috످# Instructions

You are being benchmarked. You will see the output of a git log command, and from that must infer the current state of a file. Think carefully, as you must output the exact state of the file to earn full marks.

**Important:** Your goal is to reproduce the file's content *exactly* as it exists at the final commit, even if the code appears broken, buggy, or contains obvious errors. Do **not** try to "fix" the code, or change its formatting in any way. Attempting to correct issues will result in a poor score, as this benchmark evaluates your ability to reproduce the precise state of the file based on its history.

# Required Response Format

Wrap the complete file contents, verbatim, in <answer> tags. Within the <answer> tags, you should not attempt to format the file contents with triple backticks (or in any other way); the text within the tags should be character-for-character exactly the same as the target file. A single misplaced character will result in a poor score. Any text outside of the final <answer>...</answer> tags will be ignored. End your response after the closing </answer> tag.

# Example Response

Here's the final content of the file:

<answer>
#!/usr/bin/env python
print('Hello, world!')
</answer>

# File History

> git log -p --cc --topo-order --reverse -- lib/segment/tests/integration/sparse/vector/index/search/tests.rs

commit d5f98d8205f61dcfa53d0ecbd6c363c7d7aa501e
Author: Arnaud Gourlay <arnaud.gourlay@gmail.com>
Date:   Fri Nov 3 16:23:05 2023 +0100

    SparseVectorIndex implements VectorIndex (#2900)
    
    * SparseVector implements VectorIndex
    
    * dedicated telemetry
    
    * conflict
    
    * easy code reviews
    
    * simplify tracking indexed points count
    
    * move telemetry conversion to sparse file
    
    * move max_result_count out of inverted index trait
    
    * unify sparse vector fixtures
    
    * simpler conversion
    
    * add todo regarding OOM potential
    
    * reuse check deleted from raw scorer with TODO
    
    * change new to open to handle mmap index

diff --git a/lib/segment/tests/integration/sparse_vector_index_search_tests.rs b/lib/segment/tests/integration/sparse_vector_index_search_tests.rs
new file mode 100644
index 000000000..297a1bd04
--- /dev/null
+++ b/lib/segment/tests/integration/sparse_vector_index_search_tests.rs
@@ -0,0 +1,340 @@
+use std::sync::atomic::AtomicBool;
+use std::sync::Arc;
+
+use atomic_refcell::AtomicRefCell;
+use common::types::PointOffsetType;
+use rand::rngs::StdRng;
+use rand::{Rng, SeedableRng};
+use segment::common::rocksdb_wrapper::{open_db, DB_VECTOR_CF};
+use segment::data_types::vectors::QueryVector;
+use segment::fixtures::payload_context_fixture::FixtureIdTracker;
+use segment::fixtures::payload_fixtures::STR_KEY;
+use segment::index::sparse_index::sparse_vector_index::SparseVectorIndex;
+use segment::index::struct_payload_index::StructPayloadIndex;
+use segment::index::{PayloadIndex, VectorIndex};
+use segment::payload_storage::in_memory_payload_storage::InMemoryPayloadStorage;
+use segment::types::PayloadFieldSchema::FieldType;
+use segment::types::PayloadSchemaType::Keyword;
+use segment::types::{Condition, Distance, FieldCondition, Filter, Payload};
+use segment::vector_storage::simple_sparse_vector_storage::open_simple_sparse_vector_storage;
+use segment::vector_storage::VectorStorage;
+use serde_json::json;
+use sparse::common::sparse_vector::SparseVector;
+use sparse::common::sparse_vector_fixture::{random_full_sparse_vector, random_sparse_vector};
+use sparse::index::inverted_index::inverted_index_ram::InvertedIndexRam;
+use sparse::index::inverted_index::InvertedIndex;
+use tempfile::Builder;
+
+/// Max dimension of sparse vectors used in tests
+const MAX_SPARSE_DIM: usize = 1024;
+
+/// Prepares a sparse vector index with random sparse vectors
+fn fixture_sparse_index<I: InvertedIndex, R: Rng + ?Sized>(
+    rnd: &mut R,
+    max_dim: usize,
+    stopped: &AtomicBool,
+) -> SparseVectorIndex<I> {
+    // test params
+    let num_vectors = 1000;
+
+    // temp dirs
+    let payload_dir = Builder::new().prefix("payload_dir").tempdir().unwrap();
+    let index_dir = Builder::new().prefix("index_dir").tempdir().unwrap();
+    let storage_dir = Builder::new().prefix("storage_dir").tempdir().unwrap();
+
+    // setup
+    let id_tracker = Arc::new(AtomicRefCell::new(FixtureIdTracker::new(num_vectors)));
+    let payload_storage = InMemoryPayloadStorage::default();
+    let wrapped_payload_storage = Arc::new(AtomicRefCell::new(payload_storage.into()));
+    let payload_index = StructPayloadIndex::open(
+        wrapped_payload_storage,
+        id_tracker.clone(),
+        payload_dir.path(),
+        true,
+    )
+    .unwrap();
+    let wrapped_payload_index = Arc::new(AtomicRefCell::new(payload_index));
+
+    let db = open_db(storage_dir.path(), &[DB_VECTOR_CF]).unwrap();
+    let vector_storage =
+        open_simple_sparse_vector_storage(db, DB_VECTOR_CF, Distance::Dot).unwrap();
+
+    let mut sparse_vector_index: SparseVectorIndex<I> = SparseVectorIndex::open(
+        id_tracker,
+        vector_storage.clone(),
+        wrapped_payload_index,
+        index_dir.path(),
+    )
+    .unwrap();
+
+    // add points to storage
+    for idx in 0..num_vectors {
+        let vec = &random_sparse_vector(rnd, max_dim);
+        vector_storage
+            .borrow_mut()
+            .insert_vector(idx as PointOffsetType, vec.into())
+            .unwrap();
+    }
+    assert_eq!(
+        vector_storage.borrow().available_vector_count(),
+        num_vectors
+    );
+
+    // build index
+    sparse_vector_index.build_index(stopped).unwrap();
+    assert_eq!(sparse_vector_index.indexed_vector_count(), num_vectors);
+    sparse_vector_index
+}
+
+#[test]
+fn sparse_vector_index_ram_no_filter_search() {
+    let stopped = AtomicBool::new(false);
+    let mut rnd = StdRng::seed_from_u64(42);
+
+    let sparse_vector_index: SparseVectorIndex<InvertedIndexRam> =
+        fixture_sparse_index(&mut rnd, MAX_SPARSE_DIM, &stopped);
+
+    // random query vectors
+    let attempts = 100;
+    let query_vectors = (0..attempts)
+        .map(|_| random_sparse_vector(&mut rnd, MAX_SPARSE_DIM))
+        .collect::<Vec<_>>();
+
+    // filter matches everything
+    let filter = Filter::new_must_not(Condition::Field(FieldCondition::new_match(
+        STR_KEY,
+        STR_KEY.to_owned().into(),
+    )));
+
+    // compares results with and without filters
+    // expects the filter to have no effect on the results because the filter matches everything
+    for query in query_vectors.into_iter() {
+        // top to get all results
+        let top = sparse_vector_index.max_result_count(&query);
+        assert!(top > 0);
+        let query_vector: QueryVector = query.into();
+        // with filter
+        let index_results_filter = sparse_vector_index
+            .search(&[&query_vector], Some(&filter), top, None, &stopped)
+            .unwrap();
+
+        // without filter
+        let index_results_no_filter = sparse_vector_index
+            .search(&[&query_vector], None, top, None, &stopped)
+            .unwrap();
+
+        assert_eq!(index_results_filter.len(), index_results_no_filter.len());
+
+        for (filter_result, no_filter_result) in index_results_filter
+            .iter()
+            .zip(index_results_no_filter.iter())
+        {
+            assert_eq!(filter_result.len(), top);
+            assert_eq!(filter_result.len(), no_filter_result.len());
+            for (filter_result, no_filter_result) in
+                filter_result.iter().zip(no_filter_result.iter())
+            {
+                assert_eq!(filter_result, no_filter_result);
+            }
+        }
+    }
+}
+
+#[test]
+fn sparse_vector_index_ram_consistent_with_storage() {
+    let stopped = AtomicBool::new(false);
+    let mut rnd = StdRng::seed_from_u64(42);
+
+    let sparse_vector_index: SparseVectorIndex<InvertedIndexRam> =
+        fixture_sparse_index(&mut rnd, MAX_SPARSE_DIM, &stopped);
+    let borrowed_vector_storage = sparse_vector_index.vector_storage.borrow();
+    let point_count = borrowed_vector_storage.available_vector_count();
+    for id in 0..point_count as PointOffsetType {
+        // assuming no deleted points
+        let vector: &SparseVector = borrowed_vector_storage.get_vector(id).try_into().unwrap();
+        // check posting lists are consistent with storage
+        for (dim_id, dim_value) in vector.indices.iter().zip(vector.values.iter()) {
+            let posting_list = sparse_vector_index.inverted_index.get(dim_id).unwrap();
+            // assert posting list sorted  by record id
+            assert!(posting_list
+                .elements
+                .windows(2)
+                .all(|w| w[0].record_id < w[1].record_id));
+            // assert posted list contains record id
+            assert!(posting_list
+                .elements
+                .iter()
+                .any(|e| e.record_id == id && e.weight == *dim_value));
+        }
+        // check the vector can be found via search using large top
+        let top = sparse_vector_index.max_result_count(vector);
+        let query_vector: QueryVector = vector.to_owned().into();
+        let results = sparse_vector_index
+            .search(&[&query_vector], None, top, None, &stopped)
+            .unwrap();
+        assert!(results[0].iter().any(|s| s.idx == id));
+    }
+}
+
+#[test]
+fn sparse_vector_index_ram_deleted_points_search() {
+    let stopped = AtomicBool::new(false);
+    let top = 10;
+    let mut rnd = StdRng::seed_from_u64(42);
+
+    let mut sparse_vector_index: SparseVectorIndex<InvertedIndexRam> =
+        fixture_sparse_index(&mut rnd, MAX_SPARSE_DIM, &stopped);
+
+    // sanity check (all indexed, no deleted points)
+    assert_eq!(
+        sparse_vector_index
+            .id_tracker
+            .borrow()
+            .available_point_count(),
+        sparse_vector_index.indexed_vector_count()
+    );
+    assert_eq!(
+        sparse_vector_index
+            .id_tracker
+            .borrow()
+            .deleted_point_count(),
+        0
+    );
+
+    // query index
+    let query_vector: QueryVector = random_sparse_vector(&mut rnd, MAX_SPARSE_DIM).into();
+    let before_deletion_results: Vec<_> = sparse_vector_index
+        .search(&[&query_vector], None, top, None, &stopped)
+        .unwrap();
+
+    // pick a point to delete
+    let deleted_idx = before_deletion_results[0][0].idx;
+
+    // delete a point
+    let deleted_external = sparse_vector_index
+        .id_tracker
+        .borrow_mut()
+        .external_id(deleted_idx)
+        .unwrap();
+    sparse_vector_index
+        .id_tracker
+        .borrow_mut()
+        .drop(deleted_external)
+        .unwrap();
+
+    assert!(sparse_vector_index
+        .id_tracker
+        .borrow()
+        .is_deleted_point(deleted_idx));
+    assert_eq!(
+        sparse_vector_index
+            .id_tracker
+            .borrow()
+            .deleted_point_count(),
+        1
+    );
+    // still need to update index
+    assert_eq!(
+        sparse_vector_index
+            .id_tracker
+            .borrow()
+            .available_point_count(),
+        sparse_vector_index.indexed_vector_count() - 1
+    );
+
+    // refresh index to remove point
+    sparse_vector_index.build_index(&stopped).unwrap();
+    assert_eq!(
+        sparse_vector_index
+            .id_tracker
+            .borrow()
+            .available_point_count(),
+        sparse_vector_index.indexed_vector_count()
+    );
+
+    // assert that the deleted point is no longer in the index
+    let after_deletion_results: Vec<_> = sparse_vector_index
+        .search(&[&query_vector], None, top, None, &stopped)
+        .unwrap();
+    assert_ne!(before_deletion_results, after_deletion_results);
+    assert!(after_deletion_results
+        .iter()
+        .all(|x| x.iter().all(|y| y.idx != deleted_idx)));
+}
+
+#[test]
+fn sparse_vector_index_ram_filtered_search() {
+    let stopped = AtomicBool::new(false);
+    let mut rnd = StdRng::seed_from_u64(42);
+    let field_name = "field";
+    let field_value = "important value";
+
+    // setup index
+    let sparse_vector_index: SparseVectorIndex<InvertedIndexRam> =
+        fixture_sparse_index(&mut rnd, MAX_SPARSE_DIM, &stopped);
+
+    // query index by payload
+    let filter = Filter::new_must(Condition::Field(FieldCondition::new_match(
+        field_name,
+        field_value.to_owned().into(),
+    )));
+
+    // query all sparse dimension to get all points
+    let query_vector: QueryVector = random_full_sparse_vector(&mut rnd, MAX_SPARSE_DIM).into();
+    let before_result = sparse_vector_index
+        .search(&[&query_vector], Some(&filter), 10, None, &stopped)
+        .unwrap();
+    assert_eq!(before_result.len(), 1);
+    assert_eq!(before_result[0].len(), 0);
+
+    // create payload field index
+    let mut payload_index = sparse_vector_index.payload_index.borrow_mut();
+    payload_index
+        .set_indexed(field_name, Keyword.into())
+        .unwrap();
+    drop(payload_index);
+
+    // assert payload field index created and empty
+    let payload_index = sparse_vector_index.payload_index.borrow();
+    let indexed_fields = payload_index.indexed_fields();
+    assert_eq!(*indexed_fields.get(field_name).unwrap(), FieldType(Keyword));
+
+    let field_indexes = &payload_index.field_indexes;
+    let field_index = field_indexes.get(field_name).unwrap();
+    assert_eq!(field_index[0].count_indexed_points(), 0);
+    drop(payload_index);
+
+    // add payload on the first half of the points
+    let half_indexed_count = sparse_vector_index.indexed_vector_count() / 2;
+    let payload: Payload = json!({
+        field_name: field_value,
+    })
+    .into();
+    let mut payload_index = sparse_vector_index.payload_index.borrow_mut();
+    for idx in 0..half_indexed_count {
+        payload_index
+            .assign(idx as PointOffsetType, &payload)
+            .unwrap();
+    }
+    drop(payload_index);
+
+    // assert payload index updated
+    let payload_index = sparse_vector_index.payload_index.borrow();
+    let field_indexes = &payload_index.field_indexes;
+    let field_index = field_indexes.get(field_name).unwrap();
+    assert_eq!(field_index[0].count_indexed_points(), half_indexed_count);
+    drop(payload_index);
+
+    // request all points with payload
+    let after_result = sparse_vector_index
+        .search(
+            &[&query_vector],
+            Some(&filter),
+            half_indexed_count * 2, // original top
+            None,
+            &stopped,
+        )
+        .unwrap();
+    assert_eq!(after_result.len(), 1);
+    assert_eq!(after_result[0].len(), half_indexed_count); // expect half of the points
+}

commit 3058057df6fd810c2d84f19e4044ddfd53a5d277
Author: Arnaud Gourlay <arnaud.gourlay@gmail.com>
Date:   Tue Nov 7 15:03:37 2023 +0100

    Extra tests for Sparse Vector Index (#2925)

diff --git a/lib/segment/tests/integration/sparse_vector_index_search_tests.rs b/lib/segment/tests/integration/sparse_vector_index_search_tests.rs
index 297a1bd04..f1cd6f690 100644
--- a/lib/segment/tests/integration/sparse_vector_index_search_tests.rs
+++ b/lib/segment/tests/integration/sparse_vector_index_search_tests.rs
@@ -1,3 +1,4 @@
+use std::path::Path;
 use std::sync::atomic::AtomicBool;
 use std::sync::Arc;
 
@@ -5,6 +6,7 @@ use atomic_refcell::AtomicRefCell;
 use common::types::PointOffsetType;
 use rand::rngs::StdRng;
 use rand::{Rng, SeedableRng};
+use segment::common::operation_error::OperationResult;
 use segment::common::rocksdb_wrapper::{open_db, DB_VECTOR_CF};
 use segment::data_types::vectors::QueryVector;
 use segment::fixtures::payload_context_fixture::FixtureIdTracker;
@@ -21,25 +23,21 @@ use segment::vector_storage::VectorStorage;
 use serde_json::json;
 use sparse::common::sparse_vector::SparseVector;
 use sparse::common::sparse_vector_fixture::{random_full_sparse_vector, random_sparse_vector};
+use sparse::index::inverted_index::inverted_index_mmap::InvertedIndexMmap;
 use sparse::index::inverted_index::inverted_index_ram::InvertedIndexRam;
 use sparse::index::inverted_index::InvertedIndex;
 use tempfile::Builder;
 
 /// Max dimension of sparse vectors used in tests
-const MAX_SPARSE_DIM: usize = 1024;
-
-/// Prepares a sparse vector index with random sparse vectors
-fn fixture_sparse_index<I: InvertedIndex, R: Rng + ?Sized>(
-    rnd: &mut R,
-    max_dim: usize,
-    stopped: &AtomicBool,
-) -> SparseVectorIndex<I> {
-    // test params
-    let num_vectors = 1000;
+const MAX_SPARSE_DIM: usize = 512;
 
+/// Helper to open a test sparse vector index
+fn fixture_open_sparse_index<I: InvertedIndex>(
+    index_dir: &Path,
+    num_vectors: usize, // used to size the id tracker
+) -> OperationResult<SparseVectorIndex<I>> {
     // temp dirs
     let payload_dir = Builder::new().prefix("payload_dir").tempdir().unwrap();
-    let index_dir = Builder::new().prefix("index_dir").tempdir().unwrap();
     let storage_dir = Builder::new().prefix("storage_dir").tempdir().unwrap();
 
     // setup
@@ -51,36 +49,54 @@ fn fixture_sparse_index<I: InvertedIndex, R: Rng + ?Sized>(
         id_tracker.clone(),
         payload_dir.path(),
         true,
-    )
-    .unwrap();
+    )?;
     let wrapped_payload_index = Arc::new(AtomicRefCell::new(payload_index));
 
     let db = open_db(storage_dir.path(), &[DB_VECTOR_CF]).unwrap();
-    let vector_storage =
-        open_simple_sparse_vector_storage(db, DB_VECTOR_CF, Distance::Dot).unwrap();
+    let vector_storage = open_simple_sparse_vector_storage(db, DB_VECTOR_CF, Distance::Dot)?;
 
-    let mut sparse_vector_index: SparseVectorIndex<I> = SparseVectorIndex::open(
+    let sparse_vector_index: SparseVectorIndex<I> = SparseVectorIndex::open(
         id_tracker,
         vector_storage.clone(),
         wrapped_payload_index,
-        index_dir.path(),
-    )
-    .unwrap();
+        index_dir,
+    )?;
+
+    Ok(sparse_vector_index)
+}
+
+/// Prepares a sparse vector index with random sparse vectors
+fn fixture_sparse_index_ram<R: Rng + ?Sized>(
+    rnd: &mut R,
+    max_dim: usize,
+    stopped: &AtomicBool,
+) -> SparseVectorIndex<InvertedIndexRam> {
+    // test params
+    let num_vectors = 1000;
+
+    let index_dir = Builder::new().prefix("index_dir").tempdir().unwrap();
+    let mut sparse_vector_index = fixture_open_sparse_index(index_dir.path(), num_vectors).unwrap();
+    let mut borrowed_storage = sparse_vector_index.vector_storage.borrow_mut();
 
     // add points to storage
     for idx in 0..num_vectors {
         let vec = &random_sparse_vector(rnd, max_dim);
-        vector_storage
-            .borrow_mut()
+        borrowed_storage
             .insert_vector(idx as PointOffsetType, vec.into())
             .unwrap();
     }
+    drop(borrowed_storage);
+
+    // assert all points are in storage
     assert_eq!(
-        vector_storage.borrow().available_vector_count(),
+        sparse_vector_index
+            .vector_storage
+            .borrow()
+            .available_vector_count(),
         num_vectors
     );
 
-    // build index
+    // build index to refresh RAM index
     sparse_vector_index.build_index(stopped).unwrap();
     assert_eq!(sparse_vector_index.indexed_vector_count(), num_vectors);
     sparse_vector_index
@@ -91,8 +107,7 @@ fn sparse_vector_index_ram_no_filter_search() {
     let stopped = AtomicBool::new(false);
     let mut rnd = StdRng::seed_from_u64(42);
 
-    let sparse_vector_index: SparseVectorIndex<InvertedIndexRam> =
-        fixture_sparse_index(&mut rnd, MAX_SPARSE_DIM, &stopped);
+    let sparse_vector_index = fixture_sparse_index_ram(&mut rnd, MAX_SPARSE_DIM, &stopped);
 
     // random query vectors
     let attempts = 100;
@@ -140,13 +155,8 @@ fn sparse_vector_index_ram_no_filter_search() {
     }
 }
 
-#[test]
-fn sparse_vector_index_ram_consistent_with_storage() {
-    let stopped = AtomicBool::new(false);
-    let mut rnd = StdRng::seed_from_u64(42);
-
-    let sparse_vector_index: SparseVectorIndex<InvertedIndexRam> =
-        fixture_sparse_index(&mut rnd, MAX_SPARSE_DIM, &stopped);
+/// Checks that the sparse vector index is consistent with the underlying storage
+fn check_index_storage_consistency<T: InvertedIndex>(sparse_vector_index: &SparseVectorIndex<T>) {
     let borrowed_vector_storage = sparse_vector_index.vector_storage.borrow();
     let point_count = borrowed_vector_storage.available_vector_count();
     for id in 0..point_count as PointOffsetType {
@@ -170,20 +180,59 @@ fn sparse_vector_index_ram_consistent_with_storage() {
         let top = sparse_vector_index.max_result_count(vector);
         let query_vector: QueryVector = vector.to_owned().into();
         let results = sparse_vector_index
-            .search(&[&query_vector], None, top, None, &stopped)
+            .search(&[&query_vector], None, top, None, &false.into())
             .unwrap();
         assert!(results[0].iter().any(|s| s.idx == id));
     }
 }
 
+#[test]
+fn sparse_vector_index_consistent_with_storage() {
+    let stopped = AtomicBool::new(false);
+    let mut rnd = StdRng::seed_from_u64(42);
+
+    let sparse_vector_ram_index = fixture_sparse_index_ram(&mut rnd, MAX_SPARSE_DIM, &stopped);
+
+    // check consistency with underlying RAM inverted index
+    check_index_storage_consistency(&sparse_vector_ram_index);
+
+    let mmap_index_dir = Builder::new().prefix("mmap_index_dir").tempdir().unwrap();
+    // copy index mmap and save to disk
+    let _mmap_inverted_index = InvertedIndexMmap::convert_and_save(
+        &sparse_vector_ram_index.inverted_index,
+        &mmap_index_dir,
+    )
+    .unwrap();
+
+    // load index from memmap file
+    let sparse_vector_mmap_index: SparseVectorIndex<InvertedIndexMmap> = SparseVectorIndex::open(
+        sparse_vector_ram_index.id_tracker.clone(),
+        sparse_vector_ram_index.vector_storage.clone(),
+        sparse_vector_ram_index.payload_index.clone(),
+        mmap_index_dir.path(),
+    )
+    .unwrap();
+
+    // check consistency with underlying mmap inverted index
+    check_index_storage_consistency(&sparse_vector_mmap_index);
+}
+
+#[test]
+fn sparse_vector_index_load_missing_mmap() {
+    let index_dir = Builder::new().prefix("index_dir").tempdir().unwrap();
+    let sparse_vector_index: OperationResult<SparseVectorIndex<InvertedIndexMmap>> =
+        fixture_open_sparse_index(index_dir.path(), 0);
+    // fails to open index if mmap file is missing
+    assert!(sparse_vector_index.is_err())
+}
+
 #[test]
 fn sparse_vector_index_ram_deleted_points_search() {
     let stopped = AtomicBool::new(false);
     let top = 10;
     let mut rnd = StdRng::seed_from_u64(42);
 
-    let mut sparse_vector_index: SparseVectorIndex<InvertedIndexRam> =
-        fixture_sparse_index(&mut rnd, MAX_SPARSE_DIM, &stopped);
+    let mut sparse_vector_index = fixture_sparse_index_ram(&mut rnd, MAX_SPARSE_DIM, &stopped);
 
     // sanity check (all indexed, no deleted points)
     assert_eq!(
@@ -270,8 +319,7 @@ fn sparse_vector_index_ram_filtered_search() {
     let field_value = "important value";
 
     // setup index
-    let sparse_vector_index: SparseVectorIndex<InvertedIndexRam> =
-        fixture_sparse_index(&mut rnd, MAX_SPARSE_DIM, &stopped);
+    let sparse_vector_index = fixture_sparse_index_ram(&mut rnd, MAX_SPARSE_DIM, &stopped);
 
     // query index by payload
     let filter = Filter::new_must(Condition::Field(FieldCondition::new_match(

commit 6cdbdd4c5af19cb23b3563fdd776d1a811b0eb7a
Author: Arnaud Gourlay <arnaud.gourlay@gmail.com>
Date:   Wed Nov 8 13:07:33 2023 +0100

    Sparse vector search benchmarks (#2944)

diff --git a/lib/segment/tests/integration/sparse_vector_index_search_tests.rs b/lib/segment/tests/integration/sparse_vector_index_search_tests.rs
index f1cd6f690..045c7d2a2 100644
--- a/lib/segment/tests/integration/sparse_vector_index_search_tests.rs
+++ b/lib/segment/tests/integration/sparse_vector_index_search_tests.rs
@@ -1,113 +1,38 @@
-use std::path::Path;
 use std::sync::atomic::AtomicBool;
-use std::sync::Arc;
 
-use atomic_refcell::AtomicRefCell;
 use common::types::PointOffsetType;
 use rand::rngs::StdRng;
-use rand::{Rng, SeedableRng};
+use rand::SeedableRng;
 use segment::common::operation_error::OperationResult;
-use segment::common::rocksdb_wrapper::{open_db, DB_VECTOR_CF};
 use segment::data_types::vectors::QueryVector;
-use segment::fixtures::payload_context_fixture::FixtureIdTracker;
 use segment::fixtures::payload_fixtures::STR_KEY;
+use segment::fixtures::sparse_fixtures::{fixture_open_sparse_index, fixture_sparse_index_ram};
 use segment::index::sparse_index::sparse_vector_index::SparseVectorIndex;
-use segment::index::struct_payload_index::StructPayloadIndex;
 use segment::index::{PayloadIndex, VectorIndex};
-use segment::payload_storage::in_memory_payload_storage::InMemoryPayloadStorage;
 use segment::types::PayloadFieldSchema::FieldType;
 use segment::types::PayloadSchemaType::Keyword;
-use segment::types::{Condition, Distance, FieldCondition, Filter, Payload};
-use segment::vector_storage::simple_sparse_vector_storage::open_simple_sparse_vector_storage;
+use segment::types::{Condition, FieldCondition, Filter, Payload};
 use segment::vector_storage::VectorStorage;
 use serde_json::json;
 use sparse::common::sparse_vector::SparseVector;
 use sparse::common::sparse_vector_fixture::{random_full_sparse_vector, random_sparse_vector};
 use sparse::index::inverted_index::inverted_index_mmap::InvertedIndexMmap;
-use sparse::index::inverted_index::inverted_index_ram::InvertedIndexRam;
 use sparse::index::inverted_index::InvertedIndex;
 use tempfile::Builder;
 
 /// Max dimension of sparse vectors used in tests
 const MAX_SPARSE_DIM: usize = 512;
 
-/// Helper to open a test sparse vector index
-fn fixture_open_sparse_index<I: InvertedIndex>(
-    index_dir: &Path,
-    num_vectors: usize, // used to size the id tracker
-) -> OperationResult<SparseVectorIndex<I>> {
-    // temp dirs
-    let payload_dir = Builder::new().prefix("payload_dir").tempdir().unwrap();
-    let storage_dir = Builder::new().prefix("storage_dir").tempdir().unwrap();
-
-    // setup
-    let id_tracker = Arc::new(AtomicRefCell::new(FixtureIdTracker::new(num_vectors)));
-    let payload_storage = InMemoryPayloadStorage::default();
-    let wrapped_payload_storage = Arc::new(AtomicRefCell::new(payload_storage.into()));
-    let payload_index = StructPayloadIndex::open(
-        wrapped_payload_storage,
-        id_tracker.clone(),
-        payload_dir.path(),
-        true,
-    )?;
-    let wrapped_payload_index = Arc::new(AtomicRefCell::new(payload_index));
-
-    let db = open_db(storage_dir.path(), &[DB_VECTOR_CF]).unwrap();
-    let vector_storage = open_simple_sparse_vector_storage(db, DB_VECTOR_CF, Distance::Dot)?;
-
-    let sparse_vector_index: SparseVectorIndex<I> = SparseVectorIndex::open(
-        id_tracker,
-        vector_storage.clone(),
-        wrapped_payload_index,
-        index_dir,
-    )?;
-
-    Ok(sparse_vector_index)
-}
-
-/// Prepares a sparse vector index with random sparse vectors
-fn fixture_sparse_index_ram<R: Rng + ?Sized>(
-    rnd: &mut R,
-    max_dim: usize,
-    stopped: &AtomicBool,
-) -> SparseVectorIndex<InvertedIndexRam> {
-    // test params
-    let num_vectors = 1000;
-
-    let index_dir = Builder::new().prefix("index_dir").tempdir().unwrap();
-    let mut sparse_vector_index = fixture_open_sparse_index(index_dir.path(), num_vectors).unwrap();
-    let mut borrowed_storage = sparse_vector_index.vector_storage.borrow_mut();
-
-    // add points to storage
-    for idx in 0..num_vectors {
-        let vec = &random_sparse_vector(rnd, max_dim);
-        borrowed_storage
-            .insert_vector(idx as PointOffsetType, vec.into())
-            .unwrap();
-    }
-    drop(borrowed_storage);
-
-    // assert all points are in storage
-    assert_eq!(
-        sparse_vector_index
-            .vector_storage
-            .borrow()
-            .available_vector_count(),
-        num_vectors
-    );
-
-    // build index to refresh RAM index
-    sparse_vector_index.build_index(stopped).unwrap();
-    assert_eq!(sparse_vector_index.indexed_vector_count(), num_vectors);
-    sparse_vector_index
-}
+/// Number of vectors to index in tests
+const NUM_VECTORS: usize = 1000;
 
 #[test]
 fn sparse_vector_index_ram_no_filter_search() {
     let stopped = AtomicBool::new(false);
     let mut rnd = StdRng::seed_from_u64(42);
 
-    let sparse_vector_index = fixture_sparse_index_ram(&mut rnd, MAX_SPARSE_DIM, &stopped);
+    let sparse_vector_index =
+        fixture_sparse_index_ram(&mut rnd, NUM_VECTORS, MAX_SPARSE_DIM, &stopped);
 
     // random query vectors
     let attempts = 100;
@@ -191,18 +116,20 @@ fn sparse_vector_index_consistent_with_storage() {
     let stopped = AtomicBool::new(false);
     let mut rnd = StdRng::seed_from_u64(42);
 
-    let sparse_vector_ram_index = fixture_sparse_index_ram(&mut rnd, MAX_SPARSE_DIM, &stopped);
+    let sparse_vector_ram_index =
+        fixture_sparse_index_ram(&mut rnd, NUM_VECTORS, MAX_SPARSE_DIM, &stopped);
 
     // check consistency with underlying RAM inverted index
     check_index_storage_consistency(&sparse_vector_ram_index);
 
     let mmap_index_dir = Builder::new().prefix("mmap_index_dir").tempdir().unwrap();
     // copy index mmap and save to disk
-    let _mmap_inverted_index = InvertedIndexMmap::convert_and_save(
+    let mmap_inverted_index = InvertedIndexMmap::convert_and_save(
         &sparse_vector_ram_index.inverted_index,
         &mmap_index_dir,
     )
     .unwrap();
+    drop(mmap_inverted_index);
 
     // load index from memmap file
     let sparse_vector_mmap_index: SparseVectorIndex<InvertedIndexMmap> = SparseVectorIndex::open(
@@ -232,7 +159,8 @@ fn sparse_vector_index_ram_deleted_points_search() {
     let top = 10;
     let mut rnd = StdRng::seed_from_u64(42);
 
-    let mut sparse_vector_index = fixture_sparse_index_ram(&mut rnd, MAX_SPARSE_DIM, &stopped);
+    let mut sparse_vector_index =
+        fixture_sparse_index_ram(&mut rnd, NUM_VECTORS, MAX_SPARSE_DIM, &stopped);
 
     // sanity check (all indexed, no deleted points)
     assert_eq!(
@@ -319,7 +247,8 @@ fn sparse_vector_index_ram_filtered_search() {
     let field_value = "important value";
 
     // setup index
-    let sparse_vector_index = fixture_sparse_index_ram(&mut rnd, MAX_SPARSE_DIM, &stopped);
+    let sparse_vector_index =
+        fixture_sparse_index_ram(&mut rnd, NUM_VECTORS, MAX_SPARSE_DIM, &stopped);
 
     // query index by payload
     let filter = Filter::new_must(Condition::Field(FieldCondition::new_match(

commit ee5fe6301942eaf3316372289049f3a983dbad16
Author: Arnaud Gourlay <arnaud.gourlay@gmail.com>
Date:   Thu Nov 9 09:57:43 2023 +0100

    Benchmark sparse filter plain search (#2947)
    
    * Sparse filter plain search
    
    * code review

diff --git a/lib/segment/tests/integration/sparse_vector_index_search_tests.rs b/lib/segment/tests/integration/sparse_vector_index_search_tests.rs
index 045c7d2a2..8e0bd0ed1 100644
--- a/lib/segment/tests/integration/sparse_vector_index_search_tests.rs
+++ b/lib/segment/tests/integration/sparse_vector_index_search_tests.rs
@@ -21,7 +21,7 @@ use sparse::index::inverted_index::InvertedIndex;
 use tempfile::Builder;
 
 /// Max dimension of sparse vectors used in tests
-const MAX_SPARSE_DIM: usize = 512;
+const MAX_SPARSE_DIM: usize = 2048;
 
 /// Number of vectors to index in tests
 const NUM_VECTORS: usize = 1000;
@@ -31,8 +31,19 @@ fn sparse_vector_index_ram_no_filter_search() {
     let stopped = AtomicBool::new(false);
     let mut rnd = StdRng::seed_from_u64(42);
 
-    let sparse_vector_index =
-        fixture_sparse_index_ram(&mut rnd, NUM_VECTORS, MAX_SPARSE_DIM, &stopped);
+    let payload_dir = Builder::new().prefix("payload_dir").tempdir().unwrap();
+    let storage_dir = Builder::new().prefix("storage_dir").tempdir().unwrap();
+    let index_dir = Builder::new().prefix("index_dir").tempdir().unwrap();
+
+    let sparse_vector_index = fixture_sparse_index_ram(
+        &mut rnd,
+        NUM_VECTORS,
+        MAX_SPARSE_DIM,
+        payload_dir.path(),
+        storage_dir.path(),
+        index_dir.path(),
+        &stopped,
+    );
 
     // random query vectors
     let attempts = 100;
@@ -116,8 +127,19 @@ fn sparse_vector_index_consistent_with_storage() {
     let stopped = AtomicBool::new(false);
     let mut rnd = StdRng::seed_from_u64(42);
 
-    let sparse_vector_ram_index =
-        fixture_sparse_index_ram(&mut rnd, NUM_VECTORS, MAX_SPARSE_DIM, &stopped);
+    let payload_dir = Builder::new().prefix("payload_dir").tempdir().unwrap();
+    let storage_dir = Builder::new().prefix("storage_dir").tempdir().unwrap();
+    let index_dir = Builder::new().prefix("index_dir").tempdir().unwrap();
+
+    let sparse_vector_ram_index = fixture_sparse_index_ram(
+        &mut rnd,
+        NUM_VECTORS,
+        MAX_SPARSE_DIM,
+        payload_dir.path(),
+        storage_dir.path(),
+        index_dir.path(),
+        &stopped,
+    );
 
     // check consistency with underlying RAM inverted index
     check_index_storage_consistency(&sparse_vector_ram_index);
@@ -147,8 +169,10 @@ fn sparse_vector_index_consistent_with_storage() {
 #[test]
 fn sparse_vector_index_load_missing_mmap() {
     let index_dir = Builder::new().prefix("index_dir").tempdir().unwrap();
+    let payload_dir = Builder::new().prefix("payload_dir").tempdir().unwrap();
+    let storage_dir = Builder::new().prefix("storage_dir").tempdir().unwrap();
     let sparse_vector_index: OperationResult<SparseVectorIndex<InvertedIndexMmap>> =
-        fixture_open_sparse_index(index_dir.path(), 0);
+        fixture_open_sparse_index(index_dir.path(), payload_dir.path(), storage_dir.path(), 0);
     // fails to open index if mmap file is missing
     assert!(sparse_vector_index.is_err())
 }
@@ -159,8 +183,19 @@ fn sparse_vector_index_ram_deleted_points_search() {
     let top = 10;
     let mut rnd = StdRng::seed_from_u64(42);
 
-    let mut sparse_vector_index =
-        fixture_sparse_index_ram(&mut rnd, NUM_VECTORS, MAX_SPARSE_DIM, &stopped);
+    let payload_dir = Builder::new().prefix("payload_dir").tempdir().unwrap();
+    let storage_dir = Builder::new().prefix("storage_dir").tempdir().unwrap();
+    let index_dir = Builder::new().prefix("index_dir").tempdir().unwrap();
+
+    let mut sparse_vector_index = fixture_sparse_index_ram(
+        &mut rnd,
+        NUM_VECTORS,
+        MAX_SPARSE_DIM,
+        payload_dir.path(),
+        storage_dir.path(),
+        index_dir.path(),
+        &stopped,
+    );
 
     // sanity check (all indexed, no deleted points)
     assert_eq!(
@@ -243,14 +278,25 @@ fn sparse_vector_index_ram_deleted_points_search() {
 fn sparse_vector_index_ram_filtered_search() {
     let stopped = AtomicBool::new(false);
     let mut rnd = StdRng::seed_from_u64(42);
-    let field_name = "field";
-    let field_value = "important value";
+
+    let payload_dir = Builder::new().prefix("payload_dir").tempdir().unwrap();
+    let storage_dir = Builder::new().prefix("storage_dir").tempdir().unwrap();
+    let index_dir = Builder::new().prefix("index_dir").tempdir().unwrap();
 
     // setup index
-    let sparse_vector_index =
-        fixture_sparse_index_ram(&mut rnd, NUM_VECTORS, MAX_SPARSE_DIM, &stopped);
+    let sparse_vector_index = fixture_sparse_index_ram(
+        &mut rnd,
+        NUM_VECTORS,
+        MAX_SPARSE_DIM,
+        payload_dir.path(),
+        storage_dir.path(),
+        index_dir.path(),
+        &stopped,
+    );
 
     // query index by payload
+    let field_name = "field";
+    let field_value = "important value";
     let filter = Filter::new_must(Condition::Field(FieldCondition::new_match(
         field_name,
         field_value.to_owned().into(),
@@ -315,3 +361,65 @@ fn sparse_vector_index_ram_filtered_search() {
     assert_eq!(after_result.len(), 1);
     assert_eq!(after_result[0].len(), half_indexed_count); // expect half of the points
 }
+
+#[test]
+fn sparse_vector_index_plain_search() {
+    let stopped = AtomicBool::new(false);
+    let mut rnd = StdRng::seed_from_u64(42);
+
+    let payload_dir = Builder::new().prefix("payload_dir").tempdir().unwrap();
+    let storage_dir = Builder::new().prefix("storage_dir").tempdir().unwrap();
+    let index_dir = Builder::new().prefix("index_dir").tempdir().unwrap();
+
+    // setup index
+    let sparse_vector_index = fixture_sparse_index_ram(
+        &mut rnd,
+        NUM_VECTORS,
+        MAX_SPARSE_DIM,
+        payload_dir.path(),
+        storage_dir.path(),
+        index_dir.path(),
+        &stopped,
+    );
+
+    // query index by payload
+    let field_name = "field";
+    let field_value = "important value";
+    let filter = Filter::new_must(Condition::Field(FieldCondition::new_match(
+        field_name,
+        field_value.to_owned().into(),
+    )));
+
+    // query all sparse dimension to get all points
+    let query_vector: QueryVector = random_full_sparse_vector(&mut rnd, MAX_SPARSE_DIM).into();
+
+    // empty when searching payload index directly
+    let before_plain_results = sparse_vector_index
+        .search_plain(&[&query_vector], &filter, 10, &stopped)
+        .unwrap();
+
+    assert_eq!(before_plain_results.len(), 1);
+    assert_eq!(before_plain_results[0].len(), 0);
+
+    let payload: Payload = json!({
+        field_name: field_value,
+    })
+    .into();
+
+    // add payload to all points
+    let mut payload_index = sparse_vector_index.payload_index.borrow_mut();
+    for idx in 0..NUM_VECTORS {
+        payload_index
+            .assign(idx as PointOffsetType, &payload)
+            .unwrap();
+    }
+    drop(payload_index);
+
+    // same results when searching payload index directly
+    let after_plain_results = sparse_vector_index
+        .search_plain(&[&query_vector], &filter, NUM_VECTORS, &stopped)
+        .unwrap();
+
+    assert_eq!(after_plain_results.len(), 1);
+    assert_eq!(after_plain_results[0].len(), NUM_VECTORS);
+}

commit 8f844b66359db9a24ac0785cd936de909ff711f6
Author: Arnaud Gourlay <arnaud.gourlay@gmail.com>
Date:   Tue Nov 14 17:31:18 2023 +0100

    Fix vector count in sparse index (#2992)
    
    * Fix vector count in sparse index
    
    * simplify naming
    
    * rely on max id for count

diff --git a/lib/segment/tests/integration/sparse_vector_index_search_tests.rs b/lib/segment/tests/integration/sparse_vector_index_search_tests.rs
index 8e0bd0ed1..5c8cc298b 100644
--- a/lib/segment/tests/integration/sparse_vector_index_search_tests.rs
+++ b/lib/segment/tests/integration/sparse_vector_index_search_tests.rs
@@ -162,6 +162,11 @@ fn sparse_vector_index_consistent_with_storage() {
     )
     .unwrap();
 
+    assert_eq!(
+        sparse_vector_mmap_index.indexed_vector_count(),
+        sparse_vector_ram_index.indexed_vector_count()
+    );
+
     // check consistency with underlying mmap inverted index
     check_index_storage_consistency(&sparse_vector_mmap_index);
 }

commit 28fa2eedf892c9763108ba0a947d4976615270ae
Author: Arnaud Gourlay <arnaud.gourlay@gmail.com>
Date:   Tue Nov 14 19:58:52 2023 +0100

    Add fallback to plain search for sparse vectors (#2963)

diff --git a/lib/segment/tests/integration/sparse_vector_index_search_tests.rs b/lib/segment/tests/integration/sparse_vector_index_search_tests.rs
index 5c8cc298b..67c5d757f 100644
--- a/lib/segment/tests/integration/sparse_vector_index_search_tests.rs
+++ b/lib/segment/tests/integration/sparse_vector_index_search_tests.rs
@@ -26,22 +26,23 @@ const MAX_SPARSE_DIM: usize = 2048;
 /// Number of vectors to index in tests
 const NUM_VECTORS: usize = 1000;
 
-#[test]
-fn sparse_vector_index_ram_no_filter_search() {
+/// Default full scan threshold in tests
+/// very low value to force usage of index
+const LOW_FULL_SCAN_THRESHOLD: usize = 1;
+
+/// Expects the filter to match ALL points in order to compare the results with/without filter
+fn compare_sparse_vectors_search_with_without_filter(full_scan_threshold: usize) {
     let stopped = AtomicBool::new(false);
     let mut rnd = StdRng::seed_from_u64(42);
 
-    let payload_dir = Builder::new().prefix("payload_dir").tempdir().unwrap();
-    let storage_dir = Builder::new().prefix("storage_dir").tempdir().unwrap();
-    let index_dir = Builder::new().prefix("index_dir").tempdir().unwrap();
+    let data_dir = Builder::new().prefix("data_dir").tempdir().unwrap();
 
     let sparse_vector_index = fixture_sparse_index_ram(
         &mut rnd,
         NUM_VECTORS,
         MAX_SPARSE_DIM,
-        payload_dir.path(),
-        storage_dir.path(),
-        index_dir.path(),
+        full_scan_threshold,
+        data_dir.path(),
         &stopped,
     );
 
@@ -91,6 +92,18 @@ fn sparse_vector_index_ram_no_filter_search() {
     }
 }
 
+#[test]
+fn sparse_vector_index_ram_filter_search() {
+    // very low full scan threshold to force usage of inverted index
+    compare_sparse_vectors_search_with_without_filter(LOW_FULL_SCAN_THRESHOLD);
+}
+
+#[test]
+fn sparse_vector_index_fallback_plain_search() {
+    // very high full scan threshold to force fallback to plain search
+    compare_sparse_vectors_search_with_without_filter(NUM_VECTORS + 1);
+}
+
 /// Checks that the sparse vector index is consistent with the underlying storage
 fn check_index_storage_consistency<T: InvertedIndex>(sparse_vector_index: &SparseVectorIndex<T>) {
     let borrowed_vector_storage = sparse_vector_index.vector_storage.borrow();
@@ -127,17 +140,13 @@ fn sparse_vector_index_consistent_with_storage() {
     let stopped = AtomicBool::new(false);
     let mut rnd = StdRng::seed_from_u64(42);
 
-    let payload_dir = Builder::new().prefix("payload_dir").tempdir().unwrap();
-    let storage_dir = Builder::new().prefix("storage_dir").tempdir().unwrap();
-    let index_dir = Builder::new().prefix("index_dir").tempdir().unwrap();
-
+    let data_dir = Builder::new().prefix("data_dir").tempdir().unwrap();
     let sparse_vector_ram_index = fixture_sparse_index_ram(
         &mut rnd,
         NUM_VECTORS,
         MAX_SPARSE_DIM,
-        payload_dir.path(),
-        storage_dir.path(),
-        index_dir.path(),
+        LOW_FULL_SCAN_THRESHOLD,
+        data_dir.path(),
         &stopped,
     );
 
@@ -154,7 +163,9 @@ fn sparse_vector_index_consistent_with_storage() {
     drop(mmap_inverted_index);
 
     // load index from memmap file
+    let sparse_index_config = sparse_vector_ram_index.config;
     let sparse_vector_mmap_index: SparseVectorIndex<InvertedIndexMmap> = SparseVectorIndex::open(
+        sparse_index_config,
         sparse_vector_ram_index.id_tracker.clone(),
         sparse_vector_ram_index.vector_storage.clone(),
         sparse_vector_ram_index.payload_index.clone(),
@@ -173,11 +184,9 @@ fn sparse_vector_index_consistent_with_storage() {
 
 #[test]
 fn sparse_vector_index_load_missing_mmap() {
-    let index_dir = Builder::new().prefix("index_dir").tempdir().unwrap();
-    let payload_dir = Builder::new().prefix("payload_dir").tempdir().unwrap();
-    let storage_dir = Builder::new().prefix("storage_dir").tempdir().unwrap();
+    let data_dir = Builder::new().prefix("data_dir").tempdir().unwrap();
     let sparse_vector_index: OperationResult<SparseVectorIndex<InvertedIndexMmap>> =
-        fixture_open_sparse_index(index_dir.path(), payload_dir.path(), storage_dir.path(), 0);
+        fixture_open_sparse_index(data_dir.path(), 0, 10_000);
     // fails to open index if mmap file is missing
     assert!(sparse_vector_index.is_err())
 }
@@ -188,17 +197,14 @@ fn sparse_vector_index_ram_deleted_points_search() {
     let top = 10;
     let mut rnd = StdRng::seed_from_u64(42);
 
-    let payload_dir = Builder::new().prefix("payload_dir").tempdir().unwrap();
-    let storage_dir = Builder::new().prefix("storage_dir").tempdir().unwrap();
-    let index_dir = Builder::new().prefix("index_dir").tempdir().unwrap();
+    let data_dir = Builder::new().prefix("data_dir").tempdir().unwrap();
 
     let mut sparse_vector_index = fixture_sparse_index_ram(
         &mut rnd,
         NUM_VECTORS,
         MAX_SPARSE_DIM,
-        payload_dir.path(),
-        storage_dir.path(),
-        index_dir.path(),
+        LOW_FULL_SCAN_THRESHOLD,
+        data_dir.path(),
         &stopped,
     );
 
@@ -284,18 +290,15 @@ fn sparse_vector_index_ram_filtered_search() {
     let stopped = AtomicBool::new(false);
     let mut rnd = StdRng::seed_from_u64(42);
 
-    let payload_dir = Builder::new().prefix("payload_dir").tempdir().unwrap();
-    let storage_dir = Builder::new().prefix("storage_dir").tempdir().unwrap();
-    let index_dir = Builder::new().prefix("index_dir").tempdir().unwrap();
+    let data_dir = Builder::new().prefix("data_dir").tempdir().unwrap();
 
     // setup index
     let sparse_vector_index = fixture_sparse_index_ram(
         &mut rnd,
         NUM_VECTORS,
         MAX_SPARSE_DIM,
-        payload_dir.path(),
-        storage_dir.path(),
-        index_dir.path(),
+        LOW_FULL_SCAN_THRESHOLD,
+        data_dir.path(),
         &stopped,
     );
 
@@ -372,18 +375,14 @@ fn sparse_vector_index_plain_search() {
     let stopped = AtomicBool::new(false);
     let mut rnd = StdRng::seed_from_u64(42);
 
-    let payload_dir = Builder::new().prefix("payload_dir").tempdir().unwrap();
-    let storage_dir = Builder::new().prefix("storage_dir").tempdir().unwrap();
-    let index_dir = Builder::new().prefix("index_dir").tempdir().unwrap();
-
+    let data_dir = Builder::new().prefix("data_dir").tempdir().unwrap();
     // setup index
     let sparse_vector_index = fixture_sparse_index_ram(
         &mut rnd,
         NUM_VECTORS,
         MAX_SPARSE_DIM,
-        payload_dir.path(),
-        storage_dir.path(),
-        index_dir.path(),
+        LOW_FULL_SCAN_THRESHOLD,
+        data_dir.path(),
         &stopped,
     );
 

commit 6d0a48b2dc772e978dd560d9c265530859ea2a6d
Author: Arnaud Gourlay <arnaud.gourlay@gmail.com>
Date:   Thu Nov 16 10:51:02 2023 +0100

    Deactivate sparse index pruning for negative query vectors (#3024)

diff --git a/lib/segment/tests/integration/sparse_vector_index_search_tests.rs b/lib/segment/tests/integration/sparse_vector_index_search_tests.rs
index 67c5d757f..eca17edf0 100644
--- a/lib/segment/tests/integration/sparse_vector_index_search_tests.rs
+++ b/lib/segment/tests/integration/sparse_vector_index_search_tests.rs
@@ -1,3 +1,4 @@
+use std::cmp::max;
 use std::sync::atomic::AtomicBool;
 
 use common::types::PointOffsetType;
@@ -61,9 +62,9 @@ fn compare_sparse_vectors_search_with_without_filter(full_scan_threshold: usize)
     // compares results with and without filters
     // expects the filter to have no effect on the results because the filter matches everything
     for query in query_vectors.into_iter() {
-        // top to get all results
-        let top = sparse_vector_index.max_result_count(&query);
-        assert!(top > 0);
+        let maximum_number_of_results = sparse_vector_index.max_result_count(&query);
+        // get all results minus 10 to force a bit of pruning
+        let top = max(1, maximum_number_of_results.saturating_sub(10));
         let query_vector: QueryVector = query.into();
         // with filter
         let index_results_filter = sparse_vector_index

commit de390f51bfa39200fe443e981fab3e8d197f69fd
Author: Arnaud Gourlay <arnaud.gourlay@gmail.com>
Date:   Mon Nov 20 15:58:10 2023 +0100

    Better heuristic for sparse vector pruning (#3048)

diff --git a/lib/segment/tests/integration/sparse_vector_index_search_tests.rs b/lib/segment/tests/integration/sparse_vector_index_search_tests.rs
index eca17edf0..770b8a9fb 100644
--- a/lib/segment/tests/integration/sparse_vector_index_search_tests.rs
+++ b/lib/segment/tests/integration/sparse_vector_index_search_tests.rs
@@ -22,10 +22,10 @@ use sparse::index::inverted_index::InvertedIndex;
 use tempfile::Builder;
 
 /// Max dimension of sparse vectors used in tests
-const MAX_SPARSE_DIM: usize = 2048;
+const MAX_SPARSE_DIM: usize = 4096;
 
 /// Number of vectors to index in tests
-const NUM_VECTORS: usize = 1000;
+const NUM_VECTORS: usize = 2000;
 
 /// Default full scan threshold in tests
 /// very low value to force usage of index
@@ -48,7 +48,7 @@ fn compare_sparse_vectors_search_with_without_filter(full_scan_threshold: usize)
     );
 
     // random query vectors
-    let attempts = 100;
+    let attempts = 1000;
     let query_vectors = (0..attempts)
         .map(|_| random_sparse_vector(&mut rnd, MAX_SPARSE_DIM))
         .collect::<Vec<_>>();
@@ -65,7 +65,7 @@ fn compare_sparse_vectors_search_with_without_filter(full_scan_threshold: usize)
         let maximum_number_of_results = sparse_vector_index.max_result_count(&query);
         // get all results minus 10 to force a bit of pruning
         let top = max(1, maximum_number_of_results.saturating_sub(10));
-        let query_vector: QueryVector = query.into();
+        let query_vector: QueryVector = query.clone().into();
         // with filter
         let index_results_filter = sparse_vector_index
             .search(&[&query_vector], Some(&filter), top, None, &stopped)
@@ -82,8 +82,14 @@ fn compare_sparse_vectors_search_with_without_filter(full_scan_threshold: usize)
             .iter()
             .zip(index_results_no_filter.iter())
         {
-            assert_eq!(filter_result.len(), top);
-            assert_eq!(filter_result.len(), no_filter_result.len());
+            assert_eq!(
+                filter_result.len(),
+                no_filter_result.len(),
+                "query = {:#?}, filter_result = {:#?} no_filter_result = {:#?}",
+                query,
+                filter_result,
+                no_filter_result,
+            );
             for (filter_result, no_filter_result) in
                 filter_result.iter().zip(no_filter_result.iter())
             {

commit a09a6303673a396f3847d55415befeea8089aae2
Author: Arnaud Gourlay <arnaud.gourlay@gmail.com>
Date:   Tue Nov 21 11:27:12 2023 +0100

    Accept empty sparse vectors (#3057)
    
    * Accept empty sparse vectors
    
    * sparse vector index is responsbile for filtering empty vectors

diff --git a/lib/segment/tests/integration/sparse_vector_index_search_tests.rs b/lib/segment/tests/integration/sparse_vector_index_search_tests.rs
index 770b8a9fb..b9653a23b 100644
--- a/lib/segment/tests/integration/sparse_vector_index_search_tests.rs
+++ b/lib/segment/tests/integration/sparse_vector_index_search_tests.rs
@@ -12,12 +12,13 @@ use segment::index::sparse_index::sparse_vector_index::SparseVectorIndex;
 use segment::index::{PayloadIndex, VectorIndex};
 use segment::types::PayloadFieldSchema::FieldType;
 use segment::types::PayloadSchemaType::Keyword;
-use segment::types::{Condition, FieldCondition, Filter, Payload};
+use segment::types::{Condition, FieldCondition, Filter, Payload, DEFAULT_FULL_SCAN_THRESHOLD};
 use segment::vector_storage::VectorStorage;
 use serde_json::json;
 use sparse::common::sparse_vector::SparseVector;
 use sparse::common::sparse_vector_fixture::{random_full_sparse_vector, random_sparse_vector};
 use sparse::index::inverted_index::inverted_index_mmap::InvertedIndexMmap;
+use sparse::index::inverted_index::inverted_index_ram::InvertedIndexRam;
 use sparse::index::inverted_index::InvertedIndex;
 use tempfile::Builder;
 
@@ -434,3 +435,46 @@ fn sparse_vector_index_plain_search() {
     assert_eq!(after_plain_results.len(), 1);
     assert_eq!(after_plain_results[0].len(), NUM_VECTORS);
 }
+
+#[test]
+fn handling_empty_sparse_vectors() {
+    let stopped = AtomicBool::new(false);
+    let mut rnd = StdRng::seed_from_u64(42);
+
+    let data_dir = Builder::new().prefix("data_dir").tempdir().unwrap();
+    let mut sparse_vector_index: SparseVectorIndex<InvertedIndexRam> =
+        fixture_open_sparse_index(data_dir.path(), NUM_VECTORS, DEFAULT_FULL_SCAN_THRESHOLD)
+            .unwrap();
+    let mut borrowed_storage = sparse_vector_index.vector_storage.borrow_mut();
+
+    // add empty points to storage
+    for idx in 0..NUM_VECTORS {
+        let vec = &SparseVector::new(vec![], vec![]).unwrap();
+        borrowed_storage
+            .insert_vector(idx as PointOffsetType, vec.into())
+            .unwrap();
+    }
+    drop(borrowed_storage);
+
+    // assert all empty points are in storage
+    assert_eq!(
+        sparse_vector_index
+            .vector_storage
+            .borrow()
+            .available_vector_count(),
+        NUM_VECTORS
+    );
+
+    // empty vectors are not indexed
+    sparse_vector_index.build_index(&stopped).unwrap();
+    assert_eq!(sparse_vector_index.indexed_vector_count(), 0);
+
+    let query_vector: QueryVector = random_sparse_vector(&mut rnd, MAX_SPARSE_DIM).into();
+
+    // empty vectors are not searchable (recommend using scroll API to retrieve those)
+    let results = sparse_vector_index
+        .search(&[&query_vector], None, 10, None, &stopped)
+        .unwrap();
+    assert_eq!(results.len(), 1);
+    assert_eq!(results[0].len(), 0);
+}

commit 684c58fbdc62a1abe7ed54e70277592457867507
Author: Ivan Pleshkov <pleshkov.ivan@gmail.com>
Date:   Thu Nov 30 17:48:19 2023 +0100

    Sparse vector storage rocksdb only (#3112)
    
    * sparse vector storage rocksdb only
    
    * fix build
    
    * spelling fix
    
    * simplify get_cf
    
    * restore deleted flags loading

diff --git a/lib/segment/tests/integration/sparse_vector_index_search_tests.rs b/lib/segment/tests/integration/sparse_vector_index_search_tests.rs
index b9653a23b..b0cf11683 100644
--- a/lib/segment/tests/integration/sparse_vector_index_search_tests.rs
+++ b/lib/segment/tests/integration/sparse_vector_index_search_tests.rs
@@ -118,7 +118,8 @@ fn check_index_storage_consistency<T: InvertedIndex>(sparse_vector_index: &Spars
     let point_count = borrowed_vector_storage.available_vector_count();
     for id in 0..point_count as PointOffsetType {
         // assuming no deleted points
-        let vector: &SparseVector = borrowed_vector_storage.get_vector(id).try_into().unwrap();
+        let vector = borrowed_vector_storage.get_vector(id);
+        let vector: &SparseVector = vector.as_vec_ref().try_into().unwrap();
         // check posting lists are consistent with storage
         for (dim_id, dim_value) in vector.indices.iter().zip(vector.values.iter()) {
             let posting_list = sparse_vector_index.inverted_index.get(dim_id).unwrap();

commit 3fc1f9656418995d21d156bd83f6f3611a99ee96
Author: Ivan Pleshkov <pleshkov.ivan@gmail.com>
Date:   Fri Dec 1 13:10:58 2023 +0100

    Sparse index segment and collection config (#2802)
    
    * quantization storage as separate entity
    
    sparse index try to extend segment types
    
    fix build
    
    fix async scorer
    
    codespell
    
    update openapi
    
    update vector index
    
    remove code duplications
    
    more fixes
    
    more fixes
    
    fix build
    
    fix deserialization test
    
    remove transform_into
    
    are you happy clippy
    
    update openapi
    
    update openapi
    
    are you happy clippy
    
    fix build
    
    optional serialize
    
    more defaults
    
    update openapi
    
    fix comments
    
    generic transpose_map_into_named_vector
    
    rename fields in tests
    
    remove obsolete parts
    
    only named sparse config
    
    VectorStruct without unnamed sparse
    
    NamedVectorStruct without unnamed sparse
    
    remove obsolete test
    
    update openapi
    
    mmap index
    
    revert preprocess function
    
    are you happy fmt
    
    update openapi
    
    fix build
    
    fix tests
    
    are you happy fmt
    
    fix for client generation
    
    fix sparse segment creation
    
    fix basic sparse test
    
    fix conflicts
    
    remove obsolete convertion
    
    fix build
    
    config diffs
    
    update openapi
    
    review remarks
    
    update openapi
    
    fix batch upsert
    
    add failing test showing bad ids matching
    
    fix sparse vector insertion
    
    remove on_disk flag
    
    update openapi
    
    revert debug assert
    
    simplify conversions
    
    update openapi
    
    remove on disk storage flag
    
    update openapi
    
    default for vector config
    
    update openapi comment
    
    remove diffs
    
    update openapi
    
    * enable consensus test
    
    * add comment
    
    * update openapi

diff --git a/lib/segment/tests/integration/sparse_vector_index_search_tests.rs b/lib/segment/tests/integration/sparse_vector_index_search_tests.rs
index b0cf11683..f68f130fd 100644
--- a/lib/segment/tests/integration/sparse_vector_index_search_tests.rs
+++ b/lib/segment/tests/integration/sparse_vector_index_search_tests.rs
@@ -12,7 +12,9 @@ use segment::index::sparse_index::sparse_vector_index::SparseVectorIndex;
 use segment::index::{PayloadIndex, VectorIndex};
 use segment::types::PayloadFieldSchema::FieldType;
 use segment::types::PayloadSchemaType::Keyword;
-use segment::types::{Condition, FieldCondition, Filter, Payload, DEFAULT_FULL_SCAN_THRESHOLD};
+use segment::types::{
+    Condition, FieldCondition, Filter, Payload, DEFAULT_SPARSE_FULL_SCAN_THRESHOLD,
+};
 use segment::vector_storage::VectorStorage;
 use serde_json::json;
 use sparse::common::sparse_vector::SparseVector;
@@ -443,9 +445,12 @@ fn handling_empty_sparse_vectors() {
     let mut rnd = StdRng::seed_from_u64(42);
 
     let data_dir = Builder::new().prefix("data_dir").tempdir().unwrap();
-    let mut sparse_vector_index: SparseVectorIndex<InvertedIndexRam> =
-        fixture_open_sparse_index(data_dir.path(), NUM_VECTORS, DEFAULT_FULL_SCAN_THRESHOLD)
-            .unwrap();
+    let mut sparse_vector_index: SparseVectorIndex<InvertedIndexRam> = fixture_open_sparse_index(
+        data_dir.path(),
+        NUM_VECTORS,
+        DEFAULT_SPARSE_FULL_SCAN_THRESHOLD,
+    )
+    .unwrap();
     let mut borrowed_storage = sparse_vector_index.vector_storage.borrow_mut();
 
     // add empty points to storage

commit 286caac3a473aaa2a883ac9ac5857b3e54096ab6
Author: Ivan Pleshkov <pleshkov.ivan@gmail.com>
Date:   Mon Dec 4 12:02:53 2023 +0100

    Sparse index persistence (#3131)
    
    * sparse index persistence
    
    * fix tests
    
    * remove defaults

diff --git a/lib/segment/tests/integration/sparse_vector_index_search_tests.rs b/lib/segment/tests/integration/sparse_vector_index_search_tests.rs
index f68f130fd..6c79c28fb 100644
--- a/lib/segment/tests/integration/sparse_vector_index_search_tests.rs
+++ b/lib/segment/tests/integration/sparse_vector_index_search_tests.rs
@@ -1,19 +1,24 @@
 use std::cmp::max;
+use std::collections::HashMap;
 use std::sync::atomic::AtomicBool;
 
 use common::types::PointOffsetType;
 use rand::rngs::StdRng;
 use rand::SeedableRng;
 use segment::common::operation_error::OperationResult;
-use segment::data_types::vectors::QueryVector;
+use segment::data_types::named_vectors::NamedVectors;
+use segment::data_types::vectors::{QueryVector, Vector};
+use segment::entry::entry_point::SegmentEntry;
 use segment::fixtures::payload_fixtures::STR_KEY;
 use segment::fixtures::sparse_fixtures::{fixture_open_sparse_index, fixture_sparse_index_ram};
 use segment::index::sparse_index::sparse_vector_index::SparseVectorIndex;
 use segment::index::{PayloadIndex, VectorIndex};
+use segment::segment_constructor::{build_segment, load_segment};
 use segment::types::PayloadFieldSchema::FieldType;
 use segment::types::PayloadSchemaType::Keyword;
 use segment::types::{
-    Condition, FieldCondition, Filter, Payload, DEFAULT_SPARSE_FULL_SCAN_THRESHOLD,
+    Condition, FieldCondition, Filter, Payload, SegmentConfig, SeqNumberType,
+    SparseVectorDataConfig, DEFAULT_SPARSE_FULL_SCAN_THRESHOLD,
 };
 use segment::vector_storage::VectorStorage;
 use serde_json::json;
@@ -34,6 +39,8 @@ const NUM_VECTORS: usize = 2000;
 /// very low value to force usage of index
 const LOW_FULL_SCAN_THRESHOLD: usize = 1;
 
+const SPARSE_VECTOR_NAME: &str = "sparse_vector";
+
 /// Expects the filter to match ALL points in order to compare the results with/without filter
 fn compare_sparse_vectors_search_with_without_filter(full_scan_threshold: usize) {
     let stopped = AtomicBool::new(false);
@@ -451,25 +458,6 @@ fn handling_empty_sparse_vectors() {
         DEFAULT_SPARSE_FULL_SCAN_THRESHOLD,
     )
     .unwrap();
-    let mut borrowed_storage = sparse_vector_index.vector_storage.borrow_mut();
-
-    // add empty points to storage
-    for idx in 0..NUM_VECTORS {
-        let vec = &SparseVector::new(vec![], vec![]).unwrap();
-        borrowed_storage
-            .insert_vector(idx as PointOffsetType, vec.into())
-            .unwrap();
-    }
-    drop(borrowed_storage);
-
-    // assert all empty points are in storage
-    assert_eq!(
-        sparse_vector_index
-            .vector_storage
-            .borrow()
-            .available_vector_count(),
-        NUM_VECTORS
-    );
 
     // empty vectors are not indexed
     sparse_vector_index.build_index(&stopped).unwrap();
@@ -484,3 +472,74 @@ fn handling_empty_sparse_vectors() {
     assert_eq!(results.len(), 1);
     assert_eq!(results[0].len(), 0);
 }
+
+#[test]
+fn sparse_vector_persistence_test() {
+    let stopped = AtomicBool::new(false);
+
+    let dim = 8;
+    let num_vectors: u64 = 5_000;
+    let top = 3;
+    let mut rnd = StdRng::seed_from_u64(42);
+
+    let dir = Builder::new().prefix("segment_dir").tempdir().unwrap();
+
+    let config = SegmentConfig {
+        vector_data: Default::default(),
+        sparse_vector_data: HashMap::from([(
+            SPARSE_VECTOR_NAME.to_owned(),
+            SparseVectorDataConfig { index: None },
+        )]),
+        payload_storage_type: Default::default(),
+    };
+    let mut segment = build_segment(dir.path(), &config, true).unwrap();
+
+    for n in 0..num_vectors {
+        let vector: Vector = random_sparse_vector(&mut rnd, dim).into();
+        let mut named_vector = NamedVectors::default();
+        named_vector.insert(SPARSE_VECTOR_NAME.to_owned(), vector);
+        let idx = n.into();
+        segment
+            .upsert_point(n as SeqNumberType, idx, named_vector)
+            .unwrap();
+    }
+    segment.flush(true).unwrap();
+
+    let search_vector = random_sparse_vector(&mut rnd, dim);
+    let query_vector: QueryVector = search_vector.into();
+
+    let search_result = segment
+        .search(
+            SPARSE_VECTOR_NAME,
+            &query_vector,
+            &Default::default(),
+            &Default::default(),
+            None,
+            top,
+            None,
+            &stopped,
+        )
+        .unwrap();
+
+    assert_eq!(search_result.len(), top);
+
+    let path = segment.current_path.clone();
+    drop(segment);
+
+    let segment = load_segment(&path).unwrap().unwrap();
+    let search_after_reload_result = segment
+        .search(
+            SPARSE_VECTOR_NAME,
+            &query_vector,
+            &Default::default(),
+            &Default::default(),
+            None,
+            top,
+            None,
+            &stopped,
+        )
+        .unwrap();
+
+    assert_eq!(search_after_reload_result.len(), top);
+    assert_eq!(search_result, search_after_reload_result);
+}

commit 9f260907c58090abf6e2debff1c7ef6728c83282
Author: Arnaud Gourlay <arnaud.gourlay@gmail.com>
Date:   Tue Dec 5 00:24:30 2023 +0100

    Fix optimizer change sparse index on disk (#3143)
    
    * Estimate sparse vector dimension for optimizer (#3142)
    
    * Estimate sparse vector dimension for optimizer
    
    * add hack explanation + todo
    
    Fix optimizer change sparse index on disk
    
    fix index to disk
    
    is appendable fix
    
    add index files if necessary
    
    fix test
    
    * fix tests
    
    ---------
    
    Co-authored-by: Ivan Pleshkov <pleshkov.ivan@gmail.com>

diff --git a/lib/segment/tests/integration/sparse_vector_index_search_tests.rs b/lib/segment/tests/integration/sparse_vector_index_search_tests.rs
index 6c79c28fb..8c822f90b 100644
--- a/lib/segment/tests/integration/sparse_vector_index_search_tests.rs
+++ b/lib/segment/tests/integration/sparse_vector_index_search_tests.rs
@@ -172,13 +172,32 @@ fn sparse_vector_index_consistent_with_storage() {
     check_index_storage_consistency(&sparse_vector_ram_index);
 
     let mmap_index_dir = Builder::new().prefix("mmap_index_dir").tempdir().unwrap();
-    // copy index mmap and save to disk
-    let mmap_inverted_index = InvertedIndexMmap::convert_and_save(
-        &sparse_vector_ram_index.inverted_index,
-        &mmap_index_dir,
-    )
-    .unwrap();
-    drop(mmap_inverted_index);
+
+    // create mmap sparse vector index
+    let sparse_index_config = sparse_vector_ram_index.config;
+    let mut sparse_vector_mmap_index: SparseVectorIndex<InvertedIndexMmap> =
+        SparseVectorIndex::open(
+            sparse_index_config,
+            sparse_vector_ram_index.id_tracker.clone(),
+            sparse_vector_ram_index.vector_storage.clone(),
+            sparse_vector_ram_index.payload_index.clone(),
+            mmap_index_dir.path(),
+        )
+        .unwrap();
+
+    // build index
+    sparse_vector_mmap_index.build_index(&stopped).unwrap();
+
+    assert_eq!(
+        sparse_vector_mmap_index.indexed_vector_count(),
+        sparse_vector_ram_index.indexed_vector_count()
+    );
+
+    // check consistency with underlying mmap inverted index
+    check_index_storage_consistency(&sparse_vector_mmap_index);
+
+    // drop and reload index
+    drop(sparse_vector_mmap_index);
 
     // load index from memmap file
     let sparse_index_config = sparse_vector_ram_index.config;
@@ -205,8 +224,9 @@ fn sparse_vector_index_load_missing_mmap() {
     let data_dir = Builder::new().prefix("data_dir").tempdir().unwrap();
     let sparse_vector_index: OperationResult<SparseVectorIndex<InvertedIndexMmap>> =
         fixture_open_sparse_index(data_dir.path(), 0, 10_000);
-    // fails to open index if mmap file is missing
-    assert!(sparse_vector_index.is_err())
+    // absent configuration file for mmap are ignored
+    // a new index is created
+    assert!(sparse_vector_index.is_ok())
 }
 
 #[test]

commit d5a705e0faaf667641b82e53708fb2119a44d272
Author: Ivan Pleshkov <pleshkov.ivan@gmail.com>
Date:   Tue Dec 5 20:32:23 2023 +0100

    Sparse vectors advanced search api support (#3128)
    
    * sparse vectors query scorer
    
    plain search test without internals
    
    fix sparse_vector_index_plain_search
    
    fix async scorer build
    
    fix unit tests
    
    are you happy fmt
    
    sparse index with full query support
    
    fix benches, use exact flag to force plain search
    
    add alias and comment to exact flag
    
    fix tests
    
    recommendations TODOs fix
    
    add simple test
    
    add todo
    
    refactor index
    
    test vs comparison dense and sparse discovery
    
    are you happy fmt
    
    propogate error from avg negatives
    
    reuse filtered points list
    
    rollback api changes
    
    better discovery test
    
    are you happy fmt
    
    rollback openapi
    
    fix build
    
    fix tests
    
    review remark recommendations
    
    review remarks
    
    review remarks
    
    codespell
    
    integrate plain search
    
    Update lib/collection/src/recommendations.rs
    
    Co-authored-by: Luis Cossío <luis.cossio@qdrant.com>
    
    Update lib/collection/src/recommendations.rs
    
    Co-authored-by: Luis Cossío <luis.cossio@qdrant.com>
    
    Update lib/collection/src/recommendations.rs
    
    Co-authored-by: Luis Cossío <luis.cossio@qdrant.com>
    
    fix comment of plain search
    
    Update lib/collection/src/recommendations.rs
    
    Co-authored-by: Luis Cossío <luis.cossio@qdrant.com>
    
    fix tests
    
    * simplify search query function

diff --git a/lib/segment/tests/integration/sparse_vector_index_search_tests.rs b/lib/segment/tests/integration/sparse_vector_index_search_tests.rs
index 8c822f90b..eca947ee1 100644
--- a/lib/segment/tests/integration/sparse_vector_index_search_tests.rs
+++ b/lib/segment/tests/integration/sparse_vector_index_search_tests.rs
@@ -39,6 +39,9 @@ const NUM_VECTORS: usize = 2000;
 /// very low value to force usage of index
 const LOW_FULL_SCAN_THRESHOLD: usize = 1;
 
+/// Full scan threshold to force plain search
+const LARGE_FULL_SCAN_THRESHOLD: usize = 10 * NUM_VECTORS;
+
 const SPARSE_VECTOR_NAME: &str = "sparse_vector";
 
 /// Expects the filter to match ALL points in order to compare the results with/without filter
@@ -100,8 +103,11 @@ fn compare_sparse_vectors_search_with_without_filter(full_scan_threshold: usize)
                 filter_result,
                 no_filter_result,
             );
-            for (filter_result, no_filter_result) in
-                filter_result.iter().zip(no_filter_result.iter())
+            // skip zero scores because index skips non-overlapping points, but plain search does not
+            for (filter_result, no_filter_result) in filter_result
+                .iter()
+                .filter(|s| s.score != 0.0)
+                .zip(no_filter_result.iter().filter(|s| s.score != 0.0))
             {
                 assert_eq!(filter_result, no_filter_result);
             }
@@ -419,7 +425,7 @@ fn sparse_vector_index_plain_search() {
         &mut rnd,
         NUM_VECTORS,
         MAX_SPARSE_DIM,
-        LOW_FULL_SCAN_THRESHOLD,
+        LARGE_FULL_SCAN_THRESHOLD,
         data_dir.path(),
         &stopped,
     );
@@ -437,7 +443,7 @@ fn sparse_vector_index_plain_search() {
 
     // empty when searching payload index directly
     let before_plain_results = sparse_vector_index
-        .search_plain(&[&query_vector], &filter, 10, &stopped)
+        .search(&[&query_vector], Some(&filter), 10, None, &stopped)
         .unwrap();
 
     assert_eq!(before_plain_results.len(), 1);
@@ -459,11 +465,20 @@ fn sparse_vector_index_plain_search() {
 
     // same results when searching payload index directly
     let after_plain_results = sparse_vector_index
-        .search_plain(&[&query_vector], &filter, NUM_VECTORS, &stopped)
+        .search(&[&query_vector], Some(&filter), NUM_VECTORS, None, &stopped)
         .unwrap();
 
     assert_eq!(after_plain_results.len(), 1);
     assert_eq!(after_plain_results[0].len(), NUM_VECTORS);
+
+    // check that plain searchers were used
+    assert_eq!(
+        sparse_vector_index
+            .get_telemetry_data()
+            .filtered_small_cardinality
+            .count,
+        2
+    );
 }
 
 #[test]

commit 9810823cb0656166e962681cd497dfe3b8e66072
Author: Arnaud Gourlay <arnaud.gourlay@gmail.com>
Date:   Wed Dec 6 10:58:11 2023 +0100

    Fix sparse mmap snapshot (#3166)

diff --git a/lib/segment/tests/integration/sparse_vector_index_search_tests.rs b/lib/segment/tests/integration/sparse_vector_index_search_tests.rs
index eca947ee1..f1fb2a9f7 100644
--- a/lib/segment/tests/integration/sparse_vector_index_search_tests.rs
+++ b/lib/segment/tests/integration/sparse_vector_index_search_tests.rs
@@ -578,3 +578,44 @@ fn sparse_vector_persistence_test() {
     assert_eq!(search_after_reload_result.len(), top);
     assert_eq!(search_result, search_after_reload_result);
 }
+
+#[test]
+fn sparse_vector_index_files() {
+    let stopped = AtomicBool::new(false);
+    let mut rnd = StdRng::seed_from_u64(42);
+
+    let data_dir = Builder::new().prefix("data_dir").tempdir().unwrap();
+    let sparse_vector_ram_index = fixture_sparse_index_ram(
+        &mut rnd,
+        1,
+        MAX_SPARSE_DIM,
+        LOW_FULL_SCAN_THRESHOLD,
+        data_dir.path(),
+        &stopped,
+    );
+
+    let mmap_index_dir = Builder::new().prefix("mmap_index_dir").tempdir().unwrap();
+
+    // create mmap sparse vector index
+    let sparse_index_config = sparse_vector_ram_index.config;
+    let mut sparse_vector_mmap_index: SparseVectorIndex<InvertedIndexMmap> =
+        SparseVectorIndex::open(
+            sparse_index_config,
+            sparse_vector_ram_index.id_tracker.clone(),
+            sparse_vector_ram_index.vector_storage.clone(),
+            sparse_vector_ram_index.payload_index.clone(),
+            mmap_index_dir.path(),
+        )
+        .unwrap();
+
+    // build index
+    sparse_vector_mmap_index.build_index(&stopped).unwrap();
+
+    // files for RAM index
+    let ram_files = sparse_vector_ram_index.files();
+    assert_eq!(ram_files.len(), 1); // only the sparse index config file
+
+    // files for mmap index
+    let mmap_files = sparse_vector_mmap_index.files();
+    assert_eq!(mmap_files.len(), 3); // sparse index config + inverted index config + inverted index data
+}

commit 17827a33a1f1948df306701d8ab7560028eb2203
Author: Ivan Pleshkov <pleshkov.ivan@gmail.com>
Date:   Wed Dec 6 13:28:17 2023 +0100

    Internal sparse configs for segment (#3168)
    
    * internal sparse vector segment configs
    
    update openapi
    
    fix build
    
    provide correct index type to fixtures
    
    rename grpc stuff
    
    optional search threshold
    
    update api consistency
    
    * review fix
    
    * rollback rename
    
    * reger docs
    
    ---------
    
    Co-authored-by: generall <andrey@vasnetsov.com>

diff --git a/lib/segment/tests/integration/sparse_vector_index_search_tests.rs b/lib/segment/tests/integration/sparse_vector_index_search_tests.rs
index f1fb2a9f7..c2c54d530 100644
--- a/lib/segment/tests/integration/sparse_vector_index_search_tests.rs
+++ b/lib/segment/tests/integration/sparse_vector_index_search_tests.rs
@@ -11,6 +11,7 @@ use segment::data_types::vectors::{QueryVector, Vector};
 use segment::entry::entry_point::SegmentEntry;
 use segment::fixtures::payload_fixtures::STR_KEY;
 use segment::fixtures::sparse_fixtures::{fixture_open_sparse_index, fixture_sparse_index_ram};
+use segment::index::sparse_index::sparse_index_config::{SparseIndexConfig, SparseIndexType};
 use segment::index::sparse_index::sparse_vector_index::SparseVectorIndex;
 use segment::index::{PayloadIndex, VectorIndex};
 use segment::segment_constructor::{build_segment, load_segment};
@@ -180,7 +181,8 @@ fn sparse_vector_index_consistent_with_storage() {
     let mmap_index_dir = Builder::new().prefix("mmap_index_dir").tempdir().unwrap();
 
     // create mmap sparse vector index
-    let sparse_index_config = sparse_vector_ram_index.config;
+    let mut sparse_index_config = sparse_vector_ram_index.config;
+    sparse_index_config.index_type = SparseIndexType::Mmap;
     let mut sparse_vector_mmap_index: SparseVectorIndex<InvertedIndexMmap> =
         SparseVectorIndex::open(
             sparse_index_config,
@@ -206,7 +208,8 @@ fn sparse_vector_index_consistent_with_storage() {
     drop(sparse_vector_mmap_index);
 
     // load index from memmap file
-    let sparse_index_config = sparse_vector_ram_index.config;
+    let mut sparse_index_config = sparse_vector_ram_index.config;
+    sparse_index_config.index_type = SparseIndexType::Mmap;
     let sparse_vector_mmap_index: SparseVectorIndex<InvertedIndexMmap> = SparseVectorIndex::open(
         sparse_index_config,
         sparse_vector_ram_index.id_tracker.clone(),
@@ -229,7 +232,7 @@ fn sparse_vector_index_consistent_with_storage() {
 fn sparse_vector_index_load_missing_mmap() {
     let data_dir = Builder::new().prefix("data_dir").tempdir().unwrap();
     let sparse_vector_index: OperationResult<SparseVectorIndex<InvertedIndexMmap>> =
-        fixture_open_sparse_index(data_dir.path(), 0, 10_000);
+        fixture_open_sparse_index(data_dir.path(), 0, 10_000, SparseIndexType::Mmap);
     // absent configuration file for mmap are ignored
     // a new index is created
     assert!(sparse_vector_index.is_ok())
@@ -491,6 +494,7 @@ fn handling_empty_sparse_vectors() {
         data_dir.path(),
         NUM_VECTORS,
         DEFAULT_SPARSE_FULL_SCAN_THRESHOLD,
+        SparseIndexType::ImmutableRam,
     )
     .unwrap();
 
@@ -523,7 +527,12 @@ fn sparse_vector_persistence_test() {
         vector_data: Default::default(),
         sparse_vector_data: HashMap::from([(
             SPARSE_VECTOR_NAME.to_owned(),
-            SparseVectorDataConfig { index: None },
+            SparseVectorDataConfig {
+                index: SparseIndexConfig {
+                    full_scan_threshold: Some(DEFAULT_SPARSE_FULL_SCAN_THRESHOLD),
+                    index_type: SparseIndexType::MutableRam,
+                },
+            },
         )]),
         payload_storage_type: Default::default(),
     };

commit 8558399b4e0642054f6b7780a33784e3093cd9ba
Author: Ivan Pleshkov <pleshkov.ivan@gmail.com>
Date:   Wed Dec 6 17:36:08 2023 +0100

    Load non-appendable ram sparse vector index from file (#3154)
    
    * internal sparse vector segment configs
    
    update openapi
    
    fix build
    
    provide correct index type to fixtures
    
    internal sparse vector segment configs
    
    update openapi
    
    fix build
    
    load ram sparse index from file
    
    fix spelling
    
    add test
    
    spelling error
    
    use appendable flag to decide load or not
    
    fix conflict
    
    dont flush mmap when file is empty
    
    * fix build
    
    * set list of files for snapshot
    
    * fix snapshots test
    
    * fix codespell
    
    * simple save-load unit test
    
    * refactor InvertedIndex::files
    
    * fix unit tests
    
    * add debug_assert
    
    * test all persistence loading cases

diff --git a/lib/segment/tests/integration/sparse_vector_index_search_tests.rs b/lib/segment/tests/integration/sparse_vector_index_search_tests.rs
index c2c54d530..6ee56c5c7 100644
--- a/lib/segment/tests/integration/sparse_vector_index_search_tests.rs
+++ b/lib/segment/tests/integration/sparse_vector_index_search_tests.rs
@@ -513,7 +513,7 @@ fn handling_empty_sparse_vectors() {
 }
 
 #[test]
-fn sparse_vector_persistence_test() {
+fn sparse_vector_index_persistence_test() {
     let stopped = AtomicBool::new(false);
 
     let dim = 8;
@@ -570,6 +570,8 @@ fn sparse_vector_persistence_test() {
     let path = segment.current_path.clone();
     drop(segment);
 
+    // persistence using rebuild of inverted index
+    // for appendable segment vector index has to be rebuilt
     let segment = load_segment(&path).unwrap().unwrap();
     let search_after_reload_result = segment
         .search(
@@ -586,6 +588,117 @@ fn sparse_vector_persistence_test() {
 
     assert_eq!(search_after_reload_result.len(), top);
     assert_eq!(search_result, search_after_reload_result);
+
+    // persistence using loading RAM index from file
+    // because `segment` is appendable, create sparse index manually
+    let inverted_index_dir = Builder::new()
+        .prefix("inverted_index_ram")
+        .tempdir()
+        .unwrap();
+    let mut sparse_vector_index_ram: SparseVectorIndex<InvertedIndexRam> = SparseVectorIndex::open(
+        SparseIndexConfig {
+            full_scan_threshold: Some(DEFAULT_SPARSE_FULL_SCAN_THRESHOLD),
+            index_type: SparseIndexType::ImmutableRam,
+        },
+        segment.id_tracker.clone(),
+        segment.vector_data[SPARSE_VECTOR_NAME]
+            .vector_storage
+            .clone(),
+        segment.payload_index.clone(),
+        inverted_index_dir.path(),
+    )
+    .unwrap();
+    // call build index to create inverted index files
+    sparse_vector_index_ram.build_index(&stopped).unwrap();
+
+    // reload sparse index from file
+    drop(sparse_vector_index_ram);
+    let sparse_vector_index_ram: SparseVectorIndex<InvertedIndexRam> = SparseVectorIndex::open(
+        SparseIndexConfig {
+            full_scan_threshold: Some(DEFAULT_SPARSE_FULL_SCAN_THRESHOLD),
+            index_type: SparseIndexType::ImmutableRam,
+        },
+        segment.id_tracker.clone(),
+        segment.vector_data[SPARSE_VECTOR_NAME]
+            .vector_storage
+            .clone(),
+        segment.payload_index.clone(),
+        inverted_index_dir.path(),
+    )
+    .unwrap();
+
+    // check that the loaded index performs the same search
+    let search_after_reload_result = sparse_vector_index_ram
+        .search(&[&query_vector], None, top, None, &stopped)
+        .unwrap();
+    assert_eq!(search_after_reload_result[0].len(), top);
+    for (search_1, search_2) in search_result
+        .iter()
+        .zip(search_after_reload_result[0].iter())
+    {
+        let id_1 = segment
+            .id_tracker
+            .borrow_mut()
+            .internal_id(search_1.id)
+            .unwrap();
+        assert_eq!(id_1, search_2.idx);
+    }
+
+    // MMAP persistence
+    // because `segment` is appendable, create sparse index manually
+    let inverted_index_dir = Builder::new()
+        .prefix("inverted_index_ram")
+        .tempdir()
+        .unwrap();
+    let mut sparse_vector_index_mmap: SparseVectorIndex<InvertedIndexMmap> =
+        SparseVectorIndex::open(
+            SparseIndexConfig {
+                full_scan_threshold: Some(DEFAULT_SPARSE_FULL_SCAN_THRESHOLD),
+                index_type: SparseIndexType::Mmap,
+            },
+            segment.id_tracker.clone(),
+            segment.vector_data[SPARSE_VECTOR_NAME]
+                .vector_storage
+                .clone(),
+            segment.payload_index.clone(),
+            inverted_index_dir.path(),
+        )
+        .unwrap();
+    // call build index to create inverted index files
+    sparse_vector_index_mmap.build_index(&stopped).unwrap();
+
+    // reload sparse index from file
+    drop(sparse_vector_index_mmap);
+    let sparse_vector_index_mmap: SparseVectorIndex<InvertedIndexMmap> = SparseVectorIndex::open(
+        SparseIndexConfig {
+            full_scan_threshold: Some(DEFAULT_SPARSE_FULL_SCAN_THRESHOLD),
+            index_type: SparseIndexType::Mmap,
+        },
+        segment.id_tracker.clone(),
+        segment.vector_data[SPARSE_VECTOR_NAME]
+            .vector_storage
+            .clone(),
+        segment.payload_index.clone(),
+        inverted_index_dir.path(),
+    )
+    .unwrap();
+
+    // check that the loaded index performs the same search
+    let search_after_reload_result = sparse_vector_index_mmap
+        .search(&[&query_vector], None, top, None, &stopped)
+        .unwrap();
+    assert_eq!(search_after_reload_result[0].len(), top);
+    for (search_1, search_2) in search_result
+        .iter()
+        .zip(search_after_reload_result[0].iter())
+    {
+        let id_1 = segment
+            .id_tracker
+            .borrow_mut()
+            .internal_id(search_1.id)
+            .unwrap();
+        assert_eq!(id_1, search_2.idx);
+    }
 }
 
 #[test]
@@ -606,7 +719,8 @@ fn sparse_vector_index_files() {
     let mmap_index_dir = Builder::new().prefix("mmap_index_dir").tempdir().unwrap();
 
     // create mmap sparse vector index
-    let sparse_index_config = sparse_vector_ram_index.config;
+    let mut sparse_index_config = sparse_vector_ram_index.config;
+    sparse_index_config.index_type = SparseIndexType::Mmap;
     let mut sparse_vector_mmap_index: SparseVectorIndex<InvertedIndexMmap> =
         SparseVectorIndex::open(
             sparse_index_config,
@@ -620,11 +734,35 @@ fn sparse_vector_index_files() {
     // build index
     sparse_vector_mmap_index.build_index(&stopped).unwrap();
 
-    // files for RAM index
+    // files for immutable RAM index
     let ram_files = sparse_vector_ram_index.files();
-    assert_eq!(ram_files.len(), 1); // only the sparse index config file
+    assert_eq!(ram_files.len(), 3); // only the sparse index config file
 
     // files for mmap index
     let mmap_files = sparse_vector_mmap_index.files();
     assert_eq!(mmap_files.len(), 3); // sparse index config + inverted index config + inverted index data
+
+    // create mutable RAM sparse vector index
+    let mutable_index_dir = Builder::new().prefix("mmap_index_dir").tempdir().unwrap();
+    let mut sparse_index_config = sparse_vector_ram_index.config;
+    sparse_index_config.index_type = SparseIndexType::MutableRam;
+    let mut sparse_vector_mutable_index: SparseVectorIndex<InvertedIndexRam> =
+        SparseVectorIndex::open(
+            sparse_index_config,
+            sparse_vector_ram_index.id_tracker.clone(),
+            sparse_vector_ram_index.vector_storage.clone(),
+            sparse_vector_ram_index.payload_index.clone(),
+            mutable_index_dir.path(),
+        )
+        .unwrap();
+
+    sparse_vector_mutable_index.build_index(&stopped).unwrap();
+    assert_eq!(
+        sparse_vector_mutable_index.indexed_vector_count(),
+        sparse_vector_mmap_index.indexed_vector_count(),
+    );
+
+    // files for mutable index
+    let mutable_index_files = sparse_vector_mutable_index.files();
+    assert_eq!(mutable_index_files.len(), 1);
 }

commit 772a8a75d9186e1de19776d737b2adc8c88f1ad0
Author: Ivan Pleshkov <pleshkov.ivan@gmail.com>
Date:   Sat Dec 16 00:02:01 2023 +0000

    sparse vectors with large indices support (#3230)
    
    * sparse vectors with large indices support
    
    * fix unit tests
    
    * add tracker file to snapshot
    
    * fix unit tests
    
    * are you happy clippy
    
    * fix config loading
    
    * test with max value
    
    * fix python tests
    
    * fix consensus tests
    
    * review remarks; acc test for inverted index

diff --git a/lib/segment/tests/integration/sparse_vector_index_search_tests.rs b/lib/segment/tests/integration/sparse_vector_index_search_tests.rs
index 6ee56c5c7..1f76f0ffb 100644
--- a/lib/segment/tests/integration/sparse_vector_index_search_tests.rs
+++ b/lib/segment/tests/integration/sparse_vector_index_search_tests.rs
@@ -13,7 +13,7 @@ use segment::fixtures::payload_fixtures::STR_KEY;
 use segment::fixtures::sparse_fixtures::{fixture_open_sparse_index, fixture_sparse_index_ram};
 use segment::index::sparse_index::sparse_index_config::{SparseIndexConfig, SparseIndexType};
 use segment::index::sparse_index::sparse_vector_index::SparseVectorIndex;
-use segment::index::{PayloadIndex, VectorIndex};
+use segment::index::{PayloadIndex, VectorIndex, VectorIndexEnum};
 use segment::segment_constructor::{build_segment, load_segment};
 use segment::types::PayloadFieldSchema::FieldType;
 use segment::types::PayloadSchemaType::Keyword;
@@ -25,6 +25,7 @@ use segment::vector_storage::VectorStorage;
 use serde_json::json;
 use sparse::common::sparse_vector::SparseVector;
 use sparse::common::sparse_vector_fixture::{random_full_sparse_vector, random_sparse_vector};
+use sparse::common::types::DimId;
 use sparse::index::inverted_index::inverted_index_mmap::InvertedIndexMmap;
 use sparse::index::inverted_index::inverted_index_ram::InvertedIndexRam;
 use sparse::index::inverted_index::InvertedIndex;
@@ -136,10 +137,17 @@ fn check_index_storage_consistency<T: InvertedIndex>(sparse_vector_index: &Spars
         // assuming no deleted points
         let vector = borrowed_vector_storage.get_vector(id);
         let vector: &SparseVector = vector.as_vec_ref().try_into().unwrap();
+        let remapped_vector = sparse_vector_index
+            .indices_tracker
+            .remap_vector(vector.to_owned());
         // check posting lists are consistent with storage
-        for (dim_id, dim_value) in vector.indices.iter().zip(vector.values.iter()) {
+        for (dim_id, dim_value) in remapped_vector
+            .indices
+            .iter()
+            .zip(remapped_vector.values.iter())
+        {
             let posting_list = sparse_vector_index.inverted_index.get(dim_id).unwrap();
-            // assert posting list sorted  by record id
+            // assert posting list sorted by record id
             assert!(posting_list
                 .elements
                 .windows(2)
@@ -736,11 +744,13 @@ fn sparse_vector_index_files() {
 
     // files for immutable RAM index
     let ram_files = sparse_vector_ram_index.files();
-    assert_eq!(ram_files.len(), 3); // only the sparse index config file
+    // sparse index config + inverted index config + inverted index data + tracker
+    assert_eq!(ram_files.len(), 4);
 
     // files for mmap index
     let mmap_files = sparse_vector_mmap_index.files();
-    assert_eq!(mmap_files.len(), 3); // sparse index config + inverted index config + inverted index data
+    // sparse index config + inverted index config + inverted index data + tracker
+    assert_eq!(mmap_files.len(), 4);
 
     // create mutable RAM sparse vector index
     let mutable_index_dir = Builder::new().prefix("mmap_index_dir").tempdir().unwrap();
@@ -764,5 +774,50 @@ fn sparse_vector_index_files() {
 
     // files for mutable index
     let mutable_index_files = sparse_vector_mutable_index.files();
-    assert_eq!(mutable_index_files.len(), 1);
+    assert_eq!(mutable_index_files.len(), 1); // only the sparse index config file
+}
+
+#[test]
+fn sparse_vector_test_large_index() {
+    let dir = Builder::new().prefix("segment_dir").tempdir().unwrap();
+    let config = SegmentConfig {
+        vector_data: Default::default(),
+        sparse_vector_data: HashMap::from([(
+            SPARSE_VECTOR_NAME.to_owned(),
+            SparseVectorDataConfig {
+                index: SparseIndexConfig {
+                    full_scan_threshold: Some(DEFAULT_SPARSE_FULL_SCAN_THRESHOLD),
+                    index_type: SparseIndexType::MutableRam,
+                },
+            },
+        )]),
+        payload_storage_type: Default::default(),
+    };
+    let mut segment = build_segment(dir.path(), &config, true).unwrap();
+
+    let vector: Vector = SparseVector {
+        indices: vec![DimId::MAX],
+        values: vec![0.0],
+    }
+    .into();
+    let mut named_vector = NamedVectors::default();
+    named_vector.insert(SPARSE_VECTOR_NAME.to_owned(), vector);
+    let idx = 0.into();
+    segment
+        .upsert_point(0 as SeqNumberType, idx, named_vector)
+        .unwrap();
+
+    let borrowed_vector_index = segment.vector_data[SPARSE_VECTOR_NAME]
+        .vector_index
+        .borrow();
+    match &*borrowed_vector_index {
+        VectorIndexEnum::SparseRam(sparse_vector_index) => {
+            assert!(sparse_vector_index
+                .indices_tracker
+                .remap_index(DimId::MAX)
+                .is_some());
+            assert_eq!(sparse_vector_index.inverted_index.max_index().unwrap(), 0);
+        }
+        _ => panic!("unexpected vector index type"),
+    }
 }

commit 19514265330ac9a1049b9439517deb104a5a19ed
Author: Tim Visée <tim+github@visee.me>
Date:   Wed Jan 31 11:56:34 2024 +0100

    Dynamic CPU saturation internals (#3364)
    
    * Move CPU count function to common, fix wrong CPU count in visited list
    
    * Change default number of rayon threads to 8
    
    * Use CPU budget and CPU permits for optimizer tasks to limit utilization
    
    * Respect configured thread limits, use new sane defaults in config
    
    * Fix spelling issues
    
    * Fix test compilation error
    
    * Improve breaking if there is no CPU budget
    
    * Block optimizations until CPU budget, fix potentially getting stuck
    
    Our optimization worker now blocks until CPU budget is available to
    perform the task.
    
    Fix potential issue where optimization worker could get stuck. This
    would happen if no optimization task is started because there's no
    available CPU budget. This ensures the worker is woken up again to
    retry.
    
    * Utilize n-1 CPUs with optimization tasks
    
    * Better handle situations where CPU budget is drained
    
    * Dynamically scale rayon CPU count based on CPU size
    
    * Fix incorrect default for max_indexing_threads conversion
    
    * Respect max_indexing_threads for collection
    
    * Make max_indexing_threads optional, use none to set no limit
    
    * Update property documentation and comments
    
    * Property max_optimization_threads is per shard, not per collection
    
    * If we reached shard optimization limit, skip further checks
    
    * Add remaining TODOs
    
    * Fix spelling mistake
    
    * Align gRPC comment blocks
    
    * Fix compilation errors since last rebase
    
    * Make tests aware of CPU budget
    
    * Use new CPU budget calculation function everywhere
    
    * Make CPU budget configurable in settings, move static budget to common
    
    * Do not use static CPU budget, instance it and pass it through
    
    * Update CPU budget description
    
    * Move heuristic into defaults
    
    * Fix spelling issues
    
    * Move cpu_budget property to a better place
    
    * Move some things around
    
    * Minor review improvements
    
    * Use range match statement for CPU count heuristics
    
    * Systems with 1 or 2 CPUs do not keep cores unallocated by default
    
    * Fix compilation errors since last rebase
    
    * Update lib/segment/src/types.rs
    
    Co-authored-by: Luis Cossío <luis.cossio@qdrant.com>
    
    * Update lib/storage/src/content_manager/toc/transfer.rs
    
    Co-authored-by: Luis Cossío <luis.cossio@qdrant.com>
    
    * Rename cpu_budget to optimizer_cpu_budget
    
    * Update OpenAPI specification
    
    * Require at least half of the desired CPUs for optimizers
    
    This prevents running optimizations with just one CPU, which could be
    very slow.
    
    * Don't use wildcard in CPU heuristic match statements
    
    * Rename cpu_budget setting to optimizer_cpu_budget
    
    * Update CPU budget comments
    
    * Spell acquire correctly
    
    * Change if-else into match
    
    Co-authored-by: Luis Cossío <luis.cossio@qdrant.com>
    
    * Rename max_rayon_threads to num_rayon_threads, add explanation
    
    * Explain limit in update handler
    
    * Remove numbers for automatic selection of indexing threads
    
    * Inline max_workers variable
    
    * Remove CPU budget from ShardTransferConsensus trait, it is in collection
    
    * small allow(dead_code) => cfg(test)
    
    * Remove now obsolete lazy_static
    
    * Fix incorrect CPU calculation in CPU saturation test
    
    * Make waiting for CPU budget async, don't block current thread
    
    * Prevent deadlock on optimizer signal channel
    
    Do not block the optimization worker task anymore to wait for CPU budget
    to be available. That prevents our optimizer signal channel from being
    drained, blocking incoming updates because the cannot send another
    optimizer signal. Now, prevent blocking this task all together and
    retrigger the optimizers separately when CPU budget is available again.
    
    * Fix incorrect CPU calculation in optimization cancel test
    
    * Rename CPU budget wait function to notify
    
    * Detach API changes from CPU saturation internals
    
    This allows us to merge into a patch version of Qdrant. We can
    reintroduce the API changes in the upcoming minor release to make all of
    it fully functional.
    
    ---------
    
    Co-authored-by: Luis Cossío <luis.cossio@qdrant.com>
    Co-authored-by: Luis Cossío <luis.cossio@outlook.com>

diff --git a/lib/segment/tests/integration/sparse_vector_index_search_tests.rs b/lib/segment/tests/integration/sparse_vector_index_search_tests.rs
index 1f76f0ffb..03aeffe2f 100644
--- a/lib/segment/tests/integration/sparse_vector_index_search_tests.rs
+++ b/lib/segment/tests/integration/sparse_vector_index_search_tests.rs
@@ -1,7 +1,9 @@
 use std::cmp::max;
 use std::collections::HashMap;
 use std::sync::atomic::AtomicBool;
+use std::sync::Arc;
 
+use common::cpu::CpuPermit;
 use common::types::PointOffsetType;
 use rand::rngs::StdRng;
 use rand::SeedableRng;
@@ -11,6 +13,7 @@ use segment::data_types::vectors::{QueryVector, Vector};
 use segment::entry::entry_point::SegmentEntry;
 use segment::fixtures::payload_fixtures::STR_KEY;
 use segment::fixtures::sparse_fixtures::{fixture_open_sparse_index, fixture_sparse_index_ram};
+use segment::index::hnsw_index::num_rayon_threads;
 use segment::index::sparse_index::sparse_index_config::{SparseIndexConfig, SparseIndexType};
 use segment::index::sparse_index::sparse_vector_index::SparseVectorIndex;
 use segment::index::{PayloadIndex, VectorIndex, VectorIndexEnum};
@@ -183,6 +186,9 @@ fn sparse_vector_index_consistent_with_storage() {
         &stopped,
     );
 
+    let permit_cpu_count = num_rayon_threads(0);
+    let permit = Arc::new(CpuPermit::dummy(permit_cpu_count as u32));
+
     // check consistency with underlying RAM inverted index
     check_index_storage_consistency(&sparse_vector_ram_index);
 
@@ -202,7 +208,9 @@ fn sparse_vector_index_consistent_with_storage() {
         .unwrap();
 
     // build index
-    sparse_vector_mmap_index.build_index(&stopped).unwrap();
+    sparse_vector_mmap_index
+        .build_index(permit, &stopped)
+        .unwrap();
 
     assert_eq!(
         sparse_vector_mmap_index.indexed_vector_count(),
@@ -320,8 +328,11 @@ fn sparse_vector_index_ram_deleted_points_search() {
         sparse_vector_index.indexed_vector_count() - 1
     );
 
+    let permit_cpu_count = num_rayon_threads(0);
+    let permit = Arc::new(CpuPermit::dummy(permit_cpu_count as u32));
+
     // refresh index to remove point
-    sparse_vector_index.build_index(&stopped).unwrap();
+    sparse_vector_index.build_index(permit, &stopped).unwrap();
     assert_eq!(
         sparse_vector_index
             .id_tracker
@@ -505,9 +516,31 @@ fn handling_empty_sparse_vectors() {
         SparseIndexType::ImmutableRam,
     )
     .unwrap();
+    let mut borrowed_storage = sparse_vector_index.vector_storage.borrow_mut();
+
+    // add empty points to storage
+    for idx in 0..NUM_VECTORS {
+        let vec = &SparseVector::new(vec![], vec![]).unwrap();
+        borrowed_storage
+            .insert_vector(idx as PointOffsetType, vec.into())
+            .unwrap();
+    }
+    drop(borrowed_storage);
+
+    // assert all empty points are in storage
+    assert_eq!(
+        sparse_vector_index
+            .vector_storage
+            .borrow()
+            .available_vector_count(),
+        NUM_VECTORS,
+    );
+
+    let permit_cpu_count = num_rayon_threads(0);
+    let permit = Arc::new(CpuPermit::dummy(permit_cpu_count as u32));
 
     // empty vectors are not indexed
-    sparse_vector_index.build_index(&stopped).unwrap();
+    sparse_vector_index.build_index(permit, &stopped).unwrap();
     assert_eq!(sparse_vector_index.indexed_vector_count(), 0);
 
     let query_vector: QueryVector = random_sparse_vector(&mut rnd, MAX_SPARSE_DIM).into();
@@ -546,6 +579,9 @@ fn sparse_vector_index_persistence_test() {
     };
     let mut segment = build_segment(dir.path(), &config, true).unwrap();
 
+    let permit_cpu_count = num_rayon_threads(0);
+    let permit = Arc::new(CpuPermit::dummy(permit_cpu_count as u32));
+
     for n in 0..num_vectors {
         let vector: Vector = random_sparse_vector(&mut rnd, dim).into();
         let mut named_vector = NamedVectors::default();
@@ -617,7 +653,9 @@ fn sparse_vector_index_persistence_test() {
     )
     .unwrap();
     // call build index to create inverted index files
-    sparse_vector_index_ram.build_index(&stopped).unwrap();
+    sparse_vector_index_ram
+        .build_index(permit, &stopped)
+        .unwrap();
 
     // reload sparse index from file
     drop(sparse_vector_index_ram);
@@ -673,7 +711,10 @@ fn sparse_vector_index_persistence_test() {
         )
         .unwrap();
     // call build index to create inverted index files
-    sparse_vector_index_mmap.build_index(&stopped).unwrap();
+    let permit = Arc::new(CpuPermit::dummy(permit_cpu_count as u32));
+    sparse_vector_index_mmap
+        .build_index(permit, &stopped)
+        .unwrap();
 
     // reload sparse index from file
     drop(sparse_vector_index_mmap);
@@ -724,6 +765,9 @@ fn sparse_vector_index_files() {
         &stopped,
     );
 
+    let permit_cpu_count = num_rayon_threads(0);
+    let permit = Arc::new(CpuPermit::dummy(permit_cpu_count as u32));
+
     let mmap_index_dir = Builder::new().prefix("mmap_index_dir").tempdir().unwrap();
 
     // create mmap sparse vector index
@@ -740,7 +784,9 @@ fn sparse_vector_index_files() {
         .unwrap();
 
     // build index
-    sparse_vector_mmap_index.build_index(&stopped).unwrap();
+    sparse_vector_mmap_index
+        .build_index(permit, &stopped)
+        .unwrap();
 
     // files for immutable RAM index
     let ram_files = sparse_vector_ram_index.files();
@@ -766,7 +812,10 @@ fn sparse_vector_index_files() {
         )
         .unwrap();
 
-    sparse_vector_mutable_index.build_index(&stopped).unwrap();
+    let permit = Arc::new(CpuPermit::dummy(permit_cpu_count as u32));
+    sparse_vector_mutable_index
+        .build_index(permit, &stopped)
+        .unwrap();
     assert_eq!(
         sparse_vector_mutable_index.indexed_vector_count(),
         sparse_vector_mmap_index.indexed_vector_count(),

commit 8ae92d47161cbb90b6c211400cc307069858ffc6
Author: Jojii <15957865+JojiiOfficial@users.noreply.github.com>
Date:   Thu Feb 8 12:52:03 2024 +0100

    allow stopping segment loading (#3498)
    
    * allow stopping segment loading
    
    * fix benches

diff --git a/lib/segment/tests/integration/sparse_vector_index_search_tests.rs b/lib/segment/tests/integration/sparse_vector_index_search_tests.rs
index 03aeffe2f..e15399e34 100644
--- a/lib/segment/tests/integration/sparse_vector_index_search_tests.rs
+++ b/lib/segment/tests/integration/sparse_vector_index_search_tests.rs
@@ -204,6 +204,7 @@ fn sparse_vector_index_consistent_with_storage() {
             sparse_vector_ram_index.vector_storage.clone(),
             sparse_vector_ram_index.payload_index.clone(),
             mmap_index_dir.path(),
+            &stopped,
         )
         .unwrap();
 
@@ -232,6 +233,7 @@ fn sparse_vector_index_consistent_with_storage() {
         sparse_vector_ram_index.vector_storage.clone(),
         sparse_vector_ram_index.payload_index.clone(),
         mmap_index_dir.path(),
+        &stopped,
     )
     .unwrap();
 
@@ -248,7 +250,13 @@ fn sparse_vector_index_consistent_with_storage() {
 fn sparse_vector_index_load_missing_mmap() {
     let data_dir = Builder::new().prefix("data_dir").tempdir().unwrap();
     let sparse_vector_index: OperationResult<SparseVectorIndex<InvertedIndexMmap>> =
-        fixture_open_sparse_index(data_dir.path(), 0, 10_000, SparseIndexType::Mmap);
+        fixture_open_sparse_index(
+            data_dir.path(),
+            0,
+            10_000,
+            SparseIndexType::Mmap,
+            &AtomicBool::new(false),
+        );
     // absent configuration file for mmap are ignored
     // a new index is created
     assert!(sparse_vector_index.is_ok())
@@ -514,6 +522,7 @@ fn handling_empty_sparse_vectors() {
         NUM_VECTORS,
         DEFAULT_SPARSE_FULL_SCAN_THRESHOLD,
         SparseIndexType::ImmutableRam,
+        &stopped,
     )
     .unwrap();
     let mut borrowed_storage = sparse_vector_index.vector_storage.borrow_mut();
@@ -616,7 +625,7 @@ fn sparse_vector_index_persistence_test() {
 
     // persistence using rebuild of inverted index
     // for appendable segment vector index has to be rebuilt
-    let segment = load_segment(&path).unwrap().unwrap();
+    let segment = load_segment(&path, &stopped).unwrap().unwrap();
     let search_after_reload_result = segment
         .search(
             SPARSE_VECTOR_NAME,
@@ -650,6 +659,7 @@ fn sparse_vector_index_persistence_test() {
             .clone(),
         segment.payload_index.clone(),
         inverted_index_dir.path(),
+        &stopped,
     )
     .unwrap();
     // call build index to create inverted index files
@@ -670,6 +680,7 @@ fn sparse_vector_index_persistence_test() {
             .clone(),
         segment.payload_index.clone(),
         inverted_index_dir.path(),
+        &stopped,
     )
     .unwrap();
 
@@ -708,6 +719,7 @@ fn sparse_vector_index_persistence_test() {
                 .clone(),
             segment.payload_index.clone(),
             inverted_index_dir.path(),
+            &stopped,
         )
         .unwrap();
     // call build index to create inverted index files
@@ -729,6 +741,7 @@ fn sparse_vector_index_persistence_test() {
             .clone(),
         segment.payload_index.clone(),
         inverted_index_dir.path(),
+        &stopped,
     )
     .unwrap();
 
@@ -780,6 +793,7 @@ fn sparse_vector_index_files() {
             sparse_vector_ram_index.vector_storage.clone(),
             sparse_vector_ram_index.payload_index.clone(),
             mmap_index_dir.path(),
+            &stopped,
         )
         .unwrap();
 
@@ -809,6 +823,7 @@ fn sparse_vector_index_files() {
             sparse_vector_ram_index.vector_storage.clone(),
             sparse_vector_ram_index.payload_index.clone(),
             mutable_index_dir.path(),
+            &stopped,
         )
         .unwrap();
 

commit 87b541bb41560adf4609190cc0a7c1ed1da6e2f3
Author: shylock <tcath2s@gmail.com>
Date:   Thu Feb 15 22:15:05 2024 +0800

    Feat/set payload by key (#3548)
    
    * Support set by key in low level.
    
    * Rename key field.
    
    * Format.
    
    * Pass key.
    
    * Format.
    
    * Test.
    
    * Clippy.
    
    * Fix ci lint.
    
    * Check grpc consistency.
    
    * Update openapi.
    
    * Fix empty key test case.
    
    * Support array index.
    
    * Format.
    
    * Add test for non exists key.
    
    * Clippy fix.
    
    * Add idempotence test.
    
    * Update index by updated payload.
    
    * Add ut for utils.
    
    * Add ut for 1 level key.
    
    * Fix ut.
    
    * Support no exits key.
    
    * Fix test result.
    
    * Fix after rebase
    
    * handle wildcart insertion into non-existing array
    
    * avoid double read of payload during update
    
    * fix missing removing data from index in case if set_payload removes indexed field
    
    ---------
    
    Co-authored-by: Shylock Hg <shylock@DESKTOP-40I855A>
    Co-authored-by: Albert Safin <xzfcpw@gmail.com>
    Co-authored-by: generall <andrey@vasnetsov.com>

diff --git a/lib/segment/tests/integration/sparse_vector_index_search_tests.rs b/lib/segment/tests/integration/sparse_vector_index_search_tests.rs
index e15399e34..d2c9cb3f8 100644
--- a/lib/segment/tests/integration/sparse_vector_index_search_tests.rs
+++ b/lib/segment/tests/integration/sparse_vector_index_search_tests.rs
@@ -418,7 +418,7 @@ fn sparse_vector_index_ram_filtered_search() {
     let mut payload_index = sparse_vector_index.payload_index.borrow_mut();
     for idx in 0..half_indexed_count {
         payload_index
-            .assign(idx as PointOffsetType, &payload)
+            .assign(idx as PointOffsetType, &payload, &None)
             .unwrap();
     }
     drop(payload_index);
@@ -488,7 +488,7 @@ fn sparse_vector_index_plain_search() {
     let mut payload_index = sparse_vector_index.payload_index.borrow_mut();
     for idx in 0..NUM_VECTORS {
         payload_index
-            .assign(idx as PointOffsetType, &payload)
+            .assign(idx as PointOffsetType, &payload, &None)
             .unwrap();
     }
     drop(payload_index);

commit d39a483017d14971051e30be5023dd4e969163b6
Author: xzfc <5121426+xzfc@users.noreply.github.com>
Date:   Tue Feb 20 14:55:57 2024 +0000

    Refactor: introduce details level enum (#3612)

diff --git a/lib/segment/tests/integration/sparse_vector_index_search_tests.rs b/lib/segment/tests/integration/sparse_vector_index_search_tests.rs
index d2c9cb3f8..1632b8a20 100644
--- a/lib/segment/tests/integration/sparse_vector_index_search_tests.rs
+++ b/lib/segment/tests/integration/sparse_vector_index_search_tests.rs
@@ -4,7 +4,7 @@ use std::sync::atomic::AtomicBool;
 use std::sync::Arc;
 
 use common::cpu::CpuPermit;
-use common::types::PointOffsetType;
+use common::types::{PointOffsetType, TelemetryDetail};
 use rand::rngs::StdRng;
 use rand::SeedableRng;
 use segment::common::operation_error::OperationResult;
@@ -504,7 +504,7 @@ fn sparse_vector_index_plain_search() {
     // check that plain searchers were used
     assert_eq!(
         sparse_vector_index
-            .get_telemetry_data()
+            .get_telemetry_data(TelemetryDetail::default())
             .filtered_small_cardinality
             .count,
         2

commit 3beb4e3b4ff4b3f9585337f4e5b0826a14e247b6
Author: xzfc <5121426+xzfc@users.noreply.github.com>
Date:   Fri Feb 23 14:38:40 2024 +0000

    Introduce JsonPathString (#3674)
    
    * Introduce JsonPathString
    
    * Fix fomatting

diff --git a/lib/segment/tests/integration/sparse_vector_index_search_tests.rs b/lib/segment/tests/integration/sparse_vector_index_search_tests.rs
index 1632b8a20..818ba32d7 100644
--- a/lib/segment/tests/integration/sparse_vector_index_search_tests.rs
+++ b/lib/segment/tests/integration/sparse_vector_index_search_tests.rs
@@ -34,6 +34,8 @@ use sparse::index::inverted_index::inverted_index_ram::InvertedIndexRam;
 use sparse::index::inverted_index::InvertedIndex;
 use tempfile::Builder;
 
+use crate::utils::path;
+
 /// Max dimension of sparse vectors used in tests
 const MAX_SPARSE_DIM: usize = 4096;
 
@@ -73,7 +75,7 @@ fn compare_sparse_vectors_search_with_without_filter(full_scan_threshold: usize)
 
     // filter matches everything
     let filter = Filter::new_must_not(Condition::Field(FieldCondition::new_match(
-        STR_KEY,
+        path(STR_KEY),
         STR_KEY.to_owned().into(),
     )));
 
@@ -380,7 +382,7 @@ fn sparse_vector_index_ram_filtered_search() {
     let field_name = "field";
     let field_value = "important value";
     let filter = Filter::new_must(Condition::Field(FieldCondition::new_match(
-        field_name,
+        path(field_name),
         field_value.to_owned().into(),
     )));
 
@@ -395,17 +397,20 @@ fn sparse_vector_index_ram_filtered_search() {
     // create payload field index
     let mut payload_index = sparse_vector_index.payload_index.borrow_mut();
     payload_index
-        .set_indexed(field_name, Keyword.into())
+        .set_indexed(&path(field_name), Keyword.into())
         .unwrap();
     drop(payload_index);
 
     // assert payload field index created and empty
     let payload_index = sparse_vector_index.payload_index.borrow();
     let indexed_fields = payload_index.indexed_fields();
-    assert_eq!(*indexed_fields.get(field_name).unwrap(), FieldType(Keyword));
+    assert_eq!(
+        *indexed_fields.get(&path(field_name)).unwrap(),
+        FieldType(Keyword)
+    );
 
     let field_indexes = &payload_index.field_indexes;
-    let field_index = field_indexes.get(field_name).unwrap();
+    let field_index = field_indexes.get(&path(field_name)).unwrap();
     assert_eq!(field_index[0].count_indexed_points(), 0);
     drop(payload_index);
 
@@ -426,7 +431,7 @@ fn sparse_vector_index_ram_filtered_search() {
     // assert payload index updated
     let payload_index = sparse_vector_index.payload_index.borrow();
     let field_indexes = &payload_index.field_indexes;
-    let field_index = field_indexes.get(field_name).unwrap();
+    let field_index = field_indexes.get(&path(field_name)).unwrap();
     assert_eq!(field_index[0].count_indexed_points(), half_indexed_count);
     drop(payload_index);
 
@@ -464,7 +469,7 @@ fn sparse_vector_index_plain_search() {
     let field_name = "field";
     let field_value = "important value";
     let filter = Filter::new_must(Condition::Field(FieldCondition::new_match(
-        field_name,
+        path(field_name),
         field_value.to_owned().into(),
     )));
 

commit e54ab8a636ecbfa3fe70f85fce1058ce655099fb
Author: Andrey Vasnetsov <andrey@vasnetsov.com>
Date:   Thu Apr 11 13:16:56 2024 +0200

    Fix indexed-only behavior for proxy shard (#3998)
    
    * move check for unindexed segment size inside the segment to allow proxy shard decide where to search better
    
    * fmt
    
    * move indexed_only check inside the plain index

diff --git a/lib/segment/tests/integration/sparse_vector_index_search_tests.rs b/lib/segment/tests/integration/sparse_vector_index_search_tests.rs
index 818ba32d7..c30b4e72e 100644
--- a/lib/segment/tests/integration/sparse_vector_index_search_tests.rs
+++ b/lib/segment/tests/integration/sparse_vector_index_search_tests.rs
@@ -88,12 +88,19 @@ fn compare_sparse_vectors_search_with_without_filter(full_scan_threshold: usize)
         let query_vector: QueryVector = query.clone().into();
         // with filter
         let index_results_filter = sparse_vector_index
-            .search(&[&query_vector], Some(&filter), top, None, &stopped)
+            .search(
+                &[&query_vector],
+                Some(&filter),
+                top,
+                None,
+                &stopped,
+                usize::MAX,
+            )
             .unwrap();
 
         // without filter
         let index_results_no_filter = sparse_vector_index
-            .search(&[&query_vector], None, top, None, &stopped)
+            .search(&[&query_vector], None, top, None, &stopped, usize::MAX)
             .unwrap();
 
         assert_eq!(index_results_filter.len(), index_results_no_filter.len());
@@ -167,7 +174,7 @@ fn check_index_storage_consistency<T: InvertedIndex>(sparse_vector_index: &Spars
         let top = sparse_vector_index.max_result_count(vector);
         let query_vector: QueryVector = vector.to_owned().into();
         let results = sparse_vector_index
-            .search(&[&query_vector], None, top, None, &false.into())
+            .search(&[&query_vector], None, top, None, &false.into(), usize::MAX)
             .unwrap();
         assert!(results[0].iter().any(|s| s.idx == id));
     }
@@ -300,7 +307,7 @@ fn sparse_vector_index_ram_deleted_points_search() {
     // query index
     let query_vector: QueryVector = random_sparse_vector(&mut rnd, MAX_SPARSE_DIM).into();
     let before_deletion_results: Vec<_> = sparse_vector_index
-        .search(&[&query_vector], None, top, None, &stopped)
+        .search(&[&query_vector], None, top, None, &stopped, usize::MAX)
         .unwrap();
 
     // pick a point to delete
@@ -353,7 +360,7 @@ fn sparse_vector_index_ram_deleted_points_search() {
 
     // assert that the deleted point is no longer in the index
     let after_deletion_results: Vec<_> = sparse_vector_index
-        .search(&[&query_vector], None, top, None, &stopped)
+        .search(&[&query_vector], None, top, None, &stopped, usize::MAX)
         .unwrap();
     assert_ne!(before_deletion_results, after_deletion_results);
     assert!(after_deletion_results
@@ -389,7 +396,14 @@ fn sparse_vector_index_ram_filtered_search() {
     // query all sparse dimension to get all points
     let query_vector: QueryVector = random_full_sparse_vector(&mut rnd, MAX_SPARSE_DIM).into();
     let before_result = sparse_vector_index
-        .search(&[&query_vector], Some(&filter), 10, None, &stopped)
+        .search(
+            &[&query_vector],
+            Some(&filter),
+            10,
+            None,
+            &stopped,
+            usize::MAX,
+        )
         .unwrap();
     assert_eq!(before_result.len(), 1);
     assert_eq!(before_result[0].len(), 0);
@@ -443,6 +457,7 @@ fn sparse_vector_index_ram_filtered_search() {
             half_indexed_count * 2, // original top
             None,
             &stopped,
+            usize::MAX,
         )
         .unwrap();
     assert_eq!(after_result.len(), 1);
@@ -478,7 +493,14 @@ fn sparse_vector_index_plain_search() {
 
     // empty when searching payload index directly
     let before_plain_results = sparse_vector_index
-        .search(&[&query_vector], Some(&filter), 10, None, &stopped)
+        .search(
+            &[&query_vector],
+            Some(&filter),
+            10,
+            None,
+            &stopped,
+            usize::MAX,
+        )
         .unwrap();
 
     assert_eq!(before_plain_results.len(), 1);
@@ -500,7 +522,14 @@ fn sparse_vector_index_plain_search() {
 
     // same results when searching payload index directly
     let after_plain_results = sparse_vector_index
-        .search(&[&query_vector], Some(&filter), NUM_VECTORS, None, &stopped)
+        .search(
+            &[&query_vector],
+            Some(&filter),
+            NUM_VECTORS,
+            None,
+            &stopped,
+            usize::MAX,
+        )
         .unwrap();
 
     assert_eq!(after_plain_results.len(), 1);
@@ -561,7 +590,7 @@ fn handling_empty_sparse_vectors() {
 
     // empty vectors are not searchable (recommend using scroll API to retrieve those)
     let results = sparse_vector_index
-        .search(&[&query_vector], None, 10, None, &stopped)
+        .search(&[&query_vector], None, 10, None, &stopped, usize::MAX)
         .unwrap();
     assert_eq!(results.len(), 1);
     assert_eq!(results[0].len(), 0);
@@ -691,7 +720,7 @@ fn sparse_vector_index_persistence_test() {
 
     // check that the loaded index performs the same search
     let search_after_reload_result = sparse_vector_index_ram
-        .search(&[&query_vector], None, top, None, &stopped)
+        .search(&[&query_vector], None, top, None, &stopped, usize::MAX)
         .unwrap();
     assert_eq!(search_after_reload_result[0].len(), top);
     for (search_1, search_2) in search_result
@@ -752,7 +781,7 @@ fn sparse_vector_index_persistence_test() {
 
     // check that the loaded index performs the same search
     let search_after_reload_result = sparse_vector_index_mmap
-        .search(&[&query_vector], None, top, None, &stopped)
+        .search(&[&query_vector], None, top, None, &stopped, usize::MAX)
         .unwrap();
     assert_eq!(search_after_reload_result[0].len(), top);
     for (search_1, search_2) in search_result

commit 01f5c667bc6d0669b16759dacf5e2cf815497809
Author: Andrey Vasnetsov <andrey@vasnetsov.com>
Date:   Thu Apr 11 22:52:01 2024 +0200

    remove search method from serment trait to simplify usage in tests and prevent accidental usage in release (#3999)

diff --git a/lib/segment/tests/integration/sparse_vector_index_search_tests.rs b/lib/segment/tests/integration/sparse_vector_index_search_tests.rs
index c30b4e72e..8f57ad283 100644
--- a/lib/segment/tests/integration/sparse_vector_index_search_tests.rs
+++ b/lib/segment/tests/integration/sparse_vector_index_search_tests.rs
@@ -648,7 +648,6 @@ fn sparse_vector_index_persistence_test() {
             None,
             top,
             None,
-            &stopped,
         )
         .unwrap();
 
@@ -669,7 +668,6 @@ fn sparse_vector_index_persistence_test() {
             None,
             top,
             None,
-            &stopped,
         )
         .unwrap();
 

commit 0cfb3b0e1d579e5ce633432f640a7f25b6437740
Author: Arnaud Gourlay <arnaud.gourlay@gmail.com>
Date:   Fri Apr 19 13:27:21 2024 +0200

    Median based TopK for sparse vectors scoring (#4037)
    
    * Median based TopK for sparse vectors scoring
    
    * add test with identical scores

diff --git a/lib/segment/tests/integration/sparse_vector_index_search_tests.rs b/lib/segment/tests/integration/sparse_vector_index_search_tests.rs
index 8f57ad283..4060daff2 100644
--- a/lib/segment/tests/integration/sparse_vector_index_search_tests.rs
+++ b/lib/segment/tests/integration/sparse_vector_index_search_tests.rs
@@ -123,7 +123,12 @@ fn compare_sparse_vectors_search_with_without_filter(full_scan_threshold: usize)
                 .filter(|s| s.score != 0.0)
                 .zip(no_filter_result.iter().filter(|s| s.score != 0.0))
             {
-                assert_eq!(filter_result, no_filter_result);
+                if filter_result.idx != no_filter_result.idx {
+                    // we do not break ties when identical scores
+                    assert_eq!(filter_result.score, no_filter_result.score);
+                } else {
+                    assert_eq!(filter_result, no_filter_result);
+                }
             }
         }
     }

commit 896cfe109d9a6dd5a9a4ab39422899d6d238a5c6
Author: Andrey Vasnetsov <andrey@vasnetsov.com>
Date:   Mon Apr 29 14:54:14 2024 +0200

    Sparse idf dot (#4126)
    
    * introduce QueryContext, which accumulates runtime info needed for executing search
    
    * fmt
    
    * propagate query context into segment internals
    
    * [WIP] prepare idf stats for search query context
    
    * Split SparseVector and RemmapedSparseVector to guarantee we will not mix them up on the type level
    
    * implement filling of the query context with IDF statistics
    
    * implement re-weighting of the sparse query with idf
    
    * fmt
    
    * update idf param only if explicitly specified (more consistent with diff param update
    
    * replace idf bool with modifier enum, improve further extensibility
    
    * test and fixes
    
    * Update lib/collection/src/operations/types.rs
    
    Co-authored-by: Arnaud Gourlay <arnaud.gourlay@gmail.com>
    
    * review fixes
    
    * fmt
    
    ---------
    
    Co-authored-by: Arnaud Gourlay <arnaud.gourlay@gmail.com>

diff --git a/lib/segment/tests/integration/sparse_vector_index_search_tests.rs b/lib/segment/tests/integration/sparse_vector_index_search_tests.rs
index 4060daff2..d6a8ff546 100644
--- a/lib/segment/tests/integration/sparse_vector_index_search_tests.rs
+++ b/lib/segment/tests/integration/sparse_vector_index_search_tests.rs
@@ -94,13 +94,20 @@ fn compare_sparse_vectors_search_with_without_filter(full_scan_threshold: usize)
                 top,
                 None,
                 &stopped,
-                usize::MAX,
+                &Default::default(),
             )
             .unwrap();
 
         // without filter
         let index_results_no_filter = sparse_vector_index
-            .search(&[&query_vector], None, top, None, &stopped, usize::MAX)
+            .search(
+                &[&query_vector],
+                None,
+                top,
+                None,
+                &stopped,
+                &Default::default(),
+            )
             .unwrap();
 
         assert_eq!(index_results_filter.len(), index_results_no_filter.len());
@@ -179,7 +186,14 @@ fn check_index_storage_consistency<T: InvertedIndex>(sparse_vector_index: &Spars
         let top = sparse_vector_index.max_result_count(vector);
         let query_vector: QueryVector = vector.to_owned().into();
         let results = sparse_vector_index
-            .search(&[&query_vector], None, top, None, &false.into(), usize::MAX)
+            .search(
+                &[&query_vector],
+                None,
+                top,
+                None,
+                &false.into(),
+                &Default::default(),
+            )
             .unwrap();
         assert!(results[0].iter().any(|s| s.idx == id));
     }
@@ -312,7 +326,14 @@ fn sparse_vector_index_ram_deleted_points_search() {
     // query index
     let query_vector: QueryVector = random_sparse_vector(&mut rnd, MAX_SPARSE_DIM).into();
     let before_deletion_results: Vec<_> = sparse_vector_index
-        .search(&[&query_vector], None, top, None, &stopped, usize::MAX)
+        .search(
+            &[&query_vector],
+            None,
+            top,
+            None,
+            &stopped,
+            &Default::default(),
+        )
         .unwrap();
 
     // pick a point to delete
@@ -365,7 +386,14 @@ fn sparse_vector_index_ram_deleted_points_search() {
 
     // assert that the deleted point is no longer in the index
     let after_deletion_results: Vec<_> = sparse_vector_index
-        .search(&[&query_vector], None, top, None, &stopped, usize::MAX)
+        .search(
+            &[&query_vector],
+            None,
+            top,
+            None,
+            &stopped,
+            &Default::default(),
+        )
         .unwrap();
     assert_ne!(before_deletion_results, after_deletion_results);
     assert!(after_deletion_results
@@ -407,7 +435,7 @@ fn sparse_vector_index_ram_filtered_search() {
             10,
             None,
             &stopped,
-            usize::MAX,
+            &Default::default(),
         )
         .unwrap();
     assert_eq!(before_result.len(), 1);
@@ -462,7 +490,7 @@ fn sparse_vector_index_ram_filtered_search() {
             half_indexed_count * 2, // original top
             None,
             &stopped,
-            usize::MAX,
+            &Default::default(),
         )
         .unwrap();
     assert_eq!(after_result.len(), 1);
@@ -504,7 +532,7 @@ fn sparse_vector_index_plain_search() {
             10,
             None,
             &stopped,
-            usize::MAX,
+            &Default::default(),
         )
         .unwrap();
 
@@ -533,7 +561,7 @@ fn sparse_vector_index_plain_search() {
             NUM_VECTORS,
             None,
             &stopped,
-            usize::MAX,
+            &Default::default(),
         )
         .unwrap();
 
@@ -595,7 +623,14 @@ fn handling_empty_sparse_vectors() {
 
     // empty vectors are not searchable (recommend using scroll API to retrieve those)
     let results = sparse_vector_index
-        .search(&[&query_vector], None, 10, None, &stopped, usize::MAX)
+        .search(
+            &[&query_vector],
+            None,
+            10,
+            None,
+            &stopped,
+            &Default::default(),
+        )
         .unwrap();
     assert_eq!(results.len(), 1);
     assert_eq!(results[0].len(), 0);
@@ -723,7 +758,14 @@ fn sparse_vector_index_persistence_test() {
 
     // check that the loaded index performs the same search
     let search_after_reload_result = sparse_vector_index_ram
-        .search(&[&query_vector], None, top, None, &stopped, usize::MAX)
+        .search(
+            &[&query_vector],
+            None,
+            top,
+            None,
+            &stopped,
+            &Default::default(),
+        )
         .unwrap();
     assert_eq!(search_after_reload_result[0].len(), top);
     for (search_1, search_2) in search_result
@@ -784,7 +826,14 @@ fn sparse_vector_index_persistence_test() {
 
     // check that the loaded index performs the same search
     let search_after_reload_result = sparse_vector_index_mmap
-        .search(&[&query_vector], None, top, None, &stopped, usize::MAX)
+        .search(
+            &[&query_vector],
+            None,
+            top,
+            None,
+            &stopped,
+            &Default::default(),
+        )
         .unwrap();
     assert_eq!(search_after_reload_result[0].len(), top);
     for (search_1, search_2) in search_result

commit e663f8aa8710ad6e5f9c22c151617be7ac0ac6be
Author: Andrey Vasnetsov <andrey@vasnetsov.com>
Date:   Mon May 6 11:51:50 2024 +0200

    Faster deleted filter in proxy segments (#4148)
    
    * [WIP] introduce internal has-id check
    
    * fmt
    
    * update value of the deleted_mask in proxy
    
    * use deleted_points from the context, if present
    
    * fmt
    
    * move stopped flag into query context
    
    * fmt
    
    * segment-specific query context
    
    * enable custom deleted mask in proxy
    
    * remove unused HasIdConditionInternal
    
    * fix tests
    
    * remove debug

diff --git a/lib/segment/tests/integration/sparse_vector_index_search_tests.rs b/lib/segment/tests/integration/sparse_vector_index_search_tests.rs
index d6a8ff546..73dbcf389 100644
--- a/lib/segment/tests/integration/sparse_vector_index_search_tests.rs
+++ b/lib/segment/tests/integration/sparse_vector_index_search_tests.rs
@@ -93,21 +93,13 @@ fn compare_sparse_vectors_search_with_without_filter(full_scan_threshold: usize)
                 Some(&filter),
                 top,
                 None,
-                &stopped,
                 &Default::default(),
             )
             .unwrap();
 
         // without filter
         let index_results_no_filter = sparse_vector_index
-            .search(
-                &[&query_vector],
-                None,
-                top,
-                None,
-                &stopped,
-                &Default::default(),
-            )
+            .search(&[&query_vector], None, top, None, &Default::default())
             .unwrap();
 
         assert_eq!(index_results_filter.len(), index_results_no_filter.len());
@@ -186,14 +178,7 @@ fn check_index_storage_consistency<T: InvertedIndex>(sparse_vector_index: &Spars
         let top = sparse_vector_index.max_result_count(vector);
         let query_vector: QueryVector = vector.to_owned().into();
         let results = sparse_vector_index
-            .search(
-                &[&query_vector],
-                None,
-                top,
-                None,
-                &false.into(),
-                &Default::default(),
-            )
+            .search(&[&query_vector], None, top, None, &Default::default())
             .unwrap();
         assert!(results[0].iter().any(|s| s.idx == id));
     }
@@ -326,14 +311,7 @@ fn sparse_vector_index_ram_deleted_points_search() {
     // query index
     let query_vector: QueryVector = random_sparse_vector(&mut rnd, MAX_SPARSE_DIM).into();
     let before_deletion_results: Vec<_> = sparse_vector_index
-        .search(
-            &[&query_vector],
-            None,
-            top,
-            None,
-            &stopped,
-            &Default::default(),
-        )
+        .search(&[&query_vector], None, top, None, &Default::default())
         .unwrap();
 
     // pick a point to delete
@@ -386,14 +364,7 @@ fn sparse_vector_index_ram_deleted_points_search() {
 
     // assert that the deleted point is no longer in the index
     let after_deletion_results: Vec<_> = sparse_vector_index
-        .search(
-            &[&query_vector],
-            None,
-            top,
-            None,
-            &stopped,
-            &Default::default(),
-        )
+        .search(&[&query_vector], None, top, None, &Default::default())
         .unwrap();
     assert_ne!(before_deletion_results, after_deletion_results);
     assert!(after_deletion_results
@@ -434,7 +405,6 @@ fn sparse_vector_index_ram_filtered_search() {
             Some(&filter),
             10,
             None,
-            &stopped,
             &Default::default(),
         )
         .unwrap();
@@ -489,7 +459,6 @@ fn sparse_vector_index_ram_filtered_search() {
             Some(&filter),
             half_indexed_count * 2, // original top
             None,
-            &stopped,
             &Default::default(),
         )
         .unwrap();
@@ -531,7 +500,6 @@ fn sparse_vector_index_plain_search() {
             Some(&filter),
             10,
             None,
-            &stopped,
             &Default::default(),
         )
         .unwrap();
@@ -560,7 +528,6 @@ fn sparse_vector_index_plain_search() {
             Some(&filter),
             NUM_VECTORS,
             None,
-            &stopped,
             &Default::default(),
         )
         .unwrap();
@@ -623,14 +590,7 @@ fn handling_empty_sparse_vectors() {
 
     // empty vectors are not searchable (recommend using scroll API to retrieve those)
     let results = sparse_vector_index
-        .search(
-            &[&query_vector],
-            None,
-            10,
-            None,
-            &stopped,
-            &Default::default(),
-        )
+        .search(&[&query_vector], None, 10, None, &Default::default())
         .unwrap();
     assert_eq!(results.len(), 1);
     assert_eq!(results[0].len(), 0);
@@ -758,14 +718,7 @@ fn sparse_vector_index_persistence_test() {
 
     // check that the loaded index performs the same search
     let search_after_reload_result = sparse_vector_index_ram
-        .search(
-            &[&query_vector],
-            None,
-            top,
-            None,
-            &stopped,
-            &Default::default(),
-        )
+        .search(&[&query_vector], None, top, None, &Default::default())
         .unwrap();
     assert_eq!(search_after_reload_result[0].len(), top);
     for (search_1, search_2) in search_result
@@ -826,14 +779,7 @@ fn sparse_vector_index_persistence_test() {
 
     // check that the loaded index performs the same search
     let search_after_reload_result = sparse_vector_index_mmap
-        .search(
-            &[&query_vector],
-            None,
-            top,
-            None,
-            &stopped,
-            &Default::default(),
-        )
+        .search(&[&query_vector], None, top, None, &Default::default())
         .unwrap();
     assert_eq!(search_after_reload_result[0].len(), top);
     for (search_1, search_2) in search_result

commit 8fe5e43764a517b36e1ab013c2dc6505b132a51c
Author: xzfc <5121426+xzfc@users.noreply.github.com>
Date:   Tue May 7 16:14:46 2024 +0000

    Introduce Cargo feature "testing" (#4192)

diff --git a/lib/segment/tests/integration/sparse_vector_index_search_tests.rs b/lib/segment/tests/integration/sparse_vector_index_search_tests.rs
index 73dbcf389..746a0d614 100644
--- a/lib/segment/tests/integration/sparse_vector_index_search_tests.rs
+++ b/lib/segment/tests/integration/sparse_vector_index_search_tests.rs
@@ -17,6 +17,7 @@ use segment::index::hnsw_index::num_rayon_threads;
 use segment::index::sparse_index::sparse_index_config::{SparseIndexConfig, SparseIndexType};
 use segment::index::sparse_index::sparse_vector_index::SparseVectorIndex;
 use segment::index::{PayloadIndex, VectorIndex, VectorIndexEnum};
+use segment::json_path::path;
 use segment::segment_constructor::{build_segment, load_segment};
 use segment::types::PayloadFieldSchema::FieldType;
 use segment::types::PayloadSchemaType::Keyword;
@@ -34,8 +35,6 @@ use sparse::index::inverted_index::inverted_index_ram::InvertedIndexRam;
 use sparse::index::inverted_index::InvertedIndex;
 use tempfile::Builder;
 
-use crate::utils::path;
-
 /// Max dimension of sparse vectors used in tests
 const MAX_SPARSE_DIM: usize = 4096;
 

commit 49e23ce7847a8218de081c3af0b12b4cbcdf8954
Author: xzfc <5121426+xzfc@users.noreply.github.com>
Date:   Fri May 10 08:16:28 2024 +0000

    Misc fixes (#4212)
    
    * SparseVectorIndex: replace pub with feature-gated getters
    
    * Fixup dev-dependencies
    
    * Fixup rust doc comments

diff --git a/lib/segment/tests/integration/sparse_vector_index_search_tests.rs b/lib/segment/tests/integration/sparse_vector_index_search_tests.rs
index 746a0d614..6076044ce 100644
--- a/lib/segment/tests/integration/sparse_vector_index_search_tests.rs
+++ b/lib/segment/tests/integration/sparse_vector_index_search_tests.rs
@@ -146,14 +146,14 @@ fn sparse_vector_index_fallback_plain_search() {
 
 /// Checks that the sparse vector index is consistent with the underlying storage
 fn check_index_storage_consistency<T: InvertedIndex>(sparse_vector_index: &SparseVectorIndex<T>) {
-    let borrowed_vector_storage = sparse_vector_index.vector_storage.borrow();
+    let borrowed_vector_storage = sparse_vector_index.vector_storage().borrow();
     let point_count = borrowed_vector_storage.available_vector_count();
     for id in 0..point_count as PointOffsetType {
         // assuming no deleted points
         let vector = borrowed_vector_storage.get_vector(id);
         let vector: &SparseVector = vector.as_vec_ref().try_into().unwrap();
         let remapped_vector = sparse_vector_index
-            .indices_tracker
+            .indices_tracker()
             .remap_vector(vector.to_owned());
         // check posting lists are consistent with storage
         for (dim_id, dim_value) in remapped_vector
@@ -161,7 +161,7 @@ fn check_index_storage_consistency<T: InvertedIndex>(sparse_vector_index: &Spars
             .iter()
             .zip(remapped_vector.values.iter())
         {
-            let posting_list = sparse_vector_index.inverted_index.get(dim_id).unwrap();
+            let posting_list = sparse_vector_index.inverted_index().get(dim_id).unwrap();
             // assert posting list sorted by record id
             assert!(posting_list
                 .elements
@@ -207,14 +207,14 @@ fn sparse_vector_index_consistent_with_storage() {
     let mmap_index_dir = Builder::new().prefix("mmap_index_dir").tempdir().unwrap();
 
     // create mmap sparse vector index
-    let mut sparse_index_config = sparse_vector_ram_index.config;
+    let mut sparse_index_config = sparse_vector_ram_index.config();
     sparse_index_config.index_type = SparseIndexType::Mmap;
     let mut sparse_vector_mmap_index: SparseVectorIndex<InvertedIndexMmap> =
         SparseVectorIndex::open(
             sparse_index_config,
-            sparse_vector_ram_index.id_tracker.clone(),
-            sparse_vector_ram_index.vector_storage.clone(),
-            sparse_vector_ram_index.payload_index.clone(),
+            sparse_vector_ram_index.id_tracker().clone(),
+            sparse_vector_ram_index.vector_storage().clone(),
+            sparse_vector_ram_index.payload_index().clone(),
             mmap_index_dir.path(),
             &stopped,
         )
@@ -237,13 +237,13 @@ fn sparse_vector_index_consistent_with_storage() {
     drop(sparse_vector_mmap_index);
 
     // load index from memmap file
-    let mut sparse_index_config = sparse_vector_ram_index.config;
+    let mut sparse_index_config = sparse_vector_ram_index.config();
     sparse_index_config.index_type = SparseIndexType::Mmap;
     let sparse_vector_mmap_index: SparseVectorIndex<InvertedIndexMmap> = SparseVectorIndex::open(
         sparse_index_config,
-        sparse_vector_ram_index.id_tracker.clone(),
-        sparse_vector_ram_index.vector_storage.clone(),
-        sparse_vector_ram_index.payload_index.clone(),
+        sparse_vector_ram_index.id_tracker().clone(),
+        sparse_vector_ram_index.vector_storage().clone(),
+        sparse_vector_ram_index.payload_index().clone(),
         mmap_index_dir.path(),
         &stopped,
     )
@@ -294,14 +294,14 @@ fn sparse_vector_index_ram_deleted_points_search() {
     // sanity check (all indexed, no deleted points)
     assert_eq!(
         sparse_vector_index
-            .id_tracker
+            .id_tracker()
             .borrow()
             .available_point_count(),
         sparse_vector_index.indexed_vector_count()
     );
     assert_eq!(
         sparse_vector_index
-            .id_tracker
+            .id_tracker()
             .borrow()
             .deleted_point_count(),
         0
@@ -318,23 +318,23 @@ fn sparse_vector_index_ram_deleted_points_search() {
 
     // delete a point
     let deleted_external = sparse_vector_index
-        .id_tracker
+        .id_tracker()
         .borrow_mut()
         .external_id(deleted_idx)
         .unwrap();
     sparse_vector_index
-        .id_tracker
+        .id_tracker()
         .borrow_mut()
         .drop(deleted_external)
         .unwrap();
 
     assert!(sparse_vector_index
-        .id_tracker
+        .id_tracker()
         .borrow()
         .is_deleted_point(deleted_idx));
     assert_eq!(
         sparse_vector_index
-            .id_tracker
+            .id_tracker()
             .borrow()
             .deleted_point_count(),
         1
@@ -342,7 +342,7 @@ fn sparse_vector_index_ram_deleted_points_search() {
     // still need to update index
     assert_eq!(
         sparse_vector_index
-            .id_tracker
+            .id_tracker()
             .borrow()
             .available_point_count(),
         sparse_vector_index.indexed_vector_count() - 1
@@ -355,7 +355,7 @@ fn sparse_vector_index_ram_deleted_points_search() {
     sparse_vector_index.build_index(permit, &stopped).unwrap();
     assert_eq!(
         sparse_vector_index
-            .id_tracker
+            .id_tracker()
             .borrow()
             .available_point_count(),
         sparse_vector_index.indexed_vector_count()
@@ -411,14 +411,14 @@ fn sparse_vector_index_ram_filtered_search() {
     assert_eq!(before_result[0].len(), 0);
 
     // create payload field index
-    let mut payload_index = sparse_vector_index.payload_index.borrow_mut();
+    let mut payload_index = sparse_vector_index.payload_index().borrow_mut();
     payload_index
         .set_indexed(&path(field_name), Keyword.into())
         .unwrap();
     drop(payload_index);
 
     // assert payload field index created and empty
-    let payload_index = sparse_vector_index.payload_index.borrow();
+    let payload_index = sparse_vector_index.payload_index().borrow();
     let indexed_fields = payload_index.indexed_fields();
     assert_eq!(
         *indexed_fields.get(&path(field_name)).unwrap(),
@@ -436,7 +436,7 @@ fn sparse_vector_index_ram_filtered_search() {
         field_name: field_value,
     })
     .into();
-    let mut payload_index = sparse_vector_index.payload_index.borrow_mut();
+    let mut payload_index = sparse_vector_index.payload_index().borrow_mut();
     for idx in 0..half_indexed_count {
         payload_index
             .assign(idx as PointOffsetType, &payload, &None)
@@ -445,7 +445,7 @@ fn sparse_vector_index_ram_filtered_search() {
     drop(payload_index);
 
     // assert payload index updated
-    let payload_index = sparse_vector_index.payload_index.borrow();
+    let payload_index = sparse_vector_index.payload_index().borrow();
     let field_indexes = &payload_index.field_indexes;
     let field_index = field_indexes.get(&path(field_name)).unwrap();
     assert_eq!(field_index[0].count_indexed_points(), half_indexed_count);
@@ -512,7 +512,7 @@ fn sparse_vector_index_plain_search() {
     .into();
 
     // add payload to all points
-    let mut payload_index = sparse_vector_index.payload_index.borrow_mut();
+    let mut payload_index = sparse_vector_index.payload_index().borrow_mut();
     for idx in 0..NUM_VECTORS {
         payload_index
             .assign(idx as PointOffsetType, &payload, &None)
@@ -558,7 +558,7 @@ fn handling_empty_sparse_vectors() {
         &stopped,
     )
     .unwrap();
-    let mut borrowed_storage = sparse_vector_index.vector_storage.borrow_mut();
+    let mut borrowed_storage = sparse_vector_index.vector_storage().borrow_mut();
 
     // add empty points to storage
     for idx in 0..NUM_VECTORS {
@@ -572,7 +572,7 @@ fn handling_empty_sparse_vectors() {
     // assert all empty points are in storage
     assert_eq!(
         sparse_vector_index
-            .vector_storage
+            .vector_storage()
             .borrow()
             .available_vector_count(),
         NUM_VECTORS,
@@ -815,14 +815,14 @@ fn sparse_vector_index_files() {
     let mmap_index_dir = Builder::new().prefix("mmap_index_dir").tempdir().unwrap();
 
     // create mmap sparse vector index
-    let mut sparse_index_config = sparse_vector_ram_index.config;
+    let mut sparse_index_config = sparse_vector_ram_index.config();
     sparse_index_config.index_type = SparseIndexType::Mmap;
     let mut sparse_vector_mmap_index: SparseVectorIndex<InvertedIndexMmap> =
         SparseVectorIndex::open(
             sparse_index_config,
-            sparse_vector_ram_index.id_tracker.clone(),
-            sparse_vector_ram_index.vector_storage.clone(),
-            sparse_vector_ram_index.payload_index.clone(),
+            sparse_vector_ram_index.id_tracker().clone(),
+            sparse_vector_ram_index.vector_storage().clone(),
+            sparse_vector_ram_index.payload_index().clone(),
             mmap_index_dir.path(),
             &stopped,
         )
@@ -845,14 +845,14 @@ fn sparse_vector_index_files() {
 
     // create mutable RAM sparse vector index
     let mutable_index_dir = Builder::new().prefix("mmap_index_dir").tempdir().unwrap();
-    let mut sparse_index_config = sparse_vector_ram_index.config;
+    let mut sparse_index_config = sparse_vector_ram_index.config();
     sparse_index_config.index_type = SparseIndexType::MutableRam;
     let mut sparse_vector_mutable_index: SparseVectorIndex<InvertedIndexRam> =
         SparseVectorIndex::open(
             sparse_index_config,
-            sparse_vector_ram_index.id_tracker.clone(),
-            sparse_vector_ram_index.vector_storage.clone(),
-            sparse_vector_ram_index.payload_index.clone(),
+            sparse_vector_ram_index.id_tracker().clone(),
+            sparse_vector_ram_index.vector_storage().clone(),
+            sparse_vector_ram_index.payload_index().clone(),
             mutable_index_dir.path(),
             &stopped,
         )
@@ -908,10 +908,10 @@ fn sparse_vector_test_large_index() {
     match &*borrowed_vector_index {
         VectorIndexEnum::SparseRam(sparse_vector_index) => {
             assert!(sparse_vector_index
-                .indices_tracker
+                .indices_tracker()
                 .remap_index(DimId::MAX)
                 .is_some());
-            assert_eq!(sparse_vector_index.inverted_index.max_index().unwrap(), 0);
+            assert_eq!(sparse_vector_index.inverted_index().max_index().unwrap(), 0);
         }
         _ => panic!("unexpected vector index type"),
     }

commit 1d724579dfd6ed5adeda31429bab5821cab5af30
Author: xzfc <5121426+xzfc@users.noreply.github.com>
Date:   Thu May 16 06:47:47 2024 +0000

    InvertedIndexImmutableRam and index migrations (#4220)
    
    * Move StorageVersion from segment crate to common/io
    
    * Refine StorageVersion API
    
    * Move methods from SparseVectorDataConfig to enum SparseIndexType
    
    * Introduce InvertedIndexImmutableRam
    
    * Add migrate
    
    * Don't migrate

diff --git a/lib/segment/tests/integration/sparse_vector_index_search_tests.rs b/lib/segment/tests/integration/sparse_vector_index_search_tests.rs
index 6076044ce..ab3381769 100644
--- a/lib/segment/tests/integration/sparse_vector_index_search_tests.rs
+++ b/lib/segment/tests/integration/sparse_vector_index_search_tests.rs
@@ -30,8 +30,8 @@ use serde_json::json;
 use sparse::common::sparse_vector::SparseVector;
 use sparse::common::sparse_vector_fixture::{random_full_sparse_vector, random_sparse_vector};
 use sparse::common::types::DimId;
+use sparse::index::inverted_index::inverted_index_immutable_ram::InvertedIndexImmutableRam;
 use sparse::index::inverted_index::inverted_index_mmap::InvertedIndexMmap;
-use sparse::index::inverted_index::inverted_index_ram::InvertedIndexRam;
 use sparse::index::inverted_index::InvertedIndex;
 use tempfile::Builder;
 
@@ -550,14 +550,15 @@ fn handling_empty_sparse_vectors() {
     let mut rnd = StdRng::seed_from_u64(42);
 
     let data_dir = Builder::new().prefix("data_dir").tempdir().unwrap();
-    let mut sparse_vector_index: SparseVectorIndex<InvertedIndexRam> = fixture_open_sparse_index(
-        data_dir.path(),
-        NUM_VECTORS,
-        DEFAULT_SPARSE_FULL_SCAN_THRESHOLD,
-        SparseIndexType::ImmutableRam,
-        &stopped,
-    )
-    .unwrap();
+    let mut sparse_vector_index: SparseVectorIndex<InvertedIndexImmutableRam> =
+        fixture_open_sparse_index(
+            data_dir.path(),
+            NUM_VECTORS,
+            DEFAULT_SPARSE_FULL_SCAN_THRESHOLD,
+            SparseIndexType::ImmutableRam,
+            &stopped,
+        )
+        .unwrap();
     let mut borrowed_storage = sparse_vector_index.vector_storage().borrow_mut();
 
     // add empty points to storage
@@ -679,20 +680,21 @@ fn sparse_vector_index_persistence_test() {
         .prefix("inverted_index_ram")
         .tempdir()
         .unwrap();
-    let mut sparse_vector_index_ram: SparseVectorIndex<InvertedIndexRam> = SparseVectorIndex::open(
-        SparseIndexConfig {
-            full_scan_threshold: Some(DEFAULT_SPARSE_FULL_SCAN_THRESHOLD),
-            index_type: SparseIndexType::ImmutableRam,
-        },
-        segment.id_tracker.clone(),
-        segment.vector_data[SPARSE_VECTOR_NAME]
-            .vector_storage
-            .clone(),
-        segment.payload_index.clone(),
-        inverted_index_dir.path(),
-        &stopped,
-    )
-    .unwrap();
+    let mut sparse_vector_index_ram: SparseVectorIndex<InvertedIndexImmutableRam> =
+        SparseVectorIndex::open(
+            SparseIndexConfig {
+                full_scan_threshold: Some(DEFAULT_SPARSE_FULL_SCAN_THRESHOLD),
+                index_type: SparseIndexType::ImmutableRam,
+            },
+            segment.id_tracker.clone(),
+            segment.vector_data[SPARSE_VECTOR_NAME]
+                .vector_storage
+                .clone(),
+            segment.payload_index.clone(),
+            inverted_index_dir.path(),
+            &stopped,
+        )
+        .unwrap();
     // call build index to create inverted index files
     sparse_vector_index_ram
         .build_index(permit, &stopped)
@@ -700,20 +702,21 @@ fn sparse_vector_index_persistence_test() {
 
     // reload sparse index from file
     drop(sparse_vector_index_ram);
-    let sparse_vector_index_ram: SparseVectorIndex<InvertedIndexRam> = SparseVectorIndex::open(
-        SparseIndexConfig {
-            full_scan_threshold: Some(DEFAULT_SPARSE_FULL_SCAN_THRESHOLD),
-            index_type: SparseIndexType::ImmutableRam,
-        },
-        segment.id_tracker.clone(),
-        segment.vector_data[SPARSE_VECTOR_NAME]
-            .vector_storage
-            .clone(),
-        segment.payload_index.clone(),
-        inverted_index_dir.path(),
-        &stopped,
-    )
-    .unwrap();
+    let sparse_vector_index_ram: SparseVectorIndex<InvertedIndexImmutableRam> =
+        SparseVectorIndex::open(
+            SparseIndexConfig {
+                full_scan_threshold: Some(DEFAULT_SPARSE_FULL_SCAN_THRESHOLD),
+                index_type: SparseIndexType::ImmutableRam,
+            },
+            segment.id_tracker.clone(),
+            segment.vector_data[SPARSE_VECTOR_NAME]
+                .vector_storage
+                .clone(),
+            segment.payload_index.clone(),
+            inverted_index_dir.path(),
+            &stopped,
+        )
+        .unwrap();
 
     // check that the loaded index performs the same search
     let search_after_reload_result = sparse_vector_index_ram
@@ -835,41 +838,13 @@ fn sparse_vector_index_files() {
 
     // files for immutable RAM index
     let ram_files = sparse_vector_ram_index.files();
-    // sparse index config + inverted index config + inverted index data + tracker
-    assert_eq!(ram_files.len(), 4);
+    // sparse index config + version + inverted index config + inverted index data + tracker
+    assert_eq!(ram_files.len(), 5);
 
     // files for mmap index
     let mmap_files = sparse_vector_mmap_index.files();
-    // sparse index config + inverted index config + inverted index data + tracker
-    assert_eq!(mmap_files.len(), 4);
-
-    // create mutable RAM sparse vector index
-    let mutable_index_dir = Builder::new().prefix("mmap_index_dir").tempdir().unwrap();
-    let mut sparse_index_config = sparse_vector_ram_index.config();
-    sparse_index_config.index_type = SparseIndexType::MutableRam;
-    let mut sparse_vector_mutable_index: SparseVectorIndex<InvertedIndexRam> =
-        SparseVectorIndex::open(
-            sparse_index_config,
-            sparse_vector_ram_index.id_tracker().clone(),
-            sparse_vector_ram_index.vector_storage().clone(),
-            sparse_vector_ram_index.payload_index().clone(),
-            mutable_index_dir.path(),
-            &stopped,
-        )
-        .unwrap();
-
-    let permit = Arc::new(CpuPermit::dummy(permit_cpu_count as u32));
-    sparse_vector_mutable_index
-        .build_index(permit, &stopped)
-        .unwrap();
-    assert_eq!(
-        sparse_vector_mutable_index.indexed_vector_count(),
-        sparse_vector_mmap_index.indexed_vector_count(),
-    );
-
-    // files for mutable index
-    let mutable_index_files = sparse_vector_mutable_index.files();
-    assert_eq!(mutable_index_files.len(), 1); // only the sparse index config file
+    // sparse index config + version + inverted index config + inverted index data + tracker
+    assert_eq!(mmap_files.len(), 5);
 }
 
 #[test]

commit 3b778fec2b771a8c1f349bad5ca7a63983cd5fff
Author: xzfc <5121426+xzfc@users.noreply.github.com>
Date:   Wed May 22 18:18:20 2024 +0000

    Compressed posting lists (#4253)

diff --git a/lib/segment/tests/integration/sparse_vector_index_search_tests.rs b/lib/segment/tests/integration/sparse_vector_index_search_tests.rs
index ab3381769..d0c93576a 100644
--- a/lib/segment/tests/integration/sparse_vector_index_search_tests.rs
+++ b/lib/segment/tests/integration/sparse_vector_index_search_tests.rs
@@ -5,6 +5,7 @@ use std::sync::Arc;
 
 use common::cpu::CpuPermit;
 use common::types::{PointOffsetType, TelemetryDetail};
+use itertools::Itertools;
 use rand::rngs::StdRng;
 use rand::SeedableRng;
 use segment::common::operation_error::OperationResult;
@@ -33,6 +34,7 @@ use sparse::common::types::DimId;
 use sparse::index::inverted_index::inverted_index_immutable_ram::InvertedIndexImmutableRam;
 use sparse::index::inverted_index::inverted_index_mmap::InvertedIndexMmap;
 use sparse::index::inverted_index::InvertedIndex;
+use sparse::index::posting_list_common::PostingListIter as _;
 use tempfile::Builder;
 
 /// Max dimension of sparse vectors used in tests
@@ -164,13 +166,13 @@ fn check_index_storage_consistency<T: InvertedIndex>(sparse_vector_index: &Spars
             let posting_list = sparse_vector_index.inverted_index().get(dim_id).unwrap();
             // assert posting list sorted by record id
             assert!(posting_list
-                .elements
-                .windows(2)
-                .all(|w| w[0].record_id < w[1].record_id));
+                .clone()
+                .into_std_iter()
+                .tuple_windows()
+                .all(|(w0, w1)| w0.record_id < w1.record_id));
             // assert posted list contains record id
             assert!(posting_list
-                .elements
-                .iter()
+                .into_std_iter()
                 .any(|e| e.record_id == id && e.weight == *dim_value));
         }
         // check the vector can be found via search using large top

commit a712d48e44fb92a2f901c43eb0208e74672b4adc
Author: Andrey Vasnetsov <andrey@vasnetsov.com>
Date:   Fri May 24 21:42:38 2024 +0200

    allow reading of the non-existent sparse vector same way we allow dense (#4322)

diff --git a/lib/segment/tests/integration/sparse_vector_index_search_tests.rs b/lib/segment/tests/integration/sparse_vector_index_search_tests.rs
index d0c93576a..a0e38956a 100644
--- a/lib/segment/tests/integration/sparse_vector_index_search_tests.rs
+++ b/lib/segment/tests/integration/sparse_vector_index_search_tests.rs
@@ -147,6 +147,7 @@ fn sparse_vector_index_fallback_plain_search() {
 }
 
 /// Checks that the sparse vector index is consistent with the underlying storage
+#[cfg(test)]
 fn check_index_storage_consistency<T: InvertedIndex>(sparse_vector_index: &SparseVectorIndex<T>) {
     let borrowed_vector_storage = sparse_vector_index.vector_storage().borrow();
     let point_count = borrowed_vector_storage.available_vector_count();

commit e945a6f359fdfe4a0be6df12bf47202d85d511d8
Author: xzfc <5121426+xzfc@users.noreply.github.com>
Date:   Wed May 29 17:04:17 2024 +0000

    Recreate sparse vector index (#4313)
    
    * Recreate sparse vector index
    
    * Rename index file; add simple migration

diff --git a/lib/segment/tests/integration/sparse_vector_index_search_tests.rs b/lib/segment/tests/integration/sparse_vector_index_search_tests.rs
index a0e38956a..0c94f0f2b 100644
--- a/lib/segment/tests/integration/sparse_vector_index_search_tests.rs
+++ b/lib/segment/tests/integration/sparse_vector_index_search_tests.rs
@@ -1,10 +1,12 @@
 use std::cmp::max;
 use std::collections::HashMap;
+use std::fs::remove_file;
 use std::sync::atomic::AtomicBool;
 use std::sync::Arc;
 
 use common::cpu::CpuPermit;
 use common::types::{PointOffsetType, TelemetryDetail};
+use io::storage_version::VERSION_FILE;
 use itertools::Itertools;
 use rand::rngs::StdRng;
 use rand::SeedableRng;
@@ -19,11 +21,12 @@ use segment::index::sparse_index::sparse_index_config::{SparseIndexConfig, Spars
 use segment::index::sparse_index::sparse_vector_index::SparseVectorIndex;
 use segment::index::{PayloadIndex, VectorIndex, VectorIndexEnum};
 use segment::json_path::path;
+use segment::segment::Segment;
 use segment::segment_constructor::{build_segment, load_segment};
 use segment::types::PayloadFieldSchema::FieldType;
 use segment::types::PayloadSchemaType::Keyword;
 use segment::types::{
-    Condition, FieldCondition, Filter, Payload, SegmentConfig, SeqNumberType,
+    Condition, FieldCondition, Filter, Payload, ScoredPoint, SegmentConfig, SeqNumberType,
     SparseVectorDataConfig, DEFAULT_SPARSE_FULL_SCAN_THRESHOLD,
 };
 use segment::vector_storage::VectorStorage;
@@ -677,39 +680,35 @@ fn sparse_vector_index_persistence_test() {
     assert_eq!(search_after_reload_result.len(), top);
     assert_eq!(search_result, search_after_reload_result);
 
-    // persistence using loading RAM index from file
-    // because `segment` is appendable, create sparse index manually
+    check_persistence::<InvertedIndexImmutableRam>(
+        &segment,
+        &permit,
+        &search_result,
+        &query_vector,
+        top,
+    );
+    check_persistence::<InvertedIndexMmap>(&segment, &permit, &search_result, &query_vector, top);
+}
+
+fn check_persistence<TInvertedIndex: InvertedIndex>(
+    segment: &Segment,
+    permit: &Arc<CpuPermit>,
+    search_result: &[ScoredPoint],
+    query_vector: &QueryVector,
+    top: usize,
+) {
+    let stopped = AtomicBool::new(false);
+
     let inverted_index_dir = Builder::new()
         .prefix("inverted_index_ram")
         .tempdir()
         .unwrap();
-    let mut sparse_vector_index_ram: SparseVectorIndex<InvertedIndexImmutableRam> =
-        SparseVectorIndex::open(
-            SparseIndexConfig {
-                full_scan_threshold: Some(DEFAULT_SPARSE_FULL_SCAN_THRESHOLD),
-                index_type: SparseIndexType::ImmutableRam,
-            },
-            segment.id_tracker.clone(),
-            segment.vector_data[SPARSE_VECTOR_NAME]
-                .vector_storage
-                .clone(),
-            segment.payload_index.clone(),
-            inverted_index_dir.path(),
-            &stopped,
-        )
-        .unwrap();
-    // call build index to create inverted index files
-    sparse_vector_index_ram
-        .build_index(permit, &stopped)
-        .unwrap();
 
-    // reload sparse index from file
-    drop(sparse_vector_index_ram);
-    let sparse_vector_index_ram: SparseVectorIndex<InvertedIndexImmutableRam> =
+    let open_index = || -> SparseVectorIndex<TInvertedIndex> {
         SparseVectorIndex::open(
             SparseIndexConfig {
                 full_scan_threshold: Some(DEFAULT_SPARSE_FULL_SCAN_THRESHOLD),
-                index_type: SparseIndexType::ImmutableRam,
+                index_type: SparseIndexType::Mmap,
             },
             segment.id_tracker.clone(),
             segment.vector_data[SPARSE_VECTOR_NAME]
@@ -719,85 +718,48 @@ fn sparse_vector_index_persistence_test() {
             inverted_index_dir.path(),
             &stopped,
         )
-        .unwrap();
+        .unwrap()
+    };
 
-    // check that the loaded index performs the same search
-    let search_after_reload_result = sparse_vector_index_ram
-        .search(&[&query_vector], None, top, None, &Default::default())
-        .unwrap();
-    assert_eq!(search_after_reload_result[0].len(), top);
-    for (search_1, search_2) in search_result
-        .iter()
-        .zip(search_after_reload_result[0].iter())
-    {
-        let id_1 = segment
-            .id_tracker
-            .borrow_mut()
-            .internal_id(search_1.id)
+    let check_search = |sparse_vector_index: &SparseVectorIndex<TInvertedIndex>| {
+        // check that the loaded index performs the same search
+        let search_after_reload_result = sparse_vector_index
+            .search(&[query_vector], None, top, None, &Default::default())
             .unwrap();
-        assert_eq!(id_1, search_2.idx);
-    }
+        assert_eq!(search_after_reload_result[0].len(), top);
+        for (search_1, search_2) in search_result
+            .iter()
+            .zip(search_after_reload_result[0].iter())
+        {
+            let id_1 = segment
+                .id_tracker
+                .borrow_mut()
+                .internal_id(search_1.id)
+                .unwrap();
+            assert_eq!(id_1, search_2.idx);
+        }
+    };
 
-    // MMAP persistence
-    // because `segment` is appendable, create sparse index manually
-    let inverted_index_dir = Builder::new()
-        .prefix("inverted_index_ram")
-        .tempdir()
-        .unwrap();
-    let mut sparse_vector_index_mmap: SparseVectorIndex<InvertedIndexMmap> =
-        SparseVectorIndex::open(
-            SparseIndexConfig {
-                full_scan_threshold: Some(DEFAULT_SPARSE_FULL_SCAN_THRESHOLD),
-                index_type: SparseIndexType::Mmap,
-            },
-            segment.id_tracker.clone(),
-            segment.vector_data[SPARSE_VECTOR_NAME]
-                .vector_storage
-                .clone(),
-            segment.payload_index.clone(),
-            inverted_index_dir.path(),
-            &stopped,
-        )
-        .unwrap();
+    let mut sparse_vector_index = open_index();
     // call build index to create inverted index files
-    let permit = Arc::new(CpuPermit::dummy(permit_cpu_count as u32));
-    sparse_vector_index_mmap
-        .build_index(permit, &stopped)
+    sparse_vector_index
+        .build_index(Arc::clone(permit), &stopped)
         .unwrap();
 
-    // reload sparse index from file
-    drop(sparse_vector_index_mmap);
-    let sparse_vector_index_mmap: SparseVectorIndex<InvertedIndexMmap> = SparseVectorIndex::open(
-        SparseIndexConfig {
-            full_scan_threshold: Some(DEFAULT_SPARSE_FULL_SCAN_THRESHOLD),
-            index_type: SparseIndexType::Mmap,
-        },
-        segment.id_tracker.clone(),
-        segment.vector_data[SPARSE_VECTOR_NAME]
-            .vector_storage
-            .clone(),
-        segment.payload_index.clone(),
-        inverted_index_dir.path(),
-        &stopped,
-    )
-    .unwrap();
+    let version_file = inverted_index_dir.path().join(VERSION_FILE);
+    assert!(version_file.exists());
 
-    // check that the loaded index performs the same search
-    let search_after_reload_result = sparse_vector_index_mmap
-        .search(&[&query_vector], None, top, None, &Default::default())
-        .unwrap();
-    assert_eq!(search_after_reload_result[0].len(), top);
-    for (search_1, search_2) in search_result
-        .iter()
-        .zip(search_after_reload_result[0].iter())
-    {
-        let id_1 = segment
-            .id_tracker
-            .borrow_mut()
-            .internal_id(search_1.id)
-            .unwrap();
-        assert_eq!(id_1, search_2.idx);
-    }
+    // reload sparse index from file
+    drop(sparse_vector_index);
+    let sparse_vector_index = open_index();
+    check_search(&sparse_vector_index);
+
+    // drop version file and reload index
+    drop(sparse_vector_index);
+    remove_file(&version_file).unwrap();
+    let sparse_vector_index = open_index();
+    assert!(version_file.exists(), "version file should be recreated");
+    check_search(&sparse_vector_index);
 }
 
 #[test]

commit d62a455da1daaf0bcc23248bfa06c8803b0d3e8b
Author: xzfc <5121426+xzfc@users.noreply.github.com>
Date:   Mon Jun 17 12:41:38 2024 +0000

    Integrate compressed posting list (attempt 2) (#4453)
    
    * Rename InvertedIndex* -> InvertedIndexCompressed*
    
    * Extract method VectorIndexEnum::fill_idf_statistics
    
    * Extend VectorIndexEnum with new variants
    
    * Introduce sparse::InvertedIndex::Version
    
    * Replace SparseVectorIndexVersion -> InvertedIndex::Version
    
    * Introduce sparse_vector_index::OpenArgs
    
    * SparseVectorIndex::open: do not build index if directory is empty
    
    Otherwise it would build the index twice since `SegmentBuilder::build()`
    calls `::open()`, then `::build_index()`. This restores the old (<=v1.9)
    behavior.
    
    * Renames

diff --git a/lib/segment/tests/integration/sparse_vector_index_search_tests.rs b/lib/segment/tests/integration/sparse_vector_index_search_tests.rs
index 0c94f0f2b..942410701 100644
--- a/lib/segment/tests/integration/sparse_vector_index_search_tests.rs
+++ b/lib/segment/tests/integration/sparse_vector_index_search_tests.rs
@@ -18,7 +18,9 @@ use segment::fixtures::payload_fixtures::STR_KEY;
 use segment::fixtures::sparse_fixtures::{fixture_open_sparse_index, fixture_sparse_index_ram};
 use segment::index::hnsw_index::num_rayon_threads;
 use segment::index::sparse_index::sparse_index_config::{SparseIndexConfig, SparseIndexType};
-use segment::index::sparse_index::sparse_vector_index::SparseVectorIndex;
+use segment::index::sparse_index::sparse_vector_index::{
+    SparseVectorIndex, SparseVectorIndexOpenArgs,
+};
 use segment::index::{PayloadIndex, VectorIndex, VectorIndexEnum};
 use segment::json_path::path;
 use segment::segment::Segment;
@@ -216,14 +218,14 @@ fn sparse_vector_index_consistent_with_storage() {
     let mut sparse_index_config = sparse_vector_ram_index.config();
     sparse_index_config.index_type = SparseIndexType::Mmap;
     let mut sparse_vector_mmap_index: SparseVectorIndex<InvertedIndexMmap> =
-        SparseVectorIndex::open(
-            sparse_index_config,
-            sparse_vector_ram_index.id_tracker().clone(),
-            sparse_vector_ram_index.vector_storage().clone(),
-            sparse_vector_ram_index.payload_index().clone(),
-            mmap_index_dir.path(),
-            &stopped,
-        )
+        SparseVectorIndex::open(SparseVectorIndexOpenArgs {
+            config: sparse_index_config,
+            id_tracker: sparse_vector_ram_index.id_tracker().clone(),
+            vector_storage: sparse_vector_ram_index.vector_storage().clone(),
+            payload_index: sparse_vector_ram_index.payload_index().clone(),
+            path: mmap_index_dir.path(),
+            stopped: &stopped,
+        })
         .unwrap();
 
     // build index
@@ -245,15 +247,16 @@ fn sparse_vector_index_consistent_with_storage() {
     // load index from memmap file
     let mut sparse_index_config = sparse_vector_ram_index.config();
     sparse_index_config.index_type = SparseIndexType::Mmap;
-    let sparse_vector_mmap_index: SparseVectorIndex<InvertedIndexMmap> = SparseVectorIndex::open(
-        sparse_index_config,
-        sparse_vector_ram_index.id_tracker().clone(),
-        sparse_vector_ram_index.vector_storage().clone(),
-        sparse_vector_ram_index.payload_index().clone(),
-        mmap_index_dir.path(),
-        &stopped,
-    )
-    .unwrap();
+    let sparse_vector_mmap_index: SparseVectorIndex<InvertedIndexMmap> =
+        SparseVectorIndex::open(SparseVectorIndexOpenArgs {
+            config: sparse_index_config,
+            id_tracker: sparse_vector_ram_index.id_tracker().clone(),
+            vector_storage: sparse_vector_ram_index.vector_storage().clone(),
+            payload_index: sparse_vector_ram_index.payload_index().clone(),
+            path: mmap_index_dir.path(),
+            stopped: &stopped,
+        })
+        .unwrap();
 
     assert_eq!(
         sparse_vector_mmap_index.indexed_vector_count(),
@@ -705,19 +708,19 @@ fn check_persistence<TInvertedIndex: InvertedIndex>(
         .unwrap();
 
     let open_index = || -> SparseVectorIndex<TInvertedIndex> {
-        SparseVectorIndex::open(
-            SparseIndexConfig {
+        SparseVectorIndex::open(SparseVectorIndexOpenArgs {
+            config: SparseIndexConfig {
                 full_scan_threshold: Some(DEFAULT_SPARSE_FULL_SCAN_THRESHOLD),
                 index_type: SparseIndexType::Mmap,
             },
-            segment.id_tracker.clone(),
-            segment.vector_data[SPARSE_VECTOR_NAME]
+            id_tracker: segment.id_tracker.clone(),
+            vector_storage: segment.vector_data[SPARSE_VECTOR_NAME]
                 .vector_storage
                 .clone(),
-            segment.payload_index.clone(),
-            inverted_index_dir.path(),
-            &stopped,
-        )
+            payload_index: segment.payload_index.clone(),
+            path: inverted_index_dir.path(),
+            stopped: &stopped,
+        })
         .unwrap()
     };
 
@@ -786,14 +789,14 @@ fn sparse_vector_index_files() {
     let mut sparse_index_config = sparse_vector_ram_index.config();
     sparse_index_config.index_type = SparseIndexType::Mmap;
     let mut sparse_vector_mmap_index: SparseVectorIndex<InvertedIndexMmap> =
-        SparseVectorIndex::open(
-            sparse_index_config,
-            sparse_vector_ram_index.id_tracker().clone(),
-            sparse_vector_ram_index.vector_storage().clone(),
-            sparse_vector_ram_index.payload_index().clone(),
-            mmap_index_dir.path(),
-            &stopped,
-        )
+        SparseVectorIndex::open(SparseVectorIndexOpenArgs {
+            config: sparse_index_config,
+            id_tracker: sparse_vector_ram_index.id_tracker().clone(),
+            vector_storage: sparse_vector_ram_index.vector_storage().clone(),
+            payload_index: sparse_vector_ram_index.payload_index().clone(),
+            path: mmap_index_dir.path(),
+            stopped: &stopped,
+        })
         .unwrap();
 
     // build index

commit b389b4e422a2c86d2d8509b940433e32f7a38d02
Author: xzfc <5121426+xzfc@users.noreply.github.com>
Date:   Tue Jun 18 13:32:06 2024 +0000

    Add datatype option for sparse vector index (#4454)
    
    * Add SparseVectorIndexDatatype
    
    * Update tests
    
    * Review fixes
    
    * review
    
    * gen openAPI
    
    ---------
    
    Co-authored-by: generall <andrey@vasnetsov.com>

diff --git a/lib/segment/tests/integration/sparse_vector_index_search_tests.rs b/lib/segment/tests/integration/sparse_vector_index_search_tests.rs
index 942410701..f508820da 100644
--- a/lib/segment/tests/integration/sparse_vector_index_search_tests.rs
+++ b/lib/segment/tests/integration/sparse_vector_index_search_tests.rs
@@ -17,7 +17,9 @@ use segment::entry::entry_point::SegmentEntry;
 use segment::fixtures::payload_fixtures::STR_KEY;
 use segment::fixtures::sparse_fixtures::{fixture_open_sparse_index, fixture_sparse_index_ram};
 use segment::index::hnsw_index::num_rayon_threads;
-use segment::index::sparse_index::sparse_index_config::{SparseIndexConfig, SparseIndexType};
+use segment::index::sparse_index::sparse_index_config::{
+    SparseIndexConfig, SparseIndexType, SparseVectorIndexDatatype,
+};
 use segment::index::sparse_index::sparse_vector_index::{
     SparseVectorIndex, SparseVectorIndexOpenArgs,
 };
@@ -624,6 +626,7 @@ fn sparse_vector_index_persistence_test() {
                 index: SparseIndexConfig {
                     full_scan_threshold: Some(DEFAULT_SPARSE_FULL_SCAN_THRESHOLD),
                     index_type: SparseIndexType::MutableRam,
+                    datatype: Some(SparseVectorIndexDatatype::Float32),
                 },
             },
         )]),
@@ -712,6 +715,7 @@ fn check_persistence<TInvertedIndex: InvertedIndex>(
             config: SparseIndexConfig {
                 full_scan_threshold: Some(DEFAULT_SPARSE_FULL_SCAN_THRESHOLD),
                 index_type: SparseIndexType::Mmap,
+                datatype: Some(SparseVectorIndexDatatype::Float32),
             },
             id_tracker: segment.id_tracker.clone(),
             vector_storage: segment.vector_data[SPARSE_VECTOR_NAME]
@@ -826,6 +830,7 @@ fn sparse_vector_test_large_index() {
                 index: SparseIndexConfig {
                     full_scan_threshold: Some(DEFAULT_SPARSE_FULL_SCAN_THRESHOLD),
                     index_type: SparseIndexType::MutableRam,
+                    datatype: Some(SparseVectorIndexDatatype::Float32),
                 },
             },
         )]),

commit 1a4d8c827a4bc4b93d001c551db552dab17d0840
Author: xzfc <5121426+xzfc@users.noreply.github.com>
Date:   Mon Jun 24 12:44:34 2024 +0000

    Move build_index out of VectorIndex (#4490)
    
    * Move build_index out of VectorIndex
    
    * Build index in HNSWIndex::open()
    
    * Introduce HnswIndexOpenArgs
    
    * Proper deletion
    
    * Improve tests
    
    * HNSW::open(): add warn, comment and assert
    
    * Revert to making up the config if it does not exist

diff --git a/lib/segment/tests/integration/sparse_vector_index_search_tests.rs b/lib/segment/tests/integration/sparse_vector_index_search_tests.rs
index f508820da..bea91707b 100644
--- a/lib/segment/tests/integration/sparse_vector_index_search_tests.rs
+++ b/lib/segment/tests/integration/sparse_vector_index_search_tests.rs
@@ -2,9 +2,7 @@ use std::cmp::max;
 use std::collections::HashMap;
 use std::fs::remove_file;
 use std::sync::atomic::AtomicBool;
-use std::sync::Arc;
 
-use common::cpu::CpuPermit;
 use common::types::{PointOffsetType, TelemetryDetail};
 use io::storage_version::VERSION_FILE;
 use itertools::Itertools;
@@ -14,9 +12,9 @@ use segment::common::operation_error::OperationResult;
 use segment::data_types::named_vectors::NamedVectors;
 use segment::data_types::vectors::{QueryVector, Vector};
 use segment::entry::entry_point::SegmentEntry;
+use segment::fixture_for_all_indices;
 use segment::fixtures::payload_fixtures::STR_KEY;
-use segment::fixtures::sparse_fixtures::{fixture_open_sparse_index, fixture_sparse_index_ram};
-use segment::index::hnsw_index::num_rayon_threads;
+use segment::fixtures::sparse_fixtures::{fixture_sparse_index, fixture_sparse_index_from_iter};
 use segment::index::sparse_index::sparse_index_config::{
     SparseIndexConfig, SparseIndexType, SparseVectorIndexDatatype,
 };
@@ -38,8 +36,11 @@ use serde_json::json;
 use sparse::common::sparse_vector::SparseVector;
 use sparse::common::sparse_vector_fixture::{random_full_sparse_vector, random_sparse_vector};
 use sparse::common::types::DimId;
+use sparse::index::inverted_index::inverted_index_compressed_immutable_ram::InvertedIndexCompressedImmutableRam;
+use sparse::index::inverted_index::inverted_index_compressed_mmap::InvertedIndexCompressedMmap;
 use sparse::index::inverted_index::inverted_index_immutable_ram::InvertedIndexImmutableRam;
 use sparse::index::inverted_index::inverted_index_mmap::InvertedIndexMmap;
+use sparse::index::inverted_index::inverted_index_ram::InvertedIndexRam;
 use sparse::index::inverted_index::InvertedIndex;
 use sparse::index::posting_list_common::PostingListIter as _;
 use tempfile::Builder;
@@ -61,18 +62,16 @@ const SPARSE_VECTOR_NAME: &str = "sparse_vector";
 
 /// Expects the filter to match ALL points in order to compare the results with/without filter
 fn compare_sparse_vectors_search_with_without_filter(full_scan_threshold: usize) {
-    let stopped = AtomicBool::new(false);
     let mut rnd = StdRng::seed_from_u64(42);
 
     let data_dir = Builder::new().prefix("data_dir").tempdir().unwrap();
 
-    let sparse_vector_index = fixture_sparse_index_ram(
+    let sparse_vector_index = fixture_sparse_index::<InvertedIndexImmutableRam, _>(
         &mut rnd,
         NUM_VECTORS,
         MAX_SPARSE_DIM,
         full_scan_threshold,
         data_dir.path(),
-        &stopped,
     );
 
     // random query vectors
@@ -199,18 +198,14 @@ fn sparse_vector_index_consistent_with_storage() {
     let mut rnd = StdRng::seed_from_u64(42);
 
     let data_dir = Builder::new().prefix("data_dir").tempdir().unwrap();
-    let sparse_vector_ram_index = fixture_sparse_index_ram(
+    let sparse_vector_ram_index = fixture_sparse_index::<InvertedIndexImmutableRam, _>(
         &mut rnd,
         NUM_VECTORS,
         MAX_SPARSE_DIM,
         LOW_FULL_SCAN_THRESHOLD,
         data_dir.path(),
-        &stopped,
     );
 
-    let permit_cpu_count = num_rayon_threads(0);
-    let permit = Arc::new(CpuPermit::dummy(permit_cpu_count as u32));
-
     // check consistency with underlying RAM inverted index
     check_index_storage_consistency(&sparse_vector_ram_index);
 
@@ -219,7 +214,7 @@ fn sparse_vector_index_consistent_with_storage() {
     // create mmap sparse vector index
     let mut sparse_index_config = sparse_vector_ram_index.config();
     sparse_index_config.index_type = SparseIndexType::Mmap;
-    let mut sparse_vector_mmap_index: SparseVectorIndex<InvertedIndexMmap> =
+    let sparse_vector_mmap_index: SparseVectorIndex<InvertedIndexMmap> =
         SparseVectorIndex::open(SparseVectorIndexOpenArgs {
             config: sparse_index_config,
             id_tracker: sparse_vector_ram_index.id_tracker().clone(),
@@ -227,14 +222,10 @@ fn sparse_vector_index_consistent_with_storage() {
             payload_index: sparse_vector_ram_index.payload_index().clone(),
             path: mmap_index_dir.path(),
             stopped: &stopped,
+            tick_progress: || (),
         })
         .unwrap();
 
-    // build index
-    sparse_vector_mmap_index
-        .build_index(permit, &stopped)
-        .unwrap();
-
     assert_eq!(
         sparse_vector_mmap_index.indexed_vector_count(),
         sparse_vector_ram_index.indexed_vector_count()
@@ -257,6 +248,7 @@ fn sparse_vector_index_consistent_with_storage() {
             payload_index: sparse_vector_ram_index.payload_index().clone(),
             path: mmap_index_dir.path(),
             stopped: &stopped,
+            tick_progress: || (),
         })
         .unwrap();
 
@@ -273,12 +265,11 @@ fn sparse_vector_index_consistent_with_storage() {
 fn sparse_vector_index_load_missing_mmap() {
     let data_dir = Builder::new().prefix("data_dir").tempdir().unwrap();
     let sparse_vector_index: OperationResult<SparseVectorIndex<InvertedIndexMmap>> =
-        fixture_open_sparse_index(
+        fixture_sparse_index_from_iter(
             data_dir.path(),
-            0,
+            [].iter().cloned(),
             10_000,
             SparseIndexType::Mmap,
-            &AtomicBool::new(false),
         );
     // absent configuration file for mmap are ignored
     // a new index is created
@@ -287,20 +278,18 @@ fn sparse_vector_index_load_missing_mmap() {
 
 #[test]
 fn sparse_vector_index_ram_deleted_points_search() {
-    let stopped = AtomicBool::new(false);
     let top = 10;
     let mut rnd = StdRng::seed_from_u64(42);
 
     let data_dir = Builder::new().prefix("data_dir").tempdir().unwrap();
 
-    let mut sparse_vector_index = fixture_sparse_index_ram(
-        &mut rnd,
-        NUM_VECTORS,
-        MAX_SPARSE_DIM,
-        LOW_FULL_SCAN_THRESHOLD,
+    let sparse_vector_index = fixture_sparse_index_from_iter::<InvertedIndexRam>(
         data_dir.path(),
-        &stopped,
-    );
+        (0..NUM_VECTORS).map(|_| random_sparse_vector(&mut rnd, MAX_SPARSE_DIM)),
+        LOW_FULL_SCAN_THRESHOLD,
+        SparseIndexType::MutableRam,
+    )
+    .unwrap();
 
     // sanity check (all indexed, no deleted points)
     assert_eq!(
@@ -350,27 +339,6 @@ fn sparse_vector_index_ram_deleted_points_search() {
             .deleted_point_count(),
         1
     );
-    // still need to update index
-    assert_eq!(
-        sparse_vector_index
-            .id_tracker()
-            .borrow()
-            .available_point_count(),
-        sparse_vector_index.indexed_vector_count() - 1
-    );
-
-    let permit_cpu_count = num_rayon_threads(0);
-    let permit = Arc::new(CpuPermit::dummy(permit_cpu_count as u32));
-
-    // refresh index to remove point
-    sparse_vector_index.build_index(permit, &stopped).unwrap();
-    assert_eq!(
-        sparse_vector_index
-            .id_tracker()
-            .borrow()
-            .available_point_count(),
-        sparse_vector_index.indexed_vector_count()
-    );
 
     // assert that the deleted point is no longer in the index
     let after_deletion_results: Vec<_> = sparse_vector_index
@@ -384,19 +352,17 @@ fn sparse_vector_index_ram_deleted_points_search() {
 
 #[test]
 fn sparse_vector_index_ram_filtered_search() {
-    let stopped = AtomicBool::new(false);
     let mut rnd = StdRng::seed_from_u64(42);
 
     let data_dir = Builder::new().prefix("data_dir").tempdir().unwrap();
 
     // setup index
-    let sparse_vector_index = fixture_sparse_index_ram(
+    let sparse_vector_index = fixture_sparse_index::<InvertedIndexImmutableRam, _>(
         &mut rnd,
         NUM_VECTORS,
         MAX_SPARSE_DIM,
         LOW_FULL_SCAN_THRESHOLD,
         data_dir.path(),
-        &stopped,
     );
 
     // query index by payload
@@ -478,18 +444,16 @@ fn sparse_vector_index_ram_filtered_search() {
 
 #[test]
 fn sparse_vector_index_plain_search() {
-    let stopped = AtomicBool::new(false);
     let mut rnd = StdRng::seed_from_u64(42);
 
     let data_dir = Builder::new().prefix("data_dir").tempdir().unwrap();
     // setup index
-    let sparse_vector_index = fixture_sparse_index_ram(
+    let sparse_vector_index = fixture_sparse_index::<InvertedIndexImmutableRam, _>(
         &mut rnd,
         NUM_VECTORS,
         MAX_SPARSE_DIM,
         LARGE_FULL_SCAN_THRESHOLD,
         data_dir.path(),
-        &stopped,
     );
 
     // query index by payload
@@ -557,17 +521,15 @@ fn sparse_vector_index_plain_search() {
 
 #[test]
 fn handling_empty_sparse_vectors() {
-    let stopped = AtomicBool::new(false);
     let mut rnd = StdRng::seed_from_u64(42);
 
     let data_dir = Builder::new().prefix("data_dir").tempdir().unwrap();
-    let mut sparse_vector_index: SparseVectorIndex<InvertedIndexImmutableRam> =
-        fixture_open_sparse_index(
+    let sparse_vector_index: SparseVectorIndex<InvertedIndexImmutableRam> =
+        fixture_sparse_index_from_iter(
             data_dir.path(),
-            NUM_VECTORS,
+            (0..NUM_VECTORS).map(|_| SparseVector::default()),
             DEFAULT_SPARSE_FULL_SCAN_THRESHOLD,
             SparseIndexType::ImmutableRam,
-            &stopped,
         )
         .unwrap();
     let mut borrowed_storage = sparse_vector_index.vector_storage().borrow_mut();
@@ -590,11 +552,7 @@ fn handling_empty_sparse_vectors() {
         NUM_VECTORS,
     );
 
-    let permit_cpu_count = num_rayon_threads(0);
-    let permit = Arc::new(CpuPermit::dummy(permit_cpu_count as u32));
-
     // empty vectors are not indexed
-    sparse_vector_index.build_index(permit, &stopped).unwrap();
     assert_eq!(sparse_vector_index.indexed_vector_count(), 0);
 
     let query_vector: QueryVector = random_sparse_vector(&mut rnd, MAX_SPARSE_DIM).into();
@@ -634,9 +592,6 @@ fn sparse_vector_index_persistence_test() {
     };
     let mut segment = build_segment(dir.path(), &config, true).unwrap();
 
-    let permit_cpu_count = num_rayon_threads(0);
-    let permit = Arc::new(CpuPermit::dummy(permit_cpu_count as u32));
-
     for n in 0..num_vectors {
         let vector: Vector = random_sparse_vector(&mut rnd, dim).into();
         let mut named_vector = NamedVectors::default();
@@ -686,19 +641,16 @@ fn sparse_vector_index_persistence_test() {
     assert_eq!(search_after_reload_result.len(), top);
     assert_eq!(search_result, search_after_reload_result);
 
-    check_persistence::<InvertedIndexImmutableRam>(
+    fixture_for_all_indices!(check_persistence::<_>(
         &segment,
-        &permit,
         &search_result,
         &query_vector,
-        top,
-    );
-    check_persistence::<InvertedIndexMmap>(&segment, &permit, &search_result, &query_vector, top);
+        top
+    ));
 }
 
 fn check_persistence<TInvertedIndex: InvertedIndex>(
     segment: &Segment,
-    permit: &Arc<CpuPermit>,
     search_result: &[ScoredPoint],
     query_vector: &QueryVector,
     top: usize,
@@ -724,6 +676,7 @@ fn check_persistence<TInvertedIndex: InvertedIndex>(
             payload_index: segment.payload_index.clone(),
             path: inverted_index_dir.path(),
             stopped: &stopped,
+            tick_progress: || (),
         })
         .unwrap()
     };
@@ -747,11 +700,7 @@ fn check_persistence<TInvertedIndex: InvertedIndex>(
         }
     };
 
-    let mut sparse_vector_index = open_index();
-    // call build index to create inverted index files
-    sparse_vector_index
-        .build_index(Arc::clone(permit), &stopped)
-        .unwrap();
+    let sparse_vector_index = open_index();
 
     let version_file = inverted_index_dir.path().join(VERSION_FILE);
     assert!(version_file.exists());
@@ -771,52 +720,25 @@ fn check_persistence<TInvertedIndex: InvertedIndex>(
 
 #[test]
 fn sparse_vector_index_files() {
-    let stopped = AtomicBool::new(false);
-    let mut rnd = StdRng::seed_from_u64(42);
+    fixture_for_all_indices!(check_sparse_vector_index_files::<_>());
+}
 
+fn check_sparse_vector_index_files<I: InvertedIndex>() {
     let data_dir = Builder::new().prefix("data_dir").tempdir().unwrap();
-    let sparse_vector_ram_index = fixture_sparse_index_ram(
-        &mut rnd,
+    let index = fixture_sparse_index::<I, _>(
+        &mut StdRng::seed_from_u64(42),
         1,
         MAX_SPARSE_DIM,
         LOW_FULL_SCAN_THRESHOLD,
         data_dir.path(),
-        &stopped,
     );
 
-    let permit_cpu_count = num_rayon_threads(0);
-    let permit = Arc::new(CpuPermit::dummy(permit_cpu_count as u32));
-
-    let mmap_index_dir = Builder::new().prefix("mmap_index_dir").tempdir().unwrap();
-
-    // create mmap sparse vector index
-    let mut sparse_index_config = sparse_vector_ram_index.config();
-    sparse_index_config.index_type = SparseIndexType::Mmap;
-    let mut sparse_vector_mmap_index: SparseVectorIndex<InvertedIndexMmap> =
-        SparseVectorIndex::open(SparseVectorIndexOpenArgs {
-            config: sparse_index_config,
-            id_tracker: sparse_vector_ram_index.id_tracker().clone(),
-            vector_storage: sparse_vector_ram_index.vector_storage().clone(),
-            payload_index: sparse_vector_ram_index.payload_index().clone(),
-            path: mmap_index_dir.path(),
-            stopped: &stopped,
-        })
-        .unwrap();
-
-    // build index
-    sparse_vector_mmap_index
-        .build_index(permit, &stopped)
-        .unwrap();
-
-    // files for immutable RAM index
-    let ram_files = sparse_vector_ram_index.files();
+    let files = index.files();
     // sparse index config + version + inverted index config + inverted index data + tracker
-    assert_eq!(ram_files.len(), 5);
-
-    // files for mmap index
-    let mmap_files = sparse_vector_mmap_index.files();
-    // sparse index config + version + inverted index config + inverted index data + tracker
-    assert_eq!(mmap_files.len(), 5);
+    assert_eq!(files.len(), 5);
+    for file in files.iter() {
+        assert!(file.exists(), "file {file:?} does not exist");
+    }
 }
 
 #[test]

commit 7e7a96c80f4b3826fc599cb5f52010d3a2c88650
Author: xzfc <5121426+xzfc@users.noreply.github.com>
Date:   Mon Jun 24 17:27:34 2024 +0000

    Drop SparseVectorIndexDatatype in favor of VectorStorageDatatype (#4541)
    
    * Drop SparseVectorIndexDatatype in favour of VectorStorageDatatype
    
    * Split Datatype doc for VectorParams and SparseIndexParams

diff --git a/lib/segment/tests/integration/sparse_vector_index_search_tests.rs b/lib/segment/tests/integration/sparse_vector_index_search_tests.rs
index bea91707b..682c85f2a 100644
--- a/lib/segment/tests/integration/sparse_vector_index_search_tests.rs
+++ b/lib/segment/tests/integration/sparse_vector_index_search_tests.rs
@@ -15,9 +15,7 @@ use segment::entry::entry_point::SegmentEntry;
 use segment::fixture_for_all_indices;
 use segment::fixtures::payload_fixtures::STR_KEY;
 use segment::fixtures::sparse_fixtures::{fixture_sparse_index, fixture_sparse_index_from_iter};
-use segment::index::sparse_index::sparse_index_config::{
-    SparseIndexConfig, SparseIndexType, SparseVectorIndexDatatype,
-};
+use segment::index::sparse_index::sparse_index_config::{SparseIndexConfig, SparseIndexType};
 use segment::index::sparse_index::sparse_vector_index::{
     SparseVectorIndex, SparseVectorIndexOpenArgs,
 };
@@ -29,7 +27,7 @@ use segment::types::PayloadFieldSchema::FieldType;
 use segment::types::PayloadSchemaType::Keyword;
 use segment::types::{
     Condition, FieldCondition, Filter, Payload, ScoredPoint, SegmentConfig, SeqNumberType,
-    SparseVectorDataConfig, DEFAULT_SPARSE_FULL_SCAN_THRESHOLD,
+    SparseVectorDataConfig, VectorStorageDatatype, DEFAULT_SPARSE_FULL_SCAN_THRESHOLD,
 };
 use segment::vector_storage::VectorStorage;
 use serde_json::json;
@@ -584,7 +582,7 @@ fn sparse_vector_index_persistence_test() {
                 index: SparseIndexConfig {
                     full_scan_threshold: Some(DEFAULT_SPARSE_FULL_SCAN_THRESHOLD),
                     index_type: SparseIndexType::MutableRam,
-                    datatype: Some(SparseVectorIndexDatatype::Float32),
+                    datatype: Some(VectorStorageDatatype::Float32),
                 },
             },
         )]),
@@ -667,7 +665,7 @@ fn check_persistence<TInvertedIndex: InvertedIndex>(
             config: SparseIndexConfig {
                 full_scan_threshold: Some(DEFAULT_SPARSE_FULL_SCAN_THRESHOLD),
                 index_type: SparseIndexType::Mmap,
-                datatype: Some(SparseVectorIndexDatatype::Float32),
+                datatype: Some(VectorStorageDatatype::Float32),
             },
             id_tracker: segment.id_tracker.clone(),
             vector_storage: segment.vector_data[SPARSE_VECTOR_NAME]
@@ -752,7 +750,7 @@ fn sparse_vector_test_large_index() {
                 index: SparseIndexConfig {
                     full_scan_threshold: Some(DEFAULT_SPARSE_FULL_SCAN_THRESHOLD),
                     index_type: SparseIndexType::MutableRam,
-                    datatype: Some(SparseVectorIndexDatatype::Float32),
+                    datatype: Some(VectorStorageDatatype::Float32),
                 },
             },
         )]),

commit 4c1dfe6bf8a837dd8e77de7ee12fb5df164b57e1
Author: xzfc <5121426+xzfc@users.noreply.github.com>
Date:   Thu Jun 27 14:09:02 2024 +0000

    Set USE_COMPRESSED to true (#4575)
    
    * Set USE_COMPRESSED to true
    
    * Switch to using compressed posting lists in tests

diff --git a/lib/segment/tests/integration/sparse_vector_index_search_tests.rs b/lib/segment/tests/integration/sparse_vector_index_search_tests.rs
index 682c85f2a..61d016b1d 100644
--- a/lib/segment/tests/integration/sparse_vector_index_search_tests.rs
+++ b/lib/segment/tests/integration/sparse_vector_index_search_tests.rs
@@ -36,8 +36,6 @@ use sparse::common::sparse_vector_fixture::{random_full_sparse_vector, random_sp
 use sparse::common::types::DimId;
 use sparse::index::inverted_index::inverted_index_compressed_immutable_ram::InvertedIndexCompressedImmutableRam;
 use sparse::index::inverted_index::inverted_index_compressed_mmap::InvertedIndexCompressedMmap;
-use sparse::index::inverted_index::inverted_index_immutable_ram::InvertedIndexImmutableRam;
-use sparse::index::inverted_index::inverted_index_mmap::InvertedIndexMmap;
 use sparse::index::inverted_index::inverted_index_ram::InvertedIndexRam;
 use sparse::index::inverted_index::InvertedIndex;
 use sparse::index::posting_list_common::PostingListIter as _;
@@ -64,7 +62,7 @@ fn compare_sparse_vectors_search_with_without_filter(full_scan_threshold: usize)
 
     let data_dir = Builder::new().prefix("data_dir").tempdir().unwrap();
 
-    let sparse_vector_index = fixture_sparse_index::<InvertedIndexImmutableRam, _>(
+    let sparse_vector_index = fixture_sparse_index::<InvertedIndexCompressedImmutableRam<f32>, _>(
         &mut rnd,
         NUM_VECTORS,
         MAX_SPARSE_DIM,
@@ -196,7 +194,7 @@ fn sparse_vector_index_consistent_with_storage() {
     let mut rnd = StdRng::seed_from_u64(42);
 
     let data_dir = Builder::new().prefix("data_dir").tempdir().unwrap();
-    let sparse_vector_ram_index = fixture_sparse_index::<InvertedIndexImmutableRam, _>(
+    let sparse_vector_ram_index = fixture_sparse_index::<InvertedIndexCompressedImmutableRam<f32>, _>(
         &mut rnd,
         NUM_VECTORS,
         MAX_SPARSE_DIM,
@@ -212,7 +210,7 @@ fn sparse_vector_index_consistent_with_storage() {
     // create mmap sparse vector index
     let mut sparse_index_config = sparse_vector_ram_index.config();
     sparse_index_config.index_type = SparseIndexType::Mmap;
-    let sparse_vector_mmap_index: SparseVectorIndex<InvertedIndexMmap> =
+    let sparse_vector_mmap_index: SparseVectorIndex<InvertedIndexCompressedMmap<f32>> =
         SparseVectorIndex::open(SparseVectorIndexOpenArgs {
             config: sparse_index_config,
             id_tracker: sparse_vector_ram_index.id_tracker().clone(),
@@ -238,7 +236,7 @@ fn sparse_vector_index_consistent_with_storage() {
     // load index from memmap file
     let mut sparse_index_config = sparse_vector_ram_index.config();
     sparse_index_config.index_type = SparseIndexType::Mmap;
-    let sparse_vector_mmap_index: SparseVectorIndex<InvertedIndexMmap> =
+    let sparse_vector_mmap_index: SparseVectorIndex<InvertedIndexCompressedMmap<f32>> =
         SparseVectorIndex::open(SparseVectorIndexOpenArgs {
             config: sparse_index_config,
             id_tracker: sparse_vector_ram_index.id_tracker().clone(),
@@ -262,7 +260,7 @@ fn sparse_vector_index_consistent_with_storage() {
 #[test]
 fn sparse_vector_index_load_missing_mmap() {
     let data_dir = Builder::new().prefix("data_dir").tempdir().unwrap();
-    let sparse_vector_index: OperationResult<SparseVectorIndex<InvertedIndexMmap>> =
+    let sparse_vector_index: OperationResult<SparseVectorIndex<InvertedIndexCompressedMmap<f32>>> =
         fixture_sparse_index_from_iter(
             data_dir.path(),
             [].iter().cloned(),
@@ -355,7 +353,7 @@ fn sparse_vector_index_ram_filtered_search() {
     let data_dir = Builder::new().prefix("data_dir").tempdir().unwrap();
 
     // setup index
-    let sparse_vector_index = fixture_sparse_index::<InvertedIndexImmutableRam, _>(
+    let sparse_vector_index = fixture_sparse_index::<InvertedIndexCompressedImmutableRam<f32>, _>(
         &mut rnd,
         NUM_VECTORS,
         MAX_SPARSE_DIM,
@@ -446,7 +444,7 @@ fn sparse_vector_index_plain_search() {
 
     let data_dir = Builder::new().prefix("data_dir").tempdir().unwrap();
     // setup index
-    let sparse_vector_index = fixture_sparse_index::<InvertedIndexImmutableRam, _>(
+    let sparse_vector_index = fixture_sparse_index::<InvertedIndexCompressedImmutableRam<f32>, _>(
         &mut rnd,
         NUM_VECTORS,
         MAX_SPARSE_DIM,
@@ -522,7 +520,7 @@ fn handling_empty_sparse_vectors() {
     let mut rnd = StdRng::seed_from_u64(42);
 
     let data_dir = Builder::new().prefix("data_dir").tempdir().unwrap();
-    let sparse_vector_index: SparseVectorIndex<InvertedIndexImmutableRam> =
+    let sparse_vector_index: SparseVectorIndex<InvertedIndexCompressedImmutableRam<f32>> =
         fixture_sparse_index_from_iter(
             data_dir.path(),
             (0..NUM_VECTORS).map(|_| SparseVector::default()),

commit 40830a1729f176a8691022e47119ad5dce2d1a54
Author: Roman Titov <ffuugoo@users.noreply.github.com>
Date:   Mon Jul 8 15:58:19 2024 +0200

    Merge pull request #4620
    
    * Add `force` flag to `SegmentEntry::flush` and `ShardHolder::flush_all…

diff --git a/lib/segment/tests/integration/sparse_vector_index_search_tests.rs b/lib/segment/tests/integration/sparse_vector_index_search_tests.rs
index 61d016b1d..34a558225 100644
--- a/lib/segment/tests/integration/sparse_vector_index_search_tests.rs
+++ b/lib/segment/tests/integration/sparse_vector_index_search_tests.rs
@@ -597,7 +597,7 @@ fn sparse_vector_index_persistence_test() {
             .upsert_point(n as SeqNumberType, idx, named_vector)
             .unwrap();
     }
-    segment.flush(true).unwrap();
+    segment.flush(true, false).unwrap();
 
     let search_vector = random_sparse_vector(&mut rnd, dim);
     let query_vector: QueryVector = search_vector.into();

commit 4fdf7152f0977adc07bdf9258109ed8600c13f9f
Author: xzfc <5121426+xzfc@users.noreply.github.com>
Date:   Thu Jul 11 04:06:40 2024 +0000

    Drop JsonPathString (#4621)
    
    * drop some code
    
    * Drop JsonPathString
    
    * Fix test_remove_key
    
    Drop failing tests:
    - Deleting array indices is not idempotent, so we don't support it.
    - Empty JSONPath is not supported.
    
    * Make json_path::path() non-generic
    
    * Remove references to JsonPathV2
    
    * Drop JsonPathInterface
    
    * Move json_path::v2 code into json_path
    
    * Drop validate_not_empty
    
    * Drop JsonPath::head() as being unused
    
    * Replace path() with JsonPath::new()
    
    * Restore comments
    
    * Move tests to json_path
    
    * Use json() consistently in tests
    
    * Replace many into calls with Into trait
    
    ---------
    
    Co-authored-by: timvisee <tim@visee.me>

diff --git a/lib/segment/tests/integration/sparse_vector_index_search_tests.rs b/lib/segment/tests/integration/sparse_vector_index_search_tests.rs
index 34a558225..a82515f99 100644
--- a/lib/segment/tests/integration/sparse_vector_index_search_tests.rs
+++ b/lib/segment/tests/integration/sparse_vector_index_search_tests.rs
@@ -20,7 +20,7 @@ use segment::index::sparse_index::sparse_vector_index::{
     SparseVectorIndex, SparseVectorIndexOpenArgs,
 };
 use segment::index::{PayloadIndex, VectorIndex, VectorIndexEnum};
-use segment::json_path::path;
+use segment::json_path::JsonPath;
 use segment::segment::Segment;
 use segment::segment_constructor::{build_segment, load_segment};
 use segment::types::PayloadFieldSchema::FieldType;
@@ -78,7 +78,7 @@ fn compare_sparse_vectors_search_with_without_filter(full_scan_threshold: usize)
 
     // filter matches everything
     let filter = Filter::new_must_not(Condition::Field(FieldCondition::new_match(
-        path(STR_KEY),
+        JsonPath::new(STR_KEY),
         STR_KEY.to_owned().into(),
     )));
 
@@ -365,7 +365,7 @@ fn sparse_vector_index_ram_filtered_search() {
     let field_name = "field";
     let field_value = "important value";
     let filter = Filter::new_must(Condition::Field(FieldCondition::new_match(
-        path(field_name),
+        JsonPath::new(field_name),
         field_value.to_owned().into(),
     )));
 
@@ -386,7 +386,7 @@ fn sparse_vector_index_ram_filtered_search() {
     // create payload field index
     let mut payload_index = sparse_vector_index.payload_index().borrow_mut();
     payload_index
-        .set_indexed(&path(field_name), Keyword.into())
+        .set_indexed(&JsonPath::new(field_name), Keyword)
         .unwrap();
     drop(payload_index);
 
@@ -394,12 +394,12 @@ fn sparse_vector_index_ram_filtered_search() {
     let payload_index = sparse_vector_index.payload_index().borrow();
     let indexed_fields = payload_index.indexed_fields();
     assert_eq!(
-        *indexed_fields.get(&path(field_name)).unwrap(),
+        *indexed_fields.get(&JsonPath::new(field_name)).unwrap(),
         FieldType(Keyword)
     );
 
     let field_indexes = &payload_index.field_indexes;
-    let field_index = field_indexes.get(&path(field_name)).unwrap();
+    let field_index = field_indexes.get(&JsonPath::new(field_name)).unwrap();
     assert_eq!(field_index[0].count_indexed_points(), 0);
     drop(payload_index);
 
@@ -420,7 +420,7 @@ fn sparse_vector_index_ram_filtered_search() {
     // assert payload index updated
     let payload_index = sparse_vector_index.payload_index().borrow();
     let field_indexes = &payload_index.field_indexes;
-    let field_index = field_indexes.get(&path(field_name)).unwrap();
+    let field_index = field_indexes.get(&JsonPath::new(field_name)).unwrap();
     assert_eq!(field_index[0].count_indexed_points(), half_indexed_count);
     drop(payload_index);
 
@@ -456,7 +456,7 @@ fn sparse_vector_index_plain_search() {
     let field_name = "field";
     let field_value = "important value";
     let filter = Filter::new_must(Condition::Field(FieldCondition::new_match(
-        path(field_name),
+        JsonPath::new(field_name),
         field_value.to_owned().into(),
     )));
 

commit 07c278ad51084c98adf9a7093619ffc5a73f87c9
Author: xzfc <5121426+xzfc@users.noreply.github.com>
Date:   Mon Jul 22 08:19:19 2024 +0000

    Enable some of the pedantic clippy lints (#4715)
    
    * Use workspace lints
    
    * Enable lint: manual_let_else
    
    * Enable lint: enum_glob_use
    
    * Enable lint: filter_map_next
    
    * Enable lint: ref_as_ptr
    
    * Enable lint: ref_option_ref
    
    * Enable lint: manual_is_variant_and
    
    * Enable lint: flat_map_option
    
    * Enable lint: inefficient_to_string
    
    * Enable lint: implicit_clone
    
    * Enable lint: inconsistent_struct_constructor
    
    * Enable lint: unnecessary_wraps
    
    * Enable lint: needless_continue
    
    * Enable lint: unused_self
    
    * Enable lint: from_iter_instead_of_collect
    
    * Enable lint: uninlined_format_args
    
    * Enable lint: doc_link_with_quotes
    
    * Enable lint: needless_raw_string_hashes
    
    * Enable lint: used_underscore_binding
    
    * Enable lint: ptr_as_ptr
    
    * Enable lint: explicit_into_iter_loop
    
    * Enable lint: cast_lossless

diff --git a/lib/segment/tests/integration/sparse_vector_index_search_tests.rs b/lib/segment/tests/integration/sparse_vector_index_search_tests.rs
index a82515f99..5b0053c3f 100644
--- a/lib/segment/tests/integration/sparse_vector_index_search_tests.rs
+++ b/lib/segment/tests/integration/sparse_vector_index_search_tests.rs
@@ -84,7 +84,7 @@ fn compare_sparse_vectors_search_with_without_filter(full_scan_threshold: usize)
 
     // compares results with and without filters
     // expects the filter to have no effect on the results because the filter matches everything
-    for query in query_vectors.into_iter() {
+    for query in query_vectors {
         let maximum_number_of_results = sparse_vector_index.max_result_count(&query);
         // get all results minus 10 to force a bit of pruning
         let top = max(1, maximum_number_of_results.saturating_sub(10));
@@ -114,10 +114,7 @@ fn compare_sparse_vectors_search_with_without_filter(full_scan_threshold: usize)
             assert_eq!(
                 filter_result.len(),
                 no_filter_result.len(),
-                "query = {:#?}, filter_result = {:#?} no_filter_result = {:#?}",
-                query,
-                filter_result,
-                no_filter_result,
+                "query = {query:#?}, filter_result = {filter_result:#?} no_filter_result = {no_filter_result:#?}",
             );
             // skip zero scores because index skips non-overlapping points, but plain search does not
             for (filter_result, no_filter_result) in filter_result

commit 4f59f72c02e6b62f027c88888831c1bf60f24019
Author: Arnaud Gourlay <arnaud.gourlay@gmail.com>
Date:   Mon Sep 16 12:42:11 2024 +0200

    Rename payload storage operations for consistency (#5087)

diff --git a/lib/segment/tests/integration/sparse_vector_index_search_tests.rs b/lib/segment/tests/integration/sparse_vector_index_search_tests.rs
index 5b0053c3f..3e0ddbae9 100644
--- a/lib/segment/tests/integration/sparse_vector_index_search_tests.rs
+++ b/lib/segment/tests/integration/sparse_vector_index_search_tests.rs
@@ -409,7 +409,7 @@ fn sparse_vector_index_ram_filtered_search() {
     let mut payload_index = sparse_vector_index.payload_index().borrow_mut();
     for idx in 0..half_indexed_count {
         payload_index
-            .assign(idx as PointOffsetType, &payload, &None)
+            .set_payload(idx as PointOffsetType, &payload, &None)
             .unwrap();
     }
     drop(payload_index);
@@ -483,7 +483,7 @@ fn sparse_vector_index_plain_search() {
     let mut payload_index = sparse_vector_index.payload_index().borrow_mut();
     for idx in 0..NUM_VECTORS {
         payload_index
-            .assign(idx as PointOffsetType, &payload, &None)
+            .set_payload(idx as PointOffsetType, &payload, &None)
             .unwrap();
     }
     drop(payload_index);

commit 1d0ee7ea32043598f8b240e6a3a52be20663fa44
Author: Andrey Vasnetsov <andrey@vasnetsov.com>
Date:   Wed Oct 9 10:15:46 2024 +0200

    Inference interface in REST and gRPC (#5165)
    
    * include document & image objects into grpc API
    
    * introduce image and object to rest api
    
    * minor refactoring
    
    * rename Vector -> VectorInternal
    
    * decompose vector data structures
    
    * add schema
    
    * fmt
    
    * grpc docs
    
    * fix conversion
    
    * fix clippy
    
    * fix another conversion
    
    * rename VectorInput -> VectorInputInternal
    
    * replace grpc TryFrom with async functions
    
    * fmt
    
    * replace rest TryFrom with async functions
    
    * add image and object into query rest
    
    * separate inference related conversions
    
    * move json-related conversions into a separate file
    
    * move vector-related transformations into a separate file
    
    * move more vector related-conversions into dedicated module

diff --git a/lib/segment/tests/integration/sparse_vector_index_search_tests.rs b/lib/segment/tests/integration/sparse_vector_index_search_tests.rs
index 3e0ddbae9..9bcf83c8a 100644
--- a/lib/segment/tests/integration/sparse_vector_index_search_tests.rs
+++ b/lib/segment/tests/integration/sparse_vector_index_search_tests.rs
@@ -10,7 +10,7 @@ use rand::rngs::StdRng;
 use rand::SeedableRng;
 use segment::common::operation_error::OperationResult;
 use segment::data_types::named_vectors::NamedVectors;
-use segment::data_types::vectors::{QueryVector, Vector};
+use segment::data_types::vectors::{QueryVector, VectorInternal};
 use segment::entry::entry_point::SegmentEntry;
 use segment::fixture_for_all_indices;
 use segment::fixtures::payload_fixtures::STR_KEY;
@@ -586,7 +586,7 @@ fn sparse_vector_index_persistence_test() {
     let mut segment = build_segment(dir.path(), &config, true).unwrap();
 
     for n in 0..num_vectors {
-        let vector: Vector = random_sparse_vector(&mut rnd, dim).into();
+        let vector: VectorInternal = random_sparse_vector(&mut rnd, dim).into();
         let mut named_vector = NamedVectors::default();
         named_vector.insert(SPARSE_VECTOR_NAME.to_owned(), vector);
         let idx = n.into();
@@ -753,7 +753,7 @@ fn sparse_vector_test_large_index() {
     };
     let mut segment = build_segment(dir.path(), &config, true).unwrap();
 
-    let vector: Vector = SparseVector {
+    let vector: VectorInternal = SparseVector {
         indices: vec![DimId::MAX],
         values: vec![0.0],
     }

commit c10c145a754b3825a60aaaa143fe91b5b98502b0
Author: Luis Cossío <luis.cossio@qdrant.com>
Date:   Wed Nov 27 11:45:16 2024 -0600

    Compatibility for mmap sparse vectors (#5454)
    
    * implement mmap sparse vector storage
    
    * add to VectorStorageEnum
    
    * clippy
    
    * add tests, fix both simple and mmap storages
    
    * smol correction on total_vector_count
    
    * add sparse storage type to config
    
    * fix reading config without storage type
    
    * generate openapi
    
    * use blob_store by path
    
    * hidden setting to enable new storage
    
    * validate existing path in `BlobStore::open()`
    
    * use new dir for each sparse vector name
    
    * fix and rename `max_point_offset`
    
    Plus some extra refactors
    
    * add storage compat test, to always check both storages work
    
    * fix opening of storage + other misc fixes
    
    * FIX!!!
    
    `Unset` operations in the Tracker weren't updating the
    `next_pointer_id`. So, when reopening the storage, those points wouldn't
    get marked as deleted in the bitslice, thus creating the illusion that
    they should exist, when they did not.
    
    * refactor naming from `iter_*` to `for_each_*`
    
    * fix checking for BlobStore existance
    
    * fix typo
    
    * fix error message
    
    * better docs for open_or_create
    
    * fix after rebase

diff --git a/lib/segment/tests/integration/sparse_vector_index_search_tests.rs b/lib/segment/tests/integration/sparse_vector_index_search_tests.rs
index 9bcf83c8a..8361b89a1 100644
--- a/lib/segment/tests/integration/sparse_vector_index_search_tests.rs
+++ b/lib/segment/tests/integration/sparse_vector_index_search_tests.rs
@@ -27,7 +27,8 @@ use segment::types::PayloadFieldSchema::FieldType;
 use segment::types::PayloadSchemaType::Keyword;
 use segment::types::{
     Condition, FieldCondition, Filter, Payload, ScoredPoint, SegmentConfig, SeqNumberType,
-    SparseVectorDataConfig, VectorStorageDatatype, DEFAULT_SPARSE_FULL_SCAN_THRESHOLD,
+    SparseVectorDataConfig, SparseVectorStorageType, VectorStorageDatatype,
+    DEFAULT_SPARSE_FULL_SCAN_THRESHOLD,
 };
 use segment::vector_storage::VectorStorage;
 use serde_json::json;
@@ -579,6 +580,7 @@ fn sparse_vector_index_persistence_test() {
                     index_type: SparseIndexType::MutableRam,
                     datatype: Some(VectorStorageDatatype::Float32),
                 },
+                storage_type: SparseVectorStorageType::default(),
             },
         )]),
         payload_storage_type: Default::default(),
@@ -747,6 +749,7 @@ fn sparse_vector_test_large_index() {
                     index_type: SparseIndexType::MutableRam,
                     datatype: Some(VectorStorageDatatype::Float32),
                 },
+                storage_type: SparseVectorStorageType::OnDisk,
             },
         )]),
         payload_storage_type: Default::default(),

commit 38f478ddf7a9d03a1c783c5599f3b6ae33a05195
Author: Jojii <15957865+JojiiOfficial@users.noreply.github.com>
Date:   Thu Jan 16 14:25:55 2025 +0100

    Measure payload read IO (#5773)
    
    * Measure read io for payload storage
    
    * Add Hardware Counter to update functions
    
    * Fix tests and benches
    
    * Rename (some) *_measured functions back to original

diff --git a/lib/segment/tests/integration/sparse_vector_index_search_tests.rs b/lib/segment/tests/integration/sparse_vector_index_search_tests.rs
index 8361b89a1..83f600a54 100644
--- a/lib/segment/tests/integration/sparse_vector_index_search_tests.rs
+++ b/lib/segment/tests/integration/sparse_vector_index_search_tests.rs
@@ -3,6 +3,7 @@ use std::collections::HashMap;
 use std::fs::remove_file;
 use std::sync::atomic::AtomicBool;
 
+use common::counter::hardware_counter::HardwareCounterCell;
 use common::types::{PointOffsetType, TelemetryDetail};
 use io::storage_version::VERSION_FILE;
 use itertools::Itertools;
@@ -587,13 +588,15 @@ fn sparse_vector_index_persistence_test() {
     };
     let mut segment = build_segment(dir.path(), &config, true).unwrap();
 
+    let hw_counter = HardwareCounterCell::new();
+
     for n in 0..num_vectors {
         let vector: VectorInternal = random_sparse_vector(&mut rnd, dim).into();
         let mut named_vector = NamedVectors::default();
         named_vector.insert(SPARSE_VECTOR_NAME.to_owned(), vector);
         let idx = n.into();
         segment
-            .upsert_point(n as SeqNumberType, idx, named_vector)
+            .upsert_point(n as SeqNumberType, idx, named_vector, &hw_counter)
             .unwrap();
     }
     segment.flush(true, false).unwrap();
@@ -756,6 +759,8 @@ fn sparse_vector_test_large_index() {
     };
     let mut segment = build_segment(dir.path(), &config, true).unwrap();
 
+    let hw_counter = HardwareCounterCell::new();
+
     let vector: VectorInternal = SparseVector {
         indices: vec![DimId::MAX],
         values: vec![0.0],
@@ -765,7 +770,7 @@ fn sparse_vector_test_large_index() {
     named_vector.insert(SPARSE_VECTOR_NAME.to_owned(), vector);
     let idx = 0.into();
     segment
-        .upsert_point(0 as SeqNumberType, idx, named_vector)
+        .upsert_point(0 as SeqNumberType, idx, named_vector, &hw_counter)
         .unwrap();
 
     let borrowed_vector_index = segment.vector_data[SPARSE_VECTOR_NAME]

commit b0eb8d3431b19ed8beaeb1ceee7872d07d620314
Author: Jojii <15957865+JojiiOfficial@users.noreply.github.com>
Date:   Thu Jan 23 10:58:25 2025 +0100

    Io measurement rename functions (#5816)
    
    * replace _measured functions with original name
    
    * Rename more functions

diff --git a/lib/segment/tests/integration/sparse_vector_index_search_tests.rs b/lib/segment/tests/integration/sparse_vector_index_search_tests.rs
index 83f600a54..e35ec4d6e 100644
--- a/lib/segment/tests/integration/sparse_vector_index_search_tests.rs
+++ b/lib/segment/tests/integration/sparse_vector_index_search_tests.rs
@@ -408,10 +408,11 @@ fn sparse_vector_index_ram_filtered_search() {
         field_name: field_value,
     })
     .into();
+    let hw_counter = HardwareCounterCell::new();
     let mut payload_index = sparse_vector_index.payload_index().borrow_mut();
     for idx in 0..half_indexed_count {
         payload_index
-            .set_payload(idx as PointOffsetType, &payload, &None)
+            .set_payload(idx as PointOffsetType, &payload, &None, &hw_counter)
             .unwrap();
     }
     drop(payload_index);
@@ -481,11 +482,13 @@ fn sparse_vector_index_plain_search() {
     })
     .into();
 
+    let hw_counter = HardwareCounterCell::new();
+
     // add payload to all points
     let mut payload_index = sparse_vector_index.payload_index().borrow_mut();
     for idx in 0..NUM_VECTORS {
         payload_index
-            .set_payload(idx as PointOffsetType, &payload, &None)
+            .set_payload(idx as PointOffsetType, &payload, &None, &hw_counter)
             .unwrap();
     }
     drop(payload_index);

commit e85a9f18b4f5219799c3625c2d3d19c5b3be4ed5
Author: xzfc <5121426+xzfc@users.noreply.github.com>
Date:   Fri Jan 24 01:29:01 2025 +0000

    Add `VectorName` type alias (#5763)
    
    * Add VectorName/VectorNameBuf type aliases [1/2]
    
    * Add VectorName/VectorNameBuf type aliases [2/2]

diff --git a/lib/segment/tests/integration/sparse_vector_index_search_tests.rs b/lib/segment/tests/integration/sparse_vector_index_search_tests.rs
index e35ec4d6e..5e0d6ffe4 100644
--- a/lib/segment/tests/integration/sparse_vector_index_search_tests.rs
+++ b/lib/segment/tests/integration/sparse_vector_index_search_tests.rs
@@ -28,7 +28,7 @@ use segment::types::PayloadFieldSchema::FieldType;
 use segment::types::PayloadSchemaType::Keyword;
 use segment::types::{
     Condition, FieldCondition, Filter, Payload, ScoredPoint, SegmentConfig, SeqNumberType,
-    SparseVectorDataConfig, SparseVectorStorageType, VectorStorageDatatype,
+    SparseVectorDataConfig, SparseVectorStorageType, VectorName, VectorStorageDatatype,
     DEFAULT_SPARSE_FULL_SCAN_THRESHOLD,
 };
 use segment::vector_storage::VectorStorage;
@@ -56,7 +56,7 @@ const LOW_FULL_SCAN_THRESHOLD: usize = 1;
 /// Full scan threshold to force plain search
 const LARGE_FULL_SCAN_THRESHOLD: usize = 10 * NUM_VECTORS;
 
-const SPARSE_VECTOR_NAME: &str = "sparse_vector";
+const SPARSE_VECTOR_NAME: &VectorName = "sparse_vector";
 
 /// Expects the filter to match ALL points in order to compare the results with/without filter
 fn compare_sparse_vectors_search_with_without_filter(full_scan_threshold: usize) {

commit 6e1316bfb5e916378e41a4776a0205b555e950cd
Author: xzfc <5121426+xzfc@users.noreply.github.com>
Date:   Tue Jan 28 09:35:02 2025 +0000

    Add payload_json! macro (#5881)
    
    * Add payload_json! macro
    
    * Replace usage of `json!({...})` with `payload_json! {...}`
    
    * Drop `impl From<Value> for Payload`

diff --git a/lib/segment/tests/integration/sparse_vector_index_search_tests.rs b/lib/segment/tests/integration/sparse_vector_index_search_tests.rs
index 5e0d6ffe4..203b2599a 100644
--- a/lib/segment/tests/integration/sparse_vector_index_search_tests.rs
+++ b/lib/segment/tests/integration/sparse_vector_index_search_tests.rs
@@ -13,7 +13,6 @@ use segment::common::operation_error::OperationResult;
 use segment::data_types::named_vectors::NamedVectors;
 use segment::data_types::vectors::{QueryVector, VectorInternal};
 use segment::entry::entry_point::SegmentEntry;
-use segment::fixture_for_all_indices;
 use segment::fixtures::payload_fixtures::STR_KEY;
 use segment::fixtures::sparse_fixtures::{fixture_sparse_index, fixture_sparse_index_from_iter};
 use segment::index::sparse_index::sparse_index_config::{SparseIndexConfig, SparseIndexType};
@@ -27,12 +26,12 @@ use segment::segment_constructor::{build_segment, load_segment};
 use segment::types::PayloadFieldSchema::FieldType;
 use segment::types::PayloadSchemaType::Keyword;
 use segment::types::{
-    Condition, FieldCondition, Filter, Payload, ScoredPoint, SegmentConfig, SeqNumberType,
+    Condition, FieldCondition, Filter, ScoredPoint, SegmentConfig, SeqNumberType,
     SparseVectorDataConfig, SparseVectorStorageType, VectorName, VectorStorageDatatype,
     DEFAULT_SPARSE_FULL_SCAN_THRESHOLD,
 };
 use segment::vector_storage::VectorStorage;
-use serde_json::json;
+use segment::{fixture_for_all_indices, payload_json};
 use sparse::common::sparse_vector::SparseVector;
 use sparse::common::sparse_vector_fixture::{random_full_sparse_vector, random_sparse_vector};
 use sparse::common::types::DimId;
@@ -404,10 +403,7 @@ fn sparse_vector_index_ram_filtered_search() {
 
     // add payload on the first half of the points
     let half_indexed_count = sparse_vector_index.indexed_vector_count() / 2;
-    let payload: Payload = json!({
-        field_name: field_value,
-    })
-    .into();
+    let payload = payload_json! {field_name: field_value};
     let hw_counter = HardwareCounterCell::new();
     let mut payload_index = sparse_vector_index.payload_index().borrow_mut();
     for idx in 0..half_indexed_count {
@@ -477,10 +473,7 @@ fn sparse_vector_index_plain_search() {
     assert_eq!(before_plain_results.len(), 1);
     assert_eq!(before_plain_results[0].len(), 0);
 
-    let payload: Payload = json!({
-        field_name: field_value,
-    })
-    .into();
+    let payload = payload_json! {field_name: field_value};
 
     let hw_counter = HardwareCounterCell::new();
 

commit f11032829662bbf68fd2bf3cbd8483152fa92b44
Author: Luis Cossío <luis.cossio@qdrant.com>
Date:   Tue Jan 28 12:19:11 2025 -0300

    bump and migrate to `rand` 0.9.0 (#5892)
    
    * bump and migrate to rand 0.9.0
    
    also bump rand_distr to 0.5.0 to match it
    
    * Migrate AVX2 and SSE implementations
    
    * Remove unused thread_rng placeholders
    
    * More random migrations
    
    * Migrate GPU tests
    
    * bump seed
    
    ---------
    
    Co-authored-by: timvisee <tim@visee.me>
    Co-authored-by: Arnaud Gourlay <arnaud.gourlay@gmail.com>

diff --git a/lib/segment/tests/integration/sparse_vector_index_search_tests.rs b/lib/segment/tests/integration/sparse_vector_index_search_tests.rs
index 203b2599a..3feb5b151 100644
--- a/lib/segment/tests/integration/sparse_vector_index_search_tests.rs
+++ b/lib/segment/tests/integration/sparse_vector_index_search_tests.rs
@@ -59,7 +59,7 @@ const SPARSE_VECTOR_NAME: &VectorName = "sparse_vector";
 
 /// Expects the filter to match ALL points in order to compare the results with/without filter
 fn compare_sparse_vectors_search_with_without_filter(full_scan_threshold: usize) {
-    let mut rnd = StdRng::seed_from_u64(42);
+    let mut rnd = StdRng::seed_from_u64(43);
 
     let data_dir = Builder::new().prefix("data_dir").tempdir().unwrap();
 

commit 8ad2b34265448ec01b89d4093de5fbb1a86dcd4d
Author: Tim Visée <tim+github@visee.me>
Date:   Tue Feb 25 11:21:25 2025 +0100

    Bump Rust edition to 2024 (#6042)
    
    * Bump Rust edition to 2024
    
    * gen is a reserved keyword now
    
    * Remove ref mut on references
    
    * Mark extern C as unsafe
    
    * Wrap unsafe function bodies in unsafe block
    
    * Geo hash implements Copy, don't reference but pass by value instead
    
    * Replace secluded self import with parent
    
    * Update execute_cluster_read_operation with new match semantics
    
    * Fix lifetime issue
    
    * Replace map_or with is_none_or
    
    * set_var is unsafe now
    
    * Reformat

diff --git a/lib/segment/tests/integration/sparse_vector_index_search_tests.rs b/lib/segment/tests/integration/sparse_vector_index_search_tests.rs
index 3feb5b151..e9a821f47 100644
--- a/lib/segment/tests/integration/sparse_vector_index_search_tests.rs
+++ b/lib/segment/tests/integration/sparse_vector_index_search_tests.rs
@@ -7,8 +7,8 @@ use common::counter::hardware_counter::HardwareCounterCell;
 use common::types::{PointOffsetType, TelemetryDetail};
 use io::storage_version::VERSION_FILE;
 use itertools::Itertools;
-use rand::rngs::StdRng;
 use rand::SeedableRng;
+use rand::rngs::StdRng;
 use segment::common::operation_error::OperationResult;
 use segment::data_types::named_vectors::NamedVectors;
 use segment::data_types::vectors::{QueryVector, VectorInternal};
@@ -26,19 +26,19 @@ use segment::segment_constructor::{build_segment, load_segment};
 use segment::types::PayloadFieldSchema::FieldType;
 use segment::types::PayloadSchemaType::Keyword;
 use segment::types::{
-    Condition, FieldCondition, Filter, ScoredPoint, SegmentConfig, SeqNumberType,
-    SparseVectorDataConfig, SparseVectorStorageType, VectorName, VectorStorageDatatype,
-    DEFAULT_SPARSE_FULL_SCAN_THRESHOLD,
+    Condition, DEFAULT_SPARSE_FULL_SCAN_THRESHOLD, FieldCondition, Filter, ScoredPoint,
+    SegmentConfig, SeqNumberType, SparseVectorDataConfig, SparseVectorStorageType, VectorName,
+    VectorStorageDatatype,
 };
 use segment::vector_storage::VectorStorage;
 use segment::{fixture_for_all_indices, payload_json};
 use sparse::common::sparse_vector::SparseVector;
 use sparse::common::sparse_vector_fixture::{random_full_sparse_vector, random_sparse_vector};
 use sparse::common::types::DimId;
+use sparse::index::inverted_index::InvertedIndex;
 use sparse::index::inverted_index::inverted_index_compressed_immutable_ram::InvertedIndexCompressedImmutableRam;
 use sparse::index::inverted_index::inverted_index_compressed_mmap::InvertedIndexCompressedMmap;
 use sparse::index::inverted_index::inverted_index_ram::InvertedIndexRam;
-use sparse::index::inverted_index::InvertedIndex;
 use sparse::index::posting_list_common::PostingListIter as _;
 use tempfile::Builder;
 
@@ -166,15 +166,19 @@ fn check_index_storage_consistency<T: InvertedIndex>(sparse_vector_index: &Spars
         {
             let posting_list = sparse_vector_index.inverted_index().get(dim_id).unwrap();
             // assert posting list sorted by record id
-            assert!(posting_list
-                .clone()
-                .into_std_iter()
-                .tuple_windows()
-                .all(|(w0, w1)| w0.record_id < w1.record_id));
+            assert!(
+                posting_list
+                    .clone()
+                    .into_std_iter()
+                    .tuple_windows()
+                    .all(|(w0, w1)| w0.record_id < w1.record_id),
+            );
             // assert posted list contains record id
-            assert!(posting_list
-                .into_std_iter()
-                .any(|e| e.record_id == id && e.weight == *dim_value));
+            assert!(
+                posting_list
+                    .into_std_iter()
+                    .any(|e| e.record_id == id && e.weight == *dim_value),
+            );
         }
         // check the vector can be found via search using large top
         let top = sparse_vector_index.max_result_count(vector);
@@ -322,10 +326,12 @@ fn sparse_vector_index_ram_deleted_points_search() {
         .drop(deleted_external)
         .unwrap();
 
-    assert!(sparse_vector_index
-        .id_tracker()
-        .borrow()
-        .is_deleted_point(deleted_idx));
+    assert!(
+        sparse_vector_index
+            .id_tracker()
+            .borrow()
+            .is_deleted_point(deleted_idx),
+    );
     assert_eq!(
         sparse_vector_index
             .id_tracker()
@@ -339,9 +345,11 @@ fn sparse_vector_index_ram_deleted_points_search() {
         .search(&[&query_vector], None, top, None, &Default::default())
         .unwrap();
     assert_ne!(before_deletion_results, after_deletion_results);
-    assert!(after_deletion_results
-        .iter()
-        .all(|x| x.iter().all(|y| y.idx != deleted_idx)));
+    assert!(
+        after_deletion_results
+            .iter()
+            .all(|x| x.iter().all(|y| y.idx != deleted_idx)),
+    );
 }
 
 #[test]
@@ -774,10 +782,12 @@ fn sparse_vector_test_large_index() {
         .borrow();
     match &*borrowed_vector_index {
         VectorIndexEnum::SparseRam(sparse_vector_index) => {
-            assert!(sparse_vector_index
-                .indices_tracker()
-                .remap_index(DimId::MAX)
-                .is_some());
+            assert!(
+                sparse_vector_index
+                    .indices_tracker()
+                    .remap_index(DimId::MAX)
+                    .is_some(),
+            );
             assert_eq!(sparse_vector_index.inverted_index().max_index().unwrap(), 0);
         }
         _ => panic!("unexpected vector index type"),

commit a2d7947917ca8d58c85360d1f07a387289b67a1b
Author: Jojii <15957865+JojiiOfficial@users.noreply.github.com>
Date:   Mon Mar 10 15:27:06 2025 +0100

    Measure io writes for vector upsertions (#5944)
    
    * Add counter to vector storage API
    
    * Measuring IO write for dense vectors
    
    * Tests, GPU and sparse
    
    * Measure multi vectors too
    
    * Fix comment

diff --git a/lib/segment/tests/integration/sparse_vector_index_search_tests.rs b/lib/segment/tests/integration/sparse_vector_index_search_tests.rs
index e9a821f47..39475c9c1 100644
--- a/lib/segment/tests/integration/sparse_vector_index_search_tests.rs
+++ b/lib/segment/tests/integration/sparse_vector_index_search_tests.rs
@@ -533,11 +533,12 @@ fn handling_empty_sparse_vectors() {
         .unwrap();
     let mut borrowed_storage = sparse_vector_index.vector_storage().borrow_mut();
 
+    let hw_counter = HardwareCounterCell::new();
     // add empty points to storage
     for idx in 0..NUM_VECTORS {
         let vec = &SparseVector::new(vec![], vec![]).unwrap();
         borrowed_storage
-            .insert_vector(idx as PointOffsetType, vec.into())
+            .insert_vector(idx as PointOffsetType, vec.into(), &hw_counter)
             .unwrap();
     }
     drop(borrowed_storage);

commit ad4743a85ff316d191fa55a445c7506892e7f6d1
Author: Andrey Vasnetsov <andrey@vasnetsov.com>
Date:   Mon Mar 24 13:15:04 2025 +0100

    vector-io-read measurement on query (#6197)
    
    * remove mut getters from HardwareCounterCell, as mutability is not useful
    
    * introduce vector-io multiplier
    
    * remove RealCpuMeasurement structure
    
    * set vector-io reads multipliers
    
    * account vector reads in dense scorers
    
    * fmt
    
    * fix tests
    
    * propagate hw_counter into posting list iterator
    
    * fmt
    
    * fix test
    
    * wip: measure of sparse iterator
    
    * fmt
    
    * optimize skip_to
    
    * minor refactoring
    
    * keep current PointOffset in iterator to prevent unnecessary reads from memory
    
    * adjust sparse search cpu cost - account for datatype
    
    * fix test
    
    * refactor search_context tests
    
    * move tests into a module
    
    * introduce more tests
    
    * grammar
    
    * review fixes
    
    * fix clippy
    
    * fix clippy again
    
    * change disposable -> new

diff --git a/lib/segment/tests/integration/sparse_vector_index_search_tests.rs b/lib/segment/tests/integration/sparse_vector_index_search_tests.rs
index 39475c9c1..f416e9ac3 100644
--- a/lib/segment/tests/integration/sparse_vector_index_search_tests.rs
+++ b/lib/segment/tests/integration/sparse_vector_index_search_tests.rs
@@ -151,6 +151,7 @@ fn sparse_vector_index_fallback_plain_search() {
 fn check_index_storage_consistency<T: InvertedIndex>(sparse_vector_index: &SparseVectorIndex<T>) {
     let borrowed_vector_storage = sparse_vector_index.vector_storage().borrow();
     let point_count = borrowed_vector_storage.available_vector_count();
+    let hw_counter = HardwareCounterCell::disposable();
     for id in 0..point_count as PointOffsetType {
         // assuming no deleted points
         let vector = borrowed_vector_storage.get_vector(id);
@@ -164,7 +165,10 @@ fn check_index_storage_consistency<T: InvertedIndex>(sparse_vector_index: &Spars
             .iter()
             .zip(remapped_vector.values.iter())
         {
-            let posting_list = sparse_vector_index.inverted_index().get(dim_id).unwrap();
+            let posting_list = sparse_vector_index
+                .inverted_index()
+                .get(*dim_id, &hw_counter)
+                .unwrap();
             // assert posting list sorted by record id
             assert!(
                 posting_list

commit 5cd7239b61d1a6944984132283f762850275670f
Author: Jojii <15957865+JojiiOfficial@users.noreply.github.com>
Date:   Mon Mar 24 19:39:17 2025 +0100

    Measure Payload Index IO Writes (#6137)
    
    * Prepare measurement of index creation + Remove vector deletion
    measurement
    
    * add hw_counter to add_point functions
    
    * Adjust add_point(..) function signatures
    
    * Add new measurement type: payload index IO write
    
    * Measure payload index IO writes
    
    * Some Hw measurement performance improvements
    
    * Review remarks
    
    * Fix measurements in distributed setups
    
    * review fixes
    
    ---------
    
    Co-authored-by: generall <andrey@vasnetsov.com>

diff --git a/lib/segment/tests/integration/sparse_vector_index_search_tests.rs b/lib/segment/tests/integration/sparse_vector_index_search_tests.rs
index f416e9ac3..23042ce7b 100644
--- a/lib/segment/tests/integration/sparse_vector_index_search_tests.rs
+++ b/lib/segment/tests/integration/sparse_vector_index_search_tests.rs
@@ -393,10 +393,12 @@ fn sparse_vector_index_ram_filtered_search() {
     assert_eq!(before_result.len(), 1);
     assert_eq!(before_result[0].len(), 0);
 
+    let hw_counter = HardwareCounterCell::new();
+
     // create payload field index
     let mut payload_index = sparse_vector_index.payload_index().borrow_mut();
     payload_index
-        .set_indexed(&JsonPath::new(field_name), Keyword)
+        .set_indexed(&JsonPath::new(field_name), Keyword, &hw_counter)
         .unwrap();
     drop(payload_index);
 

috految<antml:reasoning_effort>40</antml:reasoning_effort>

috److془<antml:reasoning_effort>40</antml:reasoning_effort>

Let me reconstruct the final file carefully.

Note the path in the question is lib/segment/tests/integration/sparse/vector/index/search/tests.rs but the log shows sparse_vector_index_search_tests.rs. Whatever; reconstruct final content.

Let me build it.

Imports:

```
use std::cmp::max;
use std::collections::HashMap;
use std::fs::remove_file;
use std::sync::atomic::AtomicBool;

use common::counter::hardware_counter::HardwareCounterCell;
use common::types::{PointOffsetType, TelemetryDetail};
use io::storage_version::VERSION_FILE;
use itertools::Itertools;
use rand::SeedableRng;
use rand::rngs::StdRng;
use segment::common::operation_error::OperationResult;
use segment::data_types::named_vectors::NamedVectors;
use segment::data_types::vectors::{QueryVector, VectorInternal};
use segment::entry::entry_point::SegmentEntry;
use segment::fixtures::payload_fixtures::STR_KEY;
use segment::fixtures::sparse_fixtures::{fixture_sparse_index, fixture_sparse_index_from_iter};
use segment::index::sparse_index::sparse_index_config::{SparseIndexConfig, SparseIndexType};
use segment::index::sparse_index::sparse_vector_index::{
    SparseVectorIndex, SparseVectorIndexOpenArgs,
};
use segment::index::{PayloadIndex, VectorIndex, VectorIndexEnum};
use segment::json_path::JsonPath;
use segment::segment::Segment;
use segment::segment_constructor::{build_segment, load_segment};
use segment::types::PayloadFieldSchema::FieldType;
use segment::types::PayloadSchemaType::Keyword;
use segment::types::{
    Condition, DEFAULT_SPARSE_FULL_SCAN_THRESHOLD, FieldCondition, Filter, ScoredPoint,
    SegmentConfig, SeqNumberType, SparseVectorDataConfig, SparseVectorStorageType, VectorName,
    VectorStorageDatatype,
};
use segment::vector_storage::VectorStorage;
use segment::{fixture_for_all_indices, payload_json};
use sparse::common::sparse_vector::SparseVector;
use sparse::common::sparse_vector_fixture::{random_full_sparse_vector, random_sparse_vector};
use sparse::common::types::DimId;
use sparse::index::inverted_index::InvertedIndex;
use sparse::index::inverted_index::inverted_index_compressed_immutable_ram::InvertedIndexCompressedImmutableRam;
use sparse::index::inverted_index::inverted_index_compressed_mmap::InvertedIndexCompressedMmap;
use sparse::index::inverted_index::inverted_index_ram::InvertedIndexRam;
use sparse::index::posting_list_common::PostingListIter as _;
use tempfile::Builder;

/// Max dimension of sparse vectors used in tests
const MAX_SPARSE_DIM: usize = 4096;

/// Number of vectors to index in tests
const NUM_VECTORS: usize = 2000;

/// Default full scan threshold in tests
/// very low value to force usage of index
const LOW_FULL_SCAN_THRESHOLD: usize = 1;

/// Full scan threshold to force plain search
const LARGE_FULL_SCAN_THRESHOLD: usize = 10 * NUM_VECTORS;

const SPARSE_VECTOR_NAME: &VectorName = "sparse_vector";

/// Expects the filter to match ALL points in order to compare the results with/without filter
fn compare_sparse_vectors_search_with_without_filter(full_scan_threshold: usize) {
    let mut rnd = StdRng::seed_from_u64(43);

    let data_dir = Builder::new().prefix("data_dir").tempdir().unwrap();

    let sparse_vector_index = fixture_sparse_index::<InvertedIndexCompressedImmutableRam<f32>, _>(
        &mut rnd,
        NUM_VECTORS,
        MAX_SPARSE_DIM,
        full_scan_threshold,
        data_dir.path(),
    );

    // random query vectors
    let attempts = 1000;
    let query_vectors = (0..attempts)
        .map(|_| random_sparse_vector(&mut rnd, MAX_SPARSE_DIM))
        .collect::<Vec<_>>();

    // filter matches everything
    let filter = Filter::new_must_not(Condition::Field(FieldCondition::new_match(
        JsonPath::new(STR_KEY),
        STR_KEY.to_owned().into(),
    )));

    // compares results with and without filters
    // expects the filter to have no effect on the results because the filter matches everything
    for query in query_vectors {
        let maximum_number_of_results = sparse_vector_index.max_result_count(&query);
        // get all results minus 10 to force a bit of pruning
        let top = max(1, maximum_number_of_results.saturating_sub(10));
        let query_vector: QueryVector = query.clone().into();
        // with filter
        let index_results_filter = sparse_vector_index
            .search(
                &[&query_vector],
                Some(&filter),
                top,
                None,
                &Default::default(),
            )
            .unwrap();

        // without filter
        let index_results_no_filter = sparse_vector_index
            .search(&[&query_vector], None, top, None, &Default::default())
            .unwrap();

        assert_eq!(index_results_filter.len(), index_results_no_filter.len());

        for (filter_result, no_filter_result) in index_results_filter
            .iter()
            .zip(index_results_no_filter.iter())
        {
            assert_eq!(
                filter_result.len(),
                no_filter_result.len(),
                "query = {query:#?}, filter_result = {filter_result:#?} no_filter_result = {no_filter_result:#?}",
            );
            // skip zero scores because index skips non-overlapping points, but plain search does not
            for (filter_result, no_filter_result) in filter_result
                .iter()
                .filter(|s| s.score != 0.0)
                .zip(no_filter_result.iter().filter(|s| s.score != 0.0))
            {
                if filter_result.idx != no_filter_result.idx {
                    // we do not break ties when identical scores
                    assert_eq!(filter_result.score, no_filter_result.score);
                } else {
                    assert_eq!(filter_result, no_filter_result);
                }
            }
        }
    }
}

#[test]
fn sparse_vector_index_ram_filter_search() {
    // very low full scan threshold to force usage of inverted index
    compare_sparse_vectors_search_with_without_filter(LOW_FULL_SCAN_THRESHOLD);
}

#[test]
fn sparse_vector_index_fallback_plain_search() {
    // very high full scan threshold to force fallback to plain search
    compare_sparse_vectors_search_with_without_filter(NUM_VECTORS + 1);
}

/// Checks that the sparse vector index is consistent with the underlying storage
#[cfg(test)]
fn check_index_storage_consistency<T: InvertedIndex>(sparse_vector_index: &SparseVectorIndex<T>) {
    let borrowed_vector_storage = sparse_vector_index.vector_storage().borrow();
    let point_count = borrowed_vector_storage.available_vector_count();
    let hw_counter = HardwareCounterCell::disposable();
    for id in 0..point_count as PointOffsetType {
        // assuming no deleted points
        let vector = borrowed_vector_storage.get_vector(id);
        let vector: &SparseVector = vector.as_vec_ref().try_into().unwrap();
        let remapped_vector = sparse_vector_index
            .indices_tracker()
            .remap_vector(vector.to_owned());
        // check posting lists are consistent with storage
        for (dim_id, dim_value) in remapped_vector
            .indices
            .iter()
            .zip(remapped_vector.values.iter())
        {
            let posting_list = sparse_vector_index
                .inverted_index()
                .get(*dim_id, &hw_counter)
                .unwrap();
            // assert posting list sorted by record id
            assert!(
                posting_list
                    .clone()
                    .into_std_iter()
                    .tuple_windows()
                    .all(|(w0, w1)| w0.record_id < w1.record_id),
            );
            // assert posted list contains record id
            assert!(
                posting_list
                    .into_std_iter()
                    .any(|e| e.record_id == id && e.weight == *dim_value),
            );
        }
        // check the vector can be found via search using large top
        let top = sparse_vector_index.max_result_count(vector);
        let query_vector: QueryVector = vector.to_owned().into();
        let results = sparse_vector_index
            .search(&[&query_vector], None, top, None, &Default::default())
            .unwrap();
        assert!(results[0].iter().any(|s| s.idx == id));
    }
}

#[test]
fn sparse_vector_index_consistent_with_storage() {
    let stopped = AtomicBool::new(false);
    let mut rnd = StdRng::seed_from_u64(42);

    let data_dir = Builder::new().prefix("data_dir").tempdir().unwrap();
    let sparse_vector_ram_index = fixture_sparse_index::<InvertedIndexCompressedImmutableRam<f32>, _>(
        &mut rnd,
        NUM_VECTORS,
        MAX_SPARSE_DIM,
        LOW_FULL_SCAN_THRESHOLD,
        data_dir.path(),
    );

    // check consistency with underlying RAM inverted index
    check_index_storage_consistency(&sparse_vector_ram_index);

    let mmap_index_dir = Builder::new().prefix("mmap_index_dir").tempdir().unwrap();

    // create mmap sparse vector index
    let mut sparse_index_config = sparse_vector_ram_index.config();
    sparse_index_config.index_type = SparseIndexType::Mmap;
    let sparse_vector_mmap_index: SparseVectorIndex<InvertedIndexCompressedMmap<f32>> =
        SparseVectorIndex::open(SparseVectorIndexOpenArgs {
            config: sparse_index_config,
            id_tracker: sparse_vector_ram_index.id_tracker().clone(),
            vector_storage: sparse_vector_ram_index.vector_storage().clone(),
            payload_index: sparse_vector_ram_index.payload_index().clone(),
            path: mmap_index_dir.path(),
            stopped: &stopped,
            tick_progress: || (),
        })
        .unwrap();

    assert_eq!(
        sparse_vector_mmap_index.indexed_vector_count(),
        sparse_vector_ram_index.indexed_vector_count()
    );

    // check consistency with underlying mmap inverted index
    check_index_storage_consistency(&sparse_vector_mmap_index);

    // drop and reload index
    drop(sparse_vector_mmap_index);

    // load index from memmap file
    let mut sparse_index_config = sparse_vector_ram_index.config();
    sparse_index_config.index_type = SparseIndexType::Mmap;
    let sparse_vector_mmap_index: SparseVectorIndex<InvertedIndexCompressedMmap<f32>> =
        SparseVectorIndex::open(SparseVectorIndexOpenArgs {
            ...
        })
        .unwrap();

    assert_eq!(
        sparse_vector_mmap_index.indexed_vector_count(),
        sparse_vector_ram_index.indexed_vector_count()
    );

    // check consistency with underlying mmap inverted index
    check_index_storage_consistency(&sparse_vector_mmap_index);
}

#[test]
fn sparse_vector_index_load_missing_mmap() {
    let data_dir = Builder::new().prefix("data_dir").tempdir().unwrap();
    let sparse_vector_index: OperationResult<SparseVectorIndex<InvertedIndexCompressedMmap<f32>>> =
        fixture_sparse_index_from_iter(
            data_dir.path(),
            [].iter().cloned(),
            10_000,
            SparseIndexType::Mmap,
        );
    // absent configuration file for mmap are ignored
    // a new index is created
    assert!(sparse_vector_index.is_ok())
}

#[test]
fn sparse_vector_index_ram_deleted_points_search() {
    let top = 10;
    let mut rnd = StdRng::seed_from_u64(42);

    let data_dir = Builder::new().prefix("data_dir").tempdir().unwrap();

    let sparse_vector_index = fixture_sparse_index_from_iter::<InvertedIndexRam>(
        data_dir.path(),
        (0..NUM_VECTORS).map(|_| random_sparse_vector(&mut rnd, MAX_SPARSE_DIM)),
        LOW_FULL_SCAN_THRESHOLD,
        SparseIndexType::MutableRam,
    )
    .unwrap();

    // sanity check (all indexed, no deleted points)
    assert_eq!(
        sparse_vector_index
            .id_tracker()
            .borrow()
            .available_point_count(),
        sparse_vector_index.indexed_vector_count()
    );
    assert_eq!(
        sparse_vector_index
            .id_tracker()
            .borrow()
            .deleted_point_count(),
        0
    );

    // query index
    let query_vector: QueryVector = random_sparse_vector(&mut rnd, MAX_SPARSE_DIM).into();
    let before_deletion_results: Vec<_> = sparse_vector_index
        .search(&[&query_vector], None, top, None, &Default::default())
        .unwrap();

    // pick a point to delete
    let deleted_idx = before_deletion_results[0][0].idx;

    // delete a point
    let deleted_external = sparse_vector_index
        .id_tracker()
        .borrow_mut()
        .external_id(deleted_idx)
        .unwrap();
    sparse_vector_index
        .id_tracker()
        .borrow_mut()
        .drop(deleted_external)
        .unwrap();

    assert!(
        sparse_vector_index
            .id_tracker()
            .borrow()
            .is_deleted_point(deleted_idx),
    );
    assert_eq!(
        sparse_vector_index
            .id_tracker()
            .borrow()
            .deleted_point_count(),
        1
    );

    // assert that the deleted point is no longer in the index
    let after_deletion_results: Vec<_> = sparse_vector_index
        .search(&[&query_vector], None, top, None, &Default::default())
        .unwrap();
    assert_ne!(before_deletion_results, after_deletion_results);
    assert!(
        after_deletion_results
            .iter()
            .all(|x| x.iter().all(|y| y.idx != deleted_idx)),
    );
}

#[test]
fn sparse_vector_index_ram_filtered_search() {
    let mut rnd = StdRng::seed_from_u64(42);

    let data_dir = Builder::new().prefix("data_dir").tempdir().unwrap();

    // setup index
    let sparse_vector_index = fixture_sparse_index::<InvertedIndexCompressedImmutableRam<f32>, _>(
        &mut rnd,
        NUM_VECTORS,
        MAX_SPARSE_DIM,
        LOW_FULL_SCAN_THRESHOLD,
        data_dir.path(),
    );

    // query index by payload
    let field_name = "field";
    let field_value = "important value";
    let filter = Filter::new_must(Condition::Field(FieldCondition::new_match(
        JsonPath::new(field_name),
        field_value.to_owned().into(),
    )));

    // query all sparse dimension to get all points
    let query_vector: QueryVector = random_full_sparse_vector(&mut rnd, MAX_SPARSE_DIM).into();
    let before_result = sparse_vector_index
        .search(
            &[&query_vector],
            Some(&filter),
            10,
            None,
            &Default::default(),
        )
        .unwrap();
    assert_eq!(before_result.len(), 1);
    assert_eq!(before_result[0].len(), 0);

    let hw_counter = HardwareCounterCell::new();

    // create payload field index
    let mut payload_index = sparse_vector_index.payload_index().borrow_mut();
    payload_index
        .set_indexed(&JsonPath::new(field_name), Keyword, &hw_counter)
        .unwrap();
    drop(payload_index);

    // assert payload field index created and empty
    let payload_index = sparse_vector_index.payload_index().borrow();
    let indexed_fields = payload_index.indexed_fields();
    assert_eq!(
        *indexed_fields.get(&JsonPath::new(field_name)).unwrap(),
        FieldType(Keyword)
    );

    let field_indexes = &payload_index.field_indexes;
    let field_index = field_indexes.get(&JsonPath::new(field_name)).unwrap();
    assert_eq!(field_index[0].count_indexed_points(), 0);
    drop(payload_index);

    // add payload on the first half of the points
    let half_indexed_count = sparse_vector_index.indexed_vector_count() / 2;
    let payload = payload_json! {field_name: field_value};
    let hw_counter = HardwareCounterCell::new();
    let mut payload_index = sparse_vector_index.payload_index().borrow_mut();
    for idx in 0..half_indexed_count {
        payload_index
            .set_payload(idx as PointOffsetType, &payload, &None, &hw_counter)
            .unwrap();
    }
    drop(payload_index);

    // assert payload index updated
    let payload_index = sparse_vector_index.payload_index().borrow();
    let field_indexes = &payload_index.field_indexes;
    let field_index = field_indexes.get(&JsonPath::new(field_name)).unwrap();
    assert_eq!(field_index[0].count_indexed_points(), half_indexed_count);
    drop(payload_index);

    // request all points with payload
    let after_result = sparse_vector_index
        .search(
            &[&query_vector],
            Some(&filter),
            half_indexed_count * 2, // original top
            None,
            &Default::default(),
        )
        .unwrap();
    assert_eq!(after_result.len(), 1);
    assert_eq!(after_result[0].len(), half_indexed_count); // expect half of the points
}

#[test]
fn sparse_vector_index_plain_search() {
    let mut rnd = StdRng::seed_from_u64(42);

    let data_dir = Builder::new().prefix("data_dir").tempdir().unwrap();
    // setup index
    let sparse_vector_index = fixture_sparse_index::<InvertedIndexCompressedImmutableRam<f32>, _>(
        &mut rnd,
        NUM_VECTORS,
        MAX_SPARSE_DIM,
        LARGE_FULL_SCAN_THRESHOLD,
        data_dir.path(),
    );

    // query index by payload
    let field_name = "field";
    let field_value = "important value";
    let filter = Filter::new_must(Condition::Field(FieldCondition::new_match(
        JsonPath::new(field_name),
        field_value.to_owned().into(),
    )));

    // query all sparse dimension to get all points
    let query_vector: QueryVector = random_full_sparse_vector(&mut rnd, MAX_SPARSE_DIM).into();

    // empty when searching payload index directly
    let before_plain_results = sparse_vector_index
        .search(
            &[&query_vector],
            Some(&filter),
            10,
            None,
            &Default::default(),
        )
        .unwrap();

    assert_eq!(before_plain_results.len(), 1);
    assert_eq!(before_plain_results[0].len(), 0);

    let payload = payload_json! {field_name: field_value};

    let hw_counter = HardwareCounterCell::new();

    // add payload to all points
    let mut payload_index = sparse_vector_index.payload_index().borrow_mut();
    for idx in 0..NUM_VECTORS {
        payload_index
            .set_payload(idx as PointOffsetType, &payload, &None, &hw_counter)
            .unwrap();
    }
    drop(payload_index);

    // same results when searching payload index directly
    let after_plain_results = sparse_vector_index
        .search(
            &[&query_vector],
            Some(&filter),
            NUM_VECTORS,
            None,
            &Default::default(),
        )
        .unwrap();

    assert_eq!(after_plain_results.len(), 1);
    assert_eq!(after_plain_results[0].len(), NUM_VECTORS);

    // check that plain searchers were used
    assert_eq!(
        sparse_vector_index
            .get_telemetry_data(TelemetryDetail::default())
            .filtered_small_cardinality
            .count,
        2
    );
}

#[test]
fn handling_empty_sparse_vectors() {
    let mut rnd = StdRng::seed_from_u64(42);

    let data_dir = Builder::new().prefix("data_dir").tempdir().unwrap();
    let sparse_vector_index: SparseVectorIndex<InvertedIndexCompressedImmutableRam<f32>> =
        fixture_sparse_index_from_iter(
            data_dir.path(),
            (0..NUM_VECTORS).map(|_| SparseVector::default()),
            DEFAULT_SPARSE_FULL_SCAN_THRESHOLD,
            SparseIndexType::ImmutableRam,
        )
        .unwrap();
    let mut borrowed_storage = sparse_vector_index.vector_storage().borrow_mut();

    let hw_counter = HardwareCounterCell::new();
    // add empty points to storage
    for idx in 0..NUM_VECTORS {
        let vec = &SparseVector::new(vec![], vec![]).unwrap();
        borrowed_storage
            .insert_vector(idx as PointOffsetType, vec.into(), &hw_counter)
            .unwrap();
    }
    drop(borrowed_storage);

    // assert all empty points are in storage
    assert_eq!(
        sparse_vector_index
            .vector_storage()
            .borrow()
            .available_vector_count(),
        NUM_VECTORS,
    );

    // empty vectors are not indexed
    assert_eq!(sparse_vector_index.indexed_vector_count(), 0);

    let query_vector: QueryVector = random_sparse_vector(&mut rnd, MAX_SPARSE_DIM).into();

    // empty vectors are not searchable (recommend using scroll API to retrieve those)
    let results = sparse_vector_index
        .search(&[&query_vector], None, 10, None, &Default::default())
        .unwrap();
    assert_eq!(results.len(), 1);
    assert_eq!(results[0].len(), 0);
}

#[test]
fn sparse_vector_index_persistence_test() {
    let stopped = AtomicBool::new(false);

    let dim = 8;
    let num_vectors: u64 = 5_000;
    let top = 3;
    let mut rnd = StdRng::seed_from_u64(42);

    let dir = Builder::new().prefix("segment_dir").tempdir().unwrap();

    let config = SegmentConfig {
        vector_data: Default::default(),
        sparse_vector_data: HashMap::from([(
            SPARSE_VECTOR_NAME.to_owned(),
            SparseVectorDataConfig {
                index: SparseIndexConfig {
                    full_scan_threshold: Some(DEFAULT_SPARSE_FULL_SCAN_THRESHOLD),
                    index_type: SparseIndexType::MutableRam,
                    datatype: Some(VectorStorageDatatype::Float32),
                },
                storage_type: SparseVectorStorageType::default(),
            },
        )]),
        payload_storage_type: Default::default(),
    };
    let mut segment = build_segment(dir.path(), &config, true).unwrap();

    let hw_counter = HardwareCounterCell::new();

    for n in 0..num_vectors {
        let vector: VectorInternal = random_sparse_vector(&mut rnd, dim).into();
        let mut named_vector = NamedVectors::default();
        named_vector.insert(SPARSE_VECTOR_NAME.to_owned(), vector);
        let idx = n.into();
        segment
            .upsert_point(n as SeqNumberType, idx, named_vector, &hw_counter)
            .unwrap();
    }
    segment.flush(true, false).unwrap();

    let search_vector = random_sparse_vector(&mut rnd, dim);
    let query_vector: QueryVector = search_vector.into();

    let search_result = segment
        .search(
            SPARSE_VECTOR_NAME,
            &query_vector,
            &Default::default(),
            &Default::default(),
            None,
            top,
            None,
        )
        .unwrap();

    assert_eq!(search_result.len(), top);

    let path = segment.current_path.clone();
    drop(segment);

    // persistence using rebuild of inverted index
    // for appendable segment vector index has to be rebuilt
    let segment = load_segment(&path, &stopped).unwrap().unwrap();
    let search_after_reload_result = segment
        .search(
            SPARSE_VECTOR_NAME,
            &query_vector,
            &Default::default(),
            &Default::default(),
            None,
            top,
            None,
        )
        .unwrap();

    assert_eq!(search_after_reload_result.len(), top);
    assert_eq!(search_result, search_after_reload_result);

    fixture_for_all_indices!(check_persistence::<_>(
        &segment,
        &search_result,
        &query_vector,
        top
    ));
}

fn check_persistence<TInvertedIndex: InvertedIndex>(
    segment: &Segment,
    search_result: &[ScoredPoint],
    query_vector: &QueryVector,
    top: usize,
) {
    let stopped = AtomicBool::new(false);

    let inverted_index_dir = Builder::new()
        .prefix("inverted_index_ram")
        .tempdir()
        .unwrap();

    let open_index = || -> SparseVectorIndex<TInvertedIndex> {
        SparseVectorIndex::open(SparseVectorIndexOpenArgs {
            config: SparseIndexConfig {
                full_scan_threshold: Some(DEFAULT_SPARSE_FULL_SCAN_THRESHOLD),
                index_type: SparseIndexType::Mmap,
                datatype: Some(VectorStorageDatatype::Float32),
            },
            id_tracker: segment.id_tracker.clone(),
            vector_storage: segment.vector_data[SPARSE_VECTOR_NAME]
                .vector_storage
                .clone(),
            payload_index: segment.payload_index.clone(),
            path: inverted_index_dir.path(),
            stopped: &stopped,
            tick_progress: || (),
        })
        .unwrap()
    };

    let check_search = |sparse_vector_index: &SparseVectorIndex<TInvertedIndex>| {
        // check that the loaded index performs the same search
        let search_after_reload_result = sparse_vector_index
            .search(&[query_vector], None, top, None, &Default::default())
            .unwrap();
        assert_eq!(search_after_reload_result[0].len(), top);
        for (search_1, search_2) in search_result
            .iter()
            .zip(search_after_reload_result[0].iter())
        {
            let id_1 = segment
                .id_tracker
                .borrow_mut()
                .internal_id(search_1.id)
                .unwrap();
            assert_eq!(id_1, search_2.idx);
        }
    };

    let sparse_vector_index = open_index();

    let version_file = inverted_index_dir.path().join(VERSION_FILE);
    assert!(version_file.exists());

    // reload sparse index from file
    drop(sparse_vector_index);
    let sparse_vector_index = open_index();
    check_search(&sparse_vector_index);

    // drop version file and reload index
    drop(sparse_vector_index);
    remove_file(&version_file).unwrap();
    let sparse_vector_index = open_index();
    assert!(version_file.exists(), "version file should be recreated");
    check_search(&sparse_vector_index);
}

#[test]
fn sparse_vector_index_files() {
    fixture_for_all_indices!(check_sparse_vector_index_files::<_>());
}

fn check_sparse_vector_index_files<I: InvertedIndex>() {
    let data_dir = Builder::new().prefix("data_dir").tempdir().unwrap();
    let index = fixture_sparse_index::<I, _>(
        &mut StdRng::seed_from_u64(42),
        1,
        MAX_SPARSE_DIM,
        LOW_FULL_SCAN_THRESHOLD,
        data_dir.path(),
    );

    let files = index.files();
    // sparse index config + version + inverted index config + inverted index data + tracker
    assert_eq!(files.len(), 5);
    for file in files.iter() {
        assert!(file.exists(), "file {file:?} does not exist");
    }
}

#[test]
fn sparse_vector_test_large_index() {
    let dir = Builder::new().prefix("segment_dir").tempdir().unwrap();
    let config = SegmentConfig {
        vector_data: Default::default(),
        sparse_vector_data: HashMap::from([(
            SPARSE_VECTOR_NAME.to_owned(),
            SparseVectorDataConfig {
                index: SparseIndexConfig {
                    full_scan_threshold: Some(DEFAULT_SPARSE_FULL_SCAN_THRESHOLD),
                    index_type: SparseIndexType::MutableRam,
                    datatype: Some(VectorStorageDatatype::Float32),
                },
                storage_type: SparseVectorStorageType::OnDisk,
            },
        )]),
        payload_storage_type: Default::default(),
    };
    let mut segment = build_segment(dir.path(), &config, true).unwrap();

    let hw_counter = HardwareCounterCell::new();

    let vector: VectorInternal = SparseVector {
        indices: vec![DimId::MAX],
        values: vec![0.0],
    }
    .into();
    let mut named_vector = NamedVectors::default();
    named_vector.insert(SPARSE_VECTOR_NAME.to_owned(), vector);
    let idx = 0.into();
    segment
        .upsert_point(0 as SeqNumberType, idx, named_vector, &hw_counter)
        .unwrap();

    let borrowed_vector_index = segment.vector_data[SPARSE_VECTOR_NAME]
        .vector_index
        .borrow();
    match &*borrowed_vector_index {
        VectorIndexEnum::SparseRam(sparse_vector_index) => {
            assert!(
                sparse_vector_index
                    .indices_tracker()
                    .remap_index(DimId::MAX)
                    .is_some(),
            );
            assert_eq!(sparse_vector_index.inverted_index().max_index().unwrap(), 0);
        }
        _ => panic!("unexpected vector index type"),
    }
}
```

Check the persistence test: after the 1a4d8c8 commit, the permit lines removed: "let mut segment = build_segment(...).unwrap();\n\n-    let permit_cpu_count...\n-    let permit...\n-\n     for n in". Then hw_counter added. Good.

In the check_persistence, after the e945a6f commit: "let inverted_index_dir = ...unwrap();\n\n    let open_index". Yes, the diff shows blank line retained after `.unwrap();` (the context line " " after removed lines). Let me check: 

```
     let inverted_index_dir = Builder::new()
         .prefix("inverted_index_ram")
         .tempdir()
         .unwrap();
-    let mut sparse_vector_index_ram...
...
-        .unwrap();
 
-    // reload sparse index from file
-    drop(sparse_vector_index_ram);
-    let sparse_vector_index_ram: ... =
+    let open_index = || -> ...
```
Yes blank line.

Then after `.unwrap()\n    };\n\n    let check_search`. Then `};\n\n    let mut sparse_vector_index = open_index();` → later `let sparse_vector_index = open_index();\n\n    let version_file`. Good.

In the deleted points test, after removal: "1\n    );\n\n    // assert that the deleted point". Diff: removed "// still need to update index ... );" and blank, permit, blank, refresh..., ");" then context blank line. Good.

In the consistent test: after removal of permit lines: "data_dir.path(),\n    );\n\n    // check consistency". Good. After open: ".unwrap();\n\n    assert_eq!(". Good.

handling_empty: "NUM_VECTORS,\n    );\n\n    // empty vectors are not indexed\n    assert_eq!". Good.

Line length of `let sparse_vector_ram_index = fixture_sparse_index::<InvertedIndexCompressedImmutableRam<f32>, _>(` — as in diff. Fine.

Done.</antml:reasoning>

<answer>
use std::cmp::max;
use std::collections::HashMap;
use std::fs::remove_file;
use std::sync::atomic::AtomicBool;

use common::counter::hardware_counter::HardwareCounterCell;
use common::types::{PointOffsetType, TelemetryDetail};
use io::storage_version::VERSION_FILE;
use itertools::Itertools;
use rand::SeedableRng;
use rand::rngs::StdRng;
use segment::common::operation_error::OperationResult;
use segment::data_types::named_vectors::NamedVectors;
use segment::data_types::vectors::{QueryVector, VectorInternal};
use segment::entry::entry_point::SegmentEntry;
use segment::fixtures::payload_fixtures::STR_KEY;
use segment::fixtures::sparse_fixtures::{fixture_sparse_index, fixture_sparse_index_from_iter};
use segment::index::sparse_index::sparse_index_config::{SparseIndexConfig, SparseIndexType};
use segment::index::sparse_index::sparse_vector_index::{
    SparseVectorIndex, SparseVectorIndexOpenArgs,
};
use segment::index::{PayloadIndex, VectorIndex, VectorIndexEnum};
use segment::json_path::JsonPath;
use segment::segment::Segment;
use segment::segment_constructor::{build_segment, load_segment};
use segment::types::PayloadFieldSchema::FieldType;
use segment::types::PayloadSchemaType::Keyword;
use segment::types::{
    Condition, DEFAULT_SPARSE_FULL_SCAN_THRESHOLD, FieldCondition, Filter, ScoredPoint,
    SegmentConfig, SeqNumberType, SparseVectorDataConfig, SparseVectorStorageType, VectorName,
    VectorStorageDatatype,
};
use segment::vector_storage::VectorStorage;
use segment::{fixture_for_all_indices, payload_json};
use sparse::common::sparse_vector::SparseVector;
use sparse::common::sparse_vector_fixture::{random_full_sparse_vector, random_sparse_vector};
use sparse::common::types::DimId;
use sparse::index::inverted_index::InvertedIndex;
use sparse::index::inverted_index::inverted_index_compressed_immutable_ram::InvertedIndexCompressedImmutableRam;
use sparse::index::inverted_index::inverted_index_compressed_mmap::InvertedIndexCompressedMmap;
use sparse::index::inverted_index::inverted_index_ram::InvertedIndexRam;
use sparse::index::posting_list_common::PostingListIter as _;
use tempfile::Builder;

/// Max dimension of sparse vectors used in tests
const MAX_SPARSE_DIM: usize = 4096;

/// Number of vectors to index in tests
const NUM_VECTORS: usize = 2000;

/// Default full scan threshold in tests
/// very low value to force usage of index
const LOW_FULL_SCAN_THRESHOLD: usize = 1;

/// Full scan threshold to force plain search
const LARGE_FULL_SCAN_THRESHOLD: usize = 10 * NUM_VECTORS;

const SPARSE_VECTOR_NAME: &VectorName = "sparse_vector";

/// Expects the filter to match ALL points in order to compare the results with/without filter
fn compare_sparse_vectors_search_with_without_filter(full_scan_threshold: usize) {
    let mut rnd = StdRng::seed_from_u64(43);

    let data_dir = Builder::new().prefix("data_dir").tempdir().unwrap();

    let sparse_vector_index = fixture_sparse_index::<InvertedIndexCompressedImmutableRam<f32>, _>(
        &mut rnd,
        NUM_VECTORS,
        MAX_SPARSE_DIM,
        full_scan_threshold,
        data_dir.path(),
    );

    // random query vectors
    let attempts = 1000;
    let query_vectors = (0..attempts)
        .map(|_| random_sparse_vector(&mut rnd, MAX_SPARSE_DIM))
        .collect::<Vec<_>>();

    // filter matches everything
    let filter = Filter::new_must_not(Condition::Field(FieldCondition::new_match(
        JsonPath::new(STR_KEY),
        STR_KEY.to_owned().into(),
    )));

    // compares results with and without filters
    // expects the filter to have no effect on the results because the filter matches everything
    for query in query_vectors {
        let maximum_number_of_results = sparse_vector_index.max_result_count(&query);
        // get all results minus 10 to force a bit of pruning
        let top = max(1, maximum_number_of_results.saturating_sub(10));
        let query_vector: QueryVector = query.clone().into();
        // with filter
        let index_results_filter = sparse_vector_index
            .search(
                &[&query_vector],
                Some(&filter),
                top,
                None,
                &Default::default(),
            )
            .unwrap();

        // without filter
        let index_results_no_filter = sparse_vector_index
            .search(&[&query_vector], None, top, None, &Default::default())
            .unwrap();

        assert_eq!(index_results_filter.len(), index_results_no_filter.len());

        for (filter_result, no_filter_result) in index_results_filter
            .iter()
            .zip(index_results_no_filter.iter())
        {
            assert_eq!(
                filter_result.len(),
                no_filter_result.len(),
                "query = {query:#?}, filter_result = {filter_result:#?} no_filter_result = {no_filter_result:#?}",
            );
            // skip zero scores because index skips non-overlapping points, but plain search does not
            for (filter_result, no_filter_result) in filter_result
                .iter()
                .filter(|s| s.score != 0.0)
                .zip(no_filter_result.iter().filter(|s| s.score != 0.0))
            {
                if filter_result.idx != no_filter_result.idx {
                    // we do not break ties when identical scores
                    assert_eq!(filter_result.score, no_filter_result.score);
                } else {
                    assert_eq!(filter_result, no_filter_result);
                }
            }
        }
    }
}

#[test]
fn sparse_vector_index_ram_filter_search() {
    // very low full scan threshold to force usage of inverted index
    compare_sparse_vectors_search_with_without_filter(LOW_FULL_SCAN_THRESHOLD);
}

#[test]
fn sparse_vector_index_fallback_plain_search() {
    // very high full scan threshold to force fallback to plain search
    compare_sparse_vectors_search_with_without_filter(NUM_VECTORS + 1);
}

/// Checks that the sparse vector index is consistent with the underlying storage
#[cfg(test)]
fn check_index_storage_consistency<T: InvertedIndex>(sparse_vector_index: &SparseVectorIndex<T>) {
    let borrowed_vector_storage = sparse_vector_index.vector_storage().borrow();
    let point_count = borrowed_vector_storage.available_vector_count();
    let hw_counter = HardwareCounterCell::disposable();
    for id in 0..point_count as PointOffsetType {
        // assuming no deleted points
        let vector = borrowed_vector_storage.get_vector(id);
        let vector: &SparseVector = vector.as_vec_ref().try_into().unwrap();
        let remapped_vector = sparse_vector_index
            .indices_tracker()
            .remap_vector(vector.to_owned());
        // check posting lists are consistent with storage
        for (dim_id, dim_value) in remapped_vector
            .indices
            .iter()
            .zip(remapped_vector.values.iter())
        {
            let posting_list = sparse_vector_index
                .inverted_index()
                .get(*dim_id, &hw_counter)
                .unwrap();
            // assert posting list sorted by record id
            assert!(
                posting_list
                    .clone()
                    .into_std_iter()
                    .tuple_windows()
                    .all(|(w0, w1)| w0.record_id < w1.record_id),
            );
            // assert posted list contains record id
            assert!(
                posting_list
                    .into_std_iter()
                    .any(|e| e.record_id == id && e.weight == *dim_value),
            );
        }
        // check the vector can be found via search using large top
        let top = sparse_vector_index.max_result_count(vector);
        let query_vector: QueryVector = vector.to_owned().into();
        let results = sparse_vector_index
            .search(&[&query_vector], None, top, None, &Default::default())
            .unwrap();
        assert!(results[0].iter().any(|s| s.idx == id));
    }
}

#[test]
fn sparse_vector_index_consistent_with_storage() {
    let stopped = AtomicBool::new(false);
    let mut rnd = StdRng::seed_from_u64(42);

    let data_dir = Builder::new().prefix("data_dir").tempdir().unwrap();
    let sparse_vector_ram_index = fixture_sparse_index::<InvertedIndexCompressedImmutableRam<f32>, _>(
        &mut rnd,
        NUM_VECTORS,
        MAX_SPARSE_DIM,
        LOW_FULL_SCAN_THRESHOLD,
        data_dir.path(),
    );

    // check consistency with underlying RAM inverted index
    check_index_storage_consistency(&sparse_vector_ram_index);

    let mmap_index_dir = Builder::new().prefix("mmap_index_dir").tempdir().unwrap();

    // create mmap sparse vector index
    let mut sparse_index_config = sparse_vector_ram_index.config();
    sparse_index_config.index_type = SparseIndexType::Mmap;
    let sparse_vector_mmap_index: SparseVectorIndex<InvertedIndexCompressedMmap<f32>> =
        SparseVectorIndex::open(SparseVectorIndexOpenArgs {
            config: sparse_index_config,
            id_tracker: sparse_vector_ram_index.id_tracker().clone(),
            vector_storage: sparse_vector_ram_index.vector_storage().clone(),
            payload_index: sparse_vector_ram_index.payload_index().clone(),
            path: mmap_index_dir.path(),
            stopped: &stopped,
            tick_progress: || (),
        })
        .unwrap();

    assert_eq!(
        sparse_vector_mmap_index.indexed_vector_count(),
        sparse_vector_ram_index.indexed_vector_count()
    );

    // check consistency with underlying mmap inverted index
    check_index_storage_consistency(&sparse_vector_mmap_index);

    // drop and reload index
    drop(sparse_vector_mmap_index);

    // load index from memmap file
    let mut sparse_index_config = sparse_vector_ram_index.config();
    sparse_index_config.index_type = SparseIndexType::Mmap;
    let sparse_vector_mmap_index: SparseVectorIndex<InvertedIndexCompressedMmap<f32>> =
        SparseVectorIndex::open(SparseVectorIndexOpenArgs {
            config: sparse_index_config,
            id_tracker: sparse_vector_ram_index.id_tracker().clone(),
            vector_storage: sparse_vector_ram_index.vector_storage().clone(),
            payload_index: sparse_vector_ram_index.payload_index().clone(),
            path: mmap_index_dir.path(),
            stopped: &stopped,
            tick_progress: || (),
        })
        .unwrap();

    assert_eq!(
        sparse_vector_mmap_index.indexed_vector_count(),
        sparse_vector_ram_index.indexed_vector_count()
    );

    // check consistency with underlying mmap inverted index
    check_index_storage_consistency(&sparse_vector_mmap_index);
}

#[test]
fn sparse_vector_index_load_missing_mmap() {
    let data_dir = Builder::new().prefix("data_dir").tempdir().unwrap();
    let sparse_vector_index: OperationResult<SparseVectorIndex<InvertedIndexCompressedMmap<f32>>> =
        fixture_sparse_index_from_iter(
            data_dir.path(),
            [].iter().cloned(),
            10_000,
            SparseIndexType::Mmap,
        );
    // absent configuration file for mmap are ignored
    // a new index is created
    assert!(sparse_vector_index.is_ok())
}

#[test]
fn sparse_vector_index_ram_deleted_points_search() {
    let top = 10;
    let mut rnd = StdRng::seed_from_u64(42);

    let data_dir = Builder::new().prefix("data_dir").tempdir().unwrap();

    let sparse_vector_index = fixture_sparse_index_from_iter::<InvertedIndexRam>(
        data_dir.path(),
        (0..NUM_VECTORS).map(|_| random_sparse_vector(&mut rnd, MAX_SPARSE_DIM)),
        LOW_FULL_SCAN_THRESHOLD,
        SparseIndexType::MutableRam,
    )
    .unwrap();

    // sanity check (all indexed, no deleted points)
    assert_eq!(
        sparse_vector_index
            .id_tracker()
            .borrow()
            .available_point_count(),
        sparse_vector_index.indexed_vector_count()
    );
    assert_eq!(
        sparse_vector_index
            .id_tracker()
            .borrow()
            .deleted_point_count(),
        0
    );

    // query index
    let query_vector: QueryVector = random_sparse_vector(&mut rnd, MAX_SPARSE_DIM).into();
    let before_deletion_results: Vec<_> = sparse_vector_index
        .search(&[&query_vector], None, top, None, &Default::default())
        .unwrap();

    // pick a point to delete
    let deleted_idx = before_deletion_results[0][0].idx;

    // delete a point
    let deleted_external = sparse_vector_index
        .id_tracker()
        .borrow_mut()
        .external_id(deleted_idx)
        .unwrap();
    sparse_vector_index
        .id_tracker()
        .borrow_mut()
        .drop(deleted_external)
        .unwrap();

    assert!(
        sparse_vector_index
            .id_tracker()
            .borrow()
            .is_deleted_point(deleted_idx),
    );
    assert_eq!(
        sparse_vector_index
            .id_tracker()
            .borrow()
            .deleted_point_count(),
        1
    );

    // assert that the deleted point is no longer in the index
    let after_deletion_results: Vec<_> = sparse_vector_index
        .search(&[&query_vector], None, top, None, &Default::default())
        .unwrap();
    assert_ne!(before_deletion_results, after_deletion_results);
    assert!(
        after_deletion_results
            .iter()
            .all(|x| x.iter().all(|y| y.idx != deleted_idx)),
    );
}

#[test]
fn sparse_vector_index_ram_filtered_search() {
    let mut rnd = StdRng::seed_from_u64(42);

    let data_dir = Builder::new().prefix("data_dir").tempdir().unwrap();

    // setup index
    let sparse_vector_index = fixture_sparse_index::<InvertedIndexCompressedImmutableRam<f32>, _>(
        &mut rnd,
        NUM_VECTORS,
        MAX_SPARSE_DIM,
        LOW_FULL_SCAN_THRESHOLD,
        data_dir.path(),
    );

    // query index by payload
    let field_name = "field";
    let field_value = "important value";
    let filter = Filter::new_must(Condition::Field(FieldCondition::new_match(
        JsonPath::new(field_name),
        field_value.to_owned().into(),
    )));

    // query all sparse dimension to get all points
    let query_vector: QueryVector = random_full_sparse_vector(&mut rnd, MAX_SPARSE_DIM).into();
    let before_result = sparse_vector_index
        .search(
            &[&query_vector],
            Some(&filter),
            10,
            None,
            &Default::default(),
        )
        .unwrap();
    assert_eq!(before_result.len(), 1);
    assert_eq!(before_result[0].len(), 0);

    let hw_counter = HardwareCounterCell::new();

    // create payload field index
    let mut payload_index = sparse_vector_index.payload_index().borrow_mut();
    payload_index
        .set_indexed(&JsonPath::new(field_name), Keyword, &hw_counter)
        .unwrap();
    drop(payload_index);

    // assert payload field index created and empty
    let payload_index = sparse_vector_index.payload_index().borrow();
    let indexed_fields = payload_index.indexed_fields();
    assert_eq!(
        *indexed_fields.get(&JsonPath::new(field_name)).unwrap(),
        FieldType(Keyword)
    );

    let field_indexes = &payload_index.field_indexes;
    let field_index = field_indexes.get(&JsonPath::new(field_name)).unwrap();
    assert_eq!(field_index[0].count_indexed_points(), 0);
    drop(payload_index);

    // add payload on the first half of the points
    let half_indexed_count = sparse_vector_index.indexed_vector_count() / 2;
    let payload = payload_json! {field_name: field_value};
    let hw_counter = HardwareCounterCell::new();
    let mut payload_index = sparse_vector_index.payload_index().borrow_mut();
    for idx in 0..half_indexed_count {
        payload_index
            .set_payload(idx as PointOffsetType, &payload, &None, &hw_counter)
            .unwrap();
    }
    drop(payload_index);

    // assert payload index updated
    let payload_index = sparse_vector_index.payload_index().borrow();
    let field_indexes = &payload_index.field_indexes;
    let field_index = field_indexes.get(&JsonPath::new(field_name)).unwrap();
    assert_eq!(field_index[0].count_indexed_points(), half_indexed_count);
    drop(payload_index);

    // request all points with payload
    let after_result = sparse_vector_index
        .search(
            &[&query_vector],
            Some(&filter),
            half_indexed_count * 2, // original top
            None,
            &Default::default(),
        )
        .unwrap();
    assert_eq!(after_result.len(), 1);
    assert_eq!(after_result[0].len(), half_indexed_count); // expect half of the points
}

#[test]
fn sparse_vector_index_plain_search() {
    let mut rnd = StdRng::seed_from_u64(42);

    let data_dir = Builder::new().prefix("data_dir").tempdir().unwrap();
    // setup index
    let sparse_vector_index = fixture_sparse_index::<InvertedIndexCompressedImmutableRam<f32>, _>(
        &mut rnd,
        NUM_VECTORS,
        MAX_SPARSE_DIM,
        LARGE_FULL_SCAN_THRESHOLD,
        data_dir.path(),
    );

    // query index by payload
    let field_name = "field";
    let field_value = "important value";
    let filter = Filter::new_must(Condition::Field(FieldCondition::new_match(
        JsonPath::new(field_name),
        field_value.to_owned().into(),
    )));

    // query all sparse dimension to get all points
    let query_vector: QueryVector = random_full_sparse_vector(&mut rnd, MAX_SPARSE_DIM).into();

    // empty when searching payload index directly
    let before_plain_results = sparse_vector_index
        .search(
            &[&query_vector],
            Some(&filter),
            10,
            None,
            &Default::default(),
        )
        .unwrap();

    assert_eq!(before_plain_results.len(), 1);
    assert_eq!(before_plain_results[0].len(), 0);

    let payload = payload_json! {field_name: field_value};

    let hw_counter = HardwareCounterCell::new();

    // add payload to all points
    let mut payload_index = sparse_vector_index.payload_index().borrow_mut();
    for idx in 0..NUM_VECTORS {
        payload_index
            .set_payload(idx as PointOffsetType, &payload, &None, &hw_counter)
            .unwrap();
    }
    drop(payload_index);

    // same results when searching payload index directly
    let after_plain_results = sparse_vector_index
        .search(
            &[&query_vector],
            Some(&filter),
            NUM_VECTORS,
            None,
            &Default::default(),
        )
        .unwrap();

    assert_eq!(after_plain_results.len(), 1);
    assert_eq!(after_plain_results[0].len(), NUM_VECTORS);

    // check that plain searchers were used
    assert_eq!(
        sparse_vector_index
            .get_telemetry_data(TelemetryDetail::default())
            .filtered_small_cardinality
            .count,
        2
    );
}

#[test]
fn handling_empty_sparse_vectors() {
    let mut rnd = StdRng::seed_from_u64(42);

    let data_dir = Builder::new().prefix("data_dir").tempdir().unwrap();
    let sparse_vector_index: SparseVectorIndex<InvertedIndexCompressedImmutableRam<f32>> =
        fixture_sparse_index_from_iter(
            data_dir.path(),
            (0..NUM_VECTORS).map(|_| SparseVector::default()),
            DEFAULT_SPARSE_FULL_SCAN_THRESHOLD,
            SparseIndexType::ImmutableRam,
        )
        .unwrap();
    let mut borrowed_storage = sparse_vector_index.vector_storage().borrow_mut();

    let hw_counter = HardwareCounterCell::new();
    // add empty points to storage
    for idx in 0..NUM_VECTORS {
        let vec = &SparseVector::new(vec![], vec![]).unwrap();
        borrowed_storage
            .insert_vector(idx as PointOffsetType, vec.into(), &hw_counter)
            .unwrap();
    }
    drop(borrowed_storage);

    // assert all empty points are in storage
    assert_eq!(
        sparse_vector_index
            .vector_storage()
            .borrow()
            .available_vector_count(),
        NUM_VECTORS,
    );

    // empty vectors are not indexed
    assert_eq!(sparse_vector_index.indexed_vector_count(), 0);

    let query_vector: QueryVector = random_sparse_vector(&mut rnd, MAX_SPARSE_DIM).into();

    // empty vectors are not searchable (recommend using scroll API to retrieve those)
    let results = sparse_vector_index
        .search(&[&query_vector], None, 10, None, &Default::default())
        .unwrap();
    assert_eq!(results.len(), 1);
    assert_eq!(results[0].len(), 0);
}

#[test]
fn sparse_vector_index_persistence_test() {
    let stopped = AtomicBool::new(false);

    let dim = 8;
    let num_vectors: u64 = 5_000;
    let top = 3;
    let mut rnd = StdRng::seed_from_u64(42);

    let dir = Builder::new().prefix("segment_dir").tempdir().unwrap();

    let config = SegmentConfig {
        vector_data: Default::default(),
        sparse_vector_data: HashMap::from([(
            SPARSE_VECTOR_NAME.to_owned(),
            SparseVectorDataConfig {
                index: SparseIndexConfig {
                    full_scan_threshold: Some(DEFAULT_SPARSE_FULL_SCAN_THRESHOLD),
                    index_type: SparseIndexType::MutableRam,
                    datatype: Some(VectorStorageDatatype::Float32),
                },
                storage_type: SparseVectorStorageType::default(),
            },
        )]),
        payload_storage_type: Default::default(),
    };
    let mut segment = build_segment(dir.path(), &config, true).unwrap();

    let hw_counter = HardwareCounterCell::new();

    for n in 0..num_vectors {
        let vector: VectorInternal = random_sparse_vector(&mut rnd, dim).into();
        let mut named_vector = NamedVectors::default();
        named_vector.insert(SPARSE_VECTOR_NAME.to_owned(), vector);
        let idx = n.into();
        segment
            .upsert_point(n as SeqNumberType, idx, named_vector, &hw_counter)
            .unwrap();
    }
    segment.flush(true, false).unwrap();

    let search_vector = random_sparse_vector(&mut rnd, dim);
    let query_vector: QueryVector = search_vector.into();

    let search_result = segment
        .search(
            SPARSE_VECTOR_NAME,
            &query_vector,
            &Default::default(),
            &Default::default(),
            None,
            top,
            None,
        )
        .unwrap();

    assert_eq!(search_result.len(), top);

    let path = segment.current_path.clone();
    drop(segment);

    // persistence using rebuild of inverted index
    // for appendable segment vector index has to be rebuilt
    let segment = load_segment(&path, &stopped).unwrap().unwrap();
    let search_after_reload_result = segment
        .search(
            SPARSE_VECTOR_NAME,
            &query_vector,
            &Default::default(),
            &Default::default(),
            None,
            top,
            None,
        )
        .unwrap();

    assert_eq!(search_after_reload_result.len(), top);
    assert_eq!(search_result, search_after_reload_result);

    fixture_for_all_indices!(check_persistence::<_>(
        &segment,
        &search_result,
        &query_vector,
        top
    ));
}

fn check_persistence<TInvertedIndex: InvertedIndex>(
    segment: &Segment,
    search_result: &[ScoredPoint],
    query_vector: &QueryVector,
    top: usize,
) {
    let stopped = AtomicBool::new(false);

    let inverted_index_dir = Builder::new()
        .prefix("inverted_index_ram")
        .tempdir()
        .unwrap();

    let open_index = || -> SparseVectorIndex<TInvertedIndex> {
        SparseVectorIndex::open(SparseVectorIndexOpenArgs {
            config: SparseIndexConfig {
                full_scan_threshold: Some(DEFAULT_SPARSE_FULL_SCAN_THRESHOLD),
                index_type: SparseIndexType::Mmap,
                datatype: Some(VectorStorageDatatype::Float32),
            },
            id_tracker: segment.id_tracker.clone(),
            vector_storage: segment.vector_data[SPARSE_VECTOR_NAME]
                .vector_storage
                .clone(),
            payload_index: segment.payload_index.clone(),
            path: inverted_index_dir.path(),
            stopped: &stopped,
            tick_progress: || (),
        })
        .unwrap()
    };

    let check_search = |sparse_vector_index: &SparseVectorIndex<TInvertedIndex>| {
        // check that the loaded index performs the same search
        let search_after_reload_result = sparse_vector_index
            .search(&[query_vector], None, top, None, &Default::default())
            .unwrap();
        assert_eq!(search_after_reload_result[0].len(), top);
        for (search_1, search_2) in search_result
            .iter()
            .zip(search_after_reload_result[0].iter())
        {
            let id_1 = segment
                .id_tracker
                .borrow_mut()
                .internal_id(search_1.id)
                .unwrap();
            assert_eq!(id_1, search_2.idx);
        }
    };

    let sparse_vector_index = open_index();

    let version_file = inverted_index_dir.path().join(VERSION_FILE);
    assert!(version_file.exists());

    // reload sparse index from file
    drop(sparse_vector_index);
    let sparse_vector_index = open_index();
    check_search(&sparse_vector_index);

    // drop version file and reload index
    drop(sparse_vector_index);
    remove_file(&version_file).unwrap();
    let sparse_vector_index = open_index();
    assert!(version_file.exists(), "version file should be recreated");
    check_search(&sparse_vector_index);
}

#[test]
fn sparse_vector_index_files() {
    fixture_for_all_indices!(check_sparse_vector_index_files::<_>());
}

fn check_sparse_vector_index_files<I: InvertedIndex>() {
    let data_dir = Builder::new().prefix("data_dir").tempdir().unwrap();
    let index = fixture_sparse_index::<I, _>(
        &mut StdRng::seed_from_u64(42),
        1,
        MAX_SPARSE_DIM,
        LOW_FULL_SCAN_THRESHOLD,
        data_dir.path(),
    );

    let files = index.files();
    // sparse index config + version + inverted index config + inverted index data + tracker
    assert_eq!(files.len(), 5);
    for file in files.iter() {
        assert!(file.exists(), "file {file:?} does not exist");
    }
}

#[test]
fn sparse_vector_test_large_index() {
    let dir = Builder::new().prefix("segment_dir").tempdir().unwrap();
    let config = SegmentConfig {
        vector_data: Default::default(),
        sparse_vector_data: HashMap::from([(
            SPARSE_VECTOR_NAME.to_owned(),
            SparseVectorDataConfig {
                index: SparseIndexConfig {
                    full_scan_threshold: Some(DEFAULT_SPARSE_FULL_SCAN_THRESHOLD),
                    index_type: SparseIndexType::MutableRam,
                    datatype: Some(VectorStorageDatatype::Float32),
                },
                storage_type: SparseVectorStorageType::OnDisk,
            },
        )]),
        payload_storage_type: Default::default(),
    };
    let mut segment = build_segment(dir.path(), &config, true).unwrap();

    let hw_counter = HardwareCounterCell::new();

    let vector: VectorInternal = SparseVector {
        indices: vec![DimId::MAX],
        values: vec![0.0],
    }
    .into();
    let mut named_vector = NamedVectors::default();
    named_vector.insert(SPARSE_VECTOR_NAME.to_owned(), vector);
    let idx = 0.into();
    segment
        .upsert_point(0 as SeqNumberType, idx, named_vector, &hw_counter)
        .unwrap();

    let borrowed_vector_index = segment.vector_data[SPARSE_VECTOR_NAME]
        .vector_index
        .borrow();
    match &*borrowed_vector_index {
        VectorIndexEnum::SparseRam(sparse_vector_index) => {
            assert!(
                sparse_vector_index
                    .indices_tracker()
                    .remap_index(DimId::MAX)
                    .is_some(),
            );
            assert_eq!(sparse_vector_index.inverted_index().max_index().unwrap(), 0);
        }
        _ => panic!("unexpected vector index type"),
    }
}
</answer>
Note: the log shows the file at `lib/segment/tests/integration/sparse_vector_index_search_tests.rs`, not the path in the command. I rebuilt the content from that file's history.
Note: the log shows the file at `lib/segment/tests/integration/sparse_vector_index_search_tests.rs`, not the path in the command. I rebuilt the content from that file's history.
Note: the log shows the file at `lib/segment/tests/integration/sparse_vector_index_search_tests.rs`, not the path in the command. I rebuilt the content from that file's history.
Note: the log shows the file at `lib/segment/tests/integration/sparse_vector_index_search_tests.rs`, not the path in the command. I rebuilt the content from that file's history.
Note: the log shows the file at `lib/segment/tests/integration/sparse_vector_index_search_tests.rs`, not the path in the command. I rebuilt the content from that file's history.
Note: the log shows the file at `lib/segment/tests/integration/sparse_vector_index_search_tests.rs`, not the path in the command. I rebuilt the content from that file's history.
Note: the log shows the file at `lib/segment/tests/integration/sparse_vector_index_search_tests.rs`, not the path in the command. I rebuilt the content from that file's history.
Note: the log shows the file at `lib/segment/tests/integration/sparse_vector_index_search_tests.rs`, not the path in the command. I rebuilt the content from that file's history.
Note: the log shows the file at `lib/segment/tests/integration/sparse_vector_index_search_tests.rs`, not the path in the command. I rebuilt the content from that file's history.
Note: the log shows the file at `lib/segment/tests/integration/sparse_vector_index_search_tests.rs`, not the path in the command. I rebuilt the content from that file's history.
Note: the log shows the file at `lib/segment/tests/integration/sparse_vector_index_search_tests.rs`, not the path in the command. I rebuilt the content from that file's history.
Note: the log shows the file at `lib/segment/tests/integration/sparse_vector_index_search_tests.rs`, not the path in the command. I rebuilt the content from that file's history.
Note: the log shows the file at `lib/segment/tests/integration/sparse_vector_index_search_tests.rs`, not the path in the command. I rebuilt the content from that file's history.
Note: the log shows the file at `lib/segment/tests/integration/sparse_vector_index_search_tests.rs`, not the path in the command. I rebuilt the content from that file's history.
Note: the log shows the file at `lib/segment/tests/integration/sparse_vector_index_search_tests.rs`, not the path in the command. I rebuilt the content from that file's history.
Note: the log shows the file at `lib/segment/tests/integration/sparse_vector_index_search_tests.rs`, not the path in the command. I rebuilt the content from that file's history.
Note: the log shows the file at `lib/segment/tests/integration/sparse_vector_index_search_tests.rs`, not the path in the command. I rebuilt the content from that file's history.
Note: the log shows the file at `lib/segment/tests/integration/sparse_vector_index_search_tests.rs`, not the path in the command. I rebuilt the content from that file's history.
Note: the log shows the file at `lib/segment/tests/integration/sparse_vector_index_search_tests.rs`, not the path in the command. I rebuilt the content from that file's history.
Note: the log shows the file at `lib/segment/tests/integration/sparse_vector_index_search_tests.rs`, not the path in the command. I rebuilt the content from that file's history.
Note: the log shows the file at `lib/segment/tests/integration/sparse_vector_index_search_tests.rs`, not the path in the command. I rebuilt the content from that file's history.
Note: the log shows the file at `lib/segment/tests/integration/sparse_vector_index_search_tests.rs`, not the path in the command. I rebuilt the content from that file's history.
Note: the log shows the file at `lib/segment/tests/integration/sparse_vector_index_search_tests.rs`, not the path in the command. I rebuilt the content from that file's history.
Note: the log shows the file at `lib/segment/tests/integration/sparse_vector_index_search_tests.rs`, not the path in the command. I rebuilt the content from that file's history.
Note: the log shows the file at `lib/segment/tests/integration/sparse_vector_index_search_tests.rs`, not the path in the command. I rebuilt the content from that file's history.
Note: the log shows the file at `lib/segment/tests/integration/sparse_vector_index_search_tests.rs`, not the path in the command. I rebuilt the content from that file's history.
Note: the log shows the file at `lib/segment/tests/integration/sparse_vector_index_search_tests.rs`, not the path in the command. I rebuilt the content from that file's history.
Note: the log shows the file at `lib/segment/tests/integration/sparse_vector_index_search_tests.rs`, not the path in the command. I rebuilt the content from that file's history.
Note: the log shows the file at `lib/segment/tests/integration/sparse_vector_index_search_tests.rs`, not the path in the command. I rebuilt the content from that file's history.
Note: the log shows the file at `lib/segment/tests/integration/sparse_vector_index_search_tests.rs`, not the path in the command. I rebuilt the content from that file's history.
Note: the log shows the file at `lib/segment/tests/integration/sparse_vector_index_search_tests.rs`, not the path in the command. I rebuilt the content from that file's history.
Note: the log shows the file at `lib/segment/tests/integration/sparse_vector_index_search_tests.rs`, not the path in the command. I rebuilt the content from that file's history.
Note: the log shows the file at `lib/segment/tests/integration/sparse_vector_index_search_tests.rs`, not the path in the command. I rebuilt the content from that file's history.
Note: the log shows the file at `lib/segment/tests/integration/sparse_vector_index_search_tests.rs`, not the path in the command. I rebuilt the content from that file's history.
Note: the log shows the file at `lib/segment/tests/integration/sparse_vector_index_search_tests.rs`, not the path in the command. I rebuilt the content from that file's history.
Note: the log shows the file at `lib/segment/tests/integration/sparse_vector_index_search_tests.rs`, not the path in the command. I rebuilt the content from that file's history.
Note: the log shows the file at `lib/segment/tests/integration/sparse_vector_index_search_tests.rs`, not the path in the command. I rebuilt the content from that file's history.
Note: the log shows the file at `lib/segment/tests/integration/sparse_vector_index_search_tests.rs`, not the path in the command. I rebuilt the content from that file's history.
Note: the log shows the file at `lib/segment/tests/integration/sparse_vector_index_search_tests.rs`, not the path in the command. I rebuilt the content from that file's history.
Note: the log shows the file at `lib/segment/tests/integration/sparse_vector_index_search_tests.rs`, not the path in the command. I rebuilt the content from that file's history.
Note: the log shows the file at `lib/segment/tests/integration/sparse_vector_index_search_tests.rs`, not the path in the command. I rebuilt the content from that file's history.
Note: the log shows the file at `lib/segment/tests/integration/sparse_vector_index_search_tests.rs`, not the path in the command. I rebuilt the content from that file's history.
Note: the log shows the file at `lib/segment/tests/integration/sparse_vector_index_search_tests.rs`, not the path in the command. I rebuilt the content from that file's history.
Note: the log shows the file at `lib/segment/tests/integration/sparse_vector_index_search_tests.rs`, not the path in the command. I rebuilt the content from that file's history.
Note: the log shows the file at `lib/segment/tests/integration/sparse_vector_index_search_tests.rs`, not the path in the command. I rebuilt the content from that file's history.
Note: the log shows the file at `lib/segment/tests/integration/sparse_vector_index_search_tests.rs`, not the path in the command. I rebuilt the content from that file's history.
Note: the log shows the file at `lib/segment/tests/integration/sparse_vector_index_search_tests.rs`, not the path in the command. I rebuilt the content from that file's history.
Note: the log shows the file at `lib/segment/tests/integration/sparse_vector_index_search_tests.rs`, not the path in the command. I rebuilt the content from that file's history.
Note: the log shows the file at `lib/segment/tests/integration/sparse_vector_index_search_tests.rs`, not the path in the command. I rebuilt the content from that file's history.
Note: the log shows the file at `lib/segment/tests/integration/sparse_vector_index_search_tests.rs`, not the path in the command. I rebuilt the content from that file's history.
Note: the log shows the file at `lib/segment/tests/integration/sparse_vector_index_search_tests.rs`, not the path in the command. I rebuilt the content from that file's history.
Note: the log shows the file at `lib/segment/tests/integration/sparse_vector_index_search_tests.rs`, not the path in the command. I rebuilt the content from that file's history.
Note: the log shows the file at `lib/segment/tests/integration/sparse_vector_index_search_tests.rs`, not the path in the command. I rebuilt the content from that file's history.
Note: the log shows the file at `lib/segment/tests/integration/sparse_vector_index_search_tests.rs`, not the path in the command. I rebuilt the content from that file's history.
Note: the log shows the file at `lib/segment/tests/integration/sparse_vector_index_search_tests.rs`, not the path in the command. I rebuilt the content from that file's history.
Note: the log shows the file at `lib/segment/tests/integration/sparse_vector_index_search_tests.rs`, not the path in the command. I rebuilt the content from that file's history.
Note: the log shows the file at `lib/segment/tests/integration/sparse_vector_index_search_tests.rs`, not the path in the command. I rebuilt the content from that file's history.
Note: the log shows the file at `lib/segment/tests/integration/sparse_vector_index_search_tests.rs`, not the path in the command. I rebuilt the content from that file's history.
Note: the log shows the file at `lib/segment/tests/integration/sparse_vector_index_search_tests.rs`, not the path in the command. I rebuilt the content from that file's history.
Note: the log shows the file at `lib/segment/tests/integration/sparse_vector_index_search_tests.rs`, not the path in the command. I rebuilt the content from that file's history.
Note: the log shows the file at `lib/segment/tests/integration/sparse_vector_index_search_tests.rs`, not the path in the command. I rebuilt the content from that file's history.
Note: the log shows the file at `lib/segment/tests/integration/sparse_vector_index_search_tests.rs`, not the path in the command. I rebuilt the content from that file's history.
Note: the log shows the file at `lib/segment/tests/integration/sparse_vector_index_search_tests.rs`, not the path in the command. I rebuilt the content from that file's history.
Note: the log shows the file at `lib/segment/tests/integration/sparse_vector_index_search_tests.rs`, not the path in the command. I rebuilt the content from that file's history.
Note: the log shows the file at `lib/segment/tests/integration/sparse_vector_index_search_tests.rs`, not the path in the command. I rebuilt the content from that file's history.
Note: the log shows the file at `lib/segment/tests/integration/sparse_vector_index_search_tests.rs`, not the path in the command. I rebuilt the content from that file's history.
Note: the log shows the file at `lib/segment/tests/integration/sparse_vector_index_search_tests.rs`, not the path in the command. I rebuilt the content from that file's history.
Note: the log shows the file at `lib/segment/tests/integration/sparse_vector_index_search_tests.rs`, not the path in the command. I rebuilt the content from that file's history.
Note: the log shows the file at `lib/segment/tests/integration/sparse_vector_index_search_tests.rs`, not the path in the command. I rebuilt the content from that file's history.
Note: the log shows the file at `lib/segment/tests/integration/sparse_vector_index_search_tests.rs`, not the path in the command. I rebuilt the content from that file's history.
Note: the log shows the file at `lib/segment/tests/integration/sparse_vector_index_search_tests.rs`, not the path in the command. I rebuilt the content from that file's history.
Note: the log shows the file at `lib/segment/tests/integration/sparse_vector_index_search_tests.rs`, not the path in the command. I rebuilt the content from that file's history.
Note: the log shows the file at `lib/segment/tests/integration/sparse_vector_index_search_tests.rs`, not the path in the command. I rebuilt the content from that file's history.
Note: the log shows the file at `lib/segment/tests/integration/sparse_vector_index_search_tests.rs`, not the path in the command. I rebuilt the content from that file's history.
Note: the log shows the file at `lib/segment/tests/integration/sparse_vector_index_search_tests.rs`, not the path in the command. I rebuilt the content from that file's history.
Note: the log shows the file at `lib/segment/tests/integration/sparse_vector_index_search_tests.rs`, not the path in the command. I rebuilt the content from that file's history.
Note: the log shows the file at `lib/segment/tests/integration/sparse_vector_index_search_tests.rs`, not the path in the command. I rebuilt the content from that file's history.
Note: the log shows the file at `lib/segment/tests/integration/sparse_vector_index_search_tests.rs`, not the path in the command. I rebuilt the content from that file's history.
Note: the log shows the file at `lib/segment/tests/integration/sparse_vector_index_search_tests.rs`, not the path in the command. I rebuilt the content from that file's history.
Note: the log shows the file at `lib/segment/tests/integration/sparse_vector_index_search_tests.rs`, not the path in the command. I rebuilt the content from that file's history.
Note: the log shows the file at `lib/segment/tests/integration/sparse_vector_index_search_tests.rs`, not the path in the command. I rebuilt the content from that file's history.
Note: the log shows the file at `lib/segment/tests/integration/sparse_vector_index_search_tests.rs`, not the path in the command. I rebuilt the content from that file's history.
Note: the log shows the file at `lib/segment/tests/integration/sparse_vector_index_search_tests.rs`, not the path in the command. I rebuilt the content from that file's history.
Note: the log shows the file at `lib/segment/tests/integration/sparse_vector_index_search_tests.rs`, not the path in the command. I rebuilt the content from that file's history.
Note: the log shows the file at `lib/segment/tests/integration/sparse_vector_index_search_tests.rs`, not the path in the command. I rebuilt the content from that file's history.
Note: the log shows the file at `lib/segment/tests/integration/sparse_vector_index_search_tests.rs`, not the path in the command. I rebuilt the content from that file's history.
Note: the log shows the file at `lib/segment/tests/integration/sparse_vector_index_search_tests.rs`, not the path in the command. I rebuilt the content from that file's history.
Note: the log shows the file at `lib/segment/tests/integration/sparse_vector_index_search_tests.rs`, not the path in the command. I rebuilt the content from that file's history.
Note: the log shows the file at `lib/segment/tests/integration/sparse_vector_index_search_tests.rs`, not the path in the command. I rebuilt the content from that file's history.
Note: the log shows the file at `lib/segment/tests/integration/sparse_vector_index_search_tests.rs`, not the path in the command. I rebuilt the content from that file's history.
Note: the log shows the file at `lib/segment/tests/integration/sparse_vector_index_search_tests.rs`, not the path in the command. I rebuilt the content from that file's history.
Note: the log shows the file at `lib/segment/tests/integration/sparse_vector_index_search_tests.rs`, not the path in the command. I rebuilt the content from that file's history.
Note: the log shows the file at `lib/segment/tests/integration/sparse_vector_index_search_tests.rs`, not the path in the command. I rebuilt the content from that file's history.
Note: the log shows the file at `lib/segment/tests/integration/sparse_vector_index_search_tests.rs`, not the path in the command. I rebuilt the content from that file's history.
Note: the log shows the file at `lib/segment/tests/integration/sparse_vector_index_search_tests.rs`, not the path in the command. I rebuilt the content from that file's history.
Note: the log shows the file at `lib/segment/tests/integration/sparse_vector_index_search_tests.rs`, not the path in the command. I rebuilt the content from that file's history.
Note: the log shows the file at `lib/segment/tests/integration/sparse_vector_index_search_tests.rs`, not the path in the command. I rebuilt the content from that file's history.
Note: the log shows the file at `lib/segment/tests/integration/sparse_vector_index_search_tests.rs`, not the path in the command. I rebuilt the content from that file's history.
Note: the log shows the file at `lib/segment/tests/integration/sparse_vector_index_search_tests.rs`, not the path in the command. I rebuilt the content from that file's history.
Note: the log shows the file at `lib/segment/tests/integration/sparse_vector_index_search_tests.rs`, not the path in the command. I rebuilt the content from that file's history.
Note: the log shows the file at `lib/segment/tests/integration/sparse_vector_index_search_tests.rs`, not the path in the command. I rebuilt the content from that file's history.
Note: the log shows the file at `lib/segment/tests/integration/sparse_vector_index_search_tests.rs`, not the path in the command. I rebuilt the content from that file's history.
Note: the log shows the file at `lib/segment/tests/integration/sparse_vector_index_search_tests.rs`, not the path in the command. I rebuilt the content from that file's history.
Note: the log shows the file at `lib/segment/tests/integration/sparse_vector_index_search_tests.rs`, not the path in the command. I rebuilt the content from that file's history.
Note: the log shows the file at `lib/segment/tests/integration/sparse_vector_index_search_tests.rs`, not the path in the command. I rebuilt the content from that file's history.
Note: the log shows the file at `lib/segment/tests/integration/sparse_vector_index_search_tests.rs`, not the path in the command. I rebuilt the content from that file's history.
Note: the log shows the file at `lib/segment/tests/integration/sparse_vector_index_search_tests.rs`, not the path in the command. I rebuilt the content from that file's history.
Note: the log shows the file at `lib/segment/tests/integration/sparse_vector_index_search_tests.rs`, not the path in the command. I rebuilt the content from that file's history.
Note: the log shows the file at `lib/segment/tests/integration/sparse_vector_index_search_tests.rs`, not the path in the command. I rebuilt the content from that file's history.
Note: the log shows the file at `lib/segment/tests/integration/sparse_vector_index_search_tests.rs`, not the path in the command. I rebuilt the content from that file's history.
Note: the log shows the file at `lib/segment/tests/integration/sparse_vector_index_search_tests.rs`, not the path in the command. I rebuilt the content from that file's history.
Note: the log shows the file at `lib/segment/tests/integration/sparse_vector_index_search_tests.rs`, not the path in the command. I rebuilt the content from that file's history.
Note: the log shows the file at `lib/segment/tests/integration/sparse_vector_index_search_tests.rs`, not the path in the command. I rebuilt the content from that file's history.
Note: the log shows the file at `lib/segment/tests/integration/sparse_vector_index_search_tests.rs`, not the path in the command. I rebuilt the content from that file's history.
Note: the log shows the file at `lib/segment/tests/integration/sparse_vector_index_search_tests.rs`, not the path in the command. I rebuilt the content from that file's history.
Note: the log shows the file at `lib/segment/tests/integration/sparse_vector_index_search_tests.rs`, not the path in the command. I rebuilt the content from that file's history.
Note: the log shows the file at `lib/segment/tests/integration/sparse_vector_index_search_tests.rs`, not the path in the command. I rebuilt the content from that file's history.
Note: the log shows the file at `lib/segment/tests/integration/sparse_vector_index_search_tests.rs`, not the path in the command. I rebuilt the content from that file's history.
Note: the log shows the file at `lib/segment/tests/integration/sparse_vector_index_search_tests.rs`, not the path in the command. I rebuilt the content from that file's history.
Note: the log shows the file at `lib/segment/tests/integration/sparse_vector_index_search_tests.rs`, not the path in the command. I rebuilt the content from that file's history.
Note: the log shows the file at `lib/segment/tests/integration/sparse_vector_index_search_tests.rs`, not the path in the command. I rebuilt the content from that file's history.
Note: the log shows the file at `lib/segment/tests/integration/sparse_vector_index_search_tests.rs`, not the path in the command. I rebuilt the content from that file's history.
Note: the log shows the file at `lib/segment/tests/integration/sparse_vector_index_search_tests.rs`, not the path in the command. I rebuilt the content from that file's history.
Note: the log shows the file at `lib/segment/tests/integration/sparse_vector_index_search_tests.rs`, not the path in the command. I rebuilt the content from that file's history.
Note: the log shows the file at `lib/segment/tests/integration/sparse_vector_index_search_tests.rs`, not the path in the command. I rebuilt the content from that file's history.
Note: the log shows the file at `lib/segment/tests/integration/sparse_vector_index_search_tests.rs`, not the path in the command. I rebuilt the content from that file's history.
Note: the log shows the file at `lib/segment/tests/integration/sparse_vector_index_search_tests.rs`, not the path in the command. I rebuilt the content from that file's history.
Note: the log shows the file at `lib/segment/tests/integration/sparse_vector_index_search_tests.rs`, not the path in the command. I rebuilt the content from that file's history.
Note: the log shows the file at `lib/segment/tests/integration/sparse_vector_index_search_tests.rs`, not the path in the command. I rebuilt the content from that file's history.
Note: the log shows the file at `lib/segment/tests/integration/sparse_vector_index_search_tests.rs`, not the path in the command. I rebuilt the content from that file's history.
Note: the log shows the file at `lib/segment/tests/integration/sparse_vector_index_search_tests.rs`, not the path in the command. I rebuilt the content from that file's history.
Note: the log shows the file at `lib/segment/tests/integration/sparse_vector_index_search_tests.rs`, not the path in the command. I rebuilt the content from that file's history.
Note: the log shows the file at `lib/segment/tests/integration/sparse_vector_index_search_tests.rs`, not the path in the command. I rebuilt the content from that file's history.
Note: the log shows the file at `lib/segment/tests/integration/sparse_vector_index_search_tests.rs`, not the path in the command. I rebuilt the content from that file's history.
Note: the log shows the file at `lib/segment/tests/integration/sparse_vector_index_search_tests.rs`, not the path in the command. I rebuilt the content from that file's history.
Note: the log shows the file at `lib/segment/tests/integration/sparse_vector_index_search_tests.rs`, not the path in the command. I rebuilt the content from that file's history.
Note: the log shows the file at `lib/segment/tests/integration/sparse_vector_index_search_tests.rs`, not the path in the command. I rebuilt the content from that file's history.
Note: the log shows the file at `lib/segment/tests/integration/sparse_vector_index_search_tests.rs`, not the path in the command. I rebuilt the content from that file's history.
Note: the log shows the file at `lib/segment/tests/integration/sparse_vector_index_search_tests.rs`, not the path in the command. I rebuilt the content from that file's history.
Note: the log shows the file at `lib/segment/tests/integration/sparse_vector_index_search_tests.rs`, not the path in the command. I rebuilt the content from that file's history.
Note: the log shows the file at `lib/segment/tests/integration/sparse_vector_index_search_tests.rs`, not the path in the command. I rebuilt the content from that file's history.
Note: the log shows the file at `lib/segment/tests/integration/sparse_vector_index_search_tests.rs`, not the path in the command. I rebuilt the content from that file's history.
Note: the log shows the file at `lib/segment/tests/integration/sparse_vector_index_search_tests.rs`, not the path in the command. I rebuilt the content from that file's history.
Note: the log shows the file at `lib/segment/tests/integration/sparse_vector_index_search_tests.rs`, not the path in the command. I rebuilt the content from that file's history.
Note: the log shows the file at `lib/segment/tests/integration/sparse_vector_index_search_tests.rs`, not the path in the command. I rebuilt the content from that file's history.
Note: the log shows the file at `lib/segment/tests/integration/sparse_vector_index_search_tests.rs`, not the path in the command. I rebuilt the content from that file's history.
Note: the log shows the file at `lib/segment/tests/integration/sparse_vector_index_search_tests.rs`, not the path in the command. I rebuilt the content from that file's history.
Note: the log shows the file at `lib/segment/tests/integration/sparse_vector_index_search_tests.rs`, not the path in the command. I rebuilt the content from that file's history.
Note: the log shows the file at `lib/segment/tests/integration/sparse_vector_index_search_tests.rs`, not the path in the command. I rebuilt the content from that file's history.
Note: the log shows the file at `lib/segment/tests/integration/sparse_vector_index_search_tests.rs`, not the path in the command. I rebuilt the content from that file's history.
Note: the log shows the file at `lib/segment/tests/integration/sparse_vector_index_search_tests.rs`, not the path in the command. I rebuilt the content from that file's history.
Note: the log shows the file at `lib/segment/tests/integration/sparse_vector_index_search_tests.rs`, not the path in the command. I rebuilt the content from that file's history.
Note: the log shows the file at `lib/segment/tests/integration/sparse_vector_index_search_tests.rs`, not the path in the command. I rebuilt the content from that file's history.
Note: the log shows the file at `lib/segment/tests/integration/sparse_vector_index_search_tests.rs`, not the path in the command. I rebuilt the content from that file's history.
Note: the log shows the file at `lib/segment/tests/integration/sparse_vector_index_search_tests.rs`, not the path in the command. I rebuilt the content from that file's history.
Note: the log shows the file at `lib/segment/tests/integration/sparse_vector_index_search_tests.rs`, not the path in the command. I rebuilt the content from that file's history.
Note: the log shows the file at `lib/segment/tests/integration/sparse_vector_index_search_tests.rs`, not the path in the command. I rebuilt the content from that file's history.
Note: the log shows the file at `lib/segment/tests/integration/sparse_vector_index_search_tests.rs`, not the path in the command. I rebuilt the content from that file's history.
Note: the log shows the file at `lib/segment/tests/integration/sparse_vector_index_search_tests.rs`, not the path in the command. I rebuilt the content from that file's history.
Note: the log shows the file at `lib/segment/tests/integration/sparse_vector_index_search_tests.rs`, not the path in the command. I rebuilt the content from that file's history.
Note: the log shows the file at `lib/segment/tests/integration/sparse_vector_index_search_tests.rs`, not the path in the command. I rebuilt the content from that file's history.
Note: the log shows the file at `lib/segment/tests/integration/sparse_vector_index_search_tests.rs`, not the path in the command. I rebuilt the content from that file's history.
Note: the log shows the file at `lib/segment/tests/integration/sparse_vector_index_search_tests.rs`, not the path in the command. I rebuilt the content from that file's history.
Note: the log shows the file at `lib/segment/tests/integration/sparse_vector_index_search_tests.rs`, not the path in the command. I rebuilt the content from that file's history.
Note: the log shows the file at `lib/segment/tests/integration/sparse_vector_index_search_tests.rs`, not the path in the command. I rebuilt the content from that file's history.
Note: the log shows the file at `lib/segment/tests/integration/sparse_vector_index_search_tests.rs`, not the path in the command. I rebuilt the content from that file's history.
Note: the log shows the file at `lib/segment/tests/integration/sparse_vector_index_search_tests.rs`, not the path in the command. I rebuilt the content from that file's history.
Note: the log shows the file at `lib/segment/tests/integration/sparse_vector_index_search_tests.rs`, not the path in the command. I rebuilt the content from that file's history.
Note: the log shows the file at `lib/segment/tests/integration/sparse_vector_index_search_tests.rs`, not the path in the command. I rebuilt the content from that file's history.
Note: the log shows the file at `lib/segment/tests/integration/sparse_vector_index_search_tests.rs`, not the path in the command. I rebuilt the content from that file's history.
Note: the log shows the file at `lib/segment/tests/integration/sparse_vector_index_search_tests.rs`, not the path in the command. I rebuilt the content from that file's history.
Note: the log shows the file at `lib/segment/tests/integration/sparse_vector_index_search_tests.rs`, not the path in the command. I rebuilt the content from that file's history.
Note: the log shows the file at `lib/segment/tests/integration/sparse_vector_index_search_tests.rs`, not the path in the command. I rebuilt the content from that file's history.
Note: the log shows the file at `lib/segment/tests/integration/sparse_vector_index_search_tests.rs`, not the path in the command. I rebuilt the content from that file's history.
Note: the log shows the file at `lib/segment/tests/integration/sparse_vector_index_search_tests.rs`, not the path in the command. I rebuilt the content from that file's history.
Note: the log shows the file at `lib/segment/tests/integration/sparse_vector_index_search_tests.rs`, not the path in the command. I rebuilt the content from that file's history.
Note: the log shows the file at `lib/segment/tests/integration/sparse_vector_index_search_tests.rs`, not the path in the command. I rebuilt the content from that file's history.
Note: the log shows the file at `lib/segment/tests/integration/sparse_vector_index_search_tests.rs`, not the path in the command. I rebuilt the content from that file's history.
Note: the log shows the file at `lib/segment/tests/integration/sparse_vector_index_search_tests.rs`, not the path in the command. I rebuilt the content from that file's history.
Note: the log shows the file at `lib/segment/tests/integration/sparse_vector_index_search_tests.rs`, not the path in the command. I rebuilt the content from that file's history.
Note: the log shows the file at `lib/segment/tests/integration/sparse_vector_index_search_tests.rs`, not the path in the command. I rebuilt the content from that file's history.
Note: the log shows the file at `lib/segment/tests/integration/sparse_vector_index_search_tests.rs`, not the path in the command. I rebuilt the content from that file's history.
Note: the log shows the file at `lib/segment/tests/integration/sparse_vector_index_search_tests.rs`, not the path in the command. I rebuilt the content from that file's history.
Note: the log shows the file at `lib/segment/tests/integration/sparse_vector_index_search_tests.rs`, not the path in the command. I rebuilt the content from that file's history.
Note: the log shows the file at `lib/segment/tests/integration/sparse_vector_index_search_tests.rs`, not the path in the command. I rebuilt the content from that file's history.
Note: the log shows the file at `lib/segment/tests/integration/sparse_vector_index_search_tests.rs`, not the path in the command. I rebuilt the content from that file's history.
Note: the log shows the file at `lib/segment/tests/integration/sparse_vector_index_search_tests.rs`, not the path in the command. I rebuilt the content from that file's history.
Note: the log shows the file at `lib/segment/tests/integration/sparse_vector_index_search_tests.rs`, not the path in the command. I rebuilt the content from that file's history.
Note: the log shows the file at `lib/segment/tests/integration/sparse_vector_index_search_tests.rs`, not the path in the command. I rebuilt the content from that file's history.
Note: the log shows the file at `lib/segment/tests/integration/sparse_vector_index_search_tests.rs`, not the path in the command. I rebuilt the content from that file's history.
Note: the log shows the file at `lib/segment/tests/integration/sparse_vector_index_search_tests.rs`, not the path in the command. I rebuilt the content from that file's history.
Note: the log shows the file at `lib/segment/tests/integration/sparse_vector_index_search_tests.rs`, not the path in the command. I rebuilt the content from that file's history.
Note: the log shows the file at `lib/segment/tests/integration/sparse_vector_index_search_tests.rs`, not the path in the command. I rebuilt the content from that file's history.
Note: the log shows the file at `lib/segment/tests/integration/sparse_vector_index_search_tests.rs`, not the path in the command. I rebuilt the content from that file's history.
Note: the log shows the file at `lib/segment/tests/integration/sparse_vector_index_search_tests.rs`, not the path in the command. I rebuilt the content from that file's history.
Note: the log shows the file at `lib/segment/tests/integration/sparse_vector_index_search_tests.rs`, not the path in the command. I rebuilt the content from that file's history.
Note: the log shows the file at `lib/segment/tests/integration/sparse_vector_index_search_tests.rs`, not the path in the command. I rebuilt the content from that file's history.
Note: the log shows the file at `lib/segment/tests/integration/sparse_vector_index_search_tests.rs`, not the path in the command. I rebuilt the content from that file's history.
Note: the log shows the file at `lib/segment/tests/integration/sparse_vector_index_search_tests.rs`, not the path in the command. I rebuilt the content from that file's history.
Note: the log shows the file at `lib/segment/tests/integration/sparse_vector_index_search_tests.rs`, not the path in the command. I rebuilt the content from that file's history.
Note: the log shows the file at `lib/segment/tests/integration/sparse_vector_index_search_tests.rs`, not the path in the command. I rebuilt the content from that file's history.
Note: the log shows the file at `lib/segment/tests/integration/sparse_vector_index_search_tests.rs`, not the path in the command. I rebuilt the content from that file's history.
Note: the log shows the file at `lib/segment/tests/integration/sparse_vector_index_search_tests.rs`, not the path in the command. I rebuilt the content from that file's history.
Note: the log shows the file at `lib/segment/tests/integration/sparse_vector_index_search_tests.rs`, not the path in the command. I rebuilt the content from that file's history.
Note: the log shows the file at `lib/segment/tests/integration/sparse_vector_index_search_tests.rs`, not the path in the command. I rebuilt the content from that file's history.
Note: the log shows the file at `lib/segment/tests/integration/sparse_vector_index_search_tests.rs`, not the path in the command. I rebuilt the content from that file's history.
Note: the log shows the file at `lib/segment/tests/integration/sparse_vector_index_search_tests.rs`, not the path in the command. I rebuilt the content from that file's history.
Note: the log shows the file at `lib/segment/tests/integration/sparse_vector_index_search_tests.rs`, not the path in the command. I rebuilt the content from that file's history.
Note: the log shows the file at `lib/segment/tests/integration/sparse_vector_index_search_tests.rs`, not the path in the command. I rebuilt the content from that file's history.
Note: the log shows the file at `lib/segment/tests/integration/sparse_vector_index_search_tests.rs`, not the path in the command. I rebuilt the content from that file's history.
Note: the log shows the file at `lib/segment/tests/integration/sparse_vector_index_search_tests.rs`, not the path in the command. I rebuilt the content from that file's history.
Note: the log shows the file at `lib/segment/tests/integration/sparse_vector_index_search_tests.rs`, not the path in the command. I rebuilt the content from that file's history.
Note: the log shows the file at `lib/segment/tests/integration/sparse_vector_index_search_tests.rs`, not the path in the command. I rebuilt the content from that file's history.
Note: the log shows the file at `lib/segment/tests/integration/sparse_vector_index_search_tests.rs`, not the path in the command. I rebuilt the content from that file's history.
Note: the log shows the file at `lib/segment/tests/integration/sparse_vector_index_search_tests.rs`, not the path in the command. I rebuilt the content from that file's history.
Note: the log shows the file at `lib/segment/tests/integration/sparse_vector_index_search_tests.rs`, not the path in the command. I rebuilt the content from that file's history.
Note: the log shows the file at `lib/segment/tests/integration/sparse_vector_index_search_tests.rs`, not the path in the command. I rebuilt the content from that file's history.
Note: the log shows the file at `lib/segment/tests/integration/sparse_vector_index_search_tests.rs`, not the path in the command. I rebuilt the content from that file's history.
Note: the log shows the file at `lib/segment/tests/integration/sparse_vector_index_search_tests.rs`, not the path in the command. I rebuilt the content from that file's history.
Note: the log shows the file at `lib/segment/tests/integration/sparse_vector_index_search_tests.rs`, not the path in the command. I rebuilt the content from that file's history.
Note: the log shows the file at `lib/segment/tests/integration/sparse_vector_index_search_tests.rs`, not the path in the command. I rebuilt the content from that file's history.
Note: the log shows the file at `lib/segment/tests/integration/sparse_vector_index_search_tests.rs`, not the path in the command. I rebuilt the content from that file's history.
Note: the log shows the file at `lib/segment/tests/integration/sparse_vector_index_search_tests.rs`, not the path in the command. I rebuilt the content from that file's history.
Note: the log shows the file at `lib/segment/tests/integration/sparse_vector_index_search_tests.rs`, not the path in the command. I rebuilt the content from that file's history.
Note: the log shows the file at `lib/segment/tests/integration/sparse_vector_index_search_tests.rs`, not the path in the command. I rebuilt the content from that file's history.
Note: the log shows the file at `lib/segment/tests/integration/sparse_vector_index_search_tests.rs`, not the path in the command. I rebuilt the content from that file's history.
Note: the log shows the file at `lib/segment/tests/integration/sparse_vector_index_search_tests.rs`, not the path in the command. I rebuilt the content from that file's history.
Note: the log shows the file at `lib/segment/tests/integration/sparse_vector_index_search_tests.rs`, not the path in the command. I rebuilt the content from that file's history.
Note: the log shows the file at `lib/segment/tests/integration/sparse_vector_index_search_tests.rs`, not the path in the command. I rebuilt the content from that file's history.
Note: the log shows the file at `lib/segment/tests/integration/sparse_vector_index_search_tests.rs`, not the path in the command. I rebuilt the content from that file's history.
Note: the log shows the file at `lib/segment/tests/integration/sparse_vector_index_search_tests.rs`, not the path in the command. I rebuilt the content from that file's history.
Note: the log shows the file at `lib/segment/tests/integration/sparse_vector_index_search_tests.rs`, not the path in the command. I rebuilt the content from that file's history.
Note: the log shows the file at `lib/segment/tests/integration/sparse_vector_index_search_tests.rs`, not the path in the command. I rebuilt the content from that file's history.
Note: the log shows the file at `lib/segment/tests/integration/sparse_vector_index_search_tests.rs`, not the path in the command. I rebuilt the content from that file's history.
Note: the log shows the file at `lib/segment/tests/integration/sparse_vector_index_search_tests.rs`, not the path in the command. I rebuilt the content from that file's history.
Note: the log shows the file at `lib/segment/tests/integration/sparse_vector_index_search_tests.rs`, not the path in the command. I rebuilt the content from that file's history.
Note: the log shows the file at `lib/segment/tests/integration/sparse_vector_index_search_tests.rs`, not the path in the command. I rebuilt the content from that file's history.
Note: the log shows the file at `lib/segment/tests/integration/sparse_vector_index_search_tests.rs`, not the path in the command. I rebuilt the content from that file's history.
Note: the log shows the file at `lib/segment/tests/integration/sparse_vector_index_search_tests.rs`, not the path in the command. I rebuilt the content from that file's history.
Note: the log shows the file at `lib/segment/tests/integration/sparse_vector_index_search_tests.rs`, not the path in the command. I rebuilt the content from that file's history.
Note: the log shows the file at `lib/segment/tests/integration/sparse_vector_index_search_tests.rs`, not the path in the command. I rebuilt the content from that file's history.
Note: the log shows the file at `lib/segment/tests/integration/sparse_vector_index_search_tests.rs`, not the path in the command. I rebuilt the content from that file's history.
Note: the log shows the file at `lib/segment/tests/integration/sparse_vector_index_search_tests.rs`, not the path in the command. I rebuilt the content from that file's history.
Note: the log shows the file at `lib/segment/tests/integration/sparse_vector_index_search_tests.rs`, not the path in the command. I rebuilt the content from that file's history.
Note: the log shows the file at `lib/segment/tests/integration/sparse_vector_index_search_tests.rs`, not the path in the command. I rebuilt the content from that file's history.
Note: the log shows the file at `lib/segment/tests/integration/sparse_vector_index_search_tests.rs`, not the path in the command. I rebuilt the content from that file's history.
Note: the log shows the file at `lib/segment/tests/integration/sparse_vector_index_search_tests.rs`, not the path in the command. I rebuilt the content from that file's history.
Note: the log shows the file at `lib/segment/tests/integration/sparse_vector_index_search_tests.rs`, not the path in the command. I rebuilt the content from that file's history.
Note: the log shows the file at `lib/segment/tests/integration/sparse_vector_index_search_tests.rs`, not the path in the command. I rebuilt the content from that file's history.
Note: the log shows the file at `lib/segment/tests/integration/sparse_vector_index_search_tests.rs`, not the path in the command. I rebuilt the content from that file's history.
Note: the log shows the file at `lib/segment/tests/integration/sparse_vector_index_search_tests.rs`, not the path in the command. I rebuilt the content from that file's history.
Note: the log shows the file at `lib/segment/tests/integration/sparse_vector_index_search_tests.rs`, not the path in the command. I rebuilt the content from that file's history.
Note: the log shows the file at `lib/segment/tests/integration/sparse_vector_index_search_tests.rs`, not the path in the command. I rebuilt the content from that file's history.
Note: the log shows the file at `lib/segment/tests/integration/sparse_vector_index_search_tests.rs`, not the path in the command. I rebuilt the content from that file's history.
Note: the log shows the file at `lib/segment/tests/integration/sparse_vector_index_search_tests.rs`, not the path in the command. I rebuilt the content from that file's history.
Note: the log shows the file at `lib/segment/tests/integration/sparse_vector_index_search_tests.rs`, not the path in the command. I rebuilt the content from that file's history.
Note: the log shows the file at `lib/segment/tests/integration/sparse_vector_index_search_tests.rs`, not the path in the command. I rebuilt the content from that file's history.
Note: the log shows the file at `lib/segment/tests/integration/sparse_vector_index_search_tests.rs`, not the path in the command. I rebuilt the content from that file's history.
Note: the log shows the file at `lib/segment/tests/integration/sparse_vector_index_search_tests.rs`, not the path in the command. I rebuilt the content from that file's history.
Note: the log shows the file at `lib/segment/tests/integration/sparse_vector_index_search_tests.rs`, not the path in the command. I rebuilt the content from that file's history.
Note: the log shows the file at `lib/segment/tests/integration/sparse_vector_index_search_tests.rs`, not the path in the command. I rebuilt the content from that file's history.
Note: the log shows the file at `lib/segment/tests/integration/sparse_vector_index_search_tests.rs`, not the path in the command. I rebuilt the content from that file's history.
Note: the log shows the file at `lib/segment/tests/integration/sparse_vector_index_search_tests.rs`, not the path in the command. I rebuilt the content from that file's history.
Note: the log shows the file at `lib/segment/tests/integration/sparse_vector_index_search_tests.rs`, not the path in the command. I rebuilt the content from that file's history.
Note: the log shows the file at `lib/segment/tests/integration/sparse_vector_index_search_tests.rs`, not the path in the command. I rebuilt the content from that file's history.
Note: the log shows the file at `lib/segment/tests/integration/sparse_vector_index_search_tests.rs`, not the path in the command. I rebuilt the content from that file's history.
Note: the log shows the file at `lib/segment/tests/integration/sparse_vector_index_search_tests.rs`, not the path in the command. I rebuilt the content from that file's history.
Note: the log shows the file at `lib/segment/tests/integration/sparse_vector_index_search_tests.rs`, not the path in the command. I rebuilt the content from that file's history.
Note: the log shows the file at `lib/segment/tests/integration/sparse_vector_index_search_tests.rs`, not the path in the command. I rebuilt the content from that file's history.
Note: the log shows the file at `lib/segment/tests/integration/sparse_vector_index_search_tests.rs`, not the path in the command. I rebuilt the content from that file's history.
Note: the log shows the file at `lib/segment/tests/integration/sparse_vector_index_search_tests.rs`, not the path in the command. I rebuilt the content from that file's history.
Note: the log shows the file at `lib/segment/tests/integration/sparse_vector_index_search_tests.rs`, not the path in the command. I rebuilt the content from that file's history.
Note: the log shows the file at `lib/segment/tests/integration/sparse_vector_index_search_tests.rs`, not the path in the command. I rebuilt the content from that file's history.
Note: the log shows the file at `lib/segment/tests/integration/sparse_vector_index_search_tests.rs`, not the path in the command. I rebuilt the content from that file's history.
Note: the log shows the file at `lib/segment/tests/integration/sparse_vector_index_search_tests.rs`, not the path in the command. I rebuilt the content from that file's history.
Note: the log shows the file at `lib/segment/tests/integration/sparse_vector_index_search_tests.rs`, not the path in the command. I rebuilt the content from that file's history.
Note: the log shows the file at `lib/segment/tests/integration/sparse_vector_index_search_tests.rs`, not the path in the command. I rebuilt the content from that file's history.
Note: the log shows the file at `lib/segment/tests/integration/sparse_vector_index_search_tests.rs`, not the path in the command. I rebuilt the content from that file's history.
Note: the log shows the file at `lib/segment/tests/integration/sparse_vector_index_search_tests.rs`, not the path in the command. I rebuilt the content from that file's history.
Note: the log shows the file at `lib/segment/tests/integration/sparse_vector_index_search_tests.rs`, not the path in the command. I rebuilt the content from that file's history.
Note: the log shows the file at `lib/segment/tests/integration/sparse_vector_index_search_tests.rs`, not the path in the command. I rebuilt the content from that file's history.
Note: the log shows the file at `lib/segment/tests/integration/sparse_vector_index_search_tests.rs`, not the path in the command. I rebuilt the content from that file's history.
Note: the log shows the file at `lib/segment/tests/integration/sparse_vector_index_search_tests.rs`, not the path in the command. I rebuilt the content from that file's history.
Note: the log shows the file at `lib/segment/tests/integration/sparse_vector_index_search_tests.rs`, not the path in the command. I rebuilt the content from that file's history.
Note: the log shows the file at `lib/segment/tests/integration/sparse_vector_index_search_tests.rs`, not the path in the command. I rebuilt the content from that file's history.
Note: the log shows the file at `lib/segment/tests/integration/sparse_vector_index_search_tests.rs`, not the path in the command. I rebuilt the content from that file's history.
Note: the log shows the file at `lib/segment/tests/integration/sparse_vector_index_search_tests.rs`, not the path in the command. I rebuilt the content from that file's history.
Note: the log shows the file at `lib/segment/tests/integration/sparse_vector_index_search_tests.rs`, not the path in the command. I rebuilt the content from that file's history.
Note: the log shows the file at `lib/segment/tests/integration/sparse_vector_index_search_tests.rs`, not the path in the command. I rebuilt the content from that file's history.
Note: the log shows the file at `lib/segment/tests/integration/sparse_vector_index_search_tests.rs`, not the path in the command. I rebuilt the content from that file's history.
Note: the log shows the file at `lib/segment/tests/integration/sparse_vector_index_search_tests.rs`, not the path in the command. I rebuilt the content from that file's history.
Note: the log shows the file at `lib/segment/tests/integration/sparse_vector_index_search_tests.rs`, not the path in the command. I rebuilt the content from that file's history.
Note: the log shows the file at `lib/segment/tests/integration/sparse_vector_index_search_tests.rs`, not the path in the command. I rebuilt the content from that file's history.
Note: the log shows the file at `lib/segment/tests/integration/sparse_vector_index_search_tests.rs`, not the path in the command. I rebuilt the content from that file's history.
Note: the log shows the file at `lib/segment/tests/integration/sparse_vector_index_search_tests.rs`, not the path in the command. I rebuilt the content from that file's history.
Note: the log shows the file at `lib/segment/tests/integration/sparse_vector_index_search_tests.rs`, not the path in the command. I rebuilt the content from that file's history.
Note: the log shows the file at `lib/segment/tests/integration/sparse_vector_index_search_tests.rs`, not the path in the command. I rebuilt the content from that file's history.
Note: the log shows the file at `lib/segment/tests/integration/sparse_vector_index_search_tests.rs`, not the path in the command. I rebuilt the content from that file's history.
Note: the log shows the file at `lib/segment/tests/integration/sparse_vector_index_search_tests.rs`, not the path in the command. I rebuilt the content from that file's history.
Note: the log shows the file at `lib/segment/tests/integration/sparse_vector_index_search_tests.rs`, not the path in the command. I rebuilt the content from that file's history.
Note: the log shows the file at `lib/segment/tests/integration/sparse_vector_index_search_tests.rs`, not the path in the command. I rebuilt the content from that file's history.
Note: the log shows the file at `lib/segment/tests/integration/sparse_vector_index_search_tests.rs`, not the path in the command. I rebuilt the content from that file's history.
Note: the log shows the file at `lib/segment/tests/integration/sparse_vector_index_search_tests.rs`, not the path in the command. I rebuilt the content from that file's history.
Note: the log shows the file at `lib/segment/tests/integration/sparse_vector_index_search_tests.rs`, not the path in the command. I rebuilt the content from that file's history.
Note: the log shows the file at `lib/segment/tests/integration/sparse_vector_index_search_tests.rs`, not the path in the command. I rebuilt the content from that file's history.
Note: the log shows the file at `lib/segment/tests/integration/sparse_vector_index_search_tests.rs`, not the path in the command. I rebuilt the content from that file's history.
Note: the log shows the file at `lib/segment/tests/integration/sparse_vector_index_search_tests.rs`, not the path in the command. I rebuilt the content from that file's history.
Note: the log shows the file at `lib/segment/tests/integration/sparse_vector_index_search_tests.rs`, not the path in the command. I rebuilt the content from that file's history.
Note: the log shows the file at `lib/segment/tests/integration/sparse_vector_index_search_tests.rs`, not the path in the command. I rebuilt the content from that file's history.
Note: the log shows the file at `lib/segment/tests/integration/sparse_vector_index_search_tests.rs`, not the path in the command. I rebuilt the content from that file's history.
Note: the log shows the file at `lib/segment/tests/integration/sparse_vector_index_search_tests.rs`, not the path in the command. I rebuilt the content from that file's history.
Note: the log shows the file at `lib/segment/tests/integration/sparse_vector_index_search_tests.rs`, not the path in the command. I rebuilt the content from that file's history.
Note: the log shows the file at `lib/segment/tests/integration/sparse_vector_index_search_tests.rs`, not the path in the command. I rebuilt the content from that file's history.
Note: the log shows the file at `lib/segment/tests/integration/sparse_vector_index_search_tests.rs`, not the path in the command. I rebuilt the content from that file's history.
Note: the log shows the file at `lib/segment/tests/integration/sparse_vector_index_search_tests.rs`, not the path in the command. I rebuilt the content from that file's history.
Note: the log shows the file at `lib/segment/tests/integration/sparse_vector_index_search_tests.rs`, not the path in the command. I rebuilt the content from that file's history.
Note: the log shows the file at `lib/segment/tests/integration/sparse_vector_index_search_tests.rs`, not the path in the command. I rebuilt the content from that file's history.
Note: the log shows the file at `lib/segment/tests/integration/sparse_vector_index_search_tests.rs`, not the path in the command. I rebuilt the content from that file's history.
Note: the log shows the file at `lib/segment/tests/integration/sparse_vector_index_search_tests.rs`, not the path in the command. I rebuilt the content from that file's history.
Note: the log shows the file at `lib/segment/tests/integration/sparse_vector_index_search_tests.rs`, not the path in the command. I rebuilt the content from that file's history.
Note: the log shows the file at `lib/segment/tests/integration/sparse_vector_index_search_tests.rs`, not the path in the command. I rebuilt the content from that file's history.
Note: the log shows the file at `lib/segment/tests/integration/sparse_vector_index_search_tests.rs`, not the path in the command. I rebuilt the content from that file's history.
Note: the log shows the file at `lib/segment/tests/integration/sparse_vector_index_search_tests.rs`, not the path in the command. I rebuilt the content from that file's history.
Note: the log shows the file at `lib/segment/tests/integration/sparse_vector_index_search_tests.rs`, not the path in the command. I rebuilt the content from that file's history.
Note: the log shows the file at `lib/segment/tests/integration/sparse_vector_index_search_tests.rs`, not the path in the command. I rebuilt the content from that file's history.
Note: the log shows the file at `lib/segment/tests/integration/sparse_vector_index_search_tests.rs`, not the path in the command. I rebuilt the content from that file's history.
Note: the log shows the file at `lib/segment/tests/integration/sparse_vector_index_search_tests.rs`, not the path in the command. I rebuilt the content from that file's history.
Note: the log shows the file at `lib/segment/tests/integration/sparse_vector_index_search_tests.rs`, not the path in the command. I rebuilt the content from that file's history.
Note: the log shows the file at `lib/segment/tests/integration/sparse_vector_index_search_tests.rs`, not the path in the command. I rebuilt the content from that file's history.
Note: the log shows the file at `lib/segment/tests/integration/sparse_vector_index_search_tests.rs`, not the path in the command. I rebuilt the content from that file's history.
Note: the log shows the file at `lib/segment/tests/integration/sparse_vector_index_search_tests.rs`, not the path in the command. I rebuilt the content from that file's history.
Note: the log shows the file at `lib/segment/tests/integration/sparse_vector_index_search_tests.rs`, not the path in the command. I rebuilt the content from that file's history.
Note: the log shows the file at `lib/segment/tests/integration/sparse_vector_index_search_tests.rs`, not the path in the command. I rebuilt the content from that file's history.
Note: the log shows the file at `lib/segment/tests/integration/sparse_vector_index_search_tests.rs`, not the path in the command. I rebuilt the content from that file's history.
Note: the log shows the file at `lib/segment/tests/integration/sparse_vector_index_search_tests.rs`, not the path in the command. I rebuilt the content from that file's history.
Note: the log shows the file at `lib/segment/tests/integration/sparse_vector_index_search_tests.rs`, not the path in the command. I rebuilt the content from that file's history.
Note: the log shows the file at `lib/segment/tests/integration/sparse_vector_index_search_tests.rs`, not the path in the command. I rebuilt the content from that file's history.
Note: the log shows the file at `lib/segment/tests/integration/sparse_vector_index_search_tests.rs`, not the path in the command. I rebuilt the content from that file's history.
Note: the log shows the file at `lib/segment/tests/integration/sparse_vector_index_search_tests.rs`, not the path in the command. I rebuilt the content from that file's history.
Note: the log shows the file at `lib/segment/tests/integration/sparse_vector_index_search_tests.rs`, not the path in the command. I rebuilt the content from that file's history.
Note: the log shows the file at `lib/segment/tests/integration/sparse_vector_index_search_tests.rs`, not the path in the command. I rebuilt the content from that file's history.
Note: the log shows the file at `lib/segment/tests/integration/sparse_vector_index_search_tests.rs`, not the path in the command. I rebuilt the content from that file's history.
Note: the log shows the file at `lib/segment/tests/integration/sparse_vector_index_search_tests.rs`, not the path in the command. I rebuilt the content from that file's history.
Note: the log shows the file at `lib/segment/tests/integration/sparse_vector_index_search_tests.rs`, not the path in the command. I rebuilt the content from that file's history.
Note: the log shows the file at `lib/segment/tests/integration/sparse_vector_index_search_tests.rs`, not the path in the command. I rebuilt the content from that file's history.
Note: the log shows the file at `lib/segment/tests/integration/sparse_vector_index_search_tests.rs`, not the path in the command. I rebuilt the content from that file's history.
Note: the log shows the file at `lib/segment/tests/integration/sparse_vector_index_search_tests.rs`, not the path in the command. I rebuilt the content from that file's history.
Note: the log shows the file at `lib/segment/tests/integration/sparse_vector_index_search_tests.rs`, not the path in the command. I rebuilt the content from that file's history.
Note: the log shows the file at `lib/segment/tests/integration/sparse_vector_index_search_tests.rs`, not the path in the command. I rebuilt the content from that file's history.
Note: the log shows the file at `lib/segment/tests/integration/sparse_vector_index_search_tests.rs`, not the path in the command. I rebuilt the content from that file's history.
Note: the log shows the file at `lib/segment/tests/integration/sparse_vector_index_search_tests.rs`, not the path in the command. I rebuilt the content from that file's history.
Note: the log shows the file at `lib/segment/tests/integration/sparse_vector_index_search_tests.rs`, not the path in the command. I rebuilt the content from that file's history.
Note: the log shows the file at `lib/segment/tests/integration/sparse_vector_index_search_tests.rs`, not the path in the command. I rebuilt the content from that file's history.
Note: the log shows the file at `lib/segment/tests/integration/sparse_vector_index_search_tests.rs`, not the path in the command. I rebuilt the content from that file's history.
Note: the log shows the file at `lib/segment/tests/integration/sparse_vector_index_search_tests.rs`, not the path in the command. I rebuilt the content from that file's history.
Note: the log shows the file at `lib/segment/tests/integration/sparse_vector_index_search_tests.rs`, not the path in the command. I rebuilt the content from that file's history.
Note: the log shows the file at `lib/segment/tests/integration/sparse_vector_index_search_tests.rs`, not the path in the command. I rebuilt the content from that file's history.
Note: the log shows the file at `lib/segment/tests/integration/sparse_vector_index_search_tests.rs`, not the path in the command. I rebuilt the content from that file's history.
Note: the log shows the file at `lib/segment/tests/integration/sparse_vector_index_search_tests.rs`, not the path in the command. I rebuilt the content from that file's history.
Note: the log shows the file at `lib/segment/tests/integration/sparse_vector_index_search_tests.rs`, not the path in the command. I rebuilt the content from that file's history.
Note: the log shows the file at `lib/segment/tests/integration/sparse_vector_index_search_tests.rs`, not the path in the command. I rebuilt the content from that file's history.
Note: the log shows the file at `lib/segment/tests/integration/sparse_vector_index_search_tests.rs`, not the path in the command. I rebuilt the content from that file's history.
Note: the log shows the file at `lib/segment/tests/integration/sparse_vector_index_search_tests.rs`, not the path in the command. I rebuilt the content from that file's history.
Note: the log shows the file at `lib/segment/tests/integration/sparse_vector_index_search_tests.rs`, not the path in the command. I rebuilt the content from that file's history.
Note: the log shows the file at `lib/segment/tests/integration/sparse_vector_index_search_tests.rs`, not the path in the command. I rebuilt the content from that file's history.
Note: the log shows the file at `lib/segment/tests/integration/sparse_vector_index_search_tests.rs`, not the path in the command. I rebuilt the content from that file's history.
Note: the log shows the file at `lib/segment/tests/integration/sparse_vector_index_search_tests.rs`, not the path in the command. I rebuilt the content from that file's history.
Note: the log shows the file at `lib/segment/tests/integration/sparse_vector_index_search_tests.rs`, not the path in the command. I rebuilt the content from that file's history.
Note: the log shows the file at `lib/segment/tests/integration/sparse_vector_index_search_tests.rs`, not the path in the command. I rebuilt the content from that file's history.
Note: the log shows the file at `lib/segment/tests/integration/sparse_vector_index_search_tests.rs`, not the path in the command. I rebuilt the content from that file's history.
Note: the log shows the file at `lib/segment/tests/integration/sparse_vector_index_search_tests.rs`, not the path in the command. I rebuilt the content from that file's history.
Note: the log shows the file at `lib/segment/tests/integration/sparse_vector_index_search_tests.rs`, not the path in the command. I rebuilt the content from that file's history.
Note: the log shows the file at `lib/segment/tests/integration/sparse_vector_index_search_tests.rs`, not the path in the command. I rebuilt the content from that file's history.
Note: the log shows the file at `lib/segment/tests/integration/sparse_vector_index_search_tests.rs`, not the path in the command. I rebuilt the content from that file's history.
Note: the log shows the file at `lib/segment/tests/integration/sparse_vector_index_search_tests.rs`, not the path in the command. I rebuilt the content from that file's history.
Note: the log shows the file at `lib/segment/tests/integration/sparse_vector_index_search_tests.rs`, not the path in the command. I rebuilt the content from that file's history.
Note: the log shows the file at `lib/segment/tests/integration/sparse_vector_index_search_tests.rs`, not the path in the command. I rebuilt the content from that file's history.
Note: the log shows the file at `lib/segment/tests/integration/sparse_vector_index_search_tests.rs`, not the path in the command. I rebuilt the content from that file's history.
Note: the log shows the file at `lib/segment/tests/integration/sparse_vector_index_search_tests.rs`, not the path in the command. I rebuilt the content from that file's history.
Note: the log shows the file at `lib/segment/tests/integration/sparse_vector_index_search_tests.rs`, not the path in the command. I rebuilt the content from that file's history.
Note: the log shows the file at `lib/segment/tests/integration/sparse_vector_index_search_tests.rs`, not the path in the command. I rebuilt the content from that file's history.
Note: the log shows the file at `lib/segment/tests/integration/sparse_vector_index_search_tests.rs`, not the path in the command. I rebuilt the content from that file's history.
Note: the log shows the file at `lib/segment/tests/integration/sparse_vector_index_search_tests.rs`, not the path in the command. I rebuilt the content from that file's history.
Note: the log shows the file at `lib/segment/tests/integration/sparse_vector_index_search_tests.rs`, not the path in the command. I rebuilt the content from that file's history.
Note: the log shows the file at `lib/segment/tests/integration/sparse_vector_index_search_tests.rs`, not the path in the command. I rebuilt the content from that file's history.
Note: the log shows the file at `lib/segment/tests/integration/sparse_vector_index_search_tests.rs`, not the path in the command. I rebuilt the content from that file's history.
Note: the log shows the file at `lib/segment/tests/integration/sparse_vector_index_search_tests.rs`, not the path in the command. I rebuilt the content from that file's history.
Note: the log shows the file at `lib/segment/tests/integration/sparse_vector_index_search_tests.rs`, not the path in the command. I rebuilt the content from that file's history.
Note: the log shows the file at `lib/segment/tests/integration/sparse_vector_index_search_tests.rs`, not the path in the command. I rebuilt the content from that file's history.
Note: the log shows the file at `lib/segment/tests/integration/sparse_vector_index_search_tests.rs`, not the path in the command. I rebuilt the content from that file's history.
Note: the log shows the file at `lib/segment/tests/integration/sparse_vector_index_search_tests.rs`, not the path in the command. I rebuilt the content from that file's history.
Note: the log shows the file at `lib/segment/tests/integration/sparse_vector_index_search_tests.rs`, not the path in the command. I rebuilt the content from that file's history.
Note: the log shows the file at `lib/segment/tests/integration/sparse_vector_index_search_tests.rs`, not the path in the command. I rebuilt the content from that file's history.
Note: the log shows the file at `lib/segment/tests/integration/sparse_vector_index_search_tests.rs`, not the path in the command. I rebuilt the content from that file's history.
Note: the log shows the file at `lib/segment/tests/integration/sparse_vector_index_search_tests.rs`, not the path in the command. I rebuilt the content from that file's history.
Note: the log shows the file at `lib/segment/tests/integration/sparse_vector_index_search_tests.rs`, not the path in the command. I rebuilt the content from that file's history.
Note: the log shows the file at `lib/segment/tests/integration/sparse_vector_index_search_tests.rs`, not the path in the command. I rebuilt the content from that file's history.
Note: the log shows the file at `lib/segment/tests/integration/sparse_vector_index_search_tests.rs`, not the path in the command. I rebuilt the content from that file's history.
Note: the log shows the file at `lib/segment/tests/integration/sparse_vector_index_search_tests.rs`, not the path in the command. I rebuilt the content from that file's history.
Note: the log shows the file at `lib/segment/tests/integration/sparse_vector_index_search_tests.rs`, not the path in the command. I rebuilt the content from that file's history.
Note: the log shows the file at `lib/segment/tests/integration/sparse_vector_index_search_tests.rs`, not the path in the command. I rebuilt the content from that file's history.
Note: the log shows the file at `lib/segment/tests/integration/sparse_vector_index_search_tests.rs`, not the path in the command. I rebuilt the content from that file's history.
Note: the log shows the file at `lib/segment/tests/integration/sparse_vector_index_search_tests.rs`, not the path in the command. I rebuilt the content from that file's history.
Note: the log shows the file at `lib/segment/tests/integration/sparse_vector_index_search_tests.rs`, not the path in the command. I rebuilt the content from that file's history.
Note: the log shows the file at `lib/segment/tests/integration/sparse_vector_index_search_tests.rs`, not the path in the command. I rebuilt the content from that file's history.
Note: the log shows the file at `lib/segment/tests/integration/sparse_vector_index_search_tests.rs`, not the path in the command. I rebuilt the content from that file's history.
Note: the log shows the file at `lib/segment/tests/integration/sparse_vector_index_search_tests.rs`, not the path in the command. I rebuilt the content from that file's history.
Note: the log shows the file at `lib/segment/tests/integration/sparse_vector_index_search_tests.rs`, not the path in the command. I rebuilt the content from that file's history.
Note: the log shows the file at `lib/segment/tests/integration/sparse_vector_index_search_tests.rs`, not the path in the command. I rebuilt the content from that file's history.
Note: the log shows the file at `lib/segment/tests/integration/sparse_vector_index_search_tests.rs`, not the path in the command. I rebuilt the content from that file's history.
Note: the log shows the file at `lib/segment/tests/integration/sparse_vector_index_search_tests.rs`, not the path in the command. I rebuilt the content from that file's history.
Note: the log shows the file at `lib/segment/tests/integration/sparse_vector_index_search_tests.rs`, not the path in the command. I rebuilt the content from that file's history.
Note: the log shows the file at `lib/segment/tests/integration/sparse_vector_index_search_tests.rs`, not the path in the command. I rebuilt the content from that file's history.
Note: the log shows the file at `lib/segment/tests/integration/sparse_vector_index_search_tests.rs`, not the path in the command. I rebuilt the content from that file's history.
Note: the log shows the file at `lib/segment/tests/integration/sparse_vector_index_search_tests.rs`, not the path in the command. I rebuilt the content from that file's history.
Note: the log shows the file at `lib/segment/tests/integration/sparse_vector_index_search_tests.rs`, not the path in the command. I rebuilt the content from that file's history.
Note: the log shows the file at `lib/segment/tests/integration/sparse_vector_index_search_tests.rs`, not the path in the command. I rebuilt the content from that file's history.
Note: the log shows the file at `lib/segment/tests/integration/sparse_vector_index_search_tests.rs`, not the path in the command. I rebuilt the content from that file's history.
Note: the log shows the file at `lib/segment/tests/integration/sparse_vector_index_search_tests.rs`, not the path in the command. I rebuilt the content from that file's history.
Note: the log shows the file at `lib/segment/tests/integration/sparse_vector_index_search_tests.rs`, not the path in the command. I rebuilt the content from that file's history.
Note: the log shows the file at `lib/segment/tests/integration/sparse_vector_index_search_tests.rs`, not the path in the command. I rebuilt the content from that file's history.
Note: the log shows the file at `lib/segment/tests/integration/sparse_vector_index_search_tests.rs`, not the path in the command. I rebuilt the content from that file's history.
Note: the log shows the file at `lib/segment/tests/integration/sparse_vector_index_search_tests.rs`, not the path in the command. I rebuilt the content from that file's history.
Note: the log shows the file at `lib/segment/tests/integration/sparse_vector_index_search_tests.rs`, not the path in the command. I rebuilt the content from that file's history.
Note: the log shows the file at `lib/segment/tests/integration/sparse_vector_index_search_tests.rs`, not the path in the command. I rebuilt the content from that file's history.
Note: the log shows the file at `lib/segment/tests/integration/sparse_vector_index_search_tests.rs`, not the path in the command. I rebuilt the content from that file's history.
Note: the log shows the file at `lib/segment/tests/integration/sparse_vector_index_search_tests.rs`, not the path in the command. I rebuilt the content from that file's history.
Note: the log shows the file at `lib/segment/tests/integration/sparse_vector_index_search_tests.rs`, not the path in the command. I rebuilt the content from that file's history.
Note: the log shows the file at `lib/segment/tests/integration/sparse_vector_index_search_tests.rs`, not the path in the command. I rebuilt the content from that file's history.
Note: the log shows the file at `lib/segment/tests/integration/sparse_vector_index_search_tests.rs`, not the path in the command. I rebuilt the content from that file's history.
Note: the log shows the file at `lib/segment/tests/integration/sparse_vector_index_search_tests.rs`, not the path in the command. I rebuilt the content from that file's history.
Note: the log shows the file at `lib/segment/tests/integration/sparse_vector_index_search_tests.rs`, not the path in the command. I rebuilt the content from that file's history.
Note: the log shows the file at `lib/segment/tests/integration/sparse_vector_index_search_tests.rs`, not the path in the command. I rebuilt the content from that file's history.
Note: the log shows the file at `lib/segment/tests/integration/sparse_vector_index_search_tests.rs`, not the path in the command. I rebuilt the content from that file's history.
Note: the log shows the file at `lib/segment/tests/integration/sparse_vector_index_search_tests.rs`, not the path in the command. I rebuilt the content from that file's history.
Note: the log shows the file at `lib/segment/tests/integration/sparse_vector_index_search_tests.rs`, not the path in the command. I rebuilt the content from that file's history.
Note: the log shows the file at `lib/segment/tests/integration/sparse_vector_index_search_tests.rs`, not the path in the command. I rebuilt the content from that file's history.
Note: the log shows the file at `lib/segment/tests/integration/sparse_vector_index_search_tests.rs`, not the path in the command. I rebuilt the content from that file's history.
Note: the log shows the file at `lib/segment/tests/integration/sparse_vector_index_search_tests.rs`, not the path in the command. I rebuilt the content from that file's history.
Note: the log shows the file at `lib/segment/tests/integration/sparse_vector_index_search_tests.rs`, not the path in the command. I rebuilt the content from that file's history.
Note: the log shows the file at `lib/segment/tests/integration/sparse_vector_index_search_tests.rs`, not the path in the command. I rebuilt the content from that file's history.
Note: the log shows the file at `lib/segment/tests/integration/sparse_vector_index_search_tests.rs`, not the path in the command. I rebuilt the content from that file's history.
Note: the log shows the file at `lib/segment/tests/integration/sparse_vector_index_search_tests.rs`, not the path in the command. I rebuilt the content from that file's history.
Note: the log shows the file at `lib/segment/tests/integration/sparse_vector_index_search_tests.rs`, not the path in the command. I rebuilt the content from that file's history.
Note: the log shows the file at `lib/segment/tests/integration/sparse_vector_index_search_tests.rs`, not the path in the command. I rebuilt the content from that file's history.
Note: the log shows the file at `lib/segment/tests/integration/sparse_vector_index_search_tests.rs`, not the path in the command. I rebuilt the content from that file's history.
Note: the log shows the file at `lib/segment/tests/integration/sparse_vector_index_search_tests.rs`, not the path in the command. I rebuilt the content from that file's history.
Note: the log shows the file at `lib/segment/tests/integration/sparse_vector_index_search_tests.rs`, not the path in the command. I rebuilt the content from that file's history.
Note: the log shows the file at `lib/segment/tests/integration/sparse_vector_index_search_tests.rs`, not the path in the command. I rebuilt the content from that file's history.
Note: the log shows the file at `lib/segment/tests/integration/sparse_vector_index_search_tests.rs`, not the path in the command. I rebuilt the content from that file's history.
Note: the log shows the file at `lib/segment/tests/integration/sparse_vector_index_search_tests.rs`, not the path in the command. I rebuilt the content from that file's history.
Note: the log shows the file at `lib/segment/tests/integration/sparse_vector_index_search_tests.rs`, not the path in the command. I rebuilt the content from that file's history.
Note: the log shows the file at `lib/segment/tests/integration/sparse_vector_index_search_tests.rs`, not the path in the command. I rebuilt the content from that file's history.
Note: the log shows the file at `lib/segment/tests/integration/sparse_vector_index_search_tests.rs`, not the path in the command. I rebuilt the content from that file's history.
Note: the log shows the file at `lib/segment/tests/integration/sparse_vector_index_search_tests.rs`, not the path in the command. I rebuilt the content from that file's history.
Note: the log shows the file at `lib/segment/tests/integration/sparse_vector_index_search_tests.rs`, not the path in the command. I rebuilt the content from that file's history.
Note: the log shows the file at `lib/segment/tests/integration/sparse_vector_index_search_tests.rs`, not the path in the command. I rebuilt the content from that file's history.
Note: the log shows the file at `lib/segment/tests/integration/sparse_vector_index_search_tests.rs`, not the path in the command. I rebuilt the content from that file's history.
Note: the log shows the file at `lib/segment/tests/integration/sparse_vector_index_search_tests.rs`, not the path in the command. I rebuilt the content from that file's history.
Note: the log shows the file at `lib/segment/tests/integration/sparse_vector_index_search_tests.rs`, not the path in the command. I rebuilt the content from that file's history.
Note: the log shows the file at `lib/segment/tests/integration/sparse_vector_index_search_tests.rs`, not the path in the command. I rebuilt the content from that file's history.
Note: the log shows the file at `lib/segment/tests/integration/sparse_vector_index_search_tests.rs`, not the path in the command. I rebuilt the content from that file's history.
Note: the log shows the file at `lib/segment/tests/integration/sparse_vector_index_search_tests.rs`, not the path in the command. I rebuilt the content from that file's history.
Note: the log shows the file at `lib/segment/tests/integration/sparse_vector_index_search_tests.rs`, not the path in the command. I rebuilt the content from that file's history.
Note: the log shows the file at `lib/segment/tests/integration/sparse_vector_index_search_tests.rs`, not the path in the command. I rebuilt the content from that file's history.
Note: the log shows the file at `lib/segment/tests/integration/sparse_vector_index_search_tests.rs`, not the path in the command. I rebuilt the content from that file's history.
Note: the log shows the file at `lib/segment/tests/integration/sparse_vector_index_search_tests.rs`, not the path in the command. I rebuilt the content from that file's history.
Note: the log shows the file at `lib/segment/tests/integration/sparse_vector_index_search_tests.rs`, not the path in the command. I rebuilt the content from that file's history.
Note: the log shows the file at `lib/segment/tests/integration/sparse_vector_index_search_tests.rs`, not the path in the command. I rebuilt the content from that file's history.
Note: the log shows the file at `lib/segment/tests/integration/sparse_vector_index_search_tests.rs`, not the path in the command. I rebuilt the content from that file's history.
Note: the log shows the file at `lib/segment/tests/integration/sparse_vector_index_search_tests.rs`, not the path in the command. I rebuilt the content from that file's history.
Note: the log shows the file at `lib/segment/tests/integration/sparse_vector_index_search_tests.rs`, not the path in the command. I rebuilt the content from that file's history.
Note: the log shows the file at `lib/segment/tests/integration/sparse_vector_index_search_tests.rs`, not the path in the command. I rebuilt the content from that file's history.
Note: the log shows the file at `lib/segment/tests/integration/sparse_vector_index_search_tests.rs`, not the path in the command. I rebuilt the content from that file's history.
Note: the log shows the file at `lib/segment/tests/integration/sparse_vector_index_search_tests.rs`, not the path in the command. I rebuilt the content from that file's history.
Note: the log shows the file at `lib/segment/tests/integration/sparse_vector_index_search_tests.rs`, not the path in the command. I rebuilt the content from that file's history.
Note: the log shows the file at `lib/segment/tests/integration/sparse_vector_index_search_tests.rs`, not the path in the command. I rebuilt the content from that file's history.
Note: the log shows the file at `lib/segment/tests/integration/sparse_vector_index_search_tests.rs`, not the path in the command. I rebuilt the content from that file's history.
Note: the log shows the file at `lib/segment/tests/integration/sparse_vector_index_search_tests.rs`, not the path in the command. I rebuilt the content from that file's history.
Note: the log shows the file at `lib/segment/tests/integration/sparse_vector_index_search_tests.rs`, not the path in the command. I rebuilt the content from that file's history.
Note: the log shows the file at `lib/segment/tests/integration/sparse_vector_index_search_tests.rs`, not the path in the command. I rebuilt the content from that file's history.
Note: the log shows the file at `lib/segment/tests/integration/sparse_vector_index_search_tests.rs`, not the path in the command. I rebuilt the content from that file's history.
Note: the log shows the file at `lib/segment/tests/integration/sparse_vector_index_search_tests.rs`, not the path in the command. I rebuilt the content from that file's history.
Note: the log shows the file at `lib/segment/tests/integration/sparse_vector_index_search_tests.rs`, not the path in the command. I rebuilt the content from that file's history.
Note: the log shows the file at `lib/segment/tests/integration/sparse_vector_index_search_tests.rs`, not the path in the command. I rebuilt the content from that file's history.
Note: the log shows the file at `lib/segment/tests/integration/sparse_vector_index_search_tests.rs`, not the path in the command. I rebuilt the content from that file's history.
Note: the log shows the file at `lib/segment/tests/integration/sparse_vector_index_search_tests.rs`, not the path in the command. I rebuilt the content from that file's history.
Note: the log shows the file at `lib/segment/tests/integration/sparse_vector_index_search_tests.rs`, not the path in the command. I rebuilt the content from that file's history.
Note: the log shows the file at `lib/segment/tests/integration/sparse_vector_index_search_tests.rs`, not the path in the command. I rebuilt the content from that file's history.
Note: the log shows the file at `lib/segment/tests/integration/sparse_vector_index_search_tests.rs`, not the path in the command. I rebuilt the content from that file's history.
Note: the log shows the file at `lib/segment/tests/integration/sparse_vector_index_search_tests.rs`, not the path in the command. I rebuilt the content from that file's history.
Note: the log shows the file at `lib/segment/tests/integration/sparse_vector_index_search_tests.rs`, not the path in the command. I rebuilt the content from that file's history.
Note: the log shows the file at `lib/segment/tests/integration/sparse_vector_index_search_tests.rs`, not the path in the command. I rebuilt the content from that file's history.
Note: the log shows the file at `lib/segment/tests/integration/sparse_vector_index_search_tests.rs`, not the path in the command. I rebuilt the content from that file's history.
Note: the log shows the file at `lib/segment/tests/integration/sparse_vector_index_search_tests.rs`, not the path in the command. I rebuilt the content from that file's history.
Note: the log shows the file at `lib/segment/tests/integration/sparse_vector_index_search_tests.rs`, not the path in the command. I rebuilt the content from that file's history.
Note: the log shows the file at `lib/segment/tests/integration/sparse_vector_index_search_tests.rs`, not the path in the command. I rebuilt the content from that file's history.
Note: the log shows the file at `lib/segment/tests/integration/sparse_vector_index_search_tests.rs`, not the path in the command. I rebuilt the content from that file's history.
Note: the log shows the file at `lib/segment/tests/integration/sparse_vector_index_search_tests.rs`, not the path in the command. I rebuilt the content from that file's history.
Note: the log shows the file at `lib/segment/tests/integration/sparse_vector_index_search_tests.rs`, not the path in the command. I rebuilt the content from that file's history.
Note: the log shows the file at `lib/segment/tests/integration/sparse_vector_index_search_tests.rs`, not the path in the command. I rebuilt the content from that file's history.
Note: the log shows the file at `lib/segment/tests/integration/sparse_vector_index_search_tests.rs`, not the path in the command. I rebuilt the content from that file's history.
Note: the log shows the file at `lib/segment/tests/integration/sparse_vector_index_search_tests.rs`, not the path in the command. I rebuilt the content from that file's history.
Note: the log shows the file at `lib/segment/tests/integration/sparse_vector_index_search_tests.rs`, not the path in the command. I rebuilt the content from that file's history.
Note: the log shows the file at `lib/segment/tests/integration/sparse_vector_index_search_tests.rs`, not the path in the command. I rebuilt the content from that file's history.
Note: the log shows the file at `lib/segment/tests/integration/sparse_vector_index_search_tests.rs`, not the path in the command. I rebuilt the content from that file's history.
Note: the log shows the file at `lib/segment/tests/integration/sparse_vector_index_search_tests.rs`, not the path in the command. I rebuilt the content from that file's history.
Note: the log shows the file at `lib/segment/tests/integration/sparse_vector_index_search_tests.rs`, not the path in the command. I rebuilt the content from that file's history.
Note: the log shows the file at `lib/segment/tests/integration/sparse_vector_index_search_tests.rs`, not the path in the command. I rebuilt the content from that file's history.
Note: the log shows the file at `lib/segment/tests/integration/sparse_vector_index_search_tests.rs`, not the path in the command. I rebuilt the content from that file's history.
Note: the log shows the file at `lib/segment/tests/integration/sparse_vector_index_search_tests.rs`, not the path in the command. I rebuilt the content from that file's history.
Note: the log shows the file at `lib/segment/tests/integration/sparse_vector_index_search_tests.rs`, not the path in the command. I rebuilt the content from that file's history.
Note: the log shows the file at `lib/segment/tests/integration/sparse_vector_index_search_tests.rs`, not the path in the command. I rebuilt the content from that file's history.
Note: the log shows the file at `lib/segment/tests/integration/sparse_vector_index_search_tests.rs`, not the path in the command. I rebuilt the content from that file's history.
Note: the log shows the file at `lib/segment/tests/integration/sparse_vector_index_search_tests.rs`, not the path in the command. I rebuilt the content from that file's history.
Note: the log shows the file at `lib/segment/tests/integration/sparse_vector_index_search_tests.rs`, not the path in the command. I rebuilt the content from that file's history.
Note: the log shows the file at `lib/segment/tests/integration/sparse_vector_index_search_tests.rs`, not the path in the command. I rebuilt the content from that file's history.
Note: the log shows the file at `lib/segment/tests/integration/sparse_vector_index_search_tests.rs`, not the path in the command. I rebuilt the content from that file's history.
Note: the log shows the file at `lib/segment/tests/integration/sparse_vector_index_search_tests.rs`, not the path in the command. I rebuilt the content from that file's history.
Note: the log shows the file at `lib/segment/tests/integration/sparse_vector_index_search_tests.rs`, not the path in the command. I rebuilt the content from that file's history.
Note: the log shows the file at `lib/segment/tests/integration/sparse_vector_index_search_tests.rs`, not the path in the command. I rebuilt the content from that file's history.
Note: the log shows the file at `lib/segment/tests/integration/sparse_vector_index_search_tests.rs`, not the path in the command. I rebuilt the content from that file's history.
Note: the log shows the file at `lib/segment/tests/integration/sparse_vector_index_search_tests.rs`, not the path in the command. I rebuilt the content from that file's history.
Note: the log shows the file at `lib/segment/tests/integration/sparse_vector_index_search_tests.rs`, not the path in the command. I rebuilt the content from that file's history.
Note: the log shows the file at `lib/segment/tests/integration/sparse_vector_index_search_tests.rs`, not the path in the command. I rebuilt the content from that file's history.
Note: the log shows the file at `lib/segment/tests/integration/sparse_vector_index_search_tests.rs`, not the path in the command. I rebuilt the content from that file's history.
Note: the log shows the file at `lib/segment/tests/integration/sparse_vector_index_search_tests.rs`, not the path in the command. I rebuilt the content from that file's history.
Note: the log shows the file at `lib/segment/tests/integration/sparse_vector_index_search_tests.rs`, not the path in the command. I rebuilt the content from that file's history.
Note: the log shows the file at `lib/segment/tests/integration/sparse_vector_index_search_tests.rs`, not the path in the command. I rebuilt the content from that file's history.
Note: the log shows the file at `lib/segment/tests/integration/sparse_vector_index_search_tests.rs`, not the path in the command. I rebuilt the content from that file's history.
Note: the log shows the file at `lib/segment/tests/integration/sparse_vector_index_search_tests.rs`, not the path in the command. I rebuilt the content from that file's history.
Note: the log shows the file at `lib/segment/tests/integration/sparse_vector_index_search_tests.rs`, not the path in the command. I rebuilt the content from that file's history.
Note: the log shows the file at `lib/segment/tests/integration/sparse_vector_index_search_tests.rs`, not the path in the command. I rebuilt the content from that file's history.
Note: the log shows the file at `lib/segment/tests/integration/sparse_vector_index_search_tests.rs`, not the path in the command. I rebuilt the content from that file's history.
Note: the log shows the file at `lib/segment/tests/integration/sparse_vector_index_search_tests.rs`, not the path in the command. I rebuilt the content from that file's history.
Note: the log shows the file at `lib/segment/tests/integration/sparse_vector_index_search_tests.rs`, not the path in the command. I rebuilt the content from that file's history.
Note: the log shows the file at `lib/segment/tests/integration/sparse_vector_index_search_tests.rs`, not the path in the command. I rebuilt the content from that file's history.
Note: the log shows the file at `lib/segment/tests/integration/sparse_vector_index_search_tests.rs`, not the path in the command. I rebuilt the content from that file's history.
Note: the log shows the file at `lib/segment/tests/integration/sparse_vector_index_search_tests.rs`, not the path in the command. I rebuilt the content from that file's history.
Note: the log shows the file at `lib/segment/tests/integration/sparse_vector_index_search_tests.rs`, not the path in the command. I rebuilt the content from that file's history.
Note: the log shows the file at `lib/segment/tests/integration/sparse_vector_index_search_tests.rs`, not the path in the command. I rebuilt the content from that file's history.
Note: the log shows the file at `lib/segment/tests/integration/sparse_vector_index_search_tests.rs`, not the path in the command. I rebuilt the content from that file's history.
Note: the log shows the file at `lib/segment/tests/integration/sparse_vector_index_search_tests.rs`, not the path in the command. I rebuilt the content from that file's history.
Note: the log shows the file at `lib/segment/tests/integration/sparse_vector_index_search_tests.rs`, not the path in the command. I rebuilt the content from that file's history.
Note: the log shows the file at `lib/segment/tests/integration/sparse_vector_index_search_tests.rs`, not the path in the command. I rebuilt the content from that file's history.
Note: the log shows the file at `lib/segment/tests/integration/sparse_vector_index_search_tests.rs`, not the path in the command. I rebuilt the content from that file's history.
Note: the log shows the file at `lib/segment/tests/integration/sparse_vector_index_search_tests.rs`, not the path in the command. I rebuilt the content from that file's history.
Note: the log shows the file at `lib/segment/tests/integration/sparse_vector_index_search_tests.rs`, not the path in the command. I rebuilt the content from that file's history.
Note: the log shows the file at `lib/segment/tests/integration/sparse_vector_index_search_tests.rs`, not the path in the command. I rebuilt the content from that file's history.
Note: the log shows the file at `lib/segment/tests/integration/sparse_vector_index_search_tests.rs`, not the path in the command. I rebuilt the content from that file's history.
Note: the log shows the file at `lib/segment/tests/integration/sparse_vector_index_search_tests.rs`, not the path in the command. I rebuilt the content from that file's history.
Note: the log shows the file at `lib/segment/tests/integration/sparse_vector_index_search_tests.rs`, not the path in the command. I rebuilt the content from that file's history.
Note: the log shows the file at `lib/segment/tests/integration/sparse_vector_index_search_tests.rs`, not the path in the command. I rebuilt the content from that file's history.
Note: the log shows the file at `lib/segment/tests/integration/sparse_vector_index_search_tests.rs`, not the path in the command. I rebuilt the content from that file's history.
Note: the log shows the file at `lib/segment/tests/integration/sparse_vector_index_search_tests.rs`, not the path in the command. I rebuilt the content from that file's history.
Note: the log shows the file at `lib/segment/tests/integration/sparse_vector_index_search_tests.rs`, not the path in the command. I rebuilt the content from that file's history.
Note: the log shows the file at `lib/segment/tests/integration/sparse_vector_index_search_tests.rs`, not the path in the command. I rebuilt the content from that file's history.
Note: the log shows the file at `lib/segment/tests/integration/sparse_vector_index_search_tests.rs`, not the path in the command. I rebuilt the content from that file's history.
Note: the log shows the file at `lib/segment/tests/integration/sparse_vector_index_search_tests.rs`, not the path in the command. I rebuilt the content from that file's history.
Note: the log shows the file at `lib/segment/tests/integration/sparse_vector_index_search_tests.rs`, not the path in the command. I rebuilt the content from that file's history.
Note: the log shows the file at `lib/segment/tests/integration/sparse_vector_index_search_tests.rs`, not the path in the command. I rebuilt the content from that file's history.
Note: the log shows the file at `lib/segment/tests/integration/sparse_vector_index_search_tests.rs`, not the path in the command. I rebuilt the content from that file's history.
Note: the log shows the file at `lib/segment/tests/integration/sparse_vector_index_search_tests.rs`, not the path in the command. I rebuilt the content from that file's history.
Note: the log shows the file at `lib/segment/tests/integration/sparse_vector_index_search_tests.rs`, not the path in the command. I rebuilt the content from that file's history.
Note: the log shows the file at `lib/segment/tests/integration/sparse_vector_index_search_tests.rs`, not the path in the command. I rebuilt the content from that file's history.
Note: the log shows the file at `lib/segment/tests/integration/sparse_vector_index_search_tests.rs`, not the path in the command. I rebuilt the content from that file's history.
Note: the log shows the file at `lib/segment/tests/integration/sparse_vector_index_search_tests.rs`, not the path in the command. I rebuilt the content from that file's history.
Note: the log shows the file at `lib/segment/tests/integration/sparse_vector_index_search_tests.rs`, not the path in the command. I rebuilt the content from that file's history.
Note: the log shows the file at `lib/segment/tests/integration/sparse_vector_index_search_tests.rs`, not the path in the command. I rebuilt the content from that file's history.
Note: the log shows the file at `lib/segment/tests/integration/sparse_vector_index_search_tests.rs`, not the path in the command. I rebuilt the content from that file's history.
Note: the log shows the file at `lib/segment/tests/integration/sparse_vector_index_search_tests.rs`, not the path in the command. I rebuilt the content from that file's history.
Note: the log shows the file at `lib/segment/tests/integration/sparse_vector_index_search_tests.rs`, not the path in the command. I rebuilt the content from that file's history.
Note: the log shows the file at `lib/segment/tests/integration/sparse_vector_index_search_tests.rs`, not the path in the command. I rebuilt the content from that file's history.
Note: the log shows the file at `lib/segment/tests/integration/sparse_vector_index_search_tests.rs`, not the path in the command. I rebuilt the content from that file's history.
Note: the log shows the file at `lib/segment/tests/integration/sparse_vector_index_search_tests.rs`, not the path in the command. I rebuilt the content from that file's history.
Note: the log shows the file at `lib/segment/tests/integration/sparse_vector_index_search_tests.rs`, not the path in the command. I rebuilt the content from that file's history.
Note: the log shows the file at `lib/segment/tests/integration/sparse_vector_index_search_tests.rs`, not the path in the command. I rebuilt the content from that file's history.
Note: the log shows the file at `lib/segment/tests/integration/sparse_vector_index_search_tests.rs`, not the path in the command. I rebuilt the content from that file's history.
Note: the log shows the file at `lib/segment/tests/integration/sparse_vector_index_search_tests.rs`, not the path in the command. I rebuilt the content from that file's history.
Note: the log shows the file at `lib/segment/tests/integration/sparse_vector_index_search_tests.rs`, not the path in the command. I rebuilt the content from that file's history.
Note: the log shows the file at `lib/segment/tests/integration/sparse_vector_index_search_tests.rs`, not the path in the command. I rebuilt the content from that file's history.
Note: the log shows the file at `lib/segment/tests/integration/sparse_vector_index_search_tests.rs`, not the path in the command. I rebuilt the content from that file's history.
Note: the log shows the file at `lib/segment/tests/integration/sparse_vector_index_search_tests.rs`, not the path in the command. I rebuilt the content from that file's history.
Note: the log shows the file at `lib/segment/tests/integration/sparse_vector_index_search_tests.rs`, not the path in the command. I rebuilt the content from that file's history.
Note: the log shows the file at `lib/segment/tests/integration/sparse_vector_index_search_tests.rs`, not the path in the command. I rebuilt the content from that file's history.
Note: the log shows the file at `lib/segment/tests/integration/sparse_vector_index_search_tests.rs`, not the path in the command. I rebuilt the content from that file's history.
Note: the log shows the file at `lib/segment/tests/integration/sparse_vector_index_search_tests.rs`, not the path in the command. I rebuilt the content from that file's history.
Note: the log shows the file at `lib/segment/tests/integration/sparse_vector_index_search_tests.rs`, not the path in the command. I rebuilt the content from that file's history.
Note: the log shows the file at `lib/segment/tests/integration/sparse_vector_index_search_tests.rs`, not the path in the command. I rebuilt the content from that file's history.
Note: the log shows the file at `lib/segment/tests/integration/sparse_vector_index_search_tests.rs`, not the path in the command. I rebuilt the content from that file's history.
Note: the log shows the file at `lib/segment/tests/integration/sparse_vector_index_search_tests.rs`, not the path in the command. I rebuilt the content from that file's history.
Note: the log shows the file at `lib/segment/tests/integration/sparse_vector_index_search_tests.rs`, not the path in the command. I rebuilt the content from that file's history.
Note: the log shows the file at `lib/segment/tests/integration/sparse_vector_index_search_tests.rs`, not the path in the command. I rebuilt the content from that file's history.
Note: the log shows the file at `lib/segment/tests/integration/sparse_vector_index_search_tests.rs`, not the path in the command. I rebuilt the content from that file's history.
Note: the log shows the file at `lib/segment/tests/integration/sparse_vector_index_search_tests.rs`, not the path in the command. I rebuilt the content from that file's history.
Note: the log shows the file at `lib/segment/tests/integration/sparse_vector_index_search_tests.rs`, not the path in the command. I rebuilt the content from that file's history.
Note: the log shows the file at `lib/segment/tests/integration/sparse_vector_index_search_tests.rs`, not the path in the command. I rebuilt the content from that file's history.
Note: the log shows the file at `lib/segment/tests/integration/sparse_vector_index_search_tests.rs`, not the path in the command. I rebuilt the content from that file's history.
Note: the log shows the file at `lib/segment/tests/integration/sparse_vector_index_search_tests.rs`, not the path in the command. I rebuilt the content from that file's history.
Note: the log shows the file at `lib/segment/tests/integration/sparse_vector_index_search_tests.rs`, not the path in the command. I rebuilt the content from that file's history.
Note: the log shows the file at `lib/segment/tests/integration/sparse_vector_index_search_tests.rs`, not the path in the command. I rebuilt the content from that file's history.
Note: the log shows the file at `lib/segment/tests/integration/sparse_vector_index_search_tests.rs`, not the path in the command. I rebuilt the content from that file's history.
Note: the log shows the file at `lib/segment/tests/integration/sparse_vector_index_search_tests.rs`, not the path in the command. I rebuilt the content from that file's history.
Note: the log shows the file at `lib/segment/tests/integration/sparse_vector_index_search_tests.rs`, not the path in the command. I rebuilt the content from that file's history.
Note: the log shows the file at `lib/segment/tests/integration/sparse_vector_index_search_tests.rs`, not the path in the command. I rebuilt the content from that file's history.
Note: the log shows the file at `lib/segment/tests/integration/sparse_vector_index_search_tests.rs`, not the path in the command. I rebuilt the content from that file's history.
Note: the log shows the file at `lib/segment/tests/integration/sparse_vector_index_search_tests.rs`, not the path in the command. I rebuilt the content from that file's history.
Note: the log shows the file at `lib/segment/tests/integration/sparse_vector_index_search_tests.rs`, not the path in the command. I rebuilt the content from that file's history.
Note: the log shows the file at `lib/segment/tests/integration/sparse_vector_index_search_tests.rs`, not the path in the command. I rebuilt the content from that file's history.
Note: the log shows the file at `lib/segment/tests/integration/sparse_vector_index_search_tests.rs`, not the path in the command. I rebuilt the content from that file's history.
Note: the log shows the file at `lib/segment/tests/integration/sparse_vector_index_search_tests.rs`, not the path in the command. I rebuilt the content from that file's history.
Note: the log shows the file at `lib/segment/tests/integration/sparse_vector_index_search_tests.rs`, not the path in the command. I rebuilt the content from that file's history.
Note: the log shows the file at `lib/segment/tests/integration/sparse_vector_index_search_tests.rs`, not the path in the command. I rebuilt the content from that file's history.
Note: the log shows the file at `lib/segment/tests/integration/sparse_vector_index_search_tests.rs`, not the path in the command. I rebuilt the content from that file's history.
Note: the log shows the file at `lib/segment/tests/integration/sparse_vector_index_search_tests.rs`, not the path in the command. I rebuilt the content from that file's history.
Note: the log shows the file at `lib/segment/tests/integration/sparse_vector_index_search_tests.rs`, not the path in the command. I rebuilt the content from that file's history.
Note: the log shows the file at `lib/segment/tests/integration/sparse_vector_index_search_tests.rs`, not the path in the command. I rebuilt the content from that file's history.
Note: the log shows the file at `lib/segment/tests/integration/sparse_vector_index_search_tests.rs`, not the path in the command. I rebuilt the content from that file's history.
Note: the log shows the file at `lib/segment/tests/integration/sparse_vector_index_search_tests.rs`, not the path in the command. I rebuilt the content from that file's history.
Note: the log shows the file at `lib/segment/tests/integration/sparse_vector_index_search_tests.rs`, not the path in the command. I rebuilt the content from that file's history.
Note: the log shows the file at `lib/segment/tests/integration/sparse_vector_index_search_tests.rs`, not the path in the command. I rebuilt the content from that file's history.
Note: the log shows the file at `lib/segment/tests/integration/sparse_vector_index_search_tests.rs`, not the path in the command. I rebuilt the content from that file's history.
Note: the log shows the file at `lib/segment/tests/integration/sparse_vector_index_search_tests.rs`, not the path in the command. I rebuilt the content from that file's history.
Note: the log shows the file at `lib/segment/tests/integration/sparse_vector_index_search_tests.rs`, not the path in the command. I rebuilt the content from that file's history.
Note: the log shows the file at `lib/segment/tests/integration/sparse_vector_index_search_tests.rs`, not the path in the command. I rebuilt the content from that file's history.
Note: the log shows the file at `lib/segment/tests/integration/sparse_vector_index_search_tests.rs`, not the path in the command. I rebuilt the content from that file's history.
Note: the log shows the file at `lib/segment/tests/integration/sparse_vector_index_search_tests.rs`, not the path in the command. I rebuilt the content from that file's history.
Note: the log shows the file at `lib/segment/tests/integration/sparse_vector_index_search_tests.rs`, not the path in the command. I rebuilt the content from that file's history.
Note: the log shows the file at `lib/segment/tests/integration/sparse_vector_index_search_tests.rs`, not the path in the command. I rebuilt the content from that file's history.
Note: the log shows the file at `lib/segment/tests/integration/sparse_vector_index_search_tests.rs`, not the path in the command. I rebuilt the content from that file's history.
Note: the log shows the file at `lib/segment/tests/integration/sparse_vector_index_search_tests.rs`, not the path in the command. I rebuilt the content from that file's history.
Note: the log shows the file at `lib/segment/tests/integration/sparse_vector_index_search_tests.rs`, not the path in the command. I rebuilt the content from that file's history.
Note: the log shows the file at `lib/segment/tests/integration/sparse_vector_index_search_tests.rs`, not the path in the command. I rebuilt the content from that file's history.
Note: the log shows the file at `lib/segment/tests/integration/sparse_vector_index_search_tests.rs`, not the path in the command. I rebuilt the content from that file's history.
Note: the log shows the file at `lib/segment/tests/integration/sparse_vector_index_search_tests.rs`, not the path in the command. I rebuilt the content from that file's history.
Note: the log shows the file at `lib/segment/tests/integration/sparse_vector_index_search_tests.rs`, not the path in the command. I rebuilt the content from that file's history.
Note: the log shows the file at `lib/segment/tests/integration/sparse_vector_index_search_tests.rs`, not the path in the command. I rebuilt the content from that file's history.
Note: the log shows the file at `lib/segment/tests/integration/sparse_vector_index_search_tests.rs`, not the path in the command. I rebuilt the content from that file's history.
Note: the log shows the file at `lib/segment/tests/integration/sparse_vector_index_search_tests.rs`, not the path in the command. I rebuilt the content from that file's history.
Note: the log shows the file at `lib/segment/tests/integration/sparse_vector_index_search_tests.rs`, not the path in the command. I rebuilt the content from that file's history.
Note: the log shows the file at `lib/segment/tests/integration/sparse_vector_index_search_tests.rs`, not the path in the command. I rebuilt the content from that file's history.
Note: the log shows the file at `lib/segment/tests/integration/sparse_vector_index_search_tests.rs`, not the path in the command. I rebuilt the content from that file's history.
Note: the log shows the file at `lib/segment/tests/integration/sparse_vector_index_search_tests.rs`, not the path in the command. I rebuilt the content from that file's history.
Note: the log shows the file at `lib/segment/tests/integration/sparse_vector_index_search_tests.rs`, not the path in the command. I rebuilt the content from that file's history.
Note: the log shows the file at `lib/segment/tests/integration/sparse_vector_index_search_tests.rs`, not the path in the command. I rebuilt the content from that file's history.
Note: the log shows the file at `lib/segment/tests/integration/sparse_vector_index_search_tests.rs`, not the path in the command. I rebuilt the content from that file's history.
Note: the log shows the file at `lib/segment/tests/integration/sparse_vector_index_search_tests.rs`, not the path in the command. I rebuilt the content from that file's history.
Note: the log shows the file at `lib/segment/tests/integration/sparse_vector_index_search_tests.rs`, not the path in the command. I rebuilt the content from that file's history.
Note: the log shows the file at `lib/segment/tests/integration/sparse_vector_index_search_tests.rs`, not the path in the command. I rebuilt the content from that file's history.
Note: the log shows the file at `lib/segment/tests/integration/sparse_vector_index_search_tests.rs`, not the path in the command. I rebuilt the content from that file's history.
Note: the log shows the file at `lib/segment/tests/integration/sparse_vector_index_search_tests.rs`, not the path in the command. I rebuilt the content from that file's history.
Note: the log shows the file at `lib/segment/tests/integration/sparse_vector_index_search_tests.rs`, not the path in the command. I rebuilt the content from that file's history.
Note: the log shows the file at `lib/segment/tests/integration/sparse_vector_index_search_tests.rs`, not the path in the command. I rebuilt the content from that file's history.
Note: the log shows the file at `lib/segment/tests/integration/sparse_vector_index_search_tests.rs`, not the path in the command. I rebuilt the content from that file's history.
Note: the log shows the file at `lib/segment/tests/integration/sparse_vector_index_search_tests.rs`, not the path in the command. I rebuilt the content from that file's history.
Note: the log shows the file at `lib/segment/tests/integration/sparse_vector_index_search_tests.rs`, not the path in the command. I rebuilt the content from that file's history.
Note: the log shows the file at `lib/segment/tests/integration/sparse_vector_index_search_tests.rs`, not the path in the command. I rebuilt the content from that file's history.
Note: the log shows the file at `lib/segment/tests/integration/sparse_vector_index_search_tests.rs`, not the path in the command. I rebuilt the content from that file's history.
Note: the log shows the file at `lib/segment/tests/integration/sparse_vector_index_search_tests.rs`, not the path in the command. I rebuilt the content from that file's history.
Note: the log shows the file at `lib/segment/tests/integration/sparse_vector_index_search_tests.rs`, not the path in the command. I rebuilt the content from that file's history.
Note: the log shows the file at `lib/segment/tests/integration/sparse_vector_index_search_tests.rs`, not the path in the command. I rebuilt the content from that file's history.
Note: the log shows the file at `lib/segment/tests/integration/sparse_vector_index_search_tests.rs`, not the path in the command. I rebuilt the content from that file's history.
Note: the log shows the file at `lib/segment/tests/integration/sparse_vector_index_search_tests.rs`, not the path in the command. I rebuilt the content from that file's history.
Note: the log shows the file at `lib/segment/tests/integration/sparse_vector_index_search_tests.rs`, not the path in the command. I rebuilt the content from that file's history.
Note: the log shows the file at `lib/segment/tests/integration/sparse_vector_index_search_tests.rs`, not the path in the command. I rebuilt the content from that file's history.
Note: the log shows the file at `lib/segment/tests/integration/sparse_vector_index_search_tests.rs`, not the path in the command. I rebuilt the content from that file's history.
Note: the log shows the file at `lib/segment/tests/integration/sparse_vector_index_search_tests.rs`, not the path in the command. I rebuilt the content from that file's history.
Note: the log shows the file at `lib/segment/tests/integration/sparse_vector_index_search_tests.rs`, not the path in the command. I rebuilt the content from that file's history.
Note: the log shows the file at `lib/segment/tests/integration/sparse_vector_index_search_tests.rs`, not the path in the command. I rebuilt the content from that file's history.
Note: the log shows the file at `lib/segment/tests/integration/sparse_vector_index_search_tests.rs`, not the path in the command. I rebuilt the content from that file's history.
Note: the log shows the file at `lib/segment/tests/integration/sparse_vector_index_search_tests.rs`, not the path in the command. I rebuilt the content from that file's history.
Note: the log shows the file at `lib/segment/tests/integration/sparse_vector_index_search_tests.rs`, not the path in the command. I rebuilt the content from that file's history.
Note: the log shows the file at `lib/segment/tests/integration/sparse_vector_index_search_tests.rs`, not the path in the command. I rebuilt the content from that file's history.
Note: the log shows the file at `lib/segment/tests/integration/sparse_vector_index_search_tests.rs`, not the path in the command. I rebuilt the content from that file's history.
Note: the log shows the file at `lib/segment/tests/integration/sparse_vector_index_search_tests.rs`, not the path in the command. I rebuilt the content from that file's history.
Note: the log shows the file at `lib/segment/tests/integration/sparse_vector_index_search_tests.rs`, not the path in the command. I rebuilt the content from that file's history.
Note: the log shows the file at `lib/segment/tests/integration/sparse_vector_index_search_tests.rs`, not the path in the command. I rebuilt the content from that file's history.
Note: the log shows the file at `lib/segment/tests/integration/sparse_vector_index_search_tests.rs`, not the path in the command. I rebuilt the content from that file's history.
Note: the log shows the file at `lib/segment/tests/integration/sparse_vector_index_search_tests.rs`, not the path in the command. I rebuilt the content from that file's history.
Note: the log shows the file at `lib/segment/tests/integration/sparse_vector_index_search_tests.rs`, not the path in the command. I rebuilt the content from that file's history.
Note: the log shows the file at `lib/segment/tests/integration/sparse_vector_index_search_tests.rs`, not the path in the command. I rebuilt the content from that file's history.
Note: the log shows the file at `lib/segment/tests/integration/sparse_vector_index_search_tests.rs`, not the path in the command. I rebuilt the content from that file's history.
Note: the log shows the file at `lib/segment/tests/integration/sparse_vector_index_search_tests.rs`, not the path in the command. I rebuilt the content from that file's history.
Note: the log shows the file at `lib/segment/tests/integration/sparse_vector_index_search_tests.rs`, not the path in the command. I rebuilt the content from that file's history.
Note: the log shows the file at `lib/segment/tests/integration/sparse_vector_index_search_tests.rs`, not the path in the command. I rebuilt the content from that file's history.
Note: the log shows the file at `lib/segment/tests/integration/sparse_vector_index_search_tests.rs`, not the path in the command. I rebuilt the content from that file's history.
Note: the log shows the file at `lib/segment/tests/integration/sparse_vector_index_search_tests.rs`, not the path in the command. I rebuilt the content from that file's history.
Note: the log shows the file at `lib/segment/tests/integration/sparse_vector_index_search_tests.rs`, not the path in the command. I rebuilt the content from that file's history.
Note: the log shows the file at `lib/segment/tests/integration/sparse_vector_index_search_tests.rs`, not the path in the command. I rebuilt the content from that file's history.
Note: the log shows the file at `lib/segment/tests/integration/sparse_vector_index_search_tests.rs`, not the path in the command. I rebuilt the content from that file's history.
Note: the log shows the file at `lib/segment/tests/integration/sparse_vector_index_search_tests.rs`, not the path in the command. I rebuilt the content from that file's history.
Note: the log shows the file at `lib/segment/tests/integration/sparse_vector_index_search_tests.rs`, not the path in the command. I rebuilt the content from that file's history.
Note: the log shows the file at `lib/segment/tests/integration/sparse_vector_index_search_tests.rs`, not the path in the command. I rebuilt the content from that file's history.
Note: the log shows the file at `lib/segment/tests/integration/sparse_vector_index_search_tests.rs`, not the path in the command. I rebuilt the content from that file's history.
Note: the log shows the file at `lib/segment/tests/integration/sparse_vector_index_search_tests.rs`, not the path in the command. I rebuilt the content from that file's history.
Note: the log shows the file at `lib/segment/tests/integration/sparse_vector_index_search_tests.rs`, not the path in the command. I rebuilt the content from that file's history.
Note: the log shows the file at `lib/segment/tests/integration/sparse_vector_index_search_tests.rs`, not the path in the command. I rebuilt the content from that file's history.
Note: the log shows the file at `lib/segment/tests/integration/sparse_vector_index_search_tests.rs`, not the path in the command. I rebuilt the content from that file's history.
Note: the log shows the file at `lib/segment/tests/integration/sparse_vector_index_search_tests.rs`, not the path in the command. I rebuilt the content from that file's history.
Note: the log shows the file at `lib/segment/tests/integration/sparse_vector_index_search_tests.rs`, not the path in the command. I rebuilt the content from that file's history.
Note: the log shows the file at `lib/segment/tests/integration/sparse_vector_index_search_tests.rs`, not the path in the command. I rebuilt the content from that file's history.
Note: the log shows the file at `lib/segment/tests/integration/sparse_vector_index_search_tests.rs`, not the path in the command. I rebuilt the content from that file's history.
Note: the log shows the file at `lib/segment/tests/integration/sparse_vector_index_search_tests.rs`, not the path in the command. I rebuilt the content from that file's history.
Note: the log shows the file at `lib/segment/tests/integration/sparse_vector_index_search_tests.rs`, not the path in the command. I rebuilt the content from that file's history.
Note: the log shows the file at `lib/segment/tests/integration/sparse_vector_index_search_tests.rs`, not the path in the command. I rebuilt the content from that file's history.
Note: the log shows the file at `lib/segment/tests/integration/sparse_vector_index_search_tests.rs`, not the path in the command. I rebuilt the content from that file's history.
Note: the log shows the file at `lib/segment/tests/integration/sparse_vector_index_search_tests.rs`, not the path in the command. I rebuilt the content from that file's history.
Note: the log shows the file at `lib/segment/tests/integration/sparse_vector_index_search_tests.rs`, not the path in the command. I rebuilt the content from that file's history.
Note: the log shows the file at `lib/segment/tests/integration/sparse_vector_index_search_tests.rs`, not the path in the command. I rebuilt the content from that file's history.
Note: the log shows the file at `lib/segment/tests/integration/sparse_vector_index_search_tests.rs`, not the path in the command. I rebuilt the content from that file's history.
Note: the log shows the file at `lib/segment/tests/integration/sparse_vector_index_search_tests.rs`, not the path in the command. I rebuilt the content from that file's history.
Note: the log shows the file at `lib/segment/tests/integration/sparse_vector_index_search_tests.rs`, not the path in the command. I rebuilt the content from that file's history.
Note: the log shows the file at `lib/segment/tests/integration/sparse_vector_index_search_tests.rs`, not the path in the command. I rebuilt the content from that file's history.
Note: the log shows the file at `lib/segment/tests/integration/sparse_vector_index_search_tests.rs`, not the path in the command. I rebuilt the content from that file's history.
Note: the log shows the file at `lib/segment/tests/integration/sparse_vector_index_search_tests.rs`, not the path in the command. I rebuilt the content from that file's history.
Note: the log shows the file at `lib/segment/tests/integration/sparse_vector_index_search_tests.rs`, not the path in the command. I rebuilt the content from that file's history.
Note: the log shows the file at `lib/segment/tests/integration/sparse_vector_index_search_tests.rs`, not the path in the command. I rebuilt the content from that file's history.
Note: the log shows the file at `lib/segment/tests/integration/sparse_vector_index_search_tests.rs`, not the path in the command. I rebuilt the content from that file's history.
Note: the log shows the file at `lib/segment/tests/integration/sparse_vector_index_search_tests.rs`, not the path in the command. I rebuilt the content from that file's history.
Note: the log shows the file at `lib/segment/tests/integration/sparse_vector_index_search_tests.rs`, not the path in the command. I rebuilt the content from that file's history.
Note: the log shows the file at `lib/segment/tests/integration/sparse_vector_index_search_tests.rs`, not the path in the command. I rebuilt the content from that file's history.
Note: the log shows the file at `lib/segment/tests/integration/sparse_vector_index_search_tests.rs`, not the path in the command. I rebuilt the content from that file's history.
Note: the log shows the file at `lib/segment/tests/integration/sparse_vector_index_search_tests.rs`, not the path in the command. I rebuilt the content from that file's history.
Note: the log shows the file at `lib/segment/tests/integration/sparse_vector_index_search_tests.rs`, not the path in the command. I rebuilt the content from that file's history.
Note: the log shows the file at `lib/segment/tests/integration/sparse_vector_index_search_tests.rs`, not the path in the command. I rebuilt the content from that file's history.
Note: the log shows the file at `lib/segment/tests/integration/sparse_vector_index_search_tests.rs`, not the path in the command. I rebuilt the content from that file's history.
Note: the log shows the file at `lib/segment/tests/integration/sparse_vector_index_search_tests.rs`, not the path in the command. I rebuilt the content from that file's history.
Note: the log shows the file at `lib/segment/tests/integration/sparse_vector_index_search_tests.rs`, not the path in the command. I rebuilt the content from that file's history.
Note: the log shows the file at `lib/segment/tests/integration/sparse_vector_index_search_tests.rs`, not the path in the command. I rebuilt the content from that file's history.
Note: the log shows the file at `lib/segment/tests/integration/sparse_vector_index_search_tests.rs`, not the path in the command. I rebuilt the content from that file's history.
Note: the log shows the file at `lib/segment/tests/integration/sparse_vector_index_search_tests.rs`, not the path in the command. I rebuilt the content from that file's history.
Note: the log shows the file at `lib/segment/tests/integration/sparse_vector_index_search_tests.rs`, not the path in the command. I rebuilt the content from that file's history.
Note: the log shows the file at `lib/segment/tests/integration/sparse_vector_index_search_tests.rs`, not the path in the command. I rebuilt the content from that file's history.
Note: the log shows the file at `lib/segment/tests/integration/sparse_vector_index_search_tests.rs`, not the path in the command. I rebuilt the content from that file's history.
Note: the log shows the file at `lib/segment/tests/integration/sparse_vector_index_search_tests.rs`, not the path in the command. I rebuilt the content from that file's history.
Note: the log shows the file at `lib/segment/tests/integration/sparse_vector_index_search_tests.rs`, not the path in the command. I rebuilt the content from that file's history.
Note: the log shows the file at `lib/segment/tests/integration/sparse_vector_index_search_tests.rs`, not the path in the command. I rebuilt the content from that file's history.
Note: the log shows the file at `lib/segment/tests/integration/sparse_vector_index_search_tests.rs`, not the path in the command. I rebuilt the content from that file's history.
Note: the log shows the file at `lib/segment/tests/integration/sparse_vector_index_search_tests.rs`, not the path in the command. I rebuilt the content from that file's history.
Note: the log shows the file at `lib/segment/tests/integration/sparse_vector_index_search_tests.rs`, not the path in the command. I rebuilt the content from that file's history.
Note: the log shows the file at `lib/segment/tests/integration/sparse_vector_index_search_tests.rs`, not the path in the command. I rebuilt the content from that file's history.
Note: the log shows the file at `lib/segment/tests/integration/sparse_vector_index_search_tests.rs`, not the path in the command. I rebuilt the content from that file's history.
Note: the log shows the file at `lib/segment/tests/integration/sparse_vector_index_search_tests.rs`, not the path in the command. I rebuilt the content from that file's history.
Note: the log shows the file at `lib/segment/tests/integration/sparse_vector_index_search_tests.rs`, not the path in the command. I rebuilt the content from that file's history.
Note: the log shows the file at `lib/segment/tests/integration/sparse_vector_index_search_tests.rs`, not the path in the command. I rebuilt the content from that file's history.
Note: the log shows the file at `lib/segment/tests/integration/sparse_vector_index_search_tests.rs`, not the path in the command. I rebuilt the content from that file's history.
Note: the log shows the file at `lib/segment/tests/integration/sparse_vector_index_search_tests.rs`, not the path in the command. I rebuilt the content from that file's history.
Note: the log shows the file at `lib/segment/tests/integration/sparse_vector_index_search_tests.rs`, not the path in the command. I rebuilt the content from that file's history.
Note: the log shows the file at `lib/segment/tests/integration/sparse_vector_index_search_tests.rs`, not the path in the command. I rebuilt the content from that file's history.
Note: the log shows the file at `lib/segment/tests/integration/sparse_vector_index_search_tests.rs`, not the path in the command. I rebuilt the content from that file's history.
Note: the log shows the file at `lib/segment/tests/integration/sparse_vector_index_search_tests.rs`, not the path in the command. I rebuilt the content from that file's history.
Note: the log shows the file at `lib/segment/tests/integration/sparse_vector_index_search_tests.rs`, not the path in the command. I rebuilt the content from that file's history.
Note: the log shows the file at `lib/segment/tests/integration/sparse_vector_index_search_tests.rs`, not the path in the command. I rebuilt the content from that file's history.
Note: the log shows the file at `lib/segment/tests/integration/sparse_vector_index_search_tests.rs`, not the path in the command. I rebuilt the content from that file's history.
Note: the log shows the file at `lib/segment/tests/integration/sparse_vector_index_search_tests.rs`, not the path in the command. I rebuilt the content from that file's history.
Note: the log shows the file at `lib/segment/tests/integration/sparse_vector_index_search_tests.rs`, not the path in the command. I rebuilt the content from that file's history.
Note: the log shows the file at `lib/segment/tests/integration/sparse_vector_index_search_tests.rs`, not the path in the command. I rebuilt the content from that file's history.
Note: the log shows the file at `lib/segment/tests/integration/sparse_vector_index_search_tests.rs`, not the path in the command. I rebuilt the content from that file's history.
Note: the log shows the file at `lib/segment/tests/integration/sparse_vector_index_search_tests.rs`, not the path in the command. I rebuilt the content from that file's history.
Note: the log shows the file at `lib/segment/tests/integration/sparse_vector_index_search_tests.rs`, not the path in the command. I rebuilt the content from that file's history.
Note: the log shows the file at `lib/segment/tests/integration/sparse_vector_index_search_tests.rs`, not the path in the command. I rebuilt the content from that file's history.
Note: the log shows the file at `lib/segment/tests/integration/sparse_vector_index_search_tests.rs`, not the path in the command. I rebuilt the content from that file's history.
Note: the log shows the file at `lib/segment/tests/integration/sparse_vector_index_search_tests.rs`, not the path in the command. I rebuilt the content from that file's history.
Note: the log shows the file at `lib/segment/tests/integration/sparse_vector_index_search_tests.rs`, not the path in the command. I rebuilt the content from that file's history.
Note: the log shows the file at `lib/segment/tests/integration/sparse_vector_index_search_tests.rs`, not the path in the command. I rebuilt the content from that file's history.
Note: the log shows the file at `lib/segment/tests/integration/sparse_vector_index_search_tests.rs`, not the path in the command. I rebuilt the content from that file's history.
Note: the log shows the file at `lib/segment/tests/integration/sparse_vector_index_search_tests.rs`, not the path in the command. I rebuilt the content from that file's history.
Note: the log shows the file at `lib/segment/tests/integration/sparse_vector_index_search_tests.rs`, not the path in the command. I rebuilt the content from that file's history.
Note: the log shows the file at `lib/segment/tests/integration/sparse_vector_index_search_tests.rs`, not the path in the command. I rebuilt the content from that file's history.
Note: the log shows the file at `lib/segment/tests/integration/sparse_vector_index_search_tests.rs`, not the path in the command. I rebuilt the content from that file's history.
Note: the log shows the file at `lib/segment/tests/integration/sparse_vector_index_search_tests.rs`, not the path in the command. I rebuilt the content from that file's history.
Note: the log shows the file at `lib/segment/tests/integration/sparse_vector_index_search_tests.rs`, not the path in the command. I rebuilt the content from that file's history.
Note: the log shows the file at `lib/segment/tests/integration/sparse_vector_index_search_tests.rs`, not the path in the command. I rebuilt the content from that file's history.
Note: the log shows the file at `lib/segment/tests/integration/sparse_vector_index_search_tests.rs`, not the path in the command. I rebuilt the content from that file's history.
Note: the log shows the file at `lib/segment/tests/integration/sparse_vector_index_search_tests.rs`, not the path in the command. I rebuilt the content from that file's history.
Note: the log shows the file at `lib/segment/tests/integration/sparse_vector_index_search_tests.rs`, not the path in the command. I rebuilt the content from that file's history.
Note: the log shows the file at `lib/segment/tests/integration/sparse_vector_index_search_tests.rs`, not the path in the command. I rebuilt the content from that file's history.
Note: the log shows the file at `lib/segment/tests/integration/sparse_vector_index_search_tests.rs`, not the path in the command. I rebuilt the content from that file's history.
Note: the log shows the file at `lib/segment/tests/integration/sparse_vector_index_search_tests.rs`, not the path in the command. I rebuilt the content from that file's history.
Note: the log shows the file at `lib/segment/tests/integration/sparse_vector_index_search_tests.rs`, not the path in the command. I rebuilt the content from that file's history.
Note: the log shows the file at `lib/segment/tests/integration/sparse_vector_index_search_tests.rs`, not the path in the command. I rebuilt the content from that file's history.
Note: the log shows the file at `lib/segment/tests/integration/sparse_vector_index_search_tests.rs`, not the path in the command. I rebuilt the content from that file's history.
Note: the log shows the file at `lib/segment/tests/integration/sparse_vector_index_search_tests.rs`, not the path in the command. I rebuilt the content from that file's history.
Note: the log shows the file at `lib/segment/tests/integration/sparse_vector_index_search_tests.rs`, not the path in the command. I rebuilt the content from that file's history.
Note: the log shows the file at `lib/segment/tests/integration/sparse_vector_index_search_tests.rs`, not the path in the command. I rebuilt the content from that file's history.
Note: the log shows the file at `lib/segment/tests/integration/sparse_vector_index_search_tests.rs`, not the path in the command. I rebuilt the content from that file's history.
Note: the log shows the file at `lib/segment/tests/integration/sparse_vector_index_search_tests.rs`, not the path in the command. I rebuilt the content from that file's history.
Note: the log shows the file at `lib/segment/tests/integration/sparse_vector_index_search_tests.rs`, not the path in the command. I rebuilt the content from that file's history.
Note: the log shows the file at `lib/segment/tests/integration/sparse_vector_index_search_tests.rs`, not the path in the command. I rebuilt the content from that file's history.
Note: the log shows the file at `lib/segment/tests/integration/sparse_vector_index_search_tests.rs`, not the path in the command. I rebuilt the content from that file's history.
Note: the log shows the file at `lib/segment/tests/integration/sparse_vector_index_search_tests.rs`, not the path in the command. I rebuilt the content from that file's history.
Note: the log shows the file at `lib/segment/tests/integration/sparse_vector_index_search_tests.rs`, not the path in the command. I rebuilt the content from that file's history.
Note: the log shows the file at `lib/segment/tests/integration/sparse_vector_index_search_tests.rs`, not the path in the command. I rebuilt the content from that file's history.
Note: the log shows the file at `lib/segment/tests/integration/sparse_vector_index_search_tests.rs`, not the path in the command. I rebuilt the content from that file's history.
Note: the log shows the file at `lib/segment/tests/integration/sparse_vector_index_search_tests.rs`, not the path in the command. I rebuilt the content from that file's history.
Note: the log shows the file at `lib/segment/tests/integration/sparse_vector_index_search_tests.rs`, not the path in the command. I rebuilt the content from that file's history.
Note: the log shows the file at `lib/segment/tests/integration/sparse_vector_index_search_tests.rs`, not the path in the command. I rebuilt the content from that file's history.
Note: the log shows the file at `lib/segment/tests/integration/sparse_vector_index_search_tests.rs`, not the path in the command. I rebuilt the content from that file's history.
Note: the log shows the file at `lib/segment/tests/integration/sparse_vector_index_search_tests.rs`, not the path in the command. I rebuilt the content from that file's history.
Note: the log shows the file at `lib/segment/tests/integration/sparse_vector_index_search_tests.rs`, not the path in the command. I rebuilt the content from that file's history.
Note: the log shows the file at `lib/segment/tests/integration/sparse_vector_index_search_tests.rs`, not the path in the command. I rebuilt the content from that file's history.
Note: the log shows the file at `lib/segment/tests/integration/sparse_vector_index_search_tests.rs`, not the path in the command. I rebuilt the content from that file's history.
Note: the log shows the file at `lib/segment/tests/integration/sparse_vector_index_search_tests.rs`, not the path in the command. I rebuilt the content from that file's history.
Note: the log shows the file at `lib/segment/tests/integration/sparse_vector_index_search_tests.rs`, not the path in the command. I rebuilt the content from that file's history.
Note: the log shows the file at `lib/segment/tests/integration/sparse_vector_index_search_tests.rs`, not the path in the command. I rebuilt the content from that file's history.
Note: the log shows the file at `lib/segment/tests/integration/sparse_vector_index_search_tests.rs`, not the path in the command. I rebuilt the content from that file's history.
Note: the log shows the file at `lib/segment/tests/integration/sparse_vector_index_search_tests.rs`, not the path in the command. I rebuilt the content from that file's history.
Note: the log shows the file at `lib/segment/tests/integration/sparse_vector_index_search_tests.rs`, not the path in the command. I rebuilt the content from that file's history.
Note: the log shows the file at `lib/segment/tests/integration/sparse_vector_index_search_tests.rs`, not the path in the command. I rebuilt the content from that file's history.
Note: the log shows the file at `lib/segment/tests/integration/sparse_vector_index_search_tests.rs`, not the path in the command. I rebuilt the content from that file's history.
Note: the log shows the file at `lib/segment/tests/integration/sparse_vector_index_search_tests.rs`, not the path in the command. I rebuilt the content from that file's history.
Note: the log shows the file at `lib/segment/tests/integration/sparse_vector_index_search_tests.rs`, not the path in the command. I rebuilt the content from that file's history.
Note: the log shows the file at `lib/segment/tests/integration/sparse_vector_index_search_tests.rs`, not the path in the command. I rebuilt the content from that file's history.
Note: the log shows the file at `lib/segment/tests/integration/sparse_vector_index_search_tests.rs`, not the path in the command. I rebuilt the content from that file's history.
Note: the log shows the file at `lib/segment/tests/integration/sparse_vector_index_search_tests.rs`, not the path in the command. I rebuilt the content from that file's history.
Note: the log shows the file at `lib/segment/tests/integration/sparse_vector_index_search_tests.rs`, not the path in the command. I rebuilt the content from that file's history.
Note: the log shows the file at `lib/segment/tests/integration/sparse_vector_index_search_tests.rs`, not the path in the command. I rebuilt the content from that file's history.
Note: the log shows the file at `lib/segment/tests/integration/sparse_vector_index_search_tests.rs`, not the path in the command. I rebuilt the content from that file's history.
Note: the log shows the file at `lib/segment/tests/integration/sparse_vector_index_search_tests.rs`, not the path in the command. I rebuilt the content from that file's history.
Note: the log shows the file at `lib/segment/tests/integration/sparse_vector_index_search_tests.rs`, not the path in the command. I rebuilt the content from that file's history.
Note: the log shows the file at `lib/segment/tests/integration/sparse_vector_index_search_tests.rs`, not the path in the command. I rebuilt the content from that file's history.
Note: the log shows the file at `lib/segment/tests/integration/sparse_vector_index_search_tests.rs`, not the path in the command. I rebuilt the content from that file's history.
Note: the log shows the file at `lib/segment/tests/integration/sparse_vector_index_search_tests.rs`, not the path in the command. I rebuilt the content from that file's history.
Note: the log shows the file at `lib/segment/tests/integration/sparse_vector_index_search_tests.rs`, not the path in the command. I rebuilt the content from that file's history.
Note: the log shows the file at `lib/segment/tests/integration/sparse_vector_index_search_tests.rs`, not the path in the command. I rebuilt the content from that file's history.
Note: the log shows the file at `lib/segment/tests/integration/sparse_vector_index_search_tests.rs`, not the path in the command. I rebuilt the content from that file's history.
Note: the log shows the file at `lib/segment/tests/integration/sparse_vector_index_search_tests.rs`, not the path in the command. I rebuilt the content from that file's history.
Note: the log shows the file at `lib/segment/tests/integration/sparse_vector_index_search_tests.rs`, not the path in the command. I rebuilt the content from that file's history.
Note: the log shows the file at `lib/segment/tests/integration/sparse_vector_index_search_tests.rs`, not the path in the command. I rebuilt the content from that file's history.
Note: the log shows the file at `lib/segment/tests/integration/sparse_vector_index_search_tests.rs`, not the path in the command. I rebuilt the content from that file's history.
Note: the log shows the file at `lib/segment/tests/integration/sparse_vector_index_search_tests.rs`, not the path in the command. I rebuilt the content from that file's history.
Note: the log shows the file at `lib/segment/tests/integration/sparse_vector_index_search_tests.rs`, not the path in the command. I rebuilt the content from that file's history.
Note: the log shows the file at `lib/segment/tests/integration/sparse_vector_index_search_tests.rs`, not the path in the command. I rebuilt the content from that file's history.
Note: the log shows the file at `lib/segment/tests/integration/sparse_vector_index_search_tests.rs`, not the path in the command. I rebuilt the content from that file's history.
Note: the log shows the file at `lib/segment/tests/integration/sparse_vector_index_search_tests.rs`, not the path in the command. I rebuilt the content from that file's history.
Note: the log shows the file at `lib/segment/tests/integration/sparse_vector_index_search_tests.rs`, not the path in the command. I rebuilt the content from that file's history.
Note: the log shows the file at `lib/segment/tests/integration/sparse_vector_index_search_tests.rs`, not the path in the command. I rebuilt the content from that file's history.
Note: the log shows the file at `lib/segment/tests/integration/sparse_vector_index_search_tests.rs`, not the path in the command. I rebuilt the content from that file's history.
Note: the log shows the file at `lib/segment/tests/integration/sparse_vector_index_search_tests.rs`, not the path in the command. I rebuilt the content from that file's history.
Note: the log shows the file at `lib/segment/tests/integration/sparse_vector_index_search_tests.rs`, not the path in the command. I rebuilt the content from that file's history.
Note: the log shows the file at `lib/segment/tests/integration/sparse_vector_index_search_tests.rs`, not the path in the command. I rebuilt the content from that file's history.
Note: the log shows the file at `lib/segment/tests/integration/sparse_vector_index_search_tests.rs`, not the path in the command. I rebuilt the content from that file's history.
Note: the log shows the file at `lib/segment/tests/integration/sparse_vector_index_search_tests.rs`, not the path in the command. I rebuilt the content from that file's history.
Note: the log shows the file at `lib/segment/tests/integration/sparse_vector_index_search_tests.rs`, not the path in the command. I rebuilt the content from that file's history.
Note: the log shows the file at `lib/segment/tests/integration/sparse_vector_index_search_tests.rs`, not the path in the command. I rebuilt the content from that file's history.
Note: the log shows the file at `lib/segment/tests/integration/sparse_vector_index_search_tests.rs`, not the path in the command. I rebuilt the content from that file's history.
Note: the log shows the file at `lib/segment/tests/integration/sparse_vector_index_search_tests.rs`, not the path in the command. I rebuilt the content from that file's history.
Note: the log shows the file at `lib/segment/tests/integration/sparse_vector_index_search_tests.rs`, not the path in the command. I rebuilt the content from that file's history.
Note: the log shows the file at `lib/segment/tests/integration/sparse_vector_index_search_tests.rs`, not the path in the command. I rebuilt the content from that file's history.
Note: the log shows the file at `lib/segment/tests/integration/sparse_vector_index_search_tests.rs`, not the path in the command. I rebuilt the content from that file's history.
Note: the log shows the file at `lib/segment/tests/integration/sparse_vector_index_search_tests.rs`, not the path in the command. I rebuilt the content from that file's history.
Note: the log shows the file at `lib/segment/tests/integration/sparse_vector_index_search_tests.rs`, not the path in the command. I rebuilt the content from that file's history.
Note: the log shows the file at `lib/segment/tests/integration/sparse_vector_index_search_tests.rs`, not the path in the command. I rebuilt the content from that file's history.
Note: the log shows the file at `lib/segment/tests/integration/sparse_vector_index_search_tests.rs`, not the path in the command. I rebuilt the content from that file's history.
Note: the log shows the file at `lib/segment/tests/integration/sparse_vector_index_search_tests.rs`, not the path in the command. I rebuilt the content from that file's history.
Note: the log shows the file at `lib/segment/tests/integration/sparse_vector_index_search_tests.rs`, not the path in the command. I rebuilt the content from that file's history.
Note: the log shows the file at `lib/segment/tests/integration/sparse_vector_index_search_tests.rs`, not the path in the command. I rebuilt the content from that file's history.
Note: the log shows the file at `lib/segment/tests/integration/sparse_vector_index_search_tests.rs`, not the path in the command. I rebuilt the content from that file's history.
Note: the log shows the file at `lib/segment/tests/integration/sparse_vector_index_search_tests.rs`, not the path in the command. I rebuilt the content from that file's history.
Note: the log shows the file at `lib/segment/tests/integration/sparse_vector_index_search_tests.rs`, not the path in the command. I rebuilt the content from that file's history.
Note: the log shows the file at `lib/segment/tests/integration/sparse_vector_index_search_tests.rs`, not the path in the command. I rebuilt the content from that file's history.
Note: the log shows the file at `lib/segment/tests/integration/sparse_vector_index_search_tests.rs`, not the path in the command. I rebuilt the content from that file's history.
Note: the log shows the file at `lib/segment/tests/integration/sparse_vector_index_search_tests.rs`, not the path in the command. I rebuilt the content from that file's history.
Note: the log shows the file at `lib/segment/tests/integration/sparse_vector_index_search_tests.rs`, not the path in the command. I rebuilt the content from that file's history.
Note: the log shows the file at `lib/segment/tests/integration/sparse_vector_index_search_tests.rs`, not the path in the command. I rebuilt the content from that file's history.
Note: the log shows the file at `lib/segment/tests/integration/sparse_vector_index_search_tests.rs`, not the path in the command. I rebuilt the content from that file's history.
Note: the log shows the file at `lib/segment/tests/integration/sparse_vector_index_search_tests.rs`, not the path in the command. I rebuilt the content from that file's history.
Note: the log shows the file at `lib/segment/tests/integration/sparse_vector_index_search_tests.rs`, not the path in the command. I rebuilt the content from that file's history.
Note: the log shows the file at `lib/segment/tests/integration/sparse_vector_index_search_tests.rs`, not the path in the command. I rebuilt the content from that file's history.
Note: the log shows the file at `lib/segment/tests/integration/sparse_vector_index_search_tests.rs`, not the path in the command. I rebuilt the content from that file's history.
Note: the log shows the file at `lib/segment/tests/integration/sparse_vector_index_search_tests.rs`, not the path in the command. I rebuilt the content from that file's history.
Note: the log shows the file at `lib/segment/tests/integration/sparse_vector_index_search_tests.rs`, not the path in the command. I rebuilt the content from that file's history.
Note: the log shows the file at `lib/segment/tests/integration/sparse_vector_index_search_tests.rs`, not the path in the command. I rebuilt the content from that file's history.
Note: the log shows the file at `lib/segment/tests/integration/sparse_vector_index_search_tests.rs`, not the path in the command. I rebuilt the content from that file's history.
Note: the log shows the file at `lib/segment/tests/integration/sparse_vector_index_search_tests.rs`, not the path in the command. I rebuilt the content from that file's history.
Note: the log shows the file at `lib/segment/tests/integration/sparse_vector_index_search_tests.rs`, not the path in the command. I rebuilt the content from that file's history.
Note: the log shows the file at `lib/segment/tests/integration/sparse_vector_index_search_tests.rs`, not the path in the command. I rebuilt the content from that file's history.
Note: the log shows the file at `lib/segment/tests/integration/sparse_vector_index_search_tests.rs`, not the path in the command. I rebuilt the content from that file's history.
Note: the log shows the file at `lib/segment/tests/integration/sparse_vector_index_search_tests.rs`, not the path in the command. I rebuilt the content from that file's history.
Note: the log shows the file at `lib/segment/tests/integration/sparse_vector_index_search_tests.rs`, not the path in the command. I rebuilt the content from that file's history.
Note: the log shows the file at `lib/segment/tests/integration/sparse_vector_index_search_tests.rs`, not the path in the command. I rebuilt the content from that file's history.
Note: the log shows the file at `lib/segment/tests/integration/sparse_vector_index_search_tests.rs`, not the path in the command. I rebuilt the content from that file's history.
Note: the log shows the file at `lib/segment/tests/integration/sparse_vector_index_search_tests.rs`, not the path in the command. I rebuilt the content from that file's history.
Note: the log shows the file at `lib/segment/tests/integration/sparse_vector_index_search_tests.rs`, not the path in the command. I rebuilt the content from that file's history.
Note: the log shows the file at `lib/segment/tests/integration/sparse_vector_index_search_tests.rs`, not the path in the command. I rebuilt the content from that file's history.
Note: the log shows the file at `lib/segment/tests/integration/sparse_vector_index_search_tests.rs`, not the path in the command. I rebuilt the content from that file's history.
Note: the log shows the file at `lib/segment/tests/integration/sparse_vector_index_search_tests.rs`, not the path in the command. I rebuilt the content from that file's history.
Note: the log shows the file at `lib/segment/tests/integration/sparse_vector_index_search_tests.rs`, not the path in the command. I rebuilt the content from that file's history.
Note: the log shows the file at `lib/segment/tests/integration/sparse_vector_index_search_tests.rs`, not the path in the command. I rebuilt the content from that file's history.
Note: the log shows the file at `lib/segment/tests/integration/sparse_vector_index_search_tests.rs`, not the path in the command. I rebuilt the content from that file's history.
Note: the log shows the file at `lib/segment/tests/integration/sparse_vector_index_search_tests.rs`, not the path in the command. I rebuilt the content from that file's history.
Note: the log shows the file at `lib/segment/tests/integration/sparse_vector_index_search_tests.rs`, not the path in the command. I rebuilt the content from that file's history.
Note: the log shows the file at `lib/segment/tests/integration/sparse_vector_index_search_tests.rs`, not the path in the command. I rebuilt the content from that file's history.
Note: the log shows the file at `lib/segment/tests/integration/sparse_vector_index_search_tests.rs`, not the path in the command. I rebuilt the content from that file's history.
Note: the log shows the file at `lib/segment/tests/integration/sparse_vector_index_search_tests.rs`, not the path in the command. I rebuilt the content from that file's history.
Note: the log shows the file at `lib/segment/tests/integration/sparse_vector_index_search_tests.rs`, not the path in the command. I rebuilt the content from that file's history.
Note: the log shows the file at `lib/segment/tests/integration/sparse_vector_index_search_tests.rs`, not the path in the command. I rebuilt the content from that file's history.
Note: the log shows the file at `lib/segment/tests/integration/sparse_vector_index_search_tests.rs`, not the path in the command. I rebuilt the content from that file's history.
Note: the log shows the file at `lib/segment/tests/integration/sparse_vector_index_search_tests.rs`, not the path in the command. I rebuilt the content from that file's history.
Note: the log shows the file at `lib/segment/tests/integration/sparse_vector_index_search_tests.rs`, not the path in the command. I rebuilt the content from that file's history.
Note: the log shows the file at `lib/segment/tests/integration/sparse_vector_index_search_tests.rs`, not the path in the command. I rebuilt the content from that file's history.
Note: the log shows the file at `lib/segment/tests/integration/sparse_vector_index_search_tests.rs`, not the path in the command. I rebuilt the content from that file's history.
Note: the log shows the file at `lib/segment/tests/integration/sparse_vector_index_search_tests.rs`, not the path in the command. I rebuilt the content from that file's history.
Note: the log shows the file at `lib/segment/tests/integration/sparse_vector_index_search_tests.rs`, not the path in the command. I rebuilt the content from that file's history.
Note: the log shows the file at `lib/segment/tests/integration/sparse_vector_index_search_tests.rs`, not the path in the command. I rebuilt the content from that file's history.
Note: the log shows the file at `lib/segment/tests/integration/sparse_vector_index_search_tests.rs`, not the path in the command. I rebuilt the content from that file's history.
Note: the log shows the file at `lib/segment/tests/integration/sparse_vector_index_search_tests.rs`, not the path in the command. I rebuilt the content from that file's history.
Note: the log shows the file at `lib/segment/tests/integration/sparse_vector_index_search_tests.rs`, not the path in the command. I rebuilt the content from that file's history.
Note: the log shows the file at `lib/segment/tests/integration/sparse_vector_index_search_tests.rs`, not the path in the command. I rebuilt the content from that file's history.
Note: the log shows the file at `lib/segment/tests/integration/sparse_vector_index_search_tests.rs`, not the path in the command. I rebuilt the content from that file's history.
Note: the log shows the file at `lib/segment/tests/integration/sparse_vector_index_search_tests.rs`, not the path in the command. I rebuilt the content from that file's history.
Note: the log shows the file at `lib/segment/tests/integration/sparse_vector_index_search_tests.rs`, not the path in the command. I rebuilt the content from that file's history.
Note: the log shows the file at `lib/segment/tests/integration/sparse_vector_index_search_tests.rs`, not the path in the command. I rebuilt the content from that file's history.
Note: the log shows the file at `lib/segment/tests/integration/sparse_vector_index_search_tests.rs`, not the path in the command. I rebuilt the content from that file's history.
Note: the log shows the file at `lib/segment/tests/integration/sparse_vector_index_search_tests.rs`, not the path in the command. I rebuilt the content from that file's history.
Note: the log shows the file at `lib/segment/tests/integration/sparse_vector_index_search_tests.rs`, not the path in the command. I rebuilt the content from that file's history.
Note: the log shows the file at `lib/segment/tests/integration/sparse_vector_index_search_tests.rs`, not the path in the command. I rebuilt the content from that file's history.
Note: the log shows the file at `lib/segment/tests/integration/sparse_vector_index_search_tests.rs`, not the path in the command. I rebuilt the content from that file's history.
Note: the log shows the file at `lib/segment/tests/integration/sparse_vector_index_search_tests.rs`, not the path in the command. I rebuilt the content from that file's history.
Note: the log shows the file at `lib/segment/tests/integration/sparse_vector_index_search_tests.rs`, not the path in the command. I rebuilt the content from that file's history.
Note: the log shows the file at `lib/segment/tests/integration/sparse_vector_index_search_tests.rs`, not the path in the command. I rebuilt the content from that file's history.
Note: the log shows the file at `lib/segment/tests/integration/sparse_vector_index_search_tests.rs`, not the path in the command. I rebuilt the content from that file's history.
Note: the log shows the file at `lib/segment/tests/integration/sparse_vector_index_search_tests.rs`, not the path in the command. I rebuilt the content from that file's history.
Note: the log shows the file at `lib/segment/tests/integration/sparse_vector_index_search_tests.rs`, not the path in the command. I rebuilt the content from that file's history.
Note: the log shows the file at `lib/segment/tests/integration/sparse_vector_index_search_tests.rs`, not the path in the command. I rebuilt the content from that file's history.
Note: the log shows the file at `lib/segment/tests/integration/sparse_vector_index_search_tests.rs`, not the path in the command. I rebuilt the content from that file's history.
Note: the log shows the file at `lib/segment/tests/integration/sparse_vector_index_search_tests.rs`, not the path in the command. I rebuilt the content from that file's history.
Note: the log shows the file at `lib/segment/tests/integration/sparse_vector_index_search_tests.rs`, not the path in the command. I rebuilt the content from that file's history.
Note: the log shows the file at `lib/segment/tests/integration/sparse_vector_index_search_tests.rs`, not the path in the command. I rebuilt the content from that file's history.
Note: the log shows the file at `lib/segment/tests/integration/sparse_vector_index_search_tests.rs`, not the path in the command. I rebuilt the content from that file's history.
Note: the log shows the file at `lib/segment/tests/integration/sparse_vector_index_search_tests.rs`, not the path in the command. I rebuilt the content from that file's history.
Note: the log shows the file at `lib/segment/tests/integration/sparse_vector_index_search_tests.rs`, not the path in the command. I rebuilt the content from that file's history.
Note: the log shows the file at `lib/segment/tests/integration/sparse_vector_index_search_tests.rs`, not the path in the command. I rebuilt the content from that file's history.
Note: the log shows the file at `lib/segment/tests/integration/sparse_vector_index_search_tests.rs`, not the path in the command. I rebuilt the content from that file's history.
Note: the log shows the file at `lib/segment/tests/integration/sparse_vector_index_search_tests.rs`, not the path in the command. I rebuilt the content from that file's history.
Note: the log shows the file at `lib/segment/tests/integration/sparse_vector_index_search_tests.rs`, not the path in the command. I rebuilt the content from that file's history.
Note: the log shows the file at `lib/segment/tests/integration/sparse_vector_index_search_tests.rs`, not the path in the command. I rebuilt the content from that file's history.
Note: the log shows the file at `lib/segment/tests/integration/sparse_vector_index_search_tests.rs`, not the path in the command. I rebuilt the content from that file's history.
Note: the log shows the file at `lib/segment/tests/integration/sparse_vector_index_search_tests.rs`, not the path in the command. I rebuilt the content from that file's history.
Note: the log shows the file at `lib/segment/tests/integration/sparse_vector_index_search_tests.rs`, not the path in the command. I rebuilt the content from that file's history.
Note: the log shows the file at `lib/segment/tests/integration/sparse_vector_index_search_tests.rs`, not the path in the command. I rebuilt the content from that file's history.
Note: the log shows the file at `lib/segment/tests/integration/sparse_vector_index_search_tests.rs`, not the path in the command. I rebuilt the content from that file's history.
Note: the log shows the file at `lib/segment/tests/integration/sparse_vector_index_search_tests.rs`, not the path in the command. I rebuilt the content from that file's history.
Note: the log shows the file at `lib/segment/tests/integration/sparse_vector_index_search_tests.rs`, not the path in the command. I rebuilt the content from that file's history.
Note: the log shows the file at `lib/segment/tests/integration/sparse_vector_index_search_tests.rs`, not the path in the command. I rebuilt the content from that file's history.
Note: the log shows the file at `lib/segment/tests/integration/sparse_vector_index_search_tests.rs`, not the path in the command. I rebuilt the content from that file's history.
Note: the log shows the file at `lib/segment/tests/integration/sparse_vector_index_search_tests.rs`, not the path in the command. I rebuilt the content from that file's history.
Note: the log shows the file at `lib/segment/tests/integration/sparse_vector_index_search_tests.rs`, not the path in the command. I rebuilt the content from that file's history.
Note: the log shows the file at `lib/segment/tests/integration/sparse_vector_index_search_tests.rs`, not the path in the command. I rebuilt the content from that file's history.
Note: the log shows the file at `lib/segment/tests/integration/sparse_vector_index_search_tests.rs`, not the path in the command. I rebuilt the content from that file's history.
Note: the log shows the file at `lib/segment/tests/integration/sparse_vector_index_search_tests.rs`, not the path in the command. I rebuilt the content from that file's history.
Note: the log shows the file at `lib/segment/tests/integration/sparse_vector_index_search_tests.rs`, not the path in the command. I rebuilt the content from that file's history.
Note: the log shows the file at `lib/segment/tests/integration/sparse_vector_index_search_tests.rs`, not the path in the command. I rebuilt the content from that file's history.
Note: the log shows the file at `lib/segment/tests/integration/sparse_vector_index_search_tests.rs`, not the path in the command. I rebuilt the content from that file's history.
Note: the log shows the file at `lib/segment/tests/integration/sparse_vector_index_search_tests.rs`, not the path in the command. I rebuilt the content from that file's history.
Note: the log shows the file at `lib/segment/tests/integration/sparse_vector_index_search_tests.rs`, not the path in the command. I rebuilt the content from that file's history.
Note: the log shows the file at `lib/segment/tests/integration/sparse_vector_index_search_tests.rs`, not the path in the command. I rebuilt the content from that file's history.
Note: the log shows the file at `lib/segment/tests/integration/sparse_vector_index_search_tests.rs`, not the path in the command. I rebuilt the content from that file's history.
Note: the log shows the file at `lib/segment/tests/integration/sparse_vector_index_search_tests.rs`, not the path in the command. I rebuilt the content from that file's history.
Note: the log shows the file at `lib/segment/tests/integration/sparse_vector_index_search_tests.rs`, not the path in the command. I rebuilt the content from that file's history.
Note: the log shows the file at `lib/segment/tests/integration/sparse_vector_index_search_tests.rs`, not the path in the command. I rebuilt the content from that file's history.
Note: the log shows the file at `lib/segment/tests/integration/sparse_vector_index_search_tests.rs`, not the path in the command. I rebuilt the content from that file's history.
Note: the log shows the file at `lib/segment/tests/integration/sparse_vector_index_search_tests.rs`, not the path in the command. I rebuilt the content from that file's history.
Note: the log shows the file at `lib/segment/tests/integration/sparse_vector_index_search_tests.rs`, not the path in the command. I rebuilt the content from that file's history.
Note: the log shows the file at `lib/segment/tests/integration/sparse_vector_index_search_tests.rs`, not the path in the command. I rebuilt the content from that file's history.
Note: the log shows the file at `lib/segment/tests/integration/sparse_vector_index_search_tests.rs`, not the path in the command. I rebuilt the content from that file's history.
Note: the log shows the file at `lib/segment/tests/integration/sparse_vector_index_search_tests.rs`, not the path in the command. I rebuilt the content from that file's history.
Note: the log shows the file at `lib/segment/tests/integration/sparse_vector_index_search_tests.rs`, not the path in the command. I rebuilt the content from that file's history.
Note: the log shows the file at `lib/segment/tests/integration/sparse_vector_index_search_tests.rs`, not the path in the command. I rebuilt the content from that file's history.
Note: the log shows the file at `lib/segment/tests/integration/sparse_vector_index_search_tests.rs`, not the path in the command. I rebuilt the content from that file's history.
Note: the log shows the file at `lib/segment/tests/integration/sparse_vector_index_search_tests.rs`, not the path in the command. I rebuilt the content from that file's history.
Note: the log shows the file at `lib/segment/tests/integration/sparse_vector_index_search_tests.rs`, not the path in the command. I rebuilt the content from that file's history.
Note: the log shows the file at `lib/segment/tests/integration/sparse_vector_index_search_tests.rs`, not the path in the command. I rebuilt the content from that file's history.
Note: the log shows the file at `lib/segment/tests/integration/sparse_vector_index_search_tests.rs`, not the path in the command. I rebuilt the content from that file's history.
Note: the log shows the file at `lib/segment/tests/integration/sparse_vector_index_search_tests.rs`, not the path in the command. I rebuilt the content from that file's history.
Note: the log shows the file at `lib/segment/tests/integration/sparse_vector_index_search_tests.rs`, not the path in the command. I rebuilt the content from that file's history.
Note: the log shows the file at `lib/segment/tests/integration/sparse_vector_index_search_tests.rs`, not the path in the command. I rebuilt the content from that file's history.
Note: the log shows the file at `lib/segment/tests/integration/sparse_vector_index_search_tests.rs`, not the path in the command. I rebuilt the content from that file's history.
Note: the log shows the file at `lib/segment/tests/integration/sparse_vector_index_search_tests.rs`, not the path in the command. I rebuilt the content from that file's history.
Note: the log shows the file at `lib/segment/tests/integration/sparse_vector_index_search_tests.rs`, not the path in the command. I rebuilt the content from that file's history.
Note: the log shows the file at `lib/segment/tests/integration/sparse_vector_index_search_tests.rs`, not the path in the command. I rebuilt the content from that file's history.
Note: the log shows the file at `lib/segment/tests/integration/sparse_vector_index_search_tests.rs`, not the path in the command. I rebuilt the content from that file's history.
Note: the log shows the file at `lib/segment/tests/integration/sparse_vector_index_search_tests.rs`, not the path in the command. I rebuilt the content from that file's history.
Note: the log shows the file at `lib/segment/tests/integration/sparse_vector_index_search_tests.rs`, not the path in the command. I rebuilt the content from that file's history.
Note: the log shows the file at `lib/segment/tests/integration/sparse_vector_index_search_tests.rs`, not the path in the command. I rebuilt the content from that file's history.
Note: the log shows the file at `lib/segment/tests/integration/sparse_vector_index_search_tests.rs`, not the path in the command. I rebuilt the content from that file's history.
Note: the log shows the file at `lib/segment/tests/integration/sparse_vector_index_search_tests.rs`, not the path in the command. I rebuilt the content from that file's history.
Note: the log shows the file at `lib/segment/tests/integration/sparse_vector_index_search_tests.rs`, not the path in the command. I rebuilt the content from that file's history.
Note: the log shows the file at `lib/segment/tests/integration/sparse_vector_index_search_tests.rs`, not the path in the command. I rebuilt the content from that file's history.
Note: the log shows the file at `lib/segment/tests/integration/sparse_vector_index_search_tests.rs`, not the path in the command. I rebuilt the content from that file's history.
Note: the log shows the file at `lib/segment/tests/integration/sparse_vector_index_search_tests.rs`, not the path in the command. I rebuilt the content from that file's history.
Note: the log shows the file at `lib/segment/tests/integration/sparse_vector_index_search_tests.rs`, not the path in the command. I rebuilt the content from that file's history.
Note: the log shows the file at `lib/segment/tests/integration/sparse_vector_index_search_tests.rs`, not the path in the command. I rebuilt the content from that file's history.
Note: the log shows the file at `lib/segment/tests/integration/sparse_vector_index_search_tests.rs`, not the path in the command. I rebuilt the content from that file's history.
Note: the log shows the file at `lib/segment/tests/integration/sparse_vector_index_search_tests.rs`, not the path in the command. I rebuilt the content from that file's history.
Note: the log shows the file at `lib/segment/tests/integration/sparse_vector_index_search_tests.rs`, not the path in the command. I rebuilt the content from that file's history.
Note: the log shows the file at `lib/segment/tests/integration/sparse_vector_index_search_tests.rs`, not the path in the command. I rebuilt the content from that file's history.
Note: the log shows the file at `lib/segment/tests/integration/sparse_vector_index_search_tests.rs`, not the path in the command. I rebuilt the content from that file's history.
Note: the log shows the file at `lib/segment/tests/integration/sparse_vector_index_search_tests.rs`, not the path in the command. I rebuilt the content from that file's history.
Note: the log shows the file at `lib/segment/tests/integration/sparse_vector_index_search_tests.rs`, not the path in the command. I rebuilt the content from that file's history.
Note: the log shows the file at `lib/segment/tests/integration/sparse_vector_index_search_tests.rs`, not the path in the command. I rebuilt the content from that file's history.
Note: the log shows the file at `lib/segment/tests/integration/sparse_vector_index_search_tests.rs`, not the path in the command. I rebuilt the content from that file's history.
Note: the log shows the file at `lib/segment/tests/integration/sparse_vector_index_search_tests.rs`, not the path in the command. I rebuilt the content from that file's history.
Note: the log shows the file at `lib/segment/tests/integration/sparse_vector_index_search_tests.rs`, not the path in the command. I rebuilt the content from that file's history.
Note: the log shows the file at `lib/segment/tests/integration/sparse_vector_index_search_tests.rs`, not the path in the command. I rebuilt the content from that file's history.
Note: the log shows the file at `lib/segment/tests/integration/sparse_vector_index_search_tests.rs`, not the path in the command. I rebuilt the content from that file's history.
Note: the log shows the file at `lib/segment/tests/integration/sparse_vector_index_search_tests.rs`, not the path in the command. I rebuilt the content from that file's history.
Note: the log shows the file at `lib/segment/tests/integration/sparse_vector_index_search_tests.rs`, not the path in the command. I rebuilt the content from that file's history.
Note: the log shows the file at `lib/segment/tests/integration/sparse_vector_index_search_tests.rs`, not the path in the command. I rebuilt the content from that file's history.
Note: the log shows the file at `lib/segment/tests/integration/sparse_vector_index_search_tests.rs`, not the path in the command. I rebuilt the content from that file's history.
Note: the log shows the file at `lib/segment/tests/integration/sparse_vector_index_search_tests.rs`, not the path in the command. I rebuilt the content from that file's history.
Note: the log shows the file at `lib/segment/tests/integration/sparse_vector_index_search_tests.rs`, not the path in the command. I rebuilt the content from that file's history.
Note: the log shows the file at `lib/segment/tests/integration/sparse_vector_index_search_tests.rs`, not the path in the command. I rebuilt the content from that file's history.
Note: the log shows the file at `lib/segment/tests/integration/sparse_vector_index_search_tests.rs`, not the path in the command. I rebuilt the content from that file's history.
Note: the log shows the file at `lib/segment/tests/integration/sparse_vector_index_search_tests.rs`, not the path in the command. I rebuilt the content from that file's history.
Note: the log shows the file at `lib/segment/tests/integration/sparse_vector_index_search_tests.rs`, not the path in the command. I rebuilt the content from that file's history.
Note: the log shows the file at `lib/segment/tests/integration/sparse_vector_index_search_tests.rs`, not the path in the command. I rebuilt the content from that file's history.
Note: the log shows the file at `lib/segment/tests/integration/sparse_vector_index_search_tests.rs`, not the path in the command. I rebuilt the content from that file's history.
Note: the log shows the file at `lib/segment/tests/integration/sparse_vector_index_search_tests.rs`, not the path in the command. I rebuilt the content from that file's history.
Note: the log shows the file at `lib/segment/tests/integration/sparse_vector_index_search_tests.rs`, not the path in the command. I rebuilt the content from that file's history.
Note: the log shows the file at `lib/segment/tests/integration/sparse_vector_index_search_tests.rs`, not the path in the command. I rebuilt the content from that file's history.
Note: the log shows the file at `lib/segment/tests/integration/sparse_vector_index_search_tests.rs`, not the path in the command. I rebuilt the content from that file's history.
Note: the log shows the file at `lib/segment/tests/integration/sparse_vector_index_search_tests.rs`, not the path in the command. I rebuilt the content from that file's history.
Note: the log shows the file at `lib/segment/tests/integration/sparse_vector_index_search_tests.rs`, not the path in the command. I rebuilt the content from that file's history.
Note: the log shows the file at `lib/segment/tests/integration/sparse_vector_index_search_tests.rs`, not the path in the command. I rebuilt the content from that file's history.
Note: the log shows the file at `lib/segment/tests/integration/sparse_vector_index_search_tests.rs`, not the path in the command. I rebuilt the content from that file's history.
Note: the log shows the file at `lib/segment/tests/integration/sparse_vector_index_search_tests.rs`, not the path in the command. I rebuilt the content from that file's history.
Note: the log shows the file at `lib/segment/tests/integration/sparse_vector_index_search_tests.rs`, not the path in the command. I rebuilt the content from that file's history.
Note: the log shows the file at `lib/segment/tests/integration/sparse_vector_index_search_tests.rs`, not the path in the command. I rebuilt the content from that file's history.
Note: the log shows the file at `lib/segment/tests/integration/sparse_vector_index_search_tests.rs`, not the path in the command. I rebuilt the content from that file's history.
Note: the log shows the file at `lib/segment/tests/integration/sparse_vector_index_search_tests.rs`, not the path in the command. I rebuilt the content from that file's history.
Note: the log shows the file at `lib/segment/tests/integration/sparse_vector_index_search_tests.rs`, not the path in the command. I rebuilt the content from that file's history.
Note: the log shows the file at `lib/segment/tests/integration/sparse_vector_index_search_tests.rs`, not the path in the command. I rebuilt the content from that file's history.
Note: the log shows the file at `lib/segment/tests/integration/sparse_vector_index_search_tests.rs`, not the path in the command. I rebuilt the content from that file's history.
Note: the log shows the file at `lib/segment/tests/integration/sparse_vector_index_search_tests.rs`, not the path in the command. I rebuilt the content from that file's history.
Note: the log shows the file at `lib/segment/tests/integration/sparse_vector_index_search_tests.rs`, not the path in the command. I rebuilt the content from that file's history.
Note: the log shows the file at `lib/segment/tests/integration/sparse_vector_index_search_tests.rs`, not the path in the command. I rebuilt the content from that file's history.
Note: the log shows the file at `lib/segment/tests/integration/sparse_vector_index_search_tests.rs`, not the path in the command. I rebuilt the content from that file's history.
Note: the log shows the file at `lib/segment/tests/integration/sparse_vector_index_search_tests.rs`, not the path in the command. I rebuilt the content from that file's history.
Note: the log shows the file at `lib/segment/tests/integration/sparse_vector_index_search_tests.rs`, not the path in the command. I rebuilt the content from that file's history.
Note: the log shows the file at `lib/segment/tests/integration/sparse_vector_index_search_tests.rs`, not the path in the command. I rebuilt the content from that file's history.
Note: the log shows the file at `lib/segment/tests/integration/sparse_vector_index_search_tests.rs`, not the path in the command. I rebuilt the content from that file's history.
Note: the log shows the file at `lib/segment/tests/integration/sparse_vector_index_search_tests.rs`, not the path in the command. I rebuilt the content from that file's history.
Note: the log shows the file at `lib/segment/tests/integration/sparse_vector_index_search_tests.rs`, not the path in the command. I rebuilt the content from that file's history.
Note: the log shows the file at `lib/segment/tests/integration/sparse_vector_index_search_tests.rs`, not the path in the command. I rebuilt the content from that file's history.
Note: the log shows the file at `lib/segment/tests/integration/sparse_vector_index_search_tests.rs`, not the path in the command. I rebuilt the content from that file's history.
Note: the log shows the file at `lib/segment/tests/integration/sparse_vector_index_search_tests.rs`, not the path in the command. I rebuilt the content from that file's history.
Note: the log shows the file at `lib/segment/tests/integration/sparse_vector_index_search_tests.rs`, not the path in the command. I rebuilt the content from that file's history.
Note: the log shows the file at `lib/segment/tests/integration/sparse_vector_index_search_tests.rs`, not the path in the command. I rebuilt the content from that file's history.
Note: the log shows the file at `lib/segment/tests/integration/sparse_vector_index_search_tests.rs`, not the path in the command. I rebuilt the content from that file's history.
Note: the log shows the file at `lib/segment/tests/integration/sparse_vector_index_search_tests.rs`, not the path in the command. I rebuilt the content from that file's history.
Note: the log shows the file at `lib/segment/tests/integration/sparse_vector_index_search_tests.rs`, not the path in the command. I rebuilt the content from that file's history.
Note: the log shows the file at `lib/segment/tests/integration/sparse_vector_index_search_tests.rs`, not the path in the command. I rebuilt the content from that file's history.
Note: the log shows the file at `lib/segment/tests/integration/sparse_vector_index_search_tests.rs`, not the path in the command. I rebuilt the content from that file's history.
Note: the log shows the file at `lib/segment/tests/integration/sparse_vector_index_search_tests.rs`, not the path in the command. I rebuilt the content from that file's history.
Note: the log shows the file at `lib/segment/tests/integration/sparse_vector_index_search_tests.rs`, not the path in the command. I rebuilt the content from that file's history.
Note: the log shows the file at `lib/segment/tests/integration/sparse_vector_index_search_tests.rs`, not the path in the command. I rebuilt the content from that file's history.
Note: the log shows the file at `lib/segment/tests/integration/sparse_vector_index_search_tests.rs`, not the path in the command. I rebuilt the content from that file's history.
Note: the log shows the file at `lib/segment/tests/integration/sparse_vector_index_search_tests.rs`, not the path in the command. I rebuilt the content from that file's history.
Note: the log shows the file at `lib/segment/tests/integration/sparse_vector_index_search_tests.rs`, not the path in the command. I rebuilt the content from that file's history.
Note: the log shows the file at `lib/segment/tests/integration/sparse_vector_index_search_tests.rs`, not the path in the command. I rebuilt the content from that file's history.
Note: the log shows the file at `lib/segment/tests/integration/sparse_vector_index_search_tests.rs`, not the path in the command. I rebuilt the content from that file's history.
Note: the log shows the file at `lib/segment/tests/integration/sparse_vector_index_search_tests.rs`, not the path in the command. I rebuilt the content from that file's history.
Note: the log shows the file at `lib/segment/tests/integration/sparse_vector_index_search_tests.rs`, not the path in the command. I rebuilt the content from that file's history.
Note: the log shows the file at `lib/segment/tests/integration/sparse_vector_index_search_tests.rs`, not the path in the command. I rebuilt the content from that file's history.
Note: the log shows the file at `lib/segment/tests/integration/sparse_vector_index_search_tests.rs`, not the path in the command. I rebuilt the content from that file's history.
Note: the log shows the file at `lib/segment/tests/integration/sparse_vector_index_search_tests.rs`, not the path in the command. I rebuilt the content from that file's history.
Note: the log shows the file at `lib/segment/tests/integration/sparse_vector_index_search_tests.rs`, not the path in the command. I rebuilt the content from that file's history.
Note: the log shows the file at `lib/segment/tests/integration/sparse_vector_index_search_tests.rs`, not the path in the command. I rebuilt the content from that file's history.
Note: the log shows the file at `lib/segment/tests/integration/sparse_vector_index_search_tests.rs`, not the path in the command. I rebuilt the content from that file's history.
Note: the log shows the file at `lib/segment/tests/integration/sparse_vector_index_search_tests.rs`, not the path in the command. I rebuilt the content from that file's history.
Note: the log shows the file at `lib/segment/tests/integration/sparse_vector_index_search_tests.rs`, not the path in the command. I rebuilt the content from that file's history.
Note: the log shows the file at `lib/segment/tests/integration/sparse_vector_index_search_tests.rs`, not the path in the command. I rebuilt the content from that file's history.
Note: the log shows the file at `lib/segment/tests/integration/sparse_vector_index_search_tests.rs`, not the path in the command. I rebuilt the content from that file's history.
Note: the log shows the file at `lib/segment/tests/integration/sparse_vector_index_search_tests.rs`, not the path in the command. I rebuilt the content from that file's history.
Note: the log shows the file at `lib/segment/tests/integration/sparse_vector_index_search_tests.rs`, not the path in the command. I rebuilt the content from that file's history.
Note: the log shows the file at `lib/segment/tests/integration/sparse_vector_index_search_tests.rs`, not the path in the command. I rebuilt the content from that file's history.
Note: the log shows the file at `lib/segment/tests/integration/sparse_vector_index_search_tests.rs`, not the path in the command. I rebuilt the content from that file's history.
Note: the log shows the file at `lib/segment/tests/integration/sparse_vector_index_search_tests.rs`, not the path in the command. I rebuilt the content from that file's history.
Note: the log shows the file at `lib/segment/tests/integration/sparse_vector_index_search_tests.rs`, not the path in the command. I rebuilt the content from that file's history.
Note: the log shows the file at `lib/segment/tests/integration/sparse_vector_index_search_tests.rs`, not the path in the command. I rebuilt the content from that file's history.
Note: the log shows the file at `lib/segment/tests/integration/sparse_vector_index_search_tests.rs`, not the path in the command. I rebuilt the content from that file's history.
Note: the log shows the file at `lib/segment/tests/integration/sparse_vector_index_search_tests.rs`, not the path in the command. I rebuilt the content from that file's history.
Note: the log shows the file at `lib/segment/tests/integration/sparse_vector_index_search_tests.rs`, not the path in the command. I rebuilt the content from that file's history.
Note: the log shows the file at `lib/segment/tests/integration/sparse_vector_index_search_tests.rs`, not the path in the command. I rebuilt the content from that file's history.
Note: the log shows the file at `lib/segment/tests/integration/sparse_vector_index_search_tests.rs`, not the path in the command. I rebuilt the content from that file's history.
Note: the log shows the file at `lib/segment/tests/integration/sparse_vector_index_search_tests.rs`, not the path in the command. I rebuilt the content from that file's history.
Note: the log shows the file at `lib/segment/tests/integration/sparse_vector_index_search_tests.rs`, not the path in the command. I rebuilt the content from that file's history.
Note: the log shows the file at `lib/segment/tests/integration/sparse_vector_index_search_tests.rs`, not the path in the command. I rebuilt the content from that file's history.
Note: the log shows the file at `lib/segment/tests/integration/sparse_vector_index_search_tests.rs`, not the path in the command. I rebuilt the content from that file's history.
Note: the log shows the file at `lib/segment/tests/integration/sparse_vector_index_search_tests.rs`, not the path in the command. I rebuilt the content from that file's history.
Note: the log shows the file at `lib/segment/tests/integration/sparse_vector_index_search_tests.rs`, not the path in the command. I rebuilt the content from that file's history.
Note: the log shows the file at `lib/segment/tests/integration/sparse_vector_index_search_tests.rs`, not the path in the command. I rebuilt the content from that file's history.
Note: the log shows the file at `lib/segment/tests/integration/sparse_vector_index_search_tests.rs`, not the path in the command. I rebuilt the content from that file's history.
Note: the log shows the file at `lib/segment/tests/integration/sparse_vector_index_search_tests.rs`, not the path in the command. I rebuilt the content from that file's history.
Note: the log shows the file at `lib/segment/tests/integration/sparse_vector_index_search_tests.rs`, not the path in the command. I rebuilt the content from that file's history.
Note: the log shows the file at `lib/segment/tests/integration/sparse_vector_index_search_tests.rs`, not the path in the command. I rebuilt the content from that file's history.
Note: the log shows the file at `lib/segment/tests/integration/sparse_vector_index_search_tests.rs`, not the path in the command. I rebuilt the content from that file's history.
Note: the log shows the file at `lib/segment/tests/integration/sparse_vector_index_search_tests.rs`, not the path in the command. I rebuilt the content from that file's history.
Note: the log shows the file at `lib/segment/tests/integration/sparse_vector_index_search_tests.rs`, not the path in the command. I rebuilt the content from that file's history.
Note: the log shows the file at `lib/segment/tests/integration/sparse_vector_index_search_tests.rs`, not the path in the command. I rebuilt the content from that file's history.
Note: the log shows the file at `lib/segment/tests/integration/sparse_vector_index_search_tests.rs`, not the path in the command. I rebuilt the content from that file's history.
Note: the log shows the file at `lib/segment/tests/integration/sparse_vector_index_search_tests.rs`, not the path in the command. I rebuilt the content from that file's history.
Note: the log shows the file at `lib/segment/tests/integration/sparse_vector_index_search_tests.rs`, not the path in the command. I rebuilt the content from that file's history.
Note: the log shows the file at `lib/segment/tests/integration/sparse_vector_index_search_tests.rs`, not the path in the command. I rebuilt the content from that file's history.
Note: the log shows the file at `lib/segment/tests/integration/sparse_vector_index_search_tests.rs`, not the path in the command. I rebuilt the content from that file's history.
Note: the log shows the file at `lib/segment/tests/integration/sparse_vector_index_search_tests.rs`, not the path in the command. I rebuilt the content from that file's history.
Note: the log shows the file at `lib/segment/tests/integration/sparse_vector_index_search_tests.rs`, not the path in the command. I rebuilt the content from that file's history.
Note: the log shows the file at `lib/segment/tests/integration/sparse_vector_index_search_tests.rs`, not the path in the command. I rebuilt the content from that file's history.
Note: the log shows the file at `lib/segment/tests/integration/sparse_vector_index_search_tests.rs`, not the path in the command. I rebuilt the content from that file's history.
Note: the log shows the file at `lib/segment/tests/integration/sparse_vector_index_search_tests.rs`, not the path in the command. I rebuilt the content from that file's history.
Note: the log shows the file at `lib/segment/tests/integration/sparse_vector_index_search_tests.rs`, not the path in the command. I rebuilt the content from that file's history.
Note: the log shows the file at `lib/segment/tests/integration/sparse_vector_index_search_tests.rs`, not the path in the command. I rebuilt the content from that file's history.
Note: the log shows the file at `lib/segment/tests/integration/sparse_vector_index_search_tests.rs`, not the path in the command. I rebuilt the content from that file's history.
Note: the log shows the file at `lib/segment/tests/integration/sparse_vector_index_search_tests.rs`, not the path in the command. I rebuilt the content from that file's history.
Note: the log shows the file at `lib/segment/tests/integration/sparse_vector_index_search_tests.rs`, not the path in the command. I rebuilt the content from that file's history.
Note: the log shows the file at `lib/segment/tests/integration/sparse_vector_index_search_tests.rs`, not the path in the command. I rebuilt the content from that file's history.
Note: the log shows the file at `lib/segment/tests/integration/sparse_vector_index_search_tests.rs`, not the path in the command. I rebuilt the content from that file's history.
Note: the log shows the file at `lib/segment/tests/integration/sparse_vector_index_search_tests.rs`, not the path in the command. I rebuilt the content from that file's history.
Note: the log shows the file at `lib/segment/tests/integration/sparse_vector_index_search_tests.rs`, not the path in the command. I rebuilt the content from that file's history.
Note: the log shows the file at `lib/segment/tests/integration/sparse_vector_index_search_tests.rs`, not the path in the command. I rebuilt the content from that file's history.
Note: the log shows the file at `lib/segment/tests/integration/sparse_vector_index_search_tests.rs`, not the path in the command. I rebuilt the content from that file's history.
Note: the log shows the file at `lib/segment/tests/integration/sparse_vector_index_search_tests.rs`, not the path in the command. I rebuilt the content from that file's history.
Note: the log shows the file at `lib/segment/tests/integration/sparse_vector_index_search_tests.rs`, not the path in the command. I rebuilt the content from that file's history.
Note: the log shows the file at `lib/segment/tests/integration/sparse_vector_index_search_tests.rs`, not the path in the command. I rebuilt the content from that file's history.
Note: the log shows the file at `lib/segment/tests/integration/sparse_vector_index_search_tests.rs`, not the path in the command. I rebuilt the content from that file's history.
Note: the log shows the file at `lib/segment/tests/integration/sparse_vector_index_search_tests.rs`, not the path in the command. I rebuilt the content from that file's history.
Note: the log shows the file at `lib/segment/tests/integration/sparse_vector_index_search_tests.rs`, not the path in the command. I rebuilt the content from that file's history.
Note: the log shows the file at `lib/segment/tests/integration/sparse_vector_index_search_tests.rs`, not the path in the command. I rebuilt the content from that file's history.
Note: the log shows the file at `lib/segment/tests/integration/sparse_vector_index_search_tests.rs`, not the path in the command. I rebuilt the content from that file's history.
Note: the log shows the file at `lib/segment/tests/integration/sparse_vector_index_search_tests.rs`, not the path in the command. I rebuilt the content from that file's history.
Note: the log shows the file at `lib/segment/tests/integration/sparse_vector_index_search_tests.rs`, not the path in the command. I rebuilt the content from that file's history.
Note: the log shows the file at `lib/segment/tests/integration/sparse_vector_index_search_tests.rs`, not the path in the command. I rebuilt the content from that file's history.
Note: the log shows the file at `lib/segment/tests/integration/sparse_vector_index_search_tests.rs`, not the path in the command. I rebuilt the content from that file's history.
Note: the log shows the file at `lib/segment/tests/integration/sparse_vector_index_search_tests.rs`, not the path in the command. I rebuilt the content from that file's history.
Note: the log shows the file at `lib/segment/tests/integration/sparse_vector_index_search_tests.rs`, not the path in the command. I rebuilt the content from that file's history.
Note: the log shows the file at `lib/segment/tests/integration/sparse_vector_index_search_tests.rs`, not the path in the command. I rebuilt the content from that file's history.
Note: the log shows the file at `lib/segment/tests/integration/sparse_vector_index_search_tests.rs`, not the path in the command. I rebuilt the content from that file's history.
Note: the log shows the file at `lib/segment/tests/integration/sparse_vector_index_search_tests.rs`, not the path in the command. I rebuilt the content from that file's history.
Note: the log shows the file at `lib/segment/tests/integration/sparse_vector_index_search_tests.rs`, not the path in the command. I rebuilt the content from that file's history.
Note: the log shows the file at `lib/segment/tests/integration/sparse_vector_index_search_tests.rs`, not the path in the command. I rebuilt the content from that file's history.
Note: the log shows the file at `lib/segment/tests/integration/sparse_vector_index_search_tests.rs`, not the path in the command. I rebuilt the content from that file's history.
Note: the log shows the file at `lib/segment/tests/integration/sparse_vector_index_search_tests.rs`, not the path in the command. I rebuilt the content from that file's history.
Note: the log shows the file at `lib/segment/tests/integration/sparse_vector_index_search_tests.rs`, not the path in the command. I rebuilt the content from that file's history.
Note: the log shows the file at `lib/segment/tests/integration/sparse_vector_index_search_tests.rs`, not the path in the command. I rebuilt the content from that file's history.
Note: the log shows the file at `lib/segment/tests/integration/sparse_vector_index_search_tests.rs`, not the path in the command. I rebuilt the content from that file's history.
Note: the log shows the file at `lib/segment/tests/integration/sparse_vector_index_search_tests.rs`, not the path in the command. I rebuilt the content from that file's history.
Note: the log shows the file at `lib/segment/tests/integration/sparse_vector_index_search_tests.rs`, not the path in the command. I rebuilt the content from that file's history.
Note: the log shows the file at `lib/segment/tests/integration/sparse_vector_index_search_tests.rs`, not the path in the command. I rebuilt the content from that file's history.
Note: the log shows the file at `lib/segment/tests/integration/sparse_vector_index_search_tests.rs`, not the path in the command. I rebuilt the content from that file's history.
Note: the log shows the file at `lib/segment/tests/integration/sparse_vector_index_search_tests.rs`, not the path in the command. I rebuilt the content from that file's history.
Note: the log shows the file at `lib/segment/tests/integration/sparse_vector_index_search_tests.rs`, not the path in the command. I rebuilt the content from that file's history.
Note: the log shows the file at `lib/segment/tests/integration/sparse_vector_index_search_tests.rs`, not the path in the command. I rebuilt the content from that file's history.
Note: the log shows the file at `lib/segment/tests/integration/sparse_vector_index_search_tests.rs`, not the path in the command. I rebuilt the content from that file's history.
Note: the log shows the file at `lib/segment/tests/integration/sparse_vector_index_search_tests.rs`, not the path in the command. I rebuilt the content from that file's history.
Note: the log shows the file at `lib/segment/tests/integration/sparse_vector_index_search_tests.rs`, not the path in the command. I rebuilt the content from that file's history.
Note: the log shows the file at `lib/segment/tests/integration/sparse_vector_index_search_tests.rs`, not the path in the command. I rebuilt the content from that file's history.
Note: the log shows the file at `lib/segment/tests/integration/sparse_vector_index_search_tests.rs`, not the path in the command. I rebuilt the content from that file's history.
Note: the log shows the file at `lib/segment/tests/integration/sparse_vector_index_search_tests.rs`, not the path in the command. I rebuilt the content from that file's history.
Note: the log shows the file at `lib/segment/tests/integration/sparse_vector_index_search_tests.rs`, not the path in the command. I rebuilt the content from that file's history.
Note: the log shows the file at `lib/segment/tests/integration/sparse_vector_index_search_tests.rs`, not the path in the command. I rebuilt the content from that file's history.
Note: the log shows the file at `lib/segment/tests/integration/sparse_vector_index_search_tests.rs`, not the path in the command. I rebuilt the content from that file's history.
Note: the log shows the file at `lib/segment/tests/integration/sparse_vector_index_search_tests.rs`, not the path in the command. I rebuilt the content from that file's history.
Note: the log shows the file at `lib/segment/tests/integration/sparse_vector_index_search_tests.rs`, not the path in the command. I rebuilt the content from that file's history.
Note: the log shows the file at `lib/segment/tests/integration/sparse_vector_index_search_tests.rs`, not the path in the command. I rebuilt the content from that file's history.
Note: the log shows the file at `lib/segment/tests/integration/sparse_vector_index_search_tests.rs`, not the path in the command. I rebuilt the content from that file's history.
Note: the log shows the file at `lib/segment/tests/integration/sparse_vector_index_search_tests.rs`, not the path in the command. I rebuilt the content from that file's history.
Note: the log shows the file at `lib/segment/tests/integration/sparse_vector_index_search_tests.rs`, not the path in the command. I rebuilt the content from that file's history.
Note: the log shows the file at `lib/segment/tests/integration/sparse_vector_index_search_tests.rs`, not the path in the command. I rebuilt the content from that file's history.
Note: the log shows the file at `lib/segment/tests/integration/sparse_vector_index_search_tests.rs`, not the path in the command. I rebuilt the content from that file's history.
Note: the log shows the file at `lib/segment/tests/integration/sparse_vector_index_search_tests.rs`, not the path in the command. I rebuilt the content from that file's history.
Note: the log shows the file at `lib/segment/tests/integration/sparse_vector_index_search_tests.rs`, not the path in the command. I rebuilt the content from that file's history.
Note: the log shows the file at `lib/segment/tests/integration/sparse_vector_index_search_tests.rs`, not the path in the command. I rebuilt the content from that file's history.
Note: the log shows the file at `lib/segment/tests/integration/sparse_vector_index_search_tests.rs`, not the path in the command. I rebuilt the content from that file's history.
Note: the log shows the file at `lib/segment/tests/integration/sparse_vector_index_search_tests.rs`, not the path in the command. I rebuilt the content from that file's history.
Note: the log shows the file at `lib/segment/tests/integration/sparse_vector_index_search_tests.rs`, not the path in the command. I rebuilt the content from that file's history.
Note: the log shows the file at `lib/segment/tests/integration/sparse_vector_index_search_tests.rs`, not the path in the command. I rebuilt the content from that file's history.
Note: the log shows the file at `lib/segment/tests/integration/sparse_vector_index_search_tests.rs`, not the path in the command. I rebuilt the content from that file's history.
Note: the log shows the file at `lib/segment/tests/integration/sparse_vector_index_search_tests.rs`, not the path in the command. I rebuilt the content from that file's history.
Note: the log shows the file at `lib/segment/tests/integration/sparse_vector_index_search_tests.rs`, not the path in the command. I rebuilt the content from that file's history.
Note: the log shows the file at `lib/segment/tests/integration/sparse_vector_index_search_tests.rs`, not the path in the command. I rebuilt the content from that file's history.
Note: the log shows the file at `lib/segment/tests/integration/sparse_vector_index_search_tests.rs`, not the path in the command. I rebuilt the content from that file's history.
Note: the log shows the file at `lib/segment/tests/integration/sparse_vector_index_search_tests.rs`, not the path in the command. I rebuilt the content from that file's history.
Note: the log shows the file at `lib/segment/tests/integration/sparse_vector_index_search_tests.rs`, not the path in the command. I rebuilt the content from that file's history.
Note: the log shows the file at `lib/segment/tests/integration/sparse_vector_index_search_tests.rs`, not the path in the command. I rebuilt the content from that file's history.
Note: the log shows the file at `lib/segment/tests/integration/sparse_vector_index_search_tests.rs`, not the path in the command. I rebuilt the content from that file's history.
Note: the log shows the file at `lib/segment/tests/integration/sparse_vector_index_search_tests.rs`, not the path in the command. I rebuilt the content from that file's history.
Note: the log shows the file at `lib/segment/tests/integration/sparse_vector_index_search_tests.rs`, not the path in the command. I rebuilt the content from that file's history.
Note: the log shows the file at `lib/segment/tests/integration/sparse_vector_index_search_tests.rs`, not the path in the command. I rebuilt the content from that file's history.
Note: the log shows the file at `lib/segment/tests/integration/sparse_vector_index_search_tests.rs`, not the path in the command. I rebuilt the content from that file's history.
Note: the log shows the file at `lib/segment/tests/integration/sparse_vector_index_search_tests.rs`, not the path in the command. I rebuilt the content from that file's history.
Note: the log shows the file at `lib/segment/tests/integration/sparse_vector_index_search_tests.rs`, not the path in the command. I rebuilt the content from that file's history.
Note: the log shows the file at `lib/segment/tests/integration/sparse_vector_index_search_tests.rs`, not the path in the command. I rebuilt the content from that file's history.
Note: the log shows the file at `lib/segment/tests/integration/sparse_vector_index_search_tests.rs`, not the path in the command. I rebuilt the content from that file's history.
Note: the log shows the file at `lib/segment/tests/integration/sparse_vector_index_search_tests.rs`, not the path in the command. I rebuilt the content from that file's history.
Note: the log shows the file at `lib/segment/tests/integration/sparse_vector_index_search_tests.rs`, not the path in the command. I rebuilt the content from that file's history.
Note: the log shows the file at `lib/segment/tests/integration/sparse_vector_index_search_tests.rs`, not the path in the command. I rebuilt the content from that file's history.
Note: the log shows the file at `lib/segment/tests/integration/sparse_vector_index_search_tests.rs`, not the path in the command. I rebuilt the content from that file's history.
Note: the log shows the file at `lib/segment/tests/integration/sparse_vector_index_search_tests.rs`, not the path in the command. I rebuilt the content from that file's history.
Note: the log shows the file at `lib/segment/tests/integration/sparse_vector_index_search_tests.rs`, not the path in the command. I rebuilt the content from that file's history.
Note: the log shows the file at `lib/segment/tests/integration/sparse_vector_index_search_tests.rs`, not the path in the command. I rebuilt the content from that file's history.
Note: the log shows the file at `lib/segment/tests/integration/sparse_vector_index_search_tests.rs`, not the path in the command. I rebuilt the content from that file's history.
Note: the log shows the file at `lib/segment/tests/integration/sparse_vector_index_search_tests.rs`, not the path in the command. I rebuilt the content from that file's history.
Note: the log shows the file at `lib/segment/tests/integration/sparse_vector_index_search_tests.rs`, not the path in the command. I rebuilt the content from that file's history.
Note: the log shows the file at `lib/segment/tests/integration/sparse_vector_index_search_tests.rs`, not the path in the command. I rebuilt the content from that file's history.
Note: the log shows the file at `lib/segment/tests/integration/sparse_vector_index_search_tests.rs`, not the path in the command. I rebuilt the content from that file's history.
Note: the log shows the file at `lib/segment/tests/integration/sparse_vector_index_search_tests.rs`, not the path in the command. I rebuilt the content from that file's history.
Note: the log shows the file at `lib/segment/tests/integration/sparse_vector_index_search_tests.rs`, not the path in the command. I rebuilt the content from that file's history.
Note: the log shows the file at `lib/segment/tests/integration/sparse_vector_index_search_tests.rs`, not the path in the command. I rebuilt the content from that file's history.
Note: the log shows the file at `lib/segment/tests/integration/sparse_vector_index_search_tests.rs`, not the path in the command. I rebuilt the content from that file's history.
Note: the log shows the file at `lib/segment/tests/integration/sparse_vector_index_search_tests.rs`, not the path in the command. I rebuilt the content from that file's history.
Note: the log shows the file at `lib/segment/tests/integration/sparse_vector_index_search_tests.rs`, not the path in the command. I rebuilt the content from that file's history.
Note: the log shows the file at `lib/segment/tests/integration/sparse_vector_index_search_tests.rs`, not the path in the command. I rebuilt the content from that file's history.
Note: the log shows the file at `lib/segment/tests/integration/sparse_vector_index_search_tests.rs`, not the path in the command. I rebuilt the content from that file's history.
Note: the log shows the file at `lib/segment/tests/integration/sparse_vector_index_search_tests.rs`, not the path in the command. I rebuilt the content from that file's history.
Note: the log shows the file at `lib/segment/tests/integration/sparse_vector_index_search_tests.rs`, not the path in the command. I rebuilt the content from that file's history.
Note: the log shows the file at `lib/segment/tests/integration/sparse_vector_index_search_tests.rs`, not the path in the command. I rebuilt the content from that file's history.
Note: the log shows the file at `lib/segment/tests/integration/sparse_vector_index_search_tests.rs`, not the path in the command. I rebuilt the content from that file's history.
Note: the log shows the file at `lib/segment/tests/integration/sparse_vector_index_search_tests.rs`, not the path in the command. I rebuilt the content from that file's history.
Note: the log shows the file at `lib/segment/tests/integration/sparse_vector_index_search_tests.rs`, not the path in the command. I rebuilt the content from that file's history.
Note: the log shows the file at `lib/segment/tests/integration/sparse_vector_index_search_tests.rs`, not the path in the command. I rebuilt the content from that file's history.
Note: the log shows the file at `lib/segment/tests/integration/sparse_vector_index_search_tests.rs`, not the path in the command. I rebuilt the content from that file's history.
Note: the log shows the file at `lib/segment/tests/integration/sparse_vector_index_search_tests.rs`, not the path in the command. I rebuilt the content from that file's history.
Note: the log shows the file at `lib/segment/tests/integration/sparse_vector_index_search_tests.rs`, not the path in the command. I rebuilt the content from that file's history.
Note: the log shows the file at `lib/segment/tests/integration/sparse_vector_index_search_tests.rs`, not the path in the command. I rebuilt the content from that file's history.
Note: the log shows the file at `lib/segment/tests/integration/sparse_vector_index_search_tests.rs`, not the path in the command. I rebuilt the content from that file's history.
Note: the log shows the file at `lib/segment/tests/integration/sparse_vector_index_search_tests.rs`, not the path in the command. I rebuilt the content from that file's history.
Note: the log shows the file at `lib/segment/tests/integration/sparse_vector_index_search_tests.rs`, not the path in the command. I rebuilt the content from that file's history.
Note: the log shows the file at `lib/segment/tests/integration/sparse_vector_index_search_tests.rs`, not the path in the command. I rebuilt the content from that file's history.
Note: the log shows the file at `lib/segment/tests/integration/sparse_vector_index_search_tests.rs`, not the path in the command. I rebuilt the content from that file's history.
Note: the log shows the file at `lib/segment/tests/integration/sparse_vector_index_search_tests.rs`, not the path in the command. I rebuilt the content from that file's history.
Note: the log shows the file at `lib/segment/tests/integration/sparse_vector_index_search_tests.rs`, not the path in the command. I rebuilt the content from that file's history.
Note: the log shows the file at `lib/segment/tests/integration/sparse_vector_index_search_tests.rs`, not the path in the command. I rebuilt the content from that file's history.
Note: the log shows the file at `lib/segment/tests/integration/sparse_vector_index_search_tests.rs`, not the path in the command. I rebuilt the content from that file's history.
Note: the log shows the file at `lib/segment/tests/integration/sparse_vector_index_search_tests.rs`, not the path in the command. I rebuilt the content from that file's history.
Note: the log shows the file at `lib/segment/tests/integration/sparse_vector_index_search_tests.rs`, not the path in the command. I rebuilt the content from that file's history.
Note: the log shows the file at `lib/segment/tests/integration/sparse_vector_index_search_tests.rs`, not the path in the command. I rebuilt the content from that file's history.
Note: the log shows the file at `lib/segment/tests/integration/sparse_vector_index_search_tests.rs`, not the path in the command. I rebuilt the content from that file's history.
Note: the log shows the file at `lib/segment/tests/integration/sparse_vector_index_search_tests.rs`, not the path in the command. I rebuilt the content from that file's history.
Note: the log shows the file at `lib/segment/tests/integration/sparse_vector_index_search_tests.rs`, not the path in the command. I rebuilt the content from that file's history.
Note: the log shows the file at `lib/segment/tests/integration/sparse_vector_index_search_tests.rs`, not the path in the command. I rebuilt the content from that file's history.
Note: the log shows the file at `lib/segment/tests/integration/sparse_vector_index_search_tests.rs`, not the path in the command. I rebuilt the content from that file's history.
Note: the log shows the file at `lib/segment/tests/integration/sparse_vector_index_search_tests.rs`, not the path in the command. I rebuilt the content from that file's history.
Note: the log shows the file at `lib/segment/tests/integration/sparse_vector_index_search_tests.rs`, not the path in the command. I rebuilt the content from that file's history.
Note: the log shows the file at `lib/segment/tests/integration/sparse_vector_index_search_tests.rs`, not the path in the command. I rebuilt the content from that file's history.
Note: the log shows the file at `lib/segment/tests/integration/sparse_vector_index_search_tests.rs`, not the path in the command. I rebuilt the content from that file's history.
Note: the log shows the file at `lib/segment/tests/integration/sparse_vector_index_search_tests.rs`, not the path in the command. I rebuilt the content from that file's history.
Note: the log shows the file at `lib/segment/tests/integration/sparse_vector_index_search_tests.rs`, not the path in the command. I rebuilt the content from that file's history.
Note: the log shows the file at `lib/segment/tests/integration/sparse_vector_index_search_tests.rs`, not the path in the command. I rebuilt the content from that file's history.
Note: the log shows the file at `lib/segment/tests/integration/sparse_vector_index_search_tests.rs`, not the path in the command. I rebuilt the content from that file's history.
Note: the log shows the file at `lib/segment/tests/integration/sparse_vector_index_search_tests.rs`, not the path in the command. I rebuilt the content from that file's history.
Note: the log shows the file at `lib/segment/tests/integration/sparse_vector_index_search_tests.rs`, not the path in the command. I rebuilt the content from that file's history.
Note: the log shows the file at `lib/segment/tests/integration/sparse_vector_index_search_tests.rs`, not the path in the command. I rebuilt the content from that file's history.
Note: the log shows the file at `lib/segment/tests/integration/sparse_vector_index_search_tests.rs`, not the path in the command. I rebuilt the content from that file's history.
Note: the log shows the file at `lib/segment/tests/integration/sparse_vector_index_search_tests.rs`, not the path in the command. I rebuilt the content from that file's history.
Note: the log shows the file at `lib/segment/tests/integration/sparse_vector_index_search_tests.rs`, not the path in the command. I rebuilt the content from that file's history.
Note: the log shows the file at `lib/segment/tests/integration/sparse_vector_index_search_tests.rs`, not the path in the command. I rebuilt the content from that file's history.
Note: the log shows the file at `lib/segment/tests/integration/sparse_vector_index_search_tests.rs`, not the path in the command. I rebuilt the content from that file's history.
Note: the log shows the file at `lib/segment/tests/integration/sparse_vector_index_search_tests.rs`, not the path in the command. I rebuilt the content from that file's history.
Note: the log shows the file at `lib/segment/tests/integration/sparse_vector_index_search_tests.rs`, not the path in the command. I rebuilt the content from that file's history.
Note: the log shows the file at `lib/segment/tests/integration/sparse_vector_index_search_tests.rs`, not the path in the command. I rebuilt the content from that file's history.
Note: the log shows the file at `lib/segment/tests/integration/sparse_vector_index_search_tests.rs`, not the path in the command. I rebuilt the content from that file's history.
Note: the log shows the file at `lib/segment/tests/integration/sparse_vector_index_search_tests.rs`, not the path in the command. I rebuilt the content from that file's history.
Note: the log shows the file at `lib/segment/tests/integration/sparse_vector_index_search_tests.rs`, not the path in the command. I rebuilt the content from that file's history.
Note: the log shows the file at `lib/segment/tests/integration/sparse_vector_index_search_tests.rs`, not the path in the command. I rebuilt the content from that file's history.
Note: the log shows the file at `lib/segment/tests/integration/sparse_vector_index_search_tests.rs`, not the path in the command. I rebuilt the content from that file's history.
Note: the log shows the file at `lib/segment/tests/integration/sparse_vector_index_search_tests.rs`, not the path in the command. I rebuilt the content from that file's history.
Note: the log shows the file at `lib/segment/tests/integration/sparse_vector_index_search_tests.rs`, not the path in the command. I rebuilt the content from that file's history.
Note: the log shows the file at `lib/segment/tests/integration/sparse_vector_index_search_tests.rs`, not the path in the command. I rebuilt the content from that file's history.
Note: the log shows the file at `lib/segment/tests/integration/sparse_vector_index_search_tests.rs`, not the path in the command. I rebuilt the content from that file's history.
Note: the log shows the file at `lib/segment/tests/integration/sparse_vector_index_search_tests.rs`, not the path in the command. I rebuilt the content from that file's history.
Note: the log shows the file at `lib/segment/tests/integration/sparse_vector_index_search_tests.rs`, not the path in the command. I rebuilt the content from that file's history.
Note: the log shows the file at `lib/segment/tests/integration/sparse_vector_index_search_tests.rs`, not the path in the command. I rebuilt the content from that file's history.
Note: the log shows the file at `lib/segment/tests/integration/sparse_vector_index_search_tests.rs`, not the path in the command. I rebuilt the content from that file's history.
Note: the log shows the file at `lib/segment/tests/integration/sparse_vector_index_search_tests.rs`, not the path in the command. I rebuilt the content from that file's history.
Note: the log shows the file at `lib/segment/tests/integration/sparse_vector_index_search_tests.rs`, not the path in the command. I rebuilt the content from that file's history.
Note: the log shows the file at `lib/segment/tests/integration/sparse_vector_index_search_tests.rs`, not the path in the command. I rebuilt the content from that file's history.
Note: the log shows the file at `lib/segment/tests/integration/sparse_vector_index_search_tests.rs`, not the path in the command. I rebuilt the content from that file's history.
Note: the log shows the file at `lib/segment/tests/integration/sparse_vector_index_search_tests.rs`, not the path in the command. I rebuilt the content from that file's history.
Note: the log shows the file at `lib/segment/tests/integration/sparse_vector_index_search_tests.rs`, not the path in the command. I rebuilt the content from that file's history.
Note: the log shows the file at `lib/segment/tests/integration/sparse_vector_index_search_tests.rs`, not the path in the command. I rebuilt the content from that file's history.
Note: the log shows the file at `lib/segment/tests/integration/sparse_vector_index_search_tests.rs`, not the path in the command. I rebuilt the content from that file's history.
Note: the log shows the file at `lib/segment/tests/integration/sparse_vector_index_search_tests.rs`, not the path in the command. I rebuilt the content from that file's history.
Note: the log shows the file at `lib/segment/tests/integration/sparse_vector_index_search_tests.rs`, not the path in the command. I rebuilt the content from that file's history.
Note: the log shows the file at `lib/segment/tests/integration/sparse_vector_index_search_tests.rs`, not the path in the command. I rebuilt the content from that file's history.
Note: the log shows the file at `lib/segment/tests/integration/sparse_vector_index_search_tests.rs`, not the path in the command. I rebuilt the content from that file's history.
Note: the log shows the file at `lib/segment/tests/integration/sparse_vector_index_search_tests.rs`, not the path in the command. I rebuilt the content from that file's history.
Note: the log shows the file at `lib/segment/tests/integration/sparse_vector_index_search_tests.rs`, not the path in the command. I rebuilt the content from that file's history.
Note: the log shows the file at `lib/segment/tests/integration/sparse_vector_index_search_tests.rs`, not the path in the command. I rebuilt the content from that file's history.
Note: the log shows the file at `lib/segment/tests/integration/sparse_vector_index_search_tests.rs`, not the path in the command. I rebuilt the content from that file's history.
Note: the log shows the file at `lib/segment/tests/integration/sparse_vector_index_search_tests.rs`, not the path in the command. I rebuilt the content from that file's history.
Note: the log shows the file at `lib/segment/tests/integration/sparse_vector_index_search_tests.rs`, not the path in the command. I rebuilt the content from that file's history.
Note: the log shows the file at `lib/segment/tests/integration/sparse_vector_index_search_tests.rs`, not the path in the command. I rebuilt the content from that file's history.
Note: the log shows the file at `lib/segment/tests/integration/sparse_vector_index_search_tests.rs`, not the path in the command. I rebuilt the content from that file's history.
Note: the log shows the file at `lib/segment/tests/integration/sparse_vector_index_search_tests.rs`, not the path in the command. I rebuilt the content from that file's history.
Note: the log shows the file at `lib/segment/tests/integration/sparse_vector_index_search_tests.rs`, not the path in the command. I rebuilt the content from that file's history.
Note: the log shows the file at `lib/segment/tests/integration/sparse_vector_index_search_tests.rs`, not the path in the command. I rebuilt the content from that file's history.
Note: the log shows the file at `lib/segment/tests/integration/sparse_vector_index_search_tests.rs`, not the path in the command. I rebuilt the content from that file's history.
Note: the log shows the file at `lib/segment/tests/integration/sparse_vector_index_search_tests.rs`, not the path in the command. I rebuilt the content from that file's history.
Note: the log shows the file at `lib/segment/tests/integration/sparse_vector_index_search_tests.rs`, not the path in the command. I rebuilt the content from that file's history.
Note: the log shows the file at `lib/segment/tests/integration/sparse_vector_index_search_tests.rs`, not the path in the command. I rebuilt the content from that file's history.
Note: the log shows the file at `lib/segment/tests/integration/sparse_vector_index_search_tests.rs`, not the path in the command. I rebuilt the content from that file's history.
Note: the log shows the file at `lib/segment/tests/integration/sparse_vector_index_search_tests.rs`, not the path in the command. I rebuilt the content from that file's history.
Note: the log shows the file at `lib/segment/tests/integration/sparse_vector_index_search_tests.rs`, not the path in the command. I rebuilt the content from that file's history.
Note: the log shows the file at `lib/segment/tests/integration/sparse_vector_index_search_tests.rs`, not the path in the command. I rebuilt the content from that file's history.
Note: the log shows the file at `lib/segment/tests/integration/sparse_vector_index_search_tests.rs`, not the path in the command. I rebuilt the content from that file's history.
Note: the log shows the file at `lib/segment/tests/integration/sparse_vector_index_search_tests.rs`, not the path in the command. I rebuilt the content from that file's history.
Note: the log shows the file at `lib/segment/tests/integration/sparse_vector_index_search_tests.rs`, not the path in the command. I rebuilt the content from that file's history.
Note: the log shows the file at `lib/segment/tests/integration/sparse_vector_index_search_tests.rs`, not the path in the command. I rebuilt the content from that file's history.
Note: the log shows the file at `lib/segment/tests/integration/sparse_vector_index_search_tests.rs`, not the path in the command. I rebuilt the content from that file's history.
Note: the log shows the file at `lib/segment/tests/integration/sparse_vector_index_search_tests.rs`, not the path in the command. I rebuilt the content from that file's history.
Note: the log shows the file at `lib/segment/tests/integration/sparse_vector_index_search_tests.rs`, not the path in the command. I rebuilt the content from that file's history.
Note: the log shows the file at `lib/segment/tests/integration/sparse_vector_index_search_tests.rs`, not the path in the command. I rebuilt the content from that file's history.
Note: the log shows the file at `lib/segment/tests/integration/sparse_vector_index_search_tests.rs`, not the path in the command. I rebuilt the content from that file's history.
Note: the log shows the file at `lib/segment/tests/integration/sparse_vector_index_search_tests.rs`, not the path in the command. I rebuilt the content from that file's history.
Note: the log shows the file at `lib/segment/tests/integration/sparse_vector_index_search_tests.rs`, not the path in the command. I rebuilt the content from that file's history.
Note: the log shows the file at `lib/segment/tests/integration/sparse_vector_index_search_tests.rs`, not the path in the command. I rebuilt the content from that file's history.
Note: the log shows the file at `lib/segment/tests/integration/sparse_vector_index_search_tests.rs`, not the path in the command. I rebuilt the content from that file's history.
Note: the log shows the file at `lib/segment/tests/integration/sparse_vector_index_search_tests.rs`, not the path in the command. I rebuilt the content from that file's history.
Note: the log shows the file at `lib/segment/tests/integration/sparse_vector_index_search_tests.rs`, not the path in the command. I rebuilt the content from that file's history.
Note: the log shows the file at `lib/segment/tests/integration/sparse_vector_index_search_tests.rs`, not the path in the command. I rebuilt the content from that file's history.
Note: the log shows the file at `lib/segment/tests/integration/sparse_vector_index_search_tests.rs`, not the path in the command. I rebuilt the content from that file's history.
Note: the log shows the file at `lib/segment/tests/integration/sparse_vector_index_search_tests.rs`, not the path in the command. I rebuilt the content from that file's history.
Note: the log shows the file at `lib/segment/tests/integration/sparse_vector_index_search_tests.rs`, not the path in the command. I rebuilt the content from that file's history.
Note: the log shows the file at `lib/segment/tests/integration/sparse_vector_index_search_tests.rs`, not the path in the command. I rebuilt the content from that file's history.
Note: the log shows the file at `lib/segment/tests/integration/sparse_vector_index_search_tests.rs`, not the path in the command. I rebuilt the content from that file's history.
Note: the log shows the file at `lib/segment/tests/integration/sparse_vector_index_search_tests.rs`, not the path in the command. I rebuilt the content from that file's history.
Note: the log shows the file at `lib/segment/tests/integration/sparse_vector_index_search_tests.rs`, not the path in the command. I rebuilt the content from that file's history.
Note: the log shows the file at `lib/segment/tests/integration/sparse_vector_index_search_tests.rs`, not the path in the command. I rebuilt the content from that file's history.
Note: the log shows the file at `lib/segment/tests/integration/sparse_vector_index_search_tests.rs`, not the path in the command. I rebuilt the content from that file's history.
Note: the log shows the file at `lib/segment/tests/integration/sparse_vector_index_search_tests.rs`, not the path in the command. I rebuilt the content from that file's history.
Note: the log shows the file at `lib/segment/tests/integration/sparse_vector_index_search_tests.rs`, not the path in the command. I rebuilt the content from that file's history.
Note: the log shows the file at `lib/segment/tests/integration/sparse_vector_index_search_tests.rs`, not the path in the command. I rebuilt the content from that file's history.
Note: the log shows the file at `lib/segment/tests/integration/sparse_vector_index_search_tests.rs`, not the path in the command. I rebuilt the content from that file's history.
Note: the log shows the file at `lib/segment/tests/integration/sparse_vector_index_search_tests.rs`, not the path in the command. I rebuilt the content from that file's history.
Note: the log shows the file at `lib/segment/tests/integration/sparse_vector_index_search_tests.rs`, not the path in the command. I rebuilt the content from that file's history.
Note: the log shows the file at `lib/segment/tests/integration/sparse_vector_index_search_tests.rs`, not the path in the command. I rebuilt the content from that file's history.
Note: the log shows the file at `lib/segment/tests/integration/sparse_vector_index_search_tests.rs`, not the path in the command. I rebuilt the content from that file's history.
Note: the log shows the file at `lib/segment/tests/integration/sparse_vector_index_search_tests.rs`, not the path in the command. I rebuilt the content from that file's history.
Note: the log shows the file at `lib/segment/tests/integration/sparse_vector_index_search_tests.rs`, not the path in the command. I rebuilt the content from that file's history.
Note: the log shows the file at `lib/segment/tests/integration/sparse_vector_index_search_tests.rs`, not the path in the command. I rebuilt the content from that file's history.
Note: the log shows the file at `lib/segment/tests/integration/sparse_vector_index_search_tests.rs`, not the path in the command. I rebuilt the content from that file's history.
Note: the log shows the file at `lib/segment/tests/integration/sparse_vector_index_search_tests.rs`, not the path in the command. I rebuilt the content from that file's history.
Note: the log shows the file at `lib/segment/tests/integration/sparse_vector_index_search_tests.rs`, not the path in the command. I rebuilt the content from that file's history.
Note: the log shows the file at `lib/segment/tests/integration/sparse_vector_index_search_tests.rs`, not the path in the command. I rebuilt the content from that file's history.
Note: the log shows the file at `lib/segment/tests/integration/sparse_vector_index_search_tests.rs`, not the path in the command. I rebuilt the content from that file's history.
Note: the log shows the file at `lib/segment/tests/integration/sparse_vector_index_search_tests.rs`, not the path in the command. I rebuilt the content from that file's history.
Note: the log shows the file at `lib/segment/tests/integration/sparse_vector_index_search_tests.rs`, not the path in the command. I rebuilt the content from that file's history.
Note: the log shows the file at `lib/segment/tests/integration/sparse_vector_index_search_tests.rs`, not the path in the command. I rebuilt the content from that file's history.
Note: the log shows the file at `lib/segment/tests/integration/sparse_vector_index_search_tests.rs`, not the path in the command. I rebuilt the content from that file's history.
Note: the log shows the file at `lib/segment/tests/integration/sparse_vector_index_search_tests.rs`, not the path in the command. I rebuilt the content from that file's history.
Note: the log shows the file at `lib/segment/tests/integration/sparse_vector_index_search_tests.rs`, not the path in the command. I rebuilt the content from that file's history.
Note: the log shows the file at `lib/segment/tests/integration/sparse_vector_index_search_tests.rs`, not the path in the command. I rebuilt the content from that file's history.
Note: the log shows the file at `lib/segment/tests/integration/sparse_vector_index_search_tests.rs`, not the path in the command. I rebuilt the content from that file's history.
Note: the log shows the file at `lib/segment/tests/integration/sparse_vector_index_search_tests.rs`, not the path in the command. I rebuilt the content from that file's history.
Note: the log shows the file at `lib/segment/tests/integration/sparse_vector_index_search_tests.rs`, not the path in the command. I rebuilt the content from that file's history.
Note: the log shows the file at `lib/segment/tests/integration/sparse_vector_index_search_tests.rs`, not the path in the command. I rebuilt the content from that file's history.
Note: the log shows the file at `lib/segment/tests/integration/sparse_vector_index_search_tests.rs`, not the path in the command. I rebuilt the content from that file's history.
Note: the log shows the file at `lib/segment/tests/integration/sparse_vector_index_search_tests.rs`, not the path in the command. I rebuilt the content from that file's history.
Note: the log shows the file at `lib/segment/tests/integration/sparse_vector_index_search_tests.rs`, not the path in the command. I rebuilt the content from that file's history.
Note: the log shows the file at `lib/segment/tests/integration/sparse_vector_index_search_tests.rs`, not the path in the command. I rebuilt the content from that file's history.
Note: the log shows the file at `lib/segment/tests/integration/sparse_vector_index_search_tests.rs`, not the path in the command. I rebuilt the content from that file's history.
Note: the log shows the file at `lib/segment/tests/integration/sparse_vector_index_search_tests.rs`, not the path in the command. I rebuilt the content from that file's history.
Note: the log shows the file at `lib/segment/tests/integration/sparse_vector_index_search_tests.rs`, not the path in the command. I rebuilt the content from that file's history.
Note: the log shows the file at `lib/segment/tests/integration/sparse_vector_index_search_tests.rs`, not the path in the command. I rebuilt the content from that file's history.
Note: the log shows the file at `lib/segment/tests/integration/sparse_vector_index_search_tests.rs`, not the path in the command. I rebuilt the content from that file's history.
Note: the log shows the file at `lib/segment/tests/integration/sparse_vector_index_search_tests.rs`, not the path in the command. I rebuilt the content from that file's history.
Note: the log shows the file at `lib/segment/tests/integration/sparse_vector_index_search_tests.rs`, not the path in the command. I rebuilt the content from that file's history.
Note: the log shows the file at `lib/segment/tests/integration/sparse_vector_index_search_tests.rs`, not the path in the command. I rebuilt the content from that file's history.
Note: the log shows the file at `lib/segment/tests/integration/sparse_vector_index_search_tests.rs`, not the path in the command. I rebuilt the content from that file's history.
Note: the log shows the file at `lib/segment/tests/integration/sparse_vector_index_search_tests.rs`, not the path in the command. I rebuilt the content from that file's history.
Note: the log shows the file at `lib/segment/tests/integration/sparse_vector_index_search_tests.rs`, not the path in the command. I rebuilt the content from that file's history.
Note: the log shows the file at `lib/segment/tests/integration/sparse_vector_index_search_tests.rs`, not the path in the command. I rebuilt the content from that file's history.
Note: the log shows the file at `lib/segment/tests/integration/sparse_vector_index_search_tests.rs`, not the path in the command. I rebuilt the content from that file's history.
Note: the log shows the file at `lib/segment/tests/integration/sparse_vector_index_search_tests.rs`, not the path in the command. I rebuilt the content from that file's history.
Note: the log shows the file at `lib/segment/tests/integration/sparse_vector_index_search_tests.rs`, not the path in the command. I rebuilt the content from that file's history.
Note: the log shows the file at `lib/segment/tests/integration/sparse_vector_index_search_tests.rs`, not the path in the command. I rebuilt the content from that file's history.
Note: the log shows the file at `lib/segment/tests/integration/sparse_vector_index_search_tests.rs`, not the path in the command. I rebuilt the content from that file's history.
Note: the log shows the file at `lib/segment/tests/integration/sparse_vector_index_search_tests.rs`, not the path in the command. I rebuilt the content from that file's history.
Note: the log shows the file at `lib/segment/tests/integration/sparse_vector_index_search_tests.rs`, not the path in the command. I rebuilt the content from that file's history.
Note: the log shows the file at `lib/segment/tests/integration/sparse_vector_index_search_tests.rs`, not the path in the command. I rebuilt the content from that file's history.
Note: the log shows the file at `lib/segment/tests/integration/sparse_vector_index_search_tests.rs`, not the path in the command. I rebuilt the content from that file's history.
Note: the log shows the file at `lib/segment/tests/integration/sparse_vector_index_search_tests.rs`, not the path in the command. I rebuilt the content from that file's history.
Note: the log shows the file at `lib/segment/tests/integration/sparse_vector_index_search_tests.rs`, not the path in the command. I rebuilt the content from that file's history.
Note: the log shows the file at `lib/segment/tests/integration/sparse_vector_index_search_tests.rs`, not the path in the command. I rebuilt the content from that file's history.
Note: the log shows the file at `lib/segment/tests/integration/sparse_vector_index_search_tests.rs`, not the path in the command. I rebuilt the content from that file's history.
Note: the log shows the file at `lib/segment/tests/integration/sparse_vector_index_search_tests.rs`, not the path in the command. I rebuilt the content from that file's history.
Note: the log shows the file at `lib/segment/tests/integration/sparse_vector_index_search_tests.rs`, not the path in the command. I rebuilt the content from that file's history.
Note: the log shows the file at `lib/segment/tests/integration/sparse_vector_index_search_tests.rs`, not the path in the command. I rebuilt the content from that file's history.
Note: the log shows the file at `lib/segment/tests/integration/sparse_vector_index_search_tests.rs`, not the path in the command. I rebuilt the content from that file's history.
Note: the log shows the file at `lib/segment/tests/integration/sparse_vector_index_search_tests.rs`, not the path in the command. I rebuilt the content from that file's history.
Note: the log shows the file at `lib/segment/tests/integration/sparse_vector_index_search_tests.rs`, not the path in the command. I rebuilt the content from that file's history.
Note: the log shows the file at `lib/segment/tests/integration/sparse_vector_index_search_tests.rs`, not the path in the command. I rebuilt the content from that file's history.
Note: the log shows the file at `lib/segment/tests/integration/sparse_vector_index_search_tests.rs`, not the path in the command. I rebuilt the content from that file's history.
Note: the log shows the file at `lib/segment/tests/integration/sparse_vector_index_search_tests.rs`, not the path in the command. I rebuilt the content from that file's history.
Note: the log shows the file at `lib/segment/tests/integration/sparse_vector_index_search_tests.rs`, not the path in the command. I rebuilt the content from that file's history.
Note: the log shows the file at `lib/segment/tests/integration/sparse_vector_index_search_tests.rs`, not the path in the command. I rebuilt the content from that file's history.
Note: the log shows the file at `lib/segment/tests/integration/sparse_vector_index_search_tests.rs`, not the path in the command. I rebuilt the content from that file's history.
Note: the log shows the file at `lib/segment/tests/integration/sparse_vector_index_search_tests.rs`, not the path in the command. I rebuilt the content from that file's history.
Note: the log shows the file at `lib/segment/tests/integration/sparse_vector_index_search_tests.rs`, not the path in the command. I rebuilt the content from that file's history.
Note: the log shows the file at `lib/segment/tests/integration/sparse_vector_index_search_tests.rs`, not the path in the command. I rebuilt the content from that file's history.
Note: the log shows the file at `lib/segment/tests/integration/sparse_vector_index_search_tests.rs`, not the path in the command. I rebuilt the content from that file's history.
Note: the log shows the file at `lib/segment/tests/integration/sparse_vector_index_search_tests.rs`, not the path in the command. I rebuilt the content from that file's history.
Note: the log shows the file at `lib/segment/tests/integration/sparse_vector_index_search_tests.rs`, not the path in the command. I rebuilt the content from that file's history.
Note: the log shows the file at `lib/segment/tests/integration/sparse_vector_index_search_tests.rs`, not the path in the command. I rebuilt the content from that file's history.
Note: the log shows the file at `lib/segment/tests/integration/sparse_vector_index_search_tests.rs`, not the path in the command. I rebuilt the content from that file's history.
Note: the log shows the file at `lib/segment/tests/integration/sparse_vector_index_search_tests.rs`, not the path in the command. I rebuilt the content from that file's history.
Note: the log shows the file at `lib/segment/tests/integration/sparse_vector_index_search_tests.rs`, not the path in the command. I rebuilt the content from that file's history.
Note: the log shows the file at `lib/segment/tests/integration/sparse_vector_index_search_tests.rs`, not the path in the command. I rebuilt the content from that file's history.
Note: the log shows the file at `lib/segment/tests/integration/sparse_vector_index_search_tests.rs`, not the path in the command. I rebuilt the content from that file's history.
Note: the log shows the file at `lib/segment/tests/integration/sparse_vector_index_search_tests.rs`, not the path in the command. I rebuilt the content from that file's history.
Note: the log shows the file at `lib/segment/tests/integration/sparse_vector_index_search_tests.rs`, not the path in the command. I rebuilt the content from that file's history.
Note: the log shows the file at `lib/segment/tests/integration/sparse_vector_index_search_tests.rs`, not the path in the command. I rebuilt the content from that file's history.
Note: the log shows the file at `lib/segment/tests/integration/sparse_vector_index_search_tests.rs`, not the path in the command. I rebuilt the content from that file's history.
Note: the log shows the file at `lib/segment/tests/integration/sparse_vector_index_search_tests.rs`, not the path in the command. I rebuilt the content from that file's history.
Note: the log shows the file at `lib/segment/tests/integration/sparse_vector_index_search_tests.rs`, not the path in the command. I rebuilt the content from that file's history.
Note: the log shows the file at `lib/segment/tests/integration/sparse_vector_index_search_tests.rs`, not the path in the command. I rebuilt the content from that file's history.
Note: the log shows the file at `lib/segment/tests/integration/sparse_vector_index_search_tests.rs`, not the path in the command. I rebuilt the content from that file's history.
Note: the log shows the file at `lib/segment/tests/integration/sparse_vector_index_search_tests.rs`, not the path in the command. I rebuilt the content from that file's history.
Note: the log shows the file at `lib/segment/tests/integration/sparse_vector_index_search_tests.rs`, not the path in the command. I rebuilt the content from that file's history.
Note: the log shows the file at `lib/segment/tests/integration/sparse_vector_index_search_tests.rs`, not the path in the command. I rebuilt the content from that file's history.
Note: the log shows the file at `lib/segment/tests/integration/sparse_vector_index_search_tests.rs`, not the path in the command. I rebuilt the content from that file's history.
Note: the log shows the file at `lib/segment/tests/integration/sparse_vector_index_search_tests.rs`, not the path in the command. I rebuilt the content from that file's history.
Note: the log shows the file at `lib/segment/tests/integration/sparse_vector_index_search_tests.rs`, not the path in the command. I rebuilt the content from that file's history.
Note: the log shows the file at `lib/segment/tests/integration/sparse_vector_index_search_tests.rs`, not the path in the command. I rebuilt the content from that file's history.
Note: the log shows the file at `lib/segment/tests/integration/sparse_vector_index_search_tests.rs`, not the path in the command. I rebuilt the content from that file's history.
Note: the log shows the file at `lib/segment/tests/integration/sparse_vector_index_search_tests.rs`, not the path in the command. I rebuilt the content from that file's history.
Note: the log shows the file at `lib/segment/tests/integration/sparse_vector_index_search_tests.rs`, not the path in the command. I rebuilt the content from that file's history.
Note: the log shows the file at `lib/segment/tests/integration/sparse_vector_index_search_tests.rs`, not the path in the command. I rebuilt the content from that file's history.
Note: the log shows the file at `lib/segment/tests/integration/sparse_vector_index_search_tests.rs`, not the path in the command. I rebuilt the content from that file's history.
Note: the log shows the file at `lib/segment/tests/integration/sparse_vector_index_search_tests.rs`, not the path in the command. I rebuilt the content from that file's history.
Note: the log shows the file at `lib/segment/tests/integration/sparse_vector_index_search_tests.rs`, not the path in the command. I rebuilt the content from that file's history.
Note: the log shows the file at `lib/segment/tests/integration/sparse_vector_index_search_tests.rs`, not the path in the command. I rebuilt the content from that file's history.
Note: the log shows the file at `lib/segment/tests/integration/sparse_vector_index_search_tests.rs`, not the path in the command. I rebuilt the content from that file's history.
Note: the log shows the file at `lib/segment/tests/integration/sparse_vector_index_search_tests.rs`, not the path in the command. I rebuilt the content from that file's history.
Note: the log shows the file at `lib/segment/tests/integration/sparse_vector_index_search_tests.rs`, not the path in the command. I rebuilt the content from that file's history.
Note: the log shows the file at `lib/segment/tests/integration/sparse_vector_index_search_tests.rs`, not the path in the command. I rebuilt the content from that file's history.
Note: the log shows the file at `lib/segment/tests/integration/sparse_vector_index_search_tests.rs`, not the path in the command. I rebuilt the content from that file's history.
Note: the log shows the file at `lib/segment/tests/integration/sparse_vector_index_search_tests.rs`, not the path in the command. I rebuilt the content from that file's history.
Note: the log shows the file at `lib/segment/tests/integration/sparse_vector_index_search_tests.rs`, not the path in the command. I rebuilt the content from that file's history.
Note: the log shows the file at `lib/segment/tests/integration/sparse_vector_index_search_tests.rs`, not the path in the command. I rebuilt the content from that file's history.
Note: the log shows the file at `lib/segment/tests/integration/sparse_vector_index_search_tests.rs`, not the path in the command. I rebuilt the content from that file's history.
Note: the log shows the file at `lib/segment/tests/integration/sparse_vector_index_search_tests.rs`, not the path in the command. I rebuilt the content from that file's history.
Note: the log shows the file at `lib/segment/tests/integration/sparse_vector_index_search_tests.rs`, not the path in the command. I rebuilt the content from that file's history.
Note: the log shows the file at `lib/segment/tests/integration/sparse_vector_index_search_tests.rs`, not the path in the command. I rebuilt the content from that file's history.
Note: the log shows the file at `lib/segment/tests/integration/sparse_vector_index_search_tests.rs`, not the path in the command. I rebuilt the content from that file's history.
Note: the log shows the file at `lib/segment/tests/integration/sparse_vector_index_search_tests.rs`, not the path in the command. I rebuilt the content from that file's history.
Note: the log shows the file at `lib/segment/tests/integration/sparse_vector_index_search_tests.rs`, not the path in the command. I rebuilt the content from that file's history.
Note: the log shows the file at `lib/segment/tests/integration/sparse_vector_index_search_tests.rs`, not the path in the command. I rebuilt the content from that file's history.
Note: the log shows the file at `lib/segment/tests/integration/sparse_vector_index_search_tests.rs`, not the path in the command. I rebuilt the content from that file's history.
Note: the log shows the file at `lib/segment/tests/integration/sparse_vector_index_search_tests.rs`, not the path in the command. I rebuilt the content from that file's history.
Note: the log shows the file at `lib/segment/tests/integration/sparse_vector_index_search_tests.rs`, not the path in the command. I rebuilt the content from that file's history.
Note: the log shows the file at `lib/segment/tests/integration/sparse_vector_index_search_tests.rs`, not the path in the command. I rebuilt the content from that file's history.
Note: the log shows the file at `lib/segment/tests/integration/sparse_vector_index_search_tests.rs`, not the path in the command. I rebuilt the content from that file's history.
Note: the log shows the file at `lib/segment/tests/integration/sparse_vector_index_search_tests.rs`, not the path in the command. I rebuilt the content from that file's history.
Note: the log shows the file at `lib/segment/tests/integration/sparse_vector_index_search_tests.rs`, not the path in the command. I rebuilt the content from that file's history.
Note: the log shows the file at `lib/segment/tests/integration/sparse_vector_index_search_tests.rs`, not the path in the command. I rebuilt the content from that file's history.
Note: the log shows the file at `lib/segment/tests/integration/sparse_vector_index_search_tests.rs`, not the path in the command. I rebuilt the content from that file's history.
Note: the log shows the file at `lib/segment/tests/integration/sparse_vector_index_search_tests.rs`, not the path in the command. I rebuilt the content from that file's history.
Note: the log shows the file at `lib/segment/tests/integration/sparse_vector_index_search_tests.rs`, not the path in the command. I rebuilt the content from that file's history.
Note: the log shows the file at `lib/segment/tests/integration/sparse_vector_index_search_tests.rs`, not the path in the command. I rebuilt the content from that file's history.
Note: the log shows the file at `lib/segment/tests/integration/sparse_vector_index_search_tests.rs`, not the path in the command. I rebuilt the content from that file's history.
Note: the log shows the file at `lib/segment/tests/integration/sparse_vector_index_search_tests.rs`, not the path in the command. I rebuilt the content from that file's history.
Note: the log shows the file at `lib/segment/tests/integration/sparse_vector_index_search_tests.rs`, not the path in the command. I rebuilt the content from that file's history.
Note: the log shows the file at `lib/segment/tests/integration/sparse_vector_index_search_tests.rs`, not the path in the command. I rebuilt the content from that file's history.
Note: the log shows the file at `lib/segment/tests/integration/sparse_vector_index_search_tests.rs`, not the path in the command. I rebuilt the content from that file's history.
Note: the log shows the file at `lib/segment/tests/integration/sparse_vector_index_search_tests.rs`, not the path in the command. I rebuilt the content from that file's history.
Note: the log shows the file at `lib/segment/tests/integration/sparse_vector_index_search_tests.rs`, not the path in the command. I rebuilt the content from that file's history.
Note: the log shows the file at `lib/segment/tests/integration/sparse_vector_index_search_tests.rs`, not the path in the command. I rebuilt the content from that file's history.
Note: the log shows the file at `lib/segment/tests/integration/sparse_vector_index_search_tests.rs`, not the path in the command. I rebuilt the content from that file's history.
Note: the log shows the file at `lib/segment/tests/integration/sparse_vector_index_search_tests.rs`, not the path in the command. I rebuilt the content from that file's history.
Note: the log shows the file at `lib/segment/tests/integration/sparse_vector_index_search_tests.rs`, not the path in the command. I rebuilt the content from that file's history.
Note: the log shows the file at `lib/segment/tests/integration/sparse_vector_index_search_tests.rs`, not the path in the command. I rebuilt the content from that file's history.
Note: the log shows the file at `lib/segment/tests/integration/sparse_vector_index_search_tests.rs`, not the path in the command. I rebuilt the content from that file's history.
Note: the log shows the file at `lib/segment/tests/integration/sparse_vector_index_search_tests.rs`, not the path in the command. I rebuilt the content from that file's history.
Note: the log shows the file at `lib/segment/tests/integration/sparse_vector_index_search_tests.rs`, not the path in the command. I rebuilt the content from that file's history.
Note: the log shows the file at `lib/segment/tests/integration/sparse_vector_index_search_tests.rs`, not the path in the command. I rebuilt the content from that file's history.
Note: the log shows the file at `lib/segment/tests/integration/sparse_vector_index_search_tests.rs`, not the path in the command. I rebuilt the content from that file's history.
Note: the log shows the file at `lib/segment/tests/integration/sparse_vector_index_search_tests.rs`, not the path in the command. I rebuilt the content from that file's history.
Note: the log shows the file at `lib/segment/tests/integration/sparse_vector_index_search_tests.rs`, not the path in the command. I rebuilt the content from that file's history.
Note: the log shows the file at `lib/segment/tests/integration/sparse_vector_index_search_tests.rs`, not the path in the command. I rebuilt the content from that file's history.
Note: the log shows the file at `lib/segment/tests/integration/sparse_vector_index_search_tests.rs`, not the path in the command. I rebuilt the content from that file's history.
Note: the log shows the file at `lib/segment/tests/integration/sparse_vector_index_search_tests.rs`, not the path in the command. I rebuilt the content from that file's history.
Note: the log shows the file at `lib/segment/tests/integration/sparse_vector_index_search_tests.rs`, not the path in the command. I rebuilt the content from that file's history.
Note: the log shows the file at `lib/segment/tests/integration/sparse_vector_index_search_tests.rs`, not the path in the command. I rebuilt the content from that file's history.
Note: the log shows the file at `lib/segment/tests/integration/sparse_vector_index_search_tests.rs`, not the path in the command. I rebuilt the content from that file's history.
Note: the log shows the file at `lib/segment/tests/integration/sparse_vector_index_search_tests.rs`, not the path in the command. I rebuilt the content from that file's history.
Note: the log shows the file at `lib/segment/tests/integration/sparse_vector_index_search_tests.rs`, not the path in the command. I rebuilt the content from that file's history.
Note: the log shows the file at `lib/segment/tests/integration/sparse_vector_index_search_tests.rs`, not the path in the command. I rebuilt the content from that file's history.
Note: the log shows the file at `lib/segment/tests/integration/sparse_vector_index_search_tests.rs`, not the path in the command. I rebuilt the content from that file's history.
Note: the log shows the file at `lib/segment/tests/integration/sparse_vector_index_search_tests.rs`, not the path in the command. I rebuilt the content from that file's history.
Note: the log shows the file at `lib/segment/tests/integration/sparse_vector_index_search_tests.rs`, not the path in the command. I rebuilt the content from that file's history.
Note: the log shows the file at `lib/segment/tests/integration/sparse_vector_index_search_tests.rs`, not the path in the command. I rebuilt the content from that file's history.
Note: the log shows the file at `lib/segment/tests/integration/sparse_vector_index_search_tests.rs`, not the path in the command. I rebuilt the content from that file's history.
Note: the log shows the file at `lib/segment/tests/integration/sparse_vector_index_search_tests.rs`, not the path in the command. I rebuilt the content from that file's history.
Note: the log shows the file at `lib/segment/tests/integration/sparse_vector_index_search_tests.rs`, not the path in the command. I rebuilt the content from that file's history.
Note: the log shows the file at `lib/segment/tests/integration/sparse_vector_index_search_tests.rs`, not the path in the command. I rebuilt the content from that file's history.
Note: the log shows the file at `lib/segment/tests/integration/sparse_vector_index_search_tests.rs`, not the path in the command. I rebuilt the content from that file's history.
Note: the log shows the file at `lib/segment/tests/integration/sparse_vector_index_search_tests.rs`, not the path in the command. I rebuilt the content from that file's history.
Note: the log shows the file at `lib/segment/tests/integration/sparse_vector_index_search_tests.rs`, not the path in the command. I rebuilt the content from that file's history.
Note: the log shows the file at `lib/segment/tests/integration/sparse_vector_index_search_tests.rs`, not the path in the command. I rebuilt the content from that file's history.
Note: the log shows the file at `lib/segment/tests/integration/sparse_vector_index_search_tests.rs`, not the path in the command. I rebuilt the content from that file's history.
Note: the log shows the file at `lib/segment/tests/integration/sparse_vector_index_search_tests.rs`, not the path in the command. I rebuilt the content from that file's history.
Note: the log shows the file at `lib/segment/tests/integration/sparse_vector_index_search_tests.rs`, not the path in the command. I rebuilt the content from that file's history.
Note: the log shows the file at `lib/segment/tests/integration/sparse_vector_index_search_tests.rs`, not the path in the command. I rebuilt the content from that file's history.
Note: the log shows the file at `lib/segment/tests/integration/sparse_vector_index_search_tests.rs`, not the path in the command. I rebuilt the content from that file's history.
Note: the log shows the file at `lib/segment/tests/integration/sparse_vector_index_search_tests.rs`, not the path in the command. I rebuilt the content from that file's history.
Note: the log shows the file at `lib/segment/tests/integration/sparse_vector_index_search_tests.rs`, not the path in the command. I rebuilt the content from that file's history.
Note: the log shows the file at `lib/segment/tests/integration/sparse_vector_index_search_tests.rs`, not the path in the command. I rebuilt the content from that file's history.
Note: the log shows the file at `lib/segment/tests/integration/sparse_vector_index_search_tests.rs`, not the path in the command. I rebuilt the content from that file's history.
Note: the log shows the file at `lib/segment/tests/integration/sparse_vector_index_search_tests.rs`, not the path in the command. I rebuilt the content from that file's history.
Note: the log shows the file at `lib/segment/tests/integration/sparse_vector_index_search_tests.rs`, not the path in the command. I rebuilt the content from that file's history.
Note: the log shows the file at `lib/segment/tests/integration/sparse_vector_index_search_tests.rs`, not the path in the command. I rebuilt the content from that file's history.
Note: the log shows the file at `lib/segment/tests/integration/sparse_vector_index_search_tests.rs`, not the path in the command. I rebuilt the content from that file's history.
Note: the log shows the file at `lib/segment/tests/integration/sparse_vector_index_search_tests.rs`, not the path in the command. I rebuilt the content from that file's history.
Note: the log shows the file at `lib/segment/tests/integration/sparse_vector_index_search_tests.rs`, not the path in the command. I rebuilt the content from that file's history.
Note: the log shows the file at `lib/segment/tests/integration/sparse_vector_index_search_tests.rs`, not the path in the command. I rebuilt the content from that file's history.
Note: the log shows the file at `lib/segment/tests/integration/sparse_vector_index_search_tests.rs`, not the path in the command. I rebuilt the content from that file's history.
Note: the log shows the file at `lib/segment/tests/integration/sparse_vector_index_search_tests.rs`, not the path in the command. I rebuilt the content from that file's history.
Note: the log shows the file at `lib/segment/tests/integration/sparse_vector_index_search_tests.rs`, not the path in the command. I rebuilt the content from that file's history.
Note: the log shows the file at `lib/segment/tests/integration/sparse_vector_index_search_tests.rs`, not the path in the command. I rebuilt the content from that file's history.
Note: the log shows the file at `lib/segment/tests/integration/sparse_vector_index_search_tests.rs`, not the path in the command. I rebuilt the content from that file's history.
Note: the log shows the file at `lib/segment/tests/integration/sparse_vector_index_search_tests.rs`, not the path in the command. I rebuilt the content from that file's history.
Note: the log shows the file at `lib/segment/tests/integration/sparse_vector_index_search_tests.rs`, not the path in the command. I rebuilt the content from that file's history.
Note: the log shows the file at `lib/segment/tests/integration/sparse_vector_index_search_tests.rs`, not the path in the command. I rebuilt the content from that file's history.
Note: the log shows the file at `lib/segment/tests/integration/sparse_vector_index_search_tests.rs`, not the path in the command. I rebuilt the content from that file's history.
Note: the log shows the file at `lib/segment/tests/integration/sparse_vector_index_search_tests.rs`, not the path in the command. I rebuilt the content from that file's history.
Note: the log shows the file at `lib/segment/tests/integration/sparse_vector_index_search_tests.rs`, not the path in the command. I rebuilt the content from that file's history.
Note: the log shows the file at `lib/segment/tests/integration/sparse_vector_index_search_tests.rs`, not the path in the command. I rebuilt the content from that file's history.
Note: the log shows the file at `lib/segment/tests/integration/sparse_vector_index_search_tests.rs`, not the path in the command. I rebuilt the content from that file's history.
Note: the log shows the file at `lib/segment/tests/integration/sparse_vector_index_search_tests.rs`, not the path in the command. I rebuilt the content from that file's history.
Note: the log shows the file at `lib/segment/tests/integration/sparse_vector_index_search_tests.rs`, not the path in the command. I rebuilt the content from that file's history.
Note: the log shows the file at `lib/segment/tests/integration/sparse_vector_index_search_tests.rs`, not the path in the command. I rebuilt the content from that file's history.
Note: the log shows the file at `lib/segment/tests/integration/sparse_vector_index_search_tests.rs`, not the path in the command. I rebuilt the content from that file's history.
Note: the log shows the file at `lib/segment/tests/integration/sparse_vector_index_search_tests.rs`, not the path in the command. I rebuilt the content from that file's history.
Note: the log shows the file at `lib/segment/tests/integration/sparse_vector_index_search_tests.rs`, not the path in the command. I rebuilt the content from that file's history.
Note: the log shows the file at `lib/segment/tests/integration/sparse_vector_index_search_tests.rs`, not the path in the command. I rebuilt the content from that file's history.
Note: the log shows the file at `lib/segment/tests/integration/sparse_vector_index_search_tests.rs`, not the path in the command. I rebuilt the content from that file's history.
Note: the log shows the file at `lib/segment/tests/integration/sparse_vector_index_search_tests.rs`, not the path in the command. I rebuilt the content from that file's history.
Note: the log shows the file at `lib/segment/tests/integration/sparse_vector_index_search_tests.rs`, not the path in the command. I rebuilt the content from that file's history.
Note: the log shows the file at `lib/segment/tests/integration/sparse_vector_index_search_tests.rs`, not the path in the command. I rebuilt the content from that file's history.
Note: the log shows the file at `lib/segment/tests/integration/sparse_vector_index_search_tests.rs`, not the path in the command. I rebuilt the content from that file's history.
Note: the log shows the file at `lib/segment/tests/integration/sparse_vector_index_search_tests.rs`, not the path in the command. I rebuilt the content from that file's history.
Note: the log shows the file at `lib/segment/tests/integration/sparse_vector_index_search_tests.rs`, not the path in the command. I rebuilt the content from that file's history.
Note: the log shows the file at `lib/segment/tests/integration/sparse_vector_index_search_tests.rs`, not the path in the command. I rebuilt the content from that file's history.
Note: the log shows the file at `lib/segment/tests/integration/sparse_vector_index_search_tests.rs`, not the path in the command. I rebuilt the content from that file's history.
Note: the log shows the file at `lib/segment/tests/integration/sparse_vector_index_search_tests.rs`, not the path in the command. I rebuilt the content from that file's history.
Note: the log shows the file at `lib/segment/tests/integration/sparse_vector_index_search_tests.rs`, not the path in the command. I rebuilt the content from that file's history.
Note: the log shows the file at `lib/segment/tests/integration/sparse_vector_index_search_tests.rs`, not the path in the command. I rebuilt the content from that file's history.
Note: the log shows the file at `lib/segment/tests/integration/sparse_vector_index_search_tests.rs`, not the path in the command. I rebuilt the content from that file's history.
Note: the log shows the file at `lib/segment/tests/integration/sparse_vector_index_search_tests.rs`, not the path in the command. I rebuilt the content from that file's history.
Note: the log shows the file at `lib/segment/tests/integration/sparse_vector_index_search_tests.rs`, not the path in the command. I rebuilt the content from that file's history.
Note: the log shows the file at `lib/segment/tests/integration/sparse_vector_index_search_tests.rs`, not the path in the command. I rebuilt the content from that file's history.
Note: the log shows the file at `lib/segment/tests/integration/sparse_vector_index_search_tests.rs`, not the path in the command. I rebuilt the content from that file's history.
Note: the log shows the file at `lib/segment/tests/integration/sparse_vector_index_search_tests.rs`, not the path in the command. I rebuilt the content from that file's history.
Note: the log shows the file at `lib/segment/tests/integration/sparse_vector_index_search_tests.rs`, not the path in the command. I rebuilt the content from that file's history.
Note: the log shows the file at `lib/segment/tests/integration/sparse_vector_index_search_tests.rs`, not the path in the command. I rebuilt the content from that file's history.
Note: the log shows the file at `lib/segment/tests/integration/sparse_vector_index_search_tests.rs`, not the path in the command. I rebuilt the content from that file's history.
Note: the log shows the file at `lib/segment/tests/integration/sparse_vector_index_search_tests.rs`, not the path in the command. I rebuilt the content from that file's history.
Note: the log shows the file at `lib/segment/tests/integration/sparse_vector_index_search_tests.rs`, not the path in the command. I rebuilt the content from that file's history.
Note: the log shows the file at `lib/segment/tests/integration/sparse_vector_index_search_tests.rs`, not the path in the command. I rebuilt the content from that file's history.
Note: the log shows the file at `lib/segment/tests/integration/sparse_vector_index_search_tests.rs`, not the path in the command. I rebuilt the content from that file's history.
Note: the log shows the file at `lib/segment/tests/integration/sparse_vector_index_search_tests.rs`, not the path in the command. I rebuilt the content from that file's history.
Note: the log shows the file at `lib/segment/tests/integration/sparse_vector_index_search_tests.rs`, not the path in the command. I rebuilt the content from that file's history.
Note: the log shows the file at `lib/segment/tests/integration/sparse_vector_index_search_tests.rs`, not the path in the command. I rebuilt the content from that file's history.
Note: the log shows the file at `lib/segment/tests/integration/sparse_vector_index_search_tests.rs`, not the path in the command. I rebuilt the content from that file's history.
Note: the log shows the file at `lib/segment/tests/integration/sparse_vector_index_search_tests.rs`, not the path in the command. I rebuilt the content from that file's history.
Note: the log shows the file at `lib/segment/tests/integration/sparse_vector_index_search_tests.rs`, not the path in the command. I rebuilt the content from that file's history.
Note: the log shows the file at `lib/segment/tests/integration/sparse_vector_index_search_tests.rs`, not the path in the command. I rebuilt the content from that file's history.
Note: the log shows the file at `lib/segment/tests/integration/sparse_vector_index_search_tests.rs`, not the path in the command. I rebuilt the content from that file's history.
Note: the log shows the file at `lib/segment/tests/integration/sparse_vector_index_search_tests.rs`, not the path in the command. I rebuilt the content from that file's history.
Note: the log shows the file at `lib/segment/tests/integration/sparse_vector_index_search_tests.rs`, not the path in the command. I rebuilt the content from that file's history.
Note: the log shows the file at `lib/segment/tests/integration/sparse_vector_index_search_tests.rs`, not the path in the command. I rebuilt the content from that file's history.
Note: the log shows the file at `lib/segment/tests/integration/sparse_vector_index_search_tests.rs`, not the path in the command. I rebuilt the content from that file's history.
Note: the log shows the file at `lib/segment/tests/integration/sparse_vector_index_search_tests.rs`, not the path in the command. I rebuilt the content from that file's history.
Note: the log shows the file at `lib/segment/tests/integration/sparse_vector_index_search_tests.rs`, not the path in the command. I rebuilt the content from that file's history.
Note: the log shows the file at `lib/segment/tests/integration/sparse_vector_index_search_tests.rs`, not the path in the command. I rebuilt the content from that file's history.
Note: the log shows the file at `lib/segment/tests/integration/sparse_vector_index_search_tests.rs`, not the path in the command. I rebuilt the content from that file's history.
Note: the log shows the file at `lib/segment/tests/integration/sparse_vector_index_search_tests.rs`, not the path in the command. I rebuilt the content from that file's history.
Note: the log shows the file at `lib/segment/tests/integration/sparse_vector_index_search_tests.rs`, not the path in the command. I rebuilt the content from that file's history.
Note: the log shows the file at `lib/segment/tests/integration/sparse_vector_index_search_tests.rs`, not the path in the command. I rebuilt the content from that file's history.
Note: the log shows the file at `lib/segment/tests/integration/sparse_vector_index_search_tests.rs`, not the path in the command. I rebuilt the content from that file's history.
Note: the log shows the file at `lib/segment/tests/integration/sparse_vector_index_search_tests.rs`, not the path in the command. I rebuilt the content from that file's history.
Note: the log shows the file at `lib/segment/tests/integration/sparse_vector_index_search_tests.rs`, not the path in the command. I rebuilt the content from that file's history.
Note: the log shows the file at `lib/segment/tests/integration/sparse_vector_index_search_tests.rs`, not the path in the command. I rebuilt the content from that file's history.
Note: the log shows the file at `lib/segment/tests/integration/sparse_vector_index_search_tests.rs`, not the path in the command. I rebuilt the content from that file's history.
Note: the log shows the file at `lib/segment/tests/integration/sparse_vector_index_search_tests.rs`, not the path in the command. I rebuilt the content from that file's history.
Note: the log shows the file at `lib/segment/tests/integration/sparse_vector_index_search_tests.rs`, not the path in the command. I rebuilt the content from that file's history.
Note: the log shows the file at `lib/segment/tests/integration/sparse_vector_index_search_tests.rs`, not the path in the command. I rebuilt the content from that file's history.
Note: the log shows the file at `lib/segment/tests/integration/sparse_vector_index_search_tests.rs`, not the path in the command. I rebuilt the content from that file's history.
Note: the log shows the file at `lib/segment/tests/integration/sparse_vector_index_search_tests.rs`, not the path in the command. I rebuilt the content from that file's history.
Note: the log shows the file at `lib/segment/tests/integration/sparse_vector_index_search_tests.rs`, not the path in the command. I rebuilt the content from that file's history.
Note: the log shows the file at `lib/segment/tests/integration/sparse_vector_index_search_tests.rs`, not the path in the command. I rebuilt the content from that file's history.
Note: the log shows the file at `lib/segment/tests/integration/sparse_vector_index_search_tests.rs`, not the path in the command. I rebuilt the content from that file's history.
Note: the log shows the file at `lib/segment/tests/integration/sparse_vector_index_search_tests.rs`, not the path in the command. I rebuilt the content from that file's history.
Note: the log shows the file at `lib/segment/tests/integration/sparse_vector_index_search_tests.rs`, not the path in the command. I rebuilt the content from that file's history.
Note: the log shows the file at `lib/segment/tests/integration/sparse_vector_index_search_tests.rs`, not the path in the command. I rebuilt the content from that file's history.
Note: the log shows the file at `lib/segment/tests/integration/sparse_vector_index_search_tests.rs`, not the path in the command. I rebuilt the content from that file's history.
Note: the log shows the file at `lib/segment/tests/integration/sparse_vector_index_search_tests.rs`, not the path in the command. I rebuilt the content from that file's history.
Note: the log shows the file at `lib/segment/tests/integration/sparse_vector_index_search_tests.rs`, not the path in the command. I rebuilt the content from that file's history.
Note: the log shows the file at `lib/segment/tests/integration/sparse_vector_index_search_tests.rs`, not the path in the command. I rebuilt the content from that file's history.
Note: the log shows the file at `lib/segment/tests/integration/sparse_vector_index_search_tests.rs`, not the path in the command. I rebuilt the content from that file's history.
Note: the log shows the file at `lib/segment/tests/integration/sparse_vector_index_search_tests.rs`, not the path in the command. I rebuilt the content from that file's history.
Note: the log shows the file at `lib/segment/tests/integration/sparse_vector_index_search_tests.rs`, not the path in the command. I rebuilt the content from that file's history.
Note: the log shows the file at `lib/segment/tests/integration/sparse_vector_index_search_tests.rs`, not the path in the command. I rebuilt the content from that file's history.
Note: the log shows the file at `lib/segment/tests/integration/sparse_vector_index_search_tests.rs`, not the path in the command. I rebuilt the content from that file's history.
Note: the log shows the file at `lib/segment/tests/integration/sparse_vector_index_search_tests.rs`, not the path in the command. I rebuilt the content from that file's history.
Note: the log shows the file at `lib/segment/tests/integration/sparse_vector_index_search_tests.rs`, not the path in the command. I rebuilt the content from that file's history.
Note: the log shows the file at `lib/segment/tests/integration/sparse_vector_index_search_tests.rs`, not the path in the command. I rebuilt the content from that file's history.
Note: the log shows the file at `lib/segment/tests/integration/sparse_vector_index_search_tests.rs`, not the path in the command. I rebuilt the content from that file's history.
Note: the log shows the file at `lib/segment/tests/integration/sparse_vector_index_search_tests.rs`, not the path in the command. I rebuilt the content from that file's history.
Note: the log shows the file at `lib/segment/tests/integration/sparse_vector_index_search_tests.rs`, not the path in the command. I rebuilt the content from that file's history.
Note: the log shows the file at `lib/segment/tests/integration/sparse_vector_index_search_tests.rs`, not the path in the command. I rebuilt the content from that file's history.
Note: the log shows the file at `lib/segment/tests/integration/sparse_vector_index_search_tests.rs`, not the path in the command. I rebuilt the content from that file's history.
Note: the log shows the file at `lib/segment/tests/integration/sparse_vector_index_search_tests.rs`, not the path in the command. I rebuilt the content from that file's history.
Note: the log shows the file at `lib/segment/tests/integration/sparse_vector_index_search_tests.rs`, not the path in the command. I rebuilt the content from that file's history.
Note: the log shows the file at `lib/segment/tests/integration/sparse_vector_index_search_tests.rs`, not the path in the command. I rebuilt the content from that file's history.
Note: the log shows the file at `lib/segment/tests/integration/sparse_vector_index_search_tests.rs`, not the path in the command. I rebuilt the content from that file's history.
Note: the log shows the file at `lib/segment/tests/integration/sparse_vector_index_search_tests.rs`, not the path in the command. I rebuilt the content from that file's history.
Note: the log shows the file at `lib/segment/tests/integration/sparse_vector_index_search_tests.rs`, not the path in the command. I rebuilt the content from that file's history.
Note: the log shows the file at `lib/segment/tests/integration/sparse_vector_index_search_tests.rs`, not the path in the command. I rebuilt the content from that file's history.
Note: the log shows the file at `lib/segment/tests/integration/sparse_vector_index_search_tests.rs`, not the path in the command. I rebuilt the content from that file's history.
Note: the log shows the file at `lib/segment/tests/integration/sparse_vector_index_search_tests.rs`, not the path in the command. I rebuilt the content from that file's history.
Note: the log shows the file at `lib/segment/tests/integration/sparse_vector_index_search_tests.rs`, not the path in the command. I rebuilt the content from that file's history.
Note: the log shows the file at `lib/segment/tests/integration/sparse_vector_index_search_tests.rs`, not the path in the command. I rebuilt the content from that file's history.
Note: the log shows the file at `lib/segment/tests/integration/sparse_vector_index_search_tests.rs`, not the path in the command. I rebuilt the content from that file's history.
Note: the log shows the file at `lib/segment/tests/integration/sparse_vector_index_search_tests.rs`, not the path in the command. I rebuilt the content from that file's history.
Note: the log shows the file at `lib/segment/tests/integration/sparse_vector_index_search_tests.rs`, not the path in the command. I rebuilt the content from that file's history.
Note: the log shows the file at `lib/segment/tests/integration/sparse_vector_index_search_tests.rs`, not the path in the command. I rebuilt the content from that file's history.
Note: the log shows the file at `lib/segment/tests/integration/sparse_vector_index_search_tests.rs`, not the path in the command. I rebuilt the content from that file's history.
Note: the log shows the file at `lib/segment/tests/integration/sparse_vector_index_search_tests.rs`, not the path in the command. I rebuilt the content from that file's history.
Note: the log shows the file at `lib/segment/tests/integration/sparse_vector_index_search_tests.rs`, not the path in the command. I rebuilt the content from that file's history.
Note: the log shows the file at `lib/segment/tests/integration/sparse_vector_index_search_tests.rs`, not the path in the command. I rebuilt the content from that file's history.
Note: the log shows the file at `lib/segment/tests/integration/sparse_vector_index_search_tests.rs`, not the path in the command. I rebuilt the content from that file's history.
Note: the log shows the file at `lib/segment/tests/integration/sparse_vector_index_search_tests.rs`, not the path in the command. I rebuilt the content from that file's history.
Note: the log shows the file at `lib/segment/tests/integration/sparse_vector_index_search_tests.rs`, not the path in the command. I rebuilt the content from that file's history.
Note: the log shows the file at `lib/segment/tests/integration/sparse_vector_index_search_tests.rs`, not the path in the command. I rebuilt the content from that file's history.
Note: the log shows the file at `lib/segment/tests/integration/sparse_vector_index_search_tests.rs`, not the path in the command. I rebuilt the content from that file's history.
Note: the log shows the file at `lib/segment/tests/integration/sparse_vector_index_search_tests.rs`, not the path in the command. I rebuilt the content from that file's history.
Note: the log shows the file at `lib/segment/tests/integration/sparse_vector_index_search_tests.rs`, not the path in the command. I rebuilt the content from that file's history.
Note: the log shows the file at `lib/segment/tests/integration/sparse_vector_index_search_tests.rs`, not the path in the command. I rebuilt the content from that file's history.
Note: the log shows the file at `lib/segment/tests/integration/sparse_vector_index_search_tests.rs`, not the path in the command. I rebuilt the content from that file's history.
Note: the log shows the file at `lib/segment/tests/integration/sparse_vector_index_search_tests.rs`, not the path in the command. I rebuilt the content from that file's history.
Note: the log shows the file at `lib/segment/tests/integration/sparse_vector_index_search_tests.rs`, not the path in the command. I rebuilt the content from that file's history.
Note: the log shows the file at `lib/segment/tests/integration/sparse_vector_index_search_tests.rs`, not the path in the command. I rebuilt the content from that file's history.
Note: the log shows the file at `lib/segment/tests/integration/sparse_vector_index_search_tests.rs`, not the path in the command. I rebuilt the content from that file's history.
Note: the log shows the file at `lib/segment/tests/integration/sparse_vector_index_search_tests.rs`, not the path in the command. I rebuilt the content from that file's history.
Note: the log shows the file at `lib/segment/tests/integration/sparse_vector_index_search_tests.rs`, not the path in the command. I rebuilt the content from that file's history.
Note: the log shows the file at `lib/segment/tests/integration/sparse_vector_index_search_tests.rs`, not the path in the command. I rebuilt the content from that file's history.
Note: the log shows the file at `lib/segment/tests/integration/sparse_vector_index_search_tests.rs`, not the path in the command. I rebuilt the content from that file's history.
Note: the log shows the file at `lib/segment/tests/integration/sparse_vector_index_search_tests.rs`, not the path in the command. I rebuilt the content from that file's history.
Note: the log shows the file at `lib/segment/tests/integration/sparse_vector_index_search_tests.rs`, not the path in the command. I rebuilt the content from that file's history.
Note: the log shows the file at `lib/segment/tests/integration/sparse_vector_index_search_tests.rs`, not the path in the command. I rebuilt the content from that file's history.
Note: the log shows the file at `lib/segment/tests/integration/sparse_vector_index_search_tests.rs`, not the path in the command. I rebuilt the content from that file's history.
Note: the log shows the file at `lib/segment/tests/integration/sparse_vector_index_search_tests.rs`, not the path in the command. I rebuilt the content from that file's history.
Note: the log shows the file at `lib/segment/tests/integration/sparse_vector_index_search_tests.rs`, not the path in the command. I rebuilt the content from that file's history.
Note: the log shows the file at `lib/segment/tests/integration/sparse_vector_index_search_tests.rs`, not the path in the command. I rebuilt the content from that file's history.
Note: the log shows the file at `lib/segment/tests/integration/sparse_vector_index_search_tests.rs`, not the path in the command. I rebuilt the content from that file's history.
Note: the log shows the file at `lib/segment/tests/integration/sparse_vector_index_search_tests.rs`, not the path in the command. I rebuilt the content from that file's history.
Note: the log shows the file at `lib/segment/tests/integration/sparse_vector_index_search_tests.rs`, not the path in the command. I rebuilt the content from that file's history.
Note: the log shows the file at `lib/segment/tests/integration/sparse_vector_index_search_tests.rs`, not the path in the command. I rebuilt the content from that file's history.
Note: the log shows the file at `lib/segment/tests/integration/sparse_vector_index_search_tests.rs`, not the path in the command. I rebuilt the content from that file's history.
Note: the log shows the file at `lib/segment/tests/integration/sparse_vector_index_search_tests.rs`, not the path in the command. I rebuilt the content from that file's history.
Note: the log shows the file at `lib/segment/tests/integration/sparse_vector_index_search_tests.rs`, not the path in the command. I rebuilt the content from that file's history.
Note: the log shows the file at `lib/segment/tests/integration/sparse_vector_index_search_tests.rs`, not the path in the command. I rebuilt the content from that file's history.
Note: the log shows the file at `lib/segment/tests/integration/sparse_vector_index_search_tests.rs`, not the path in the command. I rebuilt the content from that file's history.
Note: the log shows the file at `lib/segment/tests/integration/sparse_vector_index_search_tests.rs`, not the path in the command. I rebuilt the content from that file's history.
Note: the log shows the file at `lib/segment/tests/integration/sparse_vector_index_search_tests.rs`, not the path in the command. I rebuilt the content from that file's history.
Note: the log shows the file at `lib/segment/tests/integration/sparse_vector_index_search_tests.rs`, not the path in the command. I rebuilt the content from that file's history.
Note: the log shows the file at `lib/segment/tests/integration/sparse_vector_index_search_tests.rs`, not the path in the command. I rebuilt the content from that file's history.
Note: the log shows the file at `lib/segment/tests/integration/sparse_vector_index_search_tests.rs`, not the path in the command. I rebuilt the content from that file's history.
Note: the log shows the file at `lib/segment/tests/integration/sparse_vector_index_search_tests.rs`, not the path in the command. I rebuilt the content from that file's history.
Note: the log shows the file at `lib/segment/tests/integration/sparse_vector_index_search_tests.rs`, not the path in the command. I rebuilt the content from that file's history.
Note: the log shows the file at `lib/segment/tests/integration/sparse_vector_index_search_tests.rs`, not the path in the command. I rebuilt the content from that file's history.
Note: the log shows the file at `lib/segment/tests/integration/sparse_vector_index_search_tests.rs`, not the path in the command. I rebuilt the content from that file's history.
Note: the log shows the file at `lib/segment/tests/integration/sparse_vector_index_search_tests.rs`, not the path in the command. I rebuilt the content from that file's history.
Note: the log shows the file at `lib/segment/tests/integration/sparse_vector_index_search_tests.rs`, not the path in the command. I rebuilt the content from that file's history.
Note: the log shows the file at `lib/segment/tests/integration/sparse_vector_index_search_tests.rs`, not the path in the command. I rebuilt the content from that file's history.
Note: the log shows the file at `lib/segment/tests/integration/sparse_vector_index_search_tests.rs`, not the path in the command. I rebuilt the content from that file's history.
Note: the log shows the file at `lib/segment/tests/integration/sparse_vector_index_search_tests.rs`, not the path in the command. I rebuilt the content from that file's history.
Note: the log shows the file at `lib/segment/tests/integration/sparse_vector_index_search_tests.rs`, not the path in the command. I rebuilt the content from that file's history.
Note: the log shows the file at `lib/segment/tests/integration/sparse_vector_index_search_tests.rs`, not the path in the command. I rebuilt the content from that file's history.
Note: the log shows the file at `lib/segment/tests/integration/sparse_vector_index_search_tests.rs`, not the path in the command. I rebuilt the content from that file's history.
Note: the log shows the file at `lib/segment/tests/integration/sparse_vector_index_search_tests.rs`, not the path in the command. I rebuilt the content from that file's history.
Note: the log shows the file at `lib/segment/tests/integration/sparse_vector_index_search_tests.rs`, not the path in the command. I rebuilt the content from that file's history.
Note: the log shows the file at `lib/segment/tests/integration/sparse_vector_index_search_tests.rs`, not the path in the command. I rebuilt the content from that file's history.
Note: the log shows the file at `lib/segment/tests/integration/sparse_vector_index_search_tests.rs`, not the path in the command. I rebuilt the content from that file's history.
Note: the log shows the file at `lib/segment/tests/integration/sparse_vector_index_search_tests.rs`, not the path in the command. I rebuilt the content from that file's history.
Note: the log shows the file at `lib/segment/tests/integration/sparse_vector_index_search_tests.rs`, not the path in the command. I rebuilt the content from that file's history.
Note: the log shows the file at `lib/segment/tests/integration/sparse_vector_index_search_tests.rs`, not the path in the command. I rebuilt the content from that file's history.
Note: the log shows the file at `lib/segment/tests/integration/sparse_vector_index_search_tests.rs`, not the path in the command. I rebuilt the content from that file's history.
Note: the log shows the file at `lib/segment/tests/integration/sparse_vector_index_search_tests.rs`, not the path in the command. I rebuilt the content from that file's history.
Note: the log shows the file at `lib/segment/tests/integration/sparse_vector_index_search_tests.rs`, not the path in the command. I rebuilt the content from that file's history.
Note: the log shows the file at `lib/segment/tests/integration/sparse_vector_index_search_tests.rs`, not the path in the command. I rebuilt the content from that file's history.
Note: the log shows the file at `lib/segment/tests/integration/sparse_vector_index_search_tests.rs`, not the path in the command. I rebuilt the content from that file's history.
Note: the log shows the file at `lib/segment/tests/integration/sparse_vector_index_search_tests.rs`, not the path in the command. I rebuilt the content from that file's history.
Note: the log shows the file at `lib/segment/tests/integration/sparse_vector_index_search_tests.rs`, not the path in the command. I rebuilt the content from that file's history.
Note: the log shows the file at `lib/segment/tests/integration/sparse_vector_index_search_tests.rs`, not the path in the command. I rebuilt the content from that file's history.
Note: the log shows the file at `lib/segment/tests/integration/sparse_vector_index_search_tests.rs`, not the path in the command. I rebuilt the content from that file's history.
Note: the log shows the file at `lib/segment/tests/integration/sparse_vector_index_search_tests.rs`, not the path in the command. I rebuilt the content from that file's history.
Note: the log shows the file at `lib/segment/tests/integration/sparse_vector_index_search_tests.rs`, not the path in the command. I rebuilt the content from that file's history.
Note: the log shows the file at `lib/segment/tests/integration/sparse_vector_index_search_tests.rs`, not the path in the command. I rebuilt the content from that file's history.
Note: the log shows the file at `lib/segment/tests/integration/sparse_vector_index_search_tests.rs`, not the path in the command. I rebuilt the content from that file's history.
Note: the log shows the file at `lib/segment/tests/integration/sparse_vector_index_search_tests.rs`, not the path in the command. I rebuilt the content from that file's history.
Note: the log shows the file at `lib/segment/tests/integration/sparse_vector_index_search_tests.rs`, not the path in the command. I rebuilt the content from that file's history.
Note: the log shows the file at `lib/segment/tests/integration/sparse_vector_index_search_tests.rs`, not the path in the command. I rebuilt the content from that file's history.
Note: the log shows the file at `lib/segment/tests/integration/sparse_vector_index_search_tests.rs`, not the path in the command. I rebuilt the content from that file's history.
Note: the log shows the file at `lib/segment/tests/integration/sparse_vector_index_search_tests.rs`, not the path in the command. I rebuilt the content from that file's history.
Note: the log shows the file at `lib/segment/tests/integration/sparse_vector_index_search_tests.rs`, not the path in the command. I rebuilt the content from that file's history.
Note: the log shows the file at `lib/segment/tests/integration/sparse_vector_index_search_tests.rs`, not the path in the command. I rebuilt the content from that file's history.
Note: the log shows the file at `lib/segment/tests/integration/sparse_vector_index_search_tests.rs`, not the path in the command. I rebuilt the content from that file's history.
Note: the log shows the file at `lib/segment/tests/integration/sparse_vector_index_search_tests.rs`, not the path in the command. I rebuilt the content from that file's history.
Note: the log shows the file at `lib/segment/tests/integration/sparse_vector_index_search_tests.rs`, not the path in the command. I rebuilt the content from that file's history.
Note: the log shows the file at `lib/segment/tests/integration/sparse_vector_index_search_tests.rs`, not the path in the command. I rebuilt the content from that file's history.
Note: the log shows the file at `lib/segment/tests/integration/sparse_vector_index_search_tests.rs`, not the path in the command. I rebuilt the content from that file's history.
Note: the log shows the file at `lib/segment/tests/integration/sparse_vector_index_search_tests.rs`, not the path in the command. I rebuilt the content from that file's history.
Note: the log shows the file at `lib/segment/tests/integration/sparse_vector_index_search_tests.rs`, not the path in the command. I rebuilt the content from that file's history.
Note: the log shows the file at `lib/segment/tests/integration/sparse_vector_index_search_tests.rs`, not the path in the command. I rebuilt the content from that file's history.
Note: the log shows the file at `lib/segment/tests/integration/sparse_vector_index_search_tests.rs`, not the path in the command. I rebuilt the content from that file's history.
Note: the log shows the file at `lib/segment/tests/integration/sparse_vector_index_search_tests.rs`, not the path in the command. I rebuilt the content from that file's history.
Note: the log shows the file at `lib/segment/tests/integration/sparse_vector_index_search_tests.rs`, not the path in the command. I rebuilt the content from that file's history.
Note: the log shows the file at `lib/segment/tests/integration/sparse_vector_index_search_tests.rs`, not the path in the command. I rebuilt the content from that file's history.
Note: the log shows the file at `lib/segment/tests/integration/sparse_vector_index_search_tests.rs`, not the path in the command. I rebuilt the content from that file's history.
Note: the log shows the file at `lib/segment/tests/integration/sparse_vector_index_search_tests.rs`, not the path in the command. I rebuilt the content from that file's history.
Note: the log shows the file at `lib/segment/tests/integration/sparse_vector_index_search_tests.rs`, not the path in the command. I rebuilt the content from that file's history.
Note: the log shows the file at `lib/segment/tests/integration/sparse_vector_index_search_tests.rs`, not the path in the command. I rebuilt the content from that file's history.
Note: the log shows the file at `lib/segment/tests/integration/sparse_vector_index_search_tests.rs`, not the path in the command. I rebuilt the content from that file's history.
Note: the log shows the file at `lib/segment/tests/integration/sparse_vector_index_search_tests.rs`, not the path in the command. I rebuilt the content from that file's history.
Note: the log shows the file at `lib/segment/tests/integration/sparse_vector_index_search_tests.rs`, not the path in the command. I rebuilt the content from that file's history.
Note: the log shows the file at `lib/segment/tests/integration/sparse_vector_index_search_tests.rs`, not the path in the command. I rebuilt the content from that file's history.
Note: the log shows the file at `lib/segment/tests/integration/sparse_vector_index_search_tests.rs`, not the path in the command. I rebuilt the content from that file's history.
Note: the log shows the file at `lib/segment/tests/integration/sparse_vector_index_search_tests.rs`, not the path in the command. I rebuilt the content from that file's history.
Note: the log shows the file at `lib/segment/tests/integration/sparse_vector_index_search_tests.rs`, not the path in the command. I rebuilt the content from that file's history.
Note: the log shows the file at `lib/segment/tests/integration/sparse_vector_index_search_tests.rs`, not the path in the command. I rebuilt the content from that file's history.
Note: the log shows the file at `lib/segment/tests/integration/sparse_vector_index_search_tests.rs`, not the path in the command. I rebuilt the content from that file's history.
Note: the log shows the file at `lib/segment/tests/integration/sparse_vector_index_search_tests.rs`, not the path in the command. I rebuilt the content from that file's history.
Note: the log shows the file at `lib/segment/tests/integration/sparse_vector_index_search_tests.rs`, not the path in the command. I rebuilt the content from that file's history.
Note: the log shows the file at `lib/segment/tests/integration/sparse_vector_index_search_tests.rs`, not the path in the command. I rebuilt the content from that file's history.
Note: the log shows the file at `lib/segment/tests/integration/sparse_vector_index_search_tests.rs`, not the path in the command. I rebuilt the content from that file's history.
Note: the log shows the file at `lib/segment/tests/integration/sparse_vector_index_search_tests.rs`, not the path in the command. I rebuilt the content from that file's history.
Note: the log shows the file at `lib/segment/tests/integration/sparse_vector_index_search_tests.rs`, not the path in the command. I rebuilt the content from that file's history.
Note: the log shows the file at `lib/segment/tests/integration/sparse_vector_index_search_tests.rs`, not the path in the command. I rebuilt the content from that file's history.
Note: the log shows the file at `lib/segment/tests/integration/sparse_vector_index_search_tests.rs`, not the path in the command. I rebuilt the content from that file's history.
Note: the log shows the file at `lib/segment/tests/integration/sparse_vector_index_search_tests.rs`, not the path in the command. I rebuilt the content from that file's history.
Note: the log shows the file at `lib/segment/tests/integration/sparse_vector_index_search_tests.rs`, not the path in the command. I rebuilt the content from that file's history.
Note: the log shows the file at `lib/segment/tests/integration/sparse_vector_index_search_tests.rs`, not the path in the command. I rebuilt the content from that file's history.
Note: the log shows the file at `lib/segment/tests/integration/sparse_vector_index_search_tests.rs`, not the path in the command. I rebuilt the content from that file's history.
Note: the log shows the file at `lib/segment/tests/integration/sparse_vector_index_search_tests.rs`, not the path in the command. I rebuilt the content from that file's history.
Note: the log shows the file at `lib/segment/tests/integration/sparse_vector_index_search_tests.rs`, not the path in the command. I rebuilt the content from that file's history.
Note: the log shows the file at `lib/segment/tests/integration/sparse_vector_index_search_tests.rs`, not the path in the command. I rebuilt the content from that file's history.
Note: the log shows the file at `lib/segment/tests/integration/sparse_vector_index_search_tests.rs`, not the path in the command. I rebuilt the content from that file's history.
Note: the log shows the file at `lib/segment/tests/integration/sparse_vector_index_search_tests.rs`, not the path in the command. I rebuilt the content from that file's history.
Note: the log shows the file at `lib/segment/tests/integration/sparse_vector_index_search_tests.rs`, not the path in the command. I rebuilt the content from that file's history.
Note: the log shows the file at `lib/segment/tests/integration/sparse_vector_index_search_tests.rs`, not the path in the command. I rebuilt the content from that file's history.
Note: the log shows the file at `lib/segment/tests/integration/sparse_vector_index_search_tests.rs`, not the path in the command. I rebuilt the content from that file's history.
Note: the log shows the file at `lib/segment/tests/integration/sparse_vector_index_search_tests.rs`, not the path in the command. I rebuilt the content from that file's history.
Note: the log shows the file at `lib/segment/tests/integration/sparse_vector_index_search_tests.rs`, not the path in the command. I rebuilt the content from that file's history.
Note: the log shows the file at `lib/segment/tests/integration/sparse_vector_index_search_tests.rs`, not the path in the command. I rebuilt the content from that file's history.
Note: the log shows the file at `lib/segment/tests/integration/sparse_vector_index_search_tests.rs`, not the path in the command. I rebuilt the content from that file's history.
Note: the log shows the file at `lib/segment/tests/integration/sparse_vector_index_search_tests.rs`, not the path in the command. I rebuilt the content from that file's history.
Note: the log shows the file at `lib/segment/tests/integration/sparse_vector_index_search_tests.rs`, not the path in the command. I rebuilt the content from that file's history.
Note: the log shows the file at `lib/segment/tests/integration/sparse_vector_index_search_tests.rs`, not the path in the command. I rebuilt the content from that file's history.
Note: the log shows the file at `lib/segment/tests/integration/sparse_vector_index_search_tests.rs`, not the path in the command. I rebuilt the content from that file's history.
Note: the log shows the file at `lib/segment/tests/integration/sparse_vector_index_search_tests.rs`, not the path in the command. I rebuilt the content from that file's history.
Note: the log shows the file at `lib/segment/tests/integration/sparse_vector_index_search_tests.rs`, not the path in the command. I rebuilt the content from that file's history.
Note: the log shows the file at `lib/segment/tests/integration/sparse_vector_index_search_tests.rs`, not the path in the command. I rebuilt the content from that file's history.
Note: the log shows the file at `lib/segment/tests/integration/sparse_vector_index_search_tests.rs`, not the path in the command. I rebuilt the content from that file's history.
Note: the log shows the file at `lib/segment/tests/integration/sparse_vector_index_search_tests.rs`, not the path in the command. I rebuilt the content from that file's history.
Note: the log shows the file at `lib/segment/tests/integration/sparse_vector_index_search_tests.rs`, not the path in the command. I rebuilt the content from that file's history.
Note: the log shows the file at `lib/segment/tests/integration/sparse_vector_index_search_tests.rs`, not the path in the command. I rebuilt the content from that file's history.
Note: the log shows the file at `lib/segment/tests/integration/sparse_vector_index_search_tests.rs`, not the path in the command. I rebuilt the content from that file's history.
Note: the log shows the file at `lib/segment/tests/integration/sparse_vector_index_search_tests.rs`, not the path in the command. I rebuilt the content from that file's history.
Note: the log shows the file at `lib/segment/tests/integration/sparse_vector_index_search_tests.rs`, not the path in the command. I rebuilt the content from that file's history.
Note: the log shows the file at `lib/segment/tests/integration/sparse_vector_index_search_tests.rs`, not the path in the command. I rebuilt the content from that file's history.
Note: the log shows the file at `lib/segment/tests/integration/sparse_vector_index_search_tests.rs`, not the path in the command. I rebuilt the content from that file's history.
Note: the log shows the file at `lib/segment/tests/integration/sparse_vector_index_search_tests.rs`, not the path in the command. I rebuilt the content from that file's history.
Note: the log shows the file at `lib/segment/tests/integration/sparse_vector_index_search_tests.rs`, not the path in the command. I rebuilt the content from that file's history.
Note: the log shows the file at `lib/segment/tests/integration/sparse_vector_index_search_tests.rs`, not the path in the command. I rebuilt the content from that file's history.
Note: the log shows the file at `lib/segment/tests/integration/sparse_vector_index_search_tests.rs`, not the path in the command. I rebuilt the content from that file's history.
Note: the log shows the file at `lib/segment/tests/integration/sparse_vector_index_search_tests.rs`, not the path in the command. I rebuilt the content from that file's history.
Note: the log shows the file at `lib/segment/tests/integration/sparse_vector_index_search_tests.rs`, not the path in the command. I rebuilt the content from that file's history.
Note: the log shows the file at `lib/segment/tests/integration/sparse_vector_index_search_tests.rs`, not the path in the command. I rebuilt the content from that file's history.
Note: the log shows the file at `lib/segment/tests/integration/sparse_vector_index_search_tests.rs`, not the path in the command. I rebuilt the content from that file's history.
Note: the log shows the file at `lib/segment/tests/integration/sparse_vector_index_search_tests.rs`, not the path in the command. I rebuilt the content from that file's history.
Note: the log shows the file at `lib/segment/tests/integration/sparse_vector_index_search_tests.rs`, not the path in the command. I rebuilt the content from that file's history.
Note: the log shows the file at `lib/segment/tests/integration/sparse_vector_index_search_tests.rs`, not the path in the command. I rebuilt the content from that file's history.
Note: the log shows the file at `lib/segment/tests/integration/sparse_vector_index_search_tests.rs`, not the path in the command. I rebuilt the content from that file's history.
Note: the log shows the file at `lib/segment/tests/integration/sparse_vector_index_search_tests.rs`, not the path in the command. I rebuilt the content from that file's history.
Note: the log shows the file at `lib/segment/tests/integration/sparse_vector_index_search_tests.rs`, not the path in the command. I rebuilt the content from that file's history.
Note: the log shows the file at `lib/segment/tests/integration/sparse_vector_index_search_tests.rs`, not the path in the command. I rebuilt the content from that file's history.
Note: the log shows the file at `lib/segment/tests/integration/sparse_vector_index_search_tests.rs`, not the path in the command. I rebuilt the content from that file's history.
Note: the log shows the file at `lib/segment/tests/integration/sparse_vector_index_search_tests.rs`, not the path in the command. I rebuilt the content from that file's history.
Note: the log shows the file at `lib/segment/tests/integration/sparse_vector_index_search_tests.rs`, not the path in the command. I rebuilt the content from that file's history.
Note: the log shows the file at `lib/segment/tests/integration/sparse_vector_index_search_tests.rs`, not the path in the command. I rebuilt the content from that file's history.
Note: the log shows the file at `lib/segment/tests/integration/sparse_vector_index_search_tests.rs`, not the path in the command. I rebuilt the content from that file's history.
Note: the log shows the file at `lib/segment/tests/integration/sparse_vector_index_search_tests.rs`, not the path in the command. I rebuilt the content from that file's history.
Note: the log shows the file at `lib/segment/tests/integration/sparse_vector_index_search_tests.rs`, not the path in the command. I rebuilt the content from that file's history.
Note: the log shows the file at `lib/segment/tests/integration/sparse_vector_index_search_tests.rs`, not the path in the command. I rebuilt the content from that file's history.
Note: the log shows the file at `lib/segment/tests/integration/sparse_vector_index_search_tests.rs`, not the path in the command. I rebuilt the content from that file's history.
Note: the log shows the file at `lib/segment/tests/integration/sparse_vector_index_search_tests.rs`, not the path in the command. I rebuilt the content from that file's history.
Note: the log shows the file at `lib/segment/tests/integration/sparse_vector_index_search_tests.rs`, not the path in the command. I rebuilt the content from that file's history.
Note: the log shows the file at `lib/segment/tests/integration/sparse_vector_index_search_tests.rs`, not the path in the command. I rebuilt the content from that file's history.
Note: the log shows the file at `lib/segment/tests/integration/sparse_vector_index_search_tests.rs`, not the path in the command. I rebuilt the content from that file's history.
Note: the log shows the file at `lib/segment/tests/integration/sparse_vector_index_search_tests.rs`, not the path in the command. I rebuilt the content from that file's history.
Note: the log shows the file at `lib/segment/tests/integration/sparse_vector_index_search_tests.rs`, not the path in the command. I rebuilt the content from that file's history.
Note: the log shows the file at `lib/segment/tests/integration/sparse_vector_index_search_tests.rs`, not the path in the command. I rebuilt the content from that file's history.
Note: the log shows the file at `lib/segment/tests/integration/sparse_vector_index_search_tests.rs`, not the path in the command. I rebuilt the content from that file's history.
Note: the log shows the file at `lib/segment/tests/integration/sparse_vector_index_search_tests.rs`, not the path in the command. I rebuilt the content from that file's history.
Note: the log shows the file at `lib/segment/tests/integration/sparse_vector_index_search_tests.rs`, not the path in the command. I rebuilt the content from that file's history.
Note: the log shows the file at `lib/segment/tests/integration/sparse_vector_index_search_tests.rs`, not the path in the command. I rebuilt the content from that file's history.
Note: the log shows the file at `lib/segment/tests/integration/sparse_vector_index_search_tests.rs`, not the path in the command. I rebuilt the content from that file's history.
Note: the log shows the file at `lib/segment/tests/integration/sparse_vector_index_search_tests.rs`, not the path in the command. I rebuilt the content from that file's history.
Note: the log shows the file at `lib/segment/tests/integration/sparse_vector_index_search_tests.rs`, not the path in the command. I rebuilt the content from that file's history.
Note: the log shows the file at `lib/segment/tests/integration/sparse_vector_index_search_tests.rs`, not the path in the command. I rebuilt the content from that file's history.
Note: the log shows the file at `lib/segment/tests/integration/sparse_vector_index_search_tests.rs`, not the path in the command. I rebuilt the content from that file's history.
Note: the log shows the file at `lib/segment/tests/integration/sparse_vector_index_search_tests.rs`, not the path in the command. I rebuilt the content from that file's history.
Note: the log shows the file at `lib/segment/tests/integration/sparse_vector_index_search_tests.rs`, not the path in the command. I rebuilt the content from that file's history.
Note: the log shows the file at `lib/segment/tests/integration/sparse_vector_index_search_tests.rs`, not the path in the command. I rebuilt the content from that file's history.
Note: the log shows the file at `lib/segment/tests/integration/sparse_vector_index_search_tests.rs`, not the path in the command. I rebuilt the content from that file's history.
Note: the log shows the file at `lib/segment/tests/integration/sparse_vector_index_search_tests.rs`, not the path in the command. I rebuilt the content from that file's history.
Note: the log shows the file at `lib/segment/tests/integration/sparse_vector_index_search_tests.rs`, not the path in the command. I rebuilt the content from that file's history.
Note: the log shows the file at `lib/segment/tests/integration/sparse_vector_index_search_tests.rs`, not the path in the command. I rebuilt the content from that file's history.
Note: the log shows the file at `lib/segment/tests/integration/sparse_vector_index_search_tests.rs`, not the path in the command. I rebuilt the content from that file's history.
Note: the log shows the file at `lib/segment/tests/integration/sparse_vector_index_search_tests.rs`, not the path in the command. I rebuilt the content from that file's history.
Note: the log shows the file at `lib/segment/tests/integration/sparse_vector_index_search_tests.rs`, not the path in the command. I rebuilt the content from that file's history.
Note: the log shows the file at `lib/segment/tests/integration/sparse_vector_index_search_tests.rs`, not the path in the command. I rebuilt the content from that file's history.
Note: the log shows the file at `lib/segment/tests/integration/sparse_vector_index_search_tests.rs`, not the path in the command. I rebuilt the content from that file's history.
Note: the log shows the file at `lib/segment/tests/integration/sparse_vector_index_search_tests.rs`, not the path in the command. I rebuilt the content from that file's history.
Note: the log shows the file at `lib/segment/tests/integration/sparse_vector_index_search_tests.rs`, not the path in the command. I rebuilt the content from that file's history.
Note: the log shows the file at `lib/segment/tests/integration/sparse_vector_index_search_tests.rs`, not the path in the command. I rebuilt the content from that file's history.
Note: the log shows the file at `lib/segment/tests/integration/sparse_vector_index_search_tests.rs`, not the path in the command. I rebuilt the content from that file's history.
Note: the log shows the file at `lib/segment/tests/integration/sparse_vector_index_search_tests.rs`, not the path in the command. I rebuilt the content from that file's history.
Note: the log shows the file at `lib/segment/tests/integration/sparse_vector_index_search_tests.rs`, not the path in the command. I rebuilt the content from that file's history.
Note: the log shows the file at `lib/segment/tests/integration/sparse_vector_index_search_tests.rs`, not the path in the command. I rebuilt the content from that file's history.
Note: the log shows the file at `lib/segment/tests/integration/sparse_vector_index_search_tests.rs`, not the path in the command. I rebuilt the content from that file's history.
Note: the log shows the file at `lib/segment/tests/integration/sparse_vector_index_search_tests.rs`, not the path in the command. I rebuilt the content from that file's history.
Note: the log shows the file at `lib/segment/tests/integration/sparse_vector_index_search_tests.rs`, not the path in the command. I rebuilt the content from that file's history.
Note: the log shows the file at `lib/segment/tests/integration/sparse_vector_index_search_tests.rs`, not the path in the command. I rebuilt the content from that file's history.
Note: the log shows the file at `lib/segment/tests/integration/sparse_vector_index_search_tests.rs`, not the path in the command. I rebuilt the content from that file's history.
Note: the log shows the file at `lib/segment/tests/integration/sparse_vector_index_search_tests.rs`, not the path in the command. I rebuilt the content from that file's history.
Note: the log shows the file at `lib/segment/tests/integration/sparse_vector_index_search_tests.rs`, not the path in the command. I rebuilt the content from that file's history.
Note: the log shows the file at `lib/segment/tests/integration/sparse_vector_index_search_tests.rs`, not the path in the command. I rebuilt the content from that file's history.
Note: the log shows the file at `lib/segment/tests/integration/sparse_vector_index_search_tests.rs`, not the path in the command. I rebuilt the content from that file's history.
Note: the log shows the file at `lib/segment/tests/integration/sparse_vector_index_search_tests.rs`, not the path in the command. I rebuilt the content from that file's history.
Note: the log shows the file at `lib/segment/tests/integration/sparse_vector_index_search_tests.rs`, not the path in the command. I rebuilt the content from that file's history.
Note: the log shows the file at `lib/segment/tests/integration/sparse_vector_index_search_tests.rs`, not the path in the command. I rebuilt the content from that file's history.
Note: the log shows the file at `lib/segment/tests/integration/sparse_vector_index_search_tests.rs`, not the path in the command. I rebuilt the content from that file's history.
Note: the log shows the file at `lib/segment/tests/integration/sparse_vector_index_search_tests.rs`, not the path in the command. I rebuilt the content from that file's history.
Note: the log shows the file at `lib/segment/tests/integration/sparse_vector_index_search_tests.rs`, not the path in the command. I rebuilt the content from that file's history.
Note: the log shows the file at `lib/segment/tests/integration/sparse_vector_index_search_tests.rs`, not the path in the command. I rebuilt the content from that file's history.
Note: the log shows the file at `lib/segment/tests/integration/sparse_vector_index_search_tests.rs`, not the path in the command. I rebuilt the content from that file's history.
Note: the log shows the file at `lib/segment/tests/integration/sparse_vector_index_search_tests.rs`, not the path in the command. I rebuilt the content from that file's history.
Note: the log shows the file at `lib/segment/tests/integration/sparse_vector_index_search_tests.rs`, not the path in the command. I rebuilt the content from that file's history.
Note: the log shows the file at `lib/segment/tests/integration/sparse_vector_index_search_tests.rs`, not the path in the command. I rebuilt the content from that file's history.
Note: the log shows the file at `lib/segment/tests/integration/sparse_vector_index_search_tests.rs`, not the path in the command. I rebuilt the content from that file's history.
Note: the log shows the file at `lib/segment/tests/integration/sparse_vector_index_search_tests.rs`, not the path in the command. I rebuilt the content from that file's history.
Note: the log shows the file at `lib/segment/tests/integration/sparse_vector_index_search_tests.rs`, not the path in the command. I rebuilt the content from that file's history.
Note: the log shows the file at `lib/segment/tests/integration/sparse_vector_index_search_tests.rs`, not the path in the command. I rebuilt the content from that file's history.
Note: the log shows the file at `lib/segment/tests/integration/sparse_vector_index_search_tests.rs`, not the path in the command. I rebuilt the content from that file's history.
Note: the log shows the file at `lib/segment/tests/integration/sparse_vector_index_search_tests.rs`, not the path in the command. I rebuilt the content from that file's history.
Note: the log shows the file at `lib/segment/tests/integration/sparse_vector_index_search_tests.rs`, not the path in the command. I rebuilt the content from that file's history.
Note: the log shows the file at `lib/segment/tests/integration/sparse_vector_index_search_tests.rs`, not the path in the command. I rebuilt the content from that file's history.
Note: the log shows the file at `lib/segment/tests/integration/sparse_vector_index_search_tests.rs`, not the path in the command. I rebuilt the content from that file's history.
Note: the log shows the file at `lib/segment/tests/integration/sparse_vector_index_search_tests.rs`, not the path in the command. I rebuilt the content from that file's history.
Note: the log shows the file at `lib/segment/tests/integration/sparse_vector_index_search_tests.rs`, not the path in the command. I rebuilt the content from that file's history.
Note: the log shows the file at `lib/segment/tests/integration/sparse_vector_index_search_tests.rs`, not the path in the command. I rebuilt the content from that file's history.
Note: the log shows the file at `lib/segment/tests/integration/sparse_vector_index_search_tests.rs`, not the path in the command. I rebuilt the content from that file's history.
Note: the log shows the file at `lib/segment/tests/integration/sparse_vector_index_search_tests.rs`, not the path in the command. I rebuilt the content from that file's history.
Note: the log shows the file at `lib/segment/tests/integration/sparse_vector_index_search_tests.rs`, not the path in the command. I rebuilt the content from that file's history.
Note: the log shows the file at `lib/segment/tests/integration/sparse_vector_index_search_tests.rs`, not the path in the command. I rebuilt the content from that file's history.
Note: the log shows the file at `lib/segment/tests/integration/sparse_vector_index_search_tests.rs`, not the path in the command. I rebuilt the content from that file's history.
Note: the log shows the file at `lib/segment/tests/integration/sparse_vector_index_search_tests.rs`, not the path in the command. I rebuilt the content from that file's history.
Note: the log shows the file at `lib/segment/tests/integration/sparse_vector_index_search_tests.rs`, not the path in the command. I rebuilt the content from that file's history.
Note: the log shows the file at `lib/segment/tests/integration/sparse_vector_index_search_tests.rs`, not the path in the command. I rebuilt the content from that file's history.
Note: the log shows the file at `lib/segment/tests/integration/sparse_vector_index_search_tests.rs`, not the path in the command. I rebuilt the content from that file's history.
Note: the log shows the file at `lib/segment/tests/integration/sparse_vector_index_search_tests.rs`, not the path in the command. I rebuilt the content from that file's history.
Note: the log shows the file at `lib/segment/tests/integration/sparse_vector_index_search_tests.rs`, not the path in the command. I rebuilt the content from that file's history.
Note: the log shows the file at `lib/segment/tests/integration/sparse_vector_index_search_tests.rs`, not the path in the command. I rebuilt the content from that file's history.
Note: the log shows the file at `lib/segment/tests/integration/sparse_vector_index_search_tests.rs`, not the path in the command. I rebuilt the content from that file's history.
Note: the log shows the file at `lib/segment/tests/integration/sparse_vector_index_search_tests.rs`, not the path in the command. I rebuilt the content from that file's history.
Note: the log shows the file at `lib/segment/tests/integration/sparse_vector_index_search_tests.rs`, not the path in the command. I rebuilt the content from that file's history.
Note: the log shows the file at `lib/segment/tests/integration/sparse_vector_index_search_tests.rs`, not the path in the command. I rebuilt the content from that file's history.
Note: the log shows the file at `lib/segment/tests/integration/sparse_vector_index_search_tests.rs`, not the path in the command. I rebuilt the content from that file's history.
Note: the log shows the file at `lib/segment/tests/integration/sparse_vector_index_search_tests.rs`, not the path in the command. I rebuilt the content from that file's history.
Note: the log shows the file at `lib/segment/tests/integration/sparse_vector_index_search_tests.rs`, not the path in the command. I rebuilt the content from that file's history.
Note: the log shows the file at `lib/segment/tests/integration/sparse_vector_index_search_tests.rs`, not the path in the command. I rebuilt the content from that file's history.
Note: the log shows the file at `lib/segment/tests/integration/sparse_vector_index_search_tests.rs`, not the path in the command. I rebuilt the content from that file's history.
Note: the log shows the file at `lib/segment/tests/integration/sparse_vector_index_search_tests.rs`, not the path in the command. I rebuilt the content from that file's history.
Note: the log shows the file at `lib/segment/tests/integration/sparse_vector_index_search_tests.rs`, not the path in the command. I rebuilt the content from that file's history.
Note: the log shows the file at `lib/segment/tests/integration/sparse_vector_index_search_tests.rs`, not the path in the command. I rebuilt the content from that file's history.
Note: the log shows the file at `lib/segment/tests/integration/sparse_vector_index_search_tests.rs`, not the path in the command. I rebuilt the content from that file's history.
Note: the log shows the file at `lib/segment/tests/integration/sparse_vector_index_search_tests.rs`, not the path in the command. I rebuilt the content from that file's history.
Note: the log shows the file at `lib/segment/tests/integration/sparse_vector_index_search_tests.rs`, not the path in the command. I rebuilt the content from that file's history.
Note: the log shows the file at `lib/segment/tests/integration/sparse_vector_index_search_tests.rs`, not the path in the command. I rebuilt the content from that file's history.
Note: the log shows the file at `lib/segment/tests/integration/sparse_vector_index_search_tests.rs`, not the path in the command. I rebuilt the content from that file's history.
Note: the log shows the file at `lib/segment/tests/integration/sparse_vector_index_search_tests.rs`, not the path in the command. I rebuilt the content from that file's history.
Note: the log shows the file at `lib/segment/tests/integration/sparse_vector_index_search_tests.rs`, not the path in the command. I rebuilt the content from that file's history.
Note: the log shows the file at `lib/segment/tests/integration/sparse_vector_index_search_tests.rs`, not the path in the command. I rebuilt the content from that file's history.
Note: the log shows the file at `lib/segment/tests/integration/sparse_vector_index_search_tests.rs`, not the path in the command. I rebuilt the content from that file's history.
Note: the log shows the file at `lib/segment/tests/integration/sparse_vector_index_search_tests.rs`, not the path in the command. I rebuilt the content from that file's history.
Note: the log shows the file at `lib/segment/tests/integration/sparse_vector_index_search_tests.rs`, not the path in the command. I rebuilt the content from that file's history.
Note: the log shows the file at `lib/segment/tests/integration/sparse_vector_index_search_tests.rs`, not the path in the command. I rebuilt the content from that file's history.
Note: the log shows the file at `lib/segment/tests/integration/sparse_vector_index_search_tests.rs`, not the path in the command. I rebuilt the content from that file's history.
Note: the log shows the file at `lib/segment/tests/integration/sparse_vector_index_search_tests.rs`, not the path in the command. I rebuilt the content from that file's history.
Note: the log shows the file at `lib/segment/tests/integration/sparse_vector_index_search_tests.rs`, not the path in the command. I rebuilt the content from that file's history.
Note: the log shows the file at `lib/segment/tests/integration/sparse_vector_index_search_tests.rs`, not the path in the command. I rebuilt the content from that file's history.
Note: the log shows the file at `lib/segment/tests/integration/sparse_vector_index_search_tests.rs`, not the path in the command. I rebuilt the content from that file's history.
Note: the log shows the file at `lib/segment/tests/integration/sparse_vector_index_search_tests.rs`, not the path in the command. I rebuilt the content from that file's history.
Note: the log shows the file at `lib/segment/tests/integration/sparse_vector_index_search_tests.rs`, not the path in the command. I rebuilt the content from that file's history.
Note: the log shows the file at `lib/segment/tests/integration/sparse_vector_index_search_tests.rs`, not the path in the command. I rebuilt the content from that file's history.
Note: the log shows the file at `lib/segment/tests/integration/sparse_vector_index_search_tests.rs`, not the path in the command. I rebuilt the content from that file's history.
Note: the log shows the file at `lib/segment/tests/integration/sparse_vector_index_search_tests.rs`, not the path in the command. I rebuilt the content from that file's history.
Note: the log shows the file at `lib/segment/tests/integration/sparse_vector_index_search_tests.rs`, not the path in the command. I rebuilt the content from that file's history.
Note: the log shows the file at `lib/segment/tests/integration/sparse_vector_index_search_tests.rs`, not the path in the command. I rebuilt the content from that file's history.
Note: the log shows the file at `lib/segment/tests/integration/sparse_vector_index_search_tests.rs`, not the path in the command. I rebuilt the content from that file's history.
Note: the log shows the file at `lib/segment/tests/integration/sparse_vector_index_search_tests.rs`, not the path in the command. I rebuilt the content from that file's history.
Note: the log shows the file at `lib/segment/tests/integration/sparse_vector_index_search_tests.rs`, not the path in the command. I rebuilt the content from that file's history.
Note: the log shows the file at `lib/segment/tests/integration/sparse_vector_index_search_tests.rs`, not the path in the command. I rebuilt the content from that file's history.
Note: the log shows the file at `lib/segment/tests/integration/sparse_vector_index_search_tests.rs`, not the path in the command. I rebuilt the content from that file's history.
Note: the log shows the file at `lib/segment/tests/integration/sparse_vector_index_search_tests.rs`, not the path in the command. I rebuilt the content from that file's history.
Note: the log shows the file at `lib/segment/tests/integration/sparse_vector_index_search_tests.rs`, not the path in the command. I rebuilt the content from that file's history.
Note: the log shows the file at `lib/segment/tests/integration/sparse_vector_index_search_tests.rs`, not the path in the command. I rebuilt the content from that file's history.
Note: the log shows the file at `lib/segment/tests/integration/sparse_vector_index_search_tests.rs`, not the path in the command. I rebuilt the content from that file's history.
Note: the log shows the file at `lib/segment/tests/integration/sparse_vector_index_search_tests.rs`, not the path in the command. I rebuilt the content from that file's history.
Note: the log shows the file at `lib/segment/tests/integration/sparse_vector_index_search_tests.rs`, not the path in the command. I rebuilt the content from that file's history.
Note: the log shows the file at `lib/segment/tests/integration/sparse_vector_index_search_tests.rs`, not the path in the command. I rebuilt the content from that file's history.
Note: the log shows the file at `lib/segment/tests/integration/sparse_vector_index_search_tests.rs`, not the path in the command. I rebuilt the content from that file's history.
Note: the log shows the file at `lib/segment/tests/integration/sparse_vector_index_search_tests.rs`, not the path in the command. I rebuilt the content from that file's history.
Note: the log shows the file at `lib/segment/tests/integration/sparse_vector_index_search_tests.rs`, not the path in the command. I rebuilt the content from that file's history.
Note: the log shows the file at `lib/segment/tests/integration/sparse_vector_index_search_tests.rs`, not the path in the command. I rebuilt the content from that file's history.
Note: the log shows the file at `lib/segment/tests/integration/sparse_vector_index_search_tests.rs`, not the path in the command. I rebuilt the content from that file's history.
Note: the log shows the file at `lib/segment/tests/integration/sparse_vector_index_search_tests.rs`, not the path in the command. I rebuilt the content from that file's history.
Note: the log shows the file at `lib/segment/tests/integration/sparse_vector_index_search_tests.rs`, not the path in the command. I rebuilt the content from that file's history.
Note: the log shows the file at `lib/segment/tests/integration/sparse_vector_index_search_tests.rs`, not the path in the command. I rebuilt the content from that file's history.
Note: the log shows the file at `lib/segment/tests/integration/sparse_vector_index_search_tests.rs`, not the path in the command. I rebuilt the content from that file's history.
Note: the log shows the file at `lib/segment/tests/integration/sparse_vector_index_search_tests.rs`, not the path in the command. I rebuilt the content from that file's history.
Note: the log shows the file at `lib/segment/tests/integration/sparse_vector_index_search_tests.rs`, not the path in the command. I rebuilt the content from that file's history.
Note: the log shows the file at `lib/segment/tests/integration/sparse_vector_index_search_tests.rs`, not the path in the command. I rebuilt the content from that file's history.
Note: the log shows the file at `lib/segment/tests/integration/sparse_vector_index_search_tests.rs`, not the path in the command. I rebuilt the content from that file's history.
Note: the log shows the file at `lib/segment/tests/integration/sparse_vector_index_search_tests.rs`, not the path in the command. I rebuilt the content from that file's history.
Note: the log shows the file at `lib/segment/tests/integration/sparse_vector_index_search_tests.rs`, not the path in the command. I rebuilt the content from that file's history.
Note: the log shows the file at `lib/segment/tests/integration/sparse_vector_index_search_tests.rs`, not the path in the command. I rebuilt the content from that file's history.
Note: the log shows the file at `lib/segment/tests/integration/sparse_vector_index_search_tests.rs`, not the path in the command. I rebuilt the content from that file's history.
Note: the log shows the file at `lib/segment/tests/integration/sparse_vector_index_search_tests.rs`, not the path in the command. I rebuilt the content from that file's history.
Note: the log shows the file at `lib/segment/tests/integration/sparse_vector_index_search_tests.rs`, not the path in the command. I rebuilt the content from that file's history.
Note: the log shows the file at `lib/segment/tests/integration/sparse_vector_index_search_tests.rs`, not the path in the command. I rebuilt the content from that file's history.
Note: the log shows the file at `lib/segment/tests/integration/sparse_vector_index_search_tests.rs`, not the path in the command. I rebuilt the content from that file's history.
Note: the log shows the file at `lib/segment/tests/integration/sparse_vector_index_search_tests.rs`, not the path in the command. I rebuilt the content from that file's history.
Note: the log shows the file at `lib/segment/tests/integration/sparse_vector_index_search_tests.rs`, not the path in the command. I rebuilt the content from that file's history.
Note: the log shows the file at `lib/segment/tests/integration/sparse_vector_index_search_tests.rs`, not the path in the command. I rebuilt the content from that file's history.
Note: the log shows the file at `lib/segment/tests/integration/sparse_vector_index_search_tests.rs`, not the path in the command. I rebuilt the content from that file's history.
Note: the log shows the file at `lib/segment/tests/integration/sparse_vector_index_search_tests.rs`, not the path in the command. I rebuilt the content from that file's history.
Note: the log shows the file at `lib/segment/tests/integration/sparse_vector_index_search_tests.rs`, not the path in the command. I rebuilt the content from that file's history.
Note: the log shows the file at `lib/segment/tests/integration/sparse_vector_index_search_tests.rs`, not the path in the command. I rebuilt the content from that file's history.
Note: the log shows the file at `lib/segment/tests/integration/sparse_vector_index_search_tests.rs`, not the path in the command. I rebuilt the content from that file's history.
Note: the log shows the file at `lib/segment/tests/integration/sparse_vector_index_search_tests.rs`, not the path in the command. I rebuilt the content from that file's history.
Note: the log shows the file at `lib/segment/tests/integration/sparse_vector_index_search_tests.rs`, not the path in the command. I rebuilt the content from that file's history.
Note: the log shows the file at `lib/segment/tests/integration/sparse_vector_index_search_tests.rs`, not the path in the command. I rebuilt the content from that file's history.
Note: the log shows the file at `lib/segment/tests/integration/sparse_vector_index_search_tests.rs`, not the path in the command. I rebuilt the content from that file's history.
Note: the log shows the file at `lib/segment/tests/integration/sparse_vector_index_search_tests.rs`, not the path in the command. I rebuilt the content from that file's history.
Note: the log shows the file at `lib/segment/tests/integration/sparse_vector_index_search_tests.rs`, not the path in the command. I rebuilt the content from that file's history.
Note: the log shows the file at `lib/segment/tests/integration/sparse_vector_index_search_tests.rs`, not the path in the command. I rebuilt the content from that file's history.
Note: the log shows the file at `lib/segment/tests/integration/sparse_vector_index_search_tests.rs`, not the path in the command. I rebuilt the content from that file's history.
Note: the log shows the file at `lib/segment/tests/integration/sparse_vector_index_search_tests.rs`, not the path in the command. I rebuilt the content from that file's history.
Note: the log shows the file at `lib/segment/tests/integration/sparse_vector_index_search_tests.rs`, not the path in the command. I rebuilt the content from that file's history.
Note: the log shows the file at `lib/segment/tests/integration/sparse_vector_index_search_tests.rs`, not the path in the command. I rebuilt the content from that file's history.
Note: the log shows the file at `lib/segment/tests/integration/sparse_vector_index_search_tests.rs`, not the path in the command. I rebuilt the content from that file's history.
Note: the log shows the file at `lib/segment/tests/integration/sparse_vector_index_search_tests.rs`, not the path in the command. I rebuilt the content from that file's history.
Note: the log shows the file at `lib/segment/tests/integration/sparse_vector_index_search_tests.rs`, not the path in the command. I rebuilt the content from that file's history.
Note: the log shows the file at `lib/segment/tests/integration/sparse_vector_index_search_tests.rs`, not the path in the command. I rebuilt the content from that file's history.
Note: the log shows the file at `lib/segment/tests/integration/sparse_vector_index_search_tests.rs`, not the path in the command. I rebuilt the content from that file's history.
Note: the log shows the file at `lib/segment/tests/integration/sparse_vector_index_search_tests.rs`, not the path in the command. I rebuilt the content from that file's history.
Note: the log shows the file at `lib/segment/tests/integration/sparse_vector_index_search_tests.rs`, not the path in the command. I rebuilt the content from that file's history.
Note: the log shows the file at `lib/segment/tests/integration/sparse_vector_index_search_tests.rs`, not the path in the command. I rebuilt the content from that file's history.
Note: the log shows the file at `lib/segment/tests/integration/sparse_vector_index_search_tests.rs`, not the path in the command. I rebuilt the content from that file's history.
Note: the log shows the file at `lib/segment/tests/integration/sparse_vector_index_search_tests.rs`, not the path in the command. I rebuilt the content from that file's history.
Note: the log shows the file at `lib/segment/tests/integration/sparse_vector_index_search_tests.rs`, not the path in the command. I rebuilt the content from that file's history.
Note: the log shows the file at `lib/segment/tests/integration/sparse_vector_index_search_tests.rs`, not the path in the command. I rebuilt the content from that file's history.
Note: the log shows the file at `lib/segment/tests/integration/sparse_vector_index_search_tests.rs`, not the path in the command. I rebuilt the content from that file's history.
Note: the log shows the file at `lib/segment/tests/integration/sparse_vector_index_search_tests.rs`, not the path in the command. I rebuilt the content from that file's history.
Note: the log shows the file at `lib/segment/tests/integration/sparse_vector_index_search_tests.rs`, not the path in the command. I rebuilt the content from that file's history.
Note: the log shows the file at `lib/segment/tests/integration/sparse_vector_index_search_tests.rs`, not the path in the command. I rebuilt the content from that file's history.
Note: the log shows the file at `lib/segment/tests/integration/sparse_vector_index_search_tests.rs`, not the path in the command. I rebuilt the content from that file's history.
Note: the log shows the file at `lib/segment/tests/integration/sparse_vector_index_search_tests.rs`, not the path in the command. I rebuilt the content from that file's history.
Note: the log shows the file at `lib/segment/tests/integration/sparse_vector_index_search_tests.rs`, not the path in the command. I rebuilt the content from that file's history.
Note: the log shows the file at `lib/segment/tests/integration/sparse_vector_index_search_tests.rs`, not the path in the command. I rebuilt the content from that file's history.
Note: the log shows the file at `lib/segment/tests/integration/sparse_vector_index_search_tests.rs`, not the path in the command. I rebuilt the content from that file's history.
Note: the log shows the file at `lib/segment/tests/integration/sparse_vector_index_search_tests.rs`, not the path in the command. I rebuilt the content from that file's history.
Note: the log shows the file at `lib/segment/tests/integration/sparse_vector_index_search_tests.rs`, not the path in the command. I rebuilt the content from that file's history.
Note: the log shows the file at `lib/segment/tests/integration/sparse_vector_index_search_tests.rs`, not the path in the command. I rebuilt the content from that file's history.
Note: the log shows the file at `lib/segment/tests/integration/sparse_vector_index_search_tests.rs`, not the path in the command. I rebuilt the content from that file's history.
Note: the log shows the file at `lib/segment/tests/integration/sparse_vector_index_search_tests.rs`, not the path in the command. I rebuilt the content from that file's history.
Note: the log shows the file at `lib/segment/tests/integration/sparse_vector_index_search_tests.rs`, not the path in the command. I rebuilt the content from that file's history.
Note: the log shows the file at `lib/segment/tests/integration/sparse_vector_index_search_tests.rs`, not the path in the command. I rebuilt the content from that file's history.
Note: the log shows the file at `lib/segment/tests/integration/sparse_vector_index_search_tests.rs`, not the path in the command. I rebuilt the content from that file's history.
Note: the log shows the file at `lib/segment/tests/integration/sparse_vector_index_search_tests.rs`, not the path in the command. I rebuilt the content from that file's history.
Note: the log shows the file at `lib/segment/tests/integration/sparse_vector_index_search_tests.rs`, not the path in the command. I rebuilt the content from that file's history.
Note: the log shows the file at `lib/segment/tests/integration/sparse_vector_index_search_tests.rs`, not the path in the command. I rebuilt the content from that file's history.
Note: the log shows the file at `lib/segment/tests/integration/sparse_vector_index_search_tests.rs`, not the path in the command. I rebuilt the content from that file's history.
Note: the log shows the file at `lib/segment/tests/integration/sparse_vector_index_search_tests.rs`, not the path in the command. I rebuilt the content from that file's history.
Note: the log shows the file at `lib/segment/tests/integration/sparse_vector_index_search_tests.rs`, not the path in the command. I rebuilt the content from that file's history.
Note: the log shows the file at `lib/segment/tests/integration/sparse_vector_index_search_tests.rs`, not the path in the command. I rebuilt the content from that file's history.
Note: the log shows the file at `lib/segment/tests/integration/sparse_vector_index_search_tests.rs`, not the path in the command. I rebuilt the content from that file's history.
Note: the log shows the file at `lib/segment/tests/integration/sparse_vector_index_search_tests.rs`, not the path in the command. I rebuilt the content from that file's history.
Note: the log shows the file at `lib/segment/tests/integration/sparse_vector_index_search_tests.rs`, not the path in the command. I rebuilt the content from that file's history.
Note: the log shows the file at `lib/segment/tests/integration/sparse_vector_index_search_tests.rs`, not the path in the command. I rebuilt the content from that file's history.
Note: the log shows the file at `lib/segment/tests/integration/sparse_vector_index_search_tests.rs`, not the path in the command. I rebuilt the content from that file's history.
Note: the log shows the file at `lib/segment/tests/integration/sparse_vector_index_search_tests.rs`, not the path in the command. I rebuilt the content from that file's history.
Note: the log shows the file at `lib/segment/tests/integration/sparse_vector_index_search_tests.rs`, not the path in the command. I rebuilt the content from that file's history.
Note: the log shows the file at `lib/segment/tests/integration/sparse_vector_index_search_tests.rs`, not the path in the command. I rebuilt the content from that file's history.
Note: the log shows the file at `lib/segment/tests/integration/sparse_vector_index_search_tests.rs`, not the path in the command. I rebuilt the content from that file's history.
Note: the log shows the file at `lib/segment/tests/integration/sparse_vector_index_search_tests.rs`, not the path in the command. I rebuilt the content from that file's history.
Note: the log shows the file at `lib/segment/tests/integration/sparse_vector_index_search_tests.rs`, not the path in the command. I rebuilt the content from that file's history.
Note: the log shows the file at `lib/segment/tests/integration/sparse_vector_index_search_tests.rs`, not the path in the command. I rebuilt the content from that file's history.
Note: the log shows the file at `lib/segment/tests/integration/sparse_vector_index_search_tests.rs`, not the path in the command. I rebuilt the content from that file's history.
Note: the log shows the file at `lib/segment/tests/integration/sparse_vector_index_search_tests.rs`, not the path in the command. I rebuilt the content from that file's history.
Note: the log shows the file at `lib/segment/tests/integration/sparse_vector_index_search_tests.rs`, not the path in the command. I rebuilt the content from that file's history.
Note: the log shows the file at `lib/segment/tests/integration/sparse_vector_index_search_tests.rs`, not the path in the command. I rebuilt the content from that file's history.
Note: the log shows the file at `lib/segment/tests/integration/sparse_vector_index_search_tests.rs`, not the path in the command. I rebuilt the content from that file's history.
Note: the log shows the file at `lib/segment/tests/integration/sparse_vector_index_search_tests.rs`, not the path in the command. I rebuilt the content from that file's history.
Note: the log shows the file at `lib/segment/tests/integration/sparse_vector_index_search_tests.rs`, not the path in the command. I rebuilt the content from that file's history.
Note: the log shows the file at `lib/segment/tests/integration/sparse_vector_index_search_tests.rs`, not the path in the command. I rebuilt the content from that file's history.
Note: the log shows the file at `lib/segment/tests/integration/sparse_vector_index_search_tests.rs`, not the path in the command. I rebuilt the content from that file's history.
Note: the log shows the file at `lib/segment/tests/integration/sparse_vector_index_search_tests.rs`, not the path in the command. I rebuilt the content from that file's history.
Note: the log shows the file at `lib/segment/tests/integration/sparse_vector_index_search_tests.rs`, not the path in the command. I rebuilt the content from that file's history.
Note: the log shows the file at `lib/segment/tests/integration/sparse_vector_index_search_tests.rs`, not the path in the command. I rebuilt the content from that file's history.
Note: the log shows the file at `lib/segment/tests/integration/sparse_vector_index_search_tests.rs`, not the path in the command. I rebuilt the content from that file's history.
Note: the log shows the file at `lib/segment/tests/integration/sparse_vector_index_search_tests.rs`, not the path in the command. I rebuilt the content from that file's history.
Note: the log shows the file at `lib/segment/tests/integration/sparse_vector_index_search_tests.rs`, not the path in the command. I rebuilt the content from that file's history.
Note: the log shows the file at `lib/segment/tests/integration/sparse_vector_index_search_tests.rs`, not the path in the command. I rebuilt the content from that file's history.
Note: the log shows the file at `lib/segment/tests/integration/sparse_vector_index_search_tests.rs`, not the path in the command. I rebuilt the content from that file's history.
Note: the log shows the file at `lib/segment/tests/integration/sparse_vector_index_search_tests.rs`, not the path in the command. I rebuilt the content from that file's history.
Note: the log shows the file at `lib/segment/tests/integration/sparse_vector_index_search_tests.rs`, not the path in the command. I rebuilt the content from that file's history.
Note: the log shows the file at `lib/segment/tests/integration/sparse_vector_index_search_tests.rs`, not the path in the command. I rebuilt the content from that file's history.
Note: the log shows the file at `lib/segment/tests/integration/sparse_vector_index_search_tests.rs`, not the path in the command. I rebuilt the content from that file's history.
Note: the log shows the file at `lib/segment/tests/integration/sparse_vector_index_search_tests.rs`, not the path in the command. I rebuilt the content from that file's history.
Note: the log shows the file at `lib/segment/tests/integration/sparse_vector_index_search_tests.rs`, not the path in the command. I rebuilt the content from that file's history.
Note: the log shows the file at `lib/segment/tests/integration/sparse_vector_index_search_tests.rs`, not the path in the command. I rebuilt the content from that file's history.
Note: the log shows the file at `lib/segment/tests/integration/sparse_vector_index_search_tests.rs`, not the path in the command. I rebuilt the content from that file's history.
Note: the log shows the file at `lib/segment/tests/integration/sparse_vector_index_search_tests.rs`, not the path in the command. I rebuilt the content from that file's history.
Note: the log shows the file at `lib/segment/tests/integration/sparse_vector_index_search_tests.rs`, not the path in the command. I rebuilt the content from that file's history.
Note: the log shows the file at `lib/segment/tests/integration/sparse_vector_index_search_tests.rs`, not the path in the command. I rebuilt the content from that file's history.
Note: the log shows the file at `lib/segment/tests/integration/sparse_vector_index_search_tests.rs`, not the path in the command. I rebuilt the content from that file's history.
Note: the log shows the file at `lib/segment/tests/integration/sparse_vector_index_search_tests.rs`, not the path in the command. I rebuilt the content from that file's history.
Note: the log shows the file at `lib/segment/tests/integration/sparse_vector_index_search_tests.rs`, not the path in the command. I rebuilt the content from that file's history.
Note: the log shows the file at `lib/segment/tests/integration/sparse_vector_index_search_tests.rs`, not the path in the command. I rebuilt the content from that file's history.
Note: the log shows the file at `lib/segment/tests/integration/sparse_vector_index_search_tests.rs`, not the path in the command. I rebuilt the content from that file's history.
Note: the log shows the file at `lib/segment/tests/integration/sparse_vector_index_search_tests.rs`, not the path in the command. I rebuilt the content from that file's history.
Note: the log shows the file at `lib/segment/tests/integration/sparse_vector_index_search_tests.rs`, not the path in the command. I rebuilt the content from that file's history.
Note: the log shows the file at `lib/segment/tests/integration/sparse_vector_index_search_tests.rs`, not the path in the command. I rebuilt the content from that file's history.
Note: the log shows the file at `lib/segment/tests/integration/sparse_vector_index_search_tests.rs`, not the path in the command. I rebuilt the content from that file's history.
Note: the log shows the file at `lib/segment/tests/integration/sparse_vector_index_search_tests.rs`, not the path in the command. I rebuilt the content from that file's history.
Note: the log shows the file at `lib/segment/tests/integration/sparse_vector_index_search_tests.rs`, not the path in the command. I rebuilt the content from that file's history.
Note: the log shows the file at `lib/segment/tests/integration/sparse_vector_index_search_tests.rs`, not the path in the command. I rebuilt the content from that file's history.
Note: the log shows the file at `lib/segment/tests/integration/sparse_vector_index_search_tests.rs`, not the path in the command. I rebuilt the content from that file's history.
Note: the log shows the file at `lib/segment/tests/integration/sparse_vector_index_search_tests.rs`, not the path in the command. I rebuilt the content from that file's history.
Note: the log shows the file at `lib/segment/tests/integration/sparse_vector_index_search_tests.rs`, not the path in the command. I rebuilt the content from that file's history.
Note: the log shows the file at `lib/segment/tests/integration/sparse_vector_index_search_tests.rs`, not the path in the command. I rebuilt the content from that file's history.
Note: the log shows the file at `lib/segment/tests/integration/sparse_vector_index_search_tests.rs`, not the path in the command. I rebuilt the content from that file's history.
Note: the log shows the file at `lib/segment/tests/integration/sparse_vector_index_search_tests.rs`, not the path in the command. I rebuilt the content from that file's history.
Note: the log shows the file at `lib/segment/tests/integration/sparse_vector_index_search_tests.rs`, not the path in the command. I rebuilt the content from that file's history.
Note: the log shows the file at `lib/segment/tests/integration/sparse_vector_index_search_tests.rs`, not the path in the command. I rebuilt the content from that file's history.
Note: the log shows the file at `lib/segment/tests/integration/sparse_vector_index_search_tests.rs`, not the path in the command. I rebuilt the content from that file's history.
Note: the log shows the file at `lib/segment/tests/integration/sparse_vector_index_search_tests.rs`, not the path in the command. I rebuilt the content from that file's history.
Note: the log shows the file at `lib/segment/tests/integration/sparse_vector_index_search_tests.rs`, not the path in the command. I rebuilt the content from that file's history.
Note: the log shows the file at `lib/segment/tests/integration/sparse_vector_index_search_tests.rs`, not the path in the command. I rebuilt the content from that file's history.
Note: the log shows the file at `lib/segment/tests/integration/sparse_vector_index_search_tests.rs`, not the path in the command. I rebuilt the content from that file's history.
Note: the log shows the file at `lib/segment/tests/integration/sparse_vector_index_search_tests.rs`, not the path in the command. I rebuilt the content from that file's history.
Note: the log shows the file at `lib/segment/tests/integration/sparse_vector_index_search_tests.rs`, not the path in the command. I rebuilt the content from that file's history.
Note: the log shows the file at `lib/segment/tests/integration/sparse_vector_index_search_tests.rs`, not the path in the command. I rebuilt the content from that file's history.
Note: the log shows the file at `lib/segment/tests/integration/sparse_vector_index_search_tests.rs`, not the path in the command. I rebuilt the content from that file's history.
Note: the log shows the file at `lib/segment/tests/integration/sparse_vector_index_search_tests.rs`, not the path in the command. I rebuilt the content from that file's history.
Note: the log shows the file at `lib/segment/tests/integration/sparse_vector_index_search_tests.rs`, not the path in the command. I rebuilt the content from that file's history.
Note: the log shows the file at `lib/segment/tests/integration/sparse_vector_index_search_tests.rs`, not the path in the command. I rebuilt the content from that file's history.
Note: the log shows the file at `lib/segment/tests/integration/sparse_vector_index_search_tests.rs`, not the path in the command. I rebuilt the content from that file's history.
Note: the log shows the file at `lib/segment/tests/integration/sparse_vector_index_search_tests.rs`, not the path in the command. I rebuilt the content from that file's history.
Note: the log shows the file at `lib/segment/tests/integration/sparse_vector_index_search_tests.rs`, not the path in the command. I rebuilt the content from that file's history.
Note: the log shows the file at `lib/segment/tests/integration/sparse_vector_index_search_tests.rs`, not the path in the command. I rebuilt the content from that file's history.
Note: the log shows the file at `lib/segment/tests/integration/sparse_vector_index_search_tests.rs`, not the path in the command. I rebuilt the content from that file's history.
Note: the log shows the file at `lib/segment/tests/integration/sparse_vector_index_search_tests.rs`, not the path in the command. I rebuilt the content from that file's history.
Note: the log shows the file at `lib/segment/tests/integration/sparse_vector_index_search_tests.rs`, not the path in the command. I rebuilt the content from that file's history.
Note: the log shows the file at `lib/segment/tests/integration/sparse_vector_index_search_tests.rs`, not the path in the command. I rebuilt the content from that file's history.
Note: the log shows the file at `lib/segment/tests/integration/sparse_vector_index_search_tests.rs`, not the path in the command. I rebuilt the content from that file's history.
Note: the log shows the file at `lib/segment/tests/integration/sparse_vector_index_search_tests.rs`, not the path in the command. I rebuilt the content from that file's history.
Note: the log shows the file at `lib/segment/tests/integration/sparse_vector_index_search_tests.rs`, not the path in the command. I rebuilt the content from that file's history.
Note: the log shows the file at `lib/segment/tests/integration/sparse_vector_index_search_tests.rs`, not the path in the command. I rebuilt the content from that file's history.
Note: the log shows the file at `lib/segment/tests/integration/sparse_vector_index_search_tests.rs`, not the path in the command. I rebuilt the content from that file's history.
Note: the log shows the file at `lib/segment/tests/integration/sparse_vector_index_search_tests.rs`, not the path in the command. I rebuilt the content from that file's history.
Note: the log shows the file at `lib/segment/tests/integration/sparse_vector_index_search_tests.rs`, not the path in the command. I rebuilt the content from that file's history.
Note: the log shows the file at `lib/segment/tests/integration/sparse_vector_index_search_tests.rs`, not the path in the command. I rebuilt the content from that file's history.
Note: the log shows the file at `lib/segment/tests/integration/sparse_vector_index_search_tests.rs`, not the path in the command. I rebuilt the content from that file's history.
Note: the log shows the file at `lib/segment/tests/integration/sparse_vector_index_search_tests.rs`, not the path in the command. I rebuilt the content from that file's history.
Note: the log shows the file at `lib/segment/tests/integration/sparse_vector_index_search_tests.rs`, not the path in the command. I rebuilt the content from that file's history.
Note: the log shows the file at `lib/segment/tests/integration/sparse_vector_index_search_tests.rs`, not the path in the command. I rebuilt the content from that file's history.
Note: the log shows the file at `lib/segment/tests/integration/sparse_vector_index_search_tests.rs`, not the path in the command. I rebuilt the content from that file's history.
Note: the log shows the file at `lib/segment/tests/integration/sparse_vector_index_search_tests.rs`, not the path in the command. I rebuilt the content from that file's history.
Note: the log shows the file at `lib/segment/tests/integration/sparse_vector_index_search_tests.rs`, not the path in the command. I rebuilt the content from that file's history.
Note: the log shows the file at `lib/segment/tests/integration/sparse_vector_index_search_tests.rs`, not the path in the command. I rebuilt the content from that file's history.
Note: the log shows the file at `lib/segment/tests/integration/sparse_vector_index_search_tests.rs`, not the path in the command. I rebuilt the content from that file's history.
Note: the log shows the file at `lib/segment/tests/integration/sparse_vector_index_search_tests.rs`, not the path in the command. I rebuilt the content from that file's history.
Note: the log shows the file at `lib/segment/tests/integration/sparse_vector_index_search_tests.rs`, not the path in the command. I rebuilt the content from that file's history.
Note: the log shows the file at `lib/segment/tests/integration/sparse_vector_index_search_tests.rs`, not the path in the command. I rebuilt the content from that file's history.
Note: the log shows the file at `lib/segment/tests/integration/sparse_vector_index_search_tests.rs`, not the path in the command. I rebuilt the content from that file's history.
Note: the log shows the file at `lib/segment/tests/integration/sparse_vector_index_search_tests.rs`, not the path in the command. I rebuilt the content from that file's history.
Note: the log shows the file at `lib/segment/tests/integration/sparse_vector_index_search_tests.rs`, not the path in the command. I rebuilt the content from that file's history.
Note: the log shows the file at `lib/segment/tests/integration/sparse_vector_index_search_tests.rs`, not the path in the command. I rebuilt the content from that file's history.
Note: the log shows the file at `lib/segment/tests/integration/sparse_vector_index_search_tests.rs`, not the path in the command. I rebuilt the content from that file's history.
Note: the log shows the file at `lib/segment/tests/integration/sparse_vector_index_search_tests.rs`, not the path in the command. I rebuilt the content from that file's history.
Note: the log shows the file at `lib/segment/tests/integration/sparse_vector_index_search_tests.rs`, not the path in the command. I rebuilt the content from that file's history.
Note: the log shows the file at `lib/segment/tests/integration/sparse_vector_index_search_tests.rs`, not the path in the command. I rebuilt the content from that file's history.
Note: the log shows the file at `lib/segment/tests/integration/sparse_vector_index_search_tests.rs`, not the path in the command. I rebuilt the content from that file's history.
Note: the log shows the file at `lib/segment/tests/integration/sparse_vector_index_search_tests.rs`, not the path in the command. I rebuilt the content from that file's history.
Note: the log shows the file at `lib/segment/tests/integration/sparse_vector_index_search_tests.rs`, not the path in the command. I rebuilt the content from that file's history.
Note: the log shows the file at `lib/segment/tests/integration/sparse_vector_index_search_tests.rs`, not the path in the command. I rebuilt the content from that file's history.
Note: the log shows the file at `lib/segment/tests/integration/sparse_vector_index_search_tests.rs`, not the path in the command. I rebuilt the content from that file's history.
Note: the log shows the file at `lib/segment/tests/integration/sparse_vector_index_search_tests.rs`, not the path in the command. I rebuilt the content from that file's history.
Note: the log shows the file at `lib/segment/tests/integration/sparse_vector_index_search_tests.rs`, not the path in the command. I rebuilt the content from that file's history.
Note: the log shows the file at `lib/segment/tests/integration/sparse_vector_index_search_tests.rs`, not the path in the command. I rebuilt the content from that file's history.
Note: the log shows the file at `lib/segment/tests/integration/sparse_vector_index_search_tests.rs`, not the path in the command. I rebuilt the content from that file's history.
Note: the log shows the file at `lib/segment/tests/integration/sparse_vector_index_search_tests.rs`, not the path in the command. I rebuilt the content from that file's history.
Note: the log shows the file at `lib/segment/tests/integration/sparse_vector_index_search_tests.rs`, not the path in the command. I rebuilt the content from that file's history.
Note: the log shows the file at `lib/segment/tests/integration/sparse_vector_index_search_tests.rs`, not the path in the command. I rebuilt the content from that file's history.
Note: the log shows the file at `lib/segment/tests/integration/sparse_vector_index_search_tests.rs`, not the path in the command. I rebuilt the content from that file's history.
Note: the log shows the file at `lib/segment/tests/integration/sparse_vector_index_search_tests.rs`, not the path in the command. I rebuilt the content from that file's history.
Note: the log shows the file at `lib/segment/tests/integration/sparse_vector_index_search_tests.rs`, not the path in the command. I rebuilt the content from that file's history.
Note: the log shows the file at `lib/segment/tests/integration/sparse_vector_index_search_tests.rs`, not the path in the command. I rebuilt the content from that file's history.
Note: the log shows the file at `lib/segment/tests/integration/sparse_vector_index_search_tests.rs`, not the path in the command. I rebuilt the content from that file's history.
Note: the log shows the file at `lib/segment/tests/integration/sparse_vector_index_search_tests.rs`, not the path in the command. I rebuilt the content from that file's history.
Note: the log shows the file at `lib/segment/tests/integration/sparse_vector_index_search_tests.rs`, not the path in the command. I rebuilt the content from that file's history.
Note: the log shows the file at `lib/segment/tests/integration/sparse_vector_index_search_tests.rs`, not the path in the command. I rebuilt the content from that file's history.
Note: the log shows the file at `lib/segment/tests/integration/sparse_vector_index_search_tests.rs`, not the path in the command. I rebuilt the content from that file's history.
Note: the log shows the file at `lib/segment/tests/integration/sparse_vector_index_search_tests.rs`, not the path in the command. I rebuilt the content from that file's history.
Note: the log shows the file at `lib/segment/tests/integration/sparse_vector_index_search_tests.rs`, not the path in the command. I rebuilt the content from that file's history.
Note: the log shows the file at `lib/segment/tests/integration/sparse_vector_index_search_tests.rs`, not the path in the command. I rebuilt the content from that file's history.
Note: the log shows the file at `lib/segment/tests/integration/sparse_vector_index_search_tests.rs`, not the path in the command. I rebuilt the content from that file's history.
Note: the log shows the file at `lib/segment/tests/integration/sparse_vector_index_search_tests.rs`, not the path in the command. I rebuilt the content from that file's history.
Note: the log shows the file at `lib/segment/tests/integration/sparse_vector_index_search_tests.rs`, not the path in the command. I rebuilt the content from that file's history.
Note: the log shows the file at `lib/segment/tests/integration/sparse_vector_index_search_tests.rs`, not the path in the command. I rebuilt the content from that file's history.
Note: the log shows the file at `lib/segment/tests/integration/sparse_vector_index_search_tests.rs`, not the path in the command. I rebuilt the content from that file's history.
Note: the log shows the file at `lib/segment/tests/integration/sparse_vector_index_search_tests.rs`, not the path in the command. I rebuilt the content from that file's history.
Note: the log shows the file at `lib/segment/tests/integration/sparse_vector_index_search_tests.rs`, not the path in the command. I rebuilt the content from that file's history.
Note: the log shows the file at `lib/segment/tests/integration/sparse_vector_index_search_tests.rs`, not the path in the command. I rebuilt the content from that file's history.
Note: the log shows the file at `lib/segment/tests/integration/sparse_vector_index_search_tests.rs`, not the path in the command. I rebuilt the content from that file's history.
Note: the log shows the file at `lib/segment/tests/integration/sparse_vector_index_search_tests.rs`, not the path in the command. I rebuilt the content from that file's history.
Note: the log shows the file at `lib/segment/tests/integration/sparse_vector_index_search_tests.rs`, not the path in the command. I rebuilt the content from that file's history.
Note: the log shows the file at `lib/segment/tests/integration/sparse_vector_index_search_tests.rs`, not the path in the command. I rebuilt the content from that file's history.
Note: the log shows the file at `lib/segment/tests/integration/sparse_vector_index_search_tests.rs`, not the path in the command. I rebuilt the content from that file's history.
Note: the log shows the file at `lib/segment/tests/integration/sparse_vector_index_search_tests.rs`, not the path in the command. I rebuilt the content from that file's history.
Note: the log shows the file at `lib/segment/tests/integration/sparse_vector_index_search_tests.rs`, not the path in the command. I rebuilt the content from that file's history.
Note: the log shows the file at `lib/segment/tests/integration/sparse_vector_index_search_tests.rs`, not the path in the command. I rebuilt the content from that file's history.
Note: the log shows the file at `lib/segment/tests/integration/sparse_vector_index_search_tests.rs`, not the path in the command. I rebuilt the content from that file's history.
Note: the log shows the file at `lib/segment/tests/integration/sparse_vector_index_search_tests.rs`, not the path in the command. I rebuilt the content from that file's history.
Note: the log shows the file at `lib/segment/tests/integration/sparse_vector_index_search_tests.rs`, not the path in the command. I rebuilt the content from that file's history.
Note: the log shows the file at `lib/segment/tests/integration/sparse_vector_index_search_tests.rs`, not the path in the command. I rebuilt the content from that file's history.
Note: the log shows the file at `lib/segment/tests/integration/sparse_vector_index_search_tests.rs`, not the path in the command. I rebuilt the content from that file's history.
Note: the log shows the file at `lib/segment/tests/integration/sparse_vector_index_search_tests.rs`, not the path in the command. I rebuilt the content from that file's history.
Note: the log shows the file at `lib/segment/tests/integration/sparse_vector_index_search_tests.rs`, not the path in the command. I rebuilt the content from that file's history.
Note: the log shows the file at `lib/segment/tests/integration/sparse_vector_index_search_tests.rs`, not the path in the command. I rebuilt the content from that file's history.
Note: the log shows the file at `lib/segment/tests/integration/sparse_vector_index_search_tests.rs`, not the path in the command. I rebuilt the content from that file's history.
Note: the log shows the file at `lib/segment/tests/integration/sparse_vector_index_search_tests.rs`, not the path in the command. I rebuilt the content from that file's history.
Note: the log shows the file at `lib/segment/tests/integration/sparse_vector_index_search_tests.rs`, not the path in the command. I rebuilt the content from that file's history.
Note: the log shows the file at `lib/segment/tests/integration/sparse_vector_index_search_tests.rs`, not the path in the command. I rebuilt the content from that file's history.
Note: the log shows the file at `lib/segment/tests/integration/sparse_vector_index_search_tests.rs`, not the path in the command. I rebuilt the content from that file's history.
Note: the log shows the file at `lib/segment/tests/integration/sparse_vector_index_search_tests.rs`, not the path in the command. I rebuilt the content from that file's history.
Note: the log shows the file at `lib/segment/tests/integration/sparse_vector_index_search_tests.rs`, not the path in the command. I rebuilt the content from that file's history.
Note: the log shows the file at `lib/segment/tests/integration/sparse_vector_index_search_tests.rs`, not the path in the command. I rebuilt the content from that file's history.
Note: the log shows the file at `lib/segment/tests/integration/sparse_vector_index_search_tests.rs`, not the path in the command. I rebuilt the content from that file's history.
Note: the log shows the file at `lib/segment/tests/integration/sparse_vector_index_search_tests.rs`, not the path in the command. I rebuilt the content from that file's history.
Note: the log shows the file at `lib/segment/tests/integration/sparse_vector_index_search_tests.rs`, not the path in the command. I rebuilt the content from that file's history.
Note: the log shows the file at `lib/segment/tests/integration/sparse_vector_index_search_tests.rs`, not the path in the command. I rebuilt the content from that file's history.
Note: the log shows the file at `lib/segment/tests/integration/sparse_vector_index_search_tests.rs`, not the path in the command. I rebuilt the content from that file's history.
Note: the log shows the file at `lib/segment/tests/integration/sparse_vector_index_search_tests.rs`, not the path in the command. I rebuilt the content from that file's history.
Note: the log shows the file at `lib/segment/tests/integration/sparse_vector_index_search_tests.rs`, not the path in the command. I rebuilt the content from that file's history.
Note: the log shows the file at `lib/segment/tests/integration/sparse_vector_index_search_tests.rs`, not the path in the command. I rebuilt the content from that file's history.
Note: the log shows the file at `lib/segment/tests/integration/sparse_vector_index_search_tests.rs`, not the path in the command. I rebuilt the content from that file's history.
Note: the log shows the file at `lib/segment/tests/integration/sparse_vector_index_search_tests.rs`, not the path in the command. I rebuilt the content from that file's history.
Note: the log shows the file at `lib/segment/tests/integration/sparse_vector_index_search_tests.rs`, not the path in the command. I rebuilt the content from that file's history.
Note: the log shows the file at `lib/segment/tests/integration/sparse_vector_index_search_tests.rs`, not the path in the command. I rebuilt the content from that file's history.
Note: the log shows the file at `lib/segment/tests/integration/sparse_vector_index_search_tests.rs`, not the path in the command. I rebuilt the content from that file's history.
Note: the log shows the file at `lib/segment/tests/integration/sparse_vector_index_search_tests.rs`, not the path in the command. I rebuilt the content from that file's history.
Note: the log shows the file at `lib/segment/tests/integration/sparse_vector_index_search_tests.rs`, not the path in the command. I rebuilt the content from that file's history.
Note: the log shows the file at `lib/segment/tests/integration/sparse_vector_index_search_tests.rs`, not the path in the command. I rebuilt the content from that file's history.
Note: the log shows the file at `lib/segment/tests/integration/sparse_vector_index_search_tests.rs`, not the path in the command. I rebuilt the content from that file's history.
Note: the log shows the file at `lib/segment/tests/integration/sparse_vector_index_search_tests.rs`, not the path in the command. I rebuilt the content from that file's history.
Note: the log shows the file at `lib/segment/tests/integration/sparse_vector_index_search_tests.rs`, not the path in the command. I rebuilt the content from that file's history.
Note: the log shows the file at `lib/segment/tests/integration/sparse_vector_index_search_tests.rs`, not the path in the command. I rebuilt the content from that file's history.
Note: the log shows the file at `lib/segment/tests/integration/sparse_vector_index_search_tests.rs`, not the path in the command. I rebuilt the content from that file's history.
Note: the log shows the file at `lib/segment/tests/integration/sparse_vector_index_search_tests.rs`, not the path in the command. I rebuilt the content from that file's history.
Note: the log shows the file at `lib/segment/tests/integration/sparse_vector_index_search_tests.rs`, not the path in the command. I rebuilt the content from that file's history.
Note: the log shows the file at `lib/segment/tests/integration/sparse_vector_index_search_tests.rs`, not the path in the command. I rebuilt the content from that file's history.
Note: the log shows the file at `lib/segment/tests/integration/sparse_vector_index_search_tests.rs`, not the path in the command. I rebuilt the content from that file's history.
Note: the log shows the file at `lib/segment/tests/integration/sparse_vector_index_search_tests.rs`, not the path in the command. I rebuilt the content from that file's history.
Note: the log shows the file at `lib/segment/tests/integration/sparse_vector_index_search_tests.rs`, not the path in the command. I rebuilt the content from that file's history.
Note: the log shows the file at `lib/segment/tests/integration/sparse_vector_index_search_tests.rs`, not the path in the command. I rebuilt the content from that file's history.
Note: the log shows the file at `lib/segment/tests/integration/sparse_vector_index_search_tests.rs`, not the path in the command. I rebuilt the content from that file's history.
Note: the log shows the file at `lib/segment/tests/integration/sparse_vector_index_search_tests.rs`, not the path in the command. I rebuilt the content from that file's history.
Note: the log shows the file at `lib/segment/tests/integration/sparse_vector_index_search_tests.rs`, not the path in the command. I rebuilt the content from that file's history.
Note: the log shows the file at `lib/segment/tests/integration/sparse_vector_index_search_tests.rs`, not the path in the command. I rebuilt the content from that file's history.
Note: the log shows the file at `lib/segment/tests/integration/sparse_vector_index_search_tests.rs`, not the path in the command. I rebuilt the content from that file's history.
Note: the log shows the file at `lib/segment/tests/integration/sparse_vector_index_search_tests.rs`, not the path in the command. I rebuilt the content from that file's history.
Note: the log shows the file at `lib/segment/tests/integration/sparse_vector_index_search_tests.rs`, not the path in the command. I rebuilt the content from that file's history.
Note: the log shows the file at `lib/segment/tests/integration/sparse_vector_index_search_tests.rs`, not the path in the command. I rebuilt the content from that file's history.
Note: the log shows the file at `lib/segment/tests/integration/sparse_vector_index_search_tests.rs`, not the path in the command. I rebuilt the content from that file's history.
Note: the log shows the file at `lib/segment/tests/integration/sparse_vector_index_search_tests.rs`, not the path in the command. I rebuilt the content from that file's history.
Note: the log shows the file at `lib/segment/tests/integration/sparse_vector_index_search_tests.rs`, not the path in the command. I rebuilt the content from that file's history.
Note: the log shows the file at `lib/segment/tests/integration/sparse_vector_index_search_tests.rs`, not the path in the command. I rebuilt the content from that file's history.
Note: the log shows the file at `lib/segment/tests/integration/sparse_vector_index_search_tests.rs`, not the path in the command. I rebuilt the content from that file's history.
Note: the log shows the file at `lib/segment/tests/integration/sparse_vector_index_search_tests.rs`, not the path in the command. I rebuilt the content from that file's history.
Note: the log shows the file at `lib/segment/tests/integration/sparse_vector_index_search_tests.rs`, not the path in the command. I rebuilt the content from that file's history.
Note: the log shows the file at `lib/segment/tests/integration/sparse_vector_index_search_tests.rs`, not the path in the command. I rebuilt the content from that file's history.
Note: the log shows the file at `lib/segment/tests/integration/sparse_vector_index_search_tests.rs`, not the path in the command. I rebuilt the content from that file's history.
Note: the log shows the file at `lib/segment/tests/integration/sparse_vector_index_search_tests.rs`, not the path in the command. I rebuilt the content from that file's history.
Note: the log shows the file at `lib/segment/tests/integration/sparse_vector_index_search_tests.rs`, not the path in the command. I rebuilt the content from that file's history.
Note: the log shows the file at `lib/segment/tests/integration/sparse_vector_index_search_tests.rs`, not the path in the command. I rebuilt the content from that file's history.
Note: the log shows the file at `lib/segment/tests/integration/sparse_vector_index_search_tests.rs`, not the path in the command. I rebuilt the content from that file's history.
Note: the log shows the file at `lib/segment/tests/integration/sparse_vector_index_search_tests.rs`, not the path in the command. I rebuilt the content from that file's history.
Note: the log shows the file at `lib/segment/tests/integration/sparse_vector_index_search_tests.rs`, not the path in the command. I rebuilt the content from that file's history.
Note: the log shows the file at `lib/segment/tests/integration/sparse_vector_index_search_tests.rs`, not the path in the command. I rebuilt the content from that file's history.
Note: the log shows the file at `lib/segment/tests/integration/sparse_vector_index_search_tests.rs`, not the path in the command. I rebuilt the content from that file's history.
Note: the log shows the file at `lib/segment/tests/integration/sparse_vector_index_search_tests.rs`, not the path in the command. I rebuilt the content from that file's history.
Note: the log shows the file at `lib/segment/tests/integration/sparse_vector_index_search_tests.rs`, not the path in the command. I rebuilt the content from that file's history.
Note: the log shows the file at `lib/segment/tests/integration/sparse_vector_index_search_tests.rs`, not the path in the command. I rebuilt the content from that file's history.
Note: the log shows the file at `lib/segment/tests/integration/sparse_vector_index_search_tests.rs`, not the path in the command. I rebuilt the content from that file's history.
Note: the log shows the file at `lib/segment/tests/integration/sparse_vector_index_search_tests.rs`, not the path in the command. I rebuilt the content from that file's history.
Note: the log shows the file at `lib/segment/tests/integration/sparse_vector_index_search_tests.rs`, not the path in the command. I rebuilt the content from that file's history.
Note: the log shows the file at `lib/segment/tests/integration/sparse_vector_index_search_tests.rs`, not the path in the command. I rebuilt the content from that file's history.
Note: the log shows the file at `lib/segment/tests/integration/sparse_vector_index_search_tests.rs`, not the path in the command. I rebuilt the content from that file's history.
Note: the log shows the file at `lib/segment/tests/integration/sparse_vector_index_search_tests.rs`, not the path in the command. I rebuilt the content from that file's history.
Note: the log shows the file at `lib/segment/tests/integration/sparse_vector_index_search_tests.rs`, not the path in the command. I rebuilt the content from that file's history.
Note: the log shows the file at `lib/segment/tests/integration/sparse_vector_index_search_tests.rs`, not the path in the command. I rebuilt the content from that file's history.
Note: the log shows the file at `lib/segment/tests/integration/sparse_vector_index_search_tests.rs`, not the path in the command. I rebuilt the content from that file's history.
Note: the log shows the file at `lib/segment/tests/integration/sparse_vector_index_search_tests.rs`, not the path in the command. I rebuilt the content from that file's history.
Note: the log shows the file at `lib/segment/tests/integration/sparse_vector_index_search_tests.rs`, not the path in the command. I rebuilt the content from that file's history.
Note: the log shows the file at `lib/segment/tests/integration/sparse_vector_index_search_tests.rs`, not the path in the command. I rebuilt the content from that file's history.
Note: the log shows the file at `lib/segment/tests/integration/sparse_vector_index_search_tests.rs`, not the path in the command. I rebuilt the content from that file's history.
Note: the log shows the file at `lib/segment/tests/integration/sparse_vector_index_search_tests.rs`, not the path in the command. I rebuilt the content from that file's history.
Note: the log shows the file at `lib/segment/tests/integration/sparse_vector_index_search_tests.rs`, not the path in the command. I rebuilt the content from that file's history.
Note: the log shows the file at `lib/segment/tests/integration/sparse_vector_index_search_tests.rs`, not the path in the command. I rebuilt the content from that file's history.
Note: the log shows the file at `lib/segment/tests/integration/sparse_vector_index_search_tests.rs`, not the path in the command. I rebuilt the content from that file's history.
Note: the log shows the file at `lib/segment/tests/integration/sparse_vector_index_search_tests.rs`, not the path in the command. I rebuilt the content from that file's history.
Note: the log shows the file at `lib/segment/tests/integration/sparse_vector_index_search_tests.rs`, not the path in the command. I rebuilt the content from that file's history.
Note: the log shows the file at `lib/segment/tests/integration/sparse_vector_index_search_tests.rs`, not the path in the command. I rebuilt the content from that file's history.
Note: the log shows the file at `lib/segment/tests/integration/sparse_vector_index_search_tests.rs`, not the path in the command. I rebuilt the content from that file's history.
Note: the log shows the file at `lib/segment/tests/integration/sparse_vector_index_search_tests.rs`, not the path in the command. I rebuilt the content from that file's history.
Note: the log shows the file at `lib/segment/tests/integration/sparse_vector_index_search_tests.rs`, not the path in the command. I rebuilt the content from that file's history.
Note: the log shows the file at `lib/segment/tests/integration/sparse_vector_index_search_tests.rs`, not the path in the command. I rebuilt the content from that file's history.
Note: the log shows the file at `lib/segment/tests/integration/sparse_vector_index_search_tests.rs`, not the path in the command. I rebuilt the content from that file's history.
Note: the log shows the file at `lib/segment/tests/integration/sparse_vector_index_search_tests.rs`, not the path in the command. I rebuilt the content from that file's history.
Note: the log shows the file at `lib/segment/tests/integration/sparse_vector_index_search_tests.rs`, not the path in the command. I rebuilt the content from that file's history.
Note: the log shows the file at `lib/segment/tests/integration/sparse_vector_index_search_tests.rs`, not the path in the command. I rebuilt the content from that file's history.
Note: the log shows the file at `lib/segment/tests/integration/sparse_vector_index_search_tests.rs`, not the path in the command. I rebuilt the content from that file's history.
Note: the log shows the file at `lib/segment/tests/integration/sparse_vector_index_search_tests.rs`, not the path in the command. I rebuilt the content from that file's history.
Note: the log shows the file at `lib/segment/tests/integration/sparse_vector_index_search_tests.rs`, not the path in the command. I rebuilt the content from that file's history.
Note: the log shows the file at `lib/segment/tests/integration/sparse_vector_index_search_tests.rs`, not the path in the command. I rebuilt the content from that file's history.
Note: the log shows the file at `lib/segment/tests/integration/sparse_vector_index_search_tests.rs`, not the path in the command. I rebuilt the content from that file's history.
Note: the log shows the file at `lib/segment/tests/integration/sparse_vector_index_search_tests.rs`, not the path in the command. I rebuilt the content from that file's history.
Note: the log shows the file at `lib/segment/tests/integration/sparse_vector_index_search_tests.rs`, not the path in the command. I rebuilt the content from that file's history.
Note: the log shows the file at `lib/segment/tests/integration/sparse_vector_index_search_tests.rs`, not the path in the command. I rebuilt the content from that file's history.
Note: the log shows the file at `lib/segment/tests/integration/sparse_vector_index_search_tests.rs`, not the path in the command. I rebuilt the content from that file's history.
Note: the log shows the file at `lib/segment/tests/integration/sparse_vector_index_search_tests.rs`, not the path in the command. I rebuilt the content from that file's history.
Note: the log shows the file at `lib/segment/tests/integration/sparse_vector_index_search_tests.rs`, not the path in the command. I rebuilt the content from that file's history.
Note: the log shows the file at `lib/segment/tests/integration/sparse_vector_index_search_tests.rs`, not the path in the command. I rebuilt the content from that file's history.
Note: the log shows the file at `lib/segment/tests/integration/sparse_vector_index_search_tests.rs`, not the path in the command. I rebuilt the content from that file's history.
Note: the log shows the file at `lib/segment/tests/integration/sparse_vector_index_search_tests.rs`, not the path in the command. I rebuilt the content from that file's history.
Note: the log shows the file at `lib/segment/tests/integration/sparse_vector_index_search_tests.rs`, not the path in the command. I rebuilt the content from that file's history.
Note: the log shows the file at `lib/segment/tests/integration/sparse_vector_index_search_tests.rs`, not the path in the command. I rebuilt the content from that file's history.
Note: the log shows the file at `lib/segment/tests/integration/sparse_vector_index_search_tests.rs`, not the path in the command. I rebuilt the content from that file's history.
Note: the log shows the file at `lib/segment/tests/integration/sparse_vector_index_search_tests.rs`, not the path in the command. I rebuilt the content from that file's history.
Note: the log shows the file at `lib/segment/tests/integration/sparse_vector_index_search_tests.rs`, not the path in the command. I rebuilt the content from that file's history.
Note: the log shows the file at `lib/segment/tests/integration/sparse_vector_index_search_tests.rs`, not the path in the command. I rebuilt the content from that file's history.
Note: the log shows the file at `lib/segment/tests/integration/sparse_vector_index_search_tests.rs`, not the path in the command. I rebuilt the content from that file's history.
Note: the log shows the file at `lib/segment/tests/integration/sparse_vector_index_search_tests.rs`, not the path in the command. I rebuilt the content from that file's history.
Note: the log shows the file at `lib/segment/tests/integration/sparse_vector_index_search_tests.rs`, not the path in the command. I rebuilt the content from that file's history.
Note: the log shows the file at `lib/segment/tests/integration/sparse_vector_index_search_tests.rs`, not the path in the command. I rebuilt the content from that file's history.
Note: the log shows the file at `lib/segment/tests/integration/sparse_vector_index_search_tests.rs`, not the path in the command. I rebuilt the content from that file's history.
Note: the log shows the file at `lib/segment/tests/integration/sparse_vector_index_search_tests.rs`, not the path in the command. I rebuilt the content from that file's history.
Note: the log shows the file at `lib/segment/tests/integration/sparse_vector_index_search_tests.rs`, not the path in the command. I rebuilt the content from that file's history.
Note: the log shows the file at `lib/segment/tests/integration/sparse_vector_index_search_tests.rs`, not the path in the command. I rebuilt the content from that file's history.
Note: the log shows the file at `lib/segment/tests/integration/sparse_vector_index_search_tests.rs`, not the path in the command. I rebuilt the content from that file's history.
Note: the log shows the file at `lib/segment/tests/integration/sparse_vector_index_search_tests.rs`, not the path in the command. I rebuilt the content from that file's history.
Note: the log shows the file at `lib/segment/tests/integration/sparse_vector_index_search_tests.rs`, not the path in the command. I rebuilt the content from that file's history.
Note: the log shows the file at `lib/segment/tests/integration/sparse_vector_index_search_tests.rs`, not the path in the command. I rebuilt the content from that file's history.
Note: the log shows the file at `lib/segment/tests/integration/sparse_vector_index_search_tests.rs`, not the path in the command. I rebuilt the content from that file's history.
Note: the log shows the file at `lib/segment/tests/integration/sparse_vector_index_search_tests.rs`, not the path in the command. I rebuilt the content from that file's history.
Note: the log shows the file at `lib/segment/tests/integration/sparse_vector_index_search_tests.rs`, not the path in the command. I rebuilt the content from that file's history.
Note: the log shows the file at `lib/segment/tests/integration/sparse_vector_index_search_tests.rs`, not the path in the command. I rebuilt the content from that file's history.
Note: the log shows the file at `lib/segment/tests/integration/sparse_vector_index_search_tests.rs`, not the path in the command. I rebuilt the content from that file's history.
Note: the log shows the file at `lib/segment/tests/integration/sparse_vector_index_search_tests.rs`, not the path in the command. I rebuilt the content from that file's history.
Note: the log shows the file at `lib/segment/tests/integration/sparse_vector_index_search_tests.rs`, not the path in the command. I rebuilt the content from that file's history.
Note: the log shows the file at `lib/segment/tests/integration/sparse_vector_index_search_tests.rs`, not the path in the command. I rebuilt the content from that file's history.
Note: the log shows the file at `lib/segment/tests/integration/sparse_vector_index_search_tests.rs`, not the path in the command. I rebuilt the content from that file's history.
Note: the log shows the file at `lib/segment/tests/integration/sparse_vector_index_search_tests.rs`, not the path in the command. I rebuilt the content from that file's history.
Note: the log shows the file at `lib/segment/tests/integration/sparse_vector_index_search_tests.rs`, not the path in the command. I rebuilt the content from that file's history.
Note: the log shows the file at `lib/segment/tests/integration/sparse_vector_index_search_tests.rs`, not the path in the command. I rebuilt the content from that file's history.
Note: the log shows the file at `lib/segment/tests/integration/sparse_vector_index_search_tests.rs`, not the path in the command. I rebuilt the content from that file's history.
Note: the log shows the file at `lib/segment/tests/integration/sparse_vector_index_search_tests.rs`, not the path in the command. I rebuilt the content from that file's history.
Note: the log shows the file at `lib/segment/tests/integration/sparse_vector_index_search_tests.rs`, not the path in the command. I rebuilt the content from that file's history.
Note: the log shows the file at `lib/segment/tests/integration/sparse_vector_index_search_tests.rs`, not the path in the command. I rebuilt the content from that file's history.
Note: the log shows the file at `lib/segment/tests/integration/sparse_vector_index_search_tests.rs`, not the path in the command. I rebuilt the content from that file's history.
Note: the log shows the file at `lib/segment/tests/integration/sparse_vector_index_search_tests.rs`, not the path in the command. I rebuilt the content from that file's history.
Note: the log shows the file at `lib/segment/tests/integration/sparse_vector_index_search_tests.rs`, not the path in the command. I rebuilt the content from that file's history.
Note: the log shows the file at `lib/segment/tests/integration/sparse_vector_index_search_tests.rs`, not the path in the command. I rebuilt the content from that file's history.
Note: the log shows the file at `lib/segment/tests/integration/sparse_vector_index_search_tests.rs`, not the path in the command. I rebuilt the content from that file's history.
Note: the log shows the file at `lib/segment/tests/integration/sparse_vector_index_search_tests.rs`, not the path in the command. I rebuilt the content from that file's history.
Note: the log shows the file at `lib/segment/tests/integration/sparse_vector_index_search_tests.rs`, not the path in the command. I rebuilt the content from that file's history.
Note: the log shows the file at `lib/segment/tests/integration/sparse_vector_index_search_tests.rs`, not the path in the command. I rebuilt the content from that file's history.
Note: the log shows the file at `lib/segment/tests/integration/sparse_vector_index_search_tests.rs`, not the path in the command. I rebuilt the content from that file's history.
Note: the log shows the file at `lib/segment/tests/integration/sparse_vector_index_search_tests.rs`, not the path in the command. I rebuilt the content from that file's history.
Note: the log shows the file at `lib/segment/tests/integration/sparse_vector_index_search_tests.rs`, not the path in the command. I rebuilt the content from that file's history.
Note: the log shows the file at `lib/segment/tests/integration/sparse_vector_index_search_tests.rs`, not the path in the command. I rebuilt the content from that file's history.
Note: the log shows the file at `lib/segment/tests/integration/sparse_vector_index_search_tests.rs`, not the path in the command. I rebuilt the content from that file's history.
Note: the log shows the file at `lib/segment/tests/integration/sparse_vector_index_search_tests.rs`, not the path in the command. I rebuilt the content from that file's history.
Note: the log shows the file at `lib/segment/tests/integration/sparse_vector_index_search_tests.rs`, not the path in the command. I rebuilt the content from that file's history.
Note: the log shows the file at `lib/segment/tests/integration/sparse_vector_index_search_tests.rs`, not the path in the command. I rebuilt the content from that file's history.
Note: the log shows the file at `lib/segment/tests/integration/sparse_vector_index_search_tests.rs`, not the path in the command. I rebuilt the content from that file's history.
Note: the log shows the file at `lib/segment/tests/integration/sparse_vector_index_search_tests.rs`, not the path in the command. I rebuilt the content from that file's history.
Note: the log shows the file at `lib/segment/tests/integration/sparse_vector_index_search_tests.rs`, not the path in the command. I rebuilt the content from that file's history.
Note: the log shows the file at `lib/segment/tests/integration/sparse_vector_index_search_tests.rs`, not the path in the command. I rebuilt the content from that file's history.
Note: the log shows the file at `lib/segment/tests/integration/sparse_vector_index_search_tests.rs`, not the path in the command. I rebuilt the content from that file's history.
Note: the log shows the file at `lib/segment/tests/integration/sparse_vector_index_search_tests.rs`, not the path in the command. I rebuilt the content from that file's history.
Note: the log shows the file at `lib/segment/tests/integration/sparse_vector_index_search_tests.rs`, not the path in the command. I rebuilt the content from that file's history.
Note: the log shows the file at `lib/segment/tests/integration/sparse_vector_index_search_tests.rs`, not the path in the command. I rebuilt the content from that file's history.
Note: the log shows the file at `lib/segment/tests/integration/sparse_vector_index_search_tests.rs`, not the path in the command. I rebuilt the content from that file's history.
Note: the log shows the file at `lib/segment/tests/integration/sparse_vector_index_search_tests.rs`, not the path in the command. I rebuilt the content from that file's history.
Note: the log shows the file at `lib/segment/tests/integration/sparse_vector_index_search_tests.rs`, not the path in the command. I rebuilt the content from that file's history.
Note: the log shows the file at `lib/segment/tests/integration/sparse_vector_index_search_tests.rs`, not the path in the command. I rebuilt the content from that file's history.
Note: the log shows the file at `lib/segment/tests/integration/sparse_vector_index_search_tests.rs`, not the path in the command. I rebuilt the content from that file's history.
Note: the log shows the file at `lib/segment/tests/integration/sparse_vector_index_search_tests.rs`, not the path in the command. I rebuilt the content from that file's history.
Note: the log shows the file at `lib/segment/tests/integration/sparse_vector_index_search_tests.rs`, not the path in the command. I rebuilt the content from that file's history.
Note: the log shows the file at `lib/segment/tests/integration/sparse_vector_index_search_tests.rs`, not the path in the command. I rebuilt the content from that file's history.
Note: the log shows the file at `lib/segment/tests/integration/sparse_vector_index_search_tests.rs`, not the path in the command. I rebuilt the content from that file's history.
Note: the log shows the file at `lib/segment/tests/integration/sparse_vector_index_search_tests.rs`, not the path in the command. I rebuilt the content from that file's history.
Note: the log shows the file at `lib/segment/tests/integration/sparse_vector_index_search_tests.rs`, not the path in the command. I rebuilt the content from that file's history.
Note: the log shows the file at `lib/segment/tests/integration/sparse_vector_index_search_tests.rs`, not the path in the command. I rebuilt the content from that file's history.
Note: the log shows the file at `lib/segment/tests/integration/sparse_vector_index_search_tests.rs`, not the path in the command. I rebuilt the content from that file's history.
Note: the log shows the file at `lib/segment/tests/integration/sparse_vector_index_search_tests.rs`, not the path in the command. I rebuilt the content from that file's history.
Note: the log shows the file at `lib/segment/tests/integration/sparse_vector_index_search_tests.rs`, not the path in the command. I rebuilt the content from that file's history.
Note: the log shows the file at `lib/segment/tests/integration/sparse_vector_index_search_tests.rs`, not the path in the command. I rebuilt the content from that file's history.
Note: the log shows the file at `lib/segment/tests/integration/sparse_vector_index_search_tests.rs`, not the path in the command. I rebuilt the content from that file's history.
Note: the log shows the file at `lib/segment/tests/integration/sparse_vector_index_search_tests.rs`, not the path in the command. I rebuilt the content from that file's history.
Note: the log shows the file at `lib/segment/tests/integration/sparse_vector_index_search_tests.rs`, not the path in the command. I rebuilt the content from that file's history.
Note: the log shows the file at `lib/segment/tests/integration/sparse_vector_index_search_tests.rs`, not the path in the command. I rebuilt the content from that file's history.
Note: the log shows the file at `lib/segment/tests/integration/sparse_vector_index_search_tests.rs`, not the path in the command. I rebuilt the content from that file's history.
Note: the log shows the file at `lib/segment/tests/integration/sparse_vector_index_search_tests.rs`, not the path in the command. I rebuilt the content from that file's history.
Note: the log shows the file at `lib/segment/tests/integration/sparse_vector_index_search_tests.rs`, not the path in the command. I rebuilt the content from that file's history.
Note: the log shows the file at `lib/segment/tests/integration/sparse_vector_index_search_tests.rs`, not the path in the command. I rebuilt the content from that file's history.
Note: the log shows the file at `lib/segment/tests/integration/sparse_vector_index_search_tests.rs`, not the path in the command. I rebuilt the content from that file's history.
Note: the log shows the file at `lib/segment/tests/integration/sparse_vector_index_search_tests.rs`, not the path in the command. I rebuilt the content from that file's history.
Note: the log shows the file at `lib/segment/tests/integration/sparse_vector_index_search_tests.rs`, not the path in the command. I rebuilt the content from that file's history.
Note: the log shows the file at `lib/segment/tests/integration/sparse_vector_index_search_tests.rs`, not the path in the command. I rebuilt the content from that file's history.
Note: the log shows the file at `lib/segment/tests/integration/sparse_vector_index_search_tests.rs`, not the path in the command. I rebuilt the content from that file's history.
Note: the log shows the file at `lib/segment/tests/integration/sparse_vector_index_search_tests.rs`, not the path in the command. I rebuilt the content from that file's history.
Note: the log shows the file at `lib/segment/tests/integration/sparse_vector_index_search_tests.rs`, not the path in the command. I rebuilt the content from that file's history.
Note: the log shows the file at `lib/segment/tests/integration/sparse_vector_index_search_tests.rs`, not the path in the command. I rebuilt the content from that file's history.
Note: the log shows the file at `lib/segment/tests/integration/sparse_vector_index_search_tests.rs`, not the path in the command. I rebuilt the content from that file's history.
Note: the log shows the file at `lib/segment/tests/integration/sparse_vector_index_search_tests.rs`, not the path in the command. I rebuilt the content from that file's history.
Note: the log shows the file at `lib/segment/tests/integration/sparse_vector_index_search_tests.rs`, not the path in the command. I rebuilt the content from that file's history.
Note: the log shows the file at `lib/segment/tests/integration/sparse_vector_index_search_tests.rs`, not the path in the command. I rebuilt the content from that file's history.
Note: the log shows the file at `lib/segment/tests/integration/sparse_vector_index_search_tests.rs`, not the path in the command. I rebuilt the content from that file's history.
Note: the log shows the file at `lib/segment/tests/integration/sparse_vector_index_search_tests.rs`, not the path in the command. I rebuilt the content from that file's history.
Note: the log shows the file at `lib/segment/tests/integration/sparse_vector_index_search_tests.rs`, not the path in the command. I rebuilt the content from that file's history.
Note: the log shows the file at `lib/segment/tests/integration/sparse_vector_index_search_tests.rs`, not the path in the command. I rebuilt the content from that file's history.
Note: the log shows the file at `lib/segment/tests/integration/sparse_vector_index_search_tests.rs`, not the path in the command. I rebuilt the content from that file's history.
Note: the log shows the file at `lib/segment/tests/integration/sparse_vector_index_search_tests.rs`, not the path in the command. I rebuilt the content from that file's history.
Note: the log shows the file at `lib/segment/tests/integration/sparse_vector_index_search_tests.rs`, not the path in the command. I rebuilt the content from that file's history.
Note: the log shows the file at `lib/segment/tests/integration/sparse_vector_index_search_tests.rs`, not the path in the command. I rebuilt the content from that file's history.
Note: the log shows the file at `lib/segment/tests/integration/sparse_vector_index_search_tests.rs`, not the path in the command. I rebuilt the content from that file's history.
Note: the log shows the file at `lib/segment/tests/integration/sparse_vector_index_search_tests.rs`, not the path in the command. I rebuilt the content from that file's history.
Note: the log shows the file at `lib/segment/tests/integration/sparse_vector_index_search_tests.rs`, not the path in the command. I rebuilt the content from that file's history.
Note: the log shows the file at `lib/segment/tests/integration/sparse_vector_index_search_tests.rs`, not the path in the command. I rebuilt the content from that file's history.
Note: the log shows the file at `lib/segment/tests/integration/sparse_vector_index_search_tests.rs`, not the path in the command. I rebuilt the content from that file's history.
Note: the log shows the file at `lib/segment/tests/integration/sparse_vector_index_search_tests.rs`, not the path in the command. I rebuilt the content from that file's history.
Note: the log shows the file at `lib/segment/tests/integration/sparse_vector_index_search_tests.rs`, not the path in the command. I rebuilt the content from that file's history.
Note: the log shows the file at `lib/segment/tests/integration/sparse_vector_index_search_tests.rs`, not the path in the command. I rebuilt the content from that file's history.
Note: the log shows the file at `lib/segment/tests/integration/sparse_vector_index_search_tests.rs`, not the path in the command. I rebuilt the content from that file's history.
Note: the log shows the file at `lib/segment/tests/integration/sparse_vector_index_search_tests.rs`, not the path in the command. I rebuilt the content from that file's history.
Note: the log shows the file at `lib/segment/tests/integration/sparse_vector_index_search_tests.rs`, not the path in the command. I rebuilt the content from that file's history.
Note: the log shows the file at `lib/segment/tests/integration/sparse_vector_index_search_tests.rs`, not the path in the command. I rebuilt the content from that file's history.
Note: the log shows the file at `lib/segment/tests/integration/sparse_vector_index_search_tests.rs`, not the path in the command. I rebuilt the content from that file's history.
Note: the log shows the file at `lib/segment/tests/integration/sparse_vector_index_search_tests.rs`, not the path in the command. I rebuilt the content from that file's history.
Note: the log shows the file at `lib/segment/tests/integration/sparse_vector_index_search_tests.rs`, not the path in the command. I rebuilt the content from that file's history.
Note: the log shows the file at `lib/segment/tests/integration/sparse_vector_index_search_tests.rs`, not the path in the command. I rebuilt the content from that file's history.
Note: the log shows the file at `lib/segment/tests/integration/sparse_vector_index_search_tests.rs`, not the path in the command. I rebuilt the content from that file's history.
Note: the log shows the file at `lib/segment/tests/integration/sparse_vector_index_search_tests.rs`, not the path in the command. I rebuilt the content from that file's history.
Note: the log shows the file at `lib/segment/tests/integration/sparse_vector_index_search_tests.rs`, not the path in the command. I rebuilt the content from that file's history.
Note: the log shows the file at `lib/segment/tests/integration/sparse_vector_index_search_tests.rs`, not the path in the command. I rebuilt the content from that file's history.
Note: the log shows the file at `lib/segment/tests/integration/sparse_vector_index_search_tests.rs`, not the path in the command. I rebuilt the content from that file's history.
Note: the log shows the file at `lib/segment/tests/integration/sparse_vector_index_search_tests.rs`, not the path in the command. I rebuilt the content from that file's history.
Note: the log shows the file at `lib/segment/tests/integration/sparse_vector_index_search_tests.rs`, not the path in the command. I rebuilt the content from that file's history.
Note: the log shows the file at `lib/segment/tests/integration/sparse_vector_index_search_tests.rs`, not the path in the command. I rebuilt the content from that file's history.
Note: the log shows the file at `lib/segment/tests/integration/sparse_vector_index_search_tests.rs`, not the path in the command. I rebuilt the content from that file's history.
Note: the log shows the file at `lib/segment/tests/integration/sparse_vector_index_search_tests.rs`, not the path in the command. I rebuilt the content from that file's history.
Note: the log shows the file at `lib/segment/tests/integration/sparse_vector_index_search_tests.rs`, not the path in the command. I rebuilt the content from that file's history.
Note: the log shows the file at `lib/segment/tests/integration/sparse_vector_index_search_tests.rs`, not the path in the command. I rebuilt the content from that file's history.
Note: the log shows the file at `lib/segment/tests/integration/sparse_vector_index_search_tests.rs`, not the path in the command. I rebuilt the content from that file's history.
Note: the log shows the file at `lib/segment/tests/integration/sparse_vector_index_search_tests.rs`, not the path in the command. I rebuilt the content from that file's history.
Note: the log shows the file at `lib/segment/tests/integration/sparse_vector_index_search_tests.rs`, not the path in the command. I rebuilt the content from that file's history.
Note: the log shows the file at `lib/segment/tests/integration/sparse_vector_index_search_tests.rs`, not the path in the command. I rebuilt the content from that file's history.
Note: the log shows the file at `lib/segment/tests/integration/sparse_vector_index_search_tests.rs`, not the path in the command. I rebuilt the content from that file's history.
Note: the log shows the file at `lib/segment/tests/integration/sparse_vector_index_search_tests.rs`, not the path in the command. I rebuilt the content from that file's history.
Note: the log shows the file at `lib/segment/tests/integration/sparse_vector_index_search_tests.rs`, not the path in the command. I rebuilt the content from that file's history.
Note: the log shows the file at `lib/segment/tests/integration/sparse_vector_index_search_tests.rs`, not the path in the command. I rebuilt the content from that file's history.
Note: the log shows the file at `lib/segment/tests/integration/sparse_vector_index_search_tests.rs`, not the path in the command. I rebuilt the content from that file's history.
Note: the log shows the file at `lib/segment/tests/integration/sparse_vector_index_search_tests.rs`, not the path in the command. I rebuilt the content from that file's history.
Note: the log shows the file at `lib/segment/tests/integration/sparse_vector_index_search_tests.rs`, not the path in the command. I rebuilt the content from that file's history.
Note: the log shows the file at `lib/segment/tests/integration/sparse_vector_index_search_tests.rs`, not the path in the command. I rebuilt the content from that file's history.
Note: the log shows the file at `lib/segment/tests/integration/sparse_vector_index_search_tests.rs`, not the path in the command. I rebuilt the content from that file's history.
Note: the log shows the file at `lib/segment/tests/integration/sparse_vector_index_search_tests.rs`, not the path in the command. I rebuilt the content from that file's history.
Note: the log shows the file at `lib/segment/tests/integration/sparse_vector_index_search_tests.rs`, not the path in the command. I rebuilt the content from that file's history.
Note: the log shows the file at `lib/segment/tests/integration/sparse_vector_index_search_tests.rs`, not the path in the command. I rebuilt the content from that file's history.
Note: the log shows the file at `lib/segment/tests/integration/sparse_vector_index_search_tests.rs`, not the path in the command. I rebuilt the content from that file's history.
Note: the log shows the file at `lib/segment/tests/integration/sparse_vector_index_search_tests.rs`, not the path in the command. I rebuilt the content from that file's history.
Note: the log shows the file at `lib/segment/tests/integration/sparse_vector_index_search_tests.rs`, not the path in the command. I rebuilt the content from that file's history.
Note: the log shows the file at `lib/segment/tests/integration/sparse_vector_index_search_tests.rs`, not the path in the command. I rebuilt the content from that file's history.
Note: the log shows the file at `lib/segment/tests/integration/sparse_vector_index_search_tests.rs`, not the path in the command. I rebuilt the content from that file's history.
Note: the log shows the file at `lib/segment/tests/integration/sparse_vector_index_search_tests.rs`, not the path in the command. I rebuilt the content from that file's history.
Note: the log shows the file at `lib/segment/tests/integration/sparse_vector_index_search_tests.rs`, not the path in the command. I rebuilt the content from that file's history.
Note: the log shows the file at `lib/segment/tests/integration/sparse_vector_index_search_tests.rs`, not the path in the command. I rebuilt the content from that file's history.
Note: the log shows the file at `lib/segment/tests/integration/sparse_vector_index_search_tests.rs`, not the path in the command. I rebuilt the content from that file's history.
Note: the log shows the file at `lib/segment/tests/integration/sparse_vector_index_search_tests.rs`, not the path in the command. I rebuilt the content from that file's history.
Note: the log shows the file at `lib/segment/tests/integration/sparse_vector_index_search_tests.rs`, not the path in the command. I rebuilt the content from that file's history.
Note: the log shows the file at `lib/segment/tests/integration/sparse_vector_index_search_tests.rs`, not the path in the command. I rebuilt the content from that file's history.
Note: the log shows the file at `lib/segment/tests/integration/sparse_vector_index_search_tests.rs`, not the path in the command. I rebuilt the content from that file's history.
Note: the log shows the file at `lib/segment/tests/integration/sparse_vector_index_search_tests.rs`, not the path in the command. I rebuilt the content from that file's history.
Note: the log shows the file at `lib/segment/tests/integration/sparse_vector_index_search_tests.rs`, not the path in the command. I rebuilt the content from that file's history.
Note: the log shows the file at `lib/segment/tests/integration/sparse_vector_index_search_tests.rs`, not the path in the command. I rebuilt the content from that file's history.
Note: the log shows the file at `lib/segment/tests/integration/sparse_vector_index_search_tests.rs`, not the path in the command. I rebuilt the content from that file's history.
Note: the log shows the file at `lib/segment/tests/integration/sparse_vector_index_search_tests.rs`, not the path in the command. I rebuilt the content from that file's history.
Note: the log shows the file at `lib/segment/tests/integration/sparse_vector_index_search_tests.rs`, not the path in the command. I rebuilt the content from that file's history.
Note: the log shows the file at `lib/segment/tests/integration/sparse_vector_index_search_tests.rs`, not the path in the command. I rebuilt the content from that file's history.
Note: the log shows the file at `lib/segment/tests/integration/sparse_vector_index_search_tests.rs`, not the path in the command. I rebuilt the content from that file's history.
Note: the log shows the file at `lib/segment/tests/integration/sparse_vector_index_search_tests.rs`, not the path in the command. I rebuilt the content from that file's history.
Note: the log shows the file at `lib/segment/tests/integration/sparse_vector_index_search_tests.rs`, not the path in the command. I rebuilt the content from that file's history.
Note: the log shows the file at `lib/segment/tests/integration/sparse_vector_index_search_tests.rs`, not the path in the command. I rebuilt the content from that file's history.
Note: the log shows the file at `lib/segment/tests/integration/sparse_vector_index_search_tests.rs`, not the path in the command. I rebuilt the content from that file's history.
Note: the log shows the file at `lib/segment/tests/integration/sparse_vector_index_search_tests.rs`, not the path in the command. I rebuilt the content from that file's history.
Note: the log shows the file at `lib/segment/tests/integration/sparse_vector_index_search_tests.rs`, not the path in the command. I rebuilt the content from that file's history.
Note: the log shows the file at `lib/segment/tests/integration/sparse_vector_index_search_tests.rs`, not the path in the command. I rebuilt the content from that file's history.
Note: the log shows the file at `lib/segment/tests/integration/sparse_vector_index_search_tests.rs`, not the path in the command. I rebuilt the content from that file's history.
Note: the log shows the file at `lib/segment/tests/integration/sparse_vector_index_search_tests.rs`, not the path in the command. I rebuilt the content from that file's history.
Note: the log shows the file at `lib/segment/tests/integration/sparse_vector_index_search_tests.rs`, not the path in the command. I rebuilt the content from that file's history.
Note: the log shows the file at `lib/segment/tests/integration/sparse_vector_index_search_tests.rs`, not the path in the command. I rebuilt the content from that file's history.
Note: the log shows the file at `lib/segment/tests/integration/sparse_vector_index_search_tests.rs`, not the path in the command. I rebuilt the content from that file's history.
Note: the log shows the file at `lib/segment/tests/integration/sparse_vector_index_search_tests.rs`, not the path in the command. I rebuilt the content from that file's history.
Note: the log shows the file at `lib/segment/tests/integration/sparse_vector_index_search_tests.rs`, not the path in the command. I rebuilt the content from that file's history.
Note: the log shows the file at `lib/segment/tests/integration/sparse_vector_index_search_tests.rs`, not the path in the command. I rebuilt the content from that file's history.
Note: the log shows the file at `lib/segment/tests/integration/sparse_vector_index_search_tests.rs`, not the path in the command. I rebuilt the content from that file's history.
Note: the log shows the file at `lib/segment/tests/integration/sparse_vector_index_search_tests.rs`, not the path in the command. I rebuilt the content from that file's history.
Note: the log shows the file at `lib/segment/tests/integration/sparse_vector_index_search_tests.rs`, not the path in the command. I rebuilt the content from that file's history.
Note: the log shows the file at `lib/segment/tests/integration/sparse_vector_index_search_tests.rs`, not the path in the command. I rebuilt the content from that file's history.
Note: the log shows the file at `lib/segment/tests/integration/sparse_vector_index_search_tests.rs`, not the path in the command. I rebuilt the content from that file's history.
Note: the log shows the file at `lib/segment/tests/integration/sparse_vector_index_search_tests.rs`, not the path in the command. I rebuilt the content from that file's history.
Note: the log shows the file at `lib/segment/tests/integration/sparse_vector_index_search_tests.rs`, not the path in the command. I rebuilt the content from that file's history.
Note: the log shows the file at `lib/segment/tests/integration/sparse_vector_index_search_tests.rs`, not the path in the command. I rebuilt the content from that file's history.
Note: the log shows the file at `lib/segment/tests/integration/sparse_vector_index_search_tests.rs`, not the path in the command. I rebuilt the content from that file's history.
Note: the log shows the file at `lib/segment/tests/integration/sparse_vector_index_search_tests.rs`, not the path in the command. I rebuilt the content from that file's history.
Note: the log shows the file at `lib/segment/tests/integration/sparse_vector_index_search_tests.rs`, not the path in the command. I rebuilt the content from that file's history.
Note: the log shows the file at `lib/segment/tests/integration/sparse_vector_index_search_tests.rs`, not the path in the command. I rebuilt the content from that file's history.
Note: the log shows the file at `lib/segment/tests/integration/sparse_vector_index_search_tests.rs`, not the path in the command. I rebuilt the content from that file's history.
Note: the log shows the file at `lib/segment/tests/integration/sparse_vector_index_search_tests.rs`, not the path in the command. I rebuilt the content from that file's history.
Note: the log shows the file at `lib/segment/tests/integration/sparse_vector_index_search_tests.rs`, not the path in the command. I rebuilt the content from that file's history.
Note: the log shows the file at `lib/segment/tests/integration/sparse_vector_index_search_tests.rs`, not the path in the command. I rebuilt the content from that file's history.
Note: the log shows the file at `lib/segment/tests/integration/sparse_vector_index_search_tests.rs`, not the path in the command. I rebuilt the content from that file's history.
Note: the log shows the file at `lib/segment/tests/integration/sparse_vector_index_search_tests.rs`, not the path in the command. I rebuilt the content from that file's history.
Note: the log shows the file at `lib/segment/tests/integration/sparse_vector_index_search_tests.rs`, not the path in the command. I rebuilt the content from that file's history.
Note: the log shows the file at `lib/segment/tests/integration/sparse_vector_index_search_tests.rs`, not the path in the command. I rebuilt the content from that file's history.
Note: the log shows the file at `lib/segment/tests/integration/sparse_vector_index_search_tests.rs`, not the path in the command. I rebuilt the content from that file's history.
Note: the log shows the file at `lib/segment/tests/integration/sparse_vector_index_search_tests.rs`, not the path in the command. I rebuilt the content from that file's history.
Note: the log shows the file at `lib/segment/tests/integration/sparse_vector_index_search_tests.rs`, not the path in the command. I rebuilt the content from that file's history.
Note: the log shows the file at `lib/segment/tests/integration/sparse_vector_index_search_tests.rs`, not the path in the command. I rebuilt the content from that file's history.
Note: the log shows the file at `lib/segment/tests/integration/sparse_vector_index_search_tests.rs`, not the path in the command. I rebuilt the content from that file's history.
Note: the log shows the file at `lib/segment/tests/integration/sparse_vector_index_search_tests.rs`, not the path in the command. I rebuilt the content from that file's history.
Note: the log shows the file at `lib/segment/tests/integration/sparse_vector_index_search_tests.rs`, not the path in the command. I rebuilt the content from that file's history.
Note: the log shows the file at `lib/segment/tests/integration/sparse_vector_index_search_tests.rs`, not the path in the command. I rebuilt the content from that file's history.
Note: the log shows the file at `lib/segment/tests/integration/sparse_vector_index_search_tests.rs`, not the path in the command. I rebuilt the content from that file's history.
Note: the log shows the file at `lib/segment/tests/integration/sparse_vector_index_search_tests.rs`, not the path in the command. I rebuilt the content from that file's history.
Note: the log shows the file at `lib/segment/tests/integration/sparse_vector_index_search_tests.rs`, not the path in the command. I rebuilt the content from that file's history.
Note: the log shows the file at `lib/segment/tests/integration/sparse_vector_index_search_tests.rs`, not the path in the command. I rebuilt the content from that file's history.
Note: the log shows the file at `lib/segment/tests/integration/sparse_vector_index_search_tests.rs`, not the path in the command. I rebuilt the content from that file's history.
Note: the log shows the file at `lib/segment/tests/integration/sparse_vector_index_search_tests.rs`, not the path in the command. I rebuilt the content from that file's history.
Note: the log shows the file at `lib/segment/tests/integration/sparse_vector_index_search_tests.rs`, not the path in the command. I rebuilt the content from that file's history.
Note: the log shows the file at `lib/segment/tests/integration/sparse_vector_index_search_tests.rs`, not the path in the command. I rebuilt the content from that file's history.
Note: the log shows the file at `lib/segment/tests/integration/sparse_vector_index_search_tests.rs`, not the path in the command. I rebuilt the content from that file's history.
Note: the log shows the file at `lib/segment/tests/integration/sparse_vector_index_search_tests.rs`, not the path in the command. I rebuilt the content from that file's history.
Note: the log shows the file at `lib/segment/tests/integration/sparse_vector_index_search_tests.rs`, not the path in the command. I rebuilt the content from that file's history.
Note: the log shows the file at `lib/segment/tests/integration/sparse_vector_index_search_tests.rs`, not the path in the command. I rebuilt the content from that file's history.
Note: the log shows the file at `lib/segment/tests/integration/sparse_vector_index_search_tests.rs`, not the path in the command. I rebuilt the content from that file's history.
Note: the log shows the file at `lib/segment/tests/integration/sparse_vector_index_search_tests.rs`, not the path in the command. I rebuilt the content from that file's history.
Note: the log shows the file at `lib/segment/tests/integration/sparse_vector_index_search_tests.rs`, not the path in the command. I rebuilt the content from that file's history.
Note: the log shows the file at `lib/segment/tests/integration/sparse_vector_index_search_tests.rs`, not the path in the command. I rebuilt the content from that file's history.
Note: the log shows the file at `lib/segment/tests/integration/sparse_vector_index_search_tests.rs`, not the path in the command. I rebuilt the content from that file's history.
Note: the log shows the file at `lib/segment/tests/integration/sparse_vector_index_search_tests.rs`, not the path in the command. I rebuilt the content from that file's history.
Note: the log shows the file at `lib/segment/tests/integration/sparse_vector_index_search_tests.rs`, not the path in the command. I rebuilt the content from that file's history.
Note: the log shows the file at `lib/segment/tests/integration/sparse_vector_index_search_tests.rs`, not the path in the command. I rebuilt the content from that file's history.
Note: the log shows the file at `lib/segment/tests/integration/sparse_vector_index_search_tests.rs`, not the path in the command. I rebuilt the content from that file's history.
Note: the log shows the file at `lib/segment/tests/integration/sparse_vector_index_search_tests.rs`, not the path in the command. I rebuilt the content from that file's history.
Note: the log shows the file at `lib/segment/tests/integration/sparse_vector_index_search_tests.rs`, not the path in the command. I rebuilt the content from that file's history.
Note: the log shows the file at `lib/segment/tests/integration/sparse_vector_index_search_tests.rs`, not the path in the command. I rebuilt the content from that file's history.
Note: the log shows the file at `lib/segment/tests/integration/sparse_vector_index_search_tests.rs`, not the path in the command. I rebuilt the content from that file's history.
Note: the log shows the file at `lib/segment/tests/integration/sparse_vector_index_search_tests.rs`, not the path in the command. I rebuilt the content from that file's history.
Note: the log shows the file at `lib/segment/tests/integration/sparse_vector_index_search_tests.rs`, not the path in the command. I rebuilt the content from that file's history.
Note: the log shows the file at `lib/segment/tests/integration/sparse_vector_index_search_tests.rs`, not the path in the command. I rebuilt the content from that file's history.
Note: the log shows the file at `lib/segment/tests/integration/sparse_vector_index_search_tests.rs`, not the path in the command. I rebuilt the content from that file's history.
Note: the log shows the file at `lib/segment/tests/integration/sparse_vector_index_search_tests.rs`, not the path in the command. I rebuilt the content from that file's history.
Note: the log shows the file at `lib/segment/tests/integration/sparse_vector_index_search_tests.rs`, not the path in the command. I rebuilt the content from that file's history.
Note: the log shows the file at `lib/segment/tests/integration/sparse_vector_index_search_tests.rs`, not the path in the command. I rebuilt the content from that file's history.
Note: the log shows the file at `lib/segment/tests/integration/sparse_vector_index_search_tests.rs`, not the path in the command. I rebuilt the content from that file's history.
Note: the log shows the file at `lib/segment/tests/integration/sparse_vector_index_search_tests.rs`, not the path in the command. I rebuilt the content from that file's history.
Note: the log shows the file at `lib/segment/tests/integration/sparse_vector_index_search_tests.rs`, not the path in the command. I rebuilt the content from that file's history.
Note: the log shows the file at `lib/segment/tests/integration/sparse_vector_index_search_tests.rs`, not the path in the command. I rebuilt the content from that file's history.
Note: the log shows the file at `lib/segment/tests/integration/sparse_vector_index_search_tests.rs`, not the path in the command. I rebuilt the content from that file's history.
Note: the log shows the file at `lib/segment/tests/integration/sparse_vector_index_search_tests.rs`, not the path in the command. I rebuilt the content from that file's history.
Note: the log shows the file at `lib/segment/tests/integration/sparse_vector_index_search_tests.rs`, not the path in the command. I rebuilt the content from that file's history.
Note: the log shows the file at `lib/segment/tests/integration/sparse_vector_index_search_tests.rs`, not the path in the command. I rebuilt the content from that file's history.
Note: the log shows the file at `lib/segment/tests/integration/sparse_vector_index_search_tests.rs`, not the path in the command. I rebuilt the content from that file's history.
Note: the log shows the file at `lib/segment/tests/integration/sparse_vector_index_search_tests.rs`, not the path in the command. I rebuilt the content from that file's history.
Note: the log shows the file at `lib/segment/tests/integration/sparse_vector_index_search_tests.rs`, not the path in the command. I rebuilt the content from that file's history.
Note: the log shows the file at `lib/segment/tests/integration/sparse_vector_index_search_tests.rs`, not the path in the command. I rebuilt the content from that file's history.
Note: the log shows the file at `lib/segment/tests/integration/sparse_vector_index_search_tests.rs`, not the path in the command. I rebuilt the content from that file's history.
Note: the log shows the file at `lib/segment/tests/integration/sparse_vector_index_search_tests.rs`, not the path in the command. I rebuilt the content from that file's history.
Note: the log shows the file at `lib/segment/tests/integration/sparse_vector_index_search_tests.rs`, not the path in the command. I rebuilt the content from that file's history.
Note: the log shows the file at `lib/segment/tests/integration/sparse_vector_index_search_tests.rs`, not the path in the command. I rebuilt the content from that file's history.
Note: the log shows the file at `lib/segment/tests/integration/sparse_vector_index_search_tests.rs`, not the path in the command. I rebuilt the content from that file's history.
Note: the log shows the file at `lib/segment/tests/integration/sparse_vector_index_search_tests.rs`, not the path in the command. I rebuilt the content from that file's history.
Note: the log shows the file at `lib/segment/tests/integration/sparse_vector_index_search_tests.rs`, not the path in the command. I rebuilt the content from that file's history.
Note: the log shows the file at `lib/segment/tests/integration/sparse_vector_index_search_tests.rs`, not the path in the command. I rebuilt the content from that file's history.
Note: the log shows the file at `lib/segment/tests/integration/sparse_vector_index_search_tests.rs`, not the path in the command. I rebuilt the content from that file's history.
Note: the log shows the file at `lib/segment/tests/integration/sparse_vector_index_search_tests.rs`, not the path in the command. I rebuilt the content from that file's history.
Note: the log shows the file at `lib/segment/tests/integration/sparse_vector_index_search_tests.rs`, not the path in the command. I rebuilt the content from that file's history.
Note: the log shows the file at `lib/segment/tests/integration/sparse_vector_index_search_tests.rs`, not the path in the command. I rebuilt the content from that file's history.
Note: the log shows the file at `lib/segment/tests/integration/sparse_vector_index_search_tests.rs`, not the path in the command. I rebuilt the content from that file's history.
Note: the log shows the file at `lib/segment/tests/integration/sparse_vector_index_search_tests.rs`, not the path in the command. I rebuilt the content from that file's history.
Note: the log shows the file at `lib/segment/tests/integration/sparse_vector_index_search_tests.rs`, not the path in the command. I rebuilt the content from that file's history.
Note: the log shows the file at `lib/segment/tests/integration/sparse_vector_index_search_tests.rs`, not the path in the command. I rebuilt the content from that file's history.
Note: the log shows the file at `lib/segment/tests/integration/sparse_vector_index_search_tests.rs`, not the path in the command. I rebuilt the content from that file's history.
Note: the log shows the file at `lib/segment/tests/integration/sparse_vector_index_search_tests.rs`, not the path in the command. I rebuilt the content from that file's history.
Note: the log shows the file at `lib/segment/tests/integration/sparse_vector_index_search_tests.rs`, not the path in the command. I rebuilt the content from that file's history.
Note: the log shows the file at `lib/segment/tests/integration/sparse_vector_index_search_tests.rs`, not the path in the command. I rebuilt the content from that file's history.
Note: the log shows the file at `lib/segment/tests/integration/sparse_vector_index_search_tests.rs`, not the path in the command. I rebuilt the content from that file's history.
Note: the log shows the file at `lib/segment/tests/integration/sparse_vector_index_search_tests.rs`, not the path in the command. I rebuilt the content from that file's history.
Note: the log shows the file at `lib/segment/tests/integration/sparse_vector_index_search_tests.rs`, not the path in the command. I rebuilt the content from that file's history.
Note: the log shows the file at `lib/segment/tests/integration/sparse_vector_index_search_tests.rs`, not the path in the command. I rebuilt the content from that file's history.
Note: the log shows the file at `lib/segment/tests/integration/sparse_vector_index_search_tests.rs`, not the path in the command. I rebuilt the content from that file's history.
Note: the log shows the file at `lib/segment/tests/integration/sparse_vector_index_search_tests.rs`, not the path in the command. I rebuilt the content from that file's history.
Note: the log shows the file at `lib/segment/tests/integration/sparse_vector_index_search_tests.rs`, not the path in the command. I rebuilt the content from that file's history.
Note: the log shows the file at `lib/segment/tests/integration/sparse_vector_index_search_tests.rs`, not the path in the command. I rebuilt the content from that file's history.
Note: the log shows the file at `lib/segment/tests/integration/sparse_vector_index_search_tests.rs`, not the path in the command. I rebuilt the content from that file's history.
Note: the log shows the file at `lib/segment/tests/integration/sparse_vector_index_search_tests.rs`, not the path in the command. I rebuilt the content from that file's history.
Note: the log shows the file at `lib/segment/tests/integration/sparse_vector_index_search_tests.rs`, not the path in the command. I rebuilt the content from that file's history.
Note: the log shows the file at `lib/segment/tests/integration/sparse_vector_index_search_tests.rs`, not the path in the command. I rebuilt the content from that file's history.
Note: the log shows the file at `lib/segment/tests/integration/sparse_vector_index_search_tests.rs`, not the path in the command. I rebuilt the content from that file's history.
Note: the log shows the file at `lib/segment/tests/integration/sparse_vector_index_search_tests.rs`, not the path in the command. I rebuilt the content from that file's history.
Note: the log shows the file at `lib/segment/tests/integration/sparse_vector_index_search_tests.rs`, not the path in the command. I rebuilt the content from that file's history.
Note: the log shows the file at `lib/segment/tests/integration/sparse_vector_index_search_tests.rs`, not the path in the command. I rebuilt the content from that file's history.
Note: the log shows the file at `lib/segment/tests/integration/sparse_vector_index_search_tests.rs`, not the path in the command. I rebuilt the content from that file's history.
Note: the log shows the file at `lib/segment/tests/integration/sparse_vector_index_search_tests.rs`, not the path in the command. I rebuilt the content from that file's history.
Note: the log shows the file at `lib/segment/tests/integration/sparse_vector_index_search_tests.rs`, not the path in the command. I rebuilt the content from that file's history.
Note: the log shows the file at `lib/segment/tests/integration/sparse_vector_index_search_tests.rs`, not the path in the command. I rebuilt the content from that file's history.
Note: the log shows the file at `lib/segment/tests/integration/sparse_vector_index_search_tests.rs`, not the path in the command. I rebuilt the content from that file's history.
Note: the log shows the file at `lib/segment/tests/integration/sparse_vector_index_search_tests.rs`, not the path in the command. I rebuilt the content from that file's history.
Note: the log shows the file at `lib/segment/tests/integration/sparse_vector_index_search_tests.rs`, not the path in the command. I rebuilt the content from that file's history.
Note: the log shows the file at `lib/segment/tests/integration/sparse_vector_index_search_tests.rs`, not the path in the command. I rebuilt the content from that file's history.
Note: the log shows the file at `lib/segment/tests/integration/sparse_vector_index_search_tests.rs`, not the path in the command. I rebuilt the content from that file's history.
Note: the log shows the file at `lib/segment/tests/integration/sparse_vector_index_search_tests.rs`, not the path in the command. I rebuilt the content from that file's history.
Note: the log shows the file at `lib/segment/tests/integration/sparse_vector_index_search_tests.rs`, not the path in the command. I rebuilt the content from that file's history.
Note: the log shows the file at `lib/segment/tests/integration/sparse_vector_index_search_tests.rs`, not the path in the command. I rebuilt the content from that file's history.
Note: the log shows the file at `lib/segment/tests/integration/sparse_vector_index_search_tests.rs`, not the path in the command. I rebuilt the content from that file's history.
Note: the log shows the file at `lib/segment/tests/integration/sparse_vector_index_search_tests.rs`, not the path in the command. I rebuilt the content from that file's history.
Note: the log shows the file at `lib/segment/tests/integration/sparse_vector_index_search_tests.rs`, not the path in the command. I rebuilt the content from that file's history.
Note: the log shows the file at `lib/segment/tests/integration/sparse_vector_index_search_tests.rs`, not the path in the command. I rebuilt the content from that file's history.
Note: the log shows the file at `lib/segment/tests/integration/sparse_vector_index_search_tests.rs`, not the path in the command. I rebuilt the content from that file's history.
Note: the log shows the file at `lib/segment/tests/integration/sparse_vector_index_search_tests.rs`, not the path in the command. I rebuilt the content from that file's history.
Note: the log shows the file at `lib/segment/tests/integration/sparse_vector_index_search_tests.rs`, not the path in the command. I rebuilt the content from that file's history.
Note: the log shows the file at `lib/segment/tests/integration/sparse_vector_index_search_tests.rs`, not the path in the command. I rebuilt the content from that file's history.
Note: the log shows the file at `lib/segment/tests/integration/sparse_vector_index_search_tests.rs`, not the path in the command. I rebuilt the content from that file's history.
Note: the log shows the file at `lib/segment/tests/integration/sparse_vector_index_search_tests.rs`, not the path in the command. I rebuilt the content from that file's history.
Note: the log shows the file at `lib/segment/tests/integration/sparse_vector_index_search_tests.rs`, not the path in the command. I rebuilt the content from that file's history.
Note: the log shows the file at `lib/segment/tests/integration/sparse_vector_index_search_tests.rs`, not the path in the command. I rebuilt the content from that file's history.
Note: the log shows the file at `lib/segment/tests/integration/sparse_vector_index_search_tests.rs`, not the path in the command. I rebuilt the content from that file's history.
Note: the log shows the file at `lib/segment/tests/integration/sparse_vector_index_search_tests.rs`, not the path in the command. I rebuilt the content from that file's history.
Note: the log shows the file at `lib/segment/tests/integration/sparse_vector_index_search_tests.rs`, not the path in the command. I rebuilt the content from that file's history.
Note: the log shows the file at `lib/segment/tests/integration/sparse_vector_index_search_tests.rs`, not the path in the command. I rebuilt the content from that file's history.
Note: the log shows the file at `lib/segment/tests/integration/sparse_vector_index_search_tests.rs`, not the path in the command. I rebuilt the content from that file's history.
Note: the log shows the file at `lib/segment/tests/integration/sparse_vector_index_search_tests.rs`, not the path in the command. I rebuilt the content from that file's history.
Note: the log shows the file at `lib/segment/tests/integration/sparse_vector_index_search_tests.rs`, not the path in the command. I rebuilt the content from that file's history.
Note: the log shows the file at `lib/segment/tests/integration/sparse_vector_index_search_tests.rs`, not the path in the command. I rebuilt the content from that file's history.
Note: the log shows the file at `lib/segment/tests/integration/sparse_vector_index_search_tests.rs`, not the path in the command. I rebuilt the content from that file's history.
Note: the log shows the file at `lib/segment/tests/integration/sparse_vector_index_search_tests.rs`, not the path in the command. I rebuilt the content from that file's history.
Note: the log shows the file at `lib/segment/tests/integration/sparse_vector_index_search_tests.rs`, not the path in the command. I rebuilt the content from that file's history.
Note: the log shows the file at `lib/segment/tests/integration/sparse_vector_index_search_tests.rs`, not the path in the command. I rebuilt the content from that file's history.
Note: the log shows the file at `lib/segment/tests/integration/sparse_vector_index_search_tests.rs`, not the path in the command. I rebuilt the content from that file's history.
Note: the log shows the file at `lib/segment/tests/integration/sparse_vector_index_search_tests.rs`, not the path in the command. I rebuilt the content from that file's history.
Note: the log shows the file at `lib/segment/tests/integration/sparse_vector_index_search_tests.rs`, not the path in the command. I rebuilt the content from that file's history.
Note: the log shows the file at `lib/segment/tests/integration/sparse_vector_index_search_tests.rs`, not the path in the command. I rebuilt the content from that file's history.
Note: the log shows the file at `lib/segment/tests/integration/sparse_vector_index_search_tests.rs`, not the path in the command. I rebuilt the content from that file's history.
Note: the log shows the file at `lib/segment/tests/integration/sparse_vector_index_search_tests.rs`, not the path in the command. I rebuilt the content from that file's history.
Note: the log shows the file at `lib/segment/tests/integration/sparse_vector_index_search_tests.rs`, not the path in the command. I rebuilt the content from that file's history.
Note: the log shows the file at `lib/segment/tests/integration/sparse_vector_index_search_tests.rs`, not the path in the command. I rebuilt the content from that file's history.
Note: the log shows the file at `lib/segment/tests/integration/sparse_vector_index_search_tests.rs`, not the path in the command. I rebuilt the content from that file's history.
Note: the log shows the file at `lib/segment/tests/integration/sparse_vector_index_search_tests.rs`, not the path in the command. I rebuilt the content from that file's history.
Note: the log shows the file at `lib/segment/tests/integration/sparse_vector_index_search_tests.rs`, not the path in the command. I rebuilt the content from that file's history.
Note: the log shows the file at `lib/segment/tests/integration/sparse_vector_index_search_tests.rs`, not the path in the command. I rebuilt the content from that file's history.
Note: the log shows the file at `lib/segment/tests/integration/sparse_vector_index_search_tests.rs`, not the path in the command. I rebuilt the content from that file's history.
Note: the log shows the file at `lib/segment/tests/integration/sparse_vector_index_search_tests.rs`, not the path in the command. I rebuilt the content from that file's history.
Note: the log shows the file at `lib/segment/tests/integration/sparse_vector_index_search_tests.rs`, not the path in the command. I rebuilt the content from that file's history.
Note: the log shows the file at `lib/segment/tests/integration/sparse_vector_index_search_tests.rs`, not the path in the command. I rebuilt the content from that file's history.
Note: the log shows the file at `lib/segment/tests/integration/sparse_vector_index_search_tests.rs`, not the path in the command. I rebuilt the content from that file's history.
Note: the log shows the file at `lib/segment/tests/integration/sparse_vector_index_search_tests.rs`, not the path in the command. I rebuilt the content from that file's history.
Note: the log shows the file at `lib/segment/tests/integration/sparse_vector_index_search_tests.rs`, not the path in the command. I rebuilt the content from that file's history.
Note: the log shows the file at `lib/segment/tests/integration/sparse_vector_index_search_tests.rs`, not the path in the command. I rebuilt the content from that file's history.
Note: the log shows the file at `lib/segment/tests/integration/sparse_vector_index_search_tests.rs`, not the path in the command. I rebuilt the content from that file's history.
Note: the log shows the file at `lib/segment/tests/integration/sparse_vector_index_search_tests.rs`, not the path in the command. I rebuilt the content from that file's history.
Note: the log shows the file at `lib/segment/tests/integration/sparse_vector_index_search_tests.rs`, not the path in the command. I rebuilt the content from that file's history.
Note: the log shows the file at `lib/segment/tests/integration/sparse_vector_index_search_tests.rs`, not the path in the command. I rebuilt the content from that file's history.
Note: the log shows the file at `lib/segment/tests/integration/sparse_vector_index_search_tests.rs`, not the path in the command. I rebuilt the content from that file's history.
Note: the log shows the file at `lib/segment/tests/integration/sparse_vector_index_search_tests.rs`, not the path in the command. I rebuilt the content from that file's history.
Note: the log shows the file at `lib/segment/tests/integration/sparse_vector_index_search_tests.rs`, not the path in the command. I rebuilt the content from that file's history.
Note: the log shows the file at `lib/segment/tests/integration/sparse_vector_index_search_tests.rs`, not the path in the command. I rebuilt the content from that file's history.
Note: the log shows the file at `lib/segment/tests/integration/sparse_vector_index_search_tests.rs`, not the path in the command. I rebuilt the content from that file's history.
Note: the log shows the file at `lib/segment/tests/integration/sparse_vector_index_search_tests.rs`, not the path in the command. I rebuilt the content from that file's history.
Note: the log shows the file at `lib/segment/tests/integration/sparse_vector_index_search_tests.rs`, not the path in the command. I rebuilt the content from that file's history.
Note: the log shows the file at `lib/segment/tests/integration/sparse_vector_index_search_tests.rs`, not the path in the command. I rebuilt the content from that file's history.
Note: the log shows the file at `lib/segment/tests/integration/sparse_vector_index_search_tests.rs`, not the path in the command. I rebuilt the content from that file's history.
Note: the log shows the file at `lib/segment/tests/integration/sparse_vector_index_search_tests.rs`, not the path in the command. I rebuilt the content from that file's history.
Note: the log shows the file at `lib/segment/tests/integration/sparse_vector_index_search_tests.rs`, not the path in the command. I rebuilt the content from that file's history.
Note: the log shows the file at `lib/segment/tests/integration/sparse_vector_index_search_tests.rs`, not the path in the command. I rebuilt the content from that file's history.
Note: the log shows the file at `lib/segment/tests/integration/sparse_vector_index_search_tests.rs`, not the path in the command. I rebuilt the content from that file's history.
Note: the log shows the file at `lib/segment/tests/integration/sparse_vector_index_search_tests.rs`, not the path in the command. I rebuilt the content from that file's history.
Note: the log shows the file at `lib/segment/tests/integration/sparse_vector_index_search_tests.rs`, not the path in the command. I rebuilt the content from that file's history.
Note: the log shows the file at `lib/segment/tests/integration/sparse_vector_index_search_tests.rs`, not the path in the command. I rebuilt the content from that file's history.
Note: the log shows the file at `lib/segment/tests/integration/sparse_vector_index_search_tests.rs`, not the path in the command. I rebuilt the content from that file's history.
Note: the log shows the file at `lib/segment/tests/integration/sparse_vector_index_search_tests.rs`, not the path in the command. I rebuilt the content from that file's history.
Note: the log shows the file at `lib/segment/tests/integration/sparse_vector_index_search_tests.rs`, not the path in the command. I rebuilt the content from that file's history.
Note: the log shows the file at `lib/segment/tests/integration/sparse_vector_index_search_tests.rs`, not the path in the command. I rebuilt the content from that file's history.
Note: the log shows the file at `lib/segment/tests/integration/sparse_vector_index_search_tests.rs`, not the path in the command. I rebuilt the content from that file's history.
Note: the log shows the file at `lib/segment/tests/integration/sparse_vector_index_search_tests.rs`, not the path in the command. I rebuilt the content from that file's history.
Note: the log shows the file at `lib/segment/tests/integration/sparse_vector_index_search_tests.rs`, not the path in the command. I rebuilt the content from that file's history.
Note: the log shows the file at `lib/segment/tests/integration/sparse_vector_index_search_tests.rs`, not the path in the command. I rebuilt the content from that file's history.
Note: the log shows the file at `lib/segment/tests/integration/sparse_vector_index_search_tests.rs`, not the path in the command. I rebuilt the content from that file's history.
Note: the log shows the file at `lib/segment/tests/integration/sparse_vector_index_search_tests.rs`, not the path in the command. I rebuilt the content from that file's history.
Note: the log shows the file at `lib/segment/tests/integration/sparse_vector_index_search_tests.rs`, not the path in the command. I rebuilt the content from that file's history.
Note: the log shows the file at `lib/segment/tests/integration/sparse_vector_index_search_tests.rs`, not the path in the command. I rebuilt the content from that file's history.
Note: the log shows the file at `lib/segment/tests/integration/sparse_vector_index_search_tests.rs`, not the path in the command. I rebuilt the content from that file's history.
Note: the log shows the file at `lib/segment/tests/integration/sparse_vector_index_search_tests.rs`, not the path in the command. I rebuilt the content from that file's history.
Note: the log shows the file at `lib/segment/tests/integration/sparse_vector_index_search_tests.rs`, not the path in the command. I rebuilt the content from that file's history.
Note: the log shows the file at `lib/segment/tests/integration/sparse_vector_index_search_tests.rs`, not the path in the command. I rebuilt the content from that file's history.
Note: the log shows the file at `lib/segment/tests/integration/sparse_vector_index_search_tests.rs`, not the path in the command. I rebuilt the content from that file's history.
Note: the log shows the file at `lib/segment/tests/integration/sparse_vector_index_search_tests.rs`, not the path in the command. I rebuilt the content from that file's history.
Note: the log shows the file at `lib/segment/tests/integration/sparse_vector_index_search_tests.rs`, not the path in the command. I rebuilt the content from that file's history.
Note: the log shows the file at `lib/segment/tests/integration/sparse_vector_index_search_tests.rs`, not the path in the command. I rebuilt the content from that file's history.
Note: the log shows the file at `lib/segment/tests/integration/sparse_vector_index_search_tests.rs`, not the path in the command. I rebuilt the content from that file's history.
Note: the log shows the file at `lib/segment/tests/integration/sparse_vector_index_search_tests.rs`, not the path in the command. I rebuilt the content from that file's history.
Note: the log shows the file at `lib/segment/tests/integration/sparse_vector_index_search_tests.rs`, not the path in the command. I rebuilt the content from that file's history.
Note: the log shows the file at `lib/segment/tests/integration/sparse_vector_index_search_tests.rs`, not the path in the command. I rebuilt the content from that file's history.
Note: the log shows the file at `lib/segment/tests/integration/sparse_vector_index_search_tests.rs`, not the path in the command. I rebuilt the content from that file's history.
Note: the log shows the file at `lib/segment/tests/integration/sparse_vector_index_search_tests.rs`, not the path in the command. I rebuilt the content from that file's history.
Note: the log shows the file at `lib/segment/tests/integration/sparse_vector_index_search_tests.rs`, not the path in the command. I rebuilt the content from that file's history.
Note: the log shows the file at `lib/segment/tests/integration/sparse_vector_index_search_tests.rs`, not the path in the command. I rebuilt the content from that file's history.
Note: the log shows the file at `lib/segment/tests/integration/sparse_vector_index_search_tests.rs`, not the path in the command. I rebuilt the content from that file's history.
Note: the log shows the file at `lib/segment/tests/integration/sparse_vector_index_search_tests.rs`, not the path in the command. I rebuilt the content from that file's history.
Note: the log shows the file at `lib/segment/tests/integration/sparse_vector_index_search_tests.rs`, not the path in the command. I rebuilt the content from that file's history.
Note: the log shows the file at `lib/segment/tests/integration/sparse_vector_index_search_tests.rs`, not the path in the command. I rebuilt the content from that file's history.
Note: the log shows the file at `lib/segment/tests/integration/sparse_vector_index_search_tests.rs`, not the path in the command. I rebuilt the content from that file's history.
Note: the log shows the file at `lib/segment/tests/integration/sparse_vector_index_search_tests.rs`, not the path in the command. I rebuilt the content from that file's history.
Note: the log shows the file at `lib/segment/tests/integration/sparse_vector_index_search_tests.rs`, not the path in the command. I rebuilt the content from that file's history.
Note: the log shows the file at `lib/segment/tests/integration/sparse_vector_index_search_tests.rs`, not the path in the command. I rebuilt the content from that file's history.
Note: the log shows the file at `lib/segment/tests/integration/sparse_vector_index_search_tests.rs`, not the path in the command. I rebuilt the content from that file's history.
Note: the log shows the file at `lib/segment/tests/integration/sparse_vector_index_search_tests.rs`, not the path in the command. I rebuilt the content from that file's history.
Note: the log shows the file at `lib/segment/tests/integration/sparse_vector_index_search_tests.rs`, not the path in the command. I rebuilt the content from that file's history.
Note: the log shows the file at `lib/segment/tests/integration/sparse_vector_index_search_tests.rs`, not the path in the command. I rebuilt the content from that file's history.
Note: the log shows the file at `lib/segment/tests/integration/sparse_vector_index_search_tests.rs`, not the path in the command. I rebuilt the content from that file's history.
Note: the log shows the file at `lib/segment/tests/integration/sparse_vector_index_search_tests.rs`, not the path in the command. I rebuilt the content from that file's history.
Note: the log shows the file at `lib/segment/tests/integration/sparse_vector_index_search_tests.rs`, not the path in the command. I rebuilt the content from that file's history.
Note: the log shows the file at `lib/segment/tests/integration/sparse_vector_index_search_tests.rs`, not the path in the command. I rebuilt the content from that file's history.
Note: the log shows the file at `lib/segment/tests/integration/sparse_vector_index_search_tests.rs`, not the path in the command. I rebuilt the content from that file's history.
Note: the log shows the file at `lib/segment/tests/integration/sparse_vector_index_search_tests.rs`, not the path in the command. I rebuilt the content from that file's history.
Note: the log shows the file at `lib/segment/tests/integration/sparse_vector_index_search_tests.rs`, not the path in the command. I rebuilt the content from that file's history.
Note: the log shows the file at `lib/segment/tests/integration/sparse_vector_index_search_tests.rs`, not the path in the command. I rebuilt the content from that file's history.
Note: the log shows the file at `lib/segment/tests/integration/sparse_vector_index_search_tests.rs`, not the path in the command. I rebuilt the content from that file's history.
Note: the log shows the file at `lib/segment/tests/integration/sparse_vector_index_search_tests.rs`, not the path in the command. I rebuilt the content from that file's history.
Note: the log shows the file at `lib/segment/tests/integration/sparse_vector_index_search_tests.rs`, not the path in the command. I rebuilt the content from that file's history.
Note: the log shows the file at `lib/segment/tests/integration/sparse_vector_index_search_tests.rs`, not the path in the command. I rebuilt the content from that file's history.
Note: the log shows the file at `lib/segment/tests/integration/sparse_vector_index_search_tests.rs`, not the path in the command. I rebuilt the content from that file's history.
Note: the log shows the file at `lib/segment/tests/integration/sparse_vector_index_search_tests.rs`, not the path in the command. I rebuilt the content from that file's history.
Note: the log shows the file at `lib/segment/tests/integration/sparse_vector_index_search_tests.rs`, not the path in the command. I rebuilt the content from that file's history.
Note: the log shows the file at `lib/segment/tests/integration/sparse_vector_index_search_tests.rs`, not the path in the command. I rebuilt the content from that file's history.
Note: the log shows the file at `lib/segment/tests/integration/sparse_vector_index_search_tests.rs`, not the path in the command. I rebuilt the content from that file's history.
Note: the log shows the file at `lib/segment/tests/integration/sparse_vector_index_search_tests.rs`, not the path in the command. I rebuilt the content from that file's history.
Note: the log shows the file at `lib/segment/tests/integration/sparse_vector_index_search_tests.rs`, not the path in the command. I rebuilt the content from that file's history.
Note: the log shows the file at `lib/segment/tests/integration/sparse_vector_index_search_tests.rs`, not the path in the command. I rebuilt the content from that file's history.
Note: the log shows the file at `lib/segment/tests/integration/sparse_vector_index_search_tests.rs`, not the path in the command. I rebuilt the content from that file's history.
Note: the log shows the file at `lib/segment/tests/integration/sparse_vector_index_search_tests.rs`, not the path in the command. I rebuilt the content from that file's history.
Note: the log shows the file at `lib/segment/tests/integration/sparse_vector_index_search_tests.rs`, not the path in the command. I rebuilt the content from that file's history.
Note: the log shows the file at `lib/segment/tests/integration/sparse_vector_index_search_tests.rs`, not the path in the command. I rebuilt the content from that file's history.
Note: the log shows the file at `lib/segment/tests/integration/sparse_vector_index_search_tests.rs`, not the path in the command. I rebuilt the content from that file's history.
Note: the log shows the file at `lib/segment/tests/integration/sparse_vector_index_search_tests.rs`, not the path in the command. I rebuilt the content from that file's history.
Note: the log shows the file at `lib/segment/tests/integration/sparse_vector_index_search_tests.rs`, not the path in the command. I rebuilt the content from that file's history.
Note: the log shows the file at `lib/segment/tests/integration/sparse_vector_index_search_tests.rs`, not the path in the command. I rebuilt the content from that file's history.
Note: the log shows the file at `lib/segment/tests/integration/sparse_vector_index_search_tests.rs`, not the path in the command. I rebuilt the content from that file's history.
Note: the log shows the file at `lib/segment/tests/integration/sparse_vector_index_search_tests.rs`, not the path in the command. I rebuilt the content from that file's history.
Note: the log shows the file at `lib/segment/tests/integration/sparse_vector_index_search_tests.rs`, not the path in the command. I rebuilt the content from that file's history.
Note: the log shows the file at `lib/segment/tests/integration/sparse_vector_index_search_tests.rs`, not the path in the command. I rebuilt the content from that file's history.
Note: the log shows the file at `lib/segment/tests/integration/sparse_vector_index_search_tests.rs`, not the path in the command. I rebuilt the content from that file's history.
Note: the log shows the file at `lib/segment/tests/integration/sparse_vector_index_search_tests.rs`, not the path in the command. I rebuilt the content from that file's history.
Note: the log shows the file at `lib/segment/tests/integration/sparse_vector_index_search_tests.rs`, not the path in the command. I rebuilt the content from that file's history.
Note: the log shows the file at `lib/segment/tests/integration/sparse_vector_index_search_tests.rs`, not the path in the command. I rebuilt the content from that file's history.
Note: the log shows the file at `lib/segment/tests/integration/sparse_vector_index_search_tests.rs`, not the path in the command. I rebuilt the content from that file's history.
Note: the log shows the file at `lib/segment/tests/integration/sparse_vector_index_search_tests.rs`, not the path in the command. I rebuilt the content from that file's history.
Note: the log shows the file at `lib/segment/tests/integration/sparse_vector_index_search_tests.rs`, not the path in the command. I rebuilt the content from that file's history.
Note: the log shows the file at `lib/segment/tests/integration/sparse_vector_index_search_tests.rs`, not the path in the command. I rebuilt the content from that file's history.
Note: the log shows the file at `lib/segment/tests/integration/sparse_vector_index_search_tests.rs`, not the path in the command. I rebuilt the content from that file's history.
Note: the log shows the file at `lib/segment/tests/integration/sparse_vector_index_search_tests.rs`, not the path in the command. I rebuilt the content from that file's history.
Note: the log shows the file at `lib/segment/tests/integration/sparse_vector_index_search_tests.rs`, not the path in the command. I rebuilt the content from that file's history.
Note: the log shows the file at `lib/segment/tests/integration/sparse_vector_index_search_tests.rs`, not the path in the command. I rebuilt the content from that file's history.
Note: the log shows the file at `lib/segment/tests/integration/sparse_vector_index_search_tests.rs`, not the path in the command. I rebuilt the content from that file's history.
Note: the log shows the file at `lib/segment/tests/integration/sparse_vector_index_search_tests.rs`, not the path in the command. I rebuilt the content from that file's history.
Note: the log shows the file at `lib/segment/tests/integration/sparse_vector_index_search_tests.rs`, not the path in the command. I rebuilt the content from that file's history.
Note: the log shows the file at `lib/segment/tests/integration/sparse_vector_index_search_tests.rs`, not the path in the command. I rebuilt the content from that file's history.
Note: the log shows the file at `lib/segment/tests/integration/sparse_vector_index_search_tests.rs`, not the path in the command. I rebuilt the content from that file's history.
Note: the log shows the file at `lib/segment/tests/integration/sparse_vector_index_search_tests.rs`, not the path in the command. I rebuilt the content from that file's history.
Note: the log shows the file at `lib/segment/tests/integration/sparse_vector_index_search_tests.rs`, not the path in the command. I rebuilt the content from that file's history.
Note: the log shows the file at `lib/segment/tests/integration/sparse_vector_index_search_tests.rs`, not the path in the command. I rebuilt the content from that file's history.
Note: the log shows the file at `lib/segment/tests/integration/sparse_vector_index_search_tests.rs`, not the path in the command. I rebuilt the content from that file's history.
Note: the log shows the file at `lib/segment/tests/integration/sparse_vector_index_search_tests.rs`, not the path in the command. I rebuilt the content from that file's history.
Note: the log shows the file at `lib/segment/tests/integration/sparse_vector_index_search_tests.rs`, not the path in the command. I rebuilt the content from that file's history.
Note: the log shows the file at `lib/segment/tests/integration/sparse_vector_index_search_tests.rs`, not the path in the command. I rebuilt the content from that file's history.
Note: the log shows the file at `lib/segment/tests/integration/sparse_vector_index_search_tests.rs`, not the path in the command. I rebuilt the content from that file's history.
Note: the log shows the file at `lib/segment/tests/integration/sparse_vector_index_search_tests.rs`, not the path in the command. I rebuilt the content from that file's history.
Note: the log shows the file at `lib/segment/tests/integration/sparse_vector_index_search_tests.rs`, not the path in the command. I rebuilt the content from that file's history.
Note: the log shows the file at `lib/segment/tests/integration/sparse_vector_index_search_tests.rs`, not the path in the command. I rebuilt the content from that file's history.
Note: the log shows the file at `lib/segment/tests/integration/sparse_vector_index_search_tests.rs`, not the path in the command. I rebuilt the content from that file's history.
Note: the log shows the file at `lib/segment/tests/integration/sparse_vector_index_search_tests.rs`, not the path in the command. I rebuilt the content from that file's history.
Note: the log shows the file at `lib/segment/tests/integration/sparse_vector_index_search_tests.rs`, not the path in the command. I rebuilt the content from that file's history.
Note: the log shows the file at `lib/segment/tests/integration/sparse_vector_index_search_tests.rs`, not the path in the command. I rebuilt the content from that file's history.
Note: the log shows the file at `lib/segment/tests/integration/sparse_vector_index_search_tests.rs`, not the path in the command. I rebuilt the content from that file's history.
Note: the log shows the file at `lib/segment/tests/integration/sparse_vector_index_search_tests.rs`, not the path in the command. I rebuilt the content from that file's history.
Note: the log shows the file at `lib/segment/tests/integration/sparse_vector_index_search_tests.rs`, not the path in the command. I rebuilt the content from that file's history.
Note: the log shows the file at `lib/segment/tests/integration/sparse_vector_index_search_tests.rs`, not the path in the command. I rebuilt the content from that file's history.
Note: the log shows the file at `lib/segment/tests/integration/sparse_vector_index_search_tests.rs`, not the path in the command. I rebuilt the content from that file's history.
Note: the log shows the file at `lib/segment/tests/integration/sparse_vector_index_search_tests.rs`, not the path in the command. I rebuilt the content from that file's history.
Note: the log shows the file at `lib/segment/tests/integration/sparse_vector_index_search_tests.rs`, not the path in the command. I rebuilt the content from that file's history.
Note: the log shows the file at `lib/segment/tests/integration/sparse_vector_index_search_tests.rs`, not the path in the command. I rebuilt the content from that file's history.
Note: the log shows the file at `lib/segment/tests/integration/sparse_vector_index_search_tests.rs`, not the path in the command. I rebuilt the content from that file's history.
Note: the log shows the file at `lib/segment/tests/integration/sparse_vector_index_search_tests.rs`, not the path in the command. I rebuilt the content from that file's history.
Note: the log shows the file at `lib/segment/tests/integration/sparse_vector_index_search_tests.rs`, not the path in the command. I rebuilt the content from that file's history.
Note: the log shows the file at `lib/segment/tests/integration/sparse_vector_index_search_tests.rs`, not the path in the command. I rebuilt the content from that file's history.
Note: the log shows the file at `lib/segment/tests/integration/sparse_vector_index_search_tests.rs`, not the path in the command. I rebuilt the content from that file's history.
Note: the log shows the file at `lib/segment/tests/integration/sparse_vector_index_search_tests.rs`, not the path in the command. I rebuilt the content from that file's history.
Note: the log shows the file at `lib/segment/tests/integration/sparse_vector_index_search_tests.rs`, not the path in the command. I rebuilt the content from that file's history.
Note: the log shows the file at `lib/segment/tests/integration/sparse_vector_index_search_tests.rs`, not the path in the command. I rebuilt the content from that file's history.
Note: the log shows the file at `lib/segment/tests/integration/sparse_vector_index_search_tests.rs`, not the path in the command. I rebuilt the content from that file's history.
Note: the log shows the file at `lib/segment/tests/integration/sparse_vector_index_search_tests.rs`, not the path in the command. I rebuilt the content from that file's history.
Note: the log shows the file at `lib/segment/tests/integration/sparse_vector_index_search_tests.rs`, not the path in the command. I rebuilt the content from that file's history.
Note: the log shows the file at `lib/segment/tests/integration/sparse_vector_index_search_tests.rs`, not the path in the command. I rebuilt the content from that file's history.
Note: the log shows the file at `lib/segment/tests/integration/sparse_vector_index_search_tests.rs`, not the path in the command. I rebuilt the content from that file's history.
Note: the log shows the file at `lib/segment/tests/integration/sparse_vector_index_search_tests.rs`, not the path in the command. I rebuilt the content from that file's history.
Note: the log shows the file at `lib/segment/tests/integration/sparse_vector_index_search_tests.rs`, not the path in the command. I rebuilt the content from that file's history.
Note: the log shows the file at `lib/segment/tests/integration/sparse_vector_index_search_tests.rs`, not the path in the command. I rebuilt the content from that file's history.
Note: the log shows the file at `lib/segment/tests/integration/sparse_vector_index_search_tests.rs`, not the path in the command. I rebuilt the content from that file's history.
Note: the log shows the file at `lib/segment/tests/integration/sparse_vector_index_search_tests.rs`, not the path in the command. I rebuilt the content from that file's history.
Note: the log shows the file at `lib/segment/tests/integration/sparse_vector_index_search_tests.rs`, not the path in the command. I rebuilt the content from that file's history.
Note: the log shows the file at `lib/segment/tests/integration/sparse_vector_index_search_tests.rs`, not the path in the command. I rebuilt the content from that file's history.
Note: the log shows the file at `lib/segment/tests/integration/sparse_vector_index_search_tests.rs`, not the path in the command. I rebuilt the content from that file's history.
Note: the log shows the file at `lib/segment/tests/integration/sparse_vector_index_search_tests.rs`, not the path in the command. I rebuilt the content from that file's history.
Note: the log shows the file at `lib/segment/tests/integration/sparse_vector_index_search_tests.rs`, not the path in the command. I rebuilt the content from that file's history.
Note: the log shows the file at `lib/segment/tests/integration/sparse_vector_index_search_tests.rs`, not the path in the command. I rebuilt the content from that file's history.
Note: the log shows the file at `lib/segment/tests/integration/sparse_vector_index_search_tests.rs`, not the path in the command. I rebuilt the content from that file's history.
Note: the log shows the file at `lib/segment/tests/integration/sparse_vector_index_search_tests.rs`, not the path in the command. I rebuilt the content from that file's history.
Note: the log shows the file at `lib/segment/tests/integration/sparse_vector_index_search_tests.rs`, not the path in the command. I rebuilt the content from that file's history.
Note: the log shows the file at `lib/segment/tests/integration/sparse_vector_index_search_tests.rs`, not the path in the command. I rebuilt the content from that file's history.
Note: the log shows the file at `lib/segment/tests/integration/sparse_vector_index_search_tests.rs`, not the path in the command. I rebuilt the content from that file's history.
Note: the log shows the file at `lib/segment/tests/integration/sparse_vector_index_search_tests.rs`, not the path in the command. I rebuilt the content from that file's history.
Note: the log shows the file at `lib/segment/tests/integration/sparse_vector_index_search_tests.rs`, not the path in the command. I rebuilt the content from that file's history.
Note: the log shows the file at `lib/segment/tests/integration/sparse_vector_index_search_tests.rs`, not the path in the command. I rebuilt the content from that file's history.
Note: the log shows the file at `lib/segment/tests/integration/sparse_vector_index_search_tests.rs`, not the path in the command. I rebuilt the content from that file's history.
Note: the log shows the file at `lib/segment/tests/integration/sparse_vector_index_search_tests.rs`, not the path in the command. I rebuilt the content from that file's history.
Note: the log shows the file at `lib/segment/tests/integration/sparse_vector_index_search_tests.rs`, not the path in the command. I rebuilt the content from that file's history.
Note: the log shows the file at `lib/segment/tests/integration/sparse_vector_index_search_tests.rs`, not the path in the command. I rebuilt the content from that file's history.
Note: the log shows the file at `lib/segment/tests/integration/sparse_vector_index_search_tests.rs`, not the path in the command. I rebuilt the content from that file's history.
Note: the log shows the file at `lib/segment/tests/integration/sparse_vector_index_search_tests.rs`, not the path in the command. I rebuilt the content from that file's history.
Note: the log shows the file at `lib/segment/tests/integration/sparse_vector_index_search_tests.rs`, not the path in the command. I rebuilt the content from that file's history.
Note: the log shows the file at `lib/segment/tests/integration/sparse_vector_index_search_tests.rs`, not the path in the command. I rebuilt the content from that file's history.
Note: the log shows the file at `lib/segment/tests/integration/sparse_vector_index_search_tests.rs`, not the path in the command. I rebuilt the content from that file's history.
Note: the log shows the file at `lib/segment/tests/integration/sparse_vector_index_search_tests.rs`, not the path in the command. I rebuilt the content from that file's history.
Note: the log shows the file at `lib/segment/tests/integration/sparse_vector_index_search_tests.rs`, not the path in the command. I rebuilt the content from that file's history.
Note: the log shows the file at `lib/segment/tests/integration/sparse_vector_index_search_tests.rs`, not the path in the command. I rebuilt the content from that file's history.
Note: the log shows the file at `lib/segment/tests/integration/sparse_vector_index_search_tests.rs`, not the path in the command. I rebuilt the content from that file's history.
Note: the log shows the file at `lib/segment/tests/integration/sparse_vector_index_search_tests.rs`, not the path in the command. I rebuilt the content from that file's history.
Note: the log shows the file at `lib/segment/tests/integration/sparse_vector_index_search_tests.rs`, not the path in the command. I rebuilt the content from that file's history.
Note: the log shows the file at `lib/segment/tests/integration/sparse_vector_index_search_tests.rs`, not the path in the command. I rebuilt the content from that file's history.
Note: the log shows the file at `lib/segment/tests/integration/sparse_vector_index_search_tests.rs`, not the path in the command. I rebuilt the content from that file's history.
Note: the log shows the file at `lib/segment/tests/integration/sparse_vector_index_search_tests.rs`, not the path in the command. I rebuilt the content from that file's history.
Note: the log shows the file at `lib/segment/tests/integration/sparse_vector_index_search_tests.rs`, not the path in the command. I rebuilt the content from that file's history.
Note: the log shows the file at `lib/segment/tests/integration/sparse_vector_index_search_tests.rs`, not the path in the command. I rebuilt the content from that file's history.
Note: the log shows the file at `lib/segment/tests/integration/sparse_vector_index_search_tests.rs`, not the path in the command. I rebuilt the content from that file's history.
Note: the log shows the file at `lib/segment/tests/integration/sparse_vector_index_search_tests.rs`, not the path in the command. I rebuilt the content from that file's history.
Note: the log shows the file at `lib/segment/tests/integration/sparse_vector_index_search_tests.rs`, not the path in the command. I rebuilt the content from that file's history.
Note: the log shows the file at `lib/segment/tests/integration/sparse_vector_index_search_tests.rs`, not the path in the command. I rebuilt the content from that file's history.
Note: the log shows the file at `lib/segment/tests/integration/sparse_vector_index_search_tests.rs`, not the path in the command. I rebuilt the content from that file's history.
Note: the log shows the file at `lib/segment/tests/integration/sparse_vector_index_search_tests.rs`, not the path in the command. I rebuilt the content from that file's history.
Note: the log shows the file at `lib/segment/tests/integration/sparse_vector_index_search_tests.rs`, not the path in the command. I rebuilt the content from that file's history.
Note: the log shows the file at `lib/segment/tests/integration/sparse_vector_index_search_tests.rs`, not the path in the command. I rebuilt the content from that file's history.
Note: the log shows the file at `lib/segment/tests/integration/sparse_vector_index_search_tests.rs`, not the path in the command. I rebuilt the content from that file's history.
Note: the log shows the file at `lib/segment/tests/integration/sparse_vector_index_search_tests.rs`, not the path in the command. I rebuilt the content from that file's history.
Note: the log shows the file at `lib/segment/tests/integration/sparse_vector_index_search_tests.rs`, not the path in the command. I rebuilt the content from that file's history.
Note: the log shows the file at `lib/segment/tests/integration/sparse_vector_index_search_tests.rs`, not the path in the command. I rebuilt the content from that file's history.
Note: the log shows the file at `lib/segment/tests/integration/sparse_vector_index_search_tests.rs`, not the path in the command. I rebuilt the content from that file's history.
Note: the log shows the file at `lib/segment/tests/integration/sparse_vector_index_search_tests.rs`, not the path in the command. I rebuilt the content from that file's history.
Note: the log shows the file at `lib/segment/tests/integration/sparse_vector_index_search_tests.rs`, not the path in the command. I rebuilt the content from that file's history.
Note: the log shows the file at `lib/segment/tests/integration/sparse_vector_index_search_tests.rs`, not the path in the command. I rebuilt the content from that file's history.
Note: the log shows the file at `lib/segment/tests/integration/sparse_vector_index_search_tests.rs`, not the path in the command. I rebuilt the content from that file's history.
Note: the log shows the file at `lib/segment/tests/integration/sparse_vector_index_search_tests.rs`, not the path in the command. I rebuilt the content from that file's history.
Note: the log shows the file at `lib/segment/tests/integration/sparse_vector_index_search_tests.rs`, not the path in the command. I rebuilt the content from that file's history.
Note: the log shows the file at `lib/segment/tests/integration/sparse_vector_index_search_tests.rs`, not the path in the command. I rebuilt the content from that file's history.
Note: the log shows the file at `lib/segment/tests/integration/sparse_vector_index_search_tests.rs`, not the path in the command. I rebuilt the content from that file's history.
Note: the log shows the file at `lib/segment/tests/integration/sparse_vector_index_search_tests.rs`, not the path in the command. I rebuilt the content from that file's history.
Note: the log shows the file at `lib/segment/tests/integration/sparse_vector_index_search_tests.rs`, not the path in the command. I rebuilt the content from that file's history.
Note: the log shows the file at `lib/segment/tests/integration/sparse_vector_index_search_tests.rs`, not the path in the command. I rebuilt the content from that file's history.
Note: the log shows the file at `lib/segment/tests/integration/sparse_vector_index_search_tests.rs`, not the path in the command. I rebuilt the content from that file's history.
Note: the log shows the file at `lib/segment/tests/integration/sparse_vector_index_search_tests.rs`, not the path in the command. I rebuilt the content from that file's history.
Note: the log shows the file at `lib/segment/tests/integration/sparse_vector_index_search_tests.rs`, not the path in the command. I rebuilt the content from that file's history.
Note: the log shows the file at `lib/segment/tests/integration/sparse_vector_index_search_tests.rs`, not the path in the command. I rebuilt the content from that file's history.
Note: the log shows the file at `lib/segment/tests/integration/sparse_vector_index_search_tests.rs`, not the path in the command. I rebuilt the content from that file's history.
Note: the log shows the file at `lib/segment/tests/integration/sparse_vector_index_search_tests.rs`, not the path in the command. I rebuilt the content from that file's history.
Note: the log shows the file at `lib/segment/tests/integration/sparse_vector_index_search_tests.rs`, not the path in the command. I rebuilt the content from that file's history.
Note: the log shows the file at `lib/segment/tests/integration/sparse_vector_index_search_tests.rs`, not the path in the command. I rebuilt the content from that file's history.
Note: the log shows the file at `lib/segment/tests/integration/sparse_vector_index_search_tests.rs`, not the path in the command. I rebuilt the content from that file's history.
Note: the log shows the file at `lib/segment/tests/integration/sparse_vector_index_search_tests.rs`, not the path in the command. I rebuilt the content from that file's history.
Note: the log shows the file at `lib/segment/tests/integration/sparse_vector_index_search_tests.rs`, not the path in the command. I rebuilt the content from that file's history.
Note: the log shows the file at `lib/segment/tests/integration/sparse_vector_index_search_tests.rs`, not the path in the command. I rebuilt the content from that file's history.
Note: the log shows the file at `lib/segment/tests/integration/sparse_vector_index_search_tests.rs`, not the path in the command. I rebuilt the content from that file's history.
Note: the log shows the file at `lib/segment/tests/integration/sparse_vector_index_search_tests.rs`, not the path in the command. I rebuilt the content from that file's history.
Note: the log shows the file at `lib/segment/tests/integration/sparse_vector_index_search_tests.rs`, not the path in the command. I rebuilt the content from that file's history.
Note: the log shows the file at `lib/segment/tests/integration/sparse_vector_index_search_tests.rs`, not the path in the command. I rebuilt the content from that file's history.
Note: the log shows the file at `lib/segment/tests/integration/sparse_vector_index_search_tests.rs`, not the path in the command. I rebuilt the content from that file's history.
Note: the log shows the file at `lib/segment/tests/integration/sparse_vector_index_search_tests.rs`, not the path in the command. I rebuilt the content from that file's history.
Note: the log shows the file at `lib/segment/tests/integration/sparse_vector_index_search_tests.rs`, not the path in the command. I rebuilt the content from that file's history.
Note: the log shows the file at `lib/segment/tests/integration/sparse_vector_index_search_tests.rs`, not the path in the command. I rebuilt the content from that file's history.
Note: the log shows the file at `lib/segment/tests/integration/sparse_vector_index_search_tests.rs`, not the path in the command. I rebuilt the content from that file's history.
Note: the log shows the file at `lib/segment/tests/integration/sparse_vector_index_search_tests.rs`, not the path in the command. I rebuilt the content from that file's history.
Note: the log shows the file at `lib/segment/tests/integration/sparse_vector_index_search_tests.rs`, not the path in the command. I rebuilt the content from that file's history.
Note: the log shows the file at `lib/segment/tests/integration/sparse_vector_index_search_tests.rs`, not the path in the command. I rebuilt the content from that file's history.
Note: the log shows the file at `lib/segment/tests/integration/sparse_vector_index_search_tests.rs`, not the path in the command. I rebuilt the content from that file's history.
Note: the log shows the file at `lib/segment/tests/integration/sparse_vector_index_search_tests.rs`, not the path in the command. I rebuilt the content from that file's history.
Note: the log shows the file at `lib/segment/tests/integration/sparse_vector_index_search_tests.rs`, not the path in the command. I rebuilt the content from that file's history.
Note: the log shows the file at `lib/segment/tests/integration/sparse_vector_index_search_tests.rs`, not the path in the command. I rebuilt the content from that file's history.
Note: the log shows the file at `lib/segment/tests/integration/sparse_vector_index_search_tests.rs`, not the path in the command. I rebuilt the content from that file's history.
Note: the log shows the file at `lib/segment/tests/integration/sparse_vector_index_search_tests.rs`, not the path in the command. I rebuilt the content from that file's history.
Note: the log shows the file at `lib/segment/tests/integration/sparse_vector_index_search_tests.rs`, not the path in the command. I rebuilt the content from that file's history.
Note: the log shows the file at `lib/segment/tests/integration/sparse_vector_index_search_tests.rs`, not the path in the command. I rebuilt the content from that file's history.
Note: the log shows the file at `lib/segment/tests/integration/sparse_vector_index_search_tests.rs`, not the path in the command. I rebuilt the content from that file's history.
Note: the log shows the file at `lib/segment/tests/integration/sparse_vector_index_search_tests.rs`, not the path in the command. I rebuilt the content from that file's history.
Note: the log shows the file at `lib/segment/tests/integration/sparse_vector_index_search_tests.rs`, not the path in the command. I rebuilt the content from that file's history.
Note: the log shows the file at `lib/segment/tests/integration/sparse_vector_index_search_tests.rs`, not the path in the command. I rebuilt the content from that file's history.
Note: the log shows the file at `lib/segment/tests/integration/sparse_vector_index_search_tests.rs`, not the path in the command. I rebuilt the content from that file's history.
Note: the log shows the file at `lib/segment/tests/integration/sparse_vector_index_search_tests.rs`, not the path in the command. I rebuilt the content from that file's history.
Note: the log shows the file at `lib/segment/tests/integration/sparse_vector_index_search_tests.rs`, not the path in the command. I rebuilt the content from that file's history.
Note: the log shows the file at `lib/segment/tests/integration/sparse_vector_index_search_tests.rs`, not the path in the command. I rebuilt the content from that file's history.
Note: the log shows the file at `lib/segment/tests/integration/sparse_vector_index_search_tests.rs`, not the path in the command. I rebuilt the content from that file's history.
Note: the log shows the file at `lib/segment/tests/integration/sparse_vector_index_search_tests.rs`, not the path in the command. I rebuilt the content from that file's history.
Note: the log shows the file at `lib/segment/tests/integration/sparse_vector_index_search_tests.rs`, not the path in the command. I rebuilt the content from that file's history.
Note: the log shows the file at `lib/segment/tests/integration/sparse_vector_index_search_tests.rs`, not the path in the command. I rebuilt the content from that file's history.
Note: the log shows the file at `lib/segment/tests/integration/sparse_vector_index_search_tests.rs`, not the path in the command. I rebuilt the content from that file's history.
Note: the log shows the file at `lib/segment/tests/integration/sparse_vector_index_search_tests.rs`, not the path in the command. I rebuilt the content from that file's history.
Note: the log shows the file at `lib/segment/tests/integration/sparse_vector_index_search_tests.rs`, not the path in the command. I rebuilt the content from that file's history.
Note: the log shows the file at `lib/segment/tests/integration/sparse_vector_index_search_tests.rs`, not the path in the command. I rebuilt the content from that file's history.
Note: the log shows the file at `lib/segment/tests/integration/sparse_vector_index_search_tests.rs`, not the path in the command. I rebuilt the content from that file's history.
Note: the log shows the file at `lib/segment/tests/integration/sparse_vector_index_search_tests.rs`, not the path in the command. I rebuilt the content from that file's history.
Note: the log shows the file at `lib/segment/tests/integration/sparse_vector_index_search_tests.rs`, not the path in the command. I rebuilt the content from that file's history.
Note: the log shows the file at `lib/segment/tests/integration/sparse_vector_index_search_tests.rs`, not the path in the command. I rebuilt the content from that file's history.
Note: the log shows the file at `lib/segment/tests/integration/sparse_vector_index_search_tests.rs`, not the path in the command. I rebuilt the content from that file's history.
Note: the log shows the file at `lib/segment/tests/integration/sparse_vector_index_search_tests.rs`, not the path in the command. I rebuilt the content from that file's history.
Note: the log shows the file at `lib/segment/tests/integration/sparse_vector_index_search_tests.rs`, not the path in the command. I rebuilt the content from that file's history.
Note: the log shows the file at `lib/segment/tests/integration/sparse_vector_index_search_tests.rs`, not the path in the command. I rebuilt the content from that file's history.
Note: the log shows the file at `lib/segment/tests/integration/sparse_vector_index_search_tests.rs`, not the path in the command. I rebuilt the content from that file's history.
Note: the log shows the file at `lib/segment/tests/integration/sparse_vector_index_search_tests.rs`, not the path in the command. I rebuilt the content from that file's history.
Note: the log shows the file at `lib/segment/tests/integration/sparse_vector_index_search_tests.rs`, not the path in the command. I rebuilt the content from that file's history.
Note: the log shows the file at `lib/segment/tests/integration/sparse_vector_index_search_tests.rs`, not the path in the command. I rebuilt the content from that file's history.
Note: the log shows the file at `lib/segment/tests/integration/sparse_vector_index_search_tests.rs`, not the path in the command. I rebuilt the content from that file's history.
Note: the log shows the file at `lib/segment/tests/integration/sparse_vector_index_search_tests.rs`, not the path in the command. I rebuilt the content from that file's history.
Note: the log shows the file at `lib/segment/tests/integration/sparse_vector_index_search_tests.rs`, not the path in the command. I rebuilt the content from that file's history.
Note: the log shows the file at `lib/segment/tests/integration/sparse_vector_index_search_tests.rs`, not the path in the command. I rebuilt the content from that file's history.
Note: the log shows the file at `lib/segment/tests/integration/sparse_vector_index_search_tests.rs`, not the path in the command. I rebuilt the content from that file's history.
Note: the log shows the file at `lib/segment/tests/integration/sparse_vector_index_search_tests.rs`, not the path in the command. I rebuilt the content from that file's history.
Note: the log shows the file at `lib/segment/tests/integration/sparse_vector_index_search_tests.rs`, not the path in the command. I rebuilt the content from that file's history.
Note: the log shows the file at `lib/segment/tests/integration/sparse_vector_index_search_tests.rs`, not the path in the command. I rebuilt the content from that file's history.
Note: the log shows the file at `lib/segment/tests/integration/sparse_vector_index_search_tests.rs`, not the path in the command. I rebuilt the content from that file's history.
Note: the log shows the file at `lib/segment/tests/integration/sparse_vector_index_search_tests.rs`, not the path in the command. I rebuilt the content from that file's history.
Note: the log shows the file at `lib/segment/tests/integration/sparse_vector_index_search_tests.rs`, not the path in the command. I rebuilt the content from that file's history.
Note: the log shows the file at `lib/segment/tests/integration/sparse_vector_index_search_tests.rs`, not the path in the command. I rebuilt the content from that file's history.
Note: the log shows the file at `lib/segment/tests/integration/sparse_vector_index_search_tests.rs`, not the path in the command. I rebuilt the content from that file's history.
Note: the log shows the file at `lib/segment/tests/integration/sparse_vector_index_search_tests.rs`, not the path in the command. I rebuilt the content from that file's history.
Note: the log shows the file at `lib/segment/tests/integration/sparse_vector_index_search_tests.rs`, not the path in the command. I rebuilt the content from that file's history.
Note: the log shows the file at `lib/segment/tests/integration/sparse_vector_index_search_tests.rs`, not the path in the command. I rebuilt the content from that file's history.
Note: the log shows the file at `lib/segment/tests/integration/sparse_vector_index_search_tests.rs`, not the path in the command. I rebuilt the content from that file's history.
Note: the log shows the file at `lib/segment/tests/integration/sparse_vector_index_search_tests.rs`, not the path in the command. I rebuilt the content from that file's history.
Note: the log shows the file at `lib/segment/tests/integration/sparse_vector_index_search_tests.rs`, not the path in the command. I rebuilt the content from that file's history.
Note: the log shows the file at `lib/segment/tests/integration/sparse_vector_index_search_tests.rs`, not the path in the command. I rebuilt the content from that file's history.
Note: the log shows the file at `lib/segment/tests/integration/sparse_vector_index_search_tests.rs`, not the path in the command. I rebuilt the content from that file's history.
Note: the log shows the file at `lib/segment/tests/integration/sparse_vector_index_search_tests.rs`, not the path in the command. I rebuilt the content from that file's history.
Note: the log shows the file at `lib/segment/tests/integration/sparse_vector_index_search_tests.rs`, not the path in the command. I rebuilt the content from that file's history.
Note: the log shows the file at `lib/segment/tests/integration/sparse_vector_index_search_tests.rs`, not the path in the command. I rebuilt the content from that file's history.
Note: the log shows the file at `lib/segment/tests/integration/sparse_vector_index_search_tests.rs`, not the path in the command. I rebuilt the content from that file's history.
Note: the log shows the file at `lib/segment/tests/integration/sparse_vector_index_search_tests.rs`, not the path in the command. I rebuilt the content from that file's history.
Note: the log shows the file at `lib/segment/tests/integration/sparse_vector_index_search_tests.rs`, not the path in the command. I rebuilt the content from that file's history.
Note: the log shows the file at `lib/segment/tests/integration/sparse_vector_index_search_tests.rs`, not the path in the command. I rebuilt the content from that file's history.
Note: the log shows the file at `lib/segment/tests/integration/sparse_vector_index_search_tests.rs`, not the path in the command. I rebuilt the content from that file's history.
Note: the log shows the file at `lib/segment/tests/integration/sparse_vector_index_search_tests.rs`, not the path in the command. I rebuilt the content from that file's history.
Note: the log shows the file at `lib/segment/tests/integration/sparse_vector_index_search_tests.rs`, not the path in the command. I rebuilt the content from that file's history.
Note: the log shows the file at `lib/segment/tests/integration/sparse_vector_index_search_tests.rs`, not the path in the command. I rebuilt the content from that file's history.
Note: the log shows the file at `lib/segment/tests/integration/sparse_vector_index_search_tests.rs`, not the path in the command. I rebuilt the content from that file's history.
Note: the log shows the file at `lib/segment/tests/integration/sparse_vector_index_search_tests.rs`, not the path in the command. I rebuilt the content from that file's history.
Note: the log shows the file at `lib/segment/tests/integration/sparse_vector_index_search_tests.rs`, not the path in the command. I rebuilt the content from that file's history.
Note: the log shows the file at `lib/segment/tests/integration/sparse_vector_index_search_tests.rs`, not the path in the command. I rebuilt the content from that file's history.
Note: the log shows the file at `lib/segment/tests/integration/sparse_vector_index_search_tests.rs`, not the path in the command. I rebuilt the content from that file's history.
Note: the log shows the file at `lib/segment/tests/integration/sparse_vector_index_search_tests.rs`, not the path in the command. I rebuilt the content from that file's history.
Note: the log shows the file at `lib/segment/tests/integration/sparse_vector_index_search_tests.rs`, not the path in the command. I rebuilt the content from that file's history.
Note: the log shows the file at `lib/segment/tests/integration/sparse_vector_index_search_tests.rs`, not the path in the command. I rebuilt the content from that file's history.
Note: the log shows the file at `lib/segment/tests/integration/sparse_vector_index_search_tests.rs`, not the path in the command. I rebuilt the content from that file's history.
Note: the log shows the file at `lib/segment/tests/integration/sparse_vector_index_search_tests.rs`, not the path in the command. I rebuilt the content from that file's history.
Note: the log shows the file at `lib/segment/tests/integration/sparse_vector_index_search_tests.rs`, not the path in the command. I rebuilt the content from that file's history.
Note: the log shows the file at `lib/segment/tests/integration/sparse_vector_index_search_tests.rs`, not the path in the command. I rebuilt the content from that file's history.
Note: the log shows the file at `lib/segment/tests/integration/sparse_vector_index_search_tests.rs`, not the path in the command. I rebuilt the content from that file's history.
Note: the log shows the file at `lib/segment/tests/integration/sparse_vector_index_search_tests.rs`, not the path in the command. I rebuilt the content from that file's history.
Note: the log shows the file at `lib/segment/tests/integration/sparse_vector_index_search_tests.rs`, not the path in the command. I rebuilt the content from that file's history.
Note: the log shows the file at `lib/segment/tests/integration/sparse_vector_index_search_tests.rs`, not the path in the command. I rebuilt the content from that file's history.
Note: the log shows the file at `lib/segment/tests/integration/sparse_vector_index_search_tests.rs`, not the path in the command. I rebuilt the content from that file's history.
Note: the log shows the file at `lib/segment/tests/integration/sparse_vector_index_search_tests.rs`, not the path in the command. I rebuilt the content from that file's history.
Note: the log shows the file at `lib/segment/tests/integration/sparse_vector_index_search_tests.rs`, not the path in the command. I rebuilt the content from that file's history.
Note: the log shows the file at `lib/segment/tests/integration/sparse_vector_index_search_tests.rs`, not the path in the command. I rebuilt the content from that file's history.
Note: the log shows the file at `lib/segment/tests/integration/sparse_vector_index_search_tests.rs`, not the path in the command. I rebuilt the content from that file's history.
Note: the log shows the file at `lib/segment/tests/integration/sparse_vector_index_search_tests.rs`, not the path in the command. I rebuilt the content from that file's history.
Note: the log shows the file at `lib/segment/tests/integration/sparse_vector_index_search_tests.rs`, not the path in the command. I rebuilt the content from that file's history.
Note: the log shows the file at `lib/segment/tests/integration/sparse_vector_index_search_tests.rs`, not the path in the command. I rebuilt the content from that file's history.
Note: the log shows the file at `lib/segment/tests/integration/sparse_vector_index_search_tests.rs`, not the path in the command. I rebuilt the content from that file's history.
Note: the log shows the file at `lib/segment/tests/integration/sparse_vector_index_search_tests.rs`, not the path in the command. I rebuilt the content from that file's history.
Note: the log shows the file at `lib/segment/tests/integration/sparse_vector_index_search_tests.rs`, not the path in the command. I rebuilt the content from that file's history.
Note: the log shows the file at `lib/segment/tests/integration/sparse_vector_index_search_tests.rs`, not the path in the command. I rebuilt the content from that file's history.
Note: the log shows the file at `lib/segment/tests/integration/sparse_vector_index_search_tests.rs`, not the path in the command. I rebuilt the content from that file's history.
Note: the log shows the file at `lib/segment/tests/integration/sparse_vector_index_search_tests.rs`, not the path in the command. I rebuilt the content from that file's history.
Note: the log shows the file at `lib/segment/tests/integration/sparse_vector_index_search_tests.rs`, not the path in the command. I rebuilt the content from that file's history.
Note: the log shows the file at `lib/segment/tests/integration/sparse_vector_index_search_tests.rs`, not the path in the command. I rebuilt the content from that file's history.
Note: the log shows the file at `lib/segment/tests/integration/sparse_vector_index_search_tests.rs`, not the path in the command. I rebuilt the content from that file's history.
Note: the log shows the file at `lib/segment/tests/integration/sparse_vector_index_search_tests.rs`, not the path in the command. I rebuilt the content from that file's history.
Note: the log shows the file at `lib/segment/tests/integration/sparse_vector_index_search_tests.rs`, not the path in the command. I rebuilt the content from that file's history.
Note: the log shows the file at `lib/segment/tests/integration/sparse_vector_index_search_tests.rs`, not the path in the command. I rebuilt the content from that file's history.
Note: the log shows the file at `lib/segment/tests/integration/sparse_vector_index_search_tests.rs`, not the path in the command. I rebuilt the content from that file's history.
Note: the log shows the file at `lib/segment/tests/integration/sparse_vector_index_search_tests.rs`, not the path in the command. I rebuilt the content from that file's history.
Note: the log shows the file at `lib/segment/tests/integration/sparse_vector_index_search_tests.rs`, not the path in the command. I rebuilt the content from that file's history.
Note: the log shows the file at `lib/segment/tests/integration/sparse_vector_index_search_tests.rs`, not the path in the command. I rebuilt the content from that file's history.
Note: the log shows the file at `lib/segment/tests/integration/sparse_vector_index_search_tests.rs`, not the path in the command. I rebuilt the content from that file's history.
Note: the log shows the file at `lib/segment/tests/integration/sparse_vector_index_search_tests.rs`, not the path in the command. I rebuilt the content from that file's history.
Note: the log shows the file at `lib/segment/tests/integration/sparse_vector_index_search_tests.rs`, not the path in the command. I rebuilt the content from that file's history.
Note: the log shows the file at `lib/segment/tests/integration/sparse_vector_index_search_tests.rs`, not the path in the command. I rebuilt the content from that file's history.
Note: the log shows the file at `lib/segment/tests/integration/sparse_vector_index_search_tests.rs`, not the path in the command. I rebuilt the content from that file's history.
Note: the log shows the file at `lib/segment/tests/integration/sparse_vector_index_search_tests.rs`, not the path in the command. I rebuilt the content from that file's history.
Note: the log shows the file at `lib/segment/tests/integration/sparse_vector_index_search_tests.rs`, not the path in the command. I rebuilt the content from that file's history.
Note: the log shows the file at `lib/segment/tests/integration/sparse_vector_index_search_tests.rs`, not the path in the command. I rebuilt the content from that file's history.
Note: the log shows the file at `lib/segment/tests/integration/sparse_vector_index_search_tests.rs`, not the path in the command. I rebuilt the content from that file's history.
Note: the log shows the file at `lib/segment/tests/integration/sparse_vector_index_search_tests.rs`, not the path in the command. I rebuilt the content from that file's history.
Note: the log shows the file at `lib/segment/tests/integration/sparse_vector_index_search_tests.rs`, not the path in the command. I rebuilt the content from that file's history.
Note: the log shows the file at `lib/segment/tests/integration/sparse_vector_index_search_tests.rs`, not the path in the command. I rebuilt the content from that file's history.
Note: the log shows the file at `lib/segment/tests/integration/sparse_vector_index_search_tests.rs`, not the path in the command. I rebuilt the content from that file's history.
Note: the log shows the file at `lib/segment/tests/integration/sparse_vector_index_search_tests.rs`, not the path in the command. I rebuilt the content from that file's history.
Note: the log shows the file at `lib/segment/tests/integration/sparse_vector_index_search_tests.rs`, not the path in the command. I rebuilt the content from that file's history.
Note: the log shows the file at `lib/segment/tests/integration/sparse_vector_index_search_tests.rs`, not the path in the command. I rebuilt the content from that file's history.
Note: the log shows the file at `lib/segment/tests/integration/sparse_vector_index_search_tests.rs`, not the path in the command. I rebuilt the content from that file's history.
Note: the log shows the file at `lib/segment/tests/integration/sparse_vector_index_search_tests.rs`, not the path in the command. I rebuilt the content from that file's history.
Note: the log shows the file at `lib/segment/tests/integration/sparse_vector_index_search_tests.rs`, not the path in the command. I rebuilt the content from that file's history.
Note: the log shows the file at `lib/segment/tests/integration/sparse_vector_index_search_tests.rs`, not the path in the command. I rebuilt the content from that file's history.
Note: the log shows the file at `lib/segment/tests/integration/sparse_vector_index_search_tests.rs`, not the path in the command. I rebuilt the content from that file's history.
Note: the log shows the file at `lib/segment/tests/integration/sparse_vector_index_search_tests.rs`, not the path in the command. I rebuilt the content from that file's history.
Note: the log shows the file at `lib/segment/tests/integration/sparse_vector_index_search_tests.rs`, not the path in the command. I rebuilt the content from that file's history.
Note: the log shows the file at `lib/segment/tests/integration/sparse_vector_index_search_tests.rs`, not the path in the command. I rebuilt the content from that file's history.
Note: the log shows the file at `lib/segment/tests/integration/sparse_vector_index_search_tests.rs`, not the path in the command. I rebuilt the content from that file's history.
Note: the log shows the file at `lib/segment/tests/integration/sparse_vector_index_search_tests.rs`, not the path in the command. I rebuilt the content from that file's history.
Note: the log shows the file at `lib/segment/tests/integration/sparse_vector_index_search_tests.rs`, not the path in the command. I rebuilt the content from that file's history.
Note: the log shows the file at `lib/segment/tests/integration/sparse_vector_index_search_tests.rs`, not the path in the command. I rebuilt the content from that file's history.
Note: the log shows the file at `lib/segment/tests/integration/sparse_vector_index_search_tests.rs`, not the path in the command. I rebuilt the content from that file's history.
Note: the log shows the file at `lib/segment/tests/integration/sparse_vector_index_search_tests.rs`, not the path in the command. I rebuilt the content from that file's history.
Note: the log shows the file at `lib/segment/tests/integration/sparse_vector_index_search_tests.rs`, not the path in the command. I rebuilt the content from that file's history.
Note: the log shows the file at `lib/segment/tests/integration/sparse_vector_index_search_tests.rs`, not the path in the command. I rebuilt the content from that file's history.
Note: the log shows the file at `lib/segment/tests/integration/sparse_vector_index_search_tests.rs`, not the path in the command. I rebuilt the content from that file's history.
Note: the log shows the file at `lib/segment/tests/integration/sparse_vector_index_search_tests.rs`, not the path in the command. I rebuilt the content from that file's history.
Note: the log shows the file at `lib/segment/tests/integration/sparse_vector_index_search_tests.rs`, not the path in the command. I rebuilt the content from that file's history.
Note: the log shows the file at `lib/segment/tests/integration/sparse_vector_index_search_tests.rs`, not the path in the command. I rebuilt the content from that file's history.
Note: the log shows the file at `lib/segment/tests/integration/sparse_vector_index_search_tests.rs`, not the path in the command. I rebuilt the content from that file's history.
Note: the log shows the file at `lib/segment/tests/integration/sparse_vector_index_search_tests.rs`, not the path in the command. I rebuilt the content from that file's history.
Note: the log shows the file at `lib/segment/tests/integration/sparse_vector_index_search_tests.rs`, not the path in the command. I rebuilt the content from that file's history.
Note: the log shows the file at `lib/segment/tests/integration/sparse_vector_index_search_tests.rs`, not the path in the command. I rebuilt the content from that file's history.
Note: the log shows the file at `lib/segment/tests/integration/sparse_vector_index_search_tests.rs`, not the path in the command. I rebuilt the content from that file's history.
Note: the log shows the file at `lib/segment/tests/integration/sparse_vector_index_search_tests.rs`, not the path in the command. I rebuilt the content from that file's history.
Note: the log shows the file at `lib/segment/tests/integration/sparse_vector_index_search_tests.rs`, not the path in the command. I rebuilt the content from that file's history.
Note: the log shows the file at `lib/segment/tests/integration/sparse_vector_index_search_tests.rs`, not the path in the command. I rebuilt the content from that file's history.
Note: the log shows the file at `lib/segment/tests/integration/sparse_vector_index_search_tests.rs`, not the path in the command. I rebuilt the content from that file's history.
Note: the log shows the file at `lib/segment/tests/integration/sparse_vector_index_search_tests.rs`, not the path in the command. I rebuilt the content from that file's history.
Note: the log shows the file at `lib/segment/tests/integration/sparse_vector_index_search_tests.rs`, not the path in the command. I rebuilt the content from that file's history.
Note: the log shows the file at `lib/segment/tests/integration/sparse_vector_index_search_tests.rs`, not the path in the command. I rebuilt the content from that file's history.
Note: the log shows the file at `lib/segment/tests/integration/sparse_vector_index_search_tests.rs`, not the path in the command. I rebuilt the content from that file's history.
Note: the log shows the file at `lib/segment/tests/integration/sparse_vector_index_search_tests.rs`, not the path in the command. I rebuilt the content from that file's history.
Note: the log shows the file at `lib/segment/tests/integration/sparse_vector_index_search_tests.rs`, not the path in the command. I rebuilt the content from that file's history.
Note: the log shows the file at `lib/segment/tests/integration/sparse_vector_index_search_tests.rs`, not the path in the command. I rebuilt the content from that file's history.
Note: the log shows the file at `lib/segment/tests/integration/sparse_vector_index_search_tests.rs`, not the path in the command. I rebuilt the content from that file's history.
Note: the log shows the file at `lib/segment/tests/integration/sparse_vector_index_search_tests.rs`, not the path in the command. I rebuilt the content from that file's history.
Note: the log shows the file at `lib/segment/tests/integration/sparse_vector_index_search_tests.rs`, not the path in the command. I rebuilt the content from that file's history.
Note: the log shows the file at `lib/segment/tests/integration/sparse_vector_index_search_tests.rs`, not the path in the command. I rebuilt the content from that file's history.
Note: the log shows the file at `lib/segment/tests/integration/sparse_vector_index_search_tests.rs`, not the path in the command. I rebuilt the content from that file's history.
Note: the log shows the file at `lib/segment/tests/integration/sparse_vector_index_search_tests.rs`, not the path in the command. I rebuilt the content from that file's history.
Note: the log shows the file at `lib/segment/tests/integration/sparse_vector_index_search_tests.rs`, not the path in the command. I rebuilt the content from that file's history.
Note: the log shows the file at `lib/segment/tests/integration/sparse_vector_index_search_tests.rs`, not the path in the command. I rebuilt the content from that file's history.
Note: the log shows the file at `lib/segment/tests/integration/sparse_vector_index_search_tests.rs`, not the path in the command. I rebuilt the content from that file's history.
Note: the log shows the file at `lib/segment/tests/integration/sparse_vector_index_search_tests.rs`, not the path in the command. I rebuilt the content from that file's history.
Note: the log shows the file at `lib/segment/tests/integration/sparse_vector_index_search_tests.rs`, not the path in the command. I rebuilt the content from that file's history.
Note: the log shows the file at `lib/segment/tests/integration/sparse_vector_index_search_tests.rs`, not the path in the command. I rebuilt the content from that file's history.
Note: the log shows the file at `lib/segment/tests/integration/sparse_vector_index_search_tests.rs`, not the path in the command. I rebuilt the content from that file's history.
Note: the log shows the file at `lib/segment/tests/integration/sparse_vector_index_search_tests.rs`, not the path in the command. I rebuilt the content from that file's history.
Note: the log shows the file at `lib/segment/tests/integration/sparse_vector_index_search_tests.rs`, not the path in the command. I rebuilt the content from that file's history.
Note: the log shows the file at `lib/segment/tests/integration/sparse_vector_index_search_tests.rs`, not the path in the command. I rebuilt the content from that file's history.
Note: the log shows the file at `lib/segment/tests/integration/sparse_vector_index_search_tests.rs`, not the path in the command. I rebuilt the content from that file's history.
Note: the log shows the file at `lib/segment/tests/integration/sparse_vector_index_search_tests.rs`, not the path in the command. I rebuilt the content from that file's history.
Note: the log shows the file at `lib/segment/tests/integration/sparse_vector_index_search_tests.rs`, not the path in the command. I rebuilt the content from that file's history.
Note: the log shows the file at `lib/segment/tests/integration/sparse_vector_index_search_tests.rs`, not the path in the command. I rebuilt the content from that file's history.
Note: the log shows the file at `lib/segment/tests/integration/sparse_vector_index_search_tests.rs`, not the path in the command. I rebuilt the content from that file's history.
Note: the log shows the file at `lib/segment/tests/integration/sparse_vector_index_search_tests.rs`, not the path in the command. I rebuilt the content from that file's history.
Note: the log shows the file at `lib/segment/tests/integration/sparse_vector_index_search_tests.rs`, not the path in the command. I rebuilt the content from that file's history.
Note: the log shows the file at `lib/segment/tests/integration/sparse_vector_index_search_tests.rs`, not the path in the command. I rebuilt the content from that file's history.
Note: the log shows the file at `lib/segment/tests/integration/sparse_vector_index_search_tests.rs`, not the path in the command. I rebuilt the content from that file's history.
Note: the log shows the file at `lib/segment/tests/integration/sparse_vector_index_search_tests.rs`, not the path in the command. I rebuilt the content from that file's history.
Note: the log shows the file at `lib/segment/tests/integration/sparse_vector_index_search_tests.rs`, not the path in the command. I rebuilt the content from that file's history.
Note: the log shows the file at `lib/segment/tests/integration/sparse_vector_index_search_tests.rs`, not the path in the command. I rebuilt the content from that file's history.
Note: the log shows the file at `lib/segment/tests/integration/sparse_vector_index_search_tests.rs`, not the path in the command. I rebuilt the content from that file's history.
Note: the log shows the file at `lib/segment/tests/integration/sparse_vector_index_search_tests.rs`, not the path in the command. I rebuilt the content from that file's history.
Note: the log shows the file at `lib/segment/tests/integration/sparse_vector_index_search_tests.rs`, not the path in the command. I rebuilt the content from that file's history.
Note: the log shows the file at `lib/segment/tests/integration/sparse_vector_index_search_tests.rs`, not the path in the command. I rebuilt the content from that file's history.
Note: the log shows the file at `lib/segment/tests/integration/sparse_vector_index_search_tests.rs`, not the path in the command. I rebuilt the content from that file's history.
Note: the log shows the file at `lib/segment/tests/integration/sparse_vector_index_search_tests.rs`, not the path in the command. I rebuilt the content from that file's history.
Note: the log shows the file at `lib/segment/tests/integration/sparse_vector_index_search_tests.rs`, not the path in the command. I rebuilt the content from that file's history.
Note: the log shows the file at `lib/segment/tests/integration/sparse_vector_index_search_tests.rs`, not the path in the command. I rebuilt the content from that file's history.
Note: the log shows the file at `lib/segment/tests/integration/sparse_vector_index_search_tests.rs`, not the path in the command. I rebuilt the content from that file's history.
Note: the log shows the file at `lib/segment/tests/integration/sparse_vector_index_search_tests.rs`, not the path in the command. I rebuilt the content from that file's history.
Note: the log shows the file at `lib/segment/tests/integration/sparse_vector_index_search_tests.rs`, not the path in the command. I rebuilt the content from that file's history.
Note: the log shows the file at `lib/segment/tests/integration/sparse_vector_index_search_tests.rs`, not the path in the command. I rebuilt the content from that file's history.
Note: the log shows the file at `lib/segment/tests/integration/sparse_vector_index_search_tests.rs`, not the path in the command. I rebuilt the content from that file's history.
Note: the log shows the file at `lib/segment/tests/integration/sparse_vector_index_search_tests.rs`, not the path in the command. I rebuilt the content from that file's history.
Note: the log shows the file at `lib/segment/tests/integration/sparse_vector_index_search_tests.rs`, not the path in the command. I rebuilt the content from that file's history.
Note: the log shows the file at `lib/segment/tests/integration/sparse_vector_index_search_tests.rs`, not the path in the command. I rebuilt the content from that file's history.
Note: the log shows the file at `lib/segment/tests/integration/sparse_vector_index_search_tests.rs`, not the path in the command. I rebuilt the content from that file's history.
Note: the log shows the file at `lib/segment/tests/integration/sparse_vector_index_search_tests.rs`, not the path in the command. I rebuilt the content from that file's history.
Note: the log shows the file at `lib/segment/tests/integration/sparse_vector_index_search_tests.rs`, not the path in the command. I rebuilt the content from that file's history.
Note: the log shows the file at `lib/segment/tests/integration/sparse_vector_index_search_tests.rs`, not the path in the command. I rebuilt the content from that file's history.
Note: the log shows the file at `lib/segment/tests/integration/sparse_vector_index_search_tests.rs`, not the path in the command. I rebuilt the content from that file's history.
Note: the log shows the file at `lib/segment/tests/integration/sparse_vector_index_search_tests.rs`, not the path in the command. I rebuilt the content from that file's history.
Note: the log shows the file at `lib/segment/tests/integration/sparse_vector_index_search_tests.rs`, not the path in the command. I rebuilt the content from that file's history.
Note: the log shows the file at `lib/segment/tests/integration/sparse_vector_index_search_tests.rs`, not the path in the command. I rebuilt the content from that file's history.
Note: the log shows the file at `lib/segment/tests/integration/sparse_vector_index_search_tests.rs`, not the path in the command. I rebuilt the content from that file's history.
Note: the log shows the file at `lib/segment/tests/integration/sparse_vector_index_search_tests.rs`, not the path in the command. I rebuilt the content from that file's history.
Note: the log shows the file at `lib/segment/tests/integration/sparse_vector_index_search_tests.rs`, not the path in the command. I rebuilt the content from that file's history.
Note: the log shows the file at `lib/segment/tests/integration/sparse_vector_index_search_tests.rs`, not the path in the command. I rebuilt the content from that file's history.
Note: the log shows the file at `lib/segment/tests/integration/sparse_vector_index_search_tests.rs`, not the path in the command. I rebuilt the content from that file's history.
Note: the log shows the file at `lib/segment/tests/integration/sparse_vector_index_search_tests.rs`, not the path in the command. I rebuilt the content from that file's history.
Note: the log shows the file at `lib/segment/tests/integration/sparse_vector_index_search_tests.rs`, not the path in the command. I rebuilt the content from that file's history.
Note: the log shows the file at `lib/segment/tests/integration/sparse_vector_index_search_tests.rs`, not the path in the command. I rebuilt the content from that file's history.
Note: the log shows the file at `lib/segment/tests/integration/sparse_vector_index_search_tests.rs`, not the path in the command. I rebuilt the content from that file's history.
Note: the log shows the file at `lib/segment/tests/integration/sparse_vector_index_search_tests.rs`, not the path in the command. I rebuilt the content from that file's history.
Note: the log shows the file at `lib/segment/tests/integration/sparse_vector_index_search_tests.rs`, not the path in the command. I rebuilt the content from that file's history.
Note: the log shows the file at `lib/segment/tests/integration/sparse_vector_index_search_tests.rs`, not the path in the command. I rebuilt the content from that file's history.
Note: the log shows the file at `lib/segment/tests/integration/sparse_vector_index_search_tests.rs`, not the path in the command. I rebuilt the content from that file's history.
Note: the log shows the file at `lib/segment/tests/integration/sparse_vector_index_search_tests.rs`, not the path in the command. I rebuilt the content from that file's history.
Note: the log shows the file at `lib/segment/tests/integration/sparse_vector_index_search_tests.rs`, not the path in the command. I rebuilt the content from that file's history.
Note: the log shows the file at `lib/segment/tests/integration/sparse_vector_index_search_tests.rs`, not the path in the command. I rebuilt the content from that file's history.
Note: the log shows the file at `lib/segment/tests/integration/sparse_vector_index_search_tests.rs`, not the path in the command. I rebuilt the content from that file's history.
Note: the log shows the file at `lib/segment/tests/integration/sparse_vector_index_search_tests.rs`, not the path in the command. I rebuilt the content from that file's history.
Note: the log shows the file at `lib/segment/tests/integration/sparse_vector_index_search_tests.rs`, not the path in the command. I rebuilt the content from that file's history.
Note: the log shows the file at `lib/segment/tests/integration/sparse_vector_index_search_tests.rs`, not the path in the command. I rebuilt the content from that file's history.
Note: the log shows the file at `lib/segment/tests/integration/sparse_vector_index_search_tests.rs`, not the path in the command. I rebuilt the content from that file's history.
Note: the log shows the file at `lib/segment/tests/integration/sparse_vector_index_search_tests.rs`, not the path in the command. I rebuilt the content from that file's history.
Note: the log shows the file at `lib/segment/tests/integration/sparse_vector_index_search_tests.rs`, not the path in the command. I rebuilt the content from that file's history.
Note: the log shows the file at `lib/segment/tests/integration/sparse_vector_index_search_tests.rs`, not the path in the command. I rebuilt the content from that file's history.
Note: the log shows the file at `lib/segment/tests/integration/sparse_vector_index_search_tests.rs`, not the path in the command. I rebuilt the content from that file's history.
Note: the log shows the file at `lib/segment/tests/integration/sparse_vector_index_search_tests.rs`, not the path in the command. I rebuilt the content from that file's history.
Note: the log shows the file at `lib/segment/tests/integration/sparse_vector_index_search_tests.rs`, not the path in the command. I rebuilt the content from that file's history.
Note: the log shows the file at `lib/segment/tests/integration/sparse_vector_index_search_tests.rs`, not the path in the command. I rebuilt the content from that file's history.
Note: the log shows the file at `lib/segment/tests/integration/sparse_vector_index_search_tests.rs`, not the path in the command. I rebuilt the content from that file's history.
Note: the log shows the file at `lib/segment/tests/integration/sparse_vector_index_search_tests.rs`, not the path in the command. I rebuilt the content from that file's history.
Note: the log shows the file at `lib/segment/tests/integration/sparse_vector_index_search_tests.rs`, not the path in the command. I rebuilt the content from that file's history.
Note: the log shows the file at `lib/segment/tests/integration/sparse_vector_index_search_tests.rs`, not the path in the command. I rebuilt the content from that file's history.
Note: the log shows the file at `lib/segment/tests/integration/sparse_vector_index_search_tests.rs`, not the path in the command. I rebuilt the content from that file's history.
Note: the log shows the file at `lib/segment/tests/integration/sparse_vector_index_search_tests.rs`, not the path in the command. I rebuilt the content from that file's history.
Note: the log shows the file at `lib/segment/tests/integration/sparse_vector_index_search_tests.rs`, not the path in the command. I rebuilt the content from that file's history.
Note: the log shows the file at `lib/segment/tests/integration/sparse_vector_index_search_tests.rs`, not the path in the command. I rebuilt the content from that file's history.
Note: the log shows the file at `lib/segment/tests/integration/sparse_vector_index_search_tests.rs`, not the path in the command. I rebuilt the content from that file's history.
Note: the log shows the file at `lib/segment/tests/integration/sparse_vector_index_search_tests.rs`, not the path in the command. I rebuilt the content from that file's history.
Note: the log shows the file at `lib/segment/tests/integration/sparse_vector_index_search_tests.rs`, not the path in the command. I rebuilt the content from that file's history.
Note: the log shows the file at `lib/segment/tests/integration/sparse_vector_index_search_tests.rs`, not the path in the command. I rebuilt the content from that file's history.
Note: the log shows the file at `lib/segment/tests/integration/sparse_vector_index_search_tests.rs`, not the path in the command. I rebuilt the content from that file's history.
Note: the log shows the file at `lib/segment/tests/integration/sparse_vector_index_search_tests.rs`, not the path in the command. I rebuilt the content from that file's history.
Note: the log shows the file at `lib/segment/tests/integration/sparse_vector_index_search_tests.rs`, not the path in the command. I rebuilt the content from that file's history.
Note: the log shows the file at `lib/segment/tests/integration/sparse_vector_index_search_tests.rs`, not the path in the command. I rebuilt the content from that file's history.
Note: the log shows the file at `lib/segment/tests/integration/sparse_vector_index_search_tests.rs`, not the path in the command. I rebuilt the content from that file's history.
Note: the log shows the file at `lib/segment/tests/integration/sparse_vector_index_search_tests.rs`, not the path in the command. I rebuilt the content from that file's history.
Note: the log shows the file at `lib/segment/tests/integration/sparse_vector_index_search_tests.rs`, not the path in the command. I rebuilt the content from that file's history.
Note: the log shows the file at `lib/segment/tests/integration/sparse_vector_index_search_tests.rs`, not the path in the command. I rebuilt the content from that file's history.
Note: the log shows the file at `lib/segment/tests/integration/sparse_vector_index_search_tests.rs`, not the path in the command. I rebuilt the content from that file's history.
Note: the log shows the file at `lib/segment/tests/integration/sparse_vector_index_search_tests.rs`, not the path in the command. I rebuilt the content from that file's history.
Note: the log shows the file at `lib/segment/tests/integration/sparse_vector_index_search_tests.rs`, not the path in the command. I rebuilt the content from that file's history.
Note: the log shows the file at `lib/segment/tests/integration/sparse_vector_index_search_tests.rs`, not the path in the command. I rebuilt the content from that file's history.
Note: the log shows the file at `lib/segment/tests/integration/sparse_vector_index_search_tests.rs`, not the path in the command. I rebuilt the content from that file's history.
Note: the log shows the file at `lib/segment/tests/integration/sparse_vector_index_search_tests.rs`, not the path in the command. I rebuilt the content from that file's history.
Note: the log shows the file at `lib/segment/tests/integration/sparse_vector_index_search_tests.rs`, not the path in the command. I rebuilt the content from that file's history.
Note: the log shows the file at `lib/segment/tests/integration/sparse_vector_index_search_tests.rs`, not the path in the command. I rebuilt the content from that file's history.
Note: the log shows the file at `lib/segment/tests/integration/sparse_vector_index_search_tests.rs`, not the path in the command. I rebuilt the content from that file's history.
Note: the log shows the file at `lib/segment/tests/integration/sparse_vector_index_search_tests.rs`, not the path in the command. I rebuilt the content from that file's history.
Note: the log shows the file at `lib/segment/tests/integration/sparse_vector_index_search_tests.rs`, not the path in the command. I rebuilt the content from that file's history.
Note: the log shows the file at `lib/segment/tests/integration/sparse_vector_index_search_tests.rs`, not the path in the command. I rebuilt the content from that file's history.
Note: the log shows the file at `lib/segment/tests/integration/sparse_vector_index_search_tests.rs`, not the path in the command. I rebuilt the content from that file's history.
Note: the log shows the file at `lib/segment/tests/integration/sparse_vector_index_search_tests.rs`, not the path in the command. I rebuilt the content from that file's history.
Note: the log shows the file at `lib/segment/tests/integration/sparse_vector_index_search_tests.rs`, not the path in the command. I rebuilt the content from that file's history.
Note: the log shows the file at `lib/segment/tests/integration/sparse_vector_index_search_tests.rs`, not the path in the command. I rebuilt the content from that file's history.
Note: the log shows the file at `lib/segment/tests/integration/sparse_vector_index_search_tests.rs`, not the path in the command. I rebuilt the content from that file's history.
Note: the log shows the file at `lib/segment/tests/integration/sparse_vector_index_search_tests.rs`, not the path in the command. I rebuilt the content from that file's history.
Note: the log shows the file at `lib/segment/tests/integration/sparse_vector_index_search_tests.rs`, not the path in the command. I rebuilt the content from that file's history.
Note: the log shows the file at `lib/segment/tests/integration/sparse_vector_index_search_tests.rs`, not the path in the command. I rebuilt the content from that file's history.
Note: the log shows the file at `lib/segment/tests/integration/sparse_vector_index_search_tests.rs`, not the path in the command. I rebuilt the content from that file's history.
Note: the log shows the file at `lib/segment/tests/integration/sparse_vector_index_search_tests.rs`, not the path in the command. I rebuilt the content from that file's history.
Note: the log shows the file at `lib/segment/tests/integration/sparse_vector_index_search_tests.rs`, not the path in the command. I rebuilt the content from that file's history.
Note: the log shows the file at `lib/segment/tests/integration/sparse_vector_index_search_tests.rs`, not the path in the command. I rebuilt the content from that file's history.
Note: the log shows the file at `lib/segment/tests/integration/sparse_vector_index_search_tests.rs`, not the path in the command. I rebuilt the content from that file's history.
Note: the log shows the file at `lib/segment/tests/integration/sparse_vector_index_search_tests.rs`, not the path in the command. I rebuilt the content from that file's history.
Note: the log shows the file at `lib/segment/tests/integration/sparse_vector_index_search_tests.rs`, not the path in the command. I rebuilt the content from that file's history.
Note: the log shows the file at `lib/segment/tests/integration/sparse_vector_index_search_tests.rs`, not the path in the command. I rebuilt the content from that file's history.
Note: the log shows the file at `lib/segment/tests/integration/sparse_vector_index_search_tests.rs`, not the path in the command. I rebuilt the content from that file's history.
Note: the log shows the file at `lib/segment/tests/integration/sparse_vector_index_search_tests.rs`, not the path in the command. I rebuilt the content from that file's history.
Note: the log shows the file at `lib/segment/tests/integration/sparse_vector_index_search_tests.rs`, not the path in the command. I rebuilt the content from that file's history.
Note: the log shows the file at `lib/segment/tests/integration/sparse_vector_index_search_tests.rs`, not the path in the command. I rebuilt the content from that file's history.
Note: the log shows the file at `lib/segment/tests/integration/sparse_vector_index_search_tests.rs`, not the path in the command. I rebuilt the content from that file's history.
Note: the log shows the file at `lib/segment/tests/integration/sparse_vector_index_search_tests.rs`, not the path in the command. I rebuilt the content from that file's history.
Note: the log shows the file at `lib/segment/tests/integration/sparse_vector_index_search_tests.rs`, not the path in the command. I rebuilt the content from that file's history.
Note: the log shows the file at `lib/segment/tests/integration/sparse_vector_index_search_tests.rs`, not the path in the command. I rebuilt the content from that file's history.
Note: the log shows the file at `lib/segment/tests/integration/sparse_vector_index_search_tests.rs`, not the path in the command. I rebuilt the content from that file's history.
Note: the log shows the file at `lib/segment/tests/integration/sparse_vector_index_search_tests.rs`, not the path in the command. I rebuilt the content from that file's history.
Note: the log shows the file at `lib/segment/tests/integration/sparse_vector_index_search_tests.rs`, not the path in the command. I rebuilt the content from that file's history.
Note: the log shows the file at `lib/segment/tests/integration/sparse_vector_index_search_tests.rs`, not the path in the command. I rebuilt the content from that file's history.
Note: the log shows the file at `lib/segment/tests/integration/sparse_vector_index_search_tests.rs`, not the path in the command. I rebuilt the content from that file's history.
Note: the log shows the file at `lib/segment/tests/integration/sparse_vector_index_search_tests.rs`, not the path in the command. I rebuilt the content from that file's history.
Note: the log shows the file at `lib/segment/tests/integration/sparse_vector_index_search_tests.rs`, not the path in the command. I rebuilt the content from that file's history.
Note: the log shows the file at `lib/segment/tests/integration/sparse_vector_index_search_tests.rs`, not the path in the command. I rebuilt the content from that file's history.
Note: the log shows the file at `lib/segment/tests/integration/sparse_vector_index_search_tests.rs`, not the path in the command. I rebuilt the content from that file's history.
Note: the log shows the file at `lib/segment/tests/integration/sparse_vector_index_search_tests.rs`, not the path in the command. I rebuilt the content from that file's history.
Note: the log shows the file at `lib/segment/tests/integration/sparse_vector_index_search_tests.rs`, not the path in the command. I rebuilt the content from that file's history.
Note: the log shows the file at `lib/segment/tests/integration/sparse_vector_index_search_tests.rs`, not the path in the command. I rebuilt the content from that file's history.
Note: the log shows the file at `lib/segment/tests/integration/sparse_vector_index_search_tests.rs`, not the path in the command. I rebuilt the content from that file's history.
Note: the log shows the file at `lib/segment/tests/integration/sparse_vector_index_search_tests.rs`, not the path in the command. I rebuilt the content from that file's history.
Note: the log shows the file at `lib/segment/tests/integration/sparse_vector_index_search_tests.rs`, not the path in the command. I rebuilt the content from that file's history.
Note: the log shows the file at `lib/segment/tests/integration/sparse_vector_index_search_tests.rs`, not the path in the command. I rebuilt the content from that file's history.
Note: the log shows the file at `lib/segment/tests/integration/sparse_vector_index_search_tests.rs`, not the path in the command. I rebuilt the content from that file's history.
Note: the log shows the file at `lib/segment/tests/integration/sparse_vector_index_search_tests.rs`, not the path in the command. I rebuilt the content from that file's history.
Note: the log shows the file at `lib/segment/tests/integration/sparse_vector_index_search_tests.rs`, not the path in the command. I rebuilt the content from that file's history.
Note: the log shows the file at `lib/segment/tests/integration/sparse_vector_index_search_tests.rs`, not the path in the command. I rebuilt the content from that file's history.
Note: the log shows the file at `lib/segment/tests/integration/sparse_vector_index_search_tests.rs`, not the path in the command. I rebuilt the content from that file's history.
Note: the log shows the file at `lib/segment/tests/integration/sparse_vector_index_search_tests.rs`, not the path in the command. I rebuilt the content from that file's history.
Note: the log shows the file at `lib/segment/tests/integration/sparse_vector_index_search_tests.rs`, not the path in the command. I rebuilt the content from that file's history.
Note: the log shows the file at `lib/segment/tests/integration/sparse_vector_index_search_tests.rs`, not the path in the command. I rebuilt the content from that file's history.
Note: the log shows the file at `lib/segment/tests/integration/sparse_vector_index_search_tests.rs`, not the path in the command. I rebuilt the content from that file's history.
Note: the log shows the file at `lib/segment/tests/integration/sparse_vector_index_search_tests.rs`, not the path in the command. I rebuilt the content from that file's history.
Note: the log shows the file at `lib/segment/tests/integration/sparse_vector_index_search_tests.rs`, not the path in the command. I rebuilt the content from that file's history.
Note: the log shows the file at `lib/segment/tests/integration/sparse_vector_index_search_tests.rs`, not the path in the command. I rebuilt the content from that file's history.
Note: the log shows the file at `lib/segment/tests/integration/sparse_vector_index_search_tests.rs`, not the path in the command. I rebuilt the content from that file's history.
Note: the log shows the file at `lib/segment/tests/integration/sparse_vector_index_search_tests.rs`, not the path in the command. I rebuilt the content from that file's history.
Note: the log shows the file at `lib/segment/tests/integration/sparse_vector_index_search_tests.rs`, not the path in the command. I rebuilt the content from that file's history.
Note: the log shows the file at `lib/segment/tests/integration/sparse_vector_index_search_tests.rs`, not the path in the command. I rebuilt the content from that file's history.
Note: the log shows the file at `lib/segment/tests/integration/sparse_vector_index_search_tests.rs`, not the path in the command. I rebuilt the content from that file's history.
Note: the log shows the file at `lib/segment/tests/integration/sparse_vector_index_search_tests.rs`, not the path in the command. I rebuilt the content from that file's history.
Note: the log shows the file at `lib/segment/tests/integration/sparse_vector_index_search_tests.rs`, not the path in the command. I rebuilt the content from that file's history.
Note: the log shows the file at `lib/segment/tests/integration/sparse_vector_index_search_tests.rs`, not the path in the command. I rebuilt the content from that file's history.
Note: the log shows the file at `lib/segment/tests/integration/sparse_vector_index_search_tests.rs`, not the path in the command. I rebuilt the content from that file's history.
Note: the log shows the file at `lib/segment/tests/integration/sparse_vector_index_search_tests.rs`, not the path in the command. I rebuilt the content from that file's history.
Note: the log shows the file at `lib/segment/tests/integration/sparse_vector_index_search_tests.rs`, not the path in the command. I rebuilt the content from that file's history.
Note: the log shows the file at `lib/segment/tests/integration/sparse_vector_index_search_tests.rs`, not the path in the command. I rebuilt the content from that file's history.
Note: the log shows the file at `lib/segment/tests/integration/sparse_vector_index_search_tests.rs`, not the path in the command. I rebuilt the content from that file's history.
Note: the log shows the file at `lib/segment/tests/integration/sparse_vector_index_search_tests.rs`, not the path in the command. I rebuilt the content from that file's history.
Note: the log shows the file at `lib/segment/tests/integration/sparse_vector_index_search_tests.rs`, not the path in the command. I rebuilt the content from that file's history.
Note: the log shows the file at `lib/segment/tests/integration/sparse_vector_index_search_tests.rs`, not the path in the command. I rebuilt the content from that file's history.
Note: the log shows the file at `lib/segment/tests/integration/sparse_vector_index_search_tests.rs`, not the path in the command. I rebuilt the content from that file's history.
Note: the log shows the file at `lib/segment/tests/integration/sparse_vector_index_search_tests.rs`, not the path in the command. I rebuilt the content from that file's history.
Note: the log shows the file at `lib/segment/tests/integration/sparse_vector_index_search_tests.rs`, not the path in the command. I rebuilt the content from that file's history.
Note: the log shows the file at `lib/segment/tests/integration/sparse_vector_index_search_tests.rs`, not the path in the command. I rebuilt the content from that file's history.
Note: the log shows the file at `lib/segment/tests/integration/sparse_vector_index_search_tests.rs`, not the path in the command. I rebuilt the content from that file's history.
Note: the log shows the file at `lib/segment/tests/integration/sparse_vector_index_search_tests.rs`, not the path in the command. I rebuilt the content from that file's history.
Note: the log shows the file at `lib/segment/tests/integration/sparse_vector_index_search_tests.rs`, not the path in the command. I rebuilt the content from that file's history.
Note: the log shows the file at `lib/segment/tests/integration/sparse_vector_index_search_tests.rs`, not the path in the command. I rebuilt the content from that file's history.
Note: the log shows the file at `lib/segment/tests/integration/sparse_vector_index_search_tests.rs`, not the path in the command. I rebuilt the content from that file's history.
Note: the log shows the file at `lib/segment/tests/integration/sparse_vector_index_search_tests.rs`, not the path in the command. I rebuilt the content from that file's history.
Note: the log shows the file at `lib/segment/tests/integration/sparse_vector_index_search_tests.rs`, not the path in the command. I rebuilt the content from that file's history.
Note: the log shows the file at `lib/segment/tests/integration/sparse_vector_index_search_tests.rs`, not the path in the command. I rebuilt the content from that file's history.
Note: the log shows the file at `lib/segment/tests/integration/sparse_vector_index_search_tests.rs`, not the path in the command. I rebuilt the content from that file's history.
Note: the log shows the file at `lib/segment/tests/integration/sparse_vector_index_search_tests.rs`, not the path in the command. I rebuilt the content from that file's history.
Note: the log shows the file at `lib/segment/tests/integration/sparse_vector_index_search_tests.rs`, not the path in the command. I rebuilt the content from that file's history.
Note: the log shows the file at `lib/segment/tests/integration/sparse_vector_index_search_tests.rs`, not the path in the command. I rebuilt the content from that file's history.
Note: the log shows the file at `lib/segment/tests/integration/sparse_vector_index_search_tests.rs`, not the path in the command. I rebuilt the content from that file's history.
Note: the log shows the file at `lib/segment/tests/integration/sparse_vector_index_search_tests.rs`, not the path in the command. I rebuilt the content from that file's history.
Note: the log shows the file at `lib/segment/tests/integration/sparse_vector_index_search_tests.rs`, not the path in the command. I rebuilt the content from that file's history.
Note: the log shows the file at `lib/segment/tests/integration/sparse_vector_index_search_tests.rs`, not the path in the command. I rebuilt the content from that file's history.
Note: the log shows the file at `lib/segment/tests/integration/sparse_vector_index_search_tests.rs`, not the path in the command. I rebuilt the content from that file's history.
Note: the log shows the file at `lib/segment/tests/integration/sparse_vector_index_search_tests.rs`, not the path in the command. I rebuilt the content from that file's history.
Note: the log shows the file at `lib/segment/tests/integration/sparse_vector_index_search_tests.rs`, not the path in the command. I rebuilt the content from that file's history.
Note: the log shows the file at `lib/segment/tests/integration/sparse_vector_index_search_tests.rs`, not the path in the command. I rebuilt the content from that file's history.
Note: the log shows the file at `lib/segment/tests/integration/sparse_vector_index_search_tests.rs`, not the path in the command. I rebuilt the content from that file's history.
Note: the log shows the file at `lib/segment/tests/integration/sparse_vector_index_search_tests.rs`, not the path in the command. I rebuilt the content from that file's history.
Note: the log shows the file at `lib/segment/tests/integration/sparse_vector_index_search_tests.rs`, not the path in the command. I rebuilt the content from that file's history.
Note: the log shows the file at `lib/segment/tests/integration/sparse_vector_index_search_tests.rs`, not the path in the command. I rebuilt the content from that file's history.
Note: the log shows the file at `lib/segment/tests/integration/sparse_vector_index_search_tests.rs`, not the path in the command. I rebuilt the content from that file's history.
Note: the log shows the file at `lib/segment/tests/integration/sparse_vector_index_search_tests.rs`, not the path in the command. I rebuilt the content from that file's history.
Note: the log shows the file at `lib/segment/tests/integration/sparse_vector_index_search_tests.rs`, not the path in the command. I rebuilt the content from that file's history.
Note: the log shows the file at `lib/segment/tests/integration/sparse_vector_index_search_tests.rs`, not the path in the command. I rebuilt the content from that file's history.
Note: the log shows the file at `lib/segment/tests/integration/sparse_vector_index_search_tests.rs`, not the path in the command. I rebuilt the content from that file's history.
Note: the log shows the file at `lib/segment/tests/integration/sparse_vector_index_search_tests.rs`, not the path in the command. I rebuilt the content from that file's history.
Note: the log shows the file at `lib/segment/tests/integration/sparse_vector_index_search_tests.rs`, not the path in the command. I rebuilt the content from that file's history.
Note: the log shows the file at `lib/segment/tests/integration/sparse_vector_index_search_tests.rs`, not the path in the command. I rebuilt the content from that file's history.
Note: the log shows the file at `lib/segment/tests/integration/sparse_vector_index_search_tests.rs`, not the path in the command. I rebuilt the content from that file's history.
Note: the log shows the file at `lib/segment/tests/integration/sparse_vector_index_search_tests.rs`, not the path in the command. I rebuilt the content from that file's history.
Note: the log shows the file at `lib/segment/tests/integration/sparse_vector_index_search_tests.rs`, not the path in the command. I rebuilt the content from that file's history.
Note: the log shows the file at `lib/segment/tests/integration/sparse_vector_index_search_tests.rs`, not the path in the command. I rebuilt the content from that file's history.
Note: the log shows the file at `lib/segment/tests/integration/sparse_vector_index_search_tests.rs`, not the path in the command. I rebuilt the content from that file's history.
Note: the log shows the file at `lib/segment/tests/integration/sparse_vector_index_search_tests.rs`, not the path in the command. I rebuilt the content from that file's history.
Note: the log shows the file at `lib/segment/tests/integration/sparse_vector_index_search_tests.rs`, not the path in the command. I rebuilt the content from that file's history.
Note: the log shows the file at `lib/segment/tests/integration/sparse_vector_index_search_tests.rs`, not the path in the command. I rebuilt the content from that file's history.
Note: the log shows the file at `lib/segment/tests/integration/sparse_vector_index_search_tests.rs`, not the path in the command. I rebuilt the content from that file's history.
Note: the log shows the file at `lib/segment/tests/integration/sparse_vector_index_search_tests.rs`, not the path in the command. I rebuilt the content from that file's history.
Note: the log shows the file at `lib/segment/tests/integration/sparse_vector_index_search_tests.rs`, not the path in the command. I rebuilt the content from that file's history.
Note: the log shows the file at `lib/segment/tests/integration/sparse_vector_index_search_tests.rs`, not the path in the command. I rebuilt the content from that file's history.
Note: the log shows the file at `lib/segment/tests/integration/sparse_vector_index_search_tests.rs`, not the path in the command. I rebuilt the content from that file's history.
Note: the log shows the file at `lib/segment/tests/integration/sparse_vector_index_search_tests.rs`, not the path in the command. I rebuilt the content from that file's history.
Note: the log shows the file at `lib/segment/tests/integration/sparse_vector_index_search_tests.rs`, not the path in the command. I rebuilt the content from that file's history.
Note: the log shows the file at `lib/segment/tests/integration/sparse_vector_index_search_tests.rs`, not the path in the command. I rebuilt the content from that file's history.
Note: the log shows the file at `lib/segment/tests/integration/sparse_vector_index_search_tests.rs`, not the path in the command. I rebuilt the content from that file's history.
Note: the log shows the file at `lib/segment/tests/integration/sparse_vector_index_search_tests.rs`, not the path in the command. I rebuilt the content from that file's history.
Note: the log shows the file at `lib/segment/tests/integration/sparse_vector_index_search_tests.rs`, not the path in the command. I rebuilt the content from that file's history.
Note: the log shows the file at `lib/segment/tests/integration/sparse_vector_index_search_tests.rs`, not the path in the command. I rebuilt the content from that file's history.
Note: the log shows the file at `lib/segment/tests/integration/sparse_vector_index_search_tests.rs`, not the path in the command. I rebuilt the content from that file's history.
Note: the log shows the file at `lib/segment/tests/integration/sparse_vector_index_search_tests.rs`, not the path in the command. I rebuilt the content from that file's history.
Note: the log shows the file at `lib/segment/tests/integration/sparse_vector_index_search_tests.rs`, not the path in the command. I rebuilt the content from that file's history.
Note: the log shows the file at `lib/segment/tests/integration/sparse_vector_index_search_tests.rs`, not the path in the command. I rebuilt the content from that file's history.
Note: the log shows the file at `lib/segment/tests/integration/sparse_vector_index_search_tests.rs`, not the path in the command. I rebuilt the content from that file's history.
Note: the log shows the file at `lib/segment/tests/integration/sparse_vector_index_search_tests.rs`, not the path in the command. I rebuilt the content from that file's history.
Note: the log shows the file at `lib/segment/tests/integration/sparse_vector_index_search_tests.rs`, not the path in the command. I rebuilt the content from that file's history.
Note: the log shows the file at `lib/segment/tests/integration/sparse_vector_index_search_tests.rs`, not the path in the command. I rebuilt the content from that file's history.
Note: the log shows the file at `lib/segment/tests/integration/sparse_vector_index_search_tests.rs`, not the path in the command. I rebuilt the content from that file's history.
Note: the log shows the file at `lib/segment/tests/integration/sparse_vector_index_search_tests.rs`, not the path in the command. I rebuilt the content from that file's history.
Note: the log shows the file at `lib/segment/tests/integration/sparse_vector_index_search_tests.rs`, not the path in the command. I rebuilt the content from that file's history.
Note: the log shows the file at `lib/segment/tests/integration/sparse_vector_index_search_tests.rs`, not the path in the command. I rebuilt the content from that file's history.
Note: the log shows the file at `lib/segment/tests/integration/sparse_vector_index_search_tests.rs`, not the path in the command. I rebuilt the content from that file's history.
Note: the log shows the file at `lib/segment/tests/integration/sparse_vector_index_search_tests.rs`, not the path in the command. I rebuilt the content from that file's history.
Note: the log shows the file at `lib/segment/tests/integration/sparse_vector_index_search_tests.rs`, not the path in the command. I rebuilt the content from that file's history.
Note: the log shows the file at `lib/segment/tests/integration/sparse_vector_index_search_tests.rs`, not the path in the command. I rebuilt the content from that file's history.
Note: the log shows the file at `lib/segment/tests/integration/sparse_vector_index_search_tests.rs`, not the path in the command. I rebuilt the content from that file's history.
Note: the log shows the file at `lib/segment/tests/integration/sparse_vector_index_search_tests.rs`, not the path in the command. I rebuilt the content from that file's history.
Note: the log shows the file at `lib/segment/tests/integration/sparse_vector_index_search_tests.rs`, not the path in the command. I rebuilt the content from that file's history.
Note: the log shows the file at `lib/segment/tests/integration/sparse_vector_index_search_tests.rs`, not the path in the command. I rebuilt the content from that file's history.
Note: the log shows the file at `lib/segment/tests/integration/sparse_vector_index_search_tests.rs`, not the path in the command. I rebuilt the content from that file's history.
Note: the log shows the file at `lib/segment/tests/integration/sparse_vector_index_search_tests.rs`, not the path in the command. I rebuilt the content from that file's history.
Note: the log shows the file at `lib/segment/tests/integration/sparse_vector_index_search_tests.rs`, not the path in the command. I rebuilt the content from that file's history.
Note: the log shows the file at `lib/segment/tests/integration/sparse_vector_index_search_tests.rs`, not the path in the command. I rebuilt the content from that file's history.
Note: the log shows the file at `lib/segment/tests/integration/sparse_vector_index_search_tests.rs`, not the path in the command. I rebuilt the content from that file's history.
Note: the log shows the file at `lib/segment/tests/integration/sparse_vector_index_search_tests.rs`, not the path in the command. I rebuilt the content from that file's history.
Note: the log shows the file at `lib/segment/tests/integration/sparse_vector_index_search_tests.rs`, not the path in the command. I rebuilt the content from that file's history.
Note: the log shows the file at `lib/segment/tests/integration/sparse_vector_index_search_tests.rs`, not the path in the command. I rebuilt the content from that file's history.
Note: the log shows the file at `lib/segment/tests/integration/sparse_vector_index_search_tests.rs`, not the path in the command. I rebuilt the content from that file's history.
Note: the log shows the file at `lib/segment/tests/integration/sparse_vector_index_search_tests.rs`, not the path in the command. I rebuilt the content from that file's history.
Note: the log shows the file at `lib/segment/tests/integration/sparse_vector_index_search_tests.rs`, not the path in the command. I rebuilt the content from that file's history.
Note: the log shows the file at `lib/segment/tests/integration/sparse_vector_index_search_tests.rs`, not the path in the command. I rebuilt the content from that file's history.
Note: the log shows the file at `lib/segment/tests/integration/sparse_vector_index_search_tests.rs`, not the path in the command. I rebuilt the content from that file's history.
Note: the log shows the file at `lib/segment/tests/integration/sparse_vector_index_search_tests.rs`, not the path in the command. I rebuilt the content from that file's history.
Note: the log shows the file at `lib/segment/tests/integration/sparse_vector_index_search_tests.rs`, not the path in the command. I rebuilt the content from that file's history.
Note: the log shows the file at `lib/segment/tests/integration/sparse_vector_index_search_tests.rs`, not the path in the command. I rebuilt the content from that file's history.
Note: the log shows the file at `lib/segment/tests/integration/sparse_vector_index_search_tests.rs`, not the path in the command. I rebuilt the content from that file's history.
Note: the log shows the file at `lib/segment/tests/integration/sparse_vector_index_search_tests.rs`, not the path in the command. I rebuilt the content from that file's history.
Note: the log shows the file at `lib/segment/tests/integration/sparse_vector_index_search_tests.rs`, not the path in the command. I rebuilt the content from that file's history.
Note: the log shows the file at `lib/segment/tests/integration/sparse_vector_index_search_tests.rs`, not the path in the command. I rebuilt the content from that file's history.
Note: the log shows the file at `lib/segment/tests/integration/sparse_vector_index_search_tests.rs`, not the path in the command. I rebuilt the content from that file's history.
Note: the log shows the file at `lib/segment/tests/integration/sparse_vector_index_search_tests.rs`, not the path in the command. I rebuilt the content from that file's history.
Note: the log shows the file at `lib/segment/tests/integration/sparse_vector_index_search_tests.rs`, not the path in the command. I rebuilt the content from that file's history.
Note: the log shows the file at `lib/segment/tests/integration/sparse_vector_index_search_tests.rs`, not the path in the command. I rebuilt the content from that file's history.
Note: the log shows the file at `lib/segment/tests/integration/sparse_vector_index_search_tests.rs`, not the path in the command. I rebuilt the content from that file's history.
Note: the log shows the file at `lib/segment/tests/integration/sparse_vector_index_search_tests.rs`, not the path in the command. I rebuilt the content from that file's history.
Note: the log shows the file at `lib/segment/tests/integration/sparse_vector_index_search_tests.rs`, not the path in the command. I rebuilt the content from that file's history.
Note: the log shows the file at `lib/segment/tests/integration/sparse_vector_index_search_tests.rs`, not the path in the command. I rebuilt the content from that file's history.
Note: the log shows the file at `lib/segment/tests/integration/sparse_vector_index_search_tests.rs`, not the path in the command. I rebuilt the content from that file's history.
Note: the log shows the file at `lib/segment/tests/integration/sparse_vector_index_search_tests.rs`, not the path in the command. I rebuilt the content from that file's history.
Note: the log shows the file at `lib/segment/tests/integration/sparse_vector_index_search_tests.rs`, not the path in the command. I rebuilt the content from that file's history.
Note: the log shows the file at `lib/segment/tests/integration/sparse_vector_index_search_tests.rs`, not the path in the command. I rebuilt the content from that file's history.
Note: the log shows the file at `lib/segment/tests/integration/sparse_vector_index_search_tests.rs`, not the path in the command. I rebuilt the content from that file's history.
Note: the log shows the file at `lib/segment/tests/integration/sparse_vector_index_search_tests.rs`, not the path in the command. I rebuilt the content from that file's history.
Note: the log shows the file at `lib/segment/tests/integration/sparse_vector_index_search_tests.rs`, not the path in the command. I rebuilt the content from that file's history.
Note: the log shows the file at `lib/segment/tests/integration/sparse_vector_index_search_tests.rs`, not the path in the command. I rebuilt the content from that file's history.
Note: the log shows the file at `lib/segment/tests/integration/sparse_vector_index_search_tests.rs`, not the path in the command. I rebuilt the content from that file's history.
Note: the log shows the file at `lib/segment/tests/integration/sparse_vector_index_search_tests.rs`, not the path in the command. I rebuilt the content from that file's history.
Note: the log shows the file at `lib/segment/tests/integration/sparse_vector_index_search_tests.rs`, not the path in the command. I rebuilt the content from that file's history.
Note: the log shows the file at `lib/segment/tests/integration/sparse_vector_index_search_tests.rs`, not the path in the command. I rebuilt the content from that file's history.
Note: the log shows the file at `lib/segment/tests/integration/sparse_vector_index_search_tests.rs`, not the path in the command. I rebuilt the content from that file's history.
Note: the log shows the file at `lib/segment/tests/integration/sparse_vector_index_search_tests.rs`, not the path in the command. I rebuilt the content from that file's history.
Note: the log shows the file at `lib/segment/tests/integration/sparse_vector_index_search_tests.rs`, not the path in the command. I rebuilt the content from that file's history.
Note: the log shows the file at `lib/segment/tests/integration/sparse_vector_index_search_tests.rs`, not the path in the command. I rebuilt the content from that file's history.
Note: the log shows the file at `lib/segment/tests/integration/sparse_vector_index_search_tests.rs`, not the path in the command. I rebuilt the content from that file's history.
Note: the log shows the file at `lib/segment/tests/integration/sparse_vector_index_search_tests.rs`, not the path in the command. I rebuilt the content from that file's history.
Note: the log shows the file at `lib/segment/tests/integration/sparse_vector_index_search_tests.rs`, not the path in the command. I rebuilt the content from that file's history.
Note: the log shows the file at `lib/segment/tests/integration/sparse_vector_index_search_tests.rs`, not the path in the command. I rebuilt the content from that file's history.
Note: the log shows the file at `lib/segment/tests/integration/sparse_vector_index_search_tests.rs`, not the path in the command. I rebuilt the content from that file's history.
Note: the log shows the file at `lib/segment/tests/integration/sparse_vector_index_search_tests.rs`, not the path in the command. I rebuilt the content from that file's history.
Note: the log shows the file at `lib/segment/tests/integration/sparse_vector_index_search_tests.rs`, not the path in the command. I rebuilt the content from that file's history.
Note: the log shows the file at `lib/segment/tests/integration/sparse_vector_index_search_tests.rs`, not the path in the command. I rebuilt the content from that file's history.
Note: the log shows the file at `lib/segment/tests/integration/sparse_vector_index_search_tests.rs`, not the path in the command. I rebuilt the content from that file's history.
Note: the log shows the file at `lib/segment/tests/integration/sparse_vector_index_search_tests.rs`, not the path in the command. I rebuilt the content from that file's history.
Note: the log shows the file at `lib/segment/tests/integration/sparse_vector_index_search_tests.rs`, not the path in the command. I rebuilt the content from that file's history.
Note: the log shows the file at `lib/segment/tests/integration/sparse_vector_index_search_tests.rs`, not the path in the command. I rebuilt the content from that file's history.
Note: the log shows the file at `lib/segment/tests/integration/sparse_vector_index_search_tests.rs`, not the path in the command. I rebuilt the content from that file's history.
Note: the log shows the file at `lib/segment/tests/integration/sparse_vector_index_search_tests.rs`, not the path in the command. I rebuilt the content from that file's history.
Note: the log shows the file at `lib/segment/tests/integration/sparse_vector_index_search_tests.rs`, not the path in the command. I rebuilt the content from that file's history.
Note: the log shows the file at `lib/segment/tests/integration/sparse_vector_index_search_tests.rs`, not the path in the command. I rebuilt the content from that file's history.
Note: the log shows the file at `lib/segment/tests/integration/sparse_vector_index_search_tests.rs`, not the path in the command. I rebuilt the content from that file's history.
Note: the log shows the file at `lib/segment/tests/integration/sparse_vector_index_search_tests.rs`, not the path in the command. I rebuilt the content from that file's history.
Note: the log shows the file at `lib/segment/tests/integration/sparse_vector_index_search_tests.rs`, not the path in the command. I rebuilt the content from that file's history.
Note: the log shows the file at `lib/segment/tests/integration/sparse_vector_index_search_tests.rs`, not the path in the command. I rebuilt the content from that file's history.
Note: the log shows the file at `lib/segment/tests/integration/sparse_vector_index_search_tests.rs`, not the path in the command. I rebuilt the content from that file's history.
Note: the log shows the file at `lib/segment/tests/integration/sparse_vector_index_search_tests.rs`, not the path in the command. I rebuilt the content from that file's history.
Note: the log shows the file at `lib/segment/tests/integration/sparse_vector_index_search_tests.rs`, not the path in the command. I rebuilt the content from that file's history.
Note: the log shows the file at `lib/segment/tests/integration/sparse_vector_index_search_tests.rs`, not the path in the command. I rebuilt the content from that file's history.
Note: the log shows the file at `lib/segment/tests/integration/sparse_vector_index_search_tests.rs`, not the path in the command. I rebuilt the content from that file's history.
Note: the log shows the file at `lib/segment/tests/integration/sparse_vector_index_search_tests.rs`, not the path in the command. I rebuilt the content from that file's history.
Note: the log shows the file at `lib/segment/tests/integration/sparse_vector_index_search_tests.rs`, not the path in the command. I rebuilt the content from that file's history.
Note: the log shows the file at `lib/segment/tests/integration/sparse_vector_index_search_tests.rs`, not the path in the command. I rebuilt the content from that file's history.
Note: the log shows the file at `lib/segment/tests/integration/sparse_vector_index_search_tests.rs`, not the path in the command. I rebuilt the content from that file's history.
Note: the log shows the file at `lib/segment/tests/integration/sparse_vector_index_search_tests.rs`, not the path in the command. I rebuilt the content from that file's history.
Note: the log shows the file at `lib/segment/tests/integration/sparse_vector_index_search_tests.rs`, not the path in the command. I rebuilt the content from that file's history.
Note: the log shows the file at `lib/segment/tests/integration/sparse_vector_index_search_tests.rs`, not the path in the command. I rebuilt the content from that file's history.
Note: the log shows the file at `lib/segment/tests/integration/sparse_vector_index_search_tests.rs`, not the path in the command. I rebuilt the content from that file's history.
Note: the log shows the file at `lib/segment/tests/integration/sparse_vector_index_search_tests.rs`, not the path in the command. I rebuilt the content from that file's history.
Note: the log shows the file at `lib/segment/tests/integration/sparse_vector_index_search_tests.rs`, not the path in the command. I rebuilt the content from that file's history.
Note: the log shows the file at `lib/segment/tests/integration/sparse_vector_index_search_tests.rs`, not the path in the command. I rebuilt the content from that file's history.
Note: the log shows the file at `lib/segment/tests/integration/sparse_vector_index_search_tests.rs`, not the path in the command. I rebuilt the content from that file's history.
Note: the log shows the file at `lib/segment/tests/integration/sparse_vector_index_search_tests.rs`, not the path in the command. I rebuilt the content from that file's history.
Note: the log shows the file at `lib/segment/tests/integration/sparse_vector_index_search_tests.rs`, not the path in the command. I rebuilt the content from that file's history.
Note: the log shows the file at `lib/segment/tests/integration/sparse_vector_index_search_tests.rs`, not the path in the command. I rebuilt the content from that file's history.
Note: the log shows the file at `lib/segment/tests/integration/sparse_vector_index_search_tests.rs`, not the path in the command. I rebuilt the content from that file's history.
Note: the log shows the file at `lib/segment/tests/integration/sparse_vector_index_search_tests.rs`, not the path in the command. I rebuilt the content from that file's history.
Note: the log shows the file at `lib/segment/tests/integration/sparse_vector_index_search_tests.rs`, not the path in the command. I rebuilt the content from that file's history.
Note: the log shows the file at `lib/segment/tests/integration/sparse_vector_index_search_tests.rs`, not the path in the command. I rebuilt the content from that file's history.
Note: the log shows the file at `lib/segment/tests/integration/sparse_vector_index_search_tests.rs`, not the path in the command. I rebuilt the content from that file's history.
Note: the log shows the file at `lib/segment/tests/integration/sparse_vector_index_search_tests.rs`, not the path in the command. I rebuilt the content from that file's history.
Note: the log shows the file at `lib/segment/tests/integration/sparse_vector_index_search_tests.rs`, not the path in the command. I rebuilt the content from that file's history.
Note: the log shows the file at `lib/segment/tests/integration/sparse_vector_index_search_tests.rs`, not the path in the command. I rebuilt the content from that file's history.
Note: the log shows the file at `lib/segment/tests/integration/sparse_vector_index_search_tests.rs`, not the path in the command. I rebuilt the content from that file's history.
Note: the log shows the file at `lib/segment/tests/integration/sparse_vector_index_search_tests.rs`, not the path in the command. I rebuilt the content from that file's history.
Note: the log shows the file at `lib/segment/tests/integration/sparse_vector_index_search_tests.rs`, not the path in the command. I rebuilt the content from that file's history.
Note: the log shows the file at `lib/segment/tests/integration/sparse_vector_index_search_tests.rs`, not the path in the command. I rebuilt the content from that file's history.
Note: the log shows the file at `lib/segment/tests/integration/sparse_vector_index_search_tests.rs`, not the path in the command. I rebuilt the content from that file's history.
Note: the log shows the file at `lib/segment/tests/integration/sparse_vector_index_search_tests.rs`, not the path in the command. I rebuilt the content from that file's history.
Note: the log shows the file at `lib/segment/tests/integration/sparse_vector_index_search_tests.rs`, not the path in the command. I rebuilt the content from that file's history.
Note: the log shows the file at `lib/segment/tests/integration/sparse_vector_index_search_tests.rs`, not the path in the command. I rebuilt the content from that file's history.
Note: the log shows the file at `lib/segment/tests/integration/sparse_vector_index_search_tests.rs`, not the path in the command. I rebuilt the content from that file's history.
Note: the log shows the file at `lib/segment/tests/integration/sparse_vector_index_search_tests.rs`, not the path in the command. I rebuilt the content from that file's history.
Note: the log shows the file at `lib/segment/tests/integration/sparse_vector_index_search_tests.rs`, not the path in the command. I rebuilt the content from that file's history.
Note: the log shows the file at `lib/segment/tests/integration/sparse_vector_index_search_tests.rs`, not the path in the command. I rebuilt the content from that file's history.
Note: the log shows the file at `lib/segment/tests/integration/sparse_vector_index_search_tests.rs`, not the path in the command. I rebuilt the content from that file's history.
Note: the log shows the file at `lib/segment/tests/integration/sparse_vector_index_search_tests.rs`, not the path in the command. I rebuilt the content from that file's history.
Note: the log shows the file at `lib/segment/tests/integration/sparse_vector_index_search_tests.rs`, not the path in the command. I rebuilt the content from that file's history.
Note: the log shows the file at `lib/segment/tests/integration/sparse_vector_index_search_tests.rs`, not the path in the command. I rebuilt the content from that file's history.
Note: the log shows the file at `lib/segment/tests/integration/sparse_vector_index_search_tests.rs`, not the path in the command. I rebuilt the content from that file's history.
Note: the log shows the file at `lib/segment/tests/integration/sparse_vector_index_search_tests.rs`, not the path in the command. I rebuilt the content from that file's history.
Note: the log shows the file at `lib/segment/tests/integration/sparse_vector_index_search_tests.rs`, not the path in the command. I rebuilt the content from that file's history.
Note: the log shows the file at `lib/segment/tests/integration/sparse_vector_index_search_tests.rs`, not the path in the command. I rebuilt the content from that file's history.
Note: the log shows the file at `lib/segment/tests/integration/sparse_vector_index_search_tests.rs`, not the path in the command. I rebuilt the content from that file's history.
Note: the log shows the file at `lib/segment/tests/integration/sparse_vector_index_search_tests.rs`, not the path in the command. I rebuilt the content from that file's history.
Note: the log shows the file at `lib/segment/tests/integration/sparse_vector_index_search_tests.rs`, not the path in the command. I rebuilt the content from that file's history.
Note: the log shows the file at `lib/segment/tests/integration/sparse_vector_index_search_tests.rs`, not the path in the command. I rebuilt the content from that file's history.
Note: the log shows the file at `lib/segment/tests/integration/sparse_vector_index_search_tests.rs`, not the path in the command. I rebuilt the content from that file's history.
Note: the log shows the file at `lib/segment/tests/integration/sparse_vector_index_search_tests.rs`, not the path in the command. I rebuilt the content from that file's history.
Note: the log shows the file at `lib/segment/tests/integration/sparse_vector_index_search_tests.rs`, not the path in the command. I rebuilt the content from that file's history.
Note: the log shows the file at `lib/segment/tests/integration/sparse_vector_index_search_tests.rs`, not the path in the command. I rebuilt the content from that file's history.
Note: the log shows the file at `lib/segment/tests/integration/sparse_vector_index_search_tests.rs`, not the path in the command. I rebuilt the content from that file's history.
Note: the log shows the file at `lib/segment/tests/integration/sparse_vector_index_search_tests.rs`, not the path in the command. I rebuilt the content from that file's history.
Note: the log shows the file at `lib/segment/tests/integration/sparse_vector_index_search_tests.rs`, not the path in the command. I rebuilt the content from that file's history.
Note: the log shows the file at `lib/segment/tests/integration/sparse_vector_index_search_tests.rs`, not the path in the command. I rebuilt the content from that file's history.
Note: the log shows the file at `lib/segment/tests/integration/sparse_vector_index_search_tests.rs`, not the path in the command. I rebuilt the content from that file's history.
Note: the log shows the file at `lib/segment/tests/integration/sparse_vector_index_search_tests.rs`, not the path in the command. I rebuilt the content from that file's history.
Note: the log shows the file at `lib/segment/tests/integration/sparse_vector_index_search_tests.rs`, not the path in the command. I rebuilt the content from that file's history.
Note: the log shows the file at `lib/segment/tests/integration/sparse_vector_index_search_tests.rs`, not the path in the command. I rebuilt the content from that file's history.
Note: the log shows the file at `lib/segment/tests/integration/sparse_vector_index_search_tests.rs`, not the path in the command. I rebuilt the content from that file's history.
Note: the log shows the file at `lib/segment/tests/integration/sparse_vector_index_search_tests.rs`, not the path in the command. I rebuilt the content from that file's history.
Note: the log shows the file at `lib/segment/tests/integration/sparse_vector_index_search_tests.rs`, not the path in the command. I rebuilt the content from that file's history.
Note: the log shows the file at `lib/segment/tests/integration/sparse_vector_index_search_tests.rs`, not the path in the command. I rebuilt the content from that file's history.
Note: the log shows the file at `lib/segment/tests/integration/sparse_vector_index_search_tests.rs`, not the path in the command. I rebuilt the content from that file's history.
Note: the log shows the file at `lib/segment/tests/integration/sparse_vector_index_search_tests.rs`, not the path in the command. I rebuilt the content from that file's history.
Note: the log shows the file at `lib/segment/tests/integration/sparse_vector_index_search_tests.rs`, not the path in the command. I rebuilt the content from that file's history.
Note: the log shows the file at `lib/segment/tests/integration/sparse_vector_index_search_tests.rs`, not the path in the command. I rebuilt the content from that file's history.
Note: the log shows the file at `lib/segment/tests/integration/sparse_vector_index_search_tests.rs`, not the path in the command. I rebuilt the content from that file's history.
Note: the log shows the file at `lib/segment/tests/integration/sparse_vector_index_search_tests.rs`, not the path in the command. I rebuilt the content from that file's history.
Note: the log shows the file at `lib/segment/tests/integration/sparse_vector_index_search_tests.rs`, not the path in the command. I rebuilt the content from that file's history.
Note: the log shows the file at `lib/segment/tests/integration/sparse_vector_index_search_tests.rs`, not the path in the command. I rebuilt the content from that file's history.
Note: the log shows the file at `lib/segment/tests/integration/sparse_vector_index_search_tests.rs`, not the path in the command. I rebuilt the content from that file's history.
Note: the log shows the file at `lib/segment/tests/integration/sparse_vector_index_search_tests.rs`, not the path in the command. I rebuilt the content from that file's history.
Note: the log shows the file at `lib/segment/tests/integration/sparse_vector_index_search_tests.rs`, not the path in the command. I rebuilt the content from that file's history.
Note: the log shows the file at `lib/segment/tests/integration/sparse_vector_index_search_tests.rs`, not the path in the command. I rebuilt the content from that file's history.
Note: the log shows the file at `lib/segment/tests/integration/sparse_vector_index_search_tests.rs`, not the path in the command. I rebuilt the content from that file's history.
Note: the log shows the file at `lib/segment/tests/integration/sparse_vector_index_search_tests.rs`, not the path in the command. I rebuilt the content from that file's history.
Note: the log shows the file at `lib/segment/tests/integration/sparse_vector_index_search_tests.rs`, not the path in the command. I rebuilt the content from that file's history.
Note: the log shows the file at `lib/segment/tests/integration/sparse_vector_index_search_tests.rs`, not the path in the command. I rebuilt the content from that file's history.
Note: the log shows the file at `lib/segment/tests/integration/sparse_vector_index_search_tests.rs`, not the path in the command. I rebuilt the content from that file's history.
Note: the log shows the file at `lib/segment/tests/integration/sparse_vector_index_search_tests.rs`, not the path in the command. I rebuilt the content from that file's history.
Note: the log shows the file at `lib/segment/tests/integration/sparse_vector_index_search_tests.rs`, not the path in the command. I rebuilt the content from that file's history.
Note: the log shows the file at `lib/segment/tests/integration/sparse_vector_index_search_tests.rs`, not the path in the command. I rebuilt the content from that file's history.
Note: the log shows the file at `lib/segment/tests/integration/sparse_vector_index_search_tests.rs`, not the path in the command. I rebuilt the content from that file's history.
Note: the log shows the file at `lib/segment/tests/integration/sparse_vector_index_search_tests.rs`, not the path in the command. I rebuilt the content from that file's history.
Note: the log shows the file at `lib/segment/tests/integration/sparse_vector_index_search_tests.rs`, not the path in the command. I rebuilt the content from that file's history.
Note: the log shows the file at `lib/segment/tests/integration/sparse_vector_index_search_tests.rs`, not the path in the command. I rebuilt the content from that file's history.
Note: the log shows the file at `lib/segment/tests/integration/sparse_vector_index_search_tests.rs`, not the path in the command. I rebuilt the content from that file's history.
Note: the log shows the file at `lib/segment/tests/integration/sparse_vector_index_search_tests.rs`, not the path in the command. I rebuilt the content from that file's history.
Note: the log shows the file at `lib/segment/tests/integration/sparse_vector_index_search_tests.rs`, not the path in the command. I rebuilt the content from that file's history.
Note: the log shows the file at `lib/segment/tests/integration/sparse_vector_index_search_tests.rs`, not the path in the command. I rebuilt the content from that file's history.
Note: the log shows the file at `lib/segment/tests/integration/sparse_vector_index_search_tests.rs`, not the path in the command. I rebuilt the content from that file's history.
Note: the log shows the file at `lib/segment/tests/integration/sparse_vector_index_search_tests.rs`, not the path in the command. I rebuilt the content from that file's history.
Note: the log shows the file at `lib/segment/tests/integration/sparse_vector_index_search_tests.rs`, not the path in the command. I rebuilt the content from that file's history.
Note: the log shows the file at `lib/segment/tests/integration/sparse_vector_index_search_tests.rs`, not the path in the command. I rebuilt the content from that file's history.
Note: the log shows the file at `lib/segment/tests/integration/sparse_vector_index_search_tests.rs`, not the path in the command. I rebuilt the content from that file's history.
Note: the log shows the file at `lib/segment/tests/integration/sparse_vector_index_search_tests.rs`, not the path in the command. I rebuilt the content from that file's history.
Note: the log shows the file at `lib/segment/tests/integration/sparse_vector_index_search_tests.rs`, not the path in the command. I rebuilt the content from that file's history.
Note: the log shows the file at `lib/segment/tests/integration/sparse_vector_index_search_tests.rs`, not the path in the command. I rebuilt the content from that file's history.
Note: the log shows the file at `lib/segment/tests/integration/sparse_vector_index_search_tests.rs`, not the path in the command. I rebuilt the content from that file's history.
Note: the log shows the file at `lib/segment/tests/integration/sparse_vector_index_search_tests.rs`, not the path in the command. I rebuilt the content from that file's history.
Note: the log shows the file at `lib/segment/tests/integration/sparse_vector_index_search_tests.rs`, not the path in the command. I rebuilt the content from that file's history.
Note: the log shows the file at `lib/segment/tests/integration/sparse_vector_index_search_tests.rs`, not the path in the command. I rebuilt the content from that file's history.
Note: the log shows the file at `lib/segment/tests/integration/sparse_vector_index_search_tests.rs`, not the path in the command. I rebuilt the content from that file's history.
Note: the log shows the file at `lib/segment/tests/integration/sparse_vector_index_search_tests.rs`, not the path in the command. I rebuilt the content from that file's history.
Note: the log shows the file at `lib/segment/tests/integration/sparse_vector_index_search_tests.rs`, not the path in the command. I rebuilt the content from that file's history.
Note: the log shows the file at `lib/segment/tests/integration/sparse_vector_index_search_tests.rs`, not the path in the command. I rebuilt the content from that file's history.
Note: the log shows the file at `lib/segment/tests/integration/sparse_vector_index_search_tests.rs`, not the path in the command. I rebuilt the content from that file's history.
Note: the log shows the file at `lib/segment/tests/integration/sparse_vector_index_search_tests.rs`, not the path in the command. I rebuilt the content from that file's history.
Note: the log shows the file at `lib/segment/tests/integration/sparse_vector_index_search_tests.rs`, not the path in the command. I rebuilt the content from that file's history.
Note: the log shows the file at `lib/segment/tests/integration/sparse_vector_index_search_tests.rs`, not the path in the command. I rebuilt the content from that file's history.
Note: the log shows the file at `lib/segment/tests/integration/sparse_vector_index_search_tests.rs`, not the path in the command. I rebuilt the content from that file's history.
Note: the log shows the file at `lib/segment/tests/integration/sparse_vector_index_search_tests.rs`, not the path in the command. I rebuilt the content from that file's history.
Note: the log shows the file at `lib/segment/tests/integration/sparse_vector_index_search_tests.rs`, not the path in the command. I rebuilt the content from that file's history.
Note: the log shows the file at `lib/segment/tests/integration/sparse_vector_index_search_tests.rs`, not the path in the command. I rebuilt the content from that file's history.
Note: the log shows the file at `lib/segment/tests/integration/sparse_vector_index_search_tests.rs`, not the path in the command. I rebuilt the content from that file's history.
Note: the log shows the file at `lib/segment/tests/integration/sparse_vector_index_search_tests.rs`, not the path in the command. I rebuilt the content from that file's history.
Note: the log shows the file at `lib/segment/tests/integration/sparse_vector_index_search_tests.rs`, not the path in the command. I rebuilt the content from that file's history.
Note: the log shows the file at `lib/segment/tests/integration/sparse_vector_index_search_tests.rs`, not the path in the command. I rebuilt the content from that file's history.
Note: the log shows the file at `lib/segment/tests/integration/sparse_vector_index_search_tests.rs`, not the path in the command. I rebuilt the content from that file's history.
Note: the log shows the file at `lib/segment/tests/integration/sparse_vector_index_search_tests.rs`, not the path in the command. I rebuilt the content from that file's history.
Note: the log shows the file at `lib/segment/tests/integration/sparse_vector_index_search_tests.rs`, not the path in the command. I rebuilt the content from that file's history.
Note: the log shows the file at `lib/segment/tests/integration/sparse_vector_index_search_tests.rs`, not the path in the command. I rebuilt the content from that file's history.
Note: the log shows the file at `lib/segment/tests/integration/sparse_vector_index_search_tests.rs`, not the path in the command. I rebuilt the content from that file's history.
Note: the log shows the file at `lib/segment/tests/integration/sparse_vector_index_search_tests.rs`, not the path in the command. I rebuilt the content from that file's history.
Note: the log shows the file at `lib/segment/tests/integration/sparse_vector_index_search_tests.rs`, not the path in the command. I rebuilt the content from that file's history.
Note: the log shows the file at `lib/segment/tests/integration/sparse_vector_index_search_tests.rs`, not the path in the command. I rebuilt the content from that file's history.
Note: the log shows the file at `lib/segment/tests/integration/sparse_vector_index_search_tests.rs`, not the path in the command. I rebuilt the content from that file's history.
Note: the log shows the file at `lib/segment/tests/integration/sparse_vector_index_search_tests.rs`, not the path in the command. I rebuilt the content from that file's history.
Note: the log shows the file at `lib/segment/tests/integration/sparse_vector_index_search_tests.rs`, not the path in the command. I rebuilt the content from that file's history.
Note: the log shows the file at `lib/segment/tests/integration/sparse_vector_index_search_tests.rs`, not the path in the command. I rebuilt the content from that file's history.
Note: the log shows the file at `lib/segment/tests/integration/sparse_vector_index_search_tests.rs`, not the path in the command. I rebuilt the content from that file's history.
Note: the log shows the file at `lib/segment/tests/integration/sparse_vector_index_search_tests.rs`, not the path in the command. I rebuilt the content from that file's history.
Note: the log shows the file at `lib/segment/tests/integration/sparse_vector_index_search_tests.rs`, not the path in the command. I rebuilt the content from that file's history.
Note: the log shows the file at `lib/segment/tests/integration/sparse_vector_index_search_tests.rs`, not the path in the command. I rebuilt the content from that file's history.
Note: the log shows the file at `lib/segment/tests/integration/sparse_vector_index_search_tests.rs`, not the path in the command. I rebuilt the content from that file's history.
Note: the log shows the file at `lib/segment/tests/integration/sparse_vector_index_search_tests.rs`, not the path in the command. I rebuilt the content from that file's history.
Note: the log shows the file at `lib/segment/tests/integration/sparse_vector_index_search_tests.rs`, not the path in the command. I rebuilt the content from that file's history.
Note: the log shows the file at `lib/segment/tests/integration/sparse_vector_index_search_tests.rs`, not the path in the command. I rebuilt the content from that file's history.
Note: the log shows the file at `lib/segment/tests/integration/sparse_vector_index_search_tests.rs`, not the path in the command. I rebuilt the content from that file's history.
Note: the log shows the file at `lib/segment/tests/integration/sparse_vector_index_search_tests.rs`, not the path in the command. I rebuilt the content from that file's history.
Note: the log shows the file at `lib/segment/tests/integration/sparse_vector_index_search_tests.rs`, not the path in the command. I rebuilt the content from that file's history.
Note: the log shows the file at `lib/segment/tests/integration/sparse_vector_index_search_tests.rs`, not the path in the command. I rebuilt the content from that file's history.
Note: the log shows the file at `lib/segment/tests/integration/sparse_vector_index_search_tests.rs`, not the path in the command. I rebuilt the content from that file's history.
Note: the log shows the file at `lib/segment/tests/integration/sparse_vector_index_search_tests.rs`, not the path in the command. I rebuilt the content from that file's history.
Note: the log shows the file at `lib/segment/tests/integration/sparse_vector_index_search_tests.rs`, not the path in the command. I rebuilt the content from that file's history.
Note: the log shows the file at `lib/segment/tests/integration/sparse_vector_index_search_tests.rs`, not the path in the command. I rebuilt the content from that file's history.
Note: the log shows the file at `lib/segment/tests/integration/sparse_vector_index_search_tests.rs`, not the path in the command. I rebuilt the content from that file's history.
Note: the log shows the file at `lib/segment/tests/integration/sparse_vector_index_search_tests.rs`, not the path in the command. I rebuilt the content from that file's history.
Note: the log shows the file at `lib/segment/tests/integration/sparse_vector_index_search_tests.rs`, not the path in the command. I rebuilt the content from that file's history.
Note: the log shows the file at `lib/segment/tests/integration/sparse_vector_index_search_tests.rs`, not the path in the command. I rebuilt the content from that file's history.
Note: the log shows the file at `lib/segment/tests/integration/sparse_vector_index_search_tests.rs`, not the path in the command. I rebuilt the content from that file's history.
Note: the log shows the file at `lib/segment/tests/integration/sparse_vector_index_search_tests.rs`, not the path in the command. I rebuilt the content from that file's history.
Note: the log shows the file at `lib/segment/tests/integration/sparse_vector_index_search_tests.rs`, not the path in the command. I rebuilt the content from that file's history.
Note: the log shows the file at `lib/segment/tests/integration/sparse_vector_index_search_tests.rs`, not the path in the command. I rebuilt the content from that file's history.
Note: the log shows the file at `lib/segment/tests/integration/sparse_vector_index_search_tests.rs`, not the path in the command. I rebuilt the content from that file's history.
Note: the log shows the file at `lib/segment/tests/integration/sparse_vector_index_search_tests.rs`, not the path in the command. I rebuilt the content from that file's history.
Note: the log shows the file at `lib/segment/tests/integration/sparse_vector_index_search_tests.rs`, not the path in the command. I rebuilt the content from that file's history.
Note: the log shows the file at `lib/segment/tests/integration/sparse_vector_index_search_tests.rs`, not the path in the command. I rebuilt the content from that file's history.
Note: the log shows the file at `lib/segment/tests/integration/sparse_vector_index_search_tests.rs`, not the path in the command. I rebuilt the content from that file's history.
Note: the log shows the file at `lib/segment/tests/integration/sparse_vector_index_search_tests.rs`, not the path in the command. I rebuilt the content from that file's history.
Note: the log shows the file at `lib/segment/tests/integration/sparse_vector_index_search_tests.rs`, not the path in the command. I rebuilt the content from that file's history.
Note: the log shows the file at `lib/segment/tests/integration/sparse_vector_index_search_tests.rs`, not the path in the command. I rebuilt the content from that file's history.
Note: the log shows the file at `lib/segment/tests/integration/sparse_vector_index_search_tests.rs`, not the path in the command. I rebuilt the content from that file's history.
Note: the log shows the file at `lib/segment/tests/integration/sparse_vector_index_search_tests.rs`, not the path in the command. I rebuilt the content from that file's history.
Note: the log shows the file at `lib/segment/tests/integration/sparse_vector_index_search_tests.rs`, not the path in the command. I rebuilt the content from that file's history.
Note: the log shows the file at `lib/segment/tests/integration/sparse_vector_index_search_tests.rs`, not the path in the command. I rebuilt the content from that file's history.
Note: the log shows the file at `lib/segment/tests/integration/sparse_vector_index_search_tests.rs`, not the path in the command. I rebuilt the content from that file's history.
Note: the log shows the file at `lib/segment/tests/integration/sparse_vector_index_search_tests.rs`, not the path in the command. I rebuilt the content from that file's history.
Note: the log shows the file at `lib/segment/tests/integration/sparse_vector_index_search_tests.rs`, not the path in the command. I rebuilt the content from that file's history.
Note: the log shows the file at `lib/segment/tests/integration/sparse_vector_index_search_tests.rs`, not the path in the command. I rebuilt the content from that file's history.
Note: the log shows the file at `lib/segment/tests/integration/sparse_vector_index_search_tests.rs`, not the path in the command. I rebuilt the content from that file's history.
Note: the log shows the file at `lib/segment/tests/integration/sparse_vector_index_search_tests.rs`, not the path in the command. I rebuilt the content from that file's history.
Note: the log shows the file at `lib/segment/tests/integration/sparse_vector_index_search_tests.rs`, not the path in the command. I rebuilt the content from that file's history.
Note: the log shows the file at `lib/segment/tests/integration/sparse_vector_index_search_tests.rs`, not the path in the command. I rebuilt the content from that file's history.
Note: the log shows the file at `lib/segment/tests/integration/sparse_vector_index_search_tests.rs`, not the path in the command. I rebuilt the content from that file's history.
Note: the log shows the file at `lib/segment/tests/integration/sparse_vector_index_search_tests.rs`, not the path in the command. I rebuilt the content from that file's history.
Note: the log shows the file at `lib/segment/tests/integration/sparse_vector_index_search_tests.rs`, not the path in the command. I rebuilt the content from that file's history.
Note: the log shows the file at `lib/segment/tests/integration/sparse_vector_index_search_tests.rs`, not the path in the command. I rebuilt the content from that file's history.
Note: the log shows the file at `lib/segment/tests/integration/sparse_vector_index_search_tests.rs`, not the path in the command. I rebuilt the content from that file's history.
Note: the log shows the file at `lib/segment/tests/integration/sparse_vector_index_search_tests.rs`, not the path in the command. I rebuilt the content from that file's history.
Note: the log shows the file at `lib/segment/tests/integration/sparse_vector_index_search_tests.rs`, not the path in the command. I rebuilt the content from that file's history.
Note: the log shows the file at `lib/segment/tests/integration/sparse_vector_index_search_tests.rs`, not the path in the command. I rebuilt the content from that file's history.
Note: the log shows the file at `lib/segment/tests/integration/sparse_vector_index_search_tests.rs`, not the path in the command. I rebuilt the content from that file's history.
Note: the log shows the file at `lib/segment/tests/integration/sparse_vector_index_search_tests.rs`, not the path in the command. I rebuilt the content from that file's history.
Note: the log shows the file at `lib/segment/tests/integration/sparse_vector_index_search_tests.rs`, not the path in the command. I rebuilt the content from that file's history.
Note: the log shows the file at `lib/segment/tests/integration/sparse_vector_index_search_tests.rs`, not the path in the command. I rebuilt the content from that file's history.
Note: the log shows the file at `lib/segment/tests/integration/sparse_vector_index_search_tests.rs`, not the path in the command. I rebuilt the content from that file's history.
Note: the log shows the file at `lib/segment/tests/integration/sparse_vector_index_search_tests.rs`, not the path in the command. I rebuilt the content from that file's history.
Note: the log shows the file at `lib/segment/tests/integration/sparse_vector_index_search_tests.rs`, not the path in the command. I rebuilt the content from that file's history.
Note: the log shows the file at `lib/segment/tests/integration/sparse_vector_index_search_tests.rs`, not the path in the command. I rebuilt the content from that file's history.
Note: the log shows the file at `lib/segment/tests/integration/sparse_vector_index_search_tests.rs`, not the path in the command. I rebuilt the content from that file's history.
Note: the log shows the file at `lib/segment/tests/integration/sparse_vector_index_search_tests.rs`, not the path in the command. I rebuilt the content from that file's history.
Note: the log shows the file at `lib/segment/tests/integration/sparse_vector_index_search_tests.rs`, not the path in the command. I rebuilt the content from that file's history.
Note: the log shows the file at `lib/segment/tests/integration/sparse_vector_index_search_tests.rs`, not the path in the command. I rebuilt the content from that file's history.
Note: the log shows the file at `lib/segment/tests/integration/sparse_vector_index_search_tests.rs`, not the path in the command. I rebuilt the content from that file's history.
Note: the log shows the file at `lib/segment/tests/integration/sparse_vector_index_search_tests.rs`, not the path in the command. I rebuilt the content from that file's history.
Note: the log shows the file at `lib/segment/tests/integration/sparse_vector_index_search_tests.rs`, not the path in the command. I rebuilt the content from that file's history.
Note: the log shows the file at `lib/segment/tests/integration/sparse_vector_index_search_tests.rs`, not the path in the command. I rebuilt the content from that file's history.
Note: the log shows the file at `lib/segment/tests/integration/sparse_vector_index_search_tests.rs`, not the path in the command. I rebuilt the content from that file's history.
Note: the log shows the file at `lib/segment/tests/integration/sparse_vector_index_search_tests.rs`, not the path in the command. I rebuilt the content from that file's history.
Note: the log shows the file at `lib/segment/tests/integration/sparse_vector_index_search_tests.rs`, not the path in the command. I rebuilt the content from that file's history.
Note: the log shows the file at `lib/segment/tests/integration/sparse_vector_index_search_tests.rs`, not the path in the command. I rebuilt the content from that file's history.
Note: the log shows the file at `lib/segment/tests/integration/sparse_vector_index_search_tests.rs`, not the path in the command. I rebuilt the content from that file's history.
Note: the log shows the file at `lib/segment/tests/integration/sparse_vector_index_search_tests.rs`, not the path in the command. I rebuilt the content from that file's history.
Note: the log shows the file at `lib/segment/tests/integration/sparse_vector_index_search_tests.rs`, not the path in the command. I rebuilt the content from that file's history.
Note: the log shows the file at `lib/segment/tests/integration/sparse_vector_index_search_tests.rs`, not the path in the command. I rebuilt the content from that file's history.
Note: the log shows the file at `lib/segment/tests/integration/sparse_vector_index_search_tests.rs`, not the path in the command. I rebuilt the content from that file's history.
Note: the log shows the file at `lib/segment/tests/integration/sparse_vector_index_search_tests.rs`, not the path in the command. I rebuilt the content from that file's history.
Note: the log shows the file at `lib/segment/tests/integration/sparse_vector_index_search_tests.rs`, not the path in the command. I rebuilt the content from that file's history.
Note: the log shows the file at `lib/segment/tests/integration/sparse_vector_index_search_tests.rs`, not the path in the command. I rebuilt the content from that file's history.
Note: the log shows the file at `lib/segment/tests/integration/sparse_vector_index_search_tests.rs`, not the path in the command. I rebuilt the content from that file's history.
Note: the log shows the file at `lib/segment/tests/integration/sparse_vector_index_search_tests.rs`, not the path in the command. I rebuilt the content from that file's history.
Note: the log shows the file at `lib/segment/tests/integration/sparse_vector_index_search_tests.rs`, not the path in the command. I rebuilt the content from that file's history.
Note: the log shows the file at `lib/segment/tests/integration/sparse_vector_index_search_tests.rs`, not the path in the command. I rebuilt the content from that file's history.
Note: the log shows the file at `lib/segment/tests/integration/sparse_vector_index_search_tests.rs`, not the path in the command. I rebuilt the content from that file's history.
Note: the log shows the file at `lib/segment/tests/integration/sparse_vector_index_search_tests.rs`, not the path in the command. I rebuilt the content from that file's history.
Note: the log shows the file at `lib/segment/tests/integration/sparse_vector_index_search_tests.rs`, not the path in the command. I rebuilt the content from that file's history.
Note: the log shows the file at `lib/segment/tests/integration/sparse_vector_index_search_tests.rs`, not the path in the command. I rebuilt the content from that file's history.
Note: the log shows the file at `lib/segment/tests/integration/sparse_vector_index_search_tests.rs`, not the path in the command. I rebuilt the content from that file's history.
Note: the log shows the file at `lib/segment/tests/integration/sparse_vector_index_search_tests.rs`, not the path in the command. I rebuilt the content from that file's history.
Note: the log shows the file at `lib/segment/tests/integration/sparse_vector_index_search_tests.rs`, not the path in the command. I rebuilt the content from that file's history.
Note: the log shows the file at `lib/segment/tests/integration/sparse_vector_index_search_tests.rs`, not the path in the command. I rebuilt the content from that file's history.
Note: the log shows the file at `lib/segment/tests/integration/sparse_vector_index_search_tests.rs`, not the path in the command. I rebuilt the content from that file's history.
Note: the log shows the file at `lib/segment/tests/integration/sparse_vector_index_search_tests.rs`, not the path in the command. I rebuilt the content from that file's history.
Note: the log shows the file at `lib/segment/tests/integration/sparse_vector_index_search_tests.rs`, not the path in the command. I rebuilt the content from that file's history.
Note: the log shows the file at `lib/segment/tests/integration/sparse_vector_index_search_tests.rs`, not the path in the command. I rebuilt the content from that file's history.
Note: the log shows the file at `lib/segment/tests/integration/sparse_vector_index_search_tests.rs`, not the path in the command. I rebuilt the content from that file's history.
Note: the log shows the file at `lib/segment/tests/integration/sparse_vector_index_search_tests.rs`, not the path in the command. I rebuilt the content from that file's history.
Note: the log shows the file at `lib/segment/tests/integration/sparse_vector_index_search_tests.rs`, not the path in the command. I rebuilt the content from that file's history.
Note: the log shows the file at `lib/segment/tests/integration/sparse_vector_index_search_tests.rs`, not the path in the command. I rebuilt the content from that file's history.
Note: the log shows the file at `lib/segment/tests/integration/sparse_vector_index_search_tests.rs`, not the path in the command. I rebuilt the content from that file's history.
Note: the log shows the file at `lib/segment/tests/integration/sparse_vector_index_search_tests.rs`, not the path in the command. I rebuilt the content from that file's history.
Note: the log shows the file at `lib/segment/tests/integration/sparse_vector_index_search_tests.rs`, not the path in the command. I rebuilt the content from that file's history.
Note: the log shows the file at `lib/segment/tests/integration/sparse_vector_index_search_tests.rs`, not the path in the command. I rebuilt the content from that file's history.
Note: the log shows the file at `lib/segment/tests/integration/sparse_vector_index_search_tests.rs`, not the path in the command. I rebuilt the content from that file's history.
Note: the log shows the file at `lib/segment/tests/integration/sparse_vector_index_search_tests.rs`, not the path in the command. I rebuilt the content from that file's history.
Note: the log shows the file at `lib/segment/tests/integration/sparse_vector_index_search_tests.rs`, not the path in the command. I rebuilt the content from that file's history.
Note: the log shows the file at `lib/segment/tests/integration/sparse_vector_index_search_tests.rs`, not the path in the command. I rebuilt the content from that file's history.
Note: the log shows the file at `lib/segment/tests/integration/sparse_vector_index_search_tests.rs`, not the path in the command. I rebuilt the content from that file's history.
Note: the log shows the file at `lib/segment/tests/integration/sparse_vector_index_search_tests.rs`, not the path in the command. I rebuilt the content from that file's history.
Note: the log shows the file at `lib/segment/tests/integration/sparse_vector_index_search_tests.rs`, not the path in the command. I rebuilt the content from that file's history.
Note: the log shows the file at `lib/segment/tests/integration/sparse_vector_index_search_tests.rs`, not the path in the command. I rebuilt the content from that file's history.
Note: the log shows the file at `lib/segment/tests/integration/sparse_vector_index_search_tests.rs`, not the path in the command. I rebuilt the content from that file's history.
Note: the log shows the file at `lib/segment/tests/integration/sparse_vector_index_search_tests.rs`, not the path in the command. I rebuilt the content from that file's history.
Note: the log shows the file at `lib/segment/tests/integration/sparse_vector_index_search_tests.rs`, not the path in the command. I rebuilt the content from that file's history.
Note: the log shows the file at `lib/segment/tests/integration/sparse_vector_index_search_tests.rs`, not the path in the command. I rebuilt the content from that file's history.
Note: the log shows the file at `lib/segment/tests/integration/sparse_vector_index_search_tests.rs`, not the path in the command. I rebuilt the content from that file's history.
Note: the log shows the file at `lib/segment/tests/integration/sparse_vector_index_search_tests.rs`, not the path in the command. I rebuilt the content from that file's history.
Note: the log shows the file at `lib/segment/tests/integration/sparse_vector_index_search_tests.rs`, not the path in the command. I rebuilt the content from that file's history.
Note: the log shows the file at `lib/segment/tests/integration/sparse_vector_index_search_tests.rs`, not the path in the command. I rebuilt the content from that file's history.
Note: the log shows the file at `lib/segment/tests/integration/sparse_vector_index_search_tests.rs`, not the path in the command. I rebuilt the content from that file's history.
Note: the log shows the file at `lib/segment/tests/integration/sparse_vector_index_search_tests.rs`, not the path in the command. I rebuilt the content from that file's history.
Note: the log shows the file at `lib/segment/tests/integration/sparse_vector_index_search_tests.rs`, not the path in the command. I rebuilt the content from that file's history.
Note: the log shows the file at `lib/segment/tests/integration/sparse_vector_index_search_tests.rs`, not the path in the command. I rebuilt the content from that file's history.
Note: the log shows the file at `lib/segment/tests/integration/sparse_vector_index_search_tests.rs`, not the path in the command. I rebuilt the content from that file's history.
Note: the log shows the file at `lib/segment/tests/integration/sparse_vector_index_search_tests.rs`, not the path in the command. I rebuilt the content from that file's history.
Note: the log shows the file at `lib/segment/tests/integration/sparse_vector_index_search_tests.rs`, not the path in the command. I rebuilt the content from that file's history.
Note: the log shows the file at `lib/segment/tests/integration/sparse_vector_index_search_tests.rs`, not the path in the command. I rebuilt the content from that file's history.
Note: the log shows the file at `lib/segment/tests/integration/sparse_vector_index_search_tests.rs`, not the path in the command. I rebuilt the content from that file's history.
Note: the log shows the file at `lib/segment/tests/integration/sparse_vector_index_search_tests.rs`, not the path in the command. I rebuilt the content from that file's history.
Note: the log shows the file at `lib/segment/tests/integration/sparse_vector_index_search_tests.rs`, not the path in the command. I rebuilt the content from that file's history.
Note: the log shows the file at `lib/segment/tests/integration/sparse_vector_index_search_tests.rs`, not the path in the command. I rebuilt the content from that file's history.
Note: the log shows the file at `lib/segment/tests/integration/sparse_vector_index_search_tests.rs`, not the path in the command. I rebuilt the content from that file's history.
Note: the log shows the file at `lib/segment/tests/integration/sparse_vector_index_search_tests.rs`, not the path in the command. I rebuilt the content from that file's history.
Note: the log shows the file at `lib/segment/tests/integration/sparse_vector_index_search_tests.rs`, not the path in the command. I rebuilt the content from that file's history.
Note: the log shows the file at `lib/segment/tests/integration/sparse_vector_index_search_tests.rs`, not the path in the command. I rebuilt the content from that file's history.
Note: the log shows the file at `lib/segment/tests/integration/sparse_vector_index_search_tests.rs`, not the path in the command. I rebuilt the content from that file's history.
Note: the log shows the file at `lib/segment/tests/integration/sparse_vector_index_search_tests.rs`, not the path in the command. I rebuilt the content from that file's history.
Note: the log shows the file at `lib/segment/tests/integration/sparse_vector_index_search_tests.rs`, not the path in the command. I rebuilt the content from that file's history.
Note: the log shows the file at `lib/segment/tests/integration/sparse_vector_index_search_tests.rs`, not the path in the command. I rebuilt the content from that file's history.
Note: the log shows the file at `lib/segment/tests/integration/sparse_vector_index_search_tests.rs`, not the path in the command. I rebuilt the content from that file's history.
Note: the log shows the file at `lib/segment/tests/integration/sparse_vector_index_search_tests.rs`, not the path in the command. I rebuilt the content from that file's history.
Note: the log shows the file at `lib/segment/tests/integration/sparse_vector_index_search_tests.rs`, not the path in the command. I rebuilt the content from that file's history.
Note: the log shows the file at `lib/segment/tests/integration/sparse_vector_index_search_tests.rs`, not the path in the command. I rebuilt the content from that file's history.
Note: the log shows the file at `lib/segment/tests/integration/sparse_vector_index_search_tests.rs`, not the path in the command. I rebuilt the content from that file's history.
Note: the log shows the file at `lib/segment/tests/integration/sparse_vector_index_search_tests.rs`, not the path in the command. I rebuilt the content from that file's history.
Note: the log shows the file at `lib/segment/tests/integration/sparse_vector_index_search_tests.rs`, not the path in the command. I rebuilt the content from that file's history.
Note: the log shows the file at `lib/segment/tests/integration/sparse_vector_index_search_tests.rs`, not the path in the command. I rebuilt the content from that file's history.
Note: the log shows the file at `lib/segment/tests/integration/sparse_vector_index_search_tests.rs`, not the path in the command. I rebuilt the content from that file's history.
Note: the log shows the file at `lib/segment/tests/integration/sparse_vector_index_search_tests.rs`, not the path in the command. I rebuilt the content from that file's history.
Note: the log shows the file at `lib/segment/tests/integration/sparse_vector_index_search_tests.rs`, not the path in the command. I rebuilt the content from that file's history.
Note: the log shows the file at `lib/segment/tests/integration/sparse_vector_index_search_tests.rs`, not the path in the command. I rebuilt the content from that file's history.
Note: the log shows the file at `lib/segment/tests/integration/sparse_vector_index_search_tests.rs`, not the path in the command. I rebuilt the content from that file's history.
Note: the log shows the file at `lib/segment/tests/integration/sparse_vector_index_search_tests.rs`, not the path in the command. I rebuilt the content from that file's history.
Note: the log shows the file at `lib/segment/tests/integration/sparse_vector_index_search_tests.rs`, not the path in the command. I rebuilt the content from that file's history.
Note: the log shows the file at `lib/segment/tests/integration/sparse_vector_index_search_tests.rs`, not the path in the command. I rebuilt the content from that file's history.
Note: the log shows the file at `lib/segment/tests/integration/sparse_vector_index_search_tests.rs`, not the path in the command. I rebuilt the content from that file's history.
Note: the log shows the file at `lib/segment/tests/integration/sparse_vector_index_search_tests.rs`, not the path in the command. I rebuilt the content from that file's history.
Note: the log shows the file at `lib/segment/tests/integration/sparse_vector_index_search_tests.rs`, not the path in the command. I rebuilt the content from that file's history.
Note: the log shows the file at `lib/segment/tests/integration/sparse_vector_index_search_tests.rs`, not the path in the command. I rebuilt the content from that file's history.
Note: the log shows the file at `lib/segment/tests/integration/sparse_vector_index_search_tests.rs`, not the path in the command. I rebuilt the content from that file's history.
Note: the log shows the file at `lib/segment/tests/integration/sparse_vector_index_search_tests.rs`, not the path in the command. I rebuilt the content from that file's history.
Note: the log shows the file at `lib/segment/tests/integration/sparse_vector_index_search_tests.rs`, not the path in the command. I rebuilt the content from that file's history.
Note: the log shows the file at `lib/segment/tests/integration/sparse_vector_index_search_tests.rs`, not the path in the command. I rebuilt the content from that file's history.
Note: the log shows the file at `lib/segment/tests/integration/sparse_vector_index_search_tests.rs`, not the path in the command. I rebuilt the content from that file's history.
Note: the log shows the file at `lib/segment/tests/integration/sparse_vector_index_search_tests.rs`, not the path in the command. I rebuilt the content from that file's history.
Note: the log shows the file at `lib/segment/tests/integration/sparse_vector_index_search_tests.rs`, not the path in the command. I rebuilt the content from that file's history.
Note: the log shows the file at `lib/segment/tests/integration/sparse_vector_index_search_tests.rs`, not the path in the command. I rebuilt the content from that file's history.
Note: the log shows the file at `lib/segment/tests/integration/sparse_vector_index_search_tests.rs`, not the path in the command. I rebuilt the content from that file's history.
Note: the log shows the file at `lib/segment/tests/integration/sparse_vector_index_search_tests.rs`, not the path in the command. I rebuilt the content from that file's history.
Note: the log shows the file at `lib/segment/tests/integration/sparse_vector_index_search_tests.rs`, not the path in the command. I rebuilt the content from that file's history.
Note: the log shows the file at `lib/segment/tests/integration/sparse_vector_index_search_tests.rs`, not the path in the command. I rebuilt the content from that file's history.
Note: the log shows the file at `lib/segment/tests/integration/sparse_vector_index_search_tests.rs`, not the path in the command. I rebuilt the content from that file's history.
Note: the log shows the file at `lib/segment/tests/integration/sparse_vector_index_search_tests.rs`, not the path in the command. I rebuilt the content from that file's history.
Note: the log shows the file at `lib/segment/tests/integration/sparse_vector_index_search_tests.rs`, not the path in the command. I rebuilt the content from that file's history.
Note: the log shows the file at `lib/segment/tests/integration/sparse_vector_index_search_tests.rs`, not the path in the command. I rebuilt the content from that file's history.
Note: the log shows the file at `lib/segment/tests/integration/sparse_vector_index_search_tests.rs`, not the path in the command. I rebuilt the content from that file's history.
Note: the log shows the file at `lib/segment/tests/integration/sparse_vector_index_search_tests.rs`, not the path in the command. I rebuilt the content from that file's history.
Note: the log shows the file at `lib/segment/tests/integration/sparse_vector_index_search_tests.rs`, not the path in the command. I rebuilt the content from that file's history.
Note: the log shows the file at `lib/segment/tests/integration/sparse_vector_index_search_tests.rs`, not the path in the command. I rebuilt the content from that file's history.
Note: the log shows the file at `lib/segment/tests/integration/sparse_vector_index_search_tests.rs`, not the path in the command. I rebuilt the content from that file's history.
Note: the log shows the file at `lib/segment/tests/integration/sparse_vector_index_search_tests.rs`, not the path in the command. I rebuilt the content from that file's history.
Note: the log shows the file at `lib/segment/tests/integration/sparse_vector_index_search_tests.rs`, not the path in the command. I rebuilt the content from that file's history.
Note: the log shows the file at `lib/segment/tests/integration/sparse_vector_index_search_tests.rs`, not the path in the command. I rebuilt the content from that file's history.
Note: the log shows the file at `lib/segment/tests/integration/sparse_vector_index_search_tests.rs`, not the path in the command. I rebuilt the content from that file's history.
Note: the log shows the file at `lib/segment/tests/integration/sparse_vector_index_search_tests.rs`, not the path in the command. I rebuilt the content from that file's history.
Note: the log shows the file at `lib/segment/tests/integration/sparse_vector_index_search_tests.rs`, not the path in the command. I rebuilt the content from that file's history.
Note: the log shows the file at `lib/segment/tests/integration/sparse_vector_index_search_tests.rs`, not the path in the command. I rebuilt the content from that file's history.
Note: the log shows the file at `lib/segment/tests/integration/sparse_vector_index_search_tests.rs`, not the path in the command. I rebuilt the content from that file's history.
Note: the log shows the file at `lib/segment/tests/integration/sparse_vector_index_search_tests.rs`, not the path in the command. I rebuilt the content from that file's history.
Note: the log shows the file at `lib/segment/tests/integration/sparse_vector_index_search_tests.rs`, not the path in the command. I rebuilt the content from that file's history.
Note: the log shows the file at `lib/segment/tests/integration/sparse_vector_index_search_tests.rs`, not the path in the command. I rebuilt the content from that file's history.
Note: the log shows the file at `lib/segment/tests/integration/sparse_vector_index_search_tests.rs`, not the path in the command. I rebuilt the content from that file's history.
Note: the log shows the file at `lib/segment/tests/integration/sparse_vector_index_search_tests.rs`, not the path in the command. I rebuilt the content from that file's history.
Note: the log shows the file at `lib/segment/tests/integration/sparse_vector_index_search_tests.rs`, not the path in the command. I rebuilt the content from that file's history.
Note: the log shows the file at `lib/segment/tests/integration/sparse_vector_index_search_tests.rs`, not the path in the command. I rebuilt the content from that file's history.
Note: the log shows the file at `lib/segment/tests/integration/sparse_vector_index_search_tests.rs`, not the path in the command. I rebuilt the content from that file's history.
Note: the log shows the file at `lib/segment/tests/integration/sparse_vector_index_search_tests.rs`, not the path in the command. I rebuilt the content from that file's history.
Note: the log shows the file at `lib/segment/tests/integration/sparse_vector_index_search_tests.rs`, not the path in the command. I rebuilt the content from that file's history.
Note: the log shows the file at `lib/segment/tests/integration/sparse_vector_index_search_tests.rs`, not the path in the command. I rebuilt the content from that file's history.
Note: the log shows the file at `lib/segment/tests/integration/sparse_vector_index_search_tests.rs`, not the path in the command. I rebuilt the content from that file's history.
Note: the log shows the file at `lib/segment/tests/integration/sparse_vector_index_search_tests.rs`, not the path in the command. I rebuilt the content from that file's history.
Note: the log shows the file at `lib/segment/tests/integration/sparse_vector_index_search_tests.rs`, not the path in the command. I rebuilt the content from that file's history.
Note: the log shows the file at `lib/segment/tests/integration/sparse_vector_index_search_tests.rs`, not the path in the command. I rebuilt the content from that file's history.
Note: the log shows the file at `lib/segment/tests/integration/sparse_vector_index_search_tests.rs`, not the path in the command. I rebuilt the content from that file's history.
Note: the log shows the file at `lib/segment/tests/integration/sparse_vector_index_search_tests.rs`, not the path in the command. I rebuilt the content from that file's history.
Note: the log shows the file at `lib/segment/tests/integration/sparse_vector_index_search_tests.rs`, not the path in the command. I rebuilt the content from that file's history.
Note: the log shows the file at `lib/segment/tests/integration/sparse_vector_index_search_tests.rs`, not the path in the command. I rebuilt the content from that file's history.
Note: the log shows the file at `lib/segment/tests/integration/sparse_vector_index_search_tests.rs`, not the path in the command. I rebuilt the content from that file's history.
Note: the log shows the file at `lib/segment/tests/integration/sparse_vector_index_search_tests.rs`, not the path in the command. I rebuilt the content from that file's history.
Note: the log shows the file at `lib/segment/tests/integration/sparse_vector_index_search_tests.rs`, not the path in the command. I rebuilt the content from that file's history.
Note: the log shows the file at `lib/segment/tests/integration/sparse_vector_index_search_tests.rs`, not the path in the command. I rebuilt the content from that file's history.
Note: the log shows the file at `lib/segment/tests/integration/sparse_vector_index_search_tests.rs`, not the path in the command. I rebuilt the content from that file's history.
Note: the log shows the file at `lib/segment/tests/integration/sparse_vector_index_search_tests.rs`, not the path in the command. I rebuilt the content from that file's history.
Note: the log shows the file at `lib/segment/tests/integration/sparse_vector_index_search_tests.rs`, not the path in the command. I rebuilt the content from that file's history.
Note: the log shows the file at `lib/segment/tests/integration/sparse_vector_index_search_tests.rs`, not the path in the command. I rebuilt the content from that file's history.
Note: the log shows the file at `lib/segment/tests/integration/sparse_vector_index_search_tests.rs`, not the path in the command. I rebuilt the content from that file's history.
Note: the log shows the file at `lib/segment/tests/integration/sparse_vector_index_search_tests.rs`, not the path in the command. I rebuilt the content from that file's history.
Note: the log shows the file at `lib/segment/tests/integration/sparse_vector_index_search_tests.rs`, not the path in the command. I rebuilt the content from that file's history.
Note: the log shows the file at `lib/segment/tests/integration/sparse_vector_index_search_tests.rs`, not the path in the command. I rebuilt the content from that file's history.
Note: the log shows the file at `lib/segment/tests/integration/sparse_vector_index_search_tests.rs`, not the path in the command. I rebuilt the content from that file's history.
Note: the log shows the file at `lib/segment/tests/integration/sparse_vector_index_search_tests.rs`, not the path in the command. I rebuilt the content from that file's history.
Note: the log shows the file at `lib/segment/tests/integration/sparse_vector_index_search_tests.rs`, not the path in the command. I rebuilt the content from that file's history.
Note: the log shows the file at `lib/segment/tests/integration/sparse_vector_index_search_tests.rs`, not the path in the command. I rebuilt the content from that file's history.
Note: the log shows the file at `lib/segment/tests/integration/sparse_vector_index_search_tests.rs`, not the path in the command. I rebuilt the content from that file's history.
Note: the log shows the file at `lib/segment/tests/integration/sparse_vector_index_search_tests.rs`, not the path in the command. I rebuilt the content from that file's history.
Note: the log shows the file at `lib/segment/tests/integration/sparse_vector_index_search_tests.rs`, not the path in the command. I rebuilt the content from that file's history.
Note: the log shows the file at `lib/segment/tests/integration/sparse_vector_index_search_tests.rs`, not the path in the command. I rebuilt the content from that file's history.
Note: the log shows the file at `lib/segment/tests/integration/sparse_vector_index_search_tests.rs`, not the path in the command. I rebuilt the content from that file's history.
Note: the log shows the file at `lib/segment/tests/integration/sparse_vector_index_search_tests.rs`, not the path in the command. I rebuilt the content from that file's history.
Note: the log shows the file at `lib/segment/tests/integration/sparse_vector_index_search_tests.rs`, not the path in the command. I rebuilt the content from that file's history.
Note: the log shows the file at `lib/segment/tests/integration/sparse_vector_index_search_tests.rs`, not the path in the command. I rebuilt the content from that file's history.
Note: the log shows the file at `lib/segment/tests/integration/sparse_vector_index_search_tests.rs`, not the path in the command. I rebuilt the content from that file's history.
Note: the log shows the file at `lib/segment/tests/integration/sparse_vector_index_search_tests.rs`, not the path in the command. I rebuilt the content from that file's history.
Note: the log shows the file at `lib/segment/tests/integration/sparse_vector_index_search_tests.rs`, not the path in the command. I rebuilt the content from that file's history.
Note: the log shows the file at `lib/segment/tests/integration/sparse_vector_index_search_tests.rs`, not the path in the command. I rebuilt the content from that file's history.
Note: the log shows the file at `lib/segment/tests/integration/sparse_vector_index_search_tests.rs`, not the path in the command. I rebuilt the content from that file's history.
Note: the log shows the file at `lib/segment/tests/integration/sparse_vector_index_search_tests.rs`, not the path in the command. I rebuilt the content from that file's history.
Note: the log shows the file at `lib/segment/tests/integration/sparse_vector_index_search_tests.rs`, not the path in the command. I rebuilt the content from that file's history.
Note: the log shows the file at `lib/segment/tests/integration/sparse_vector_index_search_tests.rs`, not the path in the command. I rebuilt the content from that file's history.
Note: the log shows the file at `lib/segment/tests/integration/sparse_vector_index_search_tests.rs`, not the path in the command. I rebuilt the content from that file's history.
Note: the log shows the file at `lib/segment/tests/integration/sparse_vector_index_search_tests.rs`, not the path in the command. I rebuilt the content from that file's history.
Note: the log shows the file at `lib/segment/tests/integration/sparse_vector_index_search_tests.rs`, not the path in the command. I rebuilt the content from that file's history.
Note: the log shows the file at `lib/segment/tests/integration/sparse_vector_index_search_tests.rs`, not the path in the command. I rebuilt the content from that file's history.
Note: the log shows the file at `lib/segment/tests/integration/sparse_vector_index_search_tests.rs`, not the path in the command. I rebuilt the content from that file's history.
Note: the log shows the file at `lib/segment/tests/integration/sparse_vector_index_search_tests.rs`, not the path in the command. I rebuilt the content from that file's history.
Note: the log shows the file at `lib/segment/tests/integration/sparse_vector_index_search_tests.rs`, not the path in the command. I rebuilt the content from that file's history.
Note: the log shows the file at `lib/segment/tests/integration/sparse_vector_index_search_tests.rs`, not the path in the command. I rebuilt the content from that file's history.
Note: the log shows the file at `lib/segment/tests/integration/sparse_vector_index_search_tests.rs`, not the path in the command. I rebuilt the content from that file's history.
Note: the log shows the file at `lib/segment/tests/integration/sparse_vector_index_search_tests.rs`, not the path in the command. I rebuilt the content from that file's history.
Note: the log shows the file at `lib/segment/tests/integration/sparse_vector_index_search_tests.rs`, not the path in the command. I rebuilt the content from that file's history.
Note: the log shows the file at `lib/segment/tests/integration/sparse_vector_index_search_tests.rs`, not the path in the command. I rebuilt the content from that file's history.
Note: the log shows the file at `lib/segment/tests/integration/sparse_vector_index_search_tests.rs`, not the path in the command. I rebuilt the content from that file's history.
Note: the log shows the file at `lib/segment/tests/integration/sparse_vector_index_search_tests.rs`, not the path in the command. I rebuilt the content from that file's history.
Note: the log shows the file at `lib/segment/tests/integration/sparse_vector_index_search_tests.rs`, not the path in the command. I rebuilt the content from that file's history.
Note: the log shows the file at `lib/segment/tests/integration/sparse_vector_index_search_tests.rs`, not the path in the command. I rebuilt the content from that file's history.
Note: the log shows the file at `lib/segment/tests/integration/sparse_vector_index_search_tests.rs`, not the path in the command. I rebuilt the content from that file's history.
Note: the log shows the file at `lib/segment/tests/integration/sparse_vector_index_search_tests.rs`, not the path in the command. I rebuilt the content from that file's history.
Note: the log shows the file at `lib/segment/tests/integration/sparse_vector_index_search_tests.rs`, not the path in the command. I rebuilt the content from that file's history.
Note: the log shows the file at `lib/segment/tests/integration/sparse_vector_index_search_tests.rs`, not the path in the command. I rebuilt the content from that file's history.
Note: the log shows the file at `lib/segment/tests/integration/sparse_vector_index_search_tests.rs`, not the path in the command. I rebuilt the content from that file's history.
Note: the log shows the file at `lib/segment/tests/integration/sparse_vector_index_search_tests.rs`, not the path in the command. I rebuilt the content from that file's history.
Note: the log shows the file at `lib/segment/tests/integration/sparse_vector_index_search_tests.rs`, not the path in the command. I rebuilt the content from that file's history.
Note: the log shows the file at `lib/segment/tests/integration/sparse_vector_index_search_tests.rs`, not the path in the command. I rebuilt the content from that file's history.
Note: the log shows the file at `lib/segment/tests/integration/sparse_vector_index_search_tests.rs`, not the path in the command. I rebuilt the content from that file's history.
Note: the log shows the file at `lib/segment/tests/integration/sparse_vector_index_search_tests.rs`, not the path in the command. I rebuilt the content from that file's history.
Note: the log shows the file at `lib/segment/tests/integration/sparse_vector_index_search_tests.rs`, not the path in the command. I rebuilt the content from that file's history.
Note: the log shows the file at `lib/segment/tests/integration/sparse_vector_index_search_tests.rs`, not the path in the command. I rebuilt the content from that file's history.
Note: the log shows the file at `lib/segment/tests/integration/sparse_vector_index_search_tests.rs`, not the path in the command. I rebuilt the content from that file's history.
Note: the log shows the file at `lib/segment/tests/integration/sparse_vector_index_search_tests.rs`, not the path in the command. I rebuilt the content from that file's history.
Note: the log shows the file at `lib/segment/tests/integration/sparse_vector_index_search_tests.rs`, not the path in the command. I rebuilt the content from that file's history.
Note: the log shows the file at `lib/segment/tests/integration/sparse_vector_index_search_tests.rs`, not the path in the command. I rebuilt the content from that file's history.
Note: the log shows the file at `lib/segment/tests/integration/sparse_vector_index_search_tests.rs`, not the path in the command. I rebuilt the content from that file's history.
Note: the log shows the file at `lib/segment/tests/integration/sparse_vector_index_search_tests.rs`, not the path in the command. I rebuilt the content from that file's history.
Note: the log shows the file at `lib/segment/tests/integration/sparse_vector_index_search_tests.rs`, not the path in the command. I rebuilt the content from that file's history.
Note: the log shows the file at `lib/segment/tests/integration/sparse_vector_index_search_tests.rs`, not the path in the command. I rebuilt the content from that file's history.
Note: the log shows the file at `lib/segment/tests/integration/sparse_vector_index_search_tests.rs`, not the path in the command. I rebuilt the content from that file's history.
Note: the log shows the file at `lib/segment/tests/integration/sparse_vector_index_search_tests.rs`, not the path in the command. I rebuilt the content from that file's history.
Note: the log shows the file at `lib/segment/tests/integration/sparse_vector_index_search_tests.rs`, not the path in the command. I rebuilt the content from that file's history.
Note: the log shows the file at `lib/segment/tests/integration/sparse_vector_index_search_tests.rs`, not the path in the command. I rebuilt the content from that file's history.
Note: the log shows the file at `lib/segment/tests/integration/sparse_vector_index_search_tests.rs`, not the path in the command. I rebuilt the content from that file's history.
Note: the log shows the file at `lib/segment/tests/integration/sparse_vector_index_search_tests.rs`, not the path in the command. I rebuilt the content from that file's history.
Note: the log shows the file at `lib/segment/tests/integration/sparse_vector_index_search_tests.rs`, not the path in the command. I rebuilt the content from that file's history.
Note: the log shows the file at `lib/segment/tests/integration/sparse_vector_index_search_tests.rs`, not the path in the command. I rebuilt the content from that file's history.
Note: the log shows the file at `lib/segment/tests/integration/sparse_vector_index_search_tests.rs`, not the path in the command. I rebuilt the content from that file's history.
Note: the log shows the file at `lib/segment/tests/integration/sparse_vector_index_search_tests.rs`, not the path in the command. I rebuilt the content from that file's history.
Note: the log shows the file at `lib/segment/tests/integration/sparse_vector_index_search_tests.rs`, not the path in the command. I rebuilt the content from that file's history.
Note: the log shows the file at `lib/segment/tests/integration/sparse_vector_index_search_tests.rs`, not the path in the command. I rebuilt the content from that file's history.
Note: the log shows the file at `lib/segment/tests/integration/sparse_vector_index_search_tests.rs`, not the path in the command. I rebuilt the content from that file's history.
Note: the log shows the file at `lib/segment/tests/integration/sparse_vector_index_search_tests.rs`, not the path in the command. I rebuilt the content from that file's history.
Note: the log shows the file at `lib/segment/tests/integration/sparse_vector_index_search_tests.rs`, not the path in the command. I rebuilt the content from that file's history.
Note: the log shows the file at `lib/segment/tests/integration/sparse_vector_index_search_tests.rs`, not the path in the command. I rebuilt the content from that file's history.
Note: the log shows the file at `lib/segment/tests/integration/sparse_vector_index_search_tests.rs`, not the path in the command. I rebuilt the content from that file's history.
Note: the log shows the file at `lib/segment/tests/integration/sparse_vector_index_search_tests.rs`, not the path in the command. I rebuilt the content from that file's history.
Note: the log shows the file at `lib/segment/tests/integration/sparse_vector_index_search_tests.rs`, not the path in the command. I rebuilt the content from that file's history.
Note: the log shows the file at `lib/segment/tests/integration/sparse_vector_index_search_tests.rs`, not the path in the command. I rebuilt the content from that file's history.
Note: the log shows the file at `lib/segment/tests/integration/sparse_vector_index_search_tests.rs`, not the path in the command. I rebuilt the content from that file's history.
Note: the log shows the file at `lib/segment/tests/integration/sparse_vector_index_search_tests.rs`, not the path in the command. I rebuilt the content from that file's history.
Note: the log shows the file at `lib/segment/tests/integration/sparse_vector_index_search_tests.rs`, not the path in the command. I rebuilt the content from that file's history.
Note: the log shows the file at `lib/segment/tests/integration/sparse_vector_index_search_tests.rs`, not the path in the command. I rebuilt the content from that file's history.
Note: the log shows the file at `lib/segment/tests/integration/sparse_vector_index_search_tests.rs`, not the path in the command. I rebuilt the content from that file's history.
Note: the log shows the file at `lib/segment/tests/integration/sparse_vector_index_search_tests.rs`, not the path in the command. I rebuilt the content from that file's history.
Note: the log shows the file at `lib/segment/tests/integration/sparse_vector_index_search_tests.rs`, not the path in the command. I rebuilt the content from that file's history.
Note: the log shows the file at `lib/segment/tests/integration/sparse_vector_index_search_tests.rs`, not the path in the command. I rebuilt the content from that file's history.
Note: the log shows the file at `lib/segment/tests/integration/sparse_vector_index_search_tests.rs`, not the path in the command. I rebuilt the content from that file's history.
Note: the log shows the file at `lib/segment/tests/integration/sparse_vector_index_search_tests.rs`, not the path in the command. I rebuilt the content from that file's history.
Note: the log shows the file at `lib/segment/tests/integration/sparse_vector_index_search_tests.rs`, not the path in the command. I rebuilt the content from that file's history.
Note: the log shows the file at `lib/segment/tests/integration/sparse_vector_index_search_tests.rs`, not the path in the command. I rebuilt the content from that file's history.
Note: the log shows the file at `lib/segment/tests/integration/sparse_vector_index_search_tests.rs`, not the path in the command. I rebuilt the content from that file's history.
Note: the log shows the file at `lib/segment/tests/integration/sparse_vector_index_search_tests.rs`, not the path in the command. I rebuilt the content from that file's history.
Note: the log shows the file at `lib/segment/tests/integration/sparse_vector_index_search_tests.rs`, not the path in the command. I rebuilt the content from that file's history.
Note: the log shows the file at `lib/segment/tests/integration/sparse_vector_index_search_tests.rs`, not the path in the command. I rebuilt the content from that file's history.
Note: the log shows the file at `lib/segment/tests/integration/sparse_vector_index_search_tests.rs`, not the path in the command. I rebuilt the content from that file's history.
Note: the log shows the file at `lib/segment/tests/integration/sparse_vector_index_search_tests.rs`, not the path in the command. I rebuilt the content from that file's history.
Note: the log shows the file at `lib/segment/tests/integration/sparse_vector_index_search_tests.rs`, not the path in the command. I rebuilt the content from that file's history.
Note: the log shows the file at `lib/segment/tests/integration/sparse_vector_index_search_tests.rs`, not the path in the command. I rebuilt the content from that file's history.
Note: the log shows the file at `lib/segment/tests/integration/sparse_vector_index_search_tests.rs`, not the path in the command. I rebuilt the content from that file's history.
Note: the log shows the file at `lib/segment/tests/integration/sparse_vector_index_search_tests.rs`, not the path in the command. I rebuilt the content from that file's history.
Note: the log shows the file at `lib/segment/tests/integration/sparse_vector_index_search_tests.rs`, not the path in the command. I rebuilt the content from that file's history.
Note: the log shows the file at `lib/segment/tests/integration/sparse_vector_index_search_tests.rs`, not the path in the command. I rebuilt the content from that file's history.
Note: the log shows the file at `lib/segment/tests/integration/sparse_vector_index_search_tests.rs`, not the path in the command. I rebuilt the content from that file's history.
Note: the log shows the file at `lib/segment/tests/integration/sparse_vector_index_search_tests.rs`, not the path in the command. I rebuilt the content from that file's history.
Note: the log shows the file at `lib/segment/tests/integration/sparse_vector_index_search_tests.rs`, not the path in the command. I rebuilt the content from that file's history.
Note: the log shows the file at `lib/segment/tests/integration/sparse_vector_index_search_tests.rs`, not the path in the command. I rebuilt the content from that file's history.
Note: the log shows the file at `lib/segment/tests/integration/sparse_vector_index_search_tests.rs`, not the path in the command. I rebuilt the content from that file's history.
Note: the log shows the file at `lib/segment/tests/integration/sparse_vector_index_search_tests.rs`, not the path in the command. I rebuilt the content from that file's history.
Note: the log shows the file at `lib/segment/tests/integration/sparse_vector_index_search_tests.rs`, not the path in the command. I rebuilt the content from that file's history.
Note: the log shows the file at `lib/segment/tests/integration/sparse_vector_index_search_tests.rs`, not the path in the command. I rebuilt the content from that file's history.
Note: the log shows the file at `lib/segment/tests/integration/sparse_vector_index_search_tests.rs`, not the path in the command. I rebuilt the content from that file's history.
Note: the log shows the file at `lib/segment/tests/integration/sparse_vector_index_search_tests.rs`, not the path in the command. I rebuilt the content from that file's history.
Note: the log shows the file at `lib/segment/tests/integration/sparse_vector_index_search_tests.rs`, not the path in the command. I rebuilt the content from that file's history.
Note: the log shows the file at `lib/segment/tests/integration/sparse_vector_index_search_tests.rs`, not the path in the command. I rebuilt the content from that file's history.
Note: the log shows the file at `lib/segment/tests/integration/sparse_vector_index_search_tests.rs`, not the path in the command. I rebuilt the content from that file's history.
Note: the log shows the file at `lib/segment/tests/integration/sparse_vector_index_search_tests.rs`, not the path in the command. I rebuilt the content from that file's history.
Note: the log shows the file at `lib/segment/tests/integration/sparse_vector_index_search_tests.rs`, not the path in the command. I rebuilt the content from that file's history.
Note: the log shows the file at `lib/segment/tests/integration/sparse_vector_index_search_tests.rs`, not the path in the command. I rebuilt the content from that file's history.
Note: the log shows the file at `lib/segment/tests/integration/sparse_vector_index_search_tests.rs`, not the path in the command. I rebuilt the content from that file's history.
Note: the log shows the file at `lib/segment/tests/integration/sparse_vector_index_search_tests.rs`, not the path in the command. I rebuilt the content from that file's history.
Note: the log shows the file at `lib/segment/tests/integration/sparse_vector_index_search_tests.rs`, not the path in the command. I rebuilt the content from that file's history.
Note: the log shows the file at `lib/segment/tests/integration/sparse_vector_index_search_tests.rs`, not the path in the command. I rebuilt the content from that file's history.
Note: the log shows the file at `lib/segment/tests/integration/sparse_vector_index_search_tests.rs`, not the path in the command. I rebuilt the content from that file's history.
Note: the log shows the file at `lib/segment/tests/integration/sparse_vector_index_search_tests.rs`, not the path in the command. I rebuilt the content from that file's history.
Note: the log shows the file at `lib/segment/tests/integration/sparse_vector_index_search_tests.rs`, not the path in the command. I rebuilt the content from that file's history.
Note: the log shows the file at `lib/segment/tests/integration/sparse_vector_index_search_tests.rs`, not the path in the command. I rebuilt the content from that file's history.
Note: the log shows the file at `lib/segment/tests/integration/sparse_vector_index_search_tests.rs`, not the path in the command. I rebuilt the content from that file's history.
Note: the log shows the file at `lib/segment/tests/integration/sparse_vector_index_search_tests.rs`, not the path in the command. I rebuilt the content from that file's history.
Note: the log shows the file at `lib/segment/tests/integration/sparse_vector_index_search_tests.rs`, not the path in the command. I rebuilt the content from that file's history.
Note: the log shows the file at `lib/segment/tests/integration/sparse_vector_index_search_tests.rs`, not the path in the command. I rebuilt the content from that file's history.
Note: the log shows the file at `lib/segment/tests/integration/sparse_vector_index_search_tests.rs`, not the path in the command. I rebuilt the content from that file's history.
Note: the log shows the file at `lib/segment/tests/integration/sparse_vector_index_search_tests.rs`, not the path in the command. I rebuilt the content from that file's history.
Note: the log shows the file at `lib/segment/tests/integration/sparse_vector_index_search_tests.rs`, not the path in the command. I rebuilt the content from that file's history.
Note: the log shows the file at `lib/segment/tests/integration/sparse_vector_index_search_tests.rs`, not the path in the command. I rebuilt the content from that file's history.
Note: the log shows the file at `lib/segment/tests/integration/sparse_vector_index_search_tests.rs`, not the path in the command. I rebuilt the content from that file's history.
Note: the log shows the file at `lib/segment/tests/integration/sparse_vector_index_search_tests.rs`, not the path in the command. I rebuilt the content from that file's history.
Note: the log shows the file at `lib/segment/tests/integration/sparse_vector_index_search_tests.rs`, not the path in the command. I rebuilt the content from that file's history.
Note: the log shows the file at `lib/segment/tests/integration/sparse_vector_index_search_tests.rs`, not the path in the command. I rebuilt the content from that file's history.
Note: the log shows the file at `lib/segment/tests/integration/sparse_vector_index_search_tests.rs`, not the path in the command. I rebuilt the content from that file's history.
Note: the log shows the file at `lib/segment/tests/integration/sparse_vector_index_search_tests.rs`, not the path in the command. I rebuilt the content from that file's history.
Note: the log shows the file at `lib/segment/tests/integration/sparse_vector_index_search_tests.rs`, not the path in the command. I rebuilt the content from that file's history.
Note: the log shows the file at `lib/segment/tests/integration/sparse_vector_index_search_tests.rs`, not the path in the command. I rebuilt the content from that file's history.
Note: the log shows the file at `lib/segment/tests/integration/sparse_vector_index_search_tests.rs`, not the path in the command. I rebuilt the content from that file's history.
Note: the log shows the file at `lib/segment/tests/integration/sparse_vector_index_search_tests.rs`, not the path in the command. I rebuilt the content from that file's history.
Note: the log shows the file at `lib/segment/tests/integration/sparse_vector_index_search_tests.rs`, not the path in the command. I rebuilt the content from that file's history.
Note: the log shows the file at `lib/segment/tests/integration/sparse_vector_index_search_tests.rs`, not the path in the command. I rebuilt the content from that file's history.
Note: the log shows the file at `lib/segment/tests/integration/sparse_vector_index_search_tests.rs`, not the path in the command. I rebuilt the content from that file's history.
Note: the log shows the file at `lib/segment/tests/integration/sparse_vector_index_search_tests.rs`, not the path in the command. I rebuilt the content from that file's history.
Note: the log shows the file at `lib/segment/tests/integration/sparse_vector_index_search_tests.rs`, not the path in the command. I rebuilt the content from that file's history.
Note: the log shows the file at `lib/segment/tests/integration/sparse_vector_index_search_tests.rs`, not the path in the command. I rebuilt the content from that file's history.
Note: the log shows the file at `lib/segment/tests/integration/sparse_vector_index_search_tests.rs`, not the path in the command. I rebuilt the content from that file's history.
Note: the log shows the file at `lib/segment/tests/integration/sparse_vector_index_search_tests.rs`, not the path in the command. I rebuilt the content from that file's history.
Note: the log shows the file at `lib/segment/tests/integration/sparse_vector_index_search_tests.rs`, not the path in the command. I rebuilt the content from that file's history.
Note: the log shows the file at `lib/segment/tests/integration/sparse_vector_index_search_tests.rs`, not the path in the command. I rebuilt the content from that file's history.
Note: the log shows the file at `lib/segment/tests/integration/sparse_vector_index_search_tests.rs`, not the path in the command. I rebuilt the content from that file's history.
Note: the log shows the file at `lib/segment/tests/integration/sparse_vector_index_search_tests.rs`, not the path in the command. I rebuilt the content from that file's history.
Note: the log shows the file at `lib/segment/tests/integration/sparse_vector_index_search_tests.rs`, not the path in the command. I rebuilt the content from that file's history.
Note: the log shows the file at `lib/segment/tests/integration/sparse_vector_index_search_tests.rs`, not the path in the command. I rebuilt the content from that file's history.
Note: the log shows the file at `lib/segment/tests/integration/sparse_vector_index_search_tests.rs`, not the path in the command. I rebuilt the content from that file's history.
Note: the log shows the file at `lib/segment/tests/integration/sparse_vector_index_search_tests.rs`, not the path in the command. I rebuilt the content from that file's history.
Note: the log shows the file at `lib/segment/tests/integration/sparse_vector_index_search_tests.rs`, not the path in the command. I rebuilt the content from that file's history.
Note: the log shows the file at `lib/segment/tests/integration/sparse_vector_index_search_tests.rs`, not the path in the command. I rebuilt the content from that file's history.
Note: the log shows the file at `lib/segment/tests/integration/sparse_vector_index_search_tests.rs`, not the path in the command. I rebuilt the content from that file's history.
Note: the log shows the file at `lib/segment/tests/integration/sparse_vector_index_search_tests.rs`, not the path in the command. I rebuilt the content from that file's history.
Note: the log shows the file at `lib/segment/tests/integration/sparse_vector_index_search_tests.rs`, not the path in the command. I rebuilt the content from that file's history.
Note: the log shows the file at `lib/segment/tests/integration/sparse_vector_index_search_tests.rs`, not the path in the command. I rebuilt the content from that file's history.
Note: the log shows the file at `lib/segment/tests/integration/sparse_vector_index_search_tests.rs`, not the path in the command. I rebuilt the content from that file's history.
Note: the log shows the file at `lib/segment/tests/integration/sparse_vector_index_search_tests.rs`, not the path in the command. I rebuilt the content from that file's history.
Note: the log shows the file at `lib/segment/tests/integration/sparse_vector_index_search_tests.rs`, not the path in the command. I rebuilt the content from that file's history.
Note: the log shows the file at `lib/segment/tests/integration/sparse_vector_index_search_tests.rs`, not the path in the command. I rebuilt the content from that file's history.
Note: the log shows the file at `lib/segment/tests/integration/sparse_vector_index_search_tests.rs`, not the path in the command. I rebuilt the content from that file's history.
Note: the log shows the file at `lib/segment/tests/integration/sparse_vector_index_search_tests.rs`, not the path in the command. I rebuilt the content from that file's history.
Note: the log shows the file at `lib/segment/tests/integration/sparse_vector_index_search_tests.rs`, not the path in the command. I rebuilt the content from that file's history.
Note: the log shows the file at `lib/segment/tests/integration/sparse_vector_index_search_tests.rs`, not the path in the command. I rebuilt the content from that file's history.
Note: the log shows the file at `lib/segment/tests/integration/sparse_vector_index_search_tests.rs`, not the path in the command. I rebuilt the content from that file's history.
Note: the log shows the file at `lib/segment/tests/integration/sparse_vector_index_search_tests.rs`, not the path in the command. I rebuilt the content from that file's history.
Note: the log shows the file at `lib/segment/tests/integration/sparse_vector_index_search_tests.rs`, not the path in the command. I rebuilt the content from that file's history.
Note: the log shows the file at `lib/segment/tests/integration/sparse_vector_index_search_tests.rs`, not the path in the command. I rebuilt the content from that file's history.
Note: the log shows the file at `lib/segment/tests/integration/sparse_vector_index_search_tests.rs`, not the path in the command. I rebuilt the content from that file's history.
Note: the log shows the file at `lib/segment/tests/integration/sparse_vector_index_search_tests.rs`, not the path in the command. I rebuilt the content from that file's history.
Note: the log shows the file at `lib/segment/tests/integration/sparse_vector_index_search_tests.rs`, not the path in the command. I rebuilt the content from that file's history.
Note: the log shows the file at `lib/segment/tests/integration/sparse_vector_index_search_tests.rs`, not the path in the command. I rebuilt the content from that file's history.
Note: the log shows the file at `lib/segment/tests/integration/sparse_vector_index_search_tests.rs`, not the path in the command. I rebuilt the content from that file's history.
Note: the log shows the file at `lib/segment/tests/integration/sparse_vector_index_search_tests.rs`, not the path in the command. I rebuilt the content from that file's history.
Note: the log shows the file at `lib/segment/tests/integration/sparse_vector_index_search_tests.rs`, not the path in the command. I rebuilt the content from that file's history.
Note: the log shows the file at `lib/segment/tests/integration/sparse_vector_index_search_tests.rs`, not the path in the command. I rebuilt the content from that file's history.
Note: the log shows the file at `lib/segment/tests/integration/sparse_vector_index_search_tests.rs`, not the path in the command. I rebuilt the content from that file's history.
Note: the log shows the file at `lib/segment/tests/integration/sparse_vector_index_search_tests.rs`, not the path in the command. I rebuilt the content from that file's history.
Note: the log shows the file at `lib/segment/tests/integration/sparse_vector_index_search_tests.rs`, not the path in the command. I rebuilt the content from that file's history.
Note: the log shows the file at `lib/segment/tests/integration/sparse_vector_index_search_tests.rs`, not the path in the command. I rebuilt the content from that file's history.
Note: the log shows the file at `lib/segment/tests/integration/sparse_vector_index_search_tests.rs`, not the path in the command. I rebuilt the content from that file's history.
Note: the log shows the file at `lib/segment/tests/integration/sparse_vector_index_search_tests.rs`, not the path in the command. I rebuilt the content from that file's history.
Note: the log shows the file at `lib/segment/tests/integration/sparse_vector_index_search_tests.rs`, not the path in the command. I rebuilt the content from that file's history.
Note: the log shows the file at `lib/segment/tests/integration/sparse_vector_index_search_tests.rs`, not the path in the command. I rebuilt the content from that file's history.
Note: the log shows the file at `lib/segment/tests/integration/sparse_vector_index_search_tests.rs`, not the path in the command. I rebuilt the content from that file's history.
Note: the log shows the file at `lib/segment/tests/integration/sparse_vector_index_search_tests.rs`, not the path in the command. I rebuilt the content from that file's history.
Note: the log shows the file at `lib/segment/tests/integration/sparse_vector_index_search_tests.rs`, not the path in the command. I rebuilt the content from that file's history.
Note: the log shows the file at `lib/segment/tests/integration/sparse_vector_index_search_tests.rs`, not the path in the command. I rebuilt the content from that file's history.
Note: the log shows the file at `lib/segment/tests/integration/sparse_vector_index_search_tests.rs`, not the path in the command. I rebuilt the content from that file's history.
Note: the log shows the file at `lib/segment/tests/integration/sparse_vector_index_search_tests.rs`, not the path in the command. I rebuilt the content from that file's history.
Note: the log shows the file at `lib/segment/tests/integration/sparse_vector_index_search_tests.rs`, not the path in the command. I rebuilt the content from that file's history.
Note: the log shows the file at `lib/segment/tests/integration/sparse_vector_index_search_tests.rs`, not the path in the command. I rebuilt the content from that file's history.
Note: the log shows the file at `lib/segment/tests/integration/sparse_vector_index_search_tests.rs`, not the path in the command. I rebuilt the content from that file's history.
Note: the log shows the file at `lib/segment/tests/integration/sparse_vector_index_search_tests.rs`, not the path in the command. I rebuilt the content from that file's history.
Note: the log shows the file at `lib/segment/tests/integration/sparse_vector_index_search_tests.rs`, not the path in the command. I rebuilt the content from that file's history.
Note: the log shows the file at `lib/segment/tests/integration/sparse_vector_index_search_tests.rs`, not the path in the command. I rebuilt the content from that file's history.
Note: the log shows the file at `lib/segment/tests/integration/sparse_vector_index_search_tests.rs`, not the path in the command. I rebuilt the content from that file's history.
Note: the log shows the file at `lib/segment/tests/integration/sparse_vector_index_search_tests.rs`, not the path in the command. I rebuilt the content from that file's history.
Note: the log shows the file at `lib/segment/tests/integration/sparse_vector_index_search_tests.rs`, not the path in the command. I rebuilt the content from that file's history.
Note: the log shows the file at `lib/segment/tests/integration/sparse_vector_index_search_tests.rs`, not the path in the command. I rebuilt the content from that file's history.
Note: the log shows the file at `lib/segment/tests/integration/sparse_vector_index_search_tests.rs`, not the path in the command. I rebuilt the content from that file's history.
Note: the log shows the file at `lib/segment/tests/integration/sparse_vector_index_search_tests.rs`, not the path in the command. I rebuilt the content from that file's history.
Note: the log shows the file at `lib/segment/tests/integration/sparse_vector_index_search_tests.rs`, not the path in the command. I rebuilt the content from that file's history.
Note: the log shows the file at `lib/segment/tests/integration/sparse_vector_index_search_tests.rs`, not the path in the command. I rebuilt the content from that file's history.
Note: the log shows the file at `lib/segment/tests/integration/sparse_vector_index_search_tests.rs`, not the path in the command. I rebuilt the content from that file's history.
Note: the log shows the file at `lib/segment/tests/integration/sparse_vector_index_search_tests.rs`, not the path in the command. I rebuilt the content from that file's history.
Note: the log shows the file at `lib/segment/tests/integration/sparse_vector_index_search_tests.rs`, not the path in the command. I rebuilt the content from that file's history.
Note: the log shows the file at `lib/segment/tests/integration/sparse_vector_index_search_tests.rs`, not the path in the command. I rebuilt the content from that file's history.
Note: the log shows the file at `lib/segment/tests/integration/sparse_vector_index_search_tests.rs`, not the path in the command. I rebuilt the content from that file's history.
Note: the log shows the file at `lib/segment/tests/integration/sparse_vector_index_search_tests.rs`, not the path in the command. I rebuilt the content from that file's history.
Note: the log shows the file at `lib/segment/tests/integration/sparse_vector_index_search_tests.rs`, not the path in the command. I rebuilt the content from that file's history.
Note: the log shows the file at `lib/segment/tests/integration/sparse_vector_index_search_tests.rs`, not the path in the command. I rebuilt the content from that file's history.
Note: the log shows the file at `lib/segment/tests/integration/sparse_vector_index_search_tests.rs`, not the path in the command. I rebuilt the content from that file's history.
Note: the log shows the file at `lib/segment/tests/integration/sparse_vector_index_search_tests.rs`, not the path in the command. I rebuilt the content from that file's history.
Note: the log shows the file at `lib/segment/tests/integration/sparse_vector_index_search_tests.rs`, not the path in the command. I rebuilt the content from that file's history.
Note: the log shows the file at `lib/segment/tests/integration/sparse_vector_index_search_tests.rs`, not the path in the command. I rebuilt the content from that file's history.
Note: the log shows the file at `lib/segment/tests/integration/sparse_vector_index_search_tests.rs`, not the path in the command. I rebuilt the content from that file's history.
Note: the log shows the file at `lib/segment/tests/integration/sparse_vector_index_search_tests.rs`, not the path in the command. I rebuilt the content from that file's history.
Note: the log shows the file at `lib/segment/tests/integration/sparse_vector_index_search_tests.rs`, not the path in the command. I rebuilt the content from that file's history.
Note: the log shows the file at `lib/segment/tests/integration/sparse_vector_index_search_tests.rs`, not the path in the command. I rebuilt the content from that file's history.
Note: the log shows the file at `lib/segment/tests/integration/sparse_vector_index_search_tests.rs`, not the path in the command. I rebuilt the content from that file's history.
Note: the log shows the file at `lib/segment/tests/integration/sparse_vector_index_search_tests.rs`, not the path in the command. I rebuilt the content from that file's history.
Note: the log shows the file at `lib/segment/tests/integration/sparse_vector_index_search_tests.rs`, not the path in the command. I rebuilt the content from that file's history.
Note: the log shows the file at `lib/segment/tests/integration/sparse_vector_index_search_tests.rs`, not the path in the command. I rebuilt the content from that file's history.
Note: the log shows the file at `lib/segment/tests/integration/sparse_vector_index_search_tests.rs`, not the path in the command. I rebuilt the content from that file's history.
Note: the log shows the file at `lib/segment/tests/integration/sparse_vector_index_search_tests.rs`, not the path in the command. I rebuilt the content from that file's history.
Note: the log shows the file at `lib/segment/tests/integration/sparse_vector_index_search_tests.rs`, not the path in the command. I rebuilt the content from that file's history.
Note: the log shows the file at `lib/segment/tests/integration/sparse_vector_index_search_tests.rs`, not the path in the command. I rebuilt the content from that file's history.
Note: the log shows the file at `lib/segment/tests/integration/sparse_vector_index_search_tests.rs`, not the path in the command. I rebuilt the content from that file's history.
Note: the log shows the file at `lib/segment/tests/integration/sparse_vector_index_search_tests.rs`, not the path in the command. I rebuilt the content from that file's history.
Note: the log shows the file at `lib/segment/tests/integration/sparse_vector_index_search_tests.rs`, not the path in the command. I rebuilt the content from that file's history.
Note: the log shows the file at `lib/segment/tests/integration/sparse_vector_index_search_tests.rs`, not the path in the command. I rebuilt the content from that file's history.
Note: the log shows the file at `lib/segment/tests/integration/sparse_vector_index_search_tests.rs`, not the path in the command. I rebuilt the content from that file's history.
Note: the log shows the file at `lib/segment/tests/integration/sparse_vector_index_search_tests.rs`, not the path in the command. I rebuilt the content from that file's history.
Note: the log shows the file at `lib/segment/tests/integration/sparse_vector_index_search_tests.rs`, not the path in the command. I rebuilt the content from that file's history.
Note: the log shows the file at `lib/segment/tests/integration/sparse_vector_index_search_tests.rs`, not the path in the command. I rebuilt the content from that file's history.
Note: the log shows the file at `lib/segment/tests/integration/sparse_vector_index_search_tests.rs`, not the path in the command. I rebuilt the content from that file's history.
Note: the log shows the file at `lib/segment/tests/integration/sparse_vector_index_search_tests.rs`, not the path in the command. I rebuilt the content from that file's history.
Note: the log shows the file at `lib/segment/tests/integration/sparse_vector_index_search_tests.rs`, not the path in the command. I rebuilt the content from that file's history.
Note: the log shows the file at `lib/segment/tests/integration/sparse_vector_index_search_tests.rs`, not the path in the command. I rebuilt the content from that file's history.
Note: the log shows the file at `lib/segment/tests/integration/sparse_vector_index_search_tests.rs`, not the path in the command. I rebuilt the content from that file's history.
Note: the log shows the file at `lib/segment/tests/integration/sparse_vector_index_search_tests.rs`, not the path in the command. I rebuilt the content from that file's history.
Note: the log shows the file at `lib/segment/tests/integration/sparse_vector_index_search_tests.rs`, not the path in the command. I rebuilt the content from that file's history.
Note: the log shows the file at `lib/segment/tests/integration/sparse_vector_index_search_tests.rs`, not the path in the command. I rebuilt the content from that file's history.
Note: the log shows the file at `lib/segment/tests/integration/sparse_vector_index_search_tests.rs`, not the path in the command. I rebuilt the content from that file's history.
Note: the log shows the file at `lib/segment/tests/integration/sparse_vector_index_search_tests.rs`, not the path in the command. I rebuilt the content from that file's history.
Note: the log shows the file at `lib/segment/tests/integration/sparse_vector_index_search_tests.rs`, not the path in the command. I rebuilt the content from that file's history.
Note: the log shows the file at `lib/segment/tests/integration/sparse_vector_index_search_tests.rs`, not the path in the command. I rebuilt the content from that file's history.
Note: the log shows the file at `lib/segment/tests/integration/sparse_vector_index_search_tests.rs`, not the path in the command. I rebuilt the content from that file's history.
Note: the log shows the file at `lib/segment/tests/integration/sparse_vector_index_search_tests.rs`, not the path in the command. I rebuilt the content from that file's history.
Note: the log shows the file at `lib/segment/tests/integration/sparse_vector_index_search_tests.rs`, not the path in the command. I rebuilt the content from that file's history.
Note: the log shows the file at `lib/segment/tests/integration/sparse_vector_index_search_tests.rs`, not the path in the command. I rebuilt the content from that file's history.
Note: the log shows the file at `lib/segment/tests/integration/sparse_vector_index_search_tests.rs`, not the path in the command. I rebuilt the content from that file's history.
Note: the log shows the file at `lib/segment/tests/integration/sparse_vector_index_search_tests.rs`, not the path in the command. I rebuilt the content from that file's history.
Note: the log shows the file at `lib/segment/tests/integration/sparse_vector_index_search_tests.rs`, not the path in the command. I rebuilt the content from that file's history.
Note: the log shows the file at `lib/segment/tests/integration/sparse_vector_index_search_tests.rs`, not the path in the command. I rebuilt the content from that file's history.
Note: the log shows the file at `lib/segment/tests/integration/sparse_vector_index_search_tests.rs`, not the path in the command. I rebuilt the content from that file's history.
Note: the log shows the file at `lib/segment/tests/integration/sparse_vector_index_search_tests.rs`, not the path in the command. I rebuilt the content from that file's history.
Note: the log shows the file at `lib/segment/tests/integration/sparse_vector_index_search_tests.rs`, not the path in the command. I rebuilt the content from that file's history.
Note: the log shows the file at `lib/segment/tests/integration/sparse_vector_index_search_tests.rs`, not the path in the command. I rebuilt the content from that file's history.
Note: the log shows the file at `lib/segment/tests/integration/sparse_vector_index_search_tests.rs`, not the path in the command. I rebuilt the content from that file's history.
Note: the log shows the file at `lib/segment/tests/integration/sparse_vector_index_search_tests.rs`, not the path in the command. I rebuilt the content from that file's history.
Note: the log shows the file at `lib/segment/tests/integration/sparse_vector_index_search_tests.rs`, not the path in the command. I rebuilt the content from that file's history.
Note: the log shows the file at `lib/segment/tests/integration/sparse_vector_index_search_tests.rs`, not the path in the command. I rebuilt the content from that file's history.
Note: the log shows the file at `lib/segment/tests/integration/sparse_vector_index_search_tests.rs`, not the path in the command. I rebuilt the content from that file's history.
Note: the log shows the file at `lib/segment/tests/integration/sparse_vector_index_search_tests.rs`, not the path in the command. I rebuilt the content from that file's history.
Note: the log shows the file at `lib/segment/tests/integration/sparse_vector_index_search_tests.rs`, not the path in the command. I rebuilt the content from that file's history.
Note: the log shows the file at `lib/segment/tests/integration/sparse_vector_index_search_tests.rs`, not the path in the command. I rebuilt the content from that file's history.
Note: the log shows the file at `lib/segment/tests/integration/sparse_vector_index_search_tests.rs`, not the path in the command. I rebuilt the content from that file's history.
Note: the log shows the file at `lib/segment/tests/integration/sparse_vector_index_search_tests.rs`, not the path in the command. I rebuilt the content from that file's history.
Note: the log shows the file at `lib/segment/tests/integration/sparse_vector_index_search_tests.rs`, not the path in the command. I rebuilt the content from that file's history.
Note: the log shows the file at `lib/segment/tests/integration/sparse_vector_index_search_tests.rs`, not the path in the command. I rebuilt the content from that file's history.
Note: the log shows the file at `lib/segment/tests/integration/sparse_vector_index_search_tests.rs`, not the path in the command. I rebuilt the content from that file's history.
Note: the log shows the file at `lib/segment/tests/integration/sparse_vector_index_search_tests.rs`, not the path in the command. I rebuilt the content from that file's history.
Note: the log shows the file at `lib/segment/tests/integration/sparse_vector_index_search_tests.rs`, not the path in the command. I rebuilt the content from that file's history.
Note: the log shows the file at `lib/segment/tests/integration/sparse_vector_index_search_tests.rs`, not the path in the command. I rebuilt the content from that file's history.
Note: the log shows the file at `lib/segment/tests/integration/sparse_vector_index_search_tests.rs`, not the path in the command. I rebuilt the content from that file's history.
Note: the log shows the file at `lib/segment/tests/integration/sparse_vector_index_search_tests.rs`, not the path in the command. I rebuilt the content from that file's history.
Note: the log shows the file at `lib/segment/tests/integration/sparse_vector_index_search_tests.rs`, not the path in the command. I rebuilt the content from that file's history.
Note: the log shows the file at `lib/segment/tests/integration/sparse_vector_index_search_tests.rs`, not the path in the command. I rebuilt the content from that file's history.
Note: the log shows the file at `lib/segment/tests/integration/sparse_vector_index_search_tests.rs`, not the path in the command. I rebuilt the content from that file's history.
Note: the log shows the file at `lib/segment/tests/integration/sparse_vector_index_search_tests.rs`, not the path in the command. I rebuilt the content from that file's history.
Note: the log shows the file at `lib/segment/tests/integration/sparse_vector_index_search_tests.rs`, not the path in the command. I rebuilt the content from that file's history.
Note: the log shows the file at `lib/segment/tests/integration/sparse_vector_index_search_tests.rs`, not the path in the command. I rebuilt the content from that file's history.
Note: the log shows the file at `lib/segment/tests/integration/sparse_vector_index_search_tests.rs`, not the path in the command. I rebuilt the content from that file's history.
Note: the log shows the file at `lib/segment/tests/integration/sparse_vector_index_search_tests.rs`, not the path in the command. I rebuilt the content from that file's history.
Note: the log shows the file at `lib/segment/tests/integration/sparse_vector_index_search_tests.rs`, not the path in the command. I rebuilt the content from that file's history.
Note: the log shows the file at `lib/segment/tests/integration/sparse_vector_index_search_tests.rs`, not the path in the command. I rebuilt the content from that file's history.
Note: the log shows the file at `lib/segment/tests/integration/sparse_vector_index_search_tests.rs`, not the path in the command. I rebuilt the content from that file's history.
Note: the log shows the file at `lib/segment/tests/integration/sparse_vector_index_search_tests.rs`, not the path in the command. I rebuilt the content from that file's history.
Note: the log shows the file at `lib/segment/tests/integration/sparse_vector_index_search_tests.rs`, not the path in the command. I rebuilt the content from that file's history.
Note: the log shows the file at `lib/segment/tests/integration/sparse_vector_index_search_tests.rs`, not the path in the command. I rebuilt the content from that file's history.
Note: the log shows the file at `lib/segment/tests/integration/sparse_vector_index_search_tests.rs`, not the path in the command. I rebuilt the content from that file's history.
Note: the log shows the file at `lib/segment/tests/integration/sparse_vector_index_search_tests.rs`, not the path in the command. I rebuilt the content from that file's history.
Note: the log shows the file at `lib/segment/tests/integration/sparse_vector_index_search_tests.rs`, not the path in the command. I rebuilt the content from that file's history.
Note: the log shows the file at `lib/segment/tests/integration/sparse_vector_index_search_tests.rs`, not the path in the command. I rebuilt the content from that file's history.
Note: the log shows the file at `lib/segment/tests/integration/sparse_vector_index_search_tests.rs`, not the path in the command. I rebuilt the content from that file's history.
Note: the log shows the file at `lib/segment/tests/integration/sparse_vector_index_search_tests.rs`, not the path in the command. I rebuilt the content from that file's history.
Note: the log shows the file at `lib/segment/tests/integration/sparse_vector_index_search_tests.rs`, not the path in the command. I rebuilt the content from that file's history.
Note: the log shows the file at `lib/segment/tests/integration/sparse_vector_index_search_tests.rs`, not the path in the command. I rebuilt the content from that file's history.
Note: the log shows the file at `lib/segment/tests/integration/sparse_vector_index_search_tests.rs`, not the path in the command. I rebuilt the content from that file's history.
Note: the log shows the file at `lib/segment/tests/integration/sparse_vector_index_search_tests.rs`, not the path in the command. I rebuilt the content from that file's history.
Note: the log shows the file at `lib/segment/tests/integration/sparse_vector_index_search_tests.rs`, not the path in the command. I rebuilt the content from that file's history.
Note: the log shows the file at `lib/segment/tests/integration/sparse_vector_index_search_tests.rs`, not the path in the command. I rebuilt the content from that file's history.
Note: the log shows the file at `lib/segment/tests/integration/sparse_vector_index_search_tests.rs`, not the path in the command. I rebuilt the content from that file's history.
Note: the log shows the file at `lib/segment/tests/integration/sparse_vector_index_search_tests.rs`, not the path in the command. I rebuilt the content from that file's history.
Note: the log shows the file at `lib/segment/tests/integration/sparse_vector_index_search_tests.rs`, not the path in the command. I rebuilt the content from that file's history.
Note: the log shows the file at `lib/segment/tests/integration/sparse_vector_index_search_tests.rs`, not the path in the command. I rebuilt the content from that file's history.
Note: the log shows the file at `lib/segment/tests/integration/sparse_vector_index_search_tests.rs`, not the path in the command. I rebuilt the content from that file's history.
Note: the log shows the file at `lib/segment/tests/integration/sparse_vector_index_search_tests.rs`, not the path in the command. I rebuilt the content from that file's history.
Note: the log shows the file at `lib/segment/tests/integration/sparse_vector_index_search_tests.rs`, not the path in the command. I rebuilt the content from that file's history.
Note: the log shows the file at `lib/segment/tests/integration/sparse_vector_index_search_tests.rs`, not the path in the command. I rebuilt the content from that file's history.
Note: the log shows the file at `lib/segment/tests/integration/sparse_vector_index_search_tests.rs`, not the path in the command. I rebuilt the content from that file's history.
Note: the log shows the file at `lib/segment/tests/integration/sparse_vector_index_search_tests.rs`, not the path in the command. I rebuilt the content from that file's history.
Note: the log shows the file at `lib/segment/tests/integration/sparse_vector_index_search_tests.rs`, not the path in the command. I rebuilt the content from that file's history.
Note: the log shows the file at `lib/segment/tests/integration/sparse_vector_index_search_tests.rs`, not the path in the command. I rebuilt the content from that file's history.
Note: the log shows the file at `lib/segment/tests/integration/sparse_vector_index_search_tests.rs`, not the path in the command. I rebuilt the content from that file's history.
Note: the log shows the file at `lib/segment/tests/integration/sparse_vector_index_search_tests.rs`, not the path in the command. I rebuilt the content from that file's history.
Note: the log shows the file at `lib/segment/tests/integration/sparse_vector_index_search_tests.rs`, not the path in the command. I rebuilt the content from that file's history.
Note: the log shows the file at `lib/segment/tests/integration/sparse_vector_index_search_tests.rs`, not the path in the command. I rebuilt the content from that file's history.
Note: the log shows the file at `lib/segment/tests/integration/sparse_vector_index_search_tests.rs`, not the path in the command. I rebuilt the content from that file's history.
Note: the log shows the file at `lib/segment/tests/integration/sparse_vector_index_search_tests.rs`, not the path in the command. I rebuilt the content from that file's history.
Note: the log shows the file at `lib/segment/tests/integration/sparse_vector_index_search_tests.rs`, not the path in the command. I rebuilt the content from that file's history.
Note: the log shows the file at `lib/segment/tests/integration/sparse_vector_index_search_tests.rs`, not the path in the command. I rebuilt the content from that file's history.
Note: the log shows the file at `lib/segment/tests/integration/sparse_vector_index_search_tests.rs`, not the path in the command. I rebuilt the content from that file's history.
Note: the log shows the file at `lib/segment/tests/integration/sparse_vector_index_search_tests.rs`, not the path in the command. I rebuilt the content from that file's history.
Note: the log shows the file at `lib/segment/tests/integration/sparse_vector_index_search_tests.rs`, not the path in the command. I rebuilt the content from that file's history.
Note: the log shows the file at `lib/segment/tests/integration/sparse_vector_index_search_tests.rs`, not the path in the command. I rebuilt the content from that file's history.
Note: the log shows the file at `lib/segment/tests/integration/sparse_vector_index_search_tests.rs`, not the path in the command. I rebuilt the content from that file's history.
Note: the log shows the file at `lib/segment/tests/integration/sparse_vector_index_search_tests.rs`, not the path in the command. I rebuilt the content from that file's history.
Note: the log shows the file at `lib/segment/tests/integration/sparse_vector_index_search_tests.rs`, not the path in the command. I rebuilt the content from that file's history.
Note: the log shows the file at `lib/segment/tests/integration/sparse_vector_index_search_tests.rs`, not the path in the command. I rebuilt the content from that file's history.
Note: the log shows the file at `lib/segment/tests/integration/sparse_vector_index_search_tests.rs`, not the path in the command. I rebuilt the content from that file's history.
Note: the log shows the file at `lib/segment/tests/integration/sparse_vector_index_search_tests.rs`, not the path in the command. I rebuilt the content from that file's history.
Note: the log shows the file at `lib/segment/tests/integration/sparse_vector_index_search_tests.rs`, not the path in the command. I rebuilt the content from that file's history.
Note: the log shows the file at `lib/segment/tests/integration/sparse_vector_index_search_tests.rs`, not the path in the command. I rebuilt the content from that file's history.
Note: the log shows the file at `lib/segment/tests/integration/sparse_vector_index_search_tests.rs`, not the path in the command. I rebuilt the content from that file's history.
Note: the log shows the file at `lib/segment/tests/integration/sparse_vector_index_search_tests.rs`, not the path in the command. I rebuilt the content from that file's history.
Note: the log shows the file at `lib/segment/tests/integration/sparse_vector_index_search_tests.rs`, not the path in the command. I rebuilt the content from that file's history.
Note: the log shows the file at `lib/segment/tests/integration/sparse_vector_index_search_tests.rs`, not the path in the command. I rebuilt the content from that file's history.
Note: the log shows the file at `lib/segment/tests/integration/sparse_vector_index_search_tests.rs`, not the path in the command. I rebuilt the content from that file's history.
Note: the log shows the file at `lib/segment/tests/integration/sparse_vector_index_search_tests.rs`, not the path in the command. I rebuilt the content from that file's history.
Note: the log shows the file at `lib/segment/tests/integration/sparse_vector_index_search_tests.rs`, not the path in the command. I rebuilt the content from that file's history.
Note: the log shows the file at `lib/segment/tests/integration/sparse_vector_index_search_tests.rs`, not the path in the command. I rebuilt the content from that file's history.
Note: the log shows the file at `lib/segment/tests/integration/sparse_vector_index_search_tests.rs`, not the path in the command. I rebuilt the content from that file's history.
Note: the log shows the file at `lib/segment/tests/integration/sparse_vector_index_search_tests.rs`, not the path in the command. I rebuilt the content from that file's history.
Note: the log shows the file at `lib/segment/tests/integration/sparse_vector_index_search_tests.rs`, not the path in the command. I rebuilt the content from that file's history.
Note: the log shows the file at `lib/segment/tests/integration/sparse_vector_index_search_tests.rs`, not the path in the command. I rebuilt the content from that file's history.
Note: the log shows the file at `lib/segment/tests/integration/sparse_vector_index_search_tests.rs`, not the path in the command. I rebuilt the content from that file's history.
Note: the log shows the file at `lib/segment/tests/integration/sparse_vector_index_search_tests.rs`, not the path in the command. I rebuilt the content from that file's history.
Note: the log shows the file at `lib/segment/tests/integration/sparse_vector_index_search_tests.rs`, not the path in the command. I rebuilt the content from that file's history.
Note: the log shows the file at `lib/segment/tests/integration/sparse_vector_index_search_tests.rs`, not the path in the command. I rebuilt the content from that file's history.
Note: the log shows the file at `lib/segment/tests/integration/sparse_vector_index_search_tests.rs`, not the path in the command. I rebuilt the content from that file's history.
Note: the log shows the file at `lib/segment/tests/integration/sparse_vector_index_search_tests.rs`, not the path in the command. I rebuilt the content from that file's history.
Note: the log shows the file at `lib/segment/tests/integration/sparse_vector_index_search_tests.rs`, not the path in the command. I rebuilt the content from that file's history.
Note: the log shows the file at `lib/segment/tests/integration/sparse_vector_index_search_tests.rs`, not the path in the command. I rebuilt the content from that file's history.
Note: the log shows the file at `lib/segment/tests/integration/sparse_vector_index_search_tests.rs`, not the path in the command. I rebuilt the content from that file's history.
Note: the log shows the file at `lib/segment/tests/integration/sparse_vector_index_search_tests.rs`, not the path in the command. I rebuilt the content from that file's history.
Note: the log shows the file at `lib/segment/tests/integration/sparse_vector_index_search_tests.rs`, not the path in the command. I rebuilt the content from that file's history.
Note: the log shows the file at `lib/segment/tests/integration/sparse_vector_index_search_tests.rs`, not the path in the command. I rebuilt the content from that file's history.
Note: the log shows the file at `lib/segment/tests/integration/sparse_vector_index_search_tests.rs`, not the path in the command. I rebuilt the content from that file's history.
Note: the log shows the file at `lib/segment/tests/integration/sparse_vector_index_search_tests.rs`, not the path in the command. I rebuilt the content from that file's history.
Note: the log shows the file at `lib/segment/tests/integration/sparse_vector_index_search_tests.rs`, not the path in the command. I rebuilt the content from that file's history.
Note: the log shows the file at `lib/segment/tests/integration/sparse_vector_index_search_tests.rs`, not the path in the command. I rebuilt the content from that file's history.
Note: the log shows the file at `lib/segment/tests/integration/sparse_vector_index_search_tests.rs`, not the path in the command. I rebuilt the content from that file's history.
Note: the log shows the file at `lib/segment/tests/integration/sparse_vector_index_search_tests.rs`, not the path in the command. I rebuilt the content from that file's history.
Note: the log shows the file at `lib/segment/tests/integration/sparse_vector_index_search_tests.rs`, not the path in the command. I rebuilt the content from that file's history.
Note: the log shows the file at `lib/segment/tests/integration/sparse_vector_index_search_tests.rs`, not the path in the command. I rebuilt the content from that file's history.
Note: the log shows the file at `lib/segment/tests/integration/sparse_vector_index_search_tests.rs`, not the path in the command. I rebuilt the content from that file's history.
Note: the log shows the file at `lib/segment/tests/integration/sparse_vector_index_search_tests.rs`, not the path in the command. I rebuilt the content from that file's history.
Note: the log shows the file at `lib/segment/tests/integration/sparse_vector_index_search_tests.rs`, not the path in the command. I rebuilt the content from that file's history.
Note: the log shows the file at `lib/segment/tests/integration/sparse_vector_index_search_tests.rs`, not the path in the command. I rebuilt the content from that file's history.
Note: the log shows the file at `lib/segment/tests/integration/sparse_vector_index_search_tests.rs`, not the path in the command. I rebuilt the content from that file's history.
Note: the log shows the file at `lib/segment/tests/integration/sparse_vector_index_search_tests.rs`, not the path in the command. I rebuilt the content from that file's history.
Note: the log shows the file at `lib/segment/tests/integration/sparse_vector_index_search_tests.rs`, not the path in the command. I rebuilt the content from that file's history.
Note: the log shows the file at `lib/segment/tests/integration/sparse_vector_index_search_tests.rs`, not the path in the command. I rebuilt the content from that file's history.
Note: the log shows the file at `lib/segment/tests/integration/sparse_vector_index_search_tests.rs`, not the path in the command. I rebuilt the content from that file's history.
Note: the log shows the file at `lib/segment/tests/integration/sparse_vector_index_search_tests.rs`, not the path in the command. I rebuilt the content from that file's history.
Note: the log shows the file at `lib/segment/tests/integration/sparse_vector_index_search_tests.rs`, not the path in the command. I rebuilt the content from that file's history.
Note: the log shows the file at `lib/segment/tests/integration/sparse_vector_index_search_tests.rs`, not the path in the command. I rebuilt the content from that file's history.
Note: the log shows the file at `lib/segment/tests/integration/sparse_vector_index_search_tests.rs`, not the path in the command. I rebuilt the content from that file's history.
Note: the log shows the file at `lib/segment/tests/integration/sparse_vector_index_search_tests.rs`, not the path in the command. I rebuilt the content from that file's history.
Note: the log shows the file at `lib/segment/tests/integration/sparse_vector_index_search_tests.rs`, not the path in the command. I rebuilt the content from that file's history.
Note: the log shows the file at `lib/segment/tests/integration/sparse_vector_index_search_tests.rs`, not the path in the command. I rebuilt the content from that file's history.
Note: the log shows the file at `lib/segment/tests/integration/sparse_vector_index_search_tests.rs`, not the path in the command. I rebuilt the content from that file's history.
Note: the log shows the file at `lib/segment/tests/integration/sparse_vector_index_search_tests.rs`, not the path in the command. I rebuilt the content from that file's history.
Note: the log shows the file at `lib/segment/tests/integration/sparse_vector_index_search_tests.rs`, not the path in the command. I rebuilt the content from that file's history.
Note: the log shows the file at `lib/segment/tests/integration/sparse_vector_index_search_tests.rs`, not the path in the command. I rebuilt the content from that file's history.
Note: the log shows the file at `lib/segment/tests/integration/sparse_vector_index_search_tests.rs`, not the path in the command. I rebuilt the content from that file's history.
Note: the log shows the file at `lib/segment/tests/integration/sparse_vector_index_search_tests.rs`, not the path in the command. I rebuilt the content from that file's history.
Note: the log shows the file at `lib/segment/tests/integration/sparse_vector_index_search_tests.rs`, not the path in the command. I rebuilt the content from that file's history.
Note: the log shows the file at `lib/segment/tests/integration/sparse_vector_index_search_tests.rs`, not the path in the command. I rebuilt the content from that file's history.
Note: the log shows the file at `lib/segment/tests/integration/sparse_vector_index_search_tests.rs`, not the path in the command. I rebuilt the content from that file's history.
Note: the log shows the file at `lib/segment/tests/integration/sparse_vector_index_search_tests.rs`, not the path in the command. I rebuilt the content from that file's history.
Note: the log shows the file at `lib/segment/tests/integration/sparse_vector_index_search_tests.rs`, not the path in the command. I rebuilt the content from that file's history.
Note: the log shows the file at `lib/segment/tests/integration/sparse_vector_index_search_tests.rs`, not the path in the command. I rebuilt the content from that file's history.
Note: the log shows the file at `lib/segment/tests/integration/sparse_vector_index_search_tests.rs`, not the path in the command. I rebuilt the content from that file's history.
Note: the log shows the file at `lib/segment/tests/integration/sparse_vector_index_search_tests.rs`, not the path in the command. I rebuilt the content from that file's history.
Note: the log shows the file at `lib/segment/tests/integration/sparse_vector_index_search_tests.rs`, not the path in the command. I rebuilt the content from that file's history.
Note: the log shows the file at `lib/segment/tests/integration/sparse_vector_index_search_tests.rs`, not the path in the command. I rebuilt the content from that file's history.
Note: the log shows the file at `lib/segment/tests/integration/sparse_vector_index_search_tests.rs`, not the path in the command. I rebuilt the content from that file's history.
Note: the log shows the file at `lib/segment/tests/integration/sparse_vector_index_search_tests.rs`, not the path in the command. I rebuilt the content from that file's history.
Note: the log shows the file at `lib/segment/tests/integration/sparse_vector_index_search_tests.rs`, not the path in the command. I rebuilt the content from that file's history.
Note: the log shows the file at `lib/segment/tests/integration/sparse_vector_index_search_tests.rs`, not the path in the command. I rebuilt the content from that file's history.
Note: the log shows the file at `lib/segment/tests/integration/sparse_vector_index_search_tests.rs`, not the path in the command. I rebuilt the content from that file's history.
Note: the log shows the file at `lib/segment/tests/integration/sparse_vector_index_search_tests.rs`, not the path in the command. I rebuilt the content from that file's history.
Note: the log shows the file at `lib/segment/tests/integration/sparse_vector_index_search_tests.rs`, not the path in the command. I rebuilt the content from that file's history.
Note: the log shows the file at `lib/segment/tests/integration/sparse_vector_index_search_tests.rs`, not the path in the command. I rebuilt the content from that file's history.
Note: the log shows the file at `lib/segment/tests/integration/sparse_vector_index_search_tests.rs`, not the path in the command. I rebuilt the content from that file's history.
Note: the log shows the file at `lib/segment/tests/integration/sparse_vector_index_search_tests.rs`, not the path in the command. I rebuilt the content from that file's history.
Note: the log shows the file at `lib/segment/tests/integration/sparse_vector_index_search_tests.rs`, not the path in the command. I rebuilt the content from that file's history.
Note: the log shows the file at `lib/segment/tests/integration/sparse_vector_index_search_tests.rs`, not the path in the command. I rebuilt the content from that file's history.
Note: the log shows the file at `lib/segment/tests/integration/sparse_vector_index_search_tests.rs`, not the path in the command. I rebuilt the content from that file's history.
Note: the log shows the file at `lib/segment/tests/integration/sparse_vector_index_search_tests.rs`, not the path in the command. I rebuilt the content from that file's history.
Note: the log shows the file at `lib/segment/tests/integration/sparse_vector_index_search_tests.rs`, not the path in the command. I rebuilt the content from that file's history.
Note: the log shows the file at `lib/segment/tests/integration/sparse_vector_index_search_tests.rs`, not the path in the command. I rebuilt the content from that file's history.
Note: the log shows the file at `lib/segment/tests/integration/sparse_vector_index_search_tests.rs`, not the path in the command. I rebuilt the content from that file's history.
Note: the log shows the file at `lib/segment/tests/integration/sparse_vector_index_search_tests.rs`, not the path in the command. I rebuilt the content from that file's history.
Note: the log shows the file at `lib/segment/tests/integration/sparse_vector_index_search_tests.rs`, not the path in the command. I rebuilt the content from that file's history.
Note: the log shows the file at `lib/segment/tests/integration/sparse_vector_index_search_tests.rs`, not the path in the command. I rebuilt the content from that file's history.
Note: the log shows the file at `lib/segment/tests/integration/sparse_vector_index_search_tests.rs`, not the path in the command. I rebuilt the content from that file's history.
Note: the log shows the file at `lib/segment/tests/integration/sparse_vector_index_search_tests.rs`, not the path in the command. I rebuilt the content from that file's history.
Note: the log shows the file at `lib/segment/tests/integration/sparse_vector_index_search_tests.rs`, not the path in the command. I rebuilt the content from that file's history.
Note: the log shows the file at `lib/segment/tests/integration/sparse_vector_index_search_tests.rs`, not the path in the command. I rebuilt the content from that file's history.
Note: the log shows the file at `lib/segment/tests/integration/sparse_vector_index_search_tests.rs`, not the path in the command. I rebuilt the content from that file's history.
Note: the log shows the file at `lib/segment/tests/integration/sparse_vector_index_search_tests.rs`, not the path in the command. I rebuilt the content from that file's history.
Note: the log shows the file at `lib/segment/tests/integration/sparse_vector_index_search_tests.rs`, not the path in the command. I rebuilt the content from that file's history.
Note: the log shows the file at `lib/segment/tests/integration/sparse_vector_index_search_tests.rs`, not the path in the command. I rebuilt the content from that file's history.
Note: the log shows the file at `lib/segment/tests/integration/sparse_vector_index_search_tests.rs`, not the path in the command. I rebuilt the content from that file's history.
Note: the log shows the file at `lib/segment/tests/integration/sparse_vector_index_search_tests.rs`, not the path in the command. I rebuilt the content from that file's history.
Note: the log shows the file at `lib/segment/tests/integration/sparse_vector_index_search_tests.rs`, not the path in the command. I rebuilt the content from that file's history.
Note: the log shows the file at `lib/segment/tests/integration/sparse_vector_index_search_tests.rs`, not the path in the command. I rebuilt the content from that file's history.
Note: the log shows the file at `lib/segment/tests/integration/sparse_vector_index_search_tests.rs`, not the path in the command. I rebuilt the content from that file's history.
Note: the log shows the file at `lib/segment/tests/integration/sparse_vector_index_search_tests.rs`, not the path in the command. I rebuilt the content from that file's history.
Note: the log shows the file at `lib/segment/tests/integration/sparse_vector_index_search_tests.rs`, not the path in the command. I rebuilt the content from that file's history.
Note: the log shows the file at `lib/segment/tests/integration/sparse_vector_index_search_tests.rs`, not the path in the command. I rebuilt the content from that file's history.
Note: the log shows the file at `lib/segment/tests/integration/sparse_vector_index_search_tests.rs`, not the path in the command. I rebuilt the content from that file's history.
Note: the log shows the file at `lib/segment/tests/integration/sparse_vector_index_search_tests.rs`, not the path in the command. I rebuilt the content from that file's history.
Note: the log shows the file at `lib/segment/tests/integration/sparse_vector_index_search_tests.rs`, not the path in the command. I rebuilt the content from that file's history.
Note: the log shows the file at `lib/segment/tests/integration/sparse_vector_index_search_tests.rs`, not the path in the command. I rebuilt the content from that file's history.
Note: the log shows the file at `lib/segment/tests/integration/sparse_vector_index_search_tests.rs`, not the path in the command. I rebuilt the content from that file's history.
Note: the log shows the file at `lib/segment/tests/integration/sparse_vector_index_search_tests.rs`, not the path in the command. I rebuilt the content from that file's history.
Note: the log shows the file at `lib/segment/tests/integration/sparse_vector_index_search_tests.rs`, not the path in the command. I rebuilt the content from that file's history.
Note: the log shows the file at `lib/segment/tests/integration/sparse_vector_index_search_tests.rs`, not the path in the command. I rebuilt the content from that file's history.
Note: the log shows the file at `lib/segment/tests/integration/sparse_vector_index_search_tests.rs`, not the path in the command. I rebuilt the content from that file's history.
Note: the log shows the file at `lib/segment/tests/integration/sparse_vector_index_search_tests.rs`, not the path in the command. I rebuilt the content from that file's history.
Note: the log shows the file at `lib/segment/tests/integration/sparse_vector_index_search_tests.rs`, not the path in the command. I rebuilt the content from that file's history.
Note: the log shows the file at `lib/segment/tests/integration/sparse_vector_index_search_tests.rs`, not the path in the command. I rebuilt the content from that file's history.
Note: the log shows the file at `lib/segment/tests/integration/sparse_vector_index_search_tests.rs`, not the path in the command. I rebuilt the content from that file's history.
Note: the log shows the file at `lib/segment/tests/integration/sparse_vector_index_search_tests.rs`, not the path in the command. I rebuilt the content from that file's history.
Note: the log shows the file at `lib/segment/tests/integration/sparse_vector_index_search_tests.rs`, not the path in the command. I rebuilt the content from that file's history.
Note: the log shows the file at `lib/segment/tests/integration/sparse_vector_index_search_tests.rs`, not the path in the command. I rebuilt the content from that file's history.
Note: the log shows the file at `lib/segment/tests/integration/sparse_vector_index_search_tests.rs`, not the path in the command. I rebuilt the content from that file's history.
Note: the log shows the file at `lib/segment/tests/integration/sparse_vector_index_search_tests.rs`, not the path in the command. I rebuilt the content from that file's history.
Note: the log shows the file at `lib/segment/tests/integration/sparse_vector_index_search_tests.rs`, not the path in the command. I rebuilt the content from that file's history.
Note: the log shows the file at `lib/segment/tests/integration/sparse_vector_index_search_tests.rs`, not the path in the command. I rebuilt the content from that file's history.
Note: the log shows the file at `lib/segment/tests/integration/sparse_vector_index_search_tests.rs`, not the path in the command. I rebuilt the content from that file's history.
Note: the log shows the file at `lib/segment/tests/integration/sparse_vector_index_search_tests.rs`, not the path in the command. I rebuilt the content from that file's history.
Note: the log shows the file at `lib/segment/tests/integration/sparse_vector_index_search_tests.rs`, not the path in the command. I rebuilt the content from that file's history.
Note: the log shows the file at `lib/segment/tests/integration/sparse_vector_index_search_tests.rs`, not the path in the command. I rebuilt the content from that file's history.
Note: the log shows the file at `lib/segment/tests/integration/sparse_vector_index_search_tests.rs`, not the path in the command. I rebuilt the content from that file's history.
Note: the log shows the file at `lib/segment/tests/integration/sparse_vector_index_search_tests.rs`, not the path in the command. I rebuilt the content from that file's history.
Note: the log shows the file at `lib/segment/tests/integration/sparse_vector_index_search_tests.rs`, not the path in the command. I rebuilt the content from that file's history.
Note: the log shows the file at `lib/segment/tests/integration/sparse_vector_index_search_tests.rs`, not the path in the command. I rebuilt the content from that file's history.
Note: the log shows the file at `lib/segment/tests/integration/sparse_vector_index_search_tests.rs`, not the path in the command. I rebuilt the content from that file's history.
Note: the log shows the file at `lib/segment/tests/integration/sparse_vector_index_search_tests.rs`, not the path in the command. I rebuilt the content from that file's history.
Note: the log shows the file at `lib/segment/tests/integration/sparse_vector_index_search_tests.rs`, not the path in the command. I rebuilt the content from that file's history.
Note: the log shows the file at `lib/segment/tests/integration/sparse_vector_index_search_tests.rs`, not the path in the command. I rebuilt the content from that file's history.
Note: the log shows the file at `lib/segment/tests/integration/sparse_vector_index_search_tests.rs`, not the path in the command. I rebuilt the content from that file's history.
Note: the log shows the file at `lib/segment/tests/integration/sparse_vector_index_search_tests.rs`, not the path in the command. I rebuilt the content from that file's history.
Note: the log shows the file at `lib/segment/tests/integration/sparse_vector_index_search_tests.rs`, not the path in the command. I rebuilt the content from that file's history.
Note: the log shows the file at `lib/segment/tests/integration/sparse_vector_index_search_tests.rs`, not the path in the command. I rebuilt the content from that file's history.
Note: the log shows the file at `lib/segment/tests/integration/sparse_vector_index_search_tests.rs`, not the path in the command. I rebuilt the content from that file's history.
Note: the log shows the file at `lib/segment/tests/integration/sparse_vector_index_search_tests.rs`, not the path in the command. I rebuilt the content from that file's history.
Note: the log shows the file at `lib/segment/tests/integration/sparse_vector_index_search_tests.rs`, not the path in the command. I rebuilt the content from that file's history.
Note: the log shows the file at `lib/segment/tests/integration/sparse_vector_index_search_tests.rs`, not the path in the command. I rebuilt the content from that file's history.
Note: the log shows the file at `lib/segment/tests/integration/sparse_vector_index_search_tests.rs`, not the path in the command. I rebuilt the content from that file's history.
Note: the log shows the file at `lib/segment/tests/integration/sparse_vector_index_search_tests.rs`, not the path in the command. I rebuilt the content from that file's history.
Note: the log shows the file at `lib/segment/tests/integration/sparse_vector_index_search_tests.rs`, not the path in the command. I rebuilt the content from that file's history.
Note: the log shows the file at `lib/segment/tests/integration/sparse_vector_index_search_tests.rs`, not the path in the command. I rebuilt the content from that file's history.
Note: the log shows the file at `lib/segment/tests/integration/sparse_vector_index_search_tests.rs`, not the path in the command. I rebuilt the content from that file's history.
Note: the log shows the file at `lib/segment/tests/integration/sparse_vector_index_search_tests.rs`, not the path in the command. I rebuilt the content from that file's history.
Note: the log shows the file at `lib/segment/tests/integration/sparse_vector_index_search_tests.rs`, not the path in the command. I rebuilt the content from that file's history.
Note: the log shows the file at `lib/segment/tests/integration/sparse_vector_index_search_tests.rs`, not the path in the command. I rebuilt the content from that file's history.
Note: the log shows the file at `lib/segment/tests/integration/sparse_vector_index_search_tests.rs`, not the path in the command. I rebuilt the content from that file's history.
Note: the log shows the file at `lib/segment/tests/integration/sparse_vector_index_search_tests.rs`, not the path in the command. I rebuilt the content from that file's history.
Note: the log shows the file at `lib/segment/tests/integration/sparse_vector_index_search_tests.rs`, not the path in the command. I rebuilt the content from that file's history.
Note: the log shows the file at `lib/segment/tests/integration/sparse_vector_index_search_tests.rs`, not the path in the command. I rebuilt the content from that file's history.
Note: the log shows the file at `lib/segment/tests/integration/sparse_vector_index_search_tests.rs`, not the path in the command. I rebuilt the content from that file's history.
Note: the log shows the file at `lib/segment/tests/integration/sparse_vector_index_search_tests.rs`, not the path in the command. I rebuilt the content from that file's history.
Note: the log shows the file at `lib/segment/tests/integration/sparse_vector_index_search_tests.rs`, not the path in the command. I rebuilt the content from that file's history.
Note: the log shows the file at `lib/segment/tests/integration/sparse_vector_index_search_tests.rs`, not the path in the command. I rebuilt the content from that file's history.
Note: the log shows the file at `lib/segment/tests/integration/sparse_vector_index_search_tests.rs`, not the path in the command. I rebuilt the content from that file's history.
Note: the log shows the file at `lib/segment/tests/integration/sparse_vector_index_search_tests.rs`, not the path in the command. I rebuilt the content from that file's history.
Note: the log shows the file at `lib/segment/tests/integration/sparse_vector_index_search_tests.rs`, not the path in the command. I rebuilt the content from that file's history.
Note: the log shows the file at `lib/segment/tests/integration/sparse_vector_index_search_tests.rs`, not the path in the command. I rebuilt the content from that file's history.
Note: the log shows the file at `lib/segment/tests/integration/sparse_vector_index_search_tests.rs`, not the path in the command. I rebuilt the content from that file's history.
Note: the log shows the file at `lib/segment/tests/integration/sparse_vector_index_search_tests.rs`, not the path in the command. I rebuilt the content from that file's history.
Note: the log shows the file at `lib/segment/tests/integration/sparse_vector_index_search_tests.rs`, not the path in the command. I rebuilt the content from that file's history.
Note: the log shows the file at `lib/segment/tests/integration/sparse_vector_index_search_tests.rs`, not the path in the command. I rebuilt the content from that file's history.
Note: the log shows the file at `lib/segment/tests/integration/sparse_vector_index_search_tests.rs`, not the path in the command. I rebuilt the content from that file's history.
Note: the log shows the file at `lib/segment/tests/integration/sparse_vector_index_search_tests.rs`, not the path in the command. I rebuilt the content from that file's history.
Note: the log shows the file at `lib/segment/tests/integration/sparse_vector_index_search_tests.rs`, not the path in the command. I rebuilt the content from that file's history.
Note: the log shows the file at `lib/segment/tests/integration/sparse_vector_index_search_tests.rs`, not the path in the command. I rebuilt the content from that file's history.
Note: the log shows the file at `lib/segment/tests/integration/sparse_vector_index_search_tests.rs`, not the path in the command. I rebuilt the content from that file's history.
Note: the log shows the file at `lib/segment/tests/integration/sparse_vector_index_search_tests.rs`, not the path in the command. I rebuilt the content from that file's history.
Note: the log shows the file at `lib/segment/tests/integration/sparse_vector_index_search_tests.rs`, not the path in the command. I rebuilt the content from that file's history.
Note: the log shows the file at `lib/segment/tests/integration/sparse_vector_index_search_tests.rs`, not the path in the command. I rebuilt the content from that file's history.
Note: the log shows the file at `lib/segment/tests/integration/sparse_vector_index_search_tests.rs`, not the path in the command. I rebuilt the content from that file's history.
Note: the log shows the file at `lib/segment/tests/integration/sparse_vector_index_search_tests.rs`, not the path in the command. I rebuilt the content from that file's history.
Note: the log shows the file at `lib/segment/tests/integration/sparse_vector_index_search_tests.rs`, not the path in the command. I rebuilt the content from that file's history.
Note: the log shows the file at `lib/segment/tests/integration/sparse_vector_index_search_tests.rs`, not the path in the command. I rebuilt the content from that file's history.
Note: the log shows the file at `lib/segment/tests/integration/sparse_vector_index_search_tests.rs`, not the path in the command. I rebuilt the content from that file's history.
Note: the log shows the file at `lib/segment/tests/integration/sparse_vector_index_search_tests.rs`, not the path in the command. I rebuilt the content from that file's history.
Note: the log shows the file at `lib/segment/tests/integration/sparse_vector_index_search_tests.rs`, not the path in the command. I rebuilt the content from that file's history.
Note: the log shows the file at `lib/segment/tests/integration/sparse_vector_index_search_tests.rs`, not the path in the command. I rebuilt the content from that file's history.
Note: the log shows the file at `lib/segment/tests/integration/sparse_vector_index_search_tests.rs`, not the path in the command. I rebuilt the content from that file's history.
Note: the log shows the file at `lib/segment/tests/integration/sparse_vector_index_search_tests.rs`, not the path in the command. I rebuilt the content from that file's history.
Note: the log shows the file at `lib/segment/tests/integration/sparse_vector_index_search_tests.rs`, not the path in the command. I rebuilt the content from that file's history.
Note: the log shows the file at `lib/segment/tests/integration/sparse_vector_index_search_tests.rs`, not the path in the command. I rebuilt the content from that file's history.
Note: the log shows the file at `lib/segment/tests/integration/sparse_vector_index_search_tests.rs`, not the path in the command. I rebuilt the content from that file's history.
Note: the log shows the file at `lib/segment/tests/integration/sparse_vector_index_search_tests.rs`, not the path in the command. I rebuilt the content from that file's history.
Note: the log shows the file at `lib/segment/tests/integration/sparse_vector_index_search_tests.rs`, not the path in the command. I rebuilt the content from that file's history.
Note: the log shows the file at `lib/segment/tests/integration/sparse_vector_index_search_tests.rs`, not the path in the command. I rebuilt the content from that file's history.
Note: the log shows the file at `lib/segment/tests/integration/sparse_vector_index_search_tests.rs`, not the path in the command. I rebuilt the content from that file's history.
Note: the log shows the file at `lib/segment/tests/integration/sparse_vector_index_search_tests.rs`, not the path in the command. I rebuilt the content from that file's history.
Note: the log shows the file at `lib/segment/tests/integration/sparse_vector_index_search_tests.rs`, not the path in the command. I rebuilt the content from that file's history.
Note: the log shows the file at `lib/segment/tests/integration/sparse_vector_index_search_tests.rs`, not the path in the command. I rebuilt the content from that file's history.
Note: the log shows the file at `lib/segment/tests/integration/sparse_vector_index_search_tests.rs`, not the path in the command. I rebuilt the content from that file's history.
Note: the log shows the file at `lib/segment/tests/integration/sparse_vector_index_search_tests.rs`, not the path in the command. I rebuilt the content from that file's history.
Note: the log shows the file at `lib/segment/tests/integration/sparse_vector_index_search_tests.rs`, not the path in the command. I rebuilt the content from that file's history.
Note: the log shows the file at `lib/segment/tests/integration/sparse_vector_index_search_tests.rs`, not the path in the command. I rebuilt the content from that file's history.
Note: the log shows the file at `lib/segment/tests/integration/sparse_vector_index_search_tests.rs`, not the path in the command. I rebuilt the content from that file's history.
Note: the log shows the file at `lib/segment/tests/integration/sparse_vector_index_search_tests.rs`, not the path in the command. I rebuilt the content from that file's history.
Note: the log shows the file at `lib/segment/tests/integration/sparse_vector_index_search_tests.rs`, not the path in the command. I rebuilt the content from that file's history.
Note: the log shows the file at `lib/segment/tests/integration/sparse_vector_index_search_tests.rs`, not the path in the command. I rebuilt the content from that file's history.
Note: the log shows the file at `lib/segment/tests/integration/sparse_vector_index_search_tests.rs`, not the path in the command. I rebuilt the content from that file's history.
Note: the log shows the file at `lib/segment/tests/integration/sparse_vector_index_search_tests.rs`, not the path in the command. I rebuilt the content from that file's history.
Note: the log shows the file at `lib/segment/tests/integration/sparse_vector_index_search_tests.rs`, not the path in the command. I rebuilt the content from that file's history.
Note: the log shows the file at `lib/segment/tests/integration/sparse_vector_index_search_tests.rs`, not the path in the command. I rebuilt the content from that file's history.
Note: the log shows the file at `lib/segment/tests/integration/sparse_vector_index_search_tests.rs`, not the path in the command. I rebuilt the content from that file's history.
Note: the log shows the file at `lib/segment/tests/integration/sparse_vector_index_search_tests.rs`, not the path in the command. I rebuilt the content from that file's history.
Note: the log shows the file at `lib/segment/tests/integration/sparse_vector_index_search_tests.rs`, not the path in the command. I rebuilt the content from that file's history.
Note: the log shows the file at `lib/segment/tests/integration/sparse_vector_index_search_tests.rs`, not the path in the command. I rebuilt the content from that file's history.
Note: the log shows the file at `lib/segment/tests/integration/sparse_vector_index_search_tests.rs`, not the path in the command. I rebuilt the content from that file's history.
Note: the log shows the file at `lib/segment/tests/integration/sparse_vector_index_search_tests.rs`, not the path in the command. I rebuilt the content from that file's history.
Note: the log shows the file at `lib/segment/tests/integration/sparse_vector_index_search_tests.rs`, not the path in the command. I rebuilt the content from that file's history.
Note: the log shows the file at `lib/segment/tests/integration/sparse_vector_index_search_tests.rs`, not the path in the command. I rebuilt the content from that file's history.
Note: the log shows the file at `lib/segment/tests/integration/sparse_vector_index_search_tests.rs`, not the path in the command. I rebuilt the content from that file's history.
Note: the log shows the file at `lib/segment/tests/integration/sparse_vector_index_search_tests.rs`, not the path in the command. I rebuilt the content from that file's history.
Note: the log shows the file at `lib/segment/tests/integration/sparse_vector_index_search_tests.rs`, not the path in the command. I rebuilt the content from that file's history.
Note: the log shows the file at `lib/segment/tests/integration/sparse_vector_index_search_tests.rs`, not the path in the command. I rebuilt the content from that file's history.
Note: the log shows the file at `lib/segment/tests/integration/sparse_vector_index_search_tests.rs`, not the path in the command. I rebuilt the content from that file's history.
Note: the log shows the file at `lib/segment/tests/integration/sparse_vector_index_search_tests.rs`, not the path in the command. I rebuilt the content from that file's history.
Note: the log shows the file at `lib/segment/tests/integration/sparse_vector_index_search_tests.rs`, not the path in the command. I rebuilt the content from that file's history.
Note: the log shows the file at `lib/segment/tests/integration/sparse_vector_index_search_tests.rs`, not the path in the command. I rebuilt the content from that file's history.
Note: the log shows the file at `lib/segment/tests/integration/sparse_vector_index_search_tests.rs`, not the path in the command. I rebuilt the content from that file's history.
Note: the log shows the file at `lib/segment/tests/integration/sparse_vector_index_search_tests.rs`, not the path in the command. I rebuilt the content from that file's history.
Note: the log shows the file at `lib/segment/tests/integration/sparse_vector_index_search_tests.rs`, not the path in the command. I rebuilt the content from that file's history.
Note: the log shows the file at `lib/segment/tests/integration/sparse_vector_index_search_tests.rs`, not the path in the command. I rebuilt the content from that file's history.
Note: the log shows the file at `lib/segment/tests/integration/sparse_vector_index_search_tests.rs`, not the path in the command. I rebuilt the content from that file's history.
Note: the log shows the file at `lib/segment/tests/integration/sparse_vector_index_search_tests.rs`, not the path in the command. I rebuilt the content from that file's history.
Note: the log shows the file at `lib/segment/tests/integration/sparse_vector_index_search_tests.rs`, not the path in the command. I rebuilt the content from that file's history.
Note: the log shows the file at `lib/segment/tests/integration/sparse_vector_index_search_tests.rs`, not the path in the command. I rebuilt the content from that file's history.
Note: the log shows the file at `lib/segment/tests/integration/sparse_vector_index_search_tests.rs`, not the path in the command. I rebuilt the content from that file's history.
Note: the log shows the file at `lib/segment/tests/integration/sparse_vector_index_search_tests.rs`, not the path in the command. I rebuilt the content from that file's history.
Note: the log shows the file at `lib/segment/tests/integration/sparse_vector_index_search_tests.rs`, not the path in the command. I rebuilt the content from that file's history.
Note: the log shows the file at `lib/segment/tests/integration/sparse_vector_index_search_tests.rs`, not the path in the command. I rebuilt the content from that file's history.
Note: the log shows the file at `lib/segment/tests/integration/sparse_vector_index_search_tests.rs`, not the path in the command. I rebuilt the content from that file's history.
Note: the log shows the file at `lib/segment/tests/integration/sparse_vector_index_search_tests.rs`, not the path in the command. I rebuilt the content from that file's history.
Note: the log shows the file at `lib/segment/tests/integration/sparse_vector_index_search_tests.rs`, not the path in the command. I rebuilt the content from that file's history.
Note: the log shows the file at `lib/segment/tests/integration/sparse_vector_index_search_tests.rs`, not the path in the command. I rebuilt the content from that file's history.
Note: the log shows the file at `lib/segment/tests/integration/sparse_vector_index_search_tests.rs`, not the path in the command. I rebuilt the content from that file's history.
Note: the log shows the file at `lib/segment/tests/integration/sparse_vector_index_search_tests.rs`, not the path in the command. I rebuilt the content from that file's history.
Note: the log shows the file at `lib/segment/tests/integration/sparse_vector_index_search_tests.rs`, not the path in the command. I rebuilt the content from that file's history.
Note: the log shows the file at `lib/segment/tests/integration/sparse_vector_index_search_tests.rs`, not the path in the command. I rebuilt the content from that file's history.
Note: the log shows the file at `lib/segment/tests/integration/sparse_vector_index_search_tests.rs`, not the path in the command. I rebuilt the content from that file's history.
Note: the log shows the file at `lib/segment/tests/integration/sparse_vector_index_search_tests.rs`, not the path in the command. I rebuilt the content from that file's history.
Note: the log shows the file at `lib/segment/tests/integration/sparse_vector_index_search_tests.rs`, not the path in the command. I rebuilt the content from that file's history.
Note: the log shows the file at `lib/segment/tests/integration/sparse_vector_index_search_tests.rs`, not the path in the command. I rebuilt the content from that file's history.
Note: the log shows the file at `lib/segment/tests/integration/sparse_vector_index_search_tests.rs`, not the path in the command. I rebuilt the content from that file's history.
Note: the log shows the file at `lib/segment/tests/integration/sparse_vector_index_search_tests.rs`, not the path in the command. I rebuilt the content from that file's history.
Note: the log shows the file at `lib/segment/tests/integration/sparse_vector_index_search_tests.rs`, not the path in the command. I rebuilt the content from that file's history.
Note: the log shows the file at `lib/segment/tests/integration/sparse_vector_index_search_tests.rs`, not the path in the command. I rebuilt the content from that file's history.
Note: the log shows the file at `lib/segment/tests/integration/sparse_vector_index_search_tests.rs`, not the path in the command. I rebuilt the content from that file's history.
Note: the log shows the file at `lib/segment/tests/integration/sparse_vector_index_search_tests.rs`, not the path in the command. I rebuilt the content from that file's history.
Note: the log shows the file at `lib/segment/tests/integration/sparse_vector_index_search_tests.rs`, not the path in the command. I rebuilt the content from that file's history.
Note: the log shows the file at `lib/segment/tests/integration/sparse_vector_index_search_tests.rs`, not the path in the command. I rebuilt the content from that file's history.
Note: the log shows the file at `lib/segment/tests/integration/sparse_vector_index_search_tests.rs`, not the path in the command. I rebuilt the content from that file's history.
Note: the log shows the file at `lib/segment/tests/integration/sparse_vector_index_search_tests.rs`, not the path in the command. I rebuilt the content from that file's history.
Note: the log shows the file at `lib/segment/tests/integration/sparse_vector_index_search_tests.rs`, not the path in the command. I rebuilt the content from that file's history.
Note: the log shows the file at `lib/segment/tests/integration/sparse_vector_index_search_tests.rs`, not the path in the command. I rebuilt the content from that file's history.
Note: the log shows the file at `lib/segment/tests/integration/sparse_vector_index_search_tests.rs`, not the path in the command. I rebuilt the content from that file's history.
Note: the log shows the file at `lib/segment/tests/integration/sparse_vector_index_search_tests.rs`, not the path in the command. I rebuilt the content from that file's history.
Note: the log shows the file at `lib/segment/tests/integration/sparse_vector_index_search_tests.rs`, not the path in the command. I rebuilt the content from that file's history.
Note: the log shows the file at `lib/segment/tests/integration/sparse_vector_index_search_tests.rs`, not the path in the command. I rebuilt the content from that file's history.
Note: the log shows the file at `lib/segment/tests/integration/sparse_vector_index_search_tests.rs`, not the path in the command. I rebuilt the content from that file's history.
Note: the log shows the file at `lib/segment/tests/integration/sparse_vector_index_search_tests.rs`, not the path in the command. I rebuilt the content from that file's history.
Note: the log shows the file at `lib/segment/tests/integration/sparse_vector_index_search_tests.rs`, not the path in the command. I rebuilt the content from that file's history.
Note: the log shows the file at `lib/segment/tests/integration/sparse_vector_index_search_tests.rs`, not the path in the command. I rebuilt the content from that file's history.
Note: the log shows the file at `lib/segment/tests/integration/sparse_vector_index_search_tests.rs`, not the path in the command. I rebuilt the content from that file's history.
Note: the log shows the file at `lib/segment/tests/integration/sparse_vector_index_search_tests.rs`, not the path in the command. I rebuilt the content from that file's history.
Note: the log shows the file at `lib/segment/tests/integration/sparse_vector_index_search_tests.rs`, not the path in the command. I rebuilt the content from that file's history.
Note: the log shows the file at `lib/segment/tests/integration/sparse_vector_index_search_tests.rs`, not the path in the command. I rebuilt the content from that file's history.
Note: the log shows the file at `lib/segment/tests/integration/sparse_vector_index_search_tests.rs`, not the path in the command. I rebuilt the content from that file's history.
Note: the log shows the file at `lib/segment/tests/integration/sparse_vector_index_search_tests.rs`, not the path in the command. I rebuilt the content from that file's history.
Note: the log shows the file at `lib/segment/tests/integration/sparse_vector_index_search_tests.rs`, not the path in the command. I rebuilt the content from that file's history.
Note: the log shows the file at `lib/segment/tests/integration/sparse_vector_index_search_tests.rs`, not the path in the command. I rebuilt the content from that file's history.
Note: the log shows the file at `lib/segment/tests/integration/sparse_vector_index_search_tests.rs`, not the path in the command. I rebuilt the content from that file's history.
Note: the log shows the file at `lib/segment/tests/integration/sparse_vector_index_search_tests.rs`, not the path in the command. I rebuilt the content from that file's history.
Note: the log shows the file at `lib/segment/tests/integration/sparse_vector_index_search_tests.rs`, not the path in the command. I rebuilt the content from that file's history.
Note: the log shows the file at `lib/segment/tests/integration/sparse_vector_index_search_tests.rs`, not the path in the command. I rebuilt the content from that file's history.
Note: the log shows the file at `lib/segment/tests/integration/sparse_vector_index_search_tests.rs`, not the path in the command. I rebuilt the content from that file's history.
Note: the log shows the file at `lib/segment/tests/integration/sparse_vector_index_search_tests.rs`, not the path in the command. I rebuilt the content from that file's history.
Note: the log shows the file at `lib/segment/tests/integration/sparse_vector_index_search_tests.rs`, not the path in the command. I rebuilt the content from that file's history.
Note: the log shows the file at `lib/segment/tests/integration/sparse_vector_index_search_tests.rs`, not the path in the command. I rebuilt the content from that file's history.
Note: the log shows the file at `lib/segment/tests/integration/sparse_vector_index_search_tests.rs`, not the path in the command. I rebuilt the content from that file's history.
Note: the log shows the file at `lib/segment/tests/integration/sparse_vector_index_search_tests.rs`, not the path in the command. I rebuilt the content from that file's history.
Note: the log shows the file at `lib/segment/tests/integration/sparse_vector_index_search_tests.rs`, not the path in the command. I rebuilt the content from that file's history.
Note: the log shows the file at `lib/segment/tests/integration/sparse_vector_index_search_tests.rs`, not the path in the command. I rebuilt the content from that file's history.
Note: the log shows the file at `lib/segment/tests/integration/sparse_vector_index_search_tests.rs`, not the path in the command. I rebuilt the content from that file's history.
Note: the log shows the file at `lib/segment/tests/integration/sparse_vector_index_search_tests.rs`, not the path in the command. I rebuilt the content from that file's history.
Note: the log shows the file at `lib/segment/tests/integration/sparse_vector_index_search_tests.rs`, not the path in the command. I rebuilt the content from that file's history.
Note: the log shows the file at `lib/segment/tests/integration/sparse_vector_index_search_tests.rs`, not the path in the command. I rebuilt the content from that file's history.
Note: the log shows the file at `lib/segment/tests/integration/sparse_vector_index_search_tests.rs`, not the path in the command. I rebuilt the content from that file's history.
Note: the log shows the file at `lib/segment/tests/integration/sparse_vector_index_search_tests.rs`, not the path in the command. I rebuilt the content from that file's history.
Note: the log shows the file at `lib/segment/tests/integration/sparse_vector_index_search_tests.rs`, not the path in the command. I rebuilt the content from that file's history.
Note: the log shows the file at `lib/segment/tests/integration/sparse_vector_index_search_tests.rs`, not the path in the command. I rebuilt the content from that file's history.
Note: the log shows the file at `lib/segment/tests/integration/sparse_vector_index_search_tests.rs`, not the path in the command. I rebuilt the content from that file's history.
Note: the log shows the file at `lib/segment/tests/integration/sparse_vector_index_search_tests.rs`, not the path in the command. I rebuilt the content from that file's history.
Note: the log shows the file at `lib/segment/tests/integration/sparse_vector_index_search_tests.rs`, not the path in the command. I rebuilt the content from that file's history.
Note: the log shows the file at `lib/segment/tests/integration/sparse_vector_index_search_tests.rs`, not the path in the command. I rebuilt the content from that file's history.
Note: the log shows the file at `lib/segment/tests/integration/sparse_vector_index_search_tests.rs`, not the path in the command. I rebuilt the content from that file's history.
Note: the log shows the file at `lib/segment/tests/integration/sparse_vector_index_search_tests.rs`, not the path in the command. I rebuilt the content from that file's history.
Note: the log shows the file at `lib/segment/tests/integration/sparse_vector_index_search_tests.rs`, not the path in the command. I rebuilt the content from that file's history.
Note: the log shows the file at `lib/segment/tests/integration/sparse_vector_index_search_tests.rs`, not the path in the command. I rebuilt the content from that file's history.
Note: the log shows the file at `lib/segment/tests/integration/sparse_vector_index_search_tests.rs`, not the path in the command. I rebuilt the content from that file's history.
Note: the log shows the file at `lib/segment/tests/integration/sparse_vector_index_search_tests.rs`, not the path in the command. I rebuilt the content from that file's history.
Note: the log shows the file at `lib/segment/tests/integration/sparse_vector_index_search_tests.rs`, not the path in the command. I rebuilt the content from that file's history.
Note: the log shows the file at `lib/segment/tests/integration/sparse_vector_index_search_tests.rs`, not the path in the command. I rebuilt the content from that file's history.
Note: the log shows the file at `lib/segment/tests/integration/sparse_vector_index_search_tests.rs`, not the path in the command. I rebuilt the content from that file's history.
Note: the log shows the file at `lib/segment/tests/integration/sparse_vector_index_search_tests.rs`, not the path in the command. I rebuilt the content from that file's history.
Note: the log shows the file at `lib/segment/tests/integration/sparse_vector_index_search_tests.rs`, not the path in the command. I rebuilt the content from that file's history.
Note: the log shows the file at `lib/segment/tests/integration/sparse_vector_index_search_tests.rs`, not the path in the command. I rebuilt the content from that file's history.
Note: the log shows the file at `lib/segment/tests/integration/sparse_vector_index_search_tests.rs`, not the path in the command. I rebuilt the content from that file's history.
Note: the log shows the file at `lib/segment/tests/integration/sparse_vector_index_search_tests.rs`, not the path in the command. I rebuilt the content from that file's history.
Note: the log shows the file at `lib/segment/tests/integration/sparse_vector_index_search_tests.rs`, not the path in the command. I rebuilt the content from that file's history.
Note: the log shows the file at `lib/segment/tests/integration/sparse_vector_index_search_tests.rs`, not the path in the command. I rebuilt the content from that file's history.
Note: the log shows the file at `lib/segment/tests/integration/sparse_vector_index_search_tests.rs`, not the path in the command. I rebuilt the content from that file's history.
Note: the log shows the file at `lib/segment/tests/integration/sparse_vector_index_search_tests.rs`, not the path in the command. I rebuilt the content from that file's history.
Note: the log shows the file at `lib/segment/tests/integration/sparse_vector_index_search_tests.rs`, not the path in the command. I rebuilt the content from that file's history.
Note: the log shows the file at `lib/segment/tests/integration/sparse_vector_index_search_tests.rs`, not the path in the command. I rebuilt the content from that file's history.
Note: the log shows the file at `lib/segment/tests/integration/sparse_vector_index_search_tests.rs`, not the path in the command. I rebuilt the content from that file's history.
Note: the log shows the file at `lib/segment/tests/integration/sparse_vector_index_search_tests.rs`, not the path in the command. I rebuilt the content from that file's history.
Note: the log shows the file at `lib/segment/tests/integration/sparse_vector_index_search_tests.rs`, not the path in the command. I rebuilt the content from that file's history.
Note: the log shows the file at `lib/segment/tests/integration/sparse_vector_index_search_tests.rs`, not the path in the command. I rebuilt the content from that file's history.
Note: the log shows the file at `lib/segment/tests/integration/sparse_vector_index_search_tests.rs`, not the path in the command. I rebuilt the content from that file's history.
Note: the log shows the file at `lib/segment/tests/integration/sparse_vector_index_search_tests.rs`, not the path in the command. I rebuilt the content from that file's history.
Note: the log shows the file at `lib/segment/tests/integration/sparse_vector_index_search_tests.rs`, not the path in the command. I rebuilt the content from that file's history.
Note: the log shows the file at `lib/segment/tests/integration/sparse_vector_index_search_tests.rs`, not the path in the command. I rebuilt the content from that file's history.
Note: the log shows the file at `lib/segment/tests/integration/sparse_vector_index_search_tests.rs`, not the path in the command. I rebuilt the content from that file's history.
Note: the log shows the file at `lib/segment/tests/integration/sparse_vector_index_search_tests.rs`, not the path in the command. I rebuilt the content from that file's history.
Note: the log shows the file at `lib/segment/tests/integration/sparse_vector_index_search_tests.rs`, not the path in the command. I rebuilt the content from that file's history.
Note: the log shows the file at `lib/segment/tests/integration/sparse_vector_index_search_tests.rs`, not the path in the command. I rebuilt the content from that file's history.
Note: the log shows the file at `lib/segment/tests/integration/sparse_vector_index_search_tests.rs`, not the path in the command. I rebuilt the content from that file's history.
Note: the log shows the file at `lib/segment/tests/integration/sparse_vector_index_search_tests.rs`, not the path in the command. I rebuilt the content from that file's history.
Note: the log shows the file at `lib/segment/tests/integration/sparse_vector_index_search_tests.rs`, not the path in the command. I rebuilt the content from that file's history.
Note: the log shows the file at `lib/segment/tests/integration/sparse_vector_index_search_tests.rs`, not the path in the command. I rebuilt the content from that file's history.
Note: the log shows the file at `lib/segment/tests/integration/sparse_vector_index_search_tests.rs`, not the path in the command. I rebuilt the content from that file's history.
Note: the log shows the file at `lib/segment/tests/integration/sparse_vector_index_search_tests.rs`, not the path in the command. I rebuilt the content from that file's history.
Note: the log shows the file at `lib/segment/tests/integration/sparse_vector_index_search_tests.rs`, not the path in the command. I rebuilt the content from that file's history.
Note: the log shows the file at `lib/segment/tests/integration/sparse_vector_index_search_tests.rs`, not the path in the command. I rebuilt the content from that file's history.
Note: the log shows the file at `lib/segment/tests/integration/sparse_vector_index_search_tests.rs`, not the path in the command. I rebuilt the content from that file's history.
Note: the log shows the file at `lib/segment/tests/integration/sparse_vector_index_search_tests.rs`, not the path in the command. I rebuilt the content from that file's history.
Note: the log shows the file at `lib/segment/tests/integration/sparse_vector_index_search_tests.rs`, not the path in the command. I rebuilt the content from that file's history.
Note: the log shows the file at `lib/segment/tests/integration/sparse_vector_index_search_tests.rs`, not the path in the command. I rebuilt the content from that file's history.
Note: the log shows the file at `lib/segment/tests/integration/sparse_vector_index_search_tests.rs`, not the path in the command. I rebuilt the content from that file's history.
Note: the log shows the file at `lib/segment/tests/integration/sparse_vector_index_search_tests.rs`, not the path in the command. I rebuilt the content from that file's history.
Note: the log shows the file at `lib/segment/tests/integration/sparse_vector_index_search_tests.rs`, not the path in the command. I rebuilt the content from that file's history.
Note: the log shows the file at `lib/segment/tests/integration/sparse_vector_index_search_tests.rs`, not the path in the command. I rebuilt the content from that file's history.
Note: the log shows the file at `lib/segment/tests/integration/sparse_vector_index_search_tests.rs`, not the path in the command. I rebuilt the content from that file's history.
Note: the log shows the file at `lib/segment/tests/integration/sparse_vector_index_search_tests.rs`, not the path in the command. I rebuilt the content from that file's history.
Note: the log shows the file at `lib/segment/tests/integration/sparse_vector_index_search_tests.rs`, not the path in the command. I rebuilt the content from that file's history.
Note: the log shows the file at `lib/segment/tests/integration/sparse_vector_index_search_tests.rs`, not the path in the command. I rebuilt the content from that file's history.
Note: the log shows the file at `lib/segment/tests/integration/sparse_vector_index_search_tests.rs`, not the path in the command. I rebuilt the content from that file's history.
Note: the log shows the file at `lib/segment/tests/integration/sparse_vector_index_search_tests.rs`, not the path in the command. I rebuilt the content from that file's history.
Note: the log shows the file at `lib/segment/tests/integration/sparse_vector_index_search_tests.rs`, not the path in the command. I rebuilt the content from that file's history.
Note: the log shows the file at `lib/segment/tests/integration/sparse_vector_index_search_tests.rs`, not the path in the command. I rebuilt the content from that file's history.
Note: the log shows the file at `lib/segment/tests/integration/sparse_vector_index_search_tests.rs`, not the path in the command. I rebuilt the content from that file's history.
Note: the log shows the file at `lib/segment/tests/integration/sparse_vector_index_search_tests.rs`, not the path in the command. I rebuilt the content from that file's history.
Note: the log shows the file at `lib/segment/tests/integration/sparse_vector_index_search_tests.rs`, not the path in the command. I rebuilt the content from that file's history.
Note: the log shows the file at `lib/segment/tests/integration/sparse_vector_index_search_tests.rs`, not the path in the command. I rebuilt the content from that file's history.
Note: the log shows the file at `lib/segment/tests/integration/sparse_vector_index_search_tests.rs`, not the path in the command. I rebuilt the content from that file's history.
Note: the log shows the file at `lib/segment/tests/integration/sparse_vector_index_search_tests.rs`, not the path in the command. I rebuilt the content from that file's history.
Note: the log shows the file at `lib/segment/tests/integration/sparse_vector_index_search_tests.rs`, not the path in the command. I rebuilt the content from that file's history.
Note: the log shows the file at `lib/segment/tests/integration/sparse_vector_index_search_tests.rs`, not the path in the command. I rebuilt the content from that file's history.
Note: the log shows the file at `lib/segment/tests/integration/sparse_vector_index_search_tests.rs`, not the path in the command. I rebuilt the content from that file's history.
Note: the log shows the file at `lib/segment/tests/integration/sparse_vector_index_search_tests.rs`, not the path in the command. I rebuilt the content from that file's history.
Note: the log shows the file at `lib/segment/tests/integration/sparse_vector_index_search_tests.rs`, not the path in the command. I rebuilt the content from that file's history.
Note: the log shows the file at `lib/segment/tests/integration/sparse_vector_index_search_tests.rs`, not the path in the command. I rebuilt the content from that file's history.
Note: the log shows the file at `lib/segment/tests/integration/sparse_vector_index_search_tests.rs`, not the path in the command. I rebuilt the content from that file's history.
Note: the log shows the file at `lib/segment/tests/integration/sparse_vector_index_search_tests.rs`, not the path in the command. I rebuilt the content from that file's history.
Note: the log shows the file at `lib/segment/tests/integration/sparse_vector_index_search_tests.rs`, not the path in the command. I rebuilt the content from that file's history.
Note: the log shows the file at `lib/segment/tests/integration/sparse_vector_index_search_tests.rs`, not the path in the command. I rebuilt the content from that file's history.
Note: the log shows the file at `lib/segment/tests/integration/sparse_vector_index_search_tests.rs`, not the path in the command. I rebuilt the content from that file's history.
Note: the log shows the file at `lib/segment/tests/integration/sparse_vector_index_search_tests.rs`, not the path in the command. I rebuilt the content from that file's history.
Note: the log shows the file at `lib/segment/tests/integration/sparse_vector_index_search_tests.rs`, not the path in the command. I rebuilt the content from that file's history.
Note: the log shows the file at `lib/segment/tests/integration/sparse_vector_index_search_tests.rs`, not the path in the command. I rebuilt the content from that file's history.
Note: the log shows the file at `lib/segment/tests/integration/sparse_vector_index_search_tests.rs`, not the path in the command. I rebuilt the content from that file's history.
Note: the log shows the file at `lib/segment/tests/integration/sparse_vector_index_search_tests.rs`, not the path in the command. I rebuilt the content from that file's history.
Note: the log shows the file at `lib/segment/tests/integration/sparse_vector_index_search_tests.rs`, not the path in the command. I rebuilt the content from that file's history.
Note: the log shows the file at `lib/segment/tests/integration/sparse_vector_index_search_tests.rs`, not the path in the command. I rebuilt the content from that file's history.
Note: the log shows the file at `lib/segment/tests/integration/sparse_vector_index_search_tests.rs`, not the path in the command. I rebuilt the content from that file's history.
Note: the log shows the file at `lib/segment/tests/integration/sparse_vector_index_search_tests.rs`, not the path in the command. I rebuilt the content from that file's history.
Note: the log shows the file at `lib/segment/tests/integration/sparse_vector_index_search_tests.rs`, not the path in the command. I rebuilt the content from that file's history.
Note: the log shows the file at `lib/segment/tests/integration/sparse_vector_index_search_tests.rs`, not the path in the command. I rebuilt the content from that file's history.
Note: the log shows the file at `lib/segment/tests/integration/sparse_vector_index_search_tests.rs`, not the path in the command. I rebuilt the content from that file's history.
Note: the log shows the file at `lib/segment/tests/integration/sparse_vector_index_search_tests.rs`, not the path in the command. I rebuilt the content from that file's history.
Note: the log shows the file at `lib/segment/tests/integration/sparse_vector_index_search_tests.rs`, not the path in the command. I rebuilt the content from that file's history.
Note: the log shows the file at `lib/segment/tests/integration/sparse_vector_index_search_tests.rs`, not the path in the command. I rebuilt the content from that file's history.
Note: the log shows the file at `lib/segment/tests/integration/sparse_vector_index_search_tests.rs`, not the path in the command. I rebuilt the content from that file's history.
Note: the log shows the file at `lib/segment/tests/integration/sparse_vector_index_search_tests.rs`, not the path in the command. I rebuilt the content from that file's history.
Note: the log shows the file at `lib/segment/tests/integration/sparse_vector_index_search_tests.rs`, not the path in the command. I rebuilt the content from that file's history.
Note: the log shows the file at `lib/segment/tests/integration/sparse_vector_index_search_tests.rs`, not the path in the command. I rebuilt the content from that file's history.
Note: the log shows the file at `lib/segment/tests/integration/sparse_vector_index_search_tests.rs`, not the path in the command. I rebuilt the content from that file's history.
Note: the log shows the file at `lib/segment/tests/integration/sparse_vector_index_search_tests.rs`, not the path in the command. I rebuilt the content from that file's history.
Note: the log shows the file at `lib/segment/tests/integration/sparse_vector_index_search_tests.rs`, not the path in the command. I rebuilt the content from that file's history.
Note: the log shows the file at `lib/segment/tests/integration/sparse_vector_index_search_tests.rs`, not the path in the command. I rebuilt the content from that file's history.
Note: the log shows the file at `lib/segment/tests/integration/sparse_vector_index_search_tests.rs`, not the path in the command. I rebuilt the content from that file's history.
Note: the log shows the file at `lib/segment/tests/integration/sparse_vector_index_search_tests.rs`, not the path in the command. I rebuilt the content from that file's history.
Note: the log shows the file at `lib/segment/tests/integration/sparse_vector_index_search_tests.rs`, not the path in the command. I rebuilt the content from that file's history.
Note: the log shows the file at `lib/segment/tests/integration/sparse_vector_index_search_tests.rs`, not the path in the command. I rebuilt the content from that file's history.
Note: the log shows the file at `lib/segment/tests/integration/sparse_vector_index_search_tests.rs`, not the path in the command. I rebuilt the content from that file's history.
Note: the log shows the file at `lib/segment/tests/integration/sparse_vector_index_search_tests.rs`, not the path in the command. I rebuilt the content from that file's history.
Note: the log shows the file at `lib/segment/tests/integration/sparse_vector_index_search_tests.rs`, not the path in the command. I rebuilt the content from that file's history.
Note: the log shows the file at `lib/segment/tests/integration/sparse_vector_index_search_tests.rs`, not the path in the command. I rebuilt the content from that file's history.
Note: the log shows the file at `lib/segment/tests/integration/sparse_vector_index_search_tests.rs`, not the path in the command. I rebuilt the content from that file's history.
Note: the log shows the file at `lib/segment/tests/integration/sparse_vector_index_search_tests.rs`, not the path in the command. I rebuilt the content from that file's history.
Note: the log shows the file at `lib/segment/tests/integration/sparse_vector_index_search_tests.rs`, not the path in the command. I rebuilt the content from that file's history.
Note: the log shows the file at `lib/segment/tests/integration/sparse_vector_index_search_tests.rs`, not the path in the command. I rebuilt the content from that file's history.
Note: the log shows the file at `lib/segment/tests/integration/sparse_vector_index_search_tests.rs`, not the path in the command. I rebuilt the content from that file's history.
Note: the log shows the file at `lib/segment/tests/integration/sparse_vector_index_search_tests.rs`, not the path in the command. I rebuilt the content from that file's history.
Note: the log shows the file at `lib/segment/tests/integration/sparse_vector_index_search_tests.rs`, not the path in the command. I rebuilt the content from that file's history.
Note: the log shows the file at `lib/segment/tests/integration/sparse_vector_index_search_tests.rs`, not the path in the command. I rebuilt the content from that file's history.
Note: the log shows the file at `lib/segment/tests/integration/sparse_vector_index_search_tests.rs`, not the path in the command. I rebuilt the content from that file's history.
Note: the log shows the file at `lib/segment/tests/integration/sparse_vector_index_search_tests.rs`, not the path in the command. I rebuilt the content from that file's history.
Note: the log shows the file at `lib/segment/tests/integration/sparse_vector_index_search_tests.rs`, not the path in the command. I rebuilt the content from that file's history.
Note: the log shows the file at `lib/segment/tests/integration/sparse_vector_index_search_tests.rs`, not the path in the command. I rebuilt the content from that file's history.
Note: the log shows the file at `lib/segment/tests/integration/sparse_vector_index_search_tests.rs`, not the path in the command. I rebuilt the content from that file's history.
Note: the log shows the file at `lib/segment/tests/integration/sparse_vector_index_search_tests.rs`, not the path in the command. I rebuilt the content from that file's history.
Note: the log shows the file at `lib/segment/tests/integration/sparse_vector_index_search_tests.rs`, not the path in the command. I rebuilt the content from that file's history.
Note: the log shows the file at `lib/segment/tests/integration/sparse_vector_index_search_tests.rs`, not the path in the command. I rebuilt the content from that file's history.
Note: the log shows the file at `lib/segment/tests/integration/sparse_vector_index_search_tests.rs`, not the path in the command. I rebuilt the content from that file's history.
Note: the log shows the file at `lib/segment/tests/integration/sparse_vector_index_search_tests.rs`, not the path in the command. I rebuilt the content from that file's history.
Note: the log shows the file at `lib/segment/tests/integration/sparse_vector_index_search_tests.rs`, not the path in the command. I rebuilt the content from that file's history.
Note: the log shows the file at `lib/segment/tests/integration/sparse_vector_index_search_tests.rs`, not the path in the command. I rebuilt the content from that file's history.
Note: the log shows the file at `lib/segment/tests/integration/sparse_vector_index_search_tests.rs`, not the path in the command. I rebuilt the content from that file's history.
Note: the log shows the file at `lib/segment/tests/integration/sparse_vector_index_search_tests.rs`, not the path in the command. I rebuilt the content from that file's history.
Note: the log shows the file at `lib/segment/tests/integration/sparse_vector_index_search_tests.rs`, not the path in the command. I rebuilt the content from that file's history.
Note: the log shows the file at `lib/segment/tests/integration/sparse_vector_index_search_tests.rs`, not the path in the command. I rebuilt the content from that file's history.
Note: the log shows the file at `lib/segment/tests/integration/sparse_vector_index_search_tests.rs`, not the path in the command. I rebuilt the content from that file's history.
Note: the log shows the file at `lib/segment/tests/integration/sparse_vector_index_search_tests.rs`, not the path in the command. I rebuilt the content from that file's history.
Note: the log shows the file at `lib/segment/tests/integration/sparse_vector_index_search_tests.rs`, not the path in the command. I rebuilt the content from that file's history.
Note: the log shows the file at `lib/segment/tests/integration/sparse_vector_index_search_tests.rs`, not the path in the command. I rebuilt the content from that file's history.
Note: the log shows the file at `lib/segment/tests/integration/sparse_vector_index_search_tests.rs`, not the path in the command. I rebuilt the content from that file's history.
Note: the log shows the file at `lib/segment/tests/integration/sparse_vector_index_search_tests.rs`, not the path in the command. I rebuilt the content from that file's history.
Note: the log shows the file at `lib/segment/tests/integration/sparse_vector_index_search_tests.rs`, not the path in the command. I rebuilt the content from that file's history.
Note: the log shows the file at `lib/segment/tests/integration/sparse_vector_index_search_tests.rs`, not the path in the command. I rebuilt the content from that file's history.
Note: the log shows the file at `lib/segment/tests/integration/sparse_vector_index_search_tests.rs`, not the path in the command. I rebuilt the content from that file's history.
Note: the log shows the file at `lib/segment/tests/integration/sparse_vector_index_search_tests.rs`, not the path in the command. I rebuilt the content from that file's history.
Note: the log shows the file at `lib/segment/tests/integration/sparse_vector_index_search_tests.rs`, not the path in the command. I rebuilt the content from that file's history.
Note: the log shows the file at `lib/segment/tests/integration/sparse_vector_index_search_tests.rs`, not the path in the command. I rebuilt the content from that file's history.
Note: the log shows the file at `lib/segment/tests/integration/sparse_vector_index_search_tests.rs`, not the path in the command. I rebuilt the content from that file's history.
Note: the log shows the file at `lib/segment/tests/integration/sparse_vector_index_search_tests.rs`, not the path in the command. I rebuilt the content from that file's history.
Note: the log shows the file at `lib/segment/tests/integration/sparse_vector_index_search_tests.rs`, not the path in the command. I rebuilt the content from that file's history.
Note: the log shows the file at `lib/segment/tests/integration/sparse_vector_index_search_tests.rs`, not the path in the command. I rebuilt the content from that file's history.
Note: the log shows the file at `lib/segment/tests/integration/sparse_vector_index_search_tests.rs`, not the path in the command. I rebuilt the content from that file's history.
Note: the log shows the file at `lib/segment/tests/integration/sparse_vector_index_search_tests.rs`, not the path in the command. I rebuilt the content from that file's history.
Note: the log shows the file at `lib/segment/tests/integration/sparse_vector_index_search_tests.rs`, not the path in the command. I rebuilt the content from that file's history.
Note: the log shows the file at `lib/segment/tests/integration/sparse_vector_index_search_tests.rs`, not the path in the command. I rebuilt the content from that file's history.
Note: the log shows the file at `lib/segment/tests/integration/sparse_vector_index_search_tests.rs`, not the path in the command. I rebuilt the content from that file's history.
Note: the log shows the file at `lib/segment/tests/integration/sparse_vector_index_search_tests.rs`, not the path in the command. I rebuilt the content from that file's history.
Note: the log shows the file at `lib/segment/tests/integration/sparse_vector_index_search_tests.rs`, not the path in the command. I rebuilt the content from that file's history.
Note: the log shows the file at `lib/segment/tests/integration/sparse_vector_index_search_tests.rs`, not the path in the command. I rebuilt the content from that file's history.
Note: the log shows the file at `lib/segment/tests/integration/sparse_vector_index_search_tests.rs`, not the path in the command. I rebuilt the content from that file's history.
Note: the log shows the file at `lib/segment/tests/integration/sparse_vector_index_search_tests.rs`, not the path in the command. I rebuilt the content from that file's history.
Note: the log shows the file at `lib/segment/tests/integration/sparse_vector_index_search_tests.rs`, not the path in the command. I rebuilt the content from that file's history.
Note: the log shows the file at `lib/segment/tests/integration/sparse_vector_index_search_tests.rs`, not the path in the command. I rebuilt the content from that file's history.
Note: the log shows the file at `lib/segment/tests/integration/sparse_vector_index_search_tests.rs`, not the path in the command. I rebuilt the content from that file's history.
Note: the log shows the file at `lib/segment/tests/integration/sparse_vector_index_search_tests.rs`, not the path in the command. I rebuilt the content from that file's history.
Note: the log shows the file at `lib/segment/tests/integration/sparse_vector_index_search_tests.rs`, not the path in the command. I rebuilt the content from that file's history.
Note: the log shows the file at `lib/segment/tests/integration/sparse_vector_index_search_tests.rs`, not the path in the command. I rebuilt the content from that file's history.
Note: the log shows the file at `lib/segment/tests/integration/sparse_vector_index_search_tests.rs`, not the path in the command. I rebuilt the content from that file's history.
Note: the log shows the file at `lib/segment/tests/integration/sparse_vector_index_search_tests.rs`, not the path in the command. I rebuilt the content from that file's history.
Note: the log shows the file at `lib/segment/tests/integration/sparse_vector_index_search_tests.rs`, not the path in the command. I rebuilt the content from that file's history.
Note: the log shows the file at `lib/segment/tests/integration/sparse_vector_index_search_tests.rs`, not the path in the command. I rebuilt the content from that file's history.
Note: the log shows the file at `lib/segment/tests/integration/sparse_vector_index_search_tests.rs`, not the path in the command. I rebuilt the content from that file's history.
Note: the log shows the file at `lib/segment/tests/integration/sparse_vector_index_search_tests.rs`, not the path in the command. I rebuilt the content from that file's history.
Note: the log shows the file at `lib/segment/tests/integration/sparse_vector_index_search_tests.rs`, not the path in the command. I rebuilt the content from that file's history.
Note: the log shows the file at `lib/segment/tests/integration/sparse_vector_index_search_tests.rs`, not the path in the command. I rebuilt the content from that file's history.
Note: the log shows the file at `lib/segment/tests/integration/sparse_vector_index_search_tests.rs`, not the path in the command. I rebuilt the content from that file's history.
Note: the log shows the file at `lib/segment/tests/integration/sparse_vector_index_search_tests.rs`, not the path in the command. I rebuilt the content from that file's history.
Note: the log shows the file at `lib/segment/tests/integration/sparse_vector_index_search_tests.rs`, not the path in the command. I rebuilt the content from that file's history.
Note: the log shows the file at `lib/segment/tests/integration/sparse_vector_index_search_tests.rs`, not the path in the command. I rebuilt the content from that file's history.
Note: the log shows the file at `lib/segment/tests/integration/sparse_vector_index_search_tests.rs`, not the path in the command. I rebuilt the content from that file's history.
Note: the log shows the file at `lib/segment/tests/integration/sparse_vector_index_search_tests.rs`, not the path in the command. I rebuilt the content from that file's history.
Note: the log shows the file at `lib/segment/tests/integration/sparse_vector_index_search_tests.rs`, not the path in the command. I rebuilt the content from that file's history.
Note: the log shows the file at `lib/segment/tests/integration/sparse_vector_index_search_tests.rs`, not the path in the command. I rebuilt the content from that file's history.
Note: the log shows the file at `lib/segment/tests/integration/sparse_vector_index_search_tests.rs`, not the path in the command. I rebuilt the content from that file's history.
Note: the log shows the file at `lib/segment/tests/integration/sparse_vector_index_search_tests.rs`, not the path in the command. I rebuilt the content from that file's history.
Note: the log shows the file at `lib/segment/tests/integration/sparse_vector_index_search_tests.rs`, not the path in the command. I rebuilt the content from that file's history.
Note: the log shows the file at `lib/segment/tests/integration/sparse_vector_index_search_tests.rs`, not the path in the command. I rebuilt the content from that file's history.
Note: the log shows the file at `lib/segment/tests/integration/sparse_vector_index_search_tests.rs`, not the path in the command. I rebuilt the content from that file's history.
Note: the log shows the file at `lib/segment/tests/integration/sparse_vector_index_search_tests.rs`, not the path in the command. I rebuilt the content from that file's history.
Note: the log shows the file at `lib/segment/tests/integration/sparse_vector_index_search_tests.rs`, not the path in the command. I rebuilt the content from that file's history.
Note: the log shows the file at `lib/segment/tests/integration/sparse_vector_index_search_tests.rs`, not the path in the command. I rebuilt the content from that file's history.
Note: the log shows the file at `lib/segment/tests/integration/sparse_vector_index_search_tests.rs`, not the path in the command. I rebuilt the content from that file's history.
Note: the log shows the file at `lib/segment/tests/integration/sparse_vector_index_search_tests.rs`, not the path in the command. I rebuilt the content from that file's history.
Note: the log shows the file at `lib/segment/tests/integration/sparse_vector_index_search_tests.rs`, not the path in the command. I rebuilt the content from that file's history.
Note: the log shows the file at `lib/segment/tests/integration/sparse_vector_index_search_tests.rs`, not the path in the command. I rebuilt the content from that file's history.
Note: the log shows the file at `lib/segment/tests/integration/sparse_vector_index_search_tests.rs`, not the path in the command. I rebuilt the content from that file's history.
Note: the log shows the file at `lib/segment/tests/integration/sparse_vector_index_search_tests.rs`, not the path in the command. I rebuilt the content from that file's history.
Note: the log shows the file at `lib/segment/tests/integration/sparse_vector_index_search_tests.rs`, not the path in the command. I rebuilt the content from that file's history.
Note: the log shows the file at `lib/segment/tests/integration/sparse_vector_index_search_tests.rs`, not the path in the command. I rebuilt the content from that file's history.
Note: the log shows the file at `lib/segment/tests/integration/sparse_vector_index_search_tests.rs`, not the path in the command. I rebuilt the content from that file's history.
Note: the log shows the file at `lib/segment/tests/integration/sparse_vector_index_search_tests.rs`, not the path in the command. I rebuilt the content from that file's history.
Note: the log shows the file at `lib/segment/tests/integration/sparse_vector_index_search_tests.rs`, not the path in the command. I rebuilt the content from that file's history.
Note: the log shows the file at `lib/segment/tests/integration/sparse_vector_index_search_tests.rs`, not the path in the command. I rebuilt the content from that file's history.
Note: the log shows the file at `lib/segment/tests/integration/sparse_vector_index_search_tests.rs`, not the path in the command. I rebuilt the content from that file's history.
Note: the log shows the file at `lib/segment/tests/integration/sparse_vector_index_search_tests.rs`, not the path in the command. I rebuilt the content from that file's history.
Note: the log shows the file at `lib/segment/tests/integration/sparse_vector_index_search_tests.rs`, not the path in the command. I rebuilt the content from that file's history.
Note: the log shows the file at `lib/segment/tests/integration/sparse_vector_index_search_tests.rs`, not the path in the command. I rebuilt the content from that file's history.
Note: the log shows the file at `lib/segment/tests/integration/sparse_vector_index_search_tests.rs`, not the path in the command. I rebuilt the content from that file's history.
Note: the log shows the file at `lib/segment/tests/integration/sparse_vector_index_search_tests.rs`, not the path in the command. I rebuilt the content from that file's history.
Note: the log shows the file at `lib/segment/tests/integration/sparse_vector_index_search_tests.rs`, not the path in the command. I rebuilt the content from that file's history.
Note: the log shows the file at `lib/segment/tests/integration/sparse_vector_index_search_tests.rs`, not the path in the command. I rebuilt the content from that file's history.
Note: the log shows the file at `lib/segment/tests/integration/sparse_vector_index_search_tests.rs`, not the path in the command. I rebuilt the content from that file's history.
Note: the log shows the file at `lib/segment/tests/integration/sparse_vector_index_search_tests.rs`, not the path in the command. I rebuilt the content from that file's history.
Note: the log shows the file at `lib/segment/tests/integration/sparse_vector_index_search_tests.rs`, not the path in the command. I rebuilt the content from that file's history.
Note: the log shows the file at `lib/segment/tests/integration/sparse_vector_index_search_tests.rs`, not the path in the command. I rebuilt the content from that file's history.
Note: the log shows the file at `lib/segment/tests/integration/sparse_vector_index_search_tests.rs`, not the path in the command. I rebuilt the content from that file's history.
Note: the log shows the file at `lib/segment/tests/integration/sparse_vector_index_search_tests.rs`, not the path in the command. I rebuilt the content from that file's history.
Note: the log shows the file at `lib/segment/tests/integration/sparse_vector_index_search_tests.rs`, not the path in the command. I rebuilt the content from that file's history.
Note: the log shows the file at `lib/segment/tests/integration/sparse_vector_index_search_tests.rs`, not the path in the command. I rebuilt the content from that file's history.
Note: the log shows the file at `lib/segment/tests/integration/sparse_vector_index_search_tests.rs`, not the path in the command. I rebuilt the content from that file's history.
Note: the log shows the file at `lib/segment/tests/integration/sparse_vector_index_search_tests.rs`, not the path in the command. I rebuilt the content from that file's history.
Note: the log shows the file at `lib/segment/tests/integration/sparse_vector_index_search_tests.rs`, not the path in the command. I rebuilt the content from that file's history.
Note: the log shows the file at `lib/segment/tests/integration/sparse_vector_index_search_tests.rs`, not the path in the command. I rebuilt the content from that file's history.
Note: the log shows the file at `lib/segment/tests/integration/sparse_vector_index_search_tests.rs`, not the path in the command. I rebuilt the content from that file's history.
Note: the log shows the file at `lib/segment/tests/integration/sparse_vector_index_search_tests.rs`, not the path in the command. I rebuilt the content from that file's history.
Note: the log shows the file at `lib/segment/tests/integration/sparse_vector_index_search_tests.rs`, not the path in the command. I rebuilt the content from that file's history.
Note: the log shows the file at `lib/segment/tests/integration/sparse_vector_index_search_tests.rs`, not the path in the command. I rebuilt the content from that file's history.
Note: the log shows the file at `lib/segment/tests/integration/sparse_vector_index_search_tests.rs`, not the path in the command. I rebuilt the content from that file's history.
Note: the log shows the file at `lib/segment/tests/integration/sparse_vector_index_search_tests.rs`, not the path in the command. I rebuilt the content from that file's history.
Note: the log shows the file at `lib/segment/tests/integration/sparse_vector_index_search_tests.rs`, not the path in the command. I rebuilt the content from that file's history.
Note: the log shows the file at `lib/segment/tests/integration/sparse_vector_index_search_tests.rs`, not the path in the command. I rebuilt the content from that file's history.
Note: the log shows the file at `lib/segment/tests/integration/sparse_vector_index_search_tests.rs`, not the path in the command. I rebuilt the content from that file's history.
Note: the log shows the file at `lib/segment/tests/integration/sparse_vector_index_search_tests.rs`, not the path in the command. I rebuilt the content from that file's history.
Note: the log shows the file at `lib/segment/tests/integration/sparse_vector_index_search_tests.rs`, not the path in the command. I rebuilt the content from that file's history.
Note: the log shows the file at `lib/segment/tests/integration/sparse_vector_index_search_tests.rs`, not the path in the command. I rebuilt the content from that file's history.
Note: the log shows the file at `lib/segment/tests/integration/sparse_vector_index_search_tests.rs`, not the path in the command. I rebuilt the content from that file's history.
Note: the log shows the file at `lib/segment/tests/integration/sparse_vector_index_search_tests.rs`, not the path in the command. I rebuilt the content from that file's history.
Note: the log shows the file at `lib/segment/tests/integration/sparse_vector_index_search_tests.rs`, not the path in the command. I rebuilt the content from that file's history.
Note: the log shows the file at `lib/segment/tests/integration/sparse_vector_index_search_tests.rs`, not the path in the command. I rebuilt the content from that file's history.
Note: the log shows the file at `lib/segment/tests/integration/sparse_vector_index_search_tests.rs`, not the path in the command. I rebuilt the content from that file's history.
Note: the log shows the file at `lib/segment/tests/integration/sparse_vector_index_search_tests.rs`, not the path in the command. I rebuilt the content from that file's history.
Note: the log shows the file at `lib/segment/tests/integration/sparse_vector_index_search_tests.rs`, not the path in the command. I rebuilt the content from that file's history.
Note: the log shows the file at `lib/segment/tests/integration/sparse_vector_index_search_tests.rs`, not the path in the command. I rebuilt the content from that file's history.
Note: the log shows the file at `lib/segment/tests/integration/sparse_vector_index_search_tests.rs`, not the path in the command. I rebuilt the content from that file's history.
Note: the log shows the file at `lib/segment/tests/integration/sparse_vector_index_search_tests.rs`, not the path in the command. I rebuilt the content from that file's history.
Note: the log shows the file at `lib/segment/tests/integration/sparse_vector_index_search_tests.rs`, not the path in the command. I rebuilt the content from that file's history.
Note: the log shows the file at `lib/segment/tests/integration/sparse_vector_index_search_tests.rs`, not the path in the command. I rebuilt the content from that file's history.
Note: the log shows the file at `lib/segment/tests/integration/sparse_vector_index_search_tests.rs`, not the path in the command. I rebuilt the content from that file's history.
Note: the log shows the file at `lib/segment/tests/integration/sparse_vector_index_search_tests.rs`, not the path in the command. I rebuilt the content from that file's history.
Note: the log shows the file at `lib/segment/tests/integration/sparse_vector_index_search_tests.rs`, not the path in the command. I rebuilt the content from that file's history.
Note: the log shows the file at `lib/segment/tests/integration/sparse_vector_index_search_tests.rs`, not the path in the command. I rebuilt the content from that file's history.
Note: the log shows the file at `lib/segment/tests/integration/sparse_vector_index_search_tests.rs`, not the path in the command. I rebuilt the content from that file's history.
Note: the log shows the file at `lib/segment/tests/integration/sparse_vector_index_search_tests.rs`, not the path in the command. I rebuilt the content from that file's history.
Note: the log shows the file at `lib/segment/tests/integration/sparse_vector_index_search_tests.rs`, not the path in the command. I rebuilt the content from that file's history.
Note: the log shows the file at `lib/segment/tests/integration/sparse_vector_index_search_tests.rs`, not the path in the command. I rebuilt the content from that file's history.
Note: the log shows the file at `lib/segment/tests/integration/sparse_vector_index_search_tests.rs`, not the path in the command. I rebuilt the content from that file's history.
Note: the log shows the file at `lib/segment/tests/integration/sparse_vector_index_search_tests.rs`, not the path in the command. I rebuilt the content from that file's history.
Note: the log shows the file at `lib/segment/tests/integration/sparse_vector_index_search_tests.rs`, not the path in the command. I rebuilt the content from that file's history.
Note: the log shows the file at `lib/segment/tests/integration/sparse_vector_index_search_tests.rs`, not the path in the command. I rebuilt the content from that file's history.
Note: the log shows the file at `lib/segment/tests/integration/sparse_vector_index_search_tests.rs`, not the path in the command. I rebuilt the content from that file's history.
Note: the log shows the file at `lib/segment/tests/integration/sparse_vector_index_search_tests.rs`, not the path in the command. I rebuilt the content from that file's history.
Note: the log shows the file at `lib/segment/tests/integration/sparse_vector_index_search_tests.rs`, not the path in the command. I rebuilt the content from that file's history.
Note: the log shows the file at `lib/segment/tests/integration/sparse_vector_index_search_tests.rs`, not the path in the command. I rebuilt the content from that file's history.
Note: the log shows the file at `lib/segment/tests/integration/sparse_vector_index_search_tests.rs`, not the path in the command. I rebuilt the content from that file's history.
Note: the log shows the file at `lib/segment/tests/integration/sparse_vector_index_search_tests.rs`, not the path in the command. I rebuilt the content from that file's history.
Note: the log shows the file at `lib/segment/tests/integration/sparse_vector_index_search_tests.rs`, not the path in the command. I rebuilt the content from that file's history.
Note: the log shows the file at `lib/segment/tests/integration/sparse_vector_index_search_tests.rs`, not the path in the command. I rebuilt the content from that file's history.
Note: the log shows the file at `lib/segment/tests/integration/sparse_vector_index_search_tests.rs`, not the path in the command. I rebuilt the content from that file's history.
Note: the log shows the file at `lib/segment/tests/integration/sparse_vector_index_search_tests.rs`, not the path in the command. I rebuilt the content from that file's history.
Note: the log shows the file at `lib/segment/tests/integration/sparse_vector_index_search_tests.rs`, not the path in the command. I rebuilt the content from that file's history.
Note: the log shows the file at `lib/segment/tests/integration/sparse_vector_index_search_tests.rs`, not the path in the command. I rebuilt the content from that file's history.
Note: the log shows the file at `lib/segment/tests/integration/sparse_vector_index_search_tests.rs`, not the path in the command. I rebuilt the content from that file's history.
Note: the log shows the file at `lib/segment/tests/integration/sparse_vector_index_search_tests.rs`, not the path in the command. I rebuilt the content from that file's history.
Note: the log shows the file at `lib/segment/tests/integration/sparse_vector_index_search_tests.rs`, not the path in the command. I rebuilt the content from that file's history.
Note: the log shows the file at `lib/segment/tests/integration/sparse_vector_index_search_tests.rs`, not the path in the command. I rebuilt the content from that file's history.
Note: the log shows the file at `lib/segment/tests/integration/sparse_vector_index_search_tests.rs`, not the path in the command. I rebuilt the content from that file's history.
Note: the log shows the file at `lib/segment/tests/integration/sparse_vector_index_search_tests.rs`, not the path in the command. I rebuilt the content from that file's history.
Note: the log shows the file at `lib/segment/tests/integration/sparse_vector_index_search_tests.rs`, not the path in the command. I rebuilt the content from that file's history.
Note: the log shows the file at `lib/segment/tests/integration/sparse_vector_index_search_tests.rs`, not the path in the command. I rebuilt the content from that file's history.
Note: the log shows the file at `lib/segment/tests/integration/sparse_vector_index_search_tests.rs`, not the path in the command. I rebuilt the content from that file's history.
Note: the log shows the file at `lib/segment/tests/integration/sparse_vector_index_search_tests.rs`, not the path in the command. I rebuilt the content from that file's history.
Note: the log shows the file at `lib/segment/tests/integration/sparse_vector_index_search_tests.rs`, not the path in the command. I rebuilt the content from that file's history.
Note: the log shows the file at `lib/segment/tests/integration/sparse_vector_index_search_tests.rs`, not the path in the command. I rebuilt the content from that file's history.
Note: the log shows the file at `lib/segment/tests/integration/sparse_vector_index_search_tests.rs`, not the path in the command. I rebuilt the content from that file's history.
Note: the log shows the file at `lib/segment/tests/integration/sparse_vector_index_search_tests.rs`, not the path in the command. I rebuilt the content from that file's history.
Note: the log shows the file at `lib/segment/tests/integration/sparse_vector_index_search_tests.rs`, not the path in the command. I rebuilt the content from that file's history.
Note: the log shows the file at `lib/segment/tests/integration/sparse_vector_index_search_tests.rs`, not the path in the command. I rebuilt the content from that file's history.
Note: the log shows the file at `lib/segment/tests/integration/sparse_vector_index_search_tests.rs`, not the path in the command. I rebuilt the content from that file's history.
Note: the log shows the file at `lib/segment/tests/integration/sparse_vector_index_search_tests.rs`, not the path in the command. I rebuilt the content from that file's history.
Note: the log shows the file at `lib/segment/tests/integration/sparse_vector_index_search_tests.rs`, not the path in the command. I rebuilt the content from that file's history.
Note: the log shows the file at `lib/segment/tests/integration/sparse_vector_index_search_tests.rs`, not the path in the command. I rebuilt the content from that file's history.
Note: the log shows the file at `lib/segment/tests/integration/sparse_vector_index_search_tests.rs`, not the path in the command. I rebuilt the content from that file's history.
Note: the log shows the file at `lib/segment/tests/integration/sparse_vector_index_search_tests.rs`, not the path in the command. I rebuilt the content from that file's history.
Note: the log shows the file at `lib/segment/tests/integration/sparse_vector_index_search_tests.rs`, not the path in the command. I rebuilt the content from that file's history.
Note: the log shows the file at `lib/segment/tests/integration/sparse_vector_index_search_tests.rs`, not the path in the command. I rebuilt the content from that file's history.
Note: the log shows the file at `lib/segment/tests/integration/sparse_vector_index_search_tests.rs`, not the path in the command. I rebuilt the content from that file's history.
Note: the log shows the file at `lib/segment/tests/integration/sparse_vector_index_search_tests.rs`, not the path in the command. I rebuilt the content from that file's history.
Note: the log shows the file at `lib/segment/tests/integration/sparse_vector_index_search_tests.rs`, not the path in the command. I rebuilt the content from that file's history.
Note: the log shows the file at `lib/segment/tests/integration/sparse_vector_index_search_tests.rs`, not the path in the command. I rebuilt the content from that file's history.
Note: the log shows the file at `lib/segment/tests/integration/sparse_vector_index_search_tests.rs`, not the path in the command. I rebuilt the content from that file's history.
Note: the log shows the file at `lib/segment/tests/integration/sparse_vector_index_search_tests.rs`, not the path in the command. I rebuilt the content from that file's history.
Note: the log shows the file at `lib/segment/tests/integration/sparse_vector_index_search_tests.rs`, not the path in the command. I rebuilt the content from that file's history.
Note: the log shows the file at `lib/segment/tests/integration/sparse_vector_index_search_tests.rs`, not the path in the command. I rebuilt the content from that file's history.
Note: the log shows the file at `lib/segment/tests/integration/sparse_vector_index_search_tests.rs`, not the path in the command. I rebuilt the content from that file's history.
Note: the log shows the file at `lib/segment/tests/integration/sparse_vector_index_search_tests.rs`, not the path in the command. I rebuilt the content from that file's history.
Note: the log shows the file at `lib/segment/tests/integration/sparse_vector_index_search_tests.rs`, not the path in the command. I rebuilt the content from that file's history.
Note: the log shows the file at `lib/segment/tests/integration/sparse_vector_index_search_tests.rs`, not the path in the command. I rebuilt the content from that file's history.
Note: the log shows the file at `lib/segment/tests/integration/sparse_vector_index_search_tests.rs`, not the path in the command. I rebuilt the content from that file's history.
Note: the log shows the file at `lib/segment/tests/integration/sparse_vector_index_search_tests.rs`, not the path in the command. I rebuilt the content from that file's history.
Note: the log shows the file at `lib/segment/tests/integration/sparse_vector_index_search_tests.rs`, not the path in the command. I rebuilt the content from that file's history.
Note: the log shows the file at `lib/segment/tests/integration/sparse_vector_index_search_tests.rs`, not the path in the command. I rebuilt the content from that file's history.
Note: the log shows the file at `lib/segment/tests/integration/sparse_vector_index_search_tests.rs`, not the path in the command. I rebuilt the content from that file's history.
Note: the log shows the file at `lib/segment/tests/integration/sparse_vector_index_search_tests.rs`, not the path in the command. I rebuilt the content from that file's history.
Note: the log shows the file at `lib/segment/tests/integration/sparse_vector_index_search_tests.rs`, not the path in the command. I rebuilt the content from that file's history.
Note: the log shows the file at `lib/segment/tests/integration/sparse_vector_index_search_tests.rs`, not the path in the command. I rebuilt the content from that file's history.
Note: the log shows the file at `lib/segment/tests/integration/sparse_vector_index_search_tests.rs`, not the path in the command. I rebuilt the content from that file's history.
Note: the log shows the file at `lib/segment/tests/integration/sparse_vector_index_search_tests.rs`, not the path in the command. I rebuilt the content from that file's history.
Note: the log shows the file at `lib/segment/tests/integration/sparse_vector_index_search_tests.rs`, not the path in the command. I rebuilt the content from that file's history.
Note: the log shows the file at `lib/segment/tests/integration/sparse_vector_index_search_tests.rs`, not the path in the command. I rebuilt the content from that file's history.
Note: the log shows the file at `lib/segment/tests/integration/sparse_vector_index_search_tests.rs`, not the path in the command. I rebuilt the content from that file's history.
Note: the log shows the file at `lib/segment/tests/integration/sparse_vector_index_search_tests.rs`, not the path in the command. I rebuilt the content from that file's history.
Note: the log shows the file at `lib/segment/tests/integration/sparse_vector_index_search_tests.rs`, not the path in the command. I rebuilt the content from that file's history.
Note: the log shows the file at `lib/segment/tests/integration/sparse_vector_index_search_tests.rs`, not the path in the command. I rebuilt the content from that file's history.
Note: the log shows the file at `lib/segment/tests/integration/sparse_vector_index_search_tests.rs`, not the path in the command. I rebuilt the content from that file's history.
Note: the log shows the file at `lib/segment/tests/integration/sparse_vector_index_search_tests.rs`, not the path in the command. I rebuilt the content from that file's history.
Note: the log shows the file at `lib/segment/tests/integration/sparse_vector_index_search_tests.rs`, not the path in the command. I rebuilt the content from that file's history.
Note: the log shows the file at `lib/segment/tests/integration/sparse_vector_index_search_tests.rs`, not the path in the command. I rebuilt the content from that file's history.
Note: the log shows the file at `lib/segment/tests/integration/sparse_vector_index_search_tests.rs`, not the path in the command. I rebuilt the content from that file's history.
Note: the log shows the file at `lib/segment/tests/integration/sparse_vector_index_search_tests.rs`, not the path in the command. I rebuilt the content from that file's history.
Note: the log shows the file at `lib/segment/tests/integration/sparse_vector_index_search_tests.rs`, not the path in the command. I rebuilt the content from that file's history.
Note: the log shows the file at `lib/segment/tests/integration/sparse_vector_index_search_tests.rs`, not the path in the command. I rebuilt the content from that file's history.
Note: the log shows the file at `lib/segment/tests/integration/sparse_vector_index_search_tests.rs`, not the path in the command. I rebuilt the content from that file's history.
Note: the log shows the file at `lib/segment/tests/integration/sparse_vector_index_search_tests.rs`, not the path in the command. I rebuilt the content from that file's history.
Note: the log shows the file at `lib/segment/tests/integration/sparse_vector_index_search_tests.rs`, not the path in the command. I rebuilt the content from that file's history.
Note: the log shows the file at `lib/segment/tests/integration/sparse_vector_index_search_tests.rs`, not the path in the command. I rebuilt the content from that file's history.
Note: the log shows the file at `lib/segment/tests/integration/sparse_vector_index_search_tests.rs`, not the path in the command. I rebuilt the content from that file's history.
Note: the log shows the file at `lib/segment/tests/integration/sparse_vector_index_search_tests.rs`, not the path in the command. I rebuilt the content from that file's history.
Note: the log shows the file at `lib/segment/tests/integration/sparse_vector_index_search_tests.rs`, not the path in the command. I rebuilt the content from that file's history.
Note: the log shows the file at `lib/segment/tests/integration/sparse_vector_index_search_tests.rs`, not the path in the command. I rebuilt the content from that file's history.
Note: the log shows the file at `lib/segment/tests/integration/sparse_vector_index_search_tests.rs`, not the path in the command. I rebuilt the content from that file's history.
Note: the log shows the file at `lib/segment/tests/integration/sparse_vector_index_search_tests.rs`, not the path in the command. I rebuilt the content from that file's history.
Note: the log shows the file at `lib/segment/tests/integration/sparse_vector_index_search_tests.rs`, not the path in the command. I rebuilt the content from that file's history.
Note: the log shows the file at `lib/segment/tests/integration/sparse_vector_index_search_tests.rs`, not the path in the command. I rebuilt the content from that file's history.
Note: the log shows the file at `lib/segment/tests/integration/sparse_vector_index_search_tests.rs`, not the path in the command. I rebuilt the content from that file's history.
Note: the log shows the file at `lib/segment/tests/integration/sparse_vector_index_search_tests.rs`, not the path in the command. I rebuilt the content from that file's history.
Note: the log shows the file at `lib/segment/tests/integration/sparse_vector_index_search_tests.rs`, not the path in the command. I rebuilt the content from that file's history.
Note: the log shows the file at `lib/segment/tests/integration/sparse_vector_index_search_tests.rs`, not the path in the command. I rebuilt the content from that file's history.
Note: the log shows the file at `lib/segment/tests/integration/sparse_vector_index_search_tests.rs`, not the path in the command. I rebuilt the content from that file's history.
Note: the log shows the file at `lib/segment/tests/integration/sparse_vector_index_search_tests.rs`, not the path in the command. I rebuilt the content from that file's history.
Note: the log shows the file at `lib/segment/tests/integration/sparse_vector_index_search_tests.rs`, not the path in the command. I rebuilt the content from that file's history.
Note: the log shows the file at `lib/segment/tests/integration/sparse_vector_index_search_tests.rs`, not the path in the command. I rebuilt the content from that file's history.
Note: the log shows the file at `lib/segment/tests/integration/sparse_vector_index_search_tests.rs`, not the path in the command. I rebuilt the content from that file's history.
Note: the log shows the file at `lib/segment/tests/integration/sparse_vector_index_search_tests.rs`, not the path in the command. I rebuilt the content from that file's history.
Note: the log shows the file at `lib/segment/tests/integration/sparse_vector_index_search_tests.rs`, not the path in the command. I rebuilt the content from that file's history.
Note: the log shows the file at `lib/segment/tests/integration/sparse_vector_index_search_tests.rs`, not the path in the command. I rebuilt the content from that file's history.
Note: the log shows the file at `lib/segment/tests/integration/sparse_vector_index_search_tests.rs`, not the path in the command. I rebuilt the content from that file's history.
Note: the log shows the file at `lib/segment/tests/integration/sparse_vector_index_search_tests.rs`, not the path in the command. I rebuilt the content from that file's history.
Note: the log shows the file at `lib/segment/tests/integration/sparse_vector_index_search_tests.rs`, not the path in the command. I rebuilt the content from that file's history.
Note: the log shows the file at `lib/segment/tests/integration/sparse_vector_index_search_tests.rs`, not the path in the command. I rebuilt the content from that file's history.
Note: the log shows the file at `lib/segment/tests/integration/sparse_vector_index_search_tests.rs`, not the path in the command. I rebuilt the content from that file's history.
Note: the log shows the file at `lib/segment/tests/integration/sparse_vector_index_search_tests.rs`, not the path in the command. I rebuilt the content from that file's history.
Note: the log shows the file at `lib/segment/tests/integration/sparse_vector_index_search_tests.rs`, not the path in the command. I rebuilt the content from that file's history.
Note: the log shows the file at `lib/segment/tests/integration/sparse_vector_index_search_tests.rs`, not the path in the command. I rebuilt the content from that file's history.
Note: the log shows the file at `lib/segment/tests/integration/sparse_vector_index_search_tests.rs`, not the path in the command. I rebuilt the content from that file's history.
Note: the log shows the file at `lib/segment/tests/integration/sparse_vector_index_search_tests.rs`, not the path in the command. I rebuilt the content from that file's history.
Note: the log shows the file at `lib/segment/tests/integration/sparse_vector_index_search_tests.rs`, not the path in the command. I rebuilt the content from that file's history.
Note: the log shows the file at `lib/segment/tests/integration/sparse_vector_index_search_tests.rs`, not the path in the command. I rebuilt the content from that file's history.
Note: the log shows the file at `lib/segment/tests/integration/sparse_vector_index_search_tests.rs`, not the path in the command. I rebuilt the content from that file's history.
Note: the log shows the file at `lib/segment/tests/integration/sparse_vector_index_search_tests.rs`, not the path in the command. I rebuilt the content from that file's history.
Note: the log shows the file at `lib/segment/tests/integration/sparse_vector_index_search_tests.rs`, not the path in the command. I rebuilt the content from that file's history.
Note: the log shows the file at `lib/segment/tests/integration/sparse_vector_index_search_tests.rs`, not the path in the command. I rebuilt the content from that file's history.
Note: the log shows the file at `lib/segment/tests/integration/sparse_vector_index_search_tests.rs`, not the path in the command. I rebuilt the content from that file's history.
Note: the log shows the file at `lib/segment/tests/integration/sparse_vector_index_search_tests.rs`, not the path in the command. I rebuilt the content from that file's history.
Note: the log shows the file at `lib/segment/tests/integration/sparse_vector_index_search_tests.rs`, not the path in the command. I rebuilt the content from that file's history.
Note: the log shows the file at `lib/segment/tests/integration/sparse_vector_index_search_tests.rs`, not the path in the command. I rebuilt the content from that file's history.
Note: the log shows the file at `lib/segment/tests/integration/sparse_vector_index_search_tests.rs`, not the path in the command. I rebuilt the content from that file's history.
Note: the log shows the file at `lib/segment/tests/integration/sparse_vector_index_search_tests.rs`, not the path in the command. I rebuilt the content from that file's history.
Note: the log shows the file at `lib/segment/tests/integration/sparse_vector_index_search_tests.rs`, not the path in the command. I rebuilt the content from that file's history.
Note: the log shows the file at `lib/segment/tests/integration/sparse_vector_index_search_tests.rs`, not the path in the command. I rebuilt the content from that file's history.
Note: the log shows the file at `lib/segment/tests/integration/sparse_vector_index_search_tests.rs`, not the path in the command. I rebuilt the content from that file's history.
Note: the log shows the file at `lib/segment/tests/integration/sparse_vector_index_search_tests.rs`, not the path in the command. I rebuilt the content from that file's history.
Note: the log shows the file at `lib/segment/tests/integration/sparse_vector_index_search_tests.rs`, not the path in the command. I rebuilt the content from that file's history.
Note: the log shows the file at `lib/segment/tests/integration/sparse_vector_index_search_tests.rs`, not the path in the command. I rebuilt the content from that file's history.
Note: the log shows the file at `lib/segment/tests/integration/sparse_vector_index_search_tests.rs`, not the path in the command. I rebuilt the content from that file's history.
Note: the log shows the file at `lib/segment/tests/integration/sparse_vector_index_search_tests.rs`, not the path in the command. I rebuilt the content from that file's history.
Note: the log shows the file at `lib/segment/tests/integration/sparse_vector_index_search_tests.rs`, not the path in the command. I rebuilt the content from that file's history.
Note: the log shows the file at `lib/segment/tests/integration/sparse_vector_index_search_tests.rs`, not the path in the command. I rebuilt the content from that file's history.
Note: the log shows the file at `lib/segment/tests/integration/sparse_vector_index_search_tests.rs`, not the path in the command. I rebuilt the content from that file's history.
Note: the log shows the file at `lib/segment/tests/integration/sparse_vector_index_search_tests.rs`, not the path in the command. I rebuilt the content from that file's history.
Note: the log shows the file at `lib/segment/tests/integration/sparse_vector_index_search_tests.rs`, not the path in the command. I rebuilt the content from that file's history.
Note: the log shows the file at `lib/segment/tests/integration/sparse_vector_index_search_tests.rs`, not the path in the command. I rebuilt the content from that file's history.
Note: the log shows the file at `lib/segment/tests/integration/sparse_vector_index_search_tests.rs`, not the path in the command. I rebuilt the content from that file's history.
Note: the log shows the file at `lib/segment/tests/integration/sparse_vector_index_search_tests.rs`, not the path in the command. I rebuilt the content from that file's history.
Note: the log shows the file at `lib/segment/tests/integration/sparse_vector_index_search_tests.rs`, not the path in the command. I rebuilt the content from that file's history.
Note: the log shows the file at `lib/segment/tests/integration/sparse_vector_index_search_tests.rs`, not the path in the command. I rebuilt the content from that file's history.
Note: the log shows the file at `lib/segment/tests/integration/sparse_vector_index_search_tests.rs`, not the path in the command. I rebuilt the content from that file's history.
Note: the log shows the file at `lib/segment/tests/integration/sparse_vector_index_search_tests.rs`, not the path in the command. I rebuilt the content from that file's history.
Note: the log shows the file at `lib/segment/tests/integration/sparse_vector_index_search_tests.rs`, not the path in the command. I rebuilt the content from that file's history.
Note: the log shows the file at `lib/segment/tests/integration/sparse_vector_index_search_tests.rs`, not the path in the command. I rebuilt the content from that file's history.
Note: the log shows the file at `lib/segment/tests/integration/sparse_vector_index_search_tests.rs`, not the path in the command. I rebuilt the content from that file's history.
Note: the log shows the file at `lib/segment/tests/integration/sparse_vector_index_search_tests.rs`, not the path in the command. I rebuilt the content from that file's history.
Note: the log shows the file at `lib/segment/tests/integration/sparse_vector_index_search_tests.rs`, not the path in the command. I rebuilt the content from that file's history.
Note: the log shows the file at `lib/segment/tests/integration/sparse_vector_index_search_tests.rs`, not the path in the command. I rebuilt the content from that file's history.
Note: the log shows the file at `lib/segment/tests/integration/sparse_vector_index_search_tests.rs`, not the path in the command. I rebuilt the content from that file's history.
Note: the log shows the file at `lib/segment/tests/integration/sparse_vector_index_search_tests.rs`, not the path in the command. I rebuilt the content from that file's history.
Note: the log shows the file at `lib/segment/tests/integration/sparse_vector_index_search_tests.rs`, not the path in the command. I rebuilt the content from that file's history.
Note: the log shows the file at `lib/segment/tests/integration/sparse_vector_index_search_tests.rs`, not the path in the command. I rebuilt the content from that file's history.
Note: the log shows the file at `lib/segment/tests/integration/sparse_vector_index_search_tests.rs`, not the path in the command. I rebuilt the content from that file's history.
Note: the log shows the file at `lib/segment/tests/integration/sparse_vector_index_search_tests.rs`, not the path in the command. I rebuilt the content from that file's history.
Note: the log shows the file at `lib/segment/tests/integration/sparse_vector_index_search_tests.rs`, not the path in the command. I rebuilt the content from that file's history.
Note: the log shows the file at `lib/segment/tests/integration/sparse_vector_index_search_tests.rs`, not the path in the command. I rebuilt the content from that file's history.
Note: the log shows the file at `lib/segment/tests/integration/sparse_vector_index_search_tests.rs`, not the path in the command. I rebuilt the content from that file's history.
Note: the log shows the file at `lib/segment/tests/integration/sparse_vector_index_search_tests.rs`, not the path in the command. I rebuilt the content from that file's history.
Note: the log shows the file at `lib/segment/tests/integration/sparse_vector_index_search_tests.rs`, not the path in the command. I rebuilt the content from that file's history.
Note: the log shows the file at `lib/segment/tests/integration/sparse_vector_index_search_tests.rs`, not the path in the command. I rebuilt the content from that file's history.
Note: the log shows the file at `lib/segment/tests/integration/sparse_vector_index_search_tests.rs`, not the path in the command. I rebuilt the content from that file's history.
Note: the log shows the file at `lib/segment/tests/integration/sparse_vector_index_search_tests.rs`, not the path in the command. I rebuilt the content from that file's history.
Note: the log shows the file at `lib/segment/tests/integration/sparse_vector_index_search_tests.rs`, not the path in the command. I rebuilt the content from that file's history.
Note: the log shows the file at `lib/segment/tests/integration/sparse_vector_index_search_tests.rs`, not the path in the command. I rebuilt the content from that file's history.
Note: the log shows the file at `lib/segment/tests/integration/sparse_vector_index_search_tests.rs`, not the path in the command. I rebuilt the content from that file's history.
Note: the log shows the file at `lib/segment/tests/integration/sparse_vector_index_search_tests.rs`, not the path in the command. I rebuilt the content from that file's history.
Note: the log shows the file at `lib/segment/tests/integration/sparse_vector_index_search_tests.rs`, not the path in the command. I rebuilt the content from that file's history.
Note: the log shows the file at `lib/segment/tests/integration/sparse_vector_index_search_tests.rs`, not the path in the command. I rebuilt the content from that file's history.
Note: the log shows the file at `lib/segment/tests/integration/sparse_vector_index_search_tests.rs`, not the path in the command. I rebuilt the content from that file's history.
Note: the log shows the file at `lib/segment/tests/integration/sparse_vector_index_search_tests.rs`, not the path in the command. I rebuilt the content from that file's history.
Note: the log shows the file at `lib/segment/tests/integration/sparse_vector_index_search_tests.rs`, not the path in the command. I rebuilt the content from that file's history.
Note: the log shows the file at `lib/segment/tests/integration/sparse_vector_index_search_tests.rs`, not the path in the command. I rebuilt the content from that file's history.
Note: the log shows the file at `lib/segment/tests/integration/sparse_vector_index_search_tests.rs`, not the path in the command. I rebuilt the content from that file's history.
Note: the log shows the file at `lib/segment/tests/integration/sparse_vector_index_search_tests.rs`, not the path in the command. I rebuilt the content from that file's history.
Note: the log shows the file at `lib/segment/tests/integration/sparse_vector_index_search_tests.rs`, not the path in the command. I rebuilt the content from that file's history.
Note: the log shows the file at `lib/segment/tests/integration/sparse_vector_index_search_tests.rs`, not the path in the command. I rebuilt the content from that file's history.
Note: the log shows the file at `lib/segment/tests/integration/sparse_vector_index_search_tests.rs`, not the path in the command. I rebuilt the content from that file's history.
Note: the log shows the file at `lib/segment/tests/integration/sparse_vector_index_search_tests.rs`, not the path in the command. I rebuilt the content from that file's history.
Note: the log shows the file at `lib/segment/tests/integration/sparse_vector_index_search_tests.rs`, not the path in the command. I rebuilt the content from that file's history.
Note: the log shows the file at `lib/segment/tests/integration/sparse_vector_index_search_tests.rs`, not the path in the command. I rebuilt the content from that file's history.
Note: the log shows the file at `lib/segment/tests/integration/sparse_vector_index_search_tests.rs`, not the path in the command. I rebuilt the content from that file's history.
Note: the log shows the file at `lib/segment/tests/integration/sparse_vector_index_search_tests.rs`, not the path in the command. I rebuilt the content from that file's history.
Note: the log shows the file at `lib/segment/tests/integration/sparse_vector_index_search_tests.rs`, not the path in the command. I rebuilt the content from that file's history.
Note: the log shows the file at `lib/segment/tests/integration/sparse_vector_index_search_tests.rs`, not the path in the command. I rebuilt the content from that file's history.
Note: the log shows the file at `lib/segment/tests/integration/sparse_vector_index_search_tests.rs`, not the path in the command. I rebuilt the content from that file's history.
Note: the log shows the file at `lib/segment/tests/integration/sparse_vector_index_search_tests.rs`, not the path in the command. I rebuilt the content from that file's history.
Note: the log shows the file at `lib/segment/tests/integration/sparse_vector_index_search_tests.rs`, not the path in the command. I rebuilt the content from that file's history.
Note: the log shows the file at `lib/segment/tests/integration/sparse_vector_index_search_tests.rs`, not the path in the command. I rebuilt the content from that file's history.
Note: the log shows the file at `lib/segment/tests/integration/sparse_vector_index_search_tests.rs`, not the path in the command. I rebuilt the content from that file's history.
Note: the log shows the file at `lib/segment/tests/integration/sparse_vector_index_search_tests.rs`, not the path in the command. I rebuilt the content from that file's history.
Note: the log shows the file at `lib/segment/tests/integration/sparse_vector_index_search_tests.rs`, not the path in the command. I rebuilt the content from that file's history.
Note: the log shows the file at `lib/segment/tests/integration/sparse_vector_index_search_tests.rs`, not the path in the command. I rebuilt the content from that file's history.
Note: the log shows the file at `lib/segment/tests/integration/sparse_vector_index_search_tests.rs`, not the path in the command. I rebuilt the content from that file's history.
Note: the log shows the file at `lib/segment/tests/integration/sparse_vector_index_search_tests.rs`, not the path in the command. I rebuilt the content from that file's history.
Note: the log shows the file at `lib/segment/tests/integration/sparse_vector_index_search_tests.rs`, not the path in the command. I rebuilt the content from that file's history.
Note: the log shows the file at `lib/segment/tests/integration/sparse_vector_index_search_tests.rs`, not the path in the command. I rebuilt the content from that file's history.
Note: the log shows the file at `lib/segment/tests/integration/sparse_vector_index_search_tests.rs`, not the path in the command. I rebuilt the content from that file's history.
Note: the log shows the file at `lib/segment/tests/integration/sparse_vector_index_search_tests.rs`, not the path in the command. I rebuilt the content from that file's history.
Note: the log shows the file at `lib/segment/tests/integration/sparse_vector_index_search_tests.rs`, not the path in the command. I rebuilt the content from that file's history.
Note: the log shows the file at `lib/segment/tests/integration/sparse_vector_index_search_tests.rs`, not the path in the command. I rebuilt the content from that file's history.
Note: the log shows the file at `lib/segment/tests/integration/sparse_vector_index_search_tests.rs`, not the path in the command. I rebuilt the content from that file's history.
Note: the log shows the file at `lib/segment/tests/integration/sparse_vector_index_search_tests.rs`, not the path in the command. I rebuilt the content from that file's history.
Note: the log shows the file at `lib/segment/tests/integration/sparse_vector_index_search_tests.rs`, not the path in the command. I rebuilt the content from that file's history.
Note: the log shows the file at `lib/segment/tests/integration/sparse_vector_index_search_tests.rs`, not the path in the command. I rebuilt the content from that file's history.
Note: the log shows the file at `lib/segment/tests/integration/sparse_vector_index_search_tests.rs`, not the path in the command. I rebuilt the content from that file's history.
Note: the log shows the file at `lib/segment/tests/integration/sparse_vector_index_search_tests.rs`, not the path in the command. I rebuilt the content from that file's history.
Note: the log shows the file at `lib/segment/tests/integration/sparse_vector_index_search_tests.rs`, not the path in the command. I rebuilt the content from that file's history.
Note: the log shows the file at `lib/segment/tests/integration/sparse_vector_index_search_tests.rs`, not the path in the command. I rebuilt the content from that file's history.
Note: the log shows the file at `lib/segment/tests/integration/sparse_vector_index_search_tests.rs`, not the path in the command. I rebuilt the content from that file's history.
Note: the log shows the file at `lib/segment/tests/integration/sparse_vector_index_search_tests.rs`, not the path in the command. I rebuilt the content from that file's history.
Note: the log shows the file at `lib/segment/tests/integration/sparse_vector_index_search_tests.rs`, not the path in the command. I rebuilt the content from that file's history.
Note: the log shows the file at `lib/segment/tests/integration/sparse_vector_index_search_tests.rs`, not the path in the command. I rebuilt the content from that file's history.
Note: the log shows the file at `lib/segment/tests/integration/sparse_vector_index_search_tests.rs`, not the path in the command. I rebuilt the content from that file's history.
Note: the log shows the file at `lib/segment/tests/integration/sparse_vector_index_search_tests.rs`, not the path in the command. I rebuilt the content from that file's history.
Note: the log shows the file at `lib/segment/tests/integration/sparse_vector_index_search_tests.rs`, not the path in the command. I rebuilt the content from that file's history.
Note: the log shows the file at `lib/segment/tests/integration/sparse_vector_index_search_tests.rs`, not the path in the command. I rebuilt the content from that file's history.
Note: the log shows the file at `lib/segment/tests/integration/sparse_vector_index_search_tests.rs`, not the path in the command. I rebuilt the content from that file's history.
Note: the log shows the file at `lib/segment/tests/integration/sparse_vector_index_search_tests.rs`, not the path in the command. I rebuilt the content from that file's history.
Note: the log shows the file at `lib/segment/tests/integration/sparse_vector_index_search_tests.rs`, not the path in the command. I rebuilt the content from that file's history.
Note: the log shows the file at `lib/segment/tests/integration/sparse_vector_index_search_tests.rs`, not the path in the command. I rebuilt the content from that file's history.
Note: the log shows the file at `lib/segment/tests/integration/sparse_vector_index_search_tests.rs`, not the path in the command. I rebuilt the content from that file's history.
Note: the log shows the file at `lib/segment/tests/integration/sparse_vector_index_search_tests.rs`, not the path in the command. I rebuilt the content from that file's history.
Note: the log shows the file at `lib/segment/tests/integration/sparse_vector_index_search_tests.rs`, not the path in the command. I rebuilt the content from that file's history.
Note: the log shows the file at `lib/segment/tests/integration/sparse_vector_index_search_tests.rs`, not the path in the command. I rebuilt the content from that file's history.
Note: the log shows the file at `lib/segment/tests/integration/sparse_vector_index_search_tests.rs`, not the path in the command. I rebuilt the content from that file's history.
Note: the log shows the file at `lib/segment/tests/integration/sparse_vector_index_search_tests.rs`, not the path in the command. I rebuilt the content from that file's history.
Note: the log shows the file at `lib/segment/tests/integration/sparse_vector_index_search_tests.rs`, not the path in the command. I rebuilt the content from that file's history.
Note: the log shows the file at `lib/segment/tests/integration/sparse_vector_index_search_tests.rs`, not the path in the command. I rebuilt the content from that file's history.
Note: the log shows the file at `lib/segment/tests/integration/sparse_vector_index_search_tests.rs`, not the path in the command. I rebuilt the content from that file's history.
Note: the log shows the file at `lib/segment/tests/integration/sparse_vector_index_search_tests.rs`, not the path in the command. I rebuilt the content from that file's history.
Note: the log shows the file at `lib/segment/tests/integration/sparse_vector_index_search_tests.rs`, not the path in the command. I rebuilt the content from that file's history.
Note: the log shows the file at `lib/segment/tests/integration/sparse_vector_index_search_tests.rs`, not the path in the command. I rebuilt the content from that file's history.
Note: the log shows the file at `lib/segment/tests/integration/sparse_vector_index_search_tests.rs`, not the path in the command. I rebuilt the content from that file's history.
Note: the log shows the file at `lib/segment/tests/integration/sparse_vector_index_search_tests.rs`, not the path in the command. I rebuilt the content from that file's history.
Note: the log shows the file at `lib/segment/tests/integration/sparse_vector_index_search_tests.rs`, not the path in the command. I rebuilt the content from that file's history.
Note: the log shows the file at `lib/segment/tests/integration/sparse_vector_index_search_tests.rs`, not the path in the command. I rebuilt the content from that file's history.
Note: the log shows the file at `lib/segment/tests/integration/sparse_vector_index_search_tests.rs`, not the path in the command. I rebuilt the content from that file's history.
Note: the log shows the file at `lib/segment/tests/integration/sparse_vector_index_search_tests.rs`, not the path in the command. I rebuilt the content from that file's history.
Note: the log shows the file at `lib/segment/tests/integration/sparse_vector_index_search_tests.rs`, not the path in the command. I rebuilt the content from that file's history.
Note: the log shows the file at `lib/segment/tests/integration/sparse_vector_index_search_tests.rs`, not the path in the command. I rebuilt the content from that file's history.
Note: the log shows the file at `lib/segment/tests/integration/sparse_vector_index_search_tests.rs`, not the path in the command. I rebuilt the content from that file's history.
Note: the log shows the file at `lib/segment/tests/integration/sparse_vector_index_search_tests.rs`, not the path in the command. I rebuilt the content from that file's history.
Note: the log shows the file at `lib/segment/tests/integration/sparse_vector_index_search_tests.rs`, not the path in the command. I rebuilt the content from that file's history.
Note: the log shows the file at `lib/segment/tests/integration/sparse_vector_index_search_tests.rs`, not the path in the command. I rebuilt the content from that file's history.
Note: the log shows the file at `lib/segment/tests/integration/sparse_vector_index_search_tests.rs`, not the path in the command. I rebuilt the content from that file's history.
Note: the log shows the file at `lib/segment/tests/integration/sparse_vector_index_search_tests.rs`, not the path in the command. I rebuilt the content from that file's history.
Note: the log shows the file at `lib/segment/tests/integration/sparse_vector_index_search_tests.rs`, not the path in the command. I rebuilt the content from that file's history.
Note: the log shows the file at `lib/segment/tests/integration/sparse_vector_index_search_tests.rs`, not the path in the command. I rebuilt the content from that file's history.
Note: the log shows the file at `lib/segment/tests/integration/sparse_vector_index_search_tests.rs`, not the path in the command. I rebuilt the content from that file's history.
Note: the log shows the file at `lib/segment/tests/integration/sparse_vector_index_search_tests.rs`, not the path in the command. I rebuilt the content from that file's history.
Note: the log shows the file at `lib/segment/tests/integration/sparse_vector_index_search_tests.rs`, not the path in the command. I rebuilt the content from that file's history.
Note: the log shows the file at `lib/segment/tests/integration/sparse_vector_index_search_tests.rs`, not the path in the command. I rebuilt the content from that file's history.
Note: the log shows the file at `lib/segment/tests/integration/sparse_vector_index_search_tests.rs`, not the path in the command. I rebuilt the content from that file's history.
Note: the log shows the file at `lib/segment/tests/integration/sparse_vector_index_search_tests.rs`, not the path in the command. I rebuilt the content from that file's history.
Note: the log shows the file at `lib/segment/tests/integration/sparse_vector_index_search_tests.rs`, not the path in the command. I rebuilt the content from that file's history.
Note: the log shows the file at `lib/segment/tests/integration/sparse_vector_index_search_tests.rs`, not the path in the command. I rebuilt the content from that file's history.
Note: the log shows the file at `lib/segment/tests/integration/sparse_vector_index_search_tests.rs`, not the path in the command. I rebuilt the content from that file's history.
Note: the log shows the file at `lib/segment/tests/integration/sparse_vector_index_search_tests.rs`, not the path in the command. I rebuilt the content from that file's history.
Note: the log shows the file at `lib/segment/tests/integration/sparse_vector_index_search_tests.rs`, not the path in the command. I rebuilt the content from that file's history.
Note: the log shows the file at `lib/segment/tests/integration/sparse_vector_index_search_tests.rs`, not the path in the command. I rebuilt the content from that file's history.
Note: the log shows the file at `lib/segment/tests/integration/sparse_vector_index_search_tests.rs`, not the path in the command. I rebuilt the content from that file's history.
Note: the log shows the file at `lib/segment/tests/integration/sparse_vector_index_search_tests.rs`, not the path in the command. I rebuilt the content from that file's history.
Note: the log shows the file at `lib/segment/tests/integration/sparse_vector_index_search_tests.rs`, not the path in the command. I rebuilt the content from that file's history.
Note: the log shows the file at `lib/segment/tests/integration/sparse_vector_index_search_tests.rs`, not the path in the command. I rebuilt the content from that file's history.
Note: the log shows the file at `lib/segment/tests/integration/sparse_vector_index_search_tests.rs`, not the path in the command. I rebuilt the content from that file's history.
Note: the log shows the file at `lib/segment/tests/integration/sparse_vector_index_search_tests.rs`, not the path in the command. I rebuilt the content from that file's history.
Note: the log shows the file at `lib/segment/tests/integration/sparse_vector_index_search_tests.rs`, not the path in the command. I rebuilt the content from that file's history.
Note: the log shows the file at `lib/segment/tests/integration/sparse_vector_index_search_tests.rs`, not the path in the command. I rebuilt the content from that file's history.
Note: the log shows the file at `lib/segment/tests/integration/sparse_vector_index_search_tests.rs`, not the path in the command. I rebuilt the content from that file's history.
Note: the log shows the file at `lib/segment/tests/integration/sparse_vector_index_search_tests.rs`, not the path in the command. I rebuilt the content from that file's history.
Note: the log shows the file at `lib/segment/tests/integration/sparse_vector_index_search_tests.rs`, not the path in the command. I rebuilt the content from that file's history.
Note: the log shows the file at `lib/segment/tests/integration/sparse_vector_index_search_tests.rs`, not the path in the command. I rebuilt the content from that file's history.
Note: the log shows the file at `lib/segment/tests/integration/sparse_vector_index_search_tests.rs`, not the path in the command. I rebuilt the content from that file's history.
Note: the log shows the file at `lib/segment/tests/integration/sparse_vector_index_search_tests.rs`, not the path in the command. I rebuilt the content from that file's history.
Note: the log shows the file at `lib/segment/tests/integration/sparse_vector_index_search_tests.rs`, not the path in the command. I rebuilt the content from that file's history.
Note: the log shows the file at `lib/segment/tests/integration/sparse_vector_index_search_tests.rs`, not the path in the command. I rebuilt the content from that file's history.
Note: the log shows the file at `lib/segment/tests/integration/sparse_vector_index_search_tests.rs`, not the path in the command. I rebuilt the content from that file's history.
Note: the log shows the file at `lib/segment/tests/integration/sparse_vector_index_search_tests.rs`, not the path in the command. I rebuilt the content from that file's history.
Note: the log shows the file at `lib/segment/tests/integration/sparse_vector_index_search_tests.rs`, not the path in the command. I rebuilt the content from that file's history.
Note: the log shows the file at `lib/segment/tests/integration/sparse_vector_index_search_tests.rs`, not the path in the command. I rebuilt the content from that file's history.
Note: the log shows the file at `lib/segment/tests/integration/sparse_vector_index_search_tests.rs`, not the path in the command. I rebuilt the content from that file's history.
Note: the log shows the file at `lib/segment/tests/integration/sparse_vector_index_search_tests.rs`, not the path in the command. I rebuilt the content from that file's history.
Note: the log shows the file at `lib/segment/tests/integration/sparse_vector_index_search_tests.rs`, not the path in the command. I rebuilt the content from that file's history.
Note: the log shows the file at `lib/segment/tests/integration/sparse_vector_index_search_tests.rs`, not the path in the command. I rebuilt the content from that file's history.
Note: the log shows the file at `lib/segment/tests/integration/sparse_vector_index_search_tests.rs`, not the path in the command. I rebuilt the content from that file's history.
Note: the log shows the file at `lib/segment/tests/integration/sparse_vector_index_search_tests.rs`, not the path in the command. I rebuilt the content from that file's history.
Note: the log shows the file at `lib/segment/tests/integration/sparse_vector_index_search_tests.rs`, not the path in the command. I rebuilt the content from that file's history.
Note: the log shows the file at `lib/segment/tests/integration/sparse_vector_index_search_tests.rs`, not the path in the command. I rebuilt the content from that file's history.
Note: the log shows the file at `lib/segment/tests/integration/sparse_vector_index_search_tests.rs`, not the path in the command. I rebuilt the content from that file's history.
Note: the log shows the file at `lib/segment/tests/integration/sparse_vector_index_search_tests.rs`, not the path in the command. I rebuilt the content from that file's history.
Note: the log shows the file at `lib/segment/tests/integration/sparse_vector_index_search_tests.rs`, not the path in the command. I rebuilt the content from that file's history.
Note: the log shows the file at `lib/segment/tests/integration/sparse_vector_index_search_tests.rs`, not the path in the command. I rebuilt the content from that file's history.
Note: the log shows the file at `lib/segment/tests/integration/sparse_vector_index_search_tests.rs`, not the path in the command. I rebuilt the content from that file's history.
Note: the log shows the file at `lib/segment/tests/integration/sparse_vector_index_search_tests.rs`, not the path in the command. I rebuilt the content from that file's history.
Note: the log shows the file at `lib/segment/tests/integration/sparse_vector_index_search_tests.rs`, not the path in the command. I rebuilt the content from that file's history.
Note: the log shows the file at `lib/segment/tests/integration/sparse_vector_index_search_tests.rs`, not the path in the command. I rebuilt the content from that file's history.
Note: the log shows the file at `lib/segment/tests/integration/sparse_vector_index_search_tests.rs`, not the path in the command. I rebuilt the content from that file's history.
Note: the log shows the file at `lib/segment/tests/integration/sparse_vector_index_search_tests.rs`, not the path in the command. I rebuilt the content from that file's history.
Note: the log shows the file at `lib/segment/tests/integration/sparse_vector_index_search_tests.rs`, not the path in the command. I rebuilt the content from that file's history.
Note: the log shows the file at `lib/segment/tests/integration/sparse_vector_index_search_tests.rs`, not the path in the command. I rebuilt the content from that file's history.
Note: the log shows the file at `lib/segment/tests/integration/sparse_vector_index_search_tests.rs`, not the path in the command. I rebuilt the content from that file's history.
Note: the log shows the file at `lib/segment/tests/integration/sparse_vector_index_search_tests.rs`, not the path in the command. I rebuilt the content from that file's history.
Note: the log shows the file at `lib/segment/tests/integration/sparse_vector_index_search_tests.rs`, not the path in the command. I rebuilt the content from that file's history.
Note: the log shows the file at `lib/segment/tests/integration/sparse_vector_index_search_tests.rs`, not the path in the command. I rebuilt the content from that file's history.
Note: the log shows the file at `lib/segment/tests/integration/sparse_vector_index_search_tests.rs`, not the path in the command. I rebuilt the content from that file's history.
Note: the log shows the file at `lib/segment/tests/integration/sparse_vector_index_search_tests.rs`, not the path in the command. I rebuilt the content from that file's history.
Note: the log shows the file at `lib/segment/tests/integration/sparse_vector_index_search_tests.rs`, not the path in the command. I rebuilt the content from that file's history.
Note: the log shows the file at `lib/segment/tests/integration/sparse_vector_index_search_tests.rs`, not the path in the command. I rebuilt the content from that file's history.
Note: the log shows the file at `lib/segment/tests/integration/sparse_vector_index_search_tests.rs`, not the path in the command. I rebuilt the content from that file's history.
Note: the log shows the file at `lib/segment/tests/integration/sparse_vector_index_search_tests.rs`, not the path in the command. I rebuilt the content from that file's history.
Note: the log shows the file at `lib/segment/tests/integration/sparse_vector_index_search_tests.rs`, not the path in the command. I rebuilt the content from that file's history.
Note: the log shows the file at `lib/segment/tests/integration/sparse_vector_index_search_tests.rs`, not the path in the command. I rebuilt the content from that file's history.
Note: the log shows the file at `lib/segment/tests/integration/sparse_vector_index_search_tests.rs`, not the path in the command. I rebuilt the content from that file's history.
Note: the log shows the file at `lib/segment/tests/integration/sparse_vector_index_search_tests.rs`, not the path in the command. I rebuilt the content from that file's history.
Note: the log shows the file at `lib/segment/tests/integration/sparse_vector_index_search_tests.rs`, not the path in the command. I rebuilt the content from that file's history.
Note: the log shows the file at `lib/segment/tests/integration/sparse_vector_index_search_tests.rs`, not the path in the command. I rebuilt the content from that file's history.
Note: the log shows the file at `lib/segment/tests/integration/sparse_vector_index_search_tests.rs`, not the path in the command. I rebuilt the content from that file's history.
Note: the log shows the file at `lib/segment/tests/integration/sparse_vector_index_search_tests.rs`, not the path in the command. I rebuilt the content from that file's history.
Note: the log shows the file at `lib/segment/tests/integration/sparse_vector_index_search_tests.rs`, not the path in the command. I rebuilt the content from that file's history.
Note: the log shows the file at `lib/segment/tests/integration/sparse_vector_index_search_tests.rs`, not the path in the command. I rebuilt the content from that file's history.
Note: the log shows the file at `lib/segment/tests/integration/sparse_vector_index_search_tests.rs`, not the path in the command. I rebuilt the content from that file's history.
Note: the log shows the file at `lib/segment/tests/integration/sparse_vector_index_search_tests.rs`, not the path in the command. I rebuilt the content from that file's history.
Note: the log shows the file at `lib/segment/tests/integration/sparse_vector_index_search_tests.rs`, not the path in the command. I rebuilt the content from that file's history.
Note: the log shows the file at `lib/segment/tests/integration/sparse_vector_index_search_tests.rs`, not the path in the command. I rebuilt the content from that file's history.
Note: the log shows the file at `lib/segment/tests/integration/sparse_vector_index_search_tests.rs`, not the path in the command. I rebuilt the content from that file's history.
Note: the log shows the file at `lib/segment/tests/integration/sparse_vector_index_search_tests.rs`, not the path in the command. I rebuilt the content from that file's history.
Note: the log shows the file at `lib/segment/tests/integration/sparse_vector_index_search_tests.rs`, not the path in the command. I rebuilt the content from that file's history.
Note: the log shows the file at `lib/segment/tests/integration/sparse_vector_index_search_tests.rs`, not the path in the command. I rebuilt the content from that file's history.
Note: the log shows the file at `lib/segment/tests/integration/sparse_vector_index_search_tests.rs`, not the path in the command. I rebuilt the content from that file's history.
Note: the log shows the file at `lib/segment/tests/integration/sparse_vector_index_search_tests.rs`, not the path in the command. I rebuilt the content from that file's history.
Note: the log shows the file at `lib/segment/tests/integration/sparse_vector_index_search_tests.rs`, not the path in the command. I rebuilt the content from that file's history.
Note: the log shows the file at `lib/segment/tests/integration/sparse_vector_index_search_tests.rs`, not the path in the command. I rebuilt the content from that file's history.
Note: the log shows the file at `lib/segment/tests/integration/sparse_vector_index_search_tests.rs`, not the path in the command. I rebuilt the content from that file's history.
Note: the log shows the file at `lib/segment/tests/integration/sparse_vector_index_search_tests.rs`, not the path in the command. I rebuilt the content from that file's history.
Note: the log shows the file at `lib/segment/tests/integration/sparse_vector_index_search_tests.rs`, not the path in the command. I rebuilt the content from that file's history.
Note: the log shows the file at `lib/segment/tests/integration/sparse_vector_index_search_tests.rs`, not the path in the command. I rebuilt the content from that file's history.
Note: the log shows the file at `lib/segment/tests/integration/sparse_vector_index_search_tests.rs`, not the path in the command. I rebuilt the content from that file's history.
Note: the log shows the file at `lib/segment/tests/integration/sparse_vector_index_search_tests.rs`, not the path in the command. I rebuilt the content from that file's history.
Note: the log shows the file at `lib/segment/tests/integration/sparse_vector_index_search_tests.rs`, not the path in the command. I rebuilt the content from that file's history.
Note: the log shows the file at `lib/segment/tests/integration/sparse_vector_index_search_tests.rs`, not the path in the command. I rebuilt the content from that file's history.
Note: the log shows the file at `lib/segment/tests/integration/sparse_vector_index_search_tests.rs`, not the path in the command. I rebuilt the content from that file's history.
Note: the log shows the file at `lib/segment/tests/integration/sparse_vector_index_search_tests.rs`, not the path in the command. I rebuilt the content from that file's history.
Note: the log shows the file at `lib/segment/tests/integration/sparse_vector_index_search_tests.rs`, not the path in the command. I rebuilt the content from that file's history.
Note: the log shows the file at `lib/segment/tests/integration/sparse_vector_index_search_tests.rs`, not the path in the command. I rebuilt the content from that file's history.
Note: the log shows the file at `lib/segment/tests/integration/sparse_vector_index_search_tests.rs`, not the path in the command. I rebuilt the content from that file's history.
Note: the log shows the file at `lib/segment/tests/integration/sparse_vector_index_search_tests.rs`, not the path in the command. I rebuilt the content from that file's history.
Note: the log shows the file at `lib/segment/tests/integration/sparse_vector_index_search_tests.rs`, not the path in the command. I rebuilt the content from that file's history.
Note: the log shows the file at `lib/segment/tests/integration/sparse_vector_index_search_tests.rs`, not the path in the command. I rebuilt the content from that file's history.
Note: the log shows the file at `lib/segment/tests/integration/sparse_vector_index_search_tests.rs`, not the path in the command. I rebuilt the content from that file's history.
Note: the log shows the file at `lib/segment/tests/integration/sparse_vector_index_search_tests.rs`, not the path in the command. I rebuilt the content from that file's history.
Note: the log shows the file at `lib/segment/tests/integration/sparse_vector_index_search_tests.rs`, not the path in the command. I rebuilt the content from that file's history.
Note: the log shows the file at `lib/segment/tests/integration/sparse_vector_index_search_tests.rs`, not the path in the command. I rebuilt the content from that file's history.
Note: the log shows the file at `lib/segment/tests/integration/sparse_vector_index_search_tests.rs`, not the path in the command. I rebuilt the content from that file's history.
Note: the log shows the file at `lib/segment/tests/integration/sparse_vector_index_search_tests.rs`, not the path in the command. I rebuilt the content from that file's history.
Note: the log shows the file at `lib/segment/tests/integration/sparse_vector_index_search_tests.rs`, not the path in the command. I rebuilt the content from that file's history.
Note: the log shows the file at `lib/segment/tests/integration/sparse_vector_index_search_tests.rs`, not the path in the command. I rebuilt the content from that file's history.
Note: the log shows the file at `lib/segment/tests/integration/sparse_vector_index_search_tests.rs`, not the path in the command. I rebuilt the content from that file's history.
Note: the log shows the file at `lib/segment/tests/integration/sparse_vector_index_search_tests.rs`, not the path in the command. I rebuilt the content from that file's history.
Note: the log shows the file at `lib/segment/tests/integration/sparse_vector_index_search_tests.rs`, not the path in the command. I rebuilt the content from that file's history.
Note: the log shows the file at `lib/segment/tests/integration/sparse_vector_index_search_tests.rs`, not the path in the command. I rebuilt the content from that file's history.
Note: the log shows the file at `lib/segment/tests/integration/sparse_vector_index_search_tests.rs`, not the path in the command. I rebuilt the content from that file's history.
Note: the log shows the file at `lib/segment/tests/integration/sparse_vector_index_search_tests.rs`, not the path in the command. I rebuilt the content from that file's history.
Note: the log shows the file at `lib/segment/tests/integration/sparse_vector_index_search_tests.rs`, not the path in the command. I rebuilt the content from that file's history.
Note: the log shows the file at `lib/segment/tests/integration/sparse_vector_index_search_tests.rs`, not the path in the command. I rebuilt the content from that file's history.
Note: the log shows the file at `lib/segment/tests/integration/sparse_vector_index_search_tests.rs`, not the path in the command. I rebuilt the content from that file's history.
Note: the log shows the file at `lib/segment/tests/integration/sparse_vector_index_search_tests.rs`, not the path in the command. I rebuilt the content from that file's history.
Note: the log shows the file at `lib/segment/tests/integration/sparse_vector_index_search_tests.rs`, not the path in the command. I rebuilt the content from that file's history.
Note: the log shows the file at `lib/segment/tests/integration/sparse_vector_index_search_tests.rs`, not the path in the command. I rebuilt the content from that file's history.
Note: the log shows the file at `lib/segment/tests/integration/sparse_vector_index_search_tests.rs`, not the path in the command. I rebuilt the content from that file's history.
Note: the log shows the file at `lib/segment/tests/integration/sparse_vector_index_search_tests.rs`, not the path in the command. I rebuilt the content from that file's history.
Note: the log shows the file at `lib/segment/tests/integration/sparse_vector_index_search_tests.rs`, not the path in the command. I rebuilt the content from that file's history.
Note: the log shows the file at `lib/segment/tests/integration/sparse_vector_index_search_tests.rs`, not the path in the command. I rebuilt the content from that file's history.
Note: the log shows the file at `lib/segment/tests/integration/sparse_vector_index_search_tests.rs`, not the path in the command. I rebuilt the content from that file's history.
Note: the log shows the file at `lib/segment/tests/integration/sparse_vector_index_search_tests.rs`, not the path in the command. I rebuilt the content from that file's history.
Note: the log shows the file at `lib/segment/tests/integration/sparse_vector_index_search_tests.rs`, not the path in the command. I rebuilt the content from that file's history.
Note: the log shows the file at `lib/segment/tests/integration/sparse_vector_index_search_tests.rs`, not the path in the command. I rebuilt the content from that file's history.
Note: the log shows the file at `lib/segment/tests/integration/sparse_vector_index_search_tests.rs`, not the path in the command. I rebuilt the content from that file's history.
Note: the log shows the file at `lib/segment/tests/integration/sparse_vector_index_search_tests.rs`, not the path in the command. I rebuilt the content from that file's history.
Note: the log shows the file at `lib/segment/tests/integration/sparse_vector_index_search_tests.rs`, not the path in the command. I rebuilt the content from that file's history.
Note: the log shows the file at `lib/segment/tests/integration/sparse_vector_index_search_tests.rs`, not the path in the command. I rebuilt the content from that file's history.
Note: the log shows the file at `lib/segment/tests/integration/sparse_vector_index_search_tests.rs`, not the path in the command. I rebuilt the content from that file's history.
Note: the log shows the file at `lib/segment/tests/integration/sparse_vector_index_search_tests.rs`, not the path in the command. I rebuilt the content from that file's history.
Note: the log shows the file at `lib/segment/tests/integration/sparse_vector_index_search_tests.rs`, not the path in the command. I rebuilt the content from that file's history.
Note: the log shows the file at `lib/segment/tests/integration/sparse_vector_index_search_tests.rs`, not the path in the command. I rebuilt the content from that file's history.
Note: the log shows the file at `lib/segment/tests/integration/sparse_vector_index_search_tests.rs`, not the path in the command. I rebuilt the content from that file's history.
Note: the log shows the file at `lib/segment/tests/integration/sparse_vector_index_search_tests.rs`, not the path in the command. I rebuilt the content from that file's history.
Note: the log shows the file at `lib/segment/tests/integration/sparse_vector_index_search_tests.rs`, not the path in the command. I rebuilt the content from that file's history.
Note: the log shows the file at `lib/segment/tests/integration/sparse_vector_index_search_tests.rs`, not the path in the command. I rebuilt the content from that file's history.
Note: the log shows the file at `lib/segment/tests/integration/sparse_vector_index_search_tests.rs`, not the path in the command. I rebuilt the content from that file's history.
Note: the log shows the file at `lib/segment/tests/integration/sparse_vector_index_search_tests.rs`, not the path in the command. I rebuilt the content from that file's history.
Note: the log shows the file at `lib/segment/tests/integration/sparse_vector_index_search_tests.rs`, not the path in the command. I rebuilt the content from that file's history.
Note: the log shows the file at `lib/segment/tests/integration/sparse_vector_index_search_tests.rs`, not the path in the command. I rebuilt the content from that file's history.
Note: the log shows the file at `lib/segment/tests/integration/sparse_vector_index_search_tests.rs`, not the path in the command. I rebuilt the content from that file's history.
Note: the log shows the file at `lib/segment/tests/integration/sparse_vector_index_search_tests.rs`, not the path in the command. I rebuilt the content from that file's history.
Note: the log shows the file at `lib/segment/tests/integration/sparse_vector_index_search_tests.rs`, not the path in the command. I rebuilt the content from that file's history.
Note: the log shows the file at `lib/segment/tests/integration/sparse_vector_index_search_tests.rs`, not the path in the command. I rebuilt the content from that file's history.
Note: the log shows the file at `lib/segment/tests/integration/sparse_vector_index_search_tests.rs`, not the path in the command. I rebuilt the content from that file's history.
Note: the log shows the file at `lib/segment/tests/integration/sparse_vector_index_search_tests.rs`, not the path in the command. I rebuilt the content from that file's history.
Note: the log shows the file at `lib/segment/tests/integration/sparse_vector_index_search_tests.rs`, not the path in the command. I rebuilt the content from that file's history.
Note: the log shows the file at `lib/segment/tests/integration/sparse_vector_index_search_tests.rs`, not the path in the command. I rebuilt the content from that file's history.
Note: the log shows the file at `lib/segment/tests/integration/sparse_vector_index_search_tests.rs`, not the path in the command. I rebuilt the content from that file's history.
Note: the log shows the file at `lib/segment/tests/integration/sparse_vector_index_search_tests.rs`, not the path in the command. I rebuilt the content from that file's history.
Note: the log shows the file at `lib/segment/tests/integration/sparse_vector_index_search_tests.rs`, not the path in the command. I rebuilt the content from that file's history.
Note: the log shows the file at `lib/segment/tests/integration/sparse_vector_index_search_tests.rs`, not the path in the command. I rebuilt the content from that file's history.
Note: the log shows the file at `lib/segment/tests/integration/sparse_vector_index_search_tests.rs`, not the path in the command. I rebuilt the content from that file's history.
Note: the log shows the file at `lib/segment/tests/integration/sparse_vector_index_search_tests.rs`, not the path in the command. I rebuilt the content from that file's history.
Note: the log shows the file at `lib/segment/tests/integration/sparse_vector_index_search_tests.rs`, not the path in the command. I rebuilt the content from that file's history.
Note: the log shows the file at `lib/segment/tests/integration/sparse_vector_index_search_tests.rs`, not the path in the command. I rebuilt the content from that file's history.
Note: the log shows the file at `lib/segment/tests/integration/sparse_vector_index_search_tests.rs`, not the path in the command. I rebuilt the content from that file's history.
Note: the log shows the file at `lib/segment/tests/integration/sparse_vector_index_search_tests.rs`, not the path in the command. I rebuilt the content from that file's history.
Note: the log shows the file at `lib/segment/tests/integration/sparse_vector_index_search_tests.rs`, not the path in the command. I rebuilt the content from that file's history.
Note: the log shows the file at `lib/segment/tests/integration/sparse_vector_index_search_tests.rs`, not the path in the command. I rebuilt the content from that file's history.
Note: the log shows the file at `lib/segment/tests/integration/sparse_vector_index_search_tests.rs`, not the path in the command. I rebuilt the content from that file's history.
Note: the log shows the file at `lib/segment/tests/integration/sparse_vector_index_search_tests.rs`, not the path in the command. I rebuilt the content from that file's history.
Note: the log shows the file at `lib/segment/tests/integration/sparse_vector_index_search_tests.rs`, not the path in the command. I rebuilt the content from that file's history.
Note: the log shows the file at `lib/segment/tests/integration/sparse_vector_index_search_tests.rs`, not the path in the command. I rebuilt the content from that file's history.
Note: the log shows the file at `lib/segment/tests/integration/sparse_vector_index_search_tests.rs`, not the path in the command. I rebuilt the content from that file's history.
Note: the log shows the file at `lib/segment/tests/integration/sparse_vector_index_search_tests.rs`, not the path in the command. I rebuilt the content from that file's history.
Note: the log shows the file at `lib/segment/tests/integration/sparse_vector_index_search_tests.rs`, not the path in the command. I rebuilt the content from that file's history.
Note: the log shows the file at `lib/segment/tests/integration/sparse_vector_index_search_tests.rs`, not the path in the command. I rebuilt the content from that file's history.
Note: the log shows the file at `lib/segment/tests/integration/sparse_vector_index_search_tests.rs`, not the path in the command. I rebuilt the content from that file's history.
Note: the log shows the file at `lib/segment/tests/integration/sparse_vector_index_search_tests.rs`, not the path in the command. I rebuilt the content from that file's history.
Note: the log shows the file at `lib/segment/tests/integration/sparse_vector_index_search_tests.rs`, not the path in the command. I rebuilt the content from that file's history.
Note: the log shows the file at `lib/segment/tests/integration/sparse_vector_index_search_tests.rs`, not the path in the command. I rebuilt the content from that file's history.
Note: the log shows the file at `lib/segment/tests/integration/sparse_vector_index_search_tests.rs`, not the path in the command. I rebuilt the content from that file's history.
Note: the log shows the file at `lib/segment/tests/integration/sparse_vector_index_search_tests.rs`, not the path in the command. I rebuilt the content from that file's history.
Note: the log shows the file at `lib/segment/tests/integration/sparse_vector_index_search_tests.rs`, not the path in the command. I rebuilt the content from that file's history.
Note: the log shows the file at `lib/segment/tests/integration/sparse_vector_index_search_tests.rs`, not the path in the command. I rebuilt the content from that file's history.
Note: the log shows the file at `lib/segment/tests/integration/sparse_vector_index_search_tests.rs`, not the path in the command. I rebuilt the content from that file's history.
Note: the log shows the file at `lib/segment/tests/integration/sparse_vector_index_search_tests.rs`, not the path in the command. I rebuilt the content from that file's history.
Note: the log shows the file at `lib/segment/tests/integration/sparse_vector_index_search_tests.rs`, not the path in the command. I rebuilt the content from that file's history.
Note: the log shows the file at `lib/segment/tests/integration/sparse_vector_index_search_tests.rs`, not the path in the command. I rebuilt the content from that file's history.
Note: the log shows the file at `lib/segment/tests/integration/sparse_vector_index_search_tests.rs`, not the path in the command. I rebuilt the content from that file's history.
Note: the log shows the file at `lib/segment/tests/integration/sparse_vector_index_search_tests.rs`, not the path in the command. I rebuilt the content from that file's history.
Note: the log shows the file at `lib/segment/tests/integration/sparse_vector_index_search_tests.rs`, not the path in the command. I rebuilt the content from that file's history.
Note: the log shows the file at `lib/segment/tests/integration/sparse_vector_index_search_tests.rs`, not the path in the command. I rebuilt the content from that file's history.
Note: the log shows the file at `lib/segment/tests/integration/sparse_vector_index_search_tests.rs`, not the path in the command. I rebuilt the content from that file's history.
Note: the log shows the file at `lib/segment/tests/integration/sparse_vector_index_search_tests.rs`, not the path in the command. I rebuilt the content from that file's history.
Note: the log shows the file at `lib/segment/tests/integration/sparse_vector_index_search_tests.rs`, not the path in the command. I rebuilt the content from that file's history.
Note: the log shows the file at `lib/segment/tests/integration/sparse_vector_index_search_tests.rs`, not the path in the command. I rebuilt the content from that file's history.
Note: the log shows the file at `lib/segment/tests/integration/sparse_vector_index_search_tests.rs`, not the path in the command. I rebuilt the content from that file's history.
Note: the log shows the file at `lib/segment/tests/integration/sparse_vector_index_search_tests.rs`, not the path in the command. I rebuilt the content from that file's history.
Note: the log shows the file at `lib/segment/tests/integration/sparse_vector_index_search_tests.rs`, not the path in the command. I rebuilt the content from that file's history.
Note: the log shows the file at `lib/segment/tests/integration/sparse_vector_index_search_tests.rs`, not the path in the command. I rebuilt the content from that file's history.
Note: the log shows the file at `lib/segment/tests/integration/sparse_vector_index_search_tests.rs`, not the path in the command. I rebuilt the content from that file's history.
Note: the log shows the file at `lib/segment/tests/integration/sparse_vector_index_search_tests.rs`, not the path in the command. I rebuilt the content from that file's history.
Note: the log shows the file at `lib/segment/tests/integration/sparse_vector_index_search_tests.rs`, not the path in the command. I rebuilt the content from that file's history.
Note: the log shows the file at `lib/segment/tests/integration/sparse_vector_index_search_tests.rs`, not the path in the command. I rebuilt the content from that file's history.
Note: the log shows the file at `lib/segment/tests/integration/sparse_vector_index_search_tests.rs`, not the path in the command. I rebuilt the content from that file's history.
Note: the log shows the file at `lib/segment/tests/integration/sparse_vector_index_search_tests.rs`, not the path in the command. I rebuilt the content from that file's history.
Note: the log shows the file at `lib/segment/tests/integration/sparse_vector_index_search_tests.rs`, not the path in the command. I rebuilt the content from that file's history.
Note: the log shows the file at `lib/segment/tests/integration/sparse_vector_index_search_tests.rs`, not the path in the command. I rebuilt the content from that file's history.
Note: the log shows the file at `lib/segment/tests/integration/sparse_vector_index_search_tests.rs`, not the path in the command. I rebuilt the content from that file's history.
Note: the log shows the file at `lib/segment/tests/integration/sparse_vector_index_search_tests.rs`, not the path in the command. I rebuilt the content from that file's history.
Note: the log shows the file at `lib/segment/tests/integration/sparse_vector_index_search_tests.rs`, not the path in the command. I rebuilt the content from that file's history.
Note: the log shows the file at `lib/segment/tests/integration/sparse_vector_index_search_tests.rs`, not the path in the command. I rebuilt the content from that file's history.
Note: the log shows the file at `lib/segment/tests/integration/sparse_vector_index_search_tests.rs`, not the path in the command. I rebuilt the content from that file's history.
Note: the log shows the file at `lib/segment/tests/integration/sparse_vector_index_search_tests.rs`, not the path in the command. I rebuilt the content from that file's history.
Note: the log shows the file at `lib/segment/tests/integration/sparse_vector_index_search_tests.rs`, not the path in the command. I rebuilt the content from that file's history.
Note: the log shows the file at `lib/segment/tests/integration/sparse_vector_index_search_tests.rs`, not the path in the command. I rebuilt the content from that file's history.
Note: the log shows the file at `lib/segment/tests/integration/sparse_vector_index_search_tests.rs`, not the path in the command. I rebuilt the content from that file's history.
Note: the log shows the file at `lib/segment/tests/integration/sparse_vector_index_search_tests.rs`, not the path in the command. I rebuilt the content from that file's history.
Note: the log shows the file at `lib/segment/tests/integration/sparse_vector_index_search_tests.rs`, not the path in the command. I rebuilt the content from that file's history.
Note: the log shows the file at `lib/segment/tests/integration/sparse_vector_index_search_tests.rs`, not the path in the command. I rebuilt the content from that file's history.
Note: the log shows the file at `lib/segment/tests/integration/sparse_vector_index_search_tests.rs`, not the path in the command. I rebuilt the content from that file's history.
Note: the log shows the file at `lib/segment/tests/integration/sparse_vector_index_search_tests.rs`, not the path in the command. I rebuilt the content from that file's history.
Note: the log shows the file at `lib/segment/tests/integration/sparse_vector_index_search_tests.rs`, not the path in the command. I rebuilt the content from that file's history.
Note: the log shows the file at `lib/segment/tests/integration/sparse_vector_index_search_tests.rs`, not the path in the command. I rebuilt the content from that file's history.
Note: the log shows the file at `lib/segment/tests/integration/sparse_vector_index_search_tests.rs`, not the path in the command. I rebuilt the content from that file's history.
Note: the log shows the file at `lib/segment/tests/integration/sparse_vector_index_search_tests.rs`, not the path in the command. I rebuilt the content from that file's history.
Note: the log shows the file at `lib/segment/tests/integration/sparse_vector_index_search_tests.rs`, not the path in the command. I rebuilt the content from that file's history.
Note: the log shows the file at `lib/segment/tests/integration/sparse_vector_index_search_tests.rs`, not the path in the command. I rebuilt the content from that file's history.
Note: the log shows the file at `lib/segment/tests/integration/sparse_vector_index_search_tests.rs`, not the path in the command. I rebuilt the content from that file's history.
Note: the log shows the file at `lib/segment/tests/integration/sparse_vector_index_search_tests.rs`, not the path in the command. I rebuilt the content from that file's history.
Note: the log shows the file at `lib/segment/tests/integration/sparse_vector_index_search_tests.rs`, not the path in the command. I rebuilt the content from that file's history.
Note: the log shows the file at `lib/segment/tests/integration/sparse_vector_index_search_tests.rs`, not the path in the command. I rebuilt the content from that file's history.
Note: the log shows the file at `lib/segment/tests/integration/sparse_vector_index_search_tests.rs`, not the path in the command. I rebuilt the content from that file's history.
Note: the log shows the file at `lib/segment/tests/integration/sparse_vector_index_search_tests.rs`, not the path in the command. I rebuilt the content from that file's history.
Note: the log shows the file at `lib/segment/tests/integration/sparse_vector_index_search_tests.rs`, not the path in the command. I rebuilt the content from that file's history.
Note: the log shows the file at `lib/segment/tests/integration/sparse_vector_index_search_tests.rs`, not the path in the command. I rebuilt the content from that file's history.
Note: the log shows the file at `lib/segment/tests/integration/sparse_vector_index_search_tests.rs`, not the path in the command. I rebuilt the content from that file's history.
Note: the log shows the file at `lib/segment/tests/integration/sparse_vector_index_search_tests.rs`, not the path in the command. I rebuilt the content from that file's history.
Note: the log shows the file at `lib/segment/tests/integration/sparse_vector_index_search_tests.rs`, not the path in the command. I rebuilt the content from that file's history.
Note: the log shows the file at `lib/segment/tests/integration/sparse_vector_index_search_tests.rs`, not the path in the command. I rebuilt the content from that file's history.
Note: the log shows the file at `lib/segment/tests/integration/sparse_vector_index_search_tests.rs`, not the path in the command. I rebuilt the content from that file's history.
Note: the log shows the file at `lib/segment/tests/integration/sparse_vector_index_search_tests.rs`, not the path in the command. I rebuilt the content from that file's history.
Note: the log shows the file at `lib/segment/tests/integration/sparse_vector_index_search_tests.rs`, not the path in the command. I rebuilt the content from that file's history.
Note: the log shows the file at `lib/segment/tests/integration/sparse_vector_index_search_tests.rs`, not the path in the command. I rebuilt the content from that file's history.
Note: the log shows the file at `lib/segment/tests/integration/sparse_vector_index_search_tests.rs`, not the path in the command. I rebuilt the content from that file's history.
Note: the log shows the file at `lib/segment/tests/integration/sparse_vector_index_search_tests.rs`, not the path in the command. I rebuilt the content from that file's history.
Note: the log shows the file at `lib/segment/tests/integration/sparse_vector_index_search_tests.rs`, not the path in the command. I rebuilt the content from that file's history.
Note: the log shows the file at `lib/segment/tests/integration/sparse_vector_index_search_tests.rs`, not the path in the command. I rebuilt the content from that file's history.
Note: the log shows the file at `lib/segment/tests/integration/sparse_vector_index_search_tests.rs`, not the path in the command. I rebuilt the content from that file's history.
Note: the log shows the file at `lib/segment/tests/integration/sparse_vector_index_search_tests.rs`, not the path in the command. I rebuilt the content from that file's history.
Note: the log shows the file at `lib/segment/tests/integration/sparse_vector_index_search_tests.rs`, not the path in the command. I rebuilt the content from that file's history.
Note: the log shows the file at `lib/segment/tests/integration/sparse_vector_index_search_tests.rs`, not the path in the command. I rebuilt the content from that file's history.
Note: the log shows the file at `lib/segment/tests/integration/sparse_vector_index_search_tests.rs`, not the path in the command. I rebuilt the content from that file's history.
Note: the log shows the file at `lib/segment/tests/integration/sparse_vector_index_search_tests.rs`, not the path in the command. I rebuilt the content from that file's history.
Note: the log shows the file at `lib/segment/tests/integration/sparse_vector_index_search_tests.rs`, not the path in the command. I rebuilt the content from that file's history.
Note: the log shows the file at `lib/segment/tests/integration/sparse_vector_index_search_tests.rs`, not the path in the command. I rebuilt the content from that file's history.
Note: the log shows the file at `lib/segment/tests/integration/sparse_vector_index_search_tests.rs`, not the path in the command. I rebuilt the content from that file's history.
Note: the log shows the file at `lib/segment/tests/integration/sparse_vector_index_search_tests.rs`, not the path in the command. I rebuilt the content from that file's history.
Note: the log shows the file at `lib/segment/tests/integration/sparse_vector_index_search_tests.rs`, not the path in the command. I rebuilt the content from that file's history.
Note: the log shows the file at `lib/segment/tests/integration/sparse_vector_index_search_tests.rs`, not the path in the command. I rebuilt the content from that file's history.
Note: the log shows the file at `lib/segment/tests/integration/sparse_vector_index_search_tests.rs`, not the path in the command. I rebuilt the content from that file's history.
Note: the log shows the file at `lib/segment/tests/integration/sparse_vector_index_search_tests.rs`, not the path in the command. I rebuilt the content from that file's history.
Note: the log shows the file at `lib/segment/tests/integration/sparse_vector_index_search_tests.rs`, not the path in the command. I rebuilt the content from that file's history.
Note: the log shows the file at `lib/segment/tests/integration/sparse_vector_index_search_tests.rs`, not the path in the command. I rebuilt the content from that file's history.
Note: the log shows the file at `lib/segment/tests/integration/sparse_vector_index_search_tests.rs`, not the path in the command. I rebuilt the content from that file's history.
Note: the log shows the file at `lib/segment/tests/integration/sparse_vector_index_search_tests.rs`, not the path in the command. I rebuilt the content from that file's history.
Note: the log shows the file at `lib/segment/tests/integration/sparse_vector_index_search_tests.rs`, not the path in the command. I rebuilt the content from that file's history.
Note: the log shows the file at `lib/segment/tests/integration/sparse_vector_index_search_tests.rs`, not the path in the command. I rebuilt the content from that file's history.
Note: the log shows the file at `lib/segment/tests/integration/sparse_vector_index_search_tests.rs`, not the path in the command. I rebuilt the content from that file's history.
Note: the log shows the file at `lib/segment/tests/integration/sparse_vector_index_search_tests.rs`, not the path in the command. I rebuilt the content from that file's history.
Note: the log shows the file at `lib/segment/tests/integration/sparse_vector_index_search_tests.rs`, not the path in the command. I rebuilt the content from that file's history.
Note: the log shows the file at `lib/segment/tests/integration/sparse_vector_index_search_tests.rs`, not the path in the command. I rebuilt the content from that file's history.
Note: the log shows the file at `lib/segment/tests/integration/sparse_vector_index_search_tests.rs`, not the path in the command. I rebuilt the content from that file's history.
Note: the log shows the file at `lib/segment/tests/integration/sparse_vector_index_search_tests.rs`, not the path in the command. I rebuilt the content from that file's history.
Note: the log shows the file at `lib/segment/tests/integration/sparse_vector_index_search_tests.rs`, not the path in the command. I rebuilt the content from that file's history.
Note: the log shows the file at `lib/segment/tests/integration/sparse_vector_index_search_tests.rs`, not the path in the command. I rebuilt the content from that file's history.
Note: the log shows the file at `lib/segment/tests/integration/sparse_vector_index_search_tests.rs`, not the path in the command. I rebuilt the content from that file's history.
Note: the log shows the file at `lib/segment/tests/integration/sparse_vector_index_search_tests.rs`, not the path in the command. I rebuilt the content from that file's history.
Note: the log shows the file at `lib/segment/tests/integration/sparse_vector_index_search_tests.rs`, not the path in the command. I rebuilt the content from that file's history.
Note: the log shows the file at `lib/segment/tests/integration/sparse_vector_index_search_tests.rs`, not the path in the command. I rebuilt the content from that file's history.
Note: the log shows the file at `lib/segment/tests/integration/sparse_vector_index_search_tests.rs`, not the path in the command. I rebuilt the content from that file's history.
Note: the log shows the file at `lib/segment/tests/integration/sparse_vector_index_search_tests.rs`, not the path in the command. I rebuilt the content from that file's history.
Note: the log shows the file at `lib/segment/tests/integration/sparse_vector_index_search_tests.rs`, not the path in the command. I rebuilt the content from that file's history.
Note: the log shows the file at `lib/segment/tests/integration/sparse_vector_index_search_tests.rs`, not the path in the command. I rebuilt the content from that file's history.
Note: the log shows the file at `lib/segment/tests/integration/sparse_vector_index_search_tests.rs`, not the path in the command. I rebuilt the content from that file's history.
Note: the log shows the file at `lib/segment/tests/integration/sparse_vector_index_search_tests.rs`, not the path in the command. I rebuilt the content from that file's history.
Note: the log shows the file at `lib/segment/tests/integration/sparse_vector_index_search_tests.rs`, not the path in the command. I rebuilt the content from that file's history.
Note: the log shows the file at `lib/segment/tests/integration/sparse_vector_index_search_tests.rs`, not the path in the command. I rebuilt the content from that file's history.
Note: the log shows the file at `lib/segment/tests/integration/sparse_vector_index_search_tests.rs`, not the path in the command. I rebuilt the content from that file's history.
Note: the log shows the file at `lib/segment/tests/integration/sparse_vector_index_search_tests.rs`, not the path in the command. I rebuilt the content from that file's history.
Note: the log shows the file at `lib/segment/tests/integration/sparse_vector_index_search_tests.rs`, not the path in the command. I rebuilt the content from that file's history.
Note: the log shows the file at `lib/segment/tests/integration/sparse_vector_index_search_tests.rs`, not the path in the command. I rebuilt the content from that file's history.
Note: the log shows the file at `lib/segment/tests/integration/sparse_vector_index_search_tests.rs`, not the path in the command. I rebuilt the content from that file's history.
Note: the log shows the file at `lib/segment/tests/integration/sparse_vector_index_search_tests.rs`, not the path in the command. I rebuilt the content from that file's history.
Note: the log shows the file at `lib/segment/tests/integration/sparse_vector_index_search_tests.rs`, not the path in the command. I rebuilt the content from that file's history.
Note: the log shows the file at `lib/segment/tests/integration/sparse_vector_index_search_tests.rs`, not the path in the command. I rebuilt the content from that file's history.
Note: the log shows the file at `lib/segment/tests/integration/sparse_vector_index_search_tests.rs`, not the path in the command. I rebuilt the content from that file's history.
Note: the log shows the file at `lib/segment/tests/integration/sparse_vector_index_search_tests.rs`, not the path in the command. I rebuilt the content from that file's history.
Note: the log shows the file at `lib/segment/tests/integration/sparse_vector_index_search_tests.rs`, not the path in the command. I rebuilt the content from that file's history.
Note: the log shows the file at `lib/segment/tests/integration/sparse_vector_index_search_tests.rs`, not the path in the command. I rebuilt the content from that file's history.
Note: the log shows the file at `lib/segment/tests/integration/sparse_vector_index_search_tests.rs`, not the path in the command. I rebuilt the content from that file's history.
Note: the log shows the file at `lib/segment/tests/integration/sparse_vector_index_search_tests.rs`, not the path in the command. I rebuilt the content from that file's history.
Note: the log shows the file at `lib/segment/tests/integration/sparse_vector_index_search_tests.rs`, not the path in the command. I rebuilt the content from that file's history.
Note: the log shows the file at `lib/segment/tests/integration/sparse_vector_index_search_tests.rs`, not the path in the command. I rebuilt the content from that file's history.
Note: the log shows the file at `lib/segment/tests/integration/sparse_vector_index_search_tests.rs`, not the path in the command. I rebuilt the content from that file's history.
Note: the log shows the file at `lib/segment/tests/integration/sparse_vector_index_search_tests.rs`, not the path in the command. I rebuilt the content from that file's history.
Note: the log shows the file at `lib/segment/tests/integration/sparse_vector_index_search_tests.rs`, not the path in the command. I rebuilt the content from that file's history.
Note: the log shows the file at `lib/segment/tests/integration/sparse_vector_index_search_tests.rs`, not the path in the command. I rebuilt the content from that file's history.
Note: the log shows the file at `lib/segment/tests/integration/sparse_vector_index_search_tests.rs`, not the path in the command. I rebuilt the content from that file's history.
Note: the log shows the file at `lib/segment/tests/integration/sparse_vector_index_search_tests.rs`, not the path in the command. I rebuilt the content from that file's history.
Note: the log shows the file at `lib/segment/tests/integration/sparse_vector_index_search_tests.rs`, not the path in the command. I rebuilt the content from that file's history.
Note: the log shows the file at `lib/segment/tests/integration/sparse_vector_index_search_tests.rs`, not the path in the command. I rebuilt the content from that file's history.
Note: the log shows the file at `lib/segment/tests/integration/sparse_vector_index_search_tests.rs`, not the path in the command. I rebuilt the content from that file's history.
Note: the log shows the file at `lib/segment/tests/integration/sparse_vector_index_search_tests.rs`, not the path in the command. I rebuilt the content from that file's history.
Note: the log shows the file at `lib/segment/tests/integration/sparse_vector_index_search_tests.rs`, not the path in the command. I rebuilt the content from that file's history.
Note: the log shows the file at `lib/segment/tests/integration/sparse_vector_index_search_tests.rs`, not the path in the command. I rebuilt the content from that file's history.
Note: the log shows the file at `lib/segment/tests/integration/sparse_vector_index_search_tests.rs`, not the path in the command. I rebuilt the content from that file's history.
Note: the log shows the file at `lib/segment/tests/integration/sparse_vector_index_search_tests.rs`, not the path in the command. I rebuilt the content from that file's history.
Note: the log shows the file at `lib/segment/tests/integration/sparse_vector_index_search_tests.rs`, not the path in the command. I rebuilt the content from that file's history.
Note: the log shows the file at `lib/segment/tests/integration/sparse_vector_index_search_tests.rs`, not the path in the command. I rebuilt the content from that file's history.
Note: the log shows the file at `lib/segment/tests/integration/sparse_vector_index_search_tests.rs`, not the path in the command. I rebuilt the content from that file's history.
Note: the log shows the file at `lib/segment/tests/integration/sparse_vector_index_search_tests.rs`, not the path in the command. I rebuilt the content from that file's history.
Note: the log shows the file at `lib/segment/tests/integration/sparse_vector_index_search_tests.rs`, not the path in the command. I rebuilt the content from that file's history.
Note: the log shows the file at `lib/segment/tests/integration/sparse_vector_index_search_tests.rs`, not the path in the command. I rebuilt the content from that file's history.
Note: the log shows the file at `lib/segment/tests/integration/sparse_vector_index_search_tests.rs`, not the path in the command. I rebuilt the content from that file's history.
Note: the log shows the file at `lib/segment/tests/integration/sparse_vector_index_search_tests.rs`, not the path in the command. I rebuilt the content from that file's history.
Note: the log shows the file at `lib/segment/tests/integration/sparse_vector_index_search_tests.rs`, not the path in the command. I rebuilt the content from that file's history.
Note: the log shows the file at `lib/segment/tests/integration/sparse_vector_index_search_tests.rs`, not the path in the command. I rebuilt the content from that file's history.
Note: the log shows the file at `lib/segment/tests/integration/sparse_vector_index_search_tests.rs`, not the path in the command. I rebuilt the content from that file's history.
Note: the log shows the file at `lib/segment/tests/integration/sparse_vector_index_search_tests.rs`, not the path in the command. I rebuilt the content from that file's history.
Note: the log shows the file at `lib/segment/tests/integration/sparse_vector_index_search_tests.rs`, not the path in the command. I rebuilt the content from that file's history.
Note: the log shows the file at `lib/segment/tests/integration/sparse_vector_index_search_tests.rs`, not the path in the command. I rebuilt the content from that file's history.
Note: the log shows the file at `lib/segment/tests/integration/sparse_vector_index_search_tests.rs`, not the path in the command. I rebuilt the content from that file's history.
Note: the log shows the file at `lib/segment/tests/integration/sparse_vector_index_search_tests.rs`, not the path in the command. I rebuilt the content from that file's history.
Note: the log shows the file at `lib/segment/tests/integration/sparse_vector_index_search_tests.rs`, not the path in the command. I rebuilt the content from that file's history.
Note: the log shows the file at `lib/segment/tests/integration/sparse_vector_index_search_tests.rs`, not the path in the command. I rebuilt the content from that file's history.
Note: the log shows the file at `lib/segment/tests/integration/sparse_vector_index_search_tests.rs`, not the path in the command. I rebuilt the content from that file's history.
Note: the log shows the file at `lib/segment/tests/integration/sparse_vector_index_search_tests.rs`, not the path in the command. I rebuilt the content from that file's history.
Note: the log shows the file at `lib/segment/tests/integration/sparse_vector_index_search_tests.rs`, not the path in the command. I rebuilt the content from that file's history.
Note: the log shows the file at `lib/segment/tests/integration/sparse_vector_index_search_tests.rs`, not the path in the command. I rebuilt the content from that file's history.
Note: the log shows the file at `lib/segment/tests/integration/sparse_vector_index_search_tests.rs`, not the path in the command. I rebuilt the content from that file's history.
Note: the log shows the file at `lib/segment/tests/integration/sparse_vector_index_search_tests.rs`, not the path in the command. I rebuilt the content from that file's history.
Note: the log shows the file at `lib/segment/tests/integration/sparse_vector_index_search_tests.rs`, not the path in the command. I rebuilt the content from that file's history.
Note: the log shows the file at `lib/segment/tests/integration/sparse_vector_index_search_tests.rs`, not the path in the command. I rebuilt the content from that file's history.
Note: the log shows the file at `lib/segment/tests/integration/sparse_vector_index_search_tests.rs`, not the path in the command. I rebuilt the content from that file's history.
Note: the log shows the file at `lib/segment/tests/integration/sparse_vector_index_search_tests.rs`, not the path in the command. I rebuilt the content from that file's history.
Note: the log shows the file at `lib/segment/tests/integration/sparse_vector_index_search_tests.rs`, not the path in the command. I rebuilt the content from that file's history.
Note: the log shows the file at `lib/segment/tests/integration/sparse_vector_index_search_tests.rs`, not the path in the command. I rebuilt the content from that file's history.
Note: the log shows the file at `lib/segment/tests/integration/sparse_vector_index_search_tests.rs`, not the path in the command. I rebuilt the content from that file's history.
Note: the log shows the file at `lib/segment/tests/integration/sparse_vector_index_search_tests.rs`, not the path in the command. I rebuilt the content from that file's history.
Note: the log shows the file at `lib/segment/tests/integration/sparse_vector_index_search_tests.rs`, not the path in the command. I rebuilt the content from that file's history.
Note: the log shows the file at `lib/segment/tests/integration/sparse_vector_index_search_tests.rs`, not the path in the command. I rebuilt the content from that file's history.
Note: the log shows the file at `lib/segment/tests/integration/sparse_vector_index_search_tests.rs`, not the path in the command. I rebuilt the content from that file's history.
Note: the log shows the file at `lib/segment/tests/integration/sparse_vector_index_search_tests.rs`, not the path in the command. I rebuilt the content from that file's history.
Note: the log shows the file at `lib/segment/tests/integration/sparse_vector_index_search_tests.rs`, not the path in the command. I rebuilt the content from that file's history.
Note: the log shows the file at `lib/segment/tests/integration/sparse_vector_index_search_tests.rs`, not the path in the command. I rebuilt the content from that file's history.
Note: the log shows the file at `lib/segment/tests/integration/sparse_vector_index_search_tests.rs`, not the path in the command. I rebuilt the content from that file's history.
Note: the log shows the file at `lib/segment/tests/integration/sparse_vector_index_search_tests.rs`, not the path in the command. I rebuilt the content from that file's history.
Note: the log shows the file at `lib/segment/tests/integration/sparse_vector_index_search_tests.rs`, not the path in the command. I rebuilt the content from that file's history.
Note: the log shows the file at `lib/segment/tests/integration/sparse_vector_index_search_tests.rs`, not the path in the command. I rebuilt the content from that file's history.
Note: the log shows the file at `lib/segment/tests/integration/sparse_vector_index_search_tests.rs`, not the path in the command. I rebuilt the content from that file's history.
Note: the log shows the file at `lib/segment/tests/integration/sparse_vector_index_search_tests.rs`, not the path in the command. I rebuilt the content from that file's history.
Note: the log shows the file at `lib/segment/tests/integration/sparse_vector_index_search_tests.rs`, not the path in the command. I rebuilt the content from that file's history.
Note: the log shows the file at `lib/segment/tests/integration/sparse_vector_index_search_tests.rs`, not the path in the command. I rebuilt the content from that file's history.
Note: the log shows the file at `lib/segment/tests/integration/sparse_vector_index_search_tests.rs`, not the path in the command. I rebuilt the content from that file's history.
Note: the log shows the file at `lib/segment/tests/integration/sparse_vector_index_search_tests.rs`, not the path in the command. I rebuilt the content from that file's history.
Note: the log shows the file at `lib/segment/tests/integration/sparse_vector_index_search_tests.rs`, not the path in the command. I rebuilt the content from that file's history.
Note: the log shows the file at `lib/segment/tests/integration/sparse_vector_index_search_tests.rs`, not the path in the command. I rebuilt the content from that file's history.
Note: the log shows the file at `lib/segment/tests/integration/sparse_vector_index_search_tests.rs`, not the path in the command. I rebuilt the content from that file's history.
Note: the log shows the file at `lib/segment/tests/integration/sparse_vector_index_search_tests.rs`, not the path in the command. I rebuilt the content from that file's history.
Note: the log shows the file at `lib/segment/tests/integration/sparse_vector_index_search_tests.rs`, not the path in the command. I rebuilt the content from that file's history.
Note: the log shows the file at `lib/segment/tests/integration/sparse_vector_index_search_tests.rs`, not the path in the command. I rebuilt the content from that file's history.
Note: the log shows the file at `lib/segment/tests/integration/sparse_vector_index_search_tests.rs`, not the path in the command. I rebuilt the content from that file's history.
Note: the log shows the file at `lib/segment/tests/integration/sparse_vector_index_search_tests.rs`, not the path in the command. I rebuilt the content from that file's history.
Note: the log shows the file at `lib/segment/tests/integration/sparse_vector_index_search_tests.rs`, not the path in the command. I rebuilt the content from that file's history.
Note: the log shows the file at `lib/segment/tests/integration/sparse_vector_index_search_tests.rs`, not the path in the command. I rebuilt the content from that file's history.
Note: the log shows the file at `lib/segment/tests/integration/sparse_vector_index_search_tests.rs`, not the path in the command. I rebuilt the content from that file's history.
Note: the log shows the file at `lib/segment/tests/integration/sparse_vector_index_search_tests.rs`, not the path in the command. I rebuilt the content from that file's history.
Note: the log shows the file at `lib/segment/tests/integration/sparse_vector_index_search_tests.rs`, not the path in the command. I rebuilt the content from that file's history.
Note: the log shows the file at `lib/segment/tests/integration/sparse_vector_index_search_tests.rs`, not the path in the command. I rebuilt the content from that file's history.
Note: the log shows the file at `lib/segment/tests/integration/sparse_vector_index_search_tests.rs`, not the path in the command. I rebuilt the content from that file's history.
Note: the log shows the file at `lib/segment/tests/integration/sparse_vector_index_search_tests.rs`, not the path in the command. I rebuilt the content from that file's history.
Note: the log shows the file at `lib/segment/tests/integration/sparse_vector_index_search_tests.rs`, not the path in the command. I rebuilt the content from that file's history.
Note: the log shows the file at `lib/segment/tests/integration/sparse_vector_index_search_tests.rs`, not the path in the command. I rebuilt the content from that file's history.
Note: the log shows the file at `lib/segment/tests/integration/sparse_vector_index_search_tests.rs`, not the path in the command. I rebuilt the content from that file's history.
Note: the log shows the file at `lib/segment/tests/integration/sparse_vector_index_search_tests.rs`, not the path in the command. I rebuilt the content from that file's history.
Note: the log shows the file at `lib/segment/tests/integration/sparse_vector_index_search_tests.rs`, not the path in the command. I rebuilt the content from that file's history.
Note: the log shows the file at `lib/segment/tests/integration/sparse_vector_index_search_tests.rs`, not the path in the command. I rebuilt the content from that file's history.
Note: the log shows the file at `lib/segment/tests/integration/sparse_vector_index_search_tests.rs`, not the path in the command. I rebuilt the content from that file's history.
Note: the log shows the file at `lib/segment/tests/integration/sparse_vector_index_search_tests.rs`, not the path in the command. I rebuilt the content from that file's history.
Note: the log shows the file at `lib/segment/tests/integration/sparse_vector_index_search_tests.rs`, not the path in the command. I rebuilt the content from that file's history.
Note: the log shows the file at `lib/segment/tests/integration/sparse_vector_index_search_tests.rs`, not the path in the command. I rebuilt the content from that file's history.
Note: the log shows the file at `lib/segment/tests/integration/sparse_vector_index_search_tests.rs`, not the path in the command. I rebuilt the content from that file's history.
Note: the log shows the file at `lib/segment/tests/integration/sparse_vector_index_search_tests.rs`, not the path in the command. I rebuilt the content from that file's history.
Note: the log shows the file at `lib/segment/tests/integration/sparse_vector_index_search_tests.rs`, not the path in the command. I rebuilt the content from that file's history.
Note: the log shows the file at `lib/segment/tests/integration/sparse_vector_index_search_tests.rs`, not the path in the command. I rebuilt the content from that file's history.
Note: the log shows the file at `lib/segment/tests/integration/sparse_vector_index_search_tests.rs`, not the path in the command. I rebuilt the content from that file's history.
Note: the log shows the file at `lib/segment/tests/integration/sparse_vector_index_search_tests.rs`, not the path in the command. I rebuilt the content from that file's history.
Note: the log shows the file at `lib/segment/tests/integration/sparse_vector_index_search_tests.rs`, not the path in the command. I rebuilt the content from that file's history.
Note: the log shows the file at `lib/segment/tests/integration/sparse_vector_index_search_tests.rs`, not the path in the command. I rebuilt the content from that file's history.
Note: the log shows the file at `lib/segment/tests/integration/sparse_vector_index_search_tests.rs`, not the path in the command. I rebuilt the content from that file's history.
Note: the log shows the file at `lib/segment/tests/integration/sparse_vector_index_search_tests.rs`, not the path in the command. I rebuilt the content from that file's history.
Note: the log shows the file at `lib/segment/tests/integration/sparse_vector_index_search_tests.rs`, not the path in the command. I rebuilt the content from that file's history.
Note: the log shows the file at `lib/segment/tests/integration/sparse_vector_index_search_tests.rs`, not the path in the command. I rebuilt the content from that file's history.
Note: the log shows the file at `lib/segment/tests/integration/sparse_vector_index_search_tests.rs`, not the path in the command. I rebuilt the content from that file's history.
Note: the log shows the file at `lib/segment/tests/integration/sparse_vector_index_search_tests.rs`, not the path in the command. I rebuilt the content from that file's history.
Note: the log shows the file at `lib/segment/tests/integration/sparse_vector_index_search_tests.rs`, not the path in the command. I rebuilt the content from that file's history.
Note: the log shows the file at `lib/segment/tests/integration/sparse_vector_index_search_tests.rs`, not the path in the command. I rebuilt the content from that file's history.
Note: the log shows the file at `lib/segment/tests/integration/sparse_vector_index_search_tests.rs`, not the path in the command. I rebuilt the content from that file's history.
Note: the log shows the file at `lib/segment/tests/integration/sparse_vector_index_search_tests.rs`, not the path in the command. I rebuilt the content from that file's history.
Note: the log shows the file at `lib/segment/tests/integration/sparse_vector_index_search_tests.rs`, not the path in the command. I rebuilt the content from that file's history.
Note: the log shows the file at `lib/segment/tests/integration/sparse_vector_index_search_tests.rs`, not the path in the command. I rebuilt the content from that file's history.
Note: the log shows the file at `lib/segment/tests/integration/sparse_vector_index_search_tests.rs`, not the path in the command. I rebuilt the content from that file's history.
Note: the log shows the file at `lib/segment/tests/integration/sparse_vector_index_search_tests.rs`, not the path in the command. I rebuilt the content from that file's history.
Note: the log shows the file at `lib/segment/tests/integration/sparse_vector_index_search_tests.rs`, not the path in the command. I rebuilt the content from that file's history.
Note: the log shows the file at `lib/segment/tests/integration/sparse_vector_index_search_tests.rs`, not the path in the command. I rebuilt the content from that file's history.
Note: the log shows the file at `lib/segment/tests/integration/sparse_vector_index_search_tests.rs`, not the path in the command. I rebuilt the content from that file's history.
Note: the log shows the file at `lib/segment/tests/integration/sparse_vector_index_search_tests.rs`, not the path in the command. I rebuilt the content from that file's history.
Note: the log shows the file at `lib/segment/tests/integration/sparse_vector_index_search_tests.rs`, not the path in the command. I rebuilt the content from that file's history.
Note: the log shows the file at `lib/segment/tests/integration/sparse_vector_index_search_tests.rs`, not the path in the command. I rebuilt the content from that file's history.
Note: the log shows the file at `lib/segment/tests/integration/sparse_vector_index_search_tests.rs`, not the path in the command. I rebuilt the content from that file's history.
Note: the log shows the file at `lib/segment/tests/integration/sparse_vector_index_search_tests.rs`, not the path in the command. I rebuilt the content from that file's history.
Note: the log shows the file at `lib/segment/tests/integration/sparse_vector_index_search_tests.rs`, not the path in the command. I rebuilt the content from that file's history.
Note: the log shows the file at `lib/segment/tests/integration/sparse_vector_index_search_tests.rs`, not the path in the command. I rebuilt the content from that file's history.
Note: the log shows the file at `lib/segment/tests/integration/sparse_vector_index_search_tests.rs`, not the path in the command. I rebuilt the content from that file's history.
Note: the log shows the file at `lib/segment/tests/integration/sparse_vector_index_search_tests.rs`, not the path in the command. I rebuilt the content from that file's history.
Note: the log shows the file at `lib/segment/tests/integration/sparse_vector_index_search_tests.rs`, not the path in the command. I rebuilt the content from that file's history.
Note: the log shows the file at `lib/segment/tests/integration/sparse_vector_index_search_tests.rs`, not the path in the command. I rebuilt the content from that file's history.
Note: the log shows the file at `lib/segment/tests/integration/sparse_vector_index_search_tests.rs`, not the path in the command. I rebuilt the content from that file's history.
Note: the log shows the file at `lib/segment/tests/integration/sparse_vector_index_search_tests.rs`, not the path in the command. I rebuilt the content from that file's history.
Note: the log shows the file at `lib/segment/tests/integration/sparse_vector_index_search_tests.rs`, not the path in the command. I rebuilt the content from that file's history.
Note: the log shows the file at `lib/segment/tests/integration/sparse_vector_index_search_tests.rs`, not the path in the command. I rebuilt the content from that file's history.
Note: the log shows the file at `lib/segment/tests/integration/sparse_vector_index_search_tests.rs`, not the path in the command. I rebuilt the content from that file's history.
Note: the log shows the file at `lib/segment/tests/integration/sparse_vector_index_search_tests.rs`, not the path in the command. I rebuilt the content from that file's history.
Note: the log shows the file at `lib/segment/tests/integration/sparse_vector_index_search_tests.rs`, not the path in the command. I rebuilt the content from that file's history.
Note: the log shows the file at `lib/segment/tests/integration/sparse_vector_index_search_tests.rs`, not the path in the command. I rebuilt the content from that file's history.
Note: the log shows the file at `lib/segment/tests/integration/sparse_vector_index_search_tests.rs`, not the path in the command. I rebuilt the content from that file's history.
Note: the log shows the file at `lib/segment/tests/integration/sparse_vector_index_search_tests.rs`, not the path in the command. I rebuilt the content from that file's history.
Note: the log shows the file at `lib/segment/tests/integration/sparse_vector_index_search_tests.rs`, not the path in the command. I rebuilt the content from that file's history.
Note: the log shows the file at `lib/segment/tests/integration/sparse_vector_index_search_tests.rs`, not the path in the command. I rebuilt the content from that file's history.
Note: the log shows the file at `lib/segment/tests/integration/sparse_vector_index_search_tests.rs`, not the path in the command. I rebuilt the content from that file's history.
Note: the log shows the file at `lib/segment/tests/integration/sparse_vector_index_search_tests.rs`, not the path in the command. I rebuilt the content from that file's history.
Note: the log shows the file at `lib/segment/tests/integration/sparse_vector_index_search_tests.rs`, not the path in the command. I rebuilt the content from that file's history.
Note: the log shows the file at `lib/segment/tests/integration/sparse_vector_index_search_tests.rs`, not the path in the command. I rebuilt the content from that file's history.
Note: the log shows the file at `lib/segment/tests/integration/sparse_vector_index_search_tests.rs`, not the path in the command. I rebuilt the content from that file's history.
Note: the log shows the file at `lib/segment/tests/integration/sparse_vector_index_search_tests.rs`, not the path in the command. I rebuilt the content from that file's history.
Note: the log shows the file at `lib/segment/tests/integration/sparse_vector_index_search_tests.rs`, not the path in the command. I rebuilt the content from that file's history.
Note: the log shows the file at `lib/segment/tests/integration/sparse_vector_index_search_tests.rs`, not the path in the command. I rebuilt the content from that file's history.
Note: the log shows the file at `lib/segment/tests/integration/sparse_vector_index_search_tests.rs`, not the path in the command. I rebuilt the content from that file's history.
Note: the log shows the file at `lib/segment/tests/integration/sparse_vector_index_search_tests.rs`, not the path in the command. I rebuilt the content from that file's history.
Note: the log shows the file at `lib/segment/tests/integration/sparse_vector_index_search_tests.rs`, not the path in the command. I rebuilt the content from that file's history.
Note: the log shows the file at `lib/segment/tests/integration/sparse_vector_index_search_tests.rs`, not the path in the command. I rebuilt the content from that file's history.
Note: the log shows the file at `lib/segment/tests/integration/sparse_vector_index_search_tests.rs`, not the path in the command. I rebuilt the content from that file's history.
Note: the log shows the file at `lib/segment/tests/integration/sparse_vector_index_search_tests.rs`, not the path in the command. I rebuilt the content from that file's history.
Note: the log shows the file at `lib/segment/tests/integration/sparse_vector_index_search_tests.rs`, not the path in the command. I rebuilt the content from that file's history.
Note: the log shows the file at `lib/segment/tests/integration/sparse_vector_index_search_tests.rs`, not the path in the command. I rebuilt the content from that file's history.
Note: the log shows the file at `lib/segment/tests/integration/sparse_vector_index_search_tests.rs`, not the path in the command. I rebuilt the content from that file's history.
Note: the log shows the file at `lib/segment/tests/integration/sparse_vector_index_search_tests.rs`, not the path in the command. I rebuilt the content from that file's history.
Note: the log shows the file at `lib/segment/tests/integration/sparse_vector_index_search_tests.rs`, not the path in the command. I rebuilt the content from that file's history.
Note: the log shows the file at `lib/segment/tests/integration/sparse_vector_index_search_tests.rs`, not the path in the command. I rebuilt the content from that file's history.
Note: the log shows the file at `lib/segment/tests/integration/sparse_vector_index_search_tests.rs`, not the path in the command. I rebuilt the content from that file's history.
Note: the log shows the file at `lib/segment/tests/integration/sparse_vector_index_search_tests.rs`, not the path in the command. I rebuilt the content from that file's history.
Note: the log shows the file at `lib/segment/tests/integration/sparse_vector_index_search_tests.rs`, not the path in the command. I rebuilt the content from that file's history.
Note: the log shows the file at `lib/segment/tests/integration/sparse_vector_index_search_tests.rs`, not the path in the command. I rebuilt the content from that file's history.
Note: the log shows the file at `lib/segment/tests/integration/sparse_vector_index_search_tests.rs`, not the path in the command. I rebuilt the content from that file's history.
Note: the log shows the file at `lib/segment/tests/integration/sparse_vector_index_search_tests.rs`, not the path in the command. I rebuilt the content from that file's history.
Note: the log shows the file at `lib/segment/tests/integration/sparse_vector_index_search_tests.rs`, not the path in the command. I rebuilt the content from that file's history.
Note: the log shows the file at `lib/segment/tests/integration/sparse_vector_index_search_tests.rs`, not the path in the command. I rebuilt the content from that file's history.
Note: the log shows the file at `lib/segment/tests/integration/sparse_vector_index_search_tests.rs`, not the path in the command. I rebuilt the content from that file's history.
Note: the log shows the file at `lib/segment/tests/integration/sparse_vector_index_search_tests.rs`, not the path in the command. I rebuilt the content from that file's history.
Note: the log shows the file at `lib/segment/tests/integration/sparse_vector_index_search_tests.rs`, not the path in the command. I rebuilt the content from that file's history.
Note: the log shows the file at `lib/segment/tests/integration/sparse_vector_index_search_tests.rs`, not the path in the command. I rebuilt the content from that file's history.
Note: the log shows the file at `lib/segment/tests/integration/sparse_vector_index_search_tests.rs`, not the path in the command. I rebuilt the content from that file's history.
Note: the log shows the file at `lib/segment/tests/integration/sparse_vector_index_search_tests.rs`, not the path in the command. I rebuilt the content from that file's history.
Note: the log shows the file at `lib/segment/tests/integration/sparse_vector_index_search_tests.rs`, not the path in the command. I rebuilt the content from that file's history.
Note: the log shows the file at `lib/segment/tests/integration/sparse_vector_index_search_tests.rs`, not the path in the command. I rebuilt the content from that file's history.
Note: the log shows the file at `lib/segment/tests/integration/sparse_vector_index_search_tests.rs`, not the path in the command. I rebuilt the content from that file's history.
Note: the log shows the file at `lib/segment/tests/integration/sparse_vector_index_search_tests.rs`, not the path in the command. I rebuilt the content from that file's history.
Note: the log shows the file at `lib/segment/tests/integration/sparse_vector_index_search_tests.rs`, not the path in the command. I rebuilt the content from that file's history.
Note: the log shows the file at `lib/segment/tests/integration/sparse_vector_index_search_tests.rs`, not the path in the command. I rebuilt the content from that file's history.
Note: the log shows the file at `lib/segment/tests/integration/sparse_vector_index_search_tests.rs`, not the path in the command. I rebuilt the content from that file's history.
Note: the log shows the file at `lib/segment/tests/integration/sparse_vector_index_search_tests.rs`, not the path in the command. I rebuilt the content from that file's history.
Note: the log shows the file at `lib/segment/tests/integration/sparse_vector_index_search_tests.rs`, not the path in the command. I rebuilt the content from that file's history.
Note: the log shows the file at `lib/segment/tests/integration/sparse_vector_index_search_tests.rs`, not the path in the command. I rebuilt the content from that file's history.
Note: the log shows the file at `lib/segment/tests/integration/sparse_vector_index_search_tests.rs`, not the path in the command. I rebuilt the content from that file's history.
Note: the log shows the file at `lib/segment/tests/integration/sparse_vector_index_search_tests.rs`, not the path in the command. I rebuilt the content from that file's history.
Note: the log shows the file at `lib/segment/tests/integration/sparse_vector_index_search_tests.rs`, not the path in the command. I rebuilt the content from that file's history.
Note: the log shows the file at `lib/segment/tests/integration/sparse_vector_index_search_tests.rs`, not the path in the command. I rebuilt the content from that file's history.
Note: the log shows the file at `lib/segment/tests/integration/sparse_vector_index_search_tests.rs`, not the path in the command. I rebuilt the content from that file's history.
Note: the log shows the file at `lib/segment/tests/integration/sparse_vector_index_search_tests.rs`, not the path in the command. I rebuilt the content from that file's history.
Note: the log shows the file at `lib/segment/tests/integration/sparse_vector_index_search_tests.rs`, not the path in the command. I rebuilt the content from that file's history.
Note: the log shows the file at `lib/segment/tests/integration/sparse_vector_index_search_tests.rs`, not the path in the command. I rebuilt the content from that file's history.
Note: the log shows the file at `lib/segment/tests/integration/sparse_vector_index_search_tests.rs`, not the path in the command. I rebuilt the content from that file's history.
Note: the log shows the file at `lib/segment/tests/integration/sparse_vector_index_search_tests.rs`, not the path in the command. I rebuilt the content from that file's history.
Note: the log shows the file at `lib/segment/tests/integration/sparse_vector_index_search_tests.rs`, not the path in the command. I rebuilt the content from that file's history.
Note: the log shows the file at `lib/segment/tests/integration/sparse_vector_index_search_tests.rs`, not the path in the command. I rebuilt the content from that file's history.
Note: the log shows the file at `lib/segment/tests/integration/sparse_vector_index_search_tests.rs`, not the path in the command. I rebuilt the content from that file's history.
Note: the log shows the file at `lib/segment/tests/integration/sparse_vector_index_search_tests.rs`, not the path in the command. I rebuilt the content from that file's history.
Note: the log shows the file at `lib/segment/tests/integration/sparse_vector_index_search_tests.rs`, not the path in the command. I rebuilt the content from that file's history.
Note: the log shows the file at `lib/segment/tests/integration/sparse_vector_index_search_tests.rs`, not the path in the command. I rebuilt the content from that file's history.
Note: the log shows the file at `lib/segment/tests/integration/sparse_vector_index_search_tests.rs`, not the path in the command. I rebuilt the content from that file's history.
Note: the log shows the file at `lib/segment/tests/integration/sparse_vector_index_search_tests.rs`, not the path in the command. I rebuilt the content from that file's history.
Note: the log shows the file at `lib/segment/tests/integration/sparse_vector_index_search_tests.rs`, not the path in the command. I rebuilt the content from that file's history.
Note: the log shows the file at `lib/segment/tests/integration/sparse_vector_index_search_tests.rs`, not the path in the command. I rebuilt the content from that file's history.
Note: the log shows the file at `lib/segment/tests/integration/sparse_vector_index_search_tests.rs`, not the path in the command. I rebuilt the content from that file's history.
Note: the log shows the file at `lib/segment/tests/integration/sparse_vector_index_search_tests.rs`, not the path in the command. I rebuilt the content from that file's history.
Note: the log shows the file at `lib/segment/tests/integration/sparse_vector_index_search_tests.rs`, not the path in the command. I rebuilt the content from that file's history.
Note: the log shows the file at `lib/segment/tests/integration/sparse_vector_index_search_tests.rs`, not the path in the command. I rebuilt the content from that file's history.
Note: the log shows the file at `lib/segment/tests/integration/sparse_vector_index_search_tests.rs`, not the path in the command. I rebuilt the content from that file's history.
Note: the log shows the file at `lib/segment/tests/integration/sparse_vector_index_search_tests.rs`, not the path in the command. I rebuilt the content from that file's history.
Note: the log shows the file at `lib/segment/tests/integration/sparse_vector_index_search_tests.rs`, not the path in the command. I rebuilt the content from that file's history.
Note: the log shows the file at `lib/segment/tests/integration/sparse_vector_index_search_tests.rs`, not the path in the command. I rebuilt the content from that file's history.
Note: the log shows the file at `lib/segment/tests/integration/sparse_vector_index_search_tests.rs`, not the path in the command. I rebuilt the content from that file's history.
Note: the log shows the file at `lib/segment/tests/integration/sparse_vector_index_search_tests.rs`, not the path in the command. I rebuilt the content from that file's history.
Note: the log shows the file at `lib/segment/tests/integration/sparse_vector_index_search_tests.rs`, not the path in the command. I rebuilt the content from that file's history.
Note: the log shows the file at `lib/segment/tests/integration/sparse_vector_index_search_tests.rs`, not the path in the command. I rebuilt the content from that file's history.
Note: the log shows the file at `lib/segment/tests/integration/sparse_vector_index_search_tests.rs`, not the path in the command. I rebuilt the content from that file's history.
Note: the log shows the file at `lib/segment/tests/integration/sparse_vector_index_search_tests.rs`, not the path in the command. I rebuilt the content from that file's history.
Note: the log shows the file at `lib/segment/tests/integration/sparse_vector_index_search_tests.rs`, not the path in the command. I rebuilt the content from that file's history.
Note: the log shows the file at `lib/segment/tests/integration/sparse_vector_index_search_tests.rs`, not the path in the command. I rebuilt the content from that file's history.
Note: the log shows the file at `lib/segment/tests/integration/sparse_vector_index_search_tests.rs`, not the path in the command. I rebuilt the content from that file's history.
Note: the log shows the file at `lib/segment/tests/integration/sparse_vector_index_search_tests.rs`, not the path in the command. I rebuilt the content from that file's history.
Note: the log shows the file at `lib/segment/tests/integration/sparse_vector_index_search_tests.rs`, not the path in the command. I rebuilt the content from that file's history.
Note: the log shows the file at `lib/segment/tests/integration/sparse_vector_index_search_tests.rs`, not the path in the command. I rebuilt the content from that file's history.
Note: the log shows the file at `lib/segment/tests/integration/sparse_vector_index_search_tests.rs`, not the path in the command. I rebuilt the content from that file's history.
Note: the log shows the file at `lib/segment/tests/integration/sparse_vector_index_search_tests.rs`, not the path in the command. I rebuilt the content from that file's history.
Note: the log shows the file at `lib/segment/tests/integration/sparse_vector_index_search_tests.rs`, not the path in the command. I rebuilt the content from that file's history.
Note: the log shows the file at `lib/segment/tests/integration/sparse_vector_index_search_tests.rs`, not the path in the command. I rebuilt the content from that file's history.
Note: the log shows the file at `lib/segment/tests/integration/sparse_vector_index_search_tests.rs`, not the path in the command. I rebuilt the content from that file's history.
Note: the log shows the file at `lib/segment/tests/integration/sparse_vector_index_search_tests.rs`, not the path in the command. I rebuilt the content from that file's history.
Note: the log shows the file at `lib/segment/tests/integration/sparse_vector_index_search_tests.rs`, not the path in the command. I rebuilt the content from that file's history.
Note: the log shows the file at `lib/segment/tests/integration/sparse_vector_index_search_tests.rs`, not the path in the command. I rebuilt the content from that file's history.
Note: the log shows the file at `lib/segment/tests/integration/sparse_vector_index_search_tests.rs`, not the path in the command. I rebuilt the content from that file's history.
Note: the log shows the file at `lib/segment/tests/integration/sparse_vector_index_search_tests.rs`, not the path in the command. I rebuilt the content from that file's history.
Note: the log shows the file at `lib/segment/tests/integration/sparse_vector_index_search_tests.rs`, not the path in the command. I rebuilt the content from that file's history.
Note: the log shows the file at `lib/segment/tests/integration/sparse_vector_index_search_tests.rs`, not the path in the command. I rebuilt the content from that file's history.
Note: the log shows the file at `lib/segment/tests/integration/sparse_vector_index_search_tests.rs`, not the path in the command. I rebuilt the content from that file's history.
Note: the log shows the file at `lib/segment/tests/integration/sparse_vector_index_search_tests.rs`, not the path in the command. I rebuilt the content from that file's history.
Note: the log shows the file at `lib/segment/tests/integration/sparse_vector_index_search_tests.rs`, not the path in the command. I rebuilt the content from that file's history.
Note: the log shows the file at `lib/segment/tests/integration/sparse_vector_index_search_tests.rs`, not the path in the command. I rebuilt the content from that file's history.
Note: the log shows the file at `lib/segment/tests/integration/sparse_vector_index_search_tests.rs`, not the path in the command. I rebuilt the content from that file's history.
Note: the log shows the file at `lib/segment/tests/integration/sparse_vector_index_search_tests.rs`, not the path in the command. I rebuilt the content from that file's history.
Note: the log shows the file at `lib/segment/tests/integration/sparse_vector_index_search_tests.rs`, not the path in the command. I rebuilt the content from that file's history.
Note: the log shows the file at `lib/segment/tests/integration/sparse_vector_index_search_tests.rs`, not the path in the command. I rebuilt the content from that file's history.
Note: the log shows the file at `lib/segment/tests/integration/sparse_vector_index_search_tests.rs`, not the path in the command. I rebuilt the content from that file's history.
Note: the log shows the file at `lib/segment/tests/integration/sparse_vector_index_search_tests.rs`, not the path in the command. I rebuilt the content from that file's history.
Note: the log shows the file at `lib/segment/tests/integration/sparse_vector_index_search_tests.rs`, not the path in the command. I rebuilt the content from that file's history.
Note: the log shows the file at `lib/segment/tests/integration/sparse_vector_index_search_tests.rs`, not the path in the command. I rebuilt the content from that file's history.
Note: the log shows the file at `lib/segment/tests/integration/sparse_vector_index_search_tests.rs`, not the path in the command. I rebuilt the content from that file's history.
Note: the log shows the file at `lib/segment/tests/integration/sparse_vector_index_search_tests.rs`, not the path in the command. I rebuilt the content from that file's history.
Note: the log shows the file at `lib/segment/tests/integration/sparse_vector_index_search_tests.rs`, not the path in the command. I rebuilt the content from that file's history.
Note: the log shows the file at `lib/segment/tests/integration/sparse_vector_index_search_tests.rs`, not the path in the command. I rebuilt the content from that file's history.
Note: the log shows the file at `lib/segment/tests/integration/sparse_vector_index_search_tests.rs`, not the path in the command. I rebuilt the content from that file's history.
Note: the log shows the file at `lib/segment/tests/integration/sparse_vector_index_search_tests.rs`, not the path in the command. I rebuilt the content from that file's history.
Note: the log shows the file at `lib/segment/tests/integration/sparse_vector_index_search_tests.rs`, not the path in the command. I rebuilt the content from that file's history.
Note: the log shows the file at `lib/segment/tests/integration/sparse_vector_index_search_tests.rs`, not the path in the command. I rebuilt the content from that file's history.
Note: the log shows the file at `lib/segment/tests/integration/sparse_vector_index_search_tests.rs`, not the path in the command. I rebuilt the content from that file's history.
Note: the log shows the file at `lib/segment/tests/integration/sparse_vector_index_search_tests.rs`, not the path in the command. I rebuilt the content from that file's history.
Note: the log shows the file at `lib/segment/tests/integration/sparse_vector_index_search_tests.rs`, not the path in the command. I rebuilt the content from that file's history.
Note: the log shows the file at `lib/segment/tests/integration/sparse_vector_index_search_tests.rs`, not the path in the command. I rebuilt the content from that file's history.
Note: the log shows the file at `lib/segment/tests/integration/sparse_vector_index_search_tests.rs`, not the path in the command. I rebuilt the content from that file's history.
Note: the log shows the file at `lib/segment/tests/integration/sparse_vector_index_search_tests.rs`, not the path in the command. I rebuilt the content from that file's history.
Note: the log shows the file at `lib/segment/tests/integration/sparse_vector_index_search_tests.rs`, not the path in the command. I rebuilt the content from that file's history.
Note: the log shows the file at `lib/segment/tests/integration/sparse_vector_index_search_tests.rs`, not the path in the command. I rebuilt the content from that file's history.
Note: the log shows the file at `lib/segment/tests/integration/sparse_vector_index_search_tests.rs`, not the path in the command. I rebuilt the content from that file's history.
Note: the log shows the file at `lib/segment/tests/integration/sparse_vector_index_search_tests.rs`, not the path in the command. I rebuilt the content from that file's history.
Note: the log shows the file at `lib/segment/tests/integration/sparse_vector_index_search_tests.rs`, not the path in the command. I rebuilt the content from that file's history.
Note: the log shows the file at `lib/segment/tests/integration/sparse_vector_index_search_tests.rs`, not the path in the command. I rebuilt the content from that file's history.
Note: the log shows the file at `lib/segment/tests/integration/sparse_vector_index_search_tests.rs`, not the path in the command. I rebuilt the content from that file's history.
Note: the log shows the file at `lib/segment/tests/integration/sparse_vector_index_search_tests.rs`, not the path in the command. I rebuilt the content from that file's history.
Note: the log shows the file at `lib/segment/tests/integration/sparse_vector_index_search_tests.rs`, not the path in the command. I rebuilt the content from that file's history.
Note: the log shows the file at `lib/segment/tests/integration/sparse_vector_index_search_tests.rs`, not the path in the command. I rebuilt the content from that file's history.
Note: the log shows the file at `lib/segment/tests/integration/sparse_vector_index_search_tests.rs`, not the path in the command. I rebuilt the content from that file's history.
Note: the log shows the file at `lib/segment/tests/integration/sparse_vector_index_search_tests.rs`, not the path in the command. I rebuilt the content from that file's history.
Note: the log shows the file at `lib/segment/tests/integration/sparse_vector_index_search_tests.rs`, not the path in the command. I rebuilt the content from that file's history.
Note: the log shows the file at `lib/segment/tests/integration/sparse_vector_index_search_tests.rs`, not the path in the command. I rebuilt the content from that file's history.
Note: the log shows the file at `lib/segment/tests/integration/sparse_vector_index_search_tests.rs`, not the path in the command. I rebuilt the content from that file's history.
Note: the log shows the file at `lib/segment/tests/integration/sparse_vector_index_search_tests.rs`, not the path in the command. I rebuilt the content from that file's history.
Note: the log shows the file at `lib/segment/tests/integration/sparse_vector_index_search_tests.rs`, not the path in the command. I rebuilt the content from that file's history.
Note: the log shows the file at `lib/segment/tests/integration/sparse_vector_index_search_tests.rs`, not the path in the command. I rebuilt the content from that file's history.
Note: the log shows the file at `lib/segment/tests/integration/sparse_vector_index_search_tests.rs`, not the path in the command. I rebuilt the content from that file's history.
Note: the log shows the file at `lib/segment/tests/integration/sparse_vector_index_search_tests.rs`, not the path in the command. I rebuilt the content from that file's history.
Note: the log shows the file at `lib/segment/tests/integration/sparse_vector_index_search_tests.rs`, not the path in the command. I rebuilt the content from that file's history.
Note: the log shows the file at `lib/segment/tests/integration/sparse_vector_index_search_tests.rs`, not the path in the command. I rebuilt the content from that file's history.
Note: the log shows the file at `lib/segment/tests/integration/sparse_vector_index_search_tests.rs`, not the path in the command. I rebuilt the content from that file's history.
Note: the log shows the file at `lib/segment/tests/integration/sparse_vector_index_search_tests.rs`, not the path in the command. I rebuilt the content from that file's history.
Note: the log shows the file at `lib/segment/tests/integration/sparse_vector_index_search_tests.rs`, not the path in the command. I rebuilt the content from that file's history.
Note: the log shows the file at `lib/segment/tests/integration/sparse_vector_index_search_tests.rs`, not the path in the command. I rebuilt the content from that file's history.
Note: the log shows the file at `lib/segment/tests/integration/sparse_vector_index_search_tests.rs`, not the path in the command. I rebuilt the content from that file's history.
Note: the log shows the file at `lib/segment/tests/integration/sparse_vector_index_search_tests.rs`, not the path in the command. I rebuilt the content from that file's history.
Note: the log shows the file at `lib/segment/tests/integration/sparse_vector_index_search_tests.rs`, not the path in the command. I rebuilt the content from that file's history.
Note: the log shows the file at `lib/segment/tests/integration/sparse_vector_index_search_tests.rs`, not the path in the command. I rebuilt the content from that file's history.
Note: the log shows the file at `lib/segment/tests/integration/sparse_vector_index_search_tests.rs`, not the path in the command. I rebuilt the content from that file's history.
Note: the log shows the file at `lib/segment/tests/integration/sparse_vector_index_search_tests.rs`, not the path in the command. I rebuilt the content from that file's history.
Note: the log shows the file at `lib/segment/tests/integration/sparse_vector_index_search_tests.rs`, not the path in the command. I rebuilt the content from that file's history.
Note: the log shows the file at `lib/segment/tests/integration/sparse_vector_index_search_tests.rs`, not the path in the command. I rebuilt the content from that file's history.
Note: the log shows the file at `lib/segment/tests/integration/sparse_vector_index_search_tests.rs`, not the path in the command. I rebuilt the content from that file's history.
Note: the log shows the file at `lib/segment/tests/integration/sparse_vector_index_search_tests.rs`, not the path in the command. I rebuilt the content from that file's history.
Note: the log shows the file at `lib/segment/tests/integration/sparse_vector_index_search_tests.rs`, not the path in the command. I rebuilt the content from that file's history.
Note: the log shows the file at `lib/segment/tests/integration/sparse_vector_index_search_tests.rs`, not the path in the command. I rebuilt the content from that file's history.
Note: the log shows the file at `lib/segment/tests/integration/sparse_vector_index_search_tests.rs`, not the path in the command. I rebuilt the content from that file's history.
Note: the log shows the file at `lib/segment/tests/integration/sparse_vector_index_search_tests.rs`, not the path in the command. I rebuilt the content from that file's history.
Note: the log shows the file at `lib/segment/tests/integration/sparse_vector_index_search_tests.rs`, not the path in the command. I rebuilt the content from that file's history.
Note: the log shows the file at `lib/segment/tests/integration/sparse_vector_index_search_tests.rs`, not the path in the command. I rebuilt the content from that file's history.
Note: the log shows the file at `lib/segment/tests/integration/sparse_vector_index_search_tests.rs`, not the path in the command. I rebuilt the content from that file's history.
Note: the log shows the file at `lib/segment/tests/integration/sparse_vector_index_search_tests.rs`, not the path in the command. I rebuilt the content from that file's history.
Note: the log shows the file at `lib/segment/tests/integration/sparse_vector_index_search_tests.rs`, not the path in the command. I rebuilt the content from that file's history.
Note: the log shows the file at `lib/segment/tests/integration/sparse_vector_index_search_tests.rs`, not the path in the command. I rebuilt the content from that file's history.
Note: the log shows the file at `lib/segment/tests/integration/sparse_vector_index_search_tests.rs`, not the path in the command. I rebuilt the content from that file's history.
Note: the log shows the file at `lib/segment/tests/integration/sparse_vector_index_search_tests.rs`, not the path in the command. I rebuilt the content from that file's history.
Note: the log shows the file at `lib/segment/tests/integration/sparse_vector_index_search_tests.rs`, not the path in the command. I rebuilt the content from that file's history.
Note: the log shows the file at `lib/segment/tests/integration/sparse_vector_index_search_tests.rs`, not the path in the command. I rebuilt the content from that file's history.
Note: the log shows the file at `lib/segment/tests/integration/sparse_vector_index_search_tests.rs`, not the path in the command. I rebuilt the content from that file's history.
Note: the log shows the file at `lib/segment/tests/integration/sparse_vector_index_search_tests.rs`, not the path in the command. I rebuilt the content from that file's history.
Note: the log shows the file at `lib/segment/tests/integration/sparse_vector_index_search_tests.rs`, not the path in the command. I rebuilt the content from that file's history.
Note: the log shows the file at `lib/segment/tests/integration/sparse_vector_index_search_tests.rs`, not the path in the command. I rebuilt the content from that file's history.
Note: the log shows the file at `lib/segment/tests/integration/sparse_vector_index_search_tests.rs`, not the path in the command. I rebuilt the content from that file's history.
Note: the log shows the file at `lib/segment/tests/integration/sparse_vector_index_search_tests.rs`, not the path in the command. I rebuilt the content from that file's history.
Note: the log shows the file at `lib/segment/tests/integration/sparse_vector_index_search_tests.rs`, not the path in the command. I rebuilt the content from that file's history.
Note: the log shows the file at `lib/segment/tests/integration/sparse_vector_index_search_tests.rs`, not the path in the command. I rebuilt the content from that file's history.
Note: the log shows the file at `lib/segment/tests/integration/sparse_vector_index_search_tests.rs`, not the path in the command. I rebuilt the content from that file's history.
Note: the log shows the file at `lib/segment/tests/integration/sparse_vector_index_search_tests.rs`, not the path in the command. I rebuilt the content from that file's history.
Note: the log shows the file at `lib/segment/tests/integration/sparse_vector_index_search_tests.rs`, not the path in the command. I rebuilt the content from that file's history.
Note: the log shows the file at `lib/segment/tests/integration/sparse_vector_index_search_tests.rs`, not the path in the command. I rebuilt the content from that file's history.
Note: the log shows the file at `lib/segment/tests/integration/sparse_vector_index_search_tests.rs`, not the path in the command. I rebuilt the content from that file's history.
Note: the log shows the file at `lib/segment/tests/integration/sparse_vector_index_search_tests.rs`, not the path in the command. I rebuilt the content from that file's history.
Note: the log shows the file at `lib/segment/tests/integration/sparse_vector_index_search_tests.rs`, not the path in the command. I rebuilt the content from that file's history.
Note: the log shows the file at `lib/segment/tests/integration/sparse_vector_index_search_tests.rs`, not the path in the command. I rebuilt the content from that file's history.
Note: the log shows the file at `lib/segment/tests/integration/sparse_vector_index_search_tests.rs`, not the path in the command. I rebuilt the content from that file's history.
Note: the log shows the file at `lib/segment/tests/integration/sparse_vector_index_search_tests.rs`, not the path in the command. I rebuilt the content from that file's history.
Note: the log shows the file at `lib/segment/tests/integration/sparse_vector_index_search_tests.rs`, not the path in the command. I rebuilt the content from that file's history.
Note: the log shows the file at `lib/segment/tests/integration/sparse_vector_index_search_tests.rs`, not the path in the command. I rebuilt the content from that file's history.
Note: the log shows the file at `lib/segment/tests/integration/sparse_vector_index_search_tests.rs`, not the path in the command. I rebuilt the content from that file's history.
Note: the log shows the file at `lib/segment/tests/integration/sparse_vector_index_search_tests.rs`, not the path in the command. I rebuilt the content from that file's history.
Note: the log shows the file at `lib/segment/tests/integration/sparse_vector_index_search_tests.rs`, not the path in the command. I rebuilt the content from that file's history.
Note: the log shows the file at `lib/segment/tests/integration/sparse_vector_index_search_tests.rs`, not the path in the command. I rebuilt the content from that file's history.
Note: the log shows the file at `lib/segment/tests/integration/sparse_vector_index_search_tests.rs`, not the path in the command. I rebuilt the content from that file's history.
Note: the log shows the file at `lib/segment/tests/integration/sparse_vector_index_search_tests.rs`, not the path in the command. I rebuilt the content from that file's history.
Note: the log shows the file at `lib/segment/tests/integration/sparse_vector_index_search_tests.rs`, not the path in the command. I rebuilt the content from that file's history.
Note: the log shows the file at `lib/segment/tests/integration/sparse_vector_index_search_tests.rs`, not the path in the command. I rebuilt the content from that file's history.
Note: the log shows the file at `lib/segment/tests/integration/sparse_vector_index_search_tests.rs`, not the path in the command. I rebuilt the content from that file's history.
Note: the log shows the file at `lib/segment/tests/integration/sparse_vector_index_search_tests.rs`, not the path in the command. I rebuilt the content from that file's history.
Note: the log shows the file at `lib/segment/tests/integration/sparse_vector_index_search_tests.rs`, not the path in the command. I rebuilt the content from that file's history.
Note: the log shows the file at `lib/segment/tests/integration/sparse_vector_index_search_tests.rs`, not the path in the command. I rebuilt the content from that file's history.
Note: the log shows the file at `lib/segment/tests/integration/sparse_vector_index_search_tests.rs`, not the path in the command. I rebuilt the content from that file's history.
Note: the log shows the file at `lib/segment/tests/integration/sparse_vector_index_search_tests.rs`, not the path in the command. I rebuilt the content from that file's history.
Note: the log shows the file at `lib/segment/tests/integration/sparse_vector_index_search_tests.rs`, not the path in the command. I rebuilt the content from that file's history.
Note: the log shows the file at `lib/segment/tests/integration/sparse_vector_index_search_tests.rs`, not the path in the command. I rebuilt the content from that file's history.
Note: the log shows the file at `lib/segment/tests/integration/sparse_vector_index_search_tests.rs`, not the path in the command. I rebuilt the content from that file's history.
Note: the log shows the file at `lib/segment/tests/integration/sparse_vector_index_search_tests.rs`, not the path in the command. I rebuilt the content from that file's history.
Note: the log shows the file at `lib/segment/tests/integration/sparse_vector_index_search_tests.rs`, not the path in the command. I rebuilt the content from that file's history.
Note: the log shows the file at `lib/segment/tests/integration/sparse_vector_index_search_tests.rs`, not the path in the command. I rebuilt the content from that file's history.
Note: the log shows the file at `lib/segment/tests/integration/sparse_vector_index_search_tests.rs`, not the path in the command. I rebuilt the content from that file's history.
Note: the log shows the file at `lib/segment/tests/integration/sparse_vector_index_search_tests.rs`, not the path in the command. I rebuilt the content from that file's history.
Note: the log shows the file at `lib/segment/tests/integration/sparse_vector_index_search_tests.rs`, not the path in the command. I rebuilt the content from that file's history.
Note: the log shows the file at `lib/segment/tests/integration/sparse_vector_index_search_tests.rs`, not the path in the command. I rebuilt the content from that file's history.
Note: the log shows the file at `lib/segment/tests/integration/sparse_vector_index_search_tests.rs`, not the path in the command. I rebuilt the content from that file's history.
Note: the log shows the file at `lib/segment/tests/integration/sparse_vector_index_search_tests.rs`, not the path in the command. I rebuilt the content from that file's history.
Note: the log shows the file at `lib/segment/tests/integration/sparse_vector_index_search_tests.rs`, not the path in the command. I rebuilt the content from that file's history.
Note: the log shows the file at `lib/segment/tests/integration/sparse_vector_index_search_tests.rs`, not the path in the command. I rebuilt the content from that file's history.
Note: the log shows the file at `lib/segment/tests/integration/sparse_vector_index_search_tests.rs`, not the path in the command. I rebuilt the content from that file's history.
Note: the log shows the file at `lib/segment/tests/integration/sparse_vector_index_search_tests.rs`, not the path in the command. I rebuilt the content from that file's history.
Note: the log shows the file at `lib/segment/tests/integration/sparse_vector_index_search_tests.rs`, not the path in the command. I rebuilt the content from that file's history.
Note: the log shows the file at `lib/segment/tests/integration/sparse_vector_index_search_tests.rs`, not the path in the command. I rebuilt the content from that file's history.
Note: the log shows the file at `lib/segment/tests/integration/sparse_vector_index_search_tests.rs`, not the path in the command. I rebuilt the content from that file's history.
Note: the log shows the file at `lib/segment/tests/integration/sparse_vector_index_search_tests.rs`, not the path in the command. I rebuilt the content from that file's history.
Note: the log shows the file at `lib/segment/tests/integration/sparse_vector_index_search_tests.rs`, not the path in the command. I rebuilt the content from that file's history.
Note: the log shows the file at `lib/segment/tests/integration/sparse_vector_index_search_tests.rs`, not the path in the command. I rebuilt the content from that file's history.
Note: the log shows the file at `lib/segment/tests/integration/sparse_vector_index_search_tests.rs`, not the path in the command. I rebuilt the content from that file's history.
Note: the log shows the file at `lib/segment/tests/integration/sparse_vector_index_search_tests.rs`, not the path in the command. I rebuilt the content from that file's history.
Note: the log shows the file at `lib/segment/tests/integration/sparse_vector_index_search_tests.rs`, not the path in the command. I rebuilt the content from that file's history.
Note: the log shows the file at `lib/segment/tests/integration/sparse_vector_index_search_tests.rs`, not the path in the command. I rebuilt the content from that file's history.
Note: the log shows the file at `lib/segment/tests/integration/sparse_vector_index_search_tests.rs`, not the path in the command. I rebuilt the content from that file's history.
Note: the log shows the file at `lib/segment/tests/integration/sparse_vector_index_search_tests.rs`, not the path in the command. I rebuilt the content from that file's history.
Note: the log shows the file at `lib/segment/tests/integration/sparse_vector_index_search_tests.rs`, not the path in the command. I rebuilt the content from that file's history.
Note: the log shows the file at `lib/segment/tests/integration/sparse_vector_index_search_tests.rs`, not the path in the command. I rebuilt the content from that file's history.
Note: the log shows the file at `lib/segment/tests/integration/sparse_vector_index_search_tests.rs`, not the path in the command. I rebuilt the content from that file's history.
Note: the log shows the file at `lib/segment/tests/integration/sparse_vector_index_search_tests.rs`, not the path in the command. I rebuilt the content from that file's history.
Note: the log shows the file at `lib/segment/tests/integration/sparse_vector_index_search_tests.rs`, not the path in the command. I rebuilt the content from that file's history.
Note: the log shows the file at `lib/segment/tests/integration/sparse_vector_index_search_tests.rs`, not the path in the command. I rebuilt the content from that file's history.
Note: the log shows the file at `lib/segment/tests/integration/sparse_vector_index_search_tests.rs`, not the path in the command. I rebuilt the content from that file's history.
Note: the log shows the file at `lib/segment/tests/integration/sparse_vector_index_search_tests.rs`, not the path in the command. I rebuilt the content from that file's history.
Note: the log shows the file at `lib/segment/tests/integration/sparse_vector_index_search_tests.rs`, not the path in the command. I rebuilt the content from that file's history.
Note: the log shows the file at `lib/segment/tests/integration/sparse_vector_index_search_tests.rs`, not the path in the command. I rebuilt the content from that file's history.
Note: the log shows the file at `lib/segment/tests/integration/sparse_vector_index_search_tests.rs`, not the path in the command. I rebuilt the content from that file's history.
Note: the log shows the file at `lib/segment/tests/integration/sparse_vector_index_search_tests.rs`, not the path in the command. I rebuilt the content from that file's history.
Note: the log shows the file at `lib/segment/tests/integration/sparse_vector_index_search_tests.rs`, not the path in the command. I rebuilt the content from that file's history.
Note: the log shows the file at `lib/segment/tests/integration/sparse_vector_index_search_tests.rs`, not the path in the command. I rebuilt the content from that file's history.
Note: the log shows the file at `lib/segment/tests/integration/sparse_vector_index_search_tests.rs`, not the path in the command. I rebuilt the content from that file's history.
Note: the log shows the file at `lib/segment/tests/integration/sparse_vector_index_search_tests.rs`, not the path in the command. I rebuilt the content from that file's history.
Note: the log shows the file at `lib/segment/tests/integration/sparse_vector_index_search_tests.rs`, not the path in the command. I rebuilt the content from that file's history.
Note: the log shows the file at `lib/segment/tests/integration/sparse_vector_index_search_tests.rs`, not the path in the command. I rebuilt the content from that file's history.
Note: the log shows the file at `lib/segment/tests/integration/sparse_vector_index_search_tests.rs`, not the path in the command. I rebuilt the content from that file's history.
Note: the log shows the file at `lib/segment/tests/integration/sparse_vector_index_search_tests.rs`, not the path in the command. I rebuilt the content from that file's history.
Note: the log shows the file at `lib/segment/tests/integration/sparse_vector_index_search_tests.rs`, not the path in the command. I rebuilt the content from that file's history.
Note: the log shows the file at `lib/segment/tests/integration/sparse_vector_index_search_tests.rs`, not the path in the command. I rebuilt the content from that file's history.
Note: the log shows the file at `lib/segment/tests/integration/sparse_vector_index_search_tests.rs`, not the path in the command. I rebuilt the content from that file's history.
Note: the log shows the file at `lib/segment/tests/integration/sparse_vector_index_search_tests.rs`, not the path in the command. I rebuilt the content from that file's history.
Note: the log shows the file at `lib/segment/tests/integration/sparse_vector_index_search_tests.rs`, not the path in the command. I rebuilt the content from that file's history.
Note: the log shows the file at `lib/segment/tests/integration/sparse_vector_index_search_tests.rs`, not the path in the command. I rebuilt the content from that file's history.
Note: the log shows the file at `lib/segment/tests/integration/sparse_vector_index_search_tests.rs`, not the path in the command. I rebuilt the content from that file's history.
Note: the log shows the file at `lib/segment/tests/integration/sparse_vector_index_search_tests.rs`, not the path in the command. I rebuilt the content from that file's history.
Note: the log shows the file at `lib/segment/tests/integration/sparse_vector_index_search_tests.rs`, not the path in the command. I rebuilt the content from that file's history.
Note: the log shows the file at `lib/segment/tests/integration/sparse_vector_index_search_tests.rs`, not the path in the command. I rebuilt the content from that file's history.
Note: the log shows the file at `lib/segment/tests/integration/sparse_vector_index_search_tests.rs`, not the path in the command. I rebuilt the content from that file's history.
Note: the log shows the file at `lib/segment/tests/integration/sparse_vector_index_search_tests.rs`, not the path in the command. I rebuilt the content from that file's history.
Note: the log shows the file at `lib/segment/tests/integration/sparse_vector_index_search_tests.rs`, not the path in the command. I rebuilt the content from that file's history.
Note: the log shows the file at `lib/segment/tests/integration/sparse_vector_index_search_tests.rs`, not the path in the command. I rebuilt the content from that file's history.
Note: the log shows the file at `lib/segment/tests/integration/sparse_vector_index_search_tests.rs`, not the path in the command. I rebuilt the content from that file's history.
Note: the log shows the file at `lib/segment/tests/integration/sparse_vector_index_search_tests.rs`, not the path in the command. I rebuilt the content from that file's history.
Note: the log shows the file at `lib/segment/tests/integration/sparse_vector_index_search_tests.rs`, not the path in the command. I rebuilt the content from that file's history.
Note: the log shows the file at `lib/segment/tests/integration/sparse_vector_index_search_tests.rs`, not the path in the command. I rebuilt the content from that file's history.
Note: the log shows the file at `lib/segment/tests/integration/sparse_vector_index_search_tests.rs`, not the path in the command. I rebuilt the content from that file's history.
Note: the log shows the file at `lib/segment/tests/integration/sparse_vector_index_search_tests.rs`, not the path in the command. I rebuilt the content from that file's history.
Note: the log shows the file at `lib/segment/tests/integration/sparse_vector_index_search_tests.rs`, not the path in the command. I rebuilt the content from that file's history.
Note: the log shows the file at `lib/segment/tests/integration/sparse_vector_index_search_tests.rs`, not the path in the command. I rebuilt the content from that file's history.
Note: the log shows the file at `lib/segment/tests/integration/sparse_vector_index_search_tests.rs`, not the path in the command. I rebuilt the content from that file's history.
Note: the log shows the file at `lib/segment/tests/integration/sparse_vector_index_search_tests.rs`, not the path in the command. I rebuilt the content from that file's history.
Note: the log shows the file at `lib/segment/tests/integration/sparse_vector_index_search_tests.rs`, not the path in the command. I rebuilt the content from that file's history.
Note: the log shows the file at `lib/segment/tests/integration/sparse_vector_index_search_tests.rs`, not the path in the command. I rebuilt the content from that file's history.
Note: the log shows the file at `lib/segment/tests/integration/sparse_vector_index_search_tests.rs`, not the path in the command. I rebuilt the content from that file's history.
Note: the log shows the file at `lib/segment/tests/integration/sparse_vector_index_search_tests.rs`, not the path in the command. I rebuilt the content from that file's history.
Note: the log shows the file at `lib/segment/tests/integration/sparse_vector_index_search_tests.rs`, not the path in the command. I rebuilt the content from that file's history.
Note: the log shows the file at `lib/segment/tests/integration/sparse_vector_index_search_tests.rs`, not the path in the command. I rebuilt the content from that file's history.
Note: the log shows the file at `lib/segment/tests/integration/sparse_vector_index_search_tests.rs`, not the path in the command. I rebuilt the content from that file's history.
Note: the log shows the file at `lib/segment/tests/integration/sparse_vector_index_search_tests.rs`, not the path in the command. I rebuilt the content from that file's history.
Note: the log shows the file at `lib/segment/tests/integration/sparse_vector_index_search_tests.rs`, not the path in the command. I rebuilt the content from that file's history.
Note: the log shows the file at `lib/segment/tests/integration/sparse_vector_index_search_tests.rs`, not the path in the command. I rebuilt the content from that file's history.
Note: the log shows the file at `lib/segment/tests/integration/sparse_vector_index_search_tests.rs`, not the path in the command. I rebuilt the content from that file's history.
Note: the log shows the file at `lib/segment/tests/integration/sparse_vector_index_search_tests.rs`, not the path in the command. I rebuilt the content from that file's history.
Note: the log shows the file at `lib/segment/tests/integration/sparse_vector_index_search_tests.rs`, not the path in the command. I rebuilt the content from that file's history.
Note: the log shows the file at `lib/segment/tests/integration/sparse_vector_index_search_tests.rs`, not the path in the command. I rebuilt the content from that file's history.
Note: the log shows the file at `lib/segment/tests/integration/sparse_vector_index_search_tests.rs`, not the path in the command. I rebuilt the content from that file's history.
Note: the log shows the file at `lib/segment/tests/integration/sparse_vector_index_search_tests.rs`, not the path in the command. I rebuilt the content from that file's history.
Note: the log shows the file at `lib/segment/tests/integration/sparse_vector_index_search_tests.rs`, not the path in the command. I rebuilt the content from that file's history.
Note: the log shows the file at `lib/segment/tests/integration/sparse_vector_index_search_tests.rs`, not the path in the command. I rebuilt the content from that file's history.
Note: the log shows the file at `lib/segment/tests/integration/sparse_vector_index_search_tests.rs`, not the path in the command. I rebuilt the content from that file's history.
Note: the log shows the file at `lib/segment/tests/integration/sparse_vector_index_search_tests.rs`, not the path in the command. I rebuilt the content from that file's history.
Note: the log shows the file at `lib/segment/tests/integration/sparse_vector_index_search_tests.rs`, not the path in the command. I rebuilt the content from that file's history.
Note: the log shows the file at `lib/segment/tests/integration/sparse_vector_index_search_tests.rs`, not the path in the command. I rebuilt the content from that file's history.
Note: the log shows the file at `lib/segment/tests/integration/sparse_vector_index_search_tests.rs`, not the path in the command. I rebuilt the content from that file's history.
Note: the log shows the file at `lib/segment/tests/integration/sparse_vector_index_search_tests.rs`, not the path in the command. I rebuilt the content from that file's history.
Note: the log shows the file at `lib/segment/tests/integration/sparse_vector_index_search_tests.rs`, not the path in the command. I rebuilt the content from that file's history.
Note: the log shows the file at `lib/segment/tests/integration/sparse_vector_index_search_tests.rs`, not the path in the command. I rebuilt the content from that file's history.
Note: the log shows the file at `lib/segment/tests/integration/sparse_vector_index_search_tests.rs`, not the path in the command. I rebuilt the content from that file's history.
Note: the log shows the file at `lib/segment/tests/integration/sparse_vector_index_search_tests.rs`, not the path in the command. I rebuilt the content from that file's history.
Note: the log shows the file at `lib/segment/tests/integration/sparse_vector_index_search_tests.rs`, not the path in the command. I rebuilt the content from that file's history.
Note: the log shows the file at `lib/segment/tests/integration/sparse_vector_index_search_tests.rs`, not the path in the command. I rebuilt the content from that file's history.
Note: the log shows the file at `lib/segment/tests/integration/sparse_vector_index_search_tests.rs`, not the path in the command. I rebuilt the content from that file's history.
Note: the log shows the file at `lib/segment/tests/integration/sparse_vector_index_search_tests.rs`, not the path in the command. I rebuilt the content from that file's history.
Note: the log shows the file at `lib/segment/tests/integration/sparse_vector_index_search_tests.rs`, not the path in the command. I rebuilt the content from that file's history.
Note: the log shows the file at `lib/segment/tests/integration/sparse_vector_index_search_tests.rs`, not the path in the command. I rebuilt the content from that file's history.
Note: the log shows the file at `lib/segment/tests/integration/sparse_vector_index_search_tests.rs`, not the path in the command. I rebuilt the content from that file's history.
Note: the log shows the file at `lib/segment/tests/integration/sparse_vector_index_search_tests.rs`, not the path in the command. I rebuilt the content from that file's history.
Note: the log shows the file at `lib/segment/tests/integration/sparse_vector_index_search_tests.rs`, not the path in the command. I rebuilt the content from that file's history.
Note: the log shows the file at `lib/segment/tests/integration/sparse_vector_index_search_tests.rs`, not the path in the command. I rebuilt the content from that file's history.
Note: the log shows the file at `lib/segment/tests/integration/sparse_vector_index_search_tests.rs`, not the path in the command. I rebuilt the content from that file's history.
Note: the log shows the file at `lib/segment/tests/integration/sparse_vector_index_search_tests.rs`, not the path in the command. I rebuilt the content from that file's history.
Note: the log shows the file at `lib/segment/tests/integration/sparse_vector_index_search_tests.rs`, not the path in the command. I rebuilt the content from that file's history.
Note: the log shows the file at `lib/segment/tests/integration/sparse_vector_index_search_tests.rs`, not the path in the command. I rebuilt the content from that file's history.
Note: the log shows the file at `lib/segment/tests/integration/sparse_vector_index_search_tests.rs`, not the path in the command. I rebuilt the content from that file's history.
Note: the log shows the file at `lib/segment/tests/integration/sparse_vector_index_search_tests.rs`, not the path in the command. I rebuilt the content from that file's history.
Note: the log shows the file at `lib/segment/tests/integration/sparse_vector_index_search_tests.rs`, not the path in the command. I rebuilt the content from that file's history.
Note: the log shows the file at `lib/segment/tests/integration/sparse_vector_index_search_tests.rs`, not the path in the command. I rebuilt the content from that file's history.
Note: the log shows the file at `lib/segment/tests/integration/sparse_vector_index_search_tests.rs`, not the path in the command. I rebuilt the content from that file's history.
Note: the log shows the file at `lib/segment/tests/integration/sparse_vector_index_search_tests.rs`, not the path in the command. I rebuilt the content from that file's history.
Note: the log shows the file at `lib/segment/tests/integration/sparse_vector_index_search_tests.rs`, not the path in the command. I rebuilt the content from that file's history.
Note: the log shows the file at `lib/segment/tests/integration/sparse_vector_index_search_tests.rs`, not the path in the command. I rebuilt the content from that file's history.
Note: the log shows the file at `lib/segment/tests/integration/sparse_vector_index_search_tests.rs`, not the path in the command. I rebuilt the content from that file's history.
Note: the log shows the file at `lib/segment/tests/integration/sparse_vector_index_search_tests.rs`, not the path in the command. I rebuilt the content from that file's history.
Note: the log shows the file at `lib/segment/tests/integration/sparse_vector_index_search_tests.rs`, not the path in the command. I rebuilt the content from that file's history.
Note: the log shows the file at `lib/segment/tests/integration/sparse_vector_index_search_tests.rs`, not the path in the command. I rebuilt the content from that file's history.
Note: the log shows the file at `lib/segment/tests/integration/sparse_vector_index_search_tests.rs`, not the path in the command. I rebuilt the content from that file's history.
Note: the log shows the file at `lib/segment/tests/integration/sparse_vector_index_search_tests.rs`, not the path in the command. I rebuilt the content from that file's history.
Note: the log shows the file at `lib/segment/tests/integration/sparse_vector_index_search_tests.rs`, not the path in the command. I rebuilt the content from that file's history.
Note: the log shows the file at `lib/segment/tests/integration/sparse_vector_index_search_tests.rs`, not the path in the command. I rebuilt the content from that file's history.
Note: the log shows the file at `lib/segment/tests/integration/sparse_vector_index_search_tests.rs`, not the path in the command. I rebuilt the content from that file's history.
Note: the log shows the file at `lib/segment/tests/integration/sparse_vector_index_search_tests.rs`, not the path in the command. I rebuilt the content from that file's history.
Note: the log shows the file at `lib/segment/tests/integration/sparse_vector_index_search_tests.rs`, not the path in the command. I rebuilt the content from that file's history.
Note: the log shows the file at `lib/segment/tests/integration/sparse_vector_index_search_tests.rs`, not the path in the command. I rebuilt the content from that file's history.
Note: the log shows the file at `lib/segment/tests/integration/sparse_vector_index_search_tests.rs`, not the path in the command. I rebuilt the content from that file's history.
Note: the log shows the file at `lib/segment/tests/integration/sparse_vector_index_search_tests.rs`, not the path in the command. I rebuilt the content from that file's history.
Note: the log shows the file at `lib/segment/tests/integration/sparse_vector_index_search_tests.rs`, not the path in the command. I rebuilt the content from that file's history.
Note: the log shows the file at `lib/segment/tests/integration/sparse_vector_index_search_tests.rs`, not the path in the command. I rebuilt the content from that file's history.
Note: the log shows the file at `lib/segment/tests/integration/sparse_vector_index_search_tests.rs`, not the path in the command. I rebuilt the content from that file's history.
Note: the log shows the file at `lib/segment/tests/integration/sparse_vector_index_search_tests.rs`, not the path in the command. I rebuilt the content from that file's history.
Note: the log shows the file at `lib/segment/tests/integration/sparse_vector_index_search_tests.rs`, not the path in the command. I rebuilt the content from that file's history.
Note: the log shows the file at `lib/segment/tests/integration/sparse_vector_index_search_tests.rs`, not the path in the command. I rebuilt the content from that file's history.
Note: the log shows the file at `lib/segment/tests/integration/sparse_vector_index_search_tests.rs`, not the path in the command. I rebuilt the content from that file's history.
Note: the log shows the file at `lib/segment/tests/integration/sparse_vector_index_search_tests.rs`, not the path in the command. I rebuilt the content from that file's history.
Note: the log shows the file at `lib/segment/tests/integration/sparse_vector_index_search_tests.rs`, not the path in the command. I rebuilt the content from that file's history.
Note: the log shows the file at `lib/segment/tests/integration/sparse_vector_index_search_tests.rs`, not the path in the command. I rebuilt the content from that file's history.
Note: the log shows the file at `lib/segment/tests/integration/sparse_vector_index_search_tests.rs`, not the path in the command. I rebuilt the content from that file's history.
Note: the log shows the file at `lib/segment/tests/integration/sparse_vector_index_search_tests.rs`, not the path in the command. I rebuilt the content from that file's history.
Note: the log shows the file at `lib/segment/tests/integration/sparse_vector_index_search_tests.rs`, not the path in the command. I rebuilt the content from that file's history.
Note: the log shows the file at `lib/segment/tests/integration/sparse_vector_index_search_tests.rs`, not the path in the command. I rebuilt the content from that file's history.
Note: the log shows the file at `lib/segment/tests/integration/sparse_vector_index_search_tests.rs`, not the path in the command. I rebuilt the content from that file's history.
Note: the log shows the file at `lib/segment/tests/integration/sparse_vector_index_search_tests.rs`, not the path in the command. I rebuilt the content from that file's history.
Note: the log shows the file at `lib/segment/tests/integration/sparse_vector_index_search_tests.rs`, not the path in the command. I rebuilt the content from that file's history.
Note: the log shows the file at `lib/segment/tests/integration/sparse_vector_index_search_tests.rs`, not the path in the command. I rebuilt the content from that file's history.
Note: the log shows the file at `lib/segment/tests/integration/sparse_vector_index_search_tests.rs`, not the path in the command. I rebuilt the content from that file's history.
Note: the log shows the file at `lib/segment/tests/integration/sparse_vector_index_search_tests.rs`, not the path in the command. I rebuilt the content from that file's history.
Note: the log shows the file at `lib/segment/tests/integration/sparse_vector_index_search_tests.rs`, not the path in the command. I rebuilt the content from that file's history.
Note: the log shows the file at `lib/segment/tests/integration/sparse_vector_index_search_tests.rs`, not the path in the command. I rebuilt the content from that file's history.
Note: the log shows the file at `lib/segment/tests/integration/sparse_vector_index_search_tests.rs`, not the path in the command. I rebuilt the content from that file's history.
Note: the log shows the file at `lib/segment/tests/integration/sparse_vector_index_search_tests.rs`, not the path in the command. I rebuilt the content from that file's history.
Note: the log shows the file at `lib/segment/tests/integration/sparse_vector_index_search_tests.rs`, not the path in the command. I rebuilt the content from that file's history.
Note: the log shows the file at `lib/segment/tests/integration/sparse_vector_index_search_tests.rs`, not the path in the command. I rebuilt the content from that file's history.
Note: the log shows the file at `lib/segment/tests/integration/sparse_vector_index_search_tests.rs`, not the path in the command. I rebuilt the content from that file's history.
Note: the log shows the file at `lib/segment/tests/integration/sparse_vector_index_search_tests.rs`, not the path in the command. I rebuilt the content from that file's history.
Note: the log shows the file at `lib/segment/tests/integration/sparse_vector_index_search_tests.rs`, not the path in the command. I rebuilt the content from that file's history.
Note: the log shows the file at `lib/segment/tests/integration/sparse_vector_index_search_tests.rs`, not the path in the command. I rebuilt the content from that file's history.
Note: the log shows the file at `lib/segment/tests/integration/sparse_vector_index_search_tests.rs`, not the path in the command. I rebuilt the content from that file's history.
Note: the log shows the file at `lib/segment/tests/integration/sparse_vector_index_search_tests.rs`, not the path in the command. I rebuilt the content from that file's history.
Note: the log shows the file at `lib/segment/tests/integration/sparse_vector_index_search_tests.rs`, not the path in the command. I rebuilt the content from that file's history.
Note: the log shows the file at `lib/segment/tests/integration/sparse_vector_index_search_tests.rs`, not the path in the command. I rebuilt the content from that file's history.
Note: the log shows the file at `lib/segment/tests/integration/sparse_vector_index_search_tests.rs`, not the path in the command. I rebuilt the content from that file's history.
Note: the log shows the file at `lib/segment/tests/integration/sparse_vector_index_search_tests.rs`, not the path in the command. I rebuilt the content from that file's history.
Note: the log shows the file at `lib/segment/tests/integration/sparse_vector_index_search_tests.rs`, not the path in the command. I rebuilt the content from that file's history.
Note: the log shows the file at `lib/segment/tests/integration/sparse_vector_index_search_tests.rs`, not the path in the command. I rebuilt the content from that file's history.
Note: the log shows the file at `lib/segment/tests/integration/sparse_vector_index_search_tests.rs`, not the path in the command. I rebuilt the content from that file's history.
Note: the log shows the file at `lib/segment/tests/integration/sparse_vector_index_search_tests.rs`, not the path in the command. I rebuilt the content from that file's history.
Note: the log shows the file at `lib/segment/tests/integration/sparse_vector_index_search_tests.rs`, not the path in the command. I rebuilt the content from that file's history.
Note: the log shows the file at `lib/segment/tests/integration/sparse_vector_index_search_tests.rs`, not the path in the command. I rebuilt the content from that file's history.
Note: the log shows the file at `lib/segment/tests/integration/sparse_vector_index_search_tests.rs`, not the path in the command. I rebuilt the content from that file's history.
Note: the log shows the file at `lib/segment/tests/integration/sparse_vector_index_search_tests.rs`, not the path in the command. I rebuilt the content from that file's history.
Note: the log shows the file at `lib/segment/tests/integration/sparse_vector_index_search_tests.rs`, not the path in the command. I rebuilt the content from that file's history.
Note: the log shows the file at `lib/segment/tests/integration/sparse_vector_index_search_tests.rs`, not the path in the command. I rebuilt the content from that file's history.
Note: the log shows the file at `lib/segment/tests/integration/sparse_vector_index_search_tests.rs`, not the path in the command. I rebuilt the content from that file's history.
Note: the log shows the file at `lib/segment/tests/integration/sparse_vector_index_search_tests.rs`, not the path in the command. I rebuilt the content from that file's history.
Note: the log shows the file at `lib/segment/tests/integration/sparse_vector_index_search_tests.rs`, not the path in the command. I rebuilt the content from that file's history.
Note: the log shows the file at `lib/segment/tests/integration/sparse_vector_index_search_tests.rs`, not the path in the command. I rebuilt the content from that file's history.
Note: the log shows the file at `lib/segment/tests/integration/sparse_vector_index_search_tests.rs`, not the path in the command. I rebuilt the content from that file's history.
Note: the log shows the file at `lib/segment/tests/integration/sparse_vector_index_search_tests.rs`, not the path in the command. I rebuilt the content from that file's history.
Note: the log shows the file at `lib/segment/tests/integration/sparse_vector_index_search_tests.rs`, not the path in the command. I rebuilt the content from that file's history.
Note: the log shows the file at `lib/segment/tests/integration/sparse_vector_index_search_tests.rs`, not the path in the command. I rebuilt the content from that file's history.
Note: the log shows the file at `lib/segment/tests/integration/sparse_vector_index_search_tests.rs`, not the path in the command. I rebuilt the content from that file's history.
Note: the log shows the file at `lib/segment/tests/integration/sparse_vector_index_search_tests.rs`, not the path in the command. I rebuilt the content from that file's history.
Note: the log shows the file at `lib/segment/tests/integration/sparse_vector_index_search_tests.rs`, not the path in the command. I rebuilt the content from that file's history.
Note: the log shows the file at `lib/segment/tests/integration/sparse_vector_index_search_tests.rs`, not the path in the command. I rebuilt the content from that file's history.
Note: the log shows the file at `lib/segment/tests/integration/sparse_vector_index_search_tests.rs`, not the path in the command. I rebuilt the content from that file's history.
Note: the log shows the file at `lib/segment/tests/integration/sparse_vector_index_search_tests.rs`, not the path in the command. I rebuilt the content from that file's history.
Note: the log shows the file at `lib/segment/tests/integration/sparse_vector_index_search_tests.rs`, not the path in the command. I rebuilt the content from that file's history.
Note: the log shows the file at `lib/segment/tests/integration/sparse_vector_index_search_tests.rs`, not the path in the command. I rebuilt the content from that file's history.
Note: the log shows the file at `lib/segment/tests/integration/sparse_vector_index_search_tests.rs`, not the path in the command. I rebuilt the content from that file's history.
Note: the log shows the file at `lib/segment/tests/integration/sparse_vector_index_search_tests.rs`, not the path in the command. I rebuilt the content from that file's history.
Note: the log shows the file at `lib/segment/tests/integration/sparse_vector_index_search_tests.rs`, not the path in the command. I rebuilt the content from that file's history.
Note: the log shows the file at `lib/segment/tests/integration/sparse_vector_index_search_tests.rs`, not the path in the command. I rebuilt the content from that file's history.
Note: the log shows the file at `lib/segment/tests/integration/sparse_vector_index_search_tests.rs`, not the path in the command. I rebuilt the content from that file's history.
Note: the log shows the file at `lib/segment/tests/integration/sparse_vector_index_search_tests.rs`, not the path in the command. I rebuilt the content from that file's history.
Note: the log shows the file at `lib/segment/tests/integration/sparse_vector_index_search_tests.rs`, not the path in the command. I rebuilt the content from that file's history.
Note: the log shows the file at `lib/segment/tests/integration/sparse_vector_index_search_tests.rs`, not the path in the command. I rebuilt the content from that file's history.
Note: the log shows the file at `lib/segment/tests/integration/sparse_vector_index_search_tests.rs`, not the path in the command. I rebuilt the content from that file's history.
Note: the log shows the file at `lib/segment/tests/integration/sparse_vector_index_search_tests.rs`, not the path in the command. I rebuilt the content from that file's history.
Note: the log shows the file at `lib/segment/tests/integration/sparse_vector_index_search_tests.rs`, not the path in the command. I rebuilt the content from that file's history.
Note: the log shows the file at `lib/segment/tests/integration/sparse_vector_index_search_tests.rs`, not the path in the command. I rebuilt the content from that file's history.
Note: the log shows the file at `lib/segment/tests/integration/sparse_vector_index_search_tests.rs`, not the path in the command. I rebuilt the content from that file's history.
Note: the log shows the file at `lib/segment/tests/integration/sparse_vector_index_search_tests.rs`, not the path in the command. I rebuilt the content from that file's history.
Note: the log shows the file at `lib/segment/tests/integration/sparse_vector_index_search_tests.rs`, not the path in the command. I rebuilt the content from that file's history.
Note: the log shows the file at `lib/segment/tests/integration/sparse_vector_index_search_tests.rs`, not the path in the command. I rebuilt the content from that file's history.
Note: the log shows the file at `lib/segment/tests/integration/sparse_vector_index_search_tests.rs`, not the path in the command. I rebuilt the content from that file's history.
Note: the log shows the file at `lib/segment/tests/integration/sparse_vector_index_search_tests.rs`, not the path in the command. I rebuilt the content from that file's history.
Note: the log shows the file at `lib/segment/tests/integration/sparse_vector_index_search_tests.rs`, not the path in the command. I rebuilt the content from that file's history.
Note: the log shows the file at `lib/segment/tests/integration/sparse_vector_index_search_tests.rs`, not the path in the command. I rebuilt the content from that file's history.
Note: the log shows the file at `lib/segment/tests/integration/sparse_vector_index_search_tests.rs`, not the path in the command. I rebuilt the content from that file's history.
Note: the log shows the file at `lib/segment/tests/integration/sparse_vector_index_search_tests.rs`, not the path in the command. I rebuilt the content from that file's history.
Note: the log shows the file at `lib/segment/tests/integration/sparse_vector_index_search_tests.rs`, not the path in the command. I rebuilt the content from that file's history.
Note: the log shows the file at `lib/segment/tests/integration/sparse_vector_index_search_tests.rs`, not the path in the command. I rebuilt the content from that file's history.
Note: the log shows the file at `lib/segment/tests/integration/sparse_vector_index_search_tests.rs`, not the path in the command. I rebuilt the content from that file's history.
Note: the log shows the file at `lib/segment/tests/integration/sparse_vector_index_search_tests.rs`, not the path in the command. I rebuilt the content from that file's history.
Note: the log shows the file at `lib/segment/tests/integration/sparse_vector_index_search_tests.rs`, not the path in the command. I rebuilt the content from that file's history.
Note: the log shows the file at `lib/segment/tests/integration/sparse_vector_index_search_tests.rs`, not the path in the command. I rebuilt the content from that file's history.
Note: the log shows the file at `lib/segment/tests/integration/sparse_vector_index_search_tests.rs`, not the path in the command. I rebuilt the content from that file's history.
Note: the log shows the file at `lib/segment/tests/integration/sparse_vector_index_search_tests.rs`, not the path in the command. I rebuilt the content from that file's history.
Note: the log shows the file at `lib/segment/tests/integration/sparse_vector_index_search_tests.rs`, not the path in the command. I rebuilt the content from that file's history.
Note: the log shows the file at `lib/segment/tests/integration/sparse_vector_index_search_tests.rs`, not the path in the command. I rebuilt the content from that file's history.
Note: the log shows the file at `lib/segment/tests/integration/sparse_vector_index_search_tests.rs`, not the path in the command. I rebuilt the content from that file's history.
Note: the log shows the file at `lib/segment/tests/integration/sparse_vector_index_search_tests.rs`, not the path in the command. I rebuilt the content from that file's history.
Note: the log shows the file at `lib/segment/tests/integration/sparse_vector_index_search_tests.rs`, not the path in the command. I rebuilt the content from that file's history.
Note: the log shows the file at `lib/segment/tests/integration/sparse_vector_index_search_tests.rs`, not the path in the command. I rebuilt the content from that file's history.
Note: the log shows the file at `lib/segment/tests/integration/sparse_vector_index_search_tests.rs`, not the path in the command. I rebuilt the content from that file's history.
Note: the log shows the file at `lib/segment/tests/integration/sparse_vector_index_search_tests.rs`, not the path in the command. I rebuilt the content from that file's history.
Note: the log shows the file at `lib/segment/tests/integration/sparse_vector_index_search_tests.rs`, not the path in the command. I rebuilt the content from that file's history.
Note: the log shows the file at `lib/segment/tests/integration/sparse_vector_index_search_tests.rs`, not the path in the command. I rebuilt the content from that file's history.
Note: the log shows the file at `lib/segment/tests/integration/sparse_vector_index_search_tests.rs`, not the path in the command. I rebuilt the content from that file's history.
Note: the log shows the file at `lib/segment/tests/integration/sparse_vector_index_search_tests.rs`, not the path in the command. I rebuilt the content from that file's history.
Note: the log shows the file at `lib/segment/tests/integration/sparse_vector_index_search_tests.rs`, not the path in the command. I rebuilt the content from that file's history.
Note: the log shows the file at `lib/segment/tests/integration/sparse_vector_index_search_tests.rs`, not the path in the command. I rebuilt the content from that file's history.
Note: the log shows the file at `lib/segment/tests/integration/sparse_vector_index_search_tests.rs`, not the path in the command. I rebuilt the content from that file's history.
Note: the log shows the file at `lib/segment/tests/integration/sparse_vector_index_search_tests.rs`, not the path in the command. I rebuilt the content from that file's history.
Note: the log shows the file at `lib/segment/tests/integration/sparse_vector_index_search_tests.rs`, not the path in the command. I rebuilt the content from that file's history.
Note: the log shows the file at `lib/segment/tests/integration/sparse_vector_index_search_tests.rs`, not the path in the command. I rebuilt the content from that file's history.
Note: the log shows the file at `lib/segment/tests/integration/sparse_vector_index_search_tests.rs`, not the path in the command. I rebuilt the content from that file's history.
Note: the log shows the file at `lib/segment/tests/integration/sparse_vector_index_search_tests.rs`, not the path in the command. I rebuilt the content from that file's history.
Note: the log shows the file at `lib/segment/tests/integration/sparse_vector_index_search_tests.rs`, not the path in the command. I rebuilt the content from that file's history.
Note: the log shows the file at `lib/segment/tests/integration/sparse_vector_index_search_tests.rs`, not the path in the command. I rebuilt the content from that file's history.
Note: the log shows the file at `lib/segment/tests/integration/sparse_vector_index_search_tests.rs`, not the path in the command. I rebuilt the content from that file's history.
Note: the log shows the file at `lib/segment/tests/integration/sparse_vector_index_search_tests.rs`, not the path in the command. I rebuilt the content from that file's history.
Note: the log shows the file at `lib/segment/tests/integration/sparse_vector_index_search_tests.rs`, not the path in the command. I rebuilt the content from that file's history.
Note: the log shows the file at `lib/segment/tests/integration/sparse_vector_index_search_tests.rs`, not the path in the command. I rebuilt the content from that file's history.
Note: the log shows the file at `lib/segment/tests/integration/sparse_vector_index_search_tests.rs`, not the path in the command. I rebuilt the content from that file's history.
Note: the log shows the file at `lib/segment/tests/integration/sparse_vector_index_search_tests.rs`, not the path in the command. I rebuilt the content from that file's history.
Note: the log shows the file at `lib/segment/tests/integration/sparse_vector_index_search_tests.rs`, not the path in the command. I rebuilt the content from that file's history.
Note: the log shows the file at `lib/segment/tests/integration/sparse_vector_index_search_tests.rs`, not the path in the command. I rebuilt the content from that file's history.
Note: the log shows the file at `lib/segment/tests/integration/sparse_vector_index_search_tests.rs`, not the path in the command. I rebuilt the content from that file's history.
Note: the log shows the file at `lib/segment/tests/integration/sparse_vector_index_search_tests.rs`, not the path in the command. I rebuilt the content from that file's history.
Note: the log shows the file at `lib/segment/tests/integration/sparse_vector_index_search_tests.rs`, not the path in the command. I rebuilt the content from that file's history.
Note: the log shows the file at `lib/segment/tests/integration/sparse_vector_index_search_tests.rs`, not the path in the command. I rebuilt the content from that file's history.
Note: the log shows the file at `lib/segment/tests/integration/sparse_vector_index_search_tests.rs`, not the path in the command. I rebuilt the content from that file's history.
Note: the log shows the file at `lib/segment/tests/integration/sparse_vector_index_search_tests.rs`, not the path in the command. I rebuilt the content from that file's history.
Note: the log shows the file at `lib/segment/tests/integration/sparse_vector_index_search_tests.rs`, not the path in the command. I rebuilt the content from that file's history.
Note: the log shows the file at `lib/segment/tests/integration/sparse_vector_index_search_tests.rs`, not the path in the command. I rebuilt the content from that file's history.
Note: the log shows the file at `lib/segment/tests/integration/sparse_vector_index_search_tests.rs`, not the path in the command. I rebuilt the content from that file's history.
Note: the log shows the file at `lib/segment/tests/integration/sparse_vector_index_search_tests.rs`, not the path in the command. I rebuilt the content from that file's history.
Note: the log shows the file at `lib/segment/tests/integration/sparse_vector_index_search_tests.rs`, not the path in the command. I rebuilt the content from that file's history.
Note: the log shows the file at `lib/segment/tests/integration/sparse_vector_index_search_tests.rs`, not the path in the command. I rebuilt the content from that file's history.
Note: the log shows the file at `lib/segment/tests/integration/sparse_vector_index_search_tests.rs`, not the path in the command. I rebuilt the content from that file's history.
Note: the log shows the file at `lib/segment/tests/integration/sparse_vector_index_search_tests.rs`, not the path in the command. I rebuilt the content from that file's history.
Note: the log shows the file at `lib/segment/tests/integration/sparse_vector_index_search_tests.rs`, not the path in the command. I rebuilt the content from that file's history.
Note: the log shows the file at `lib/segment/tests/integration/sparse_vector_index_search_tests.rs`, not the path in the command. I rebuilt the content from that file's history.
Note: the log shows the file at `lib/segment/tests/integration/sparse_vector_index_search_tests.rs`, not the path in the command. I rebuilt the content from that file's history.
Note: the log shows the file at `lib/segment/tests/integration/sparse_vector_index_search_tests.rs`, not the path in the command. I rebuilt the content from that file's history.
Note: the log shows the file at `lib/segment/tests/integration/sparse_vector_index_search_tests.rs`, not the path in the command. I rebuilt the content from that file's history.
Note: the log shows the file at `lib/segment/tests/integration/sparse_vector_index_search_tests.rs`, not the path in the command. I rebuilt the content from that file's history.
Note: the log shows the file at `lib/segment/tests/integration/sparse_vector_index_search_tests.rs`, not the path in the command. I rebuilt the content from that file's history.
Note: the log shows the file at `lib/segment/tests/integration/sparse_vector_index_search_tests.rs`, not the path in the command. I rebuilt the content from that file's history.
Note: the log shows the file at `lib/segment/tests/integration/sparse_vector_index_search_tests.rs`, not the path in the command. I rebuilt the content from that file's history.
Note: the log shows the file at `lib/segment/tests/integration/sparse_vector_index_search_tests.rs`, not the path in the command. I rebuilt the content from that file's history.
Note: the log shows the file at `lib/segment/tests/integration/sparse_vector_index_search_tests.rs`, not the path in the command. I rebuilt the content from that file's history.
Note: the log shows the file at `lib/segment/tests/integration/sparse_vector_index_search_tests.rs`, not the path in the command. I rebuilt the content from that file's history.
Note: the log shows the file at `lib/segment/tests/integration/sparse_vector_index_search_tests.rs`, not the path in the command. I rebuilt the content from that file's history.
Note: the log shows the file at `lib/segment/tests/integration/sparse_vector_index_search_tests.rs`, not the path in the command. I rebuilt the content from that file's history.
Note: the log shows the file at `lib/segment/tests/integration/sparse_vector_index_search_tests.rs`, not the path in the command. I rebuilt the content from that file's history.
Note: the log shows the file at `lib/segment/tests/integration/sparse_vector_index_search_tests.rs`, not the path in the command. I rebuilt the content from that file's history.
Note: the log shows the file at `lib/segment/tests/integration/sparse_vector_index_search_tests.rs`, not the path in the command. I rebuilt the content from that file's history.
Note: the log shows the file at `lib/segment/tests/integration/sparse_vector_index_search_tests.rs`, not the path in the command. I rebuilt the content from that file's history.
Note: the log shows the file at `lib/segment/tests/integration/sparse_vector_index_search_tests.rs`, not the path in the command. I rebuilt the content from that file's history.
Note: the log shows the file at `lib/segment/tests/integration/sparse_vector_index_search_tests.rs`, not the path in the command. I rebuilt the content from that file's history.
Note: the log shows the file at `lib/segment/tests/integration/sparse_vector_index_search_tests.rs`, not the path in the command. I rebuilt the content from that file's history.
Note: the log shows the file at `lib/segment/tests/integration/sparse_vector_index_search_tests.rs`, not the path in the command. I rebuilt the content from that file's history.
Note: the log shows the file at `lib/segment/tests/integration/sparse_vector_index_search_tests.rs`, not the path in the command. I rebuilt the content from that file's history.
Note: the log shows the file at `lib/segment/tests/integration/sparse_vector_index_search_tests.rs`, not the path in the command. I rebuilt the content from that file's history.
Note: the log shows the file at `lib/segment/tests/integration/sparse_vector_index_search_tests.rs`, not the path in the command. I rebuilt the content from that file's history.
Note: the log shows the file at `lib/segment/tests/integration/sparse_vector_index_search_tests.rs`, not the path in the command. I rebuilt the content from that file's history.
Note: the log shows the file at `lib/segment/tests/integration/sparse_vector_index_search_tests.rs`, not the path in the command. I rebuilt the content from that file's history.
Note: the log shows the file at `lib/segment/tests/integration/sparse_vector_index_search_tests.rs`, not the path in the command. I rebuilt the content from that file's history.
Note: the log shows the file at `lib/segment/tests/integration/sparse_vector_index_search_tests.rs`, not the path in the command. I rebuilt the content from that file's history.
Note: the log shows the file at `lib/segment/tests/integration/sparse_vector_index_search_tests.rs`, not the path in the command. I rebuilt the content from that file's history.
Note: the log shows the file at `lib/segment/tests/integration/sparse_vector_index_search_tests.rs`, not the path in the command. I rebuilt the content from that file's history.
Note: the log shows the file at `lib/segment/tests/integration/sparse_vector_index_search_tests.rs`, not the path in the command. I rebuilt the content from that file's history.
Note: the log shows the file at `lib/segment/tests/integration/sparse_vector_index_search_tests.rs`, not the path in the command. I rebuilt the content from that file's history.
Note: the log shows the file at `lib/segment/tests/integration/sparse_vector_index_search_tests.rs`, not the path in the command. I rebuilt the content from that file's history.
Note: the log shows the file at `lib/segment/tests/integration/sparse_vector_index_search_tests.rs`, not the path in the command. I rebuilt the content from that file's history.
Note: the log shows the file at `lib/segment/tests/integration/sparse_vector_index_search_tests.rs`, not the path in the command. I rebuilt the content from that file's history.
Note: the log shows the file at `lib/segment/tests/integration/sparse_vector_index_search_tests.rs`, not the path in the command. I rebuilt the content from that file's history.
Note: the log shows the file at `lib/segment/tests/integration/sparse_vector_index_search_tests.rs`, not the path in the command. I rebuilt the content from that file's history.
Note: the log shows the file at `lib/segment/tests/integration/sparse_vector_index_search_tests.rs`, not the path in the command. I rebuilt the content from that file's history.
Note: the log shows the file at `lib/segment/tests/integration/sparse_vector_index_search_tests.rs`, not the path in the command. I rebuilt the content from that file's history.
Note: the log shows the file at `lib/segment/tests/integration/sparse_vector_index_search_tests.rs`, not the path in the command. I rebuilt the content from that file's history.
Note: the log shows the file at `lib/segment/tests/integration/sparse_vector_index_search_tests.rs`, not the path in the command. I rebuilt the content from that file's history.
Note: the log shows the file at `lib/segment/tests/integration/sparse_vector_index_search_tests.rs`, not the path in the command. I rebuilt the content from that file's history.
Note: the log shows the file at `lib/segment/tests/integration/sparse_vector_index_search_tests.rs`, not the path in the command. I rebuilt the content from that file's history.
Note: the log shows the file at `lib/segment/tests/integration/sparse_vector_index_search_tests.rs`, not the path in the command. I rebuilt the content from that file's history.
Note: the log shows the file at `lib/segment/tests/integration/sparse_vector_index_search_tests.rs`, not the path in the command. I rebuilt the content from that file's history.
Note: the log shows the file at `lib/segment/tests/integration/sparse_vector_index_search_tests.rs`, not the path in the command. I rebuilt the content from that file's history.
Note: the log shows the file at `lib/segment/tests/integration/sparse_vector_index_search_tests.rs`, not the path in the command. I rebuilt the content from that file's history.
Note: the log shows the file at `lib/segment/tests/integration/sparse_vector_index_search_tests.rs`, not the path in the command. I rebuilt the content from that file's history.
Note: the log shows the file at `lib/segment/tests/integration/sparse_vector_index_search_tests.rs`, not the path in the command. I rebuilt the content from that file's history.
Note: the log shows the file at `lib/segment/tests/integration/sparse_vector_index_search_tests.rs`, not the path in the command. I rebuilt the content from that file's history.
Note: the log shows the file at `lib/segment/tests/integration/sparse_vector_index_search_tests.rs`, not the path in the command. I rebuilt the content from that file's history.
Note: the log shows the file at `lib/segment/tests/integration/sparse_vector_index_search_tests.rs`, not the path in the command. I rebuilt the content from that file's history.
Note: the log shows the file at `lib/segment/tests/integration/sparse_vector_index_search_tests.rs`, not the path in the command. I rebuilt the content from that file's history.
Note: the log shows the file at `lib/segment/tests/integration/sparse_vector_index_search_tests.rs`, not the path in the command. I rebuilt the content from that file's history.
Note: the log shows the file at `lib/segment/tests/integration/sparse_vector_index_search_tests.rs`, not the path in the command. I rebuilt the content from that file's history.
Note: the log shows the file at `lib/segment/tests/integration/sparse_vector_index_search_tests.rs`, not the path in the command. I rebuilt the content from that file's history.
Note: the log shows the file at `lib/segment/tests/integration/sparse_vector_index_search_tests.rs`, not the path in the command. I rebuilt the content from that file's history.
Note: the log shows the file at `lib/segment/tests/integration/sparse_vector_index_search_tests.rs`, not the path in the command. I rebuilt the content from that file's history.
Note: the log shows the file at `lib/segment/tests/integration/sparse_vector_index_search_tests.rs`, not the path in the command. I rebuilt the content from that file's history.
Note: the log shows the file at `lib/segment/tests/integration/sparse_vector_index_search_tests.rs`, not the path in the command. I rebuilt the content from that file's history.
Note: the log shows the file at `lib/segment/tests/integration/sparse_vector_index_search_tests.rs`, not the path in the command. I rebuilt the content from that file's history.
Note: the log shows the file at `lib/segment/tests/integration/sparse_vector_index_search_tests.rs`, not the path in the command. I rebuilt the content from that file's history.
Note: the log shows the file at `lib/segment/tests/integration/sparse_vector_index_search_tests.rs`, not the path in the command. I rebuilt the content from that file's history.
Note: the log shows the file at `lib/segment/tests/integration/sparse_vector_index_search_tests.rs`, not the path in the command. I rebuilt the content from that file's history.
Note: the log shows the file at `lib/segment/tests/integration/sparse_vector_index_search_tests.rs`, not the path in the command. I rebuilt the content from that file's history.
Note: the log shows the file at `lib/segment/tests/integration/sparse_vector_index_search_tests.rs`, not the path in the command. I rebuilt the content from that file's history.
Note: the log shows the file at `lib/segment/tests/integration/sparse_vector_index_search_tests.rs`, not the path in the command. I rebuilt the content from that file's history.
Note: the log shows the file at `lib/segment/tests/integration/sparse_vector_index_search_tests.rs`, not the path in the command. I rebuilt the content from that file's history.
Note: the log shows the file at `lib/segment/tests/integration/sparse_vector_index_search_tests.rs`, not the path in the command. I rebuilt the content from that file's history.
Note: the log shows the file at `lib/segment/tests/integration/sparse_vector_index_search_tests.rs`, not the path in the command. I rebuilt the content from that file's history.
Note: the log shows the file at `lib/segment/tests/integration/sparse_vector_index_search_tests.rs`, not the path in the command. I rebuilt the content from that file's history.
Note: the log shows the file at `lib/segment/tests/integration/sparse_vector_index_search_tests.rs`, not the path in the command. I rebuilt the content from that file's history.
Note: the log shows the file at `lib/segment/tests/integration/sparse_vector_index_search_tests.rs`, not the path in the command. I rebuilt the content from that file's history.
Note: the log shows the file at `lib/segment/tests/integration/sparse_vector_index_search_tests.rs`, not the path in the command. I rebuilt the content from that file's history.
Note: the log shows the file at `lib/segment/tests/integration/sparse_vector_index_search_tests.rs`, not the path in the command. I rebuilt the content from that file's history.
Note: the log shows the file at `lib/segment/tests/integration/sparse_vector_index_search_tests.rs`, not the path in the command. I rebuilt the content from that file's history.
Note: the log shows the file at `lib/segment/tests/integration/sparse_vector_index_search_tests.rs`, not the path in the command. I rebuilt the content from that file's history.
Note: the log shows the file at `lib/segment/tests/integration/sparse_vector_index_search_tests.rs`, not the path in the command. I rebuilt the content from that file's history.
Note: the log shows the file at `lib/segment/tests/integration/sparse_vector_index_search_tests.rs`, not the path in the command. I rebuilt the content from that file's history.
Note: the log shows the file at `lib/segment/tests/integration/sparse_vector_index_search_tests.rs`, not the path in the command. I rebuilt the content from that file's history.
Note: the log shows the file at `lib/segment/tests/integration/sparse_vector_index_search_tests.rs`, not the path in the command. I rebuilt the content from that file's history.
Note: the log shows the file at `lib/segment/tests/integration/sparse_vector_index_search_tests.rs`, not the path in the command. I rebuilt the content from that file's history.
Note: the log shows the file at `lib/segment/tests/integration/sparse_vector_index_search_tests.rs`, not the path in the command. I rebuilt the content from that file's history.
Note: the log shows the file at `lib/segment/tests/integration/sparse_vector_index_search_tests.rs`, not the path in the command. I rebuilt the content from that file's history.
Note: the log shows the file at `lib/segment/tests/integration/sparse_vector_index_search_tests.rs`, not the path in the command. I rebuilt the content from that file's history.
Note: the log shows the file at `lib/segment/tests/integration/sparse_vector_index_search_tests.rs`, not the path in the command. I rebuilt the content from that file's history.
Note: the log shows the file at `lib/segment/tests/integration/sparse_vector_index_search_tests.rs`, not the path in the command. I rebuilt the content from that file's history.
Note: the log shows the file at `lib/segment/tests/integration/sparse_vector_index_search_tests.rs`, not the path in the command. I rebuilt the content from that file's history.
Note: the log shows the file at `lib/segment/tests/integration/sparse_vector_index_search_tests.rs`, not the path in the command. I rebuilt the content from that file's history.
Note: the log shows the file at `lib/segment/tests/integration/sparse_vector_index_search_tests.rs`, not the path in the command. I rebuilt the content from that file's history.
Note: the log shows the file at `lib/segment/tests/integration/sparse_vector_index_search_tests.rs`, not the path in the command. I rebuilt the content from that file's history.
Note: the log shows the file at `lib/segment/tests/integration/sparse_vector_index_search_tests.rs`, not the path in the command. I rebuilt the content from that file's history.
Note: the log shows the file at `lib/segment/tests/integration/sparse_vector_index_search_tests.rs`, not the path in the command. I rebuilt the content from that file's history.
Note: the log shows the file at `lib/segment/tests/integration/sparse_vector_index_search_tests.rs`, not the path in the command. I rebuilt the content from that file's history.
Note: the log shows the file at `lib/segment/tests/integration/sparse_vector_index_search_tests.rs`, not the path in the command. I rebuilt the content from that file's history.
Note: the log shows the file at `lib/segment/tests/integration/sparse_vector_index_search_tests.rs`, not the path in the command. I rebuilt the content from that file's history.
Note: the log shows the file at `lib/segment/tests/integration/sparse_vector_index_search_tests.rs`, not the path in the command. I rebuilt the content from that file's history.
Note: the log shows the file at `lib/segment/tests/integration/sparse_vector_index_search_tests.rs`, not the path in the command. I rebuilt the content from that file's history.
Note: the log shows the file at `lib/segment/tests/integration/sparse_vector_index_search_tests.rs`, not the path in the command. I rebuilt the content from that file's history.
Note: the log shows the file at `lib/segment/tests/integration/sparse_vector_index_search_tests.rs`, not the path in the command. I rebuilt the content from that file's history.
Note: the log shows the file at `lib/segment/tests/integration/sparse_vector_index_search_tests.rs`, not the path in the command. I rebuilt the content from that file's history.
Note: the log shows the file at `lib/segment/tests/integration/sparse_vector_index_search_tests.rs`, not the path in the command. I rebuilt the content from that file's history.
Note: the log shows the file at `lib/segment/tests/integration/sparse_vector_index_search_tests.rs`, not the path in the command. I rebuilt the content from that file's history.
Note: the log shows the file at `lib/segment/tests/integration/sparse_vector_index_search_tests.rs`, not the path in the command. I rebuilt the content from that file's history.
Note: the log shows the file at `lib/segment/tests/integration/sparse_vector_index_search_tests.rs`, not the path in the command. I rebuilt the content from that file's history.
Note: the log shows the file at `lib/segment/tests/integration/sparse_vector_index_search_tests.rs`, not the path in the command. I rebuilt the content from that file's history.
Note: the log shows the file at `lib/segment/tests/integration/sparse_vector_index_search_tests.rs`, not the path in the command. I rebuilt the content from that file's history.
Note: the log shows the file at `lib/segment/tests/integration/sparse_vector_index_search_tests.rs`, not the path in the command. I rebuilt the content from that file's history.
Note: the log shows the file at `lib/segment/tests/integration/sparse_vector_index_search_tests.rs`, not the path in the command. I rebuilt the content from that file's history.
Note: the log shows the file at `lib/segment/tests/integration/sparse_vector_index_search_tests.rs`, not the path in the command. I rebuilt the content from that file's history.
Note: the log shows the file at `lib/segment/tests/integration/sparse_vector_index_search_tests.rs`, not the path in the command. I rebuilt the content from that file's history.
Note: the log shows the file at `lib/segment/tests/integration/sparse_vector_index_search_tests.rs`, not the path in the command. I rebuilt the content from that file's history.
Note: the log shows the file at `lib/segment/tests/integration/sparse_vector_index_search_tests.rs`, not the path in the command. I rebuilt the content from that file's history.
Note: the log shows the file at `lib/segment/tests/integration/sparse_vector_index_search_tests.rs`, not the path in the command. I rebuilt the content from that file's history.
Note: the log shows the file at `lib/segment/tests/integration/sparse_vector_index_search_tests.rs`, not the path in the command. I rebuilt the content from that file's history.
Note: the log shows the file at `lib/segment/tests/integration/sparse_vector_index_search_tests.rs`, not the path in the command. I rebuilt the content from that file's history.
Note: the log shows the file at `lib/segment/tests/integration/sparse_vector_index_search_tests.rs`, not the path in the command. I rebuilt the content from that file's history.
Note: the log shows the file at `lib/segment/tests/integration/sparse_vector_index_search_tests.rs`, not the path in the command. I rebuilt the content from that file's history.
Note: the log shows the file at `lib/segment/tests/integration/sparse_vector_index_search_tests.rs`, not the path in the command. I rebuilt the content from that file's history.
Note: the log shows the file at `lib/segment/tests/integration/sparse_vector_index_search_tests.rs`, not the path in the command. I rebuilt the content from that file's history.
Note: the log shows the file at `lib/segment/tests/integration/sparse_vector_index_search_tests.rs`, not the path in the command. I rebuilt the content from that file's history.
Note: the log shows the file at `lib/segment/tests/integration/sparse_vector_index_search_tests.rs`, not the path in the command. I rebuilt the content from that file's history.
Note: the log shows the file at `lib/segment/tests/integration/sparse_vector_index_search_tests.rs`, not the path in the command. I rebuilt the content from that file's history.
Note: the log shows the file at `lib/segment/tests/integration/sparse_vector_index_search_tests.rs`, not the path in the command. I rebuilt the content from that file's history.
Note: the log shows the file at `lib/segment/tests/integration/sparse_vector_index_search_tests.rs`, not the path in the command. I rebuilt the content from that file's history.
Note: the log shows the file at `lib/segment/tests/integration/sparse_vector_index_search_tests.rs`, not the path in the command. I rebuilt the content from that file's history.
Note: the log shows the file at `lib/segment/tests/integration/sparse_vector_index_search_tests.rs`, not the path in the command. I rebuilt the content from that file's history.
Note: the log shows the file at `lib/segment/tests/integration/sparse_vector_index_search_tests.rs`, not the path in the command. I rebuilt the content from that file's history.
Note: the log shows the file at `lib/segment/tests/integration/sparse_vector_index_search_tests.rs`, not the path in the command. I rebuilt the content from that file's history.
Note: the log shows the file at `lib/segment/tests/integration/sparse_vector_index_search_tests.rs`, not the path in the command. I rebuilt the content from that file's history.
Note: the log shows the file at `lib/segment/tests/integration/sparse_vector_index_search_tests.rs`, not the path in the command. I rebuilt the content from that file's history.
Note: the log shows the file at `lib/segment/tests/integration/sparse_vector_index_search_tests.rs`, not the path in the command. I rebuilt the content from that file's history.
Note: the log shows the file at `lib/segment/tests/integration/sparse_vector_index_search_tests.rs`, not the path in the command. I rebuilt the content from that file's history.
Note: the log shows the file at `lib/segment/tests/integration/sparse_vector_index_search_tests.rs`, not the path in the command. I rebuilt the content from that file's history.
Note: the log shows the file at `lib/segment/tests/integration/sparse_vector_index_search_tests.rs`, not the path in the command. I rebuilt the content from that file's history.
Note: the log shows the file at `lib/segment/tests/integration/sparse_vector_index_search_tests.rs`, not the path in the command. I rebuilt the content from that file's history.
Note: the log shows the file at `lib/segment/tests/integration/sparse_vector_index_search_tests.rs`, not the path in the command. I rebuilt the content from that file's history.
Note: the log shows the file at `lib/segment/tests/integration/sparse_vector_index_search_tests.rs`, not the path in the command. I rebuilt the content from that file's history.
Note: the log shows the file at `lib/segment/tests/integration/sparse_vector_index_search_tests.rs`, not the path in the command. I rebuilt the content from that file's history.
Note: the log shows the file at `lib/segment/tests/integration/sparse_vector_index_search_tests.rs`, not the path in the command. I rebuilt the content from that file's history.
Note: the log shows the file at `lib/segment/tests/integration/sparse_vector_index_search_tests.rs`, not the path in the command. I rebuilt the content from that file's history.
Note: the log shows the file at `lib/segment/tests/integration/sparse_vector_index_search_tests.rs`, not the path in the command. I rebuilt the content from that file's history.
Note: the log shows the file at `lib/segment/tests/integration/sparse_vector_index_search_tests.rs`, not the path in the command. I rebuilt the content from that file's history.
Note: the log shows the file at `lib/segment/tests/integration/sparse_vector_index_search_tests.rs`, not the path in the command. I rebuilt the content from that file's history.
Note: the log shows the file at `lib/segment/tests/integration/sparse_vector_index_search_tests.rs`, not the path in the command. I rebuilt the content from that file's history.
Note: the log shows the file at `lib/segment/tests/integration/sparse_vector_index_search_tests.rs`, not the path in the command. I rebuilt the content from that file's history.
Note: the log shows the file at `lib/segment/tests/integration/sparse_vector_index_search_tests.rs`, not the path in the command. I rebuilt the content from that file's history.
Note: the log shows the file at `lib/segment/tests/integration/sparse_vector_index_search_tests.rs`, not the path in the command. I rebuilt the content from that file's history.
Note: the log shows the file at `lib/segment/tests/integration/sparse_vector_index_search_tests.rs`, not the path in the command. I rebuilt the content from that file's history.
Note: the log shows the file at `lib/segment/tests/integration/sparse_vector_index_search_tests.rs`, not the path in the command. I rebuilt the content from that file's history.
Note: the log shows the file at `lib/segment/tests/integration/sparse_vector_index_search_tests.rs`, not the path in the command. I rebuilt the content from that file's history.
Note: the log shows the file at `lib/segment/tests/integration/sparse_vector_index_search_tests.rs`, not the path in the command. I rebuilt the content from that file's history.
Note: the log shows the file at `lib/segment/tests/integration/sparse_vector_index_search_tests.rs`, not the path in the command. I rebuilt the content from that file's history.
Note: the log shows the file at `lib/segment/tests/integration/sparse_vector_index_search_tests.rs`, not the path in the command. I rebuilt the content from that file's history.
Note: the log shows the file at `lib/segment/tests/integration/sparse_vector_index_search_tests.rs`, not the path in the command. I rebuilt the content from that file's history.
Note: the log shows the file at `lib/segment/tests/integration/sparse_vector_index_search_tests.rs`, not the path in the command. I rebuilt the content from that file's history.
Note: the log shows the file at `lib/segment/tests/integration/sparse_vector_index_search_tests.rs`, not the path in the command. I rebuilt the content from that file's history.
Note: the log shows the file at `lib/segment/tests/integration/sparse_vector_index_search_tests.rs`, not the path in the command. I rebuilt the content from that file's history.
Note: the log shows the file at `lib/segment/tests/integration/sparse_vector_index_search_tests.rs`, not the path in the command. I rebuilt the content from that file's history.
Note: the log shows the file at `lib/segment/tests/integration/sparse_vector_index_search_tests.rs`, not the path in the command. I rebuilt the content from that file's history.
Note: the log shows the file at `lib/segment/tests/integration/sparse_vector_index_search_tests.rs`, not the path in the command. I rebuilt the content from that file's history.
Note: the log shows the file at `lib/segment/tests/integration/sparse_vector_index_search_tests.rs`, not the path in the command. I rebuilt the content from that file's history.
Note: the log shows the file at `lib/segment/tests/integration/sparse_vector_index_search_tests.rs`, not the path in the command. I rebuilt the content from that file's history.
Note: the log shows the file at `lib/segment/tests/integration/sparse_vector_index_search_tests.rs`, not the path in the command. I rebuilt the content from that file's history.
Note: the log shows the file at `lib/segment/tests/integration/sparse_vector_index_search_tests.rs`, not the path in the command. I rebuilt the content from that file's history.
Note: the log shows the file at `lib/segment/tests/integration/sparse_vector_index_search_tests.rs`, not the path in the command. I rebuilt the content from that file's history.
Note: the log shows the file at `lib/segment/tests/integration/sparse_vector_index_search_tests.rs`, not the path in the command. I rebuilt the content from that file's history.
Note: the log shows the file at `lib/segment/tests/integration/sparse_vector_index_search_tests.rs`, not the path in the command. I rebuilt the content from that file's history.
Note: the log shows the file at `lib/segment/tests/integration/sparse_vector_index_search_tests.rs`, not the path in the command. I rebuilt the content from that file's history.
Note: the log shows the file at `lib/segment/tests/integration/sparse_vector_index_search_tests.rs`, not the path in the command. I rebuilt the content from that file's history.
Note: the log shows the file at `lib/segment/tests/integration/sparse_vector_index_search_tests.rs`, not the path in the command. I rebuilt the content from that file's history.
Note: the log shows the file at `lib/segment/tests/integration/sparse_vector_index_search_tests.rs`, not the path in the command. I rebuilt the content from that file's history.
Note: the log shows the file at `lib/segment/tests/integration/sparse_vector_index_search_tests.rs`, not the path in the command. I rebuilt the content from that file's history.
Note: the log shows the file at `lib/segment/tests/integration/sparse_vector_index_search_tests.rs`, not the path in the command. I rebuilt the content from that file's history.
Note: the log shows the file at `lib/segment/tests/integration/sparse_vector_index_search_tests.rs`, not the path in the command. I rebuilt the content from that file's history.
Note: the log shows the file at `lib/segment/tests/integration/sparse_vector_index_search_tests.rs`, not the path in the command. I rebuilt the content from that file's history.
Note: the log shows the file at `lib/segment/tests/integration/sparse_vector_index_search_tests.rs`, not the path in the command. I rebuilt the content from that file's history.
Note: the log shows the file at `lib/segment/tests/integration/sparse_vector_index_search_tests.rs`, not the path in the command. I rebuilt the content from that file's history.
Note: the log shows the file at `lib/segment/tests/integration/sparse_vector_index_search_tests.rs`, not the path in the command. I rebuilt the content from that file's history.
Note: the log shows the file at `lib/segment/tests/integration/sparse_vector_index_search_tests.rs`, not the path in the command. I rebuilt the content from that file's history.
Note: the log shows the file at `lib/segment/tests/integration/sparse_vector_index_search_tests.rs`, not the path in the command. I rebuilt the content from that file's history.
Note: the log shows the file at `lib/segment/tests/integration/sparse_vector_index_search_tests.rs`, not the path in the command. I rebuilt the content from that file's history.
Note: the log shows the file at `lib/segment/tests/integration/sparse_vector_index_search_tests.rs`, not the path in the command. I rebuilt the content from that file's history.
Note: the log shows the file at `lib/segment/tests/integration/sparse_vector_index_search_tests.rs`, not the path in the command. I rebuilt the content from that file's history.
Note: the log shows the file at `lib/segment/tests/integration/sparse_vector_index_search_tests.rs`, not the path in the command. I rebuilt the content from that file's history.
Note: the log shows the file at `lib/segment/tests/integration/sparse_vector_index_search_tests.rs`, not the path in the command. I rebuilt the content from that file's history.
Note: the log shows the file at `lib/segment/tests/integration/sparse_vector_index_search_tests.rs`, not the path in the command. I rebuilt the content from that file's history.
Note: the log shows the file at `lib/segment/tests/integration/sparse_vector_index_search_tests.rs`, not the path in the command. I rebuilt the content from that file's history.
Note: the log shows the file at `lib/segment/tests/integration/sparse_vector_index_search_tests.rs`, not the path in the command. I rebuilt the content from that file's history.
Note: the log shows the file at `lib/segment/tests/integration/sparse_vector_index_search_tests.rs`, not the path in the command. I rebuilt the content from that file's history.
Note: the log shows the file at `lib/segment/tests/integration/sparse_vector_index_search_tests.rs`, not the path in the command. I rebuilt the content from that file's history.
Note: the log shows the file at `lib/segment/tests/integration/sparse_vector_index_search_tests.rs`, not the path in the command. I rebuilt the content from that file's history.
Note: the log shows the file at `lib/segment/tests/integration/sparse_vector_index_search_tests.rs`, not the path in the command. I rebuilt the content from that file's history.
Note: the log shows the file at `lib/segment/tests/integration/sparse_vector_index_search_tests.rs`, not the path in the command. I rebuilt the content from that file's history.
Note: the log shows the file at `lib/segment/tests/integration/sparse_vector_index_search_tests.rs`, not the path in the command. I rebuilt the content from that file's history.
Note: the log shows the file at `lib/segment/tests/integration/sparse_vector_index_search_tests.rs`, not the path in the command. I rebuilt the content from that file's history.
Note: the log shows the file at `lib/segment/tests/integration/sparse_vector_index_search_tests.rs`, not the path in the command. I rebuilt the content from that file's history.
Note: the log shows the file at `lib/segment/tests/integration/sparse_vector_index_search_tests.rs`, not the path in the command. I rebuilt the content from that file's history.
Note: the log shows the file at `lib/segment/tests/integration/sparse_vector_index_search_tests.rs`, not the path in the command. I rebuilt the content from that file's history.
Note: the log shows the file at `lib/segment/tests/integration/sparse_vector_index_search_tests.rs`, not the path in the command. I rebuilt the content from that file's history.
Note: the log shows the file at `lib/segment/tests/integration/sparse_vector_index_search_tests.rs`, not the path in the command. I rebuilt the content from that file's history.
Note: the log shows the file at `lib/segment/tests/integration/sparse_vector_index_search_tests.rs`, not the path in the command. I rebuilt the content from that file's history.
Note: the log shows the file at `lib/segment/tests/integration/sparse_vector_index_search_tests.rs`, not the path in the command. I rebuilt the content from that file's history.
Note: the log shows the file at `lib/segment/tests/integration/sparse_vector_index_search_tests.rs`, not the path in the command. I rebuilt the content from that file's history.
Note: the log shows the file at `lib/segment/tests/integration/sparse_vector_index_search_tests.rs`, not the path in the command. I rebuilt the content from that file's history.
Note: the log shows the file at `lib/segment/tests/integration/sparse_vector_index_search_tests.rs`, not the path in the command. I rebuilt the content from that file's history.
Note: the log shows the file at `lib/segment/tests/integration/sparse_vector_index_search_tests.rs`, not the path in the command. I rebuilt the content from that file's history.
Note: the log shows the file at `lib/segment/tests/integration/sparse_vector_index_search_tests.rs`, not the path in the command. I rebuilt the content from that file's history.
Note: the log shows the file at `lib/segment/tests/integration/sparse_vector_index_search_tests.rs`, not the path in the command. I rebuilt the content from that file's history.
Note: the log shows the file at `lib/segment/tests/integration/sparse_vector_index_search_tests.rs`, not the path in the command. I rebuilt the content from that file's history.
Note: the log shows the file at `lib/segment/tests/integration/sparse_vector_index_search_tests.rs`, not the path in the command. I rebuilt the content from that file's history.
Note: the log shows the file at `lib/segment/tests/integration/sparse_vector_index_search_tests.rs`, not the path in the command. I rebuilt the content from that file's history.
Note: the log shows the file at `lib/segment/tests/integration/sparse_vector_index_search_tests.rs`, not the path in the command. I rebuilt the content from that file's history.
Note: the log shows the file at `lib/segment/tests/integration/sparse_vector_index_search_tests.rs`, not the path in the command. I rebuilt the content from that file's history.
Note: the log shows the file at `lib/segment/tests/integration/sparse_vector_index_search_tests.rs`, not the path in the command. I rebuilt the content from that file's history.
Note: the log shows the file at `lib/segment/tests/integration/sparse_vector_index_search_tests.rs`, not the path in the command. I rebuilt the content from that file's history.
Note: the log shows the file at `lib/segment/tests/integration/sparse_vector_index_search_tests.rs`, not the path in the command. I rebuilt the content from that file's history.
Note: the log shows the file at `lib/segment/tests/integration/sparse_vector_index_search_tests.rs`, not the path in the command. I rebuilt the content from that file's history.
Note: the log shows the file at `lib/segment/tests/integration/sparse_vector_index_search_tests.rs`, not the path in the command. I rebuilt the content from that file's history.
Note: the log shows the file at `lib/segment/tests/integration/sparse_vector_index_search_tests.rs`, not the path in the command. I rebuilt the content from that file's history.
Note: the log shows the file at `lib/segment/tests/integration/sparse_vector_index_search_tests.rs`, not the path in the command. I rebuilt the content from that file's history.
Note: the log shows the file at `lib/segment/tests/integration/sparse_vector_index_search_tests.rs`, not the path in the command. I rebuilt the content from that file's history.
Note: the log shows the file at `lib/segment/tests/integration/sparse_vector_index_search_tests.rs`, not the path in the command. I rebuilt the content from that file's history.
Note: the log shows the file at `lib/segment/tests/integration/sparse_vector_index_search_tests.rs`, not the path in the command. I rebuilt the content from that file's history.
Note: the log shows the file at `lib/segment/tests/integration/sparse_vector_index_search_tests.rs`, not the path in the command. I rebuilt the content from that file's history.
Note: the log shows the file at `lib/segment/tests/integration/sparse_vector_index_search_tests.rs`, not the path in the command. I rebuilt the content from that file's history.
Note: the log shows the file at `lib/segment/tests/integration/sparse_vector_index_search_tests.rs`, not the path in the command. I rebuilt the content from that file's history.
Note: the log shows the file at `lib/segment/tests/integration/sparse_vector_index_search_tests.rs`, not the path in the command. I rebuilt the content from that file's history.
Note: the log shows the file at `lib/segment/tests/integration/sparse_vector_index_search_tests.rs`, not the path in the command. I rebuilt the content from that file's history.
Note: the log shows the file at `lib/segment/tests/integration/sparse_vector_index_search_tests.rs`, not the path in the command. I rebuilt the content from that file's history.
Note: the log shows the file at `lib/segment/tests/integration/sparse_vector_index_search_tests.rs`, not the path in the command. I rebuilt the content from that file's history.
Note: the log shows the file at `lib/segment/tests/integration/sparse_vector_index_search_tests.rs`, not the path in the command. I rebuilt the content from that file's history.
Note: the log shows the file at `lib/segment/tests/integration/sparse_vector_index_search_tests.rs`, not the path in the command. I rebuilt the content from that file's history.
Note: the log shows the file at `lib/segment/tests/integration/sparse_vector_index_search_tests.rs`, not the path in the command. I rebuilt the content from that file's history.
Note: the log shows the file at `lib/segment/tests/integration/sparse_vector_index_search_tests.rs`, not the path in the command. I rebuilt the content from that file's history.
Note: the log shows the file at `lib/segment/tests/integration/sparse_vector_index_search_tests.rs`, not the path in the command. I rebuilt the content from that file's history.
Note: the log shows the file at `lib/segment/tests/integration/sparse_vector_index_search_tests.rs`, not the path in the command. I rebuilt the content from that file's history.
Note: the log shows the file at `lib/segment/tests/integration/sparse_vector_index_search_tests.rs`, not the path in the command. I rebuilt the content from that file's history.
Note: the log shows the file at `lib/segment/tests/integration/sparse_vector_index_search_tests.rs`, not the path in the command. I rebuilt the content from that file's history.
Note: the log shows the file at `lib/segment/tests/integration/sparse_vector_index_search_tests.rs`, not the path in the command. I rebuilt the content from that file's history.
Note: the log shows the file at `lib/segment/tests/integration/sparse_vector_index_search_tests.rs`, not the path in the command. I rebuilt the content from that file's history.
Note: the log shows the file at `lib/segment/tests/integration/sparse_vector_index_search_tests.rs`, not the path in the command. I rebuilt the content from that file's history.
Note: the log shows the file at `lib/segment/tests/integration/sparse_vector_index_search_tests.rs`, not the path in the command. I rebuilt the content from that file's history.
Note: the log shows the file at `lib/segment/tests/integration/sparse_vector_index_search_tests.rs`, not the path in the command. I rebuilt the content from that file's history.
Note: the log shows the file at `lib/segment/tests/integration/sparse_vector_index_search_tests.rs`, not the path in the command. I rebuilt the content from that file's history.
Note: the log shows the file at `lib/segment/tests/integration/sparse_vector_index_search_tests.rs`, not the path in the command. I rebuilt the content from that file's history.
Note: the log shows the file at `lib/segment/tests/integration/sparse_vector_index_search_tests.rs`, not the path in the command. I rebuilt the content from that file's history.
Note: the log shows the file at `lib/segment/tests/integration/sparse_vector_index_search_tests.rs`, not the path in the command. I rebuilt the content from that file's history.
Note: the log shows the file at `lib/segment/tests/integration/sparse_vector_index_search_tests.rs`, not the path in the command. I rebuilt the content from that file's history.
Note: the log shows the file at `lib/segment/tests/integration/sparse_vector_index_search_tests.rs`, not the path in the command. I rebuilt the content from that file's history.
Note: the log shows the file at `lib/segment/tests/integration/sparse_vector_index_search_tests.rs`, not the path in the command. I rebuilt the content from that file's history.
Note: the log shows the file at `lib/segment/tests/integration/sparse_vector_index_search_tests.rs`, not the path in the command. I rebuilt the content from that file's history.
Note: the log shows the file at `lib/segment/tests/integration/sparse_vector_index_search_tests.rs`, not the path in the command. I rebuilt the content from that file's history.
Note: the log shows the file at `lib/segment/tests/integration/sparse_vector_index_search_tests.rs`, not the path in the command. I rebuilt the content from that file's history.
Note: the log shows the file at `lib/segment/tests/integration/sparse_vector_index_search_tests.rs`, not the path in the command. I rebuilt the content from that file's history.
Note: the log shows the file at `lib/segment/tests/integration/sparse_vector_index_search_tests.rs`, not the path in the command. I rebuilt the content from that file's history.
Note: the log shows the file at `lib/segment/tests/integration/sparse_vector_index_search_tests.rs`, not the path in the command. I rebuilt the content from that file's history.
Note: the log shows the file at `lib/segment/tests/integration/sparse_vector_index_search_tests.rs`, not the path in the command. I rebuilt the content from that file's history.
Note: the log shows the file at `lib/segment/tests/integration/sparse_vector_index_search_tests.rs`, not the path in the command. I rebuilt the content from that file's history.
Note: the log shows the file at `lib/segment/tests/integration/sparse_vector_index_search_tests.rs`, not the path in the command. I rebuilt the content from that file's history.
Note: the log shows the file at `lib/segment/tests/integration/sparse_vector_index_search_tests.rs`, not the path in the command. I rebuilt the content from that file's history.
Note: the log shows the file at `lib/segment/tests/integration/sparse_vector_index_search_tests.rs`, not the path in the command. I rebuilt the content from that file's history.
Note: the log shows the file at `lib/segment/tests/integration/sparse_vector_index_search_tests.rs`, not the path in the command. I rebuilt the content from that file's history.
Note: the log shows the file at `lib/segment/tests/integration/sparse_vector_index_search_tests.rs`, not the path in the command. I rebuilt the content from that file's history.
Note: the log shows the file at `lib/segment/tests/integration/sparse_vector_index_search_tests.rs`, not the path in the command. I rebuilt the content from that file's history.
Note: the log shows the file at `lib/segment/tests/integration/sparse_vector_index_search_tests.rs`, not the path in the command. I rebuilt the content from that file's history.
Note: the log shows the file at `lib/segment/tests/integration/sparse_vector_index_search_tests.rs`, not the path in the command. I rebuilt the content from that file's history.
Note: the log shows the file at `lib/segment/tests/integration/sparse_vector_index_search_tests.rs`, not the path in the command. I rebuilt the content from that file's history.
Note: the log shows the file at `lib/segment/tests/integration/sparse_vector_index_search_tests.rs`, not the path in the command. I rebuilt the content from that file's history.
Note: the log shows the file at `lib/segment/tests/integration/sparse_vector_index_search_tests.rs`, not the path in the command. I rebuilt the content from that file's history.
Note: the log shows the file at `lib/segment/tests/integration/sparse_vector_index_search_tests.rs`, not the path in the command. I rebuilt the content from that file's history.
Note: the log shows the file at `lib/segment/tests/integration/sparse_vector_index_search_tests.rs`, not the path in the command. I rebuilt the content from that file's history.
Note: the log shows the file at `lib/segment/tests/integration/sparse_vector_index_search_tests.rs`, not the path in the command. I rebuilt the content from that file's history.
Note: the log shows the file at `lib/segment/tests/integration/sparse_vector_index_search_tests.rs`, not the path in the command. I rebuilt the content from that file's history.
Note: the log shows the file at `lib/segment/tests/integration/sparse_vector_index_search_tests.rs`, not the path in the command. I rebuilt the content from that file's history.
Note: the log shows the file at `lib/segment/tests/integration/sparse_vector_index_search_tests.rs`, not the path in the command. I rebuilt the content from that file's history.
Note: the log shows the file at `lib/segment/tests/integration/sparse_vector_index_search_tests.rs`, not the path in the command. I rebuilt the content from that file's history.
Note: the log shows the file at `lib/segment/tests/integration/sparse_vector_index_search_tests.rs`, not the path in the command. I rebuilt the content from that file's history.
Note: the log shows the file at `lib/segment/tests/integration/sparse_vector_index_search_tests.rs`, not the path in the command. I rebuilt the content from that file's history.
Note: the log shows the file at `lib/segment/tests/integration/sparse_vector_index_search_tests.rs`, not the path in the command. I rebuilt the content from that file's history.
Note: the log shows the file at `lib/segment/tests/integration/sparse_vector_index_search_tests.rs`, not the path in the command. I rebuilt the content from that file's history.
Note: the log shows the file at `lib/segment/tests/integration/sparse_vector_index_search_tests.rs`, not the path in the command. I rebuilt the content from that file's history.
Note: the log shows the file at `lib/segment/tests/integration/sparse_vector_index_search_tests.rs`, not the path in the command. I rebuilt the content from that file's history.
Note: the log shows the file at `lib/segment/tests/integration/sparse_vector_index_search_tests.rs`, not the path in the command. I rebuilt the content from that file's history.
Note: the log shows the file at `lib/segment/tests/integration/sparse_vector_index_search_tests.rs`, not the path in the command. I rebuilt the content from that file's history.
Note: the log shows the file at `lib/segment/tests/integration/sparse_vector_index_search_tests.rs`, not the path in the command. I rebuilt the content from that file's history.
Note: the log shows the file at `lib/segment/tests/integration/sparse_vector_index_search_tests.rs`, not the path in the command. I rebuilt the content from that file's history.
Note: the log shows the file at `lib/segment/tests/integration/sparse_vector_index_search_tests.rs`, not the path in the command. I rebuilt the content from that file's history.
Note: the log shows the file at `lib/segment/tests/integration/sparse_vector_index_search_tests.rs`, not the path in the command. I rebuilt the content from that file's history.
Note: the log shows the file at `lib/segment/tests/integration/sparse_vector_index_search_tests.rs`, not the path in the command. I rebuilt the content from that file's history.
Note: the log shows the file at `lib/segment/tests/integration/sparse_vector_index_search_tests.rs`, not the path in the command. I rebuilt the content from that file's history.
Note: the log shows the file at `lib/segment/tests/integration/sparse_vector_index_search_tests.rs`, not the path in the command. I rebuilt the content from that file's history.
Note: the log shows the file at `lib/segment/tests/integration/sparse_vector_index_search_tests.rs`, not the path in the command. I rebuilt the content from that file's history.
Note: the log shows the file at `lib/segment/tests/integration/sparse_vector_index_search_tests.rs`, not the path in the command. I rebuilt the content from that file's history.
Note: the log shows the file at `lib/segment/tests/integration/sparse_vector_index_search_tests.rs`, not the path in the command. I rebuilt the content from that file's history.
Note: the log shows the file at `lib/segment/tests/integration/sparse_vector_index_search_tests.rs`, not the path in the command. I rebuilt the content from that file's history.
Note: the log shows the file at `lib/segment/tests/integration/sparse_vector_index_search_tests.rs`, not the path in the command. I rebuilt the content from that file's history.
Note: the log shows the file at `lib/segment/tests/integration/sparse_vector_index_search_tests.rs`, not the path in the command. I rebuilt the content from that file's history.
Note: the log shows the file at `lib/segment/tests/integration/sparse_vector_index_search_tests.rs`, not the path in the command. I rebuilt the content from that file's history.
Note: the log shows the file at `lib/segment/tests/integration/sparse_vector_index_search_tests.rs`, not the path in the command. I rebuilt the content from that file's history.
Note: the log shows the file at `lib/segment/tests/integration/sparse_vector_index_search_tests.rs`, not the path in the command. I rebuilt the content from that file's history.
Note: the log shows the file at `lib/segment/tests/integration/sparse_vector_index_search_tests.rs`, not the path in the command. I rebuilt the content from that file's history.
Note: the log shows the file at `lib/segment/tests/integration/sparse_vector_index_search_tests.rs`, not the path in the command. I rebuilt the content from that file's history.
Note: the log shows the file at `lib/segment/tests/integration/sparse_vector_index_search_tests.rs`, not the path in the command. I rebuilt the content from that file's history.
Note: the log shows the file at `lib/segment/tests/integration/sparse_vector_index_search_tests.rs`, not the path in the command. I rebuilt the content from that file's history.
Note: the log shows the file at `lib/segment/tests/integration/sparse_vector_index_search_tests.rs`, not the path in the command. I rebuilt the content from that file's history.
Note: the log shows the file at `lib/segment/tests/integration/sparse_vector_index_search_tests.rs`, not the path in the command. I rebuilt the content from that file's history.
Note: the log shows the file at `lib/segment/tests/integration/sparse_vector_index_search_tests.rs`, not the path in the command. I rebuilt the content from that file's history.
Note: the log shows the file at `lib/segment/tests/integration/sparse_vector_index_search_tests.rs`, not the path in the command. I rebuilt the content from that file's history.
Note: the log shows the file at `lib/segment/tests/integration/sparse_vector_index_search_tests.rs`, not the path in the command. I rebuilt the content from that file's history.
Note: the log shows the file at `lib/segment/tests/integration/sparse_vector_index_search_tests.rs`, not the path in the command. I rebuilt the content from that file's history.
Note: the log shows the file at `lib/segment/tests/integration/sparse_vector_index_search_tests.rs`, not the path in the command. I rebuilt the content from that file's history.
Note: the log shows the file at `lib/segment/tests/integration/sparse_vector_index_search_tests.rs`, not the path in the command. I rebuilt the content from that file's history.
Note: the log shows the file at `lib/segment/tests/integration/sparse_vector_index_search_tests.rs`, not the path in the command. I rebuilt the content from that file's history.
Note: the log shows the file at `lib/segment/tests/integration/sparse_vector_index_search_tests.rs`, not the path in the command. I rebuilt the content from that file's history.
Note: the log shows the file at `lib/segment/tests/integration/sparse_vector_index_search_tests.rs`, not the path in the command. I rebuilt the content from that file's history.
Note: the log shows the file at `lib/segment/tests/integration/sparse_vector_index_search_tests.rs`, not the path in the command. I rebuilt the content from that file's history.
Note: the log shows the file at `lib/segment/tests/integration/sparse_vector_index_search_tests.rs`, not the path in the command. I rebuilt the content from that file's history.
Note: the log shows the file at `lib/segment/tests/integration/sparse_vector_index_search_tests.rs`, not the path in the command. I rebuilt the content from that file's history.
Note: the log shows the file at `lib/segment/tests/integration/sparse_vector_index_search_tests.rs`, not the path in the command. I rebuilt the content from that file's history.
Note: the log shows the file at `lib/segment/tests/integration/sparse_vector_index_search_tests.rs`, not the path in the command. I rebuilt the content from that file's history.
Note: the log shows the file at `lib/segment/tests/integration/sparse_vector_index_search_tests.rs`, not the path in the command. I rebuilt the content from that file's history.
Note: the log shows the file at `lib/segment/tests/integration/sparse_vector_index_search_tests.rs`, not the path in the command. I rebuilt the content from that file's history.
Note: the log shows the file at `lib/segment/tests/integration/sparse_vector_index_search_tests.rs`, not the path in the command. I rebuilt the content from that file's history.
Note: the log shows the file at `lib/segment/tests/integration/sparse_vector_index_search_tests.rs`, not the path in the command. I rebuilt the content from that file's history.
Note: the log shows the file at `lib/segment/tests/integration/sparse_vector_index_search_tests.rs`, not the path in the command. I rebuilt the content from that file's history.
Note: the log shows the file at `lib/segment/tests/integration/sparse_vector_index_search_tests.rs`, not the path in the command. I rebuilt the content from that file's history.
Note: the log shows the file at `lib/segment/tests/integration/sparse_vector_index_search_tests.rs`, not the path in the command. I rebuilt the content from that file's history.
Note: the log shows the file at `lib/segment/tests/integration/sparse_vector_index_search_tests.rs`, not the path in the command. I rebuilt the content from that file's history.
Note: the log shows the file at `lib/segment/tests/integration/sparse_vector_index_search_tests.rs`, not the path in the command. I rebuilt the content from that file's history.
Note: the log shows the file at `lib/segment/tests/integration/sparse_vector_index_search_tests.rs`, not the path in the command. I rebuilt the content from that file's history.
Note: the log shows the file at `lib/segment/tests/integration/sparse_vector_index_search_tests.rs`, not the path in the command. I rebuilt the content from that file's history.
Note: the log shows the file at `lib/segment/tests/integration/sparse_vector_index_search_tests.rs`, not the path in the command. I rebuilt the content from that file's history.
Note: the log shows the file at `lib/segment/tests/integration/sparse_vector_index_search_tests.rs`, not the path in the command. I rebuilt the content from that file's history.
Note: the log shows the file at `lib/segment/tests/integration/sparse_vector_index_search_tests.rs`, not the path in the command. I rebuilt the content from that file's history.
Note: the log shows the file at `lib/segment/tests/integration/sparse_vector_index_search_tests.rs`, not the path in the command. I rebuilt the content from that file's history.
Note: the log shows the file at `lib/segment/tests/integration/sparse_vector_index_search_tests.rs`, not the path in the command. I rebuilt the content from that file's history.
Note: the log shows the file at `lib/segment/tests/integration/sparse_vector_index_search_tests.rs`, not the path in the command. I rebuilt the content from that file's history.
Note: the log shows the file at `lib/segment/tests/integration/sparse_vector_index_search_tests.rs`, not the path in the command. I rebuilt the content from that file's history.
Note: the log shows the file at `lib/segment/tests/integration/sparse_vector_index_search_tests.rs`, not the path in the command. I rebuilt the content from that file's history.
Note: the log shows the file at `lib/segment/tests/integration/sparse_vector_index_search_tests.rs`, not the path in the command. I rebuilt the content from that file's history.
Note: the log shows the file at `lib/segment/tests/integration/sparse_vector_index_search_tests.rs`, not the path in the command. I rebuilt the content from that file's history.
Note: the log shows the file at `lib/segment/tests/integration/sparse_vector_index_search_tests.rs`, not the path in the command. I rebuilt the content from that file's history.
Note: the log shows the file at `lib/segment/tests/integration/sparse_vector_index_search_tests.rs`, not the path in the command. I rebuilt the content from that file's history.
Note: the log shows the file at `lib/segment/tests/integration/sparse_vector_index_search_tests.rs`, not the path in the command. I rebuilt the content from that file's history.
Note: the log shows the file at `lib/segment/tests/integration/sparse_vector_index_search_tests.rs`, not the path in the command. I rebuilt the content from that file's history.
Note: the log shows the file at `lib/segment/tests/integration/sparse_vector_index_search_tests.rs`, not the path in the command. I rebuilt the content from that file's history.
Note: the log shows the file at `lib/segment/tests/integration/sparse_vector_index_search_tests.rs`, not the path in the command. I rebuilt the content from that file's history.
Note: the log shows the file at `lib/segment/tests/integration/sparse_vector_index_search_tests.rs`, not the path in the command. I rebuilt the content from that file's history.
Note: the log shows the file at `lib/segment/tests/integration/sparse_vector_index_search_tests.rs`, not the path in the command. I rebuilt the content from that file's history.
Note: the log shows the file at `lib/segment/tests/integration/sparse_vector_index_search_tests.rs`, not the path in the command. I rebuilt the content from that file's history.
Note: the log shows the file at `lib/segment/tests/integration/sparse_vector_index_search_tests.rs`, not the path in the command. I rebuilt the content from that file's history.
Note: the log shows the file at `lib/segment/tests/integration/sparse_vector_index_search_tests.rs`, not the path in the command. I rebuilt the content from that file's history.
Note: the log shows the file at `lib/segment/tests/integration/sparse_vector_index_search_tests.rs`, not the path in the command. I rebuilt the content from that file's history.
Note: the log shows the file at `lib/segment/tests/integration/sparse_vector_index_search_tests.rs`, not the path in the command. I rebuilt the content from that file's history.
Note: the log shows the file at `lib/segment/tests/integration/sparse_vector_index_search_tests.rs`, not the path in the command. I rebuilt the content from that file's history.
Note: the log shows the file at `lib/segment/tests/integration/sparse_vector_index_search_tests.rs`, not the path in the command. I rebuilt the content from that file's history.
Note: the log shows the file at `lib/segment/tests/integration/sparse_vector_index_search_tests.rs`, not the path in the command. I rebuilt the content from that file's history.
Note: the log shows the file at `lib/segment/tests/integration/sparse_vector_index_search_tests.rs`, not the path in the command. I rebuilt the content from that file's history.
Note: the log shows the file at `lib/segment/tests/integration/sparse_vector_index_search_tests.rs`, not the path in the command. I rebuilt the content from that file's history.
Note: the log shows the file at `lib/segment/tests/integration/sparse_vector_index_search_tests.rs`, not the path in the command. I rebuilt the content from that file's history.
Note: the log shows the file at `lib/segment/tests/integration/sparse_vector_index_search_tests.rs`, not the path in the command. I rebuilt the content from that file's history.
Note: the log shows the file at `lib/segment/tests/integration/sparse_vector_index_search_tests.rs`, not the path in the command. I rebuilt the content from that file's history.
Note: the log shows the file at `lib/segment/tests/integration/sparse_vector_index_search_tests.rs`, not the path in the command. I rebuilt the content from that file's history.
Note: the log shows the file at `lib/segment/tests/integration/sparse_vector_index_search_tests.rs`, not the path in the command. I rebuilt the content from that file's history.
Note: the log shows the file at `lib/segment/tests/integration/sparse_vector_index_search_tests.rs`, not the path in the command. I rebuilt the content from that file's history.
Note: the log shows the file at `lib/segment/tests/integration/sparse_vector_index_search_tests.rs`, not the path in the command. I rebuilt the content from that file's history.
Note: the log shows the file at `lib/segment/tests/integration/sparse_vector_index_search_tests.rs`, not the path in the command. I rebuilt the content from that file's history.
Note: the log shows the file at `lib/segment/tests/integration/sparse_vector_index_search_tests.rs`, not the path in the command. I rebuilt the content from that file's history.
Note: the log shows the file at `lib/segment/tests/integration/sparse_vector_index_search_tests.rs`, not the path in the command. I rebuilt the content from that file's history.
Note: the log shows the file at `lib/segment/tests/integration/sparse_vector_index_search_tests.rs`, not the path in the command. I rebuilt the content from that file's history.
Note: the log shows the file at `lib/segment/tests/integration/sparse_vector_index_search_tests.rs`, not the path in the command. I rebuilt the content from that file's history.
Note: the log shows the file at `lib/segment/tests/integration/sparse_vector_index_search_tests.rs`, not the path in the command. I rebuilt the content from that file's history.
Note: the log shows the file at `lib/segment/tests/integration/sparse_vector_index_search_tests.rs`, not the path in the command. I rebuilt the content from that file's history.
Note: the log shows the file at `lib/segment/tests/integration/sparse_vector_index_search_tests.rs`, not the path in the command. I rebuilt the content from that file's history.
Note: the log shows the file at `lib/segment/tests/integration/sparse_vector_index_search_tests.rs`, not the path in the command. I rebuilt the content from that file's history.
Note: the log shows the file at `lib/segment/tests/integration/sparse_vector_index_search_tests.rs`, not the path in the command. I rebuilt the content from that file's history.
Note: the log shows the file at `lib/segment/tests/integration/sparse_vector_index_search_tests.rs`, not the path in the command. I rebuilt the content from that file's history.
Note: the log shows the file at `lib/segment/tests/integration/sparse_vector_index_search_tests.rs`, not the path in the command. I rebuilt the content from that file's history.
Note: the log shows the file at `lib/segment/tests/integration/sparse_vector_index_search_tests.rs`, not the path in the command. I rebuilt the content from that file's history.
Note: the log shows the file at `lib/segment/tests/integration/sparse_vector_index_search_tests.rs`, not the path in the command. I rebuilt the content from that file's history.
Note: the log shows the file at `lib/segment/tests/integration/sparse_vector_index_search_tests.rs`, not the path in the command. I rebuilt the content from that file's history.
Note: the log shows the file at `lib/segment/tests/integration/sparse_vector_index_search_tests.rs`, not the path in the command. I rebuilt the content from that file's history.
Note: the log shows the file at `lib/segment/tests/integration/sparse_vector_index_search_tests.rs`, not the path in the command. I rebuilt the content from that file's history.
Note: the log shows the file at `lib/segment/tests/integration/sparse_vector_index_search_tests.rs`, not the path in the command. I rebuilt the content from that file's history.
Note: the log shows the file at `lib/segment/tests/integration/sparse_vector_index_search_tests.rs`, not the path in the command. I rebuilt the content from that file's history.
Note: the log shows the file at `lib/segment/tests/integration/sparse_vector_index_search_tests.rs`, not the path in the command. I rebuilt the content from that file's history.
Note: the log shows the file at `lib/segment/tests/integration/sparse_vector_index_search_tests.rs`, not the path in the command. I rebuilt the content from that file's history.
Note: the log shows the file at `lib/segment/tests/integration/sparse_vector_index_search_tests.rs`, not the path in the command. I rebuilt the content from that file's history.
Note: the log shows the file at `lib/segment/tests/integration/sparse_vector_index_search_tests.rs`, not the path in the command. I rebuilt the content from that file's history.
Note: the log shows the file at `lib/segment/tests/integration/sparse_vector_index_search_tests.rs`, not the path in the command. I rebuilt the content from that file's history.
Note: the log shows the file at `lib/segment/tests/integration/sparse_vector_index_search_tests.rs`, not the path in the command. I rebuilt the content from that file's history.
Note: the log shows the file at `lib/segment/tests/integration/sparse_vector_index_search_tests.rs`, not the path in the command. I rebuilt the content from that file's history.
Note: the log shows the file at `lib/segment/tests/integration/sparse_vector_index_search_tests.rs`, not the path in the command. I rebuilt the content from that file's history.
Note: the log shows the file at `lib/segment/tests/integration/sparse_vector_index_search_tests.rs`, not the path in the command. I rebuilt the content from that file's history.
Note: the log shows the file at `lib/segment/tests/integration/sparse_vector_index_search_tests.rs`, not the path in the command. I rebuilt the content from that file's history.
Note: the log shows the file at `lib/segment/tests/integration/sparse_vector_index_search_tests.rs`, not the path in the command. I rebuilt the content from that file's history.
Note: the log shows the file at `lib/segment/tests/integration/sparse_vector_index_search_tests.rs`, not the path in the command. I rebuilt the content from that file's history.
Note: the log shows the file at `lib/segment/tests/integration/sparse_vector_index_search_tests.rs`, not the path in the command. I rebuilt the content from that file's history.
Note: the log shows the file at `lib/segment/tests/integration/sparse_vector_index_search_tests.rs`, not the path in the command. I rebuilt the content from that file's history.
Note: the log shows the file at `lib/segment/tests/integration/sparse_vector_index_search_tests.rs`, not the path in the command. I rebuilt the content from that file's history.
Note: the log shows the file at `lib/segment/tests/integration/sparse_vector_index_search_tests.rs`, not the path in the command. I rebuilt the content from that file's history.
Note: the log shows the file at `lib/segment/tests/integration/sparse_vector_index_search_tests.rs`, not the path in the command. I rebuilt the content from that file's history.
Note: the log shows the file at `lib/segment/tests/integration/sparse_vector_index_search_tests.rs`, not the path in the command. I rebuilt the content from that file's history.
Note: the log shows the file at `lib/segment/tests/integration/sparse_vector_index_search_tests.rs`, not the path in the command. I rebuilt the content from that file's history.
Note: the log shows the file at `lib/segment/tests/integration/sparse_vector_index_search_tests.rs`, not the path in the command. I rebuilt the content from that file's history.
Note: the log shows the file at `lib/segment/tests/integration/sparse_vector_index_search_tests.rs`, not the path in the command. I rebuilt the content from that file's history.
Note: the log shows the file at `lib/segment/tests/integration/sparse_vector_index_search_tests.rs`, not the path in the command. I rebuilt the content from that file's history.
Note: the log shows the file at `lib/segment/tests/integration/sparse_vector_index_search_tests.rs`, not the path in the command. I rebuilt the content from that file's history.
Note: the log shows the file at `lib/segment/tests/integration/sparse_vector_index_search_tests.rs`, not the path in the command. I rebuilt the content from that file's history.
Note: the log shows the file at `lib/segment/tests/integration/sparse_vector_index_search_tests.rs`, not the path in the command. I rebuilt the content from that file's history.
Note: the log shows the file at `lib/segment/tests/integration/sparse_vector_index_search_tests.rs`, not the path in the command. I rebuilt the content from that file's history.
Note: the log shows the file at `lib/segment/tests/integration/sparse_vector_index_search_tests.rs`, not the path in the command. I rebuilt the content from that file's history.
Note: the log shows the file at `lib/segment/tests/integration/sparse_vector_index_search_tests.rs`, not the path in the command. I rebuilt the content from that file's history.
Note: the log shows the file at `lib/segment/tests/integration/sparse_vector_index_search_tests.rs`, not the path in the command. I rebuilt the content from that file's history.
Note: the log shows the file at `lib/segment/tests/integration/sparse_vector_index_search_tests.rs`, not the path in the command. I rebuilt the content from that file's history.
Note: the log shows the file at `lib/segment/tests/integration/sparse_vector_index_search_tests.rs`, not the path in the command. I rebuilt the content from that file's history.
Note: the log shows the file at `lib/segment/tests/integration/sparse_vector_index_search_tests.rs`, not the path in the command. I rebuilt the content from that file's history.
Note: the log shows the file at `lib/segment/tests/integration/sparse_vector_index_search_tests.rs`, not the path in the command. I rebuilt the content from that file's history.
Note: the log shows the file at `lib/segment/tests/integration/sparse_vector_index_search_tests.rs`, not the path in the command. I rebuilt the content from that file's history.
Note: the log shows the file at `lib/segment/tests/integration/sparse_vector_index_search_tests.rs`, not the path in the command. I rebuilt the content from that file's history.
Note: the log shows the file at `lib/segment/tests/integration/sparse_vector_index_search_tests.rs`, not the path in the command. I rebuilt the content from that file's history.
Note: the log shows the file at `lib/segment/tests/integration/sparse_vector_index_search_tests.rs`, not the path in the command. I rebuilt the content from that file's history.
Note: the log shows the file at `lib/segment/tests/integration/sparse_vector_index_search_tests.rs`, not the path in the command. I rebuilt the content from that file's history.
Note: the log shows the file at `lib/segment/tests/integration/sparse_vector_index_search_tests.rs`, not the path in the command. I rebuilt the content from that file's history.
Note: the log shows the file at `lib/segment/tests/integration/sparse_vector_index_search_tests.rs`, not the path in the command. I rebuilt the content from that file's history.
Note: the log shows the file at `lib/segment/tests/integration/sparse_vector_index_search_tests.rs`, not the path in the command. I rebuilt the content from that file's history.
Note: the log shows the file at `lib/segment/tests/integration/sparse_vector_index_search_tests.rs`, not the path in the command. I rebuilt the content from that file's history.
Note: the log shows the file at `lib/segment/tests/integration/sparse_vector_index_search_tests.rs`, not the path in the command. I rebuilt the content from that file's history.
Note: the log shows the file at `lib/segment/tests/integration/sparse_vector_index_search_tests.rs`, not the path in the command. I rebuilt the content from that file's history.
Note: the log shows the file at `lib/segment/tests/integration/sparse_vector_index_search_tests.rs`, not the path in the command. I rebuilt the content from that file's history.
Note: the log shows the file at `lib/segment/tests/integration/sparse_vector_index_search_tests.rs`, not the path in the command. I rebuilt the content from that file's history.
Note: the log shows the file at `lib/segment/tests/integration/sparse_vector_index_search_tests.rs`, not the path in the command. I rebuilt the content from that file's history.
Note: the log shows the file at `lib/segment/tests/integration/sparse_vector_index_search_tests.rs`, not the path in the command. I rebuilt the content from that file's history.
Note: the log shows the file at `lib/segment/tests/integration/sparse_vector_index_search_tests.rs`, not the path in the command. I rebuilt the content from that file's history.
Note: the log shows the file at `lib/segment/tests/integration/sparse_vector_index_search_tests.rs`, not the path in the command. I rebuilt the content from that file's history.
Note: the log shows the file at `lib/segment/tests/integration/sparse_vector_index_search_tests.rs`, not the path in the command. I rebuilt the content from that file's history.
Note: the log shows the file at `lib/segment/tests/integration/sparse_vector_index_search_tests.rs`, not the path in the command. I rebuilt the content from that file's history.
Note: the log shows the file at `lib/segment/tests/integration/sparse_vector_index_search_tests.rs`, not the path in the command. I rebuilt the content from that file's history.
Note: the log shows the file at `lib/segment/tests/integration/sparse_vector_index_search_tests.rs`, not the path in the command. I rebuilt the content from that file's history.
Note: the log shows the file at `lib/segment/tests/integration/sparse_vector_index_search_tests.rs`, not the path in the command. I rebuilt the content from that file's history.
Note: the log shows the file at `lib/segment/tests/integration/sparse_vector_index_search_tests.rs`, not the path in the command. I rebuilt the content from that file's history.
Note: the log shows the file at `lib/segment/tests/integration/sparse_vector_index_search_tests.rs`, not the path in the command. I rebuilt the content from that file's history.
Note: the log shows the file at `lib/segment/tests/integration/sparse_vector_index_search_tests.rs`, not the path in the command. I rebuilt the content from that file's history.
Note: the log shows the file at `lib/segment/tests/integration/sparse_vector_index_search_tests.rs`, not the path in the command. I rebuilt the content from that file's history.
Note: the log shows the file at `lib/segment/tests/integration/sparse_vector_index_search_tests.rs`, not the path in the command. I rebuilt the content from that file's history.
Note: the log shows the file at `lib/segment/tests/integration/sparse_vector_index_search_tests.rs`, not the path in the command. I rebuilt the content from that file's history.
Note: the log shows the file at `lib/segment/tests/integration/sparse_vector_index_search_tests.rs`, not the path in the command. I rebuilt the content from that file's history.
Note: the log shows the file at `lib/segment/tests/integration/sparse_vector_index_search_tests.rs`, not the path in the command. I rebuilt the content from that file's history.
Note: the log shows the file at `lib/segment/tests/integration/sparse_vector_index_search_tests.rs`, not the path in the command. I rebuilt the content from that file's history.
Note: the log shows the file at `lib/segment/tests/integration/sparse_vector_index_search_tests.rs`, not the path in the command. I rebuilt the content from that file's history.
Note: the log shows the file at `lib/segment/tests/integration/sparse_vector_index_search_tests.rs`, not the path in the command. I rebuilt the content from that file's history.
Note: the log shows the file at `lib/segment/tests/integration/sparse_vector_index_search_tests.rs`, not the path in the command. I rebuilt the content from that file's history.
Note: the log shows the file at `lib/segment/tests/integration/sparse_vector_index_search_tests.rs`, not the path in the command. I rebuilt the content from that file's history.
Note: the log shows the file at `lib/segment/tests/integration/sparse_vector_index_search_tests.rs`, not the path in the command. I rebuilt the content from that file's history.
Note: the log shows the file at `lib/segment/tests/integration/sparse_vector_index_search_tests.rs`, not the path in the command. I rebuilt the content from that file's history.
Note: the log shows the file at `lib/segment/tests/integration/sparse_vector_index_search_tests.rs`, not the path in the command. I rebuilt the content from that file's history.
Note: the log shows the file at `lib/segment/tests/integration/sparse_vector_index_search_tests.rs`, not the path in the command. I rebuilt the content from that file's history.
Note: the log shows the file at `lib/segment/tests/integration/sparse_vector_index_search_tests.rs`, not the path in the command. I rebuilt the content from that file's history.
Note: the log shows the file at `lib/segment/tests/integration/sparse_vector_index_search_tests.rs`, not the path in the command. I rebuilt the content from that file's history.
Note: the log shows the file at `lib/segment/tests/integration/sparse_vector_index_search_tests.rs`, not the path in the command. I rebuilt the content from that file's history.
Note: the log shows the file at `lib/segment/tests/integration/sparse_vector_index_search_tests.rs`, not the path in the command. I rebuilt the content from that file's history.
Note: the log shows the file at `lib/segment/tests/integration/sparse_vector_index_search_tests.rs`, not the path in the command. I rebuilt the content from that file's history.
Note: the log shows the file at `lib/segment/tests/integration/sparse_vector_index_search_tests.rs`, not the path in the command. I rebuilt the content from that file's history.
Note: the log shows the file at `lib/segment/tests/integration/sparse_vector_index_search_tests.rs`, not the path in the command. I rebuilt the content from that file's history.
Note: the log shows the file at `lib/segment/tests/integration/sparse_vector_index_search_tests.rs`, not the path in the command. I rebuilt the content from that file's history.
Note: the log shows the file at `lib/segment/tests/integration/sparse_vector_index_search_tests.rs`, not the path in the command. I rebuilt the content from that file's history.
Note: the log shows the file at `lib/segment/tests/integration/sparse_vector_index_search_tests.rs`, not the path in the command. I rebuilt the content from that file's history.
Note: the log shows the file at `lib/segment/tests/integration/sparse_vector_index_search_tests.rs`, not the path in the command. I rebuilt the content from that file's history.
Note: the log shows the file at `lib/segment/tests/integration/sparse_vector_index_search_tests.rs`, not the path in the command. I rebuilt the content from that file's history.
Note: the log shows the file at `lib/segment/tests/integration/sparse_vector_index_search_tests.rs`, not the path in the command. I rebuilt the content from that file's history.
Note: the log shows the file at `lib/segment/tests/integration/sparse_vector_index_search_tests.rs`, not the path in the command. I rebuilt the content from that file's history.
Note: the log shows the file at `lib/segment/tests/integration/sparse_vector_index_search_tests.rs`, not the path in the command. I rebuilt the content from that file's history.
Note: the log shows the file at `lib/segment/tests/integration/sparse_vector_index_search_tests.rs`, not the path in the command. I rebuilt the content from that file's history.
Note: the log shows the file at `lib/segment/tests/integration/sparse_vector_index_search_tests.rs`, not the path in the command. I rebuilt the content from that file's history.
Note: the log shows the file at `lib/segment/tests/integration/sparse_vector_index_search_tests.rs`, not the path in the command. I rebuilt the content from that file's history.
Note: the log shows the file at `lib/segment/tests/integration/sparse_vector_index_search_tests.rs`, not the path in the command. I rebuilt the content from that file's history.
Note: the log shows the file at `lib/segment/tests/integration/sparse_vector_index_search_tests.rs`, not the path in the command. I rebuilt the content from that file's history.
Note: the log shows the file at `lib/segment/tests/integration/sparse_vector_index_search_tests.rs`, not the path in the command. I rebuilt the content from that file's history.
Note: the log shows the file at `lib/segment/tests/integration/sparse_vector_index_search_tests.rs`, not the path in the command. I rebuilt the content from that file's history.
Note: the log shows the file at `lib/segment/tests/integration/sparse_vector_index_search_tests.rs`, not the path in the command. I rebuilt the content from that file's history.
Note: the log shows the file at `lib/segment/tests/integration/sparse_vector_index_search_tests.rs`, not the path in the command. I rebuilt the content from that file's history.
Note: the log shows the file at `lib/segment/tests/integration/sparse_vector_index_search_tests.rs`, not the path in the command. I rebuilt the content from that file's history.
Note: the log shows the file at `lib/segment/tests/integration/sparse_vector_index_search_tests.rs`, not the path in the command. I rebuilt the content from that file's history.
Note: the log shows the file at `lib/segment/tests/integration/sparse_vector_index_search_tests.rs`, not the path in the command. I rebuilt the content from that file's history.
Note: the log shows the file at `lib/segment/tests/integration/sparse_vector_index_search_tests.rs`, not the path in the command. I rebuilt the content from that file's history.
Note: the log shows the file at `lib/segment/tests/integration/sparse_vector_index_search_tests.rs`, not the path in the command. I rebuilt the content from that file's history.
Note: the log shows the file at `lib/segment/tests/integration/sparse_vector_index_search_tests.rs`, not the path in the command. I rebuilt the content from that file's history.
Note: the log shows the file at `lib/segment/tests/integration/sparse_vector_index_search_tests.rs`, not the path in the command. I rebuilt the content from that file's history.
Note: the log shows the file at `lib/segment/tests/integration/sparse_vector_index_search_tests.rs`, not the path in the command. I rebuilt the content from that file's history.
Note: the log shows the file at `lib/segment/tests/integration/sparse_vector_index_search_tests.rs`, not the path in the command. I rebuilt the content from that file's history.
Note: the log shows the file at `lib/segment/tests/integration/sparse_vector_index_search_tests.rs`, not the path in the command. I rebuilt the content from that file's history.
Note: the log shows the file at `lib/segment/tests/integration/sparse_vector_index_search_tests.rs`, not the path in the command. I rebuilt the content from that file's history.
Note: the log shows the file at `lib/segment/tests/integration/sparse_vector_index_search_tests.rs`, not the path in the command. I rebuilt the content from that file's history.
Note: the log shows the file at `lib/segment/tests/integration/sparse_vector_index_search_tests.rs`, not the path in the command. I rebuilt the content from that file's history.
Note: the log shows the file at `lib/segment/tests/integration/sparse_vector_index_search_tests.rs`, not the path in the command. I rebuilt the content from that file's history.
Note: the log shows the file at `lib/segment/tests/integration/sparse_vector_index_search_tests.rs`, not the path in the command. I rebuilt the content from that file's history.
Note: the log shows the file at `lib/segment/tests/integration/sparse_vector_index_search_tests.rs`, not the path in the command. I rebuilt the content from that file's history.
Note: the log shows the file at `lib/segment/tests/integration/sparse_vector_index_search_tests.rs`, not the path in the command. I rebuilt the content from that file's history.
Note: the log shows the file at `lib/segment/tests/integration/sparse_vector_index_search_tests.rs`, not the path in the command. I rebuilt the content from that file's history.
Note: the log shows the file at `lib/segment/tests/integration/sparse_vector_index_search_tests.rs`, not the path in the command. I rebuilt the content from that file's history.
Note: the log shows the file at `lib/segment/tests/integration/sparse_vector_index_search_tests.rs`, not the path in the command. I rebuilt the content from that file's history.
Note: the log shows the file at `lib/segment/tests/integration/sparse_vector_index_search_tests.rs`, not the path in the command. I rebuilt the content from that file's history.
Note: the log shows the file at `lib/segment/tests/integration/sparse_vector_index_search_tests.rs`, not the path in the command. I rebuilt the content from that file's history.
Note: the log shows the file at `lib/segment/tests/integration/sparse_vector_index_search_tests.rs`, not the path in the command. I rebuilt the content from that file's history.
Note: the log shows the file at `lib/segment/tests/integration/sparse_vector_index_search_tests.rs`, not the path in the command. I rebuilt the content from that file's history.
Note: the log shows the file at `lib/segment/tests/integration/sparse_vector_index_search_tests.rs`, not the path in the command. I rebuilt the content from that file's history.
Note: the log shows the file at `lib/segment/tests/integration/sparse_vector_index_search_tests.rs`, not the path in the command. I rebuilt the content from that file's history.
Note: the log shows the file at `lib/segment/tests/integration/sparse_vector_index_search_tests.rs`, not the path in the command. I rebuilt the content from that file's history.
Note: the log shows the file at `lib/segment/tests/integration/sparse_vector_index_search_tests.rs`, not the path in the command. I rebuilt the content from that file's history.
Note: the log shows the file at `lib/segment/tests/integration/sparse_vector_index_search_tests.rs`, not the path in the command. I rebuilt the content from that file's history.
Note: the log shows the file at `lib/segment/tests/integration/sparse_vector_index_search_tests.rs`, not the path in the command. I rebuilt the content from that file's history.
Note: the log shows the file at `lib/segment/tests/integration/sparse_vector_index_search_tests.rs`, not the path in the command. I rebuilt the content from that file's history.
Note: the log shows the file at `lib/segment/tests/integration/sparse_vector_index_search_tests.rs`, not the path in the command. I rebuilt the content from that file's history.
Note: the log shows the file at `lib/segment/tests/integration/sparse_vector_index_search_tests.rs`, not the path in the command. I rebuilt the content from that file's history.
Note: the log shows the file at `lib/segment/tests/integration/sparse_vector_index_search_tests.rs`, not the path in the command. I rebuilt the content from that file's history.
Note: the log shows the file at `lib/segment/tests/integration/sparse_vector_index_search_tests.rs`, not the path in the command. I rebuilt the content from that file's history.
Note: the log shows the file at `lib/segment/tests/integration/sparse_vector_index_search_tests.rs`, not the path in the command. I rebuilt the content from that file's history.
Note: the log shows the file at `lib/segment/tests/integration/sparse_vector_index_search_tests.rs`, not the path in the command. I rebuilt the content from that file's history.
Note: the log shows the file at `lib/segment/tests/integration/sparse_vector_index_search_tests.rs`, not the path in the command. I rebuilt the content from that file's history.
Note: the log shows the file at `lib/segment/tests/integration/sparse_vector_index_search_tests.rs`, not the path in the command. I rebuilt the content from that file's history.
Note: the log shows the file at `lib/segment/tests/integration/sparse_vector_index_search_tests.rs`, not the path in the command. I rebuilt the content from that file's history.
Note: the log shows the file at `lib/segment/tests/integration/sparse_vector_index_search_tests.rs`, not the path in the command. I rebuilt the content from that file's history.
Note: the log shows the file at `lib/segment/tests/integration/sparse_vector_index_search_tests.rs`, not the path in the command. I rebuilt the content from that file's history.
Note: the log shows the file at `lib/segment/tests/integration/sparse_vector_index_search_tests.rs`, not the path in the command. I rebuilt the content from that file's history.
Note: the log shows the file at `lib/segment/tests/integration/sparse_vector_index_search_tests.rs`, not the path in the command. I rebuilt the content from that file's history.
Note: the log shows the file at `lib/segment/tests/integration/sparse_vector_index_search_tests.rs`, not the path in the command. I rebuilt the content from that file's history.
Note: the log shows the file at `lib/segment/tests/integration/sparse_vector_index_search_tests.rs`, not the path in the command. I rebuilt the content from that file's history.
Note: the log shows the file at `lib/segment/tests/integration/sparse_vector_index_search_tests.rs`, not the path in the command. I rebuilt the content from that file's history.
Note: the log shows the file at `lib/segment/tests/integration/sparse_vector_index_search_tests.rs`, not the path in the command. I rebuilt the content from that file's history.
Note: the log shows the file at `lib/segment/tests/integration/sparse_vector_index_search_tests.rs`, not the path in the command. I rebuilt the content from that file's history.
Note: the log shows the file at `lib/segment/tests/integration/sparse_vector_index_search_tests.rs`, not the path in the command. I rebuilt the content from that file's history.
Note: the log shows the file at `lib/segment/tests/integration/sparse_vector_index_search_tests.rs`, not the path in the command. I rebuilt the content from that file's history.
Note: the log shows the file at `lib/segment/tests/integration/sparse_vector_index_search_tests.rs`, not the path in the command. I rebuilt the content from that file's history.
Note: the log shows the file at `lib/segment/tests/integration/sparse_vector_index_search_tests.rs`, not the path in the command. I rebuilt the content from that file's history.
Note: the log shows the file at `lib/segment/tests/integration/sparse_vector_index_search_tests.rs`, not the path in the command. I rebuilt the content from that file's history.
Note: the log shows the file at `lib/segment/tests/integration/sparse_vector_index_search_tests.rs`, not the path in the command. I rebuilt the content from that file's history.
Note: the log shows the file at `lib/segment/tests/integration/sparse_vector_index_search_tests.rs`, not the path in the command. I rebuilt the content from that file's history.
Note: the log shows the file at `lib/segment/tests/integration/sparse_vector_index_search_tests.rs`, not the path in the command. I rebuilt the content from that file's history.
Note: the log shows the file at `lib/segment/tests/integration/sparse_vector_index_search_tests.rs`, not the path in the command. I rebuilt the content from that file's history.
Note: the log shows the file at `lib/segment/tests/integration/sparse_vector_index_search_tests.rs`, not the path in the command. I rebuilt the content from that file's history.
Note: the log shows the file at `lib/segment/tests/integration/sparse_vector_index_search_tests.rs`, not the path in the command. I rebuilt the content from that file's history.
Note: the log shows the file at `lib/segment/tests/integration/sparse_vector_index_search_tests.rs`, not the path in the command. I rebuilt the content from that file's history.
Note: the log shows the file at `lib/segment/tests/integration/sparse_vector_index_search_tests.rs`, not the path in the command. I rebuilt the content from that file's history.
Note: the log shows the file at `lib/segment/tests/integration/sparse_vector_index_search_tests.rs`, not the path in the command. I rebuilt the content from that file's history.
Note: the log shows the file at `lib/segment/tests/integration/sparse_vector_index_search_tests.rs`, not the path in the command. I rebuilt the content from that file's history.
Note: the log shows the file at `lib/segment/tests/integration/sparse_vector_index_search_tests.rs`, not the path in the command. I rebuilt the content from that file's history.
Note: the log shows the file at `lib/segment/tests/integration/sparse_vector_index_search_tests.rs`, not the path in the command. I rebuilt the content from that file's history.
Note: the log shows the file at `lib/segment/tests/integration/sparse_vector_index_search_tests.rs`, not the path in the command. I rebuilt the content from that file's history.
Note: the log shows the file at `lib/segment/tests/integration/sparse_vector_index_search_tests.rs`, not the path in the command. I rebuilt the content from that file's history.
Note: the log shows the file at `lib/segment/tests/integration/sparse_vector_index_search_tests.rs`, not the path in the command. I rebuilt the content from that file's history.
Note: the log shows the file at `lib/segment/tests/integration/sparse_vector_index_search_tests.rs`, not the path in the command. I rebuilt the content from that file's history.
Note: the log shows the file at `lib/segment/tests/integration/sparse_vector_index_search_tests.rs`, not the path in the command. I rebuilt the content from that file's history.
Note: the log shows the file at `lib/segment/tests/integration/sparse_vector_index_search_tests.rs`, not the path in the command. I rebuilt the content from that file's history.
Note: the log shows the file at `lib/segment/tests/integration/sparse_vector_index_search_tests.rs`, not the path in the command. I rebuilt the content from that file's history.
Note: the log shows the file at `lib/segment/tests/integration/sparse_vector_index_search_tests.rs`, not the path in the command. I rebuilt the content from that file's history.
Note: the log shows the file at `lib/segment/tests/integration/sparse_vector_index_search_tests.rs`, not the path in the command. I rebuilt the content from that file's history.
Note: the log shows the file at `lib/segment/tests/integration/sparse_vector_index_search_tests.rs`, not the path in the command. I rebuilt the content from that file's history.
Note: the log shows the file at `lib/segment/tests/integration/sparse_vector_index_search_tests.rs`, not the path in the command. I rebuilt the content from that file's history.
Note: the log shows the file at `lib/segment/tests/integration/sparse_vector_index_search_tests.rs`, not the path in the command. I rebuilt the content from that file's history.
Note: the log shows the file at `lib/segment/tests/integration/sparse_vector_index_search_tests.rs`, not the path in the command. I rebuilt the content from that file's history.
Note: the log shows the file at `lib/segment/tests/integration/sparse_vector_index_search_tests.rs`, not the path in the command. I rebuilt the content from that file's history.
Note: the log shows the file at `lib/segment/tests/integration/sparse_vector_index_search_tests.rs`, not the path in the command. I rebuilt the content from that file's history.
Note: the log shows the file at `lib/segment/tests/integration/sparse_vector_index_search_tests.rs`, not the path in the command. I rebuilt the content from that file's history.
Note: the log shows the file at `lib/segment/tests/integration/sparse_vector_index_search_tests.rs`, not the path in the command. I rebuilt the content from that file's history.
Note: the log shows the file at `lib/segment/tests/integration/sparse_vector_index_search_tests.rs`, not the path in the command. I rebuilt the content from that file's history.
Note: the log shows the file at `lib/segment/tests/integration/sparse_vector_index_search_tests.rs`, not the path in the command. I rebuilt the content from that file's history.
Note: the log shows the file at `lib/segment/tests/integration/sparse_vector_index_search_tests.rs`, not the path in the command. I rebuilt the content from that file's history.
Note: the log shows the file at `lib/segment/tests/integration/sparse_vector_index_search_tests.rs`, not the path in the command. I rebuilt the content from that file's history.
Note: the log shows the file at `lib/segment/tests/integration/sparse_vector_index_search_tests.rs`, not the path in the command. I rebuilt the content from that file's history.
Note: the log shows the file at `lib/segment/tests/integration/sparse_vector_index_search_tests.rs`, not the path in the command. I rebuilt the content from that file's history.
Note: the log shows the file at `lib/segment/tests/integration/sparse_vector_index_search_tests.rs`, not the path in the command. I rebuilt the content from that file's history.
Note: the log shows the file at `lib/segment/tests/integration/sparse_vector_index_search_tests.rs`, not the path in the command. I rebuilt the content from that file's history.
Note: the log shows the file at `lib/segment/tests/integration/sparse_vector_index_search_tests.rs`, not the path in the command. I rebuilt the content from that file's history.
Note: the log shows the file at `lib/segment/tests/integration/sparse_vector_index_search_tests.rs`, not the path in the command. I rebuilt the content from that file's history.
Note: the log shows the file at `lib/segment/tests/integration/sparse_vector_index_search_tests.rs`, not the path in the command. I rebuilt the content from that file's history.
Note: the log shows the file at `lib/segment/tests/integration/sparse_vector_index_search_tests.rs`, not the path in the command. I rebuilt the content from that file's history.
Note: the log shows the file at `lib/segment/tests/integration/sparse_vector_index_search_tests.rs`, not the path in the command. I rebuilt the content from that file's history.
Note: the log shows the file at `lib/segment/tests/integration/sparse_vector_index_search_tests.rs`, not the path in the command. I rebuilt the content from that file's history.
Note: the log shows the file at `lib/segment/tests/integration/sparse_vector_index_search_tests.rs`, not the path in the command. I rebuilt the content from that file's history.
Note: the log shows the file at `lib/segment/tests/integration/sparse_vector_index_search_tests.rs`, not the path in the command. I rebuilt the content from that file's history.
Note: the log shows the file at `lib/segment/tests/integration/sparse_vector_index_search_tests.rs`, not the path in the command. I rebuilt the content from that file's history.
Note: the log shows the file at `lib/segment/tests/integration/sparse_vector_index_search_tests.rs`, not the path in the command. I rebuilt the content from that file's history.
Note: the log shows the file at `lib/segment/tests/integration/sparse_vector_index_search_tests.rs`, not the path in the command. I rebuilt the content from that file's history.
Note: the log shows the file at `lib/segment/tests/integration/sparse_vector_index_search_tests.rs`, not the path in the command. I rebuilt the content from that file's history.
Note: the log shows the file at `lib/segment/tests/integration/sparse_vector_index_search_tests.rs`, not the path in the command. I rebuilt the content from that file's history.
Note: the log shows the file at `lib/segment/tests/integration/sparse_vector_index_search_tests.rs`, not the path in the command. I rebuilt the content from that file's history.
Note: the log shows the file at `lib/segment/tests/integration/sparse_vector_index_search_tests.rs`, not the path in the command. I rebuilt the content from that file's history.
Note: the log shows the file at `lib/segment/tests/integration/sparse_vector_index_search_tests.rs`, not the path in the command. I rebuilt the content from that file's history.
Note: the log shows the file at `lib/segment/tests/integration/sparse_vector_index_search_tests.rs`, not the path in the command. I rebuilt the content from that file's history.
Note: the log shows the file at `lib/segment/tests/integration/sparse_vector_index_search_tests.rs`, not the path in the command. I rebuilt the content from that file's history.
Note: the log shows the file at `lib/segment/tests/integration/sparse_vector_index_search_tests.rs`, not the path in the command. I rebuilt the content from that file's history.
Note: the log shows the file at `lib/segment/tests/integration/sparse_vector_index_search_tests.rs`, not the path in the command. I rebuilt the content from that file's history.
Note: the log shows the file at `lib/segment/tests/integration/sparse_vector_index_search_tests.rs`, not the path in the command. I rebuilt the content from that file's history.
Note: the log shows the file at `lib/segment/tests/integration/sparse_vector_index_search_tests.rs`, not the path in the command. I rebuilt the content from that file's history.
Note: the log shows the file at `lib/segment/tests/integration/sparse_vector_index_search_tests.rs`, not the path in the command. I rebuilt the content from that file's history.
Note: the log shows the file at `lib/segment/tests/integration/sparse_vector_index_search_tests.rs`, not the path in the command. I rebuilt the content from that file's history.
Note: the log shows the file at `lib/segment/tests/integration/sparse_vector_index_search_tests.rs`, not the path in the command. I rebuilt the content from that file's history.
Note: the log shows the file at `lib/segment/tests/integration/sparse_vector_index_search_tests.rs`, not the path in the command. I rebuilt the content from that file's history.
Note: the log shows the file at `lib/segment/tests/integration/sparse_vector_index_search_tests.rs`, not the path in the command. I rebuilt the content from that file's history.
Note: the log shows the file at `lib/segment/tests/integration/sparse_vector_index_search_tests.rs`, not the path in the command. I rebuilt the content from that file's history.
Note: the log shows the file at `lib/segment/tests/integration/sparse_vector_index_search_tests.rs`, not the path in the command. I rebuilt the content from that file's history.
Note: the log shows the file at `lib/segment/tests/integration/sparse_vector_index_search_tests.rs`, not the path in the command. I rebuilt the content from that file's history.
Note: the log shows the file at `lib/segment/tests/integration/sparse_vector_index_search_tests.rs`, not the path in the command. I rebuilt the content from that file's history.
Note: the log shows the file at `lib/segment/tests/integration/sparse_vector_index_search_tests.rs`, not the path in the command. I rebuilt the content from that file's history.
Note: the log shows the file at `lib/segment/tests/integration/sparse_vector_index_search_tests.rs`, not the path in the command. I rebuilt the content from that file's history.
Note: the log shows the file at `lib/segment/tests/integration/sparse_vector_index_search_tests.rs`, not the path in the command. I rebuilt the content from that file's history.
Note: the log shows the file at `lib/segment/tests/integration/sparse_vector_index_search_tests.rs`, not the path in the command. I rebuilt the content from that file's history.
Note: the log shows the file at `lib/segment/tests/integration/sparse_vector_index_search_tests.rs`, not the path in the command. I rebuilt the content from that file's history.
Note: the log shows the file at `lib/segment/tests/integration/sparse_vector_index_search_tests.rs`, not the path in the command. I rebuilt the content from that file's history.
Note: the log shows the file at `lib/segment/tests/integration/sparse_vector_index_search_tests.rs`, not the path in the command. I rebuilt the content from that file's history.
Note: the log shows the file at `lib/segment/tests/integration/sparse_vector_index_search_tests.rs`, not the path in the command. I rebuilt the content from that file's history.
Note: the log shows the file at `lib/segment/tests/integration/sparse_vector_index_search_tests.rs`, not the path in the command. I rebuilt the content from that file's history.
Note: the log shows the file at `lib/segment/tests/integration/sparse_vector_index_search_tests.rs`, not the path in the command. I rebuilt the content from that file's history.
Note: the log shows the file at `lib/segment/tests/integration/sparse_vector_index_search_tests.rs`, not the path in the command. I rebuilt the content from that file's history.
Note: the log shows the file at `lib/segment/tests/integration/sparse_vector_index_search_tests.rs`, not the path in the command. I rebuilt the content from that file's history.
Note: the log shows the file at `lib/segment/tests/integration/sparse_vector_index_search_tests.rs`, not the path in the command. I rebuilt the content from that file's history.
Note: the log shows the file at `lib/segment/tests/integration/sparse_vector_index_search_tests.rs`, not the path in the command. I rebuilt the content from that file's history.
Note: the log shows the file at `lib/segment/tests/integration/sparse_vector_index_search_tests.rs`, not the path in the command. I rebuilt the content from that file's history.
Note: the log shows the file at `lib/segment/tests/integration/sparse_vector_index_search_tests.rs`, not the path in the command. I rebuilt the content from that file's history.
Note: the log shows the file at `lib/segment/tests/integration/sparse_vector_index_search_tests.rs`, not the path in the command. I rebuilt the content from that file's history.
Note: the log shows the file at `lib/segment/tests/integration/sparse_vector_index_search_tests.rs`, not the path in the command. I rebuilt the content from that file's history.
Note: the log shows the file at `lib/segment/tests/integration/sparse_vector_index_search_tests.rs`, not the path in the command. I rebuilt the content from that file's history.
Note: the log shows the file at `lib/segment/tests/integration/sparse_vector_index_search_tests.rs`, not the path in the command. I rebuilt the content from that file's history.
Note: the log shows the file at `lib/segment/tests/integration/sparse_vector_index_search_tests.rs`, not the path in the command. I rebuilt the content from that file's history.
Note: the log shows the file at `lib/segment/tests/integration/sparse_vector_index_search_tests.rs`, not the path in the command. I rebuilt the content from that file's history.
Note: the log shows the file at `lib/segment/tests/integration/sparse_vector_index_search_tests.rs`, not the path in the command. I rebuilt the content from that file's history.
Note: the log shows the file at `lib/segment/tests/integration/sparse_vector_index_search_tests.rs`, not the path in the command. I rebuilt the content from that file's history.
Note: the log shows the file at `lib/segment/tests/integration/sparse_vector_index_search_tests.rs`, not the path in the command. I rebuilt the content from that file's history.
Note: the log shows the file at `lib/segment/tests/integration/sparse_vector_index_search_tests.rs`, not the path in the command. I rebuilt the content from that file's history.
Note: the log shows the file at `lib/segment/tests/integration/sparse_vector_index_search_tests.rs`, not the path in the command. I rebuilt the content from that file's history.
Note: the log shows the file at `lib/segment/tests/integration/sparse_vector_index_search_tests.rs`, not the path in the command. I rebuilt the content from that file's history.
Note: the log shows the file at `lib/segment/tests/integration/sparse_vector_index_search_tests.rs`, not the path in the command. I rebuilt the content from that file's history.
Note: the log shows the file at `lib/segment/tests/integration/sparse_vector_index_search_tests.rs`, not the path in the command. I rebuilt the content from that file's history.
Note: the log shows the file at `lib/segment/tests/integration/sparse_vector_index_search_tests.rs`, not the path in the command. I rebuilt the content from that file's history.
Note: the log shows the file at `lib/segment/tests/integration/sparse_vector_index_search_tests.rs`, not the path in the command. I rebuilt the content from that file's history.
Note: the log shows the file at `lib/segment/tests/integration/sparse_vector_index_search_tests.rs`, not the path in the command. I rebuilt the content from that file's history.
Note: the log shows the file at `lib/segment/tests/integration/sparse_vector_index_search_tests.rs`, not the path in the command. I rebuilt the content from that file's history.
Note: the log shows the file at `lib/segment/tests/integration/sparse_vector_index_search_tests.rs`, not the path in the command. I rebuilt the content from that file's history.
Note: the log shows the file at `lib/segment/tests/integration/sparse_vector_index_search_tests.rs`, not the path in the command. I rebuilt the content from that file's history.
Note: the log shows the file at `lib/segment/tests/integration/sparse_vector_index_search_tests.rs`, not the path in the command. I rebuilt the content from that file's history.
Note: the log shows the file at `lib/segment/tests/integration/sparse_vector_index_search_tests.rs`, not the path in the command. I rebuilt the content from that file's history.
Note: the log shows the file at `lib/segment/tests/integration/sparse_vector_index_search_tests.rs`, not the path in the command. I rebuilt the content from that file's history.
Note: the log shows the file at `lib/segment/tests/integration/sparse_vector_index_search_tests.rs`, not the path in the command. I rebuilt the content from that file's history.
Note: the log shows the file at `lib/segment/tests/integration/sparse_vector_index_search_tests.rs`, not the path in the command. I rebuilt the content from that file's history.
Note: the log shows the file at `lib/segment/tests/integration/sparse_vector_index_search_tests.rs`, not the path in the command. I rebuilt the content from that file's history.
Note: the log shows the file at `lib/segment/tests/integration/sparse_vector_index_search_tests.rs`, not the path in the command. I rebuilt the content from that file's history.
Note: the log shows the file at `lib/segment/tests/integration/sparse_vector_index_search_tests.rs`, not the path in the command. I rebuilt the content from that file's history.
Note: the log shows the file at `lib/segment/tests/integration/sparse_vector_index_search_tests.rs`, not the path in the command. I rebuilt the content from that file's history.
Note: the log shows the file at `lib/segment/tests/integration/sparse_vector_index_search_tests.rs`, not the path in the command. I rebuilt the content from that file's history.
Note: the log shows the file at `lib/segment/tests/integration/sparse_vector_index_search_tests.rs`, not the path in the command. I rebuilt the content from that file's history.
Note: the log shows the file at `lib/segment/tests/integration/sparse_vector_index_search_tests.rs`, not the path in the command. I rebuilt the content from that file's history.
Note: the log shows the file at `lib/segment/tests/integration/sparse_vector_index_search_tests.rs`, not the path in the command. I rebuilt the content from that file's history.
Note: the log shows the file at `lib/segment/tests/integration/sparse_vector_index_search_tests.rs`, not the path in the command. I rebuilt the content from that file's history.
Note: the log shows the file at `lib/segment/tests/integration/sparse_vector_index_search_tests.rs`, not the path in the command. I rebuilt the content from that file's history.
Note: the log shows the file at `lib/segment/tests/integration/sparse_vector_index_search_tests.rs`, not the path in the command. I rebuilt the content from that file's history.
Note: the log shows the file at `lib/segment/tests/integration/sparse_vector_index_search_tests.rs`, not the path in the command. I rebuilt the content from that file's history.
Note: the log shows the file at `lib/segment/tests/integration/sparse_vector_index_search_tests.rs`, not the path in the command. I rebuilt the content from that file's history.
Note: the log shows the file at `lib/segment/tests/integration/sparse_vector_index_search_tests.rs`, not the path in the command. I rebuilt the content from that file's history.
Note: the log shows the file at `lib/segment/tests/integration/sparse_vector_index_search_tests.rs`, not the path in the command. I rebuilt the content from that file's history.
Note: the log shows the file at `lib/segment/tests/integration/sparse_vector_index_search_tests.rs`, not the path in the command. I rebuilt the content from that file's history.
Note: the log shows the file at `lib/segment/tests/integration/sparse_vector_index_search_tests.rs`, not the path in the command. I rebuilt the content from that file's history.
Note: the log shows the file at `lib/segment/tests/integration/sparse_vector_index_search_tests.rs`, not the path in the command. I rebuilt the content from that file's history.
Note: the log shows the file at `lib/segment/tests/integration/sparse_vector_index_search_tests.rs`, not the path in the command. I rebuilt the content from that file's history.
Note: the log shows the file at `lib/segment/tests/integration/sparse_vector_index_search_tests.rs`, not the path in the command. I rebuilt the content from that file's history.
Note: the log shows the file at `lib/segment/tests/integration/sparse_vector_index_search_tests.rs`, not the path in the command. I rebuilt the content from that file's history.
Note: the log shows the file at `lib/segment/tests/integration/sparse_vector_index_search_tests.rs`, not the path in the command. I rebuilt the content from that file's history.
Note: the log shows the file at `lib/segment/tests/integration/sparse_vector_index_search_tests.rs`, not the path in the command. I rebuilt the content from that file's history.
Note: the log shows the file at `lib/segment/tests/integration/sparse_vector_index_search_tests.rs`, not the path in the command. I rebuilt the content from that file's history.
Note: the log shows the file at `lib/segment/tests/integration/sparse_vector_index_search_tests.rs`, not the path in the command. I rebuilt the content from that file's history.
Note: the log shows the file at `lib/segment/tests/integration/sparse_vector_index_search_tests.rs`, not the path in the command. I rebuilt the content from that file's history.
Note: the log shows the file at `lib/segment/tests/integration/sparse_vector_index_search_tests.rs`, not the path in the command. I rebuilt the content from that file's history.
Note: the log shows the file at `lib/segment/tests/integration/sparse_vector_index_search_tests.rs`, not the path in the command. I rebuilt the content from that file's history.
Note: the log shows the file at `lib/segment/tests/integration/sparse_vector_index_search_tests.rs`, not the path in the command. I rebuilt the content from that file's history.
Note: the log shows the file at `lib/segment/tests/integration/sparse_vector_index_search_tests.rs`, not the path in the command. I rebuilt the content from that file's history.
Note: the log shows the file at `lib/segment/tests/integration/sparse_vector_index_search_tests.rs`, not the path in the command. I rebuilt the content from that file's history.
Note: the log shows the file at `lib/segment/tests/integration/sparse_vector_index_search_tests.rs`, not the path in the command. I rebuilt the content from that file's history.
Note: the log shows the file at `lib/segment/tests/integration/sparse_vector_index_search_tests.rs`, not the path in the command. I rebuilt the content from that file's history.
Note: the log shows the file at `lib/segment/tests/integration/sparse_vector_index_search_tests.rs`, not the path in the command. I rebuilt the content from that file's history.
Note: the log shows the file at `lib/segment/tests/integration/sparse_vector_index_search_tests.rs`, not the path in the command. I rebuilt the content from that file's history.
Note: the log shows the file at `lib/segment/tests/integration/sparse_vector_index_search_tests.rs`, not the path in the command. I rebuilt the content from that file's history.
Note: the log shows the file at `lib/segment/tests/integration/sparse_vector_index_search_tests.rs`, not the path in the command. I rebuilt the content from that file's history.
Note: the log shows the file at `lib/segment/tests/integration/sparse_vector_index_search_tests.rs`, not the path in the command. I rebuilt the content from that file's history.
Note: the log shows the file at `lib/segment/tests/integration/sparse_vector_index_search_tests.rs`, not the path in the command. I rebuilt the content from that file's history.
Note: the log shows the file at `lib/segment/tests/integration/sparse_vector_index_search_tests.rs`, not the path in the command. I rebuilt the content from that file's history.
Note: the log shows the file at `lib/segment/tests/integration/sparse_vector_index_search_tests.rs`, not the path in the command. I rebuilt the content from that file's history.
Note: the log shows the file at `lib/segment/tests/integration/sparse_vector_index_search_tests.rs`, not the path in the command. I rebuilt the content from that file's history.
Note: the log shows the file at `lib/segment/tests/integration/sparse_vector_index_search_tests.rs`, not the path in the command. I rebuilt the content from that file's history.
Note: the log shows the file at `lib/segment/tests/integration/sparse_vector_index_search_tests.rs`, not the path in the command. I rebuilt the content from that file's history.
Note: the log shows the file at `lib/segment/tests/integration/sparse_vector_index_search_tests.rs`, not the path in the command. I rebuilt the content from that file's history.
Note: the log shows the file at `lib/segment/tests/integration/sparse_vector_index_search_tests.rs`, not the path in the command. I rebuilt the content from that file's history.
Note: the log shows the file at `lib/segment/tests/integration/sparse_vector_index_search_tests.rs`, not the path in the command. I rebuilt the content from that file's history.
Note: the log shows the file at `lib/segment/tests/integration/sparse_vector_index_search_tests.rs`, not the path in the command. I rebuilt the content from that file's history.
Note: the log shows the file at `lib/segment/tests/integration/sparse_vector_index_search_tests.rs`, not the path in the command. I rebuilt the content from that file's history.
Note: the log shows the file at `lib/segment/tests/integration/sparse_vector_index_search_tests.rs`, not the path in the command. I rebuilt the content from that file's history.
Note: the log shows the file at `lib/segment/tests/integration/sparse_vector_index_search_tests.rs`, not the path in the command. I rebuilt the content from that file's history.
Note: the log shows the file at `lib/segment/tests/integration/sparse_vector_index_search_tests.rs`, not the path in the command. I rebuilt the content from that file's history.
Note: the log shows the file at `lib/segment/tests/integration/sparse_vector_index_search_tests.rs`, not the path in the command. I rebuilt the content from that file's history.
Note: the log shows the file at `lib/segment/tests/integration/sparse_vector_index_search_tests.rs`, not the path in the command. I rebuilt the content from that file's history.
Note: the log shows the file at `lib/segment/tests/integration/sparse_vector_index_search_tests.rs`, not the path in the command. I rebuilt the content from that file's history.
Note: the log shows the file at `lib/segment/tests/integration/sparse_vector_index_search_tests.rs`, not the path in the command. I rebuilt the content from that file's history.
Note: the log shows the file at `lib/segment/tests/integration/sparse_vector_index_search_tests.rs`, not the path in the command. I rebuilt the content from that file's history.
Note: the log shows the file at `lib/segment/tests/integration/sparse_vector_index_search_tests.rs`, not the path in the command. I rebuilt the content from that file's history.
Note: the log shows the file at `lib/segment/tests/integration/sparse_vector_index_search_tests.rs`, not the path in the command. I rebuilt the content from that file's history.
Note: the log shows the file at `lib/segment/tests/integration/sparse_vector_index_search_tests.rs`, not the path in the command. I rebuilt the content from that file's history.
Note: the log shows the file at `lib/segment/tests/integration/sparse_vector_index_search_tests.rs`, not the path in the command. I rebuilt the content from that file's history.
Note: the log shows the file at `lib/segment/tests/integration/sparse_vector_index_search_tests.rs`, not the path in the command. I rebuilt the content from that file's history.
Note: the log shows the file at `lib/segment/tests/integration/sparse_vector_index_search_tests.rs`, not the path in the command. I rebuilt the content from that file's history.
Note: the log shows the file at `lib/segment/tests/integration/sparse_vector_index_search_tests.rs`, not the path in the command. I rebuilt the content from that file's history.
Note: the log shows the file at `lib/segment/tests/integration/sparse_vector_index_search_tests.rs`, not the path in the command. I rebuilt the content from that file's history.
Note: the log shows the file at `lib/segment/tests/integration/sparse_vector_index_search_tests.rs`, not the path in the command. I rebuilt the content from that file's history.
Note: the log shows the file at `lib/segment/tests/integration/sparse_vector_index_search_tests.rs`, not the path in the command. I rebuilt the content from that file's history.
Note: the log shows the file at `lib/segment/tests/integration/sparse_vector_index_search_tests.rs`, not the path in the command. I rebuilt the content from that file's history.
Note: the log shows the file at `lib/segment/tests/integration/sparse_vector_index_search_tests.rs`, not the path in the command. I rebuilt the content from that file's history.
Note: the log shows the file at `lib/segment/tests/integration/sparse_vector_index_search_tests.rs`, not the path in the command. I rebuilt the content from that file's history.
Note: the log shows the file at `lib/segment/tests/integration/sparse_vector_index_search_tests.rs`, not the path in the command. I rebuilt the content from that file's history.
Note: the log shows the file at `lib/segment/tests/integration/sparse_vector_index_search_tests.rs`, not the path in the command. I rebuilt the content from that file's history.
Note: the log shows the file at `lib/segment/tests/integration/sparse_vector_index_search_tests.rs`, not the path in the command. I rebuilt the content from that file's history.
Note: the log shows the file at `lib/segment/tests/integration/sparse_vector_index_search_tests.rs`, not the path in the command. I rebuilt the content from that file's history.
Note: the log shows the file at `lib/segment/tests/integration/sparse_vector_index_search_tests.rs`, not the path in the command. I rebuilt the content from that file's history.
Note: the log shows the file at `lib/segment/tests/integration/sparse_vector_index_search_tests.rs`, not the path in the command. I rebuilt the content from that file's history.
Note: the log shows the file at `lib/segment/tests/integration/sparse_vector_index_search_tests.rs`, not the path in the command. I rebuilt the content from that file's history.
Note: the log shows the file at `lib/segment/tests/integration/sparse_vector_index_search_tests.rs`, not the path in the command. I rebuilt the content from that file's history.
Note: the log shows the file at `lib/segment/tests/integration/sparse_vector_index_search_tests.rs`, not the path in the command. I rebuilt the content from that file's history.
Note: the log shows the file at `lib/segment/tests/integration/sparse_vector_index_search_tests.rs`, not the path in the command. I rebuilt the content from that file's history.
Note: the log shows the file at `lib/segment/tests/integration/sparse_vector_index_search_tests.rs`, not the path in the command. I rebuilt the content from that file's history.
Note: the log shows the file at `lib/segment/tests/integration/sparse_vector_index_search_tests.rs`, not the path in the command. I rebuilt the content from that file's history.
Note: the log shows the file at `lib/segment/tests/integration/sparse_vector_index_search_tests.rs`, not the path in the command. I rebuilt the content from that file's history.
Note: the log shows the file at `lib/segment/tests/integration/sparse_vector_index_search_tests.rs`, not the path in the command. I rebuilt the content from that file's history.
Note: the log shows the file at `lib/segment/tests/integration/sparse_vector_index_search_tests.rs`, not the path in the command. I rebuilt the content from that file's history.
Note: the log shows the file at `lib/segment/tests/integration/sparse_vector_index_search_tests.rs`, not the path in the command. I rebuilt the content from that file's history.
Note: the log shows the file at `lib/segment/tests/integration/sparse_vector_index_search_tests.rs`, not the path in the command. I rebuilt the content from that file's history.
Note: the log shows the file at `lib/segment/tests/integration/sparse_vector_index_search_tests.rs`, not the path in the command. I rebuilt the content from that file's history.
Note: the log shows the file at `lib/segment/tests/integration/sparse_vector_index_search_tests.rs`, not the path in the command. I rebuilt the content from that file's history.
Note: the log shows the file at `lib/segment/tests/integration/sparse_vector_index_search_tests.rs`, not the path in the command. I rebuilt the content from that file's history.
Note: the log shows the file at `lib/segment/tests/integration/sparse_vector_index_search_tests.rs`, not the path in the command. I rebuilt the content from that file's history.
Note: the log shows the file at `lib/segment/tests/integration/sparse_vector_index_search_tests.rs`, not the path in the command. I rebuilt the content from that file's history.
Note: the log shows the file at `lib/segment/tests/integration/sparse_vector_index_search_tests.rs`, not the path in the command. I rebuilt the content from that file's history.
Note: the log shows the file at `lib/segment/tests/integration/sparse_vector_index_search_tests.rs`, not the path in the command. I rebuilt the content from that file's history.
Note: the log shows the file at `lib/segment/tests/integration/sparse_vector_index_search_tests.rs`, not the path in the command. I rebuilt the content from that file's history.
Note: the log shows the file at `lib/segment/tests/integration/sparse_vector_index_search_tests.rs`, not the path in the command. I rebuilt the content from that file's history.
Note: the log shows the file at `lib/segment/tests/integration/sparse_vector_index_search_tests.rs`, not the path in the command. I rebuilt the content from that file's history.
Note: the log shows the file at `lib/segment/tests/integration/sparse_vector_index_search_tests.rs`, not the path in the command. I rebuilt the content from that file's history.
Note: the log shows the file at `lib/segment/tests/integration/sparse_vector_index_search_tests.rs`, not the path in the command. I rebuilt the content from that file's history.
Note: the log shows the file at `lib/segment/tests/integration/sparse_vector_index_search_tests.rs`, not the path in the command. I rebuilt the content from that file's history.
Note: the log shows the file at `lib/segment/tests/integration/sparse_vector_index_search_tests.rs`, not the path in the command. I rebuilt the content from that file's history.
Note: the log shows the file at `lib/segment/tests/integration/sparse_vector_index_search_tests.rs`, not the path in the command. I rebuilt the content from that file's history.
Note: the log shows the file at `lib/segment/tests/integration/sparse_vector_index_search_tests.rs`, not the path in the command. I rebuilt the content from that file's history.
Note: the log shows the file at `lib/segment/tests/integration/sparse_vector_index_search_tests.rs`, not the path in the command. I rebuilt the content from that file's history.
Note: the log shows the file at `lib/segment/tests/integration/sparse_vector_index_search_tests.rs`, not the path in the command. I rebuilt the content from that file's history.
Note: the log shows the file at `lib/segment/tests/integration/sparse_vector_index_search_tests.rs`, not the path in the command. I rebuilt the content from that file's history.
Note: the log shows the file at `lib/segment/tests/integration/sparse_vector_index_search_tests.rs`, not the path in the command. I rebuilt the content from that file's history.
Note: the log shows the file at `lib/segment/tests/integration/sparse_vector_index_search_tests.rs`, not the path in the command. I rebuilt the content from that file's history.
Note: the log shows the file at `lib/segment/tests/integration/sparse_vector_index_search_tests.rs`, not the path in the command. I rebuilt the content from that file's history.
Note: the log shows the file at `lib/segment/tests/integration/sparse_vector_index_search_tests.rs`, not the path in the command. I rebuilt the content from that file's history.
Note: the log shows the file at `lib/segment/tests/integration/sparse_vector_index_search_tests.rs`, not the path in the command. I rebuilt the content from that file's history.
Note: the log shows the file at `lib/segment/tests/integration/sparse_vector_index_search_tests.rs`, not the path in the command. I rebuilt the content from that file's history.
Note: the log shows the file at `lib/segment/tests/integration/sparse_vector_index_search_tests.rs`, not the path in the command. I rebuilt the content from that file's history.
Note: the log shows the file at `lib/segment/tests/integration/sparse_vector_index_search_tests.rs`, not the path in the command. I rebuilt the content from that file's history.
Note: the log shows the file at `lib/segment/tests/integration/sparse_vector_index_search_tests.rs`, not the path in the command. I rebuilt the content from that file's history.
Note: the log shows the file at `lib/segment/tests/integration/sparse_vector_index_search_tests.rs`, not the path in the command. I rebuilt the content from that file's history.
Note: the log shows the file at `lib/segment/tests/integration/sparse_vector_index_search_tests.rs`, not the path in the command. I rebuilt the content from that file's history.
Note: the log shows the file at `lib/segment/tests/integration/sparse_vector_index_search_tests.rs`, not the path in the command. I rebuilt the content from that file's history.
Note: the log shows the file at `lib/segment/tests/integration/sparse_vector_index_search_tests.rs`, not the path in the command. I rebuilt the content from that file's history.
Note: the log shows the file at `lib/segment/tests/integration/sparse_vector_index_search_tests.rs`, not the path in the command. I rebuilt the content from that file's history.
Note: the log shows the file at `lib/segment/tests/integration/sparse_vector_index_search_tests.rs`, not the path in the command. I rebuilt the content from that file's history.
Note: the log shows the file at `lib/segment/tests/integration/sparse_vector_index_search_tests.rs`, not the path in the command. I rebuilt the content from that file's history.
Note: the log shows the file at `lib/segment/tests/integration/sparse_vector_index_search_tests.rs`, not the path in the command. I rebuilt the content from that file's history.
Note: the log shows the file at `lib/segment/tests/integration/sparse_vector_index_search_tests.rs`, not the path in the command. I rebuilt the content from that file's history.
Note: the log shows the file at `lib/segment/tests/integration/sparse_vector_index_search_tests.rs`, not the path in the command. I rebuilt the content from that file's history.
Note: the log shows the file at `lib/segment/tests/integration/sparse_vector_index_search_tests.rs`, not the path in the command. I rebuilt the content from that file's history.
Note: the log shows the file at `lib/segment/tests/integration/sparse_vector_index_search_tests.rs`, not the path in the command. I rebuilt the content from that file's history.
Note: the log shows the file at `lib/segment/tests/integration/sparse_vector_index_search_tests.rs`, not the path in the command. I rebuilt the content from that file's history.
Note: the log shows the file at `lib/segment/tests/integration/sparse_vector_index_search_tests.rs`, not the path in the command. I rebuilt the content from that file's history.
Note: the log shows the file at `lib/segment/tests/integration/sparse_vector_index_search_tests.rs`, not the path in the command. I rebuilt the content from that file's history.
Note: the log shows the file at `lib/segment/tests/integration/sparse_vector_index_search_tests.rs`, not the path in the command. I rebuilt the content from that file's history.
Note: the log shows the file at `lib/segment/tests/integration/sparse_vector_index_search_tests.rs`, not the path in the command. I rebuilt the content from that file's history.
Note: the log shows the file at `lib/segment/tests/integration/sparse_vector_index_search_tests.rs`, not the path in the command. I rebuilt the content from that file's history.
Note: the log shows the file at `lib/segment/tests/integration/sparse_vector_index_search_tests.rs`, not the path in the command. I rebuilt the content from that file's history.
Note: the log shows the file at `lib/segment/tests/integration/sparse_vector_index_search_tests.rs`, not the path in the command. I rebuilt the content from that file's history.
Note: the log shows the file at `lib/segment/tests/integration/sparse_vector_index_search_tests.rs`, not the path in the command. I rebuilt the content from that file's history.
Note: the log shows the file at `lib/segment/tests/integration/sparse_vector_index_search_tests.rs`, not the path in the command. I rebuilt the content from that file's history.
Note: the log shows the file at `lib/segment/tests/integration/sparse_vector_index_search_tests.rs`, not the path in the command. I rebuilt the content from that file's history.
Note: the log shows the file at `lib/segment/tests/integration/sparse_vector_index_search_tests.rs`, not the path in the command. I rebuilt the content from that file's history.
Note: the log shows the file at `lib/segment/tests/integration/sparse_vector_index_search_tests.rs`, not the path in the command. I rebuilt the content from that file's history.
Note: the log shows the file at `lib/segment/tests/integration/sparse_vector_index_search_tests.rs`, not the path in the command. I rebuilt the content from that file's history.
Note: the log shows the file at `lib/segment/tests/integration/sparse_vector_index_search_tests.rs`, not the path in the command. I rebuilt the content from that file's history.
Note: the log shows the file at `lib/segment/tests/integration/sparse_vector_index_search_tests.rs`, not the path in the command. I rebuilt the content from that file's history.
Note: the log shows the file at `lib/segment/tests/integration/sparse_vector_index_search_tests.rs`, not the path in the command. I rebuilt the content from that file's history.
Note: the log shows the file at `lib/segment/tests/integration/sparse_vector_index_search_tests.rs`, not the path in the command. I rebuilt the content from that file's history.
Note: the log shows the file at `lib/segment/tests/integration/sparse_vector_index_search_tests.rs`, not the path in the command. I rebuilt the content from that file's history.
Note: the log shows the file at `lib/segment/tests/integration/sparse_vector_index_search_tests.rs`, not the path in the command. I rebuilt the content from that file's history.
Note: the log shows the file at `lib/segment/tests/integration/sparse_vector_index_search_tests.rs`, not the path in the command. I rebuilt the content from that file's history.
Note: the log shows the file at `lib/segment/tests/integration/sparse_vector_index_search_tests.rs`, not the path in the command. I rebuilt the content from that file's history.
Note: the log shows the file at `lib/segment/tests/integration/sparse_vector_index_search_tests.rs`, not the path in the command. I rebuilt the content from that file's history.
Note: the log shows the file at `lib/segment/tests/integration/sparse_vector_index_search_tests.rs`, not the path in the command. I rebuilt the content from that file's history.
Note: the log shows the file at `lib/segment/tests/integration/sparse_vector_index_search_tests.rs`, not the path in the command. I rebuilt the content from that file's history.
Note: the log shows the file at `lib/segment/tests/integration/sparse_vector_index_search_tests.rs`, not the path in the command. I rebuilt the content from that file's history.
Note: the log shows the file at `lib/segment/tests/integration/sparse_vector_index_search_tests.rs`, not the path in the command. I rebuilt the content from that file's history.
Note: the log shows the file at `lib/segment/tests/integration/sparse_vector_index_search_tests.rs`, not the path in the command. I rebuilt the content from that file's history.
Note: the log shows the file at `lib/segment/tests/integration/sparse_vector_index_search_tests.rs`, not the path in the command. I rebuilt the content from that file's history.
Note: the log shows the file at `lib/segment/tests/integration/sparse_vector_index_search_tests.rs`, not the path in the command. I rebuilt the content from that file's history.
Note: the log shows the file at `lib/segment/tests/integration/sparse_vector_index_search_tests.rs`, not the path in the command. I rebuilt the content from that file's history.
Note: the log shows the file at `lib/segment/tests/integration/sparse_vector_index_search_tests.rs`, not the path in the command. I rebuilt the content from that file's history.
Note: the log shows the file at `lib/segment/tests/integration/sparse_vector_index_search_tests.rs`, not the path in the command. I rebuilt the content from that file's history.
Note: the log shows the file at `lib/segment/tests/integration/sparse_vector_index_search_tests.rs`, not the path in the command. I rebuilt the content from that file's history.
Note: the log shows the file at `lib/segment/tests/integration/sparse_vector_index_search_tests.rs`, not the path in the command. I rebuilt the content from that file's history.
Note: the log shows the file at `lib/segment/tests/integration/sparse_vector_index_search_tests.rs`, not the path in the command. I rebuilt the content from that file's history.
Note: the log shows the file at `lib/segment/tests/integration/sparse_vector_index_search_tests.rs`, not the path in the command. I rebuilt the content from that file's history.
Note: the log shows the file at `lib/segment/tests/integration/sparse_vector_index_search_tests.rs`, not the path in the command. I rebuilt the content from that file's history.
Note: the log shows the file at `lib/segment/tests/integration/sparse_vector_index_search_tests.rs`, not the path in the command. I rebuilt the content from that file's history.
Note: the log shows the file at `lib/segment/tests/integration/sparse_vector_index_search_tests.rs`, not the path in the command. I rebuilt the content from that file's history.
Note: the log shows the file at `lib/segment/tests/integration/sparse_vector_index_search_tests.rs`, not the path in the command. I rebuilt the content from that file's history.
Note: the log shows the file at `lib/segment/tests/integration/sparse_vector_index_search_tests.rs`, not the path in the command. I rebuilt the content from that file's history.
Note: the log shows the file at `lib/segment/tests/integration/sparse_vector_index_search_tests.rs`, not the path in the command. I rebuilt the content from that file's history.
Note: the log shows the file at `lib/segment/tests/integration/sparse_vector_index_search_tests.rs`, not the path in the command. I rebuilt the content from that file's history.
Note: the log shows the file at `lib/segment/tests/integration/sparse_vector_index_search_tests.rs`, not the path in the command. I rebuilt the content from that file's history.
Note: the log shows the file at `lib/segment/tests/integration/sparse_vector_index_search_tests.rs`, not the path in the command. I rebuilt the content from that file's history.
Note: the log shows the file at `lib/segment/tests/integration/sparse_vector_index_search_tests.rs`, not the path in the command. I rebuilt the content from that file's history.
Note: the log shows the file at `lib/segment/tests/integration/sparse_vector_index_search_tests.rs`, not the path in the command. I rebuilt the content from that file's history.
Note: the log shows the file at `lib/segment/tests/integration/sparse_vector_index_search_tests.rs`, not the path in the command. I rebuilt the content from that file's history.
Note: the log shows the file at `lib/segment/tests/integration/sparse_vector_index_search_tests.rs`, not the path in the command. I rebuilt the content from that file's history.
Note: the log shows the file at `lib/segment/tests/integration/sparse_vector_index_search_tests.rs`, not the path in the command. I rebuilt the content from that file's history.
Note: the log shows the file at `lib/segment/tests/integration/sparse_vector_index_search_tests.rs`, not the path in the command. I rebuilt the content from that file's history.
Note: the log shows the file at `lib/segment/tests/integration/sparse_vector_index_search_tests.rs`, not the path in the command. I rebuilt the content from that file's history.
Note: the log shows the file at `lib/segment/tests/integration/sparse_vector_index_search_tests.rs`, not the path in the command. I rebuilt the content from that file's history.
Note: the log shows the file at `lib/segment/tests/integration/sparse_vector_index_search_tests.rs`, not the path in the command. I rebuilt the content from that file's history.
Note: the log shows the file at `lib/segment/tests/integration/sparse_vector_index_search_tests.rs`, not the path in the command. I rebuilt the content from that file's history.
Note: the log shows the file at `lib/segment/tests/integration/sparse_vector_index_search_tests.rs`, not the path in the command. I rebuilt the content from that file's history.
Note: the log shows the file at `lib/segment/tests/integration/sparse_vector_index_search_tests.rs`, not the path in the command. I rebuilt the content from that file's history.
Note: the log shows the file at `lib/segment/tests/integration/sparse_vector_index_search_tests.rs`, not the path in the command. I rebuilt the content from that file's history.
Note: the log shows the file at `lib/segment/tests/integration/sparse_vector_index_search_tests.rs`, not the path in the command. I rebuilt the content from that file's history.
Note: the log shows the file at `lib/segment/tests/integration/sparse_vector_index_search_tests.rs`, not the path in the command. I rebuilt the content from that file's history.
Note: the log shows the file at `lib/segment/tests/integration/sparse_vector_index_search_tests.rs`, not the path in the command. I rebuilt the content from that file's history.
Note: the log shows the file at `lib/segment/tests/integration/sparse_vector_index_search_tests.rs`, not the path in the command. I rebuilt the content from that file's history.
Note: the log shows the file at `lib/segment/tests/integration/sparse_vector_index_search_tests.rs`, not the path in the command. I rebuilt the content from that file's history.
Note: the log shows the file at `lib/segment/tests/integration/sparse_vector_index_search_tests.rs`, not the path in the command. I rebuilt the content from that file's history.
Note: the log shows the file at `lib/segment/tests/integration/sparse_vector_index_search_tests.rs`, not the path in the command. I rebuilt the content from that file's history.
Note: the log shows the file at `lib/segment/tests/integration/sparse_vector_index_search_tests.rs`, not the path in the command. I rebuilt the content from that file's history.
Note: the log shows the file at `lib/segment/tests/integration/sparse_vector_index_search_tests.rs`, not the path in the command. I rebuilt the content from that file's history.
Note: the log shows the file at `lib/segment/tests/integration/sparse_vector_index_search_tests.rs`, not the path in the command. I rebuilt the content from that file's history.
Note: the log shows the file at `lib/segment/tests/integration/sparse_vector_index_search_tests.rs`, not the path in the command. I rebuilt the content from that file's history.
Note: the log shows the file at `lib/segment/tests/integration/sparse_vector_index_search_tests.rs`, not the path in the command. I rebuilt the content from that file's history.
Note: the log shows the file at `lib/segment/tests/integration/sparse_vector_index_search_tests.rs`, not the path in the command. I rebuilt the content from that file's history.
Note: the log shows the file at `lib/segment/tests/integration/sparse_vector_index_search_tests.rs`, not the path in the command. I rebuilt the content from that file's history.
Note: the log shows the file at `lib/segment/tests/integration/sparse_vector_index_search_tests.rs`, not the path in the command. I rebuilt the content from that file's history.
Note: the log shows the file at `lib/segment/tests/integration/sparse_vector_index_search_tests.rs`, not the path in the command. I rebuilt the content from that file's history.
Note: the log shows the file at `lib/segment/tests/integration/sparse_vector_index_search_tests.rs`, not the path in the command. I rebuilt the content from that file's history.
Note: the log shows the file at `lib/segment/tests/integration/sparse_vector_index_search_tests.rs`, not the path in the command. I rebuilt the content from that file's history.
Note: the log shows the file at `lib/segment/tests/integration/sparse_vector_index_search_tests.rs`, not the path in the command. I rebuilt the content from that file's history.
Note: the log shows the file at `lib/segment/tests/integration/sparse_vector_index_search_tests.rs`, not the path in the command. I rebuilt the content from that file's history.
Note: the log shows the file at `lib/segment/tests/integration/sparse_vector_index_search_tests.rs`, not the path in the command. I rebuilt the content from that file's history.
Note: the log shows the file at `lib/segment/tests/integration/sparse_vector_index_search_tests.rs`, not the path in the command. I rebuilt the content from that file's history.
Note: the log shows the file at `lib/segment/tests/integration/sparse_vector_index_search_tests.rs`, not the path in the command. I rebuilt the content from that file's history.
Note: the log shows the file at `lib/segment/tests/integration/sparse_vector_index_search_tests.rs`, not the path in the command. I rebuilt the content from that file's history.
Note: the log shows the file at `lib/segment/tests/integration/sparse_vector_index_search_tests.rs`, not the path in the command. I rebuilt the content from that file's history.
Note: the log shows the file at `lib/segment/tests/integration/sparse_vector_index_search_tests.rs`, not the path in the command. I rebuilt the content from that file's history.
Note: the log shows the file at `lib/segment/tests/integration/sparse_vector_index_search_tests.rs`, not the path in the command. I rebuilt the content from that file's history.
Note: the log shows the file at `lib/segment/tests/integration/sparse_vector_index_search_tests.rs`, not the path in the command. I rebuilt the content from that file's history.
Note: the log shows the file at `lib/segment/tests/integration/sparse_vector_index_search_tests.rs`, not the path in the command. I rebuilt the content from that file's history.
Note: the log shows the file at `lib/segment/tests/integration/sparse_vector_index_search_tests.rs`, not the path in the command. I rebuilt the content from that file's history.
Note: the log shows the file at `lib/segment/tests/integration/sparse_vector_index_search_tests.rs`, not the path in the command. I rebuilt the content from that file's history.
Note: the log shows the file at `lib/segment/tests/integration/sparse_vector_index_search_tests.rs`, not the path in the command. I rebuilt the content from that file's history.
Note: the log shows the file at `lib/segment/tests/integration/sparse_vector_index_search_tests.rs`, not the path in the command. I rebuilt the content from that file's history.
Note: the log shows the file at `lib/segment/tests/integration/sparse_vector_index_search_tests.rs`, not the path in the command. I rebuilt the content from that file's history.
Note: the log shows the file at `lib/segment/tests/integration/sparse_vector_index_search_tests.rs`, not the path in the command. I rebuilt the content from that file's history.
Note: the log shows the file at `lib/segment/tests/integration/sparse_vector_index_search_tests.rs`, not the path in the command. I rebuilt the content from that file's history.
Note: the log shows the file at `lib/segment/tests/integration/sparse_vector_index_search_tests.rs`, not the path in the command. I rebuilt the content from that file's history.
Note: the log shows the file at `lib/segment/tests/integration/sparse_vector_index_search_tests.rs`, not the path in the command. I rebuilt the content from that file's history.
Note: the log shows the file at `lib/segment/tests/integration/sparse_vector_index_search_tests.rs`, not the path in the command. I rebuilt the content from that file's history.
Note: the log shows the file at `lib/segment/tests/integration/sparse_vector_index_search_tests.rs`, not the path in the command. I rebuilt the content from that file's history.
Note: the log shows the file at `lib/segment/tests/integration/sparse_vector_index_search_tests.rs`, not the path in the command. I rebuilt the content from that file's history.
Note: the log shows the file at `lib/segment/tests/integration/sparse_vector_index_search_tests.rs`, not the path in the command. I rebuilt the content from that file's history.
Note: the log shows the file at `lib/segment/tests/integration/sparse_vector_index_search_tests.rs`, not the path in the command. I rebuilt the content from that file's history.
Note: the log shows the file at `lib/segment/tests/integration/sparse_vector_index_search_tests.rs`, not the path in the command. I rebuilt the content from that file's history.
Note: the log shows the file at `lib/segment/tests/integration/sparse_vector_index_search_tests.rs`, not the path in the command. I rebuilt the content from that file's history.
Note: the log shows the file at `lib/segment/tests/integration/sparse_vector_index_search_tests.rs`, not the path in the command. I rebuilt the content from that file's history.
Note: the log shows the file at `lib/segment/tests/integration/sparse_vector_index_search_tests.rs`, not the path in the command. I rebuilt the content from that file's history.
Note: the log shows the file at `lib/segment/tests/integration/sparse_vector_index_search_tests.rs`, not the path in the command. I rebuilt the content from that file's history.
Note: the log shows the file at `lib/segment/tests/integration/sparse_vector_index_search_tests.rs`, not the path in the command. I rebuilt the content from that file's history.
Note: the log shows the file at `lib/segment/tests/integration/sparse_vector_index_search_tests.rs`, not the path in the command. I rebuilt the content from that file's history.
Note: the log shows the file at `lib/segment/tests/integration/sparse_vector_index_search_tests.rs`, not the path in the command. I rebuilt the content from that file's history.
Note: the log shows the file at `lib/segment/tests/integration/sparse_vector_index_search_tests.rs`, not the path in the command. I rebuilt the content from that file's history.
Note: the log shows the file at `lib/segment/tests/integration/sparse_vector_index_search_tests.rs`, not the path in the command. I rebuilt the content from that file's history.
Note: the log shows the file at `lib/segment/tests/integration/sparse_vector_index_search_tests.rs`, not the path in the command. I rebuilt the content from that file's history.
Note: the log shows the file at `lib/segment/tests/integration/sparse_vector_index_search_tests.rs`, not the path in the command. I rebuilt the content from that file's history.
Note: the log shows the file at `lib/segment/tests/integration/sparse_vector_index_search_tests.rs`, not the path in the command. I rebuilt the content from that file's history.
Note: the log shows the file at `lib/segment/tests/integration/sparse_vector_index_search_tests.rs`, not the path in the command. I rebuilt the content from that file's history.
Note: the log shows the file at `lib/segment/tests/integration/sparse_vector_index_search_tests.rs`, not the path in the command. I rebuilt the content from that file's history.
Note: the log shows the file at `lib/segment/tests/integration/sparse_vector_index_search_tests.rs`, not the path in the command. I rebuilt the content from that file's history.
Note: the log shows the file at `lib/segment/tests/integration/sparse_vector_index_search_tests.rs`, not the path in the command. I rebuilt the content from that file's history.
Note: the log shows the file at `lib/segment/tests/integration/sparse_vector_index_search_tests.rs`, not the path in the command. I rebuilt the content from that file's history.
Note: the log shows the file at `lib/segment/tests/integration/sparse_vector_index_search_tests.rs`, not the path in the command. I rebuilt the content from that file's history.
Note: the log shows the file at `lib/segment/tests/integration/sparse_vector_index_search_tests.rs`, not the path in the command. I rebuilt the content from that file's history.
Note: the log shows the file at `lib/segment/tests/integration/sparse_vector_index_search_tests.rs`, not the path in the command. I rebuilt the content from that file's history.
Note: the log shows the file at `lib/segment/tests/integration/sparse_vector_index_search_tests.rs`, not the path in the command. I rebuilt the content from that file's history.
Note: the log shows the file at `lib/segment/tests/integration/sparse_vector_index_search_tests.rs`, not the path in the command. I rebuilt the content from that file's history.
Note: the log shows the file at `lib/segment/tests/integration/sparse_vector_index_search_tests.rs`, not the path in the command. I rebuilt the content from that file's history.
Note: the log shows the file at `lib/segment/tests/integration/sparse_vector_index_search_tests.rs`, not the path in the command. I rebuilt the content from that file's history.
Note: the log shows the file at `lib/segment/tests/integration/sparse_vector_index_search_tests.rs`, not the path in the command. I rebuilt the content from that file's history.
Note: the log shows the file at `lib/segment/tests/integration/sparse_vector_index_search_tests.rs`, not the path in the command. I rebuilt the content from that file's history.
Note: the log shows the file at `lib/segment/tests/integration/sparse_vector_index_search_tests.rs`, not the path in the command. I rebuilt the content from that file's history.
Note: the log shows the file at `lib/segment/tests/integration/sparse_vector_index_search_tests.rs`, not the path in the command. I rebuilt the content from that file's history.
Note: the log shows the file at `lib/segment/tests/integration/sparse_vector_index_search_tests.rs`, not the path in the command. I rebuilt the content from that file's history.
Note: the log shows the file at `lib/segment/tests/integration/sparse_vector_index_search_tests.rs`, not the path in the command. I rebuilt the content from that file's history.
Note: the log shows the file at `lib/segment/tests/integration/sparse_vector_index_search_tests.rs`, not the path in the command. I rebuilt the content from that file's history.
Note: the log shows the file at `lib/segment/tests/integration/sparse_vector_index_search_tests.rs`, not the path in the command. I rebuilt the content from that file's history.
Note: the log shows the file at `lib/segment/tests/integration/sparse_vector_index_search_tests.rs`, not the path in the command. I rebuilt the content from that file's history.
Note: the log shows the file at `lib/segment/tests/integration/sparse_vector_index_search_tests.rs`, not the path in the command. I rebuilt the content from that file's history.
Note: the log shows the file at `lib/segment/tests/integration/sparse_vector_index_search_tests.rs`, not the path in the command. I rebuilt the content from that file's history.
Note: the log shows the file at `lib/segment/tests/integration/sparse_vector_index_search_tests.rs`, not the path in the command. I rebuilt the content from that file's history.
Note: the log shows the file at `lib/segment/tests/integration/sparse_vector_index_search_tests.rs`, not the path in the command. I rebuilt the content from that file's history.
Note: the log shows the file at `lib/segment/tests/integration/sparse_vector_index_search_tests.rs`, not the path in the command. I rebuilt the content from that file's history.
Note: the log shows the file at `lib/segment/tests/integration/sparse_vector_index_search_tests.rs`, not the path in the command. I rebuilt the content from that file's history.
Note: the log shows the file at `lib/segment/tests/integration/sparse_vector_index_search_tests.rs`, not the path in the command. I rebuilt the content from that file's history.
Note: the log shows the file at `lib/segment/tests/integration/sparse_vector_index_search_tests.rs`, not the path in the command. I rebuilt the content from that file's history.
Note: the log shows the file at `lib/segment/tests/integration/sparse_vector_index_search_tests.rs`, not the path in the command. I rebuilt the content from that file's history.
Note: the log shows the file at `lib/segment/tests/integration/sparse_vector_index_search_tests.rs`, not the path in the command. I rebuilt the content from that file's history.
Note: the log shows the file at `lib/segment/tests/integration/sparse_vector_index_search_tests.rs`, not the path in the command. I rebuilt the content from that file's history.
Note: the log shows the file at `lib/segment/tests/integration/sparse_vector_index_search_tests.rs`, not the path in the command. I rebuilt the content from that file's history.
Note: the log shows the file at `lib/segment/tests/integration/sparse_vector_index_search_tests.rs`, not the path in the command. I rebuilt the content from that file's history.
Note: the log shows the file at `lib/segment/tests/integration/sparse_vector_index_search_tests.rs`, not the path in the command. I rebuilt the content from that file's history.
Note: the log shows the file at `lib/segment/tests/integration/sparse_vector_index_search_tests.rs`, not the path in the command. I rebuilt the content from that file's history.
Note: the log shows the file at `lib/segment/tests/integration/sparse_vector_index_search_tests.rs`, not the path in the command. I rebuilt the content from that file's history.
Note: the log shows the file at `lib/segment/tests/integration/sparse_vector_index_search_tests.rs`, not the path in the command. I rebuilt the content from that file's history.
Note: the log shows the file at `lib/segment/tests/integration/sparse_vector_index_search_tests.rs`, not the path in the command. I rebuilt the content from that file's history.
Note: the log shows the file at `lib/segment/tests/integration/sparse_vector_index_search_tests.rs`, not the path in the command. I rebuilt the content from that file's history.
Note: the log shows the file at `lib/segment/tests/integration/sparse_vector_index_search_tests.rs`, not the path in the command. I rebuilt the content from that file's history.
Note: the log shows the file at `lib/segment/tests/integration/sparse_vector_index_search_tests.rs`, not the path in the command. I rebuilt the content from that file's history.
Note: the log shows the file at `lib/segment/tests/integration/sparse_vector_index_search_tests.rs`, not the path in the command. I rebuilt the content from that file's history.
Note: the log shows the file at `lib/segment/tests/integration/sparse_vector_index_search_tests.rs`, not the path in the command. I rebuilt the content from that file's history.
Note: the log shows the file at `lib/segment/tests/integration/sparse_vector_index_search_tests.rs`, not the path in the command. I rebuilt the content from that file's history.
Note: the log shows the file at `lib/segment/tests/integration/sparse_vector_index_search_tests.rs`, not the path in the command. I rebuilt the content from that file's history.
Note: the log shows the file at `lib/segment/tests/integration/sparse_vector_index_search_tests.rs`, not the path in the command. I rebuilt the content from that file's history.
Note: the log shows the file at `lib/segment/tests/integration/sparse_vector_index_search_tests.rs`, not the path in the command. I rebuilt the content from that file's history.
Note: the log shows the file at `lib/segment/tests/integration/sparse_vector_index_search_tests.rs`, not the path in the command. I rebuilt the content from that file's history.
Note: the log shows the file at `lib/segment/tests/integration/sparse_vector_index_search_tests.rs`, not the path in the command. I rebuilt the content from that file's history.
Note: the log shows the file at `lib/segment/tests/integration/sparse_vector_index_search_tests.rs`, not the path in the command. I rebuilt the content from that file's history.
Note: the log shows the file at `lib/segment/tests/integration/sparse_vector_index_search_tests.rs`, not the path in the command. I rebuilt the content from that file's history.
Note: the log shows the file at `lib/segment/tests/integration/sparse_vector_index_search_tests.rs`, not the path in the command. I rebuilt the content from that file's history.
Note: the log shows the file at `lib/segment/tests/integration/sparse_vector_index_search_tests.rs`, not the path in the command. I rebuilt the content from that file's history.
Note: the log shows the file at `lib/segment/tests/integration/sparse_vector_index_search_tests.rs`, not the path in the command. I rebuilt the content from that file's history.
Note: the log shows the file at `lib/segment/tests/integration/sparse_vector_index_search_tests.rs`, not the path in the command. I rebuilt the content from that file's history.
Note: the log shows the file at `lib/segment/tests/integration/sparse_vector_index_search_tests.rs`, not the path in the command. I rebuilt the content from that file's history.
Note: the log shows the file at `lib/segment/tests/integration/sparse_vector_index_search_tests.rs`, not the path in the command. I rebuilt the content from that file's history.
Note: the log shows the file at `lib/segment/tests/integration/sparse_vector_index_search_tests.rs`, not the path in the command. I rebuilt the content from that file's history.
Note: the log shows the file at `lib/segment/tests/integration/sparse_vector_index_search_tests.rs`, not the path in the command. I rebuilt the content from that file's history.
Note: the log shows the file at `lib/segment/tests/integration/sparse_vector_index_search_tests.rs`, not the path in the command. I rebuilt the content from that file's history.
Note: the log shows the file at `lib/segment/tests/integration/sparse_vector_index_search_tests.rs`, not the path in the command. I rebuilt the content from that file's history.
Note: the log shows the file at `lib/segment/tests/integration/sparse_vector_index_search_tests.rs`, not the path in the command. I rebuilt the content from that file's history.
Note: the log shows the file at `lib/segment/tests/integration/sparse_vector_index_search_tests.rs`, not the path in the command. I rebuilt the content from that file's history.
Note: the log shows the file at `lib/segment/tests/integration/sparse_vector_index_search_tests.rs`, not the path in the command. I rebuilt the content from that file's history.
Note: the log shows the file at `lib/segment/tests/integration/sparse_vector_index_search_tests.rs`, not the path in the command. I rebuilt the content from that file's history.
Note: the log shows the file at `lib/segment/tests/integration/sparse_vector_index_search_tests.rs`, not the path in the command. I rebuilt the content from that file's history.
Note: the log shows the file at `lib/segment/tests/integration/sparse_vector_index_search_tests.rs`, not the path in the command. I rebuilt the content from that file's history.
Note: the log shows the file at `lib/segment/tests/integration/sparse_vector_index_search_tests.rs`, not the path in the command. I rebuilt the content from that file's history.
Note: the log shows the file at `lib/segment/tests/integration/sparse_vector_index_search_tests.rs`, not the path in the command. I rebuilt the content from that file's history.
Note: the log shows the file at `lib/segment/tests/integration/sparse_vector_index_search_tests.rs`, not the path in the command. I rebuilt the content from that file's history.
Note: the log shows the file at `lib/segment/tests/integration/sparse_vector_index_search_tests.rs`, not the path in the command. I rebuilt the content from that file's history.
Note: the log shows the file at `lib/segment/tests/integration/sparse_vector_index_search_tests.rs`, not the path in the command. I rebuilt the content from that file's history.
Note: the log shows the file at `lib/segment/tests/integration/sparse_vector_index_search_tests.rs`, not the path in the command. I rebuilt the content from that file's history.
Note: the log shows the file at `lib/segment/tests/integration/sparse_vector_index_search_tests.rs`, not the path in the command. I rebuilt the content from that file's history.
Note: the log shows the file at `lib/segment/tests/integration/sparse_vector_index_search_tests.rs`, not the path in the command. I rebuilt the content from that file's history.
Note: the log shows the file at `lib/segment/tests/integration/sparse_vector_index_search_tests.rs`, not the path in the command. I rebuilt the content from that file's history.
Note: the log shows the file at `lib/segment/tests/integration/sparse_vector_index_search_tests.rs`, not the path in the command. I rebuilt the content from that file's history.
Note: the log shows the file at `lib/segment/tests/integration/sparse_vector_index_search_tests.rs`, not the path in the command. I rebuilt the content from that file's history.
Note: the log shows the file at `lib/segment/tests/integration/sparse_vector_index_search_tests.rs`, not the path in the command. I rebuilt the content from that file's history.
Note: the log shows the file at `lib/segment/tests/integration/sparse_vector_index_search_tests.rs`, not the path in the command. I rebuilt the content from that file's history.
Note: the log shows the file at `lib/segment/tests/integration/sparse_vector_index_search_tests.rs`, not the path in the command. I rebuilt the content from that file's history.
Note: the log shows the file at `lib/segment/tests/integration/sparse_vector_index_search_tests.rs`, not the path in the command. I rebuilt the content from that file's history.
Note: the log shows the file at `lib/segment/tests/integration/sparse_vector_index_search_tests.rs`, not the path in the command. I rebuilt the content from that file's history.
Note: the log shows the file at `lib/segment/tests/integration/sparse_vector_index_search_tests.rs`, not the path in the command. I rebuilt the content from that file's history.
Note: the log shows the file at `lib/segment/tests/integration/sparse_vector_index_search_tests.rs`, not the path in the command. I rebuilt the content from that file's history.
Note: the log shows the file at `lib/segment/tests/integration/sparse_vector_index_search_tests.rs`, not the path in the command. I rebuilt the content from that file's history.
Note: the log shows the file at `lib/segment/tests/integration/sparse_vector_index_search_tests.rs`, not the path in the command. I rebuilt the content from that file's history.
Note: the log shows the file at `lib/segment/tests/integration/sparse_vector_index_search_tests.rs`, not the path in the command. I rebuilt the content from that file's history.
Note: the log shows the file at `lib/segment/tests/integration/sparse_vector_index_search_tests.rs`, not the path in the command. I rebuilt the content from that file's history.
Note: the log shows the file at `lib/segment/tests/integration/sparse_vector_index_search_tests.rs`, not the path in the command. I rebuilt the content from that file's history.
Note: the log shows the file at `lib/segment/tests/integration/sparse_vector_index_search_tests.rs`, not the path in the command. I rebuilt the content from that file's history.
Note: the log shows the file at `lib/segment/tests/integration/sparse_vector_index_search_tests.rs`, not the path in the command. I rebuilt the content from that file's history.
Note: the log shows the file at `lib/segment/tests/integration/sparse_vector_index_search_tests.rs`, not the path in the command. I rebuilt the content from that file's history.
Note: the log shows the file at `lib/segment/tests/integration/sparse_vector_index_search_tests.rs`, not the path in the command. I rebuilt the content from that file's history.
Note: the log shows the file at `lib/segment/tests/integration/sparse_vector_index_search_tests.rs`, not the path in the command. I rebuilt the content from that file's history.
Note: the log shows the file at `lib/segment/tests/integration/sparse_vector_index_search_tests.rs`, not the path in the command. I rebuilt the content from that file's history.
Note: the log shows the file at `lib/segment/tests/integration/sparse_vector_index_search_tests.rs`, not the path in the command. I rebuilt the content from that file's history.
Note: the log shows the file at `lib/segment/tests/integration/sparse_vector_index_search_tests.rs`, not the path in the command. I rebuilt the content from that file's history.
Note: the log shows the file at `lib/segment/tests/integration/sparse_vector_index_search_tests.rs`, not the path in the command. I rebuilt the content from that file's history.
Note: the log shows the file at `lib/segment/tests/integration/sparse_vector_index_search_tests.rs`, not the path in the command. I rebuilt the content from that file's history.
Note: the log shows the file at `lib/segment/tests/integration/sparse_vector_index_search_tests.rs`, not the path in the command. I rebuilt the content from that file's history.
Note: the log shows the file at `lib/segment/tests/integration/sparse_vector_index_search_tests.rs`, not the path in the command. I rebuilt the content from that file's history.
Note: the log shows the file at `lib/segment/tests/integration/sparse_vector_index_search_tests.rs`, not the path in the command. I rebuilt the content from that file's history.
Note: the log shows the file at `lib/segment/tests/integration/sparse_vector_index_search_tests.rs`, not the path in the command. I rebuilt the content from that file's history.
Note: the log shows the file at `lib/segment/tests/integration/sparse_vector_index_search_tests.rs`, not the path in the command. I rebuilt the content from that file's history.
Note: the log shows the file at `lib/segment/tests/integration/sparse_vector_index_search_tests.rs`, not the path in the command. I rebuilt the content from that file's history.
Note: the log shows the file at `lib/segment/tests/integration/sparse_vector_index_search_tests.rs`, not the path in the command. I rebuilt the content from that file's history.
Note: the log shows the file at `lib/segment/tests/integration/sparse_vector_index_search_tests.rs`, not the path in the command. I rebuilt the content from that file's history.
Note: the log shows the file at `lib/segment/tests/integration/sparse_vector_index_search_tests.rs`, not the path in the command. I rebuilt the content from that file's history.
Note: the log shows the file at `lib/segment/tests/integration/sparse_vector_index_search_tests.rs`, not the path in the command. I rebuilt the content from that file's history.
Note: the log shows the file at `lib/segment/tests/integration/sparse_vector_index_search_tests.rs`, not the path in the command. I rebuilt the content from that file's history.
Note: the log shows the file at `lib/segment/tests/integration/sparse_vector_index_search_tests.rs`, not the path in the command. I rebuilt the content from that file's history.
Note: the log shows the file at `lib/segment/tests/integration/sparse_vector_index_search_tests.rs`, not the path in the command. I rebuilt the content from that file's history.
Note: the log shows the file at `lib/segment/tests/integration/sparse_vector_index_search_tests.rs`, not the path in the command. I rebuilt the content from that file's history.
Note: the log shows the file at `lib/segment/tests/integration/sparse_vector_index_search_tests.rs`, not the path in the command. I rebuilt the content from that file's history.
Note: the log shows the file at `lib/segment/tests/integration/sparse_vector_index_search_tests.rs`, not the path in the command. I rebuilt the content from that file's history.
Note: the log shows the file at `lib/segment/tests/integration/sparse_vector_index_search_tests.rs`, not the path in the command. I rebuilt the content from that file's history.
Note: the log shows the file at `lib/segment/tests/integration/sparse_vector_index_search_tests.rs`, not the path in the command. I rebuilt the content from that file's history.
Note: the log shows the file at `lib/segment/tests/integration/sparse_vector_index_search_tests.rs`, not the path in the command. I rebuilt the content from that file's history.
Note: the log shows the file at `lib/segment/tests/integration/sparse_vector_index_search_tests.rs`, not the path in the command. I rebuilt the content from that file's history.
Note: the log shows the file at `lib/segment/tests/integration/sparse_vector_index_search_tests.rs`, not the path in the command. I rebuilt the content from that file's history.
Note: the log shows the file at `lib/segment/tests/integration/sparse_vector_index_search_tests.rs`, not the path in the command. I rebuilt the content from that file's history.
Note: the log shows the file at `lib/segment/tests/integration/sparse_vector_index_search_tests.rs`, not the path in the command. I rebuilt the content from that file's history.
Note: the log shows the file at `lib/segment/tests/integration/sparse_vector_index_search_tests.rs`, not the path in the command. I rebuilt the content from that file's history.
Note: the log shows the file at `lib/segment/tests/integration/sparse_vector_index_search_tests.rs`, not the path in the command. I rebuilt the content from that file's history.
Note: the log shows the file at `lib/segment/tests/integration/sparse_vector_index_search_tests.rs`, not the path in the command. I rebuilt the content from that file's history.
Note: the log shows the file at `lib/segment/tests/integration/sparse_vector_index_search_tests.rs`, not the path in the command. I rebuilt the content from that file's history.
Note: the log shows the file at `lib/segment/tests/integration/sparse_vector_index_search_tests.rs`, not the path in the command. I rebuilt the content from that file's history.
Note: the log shows the file at `lib/segment/tests/integration/sparse_vector_index_search_tests.rs`, not the path in the command. I rebuilt the content from that file's history.
Note: the log shows the file at `lib/segment/tests/integration/sparse_vector_index_search_tests.rs`, not the path in the command. I rebuilt the content from that file's history.
Note: the log shows the file at `lib/segment/tests/integration/sparse_vector_index_search_tests.rs`, not the path in the command. I rebuilt the content from that file's history.
Note: the log shows the file at `lib/segment/tests/integration/sparse_vector_index_search_tests.rs`, not the path in the command. I rebuilt the content from that file's history.
Note: the log shows the file at `lib/segment/tests/integration/sparse_vector_index_search_tests.rs`, not the path in the command. I rebuilt the content from that file's history.
Note: the log shows the file at `lib/segment/tests/integration/sparse_vector_index_search_tests.rs`, not the path in the command. I rebuilt the content from that file's history.
Note: the log shows the file at `lib/segment/tests/integration/sparse_vector_index_search_tests.rs`, not the path in the command. I rebuilt the content from that file's history.
Note: the log shows the file at `lib/segment/tests/integration/sparse_vector_index_search_tests.rs`, not the path in the command. I rebuilt the content from that file's history.
Note: the log shows the file at `lib/segment/tests/integration/sparse_vector_index_search_tests.rs`, not the path in the command. I rebuilt the content from that file's history.
Note: the log shows the file at `lib/segment/tests/integration/sparse_vector_index_search_tests.rs`, not the path in the command. I rebuilt the content from that file's history.
Note: the log shows the file at `lib/segment/tests/integration/sparse_vector_index_search_tests.rs`, not the path in the command. I rebuilt the content from that file's history.
Note: the log shows the file at `lib/segment/tests/integration/sparse_vector_index_search_tests.rs`, not the path in the command. I rebuilt the content from that file's history.
Note: the log shows the file at `lib/segment/tests/integration/sparse_vector_index_search_tests.rs`, not the path in the command. I rebuilt the content from that file's history.
Note: the log shows the file at `lib/segment/tests/integration/sparse_vector_index_search_tests.rs`, not the path in the command. I rebuilt the content from that file's history.
Note: the log shows the file at `lib/segment/tests/integration/sparse_vector_index_search_tests.rs`, not the path in the command. I rebuilt the content from that file's history.
Note: the log shows the file at `lib/segment/tests/integration/sparse_vector_index_search_tests.rs`, not the path in the command. I rebuilt the content from that file's history.
Note: the log shows the file at `lib/segment/tests/integration/sparse_vector_index_search_tests.rs`, not the path in the command. I rebuilt the content from that file's history.
Note: the log shows the file at `lib/segment/tests/integration/sparse_vector_index_search_tests.rs`, not the path in the command. I rebuilt the content from that file's history.
Note: the log shows the file at `lib/segment/tests/integration/sparse_vector_index_search_tests.rs`, not the path in the command. I rebuilt the content from that file's history.
Note: the log shows the file at `lib/segment/tests/integration/sparse_vector_index_search_tests.rs`, not the path in the command. I rebuilt the content from that file's history.
Note: the log shows the file at `lib/segment/tests/integration/sparse_vector_index_search_tests.rs`, not the path in the command. I rebuilt the content from that file's history.
Note: the log shows the file at `lib/segment/tests/integration/sparse_vector_index_search_tests.rs`, not the path in the command. I rebuilt the content from that file's history.
Note: the log shows the file at `lib/segment/tests/integration/sparse_vector_index_search_tests.rs`, not the path in the command. I rebuilt the content from that file's history.
Note: the log shows the file at `lib/segment/tests/integration/sparse_vector_index_search_tests.rs`, not the path in the command. I rebuilt the content from that file's history.
Note: the log shows the file at `lib/segment/tests/integration/sparse_vector_index_search_tests.rs`, not the path in the command. I rebuilt the content from that file's history.
Note: the log shows the file at `lib/segment/tests/integration/sparse_vector_index_search_tests.rs`, not the path in the command. I rebuilt the content from that file's history.
Note: the log shows the file at `lib/segment/tests/integration/sparse_vector_index_search_tests.rs`, not the path in the command. I rebuilt the content from that file's history.
Note: the log shows the file at `lib/segment/tests/integration/sparse_vector_index_search_tests.rs`, not the path in the command. I rebuilt the content from that file's history.
Note: the log shows the file at `lib/segment/tests/integration/sparse_vector_index_search_tests.rs`, not the path in the command. I rebuilt the content from that file's history.
Note: the log shows the file at `lib/segment/tests/integration/sparse_vector_index_search_tests.rs`, not the path in the command. I rebuilt the content from that file's history.
Note: the log shows the file at `lib/segment/tests/integration/sparse_vector_index_search_tests.rs`, not the path in the command. I rebuilt the content from that file's history.
Note: the log shows the file at `lib/segment/tests/integration/sparse_vector_index_search_tests.rs`, not the path in the command. I rebuilt the content from that file's history.
Note: the log shows the file at `lib/segment/tests/integration/sparse_vector_index_search_tests.rs`, not the path in the command. I rebuilt the content from that file's history.
Note: the log shows the file at `lib/segment/tests/integration/sparse_vector_index_search_tests.rs`, not the path in the command. I rebuilt the content from that file's history.
Note: the log shows the file at `lib/segment/tests/integration/sparse_vector_index_search_tests.rs`, not the path in the command. I rebuilt the content from that file's history.
Note: the log shows the file at `lib/segment/tests/integration/sparse_vector_index_search_tests.rs`, not the path in the command. I rebuilt the content from that file's history.
Note: the log shows the file at `lib/segment/tests/integration/sparse_vector_index_search_tests.rs`, not the path in the command. I rebuilt the content from that file's history.
Note: the log shows the file at `lib/segment/tests/integration/sparse_vector_index_search_tests.rs`, not the path in the command. I rebuilt the content from that file's history.
Note: the log shows the file at `lib/segment/tests/integration/sparse_vector_index_search_tests.rs`, not the path in the command. I rebuilt the content from that file's history.
Note: the log shows the file at `lib/segment/tests/integration/sparse_vector_index_search_tests.rs`, not the path in the command. I rebuilt the content from that file's history.
Note: the log shows the file at `lib/segment/tests/integration/sparse_vector_index_search_tests.rs`, not the path in the command. I rebuilt the content from that file's history.
Note: the log shows the file at `lib/segment/tests/integration/sparse_vector_index_search_tests.rs`, not the path in the command. I rebuilt the content from that file's history.
Note: the log shows the file at `lib/segment/tests/integration/sparse_vector_index_search_tests.rs`, not the path in the command. I rebuilt the content from that file's history.
Note: the log shows the file at `lib/segment/tests/integration/sparse_vector_index_search_tests.rs`, not the path in the command. I rebuilt the content from that file's history.
Note: the log shows the file at `lib/segment/tests/integration/sparse_vector_index_search_tests.rs`, not the path in the command. I rebuilt the content from that file's history.
Note: the log shows the file at `lib/segment/tests/integration/sparse_vector_index_search_tests.rs`, not the path in the command. I rebuilt the content from that file's history.
Note: the log shows the file at `lib/segment/tests/integration/sparse_vector_index_search_tests.rs`, not the path in the command. I rebuilt the content from that file's history.
Note: the log shows the file at `lib/segment/tests/integration/sparse_vector_index_search_tests.rs`, not the path in the command. I rebuilt the content from that file's history.
Note: the log shows the file at `lib/segment/tests/integration/sparse_vector_index_search_tests.rs`, not the path in the command. I rebuilt the content from that file's history.
Note: the log shows the file at `lib/segment/tests/integration/sparse_vector_index_search_tests.rs`, not the path in the command. I rebuilt the content from that file's history.
Note: the log shows the file at `lib/segment/tests/integration/sparse_vector_index_search_tests.rs`, not the path in the command. I rebuilt the content from that file's history.
Note: the log shows the file at `lib/segment/tests/integration/sparse_vector_index_search_tests.rs`, not the path in the command. I rebuilt the content from that file's history.
Note: the log shows the file at `lib/segment/tests/integration/sparse_vector_index_search_tests.rs`, not the path in the command. I rebuilt the content from that file's history.
Note: the log shows the file at `lib/segment/tests/integration/sparse_vector_index_search_tests.rs`, not the path in the command. I rebuilt the content from that file's history.
Note: the log shows the file at `lib/segment/tests/integration/sparse_vector_index_search_tests.rs`, not the path in the command. I rebuilt the content from that file's history.
Note: the log shows the file at `lib/segment/tests/integration/sparse_vector_index_search_tests.rs`, not the path in the command. I rebuilt the content from that file's history.
Note: the log shows the file at `lib/segment/tests/integration/sparse_vector_index_search_tests.rs`, not the path in the command. I rebuilt the content from that file's history.
Note: the log shows the file at `lib/segment/tests/integration/sparse_vector_index_search_tests.rs`, not the path in the command. I rebuilt the content from that file's history.
Note: the log shows the file at `lib/segment/tests/integration/sparse_vector_index_search_tests.rs`, not the path in the command. I rebuilt the content from that file's history.
Note: the log shows the file at `lib/segment/tests/integration/sparse_vector_index_search_tests.rs`, not the path in the command. I rebuilt the content from that file's history.
Note: the log shows the file at `lib/segment/tests/integration/sparse_vector_index_search_tests.rs`, not the path in the command. I rebuilt the content from that file's history.
Note: the log shows the file at `lib/segment/tests/integration/sparse_vector_index_search_tests.rs`, not the path in the command. I rebuilt the content from that file's history.
Note: the log shows the file at `lib/segment/tests/integration/sparse_vector_index_search_tests.rs`, not the path in the command. I rebuilt the content from that file's history.
Note: the log shows the file at `lib/segment/tests/integration/sparse_vector_index_search_tests.rs`, not the path in the command. I rebuilt the content from that file's history.
Note: the log shows the file at `lib/segment/tests/integration/sparse_vector_index_search_tests.rs`, not the path in the command. I rebuilt the content from that file's history.
Note: the log shows the file at `lib/segment/tests/integration/sparse_vector_index_search_tests.rs`, not the path in the command. I rebuilt the content from that file's history.
Note: the log shows the file at `lib/segment/tests/integration/sparse_vector_index_search_tests.rs`, not the path in the command. I rebuilt the content from that file's history.
Note: the log shows the file at `lib/segment/tests/integration/sparse_vector_index_search_tests.rs`, not the path in the command. I rebuilt the content from that file's history.
Note: the log shows the file at `lib/segment/tests/integration/sparse_vector_index_search_tests.rs`, not the path in the command. I rebuilt the content from that file's history.
Note: the log shows the file at `lib/segment/tests/integration/sparse_vector_index_search_tests.rs`, not the path in the command. I rebuilt the content from that file's history.
Note: the log shows the file at `lib/segment/tests/integration/sparse_vector_index_search_tests.rs`, not the path in the command. I rebuilt the content from that file's history.
Note: the log shows the file at `lib/segment/tests/integration/sparse_vector_index_search_tests.rs`, not the path in the command. I rebuilt the content from that file's history.
Note: the log shows the file at `lib/segment/tests/integration/sparse_vector_index_search_tests.rs`, not the path in the command. I rebuilt the content from that file's history.
Note: the log shows the file at `lib/segment/tests/integration/sparse_vector_index_search_tests.rs`, not the path in the command. I rebuilt the content from that file's history.
Note: the log shows the file at `lib/segment/tests/integration/sparse_vector_index_search_tests.rs`, not the path in the command. I rebuilt the content from that file's history.
Note: the log shows the file at `lib/segment/tests/integration/sparse_vector_index_search_tests.rs`, not the path in the command. I rebuilt the content from that file's history.
Note: the log shows the file at `lib/segment/tests/integration/sparse_vector_index_search_tests.rs`, not the path in the command. I rebuilt the content from that file's history.
Note: the log shows the file at `lib/segment/tests/integration/sparse_vector_index_search_tests.rs`, not the path in the command. I rebuilt the content from that file's history.
Note: the log shows the file at `lib/segment/tests/integration/sparse_vector_index_search_tests.rs`, not the path in the command. I rebuilt the content from that file's history.
Note: the log shows the file at `lib/segment/tests/integration/sparse_vector_index_search_tests.rs`, not the path in the command. I rebuilt the content from that file's history.
Note: the log shows the file at `lib/segment/tests/integration/sparse_vector_index_search_tests.rs`, not the path in the command. I rebuilt the content from that file's history.
Note: the log shows the file at `lib/segment/tests/integration/sparse_vector_index_search_tests.rs`, not the path in the command. I rebuilt the content from that file's history.
Note: the log shows the file at `lib/segment/tests/integration/sparse_vector_index_search_tests.rs`, not the path in the command. I rebuilt the content from that file's history.
Note: the log shows the file at `lib/segment/tests/integration/sparse_vector_index_search_tests.rs`, not the path in the command. I rebuilt the content from that file's history.
Note: the log shows the file at `lib/segment/tests/integration/sparse_vector_index_search_tests.rs`, not the path in the command. I rebuilt the content from that file's history.
Note: the log shows the file at `lib/segment/tests/integration/sparse_vector_index_search_tests.rs`, not the path in the command. I rebuilt the content from that file's history.
Note: the log shows the file at `lib/segment/tests/integration/sparse_vector_index_search_tests.rs`, not the path in the command. I rebuilt the content from that file's history.
Note: the log shows the file at `lib/segment/tests/integration/sparse_vector_index_search_tests.rs`, not the path in the command. I rebuilt the content from that file's history.
Note: the log shows the file at `lib/segment/tests/integration/sparse_vector_index_search_tests.rs`, not the path in the command. I rebuilt the content from that file's history.
Note: the log shows the file at `lib/segment/tests/integration/sparse_vector_index_search_tests.rs`, not the path in the command. I rebuilt the content from that file's history.
Note: the log shows the file at `lib/segment/tests/integration/sparse_vector_index_search_tests.rs`, not the path in the command. I rebuilt the content from that file's history.
Note: the log shows the file at `lib/segment/tests/integration/sparse_vector_index_search_tests.rs`, not the path in the command. I rebuilt the content from that file's history.
Note: the log shows the file at `lib/segment/tests/integration/sparse_vector_index_search_tests.rs`, not the path in the command. I rebuilt the content from that file's history.
Note: the log shows the file at `lib/segment/tests/integration/sparse_vector_index_search_tests.rs`, not the path in the command. I rebuilt the content from that file's history.
Note: the log shows the file at `lib/segment/tests/integration/sparse_vector_index_search_tests.rs`, not the path in the command. I rebuilt the content from that file's history.
Note: the log shows the file at `lib/segment/tests/integration/sparse_vector_index_search_tests.rs`, not the path in the command. I rebuilt the content from that file's history.
Note: the log shows the file at `lib/segment/tests/integration/sparse_vector_index_search_tests.rs`, not the path in the command. I rebuilt the content from that file's history.
Note: the log shows the file at `lib/segment/tests/integration/sparse_vector_index_search_tests.rs`, not the path in the command. I rebuilt the content from that file's history.
Note: the log shows the file at `lib/segment/tests/integration/sparse_vector_index_search_tests.rs`, not the path in the command. I rebuilt the content from that file's history.
Note: the log shows the file at `lib/segment/tests/integration/sparse_vector_index_search_tests.rs`, not the path in the command. I rebuilt the content from that file's history.
Note: the log shows the file at `lib/segment/tests/integration/sparse_vector_index_search_tests.rs`, not the path in the command. I rebuilt the content from that file's history.
Note: the log shows the file at `lib/segment/tests/integration/sparse_vector_index_search_tests.rs`, not the path in the command. I rebuilt the content from that file's history.
Note: the log shows the file at `lib/segment/tests/integration/sparse_vector_index_search_tests.rs`, not the path in the command. I rebuilt the content from that file's history.
Note: the log shows the file at `lib/segment/tests/integration/sparse_vector_index_search_tests.rs`, not the path in the command. I rebuilt the content from that file's history.
Note: the log shows the file at `lib/segment/tests/integration/sparse_vector_index_search_tests.rs`, not the path in the command. I rebuilt the content from that file's history.
Note: the log shows the file at `lib/segment/tests/integration/sparse_vector_index_search_tests.rs`, not the path in the command. I rebuilt the content from that file's history.
Note: the log shows the file at `lib/segment/tests/integration/sparse_vector_index_search_tests.rs`, not the path in the command. I rebuilt the content from that file's history.
Note: the log shows the file at `lib/segment/tests/integration/sparse_vector_index_search_tests.rs`, not the path in the command. I rebuilt the content from that file's history.
Note: the log shows the file at `lib/segment/tests/integration/sparse_vector_index_search_tests.rs`, not the path in the command. I rebuilt the content from that file's history.
Note: the log shows the file at `lib/segment/tests/integration/sparse_vector_index_search_tests.rs`, not the path in the command. I rebuilt the content from that file's history.
Note: the log shows the file at `lib/segment/tests/integration/sparse_vector_index_search_tests.rs`, not the path in the command. I rebuilt the content from that file's history.
Note: the log shows the file at `lib/segment/tests/integration/sparse_vector_index_search_tests.rs`, not the path in the command. I rebuilt the content from that file's history.
Note: the log shows the file at `lib/segment/tests/integration/sparse_vector_index_search_tests.rs`, not the path in the command. I rebuilt the content from that file's history.
Note: the log shows the file at `lib/segment/tests/integration/sparse_vector_index_search_tests.rs`, not the path in the command. I rebuilt the content from that file's history.
Note: the log shows the file at `lib/segment/tests/integration/sparse_vector_index_search_tests.rs`, not the path in the command. I rebuilt the content from that file's history.
Note: the log shows the file at `lib/segment/tests/integration/sparse_vector_index_search_tests.rs`, not the path in the command. I rebuilt the content from that file's history.
Note: the log shows the file at `lib/segment/tests/integration/sparse_vector_index_search_tests.rs`, not the path in the command. I rebuilt the content from that file's history.
Note: the log shows the file at `lib/segment/tests/integration/sparse_vector_index_search_tests.rs`, not the path in the command. I rebuilt the content from that file's history.
Note: the log shows the file at `lib/segment/tests/integration/sparse_vector_index_search_tests.rs`, not the path in the command. I rebuilt the content from that file's history.
Note: the log shows the file at `lib/segment/tests/integration/sparse_vector_index_search_tests.rs`, not the path in the command. I rebuilt the content from that file's history.
Note: the log shows the file at `lib/segment/tests/integration/sparse_vector_index_search_tests.rs`, not the path in the command. I rebuilt the content from that file's history.
Note: the log shows the file at `lib/segment/tests/integration/sparse_vector_index_search_tests.rs`, not the path in the command. I rebuilt the content from that file's history.
Note: the log shows the file at `lib/segment/tests/integration/sparse_vector_index_search_tests.rs`, not the path in the command. I rebuilt the content from that file's history.
Note: the log shows the file at `lib/segment/tests/integration/sparse_vector_index_search_tests.rs`, not the path in the command. I rebuilt the content from that file's history.
Note: the log shows the file at `lib/segment/tests/integration/sparse_vector_index_search_tests.rs`, not the path in the command. I rebuilt the content from that file's history.
Note: the log shows the file at `lib/segment/tests/integration/sparse_vector_index_search_tests.rs`, not the path in the command. I rebuilt the content from that file's history.
Note: the log shows the file at `lib/segment/tests/integration/sparse_vector_index_search_tests.rs`, not the path in the command. I rebuilt the content from that file's history.
Note: the log shows the file at `lib/segment/tests/integration/sparse_vector_index_search_tests.rs`, not the path in the command. I rebuilt the content from that file's history.
Note: the log shows the file at `lib/segment/tests/integration/sparse_vector_index_search_tests.rs`, not the path in the command. I rebuilt the content from that file's history.
Note: the log shows the file at `lib/segment/tests/integration/sparse_vector_index_search_tests.rs`, not the path in the command. I rebuilt the content from that file's history.
Note: the log shows the file at `lib/segment/tests/integration/sparse_vector_index_search_tests.rs`, not the path in the command. I rebuilt the content from that file's history.
Note: the log shows the file at `lib/segment/tests/integration/sparse_vector_index_search_tests.rs`, not the path in the command. I rebuilt the content from that file's history.
Note: the log shows the file at `lib/segment/tests/integration/sparse_vector_index_search_tests.rs`, not the path in the command. I rebuilt the content from that file's history.
Note: the log shows the file at `lib/segment/tests/integration/sparse_vector_index_search_tests.rs`, not the path in the command. I rebuilt the content from that file's history.
Note: the log shows the file at `lib/segment/tests/integration/sparse_vector_index_search_tests.rs`, not the path in the command. I rebuilt the content from that file's history.
Note: the log shows the file at `lib/segment/tests/integration/sparse_vector_index_search_tests.rs`, not the path in the command. I rebuilt the content from that file's history.
Note: the log shows the file at `lib/segment/tests/integration/sparse_vector_index_search_tests.rs`, not the path in the command. I rebuilt the content from that file's history.
Note: the log shows the file at `lib/segment/tests/integration/sparse_vector_index_search_tests.rs`, not the path in the command. I rebuilt the content from that file's history.
Note: the log shows the file at `lib/segment/tests/integration/sparse_vector_index_search_tests.rs`, not the path in the command. I rebuilt the content from that file's history.
Note: the log shows the file at `lib/segment/tests/integration/sparse_vector_index_search_tests.rs`, not the path in the command. I rebuilt the content from that file's history.
Note: the log shows the file at `lib/segment/tests/integration/sparse_vector_index_search_tests.rs`, not the path in the command. I rebuilt the content from that file's history.
Note: the log shows the file at `lib/segment/tests/integration/sparse_vector_index_search_tests.rs`, not the path in the command. I rebuilt the content from that file's history.
Note: the log shows the file at `lib/segment/tests/integration/sparse_vector_index_search_tests.rs`, not the path in the command. I rebuilt the content from that file's history.
Note: the log shows the file at `lib/segment/tests/integration/sparse_vector_index_search_tests.rs`, not the path in the command. I rebuilt the content from that file's history.
Note: the log shows the file at `lib/segment/tests/integration/sparse_vector_index_search_tests.rs`, not the path in the command. I rebuilt the content from that file's history.
Note: the log shows the file at `lib/segment/tests/integration/sparse_vector_index_search_tests.rs`, not the path in the command. I rebuilt the content from that file's history.
Note: the log shows the file at `lib/segment/tests/integration/sparse_vector_index_search_tests.rs`, not the path in the command. I rebuilt the content from that file's history.
Note: the log shows the file at `lib/segment/tests/integration/sparse_vector_index_search_tests.rs`, not the path in the command. I rebuilt the content from that file's history.
Note: the log shows the file at `lib/segment/tests/integration/sparse_vector_index_search_tests.rs`, not the path in the command. I rebuilt the content from that file's history.
Note: the log shows the file at `lib/segment/tests/integration/sparse_vector_index_search_tests.rs`, not the path in the command. I rebuilt the content from that file's history.
Note: the log shows the file at `lib/segment/tests/integration/sparse_vector_index_search_tests.rs`, not the path in the command. I rebuilt the content from that file's history.
Note: the log shows the file at `lib/segment/tests/integration/sparse_vector_index_search_tests.rs`, not the path in the command. I rebuilt the content from that file's history.
Note: the log shows the file at `lib/segment/tests/integration/sparse_vector_index_search_tests.rs`, not the path in the command. I rebuilt the content from that file's history.
Note: the log shows the file at `lib/segment/tests/integration/sparse_vector_index_search_tests.rs`, not the path in the command. I rebuilt the content from that file's history.
Note: the log shows the file at `lib/segment/tests/integration/sparse_vector_index_search_tests.rs`, not the path in the command. I rebuilt the content from that file's history.
Note: the log shows the file at `lib/segment/tests/integration/sparse_vector_index_search_tests.rs`, not the path in the command. I rebuilt the content from that file's history.
Note: the log shows the file at `lib/segment/tests/integration/sparse_vector_index_search_tests.rs`, not the path in the command. I rebuilt the content from that file's history.
Note: the log shows the file at `lib/segment/tests/integration/sparse_vector_index_search_tests.rs`, not the path in the command. I rebuilt the content from that file's history.
Note: the log shows the file at `lib/segment/tests/integration/sparse_vector_index_search_tests.rs`, not the path in the command. I rebuilt the content from that file's history.
Note: the log shows the file at `lib/segment/tests/integration/sparse_vector_index_search_tests.rs`, not the path in the command. I rebuilt the content from that file's history.
Note: the log shows the file at `lib/segment/tests/integration/sparse_vector_index_search_tests.rs`, not the path in the command. I rebuilt the content from that file's history.
Note: the log shows the file at `lib/segment/tests/integration/sparse_vector_index_search_tests.rs`, not the path in the command. I rebuilt the content from that file's history.
Note: the log shows the file at `lib/segment/tests/integration/sparse_vector_index_search_tests.rs`, not the path in the command. I rebuilt the content from that file's history.
Note: the log shows the file at `lib/segment/tests/integration/sparse_vector_index_search_tests.rs`, not the path in the command. I rebuilt the content from that file's history.
Note: the log shows the file at `lib/segment/tests/integration/sparse_vector_index_search_tests.rs`, not the path in the command. I rebuilt the content from that file's history.
Note: the log shows the file at `lib/segment/tests/integration/sparse_vector_index_search_tests.rs`, not the path in the command. I rebuilt the content from that file's history.
Note: the log shows the file at `lib/segment/tests/integration/sparse_vector_index_search_tests.rs`, not the path in the command. I rebuilt the content from that file's history.
Note: the log shows the file at `lib/segment/tests/integration/sparse_vector_index_search_tests.rs`, not the path in the command. I rebuilt the content from that file's history.
Note: the log shows the file at `lib/segment/tests/integration/sparse_vector_index_search_tests.rs`, not the path in the command. I rebuilt the content from that file's history.
Note: the log shows the file at `lib/segment/tests/integration/sparse_vector_index_search_tests.rs`, not the path in the command. I rebuilt the content from that file's history.
Note: the log shows the file at `lib/segment/tests/integration/sparse_vector_index_search_tests.rs`, not the path in the command. I rebuilt the content from that file's history.
Note: the log shows the file at `lib/segment/tests/integration/sparse_vector_index_search_tests.rs`, not the path in the command. I rebuilt the content from that file's history.
Note: the log shows the file at `lib/segment/tests/integration/sparse_vector_index_search_tests.rs`, not the path in the command. I rebuilt the content from that file's history.
Note: the log shows the file at `lib/segment/tests/integration/sparse_vector_index_search_tests.rs`, not the path in the command. I rebuilt the content from that file's history.
Note: the log shows the file at `lib/segment/tests/integration/sparse_vector_index_search_tests.rs`, not the path in the command. I rebuilt the content from that file's history.
Note: the log shows the file at `lib/segment/tests/integration/sparse_vector_index_search_tests.rs`, not the path in the command. I rebuilt the content from that file's history.
Note: the log shows the file at `lib/segment/tests/integration/sparse_vector_index_search_tests.rs`, not the path in the command. I rebuilt the content from that file's history.
Note: the log shows the file at `lib/segment/tests/integration/sparse_vector_index_search_tests.rs`, not the path in the command. I rebuilt the content from that file's history.
Note: the log shows the file at `lib/segment/tests/integration/sparse_vector_index_search_tests.rs`, not the path in the command. I rebuilt the content from that file's history.
Note: the log shows the file at `lib/segment/tests/integration/sparse_vector_index_search_tests.rs`, not the path in the command. I rebuilt the content from that file's history.
Note: the log shows the file at `lib/segment/tests/integration/sparse_vector_index_search_tests.rs`, not the path in the command. I rebuilt the content from that file's history.
Note: the log shows the file at `lib/segment/tests/integration/sparse_vector_index_search_tests.rs`, not the path in the command. I rebuilt the content from that file's history.
Note: the log shows the file at `lib/segment/tests/integration/sparse_vector_index_search_tests.rs`, not the path in the command. I rebuilt the content from that file's history.
Note: the log shows the file at `lib/segment/tests/integration/sparse_vector_index_search_tests.rs`, not the path in the command. I rebuilt the content from that file's history.
Note: the log shows the file at `lib/segment/tests/integration/sparse_vector_index_search_tests.rs`, not the path in the command. I rebuilt the content from that file's history.
Note: the log shows the file at `lib/segment/tests/integration/sparse_vector_index_search_tests.rs`, not the path in the command. I rebuilt the content from that file's history.
Note: the log shows the file at `lib/segment/tests/integration/sparse_vector_index_search_tests.rs`, not the path in the command. I rebuilt the content from that file's history.
Note: the log shows the file at `lib/segment/tests/integration/sparse_vector_index_search_tests.rs`, not the path in the command. I rebuilt the content from that file's history.
Note: the log shows the file at `lib/segment/tests/integration/sparse_vector_index_search_tests.rs`, not the path in the command. I rebuilt the content from that file's history.
Note: the log shows the file at `lib/segment/tests/integration/sparse_vector_index_search_tests.rs`, not the path in the command. I rebuilt the content from that file's history.
Note: the log shows the file at `lib/segment/tests/integration/sparse_vector_index_search_tests.rs`, not the path in the command. I rebuilt the content from that file's history.
Note: the log shows the file at `lib/segment/tests/integration/sparse_vector_index_search_tests.rs`, not the path in the command. I rebuilt the content from that file's history.
Note: the log shows the file at `lib/segment/tests/integration/sparse_vector_index_search_tests.rs`, not the path in the command. I rebuilt the content from that file's history.
Note: the log shows the file at `lib/segment/tests/integration/sparse_vector_index_search_tests.rs`, not the path in the command. I rebuilt the content from that file's history.
Note: the log shows the file at `lib/segment/tests/integration/sparse_vector_index_search_tests.rs`, not the path in the command. I rebuilt the content from that file's history.
Note: the log shows the file at `lib/segment/tests/integration/sparse_vector_index_search_tests.rs`, not the path in the command. I rebuilt the content from that file's history.
Note: the log shows the file at `lib/segment/tests/integration/sparse_vector_index_search_tests.rs`, not the path in the command. I rebuilt the content from that file's history.
Note: the log shows the file at `lib/segment/tests/integration/sparse_vector_index_search_tests.rs`, not the path in the command. I rebuilt the content from that file's history.
Note: the log shows the file at `lib/segment/tests/integration/sparse_vector_index_search_tests.rs`, not the path in the command. I rebuilt the content from that file's history.
Note: the log shows the file at `lib/segment/tests/integration/sparse_vector_index_search_tests.rs`, not the path in the command. I rebuilt the content from that file's history.
Note: the log shows the file at `lib/segment/tests/integration/sparse_vector_index_search_tests.rs`, not the path in the command. I rebuilt the content from that file's history.
Note: the log shows the file at `lib/segment/tests/integration/sparse_vector_index_search_tests.rs`, not the path in the command. I rebuilt the content from that file's history.
Note: the log shows the file at `lib/segment/tests/integration/sparse_vector_index_search_tests.rs`, not the path in the command. I rebuilt the content from that file's history.
Note: the log shows the file at `lib/segment/tests/integration/sparse_vector_index_search_tests.rs`, not the path in the command. I rebuilt the content from that file's history.
Note: the log shows the file at `lib/segment/tests/integration/sparse_vector_index_search_tests.rs`, not the path in the command. I rebuilt the content from that file's history.
Note: the log shows the file at `lib/segment/tests/integration/sparse_vector_index_search_tests.rs`, not the path in the command. I rebuilt the content from that file's history.
Note: the log shows the file at `lib/segment/tests/integration/sparse_vector_index_search_tests.rs`, not the path in the command. I rebuilt the content from that file's history.
Note: the log shows the file at `lib/segment/tests/integration/sparse_vector_index_search_tests.rs`, not the path in the command. I rebuilt the content from that file's history.
Note: the log shows the file at `lib/segment/tests/integration/sparse_vector_index_search_tests.rs`, not the path in the command. I rebuilt the content from that file's history.
Note: the log shows the file at `lib/segment/tests/integration/sparse_vector_index_search_tests.rs`, not the path in the command. I rebuilt the content from that file's history.
Note: the log shows the file at `lib/segment/tests/integration/sparse_vector_index_search_tests.rs`, not the path in the command. I rebuilt the content from that file's history.
Note: the log shows the file at `lib/segment/tests/integration/sparse_vector_index_search_tests.rs`, not the path in the command. I rebuilt the content from that file's history.
Note: the log shows the file at `lib/segment/tests/integration/sparse_vector_index_search_tests.rs`, not the path in the command. I rebuilt the content from that file's history.
Note: the log shows the file at `lib/segment/tests/integration/sparse_vector_index_search_tests.rs`, not the path in the command. I rebuilt the content from that file's history.
Note: the log shows the file at `lib/segment/tests/integration/sparse_vector_index_search_tests.rs`, not the path in the command. I rebuilt the content from that file's history.
Note: the log shows the file at `lib/segment/tests/integration/sparse_vector_index_search_tests.rs`, not the path in the command. I rebuilt the content from that file's history.
Note: the log shows the file at `lib/segment/tests/integration/sparse_vector_index_search_tests.rs`, not the path in the command. I rebuilt the content from that file's history.
Note: the log shows the file at `lib/segment/tests/integration/sparse_vector_index_search_tests.rs`, not the path in the command. I rebuilt the content from that file's history.
Note: the log shows the file at `lib/segment/tests/integration/sparse_vector_index_search_tests.rs`, not the path in the command. I rebuilt the content from that file's history.
Note: the log shows the file at `lib/segment/tests/integration/sparse_vector_index_search_tests.rs`, not the path in the command. I rebuilt the content from that file's history.
Note: the log shows the file at `lib/segment/tests/integration/sparse_vector_index_search_tests.rs`, not the path in the command. I rebuilt the content from that file's history.
Note: the log shows the file at `lib/segment/tests/integration/sparse_vector_index_search_tests.rs`, not the path in the command. I rebuilt the content from that file's history.
Note: the log shows the file at `lib/segment/tests/integration/sparse_vector_index_search_tests.rs`, not the path in the command. I rebuilt the content from that file's history.
Note: the log shows the file at `lib/segment/tests/integration/sparse_vector_index_search_tests.rs`, not the path in the command. I rebuilt the content from that file's history.
Note: the log shows the file at `lib/segment/tests/integration/sparse_vector_index_search_tests.rs`, not the path in the command. I rebuilt the content from that file's history.
Note: the log shows the file at `lib/segment/tests/integration/sparse_vector_index_search_tests.rs`, not the path in the command. I rebuilt the content from that file's history.
Note: the log shows the file at `lib/segment/tests/integration/sparse_vector_index_search_tests.rs`, not the path in the command. I rebuilt the content from that file's history.
Note: the log shows the file at `lib/segment/tests/integration/sparse_vector_index_search_tests.rs`, not the path in the command. I rebuilt the content from that file's history.
Note: the log shows the file at `lib/segment/tests/integration/sparse_vector_index_search_tests.rs`, not the path in the command. I rebuilt the content from that file's history.
Note: the log shows the file at `lib/segment/tests/integration/sparse_vector_index_search_tests.rs`, not the path in the command. I rebuilt the content from that file's history.
Note: the log shows the file at `lib/segment/tests/integration/sparse_vector_index_search_tests.rs`, not the path in the command. I rebuilt the content from that file's history.
Note: the log shows the file at `lib/segment/tests/integration/sparse_vector_index_search_tests.rs`, not the path in the command. I rebuilt the content from that file's history.
Note: the log shows the file at `lib/segment/tests/integration/sparse_vector_index_search_tests.rs`, not the path in the command. I rebuilt the content from that file's history.
Note: the log shows the file at `lib/segment/tests/integration/sparse_vector_index_search_tests.rs`, not the path in the command. I rebuilt the content from that file's history.
Note: the log shows the file at `lib/segment/tests/integration/sparse_vector_index_search_tests.rs`, not the path in the command. I rebuilt the content from that file's history.
Note: the log shows the file at `lib/segment/tests/integration/sparse_vector_index_search_tests.rs`, not the path in the command. I rebuilt the content from that file's history.
Note: the log shows the file at `lib/segment/tests/integration/sparse_vector_index_search_tests.rs`, not the path in the command. I rebuilt the content from that file's history.
Note: the log shows the file at `lib/segment/tests/integration/sparse_vector_index_search_tests.rs`, not the path in the command. I rebuilt the content from that file's history.
Note: the log shows the file at `lib/segment/tests/integration/sparse_vector_index_search_tests.rs`, not the path in the command. I rebuilt the content from that file's history.
Note: the log shows the file at `lib/segment/tests/integration/sparse_vector_index_search_tests.rs`, not the path in the command. I rebuilt the content from that file's history.
Note: the log shows the file at `lib/segment/tests/integration/sparse_vector_index_search_tests.rs`, not the path in the command. I rebuilt the content from that file's history.
Note: the log shows the file at `lib/segment/tests/integration/sparse_vector_index_search_tests.rs`, not the path in the command. I rebuilt the content from that file's history.
Note: the log shows the file at `lib/segment/tests/integration/sparse_vector_index_search_tests.rs`, not the path in the command. I rebuilt the content from that file's history.
Note: the log shows the file at `lib/segment/tests/integration/sparse_vector_index_search_tests.rs`, not the path in the command. I rebuilt the content from that file's history.
Note: the log shows the file at `lib/segment/tests/integration/sparse_vector_index_search_tests.rs`, not the path in the command. I rebuilt the content from that file's history.
Note: the log shows the file at `lib/segment/tests/integration/sparse_vector_index_search_tests.rs`, not the path in the command. I rebuilt the content from that file's history.
Note: the log shows the file at `lib/segment/tests/integration/sparse_vector_index_search_tests.rs`, not the path in the command. I rebuilt the content from that file's history.
Note: the log shows the file at `lib/segment/tests/integration/sparse_vector_index_search_tests.rs`, not the path in the command. I rebuilt the content from that file's history.
Note: the log shows the file at `lib/segment/tests/integration/sparse_vector_index_search_tests.rs`, not the path in the command. I rebuilt the content from that file's history.
Note: the log shows the file at `lib/segment/tests/integration/sparse_vector_index_search_tests.rs`, not the path in the command. I rebuilt the content from that file's history.
Note: the log shows the file at `lib/segment/tests/integration/sparse_vector_index_search_tests.rs`, not the path in the command. I rebuilt the content from that file's history.
Note: the log shows the file at `lib/segment/tests/integration/sparse_vector_index_search_tests.rs`, not the path in the command. I rebuilt the content from that file's history.
Note: the log shows the file at `lib/segment/tests/integration/sparse_vector_index_search_tests.rs`, not the path in the command. I rebuilt the content from that file's history.
Note: the log shows the file at `lib/segment/tests/integration/sparse_vector_index_search_tests.rs`, not the path in the command. I rebuilt the content from that file's history.
Note: the log shows the file at `lib/segment/tests/integration/sparse_vector_index_search_tests.rs`, not the path in the command. I rebuilt the content from that file's history.
Note: the log shows the file at `lib/segment/tests/integration/sparse_vector_index_search_tests.rs`, not the path in the command. I rebuilt the content from that file's history.
Note: the log shows the file at `lib/segment/tests/integration/sparse_vector_index_search_tests.rs`, not the path in the command. I rebuilt the content from that file's history.
Note: the log shows the file at `lib/segment/tests/integration/sparse_vector_index_search_tests.rs`, not the path in the command. I rebuilt the content from that file's history.
Note: the log shows the file at `lib/segment/tests/integration/sparse_vector_index_search_tests.rs`, not the path in the command. I rebuilt the content from that file's history.
Note: the log shows the file at `lib/segment/tests/integration/sparse_vector_index_search_tests.rs`, not the path in the command. I rebuilt the content from that file's history.
Note: the log shows the file at `lib/segment/tests/integration/sparse_vector_index_search_tests.rs`, not the path in the command. I rebuilt the content from that file's history.
Note: the log shows the file at `lib/segment/tests/integration/sparse_vector_index_search_tests.rs`, not the path in the command. I rebuilt the content from that file's history.
Note: the log shows the file at `lib/segment/tests/integration/sparse_vector_index_search_tests.rs`, not the path in the command. I rebuilt the content from that file's history.
Note: the log shows the file at `lib/segment/tests/integration/sparse_vector_index_search_tests.rs`, not the path in the command. I rebuilt the content from that file's history.
Note: the log shows the file at `lib/segment/tests/integration/sparse_vector_index_search_tests.rs`, not the path in the command. I rebuilt the content from that file's history.
Note: the log shows the file at `lib/segment/tests/integration/sparse_vector_index_search_tests.rs`, not the path in the command. I rebuilt the content from that file's history.
Note: the log shows the file at `lib/segment/tests/integration/sparse_vector_index_search_tests.rs`, not the path in the command. I rebuilt the content from that file's history.
Note: the log shows the file at `lib/segment/tests/integration/sparse_vector_index_search_tests.rs`, not the path in the command. I rebuilt the content from that file's history.
Note: the log shows the file at `lib/segment/tests/integration/sparse_vector_index_search_tests.rs`, not the path in the command. I rebuilt the content from that file's history.
Note: the log shows the file at `lib/segment/tests/integration/sparse_vector_index_search_tests.rs`, not the path in the command. I rebuilt the content from that file's history.
Note: the log shows the file at `lib/segment/tests/integration/sparse_vector_index_search_tests.rs`, not the path in the command. I rebuilt the content from that file's history.
Note: the log shows the file at `lib/segment/tests/integration/sparse_vector_index_search_tests.rs`, not the path in the command. I rebuilt the content from that file's history.
Note: the log shows the file at `lib/segment/tests/integration/sparse_vector_index_search_tests.rs`, not the path in the command. I rebuilt the content from that file's history.
Note: the log shows the file at `lib/segment/tests/integration/sparse_vector_index_search_tests.rs`, not the path in the command. I rebuilt the content from that file's history.
Note: the log shows the file at `lib/segment/tests/integration/sparse_vector_index_search_tests.rs`, not the path in the command. I rebuilt the content from that file's history.
Note: the log shows the file at `lib/segment/tests/integration/sparse_vector_index_search_tests.rs`, not the path in the command. I rebuilt the content from that file's history.
Note: the log shows the file at `lib/segment/tests/integration/sparse_vector_index_search_tests.rs`, not the path in the command. I rebuilt the content from that file's history.
Note: the log shows the file at `lib/segment/tests/integration/sparse_vector_index_search_tests.rs`, not the path in the command. I rebuilt the content from that file's history.
Note: the log shows the file at `lib/segment/tests/integration/sparse_vector_index_search_tests.rs`, not the path in the command. I rebuilt the content from that file's history.
Note: the log shows the file at `lib/segment/tests/integration/sparse_vector_index_search_tests.rs`, not the path in the command. I rebuilt the content from that file's history.
Note: the log shows the file at `lib/segment/tests/integration/sparse_vector_index_search_tests.rs`, not the path in the command. I rebuilt the content from that file's history.
Note: the log shows the file at `lib/segment/tests/integration/sparse_vector_index_search_tests.rs`, not the path in the command. I rebuilt the content from that file's history.
Note: the log shows the file at `lib/segment/tests/integration/sparse_vector_index_search_tests.rs`, not the path in the command. I rebuilt the content from that file's history.
Note: the log shows the file at `lib/segment/tests/integration/sparse_vector_index_search_tests.rs`, not the path in the command. I rebuilt the content from that file's history.
Note: the log shows the file at `lib/segment/tests/integration/sparse_vector_index_search_tests.rs`, not the path in the command. I rebuilt the content from that file's history.
Note: the log shows the file at `lib/segment/tests/integration/sparse_vector_index_search_tests.rs`, not the path in the command. I rebuilt the content from that file's history.
Note: the log shows the file at `lib/segment/tests/integration/sparse_vector_index_search_tests.rs`, not the path in the command. I rebuilt the content from that file's history.
Note: the log shows the file at `lib/segment/tests/integration/sparse_vector_index_search_tests.rs`, not the path in the command. I rebuilt the content from that file's history.
Note: the log shows the file at `lib/segment/tests/integration/sparse_vector_index_search_tests.rs`, not the path in the command. I rebuilt the content from that file's history.
Note: the log shows the file at `lib/segment/tests/integration/sparse_vector_index_search_tests.rs`, not the path in the command. I rebuilt the content from that file's history.
Note: the log shows the file at `lib/segment/tests/integration/sparse_vector_index_search_tests.rs`, not the path in the command. I rebuilt the content from that file's history.
Note: the log shows the file at `lib/segment/tests/integration/sparse_vector_index_search_tests.rs`, not the path in the command. I rebuilt the content from that file's history.
Note: the log shows the file at `lib/segment/tests/integration/sparse_vector_index_search_tests.rs`, not the path in the command. I rebuilt the content from that file's history.
Note: the log shows the file at `lib/segment/tests/integration/sparse_vector_index_search_tests.rs`, not the path in the command. I rebuilt the content from that file's history.
Note: the log shows the file at `lib/segment/tests/integration/sparse_vector_index_search_tests.rs`, not the path in the command. I rebuilt the content from that file's history.
Note: the log shows the file at `lib/segment/tests/integration/sparse_vector_index_search_tests.rs`, not the path in the command. I rebuilt the content from that file's history.
Note: the log shows the file at `lib/segment/tests/integration/sparse_vector_index_search_tests.rs`, not the path in the command. I rebuilt the content from that file's history.
Note: the log shows the file at `lib/segment/tests/integration/sparse_vector_index_search_tests.rs`, not the path in the command. I rebuilt the content from that file's history.
Note: the log shows the file at `lib/segment/tests/integration/sparse_vector_index_search_tests.rs`, not the path in the command. I rebuilt the content from that file's history.
Note: the log shows the file at `lib/segment/tests/integration/sparse_vector_index_search_tests.rs`, not the path in the command. I rebuilt the content from that file's history.
Note: the log shows the file at `lib/segment/tests/integration/sparse_vector_index_search_tests.rs`, not the path in the command. I rebuilt the content from that file's history.
Note: the log shows the file at `lib/segment/tests/integration/sparse_vector_index_search_tests.rs`, not the path in the command. I rebuilt the content from that file's history.
Note: the log shows the file at `lib/segment/tests/integration/sparse_vector_index_search_tests.rs`, not the path in the command. I rebuilt the content from that file's history.
Note: the log shows the file at `lib/segment/tests/integration/sparse_vector_index_search_tests.rs`, not the path in the command. I rebuilt the content from that file's history.
Note: the log shows the file at `lib/segment/tests/integration/sparse_vector_index_search_tests.rs`, not the path in the command. I rebuilt the content from that file's history.
Note: the log shows the file at `lib/segment/tests/integration/sparse_vector_index_search_tests.rs`, not the path in the command. I rebuilt the content from that file's history.
Note: the log shows the file at `lib/segment/tests/integration/sparse_vector_index_search_tests.rs`, not the path in the command. I rebuilt the content from that file's history.
Note: the log shows the file at `lib/segment/tests/integration/sparse_vector_index_search_tests.rs`, not the path in the command. I rebuilt the content from that file's history.
Note: the log shows the file at `lib/segment/tests/integration/sparse_vector_index_search_tests.rs`, not the path in the command. I rebuilt the content from that file's history.
Note: the log shows the file at `lib/segment/tests/integration/sparse_vector_index_search_tests.rs`, not the path in the command. I rebuilt the content from that file's history.
Note: the log shows the file at `lib/segment/tests/integration/sparse_vector_index_search_tests.rs`, not the path in the command. I rebuilt the content from that file's history.
Note: the log shows the file at `lib/segment/tests/integration/sparse_vector_index_search_tests.rs`, not the path in the command. I rebuilt the content from that file's history.
Note: the log shows the file at `lib/segment/tests/integration/sparse_vector_index_search_tests.rs`, not the path in the command. I rebuilt the content from that file's history.
Note: the log shows the file at `lib/segment/tests/integration/sparse_vector_index_search_tests.rs`, not the path in the command. I rebuilt the content from that file's history.
Note: the log shows the file at `lib/segment/tests/integration/sparse_vector_index_search_tests.rs`, not the path in the command. I rebuilt the content from that file's history.
Note: the log shows the file at `lib/segment/tests/integration/sparse_vector_index_search_tests.rs`, not the path in the command. I rebuilt the content from that file's history.
Note: the log shows the file at `lib/segment/tests/integration/sparse_vector_index_search_tests.rs`, not the path in the command. I rebuilt the content from that file's history.
Note: the log shows the file at `lib/segment/tests/integration/sparse_vector_index_search_tests.rs`, not the path in the command. I rebuilt the content from that file's history.
Note: the log shows the file at `lib/segment/tests/integration/sparse_vector_index_search_tests.rs`, not the path in the command. I rebuilt the content from that file's history.
Note: the log shows the file at `lib/segment/tests/integration/sparse_vector_index_search_tests.rs`, not the path in the command. I rebuilt the content from that file's history.
Note: the log shows the file at `lib/segment/tests/integration/sparse_vector_index_search_tests.rs`, not the path in the command. I rebuilt the content from that file's history.
Note: the log shows the file at `lib/segment/tests/integration/sparse_vector_index_search_tests.rs`, not the path in the command. I rebuilt the content from that file's history.
Note: the log shows the file at `lib/segment/tests/integration/sparse_vector_index_search_tests.rs`, not the path in the command. I rebuilt the content from that file's history.
Note: the log shows the file at `lib/segment/tests/integration/sparse_vector_index_search_tests.rs`, not the path in the command. I rebuilt the content from that file's history.
Note: the log shows the file at `lib/segment/tests/integration/sparse_vector_index_search_tests.rs`, not the path in the command. I rebuilt the content from that file's history.
Note: the log shows the file at `lib/segment/tests/integration/sparse_vector_index_search_tests.rs`, not the path in the command. I rebuilt the content from that file's history.
Note: the log shows the file at `lib/segment/tests/integration/sparse_vector_index_search_tests.rs`, not the path in the command. I rebuilt the content from that file's history.
Note: the log shows the file at `lib/segment/tests/integration/sparse_vector_index_search_tests.rs`, not the path in the command. I rebuilt the content from that file's history.
Note: the log shows the file at `lib/segment/tests/integration/sparse_vector_index_search_tests.rs`, not the path in the command. I rebuilt the content from that file's history.
Note: the log shows the file at `lib/segment/tests/integration/sparse_vector_index_search_tests.rs`, not the path in the command. I rebuilt the content from that file's history.
Note: the log shows the file at `lib/segment/tests/integration/sparse_vector_index_search_tests.rs`, not the path in the command. I rebuilt the content from that file's history.
Note: the log shows the file at `lib/segment/tests/integration/sparse_vector_index_search_tests.rs`, not the path in the command. I rebuilt the content from that file's history.
Note: the log shows the file at `lib/segment/tests/integration/sparse_vector_index_search_tests.rs`, not the path in the command. I rebuilt the content from that file's history.
Note: the log shows the file at `lib/segment/tests/integration/sparse_vector_index_search_tests.rs`, not the path in the command. I rebuilt the content from that file's history.
Note: the log shows the file at `lib/segment/tests/integration/sparse_vector_index_search_tests.rs`, not the path in the command. I rebuilt the content from that file's history.
Note: the log shows the file at `lib/segment/tests/integration/sparse_vector_index_search_tests.rs`, not the path in the command. I rebuilt the content from that file's history.
Note: the log shows the file at `lib/segment/tests/integration/sparse_vector_index_search_tests.rs`, not the path in the command. I rebuilt the content from that file's history.
Note: the log shows the file at `lib/segment/tests/integration/sparse_vector_index_search_tests.rs`, not the path in the command. I rebuilt the content from that file's history.
Note: the log shows the file at `lib/segment/tests/integration/sparse_vector_index_search_tests.rs`, not the path in the command. I rebuilt the content from that file's history.
Note: the log shows the file at `lib/segment/tests/integration/sparse_vector_index_search_tests.rs`, not the path in the command. I rebuilt the content from that file's history.
Note: the log shows the file at `lib/segment/tests/integration/sparse_vector_index_search_tests.rs`, not the path in the command. I rebuilt the content from that file's history.
Note: the log shows the file at `lib/segment/tests/integration/sparse_vector_index_search_tests.rs`, not the path in the command. I rebuilt the content from that file's history.
Note: the log shows the file at `lib/segment/tests/integration/sparse_vector_index_search_tests.rs`, not the path in the command. I rebuilt the content from that file's history.
Note: the log shows the file at `lib/segment/tests/integration/sparse_vector_index_search_tests.rs`, not the path in the command. I rebuilt the content from that file's history.
Note: the log shows the file at `lib/segment/tests/integration/sparse_vector_index_search_tests.rs`, not the path in the command. I rebuilt the content from that file's history.
Note: the log shows the file at `lib/segment/tests/integration/sparse_vector_index_search_tests.rs`, not the path in the command. I rebuilt the content from that file's history.
Note: the log shows the file at `lib/segment/tests/integration/sparse_vector_index_search_tests.rs`, not the path in the command. I rebuilt the content from that file's history.
Note: the log shows the file at `lib/segment/tests/integration/sparse_vector_index_search_tests.rs`, not the path in the command. I rebuilt the content from that file's history.
Note: the log shows the file at `lib/segment/tests/integration/sparse_vector_index_search_tests.rs`, not the path in the command. I rebuilt the content from that file's history.
Note: the log shows the file at `lib/segment/tests/integration/sparse_vector_index_search_tests.rs`, not the path in the command. I rebuilt the content from that file's history.
Note: the log shows the file at `lib/segment/tests/integration/sparse_vector_index_search_tests.rs`, not the path in the command. I rebuilt the content from that file's history.
Note: the log shows the file at `lib/segment/tests/integration/sparse_vector_index_search_tests.rs`, not the path in the command. I rebuilt the content from that file's history.
Note: the log shows the file at `lib/segment/tests/integration/sparse_vector_index_search_tests.rs`, not the path in the command. I rebuilt the content from that file's history.
Note: the log shows the file at `lib/segment/tests/integration/sparse_vector_index_search_tests.rs`, not the path in the command. I rebuilt the content from that file's history.
Note: the log shows the file at `lib/segment/tests/integration/sparse_vector_index_search_tests.rs`, not the path in the command. I rebuilt the content from that file's history.
Note: the log shows the file at `lib/segment/tests/integration/sparse_vector_index_search_tests.rs`, not the path in the command. I rebuilt the content from that file's history.
Note: the log shows the file at `lib/segment/tests/integration/sparse_vector_index_search_tests.rs`, not the path in the command. I rebuilt the content from that file's history.
Note: the log shows the file at `lib/segment/tests/integration/sparse_vector_index_search_tests.rs`, not the path in the command. I rebuilt the content from that file's history.
Note: the log shows the file at `lib/segment/tests/integration/sparse_vector_index_search_tests.rs`, not the path in the command. I rebuilt the content from that file's history.
Note: the log shows the file at `lib/segment/tests/integration/sparse_vector_index_search_tests.rs`, not the path in the command. I rebuilt the content from that file's history.
Note: the log shows the file at `lib/segment/tests/integration/sparse_vector_index_search_tests.rs`, not the path in the command. I rebuilt the content from that file's history.
Note: the log shows the file at `lib/segment/tests/integration/sparse_vector_index_search_tests.rs`, not the path in the command. I rebuilt the content from that file's history.
Note: the log shows the file at `lib/segment/tests/integration/sparse_vector_index_search_tests.rs`, not the path in the command. I rebuilt the content from that file's history.
Note: the log shows the file at `lib/segment/tests/integration/sparse_vector_index_search_tests.rs`, not the path in the command. I rebuilt the content from that file's history.
Note: the log shows the file at `lib/segment/tests/integration/sparse_vector_index_search_tests.rs`, not the path in the command. I rebuilt the content from that file's history.
Note: the log shows the file at `lib/segment/tests/integration/sparse_vector_index_search_tests.rs`, not the path in the command. I rebuilt the content from that file's history.
Note: the log shows the file at `lib/segment/tests/integration/sparse_vector_index_search_tests.rs`, not the path in the command. I rebuilt the content from that file's history.
Note: the log shows the file at `lib/segment/tests/integration/sparse_vector_index_search_tests.rs`, not the path in the command. I rebuilt the content from that file's history.
Note: the log shows the file at `lib/segment/tests/integration/sparse_vector_index_search_tests.rs`, not the path in the command. I rebuilt the content from that file's history.
Note: the log shows the file at `lib/segment/tests/integration/sparse_vector_index_search_tests.rs`, not the path in the command. I rebuilt the content from that file's history.
Note: the log shows the file at `lib/segment/tests/integration/sparse_vector_index_search_tests.rs`, not the path in the command. I rebuilt the content from that file's history.
Note: the log shows the file at `lib/segment/tests/integration/sparse_vector_index_search_tests.rs`, not the path in the command. I rebuilt the content from that file's history.
Note: the log shows the file at `lib/segment/tests/integration/sparse_vector_index_search_tests.rs`, not the path in the command. I rebuilt the content from that file's history.
Note: the log shows the file at `lib/segment/tests/integration/sparse_vector_index_search_tests.rs`, not the path in the command. I rebuilt the content from that file's history.
Note: the log shows the file at `lib/segment/tests/integration/sparse_vector_index_search_tests.rs`, not the path in the command. I rebuilt the content from that file's history.
Note: the log shows the file at `lib/segment/tests/integration/sparse_vector_index_search_tests.rs`, not the path in the command. I rebuilt the content from that file's history.
Note: the log shows the file at `lib/segment/tests/integration/sparse_vector_index_search_tests.rs`, not the path in the command. I rebuilt the content from that file's history.
Note: the log shows the file at `lib/segment/tests/integration/sparse_vector_index_search_tests.rs`, not the path in the command. I rebuilt the content from that file's history.
Note: the log shows the file at `lib/segment/tests/integration/sparse_vector_index_search_tests.rs`, not the path in the command. I rebuilt the content from that file's history.
Note: the log shows the file at `lib/segment/tests/integration/sparse_vector_index_search_tests.rs`, not the path in the command. I rebuilt the content from that file's history.
Note: the log shows the file at `lib/segment/tests/integration/sparse_vector_index_search_tests.rs`, not the path in the command. I rebuilt the content from that file's history.
Note: the log shows the file at `lib/segment/tests/integration/sparse_vector_index_search_tests.rs`, not the path in the command. I rebuilt the content from that file's history.
Note: the log shows the file at `lib/segment/tests/integration/sparse_vector_index_search_tests.rs`, not the path in the command. I rebuilt the content from that file's history.
Note: the log shows the file at `lib/segment/tests/integration/sparse_vector_index_search_tests.rs`, not the path in the command. I rebuilt the content from that file's history.
Note: the log shows the file at `lib/segment/tests/integration/sparse_vector_index_search_tests.rs`, not the path in the command. I rebuilt the content from that file's history.
Note: the log shows the file at `lib/segment/tests/integration/sparse_vector_index_search_tests.rs`, not the path in the command. I rebuilt the content from that file's history.
Note: the log shows the file at `lib/segment/tests/integration/sparse_vector_index_search_tests.rs`, not the path in the command. I rebuilt the content from that file's history.
Note: the log shows the file at `lib/segment/tests/integration/sparse_vector_index_search_tests.rs`, not the path in the command. I rebuilt the content from that file's history.
Note: the log shows the file at `lib/segment/tests/integration/sparse_vector_index_search_tests.rs`, not the path in the command. I rebuilt the content from that file's history.
Note: the log shows the file at `lib/segment/tests/integration/sparse_vector_index_search_tests.rs`, not the path in the command. I rebuilt the content from that file's history.
Note: the log shows the file at `lib/segment/tests/integration/sparse_vector_index_search_tests.rs`, not the path in the command. I rebuilt the content from that file's history.
Note: the log shows the file at `lib/segment/tests/integration/sparse_vector_index_search_tests.rs`, not the path in the command. I rebuilt the content from that file's history.
Note: the log shows the file at `lib/segment/tests/integration/sparse_vector_index_search_tests.rs`, not the path in the command. I rebuilt the content from that file's history.
Note: the log shows the file at `lib/segment/tests/integration/sparse_vector_index_search_tests.rs`, not the path in the command. I rebuilt the content from that file's history.
Note: the log shows the file at `lib/segment/tests/integration/sparse_vector_index_search_tests.rs`, not the path in the command. I rebuilt the content from that file's history.
Note: the log shows the file at `lib/segment/tests/integration/sparse_vector_index_search_tests.rs`, not the path in the command. I rebuilt the content from that file's history.
Note: the log shows the file at `lib/segment/tests/integration/sparse_vector_index_search_tests.rs`, not the path in the command. I rebuilt the content from that file's history.
Note: the log shows the file at `lib/segment/tests/integration/sparse_vector_index_search_tests.rs`, not the path in the command. I rebuilt the content from that file's history.
Note: the log shows the file at `lib/segment/tests/integration/sparse_vector_index_search_tests.rs`, not the path in the command. I rebuilt the content from that file's history.
Note: the log shows the file at `lib/segment/tests/integration/sparse_vector_index_search_tests.rs`, not the path in the command. I rebuilt the content from that file's history.
Note: the log shows the file at `lib/segment/tests/integration/sparse_vector_index_search_tests.rs`, not the path in the command. I rebuilt the content from that file's history.
Note: the log shows the file at `lib/segment/tests/integration/sparse_vector_index_search_tests.rs`, not the path in the command. I rebuilt the content from that file's history.
Note: the log shows the file at `lib/segment/tests/integration/sparse_vector_index_search_tests.rs`, not the path in the command. I rebuilt the content from that file's history.
Note: the log shows the file at `lib/segment/tests/integration/sparse_vector_index_search_tests.rs`, not the path in the command. I rebuilt the content from that file's history.
Note: the log shows the file at `lib/segment/tests/integration/sparse_vector_index_search_tests.rs`, not the path in the command. I rebuilt the content from that file's history.
Note: the log shows the file at `lib/segment/tests/integration/sparse_vector_index_search_tests.rs`, not the path in the command. I rebuilt the content from that file's history.
Note: the log shows the file at `lib/segment/tests/integration/sparse_vector_index_search_tests.rs`, not the path in the command. I rebuilt the content from that file's history.
Note: the log shows the file at `lib/segment/tests/integration/sparse_vector_index_search_tests.rs`, not the path in the command. I rebuilt the content from that file's history.
Note: the log shows the file at `lib/segment/tests/integration/sparse_vector_index_search_tests.rs`, not the path in the command. I rebuilt the content from that file's history.
Note: the log shows the file at `lib/segment/tests/integration/sparse_vector_index_search_tests.rs`, not the path in the command. I rebuilt the content from that file's history.
Note: the log shows the file at `lib/segment/tests/integration/sparse_vector_index_search_tests.rs`, not the path in the command. I rebuilt the content from that file's history.
Note: the log shows the file at `lib/segment/tests/integration/sparse_vector_index_search_tests.rs`, not the path in the command. I rebuilt the content from that file's history.
Note: the log shows the file at `lib/segment/tests/integration/sparse_vector_index_search_tests.rs`, not the path in the command. I rebuilt the content from that file's history.
Note: the log shows the file at `lib/segment/tests/integration/sparse_vector_index_search_tests.rs`, not the path in the command. I rebuilt the content from that file's history.
Note: the log shows the file at `lib/segment/tests/integration/sparse_vector_index_search_tests.rs`, not the path in the command. I rebuilt the content from that file's history.
Note: the log shows the file at `lib/segment/tests/integration/sparse_vector_index_search_tests.rs`, not the path in the command. I rebuilt the content from that file's history.
Note: the log shows the file at `lib/segment/tests/integration/sparse_vector_index_search_tests.rs`, not the path in the command. I rebuilt the content from that file's history.
Note: the log shows the file at `lib/segment/tests/integration/sparse_vector_index_search_tests.rs`, not the path in the command. I rebuilt the content from that file's history.
Note: the log shows the file at `lib/segment/tests/integration/sparse_vector_index_search_tests.rs`, not the path in the command. I rebuilt the content from that file's history.
Note: the log shows the file at `lib/segment/tests/integration/sparse_vector_index_search_tests.rs`, not the path in the command. I rebuilt the content from that file's history.
Note: the log shows the file at `lib/segment/tests/integration/sparse_vector_index_search_tests.rs`, not the path in the command. I rebuilt the content from that file's history.
Note: the log shows the file at `lib/segment/tests/integration/sparse_vector_index_search_tests.rs`, not the path in the command. I rebuilt the content from that file's history.
Note: the log shows the file at `lib/segment/tests/integration/sparse_vector_index_search_tests.rs`, not the path in the command. I rebuilt the content from that file's history.
Note: the log shows the file at `lib/segment/tests/integration/sparse_vector_index_search_tests.rs`, not the path in the command. I rebuilt the content from that file's history.
Note: the log shows the file at `lib/segment/tests/integration/sparse_vector_index_search_tests.rs`, not the path in the command. I rebuilt the content from that file's history.
Note: the log shows the file at `lib/segment/tests/integration/sparse_vector_index_search_tests.rs`, not the path in the command. I rebuilt the content from that file's history.
Note: the log shows the file at `lib/segment/tests/integration/sparse_vector_index_search_tests.rs`, not the path in the command. I rebuilt the content from that file's history.
Note: the log shows the file at `lib/segment/tests/integration/sparse_vector_index_search_tests.rs`, not the path in the command. I rebuilt the content from that file's history.
Note: the log shows the file at `lib/segment/tests/integration/sparse_vector_index_search_tests.rs`, not the path in the command. I rebuilt the content from that file's history.
Note: the log shows the file at `lib/segment/tests/integration/sparse_vector_index_search_tests.rs`, not the path in the command. I rebuilt the content from that file's history.
Note: the log shows the file at `lib/segment/tests/integration/sparse_vector_index_search_tests.rs`, not the path in the command. I rebuilt the content from that file's history.
Note: the log shows the file at `lib/segment/tests/integration/sparse_vector_index_search_tests.rs`, not the path in the command. I rebuilt the content from that file's history.
Note: the log shows the file at `lib/segment/tests/integration/sparse_vector_index_search_tests.rs`, not the path in the command. I rebuilt the content from that file's history.
Note: the log shows the file at `lib/segment/tests/integration/sparse_vector_index_search_tests.rs`, not the path in the command. I rebuilt the content from that file's history.
Note: the log shows the file at `lib/segment/tests/integration/sparse_vector_index_search_tests.rs`, not the path in the command. I rebuilt the content from that file's history.
Note: the log shows the file at `lib/segment/tests/integration/sparse_vector_index_search_tests.rs`, not the path in the command. I rebuilt the content from that file's history.
Note: the log shows the file at `lib/segment/tests/integration/sparse_vector_index_search_tests.rs`, not the path in the command. I rebuilt the content from that file's history.
Note: the log shows the file at `lib/segment/tests/integration/sparse_vector_index_search_tests.rs`, not the path in the command. I rebuilt the content from that file's history.
Note: the log shows the file at `lib/segment/tests/integration/sparse_vector_index_search_tests.rs`, not the path in the command. I rebuilt the content from that file's history.
Note: the log shows the file at `lib/segment/tests/integration/sparse_vector_index_search_tests.rs`, not the path in the command. I rebuilt the content from that file's history.
Note: the log shows the file at `lib/segment/tests/integration/sparse_vector_index_search_tests.rs`, not the path in the command. I rebuilt the content from that file's history.
Note: the log shows the file at `lib/segment/tests/integration/sparse_vector_index_search_tests.rs`, not the path in the command. I rebuilt the content from that file's history.
Note: the log shows the file at `lib/segment/tests/integration/sparse_vector_index_search_tests.rs`, not the path in the command. I rebuilt the content from that file's history.
Note: the log shows the file at `lib/segment/tests/integration/sparse_vector_index_search_tests.rs`, not the path in the command. I rebuilt the content from that file's history.
Note: the log shows the file at `lib/segment/tests/integration/sparse_vector_index_search_tests.rs`, not the path in the command. I rebuilt the content from that file's history.
Note: the log shows the file at `lib/segment/tests/integration/sparse_vector_index_search_tests.rs`, not the path in the command. I rebuilt the content from that file's history.
Note: the log shows the file at `lib/segment/tests/integration/sparse_vector_index_search_tests.rs`, not the path in the command. I rebuilt the content from that file's history.
Note: the log shows the file at `lib/segment/tests/integration/sparse_vector_index_search_tests.rs`, not the path in the command. I rebuilt the content from that file's history.
Note: the log shows the file at `lib/segment/tests/integration/sparse_vector_index_search_tests.rs`, not the path in the command. I rebuilt the content from that file's history.
Note: the log shows the file at `lib/segment/tests/integration/sparse_vector_index_search_tests.rs`, not the path in the command. I rebuilt the content from that file's history.
Note: the log shows the file at `lib/segment/tests/integration/sparse_vector_index_search_tests.rs`, not the path in the command. I rebuilt the content from that file's history.
Note: the log shows the file at `lib/segment/tests/integration/sparse_vector_index_search_tests.rs`, not the path in the command. I rebuilt the content from that file's history.
Note: the log shows the file at `lib/segment/tests/integration/sparse_vector_index_search_tests.rs`, not the path in the command. I rebuilt the content from that file's history.
Note: the log shows the file at `lib/segment/tests/integration/sparse_vector_index_search_tests.rs`, not the path in the command. I rebuilt the content from that file's history.
Note: the log shows the file at `lib/segment/tests/integration/sparse_vector_index_search_tests.rs`, not the path in the command. I rebuilt the content from that file's history.
Note: the log shows the file at `lib/segment/tests/integration/sparse_vector_index_search_tests.rs`, not the path in the command. I rebuilt the content from that file's history.
Note: the log shows the file at `lib/segment/tests/integration/sparse_vector_index_search_tests.rs`, not the path in the command. I rebuilt the content from that file's history.
Note: the log shows the file at `lib/segment/tests/integration/sparse_vector_index_search_tests.rs`, not the path in the command. I rebuilt the content from that file's history.
Note: the log shows the file at `lib/segment/tests/integration/sparse_vector_index_search_tests.rs`, not the path in the command. I rebuilt the content from that file's history.
Note: the log shows the file at `lib/segment/tests/integration/sparse_vector_index_search_tests.rs`, not the path in the command. I rebuilt the content from that file's history.
Note: the log shows the file at `lib/segment/tests/integration/sparse_vector_index_search_tests.rs`, not the path in the command. I rebuilt the content from that file's history.
Note: the log shows the file at `lib/segment/tests/integration/sparse_vector_index_search_tests.rs`, not the path in the command. I rebuilt the content from that file's history.
Note: the log shows the file at `lib/segment/tests/integration/sparse_vector_index_search_tests.rs`, not the path in the command. I rebuilt the content from that file's history.
Note: the log shows the file at `lib/segment/tests/integration/sparse_vector_index_search_tests.rs`, not the path in the command. I rebuilt the content from that file's history.
Note: the log shows the file at `lib/segment/tests/integration/sparse_vector_index_search_tests.rs`, not the path in the command. I rebuilt the content from that file's history.
Note: the log shows the file at `lib/segment/tests/integration/sparse_vector_index_search_tests.rs`, not the path in the command. I rebuilt the content from that file's history.
Note: the log shows the file at `lib/segment/tests/integration/sparse_vector_index_search_tests.rs`, not the path in the command. I rebuilt the content from that file's history.
Note: the log shows the file at `lib/segment/tests/integration/sparse_vector_index_search_tests.rs`, not the path in the command. I rebuilt the content from that file's history.
Note: the log shows the file at `lib/segment/tests/integration/sparse_vector_index_search_tests.rs`, not the path in the command. I rebuilt the content from that file's history.
Note: the log shows the file at `lib/segment/tests/integration/sparse_vector_index_search_tests.rs`, not the path in the command. I rebuilt the content from that file's history.
Note: the log shows the file at `lib/segment/tests/integration/sparse_vector_index_search_tests.rs`, not the path in the command. I rebuilt the content from that file's history.
Note: the log shows the file at `lib/segment/tests/integration/sparse_vector_index_search_tests.rs`, not the path in the command. I rebuilt the content from that file's history.
Note: the log shows the file at `lib/segment/tests/integration/sparse_vector_index_search_tests.rs`, not the path in the command. I rebuilt the content from that file's history.
Note: the log shows the file at `lib/segment/tests/integration/sparse_vector_index_search_tests.rs`, not the path in the command. I rebuilt the content from that file's history.
Note: the log shows the file at `lib/segment/tests/integration/sparse_vector_index_search_tests.rs`, not the path in the command. I rebuilt the content from that file's history.
Note: the log shows the file at `lib/segment/tests/integration/sparse_vector_index_search_tests.rs`, not the path in the command. I rebuilt the content from that file's history.
Note: the log shows the file at `lib/segment/tests/integration/sparse_vector_index_search_tests.rs`, not the path in the command. I rebuilt the content from that file's history.
Note: the log shows the file at `lib/segment/tests/integration/sparse_vector_index_search_tests.rs`, not the path in the command. I rebuilt the content from that file's history.
Note: the log shows the file at `lib/segment/tests/integration/sparse_vector_index_search_tests.rs`, not the path in the command. I rebuilt the content from that file's history.
Note: the log shows the file at `lib/segment/tests/integration/sparse_vector_index_search_tests.rs`, not the path in the command. I rebuilt the content from that file's history.
Note: the log shows the file at `lib/segment/tests/integration/sparse_vector_index_search_tests.rs`, not the path in the command. I rebuilt the content from that file's history.
Note: the log shows the file at `lib/segment/tests/integration/sparse_vector_index_search_tests.rs`, not the path in the command. I rebuilt the content from that file's history.
Note: the log shows the file at `lib/segment/tests/integration/sparse_vector_index_search_tests.rs`, not the path in the command. I rebuilt the content from that file's history.
Note: the log shows the file at `lib/segment/tests/integration/sparse_vector_index_search_tests.rs`, not the path in the command. I rebuilt the content from that file's history.
Note: the log shows the file at `lib/segment/tests/integration/sparse_vector_index_search_tests.rs`, not the path in the command. I rebuilt the content from that file's history.
Note: the log shows the file at `lib/segment/tests/integration/sparse_vector_index_search_tests.rs`, not the path in the command. I rebuilt the content from that file's history.
Note: the log shows the file at `lib/segment/tests/integration/sparse_vector_index_search_tests.rs`, not the path in the command. I rebuilt the content from that file's history.
Note: the log shows the file at `lib/segment/tests/integration/sparse_vector_index_search_tests.rs`, not the path in the command. I rebuilt the content from that file's history.
Note: the log shows the file at `lib/segment/tests/integration/sparse_vector_index_search_tests.rs`, not the path in the command. I rebuilt the content from that file's history.
Note: the log shows the file at `lib/segment/tests/integration/sparse_vector_index_search_tests.rs`, not the path in the command. I rebuilt the content from that file's history.
Note: the log shows the file at `lib/segment/tests/integration/sparse_vector_index_search_tests.rs`, not the path in the command. I rebuilt the content from that file's history.
Note: the log shows the file at `lib/segment/tests/integration/sparse_vector_index_search_tests.rs`, not the path in the command. I rebuilt the content from that file's history.
Note: the log shows the file at `lib/segment/tests/integration/sparse_vector_index_search_tests.rs`, not the path in the command. I rebuilt the content from that file's history.
Note: the log shows the file at `lib/segment/tests/integration/sparse_vector_index_search_tests.rs`, not the path in the command. I rebuilt the content from that file's history.
Note: the log shows the file at `lib/segment/tests/integration/sparse_vector_index_search_tests.rs`, not the path in the command. I rebuilt the content from that file's history.
Note: the log shows the file at `lib/segment/tests/integration/sparse_vector_index_search_tests.rs`, not the path in the command. I rebuilt the content from that file's history.
Note: the log shows the file at `lib/segment/tests/integration/sparse_vector_index_search_tests.rs`, not the path in the command. I rebuilt the content from that file's history.
Note: the log shows the file at `lib/segment/tests/integration/sparse_vector_index_search_tests.rs`, not the path in the command. I rebuilt the content from that file's history.
Note: the log shows the file at `lib/segment/tests/integration/sparse_vector_index_search_tests.rs`, not the path in the command. I rebuilt the content from that file's history.
Note: the log shows the file at `lib/segment/tests/integration/sparse_vector_index_search_tests.rs`, not the path in the command. I rebuilt the content from that file's history.
Note: the log shows the file at `lib/segment/tests/integration/sparse_vector_index_search_tests.rs`, not the path in the command. I rebuilt the content from that file's history.
Note: the log shows the file at `lib/segment/tests/integration/sparse_vector_index_search_tests.rs`, not the path in the command. I rebuilt the content from that file's history.
Note: the log shows the file at `lib/segment/tests/integration/sparse_vector_index_search_tests.rs`, not the path in the command. I rebuilt the content from that file's history.
Note: the log shows the file at `lib/segment/tests/integration/sparse_vector_index_search_tests.rs`, not the path in the command. I rebuilt the content from that file's history.
Note: the log shows the file at `lib/segment/tests/integration/sparse_vector_index_search_tests.rs`, not the path in the command. I rebuilt the content from that file's history.
Note: the log shows the file at `lib/segment/tests/integration/sparse_vector_index_search_tests.rs`, not the path in the command. I rebuilt the content from that file's history.
Note: the log shows the file at `lib/segment/tests/integration/sparse_vector_index_search_tests.rs`, not the path in the command. I rebuilt the content from that file's history.
Note: the log shows the file at `lib/segment/tests/integration/sparse_vector_index_search_tests.rs`, not the path in the command. I rebuilt the content from that file's history.
Note: the log shows the file at `lib/segment/tests/integration/sparse_vector_index_search_tests.rs`, not the path in the command. I rebuilt the content from that file's history.
Note: the log shows the file at `lib/segment/tests/integration/sparse_vector_index_search_tests.rs`, not the path in the command. I rebuilt the content from that file's history.
Note: the log shows the file at `lib/segment/tests/integration/sparse_vector_index_search_tests.rs`, not the path in the command. I rebuilt the content from that file's history.
Note: the log shows the file at `lib/segment/tests/integration/sparse_vector_index_search_tests.rs`, not the path in the command. I rebuilt the content from that file's history.
Note: the log shows the file at `lib/segment/tests/integration/sparse_vector_index_search_tests.rs`, not the path in the command. I rebuilt the content from that file's history.
Note: the log shows the file at `lib/segment/tests/integration/sparse_vector_index_search_tests.rs`, not the path in the command. I rebuilt the content from that file's history.
Note: the log shows the file at `lib/segment/tests/integration/sparse_vector_index_search_tests.rs`, not the path in the command. I rebuilt the content from that file's history.
Note: the log shows the file at `lib/segment/tests/integration/sparse_vector_index_search_tests.rs`, not the path in the command. I rebuilt the content from that file's history.
Note: the log shows the file at `lib/segment/tests/integration/sparse_vector_index_search_tests.rs`, not the path in the command. I rebuilt the content from that file's history.
Note: the log shows the file at `lib/segment/tests/integration/sparse_vector_index_search_tests.rs`, not the path in the command. I rebuilt the content from that file's history.
Note: the log shows the file at `lib/segment/tests/integration/sparse_vector_index_search_tests.rs`, not the path in the command. I rebuilt the content from that file's history.
Note: the log shows the file at `lib/segment/tests/integration/sparse_vector_index_search_tests.rs`, not the path in the command. I rebuilt the content from that file's history.
Note: the log shows the file at `lib/segment/tests/integration/sparse_vector_index_search_tests.rs`, not the path in the command. I rebuilt the content from that file's history.
Note: the log shows the file at `lib/segment/tests/integration/sparse_vector_index_search_tests.rs`, not the path in the command. I rebuilt the content from that file's history.
Note: the log shows the file at `lib/segment/tests/integration/sparse_vector_index_search_tests.rs`, not the path in the command. I rebuilt the content from that file's history.
Note: the log shows the file at `lib/segment/tests/integration/sparse_vector_index_search_tests.rs`, not the path in the command. I rebuilt the content from that file's history.
Note: the log shows the file at `lib/segment/tests/integration/sparse_vector_index_search_tests.rs`, not the path in the command. I rebuilt the content from that file's history.
Note: the log shows the file at `lib/segment/tests/integration/sparse_vector_index_search_tests.rs`, not the path in the command. I rebuilt the content from that file's history.
Note: the log shows the file at `lib/segment/tests/integration/sparse_vector_index_search_tests.rs`, not the path in the command. I rebuilt the content from that file's history.
Note: the log shows the file at `lib/segment/tests/integration/sparse_vector_index_search_tests.rs`, not the path in the command. I rebuilt the content from that file's history.
Note: the log shows the file at `lib/segment/tests/integration/sparse_vector_index_search_tests.rs`, not the path in the command. I rebuilt the content from that file's history.
Note: the log shows the file at `lib/segment/tests/integration/sparse_vector_index_search_tests.rs`, not the path in the command. I rebuilt the content from that file's history.
Note: the log shows the file at `lib/segment/tests/integration/sparse_vector_index_search_tests.rs`, not the path in the command. I rebuilt the content from that file's history.
Note: the log shows the file at `lib/segment/tests/integration/sparse_vector_index_search_tests.rs`, not the path in the command. I rebuilt the content from that file's history.
Note: the log shows the file at `lib/segment/tests/integration/sparse_vector_index_search_tests.rs`, not the path in the command. I rebuilt the content from that file's history.
Note: the log shows the file at `lib/segment/tests/integration/sparse_vector_index_search_tests.rs`, not the path in the command. I rebuilt the content from that file's history.
Note: the log shows the file at `lib/segment/tests/integration/sparse_vector_index_search_tests.rs`, not the path in the command. I rebuilt the content from that file's history.
Note: the log shows the file at `lib/segment/tests/integration/sparse_vector_index_search_tests.rs`, not the path in the command. I rebuilt the content from that file's history.
Note: the log shows the file at `lib/segment/tests/integration/sparse_vector_index_search_tests.rs`, not the path in the command. I rebuilt the content from that file's history.
Note: the log shows the file at `lib/segment/tests/integration/sparse_vector_index_search_tests.rs`, not the path in the command. I rebuilt the content from that file's history.
Note: the log shows the file at `lib/segment/tests/integration/sparse_vector_index_search_tests.rs`, not the path in the command. I rebuilt the content from that file's history.
Note: the log shows the file at `lib/segment/tests/integration/sparse_vector_index_search_tests.rs`, not the path in the command. I rebuilt the content from that file's history.
Note: the log shows the file at `lib/segment/tests/integration/sparse_vector_index_search_tests.rs`, not the path in the command. I rebuilt the content from that file's history.
Note: the log shows the file at `lib/segment/tests/integration/sparse_vector_index_search_tests.rs`, not the path in the command. I rebuilt the content from that file's history.
Note: the log shows the file at `lib/segment/tests/integration/sparse_vector_index_search_tests.rs`, not the path in the command. I rebuilt the content from that file's history.
Note: the log shows the file at `lib/segment/tests/integration/sparse_vector_index_search_tests.rs`, not the path in the command. I rebuilt the content from that file's history.
Note: the log shows the file at `lib/segment/tests/integration/sparse_vector_index_search_tests.rs`, not the path in the command. I rebuilt the content from that file's history.
Note: the log shows the file at `lib/segment/tests/integration/sparse_vector_index_search_tests.rs`, not the path in the command. I rebuilt the content from that file's history.
Note: the log shows the file at `lib/segment/tests/integration/sparse_vector_index_search_tests.rs`, not the path in the command. I rebuilt the content from that file's history.
Note: the log shows the file at `lib/segment/tests/integration/sparse_vector_index_search_tests.rs`, not the path in the command. I rebuilt the content from that file's history.
Note: the log shows the file at `lib/segment/tests/integration/sparse_vector_index_search_tests.rs`, not the path in the command. I rebuilt the content from that file's history.
Note: the log shows the file at `lib/segment/tests/integration/sparse_vector_index_search_tests.rs`, not the path in the command. I rebuilt the content from that file's history.
Note: the log shows the file at `lib/segment/tests/integration/sparse_vector_index_search_tests.rs`, not the path in the command. I rebuilt the content from that file's history.
Note: the log shows the file at `lib/segment/tests/integration/sparse_vector_index_search_tests.rs`, not the path in the command. I rebuilt the content from that file's history.
Note: the log shows the file at `lib/segment/tests/integration/sparse_vector_index_search_tests.rs`, not the path in the command. I rebuilt the content from that file's history.
Note: the log shows the file at `lib/segment/tests/integration/sparse_vector_index_search_tests.rs`, not the path in the command. I rebuilt the content from that file's history.
Note: the log shows the file at `lib/segment/tests/integration/sparse_vector_index_search_tests.rs`, not the path in the command. I rebuilt the content from that file's history.
Note: the log shows the file at `lib/segment/tests/integration/sparse_vector_index_search_tests.rs`, not the path in the command. I rebuilt the content from that file's history.
Note: the log shows the file at `lib/segment/tests/integration/sparse_vector_index_search_tests.rs`, not the path in the command. I rebuilt the content from that file's history.
Note: the log shows the file at `lib/segment/tests/integration/sparse_vector_index_search_tests.rs`, not the path in the command. I rebuilt the content from that file's history.
Note: the log shows the file at `lib/segment/tests/integration/sparse_vector_index_search_tests.rs`, not the path in the command. I rebuilt the content from that file's history.
Note: the log shows the file at `lib/segment/tests/integration/sparse_vector_index_search_tests.rs`, not the path in the command. I rebuilt the content from that file's history.
Note: the log shows the file at `lib/segment/tests/integration/sparse_vector_index_search_tests.rs`, not the path in the command. I rebuilt the content from that file's history.
Note: the log shows the file at `lib/segment/tests/integration/sparse_vector_index_search_tests.rs`, not the path in the command. I rebuilt the content from that file's history.
Note: the log shows the file at `lib/segment/tests/integration/sparse_vector_index_search_tests.rs`, not the path in the command. I rebuilt the content from that file's history.
Note: the log shows the file at `lib/segment/tests/integration/sparse_vector_index_search_tests.rs`, not the path in the command. I rebuilt the content from that file's history.
Note: the log shows the file at `lib/segment/tests/integration/sparse_vector_index_search_tests.rs`, not the path in the command. I rebuilt the content from that file's history.
Note: the log shows the file at `lib/segment/tests/integration/sparse_vector_index_search_tests.rs`, not the path in the command. I rebuilt the content from that file's history.
Note: the log shows the file at `lib/segment/tests/integration/sparse_vector_index_search_tests.rs`, not the path in the command. I rebuilt the content from that file's history.
Note: the log shows the file at `lib/segment/tests/integration/sparse_vector_index_search_tests.rs`, not the path in the command. I rebuilt the content from that file's history.
Note: the log shows the file at `lib/segment/tests/integration/sparse_vector_index_search_tests.rs`, not the path in the command. I rebuilt the content from that file's history.
Note: the log shows the file at `lib/segment/tests/integration/sparse_vector_index_search_tests.rs`, not the path in the command. I rebuilt the content from that file's history.
Note: the log shows the file at `lib/segment/tests/integration/sparse_vector_index_search_tests.rs`, not the path in the command. I rebuilt the content from that file's history.
Note: the log shows the file at `lib/segment/tests/integration/sparse_vector_index_search_tests.rs`, not the path in the command. I rebuilt the content from that file's history.
Note: the log shows the file at `lib/segment/tests/integration/sparse_vector_index_search_tests.rs`, not the path in the command. I rebuilt the content from that file's history.
Note: the log shows the file at `lib/segment/tests/integration/sparse_vector_index_search_tests.rs`, not the path in the command. I rebuilt the content from that file's history.
Note: the log shows the file at `lib/segment/tests/integration/sparse_vector_index_search_tests.rs`, not the path in the command. I rebuilt the content from that file's history.
Note: the log shows the file at `lib/segment/tests/integration/sparse_vector_index_search_tests.rs`, not the path in the command. I rebuilt the content from that file's history.
Note: the log shows the file at `lib/segment/tests/integration/sparse_vector_index_search_tests.rs`, not the path in the command. I rebuilt the content from that file's history.
Note: the log shows the file at `lib/segment/tests/integration/sparse_vector_index_search_tests.rs`, not the path in the command. I rebuilt the content from that file's history.
Note: the log shows the file at `lib/segment/tests/integration/sparse_vector_index_search_tests.rs`, not the path in the command. I rebuilt the content from that file's history.
Note: the log shows the file at `lib/segment/tests/integration/sparse_vector_index_search_tests.rs`, not the path in the command. I rebuilt the content from that file's history.
Note: the log shows the file at `lib/segment/tests/integration/sparse_vector_index_search_tests.rs`, not the path in the command. I rebuilt the content from that file's history.
Note: the log shows the file at `lib/segment/tests/integration/sparse_vector_index_search_tests.rs`, not the path in the command. I rebuilt the content from that file's history.
Note: the log shows the file at `lib/segment/tests/integration/sparse_vector_index_search_tests.rs`, not the path in the command. I rebuilt the content from that file's history.
Note: the log shows the file at `lib/segment/tests/integration/sparse_vector_index_search_tests.rs`, not the path in the command. I rebuilt the content from that file's history.
Note: the log shows the file at `lib/segment/tests/integration/sparse_vector_index_search_tests.rs`, not the path in the command. I rebuilt the content from that file's history.
Note: the log shows the file at `lib/segment/tests/integration/sparse_vector_index_search_tests.rs`, not the path in the command. I rebuilt the content from that file's history.
Note: the log shows the file at `lib/segment/tests/integration/sparse_vector_index_search_tests.rs`, not the path in the command. I rebuilt the content from that file's history.
Note: the log shows the file at `lib/segment/tests/integration/sparse_vector_index_search_tests.rs`, not the path in the command. I rebuilt the content from that file's history.
Note: the log shows the file at `lib/segment/tests/integration/sparse_vector_index_search_tests.rs`, not the path in the command. I rebuilt the content from that file's history.
Note: the log shows the file at `lib/segment/tests/integration/sparse_vector_index_search_tests.rs`, not the path in the command. I rebuilt the content from that file's history.
Note: the log shows the file at `lib/segment/tests/integration/sparse_vector_index_search_tests.rs`, not the path in the command. I rebuilt the content from that file's history.
Note: the log shows the file at `lib/segment/tests/integration/sparse_vector_index_search_tests.rs`, not the path in the command. I rebuilt the content from that file's history.
Note: the log shows the file at `lib/segment/tests/integration/sparse_vector_index_search_tests.rs`, not the path in the command. I rebuilt the content from that file's history.
Note: the log shows the file at `lib/segment/tests/integration/sparse_vector_index_search_tests.rs`, not the path in the command. I rebuilt the content from that file's history.
Note: the log shows the file at `lib/segment/tests/integration/sparse_vector_index_search_tests.rs`, not the path in the command. I rebuilt the content from that file's history.
Note: the log shows the file at `lib/segment/tests/integration/sparse_vector_index_search_tests.rs`, not the path in the command. I rebuilt the content from that file's history.
Note: the log shows the file at `lib/segment/tests/integration/sparse_vector_index_search_tests.rs`, not the path in the command. I rebuilt the content from that file's history.
Note: the log shows the file at `lib/segment/tests/integration/sparse_vector_index_search_tests.rs`, not the path in the command. I rebuilt the content from that file's history.
Note: the log shows the file at `lib/segment/tests/integration/sparse_vector_index_search_tests.rs`, not the path in the command. I rebuilt the content from that file's history.
Note: the log shows the file at `lib/segment/tests/integration/sparse_vector_index_search_tests.rs`, not the path in the command. I rebuilt the content from that file's history.
Note: the log shows the file at `lib/segment/tests/integration/sparse_vector_index_search_tests.rs`, not the path in the command. I rebuilt the content from that file's history.
Note: the log shows the file at `lib/segment/tests/integration/sparse_vector_index_search_tests.rs`, not the path in the command. I rebuilt the content from that file's history.
Note: the log shows the file at `lib/segment/tests/integration/sparse_vector_index_search_tests.rs`, not the path in the command. I rebuilt the content from that file's history.
Note: the log shows the file at `lib/segment/tests/integration/sparse_vector_index_search_tests.rs`, not the path in the command. I rebuilt the content from that file's history.
Note: the log shows the file at `lib/segment/tests/integration/sparse_vector_index_search_tests.rs`, not the path in the command. I rebuilt the content from that file's history.
Note: the log shows the file at `lib/segment/tests/integration/sparse_vector_index_search_tests.rs`, not the path in the command. I rebuilt the content from that file's history.
Note: the log shows the file at `lib/segment/tests/integration/sparse_vector_index_search_tests.rs`, not the path in the command. I rebuilt the content from that file's history.
Note: the log shows the file at `lib/segment/tests/integration/sparse_vector_index_search_tests.rs`, not the path in the command. I rebuilt the content from that file's history.
Note: the log shows the file at `lib/segment/tests/integration/sparse_vector_index_search_tests.rs`, not the path in the command. I rebuilt the content from that file's history.
Note: the log shows the file at `lib/segment/tests/integration/sparse_vector_index_search_tests.rs`, not the path in the command. I rebuilt the content from that file's history.
Note: the log shows the file at `lib/segment/tests/integration/sparse_vector_index_search_tests.rs`, not the path in the command. I rebuilt the content from that file's history.
Note: the log shows the file at `lib/segment/tests/integration/sparse_vector_index_search_tests.rs`, not the path in the command. I rebuilt the content from that file's history.
Note: the log shows the file at `lib/segment/tests/integration/sparse_vector_index_search_tests.rs`, not the path in the command. I rebuilt the content from that file's history.
Note: the log shows the file at `lib/segment/tests/integration/sparse_vector_index_search_tests.rs`, not the path in the command. I rebuilt the content from that file's history.
Note: the log shows the file at `lib/segment/tests/integration/sparse_vector_index_search_tests.rs`, not the path in the command. I rebuilt the content from that file's history.
Note: the log shows the file at `lib/segment/tests/integration/sparse_vector_index_search_tests.rs`, not the path in the command. I rebuilt the content from that file's history.
Note: the log shows the file at `lib/segment/tests/integration/sparse_vector_index_search_tests.rs`, not the path in the command. I rebuilt the content from that file's history.
Note: the log shows the file at `lib/segment/tests/integration/sparse_vector_index_search_tests.rs`, not the path in the command. I rebuilt the content from that file's history.
Note: the log shows the file at `lib/segment/tests/integration/sparse_vector_index_search_tests.rs`, not the path in the command. I rebuilt the content from that file's history.
Note: the log shows the file at `lib/segment/tests/integration/sparse_vector_index_search_tests.rs`, not the path in the command. I rebuilt the content from that file's history.
Note: the log shows the file at `lib/segment/tests/integration/sparse_vector_index_search_tests.rs`, not the path in the command. I rebuilt the content from that file's history.
Note: the log shows the file at `lib/segment/tests/integration/sparse_vector_index_search_tests.rs`, not the path in the command. I rebuilt the content from that file's history.
Note: the log shows the file at `lib/segment/tests/integration/sparse_vector_index_search_tests.rs`, not the path in the command. I rebuilt the content from that file's history.
Note: the log shows the file at `lib/segment/tests/integration/sparse_vector_index_search_tests.rs`, not the path in the command. I rebuilt the content from that file's history.
Note: the log shows the file at `lib/segment/tests/integration/sparse_vector_index_search_tests.rs`, not the path in the command. I rebuilt the content from that file's history.
Note: the log shows the file at `lib/segment/tests/integration/sparse_vector_index_search_tests.rs`, not the path in the command. I rebuilt the content from that file's history.
Note: the log shows the file at `lib/segment/tests/integration/sparse_vector_index_search_tests.rs`, not the path in the command. I rebuilt the content from that file's history.
Note: the log shows the file at `lib/segment/tests/integration/sparse_vector_index_search_tests.rs`, not the path in the command. I rebuilt the content from that file's history.
Note: the log shows the file at `lib/segment/tests/integration/sparse_vector_index_search_tests.rs`, not the path in the command. I rebuilt the content from that file's history.
Note: the log shows the file at `lib/segment/tests/integration/sparse_vector_index_search_tests.rs`, not the path in the command. I rebuilt the content from that file's history.
Note: the log shows the file at `lib/segment/tests/integration/sparse_vector_index_search_tests.rs`, not the path in the command. I rebuilt the content from that file's history.
Note: the log shows the file at `lib/segment/tests/integration/sparse_vector_index_search_tests.rs`, not the path in the command. I rebuilt the content from that file's history.
Note: the log shows the file at `lib/segment/tests/integration/sparse_vector_index_search_tests.rs`, not the path in the command. I rebuilt the content from that file's history.
Note: the log shows the file at `lib/segment/tests/integration/sparse_vector_index_search_tests.rs`, not the path in the command. I rebuilt the content from that file's history.
Note: the log shows the file at `lib/segment/tests/integration/sparse_vector_index_search_tests.rs`, not the path in the command. I rebuilt the content from that file's history.
Note: the log shows the file at `lib/segment/tests/integration/sparse_vector_index_search_tests.rs`, not the path in the command. I rebuilt the content from that file's history.
Note: the log shows the file at `lib/segment/tests/integration/sparse_vector_index_search_tests.rs`, not the path in the command. I rebuilt the content from that file's history.
Note: the log shows the file at `lib/segment/tests/integration/sparse_vector_index_search_tests.rs`, not the path in the command. I rebuilt the content from that file's history.
Note: the log shows the file at `lib/segment/tests/integration/sparse_vector_index_search_tests.rs`, not the path in the command. I rebuilt the content from that file's history.
Note: the log shows the file at `lib/segment/tests/integration/sparse_vector_index_search_tests.rs`, not the path in the command. I rebuilt the content from that file's history.
Note: the log shows the file at `lib/segment/tests/integration/sparse_vector_index_search_tests.rs`, not the path in the command. I rebuilt the content from that file's history.
Note: the log shows the file at `lib/segment/tests/integration/sparse_vector_index_search_tests.rs`, not the path in the command. I rebuilt the content from that file's history.
Note: the log shows the file at `lib/segment/tests/integration/sparse_vector_index_search_tests.rs`, not the path in the command. I rebuilt the content from that file's history.
Note: the log shows the file at `lib/segment/tests/integration/sparse_vector_index_search_tests.rs`, not the path in the command. I rebuilt the content from that file's history.
Note: the log shows the file at `lib/segment/tests/integration/sparse_vector_index_search_tests.rs`, not the path in the command. I rebuilt the content from that file's history.
Note: the log shows the file at `lib/segment/tests/integration/sparse_vector_index_search_tests.rs`, not the path in the command. I rebuilt the content from that file's history.
Note: the log shows the file at `lib/segment/tests/integration/sparse_vector_index_search_tests.rs`, not the path in the command. I rebuilt the content from that file's history.
Note: the log shows the file at `lib/segment/tests/integration/sparse_vector_index_search_tests.rs`, not the path in the command. I rebuilt the content from that file's history.
Note: the log shows the file at `lib/segment/tests/integration/sparse_vector_index_search_tests.rs`, not the path in the command. I rebuilt the content from that file's history.
Note: the log shows the file at `lib/segment/tests/integration/sparse_vector_index_search_tests.rs`, not the path in the command. I rebuilt the content from that file's history.
Note: the log shows the file at `lib/segment/tests/integration/sparse_vector_index_search_tests.rs`, not the path in the command. I rebuilt the content from that file's history.
Note: the log shows the file at `lib/segment/tests/integration/sparse_vector_index_search_tests.rs`, not the path in the command. I rebuilt the content from that file's history.
Note: the log shows the file at `lib/segment/tests/integration/sparse_vector_index_search_tests.rs`, not the path in the command. I rebuilt the content from that file's history.
Note: the log shows the file at `lib/segment/tests/integration/sparse_vector_index_search_tests.rs`, not the path in the command. I rebuilt the content from that file's history.
Note: the log shows the file at `lib/segment/tests/integration/sparse_vector_index_search_tests.rs`, not the path in the command. I rebuilt the content from that file's history.
Note: the log shows the file at `lib/segment/tests/integration/sparse_vector_index_search_tests.rs`, not the path in the command. I rebuilt the content from that file's history.
Note: the log shows the file at `lib/segment/tests/integration/sparse_vector_index_search_tests.rs`, not the path in the command. I rebuilt the content from that file's history.
Note: the log shows the file at `lib/segment/tests/integration/sparse_vector_index_search_tests.rs`, not the path in the command. I rebuilt the content from that file's history.
Note: the log shows the file at `lib/segment/tests/integration/sparse_vector_index_search_tests.rs`, not the path in the command. I rebuilt the content from that file's history.
Note: the log shows the file at `lib/segment/tests/integration/sparse_vector_index_search_tests.rs`, not the path in the command. I rebuilt the content from that file's history.
Note: the log shows the file at `lib/segment/tests/integration/sparse_vector_index_search_tests.rs`, not the path in the command. I rebuilt the content from that file's history.
Note: the log shows the file at `lib/segment/tests/integration/sparse_vector_index_search_tests.rs`, not the path in the command. I rebuilt the content from that file's history.
Note: the log shows the file at `lib/segment/tests/integration/sparse_vector_index_search_tests.rs`, not the path in the command. I rebuilt the content from that file's history.
Note: the log shows the file at `lib/segment/tests/integration/sparse_vector_index_search_tests.rs`, not the path in the command. I rebuilt the content from that file's history.
Note: the log shows the file at `lib/segment/tests/integration/sparse_vector_index_search_tests.rs`, not the path in the command. I rebuilt the content from that file's history.
Note: the log shows the file at `lib/segment/tests/integration/sparse_vector_index_search_tests.rs`, not the path in the command. I rebuilt the content from that file's history.
Note: the log shows the file at `lib/segment/tests/integration/sparse_vector_index_search_tests.rs`, not the path in the command. I rebuilt the content from that file's history.
Note: the log shows the file at `lib/segment/tests/integration/sparse_vector_index_search_tests.rs`, not the path in the command. I rebuilt the content from that file's history.
Note: the log shows the file at `lib/segment/tests/integration/sparse_vector_index_search_tests.rs`, not the path in the command. I rebuilt the content from that file's history.
Note: the log shows the file at `lib/segment/tests/integration/sparse_vector_index_search_tests.rs`, not the path in the command. I rebuilt the content from that file's history.
Note: the log shows the file at `lib/segment/tests/integration/sparse_vector_index_search_tests.rs`, not the path in the command. I rebuilt the content from that file's history.
Note: the log shows the file at `lib/segment/tests/integration/sparse_vector_index_search_tests.rs`, not the path in the command. I rebuilt the content from that file's history.
Note: the log shows the file at `lib/segment/tests/integration/sparse_vector_index_search_tests.rs`, not the path in the command. I rebuilt the content from that file's history.
Note: the log shows the file at `lib/segment/tests/integration/sparse_vector_index_search_tests.rs`, not the path in the command. I rebuilt the content from that file's history.
Note: the log shows the file at `lib/segment/tests/integration/sparse_vector_index_search_tests.rs`, not the path in the command. I rebuilt the content from that file's history.
Note: the log shows the file at `lib/segment/tests/integration/sparse_vector_index_search_tests.rs`, not the path in the command. I rebuilt the content from that file's history.
Note: the log shows the file at `lib/segment/tests/integration/sparse_vector_index_search_tests.rs`, not the path in the command. I rebuilt the content from that file's history.
Note: the log shows the file at `lib/segment/tests/integration/sparse_vector_index_search_tests.rs`, not the path in the command. I rebuilt the content from that file's history.
Note: the log shows the file at `lib/segment/tests/integration/sparse_vector_index_search_tests.rs`, not the path in the command. I rebuilt the content from that file's history.
Note: the log shows the file at `lib/segment/tests/integration/sparse_vector_index_search_tests.rs`, not the path in the command. I rebuilt the content from that file's history.
Note: the log shows the file at `lib/segment/tests/integration/sparse_vector_index_search_tests.rs`, not the path in the command. I rebuilt the content from that file's history.
Note: the log shows the file at `lib/segment/tests/integration/sparse_vector_index_search_tests.rs`, not the path in the command. I rebuilt the content from that file's history.
Note: the log shows the file at `lib/segment/tests/integration/sparse_vector_index_search_tests.rs`, not the path in the command. I rebuilt the content from that file's history.
Note: the log shows the file at `lib/segment/tests/integration/sparse_vector_index_search_tests.rs`, not the path in the command. I rebuilt the content from that file's history.
Note: the log shows the file at `lib/segment/tests/integration/sparse_vector_index_search_tests.rs`, not the path in the command. I rebuilt the content from that file's history.
Note: the log shows the file at `lib/segment/tests/integration/sparse_vector_index_search_tests.rs`, not the path in the command. I rebuilt the content from that file's history.
Note: the log shows the file at `lib/segment/tests/integration/sparse_vector_index_search_tests.rs`, not the path in the command. I rebuilt the content from that file's history.
Note: the log shows the file at `lib/segment/tests/integration/sparse_vector_index_search_tests.rs`, not the path in the command. I rebuilt the content from that file's history.
Note: the log shows the file at `lib/segment/tests/integration/sparse_vector_index_search_tests.rs`, not the path in the command. I rebuilt the content from that file's history.
Note: the log shows the file at `lib/segment/tests/integration/sparse_vector_index_search_tests.rs`, not the path in the command. I rebuilt the content from that file's history.
Note: the log shows the file at `lib/segment/tests/integration/sparse_vector_index_search_tests.rs`, not the path in the command. I rebuilt the content from that file's history.
Note: the log shows the file at `lib/segment/tests/integration/sparse_vector_index_search_tests.rs`, not the path in the command. I rebuilt the content from that file's history.
Note: the log shows the file at `lib/segment/tests/integration/sparse_vector_index_search_tests.rs`, not the path in the command. I rebuilt the content from that file's history.
Note: the log shows the file at `lib/segment/tests/integration/sparse_vector_index_search_tests.rs`, not the path in the command. I rebuilt the content from that file's history.
Note: the log shows the file at `lib/segment/tests/integration/sparse_vector_index_search_tests.rs`, not the path in the command. I rebuilt the content from that file's history.
Note: the log shows the file at `lib/segment/tests/integration/sparse_vector_index_search_tests.rs`, not the path in the command. I rebuilt the content from that file's history.
Note: the log shows the file at `lib/segment/tests/integration/sparse_vector_index_search_tests.rs`, not the path in the command. I rebuilt the content from that file's history.
Note: the log shows the file at `lib/segment/tests/integration/sparse_vector_index_search_tests.rs`, not the path in the command. I rebuilt the content from that file's history.
Note: the log shows the file at `lib/segment/tests/integration/sparse_vector_index_search_tests.rs`, not the path in the command. I rebuilt the content from that file's history.
Note: the log shows the file at `lib/segment/tests/integration/sparse_vector_index_search_tests.rs`, not the path in the command. I rebuilt the content from that file's history.
Note: the log shows the file at `lib/segment/tests/integration/sparse_vector_index_search_tests.rs`, not the path in the command. I rebuilt the content from that file's history.
Note: the log shows the file at `lib/segment/tests/integration/sparse_vector_index_search_tests.rs`, not the path in the command. I rebuilt the content from that file's history.
Note: the log shows the file at `lib/segment/tests/integration/sparse_vector_index_search_tests.rs`, not the path in the command. I rebuilt the content from that file's history.
Note: the log shows the file at `lib/segment/tests/integration/sparse_vector_index_search_tests.rs`, not the path in the command. I rebuilt the content from that file's history.
Note: the log shows the file at `lib/segment/tests/integration/sparse_vector_index_search_tests.rs`, not the path in the command. I rebuilt the content from that file's history.
Note: the log shows the file at `lib/segment/tests/integration/sparse_vector_index_search_tests.rs`, not the path in the command. I rebuilt the content from that file's history.
Note: the log shows the file at `lib/segment/tests/integration/sparse_vector_index_search_tests.rs`, not the path in the command. I rebuilt the content from that file's history.
Note: the log shows the file at `lib/segment/tests/integration/sparse_vector_index_search_tests.rs`, not the path in the command. I rebuilt the content from that file's history.
Note: the log shows the file at `lib/segment/tests/integration/sparse_vector_index_search_tests.rs`, not the path in the command. I rebuilt the content from that file's history.
Note: the log shows the file at `lib/segment/tests/integration/sparse_vector_index_search_tests.rs`, not the path in the command. I rebuilt the content from that file's history.
Note: the log shows the file at `lib/segment/tests/integration/sparse_vector_index_search_tests.rs`, not the path in the command. I rebuilt the content from that file's history.
Note: the log shows the file at `lib/segment/tests/integration/sparse_vector_index_search_tests.rs`, not the path in the command. I rebuilt the content from that file's history.
Note: the log shows the file at `lib/segment/tests/integration/sparse_vector_index_search_tests.rs`, not the path in the command. I rebuilt the content from that file's history.
Note: the log shows the file at `lib/segment/tests/integration/sparse_vector_index_search_tests.rs`, not the path in the command. I rebuilt the content from that file's history.
Note: the log shows the file at `lib/segment/tests/integration/sparse_vector_index_search_tests.rs`, not the path in the command. I rebuilt the content from that file's history.
Note: the log shows the file at `lib/segment/tests/integration/sparse_vector_index_search_tests.rs`, not the path in the command. I rebuilt the content from that file's history.
Note: the log shows the file at `lib/segment/tests/integration/sparse_vector_index_search_tests.rs`, not the path in the command. I rebuilt the content from that file's history.
Note: the log shows the file at `lib/segment/tests/integration/sparse_vector_index_search_tests.rs`, not the path in the command. I rebuilt the content from that file's history.
Note: the log shows the file at `lib/segment/tests/integration/sparse_vector_index_search_tests.rs`, not the path in the command. I rebuilt the content from that file's history.
Note: the log shows the file at `lib/segment/tests/integration/sparse_vector_index_search_tests.rs`, not the path in the command. I rebuilt the content from that file's history.
Note: the log shows the file at `lib/segment/tests/integration/sparse_vector_index_search_tests.rs`, not the path in the command. I rebuilt the content from that file's history.
Note: the log shows the file at `lib/segment/tests/integration/sparse_vector_index_search_tests.rs`, not the path in the command. I rebuilt the content from that file's history.
Note: the log shows the file at `lib/segment/tests/integration/sparse_vector_index_search_tests.rs`, not the path in the command. I rebuilt the content from that file's history.
Note: the log shows the file at `lib/segment/tests/integration/sparse_vector_index_search_tests.rs`, not the path in the command. I rebuilt the content from that file's history.
Note: the log shows the file at `lib/segment/tests/integration/sparse_vector_index_search_tests.rs`, not the path in the command. I rebuilt the content from that file's history.
Note: the log shows the file at `lib/segment/tests/integration/sparse_vector_index_search_tests.rs`, not the path in the command. I rebuilt the content from that file's history.
Note: the log shows the file at `lib/segment/tests/integration/sparse_vector_index_search_tests.rs`, not the path in the command. I rebuilt the content from that file's history.
Note: the log shows the file at `lib/segment/tests/integration/sparse_vector_index_search_tests.rs`, not the path in the command. I rebuilt the content from that file's history.
Note: the log shows the file at `lib/segment/tests/integration/sparse_vector_index_search_tests.rs`, not the path in the command. I rebuilt the content from that file's history.
Note: the log shows the file at `lib/segment/tests/integration/sparse_vector_index_search_tests.rs`, not the path in the command. I rebuilt the content from that file's history.
Note: the log shows the file at `lib/segment/tests/integration/sparse_vector_index_search_tests.rs`, not the path in the command. I rebuilt the content from that file's history.
Note: the log shows the file at `lib/segment/tests/integration/sparse_vector_index_search_tests.rs`, not the path in the command. I rebuilt the content from that file's history.
Note: the log shows the file at `lib/segment/tests/integration/sparse_vector_index_search_tests.rs`, not the path in the command. I rebuilt the content from that file's history.
Note: the log shows the file at `lib/segment/tests/integration/sparse_vector_index_search_tests.rs`, not the path in the command. I rebuilt the content from that file's history.
Note: the log shows the file at `lib/segment/tests/integration/sparse_vector_index_search_tests.rs`, not the path in the command. I rebuilt the content from that file's history.
Note: the log shows the file at `lib/segment/tests/integration/sparse_vector_index_search_tests.rs`, not the path in the command. I rebuilt the content from that file's history.
Note: the log shows the file at `lib/segment/tests/integration/sparse_vector_index_search_tests.rs`, not the path in the command. I rebuilt the content from that file's history.
Note: the log shows the file at `lib/segment/tests/integration/sparse_vector_index_search_tests.rs`, not the path in the command. I rebuilt the content from that file's history.
Note: the log shows the file at `lib/segment/tests/integration/sparse_vector_index_search_tests.rs`, not the path in the command. I rebuilt the content from that file's history.
Note: the log shows the file at `lib/segment/tests/integration/sparse_vector_index_search_tests.rs`, not the path in the command. I rebuilt the content from that file's history.
Note: the log shows the file at `lib/segment/tests/integration/sparse_vector_index_search_tests.rs`, not the path in the command. I rebuilt the content from that file's history.
Note: the log shows the file at `lib/segment/tests/integration/sparse_vector_index_search_tests.rs`, not the path in the command. I rebuilt the content from that file's history.
Note: the log shows the file at `lib/segment/tests/integration/sparse_vector_index_search_tests.rs`, not the path in the command. I rebuilt the content from that file's history.
Note: the log shows the file at `lib/segment/tests/integration/sparse_vector_index_search_tests.rs`, not the path in the command. I rebuilt the content from that file's history.
Note: the log shows the file at `lib/segment/tests/integration/sparse_vector_index_search_tests.rs`, not the path in the command. I rebuilt the content from that file's history.
Note: the log shows the file at `lib/segment/tests/integration/sparse_vector_index_search_tests.rs`, not the path in the command. I rebuilt the content from that file's history.
Note: the log shows the file at `lib/segment/tests/integration/sparse_vector_index_search_tests.rs`, not the path in the command. I rebuilt the content from that file's history.
Note: the log shows the file at `lib/segment/tests/integration/sparse_vector_index_search_tests.rs`, not the path in the command. I rebuilt the content from that file's history.
Note: the log shows the file at `lib/segment/tests/integration/sparse_vector_index_search_tests.rs`, not the path in the command. I rebuilt the content from that file's history.
Note: the log shows the file at `lib/segment/tests/integration/sparse_vector_index_search_tests.rs`, not the path in the command. I rebuilt the content from that file's history.
Note: the log shows the file at `lib/segment/tests/integration/sparse_vector_index_search_tests.rs`, not the path in the command. I rebuilt the content from that file's history.
Note: the log shows the file at `lib/segment/tests/integration/sparse_vector_index_search_tests.rs`, not the path in the command. I rebuilt the content from that file's history.
Note: the log shows the file at `lib/segment/tests/integration/sparse_vector_index_search_tests.rs`, not the path in the command. I rebuilt the content from that file's history.
Note: the log shows the file at `lib/segment/tests/integration/sparse_vector_index_search_tests.rs`, not the path in the command. I rebuilt the content from that file's history.
Note: the log shows the file at `lib/segment/tests/integration/sparse_vector_index_search_tests.rs`, not the path in the command. I rebuilt the content from that file's history.
Note: the log shows the file at `lib/segment/tests/integration/sparse_vector_index_search_tests.rs`, not the path in the command. I rebuilt the content from that file's history.
Note: the log shows the file at `lib/segment/tests/integration/sparse_vector_index_search_tests.rs`, not the path in the command. I rebuilt the content from that file's history.
Note: the log shows the file at `lib/segment/tests/integration/sparse_vector_index_search_tests.rs`, not the path in the command. I rebuilt the content from that file's history.
Note: the log shows the file at `lib/segment/tests/integration/sparse_vector_index_search_tests.rs`, not the path in the command. I rebuilt the content from that file's history.
Note: the log shows the file at `lib/segment/tests/integration/sparse_vector_index_search_tests.rs`, not the path in the command. I rebuilt the content from that file's history.
Note: the log shows the file at `lib/segment/tests/integration/sparse_vector_index_search_tests.rs`, not the path in the command. I rebuilt the content from that file's history.
Note: the log shows the file at `lib/segment/tests/integration/sparse_vector_index_search_tests.rs`, not the path in the command. I rebuilt the content from that file's history.
Note: the log shows the file at `lib/segment/tests/integration/sparse_vector_index_search_tests.rs`, not the path in the command. I rebuilt the content from that file's history.
Note: the log shows the file at `lib/segment/tests/integration/sparse_vector_index_search_tests.rs`, not the path in the command. I rebuilt the content from that file's history.
Note: the log shows the file at `lib/segment/tests/integration/sparse_vector_index_search_tests.rs`, not the path in the command. I rebuilt the content from that file's history.
Note: the log shows the file at `lib/segment/tests/integration/sparse_vector_index_search_tests.rs`, not the path in the command. I rebuilt the content from that file's history.
Note: the log shows the file at `lib/segment/tests/integration/sparse_vector_index_search_tests.rs`, not the path in the command. I rebuilt the content from that file's history.
Note: the log shows the file at `lib/segment/tests/integration/sparse_vector_index_search_tests.rs`, not the path in the command. I rebuilt the content from that file's history.
Note: the log shows the file at `lib/segment/tests/integration/sparse_vector_index_search_tests.rs`, not the path in the command. I rebuilt the content from that file's history.
Note: the log shows the file at `lib/segment/tests/integration/sparse_vector_index_search_tests.rs`, not the path in the command. I rebuilt the content from that file's history.
Note: the log shows the file at `lib/segment/tests/integration/sparse_vector_index_search_tests.rs`, not the path in the command. I rebuilt the content from that file's history.
Note: the log shows the file at `lib/segment/tests/integration/sparse_vector_index_search_tests.rs`, not the path in the command. I rebuilt the content from that file's history.
Note: the log shows the file at `lib/segment/tests/integration/sparse_vector_index_search_tests.rs`, not the path in the command. I rebuilt the content from that file's history.
Note: the log shows the file at `lib/segment/tests/integration/sparse_vector_index_search_tests.rs`, not the path in the command. I rebuilt the content from that file's history.
Note: the log shows the file at `lib/segment/tests/integration/sparse_vector_index_search_tests.rs`, not the path in the command. I rebuilt the content from that file's history.
Note: the log shows the file at `lib/segment/tests/integration/sparse_vector_index_search_tests.rs`, not the path in the command. I rebuilt the content from that file's history.
Note: the log shows the file at `lib/segment/tests/integration/sparse_vector_index_search_tests.rs`, not the path in the command. I rebuilt the content from that file's history.
Note: the log shows the file at `lib/segment/tests/integration/sparse_vector_index_search_tests.rs`, not the path in the command. I rebuilt the content from that file's history.
Note: the log shows the file at `lib/segment/tests/integration/sparse_vector_index_search_tests.rs`, not the path in the command. I rebuilt the content from that file's history.
Note: the log shows the file at `lib/segment/tests/integration/sparse_vector_index_search_tests.rs`, not the path in the command. I rebuilt the content from that file's history.
Note: the log shows the file at `lib/segment/tests/integration/sparse_vector_index_search_tests.rs`, not the path in the command. I rebuilt the content from that file's history.
Note: the log shows the file at `lib/segment/tests/integration/sparse_vector_index_search_tests.rs`, not the path in the command. I rebuilt the content from that file's history.
Note: the log shows the file at `lib/segment/tests/integration/sparse_vector_index_search_tests.rs`, not the path in the command. I rebuilt the content from that file's history.
Note: the log shows the file at `lib/segment/tests/integration/sparse_vector_index_search_tests.rs`, not the path in the command. I rebuilt the content from that file's history.
Note: the log shows the file at `lib/segment/tests/integration/sparse_vector_index_search_tests.rs`, not the path in the command. I rebuilt the content from that file's history.
Note: the log shows the file at `lib/segment/tests/integration/sparse_vector_index_search_tests.rs`, not the path in the command. I rebuilt the content from that file's history.
Note: the log shows the file at `lib/segment/tests/integration/sparse_vector_index_search_tests.rs`, not the path in the command. I rebuilt the content from that file's history.
Note: the log shows the file at `lib/segment/tests/integration/sparse_vector_index_search_tests.rs`, not the path in the command. I rebuilt the content from that file's history.
Note: the log shows the file at `lib/segment/tests/integration/sparse_vector_index_search_tests.rs`, not the path in the command. I rebuilt the content from that file's history.
Note: the log shows the file at `lib/segment/tests/integration/sparse_vector_index_search_tests.rs`, not the path in the command. I rebuilt the content from that file's history.
Note: the log shows the file at `lib/segment/tests/integration/sparse_vector_index_search_tests.rs`, not the path in the command. I rebuilt the content from that file's history.
Note: the log shows the file at `lib/segment/tests/integration/sparse_vector_index_search_tests.rs`, not the path in the command. I rebuilt the content from that file's history.
Note: the log shows the file at `lib/segment/tests/integration/sparse_vector_index_search_tests.rs`, not the path in the command. I rebuilt the content from that file's history.
Note: the log shows the file at `lib/segment/tests/integration/sparse_vector_index_search_tests.rs`, not the path in the command. I rebuilt the content from that file's history.
Note: the log shows the file at `lib/segment/tests/integration/sparse_vector_index_search_tests.rs`, not the path in the command. I rebuilt the content from that file's history.
Note: the log shows the file at `lib/segment/tests/integration/sparse_vector_index_search_tests.rs`, not the path in the command. I rebuilt the content from that file's history.
Note: the log shows the file at `lib/segment/tests/integration/sparse_vector_index_search_tests.rs`, not the path in the command. I rebuilt the content from that file's history.
Note: the log shows the file at `lib/segment/tests/integration/sparse_vector_index_search_tests.rs`, not the path in the command. I rebuilt the content from that file's history.
Note: the log shows the file at `lib/segment/tests/integration/sparse_vector_index_search_tests.rs`, not the path in the command. I rebuilt the content from that file's history.
Note: the log shows the file at `lib/segment/tests/integration/sparse_vector_index_search_tests.rs`, not the path in the command. I rebuilt the content from that file's history.
Note: the log shows the file at `lib/segment/tests/integration/sparse_vector_index_search_tests.rs`, not the path in the command. I rebuilt the content from that file's history.
Note: the log shows the file at `lib/segment/tests/integration/sparse_vector_index_search_tests.rs`, not the path in the command. I rebuilt the content from that file's history.
Note: the log shows the file at `lib/segment/tests/integration/sparse_vector_index_search_tests.rs`, not the path in the command. I rebuilt the content from that file's history.
Note: the log shows the file at `lib/segment/tests/integration/sparse_vector_index_search_tests.rs`, not the path in the command. I rebuilt the content from that file's history.
Note: the log shows the file at `lib/segment/tests/integration/sparse_vector_index_search_tests.rs`, not the path in the command. I rebuilt the content from that file's history.
Note: the log shows the file at `lib/segment/tests/integration/sparse_vector_index_search_tests.rs`, not the path in the command. I rebuilt the content from that file's history.
Note: the log shows the file at `lib/segment/tests/integration/sparse_vector_index_search_tests.rs`, not the path in the command. I rebuilt the content from that file's history.
Note: the log shows the file at `lib/segment/tests/integration/sparse_vector_index_search_tests.rs`, not the path in the command. I rebuilt the content from that file's history.
Note: the log shows the file at `lib/segment/tests/integration/sparse_vector_index_search_tests.rs`, not the path in the command. I rebuilt the content from that file's history.
Note: the log shows the file at `lib/segment/tests/integration/sparse_vector_index_search_tests.rs`, not the path in the command. I rebuilt the content from that file's history.
Note: the log shows the file at `lib/segment/tests/integration/sparse_vector_index_search_tests.rs`, not the path in the command. I rebuilt the content from that file's history.
Note: the log shows the file at `lib/segment/tests/integration/sparse_vector_index_search_tests.rs`, not the path in the command. I rebuilt the content from that file's history.
Note: the log shows the file at `lib/segment/tests/integration/sparse_vector_index_search_tests.rs`, not the path in the command. I rebuilt the content from that file's history.
Note: the log shows the file at `lib/segment/tests/integration/sparse_vector_index_search_tests.rs`, not the path in the command. I rebuilt the content from that file's history.
Note: the log shows the file at `lib/segment/tests/integration/sparse_vector_index_search_tests.rs`, not the path in the command. I rebuilt the content from that file's history.
Note: the log shows the file at `lib/segment/tests/integration/sparse_vector_index_search_tests.rs`, not the path in the command. I rebuilt the content from that file's history.
Note: the log shows the file at `lib/segment/tests/integration/sparse_vector_index_search_tests.rs`, not the path in the command. I rebuilt the content from that file's history.
Note: the log shows the file at `lib/segment/tests/integration/sparse_vector_index_search_tests.rs`, not the path in the command. I rebuilt the content from that file's history.
Note: the log shows the file at `lib/segment/tests/integration/sparse_vector_index_search_tests.rs`, not the path in the command. I rebuilt the content from that file's history.
Note: the log shows the file at `lib/segment/tests/integration/sparse_vector_index_search_tests.rs`, not the path in the command. I rebuilt the content from that file's history.
Note: the log shows the file at `lib/segment/tests/integration/sparse_vector_index_search_tests.rs`, not the path in the command. I rebuilt the content from that file's history.
Note: the log shows the file at `lib/segment/tests/integration/sparse_vector_index_search_tests.rs`, not the path in the command. I rebuilt the content from that file's history.
Note: the log shows the file at `lib/segment/tests/integration/sparse_vector_index_search_tests.rs`, not the path in the command. I rebuilt the content from that file's history.
Note: the log shows the file at `lib/segment/tests/integration/sparse_vector_index_search_tests.rs`, not the path in the command. I rebuilt the content from that file's history.
Note: the log shows the file at `lib/segment/tests/integration/sparse_vector_index_search_tests.rs`, not the path in the command. I rebuilt the content from that file's history.
Note: the log shows the file at `lib/segment/tests/integration/sparse_vector_index_search_tests.rs`, not the path in the command. I rebuilt the content from that file's history.
Note: the log shows the file at `lib/segment/tests/integration/sparse_vector_index_search_tests.rs`, not the path in the command. I rebuilt the content from that file's history.
Note: the log shows the file at `lib/segment/tests/integration/sparse_vector_index_search_tests.rs`, not the path in the command. I rebuilt the content from that file's history.
Note: the log shows the file at `lib/segment/tests/integration/sparse_vector_index_search_tests.rs`, not the path in the command. I rebuilt the content from that file's history.
Note: the log shows the file at `lib/segment/tests/integration/sparse_vector_index_search_tests.rs`, not the path in the command. I rebuilt the content from that file's history.
Note: the log shows the file at `lib/segment/tests/integration/sparse_vector_index_search_tests.rs`, not the path in the command. I rebuilt the content from that file's history.
Note: the log shows the file at `lib/segment/tests/integration/sparse_vector_index_search_tests.rs`, not the path in the command. I rebuilt the content from that file's history.
Note: the log shows the file at `lib/segment/tests/integration/sparse_vector_index_search_tests.rs`, not the path in the command. I rebuilt the content from that file's history.
Note: the log shows the file at `lib/segment/tests/integration/sparse_vector_index_search_tests.rs`, not the path in the command. I rebuilt the content from that file's history.
Note: the log shows the file at `lib/segment/tests/integration/sparse_vector_index_search_tests.rs`, not the path in the command. I rebuilt the content from that file's history.
Note: the log shows the file at `lib/segment/tests/integration/sparse_vector_index_search_tests.rs`, not the path in the command. I rebuilt the content from that file's history.
Note: the log shows the file at `lib/segment/tests/integration/sparse_vector_index_search_tests.rs`, not the path in the command. I rebuilt the content from that file's history.
Note: the log shows the file at `lib/segment/tests/integration/sparse_vector_index_search_tests.rs`, not the path in the command. I rebuilt the content from that file's history.
Note: the log shows the file at `lib/segment/tests/integration/sparse_vector_index_search_tests.rs`, not the path in the command. I rebuilt the content from that file's history.
Note: the log shows the file at `lib/segment/tests/integration/sparse_vector_index_search_tests.rs`, not the path in the command. I rebuilt the content from that file's history.
Note: the log shows the file at `lib/segment/tests/integration/sparse_vector_index_search_tests.rs`, not the path in the command. I rebuilt the content from that file's history.
Note: the log shows the file at `lib/segment/tests/integration/sparse_vector_index_search_tests.rs`, not the path in the command. I rebuilt the content from that file's history.
Note: the log shows the file at `lib/segment/tests/integration/sparse_vector_index_search_tests.rs`, not the path in the command. I rebuilt the content from that file's history.
Note: the log shows the file at `lib/segment/tests/integration/sparse_vector_index_search_tests.rs`, not the path in the command. I rebuilt the content from that file's history.
Note: the log shows the file at `lib/segment/tests/integration/sparse_vector_index_search_tests.rs`, not the path in the command. I rebuilt the content from that file's history.
Note: the log shows the file at `lib/segment/tests/integration/sparse_vector_index_search_tests.rs`, not the path in the command. I rebuilt the content from that file's history.
Note: the log shows the file at `lib/segment/tests/integration/sparse_vector_index_search_tests.rs`, not the path in the command. I rebuilt the content from that file's history.
Note: the log shows the file at `lib/segment/tests/integration/sparse_vector_index_search_tests.rs`, not the path in the command. I rebuilt the content from that file's history.
Note: the log shows the file at `lib/segment/tests/integration/sparse_vector_index_search_tests.rs`, not the path in the command. I rebuilt the content from that file's history.
Note: the log shows the file at `lib/segment/tests/integration/sparse_vector_index_search_tests.rs`, not the path in the command. I rebuilt the content from that file's history.
Note: the log shows the file at `lib/segment/tests/integration/sparse_vector_index_search_tests.rs`, not the path in the command. I rebuilt the content from that file's history.
Note: the log shows the file at `lib/segment/tests/integration/sparse_vector_index_search_tests.rs`, not the path in the command. I rebuilt the content from that file's history.
Note: the log shows the file at `lib/segment/tests/integration/sparse_vector_index_search_tests.rs`, not the path in the command. I rebuilt the content from that file's history.
Note: the log shows the file at `lib/segment/tests/integration/sparse_vector_index_search_tests.rs`, not the path in the command. I rebuilt the content from that file's history.
Note: the log shows the file at `lib/segment/tests/integration/sparse_vector_index_search_tests.rs`, not the path in the command. I rebuilt the content from that file's history.
Note: the log shows the file at `lib/segment/tests/integration/sparse_vector_index_search_tests.rs`, not the path in the command. I rebuilt the content from that file's history.
Note: the log shows the file at `lib/segment/tests/integration/sparse_vector_index_search_tests.rs`, not the path in the command. I rebuilt the content from that file's history.
Note: the log shows the file at `lib/segment/tests/integration/sparse_vector_index_search_tests.rs`, not the path in the command. I rebuilt the content from that file's history.
Note: the log shows the file at `lib/segment/tests/integration/sparse_vector_index_search_tests.rs`, not the path in the command. I rebuilt the content from that file's history.
Note: the log shows the file at `lib/segment/tests/integration/sparse_vector_index_search_tests.rs`, not the path in the command. I rebuilt the content from that file's history.
Note: the log shows the file at `lib/segment/tests/integration/sparse_vector_index_search_tests.rs`, not the path in the command. I rebuilt the content from that file's history.
Note: the log shows the file at `lib/segment/tests/integration/sparse_vector_index_search_tests.rs`, not the path in the command. I rebuilt the content from that file's history.
Note: the log shows the file at `lib/segment/tests/integration/sparse_vector_index_search_tests.rs`, not the path in the command. I rebuilt the content from that file's history.
Note: the log shows the file at `lib/segment/tests/integration/sparse_vector_index_search_tests.rs`, not the path in the command. I rebuilt the content from that file's history.
Note: the log shows the file at `lib/segment/tests/integration/sparse_vector_index_search_tests.rs`, not the path in the command. I rebuilt the content from that file's history.
Note: the log shows the file at `lib/segment/tests/integration/sparse_vector_index_search_tests.rs`, not the path in the command. I rebuilt the content from that file's history.
Note: the log shows the file at `lib/segment/tests/integration/sparse_vector_index_search_tests.rs`, not the path in the command. I rebuilt the content from that file's history.
Note: the log shows the file at `lib/segment/tests/integration/sparse_vector_index_search_tests.rs`, not the path in the command. I rebuilt the content from that file's history.
Note: the log shows the file at `lib/segment/tests/integration/sparse_vector_index_search_tests.rs`, not the path in the command. I rebuilt the content from that file's history.
Note: the log shows the file at `lib/segment/tests/integration/sparse_vector_index_search_tests.rs`, not the path in the command. I rebuilt the content from that file's history.
Note: the log shows the file at `lib/segment/tests/integration/sparse_vector_index_search_tests.rs`, not the path in the command. I rebuilt the content from that file's history.
Note: the log shows the file at `lib/segment/tests/integration/sparse_vector_index_search_tests.rs`, not the path in the command. I rebuilt the content from that file's history.
Note: the log shows the file at `lib/segment/tests/integration/sparse_vector_index_search_tests.rs`, not the path in the command. I rebuilt the content from that file's history.
Note: the log shows the file at `lib/segment/tests/integration/sparse_vector_index_search_tests.rs`, not the path in the command. I rebuilt the content from that file's history.
Note: the log shows the file at `lib/segment/tests/integration/sparse_vector_index_search_tests.rs`, not the path in the command. I rebuilt the content from that file's history.
Note: the log shows the file at `lib/segment/tests/integration/sparse_vector_index_search_tests.rs`, not the path in the command. I rebuilt the content from that file's history.
Note: the log shows the file at `lib/segment/tests/integration/sparse_vector_index_search_tests.rs`, not the path in the command. I rebuilt the content from that file's history.
Note: the log shows the file at `lib/segment/tests/integration/sparse_vector_index_search_tests.rs`, not the path in the command. I rebuilt the content from that file's history.
Note: the log shows the file at `lib/segment/tests/integration/sparse_vector_index_search_tests.rs`, not the path in the command. I rebuilt the content from that file's history.
Note: the log shows the file at `lib/segment/tests/integration/sparse_vector_index_search_tests.rs`, not the path in the command. I rebuilt the content from that file's history.
Note: the log shows the file at `lib/segment/tests/integration/sparse_vector_index_search_tests.rs`, not the path in the command. I rebuilt the content from that file's history.
Note: the log shows the file at `lib/segment/tests/integration/sparse_vector_index_search_tests.rs`, not the path in the command. I rebuilt the content from that file's history.
Note: the log shows the file at `lib/segment/tests/integration/sparse_vector_index_search_tests.rs`, not the path in the command. I rebuilt the content from that file's history.
Note: the log shows the file at `lib/segment/tests/integration/sparse_vector_index_search_tests.rs`, not the path in the command. I rebuilt the content from that file's history.
Note: the log shows the file at `lib/segment/tests/integration/sparse_vector_index_search_tests.rs`, not the path in the command. I rebuilt the content from that file's history.
Note: the log shows the file at `lib/segment/tests/integration/sparse_vector_index_search_tests.rs`, not the path in the command. I rebuilt the content from that file's history.
Note: the log shows the file at `lib/segment/tests/integration/sparse_vector_index_search_tests.rs`, not the path in the command. I rebuilt the content from that file's history.
Note: the log shows the file at `lib/segment/tests/integration/sparse_vector_index_search_tests.rs`, not the path in the command. I rebuilt the content from that file's history.
Note: the log shows the file at `lib/segment/tests/integration/sparse_vector_index_search_tests.rs`, not the path in the command. I rebuilt the content from that file's history.
Note: the log shows the file at `lib/segment/tests/integration/sparse_vector_index_search_tests.rs`, not the path in the command. I rebuilt the content from that file's history.
Note: the log shows the file at `lib/segment/tests/integration/sparse_vector_index_search_tests.rs`, not the path in the command. I rebuilt the content from that file's history.
Note: the log shows the file at `lib/segment/tests/integration/sparse_vector_index_search_tests.rs`, not the path in the command. I rebuilt the content from that file's history.
Note: the log shows the file at `lib/segment/tests/integration/sparse_vector_index_search_tests.rs`, not the path in the command. I rebuilt the content from that file's history.
Note: the log shows the file at `lib/segment/tests/integration/sparse_vector_index_search_tests.rs`, not the path in the command. I rebuilt the content from that file's history.
Note: the log shows the file at `lib/segment/tests/integration/sparse_vector_index_search_tests.rs`, not the path in the command. I rebuilt the content from that file's history.
Note: the log shows the file at `lib/segment/tests/integration/sparse_vector_index_search_tests.rs`, not the path in the command. I rebuilt the content from that file's history.
Note: the log shows the file at `lib/segment/tests/integration/sparse_vector_index_search_tests.rs`, not the path in the command. I rebuilt the content from that file's history.
Note: the log shows the file at `lib/segment/tests/integration/sparse_vector_index_search_tests.rs`, not the path in the command. I rebuilt the content from that file's history.
Note: the log shows the file at `lib/segment/tests/integration/sparse_vector_index_search_tests.rs`, not the path in the command. I rebuilt the content from that file's history.
Note: the log shows the file at `lib/segment/tests/integration/sparse_vector_index_search_tests.rs`, not the path in the command. I rebuilt the content from that file's history.
Note: the log shows the file at `lib/segment/tests/integration/sparse_vector_index_search_tests.rs`, not the path in the command. I rebuilt the content from that file's history.
Note: the log shows the file at `lib/segment/tests/integration/sparse_vector_index_search_tests.rs`, not the path in the command. I rebuilt the content from that file's history.
Note: the log shows the file at `lib/segment/tests/integration/sparse_vector_index_search_tests.rs`, not the path in the command. I rebuilt the content from that file's history.
Note: the log shows the file at `lib/segment/tests/integration/sparse_vector_index_search_tests.rs`, not the path in the command. I rebuilt the content from that file's history.
Note: the log shows the file at `lib/segment/tests/integration/sparse_vector_index_search_tests.rs`, not the path in the command. I rebuilt the content from that file's history.
Note: the log shows the file at `lib/segment/tests/integration/sparse_vector_index_search_tests.rs`, not the path in the command. I rebuilt the content from that file's history.
Note: the log shows the file at `lib/segment/tests/integration/sparse_vector_index_search_tests.rs`, not the path in the command. I rebuilt the content from that file's history.
Note: the log shows the file at `lib/segment/tests/integration/sparse_vector_index_search_tests.rs`, not the path in the command. I rebuilt the content from that file's history.
Note: the log shows the file at `lib/segment/tests/integration/sparse_vector_index_search_tests.rs`, not the path in the command. I rebuilt the content from that file's history.
Note: the log shows the file at `lib/segment/tests/integration/sparse_vector_index_search_tests.rs`, not the path in the command. I rebuilt the content from that file's history.
Note: the log shows the file at `lib/segment/tests/integration/sparse_vector_index_search_tests.rs`, not the path in the command. I rebuilt the content from that file's history.
Note: the log shows the file at `lib/segment/tests/integration/sparse_vector_index_search_tests.rs`, not the path in the command. I rebuilt the content from that file's history.
Note: the log shows the file at `lib/segment/tests/integration/sparse_vector_index_search_tests.rs`, not the path in the command. I rebuilt the content from that file's history.
Note: the log shows the file at `lib/segment/tests/integration/sparse_vector_index_search_tests.rs`, not the path in the command. I rebuilt the content from that file's history.
Note: the log shows the file at `lib/segment/tests/integration/sparse_vector_index_search_tests.rs`, not the path in the command. I rebuilt the content from that file's history.
Note: the log shows the file at `lib/segment/tests/integration/sparse_vector_index_search_tests.rs`, not the path in the command. I rebuilt the content from that file's history.
Note: the log shows the file at `lib/segment/tests/integration/sparse_vector_index_search_tests.rs`, not the path in the command. I rebuilt the content from that file's history.
Note: the log shows the file at `lib/segment/tests/integration/sparse_vector_index_search_tests.rs`, not the path in the command. I rebuilt the content from that file's history.
Note: the log shows the file at `lib/segment/tests/integration/sparse_vector_index_search_tests.rs`, not the path in the command. I rebuilt the content from that file's history.
Note: the log shows the file at `lib/segment/tests/integration/sparse_vector_index_search_tests.rs`, not the path in the command. I rebuilt the content from that file's history.
Note: the log shows the file at `lib/segment/tests/integration/sparse_vector_index_search_tests.rs`, not the path in the command. I rebuilt the content from that file's history.
Note: the log shows the file at `lib/segment/tests/integration/sparse_vector_index_search_tests.rs`, not the path in the command. I rebuilt the content from that file's history.
Note: the log shows the file at `lib/segment/tests/integration/sparse_vector_index_search_tests.rs`, not the path in the command. I rebuilt the content from that file's history.
Note: the log shows the file at `lib/segment/tests/integration/sparse_vector_index_search_tests.rs`, not the path in the command. I rebuilt the content from that file's history.
Note: the log shows the file at `lib/segment/tests/integration/sparse_vector_index_search_tests.rs`, not the path in the command. I rebuilt the content from that file's history.
Note: the log shows the file at `lib/segment/tests/integration/sparse_vector_index_search_tests.rs`, not the path in the command. I rebuilt the content from that file's history.
Note: the log shows the file at `lib/segment/tests/integration/sparse_vector_index_search_tests.rs`, not the path in the command. I rebuilt the content from that file's history.
Note: the log shows the file at `lib/segment/tests/integration/sparse_vector_index_search_tests.rs`, not the path in the command. I rebuilt the content from that file's history.
Note: the log shows the file at `lib/segment/tests/integration/sparse_vector_index_search_tests.rs`, not the path in the command. I rebuilt the content from that file's history.
Note: the log shows the file at `lib/segment/tests/integration/sparse_vector_index_search_tests.rs`, not the path in the command. I rebuilt the content from that file's history.
Note: the log shows the file at `lib/segment/tests/integration/sparse_vector_index_search_tests.rs`, not the path in the command. I rebuilt the content from that file's history.
Note: the log shows the file at `lib/segment/tests/integration/sparse_vector_index_search_tests.rs`, not the path in the command. I rebuilt the content from that file's history.
Note: the log shows the file at `lib/segment/tests/integration/sparse_vector_index_search_tests.rs`, not the path in the command. I rebuilt the content from that file's history.
Note: the log shows the file at `lib/segment/tests/integration/sparse_vector_index_search_tests.rs`, not the path in the command. I rebuilt the content from that file's history.
Note: the log shows the file at `lib/segment/tests/integration/sparse_vector_index_search_tests.rs`, not the path in the command. I rebuilt the content from that file's history.
Note: the log shows the file at `lib/segment/tests/integration/sparse_vector_index_search_tests.rs`, not the path in the command. I rebuilt the content from that file's history.
Note: the log shows the file at `lib/segment/tests/integration/sparse_vector_index_search_tests.rs`, not the path in the command. I rebuilt the content from that file's history.
Note: the log shows the file at `lib/segment/tests/integration/sparse_vector_index_search_tests.rs`, not the path in the command. I rebuilt the content from that file's history.
Note: the log shows the file at `lib/segment/tests/integration/sparse_vector_index_search_tests.rs`, not the path in the command. I rebuilt the content from that file's history.
Note: the log shows the file at `lib/segment/tests/integration/sparse_vector_index_search_tests.rs`, not the path in the command. I rebuilt the content from that file's history.
Note: the log shows the file at `lib/segment/tests/integration/sparse_vector_index_search_tests.rs`, not the path in the command. I rebuilt the content from that file's history.
Note: the log shows the file at `lib/segment/tests/integration/sparse_vector_index_search_tests.rs`, not the path in the command. I rebuilt the content from that file's history.
Note: the log shows the file at `lib/segment/tests/integration/sparse_vector_index_search_tests.rs`, not the path in the command. I rebuilt the content from that file's history.
Note: the log shows the file at `lib/segment/tests/integration/sparse_vector_index_search_tests.rs`, not the path in the command. I rebuilt the content from that file's history.
Note: the log shows the file at `lib/segment/tests/integration/sparse_vector_index_search_tests.rs`, not the path in the command. I rebuilt the content from that file's history.
Note: the log shows the file at `lib/segment/tests/integration/sparse_vector_index_search_tests.rs`, not the path in the command. I rebuilt the content from that file's history.
Note: the log shows the file at `lib/segment/tests/integration/sparse_vector_index_search_tests.rs`, not the path in the command. I rebuilt the content from that file's history.
Note: the log shows the file at `lib/segment/tests/integration/sparse_vector_index_search_tests.rs`, not the path in the command. I rebuilt the content from that file's history.
Note: the log shows the file at `lib/segment/tests/integration/sparse_vector_index_search_tests.rs`, not the path in the command. I rebuilt the content from that file's history.
Note: the log shows the file at `lib/segment/tests/integration/sparse_vector_index_search_tests.rs`, not the path in the command. I rebuilt the content from that file's history.
Note: the log shows the file at `lib/segment/tests/integration/sparse_vector_index_search_tests.rs`, not the path in the command. I rebuilt the content from that file's history.
Note: the log shows the file at `lib/segment/tests/integration/sparse_vector_index_search_tests.rs`, not the path in the command. I rebuilt the content from that file's history.
Note: the log shows the file at `lib/segment/tests/integration/sparse_vector_index_search_tests.rs`, not the path in the command. I rebuilt the content from that file's history.
Note: the log shows the file at `lib/segment/tests/integration/sparse_vector_index_search_tests.rs`, not the path in the command. I rebuilt the content from that file's history.
Note: the log shows the file at `lib/segment/tests/integration/sparse_vector_index_search_tests.rs`, not the path in the command. I rebuilt the content from that file's history.
Note: the log shows the file at `lib/segment/tests/integration/sparse_vector_index_search_tests.rs`, not the path in the command. I rebuilt the content from that file's history.
Note: the log shows the file at `lib/segment/tests/integration/sparse_vector_index_search_tests.rs`, not the path in the command. I rebuilt the content from that file's history.
Note: the log shows the file at `lib/segment/tests/integration/sparse_vector_index_search_tests.rs`, not the path in the command. I rebuilt the content from that file's history.
Note: the log shows the file at `lib/segment/tests/integration/sparse_vector_index_search_tests.rs`, not the path in the command. I rebuilt the content from that file's history.
Note: the log shows the file at `lib/segment/tests/integration/sparse_vector_index_search_tests.rs`, not the path in the command. I rebuilt the content from that file's history.
Note: the log shows the file at `lib/segment/tests/integration/sparse_vector_index_search_tests.rs`, not the path in the command. I rebuilt the content from that file's history.
Note: the log shows the file at `lib/segment/tests/integration/sparse_vector_index_search_tests.rs`, not the path in the command. I rebuilt the content from that file's history.
Note: the log shows the file at `lib/segment/tests/integration/sparse_vector_index_search_tests.rs`, not the path in the command. I rebuilt the content from that file's history.
Note: the log shows the file at `lib/segment/tests/integration/sparse_vector_index_search_tests.rs`, not the path in the command. I rebuilt the content from that file's history.
Note: the log shows the file at `lib/segment/tests/integration/sparse_vector_index_search_tests.rs`, not the path in the command. I rebuilt the content from that file's history.
Note: the log shows the file at `lib/segment/tests/integration/sparse_vector_index_search_tests.rs`, not the path in the command. I rebuilt the content from that file's history.
Note: the log shows the file at `lib/segment/tests/integration/sparse_vector_index_search_tests.rs`, not the path in the command. I rebuilt the content from that file's history.
Note: the log shows the file at `lib/segment/tests/integration/sparse_vector_index_search_tests.rs`, not the path in the command. I rebuilt the content from that file's history.
Note: the log shows the file at `lib/segment/tests/integration/sparse_vector_index_search_tests.rs`, not the path in the command. I rebuilt the content from that file's history.
Note: the log shows the file at `lib/segment/tests/integration/sparse_vector_index_search_tests.rs`, not the path in the command. I rebuilt the content from that file's history.
Note: the log shows the file at `lib/segment/tests/integration/sparse_vector_index_search_tests.rs`, not the path in the command. I rebuilt the content from that file's history.
Note: the log shows the file at `lib/segment/tests/integration/sparse_vector_index_search_tests.rs`, not the path in the command. I rebuilt the content from that file's history.
Note: the log shows the file at `lib/segment/tests/integration/sparse_vector_index_search_tests.rs`, not the path in the command. I rebuilt the content from that file's history.
Note: the log shows the file at `lib/segment/tests/integration/sparse_vector_index_search_tests.rs`, not the path in the command. I rebuilt the content from that file's history.
Note: the log shows the file at `lib/segment/tests/integration/sparse_vector_index_search_tests.rs`, not the path in the command. I rebuilt the content from that file's history.
Note: the log shows the file at `lib/segment/tests/integration/sparse_vector_index_search_tests.rs`, not the path in the command. I rebuilt the content from that file's history.
Note: the log shows the file at `lib/segment/tests/integration/sparse_vector_index_search_tests.rs`, not the path in the command. I rebuilt the content from that file's history.
Note: the log shows the file at `lib/segment/tests/integration/sparse_vector_index_search_tests.rs`, not the path in the command. I rebuilt the content from that file's history.
Note: the log shows the file at `lib/segment/tests/integration/sparse_vector_index_search_tests.rs`, not the path in the command. I rebuilt the content from that file's history.
Note: the log shows the file at `lib/segment/tests/integration/sparse_vector_index_search_tests.rs`, not the path in the command. I rebuilt the content from that file's history.
Note: the log shows the file at `lib/segment/tests/integration/sparse_vector_index_search_tests.rs`, not the path in the command. I rebuilt the content from that file's history.
Note: the log shows the file at `lib/segment/tests/integration/sparse_vector_index_search_tests.rs`, not the path in the command. I rebuilt the content from that file's history.
Note: the log shows the file at `lib/segment/tests/integration/sparse_vector_index_search_tests.rs`, not the path in the command. I rebuilt the content from that file's history.
Note: the log shows the file at `lib/segment/tests/integration/sparse_vector_index_search_tests.rs`, not the path in the command. I rebuilt the content from that file's history.
Note: the log shows the file at `lib/segment/tests/integration/sparse_vector_index_search_tests.rs`, not the path in the command. I rebuilt the content from that file's history.
Note: the log shows the file at `lib/segment/tests/integration/sparse_vector_index_search_tests.rs`, not the path in the command. I rebuilt the content from that file's history.
Note: the log shows the file at `lib/segment/tests/integration/sparse_vector_index_search_tests.rs`, not the path in the command. I rebuilt the content from that file's history.
Note: the log shows the file at `lib/segment/tests/integration/sparse_vector_index_search_tests.rs`, not the path in the command. I rebuilt the content from that file's history.
Note: the log shows the file at `lib/segment/tests/integration/sparse_vector_index_search_tests.rs`, not the path in the command. I rebuilt the content from that file's history.
Note: the log shows the file at `lib/segment/tests/integration/sparse_vector_index_search_tests.rs`, not the path in the command. I rebuilt the content from that file's history.
Note: the log shows the file at `lib/segment/tests/integration/sparse_vector_index_search_tests.rs`, not the path in the command. I rebuilt the content from that file's history.
Note: the log shows the file at `lib/segment/tests/integration/sparse_vector_index_search_tests.rs`, not the path in the command. I rebuilt the content from that file's history.
Note: the log shows the file at `lib/segment/tests/integration/sparse_vector_index_search_tests.rs`, not the path in the command. I rebuilt the content from that file's history.
Note: the log shows the file at `lib/segment/tests/integration/sparse_vector_index_search_tests.rs`, not the path in the command. I rebuilt the content from that file's history.
Note: the log shows the file at `lib/segment/tests/integration/sparse_vector_index_search_tests.rs`, not the path in the command. I rebuilt the content from that file's history.
Note: the log shows the file at `lib/segment/tests/integration/sparse_vector_index_search_tests.rs`, not the path in the command. I rebuilt the content from that file's history.
Note: the log shows the file at `lib/segment/tests/integration/sparse_vector_index_search_tests.rs`, not the path in the command. I rebuilt the content from that file's history.
Note: the log shows the file at `lib/segment/tests/integration/sparse_vector_index_search_tests.rs`, not the path in the command. I rebuilt the content from that file's history.
Note: the log shows the file at `lib/segment/tests/integration/sparse_vector_index_search_tests.rs`, not the path in the command. I rebuilt the content from that file's history.
Note: the log shows the file at `lib/segment/tests/integration/sparse_vector_index_search_tests.rs`, not the path in the command. I rebuilt the content from that file's history.

Cooperative, updateless, reasonable.
Chunks of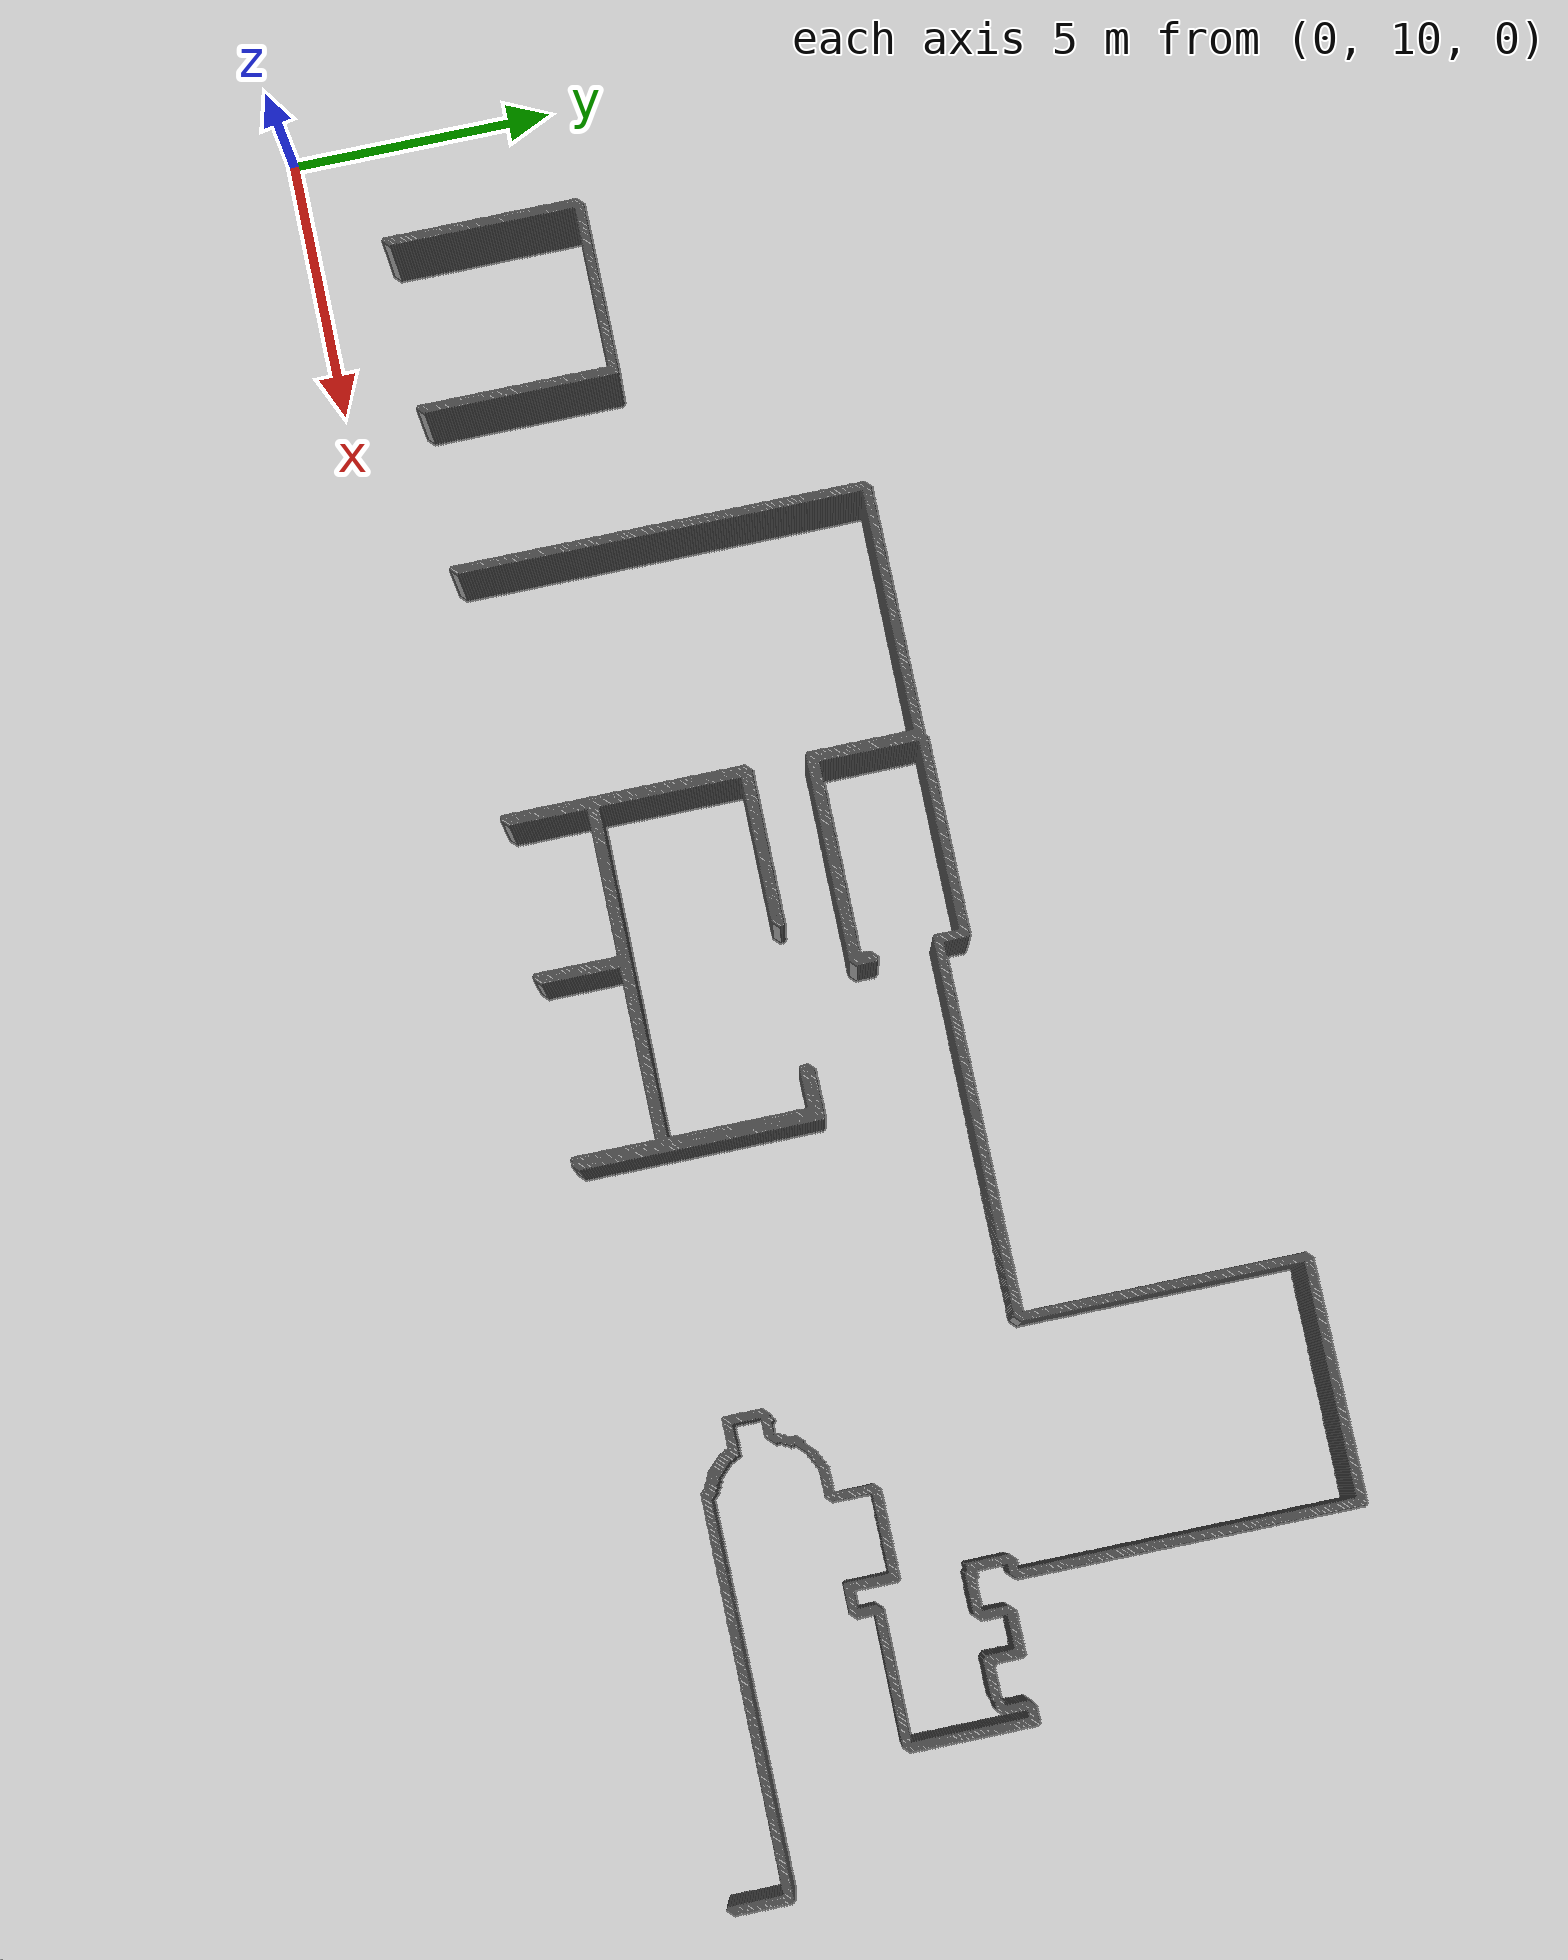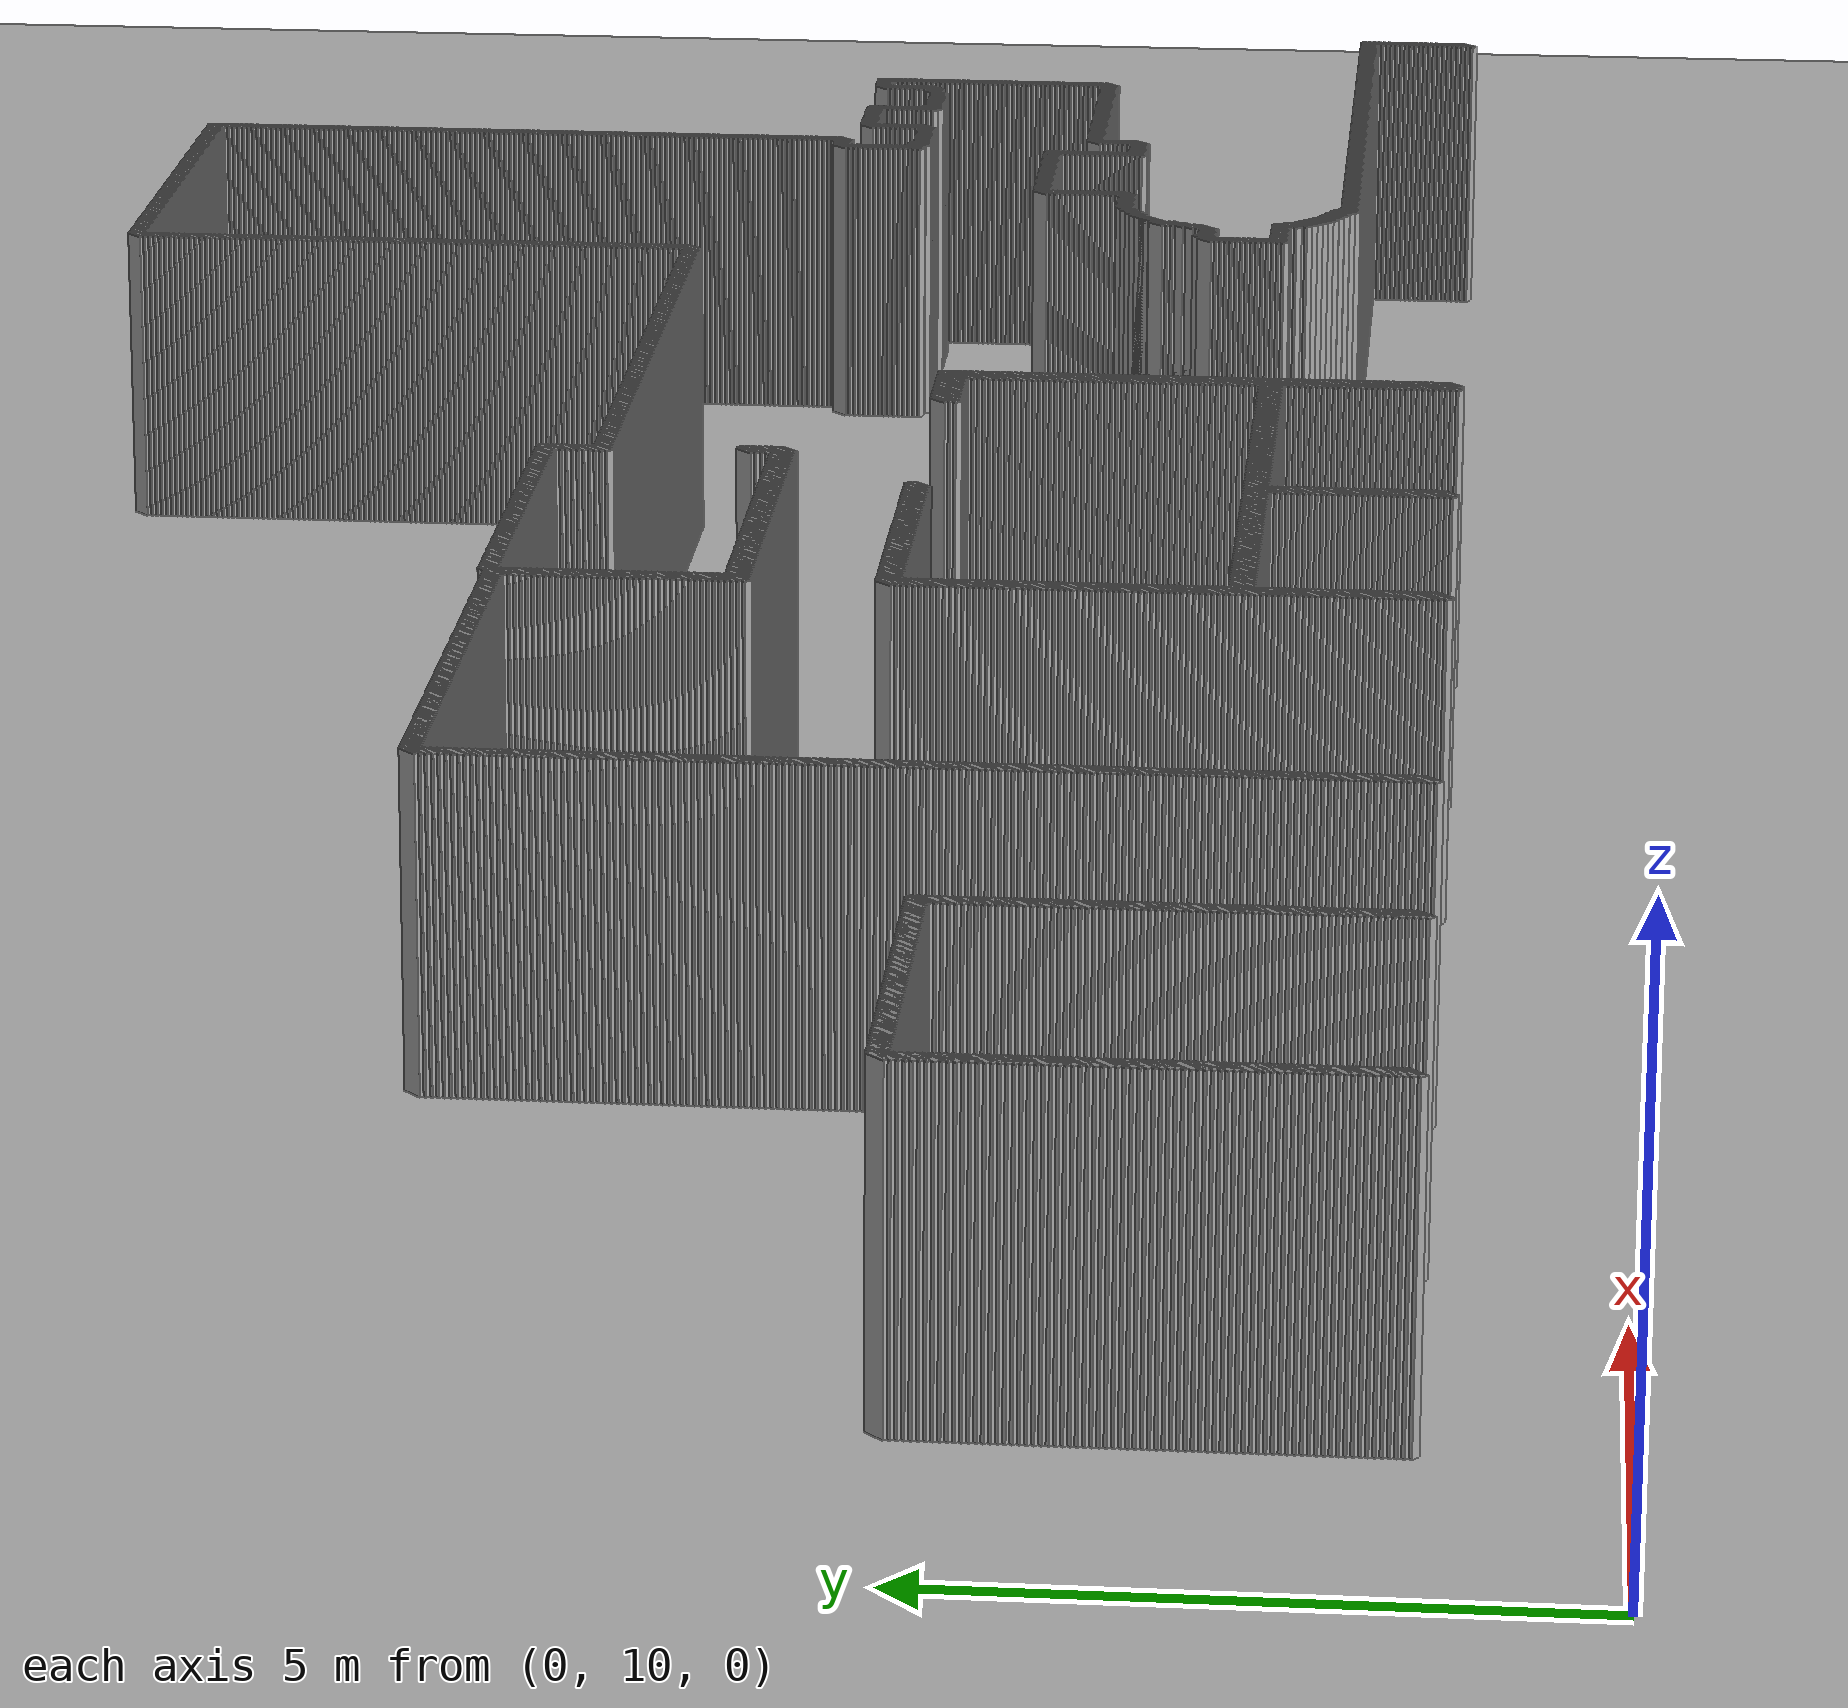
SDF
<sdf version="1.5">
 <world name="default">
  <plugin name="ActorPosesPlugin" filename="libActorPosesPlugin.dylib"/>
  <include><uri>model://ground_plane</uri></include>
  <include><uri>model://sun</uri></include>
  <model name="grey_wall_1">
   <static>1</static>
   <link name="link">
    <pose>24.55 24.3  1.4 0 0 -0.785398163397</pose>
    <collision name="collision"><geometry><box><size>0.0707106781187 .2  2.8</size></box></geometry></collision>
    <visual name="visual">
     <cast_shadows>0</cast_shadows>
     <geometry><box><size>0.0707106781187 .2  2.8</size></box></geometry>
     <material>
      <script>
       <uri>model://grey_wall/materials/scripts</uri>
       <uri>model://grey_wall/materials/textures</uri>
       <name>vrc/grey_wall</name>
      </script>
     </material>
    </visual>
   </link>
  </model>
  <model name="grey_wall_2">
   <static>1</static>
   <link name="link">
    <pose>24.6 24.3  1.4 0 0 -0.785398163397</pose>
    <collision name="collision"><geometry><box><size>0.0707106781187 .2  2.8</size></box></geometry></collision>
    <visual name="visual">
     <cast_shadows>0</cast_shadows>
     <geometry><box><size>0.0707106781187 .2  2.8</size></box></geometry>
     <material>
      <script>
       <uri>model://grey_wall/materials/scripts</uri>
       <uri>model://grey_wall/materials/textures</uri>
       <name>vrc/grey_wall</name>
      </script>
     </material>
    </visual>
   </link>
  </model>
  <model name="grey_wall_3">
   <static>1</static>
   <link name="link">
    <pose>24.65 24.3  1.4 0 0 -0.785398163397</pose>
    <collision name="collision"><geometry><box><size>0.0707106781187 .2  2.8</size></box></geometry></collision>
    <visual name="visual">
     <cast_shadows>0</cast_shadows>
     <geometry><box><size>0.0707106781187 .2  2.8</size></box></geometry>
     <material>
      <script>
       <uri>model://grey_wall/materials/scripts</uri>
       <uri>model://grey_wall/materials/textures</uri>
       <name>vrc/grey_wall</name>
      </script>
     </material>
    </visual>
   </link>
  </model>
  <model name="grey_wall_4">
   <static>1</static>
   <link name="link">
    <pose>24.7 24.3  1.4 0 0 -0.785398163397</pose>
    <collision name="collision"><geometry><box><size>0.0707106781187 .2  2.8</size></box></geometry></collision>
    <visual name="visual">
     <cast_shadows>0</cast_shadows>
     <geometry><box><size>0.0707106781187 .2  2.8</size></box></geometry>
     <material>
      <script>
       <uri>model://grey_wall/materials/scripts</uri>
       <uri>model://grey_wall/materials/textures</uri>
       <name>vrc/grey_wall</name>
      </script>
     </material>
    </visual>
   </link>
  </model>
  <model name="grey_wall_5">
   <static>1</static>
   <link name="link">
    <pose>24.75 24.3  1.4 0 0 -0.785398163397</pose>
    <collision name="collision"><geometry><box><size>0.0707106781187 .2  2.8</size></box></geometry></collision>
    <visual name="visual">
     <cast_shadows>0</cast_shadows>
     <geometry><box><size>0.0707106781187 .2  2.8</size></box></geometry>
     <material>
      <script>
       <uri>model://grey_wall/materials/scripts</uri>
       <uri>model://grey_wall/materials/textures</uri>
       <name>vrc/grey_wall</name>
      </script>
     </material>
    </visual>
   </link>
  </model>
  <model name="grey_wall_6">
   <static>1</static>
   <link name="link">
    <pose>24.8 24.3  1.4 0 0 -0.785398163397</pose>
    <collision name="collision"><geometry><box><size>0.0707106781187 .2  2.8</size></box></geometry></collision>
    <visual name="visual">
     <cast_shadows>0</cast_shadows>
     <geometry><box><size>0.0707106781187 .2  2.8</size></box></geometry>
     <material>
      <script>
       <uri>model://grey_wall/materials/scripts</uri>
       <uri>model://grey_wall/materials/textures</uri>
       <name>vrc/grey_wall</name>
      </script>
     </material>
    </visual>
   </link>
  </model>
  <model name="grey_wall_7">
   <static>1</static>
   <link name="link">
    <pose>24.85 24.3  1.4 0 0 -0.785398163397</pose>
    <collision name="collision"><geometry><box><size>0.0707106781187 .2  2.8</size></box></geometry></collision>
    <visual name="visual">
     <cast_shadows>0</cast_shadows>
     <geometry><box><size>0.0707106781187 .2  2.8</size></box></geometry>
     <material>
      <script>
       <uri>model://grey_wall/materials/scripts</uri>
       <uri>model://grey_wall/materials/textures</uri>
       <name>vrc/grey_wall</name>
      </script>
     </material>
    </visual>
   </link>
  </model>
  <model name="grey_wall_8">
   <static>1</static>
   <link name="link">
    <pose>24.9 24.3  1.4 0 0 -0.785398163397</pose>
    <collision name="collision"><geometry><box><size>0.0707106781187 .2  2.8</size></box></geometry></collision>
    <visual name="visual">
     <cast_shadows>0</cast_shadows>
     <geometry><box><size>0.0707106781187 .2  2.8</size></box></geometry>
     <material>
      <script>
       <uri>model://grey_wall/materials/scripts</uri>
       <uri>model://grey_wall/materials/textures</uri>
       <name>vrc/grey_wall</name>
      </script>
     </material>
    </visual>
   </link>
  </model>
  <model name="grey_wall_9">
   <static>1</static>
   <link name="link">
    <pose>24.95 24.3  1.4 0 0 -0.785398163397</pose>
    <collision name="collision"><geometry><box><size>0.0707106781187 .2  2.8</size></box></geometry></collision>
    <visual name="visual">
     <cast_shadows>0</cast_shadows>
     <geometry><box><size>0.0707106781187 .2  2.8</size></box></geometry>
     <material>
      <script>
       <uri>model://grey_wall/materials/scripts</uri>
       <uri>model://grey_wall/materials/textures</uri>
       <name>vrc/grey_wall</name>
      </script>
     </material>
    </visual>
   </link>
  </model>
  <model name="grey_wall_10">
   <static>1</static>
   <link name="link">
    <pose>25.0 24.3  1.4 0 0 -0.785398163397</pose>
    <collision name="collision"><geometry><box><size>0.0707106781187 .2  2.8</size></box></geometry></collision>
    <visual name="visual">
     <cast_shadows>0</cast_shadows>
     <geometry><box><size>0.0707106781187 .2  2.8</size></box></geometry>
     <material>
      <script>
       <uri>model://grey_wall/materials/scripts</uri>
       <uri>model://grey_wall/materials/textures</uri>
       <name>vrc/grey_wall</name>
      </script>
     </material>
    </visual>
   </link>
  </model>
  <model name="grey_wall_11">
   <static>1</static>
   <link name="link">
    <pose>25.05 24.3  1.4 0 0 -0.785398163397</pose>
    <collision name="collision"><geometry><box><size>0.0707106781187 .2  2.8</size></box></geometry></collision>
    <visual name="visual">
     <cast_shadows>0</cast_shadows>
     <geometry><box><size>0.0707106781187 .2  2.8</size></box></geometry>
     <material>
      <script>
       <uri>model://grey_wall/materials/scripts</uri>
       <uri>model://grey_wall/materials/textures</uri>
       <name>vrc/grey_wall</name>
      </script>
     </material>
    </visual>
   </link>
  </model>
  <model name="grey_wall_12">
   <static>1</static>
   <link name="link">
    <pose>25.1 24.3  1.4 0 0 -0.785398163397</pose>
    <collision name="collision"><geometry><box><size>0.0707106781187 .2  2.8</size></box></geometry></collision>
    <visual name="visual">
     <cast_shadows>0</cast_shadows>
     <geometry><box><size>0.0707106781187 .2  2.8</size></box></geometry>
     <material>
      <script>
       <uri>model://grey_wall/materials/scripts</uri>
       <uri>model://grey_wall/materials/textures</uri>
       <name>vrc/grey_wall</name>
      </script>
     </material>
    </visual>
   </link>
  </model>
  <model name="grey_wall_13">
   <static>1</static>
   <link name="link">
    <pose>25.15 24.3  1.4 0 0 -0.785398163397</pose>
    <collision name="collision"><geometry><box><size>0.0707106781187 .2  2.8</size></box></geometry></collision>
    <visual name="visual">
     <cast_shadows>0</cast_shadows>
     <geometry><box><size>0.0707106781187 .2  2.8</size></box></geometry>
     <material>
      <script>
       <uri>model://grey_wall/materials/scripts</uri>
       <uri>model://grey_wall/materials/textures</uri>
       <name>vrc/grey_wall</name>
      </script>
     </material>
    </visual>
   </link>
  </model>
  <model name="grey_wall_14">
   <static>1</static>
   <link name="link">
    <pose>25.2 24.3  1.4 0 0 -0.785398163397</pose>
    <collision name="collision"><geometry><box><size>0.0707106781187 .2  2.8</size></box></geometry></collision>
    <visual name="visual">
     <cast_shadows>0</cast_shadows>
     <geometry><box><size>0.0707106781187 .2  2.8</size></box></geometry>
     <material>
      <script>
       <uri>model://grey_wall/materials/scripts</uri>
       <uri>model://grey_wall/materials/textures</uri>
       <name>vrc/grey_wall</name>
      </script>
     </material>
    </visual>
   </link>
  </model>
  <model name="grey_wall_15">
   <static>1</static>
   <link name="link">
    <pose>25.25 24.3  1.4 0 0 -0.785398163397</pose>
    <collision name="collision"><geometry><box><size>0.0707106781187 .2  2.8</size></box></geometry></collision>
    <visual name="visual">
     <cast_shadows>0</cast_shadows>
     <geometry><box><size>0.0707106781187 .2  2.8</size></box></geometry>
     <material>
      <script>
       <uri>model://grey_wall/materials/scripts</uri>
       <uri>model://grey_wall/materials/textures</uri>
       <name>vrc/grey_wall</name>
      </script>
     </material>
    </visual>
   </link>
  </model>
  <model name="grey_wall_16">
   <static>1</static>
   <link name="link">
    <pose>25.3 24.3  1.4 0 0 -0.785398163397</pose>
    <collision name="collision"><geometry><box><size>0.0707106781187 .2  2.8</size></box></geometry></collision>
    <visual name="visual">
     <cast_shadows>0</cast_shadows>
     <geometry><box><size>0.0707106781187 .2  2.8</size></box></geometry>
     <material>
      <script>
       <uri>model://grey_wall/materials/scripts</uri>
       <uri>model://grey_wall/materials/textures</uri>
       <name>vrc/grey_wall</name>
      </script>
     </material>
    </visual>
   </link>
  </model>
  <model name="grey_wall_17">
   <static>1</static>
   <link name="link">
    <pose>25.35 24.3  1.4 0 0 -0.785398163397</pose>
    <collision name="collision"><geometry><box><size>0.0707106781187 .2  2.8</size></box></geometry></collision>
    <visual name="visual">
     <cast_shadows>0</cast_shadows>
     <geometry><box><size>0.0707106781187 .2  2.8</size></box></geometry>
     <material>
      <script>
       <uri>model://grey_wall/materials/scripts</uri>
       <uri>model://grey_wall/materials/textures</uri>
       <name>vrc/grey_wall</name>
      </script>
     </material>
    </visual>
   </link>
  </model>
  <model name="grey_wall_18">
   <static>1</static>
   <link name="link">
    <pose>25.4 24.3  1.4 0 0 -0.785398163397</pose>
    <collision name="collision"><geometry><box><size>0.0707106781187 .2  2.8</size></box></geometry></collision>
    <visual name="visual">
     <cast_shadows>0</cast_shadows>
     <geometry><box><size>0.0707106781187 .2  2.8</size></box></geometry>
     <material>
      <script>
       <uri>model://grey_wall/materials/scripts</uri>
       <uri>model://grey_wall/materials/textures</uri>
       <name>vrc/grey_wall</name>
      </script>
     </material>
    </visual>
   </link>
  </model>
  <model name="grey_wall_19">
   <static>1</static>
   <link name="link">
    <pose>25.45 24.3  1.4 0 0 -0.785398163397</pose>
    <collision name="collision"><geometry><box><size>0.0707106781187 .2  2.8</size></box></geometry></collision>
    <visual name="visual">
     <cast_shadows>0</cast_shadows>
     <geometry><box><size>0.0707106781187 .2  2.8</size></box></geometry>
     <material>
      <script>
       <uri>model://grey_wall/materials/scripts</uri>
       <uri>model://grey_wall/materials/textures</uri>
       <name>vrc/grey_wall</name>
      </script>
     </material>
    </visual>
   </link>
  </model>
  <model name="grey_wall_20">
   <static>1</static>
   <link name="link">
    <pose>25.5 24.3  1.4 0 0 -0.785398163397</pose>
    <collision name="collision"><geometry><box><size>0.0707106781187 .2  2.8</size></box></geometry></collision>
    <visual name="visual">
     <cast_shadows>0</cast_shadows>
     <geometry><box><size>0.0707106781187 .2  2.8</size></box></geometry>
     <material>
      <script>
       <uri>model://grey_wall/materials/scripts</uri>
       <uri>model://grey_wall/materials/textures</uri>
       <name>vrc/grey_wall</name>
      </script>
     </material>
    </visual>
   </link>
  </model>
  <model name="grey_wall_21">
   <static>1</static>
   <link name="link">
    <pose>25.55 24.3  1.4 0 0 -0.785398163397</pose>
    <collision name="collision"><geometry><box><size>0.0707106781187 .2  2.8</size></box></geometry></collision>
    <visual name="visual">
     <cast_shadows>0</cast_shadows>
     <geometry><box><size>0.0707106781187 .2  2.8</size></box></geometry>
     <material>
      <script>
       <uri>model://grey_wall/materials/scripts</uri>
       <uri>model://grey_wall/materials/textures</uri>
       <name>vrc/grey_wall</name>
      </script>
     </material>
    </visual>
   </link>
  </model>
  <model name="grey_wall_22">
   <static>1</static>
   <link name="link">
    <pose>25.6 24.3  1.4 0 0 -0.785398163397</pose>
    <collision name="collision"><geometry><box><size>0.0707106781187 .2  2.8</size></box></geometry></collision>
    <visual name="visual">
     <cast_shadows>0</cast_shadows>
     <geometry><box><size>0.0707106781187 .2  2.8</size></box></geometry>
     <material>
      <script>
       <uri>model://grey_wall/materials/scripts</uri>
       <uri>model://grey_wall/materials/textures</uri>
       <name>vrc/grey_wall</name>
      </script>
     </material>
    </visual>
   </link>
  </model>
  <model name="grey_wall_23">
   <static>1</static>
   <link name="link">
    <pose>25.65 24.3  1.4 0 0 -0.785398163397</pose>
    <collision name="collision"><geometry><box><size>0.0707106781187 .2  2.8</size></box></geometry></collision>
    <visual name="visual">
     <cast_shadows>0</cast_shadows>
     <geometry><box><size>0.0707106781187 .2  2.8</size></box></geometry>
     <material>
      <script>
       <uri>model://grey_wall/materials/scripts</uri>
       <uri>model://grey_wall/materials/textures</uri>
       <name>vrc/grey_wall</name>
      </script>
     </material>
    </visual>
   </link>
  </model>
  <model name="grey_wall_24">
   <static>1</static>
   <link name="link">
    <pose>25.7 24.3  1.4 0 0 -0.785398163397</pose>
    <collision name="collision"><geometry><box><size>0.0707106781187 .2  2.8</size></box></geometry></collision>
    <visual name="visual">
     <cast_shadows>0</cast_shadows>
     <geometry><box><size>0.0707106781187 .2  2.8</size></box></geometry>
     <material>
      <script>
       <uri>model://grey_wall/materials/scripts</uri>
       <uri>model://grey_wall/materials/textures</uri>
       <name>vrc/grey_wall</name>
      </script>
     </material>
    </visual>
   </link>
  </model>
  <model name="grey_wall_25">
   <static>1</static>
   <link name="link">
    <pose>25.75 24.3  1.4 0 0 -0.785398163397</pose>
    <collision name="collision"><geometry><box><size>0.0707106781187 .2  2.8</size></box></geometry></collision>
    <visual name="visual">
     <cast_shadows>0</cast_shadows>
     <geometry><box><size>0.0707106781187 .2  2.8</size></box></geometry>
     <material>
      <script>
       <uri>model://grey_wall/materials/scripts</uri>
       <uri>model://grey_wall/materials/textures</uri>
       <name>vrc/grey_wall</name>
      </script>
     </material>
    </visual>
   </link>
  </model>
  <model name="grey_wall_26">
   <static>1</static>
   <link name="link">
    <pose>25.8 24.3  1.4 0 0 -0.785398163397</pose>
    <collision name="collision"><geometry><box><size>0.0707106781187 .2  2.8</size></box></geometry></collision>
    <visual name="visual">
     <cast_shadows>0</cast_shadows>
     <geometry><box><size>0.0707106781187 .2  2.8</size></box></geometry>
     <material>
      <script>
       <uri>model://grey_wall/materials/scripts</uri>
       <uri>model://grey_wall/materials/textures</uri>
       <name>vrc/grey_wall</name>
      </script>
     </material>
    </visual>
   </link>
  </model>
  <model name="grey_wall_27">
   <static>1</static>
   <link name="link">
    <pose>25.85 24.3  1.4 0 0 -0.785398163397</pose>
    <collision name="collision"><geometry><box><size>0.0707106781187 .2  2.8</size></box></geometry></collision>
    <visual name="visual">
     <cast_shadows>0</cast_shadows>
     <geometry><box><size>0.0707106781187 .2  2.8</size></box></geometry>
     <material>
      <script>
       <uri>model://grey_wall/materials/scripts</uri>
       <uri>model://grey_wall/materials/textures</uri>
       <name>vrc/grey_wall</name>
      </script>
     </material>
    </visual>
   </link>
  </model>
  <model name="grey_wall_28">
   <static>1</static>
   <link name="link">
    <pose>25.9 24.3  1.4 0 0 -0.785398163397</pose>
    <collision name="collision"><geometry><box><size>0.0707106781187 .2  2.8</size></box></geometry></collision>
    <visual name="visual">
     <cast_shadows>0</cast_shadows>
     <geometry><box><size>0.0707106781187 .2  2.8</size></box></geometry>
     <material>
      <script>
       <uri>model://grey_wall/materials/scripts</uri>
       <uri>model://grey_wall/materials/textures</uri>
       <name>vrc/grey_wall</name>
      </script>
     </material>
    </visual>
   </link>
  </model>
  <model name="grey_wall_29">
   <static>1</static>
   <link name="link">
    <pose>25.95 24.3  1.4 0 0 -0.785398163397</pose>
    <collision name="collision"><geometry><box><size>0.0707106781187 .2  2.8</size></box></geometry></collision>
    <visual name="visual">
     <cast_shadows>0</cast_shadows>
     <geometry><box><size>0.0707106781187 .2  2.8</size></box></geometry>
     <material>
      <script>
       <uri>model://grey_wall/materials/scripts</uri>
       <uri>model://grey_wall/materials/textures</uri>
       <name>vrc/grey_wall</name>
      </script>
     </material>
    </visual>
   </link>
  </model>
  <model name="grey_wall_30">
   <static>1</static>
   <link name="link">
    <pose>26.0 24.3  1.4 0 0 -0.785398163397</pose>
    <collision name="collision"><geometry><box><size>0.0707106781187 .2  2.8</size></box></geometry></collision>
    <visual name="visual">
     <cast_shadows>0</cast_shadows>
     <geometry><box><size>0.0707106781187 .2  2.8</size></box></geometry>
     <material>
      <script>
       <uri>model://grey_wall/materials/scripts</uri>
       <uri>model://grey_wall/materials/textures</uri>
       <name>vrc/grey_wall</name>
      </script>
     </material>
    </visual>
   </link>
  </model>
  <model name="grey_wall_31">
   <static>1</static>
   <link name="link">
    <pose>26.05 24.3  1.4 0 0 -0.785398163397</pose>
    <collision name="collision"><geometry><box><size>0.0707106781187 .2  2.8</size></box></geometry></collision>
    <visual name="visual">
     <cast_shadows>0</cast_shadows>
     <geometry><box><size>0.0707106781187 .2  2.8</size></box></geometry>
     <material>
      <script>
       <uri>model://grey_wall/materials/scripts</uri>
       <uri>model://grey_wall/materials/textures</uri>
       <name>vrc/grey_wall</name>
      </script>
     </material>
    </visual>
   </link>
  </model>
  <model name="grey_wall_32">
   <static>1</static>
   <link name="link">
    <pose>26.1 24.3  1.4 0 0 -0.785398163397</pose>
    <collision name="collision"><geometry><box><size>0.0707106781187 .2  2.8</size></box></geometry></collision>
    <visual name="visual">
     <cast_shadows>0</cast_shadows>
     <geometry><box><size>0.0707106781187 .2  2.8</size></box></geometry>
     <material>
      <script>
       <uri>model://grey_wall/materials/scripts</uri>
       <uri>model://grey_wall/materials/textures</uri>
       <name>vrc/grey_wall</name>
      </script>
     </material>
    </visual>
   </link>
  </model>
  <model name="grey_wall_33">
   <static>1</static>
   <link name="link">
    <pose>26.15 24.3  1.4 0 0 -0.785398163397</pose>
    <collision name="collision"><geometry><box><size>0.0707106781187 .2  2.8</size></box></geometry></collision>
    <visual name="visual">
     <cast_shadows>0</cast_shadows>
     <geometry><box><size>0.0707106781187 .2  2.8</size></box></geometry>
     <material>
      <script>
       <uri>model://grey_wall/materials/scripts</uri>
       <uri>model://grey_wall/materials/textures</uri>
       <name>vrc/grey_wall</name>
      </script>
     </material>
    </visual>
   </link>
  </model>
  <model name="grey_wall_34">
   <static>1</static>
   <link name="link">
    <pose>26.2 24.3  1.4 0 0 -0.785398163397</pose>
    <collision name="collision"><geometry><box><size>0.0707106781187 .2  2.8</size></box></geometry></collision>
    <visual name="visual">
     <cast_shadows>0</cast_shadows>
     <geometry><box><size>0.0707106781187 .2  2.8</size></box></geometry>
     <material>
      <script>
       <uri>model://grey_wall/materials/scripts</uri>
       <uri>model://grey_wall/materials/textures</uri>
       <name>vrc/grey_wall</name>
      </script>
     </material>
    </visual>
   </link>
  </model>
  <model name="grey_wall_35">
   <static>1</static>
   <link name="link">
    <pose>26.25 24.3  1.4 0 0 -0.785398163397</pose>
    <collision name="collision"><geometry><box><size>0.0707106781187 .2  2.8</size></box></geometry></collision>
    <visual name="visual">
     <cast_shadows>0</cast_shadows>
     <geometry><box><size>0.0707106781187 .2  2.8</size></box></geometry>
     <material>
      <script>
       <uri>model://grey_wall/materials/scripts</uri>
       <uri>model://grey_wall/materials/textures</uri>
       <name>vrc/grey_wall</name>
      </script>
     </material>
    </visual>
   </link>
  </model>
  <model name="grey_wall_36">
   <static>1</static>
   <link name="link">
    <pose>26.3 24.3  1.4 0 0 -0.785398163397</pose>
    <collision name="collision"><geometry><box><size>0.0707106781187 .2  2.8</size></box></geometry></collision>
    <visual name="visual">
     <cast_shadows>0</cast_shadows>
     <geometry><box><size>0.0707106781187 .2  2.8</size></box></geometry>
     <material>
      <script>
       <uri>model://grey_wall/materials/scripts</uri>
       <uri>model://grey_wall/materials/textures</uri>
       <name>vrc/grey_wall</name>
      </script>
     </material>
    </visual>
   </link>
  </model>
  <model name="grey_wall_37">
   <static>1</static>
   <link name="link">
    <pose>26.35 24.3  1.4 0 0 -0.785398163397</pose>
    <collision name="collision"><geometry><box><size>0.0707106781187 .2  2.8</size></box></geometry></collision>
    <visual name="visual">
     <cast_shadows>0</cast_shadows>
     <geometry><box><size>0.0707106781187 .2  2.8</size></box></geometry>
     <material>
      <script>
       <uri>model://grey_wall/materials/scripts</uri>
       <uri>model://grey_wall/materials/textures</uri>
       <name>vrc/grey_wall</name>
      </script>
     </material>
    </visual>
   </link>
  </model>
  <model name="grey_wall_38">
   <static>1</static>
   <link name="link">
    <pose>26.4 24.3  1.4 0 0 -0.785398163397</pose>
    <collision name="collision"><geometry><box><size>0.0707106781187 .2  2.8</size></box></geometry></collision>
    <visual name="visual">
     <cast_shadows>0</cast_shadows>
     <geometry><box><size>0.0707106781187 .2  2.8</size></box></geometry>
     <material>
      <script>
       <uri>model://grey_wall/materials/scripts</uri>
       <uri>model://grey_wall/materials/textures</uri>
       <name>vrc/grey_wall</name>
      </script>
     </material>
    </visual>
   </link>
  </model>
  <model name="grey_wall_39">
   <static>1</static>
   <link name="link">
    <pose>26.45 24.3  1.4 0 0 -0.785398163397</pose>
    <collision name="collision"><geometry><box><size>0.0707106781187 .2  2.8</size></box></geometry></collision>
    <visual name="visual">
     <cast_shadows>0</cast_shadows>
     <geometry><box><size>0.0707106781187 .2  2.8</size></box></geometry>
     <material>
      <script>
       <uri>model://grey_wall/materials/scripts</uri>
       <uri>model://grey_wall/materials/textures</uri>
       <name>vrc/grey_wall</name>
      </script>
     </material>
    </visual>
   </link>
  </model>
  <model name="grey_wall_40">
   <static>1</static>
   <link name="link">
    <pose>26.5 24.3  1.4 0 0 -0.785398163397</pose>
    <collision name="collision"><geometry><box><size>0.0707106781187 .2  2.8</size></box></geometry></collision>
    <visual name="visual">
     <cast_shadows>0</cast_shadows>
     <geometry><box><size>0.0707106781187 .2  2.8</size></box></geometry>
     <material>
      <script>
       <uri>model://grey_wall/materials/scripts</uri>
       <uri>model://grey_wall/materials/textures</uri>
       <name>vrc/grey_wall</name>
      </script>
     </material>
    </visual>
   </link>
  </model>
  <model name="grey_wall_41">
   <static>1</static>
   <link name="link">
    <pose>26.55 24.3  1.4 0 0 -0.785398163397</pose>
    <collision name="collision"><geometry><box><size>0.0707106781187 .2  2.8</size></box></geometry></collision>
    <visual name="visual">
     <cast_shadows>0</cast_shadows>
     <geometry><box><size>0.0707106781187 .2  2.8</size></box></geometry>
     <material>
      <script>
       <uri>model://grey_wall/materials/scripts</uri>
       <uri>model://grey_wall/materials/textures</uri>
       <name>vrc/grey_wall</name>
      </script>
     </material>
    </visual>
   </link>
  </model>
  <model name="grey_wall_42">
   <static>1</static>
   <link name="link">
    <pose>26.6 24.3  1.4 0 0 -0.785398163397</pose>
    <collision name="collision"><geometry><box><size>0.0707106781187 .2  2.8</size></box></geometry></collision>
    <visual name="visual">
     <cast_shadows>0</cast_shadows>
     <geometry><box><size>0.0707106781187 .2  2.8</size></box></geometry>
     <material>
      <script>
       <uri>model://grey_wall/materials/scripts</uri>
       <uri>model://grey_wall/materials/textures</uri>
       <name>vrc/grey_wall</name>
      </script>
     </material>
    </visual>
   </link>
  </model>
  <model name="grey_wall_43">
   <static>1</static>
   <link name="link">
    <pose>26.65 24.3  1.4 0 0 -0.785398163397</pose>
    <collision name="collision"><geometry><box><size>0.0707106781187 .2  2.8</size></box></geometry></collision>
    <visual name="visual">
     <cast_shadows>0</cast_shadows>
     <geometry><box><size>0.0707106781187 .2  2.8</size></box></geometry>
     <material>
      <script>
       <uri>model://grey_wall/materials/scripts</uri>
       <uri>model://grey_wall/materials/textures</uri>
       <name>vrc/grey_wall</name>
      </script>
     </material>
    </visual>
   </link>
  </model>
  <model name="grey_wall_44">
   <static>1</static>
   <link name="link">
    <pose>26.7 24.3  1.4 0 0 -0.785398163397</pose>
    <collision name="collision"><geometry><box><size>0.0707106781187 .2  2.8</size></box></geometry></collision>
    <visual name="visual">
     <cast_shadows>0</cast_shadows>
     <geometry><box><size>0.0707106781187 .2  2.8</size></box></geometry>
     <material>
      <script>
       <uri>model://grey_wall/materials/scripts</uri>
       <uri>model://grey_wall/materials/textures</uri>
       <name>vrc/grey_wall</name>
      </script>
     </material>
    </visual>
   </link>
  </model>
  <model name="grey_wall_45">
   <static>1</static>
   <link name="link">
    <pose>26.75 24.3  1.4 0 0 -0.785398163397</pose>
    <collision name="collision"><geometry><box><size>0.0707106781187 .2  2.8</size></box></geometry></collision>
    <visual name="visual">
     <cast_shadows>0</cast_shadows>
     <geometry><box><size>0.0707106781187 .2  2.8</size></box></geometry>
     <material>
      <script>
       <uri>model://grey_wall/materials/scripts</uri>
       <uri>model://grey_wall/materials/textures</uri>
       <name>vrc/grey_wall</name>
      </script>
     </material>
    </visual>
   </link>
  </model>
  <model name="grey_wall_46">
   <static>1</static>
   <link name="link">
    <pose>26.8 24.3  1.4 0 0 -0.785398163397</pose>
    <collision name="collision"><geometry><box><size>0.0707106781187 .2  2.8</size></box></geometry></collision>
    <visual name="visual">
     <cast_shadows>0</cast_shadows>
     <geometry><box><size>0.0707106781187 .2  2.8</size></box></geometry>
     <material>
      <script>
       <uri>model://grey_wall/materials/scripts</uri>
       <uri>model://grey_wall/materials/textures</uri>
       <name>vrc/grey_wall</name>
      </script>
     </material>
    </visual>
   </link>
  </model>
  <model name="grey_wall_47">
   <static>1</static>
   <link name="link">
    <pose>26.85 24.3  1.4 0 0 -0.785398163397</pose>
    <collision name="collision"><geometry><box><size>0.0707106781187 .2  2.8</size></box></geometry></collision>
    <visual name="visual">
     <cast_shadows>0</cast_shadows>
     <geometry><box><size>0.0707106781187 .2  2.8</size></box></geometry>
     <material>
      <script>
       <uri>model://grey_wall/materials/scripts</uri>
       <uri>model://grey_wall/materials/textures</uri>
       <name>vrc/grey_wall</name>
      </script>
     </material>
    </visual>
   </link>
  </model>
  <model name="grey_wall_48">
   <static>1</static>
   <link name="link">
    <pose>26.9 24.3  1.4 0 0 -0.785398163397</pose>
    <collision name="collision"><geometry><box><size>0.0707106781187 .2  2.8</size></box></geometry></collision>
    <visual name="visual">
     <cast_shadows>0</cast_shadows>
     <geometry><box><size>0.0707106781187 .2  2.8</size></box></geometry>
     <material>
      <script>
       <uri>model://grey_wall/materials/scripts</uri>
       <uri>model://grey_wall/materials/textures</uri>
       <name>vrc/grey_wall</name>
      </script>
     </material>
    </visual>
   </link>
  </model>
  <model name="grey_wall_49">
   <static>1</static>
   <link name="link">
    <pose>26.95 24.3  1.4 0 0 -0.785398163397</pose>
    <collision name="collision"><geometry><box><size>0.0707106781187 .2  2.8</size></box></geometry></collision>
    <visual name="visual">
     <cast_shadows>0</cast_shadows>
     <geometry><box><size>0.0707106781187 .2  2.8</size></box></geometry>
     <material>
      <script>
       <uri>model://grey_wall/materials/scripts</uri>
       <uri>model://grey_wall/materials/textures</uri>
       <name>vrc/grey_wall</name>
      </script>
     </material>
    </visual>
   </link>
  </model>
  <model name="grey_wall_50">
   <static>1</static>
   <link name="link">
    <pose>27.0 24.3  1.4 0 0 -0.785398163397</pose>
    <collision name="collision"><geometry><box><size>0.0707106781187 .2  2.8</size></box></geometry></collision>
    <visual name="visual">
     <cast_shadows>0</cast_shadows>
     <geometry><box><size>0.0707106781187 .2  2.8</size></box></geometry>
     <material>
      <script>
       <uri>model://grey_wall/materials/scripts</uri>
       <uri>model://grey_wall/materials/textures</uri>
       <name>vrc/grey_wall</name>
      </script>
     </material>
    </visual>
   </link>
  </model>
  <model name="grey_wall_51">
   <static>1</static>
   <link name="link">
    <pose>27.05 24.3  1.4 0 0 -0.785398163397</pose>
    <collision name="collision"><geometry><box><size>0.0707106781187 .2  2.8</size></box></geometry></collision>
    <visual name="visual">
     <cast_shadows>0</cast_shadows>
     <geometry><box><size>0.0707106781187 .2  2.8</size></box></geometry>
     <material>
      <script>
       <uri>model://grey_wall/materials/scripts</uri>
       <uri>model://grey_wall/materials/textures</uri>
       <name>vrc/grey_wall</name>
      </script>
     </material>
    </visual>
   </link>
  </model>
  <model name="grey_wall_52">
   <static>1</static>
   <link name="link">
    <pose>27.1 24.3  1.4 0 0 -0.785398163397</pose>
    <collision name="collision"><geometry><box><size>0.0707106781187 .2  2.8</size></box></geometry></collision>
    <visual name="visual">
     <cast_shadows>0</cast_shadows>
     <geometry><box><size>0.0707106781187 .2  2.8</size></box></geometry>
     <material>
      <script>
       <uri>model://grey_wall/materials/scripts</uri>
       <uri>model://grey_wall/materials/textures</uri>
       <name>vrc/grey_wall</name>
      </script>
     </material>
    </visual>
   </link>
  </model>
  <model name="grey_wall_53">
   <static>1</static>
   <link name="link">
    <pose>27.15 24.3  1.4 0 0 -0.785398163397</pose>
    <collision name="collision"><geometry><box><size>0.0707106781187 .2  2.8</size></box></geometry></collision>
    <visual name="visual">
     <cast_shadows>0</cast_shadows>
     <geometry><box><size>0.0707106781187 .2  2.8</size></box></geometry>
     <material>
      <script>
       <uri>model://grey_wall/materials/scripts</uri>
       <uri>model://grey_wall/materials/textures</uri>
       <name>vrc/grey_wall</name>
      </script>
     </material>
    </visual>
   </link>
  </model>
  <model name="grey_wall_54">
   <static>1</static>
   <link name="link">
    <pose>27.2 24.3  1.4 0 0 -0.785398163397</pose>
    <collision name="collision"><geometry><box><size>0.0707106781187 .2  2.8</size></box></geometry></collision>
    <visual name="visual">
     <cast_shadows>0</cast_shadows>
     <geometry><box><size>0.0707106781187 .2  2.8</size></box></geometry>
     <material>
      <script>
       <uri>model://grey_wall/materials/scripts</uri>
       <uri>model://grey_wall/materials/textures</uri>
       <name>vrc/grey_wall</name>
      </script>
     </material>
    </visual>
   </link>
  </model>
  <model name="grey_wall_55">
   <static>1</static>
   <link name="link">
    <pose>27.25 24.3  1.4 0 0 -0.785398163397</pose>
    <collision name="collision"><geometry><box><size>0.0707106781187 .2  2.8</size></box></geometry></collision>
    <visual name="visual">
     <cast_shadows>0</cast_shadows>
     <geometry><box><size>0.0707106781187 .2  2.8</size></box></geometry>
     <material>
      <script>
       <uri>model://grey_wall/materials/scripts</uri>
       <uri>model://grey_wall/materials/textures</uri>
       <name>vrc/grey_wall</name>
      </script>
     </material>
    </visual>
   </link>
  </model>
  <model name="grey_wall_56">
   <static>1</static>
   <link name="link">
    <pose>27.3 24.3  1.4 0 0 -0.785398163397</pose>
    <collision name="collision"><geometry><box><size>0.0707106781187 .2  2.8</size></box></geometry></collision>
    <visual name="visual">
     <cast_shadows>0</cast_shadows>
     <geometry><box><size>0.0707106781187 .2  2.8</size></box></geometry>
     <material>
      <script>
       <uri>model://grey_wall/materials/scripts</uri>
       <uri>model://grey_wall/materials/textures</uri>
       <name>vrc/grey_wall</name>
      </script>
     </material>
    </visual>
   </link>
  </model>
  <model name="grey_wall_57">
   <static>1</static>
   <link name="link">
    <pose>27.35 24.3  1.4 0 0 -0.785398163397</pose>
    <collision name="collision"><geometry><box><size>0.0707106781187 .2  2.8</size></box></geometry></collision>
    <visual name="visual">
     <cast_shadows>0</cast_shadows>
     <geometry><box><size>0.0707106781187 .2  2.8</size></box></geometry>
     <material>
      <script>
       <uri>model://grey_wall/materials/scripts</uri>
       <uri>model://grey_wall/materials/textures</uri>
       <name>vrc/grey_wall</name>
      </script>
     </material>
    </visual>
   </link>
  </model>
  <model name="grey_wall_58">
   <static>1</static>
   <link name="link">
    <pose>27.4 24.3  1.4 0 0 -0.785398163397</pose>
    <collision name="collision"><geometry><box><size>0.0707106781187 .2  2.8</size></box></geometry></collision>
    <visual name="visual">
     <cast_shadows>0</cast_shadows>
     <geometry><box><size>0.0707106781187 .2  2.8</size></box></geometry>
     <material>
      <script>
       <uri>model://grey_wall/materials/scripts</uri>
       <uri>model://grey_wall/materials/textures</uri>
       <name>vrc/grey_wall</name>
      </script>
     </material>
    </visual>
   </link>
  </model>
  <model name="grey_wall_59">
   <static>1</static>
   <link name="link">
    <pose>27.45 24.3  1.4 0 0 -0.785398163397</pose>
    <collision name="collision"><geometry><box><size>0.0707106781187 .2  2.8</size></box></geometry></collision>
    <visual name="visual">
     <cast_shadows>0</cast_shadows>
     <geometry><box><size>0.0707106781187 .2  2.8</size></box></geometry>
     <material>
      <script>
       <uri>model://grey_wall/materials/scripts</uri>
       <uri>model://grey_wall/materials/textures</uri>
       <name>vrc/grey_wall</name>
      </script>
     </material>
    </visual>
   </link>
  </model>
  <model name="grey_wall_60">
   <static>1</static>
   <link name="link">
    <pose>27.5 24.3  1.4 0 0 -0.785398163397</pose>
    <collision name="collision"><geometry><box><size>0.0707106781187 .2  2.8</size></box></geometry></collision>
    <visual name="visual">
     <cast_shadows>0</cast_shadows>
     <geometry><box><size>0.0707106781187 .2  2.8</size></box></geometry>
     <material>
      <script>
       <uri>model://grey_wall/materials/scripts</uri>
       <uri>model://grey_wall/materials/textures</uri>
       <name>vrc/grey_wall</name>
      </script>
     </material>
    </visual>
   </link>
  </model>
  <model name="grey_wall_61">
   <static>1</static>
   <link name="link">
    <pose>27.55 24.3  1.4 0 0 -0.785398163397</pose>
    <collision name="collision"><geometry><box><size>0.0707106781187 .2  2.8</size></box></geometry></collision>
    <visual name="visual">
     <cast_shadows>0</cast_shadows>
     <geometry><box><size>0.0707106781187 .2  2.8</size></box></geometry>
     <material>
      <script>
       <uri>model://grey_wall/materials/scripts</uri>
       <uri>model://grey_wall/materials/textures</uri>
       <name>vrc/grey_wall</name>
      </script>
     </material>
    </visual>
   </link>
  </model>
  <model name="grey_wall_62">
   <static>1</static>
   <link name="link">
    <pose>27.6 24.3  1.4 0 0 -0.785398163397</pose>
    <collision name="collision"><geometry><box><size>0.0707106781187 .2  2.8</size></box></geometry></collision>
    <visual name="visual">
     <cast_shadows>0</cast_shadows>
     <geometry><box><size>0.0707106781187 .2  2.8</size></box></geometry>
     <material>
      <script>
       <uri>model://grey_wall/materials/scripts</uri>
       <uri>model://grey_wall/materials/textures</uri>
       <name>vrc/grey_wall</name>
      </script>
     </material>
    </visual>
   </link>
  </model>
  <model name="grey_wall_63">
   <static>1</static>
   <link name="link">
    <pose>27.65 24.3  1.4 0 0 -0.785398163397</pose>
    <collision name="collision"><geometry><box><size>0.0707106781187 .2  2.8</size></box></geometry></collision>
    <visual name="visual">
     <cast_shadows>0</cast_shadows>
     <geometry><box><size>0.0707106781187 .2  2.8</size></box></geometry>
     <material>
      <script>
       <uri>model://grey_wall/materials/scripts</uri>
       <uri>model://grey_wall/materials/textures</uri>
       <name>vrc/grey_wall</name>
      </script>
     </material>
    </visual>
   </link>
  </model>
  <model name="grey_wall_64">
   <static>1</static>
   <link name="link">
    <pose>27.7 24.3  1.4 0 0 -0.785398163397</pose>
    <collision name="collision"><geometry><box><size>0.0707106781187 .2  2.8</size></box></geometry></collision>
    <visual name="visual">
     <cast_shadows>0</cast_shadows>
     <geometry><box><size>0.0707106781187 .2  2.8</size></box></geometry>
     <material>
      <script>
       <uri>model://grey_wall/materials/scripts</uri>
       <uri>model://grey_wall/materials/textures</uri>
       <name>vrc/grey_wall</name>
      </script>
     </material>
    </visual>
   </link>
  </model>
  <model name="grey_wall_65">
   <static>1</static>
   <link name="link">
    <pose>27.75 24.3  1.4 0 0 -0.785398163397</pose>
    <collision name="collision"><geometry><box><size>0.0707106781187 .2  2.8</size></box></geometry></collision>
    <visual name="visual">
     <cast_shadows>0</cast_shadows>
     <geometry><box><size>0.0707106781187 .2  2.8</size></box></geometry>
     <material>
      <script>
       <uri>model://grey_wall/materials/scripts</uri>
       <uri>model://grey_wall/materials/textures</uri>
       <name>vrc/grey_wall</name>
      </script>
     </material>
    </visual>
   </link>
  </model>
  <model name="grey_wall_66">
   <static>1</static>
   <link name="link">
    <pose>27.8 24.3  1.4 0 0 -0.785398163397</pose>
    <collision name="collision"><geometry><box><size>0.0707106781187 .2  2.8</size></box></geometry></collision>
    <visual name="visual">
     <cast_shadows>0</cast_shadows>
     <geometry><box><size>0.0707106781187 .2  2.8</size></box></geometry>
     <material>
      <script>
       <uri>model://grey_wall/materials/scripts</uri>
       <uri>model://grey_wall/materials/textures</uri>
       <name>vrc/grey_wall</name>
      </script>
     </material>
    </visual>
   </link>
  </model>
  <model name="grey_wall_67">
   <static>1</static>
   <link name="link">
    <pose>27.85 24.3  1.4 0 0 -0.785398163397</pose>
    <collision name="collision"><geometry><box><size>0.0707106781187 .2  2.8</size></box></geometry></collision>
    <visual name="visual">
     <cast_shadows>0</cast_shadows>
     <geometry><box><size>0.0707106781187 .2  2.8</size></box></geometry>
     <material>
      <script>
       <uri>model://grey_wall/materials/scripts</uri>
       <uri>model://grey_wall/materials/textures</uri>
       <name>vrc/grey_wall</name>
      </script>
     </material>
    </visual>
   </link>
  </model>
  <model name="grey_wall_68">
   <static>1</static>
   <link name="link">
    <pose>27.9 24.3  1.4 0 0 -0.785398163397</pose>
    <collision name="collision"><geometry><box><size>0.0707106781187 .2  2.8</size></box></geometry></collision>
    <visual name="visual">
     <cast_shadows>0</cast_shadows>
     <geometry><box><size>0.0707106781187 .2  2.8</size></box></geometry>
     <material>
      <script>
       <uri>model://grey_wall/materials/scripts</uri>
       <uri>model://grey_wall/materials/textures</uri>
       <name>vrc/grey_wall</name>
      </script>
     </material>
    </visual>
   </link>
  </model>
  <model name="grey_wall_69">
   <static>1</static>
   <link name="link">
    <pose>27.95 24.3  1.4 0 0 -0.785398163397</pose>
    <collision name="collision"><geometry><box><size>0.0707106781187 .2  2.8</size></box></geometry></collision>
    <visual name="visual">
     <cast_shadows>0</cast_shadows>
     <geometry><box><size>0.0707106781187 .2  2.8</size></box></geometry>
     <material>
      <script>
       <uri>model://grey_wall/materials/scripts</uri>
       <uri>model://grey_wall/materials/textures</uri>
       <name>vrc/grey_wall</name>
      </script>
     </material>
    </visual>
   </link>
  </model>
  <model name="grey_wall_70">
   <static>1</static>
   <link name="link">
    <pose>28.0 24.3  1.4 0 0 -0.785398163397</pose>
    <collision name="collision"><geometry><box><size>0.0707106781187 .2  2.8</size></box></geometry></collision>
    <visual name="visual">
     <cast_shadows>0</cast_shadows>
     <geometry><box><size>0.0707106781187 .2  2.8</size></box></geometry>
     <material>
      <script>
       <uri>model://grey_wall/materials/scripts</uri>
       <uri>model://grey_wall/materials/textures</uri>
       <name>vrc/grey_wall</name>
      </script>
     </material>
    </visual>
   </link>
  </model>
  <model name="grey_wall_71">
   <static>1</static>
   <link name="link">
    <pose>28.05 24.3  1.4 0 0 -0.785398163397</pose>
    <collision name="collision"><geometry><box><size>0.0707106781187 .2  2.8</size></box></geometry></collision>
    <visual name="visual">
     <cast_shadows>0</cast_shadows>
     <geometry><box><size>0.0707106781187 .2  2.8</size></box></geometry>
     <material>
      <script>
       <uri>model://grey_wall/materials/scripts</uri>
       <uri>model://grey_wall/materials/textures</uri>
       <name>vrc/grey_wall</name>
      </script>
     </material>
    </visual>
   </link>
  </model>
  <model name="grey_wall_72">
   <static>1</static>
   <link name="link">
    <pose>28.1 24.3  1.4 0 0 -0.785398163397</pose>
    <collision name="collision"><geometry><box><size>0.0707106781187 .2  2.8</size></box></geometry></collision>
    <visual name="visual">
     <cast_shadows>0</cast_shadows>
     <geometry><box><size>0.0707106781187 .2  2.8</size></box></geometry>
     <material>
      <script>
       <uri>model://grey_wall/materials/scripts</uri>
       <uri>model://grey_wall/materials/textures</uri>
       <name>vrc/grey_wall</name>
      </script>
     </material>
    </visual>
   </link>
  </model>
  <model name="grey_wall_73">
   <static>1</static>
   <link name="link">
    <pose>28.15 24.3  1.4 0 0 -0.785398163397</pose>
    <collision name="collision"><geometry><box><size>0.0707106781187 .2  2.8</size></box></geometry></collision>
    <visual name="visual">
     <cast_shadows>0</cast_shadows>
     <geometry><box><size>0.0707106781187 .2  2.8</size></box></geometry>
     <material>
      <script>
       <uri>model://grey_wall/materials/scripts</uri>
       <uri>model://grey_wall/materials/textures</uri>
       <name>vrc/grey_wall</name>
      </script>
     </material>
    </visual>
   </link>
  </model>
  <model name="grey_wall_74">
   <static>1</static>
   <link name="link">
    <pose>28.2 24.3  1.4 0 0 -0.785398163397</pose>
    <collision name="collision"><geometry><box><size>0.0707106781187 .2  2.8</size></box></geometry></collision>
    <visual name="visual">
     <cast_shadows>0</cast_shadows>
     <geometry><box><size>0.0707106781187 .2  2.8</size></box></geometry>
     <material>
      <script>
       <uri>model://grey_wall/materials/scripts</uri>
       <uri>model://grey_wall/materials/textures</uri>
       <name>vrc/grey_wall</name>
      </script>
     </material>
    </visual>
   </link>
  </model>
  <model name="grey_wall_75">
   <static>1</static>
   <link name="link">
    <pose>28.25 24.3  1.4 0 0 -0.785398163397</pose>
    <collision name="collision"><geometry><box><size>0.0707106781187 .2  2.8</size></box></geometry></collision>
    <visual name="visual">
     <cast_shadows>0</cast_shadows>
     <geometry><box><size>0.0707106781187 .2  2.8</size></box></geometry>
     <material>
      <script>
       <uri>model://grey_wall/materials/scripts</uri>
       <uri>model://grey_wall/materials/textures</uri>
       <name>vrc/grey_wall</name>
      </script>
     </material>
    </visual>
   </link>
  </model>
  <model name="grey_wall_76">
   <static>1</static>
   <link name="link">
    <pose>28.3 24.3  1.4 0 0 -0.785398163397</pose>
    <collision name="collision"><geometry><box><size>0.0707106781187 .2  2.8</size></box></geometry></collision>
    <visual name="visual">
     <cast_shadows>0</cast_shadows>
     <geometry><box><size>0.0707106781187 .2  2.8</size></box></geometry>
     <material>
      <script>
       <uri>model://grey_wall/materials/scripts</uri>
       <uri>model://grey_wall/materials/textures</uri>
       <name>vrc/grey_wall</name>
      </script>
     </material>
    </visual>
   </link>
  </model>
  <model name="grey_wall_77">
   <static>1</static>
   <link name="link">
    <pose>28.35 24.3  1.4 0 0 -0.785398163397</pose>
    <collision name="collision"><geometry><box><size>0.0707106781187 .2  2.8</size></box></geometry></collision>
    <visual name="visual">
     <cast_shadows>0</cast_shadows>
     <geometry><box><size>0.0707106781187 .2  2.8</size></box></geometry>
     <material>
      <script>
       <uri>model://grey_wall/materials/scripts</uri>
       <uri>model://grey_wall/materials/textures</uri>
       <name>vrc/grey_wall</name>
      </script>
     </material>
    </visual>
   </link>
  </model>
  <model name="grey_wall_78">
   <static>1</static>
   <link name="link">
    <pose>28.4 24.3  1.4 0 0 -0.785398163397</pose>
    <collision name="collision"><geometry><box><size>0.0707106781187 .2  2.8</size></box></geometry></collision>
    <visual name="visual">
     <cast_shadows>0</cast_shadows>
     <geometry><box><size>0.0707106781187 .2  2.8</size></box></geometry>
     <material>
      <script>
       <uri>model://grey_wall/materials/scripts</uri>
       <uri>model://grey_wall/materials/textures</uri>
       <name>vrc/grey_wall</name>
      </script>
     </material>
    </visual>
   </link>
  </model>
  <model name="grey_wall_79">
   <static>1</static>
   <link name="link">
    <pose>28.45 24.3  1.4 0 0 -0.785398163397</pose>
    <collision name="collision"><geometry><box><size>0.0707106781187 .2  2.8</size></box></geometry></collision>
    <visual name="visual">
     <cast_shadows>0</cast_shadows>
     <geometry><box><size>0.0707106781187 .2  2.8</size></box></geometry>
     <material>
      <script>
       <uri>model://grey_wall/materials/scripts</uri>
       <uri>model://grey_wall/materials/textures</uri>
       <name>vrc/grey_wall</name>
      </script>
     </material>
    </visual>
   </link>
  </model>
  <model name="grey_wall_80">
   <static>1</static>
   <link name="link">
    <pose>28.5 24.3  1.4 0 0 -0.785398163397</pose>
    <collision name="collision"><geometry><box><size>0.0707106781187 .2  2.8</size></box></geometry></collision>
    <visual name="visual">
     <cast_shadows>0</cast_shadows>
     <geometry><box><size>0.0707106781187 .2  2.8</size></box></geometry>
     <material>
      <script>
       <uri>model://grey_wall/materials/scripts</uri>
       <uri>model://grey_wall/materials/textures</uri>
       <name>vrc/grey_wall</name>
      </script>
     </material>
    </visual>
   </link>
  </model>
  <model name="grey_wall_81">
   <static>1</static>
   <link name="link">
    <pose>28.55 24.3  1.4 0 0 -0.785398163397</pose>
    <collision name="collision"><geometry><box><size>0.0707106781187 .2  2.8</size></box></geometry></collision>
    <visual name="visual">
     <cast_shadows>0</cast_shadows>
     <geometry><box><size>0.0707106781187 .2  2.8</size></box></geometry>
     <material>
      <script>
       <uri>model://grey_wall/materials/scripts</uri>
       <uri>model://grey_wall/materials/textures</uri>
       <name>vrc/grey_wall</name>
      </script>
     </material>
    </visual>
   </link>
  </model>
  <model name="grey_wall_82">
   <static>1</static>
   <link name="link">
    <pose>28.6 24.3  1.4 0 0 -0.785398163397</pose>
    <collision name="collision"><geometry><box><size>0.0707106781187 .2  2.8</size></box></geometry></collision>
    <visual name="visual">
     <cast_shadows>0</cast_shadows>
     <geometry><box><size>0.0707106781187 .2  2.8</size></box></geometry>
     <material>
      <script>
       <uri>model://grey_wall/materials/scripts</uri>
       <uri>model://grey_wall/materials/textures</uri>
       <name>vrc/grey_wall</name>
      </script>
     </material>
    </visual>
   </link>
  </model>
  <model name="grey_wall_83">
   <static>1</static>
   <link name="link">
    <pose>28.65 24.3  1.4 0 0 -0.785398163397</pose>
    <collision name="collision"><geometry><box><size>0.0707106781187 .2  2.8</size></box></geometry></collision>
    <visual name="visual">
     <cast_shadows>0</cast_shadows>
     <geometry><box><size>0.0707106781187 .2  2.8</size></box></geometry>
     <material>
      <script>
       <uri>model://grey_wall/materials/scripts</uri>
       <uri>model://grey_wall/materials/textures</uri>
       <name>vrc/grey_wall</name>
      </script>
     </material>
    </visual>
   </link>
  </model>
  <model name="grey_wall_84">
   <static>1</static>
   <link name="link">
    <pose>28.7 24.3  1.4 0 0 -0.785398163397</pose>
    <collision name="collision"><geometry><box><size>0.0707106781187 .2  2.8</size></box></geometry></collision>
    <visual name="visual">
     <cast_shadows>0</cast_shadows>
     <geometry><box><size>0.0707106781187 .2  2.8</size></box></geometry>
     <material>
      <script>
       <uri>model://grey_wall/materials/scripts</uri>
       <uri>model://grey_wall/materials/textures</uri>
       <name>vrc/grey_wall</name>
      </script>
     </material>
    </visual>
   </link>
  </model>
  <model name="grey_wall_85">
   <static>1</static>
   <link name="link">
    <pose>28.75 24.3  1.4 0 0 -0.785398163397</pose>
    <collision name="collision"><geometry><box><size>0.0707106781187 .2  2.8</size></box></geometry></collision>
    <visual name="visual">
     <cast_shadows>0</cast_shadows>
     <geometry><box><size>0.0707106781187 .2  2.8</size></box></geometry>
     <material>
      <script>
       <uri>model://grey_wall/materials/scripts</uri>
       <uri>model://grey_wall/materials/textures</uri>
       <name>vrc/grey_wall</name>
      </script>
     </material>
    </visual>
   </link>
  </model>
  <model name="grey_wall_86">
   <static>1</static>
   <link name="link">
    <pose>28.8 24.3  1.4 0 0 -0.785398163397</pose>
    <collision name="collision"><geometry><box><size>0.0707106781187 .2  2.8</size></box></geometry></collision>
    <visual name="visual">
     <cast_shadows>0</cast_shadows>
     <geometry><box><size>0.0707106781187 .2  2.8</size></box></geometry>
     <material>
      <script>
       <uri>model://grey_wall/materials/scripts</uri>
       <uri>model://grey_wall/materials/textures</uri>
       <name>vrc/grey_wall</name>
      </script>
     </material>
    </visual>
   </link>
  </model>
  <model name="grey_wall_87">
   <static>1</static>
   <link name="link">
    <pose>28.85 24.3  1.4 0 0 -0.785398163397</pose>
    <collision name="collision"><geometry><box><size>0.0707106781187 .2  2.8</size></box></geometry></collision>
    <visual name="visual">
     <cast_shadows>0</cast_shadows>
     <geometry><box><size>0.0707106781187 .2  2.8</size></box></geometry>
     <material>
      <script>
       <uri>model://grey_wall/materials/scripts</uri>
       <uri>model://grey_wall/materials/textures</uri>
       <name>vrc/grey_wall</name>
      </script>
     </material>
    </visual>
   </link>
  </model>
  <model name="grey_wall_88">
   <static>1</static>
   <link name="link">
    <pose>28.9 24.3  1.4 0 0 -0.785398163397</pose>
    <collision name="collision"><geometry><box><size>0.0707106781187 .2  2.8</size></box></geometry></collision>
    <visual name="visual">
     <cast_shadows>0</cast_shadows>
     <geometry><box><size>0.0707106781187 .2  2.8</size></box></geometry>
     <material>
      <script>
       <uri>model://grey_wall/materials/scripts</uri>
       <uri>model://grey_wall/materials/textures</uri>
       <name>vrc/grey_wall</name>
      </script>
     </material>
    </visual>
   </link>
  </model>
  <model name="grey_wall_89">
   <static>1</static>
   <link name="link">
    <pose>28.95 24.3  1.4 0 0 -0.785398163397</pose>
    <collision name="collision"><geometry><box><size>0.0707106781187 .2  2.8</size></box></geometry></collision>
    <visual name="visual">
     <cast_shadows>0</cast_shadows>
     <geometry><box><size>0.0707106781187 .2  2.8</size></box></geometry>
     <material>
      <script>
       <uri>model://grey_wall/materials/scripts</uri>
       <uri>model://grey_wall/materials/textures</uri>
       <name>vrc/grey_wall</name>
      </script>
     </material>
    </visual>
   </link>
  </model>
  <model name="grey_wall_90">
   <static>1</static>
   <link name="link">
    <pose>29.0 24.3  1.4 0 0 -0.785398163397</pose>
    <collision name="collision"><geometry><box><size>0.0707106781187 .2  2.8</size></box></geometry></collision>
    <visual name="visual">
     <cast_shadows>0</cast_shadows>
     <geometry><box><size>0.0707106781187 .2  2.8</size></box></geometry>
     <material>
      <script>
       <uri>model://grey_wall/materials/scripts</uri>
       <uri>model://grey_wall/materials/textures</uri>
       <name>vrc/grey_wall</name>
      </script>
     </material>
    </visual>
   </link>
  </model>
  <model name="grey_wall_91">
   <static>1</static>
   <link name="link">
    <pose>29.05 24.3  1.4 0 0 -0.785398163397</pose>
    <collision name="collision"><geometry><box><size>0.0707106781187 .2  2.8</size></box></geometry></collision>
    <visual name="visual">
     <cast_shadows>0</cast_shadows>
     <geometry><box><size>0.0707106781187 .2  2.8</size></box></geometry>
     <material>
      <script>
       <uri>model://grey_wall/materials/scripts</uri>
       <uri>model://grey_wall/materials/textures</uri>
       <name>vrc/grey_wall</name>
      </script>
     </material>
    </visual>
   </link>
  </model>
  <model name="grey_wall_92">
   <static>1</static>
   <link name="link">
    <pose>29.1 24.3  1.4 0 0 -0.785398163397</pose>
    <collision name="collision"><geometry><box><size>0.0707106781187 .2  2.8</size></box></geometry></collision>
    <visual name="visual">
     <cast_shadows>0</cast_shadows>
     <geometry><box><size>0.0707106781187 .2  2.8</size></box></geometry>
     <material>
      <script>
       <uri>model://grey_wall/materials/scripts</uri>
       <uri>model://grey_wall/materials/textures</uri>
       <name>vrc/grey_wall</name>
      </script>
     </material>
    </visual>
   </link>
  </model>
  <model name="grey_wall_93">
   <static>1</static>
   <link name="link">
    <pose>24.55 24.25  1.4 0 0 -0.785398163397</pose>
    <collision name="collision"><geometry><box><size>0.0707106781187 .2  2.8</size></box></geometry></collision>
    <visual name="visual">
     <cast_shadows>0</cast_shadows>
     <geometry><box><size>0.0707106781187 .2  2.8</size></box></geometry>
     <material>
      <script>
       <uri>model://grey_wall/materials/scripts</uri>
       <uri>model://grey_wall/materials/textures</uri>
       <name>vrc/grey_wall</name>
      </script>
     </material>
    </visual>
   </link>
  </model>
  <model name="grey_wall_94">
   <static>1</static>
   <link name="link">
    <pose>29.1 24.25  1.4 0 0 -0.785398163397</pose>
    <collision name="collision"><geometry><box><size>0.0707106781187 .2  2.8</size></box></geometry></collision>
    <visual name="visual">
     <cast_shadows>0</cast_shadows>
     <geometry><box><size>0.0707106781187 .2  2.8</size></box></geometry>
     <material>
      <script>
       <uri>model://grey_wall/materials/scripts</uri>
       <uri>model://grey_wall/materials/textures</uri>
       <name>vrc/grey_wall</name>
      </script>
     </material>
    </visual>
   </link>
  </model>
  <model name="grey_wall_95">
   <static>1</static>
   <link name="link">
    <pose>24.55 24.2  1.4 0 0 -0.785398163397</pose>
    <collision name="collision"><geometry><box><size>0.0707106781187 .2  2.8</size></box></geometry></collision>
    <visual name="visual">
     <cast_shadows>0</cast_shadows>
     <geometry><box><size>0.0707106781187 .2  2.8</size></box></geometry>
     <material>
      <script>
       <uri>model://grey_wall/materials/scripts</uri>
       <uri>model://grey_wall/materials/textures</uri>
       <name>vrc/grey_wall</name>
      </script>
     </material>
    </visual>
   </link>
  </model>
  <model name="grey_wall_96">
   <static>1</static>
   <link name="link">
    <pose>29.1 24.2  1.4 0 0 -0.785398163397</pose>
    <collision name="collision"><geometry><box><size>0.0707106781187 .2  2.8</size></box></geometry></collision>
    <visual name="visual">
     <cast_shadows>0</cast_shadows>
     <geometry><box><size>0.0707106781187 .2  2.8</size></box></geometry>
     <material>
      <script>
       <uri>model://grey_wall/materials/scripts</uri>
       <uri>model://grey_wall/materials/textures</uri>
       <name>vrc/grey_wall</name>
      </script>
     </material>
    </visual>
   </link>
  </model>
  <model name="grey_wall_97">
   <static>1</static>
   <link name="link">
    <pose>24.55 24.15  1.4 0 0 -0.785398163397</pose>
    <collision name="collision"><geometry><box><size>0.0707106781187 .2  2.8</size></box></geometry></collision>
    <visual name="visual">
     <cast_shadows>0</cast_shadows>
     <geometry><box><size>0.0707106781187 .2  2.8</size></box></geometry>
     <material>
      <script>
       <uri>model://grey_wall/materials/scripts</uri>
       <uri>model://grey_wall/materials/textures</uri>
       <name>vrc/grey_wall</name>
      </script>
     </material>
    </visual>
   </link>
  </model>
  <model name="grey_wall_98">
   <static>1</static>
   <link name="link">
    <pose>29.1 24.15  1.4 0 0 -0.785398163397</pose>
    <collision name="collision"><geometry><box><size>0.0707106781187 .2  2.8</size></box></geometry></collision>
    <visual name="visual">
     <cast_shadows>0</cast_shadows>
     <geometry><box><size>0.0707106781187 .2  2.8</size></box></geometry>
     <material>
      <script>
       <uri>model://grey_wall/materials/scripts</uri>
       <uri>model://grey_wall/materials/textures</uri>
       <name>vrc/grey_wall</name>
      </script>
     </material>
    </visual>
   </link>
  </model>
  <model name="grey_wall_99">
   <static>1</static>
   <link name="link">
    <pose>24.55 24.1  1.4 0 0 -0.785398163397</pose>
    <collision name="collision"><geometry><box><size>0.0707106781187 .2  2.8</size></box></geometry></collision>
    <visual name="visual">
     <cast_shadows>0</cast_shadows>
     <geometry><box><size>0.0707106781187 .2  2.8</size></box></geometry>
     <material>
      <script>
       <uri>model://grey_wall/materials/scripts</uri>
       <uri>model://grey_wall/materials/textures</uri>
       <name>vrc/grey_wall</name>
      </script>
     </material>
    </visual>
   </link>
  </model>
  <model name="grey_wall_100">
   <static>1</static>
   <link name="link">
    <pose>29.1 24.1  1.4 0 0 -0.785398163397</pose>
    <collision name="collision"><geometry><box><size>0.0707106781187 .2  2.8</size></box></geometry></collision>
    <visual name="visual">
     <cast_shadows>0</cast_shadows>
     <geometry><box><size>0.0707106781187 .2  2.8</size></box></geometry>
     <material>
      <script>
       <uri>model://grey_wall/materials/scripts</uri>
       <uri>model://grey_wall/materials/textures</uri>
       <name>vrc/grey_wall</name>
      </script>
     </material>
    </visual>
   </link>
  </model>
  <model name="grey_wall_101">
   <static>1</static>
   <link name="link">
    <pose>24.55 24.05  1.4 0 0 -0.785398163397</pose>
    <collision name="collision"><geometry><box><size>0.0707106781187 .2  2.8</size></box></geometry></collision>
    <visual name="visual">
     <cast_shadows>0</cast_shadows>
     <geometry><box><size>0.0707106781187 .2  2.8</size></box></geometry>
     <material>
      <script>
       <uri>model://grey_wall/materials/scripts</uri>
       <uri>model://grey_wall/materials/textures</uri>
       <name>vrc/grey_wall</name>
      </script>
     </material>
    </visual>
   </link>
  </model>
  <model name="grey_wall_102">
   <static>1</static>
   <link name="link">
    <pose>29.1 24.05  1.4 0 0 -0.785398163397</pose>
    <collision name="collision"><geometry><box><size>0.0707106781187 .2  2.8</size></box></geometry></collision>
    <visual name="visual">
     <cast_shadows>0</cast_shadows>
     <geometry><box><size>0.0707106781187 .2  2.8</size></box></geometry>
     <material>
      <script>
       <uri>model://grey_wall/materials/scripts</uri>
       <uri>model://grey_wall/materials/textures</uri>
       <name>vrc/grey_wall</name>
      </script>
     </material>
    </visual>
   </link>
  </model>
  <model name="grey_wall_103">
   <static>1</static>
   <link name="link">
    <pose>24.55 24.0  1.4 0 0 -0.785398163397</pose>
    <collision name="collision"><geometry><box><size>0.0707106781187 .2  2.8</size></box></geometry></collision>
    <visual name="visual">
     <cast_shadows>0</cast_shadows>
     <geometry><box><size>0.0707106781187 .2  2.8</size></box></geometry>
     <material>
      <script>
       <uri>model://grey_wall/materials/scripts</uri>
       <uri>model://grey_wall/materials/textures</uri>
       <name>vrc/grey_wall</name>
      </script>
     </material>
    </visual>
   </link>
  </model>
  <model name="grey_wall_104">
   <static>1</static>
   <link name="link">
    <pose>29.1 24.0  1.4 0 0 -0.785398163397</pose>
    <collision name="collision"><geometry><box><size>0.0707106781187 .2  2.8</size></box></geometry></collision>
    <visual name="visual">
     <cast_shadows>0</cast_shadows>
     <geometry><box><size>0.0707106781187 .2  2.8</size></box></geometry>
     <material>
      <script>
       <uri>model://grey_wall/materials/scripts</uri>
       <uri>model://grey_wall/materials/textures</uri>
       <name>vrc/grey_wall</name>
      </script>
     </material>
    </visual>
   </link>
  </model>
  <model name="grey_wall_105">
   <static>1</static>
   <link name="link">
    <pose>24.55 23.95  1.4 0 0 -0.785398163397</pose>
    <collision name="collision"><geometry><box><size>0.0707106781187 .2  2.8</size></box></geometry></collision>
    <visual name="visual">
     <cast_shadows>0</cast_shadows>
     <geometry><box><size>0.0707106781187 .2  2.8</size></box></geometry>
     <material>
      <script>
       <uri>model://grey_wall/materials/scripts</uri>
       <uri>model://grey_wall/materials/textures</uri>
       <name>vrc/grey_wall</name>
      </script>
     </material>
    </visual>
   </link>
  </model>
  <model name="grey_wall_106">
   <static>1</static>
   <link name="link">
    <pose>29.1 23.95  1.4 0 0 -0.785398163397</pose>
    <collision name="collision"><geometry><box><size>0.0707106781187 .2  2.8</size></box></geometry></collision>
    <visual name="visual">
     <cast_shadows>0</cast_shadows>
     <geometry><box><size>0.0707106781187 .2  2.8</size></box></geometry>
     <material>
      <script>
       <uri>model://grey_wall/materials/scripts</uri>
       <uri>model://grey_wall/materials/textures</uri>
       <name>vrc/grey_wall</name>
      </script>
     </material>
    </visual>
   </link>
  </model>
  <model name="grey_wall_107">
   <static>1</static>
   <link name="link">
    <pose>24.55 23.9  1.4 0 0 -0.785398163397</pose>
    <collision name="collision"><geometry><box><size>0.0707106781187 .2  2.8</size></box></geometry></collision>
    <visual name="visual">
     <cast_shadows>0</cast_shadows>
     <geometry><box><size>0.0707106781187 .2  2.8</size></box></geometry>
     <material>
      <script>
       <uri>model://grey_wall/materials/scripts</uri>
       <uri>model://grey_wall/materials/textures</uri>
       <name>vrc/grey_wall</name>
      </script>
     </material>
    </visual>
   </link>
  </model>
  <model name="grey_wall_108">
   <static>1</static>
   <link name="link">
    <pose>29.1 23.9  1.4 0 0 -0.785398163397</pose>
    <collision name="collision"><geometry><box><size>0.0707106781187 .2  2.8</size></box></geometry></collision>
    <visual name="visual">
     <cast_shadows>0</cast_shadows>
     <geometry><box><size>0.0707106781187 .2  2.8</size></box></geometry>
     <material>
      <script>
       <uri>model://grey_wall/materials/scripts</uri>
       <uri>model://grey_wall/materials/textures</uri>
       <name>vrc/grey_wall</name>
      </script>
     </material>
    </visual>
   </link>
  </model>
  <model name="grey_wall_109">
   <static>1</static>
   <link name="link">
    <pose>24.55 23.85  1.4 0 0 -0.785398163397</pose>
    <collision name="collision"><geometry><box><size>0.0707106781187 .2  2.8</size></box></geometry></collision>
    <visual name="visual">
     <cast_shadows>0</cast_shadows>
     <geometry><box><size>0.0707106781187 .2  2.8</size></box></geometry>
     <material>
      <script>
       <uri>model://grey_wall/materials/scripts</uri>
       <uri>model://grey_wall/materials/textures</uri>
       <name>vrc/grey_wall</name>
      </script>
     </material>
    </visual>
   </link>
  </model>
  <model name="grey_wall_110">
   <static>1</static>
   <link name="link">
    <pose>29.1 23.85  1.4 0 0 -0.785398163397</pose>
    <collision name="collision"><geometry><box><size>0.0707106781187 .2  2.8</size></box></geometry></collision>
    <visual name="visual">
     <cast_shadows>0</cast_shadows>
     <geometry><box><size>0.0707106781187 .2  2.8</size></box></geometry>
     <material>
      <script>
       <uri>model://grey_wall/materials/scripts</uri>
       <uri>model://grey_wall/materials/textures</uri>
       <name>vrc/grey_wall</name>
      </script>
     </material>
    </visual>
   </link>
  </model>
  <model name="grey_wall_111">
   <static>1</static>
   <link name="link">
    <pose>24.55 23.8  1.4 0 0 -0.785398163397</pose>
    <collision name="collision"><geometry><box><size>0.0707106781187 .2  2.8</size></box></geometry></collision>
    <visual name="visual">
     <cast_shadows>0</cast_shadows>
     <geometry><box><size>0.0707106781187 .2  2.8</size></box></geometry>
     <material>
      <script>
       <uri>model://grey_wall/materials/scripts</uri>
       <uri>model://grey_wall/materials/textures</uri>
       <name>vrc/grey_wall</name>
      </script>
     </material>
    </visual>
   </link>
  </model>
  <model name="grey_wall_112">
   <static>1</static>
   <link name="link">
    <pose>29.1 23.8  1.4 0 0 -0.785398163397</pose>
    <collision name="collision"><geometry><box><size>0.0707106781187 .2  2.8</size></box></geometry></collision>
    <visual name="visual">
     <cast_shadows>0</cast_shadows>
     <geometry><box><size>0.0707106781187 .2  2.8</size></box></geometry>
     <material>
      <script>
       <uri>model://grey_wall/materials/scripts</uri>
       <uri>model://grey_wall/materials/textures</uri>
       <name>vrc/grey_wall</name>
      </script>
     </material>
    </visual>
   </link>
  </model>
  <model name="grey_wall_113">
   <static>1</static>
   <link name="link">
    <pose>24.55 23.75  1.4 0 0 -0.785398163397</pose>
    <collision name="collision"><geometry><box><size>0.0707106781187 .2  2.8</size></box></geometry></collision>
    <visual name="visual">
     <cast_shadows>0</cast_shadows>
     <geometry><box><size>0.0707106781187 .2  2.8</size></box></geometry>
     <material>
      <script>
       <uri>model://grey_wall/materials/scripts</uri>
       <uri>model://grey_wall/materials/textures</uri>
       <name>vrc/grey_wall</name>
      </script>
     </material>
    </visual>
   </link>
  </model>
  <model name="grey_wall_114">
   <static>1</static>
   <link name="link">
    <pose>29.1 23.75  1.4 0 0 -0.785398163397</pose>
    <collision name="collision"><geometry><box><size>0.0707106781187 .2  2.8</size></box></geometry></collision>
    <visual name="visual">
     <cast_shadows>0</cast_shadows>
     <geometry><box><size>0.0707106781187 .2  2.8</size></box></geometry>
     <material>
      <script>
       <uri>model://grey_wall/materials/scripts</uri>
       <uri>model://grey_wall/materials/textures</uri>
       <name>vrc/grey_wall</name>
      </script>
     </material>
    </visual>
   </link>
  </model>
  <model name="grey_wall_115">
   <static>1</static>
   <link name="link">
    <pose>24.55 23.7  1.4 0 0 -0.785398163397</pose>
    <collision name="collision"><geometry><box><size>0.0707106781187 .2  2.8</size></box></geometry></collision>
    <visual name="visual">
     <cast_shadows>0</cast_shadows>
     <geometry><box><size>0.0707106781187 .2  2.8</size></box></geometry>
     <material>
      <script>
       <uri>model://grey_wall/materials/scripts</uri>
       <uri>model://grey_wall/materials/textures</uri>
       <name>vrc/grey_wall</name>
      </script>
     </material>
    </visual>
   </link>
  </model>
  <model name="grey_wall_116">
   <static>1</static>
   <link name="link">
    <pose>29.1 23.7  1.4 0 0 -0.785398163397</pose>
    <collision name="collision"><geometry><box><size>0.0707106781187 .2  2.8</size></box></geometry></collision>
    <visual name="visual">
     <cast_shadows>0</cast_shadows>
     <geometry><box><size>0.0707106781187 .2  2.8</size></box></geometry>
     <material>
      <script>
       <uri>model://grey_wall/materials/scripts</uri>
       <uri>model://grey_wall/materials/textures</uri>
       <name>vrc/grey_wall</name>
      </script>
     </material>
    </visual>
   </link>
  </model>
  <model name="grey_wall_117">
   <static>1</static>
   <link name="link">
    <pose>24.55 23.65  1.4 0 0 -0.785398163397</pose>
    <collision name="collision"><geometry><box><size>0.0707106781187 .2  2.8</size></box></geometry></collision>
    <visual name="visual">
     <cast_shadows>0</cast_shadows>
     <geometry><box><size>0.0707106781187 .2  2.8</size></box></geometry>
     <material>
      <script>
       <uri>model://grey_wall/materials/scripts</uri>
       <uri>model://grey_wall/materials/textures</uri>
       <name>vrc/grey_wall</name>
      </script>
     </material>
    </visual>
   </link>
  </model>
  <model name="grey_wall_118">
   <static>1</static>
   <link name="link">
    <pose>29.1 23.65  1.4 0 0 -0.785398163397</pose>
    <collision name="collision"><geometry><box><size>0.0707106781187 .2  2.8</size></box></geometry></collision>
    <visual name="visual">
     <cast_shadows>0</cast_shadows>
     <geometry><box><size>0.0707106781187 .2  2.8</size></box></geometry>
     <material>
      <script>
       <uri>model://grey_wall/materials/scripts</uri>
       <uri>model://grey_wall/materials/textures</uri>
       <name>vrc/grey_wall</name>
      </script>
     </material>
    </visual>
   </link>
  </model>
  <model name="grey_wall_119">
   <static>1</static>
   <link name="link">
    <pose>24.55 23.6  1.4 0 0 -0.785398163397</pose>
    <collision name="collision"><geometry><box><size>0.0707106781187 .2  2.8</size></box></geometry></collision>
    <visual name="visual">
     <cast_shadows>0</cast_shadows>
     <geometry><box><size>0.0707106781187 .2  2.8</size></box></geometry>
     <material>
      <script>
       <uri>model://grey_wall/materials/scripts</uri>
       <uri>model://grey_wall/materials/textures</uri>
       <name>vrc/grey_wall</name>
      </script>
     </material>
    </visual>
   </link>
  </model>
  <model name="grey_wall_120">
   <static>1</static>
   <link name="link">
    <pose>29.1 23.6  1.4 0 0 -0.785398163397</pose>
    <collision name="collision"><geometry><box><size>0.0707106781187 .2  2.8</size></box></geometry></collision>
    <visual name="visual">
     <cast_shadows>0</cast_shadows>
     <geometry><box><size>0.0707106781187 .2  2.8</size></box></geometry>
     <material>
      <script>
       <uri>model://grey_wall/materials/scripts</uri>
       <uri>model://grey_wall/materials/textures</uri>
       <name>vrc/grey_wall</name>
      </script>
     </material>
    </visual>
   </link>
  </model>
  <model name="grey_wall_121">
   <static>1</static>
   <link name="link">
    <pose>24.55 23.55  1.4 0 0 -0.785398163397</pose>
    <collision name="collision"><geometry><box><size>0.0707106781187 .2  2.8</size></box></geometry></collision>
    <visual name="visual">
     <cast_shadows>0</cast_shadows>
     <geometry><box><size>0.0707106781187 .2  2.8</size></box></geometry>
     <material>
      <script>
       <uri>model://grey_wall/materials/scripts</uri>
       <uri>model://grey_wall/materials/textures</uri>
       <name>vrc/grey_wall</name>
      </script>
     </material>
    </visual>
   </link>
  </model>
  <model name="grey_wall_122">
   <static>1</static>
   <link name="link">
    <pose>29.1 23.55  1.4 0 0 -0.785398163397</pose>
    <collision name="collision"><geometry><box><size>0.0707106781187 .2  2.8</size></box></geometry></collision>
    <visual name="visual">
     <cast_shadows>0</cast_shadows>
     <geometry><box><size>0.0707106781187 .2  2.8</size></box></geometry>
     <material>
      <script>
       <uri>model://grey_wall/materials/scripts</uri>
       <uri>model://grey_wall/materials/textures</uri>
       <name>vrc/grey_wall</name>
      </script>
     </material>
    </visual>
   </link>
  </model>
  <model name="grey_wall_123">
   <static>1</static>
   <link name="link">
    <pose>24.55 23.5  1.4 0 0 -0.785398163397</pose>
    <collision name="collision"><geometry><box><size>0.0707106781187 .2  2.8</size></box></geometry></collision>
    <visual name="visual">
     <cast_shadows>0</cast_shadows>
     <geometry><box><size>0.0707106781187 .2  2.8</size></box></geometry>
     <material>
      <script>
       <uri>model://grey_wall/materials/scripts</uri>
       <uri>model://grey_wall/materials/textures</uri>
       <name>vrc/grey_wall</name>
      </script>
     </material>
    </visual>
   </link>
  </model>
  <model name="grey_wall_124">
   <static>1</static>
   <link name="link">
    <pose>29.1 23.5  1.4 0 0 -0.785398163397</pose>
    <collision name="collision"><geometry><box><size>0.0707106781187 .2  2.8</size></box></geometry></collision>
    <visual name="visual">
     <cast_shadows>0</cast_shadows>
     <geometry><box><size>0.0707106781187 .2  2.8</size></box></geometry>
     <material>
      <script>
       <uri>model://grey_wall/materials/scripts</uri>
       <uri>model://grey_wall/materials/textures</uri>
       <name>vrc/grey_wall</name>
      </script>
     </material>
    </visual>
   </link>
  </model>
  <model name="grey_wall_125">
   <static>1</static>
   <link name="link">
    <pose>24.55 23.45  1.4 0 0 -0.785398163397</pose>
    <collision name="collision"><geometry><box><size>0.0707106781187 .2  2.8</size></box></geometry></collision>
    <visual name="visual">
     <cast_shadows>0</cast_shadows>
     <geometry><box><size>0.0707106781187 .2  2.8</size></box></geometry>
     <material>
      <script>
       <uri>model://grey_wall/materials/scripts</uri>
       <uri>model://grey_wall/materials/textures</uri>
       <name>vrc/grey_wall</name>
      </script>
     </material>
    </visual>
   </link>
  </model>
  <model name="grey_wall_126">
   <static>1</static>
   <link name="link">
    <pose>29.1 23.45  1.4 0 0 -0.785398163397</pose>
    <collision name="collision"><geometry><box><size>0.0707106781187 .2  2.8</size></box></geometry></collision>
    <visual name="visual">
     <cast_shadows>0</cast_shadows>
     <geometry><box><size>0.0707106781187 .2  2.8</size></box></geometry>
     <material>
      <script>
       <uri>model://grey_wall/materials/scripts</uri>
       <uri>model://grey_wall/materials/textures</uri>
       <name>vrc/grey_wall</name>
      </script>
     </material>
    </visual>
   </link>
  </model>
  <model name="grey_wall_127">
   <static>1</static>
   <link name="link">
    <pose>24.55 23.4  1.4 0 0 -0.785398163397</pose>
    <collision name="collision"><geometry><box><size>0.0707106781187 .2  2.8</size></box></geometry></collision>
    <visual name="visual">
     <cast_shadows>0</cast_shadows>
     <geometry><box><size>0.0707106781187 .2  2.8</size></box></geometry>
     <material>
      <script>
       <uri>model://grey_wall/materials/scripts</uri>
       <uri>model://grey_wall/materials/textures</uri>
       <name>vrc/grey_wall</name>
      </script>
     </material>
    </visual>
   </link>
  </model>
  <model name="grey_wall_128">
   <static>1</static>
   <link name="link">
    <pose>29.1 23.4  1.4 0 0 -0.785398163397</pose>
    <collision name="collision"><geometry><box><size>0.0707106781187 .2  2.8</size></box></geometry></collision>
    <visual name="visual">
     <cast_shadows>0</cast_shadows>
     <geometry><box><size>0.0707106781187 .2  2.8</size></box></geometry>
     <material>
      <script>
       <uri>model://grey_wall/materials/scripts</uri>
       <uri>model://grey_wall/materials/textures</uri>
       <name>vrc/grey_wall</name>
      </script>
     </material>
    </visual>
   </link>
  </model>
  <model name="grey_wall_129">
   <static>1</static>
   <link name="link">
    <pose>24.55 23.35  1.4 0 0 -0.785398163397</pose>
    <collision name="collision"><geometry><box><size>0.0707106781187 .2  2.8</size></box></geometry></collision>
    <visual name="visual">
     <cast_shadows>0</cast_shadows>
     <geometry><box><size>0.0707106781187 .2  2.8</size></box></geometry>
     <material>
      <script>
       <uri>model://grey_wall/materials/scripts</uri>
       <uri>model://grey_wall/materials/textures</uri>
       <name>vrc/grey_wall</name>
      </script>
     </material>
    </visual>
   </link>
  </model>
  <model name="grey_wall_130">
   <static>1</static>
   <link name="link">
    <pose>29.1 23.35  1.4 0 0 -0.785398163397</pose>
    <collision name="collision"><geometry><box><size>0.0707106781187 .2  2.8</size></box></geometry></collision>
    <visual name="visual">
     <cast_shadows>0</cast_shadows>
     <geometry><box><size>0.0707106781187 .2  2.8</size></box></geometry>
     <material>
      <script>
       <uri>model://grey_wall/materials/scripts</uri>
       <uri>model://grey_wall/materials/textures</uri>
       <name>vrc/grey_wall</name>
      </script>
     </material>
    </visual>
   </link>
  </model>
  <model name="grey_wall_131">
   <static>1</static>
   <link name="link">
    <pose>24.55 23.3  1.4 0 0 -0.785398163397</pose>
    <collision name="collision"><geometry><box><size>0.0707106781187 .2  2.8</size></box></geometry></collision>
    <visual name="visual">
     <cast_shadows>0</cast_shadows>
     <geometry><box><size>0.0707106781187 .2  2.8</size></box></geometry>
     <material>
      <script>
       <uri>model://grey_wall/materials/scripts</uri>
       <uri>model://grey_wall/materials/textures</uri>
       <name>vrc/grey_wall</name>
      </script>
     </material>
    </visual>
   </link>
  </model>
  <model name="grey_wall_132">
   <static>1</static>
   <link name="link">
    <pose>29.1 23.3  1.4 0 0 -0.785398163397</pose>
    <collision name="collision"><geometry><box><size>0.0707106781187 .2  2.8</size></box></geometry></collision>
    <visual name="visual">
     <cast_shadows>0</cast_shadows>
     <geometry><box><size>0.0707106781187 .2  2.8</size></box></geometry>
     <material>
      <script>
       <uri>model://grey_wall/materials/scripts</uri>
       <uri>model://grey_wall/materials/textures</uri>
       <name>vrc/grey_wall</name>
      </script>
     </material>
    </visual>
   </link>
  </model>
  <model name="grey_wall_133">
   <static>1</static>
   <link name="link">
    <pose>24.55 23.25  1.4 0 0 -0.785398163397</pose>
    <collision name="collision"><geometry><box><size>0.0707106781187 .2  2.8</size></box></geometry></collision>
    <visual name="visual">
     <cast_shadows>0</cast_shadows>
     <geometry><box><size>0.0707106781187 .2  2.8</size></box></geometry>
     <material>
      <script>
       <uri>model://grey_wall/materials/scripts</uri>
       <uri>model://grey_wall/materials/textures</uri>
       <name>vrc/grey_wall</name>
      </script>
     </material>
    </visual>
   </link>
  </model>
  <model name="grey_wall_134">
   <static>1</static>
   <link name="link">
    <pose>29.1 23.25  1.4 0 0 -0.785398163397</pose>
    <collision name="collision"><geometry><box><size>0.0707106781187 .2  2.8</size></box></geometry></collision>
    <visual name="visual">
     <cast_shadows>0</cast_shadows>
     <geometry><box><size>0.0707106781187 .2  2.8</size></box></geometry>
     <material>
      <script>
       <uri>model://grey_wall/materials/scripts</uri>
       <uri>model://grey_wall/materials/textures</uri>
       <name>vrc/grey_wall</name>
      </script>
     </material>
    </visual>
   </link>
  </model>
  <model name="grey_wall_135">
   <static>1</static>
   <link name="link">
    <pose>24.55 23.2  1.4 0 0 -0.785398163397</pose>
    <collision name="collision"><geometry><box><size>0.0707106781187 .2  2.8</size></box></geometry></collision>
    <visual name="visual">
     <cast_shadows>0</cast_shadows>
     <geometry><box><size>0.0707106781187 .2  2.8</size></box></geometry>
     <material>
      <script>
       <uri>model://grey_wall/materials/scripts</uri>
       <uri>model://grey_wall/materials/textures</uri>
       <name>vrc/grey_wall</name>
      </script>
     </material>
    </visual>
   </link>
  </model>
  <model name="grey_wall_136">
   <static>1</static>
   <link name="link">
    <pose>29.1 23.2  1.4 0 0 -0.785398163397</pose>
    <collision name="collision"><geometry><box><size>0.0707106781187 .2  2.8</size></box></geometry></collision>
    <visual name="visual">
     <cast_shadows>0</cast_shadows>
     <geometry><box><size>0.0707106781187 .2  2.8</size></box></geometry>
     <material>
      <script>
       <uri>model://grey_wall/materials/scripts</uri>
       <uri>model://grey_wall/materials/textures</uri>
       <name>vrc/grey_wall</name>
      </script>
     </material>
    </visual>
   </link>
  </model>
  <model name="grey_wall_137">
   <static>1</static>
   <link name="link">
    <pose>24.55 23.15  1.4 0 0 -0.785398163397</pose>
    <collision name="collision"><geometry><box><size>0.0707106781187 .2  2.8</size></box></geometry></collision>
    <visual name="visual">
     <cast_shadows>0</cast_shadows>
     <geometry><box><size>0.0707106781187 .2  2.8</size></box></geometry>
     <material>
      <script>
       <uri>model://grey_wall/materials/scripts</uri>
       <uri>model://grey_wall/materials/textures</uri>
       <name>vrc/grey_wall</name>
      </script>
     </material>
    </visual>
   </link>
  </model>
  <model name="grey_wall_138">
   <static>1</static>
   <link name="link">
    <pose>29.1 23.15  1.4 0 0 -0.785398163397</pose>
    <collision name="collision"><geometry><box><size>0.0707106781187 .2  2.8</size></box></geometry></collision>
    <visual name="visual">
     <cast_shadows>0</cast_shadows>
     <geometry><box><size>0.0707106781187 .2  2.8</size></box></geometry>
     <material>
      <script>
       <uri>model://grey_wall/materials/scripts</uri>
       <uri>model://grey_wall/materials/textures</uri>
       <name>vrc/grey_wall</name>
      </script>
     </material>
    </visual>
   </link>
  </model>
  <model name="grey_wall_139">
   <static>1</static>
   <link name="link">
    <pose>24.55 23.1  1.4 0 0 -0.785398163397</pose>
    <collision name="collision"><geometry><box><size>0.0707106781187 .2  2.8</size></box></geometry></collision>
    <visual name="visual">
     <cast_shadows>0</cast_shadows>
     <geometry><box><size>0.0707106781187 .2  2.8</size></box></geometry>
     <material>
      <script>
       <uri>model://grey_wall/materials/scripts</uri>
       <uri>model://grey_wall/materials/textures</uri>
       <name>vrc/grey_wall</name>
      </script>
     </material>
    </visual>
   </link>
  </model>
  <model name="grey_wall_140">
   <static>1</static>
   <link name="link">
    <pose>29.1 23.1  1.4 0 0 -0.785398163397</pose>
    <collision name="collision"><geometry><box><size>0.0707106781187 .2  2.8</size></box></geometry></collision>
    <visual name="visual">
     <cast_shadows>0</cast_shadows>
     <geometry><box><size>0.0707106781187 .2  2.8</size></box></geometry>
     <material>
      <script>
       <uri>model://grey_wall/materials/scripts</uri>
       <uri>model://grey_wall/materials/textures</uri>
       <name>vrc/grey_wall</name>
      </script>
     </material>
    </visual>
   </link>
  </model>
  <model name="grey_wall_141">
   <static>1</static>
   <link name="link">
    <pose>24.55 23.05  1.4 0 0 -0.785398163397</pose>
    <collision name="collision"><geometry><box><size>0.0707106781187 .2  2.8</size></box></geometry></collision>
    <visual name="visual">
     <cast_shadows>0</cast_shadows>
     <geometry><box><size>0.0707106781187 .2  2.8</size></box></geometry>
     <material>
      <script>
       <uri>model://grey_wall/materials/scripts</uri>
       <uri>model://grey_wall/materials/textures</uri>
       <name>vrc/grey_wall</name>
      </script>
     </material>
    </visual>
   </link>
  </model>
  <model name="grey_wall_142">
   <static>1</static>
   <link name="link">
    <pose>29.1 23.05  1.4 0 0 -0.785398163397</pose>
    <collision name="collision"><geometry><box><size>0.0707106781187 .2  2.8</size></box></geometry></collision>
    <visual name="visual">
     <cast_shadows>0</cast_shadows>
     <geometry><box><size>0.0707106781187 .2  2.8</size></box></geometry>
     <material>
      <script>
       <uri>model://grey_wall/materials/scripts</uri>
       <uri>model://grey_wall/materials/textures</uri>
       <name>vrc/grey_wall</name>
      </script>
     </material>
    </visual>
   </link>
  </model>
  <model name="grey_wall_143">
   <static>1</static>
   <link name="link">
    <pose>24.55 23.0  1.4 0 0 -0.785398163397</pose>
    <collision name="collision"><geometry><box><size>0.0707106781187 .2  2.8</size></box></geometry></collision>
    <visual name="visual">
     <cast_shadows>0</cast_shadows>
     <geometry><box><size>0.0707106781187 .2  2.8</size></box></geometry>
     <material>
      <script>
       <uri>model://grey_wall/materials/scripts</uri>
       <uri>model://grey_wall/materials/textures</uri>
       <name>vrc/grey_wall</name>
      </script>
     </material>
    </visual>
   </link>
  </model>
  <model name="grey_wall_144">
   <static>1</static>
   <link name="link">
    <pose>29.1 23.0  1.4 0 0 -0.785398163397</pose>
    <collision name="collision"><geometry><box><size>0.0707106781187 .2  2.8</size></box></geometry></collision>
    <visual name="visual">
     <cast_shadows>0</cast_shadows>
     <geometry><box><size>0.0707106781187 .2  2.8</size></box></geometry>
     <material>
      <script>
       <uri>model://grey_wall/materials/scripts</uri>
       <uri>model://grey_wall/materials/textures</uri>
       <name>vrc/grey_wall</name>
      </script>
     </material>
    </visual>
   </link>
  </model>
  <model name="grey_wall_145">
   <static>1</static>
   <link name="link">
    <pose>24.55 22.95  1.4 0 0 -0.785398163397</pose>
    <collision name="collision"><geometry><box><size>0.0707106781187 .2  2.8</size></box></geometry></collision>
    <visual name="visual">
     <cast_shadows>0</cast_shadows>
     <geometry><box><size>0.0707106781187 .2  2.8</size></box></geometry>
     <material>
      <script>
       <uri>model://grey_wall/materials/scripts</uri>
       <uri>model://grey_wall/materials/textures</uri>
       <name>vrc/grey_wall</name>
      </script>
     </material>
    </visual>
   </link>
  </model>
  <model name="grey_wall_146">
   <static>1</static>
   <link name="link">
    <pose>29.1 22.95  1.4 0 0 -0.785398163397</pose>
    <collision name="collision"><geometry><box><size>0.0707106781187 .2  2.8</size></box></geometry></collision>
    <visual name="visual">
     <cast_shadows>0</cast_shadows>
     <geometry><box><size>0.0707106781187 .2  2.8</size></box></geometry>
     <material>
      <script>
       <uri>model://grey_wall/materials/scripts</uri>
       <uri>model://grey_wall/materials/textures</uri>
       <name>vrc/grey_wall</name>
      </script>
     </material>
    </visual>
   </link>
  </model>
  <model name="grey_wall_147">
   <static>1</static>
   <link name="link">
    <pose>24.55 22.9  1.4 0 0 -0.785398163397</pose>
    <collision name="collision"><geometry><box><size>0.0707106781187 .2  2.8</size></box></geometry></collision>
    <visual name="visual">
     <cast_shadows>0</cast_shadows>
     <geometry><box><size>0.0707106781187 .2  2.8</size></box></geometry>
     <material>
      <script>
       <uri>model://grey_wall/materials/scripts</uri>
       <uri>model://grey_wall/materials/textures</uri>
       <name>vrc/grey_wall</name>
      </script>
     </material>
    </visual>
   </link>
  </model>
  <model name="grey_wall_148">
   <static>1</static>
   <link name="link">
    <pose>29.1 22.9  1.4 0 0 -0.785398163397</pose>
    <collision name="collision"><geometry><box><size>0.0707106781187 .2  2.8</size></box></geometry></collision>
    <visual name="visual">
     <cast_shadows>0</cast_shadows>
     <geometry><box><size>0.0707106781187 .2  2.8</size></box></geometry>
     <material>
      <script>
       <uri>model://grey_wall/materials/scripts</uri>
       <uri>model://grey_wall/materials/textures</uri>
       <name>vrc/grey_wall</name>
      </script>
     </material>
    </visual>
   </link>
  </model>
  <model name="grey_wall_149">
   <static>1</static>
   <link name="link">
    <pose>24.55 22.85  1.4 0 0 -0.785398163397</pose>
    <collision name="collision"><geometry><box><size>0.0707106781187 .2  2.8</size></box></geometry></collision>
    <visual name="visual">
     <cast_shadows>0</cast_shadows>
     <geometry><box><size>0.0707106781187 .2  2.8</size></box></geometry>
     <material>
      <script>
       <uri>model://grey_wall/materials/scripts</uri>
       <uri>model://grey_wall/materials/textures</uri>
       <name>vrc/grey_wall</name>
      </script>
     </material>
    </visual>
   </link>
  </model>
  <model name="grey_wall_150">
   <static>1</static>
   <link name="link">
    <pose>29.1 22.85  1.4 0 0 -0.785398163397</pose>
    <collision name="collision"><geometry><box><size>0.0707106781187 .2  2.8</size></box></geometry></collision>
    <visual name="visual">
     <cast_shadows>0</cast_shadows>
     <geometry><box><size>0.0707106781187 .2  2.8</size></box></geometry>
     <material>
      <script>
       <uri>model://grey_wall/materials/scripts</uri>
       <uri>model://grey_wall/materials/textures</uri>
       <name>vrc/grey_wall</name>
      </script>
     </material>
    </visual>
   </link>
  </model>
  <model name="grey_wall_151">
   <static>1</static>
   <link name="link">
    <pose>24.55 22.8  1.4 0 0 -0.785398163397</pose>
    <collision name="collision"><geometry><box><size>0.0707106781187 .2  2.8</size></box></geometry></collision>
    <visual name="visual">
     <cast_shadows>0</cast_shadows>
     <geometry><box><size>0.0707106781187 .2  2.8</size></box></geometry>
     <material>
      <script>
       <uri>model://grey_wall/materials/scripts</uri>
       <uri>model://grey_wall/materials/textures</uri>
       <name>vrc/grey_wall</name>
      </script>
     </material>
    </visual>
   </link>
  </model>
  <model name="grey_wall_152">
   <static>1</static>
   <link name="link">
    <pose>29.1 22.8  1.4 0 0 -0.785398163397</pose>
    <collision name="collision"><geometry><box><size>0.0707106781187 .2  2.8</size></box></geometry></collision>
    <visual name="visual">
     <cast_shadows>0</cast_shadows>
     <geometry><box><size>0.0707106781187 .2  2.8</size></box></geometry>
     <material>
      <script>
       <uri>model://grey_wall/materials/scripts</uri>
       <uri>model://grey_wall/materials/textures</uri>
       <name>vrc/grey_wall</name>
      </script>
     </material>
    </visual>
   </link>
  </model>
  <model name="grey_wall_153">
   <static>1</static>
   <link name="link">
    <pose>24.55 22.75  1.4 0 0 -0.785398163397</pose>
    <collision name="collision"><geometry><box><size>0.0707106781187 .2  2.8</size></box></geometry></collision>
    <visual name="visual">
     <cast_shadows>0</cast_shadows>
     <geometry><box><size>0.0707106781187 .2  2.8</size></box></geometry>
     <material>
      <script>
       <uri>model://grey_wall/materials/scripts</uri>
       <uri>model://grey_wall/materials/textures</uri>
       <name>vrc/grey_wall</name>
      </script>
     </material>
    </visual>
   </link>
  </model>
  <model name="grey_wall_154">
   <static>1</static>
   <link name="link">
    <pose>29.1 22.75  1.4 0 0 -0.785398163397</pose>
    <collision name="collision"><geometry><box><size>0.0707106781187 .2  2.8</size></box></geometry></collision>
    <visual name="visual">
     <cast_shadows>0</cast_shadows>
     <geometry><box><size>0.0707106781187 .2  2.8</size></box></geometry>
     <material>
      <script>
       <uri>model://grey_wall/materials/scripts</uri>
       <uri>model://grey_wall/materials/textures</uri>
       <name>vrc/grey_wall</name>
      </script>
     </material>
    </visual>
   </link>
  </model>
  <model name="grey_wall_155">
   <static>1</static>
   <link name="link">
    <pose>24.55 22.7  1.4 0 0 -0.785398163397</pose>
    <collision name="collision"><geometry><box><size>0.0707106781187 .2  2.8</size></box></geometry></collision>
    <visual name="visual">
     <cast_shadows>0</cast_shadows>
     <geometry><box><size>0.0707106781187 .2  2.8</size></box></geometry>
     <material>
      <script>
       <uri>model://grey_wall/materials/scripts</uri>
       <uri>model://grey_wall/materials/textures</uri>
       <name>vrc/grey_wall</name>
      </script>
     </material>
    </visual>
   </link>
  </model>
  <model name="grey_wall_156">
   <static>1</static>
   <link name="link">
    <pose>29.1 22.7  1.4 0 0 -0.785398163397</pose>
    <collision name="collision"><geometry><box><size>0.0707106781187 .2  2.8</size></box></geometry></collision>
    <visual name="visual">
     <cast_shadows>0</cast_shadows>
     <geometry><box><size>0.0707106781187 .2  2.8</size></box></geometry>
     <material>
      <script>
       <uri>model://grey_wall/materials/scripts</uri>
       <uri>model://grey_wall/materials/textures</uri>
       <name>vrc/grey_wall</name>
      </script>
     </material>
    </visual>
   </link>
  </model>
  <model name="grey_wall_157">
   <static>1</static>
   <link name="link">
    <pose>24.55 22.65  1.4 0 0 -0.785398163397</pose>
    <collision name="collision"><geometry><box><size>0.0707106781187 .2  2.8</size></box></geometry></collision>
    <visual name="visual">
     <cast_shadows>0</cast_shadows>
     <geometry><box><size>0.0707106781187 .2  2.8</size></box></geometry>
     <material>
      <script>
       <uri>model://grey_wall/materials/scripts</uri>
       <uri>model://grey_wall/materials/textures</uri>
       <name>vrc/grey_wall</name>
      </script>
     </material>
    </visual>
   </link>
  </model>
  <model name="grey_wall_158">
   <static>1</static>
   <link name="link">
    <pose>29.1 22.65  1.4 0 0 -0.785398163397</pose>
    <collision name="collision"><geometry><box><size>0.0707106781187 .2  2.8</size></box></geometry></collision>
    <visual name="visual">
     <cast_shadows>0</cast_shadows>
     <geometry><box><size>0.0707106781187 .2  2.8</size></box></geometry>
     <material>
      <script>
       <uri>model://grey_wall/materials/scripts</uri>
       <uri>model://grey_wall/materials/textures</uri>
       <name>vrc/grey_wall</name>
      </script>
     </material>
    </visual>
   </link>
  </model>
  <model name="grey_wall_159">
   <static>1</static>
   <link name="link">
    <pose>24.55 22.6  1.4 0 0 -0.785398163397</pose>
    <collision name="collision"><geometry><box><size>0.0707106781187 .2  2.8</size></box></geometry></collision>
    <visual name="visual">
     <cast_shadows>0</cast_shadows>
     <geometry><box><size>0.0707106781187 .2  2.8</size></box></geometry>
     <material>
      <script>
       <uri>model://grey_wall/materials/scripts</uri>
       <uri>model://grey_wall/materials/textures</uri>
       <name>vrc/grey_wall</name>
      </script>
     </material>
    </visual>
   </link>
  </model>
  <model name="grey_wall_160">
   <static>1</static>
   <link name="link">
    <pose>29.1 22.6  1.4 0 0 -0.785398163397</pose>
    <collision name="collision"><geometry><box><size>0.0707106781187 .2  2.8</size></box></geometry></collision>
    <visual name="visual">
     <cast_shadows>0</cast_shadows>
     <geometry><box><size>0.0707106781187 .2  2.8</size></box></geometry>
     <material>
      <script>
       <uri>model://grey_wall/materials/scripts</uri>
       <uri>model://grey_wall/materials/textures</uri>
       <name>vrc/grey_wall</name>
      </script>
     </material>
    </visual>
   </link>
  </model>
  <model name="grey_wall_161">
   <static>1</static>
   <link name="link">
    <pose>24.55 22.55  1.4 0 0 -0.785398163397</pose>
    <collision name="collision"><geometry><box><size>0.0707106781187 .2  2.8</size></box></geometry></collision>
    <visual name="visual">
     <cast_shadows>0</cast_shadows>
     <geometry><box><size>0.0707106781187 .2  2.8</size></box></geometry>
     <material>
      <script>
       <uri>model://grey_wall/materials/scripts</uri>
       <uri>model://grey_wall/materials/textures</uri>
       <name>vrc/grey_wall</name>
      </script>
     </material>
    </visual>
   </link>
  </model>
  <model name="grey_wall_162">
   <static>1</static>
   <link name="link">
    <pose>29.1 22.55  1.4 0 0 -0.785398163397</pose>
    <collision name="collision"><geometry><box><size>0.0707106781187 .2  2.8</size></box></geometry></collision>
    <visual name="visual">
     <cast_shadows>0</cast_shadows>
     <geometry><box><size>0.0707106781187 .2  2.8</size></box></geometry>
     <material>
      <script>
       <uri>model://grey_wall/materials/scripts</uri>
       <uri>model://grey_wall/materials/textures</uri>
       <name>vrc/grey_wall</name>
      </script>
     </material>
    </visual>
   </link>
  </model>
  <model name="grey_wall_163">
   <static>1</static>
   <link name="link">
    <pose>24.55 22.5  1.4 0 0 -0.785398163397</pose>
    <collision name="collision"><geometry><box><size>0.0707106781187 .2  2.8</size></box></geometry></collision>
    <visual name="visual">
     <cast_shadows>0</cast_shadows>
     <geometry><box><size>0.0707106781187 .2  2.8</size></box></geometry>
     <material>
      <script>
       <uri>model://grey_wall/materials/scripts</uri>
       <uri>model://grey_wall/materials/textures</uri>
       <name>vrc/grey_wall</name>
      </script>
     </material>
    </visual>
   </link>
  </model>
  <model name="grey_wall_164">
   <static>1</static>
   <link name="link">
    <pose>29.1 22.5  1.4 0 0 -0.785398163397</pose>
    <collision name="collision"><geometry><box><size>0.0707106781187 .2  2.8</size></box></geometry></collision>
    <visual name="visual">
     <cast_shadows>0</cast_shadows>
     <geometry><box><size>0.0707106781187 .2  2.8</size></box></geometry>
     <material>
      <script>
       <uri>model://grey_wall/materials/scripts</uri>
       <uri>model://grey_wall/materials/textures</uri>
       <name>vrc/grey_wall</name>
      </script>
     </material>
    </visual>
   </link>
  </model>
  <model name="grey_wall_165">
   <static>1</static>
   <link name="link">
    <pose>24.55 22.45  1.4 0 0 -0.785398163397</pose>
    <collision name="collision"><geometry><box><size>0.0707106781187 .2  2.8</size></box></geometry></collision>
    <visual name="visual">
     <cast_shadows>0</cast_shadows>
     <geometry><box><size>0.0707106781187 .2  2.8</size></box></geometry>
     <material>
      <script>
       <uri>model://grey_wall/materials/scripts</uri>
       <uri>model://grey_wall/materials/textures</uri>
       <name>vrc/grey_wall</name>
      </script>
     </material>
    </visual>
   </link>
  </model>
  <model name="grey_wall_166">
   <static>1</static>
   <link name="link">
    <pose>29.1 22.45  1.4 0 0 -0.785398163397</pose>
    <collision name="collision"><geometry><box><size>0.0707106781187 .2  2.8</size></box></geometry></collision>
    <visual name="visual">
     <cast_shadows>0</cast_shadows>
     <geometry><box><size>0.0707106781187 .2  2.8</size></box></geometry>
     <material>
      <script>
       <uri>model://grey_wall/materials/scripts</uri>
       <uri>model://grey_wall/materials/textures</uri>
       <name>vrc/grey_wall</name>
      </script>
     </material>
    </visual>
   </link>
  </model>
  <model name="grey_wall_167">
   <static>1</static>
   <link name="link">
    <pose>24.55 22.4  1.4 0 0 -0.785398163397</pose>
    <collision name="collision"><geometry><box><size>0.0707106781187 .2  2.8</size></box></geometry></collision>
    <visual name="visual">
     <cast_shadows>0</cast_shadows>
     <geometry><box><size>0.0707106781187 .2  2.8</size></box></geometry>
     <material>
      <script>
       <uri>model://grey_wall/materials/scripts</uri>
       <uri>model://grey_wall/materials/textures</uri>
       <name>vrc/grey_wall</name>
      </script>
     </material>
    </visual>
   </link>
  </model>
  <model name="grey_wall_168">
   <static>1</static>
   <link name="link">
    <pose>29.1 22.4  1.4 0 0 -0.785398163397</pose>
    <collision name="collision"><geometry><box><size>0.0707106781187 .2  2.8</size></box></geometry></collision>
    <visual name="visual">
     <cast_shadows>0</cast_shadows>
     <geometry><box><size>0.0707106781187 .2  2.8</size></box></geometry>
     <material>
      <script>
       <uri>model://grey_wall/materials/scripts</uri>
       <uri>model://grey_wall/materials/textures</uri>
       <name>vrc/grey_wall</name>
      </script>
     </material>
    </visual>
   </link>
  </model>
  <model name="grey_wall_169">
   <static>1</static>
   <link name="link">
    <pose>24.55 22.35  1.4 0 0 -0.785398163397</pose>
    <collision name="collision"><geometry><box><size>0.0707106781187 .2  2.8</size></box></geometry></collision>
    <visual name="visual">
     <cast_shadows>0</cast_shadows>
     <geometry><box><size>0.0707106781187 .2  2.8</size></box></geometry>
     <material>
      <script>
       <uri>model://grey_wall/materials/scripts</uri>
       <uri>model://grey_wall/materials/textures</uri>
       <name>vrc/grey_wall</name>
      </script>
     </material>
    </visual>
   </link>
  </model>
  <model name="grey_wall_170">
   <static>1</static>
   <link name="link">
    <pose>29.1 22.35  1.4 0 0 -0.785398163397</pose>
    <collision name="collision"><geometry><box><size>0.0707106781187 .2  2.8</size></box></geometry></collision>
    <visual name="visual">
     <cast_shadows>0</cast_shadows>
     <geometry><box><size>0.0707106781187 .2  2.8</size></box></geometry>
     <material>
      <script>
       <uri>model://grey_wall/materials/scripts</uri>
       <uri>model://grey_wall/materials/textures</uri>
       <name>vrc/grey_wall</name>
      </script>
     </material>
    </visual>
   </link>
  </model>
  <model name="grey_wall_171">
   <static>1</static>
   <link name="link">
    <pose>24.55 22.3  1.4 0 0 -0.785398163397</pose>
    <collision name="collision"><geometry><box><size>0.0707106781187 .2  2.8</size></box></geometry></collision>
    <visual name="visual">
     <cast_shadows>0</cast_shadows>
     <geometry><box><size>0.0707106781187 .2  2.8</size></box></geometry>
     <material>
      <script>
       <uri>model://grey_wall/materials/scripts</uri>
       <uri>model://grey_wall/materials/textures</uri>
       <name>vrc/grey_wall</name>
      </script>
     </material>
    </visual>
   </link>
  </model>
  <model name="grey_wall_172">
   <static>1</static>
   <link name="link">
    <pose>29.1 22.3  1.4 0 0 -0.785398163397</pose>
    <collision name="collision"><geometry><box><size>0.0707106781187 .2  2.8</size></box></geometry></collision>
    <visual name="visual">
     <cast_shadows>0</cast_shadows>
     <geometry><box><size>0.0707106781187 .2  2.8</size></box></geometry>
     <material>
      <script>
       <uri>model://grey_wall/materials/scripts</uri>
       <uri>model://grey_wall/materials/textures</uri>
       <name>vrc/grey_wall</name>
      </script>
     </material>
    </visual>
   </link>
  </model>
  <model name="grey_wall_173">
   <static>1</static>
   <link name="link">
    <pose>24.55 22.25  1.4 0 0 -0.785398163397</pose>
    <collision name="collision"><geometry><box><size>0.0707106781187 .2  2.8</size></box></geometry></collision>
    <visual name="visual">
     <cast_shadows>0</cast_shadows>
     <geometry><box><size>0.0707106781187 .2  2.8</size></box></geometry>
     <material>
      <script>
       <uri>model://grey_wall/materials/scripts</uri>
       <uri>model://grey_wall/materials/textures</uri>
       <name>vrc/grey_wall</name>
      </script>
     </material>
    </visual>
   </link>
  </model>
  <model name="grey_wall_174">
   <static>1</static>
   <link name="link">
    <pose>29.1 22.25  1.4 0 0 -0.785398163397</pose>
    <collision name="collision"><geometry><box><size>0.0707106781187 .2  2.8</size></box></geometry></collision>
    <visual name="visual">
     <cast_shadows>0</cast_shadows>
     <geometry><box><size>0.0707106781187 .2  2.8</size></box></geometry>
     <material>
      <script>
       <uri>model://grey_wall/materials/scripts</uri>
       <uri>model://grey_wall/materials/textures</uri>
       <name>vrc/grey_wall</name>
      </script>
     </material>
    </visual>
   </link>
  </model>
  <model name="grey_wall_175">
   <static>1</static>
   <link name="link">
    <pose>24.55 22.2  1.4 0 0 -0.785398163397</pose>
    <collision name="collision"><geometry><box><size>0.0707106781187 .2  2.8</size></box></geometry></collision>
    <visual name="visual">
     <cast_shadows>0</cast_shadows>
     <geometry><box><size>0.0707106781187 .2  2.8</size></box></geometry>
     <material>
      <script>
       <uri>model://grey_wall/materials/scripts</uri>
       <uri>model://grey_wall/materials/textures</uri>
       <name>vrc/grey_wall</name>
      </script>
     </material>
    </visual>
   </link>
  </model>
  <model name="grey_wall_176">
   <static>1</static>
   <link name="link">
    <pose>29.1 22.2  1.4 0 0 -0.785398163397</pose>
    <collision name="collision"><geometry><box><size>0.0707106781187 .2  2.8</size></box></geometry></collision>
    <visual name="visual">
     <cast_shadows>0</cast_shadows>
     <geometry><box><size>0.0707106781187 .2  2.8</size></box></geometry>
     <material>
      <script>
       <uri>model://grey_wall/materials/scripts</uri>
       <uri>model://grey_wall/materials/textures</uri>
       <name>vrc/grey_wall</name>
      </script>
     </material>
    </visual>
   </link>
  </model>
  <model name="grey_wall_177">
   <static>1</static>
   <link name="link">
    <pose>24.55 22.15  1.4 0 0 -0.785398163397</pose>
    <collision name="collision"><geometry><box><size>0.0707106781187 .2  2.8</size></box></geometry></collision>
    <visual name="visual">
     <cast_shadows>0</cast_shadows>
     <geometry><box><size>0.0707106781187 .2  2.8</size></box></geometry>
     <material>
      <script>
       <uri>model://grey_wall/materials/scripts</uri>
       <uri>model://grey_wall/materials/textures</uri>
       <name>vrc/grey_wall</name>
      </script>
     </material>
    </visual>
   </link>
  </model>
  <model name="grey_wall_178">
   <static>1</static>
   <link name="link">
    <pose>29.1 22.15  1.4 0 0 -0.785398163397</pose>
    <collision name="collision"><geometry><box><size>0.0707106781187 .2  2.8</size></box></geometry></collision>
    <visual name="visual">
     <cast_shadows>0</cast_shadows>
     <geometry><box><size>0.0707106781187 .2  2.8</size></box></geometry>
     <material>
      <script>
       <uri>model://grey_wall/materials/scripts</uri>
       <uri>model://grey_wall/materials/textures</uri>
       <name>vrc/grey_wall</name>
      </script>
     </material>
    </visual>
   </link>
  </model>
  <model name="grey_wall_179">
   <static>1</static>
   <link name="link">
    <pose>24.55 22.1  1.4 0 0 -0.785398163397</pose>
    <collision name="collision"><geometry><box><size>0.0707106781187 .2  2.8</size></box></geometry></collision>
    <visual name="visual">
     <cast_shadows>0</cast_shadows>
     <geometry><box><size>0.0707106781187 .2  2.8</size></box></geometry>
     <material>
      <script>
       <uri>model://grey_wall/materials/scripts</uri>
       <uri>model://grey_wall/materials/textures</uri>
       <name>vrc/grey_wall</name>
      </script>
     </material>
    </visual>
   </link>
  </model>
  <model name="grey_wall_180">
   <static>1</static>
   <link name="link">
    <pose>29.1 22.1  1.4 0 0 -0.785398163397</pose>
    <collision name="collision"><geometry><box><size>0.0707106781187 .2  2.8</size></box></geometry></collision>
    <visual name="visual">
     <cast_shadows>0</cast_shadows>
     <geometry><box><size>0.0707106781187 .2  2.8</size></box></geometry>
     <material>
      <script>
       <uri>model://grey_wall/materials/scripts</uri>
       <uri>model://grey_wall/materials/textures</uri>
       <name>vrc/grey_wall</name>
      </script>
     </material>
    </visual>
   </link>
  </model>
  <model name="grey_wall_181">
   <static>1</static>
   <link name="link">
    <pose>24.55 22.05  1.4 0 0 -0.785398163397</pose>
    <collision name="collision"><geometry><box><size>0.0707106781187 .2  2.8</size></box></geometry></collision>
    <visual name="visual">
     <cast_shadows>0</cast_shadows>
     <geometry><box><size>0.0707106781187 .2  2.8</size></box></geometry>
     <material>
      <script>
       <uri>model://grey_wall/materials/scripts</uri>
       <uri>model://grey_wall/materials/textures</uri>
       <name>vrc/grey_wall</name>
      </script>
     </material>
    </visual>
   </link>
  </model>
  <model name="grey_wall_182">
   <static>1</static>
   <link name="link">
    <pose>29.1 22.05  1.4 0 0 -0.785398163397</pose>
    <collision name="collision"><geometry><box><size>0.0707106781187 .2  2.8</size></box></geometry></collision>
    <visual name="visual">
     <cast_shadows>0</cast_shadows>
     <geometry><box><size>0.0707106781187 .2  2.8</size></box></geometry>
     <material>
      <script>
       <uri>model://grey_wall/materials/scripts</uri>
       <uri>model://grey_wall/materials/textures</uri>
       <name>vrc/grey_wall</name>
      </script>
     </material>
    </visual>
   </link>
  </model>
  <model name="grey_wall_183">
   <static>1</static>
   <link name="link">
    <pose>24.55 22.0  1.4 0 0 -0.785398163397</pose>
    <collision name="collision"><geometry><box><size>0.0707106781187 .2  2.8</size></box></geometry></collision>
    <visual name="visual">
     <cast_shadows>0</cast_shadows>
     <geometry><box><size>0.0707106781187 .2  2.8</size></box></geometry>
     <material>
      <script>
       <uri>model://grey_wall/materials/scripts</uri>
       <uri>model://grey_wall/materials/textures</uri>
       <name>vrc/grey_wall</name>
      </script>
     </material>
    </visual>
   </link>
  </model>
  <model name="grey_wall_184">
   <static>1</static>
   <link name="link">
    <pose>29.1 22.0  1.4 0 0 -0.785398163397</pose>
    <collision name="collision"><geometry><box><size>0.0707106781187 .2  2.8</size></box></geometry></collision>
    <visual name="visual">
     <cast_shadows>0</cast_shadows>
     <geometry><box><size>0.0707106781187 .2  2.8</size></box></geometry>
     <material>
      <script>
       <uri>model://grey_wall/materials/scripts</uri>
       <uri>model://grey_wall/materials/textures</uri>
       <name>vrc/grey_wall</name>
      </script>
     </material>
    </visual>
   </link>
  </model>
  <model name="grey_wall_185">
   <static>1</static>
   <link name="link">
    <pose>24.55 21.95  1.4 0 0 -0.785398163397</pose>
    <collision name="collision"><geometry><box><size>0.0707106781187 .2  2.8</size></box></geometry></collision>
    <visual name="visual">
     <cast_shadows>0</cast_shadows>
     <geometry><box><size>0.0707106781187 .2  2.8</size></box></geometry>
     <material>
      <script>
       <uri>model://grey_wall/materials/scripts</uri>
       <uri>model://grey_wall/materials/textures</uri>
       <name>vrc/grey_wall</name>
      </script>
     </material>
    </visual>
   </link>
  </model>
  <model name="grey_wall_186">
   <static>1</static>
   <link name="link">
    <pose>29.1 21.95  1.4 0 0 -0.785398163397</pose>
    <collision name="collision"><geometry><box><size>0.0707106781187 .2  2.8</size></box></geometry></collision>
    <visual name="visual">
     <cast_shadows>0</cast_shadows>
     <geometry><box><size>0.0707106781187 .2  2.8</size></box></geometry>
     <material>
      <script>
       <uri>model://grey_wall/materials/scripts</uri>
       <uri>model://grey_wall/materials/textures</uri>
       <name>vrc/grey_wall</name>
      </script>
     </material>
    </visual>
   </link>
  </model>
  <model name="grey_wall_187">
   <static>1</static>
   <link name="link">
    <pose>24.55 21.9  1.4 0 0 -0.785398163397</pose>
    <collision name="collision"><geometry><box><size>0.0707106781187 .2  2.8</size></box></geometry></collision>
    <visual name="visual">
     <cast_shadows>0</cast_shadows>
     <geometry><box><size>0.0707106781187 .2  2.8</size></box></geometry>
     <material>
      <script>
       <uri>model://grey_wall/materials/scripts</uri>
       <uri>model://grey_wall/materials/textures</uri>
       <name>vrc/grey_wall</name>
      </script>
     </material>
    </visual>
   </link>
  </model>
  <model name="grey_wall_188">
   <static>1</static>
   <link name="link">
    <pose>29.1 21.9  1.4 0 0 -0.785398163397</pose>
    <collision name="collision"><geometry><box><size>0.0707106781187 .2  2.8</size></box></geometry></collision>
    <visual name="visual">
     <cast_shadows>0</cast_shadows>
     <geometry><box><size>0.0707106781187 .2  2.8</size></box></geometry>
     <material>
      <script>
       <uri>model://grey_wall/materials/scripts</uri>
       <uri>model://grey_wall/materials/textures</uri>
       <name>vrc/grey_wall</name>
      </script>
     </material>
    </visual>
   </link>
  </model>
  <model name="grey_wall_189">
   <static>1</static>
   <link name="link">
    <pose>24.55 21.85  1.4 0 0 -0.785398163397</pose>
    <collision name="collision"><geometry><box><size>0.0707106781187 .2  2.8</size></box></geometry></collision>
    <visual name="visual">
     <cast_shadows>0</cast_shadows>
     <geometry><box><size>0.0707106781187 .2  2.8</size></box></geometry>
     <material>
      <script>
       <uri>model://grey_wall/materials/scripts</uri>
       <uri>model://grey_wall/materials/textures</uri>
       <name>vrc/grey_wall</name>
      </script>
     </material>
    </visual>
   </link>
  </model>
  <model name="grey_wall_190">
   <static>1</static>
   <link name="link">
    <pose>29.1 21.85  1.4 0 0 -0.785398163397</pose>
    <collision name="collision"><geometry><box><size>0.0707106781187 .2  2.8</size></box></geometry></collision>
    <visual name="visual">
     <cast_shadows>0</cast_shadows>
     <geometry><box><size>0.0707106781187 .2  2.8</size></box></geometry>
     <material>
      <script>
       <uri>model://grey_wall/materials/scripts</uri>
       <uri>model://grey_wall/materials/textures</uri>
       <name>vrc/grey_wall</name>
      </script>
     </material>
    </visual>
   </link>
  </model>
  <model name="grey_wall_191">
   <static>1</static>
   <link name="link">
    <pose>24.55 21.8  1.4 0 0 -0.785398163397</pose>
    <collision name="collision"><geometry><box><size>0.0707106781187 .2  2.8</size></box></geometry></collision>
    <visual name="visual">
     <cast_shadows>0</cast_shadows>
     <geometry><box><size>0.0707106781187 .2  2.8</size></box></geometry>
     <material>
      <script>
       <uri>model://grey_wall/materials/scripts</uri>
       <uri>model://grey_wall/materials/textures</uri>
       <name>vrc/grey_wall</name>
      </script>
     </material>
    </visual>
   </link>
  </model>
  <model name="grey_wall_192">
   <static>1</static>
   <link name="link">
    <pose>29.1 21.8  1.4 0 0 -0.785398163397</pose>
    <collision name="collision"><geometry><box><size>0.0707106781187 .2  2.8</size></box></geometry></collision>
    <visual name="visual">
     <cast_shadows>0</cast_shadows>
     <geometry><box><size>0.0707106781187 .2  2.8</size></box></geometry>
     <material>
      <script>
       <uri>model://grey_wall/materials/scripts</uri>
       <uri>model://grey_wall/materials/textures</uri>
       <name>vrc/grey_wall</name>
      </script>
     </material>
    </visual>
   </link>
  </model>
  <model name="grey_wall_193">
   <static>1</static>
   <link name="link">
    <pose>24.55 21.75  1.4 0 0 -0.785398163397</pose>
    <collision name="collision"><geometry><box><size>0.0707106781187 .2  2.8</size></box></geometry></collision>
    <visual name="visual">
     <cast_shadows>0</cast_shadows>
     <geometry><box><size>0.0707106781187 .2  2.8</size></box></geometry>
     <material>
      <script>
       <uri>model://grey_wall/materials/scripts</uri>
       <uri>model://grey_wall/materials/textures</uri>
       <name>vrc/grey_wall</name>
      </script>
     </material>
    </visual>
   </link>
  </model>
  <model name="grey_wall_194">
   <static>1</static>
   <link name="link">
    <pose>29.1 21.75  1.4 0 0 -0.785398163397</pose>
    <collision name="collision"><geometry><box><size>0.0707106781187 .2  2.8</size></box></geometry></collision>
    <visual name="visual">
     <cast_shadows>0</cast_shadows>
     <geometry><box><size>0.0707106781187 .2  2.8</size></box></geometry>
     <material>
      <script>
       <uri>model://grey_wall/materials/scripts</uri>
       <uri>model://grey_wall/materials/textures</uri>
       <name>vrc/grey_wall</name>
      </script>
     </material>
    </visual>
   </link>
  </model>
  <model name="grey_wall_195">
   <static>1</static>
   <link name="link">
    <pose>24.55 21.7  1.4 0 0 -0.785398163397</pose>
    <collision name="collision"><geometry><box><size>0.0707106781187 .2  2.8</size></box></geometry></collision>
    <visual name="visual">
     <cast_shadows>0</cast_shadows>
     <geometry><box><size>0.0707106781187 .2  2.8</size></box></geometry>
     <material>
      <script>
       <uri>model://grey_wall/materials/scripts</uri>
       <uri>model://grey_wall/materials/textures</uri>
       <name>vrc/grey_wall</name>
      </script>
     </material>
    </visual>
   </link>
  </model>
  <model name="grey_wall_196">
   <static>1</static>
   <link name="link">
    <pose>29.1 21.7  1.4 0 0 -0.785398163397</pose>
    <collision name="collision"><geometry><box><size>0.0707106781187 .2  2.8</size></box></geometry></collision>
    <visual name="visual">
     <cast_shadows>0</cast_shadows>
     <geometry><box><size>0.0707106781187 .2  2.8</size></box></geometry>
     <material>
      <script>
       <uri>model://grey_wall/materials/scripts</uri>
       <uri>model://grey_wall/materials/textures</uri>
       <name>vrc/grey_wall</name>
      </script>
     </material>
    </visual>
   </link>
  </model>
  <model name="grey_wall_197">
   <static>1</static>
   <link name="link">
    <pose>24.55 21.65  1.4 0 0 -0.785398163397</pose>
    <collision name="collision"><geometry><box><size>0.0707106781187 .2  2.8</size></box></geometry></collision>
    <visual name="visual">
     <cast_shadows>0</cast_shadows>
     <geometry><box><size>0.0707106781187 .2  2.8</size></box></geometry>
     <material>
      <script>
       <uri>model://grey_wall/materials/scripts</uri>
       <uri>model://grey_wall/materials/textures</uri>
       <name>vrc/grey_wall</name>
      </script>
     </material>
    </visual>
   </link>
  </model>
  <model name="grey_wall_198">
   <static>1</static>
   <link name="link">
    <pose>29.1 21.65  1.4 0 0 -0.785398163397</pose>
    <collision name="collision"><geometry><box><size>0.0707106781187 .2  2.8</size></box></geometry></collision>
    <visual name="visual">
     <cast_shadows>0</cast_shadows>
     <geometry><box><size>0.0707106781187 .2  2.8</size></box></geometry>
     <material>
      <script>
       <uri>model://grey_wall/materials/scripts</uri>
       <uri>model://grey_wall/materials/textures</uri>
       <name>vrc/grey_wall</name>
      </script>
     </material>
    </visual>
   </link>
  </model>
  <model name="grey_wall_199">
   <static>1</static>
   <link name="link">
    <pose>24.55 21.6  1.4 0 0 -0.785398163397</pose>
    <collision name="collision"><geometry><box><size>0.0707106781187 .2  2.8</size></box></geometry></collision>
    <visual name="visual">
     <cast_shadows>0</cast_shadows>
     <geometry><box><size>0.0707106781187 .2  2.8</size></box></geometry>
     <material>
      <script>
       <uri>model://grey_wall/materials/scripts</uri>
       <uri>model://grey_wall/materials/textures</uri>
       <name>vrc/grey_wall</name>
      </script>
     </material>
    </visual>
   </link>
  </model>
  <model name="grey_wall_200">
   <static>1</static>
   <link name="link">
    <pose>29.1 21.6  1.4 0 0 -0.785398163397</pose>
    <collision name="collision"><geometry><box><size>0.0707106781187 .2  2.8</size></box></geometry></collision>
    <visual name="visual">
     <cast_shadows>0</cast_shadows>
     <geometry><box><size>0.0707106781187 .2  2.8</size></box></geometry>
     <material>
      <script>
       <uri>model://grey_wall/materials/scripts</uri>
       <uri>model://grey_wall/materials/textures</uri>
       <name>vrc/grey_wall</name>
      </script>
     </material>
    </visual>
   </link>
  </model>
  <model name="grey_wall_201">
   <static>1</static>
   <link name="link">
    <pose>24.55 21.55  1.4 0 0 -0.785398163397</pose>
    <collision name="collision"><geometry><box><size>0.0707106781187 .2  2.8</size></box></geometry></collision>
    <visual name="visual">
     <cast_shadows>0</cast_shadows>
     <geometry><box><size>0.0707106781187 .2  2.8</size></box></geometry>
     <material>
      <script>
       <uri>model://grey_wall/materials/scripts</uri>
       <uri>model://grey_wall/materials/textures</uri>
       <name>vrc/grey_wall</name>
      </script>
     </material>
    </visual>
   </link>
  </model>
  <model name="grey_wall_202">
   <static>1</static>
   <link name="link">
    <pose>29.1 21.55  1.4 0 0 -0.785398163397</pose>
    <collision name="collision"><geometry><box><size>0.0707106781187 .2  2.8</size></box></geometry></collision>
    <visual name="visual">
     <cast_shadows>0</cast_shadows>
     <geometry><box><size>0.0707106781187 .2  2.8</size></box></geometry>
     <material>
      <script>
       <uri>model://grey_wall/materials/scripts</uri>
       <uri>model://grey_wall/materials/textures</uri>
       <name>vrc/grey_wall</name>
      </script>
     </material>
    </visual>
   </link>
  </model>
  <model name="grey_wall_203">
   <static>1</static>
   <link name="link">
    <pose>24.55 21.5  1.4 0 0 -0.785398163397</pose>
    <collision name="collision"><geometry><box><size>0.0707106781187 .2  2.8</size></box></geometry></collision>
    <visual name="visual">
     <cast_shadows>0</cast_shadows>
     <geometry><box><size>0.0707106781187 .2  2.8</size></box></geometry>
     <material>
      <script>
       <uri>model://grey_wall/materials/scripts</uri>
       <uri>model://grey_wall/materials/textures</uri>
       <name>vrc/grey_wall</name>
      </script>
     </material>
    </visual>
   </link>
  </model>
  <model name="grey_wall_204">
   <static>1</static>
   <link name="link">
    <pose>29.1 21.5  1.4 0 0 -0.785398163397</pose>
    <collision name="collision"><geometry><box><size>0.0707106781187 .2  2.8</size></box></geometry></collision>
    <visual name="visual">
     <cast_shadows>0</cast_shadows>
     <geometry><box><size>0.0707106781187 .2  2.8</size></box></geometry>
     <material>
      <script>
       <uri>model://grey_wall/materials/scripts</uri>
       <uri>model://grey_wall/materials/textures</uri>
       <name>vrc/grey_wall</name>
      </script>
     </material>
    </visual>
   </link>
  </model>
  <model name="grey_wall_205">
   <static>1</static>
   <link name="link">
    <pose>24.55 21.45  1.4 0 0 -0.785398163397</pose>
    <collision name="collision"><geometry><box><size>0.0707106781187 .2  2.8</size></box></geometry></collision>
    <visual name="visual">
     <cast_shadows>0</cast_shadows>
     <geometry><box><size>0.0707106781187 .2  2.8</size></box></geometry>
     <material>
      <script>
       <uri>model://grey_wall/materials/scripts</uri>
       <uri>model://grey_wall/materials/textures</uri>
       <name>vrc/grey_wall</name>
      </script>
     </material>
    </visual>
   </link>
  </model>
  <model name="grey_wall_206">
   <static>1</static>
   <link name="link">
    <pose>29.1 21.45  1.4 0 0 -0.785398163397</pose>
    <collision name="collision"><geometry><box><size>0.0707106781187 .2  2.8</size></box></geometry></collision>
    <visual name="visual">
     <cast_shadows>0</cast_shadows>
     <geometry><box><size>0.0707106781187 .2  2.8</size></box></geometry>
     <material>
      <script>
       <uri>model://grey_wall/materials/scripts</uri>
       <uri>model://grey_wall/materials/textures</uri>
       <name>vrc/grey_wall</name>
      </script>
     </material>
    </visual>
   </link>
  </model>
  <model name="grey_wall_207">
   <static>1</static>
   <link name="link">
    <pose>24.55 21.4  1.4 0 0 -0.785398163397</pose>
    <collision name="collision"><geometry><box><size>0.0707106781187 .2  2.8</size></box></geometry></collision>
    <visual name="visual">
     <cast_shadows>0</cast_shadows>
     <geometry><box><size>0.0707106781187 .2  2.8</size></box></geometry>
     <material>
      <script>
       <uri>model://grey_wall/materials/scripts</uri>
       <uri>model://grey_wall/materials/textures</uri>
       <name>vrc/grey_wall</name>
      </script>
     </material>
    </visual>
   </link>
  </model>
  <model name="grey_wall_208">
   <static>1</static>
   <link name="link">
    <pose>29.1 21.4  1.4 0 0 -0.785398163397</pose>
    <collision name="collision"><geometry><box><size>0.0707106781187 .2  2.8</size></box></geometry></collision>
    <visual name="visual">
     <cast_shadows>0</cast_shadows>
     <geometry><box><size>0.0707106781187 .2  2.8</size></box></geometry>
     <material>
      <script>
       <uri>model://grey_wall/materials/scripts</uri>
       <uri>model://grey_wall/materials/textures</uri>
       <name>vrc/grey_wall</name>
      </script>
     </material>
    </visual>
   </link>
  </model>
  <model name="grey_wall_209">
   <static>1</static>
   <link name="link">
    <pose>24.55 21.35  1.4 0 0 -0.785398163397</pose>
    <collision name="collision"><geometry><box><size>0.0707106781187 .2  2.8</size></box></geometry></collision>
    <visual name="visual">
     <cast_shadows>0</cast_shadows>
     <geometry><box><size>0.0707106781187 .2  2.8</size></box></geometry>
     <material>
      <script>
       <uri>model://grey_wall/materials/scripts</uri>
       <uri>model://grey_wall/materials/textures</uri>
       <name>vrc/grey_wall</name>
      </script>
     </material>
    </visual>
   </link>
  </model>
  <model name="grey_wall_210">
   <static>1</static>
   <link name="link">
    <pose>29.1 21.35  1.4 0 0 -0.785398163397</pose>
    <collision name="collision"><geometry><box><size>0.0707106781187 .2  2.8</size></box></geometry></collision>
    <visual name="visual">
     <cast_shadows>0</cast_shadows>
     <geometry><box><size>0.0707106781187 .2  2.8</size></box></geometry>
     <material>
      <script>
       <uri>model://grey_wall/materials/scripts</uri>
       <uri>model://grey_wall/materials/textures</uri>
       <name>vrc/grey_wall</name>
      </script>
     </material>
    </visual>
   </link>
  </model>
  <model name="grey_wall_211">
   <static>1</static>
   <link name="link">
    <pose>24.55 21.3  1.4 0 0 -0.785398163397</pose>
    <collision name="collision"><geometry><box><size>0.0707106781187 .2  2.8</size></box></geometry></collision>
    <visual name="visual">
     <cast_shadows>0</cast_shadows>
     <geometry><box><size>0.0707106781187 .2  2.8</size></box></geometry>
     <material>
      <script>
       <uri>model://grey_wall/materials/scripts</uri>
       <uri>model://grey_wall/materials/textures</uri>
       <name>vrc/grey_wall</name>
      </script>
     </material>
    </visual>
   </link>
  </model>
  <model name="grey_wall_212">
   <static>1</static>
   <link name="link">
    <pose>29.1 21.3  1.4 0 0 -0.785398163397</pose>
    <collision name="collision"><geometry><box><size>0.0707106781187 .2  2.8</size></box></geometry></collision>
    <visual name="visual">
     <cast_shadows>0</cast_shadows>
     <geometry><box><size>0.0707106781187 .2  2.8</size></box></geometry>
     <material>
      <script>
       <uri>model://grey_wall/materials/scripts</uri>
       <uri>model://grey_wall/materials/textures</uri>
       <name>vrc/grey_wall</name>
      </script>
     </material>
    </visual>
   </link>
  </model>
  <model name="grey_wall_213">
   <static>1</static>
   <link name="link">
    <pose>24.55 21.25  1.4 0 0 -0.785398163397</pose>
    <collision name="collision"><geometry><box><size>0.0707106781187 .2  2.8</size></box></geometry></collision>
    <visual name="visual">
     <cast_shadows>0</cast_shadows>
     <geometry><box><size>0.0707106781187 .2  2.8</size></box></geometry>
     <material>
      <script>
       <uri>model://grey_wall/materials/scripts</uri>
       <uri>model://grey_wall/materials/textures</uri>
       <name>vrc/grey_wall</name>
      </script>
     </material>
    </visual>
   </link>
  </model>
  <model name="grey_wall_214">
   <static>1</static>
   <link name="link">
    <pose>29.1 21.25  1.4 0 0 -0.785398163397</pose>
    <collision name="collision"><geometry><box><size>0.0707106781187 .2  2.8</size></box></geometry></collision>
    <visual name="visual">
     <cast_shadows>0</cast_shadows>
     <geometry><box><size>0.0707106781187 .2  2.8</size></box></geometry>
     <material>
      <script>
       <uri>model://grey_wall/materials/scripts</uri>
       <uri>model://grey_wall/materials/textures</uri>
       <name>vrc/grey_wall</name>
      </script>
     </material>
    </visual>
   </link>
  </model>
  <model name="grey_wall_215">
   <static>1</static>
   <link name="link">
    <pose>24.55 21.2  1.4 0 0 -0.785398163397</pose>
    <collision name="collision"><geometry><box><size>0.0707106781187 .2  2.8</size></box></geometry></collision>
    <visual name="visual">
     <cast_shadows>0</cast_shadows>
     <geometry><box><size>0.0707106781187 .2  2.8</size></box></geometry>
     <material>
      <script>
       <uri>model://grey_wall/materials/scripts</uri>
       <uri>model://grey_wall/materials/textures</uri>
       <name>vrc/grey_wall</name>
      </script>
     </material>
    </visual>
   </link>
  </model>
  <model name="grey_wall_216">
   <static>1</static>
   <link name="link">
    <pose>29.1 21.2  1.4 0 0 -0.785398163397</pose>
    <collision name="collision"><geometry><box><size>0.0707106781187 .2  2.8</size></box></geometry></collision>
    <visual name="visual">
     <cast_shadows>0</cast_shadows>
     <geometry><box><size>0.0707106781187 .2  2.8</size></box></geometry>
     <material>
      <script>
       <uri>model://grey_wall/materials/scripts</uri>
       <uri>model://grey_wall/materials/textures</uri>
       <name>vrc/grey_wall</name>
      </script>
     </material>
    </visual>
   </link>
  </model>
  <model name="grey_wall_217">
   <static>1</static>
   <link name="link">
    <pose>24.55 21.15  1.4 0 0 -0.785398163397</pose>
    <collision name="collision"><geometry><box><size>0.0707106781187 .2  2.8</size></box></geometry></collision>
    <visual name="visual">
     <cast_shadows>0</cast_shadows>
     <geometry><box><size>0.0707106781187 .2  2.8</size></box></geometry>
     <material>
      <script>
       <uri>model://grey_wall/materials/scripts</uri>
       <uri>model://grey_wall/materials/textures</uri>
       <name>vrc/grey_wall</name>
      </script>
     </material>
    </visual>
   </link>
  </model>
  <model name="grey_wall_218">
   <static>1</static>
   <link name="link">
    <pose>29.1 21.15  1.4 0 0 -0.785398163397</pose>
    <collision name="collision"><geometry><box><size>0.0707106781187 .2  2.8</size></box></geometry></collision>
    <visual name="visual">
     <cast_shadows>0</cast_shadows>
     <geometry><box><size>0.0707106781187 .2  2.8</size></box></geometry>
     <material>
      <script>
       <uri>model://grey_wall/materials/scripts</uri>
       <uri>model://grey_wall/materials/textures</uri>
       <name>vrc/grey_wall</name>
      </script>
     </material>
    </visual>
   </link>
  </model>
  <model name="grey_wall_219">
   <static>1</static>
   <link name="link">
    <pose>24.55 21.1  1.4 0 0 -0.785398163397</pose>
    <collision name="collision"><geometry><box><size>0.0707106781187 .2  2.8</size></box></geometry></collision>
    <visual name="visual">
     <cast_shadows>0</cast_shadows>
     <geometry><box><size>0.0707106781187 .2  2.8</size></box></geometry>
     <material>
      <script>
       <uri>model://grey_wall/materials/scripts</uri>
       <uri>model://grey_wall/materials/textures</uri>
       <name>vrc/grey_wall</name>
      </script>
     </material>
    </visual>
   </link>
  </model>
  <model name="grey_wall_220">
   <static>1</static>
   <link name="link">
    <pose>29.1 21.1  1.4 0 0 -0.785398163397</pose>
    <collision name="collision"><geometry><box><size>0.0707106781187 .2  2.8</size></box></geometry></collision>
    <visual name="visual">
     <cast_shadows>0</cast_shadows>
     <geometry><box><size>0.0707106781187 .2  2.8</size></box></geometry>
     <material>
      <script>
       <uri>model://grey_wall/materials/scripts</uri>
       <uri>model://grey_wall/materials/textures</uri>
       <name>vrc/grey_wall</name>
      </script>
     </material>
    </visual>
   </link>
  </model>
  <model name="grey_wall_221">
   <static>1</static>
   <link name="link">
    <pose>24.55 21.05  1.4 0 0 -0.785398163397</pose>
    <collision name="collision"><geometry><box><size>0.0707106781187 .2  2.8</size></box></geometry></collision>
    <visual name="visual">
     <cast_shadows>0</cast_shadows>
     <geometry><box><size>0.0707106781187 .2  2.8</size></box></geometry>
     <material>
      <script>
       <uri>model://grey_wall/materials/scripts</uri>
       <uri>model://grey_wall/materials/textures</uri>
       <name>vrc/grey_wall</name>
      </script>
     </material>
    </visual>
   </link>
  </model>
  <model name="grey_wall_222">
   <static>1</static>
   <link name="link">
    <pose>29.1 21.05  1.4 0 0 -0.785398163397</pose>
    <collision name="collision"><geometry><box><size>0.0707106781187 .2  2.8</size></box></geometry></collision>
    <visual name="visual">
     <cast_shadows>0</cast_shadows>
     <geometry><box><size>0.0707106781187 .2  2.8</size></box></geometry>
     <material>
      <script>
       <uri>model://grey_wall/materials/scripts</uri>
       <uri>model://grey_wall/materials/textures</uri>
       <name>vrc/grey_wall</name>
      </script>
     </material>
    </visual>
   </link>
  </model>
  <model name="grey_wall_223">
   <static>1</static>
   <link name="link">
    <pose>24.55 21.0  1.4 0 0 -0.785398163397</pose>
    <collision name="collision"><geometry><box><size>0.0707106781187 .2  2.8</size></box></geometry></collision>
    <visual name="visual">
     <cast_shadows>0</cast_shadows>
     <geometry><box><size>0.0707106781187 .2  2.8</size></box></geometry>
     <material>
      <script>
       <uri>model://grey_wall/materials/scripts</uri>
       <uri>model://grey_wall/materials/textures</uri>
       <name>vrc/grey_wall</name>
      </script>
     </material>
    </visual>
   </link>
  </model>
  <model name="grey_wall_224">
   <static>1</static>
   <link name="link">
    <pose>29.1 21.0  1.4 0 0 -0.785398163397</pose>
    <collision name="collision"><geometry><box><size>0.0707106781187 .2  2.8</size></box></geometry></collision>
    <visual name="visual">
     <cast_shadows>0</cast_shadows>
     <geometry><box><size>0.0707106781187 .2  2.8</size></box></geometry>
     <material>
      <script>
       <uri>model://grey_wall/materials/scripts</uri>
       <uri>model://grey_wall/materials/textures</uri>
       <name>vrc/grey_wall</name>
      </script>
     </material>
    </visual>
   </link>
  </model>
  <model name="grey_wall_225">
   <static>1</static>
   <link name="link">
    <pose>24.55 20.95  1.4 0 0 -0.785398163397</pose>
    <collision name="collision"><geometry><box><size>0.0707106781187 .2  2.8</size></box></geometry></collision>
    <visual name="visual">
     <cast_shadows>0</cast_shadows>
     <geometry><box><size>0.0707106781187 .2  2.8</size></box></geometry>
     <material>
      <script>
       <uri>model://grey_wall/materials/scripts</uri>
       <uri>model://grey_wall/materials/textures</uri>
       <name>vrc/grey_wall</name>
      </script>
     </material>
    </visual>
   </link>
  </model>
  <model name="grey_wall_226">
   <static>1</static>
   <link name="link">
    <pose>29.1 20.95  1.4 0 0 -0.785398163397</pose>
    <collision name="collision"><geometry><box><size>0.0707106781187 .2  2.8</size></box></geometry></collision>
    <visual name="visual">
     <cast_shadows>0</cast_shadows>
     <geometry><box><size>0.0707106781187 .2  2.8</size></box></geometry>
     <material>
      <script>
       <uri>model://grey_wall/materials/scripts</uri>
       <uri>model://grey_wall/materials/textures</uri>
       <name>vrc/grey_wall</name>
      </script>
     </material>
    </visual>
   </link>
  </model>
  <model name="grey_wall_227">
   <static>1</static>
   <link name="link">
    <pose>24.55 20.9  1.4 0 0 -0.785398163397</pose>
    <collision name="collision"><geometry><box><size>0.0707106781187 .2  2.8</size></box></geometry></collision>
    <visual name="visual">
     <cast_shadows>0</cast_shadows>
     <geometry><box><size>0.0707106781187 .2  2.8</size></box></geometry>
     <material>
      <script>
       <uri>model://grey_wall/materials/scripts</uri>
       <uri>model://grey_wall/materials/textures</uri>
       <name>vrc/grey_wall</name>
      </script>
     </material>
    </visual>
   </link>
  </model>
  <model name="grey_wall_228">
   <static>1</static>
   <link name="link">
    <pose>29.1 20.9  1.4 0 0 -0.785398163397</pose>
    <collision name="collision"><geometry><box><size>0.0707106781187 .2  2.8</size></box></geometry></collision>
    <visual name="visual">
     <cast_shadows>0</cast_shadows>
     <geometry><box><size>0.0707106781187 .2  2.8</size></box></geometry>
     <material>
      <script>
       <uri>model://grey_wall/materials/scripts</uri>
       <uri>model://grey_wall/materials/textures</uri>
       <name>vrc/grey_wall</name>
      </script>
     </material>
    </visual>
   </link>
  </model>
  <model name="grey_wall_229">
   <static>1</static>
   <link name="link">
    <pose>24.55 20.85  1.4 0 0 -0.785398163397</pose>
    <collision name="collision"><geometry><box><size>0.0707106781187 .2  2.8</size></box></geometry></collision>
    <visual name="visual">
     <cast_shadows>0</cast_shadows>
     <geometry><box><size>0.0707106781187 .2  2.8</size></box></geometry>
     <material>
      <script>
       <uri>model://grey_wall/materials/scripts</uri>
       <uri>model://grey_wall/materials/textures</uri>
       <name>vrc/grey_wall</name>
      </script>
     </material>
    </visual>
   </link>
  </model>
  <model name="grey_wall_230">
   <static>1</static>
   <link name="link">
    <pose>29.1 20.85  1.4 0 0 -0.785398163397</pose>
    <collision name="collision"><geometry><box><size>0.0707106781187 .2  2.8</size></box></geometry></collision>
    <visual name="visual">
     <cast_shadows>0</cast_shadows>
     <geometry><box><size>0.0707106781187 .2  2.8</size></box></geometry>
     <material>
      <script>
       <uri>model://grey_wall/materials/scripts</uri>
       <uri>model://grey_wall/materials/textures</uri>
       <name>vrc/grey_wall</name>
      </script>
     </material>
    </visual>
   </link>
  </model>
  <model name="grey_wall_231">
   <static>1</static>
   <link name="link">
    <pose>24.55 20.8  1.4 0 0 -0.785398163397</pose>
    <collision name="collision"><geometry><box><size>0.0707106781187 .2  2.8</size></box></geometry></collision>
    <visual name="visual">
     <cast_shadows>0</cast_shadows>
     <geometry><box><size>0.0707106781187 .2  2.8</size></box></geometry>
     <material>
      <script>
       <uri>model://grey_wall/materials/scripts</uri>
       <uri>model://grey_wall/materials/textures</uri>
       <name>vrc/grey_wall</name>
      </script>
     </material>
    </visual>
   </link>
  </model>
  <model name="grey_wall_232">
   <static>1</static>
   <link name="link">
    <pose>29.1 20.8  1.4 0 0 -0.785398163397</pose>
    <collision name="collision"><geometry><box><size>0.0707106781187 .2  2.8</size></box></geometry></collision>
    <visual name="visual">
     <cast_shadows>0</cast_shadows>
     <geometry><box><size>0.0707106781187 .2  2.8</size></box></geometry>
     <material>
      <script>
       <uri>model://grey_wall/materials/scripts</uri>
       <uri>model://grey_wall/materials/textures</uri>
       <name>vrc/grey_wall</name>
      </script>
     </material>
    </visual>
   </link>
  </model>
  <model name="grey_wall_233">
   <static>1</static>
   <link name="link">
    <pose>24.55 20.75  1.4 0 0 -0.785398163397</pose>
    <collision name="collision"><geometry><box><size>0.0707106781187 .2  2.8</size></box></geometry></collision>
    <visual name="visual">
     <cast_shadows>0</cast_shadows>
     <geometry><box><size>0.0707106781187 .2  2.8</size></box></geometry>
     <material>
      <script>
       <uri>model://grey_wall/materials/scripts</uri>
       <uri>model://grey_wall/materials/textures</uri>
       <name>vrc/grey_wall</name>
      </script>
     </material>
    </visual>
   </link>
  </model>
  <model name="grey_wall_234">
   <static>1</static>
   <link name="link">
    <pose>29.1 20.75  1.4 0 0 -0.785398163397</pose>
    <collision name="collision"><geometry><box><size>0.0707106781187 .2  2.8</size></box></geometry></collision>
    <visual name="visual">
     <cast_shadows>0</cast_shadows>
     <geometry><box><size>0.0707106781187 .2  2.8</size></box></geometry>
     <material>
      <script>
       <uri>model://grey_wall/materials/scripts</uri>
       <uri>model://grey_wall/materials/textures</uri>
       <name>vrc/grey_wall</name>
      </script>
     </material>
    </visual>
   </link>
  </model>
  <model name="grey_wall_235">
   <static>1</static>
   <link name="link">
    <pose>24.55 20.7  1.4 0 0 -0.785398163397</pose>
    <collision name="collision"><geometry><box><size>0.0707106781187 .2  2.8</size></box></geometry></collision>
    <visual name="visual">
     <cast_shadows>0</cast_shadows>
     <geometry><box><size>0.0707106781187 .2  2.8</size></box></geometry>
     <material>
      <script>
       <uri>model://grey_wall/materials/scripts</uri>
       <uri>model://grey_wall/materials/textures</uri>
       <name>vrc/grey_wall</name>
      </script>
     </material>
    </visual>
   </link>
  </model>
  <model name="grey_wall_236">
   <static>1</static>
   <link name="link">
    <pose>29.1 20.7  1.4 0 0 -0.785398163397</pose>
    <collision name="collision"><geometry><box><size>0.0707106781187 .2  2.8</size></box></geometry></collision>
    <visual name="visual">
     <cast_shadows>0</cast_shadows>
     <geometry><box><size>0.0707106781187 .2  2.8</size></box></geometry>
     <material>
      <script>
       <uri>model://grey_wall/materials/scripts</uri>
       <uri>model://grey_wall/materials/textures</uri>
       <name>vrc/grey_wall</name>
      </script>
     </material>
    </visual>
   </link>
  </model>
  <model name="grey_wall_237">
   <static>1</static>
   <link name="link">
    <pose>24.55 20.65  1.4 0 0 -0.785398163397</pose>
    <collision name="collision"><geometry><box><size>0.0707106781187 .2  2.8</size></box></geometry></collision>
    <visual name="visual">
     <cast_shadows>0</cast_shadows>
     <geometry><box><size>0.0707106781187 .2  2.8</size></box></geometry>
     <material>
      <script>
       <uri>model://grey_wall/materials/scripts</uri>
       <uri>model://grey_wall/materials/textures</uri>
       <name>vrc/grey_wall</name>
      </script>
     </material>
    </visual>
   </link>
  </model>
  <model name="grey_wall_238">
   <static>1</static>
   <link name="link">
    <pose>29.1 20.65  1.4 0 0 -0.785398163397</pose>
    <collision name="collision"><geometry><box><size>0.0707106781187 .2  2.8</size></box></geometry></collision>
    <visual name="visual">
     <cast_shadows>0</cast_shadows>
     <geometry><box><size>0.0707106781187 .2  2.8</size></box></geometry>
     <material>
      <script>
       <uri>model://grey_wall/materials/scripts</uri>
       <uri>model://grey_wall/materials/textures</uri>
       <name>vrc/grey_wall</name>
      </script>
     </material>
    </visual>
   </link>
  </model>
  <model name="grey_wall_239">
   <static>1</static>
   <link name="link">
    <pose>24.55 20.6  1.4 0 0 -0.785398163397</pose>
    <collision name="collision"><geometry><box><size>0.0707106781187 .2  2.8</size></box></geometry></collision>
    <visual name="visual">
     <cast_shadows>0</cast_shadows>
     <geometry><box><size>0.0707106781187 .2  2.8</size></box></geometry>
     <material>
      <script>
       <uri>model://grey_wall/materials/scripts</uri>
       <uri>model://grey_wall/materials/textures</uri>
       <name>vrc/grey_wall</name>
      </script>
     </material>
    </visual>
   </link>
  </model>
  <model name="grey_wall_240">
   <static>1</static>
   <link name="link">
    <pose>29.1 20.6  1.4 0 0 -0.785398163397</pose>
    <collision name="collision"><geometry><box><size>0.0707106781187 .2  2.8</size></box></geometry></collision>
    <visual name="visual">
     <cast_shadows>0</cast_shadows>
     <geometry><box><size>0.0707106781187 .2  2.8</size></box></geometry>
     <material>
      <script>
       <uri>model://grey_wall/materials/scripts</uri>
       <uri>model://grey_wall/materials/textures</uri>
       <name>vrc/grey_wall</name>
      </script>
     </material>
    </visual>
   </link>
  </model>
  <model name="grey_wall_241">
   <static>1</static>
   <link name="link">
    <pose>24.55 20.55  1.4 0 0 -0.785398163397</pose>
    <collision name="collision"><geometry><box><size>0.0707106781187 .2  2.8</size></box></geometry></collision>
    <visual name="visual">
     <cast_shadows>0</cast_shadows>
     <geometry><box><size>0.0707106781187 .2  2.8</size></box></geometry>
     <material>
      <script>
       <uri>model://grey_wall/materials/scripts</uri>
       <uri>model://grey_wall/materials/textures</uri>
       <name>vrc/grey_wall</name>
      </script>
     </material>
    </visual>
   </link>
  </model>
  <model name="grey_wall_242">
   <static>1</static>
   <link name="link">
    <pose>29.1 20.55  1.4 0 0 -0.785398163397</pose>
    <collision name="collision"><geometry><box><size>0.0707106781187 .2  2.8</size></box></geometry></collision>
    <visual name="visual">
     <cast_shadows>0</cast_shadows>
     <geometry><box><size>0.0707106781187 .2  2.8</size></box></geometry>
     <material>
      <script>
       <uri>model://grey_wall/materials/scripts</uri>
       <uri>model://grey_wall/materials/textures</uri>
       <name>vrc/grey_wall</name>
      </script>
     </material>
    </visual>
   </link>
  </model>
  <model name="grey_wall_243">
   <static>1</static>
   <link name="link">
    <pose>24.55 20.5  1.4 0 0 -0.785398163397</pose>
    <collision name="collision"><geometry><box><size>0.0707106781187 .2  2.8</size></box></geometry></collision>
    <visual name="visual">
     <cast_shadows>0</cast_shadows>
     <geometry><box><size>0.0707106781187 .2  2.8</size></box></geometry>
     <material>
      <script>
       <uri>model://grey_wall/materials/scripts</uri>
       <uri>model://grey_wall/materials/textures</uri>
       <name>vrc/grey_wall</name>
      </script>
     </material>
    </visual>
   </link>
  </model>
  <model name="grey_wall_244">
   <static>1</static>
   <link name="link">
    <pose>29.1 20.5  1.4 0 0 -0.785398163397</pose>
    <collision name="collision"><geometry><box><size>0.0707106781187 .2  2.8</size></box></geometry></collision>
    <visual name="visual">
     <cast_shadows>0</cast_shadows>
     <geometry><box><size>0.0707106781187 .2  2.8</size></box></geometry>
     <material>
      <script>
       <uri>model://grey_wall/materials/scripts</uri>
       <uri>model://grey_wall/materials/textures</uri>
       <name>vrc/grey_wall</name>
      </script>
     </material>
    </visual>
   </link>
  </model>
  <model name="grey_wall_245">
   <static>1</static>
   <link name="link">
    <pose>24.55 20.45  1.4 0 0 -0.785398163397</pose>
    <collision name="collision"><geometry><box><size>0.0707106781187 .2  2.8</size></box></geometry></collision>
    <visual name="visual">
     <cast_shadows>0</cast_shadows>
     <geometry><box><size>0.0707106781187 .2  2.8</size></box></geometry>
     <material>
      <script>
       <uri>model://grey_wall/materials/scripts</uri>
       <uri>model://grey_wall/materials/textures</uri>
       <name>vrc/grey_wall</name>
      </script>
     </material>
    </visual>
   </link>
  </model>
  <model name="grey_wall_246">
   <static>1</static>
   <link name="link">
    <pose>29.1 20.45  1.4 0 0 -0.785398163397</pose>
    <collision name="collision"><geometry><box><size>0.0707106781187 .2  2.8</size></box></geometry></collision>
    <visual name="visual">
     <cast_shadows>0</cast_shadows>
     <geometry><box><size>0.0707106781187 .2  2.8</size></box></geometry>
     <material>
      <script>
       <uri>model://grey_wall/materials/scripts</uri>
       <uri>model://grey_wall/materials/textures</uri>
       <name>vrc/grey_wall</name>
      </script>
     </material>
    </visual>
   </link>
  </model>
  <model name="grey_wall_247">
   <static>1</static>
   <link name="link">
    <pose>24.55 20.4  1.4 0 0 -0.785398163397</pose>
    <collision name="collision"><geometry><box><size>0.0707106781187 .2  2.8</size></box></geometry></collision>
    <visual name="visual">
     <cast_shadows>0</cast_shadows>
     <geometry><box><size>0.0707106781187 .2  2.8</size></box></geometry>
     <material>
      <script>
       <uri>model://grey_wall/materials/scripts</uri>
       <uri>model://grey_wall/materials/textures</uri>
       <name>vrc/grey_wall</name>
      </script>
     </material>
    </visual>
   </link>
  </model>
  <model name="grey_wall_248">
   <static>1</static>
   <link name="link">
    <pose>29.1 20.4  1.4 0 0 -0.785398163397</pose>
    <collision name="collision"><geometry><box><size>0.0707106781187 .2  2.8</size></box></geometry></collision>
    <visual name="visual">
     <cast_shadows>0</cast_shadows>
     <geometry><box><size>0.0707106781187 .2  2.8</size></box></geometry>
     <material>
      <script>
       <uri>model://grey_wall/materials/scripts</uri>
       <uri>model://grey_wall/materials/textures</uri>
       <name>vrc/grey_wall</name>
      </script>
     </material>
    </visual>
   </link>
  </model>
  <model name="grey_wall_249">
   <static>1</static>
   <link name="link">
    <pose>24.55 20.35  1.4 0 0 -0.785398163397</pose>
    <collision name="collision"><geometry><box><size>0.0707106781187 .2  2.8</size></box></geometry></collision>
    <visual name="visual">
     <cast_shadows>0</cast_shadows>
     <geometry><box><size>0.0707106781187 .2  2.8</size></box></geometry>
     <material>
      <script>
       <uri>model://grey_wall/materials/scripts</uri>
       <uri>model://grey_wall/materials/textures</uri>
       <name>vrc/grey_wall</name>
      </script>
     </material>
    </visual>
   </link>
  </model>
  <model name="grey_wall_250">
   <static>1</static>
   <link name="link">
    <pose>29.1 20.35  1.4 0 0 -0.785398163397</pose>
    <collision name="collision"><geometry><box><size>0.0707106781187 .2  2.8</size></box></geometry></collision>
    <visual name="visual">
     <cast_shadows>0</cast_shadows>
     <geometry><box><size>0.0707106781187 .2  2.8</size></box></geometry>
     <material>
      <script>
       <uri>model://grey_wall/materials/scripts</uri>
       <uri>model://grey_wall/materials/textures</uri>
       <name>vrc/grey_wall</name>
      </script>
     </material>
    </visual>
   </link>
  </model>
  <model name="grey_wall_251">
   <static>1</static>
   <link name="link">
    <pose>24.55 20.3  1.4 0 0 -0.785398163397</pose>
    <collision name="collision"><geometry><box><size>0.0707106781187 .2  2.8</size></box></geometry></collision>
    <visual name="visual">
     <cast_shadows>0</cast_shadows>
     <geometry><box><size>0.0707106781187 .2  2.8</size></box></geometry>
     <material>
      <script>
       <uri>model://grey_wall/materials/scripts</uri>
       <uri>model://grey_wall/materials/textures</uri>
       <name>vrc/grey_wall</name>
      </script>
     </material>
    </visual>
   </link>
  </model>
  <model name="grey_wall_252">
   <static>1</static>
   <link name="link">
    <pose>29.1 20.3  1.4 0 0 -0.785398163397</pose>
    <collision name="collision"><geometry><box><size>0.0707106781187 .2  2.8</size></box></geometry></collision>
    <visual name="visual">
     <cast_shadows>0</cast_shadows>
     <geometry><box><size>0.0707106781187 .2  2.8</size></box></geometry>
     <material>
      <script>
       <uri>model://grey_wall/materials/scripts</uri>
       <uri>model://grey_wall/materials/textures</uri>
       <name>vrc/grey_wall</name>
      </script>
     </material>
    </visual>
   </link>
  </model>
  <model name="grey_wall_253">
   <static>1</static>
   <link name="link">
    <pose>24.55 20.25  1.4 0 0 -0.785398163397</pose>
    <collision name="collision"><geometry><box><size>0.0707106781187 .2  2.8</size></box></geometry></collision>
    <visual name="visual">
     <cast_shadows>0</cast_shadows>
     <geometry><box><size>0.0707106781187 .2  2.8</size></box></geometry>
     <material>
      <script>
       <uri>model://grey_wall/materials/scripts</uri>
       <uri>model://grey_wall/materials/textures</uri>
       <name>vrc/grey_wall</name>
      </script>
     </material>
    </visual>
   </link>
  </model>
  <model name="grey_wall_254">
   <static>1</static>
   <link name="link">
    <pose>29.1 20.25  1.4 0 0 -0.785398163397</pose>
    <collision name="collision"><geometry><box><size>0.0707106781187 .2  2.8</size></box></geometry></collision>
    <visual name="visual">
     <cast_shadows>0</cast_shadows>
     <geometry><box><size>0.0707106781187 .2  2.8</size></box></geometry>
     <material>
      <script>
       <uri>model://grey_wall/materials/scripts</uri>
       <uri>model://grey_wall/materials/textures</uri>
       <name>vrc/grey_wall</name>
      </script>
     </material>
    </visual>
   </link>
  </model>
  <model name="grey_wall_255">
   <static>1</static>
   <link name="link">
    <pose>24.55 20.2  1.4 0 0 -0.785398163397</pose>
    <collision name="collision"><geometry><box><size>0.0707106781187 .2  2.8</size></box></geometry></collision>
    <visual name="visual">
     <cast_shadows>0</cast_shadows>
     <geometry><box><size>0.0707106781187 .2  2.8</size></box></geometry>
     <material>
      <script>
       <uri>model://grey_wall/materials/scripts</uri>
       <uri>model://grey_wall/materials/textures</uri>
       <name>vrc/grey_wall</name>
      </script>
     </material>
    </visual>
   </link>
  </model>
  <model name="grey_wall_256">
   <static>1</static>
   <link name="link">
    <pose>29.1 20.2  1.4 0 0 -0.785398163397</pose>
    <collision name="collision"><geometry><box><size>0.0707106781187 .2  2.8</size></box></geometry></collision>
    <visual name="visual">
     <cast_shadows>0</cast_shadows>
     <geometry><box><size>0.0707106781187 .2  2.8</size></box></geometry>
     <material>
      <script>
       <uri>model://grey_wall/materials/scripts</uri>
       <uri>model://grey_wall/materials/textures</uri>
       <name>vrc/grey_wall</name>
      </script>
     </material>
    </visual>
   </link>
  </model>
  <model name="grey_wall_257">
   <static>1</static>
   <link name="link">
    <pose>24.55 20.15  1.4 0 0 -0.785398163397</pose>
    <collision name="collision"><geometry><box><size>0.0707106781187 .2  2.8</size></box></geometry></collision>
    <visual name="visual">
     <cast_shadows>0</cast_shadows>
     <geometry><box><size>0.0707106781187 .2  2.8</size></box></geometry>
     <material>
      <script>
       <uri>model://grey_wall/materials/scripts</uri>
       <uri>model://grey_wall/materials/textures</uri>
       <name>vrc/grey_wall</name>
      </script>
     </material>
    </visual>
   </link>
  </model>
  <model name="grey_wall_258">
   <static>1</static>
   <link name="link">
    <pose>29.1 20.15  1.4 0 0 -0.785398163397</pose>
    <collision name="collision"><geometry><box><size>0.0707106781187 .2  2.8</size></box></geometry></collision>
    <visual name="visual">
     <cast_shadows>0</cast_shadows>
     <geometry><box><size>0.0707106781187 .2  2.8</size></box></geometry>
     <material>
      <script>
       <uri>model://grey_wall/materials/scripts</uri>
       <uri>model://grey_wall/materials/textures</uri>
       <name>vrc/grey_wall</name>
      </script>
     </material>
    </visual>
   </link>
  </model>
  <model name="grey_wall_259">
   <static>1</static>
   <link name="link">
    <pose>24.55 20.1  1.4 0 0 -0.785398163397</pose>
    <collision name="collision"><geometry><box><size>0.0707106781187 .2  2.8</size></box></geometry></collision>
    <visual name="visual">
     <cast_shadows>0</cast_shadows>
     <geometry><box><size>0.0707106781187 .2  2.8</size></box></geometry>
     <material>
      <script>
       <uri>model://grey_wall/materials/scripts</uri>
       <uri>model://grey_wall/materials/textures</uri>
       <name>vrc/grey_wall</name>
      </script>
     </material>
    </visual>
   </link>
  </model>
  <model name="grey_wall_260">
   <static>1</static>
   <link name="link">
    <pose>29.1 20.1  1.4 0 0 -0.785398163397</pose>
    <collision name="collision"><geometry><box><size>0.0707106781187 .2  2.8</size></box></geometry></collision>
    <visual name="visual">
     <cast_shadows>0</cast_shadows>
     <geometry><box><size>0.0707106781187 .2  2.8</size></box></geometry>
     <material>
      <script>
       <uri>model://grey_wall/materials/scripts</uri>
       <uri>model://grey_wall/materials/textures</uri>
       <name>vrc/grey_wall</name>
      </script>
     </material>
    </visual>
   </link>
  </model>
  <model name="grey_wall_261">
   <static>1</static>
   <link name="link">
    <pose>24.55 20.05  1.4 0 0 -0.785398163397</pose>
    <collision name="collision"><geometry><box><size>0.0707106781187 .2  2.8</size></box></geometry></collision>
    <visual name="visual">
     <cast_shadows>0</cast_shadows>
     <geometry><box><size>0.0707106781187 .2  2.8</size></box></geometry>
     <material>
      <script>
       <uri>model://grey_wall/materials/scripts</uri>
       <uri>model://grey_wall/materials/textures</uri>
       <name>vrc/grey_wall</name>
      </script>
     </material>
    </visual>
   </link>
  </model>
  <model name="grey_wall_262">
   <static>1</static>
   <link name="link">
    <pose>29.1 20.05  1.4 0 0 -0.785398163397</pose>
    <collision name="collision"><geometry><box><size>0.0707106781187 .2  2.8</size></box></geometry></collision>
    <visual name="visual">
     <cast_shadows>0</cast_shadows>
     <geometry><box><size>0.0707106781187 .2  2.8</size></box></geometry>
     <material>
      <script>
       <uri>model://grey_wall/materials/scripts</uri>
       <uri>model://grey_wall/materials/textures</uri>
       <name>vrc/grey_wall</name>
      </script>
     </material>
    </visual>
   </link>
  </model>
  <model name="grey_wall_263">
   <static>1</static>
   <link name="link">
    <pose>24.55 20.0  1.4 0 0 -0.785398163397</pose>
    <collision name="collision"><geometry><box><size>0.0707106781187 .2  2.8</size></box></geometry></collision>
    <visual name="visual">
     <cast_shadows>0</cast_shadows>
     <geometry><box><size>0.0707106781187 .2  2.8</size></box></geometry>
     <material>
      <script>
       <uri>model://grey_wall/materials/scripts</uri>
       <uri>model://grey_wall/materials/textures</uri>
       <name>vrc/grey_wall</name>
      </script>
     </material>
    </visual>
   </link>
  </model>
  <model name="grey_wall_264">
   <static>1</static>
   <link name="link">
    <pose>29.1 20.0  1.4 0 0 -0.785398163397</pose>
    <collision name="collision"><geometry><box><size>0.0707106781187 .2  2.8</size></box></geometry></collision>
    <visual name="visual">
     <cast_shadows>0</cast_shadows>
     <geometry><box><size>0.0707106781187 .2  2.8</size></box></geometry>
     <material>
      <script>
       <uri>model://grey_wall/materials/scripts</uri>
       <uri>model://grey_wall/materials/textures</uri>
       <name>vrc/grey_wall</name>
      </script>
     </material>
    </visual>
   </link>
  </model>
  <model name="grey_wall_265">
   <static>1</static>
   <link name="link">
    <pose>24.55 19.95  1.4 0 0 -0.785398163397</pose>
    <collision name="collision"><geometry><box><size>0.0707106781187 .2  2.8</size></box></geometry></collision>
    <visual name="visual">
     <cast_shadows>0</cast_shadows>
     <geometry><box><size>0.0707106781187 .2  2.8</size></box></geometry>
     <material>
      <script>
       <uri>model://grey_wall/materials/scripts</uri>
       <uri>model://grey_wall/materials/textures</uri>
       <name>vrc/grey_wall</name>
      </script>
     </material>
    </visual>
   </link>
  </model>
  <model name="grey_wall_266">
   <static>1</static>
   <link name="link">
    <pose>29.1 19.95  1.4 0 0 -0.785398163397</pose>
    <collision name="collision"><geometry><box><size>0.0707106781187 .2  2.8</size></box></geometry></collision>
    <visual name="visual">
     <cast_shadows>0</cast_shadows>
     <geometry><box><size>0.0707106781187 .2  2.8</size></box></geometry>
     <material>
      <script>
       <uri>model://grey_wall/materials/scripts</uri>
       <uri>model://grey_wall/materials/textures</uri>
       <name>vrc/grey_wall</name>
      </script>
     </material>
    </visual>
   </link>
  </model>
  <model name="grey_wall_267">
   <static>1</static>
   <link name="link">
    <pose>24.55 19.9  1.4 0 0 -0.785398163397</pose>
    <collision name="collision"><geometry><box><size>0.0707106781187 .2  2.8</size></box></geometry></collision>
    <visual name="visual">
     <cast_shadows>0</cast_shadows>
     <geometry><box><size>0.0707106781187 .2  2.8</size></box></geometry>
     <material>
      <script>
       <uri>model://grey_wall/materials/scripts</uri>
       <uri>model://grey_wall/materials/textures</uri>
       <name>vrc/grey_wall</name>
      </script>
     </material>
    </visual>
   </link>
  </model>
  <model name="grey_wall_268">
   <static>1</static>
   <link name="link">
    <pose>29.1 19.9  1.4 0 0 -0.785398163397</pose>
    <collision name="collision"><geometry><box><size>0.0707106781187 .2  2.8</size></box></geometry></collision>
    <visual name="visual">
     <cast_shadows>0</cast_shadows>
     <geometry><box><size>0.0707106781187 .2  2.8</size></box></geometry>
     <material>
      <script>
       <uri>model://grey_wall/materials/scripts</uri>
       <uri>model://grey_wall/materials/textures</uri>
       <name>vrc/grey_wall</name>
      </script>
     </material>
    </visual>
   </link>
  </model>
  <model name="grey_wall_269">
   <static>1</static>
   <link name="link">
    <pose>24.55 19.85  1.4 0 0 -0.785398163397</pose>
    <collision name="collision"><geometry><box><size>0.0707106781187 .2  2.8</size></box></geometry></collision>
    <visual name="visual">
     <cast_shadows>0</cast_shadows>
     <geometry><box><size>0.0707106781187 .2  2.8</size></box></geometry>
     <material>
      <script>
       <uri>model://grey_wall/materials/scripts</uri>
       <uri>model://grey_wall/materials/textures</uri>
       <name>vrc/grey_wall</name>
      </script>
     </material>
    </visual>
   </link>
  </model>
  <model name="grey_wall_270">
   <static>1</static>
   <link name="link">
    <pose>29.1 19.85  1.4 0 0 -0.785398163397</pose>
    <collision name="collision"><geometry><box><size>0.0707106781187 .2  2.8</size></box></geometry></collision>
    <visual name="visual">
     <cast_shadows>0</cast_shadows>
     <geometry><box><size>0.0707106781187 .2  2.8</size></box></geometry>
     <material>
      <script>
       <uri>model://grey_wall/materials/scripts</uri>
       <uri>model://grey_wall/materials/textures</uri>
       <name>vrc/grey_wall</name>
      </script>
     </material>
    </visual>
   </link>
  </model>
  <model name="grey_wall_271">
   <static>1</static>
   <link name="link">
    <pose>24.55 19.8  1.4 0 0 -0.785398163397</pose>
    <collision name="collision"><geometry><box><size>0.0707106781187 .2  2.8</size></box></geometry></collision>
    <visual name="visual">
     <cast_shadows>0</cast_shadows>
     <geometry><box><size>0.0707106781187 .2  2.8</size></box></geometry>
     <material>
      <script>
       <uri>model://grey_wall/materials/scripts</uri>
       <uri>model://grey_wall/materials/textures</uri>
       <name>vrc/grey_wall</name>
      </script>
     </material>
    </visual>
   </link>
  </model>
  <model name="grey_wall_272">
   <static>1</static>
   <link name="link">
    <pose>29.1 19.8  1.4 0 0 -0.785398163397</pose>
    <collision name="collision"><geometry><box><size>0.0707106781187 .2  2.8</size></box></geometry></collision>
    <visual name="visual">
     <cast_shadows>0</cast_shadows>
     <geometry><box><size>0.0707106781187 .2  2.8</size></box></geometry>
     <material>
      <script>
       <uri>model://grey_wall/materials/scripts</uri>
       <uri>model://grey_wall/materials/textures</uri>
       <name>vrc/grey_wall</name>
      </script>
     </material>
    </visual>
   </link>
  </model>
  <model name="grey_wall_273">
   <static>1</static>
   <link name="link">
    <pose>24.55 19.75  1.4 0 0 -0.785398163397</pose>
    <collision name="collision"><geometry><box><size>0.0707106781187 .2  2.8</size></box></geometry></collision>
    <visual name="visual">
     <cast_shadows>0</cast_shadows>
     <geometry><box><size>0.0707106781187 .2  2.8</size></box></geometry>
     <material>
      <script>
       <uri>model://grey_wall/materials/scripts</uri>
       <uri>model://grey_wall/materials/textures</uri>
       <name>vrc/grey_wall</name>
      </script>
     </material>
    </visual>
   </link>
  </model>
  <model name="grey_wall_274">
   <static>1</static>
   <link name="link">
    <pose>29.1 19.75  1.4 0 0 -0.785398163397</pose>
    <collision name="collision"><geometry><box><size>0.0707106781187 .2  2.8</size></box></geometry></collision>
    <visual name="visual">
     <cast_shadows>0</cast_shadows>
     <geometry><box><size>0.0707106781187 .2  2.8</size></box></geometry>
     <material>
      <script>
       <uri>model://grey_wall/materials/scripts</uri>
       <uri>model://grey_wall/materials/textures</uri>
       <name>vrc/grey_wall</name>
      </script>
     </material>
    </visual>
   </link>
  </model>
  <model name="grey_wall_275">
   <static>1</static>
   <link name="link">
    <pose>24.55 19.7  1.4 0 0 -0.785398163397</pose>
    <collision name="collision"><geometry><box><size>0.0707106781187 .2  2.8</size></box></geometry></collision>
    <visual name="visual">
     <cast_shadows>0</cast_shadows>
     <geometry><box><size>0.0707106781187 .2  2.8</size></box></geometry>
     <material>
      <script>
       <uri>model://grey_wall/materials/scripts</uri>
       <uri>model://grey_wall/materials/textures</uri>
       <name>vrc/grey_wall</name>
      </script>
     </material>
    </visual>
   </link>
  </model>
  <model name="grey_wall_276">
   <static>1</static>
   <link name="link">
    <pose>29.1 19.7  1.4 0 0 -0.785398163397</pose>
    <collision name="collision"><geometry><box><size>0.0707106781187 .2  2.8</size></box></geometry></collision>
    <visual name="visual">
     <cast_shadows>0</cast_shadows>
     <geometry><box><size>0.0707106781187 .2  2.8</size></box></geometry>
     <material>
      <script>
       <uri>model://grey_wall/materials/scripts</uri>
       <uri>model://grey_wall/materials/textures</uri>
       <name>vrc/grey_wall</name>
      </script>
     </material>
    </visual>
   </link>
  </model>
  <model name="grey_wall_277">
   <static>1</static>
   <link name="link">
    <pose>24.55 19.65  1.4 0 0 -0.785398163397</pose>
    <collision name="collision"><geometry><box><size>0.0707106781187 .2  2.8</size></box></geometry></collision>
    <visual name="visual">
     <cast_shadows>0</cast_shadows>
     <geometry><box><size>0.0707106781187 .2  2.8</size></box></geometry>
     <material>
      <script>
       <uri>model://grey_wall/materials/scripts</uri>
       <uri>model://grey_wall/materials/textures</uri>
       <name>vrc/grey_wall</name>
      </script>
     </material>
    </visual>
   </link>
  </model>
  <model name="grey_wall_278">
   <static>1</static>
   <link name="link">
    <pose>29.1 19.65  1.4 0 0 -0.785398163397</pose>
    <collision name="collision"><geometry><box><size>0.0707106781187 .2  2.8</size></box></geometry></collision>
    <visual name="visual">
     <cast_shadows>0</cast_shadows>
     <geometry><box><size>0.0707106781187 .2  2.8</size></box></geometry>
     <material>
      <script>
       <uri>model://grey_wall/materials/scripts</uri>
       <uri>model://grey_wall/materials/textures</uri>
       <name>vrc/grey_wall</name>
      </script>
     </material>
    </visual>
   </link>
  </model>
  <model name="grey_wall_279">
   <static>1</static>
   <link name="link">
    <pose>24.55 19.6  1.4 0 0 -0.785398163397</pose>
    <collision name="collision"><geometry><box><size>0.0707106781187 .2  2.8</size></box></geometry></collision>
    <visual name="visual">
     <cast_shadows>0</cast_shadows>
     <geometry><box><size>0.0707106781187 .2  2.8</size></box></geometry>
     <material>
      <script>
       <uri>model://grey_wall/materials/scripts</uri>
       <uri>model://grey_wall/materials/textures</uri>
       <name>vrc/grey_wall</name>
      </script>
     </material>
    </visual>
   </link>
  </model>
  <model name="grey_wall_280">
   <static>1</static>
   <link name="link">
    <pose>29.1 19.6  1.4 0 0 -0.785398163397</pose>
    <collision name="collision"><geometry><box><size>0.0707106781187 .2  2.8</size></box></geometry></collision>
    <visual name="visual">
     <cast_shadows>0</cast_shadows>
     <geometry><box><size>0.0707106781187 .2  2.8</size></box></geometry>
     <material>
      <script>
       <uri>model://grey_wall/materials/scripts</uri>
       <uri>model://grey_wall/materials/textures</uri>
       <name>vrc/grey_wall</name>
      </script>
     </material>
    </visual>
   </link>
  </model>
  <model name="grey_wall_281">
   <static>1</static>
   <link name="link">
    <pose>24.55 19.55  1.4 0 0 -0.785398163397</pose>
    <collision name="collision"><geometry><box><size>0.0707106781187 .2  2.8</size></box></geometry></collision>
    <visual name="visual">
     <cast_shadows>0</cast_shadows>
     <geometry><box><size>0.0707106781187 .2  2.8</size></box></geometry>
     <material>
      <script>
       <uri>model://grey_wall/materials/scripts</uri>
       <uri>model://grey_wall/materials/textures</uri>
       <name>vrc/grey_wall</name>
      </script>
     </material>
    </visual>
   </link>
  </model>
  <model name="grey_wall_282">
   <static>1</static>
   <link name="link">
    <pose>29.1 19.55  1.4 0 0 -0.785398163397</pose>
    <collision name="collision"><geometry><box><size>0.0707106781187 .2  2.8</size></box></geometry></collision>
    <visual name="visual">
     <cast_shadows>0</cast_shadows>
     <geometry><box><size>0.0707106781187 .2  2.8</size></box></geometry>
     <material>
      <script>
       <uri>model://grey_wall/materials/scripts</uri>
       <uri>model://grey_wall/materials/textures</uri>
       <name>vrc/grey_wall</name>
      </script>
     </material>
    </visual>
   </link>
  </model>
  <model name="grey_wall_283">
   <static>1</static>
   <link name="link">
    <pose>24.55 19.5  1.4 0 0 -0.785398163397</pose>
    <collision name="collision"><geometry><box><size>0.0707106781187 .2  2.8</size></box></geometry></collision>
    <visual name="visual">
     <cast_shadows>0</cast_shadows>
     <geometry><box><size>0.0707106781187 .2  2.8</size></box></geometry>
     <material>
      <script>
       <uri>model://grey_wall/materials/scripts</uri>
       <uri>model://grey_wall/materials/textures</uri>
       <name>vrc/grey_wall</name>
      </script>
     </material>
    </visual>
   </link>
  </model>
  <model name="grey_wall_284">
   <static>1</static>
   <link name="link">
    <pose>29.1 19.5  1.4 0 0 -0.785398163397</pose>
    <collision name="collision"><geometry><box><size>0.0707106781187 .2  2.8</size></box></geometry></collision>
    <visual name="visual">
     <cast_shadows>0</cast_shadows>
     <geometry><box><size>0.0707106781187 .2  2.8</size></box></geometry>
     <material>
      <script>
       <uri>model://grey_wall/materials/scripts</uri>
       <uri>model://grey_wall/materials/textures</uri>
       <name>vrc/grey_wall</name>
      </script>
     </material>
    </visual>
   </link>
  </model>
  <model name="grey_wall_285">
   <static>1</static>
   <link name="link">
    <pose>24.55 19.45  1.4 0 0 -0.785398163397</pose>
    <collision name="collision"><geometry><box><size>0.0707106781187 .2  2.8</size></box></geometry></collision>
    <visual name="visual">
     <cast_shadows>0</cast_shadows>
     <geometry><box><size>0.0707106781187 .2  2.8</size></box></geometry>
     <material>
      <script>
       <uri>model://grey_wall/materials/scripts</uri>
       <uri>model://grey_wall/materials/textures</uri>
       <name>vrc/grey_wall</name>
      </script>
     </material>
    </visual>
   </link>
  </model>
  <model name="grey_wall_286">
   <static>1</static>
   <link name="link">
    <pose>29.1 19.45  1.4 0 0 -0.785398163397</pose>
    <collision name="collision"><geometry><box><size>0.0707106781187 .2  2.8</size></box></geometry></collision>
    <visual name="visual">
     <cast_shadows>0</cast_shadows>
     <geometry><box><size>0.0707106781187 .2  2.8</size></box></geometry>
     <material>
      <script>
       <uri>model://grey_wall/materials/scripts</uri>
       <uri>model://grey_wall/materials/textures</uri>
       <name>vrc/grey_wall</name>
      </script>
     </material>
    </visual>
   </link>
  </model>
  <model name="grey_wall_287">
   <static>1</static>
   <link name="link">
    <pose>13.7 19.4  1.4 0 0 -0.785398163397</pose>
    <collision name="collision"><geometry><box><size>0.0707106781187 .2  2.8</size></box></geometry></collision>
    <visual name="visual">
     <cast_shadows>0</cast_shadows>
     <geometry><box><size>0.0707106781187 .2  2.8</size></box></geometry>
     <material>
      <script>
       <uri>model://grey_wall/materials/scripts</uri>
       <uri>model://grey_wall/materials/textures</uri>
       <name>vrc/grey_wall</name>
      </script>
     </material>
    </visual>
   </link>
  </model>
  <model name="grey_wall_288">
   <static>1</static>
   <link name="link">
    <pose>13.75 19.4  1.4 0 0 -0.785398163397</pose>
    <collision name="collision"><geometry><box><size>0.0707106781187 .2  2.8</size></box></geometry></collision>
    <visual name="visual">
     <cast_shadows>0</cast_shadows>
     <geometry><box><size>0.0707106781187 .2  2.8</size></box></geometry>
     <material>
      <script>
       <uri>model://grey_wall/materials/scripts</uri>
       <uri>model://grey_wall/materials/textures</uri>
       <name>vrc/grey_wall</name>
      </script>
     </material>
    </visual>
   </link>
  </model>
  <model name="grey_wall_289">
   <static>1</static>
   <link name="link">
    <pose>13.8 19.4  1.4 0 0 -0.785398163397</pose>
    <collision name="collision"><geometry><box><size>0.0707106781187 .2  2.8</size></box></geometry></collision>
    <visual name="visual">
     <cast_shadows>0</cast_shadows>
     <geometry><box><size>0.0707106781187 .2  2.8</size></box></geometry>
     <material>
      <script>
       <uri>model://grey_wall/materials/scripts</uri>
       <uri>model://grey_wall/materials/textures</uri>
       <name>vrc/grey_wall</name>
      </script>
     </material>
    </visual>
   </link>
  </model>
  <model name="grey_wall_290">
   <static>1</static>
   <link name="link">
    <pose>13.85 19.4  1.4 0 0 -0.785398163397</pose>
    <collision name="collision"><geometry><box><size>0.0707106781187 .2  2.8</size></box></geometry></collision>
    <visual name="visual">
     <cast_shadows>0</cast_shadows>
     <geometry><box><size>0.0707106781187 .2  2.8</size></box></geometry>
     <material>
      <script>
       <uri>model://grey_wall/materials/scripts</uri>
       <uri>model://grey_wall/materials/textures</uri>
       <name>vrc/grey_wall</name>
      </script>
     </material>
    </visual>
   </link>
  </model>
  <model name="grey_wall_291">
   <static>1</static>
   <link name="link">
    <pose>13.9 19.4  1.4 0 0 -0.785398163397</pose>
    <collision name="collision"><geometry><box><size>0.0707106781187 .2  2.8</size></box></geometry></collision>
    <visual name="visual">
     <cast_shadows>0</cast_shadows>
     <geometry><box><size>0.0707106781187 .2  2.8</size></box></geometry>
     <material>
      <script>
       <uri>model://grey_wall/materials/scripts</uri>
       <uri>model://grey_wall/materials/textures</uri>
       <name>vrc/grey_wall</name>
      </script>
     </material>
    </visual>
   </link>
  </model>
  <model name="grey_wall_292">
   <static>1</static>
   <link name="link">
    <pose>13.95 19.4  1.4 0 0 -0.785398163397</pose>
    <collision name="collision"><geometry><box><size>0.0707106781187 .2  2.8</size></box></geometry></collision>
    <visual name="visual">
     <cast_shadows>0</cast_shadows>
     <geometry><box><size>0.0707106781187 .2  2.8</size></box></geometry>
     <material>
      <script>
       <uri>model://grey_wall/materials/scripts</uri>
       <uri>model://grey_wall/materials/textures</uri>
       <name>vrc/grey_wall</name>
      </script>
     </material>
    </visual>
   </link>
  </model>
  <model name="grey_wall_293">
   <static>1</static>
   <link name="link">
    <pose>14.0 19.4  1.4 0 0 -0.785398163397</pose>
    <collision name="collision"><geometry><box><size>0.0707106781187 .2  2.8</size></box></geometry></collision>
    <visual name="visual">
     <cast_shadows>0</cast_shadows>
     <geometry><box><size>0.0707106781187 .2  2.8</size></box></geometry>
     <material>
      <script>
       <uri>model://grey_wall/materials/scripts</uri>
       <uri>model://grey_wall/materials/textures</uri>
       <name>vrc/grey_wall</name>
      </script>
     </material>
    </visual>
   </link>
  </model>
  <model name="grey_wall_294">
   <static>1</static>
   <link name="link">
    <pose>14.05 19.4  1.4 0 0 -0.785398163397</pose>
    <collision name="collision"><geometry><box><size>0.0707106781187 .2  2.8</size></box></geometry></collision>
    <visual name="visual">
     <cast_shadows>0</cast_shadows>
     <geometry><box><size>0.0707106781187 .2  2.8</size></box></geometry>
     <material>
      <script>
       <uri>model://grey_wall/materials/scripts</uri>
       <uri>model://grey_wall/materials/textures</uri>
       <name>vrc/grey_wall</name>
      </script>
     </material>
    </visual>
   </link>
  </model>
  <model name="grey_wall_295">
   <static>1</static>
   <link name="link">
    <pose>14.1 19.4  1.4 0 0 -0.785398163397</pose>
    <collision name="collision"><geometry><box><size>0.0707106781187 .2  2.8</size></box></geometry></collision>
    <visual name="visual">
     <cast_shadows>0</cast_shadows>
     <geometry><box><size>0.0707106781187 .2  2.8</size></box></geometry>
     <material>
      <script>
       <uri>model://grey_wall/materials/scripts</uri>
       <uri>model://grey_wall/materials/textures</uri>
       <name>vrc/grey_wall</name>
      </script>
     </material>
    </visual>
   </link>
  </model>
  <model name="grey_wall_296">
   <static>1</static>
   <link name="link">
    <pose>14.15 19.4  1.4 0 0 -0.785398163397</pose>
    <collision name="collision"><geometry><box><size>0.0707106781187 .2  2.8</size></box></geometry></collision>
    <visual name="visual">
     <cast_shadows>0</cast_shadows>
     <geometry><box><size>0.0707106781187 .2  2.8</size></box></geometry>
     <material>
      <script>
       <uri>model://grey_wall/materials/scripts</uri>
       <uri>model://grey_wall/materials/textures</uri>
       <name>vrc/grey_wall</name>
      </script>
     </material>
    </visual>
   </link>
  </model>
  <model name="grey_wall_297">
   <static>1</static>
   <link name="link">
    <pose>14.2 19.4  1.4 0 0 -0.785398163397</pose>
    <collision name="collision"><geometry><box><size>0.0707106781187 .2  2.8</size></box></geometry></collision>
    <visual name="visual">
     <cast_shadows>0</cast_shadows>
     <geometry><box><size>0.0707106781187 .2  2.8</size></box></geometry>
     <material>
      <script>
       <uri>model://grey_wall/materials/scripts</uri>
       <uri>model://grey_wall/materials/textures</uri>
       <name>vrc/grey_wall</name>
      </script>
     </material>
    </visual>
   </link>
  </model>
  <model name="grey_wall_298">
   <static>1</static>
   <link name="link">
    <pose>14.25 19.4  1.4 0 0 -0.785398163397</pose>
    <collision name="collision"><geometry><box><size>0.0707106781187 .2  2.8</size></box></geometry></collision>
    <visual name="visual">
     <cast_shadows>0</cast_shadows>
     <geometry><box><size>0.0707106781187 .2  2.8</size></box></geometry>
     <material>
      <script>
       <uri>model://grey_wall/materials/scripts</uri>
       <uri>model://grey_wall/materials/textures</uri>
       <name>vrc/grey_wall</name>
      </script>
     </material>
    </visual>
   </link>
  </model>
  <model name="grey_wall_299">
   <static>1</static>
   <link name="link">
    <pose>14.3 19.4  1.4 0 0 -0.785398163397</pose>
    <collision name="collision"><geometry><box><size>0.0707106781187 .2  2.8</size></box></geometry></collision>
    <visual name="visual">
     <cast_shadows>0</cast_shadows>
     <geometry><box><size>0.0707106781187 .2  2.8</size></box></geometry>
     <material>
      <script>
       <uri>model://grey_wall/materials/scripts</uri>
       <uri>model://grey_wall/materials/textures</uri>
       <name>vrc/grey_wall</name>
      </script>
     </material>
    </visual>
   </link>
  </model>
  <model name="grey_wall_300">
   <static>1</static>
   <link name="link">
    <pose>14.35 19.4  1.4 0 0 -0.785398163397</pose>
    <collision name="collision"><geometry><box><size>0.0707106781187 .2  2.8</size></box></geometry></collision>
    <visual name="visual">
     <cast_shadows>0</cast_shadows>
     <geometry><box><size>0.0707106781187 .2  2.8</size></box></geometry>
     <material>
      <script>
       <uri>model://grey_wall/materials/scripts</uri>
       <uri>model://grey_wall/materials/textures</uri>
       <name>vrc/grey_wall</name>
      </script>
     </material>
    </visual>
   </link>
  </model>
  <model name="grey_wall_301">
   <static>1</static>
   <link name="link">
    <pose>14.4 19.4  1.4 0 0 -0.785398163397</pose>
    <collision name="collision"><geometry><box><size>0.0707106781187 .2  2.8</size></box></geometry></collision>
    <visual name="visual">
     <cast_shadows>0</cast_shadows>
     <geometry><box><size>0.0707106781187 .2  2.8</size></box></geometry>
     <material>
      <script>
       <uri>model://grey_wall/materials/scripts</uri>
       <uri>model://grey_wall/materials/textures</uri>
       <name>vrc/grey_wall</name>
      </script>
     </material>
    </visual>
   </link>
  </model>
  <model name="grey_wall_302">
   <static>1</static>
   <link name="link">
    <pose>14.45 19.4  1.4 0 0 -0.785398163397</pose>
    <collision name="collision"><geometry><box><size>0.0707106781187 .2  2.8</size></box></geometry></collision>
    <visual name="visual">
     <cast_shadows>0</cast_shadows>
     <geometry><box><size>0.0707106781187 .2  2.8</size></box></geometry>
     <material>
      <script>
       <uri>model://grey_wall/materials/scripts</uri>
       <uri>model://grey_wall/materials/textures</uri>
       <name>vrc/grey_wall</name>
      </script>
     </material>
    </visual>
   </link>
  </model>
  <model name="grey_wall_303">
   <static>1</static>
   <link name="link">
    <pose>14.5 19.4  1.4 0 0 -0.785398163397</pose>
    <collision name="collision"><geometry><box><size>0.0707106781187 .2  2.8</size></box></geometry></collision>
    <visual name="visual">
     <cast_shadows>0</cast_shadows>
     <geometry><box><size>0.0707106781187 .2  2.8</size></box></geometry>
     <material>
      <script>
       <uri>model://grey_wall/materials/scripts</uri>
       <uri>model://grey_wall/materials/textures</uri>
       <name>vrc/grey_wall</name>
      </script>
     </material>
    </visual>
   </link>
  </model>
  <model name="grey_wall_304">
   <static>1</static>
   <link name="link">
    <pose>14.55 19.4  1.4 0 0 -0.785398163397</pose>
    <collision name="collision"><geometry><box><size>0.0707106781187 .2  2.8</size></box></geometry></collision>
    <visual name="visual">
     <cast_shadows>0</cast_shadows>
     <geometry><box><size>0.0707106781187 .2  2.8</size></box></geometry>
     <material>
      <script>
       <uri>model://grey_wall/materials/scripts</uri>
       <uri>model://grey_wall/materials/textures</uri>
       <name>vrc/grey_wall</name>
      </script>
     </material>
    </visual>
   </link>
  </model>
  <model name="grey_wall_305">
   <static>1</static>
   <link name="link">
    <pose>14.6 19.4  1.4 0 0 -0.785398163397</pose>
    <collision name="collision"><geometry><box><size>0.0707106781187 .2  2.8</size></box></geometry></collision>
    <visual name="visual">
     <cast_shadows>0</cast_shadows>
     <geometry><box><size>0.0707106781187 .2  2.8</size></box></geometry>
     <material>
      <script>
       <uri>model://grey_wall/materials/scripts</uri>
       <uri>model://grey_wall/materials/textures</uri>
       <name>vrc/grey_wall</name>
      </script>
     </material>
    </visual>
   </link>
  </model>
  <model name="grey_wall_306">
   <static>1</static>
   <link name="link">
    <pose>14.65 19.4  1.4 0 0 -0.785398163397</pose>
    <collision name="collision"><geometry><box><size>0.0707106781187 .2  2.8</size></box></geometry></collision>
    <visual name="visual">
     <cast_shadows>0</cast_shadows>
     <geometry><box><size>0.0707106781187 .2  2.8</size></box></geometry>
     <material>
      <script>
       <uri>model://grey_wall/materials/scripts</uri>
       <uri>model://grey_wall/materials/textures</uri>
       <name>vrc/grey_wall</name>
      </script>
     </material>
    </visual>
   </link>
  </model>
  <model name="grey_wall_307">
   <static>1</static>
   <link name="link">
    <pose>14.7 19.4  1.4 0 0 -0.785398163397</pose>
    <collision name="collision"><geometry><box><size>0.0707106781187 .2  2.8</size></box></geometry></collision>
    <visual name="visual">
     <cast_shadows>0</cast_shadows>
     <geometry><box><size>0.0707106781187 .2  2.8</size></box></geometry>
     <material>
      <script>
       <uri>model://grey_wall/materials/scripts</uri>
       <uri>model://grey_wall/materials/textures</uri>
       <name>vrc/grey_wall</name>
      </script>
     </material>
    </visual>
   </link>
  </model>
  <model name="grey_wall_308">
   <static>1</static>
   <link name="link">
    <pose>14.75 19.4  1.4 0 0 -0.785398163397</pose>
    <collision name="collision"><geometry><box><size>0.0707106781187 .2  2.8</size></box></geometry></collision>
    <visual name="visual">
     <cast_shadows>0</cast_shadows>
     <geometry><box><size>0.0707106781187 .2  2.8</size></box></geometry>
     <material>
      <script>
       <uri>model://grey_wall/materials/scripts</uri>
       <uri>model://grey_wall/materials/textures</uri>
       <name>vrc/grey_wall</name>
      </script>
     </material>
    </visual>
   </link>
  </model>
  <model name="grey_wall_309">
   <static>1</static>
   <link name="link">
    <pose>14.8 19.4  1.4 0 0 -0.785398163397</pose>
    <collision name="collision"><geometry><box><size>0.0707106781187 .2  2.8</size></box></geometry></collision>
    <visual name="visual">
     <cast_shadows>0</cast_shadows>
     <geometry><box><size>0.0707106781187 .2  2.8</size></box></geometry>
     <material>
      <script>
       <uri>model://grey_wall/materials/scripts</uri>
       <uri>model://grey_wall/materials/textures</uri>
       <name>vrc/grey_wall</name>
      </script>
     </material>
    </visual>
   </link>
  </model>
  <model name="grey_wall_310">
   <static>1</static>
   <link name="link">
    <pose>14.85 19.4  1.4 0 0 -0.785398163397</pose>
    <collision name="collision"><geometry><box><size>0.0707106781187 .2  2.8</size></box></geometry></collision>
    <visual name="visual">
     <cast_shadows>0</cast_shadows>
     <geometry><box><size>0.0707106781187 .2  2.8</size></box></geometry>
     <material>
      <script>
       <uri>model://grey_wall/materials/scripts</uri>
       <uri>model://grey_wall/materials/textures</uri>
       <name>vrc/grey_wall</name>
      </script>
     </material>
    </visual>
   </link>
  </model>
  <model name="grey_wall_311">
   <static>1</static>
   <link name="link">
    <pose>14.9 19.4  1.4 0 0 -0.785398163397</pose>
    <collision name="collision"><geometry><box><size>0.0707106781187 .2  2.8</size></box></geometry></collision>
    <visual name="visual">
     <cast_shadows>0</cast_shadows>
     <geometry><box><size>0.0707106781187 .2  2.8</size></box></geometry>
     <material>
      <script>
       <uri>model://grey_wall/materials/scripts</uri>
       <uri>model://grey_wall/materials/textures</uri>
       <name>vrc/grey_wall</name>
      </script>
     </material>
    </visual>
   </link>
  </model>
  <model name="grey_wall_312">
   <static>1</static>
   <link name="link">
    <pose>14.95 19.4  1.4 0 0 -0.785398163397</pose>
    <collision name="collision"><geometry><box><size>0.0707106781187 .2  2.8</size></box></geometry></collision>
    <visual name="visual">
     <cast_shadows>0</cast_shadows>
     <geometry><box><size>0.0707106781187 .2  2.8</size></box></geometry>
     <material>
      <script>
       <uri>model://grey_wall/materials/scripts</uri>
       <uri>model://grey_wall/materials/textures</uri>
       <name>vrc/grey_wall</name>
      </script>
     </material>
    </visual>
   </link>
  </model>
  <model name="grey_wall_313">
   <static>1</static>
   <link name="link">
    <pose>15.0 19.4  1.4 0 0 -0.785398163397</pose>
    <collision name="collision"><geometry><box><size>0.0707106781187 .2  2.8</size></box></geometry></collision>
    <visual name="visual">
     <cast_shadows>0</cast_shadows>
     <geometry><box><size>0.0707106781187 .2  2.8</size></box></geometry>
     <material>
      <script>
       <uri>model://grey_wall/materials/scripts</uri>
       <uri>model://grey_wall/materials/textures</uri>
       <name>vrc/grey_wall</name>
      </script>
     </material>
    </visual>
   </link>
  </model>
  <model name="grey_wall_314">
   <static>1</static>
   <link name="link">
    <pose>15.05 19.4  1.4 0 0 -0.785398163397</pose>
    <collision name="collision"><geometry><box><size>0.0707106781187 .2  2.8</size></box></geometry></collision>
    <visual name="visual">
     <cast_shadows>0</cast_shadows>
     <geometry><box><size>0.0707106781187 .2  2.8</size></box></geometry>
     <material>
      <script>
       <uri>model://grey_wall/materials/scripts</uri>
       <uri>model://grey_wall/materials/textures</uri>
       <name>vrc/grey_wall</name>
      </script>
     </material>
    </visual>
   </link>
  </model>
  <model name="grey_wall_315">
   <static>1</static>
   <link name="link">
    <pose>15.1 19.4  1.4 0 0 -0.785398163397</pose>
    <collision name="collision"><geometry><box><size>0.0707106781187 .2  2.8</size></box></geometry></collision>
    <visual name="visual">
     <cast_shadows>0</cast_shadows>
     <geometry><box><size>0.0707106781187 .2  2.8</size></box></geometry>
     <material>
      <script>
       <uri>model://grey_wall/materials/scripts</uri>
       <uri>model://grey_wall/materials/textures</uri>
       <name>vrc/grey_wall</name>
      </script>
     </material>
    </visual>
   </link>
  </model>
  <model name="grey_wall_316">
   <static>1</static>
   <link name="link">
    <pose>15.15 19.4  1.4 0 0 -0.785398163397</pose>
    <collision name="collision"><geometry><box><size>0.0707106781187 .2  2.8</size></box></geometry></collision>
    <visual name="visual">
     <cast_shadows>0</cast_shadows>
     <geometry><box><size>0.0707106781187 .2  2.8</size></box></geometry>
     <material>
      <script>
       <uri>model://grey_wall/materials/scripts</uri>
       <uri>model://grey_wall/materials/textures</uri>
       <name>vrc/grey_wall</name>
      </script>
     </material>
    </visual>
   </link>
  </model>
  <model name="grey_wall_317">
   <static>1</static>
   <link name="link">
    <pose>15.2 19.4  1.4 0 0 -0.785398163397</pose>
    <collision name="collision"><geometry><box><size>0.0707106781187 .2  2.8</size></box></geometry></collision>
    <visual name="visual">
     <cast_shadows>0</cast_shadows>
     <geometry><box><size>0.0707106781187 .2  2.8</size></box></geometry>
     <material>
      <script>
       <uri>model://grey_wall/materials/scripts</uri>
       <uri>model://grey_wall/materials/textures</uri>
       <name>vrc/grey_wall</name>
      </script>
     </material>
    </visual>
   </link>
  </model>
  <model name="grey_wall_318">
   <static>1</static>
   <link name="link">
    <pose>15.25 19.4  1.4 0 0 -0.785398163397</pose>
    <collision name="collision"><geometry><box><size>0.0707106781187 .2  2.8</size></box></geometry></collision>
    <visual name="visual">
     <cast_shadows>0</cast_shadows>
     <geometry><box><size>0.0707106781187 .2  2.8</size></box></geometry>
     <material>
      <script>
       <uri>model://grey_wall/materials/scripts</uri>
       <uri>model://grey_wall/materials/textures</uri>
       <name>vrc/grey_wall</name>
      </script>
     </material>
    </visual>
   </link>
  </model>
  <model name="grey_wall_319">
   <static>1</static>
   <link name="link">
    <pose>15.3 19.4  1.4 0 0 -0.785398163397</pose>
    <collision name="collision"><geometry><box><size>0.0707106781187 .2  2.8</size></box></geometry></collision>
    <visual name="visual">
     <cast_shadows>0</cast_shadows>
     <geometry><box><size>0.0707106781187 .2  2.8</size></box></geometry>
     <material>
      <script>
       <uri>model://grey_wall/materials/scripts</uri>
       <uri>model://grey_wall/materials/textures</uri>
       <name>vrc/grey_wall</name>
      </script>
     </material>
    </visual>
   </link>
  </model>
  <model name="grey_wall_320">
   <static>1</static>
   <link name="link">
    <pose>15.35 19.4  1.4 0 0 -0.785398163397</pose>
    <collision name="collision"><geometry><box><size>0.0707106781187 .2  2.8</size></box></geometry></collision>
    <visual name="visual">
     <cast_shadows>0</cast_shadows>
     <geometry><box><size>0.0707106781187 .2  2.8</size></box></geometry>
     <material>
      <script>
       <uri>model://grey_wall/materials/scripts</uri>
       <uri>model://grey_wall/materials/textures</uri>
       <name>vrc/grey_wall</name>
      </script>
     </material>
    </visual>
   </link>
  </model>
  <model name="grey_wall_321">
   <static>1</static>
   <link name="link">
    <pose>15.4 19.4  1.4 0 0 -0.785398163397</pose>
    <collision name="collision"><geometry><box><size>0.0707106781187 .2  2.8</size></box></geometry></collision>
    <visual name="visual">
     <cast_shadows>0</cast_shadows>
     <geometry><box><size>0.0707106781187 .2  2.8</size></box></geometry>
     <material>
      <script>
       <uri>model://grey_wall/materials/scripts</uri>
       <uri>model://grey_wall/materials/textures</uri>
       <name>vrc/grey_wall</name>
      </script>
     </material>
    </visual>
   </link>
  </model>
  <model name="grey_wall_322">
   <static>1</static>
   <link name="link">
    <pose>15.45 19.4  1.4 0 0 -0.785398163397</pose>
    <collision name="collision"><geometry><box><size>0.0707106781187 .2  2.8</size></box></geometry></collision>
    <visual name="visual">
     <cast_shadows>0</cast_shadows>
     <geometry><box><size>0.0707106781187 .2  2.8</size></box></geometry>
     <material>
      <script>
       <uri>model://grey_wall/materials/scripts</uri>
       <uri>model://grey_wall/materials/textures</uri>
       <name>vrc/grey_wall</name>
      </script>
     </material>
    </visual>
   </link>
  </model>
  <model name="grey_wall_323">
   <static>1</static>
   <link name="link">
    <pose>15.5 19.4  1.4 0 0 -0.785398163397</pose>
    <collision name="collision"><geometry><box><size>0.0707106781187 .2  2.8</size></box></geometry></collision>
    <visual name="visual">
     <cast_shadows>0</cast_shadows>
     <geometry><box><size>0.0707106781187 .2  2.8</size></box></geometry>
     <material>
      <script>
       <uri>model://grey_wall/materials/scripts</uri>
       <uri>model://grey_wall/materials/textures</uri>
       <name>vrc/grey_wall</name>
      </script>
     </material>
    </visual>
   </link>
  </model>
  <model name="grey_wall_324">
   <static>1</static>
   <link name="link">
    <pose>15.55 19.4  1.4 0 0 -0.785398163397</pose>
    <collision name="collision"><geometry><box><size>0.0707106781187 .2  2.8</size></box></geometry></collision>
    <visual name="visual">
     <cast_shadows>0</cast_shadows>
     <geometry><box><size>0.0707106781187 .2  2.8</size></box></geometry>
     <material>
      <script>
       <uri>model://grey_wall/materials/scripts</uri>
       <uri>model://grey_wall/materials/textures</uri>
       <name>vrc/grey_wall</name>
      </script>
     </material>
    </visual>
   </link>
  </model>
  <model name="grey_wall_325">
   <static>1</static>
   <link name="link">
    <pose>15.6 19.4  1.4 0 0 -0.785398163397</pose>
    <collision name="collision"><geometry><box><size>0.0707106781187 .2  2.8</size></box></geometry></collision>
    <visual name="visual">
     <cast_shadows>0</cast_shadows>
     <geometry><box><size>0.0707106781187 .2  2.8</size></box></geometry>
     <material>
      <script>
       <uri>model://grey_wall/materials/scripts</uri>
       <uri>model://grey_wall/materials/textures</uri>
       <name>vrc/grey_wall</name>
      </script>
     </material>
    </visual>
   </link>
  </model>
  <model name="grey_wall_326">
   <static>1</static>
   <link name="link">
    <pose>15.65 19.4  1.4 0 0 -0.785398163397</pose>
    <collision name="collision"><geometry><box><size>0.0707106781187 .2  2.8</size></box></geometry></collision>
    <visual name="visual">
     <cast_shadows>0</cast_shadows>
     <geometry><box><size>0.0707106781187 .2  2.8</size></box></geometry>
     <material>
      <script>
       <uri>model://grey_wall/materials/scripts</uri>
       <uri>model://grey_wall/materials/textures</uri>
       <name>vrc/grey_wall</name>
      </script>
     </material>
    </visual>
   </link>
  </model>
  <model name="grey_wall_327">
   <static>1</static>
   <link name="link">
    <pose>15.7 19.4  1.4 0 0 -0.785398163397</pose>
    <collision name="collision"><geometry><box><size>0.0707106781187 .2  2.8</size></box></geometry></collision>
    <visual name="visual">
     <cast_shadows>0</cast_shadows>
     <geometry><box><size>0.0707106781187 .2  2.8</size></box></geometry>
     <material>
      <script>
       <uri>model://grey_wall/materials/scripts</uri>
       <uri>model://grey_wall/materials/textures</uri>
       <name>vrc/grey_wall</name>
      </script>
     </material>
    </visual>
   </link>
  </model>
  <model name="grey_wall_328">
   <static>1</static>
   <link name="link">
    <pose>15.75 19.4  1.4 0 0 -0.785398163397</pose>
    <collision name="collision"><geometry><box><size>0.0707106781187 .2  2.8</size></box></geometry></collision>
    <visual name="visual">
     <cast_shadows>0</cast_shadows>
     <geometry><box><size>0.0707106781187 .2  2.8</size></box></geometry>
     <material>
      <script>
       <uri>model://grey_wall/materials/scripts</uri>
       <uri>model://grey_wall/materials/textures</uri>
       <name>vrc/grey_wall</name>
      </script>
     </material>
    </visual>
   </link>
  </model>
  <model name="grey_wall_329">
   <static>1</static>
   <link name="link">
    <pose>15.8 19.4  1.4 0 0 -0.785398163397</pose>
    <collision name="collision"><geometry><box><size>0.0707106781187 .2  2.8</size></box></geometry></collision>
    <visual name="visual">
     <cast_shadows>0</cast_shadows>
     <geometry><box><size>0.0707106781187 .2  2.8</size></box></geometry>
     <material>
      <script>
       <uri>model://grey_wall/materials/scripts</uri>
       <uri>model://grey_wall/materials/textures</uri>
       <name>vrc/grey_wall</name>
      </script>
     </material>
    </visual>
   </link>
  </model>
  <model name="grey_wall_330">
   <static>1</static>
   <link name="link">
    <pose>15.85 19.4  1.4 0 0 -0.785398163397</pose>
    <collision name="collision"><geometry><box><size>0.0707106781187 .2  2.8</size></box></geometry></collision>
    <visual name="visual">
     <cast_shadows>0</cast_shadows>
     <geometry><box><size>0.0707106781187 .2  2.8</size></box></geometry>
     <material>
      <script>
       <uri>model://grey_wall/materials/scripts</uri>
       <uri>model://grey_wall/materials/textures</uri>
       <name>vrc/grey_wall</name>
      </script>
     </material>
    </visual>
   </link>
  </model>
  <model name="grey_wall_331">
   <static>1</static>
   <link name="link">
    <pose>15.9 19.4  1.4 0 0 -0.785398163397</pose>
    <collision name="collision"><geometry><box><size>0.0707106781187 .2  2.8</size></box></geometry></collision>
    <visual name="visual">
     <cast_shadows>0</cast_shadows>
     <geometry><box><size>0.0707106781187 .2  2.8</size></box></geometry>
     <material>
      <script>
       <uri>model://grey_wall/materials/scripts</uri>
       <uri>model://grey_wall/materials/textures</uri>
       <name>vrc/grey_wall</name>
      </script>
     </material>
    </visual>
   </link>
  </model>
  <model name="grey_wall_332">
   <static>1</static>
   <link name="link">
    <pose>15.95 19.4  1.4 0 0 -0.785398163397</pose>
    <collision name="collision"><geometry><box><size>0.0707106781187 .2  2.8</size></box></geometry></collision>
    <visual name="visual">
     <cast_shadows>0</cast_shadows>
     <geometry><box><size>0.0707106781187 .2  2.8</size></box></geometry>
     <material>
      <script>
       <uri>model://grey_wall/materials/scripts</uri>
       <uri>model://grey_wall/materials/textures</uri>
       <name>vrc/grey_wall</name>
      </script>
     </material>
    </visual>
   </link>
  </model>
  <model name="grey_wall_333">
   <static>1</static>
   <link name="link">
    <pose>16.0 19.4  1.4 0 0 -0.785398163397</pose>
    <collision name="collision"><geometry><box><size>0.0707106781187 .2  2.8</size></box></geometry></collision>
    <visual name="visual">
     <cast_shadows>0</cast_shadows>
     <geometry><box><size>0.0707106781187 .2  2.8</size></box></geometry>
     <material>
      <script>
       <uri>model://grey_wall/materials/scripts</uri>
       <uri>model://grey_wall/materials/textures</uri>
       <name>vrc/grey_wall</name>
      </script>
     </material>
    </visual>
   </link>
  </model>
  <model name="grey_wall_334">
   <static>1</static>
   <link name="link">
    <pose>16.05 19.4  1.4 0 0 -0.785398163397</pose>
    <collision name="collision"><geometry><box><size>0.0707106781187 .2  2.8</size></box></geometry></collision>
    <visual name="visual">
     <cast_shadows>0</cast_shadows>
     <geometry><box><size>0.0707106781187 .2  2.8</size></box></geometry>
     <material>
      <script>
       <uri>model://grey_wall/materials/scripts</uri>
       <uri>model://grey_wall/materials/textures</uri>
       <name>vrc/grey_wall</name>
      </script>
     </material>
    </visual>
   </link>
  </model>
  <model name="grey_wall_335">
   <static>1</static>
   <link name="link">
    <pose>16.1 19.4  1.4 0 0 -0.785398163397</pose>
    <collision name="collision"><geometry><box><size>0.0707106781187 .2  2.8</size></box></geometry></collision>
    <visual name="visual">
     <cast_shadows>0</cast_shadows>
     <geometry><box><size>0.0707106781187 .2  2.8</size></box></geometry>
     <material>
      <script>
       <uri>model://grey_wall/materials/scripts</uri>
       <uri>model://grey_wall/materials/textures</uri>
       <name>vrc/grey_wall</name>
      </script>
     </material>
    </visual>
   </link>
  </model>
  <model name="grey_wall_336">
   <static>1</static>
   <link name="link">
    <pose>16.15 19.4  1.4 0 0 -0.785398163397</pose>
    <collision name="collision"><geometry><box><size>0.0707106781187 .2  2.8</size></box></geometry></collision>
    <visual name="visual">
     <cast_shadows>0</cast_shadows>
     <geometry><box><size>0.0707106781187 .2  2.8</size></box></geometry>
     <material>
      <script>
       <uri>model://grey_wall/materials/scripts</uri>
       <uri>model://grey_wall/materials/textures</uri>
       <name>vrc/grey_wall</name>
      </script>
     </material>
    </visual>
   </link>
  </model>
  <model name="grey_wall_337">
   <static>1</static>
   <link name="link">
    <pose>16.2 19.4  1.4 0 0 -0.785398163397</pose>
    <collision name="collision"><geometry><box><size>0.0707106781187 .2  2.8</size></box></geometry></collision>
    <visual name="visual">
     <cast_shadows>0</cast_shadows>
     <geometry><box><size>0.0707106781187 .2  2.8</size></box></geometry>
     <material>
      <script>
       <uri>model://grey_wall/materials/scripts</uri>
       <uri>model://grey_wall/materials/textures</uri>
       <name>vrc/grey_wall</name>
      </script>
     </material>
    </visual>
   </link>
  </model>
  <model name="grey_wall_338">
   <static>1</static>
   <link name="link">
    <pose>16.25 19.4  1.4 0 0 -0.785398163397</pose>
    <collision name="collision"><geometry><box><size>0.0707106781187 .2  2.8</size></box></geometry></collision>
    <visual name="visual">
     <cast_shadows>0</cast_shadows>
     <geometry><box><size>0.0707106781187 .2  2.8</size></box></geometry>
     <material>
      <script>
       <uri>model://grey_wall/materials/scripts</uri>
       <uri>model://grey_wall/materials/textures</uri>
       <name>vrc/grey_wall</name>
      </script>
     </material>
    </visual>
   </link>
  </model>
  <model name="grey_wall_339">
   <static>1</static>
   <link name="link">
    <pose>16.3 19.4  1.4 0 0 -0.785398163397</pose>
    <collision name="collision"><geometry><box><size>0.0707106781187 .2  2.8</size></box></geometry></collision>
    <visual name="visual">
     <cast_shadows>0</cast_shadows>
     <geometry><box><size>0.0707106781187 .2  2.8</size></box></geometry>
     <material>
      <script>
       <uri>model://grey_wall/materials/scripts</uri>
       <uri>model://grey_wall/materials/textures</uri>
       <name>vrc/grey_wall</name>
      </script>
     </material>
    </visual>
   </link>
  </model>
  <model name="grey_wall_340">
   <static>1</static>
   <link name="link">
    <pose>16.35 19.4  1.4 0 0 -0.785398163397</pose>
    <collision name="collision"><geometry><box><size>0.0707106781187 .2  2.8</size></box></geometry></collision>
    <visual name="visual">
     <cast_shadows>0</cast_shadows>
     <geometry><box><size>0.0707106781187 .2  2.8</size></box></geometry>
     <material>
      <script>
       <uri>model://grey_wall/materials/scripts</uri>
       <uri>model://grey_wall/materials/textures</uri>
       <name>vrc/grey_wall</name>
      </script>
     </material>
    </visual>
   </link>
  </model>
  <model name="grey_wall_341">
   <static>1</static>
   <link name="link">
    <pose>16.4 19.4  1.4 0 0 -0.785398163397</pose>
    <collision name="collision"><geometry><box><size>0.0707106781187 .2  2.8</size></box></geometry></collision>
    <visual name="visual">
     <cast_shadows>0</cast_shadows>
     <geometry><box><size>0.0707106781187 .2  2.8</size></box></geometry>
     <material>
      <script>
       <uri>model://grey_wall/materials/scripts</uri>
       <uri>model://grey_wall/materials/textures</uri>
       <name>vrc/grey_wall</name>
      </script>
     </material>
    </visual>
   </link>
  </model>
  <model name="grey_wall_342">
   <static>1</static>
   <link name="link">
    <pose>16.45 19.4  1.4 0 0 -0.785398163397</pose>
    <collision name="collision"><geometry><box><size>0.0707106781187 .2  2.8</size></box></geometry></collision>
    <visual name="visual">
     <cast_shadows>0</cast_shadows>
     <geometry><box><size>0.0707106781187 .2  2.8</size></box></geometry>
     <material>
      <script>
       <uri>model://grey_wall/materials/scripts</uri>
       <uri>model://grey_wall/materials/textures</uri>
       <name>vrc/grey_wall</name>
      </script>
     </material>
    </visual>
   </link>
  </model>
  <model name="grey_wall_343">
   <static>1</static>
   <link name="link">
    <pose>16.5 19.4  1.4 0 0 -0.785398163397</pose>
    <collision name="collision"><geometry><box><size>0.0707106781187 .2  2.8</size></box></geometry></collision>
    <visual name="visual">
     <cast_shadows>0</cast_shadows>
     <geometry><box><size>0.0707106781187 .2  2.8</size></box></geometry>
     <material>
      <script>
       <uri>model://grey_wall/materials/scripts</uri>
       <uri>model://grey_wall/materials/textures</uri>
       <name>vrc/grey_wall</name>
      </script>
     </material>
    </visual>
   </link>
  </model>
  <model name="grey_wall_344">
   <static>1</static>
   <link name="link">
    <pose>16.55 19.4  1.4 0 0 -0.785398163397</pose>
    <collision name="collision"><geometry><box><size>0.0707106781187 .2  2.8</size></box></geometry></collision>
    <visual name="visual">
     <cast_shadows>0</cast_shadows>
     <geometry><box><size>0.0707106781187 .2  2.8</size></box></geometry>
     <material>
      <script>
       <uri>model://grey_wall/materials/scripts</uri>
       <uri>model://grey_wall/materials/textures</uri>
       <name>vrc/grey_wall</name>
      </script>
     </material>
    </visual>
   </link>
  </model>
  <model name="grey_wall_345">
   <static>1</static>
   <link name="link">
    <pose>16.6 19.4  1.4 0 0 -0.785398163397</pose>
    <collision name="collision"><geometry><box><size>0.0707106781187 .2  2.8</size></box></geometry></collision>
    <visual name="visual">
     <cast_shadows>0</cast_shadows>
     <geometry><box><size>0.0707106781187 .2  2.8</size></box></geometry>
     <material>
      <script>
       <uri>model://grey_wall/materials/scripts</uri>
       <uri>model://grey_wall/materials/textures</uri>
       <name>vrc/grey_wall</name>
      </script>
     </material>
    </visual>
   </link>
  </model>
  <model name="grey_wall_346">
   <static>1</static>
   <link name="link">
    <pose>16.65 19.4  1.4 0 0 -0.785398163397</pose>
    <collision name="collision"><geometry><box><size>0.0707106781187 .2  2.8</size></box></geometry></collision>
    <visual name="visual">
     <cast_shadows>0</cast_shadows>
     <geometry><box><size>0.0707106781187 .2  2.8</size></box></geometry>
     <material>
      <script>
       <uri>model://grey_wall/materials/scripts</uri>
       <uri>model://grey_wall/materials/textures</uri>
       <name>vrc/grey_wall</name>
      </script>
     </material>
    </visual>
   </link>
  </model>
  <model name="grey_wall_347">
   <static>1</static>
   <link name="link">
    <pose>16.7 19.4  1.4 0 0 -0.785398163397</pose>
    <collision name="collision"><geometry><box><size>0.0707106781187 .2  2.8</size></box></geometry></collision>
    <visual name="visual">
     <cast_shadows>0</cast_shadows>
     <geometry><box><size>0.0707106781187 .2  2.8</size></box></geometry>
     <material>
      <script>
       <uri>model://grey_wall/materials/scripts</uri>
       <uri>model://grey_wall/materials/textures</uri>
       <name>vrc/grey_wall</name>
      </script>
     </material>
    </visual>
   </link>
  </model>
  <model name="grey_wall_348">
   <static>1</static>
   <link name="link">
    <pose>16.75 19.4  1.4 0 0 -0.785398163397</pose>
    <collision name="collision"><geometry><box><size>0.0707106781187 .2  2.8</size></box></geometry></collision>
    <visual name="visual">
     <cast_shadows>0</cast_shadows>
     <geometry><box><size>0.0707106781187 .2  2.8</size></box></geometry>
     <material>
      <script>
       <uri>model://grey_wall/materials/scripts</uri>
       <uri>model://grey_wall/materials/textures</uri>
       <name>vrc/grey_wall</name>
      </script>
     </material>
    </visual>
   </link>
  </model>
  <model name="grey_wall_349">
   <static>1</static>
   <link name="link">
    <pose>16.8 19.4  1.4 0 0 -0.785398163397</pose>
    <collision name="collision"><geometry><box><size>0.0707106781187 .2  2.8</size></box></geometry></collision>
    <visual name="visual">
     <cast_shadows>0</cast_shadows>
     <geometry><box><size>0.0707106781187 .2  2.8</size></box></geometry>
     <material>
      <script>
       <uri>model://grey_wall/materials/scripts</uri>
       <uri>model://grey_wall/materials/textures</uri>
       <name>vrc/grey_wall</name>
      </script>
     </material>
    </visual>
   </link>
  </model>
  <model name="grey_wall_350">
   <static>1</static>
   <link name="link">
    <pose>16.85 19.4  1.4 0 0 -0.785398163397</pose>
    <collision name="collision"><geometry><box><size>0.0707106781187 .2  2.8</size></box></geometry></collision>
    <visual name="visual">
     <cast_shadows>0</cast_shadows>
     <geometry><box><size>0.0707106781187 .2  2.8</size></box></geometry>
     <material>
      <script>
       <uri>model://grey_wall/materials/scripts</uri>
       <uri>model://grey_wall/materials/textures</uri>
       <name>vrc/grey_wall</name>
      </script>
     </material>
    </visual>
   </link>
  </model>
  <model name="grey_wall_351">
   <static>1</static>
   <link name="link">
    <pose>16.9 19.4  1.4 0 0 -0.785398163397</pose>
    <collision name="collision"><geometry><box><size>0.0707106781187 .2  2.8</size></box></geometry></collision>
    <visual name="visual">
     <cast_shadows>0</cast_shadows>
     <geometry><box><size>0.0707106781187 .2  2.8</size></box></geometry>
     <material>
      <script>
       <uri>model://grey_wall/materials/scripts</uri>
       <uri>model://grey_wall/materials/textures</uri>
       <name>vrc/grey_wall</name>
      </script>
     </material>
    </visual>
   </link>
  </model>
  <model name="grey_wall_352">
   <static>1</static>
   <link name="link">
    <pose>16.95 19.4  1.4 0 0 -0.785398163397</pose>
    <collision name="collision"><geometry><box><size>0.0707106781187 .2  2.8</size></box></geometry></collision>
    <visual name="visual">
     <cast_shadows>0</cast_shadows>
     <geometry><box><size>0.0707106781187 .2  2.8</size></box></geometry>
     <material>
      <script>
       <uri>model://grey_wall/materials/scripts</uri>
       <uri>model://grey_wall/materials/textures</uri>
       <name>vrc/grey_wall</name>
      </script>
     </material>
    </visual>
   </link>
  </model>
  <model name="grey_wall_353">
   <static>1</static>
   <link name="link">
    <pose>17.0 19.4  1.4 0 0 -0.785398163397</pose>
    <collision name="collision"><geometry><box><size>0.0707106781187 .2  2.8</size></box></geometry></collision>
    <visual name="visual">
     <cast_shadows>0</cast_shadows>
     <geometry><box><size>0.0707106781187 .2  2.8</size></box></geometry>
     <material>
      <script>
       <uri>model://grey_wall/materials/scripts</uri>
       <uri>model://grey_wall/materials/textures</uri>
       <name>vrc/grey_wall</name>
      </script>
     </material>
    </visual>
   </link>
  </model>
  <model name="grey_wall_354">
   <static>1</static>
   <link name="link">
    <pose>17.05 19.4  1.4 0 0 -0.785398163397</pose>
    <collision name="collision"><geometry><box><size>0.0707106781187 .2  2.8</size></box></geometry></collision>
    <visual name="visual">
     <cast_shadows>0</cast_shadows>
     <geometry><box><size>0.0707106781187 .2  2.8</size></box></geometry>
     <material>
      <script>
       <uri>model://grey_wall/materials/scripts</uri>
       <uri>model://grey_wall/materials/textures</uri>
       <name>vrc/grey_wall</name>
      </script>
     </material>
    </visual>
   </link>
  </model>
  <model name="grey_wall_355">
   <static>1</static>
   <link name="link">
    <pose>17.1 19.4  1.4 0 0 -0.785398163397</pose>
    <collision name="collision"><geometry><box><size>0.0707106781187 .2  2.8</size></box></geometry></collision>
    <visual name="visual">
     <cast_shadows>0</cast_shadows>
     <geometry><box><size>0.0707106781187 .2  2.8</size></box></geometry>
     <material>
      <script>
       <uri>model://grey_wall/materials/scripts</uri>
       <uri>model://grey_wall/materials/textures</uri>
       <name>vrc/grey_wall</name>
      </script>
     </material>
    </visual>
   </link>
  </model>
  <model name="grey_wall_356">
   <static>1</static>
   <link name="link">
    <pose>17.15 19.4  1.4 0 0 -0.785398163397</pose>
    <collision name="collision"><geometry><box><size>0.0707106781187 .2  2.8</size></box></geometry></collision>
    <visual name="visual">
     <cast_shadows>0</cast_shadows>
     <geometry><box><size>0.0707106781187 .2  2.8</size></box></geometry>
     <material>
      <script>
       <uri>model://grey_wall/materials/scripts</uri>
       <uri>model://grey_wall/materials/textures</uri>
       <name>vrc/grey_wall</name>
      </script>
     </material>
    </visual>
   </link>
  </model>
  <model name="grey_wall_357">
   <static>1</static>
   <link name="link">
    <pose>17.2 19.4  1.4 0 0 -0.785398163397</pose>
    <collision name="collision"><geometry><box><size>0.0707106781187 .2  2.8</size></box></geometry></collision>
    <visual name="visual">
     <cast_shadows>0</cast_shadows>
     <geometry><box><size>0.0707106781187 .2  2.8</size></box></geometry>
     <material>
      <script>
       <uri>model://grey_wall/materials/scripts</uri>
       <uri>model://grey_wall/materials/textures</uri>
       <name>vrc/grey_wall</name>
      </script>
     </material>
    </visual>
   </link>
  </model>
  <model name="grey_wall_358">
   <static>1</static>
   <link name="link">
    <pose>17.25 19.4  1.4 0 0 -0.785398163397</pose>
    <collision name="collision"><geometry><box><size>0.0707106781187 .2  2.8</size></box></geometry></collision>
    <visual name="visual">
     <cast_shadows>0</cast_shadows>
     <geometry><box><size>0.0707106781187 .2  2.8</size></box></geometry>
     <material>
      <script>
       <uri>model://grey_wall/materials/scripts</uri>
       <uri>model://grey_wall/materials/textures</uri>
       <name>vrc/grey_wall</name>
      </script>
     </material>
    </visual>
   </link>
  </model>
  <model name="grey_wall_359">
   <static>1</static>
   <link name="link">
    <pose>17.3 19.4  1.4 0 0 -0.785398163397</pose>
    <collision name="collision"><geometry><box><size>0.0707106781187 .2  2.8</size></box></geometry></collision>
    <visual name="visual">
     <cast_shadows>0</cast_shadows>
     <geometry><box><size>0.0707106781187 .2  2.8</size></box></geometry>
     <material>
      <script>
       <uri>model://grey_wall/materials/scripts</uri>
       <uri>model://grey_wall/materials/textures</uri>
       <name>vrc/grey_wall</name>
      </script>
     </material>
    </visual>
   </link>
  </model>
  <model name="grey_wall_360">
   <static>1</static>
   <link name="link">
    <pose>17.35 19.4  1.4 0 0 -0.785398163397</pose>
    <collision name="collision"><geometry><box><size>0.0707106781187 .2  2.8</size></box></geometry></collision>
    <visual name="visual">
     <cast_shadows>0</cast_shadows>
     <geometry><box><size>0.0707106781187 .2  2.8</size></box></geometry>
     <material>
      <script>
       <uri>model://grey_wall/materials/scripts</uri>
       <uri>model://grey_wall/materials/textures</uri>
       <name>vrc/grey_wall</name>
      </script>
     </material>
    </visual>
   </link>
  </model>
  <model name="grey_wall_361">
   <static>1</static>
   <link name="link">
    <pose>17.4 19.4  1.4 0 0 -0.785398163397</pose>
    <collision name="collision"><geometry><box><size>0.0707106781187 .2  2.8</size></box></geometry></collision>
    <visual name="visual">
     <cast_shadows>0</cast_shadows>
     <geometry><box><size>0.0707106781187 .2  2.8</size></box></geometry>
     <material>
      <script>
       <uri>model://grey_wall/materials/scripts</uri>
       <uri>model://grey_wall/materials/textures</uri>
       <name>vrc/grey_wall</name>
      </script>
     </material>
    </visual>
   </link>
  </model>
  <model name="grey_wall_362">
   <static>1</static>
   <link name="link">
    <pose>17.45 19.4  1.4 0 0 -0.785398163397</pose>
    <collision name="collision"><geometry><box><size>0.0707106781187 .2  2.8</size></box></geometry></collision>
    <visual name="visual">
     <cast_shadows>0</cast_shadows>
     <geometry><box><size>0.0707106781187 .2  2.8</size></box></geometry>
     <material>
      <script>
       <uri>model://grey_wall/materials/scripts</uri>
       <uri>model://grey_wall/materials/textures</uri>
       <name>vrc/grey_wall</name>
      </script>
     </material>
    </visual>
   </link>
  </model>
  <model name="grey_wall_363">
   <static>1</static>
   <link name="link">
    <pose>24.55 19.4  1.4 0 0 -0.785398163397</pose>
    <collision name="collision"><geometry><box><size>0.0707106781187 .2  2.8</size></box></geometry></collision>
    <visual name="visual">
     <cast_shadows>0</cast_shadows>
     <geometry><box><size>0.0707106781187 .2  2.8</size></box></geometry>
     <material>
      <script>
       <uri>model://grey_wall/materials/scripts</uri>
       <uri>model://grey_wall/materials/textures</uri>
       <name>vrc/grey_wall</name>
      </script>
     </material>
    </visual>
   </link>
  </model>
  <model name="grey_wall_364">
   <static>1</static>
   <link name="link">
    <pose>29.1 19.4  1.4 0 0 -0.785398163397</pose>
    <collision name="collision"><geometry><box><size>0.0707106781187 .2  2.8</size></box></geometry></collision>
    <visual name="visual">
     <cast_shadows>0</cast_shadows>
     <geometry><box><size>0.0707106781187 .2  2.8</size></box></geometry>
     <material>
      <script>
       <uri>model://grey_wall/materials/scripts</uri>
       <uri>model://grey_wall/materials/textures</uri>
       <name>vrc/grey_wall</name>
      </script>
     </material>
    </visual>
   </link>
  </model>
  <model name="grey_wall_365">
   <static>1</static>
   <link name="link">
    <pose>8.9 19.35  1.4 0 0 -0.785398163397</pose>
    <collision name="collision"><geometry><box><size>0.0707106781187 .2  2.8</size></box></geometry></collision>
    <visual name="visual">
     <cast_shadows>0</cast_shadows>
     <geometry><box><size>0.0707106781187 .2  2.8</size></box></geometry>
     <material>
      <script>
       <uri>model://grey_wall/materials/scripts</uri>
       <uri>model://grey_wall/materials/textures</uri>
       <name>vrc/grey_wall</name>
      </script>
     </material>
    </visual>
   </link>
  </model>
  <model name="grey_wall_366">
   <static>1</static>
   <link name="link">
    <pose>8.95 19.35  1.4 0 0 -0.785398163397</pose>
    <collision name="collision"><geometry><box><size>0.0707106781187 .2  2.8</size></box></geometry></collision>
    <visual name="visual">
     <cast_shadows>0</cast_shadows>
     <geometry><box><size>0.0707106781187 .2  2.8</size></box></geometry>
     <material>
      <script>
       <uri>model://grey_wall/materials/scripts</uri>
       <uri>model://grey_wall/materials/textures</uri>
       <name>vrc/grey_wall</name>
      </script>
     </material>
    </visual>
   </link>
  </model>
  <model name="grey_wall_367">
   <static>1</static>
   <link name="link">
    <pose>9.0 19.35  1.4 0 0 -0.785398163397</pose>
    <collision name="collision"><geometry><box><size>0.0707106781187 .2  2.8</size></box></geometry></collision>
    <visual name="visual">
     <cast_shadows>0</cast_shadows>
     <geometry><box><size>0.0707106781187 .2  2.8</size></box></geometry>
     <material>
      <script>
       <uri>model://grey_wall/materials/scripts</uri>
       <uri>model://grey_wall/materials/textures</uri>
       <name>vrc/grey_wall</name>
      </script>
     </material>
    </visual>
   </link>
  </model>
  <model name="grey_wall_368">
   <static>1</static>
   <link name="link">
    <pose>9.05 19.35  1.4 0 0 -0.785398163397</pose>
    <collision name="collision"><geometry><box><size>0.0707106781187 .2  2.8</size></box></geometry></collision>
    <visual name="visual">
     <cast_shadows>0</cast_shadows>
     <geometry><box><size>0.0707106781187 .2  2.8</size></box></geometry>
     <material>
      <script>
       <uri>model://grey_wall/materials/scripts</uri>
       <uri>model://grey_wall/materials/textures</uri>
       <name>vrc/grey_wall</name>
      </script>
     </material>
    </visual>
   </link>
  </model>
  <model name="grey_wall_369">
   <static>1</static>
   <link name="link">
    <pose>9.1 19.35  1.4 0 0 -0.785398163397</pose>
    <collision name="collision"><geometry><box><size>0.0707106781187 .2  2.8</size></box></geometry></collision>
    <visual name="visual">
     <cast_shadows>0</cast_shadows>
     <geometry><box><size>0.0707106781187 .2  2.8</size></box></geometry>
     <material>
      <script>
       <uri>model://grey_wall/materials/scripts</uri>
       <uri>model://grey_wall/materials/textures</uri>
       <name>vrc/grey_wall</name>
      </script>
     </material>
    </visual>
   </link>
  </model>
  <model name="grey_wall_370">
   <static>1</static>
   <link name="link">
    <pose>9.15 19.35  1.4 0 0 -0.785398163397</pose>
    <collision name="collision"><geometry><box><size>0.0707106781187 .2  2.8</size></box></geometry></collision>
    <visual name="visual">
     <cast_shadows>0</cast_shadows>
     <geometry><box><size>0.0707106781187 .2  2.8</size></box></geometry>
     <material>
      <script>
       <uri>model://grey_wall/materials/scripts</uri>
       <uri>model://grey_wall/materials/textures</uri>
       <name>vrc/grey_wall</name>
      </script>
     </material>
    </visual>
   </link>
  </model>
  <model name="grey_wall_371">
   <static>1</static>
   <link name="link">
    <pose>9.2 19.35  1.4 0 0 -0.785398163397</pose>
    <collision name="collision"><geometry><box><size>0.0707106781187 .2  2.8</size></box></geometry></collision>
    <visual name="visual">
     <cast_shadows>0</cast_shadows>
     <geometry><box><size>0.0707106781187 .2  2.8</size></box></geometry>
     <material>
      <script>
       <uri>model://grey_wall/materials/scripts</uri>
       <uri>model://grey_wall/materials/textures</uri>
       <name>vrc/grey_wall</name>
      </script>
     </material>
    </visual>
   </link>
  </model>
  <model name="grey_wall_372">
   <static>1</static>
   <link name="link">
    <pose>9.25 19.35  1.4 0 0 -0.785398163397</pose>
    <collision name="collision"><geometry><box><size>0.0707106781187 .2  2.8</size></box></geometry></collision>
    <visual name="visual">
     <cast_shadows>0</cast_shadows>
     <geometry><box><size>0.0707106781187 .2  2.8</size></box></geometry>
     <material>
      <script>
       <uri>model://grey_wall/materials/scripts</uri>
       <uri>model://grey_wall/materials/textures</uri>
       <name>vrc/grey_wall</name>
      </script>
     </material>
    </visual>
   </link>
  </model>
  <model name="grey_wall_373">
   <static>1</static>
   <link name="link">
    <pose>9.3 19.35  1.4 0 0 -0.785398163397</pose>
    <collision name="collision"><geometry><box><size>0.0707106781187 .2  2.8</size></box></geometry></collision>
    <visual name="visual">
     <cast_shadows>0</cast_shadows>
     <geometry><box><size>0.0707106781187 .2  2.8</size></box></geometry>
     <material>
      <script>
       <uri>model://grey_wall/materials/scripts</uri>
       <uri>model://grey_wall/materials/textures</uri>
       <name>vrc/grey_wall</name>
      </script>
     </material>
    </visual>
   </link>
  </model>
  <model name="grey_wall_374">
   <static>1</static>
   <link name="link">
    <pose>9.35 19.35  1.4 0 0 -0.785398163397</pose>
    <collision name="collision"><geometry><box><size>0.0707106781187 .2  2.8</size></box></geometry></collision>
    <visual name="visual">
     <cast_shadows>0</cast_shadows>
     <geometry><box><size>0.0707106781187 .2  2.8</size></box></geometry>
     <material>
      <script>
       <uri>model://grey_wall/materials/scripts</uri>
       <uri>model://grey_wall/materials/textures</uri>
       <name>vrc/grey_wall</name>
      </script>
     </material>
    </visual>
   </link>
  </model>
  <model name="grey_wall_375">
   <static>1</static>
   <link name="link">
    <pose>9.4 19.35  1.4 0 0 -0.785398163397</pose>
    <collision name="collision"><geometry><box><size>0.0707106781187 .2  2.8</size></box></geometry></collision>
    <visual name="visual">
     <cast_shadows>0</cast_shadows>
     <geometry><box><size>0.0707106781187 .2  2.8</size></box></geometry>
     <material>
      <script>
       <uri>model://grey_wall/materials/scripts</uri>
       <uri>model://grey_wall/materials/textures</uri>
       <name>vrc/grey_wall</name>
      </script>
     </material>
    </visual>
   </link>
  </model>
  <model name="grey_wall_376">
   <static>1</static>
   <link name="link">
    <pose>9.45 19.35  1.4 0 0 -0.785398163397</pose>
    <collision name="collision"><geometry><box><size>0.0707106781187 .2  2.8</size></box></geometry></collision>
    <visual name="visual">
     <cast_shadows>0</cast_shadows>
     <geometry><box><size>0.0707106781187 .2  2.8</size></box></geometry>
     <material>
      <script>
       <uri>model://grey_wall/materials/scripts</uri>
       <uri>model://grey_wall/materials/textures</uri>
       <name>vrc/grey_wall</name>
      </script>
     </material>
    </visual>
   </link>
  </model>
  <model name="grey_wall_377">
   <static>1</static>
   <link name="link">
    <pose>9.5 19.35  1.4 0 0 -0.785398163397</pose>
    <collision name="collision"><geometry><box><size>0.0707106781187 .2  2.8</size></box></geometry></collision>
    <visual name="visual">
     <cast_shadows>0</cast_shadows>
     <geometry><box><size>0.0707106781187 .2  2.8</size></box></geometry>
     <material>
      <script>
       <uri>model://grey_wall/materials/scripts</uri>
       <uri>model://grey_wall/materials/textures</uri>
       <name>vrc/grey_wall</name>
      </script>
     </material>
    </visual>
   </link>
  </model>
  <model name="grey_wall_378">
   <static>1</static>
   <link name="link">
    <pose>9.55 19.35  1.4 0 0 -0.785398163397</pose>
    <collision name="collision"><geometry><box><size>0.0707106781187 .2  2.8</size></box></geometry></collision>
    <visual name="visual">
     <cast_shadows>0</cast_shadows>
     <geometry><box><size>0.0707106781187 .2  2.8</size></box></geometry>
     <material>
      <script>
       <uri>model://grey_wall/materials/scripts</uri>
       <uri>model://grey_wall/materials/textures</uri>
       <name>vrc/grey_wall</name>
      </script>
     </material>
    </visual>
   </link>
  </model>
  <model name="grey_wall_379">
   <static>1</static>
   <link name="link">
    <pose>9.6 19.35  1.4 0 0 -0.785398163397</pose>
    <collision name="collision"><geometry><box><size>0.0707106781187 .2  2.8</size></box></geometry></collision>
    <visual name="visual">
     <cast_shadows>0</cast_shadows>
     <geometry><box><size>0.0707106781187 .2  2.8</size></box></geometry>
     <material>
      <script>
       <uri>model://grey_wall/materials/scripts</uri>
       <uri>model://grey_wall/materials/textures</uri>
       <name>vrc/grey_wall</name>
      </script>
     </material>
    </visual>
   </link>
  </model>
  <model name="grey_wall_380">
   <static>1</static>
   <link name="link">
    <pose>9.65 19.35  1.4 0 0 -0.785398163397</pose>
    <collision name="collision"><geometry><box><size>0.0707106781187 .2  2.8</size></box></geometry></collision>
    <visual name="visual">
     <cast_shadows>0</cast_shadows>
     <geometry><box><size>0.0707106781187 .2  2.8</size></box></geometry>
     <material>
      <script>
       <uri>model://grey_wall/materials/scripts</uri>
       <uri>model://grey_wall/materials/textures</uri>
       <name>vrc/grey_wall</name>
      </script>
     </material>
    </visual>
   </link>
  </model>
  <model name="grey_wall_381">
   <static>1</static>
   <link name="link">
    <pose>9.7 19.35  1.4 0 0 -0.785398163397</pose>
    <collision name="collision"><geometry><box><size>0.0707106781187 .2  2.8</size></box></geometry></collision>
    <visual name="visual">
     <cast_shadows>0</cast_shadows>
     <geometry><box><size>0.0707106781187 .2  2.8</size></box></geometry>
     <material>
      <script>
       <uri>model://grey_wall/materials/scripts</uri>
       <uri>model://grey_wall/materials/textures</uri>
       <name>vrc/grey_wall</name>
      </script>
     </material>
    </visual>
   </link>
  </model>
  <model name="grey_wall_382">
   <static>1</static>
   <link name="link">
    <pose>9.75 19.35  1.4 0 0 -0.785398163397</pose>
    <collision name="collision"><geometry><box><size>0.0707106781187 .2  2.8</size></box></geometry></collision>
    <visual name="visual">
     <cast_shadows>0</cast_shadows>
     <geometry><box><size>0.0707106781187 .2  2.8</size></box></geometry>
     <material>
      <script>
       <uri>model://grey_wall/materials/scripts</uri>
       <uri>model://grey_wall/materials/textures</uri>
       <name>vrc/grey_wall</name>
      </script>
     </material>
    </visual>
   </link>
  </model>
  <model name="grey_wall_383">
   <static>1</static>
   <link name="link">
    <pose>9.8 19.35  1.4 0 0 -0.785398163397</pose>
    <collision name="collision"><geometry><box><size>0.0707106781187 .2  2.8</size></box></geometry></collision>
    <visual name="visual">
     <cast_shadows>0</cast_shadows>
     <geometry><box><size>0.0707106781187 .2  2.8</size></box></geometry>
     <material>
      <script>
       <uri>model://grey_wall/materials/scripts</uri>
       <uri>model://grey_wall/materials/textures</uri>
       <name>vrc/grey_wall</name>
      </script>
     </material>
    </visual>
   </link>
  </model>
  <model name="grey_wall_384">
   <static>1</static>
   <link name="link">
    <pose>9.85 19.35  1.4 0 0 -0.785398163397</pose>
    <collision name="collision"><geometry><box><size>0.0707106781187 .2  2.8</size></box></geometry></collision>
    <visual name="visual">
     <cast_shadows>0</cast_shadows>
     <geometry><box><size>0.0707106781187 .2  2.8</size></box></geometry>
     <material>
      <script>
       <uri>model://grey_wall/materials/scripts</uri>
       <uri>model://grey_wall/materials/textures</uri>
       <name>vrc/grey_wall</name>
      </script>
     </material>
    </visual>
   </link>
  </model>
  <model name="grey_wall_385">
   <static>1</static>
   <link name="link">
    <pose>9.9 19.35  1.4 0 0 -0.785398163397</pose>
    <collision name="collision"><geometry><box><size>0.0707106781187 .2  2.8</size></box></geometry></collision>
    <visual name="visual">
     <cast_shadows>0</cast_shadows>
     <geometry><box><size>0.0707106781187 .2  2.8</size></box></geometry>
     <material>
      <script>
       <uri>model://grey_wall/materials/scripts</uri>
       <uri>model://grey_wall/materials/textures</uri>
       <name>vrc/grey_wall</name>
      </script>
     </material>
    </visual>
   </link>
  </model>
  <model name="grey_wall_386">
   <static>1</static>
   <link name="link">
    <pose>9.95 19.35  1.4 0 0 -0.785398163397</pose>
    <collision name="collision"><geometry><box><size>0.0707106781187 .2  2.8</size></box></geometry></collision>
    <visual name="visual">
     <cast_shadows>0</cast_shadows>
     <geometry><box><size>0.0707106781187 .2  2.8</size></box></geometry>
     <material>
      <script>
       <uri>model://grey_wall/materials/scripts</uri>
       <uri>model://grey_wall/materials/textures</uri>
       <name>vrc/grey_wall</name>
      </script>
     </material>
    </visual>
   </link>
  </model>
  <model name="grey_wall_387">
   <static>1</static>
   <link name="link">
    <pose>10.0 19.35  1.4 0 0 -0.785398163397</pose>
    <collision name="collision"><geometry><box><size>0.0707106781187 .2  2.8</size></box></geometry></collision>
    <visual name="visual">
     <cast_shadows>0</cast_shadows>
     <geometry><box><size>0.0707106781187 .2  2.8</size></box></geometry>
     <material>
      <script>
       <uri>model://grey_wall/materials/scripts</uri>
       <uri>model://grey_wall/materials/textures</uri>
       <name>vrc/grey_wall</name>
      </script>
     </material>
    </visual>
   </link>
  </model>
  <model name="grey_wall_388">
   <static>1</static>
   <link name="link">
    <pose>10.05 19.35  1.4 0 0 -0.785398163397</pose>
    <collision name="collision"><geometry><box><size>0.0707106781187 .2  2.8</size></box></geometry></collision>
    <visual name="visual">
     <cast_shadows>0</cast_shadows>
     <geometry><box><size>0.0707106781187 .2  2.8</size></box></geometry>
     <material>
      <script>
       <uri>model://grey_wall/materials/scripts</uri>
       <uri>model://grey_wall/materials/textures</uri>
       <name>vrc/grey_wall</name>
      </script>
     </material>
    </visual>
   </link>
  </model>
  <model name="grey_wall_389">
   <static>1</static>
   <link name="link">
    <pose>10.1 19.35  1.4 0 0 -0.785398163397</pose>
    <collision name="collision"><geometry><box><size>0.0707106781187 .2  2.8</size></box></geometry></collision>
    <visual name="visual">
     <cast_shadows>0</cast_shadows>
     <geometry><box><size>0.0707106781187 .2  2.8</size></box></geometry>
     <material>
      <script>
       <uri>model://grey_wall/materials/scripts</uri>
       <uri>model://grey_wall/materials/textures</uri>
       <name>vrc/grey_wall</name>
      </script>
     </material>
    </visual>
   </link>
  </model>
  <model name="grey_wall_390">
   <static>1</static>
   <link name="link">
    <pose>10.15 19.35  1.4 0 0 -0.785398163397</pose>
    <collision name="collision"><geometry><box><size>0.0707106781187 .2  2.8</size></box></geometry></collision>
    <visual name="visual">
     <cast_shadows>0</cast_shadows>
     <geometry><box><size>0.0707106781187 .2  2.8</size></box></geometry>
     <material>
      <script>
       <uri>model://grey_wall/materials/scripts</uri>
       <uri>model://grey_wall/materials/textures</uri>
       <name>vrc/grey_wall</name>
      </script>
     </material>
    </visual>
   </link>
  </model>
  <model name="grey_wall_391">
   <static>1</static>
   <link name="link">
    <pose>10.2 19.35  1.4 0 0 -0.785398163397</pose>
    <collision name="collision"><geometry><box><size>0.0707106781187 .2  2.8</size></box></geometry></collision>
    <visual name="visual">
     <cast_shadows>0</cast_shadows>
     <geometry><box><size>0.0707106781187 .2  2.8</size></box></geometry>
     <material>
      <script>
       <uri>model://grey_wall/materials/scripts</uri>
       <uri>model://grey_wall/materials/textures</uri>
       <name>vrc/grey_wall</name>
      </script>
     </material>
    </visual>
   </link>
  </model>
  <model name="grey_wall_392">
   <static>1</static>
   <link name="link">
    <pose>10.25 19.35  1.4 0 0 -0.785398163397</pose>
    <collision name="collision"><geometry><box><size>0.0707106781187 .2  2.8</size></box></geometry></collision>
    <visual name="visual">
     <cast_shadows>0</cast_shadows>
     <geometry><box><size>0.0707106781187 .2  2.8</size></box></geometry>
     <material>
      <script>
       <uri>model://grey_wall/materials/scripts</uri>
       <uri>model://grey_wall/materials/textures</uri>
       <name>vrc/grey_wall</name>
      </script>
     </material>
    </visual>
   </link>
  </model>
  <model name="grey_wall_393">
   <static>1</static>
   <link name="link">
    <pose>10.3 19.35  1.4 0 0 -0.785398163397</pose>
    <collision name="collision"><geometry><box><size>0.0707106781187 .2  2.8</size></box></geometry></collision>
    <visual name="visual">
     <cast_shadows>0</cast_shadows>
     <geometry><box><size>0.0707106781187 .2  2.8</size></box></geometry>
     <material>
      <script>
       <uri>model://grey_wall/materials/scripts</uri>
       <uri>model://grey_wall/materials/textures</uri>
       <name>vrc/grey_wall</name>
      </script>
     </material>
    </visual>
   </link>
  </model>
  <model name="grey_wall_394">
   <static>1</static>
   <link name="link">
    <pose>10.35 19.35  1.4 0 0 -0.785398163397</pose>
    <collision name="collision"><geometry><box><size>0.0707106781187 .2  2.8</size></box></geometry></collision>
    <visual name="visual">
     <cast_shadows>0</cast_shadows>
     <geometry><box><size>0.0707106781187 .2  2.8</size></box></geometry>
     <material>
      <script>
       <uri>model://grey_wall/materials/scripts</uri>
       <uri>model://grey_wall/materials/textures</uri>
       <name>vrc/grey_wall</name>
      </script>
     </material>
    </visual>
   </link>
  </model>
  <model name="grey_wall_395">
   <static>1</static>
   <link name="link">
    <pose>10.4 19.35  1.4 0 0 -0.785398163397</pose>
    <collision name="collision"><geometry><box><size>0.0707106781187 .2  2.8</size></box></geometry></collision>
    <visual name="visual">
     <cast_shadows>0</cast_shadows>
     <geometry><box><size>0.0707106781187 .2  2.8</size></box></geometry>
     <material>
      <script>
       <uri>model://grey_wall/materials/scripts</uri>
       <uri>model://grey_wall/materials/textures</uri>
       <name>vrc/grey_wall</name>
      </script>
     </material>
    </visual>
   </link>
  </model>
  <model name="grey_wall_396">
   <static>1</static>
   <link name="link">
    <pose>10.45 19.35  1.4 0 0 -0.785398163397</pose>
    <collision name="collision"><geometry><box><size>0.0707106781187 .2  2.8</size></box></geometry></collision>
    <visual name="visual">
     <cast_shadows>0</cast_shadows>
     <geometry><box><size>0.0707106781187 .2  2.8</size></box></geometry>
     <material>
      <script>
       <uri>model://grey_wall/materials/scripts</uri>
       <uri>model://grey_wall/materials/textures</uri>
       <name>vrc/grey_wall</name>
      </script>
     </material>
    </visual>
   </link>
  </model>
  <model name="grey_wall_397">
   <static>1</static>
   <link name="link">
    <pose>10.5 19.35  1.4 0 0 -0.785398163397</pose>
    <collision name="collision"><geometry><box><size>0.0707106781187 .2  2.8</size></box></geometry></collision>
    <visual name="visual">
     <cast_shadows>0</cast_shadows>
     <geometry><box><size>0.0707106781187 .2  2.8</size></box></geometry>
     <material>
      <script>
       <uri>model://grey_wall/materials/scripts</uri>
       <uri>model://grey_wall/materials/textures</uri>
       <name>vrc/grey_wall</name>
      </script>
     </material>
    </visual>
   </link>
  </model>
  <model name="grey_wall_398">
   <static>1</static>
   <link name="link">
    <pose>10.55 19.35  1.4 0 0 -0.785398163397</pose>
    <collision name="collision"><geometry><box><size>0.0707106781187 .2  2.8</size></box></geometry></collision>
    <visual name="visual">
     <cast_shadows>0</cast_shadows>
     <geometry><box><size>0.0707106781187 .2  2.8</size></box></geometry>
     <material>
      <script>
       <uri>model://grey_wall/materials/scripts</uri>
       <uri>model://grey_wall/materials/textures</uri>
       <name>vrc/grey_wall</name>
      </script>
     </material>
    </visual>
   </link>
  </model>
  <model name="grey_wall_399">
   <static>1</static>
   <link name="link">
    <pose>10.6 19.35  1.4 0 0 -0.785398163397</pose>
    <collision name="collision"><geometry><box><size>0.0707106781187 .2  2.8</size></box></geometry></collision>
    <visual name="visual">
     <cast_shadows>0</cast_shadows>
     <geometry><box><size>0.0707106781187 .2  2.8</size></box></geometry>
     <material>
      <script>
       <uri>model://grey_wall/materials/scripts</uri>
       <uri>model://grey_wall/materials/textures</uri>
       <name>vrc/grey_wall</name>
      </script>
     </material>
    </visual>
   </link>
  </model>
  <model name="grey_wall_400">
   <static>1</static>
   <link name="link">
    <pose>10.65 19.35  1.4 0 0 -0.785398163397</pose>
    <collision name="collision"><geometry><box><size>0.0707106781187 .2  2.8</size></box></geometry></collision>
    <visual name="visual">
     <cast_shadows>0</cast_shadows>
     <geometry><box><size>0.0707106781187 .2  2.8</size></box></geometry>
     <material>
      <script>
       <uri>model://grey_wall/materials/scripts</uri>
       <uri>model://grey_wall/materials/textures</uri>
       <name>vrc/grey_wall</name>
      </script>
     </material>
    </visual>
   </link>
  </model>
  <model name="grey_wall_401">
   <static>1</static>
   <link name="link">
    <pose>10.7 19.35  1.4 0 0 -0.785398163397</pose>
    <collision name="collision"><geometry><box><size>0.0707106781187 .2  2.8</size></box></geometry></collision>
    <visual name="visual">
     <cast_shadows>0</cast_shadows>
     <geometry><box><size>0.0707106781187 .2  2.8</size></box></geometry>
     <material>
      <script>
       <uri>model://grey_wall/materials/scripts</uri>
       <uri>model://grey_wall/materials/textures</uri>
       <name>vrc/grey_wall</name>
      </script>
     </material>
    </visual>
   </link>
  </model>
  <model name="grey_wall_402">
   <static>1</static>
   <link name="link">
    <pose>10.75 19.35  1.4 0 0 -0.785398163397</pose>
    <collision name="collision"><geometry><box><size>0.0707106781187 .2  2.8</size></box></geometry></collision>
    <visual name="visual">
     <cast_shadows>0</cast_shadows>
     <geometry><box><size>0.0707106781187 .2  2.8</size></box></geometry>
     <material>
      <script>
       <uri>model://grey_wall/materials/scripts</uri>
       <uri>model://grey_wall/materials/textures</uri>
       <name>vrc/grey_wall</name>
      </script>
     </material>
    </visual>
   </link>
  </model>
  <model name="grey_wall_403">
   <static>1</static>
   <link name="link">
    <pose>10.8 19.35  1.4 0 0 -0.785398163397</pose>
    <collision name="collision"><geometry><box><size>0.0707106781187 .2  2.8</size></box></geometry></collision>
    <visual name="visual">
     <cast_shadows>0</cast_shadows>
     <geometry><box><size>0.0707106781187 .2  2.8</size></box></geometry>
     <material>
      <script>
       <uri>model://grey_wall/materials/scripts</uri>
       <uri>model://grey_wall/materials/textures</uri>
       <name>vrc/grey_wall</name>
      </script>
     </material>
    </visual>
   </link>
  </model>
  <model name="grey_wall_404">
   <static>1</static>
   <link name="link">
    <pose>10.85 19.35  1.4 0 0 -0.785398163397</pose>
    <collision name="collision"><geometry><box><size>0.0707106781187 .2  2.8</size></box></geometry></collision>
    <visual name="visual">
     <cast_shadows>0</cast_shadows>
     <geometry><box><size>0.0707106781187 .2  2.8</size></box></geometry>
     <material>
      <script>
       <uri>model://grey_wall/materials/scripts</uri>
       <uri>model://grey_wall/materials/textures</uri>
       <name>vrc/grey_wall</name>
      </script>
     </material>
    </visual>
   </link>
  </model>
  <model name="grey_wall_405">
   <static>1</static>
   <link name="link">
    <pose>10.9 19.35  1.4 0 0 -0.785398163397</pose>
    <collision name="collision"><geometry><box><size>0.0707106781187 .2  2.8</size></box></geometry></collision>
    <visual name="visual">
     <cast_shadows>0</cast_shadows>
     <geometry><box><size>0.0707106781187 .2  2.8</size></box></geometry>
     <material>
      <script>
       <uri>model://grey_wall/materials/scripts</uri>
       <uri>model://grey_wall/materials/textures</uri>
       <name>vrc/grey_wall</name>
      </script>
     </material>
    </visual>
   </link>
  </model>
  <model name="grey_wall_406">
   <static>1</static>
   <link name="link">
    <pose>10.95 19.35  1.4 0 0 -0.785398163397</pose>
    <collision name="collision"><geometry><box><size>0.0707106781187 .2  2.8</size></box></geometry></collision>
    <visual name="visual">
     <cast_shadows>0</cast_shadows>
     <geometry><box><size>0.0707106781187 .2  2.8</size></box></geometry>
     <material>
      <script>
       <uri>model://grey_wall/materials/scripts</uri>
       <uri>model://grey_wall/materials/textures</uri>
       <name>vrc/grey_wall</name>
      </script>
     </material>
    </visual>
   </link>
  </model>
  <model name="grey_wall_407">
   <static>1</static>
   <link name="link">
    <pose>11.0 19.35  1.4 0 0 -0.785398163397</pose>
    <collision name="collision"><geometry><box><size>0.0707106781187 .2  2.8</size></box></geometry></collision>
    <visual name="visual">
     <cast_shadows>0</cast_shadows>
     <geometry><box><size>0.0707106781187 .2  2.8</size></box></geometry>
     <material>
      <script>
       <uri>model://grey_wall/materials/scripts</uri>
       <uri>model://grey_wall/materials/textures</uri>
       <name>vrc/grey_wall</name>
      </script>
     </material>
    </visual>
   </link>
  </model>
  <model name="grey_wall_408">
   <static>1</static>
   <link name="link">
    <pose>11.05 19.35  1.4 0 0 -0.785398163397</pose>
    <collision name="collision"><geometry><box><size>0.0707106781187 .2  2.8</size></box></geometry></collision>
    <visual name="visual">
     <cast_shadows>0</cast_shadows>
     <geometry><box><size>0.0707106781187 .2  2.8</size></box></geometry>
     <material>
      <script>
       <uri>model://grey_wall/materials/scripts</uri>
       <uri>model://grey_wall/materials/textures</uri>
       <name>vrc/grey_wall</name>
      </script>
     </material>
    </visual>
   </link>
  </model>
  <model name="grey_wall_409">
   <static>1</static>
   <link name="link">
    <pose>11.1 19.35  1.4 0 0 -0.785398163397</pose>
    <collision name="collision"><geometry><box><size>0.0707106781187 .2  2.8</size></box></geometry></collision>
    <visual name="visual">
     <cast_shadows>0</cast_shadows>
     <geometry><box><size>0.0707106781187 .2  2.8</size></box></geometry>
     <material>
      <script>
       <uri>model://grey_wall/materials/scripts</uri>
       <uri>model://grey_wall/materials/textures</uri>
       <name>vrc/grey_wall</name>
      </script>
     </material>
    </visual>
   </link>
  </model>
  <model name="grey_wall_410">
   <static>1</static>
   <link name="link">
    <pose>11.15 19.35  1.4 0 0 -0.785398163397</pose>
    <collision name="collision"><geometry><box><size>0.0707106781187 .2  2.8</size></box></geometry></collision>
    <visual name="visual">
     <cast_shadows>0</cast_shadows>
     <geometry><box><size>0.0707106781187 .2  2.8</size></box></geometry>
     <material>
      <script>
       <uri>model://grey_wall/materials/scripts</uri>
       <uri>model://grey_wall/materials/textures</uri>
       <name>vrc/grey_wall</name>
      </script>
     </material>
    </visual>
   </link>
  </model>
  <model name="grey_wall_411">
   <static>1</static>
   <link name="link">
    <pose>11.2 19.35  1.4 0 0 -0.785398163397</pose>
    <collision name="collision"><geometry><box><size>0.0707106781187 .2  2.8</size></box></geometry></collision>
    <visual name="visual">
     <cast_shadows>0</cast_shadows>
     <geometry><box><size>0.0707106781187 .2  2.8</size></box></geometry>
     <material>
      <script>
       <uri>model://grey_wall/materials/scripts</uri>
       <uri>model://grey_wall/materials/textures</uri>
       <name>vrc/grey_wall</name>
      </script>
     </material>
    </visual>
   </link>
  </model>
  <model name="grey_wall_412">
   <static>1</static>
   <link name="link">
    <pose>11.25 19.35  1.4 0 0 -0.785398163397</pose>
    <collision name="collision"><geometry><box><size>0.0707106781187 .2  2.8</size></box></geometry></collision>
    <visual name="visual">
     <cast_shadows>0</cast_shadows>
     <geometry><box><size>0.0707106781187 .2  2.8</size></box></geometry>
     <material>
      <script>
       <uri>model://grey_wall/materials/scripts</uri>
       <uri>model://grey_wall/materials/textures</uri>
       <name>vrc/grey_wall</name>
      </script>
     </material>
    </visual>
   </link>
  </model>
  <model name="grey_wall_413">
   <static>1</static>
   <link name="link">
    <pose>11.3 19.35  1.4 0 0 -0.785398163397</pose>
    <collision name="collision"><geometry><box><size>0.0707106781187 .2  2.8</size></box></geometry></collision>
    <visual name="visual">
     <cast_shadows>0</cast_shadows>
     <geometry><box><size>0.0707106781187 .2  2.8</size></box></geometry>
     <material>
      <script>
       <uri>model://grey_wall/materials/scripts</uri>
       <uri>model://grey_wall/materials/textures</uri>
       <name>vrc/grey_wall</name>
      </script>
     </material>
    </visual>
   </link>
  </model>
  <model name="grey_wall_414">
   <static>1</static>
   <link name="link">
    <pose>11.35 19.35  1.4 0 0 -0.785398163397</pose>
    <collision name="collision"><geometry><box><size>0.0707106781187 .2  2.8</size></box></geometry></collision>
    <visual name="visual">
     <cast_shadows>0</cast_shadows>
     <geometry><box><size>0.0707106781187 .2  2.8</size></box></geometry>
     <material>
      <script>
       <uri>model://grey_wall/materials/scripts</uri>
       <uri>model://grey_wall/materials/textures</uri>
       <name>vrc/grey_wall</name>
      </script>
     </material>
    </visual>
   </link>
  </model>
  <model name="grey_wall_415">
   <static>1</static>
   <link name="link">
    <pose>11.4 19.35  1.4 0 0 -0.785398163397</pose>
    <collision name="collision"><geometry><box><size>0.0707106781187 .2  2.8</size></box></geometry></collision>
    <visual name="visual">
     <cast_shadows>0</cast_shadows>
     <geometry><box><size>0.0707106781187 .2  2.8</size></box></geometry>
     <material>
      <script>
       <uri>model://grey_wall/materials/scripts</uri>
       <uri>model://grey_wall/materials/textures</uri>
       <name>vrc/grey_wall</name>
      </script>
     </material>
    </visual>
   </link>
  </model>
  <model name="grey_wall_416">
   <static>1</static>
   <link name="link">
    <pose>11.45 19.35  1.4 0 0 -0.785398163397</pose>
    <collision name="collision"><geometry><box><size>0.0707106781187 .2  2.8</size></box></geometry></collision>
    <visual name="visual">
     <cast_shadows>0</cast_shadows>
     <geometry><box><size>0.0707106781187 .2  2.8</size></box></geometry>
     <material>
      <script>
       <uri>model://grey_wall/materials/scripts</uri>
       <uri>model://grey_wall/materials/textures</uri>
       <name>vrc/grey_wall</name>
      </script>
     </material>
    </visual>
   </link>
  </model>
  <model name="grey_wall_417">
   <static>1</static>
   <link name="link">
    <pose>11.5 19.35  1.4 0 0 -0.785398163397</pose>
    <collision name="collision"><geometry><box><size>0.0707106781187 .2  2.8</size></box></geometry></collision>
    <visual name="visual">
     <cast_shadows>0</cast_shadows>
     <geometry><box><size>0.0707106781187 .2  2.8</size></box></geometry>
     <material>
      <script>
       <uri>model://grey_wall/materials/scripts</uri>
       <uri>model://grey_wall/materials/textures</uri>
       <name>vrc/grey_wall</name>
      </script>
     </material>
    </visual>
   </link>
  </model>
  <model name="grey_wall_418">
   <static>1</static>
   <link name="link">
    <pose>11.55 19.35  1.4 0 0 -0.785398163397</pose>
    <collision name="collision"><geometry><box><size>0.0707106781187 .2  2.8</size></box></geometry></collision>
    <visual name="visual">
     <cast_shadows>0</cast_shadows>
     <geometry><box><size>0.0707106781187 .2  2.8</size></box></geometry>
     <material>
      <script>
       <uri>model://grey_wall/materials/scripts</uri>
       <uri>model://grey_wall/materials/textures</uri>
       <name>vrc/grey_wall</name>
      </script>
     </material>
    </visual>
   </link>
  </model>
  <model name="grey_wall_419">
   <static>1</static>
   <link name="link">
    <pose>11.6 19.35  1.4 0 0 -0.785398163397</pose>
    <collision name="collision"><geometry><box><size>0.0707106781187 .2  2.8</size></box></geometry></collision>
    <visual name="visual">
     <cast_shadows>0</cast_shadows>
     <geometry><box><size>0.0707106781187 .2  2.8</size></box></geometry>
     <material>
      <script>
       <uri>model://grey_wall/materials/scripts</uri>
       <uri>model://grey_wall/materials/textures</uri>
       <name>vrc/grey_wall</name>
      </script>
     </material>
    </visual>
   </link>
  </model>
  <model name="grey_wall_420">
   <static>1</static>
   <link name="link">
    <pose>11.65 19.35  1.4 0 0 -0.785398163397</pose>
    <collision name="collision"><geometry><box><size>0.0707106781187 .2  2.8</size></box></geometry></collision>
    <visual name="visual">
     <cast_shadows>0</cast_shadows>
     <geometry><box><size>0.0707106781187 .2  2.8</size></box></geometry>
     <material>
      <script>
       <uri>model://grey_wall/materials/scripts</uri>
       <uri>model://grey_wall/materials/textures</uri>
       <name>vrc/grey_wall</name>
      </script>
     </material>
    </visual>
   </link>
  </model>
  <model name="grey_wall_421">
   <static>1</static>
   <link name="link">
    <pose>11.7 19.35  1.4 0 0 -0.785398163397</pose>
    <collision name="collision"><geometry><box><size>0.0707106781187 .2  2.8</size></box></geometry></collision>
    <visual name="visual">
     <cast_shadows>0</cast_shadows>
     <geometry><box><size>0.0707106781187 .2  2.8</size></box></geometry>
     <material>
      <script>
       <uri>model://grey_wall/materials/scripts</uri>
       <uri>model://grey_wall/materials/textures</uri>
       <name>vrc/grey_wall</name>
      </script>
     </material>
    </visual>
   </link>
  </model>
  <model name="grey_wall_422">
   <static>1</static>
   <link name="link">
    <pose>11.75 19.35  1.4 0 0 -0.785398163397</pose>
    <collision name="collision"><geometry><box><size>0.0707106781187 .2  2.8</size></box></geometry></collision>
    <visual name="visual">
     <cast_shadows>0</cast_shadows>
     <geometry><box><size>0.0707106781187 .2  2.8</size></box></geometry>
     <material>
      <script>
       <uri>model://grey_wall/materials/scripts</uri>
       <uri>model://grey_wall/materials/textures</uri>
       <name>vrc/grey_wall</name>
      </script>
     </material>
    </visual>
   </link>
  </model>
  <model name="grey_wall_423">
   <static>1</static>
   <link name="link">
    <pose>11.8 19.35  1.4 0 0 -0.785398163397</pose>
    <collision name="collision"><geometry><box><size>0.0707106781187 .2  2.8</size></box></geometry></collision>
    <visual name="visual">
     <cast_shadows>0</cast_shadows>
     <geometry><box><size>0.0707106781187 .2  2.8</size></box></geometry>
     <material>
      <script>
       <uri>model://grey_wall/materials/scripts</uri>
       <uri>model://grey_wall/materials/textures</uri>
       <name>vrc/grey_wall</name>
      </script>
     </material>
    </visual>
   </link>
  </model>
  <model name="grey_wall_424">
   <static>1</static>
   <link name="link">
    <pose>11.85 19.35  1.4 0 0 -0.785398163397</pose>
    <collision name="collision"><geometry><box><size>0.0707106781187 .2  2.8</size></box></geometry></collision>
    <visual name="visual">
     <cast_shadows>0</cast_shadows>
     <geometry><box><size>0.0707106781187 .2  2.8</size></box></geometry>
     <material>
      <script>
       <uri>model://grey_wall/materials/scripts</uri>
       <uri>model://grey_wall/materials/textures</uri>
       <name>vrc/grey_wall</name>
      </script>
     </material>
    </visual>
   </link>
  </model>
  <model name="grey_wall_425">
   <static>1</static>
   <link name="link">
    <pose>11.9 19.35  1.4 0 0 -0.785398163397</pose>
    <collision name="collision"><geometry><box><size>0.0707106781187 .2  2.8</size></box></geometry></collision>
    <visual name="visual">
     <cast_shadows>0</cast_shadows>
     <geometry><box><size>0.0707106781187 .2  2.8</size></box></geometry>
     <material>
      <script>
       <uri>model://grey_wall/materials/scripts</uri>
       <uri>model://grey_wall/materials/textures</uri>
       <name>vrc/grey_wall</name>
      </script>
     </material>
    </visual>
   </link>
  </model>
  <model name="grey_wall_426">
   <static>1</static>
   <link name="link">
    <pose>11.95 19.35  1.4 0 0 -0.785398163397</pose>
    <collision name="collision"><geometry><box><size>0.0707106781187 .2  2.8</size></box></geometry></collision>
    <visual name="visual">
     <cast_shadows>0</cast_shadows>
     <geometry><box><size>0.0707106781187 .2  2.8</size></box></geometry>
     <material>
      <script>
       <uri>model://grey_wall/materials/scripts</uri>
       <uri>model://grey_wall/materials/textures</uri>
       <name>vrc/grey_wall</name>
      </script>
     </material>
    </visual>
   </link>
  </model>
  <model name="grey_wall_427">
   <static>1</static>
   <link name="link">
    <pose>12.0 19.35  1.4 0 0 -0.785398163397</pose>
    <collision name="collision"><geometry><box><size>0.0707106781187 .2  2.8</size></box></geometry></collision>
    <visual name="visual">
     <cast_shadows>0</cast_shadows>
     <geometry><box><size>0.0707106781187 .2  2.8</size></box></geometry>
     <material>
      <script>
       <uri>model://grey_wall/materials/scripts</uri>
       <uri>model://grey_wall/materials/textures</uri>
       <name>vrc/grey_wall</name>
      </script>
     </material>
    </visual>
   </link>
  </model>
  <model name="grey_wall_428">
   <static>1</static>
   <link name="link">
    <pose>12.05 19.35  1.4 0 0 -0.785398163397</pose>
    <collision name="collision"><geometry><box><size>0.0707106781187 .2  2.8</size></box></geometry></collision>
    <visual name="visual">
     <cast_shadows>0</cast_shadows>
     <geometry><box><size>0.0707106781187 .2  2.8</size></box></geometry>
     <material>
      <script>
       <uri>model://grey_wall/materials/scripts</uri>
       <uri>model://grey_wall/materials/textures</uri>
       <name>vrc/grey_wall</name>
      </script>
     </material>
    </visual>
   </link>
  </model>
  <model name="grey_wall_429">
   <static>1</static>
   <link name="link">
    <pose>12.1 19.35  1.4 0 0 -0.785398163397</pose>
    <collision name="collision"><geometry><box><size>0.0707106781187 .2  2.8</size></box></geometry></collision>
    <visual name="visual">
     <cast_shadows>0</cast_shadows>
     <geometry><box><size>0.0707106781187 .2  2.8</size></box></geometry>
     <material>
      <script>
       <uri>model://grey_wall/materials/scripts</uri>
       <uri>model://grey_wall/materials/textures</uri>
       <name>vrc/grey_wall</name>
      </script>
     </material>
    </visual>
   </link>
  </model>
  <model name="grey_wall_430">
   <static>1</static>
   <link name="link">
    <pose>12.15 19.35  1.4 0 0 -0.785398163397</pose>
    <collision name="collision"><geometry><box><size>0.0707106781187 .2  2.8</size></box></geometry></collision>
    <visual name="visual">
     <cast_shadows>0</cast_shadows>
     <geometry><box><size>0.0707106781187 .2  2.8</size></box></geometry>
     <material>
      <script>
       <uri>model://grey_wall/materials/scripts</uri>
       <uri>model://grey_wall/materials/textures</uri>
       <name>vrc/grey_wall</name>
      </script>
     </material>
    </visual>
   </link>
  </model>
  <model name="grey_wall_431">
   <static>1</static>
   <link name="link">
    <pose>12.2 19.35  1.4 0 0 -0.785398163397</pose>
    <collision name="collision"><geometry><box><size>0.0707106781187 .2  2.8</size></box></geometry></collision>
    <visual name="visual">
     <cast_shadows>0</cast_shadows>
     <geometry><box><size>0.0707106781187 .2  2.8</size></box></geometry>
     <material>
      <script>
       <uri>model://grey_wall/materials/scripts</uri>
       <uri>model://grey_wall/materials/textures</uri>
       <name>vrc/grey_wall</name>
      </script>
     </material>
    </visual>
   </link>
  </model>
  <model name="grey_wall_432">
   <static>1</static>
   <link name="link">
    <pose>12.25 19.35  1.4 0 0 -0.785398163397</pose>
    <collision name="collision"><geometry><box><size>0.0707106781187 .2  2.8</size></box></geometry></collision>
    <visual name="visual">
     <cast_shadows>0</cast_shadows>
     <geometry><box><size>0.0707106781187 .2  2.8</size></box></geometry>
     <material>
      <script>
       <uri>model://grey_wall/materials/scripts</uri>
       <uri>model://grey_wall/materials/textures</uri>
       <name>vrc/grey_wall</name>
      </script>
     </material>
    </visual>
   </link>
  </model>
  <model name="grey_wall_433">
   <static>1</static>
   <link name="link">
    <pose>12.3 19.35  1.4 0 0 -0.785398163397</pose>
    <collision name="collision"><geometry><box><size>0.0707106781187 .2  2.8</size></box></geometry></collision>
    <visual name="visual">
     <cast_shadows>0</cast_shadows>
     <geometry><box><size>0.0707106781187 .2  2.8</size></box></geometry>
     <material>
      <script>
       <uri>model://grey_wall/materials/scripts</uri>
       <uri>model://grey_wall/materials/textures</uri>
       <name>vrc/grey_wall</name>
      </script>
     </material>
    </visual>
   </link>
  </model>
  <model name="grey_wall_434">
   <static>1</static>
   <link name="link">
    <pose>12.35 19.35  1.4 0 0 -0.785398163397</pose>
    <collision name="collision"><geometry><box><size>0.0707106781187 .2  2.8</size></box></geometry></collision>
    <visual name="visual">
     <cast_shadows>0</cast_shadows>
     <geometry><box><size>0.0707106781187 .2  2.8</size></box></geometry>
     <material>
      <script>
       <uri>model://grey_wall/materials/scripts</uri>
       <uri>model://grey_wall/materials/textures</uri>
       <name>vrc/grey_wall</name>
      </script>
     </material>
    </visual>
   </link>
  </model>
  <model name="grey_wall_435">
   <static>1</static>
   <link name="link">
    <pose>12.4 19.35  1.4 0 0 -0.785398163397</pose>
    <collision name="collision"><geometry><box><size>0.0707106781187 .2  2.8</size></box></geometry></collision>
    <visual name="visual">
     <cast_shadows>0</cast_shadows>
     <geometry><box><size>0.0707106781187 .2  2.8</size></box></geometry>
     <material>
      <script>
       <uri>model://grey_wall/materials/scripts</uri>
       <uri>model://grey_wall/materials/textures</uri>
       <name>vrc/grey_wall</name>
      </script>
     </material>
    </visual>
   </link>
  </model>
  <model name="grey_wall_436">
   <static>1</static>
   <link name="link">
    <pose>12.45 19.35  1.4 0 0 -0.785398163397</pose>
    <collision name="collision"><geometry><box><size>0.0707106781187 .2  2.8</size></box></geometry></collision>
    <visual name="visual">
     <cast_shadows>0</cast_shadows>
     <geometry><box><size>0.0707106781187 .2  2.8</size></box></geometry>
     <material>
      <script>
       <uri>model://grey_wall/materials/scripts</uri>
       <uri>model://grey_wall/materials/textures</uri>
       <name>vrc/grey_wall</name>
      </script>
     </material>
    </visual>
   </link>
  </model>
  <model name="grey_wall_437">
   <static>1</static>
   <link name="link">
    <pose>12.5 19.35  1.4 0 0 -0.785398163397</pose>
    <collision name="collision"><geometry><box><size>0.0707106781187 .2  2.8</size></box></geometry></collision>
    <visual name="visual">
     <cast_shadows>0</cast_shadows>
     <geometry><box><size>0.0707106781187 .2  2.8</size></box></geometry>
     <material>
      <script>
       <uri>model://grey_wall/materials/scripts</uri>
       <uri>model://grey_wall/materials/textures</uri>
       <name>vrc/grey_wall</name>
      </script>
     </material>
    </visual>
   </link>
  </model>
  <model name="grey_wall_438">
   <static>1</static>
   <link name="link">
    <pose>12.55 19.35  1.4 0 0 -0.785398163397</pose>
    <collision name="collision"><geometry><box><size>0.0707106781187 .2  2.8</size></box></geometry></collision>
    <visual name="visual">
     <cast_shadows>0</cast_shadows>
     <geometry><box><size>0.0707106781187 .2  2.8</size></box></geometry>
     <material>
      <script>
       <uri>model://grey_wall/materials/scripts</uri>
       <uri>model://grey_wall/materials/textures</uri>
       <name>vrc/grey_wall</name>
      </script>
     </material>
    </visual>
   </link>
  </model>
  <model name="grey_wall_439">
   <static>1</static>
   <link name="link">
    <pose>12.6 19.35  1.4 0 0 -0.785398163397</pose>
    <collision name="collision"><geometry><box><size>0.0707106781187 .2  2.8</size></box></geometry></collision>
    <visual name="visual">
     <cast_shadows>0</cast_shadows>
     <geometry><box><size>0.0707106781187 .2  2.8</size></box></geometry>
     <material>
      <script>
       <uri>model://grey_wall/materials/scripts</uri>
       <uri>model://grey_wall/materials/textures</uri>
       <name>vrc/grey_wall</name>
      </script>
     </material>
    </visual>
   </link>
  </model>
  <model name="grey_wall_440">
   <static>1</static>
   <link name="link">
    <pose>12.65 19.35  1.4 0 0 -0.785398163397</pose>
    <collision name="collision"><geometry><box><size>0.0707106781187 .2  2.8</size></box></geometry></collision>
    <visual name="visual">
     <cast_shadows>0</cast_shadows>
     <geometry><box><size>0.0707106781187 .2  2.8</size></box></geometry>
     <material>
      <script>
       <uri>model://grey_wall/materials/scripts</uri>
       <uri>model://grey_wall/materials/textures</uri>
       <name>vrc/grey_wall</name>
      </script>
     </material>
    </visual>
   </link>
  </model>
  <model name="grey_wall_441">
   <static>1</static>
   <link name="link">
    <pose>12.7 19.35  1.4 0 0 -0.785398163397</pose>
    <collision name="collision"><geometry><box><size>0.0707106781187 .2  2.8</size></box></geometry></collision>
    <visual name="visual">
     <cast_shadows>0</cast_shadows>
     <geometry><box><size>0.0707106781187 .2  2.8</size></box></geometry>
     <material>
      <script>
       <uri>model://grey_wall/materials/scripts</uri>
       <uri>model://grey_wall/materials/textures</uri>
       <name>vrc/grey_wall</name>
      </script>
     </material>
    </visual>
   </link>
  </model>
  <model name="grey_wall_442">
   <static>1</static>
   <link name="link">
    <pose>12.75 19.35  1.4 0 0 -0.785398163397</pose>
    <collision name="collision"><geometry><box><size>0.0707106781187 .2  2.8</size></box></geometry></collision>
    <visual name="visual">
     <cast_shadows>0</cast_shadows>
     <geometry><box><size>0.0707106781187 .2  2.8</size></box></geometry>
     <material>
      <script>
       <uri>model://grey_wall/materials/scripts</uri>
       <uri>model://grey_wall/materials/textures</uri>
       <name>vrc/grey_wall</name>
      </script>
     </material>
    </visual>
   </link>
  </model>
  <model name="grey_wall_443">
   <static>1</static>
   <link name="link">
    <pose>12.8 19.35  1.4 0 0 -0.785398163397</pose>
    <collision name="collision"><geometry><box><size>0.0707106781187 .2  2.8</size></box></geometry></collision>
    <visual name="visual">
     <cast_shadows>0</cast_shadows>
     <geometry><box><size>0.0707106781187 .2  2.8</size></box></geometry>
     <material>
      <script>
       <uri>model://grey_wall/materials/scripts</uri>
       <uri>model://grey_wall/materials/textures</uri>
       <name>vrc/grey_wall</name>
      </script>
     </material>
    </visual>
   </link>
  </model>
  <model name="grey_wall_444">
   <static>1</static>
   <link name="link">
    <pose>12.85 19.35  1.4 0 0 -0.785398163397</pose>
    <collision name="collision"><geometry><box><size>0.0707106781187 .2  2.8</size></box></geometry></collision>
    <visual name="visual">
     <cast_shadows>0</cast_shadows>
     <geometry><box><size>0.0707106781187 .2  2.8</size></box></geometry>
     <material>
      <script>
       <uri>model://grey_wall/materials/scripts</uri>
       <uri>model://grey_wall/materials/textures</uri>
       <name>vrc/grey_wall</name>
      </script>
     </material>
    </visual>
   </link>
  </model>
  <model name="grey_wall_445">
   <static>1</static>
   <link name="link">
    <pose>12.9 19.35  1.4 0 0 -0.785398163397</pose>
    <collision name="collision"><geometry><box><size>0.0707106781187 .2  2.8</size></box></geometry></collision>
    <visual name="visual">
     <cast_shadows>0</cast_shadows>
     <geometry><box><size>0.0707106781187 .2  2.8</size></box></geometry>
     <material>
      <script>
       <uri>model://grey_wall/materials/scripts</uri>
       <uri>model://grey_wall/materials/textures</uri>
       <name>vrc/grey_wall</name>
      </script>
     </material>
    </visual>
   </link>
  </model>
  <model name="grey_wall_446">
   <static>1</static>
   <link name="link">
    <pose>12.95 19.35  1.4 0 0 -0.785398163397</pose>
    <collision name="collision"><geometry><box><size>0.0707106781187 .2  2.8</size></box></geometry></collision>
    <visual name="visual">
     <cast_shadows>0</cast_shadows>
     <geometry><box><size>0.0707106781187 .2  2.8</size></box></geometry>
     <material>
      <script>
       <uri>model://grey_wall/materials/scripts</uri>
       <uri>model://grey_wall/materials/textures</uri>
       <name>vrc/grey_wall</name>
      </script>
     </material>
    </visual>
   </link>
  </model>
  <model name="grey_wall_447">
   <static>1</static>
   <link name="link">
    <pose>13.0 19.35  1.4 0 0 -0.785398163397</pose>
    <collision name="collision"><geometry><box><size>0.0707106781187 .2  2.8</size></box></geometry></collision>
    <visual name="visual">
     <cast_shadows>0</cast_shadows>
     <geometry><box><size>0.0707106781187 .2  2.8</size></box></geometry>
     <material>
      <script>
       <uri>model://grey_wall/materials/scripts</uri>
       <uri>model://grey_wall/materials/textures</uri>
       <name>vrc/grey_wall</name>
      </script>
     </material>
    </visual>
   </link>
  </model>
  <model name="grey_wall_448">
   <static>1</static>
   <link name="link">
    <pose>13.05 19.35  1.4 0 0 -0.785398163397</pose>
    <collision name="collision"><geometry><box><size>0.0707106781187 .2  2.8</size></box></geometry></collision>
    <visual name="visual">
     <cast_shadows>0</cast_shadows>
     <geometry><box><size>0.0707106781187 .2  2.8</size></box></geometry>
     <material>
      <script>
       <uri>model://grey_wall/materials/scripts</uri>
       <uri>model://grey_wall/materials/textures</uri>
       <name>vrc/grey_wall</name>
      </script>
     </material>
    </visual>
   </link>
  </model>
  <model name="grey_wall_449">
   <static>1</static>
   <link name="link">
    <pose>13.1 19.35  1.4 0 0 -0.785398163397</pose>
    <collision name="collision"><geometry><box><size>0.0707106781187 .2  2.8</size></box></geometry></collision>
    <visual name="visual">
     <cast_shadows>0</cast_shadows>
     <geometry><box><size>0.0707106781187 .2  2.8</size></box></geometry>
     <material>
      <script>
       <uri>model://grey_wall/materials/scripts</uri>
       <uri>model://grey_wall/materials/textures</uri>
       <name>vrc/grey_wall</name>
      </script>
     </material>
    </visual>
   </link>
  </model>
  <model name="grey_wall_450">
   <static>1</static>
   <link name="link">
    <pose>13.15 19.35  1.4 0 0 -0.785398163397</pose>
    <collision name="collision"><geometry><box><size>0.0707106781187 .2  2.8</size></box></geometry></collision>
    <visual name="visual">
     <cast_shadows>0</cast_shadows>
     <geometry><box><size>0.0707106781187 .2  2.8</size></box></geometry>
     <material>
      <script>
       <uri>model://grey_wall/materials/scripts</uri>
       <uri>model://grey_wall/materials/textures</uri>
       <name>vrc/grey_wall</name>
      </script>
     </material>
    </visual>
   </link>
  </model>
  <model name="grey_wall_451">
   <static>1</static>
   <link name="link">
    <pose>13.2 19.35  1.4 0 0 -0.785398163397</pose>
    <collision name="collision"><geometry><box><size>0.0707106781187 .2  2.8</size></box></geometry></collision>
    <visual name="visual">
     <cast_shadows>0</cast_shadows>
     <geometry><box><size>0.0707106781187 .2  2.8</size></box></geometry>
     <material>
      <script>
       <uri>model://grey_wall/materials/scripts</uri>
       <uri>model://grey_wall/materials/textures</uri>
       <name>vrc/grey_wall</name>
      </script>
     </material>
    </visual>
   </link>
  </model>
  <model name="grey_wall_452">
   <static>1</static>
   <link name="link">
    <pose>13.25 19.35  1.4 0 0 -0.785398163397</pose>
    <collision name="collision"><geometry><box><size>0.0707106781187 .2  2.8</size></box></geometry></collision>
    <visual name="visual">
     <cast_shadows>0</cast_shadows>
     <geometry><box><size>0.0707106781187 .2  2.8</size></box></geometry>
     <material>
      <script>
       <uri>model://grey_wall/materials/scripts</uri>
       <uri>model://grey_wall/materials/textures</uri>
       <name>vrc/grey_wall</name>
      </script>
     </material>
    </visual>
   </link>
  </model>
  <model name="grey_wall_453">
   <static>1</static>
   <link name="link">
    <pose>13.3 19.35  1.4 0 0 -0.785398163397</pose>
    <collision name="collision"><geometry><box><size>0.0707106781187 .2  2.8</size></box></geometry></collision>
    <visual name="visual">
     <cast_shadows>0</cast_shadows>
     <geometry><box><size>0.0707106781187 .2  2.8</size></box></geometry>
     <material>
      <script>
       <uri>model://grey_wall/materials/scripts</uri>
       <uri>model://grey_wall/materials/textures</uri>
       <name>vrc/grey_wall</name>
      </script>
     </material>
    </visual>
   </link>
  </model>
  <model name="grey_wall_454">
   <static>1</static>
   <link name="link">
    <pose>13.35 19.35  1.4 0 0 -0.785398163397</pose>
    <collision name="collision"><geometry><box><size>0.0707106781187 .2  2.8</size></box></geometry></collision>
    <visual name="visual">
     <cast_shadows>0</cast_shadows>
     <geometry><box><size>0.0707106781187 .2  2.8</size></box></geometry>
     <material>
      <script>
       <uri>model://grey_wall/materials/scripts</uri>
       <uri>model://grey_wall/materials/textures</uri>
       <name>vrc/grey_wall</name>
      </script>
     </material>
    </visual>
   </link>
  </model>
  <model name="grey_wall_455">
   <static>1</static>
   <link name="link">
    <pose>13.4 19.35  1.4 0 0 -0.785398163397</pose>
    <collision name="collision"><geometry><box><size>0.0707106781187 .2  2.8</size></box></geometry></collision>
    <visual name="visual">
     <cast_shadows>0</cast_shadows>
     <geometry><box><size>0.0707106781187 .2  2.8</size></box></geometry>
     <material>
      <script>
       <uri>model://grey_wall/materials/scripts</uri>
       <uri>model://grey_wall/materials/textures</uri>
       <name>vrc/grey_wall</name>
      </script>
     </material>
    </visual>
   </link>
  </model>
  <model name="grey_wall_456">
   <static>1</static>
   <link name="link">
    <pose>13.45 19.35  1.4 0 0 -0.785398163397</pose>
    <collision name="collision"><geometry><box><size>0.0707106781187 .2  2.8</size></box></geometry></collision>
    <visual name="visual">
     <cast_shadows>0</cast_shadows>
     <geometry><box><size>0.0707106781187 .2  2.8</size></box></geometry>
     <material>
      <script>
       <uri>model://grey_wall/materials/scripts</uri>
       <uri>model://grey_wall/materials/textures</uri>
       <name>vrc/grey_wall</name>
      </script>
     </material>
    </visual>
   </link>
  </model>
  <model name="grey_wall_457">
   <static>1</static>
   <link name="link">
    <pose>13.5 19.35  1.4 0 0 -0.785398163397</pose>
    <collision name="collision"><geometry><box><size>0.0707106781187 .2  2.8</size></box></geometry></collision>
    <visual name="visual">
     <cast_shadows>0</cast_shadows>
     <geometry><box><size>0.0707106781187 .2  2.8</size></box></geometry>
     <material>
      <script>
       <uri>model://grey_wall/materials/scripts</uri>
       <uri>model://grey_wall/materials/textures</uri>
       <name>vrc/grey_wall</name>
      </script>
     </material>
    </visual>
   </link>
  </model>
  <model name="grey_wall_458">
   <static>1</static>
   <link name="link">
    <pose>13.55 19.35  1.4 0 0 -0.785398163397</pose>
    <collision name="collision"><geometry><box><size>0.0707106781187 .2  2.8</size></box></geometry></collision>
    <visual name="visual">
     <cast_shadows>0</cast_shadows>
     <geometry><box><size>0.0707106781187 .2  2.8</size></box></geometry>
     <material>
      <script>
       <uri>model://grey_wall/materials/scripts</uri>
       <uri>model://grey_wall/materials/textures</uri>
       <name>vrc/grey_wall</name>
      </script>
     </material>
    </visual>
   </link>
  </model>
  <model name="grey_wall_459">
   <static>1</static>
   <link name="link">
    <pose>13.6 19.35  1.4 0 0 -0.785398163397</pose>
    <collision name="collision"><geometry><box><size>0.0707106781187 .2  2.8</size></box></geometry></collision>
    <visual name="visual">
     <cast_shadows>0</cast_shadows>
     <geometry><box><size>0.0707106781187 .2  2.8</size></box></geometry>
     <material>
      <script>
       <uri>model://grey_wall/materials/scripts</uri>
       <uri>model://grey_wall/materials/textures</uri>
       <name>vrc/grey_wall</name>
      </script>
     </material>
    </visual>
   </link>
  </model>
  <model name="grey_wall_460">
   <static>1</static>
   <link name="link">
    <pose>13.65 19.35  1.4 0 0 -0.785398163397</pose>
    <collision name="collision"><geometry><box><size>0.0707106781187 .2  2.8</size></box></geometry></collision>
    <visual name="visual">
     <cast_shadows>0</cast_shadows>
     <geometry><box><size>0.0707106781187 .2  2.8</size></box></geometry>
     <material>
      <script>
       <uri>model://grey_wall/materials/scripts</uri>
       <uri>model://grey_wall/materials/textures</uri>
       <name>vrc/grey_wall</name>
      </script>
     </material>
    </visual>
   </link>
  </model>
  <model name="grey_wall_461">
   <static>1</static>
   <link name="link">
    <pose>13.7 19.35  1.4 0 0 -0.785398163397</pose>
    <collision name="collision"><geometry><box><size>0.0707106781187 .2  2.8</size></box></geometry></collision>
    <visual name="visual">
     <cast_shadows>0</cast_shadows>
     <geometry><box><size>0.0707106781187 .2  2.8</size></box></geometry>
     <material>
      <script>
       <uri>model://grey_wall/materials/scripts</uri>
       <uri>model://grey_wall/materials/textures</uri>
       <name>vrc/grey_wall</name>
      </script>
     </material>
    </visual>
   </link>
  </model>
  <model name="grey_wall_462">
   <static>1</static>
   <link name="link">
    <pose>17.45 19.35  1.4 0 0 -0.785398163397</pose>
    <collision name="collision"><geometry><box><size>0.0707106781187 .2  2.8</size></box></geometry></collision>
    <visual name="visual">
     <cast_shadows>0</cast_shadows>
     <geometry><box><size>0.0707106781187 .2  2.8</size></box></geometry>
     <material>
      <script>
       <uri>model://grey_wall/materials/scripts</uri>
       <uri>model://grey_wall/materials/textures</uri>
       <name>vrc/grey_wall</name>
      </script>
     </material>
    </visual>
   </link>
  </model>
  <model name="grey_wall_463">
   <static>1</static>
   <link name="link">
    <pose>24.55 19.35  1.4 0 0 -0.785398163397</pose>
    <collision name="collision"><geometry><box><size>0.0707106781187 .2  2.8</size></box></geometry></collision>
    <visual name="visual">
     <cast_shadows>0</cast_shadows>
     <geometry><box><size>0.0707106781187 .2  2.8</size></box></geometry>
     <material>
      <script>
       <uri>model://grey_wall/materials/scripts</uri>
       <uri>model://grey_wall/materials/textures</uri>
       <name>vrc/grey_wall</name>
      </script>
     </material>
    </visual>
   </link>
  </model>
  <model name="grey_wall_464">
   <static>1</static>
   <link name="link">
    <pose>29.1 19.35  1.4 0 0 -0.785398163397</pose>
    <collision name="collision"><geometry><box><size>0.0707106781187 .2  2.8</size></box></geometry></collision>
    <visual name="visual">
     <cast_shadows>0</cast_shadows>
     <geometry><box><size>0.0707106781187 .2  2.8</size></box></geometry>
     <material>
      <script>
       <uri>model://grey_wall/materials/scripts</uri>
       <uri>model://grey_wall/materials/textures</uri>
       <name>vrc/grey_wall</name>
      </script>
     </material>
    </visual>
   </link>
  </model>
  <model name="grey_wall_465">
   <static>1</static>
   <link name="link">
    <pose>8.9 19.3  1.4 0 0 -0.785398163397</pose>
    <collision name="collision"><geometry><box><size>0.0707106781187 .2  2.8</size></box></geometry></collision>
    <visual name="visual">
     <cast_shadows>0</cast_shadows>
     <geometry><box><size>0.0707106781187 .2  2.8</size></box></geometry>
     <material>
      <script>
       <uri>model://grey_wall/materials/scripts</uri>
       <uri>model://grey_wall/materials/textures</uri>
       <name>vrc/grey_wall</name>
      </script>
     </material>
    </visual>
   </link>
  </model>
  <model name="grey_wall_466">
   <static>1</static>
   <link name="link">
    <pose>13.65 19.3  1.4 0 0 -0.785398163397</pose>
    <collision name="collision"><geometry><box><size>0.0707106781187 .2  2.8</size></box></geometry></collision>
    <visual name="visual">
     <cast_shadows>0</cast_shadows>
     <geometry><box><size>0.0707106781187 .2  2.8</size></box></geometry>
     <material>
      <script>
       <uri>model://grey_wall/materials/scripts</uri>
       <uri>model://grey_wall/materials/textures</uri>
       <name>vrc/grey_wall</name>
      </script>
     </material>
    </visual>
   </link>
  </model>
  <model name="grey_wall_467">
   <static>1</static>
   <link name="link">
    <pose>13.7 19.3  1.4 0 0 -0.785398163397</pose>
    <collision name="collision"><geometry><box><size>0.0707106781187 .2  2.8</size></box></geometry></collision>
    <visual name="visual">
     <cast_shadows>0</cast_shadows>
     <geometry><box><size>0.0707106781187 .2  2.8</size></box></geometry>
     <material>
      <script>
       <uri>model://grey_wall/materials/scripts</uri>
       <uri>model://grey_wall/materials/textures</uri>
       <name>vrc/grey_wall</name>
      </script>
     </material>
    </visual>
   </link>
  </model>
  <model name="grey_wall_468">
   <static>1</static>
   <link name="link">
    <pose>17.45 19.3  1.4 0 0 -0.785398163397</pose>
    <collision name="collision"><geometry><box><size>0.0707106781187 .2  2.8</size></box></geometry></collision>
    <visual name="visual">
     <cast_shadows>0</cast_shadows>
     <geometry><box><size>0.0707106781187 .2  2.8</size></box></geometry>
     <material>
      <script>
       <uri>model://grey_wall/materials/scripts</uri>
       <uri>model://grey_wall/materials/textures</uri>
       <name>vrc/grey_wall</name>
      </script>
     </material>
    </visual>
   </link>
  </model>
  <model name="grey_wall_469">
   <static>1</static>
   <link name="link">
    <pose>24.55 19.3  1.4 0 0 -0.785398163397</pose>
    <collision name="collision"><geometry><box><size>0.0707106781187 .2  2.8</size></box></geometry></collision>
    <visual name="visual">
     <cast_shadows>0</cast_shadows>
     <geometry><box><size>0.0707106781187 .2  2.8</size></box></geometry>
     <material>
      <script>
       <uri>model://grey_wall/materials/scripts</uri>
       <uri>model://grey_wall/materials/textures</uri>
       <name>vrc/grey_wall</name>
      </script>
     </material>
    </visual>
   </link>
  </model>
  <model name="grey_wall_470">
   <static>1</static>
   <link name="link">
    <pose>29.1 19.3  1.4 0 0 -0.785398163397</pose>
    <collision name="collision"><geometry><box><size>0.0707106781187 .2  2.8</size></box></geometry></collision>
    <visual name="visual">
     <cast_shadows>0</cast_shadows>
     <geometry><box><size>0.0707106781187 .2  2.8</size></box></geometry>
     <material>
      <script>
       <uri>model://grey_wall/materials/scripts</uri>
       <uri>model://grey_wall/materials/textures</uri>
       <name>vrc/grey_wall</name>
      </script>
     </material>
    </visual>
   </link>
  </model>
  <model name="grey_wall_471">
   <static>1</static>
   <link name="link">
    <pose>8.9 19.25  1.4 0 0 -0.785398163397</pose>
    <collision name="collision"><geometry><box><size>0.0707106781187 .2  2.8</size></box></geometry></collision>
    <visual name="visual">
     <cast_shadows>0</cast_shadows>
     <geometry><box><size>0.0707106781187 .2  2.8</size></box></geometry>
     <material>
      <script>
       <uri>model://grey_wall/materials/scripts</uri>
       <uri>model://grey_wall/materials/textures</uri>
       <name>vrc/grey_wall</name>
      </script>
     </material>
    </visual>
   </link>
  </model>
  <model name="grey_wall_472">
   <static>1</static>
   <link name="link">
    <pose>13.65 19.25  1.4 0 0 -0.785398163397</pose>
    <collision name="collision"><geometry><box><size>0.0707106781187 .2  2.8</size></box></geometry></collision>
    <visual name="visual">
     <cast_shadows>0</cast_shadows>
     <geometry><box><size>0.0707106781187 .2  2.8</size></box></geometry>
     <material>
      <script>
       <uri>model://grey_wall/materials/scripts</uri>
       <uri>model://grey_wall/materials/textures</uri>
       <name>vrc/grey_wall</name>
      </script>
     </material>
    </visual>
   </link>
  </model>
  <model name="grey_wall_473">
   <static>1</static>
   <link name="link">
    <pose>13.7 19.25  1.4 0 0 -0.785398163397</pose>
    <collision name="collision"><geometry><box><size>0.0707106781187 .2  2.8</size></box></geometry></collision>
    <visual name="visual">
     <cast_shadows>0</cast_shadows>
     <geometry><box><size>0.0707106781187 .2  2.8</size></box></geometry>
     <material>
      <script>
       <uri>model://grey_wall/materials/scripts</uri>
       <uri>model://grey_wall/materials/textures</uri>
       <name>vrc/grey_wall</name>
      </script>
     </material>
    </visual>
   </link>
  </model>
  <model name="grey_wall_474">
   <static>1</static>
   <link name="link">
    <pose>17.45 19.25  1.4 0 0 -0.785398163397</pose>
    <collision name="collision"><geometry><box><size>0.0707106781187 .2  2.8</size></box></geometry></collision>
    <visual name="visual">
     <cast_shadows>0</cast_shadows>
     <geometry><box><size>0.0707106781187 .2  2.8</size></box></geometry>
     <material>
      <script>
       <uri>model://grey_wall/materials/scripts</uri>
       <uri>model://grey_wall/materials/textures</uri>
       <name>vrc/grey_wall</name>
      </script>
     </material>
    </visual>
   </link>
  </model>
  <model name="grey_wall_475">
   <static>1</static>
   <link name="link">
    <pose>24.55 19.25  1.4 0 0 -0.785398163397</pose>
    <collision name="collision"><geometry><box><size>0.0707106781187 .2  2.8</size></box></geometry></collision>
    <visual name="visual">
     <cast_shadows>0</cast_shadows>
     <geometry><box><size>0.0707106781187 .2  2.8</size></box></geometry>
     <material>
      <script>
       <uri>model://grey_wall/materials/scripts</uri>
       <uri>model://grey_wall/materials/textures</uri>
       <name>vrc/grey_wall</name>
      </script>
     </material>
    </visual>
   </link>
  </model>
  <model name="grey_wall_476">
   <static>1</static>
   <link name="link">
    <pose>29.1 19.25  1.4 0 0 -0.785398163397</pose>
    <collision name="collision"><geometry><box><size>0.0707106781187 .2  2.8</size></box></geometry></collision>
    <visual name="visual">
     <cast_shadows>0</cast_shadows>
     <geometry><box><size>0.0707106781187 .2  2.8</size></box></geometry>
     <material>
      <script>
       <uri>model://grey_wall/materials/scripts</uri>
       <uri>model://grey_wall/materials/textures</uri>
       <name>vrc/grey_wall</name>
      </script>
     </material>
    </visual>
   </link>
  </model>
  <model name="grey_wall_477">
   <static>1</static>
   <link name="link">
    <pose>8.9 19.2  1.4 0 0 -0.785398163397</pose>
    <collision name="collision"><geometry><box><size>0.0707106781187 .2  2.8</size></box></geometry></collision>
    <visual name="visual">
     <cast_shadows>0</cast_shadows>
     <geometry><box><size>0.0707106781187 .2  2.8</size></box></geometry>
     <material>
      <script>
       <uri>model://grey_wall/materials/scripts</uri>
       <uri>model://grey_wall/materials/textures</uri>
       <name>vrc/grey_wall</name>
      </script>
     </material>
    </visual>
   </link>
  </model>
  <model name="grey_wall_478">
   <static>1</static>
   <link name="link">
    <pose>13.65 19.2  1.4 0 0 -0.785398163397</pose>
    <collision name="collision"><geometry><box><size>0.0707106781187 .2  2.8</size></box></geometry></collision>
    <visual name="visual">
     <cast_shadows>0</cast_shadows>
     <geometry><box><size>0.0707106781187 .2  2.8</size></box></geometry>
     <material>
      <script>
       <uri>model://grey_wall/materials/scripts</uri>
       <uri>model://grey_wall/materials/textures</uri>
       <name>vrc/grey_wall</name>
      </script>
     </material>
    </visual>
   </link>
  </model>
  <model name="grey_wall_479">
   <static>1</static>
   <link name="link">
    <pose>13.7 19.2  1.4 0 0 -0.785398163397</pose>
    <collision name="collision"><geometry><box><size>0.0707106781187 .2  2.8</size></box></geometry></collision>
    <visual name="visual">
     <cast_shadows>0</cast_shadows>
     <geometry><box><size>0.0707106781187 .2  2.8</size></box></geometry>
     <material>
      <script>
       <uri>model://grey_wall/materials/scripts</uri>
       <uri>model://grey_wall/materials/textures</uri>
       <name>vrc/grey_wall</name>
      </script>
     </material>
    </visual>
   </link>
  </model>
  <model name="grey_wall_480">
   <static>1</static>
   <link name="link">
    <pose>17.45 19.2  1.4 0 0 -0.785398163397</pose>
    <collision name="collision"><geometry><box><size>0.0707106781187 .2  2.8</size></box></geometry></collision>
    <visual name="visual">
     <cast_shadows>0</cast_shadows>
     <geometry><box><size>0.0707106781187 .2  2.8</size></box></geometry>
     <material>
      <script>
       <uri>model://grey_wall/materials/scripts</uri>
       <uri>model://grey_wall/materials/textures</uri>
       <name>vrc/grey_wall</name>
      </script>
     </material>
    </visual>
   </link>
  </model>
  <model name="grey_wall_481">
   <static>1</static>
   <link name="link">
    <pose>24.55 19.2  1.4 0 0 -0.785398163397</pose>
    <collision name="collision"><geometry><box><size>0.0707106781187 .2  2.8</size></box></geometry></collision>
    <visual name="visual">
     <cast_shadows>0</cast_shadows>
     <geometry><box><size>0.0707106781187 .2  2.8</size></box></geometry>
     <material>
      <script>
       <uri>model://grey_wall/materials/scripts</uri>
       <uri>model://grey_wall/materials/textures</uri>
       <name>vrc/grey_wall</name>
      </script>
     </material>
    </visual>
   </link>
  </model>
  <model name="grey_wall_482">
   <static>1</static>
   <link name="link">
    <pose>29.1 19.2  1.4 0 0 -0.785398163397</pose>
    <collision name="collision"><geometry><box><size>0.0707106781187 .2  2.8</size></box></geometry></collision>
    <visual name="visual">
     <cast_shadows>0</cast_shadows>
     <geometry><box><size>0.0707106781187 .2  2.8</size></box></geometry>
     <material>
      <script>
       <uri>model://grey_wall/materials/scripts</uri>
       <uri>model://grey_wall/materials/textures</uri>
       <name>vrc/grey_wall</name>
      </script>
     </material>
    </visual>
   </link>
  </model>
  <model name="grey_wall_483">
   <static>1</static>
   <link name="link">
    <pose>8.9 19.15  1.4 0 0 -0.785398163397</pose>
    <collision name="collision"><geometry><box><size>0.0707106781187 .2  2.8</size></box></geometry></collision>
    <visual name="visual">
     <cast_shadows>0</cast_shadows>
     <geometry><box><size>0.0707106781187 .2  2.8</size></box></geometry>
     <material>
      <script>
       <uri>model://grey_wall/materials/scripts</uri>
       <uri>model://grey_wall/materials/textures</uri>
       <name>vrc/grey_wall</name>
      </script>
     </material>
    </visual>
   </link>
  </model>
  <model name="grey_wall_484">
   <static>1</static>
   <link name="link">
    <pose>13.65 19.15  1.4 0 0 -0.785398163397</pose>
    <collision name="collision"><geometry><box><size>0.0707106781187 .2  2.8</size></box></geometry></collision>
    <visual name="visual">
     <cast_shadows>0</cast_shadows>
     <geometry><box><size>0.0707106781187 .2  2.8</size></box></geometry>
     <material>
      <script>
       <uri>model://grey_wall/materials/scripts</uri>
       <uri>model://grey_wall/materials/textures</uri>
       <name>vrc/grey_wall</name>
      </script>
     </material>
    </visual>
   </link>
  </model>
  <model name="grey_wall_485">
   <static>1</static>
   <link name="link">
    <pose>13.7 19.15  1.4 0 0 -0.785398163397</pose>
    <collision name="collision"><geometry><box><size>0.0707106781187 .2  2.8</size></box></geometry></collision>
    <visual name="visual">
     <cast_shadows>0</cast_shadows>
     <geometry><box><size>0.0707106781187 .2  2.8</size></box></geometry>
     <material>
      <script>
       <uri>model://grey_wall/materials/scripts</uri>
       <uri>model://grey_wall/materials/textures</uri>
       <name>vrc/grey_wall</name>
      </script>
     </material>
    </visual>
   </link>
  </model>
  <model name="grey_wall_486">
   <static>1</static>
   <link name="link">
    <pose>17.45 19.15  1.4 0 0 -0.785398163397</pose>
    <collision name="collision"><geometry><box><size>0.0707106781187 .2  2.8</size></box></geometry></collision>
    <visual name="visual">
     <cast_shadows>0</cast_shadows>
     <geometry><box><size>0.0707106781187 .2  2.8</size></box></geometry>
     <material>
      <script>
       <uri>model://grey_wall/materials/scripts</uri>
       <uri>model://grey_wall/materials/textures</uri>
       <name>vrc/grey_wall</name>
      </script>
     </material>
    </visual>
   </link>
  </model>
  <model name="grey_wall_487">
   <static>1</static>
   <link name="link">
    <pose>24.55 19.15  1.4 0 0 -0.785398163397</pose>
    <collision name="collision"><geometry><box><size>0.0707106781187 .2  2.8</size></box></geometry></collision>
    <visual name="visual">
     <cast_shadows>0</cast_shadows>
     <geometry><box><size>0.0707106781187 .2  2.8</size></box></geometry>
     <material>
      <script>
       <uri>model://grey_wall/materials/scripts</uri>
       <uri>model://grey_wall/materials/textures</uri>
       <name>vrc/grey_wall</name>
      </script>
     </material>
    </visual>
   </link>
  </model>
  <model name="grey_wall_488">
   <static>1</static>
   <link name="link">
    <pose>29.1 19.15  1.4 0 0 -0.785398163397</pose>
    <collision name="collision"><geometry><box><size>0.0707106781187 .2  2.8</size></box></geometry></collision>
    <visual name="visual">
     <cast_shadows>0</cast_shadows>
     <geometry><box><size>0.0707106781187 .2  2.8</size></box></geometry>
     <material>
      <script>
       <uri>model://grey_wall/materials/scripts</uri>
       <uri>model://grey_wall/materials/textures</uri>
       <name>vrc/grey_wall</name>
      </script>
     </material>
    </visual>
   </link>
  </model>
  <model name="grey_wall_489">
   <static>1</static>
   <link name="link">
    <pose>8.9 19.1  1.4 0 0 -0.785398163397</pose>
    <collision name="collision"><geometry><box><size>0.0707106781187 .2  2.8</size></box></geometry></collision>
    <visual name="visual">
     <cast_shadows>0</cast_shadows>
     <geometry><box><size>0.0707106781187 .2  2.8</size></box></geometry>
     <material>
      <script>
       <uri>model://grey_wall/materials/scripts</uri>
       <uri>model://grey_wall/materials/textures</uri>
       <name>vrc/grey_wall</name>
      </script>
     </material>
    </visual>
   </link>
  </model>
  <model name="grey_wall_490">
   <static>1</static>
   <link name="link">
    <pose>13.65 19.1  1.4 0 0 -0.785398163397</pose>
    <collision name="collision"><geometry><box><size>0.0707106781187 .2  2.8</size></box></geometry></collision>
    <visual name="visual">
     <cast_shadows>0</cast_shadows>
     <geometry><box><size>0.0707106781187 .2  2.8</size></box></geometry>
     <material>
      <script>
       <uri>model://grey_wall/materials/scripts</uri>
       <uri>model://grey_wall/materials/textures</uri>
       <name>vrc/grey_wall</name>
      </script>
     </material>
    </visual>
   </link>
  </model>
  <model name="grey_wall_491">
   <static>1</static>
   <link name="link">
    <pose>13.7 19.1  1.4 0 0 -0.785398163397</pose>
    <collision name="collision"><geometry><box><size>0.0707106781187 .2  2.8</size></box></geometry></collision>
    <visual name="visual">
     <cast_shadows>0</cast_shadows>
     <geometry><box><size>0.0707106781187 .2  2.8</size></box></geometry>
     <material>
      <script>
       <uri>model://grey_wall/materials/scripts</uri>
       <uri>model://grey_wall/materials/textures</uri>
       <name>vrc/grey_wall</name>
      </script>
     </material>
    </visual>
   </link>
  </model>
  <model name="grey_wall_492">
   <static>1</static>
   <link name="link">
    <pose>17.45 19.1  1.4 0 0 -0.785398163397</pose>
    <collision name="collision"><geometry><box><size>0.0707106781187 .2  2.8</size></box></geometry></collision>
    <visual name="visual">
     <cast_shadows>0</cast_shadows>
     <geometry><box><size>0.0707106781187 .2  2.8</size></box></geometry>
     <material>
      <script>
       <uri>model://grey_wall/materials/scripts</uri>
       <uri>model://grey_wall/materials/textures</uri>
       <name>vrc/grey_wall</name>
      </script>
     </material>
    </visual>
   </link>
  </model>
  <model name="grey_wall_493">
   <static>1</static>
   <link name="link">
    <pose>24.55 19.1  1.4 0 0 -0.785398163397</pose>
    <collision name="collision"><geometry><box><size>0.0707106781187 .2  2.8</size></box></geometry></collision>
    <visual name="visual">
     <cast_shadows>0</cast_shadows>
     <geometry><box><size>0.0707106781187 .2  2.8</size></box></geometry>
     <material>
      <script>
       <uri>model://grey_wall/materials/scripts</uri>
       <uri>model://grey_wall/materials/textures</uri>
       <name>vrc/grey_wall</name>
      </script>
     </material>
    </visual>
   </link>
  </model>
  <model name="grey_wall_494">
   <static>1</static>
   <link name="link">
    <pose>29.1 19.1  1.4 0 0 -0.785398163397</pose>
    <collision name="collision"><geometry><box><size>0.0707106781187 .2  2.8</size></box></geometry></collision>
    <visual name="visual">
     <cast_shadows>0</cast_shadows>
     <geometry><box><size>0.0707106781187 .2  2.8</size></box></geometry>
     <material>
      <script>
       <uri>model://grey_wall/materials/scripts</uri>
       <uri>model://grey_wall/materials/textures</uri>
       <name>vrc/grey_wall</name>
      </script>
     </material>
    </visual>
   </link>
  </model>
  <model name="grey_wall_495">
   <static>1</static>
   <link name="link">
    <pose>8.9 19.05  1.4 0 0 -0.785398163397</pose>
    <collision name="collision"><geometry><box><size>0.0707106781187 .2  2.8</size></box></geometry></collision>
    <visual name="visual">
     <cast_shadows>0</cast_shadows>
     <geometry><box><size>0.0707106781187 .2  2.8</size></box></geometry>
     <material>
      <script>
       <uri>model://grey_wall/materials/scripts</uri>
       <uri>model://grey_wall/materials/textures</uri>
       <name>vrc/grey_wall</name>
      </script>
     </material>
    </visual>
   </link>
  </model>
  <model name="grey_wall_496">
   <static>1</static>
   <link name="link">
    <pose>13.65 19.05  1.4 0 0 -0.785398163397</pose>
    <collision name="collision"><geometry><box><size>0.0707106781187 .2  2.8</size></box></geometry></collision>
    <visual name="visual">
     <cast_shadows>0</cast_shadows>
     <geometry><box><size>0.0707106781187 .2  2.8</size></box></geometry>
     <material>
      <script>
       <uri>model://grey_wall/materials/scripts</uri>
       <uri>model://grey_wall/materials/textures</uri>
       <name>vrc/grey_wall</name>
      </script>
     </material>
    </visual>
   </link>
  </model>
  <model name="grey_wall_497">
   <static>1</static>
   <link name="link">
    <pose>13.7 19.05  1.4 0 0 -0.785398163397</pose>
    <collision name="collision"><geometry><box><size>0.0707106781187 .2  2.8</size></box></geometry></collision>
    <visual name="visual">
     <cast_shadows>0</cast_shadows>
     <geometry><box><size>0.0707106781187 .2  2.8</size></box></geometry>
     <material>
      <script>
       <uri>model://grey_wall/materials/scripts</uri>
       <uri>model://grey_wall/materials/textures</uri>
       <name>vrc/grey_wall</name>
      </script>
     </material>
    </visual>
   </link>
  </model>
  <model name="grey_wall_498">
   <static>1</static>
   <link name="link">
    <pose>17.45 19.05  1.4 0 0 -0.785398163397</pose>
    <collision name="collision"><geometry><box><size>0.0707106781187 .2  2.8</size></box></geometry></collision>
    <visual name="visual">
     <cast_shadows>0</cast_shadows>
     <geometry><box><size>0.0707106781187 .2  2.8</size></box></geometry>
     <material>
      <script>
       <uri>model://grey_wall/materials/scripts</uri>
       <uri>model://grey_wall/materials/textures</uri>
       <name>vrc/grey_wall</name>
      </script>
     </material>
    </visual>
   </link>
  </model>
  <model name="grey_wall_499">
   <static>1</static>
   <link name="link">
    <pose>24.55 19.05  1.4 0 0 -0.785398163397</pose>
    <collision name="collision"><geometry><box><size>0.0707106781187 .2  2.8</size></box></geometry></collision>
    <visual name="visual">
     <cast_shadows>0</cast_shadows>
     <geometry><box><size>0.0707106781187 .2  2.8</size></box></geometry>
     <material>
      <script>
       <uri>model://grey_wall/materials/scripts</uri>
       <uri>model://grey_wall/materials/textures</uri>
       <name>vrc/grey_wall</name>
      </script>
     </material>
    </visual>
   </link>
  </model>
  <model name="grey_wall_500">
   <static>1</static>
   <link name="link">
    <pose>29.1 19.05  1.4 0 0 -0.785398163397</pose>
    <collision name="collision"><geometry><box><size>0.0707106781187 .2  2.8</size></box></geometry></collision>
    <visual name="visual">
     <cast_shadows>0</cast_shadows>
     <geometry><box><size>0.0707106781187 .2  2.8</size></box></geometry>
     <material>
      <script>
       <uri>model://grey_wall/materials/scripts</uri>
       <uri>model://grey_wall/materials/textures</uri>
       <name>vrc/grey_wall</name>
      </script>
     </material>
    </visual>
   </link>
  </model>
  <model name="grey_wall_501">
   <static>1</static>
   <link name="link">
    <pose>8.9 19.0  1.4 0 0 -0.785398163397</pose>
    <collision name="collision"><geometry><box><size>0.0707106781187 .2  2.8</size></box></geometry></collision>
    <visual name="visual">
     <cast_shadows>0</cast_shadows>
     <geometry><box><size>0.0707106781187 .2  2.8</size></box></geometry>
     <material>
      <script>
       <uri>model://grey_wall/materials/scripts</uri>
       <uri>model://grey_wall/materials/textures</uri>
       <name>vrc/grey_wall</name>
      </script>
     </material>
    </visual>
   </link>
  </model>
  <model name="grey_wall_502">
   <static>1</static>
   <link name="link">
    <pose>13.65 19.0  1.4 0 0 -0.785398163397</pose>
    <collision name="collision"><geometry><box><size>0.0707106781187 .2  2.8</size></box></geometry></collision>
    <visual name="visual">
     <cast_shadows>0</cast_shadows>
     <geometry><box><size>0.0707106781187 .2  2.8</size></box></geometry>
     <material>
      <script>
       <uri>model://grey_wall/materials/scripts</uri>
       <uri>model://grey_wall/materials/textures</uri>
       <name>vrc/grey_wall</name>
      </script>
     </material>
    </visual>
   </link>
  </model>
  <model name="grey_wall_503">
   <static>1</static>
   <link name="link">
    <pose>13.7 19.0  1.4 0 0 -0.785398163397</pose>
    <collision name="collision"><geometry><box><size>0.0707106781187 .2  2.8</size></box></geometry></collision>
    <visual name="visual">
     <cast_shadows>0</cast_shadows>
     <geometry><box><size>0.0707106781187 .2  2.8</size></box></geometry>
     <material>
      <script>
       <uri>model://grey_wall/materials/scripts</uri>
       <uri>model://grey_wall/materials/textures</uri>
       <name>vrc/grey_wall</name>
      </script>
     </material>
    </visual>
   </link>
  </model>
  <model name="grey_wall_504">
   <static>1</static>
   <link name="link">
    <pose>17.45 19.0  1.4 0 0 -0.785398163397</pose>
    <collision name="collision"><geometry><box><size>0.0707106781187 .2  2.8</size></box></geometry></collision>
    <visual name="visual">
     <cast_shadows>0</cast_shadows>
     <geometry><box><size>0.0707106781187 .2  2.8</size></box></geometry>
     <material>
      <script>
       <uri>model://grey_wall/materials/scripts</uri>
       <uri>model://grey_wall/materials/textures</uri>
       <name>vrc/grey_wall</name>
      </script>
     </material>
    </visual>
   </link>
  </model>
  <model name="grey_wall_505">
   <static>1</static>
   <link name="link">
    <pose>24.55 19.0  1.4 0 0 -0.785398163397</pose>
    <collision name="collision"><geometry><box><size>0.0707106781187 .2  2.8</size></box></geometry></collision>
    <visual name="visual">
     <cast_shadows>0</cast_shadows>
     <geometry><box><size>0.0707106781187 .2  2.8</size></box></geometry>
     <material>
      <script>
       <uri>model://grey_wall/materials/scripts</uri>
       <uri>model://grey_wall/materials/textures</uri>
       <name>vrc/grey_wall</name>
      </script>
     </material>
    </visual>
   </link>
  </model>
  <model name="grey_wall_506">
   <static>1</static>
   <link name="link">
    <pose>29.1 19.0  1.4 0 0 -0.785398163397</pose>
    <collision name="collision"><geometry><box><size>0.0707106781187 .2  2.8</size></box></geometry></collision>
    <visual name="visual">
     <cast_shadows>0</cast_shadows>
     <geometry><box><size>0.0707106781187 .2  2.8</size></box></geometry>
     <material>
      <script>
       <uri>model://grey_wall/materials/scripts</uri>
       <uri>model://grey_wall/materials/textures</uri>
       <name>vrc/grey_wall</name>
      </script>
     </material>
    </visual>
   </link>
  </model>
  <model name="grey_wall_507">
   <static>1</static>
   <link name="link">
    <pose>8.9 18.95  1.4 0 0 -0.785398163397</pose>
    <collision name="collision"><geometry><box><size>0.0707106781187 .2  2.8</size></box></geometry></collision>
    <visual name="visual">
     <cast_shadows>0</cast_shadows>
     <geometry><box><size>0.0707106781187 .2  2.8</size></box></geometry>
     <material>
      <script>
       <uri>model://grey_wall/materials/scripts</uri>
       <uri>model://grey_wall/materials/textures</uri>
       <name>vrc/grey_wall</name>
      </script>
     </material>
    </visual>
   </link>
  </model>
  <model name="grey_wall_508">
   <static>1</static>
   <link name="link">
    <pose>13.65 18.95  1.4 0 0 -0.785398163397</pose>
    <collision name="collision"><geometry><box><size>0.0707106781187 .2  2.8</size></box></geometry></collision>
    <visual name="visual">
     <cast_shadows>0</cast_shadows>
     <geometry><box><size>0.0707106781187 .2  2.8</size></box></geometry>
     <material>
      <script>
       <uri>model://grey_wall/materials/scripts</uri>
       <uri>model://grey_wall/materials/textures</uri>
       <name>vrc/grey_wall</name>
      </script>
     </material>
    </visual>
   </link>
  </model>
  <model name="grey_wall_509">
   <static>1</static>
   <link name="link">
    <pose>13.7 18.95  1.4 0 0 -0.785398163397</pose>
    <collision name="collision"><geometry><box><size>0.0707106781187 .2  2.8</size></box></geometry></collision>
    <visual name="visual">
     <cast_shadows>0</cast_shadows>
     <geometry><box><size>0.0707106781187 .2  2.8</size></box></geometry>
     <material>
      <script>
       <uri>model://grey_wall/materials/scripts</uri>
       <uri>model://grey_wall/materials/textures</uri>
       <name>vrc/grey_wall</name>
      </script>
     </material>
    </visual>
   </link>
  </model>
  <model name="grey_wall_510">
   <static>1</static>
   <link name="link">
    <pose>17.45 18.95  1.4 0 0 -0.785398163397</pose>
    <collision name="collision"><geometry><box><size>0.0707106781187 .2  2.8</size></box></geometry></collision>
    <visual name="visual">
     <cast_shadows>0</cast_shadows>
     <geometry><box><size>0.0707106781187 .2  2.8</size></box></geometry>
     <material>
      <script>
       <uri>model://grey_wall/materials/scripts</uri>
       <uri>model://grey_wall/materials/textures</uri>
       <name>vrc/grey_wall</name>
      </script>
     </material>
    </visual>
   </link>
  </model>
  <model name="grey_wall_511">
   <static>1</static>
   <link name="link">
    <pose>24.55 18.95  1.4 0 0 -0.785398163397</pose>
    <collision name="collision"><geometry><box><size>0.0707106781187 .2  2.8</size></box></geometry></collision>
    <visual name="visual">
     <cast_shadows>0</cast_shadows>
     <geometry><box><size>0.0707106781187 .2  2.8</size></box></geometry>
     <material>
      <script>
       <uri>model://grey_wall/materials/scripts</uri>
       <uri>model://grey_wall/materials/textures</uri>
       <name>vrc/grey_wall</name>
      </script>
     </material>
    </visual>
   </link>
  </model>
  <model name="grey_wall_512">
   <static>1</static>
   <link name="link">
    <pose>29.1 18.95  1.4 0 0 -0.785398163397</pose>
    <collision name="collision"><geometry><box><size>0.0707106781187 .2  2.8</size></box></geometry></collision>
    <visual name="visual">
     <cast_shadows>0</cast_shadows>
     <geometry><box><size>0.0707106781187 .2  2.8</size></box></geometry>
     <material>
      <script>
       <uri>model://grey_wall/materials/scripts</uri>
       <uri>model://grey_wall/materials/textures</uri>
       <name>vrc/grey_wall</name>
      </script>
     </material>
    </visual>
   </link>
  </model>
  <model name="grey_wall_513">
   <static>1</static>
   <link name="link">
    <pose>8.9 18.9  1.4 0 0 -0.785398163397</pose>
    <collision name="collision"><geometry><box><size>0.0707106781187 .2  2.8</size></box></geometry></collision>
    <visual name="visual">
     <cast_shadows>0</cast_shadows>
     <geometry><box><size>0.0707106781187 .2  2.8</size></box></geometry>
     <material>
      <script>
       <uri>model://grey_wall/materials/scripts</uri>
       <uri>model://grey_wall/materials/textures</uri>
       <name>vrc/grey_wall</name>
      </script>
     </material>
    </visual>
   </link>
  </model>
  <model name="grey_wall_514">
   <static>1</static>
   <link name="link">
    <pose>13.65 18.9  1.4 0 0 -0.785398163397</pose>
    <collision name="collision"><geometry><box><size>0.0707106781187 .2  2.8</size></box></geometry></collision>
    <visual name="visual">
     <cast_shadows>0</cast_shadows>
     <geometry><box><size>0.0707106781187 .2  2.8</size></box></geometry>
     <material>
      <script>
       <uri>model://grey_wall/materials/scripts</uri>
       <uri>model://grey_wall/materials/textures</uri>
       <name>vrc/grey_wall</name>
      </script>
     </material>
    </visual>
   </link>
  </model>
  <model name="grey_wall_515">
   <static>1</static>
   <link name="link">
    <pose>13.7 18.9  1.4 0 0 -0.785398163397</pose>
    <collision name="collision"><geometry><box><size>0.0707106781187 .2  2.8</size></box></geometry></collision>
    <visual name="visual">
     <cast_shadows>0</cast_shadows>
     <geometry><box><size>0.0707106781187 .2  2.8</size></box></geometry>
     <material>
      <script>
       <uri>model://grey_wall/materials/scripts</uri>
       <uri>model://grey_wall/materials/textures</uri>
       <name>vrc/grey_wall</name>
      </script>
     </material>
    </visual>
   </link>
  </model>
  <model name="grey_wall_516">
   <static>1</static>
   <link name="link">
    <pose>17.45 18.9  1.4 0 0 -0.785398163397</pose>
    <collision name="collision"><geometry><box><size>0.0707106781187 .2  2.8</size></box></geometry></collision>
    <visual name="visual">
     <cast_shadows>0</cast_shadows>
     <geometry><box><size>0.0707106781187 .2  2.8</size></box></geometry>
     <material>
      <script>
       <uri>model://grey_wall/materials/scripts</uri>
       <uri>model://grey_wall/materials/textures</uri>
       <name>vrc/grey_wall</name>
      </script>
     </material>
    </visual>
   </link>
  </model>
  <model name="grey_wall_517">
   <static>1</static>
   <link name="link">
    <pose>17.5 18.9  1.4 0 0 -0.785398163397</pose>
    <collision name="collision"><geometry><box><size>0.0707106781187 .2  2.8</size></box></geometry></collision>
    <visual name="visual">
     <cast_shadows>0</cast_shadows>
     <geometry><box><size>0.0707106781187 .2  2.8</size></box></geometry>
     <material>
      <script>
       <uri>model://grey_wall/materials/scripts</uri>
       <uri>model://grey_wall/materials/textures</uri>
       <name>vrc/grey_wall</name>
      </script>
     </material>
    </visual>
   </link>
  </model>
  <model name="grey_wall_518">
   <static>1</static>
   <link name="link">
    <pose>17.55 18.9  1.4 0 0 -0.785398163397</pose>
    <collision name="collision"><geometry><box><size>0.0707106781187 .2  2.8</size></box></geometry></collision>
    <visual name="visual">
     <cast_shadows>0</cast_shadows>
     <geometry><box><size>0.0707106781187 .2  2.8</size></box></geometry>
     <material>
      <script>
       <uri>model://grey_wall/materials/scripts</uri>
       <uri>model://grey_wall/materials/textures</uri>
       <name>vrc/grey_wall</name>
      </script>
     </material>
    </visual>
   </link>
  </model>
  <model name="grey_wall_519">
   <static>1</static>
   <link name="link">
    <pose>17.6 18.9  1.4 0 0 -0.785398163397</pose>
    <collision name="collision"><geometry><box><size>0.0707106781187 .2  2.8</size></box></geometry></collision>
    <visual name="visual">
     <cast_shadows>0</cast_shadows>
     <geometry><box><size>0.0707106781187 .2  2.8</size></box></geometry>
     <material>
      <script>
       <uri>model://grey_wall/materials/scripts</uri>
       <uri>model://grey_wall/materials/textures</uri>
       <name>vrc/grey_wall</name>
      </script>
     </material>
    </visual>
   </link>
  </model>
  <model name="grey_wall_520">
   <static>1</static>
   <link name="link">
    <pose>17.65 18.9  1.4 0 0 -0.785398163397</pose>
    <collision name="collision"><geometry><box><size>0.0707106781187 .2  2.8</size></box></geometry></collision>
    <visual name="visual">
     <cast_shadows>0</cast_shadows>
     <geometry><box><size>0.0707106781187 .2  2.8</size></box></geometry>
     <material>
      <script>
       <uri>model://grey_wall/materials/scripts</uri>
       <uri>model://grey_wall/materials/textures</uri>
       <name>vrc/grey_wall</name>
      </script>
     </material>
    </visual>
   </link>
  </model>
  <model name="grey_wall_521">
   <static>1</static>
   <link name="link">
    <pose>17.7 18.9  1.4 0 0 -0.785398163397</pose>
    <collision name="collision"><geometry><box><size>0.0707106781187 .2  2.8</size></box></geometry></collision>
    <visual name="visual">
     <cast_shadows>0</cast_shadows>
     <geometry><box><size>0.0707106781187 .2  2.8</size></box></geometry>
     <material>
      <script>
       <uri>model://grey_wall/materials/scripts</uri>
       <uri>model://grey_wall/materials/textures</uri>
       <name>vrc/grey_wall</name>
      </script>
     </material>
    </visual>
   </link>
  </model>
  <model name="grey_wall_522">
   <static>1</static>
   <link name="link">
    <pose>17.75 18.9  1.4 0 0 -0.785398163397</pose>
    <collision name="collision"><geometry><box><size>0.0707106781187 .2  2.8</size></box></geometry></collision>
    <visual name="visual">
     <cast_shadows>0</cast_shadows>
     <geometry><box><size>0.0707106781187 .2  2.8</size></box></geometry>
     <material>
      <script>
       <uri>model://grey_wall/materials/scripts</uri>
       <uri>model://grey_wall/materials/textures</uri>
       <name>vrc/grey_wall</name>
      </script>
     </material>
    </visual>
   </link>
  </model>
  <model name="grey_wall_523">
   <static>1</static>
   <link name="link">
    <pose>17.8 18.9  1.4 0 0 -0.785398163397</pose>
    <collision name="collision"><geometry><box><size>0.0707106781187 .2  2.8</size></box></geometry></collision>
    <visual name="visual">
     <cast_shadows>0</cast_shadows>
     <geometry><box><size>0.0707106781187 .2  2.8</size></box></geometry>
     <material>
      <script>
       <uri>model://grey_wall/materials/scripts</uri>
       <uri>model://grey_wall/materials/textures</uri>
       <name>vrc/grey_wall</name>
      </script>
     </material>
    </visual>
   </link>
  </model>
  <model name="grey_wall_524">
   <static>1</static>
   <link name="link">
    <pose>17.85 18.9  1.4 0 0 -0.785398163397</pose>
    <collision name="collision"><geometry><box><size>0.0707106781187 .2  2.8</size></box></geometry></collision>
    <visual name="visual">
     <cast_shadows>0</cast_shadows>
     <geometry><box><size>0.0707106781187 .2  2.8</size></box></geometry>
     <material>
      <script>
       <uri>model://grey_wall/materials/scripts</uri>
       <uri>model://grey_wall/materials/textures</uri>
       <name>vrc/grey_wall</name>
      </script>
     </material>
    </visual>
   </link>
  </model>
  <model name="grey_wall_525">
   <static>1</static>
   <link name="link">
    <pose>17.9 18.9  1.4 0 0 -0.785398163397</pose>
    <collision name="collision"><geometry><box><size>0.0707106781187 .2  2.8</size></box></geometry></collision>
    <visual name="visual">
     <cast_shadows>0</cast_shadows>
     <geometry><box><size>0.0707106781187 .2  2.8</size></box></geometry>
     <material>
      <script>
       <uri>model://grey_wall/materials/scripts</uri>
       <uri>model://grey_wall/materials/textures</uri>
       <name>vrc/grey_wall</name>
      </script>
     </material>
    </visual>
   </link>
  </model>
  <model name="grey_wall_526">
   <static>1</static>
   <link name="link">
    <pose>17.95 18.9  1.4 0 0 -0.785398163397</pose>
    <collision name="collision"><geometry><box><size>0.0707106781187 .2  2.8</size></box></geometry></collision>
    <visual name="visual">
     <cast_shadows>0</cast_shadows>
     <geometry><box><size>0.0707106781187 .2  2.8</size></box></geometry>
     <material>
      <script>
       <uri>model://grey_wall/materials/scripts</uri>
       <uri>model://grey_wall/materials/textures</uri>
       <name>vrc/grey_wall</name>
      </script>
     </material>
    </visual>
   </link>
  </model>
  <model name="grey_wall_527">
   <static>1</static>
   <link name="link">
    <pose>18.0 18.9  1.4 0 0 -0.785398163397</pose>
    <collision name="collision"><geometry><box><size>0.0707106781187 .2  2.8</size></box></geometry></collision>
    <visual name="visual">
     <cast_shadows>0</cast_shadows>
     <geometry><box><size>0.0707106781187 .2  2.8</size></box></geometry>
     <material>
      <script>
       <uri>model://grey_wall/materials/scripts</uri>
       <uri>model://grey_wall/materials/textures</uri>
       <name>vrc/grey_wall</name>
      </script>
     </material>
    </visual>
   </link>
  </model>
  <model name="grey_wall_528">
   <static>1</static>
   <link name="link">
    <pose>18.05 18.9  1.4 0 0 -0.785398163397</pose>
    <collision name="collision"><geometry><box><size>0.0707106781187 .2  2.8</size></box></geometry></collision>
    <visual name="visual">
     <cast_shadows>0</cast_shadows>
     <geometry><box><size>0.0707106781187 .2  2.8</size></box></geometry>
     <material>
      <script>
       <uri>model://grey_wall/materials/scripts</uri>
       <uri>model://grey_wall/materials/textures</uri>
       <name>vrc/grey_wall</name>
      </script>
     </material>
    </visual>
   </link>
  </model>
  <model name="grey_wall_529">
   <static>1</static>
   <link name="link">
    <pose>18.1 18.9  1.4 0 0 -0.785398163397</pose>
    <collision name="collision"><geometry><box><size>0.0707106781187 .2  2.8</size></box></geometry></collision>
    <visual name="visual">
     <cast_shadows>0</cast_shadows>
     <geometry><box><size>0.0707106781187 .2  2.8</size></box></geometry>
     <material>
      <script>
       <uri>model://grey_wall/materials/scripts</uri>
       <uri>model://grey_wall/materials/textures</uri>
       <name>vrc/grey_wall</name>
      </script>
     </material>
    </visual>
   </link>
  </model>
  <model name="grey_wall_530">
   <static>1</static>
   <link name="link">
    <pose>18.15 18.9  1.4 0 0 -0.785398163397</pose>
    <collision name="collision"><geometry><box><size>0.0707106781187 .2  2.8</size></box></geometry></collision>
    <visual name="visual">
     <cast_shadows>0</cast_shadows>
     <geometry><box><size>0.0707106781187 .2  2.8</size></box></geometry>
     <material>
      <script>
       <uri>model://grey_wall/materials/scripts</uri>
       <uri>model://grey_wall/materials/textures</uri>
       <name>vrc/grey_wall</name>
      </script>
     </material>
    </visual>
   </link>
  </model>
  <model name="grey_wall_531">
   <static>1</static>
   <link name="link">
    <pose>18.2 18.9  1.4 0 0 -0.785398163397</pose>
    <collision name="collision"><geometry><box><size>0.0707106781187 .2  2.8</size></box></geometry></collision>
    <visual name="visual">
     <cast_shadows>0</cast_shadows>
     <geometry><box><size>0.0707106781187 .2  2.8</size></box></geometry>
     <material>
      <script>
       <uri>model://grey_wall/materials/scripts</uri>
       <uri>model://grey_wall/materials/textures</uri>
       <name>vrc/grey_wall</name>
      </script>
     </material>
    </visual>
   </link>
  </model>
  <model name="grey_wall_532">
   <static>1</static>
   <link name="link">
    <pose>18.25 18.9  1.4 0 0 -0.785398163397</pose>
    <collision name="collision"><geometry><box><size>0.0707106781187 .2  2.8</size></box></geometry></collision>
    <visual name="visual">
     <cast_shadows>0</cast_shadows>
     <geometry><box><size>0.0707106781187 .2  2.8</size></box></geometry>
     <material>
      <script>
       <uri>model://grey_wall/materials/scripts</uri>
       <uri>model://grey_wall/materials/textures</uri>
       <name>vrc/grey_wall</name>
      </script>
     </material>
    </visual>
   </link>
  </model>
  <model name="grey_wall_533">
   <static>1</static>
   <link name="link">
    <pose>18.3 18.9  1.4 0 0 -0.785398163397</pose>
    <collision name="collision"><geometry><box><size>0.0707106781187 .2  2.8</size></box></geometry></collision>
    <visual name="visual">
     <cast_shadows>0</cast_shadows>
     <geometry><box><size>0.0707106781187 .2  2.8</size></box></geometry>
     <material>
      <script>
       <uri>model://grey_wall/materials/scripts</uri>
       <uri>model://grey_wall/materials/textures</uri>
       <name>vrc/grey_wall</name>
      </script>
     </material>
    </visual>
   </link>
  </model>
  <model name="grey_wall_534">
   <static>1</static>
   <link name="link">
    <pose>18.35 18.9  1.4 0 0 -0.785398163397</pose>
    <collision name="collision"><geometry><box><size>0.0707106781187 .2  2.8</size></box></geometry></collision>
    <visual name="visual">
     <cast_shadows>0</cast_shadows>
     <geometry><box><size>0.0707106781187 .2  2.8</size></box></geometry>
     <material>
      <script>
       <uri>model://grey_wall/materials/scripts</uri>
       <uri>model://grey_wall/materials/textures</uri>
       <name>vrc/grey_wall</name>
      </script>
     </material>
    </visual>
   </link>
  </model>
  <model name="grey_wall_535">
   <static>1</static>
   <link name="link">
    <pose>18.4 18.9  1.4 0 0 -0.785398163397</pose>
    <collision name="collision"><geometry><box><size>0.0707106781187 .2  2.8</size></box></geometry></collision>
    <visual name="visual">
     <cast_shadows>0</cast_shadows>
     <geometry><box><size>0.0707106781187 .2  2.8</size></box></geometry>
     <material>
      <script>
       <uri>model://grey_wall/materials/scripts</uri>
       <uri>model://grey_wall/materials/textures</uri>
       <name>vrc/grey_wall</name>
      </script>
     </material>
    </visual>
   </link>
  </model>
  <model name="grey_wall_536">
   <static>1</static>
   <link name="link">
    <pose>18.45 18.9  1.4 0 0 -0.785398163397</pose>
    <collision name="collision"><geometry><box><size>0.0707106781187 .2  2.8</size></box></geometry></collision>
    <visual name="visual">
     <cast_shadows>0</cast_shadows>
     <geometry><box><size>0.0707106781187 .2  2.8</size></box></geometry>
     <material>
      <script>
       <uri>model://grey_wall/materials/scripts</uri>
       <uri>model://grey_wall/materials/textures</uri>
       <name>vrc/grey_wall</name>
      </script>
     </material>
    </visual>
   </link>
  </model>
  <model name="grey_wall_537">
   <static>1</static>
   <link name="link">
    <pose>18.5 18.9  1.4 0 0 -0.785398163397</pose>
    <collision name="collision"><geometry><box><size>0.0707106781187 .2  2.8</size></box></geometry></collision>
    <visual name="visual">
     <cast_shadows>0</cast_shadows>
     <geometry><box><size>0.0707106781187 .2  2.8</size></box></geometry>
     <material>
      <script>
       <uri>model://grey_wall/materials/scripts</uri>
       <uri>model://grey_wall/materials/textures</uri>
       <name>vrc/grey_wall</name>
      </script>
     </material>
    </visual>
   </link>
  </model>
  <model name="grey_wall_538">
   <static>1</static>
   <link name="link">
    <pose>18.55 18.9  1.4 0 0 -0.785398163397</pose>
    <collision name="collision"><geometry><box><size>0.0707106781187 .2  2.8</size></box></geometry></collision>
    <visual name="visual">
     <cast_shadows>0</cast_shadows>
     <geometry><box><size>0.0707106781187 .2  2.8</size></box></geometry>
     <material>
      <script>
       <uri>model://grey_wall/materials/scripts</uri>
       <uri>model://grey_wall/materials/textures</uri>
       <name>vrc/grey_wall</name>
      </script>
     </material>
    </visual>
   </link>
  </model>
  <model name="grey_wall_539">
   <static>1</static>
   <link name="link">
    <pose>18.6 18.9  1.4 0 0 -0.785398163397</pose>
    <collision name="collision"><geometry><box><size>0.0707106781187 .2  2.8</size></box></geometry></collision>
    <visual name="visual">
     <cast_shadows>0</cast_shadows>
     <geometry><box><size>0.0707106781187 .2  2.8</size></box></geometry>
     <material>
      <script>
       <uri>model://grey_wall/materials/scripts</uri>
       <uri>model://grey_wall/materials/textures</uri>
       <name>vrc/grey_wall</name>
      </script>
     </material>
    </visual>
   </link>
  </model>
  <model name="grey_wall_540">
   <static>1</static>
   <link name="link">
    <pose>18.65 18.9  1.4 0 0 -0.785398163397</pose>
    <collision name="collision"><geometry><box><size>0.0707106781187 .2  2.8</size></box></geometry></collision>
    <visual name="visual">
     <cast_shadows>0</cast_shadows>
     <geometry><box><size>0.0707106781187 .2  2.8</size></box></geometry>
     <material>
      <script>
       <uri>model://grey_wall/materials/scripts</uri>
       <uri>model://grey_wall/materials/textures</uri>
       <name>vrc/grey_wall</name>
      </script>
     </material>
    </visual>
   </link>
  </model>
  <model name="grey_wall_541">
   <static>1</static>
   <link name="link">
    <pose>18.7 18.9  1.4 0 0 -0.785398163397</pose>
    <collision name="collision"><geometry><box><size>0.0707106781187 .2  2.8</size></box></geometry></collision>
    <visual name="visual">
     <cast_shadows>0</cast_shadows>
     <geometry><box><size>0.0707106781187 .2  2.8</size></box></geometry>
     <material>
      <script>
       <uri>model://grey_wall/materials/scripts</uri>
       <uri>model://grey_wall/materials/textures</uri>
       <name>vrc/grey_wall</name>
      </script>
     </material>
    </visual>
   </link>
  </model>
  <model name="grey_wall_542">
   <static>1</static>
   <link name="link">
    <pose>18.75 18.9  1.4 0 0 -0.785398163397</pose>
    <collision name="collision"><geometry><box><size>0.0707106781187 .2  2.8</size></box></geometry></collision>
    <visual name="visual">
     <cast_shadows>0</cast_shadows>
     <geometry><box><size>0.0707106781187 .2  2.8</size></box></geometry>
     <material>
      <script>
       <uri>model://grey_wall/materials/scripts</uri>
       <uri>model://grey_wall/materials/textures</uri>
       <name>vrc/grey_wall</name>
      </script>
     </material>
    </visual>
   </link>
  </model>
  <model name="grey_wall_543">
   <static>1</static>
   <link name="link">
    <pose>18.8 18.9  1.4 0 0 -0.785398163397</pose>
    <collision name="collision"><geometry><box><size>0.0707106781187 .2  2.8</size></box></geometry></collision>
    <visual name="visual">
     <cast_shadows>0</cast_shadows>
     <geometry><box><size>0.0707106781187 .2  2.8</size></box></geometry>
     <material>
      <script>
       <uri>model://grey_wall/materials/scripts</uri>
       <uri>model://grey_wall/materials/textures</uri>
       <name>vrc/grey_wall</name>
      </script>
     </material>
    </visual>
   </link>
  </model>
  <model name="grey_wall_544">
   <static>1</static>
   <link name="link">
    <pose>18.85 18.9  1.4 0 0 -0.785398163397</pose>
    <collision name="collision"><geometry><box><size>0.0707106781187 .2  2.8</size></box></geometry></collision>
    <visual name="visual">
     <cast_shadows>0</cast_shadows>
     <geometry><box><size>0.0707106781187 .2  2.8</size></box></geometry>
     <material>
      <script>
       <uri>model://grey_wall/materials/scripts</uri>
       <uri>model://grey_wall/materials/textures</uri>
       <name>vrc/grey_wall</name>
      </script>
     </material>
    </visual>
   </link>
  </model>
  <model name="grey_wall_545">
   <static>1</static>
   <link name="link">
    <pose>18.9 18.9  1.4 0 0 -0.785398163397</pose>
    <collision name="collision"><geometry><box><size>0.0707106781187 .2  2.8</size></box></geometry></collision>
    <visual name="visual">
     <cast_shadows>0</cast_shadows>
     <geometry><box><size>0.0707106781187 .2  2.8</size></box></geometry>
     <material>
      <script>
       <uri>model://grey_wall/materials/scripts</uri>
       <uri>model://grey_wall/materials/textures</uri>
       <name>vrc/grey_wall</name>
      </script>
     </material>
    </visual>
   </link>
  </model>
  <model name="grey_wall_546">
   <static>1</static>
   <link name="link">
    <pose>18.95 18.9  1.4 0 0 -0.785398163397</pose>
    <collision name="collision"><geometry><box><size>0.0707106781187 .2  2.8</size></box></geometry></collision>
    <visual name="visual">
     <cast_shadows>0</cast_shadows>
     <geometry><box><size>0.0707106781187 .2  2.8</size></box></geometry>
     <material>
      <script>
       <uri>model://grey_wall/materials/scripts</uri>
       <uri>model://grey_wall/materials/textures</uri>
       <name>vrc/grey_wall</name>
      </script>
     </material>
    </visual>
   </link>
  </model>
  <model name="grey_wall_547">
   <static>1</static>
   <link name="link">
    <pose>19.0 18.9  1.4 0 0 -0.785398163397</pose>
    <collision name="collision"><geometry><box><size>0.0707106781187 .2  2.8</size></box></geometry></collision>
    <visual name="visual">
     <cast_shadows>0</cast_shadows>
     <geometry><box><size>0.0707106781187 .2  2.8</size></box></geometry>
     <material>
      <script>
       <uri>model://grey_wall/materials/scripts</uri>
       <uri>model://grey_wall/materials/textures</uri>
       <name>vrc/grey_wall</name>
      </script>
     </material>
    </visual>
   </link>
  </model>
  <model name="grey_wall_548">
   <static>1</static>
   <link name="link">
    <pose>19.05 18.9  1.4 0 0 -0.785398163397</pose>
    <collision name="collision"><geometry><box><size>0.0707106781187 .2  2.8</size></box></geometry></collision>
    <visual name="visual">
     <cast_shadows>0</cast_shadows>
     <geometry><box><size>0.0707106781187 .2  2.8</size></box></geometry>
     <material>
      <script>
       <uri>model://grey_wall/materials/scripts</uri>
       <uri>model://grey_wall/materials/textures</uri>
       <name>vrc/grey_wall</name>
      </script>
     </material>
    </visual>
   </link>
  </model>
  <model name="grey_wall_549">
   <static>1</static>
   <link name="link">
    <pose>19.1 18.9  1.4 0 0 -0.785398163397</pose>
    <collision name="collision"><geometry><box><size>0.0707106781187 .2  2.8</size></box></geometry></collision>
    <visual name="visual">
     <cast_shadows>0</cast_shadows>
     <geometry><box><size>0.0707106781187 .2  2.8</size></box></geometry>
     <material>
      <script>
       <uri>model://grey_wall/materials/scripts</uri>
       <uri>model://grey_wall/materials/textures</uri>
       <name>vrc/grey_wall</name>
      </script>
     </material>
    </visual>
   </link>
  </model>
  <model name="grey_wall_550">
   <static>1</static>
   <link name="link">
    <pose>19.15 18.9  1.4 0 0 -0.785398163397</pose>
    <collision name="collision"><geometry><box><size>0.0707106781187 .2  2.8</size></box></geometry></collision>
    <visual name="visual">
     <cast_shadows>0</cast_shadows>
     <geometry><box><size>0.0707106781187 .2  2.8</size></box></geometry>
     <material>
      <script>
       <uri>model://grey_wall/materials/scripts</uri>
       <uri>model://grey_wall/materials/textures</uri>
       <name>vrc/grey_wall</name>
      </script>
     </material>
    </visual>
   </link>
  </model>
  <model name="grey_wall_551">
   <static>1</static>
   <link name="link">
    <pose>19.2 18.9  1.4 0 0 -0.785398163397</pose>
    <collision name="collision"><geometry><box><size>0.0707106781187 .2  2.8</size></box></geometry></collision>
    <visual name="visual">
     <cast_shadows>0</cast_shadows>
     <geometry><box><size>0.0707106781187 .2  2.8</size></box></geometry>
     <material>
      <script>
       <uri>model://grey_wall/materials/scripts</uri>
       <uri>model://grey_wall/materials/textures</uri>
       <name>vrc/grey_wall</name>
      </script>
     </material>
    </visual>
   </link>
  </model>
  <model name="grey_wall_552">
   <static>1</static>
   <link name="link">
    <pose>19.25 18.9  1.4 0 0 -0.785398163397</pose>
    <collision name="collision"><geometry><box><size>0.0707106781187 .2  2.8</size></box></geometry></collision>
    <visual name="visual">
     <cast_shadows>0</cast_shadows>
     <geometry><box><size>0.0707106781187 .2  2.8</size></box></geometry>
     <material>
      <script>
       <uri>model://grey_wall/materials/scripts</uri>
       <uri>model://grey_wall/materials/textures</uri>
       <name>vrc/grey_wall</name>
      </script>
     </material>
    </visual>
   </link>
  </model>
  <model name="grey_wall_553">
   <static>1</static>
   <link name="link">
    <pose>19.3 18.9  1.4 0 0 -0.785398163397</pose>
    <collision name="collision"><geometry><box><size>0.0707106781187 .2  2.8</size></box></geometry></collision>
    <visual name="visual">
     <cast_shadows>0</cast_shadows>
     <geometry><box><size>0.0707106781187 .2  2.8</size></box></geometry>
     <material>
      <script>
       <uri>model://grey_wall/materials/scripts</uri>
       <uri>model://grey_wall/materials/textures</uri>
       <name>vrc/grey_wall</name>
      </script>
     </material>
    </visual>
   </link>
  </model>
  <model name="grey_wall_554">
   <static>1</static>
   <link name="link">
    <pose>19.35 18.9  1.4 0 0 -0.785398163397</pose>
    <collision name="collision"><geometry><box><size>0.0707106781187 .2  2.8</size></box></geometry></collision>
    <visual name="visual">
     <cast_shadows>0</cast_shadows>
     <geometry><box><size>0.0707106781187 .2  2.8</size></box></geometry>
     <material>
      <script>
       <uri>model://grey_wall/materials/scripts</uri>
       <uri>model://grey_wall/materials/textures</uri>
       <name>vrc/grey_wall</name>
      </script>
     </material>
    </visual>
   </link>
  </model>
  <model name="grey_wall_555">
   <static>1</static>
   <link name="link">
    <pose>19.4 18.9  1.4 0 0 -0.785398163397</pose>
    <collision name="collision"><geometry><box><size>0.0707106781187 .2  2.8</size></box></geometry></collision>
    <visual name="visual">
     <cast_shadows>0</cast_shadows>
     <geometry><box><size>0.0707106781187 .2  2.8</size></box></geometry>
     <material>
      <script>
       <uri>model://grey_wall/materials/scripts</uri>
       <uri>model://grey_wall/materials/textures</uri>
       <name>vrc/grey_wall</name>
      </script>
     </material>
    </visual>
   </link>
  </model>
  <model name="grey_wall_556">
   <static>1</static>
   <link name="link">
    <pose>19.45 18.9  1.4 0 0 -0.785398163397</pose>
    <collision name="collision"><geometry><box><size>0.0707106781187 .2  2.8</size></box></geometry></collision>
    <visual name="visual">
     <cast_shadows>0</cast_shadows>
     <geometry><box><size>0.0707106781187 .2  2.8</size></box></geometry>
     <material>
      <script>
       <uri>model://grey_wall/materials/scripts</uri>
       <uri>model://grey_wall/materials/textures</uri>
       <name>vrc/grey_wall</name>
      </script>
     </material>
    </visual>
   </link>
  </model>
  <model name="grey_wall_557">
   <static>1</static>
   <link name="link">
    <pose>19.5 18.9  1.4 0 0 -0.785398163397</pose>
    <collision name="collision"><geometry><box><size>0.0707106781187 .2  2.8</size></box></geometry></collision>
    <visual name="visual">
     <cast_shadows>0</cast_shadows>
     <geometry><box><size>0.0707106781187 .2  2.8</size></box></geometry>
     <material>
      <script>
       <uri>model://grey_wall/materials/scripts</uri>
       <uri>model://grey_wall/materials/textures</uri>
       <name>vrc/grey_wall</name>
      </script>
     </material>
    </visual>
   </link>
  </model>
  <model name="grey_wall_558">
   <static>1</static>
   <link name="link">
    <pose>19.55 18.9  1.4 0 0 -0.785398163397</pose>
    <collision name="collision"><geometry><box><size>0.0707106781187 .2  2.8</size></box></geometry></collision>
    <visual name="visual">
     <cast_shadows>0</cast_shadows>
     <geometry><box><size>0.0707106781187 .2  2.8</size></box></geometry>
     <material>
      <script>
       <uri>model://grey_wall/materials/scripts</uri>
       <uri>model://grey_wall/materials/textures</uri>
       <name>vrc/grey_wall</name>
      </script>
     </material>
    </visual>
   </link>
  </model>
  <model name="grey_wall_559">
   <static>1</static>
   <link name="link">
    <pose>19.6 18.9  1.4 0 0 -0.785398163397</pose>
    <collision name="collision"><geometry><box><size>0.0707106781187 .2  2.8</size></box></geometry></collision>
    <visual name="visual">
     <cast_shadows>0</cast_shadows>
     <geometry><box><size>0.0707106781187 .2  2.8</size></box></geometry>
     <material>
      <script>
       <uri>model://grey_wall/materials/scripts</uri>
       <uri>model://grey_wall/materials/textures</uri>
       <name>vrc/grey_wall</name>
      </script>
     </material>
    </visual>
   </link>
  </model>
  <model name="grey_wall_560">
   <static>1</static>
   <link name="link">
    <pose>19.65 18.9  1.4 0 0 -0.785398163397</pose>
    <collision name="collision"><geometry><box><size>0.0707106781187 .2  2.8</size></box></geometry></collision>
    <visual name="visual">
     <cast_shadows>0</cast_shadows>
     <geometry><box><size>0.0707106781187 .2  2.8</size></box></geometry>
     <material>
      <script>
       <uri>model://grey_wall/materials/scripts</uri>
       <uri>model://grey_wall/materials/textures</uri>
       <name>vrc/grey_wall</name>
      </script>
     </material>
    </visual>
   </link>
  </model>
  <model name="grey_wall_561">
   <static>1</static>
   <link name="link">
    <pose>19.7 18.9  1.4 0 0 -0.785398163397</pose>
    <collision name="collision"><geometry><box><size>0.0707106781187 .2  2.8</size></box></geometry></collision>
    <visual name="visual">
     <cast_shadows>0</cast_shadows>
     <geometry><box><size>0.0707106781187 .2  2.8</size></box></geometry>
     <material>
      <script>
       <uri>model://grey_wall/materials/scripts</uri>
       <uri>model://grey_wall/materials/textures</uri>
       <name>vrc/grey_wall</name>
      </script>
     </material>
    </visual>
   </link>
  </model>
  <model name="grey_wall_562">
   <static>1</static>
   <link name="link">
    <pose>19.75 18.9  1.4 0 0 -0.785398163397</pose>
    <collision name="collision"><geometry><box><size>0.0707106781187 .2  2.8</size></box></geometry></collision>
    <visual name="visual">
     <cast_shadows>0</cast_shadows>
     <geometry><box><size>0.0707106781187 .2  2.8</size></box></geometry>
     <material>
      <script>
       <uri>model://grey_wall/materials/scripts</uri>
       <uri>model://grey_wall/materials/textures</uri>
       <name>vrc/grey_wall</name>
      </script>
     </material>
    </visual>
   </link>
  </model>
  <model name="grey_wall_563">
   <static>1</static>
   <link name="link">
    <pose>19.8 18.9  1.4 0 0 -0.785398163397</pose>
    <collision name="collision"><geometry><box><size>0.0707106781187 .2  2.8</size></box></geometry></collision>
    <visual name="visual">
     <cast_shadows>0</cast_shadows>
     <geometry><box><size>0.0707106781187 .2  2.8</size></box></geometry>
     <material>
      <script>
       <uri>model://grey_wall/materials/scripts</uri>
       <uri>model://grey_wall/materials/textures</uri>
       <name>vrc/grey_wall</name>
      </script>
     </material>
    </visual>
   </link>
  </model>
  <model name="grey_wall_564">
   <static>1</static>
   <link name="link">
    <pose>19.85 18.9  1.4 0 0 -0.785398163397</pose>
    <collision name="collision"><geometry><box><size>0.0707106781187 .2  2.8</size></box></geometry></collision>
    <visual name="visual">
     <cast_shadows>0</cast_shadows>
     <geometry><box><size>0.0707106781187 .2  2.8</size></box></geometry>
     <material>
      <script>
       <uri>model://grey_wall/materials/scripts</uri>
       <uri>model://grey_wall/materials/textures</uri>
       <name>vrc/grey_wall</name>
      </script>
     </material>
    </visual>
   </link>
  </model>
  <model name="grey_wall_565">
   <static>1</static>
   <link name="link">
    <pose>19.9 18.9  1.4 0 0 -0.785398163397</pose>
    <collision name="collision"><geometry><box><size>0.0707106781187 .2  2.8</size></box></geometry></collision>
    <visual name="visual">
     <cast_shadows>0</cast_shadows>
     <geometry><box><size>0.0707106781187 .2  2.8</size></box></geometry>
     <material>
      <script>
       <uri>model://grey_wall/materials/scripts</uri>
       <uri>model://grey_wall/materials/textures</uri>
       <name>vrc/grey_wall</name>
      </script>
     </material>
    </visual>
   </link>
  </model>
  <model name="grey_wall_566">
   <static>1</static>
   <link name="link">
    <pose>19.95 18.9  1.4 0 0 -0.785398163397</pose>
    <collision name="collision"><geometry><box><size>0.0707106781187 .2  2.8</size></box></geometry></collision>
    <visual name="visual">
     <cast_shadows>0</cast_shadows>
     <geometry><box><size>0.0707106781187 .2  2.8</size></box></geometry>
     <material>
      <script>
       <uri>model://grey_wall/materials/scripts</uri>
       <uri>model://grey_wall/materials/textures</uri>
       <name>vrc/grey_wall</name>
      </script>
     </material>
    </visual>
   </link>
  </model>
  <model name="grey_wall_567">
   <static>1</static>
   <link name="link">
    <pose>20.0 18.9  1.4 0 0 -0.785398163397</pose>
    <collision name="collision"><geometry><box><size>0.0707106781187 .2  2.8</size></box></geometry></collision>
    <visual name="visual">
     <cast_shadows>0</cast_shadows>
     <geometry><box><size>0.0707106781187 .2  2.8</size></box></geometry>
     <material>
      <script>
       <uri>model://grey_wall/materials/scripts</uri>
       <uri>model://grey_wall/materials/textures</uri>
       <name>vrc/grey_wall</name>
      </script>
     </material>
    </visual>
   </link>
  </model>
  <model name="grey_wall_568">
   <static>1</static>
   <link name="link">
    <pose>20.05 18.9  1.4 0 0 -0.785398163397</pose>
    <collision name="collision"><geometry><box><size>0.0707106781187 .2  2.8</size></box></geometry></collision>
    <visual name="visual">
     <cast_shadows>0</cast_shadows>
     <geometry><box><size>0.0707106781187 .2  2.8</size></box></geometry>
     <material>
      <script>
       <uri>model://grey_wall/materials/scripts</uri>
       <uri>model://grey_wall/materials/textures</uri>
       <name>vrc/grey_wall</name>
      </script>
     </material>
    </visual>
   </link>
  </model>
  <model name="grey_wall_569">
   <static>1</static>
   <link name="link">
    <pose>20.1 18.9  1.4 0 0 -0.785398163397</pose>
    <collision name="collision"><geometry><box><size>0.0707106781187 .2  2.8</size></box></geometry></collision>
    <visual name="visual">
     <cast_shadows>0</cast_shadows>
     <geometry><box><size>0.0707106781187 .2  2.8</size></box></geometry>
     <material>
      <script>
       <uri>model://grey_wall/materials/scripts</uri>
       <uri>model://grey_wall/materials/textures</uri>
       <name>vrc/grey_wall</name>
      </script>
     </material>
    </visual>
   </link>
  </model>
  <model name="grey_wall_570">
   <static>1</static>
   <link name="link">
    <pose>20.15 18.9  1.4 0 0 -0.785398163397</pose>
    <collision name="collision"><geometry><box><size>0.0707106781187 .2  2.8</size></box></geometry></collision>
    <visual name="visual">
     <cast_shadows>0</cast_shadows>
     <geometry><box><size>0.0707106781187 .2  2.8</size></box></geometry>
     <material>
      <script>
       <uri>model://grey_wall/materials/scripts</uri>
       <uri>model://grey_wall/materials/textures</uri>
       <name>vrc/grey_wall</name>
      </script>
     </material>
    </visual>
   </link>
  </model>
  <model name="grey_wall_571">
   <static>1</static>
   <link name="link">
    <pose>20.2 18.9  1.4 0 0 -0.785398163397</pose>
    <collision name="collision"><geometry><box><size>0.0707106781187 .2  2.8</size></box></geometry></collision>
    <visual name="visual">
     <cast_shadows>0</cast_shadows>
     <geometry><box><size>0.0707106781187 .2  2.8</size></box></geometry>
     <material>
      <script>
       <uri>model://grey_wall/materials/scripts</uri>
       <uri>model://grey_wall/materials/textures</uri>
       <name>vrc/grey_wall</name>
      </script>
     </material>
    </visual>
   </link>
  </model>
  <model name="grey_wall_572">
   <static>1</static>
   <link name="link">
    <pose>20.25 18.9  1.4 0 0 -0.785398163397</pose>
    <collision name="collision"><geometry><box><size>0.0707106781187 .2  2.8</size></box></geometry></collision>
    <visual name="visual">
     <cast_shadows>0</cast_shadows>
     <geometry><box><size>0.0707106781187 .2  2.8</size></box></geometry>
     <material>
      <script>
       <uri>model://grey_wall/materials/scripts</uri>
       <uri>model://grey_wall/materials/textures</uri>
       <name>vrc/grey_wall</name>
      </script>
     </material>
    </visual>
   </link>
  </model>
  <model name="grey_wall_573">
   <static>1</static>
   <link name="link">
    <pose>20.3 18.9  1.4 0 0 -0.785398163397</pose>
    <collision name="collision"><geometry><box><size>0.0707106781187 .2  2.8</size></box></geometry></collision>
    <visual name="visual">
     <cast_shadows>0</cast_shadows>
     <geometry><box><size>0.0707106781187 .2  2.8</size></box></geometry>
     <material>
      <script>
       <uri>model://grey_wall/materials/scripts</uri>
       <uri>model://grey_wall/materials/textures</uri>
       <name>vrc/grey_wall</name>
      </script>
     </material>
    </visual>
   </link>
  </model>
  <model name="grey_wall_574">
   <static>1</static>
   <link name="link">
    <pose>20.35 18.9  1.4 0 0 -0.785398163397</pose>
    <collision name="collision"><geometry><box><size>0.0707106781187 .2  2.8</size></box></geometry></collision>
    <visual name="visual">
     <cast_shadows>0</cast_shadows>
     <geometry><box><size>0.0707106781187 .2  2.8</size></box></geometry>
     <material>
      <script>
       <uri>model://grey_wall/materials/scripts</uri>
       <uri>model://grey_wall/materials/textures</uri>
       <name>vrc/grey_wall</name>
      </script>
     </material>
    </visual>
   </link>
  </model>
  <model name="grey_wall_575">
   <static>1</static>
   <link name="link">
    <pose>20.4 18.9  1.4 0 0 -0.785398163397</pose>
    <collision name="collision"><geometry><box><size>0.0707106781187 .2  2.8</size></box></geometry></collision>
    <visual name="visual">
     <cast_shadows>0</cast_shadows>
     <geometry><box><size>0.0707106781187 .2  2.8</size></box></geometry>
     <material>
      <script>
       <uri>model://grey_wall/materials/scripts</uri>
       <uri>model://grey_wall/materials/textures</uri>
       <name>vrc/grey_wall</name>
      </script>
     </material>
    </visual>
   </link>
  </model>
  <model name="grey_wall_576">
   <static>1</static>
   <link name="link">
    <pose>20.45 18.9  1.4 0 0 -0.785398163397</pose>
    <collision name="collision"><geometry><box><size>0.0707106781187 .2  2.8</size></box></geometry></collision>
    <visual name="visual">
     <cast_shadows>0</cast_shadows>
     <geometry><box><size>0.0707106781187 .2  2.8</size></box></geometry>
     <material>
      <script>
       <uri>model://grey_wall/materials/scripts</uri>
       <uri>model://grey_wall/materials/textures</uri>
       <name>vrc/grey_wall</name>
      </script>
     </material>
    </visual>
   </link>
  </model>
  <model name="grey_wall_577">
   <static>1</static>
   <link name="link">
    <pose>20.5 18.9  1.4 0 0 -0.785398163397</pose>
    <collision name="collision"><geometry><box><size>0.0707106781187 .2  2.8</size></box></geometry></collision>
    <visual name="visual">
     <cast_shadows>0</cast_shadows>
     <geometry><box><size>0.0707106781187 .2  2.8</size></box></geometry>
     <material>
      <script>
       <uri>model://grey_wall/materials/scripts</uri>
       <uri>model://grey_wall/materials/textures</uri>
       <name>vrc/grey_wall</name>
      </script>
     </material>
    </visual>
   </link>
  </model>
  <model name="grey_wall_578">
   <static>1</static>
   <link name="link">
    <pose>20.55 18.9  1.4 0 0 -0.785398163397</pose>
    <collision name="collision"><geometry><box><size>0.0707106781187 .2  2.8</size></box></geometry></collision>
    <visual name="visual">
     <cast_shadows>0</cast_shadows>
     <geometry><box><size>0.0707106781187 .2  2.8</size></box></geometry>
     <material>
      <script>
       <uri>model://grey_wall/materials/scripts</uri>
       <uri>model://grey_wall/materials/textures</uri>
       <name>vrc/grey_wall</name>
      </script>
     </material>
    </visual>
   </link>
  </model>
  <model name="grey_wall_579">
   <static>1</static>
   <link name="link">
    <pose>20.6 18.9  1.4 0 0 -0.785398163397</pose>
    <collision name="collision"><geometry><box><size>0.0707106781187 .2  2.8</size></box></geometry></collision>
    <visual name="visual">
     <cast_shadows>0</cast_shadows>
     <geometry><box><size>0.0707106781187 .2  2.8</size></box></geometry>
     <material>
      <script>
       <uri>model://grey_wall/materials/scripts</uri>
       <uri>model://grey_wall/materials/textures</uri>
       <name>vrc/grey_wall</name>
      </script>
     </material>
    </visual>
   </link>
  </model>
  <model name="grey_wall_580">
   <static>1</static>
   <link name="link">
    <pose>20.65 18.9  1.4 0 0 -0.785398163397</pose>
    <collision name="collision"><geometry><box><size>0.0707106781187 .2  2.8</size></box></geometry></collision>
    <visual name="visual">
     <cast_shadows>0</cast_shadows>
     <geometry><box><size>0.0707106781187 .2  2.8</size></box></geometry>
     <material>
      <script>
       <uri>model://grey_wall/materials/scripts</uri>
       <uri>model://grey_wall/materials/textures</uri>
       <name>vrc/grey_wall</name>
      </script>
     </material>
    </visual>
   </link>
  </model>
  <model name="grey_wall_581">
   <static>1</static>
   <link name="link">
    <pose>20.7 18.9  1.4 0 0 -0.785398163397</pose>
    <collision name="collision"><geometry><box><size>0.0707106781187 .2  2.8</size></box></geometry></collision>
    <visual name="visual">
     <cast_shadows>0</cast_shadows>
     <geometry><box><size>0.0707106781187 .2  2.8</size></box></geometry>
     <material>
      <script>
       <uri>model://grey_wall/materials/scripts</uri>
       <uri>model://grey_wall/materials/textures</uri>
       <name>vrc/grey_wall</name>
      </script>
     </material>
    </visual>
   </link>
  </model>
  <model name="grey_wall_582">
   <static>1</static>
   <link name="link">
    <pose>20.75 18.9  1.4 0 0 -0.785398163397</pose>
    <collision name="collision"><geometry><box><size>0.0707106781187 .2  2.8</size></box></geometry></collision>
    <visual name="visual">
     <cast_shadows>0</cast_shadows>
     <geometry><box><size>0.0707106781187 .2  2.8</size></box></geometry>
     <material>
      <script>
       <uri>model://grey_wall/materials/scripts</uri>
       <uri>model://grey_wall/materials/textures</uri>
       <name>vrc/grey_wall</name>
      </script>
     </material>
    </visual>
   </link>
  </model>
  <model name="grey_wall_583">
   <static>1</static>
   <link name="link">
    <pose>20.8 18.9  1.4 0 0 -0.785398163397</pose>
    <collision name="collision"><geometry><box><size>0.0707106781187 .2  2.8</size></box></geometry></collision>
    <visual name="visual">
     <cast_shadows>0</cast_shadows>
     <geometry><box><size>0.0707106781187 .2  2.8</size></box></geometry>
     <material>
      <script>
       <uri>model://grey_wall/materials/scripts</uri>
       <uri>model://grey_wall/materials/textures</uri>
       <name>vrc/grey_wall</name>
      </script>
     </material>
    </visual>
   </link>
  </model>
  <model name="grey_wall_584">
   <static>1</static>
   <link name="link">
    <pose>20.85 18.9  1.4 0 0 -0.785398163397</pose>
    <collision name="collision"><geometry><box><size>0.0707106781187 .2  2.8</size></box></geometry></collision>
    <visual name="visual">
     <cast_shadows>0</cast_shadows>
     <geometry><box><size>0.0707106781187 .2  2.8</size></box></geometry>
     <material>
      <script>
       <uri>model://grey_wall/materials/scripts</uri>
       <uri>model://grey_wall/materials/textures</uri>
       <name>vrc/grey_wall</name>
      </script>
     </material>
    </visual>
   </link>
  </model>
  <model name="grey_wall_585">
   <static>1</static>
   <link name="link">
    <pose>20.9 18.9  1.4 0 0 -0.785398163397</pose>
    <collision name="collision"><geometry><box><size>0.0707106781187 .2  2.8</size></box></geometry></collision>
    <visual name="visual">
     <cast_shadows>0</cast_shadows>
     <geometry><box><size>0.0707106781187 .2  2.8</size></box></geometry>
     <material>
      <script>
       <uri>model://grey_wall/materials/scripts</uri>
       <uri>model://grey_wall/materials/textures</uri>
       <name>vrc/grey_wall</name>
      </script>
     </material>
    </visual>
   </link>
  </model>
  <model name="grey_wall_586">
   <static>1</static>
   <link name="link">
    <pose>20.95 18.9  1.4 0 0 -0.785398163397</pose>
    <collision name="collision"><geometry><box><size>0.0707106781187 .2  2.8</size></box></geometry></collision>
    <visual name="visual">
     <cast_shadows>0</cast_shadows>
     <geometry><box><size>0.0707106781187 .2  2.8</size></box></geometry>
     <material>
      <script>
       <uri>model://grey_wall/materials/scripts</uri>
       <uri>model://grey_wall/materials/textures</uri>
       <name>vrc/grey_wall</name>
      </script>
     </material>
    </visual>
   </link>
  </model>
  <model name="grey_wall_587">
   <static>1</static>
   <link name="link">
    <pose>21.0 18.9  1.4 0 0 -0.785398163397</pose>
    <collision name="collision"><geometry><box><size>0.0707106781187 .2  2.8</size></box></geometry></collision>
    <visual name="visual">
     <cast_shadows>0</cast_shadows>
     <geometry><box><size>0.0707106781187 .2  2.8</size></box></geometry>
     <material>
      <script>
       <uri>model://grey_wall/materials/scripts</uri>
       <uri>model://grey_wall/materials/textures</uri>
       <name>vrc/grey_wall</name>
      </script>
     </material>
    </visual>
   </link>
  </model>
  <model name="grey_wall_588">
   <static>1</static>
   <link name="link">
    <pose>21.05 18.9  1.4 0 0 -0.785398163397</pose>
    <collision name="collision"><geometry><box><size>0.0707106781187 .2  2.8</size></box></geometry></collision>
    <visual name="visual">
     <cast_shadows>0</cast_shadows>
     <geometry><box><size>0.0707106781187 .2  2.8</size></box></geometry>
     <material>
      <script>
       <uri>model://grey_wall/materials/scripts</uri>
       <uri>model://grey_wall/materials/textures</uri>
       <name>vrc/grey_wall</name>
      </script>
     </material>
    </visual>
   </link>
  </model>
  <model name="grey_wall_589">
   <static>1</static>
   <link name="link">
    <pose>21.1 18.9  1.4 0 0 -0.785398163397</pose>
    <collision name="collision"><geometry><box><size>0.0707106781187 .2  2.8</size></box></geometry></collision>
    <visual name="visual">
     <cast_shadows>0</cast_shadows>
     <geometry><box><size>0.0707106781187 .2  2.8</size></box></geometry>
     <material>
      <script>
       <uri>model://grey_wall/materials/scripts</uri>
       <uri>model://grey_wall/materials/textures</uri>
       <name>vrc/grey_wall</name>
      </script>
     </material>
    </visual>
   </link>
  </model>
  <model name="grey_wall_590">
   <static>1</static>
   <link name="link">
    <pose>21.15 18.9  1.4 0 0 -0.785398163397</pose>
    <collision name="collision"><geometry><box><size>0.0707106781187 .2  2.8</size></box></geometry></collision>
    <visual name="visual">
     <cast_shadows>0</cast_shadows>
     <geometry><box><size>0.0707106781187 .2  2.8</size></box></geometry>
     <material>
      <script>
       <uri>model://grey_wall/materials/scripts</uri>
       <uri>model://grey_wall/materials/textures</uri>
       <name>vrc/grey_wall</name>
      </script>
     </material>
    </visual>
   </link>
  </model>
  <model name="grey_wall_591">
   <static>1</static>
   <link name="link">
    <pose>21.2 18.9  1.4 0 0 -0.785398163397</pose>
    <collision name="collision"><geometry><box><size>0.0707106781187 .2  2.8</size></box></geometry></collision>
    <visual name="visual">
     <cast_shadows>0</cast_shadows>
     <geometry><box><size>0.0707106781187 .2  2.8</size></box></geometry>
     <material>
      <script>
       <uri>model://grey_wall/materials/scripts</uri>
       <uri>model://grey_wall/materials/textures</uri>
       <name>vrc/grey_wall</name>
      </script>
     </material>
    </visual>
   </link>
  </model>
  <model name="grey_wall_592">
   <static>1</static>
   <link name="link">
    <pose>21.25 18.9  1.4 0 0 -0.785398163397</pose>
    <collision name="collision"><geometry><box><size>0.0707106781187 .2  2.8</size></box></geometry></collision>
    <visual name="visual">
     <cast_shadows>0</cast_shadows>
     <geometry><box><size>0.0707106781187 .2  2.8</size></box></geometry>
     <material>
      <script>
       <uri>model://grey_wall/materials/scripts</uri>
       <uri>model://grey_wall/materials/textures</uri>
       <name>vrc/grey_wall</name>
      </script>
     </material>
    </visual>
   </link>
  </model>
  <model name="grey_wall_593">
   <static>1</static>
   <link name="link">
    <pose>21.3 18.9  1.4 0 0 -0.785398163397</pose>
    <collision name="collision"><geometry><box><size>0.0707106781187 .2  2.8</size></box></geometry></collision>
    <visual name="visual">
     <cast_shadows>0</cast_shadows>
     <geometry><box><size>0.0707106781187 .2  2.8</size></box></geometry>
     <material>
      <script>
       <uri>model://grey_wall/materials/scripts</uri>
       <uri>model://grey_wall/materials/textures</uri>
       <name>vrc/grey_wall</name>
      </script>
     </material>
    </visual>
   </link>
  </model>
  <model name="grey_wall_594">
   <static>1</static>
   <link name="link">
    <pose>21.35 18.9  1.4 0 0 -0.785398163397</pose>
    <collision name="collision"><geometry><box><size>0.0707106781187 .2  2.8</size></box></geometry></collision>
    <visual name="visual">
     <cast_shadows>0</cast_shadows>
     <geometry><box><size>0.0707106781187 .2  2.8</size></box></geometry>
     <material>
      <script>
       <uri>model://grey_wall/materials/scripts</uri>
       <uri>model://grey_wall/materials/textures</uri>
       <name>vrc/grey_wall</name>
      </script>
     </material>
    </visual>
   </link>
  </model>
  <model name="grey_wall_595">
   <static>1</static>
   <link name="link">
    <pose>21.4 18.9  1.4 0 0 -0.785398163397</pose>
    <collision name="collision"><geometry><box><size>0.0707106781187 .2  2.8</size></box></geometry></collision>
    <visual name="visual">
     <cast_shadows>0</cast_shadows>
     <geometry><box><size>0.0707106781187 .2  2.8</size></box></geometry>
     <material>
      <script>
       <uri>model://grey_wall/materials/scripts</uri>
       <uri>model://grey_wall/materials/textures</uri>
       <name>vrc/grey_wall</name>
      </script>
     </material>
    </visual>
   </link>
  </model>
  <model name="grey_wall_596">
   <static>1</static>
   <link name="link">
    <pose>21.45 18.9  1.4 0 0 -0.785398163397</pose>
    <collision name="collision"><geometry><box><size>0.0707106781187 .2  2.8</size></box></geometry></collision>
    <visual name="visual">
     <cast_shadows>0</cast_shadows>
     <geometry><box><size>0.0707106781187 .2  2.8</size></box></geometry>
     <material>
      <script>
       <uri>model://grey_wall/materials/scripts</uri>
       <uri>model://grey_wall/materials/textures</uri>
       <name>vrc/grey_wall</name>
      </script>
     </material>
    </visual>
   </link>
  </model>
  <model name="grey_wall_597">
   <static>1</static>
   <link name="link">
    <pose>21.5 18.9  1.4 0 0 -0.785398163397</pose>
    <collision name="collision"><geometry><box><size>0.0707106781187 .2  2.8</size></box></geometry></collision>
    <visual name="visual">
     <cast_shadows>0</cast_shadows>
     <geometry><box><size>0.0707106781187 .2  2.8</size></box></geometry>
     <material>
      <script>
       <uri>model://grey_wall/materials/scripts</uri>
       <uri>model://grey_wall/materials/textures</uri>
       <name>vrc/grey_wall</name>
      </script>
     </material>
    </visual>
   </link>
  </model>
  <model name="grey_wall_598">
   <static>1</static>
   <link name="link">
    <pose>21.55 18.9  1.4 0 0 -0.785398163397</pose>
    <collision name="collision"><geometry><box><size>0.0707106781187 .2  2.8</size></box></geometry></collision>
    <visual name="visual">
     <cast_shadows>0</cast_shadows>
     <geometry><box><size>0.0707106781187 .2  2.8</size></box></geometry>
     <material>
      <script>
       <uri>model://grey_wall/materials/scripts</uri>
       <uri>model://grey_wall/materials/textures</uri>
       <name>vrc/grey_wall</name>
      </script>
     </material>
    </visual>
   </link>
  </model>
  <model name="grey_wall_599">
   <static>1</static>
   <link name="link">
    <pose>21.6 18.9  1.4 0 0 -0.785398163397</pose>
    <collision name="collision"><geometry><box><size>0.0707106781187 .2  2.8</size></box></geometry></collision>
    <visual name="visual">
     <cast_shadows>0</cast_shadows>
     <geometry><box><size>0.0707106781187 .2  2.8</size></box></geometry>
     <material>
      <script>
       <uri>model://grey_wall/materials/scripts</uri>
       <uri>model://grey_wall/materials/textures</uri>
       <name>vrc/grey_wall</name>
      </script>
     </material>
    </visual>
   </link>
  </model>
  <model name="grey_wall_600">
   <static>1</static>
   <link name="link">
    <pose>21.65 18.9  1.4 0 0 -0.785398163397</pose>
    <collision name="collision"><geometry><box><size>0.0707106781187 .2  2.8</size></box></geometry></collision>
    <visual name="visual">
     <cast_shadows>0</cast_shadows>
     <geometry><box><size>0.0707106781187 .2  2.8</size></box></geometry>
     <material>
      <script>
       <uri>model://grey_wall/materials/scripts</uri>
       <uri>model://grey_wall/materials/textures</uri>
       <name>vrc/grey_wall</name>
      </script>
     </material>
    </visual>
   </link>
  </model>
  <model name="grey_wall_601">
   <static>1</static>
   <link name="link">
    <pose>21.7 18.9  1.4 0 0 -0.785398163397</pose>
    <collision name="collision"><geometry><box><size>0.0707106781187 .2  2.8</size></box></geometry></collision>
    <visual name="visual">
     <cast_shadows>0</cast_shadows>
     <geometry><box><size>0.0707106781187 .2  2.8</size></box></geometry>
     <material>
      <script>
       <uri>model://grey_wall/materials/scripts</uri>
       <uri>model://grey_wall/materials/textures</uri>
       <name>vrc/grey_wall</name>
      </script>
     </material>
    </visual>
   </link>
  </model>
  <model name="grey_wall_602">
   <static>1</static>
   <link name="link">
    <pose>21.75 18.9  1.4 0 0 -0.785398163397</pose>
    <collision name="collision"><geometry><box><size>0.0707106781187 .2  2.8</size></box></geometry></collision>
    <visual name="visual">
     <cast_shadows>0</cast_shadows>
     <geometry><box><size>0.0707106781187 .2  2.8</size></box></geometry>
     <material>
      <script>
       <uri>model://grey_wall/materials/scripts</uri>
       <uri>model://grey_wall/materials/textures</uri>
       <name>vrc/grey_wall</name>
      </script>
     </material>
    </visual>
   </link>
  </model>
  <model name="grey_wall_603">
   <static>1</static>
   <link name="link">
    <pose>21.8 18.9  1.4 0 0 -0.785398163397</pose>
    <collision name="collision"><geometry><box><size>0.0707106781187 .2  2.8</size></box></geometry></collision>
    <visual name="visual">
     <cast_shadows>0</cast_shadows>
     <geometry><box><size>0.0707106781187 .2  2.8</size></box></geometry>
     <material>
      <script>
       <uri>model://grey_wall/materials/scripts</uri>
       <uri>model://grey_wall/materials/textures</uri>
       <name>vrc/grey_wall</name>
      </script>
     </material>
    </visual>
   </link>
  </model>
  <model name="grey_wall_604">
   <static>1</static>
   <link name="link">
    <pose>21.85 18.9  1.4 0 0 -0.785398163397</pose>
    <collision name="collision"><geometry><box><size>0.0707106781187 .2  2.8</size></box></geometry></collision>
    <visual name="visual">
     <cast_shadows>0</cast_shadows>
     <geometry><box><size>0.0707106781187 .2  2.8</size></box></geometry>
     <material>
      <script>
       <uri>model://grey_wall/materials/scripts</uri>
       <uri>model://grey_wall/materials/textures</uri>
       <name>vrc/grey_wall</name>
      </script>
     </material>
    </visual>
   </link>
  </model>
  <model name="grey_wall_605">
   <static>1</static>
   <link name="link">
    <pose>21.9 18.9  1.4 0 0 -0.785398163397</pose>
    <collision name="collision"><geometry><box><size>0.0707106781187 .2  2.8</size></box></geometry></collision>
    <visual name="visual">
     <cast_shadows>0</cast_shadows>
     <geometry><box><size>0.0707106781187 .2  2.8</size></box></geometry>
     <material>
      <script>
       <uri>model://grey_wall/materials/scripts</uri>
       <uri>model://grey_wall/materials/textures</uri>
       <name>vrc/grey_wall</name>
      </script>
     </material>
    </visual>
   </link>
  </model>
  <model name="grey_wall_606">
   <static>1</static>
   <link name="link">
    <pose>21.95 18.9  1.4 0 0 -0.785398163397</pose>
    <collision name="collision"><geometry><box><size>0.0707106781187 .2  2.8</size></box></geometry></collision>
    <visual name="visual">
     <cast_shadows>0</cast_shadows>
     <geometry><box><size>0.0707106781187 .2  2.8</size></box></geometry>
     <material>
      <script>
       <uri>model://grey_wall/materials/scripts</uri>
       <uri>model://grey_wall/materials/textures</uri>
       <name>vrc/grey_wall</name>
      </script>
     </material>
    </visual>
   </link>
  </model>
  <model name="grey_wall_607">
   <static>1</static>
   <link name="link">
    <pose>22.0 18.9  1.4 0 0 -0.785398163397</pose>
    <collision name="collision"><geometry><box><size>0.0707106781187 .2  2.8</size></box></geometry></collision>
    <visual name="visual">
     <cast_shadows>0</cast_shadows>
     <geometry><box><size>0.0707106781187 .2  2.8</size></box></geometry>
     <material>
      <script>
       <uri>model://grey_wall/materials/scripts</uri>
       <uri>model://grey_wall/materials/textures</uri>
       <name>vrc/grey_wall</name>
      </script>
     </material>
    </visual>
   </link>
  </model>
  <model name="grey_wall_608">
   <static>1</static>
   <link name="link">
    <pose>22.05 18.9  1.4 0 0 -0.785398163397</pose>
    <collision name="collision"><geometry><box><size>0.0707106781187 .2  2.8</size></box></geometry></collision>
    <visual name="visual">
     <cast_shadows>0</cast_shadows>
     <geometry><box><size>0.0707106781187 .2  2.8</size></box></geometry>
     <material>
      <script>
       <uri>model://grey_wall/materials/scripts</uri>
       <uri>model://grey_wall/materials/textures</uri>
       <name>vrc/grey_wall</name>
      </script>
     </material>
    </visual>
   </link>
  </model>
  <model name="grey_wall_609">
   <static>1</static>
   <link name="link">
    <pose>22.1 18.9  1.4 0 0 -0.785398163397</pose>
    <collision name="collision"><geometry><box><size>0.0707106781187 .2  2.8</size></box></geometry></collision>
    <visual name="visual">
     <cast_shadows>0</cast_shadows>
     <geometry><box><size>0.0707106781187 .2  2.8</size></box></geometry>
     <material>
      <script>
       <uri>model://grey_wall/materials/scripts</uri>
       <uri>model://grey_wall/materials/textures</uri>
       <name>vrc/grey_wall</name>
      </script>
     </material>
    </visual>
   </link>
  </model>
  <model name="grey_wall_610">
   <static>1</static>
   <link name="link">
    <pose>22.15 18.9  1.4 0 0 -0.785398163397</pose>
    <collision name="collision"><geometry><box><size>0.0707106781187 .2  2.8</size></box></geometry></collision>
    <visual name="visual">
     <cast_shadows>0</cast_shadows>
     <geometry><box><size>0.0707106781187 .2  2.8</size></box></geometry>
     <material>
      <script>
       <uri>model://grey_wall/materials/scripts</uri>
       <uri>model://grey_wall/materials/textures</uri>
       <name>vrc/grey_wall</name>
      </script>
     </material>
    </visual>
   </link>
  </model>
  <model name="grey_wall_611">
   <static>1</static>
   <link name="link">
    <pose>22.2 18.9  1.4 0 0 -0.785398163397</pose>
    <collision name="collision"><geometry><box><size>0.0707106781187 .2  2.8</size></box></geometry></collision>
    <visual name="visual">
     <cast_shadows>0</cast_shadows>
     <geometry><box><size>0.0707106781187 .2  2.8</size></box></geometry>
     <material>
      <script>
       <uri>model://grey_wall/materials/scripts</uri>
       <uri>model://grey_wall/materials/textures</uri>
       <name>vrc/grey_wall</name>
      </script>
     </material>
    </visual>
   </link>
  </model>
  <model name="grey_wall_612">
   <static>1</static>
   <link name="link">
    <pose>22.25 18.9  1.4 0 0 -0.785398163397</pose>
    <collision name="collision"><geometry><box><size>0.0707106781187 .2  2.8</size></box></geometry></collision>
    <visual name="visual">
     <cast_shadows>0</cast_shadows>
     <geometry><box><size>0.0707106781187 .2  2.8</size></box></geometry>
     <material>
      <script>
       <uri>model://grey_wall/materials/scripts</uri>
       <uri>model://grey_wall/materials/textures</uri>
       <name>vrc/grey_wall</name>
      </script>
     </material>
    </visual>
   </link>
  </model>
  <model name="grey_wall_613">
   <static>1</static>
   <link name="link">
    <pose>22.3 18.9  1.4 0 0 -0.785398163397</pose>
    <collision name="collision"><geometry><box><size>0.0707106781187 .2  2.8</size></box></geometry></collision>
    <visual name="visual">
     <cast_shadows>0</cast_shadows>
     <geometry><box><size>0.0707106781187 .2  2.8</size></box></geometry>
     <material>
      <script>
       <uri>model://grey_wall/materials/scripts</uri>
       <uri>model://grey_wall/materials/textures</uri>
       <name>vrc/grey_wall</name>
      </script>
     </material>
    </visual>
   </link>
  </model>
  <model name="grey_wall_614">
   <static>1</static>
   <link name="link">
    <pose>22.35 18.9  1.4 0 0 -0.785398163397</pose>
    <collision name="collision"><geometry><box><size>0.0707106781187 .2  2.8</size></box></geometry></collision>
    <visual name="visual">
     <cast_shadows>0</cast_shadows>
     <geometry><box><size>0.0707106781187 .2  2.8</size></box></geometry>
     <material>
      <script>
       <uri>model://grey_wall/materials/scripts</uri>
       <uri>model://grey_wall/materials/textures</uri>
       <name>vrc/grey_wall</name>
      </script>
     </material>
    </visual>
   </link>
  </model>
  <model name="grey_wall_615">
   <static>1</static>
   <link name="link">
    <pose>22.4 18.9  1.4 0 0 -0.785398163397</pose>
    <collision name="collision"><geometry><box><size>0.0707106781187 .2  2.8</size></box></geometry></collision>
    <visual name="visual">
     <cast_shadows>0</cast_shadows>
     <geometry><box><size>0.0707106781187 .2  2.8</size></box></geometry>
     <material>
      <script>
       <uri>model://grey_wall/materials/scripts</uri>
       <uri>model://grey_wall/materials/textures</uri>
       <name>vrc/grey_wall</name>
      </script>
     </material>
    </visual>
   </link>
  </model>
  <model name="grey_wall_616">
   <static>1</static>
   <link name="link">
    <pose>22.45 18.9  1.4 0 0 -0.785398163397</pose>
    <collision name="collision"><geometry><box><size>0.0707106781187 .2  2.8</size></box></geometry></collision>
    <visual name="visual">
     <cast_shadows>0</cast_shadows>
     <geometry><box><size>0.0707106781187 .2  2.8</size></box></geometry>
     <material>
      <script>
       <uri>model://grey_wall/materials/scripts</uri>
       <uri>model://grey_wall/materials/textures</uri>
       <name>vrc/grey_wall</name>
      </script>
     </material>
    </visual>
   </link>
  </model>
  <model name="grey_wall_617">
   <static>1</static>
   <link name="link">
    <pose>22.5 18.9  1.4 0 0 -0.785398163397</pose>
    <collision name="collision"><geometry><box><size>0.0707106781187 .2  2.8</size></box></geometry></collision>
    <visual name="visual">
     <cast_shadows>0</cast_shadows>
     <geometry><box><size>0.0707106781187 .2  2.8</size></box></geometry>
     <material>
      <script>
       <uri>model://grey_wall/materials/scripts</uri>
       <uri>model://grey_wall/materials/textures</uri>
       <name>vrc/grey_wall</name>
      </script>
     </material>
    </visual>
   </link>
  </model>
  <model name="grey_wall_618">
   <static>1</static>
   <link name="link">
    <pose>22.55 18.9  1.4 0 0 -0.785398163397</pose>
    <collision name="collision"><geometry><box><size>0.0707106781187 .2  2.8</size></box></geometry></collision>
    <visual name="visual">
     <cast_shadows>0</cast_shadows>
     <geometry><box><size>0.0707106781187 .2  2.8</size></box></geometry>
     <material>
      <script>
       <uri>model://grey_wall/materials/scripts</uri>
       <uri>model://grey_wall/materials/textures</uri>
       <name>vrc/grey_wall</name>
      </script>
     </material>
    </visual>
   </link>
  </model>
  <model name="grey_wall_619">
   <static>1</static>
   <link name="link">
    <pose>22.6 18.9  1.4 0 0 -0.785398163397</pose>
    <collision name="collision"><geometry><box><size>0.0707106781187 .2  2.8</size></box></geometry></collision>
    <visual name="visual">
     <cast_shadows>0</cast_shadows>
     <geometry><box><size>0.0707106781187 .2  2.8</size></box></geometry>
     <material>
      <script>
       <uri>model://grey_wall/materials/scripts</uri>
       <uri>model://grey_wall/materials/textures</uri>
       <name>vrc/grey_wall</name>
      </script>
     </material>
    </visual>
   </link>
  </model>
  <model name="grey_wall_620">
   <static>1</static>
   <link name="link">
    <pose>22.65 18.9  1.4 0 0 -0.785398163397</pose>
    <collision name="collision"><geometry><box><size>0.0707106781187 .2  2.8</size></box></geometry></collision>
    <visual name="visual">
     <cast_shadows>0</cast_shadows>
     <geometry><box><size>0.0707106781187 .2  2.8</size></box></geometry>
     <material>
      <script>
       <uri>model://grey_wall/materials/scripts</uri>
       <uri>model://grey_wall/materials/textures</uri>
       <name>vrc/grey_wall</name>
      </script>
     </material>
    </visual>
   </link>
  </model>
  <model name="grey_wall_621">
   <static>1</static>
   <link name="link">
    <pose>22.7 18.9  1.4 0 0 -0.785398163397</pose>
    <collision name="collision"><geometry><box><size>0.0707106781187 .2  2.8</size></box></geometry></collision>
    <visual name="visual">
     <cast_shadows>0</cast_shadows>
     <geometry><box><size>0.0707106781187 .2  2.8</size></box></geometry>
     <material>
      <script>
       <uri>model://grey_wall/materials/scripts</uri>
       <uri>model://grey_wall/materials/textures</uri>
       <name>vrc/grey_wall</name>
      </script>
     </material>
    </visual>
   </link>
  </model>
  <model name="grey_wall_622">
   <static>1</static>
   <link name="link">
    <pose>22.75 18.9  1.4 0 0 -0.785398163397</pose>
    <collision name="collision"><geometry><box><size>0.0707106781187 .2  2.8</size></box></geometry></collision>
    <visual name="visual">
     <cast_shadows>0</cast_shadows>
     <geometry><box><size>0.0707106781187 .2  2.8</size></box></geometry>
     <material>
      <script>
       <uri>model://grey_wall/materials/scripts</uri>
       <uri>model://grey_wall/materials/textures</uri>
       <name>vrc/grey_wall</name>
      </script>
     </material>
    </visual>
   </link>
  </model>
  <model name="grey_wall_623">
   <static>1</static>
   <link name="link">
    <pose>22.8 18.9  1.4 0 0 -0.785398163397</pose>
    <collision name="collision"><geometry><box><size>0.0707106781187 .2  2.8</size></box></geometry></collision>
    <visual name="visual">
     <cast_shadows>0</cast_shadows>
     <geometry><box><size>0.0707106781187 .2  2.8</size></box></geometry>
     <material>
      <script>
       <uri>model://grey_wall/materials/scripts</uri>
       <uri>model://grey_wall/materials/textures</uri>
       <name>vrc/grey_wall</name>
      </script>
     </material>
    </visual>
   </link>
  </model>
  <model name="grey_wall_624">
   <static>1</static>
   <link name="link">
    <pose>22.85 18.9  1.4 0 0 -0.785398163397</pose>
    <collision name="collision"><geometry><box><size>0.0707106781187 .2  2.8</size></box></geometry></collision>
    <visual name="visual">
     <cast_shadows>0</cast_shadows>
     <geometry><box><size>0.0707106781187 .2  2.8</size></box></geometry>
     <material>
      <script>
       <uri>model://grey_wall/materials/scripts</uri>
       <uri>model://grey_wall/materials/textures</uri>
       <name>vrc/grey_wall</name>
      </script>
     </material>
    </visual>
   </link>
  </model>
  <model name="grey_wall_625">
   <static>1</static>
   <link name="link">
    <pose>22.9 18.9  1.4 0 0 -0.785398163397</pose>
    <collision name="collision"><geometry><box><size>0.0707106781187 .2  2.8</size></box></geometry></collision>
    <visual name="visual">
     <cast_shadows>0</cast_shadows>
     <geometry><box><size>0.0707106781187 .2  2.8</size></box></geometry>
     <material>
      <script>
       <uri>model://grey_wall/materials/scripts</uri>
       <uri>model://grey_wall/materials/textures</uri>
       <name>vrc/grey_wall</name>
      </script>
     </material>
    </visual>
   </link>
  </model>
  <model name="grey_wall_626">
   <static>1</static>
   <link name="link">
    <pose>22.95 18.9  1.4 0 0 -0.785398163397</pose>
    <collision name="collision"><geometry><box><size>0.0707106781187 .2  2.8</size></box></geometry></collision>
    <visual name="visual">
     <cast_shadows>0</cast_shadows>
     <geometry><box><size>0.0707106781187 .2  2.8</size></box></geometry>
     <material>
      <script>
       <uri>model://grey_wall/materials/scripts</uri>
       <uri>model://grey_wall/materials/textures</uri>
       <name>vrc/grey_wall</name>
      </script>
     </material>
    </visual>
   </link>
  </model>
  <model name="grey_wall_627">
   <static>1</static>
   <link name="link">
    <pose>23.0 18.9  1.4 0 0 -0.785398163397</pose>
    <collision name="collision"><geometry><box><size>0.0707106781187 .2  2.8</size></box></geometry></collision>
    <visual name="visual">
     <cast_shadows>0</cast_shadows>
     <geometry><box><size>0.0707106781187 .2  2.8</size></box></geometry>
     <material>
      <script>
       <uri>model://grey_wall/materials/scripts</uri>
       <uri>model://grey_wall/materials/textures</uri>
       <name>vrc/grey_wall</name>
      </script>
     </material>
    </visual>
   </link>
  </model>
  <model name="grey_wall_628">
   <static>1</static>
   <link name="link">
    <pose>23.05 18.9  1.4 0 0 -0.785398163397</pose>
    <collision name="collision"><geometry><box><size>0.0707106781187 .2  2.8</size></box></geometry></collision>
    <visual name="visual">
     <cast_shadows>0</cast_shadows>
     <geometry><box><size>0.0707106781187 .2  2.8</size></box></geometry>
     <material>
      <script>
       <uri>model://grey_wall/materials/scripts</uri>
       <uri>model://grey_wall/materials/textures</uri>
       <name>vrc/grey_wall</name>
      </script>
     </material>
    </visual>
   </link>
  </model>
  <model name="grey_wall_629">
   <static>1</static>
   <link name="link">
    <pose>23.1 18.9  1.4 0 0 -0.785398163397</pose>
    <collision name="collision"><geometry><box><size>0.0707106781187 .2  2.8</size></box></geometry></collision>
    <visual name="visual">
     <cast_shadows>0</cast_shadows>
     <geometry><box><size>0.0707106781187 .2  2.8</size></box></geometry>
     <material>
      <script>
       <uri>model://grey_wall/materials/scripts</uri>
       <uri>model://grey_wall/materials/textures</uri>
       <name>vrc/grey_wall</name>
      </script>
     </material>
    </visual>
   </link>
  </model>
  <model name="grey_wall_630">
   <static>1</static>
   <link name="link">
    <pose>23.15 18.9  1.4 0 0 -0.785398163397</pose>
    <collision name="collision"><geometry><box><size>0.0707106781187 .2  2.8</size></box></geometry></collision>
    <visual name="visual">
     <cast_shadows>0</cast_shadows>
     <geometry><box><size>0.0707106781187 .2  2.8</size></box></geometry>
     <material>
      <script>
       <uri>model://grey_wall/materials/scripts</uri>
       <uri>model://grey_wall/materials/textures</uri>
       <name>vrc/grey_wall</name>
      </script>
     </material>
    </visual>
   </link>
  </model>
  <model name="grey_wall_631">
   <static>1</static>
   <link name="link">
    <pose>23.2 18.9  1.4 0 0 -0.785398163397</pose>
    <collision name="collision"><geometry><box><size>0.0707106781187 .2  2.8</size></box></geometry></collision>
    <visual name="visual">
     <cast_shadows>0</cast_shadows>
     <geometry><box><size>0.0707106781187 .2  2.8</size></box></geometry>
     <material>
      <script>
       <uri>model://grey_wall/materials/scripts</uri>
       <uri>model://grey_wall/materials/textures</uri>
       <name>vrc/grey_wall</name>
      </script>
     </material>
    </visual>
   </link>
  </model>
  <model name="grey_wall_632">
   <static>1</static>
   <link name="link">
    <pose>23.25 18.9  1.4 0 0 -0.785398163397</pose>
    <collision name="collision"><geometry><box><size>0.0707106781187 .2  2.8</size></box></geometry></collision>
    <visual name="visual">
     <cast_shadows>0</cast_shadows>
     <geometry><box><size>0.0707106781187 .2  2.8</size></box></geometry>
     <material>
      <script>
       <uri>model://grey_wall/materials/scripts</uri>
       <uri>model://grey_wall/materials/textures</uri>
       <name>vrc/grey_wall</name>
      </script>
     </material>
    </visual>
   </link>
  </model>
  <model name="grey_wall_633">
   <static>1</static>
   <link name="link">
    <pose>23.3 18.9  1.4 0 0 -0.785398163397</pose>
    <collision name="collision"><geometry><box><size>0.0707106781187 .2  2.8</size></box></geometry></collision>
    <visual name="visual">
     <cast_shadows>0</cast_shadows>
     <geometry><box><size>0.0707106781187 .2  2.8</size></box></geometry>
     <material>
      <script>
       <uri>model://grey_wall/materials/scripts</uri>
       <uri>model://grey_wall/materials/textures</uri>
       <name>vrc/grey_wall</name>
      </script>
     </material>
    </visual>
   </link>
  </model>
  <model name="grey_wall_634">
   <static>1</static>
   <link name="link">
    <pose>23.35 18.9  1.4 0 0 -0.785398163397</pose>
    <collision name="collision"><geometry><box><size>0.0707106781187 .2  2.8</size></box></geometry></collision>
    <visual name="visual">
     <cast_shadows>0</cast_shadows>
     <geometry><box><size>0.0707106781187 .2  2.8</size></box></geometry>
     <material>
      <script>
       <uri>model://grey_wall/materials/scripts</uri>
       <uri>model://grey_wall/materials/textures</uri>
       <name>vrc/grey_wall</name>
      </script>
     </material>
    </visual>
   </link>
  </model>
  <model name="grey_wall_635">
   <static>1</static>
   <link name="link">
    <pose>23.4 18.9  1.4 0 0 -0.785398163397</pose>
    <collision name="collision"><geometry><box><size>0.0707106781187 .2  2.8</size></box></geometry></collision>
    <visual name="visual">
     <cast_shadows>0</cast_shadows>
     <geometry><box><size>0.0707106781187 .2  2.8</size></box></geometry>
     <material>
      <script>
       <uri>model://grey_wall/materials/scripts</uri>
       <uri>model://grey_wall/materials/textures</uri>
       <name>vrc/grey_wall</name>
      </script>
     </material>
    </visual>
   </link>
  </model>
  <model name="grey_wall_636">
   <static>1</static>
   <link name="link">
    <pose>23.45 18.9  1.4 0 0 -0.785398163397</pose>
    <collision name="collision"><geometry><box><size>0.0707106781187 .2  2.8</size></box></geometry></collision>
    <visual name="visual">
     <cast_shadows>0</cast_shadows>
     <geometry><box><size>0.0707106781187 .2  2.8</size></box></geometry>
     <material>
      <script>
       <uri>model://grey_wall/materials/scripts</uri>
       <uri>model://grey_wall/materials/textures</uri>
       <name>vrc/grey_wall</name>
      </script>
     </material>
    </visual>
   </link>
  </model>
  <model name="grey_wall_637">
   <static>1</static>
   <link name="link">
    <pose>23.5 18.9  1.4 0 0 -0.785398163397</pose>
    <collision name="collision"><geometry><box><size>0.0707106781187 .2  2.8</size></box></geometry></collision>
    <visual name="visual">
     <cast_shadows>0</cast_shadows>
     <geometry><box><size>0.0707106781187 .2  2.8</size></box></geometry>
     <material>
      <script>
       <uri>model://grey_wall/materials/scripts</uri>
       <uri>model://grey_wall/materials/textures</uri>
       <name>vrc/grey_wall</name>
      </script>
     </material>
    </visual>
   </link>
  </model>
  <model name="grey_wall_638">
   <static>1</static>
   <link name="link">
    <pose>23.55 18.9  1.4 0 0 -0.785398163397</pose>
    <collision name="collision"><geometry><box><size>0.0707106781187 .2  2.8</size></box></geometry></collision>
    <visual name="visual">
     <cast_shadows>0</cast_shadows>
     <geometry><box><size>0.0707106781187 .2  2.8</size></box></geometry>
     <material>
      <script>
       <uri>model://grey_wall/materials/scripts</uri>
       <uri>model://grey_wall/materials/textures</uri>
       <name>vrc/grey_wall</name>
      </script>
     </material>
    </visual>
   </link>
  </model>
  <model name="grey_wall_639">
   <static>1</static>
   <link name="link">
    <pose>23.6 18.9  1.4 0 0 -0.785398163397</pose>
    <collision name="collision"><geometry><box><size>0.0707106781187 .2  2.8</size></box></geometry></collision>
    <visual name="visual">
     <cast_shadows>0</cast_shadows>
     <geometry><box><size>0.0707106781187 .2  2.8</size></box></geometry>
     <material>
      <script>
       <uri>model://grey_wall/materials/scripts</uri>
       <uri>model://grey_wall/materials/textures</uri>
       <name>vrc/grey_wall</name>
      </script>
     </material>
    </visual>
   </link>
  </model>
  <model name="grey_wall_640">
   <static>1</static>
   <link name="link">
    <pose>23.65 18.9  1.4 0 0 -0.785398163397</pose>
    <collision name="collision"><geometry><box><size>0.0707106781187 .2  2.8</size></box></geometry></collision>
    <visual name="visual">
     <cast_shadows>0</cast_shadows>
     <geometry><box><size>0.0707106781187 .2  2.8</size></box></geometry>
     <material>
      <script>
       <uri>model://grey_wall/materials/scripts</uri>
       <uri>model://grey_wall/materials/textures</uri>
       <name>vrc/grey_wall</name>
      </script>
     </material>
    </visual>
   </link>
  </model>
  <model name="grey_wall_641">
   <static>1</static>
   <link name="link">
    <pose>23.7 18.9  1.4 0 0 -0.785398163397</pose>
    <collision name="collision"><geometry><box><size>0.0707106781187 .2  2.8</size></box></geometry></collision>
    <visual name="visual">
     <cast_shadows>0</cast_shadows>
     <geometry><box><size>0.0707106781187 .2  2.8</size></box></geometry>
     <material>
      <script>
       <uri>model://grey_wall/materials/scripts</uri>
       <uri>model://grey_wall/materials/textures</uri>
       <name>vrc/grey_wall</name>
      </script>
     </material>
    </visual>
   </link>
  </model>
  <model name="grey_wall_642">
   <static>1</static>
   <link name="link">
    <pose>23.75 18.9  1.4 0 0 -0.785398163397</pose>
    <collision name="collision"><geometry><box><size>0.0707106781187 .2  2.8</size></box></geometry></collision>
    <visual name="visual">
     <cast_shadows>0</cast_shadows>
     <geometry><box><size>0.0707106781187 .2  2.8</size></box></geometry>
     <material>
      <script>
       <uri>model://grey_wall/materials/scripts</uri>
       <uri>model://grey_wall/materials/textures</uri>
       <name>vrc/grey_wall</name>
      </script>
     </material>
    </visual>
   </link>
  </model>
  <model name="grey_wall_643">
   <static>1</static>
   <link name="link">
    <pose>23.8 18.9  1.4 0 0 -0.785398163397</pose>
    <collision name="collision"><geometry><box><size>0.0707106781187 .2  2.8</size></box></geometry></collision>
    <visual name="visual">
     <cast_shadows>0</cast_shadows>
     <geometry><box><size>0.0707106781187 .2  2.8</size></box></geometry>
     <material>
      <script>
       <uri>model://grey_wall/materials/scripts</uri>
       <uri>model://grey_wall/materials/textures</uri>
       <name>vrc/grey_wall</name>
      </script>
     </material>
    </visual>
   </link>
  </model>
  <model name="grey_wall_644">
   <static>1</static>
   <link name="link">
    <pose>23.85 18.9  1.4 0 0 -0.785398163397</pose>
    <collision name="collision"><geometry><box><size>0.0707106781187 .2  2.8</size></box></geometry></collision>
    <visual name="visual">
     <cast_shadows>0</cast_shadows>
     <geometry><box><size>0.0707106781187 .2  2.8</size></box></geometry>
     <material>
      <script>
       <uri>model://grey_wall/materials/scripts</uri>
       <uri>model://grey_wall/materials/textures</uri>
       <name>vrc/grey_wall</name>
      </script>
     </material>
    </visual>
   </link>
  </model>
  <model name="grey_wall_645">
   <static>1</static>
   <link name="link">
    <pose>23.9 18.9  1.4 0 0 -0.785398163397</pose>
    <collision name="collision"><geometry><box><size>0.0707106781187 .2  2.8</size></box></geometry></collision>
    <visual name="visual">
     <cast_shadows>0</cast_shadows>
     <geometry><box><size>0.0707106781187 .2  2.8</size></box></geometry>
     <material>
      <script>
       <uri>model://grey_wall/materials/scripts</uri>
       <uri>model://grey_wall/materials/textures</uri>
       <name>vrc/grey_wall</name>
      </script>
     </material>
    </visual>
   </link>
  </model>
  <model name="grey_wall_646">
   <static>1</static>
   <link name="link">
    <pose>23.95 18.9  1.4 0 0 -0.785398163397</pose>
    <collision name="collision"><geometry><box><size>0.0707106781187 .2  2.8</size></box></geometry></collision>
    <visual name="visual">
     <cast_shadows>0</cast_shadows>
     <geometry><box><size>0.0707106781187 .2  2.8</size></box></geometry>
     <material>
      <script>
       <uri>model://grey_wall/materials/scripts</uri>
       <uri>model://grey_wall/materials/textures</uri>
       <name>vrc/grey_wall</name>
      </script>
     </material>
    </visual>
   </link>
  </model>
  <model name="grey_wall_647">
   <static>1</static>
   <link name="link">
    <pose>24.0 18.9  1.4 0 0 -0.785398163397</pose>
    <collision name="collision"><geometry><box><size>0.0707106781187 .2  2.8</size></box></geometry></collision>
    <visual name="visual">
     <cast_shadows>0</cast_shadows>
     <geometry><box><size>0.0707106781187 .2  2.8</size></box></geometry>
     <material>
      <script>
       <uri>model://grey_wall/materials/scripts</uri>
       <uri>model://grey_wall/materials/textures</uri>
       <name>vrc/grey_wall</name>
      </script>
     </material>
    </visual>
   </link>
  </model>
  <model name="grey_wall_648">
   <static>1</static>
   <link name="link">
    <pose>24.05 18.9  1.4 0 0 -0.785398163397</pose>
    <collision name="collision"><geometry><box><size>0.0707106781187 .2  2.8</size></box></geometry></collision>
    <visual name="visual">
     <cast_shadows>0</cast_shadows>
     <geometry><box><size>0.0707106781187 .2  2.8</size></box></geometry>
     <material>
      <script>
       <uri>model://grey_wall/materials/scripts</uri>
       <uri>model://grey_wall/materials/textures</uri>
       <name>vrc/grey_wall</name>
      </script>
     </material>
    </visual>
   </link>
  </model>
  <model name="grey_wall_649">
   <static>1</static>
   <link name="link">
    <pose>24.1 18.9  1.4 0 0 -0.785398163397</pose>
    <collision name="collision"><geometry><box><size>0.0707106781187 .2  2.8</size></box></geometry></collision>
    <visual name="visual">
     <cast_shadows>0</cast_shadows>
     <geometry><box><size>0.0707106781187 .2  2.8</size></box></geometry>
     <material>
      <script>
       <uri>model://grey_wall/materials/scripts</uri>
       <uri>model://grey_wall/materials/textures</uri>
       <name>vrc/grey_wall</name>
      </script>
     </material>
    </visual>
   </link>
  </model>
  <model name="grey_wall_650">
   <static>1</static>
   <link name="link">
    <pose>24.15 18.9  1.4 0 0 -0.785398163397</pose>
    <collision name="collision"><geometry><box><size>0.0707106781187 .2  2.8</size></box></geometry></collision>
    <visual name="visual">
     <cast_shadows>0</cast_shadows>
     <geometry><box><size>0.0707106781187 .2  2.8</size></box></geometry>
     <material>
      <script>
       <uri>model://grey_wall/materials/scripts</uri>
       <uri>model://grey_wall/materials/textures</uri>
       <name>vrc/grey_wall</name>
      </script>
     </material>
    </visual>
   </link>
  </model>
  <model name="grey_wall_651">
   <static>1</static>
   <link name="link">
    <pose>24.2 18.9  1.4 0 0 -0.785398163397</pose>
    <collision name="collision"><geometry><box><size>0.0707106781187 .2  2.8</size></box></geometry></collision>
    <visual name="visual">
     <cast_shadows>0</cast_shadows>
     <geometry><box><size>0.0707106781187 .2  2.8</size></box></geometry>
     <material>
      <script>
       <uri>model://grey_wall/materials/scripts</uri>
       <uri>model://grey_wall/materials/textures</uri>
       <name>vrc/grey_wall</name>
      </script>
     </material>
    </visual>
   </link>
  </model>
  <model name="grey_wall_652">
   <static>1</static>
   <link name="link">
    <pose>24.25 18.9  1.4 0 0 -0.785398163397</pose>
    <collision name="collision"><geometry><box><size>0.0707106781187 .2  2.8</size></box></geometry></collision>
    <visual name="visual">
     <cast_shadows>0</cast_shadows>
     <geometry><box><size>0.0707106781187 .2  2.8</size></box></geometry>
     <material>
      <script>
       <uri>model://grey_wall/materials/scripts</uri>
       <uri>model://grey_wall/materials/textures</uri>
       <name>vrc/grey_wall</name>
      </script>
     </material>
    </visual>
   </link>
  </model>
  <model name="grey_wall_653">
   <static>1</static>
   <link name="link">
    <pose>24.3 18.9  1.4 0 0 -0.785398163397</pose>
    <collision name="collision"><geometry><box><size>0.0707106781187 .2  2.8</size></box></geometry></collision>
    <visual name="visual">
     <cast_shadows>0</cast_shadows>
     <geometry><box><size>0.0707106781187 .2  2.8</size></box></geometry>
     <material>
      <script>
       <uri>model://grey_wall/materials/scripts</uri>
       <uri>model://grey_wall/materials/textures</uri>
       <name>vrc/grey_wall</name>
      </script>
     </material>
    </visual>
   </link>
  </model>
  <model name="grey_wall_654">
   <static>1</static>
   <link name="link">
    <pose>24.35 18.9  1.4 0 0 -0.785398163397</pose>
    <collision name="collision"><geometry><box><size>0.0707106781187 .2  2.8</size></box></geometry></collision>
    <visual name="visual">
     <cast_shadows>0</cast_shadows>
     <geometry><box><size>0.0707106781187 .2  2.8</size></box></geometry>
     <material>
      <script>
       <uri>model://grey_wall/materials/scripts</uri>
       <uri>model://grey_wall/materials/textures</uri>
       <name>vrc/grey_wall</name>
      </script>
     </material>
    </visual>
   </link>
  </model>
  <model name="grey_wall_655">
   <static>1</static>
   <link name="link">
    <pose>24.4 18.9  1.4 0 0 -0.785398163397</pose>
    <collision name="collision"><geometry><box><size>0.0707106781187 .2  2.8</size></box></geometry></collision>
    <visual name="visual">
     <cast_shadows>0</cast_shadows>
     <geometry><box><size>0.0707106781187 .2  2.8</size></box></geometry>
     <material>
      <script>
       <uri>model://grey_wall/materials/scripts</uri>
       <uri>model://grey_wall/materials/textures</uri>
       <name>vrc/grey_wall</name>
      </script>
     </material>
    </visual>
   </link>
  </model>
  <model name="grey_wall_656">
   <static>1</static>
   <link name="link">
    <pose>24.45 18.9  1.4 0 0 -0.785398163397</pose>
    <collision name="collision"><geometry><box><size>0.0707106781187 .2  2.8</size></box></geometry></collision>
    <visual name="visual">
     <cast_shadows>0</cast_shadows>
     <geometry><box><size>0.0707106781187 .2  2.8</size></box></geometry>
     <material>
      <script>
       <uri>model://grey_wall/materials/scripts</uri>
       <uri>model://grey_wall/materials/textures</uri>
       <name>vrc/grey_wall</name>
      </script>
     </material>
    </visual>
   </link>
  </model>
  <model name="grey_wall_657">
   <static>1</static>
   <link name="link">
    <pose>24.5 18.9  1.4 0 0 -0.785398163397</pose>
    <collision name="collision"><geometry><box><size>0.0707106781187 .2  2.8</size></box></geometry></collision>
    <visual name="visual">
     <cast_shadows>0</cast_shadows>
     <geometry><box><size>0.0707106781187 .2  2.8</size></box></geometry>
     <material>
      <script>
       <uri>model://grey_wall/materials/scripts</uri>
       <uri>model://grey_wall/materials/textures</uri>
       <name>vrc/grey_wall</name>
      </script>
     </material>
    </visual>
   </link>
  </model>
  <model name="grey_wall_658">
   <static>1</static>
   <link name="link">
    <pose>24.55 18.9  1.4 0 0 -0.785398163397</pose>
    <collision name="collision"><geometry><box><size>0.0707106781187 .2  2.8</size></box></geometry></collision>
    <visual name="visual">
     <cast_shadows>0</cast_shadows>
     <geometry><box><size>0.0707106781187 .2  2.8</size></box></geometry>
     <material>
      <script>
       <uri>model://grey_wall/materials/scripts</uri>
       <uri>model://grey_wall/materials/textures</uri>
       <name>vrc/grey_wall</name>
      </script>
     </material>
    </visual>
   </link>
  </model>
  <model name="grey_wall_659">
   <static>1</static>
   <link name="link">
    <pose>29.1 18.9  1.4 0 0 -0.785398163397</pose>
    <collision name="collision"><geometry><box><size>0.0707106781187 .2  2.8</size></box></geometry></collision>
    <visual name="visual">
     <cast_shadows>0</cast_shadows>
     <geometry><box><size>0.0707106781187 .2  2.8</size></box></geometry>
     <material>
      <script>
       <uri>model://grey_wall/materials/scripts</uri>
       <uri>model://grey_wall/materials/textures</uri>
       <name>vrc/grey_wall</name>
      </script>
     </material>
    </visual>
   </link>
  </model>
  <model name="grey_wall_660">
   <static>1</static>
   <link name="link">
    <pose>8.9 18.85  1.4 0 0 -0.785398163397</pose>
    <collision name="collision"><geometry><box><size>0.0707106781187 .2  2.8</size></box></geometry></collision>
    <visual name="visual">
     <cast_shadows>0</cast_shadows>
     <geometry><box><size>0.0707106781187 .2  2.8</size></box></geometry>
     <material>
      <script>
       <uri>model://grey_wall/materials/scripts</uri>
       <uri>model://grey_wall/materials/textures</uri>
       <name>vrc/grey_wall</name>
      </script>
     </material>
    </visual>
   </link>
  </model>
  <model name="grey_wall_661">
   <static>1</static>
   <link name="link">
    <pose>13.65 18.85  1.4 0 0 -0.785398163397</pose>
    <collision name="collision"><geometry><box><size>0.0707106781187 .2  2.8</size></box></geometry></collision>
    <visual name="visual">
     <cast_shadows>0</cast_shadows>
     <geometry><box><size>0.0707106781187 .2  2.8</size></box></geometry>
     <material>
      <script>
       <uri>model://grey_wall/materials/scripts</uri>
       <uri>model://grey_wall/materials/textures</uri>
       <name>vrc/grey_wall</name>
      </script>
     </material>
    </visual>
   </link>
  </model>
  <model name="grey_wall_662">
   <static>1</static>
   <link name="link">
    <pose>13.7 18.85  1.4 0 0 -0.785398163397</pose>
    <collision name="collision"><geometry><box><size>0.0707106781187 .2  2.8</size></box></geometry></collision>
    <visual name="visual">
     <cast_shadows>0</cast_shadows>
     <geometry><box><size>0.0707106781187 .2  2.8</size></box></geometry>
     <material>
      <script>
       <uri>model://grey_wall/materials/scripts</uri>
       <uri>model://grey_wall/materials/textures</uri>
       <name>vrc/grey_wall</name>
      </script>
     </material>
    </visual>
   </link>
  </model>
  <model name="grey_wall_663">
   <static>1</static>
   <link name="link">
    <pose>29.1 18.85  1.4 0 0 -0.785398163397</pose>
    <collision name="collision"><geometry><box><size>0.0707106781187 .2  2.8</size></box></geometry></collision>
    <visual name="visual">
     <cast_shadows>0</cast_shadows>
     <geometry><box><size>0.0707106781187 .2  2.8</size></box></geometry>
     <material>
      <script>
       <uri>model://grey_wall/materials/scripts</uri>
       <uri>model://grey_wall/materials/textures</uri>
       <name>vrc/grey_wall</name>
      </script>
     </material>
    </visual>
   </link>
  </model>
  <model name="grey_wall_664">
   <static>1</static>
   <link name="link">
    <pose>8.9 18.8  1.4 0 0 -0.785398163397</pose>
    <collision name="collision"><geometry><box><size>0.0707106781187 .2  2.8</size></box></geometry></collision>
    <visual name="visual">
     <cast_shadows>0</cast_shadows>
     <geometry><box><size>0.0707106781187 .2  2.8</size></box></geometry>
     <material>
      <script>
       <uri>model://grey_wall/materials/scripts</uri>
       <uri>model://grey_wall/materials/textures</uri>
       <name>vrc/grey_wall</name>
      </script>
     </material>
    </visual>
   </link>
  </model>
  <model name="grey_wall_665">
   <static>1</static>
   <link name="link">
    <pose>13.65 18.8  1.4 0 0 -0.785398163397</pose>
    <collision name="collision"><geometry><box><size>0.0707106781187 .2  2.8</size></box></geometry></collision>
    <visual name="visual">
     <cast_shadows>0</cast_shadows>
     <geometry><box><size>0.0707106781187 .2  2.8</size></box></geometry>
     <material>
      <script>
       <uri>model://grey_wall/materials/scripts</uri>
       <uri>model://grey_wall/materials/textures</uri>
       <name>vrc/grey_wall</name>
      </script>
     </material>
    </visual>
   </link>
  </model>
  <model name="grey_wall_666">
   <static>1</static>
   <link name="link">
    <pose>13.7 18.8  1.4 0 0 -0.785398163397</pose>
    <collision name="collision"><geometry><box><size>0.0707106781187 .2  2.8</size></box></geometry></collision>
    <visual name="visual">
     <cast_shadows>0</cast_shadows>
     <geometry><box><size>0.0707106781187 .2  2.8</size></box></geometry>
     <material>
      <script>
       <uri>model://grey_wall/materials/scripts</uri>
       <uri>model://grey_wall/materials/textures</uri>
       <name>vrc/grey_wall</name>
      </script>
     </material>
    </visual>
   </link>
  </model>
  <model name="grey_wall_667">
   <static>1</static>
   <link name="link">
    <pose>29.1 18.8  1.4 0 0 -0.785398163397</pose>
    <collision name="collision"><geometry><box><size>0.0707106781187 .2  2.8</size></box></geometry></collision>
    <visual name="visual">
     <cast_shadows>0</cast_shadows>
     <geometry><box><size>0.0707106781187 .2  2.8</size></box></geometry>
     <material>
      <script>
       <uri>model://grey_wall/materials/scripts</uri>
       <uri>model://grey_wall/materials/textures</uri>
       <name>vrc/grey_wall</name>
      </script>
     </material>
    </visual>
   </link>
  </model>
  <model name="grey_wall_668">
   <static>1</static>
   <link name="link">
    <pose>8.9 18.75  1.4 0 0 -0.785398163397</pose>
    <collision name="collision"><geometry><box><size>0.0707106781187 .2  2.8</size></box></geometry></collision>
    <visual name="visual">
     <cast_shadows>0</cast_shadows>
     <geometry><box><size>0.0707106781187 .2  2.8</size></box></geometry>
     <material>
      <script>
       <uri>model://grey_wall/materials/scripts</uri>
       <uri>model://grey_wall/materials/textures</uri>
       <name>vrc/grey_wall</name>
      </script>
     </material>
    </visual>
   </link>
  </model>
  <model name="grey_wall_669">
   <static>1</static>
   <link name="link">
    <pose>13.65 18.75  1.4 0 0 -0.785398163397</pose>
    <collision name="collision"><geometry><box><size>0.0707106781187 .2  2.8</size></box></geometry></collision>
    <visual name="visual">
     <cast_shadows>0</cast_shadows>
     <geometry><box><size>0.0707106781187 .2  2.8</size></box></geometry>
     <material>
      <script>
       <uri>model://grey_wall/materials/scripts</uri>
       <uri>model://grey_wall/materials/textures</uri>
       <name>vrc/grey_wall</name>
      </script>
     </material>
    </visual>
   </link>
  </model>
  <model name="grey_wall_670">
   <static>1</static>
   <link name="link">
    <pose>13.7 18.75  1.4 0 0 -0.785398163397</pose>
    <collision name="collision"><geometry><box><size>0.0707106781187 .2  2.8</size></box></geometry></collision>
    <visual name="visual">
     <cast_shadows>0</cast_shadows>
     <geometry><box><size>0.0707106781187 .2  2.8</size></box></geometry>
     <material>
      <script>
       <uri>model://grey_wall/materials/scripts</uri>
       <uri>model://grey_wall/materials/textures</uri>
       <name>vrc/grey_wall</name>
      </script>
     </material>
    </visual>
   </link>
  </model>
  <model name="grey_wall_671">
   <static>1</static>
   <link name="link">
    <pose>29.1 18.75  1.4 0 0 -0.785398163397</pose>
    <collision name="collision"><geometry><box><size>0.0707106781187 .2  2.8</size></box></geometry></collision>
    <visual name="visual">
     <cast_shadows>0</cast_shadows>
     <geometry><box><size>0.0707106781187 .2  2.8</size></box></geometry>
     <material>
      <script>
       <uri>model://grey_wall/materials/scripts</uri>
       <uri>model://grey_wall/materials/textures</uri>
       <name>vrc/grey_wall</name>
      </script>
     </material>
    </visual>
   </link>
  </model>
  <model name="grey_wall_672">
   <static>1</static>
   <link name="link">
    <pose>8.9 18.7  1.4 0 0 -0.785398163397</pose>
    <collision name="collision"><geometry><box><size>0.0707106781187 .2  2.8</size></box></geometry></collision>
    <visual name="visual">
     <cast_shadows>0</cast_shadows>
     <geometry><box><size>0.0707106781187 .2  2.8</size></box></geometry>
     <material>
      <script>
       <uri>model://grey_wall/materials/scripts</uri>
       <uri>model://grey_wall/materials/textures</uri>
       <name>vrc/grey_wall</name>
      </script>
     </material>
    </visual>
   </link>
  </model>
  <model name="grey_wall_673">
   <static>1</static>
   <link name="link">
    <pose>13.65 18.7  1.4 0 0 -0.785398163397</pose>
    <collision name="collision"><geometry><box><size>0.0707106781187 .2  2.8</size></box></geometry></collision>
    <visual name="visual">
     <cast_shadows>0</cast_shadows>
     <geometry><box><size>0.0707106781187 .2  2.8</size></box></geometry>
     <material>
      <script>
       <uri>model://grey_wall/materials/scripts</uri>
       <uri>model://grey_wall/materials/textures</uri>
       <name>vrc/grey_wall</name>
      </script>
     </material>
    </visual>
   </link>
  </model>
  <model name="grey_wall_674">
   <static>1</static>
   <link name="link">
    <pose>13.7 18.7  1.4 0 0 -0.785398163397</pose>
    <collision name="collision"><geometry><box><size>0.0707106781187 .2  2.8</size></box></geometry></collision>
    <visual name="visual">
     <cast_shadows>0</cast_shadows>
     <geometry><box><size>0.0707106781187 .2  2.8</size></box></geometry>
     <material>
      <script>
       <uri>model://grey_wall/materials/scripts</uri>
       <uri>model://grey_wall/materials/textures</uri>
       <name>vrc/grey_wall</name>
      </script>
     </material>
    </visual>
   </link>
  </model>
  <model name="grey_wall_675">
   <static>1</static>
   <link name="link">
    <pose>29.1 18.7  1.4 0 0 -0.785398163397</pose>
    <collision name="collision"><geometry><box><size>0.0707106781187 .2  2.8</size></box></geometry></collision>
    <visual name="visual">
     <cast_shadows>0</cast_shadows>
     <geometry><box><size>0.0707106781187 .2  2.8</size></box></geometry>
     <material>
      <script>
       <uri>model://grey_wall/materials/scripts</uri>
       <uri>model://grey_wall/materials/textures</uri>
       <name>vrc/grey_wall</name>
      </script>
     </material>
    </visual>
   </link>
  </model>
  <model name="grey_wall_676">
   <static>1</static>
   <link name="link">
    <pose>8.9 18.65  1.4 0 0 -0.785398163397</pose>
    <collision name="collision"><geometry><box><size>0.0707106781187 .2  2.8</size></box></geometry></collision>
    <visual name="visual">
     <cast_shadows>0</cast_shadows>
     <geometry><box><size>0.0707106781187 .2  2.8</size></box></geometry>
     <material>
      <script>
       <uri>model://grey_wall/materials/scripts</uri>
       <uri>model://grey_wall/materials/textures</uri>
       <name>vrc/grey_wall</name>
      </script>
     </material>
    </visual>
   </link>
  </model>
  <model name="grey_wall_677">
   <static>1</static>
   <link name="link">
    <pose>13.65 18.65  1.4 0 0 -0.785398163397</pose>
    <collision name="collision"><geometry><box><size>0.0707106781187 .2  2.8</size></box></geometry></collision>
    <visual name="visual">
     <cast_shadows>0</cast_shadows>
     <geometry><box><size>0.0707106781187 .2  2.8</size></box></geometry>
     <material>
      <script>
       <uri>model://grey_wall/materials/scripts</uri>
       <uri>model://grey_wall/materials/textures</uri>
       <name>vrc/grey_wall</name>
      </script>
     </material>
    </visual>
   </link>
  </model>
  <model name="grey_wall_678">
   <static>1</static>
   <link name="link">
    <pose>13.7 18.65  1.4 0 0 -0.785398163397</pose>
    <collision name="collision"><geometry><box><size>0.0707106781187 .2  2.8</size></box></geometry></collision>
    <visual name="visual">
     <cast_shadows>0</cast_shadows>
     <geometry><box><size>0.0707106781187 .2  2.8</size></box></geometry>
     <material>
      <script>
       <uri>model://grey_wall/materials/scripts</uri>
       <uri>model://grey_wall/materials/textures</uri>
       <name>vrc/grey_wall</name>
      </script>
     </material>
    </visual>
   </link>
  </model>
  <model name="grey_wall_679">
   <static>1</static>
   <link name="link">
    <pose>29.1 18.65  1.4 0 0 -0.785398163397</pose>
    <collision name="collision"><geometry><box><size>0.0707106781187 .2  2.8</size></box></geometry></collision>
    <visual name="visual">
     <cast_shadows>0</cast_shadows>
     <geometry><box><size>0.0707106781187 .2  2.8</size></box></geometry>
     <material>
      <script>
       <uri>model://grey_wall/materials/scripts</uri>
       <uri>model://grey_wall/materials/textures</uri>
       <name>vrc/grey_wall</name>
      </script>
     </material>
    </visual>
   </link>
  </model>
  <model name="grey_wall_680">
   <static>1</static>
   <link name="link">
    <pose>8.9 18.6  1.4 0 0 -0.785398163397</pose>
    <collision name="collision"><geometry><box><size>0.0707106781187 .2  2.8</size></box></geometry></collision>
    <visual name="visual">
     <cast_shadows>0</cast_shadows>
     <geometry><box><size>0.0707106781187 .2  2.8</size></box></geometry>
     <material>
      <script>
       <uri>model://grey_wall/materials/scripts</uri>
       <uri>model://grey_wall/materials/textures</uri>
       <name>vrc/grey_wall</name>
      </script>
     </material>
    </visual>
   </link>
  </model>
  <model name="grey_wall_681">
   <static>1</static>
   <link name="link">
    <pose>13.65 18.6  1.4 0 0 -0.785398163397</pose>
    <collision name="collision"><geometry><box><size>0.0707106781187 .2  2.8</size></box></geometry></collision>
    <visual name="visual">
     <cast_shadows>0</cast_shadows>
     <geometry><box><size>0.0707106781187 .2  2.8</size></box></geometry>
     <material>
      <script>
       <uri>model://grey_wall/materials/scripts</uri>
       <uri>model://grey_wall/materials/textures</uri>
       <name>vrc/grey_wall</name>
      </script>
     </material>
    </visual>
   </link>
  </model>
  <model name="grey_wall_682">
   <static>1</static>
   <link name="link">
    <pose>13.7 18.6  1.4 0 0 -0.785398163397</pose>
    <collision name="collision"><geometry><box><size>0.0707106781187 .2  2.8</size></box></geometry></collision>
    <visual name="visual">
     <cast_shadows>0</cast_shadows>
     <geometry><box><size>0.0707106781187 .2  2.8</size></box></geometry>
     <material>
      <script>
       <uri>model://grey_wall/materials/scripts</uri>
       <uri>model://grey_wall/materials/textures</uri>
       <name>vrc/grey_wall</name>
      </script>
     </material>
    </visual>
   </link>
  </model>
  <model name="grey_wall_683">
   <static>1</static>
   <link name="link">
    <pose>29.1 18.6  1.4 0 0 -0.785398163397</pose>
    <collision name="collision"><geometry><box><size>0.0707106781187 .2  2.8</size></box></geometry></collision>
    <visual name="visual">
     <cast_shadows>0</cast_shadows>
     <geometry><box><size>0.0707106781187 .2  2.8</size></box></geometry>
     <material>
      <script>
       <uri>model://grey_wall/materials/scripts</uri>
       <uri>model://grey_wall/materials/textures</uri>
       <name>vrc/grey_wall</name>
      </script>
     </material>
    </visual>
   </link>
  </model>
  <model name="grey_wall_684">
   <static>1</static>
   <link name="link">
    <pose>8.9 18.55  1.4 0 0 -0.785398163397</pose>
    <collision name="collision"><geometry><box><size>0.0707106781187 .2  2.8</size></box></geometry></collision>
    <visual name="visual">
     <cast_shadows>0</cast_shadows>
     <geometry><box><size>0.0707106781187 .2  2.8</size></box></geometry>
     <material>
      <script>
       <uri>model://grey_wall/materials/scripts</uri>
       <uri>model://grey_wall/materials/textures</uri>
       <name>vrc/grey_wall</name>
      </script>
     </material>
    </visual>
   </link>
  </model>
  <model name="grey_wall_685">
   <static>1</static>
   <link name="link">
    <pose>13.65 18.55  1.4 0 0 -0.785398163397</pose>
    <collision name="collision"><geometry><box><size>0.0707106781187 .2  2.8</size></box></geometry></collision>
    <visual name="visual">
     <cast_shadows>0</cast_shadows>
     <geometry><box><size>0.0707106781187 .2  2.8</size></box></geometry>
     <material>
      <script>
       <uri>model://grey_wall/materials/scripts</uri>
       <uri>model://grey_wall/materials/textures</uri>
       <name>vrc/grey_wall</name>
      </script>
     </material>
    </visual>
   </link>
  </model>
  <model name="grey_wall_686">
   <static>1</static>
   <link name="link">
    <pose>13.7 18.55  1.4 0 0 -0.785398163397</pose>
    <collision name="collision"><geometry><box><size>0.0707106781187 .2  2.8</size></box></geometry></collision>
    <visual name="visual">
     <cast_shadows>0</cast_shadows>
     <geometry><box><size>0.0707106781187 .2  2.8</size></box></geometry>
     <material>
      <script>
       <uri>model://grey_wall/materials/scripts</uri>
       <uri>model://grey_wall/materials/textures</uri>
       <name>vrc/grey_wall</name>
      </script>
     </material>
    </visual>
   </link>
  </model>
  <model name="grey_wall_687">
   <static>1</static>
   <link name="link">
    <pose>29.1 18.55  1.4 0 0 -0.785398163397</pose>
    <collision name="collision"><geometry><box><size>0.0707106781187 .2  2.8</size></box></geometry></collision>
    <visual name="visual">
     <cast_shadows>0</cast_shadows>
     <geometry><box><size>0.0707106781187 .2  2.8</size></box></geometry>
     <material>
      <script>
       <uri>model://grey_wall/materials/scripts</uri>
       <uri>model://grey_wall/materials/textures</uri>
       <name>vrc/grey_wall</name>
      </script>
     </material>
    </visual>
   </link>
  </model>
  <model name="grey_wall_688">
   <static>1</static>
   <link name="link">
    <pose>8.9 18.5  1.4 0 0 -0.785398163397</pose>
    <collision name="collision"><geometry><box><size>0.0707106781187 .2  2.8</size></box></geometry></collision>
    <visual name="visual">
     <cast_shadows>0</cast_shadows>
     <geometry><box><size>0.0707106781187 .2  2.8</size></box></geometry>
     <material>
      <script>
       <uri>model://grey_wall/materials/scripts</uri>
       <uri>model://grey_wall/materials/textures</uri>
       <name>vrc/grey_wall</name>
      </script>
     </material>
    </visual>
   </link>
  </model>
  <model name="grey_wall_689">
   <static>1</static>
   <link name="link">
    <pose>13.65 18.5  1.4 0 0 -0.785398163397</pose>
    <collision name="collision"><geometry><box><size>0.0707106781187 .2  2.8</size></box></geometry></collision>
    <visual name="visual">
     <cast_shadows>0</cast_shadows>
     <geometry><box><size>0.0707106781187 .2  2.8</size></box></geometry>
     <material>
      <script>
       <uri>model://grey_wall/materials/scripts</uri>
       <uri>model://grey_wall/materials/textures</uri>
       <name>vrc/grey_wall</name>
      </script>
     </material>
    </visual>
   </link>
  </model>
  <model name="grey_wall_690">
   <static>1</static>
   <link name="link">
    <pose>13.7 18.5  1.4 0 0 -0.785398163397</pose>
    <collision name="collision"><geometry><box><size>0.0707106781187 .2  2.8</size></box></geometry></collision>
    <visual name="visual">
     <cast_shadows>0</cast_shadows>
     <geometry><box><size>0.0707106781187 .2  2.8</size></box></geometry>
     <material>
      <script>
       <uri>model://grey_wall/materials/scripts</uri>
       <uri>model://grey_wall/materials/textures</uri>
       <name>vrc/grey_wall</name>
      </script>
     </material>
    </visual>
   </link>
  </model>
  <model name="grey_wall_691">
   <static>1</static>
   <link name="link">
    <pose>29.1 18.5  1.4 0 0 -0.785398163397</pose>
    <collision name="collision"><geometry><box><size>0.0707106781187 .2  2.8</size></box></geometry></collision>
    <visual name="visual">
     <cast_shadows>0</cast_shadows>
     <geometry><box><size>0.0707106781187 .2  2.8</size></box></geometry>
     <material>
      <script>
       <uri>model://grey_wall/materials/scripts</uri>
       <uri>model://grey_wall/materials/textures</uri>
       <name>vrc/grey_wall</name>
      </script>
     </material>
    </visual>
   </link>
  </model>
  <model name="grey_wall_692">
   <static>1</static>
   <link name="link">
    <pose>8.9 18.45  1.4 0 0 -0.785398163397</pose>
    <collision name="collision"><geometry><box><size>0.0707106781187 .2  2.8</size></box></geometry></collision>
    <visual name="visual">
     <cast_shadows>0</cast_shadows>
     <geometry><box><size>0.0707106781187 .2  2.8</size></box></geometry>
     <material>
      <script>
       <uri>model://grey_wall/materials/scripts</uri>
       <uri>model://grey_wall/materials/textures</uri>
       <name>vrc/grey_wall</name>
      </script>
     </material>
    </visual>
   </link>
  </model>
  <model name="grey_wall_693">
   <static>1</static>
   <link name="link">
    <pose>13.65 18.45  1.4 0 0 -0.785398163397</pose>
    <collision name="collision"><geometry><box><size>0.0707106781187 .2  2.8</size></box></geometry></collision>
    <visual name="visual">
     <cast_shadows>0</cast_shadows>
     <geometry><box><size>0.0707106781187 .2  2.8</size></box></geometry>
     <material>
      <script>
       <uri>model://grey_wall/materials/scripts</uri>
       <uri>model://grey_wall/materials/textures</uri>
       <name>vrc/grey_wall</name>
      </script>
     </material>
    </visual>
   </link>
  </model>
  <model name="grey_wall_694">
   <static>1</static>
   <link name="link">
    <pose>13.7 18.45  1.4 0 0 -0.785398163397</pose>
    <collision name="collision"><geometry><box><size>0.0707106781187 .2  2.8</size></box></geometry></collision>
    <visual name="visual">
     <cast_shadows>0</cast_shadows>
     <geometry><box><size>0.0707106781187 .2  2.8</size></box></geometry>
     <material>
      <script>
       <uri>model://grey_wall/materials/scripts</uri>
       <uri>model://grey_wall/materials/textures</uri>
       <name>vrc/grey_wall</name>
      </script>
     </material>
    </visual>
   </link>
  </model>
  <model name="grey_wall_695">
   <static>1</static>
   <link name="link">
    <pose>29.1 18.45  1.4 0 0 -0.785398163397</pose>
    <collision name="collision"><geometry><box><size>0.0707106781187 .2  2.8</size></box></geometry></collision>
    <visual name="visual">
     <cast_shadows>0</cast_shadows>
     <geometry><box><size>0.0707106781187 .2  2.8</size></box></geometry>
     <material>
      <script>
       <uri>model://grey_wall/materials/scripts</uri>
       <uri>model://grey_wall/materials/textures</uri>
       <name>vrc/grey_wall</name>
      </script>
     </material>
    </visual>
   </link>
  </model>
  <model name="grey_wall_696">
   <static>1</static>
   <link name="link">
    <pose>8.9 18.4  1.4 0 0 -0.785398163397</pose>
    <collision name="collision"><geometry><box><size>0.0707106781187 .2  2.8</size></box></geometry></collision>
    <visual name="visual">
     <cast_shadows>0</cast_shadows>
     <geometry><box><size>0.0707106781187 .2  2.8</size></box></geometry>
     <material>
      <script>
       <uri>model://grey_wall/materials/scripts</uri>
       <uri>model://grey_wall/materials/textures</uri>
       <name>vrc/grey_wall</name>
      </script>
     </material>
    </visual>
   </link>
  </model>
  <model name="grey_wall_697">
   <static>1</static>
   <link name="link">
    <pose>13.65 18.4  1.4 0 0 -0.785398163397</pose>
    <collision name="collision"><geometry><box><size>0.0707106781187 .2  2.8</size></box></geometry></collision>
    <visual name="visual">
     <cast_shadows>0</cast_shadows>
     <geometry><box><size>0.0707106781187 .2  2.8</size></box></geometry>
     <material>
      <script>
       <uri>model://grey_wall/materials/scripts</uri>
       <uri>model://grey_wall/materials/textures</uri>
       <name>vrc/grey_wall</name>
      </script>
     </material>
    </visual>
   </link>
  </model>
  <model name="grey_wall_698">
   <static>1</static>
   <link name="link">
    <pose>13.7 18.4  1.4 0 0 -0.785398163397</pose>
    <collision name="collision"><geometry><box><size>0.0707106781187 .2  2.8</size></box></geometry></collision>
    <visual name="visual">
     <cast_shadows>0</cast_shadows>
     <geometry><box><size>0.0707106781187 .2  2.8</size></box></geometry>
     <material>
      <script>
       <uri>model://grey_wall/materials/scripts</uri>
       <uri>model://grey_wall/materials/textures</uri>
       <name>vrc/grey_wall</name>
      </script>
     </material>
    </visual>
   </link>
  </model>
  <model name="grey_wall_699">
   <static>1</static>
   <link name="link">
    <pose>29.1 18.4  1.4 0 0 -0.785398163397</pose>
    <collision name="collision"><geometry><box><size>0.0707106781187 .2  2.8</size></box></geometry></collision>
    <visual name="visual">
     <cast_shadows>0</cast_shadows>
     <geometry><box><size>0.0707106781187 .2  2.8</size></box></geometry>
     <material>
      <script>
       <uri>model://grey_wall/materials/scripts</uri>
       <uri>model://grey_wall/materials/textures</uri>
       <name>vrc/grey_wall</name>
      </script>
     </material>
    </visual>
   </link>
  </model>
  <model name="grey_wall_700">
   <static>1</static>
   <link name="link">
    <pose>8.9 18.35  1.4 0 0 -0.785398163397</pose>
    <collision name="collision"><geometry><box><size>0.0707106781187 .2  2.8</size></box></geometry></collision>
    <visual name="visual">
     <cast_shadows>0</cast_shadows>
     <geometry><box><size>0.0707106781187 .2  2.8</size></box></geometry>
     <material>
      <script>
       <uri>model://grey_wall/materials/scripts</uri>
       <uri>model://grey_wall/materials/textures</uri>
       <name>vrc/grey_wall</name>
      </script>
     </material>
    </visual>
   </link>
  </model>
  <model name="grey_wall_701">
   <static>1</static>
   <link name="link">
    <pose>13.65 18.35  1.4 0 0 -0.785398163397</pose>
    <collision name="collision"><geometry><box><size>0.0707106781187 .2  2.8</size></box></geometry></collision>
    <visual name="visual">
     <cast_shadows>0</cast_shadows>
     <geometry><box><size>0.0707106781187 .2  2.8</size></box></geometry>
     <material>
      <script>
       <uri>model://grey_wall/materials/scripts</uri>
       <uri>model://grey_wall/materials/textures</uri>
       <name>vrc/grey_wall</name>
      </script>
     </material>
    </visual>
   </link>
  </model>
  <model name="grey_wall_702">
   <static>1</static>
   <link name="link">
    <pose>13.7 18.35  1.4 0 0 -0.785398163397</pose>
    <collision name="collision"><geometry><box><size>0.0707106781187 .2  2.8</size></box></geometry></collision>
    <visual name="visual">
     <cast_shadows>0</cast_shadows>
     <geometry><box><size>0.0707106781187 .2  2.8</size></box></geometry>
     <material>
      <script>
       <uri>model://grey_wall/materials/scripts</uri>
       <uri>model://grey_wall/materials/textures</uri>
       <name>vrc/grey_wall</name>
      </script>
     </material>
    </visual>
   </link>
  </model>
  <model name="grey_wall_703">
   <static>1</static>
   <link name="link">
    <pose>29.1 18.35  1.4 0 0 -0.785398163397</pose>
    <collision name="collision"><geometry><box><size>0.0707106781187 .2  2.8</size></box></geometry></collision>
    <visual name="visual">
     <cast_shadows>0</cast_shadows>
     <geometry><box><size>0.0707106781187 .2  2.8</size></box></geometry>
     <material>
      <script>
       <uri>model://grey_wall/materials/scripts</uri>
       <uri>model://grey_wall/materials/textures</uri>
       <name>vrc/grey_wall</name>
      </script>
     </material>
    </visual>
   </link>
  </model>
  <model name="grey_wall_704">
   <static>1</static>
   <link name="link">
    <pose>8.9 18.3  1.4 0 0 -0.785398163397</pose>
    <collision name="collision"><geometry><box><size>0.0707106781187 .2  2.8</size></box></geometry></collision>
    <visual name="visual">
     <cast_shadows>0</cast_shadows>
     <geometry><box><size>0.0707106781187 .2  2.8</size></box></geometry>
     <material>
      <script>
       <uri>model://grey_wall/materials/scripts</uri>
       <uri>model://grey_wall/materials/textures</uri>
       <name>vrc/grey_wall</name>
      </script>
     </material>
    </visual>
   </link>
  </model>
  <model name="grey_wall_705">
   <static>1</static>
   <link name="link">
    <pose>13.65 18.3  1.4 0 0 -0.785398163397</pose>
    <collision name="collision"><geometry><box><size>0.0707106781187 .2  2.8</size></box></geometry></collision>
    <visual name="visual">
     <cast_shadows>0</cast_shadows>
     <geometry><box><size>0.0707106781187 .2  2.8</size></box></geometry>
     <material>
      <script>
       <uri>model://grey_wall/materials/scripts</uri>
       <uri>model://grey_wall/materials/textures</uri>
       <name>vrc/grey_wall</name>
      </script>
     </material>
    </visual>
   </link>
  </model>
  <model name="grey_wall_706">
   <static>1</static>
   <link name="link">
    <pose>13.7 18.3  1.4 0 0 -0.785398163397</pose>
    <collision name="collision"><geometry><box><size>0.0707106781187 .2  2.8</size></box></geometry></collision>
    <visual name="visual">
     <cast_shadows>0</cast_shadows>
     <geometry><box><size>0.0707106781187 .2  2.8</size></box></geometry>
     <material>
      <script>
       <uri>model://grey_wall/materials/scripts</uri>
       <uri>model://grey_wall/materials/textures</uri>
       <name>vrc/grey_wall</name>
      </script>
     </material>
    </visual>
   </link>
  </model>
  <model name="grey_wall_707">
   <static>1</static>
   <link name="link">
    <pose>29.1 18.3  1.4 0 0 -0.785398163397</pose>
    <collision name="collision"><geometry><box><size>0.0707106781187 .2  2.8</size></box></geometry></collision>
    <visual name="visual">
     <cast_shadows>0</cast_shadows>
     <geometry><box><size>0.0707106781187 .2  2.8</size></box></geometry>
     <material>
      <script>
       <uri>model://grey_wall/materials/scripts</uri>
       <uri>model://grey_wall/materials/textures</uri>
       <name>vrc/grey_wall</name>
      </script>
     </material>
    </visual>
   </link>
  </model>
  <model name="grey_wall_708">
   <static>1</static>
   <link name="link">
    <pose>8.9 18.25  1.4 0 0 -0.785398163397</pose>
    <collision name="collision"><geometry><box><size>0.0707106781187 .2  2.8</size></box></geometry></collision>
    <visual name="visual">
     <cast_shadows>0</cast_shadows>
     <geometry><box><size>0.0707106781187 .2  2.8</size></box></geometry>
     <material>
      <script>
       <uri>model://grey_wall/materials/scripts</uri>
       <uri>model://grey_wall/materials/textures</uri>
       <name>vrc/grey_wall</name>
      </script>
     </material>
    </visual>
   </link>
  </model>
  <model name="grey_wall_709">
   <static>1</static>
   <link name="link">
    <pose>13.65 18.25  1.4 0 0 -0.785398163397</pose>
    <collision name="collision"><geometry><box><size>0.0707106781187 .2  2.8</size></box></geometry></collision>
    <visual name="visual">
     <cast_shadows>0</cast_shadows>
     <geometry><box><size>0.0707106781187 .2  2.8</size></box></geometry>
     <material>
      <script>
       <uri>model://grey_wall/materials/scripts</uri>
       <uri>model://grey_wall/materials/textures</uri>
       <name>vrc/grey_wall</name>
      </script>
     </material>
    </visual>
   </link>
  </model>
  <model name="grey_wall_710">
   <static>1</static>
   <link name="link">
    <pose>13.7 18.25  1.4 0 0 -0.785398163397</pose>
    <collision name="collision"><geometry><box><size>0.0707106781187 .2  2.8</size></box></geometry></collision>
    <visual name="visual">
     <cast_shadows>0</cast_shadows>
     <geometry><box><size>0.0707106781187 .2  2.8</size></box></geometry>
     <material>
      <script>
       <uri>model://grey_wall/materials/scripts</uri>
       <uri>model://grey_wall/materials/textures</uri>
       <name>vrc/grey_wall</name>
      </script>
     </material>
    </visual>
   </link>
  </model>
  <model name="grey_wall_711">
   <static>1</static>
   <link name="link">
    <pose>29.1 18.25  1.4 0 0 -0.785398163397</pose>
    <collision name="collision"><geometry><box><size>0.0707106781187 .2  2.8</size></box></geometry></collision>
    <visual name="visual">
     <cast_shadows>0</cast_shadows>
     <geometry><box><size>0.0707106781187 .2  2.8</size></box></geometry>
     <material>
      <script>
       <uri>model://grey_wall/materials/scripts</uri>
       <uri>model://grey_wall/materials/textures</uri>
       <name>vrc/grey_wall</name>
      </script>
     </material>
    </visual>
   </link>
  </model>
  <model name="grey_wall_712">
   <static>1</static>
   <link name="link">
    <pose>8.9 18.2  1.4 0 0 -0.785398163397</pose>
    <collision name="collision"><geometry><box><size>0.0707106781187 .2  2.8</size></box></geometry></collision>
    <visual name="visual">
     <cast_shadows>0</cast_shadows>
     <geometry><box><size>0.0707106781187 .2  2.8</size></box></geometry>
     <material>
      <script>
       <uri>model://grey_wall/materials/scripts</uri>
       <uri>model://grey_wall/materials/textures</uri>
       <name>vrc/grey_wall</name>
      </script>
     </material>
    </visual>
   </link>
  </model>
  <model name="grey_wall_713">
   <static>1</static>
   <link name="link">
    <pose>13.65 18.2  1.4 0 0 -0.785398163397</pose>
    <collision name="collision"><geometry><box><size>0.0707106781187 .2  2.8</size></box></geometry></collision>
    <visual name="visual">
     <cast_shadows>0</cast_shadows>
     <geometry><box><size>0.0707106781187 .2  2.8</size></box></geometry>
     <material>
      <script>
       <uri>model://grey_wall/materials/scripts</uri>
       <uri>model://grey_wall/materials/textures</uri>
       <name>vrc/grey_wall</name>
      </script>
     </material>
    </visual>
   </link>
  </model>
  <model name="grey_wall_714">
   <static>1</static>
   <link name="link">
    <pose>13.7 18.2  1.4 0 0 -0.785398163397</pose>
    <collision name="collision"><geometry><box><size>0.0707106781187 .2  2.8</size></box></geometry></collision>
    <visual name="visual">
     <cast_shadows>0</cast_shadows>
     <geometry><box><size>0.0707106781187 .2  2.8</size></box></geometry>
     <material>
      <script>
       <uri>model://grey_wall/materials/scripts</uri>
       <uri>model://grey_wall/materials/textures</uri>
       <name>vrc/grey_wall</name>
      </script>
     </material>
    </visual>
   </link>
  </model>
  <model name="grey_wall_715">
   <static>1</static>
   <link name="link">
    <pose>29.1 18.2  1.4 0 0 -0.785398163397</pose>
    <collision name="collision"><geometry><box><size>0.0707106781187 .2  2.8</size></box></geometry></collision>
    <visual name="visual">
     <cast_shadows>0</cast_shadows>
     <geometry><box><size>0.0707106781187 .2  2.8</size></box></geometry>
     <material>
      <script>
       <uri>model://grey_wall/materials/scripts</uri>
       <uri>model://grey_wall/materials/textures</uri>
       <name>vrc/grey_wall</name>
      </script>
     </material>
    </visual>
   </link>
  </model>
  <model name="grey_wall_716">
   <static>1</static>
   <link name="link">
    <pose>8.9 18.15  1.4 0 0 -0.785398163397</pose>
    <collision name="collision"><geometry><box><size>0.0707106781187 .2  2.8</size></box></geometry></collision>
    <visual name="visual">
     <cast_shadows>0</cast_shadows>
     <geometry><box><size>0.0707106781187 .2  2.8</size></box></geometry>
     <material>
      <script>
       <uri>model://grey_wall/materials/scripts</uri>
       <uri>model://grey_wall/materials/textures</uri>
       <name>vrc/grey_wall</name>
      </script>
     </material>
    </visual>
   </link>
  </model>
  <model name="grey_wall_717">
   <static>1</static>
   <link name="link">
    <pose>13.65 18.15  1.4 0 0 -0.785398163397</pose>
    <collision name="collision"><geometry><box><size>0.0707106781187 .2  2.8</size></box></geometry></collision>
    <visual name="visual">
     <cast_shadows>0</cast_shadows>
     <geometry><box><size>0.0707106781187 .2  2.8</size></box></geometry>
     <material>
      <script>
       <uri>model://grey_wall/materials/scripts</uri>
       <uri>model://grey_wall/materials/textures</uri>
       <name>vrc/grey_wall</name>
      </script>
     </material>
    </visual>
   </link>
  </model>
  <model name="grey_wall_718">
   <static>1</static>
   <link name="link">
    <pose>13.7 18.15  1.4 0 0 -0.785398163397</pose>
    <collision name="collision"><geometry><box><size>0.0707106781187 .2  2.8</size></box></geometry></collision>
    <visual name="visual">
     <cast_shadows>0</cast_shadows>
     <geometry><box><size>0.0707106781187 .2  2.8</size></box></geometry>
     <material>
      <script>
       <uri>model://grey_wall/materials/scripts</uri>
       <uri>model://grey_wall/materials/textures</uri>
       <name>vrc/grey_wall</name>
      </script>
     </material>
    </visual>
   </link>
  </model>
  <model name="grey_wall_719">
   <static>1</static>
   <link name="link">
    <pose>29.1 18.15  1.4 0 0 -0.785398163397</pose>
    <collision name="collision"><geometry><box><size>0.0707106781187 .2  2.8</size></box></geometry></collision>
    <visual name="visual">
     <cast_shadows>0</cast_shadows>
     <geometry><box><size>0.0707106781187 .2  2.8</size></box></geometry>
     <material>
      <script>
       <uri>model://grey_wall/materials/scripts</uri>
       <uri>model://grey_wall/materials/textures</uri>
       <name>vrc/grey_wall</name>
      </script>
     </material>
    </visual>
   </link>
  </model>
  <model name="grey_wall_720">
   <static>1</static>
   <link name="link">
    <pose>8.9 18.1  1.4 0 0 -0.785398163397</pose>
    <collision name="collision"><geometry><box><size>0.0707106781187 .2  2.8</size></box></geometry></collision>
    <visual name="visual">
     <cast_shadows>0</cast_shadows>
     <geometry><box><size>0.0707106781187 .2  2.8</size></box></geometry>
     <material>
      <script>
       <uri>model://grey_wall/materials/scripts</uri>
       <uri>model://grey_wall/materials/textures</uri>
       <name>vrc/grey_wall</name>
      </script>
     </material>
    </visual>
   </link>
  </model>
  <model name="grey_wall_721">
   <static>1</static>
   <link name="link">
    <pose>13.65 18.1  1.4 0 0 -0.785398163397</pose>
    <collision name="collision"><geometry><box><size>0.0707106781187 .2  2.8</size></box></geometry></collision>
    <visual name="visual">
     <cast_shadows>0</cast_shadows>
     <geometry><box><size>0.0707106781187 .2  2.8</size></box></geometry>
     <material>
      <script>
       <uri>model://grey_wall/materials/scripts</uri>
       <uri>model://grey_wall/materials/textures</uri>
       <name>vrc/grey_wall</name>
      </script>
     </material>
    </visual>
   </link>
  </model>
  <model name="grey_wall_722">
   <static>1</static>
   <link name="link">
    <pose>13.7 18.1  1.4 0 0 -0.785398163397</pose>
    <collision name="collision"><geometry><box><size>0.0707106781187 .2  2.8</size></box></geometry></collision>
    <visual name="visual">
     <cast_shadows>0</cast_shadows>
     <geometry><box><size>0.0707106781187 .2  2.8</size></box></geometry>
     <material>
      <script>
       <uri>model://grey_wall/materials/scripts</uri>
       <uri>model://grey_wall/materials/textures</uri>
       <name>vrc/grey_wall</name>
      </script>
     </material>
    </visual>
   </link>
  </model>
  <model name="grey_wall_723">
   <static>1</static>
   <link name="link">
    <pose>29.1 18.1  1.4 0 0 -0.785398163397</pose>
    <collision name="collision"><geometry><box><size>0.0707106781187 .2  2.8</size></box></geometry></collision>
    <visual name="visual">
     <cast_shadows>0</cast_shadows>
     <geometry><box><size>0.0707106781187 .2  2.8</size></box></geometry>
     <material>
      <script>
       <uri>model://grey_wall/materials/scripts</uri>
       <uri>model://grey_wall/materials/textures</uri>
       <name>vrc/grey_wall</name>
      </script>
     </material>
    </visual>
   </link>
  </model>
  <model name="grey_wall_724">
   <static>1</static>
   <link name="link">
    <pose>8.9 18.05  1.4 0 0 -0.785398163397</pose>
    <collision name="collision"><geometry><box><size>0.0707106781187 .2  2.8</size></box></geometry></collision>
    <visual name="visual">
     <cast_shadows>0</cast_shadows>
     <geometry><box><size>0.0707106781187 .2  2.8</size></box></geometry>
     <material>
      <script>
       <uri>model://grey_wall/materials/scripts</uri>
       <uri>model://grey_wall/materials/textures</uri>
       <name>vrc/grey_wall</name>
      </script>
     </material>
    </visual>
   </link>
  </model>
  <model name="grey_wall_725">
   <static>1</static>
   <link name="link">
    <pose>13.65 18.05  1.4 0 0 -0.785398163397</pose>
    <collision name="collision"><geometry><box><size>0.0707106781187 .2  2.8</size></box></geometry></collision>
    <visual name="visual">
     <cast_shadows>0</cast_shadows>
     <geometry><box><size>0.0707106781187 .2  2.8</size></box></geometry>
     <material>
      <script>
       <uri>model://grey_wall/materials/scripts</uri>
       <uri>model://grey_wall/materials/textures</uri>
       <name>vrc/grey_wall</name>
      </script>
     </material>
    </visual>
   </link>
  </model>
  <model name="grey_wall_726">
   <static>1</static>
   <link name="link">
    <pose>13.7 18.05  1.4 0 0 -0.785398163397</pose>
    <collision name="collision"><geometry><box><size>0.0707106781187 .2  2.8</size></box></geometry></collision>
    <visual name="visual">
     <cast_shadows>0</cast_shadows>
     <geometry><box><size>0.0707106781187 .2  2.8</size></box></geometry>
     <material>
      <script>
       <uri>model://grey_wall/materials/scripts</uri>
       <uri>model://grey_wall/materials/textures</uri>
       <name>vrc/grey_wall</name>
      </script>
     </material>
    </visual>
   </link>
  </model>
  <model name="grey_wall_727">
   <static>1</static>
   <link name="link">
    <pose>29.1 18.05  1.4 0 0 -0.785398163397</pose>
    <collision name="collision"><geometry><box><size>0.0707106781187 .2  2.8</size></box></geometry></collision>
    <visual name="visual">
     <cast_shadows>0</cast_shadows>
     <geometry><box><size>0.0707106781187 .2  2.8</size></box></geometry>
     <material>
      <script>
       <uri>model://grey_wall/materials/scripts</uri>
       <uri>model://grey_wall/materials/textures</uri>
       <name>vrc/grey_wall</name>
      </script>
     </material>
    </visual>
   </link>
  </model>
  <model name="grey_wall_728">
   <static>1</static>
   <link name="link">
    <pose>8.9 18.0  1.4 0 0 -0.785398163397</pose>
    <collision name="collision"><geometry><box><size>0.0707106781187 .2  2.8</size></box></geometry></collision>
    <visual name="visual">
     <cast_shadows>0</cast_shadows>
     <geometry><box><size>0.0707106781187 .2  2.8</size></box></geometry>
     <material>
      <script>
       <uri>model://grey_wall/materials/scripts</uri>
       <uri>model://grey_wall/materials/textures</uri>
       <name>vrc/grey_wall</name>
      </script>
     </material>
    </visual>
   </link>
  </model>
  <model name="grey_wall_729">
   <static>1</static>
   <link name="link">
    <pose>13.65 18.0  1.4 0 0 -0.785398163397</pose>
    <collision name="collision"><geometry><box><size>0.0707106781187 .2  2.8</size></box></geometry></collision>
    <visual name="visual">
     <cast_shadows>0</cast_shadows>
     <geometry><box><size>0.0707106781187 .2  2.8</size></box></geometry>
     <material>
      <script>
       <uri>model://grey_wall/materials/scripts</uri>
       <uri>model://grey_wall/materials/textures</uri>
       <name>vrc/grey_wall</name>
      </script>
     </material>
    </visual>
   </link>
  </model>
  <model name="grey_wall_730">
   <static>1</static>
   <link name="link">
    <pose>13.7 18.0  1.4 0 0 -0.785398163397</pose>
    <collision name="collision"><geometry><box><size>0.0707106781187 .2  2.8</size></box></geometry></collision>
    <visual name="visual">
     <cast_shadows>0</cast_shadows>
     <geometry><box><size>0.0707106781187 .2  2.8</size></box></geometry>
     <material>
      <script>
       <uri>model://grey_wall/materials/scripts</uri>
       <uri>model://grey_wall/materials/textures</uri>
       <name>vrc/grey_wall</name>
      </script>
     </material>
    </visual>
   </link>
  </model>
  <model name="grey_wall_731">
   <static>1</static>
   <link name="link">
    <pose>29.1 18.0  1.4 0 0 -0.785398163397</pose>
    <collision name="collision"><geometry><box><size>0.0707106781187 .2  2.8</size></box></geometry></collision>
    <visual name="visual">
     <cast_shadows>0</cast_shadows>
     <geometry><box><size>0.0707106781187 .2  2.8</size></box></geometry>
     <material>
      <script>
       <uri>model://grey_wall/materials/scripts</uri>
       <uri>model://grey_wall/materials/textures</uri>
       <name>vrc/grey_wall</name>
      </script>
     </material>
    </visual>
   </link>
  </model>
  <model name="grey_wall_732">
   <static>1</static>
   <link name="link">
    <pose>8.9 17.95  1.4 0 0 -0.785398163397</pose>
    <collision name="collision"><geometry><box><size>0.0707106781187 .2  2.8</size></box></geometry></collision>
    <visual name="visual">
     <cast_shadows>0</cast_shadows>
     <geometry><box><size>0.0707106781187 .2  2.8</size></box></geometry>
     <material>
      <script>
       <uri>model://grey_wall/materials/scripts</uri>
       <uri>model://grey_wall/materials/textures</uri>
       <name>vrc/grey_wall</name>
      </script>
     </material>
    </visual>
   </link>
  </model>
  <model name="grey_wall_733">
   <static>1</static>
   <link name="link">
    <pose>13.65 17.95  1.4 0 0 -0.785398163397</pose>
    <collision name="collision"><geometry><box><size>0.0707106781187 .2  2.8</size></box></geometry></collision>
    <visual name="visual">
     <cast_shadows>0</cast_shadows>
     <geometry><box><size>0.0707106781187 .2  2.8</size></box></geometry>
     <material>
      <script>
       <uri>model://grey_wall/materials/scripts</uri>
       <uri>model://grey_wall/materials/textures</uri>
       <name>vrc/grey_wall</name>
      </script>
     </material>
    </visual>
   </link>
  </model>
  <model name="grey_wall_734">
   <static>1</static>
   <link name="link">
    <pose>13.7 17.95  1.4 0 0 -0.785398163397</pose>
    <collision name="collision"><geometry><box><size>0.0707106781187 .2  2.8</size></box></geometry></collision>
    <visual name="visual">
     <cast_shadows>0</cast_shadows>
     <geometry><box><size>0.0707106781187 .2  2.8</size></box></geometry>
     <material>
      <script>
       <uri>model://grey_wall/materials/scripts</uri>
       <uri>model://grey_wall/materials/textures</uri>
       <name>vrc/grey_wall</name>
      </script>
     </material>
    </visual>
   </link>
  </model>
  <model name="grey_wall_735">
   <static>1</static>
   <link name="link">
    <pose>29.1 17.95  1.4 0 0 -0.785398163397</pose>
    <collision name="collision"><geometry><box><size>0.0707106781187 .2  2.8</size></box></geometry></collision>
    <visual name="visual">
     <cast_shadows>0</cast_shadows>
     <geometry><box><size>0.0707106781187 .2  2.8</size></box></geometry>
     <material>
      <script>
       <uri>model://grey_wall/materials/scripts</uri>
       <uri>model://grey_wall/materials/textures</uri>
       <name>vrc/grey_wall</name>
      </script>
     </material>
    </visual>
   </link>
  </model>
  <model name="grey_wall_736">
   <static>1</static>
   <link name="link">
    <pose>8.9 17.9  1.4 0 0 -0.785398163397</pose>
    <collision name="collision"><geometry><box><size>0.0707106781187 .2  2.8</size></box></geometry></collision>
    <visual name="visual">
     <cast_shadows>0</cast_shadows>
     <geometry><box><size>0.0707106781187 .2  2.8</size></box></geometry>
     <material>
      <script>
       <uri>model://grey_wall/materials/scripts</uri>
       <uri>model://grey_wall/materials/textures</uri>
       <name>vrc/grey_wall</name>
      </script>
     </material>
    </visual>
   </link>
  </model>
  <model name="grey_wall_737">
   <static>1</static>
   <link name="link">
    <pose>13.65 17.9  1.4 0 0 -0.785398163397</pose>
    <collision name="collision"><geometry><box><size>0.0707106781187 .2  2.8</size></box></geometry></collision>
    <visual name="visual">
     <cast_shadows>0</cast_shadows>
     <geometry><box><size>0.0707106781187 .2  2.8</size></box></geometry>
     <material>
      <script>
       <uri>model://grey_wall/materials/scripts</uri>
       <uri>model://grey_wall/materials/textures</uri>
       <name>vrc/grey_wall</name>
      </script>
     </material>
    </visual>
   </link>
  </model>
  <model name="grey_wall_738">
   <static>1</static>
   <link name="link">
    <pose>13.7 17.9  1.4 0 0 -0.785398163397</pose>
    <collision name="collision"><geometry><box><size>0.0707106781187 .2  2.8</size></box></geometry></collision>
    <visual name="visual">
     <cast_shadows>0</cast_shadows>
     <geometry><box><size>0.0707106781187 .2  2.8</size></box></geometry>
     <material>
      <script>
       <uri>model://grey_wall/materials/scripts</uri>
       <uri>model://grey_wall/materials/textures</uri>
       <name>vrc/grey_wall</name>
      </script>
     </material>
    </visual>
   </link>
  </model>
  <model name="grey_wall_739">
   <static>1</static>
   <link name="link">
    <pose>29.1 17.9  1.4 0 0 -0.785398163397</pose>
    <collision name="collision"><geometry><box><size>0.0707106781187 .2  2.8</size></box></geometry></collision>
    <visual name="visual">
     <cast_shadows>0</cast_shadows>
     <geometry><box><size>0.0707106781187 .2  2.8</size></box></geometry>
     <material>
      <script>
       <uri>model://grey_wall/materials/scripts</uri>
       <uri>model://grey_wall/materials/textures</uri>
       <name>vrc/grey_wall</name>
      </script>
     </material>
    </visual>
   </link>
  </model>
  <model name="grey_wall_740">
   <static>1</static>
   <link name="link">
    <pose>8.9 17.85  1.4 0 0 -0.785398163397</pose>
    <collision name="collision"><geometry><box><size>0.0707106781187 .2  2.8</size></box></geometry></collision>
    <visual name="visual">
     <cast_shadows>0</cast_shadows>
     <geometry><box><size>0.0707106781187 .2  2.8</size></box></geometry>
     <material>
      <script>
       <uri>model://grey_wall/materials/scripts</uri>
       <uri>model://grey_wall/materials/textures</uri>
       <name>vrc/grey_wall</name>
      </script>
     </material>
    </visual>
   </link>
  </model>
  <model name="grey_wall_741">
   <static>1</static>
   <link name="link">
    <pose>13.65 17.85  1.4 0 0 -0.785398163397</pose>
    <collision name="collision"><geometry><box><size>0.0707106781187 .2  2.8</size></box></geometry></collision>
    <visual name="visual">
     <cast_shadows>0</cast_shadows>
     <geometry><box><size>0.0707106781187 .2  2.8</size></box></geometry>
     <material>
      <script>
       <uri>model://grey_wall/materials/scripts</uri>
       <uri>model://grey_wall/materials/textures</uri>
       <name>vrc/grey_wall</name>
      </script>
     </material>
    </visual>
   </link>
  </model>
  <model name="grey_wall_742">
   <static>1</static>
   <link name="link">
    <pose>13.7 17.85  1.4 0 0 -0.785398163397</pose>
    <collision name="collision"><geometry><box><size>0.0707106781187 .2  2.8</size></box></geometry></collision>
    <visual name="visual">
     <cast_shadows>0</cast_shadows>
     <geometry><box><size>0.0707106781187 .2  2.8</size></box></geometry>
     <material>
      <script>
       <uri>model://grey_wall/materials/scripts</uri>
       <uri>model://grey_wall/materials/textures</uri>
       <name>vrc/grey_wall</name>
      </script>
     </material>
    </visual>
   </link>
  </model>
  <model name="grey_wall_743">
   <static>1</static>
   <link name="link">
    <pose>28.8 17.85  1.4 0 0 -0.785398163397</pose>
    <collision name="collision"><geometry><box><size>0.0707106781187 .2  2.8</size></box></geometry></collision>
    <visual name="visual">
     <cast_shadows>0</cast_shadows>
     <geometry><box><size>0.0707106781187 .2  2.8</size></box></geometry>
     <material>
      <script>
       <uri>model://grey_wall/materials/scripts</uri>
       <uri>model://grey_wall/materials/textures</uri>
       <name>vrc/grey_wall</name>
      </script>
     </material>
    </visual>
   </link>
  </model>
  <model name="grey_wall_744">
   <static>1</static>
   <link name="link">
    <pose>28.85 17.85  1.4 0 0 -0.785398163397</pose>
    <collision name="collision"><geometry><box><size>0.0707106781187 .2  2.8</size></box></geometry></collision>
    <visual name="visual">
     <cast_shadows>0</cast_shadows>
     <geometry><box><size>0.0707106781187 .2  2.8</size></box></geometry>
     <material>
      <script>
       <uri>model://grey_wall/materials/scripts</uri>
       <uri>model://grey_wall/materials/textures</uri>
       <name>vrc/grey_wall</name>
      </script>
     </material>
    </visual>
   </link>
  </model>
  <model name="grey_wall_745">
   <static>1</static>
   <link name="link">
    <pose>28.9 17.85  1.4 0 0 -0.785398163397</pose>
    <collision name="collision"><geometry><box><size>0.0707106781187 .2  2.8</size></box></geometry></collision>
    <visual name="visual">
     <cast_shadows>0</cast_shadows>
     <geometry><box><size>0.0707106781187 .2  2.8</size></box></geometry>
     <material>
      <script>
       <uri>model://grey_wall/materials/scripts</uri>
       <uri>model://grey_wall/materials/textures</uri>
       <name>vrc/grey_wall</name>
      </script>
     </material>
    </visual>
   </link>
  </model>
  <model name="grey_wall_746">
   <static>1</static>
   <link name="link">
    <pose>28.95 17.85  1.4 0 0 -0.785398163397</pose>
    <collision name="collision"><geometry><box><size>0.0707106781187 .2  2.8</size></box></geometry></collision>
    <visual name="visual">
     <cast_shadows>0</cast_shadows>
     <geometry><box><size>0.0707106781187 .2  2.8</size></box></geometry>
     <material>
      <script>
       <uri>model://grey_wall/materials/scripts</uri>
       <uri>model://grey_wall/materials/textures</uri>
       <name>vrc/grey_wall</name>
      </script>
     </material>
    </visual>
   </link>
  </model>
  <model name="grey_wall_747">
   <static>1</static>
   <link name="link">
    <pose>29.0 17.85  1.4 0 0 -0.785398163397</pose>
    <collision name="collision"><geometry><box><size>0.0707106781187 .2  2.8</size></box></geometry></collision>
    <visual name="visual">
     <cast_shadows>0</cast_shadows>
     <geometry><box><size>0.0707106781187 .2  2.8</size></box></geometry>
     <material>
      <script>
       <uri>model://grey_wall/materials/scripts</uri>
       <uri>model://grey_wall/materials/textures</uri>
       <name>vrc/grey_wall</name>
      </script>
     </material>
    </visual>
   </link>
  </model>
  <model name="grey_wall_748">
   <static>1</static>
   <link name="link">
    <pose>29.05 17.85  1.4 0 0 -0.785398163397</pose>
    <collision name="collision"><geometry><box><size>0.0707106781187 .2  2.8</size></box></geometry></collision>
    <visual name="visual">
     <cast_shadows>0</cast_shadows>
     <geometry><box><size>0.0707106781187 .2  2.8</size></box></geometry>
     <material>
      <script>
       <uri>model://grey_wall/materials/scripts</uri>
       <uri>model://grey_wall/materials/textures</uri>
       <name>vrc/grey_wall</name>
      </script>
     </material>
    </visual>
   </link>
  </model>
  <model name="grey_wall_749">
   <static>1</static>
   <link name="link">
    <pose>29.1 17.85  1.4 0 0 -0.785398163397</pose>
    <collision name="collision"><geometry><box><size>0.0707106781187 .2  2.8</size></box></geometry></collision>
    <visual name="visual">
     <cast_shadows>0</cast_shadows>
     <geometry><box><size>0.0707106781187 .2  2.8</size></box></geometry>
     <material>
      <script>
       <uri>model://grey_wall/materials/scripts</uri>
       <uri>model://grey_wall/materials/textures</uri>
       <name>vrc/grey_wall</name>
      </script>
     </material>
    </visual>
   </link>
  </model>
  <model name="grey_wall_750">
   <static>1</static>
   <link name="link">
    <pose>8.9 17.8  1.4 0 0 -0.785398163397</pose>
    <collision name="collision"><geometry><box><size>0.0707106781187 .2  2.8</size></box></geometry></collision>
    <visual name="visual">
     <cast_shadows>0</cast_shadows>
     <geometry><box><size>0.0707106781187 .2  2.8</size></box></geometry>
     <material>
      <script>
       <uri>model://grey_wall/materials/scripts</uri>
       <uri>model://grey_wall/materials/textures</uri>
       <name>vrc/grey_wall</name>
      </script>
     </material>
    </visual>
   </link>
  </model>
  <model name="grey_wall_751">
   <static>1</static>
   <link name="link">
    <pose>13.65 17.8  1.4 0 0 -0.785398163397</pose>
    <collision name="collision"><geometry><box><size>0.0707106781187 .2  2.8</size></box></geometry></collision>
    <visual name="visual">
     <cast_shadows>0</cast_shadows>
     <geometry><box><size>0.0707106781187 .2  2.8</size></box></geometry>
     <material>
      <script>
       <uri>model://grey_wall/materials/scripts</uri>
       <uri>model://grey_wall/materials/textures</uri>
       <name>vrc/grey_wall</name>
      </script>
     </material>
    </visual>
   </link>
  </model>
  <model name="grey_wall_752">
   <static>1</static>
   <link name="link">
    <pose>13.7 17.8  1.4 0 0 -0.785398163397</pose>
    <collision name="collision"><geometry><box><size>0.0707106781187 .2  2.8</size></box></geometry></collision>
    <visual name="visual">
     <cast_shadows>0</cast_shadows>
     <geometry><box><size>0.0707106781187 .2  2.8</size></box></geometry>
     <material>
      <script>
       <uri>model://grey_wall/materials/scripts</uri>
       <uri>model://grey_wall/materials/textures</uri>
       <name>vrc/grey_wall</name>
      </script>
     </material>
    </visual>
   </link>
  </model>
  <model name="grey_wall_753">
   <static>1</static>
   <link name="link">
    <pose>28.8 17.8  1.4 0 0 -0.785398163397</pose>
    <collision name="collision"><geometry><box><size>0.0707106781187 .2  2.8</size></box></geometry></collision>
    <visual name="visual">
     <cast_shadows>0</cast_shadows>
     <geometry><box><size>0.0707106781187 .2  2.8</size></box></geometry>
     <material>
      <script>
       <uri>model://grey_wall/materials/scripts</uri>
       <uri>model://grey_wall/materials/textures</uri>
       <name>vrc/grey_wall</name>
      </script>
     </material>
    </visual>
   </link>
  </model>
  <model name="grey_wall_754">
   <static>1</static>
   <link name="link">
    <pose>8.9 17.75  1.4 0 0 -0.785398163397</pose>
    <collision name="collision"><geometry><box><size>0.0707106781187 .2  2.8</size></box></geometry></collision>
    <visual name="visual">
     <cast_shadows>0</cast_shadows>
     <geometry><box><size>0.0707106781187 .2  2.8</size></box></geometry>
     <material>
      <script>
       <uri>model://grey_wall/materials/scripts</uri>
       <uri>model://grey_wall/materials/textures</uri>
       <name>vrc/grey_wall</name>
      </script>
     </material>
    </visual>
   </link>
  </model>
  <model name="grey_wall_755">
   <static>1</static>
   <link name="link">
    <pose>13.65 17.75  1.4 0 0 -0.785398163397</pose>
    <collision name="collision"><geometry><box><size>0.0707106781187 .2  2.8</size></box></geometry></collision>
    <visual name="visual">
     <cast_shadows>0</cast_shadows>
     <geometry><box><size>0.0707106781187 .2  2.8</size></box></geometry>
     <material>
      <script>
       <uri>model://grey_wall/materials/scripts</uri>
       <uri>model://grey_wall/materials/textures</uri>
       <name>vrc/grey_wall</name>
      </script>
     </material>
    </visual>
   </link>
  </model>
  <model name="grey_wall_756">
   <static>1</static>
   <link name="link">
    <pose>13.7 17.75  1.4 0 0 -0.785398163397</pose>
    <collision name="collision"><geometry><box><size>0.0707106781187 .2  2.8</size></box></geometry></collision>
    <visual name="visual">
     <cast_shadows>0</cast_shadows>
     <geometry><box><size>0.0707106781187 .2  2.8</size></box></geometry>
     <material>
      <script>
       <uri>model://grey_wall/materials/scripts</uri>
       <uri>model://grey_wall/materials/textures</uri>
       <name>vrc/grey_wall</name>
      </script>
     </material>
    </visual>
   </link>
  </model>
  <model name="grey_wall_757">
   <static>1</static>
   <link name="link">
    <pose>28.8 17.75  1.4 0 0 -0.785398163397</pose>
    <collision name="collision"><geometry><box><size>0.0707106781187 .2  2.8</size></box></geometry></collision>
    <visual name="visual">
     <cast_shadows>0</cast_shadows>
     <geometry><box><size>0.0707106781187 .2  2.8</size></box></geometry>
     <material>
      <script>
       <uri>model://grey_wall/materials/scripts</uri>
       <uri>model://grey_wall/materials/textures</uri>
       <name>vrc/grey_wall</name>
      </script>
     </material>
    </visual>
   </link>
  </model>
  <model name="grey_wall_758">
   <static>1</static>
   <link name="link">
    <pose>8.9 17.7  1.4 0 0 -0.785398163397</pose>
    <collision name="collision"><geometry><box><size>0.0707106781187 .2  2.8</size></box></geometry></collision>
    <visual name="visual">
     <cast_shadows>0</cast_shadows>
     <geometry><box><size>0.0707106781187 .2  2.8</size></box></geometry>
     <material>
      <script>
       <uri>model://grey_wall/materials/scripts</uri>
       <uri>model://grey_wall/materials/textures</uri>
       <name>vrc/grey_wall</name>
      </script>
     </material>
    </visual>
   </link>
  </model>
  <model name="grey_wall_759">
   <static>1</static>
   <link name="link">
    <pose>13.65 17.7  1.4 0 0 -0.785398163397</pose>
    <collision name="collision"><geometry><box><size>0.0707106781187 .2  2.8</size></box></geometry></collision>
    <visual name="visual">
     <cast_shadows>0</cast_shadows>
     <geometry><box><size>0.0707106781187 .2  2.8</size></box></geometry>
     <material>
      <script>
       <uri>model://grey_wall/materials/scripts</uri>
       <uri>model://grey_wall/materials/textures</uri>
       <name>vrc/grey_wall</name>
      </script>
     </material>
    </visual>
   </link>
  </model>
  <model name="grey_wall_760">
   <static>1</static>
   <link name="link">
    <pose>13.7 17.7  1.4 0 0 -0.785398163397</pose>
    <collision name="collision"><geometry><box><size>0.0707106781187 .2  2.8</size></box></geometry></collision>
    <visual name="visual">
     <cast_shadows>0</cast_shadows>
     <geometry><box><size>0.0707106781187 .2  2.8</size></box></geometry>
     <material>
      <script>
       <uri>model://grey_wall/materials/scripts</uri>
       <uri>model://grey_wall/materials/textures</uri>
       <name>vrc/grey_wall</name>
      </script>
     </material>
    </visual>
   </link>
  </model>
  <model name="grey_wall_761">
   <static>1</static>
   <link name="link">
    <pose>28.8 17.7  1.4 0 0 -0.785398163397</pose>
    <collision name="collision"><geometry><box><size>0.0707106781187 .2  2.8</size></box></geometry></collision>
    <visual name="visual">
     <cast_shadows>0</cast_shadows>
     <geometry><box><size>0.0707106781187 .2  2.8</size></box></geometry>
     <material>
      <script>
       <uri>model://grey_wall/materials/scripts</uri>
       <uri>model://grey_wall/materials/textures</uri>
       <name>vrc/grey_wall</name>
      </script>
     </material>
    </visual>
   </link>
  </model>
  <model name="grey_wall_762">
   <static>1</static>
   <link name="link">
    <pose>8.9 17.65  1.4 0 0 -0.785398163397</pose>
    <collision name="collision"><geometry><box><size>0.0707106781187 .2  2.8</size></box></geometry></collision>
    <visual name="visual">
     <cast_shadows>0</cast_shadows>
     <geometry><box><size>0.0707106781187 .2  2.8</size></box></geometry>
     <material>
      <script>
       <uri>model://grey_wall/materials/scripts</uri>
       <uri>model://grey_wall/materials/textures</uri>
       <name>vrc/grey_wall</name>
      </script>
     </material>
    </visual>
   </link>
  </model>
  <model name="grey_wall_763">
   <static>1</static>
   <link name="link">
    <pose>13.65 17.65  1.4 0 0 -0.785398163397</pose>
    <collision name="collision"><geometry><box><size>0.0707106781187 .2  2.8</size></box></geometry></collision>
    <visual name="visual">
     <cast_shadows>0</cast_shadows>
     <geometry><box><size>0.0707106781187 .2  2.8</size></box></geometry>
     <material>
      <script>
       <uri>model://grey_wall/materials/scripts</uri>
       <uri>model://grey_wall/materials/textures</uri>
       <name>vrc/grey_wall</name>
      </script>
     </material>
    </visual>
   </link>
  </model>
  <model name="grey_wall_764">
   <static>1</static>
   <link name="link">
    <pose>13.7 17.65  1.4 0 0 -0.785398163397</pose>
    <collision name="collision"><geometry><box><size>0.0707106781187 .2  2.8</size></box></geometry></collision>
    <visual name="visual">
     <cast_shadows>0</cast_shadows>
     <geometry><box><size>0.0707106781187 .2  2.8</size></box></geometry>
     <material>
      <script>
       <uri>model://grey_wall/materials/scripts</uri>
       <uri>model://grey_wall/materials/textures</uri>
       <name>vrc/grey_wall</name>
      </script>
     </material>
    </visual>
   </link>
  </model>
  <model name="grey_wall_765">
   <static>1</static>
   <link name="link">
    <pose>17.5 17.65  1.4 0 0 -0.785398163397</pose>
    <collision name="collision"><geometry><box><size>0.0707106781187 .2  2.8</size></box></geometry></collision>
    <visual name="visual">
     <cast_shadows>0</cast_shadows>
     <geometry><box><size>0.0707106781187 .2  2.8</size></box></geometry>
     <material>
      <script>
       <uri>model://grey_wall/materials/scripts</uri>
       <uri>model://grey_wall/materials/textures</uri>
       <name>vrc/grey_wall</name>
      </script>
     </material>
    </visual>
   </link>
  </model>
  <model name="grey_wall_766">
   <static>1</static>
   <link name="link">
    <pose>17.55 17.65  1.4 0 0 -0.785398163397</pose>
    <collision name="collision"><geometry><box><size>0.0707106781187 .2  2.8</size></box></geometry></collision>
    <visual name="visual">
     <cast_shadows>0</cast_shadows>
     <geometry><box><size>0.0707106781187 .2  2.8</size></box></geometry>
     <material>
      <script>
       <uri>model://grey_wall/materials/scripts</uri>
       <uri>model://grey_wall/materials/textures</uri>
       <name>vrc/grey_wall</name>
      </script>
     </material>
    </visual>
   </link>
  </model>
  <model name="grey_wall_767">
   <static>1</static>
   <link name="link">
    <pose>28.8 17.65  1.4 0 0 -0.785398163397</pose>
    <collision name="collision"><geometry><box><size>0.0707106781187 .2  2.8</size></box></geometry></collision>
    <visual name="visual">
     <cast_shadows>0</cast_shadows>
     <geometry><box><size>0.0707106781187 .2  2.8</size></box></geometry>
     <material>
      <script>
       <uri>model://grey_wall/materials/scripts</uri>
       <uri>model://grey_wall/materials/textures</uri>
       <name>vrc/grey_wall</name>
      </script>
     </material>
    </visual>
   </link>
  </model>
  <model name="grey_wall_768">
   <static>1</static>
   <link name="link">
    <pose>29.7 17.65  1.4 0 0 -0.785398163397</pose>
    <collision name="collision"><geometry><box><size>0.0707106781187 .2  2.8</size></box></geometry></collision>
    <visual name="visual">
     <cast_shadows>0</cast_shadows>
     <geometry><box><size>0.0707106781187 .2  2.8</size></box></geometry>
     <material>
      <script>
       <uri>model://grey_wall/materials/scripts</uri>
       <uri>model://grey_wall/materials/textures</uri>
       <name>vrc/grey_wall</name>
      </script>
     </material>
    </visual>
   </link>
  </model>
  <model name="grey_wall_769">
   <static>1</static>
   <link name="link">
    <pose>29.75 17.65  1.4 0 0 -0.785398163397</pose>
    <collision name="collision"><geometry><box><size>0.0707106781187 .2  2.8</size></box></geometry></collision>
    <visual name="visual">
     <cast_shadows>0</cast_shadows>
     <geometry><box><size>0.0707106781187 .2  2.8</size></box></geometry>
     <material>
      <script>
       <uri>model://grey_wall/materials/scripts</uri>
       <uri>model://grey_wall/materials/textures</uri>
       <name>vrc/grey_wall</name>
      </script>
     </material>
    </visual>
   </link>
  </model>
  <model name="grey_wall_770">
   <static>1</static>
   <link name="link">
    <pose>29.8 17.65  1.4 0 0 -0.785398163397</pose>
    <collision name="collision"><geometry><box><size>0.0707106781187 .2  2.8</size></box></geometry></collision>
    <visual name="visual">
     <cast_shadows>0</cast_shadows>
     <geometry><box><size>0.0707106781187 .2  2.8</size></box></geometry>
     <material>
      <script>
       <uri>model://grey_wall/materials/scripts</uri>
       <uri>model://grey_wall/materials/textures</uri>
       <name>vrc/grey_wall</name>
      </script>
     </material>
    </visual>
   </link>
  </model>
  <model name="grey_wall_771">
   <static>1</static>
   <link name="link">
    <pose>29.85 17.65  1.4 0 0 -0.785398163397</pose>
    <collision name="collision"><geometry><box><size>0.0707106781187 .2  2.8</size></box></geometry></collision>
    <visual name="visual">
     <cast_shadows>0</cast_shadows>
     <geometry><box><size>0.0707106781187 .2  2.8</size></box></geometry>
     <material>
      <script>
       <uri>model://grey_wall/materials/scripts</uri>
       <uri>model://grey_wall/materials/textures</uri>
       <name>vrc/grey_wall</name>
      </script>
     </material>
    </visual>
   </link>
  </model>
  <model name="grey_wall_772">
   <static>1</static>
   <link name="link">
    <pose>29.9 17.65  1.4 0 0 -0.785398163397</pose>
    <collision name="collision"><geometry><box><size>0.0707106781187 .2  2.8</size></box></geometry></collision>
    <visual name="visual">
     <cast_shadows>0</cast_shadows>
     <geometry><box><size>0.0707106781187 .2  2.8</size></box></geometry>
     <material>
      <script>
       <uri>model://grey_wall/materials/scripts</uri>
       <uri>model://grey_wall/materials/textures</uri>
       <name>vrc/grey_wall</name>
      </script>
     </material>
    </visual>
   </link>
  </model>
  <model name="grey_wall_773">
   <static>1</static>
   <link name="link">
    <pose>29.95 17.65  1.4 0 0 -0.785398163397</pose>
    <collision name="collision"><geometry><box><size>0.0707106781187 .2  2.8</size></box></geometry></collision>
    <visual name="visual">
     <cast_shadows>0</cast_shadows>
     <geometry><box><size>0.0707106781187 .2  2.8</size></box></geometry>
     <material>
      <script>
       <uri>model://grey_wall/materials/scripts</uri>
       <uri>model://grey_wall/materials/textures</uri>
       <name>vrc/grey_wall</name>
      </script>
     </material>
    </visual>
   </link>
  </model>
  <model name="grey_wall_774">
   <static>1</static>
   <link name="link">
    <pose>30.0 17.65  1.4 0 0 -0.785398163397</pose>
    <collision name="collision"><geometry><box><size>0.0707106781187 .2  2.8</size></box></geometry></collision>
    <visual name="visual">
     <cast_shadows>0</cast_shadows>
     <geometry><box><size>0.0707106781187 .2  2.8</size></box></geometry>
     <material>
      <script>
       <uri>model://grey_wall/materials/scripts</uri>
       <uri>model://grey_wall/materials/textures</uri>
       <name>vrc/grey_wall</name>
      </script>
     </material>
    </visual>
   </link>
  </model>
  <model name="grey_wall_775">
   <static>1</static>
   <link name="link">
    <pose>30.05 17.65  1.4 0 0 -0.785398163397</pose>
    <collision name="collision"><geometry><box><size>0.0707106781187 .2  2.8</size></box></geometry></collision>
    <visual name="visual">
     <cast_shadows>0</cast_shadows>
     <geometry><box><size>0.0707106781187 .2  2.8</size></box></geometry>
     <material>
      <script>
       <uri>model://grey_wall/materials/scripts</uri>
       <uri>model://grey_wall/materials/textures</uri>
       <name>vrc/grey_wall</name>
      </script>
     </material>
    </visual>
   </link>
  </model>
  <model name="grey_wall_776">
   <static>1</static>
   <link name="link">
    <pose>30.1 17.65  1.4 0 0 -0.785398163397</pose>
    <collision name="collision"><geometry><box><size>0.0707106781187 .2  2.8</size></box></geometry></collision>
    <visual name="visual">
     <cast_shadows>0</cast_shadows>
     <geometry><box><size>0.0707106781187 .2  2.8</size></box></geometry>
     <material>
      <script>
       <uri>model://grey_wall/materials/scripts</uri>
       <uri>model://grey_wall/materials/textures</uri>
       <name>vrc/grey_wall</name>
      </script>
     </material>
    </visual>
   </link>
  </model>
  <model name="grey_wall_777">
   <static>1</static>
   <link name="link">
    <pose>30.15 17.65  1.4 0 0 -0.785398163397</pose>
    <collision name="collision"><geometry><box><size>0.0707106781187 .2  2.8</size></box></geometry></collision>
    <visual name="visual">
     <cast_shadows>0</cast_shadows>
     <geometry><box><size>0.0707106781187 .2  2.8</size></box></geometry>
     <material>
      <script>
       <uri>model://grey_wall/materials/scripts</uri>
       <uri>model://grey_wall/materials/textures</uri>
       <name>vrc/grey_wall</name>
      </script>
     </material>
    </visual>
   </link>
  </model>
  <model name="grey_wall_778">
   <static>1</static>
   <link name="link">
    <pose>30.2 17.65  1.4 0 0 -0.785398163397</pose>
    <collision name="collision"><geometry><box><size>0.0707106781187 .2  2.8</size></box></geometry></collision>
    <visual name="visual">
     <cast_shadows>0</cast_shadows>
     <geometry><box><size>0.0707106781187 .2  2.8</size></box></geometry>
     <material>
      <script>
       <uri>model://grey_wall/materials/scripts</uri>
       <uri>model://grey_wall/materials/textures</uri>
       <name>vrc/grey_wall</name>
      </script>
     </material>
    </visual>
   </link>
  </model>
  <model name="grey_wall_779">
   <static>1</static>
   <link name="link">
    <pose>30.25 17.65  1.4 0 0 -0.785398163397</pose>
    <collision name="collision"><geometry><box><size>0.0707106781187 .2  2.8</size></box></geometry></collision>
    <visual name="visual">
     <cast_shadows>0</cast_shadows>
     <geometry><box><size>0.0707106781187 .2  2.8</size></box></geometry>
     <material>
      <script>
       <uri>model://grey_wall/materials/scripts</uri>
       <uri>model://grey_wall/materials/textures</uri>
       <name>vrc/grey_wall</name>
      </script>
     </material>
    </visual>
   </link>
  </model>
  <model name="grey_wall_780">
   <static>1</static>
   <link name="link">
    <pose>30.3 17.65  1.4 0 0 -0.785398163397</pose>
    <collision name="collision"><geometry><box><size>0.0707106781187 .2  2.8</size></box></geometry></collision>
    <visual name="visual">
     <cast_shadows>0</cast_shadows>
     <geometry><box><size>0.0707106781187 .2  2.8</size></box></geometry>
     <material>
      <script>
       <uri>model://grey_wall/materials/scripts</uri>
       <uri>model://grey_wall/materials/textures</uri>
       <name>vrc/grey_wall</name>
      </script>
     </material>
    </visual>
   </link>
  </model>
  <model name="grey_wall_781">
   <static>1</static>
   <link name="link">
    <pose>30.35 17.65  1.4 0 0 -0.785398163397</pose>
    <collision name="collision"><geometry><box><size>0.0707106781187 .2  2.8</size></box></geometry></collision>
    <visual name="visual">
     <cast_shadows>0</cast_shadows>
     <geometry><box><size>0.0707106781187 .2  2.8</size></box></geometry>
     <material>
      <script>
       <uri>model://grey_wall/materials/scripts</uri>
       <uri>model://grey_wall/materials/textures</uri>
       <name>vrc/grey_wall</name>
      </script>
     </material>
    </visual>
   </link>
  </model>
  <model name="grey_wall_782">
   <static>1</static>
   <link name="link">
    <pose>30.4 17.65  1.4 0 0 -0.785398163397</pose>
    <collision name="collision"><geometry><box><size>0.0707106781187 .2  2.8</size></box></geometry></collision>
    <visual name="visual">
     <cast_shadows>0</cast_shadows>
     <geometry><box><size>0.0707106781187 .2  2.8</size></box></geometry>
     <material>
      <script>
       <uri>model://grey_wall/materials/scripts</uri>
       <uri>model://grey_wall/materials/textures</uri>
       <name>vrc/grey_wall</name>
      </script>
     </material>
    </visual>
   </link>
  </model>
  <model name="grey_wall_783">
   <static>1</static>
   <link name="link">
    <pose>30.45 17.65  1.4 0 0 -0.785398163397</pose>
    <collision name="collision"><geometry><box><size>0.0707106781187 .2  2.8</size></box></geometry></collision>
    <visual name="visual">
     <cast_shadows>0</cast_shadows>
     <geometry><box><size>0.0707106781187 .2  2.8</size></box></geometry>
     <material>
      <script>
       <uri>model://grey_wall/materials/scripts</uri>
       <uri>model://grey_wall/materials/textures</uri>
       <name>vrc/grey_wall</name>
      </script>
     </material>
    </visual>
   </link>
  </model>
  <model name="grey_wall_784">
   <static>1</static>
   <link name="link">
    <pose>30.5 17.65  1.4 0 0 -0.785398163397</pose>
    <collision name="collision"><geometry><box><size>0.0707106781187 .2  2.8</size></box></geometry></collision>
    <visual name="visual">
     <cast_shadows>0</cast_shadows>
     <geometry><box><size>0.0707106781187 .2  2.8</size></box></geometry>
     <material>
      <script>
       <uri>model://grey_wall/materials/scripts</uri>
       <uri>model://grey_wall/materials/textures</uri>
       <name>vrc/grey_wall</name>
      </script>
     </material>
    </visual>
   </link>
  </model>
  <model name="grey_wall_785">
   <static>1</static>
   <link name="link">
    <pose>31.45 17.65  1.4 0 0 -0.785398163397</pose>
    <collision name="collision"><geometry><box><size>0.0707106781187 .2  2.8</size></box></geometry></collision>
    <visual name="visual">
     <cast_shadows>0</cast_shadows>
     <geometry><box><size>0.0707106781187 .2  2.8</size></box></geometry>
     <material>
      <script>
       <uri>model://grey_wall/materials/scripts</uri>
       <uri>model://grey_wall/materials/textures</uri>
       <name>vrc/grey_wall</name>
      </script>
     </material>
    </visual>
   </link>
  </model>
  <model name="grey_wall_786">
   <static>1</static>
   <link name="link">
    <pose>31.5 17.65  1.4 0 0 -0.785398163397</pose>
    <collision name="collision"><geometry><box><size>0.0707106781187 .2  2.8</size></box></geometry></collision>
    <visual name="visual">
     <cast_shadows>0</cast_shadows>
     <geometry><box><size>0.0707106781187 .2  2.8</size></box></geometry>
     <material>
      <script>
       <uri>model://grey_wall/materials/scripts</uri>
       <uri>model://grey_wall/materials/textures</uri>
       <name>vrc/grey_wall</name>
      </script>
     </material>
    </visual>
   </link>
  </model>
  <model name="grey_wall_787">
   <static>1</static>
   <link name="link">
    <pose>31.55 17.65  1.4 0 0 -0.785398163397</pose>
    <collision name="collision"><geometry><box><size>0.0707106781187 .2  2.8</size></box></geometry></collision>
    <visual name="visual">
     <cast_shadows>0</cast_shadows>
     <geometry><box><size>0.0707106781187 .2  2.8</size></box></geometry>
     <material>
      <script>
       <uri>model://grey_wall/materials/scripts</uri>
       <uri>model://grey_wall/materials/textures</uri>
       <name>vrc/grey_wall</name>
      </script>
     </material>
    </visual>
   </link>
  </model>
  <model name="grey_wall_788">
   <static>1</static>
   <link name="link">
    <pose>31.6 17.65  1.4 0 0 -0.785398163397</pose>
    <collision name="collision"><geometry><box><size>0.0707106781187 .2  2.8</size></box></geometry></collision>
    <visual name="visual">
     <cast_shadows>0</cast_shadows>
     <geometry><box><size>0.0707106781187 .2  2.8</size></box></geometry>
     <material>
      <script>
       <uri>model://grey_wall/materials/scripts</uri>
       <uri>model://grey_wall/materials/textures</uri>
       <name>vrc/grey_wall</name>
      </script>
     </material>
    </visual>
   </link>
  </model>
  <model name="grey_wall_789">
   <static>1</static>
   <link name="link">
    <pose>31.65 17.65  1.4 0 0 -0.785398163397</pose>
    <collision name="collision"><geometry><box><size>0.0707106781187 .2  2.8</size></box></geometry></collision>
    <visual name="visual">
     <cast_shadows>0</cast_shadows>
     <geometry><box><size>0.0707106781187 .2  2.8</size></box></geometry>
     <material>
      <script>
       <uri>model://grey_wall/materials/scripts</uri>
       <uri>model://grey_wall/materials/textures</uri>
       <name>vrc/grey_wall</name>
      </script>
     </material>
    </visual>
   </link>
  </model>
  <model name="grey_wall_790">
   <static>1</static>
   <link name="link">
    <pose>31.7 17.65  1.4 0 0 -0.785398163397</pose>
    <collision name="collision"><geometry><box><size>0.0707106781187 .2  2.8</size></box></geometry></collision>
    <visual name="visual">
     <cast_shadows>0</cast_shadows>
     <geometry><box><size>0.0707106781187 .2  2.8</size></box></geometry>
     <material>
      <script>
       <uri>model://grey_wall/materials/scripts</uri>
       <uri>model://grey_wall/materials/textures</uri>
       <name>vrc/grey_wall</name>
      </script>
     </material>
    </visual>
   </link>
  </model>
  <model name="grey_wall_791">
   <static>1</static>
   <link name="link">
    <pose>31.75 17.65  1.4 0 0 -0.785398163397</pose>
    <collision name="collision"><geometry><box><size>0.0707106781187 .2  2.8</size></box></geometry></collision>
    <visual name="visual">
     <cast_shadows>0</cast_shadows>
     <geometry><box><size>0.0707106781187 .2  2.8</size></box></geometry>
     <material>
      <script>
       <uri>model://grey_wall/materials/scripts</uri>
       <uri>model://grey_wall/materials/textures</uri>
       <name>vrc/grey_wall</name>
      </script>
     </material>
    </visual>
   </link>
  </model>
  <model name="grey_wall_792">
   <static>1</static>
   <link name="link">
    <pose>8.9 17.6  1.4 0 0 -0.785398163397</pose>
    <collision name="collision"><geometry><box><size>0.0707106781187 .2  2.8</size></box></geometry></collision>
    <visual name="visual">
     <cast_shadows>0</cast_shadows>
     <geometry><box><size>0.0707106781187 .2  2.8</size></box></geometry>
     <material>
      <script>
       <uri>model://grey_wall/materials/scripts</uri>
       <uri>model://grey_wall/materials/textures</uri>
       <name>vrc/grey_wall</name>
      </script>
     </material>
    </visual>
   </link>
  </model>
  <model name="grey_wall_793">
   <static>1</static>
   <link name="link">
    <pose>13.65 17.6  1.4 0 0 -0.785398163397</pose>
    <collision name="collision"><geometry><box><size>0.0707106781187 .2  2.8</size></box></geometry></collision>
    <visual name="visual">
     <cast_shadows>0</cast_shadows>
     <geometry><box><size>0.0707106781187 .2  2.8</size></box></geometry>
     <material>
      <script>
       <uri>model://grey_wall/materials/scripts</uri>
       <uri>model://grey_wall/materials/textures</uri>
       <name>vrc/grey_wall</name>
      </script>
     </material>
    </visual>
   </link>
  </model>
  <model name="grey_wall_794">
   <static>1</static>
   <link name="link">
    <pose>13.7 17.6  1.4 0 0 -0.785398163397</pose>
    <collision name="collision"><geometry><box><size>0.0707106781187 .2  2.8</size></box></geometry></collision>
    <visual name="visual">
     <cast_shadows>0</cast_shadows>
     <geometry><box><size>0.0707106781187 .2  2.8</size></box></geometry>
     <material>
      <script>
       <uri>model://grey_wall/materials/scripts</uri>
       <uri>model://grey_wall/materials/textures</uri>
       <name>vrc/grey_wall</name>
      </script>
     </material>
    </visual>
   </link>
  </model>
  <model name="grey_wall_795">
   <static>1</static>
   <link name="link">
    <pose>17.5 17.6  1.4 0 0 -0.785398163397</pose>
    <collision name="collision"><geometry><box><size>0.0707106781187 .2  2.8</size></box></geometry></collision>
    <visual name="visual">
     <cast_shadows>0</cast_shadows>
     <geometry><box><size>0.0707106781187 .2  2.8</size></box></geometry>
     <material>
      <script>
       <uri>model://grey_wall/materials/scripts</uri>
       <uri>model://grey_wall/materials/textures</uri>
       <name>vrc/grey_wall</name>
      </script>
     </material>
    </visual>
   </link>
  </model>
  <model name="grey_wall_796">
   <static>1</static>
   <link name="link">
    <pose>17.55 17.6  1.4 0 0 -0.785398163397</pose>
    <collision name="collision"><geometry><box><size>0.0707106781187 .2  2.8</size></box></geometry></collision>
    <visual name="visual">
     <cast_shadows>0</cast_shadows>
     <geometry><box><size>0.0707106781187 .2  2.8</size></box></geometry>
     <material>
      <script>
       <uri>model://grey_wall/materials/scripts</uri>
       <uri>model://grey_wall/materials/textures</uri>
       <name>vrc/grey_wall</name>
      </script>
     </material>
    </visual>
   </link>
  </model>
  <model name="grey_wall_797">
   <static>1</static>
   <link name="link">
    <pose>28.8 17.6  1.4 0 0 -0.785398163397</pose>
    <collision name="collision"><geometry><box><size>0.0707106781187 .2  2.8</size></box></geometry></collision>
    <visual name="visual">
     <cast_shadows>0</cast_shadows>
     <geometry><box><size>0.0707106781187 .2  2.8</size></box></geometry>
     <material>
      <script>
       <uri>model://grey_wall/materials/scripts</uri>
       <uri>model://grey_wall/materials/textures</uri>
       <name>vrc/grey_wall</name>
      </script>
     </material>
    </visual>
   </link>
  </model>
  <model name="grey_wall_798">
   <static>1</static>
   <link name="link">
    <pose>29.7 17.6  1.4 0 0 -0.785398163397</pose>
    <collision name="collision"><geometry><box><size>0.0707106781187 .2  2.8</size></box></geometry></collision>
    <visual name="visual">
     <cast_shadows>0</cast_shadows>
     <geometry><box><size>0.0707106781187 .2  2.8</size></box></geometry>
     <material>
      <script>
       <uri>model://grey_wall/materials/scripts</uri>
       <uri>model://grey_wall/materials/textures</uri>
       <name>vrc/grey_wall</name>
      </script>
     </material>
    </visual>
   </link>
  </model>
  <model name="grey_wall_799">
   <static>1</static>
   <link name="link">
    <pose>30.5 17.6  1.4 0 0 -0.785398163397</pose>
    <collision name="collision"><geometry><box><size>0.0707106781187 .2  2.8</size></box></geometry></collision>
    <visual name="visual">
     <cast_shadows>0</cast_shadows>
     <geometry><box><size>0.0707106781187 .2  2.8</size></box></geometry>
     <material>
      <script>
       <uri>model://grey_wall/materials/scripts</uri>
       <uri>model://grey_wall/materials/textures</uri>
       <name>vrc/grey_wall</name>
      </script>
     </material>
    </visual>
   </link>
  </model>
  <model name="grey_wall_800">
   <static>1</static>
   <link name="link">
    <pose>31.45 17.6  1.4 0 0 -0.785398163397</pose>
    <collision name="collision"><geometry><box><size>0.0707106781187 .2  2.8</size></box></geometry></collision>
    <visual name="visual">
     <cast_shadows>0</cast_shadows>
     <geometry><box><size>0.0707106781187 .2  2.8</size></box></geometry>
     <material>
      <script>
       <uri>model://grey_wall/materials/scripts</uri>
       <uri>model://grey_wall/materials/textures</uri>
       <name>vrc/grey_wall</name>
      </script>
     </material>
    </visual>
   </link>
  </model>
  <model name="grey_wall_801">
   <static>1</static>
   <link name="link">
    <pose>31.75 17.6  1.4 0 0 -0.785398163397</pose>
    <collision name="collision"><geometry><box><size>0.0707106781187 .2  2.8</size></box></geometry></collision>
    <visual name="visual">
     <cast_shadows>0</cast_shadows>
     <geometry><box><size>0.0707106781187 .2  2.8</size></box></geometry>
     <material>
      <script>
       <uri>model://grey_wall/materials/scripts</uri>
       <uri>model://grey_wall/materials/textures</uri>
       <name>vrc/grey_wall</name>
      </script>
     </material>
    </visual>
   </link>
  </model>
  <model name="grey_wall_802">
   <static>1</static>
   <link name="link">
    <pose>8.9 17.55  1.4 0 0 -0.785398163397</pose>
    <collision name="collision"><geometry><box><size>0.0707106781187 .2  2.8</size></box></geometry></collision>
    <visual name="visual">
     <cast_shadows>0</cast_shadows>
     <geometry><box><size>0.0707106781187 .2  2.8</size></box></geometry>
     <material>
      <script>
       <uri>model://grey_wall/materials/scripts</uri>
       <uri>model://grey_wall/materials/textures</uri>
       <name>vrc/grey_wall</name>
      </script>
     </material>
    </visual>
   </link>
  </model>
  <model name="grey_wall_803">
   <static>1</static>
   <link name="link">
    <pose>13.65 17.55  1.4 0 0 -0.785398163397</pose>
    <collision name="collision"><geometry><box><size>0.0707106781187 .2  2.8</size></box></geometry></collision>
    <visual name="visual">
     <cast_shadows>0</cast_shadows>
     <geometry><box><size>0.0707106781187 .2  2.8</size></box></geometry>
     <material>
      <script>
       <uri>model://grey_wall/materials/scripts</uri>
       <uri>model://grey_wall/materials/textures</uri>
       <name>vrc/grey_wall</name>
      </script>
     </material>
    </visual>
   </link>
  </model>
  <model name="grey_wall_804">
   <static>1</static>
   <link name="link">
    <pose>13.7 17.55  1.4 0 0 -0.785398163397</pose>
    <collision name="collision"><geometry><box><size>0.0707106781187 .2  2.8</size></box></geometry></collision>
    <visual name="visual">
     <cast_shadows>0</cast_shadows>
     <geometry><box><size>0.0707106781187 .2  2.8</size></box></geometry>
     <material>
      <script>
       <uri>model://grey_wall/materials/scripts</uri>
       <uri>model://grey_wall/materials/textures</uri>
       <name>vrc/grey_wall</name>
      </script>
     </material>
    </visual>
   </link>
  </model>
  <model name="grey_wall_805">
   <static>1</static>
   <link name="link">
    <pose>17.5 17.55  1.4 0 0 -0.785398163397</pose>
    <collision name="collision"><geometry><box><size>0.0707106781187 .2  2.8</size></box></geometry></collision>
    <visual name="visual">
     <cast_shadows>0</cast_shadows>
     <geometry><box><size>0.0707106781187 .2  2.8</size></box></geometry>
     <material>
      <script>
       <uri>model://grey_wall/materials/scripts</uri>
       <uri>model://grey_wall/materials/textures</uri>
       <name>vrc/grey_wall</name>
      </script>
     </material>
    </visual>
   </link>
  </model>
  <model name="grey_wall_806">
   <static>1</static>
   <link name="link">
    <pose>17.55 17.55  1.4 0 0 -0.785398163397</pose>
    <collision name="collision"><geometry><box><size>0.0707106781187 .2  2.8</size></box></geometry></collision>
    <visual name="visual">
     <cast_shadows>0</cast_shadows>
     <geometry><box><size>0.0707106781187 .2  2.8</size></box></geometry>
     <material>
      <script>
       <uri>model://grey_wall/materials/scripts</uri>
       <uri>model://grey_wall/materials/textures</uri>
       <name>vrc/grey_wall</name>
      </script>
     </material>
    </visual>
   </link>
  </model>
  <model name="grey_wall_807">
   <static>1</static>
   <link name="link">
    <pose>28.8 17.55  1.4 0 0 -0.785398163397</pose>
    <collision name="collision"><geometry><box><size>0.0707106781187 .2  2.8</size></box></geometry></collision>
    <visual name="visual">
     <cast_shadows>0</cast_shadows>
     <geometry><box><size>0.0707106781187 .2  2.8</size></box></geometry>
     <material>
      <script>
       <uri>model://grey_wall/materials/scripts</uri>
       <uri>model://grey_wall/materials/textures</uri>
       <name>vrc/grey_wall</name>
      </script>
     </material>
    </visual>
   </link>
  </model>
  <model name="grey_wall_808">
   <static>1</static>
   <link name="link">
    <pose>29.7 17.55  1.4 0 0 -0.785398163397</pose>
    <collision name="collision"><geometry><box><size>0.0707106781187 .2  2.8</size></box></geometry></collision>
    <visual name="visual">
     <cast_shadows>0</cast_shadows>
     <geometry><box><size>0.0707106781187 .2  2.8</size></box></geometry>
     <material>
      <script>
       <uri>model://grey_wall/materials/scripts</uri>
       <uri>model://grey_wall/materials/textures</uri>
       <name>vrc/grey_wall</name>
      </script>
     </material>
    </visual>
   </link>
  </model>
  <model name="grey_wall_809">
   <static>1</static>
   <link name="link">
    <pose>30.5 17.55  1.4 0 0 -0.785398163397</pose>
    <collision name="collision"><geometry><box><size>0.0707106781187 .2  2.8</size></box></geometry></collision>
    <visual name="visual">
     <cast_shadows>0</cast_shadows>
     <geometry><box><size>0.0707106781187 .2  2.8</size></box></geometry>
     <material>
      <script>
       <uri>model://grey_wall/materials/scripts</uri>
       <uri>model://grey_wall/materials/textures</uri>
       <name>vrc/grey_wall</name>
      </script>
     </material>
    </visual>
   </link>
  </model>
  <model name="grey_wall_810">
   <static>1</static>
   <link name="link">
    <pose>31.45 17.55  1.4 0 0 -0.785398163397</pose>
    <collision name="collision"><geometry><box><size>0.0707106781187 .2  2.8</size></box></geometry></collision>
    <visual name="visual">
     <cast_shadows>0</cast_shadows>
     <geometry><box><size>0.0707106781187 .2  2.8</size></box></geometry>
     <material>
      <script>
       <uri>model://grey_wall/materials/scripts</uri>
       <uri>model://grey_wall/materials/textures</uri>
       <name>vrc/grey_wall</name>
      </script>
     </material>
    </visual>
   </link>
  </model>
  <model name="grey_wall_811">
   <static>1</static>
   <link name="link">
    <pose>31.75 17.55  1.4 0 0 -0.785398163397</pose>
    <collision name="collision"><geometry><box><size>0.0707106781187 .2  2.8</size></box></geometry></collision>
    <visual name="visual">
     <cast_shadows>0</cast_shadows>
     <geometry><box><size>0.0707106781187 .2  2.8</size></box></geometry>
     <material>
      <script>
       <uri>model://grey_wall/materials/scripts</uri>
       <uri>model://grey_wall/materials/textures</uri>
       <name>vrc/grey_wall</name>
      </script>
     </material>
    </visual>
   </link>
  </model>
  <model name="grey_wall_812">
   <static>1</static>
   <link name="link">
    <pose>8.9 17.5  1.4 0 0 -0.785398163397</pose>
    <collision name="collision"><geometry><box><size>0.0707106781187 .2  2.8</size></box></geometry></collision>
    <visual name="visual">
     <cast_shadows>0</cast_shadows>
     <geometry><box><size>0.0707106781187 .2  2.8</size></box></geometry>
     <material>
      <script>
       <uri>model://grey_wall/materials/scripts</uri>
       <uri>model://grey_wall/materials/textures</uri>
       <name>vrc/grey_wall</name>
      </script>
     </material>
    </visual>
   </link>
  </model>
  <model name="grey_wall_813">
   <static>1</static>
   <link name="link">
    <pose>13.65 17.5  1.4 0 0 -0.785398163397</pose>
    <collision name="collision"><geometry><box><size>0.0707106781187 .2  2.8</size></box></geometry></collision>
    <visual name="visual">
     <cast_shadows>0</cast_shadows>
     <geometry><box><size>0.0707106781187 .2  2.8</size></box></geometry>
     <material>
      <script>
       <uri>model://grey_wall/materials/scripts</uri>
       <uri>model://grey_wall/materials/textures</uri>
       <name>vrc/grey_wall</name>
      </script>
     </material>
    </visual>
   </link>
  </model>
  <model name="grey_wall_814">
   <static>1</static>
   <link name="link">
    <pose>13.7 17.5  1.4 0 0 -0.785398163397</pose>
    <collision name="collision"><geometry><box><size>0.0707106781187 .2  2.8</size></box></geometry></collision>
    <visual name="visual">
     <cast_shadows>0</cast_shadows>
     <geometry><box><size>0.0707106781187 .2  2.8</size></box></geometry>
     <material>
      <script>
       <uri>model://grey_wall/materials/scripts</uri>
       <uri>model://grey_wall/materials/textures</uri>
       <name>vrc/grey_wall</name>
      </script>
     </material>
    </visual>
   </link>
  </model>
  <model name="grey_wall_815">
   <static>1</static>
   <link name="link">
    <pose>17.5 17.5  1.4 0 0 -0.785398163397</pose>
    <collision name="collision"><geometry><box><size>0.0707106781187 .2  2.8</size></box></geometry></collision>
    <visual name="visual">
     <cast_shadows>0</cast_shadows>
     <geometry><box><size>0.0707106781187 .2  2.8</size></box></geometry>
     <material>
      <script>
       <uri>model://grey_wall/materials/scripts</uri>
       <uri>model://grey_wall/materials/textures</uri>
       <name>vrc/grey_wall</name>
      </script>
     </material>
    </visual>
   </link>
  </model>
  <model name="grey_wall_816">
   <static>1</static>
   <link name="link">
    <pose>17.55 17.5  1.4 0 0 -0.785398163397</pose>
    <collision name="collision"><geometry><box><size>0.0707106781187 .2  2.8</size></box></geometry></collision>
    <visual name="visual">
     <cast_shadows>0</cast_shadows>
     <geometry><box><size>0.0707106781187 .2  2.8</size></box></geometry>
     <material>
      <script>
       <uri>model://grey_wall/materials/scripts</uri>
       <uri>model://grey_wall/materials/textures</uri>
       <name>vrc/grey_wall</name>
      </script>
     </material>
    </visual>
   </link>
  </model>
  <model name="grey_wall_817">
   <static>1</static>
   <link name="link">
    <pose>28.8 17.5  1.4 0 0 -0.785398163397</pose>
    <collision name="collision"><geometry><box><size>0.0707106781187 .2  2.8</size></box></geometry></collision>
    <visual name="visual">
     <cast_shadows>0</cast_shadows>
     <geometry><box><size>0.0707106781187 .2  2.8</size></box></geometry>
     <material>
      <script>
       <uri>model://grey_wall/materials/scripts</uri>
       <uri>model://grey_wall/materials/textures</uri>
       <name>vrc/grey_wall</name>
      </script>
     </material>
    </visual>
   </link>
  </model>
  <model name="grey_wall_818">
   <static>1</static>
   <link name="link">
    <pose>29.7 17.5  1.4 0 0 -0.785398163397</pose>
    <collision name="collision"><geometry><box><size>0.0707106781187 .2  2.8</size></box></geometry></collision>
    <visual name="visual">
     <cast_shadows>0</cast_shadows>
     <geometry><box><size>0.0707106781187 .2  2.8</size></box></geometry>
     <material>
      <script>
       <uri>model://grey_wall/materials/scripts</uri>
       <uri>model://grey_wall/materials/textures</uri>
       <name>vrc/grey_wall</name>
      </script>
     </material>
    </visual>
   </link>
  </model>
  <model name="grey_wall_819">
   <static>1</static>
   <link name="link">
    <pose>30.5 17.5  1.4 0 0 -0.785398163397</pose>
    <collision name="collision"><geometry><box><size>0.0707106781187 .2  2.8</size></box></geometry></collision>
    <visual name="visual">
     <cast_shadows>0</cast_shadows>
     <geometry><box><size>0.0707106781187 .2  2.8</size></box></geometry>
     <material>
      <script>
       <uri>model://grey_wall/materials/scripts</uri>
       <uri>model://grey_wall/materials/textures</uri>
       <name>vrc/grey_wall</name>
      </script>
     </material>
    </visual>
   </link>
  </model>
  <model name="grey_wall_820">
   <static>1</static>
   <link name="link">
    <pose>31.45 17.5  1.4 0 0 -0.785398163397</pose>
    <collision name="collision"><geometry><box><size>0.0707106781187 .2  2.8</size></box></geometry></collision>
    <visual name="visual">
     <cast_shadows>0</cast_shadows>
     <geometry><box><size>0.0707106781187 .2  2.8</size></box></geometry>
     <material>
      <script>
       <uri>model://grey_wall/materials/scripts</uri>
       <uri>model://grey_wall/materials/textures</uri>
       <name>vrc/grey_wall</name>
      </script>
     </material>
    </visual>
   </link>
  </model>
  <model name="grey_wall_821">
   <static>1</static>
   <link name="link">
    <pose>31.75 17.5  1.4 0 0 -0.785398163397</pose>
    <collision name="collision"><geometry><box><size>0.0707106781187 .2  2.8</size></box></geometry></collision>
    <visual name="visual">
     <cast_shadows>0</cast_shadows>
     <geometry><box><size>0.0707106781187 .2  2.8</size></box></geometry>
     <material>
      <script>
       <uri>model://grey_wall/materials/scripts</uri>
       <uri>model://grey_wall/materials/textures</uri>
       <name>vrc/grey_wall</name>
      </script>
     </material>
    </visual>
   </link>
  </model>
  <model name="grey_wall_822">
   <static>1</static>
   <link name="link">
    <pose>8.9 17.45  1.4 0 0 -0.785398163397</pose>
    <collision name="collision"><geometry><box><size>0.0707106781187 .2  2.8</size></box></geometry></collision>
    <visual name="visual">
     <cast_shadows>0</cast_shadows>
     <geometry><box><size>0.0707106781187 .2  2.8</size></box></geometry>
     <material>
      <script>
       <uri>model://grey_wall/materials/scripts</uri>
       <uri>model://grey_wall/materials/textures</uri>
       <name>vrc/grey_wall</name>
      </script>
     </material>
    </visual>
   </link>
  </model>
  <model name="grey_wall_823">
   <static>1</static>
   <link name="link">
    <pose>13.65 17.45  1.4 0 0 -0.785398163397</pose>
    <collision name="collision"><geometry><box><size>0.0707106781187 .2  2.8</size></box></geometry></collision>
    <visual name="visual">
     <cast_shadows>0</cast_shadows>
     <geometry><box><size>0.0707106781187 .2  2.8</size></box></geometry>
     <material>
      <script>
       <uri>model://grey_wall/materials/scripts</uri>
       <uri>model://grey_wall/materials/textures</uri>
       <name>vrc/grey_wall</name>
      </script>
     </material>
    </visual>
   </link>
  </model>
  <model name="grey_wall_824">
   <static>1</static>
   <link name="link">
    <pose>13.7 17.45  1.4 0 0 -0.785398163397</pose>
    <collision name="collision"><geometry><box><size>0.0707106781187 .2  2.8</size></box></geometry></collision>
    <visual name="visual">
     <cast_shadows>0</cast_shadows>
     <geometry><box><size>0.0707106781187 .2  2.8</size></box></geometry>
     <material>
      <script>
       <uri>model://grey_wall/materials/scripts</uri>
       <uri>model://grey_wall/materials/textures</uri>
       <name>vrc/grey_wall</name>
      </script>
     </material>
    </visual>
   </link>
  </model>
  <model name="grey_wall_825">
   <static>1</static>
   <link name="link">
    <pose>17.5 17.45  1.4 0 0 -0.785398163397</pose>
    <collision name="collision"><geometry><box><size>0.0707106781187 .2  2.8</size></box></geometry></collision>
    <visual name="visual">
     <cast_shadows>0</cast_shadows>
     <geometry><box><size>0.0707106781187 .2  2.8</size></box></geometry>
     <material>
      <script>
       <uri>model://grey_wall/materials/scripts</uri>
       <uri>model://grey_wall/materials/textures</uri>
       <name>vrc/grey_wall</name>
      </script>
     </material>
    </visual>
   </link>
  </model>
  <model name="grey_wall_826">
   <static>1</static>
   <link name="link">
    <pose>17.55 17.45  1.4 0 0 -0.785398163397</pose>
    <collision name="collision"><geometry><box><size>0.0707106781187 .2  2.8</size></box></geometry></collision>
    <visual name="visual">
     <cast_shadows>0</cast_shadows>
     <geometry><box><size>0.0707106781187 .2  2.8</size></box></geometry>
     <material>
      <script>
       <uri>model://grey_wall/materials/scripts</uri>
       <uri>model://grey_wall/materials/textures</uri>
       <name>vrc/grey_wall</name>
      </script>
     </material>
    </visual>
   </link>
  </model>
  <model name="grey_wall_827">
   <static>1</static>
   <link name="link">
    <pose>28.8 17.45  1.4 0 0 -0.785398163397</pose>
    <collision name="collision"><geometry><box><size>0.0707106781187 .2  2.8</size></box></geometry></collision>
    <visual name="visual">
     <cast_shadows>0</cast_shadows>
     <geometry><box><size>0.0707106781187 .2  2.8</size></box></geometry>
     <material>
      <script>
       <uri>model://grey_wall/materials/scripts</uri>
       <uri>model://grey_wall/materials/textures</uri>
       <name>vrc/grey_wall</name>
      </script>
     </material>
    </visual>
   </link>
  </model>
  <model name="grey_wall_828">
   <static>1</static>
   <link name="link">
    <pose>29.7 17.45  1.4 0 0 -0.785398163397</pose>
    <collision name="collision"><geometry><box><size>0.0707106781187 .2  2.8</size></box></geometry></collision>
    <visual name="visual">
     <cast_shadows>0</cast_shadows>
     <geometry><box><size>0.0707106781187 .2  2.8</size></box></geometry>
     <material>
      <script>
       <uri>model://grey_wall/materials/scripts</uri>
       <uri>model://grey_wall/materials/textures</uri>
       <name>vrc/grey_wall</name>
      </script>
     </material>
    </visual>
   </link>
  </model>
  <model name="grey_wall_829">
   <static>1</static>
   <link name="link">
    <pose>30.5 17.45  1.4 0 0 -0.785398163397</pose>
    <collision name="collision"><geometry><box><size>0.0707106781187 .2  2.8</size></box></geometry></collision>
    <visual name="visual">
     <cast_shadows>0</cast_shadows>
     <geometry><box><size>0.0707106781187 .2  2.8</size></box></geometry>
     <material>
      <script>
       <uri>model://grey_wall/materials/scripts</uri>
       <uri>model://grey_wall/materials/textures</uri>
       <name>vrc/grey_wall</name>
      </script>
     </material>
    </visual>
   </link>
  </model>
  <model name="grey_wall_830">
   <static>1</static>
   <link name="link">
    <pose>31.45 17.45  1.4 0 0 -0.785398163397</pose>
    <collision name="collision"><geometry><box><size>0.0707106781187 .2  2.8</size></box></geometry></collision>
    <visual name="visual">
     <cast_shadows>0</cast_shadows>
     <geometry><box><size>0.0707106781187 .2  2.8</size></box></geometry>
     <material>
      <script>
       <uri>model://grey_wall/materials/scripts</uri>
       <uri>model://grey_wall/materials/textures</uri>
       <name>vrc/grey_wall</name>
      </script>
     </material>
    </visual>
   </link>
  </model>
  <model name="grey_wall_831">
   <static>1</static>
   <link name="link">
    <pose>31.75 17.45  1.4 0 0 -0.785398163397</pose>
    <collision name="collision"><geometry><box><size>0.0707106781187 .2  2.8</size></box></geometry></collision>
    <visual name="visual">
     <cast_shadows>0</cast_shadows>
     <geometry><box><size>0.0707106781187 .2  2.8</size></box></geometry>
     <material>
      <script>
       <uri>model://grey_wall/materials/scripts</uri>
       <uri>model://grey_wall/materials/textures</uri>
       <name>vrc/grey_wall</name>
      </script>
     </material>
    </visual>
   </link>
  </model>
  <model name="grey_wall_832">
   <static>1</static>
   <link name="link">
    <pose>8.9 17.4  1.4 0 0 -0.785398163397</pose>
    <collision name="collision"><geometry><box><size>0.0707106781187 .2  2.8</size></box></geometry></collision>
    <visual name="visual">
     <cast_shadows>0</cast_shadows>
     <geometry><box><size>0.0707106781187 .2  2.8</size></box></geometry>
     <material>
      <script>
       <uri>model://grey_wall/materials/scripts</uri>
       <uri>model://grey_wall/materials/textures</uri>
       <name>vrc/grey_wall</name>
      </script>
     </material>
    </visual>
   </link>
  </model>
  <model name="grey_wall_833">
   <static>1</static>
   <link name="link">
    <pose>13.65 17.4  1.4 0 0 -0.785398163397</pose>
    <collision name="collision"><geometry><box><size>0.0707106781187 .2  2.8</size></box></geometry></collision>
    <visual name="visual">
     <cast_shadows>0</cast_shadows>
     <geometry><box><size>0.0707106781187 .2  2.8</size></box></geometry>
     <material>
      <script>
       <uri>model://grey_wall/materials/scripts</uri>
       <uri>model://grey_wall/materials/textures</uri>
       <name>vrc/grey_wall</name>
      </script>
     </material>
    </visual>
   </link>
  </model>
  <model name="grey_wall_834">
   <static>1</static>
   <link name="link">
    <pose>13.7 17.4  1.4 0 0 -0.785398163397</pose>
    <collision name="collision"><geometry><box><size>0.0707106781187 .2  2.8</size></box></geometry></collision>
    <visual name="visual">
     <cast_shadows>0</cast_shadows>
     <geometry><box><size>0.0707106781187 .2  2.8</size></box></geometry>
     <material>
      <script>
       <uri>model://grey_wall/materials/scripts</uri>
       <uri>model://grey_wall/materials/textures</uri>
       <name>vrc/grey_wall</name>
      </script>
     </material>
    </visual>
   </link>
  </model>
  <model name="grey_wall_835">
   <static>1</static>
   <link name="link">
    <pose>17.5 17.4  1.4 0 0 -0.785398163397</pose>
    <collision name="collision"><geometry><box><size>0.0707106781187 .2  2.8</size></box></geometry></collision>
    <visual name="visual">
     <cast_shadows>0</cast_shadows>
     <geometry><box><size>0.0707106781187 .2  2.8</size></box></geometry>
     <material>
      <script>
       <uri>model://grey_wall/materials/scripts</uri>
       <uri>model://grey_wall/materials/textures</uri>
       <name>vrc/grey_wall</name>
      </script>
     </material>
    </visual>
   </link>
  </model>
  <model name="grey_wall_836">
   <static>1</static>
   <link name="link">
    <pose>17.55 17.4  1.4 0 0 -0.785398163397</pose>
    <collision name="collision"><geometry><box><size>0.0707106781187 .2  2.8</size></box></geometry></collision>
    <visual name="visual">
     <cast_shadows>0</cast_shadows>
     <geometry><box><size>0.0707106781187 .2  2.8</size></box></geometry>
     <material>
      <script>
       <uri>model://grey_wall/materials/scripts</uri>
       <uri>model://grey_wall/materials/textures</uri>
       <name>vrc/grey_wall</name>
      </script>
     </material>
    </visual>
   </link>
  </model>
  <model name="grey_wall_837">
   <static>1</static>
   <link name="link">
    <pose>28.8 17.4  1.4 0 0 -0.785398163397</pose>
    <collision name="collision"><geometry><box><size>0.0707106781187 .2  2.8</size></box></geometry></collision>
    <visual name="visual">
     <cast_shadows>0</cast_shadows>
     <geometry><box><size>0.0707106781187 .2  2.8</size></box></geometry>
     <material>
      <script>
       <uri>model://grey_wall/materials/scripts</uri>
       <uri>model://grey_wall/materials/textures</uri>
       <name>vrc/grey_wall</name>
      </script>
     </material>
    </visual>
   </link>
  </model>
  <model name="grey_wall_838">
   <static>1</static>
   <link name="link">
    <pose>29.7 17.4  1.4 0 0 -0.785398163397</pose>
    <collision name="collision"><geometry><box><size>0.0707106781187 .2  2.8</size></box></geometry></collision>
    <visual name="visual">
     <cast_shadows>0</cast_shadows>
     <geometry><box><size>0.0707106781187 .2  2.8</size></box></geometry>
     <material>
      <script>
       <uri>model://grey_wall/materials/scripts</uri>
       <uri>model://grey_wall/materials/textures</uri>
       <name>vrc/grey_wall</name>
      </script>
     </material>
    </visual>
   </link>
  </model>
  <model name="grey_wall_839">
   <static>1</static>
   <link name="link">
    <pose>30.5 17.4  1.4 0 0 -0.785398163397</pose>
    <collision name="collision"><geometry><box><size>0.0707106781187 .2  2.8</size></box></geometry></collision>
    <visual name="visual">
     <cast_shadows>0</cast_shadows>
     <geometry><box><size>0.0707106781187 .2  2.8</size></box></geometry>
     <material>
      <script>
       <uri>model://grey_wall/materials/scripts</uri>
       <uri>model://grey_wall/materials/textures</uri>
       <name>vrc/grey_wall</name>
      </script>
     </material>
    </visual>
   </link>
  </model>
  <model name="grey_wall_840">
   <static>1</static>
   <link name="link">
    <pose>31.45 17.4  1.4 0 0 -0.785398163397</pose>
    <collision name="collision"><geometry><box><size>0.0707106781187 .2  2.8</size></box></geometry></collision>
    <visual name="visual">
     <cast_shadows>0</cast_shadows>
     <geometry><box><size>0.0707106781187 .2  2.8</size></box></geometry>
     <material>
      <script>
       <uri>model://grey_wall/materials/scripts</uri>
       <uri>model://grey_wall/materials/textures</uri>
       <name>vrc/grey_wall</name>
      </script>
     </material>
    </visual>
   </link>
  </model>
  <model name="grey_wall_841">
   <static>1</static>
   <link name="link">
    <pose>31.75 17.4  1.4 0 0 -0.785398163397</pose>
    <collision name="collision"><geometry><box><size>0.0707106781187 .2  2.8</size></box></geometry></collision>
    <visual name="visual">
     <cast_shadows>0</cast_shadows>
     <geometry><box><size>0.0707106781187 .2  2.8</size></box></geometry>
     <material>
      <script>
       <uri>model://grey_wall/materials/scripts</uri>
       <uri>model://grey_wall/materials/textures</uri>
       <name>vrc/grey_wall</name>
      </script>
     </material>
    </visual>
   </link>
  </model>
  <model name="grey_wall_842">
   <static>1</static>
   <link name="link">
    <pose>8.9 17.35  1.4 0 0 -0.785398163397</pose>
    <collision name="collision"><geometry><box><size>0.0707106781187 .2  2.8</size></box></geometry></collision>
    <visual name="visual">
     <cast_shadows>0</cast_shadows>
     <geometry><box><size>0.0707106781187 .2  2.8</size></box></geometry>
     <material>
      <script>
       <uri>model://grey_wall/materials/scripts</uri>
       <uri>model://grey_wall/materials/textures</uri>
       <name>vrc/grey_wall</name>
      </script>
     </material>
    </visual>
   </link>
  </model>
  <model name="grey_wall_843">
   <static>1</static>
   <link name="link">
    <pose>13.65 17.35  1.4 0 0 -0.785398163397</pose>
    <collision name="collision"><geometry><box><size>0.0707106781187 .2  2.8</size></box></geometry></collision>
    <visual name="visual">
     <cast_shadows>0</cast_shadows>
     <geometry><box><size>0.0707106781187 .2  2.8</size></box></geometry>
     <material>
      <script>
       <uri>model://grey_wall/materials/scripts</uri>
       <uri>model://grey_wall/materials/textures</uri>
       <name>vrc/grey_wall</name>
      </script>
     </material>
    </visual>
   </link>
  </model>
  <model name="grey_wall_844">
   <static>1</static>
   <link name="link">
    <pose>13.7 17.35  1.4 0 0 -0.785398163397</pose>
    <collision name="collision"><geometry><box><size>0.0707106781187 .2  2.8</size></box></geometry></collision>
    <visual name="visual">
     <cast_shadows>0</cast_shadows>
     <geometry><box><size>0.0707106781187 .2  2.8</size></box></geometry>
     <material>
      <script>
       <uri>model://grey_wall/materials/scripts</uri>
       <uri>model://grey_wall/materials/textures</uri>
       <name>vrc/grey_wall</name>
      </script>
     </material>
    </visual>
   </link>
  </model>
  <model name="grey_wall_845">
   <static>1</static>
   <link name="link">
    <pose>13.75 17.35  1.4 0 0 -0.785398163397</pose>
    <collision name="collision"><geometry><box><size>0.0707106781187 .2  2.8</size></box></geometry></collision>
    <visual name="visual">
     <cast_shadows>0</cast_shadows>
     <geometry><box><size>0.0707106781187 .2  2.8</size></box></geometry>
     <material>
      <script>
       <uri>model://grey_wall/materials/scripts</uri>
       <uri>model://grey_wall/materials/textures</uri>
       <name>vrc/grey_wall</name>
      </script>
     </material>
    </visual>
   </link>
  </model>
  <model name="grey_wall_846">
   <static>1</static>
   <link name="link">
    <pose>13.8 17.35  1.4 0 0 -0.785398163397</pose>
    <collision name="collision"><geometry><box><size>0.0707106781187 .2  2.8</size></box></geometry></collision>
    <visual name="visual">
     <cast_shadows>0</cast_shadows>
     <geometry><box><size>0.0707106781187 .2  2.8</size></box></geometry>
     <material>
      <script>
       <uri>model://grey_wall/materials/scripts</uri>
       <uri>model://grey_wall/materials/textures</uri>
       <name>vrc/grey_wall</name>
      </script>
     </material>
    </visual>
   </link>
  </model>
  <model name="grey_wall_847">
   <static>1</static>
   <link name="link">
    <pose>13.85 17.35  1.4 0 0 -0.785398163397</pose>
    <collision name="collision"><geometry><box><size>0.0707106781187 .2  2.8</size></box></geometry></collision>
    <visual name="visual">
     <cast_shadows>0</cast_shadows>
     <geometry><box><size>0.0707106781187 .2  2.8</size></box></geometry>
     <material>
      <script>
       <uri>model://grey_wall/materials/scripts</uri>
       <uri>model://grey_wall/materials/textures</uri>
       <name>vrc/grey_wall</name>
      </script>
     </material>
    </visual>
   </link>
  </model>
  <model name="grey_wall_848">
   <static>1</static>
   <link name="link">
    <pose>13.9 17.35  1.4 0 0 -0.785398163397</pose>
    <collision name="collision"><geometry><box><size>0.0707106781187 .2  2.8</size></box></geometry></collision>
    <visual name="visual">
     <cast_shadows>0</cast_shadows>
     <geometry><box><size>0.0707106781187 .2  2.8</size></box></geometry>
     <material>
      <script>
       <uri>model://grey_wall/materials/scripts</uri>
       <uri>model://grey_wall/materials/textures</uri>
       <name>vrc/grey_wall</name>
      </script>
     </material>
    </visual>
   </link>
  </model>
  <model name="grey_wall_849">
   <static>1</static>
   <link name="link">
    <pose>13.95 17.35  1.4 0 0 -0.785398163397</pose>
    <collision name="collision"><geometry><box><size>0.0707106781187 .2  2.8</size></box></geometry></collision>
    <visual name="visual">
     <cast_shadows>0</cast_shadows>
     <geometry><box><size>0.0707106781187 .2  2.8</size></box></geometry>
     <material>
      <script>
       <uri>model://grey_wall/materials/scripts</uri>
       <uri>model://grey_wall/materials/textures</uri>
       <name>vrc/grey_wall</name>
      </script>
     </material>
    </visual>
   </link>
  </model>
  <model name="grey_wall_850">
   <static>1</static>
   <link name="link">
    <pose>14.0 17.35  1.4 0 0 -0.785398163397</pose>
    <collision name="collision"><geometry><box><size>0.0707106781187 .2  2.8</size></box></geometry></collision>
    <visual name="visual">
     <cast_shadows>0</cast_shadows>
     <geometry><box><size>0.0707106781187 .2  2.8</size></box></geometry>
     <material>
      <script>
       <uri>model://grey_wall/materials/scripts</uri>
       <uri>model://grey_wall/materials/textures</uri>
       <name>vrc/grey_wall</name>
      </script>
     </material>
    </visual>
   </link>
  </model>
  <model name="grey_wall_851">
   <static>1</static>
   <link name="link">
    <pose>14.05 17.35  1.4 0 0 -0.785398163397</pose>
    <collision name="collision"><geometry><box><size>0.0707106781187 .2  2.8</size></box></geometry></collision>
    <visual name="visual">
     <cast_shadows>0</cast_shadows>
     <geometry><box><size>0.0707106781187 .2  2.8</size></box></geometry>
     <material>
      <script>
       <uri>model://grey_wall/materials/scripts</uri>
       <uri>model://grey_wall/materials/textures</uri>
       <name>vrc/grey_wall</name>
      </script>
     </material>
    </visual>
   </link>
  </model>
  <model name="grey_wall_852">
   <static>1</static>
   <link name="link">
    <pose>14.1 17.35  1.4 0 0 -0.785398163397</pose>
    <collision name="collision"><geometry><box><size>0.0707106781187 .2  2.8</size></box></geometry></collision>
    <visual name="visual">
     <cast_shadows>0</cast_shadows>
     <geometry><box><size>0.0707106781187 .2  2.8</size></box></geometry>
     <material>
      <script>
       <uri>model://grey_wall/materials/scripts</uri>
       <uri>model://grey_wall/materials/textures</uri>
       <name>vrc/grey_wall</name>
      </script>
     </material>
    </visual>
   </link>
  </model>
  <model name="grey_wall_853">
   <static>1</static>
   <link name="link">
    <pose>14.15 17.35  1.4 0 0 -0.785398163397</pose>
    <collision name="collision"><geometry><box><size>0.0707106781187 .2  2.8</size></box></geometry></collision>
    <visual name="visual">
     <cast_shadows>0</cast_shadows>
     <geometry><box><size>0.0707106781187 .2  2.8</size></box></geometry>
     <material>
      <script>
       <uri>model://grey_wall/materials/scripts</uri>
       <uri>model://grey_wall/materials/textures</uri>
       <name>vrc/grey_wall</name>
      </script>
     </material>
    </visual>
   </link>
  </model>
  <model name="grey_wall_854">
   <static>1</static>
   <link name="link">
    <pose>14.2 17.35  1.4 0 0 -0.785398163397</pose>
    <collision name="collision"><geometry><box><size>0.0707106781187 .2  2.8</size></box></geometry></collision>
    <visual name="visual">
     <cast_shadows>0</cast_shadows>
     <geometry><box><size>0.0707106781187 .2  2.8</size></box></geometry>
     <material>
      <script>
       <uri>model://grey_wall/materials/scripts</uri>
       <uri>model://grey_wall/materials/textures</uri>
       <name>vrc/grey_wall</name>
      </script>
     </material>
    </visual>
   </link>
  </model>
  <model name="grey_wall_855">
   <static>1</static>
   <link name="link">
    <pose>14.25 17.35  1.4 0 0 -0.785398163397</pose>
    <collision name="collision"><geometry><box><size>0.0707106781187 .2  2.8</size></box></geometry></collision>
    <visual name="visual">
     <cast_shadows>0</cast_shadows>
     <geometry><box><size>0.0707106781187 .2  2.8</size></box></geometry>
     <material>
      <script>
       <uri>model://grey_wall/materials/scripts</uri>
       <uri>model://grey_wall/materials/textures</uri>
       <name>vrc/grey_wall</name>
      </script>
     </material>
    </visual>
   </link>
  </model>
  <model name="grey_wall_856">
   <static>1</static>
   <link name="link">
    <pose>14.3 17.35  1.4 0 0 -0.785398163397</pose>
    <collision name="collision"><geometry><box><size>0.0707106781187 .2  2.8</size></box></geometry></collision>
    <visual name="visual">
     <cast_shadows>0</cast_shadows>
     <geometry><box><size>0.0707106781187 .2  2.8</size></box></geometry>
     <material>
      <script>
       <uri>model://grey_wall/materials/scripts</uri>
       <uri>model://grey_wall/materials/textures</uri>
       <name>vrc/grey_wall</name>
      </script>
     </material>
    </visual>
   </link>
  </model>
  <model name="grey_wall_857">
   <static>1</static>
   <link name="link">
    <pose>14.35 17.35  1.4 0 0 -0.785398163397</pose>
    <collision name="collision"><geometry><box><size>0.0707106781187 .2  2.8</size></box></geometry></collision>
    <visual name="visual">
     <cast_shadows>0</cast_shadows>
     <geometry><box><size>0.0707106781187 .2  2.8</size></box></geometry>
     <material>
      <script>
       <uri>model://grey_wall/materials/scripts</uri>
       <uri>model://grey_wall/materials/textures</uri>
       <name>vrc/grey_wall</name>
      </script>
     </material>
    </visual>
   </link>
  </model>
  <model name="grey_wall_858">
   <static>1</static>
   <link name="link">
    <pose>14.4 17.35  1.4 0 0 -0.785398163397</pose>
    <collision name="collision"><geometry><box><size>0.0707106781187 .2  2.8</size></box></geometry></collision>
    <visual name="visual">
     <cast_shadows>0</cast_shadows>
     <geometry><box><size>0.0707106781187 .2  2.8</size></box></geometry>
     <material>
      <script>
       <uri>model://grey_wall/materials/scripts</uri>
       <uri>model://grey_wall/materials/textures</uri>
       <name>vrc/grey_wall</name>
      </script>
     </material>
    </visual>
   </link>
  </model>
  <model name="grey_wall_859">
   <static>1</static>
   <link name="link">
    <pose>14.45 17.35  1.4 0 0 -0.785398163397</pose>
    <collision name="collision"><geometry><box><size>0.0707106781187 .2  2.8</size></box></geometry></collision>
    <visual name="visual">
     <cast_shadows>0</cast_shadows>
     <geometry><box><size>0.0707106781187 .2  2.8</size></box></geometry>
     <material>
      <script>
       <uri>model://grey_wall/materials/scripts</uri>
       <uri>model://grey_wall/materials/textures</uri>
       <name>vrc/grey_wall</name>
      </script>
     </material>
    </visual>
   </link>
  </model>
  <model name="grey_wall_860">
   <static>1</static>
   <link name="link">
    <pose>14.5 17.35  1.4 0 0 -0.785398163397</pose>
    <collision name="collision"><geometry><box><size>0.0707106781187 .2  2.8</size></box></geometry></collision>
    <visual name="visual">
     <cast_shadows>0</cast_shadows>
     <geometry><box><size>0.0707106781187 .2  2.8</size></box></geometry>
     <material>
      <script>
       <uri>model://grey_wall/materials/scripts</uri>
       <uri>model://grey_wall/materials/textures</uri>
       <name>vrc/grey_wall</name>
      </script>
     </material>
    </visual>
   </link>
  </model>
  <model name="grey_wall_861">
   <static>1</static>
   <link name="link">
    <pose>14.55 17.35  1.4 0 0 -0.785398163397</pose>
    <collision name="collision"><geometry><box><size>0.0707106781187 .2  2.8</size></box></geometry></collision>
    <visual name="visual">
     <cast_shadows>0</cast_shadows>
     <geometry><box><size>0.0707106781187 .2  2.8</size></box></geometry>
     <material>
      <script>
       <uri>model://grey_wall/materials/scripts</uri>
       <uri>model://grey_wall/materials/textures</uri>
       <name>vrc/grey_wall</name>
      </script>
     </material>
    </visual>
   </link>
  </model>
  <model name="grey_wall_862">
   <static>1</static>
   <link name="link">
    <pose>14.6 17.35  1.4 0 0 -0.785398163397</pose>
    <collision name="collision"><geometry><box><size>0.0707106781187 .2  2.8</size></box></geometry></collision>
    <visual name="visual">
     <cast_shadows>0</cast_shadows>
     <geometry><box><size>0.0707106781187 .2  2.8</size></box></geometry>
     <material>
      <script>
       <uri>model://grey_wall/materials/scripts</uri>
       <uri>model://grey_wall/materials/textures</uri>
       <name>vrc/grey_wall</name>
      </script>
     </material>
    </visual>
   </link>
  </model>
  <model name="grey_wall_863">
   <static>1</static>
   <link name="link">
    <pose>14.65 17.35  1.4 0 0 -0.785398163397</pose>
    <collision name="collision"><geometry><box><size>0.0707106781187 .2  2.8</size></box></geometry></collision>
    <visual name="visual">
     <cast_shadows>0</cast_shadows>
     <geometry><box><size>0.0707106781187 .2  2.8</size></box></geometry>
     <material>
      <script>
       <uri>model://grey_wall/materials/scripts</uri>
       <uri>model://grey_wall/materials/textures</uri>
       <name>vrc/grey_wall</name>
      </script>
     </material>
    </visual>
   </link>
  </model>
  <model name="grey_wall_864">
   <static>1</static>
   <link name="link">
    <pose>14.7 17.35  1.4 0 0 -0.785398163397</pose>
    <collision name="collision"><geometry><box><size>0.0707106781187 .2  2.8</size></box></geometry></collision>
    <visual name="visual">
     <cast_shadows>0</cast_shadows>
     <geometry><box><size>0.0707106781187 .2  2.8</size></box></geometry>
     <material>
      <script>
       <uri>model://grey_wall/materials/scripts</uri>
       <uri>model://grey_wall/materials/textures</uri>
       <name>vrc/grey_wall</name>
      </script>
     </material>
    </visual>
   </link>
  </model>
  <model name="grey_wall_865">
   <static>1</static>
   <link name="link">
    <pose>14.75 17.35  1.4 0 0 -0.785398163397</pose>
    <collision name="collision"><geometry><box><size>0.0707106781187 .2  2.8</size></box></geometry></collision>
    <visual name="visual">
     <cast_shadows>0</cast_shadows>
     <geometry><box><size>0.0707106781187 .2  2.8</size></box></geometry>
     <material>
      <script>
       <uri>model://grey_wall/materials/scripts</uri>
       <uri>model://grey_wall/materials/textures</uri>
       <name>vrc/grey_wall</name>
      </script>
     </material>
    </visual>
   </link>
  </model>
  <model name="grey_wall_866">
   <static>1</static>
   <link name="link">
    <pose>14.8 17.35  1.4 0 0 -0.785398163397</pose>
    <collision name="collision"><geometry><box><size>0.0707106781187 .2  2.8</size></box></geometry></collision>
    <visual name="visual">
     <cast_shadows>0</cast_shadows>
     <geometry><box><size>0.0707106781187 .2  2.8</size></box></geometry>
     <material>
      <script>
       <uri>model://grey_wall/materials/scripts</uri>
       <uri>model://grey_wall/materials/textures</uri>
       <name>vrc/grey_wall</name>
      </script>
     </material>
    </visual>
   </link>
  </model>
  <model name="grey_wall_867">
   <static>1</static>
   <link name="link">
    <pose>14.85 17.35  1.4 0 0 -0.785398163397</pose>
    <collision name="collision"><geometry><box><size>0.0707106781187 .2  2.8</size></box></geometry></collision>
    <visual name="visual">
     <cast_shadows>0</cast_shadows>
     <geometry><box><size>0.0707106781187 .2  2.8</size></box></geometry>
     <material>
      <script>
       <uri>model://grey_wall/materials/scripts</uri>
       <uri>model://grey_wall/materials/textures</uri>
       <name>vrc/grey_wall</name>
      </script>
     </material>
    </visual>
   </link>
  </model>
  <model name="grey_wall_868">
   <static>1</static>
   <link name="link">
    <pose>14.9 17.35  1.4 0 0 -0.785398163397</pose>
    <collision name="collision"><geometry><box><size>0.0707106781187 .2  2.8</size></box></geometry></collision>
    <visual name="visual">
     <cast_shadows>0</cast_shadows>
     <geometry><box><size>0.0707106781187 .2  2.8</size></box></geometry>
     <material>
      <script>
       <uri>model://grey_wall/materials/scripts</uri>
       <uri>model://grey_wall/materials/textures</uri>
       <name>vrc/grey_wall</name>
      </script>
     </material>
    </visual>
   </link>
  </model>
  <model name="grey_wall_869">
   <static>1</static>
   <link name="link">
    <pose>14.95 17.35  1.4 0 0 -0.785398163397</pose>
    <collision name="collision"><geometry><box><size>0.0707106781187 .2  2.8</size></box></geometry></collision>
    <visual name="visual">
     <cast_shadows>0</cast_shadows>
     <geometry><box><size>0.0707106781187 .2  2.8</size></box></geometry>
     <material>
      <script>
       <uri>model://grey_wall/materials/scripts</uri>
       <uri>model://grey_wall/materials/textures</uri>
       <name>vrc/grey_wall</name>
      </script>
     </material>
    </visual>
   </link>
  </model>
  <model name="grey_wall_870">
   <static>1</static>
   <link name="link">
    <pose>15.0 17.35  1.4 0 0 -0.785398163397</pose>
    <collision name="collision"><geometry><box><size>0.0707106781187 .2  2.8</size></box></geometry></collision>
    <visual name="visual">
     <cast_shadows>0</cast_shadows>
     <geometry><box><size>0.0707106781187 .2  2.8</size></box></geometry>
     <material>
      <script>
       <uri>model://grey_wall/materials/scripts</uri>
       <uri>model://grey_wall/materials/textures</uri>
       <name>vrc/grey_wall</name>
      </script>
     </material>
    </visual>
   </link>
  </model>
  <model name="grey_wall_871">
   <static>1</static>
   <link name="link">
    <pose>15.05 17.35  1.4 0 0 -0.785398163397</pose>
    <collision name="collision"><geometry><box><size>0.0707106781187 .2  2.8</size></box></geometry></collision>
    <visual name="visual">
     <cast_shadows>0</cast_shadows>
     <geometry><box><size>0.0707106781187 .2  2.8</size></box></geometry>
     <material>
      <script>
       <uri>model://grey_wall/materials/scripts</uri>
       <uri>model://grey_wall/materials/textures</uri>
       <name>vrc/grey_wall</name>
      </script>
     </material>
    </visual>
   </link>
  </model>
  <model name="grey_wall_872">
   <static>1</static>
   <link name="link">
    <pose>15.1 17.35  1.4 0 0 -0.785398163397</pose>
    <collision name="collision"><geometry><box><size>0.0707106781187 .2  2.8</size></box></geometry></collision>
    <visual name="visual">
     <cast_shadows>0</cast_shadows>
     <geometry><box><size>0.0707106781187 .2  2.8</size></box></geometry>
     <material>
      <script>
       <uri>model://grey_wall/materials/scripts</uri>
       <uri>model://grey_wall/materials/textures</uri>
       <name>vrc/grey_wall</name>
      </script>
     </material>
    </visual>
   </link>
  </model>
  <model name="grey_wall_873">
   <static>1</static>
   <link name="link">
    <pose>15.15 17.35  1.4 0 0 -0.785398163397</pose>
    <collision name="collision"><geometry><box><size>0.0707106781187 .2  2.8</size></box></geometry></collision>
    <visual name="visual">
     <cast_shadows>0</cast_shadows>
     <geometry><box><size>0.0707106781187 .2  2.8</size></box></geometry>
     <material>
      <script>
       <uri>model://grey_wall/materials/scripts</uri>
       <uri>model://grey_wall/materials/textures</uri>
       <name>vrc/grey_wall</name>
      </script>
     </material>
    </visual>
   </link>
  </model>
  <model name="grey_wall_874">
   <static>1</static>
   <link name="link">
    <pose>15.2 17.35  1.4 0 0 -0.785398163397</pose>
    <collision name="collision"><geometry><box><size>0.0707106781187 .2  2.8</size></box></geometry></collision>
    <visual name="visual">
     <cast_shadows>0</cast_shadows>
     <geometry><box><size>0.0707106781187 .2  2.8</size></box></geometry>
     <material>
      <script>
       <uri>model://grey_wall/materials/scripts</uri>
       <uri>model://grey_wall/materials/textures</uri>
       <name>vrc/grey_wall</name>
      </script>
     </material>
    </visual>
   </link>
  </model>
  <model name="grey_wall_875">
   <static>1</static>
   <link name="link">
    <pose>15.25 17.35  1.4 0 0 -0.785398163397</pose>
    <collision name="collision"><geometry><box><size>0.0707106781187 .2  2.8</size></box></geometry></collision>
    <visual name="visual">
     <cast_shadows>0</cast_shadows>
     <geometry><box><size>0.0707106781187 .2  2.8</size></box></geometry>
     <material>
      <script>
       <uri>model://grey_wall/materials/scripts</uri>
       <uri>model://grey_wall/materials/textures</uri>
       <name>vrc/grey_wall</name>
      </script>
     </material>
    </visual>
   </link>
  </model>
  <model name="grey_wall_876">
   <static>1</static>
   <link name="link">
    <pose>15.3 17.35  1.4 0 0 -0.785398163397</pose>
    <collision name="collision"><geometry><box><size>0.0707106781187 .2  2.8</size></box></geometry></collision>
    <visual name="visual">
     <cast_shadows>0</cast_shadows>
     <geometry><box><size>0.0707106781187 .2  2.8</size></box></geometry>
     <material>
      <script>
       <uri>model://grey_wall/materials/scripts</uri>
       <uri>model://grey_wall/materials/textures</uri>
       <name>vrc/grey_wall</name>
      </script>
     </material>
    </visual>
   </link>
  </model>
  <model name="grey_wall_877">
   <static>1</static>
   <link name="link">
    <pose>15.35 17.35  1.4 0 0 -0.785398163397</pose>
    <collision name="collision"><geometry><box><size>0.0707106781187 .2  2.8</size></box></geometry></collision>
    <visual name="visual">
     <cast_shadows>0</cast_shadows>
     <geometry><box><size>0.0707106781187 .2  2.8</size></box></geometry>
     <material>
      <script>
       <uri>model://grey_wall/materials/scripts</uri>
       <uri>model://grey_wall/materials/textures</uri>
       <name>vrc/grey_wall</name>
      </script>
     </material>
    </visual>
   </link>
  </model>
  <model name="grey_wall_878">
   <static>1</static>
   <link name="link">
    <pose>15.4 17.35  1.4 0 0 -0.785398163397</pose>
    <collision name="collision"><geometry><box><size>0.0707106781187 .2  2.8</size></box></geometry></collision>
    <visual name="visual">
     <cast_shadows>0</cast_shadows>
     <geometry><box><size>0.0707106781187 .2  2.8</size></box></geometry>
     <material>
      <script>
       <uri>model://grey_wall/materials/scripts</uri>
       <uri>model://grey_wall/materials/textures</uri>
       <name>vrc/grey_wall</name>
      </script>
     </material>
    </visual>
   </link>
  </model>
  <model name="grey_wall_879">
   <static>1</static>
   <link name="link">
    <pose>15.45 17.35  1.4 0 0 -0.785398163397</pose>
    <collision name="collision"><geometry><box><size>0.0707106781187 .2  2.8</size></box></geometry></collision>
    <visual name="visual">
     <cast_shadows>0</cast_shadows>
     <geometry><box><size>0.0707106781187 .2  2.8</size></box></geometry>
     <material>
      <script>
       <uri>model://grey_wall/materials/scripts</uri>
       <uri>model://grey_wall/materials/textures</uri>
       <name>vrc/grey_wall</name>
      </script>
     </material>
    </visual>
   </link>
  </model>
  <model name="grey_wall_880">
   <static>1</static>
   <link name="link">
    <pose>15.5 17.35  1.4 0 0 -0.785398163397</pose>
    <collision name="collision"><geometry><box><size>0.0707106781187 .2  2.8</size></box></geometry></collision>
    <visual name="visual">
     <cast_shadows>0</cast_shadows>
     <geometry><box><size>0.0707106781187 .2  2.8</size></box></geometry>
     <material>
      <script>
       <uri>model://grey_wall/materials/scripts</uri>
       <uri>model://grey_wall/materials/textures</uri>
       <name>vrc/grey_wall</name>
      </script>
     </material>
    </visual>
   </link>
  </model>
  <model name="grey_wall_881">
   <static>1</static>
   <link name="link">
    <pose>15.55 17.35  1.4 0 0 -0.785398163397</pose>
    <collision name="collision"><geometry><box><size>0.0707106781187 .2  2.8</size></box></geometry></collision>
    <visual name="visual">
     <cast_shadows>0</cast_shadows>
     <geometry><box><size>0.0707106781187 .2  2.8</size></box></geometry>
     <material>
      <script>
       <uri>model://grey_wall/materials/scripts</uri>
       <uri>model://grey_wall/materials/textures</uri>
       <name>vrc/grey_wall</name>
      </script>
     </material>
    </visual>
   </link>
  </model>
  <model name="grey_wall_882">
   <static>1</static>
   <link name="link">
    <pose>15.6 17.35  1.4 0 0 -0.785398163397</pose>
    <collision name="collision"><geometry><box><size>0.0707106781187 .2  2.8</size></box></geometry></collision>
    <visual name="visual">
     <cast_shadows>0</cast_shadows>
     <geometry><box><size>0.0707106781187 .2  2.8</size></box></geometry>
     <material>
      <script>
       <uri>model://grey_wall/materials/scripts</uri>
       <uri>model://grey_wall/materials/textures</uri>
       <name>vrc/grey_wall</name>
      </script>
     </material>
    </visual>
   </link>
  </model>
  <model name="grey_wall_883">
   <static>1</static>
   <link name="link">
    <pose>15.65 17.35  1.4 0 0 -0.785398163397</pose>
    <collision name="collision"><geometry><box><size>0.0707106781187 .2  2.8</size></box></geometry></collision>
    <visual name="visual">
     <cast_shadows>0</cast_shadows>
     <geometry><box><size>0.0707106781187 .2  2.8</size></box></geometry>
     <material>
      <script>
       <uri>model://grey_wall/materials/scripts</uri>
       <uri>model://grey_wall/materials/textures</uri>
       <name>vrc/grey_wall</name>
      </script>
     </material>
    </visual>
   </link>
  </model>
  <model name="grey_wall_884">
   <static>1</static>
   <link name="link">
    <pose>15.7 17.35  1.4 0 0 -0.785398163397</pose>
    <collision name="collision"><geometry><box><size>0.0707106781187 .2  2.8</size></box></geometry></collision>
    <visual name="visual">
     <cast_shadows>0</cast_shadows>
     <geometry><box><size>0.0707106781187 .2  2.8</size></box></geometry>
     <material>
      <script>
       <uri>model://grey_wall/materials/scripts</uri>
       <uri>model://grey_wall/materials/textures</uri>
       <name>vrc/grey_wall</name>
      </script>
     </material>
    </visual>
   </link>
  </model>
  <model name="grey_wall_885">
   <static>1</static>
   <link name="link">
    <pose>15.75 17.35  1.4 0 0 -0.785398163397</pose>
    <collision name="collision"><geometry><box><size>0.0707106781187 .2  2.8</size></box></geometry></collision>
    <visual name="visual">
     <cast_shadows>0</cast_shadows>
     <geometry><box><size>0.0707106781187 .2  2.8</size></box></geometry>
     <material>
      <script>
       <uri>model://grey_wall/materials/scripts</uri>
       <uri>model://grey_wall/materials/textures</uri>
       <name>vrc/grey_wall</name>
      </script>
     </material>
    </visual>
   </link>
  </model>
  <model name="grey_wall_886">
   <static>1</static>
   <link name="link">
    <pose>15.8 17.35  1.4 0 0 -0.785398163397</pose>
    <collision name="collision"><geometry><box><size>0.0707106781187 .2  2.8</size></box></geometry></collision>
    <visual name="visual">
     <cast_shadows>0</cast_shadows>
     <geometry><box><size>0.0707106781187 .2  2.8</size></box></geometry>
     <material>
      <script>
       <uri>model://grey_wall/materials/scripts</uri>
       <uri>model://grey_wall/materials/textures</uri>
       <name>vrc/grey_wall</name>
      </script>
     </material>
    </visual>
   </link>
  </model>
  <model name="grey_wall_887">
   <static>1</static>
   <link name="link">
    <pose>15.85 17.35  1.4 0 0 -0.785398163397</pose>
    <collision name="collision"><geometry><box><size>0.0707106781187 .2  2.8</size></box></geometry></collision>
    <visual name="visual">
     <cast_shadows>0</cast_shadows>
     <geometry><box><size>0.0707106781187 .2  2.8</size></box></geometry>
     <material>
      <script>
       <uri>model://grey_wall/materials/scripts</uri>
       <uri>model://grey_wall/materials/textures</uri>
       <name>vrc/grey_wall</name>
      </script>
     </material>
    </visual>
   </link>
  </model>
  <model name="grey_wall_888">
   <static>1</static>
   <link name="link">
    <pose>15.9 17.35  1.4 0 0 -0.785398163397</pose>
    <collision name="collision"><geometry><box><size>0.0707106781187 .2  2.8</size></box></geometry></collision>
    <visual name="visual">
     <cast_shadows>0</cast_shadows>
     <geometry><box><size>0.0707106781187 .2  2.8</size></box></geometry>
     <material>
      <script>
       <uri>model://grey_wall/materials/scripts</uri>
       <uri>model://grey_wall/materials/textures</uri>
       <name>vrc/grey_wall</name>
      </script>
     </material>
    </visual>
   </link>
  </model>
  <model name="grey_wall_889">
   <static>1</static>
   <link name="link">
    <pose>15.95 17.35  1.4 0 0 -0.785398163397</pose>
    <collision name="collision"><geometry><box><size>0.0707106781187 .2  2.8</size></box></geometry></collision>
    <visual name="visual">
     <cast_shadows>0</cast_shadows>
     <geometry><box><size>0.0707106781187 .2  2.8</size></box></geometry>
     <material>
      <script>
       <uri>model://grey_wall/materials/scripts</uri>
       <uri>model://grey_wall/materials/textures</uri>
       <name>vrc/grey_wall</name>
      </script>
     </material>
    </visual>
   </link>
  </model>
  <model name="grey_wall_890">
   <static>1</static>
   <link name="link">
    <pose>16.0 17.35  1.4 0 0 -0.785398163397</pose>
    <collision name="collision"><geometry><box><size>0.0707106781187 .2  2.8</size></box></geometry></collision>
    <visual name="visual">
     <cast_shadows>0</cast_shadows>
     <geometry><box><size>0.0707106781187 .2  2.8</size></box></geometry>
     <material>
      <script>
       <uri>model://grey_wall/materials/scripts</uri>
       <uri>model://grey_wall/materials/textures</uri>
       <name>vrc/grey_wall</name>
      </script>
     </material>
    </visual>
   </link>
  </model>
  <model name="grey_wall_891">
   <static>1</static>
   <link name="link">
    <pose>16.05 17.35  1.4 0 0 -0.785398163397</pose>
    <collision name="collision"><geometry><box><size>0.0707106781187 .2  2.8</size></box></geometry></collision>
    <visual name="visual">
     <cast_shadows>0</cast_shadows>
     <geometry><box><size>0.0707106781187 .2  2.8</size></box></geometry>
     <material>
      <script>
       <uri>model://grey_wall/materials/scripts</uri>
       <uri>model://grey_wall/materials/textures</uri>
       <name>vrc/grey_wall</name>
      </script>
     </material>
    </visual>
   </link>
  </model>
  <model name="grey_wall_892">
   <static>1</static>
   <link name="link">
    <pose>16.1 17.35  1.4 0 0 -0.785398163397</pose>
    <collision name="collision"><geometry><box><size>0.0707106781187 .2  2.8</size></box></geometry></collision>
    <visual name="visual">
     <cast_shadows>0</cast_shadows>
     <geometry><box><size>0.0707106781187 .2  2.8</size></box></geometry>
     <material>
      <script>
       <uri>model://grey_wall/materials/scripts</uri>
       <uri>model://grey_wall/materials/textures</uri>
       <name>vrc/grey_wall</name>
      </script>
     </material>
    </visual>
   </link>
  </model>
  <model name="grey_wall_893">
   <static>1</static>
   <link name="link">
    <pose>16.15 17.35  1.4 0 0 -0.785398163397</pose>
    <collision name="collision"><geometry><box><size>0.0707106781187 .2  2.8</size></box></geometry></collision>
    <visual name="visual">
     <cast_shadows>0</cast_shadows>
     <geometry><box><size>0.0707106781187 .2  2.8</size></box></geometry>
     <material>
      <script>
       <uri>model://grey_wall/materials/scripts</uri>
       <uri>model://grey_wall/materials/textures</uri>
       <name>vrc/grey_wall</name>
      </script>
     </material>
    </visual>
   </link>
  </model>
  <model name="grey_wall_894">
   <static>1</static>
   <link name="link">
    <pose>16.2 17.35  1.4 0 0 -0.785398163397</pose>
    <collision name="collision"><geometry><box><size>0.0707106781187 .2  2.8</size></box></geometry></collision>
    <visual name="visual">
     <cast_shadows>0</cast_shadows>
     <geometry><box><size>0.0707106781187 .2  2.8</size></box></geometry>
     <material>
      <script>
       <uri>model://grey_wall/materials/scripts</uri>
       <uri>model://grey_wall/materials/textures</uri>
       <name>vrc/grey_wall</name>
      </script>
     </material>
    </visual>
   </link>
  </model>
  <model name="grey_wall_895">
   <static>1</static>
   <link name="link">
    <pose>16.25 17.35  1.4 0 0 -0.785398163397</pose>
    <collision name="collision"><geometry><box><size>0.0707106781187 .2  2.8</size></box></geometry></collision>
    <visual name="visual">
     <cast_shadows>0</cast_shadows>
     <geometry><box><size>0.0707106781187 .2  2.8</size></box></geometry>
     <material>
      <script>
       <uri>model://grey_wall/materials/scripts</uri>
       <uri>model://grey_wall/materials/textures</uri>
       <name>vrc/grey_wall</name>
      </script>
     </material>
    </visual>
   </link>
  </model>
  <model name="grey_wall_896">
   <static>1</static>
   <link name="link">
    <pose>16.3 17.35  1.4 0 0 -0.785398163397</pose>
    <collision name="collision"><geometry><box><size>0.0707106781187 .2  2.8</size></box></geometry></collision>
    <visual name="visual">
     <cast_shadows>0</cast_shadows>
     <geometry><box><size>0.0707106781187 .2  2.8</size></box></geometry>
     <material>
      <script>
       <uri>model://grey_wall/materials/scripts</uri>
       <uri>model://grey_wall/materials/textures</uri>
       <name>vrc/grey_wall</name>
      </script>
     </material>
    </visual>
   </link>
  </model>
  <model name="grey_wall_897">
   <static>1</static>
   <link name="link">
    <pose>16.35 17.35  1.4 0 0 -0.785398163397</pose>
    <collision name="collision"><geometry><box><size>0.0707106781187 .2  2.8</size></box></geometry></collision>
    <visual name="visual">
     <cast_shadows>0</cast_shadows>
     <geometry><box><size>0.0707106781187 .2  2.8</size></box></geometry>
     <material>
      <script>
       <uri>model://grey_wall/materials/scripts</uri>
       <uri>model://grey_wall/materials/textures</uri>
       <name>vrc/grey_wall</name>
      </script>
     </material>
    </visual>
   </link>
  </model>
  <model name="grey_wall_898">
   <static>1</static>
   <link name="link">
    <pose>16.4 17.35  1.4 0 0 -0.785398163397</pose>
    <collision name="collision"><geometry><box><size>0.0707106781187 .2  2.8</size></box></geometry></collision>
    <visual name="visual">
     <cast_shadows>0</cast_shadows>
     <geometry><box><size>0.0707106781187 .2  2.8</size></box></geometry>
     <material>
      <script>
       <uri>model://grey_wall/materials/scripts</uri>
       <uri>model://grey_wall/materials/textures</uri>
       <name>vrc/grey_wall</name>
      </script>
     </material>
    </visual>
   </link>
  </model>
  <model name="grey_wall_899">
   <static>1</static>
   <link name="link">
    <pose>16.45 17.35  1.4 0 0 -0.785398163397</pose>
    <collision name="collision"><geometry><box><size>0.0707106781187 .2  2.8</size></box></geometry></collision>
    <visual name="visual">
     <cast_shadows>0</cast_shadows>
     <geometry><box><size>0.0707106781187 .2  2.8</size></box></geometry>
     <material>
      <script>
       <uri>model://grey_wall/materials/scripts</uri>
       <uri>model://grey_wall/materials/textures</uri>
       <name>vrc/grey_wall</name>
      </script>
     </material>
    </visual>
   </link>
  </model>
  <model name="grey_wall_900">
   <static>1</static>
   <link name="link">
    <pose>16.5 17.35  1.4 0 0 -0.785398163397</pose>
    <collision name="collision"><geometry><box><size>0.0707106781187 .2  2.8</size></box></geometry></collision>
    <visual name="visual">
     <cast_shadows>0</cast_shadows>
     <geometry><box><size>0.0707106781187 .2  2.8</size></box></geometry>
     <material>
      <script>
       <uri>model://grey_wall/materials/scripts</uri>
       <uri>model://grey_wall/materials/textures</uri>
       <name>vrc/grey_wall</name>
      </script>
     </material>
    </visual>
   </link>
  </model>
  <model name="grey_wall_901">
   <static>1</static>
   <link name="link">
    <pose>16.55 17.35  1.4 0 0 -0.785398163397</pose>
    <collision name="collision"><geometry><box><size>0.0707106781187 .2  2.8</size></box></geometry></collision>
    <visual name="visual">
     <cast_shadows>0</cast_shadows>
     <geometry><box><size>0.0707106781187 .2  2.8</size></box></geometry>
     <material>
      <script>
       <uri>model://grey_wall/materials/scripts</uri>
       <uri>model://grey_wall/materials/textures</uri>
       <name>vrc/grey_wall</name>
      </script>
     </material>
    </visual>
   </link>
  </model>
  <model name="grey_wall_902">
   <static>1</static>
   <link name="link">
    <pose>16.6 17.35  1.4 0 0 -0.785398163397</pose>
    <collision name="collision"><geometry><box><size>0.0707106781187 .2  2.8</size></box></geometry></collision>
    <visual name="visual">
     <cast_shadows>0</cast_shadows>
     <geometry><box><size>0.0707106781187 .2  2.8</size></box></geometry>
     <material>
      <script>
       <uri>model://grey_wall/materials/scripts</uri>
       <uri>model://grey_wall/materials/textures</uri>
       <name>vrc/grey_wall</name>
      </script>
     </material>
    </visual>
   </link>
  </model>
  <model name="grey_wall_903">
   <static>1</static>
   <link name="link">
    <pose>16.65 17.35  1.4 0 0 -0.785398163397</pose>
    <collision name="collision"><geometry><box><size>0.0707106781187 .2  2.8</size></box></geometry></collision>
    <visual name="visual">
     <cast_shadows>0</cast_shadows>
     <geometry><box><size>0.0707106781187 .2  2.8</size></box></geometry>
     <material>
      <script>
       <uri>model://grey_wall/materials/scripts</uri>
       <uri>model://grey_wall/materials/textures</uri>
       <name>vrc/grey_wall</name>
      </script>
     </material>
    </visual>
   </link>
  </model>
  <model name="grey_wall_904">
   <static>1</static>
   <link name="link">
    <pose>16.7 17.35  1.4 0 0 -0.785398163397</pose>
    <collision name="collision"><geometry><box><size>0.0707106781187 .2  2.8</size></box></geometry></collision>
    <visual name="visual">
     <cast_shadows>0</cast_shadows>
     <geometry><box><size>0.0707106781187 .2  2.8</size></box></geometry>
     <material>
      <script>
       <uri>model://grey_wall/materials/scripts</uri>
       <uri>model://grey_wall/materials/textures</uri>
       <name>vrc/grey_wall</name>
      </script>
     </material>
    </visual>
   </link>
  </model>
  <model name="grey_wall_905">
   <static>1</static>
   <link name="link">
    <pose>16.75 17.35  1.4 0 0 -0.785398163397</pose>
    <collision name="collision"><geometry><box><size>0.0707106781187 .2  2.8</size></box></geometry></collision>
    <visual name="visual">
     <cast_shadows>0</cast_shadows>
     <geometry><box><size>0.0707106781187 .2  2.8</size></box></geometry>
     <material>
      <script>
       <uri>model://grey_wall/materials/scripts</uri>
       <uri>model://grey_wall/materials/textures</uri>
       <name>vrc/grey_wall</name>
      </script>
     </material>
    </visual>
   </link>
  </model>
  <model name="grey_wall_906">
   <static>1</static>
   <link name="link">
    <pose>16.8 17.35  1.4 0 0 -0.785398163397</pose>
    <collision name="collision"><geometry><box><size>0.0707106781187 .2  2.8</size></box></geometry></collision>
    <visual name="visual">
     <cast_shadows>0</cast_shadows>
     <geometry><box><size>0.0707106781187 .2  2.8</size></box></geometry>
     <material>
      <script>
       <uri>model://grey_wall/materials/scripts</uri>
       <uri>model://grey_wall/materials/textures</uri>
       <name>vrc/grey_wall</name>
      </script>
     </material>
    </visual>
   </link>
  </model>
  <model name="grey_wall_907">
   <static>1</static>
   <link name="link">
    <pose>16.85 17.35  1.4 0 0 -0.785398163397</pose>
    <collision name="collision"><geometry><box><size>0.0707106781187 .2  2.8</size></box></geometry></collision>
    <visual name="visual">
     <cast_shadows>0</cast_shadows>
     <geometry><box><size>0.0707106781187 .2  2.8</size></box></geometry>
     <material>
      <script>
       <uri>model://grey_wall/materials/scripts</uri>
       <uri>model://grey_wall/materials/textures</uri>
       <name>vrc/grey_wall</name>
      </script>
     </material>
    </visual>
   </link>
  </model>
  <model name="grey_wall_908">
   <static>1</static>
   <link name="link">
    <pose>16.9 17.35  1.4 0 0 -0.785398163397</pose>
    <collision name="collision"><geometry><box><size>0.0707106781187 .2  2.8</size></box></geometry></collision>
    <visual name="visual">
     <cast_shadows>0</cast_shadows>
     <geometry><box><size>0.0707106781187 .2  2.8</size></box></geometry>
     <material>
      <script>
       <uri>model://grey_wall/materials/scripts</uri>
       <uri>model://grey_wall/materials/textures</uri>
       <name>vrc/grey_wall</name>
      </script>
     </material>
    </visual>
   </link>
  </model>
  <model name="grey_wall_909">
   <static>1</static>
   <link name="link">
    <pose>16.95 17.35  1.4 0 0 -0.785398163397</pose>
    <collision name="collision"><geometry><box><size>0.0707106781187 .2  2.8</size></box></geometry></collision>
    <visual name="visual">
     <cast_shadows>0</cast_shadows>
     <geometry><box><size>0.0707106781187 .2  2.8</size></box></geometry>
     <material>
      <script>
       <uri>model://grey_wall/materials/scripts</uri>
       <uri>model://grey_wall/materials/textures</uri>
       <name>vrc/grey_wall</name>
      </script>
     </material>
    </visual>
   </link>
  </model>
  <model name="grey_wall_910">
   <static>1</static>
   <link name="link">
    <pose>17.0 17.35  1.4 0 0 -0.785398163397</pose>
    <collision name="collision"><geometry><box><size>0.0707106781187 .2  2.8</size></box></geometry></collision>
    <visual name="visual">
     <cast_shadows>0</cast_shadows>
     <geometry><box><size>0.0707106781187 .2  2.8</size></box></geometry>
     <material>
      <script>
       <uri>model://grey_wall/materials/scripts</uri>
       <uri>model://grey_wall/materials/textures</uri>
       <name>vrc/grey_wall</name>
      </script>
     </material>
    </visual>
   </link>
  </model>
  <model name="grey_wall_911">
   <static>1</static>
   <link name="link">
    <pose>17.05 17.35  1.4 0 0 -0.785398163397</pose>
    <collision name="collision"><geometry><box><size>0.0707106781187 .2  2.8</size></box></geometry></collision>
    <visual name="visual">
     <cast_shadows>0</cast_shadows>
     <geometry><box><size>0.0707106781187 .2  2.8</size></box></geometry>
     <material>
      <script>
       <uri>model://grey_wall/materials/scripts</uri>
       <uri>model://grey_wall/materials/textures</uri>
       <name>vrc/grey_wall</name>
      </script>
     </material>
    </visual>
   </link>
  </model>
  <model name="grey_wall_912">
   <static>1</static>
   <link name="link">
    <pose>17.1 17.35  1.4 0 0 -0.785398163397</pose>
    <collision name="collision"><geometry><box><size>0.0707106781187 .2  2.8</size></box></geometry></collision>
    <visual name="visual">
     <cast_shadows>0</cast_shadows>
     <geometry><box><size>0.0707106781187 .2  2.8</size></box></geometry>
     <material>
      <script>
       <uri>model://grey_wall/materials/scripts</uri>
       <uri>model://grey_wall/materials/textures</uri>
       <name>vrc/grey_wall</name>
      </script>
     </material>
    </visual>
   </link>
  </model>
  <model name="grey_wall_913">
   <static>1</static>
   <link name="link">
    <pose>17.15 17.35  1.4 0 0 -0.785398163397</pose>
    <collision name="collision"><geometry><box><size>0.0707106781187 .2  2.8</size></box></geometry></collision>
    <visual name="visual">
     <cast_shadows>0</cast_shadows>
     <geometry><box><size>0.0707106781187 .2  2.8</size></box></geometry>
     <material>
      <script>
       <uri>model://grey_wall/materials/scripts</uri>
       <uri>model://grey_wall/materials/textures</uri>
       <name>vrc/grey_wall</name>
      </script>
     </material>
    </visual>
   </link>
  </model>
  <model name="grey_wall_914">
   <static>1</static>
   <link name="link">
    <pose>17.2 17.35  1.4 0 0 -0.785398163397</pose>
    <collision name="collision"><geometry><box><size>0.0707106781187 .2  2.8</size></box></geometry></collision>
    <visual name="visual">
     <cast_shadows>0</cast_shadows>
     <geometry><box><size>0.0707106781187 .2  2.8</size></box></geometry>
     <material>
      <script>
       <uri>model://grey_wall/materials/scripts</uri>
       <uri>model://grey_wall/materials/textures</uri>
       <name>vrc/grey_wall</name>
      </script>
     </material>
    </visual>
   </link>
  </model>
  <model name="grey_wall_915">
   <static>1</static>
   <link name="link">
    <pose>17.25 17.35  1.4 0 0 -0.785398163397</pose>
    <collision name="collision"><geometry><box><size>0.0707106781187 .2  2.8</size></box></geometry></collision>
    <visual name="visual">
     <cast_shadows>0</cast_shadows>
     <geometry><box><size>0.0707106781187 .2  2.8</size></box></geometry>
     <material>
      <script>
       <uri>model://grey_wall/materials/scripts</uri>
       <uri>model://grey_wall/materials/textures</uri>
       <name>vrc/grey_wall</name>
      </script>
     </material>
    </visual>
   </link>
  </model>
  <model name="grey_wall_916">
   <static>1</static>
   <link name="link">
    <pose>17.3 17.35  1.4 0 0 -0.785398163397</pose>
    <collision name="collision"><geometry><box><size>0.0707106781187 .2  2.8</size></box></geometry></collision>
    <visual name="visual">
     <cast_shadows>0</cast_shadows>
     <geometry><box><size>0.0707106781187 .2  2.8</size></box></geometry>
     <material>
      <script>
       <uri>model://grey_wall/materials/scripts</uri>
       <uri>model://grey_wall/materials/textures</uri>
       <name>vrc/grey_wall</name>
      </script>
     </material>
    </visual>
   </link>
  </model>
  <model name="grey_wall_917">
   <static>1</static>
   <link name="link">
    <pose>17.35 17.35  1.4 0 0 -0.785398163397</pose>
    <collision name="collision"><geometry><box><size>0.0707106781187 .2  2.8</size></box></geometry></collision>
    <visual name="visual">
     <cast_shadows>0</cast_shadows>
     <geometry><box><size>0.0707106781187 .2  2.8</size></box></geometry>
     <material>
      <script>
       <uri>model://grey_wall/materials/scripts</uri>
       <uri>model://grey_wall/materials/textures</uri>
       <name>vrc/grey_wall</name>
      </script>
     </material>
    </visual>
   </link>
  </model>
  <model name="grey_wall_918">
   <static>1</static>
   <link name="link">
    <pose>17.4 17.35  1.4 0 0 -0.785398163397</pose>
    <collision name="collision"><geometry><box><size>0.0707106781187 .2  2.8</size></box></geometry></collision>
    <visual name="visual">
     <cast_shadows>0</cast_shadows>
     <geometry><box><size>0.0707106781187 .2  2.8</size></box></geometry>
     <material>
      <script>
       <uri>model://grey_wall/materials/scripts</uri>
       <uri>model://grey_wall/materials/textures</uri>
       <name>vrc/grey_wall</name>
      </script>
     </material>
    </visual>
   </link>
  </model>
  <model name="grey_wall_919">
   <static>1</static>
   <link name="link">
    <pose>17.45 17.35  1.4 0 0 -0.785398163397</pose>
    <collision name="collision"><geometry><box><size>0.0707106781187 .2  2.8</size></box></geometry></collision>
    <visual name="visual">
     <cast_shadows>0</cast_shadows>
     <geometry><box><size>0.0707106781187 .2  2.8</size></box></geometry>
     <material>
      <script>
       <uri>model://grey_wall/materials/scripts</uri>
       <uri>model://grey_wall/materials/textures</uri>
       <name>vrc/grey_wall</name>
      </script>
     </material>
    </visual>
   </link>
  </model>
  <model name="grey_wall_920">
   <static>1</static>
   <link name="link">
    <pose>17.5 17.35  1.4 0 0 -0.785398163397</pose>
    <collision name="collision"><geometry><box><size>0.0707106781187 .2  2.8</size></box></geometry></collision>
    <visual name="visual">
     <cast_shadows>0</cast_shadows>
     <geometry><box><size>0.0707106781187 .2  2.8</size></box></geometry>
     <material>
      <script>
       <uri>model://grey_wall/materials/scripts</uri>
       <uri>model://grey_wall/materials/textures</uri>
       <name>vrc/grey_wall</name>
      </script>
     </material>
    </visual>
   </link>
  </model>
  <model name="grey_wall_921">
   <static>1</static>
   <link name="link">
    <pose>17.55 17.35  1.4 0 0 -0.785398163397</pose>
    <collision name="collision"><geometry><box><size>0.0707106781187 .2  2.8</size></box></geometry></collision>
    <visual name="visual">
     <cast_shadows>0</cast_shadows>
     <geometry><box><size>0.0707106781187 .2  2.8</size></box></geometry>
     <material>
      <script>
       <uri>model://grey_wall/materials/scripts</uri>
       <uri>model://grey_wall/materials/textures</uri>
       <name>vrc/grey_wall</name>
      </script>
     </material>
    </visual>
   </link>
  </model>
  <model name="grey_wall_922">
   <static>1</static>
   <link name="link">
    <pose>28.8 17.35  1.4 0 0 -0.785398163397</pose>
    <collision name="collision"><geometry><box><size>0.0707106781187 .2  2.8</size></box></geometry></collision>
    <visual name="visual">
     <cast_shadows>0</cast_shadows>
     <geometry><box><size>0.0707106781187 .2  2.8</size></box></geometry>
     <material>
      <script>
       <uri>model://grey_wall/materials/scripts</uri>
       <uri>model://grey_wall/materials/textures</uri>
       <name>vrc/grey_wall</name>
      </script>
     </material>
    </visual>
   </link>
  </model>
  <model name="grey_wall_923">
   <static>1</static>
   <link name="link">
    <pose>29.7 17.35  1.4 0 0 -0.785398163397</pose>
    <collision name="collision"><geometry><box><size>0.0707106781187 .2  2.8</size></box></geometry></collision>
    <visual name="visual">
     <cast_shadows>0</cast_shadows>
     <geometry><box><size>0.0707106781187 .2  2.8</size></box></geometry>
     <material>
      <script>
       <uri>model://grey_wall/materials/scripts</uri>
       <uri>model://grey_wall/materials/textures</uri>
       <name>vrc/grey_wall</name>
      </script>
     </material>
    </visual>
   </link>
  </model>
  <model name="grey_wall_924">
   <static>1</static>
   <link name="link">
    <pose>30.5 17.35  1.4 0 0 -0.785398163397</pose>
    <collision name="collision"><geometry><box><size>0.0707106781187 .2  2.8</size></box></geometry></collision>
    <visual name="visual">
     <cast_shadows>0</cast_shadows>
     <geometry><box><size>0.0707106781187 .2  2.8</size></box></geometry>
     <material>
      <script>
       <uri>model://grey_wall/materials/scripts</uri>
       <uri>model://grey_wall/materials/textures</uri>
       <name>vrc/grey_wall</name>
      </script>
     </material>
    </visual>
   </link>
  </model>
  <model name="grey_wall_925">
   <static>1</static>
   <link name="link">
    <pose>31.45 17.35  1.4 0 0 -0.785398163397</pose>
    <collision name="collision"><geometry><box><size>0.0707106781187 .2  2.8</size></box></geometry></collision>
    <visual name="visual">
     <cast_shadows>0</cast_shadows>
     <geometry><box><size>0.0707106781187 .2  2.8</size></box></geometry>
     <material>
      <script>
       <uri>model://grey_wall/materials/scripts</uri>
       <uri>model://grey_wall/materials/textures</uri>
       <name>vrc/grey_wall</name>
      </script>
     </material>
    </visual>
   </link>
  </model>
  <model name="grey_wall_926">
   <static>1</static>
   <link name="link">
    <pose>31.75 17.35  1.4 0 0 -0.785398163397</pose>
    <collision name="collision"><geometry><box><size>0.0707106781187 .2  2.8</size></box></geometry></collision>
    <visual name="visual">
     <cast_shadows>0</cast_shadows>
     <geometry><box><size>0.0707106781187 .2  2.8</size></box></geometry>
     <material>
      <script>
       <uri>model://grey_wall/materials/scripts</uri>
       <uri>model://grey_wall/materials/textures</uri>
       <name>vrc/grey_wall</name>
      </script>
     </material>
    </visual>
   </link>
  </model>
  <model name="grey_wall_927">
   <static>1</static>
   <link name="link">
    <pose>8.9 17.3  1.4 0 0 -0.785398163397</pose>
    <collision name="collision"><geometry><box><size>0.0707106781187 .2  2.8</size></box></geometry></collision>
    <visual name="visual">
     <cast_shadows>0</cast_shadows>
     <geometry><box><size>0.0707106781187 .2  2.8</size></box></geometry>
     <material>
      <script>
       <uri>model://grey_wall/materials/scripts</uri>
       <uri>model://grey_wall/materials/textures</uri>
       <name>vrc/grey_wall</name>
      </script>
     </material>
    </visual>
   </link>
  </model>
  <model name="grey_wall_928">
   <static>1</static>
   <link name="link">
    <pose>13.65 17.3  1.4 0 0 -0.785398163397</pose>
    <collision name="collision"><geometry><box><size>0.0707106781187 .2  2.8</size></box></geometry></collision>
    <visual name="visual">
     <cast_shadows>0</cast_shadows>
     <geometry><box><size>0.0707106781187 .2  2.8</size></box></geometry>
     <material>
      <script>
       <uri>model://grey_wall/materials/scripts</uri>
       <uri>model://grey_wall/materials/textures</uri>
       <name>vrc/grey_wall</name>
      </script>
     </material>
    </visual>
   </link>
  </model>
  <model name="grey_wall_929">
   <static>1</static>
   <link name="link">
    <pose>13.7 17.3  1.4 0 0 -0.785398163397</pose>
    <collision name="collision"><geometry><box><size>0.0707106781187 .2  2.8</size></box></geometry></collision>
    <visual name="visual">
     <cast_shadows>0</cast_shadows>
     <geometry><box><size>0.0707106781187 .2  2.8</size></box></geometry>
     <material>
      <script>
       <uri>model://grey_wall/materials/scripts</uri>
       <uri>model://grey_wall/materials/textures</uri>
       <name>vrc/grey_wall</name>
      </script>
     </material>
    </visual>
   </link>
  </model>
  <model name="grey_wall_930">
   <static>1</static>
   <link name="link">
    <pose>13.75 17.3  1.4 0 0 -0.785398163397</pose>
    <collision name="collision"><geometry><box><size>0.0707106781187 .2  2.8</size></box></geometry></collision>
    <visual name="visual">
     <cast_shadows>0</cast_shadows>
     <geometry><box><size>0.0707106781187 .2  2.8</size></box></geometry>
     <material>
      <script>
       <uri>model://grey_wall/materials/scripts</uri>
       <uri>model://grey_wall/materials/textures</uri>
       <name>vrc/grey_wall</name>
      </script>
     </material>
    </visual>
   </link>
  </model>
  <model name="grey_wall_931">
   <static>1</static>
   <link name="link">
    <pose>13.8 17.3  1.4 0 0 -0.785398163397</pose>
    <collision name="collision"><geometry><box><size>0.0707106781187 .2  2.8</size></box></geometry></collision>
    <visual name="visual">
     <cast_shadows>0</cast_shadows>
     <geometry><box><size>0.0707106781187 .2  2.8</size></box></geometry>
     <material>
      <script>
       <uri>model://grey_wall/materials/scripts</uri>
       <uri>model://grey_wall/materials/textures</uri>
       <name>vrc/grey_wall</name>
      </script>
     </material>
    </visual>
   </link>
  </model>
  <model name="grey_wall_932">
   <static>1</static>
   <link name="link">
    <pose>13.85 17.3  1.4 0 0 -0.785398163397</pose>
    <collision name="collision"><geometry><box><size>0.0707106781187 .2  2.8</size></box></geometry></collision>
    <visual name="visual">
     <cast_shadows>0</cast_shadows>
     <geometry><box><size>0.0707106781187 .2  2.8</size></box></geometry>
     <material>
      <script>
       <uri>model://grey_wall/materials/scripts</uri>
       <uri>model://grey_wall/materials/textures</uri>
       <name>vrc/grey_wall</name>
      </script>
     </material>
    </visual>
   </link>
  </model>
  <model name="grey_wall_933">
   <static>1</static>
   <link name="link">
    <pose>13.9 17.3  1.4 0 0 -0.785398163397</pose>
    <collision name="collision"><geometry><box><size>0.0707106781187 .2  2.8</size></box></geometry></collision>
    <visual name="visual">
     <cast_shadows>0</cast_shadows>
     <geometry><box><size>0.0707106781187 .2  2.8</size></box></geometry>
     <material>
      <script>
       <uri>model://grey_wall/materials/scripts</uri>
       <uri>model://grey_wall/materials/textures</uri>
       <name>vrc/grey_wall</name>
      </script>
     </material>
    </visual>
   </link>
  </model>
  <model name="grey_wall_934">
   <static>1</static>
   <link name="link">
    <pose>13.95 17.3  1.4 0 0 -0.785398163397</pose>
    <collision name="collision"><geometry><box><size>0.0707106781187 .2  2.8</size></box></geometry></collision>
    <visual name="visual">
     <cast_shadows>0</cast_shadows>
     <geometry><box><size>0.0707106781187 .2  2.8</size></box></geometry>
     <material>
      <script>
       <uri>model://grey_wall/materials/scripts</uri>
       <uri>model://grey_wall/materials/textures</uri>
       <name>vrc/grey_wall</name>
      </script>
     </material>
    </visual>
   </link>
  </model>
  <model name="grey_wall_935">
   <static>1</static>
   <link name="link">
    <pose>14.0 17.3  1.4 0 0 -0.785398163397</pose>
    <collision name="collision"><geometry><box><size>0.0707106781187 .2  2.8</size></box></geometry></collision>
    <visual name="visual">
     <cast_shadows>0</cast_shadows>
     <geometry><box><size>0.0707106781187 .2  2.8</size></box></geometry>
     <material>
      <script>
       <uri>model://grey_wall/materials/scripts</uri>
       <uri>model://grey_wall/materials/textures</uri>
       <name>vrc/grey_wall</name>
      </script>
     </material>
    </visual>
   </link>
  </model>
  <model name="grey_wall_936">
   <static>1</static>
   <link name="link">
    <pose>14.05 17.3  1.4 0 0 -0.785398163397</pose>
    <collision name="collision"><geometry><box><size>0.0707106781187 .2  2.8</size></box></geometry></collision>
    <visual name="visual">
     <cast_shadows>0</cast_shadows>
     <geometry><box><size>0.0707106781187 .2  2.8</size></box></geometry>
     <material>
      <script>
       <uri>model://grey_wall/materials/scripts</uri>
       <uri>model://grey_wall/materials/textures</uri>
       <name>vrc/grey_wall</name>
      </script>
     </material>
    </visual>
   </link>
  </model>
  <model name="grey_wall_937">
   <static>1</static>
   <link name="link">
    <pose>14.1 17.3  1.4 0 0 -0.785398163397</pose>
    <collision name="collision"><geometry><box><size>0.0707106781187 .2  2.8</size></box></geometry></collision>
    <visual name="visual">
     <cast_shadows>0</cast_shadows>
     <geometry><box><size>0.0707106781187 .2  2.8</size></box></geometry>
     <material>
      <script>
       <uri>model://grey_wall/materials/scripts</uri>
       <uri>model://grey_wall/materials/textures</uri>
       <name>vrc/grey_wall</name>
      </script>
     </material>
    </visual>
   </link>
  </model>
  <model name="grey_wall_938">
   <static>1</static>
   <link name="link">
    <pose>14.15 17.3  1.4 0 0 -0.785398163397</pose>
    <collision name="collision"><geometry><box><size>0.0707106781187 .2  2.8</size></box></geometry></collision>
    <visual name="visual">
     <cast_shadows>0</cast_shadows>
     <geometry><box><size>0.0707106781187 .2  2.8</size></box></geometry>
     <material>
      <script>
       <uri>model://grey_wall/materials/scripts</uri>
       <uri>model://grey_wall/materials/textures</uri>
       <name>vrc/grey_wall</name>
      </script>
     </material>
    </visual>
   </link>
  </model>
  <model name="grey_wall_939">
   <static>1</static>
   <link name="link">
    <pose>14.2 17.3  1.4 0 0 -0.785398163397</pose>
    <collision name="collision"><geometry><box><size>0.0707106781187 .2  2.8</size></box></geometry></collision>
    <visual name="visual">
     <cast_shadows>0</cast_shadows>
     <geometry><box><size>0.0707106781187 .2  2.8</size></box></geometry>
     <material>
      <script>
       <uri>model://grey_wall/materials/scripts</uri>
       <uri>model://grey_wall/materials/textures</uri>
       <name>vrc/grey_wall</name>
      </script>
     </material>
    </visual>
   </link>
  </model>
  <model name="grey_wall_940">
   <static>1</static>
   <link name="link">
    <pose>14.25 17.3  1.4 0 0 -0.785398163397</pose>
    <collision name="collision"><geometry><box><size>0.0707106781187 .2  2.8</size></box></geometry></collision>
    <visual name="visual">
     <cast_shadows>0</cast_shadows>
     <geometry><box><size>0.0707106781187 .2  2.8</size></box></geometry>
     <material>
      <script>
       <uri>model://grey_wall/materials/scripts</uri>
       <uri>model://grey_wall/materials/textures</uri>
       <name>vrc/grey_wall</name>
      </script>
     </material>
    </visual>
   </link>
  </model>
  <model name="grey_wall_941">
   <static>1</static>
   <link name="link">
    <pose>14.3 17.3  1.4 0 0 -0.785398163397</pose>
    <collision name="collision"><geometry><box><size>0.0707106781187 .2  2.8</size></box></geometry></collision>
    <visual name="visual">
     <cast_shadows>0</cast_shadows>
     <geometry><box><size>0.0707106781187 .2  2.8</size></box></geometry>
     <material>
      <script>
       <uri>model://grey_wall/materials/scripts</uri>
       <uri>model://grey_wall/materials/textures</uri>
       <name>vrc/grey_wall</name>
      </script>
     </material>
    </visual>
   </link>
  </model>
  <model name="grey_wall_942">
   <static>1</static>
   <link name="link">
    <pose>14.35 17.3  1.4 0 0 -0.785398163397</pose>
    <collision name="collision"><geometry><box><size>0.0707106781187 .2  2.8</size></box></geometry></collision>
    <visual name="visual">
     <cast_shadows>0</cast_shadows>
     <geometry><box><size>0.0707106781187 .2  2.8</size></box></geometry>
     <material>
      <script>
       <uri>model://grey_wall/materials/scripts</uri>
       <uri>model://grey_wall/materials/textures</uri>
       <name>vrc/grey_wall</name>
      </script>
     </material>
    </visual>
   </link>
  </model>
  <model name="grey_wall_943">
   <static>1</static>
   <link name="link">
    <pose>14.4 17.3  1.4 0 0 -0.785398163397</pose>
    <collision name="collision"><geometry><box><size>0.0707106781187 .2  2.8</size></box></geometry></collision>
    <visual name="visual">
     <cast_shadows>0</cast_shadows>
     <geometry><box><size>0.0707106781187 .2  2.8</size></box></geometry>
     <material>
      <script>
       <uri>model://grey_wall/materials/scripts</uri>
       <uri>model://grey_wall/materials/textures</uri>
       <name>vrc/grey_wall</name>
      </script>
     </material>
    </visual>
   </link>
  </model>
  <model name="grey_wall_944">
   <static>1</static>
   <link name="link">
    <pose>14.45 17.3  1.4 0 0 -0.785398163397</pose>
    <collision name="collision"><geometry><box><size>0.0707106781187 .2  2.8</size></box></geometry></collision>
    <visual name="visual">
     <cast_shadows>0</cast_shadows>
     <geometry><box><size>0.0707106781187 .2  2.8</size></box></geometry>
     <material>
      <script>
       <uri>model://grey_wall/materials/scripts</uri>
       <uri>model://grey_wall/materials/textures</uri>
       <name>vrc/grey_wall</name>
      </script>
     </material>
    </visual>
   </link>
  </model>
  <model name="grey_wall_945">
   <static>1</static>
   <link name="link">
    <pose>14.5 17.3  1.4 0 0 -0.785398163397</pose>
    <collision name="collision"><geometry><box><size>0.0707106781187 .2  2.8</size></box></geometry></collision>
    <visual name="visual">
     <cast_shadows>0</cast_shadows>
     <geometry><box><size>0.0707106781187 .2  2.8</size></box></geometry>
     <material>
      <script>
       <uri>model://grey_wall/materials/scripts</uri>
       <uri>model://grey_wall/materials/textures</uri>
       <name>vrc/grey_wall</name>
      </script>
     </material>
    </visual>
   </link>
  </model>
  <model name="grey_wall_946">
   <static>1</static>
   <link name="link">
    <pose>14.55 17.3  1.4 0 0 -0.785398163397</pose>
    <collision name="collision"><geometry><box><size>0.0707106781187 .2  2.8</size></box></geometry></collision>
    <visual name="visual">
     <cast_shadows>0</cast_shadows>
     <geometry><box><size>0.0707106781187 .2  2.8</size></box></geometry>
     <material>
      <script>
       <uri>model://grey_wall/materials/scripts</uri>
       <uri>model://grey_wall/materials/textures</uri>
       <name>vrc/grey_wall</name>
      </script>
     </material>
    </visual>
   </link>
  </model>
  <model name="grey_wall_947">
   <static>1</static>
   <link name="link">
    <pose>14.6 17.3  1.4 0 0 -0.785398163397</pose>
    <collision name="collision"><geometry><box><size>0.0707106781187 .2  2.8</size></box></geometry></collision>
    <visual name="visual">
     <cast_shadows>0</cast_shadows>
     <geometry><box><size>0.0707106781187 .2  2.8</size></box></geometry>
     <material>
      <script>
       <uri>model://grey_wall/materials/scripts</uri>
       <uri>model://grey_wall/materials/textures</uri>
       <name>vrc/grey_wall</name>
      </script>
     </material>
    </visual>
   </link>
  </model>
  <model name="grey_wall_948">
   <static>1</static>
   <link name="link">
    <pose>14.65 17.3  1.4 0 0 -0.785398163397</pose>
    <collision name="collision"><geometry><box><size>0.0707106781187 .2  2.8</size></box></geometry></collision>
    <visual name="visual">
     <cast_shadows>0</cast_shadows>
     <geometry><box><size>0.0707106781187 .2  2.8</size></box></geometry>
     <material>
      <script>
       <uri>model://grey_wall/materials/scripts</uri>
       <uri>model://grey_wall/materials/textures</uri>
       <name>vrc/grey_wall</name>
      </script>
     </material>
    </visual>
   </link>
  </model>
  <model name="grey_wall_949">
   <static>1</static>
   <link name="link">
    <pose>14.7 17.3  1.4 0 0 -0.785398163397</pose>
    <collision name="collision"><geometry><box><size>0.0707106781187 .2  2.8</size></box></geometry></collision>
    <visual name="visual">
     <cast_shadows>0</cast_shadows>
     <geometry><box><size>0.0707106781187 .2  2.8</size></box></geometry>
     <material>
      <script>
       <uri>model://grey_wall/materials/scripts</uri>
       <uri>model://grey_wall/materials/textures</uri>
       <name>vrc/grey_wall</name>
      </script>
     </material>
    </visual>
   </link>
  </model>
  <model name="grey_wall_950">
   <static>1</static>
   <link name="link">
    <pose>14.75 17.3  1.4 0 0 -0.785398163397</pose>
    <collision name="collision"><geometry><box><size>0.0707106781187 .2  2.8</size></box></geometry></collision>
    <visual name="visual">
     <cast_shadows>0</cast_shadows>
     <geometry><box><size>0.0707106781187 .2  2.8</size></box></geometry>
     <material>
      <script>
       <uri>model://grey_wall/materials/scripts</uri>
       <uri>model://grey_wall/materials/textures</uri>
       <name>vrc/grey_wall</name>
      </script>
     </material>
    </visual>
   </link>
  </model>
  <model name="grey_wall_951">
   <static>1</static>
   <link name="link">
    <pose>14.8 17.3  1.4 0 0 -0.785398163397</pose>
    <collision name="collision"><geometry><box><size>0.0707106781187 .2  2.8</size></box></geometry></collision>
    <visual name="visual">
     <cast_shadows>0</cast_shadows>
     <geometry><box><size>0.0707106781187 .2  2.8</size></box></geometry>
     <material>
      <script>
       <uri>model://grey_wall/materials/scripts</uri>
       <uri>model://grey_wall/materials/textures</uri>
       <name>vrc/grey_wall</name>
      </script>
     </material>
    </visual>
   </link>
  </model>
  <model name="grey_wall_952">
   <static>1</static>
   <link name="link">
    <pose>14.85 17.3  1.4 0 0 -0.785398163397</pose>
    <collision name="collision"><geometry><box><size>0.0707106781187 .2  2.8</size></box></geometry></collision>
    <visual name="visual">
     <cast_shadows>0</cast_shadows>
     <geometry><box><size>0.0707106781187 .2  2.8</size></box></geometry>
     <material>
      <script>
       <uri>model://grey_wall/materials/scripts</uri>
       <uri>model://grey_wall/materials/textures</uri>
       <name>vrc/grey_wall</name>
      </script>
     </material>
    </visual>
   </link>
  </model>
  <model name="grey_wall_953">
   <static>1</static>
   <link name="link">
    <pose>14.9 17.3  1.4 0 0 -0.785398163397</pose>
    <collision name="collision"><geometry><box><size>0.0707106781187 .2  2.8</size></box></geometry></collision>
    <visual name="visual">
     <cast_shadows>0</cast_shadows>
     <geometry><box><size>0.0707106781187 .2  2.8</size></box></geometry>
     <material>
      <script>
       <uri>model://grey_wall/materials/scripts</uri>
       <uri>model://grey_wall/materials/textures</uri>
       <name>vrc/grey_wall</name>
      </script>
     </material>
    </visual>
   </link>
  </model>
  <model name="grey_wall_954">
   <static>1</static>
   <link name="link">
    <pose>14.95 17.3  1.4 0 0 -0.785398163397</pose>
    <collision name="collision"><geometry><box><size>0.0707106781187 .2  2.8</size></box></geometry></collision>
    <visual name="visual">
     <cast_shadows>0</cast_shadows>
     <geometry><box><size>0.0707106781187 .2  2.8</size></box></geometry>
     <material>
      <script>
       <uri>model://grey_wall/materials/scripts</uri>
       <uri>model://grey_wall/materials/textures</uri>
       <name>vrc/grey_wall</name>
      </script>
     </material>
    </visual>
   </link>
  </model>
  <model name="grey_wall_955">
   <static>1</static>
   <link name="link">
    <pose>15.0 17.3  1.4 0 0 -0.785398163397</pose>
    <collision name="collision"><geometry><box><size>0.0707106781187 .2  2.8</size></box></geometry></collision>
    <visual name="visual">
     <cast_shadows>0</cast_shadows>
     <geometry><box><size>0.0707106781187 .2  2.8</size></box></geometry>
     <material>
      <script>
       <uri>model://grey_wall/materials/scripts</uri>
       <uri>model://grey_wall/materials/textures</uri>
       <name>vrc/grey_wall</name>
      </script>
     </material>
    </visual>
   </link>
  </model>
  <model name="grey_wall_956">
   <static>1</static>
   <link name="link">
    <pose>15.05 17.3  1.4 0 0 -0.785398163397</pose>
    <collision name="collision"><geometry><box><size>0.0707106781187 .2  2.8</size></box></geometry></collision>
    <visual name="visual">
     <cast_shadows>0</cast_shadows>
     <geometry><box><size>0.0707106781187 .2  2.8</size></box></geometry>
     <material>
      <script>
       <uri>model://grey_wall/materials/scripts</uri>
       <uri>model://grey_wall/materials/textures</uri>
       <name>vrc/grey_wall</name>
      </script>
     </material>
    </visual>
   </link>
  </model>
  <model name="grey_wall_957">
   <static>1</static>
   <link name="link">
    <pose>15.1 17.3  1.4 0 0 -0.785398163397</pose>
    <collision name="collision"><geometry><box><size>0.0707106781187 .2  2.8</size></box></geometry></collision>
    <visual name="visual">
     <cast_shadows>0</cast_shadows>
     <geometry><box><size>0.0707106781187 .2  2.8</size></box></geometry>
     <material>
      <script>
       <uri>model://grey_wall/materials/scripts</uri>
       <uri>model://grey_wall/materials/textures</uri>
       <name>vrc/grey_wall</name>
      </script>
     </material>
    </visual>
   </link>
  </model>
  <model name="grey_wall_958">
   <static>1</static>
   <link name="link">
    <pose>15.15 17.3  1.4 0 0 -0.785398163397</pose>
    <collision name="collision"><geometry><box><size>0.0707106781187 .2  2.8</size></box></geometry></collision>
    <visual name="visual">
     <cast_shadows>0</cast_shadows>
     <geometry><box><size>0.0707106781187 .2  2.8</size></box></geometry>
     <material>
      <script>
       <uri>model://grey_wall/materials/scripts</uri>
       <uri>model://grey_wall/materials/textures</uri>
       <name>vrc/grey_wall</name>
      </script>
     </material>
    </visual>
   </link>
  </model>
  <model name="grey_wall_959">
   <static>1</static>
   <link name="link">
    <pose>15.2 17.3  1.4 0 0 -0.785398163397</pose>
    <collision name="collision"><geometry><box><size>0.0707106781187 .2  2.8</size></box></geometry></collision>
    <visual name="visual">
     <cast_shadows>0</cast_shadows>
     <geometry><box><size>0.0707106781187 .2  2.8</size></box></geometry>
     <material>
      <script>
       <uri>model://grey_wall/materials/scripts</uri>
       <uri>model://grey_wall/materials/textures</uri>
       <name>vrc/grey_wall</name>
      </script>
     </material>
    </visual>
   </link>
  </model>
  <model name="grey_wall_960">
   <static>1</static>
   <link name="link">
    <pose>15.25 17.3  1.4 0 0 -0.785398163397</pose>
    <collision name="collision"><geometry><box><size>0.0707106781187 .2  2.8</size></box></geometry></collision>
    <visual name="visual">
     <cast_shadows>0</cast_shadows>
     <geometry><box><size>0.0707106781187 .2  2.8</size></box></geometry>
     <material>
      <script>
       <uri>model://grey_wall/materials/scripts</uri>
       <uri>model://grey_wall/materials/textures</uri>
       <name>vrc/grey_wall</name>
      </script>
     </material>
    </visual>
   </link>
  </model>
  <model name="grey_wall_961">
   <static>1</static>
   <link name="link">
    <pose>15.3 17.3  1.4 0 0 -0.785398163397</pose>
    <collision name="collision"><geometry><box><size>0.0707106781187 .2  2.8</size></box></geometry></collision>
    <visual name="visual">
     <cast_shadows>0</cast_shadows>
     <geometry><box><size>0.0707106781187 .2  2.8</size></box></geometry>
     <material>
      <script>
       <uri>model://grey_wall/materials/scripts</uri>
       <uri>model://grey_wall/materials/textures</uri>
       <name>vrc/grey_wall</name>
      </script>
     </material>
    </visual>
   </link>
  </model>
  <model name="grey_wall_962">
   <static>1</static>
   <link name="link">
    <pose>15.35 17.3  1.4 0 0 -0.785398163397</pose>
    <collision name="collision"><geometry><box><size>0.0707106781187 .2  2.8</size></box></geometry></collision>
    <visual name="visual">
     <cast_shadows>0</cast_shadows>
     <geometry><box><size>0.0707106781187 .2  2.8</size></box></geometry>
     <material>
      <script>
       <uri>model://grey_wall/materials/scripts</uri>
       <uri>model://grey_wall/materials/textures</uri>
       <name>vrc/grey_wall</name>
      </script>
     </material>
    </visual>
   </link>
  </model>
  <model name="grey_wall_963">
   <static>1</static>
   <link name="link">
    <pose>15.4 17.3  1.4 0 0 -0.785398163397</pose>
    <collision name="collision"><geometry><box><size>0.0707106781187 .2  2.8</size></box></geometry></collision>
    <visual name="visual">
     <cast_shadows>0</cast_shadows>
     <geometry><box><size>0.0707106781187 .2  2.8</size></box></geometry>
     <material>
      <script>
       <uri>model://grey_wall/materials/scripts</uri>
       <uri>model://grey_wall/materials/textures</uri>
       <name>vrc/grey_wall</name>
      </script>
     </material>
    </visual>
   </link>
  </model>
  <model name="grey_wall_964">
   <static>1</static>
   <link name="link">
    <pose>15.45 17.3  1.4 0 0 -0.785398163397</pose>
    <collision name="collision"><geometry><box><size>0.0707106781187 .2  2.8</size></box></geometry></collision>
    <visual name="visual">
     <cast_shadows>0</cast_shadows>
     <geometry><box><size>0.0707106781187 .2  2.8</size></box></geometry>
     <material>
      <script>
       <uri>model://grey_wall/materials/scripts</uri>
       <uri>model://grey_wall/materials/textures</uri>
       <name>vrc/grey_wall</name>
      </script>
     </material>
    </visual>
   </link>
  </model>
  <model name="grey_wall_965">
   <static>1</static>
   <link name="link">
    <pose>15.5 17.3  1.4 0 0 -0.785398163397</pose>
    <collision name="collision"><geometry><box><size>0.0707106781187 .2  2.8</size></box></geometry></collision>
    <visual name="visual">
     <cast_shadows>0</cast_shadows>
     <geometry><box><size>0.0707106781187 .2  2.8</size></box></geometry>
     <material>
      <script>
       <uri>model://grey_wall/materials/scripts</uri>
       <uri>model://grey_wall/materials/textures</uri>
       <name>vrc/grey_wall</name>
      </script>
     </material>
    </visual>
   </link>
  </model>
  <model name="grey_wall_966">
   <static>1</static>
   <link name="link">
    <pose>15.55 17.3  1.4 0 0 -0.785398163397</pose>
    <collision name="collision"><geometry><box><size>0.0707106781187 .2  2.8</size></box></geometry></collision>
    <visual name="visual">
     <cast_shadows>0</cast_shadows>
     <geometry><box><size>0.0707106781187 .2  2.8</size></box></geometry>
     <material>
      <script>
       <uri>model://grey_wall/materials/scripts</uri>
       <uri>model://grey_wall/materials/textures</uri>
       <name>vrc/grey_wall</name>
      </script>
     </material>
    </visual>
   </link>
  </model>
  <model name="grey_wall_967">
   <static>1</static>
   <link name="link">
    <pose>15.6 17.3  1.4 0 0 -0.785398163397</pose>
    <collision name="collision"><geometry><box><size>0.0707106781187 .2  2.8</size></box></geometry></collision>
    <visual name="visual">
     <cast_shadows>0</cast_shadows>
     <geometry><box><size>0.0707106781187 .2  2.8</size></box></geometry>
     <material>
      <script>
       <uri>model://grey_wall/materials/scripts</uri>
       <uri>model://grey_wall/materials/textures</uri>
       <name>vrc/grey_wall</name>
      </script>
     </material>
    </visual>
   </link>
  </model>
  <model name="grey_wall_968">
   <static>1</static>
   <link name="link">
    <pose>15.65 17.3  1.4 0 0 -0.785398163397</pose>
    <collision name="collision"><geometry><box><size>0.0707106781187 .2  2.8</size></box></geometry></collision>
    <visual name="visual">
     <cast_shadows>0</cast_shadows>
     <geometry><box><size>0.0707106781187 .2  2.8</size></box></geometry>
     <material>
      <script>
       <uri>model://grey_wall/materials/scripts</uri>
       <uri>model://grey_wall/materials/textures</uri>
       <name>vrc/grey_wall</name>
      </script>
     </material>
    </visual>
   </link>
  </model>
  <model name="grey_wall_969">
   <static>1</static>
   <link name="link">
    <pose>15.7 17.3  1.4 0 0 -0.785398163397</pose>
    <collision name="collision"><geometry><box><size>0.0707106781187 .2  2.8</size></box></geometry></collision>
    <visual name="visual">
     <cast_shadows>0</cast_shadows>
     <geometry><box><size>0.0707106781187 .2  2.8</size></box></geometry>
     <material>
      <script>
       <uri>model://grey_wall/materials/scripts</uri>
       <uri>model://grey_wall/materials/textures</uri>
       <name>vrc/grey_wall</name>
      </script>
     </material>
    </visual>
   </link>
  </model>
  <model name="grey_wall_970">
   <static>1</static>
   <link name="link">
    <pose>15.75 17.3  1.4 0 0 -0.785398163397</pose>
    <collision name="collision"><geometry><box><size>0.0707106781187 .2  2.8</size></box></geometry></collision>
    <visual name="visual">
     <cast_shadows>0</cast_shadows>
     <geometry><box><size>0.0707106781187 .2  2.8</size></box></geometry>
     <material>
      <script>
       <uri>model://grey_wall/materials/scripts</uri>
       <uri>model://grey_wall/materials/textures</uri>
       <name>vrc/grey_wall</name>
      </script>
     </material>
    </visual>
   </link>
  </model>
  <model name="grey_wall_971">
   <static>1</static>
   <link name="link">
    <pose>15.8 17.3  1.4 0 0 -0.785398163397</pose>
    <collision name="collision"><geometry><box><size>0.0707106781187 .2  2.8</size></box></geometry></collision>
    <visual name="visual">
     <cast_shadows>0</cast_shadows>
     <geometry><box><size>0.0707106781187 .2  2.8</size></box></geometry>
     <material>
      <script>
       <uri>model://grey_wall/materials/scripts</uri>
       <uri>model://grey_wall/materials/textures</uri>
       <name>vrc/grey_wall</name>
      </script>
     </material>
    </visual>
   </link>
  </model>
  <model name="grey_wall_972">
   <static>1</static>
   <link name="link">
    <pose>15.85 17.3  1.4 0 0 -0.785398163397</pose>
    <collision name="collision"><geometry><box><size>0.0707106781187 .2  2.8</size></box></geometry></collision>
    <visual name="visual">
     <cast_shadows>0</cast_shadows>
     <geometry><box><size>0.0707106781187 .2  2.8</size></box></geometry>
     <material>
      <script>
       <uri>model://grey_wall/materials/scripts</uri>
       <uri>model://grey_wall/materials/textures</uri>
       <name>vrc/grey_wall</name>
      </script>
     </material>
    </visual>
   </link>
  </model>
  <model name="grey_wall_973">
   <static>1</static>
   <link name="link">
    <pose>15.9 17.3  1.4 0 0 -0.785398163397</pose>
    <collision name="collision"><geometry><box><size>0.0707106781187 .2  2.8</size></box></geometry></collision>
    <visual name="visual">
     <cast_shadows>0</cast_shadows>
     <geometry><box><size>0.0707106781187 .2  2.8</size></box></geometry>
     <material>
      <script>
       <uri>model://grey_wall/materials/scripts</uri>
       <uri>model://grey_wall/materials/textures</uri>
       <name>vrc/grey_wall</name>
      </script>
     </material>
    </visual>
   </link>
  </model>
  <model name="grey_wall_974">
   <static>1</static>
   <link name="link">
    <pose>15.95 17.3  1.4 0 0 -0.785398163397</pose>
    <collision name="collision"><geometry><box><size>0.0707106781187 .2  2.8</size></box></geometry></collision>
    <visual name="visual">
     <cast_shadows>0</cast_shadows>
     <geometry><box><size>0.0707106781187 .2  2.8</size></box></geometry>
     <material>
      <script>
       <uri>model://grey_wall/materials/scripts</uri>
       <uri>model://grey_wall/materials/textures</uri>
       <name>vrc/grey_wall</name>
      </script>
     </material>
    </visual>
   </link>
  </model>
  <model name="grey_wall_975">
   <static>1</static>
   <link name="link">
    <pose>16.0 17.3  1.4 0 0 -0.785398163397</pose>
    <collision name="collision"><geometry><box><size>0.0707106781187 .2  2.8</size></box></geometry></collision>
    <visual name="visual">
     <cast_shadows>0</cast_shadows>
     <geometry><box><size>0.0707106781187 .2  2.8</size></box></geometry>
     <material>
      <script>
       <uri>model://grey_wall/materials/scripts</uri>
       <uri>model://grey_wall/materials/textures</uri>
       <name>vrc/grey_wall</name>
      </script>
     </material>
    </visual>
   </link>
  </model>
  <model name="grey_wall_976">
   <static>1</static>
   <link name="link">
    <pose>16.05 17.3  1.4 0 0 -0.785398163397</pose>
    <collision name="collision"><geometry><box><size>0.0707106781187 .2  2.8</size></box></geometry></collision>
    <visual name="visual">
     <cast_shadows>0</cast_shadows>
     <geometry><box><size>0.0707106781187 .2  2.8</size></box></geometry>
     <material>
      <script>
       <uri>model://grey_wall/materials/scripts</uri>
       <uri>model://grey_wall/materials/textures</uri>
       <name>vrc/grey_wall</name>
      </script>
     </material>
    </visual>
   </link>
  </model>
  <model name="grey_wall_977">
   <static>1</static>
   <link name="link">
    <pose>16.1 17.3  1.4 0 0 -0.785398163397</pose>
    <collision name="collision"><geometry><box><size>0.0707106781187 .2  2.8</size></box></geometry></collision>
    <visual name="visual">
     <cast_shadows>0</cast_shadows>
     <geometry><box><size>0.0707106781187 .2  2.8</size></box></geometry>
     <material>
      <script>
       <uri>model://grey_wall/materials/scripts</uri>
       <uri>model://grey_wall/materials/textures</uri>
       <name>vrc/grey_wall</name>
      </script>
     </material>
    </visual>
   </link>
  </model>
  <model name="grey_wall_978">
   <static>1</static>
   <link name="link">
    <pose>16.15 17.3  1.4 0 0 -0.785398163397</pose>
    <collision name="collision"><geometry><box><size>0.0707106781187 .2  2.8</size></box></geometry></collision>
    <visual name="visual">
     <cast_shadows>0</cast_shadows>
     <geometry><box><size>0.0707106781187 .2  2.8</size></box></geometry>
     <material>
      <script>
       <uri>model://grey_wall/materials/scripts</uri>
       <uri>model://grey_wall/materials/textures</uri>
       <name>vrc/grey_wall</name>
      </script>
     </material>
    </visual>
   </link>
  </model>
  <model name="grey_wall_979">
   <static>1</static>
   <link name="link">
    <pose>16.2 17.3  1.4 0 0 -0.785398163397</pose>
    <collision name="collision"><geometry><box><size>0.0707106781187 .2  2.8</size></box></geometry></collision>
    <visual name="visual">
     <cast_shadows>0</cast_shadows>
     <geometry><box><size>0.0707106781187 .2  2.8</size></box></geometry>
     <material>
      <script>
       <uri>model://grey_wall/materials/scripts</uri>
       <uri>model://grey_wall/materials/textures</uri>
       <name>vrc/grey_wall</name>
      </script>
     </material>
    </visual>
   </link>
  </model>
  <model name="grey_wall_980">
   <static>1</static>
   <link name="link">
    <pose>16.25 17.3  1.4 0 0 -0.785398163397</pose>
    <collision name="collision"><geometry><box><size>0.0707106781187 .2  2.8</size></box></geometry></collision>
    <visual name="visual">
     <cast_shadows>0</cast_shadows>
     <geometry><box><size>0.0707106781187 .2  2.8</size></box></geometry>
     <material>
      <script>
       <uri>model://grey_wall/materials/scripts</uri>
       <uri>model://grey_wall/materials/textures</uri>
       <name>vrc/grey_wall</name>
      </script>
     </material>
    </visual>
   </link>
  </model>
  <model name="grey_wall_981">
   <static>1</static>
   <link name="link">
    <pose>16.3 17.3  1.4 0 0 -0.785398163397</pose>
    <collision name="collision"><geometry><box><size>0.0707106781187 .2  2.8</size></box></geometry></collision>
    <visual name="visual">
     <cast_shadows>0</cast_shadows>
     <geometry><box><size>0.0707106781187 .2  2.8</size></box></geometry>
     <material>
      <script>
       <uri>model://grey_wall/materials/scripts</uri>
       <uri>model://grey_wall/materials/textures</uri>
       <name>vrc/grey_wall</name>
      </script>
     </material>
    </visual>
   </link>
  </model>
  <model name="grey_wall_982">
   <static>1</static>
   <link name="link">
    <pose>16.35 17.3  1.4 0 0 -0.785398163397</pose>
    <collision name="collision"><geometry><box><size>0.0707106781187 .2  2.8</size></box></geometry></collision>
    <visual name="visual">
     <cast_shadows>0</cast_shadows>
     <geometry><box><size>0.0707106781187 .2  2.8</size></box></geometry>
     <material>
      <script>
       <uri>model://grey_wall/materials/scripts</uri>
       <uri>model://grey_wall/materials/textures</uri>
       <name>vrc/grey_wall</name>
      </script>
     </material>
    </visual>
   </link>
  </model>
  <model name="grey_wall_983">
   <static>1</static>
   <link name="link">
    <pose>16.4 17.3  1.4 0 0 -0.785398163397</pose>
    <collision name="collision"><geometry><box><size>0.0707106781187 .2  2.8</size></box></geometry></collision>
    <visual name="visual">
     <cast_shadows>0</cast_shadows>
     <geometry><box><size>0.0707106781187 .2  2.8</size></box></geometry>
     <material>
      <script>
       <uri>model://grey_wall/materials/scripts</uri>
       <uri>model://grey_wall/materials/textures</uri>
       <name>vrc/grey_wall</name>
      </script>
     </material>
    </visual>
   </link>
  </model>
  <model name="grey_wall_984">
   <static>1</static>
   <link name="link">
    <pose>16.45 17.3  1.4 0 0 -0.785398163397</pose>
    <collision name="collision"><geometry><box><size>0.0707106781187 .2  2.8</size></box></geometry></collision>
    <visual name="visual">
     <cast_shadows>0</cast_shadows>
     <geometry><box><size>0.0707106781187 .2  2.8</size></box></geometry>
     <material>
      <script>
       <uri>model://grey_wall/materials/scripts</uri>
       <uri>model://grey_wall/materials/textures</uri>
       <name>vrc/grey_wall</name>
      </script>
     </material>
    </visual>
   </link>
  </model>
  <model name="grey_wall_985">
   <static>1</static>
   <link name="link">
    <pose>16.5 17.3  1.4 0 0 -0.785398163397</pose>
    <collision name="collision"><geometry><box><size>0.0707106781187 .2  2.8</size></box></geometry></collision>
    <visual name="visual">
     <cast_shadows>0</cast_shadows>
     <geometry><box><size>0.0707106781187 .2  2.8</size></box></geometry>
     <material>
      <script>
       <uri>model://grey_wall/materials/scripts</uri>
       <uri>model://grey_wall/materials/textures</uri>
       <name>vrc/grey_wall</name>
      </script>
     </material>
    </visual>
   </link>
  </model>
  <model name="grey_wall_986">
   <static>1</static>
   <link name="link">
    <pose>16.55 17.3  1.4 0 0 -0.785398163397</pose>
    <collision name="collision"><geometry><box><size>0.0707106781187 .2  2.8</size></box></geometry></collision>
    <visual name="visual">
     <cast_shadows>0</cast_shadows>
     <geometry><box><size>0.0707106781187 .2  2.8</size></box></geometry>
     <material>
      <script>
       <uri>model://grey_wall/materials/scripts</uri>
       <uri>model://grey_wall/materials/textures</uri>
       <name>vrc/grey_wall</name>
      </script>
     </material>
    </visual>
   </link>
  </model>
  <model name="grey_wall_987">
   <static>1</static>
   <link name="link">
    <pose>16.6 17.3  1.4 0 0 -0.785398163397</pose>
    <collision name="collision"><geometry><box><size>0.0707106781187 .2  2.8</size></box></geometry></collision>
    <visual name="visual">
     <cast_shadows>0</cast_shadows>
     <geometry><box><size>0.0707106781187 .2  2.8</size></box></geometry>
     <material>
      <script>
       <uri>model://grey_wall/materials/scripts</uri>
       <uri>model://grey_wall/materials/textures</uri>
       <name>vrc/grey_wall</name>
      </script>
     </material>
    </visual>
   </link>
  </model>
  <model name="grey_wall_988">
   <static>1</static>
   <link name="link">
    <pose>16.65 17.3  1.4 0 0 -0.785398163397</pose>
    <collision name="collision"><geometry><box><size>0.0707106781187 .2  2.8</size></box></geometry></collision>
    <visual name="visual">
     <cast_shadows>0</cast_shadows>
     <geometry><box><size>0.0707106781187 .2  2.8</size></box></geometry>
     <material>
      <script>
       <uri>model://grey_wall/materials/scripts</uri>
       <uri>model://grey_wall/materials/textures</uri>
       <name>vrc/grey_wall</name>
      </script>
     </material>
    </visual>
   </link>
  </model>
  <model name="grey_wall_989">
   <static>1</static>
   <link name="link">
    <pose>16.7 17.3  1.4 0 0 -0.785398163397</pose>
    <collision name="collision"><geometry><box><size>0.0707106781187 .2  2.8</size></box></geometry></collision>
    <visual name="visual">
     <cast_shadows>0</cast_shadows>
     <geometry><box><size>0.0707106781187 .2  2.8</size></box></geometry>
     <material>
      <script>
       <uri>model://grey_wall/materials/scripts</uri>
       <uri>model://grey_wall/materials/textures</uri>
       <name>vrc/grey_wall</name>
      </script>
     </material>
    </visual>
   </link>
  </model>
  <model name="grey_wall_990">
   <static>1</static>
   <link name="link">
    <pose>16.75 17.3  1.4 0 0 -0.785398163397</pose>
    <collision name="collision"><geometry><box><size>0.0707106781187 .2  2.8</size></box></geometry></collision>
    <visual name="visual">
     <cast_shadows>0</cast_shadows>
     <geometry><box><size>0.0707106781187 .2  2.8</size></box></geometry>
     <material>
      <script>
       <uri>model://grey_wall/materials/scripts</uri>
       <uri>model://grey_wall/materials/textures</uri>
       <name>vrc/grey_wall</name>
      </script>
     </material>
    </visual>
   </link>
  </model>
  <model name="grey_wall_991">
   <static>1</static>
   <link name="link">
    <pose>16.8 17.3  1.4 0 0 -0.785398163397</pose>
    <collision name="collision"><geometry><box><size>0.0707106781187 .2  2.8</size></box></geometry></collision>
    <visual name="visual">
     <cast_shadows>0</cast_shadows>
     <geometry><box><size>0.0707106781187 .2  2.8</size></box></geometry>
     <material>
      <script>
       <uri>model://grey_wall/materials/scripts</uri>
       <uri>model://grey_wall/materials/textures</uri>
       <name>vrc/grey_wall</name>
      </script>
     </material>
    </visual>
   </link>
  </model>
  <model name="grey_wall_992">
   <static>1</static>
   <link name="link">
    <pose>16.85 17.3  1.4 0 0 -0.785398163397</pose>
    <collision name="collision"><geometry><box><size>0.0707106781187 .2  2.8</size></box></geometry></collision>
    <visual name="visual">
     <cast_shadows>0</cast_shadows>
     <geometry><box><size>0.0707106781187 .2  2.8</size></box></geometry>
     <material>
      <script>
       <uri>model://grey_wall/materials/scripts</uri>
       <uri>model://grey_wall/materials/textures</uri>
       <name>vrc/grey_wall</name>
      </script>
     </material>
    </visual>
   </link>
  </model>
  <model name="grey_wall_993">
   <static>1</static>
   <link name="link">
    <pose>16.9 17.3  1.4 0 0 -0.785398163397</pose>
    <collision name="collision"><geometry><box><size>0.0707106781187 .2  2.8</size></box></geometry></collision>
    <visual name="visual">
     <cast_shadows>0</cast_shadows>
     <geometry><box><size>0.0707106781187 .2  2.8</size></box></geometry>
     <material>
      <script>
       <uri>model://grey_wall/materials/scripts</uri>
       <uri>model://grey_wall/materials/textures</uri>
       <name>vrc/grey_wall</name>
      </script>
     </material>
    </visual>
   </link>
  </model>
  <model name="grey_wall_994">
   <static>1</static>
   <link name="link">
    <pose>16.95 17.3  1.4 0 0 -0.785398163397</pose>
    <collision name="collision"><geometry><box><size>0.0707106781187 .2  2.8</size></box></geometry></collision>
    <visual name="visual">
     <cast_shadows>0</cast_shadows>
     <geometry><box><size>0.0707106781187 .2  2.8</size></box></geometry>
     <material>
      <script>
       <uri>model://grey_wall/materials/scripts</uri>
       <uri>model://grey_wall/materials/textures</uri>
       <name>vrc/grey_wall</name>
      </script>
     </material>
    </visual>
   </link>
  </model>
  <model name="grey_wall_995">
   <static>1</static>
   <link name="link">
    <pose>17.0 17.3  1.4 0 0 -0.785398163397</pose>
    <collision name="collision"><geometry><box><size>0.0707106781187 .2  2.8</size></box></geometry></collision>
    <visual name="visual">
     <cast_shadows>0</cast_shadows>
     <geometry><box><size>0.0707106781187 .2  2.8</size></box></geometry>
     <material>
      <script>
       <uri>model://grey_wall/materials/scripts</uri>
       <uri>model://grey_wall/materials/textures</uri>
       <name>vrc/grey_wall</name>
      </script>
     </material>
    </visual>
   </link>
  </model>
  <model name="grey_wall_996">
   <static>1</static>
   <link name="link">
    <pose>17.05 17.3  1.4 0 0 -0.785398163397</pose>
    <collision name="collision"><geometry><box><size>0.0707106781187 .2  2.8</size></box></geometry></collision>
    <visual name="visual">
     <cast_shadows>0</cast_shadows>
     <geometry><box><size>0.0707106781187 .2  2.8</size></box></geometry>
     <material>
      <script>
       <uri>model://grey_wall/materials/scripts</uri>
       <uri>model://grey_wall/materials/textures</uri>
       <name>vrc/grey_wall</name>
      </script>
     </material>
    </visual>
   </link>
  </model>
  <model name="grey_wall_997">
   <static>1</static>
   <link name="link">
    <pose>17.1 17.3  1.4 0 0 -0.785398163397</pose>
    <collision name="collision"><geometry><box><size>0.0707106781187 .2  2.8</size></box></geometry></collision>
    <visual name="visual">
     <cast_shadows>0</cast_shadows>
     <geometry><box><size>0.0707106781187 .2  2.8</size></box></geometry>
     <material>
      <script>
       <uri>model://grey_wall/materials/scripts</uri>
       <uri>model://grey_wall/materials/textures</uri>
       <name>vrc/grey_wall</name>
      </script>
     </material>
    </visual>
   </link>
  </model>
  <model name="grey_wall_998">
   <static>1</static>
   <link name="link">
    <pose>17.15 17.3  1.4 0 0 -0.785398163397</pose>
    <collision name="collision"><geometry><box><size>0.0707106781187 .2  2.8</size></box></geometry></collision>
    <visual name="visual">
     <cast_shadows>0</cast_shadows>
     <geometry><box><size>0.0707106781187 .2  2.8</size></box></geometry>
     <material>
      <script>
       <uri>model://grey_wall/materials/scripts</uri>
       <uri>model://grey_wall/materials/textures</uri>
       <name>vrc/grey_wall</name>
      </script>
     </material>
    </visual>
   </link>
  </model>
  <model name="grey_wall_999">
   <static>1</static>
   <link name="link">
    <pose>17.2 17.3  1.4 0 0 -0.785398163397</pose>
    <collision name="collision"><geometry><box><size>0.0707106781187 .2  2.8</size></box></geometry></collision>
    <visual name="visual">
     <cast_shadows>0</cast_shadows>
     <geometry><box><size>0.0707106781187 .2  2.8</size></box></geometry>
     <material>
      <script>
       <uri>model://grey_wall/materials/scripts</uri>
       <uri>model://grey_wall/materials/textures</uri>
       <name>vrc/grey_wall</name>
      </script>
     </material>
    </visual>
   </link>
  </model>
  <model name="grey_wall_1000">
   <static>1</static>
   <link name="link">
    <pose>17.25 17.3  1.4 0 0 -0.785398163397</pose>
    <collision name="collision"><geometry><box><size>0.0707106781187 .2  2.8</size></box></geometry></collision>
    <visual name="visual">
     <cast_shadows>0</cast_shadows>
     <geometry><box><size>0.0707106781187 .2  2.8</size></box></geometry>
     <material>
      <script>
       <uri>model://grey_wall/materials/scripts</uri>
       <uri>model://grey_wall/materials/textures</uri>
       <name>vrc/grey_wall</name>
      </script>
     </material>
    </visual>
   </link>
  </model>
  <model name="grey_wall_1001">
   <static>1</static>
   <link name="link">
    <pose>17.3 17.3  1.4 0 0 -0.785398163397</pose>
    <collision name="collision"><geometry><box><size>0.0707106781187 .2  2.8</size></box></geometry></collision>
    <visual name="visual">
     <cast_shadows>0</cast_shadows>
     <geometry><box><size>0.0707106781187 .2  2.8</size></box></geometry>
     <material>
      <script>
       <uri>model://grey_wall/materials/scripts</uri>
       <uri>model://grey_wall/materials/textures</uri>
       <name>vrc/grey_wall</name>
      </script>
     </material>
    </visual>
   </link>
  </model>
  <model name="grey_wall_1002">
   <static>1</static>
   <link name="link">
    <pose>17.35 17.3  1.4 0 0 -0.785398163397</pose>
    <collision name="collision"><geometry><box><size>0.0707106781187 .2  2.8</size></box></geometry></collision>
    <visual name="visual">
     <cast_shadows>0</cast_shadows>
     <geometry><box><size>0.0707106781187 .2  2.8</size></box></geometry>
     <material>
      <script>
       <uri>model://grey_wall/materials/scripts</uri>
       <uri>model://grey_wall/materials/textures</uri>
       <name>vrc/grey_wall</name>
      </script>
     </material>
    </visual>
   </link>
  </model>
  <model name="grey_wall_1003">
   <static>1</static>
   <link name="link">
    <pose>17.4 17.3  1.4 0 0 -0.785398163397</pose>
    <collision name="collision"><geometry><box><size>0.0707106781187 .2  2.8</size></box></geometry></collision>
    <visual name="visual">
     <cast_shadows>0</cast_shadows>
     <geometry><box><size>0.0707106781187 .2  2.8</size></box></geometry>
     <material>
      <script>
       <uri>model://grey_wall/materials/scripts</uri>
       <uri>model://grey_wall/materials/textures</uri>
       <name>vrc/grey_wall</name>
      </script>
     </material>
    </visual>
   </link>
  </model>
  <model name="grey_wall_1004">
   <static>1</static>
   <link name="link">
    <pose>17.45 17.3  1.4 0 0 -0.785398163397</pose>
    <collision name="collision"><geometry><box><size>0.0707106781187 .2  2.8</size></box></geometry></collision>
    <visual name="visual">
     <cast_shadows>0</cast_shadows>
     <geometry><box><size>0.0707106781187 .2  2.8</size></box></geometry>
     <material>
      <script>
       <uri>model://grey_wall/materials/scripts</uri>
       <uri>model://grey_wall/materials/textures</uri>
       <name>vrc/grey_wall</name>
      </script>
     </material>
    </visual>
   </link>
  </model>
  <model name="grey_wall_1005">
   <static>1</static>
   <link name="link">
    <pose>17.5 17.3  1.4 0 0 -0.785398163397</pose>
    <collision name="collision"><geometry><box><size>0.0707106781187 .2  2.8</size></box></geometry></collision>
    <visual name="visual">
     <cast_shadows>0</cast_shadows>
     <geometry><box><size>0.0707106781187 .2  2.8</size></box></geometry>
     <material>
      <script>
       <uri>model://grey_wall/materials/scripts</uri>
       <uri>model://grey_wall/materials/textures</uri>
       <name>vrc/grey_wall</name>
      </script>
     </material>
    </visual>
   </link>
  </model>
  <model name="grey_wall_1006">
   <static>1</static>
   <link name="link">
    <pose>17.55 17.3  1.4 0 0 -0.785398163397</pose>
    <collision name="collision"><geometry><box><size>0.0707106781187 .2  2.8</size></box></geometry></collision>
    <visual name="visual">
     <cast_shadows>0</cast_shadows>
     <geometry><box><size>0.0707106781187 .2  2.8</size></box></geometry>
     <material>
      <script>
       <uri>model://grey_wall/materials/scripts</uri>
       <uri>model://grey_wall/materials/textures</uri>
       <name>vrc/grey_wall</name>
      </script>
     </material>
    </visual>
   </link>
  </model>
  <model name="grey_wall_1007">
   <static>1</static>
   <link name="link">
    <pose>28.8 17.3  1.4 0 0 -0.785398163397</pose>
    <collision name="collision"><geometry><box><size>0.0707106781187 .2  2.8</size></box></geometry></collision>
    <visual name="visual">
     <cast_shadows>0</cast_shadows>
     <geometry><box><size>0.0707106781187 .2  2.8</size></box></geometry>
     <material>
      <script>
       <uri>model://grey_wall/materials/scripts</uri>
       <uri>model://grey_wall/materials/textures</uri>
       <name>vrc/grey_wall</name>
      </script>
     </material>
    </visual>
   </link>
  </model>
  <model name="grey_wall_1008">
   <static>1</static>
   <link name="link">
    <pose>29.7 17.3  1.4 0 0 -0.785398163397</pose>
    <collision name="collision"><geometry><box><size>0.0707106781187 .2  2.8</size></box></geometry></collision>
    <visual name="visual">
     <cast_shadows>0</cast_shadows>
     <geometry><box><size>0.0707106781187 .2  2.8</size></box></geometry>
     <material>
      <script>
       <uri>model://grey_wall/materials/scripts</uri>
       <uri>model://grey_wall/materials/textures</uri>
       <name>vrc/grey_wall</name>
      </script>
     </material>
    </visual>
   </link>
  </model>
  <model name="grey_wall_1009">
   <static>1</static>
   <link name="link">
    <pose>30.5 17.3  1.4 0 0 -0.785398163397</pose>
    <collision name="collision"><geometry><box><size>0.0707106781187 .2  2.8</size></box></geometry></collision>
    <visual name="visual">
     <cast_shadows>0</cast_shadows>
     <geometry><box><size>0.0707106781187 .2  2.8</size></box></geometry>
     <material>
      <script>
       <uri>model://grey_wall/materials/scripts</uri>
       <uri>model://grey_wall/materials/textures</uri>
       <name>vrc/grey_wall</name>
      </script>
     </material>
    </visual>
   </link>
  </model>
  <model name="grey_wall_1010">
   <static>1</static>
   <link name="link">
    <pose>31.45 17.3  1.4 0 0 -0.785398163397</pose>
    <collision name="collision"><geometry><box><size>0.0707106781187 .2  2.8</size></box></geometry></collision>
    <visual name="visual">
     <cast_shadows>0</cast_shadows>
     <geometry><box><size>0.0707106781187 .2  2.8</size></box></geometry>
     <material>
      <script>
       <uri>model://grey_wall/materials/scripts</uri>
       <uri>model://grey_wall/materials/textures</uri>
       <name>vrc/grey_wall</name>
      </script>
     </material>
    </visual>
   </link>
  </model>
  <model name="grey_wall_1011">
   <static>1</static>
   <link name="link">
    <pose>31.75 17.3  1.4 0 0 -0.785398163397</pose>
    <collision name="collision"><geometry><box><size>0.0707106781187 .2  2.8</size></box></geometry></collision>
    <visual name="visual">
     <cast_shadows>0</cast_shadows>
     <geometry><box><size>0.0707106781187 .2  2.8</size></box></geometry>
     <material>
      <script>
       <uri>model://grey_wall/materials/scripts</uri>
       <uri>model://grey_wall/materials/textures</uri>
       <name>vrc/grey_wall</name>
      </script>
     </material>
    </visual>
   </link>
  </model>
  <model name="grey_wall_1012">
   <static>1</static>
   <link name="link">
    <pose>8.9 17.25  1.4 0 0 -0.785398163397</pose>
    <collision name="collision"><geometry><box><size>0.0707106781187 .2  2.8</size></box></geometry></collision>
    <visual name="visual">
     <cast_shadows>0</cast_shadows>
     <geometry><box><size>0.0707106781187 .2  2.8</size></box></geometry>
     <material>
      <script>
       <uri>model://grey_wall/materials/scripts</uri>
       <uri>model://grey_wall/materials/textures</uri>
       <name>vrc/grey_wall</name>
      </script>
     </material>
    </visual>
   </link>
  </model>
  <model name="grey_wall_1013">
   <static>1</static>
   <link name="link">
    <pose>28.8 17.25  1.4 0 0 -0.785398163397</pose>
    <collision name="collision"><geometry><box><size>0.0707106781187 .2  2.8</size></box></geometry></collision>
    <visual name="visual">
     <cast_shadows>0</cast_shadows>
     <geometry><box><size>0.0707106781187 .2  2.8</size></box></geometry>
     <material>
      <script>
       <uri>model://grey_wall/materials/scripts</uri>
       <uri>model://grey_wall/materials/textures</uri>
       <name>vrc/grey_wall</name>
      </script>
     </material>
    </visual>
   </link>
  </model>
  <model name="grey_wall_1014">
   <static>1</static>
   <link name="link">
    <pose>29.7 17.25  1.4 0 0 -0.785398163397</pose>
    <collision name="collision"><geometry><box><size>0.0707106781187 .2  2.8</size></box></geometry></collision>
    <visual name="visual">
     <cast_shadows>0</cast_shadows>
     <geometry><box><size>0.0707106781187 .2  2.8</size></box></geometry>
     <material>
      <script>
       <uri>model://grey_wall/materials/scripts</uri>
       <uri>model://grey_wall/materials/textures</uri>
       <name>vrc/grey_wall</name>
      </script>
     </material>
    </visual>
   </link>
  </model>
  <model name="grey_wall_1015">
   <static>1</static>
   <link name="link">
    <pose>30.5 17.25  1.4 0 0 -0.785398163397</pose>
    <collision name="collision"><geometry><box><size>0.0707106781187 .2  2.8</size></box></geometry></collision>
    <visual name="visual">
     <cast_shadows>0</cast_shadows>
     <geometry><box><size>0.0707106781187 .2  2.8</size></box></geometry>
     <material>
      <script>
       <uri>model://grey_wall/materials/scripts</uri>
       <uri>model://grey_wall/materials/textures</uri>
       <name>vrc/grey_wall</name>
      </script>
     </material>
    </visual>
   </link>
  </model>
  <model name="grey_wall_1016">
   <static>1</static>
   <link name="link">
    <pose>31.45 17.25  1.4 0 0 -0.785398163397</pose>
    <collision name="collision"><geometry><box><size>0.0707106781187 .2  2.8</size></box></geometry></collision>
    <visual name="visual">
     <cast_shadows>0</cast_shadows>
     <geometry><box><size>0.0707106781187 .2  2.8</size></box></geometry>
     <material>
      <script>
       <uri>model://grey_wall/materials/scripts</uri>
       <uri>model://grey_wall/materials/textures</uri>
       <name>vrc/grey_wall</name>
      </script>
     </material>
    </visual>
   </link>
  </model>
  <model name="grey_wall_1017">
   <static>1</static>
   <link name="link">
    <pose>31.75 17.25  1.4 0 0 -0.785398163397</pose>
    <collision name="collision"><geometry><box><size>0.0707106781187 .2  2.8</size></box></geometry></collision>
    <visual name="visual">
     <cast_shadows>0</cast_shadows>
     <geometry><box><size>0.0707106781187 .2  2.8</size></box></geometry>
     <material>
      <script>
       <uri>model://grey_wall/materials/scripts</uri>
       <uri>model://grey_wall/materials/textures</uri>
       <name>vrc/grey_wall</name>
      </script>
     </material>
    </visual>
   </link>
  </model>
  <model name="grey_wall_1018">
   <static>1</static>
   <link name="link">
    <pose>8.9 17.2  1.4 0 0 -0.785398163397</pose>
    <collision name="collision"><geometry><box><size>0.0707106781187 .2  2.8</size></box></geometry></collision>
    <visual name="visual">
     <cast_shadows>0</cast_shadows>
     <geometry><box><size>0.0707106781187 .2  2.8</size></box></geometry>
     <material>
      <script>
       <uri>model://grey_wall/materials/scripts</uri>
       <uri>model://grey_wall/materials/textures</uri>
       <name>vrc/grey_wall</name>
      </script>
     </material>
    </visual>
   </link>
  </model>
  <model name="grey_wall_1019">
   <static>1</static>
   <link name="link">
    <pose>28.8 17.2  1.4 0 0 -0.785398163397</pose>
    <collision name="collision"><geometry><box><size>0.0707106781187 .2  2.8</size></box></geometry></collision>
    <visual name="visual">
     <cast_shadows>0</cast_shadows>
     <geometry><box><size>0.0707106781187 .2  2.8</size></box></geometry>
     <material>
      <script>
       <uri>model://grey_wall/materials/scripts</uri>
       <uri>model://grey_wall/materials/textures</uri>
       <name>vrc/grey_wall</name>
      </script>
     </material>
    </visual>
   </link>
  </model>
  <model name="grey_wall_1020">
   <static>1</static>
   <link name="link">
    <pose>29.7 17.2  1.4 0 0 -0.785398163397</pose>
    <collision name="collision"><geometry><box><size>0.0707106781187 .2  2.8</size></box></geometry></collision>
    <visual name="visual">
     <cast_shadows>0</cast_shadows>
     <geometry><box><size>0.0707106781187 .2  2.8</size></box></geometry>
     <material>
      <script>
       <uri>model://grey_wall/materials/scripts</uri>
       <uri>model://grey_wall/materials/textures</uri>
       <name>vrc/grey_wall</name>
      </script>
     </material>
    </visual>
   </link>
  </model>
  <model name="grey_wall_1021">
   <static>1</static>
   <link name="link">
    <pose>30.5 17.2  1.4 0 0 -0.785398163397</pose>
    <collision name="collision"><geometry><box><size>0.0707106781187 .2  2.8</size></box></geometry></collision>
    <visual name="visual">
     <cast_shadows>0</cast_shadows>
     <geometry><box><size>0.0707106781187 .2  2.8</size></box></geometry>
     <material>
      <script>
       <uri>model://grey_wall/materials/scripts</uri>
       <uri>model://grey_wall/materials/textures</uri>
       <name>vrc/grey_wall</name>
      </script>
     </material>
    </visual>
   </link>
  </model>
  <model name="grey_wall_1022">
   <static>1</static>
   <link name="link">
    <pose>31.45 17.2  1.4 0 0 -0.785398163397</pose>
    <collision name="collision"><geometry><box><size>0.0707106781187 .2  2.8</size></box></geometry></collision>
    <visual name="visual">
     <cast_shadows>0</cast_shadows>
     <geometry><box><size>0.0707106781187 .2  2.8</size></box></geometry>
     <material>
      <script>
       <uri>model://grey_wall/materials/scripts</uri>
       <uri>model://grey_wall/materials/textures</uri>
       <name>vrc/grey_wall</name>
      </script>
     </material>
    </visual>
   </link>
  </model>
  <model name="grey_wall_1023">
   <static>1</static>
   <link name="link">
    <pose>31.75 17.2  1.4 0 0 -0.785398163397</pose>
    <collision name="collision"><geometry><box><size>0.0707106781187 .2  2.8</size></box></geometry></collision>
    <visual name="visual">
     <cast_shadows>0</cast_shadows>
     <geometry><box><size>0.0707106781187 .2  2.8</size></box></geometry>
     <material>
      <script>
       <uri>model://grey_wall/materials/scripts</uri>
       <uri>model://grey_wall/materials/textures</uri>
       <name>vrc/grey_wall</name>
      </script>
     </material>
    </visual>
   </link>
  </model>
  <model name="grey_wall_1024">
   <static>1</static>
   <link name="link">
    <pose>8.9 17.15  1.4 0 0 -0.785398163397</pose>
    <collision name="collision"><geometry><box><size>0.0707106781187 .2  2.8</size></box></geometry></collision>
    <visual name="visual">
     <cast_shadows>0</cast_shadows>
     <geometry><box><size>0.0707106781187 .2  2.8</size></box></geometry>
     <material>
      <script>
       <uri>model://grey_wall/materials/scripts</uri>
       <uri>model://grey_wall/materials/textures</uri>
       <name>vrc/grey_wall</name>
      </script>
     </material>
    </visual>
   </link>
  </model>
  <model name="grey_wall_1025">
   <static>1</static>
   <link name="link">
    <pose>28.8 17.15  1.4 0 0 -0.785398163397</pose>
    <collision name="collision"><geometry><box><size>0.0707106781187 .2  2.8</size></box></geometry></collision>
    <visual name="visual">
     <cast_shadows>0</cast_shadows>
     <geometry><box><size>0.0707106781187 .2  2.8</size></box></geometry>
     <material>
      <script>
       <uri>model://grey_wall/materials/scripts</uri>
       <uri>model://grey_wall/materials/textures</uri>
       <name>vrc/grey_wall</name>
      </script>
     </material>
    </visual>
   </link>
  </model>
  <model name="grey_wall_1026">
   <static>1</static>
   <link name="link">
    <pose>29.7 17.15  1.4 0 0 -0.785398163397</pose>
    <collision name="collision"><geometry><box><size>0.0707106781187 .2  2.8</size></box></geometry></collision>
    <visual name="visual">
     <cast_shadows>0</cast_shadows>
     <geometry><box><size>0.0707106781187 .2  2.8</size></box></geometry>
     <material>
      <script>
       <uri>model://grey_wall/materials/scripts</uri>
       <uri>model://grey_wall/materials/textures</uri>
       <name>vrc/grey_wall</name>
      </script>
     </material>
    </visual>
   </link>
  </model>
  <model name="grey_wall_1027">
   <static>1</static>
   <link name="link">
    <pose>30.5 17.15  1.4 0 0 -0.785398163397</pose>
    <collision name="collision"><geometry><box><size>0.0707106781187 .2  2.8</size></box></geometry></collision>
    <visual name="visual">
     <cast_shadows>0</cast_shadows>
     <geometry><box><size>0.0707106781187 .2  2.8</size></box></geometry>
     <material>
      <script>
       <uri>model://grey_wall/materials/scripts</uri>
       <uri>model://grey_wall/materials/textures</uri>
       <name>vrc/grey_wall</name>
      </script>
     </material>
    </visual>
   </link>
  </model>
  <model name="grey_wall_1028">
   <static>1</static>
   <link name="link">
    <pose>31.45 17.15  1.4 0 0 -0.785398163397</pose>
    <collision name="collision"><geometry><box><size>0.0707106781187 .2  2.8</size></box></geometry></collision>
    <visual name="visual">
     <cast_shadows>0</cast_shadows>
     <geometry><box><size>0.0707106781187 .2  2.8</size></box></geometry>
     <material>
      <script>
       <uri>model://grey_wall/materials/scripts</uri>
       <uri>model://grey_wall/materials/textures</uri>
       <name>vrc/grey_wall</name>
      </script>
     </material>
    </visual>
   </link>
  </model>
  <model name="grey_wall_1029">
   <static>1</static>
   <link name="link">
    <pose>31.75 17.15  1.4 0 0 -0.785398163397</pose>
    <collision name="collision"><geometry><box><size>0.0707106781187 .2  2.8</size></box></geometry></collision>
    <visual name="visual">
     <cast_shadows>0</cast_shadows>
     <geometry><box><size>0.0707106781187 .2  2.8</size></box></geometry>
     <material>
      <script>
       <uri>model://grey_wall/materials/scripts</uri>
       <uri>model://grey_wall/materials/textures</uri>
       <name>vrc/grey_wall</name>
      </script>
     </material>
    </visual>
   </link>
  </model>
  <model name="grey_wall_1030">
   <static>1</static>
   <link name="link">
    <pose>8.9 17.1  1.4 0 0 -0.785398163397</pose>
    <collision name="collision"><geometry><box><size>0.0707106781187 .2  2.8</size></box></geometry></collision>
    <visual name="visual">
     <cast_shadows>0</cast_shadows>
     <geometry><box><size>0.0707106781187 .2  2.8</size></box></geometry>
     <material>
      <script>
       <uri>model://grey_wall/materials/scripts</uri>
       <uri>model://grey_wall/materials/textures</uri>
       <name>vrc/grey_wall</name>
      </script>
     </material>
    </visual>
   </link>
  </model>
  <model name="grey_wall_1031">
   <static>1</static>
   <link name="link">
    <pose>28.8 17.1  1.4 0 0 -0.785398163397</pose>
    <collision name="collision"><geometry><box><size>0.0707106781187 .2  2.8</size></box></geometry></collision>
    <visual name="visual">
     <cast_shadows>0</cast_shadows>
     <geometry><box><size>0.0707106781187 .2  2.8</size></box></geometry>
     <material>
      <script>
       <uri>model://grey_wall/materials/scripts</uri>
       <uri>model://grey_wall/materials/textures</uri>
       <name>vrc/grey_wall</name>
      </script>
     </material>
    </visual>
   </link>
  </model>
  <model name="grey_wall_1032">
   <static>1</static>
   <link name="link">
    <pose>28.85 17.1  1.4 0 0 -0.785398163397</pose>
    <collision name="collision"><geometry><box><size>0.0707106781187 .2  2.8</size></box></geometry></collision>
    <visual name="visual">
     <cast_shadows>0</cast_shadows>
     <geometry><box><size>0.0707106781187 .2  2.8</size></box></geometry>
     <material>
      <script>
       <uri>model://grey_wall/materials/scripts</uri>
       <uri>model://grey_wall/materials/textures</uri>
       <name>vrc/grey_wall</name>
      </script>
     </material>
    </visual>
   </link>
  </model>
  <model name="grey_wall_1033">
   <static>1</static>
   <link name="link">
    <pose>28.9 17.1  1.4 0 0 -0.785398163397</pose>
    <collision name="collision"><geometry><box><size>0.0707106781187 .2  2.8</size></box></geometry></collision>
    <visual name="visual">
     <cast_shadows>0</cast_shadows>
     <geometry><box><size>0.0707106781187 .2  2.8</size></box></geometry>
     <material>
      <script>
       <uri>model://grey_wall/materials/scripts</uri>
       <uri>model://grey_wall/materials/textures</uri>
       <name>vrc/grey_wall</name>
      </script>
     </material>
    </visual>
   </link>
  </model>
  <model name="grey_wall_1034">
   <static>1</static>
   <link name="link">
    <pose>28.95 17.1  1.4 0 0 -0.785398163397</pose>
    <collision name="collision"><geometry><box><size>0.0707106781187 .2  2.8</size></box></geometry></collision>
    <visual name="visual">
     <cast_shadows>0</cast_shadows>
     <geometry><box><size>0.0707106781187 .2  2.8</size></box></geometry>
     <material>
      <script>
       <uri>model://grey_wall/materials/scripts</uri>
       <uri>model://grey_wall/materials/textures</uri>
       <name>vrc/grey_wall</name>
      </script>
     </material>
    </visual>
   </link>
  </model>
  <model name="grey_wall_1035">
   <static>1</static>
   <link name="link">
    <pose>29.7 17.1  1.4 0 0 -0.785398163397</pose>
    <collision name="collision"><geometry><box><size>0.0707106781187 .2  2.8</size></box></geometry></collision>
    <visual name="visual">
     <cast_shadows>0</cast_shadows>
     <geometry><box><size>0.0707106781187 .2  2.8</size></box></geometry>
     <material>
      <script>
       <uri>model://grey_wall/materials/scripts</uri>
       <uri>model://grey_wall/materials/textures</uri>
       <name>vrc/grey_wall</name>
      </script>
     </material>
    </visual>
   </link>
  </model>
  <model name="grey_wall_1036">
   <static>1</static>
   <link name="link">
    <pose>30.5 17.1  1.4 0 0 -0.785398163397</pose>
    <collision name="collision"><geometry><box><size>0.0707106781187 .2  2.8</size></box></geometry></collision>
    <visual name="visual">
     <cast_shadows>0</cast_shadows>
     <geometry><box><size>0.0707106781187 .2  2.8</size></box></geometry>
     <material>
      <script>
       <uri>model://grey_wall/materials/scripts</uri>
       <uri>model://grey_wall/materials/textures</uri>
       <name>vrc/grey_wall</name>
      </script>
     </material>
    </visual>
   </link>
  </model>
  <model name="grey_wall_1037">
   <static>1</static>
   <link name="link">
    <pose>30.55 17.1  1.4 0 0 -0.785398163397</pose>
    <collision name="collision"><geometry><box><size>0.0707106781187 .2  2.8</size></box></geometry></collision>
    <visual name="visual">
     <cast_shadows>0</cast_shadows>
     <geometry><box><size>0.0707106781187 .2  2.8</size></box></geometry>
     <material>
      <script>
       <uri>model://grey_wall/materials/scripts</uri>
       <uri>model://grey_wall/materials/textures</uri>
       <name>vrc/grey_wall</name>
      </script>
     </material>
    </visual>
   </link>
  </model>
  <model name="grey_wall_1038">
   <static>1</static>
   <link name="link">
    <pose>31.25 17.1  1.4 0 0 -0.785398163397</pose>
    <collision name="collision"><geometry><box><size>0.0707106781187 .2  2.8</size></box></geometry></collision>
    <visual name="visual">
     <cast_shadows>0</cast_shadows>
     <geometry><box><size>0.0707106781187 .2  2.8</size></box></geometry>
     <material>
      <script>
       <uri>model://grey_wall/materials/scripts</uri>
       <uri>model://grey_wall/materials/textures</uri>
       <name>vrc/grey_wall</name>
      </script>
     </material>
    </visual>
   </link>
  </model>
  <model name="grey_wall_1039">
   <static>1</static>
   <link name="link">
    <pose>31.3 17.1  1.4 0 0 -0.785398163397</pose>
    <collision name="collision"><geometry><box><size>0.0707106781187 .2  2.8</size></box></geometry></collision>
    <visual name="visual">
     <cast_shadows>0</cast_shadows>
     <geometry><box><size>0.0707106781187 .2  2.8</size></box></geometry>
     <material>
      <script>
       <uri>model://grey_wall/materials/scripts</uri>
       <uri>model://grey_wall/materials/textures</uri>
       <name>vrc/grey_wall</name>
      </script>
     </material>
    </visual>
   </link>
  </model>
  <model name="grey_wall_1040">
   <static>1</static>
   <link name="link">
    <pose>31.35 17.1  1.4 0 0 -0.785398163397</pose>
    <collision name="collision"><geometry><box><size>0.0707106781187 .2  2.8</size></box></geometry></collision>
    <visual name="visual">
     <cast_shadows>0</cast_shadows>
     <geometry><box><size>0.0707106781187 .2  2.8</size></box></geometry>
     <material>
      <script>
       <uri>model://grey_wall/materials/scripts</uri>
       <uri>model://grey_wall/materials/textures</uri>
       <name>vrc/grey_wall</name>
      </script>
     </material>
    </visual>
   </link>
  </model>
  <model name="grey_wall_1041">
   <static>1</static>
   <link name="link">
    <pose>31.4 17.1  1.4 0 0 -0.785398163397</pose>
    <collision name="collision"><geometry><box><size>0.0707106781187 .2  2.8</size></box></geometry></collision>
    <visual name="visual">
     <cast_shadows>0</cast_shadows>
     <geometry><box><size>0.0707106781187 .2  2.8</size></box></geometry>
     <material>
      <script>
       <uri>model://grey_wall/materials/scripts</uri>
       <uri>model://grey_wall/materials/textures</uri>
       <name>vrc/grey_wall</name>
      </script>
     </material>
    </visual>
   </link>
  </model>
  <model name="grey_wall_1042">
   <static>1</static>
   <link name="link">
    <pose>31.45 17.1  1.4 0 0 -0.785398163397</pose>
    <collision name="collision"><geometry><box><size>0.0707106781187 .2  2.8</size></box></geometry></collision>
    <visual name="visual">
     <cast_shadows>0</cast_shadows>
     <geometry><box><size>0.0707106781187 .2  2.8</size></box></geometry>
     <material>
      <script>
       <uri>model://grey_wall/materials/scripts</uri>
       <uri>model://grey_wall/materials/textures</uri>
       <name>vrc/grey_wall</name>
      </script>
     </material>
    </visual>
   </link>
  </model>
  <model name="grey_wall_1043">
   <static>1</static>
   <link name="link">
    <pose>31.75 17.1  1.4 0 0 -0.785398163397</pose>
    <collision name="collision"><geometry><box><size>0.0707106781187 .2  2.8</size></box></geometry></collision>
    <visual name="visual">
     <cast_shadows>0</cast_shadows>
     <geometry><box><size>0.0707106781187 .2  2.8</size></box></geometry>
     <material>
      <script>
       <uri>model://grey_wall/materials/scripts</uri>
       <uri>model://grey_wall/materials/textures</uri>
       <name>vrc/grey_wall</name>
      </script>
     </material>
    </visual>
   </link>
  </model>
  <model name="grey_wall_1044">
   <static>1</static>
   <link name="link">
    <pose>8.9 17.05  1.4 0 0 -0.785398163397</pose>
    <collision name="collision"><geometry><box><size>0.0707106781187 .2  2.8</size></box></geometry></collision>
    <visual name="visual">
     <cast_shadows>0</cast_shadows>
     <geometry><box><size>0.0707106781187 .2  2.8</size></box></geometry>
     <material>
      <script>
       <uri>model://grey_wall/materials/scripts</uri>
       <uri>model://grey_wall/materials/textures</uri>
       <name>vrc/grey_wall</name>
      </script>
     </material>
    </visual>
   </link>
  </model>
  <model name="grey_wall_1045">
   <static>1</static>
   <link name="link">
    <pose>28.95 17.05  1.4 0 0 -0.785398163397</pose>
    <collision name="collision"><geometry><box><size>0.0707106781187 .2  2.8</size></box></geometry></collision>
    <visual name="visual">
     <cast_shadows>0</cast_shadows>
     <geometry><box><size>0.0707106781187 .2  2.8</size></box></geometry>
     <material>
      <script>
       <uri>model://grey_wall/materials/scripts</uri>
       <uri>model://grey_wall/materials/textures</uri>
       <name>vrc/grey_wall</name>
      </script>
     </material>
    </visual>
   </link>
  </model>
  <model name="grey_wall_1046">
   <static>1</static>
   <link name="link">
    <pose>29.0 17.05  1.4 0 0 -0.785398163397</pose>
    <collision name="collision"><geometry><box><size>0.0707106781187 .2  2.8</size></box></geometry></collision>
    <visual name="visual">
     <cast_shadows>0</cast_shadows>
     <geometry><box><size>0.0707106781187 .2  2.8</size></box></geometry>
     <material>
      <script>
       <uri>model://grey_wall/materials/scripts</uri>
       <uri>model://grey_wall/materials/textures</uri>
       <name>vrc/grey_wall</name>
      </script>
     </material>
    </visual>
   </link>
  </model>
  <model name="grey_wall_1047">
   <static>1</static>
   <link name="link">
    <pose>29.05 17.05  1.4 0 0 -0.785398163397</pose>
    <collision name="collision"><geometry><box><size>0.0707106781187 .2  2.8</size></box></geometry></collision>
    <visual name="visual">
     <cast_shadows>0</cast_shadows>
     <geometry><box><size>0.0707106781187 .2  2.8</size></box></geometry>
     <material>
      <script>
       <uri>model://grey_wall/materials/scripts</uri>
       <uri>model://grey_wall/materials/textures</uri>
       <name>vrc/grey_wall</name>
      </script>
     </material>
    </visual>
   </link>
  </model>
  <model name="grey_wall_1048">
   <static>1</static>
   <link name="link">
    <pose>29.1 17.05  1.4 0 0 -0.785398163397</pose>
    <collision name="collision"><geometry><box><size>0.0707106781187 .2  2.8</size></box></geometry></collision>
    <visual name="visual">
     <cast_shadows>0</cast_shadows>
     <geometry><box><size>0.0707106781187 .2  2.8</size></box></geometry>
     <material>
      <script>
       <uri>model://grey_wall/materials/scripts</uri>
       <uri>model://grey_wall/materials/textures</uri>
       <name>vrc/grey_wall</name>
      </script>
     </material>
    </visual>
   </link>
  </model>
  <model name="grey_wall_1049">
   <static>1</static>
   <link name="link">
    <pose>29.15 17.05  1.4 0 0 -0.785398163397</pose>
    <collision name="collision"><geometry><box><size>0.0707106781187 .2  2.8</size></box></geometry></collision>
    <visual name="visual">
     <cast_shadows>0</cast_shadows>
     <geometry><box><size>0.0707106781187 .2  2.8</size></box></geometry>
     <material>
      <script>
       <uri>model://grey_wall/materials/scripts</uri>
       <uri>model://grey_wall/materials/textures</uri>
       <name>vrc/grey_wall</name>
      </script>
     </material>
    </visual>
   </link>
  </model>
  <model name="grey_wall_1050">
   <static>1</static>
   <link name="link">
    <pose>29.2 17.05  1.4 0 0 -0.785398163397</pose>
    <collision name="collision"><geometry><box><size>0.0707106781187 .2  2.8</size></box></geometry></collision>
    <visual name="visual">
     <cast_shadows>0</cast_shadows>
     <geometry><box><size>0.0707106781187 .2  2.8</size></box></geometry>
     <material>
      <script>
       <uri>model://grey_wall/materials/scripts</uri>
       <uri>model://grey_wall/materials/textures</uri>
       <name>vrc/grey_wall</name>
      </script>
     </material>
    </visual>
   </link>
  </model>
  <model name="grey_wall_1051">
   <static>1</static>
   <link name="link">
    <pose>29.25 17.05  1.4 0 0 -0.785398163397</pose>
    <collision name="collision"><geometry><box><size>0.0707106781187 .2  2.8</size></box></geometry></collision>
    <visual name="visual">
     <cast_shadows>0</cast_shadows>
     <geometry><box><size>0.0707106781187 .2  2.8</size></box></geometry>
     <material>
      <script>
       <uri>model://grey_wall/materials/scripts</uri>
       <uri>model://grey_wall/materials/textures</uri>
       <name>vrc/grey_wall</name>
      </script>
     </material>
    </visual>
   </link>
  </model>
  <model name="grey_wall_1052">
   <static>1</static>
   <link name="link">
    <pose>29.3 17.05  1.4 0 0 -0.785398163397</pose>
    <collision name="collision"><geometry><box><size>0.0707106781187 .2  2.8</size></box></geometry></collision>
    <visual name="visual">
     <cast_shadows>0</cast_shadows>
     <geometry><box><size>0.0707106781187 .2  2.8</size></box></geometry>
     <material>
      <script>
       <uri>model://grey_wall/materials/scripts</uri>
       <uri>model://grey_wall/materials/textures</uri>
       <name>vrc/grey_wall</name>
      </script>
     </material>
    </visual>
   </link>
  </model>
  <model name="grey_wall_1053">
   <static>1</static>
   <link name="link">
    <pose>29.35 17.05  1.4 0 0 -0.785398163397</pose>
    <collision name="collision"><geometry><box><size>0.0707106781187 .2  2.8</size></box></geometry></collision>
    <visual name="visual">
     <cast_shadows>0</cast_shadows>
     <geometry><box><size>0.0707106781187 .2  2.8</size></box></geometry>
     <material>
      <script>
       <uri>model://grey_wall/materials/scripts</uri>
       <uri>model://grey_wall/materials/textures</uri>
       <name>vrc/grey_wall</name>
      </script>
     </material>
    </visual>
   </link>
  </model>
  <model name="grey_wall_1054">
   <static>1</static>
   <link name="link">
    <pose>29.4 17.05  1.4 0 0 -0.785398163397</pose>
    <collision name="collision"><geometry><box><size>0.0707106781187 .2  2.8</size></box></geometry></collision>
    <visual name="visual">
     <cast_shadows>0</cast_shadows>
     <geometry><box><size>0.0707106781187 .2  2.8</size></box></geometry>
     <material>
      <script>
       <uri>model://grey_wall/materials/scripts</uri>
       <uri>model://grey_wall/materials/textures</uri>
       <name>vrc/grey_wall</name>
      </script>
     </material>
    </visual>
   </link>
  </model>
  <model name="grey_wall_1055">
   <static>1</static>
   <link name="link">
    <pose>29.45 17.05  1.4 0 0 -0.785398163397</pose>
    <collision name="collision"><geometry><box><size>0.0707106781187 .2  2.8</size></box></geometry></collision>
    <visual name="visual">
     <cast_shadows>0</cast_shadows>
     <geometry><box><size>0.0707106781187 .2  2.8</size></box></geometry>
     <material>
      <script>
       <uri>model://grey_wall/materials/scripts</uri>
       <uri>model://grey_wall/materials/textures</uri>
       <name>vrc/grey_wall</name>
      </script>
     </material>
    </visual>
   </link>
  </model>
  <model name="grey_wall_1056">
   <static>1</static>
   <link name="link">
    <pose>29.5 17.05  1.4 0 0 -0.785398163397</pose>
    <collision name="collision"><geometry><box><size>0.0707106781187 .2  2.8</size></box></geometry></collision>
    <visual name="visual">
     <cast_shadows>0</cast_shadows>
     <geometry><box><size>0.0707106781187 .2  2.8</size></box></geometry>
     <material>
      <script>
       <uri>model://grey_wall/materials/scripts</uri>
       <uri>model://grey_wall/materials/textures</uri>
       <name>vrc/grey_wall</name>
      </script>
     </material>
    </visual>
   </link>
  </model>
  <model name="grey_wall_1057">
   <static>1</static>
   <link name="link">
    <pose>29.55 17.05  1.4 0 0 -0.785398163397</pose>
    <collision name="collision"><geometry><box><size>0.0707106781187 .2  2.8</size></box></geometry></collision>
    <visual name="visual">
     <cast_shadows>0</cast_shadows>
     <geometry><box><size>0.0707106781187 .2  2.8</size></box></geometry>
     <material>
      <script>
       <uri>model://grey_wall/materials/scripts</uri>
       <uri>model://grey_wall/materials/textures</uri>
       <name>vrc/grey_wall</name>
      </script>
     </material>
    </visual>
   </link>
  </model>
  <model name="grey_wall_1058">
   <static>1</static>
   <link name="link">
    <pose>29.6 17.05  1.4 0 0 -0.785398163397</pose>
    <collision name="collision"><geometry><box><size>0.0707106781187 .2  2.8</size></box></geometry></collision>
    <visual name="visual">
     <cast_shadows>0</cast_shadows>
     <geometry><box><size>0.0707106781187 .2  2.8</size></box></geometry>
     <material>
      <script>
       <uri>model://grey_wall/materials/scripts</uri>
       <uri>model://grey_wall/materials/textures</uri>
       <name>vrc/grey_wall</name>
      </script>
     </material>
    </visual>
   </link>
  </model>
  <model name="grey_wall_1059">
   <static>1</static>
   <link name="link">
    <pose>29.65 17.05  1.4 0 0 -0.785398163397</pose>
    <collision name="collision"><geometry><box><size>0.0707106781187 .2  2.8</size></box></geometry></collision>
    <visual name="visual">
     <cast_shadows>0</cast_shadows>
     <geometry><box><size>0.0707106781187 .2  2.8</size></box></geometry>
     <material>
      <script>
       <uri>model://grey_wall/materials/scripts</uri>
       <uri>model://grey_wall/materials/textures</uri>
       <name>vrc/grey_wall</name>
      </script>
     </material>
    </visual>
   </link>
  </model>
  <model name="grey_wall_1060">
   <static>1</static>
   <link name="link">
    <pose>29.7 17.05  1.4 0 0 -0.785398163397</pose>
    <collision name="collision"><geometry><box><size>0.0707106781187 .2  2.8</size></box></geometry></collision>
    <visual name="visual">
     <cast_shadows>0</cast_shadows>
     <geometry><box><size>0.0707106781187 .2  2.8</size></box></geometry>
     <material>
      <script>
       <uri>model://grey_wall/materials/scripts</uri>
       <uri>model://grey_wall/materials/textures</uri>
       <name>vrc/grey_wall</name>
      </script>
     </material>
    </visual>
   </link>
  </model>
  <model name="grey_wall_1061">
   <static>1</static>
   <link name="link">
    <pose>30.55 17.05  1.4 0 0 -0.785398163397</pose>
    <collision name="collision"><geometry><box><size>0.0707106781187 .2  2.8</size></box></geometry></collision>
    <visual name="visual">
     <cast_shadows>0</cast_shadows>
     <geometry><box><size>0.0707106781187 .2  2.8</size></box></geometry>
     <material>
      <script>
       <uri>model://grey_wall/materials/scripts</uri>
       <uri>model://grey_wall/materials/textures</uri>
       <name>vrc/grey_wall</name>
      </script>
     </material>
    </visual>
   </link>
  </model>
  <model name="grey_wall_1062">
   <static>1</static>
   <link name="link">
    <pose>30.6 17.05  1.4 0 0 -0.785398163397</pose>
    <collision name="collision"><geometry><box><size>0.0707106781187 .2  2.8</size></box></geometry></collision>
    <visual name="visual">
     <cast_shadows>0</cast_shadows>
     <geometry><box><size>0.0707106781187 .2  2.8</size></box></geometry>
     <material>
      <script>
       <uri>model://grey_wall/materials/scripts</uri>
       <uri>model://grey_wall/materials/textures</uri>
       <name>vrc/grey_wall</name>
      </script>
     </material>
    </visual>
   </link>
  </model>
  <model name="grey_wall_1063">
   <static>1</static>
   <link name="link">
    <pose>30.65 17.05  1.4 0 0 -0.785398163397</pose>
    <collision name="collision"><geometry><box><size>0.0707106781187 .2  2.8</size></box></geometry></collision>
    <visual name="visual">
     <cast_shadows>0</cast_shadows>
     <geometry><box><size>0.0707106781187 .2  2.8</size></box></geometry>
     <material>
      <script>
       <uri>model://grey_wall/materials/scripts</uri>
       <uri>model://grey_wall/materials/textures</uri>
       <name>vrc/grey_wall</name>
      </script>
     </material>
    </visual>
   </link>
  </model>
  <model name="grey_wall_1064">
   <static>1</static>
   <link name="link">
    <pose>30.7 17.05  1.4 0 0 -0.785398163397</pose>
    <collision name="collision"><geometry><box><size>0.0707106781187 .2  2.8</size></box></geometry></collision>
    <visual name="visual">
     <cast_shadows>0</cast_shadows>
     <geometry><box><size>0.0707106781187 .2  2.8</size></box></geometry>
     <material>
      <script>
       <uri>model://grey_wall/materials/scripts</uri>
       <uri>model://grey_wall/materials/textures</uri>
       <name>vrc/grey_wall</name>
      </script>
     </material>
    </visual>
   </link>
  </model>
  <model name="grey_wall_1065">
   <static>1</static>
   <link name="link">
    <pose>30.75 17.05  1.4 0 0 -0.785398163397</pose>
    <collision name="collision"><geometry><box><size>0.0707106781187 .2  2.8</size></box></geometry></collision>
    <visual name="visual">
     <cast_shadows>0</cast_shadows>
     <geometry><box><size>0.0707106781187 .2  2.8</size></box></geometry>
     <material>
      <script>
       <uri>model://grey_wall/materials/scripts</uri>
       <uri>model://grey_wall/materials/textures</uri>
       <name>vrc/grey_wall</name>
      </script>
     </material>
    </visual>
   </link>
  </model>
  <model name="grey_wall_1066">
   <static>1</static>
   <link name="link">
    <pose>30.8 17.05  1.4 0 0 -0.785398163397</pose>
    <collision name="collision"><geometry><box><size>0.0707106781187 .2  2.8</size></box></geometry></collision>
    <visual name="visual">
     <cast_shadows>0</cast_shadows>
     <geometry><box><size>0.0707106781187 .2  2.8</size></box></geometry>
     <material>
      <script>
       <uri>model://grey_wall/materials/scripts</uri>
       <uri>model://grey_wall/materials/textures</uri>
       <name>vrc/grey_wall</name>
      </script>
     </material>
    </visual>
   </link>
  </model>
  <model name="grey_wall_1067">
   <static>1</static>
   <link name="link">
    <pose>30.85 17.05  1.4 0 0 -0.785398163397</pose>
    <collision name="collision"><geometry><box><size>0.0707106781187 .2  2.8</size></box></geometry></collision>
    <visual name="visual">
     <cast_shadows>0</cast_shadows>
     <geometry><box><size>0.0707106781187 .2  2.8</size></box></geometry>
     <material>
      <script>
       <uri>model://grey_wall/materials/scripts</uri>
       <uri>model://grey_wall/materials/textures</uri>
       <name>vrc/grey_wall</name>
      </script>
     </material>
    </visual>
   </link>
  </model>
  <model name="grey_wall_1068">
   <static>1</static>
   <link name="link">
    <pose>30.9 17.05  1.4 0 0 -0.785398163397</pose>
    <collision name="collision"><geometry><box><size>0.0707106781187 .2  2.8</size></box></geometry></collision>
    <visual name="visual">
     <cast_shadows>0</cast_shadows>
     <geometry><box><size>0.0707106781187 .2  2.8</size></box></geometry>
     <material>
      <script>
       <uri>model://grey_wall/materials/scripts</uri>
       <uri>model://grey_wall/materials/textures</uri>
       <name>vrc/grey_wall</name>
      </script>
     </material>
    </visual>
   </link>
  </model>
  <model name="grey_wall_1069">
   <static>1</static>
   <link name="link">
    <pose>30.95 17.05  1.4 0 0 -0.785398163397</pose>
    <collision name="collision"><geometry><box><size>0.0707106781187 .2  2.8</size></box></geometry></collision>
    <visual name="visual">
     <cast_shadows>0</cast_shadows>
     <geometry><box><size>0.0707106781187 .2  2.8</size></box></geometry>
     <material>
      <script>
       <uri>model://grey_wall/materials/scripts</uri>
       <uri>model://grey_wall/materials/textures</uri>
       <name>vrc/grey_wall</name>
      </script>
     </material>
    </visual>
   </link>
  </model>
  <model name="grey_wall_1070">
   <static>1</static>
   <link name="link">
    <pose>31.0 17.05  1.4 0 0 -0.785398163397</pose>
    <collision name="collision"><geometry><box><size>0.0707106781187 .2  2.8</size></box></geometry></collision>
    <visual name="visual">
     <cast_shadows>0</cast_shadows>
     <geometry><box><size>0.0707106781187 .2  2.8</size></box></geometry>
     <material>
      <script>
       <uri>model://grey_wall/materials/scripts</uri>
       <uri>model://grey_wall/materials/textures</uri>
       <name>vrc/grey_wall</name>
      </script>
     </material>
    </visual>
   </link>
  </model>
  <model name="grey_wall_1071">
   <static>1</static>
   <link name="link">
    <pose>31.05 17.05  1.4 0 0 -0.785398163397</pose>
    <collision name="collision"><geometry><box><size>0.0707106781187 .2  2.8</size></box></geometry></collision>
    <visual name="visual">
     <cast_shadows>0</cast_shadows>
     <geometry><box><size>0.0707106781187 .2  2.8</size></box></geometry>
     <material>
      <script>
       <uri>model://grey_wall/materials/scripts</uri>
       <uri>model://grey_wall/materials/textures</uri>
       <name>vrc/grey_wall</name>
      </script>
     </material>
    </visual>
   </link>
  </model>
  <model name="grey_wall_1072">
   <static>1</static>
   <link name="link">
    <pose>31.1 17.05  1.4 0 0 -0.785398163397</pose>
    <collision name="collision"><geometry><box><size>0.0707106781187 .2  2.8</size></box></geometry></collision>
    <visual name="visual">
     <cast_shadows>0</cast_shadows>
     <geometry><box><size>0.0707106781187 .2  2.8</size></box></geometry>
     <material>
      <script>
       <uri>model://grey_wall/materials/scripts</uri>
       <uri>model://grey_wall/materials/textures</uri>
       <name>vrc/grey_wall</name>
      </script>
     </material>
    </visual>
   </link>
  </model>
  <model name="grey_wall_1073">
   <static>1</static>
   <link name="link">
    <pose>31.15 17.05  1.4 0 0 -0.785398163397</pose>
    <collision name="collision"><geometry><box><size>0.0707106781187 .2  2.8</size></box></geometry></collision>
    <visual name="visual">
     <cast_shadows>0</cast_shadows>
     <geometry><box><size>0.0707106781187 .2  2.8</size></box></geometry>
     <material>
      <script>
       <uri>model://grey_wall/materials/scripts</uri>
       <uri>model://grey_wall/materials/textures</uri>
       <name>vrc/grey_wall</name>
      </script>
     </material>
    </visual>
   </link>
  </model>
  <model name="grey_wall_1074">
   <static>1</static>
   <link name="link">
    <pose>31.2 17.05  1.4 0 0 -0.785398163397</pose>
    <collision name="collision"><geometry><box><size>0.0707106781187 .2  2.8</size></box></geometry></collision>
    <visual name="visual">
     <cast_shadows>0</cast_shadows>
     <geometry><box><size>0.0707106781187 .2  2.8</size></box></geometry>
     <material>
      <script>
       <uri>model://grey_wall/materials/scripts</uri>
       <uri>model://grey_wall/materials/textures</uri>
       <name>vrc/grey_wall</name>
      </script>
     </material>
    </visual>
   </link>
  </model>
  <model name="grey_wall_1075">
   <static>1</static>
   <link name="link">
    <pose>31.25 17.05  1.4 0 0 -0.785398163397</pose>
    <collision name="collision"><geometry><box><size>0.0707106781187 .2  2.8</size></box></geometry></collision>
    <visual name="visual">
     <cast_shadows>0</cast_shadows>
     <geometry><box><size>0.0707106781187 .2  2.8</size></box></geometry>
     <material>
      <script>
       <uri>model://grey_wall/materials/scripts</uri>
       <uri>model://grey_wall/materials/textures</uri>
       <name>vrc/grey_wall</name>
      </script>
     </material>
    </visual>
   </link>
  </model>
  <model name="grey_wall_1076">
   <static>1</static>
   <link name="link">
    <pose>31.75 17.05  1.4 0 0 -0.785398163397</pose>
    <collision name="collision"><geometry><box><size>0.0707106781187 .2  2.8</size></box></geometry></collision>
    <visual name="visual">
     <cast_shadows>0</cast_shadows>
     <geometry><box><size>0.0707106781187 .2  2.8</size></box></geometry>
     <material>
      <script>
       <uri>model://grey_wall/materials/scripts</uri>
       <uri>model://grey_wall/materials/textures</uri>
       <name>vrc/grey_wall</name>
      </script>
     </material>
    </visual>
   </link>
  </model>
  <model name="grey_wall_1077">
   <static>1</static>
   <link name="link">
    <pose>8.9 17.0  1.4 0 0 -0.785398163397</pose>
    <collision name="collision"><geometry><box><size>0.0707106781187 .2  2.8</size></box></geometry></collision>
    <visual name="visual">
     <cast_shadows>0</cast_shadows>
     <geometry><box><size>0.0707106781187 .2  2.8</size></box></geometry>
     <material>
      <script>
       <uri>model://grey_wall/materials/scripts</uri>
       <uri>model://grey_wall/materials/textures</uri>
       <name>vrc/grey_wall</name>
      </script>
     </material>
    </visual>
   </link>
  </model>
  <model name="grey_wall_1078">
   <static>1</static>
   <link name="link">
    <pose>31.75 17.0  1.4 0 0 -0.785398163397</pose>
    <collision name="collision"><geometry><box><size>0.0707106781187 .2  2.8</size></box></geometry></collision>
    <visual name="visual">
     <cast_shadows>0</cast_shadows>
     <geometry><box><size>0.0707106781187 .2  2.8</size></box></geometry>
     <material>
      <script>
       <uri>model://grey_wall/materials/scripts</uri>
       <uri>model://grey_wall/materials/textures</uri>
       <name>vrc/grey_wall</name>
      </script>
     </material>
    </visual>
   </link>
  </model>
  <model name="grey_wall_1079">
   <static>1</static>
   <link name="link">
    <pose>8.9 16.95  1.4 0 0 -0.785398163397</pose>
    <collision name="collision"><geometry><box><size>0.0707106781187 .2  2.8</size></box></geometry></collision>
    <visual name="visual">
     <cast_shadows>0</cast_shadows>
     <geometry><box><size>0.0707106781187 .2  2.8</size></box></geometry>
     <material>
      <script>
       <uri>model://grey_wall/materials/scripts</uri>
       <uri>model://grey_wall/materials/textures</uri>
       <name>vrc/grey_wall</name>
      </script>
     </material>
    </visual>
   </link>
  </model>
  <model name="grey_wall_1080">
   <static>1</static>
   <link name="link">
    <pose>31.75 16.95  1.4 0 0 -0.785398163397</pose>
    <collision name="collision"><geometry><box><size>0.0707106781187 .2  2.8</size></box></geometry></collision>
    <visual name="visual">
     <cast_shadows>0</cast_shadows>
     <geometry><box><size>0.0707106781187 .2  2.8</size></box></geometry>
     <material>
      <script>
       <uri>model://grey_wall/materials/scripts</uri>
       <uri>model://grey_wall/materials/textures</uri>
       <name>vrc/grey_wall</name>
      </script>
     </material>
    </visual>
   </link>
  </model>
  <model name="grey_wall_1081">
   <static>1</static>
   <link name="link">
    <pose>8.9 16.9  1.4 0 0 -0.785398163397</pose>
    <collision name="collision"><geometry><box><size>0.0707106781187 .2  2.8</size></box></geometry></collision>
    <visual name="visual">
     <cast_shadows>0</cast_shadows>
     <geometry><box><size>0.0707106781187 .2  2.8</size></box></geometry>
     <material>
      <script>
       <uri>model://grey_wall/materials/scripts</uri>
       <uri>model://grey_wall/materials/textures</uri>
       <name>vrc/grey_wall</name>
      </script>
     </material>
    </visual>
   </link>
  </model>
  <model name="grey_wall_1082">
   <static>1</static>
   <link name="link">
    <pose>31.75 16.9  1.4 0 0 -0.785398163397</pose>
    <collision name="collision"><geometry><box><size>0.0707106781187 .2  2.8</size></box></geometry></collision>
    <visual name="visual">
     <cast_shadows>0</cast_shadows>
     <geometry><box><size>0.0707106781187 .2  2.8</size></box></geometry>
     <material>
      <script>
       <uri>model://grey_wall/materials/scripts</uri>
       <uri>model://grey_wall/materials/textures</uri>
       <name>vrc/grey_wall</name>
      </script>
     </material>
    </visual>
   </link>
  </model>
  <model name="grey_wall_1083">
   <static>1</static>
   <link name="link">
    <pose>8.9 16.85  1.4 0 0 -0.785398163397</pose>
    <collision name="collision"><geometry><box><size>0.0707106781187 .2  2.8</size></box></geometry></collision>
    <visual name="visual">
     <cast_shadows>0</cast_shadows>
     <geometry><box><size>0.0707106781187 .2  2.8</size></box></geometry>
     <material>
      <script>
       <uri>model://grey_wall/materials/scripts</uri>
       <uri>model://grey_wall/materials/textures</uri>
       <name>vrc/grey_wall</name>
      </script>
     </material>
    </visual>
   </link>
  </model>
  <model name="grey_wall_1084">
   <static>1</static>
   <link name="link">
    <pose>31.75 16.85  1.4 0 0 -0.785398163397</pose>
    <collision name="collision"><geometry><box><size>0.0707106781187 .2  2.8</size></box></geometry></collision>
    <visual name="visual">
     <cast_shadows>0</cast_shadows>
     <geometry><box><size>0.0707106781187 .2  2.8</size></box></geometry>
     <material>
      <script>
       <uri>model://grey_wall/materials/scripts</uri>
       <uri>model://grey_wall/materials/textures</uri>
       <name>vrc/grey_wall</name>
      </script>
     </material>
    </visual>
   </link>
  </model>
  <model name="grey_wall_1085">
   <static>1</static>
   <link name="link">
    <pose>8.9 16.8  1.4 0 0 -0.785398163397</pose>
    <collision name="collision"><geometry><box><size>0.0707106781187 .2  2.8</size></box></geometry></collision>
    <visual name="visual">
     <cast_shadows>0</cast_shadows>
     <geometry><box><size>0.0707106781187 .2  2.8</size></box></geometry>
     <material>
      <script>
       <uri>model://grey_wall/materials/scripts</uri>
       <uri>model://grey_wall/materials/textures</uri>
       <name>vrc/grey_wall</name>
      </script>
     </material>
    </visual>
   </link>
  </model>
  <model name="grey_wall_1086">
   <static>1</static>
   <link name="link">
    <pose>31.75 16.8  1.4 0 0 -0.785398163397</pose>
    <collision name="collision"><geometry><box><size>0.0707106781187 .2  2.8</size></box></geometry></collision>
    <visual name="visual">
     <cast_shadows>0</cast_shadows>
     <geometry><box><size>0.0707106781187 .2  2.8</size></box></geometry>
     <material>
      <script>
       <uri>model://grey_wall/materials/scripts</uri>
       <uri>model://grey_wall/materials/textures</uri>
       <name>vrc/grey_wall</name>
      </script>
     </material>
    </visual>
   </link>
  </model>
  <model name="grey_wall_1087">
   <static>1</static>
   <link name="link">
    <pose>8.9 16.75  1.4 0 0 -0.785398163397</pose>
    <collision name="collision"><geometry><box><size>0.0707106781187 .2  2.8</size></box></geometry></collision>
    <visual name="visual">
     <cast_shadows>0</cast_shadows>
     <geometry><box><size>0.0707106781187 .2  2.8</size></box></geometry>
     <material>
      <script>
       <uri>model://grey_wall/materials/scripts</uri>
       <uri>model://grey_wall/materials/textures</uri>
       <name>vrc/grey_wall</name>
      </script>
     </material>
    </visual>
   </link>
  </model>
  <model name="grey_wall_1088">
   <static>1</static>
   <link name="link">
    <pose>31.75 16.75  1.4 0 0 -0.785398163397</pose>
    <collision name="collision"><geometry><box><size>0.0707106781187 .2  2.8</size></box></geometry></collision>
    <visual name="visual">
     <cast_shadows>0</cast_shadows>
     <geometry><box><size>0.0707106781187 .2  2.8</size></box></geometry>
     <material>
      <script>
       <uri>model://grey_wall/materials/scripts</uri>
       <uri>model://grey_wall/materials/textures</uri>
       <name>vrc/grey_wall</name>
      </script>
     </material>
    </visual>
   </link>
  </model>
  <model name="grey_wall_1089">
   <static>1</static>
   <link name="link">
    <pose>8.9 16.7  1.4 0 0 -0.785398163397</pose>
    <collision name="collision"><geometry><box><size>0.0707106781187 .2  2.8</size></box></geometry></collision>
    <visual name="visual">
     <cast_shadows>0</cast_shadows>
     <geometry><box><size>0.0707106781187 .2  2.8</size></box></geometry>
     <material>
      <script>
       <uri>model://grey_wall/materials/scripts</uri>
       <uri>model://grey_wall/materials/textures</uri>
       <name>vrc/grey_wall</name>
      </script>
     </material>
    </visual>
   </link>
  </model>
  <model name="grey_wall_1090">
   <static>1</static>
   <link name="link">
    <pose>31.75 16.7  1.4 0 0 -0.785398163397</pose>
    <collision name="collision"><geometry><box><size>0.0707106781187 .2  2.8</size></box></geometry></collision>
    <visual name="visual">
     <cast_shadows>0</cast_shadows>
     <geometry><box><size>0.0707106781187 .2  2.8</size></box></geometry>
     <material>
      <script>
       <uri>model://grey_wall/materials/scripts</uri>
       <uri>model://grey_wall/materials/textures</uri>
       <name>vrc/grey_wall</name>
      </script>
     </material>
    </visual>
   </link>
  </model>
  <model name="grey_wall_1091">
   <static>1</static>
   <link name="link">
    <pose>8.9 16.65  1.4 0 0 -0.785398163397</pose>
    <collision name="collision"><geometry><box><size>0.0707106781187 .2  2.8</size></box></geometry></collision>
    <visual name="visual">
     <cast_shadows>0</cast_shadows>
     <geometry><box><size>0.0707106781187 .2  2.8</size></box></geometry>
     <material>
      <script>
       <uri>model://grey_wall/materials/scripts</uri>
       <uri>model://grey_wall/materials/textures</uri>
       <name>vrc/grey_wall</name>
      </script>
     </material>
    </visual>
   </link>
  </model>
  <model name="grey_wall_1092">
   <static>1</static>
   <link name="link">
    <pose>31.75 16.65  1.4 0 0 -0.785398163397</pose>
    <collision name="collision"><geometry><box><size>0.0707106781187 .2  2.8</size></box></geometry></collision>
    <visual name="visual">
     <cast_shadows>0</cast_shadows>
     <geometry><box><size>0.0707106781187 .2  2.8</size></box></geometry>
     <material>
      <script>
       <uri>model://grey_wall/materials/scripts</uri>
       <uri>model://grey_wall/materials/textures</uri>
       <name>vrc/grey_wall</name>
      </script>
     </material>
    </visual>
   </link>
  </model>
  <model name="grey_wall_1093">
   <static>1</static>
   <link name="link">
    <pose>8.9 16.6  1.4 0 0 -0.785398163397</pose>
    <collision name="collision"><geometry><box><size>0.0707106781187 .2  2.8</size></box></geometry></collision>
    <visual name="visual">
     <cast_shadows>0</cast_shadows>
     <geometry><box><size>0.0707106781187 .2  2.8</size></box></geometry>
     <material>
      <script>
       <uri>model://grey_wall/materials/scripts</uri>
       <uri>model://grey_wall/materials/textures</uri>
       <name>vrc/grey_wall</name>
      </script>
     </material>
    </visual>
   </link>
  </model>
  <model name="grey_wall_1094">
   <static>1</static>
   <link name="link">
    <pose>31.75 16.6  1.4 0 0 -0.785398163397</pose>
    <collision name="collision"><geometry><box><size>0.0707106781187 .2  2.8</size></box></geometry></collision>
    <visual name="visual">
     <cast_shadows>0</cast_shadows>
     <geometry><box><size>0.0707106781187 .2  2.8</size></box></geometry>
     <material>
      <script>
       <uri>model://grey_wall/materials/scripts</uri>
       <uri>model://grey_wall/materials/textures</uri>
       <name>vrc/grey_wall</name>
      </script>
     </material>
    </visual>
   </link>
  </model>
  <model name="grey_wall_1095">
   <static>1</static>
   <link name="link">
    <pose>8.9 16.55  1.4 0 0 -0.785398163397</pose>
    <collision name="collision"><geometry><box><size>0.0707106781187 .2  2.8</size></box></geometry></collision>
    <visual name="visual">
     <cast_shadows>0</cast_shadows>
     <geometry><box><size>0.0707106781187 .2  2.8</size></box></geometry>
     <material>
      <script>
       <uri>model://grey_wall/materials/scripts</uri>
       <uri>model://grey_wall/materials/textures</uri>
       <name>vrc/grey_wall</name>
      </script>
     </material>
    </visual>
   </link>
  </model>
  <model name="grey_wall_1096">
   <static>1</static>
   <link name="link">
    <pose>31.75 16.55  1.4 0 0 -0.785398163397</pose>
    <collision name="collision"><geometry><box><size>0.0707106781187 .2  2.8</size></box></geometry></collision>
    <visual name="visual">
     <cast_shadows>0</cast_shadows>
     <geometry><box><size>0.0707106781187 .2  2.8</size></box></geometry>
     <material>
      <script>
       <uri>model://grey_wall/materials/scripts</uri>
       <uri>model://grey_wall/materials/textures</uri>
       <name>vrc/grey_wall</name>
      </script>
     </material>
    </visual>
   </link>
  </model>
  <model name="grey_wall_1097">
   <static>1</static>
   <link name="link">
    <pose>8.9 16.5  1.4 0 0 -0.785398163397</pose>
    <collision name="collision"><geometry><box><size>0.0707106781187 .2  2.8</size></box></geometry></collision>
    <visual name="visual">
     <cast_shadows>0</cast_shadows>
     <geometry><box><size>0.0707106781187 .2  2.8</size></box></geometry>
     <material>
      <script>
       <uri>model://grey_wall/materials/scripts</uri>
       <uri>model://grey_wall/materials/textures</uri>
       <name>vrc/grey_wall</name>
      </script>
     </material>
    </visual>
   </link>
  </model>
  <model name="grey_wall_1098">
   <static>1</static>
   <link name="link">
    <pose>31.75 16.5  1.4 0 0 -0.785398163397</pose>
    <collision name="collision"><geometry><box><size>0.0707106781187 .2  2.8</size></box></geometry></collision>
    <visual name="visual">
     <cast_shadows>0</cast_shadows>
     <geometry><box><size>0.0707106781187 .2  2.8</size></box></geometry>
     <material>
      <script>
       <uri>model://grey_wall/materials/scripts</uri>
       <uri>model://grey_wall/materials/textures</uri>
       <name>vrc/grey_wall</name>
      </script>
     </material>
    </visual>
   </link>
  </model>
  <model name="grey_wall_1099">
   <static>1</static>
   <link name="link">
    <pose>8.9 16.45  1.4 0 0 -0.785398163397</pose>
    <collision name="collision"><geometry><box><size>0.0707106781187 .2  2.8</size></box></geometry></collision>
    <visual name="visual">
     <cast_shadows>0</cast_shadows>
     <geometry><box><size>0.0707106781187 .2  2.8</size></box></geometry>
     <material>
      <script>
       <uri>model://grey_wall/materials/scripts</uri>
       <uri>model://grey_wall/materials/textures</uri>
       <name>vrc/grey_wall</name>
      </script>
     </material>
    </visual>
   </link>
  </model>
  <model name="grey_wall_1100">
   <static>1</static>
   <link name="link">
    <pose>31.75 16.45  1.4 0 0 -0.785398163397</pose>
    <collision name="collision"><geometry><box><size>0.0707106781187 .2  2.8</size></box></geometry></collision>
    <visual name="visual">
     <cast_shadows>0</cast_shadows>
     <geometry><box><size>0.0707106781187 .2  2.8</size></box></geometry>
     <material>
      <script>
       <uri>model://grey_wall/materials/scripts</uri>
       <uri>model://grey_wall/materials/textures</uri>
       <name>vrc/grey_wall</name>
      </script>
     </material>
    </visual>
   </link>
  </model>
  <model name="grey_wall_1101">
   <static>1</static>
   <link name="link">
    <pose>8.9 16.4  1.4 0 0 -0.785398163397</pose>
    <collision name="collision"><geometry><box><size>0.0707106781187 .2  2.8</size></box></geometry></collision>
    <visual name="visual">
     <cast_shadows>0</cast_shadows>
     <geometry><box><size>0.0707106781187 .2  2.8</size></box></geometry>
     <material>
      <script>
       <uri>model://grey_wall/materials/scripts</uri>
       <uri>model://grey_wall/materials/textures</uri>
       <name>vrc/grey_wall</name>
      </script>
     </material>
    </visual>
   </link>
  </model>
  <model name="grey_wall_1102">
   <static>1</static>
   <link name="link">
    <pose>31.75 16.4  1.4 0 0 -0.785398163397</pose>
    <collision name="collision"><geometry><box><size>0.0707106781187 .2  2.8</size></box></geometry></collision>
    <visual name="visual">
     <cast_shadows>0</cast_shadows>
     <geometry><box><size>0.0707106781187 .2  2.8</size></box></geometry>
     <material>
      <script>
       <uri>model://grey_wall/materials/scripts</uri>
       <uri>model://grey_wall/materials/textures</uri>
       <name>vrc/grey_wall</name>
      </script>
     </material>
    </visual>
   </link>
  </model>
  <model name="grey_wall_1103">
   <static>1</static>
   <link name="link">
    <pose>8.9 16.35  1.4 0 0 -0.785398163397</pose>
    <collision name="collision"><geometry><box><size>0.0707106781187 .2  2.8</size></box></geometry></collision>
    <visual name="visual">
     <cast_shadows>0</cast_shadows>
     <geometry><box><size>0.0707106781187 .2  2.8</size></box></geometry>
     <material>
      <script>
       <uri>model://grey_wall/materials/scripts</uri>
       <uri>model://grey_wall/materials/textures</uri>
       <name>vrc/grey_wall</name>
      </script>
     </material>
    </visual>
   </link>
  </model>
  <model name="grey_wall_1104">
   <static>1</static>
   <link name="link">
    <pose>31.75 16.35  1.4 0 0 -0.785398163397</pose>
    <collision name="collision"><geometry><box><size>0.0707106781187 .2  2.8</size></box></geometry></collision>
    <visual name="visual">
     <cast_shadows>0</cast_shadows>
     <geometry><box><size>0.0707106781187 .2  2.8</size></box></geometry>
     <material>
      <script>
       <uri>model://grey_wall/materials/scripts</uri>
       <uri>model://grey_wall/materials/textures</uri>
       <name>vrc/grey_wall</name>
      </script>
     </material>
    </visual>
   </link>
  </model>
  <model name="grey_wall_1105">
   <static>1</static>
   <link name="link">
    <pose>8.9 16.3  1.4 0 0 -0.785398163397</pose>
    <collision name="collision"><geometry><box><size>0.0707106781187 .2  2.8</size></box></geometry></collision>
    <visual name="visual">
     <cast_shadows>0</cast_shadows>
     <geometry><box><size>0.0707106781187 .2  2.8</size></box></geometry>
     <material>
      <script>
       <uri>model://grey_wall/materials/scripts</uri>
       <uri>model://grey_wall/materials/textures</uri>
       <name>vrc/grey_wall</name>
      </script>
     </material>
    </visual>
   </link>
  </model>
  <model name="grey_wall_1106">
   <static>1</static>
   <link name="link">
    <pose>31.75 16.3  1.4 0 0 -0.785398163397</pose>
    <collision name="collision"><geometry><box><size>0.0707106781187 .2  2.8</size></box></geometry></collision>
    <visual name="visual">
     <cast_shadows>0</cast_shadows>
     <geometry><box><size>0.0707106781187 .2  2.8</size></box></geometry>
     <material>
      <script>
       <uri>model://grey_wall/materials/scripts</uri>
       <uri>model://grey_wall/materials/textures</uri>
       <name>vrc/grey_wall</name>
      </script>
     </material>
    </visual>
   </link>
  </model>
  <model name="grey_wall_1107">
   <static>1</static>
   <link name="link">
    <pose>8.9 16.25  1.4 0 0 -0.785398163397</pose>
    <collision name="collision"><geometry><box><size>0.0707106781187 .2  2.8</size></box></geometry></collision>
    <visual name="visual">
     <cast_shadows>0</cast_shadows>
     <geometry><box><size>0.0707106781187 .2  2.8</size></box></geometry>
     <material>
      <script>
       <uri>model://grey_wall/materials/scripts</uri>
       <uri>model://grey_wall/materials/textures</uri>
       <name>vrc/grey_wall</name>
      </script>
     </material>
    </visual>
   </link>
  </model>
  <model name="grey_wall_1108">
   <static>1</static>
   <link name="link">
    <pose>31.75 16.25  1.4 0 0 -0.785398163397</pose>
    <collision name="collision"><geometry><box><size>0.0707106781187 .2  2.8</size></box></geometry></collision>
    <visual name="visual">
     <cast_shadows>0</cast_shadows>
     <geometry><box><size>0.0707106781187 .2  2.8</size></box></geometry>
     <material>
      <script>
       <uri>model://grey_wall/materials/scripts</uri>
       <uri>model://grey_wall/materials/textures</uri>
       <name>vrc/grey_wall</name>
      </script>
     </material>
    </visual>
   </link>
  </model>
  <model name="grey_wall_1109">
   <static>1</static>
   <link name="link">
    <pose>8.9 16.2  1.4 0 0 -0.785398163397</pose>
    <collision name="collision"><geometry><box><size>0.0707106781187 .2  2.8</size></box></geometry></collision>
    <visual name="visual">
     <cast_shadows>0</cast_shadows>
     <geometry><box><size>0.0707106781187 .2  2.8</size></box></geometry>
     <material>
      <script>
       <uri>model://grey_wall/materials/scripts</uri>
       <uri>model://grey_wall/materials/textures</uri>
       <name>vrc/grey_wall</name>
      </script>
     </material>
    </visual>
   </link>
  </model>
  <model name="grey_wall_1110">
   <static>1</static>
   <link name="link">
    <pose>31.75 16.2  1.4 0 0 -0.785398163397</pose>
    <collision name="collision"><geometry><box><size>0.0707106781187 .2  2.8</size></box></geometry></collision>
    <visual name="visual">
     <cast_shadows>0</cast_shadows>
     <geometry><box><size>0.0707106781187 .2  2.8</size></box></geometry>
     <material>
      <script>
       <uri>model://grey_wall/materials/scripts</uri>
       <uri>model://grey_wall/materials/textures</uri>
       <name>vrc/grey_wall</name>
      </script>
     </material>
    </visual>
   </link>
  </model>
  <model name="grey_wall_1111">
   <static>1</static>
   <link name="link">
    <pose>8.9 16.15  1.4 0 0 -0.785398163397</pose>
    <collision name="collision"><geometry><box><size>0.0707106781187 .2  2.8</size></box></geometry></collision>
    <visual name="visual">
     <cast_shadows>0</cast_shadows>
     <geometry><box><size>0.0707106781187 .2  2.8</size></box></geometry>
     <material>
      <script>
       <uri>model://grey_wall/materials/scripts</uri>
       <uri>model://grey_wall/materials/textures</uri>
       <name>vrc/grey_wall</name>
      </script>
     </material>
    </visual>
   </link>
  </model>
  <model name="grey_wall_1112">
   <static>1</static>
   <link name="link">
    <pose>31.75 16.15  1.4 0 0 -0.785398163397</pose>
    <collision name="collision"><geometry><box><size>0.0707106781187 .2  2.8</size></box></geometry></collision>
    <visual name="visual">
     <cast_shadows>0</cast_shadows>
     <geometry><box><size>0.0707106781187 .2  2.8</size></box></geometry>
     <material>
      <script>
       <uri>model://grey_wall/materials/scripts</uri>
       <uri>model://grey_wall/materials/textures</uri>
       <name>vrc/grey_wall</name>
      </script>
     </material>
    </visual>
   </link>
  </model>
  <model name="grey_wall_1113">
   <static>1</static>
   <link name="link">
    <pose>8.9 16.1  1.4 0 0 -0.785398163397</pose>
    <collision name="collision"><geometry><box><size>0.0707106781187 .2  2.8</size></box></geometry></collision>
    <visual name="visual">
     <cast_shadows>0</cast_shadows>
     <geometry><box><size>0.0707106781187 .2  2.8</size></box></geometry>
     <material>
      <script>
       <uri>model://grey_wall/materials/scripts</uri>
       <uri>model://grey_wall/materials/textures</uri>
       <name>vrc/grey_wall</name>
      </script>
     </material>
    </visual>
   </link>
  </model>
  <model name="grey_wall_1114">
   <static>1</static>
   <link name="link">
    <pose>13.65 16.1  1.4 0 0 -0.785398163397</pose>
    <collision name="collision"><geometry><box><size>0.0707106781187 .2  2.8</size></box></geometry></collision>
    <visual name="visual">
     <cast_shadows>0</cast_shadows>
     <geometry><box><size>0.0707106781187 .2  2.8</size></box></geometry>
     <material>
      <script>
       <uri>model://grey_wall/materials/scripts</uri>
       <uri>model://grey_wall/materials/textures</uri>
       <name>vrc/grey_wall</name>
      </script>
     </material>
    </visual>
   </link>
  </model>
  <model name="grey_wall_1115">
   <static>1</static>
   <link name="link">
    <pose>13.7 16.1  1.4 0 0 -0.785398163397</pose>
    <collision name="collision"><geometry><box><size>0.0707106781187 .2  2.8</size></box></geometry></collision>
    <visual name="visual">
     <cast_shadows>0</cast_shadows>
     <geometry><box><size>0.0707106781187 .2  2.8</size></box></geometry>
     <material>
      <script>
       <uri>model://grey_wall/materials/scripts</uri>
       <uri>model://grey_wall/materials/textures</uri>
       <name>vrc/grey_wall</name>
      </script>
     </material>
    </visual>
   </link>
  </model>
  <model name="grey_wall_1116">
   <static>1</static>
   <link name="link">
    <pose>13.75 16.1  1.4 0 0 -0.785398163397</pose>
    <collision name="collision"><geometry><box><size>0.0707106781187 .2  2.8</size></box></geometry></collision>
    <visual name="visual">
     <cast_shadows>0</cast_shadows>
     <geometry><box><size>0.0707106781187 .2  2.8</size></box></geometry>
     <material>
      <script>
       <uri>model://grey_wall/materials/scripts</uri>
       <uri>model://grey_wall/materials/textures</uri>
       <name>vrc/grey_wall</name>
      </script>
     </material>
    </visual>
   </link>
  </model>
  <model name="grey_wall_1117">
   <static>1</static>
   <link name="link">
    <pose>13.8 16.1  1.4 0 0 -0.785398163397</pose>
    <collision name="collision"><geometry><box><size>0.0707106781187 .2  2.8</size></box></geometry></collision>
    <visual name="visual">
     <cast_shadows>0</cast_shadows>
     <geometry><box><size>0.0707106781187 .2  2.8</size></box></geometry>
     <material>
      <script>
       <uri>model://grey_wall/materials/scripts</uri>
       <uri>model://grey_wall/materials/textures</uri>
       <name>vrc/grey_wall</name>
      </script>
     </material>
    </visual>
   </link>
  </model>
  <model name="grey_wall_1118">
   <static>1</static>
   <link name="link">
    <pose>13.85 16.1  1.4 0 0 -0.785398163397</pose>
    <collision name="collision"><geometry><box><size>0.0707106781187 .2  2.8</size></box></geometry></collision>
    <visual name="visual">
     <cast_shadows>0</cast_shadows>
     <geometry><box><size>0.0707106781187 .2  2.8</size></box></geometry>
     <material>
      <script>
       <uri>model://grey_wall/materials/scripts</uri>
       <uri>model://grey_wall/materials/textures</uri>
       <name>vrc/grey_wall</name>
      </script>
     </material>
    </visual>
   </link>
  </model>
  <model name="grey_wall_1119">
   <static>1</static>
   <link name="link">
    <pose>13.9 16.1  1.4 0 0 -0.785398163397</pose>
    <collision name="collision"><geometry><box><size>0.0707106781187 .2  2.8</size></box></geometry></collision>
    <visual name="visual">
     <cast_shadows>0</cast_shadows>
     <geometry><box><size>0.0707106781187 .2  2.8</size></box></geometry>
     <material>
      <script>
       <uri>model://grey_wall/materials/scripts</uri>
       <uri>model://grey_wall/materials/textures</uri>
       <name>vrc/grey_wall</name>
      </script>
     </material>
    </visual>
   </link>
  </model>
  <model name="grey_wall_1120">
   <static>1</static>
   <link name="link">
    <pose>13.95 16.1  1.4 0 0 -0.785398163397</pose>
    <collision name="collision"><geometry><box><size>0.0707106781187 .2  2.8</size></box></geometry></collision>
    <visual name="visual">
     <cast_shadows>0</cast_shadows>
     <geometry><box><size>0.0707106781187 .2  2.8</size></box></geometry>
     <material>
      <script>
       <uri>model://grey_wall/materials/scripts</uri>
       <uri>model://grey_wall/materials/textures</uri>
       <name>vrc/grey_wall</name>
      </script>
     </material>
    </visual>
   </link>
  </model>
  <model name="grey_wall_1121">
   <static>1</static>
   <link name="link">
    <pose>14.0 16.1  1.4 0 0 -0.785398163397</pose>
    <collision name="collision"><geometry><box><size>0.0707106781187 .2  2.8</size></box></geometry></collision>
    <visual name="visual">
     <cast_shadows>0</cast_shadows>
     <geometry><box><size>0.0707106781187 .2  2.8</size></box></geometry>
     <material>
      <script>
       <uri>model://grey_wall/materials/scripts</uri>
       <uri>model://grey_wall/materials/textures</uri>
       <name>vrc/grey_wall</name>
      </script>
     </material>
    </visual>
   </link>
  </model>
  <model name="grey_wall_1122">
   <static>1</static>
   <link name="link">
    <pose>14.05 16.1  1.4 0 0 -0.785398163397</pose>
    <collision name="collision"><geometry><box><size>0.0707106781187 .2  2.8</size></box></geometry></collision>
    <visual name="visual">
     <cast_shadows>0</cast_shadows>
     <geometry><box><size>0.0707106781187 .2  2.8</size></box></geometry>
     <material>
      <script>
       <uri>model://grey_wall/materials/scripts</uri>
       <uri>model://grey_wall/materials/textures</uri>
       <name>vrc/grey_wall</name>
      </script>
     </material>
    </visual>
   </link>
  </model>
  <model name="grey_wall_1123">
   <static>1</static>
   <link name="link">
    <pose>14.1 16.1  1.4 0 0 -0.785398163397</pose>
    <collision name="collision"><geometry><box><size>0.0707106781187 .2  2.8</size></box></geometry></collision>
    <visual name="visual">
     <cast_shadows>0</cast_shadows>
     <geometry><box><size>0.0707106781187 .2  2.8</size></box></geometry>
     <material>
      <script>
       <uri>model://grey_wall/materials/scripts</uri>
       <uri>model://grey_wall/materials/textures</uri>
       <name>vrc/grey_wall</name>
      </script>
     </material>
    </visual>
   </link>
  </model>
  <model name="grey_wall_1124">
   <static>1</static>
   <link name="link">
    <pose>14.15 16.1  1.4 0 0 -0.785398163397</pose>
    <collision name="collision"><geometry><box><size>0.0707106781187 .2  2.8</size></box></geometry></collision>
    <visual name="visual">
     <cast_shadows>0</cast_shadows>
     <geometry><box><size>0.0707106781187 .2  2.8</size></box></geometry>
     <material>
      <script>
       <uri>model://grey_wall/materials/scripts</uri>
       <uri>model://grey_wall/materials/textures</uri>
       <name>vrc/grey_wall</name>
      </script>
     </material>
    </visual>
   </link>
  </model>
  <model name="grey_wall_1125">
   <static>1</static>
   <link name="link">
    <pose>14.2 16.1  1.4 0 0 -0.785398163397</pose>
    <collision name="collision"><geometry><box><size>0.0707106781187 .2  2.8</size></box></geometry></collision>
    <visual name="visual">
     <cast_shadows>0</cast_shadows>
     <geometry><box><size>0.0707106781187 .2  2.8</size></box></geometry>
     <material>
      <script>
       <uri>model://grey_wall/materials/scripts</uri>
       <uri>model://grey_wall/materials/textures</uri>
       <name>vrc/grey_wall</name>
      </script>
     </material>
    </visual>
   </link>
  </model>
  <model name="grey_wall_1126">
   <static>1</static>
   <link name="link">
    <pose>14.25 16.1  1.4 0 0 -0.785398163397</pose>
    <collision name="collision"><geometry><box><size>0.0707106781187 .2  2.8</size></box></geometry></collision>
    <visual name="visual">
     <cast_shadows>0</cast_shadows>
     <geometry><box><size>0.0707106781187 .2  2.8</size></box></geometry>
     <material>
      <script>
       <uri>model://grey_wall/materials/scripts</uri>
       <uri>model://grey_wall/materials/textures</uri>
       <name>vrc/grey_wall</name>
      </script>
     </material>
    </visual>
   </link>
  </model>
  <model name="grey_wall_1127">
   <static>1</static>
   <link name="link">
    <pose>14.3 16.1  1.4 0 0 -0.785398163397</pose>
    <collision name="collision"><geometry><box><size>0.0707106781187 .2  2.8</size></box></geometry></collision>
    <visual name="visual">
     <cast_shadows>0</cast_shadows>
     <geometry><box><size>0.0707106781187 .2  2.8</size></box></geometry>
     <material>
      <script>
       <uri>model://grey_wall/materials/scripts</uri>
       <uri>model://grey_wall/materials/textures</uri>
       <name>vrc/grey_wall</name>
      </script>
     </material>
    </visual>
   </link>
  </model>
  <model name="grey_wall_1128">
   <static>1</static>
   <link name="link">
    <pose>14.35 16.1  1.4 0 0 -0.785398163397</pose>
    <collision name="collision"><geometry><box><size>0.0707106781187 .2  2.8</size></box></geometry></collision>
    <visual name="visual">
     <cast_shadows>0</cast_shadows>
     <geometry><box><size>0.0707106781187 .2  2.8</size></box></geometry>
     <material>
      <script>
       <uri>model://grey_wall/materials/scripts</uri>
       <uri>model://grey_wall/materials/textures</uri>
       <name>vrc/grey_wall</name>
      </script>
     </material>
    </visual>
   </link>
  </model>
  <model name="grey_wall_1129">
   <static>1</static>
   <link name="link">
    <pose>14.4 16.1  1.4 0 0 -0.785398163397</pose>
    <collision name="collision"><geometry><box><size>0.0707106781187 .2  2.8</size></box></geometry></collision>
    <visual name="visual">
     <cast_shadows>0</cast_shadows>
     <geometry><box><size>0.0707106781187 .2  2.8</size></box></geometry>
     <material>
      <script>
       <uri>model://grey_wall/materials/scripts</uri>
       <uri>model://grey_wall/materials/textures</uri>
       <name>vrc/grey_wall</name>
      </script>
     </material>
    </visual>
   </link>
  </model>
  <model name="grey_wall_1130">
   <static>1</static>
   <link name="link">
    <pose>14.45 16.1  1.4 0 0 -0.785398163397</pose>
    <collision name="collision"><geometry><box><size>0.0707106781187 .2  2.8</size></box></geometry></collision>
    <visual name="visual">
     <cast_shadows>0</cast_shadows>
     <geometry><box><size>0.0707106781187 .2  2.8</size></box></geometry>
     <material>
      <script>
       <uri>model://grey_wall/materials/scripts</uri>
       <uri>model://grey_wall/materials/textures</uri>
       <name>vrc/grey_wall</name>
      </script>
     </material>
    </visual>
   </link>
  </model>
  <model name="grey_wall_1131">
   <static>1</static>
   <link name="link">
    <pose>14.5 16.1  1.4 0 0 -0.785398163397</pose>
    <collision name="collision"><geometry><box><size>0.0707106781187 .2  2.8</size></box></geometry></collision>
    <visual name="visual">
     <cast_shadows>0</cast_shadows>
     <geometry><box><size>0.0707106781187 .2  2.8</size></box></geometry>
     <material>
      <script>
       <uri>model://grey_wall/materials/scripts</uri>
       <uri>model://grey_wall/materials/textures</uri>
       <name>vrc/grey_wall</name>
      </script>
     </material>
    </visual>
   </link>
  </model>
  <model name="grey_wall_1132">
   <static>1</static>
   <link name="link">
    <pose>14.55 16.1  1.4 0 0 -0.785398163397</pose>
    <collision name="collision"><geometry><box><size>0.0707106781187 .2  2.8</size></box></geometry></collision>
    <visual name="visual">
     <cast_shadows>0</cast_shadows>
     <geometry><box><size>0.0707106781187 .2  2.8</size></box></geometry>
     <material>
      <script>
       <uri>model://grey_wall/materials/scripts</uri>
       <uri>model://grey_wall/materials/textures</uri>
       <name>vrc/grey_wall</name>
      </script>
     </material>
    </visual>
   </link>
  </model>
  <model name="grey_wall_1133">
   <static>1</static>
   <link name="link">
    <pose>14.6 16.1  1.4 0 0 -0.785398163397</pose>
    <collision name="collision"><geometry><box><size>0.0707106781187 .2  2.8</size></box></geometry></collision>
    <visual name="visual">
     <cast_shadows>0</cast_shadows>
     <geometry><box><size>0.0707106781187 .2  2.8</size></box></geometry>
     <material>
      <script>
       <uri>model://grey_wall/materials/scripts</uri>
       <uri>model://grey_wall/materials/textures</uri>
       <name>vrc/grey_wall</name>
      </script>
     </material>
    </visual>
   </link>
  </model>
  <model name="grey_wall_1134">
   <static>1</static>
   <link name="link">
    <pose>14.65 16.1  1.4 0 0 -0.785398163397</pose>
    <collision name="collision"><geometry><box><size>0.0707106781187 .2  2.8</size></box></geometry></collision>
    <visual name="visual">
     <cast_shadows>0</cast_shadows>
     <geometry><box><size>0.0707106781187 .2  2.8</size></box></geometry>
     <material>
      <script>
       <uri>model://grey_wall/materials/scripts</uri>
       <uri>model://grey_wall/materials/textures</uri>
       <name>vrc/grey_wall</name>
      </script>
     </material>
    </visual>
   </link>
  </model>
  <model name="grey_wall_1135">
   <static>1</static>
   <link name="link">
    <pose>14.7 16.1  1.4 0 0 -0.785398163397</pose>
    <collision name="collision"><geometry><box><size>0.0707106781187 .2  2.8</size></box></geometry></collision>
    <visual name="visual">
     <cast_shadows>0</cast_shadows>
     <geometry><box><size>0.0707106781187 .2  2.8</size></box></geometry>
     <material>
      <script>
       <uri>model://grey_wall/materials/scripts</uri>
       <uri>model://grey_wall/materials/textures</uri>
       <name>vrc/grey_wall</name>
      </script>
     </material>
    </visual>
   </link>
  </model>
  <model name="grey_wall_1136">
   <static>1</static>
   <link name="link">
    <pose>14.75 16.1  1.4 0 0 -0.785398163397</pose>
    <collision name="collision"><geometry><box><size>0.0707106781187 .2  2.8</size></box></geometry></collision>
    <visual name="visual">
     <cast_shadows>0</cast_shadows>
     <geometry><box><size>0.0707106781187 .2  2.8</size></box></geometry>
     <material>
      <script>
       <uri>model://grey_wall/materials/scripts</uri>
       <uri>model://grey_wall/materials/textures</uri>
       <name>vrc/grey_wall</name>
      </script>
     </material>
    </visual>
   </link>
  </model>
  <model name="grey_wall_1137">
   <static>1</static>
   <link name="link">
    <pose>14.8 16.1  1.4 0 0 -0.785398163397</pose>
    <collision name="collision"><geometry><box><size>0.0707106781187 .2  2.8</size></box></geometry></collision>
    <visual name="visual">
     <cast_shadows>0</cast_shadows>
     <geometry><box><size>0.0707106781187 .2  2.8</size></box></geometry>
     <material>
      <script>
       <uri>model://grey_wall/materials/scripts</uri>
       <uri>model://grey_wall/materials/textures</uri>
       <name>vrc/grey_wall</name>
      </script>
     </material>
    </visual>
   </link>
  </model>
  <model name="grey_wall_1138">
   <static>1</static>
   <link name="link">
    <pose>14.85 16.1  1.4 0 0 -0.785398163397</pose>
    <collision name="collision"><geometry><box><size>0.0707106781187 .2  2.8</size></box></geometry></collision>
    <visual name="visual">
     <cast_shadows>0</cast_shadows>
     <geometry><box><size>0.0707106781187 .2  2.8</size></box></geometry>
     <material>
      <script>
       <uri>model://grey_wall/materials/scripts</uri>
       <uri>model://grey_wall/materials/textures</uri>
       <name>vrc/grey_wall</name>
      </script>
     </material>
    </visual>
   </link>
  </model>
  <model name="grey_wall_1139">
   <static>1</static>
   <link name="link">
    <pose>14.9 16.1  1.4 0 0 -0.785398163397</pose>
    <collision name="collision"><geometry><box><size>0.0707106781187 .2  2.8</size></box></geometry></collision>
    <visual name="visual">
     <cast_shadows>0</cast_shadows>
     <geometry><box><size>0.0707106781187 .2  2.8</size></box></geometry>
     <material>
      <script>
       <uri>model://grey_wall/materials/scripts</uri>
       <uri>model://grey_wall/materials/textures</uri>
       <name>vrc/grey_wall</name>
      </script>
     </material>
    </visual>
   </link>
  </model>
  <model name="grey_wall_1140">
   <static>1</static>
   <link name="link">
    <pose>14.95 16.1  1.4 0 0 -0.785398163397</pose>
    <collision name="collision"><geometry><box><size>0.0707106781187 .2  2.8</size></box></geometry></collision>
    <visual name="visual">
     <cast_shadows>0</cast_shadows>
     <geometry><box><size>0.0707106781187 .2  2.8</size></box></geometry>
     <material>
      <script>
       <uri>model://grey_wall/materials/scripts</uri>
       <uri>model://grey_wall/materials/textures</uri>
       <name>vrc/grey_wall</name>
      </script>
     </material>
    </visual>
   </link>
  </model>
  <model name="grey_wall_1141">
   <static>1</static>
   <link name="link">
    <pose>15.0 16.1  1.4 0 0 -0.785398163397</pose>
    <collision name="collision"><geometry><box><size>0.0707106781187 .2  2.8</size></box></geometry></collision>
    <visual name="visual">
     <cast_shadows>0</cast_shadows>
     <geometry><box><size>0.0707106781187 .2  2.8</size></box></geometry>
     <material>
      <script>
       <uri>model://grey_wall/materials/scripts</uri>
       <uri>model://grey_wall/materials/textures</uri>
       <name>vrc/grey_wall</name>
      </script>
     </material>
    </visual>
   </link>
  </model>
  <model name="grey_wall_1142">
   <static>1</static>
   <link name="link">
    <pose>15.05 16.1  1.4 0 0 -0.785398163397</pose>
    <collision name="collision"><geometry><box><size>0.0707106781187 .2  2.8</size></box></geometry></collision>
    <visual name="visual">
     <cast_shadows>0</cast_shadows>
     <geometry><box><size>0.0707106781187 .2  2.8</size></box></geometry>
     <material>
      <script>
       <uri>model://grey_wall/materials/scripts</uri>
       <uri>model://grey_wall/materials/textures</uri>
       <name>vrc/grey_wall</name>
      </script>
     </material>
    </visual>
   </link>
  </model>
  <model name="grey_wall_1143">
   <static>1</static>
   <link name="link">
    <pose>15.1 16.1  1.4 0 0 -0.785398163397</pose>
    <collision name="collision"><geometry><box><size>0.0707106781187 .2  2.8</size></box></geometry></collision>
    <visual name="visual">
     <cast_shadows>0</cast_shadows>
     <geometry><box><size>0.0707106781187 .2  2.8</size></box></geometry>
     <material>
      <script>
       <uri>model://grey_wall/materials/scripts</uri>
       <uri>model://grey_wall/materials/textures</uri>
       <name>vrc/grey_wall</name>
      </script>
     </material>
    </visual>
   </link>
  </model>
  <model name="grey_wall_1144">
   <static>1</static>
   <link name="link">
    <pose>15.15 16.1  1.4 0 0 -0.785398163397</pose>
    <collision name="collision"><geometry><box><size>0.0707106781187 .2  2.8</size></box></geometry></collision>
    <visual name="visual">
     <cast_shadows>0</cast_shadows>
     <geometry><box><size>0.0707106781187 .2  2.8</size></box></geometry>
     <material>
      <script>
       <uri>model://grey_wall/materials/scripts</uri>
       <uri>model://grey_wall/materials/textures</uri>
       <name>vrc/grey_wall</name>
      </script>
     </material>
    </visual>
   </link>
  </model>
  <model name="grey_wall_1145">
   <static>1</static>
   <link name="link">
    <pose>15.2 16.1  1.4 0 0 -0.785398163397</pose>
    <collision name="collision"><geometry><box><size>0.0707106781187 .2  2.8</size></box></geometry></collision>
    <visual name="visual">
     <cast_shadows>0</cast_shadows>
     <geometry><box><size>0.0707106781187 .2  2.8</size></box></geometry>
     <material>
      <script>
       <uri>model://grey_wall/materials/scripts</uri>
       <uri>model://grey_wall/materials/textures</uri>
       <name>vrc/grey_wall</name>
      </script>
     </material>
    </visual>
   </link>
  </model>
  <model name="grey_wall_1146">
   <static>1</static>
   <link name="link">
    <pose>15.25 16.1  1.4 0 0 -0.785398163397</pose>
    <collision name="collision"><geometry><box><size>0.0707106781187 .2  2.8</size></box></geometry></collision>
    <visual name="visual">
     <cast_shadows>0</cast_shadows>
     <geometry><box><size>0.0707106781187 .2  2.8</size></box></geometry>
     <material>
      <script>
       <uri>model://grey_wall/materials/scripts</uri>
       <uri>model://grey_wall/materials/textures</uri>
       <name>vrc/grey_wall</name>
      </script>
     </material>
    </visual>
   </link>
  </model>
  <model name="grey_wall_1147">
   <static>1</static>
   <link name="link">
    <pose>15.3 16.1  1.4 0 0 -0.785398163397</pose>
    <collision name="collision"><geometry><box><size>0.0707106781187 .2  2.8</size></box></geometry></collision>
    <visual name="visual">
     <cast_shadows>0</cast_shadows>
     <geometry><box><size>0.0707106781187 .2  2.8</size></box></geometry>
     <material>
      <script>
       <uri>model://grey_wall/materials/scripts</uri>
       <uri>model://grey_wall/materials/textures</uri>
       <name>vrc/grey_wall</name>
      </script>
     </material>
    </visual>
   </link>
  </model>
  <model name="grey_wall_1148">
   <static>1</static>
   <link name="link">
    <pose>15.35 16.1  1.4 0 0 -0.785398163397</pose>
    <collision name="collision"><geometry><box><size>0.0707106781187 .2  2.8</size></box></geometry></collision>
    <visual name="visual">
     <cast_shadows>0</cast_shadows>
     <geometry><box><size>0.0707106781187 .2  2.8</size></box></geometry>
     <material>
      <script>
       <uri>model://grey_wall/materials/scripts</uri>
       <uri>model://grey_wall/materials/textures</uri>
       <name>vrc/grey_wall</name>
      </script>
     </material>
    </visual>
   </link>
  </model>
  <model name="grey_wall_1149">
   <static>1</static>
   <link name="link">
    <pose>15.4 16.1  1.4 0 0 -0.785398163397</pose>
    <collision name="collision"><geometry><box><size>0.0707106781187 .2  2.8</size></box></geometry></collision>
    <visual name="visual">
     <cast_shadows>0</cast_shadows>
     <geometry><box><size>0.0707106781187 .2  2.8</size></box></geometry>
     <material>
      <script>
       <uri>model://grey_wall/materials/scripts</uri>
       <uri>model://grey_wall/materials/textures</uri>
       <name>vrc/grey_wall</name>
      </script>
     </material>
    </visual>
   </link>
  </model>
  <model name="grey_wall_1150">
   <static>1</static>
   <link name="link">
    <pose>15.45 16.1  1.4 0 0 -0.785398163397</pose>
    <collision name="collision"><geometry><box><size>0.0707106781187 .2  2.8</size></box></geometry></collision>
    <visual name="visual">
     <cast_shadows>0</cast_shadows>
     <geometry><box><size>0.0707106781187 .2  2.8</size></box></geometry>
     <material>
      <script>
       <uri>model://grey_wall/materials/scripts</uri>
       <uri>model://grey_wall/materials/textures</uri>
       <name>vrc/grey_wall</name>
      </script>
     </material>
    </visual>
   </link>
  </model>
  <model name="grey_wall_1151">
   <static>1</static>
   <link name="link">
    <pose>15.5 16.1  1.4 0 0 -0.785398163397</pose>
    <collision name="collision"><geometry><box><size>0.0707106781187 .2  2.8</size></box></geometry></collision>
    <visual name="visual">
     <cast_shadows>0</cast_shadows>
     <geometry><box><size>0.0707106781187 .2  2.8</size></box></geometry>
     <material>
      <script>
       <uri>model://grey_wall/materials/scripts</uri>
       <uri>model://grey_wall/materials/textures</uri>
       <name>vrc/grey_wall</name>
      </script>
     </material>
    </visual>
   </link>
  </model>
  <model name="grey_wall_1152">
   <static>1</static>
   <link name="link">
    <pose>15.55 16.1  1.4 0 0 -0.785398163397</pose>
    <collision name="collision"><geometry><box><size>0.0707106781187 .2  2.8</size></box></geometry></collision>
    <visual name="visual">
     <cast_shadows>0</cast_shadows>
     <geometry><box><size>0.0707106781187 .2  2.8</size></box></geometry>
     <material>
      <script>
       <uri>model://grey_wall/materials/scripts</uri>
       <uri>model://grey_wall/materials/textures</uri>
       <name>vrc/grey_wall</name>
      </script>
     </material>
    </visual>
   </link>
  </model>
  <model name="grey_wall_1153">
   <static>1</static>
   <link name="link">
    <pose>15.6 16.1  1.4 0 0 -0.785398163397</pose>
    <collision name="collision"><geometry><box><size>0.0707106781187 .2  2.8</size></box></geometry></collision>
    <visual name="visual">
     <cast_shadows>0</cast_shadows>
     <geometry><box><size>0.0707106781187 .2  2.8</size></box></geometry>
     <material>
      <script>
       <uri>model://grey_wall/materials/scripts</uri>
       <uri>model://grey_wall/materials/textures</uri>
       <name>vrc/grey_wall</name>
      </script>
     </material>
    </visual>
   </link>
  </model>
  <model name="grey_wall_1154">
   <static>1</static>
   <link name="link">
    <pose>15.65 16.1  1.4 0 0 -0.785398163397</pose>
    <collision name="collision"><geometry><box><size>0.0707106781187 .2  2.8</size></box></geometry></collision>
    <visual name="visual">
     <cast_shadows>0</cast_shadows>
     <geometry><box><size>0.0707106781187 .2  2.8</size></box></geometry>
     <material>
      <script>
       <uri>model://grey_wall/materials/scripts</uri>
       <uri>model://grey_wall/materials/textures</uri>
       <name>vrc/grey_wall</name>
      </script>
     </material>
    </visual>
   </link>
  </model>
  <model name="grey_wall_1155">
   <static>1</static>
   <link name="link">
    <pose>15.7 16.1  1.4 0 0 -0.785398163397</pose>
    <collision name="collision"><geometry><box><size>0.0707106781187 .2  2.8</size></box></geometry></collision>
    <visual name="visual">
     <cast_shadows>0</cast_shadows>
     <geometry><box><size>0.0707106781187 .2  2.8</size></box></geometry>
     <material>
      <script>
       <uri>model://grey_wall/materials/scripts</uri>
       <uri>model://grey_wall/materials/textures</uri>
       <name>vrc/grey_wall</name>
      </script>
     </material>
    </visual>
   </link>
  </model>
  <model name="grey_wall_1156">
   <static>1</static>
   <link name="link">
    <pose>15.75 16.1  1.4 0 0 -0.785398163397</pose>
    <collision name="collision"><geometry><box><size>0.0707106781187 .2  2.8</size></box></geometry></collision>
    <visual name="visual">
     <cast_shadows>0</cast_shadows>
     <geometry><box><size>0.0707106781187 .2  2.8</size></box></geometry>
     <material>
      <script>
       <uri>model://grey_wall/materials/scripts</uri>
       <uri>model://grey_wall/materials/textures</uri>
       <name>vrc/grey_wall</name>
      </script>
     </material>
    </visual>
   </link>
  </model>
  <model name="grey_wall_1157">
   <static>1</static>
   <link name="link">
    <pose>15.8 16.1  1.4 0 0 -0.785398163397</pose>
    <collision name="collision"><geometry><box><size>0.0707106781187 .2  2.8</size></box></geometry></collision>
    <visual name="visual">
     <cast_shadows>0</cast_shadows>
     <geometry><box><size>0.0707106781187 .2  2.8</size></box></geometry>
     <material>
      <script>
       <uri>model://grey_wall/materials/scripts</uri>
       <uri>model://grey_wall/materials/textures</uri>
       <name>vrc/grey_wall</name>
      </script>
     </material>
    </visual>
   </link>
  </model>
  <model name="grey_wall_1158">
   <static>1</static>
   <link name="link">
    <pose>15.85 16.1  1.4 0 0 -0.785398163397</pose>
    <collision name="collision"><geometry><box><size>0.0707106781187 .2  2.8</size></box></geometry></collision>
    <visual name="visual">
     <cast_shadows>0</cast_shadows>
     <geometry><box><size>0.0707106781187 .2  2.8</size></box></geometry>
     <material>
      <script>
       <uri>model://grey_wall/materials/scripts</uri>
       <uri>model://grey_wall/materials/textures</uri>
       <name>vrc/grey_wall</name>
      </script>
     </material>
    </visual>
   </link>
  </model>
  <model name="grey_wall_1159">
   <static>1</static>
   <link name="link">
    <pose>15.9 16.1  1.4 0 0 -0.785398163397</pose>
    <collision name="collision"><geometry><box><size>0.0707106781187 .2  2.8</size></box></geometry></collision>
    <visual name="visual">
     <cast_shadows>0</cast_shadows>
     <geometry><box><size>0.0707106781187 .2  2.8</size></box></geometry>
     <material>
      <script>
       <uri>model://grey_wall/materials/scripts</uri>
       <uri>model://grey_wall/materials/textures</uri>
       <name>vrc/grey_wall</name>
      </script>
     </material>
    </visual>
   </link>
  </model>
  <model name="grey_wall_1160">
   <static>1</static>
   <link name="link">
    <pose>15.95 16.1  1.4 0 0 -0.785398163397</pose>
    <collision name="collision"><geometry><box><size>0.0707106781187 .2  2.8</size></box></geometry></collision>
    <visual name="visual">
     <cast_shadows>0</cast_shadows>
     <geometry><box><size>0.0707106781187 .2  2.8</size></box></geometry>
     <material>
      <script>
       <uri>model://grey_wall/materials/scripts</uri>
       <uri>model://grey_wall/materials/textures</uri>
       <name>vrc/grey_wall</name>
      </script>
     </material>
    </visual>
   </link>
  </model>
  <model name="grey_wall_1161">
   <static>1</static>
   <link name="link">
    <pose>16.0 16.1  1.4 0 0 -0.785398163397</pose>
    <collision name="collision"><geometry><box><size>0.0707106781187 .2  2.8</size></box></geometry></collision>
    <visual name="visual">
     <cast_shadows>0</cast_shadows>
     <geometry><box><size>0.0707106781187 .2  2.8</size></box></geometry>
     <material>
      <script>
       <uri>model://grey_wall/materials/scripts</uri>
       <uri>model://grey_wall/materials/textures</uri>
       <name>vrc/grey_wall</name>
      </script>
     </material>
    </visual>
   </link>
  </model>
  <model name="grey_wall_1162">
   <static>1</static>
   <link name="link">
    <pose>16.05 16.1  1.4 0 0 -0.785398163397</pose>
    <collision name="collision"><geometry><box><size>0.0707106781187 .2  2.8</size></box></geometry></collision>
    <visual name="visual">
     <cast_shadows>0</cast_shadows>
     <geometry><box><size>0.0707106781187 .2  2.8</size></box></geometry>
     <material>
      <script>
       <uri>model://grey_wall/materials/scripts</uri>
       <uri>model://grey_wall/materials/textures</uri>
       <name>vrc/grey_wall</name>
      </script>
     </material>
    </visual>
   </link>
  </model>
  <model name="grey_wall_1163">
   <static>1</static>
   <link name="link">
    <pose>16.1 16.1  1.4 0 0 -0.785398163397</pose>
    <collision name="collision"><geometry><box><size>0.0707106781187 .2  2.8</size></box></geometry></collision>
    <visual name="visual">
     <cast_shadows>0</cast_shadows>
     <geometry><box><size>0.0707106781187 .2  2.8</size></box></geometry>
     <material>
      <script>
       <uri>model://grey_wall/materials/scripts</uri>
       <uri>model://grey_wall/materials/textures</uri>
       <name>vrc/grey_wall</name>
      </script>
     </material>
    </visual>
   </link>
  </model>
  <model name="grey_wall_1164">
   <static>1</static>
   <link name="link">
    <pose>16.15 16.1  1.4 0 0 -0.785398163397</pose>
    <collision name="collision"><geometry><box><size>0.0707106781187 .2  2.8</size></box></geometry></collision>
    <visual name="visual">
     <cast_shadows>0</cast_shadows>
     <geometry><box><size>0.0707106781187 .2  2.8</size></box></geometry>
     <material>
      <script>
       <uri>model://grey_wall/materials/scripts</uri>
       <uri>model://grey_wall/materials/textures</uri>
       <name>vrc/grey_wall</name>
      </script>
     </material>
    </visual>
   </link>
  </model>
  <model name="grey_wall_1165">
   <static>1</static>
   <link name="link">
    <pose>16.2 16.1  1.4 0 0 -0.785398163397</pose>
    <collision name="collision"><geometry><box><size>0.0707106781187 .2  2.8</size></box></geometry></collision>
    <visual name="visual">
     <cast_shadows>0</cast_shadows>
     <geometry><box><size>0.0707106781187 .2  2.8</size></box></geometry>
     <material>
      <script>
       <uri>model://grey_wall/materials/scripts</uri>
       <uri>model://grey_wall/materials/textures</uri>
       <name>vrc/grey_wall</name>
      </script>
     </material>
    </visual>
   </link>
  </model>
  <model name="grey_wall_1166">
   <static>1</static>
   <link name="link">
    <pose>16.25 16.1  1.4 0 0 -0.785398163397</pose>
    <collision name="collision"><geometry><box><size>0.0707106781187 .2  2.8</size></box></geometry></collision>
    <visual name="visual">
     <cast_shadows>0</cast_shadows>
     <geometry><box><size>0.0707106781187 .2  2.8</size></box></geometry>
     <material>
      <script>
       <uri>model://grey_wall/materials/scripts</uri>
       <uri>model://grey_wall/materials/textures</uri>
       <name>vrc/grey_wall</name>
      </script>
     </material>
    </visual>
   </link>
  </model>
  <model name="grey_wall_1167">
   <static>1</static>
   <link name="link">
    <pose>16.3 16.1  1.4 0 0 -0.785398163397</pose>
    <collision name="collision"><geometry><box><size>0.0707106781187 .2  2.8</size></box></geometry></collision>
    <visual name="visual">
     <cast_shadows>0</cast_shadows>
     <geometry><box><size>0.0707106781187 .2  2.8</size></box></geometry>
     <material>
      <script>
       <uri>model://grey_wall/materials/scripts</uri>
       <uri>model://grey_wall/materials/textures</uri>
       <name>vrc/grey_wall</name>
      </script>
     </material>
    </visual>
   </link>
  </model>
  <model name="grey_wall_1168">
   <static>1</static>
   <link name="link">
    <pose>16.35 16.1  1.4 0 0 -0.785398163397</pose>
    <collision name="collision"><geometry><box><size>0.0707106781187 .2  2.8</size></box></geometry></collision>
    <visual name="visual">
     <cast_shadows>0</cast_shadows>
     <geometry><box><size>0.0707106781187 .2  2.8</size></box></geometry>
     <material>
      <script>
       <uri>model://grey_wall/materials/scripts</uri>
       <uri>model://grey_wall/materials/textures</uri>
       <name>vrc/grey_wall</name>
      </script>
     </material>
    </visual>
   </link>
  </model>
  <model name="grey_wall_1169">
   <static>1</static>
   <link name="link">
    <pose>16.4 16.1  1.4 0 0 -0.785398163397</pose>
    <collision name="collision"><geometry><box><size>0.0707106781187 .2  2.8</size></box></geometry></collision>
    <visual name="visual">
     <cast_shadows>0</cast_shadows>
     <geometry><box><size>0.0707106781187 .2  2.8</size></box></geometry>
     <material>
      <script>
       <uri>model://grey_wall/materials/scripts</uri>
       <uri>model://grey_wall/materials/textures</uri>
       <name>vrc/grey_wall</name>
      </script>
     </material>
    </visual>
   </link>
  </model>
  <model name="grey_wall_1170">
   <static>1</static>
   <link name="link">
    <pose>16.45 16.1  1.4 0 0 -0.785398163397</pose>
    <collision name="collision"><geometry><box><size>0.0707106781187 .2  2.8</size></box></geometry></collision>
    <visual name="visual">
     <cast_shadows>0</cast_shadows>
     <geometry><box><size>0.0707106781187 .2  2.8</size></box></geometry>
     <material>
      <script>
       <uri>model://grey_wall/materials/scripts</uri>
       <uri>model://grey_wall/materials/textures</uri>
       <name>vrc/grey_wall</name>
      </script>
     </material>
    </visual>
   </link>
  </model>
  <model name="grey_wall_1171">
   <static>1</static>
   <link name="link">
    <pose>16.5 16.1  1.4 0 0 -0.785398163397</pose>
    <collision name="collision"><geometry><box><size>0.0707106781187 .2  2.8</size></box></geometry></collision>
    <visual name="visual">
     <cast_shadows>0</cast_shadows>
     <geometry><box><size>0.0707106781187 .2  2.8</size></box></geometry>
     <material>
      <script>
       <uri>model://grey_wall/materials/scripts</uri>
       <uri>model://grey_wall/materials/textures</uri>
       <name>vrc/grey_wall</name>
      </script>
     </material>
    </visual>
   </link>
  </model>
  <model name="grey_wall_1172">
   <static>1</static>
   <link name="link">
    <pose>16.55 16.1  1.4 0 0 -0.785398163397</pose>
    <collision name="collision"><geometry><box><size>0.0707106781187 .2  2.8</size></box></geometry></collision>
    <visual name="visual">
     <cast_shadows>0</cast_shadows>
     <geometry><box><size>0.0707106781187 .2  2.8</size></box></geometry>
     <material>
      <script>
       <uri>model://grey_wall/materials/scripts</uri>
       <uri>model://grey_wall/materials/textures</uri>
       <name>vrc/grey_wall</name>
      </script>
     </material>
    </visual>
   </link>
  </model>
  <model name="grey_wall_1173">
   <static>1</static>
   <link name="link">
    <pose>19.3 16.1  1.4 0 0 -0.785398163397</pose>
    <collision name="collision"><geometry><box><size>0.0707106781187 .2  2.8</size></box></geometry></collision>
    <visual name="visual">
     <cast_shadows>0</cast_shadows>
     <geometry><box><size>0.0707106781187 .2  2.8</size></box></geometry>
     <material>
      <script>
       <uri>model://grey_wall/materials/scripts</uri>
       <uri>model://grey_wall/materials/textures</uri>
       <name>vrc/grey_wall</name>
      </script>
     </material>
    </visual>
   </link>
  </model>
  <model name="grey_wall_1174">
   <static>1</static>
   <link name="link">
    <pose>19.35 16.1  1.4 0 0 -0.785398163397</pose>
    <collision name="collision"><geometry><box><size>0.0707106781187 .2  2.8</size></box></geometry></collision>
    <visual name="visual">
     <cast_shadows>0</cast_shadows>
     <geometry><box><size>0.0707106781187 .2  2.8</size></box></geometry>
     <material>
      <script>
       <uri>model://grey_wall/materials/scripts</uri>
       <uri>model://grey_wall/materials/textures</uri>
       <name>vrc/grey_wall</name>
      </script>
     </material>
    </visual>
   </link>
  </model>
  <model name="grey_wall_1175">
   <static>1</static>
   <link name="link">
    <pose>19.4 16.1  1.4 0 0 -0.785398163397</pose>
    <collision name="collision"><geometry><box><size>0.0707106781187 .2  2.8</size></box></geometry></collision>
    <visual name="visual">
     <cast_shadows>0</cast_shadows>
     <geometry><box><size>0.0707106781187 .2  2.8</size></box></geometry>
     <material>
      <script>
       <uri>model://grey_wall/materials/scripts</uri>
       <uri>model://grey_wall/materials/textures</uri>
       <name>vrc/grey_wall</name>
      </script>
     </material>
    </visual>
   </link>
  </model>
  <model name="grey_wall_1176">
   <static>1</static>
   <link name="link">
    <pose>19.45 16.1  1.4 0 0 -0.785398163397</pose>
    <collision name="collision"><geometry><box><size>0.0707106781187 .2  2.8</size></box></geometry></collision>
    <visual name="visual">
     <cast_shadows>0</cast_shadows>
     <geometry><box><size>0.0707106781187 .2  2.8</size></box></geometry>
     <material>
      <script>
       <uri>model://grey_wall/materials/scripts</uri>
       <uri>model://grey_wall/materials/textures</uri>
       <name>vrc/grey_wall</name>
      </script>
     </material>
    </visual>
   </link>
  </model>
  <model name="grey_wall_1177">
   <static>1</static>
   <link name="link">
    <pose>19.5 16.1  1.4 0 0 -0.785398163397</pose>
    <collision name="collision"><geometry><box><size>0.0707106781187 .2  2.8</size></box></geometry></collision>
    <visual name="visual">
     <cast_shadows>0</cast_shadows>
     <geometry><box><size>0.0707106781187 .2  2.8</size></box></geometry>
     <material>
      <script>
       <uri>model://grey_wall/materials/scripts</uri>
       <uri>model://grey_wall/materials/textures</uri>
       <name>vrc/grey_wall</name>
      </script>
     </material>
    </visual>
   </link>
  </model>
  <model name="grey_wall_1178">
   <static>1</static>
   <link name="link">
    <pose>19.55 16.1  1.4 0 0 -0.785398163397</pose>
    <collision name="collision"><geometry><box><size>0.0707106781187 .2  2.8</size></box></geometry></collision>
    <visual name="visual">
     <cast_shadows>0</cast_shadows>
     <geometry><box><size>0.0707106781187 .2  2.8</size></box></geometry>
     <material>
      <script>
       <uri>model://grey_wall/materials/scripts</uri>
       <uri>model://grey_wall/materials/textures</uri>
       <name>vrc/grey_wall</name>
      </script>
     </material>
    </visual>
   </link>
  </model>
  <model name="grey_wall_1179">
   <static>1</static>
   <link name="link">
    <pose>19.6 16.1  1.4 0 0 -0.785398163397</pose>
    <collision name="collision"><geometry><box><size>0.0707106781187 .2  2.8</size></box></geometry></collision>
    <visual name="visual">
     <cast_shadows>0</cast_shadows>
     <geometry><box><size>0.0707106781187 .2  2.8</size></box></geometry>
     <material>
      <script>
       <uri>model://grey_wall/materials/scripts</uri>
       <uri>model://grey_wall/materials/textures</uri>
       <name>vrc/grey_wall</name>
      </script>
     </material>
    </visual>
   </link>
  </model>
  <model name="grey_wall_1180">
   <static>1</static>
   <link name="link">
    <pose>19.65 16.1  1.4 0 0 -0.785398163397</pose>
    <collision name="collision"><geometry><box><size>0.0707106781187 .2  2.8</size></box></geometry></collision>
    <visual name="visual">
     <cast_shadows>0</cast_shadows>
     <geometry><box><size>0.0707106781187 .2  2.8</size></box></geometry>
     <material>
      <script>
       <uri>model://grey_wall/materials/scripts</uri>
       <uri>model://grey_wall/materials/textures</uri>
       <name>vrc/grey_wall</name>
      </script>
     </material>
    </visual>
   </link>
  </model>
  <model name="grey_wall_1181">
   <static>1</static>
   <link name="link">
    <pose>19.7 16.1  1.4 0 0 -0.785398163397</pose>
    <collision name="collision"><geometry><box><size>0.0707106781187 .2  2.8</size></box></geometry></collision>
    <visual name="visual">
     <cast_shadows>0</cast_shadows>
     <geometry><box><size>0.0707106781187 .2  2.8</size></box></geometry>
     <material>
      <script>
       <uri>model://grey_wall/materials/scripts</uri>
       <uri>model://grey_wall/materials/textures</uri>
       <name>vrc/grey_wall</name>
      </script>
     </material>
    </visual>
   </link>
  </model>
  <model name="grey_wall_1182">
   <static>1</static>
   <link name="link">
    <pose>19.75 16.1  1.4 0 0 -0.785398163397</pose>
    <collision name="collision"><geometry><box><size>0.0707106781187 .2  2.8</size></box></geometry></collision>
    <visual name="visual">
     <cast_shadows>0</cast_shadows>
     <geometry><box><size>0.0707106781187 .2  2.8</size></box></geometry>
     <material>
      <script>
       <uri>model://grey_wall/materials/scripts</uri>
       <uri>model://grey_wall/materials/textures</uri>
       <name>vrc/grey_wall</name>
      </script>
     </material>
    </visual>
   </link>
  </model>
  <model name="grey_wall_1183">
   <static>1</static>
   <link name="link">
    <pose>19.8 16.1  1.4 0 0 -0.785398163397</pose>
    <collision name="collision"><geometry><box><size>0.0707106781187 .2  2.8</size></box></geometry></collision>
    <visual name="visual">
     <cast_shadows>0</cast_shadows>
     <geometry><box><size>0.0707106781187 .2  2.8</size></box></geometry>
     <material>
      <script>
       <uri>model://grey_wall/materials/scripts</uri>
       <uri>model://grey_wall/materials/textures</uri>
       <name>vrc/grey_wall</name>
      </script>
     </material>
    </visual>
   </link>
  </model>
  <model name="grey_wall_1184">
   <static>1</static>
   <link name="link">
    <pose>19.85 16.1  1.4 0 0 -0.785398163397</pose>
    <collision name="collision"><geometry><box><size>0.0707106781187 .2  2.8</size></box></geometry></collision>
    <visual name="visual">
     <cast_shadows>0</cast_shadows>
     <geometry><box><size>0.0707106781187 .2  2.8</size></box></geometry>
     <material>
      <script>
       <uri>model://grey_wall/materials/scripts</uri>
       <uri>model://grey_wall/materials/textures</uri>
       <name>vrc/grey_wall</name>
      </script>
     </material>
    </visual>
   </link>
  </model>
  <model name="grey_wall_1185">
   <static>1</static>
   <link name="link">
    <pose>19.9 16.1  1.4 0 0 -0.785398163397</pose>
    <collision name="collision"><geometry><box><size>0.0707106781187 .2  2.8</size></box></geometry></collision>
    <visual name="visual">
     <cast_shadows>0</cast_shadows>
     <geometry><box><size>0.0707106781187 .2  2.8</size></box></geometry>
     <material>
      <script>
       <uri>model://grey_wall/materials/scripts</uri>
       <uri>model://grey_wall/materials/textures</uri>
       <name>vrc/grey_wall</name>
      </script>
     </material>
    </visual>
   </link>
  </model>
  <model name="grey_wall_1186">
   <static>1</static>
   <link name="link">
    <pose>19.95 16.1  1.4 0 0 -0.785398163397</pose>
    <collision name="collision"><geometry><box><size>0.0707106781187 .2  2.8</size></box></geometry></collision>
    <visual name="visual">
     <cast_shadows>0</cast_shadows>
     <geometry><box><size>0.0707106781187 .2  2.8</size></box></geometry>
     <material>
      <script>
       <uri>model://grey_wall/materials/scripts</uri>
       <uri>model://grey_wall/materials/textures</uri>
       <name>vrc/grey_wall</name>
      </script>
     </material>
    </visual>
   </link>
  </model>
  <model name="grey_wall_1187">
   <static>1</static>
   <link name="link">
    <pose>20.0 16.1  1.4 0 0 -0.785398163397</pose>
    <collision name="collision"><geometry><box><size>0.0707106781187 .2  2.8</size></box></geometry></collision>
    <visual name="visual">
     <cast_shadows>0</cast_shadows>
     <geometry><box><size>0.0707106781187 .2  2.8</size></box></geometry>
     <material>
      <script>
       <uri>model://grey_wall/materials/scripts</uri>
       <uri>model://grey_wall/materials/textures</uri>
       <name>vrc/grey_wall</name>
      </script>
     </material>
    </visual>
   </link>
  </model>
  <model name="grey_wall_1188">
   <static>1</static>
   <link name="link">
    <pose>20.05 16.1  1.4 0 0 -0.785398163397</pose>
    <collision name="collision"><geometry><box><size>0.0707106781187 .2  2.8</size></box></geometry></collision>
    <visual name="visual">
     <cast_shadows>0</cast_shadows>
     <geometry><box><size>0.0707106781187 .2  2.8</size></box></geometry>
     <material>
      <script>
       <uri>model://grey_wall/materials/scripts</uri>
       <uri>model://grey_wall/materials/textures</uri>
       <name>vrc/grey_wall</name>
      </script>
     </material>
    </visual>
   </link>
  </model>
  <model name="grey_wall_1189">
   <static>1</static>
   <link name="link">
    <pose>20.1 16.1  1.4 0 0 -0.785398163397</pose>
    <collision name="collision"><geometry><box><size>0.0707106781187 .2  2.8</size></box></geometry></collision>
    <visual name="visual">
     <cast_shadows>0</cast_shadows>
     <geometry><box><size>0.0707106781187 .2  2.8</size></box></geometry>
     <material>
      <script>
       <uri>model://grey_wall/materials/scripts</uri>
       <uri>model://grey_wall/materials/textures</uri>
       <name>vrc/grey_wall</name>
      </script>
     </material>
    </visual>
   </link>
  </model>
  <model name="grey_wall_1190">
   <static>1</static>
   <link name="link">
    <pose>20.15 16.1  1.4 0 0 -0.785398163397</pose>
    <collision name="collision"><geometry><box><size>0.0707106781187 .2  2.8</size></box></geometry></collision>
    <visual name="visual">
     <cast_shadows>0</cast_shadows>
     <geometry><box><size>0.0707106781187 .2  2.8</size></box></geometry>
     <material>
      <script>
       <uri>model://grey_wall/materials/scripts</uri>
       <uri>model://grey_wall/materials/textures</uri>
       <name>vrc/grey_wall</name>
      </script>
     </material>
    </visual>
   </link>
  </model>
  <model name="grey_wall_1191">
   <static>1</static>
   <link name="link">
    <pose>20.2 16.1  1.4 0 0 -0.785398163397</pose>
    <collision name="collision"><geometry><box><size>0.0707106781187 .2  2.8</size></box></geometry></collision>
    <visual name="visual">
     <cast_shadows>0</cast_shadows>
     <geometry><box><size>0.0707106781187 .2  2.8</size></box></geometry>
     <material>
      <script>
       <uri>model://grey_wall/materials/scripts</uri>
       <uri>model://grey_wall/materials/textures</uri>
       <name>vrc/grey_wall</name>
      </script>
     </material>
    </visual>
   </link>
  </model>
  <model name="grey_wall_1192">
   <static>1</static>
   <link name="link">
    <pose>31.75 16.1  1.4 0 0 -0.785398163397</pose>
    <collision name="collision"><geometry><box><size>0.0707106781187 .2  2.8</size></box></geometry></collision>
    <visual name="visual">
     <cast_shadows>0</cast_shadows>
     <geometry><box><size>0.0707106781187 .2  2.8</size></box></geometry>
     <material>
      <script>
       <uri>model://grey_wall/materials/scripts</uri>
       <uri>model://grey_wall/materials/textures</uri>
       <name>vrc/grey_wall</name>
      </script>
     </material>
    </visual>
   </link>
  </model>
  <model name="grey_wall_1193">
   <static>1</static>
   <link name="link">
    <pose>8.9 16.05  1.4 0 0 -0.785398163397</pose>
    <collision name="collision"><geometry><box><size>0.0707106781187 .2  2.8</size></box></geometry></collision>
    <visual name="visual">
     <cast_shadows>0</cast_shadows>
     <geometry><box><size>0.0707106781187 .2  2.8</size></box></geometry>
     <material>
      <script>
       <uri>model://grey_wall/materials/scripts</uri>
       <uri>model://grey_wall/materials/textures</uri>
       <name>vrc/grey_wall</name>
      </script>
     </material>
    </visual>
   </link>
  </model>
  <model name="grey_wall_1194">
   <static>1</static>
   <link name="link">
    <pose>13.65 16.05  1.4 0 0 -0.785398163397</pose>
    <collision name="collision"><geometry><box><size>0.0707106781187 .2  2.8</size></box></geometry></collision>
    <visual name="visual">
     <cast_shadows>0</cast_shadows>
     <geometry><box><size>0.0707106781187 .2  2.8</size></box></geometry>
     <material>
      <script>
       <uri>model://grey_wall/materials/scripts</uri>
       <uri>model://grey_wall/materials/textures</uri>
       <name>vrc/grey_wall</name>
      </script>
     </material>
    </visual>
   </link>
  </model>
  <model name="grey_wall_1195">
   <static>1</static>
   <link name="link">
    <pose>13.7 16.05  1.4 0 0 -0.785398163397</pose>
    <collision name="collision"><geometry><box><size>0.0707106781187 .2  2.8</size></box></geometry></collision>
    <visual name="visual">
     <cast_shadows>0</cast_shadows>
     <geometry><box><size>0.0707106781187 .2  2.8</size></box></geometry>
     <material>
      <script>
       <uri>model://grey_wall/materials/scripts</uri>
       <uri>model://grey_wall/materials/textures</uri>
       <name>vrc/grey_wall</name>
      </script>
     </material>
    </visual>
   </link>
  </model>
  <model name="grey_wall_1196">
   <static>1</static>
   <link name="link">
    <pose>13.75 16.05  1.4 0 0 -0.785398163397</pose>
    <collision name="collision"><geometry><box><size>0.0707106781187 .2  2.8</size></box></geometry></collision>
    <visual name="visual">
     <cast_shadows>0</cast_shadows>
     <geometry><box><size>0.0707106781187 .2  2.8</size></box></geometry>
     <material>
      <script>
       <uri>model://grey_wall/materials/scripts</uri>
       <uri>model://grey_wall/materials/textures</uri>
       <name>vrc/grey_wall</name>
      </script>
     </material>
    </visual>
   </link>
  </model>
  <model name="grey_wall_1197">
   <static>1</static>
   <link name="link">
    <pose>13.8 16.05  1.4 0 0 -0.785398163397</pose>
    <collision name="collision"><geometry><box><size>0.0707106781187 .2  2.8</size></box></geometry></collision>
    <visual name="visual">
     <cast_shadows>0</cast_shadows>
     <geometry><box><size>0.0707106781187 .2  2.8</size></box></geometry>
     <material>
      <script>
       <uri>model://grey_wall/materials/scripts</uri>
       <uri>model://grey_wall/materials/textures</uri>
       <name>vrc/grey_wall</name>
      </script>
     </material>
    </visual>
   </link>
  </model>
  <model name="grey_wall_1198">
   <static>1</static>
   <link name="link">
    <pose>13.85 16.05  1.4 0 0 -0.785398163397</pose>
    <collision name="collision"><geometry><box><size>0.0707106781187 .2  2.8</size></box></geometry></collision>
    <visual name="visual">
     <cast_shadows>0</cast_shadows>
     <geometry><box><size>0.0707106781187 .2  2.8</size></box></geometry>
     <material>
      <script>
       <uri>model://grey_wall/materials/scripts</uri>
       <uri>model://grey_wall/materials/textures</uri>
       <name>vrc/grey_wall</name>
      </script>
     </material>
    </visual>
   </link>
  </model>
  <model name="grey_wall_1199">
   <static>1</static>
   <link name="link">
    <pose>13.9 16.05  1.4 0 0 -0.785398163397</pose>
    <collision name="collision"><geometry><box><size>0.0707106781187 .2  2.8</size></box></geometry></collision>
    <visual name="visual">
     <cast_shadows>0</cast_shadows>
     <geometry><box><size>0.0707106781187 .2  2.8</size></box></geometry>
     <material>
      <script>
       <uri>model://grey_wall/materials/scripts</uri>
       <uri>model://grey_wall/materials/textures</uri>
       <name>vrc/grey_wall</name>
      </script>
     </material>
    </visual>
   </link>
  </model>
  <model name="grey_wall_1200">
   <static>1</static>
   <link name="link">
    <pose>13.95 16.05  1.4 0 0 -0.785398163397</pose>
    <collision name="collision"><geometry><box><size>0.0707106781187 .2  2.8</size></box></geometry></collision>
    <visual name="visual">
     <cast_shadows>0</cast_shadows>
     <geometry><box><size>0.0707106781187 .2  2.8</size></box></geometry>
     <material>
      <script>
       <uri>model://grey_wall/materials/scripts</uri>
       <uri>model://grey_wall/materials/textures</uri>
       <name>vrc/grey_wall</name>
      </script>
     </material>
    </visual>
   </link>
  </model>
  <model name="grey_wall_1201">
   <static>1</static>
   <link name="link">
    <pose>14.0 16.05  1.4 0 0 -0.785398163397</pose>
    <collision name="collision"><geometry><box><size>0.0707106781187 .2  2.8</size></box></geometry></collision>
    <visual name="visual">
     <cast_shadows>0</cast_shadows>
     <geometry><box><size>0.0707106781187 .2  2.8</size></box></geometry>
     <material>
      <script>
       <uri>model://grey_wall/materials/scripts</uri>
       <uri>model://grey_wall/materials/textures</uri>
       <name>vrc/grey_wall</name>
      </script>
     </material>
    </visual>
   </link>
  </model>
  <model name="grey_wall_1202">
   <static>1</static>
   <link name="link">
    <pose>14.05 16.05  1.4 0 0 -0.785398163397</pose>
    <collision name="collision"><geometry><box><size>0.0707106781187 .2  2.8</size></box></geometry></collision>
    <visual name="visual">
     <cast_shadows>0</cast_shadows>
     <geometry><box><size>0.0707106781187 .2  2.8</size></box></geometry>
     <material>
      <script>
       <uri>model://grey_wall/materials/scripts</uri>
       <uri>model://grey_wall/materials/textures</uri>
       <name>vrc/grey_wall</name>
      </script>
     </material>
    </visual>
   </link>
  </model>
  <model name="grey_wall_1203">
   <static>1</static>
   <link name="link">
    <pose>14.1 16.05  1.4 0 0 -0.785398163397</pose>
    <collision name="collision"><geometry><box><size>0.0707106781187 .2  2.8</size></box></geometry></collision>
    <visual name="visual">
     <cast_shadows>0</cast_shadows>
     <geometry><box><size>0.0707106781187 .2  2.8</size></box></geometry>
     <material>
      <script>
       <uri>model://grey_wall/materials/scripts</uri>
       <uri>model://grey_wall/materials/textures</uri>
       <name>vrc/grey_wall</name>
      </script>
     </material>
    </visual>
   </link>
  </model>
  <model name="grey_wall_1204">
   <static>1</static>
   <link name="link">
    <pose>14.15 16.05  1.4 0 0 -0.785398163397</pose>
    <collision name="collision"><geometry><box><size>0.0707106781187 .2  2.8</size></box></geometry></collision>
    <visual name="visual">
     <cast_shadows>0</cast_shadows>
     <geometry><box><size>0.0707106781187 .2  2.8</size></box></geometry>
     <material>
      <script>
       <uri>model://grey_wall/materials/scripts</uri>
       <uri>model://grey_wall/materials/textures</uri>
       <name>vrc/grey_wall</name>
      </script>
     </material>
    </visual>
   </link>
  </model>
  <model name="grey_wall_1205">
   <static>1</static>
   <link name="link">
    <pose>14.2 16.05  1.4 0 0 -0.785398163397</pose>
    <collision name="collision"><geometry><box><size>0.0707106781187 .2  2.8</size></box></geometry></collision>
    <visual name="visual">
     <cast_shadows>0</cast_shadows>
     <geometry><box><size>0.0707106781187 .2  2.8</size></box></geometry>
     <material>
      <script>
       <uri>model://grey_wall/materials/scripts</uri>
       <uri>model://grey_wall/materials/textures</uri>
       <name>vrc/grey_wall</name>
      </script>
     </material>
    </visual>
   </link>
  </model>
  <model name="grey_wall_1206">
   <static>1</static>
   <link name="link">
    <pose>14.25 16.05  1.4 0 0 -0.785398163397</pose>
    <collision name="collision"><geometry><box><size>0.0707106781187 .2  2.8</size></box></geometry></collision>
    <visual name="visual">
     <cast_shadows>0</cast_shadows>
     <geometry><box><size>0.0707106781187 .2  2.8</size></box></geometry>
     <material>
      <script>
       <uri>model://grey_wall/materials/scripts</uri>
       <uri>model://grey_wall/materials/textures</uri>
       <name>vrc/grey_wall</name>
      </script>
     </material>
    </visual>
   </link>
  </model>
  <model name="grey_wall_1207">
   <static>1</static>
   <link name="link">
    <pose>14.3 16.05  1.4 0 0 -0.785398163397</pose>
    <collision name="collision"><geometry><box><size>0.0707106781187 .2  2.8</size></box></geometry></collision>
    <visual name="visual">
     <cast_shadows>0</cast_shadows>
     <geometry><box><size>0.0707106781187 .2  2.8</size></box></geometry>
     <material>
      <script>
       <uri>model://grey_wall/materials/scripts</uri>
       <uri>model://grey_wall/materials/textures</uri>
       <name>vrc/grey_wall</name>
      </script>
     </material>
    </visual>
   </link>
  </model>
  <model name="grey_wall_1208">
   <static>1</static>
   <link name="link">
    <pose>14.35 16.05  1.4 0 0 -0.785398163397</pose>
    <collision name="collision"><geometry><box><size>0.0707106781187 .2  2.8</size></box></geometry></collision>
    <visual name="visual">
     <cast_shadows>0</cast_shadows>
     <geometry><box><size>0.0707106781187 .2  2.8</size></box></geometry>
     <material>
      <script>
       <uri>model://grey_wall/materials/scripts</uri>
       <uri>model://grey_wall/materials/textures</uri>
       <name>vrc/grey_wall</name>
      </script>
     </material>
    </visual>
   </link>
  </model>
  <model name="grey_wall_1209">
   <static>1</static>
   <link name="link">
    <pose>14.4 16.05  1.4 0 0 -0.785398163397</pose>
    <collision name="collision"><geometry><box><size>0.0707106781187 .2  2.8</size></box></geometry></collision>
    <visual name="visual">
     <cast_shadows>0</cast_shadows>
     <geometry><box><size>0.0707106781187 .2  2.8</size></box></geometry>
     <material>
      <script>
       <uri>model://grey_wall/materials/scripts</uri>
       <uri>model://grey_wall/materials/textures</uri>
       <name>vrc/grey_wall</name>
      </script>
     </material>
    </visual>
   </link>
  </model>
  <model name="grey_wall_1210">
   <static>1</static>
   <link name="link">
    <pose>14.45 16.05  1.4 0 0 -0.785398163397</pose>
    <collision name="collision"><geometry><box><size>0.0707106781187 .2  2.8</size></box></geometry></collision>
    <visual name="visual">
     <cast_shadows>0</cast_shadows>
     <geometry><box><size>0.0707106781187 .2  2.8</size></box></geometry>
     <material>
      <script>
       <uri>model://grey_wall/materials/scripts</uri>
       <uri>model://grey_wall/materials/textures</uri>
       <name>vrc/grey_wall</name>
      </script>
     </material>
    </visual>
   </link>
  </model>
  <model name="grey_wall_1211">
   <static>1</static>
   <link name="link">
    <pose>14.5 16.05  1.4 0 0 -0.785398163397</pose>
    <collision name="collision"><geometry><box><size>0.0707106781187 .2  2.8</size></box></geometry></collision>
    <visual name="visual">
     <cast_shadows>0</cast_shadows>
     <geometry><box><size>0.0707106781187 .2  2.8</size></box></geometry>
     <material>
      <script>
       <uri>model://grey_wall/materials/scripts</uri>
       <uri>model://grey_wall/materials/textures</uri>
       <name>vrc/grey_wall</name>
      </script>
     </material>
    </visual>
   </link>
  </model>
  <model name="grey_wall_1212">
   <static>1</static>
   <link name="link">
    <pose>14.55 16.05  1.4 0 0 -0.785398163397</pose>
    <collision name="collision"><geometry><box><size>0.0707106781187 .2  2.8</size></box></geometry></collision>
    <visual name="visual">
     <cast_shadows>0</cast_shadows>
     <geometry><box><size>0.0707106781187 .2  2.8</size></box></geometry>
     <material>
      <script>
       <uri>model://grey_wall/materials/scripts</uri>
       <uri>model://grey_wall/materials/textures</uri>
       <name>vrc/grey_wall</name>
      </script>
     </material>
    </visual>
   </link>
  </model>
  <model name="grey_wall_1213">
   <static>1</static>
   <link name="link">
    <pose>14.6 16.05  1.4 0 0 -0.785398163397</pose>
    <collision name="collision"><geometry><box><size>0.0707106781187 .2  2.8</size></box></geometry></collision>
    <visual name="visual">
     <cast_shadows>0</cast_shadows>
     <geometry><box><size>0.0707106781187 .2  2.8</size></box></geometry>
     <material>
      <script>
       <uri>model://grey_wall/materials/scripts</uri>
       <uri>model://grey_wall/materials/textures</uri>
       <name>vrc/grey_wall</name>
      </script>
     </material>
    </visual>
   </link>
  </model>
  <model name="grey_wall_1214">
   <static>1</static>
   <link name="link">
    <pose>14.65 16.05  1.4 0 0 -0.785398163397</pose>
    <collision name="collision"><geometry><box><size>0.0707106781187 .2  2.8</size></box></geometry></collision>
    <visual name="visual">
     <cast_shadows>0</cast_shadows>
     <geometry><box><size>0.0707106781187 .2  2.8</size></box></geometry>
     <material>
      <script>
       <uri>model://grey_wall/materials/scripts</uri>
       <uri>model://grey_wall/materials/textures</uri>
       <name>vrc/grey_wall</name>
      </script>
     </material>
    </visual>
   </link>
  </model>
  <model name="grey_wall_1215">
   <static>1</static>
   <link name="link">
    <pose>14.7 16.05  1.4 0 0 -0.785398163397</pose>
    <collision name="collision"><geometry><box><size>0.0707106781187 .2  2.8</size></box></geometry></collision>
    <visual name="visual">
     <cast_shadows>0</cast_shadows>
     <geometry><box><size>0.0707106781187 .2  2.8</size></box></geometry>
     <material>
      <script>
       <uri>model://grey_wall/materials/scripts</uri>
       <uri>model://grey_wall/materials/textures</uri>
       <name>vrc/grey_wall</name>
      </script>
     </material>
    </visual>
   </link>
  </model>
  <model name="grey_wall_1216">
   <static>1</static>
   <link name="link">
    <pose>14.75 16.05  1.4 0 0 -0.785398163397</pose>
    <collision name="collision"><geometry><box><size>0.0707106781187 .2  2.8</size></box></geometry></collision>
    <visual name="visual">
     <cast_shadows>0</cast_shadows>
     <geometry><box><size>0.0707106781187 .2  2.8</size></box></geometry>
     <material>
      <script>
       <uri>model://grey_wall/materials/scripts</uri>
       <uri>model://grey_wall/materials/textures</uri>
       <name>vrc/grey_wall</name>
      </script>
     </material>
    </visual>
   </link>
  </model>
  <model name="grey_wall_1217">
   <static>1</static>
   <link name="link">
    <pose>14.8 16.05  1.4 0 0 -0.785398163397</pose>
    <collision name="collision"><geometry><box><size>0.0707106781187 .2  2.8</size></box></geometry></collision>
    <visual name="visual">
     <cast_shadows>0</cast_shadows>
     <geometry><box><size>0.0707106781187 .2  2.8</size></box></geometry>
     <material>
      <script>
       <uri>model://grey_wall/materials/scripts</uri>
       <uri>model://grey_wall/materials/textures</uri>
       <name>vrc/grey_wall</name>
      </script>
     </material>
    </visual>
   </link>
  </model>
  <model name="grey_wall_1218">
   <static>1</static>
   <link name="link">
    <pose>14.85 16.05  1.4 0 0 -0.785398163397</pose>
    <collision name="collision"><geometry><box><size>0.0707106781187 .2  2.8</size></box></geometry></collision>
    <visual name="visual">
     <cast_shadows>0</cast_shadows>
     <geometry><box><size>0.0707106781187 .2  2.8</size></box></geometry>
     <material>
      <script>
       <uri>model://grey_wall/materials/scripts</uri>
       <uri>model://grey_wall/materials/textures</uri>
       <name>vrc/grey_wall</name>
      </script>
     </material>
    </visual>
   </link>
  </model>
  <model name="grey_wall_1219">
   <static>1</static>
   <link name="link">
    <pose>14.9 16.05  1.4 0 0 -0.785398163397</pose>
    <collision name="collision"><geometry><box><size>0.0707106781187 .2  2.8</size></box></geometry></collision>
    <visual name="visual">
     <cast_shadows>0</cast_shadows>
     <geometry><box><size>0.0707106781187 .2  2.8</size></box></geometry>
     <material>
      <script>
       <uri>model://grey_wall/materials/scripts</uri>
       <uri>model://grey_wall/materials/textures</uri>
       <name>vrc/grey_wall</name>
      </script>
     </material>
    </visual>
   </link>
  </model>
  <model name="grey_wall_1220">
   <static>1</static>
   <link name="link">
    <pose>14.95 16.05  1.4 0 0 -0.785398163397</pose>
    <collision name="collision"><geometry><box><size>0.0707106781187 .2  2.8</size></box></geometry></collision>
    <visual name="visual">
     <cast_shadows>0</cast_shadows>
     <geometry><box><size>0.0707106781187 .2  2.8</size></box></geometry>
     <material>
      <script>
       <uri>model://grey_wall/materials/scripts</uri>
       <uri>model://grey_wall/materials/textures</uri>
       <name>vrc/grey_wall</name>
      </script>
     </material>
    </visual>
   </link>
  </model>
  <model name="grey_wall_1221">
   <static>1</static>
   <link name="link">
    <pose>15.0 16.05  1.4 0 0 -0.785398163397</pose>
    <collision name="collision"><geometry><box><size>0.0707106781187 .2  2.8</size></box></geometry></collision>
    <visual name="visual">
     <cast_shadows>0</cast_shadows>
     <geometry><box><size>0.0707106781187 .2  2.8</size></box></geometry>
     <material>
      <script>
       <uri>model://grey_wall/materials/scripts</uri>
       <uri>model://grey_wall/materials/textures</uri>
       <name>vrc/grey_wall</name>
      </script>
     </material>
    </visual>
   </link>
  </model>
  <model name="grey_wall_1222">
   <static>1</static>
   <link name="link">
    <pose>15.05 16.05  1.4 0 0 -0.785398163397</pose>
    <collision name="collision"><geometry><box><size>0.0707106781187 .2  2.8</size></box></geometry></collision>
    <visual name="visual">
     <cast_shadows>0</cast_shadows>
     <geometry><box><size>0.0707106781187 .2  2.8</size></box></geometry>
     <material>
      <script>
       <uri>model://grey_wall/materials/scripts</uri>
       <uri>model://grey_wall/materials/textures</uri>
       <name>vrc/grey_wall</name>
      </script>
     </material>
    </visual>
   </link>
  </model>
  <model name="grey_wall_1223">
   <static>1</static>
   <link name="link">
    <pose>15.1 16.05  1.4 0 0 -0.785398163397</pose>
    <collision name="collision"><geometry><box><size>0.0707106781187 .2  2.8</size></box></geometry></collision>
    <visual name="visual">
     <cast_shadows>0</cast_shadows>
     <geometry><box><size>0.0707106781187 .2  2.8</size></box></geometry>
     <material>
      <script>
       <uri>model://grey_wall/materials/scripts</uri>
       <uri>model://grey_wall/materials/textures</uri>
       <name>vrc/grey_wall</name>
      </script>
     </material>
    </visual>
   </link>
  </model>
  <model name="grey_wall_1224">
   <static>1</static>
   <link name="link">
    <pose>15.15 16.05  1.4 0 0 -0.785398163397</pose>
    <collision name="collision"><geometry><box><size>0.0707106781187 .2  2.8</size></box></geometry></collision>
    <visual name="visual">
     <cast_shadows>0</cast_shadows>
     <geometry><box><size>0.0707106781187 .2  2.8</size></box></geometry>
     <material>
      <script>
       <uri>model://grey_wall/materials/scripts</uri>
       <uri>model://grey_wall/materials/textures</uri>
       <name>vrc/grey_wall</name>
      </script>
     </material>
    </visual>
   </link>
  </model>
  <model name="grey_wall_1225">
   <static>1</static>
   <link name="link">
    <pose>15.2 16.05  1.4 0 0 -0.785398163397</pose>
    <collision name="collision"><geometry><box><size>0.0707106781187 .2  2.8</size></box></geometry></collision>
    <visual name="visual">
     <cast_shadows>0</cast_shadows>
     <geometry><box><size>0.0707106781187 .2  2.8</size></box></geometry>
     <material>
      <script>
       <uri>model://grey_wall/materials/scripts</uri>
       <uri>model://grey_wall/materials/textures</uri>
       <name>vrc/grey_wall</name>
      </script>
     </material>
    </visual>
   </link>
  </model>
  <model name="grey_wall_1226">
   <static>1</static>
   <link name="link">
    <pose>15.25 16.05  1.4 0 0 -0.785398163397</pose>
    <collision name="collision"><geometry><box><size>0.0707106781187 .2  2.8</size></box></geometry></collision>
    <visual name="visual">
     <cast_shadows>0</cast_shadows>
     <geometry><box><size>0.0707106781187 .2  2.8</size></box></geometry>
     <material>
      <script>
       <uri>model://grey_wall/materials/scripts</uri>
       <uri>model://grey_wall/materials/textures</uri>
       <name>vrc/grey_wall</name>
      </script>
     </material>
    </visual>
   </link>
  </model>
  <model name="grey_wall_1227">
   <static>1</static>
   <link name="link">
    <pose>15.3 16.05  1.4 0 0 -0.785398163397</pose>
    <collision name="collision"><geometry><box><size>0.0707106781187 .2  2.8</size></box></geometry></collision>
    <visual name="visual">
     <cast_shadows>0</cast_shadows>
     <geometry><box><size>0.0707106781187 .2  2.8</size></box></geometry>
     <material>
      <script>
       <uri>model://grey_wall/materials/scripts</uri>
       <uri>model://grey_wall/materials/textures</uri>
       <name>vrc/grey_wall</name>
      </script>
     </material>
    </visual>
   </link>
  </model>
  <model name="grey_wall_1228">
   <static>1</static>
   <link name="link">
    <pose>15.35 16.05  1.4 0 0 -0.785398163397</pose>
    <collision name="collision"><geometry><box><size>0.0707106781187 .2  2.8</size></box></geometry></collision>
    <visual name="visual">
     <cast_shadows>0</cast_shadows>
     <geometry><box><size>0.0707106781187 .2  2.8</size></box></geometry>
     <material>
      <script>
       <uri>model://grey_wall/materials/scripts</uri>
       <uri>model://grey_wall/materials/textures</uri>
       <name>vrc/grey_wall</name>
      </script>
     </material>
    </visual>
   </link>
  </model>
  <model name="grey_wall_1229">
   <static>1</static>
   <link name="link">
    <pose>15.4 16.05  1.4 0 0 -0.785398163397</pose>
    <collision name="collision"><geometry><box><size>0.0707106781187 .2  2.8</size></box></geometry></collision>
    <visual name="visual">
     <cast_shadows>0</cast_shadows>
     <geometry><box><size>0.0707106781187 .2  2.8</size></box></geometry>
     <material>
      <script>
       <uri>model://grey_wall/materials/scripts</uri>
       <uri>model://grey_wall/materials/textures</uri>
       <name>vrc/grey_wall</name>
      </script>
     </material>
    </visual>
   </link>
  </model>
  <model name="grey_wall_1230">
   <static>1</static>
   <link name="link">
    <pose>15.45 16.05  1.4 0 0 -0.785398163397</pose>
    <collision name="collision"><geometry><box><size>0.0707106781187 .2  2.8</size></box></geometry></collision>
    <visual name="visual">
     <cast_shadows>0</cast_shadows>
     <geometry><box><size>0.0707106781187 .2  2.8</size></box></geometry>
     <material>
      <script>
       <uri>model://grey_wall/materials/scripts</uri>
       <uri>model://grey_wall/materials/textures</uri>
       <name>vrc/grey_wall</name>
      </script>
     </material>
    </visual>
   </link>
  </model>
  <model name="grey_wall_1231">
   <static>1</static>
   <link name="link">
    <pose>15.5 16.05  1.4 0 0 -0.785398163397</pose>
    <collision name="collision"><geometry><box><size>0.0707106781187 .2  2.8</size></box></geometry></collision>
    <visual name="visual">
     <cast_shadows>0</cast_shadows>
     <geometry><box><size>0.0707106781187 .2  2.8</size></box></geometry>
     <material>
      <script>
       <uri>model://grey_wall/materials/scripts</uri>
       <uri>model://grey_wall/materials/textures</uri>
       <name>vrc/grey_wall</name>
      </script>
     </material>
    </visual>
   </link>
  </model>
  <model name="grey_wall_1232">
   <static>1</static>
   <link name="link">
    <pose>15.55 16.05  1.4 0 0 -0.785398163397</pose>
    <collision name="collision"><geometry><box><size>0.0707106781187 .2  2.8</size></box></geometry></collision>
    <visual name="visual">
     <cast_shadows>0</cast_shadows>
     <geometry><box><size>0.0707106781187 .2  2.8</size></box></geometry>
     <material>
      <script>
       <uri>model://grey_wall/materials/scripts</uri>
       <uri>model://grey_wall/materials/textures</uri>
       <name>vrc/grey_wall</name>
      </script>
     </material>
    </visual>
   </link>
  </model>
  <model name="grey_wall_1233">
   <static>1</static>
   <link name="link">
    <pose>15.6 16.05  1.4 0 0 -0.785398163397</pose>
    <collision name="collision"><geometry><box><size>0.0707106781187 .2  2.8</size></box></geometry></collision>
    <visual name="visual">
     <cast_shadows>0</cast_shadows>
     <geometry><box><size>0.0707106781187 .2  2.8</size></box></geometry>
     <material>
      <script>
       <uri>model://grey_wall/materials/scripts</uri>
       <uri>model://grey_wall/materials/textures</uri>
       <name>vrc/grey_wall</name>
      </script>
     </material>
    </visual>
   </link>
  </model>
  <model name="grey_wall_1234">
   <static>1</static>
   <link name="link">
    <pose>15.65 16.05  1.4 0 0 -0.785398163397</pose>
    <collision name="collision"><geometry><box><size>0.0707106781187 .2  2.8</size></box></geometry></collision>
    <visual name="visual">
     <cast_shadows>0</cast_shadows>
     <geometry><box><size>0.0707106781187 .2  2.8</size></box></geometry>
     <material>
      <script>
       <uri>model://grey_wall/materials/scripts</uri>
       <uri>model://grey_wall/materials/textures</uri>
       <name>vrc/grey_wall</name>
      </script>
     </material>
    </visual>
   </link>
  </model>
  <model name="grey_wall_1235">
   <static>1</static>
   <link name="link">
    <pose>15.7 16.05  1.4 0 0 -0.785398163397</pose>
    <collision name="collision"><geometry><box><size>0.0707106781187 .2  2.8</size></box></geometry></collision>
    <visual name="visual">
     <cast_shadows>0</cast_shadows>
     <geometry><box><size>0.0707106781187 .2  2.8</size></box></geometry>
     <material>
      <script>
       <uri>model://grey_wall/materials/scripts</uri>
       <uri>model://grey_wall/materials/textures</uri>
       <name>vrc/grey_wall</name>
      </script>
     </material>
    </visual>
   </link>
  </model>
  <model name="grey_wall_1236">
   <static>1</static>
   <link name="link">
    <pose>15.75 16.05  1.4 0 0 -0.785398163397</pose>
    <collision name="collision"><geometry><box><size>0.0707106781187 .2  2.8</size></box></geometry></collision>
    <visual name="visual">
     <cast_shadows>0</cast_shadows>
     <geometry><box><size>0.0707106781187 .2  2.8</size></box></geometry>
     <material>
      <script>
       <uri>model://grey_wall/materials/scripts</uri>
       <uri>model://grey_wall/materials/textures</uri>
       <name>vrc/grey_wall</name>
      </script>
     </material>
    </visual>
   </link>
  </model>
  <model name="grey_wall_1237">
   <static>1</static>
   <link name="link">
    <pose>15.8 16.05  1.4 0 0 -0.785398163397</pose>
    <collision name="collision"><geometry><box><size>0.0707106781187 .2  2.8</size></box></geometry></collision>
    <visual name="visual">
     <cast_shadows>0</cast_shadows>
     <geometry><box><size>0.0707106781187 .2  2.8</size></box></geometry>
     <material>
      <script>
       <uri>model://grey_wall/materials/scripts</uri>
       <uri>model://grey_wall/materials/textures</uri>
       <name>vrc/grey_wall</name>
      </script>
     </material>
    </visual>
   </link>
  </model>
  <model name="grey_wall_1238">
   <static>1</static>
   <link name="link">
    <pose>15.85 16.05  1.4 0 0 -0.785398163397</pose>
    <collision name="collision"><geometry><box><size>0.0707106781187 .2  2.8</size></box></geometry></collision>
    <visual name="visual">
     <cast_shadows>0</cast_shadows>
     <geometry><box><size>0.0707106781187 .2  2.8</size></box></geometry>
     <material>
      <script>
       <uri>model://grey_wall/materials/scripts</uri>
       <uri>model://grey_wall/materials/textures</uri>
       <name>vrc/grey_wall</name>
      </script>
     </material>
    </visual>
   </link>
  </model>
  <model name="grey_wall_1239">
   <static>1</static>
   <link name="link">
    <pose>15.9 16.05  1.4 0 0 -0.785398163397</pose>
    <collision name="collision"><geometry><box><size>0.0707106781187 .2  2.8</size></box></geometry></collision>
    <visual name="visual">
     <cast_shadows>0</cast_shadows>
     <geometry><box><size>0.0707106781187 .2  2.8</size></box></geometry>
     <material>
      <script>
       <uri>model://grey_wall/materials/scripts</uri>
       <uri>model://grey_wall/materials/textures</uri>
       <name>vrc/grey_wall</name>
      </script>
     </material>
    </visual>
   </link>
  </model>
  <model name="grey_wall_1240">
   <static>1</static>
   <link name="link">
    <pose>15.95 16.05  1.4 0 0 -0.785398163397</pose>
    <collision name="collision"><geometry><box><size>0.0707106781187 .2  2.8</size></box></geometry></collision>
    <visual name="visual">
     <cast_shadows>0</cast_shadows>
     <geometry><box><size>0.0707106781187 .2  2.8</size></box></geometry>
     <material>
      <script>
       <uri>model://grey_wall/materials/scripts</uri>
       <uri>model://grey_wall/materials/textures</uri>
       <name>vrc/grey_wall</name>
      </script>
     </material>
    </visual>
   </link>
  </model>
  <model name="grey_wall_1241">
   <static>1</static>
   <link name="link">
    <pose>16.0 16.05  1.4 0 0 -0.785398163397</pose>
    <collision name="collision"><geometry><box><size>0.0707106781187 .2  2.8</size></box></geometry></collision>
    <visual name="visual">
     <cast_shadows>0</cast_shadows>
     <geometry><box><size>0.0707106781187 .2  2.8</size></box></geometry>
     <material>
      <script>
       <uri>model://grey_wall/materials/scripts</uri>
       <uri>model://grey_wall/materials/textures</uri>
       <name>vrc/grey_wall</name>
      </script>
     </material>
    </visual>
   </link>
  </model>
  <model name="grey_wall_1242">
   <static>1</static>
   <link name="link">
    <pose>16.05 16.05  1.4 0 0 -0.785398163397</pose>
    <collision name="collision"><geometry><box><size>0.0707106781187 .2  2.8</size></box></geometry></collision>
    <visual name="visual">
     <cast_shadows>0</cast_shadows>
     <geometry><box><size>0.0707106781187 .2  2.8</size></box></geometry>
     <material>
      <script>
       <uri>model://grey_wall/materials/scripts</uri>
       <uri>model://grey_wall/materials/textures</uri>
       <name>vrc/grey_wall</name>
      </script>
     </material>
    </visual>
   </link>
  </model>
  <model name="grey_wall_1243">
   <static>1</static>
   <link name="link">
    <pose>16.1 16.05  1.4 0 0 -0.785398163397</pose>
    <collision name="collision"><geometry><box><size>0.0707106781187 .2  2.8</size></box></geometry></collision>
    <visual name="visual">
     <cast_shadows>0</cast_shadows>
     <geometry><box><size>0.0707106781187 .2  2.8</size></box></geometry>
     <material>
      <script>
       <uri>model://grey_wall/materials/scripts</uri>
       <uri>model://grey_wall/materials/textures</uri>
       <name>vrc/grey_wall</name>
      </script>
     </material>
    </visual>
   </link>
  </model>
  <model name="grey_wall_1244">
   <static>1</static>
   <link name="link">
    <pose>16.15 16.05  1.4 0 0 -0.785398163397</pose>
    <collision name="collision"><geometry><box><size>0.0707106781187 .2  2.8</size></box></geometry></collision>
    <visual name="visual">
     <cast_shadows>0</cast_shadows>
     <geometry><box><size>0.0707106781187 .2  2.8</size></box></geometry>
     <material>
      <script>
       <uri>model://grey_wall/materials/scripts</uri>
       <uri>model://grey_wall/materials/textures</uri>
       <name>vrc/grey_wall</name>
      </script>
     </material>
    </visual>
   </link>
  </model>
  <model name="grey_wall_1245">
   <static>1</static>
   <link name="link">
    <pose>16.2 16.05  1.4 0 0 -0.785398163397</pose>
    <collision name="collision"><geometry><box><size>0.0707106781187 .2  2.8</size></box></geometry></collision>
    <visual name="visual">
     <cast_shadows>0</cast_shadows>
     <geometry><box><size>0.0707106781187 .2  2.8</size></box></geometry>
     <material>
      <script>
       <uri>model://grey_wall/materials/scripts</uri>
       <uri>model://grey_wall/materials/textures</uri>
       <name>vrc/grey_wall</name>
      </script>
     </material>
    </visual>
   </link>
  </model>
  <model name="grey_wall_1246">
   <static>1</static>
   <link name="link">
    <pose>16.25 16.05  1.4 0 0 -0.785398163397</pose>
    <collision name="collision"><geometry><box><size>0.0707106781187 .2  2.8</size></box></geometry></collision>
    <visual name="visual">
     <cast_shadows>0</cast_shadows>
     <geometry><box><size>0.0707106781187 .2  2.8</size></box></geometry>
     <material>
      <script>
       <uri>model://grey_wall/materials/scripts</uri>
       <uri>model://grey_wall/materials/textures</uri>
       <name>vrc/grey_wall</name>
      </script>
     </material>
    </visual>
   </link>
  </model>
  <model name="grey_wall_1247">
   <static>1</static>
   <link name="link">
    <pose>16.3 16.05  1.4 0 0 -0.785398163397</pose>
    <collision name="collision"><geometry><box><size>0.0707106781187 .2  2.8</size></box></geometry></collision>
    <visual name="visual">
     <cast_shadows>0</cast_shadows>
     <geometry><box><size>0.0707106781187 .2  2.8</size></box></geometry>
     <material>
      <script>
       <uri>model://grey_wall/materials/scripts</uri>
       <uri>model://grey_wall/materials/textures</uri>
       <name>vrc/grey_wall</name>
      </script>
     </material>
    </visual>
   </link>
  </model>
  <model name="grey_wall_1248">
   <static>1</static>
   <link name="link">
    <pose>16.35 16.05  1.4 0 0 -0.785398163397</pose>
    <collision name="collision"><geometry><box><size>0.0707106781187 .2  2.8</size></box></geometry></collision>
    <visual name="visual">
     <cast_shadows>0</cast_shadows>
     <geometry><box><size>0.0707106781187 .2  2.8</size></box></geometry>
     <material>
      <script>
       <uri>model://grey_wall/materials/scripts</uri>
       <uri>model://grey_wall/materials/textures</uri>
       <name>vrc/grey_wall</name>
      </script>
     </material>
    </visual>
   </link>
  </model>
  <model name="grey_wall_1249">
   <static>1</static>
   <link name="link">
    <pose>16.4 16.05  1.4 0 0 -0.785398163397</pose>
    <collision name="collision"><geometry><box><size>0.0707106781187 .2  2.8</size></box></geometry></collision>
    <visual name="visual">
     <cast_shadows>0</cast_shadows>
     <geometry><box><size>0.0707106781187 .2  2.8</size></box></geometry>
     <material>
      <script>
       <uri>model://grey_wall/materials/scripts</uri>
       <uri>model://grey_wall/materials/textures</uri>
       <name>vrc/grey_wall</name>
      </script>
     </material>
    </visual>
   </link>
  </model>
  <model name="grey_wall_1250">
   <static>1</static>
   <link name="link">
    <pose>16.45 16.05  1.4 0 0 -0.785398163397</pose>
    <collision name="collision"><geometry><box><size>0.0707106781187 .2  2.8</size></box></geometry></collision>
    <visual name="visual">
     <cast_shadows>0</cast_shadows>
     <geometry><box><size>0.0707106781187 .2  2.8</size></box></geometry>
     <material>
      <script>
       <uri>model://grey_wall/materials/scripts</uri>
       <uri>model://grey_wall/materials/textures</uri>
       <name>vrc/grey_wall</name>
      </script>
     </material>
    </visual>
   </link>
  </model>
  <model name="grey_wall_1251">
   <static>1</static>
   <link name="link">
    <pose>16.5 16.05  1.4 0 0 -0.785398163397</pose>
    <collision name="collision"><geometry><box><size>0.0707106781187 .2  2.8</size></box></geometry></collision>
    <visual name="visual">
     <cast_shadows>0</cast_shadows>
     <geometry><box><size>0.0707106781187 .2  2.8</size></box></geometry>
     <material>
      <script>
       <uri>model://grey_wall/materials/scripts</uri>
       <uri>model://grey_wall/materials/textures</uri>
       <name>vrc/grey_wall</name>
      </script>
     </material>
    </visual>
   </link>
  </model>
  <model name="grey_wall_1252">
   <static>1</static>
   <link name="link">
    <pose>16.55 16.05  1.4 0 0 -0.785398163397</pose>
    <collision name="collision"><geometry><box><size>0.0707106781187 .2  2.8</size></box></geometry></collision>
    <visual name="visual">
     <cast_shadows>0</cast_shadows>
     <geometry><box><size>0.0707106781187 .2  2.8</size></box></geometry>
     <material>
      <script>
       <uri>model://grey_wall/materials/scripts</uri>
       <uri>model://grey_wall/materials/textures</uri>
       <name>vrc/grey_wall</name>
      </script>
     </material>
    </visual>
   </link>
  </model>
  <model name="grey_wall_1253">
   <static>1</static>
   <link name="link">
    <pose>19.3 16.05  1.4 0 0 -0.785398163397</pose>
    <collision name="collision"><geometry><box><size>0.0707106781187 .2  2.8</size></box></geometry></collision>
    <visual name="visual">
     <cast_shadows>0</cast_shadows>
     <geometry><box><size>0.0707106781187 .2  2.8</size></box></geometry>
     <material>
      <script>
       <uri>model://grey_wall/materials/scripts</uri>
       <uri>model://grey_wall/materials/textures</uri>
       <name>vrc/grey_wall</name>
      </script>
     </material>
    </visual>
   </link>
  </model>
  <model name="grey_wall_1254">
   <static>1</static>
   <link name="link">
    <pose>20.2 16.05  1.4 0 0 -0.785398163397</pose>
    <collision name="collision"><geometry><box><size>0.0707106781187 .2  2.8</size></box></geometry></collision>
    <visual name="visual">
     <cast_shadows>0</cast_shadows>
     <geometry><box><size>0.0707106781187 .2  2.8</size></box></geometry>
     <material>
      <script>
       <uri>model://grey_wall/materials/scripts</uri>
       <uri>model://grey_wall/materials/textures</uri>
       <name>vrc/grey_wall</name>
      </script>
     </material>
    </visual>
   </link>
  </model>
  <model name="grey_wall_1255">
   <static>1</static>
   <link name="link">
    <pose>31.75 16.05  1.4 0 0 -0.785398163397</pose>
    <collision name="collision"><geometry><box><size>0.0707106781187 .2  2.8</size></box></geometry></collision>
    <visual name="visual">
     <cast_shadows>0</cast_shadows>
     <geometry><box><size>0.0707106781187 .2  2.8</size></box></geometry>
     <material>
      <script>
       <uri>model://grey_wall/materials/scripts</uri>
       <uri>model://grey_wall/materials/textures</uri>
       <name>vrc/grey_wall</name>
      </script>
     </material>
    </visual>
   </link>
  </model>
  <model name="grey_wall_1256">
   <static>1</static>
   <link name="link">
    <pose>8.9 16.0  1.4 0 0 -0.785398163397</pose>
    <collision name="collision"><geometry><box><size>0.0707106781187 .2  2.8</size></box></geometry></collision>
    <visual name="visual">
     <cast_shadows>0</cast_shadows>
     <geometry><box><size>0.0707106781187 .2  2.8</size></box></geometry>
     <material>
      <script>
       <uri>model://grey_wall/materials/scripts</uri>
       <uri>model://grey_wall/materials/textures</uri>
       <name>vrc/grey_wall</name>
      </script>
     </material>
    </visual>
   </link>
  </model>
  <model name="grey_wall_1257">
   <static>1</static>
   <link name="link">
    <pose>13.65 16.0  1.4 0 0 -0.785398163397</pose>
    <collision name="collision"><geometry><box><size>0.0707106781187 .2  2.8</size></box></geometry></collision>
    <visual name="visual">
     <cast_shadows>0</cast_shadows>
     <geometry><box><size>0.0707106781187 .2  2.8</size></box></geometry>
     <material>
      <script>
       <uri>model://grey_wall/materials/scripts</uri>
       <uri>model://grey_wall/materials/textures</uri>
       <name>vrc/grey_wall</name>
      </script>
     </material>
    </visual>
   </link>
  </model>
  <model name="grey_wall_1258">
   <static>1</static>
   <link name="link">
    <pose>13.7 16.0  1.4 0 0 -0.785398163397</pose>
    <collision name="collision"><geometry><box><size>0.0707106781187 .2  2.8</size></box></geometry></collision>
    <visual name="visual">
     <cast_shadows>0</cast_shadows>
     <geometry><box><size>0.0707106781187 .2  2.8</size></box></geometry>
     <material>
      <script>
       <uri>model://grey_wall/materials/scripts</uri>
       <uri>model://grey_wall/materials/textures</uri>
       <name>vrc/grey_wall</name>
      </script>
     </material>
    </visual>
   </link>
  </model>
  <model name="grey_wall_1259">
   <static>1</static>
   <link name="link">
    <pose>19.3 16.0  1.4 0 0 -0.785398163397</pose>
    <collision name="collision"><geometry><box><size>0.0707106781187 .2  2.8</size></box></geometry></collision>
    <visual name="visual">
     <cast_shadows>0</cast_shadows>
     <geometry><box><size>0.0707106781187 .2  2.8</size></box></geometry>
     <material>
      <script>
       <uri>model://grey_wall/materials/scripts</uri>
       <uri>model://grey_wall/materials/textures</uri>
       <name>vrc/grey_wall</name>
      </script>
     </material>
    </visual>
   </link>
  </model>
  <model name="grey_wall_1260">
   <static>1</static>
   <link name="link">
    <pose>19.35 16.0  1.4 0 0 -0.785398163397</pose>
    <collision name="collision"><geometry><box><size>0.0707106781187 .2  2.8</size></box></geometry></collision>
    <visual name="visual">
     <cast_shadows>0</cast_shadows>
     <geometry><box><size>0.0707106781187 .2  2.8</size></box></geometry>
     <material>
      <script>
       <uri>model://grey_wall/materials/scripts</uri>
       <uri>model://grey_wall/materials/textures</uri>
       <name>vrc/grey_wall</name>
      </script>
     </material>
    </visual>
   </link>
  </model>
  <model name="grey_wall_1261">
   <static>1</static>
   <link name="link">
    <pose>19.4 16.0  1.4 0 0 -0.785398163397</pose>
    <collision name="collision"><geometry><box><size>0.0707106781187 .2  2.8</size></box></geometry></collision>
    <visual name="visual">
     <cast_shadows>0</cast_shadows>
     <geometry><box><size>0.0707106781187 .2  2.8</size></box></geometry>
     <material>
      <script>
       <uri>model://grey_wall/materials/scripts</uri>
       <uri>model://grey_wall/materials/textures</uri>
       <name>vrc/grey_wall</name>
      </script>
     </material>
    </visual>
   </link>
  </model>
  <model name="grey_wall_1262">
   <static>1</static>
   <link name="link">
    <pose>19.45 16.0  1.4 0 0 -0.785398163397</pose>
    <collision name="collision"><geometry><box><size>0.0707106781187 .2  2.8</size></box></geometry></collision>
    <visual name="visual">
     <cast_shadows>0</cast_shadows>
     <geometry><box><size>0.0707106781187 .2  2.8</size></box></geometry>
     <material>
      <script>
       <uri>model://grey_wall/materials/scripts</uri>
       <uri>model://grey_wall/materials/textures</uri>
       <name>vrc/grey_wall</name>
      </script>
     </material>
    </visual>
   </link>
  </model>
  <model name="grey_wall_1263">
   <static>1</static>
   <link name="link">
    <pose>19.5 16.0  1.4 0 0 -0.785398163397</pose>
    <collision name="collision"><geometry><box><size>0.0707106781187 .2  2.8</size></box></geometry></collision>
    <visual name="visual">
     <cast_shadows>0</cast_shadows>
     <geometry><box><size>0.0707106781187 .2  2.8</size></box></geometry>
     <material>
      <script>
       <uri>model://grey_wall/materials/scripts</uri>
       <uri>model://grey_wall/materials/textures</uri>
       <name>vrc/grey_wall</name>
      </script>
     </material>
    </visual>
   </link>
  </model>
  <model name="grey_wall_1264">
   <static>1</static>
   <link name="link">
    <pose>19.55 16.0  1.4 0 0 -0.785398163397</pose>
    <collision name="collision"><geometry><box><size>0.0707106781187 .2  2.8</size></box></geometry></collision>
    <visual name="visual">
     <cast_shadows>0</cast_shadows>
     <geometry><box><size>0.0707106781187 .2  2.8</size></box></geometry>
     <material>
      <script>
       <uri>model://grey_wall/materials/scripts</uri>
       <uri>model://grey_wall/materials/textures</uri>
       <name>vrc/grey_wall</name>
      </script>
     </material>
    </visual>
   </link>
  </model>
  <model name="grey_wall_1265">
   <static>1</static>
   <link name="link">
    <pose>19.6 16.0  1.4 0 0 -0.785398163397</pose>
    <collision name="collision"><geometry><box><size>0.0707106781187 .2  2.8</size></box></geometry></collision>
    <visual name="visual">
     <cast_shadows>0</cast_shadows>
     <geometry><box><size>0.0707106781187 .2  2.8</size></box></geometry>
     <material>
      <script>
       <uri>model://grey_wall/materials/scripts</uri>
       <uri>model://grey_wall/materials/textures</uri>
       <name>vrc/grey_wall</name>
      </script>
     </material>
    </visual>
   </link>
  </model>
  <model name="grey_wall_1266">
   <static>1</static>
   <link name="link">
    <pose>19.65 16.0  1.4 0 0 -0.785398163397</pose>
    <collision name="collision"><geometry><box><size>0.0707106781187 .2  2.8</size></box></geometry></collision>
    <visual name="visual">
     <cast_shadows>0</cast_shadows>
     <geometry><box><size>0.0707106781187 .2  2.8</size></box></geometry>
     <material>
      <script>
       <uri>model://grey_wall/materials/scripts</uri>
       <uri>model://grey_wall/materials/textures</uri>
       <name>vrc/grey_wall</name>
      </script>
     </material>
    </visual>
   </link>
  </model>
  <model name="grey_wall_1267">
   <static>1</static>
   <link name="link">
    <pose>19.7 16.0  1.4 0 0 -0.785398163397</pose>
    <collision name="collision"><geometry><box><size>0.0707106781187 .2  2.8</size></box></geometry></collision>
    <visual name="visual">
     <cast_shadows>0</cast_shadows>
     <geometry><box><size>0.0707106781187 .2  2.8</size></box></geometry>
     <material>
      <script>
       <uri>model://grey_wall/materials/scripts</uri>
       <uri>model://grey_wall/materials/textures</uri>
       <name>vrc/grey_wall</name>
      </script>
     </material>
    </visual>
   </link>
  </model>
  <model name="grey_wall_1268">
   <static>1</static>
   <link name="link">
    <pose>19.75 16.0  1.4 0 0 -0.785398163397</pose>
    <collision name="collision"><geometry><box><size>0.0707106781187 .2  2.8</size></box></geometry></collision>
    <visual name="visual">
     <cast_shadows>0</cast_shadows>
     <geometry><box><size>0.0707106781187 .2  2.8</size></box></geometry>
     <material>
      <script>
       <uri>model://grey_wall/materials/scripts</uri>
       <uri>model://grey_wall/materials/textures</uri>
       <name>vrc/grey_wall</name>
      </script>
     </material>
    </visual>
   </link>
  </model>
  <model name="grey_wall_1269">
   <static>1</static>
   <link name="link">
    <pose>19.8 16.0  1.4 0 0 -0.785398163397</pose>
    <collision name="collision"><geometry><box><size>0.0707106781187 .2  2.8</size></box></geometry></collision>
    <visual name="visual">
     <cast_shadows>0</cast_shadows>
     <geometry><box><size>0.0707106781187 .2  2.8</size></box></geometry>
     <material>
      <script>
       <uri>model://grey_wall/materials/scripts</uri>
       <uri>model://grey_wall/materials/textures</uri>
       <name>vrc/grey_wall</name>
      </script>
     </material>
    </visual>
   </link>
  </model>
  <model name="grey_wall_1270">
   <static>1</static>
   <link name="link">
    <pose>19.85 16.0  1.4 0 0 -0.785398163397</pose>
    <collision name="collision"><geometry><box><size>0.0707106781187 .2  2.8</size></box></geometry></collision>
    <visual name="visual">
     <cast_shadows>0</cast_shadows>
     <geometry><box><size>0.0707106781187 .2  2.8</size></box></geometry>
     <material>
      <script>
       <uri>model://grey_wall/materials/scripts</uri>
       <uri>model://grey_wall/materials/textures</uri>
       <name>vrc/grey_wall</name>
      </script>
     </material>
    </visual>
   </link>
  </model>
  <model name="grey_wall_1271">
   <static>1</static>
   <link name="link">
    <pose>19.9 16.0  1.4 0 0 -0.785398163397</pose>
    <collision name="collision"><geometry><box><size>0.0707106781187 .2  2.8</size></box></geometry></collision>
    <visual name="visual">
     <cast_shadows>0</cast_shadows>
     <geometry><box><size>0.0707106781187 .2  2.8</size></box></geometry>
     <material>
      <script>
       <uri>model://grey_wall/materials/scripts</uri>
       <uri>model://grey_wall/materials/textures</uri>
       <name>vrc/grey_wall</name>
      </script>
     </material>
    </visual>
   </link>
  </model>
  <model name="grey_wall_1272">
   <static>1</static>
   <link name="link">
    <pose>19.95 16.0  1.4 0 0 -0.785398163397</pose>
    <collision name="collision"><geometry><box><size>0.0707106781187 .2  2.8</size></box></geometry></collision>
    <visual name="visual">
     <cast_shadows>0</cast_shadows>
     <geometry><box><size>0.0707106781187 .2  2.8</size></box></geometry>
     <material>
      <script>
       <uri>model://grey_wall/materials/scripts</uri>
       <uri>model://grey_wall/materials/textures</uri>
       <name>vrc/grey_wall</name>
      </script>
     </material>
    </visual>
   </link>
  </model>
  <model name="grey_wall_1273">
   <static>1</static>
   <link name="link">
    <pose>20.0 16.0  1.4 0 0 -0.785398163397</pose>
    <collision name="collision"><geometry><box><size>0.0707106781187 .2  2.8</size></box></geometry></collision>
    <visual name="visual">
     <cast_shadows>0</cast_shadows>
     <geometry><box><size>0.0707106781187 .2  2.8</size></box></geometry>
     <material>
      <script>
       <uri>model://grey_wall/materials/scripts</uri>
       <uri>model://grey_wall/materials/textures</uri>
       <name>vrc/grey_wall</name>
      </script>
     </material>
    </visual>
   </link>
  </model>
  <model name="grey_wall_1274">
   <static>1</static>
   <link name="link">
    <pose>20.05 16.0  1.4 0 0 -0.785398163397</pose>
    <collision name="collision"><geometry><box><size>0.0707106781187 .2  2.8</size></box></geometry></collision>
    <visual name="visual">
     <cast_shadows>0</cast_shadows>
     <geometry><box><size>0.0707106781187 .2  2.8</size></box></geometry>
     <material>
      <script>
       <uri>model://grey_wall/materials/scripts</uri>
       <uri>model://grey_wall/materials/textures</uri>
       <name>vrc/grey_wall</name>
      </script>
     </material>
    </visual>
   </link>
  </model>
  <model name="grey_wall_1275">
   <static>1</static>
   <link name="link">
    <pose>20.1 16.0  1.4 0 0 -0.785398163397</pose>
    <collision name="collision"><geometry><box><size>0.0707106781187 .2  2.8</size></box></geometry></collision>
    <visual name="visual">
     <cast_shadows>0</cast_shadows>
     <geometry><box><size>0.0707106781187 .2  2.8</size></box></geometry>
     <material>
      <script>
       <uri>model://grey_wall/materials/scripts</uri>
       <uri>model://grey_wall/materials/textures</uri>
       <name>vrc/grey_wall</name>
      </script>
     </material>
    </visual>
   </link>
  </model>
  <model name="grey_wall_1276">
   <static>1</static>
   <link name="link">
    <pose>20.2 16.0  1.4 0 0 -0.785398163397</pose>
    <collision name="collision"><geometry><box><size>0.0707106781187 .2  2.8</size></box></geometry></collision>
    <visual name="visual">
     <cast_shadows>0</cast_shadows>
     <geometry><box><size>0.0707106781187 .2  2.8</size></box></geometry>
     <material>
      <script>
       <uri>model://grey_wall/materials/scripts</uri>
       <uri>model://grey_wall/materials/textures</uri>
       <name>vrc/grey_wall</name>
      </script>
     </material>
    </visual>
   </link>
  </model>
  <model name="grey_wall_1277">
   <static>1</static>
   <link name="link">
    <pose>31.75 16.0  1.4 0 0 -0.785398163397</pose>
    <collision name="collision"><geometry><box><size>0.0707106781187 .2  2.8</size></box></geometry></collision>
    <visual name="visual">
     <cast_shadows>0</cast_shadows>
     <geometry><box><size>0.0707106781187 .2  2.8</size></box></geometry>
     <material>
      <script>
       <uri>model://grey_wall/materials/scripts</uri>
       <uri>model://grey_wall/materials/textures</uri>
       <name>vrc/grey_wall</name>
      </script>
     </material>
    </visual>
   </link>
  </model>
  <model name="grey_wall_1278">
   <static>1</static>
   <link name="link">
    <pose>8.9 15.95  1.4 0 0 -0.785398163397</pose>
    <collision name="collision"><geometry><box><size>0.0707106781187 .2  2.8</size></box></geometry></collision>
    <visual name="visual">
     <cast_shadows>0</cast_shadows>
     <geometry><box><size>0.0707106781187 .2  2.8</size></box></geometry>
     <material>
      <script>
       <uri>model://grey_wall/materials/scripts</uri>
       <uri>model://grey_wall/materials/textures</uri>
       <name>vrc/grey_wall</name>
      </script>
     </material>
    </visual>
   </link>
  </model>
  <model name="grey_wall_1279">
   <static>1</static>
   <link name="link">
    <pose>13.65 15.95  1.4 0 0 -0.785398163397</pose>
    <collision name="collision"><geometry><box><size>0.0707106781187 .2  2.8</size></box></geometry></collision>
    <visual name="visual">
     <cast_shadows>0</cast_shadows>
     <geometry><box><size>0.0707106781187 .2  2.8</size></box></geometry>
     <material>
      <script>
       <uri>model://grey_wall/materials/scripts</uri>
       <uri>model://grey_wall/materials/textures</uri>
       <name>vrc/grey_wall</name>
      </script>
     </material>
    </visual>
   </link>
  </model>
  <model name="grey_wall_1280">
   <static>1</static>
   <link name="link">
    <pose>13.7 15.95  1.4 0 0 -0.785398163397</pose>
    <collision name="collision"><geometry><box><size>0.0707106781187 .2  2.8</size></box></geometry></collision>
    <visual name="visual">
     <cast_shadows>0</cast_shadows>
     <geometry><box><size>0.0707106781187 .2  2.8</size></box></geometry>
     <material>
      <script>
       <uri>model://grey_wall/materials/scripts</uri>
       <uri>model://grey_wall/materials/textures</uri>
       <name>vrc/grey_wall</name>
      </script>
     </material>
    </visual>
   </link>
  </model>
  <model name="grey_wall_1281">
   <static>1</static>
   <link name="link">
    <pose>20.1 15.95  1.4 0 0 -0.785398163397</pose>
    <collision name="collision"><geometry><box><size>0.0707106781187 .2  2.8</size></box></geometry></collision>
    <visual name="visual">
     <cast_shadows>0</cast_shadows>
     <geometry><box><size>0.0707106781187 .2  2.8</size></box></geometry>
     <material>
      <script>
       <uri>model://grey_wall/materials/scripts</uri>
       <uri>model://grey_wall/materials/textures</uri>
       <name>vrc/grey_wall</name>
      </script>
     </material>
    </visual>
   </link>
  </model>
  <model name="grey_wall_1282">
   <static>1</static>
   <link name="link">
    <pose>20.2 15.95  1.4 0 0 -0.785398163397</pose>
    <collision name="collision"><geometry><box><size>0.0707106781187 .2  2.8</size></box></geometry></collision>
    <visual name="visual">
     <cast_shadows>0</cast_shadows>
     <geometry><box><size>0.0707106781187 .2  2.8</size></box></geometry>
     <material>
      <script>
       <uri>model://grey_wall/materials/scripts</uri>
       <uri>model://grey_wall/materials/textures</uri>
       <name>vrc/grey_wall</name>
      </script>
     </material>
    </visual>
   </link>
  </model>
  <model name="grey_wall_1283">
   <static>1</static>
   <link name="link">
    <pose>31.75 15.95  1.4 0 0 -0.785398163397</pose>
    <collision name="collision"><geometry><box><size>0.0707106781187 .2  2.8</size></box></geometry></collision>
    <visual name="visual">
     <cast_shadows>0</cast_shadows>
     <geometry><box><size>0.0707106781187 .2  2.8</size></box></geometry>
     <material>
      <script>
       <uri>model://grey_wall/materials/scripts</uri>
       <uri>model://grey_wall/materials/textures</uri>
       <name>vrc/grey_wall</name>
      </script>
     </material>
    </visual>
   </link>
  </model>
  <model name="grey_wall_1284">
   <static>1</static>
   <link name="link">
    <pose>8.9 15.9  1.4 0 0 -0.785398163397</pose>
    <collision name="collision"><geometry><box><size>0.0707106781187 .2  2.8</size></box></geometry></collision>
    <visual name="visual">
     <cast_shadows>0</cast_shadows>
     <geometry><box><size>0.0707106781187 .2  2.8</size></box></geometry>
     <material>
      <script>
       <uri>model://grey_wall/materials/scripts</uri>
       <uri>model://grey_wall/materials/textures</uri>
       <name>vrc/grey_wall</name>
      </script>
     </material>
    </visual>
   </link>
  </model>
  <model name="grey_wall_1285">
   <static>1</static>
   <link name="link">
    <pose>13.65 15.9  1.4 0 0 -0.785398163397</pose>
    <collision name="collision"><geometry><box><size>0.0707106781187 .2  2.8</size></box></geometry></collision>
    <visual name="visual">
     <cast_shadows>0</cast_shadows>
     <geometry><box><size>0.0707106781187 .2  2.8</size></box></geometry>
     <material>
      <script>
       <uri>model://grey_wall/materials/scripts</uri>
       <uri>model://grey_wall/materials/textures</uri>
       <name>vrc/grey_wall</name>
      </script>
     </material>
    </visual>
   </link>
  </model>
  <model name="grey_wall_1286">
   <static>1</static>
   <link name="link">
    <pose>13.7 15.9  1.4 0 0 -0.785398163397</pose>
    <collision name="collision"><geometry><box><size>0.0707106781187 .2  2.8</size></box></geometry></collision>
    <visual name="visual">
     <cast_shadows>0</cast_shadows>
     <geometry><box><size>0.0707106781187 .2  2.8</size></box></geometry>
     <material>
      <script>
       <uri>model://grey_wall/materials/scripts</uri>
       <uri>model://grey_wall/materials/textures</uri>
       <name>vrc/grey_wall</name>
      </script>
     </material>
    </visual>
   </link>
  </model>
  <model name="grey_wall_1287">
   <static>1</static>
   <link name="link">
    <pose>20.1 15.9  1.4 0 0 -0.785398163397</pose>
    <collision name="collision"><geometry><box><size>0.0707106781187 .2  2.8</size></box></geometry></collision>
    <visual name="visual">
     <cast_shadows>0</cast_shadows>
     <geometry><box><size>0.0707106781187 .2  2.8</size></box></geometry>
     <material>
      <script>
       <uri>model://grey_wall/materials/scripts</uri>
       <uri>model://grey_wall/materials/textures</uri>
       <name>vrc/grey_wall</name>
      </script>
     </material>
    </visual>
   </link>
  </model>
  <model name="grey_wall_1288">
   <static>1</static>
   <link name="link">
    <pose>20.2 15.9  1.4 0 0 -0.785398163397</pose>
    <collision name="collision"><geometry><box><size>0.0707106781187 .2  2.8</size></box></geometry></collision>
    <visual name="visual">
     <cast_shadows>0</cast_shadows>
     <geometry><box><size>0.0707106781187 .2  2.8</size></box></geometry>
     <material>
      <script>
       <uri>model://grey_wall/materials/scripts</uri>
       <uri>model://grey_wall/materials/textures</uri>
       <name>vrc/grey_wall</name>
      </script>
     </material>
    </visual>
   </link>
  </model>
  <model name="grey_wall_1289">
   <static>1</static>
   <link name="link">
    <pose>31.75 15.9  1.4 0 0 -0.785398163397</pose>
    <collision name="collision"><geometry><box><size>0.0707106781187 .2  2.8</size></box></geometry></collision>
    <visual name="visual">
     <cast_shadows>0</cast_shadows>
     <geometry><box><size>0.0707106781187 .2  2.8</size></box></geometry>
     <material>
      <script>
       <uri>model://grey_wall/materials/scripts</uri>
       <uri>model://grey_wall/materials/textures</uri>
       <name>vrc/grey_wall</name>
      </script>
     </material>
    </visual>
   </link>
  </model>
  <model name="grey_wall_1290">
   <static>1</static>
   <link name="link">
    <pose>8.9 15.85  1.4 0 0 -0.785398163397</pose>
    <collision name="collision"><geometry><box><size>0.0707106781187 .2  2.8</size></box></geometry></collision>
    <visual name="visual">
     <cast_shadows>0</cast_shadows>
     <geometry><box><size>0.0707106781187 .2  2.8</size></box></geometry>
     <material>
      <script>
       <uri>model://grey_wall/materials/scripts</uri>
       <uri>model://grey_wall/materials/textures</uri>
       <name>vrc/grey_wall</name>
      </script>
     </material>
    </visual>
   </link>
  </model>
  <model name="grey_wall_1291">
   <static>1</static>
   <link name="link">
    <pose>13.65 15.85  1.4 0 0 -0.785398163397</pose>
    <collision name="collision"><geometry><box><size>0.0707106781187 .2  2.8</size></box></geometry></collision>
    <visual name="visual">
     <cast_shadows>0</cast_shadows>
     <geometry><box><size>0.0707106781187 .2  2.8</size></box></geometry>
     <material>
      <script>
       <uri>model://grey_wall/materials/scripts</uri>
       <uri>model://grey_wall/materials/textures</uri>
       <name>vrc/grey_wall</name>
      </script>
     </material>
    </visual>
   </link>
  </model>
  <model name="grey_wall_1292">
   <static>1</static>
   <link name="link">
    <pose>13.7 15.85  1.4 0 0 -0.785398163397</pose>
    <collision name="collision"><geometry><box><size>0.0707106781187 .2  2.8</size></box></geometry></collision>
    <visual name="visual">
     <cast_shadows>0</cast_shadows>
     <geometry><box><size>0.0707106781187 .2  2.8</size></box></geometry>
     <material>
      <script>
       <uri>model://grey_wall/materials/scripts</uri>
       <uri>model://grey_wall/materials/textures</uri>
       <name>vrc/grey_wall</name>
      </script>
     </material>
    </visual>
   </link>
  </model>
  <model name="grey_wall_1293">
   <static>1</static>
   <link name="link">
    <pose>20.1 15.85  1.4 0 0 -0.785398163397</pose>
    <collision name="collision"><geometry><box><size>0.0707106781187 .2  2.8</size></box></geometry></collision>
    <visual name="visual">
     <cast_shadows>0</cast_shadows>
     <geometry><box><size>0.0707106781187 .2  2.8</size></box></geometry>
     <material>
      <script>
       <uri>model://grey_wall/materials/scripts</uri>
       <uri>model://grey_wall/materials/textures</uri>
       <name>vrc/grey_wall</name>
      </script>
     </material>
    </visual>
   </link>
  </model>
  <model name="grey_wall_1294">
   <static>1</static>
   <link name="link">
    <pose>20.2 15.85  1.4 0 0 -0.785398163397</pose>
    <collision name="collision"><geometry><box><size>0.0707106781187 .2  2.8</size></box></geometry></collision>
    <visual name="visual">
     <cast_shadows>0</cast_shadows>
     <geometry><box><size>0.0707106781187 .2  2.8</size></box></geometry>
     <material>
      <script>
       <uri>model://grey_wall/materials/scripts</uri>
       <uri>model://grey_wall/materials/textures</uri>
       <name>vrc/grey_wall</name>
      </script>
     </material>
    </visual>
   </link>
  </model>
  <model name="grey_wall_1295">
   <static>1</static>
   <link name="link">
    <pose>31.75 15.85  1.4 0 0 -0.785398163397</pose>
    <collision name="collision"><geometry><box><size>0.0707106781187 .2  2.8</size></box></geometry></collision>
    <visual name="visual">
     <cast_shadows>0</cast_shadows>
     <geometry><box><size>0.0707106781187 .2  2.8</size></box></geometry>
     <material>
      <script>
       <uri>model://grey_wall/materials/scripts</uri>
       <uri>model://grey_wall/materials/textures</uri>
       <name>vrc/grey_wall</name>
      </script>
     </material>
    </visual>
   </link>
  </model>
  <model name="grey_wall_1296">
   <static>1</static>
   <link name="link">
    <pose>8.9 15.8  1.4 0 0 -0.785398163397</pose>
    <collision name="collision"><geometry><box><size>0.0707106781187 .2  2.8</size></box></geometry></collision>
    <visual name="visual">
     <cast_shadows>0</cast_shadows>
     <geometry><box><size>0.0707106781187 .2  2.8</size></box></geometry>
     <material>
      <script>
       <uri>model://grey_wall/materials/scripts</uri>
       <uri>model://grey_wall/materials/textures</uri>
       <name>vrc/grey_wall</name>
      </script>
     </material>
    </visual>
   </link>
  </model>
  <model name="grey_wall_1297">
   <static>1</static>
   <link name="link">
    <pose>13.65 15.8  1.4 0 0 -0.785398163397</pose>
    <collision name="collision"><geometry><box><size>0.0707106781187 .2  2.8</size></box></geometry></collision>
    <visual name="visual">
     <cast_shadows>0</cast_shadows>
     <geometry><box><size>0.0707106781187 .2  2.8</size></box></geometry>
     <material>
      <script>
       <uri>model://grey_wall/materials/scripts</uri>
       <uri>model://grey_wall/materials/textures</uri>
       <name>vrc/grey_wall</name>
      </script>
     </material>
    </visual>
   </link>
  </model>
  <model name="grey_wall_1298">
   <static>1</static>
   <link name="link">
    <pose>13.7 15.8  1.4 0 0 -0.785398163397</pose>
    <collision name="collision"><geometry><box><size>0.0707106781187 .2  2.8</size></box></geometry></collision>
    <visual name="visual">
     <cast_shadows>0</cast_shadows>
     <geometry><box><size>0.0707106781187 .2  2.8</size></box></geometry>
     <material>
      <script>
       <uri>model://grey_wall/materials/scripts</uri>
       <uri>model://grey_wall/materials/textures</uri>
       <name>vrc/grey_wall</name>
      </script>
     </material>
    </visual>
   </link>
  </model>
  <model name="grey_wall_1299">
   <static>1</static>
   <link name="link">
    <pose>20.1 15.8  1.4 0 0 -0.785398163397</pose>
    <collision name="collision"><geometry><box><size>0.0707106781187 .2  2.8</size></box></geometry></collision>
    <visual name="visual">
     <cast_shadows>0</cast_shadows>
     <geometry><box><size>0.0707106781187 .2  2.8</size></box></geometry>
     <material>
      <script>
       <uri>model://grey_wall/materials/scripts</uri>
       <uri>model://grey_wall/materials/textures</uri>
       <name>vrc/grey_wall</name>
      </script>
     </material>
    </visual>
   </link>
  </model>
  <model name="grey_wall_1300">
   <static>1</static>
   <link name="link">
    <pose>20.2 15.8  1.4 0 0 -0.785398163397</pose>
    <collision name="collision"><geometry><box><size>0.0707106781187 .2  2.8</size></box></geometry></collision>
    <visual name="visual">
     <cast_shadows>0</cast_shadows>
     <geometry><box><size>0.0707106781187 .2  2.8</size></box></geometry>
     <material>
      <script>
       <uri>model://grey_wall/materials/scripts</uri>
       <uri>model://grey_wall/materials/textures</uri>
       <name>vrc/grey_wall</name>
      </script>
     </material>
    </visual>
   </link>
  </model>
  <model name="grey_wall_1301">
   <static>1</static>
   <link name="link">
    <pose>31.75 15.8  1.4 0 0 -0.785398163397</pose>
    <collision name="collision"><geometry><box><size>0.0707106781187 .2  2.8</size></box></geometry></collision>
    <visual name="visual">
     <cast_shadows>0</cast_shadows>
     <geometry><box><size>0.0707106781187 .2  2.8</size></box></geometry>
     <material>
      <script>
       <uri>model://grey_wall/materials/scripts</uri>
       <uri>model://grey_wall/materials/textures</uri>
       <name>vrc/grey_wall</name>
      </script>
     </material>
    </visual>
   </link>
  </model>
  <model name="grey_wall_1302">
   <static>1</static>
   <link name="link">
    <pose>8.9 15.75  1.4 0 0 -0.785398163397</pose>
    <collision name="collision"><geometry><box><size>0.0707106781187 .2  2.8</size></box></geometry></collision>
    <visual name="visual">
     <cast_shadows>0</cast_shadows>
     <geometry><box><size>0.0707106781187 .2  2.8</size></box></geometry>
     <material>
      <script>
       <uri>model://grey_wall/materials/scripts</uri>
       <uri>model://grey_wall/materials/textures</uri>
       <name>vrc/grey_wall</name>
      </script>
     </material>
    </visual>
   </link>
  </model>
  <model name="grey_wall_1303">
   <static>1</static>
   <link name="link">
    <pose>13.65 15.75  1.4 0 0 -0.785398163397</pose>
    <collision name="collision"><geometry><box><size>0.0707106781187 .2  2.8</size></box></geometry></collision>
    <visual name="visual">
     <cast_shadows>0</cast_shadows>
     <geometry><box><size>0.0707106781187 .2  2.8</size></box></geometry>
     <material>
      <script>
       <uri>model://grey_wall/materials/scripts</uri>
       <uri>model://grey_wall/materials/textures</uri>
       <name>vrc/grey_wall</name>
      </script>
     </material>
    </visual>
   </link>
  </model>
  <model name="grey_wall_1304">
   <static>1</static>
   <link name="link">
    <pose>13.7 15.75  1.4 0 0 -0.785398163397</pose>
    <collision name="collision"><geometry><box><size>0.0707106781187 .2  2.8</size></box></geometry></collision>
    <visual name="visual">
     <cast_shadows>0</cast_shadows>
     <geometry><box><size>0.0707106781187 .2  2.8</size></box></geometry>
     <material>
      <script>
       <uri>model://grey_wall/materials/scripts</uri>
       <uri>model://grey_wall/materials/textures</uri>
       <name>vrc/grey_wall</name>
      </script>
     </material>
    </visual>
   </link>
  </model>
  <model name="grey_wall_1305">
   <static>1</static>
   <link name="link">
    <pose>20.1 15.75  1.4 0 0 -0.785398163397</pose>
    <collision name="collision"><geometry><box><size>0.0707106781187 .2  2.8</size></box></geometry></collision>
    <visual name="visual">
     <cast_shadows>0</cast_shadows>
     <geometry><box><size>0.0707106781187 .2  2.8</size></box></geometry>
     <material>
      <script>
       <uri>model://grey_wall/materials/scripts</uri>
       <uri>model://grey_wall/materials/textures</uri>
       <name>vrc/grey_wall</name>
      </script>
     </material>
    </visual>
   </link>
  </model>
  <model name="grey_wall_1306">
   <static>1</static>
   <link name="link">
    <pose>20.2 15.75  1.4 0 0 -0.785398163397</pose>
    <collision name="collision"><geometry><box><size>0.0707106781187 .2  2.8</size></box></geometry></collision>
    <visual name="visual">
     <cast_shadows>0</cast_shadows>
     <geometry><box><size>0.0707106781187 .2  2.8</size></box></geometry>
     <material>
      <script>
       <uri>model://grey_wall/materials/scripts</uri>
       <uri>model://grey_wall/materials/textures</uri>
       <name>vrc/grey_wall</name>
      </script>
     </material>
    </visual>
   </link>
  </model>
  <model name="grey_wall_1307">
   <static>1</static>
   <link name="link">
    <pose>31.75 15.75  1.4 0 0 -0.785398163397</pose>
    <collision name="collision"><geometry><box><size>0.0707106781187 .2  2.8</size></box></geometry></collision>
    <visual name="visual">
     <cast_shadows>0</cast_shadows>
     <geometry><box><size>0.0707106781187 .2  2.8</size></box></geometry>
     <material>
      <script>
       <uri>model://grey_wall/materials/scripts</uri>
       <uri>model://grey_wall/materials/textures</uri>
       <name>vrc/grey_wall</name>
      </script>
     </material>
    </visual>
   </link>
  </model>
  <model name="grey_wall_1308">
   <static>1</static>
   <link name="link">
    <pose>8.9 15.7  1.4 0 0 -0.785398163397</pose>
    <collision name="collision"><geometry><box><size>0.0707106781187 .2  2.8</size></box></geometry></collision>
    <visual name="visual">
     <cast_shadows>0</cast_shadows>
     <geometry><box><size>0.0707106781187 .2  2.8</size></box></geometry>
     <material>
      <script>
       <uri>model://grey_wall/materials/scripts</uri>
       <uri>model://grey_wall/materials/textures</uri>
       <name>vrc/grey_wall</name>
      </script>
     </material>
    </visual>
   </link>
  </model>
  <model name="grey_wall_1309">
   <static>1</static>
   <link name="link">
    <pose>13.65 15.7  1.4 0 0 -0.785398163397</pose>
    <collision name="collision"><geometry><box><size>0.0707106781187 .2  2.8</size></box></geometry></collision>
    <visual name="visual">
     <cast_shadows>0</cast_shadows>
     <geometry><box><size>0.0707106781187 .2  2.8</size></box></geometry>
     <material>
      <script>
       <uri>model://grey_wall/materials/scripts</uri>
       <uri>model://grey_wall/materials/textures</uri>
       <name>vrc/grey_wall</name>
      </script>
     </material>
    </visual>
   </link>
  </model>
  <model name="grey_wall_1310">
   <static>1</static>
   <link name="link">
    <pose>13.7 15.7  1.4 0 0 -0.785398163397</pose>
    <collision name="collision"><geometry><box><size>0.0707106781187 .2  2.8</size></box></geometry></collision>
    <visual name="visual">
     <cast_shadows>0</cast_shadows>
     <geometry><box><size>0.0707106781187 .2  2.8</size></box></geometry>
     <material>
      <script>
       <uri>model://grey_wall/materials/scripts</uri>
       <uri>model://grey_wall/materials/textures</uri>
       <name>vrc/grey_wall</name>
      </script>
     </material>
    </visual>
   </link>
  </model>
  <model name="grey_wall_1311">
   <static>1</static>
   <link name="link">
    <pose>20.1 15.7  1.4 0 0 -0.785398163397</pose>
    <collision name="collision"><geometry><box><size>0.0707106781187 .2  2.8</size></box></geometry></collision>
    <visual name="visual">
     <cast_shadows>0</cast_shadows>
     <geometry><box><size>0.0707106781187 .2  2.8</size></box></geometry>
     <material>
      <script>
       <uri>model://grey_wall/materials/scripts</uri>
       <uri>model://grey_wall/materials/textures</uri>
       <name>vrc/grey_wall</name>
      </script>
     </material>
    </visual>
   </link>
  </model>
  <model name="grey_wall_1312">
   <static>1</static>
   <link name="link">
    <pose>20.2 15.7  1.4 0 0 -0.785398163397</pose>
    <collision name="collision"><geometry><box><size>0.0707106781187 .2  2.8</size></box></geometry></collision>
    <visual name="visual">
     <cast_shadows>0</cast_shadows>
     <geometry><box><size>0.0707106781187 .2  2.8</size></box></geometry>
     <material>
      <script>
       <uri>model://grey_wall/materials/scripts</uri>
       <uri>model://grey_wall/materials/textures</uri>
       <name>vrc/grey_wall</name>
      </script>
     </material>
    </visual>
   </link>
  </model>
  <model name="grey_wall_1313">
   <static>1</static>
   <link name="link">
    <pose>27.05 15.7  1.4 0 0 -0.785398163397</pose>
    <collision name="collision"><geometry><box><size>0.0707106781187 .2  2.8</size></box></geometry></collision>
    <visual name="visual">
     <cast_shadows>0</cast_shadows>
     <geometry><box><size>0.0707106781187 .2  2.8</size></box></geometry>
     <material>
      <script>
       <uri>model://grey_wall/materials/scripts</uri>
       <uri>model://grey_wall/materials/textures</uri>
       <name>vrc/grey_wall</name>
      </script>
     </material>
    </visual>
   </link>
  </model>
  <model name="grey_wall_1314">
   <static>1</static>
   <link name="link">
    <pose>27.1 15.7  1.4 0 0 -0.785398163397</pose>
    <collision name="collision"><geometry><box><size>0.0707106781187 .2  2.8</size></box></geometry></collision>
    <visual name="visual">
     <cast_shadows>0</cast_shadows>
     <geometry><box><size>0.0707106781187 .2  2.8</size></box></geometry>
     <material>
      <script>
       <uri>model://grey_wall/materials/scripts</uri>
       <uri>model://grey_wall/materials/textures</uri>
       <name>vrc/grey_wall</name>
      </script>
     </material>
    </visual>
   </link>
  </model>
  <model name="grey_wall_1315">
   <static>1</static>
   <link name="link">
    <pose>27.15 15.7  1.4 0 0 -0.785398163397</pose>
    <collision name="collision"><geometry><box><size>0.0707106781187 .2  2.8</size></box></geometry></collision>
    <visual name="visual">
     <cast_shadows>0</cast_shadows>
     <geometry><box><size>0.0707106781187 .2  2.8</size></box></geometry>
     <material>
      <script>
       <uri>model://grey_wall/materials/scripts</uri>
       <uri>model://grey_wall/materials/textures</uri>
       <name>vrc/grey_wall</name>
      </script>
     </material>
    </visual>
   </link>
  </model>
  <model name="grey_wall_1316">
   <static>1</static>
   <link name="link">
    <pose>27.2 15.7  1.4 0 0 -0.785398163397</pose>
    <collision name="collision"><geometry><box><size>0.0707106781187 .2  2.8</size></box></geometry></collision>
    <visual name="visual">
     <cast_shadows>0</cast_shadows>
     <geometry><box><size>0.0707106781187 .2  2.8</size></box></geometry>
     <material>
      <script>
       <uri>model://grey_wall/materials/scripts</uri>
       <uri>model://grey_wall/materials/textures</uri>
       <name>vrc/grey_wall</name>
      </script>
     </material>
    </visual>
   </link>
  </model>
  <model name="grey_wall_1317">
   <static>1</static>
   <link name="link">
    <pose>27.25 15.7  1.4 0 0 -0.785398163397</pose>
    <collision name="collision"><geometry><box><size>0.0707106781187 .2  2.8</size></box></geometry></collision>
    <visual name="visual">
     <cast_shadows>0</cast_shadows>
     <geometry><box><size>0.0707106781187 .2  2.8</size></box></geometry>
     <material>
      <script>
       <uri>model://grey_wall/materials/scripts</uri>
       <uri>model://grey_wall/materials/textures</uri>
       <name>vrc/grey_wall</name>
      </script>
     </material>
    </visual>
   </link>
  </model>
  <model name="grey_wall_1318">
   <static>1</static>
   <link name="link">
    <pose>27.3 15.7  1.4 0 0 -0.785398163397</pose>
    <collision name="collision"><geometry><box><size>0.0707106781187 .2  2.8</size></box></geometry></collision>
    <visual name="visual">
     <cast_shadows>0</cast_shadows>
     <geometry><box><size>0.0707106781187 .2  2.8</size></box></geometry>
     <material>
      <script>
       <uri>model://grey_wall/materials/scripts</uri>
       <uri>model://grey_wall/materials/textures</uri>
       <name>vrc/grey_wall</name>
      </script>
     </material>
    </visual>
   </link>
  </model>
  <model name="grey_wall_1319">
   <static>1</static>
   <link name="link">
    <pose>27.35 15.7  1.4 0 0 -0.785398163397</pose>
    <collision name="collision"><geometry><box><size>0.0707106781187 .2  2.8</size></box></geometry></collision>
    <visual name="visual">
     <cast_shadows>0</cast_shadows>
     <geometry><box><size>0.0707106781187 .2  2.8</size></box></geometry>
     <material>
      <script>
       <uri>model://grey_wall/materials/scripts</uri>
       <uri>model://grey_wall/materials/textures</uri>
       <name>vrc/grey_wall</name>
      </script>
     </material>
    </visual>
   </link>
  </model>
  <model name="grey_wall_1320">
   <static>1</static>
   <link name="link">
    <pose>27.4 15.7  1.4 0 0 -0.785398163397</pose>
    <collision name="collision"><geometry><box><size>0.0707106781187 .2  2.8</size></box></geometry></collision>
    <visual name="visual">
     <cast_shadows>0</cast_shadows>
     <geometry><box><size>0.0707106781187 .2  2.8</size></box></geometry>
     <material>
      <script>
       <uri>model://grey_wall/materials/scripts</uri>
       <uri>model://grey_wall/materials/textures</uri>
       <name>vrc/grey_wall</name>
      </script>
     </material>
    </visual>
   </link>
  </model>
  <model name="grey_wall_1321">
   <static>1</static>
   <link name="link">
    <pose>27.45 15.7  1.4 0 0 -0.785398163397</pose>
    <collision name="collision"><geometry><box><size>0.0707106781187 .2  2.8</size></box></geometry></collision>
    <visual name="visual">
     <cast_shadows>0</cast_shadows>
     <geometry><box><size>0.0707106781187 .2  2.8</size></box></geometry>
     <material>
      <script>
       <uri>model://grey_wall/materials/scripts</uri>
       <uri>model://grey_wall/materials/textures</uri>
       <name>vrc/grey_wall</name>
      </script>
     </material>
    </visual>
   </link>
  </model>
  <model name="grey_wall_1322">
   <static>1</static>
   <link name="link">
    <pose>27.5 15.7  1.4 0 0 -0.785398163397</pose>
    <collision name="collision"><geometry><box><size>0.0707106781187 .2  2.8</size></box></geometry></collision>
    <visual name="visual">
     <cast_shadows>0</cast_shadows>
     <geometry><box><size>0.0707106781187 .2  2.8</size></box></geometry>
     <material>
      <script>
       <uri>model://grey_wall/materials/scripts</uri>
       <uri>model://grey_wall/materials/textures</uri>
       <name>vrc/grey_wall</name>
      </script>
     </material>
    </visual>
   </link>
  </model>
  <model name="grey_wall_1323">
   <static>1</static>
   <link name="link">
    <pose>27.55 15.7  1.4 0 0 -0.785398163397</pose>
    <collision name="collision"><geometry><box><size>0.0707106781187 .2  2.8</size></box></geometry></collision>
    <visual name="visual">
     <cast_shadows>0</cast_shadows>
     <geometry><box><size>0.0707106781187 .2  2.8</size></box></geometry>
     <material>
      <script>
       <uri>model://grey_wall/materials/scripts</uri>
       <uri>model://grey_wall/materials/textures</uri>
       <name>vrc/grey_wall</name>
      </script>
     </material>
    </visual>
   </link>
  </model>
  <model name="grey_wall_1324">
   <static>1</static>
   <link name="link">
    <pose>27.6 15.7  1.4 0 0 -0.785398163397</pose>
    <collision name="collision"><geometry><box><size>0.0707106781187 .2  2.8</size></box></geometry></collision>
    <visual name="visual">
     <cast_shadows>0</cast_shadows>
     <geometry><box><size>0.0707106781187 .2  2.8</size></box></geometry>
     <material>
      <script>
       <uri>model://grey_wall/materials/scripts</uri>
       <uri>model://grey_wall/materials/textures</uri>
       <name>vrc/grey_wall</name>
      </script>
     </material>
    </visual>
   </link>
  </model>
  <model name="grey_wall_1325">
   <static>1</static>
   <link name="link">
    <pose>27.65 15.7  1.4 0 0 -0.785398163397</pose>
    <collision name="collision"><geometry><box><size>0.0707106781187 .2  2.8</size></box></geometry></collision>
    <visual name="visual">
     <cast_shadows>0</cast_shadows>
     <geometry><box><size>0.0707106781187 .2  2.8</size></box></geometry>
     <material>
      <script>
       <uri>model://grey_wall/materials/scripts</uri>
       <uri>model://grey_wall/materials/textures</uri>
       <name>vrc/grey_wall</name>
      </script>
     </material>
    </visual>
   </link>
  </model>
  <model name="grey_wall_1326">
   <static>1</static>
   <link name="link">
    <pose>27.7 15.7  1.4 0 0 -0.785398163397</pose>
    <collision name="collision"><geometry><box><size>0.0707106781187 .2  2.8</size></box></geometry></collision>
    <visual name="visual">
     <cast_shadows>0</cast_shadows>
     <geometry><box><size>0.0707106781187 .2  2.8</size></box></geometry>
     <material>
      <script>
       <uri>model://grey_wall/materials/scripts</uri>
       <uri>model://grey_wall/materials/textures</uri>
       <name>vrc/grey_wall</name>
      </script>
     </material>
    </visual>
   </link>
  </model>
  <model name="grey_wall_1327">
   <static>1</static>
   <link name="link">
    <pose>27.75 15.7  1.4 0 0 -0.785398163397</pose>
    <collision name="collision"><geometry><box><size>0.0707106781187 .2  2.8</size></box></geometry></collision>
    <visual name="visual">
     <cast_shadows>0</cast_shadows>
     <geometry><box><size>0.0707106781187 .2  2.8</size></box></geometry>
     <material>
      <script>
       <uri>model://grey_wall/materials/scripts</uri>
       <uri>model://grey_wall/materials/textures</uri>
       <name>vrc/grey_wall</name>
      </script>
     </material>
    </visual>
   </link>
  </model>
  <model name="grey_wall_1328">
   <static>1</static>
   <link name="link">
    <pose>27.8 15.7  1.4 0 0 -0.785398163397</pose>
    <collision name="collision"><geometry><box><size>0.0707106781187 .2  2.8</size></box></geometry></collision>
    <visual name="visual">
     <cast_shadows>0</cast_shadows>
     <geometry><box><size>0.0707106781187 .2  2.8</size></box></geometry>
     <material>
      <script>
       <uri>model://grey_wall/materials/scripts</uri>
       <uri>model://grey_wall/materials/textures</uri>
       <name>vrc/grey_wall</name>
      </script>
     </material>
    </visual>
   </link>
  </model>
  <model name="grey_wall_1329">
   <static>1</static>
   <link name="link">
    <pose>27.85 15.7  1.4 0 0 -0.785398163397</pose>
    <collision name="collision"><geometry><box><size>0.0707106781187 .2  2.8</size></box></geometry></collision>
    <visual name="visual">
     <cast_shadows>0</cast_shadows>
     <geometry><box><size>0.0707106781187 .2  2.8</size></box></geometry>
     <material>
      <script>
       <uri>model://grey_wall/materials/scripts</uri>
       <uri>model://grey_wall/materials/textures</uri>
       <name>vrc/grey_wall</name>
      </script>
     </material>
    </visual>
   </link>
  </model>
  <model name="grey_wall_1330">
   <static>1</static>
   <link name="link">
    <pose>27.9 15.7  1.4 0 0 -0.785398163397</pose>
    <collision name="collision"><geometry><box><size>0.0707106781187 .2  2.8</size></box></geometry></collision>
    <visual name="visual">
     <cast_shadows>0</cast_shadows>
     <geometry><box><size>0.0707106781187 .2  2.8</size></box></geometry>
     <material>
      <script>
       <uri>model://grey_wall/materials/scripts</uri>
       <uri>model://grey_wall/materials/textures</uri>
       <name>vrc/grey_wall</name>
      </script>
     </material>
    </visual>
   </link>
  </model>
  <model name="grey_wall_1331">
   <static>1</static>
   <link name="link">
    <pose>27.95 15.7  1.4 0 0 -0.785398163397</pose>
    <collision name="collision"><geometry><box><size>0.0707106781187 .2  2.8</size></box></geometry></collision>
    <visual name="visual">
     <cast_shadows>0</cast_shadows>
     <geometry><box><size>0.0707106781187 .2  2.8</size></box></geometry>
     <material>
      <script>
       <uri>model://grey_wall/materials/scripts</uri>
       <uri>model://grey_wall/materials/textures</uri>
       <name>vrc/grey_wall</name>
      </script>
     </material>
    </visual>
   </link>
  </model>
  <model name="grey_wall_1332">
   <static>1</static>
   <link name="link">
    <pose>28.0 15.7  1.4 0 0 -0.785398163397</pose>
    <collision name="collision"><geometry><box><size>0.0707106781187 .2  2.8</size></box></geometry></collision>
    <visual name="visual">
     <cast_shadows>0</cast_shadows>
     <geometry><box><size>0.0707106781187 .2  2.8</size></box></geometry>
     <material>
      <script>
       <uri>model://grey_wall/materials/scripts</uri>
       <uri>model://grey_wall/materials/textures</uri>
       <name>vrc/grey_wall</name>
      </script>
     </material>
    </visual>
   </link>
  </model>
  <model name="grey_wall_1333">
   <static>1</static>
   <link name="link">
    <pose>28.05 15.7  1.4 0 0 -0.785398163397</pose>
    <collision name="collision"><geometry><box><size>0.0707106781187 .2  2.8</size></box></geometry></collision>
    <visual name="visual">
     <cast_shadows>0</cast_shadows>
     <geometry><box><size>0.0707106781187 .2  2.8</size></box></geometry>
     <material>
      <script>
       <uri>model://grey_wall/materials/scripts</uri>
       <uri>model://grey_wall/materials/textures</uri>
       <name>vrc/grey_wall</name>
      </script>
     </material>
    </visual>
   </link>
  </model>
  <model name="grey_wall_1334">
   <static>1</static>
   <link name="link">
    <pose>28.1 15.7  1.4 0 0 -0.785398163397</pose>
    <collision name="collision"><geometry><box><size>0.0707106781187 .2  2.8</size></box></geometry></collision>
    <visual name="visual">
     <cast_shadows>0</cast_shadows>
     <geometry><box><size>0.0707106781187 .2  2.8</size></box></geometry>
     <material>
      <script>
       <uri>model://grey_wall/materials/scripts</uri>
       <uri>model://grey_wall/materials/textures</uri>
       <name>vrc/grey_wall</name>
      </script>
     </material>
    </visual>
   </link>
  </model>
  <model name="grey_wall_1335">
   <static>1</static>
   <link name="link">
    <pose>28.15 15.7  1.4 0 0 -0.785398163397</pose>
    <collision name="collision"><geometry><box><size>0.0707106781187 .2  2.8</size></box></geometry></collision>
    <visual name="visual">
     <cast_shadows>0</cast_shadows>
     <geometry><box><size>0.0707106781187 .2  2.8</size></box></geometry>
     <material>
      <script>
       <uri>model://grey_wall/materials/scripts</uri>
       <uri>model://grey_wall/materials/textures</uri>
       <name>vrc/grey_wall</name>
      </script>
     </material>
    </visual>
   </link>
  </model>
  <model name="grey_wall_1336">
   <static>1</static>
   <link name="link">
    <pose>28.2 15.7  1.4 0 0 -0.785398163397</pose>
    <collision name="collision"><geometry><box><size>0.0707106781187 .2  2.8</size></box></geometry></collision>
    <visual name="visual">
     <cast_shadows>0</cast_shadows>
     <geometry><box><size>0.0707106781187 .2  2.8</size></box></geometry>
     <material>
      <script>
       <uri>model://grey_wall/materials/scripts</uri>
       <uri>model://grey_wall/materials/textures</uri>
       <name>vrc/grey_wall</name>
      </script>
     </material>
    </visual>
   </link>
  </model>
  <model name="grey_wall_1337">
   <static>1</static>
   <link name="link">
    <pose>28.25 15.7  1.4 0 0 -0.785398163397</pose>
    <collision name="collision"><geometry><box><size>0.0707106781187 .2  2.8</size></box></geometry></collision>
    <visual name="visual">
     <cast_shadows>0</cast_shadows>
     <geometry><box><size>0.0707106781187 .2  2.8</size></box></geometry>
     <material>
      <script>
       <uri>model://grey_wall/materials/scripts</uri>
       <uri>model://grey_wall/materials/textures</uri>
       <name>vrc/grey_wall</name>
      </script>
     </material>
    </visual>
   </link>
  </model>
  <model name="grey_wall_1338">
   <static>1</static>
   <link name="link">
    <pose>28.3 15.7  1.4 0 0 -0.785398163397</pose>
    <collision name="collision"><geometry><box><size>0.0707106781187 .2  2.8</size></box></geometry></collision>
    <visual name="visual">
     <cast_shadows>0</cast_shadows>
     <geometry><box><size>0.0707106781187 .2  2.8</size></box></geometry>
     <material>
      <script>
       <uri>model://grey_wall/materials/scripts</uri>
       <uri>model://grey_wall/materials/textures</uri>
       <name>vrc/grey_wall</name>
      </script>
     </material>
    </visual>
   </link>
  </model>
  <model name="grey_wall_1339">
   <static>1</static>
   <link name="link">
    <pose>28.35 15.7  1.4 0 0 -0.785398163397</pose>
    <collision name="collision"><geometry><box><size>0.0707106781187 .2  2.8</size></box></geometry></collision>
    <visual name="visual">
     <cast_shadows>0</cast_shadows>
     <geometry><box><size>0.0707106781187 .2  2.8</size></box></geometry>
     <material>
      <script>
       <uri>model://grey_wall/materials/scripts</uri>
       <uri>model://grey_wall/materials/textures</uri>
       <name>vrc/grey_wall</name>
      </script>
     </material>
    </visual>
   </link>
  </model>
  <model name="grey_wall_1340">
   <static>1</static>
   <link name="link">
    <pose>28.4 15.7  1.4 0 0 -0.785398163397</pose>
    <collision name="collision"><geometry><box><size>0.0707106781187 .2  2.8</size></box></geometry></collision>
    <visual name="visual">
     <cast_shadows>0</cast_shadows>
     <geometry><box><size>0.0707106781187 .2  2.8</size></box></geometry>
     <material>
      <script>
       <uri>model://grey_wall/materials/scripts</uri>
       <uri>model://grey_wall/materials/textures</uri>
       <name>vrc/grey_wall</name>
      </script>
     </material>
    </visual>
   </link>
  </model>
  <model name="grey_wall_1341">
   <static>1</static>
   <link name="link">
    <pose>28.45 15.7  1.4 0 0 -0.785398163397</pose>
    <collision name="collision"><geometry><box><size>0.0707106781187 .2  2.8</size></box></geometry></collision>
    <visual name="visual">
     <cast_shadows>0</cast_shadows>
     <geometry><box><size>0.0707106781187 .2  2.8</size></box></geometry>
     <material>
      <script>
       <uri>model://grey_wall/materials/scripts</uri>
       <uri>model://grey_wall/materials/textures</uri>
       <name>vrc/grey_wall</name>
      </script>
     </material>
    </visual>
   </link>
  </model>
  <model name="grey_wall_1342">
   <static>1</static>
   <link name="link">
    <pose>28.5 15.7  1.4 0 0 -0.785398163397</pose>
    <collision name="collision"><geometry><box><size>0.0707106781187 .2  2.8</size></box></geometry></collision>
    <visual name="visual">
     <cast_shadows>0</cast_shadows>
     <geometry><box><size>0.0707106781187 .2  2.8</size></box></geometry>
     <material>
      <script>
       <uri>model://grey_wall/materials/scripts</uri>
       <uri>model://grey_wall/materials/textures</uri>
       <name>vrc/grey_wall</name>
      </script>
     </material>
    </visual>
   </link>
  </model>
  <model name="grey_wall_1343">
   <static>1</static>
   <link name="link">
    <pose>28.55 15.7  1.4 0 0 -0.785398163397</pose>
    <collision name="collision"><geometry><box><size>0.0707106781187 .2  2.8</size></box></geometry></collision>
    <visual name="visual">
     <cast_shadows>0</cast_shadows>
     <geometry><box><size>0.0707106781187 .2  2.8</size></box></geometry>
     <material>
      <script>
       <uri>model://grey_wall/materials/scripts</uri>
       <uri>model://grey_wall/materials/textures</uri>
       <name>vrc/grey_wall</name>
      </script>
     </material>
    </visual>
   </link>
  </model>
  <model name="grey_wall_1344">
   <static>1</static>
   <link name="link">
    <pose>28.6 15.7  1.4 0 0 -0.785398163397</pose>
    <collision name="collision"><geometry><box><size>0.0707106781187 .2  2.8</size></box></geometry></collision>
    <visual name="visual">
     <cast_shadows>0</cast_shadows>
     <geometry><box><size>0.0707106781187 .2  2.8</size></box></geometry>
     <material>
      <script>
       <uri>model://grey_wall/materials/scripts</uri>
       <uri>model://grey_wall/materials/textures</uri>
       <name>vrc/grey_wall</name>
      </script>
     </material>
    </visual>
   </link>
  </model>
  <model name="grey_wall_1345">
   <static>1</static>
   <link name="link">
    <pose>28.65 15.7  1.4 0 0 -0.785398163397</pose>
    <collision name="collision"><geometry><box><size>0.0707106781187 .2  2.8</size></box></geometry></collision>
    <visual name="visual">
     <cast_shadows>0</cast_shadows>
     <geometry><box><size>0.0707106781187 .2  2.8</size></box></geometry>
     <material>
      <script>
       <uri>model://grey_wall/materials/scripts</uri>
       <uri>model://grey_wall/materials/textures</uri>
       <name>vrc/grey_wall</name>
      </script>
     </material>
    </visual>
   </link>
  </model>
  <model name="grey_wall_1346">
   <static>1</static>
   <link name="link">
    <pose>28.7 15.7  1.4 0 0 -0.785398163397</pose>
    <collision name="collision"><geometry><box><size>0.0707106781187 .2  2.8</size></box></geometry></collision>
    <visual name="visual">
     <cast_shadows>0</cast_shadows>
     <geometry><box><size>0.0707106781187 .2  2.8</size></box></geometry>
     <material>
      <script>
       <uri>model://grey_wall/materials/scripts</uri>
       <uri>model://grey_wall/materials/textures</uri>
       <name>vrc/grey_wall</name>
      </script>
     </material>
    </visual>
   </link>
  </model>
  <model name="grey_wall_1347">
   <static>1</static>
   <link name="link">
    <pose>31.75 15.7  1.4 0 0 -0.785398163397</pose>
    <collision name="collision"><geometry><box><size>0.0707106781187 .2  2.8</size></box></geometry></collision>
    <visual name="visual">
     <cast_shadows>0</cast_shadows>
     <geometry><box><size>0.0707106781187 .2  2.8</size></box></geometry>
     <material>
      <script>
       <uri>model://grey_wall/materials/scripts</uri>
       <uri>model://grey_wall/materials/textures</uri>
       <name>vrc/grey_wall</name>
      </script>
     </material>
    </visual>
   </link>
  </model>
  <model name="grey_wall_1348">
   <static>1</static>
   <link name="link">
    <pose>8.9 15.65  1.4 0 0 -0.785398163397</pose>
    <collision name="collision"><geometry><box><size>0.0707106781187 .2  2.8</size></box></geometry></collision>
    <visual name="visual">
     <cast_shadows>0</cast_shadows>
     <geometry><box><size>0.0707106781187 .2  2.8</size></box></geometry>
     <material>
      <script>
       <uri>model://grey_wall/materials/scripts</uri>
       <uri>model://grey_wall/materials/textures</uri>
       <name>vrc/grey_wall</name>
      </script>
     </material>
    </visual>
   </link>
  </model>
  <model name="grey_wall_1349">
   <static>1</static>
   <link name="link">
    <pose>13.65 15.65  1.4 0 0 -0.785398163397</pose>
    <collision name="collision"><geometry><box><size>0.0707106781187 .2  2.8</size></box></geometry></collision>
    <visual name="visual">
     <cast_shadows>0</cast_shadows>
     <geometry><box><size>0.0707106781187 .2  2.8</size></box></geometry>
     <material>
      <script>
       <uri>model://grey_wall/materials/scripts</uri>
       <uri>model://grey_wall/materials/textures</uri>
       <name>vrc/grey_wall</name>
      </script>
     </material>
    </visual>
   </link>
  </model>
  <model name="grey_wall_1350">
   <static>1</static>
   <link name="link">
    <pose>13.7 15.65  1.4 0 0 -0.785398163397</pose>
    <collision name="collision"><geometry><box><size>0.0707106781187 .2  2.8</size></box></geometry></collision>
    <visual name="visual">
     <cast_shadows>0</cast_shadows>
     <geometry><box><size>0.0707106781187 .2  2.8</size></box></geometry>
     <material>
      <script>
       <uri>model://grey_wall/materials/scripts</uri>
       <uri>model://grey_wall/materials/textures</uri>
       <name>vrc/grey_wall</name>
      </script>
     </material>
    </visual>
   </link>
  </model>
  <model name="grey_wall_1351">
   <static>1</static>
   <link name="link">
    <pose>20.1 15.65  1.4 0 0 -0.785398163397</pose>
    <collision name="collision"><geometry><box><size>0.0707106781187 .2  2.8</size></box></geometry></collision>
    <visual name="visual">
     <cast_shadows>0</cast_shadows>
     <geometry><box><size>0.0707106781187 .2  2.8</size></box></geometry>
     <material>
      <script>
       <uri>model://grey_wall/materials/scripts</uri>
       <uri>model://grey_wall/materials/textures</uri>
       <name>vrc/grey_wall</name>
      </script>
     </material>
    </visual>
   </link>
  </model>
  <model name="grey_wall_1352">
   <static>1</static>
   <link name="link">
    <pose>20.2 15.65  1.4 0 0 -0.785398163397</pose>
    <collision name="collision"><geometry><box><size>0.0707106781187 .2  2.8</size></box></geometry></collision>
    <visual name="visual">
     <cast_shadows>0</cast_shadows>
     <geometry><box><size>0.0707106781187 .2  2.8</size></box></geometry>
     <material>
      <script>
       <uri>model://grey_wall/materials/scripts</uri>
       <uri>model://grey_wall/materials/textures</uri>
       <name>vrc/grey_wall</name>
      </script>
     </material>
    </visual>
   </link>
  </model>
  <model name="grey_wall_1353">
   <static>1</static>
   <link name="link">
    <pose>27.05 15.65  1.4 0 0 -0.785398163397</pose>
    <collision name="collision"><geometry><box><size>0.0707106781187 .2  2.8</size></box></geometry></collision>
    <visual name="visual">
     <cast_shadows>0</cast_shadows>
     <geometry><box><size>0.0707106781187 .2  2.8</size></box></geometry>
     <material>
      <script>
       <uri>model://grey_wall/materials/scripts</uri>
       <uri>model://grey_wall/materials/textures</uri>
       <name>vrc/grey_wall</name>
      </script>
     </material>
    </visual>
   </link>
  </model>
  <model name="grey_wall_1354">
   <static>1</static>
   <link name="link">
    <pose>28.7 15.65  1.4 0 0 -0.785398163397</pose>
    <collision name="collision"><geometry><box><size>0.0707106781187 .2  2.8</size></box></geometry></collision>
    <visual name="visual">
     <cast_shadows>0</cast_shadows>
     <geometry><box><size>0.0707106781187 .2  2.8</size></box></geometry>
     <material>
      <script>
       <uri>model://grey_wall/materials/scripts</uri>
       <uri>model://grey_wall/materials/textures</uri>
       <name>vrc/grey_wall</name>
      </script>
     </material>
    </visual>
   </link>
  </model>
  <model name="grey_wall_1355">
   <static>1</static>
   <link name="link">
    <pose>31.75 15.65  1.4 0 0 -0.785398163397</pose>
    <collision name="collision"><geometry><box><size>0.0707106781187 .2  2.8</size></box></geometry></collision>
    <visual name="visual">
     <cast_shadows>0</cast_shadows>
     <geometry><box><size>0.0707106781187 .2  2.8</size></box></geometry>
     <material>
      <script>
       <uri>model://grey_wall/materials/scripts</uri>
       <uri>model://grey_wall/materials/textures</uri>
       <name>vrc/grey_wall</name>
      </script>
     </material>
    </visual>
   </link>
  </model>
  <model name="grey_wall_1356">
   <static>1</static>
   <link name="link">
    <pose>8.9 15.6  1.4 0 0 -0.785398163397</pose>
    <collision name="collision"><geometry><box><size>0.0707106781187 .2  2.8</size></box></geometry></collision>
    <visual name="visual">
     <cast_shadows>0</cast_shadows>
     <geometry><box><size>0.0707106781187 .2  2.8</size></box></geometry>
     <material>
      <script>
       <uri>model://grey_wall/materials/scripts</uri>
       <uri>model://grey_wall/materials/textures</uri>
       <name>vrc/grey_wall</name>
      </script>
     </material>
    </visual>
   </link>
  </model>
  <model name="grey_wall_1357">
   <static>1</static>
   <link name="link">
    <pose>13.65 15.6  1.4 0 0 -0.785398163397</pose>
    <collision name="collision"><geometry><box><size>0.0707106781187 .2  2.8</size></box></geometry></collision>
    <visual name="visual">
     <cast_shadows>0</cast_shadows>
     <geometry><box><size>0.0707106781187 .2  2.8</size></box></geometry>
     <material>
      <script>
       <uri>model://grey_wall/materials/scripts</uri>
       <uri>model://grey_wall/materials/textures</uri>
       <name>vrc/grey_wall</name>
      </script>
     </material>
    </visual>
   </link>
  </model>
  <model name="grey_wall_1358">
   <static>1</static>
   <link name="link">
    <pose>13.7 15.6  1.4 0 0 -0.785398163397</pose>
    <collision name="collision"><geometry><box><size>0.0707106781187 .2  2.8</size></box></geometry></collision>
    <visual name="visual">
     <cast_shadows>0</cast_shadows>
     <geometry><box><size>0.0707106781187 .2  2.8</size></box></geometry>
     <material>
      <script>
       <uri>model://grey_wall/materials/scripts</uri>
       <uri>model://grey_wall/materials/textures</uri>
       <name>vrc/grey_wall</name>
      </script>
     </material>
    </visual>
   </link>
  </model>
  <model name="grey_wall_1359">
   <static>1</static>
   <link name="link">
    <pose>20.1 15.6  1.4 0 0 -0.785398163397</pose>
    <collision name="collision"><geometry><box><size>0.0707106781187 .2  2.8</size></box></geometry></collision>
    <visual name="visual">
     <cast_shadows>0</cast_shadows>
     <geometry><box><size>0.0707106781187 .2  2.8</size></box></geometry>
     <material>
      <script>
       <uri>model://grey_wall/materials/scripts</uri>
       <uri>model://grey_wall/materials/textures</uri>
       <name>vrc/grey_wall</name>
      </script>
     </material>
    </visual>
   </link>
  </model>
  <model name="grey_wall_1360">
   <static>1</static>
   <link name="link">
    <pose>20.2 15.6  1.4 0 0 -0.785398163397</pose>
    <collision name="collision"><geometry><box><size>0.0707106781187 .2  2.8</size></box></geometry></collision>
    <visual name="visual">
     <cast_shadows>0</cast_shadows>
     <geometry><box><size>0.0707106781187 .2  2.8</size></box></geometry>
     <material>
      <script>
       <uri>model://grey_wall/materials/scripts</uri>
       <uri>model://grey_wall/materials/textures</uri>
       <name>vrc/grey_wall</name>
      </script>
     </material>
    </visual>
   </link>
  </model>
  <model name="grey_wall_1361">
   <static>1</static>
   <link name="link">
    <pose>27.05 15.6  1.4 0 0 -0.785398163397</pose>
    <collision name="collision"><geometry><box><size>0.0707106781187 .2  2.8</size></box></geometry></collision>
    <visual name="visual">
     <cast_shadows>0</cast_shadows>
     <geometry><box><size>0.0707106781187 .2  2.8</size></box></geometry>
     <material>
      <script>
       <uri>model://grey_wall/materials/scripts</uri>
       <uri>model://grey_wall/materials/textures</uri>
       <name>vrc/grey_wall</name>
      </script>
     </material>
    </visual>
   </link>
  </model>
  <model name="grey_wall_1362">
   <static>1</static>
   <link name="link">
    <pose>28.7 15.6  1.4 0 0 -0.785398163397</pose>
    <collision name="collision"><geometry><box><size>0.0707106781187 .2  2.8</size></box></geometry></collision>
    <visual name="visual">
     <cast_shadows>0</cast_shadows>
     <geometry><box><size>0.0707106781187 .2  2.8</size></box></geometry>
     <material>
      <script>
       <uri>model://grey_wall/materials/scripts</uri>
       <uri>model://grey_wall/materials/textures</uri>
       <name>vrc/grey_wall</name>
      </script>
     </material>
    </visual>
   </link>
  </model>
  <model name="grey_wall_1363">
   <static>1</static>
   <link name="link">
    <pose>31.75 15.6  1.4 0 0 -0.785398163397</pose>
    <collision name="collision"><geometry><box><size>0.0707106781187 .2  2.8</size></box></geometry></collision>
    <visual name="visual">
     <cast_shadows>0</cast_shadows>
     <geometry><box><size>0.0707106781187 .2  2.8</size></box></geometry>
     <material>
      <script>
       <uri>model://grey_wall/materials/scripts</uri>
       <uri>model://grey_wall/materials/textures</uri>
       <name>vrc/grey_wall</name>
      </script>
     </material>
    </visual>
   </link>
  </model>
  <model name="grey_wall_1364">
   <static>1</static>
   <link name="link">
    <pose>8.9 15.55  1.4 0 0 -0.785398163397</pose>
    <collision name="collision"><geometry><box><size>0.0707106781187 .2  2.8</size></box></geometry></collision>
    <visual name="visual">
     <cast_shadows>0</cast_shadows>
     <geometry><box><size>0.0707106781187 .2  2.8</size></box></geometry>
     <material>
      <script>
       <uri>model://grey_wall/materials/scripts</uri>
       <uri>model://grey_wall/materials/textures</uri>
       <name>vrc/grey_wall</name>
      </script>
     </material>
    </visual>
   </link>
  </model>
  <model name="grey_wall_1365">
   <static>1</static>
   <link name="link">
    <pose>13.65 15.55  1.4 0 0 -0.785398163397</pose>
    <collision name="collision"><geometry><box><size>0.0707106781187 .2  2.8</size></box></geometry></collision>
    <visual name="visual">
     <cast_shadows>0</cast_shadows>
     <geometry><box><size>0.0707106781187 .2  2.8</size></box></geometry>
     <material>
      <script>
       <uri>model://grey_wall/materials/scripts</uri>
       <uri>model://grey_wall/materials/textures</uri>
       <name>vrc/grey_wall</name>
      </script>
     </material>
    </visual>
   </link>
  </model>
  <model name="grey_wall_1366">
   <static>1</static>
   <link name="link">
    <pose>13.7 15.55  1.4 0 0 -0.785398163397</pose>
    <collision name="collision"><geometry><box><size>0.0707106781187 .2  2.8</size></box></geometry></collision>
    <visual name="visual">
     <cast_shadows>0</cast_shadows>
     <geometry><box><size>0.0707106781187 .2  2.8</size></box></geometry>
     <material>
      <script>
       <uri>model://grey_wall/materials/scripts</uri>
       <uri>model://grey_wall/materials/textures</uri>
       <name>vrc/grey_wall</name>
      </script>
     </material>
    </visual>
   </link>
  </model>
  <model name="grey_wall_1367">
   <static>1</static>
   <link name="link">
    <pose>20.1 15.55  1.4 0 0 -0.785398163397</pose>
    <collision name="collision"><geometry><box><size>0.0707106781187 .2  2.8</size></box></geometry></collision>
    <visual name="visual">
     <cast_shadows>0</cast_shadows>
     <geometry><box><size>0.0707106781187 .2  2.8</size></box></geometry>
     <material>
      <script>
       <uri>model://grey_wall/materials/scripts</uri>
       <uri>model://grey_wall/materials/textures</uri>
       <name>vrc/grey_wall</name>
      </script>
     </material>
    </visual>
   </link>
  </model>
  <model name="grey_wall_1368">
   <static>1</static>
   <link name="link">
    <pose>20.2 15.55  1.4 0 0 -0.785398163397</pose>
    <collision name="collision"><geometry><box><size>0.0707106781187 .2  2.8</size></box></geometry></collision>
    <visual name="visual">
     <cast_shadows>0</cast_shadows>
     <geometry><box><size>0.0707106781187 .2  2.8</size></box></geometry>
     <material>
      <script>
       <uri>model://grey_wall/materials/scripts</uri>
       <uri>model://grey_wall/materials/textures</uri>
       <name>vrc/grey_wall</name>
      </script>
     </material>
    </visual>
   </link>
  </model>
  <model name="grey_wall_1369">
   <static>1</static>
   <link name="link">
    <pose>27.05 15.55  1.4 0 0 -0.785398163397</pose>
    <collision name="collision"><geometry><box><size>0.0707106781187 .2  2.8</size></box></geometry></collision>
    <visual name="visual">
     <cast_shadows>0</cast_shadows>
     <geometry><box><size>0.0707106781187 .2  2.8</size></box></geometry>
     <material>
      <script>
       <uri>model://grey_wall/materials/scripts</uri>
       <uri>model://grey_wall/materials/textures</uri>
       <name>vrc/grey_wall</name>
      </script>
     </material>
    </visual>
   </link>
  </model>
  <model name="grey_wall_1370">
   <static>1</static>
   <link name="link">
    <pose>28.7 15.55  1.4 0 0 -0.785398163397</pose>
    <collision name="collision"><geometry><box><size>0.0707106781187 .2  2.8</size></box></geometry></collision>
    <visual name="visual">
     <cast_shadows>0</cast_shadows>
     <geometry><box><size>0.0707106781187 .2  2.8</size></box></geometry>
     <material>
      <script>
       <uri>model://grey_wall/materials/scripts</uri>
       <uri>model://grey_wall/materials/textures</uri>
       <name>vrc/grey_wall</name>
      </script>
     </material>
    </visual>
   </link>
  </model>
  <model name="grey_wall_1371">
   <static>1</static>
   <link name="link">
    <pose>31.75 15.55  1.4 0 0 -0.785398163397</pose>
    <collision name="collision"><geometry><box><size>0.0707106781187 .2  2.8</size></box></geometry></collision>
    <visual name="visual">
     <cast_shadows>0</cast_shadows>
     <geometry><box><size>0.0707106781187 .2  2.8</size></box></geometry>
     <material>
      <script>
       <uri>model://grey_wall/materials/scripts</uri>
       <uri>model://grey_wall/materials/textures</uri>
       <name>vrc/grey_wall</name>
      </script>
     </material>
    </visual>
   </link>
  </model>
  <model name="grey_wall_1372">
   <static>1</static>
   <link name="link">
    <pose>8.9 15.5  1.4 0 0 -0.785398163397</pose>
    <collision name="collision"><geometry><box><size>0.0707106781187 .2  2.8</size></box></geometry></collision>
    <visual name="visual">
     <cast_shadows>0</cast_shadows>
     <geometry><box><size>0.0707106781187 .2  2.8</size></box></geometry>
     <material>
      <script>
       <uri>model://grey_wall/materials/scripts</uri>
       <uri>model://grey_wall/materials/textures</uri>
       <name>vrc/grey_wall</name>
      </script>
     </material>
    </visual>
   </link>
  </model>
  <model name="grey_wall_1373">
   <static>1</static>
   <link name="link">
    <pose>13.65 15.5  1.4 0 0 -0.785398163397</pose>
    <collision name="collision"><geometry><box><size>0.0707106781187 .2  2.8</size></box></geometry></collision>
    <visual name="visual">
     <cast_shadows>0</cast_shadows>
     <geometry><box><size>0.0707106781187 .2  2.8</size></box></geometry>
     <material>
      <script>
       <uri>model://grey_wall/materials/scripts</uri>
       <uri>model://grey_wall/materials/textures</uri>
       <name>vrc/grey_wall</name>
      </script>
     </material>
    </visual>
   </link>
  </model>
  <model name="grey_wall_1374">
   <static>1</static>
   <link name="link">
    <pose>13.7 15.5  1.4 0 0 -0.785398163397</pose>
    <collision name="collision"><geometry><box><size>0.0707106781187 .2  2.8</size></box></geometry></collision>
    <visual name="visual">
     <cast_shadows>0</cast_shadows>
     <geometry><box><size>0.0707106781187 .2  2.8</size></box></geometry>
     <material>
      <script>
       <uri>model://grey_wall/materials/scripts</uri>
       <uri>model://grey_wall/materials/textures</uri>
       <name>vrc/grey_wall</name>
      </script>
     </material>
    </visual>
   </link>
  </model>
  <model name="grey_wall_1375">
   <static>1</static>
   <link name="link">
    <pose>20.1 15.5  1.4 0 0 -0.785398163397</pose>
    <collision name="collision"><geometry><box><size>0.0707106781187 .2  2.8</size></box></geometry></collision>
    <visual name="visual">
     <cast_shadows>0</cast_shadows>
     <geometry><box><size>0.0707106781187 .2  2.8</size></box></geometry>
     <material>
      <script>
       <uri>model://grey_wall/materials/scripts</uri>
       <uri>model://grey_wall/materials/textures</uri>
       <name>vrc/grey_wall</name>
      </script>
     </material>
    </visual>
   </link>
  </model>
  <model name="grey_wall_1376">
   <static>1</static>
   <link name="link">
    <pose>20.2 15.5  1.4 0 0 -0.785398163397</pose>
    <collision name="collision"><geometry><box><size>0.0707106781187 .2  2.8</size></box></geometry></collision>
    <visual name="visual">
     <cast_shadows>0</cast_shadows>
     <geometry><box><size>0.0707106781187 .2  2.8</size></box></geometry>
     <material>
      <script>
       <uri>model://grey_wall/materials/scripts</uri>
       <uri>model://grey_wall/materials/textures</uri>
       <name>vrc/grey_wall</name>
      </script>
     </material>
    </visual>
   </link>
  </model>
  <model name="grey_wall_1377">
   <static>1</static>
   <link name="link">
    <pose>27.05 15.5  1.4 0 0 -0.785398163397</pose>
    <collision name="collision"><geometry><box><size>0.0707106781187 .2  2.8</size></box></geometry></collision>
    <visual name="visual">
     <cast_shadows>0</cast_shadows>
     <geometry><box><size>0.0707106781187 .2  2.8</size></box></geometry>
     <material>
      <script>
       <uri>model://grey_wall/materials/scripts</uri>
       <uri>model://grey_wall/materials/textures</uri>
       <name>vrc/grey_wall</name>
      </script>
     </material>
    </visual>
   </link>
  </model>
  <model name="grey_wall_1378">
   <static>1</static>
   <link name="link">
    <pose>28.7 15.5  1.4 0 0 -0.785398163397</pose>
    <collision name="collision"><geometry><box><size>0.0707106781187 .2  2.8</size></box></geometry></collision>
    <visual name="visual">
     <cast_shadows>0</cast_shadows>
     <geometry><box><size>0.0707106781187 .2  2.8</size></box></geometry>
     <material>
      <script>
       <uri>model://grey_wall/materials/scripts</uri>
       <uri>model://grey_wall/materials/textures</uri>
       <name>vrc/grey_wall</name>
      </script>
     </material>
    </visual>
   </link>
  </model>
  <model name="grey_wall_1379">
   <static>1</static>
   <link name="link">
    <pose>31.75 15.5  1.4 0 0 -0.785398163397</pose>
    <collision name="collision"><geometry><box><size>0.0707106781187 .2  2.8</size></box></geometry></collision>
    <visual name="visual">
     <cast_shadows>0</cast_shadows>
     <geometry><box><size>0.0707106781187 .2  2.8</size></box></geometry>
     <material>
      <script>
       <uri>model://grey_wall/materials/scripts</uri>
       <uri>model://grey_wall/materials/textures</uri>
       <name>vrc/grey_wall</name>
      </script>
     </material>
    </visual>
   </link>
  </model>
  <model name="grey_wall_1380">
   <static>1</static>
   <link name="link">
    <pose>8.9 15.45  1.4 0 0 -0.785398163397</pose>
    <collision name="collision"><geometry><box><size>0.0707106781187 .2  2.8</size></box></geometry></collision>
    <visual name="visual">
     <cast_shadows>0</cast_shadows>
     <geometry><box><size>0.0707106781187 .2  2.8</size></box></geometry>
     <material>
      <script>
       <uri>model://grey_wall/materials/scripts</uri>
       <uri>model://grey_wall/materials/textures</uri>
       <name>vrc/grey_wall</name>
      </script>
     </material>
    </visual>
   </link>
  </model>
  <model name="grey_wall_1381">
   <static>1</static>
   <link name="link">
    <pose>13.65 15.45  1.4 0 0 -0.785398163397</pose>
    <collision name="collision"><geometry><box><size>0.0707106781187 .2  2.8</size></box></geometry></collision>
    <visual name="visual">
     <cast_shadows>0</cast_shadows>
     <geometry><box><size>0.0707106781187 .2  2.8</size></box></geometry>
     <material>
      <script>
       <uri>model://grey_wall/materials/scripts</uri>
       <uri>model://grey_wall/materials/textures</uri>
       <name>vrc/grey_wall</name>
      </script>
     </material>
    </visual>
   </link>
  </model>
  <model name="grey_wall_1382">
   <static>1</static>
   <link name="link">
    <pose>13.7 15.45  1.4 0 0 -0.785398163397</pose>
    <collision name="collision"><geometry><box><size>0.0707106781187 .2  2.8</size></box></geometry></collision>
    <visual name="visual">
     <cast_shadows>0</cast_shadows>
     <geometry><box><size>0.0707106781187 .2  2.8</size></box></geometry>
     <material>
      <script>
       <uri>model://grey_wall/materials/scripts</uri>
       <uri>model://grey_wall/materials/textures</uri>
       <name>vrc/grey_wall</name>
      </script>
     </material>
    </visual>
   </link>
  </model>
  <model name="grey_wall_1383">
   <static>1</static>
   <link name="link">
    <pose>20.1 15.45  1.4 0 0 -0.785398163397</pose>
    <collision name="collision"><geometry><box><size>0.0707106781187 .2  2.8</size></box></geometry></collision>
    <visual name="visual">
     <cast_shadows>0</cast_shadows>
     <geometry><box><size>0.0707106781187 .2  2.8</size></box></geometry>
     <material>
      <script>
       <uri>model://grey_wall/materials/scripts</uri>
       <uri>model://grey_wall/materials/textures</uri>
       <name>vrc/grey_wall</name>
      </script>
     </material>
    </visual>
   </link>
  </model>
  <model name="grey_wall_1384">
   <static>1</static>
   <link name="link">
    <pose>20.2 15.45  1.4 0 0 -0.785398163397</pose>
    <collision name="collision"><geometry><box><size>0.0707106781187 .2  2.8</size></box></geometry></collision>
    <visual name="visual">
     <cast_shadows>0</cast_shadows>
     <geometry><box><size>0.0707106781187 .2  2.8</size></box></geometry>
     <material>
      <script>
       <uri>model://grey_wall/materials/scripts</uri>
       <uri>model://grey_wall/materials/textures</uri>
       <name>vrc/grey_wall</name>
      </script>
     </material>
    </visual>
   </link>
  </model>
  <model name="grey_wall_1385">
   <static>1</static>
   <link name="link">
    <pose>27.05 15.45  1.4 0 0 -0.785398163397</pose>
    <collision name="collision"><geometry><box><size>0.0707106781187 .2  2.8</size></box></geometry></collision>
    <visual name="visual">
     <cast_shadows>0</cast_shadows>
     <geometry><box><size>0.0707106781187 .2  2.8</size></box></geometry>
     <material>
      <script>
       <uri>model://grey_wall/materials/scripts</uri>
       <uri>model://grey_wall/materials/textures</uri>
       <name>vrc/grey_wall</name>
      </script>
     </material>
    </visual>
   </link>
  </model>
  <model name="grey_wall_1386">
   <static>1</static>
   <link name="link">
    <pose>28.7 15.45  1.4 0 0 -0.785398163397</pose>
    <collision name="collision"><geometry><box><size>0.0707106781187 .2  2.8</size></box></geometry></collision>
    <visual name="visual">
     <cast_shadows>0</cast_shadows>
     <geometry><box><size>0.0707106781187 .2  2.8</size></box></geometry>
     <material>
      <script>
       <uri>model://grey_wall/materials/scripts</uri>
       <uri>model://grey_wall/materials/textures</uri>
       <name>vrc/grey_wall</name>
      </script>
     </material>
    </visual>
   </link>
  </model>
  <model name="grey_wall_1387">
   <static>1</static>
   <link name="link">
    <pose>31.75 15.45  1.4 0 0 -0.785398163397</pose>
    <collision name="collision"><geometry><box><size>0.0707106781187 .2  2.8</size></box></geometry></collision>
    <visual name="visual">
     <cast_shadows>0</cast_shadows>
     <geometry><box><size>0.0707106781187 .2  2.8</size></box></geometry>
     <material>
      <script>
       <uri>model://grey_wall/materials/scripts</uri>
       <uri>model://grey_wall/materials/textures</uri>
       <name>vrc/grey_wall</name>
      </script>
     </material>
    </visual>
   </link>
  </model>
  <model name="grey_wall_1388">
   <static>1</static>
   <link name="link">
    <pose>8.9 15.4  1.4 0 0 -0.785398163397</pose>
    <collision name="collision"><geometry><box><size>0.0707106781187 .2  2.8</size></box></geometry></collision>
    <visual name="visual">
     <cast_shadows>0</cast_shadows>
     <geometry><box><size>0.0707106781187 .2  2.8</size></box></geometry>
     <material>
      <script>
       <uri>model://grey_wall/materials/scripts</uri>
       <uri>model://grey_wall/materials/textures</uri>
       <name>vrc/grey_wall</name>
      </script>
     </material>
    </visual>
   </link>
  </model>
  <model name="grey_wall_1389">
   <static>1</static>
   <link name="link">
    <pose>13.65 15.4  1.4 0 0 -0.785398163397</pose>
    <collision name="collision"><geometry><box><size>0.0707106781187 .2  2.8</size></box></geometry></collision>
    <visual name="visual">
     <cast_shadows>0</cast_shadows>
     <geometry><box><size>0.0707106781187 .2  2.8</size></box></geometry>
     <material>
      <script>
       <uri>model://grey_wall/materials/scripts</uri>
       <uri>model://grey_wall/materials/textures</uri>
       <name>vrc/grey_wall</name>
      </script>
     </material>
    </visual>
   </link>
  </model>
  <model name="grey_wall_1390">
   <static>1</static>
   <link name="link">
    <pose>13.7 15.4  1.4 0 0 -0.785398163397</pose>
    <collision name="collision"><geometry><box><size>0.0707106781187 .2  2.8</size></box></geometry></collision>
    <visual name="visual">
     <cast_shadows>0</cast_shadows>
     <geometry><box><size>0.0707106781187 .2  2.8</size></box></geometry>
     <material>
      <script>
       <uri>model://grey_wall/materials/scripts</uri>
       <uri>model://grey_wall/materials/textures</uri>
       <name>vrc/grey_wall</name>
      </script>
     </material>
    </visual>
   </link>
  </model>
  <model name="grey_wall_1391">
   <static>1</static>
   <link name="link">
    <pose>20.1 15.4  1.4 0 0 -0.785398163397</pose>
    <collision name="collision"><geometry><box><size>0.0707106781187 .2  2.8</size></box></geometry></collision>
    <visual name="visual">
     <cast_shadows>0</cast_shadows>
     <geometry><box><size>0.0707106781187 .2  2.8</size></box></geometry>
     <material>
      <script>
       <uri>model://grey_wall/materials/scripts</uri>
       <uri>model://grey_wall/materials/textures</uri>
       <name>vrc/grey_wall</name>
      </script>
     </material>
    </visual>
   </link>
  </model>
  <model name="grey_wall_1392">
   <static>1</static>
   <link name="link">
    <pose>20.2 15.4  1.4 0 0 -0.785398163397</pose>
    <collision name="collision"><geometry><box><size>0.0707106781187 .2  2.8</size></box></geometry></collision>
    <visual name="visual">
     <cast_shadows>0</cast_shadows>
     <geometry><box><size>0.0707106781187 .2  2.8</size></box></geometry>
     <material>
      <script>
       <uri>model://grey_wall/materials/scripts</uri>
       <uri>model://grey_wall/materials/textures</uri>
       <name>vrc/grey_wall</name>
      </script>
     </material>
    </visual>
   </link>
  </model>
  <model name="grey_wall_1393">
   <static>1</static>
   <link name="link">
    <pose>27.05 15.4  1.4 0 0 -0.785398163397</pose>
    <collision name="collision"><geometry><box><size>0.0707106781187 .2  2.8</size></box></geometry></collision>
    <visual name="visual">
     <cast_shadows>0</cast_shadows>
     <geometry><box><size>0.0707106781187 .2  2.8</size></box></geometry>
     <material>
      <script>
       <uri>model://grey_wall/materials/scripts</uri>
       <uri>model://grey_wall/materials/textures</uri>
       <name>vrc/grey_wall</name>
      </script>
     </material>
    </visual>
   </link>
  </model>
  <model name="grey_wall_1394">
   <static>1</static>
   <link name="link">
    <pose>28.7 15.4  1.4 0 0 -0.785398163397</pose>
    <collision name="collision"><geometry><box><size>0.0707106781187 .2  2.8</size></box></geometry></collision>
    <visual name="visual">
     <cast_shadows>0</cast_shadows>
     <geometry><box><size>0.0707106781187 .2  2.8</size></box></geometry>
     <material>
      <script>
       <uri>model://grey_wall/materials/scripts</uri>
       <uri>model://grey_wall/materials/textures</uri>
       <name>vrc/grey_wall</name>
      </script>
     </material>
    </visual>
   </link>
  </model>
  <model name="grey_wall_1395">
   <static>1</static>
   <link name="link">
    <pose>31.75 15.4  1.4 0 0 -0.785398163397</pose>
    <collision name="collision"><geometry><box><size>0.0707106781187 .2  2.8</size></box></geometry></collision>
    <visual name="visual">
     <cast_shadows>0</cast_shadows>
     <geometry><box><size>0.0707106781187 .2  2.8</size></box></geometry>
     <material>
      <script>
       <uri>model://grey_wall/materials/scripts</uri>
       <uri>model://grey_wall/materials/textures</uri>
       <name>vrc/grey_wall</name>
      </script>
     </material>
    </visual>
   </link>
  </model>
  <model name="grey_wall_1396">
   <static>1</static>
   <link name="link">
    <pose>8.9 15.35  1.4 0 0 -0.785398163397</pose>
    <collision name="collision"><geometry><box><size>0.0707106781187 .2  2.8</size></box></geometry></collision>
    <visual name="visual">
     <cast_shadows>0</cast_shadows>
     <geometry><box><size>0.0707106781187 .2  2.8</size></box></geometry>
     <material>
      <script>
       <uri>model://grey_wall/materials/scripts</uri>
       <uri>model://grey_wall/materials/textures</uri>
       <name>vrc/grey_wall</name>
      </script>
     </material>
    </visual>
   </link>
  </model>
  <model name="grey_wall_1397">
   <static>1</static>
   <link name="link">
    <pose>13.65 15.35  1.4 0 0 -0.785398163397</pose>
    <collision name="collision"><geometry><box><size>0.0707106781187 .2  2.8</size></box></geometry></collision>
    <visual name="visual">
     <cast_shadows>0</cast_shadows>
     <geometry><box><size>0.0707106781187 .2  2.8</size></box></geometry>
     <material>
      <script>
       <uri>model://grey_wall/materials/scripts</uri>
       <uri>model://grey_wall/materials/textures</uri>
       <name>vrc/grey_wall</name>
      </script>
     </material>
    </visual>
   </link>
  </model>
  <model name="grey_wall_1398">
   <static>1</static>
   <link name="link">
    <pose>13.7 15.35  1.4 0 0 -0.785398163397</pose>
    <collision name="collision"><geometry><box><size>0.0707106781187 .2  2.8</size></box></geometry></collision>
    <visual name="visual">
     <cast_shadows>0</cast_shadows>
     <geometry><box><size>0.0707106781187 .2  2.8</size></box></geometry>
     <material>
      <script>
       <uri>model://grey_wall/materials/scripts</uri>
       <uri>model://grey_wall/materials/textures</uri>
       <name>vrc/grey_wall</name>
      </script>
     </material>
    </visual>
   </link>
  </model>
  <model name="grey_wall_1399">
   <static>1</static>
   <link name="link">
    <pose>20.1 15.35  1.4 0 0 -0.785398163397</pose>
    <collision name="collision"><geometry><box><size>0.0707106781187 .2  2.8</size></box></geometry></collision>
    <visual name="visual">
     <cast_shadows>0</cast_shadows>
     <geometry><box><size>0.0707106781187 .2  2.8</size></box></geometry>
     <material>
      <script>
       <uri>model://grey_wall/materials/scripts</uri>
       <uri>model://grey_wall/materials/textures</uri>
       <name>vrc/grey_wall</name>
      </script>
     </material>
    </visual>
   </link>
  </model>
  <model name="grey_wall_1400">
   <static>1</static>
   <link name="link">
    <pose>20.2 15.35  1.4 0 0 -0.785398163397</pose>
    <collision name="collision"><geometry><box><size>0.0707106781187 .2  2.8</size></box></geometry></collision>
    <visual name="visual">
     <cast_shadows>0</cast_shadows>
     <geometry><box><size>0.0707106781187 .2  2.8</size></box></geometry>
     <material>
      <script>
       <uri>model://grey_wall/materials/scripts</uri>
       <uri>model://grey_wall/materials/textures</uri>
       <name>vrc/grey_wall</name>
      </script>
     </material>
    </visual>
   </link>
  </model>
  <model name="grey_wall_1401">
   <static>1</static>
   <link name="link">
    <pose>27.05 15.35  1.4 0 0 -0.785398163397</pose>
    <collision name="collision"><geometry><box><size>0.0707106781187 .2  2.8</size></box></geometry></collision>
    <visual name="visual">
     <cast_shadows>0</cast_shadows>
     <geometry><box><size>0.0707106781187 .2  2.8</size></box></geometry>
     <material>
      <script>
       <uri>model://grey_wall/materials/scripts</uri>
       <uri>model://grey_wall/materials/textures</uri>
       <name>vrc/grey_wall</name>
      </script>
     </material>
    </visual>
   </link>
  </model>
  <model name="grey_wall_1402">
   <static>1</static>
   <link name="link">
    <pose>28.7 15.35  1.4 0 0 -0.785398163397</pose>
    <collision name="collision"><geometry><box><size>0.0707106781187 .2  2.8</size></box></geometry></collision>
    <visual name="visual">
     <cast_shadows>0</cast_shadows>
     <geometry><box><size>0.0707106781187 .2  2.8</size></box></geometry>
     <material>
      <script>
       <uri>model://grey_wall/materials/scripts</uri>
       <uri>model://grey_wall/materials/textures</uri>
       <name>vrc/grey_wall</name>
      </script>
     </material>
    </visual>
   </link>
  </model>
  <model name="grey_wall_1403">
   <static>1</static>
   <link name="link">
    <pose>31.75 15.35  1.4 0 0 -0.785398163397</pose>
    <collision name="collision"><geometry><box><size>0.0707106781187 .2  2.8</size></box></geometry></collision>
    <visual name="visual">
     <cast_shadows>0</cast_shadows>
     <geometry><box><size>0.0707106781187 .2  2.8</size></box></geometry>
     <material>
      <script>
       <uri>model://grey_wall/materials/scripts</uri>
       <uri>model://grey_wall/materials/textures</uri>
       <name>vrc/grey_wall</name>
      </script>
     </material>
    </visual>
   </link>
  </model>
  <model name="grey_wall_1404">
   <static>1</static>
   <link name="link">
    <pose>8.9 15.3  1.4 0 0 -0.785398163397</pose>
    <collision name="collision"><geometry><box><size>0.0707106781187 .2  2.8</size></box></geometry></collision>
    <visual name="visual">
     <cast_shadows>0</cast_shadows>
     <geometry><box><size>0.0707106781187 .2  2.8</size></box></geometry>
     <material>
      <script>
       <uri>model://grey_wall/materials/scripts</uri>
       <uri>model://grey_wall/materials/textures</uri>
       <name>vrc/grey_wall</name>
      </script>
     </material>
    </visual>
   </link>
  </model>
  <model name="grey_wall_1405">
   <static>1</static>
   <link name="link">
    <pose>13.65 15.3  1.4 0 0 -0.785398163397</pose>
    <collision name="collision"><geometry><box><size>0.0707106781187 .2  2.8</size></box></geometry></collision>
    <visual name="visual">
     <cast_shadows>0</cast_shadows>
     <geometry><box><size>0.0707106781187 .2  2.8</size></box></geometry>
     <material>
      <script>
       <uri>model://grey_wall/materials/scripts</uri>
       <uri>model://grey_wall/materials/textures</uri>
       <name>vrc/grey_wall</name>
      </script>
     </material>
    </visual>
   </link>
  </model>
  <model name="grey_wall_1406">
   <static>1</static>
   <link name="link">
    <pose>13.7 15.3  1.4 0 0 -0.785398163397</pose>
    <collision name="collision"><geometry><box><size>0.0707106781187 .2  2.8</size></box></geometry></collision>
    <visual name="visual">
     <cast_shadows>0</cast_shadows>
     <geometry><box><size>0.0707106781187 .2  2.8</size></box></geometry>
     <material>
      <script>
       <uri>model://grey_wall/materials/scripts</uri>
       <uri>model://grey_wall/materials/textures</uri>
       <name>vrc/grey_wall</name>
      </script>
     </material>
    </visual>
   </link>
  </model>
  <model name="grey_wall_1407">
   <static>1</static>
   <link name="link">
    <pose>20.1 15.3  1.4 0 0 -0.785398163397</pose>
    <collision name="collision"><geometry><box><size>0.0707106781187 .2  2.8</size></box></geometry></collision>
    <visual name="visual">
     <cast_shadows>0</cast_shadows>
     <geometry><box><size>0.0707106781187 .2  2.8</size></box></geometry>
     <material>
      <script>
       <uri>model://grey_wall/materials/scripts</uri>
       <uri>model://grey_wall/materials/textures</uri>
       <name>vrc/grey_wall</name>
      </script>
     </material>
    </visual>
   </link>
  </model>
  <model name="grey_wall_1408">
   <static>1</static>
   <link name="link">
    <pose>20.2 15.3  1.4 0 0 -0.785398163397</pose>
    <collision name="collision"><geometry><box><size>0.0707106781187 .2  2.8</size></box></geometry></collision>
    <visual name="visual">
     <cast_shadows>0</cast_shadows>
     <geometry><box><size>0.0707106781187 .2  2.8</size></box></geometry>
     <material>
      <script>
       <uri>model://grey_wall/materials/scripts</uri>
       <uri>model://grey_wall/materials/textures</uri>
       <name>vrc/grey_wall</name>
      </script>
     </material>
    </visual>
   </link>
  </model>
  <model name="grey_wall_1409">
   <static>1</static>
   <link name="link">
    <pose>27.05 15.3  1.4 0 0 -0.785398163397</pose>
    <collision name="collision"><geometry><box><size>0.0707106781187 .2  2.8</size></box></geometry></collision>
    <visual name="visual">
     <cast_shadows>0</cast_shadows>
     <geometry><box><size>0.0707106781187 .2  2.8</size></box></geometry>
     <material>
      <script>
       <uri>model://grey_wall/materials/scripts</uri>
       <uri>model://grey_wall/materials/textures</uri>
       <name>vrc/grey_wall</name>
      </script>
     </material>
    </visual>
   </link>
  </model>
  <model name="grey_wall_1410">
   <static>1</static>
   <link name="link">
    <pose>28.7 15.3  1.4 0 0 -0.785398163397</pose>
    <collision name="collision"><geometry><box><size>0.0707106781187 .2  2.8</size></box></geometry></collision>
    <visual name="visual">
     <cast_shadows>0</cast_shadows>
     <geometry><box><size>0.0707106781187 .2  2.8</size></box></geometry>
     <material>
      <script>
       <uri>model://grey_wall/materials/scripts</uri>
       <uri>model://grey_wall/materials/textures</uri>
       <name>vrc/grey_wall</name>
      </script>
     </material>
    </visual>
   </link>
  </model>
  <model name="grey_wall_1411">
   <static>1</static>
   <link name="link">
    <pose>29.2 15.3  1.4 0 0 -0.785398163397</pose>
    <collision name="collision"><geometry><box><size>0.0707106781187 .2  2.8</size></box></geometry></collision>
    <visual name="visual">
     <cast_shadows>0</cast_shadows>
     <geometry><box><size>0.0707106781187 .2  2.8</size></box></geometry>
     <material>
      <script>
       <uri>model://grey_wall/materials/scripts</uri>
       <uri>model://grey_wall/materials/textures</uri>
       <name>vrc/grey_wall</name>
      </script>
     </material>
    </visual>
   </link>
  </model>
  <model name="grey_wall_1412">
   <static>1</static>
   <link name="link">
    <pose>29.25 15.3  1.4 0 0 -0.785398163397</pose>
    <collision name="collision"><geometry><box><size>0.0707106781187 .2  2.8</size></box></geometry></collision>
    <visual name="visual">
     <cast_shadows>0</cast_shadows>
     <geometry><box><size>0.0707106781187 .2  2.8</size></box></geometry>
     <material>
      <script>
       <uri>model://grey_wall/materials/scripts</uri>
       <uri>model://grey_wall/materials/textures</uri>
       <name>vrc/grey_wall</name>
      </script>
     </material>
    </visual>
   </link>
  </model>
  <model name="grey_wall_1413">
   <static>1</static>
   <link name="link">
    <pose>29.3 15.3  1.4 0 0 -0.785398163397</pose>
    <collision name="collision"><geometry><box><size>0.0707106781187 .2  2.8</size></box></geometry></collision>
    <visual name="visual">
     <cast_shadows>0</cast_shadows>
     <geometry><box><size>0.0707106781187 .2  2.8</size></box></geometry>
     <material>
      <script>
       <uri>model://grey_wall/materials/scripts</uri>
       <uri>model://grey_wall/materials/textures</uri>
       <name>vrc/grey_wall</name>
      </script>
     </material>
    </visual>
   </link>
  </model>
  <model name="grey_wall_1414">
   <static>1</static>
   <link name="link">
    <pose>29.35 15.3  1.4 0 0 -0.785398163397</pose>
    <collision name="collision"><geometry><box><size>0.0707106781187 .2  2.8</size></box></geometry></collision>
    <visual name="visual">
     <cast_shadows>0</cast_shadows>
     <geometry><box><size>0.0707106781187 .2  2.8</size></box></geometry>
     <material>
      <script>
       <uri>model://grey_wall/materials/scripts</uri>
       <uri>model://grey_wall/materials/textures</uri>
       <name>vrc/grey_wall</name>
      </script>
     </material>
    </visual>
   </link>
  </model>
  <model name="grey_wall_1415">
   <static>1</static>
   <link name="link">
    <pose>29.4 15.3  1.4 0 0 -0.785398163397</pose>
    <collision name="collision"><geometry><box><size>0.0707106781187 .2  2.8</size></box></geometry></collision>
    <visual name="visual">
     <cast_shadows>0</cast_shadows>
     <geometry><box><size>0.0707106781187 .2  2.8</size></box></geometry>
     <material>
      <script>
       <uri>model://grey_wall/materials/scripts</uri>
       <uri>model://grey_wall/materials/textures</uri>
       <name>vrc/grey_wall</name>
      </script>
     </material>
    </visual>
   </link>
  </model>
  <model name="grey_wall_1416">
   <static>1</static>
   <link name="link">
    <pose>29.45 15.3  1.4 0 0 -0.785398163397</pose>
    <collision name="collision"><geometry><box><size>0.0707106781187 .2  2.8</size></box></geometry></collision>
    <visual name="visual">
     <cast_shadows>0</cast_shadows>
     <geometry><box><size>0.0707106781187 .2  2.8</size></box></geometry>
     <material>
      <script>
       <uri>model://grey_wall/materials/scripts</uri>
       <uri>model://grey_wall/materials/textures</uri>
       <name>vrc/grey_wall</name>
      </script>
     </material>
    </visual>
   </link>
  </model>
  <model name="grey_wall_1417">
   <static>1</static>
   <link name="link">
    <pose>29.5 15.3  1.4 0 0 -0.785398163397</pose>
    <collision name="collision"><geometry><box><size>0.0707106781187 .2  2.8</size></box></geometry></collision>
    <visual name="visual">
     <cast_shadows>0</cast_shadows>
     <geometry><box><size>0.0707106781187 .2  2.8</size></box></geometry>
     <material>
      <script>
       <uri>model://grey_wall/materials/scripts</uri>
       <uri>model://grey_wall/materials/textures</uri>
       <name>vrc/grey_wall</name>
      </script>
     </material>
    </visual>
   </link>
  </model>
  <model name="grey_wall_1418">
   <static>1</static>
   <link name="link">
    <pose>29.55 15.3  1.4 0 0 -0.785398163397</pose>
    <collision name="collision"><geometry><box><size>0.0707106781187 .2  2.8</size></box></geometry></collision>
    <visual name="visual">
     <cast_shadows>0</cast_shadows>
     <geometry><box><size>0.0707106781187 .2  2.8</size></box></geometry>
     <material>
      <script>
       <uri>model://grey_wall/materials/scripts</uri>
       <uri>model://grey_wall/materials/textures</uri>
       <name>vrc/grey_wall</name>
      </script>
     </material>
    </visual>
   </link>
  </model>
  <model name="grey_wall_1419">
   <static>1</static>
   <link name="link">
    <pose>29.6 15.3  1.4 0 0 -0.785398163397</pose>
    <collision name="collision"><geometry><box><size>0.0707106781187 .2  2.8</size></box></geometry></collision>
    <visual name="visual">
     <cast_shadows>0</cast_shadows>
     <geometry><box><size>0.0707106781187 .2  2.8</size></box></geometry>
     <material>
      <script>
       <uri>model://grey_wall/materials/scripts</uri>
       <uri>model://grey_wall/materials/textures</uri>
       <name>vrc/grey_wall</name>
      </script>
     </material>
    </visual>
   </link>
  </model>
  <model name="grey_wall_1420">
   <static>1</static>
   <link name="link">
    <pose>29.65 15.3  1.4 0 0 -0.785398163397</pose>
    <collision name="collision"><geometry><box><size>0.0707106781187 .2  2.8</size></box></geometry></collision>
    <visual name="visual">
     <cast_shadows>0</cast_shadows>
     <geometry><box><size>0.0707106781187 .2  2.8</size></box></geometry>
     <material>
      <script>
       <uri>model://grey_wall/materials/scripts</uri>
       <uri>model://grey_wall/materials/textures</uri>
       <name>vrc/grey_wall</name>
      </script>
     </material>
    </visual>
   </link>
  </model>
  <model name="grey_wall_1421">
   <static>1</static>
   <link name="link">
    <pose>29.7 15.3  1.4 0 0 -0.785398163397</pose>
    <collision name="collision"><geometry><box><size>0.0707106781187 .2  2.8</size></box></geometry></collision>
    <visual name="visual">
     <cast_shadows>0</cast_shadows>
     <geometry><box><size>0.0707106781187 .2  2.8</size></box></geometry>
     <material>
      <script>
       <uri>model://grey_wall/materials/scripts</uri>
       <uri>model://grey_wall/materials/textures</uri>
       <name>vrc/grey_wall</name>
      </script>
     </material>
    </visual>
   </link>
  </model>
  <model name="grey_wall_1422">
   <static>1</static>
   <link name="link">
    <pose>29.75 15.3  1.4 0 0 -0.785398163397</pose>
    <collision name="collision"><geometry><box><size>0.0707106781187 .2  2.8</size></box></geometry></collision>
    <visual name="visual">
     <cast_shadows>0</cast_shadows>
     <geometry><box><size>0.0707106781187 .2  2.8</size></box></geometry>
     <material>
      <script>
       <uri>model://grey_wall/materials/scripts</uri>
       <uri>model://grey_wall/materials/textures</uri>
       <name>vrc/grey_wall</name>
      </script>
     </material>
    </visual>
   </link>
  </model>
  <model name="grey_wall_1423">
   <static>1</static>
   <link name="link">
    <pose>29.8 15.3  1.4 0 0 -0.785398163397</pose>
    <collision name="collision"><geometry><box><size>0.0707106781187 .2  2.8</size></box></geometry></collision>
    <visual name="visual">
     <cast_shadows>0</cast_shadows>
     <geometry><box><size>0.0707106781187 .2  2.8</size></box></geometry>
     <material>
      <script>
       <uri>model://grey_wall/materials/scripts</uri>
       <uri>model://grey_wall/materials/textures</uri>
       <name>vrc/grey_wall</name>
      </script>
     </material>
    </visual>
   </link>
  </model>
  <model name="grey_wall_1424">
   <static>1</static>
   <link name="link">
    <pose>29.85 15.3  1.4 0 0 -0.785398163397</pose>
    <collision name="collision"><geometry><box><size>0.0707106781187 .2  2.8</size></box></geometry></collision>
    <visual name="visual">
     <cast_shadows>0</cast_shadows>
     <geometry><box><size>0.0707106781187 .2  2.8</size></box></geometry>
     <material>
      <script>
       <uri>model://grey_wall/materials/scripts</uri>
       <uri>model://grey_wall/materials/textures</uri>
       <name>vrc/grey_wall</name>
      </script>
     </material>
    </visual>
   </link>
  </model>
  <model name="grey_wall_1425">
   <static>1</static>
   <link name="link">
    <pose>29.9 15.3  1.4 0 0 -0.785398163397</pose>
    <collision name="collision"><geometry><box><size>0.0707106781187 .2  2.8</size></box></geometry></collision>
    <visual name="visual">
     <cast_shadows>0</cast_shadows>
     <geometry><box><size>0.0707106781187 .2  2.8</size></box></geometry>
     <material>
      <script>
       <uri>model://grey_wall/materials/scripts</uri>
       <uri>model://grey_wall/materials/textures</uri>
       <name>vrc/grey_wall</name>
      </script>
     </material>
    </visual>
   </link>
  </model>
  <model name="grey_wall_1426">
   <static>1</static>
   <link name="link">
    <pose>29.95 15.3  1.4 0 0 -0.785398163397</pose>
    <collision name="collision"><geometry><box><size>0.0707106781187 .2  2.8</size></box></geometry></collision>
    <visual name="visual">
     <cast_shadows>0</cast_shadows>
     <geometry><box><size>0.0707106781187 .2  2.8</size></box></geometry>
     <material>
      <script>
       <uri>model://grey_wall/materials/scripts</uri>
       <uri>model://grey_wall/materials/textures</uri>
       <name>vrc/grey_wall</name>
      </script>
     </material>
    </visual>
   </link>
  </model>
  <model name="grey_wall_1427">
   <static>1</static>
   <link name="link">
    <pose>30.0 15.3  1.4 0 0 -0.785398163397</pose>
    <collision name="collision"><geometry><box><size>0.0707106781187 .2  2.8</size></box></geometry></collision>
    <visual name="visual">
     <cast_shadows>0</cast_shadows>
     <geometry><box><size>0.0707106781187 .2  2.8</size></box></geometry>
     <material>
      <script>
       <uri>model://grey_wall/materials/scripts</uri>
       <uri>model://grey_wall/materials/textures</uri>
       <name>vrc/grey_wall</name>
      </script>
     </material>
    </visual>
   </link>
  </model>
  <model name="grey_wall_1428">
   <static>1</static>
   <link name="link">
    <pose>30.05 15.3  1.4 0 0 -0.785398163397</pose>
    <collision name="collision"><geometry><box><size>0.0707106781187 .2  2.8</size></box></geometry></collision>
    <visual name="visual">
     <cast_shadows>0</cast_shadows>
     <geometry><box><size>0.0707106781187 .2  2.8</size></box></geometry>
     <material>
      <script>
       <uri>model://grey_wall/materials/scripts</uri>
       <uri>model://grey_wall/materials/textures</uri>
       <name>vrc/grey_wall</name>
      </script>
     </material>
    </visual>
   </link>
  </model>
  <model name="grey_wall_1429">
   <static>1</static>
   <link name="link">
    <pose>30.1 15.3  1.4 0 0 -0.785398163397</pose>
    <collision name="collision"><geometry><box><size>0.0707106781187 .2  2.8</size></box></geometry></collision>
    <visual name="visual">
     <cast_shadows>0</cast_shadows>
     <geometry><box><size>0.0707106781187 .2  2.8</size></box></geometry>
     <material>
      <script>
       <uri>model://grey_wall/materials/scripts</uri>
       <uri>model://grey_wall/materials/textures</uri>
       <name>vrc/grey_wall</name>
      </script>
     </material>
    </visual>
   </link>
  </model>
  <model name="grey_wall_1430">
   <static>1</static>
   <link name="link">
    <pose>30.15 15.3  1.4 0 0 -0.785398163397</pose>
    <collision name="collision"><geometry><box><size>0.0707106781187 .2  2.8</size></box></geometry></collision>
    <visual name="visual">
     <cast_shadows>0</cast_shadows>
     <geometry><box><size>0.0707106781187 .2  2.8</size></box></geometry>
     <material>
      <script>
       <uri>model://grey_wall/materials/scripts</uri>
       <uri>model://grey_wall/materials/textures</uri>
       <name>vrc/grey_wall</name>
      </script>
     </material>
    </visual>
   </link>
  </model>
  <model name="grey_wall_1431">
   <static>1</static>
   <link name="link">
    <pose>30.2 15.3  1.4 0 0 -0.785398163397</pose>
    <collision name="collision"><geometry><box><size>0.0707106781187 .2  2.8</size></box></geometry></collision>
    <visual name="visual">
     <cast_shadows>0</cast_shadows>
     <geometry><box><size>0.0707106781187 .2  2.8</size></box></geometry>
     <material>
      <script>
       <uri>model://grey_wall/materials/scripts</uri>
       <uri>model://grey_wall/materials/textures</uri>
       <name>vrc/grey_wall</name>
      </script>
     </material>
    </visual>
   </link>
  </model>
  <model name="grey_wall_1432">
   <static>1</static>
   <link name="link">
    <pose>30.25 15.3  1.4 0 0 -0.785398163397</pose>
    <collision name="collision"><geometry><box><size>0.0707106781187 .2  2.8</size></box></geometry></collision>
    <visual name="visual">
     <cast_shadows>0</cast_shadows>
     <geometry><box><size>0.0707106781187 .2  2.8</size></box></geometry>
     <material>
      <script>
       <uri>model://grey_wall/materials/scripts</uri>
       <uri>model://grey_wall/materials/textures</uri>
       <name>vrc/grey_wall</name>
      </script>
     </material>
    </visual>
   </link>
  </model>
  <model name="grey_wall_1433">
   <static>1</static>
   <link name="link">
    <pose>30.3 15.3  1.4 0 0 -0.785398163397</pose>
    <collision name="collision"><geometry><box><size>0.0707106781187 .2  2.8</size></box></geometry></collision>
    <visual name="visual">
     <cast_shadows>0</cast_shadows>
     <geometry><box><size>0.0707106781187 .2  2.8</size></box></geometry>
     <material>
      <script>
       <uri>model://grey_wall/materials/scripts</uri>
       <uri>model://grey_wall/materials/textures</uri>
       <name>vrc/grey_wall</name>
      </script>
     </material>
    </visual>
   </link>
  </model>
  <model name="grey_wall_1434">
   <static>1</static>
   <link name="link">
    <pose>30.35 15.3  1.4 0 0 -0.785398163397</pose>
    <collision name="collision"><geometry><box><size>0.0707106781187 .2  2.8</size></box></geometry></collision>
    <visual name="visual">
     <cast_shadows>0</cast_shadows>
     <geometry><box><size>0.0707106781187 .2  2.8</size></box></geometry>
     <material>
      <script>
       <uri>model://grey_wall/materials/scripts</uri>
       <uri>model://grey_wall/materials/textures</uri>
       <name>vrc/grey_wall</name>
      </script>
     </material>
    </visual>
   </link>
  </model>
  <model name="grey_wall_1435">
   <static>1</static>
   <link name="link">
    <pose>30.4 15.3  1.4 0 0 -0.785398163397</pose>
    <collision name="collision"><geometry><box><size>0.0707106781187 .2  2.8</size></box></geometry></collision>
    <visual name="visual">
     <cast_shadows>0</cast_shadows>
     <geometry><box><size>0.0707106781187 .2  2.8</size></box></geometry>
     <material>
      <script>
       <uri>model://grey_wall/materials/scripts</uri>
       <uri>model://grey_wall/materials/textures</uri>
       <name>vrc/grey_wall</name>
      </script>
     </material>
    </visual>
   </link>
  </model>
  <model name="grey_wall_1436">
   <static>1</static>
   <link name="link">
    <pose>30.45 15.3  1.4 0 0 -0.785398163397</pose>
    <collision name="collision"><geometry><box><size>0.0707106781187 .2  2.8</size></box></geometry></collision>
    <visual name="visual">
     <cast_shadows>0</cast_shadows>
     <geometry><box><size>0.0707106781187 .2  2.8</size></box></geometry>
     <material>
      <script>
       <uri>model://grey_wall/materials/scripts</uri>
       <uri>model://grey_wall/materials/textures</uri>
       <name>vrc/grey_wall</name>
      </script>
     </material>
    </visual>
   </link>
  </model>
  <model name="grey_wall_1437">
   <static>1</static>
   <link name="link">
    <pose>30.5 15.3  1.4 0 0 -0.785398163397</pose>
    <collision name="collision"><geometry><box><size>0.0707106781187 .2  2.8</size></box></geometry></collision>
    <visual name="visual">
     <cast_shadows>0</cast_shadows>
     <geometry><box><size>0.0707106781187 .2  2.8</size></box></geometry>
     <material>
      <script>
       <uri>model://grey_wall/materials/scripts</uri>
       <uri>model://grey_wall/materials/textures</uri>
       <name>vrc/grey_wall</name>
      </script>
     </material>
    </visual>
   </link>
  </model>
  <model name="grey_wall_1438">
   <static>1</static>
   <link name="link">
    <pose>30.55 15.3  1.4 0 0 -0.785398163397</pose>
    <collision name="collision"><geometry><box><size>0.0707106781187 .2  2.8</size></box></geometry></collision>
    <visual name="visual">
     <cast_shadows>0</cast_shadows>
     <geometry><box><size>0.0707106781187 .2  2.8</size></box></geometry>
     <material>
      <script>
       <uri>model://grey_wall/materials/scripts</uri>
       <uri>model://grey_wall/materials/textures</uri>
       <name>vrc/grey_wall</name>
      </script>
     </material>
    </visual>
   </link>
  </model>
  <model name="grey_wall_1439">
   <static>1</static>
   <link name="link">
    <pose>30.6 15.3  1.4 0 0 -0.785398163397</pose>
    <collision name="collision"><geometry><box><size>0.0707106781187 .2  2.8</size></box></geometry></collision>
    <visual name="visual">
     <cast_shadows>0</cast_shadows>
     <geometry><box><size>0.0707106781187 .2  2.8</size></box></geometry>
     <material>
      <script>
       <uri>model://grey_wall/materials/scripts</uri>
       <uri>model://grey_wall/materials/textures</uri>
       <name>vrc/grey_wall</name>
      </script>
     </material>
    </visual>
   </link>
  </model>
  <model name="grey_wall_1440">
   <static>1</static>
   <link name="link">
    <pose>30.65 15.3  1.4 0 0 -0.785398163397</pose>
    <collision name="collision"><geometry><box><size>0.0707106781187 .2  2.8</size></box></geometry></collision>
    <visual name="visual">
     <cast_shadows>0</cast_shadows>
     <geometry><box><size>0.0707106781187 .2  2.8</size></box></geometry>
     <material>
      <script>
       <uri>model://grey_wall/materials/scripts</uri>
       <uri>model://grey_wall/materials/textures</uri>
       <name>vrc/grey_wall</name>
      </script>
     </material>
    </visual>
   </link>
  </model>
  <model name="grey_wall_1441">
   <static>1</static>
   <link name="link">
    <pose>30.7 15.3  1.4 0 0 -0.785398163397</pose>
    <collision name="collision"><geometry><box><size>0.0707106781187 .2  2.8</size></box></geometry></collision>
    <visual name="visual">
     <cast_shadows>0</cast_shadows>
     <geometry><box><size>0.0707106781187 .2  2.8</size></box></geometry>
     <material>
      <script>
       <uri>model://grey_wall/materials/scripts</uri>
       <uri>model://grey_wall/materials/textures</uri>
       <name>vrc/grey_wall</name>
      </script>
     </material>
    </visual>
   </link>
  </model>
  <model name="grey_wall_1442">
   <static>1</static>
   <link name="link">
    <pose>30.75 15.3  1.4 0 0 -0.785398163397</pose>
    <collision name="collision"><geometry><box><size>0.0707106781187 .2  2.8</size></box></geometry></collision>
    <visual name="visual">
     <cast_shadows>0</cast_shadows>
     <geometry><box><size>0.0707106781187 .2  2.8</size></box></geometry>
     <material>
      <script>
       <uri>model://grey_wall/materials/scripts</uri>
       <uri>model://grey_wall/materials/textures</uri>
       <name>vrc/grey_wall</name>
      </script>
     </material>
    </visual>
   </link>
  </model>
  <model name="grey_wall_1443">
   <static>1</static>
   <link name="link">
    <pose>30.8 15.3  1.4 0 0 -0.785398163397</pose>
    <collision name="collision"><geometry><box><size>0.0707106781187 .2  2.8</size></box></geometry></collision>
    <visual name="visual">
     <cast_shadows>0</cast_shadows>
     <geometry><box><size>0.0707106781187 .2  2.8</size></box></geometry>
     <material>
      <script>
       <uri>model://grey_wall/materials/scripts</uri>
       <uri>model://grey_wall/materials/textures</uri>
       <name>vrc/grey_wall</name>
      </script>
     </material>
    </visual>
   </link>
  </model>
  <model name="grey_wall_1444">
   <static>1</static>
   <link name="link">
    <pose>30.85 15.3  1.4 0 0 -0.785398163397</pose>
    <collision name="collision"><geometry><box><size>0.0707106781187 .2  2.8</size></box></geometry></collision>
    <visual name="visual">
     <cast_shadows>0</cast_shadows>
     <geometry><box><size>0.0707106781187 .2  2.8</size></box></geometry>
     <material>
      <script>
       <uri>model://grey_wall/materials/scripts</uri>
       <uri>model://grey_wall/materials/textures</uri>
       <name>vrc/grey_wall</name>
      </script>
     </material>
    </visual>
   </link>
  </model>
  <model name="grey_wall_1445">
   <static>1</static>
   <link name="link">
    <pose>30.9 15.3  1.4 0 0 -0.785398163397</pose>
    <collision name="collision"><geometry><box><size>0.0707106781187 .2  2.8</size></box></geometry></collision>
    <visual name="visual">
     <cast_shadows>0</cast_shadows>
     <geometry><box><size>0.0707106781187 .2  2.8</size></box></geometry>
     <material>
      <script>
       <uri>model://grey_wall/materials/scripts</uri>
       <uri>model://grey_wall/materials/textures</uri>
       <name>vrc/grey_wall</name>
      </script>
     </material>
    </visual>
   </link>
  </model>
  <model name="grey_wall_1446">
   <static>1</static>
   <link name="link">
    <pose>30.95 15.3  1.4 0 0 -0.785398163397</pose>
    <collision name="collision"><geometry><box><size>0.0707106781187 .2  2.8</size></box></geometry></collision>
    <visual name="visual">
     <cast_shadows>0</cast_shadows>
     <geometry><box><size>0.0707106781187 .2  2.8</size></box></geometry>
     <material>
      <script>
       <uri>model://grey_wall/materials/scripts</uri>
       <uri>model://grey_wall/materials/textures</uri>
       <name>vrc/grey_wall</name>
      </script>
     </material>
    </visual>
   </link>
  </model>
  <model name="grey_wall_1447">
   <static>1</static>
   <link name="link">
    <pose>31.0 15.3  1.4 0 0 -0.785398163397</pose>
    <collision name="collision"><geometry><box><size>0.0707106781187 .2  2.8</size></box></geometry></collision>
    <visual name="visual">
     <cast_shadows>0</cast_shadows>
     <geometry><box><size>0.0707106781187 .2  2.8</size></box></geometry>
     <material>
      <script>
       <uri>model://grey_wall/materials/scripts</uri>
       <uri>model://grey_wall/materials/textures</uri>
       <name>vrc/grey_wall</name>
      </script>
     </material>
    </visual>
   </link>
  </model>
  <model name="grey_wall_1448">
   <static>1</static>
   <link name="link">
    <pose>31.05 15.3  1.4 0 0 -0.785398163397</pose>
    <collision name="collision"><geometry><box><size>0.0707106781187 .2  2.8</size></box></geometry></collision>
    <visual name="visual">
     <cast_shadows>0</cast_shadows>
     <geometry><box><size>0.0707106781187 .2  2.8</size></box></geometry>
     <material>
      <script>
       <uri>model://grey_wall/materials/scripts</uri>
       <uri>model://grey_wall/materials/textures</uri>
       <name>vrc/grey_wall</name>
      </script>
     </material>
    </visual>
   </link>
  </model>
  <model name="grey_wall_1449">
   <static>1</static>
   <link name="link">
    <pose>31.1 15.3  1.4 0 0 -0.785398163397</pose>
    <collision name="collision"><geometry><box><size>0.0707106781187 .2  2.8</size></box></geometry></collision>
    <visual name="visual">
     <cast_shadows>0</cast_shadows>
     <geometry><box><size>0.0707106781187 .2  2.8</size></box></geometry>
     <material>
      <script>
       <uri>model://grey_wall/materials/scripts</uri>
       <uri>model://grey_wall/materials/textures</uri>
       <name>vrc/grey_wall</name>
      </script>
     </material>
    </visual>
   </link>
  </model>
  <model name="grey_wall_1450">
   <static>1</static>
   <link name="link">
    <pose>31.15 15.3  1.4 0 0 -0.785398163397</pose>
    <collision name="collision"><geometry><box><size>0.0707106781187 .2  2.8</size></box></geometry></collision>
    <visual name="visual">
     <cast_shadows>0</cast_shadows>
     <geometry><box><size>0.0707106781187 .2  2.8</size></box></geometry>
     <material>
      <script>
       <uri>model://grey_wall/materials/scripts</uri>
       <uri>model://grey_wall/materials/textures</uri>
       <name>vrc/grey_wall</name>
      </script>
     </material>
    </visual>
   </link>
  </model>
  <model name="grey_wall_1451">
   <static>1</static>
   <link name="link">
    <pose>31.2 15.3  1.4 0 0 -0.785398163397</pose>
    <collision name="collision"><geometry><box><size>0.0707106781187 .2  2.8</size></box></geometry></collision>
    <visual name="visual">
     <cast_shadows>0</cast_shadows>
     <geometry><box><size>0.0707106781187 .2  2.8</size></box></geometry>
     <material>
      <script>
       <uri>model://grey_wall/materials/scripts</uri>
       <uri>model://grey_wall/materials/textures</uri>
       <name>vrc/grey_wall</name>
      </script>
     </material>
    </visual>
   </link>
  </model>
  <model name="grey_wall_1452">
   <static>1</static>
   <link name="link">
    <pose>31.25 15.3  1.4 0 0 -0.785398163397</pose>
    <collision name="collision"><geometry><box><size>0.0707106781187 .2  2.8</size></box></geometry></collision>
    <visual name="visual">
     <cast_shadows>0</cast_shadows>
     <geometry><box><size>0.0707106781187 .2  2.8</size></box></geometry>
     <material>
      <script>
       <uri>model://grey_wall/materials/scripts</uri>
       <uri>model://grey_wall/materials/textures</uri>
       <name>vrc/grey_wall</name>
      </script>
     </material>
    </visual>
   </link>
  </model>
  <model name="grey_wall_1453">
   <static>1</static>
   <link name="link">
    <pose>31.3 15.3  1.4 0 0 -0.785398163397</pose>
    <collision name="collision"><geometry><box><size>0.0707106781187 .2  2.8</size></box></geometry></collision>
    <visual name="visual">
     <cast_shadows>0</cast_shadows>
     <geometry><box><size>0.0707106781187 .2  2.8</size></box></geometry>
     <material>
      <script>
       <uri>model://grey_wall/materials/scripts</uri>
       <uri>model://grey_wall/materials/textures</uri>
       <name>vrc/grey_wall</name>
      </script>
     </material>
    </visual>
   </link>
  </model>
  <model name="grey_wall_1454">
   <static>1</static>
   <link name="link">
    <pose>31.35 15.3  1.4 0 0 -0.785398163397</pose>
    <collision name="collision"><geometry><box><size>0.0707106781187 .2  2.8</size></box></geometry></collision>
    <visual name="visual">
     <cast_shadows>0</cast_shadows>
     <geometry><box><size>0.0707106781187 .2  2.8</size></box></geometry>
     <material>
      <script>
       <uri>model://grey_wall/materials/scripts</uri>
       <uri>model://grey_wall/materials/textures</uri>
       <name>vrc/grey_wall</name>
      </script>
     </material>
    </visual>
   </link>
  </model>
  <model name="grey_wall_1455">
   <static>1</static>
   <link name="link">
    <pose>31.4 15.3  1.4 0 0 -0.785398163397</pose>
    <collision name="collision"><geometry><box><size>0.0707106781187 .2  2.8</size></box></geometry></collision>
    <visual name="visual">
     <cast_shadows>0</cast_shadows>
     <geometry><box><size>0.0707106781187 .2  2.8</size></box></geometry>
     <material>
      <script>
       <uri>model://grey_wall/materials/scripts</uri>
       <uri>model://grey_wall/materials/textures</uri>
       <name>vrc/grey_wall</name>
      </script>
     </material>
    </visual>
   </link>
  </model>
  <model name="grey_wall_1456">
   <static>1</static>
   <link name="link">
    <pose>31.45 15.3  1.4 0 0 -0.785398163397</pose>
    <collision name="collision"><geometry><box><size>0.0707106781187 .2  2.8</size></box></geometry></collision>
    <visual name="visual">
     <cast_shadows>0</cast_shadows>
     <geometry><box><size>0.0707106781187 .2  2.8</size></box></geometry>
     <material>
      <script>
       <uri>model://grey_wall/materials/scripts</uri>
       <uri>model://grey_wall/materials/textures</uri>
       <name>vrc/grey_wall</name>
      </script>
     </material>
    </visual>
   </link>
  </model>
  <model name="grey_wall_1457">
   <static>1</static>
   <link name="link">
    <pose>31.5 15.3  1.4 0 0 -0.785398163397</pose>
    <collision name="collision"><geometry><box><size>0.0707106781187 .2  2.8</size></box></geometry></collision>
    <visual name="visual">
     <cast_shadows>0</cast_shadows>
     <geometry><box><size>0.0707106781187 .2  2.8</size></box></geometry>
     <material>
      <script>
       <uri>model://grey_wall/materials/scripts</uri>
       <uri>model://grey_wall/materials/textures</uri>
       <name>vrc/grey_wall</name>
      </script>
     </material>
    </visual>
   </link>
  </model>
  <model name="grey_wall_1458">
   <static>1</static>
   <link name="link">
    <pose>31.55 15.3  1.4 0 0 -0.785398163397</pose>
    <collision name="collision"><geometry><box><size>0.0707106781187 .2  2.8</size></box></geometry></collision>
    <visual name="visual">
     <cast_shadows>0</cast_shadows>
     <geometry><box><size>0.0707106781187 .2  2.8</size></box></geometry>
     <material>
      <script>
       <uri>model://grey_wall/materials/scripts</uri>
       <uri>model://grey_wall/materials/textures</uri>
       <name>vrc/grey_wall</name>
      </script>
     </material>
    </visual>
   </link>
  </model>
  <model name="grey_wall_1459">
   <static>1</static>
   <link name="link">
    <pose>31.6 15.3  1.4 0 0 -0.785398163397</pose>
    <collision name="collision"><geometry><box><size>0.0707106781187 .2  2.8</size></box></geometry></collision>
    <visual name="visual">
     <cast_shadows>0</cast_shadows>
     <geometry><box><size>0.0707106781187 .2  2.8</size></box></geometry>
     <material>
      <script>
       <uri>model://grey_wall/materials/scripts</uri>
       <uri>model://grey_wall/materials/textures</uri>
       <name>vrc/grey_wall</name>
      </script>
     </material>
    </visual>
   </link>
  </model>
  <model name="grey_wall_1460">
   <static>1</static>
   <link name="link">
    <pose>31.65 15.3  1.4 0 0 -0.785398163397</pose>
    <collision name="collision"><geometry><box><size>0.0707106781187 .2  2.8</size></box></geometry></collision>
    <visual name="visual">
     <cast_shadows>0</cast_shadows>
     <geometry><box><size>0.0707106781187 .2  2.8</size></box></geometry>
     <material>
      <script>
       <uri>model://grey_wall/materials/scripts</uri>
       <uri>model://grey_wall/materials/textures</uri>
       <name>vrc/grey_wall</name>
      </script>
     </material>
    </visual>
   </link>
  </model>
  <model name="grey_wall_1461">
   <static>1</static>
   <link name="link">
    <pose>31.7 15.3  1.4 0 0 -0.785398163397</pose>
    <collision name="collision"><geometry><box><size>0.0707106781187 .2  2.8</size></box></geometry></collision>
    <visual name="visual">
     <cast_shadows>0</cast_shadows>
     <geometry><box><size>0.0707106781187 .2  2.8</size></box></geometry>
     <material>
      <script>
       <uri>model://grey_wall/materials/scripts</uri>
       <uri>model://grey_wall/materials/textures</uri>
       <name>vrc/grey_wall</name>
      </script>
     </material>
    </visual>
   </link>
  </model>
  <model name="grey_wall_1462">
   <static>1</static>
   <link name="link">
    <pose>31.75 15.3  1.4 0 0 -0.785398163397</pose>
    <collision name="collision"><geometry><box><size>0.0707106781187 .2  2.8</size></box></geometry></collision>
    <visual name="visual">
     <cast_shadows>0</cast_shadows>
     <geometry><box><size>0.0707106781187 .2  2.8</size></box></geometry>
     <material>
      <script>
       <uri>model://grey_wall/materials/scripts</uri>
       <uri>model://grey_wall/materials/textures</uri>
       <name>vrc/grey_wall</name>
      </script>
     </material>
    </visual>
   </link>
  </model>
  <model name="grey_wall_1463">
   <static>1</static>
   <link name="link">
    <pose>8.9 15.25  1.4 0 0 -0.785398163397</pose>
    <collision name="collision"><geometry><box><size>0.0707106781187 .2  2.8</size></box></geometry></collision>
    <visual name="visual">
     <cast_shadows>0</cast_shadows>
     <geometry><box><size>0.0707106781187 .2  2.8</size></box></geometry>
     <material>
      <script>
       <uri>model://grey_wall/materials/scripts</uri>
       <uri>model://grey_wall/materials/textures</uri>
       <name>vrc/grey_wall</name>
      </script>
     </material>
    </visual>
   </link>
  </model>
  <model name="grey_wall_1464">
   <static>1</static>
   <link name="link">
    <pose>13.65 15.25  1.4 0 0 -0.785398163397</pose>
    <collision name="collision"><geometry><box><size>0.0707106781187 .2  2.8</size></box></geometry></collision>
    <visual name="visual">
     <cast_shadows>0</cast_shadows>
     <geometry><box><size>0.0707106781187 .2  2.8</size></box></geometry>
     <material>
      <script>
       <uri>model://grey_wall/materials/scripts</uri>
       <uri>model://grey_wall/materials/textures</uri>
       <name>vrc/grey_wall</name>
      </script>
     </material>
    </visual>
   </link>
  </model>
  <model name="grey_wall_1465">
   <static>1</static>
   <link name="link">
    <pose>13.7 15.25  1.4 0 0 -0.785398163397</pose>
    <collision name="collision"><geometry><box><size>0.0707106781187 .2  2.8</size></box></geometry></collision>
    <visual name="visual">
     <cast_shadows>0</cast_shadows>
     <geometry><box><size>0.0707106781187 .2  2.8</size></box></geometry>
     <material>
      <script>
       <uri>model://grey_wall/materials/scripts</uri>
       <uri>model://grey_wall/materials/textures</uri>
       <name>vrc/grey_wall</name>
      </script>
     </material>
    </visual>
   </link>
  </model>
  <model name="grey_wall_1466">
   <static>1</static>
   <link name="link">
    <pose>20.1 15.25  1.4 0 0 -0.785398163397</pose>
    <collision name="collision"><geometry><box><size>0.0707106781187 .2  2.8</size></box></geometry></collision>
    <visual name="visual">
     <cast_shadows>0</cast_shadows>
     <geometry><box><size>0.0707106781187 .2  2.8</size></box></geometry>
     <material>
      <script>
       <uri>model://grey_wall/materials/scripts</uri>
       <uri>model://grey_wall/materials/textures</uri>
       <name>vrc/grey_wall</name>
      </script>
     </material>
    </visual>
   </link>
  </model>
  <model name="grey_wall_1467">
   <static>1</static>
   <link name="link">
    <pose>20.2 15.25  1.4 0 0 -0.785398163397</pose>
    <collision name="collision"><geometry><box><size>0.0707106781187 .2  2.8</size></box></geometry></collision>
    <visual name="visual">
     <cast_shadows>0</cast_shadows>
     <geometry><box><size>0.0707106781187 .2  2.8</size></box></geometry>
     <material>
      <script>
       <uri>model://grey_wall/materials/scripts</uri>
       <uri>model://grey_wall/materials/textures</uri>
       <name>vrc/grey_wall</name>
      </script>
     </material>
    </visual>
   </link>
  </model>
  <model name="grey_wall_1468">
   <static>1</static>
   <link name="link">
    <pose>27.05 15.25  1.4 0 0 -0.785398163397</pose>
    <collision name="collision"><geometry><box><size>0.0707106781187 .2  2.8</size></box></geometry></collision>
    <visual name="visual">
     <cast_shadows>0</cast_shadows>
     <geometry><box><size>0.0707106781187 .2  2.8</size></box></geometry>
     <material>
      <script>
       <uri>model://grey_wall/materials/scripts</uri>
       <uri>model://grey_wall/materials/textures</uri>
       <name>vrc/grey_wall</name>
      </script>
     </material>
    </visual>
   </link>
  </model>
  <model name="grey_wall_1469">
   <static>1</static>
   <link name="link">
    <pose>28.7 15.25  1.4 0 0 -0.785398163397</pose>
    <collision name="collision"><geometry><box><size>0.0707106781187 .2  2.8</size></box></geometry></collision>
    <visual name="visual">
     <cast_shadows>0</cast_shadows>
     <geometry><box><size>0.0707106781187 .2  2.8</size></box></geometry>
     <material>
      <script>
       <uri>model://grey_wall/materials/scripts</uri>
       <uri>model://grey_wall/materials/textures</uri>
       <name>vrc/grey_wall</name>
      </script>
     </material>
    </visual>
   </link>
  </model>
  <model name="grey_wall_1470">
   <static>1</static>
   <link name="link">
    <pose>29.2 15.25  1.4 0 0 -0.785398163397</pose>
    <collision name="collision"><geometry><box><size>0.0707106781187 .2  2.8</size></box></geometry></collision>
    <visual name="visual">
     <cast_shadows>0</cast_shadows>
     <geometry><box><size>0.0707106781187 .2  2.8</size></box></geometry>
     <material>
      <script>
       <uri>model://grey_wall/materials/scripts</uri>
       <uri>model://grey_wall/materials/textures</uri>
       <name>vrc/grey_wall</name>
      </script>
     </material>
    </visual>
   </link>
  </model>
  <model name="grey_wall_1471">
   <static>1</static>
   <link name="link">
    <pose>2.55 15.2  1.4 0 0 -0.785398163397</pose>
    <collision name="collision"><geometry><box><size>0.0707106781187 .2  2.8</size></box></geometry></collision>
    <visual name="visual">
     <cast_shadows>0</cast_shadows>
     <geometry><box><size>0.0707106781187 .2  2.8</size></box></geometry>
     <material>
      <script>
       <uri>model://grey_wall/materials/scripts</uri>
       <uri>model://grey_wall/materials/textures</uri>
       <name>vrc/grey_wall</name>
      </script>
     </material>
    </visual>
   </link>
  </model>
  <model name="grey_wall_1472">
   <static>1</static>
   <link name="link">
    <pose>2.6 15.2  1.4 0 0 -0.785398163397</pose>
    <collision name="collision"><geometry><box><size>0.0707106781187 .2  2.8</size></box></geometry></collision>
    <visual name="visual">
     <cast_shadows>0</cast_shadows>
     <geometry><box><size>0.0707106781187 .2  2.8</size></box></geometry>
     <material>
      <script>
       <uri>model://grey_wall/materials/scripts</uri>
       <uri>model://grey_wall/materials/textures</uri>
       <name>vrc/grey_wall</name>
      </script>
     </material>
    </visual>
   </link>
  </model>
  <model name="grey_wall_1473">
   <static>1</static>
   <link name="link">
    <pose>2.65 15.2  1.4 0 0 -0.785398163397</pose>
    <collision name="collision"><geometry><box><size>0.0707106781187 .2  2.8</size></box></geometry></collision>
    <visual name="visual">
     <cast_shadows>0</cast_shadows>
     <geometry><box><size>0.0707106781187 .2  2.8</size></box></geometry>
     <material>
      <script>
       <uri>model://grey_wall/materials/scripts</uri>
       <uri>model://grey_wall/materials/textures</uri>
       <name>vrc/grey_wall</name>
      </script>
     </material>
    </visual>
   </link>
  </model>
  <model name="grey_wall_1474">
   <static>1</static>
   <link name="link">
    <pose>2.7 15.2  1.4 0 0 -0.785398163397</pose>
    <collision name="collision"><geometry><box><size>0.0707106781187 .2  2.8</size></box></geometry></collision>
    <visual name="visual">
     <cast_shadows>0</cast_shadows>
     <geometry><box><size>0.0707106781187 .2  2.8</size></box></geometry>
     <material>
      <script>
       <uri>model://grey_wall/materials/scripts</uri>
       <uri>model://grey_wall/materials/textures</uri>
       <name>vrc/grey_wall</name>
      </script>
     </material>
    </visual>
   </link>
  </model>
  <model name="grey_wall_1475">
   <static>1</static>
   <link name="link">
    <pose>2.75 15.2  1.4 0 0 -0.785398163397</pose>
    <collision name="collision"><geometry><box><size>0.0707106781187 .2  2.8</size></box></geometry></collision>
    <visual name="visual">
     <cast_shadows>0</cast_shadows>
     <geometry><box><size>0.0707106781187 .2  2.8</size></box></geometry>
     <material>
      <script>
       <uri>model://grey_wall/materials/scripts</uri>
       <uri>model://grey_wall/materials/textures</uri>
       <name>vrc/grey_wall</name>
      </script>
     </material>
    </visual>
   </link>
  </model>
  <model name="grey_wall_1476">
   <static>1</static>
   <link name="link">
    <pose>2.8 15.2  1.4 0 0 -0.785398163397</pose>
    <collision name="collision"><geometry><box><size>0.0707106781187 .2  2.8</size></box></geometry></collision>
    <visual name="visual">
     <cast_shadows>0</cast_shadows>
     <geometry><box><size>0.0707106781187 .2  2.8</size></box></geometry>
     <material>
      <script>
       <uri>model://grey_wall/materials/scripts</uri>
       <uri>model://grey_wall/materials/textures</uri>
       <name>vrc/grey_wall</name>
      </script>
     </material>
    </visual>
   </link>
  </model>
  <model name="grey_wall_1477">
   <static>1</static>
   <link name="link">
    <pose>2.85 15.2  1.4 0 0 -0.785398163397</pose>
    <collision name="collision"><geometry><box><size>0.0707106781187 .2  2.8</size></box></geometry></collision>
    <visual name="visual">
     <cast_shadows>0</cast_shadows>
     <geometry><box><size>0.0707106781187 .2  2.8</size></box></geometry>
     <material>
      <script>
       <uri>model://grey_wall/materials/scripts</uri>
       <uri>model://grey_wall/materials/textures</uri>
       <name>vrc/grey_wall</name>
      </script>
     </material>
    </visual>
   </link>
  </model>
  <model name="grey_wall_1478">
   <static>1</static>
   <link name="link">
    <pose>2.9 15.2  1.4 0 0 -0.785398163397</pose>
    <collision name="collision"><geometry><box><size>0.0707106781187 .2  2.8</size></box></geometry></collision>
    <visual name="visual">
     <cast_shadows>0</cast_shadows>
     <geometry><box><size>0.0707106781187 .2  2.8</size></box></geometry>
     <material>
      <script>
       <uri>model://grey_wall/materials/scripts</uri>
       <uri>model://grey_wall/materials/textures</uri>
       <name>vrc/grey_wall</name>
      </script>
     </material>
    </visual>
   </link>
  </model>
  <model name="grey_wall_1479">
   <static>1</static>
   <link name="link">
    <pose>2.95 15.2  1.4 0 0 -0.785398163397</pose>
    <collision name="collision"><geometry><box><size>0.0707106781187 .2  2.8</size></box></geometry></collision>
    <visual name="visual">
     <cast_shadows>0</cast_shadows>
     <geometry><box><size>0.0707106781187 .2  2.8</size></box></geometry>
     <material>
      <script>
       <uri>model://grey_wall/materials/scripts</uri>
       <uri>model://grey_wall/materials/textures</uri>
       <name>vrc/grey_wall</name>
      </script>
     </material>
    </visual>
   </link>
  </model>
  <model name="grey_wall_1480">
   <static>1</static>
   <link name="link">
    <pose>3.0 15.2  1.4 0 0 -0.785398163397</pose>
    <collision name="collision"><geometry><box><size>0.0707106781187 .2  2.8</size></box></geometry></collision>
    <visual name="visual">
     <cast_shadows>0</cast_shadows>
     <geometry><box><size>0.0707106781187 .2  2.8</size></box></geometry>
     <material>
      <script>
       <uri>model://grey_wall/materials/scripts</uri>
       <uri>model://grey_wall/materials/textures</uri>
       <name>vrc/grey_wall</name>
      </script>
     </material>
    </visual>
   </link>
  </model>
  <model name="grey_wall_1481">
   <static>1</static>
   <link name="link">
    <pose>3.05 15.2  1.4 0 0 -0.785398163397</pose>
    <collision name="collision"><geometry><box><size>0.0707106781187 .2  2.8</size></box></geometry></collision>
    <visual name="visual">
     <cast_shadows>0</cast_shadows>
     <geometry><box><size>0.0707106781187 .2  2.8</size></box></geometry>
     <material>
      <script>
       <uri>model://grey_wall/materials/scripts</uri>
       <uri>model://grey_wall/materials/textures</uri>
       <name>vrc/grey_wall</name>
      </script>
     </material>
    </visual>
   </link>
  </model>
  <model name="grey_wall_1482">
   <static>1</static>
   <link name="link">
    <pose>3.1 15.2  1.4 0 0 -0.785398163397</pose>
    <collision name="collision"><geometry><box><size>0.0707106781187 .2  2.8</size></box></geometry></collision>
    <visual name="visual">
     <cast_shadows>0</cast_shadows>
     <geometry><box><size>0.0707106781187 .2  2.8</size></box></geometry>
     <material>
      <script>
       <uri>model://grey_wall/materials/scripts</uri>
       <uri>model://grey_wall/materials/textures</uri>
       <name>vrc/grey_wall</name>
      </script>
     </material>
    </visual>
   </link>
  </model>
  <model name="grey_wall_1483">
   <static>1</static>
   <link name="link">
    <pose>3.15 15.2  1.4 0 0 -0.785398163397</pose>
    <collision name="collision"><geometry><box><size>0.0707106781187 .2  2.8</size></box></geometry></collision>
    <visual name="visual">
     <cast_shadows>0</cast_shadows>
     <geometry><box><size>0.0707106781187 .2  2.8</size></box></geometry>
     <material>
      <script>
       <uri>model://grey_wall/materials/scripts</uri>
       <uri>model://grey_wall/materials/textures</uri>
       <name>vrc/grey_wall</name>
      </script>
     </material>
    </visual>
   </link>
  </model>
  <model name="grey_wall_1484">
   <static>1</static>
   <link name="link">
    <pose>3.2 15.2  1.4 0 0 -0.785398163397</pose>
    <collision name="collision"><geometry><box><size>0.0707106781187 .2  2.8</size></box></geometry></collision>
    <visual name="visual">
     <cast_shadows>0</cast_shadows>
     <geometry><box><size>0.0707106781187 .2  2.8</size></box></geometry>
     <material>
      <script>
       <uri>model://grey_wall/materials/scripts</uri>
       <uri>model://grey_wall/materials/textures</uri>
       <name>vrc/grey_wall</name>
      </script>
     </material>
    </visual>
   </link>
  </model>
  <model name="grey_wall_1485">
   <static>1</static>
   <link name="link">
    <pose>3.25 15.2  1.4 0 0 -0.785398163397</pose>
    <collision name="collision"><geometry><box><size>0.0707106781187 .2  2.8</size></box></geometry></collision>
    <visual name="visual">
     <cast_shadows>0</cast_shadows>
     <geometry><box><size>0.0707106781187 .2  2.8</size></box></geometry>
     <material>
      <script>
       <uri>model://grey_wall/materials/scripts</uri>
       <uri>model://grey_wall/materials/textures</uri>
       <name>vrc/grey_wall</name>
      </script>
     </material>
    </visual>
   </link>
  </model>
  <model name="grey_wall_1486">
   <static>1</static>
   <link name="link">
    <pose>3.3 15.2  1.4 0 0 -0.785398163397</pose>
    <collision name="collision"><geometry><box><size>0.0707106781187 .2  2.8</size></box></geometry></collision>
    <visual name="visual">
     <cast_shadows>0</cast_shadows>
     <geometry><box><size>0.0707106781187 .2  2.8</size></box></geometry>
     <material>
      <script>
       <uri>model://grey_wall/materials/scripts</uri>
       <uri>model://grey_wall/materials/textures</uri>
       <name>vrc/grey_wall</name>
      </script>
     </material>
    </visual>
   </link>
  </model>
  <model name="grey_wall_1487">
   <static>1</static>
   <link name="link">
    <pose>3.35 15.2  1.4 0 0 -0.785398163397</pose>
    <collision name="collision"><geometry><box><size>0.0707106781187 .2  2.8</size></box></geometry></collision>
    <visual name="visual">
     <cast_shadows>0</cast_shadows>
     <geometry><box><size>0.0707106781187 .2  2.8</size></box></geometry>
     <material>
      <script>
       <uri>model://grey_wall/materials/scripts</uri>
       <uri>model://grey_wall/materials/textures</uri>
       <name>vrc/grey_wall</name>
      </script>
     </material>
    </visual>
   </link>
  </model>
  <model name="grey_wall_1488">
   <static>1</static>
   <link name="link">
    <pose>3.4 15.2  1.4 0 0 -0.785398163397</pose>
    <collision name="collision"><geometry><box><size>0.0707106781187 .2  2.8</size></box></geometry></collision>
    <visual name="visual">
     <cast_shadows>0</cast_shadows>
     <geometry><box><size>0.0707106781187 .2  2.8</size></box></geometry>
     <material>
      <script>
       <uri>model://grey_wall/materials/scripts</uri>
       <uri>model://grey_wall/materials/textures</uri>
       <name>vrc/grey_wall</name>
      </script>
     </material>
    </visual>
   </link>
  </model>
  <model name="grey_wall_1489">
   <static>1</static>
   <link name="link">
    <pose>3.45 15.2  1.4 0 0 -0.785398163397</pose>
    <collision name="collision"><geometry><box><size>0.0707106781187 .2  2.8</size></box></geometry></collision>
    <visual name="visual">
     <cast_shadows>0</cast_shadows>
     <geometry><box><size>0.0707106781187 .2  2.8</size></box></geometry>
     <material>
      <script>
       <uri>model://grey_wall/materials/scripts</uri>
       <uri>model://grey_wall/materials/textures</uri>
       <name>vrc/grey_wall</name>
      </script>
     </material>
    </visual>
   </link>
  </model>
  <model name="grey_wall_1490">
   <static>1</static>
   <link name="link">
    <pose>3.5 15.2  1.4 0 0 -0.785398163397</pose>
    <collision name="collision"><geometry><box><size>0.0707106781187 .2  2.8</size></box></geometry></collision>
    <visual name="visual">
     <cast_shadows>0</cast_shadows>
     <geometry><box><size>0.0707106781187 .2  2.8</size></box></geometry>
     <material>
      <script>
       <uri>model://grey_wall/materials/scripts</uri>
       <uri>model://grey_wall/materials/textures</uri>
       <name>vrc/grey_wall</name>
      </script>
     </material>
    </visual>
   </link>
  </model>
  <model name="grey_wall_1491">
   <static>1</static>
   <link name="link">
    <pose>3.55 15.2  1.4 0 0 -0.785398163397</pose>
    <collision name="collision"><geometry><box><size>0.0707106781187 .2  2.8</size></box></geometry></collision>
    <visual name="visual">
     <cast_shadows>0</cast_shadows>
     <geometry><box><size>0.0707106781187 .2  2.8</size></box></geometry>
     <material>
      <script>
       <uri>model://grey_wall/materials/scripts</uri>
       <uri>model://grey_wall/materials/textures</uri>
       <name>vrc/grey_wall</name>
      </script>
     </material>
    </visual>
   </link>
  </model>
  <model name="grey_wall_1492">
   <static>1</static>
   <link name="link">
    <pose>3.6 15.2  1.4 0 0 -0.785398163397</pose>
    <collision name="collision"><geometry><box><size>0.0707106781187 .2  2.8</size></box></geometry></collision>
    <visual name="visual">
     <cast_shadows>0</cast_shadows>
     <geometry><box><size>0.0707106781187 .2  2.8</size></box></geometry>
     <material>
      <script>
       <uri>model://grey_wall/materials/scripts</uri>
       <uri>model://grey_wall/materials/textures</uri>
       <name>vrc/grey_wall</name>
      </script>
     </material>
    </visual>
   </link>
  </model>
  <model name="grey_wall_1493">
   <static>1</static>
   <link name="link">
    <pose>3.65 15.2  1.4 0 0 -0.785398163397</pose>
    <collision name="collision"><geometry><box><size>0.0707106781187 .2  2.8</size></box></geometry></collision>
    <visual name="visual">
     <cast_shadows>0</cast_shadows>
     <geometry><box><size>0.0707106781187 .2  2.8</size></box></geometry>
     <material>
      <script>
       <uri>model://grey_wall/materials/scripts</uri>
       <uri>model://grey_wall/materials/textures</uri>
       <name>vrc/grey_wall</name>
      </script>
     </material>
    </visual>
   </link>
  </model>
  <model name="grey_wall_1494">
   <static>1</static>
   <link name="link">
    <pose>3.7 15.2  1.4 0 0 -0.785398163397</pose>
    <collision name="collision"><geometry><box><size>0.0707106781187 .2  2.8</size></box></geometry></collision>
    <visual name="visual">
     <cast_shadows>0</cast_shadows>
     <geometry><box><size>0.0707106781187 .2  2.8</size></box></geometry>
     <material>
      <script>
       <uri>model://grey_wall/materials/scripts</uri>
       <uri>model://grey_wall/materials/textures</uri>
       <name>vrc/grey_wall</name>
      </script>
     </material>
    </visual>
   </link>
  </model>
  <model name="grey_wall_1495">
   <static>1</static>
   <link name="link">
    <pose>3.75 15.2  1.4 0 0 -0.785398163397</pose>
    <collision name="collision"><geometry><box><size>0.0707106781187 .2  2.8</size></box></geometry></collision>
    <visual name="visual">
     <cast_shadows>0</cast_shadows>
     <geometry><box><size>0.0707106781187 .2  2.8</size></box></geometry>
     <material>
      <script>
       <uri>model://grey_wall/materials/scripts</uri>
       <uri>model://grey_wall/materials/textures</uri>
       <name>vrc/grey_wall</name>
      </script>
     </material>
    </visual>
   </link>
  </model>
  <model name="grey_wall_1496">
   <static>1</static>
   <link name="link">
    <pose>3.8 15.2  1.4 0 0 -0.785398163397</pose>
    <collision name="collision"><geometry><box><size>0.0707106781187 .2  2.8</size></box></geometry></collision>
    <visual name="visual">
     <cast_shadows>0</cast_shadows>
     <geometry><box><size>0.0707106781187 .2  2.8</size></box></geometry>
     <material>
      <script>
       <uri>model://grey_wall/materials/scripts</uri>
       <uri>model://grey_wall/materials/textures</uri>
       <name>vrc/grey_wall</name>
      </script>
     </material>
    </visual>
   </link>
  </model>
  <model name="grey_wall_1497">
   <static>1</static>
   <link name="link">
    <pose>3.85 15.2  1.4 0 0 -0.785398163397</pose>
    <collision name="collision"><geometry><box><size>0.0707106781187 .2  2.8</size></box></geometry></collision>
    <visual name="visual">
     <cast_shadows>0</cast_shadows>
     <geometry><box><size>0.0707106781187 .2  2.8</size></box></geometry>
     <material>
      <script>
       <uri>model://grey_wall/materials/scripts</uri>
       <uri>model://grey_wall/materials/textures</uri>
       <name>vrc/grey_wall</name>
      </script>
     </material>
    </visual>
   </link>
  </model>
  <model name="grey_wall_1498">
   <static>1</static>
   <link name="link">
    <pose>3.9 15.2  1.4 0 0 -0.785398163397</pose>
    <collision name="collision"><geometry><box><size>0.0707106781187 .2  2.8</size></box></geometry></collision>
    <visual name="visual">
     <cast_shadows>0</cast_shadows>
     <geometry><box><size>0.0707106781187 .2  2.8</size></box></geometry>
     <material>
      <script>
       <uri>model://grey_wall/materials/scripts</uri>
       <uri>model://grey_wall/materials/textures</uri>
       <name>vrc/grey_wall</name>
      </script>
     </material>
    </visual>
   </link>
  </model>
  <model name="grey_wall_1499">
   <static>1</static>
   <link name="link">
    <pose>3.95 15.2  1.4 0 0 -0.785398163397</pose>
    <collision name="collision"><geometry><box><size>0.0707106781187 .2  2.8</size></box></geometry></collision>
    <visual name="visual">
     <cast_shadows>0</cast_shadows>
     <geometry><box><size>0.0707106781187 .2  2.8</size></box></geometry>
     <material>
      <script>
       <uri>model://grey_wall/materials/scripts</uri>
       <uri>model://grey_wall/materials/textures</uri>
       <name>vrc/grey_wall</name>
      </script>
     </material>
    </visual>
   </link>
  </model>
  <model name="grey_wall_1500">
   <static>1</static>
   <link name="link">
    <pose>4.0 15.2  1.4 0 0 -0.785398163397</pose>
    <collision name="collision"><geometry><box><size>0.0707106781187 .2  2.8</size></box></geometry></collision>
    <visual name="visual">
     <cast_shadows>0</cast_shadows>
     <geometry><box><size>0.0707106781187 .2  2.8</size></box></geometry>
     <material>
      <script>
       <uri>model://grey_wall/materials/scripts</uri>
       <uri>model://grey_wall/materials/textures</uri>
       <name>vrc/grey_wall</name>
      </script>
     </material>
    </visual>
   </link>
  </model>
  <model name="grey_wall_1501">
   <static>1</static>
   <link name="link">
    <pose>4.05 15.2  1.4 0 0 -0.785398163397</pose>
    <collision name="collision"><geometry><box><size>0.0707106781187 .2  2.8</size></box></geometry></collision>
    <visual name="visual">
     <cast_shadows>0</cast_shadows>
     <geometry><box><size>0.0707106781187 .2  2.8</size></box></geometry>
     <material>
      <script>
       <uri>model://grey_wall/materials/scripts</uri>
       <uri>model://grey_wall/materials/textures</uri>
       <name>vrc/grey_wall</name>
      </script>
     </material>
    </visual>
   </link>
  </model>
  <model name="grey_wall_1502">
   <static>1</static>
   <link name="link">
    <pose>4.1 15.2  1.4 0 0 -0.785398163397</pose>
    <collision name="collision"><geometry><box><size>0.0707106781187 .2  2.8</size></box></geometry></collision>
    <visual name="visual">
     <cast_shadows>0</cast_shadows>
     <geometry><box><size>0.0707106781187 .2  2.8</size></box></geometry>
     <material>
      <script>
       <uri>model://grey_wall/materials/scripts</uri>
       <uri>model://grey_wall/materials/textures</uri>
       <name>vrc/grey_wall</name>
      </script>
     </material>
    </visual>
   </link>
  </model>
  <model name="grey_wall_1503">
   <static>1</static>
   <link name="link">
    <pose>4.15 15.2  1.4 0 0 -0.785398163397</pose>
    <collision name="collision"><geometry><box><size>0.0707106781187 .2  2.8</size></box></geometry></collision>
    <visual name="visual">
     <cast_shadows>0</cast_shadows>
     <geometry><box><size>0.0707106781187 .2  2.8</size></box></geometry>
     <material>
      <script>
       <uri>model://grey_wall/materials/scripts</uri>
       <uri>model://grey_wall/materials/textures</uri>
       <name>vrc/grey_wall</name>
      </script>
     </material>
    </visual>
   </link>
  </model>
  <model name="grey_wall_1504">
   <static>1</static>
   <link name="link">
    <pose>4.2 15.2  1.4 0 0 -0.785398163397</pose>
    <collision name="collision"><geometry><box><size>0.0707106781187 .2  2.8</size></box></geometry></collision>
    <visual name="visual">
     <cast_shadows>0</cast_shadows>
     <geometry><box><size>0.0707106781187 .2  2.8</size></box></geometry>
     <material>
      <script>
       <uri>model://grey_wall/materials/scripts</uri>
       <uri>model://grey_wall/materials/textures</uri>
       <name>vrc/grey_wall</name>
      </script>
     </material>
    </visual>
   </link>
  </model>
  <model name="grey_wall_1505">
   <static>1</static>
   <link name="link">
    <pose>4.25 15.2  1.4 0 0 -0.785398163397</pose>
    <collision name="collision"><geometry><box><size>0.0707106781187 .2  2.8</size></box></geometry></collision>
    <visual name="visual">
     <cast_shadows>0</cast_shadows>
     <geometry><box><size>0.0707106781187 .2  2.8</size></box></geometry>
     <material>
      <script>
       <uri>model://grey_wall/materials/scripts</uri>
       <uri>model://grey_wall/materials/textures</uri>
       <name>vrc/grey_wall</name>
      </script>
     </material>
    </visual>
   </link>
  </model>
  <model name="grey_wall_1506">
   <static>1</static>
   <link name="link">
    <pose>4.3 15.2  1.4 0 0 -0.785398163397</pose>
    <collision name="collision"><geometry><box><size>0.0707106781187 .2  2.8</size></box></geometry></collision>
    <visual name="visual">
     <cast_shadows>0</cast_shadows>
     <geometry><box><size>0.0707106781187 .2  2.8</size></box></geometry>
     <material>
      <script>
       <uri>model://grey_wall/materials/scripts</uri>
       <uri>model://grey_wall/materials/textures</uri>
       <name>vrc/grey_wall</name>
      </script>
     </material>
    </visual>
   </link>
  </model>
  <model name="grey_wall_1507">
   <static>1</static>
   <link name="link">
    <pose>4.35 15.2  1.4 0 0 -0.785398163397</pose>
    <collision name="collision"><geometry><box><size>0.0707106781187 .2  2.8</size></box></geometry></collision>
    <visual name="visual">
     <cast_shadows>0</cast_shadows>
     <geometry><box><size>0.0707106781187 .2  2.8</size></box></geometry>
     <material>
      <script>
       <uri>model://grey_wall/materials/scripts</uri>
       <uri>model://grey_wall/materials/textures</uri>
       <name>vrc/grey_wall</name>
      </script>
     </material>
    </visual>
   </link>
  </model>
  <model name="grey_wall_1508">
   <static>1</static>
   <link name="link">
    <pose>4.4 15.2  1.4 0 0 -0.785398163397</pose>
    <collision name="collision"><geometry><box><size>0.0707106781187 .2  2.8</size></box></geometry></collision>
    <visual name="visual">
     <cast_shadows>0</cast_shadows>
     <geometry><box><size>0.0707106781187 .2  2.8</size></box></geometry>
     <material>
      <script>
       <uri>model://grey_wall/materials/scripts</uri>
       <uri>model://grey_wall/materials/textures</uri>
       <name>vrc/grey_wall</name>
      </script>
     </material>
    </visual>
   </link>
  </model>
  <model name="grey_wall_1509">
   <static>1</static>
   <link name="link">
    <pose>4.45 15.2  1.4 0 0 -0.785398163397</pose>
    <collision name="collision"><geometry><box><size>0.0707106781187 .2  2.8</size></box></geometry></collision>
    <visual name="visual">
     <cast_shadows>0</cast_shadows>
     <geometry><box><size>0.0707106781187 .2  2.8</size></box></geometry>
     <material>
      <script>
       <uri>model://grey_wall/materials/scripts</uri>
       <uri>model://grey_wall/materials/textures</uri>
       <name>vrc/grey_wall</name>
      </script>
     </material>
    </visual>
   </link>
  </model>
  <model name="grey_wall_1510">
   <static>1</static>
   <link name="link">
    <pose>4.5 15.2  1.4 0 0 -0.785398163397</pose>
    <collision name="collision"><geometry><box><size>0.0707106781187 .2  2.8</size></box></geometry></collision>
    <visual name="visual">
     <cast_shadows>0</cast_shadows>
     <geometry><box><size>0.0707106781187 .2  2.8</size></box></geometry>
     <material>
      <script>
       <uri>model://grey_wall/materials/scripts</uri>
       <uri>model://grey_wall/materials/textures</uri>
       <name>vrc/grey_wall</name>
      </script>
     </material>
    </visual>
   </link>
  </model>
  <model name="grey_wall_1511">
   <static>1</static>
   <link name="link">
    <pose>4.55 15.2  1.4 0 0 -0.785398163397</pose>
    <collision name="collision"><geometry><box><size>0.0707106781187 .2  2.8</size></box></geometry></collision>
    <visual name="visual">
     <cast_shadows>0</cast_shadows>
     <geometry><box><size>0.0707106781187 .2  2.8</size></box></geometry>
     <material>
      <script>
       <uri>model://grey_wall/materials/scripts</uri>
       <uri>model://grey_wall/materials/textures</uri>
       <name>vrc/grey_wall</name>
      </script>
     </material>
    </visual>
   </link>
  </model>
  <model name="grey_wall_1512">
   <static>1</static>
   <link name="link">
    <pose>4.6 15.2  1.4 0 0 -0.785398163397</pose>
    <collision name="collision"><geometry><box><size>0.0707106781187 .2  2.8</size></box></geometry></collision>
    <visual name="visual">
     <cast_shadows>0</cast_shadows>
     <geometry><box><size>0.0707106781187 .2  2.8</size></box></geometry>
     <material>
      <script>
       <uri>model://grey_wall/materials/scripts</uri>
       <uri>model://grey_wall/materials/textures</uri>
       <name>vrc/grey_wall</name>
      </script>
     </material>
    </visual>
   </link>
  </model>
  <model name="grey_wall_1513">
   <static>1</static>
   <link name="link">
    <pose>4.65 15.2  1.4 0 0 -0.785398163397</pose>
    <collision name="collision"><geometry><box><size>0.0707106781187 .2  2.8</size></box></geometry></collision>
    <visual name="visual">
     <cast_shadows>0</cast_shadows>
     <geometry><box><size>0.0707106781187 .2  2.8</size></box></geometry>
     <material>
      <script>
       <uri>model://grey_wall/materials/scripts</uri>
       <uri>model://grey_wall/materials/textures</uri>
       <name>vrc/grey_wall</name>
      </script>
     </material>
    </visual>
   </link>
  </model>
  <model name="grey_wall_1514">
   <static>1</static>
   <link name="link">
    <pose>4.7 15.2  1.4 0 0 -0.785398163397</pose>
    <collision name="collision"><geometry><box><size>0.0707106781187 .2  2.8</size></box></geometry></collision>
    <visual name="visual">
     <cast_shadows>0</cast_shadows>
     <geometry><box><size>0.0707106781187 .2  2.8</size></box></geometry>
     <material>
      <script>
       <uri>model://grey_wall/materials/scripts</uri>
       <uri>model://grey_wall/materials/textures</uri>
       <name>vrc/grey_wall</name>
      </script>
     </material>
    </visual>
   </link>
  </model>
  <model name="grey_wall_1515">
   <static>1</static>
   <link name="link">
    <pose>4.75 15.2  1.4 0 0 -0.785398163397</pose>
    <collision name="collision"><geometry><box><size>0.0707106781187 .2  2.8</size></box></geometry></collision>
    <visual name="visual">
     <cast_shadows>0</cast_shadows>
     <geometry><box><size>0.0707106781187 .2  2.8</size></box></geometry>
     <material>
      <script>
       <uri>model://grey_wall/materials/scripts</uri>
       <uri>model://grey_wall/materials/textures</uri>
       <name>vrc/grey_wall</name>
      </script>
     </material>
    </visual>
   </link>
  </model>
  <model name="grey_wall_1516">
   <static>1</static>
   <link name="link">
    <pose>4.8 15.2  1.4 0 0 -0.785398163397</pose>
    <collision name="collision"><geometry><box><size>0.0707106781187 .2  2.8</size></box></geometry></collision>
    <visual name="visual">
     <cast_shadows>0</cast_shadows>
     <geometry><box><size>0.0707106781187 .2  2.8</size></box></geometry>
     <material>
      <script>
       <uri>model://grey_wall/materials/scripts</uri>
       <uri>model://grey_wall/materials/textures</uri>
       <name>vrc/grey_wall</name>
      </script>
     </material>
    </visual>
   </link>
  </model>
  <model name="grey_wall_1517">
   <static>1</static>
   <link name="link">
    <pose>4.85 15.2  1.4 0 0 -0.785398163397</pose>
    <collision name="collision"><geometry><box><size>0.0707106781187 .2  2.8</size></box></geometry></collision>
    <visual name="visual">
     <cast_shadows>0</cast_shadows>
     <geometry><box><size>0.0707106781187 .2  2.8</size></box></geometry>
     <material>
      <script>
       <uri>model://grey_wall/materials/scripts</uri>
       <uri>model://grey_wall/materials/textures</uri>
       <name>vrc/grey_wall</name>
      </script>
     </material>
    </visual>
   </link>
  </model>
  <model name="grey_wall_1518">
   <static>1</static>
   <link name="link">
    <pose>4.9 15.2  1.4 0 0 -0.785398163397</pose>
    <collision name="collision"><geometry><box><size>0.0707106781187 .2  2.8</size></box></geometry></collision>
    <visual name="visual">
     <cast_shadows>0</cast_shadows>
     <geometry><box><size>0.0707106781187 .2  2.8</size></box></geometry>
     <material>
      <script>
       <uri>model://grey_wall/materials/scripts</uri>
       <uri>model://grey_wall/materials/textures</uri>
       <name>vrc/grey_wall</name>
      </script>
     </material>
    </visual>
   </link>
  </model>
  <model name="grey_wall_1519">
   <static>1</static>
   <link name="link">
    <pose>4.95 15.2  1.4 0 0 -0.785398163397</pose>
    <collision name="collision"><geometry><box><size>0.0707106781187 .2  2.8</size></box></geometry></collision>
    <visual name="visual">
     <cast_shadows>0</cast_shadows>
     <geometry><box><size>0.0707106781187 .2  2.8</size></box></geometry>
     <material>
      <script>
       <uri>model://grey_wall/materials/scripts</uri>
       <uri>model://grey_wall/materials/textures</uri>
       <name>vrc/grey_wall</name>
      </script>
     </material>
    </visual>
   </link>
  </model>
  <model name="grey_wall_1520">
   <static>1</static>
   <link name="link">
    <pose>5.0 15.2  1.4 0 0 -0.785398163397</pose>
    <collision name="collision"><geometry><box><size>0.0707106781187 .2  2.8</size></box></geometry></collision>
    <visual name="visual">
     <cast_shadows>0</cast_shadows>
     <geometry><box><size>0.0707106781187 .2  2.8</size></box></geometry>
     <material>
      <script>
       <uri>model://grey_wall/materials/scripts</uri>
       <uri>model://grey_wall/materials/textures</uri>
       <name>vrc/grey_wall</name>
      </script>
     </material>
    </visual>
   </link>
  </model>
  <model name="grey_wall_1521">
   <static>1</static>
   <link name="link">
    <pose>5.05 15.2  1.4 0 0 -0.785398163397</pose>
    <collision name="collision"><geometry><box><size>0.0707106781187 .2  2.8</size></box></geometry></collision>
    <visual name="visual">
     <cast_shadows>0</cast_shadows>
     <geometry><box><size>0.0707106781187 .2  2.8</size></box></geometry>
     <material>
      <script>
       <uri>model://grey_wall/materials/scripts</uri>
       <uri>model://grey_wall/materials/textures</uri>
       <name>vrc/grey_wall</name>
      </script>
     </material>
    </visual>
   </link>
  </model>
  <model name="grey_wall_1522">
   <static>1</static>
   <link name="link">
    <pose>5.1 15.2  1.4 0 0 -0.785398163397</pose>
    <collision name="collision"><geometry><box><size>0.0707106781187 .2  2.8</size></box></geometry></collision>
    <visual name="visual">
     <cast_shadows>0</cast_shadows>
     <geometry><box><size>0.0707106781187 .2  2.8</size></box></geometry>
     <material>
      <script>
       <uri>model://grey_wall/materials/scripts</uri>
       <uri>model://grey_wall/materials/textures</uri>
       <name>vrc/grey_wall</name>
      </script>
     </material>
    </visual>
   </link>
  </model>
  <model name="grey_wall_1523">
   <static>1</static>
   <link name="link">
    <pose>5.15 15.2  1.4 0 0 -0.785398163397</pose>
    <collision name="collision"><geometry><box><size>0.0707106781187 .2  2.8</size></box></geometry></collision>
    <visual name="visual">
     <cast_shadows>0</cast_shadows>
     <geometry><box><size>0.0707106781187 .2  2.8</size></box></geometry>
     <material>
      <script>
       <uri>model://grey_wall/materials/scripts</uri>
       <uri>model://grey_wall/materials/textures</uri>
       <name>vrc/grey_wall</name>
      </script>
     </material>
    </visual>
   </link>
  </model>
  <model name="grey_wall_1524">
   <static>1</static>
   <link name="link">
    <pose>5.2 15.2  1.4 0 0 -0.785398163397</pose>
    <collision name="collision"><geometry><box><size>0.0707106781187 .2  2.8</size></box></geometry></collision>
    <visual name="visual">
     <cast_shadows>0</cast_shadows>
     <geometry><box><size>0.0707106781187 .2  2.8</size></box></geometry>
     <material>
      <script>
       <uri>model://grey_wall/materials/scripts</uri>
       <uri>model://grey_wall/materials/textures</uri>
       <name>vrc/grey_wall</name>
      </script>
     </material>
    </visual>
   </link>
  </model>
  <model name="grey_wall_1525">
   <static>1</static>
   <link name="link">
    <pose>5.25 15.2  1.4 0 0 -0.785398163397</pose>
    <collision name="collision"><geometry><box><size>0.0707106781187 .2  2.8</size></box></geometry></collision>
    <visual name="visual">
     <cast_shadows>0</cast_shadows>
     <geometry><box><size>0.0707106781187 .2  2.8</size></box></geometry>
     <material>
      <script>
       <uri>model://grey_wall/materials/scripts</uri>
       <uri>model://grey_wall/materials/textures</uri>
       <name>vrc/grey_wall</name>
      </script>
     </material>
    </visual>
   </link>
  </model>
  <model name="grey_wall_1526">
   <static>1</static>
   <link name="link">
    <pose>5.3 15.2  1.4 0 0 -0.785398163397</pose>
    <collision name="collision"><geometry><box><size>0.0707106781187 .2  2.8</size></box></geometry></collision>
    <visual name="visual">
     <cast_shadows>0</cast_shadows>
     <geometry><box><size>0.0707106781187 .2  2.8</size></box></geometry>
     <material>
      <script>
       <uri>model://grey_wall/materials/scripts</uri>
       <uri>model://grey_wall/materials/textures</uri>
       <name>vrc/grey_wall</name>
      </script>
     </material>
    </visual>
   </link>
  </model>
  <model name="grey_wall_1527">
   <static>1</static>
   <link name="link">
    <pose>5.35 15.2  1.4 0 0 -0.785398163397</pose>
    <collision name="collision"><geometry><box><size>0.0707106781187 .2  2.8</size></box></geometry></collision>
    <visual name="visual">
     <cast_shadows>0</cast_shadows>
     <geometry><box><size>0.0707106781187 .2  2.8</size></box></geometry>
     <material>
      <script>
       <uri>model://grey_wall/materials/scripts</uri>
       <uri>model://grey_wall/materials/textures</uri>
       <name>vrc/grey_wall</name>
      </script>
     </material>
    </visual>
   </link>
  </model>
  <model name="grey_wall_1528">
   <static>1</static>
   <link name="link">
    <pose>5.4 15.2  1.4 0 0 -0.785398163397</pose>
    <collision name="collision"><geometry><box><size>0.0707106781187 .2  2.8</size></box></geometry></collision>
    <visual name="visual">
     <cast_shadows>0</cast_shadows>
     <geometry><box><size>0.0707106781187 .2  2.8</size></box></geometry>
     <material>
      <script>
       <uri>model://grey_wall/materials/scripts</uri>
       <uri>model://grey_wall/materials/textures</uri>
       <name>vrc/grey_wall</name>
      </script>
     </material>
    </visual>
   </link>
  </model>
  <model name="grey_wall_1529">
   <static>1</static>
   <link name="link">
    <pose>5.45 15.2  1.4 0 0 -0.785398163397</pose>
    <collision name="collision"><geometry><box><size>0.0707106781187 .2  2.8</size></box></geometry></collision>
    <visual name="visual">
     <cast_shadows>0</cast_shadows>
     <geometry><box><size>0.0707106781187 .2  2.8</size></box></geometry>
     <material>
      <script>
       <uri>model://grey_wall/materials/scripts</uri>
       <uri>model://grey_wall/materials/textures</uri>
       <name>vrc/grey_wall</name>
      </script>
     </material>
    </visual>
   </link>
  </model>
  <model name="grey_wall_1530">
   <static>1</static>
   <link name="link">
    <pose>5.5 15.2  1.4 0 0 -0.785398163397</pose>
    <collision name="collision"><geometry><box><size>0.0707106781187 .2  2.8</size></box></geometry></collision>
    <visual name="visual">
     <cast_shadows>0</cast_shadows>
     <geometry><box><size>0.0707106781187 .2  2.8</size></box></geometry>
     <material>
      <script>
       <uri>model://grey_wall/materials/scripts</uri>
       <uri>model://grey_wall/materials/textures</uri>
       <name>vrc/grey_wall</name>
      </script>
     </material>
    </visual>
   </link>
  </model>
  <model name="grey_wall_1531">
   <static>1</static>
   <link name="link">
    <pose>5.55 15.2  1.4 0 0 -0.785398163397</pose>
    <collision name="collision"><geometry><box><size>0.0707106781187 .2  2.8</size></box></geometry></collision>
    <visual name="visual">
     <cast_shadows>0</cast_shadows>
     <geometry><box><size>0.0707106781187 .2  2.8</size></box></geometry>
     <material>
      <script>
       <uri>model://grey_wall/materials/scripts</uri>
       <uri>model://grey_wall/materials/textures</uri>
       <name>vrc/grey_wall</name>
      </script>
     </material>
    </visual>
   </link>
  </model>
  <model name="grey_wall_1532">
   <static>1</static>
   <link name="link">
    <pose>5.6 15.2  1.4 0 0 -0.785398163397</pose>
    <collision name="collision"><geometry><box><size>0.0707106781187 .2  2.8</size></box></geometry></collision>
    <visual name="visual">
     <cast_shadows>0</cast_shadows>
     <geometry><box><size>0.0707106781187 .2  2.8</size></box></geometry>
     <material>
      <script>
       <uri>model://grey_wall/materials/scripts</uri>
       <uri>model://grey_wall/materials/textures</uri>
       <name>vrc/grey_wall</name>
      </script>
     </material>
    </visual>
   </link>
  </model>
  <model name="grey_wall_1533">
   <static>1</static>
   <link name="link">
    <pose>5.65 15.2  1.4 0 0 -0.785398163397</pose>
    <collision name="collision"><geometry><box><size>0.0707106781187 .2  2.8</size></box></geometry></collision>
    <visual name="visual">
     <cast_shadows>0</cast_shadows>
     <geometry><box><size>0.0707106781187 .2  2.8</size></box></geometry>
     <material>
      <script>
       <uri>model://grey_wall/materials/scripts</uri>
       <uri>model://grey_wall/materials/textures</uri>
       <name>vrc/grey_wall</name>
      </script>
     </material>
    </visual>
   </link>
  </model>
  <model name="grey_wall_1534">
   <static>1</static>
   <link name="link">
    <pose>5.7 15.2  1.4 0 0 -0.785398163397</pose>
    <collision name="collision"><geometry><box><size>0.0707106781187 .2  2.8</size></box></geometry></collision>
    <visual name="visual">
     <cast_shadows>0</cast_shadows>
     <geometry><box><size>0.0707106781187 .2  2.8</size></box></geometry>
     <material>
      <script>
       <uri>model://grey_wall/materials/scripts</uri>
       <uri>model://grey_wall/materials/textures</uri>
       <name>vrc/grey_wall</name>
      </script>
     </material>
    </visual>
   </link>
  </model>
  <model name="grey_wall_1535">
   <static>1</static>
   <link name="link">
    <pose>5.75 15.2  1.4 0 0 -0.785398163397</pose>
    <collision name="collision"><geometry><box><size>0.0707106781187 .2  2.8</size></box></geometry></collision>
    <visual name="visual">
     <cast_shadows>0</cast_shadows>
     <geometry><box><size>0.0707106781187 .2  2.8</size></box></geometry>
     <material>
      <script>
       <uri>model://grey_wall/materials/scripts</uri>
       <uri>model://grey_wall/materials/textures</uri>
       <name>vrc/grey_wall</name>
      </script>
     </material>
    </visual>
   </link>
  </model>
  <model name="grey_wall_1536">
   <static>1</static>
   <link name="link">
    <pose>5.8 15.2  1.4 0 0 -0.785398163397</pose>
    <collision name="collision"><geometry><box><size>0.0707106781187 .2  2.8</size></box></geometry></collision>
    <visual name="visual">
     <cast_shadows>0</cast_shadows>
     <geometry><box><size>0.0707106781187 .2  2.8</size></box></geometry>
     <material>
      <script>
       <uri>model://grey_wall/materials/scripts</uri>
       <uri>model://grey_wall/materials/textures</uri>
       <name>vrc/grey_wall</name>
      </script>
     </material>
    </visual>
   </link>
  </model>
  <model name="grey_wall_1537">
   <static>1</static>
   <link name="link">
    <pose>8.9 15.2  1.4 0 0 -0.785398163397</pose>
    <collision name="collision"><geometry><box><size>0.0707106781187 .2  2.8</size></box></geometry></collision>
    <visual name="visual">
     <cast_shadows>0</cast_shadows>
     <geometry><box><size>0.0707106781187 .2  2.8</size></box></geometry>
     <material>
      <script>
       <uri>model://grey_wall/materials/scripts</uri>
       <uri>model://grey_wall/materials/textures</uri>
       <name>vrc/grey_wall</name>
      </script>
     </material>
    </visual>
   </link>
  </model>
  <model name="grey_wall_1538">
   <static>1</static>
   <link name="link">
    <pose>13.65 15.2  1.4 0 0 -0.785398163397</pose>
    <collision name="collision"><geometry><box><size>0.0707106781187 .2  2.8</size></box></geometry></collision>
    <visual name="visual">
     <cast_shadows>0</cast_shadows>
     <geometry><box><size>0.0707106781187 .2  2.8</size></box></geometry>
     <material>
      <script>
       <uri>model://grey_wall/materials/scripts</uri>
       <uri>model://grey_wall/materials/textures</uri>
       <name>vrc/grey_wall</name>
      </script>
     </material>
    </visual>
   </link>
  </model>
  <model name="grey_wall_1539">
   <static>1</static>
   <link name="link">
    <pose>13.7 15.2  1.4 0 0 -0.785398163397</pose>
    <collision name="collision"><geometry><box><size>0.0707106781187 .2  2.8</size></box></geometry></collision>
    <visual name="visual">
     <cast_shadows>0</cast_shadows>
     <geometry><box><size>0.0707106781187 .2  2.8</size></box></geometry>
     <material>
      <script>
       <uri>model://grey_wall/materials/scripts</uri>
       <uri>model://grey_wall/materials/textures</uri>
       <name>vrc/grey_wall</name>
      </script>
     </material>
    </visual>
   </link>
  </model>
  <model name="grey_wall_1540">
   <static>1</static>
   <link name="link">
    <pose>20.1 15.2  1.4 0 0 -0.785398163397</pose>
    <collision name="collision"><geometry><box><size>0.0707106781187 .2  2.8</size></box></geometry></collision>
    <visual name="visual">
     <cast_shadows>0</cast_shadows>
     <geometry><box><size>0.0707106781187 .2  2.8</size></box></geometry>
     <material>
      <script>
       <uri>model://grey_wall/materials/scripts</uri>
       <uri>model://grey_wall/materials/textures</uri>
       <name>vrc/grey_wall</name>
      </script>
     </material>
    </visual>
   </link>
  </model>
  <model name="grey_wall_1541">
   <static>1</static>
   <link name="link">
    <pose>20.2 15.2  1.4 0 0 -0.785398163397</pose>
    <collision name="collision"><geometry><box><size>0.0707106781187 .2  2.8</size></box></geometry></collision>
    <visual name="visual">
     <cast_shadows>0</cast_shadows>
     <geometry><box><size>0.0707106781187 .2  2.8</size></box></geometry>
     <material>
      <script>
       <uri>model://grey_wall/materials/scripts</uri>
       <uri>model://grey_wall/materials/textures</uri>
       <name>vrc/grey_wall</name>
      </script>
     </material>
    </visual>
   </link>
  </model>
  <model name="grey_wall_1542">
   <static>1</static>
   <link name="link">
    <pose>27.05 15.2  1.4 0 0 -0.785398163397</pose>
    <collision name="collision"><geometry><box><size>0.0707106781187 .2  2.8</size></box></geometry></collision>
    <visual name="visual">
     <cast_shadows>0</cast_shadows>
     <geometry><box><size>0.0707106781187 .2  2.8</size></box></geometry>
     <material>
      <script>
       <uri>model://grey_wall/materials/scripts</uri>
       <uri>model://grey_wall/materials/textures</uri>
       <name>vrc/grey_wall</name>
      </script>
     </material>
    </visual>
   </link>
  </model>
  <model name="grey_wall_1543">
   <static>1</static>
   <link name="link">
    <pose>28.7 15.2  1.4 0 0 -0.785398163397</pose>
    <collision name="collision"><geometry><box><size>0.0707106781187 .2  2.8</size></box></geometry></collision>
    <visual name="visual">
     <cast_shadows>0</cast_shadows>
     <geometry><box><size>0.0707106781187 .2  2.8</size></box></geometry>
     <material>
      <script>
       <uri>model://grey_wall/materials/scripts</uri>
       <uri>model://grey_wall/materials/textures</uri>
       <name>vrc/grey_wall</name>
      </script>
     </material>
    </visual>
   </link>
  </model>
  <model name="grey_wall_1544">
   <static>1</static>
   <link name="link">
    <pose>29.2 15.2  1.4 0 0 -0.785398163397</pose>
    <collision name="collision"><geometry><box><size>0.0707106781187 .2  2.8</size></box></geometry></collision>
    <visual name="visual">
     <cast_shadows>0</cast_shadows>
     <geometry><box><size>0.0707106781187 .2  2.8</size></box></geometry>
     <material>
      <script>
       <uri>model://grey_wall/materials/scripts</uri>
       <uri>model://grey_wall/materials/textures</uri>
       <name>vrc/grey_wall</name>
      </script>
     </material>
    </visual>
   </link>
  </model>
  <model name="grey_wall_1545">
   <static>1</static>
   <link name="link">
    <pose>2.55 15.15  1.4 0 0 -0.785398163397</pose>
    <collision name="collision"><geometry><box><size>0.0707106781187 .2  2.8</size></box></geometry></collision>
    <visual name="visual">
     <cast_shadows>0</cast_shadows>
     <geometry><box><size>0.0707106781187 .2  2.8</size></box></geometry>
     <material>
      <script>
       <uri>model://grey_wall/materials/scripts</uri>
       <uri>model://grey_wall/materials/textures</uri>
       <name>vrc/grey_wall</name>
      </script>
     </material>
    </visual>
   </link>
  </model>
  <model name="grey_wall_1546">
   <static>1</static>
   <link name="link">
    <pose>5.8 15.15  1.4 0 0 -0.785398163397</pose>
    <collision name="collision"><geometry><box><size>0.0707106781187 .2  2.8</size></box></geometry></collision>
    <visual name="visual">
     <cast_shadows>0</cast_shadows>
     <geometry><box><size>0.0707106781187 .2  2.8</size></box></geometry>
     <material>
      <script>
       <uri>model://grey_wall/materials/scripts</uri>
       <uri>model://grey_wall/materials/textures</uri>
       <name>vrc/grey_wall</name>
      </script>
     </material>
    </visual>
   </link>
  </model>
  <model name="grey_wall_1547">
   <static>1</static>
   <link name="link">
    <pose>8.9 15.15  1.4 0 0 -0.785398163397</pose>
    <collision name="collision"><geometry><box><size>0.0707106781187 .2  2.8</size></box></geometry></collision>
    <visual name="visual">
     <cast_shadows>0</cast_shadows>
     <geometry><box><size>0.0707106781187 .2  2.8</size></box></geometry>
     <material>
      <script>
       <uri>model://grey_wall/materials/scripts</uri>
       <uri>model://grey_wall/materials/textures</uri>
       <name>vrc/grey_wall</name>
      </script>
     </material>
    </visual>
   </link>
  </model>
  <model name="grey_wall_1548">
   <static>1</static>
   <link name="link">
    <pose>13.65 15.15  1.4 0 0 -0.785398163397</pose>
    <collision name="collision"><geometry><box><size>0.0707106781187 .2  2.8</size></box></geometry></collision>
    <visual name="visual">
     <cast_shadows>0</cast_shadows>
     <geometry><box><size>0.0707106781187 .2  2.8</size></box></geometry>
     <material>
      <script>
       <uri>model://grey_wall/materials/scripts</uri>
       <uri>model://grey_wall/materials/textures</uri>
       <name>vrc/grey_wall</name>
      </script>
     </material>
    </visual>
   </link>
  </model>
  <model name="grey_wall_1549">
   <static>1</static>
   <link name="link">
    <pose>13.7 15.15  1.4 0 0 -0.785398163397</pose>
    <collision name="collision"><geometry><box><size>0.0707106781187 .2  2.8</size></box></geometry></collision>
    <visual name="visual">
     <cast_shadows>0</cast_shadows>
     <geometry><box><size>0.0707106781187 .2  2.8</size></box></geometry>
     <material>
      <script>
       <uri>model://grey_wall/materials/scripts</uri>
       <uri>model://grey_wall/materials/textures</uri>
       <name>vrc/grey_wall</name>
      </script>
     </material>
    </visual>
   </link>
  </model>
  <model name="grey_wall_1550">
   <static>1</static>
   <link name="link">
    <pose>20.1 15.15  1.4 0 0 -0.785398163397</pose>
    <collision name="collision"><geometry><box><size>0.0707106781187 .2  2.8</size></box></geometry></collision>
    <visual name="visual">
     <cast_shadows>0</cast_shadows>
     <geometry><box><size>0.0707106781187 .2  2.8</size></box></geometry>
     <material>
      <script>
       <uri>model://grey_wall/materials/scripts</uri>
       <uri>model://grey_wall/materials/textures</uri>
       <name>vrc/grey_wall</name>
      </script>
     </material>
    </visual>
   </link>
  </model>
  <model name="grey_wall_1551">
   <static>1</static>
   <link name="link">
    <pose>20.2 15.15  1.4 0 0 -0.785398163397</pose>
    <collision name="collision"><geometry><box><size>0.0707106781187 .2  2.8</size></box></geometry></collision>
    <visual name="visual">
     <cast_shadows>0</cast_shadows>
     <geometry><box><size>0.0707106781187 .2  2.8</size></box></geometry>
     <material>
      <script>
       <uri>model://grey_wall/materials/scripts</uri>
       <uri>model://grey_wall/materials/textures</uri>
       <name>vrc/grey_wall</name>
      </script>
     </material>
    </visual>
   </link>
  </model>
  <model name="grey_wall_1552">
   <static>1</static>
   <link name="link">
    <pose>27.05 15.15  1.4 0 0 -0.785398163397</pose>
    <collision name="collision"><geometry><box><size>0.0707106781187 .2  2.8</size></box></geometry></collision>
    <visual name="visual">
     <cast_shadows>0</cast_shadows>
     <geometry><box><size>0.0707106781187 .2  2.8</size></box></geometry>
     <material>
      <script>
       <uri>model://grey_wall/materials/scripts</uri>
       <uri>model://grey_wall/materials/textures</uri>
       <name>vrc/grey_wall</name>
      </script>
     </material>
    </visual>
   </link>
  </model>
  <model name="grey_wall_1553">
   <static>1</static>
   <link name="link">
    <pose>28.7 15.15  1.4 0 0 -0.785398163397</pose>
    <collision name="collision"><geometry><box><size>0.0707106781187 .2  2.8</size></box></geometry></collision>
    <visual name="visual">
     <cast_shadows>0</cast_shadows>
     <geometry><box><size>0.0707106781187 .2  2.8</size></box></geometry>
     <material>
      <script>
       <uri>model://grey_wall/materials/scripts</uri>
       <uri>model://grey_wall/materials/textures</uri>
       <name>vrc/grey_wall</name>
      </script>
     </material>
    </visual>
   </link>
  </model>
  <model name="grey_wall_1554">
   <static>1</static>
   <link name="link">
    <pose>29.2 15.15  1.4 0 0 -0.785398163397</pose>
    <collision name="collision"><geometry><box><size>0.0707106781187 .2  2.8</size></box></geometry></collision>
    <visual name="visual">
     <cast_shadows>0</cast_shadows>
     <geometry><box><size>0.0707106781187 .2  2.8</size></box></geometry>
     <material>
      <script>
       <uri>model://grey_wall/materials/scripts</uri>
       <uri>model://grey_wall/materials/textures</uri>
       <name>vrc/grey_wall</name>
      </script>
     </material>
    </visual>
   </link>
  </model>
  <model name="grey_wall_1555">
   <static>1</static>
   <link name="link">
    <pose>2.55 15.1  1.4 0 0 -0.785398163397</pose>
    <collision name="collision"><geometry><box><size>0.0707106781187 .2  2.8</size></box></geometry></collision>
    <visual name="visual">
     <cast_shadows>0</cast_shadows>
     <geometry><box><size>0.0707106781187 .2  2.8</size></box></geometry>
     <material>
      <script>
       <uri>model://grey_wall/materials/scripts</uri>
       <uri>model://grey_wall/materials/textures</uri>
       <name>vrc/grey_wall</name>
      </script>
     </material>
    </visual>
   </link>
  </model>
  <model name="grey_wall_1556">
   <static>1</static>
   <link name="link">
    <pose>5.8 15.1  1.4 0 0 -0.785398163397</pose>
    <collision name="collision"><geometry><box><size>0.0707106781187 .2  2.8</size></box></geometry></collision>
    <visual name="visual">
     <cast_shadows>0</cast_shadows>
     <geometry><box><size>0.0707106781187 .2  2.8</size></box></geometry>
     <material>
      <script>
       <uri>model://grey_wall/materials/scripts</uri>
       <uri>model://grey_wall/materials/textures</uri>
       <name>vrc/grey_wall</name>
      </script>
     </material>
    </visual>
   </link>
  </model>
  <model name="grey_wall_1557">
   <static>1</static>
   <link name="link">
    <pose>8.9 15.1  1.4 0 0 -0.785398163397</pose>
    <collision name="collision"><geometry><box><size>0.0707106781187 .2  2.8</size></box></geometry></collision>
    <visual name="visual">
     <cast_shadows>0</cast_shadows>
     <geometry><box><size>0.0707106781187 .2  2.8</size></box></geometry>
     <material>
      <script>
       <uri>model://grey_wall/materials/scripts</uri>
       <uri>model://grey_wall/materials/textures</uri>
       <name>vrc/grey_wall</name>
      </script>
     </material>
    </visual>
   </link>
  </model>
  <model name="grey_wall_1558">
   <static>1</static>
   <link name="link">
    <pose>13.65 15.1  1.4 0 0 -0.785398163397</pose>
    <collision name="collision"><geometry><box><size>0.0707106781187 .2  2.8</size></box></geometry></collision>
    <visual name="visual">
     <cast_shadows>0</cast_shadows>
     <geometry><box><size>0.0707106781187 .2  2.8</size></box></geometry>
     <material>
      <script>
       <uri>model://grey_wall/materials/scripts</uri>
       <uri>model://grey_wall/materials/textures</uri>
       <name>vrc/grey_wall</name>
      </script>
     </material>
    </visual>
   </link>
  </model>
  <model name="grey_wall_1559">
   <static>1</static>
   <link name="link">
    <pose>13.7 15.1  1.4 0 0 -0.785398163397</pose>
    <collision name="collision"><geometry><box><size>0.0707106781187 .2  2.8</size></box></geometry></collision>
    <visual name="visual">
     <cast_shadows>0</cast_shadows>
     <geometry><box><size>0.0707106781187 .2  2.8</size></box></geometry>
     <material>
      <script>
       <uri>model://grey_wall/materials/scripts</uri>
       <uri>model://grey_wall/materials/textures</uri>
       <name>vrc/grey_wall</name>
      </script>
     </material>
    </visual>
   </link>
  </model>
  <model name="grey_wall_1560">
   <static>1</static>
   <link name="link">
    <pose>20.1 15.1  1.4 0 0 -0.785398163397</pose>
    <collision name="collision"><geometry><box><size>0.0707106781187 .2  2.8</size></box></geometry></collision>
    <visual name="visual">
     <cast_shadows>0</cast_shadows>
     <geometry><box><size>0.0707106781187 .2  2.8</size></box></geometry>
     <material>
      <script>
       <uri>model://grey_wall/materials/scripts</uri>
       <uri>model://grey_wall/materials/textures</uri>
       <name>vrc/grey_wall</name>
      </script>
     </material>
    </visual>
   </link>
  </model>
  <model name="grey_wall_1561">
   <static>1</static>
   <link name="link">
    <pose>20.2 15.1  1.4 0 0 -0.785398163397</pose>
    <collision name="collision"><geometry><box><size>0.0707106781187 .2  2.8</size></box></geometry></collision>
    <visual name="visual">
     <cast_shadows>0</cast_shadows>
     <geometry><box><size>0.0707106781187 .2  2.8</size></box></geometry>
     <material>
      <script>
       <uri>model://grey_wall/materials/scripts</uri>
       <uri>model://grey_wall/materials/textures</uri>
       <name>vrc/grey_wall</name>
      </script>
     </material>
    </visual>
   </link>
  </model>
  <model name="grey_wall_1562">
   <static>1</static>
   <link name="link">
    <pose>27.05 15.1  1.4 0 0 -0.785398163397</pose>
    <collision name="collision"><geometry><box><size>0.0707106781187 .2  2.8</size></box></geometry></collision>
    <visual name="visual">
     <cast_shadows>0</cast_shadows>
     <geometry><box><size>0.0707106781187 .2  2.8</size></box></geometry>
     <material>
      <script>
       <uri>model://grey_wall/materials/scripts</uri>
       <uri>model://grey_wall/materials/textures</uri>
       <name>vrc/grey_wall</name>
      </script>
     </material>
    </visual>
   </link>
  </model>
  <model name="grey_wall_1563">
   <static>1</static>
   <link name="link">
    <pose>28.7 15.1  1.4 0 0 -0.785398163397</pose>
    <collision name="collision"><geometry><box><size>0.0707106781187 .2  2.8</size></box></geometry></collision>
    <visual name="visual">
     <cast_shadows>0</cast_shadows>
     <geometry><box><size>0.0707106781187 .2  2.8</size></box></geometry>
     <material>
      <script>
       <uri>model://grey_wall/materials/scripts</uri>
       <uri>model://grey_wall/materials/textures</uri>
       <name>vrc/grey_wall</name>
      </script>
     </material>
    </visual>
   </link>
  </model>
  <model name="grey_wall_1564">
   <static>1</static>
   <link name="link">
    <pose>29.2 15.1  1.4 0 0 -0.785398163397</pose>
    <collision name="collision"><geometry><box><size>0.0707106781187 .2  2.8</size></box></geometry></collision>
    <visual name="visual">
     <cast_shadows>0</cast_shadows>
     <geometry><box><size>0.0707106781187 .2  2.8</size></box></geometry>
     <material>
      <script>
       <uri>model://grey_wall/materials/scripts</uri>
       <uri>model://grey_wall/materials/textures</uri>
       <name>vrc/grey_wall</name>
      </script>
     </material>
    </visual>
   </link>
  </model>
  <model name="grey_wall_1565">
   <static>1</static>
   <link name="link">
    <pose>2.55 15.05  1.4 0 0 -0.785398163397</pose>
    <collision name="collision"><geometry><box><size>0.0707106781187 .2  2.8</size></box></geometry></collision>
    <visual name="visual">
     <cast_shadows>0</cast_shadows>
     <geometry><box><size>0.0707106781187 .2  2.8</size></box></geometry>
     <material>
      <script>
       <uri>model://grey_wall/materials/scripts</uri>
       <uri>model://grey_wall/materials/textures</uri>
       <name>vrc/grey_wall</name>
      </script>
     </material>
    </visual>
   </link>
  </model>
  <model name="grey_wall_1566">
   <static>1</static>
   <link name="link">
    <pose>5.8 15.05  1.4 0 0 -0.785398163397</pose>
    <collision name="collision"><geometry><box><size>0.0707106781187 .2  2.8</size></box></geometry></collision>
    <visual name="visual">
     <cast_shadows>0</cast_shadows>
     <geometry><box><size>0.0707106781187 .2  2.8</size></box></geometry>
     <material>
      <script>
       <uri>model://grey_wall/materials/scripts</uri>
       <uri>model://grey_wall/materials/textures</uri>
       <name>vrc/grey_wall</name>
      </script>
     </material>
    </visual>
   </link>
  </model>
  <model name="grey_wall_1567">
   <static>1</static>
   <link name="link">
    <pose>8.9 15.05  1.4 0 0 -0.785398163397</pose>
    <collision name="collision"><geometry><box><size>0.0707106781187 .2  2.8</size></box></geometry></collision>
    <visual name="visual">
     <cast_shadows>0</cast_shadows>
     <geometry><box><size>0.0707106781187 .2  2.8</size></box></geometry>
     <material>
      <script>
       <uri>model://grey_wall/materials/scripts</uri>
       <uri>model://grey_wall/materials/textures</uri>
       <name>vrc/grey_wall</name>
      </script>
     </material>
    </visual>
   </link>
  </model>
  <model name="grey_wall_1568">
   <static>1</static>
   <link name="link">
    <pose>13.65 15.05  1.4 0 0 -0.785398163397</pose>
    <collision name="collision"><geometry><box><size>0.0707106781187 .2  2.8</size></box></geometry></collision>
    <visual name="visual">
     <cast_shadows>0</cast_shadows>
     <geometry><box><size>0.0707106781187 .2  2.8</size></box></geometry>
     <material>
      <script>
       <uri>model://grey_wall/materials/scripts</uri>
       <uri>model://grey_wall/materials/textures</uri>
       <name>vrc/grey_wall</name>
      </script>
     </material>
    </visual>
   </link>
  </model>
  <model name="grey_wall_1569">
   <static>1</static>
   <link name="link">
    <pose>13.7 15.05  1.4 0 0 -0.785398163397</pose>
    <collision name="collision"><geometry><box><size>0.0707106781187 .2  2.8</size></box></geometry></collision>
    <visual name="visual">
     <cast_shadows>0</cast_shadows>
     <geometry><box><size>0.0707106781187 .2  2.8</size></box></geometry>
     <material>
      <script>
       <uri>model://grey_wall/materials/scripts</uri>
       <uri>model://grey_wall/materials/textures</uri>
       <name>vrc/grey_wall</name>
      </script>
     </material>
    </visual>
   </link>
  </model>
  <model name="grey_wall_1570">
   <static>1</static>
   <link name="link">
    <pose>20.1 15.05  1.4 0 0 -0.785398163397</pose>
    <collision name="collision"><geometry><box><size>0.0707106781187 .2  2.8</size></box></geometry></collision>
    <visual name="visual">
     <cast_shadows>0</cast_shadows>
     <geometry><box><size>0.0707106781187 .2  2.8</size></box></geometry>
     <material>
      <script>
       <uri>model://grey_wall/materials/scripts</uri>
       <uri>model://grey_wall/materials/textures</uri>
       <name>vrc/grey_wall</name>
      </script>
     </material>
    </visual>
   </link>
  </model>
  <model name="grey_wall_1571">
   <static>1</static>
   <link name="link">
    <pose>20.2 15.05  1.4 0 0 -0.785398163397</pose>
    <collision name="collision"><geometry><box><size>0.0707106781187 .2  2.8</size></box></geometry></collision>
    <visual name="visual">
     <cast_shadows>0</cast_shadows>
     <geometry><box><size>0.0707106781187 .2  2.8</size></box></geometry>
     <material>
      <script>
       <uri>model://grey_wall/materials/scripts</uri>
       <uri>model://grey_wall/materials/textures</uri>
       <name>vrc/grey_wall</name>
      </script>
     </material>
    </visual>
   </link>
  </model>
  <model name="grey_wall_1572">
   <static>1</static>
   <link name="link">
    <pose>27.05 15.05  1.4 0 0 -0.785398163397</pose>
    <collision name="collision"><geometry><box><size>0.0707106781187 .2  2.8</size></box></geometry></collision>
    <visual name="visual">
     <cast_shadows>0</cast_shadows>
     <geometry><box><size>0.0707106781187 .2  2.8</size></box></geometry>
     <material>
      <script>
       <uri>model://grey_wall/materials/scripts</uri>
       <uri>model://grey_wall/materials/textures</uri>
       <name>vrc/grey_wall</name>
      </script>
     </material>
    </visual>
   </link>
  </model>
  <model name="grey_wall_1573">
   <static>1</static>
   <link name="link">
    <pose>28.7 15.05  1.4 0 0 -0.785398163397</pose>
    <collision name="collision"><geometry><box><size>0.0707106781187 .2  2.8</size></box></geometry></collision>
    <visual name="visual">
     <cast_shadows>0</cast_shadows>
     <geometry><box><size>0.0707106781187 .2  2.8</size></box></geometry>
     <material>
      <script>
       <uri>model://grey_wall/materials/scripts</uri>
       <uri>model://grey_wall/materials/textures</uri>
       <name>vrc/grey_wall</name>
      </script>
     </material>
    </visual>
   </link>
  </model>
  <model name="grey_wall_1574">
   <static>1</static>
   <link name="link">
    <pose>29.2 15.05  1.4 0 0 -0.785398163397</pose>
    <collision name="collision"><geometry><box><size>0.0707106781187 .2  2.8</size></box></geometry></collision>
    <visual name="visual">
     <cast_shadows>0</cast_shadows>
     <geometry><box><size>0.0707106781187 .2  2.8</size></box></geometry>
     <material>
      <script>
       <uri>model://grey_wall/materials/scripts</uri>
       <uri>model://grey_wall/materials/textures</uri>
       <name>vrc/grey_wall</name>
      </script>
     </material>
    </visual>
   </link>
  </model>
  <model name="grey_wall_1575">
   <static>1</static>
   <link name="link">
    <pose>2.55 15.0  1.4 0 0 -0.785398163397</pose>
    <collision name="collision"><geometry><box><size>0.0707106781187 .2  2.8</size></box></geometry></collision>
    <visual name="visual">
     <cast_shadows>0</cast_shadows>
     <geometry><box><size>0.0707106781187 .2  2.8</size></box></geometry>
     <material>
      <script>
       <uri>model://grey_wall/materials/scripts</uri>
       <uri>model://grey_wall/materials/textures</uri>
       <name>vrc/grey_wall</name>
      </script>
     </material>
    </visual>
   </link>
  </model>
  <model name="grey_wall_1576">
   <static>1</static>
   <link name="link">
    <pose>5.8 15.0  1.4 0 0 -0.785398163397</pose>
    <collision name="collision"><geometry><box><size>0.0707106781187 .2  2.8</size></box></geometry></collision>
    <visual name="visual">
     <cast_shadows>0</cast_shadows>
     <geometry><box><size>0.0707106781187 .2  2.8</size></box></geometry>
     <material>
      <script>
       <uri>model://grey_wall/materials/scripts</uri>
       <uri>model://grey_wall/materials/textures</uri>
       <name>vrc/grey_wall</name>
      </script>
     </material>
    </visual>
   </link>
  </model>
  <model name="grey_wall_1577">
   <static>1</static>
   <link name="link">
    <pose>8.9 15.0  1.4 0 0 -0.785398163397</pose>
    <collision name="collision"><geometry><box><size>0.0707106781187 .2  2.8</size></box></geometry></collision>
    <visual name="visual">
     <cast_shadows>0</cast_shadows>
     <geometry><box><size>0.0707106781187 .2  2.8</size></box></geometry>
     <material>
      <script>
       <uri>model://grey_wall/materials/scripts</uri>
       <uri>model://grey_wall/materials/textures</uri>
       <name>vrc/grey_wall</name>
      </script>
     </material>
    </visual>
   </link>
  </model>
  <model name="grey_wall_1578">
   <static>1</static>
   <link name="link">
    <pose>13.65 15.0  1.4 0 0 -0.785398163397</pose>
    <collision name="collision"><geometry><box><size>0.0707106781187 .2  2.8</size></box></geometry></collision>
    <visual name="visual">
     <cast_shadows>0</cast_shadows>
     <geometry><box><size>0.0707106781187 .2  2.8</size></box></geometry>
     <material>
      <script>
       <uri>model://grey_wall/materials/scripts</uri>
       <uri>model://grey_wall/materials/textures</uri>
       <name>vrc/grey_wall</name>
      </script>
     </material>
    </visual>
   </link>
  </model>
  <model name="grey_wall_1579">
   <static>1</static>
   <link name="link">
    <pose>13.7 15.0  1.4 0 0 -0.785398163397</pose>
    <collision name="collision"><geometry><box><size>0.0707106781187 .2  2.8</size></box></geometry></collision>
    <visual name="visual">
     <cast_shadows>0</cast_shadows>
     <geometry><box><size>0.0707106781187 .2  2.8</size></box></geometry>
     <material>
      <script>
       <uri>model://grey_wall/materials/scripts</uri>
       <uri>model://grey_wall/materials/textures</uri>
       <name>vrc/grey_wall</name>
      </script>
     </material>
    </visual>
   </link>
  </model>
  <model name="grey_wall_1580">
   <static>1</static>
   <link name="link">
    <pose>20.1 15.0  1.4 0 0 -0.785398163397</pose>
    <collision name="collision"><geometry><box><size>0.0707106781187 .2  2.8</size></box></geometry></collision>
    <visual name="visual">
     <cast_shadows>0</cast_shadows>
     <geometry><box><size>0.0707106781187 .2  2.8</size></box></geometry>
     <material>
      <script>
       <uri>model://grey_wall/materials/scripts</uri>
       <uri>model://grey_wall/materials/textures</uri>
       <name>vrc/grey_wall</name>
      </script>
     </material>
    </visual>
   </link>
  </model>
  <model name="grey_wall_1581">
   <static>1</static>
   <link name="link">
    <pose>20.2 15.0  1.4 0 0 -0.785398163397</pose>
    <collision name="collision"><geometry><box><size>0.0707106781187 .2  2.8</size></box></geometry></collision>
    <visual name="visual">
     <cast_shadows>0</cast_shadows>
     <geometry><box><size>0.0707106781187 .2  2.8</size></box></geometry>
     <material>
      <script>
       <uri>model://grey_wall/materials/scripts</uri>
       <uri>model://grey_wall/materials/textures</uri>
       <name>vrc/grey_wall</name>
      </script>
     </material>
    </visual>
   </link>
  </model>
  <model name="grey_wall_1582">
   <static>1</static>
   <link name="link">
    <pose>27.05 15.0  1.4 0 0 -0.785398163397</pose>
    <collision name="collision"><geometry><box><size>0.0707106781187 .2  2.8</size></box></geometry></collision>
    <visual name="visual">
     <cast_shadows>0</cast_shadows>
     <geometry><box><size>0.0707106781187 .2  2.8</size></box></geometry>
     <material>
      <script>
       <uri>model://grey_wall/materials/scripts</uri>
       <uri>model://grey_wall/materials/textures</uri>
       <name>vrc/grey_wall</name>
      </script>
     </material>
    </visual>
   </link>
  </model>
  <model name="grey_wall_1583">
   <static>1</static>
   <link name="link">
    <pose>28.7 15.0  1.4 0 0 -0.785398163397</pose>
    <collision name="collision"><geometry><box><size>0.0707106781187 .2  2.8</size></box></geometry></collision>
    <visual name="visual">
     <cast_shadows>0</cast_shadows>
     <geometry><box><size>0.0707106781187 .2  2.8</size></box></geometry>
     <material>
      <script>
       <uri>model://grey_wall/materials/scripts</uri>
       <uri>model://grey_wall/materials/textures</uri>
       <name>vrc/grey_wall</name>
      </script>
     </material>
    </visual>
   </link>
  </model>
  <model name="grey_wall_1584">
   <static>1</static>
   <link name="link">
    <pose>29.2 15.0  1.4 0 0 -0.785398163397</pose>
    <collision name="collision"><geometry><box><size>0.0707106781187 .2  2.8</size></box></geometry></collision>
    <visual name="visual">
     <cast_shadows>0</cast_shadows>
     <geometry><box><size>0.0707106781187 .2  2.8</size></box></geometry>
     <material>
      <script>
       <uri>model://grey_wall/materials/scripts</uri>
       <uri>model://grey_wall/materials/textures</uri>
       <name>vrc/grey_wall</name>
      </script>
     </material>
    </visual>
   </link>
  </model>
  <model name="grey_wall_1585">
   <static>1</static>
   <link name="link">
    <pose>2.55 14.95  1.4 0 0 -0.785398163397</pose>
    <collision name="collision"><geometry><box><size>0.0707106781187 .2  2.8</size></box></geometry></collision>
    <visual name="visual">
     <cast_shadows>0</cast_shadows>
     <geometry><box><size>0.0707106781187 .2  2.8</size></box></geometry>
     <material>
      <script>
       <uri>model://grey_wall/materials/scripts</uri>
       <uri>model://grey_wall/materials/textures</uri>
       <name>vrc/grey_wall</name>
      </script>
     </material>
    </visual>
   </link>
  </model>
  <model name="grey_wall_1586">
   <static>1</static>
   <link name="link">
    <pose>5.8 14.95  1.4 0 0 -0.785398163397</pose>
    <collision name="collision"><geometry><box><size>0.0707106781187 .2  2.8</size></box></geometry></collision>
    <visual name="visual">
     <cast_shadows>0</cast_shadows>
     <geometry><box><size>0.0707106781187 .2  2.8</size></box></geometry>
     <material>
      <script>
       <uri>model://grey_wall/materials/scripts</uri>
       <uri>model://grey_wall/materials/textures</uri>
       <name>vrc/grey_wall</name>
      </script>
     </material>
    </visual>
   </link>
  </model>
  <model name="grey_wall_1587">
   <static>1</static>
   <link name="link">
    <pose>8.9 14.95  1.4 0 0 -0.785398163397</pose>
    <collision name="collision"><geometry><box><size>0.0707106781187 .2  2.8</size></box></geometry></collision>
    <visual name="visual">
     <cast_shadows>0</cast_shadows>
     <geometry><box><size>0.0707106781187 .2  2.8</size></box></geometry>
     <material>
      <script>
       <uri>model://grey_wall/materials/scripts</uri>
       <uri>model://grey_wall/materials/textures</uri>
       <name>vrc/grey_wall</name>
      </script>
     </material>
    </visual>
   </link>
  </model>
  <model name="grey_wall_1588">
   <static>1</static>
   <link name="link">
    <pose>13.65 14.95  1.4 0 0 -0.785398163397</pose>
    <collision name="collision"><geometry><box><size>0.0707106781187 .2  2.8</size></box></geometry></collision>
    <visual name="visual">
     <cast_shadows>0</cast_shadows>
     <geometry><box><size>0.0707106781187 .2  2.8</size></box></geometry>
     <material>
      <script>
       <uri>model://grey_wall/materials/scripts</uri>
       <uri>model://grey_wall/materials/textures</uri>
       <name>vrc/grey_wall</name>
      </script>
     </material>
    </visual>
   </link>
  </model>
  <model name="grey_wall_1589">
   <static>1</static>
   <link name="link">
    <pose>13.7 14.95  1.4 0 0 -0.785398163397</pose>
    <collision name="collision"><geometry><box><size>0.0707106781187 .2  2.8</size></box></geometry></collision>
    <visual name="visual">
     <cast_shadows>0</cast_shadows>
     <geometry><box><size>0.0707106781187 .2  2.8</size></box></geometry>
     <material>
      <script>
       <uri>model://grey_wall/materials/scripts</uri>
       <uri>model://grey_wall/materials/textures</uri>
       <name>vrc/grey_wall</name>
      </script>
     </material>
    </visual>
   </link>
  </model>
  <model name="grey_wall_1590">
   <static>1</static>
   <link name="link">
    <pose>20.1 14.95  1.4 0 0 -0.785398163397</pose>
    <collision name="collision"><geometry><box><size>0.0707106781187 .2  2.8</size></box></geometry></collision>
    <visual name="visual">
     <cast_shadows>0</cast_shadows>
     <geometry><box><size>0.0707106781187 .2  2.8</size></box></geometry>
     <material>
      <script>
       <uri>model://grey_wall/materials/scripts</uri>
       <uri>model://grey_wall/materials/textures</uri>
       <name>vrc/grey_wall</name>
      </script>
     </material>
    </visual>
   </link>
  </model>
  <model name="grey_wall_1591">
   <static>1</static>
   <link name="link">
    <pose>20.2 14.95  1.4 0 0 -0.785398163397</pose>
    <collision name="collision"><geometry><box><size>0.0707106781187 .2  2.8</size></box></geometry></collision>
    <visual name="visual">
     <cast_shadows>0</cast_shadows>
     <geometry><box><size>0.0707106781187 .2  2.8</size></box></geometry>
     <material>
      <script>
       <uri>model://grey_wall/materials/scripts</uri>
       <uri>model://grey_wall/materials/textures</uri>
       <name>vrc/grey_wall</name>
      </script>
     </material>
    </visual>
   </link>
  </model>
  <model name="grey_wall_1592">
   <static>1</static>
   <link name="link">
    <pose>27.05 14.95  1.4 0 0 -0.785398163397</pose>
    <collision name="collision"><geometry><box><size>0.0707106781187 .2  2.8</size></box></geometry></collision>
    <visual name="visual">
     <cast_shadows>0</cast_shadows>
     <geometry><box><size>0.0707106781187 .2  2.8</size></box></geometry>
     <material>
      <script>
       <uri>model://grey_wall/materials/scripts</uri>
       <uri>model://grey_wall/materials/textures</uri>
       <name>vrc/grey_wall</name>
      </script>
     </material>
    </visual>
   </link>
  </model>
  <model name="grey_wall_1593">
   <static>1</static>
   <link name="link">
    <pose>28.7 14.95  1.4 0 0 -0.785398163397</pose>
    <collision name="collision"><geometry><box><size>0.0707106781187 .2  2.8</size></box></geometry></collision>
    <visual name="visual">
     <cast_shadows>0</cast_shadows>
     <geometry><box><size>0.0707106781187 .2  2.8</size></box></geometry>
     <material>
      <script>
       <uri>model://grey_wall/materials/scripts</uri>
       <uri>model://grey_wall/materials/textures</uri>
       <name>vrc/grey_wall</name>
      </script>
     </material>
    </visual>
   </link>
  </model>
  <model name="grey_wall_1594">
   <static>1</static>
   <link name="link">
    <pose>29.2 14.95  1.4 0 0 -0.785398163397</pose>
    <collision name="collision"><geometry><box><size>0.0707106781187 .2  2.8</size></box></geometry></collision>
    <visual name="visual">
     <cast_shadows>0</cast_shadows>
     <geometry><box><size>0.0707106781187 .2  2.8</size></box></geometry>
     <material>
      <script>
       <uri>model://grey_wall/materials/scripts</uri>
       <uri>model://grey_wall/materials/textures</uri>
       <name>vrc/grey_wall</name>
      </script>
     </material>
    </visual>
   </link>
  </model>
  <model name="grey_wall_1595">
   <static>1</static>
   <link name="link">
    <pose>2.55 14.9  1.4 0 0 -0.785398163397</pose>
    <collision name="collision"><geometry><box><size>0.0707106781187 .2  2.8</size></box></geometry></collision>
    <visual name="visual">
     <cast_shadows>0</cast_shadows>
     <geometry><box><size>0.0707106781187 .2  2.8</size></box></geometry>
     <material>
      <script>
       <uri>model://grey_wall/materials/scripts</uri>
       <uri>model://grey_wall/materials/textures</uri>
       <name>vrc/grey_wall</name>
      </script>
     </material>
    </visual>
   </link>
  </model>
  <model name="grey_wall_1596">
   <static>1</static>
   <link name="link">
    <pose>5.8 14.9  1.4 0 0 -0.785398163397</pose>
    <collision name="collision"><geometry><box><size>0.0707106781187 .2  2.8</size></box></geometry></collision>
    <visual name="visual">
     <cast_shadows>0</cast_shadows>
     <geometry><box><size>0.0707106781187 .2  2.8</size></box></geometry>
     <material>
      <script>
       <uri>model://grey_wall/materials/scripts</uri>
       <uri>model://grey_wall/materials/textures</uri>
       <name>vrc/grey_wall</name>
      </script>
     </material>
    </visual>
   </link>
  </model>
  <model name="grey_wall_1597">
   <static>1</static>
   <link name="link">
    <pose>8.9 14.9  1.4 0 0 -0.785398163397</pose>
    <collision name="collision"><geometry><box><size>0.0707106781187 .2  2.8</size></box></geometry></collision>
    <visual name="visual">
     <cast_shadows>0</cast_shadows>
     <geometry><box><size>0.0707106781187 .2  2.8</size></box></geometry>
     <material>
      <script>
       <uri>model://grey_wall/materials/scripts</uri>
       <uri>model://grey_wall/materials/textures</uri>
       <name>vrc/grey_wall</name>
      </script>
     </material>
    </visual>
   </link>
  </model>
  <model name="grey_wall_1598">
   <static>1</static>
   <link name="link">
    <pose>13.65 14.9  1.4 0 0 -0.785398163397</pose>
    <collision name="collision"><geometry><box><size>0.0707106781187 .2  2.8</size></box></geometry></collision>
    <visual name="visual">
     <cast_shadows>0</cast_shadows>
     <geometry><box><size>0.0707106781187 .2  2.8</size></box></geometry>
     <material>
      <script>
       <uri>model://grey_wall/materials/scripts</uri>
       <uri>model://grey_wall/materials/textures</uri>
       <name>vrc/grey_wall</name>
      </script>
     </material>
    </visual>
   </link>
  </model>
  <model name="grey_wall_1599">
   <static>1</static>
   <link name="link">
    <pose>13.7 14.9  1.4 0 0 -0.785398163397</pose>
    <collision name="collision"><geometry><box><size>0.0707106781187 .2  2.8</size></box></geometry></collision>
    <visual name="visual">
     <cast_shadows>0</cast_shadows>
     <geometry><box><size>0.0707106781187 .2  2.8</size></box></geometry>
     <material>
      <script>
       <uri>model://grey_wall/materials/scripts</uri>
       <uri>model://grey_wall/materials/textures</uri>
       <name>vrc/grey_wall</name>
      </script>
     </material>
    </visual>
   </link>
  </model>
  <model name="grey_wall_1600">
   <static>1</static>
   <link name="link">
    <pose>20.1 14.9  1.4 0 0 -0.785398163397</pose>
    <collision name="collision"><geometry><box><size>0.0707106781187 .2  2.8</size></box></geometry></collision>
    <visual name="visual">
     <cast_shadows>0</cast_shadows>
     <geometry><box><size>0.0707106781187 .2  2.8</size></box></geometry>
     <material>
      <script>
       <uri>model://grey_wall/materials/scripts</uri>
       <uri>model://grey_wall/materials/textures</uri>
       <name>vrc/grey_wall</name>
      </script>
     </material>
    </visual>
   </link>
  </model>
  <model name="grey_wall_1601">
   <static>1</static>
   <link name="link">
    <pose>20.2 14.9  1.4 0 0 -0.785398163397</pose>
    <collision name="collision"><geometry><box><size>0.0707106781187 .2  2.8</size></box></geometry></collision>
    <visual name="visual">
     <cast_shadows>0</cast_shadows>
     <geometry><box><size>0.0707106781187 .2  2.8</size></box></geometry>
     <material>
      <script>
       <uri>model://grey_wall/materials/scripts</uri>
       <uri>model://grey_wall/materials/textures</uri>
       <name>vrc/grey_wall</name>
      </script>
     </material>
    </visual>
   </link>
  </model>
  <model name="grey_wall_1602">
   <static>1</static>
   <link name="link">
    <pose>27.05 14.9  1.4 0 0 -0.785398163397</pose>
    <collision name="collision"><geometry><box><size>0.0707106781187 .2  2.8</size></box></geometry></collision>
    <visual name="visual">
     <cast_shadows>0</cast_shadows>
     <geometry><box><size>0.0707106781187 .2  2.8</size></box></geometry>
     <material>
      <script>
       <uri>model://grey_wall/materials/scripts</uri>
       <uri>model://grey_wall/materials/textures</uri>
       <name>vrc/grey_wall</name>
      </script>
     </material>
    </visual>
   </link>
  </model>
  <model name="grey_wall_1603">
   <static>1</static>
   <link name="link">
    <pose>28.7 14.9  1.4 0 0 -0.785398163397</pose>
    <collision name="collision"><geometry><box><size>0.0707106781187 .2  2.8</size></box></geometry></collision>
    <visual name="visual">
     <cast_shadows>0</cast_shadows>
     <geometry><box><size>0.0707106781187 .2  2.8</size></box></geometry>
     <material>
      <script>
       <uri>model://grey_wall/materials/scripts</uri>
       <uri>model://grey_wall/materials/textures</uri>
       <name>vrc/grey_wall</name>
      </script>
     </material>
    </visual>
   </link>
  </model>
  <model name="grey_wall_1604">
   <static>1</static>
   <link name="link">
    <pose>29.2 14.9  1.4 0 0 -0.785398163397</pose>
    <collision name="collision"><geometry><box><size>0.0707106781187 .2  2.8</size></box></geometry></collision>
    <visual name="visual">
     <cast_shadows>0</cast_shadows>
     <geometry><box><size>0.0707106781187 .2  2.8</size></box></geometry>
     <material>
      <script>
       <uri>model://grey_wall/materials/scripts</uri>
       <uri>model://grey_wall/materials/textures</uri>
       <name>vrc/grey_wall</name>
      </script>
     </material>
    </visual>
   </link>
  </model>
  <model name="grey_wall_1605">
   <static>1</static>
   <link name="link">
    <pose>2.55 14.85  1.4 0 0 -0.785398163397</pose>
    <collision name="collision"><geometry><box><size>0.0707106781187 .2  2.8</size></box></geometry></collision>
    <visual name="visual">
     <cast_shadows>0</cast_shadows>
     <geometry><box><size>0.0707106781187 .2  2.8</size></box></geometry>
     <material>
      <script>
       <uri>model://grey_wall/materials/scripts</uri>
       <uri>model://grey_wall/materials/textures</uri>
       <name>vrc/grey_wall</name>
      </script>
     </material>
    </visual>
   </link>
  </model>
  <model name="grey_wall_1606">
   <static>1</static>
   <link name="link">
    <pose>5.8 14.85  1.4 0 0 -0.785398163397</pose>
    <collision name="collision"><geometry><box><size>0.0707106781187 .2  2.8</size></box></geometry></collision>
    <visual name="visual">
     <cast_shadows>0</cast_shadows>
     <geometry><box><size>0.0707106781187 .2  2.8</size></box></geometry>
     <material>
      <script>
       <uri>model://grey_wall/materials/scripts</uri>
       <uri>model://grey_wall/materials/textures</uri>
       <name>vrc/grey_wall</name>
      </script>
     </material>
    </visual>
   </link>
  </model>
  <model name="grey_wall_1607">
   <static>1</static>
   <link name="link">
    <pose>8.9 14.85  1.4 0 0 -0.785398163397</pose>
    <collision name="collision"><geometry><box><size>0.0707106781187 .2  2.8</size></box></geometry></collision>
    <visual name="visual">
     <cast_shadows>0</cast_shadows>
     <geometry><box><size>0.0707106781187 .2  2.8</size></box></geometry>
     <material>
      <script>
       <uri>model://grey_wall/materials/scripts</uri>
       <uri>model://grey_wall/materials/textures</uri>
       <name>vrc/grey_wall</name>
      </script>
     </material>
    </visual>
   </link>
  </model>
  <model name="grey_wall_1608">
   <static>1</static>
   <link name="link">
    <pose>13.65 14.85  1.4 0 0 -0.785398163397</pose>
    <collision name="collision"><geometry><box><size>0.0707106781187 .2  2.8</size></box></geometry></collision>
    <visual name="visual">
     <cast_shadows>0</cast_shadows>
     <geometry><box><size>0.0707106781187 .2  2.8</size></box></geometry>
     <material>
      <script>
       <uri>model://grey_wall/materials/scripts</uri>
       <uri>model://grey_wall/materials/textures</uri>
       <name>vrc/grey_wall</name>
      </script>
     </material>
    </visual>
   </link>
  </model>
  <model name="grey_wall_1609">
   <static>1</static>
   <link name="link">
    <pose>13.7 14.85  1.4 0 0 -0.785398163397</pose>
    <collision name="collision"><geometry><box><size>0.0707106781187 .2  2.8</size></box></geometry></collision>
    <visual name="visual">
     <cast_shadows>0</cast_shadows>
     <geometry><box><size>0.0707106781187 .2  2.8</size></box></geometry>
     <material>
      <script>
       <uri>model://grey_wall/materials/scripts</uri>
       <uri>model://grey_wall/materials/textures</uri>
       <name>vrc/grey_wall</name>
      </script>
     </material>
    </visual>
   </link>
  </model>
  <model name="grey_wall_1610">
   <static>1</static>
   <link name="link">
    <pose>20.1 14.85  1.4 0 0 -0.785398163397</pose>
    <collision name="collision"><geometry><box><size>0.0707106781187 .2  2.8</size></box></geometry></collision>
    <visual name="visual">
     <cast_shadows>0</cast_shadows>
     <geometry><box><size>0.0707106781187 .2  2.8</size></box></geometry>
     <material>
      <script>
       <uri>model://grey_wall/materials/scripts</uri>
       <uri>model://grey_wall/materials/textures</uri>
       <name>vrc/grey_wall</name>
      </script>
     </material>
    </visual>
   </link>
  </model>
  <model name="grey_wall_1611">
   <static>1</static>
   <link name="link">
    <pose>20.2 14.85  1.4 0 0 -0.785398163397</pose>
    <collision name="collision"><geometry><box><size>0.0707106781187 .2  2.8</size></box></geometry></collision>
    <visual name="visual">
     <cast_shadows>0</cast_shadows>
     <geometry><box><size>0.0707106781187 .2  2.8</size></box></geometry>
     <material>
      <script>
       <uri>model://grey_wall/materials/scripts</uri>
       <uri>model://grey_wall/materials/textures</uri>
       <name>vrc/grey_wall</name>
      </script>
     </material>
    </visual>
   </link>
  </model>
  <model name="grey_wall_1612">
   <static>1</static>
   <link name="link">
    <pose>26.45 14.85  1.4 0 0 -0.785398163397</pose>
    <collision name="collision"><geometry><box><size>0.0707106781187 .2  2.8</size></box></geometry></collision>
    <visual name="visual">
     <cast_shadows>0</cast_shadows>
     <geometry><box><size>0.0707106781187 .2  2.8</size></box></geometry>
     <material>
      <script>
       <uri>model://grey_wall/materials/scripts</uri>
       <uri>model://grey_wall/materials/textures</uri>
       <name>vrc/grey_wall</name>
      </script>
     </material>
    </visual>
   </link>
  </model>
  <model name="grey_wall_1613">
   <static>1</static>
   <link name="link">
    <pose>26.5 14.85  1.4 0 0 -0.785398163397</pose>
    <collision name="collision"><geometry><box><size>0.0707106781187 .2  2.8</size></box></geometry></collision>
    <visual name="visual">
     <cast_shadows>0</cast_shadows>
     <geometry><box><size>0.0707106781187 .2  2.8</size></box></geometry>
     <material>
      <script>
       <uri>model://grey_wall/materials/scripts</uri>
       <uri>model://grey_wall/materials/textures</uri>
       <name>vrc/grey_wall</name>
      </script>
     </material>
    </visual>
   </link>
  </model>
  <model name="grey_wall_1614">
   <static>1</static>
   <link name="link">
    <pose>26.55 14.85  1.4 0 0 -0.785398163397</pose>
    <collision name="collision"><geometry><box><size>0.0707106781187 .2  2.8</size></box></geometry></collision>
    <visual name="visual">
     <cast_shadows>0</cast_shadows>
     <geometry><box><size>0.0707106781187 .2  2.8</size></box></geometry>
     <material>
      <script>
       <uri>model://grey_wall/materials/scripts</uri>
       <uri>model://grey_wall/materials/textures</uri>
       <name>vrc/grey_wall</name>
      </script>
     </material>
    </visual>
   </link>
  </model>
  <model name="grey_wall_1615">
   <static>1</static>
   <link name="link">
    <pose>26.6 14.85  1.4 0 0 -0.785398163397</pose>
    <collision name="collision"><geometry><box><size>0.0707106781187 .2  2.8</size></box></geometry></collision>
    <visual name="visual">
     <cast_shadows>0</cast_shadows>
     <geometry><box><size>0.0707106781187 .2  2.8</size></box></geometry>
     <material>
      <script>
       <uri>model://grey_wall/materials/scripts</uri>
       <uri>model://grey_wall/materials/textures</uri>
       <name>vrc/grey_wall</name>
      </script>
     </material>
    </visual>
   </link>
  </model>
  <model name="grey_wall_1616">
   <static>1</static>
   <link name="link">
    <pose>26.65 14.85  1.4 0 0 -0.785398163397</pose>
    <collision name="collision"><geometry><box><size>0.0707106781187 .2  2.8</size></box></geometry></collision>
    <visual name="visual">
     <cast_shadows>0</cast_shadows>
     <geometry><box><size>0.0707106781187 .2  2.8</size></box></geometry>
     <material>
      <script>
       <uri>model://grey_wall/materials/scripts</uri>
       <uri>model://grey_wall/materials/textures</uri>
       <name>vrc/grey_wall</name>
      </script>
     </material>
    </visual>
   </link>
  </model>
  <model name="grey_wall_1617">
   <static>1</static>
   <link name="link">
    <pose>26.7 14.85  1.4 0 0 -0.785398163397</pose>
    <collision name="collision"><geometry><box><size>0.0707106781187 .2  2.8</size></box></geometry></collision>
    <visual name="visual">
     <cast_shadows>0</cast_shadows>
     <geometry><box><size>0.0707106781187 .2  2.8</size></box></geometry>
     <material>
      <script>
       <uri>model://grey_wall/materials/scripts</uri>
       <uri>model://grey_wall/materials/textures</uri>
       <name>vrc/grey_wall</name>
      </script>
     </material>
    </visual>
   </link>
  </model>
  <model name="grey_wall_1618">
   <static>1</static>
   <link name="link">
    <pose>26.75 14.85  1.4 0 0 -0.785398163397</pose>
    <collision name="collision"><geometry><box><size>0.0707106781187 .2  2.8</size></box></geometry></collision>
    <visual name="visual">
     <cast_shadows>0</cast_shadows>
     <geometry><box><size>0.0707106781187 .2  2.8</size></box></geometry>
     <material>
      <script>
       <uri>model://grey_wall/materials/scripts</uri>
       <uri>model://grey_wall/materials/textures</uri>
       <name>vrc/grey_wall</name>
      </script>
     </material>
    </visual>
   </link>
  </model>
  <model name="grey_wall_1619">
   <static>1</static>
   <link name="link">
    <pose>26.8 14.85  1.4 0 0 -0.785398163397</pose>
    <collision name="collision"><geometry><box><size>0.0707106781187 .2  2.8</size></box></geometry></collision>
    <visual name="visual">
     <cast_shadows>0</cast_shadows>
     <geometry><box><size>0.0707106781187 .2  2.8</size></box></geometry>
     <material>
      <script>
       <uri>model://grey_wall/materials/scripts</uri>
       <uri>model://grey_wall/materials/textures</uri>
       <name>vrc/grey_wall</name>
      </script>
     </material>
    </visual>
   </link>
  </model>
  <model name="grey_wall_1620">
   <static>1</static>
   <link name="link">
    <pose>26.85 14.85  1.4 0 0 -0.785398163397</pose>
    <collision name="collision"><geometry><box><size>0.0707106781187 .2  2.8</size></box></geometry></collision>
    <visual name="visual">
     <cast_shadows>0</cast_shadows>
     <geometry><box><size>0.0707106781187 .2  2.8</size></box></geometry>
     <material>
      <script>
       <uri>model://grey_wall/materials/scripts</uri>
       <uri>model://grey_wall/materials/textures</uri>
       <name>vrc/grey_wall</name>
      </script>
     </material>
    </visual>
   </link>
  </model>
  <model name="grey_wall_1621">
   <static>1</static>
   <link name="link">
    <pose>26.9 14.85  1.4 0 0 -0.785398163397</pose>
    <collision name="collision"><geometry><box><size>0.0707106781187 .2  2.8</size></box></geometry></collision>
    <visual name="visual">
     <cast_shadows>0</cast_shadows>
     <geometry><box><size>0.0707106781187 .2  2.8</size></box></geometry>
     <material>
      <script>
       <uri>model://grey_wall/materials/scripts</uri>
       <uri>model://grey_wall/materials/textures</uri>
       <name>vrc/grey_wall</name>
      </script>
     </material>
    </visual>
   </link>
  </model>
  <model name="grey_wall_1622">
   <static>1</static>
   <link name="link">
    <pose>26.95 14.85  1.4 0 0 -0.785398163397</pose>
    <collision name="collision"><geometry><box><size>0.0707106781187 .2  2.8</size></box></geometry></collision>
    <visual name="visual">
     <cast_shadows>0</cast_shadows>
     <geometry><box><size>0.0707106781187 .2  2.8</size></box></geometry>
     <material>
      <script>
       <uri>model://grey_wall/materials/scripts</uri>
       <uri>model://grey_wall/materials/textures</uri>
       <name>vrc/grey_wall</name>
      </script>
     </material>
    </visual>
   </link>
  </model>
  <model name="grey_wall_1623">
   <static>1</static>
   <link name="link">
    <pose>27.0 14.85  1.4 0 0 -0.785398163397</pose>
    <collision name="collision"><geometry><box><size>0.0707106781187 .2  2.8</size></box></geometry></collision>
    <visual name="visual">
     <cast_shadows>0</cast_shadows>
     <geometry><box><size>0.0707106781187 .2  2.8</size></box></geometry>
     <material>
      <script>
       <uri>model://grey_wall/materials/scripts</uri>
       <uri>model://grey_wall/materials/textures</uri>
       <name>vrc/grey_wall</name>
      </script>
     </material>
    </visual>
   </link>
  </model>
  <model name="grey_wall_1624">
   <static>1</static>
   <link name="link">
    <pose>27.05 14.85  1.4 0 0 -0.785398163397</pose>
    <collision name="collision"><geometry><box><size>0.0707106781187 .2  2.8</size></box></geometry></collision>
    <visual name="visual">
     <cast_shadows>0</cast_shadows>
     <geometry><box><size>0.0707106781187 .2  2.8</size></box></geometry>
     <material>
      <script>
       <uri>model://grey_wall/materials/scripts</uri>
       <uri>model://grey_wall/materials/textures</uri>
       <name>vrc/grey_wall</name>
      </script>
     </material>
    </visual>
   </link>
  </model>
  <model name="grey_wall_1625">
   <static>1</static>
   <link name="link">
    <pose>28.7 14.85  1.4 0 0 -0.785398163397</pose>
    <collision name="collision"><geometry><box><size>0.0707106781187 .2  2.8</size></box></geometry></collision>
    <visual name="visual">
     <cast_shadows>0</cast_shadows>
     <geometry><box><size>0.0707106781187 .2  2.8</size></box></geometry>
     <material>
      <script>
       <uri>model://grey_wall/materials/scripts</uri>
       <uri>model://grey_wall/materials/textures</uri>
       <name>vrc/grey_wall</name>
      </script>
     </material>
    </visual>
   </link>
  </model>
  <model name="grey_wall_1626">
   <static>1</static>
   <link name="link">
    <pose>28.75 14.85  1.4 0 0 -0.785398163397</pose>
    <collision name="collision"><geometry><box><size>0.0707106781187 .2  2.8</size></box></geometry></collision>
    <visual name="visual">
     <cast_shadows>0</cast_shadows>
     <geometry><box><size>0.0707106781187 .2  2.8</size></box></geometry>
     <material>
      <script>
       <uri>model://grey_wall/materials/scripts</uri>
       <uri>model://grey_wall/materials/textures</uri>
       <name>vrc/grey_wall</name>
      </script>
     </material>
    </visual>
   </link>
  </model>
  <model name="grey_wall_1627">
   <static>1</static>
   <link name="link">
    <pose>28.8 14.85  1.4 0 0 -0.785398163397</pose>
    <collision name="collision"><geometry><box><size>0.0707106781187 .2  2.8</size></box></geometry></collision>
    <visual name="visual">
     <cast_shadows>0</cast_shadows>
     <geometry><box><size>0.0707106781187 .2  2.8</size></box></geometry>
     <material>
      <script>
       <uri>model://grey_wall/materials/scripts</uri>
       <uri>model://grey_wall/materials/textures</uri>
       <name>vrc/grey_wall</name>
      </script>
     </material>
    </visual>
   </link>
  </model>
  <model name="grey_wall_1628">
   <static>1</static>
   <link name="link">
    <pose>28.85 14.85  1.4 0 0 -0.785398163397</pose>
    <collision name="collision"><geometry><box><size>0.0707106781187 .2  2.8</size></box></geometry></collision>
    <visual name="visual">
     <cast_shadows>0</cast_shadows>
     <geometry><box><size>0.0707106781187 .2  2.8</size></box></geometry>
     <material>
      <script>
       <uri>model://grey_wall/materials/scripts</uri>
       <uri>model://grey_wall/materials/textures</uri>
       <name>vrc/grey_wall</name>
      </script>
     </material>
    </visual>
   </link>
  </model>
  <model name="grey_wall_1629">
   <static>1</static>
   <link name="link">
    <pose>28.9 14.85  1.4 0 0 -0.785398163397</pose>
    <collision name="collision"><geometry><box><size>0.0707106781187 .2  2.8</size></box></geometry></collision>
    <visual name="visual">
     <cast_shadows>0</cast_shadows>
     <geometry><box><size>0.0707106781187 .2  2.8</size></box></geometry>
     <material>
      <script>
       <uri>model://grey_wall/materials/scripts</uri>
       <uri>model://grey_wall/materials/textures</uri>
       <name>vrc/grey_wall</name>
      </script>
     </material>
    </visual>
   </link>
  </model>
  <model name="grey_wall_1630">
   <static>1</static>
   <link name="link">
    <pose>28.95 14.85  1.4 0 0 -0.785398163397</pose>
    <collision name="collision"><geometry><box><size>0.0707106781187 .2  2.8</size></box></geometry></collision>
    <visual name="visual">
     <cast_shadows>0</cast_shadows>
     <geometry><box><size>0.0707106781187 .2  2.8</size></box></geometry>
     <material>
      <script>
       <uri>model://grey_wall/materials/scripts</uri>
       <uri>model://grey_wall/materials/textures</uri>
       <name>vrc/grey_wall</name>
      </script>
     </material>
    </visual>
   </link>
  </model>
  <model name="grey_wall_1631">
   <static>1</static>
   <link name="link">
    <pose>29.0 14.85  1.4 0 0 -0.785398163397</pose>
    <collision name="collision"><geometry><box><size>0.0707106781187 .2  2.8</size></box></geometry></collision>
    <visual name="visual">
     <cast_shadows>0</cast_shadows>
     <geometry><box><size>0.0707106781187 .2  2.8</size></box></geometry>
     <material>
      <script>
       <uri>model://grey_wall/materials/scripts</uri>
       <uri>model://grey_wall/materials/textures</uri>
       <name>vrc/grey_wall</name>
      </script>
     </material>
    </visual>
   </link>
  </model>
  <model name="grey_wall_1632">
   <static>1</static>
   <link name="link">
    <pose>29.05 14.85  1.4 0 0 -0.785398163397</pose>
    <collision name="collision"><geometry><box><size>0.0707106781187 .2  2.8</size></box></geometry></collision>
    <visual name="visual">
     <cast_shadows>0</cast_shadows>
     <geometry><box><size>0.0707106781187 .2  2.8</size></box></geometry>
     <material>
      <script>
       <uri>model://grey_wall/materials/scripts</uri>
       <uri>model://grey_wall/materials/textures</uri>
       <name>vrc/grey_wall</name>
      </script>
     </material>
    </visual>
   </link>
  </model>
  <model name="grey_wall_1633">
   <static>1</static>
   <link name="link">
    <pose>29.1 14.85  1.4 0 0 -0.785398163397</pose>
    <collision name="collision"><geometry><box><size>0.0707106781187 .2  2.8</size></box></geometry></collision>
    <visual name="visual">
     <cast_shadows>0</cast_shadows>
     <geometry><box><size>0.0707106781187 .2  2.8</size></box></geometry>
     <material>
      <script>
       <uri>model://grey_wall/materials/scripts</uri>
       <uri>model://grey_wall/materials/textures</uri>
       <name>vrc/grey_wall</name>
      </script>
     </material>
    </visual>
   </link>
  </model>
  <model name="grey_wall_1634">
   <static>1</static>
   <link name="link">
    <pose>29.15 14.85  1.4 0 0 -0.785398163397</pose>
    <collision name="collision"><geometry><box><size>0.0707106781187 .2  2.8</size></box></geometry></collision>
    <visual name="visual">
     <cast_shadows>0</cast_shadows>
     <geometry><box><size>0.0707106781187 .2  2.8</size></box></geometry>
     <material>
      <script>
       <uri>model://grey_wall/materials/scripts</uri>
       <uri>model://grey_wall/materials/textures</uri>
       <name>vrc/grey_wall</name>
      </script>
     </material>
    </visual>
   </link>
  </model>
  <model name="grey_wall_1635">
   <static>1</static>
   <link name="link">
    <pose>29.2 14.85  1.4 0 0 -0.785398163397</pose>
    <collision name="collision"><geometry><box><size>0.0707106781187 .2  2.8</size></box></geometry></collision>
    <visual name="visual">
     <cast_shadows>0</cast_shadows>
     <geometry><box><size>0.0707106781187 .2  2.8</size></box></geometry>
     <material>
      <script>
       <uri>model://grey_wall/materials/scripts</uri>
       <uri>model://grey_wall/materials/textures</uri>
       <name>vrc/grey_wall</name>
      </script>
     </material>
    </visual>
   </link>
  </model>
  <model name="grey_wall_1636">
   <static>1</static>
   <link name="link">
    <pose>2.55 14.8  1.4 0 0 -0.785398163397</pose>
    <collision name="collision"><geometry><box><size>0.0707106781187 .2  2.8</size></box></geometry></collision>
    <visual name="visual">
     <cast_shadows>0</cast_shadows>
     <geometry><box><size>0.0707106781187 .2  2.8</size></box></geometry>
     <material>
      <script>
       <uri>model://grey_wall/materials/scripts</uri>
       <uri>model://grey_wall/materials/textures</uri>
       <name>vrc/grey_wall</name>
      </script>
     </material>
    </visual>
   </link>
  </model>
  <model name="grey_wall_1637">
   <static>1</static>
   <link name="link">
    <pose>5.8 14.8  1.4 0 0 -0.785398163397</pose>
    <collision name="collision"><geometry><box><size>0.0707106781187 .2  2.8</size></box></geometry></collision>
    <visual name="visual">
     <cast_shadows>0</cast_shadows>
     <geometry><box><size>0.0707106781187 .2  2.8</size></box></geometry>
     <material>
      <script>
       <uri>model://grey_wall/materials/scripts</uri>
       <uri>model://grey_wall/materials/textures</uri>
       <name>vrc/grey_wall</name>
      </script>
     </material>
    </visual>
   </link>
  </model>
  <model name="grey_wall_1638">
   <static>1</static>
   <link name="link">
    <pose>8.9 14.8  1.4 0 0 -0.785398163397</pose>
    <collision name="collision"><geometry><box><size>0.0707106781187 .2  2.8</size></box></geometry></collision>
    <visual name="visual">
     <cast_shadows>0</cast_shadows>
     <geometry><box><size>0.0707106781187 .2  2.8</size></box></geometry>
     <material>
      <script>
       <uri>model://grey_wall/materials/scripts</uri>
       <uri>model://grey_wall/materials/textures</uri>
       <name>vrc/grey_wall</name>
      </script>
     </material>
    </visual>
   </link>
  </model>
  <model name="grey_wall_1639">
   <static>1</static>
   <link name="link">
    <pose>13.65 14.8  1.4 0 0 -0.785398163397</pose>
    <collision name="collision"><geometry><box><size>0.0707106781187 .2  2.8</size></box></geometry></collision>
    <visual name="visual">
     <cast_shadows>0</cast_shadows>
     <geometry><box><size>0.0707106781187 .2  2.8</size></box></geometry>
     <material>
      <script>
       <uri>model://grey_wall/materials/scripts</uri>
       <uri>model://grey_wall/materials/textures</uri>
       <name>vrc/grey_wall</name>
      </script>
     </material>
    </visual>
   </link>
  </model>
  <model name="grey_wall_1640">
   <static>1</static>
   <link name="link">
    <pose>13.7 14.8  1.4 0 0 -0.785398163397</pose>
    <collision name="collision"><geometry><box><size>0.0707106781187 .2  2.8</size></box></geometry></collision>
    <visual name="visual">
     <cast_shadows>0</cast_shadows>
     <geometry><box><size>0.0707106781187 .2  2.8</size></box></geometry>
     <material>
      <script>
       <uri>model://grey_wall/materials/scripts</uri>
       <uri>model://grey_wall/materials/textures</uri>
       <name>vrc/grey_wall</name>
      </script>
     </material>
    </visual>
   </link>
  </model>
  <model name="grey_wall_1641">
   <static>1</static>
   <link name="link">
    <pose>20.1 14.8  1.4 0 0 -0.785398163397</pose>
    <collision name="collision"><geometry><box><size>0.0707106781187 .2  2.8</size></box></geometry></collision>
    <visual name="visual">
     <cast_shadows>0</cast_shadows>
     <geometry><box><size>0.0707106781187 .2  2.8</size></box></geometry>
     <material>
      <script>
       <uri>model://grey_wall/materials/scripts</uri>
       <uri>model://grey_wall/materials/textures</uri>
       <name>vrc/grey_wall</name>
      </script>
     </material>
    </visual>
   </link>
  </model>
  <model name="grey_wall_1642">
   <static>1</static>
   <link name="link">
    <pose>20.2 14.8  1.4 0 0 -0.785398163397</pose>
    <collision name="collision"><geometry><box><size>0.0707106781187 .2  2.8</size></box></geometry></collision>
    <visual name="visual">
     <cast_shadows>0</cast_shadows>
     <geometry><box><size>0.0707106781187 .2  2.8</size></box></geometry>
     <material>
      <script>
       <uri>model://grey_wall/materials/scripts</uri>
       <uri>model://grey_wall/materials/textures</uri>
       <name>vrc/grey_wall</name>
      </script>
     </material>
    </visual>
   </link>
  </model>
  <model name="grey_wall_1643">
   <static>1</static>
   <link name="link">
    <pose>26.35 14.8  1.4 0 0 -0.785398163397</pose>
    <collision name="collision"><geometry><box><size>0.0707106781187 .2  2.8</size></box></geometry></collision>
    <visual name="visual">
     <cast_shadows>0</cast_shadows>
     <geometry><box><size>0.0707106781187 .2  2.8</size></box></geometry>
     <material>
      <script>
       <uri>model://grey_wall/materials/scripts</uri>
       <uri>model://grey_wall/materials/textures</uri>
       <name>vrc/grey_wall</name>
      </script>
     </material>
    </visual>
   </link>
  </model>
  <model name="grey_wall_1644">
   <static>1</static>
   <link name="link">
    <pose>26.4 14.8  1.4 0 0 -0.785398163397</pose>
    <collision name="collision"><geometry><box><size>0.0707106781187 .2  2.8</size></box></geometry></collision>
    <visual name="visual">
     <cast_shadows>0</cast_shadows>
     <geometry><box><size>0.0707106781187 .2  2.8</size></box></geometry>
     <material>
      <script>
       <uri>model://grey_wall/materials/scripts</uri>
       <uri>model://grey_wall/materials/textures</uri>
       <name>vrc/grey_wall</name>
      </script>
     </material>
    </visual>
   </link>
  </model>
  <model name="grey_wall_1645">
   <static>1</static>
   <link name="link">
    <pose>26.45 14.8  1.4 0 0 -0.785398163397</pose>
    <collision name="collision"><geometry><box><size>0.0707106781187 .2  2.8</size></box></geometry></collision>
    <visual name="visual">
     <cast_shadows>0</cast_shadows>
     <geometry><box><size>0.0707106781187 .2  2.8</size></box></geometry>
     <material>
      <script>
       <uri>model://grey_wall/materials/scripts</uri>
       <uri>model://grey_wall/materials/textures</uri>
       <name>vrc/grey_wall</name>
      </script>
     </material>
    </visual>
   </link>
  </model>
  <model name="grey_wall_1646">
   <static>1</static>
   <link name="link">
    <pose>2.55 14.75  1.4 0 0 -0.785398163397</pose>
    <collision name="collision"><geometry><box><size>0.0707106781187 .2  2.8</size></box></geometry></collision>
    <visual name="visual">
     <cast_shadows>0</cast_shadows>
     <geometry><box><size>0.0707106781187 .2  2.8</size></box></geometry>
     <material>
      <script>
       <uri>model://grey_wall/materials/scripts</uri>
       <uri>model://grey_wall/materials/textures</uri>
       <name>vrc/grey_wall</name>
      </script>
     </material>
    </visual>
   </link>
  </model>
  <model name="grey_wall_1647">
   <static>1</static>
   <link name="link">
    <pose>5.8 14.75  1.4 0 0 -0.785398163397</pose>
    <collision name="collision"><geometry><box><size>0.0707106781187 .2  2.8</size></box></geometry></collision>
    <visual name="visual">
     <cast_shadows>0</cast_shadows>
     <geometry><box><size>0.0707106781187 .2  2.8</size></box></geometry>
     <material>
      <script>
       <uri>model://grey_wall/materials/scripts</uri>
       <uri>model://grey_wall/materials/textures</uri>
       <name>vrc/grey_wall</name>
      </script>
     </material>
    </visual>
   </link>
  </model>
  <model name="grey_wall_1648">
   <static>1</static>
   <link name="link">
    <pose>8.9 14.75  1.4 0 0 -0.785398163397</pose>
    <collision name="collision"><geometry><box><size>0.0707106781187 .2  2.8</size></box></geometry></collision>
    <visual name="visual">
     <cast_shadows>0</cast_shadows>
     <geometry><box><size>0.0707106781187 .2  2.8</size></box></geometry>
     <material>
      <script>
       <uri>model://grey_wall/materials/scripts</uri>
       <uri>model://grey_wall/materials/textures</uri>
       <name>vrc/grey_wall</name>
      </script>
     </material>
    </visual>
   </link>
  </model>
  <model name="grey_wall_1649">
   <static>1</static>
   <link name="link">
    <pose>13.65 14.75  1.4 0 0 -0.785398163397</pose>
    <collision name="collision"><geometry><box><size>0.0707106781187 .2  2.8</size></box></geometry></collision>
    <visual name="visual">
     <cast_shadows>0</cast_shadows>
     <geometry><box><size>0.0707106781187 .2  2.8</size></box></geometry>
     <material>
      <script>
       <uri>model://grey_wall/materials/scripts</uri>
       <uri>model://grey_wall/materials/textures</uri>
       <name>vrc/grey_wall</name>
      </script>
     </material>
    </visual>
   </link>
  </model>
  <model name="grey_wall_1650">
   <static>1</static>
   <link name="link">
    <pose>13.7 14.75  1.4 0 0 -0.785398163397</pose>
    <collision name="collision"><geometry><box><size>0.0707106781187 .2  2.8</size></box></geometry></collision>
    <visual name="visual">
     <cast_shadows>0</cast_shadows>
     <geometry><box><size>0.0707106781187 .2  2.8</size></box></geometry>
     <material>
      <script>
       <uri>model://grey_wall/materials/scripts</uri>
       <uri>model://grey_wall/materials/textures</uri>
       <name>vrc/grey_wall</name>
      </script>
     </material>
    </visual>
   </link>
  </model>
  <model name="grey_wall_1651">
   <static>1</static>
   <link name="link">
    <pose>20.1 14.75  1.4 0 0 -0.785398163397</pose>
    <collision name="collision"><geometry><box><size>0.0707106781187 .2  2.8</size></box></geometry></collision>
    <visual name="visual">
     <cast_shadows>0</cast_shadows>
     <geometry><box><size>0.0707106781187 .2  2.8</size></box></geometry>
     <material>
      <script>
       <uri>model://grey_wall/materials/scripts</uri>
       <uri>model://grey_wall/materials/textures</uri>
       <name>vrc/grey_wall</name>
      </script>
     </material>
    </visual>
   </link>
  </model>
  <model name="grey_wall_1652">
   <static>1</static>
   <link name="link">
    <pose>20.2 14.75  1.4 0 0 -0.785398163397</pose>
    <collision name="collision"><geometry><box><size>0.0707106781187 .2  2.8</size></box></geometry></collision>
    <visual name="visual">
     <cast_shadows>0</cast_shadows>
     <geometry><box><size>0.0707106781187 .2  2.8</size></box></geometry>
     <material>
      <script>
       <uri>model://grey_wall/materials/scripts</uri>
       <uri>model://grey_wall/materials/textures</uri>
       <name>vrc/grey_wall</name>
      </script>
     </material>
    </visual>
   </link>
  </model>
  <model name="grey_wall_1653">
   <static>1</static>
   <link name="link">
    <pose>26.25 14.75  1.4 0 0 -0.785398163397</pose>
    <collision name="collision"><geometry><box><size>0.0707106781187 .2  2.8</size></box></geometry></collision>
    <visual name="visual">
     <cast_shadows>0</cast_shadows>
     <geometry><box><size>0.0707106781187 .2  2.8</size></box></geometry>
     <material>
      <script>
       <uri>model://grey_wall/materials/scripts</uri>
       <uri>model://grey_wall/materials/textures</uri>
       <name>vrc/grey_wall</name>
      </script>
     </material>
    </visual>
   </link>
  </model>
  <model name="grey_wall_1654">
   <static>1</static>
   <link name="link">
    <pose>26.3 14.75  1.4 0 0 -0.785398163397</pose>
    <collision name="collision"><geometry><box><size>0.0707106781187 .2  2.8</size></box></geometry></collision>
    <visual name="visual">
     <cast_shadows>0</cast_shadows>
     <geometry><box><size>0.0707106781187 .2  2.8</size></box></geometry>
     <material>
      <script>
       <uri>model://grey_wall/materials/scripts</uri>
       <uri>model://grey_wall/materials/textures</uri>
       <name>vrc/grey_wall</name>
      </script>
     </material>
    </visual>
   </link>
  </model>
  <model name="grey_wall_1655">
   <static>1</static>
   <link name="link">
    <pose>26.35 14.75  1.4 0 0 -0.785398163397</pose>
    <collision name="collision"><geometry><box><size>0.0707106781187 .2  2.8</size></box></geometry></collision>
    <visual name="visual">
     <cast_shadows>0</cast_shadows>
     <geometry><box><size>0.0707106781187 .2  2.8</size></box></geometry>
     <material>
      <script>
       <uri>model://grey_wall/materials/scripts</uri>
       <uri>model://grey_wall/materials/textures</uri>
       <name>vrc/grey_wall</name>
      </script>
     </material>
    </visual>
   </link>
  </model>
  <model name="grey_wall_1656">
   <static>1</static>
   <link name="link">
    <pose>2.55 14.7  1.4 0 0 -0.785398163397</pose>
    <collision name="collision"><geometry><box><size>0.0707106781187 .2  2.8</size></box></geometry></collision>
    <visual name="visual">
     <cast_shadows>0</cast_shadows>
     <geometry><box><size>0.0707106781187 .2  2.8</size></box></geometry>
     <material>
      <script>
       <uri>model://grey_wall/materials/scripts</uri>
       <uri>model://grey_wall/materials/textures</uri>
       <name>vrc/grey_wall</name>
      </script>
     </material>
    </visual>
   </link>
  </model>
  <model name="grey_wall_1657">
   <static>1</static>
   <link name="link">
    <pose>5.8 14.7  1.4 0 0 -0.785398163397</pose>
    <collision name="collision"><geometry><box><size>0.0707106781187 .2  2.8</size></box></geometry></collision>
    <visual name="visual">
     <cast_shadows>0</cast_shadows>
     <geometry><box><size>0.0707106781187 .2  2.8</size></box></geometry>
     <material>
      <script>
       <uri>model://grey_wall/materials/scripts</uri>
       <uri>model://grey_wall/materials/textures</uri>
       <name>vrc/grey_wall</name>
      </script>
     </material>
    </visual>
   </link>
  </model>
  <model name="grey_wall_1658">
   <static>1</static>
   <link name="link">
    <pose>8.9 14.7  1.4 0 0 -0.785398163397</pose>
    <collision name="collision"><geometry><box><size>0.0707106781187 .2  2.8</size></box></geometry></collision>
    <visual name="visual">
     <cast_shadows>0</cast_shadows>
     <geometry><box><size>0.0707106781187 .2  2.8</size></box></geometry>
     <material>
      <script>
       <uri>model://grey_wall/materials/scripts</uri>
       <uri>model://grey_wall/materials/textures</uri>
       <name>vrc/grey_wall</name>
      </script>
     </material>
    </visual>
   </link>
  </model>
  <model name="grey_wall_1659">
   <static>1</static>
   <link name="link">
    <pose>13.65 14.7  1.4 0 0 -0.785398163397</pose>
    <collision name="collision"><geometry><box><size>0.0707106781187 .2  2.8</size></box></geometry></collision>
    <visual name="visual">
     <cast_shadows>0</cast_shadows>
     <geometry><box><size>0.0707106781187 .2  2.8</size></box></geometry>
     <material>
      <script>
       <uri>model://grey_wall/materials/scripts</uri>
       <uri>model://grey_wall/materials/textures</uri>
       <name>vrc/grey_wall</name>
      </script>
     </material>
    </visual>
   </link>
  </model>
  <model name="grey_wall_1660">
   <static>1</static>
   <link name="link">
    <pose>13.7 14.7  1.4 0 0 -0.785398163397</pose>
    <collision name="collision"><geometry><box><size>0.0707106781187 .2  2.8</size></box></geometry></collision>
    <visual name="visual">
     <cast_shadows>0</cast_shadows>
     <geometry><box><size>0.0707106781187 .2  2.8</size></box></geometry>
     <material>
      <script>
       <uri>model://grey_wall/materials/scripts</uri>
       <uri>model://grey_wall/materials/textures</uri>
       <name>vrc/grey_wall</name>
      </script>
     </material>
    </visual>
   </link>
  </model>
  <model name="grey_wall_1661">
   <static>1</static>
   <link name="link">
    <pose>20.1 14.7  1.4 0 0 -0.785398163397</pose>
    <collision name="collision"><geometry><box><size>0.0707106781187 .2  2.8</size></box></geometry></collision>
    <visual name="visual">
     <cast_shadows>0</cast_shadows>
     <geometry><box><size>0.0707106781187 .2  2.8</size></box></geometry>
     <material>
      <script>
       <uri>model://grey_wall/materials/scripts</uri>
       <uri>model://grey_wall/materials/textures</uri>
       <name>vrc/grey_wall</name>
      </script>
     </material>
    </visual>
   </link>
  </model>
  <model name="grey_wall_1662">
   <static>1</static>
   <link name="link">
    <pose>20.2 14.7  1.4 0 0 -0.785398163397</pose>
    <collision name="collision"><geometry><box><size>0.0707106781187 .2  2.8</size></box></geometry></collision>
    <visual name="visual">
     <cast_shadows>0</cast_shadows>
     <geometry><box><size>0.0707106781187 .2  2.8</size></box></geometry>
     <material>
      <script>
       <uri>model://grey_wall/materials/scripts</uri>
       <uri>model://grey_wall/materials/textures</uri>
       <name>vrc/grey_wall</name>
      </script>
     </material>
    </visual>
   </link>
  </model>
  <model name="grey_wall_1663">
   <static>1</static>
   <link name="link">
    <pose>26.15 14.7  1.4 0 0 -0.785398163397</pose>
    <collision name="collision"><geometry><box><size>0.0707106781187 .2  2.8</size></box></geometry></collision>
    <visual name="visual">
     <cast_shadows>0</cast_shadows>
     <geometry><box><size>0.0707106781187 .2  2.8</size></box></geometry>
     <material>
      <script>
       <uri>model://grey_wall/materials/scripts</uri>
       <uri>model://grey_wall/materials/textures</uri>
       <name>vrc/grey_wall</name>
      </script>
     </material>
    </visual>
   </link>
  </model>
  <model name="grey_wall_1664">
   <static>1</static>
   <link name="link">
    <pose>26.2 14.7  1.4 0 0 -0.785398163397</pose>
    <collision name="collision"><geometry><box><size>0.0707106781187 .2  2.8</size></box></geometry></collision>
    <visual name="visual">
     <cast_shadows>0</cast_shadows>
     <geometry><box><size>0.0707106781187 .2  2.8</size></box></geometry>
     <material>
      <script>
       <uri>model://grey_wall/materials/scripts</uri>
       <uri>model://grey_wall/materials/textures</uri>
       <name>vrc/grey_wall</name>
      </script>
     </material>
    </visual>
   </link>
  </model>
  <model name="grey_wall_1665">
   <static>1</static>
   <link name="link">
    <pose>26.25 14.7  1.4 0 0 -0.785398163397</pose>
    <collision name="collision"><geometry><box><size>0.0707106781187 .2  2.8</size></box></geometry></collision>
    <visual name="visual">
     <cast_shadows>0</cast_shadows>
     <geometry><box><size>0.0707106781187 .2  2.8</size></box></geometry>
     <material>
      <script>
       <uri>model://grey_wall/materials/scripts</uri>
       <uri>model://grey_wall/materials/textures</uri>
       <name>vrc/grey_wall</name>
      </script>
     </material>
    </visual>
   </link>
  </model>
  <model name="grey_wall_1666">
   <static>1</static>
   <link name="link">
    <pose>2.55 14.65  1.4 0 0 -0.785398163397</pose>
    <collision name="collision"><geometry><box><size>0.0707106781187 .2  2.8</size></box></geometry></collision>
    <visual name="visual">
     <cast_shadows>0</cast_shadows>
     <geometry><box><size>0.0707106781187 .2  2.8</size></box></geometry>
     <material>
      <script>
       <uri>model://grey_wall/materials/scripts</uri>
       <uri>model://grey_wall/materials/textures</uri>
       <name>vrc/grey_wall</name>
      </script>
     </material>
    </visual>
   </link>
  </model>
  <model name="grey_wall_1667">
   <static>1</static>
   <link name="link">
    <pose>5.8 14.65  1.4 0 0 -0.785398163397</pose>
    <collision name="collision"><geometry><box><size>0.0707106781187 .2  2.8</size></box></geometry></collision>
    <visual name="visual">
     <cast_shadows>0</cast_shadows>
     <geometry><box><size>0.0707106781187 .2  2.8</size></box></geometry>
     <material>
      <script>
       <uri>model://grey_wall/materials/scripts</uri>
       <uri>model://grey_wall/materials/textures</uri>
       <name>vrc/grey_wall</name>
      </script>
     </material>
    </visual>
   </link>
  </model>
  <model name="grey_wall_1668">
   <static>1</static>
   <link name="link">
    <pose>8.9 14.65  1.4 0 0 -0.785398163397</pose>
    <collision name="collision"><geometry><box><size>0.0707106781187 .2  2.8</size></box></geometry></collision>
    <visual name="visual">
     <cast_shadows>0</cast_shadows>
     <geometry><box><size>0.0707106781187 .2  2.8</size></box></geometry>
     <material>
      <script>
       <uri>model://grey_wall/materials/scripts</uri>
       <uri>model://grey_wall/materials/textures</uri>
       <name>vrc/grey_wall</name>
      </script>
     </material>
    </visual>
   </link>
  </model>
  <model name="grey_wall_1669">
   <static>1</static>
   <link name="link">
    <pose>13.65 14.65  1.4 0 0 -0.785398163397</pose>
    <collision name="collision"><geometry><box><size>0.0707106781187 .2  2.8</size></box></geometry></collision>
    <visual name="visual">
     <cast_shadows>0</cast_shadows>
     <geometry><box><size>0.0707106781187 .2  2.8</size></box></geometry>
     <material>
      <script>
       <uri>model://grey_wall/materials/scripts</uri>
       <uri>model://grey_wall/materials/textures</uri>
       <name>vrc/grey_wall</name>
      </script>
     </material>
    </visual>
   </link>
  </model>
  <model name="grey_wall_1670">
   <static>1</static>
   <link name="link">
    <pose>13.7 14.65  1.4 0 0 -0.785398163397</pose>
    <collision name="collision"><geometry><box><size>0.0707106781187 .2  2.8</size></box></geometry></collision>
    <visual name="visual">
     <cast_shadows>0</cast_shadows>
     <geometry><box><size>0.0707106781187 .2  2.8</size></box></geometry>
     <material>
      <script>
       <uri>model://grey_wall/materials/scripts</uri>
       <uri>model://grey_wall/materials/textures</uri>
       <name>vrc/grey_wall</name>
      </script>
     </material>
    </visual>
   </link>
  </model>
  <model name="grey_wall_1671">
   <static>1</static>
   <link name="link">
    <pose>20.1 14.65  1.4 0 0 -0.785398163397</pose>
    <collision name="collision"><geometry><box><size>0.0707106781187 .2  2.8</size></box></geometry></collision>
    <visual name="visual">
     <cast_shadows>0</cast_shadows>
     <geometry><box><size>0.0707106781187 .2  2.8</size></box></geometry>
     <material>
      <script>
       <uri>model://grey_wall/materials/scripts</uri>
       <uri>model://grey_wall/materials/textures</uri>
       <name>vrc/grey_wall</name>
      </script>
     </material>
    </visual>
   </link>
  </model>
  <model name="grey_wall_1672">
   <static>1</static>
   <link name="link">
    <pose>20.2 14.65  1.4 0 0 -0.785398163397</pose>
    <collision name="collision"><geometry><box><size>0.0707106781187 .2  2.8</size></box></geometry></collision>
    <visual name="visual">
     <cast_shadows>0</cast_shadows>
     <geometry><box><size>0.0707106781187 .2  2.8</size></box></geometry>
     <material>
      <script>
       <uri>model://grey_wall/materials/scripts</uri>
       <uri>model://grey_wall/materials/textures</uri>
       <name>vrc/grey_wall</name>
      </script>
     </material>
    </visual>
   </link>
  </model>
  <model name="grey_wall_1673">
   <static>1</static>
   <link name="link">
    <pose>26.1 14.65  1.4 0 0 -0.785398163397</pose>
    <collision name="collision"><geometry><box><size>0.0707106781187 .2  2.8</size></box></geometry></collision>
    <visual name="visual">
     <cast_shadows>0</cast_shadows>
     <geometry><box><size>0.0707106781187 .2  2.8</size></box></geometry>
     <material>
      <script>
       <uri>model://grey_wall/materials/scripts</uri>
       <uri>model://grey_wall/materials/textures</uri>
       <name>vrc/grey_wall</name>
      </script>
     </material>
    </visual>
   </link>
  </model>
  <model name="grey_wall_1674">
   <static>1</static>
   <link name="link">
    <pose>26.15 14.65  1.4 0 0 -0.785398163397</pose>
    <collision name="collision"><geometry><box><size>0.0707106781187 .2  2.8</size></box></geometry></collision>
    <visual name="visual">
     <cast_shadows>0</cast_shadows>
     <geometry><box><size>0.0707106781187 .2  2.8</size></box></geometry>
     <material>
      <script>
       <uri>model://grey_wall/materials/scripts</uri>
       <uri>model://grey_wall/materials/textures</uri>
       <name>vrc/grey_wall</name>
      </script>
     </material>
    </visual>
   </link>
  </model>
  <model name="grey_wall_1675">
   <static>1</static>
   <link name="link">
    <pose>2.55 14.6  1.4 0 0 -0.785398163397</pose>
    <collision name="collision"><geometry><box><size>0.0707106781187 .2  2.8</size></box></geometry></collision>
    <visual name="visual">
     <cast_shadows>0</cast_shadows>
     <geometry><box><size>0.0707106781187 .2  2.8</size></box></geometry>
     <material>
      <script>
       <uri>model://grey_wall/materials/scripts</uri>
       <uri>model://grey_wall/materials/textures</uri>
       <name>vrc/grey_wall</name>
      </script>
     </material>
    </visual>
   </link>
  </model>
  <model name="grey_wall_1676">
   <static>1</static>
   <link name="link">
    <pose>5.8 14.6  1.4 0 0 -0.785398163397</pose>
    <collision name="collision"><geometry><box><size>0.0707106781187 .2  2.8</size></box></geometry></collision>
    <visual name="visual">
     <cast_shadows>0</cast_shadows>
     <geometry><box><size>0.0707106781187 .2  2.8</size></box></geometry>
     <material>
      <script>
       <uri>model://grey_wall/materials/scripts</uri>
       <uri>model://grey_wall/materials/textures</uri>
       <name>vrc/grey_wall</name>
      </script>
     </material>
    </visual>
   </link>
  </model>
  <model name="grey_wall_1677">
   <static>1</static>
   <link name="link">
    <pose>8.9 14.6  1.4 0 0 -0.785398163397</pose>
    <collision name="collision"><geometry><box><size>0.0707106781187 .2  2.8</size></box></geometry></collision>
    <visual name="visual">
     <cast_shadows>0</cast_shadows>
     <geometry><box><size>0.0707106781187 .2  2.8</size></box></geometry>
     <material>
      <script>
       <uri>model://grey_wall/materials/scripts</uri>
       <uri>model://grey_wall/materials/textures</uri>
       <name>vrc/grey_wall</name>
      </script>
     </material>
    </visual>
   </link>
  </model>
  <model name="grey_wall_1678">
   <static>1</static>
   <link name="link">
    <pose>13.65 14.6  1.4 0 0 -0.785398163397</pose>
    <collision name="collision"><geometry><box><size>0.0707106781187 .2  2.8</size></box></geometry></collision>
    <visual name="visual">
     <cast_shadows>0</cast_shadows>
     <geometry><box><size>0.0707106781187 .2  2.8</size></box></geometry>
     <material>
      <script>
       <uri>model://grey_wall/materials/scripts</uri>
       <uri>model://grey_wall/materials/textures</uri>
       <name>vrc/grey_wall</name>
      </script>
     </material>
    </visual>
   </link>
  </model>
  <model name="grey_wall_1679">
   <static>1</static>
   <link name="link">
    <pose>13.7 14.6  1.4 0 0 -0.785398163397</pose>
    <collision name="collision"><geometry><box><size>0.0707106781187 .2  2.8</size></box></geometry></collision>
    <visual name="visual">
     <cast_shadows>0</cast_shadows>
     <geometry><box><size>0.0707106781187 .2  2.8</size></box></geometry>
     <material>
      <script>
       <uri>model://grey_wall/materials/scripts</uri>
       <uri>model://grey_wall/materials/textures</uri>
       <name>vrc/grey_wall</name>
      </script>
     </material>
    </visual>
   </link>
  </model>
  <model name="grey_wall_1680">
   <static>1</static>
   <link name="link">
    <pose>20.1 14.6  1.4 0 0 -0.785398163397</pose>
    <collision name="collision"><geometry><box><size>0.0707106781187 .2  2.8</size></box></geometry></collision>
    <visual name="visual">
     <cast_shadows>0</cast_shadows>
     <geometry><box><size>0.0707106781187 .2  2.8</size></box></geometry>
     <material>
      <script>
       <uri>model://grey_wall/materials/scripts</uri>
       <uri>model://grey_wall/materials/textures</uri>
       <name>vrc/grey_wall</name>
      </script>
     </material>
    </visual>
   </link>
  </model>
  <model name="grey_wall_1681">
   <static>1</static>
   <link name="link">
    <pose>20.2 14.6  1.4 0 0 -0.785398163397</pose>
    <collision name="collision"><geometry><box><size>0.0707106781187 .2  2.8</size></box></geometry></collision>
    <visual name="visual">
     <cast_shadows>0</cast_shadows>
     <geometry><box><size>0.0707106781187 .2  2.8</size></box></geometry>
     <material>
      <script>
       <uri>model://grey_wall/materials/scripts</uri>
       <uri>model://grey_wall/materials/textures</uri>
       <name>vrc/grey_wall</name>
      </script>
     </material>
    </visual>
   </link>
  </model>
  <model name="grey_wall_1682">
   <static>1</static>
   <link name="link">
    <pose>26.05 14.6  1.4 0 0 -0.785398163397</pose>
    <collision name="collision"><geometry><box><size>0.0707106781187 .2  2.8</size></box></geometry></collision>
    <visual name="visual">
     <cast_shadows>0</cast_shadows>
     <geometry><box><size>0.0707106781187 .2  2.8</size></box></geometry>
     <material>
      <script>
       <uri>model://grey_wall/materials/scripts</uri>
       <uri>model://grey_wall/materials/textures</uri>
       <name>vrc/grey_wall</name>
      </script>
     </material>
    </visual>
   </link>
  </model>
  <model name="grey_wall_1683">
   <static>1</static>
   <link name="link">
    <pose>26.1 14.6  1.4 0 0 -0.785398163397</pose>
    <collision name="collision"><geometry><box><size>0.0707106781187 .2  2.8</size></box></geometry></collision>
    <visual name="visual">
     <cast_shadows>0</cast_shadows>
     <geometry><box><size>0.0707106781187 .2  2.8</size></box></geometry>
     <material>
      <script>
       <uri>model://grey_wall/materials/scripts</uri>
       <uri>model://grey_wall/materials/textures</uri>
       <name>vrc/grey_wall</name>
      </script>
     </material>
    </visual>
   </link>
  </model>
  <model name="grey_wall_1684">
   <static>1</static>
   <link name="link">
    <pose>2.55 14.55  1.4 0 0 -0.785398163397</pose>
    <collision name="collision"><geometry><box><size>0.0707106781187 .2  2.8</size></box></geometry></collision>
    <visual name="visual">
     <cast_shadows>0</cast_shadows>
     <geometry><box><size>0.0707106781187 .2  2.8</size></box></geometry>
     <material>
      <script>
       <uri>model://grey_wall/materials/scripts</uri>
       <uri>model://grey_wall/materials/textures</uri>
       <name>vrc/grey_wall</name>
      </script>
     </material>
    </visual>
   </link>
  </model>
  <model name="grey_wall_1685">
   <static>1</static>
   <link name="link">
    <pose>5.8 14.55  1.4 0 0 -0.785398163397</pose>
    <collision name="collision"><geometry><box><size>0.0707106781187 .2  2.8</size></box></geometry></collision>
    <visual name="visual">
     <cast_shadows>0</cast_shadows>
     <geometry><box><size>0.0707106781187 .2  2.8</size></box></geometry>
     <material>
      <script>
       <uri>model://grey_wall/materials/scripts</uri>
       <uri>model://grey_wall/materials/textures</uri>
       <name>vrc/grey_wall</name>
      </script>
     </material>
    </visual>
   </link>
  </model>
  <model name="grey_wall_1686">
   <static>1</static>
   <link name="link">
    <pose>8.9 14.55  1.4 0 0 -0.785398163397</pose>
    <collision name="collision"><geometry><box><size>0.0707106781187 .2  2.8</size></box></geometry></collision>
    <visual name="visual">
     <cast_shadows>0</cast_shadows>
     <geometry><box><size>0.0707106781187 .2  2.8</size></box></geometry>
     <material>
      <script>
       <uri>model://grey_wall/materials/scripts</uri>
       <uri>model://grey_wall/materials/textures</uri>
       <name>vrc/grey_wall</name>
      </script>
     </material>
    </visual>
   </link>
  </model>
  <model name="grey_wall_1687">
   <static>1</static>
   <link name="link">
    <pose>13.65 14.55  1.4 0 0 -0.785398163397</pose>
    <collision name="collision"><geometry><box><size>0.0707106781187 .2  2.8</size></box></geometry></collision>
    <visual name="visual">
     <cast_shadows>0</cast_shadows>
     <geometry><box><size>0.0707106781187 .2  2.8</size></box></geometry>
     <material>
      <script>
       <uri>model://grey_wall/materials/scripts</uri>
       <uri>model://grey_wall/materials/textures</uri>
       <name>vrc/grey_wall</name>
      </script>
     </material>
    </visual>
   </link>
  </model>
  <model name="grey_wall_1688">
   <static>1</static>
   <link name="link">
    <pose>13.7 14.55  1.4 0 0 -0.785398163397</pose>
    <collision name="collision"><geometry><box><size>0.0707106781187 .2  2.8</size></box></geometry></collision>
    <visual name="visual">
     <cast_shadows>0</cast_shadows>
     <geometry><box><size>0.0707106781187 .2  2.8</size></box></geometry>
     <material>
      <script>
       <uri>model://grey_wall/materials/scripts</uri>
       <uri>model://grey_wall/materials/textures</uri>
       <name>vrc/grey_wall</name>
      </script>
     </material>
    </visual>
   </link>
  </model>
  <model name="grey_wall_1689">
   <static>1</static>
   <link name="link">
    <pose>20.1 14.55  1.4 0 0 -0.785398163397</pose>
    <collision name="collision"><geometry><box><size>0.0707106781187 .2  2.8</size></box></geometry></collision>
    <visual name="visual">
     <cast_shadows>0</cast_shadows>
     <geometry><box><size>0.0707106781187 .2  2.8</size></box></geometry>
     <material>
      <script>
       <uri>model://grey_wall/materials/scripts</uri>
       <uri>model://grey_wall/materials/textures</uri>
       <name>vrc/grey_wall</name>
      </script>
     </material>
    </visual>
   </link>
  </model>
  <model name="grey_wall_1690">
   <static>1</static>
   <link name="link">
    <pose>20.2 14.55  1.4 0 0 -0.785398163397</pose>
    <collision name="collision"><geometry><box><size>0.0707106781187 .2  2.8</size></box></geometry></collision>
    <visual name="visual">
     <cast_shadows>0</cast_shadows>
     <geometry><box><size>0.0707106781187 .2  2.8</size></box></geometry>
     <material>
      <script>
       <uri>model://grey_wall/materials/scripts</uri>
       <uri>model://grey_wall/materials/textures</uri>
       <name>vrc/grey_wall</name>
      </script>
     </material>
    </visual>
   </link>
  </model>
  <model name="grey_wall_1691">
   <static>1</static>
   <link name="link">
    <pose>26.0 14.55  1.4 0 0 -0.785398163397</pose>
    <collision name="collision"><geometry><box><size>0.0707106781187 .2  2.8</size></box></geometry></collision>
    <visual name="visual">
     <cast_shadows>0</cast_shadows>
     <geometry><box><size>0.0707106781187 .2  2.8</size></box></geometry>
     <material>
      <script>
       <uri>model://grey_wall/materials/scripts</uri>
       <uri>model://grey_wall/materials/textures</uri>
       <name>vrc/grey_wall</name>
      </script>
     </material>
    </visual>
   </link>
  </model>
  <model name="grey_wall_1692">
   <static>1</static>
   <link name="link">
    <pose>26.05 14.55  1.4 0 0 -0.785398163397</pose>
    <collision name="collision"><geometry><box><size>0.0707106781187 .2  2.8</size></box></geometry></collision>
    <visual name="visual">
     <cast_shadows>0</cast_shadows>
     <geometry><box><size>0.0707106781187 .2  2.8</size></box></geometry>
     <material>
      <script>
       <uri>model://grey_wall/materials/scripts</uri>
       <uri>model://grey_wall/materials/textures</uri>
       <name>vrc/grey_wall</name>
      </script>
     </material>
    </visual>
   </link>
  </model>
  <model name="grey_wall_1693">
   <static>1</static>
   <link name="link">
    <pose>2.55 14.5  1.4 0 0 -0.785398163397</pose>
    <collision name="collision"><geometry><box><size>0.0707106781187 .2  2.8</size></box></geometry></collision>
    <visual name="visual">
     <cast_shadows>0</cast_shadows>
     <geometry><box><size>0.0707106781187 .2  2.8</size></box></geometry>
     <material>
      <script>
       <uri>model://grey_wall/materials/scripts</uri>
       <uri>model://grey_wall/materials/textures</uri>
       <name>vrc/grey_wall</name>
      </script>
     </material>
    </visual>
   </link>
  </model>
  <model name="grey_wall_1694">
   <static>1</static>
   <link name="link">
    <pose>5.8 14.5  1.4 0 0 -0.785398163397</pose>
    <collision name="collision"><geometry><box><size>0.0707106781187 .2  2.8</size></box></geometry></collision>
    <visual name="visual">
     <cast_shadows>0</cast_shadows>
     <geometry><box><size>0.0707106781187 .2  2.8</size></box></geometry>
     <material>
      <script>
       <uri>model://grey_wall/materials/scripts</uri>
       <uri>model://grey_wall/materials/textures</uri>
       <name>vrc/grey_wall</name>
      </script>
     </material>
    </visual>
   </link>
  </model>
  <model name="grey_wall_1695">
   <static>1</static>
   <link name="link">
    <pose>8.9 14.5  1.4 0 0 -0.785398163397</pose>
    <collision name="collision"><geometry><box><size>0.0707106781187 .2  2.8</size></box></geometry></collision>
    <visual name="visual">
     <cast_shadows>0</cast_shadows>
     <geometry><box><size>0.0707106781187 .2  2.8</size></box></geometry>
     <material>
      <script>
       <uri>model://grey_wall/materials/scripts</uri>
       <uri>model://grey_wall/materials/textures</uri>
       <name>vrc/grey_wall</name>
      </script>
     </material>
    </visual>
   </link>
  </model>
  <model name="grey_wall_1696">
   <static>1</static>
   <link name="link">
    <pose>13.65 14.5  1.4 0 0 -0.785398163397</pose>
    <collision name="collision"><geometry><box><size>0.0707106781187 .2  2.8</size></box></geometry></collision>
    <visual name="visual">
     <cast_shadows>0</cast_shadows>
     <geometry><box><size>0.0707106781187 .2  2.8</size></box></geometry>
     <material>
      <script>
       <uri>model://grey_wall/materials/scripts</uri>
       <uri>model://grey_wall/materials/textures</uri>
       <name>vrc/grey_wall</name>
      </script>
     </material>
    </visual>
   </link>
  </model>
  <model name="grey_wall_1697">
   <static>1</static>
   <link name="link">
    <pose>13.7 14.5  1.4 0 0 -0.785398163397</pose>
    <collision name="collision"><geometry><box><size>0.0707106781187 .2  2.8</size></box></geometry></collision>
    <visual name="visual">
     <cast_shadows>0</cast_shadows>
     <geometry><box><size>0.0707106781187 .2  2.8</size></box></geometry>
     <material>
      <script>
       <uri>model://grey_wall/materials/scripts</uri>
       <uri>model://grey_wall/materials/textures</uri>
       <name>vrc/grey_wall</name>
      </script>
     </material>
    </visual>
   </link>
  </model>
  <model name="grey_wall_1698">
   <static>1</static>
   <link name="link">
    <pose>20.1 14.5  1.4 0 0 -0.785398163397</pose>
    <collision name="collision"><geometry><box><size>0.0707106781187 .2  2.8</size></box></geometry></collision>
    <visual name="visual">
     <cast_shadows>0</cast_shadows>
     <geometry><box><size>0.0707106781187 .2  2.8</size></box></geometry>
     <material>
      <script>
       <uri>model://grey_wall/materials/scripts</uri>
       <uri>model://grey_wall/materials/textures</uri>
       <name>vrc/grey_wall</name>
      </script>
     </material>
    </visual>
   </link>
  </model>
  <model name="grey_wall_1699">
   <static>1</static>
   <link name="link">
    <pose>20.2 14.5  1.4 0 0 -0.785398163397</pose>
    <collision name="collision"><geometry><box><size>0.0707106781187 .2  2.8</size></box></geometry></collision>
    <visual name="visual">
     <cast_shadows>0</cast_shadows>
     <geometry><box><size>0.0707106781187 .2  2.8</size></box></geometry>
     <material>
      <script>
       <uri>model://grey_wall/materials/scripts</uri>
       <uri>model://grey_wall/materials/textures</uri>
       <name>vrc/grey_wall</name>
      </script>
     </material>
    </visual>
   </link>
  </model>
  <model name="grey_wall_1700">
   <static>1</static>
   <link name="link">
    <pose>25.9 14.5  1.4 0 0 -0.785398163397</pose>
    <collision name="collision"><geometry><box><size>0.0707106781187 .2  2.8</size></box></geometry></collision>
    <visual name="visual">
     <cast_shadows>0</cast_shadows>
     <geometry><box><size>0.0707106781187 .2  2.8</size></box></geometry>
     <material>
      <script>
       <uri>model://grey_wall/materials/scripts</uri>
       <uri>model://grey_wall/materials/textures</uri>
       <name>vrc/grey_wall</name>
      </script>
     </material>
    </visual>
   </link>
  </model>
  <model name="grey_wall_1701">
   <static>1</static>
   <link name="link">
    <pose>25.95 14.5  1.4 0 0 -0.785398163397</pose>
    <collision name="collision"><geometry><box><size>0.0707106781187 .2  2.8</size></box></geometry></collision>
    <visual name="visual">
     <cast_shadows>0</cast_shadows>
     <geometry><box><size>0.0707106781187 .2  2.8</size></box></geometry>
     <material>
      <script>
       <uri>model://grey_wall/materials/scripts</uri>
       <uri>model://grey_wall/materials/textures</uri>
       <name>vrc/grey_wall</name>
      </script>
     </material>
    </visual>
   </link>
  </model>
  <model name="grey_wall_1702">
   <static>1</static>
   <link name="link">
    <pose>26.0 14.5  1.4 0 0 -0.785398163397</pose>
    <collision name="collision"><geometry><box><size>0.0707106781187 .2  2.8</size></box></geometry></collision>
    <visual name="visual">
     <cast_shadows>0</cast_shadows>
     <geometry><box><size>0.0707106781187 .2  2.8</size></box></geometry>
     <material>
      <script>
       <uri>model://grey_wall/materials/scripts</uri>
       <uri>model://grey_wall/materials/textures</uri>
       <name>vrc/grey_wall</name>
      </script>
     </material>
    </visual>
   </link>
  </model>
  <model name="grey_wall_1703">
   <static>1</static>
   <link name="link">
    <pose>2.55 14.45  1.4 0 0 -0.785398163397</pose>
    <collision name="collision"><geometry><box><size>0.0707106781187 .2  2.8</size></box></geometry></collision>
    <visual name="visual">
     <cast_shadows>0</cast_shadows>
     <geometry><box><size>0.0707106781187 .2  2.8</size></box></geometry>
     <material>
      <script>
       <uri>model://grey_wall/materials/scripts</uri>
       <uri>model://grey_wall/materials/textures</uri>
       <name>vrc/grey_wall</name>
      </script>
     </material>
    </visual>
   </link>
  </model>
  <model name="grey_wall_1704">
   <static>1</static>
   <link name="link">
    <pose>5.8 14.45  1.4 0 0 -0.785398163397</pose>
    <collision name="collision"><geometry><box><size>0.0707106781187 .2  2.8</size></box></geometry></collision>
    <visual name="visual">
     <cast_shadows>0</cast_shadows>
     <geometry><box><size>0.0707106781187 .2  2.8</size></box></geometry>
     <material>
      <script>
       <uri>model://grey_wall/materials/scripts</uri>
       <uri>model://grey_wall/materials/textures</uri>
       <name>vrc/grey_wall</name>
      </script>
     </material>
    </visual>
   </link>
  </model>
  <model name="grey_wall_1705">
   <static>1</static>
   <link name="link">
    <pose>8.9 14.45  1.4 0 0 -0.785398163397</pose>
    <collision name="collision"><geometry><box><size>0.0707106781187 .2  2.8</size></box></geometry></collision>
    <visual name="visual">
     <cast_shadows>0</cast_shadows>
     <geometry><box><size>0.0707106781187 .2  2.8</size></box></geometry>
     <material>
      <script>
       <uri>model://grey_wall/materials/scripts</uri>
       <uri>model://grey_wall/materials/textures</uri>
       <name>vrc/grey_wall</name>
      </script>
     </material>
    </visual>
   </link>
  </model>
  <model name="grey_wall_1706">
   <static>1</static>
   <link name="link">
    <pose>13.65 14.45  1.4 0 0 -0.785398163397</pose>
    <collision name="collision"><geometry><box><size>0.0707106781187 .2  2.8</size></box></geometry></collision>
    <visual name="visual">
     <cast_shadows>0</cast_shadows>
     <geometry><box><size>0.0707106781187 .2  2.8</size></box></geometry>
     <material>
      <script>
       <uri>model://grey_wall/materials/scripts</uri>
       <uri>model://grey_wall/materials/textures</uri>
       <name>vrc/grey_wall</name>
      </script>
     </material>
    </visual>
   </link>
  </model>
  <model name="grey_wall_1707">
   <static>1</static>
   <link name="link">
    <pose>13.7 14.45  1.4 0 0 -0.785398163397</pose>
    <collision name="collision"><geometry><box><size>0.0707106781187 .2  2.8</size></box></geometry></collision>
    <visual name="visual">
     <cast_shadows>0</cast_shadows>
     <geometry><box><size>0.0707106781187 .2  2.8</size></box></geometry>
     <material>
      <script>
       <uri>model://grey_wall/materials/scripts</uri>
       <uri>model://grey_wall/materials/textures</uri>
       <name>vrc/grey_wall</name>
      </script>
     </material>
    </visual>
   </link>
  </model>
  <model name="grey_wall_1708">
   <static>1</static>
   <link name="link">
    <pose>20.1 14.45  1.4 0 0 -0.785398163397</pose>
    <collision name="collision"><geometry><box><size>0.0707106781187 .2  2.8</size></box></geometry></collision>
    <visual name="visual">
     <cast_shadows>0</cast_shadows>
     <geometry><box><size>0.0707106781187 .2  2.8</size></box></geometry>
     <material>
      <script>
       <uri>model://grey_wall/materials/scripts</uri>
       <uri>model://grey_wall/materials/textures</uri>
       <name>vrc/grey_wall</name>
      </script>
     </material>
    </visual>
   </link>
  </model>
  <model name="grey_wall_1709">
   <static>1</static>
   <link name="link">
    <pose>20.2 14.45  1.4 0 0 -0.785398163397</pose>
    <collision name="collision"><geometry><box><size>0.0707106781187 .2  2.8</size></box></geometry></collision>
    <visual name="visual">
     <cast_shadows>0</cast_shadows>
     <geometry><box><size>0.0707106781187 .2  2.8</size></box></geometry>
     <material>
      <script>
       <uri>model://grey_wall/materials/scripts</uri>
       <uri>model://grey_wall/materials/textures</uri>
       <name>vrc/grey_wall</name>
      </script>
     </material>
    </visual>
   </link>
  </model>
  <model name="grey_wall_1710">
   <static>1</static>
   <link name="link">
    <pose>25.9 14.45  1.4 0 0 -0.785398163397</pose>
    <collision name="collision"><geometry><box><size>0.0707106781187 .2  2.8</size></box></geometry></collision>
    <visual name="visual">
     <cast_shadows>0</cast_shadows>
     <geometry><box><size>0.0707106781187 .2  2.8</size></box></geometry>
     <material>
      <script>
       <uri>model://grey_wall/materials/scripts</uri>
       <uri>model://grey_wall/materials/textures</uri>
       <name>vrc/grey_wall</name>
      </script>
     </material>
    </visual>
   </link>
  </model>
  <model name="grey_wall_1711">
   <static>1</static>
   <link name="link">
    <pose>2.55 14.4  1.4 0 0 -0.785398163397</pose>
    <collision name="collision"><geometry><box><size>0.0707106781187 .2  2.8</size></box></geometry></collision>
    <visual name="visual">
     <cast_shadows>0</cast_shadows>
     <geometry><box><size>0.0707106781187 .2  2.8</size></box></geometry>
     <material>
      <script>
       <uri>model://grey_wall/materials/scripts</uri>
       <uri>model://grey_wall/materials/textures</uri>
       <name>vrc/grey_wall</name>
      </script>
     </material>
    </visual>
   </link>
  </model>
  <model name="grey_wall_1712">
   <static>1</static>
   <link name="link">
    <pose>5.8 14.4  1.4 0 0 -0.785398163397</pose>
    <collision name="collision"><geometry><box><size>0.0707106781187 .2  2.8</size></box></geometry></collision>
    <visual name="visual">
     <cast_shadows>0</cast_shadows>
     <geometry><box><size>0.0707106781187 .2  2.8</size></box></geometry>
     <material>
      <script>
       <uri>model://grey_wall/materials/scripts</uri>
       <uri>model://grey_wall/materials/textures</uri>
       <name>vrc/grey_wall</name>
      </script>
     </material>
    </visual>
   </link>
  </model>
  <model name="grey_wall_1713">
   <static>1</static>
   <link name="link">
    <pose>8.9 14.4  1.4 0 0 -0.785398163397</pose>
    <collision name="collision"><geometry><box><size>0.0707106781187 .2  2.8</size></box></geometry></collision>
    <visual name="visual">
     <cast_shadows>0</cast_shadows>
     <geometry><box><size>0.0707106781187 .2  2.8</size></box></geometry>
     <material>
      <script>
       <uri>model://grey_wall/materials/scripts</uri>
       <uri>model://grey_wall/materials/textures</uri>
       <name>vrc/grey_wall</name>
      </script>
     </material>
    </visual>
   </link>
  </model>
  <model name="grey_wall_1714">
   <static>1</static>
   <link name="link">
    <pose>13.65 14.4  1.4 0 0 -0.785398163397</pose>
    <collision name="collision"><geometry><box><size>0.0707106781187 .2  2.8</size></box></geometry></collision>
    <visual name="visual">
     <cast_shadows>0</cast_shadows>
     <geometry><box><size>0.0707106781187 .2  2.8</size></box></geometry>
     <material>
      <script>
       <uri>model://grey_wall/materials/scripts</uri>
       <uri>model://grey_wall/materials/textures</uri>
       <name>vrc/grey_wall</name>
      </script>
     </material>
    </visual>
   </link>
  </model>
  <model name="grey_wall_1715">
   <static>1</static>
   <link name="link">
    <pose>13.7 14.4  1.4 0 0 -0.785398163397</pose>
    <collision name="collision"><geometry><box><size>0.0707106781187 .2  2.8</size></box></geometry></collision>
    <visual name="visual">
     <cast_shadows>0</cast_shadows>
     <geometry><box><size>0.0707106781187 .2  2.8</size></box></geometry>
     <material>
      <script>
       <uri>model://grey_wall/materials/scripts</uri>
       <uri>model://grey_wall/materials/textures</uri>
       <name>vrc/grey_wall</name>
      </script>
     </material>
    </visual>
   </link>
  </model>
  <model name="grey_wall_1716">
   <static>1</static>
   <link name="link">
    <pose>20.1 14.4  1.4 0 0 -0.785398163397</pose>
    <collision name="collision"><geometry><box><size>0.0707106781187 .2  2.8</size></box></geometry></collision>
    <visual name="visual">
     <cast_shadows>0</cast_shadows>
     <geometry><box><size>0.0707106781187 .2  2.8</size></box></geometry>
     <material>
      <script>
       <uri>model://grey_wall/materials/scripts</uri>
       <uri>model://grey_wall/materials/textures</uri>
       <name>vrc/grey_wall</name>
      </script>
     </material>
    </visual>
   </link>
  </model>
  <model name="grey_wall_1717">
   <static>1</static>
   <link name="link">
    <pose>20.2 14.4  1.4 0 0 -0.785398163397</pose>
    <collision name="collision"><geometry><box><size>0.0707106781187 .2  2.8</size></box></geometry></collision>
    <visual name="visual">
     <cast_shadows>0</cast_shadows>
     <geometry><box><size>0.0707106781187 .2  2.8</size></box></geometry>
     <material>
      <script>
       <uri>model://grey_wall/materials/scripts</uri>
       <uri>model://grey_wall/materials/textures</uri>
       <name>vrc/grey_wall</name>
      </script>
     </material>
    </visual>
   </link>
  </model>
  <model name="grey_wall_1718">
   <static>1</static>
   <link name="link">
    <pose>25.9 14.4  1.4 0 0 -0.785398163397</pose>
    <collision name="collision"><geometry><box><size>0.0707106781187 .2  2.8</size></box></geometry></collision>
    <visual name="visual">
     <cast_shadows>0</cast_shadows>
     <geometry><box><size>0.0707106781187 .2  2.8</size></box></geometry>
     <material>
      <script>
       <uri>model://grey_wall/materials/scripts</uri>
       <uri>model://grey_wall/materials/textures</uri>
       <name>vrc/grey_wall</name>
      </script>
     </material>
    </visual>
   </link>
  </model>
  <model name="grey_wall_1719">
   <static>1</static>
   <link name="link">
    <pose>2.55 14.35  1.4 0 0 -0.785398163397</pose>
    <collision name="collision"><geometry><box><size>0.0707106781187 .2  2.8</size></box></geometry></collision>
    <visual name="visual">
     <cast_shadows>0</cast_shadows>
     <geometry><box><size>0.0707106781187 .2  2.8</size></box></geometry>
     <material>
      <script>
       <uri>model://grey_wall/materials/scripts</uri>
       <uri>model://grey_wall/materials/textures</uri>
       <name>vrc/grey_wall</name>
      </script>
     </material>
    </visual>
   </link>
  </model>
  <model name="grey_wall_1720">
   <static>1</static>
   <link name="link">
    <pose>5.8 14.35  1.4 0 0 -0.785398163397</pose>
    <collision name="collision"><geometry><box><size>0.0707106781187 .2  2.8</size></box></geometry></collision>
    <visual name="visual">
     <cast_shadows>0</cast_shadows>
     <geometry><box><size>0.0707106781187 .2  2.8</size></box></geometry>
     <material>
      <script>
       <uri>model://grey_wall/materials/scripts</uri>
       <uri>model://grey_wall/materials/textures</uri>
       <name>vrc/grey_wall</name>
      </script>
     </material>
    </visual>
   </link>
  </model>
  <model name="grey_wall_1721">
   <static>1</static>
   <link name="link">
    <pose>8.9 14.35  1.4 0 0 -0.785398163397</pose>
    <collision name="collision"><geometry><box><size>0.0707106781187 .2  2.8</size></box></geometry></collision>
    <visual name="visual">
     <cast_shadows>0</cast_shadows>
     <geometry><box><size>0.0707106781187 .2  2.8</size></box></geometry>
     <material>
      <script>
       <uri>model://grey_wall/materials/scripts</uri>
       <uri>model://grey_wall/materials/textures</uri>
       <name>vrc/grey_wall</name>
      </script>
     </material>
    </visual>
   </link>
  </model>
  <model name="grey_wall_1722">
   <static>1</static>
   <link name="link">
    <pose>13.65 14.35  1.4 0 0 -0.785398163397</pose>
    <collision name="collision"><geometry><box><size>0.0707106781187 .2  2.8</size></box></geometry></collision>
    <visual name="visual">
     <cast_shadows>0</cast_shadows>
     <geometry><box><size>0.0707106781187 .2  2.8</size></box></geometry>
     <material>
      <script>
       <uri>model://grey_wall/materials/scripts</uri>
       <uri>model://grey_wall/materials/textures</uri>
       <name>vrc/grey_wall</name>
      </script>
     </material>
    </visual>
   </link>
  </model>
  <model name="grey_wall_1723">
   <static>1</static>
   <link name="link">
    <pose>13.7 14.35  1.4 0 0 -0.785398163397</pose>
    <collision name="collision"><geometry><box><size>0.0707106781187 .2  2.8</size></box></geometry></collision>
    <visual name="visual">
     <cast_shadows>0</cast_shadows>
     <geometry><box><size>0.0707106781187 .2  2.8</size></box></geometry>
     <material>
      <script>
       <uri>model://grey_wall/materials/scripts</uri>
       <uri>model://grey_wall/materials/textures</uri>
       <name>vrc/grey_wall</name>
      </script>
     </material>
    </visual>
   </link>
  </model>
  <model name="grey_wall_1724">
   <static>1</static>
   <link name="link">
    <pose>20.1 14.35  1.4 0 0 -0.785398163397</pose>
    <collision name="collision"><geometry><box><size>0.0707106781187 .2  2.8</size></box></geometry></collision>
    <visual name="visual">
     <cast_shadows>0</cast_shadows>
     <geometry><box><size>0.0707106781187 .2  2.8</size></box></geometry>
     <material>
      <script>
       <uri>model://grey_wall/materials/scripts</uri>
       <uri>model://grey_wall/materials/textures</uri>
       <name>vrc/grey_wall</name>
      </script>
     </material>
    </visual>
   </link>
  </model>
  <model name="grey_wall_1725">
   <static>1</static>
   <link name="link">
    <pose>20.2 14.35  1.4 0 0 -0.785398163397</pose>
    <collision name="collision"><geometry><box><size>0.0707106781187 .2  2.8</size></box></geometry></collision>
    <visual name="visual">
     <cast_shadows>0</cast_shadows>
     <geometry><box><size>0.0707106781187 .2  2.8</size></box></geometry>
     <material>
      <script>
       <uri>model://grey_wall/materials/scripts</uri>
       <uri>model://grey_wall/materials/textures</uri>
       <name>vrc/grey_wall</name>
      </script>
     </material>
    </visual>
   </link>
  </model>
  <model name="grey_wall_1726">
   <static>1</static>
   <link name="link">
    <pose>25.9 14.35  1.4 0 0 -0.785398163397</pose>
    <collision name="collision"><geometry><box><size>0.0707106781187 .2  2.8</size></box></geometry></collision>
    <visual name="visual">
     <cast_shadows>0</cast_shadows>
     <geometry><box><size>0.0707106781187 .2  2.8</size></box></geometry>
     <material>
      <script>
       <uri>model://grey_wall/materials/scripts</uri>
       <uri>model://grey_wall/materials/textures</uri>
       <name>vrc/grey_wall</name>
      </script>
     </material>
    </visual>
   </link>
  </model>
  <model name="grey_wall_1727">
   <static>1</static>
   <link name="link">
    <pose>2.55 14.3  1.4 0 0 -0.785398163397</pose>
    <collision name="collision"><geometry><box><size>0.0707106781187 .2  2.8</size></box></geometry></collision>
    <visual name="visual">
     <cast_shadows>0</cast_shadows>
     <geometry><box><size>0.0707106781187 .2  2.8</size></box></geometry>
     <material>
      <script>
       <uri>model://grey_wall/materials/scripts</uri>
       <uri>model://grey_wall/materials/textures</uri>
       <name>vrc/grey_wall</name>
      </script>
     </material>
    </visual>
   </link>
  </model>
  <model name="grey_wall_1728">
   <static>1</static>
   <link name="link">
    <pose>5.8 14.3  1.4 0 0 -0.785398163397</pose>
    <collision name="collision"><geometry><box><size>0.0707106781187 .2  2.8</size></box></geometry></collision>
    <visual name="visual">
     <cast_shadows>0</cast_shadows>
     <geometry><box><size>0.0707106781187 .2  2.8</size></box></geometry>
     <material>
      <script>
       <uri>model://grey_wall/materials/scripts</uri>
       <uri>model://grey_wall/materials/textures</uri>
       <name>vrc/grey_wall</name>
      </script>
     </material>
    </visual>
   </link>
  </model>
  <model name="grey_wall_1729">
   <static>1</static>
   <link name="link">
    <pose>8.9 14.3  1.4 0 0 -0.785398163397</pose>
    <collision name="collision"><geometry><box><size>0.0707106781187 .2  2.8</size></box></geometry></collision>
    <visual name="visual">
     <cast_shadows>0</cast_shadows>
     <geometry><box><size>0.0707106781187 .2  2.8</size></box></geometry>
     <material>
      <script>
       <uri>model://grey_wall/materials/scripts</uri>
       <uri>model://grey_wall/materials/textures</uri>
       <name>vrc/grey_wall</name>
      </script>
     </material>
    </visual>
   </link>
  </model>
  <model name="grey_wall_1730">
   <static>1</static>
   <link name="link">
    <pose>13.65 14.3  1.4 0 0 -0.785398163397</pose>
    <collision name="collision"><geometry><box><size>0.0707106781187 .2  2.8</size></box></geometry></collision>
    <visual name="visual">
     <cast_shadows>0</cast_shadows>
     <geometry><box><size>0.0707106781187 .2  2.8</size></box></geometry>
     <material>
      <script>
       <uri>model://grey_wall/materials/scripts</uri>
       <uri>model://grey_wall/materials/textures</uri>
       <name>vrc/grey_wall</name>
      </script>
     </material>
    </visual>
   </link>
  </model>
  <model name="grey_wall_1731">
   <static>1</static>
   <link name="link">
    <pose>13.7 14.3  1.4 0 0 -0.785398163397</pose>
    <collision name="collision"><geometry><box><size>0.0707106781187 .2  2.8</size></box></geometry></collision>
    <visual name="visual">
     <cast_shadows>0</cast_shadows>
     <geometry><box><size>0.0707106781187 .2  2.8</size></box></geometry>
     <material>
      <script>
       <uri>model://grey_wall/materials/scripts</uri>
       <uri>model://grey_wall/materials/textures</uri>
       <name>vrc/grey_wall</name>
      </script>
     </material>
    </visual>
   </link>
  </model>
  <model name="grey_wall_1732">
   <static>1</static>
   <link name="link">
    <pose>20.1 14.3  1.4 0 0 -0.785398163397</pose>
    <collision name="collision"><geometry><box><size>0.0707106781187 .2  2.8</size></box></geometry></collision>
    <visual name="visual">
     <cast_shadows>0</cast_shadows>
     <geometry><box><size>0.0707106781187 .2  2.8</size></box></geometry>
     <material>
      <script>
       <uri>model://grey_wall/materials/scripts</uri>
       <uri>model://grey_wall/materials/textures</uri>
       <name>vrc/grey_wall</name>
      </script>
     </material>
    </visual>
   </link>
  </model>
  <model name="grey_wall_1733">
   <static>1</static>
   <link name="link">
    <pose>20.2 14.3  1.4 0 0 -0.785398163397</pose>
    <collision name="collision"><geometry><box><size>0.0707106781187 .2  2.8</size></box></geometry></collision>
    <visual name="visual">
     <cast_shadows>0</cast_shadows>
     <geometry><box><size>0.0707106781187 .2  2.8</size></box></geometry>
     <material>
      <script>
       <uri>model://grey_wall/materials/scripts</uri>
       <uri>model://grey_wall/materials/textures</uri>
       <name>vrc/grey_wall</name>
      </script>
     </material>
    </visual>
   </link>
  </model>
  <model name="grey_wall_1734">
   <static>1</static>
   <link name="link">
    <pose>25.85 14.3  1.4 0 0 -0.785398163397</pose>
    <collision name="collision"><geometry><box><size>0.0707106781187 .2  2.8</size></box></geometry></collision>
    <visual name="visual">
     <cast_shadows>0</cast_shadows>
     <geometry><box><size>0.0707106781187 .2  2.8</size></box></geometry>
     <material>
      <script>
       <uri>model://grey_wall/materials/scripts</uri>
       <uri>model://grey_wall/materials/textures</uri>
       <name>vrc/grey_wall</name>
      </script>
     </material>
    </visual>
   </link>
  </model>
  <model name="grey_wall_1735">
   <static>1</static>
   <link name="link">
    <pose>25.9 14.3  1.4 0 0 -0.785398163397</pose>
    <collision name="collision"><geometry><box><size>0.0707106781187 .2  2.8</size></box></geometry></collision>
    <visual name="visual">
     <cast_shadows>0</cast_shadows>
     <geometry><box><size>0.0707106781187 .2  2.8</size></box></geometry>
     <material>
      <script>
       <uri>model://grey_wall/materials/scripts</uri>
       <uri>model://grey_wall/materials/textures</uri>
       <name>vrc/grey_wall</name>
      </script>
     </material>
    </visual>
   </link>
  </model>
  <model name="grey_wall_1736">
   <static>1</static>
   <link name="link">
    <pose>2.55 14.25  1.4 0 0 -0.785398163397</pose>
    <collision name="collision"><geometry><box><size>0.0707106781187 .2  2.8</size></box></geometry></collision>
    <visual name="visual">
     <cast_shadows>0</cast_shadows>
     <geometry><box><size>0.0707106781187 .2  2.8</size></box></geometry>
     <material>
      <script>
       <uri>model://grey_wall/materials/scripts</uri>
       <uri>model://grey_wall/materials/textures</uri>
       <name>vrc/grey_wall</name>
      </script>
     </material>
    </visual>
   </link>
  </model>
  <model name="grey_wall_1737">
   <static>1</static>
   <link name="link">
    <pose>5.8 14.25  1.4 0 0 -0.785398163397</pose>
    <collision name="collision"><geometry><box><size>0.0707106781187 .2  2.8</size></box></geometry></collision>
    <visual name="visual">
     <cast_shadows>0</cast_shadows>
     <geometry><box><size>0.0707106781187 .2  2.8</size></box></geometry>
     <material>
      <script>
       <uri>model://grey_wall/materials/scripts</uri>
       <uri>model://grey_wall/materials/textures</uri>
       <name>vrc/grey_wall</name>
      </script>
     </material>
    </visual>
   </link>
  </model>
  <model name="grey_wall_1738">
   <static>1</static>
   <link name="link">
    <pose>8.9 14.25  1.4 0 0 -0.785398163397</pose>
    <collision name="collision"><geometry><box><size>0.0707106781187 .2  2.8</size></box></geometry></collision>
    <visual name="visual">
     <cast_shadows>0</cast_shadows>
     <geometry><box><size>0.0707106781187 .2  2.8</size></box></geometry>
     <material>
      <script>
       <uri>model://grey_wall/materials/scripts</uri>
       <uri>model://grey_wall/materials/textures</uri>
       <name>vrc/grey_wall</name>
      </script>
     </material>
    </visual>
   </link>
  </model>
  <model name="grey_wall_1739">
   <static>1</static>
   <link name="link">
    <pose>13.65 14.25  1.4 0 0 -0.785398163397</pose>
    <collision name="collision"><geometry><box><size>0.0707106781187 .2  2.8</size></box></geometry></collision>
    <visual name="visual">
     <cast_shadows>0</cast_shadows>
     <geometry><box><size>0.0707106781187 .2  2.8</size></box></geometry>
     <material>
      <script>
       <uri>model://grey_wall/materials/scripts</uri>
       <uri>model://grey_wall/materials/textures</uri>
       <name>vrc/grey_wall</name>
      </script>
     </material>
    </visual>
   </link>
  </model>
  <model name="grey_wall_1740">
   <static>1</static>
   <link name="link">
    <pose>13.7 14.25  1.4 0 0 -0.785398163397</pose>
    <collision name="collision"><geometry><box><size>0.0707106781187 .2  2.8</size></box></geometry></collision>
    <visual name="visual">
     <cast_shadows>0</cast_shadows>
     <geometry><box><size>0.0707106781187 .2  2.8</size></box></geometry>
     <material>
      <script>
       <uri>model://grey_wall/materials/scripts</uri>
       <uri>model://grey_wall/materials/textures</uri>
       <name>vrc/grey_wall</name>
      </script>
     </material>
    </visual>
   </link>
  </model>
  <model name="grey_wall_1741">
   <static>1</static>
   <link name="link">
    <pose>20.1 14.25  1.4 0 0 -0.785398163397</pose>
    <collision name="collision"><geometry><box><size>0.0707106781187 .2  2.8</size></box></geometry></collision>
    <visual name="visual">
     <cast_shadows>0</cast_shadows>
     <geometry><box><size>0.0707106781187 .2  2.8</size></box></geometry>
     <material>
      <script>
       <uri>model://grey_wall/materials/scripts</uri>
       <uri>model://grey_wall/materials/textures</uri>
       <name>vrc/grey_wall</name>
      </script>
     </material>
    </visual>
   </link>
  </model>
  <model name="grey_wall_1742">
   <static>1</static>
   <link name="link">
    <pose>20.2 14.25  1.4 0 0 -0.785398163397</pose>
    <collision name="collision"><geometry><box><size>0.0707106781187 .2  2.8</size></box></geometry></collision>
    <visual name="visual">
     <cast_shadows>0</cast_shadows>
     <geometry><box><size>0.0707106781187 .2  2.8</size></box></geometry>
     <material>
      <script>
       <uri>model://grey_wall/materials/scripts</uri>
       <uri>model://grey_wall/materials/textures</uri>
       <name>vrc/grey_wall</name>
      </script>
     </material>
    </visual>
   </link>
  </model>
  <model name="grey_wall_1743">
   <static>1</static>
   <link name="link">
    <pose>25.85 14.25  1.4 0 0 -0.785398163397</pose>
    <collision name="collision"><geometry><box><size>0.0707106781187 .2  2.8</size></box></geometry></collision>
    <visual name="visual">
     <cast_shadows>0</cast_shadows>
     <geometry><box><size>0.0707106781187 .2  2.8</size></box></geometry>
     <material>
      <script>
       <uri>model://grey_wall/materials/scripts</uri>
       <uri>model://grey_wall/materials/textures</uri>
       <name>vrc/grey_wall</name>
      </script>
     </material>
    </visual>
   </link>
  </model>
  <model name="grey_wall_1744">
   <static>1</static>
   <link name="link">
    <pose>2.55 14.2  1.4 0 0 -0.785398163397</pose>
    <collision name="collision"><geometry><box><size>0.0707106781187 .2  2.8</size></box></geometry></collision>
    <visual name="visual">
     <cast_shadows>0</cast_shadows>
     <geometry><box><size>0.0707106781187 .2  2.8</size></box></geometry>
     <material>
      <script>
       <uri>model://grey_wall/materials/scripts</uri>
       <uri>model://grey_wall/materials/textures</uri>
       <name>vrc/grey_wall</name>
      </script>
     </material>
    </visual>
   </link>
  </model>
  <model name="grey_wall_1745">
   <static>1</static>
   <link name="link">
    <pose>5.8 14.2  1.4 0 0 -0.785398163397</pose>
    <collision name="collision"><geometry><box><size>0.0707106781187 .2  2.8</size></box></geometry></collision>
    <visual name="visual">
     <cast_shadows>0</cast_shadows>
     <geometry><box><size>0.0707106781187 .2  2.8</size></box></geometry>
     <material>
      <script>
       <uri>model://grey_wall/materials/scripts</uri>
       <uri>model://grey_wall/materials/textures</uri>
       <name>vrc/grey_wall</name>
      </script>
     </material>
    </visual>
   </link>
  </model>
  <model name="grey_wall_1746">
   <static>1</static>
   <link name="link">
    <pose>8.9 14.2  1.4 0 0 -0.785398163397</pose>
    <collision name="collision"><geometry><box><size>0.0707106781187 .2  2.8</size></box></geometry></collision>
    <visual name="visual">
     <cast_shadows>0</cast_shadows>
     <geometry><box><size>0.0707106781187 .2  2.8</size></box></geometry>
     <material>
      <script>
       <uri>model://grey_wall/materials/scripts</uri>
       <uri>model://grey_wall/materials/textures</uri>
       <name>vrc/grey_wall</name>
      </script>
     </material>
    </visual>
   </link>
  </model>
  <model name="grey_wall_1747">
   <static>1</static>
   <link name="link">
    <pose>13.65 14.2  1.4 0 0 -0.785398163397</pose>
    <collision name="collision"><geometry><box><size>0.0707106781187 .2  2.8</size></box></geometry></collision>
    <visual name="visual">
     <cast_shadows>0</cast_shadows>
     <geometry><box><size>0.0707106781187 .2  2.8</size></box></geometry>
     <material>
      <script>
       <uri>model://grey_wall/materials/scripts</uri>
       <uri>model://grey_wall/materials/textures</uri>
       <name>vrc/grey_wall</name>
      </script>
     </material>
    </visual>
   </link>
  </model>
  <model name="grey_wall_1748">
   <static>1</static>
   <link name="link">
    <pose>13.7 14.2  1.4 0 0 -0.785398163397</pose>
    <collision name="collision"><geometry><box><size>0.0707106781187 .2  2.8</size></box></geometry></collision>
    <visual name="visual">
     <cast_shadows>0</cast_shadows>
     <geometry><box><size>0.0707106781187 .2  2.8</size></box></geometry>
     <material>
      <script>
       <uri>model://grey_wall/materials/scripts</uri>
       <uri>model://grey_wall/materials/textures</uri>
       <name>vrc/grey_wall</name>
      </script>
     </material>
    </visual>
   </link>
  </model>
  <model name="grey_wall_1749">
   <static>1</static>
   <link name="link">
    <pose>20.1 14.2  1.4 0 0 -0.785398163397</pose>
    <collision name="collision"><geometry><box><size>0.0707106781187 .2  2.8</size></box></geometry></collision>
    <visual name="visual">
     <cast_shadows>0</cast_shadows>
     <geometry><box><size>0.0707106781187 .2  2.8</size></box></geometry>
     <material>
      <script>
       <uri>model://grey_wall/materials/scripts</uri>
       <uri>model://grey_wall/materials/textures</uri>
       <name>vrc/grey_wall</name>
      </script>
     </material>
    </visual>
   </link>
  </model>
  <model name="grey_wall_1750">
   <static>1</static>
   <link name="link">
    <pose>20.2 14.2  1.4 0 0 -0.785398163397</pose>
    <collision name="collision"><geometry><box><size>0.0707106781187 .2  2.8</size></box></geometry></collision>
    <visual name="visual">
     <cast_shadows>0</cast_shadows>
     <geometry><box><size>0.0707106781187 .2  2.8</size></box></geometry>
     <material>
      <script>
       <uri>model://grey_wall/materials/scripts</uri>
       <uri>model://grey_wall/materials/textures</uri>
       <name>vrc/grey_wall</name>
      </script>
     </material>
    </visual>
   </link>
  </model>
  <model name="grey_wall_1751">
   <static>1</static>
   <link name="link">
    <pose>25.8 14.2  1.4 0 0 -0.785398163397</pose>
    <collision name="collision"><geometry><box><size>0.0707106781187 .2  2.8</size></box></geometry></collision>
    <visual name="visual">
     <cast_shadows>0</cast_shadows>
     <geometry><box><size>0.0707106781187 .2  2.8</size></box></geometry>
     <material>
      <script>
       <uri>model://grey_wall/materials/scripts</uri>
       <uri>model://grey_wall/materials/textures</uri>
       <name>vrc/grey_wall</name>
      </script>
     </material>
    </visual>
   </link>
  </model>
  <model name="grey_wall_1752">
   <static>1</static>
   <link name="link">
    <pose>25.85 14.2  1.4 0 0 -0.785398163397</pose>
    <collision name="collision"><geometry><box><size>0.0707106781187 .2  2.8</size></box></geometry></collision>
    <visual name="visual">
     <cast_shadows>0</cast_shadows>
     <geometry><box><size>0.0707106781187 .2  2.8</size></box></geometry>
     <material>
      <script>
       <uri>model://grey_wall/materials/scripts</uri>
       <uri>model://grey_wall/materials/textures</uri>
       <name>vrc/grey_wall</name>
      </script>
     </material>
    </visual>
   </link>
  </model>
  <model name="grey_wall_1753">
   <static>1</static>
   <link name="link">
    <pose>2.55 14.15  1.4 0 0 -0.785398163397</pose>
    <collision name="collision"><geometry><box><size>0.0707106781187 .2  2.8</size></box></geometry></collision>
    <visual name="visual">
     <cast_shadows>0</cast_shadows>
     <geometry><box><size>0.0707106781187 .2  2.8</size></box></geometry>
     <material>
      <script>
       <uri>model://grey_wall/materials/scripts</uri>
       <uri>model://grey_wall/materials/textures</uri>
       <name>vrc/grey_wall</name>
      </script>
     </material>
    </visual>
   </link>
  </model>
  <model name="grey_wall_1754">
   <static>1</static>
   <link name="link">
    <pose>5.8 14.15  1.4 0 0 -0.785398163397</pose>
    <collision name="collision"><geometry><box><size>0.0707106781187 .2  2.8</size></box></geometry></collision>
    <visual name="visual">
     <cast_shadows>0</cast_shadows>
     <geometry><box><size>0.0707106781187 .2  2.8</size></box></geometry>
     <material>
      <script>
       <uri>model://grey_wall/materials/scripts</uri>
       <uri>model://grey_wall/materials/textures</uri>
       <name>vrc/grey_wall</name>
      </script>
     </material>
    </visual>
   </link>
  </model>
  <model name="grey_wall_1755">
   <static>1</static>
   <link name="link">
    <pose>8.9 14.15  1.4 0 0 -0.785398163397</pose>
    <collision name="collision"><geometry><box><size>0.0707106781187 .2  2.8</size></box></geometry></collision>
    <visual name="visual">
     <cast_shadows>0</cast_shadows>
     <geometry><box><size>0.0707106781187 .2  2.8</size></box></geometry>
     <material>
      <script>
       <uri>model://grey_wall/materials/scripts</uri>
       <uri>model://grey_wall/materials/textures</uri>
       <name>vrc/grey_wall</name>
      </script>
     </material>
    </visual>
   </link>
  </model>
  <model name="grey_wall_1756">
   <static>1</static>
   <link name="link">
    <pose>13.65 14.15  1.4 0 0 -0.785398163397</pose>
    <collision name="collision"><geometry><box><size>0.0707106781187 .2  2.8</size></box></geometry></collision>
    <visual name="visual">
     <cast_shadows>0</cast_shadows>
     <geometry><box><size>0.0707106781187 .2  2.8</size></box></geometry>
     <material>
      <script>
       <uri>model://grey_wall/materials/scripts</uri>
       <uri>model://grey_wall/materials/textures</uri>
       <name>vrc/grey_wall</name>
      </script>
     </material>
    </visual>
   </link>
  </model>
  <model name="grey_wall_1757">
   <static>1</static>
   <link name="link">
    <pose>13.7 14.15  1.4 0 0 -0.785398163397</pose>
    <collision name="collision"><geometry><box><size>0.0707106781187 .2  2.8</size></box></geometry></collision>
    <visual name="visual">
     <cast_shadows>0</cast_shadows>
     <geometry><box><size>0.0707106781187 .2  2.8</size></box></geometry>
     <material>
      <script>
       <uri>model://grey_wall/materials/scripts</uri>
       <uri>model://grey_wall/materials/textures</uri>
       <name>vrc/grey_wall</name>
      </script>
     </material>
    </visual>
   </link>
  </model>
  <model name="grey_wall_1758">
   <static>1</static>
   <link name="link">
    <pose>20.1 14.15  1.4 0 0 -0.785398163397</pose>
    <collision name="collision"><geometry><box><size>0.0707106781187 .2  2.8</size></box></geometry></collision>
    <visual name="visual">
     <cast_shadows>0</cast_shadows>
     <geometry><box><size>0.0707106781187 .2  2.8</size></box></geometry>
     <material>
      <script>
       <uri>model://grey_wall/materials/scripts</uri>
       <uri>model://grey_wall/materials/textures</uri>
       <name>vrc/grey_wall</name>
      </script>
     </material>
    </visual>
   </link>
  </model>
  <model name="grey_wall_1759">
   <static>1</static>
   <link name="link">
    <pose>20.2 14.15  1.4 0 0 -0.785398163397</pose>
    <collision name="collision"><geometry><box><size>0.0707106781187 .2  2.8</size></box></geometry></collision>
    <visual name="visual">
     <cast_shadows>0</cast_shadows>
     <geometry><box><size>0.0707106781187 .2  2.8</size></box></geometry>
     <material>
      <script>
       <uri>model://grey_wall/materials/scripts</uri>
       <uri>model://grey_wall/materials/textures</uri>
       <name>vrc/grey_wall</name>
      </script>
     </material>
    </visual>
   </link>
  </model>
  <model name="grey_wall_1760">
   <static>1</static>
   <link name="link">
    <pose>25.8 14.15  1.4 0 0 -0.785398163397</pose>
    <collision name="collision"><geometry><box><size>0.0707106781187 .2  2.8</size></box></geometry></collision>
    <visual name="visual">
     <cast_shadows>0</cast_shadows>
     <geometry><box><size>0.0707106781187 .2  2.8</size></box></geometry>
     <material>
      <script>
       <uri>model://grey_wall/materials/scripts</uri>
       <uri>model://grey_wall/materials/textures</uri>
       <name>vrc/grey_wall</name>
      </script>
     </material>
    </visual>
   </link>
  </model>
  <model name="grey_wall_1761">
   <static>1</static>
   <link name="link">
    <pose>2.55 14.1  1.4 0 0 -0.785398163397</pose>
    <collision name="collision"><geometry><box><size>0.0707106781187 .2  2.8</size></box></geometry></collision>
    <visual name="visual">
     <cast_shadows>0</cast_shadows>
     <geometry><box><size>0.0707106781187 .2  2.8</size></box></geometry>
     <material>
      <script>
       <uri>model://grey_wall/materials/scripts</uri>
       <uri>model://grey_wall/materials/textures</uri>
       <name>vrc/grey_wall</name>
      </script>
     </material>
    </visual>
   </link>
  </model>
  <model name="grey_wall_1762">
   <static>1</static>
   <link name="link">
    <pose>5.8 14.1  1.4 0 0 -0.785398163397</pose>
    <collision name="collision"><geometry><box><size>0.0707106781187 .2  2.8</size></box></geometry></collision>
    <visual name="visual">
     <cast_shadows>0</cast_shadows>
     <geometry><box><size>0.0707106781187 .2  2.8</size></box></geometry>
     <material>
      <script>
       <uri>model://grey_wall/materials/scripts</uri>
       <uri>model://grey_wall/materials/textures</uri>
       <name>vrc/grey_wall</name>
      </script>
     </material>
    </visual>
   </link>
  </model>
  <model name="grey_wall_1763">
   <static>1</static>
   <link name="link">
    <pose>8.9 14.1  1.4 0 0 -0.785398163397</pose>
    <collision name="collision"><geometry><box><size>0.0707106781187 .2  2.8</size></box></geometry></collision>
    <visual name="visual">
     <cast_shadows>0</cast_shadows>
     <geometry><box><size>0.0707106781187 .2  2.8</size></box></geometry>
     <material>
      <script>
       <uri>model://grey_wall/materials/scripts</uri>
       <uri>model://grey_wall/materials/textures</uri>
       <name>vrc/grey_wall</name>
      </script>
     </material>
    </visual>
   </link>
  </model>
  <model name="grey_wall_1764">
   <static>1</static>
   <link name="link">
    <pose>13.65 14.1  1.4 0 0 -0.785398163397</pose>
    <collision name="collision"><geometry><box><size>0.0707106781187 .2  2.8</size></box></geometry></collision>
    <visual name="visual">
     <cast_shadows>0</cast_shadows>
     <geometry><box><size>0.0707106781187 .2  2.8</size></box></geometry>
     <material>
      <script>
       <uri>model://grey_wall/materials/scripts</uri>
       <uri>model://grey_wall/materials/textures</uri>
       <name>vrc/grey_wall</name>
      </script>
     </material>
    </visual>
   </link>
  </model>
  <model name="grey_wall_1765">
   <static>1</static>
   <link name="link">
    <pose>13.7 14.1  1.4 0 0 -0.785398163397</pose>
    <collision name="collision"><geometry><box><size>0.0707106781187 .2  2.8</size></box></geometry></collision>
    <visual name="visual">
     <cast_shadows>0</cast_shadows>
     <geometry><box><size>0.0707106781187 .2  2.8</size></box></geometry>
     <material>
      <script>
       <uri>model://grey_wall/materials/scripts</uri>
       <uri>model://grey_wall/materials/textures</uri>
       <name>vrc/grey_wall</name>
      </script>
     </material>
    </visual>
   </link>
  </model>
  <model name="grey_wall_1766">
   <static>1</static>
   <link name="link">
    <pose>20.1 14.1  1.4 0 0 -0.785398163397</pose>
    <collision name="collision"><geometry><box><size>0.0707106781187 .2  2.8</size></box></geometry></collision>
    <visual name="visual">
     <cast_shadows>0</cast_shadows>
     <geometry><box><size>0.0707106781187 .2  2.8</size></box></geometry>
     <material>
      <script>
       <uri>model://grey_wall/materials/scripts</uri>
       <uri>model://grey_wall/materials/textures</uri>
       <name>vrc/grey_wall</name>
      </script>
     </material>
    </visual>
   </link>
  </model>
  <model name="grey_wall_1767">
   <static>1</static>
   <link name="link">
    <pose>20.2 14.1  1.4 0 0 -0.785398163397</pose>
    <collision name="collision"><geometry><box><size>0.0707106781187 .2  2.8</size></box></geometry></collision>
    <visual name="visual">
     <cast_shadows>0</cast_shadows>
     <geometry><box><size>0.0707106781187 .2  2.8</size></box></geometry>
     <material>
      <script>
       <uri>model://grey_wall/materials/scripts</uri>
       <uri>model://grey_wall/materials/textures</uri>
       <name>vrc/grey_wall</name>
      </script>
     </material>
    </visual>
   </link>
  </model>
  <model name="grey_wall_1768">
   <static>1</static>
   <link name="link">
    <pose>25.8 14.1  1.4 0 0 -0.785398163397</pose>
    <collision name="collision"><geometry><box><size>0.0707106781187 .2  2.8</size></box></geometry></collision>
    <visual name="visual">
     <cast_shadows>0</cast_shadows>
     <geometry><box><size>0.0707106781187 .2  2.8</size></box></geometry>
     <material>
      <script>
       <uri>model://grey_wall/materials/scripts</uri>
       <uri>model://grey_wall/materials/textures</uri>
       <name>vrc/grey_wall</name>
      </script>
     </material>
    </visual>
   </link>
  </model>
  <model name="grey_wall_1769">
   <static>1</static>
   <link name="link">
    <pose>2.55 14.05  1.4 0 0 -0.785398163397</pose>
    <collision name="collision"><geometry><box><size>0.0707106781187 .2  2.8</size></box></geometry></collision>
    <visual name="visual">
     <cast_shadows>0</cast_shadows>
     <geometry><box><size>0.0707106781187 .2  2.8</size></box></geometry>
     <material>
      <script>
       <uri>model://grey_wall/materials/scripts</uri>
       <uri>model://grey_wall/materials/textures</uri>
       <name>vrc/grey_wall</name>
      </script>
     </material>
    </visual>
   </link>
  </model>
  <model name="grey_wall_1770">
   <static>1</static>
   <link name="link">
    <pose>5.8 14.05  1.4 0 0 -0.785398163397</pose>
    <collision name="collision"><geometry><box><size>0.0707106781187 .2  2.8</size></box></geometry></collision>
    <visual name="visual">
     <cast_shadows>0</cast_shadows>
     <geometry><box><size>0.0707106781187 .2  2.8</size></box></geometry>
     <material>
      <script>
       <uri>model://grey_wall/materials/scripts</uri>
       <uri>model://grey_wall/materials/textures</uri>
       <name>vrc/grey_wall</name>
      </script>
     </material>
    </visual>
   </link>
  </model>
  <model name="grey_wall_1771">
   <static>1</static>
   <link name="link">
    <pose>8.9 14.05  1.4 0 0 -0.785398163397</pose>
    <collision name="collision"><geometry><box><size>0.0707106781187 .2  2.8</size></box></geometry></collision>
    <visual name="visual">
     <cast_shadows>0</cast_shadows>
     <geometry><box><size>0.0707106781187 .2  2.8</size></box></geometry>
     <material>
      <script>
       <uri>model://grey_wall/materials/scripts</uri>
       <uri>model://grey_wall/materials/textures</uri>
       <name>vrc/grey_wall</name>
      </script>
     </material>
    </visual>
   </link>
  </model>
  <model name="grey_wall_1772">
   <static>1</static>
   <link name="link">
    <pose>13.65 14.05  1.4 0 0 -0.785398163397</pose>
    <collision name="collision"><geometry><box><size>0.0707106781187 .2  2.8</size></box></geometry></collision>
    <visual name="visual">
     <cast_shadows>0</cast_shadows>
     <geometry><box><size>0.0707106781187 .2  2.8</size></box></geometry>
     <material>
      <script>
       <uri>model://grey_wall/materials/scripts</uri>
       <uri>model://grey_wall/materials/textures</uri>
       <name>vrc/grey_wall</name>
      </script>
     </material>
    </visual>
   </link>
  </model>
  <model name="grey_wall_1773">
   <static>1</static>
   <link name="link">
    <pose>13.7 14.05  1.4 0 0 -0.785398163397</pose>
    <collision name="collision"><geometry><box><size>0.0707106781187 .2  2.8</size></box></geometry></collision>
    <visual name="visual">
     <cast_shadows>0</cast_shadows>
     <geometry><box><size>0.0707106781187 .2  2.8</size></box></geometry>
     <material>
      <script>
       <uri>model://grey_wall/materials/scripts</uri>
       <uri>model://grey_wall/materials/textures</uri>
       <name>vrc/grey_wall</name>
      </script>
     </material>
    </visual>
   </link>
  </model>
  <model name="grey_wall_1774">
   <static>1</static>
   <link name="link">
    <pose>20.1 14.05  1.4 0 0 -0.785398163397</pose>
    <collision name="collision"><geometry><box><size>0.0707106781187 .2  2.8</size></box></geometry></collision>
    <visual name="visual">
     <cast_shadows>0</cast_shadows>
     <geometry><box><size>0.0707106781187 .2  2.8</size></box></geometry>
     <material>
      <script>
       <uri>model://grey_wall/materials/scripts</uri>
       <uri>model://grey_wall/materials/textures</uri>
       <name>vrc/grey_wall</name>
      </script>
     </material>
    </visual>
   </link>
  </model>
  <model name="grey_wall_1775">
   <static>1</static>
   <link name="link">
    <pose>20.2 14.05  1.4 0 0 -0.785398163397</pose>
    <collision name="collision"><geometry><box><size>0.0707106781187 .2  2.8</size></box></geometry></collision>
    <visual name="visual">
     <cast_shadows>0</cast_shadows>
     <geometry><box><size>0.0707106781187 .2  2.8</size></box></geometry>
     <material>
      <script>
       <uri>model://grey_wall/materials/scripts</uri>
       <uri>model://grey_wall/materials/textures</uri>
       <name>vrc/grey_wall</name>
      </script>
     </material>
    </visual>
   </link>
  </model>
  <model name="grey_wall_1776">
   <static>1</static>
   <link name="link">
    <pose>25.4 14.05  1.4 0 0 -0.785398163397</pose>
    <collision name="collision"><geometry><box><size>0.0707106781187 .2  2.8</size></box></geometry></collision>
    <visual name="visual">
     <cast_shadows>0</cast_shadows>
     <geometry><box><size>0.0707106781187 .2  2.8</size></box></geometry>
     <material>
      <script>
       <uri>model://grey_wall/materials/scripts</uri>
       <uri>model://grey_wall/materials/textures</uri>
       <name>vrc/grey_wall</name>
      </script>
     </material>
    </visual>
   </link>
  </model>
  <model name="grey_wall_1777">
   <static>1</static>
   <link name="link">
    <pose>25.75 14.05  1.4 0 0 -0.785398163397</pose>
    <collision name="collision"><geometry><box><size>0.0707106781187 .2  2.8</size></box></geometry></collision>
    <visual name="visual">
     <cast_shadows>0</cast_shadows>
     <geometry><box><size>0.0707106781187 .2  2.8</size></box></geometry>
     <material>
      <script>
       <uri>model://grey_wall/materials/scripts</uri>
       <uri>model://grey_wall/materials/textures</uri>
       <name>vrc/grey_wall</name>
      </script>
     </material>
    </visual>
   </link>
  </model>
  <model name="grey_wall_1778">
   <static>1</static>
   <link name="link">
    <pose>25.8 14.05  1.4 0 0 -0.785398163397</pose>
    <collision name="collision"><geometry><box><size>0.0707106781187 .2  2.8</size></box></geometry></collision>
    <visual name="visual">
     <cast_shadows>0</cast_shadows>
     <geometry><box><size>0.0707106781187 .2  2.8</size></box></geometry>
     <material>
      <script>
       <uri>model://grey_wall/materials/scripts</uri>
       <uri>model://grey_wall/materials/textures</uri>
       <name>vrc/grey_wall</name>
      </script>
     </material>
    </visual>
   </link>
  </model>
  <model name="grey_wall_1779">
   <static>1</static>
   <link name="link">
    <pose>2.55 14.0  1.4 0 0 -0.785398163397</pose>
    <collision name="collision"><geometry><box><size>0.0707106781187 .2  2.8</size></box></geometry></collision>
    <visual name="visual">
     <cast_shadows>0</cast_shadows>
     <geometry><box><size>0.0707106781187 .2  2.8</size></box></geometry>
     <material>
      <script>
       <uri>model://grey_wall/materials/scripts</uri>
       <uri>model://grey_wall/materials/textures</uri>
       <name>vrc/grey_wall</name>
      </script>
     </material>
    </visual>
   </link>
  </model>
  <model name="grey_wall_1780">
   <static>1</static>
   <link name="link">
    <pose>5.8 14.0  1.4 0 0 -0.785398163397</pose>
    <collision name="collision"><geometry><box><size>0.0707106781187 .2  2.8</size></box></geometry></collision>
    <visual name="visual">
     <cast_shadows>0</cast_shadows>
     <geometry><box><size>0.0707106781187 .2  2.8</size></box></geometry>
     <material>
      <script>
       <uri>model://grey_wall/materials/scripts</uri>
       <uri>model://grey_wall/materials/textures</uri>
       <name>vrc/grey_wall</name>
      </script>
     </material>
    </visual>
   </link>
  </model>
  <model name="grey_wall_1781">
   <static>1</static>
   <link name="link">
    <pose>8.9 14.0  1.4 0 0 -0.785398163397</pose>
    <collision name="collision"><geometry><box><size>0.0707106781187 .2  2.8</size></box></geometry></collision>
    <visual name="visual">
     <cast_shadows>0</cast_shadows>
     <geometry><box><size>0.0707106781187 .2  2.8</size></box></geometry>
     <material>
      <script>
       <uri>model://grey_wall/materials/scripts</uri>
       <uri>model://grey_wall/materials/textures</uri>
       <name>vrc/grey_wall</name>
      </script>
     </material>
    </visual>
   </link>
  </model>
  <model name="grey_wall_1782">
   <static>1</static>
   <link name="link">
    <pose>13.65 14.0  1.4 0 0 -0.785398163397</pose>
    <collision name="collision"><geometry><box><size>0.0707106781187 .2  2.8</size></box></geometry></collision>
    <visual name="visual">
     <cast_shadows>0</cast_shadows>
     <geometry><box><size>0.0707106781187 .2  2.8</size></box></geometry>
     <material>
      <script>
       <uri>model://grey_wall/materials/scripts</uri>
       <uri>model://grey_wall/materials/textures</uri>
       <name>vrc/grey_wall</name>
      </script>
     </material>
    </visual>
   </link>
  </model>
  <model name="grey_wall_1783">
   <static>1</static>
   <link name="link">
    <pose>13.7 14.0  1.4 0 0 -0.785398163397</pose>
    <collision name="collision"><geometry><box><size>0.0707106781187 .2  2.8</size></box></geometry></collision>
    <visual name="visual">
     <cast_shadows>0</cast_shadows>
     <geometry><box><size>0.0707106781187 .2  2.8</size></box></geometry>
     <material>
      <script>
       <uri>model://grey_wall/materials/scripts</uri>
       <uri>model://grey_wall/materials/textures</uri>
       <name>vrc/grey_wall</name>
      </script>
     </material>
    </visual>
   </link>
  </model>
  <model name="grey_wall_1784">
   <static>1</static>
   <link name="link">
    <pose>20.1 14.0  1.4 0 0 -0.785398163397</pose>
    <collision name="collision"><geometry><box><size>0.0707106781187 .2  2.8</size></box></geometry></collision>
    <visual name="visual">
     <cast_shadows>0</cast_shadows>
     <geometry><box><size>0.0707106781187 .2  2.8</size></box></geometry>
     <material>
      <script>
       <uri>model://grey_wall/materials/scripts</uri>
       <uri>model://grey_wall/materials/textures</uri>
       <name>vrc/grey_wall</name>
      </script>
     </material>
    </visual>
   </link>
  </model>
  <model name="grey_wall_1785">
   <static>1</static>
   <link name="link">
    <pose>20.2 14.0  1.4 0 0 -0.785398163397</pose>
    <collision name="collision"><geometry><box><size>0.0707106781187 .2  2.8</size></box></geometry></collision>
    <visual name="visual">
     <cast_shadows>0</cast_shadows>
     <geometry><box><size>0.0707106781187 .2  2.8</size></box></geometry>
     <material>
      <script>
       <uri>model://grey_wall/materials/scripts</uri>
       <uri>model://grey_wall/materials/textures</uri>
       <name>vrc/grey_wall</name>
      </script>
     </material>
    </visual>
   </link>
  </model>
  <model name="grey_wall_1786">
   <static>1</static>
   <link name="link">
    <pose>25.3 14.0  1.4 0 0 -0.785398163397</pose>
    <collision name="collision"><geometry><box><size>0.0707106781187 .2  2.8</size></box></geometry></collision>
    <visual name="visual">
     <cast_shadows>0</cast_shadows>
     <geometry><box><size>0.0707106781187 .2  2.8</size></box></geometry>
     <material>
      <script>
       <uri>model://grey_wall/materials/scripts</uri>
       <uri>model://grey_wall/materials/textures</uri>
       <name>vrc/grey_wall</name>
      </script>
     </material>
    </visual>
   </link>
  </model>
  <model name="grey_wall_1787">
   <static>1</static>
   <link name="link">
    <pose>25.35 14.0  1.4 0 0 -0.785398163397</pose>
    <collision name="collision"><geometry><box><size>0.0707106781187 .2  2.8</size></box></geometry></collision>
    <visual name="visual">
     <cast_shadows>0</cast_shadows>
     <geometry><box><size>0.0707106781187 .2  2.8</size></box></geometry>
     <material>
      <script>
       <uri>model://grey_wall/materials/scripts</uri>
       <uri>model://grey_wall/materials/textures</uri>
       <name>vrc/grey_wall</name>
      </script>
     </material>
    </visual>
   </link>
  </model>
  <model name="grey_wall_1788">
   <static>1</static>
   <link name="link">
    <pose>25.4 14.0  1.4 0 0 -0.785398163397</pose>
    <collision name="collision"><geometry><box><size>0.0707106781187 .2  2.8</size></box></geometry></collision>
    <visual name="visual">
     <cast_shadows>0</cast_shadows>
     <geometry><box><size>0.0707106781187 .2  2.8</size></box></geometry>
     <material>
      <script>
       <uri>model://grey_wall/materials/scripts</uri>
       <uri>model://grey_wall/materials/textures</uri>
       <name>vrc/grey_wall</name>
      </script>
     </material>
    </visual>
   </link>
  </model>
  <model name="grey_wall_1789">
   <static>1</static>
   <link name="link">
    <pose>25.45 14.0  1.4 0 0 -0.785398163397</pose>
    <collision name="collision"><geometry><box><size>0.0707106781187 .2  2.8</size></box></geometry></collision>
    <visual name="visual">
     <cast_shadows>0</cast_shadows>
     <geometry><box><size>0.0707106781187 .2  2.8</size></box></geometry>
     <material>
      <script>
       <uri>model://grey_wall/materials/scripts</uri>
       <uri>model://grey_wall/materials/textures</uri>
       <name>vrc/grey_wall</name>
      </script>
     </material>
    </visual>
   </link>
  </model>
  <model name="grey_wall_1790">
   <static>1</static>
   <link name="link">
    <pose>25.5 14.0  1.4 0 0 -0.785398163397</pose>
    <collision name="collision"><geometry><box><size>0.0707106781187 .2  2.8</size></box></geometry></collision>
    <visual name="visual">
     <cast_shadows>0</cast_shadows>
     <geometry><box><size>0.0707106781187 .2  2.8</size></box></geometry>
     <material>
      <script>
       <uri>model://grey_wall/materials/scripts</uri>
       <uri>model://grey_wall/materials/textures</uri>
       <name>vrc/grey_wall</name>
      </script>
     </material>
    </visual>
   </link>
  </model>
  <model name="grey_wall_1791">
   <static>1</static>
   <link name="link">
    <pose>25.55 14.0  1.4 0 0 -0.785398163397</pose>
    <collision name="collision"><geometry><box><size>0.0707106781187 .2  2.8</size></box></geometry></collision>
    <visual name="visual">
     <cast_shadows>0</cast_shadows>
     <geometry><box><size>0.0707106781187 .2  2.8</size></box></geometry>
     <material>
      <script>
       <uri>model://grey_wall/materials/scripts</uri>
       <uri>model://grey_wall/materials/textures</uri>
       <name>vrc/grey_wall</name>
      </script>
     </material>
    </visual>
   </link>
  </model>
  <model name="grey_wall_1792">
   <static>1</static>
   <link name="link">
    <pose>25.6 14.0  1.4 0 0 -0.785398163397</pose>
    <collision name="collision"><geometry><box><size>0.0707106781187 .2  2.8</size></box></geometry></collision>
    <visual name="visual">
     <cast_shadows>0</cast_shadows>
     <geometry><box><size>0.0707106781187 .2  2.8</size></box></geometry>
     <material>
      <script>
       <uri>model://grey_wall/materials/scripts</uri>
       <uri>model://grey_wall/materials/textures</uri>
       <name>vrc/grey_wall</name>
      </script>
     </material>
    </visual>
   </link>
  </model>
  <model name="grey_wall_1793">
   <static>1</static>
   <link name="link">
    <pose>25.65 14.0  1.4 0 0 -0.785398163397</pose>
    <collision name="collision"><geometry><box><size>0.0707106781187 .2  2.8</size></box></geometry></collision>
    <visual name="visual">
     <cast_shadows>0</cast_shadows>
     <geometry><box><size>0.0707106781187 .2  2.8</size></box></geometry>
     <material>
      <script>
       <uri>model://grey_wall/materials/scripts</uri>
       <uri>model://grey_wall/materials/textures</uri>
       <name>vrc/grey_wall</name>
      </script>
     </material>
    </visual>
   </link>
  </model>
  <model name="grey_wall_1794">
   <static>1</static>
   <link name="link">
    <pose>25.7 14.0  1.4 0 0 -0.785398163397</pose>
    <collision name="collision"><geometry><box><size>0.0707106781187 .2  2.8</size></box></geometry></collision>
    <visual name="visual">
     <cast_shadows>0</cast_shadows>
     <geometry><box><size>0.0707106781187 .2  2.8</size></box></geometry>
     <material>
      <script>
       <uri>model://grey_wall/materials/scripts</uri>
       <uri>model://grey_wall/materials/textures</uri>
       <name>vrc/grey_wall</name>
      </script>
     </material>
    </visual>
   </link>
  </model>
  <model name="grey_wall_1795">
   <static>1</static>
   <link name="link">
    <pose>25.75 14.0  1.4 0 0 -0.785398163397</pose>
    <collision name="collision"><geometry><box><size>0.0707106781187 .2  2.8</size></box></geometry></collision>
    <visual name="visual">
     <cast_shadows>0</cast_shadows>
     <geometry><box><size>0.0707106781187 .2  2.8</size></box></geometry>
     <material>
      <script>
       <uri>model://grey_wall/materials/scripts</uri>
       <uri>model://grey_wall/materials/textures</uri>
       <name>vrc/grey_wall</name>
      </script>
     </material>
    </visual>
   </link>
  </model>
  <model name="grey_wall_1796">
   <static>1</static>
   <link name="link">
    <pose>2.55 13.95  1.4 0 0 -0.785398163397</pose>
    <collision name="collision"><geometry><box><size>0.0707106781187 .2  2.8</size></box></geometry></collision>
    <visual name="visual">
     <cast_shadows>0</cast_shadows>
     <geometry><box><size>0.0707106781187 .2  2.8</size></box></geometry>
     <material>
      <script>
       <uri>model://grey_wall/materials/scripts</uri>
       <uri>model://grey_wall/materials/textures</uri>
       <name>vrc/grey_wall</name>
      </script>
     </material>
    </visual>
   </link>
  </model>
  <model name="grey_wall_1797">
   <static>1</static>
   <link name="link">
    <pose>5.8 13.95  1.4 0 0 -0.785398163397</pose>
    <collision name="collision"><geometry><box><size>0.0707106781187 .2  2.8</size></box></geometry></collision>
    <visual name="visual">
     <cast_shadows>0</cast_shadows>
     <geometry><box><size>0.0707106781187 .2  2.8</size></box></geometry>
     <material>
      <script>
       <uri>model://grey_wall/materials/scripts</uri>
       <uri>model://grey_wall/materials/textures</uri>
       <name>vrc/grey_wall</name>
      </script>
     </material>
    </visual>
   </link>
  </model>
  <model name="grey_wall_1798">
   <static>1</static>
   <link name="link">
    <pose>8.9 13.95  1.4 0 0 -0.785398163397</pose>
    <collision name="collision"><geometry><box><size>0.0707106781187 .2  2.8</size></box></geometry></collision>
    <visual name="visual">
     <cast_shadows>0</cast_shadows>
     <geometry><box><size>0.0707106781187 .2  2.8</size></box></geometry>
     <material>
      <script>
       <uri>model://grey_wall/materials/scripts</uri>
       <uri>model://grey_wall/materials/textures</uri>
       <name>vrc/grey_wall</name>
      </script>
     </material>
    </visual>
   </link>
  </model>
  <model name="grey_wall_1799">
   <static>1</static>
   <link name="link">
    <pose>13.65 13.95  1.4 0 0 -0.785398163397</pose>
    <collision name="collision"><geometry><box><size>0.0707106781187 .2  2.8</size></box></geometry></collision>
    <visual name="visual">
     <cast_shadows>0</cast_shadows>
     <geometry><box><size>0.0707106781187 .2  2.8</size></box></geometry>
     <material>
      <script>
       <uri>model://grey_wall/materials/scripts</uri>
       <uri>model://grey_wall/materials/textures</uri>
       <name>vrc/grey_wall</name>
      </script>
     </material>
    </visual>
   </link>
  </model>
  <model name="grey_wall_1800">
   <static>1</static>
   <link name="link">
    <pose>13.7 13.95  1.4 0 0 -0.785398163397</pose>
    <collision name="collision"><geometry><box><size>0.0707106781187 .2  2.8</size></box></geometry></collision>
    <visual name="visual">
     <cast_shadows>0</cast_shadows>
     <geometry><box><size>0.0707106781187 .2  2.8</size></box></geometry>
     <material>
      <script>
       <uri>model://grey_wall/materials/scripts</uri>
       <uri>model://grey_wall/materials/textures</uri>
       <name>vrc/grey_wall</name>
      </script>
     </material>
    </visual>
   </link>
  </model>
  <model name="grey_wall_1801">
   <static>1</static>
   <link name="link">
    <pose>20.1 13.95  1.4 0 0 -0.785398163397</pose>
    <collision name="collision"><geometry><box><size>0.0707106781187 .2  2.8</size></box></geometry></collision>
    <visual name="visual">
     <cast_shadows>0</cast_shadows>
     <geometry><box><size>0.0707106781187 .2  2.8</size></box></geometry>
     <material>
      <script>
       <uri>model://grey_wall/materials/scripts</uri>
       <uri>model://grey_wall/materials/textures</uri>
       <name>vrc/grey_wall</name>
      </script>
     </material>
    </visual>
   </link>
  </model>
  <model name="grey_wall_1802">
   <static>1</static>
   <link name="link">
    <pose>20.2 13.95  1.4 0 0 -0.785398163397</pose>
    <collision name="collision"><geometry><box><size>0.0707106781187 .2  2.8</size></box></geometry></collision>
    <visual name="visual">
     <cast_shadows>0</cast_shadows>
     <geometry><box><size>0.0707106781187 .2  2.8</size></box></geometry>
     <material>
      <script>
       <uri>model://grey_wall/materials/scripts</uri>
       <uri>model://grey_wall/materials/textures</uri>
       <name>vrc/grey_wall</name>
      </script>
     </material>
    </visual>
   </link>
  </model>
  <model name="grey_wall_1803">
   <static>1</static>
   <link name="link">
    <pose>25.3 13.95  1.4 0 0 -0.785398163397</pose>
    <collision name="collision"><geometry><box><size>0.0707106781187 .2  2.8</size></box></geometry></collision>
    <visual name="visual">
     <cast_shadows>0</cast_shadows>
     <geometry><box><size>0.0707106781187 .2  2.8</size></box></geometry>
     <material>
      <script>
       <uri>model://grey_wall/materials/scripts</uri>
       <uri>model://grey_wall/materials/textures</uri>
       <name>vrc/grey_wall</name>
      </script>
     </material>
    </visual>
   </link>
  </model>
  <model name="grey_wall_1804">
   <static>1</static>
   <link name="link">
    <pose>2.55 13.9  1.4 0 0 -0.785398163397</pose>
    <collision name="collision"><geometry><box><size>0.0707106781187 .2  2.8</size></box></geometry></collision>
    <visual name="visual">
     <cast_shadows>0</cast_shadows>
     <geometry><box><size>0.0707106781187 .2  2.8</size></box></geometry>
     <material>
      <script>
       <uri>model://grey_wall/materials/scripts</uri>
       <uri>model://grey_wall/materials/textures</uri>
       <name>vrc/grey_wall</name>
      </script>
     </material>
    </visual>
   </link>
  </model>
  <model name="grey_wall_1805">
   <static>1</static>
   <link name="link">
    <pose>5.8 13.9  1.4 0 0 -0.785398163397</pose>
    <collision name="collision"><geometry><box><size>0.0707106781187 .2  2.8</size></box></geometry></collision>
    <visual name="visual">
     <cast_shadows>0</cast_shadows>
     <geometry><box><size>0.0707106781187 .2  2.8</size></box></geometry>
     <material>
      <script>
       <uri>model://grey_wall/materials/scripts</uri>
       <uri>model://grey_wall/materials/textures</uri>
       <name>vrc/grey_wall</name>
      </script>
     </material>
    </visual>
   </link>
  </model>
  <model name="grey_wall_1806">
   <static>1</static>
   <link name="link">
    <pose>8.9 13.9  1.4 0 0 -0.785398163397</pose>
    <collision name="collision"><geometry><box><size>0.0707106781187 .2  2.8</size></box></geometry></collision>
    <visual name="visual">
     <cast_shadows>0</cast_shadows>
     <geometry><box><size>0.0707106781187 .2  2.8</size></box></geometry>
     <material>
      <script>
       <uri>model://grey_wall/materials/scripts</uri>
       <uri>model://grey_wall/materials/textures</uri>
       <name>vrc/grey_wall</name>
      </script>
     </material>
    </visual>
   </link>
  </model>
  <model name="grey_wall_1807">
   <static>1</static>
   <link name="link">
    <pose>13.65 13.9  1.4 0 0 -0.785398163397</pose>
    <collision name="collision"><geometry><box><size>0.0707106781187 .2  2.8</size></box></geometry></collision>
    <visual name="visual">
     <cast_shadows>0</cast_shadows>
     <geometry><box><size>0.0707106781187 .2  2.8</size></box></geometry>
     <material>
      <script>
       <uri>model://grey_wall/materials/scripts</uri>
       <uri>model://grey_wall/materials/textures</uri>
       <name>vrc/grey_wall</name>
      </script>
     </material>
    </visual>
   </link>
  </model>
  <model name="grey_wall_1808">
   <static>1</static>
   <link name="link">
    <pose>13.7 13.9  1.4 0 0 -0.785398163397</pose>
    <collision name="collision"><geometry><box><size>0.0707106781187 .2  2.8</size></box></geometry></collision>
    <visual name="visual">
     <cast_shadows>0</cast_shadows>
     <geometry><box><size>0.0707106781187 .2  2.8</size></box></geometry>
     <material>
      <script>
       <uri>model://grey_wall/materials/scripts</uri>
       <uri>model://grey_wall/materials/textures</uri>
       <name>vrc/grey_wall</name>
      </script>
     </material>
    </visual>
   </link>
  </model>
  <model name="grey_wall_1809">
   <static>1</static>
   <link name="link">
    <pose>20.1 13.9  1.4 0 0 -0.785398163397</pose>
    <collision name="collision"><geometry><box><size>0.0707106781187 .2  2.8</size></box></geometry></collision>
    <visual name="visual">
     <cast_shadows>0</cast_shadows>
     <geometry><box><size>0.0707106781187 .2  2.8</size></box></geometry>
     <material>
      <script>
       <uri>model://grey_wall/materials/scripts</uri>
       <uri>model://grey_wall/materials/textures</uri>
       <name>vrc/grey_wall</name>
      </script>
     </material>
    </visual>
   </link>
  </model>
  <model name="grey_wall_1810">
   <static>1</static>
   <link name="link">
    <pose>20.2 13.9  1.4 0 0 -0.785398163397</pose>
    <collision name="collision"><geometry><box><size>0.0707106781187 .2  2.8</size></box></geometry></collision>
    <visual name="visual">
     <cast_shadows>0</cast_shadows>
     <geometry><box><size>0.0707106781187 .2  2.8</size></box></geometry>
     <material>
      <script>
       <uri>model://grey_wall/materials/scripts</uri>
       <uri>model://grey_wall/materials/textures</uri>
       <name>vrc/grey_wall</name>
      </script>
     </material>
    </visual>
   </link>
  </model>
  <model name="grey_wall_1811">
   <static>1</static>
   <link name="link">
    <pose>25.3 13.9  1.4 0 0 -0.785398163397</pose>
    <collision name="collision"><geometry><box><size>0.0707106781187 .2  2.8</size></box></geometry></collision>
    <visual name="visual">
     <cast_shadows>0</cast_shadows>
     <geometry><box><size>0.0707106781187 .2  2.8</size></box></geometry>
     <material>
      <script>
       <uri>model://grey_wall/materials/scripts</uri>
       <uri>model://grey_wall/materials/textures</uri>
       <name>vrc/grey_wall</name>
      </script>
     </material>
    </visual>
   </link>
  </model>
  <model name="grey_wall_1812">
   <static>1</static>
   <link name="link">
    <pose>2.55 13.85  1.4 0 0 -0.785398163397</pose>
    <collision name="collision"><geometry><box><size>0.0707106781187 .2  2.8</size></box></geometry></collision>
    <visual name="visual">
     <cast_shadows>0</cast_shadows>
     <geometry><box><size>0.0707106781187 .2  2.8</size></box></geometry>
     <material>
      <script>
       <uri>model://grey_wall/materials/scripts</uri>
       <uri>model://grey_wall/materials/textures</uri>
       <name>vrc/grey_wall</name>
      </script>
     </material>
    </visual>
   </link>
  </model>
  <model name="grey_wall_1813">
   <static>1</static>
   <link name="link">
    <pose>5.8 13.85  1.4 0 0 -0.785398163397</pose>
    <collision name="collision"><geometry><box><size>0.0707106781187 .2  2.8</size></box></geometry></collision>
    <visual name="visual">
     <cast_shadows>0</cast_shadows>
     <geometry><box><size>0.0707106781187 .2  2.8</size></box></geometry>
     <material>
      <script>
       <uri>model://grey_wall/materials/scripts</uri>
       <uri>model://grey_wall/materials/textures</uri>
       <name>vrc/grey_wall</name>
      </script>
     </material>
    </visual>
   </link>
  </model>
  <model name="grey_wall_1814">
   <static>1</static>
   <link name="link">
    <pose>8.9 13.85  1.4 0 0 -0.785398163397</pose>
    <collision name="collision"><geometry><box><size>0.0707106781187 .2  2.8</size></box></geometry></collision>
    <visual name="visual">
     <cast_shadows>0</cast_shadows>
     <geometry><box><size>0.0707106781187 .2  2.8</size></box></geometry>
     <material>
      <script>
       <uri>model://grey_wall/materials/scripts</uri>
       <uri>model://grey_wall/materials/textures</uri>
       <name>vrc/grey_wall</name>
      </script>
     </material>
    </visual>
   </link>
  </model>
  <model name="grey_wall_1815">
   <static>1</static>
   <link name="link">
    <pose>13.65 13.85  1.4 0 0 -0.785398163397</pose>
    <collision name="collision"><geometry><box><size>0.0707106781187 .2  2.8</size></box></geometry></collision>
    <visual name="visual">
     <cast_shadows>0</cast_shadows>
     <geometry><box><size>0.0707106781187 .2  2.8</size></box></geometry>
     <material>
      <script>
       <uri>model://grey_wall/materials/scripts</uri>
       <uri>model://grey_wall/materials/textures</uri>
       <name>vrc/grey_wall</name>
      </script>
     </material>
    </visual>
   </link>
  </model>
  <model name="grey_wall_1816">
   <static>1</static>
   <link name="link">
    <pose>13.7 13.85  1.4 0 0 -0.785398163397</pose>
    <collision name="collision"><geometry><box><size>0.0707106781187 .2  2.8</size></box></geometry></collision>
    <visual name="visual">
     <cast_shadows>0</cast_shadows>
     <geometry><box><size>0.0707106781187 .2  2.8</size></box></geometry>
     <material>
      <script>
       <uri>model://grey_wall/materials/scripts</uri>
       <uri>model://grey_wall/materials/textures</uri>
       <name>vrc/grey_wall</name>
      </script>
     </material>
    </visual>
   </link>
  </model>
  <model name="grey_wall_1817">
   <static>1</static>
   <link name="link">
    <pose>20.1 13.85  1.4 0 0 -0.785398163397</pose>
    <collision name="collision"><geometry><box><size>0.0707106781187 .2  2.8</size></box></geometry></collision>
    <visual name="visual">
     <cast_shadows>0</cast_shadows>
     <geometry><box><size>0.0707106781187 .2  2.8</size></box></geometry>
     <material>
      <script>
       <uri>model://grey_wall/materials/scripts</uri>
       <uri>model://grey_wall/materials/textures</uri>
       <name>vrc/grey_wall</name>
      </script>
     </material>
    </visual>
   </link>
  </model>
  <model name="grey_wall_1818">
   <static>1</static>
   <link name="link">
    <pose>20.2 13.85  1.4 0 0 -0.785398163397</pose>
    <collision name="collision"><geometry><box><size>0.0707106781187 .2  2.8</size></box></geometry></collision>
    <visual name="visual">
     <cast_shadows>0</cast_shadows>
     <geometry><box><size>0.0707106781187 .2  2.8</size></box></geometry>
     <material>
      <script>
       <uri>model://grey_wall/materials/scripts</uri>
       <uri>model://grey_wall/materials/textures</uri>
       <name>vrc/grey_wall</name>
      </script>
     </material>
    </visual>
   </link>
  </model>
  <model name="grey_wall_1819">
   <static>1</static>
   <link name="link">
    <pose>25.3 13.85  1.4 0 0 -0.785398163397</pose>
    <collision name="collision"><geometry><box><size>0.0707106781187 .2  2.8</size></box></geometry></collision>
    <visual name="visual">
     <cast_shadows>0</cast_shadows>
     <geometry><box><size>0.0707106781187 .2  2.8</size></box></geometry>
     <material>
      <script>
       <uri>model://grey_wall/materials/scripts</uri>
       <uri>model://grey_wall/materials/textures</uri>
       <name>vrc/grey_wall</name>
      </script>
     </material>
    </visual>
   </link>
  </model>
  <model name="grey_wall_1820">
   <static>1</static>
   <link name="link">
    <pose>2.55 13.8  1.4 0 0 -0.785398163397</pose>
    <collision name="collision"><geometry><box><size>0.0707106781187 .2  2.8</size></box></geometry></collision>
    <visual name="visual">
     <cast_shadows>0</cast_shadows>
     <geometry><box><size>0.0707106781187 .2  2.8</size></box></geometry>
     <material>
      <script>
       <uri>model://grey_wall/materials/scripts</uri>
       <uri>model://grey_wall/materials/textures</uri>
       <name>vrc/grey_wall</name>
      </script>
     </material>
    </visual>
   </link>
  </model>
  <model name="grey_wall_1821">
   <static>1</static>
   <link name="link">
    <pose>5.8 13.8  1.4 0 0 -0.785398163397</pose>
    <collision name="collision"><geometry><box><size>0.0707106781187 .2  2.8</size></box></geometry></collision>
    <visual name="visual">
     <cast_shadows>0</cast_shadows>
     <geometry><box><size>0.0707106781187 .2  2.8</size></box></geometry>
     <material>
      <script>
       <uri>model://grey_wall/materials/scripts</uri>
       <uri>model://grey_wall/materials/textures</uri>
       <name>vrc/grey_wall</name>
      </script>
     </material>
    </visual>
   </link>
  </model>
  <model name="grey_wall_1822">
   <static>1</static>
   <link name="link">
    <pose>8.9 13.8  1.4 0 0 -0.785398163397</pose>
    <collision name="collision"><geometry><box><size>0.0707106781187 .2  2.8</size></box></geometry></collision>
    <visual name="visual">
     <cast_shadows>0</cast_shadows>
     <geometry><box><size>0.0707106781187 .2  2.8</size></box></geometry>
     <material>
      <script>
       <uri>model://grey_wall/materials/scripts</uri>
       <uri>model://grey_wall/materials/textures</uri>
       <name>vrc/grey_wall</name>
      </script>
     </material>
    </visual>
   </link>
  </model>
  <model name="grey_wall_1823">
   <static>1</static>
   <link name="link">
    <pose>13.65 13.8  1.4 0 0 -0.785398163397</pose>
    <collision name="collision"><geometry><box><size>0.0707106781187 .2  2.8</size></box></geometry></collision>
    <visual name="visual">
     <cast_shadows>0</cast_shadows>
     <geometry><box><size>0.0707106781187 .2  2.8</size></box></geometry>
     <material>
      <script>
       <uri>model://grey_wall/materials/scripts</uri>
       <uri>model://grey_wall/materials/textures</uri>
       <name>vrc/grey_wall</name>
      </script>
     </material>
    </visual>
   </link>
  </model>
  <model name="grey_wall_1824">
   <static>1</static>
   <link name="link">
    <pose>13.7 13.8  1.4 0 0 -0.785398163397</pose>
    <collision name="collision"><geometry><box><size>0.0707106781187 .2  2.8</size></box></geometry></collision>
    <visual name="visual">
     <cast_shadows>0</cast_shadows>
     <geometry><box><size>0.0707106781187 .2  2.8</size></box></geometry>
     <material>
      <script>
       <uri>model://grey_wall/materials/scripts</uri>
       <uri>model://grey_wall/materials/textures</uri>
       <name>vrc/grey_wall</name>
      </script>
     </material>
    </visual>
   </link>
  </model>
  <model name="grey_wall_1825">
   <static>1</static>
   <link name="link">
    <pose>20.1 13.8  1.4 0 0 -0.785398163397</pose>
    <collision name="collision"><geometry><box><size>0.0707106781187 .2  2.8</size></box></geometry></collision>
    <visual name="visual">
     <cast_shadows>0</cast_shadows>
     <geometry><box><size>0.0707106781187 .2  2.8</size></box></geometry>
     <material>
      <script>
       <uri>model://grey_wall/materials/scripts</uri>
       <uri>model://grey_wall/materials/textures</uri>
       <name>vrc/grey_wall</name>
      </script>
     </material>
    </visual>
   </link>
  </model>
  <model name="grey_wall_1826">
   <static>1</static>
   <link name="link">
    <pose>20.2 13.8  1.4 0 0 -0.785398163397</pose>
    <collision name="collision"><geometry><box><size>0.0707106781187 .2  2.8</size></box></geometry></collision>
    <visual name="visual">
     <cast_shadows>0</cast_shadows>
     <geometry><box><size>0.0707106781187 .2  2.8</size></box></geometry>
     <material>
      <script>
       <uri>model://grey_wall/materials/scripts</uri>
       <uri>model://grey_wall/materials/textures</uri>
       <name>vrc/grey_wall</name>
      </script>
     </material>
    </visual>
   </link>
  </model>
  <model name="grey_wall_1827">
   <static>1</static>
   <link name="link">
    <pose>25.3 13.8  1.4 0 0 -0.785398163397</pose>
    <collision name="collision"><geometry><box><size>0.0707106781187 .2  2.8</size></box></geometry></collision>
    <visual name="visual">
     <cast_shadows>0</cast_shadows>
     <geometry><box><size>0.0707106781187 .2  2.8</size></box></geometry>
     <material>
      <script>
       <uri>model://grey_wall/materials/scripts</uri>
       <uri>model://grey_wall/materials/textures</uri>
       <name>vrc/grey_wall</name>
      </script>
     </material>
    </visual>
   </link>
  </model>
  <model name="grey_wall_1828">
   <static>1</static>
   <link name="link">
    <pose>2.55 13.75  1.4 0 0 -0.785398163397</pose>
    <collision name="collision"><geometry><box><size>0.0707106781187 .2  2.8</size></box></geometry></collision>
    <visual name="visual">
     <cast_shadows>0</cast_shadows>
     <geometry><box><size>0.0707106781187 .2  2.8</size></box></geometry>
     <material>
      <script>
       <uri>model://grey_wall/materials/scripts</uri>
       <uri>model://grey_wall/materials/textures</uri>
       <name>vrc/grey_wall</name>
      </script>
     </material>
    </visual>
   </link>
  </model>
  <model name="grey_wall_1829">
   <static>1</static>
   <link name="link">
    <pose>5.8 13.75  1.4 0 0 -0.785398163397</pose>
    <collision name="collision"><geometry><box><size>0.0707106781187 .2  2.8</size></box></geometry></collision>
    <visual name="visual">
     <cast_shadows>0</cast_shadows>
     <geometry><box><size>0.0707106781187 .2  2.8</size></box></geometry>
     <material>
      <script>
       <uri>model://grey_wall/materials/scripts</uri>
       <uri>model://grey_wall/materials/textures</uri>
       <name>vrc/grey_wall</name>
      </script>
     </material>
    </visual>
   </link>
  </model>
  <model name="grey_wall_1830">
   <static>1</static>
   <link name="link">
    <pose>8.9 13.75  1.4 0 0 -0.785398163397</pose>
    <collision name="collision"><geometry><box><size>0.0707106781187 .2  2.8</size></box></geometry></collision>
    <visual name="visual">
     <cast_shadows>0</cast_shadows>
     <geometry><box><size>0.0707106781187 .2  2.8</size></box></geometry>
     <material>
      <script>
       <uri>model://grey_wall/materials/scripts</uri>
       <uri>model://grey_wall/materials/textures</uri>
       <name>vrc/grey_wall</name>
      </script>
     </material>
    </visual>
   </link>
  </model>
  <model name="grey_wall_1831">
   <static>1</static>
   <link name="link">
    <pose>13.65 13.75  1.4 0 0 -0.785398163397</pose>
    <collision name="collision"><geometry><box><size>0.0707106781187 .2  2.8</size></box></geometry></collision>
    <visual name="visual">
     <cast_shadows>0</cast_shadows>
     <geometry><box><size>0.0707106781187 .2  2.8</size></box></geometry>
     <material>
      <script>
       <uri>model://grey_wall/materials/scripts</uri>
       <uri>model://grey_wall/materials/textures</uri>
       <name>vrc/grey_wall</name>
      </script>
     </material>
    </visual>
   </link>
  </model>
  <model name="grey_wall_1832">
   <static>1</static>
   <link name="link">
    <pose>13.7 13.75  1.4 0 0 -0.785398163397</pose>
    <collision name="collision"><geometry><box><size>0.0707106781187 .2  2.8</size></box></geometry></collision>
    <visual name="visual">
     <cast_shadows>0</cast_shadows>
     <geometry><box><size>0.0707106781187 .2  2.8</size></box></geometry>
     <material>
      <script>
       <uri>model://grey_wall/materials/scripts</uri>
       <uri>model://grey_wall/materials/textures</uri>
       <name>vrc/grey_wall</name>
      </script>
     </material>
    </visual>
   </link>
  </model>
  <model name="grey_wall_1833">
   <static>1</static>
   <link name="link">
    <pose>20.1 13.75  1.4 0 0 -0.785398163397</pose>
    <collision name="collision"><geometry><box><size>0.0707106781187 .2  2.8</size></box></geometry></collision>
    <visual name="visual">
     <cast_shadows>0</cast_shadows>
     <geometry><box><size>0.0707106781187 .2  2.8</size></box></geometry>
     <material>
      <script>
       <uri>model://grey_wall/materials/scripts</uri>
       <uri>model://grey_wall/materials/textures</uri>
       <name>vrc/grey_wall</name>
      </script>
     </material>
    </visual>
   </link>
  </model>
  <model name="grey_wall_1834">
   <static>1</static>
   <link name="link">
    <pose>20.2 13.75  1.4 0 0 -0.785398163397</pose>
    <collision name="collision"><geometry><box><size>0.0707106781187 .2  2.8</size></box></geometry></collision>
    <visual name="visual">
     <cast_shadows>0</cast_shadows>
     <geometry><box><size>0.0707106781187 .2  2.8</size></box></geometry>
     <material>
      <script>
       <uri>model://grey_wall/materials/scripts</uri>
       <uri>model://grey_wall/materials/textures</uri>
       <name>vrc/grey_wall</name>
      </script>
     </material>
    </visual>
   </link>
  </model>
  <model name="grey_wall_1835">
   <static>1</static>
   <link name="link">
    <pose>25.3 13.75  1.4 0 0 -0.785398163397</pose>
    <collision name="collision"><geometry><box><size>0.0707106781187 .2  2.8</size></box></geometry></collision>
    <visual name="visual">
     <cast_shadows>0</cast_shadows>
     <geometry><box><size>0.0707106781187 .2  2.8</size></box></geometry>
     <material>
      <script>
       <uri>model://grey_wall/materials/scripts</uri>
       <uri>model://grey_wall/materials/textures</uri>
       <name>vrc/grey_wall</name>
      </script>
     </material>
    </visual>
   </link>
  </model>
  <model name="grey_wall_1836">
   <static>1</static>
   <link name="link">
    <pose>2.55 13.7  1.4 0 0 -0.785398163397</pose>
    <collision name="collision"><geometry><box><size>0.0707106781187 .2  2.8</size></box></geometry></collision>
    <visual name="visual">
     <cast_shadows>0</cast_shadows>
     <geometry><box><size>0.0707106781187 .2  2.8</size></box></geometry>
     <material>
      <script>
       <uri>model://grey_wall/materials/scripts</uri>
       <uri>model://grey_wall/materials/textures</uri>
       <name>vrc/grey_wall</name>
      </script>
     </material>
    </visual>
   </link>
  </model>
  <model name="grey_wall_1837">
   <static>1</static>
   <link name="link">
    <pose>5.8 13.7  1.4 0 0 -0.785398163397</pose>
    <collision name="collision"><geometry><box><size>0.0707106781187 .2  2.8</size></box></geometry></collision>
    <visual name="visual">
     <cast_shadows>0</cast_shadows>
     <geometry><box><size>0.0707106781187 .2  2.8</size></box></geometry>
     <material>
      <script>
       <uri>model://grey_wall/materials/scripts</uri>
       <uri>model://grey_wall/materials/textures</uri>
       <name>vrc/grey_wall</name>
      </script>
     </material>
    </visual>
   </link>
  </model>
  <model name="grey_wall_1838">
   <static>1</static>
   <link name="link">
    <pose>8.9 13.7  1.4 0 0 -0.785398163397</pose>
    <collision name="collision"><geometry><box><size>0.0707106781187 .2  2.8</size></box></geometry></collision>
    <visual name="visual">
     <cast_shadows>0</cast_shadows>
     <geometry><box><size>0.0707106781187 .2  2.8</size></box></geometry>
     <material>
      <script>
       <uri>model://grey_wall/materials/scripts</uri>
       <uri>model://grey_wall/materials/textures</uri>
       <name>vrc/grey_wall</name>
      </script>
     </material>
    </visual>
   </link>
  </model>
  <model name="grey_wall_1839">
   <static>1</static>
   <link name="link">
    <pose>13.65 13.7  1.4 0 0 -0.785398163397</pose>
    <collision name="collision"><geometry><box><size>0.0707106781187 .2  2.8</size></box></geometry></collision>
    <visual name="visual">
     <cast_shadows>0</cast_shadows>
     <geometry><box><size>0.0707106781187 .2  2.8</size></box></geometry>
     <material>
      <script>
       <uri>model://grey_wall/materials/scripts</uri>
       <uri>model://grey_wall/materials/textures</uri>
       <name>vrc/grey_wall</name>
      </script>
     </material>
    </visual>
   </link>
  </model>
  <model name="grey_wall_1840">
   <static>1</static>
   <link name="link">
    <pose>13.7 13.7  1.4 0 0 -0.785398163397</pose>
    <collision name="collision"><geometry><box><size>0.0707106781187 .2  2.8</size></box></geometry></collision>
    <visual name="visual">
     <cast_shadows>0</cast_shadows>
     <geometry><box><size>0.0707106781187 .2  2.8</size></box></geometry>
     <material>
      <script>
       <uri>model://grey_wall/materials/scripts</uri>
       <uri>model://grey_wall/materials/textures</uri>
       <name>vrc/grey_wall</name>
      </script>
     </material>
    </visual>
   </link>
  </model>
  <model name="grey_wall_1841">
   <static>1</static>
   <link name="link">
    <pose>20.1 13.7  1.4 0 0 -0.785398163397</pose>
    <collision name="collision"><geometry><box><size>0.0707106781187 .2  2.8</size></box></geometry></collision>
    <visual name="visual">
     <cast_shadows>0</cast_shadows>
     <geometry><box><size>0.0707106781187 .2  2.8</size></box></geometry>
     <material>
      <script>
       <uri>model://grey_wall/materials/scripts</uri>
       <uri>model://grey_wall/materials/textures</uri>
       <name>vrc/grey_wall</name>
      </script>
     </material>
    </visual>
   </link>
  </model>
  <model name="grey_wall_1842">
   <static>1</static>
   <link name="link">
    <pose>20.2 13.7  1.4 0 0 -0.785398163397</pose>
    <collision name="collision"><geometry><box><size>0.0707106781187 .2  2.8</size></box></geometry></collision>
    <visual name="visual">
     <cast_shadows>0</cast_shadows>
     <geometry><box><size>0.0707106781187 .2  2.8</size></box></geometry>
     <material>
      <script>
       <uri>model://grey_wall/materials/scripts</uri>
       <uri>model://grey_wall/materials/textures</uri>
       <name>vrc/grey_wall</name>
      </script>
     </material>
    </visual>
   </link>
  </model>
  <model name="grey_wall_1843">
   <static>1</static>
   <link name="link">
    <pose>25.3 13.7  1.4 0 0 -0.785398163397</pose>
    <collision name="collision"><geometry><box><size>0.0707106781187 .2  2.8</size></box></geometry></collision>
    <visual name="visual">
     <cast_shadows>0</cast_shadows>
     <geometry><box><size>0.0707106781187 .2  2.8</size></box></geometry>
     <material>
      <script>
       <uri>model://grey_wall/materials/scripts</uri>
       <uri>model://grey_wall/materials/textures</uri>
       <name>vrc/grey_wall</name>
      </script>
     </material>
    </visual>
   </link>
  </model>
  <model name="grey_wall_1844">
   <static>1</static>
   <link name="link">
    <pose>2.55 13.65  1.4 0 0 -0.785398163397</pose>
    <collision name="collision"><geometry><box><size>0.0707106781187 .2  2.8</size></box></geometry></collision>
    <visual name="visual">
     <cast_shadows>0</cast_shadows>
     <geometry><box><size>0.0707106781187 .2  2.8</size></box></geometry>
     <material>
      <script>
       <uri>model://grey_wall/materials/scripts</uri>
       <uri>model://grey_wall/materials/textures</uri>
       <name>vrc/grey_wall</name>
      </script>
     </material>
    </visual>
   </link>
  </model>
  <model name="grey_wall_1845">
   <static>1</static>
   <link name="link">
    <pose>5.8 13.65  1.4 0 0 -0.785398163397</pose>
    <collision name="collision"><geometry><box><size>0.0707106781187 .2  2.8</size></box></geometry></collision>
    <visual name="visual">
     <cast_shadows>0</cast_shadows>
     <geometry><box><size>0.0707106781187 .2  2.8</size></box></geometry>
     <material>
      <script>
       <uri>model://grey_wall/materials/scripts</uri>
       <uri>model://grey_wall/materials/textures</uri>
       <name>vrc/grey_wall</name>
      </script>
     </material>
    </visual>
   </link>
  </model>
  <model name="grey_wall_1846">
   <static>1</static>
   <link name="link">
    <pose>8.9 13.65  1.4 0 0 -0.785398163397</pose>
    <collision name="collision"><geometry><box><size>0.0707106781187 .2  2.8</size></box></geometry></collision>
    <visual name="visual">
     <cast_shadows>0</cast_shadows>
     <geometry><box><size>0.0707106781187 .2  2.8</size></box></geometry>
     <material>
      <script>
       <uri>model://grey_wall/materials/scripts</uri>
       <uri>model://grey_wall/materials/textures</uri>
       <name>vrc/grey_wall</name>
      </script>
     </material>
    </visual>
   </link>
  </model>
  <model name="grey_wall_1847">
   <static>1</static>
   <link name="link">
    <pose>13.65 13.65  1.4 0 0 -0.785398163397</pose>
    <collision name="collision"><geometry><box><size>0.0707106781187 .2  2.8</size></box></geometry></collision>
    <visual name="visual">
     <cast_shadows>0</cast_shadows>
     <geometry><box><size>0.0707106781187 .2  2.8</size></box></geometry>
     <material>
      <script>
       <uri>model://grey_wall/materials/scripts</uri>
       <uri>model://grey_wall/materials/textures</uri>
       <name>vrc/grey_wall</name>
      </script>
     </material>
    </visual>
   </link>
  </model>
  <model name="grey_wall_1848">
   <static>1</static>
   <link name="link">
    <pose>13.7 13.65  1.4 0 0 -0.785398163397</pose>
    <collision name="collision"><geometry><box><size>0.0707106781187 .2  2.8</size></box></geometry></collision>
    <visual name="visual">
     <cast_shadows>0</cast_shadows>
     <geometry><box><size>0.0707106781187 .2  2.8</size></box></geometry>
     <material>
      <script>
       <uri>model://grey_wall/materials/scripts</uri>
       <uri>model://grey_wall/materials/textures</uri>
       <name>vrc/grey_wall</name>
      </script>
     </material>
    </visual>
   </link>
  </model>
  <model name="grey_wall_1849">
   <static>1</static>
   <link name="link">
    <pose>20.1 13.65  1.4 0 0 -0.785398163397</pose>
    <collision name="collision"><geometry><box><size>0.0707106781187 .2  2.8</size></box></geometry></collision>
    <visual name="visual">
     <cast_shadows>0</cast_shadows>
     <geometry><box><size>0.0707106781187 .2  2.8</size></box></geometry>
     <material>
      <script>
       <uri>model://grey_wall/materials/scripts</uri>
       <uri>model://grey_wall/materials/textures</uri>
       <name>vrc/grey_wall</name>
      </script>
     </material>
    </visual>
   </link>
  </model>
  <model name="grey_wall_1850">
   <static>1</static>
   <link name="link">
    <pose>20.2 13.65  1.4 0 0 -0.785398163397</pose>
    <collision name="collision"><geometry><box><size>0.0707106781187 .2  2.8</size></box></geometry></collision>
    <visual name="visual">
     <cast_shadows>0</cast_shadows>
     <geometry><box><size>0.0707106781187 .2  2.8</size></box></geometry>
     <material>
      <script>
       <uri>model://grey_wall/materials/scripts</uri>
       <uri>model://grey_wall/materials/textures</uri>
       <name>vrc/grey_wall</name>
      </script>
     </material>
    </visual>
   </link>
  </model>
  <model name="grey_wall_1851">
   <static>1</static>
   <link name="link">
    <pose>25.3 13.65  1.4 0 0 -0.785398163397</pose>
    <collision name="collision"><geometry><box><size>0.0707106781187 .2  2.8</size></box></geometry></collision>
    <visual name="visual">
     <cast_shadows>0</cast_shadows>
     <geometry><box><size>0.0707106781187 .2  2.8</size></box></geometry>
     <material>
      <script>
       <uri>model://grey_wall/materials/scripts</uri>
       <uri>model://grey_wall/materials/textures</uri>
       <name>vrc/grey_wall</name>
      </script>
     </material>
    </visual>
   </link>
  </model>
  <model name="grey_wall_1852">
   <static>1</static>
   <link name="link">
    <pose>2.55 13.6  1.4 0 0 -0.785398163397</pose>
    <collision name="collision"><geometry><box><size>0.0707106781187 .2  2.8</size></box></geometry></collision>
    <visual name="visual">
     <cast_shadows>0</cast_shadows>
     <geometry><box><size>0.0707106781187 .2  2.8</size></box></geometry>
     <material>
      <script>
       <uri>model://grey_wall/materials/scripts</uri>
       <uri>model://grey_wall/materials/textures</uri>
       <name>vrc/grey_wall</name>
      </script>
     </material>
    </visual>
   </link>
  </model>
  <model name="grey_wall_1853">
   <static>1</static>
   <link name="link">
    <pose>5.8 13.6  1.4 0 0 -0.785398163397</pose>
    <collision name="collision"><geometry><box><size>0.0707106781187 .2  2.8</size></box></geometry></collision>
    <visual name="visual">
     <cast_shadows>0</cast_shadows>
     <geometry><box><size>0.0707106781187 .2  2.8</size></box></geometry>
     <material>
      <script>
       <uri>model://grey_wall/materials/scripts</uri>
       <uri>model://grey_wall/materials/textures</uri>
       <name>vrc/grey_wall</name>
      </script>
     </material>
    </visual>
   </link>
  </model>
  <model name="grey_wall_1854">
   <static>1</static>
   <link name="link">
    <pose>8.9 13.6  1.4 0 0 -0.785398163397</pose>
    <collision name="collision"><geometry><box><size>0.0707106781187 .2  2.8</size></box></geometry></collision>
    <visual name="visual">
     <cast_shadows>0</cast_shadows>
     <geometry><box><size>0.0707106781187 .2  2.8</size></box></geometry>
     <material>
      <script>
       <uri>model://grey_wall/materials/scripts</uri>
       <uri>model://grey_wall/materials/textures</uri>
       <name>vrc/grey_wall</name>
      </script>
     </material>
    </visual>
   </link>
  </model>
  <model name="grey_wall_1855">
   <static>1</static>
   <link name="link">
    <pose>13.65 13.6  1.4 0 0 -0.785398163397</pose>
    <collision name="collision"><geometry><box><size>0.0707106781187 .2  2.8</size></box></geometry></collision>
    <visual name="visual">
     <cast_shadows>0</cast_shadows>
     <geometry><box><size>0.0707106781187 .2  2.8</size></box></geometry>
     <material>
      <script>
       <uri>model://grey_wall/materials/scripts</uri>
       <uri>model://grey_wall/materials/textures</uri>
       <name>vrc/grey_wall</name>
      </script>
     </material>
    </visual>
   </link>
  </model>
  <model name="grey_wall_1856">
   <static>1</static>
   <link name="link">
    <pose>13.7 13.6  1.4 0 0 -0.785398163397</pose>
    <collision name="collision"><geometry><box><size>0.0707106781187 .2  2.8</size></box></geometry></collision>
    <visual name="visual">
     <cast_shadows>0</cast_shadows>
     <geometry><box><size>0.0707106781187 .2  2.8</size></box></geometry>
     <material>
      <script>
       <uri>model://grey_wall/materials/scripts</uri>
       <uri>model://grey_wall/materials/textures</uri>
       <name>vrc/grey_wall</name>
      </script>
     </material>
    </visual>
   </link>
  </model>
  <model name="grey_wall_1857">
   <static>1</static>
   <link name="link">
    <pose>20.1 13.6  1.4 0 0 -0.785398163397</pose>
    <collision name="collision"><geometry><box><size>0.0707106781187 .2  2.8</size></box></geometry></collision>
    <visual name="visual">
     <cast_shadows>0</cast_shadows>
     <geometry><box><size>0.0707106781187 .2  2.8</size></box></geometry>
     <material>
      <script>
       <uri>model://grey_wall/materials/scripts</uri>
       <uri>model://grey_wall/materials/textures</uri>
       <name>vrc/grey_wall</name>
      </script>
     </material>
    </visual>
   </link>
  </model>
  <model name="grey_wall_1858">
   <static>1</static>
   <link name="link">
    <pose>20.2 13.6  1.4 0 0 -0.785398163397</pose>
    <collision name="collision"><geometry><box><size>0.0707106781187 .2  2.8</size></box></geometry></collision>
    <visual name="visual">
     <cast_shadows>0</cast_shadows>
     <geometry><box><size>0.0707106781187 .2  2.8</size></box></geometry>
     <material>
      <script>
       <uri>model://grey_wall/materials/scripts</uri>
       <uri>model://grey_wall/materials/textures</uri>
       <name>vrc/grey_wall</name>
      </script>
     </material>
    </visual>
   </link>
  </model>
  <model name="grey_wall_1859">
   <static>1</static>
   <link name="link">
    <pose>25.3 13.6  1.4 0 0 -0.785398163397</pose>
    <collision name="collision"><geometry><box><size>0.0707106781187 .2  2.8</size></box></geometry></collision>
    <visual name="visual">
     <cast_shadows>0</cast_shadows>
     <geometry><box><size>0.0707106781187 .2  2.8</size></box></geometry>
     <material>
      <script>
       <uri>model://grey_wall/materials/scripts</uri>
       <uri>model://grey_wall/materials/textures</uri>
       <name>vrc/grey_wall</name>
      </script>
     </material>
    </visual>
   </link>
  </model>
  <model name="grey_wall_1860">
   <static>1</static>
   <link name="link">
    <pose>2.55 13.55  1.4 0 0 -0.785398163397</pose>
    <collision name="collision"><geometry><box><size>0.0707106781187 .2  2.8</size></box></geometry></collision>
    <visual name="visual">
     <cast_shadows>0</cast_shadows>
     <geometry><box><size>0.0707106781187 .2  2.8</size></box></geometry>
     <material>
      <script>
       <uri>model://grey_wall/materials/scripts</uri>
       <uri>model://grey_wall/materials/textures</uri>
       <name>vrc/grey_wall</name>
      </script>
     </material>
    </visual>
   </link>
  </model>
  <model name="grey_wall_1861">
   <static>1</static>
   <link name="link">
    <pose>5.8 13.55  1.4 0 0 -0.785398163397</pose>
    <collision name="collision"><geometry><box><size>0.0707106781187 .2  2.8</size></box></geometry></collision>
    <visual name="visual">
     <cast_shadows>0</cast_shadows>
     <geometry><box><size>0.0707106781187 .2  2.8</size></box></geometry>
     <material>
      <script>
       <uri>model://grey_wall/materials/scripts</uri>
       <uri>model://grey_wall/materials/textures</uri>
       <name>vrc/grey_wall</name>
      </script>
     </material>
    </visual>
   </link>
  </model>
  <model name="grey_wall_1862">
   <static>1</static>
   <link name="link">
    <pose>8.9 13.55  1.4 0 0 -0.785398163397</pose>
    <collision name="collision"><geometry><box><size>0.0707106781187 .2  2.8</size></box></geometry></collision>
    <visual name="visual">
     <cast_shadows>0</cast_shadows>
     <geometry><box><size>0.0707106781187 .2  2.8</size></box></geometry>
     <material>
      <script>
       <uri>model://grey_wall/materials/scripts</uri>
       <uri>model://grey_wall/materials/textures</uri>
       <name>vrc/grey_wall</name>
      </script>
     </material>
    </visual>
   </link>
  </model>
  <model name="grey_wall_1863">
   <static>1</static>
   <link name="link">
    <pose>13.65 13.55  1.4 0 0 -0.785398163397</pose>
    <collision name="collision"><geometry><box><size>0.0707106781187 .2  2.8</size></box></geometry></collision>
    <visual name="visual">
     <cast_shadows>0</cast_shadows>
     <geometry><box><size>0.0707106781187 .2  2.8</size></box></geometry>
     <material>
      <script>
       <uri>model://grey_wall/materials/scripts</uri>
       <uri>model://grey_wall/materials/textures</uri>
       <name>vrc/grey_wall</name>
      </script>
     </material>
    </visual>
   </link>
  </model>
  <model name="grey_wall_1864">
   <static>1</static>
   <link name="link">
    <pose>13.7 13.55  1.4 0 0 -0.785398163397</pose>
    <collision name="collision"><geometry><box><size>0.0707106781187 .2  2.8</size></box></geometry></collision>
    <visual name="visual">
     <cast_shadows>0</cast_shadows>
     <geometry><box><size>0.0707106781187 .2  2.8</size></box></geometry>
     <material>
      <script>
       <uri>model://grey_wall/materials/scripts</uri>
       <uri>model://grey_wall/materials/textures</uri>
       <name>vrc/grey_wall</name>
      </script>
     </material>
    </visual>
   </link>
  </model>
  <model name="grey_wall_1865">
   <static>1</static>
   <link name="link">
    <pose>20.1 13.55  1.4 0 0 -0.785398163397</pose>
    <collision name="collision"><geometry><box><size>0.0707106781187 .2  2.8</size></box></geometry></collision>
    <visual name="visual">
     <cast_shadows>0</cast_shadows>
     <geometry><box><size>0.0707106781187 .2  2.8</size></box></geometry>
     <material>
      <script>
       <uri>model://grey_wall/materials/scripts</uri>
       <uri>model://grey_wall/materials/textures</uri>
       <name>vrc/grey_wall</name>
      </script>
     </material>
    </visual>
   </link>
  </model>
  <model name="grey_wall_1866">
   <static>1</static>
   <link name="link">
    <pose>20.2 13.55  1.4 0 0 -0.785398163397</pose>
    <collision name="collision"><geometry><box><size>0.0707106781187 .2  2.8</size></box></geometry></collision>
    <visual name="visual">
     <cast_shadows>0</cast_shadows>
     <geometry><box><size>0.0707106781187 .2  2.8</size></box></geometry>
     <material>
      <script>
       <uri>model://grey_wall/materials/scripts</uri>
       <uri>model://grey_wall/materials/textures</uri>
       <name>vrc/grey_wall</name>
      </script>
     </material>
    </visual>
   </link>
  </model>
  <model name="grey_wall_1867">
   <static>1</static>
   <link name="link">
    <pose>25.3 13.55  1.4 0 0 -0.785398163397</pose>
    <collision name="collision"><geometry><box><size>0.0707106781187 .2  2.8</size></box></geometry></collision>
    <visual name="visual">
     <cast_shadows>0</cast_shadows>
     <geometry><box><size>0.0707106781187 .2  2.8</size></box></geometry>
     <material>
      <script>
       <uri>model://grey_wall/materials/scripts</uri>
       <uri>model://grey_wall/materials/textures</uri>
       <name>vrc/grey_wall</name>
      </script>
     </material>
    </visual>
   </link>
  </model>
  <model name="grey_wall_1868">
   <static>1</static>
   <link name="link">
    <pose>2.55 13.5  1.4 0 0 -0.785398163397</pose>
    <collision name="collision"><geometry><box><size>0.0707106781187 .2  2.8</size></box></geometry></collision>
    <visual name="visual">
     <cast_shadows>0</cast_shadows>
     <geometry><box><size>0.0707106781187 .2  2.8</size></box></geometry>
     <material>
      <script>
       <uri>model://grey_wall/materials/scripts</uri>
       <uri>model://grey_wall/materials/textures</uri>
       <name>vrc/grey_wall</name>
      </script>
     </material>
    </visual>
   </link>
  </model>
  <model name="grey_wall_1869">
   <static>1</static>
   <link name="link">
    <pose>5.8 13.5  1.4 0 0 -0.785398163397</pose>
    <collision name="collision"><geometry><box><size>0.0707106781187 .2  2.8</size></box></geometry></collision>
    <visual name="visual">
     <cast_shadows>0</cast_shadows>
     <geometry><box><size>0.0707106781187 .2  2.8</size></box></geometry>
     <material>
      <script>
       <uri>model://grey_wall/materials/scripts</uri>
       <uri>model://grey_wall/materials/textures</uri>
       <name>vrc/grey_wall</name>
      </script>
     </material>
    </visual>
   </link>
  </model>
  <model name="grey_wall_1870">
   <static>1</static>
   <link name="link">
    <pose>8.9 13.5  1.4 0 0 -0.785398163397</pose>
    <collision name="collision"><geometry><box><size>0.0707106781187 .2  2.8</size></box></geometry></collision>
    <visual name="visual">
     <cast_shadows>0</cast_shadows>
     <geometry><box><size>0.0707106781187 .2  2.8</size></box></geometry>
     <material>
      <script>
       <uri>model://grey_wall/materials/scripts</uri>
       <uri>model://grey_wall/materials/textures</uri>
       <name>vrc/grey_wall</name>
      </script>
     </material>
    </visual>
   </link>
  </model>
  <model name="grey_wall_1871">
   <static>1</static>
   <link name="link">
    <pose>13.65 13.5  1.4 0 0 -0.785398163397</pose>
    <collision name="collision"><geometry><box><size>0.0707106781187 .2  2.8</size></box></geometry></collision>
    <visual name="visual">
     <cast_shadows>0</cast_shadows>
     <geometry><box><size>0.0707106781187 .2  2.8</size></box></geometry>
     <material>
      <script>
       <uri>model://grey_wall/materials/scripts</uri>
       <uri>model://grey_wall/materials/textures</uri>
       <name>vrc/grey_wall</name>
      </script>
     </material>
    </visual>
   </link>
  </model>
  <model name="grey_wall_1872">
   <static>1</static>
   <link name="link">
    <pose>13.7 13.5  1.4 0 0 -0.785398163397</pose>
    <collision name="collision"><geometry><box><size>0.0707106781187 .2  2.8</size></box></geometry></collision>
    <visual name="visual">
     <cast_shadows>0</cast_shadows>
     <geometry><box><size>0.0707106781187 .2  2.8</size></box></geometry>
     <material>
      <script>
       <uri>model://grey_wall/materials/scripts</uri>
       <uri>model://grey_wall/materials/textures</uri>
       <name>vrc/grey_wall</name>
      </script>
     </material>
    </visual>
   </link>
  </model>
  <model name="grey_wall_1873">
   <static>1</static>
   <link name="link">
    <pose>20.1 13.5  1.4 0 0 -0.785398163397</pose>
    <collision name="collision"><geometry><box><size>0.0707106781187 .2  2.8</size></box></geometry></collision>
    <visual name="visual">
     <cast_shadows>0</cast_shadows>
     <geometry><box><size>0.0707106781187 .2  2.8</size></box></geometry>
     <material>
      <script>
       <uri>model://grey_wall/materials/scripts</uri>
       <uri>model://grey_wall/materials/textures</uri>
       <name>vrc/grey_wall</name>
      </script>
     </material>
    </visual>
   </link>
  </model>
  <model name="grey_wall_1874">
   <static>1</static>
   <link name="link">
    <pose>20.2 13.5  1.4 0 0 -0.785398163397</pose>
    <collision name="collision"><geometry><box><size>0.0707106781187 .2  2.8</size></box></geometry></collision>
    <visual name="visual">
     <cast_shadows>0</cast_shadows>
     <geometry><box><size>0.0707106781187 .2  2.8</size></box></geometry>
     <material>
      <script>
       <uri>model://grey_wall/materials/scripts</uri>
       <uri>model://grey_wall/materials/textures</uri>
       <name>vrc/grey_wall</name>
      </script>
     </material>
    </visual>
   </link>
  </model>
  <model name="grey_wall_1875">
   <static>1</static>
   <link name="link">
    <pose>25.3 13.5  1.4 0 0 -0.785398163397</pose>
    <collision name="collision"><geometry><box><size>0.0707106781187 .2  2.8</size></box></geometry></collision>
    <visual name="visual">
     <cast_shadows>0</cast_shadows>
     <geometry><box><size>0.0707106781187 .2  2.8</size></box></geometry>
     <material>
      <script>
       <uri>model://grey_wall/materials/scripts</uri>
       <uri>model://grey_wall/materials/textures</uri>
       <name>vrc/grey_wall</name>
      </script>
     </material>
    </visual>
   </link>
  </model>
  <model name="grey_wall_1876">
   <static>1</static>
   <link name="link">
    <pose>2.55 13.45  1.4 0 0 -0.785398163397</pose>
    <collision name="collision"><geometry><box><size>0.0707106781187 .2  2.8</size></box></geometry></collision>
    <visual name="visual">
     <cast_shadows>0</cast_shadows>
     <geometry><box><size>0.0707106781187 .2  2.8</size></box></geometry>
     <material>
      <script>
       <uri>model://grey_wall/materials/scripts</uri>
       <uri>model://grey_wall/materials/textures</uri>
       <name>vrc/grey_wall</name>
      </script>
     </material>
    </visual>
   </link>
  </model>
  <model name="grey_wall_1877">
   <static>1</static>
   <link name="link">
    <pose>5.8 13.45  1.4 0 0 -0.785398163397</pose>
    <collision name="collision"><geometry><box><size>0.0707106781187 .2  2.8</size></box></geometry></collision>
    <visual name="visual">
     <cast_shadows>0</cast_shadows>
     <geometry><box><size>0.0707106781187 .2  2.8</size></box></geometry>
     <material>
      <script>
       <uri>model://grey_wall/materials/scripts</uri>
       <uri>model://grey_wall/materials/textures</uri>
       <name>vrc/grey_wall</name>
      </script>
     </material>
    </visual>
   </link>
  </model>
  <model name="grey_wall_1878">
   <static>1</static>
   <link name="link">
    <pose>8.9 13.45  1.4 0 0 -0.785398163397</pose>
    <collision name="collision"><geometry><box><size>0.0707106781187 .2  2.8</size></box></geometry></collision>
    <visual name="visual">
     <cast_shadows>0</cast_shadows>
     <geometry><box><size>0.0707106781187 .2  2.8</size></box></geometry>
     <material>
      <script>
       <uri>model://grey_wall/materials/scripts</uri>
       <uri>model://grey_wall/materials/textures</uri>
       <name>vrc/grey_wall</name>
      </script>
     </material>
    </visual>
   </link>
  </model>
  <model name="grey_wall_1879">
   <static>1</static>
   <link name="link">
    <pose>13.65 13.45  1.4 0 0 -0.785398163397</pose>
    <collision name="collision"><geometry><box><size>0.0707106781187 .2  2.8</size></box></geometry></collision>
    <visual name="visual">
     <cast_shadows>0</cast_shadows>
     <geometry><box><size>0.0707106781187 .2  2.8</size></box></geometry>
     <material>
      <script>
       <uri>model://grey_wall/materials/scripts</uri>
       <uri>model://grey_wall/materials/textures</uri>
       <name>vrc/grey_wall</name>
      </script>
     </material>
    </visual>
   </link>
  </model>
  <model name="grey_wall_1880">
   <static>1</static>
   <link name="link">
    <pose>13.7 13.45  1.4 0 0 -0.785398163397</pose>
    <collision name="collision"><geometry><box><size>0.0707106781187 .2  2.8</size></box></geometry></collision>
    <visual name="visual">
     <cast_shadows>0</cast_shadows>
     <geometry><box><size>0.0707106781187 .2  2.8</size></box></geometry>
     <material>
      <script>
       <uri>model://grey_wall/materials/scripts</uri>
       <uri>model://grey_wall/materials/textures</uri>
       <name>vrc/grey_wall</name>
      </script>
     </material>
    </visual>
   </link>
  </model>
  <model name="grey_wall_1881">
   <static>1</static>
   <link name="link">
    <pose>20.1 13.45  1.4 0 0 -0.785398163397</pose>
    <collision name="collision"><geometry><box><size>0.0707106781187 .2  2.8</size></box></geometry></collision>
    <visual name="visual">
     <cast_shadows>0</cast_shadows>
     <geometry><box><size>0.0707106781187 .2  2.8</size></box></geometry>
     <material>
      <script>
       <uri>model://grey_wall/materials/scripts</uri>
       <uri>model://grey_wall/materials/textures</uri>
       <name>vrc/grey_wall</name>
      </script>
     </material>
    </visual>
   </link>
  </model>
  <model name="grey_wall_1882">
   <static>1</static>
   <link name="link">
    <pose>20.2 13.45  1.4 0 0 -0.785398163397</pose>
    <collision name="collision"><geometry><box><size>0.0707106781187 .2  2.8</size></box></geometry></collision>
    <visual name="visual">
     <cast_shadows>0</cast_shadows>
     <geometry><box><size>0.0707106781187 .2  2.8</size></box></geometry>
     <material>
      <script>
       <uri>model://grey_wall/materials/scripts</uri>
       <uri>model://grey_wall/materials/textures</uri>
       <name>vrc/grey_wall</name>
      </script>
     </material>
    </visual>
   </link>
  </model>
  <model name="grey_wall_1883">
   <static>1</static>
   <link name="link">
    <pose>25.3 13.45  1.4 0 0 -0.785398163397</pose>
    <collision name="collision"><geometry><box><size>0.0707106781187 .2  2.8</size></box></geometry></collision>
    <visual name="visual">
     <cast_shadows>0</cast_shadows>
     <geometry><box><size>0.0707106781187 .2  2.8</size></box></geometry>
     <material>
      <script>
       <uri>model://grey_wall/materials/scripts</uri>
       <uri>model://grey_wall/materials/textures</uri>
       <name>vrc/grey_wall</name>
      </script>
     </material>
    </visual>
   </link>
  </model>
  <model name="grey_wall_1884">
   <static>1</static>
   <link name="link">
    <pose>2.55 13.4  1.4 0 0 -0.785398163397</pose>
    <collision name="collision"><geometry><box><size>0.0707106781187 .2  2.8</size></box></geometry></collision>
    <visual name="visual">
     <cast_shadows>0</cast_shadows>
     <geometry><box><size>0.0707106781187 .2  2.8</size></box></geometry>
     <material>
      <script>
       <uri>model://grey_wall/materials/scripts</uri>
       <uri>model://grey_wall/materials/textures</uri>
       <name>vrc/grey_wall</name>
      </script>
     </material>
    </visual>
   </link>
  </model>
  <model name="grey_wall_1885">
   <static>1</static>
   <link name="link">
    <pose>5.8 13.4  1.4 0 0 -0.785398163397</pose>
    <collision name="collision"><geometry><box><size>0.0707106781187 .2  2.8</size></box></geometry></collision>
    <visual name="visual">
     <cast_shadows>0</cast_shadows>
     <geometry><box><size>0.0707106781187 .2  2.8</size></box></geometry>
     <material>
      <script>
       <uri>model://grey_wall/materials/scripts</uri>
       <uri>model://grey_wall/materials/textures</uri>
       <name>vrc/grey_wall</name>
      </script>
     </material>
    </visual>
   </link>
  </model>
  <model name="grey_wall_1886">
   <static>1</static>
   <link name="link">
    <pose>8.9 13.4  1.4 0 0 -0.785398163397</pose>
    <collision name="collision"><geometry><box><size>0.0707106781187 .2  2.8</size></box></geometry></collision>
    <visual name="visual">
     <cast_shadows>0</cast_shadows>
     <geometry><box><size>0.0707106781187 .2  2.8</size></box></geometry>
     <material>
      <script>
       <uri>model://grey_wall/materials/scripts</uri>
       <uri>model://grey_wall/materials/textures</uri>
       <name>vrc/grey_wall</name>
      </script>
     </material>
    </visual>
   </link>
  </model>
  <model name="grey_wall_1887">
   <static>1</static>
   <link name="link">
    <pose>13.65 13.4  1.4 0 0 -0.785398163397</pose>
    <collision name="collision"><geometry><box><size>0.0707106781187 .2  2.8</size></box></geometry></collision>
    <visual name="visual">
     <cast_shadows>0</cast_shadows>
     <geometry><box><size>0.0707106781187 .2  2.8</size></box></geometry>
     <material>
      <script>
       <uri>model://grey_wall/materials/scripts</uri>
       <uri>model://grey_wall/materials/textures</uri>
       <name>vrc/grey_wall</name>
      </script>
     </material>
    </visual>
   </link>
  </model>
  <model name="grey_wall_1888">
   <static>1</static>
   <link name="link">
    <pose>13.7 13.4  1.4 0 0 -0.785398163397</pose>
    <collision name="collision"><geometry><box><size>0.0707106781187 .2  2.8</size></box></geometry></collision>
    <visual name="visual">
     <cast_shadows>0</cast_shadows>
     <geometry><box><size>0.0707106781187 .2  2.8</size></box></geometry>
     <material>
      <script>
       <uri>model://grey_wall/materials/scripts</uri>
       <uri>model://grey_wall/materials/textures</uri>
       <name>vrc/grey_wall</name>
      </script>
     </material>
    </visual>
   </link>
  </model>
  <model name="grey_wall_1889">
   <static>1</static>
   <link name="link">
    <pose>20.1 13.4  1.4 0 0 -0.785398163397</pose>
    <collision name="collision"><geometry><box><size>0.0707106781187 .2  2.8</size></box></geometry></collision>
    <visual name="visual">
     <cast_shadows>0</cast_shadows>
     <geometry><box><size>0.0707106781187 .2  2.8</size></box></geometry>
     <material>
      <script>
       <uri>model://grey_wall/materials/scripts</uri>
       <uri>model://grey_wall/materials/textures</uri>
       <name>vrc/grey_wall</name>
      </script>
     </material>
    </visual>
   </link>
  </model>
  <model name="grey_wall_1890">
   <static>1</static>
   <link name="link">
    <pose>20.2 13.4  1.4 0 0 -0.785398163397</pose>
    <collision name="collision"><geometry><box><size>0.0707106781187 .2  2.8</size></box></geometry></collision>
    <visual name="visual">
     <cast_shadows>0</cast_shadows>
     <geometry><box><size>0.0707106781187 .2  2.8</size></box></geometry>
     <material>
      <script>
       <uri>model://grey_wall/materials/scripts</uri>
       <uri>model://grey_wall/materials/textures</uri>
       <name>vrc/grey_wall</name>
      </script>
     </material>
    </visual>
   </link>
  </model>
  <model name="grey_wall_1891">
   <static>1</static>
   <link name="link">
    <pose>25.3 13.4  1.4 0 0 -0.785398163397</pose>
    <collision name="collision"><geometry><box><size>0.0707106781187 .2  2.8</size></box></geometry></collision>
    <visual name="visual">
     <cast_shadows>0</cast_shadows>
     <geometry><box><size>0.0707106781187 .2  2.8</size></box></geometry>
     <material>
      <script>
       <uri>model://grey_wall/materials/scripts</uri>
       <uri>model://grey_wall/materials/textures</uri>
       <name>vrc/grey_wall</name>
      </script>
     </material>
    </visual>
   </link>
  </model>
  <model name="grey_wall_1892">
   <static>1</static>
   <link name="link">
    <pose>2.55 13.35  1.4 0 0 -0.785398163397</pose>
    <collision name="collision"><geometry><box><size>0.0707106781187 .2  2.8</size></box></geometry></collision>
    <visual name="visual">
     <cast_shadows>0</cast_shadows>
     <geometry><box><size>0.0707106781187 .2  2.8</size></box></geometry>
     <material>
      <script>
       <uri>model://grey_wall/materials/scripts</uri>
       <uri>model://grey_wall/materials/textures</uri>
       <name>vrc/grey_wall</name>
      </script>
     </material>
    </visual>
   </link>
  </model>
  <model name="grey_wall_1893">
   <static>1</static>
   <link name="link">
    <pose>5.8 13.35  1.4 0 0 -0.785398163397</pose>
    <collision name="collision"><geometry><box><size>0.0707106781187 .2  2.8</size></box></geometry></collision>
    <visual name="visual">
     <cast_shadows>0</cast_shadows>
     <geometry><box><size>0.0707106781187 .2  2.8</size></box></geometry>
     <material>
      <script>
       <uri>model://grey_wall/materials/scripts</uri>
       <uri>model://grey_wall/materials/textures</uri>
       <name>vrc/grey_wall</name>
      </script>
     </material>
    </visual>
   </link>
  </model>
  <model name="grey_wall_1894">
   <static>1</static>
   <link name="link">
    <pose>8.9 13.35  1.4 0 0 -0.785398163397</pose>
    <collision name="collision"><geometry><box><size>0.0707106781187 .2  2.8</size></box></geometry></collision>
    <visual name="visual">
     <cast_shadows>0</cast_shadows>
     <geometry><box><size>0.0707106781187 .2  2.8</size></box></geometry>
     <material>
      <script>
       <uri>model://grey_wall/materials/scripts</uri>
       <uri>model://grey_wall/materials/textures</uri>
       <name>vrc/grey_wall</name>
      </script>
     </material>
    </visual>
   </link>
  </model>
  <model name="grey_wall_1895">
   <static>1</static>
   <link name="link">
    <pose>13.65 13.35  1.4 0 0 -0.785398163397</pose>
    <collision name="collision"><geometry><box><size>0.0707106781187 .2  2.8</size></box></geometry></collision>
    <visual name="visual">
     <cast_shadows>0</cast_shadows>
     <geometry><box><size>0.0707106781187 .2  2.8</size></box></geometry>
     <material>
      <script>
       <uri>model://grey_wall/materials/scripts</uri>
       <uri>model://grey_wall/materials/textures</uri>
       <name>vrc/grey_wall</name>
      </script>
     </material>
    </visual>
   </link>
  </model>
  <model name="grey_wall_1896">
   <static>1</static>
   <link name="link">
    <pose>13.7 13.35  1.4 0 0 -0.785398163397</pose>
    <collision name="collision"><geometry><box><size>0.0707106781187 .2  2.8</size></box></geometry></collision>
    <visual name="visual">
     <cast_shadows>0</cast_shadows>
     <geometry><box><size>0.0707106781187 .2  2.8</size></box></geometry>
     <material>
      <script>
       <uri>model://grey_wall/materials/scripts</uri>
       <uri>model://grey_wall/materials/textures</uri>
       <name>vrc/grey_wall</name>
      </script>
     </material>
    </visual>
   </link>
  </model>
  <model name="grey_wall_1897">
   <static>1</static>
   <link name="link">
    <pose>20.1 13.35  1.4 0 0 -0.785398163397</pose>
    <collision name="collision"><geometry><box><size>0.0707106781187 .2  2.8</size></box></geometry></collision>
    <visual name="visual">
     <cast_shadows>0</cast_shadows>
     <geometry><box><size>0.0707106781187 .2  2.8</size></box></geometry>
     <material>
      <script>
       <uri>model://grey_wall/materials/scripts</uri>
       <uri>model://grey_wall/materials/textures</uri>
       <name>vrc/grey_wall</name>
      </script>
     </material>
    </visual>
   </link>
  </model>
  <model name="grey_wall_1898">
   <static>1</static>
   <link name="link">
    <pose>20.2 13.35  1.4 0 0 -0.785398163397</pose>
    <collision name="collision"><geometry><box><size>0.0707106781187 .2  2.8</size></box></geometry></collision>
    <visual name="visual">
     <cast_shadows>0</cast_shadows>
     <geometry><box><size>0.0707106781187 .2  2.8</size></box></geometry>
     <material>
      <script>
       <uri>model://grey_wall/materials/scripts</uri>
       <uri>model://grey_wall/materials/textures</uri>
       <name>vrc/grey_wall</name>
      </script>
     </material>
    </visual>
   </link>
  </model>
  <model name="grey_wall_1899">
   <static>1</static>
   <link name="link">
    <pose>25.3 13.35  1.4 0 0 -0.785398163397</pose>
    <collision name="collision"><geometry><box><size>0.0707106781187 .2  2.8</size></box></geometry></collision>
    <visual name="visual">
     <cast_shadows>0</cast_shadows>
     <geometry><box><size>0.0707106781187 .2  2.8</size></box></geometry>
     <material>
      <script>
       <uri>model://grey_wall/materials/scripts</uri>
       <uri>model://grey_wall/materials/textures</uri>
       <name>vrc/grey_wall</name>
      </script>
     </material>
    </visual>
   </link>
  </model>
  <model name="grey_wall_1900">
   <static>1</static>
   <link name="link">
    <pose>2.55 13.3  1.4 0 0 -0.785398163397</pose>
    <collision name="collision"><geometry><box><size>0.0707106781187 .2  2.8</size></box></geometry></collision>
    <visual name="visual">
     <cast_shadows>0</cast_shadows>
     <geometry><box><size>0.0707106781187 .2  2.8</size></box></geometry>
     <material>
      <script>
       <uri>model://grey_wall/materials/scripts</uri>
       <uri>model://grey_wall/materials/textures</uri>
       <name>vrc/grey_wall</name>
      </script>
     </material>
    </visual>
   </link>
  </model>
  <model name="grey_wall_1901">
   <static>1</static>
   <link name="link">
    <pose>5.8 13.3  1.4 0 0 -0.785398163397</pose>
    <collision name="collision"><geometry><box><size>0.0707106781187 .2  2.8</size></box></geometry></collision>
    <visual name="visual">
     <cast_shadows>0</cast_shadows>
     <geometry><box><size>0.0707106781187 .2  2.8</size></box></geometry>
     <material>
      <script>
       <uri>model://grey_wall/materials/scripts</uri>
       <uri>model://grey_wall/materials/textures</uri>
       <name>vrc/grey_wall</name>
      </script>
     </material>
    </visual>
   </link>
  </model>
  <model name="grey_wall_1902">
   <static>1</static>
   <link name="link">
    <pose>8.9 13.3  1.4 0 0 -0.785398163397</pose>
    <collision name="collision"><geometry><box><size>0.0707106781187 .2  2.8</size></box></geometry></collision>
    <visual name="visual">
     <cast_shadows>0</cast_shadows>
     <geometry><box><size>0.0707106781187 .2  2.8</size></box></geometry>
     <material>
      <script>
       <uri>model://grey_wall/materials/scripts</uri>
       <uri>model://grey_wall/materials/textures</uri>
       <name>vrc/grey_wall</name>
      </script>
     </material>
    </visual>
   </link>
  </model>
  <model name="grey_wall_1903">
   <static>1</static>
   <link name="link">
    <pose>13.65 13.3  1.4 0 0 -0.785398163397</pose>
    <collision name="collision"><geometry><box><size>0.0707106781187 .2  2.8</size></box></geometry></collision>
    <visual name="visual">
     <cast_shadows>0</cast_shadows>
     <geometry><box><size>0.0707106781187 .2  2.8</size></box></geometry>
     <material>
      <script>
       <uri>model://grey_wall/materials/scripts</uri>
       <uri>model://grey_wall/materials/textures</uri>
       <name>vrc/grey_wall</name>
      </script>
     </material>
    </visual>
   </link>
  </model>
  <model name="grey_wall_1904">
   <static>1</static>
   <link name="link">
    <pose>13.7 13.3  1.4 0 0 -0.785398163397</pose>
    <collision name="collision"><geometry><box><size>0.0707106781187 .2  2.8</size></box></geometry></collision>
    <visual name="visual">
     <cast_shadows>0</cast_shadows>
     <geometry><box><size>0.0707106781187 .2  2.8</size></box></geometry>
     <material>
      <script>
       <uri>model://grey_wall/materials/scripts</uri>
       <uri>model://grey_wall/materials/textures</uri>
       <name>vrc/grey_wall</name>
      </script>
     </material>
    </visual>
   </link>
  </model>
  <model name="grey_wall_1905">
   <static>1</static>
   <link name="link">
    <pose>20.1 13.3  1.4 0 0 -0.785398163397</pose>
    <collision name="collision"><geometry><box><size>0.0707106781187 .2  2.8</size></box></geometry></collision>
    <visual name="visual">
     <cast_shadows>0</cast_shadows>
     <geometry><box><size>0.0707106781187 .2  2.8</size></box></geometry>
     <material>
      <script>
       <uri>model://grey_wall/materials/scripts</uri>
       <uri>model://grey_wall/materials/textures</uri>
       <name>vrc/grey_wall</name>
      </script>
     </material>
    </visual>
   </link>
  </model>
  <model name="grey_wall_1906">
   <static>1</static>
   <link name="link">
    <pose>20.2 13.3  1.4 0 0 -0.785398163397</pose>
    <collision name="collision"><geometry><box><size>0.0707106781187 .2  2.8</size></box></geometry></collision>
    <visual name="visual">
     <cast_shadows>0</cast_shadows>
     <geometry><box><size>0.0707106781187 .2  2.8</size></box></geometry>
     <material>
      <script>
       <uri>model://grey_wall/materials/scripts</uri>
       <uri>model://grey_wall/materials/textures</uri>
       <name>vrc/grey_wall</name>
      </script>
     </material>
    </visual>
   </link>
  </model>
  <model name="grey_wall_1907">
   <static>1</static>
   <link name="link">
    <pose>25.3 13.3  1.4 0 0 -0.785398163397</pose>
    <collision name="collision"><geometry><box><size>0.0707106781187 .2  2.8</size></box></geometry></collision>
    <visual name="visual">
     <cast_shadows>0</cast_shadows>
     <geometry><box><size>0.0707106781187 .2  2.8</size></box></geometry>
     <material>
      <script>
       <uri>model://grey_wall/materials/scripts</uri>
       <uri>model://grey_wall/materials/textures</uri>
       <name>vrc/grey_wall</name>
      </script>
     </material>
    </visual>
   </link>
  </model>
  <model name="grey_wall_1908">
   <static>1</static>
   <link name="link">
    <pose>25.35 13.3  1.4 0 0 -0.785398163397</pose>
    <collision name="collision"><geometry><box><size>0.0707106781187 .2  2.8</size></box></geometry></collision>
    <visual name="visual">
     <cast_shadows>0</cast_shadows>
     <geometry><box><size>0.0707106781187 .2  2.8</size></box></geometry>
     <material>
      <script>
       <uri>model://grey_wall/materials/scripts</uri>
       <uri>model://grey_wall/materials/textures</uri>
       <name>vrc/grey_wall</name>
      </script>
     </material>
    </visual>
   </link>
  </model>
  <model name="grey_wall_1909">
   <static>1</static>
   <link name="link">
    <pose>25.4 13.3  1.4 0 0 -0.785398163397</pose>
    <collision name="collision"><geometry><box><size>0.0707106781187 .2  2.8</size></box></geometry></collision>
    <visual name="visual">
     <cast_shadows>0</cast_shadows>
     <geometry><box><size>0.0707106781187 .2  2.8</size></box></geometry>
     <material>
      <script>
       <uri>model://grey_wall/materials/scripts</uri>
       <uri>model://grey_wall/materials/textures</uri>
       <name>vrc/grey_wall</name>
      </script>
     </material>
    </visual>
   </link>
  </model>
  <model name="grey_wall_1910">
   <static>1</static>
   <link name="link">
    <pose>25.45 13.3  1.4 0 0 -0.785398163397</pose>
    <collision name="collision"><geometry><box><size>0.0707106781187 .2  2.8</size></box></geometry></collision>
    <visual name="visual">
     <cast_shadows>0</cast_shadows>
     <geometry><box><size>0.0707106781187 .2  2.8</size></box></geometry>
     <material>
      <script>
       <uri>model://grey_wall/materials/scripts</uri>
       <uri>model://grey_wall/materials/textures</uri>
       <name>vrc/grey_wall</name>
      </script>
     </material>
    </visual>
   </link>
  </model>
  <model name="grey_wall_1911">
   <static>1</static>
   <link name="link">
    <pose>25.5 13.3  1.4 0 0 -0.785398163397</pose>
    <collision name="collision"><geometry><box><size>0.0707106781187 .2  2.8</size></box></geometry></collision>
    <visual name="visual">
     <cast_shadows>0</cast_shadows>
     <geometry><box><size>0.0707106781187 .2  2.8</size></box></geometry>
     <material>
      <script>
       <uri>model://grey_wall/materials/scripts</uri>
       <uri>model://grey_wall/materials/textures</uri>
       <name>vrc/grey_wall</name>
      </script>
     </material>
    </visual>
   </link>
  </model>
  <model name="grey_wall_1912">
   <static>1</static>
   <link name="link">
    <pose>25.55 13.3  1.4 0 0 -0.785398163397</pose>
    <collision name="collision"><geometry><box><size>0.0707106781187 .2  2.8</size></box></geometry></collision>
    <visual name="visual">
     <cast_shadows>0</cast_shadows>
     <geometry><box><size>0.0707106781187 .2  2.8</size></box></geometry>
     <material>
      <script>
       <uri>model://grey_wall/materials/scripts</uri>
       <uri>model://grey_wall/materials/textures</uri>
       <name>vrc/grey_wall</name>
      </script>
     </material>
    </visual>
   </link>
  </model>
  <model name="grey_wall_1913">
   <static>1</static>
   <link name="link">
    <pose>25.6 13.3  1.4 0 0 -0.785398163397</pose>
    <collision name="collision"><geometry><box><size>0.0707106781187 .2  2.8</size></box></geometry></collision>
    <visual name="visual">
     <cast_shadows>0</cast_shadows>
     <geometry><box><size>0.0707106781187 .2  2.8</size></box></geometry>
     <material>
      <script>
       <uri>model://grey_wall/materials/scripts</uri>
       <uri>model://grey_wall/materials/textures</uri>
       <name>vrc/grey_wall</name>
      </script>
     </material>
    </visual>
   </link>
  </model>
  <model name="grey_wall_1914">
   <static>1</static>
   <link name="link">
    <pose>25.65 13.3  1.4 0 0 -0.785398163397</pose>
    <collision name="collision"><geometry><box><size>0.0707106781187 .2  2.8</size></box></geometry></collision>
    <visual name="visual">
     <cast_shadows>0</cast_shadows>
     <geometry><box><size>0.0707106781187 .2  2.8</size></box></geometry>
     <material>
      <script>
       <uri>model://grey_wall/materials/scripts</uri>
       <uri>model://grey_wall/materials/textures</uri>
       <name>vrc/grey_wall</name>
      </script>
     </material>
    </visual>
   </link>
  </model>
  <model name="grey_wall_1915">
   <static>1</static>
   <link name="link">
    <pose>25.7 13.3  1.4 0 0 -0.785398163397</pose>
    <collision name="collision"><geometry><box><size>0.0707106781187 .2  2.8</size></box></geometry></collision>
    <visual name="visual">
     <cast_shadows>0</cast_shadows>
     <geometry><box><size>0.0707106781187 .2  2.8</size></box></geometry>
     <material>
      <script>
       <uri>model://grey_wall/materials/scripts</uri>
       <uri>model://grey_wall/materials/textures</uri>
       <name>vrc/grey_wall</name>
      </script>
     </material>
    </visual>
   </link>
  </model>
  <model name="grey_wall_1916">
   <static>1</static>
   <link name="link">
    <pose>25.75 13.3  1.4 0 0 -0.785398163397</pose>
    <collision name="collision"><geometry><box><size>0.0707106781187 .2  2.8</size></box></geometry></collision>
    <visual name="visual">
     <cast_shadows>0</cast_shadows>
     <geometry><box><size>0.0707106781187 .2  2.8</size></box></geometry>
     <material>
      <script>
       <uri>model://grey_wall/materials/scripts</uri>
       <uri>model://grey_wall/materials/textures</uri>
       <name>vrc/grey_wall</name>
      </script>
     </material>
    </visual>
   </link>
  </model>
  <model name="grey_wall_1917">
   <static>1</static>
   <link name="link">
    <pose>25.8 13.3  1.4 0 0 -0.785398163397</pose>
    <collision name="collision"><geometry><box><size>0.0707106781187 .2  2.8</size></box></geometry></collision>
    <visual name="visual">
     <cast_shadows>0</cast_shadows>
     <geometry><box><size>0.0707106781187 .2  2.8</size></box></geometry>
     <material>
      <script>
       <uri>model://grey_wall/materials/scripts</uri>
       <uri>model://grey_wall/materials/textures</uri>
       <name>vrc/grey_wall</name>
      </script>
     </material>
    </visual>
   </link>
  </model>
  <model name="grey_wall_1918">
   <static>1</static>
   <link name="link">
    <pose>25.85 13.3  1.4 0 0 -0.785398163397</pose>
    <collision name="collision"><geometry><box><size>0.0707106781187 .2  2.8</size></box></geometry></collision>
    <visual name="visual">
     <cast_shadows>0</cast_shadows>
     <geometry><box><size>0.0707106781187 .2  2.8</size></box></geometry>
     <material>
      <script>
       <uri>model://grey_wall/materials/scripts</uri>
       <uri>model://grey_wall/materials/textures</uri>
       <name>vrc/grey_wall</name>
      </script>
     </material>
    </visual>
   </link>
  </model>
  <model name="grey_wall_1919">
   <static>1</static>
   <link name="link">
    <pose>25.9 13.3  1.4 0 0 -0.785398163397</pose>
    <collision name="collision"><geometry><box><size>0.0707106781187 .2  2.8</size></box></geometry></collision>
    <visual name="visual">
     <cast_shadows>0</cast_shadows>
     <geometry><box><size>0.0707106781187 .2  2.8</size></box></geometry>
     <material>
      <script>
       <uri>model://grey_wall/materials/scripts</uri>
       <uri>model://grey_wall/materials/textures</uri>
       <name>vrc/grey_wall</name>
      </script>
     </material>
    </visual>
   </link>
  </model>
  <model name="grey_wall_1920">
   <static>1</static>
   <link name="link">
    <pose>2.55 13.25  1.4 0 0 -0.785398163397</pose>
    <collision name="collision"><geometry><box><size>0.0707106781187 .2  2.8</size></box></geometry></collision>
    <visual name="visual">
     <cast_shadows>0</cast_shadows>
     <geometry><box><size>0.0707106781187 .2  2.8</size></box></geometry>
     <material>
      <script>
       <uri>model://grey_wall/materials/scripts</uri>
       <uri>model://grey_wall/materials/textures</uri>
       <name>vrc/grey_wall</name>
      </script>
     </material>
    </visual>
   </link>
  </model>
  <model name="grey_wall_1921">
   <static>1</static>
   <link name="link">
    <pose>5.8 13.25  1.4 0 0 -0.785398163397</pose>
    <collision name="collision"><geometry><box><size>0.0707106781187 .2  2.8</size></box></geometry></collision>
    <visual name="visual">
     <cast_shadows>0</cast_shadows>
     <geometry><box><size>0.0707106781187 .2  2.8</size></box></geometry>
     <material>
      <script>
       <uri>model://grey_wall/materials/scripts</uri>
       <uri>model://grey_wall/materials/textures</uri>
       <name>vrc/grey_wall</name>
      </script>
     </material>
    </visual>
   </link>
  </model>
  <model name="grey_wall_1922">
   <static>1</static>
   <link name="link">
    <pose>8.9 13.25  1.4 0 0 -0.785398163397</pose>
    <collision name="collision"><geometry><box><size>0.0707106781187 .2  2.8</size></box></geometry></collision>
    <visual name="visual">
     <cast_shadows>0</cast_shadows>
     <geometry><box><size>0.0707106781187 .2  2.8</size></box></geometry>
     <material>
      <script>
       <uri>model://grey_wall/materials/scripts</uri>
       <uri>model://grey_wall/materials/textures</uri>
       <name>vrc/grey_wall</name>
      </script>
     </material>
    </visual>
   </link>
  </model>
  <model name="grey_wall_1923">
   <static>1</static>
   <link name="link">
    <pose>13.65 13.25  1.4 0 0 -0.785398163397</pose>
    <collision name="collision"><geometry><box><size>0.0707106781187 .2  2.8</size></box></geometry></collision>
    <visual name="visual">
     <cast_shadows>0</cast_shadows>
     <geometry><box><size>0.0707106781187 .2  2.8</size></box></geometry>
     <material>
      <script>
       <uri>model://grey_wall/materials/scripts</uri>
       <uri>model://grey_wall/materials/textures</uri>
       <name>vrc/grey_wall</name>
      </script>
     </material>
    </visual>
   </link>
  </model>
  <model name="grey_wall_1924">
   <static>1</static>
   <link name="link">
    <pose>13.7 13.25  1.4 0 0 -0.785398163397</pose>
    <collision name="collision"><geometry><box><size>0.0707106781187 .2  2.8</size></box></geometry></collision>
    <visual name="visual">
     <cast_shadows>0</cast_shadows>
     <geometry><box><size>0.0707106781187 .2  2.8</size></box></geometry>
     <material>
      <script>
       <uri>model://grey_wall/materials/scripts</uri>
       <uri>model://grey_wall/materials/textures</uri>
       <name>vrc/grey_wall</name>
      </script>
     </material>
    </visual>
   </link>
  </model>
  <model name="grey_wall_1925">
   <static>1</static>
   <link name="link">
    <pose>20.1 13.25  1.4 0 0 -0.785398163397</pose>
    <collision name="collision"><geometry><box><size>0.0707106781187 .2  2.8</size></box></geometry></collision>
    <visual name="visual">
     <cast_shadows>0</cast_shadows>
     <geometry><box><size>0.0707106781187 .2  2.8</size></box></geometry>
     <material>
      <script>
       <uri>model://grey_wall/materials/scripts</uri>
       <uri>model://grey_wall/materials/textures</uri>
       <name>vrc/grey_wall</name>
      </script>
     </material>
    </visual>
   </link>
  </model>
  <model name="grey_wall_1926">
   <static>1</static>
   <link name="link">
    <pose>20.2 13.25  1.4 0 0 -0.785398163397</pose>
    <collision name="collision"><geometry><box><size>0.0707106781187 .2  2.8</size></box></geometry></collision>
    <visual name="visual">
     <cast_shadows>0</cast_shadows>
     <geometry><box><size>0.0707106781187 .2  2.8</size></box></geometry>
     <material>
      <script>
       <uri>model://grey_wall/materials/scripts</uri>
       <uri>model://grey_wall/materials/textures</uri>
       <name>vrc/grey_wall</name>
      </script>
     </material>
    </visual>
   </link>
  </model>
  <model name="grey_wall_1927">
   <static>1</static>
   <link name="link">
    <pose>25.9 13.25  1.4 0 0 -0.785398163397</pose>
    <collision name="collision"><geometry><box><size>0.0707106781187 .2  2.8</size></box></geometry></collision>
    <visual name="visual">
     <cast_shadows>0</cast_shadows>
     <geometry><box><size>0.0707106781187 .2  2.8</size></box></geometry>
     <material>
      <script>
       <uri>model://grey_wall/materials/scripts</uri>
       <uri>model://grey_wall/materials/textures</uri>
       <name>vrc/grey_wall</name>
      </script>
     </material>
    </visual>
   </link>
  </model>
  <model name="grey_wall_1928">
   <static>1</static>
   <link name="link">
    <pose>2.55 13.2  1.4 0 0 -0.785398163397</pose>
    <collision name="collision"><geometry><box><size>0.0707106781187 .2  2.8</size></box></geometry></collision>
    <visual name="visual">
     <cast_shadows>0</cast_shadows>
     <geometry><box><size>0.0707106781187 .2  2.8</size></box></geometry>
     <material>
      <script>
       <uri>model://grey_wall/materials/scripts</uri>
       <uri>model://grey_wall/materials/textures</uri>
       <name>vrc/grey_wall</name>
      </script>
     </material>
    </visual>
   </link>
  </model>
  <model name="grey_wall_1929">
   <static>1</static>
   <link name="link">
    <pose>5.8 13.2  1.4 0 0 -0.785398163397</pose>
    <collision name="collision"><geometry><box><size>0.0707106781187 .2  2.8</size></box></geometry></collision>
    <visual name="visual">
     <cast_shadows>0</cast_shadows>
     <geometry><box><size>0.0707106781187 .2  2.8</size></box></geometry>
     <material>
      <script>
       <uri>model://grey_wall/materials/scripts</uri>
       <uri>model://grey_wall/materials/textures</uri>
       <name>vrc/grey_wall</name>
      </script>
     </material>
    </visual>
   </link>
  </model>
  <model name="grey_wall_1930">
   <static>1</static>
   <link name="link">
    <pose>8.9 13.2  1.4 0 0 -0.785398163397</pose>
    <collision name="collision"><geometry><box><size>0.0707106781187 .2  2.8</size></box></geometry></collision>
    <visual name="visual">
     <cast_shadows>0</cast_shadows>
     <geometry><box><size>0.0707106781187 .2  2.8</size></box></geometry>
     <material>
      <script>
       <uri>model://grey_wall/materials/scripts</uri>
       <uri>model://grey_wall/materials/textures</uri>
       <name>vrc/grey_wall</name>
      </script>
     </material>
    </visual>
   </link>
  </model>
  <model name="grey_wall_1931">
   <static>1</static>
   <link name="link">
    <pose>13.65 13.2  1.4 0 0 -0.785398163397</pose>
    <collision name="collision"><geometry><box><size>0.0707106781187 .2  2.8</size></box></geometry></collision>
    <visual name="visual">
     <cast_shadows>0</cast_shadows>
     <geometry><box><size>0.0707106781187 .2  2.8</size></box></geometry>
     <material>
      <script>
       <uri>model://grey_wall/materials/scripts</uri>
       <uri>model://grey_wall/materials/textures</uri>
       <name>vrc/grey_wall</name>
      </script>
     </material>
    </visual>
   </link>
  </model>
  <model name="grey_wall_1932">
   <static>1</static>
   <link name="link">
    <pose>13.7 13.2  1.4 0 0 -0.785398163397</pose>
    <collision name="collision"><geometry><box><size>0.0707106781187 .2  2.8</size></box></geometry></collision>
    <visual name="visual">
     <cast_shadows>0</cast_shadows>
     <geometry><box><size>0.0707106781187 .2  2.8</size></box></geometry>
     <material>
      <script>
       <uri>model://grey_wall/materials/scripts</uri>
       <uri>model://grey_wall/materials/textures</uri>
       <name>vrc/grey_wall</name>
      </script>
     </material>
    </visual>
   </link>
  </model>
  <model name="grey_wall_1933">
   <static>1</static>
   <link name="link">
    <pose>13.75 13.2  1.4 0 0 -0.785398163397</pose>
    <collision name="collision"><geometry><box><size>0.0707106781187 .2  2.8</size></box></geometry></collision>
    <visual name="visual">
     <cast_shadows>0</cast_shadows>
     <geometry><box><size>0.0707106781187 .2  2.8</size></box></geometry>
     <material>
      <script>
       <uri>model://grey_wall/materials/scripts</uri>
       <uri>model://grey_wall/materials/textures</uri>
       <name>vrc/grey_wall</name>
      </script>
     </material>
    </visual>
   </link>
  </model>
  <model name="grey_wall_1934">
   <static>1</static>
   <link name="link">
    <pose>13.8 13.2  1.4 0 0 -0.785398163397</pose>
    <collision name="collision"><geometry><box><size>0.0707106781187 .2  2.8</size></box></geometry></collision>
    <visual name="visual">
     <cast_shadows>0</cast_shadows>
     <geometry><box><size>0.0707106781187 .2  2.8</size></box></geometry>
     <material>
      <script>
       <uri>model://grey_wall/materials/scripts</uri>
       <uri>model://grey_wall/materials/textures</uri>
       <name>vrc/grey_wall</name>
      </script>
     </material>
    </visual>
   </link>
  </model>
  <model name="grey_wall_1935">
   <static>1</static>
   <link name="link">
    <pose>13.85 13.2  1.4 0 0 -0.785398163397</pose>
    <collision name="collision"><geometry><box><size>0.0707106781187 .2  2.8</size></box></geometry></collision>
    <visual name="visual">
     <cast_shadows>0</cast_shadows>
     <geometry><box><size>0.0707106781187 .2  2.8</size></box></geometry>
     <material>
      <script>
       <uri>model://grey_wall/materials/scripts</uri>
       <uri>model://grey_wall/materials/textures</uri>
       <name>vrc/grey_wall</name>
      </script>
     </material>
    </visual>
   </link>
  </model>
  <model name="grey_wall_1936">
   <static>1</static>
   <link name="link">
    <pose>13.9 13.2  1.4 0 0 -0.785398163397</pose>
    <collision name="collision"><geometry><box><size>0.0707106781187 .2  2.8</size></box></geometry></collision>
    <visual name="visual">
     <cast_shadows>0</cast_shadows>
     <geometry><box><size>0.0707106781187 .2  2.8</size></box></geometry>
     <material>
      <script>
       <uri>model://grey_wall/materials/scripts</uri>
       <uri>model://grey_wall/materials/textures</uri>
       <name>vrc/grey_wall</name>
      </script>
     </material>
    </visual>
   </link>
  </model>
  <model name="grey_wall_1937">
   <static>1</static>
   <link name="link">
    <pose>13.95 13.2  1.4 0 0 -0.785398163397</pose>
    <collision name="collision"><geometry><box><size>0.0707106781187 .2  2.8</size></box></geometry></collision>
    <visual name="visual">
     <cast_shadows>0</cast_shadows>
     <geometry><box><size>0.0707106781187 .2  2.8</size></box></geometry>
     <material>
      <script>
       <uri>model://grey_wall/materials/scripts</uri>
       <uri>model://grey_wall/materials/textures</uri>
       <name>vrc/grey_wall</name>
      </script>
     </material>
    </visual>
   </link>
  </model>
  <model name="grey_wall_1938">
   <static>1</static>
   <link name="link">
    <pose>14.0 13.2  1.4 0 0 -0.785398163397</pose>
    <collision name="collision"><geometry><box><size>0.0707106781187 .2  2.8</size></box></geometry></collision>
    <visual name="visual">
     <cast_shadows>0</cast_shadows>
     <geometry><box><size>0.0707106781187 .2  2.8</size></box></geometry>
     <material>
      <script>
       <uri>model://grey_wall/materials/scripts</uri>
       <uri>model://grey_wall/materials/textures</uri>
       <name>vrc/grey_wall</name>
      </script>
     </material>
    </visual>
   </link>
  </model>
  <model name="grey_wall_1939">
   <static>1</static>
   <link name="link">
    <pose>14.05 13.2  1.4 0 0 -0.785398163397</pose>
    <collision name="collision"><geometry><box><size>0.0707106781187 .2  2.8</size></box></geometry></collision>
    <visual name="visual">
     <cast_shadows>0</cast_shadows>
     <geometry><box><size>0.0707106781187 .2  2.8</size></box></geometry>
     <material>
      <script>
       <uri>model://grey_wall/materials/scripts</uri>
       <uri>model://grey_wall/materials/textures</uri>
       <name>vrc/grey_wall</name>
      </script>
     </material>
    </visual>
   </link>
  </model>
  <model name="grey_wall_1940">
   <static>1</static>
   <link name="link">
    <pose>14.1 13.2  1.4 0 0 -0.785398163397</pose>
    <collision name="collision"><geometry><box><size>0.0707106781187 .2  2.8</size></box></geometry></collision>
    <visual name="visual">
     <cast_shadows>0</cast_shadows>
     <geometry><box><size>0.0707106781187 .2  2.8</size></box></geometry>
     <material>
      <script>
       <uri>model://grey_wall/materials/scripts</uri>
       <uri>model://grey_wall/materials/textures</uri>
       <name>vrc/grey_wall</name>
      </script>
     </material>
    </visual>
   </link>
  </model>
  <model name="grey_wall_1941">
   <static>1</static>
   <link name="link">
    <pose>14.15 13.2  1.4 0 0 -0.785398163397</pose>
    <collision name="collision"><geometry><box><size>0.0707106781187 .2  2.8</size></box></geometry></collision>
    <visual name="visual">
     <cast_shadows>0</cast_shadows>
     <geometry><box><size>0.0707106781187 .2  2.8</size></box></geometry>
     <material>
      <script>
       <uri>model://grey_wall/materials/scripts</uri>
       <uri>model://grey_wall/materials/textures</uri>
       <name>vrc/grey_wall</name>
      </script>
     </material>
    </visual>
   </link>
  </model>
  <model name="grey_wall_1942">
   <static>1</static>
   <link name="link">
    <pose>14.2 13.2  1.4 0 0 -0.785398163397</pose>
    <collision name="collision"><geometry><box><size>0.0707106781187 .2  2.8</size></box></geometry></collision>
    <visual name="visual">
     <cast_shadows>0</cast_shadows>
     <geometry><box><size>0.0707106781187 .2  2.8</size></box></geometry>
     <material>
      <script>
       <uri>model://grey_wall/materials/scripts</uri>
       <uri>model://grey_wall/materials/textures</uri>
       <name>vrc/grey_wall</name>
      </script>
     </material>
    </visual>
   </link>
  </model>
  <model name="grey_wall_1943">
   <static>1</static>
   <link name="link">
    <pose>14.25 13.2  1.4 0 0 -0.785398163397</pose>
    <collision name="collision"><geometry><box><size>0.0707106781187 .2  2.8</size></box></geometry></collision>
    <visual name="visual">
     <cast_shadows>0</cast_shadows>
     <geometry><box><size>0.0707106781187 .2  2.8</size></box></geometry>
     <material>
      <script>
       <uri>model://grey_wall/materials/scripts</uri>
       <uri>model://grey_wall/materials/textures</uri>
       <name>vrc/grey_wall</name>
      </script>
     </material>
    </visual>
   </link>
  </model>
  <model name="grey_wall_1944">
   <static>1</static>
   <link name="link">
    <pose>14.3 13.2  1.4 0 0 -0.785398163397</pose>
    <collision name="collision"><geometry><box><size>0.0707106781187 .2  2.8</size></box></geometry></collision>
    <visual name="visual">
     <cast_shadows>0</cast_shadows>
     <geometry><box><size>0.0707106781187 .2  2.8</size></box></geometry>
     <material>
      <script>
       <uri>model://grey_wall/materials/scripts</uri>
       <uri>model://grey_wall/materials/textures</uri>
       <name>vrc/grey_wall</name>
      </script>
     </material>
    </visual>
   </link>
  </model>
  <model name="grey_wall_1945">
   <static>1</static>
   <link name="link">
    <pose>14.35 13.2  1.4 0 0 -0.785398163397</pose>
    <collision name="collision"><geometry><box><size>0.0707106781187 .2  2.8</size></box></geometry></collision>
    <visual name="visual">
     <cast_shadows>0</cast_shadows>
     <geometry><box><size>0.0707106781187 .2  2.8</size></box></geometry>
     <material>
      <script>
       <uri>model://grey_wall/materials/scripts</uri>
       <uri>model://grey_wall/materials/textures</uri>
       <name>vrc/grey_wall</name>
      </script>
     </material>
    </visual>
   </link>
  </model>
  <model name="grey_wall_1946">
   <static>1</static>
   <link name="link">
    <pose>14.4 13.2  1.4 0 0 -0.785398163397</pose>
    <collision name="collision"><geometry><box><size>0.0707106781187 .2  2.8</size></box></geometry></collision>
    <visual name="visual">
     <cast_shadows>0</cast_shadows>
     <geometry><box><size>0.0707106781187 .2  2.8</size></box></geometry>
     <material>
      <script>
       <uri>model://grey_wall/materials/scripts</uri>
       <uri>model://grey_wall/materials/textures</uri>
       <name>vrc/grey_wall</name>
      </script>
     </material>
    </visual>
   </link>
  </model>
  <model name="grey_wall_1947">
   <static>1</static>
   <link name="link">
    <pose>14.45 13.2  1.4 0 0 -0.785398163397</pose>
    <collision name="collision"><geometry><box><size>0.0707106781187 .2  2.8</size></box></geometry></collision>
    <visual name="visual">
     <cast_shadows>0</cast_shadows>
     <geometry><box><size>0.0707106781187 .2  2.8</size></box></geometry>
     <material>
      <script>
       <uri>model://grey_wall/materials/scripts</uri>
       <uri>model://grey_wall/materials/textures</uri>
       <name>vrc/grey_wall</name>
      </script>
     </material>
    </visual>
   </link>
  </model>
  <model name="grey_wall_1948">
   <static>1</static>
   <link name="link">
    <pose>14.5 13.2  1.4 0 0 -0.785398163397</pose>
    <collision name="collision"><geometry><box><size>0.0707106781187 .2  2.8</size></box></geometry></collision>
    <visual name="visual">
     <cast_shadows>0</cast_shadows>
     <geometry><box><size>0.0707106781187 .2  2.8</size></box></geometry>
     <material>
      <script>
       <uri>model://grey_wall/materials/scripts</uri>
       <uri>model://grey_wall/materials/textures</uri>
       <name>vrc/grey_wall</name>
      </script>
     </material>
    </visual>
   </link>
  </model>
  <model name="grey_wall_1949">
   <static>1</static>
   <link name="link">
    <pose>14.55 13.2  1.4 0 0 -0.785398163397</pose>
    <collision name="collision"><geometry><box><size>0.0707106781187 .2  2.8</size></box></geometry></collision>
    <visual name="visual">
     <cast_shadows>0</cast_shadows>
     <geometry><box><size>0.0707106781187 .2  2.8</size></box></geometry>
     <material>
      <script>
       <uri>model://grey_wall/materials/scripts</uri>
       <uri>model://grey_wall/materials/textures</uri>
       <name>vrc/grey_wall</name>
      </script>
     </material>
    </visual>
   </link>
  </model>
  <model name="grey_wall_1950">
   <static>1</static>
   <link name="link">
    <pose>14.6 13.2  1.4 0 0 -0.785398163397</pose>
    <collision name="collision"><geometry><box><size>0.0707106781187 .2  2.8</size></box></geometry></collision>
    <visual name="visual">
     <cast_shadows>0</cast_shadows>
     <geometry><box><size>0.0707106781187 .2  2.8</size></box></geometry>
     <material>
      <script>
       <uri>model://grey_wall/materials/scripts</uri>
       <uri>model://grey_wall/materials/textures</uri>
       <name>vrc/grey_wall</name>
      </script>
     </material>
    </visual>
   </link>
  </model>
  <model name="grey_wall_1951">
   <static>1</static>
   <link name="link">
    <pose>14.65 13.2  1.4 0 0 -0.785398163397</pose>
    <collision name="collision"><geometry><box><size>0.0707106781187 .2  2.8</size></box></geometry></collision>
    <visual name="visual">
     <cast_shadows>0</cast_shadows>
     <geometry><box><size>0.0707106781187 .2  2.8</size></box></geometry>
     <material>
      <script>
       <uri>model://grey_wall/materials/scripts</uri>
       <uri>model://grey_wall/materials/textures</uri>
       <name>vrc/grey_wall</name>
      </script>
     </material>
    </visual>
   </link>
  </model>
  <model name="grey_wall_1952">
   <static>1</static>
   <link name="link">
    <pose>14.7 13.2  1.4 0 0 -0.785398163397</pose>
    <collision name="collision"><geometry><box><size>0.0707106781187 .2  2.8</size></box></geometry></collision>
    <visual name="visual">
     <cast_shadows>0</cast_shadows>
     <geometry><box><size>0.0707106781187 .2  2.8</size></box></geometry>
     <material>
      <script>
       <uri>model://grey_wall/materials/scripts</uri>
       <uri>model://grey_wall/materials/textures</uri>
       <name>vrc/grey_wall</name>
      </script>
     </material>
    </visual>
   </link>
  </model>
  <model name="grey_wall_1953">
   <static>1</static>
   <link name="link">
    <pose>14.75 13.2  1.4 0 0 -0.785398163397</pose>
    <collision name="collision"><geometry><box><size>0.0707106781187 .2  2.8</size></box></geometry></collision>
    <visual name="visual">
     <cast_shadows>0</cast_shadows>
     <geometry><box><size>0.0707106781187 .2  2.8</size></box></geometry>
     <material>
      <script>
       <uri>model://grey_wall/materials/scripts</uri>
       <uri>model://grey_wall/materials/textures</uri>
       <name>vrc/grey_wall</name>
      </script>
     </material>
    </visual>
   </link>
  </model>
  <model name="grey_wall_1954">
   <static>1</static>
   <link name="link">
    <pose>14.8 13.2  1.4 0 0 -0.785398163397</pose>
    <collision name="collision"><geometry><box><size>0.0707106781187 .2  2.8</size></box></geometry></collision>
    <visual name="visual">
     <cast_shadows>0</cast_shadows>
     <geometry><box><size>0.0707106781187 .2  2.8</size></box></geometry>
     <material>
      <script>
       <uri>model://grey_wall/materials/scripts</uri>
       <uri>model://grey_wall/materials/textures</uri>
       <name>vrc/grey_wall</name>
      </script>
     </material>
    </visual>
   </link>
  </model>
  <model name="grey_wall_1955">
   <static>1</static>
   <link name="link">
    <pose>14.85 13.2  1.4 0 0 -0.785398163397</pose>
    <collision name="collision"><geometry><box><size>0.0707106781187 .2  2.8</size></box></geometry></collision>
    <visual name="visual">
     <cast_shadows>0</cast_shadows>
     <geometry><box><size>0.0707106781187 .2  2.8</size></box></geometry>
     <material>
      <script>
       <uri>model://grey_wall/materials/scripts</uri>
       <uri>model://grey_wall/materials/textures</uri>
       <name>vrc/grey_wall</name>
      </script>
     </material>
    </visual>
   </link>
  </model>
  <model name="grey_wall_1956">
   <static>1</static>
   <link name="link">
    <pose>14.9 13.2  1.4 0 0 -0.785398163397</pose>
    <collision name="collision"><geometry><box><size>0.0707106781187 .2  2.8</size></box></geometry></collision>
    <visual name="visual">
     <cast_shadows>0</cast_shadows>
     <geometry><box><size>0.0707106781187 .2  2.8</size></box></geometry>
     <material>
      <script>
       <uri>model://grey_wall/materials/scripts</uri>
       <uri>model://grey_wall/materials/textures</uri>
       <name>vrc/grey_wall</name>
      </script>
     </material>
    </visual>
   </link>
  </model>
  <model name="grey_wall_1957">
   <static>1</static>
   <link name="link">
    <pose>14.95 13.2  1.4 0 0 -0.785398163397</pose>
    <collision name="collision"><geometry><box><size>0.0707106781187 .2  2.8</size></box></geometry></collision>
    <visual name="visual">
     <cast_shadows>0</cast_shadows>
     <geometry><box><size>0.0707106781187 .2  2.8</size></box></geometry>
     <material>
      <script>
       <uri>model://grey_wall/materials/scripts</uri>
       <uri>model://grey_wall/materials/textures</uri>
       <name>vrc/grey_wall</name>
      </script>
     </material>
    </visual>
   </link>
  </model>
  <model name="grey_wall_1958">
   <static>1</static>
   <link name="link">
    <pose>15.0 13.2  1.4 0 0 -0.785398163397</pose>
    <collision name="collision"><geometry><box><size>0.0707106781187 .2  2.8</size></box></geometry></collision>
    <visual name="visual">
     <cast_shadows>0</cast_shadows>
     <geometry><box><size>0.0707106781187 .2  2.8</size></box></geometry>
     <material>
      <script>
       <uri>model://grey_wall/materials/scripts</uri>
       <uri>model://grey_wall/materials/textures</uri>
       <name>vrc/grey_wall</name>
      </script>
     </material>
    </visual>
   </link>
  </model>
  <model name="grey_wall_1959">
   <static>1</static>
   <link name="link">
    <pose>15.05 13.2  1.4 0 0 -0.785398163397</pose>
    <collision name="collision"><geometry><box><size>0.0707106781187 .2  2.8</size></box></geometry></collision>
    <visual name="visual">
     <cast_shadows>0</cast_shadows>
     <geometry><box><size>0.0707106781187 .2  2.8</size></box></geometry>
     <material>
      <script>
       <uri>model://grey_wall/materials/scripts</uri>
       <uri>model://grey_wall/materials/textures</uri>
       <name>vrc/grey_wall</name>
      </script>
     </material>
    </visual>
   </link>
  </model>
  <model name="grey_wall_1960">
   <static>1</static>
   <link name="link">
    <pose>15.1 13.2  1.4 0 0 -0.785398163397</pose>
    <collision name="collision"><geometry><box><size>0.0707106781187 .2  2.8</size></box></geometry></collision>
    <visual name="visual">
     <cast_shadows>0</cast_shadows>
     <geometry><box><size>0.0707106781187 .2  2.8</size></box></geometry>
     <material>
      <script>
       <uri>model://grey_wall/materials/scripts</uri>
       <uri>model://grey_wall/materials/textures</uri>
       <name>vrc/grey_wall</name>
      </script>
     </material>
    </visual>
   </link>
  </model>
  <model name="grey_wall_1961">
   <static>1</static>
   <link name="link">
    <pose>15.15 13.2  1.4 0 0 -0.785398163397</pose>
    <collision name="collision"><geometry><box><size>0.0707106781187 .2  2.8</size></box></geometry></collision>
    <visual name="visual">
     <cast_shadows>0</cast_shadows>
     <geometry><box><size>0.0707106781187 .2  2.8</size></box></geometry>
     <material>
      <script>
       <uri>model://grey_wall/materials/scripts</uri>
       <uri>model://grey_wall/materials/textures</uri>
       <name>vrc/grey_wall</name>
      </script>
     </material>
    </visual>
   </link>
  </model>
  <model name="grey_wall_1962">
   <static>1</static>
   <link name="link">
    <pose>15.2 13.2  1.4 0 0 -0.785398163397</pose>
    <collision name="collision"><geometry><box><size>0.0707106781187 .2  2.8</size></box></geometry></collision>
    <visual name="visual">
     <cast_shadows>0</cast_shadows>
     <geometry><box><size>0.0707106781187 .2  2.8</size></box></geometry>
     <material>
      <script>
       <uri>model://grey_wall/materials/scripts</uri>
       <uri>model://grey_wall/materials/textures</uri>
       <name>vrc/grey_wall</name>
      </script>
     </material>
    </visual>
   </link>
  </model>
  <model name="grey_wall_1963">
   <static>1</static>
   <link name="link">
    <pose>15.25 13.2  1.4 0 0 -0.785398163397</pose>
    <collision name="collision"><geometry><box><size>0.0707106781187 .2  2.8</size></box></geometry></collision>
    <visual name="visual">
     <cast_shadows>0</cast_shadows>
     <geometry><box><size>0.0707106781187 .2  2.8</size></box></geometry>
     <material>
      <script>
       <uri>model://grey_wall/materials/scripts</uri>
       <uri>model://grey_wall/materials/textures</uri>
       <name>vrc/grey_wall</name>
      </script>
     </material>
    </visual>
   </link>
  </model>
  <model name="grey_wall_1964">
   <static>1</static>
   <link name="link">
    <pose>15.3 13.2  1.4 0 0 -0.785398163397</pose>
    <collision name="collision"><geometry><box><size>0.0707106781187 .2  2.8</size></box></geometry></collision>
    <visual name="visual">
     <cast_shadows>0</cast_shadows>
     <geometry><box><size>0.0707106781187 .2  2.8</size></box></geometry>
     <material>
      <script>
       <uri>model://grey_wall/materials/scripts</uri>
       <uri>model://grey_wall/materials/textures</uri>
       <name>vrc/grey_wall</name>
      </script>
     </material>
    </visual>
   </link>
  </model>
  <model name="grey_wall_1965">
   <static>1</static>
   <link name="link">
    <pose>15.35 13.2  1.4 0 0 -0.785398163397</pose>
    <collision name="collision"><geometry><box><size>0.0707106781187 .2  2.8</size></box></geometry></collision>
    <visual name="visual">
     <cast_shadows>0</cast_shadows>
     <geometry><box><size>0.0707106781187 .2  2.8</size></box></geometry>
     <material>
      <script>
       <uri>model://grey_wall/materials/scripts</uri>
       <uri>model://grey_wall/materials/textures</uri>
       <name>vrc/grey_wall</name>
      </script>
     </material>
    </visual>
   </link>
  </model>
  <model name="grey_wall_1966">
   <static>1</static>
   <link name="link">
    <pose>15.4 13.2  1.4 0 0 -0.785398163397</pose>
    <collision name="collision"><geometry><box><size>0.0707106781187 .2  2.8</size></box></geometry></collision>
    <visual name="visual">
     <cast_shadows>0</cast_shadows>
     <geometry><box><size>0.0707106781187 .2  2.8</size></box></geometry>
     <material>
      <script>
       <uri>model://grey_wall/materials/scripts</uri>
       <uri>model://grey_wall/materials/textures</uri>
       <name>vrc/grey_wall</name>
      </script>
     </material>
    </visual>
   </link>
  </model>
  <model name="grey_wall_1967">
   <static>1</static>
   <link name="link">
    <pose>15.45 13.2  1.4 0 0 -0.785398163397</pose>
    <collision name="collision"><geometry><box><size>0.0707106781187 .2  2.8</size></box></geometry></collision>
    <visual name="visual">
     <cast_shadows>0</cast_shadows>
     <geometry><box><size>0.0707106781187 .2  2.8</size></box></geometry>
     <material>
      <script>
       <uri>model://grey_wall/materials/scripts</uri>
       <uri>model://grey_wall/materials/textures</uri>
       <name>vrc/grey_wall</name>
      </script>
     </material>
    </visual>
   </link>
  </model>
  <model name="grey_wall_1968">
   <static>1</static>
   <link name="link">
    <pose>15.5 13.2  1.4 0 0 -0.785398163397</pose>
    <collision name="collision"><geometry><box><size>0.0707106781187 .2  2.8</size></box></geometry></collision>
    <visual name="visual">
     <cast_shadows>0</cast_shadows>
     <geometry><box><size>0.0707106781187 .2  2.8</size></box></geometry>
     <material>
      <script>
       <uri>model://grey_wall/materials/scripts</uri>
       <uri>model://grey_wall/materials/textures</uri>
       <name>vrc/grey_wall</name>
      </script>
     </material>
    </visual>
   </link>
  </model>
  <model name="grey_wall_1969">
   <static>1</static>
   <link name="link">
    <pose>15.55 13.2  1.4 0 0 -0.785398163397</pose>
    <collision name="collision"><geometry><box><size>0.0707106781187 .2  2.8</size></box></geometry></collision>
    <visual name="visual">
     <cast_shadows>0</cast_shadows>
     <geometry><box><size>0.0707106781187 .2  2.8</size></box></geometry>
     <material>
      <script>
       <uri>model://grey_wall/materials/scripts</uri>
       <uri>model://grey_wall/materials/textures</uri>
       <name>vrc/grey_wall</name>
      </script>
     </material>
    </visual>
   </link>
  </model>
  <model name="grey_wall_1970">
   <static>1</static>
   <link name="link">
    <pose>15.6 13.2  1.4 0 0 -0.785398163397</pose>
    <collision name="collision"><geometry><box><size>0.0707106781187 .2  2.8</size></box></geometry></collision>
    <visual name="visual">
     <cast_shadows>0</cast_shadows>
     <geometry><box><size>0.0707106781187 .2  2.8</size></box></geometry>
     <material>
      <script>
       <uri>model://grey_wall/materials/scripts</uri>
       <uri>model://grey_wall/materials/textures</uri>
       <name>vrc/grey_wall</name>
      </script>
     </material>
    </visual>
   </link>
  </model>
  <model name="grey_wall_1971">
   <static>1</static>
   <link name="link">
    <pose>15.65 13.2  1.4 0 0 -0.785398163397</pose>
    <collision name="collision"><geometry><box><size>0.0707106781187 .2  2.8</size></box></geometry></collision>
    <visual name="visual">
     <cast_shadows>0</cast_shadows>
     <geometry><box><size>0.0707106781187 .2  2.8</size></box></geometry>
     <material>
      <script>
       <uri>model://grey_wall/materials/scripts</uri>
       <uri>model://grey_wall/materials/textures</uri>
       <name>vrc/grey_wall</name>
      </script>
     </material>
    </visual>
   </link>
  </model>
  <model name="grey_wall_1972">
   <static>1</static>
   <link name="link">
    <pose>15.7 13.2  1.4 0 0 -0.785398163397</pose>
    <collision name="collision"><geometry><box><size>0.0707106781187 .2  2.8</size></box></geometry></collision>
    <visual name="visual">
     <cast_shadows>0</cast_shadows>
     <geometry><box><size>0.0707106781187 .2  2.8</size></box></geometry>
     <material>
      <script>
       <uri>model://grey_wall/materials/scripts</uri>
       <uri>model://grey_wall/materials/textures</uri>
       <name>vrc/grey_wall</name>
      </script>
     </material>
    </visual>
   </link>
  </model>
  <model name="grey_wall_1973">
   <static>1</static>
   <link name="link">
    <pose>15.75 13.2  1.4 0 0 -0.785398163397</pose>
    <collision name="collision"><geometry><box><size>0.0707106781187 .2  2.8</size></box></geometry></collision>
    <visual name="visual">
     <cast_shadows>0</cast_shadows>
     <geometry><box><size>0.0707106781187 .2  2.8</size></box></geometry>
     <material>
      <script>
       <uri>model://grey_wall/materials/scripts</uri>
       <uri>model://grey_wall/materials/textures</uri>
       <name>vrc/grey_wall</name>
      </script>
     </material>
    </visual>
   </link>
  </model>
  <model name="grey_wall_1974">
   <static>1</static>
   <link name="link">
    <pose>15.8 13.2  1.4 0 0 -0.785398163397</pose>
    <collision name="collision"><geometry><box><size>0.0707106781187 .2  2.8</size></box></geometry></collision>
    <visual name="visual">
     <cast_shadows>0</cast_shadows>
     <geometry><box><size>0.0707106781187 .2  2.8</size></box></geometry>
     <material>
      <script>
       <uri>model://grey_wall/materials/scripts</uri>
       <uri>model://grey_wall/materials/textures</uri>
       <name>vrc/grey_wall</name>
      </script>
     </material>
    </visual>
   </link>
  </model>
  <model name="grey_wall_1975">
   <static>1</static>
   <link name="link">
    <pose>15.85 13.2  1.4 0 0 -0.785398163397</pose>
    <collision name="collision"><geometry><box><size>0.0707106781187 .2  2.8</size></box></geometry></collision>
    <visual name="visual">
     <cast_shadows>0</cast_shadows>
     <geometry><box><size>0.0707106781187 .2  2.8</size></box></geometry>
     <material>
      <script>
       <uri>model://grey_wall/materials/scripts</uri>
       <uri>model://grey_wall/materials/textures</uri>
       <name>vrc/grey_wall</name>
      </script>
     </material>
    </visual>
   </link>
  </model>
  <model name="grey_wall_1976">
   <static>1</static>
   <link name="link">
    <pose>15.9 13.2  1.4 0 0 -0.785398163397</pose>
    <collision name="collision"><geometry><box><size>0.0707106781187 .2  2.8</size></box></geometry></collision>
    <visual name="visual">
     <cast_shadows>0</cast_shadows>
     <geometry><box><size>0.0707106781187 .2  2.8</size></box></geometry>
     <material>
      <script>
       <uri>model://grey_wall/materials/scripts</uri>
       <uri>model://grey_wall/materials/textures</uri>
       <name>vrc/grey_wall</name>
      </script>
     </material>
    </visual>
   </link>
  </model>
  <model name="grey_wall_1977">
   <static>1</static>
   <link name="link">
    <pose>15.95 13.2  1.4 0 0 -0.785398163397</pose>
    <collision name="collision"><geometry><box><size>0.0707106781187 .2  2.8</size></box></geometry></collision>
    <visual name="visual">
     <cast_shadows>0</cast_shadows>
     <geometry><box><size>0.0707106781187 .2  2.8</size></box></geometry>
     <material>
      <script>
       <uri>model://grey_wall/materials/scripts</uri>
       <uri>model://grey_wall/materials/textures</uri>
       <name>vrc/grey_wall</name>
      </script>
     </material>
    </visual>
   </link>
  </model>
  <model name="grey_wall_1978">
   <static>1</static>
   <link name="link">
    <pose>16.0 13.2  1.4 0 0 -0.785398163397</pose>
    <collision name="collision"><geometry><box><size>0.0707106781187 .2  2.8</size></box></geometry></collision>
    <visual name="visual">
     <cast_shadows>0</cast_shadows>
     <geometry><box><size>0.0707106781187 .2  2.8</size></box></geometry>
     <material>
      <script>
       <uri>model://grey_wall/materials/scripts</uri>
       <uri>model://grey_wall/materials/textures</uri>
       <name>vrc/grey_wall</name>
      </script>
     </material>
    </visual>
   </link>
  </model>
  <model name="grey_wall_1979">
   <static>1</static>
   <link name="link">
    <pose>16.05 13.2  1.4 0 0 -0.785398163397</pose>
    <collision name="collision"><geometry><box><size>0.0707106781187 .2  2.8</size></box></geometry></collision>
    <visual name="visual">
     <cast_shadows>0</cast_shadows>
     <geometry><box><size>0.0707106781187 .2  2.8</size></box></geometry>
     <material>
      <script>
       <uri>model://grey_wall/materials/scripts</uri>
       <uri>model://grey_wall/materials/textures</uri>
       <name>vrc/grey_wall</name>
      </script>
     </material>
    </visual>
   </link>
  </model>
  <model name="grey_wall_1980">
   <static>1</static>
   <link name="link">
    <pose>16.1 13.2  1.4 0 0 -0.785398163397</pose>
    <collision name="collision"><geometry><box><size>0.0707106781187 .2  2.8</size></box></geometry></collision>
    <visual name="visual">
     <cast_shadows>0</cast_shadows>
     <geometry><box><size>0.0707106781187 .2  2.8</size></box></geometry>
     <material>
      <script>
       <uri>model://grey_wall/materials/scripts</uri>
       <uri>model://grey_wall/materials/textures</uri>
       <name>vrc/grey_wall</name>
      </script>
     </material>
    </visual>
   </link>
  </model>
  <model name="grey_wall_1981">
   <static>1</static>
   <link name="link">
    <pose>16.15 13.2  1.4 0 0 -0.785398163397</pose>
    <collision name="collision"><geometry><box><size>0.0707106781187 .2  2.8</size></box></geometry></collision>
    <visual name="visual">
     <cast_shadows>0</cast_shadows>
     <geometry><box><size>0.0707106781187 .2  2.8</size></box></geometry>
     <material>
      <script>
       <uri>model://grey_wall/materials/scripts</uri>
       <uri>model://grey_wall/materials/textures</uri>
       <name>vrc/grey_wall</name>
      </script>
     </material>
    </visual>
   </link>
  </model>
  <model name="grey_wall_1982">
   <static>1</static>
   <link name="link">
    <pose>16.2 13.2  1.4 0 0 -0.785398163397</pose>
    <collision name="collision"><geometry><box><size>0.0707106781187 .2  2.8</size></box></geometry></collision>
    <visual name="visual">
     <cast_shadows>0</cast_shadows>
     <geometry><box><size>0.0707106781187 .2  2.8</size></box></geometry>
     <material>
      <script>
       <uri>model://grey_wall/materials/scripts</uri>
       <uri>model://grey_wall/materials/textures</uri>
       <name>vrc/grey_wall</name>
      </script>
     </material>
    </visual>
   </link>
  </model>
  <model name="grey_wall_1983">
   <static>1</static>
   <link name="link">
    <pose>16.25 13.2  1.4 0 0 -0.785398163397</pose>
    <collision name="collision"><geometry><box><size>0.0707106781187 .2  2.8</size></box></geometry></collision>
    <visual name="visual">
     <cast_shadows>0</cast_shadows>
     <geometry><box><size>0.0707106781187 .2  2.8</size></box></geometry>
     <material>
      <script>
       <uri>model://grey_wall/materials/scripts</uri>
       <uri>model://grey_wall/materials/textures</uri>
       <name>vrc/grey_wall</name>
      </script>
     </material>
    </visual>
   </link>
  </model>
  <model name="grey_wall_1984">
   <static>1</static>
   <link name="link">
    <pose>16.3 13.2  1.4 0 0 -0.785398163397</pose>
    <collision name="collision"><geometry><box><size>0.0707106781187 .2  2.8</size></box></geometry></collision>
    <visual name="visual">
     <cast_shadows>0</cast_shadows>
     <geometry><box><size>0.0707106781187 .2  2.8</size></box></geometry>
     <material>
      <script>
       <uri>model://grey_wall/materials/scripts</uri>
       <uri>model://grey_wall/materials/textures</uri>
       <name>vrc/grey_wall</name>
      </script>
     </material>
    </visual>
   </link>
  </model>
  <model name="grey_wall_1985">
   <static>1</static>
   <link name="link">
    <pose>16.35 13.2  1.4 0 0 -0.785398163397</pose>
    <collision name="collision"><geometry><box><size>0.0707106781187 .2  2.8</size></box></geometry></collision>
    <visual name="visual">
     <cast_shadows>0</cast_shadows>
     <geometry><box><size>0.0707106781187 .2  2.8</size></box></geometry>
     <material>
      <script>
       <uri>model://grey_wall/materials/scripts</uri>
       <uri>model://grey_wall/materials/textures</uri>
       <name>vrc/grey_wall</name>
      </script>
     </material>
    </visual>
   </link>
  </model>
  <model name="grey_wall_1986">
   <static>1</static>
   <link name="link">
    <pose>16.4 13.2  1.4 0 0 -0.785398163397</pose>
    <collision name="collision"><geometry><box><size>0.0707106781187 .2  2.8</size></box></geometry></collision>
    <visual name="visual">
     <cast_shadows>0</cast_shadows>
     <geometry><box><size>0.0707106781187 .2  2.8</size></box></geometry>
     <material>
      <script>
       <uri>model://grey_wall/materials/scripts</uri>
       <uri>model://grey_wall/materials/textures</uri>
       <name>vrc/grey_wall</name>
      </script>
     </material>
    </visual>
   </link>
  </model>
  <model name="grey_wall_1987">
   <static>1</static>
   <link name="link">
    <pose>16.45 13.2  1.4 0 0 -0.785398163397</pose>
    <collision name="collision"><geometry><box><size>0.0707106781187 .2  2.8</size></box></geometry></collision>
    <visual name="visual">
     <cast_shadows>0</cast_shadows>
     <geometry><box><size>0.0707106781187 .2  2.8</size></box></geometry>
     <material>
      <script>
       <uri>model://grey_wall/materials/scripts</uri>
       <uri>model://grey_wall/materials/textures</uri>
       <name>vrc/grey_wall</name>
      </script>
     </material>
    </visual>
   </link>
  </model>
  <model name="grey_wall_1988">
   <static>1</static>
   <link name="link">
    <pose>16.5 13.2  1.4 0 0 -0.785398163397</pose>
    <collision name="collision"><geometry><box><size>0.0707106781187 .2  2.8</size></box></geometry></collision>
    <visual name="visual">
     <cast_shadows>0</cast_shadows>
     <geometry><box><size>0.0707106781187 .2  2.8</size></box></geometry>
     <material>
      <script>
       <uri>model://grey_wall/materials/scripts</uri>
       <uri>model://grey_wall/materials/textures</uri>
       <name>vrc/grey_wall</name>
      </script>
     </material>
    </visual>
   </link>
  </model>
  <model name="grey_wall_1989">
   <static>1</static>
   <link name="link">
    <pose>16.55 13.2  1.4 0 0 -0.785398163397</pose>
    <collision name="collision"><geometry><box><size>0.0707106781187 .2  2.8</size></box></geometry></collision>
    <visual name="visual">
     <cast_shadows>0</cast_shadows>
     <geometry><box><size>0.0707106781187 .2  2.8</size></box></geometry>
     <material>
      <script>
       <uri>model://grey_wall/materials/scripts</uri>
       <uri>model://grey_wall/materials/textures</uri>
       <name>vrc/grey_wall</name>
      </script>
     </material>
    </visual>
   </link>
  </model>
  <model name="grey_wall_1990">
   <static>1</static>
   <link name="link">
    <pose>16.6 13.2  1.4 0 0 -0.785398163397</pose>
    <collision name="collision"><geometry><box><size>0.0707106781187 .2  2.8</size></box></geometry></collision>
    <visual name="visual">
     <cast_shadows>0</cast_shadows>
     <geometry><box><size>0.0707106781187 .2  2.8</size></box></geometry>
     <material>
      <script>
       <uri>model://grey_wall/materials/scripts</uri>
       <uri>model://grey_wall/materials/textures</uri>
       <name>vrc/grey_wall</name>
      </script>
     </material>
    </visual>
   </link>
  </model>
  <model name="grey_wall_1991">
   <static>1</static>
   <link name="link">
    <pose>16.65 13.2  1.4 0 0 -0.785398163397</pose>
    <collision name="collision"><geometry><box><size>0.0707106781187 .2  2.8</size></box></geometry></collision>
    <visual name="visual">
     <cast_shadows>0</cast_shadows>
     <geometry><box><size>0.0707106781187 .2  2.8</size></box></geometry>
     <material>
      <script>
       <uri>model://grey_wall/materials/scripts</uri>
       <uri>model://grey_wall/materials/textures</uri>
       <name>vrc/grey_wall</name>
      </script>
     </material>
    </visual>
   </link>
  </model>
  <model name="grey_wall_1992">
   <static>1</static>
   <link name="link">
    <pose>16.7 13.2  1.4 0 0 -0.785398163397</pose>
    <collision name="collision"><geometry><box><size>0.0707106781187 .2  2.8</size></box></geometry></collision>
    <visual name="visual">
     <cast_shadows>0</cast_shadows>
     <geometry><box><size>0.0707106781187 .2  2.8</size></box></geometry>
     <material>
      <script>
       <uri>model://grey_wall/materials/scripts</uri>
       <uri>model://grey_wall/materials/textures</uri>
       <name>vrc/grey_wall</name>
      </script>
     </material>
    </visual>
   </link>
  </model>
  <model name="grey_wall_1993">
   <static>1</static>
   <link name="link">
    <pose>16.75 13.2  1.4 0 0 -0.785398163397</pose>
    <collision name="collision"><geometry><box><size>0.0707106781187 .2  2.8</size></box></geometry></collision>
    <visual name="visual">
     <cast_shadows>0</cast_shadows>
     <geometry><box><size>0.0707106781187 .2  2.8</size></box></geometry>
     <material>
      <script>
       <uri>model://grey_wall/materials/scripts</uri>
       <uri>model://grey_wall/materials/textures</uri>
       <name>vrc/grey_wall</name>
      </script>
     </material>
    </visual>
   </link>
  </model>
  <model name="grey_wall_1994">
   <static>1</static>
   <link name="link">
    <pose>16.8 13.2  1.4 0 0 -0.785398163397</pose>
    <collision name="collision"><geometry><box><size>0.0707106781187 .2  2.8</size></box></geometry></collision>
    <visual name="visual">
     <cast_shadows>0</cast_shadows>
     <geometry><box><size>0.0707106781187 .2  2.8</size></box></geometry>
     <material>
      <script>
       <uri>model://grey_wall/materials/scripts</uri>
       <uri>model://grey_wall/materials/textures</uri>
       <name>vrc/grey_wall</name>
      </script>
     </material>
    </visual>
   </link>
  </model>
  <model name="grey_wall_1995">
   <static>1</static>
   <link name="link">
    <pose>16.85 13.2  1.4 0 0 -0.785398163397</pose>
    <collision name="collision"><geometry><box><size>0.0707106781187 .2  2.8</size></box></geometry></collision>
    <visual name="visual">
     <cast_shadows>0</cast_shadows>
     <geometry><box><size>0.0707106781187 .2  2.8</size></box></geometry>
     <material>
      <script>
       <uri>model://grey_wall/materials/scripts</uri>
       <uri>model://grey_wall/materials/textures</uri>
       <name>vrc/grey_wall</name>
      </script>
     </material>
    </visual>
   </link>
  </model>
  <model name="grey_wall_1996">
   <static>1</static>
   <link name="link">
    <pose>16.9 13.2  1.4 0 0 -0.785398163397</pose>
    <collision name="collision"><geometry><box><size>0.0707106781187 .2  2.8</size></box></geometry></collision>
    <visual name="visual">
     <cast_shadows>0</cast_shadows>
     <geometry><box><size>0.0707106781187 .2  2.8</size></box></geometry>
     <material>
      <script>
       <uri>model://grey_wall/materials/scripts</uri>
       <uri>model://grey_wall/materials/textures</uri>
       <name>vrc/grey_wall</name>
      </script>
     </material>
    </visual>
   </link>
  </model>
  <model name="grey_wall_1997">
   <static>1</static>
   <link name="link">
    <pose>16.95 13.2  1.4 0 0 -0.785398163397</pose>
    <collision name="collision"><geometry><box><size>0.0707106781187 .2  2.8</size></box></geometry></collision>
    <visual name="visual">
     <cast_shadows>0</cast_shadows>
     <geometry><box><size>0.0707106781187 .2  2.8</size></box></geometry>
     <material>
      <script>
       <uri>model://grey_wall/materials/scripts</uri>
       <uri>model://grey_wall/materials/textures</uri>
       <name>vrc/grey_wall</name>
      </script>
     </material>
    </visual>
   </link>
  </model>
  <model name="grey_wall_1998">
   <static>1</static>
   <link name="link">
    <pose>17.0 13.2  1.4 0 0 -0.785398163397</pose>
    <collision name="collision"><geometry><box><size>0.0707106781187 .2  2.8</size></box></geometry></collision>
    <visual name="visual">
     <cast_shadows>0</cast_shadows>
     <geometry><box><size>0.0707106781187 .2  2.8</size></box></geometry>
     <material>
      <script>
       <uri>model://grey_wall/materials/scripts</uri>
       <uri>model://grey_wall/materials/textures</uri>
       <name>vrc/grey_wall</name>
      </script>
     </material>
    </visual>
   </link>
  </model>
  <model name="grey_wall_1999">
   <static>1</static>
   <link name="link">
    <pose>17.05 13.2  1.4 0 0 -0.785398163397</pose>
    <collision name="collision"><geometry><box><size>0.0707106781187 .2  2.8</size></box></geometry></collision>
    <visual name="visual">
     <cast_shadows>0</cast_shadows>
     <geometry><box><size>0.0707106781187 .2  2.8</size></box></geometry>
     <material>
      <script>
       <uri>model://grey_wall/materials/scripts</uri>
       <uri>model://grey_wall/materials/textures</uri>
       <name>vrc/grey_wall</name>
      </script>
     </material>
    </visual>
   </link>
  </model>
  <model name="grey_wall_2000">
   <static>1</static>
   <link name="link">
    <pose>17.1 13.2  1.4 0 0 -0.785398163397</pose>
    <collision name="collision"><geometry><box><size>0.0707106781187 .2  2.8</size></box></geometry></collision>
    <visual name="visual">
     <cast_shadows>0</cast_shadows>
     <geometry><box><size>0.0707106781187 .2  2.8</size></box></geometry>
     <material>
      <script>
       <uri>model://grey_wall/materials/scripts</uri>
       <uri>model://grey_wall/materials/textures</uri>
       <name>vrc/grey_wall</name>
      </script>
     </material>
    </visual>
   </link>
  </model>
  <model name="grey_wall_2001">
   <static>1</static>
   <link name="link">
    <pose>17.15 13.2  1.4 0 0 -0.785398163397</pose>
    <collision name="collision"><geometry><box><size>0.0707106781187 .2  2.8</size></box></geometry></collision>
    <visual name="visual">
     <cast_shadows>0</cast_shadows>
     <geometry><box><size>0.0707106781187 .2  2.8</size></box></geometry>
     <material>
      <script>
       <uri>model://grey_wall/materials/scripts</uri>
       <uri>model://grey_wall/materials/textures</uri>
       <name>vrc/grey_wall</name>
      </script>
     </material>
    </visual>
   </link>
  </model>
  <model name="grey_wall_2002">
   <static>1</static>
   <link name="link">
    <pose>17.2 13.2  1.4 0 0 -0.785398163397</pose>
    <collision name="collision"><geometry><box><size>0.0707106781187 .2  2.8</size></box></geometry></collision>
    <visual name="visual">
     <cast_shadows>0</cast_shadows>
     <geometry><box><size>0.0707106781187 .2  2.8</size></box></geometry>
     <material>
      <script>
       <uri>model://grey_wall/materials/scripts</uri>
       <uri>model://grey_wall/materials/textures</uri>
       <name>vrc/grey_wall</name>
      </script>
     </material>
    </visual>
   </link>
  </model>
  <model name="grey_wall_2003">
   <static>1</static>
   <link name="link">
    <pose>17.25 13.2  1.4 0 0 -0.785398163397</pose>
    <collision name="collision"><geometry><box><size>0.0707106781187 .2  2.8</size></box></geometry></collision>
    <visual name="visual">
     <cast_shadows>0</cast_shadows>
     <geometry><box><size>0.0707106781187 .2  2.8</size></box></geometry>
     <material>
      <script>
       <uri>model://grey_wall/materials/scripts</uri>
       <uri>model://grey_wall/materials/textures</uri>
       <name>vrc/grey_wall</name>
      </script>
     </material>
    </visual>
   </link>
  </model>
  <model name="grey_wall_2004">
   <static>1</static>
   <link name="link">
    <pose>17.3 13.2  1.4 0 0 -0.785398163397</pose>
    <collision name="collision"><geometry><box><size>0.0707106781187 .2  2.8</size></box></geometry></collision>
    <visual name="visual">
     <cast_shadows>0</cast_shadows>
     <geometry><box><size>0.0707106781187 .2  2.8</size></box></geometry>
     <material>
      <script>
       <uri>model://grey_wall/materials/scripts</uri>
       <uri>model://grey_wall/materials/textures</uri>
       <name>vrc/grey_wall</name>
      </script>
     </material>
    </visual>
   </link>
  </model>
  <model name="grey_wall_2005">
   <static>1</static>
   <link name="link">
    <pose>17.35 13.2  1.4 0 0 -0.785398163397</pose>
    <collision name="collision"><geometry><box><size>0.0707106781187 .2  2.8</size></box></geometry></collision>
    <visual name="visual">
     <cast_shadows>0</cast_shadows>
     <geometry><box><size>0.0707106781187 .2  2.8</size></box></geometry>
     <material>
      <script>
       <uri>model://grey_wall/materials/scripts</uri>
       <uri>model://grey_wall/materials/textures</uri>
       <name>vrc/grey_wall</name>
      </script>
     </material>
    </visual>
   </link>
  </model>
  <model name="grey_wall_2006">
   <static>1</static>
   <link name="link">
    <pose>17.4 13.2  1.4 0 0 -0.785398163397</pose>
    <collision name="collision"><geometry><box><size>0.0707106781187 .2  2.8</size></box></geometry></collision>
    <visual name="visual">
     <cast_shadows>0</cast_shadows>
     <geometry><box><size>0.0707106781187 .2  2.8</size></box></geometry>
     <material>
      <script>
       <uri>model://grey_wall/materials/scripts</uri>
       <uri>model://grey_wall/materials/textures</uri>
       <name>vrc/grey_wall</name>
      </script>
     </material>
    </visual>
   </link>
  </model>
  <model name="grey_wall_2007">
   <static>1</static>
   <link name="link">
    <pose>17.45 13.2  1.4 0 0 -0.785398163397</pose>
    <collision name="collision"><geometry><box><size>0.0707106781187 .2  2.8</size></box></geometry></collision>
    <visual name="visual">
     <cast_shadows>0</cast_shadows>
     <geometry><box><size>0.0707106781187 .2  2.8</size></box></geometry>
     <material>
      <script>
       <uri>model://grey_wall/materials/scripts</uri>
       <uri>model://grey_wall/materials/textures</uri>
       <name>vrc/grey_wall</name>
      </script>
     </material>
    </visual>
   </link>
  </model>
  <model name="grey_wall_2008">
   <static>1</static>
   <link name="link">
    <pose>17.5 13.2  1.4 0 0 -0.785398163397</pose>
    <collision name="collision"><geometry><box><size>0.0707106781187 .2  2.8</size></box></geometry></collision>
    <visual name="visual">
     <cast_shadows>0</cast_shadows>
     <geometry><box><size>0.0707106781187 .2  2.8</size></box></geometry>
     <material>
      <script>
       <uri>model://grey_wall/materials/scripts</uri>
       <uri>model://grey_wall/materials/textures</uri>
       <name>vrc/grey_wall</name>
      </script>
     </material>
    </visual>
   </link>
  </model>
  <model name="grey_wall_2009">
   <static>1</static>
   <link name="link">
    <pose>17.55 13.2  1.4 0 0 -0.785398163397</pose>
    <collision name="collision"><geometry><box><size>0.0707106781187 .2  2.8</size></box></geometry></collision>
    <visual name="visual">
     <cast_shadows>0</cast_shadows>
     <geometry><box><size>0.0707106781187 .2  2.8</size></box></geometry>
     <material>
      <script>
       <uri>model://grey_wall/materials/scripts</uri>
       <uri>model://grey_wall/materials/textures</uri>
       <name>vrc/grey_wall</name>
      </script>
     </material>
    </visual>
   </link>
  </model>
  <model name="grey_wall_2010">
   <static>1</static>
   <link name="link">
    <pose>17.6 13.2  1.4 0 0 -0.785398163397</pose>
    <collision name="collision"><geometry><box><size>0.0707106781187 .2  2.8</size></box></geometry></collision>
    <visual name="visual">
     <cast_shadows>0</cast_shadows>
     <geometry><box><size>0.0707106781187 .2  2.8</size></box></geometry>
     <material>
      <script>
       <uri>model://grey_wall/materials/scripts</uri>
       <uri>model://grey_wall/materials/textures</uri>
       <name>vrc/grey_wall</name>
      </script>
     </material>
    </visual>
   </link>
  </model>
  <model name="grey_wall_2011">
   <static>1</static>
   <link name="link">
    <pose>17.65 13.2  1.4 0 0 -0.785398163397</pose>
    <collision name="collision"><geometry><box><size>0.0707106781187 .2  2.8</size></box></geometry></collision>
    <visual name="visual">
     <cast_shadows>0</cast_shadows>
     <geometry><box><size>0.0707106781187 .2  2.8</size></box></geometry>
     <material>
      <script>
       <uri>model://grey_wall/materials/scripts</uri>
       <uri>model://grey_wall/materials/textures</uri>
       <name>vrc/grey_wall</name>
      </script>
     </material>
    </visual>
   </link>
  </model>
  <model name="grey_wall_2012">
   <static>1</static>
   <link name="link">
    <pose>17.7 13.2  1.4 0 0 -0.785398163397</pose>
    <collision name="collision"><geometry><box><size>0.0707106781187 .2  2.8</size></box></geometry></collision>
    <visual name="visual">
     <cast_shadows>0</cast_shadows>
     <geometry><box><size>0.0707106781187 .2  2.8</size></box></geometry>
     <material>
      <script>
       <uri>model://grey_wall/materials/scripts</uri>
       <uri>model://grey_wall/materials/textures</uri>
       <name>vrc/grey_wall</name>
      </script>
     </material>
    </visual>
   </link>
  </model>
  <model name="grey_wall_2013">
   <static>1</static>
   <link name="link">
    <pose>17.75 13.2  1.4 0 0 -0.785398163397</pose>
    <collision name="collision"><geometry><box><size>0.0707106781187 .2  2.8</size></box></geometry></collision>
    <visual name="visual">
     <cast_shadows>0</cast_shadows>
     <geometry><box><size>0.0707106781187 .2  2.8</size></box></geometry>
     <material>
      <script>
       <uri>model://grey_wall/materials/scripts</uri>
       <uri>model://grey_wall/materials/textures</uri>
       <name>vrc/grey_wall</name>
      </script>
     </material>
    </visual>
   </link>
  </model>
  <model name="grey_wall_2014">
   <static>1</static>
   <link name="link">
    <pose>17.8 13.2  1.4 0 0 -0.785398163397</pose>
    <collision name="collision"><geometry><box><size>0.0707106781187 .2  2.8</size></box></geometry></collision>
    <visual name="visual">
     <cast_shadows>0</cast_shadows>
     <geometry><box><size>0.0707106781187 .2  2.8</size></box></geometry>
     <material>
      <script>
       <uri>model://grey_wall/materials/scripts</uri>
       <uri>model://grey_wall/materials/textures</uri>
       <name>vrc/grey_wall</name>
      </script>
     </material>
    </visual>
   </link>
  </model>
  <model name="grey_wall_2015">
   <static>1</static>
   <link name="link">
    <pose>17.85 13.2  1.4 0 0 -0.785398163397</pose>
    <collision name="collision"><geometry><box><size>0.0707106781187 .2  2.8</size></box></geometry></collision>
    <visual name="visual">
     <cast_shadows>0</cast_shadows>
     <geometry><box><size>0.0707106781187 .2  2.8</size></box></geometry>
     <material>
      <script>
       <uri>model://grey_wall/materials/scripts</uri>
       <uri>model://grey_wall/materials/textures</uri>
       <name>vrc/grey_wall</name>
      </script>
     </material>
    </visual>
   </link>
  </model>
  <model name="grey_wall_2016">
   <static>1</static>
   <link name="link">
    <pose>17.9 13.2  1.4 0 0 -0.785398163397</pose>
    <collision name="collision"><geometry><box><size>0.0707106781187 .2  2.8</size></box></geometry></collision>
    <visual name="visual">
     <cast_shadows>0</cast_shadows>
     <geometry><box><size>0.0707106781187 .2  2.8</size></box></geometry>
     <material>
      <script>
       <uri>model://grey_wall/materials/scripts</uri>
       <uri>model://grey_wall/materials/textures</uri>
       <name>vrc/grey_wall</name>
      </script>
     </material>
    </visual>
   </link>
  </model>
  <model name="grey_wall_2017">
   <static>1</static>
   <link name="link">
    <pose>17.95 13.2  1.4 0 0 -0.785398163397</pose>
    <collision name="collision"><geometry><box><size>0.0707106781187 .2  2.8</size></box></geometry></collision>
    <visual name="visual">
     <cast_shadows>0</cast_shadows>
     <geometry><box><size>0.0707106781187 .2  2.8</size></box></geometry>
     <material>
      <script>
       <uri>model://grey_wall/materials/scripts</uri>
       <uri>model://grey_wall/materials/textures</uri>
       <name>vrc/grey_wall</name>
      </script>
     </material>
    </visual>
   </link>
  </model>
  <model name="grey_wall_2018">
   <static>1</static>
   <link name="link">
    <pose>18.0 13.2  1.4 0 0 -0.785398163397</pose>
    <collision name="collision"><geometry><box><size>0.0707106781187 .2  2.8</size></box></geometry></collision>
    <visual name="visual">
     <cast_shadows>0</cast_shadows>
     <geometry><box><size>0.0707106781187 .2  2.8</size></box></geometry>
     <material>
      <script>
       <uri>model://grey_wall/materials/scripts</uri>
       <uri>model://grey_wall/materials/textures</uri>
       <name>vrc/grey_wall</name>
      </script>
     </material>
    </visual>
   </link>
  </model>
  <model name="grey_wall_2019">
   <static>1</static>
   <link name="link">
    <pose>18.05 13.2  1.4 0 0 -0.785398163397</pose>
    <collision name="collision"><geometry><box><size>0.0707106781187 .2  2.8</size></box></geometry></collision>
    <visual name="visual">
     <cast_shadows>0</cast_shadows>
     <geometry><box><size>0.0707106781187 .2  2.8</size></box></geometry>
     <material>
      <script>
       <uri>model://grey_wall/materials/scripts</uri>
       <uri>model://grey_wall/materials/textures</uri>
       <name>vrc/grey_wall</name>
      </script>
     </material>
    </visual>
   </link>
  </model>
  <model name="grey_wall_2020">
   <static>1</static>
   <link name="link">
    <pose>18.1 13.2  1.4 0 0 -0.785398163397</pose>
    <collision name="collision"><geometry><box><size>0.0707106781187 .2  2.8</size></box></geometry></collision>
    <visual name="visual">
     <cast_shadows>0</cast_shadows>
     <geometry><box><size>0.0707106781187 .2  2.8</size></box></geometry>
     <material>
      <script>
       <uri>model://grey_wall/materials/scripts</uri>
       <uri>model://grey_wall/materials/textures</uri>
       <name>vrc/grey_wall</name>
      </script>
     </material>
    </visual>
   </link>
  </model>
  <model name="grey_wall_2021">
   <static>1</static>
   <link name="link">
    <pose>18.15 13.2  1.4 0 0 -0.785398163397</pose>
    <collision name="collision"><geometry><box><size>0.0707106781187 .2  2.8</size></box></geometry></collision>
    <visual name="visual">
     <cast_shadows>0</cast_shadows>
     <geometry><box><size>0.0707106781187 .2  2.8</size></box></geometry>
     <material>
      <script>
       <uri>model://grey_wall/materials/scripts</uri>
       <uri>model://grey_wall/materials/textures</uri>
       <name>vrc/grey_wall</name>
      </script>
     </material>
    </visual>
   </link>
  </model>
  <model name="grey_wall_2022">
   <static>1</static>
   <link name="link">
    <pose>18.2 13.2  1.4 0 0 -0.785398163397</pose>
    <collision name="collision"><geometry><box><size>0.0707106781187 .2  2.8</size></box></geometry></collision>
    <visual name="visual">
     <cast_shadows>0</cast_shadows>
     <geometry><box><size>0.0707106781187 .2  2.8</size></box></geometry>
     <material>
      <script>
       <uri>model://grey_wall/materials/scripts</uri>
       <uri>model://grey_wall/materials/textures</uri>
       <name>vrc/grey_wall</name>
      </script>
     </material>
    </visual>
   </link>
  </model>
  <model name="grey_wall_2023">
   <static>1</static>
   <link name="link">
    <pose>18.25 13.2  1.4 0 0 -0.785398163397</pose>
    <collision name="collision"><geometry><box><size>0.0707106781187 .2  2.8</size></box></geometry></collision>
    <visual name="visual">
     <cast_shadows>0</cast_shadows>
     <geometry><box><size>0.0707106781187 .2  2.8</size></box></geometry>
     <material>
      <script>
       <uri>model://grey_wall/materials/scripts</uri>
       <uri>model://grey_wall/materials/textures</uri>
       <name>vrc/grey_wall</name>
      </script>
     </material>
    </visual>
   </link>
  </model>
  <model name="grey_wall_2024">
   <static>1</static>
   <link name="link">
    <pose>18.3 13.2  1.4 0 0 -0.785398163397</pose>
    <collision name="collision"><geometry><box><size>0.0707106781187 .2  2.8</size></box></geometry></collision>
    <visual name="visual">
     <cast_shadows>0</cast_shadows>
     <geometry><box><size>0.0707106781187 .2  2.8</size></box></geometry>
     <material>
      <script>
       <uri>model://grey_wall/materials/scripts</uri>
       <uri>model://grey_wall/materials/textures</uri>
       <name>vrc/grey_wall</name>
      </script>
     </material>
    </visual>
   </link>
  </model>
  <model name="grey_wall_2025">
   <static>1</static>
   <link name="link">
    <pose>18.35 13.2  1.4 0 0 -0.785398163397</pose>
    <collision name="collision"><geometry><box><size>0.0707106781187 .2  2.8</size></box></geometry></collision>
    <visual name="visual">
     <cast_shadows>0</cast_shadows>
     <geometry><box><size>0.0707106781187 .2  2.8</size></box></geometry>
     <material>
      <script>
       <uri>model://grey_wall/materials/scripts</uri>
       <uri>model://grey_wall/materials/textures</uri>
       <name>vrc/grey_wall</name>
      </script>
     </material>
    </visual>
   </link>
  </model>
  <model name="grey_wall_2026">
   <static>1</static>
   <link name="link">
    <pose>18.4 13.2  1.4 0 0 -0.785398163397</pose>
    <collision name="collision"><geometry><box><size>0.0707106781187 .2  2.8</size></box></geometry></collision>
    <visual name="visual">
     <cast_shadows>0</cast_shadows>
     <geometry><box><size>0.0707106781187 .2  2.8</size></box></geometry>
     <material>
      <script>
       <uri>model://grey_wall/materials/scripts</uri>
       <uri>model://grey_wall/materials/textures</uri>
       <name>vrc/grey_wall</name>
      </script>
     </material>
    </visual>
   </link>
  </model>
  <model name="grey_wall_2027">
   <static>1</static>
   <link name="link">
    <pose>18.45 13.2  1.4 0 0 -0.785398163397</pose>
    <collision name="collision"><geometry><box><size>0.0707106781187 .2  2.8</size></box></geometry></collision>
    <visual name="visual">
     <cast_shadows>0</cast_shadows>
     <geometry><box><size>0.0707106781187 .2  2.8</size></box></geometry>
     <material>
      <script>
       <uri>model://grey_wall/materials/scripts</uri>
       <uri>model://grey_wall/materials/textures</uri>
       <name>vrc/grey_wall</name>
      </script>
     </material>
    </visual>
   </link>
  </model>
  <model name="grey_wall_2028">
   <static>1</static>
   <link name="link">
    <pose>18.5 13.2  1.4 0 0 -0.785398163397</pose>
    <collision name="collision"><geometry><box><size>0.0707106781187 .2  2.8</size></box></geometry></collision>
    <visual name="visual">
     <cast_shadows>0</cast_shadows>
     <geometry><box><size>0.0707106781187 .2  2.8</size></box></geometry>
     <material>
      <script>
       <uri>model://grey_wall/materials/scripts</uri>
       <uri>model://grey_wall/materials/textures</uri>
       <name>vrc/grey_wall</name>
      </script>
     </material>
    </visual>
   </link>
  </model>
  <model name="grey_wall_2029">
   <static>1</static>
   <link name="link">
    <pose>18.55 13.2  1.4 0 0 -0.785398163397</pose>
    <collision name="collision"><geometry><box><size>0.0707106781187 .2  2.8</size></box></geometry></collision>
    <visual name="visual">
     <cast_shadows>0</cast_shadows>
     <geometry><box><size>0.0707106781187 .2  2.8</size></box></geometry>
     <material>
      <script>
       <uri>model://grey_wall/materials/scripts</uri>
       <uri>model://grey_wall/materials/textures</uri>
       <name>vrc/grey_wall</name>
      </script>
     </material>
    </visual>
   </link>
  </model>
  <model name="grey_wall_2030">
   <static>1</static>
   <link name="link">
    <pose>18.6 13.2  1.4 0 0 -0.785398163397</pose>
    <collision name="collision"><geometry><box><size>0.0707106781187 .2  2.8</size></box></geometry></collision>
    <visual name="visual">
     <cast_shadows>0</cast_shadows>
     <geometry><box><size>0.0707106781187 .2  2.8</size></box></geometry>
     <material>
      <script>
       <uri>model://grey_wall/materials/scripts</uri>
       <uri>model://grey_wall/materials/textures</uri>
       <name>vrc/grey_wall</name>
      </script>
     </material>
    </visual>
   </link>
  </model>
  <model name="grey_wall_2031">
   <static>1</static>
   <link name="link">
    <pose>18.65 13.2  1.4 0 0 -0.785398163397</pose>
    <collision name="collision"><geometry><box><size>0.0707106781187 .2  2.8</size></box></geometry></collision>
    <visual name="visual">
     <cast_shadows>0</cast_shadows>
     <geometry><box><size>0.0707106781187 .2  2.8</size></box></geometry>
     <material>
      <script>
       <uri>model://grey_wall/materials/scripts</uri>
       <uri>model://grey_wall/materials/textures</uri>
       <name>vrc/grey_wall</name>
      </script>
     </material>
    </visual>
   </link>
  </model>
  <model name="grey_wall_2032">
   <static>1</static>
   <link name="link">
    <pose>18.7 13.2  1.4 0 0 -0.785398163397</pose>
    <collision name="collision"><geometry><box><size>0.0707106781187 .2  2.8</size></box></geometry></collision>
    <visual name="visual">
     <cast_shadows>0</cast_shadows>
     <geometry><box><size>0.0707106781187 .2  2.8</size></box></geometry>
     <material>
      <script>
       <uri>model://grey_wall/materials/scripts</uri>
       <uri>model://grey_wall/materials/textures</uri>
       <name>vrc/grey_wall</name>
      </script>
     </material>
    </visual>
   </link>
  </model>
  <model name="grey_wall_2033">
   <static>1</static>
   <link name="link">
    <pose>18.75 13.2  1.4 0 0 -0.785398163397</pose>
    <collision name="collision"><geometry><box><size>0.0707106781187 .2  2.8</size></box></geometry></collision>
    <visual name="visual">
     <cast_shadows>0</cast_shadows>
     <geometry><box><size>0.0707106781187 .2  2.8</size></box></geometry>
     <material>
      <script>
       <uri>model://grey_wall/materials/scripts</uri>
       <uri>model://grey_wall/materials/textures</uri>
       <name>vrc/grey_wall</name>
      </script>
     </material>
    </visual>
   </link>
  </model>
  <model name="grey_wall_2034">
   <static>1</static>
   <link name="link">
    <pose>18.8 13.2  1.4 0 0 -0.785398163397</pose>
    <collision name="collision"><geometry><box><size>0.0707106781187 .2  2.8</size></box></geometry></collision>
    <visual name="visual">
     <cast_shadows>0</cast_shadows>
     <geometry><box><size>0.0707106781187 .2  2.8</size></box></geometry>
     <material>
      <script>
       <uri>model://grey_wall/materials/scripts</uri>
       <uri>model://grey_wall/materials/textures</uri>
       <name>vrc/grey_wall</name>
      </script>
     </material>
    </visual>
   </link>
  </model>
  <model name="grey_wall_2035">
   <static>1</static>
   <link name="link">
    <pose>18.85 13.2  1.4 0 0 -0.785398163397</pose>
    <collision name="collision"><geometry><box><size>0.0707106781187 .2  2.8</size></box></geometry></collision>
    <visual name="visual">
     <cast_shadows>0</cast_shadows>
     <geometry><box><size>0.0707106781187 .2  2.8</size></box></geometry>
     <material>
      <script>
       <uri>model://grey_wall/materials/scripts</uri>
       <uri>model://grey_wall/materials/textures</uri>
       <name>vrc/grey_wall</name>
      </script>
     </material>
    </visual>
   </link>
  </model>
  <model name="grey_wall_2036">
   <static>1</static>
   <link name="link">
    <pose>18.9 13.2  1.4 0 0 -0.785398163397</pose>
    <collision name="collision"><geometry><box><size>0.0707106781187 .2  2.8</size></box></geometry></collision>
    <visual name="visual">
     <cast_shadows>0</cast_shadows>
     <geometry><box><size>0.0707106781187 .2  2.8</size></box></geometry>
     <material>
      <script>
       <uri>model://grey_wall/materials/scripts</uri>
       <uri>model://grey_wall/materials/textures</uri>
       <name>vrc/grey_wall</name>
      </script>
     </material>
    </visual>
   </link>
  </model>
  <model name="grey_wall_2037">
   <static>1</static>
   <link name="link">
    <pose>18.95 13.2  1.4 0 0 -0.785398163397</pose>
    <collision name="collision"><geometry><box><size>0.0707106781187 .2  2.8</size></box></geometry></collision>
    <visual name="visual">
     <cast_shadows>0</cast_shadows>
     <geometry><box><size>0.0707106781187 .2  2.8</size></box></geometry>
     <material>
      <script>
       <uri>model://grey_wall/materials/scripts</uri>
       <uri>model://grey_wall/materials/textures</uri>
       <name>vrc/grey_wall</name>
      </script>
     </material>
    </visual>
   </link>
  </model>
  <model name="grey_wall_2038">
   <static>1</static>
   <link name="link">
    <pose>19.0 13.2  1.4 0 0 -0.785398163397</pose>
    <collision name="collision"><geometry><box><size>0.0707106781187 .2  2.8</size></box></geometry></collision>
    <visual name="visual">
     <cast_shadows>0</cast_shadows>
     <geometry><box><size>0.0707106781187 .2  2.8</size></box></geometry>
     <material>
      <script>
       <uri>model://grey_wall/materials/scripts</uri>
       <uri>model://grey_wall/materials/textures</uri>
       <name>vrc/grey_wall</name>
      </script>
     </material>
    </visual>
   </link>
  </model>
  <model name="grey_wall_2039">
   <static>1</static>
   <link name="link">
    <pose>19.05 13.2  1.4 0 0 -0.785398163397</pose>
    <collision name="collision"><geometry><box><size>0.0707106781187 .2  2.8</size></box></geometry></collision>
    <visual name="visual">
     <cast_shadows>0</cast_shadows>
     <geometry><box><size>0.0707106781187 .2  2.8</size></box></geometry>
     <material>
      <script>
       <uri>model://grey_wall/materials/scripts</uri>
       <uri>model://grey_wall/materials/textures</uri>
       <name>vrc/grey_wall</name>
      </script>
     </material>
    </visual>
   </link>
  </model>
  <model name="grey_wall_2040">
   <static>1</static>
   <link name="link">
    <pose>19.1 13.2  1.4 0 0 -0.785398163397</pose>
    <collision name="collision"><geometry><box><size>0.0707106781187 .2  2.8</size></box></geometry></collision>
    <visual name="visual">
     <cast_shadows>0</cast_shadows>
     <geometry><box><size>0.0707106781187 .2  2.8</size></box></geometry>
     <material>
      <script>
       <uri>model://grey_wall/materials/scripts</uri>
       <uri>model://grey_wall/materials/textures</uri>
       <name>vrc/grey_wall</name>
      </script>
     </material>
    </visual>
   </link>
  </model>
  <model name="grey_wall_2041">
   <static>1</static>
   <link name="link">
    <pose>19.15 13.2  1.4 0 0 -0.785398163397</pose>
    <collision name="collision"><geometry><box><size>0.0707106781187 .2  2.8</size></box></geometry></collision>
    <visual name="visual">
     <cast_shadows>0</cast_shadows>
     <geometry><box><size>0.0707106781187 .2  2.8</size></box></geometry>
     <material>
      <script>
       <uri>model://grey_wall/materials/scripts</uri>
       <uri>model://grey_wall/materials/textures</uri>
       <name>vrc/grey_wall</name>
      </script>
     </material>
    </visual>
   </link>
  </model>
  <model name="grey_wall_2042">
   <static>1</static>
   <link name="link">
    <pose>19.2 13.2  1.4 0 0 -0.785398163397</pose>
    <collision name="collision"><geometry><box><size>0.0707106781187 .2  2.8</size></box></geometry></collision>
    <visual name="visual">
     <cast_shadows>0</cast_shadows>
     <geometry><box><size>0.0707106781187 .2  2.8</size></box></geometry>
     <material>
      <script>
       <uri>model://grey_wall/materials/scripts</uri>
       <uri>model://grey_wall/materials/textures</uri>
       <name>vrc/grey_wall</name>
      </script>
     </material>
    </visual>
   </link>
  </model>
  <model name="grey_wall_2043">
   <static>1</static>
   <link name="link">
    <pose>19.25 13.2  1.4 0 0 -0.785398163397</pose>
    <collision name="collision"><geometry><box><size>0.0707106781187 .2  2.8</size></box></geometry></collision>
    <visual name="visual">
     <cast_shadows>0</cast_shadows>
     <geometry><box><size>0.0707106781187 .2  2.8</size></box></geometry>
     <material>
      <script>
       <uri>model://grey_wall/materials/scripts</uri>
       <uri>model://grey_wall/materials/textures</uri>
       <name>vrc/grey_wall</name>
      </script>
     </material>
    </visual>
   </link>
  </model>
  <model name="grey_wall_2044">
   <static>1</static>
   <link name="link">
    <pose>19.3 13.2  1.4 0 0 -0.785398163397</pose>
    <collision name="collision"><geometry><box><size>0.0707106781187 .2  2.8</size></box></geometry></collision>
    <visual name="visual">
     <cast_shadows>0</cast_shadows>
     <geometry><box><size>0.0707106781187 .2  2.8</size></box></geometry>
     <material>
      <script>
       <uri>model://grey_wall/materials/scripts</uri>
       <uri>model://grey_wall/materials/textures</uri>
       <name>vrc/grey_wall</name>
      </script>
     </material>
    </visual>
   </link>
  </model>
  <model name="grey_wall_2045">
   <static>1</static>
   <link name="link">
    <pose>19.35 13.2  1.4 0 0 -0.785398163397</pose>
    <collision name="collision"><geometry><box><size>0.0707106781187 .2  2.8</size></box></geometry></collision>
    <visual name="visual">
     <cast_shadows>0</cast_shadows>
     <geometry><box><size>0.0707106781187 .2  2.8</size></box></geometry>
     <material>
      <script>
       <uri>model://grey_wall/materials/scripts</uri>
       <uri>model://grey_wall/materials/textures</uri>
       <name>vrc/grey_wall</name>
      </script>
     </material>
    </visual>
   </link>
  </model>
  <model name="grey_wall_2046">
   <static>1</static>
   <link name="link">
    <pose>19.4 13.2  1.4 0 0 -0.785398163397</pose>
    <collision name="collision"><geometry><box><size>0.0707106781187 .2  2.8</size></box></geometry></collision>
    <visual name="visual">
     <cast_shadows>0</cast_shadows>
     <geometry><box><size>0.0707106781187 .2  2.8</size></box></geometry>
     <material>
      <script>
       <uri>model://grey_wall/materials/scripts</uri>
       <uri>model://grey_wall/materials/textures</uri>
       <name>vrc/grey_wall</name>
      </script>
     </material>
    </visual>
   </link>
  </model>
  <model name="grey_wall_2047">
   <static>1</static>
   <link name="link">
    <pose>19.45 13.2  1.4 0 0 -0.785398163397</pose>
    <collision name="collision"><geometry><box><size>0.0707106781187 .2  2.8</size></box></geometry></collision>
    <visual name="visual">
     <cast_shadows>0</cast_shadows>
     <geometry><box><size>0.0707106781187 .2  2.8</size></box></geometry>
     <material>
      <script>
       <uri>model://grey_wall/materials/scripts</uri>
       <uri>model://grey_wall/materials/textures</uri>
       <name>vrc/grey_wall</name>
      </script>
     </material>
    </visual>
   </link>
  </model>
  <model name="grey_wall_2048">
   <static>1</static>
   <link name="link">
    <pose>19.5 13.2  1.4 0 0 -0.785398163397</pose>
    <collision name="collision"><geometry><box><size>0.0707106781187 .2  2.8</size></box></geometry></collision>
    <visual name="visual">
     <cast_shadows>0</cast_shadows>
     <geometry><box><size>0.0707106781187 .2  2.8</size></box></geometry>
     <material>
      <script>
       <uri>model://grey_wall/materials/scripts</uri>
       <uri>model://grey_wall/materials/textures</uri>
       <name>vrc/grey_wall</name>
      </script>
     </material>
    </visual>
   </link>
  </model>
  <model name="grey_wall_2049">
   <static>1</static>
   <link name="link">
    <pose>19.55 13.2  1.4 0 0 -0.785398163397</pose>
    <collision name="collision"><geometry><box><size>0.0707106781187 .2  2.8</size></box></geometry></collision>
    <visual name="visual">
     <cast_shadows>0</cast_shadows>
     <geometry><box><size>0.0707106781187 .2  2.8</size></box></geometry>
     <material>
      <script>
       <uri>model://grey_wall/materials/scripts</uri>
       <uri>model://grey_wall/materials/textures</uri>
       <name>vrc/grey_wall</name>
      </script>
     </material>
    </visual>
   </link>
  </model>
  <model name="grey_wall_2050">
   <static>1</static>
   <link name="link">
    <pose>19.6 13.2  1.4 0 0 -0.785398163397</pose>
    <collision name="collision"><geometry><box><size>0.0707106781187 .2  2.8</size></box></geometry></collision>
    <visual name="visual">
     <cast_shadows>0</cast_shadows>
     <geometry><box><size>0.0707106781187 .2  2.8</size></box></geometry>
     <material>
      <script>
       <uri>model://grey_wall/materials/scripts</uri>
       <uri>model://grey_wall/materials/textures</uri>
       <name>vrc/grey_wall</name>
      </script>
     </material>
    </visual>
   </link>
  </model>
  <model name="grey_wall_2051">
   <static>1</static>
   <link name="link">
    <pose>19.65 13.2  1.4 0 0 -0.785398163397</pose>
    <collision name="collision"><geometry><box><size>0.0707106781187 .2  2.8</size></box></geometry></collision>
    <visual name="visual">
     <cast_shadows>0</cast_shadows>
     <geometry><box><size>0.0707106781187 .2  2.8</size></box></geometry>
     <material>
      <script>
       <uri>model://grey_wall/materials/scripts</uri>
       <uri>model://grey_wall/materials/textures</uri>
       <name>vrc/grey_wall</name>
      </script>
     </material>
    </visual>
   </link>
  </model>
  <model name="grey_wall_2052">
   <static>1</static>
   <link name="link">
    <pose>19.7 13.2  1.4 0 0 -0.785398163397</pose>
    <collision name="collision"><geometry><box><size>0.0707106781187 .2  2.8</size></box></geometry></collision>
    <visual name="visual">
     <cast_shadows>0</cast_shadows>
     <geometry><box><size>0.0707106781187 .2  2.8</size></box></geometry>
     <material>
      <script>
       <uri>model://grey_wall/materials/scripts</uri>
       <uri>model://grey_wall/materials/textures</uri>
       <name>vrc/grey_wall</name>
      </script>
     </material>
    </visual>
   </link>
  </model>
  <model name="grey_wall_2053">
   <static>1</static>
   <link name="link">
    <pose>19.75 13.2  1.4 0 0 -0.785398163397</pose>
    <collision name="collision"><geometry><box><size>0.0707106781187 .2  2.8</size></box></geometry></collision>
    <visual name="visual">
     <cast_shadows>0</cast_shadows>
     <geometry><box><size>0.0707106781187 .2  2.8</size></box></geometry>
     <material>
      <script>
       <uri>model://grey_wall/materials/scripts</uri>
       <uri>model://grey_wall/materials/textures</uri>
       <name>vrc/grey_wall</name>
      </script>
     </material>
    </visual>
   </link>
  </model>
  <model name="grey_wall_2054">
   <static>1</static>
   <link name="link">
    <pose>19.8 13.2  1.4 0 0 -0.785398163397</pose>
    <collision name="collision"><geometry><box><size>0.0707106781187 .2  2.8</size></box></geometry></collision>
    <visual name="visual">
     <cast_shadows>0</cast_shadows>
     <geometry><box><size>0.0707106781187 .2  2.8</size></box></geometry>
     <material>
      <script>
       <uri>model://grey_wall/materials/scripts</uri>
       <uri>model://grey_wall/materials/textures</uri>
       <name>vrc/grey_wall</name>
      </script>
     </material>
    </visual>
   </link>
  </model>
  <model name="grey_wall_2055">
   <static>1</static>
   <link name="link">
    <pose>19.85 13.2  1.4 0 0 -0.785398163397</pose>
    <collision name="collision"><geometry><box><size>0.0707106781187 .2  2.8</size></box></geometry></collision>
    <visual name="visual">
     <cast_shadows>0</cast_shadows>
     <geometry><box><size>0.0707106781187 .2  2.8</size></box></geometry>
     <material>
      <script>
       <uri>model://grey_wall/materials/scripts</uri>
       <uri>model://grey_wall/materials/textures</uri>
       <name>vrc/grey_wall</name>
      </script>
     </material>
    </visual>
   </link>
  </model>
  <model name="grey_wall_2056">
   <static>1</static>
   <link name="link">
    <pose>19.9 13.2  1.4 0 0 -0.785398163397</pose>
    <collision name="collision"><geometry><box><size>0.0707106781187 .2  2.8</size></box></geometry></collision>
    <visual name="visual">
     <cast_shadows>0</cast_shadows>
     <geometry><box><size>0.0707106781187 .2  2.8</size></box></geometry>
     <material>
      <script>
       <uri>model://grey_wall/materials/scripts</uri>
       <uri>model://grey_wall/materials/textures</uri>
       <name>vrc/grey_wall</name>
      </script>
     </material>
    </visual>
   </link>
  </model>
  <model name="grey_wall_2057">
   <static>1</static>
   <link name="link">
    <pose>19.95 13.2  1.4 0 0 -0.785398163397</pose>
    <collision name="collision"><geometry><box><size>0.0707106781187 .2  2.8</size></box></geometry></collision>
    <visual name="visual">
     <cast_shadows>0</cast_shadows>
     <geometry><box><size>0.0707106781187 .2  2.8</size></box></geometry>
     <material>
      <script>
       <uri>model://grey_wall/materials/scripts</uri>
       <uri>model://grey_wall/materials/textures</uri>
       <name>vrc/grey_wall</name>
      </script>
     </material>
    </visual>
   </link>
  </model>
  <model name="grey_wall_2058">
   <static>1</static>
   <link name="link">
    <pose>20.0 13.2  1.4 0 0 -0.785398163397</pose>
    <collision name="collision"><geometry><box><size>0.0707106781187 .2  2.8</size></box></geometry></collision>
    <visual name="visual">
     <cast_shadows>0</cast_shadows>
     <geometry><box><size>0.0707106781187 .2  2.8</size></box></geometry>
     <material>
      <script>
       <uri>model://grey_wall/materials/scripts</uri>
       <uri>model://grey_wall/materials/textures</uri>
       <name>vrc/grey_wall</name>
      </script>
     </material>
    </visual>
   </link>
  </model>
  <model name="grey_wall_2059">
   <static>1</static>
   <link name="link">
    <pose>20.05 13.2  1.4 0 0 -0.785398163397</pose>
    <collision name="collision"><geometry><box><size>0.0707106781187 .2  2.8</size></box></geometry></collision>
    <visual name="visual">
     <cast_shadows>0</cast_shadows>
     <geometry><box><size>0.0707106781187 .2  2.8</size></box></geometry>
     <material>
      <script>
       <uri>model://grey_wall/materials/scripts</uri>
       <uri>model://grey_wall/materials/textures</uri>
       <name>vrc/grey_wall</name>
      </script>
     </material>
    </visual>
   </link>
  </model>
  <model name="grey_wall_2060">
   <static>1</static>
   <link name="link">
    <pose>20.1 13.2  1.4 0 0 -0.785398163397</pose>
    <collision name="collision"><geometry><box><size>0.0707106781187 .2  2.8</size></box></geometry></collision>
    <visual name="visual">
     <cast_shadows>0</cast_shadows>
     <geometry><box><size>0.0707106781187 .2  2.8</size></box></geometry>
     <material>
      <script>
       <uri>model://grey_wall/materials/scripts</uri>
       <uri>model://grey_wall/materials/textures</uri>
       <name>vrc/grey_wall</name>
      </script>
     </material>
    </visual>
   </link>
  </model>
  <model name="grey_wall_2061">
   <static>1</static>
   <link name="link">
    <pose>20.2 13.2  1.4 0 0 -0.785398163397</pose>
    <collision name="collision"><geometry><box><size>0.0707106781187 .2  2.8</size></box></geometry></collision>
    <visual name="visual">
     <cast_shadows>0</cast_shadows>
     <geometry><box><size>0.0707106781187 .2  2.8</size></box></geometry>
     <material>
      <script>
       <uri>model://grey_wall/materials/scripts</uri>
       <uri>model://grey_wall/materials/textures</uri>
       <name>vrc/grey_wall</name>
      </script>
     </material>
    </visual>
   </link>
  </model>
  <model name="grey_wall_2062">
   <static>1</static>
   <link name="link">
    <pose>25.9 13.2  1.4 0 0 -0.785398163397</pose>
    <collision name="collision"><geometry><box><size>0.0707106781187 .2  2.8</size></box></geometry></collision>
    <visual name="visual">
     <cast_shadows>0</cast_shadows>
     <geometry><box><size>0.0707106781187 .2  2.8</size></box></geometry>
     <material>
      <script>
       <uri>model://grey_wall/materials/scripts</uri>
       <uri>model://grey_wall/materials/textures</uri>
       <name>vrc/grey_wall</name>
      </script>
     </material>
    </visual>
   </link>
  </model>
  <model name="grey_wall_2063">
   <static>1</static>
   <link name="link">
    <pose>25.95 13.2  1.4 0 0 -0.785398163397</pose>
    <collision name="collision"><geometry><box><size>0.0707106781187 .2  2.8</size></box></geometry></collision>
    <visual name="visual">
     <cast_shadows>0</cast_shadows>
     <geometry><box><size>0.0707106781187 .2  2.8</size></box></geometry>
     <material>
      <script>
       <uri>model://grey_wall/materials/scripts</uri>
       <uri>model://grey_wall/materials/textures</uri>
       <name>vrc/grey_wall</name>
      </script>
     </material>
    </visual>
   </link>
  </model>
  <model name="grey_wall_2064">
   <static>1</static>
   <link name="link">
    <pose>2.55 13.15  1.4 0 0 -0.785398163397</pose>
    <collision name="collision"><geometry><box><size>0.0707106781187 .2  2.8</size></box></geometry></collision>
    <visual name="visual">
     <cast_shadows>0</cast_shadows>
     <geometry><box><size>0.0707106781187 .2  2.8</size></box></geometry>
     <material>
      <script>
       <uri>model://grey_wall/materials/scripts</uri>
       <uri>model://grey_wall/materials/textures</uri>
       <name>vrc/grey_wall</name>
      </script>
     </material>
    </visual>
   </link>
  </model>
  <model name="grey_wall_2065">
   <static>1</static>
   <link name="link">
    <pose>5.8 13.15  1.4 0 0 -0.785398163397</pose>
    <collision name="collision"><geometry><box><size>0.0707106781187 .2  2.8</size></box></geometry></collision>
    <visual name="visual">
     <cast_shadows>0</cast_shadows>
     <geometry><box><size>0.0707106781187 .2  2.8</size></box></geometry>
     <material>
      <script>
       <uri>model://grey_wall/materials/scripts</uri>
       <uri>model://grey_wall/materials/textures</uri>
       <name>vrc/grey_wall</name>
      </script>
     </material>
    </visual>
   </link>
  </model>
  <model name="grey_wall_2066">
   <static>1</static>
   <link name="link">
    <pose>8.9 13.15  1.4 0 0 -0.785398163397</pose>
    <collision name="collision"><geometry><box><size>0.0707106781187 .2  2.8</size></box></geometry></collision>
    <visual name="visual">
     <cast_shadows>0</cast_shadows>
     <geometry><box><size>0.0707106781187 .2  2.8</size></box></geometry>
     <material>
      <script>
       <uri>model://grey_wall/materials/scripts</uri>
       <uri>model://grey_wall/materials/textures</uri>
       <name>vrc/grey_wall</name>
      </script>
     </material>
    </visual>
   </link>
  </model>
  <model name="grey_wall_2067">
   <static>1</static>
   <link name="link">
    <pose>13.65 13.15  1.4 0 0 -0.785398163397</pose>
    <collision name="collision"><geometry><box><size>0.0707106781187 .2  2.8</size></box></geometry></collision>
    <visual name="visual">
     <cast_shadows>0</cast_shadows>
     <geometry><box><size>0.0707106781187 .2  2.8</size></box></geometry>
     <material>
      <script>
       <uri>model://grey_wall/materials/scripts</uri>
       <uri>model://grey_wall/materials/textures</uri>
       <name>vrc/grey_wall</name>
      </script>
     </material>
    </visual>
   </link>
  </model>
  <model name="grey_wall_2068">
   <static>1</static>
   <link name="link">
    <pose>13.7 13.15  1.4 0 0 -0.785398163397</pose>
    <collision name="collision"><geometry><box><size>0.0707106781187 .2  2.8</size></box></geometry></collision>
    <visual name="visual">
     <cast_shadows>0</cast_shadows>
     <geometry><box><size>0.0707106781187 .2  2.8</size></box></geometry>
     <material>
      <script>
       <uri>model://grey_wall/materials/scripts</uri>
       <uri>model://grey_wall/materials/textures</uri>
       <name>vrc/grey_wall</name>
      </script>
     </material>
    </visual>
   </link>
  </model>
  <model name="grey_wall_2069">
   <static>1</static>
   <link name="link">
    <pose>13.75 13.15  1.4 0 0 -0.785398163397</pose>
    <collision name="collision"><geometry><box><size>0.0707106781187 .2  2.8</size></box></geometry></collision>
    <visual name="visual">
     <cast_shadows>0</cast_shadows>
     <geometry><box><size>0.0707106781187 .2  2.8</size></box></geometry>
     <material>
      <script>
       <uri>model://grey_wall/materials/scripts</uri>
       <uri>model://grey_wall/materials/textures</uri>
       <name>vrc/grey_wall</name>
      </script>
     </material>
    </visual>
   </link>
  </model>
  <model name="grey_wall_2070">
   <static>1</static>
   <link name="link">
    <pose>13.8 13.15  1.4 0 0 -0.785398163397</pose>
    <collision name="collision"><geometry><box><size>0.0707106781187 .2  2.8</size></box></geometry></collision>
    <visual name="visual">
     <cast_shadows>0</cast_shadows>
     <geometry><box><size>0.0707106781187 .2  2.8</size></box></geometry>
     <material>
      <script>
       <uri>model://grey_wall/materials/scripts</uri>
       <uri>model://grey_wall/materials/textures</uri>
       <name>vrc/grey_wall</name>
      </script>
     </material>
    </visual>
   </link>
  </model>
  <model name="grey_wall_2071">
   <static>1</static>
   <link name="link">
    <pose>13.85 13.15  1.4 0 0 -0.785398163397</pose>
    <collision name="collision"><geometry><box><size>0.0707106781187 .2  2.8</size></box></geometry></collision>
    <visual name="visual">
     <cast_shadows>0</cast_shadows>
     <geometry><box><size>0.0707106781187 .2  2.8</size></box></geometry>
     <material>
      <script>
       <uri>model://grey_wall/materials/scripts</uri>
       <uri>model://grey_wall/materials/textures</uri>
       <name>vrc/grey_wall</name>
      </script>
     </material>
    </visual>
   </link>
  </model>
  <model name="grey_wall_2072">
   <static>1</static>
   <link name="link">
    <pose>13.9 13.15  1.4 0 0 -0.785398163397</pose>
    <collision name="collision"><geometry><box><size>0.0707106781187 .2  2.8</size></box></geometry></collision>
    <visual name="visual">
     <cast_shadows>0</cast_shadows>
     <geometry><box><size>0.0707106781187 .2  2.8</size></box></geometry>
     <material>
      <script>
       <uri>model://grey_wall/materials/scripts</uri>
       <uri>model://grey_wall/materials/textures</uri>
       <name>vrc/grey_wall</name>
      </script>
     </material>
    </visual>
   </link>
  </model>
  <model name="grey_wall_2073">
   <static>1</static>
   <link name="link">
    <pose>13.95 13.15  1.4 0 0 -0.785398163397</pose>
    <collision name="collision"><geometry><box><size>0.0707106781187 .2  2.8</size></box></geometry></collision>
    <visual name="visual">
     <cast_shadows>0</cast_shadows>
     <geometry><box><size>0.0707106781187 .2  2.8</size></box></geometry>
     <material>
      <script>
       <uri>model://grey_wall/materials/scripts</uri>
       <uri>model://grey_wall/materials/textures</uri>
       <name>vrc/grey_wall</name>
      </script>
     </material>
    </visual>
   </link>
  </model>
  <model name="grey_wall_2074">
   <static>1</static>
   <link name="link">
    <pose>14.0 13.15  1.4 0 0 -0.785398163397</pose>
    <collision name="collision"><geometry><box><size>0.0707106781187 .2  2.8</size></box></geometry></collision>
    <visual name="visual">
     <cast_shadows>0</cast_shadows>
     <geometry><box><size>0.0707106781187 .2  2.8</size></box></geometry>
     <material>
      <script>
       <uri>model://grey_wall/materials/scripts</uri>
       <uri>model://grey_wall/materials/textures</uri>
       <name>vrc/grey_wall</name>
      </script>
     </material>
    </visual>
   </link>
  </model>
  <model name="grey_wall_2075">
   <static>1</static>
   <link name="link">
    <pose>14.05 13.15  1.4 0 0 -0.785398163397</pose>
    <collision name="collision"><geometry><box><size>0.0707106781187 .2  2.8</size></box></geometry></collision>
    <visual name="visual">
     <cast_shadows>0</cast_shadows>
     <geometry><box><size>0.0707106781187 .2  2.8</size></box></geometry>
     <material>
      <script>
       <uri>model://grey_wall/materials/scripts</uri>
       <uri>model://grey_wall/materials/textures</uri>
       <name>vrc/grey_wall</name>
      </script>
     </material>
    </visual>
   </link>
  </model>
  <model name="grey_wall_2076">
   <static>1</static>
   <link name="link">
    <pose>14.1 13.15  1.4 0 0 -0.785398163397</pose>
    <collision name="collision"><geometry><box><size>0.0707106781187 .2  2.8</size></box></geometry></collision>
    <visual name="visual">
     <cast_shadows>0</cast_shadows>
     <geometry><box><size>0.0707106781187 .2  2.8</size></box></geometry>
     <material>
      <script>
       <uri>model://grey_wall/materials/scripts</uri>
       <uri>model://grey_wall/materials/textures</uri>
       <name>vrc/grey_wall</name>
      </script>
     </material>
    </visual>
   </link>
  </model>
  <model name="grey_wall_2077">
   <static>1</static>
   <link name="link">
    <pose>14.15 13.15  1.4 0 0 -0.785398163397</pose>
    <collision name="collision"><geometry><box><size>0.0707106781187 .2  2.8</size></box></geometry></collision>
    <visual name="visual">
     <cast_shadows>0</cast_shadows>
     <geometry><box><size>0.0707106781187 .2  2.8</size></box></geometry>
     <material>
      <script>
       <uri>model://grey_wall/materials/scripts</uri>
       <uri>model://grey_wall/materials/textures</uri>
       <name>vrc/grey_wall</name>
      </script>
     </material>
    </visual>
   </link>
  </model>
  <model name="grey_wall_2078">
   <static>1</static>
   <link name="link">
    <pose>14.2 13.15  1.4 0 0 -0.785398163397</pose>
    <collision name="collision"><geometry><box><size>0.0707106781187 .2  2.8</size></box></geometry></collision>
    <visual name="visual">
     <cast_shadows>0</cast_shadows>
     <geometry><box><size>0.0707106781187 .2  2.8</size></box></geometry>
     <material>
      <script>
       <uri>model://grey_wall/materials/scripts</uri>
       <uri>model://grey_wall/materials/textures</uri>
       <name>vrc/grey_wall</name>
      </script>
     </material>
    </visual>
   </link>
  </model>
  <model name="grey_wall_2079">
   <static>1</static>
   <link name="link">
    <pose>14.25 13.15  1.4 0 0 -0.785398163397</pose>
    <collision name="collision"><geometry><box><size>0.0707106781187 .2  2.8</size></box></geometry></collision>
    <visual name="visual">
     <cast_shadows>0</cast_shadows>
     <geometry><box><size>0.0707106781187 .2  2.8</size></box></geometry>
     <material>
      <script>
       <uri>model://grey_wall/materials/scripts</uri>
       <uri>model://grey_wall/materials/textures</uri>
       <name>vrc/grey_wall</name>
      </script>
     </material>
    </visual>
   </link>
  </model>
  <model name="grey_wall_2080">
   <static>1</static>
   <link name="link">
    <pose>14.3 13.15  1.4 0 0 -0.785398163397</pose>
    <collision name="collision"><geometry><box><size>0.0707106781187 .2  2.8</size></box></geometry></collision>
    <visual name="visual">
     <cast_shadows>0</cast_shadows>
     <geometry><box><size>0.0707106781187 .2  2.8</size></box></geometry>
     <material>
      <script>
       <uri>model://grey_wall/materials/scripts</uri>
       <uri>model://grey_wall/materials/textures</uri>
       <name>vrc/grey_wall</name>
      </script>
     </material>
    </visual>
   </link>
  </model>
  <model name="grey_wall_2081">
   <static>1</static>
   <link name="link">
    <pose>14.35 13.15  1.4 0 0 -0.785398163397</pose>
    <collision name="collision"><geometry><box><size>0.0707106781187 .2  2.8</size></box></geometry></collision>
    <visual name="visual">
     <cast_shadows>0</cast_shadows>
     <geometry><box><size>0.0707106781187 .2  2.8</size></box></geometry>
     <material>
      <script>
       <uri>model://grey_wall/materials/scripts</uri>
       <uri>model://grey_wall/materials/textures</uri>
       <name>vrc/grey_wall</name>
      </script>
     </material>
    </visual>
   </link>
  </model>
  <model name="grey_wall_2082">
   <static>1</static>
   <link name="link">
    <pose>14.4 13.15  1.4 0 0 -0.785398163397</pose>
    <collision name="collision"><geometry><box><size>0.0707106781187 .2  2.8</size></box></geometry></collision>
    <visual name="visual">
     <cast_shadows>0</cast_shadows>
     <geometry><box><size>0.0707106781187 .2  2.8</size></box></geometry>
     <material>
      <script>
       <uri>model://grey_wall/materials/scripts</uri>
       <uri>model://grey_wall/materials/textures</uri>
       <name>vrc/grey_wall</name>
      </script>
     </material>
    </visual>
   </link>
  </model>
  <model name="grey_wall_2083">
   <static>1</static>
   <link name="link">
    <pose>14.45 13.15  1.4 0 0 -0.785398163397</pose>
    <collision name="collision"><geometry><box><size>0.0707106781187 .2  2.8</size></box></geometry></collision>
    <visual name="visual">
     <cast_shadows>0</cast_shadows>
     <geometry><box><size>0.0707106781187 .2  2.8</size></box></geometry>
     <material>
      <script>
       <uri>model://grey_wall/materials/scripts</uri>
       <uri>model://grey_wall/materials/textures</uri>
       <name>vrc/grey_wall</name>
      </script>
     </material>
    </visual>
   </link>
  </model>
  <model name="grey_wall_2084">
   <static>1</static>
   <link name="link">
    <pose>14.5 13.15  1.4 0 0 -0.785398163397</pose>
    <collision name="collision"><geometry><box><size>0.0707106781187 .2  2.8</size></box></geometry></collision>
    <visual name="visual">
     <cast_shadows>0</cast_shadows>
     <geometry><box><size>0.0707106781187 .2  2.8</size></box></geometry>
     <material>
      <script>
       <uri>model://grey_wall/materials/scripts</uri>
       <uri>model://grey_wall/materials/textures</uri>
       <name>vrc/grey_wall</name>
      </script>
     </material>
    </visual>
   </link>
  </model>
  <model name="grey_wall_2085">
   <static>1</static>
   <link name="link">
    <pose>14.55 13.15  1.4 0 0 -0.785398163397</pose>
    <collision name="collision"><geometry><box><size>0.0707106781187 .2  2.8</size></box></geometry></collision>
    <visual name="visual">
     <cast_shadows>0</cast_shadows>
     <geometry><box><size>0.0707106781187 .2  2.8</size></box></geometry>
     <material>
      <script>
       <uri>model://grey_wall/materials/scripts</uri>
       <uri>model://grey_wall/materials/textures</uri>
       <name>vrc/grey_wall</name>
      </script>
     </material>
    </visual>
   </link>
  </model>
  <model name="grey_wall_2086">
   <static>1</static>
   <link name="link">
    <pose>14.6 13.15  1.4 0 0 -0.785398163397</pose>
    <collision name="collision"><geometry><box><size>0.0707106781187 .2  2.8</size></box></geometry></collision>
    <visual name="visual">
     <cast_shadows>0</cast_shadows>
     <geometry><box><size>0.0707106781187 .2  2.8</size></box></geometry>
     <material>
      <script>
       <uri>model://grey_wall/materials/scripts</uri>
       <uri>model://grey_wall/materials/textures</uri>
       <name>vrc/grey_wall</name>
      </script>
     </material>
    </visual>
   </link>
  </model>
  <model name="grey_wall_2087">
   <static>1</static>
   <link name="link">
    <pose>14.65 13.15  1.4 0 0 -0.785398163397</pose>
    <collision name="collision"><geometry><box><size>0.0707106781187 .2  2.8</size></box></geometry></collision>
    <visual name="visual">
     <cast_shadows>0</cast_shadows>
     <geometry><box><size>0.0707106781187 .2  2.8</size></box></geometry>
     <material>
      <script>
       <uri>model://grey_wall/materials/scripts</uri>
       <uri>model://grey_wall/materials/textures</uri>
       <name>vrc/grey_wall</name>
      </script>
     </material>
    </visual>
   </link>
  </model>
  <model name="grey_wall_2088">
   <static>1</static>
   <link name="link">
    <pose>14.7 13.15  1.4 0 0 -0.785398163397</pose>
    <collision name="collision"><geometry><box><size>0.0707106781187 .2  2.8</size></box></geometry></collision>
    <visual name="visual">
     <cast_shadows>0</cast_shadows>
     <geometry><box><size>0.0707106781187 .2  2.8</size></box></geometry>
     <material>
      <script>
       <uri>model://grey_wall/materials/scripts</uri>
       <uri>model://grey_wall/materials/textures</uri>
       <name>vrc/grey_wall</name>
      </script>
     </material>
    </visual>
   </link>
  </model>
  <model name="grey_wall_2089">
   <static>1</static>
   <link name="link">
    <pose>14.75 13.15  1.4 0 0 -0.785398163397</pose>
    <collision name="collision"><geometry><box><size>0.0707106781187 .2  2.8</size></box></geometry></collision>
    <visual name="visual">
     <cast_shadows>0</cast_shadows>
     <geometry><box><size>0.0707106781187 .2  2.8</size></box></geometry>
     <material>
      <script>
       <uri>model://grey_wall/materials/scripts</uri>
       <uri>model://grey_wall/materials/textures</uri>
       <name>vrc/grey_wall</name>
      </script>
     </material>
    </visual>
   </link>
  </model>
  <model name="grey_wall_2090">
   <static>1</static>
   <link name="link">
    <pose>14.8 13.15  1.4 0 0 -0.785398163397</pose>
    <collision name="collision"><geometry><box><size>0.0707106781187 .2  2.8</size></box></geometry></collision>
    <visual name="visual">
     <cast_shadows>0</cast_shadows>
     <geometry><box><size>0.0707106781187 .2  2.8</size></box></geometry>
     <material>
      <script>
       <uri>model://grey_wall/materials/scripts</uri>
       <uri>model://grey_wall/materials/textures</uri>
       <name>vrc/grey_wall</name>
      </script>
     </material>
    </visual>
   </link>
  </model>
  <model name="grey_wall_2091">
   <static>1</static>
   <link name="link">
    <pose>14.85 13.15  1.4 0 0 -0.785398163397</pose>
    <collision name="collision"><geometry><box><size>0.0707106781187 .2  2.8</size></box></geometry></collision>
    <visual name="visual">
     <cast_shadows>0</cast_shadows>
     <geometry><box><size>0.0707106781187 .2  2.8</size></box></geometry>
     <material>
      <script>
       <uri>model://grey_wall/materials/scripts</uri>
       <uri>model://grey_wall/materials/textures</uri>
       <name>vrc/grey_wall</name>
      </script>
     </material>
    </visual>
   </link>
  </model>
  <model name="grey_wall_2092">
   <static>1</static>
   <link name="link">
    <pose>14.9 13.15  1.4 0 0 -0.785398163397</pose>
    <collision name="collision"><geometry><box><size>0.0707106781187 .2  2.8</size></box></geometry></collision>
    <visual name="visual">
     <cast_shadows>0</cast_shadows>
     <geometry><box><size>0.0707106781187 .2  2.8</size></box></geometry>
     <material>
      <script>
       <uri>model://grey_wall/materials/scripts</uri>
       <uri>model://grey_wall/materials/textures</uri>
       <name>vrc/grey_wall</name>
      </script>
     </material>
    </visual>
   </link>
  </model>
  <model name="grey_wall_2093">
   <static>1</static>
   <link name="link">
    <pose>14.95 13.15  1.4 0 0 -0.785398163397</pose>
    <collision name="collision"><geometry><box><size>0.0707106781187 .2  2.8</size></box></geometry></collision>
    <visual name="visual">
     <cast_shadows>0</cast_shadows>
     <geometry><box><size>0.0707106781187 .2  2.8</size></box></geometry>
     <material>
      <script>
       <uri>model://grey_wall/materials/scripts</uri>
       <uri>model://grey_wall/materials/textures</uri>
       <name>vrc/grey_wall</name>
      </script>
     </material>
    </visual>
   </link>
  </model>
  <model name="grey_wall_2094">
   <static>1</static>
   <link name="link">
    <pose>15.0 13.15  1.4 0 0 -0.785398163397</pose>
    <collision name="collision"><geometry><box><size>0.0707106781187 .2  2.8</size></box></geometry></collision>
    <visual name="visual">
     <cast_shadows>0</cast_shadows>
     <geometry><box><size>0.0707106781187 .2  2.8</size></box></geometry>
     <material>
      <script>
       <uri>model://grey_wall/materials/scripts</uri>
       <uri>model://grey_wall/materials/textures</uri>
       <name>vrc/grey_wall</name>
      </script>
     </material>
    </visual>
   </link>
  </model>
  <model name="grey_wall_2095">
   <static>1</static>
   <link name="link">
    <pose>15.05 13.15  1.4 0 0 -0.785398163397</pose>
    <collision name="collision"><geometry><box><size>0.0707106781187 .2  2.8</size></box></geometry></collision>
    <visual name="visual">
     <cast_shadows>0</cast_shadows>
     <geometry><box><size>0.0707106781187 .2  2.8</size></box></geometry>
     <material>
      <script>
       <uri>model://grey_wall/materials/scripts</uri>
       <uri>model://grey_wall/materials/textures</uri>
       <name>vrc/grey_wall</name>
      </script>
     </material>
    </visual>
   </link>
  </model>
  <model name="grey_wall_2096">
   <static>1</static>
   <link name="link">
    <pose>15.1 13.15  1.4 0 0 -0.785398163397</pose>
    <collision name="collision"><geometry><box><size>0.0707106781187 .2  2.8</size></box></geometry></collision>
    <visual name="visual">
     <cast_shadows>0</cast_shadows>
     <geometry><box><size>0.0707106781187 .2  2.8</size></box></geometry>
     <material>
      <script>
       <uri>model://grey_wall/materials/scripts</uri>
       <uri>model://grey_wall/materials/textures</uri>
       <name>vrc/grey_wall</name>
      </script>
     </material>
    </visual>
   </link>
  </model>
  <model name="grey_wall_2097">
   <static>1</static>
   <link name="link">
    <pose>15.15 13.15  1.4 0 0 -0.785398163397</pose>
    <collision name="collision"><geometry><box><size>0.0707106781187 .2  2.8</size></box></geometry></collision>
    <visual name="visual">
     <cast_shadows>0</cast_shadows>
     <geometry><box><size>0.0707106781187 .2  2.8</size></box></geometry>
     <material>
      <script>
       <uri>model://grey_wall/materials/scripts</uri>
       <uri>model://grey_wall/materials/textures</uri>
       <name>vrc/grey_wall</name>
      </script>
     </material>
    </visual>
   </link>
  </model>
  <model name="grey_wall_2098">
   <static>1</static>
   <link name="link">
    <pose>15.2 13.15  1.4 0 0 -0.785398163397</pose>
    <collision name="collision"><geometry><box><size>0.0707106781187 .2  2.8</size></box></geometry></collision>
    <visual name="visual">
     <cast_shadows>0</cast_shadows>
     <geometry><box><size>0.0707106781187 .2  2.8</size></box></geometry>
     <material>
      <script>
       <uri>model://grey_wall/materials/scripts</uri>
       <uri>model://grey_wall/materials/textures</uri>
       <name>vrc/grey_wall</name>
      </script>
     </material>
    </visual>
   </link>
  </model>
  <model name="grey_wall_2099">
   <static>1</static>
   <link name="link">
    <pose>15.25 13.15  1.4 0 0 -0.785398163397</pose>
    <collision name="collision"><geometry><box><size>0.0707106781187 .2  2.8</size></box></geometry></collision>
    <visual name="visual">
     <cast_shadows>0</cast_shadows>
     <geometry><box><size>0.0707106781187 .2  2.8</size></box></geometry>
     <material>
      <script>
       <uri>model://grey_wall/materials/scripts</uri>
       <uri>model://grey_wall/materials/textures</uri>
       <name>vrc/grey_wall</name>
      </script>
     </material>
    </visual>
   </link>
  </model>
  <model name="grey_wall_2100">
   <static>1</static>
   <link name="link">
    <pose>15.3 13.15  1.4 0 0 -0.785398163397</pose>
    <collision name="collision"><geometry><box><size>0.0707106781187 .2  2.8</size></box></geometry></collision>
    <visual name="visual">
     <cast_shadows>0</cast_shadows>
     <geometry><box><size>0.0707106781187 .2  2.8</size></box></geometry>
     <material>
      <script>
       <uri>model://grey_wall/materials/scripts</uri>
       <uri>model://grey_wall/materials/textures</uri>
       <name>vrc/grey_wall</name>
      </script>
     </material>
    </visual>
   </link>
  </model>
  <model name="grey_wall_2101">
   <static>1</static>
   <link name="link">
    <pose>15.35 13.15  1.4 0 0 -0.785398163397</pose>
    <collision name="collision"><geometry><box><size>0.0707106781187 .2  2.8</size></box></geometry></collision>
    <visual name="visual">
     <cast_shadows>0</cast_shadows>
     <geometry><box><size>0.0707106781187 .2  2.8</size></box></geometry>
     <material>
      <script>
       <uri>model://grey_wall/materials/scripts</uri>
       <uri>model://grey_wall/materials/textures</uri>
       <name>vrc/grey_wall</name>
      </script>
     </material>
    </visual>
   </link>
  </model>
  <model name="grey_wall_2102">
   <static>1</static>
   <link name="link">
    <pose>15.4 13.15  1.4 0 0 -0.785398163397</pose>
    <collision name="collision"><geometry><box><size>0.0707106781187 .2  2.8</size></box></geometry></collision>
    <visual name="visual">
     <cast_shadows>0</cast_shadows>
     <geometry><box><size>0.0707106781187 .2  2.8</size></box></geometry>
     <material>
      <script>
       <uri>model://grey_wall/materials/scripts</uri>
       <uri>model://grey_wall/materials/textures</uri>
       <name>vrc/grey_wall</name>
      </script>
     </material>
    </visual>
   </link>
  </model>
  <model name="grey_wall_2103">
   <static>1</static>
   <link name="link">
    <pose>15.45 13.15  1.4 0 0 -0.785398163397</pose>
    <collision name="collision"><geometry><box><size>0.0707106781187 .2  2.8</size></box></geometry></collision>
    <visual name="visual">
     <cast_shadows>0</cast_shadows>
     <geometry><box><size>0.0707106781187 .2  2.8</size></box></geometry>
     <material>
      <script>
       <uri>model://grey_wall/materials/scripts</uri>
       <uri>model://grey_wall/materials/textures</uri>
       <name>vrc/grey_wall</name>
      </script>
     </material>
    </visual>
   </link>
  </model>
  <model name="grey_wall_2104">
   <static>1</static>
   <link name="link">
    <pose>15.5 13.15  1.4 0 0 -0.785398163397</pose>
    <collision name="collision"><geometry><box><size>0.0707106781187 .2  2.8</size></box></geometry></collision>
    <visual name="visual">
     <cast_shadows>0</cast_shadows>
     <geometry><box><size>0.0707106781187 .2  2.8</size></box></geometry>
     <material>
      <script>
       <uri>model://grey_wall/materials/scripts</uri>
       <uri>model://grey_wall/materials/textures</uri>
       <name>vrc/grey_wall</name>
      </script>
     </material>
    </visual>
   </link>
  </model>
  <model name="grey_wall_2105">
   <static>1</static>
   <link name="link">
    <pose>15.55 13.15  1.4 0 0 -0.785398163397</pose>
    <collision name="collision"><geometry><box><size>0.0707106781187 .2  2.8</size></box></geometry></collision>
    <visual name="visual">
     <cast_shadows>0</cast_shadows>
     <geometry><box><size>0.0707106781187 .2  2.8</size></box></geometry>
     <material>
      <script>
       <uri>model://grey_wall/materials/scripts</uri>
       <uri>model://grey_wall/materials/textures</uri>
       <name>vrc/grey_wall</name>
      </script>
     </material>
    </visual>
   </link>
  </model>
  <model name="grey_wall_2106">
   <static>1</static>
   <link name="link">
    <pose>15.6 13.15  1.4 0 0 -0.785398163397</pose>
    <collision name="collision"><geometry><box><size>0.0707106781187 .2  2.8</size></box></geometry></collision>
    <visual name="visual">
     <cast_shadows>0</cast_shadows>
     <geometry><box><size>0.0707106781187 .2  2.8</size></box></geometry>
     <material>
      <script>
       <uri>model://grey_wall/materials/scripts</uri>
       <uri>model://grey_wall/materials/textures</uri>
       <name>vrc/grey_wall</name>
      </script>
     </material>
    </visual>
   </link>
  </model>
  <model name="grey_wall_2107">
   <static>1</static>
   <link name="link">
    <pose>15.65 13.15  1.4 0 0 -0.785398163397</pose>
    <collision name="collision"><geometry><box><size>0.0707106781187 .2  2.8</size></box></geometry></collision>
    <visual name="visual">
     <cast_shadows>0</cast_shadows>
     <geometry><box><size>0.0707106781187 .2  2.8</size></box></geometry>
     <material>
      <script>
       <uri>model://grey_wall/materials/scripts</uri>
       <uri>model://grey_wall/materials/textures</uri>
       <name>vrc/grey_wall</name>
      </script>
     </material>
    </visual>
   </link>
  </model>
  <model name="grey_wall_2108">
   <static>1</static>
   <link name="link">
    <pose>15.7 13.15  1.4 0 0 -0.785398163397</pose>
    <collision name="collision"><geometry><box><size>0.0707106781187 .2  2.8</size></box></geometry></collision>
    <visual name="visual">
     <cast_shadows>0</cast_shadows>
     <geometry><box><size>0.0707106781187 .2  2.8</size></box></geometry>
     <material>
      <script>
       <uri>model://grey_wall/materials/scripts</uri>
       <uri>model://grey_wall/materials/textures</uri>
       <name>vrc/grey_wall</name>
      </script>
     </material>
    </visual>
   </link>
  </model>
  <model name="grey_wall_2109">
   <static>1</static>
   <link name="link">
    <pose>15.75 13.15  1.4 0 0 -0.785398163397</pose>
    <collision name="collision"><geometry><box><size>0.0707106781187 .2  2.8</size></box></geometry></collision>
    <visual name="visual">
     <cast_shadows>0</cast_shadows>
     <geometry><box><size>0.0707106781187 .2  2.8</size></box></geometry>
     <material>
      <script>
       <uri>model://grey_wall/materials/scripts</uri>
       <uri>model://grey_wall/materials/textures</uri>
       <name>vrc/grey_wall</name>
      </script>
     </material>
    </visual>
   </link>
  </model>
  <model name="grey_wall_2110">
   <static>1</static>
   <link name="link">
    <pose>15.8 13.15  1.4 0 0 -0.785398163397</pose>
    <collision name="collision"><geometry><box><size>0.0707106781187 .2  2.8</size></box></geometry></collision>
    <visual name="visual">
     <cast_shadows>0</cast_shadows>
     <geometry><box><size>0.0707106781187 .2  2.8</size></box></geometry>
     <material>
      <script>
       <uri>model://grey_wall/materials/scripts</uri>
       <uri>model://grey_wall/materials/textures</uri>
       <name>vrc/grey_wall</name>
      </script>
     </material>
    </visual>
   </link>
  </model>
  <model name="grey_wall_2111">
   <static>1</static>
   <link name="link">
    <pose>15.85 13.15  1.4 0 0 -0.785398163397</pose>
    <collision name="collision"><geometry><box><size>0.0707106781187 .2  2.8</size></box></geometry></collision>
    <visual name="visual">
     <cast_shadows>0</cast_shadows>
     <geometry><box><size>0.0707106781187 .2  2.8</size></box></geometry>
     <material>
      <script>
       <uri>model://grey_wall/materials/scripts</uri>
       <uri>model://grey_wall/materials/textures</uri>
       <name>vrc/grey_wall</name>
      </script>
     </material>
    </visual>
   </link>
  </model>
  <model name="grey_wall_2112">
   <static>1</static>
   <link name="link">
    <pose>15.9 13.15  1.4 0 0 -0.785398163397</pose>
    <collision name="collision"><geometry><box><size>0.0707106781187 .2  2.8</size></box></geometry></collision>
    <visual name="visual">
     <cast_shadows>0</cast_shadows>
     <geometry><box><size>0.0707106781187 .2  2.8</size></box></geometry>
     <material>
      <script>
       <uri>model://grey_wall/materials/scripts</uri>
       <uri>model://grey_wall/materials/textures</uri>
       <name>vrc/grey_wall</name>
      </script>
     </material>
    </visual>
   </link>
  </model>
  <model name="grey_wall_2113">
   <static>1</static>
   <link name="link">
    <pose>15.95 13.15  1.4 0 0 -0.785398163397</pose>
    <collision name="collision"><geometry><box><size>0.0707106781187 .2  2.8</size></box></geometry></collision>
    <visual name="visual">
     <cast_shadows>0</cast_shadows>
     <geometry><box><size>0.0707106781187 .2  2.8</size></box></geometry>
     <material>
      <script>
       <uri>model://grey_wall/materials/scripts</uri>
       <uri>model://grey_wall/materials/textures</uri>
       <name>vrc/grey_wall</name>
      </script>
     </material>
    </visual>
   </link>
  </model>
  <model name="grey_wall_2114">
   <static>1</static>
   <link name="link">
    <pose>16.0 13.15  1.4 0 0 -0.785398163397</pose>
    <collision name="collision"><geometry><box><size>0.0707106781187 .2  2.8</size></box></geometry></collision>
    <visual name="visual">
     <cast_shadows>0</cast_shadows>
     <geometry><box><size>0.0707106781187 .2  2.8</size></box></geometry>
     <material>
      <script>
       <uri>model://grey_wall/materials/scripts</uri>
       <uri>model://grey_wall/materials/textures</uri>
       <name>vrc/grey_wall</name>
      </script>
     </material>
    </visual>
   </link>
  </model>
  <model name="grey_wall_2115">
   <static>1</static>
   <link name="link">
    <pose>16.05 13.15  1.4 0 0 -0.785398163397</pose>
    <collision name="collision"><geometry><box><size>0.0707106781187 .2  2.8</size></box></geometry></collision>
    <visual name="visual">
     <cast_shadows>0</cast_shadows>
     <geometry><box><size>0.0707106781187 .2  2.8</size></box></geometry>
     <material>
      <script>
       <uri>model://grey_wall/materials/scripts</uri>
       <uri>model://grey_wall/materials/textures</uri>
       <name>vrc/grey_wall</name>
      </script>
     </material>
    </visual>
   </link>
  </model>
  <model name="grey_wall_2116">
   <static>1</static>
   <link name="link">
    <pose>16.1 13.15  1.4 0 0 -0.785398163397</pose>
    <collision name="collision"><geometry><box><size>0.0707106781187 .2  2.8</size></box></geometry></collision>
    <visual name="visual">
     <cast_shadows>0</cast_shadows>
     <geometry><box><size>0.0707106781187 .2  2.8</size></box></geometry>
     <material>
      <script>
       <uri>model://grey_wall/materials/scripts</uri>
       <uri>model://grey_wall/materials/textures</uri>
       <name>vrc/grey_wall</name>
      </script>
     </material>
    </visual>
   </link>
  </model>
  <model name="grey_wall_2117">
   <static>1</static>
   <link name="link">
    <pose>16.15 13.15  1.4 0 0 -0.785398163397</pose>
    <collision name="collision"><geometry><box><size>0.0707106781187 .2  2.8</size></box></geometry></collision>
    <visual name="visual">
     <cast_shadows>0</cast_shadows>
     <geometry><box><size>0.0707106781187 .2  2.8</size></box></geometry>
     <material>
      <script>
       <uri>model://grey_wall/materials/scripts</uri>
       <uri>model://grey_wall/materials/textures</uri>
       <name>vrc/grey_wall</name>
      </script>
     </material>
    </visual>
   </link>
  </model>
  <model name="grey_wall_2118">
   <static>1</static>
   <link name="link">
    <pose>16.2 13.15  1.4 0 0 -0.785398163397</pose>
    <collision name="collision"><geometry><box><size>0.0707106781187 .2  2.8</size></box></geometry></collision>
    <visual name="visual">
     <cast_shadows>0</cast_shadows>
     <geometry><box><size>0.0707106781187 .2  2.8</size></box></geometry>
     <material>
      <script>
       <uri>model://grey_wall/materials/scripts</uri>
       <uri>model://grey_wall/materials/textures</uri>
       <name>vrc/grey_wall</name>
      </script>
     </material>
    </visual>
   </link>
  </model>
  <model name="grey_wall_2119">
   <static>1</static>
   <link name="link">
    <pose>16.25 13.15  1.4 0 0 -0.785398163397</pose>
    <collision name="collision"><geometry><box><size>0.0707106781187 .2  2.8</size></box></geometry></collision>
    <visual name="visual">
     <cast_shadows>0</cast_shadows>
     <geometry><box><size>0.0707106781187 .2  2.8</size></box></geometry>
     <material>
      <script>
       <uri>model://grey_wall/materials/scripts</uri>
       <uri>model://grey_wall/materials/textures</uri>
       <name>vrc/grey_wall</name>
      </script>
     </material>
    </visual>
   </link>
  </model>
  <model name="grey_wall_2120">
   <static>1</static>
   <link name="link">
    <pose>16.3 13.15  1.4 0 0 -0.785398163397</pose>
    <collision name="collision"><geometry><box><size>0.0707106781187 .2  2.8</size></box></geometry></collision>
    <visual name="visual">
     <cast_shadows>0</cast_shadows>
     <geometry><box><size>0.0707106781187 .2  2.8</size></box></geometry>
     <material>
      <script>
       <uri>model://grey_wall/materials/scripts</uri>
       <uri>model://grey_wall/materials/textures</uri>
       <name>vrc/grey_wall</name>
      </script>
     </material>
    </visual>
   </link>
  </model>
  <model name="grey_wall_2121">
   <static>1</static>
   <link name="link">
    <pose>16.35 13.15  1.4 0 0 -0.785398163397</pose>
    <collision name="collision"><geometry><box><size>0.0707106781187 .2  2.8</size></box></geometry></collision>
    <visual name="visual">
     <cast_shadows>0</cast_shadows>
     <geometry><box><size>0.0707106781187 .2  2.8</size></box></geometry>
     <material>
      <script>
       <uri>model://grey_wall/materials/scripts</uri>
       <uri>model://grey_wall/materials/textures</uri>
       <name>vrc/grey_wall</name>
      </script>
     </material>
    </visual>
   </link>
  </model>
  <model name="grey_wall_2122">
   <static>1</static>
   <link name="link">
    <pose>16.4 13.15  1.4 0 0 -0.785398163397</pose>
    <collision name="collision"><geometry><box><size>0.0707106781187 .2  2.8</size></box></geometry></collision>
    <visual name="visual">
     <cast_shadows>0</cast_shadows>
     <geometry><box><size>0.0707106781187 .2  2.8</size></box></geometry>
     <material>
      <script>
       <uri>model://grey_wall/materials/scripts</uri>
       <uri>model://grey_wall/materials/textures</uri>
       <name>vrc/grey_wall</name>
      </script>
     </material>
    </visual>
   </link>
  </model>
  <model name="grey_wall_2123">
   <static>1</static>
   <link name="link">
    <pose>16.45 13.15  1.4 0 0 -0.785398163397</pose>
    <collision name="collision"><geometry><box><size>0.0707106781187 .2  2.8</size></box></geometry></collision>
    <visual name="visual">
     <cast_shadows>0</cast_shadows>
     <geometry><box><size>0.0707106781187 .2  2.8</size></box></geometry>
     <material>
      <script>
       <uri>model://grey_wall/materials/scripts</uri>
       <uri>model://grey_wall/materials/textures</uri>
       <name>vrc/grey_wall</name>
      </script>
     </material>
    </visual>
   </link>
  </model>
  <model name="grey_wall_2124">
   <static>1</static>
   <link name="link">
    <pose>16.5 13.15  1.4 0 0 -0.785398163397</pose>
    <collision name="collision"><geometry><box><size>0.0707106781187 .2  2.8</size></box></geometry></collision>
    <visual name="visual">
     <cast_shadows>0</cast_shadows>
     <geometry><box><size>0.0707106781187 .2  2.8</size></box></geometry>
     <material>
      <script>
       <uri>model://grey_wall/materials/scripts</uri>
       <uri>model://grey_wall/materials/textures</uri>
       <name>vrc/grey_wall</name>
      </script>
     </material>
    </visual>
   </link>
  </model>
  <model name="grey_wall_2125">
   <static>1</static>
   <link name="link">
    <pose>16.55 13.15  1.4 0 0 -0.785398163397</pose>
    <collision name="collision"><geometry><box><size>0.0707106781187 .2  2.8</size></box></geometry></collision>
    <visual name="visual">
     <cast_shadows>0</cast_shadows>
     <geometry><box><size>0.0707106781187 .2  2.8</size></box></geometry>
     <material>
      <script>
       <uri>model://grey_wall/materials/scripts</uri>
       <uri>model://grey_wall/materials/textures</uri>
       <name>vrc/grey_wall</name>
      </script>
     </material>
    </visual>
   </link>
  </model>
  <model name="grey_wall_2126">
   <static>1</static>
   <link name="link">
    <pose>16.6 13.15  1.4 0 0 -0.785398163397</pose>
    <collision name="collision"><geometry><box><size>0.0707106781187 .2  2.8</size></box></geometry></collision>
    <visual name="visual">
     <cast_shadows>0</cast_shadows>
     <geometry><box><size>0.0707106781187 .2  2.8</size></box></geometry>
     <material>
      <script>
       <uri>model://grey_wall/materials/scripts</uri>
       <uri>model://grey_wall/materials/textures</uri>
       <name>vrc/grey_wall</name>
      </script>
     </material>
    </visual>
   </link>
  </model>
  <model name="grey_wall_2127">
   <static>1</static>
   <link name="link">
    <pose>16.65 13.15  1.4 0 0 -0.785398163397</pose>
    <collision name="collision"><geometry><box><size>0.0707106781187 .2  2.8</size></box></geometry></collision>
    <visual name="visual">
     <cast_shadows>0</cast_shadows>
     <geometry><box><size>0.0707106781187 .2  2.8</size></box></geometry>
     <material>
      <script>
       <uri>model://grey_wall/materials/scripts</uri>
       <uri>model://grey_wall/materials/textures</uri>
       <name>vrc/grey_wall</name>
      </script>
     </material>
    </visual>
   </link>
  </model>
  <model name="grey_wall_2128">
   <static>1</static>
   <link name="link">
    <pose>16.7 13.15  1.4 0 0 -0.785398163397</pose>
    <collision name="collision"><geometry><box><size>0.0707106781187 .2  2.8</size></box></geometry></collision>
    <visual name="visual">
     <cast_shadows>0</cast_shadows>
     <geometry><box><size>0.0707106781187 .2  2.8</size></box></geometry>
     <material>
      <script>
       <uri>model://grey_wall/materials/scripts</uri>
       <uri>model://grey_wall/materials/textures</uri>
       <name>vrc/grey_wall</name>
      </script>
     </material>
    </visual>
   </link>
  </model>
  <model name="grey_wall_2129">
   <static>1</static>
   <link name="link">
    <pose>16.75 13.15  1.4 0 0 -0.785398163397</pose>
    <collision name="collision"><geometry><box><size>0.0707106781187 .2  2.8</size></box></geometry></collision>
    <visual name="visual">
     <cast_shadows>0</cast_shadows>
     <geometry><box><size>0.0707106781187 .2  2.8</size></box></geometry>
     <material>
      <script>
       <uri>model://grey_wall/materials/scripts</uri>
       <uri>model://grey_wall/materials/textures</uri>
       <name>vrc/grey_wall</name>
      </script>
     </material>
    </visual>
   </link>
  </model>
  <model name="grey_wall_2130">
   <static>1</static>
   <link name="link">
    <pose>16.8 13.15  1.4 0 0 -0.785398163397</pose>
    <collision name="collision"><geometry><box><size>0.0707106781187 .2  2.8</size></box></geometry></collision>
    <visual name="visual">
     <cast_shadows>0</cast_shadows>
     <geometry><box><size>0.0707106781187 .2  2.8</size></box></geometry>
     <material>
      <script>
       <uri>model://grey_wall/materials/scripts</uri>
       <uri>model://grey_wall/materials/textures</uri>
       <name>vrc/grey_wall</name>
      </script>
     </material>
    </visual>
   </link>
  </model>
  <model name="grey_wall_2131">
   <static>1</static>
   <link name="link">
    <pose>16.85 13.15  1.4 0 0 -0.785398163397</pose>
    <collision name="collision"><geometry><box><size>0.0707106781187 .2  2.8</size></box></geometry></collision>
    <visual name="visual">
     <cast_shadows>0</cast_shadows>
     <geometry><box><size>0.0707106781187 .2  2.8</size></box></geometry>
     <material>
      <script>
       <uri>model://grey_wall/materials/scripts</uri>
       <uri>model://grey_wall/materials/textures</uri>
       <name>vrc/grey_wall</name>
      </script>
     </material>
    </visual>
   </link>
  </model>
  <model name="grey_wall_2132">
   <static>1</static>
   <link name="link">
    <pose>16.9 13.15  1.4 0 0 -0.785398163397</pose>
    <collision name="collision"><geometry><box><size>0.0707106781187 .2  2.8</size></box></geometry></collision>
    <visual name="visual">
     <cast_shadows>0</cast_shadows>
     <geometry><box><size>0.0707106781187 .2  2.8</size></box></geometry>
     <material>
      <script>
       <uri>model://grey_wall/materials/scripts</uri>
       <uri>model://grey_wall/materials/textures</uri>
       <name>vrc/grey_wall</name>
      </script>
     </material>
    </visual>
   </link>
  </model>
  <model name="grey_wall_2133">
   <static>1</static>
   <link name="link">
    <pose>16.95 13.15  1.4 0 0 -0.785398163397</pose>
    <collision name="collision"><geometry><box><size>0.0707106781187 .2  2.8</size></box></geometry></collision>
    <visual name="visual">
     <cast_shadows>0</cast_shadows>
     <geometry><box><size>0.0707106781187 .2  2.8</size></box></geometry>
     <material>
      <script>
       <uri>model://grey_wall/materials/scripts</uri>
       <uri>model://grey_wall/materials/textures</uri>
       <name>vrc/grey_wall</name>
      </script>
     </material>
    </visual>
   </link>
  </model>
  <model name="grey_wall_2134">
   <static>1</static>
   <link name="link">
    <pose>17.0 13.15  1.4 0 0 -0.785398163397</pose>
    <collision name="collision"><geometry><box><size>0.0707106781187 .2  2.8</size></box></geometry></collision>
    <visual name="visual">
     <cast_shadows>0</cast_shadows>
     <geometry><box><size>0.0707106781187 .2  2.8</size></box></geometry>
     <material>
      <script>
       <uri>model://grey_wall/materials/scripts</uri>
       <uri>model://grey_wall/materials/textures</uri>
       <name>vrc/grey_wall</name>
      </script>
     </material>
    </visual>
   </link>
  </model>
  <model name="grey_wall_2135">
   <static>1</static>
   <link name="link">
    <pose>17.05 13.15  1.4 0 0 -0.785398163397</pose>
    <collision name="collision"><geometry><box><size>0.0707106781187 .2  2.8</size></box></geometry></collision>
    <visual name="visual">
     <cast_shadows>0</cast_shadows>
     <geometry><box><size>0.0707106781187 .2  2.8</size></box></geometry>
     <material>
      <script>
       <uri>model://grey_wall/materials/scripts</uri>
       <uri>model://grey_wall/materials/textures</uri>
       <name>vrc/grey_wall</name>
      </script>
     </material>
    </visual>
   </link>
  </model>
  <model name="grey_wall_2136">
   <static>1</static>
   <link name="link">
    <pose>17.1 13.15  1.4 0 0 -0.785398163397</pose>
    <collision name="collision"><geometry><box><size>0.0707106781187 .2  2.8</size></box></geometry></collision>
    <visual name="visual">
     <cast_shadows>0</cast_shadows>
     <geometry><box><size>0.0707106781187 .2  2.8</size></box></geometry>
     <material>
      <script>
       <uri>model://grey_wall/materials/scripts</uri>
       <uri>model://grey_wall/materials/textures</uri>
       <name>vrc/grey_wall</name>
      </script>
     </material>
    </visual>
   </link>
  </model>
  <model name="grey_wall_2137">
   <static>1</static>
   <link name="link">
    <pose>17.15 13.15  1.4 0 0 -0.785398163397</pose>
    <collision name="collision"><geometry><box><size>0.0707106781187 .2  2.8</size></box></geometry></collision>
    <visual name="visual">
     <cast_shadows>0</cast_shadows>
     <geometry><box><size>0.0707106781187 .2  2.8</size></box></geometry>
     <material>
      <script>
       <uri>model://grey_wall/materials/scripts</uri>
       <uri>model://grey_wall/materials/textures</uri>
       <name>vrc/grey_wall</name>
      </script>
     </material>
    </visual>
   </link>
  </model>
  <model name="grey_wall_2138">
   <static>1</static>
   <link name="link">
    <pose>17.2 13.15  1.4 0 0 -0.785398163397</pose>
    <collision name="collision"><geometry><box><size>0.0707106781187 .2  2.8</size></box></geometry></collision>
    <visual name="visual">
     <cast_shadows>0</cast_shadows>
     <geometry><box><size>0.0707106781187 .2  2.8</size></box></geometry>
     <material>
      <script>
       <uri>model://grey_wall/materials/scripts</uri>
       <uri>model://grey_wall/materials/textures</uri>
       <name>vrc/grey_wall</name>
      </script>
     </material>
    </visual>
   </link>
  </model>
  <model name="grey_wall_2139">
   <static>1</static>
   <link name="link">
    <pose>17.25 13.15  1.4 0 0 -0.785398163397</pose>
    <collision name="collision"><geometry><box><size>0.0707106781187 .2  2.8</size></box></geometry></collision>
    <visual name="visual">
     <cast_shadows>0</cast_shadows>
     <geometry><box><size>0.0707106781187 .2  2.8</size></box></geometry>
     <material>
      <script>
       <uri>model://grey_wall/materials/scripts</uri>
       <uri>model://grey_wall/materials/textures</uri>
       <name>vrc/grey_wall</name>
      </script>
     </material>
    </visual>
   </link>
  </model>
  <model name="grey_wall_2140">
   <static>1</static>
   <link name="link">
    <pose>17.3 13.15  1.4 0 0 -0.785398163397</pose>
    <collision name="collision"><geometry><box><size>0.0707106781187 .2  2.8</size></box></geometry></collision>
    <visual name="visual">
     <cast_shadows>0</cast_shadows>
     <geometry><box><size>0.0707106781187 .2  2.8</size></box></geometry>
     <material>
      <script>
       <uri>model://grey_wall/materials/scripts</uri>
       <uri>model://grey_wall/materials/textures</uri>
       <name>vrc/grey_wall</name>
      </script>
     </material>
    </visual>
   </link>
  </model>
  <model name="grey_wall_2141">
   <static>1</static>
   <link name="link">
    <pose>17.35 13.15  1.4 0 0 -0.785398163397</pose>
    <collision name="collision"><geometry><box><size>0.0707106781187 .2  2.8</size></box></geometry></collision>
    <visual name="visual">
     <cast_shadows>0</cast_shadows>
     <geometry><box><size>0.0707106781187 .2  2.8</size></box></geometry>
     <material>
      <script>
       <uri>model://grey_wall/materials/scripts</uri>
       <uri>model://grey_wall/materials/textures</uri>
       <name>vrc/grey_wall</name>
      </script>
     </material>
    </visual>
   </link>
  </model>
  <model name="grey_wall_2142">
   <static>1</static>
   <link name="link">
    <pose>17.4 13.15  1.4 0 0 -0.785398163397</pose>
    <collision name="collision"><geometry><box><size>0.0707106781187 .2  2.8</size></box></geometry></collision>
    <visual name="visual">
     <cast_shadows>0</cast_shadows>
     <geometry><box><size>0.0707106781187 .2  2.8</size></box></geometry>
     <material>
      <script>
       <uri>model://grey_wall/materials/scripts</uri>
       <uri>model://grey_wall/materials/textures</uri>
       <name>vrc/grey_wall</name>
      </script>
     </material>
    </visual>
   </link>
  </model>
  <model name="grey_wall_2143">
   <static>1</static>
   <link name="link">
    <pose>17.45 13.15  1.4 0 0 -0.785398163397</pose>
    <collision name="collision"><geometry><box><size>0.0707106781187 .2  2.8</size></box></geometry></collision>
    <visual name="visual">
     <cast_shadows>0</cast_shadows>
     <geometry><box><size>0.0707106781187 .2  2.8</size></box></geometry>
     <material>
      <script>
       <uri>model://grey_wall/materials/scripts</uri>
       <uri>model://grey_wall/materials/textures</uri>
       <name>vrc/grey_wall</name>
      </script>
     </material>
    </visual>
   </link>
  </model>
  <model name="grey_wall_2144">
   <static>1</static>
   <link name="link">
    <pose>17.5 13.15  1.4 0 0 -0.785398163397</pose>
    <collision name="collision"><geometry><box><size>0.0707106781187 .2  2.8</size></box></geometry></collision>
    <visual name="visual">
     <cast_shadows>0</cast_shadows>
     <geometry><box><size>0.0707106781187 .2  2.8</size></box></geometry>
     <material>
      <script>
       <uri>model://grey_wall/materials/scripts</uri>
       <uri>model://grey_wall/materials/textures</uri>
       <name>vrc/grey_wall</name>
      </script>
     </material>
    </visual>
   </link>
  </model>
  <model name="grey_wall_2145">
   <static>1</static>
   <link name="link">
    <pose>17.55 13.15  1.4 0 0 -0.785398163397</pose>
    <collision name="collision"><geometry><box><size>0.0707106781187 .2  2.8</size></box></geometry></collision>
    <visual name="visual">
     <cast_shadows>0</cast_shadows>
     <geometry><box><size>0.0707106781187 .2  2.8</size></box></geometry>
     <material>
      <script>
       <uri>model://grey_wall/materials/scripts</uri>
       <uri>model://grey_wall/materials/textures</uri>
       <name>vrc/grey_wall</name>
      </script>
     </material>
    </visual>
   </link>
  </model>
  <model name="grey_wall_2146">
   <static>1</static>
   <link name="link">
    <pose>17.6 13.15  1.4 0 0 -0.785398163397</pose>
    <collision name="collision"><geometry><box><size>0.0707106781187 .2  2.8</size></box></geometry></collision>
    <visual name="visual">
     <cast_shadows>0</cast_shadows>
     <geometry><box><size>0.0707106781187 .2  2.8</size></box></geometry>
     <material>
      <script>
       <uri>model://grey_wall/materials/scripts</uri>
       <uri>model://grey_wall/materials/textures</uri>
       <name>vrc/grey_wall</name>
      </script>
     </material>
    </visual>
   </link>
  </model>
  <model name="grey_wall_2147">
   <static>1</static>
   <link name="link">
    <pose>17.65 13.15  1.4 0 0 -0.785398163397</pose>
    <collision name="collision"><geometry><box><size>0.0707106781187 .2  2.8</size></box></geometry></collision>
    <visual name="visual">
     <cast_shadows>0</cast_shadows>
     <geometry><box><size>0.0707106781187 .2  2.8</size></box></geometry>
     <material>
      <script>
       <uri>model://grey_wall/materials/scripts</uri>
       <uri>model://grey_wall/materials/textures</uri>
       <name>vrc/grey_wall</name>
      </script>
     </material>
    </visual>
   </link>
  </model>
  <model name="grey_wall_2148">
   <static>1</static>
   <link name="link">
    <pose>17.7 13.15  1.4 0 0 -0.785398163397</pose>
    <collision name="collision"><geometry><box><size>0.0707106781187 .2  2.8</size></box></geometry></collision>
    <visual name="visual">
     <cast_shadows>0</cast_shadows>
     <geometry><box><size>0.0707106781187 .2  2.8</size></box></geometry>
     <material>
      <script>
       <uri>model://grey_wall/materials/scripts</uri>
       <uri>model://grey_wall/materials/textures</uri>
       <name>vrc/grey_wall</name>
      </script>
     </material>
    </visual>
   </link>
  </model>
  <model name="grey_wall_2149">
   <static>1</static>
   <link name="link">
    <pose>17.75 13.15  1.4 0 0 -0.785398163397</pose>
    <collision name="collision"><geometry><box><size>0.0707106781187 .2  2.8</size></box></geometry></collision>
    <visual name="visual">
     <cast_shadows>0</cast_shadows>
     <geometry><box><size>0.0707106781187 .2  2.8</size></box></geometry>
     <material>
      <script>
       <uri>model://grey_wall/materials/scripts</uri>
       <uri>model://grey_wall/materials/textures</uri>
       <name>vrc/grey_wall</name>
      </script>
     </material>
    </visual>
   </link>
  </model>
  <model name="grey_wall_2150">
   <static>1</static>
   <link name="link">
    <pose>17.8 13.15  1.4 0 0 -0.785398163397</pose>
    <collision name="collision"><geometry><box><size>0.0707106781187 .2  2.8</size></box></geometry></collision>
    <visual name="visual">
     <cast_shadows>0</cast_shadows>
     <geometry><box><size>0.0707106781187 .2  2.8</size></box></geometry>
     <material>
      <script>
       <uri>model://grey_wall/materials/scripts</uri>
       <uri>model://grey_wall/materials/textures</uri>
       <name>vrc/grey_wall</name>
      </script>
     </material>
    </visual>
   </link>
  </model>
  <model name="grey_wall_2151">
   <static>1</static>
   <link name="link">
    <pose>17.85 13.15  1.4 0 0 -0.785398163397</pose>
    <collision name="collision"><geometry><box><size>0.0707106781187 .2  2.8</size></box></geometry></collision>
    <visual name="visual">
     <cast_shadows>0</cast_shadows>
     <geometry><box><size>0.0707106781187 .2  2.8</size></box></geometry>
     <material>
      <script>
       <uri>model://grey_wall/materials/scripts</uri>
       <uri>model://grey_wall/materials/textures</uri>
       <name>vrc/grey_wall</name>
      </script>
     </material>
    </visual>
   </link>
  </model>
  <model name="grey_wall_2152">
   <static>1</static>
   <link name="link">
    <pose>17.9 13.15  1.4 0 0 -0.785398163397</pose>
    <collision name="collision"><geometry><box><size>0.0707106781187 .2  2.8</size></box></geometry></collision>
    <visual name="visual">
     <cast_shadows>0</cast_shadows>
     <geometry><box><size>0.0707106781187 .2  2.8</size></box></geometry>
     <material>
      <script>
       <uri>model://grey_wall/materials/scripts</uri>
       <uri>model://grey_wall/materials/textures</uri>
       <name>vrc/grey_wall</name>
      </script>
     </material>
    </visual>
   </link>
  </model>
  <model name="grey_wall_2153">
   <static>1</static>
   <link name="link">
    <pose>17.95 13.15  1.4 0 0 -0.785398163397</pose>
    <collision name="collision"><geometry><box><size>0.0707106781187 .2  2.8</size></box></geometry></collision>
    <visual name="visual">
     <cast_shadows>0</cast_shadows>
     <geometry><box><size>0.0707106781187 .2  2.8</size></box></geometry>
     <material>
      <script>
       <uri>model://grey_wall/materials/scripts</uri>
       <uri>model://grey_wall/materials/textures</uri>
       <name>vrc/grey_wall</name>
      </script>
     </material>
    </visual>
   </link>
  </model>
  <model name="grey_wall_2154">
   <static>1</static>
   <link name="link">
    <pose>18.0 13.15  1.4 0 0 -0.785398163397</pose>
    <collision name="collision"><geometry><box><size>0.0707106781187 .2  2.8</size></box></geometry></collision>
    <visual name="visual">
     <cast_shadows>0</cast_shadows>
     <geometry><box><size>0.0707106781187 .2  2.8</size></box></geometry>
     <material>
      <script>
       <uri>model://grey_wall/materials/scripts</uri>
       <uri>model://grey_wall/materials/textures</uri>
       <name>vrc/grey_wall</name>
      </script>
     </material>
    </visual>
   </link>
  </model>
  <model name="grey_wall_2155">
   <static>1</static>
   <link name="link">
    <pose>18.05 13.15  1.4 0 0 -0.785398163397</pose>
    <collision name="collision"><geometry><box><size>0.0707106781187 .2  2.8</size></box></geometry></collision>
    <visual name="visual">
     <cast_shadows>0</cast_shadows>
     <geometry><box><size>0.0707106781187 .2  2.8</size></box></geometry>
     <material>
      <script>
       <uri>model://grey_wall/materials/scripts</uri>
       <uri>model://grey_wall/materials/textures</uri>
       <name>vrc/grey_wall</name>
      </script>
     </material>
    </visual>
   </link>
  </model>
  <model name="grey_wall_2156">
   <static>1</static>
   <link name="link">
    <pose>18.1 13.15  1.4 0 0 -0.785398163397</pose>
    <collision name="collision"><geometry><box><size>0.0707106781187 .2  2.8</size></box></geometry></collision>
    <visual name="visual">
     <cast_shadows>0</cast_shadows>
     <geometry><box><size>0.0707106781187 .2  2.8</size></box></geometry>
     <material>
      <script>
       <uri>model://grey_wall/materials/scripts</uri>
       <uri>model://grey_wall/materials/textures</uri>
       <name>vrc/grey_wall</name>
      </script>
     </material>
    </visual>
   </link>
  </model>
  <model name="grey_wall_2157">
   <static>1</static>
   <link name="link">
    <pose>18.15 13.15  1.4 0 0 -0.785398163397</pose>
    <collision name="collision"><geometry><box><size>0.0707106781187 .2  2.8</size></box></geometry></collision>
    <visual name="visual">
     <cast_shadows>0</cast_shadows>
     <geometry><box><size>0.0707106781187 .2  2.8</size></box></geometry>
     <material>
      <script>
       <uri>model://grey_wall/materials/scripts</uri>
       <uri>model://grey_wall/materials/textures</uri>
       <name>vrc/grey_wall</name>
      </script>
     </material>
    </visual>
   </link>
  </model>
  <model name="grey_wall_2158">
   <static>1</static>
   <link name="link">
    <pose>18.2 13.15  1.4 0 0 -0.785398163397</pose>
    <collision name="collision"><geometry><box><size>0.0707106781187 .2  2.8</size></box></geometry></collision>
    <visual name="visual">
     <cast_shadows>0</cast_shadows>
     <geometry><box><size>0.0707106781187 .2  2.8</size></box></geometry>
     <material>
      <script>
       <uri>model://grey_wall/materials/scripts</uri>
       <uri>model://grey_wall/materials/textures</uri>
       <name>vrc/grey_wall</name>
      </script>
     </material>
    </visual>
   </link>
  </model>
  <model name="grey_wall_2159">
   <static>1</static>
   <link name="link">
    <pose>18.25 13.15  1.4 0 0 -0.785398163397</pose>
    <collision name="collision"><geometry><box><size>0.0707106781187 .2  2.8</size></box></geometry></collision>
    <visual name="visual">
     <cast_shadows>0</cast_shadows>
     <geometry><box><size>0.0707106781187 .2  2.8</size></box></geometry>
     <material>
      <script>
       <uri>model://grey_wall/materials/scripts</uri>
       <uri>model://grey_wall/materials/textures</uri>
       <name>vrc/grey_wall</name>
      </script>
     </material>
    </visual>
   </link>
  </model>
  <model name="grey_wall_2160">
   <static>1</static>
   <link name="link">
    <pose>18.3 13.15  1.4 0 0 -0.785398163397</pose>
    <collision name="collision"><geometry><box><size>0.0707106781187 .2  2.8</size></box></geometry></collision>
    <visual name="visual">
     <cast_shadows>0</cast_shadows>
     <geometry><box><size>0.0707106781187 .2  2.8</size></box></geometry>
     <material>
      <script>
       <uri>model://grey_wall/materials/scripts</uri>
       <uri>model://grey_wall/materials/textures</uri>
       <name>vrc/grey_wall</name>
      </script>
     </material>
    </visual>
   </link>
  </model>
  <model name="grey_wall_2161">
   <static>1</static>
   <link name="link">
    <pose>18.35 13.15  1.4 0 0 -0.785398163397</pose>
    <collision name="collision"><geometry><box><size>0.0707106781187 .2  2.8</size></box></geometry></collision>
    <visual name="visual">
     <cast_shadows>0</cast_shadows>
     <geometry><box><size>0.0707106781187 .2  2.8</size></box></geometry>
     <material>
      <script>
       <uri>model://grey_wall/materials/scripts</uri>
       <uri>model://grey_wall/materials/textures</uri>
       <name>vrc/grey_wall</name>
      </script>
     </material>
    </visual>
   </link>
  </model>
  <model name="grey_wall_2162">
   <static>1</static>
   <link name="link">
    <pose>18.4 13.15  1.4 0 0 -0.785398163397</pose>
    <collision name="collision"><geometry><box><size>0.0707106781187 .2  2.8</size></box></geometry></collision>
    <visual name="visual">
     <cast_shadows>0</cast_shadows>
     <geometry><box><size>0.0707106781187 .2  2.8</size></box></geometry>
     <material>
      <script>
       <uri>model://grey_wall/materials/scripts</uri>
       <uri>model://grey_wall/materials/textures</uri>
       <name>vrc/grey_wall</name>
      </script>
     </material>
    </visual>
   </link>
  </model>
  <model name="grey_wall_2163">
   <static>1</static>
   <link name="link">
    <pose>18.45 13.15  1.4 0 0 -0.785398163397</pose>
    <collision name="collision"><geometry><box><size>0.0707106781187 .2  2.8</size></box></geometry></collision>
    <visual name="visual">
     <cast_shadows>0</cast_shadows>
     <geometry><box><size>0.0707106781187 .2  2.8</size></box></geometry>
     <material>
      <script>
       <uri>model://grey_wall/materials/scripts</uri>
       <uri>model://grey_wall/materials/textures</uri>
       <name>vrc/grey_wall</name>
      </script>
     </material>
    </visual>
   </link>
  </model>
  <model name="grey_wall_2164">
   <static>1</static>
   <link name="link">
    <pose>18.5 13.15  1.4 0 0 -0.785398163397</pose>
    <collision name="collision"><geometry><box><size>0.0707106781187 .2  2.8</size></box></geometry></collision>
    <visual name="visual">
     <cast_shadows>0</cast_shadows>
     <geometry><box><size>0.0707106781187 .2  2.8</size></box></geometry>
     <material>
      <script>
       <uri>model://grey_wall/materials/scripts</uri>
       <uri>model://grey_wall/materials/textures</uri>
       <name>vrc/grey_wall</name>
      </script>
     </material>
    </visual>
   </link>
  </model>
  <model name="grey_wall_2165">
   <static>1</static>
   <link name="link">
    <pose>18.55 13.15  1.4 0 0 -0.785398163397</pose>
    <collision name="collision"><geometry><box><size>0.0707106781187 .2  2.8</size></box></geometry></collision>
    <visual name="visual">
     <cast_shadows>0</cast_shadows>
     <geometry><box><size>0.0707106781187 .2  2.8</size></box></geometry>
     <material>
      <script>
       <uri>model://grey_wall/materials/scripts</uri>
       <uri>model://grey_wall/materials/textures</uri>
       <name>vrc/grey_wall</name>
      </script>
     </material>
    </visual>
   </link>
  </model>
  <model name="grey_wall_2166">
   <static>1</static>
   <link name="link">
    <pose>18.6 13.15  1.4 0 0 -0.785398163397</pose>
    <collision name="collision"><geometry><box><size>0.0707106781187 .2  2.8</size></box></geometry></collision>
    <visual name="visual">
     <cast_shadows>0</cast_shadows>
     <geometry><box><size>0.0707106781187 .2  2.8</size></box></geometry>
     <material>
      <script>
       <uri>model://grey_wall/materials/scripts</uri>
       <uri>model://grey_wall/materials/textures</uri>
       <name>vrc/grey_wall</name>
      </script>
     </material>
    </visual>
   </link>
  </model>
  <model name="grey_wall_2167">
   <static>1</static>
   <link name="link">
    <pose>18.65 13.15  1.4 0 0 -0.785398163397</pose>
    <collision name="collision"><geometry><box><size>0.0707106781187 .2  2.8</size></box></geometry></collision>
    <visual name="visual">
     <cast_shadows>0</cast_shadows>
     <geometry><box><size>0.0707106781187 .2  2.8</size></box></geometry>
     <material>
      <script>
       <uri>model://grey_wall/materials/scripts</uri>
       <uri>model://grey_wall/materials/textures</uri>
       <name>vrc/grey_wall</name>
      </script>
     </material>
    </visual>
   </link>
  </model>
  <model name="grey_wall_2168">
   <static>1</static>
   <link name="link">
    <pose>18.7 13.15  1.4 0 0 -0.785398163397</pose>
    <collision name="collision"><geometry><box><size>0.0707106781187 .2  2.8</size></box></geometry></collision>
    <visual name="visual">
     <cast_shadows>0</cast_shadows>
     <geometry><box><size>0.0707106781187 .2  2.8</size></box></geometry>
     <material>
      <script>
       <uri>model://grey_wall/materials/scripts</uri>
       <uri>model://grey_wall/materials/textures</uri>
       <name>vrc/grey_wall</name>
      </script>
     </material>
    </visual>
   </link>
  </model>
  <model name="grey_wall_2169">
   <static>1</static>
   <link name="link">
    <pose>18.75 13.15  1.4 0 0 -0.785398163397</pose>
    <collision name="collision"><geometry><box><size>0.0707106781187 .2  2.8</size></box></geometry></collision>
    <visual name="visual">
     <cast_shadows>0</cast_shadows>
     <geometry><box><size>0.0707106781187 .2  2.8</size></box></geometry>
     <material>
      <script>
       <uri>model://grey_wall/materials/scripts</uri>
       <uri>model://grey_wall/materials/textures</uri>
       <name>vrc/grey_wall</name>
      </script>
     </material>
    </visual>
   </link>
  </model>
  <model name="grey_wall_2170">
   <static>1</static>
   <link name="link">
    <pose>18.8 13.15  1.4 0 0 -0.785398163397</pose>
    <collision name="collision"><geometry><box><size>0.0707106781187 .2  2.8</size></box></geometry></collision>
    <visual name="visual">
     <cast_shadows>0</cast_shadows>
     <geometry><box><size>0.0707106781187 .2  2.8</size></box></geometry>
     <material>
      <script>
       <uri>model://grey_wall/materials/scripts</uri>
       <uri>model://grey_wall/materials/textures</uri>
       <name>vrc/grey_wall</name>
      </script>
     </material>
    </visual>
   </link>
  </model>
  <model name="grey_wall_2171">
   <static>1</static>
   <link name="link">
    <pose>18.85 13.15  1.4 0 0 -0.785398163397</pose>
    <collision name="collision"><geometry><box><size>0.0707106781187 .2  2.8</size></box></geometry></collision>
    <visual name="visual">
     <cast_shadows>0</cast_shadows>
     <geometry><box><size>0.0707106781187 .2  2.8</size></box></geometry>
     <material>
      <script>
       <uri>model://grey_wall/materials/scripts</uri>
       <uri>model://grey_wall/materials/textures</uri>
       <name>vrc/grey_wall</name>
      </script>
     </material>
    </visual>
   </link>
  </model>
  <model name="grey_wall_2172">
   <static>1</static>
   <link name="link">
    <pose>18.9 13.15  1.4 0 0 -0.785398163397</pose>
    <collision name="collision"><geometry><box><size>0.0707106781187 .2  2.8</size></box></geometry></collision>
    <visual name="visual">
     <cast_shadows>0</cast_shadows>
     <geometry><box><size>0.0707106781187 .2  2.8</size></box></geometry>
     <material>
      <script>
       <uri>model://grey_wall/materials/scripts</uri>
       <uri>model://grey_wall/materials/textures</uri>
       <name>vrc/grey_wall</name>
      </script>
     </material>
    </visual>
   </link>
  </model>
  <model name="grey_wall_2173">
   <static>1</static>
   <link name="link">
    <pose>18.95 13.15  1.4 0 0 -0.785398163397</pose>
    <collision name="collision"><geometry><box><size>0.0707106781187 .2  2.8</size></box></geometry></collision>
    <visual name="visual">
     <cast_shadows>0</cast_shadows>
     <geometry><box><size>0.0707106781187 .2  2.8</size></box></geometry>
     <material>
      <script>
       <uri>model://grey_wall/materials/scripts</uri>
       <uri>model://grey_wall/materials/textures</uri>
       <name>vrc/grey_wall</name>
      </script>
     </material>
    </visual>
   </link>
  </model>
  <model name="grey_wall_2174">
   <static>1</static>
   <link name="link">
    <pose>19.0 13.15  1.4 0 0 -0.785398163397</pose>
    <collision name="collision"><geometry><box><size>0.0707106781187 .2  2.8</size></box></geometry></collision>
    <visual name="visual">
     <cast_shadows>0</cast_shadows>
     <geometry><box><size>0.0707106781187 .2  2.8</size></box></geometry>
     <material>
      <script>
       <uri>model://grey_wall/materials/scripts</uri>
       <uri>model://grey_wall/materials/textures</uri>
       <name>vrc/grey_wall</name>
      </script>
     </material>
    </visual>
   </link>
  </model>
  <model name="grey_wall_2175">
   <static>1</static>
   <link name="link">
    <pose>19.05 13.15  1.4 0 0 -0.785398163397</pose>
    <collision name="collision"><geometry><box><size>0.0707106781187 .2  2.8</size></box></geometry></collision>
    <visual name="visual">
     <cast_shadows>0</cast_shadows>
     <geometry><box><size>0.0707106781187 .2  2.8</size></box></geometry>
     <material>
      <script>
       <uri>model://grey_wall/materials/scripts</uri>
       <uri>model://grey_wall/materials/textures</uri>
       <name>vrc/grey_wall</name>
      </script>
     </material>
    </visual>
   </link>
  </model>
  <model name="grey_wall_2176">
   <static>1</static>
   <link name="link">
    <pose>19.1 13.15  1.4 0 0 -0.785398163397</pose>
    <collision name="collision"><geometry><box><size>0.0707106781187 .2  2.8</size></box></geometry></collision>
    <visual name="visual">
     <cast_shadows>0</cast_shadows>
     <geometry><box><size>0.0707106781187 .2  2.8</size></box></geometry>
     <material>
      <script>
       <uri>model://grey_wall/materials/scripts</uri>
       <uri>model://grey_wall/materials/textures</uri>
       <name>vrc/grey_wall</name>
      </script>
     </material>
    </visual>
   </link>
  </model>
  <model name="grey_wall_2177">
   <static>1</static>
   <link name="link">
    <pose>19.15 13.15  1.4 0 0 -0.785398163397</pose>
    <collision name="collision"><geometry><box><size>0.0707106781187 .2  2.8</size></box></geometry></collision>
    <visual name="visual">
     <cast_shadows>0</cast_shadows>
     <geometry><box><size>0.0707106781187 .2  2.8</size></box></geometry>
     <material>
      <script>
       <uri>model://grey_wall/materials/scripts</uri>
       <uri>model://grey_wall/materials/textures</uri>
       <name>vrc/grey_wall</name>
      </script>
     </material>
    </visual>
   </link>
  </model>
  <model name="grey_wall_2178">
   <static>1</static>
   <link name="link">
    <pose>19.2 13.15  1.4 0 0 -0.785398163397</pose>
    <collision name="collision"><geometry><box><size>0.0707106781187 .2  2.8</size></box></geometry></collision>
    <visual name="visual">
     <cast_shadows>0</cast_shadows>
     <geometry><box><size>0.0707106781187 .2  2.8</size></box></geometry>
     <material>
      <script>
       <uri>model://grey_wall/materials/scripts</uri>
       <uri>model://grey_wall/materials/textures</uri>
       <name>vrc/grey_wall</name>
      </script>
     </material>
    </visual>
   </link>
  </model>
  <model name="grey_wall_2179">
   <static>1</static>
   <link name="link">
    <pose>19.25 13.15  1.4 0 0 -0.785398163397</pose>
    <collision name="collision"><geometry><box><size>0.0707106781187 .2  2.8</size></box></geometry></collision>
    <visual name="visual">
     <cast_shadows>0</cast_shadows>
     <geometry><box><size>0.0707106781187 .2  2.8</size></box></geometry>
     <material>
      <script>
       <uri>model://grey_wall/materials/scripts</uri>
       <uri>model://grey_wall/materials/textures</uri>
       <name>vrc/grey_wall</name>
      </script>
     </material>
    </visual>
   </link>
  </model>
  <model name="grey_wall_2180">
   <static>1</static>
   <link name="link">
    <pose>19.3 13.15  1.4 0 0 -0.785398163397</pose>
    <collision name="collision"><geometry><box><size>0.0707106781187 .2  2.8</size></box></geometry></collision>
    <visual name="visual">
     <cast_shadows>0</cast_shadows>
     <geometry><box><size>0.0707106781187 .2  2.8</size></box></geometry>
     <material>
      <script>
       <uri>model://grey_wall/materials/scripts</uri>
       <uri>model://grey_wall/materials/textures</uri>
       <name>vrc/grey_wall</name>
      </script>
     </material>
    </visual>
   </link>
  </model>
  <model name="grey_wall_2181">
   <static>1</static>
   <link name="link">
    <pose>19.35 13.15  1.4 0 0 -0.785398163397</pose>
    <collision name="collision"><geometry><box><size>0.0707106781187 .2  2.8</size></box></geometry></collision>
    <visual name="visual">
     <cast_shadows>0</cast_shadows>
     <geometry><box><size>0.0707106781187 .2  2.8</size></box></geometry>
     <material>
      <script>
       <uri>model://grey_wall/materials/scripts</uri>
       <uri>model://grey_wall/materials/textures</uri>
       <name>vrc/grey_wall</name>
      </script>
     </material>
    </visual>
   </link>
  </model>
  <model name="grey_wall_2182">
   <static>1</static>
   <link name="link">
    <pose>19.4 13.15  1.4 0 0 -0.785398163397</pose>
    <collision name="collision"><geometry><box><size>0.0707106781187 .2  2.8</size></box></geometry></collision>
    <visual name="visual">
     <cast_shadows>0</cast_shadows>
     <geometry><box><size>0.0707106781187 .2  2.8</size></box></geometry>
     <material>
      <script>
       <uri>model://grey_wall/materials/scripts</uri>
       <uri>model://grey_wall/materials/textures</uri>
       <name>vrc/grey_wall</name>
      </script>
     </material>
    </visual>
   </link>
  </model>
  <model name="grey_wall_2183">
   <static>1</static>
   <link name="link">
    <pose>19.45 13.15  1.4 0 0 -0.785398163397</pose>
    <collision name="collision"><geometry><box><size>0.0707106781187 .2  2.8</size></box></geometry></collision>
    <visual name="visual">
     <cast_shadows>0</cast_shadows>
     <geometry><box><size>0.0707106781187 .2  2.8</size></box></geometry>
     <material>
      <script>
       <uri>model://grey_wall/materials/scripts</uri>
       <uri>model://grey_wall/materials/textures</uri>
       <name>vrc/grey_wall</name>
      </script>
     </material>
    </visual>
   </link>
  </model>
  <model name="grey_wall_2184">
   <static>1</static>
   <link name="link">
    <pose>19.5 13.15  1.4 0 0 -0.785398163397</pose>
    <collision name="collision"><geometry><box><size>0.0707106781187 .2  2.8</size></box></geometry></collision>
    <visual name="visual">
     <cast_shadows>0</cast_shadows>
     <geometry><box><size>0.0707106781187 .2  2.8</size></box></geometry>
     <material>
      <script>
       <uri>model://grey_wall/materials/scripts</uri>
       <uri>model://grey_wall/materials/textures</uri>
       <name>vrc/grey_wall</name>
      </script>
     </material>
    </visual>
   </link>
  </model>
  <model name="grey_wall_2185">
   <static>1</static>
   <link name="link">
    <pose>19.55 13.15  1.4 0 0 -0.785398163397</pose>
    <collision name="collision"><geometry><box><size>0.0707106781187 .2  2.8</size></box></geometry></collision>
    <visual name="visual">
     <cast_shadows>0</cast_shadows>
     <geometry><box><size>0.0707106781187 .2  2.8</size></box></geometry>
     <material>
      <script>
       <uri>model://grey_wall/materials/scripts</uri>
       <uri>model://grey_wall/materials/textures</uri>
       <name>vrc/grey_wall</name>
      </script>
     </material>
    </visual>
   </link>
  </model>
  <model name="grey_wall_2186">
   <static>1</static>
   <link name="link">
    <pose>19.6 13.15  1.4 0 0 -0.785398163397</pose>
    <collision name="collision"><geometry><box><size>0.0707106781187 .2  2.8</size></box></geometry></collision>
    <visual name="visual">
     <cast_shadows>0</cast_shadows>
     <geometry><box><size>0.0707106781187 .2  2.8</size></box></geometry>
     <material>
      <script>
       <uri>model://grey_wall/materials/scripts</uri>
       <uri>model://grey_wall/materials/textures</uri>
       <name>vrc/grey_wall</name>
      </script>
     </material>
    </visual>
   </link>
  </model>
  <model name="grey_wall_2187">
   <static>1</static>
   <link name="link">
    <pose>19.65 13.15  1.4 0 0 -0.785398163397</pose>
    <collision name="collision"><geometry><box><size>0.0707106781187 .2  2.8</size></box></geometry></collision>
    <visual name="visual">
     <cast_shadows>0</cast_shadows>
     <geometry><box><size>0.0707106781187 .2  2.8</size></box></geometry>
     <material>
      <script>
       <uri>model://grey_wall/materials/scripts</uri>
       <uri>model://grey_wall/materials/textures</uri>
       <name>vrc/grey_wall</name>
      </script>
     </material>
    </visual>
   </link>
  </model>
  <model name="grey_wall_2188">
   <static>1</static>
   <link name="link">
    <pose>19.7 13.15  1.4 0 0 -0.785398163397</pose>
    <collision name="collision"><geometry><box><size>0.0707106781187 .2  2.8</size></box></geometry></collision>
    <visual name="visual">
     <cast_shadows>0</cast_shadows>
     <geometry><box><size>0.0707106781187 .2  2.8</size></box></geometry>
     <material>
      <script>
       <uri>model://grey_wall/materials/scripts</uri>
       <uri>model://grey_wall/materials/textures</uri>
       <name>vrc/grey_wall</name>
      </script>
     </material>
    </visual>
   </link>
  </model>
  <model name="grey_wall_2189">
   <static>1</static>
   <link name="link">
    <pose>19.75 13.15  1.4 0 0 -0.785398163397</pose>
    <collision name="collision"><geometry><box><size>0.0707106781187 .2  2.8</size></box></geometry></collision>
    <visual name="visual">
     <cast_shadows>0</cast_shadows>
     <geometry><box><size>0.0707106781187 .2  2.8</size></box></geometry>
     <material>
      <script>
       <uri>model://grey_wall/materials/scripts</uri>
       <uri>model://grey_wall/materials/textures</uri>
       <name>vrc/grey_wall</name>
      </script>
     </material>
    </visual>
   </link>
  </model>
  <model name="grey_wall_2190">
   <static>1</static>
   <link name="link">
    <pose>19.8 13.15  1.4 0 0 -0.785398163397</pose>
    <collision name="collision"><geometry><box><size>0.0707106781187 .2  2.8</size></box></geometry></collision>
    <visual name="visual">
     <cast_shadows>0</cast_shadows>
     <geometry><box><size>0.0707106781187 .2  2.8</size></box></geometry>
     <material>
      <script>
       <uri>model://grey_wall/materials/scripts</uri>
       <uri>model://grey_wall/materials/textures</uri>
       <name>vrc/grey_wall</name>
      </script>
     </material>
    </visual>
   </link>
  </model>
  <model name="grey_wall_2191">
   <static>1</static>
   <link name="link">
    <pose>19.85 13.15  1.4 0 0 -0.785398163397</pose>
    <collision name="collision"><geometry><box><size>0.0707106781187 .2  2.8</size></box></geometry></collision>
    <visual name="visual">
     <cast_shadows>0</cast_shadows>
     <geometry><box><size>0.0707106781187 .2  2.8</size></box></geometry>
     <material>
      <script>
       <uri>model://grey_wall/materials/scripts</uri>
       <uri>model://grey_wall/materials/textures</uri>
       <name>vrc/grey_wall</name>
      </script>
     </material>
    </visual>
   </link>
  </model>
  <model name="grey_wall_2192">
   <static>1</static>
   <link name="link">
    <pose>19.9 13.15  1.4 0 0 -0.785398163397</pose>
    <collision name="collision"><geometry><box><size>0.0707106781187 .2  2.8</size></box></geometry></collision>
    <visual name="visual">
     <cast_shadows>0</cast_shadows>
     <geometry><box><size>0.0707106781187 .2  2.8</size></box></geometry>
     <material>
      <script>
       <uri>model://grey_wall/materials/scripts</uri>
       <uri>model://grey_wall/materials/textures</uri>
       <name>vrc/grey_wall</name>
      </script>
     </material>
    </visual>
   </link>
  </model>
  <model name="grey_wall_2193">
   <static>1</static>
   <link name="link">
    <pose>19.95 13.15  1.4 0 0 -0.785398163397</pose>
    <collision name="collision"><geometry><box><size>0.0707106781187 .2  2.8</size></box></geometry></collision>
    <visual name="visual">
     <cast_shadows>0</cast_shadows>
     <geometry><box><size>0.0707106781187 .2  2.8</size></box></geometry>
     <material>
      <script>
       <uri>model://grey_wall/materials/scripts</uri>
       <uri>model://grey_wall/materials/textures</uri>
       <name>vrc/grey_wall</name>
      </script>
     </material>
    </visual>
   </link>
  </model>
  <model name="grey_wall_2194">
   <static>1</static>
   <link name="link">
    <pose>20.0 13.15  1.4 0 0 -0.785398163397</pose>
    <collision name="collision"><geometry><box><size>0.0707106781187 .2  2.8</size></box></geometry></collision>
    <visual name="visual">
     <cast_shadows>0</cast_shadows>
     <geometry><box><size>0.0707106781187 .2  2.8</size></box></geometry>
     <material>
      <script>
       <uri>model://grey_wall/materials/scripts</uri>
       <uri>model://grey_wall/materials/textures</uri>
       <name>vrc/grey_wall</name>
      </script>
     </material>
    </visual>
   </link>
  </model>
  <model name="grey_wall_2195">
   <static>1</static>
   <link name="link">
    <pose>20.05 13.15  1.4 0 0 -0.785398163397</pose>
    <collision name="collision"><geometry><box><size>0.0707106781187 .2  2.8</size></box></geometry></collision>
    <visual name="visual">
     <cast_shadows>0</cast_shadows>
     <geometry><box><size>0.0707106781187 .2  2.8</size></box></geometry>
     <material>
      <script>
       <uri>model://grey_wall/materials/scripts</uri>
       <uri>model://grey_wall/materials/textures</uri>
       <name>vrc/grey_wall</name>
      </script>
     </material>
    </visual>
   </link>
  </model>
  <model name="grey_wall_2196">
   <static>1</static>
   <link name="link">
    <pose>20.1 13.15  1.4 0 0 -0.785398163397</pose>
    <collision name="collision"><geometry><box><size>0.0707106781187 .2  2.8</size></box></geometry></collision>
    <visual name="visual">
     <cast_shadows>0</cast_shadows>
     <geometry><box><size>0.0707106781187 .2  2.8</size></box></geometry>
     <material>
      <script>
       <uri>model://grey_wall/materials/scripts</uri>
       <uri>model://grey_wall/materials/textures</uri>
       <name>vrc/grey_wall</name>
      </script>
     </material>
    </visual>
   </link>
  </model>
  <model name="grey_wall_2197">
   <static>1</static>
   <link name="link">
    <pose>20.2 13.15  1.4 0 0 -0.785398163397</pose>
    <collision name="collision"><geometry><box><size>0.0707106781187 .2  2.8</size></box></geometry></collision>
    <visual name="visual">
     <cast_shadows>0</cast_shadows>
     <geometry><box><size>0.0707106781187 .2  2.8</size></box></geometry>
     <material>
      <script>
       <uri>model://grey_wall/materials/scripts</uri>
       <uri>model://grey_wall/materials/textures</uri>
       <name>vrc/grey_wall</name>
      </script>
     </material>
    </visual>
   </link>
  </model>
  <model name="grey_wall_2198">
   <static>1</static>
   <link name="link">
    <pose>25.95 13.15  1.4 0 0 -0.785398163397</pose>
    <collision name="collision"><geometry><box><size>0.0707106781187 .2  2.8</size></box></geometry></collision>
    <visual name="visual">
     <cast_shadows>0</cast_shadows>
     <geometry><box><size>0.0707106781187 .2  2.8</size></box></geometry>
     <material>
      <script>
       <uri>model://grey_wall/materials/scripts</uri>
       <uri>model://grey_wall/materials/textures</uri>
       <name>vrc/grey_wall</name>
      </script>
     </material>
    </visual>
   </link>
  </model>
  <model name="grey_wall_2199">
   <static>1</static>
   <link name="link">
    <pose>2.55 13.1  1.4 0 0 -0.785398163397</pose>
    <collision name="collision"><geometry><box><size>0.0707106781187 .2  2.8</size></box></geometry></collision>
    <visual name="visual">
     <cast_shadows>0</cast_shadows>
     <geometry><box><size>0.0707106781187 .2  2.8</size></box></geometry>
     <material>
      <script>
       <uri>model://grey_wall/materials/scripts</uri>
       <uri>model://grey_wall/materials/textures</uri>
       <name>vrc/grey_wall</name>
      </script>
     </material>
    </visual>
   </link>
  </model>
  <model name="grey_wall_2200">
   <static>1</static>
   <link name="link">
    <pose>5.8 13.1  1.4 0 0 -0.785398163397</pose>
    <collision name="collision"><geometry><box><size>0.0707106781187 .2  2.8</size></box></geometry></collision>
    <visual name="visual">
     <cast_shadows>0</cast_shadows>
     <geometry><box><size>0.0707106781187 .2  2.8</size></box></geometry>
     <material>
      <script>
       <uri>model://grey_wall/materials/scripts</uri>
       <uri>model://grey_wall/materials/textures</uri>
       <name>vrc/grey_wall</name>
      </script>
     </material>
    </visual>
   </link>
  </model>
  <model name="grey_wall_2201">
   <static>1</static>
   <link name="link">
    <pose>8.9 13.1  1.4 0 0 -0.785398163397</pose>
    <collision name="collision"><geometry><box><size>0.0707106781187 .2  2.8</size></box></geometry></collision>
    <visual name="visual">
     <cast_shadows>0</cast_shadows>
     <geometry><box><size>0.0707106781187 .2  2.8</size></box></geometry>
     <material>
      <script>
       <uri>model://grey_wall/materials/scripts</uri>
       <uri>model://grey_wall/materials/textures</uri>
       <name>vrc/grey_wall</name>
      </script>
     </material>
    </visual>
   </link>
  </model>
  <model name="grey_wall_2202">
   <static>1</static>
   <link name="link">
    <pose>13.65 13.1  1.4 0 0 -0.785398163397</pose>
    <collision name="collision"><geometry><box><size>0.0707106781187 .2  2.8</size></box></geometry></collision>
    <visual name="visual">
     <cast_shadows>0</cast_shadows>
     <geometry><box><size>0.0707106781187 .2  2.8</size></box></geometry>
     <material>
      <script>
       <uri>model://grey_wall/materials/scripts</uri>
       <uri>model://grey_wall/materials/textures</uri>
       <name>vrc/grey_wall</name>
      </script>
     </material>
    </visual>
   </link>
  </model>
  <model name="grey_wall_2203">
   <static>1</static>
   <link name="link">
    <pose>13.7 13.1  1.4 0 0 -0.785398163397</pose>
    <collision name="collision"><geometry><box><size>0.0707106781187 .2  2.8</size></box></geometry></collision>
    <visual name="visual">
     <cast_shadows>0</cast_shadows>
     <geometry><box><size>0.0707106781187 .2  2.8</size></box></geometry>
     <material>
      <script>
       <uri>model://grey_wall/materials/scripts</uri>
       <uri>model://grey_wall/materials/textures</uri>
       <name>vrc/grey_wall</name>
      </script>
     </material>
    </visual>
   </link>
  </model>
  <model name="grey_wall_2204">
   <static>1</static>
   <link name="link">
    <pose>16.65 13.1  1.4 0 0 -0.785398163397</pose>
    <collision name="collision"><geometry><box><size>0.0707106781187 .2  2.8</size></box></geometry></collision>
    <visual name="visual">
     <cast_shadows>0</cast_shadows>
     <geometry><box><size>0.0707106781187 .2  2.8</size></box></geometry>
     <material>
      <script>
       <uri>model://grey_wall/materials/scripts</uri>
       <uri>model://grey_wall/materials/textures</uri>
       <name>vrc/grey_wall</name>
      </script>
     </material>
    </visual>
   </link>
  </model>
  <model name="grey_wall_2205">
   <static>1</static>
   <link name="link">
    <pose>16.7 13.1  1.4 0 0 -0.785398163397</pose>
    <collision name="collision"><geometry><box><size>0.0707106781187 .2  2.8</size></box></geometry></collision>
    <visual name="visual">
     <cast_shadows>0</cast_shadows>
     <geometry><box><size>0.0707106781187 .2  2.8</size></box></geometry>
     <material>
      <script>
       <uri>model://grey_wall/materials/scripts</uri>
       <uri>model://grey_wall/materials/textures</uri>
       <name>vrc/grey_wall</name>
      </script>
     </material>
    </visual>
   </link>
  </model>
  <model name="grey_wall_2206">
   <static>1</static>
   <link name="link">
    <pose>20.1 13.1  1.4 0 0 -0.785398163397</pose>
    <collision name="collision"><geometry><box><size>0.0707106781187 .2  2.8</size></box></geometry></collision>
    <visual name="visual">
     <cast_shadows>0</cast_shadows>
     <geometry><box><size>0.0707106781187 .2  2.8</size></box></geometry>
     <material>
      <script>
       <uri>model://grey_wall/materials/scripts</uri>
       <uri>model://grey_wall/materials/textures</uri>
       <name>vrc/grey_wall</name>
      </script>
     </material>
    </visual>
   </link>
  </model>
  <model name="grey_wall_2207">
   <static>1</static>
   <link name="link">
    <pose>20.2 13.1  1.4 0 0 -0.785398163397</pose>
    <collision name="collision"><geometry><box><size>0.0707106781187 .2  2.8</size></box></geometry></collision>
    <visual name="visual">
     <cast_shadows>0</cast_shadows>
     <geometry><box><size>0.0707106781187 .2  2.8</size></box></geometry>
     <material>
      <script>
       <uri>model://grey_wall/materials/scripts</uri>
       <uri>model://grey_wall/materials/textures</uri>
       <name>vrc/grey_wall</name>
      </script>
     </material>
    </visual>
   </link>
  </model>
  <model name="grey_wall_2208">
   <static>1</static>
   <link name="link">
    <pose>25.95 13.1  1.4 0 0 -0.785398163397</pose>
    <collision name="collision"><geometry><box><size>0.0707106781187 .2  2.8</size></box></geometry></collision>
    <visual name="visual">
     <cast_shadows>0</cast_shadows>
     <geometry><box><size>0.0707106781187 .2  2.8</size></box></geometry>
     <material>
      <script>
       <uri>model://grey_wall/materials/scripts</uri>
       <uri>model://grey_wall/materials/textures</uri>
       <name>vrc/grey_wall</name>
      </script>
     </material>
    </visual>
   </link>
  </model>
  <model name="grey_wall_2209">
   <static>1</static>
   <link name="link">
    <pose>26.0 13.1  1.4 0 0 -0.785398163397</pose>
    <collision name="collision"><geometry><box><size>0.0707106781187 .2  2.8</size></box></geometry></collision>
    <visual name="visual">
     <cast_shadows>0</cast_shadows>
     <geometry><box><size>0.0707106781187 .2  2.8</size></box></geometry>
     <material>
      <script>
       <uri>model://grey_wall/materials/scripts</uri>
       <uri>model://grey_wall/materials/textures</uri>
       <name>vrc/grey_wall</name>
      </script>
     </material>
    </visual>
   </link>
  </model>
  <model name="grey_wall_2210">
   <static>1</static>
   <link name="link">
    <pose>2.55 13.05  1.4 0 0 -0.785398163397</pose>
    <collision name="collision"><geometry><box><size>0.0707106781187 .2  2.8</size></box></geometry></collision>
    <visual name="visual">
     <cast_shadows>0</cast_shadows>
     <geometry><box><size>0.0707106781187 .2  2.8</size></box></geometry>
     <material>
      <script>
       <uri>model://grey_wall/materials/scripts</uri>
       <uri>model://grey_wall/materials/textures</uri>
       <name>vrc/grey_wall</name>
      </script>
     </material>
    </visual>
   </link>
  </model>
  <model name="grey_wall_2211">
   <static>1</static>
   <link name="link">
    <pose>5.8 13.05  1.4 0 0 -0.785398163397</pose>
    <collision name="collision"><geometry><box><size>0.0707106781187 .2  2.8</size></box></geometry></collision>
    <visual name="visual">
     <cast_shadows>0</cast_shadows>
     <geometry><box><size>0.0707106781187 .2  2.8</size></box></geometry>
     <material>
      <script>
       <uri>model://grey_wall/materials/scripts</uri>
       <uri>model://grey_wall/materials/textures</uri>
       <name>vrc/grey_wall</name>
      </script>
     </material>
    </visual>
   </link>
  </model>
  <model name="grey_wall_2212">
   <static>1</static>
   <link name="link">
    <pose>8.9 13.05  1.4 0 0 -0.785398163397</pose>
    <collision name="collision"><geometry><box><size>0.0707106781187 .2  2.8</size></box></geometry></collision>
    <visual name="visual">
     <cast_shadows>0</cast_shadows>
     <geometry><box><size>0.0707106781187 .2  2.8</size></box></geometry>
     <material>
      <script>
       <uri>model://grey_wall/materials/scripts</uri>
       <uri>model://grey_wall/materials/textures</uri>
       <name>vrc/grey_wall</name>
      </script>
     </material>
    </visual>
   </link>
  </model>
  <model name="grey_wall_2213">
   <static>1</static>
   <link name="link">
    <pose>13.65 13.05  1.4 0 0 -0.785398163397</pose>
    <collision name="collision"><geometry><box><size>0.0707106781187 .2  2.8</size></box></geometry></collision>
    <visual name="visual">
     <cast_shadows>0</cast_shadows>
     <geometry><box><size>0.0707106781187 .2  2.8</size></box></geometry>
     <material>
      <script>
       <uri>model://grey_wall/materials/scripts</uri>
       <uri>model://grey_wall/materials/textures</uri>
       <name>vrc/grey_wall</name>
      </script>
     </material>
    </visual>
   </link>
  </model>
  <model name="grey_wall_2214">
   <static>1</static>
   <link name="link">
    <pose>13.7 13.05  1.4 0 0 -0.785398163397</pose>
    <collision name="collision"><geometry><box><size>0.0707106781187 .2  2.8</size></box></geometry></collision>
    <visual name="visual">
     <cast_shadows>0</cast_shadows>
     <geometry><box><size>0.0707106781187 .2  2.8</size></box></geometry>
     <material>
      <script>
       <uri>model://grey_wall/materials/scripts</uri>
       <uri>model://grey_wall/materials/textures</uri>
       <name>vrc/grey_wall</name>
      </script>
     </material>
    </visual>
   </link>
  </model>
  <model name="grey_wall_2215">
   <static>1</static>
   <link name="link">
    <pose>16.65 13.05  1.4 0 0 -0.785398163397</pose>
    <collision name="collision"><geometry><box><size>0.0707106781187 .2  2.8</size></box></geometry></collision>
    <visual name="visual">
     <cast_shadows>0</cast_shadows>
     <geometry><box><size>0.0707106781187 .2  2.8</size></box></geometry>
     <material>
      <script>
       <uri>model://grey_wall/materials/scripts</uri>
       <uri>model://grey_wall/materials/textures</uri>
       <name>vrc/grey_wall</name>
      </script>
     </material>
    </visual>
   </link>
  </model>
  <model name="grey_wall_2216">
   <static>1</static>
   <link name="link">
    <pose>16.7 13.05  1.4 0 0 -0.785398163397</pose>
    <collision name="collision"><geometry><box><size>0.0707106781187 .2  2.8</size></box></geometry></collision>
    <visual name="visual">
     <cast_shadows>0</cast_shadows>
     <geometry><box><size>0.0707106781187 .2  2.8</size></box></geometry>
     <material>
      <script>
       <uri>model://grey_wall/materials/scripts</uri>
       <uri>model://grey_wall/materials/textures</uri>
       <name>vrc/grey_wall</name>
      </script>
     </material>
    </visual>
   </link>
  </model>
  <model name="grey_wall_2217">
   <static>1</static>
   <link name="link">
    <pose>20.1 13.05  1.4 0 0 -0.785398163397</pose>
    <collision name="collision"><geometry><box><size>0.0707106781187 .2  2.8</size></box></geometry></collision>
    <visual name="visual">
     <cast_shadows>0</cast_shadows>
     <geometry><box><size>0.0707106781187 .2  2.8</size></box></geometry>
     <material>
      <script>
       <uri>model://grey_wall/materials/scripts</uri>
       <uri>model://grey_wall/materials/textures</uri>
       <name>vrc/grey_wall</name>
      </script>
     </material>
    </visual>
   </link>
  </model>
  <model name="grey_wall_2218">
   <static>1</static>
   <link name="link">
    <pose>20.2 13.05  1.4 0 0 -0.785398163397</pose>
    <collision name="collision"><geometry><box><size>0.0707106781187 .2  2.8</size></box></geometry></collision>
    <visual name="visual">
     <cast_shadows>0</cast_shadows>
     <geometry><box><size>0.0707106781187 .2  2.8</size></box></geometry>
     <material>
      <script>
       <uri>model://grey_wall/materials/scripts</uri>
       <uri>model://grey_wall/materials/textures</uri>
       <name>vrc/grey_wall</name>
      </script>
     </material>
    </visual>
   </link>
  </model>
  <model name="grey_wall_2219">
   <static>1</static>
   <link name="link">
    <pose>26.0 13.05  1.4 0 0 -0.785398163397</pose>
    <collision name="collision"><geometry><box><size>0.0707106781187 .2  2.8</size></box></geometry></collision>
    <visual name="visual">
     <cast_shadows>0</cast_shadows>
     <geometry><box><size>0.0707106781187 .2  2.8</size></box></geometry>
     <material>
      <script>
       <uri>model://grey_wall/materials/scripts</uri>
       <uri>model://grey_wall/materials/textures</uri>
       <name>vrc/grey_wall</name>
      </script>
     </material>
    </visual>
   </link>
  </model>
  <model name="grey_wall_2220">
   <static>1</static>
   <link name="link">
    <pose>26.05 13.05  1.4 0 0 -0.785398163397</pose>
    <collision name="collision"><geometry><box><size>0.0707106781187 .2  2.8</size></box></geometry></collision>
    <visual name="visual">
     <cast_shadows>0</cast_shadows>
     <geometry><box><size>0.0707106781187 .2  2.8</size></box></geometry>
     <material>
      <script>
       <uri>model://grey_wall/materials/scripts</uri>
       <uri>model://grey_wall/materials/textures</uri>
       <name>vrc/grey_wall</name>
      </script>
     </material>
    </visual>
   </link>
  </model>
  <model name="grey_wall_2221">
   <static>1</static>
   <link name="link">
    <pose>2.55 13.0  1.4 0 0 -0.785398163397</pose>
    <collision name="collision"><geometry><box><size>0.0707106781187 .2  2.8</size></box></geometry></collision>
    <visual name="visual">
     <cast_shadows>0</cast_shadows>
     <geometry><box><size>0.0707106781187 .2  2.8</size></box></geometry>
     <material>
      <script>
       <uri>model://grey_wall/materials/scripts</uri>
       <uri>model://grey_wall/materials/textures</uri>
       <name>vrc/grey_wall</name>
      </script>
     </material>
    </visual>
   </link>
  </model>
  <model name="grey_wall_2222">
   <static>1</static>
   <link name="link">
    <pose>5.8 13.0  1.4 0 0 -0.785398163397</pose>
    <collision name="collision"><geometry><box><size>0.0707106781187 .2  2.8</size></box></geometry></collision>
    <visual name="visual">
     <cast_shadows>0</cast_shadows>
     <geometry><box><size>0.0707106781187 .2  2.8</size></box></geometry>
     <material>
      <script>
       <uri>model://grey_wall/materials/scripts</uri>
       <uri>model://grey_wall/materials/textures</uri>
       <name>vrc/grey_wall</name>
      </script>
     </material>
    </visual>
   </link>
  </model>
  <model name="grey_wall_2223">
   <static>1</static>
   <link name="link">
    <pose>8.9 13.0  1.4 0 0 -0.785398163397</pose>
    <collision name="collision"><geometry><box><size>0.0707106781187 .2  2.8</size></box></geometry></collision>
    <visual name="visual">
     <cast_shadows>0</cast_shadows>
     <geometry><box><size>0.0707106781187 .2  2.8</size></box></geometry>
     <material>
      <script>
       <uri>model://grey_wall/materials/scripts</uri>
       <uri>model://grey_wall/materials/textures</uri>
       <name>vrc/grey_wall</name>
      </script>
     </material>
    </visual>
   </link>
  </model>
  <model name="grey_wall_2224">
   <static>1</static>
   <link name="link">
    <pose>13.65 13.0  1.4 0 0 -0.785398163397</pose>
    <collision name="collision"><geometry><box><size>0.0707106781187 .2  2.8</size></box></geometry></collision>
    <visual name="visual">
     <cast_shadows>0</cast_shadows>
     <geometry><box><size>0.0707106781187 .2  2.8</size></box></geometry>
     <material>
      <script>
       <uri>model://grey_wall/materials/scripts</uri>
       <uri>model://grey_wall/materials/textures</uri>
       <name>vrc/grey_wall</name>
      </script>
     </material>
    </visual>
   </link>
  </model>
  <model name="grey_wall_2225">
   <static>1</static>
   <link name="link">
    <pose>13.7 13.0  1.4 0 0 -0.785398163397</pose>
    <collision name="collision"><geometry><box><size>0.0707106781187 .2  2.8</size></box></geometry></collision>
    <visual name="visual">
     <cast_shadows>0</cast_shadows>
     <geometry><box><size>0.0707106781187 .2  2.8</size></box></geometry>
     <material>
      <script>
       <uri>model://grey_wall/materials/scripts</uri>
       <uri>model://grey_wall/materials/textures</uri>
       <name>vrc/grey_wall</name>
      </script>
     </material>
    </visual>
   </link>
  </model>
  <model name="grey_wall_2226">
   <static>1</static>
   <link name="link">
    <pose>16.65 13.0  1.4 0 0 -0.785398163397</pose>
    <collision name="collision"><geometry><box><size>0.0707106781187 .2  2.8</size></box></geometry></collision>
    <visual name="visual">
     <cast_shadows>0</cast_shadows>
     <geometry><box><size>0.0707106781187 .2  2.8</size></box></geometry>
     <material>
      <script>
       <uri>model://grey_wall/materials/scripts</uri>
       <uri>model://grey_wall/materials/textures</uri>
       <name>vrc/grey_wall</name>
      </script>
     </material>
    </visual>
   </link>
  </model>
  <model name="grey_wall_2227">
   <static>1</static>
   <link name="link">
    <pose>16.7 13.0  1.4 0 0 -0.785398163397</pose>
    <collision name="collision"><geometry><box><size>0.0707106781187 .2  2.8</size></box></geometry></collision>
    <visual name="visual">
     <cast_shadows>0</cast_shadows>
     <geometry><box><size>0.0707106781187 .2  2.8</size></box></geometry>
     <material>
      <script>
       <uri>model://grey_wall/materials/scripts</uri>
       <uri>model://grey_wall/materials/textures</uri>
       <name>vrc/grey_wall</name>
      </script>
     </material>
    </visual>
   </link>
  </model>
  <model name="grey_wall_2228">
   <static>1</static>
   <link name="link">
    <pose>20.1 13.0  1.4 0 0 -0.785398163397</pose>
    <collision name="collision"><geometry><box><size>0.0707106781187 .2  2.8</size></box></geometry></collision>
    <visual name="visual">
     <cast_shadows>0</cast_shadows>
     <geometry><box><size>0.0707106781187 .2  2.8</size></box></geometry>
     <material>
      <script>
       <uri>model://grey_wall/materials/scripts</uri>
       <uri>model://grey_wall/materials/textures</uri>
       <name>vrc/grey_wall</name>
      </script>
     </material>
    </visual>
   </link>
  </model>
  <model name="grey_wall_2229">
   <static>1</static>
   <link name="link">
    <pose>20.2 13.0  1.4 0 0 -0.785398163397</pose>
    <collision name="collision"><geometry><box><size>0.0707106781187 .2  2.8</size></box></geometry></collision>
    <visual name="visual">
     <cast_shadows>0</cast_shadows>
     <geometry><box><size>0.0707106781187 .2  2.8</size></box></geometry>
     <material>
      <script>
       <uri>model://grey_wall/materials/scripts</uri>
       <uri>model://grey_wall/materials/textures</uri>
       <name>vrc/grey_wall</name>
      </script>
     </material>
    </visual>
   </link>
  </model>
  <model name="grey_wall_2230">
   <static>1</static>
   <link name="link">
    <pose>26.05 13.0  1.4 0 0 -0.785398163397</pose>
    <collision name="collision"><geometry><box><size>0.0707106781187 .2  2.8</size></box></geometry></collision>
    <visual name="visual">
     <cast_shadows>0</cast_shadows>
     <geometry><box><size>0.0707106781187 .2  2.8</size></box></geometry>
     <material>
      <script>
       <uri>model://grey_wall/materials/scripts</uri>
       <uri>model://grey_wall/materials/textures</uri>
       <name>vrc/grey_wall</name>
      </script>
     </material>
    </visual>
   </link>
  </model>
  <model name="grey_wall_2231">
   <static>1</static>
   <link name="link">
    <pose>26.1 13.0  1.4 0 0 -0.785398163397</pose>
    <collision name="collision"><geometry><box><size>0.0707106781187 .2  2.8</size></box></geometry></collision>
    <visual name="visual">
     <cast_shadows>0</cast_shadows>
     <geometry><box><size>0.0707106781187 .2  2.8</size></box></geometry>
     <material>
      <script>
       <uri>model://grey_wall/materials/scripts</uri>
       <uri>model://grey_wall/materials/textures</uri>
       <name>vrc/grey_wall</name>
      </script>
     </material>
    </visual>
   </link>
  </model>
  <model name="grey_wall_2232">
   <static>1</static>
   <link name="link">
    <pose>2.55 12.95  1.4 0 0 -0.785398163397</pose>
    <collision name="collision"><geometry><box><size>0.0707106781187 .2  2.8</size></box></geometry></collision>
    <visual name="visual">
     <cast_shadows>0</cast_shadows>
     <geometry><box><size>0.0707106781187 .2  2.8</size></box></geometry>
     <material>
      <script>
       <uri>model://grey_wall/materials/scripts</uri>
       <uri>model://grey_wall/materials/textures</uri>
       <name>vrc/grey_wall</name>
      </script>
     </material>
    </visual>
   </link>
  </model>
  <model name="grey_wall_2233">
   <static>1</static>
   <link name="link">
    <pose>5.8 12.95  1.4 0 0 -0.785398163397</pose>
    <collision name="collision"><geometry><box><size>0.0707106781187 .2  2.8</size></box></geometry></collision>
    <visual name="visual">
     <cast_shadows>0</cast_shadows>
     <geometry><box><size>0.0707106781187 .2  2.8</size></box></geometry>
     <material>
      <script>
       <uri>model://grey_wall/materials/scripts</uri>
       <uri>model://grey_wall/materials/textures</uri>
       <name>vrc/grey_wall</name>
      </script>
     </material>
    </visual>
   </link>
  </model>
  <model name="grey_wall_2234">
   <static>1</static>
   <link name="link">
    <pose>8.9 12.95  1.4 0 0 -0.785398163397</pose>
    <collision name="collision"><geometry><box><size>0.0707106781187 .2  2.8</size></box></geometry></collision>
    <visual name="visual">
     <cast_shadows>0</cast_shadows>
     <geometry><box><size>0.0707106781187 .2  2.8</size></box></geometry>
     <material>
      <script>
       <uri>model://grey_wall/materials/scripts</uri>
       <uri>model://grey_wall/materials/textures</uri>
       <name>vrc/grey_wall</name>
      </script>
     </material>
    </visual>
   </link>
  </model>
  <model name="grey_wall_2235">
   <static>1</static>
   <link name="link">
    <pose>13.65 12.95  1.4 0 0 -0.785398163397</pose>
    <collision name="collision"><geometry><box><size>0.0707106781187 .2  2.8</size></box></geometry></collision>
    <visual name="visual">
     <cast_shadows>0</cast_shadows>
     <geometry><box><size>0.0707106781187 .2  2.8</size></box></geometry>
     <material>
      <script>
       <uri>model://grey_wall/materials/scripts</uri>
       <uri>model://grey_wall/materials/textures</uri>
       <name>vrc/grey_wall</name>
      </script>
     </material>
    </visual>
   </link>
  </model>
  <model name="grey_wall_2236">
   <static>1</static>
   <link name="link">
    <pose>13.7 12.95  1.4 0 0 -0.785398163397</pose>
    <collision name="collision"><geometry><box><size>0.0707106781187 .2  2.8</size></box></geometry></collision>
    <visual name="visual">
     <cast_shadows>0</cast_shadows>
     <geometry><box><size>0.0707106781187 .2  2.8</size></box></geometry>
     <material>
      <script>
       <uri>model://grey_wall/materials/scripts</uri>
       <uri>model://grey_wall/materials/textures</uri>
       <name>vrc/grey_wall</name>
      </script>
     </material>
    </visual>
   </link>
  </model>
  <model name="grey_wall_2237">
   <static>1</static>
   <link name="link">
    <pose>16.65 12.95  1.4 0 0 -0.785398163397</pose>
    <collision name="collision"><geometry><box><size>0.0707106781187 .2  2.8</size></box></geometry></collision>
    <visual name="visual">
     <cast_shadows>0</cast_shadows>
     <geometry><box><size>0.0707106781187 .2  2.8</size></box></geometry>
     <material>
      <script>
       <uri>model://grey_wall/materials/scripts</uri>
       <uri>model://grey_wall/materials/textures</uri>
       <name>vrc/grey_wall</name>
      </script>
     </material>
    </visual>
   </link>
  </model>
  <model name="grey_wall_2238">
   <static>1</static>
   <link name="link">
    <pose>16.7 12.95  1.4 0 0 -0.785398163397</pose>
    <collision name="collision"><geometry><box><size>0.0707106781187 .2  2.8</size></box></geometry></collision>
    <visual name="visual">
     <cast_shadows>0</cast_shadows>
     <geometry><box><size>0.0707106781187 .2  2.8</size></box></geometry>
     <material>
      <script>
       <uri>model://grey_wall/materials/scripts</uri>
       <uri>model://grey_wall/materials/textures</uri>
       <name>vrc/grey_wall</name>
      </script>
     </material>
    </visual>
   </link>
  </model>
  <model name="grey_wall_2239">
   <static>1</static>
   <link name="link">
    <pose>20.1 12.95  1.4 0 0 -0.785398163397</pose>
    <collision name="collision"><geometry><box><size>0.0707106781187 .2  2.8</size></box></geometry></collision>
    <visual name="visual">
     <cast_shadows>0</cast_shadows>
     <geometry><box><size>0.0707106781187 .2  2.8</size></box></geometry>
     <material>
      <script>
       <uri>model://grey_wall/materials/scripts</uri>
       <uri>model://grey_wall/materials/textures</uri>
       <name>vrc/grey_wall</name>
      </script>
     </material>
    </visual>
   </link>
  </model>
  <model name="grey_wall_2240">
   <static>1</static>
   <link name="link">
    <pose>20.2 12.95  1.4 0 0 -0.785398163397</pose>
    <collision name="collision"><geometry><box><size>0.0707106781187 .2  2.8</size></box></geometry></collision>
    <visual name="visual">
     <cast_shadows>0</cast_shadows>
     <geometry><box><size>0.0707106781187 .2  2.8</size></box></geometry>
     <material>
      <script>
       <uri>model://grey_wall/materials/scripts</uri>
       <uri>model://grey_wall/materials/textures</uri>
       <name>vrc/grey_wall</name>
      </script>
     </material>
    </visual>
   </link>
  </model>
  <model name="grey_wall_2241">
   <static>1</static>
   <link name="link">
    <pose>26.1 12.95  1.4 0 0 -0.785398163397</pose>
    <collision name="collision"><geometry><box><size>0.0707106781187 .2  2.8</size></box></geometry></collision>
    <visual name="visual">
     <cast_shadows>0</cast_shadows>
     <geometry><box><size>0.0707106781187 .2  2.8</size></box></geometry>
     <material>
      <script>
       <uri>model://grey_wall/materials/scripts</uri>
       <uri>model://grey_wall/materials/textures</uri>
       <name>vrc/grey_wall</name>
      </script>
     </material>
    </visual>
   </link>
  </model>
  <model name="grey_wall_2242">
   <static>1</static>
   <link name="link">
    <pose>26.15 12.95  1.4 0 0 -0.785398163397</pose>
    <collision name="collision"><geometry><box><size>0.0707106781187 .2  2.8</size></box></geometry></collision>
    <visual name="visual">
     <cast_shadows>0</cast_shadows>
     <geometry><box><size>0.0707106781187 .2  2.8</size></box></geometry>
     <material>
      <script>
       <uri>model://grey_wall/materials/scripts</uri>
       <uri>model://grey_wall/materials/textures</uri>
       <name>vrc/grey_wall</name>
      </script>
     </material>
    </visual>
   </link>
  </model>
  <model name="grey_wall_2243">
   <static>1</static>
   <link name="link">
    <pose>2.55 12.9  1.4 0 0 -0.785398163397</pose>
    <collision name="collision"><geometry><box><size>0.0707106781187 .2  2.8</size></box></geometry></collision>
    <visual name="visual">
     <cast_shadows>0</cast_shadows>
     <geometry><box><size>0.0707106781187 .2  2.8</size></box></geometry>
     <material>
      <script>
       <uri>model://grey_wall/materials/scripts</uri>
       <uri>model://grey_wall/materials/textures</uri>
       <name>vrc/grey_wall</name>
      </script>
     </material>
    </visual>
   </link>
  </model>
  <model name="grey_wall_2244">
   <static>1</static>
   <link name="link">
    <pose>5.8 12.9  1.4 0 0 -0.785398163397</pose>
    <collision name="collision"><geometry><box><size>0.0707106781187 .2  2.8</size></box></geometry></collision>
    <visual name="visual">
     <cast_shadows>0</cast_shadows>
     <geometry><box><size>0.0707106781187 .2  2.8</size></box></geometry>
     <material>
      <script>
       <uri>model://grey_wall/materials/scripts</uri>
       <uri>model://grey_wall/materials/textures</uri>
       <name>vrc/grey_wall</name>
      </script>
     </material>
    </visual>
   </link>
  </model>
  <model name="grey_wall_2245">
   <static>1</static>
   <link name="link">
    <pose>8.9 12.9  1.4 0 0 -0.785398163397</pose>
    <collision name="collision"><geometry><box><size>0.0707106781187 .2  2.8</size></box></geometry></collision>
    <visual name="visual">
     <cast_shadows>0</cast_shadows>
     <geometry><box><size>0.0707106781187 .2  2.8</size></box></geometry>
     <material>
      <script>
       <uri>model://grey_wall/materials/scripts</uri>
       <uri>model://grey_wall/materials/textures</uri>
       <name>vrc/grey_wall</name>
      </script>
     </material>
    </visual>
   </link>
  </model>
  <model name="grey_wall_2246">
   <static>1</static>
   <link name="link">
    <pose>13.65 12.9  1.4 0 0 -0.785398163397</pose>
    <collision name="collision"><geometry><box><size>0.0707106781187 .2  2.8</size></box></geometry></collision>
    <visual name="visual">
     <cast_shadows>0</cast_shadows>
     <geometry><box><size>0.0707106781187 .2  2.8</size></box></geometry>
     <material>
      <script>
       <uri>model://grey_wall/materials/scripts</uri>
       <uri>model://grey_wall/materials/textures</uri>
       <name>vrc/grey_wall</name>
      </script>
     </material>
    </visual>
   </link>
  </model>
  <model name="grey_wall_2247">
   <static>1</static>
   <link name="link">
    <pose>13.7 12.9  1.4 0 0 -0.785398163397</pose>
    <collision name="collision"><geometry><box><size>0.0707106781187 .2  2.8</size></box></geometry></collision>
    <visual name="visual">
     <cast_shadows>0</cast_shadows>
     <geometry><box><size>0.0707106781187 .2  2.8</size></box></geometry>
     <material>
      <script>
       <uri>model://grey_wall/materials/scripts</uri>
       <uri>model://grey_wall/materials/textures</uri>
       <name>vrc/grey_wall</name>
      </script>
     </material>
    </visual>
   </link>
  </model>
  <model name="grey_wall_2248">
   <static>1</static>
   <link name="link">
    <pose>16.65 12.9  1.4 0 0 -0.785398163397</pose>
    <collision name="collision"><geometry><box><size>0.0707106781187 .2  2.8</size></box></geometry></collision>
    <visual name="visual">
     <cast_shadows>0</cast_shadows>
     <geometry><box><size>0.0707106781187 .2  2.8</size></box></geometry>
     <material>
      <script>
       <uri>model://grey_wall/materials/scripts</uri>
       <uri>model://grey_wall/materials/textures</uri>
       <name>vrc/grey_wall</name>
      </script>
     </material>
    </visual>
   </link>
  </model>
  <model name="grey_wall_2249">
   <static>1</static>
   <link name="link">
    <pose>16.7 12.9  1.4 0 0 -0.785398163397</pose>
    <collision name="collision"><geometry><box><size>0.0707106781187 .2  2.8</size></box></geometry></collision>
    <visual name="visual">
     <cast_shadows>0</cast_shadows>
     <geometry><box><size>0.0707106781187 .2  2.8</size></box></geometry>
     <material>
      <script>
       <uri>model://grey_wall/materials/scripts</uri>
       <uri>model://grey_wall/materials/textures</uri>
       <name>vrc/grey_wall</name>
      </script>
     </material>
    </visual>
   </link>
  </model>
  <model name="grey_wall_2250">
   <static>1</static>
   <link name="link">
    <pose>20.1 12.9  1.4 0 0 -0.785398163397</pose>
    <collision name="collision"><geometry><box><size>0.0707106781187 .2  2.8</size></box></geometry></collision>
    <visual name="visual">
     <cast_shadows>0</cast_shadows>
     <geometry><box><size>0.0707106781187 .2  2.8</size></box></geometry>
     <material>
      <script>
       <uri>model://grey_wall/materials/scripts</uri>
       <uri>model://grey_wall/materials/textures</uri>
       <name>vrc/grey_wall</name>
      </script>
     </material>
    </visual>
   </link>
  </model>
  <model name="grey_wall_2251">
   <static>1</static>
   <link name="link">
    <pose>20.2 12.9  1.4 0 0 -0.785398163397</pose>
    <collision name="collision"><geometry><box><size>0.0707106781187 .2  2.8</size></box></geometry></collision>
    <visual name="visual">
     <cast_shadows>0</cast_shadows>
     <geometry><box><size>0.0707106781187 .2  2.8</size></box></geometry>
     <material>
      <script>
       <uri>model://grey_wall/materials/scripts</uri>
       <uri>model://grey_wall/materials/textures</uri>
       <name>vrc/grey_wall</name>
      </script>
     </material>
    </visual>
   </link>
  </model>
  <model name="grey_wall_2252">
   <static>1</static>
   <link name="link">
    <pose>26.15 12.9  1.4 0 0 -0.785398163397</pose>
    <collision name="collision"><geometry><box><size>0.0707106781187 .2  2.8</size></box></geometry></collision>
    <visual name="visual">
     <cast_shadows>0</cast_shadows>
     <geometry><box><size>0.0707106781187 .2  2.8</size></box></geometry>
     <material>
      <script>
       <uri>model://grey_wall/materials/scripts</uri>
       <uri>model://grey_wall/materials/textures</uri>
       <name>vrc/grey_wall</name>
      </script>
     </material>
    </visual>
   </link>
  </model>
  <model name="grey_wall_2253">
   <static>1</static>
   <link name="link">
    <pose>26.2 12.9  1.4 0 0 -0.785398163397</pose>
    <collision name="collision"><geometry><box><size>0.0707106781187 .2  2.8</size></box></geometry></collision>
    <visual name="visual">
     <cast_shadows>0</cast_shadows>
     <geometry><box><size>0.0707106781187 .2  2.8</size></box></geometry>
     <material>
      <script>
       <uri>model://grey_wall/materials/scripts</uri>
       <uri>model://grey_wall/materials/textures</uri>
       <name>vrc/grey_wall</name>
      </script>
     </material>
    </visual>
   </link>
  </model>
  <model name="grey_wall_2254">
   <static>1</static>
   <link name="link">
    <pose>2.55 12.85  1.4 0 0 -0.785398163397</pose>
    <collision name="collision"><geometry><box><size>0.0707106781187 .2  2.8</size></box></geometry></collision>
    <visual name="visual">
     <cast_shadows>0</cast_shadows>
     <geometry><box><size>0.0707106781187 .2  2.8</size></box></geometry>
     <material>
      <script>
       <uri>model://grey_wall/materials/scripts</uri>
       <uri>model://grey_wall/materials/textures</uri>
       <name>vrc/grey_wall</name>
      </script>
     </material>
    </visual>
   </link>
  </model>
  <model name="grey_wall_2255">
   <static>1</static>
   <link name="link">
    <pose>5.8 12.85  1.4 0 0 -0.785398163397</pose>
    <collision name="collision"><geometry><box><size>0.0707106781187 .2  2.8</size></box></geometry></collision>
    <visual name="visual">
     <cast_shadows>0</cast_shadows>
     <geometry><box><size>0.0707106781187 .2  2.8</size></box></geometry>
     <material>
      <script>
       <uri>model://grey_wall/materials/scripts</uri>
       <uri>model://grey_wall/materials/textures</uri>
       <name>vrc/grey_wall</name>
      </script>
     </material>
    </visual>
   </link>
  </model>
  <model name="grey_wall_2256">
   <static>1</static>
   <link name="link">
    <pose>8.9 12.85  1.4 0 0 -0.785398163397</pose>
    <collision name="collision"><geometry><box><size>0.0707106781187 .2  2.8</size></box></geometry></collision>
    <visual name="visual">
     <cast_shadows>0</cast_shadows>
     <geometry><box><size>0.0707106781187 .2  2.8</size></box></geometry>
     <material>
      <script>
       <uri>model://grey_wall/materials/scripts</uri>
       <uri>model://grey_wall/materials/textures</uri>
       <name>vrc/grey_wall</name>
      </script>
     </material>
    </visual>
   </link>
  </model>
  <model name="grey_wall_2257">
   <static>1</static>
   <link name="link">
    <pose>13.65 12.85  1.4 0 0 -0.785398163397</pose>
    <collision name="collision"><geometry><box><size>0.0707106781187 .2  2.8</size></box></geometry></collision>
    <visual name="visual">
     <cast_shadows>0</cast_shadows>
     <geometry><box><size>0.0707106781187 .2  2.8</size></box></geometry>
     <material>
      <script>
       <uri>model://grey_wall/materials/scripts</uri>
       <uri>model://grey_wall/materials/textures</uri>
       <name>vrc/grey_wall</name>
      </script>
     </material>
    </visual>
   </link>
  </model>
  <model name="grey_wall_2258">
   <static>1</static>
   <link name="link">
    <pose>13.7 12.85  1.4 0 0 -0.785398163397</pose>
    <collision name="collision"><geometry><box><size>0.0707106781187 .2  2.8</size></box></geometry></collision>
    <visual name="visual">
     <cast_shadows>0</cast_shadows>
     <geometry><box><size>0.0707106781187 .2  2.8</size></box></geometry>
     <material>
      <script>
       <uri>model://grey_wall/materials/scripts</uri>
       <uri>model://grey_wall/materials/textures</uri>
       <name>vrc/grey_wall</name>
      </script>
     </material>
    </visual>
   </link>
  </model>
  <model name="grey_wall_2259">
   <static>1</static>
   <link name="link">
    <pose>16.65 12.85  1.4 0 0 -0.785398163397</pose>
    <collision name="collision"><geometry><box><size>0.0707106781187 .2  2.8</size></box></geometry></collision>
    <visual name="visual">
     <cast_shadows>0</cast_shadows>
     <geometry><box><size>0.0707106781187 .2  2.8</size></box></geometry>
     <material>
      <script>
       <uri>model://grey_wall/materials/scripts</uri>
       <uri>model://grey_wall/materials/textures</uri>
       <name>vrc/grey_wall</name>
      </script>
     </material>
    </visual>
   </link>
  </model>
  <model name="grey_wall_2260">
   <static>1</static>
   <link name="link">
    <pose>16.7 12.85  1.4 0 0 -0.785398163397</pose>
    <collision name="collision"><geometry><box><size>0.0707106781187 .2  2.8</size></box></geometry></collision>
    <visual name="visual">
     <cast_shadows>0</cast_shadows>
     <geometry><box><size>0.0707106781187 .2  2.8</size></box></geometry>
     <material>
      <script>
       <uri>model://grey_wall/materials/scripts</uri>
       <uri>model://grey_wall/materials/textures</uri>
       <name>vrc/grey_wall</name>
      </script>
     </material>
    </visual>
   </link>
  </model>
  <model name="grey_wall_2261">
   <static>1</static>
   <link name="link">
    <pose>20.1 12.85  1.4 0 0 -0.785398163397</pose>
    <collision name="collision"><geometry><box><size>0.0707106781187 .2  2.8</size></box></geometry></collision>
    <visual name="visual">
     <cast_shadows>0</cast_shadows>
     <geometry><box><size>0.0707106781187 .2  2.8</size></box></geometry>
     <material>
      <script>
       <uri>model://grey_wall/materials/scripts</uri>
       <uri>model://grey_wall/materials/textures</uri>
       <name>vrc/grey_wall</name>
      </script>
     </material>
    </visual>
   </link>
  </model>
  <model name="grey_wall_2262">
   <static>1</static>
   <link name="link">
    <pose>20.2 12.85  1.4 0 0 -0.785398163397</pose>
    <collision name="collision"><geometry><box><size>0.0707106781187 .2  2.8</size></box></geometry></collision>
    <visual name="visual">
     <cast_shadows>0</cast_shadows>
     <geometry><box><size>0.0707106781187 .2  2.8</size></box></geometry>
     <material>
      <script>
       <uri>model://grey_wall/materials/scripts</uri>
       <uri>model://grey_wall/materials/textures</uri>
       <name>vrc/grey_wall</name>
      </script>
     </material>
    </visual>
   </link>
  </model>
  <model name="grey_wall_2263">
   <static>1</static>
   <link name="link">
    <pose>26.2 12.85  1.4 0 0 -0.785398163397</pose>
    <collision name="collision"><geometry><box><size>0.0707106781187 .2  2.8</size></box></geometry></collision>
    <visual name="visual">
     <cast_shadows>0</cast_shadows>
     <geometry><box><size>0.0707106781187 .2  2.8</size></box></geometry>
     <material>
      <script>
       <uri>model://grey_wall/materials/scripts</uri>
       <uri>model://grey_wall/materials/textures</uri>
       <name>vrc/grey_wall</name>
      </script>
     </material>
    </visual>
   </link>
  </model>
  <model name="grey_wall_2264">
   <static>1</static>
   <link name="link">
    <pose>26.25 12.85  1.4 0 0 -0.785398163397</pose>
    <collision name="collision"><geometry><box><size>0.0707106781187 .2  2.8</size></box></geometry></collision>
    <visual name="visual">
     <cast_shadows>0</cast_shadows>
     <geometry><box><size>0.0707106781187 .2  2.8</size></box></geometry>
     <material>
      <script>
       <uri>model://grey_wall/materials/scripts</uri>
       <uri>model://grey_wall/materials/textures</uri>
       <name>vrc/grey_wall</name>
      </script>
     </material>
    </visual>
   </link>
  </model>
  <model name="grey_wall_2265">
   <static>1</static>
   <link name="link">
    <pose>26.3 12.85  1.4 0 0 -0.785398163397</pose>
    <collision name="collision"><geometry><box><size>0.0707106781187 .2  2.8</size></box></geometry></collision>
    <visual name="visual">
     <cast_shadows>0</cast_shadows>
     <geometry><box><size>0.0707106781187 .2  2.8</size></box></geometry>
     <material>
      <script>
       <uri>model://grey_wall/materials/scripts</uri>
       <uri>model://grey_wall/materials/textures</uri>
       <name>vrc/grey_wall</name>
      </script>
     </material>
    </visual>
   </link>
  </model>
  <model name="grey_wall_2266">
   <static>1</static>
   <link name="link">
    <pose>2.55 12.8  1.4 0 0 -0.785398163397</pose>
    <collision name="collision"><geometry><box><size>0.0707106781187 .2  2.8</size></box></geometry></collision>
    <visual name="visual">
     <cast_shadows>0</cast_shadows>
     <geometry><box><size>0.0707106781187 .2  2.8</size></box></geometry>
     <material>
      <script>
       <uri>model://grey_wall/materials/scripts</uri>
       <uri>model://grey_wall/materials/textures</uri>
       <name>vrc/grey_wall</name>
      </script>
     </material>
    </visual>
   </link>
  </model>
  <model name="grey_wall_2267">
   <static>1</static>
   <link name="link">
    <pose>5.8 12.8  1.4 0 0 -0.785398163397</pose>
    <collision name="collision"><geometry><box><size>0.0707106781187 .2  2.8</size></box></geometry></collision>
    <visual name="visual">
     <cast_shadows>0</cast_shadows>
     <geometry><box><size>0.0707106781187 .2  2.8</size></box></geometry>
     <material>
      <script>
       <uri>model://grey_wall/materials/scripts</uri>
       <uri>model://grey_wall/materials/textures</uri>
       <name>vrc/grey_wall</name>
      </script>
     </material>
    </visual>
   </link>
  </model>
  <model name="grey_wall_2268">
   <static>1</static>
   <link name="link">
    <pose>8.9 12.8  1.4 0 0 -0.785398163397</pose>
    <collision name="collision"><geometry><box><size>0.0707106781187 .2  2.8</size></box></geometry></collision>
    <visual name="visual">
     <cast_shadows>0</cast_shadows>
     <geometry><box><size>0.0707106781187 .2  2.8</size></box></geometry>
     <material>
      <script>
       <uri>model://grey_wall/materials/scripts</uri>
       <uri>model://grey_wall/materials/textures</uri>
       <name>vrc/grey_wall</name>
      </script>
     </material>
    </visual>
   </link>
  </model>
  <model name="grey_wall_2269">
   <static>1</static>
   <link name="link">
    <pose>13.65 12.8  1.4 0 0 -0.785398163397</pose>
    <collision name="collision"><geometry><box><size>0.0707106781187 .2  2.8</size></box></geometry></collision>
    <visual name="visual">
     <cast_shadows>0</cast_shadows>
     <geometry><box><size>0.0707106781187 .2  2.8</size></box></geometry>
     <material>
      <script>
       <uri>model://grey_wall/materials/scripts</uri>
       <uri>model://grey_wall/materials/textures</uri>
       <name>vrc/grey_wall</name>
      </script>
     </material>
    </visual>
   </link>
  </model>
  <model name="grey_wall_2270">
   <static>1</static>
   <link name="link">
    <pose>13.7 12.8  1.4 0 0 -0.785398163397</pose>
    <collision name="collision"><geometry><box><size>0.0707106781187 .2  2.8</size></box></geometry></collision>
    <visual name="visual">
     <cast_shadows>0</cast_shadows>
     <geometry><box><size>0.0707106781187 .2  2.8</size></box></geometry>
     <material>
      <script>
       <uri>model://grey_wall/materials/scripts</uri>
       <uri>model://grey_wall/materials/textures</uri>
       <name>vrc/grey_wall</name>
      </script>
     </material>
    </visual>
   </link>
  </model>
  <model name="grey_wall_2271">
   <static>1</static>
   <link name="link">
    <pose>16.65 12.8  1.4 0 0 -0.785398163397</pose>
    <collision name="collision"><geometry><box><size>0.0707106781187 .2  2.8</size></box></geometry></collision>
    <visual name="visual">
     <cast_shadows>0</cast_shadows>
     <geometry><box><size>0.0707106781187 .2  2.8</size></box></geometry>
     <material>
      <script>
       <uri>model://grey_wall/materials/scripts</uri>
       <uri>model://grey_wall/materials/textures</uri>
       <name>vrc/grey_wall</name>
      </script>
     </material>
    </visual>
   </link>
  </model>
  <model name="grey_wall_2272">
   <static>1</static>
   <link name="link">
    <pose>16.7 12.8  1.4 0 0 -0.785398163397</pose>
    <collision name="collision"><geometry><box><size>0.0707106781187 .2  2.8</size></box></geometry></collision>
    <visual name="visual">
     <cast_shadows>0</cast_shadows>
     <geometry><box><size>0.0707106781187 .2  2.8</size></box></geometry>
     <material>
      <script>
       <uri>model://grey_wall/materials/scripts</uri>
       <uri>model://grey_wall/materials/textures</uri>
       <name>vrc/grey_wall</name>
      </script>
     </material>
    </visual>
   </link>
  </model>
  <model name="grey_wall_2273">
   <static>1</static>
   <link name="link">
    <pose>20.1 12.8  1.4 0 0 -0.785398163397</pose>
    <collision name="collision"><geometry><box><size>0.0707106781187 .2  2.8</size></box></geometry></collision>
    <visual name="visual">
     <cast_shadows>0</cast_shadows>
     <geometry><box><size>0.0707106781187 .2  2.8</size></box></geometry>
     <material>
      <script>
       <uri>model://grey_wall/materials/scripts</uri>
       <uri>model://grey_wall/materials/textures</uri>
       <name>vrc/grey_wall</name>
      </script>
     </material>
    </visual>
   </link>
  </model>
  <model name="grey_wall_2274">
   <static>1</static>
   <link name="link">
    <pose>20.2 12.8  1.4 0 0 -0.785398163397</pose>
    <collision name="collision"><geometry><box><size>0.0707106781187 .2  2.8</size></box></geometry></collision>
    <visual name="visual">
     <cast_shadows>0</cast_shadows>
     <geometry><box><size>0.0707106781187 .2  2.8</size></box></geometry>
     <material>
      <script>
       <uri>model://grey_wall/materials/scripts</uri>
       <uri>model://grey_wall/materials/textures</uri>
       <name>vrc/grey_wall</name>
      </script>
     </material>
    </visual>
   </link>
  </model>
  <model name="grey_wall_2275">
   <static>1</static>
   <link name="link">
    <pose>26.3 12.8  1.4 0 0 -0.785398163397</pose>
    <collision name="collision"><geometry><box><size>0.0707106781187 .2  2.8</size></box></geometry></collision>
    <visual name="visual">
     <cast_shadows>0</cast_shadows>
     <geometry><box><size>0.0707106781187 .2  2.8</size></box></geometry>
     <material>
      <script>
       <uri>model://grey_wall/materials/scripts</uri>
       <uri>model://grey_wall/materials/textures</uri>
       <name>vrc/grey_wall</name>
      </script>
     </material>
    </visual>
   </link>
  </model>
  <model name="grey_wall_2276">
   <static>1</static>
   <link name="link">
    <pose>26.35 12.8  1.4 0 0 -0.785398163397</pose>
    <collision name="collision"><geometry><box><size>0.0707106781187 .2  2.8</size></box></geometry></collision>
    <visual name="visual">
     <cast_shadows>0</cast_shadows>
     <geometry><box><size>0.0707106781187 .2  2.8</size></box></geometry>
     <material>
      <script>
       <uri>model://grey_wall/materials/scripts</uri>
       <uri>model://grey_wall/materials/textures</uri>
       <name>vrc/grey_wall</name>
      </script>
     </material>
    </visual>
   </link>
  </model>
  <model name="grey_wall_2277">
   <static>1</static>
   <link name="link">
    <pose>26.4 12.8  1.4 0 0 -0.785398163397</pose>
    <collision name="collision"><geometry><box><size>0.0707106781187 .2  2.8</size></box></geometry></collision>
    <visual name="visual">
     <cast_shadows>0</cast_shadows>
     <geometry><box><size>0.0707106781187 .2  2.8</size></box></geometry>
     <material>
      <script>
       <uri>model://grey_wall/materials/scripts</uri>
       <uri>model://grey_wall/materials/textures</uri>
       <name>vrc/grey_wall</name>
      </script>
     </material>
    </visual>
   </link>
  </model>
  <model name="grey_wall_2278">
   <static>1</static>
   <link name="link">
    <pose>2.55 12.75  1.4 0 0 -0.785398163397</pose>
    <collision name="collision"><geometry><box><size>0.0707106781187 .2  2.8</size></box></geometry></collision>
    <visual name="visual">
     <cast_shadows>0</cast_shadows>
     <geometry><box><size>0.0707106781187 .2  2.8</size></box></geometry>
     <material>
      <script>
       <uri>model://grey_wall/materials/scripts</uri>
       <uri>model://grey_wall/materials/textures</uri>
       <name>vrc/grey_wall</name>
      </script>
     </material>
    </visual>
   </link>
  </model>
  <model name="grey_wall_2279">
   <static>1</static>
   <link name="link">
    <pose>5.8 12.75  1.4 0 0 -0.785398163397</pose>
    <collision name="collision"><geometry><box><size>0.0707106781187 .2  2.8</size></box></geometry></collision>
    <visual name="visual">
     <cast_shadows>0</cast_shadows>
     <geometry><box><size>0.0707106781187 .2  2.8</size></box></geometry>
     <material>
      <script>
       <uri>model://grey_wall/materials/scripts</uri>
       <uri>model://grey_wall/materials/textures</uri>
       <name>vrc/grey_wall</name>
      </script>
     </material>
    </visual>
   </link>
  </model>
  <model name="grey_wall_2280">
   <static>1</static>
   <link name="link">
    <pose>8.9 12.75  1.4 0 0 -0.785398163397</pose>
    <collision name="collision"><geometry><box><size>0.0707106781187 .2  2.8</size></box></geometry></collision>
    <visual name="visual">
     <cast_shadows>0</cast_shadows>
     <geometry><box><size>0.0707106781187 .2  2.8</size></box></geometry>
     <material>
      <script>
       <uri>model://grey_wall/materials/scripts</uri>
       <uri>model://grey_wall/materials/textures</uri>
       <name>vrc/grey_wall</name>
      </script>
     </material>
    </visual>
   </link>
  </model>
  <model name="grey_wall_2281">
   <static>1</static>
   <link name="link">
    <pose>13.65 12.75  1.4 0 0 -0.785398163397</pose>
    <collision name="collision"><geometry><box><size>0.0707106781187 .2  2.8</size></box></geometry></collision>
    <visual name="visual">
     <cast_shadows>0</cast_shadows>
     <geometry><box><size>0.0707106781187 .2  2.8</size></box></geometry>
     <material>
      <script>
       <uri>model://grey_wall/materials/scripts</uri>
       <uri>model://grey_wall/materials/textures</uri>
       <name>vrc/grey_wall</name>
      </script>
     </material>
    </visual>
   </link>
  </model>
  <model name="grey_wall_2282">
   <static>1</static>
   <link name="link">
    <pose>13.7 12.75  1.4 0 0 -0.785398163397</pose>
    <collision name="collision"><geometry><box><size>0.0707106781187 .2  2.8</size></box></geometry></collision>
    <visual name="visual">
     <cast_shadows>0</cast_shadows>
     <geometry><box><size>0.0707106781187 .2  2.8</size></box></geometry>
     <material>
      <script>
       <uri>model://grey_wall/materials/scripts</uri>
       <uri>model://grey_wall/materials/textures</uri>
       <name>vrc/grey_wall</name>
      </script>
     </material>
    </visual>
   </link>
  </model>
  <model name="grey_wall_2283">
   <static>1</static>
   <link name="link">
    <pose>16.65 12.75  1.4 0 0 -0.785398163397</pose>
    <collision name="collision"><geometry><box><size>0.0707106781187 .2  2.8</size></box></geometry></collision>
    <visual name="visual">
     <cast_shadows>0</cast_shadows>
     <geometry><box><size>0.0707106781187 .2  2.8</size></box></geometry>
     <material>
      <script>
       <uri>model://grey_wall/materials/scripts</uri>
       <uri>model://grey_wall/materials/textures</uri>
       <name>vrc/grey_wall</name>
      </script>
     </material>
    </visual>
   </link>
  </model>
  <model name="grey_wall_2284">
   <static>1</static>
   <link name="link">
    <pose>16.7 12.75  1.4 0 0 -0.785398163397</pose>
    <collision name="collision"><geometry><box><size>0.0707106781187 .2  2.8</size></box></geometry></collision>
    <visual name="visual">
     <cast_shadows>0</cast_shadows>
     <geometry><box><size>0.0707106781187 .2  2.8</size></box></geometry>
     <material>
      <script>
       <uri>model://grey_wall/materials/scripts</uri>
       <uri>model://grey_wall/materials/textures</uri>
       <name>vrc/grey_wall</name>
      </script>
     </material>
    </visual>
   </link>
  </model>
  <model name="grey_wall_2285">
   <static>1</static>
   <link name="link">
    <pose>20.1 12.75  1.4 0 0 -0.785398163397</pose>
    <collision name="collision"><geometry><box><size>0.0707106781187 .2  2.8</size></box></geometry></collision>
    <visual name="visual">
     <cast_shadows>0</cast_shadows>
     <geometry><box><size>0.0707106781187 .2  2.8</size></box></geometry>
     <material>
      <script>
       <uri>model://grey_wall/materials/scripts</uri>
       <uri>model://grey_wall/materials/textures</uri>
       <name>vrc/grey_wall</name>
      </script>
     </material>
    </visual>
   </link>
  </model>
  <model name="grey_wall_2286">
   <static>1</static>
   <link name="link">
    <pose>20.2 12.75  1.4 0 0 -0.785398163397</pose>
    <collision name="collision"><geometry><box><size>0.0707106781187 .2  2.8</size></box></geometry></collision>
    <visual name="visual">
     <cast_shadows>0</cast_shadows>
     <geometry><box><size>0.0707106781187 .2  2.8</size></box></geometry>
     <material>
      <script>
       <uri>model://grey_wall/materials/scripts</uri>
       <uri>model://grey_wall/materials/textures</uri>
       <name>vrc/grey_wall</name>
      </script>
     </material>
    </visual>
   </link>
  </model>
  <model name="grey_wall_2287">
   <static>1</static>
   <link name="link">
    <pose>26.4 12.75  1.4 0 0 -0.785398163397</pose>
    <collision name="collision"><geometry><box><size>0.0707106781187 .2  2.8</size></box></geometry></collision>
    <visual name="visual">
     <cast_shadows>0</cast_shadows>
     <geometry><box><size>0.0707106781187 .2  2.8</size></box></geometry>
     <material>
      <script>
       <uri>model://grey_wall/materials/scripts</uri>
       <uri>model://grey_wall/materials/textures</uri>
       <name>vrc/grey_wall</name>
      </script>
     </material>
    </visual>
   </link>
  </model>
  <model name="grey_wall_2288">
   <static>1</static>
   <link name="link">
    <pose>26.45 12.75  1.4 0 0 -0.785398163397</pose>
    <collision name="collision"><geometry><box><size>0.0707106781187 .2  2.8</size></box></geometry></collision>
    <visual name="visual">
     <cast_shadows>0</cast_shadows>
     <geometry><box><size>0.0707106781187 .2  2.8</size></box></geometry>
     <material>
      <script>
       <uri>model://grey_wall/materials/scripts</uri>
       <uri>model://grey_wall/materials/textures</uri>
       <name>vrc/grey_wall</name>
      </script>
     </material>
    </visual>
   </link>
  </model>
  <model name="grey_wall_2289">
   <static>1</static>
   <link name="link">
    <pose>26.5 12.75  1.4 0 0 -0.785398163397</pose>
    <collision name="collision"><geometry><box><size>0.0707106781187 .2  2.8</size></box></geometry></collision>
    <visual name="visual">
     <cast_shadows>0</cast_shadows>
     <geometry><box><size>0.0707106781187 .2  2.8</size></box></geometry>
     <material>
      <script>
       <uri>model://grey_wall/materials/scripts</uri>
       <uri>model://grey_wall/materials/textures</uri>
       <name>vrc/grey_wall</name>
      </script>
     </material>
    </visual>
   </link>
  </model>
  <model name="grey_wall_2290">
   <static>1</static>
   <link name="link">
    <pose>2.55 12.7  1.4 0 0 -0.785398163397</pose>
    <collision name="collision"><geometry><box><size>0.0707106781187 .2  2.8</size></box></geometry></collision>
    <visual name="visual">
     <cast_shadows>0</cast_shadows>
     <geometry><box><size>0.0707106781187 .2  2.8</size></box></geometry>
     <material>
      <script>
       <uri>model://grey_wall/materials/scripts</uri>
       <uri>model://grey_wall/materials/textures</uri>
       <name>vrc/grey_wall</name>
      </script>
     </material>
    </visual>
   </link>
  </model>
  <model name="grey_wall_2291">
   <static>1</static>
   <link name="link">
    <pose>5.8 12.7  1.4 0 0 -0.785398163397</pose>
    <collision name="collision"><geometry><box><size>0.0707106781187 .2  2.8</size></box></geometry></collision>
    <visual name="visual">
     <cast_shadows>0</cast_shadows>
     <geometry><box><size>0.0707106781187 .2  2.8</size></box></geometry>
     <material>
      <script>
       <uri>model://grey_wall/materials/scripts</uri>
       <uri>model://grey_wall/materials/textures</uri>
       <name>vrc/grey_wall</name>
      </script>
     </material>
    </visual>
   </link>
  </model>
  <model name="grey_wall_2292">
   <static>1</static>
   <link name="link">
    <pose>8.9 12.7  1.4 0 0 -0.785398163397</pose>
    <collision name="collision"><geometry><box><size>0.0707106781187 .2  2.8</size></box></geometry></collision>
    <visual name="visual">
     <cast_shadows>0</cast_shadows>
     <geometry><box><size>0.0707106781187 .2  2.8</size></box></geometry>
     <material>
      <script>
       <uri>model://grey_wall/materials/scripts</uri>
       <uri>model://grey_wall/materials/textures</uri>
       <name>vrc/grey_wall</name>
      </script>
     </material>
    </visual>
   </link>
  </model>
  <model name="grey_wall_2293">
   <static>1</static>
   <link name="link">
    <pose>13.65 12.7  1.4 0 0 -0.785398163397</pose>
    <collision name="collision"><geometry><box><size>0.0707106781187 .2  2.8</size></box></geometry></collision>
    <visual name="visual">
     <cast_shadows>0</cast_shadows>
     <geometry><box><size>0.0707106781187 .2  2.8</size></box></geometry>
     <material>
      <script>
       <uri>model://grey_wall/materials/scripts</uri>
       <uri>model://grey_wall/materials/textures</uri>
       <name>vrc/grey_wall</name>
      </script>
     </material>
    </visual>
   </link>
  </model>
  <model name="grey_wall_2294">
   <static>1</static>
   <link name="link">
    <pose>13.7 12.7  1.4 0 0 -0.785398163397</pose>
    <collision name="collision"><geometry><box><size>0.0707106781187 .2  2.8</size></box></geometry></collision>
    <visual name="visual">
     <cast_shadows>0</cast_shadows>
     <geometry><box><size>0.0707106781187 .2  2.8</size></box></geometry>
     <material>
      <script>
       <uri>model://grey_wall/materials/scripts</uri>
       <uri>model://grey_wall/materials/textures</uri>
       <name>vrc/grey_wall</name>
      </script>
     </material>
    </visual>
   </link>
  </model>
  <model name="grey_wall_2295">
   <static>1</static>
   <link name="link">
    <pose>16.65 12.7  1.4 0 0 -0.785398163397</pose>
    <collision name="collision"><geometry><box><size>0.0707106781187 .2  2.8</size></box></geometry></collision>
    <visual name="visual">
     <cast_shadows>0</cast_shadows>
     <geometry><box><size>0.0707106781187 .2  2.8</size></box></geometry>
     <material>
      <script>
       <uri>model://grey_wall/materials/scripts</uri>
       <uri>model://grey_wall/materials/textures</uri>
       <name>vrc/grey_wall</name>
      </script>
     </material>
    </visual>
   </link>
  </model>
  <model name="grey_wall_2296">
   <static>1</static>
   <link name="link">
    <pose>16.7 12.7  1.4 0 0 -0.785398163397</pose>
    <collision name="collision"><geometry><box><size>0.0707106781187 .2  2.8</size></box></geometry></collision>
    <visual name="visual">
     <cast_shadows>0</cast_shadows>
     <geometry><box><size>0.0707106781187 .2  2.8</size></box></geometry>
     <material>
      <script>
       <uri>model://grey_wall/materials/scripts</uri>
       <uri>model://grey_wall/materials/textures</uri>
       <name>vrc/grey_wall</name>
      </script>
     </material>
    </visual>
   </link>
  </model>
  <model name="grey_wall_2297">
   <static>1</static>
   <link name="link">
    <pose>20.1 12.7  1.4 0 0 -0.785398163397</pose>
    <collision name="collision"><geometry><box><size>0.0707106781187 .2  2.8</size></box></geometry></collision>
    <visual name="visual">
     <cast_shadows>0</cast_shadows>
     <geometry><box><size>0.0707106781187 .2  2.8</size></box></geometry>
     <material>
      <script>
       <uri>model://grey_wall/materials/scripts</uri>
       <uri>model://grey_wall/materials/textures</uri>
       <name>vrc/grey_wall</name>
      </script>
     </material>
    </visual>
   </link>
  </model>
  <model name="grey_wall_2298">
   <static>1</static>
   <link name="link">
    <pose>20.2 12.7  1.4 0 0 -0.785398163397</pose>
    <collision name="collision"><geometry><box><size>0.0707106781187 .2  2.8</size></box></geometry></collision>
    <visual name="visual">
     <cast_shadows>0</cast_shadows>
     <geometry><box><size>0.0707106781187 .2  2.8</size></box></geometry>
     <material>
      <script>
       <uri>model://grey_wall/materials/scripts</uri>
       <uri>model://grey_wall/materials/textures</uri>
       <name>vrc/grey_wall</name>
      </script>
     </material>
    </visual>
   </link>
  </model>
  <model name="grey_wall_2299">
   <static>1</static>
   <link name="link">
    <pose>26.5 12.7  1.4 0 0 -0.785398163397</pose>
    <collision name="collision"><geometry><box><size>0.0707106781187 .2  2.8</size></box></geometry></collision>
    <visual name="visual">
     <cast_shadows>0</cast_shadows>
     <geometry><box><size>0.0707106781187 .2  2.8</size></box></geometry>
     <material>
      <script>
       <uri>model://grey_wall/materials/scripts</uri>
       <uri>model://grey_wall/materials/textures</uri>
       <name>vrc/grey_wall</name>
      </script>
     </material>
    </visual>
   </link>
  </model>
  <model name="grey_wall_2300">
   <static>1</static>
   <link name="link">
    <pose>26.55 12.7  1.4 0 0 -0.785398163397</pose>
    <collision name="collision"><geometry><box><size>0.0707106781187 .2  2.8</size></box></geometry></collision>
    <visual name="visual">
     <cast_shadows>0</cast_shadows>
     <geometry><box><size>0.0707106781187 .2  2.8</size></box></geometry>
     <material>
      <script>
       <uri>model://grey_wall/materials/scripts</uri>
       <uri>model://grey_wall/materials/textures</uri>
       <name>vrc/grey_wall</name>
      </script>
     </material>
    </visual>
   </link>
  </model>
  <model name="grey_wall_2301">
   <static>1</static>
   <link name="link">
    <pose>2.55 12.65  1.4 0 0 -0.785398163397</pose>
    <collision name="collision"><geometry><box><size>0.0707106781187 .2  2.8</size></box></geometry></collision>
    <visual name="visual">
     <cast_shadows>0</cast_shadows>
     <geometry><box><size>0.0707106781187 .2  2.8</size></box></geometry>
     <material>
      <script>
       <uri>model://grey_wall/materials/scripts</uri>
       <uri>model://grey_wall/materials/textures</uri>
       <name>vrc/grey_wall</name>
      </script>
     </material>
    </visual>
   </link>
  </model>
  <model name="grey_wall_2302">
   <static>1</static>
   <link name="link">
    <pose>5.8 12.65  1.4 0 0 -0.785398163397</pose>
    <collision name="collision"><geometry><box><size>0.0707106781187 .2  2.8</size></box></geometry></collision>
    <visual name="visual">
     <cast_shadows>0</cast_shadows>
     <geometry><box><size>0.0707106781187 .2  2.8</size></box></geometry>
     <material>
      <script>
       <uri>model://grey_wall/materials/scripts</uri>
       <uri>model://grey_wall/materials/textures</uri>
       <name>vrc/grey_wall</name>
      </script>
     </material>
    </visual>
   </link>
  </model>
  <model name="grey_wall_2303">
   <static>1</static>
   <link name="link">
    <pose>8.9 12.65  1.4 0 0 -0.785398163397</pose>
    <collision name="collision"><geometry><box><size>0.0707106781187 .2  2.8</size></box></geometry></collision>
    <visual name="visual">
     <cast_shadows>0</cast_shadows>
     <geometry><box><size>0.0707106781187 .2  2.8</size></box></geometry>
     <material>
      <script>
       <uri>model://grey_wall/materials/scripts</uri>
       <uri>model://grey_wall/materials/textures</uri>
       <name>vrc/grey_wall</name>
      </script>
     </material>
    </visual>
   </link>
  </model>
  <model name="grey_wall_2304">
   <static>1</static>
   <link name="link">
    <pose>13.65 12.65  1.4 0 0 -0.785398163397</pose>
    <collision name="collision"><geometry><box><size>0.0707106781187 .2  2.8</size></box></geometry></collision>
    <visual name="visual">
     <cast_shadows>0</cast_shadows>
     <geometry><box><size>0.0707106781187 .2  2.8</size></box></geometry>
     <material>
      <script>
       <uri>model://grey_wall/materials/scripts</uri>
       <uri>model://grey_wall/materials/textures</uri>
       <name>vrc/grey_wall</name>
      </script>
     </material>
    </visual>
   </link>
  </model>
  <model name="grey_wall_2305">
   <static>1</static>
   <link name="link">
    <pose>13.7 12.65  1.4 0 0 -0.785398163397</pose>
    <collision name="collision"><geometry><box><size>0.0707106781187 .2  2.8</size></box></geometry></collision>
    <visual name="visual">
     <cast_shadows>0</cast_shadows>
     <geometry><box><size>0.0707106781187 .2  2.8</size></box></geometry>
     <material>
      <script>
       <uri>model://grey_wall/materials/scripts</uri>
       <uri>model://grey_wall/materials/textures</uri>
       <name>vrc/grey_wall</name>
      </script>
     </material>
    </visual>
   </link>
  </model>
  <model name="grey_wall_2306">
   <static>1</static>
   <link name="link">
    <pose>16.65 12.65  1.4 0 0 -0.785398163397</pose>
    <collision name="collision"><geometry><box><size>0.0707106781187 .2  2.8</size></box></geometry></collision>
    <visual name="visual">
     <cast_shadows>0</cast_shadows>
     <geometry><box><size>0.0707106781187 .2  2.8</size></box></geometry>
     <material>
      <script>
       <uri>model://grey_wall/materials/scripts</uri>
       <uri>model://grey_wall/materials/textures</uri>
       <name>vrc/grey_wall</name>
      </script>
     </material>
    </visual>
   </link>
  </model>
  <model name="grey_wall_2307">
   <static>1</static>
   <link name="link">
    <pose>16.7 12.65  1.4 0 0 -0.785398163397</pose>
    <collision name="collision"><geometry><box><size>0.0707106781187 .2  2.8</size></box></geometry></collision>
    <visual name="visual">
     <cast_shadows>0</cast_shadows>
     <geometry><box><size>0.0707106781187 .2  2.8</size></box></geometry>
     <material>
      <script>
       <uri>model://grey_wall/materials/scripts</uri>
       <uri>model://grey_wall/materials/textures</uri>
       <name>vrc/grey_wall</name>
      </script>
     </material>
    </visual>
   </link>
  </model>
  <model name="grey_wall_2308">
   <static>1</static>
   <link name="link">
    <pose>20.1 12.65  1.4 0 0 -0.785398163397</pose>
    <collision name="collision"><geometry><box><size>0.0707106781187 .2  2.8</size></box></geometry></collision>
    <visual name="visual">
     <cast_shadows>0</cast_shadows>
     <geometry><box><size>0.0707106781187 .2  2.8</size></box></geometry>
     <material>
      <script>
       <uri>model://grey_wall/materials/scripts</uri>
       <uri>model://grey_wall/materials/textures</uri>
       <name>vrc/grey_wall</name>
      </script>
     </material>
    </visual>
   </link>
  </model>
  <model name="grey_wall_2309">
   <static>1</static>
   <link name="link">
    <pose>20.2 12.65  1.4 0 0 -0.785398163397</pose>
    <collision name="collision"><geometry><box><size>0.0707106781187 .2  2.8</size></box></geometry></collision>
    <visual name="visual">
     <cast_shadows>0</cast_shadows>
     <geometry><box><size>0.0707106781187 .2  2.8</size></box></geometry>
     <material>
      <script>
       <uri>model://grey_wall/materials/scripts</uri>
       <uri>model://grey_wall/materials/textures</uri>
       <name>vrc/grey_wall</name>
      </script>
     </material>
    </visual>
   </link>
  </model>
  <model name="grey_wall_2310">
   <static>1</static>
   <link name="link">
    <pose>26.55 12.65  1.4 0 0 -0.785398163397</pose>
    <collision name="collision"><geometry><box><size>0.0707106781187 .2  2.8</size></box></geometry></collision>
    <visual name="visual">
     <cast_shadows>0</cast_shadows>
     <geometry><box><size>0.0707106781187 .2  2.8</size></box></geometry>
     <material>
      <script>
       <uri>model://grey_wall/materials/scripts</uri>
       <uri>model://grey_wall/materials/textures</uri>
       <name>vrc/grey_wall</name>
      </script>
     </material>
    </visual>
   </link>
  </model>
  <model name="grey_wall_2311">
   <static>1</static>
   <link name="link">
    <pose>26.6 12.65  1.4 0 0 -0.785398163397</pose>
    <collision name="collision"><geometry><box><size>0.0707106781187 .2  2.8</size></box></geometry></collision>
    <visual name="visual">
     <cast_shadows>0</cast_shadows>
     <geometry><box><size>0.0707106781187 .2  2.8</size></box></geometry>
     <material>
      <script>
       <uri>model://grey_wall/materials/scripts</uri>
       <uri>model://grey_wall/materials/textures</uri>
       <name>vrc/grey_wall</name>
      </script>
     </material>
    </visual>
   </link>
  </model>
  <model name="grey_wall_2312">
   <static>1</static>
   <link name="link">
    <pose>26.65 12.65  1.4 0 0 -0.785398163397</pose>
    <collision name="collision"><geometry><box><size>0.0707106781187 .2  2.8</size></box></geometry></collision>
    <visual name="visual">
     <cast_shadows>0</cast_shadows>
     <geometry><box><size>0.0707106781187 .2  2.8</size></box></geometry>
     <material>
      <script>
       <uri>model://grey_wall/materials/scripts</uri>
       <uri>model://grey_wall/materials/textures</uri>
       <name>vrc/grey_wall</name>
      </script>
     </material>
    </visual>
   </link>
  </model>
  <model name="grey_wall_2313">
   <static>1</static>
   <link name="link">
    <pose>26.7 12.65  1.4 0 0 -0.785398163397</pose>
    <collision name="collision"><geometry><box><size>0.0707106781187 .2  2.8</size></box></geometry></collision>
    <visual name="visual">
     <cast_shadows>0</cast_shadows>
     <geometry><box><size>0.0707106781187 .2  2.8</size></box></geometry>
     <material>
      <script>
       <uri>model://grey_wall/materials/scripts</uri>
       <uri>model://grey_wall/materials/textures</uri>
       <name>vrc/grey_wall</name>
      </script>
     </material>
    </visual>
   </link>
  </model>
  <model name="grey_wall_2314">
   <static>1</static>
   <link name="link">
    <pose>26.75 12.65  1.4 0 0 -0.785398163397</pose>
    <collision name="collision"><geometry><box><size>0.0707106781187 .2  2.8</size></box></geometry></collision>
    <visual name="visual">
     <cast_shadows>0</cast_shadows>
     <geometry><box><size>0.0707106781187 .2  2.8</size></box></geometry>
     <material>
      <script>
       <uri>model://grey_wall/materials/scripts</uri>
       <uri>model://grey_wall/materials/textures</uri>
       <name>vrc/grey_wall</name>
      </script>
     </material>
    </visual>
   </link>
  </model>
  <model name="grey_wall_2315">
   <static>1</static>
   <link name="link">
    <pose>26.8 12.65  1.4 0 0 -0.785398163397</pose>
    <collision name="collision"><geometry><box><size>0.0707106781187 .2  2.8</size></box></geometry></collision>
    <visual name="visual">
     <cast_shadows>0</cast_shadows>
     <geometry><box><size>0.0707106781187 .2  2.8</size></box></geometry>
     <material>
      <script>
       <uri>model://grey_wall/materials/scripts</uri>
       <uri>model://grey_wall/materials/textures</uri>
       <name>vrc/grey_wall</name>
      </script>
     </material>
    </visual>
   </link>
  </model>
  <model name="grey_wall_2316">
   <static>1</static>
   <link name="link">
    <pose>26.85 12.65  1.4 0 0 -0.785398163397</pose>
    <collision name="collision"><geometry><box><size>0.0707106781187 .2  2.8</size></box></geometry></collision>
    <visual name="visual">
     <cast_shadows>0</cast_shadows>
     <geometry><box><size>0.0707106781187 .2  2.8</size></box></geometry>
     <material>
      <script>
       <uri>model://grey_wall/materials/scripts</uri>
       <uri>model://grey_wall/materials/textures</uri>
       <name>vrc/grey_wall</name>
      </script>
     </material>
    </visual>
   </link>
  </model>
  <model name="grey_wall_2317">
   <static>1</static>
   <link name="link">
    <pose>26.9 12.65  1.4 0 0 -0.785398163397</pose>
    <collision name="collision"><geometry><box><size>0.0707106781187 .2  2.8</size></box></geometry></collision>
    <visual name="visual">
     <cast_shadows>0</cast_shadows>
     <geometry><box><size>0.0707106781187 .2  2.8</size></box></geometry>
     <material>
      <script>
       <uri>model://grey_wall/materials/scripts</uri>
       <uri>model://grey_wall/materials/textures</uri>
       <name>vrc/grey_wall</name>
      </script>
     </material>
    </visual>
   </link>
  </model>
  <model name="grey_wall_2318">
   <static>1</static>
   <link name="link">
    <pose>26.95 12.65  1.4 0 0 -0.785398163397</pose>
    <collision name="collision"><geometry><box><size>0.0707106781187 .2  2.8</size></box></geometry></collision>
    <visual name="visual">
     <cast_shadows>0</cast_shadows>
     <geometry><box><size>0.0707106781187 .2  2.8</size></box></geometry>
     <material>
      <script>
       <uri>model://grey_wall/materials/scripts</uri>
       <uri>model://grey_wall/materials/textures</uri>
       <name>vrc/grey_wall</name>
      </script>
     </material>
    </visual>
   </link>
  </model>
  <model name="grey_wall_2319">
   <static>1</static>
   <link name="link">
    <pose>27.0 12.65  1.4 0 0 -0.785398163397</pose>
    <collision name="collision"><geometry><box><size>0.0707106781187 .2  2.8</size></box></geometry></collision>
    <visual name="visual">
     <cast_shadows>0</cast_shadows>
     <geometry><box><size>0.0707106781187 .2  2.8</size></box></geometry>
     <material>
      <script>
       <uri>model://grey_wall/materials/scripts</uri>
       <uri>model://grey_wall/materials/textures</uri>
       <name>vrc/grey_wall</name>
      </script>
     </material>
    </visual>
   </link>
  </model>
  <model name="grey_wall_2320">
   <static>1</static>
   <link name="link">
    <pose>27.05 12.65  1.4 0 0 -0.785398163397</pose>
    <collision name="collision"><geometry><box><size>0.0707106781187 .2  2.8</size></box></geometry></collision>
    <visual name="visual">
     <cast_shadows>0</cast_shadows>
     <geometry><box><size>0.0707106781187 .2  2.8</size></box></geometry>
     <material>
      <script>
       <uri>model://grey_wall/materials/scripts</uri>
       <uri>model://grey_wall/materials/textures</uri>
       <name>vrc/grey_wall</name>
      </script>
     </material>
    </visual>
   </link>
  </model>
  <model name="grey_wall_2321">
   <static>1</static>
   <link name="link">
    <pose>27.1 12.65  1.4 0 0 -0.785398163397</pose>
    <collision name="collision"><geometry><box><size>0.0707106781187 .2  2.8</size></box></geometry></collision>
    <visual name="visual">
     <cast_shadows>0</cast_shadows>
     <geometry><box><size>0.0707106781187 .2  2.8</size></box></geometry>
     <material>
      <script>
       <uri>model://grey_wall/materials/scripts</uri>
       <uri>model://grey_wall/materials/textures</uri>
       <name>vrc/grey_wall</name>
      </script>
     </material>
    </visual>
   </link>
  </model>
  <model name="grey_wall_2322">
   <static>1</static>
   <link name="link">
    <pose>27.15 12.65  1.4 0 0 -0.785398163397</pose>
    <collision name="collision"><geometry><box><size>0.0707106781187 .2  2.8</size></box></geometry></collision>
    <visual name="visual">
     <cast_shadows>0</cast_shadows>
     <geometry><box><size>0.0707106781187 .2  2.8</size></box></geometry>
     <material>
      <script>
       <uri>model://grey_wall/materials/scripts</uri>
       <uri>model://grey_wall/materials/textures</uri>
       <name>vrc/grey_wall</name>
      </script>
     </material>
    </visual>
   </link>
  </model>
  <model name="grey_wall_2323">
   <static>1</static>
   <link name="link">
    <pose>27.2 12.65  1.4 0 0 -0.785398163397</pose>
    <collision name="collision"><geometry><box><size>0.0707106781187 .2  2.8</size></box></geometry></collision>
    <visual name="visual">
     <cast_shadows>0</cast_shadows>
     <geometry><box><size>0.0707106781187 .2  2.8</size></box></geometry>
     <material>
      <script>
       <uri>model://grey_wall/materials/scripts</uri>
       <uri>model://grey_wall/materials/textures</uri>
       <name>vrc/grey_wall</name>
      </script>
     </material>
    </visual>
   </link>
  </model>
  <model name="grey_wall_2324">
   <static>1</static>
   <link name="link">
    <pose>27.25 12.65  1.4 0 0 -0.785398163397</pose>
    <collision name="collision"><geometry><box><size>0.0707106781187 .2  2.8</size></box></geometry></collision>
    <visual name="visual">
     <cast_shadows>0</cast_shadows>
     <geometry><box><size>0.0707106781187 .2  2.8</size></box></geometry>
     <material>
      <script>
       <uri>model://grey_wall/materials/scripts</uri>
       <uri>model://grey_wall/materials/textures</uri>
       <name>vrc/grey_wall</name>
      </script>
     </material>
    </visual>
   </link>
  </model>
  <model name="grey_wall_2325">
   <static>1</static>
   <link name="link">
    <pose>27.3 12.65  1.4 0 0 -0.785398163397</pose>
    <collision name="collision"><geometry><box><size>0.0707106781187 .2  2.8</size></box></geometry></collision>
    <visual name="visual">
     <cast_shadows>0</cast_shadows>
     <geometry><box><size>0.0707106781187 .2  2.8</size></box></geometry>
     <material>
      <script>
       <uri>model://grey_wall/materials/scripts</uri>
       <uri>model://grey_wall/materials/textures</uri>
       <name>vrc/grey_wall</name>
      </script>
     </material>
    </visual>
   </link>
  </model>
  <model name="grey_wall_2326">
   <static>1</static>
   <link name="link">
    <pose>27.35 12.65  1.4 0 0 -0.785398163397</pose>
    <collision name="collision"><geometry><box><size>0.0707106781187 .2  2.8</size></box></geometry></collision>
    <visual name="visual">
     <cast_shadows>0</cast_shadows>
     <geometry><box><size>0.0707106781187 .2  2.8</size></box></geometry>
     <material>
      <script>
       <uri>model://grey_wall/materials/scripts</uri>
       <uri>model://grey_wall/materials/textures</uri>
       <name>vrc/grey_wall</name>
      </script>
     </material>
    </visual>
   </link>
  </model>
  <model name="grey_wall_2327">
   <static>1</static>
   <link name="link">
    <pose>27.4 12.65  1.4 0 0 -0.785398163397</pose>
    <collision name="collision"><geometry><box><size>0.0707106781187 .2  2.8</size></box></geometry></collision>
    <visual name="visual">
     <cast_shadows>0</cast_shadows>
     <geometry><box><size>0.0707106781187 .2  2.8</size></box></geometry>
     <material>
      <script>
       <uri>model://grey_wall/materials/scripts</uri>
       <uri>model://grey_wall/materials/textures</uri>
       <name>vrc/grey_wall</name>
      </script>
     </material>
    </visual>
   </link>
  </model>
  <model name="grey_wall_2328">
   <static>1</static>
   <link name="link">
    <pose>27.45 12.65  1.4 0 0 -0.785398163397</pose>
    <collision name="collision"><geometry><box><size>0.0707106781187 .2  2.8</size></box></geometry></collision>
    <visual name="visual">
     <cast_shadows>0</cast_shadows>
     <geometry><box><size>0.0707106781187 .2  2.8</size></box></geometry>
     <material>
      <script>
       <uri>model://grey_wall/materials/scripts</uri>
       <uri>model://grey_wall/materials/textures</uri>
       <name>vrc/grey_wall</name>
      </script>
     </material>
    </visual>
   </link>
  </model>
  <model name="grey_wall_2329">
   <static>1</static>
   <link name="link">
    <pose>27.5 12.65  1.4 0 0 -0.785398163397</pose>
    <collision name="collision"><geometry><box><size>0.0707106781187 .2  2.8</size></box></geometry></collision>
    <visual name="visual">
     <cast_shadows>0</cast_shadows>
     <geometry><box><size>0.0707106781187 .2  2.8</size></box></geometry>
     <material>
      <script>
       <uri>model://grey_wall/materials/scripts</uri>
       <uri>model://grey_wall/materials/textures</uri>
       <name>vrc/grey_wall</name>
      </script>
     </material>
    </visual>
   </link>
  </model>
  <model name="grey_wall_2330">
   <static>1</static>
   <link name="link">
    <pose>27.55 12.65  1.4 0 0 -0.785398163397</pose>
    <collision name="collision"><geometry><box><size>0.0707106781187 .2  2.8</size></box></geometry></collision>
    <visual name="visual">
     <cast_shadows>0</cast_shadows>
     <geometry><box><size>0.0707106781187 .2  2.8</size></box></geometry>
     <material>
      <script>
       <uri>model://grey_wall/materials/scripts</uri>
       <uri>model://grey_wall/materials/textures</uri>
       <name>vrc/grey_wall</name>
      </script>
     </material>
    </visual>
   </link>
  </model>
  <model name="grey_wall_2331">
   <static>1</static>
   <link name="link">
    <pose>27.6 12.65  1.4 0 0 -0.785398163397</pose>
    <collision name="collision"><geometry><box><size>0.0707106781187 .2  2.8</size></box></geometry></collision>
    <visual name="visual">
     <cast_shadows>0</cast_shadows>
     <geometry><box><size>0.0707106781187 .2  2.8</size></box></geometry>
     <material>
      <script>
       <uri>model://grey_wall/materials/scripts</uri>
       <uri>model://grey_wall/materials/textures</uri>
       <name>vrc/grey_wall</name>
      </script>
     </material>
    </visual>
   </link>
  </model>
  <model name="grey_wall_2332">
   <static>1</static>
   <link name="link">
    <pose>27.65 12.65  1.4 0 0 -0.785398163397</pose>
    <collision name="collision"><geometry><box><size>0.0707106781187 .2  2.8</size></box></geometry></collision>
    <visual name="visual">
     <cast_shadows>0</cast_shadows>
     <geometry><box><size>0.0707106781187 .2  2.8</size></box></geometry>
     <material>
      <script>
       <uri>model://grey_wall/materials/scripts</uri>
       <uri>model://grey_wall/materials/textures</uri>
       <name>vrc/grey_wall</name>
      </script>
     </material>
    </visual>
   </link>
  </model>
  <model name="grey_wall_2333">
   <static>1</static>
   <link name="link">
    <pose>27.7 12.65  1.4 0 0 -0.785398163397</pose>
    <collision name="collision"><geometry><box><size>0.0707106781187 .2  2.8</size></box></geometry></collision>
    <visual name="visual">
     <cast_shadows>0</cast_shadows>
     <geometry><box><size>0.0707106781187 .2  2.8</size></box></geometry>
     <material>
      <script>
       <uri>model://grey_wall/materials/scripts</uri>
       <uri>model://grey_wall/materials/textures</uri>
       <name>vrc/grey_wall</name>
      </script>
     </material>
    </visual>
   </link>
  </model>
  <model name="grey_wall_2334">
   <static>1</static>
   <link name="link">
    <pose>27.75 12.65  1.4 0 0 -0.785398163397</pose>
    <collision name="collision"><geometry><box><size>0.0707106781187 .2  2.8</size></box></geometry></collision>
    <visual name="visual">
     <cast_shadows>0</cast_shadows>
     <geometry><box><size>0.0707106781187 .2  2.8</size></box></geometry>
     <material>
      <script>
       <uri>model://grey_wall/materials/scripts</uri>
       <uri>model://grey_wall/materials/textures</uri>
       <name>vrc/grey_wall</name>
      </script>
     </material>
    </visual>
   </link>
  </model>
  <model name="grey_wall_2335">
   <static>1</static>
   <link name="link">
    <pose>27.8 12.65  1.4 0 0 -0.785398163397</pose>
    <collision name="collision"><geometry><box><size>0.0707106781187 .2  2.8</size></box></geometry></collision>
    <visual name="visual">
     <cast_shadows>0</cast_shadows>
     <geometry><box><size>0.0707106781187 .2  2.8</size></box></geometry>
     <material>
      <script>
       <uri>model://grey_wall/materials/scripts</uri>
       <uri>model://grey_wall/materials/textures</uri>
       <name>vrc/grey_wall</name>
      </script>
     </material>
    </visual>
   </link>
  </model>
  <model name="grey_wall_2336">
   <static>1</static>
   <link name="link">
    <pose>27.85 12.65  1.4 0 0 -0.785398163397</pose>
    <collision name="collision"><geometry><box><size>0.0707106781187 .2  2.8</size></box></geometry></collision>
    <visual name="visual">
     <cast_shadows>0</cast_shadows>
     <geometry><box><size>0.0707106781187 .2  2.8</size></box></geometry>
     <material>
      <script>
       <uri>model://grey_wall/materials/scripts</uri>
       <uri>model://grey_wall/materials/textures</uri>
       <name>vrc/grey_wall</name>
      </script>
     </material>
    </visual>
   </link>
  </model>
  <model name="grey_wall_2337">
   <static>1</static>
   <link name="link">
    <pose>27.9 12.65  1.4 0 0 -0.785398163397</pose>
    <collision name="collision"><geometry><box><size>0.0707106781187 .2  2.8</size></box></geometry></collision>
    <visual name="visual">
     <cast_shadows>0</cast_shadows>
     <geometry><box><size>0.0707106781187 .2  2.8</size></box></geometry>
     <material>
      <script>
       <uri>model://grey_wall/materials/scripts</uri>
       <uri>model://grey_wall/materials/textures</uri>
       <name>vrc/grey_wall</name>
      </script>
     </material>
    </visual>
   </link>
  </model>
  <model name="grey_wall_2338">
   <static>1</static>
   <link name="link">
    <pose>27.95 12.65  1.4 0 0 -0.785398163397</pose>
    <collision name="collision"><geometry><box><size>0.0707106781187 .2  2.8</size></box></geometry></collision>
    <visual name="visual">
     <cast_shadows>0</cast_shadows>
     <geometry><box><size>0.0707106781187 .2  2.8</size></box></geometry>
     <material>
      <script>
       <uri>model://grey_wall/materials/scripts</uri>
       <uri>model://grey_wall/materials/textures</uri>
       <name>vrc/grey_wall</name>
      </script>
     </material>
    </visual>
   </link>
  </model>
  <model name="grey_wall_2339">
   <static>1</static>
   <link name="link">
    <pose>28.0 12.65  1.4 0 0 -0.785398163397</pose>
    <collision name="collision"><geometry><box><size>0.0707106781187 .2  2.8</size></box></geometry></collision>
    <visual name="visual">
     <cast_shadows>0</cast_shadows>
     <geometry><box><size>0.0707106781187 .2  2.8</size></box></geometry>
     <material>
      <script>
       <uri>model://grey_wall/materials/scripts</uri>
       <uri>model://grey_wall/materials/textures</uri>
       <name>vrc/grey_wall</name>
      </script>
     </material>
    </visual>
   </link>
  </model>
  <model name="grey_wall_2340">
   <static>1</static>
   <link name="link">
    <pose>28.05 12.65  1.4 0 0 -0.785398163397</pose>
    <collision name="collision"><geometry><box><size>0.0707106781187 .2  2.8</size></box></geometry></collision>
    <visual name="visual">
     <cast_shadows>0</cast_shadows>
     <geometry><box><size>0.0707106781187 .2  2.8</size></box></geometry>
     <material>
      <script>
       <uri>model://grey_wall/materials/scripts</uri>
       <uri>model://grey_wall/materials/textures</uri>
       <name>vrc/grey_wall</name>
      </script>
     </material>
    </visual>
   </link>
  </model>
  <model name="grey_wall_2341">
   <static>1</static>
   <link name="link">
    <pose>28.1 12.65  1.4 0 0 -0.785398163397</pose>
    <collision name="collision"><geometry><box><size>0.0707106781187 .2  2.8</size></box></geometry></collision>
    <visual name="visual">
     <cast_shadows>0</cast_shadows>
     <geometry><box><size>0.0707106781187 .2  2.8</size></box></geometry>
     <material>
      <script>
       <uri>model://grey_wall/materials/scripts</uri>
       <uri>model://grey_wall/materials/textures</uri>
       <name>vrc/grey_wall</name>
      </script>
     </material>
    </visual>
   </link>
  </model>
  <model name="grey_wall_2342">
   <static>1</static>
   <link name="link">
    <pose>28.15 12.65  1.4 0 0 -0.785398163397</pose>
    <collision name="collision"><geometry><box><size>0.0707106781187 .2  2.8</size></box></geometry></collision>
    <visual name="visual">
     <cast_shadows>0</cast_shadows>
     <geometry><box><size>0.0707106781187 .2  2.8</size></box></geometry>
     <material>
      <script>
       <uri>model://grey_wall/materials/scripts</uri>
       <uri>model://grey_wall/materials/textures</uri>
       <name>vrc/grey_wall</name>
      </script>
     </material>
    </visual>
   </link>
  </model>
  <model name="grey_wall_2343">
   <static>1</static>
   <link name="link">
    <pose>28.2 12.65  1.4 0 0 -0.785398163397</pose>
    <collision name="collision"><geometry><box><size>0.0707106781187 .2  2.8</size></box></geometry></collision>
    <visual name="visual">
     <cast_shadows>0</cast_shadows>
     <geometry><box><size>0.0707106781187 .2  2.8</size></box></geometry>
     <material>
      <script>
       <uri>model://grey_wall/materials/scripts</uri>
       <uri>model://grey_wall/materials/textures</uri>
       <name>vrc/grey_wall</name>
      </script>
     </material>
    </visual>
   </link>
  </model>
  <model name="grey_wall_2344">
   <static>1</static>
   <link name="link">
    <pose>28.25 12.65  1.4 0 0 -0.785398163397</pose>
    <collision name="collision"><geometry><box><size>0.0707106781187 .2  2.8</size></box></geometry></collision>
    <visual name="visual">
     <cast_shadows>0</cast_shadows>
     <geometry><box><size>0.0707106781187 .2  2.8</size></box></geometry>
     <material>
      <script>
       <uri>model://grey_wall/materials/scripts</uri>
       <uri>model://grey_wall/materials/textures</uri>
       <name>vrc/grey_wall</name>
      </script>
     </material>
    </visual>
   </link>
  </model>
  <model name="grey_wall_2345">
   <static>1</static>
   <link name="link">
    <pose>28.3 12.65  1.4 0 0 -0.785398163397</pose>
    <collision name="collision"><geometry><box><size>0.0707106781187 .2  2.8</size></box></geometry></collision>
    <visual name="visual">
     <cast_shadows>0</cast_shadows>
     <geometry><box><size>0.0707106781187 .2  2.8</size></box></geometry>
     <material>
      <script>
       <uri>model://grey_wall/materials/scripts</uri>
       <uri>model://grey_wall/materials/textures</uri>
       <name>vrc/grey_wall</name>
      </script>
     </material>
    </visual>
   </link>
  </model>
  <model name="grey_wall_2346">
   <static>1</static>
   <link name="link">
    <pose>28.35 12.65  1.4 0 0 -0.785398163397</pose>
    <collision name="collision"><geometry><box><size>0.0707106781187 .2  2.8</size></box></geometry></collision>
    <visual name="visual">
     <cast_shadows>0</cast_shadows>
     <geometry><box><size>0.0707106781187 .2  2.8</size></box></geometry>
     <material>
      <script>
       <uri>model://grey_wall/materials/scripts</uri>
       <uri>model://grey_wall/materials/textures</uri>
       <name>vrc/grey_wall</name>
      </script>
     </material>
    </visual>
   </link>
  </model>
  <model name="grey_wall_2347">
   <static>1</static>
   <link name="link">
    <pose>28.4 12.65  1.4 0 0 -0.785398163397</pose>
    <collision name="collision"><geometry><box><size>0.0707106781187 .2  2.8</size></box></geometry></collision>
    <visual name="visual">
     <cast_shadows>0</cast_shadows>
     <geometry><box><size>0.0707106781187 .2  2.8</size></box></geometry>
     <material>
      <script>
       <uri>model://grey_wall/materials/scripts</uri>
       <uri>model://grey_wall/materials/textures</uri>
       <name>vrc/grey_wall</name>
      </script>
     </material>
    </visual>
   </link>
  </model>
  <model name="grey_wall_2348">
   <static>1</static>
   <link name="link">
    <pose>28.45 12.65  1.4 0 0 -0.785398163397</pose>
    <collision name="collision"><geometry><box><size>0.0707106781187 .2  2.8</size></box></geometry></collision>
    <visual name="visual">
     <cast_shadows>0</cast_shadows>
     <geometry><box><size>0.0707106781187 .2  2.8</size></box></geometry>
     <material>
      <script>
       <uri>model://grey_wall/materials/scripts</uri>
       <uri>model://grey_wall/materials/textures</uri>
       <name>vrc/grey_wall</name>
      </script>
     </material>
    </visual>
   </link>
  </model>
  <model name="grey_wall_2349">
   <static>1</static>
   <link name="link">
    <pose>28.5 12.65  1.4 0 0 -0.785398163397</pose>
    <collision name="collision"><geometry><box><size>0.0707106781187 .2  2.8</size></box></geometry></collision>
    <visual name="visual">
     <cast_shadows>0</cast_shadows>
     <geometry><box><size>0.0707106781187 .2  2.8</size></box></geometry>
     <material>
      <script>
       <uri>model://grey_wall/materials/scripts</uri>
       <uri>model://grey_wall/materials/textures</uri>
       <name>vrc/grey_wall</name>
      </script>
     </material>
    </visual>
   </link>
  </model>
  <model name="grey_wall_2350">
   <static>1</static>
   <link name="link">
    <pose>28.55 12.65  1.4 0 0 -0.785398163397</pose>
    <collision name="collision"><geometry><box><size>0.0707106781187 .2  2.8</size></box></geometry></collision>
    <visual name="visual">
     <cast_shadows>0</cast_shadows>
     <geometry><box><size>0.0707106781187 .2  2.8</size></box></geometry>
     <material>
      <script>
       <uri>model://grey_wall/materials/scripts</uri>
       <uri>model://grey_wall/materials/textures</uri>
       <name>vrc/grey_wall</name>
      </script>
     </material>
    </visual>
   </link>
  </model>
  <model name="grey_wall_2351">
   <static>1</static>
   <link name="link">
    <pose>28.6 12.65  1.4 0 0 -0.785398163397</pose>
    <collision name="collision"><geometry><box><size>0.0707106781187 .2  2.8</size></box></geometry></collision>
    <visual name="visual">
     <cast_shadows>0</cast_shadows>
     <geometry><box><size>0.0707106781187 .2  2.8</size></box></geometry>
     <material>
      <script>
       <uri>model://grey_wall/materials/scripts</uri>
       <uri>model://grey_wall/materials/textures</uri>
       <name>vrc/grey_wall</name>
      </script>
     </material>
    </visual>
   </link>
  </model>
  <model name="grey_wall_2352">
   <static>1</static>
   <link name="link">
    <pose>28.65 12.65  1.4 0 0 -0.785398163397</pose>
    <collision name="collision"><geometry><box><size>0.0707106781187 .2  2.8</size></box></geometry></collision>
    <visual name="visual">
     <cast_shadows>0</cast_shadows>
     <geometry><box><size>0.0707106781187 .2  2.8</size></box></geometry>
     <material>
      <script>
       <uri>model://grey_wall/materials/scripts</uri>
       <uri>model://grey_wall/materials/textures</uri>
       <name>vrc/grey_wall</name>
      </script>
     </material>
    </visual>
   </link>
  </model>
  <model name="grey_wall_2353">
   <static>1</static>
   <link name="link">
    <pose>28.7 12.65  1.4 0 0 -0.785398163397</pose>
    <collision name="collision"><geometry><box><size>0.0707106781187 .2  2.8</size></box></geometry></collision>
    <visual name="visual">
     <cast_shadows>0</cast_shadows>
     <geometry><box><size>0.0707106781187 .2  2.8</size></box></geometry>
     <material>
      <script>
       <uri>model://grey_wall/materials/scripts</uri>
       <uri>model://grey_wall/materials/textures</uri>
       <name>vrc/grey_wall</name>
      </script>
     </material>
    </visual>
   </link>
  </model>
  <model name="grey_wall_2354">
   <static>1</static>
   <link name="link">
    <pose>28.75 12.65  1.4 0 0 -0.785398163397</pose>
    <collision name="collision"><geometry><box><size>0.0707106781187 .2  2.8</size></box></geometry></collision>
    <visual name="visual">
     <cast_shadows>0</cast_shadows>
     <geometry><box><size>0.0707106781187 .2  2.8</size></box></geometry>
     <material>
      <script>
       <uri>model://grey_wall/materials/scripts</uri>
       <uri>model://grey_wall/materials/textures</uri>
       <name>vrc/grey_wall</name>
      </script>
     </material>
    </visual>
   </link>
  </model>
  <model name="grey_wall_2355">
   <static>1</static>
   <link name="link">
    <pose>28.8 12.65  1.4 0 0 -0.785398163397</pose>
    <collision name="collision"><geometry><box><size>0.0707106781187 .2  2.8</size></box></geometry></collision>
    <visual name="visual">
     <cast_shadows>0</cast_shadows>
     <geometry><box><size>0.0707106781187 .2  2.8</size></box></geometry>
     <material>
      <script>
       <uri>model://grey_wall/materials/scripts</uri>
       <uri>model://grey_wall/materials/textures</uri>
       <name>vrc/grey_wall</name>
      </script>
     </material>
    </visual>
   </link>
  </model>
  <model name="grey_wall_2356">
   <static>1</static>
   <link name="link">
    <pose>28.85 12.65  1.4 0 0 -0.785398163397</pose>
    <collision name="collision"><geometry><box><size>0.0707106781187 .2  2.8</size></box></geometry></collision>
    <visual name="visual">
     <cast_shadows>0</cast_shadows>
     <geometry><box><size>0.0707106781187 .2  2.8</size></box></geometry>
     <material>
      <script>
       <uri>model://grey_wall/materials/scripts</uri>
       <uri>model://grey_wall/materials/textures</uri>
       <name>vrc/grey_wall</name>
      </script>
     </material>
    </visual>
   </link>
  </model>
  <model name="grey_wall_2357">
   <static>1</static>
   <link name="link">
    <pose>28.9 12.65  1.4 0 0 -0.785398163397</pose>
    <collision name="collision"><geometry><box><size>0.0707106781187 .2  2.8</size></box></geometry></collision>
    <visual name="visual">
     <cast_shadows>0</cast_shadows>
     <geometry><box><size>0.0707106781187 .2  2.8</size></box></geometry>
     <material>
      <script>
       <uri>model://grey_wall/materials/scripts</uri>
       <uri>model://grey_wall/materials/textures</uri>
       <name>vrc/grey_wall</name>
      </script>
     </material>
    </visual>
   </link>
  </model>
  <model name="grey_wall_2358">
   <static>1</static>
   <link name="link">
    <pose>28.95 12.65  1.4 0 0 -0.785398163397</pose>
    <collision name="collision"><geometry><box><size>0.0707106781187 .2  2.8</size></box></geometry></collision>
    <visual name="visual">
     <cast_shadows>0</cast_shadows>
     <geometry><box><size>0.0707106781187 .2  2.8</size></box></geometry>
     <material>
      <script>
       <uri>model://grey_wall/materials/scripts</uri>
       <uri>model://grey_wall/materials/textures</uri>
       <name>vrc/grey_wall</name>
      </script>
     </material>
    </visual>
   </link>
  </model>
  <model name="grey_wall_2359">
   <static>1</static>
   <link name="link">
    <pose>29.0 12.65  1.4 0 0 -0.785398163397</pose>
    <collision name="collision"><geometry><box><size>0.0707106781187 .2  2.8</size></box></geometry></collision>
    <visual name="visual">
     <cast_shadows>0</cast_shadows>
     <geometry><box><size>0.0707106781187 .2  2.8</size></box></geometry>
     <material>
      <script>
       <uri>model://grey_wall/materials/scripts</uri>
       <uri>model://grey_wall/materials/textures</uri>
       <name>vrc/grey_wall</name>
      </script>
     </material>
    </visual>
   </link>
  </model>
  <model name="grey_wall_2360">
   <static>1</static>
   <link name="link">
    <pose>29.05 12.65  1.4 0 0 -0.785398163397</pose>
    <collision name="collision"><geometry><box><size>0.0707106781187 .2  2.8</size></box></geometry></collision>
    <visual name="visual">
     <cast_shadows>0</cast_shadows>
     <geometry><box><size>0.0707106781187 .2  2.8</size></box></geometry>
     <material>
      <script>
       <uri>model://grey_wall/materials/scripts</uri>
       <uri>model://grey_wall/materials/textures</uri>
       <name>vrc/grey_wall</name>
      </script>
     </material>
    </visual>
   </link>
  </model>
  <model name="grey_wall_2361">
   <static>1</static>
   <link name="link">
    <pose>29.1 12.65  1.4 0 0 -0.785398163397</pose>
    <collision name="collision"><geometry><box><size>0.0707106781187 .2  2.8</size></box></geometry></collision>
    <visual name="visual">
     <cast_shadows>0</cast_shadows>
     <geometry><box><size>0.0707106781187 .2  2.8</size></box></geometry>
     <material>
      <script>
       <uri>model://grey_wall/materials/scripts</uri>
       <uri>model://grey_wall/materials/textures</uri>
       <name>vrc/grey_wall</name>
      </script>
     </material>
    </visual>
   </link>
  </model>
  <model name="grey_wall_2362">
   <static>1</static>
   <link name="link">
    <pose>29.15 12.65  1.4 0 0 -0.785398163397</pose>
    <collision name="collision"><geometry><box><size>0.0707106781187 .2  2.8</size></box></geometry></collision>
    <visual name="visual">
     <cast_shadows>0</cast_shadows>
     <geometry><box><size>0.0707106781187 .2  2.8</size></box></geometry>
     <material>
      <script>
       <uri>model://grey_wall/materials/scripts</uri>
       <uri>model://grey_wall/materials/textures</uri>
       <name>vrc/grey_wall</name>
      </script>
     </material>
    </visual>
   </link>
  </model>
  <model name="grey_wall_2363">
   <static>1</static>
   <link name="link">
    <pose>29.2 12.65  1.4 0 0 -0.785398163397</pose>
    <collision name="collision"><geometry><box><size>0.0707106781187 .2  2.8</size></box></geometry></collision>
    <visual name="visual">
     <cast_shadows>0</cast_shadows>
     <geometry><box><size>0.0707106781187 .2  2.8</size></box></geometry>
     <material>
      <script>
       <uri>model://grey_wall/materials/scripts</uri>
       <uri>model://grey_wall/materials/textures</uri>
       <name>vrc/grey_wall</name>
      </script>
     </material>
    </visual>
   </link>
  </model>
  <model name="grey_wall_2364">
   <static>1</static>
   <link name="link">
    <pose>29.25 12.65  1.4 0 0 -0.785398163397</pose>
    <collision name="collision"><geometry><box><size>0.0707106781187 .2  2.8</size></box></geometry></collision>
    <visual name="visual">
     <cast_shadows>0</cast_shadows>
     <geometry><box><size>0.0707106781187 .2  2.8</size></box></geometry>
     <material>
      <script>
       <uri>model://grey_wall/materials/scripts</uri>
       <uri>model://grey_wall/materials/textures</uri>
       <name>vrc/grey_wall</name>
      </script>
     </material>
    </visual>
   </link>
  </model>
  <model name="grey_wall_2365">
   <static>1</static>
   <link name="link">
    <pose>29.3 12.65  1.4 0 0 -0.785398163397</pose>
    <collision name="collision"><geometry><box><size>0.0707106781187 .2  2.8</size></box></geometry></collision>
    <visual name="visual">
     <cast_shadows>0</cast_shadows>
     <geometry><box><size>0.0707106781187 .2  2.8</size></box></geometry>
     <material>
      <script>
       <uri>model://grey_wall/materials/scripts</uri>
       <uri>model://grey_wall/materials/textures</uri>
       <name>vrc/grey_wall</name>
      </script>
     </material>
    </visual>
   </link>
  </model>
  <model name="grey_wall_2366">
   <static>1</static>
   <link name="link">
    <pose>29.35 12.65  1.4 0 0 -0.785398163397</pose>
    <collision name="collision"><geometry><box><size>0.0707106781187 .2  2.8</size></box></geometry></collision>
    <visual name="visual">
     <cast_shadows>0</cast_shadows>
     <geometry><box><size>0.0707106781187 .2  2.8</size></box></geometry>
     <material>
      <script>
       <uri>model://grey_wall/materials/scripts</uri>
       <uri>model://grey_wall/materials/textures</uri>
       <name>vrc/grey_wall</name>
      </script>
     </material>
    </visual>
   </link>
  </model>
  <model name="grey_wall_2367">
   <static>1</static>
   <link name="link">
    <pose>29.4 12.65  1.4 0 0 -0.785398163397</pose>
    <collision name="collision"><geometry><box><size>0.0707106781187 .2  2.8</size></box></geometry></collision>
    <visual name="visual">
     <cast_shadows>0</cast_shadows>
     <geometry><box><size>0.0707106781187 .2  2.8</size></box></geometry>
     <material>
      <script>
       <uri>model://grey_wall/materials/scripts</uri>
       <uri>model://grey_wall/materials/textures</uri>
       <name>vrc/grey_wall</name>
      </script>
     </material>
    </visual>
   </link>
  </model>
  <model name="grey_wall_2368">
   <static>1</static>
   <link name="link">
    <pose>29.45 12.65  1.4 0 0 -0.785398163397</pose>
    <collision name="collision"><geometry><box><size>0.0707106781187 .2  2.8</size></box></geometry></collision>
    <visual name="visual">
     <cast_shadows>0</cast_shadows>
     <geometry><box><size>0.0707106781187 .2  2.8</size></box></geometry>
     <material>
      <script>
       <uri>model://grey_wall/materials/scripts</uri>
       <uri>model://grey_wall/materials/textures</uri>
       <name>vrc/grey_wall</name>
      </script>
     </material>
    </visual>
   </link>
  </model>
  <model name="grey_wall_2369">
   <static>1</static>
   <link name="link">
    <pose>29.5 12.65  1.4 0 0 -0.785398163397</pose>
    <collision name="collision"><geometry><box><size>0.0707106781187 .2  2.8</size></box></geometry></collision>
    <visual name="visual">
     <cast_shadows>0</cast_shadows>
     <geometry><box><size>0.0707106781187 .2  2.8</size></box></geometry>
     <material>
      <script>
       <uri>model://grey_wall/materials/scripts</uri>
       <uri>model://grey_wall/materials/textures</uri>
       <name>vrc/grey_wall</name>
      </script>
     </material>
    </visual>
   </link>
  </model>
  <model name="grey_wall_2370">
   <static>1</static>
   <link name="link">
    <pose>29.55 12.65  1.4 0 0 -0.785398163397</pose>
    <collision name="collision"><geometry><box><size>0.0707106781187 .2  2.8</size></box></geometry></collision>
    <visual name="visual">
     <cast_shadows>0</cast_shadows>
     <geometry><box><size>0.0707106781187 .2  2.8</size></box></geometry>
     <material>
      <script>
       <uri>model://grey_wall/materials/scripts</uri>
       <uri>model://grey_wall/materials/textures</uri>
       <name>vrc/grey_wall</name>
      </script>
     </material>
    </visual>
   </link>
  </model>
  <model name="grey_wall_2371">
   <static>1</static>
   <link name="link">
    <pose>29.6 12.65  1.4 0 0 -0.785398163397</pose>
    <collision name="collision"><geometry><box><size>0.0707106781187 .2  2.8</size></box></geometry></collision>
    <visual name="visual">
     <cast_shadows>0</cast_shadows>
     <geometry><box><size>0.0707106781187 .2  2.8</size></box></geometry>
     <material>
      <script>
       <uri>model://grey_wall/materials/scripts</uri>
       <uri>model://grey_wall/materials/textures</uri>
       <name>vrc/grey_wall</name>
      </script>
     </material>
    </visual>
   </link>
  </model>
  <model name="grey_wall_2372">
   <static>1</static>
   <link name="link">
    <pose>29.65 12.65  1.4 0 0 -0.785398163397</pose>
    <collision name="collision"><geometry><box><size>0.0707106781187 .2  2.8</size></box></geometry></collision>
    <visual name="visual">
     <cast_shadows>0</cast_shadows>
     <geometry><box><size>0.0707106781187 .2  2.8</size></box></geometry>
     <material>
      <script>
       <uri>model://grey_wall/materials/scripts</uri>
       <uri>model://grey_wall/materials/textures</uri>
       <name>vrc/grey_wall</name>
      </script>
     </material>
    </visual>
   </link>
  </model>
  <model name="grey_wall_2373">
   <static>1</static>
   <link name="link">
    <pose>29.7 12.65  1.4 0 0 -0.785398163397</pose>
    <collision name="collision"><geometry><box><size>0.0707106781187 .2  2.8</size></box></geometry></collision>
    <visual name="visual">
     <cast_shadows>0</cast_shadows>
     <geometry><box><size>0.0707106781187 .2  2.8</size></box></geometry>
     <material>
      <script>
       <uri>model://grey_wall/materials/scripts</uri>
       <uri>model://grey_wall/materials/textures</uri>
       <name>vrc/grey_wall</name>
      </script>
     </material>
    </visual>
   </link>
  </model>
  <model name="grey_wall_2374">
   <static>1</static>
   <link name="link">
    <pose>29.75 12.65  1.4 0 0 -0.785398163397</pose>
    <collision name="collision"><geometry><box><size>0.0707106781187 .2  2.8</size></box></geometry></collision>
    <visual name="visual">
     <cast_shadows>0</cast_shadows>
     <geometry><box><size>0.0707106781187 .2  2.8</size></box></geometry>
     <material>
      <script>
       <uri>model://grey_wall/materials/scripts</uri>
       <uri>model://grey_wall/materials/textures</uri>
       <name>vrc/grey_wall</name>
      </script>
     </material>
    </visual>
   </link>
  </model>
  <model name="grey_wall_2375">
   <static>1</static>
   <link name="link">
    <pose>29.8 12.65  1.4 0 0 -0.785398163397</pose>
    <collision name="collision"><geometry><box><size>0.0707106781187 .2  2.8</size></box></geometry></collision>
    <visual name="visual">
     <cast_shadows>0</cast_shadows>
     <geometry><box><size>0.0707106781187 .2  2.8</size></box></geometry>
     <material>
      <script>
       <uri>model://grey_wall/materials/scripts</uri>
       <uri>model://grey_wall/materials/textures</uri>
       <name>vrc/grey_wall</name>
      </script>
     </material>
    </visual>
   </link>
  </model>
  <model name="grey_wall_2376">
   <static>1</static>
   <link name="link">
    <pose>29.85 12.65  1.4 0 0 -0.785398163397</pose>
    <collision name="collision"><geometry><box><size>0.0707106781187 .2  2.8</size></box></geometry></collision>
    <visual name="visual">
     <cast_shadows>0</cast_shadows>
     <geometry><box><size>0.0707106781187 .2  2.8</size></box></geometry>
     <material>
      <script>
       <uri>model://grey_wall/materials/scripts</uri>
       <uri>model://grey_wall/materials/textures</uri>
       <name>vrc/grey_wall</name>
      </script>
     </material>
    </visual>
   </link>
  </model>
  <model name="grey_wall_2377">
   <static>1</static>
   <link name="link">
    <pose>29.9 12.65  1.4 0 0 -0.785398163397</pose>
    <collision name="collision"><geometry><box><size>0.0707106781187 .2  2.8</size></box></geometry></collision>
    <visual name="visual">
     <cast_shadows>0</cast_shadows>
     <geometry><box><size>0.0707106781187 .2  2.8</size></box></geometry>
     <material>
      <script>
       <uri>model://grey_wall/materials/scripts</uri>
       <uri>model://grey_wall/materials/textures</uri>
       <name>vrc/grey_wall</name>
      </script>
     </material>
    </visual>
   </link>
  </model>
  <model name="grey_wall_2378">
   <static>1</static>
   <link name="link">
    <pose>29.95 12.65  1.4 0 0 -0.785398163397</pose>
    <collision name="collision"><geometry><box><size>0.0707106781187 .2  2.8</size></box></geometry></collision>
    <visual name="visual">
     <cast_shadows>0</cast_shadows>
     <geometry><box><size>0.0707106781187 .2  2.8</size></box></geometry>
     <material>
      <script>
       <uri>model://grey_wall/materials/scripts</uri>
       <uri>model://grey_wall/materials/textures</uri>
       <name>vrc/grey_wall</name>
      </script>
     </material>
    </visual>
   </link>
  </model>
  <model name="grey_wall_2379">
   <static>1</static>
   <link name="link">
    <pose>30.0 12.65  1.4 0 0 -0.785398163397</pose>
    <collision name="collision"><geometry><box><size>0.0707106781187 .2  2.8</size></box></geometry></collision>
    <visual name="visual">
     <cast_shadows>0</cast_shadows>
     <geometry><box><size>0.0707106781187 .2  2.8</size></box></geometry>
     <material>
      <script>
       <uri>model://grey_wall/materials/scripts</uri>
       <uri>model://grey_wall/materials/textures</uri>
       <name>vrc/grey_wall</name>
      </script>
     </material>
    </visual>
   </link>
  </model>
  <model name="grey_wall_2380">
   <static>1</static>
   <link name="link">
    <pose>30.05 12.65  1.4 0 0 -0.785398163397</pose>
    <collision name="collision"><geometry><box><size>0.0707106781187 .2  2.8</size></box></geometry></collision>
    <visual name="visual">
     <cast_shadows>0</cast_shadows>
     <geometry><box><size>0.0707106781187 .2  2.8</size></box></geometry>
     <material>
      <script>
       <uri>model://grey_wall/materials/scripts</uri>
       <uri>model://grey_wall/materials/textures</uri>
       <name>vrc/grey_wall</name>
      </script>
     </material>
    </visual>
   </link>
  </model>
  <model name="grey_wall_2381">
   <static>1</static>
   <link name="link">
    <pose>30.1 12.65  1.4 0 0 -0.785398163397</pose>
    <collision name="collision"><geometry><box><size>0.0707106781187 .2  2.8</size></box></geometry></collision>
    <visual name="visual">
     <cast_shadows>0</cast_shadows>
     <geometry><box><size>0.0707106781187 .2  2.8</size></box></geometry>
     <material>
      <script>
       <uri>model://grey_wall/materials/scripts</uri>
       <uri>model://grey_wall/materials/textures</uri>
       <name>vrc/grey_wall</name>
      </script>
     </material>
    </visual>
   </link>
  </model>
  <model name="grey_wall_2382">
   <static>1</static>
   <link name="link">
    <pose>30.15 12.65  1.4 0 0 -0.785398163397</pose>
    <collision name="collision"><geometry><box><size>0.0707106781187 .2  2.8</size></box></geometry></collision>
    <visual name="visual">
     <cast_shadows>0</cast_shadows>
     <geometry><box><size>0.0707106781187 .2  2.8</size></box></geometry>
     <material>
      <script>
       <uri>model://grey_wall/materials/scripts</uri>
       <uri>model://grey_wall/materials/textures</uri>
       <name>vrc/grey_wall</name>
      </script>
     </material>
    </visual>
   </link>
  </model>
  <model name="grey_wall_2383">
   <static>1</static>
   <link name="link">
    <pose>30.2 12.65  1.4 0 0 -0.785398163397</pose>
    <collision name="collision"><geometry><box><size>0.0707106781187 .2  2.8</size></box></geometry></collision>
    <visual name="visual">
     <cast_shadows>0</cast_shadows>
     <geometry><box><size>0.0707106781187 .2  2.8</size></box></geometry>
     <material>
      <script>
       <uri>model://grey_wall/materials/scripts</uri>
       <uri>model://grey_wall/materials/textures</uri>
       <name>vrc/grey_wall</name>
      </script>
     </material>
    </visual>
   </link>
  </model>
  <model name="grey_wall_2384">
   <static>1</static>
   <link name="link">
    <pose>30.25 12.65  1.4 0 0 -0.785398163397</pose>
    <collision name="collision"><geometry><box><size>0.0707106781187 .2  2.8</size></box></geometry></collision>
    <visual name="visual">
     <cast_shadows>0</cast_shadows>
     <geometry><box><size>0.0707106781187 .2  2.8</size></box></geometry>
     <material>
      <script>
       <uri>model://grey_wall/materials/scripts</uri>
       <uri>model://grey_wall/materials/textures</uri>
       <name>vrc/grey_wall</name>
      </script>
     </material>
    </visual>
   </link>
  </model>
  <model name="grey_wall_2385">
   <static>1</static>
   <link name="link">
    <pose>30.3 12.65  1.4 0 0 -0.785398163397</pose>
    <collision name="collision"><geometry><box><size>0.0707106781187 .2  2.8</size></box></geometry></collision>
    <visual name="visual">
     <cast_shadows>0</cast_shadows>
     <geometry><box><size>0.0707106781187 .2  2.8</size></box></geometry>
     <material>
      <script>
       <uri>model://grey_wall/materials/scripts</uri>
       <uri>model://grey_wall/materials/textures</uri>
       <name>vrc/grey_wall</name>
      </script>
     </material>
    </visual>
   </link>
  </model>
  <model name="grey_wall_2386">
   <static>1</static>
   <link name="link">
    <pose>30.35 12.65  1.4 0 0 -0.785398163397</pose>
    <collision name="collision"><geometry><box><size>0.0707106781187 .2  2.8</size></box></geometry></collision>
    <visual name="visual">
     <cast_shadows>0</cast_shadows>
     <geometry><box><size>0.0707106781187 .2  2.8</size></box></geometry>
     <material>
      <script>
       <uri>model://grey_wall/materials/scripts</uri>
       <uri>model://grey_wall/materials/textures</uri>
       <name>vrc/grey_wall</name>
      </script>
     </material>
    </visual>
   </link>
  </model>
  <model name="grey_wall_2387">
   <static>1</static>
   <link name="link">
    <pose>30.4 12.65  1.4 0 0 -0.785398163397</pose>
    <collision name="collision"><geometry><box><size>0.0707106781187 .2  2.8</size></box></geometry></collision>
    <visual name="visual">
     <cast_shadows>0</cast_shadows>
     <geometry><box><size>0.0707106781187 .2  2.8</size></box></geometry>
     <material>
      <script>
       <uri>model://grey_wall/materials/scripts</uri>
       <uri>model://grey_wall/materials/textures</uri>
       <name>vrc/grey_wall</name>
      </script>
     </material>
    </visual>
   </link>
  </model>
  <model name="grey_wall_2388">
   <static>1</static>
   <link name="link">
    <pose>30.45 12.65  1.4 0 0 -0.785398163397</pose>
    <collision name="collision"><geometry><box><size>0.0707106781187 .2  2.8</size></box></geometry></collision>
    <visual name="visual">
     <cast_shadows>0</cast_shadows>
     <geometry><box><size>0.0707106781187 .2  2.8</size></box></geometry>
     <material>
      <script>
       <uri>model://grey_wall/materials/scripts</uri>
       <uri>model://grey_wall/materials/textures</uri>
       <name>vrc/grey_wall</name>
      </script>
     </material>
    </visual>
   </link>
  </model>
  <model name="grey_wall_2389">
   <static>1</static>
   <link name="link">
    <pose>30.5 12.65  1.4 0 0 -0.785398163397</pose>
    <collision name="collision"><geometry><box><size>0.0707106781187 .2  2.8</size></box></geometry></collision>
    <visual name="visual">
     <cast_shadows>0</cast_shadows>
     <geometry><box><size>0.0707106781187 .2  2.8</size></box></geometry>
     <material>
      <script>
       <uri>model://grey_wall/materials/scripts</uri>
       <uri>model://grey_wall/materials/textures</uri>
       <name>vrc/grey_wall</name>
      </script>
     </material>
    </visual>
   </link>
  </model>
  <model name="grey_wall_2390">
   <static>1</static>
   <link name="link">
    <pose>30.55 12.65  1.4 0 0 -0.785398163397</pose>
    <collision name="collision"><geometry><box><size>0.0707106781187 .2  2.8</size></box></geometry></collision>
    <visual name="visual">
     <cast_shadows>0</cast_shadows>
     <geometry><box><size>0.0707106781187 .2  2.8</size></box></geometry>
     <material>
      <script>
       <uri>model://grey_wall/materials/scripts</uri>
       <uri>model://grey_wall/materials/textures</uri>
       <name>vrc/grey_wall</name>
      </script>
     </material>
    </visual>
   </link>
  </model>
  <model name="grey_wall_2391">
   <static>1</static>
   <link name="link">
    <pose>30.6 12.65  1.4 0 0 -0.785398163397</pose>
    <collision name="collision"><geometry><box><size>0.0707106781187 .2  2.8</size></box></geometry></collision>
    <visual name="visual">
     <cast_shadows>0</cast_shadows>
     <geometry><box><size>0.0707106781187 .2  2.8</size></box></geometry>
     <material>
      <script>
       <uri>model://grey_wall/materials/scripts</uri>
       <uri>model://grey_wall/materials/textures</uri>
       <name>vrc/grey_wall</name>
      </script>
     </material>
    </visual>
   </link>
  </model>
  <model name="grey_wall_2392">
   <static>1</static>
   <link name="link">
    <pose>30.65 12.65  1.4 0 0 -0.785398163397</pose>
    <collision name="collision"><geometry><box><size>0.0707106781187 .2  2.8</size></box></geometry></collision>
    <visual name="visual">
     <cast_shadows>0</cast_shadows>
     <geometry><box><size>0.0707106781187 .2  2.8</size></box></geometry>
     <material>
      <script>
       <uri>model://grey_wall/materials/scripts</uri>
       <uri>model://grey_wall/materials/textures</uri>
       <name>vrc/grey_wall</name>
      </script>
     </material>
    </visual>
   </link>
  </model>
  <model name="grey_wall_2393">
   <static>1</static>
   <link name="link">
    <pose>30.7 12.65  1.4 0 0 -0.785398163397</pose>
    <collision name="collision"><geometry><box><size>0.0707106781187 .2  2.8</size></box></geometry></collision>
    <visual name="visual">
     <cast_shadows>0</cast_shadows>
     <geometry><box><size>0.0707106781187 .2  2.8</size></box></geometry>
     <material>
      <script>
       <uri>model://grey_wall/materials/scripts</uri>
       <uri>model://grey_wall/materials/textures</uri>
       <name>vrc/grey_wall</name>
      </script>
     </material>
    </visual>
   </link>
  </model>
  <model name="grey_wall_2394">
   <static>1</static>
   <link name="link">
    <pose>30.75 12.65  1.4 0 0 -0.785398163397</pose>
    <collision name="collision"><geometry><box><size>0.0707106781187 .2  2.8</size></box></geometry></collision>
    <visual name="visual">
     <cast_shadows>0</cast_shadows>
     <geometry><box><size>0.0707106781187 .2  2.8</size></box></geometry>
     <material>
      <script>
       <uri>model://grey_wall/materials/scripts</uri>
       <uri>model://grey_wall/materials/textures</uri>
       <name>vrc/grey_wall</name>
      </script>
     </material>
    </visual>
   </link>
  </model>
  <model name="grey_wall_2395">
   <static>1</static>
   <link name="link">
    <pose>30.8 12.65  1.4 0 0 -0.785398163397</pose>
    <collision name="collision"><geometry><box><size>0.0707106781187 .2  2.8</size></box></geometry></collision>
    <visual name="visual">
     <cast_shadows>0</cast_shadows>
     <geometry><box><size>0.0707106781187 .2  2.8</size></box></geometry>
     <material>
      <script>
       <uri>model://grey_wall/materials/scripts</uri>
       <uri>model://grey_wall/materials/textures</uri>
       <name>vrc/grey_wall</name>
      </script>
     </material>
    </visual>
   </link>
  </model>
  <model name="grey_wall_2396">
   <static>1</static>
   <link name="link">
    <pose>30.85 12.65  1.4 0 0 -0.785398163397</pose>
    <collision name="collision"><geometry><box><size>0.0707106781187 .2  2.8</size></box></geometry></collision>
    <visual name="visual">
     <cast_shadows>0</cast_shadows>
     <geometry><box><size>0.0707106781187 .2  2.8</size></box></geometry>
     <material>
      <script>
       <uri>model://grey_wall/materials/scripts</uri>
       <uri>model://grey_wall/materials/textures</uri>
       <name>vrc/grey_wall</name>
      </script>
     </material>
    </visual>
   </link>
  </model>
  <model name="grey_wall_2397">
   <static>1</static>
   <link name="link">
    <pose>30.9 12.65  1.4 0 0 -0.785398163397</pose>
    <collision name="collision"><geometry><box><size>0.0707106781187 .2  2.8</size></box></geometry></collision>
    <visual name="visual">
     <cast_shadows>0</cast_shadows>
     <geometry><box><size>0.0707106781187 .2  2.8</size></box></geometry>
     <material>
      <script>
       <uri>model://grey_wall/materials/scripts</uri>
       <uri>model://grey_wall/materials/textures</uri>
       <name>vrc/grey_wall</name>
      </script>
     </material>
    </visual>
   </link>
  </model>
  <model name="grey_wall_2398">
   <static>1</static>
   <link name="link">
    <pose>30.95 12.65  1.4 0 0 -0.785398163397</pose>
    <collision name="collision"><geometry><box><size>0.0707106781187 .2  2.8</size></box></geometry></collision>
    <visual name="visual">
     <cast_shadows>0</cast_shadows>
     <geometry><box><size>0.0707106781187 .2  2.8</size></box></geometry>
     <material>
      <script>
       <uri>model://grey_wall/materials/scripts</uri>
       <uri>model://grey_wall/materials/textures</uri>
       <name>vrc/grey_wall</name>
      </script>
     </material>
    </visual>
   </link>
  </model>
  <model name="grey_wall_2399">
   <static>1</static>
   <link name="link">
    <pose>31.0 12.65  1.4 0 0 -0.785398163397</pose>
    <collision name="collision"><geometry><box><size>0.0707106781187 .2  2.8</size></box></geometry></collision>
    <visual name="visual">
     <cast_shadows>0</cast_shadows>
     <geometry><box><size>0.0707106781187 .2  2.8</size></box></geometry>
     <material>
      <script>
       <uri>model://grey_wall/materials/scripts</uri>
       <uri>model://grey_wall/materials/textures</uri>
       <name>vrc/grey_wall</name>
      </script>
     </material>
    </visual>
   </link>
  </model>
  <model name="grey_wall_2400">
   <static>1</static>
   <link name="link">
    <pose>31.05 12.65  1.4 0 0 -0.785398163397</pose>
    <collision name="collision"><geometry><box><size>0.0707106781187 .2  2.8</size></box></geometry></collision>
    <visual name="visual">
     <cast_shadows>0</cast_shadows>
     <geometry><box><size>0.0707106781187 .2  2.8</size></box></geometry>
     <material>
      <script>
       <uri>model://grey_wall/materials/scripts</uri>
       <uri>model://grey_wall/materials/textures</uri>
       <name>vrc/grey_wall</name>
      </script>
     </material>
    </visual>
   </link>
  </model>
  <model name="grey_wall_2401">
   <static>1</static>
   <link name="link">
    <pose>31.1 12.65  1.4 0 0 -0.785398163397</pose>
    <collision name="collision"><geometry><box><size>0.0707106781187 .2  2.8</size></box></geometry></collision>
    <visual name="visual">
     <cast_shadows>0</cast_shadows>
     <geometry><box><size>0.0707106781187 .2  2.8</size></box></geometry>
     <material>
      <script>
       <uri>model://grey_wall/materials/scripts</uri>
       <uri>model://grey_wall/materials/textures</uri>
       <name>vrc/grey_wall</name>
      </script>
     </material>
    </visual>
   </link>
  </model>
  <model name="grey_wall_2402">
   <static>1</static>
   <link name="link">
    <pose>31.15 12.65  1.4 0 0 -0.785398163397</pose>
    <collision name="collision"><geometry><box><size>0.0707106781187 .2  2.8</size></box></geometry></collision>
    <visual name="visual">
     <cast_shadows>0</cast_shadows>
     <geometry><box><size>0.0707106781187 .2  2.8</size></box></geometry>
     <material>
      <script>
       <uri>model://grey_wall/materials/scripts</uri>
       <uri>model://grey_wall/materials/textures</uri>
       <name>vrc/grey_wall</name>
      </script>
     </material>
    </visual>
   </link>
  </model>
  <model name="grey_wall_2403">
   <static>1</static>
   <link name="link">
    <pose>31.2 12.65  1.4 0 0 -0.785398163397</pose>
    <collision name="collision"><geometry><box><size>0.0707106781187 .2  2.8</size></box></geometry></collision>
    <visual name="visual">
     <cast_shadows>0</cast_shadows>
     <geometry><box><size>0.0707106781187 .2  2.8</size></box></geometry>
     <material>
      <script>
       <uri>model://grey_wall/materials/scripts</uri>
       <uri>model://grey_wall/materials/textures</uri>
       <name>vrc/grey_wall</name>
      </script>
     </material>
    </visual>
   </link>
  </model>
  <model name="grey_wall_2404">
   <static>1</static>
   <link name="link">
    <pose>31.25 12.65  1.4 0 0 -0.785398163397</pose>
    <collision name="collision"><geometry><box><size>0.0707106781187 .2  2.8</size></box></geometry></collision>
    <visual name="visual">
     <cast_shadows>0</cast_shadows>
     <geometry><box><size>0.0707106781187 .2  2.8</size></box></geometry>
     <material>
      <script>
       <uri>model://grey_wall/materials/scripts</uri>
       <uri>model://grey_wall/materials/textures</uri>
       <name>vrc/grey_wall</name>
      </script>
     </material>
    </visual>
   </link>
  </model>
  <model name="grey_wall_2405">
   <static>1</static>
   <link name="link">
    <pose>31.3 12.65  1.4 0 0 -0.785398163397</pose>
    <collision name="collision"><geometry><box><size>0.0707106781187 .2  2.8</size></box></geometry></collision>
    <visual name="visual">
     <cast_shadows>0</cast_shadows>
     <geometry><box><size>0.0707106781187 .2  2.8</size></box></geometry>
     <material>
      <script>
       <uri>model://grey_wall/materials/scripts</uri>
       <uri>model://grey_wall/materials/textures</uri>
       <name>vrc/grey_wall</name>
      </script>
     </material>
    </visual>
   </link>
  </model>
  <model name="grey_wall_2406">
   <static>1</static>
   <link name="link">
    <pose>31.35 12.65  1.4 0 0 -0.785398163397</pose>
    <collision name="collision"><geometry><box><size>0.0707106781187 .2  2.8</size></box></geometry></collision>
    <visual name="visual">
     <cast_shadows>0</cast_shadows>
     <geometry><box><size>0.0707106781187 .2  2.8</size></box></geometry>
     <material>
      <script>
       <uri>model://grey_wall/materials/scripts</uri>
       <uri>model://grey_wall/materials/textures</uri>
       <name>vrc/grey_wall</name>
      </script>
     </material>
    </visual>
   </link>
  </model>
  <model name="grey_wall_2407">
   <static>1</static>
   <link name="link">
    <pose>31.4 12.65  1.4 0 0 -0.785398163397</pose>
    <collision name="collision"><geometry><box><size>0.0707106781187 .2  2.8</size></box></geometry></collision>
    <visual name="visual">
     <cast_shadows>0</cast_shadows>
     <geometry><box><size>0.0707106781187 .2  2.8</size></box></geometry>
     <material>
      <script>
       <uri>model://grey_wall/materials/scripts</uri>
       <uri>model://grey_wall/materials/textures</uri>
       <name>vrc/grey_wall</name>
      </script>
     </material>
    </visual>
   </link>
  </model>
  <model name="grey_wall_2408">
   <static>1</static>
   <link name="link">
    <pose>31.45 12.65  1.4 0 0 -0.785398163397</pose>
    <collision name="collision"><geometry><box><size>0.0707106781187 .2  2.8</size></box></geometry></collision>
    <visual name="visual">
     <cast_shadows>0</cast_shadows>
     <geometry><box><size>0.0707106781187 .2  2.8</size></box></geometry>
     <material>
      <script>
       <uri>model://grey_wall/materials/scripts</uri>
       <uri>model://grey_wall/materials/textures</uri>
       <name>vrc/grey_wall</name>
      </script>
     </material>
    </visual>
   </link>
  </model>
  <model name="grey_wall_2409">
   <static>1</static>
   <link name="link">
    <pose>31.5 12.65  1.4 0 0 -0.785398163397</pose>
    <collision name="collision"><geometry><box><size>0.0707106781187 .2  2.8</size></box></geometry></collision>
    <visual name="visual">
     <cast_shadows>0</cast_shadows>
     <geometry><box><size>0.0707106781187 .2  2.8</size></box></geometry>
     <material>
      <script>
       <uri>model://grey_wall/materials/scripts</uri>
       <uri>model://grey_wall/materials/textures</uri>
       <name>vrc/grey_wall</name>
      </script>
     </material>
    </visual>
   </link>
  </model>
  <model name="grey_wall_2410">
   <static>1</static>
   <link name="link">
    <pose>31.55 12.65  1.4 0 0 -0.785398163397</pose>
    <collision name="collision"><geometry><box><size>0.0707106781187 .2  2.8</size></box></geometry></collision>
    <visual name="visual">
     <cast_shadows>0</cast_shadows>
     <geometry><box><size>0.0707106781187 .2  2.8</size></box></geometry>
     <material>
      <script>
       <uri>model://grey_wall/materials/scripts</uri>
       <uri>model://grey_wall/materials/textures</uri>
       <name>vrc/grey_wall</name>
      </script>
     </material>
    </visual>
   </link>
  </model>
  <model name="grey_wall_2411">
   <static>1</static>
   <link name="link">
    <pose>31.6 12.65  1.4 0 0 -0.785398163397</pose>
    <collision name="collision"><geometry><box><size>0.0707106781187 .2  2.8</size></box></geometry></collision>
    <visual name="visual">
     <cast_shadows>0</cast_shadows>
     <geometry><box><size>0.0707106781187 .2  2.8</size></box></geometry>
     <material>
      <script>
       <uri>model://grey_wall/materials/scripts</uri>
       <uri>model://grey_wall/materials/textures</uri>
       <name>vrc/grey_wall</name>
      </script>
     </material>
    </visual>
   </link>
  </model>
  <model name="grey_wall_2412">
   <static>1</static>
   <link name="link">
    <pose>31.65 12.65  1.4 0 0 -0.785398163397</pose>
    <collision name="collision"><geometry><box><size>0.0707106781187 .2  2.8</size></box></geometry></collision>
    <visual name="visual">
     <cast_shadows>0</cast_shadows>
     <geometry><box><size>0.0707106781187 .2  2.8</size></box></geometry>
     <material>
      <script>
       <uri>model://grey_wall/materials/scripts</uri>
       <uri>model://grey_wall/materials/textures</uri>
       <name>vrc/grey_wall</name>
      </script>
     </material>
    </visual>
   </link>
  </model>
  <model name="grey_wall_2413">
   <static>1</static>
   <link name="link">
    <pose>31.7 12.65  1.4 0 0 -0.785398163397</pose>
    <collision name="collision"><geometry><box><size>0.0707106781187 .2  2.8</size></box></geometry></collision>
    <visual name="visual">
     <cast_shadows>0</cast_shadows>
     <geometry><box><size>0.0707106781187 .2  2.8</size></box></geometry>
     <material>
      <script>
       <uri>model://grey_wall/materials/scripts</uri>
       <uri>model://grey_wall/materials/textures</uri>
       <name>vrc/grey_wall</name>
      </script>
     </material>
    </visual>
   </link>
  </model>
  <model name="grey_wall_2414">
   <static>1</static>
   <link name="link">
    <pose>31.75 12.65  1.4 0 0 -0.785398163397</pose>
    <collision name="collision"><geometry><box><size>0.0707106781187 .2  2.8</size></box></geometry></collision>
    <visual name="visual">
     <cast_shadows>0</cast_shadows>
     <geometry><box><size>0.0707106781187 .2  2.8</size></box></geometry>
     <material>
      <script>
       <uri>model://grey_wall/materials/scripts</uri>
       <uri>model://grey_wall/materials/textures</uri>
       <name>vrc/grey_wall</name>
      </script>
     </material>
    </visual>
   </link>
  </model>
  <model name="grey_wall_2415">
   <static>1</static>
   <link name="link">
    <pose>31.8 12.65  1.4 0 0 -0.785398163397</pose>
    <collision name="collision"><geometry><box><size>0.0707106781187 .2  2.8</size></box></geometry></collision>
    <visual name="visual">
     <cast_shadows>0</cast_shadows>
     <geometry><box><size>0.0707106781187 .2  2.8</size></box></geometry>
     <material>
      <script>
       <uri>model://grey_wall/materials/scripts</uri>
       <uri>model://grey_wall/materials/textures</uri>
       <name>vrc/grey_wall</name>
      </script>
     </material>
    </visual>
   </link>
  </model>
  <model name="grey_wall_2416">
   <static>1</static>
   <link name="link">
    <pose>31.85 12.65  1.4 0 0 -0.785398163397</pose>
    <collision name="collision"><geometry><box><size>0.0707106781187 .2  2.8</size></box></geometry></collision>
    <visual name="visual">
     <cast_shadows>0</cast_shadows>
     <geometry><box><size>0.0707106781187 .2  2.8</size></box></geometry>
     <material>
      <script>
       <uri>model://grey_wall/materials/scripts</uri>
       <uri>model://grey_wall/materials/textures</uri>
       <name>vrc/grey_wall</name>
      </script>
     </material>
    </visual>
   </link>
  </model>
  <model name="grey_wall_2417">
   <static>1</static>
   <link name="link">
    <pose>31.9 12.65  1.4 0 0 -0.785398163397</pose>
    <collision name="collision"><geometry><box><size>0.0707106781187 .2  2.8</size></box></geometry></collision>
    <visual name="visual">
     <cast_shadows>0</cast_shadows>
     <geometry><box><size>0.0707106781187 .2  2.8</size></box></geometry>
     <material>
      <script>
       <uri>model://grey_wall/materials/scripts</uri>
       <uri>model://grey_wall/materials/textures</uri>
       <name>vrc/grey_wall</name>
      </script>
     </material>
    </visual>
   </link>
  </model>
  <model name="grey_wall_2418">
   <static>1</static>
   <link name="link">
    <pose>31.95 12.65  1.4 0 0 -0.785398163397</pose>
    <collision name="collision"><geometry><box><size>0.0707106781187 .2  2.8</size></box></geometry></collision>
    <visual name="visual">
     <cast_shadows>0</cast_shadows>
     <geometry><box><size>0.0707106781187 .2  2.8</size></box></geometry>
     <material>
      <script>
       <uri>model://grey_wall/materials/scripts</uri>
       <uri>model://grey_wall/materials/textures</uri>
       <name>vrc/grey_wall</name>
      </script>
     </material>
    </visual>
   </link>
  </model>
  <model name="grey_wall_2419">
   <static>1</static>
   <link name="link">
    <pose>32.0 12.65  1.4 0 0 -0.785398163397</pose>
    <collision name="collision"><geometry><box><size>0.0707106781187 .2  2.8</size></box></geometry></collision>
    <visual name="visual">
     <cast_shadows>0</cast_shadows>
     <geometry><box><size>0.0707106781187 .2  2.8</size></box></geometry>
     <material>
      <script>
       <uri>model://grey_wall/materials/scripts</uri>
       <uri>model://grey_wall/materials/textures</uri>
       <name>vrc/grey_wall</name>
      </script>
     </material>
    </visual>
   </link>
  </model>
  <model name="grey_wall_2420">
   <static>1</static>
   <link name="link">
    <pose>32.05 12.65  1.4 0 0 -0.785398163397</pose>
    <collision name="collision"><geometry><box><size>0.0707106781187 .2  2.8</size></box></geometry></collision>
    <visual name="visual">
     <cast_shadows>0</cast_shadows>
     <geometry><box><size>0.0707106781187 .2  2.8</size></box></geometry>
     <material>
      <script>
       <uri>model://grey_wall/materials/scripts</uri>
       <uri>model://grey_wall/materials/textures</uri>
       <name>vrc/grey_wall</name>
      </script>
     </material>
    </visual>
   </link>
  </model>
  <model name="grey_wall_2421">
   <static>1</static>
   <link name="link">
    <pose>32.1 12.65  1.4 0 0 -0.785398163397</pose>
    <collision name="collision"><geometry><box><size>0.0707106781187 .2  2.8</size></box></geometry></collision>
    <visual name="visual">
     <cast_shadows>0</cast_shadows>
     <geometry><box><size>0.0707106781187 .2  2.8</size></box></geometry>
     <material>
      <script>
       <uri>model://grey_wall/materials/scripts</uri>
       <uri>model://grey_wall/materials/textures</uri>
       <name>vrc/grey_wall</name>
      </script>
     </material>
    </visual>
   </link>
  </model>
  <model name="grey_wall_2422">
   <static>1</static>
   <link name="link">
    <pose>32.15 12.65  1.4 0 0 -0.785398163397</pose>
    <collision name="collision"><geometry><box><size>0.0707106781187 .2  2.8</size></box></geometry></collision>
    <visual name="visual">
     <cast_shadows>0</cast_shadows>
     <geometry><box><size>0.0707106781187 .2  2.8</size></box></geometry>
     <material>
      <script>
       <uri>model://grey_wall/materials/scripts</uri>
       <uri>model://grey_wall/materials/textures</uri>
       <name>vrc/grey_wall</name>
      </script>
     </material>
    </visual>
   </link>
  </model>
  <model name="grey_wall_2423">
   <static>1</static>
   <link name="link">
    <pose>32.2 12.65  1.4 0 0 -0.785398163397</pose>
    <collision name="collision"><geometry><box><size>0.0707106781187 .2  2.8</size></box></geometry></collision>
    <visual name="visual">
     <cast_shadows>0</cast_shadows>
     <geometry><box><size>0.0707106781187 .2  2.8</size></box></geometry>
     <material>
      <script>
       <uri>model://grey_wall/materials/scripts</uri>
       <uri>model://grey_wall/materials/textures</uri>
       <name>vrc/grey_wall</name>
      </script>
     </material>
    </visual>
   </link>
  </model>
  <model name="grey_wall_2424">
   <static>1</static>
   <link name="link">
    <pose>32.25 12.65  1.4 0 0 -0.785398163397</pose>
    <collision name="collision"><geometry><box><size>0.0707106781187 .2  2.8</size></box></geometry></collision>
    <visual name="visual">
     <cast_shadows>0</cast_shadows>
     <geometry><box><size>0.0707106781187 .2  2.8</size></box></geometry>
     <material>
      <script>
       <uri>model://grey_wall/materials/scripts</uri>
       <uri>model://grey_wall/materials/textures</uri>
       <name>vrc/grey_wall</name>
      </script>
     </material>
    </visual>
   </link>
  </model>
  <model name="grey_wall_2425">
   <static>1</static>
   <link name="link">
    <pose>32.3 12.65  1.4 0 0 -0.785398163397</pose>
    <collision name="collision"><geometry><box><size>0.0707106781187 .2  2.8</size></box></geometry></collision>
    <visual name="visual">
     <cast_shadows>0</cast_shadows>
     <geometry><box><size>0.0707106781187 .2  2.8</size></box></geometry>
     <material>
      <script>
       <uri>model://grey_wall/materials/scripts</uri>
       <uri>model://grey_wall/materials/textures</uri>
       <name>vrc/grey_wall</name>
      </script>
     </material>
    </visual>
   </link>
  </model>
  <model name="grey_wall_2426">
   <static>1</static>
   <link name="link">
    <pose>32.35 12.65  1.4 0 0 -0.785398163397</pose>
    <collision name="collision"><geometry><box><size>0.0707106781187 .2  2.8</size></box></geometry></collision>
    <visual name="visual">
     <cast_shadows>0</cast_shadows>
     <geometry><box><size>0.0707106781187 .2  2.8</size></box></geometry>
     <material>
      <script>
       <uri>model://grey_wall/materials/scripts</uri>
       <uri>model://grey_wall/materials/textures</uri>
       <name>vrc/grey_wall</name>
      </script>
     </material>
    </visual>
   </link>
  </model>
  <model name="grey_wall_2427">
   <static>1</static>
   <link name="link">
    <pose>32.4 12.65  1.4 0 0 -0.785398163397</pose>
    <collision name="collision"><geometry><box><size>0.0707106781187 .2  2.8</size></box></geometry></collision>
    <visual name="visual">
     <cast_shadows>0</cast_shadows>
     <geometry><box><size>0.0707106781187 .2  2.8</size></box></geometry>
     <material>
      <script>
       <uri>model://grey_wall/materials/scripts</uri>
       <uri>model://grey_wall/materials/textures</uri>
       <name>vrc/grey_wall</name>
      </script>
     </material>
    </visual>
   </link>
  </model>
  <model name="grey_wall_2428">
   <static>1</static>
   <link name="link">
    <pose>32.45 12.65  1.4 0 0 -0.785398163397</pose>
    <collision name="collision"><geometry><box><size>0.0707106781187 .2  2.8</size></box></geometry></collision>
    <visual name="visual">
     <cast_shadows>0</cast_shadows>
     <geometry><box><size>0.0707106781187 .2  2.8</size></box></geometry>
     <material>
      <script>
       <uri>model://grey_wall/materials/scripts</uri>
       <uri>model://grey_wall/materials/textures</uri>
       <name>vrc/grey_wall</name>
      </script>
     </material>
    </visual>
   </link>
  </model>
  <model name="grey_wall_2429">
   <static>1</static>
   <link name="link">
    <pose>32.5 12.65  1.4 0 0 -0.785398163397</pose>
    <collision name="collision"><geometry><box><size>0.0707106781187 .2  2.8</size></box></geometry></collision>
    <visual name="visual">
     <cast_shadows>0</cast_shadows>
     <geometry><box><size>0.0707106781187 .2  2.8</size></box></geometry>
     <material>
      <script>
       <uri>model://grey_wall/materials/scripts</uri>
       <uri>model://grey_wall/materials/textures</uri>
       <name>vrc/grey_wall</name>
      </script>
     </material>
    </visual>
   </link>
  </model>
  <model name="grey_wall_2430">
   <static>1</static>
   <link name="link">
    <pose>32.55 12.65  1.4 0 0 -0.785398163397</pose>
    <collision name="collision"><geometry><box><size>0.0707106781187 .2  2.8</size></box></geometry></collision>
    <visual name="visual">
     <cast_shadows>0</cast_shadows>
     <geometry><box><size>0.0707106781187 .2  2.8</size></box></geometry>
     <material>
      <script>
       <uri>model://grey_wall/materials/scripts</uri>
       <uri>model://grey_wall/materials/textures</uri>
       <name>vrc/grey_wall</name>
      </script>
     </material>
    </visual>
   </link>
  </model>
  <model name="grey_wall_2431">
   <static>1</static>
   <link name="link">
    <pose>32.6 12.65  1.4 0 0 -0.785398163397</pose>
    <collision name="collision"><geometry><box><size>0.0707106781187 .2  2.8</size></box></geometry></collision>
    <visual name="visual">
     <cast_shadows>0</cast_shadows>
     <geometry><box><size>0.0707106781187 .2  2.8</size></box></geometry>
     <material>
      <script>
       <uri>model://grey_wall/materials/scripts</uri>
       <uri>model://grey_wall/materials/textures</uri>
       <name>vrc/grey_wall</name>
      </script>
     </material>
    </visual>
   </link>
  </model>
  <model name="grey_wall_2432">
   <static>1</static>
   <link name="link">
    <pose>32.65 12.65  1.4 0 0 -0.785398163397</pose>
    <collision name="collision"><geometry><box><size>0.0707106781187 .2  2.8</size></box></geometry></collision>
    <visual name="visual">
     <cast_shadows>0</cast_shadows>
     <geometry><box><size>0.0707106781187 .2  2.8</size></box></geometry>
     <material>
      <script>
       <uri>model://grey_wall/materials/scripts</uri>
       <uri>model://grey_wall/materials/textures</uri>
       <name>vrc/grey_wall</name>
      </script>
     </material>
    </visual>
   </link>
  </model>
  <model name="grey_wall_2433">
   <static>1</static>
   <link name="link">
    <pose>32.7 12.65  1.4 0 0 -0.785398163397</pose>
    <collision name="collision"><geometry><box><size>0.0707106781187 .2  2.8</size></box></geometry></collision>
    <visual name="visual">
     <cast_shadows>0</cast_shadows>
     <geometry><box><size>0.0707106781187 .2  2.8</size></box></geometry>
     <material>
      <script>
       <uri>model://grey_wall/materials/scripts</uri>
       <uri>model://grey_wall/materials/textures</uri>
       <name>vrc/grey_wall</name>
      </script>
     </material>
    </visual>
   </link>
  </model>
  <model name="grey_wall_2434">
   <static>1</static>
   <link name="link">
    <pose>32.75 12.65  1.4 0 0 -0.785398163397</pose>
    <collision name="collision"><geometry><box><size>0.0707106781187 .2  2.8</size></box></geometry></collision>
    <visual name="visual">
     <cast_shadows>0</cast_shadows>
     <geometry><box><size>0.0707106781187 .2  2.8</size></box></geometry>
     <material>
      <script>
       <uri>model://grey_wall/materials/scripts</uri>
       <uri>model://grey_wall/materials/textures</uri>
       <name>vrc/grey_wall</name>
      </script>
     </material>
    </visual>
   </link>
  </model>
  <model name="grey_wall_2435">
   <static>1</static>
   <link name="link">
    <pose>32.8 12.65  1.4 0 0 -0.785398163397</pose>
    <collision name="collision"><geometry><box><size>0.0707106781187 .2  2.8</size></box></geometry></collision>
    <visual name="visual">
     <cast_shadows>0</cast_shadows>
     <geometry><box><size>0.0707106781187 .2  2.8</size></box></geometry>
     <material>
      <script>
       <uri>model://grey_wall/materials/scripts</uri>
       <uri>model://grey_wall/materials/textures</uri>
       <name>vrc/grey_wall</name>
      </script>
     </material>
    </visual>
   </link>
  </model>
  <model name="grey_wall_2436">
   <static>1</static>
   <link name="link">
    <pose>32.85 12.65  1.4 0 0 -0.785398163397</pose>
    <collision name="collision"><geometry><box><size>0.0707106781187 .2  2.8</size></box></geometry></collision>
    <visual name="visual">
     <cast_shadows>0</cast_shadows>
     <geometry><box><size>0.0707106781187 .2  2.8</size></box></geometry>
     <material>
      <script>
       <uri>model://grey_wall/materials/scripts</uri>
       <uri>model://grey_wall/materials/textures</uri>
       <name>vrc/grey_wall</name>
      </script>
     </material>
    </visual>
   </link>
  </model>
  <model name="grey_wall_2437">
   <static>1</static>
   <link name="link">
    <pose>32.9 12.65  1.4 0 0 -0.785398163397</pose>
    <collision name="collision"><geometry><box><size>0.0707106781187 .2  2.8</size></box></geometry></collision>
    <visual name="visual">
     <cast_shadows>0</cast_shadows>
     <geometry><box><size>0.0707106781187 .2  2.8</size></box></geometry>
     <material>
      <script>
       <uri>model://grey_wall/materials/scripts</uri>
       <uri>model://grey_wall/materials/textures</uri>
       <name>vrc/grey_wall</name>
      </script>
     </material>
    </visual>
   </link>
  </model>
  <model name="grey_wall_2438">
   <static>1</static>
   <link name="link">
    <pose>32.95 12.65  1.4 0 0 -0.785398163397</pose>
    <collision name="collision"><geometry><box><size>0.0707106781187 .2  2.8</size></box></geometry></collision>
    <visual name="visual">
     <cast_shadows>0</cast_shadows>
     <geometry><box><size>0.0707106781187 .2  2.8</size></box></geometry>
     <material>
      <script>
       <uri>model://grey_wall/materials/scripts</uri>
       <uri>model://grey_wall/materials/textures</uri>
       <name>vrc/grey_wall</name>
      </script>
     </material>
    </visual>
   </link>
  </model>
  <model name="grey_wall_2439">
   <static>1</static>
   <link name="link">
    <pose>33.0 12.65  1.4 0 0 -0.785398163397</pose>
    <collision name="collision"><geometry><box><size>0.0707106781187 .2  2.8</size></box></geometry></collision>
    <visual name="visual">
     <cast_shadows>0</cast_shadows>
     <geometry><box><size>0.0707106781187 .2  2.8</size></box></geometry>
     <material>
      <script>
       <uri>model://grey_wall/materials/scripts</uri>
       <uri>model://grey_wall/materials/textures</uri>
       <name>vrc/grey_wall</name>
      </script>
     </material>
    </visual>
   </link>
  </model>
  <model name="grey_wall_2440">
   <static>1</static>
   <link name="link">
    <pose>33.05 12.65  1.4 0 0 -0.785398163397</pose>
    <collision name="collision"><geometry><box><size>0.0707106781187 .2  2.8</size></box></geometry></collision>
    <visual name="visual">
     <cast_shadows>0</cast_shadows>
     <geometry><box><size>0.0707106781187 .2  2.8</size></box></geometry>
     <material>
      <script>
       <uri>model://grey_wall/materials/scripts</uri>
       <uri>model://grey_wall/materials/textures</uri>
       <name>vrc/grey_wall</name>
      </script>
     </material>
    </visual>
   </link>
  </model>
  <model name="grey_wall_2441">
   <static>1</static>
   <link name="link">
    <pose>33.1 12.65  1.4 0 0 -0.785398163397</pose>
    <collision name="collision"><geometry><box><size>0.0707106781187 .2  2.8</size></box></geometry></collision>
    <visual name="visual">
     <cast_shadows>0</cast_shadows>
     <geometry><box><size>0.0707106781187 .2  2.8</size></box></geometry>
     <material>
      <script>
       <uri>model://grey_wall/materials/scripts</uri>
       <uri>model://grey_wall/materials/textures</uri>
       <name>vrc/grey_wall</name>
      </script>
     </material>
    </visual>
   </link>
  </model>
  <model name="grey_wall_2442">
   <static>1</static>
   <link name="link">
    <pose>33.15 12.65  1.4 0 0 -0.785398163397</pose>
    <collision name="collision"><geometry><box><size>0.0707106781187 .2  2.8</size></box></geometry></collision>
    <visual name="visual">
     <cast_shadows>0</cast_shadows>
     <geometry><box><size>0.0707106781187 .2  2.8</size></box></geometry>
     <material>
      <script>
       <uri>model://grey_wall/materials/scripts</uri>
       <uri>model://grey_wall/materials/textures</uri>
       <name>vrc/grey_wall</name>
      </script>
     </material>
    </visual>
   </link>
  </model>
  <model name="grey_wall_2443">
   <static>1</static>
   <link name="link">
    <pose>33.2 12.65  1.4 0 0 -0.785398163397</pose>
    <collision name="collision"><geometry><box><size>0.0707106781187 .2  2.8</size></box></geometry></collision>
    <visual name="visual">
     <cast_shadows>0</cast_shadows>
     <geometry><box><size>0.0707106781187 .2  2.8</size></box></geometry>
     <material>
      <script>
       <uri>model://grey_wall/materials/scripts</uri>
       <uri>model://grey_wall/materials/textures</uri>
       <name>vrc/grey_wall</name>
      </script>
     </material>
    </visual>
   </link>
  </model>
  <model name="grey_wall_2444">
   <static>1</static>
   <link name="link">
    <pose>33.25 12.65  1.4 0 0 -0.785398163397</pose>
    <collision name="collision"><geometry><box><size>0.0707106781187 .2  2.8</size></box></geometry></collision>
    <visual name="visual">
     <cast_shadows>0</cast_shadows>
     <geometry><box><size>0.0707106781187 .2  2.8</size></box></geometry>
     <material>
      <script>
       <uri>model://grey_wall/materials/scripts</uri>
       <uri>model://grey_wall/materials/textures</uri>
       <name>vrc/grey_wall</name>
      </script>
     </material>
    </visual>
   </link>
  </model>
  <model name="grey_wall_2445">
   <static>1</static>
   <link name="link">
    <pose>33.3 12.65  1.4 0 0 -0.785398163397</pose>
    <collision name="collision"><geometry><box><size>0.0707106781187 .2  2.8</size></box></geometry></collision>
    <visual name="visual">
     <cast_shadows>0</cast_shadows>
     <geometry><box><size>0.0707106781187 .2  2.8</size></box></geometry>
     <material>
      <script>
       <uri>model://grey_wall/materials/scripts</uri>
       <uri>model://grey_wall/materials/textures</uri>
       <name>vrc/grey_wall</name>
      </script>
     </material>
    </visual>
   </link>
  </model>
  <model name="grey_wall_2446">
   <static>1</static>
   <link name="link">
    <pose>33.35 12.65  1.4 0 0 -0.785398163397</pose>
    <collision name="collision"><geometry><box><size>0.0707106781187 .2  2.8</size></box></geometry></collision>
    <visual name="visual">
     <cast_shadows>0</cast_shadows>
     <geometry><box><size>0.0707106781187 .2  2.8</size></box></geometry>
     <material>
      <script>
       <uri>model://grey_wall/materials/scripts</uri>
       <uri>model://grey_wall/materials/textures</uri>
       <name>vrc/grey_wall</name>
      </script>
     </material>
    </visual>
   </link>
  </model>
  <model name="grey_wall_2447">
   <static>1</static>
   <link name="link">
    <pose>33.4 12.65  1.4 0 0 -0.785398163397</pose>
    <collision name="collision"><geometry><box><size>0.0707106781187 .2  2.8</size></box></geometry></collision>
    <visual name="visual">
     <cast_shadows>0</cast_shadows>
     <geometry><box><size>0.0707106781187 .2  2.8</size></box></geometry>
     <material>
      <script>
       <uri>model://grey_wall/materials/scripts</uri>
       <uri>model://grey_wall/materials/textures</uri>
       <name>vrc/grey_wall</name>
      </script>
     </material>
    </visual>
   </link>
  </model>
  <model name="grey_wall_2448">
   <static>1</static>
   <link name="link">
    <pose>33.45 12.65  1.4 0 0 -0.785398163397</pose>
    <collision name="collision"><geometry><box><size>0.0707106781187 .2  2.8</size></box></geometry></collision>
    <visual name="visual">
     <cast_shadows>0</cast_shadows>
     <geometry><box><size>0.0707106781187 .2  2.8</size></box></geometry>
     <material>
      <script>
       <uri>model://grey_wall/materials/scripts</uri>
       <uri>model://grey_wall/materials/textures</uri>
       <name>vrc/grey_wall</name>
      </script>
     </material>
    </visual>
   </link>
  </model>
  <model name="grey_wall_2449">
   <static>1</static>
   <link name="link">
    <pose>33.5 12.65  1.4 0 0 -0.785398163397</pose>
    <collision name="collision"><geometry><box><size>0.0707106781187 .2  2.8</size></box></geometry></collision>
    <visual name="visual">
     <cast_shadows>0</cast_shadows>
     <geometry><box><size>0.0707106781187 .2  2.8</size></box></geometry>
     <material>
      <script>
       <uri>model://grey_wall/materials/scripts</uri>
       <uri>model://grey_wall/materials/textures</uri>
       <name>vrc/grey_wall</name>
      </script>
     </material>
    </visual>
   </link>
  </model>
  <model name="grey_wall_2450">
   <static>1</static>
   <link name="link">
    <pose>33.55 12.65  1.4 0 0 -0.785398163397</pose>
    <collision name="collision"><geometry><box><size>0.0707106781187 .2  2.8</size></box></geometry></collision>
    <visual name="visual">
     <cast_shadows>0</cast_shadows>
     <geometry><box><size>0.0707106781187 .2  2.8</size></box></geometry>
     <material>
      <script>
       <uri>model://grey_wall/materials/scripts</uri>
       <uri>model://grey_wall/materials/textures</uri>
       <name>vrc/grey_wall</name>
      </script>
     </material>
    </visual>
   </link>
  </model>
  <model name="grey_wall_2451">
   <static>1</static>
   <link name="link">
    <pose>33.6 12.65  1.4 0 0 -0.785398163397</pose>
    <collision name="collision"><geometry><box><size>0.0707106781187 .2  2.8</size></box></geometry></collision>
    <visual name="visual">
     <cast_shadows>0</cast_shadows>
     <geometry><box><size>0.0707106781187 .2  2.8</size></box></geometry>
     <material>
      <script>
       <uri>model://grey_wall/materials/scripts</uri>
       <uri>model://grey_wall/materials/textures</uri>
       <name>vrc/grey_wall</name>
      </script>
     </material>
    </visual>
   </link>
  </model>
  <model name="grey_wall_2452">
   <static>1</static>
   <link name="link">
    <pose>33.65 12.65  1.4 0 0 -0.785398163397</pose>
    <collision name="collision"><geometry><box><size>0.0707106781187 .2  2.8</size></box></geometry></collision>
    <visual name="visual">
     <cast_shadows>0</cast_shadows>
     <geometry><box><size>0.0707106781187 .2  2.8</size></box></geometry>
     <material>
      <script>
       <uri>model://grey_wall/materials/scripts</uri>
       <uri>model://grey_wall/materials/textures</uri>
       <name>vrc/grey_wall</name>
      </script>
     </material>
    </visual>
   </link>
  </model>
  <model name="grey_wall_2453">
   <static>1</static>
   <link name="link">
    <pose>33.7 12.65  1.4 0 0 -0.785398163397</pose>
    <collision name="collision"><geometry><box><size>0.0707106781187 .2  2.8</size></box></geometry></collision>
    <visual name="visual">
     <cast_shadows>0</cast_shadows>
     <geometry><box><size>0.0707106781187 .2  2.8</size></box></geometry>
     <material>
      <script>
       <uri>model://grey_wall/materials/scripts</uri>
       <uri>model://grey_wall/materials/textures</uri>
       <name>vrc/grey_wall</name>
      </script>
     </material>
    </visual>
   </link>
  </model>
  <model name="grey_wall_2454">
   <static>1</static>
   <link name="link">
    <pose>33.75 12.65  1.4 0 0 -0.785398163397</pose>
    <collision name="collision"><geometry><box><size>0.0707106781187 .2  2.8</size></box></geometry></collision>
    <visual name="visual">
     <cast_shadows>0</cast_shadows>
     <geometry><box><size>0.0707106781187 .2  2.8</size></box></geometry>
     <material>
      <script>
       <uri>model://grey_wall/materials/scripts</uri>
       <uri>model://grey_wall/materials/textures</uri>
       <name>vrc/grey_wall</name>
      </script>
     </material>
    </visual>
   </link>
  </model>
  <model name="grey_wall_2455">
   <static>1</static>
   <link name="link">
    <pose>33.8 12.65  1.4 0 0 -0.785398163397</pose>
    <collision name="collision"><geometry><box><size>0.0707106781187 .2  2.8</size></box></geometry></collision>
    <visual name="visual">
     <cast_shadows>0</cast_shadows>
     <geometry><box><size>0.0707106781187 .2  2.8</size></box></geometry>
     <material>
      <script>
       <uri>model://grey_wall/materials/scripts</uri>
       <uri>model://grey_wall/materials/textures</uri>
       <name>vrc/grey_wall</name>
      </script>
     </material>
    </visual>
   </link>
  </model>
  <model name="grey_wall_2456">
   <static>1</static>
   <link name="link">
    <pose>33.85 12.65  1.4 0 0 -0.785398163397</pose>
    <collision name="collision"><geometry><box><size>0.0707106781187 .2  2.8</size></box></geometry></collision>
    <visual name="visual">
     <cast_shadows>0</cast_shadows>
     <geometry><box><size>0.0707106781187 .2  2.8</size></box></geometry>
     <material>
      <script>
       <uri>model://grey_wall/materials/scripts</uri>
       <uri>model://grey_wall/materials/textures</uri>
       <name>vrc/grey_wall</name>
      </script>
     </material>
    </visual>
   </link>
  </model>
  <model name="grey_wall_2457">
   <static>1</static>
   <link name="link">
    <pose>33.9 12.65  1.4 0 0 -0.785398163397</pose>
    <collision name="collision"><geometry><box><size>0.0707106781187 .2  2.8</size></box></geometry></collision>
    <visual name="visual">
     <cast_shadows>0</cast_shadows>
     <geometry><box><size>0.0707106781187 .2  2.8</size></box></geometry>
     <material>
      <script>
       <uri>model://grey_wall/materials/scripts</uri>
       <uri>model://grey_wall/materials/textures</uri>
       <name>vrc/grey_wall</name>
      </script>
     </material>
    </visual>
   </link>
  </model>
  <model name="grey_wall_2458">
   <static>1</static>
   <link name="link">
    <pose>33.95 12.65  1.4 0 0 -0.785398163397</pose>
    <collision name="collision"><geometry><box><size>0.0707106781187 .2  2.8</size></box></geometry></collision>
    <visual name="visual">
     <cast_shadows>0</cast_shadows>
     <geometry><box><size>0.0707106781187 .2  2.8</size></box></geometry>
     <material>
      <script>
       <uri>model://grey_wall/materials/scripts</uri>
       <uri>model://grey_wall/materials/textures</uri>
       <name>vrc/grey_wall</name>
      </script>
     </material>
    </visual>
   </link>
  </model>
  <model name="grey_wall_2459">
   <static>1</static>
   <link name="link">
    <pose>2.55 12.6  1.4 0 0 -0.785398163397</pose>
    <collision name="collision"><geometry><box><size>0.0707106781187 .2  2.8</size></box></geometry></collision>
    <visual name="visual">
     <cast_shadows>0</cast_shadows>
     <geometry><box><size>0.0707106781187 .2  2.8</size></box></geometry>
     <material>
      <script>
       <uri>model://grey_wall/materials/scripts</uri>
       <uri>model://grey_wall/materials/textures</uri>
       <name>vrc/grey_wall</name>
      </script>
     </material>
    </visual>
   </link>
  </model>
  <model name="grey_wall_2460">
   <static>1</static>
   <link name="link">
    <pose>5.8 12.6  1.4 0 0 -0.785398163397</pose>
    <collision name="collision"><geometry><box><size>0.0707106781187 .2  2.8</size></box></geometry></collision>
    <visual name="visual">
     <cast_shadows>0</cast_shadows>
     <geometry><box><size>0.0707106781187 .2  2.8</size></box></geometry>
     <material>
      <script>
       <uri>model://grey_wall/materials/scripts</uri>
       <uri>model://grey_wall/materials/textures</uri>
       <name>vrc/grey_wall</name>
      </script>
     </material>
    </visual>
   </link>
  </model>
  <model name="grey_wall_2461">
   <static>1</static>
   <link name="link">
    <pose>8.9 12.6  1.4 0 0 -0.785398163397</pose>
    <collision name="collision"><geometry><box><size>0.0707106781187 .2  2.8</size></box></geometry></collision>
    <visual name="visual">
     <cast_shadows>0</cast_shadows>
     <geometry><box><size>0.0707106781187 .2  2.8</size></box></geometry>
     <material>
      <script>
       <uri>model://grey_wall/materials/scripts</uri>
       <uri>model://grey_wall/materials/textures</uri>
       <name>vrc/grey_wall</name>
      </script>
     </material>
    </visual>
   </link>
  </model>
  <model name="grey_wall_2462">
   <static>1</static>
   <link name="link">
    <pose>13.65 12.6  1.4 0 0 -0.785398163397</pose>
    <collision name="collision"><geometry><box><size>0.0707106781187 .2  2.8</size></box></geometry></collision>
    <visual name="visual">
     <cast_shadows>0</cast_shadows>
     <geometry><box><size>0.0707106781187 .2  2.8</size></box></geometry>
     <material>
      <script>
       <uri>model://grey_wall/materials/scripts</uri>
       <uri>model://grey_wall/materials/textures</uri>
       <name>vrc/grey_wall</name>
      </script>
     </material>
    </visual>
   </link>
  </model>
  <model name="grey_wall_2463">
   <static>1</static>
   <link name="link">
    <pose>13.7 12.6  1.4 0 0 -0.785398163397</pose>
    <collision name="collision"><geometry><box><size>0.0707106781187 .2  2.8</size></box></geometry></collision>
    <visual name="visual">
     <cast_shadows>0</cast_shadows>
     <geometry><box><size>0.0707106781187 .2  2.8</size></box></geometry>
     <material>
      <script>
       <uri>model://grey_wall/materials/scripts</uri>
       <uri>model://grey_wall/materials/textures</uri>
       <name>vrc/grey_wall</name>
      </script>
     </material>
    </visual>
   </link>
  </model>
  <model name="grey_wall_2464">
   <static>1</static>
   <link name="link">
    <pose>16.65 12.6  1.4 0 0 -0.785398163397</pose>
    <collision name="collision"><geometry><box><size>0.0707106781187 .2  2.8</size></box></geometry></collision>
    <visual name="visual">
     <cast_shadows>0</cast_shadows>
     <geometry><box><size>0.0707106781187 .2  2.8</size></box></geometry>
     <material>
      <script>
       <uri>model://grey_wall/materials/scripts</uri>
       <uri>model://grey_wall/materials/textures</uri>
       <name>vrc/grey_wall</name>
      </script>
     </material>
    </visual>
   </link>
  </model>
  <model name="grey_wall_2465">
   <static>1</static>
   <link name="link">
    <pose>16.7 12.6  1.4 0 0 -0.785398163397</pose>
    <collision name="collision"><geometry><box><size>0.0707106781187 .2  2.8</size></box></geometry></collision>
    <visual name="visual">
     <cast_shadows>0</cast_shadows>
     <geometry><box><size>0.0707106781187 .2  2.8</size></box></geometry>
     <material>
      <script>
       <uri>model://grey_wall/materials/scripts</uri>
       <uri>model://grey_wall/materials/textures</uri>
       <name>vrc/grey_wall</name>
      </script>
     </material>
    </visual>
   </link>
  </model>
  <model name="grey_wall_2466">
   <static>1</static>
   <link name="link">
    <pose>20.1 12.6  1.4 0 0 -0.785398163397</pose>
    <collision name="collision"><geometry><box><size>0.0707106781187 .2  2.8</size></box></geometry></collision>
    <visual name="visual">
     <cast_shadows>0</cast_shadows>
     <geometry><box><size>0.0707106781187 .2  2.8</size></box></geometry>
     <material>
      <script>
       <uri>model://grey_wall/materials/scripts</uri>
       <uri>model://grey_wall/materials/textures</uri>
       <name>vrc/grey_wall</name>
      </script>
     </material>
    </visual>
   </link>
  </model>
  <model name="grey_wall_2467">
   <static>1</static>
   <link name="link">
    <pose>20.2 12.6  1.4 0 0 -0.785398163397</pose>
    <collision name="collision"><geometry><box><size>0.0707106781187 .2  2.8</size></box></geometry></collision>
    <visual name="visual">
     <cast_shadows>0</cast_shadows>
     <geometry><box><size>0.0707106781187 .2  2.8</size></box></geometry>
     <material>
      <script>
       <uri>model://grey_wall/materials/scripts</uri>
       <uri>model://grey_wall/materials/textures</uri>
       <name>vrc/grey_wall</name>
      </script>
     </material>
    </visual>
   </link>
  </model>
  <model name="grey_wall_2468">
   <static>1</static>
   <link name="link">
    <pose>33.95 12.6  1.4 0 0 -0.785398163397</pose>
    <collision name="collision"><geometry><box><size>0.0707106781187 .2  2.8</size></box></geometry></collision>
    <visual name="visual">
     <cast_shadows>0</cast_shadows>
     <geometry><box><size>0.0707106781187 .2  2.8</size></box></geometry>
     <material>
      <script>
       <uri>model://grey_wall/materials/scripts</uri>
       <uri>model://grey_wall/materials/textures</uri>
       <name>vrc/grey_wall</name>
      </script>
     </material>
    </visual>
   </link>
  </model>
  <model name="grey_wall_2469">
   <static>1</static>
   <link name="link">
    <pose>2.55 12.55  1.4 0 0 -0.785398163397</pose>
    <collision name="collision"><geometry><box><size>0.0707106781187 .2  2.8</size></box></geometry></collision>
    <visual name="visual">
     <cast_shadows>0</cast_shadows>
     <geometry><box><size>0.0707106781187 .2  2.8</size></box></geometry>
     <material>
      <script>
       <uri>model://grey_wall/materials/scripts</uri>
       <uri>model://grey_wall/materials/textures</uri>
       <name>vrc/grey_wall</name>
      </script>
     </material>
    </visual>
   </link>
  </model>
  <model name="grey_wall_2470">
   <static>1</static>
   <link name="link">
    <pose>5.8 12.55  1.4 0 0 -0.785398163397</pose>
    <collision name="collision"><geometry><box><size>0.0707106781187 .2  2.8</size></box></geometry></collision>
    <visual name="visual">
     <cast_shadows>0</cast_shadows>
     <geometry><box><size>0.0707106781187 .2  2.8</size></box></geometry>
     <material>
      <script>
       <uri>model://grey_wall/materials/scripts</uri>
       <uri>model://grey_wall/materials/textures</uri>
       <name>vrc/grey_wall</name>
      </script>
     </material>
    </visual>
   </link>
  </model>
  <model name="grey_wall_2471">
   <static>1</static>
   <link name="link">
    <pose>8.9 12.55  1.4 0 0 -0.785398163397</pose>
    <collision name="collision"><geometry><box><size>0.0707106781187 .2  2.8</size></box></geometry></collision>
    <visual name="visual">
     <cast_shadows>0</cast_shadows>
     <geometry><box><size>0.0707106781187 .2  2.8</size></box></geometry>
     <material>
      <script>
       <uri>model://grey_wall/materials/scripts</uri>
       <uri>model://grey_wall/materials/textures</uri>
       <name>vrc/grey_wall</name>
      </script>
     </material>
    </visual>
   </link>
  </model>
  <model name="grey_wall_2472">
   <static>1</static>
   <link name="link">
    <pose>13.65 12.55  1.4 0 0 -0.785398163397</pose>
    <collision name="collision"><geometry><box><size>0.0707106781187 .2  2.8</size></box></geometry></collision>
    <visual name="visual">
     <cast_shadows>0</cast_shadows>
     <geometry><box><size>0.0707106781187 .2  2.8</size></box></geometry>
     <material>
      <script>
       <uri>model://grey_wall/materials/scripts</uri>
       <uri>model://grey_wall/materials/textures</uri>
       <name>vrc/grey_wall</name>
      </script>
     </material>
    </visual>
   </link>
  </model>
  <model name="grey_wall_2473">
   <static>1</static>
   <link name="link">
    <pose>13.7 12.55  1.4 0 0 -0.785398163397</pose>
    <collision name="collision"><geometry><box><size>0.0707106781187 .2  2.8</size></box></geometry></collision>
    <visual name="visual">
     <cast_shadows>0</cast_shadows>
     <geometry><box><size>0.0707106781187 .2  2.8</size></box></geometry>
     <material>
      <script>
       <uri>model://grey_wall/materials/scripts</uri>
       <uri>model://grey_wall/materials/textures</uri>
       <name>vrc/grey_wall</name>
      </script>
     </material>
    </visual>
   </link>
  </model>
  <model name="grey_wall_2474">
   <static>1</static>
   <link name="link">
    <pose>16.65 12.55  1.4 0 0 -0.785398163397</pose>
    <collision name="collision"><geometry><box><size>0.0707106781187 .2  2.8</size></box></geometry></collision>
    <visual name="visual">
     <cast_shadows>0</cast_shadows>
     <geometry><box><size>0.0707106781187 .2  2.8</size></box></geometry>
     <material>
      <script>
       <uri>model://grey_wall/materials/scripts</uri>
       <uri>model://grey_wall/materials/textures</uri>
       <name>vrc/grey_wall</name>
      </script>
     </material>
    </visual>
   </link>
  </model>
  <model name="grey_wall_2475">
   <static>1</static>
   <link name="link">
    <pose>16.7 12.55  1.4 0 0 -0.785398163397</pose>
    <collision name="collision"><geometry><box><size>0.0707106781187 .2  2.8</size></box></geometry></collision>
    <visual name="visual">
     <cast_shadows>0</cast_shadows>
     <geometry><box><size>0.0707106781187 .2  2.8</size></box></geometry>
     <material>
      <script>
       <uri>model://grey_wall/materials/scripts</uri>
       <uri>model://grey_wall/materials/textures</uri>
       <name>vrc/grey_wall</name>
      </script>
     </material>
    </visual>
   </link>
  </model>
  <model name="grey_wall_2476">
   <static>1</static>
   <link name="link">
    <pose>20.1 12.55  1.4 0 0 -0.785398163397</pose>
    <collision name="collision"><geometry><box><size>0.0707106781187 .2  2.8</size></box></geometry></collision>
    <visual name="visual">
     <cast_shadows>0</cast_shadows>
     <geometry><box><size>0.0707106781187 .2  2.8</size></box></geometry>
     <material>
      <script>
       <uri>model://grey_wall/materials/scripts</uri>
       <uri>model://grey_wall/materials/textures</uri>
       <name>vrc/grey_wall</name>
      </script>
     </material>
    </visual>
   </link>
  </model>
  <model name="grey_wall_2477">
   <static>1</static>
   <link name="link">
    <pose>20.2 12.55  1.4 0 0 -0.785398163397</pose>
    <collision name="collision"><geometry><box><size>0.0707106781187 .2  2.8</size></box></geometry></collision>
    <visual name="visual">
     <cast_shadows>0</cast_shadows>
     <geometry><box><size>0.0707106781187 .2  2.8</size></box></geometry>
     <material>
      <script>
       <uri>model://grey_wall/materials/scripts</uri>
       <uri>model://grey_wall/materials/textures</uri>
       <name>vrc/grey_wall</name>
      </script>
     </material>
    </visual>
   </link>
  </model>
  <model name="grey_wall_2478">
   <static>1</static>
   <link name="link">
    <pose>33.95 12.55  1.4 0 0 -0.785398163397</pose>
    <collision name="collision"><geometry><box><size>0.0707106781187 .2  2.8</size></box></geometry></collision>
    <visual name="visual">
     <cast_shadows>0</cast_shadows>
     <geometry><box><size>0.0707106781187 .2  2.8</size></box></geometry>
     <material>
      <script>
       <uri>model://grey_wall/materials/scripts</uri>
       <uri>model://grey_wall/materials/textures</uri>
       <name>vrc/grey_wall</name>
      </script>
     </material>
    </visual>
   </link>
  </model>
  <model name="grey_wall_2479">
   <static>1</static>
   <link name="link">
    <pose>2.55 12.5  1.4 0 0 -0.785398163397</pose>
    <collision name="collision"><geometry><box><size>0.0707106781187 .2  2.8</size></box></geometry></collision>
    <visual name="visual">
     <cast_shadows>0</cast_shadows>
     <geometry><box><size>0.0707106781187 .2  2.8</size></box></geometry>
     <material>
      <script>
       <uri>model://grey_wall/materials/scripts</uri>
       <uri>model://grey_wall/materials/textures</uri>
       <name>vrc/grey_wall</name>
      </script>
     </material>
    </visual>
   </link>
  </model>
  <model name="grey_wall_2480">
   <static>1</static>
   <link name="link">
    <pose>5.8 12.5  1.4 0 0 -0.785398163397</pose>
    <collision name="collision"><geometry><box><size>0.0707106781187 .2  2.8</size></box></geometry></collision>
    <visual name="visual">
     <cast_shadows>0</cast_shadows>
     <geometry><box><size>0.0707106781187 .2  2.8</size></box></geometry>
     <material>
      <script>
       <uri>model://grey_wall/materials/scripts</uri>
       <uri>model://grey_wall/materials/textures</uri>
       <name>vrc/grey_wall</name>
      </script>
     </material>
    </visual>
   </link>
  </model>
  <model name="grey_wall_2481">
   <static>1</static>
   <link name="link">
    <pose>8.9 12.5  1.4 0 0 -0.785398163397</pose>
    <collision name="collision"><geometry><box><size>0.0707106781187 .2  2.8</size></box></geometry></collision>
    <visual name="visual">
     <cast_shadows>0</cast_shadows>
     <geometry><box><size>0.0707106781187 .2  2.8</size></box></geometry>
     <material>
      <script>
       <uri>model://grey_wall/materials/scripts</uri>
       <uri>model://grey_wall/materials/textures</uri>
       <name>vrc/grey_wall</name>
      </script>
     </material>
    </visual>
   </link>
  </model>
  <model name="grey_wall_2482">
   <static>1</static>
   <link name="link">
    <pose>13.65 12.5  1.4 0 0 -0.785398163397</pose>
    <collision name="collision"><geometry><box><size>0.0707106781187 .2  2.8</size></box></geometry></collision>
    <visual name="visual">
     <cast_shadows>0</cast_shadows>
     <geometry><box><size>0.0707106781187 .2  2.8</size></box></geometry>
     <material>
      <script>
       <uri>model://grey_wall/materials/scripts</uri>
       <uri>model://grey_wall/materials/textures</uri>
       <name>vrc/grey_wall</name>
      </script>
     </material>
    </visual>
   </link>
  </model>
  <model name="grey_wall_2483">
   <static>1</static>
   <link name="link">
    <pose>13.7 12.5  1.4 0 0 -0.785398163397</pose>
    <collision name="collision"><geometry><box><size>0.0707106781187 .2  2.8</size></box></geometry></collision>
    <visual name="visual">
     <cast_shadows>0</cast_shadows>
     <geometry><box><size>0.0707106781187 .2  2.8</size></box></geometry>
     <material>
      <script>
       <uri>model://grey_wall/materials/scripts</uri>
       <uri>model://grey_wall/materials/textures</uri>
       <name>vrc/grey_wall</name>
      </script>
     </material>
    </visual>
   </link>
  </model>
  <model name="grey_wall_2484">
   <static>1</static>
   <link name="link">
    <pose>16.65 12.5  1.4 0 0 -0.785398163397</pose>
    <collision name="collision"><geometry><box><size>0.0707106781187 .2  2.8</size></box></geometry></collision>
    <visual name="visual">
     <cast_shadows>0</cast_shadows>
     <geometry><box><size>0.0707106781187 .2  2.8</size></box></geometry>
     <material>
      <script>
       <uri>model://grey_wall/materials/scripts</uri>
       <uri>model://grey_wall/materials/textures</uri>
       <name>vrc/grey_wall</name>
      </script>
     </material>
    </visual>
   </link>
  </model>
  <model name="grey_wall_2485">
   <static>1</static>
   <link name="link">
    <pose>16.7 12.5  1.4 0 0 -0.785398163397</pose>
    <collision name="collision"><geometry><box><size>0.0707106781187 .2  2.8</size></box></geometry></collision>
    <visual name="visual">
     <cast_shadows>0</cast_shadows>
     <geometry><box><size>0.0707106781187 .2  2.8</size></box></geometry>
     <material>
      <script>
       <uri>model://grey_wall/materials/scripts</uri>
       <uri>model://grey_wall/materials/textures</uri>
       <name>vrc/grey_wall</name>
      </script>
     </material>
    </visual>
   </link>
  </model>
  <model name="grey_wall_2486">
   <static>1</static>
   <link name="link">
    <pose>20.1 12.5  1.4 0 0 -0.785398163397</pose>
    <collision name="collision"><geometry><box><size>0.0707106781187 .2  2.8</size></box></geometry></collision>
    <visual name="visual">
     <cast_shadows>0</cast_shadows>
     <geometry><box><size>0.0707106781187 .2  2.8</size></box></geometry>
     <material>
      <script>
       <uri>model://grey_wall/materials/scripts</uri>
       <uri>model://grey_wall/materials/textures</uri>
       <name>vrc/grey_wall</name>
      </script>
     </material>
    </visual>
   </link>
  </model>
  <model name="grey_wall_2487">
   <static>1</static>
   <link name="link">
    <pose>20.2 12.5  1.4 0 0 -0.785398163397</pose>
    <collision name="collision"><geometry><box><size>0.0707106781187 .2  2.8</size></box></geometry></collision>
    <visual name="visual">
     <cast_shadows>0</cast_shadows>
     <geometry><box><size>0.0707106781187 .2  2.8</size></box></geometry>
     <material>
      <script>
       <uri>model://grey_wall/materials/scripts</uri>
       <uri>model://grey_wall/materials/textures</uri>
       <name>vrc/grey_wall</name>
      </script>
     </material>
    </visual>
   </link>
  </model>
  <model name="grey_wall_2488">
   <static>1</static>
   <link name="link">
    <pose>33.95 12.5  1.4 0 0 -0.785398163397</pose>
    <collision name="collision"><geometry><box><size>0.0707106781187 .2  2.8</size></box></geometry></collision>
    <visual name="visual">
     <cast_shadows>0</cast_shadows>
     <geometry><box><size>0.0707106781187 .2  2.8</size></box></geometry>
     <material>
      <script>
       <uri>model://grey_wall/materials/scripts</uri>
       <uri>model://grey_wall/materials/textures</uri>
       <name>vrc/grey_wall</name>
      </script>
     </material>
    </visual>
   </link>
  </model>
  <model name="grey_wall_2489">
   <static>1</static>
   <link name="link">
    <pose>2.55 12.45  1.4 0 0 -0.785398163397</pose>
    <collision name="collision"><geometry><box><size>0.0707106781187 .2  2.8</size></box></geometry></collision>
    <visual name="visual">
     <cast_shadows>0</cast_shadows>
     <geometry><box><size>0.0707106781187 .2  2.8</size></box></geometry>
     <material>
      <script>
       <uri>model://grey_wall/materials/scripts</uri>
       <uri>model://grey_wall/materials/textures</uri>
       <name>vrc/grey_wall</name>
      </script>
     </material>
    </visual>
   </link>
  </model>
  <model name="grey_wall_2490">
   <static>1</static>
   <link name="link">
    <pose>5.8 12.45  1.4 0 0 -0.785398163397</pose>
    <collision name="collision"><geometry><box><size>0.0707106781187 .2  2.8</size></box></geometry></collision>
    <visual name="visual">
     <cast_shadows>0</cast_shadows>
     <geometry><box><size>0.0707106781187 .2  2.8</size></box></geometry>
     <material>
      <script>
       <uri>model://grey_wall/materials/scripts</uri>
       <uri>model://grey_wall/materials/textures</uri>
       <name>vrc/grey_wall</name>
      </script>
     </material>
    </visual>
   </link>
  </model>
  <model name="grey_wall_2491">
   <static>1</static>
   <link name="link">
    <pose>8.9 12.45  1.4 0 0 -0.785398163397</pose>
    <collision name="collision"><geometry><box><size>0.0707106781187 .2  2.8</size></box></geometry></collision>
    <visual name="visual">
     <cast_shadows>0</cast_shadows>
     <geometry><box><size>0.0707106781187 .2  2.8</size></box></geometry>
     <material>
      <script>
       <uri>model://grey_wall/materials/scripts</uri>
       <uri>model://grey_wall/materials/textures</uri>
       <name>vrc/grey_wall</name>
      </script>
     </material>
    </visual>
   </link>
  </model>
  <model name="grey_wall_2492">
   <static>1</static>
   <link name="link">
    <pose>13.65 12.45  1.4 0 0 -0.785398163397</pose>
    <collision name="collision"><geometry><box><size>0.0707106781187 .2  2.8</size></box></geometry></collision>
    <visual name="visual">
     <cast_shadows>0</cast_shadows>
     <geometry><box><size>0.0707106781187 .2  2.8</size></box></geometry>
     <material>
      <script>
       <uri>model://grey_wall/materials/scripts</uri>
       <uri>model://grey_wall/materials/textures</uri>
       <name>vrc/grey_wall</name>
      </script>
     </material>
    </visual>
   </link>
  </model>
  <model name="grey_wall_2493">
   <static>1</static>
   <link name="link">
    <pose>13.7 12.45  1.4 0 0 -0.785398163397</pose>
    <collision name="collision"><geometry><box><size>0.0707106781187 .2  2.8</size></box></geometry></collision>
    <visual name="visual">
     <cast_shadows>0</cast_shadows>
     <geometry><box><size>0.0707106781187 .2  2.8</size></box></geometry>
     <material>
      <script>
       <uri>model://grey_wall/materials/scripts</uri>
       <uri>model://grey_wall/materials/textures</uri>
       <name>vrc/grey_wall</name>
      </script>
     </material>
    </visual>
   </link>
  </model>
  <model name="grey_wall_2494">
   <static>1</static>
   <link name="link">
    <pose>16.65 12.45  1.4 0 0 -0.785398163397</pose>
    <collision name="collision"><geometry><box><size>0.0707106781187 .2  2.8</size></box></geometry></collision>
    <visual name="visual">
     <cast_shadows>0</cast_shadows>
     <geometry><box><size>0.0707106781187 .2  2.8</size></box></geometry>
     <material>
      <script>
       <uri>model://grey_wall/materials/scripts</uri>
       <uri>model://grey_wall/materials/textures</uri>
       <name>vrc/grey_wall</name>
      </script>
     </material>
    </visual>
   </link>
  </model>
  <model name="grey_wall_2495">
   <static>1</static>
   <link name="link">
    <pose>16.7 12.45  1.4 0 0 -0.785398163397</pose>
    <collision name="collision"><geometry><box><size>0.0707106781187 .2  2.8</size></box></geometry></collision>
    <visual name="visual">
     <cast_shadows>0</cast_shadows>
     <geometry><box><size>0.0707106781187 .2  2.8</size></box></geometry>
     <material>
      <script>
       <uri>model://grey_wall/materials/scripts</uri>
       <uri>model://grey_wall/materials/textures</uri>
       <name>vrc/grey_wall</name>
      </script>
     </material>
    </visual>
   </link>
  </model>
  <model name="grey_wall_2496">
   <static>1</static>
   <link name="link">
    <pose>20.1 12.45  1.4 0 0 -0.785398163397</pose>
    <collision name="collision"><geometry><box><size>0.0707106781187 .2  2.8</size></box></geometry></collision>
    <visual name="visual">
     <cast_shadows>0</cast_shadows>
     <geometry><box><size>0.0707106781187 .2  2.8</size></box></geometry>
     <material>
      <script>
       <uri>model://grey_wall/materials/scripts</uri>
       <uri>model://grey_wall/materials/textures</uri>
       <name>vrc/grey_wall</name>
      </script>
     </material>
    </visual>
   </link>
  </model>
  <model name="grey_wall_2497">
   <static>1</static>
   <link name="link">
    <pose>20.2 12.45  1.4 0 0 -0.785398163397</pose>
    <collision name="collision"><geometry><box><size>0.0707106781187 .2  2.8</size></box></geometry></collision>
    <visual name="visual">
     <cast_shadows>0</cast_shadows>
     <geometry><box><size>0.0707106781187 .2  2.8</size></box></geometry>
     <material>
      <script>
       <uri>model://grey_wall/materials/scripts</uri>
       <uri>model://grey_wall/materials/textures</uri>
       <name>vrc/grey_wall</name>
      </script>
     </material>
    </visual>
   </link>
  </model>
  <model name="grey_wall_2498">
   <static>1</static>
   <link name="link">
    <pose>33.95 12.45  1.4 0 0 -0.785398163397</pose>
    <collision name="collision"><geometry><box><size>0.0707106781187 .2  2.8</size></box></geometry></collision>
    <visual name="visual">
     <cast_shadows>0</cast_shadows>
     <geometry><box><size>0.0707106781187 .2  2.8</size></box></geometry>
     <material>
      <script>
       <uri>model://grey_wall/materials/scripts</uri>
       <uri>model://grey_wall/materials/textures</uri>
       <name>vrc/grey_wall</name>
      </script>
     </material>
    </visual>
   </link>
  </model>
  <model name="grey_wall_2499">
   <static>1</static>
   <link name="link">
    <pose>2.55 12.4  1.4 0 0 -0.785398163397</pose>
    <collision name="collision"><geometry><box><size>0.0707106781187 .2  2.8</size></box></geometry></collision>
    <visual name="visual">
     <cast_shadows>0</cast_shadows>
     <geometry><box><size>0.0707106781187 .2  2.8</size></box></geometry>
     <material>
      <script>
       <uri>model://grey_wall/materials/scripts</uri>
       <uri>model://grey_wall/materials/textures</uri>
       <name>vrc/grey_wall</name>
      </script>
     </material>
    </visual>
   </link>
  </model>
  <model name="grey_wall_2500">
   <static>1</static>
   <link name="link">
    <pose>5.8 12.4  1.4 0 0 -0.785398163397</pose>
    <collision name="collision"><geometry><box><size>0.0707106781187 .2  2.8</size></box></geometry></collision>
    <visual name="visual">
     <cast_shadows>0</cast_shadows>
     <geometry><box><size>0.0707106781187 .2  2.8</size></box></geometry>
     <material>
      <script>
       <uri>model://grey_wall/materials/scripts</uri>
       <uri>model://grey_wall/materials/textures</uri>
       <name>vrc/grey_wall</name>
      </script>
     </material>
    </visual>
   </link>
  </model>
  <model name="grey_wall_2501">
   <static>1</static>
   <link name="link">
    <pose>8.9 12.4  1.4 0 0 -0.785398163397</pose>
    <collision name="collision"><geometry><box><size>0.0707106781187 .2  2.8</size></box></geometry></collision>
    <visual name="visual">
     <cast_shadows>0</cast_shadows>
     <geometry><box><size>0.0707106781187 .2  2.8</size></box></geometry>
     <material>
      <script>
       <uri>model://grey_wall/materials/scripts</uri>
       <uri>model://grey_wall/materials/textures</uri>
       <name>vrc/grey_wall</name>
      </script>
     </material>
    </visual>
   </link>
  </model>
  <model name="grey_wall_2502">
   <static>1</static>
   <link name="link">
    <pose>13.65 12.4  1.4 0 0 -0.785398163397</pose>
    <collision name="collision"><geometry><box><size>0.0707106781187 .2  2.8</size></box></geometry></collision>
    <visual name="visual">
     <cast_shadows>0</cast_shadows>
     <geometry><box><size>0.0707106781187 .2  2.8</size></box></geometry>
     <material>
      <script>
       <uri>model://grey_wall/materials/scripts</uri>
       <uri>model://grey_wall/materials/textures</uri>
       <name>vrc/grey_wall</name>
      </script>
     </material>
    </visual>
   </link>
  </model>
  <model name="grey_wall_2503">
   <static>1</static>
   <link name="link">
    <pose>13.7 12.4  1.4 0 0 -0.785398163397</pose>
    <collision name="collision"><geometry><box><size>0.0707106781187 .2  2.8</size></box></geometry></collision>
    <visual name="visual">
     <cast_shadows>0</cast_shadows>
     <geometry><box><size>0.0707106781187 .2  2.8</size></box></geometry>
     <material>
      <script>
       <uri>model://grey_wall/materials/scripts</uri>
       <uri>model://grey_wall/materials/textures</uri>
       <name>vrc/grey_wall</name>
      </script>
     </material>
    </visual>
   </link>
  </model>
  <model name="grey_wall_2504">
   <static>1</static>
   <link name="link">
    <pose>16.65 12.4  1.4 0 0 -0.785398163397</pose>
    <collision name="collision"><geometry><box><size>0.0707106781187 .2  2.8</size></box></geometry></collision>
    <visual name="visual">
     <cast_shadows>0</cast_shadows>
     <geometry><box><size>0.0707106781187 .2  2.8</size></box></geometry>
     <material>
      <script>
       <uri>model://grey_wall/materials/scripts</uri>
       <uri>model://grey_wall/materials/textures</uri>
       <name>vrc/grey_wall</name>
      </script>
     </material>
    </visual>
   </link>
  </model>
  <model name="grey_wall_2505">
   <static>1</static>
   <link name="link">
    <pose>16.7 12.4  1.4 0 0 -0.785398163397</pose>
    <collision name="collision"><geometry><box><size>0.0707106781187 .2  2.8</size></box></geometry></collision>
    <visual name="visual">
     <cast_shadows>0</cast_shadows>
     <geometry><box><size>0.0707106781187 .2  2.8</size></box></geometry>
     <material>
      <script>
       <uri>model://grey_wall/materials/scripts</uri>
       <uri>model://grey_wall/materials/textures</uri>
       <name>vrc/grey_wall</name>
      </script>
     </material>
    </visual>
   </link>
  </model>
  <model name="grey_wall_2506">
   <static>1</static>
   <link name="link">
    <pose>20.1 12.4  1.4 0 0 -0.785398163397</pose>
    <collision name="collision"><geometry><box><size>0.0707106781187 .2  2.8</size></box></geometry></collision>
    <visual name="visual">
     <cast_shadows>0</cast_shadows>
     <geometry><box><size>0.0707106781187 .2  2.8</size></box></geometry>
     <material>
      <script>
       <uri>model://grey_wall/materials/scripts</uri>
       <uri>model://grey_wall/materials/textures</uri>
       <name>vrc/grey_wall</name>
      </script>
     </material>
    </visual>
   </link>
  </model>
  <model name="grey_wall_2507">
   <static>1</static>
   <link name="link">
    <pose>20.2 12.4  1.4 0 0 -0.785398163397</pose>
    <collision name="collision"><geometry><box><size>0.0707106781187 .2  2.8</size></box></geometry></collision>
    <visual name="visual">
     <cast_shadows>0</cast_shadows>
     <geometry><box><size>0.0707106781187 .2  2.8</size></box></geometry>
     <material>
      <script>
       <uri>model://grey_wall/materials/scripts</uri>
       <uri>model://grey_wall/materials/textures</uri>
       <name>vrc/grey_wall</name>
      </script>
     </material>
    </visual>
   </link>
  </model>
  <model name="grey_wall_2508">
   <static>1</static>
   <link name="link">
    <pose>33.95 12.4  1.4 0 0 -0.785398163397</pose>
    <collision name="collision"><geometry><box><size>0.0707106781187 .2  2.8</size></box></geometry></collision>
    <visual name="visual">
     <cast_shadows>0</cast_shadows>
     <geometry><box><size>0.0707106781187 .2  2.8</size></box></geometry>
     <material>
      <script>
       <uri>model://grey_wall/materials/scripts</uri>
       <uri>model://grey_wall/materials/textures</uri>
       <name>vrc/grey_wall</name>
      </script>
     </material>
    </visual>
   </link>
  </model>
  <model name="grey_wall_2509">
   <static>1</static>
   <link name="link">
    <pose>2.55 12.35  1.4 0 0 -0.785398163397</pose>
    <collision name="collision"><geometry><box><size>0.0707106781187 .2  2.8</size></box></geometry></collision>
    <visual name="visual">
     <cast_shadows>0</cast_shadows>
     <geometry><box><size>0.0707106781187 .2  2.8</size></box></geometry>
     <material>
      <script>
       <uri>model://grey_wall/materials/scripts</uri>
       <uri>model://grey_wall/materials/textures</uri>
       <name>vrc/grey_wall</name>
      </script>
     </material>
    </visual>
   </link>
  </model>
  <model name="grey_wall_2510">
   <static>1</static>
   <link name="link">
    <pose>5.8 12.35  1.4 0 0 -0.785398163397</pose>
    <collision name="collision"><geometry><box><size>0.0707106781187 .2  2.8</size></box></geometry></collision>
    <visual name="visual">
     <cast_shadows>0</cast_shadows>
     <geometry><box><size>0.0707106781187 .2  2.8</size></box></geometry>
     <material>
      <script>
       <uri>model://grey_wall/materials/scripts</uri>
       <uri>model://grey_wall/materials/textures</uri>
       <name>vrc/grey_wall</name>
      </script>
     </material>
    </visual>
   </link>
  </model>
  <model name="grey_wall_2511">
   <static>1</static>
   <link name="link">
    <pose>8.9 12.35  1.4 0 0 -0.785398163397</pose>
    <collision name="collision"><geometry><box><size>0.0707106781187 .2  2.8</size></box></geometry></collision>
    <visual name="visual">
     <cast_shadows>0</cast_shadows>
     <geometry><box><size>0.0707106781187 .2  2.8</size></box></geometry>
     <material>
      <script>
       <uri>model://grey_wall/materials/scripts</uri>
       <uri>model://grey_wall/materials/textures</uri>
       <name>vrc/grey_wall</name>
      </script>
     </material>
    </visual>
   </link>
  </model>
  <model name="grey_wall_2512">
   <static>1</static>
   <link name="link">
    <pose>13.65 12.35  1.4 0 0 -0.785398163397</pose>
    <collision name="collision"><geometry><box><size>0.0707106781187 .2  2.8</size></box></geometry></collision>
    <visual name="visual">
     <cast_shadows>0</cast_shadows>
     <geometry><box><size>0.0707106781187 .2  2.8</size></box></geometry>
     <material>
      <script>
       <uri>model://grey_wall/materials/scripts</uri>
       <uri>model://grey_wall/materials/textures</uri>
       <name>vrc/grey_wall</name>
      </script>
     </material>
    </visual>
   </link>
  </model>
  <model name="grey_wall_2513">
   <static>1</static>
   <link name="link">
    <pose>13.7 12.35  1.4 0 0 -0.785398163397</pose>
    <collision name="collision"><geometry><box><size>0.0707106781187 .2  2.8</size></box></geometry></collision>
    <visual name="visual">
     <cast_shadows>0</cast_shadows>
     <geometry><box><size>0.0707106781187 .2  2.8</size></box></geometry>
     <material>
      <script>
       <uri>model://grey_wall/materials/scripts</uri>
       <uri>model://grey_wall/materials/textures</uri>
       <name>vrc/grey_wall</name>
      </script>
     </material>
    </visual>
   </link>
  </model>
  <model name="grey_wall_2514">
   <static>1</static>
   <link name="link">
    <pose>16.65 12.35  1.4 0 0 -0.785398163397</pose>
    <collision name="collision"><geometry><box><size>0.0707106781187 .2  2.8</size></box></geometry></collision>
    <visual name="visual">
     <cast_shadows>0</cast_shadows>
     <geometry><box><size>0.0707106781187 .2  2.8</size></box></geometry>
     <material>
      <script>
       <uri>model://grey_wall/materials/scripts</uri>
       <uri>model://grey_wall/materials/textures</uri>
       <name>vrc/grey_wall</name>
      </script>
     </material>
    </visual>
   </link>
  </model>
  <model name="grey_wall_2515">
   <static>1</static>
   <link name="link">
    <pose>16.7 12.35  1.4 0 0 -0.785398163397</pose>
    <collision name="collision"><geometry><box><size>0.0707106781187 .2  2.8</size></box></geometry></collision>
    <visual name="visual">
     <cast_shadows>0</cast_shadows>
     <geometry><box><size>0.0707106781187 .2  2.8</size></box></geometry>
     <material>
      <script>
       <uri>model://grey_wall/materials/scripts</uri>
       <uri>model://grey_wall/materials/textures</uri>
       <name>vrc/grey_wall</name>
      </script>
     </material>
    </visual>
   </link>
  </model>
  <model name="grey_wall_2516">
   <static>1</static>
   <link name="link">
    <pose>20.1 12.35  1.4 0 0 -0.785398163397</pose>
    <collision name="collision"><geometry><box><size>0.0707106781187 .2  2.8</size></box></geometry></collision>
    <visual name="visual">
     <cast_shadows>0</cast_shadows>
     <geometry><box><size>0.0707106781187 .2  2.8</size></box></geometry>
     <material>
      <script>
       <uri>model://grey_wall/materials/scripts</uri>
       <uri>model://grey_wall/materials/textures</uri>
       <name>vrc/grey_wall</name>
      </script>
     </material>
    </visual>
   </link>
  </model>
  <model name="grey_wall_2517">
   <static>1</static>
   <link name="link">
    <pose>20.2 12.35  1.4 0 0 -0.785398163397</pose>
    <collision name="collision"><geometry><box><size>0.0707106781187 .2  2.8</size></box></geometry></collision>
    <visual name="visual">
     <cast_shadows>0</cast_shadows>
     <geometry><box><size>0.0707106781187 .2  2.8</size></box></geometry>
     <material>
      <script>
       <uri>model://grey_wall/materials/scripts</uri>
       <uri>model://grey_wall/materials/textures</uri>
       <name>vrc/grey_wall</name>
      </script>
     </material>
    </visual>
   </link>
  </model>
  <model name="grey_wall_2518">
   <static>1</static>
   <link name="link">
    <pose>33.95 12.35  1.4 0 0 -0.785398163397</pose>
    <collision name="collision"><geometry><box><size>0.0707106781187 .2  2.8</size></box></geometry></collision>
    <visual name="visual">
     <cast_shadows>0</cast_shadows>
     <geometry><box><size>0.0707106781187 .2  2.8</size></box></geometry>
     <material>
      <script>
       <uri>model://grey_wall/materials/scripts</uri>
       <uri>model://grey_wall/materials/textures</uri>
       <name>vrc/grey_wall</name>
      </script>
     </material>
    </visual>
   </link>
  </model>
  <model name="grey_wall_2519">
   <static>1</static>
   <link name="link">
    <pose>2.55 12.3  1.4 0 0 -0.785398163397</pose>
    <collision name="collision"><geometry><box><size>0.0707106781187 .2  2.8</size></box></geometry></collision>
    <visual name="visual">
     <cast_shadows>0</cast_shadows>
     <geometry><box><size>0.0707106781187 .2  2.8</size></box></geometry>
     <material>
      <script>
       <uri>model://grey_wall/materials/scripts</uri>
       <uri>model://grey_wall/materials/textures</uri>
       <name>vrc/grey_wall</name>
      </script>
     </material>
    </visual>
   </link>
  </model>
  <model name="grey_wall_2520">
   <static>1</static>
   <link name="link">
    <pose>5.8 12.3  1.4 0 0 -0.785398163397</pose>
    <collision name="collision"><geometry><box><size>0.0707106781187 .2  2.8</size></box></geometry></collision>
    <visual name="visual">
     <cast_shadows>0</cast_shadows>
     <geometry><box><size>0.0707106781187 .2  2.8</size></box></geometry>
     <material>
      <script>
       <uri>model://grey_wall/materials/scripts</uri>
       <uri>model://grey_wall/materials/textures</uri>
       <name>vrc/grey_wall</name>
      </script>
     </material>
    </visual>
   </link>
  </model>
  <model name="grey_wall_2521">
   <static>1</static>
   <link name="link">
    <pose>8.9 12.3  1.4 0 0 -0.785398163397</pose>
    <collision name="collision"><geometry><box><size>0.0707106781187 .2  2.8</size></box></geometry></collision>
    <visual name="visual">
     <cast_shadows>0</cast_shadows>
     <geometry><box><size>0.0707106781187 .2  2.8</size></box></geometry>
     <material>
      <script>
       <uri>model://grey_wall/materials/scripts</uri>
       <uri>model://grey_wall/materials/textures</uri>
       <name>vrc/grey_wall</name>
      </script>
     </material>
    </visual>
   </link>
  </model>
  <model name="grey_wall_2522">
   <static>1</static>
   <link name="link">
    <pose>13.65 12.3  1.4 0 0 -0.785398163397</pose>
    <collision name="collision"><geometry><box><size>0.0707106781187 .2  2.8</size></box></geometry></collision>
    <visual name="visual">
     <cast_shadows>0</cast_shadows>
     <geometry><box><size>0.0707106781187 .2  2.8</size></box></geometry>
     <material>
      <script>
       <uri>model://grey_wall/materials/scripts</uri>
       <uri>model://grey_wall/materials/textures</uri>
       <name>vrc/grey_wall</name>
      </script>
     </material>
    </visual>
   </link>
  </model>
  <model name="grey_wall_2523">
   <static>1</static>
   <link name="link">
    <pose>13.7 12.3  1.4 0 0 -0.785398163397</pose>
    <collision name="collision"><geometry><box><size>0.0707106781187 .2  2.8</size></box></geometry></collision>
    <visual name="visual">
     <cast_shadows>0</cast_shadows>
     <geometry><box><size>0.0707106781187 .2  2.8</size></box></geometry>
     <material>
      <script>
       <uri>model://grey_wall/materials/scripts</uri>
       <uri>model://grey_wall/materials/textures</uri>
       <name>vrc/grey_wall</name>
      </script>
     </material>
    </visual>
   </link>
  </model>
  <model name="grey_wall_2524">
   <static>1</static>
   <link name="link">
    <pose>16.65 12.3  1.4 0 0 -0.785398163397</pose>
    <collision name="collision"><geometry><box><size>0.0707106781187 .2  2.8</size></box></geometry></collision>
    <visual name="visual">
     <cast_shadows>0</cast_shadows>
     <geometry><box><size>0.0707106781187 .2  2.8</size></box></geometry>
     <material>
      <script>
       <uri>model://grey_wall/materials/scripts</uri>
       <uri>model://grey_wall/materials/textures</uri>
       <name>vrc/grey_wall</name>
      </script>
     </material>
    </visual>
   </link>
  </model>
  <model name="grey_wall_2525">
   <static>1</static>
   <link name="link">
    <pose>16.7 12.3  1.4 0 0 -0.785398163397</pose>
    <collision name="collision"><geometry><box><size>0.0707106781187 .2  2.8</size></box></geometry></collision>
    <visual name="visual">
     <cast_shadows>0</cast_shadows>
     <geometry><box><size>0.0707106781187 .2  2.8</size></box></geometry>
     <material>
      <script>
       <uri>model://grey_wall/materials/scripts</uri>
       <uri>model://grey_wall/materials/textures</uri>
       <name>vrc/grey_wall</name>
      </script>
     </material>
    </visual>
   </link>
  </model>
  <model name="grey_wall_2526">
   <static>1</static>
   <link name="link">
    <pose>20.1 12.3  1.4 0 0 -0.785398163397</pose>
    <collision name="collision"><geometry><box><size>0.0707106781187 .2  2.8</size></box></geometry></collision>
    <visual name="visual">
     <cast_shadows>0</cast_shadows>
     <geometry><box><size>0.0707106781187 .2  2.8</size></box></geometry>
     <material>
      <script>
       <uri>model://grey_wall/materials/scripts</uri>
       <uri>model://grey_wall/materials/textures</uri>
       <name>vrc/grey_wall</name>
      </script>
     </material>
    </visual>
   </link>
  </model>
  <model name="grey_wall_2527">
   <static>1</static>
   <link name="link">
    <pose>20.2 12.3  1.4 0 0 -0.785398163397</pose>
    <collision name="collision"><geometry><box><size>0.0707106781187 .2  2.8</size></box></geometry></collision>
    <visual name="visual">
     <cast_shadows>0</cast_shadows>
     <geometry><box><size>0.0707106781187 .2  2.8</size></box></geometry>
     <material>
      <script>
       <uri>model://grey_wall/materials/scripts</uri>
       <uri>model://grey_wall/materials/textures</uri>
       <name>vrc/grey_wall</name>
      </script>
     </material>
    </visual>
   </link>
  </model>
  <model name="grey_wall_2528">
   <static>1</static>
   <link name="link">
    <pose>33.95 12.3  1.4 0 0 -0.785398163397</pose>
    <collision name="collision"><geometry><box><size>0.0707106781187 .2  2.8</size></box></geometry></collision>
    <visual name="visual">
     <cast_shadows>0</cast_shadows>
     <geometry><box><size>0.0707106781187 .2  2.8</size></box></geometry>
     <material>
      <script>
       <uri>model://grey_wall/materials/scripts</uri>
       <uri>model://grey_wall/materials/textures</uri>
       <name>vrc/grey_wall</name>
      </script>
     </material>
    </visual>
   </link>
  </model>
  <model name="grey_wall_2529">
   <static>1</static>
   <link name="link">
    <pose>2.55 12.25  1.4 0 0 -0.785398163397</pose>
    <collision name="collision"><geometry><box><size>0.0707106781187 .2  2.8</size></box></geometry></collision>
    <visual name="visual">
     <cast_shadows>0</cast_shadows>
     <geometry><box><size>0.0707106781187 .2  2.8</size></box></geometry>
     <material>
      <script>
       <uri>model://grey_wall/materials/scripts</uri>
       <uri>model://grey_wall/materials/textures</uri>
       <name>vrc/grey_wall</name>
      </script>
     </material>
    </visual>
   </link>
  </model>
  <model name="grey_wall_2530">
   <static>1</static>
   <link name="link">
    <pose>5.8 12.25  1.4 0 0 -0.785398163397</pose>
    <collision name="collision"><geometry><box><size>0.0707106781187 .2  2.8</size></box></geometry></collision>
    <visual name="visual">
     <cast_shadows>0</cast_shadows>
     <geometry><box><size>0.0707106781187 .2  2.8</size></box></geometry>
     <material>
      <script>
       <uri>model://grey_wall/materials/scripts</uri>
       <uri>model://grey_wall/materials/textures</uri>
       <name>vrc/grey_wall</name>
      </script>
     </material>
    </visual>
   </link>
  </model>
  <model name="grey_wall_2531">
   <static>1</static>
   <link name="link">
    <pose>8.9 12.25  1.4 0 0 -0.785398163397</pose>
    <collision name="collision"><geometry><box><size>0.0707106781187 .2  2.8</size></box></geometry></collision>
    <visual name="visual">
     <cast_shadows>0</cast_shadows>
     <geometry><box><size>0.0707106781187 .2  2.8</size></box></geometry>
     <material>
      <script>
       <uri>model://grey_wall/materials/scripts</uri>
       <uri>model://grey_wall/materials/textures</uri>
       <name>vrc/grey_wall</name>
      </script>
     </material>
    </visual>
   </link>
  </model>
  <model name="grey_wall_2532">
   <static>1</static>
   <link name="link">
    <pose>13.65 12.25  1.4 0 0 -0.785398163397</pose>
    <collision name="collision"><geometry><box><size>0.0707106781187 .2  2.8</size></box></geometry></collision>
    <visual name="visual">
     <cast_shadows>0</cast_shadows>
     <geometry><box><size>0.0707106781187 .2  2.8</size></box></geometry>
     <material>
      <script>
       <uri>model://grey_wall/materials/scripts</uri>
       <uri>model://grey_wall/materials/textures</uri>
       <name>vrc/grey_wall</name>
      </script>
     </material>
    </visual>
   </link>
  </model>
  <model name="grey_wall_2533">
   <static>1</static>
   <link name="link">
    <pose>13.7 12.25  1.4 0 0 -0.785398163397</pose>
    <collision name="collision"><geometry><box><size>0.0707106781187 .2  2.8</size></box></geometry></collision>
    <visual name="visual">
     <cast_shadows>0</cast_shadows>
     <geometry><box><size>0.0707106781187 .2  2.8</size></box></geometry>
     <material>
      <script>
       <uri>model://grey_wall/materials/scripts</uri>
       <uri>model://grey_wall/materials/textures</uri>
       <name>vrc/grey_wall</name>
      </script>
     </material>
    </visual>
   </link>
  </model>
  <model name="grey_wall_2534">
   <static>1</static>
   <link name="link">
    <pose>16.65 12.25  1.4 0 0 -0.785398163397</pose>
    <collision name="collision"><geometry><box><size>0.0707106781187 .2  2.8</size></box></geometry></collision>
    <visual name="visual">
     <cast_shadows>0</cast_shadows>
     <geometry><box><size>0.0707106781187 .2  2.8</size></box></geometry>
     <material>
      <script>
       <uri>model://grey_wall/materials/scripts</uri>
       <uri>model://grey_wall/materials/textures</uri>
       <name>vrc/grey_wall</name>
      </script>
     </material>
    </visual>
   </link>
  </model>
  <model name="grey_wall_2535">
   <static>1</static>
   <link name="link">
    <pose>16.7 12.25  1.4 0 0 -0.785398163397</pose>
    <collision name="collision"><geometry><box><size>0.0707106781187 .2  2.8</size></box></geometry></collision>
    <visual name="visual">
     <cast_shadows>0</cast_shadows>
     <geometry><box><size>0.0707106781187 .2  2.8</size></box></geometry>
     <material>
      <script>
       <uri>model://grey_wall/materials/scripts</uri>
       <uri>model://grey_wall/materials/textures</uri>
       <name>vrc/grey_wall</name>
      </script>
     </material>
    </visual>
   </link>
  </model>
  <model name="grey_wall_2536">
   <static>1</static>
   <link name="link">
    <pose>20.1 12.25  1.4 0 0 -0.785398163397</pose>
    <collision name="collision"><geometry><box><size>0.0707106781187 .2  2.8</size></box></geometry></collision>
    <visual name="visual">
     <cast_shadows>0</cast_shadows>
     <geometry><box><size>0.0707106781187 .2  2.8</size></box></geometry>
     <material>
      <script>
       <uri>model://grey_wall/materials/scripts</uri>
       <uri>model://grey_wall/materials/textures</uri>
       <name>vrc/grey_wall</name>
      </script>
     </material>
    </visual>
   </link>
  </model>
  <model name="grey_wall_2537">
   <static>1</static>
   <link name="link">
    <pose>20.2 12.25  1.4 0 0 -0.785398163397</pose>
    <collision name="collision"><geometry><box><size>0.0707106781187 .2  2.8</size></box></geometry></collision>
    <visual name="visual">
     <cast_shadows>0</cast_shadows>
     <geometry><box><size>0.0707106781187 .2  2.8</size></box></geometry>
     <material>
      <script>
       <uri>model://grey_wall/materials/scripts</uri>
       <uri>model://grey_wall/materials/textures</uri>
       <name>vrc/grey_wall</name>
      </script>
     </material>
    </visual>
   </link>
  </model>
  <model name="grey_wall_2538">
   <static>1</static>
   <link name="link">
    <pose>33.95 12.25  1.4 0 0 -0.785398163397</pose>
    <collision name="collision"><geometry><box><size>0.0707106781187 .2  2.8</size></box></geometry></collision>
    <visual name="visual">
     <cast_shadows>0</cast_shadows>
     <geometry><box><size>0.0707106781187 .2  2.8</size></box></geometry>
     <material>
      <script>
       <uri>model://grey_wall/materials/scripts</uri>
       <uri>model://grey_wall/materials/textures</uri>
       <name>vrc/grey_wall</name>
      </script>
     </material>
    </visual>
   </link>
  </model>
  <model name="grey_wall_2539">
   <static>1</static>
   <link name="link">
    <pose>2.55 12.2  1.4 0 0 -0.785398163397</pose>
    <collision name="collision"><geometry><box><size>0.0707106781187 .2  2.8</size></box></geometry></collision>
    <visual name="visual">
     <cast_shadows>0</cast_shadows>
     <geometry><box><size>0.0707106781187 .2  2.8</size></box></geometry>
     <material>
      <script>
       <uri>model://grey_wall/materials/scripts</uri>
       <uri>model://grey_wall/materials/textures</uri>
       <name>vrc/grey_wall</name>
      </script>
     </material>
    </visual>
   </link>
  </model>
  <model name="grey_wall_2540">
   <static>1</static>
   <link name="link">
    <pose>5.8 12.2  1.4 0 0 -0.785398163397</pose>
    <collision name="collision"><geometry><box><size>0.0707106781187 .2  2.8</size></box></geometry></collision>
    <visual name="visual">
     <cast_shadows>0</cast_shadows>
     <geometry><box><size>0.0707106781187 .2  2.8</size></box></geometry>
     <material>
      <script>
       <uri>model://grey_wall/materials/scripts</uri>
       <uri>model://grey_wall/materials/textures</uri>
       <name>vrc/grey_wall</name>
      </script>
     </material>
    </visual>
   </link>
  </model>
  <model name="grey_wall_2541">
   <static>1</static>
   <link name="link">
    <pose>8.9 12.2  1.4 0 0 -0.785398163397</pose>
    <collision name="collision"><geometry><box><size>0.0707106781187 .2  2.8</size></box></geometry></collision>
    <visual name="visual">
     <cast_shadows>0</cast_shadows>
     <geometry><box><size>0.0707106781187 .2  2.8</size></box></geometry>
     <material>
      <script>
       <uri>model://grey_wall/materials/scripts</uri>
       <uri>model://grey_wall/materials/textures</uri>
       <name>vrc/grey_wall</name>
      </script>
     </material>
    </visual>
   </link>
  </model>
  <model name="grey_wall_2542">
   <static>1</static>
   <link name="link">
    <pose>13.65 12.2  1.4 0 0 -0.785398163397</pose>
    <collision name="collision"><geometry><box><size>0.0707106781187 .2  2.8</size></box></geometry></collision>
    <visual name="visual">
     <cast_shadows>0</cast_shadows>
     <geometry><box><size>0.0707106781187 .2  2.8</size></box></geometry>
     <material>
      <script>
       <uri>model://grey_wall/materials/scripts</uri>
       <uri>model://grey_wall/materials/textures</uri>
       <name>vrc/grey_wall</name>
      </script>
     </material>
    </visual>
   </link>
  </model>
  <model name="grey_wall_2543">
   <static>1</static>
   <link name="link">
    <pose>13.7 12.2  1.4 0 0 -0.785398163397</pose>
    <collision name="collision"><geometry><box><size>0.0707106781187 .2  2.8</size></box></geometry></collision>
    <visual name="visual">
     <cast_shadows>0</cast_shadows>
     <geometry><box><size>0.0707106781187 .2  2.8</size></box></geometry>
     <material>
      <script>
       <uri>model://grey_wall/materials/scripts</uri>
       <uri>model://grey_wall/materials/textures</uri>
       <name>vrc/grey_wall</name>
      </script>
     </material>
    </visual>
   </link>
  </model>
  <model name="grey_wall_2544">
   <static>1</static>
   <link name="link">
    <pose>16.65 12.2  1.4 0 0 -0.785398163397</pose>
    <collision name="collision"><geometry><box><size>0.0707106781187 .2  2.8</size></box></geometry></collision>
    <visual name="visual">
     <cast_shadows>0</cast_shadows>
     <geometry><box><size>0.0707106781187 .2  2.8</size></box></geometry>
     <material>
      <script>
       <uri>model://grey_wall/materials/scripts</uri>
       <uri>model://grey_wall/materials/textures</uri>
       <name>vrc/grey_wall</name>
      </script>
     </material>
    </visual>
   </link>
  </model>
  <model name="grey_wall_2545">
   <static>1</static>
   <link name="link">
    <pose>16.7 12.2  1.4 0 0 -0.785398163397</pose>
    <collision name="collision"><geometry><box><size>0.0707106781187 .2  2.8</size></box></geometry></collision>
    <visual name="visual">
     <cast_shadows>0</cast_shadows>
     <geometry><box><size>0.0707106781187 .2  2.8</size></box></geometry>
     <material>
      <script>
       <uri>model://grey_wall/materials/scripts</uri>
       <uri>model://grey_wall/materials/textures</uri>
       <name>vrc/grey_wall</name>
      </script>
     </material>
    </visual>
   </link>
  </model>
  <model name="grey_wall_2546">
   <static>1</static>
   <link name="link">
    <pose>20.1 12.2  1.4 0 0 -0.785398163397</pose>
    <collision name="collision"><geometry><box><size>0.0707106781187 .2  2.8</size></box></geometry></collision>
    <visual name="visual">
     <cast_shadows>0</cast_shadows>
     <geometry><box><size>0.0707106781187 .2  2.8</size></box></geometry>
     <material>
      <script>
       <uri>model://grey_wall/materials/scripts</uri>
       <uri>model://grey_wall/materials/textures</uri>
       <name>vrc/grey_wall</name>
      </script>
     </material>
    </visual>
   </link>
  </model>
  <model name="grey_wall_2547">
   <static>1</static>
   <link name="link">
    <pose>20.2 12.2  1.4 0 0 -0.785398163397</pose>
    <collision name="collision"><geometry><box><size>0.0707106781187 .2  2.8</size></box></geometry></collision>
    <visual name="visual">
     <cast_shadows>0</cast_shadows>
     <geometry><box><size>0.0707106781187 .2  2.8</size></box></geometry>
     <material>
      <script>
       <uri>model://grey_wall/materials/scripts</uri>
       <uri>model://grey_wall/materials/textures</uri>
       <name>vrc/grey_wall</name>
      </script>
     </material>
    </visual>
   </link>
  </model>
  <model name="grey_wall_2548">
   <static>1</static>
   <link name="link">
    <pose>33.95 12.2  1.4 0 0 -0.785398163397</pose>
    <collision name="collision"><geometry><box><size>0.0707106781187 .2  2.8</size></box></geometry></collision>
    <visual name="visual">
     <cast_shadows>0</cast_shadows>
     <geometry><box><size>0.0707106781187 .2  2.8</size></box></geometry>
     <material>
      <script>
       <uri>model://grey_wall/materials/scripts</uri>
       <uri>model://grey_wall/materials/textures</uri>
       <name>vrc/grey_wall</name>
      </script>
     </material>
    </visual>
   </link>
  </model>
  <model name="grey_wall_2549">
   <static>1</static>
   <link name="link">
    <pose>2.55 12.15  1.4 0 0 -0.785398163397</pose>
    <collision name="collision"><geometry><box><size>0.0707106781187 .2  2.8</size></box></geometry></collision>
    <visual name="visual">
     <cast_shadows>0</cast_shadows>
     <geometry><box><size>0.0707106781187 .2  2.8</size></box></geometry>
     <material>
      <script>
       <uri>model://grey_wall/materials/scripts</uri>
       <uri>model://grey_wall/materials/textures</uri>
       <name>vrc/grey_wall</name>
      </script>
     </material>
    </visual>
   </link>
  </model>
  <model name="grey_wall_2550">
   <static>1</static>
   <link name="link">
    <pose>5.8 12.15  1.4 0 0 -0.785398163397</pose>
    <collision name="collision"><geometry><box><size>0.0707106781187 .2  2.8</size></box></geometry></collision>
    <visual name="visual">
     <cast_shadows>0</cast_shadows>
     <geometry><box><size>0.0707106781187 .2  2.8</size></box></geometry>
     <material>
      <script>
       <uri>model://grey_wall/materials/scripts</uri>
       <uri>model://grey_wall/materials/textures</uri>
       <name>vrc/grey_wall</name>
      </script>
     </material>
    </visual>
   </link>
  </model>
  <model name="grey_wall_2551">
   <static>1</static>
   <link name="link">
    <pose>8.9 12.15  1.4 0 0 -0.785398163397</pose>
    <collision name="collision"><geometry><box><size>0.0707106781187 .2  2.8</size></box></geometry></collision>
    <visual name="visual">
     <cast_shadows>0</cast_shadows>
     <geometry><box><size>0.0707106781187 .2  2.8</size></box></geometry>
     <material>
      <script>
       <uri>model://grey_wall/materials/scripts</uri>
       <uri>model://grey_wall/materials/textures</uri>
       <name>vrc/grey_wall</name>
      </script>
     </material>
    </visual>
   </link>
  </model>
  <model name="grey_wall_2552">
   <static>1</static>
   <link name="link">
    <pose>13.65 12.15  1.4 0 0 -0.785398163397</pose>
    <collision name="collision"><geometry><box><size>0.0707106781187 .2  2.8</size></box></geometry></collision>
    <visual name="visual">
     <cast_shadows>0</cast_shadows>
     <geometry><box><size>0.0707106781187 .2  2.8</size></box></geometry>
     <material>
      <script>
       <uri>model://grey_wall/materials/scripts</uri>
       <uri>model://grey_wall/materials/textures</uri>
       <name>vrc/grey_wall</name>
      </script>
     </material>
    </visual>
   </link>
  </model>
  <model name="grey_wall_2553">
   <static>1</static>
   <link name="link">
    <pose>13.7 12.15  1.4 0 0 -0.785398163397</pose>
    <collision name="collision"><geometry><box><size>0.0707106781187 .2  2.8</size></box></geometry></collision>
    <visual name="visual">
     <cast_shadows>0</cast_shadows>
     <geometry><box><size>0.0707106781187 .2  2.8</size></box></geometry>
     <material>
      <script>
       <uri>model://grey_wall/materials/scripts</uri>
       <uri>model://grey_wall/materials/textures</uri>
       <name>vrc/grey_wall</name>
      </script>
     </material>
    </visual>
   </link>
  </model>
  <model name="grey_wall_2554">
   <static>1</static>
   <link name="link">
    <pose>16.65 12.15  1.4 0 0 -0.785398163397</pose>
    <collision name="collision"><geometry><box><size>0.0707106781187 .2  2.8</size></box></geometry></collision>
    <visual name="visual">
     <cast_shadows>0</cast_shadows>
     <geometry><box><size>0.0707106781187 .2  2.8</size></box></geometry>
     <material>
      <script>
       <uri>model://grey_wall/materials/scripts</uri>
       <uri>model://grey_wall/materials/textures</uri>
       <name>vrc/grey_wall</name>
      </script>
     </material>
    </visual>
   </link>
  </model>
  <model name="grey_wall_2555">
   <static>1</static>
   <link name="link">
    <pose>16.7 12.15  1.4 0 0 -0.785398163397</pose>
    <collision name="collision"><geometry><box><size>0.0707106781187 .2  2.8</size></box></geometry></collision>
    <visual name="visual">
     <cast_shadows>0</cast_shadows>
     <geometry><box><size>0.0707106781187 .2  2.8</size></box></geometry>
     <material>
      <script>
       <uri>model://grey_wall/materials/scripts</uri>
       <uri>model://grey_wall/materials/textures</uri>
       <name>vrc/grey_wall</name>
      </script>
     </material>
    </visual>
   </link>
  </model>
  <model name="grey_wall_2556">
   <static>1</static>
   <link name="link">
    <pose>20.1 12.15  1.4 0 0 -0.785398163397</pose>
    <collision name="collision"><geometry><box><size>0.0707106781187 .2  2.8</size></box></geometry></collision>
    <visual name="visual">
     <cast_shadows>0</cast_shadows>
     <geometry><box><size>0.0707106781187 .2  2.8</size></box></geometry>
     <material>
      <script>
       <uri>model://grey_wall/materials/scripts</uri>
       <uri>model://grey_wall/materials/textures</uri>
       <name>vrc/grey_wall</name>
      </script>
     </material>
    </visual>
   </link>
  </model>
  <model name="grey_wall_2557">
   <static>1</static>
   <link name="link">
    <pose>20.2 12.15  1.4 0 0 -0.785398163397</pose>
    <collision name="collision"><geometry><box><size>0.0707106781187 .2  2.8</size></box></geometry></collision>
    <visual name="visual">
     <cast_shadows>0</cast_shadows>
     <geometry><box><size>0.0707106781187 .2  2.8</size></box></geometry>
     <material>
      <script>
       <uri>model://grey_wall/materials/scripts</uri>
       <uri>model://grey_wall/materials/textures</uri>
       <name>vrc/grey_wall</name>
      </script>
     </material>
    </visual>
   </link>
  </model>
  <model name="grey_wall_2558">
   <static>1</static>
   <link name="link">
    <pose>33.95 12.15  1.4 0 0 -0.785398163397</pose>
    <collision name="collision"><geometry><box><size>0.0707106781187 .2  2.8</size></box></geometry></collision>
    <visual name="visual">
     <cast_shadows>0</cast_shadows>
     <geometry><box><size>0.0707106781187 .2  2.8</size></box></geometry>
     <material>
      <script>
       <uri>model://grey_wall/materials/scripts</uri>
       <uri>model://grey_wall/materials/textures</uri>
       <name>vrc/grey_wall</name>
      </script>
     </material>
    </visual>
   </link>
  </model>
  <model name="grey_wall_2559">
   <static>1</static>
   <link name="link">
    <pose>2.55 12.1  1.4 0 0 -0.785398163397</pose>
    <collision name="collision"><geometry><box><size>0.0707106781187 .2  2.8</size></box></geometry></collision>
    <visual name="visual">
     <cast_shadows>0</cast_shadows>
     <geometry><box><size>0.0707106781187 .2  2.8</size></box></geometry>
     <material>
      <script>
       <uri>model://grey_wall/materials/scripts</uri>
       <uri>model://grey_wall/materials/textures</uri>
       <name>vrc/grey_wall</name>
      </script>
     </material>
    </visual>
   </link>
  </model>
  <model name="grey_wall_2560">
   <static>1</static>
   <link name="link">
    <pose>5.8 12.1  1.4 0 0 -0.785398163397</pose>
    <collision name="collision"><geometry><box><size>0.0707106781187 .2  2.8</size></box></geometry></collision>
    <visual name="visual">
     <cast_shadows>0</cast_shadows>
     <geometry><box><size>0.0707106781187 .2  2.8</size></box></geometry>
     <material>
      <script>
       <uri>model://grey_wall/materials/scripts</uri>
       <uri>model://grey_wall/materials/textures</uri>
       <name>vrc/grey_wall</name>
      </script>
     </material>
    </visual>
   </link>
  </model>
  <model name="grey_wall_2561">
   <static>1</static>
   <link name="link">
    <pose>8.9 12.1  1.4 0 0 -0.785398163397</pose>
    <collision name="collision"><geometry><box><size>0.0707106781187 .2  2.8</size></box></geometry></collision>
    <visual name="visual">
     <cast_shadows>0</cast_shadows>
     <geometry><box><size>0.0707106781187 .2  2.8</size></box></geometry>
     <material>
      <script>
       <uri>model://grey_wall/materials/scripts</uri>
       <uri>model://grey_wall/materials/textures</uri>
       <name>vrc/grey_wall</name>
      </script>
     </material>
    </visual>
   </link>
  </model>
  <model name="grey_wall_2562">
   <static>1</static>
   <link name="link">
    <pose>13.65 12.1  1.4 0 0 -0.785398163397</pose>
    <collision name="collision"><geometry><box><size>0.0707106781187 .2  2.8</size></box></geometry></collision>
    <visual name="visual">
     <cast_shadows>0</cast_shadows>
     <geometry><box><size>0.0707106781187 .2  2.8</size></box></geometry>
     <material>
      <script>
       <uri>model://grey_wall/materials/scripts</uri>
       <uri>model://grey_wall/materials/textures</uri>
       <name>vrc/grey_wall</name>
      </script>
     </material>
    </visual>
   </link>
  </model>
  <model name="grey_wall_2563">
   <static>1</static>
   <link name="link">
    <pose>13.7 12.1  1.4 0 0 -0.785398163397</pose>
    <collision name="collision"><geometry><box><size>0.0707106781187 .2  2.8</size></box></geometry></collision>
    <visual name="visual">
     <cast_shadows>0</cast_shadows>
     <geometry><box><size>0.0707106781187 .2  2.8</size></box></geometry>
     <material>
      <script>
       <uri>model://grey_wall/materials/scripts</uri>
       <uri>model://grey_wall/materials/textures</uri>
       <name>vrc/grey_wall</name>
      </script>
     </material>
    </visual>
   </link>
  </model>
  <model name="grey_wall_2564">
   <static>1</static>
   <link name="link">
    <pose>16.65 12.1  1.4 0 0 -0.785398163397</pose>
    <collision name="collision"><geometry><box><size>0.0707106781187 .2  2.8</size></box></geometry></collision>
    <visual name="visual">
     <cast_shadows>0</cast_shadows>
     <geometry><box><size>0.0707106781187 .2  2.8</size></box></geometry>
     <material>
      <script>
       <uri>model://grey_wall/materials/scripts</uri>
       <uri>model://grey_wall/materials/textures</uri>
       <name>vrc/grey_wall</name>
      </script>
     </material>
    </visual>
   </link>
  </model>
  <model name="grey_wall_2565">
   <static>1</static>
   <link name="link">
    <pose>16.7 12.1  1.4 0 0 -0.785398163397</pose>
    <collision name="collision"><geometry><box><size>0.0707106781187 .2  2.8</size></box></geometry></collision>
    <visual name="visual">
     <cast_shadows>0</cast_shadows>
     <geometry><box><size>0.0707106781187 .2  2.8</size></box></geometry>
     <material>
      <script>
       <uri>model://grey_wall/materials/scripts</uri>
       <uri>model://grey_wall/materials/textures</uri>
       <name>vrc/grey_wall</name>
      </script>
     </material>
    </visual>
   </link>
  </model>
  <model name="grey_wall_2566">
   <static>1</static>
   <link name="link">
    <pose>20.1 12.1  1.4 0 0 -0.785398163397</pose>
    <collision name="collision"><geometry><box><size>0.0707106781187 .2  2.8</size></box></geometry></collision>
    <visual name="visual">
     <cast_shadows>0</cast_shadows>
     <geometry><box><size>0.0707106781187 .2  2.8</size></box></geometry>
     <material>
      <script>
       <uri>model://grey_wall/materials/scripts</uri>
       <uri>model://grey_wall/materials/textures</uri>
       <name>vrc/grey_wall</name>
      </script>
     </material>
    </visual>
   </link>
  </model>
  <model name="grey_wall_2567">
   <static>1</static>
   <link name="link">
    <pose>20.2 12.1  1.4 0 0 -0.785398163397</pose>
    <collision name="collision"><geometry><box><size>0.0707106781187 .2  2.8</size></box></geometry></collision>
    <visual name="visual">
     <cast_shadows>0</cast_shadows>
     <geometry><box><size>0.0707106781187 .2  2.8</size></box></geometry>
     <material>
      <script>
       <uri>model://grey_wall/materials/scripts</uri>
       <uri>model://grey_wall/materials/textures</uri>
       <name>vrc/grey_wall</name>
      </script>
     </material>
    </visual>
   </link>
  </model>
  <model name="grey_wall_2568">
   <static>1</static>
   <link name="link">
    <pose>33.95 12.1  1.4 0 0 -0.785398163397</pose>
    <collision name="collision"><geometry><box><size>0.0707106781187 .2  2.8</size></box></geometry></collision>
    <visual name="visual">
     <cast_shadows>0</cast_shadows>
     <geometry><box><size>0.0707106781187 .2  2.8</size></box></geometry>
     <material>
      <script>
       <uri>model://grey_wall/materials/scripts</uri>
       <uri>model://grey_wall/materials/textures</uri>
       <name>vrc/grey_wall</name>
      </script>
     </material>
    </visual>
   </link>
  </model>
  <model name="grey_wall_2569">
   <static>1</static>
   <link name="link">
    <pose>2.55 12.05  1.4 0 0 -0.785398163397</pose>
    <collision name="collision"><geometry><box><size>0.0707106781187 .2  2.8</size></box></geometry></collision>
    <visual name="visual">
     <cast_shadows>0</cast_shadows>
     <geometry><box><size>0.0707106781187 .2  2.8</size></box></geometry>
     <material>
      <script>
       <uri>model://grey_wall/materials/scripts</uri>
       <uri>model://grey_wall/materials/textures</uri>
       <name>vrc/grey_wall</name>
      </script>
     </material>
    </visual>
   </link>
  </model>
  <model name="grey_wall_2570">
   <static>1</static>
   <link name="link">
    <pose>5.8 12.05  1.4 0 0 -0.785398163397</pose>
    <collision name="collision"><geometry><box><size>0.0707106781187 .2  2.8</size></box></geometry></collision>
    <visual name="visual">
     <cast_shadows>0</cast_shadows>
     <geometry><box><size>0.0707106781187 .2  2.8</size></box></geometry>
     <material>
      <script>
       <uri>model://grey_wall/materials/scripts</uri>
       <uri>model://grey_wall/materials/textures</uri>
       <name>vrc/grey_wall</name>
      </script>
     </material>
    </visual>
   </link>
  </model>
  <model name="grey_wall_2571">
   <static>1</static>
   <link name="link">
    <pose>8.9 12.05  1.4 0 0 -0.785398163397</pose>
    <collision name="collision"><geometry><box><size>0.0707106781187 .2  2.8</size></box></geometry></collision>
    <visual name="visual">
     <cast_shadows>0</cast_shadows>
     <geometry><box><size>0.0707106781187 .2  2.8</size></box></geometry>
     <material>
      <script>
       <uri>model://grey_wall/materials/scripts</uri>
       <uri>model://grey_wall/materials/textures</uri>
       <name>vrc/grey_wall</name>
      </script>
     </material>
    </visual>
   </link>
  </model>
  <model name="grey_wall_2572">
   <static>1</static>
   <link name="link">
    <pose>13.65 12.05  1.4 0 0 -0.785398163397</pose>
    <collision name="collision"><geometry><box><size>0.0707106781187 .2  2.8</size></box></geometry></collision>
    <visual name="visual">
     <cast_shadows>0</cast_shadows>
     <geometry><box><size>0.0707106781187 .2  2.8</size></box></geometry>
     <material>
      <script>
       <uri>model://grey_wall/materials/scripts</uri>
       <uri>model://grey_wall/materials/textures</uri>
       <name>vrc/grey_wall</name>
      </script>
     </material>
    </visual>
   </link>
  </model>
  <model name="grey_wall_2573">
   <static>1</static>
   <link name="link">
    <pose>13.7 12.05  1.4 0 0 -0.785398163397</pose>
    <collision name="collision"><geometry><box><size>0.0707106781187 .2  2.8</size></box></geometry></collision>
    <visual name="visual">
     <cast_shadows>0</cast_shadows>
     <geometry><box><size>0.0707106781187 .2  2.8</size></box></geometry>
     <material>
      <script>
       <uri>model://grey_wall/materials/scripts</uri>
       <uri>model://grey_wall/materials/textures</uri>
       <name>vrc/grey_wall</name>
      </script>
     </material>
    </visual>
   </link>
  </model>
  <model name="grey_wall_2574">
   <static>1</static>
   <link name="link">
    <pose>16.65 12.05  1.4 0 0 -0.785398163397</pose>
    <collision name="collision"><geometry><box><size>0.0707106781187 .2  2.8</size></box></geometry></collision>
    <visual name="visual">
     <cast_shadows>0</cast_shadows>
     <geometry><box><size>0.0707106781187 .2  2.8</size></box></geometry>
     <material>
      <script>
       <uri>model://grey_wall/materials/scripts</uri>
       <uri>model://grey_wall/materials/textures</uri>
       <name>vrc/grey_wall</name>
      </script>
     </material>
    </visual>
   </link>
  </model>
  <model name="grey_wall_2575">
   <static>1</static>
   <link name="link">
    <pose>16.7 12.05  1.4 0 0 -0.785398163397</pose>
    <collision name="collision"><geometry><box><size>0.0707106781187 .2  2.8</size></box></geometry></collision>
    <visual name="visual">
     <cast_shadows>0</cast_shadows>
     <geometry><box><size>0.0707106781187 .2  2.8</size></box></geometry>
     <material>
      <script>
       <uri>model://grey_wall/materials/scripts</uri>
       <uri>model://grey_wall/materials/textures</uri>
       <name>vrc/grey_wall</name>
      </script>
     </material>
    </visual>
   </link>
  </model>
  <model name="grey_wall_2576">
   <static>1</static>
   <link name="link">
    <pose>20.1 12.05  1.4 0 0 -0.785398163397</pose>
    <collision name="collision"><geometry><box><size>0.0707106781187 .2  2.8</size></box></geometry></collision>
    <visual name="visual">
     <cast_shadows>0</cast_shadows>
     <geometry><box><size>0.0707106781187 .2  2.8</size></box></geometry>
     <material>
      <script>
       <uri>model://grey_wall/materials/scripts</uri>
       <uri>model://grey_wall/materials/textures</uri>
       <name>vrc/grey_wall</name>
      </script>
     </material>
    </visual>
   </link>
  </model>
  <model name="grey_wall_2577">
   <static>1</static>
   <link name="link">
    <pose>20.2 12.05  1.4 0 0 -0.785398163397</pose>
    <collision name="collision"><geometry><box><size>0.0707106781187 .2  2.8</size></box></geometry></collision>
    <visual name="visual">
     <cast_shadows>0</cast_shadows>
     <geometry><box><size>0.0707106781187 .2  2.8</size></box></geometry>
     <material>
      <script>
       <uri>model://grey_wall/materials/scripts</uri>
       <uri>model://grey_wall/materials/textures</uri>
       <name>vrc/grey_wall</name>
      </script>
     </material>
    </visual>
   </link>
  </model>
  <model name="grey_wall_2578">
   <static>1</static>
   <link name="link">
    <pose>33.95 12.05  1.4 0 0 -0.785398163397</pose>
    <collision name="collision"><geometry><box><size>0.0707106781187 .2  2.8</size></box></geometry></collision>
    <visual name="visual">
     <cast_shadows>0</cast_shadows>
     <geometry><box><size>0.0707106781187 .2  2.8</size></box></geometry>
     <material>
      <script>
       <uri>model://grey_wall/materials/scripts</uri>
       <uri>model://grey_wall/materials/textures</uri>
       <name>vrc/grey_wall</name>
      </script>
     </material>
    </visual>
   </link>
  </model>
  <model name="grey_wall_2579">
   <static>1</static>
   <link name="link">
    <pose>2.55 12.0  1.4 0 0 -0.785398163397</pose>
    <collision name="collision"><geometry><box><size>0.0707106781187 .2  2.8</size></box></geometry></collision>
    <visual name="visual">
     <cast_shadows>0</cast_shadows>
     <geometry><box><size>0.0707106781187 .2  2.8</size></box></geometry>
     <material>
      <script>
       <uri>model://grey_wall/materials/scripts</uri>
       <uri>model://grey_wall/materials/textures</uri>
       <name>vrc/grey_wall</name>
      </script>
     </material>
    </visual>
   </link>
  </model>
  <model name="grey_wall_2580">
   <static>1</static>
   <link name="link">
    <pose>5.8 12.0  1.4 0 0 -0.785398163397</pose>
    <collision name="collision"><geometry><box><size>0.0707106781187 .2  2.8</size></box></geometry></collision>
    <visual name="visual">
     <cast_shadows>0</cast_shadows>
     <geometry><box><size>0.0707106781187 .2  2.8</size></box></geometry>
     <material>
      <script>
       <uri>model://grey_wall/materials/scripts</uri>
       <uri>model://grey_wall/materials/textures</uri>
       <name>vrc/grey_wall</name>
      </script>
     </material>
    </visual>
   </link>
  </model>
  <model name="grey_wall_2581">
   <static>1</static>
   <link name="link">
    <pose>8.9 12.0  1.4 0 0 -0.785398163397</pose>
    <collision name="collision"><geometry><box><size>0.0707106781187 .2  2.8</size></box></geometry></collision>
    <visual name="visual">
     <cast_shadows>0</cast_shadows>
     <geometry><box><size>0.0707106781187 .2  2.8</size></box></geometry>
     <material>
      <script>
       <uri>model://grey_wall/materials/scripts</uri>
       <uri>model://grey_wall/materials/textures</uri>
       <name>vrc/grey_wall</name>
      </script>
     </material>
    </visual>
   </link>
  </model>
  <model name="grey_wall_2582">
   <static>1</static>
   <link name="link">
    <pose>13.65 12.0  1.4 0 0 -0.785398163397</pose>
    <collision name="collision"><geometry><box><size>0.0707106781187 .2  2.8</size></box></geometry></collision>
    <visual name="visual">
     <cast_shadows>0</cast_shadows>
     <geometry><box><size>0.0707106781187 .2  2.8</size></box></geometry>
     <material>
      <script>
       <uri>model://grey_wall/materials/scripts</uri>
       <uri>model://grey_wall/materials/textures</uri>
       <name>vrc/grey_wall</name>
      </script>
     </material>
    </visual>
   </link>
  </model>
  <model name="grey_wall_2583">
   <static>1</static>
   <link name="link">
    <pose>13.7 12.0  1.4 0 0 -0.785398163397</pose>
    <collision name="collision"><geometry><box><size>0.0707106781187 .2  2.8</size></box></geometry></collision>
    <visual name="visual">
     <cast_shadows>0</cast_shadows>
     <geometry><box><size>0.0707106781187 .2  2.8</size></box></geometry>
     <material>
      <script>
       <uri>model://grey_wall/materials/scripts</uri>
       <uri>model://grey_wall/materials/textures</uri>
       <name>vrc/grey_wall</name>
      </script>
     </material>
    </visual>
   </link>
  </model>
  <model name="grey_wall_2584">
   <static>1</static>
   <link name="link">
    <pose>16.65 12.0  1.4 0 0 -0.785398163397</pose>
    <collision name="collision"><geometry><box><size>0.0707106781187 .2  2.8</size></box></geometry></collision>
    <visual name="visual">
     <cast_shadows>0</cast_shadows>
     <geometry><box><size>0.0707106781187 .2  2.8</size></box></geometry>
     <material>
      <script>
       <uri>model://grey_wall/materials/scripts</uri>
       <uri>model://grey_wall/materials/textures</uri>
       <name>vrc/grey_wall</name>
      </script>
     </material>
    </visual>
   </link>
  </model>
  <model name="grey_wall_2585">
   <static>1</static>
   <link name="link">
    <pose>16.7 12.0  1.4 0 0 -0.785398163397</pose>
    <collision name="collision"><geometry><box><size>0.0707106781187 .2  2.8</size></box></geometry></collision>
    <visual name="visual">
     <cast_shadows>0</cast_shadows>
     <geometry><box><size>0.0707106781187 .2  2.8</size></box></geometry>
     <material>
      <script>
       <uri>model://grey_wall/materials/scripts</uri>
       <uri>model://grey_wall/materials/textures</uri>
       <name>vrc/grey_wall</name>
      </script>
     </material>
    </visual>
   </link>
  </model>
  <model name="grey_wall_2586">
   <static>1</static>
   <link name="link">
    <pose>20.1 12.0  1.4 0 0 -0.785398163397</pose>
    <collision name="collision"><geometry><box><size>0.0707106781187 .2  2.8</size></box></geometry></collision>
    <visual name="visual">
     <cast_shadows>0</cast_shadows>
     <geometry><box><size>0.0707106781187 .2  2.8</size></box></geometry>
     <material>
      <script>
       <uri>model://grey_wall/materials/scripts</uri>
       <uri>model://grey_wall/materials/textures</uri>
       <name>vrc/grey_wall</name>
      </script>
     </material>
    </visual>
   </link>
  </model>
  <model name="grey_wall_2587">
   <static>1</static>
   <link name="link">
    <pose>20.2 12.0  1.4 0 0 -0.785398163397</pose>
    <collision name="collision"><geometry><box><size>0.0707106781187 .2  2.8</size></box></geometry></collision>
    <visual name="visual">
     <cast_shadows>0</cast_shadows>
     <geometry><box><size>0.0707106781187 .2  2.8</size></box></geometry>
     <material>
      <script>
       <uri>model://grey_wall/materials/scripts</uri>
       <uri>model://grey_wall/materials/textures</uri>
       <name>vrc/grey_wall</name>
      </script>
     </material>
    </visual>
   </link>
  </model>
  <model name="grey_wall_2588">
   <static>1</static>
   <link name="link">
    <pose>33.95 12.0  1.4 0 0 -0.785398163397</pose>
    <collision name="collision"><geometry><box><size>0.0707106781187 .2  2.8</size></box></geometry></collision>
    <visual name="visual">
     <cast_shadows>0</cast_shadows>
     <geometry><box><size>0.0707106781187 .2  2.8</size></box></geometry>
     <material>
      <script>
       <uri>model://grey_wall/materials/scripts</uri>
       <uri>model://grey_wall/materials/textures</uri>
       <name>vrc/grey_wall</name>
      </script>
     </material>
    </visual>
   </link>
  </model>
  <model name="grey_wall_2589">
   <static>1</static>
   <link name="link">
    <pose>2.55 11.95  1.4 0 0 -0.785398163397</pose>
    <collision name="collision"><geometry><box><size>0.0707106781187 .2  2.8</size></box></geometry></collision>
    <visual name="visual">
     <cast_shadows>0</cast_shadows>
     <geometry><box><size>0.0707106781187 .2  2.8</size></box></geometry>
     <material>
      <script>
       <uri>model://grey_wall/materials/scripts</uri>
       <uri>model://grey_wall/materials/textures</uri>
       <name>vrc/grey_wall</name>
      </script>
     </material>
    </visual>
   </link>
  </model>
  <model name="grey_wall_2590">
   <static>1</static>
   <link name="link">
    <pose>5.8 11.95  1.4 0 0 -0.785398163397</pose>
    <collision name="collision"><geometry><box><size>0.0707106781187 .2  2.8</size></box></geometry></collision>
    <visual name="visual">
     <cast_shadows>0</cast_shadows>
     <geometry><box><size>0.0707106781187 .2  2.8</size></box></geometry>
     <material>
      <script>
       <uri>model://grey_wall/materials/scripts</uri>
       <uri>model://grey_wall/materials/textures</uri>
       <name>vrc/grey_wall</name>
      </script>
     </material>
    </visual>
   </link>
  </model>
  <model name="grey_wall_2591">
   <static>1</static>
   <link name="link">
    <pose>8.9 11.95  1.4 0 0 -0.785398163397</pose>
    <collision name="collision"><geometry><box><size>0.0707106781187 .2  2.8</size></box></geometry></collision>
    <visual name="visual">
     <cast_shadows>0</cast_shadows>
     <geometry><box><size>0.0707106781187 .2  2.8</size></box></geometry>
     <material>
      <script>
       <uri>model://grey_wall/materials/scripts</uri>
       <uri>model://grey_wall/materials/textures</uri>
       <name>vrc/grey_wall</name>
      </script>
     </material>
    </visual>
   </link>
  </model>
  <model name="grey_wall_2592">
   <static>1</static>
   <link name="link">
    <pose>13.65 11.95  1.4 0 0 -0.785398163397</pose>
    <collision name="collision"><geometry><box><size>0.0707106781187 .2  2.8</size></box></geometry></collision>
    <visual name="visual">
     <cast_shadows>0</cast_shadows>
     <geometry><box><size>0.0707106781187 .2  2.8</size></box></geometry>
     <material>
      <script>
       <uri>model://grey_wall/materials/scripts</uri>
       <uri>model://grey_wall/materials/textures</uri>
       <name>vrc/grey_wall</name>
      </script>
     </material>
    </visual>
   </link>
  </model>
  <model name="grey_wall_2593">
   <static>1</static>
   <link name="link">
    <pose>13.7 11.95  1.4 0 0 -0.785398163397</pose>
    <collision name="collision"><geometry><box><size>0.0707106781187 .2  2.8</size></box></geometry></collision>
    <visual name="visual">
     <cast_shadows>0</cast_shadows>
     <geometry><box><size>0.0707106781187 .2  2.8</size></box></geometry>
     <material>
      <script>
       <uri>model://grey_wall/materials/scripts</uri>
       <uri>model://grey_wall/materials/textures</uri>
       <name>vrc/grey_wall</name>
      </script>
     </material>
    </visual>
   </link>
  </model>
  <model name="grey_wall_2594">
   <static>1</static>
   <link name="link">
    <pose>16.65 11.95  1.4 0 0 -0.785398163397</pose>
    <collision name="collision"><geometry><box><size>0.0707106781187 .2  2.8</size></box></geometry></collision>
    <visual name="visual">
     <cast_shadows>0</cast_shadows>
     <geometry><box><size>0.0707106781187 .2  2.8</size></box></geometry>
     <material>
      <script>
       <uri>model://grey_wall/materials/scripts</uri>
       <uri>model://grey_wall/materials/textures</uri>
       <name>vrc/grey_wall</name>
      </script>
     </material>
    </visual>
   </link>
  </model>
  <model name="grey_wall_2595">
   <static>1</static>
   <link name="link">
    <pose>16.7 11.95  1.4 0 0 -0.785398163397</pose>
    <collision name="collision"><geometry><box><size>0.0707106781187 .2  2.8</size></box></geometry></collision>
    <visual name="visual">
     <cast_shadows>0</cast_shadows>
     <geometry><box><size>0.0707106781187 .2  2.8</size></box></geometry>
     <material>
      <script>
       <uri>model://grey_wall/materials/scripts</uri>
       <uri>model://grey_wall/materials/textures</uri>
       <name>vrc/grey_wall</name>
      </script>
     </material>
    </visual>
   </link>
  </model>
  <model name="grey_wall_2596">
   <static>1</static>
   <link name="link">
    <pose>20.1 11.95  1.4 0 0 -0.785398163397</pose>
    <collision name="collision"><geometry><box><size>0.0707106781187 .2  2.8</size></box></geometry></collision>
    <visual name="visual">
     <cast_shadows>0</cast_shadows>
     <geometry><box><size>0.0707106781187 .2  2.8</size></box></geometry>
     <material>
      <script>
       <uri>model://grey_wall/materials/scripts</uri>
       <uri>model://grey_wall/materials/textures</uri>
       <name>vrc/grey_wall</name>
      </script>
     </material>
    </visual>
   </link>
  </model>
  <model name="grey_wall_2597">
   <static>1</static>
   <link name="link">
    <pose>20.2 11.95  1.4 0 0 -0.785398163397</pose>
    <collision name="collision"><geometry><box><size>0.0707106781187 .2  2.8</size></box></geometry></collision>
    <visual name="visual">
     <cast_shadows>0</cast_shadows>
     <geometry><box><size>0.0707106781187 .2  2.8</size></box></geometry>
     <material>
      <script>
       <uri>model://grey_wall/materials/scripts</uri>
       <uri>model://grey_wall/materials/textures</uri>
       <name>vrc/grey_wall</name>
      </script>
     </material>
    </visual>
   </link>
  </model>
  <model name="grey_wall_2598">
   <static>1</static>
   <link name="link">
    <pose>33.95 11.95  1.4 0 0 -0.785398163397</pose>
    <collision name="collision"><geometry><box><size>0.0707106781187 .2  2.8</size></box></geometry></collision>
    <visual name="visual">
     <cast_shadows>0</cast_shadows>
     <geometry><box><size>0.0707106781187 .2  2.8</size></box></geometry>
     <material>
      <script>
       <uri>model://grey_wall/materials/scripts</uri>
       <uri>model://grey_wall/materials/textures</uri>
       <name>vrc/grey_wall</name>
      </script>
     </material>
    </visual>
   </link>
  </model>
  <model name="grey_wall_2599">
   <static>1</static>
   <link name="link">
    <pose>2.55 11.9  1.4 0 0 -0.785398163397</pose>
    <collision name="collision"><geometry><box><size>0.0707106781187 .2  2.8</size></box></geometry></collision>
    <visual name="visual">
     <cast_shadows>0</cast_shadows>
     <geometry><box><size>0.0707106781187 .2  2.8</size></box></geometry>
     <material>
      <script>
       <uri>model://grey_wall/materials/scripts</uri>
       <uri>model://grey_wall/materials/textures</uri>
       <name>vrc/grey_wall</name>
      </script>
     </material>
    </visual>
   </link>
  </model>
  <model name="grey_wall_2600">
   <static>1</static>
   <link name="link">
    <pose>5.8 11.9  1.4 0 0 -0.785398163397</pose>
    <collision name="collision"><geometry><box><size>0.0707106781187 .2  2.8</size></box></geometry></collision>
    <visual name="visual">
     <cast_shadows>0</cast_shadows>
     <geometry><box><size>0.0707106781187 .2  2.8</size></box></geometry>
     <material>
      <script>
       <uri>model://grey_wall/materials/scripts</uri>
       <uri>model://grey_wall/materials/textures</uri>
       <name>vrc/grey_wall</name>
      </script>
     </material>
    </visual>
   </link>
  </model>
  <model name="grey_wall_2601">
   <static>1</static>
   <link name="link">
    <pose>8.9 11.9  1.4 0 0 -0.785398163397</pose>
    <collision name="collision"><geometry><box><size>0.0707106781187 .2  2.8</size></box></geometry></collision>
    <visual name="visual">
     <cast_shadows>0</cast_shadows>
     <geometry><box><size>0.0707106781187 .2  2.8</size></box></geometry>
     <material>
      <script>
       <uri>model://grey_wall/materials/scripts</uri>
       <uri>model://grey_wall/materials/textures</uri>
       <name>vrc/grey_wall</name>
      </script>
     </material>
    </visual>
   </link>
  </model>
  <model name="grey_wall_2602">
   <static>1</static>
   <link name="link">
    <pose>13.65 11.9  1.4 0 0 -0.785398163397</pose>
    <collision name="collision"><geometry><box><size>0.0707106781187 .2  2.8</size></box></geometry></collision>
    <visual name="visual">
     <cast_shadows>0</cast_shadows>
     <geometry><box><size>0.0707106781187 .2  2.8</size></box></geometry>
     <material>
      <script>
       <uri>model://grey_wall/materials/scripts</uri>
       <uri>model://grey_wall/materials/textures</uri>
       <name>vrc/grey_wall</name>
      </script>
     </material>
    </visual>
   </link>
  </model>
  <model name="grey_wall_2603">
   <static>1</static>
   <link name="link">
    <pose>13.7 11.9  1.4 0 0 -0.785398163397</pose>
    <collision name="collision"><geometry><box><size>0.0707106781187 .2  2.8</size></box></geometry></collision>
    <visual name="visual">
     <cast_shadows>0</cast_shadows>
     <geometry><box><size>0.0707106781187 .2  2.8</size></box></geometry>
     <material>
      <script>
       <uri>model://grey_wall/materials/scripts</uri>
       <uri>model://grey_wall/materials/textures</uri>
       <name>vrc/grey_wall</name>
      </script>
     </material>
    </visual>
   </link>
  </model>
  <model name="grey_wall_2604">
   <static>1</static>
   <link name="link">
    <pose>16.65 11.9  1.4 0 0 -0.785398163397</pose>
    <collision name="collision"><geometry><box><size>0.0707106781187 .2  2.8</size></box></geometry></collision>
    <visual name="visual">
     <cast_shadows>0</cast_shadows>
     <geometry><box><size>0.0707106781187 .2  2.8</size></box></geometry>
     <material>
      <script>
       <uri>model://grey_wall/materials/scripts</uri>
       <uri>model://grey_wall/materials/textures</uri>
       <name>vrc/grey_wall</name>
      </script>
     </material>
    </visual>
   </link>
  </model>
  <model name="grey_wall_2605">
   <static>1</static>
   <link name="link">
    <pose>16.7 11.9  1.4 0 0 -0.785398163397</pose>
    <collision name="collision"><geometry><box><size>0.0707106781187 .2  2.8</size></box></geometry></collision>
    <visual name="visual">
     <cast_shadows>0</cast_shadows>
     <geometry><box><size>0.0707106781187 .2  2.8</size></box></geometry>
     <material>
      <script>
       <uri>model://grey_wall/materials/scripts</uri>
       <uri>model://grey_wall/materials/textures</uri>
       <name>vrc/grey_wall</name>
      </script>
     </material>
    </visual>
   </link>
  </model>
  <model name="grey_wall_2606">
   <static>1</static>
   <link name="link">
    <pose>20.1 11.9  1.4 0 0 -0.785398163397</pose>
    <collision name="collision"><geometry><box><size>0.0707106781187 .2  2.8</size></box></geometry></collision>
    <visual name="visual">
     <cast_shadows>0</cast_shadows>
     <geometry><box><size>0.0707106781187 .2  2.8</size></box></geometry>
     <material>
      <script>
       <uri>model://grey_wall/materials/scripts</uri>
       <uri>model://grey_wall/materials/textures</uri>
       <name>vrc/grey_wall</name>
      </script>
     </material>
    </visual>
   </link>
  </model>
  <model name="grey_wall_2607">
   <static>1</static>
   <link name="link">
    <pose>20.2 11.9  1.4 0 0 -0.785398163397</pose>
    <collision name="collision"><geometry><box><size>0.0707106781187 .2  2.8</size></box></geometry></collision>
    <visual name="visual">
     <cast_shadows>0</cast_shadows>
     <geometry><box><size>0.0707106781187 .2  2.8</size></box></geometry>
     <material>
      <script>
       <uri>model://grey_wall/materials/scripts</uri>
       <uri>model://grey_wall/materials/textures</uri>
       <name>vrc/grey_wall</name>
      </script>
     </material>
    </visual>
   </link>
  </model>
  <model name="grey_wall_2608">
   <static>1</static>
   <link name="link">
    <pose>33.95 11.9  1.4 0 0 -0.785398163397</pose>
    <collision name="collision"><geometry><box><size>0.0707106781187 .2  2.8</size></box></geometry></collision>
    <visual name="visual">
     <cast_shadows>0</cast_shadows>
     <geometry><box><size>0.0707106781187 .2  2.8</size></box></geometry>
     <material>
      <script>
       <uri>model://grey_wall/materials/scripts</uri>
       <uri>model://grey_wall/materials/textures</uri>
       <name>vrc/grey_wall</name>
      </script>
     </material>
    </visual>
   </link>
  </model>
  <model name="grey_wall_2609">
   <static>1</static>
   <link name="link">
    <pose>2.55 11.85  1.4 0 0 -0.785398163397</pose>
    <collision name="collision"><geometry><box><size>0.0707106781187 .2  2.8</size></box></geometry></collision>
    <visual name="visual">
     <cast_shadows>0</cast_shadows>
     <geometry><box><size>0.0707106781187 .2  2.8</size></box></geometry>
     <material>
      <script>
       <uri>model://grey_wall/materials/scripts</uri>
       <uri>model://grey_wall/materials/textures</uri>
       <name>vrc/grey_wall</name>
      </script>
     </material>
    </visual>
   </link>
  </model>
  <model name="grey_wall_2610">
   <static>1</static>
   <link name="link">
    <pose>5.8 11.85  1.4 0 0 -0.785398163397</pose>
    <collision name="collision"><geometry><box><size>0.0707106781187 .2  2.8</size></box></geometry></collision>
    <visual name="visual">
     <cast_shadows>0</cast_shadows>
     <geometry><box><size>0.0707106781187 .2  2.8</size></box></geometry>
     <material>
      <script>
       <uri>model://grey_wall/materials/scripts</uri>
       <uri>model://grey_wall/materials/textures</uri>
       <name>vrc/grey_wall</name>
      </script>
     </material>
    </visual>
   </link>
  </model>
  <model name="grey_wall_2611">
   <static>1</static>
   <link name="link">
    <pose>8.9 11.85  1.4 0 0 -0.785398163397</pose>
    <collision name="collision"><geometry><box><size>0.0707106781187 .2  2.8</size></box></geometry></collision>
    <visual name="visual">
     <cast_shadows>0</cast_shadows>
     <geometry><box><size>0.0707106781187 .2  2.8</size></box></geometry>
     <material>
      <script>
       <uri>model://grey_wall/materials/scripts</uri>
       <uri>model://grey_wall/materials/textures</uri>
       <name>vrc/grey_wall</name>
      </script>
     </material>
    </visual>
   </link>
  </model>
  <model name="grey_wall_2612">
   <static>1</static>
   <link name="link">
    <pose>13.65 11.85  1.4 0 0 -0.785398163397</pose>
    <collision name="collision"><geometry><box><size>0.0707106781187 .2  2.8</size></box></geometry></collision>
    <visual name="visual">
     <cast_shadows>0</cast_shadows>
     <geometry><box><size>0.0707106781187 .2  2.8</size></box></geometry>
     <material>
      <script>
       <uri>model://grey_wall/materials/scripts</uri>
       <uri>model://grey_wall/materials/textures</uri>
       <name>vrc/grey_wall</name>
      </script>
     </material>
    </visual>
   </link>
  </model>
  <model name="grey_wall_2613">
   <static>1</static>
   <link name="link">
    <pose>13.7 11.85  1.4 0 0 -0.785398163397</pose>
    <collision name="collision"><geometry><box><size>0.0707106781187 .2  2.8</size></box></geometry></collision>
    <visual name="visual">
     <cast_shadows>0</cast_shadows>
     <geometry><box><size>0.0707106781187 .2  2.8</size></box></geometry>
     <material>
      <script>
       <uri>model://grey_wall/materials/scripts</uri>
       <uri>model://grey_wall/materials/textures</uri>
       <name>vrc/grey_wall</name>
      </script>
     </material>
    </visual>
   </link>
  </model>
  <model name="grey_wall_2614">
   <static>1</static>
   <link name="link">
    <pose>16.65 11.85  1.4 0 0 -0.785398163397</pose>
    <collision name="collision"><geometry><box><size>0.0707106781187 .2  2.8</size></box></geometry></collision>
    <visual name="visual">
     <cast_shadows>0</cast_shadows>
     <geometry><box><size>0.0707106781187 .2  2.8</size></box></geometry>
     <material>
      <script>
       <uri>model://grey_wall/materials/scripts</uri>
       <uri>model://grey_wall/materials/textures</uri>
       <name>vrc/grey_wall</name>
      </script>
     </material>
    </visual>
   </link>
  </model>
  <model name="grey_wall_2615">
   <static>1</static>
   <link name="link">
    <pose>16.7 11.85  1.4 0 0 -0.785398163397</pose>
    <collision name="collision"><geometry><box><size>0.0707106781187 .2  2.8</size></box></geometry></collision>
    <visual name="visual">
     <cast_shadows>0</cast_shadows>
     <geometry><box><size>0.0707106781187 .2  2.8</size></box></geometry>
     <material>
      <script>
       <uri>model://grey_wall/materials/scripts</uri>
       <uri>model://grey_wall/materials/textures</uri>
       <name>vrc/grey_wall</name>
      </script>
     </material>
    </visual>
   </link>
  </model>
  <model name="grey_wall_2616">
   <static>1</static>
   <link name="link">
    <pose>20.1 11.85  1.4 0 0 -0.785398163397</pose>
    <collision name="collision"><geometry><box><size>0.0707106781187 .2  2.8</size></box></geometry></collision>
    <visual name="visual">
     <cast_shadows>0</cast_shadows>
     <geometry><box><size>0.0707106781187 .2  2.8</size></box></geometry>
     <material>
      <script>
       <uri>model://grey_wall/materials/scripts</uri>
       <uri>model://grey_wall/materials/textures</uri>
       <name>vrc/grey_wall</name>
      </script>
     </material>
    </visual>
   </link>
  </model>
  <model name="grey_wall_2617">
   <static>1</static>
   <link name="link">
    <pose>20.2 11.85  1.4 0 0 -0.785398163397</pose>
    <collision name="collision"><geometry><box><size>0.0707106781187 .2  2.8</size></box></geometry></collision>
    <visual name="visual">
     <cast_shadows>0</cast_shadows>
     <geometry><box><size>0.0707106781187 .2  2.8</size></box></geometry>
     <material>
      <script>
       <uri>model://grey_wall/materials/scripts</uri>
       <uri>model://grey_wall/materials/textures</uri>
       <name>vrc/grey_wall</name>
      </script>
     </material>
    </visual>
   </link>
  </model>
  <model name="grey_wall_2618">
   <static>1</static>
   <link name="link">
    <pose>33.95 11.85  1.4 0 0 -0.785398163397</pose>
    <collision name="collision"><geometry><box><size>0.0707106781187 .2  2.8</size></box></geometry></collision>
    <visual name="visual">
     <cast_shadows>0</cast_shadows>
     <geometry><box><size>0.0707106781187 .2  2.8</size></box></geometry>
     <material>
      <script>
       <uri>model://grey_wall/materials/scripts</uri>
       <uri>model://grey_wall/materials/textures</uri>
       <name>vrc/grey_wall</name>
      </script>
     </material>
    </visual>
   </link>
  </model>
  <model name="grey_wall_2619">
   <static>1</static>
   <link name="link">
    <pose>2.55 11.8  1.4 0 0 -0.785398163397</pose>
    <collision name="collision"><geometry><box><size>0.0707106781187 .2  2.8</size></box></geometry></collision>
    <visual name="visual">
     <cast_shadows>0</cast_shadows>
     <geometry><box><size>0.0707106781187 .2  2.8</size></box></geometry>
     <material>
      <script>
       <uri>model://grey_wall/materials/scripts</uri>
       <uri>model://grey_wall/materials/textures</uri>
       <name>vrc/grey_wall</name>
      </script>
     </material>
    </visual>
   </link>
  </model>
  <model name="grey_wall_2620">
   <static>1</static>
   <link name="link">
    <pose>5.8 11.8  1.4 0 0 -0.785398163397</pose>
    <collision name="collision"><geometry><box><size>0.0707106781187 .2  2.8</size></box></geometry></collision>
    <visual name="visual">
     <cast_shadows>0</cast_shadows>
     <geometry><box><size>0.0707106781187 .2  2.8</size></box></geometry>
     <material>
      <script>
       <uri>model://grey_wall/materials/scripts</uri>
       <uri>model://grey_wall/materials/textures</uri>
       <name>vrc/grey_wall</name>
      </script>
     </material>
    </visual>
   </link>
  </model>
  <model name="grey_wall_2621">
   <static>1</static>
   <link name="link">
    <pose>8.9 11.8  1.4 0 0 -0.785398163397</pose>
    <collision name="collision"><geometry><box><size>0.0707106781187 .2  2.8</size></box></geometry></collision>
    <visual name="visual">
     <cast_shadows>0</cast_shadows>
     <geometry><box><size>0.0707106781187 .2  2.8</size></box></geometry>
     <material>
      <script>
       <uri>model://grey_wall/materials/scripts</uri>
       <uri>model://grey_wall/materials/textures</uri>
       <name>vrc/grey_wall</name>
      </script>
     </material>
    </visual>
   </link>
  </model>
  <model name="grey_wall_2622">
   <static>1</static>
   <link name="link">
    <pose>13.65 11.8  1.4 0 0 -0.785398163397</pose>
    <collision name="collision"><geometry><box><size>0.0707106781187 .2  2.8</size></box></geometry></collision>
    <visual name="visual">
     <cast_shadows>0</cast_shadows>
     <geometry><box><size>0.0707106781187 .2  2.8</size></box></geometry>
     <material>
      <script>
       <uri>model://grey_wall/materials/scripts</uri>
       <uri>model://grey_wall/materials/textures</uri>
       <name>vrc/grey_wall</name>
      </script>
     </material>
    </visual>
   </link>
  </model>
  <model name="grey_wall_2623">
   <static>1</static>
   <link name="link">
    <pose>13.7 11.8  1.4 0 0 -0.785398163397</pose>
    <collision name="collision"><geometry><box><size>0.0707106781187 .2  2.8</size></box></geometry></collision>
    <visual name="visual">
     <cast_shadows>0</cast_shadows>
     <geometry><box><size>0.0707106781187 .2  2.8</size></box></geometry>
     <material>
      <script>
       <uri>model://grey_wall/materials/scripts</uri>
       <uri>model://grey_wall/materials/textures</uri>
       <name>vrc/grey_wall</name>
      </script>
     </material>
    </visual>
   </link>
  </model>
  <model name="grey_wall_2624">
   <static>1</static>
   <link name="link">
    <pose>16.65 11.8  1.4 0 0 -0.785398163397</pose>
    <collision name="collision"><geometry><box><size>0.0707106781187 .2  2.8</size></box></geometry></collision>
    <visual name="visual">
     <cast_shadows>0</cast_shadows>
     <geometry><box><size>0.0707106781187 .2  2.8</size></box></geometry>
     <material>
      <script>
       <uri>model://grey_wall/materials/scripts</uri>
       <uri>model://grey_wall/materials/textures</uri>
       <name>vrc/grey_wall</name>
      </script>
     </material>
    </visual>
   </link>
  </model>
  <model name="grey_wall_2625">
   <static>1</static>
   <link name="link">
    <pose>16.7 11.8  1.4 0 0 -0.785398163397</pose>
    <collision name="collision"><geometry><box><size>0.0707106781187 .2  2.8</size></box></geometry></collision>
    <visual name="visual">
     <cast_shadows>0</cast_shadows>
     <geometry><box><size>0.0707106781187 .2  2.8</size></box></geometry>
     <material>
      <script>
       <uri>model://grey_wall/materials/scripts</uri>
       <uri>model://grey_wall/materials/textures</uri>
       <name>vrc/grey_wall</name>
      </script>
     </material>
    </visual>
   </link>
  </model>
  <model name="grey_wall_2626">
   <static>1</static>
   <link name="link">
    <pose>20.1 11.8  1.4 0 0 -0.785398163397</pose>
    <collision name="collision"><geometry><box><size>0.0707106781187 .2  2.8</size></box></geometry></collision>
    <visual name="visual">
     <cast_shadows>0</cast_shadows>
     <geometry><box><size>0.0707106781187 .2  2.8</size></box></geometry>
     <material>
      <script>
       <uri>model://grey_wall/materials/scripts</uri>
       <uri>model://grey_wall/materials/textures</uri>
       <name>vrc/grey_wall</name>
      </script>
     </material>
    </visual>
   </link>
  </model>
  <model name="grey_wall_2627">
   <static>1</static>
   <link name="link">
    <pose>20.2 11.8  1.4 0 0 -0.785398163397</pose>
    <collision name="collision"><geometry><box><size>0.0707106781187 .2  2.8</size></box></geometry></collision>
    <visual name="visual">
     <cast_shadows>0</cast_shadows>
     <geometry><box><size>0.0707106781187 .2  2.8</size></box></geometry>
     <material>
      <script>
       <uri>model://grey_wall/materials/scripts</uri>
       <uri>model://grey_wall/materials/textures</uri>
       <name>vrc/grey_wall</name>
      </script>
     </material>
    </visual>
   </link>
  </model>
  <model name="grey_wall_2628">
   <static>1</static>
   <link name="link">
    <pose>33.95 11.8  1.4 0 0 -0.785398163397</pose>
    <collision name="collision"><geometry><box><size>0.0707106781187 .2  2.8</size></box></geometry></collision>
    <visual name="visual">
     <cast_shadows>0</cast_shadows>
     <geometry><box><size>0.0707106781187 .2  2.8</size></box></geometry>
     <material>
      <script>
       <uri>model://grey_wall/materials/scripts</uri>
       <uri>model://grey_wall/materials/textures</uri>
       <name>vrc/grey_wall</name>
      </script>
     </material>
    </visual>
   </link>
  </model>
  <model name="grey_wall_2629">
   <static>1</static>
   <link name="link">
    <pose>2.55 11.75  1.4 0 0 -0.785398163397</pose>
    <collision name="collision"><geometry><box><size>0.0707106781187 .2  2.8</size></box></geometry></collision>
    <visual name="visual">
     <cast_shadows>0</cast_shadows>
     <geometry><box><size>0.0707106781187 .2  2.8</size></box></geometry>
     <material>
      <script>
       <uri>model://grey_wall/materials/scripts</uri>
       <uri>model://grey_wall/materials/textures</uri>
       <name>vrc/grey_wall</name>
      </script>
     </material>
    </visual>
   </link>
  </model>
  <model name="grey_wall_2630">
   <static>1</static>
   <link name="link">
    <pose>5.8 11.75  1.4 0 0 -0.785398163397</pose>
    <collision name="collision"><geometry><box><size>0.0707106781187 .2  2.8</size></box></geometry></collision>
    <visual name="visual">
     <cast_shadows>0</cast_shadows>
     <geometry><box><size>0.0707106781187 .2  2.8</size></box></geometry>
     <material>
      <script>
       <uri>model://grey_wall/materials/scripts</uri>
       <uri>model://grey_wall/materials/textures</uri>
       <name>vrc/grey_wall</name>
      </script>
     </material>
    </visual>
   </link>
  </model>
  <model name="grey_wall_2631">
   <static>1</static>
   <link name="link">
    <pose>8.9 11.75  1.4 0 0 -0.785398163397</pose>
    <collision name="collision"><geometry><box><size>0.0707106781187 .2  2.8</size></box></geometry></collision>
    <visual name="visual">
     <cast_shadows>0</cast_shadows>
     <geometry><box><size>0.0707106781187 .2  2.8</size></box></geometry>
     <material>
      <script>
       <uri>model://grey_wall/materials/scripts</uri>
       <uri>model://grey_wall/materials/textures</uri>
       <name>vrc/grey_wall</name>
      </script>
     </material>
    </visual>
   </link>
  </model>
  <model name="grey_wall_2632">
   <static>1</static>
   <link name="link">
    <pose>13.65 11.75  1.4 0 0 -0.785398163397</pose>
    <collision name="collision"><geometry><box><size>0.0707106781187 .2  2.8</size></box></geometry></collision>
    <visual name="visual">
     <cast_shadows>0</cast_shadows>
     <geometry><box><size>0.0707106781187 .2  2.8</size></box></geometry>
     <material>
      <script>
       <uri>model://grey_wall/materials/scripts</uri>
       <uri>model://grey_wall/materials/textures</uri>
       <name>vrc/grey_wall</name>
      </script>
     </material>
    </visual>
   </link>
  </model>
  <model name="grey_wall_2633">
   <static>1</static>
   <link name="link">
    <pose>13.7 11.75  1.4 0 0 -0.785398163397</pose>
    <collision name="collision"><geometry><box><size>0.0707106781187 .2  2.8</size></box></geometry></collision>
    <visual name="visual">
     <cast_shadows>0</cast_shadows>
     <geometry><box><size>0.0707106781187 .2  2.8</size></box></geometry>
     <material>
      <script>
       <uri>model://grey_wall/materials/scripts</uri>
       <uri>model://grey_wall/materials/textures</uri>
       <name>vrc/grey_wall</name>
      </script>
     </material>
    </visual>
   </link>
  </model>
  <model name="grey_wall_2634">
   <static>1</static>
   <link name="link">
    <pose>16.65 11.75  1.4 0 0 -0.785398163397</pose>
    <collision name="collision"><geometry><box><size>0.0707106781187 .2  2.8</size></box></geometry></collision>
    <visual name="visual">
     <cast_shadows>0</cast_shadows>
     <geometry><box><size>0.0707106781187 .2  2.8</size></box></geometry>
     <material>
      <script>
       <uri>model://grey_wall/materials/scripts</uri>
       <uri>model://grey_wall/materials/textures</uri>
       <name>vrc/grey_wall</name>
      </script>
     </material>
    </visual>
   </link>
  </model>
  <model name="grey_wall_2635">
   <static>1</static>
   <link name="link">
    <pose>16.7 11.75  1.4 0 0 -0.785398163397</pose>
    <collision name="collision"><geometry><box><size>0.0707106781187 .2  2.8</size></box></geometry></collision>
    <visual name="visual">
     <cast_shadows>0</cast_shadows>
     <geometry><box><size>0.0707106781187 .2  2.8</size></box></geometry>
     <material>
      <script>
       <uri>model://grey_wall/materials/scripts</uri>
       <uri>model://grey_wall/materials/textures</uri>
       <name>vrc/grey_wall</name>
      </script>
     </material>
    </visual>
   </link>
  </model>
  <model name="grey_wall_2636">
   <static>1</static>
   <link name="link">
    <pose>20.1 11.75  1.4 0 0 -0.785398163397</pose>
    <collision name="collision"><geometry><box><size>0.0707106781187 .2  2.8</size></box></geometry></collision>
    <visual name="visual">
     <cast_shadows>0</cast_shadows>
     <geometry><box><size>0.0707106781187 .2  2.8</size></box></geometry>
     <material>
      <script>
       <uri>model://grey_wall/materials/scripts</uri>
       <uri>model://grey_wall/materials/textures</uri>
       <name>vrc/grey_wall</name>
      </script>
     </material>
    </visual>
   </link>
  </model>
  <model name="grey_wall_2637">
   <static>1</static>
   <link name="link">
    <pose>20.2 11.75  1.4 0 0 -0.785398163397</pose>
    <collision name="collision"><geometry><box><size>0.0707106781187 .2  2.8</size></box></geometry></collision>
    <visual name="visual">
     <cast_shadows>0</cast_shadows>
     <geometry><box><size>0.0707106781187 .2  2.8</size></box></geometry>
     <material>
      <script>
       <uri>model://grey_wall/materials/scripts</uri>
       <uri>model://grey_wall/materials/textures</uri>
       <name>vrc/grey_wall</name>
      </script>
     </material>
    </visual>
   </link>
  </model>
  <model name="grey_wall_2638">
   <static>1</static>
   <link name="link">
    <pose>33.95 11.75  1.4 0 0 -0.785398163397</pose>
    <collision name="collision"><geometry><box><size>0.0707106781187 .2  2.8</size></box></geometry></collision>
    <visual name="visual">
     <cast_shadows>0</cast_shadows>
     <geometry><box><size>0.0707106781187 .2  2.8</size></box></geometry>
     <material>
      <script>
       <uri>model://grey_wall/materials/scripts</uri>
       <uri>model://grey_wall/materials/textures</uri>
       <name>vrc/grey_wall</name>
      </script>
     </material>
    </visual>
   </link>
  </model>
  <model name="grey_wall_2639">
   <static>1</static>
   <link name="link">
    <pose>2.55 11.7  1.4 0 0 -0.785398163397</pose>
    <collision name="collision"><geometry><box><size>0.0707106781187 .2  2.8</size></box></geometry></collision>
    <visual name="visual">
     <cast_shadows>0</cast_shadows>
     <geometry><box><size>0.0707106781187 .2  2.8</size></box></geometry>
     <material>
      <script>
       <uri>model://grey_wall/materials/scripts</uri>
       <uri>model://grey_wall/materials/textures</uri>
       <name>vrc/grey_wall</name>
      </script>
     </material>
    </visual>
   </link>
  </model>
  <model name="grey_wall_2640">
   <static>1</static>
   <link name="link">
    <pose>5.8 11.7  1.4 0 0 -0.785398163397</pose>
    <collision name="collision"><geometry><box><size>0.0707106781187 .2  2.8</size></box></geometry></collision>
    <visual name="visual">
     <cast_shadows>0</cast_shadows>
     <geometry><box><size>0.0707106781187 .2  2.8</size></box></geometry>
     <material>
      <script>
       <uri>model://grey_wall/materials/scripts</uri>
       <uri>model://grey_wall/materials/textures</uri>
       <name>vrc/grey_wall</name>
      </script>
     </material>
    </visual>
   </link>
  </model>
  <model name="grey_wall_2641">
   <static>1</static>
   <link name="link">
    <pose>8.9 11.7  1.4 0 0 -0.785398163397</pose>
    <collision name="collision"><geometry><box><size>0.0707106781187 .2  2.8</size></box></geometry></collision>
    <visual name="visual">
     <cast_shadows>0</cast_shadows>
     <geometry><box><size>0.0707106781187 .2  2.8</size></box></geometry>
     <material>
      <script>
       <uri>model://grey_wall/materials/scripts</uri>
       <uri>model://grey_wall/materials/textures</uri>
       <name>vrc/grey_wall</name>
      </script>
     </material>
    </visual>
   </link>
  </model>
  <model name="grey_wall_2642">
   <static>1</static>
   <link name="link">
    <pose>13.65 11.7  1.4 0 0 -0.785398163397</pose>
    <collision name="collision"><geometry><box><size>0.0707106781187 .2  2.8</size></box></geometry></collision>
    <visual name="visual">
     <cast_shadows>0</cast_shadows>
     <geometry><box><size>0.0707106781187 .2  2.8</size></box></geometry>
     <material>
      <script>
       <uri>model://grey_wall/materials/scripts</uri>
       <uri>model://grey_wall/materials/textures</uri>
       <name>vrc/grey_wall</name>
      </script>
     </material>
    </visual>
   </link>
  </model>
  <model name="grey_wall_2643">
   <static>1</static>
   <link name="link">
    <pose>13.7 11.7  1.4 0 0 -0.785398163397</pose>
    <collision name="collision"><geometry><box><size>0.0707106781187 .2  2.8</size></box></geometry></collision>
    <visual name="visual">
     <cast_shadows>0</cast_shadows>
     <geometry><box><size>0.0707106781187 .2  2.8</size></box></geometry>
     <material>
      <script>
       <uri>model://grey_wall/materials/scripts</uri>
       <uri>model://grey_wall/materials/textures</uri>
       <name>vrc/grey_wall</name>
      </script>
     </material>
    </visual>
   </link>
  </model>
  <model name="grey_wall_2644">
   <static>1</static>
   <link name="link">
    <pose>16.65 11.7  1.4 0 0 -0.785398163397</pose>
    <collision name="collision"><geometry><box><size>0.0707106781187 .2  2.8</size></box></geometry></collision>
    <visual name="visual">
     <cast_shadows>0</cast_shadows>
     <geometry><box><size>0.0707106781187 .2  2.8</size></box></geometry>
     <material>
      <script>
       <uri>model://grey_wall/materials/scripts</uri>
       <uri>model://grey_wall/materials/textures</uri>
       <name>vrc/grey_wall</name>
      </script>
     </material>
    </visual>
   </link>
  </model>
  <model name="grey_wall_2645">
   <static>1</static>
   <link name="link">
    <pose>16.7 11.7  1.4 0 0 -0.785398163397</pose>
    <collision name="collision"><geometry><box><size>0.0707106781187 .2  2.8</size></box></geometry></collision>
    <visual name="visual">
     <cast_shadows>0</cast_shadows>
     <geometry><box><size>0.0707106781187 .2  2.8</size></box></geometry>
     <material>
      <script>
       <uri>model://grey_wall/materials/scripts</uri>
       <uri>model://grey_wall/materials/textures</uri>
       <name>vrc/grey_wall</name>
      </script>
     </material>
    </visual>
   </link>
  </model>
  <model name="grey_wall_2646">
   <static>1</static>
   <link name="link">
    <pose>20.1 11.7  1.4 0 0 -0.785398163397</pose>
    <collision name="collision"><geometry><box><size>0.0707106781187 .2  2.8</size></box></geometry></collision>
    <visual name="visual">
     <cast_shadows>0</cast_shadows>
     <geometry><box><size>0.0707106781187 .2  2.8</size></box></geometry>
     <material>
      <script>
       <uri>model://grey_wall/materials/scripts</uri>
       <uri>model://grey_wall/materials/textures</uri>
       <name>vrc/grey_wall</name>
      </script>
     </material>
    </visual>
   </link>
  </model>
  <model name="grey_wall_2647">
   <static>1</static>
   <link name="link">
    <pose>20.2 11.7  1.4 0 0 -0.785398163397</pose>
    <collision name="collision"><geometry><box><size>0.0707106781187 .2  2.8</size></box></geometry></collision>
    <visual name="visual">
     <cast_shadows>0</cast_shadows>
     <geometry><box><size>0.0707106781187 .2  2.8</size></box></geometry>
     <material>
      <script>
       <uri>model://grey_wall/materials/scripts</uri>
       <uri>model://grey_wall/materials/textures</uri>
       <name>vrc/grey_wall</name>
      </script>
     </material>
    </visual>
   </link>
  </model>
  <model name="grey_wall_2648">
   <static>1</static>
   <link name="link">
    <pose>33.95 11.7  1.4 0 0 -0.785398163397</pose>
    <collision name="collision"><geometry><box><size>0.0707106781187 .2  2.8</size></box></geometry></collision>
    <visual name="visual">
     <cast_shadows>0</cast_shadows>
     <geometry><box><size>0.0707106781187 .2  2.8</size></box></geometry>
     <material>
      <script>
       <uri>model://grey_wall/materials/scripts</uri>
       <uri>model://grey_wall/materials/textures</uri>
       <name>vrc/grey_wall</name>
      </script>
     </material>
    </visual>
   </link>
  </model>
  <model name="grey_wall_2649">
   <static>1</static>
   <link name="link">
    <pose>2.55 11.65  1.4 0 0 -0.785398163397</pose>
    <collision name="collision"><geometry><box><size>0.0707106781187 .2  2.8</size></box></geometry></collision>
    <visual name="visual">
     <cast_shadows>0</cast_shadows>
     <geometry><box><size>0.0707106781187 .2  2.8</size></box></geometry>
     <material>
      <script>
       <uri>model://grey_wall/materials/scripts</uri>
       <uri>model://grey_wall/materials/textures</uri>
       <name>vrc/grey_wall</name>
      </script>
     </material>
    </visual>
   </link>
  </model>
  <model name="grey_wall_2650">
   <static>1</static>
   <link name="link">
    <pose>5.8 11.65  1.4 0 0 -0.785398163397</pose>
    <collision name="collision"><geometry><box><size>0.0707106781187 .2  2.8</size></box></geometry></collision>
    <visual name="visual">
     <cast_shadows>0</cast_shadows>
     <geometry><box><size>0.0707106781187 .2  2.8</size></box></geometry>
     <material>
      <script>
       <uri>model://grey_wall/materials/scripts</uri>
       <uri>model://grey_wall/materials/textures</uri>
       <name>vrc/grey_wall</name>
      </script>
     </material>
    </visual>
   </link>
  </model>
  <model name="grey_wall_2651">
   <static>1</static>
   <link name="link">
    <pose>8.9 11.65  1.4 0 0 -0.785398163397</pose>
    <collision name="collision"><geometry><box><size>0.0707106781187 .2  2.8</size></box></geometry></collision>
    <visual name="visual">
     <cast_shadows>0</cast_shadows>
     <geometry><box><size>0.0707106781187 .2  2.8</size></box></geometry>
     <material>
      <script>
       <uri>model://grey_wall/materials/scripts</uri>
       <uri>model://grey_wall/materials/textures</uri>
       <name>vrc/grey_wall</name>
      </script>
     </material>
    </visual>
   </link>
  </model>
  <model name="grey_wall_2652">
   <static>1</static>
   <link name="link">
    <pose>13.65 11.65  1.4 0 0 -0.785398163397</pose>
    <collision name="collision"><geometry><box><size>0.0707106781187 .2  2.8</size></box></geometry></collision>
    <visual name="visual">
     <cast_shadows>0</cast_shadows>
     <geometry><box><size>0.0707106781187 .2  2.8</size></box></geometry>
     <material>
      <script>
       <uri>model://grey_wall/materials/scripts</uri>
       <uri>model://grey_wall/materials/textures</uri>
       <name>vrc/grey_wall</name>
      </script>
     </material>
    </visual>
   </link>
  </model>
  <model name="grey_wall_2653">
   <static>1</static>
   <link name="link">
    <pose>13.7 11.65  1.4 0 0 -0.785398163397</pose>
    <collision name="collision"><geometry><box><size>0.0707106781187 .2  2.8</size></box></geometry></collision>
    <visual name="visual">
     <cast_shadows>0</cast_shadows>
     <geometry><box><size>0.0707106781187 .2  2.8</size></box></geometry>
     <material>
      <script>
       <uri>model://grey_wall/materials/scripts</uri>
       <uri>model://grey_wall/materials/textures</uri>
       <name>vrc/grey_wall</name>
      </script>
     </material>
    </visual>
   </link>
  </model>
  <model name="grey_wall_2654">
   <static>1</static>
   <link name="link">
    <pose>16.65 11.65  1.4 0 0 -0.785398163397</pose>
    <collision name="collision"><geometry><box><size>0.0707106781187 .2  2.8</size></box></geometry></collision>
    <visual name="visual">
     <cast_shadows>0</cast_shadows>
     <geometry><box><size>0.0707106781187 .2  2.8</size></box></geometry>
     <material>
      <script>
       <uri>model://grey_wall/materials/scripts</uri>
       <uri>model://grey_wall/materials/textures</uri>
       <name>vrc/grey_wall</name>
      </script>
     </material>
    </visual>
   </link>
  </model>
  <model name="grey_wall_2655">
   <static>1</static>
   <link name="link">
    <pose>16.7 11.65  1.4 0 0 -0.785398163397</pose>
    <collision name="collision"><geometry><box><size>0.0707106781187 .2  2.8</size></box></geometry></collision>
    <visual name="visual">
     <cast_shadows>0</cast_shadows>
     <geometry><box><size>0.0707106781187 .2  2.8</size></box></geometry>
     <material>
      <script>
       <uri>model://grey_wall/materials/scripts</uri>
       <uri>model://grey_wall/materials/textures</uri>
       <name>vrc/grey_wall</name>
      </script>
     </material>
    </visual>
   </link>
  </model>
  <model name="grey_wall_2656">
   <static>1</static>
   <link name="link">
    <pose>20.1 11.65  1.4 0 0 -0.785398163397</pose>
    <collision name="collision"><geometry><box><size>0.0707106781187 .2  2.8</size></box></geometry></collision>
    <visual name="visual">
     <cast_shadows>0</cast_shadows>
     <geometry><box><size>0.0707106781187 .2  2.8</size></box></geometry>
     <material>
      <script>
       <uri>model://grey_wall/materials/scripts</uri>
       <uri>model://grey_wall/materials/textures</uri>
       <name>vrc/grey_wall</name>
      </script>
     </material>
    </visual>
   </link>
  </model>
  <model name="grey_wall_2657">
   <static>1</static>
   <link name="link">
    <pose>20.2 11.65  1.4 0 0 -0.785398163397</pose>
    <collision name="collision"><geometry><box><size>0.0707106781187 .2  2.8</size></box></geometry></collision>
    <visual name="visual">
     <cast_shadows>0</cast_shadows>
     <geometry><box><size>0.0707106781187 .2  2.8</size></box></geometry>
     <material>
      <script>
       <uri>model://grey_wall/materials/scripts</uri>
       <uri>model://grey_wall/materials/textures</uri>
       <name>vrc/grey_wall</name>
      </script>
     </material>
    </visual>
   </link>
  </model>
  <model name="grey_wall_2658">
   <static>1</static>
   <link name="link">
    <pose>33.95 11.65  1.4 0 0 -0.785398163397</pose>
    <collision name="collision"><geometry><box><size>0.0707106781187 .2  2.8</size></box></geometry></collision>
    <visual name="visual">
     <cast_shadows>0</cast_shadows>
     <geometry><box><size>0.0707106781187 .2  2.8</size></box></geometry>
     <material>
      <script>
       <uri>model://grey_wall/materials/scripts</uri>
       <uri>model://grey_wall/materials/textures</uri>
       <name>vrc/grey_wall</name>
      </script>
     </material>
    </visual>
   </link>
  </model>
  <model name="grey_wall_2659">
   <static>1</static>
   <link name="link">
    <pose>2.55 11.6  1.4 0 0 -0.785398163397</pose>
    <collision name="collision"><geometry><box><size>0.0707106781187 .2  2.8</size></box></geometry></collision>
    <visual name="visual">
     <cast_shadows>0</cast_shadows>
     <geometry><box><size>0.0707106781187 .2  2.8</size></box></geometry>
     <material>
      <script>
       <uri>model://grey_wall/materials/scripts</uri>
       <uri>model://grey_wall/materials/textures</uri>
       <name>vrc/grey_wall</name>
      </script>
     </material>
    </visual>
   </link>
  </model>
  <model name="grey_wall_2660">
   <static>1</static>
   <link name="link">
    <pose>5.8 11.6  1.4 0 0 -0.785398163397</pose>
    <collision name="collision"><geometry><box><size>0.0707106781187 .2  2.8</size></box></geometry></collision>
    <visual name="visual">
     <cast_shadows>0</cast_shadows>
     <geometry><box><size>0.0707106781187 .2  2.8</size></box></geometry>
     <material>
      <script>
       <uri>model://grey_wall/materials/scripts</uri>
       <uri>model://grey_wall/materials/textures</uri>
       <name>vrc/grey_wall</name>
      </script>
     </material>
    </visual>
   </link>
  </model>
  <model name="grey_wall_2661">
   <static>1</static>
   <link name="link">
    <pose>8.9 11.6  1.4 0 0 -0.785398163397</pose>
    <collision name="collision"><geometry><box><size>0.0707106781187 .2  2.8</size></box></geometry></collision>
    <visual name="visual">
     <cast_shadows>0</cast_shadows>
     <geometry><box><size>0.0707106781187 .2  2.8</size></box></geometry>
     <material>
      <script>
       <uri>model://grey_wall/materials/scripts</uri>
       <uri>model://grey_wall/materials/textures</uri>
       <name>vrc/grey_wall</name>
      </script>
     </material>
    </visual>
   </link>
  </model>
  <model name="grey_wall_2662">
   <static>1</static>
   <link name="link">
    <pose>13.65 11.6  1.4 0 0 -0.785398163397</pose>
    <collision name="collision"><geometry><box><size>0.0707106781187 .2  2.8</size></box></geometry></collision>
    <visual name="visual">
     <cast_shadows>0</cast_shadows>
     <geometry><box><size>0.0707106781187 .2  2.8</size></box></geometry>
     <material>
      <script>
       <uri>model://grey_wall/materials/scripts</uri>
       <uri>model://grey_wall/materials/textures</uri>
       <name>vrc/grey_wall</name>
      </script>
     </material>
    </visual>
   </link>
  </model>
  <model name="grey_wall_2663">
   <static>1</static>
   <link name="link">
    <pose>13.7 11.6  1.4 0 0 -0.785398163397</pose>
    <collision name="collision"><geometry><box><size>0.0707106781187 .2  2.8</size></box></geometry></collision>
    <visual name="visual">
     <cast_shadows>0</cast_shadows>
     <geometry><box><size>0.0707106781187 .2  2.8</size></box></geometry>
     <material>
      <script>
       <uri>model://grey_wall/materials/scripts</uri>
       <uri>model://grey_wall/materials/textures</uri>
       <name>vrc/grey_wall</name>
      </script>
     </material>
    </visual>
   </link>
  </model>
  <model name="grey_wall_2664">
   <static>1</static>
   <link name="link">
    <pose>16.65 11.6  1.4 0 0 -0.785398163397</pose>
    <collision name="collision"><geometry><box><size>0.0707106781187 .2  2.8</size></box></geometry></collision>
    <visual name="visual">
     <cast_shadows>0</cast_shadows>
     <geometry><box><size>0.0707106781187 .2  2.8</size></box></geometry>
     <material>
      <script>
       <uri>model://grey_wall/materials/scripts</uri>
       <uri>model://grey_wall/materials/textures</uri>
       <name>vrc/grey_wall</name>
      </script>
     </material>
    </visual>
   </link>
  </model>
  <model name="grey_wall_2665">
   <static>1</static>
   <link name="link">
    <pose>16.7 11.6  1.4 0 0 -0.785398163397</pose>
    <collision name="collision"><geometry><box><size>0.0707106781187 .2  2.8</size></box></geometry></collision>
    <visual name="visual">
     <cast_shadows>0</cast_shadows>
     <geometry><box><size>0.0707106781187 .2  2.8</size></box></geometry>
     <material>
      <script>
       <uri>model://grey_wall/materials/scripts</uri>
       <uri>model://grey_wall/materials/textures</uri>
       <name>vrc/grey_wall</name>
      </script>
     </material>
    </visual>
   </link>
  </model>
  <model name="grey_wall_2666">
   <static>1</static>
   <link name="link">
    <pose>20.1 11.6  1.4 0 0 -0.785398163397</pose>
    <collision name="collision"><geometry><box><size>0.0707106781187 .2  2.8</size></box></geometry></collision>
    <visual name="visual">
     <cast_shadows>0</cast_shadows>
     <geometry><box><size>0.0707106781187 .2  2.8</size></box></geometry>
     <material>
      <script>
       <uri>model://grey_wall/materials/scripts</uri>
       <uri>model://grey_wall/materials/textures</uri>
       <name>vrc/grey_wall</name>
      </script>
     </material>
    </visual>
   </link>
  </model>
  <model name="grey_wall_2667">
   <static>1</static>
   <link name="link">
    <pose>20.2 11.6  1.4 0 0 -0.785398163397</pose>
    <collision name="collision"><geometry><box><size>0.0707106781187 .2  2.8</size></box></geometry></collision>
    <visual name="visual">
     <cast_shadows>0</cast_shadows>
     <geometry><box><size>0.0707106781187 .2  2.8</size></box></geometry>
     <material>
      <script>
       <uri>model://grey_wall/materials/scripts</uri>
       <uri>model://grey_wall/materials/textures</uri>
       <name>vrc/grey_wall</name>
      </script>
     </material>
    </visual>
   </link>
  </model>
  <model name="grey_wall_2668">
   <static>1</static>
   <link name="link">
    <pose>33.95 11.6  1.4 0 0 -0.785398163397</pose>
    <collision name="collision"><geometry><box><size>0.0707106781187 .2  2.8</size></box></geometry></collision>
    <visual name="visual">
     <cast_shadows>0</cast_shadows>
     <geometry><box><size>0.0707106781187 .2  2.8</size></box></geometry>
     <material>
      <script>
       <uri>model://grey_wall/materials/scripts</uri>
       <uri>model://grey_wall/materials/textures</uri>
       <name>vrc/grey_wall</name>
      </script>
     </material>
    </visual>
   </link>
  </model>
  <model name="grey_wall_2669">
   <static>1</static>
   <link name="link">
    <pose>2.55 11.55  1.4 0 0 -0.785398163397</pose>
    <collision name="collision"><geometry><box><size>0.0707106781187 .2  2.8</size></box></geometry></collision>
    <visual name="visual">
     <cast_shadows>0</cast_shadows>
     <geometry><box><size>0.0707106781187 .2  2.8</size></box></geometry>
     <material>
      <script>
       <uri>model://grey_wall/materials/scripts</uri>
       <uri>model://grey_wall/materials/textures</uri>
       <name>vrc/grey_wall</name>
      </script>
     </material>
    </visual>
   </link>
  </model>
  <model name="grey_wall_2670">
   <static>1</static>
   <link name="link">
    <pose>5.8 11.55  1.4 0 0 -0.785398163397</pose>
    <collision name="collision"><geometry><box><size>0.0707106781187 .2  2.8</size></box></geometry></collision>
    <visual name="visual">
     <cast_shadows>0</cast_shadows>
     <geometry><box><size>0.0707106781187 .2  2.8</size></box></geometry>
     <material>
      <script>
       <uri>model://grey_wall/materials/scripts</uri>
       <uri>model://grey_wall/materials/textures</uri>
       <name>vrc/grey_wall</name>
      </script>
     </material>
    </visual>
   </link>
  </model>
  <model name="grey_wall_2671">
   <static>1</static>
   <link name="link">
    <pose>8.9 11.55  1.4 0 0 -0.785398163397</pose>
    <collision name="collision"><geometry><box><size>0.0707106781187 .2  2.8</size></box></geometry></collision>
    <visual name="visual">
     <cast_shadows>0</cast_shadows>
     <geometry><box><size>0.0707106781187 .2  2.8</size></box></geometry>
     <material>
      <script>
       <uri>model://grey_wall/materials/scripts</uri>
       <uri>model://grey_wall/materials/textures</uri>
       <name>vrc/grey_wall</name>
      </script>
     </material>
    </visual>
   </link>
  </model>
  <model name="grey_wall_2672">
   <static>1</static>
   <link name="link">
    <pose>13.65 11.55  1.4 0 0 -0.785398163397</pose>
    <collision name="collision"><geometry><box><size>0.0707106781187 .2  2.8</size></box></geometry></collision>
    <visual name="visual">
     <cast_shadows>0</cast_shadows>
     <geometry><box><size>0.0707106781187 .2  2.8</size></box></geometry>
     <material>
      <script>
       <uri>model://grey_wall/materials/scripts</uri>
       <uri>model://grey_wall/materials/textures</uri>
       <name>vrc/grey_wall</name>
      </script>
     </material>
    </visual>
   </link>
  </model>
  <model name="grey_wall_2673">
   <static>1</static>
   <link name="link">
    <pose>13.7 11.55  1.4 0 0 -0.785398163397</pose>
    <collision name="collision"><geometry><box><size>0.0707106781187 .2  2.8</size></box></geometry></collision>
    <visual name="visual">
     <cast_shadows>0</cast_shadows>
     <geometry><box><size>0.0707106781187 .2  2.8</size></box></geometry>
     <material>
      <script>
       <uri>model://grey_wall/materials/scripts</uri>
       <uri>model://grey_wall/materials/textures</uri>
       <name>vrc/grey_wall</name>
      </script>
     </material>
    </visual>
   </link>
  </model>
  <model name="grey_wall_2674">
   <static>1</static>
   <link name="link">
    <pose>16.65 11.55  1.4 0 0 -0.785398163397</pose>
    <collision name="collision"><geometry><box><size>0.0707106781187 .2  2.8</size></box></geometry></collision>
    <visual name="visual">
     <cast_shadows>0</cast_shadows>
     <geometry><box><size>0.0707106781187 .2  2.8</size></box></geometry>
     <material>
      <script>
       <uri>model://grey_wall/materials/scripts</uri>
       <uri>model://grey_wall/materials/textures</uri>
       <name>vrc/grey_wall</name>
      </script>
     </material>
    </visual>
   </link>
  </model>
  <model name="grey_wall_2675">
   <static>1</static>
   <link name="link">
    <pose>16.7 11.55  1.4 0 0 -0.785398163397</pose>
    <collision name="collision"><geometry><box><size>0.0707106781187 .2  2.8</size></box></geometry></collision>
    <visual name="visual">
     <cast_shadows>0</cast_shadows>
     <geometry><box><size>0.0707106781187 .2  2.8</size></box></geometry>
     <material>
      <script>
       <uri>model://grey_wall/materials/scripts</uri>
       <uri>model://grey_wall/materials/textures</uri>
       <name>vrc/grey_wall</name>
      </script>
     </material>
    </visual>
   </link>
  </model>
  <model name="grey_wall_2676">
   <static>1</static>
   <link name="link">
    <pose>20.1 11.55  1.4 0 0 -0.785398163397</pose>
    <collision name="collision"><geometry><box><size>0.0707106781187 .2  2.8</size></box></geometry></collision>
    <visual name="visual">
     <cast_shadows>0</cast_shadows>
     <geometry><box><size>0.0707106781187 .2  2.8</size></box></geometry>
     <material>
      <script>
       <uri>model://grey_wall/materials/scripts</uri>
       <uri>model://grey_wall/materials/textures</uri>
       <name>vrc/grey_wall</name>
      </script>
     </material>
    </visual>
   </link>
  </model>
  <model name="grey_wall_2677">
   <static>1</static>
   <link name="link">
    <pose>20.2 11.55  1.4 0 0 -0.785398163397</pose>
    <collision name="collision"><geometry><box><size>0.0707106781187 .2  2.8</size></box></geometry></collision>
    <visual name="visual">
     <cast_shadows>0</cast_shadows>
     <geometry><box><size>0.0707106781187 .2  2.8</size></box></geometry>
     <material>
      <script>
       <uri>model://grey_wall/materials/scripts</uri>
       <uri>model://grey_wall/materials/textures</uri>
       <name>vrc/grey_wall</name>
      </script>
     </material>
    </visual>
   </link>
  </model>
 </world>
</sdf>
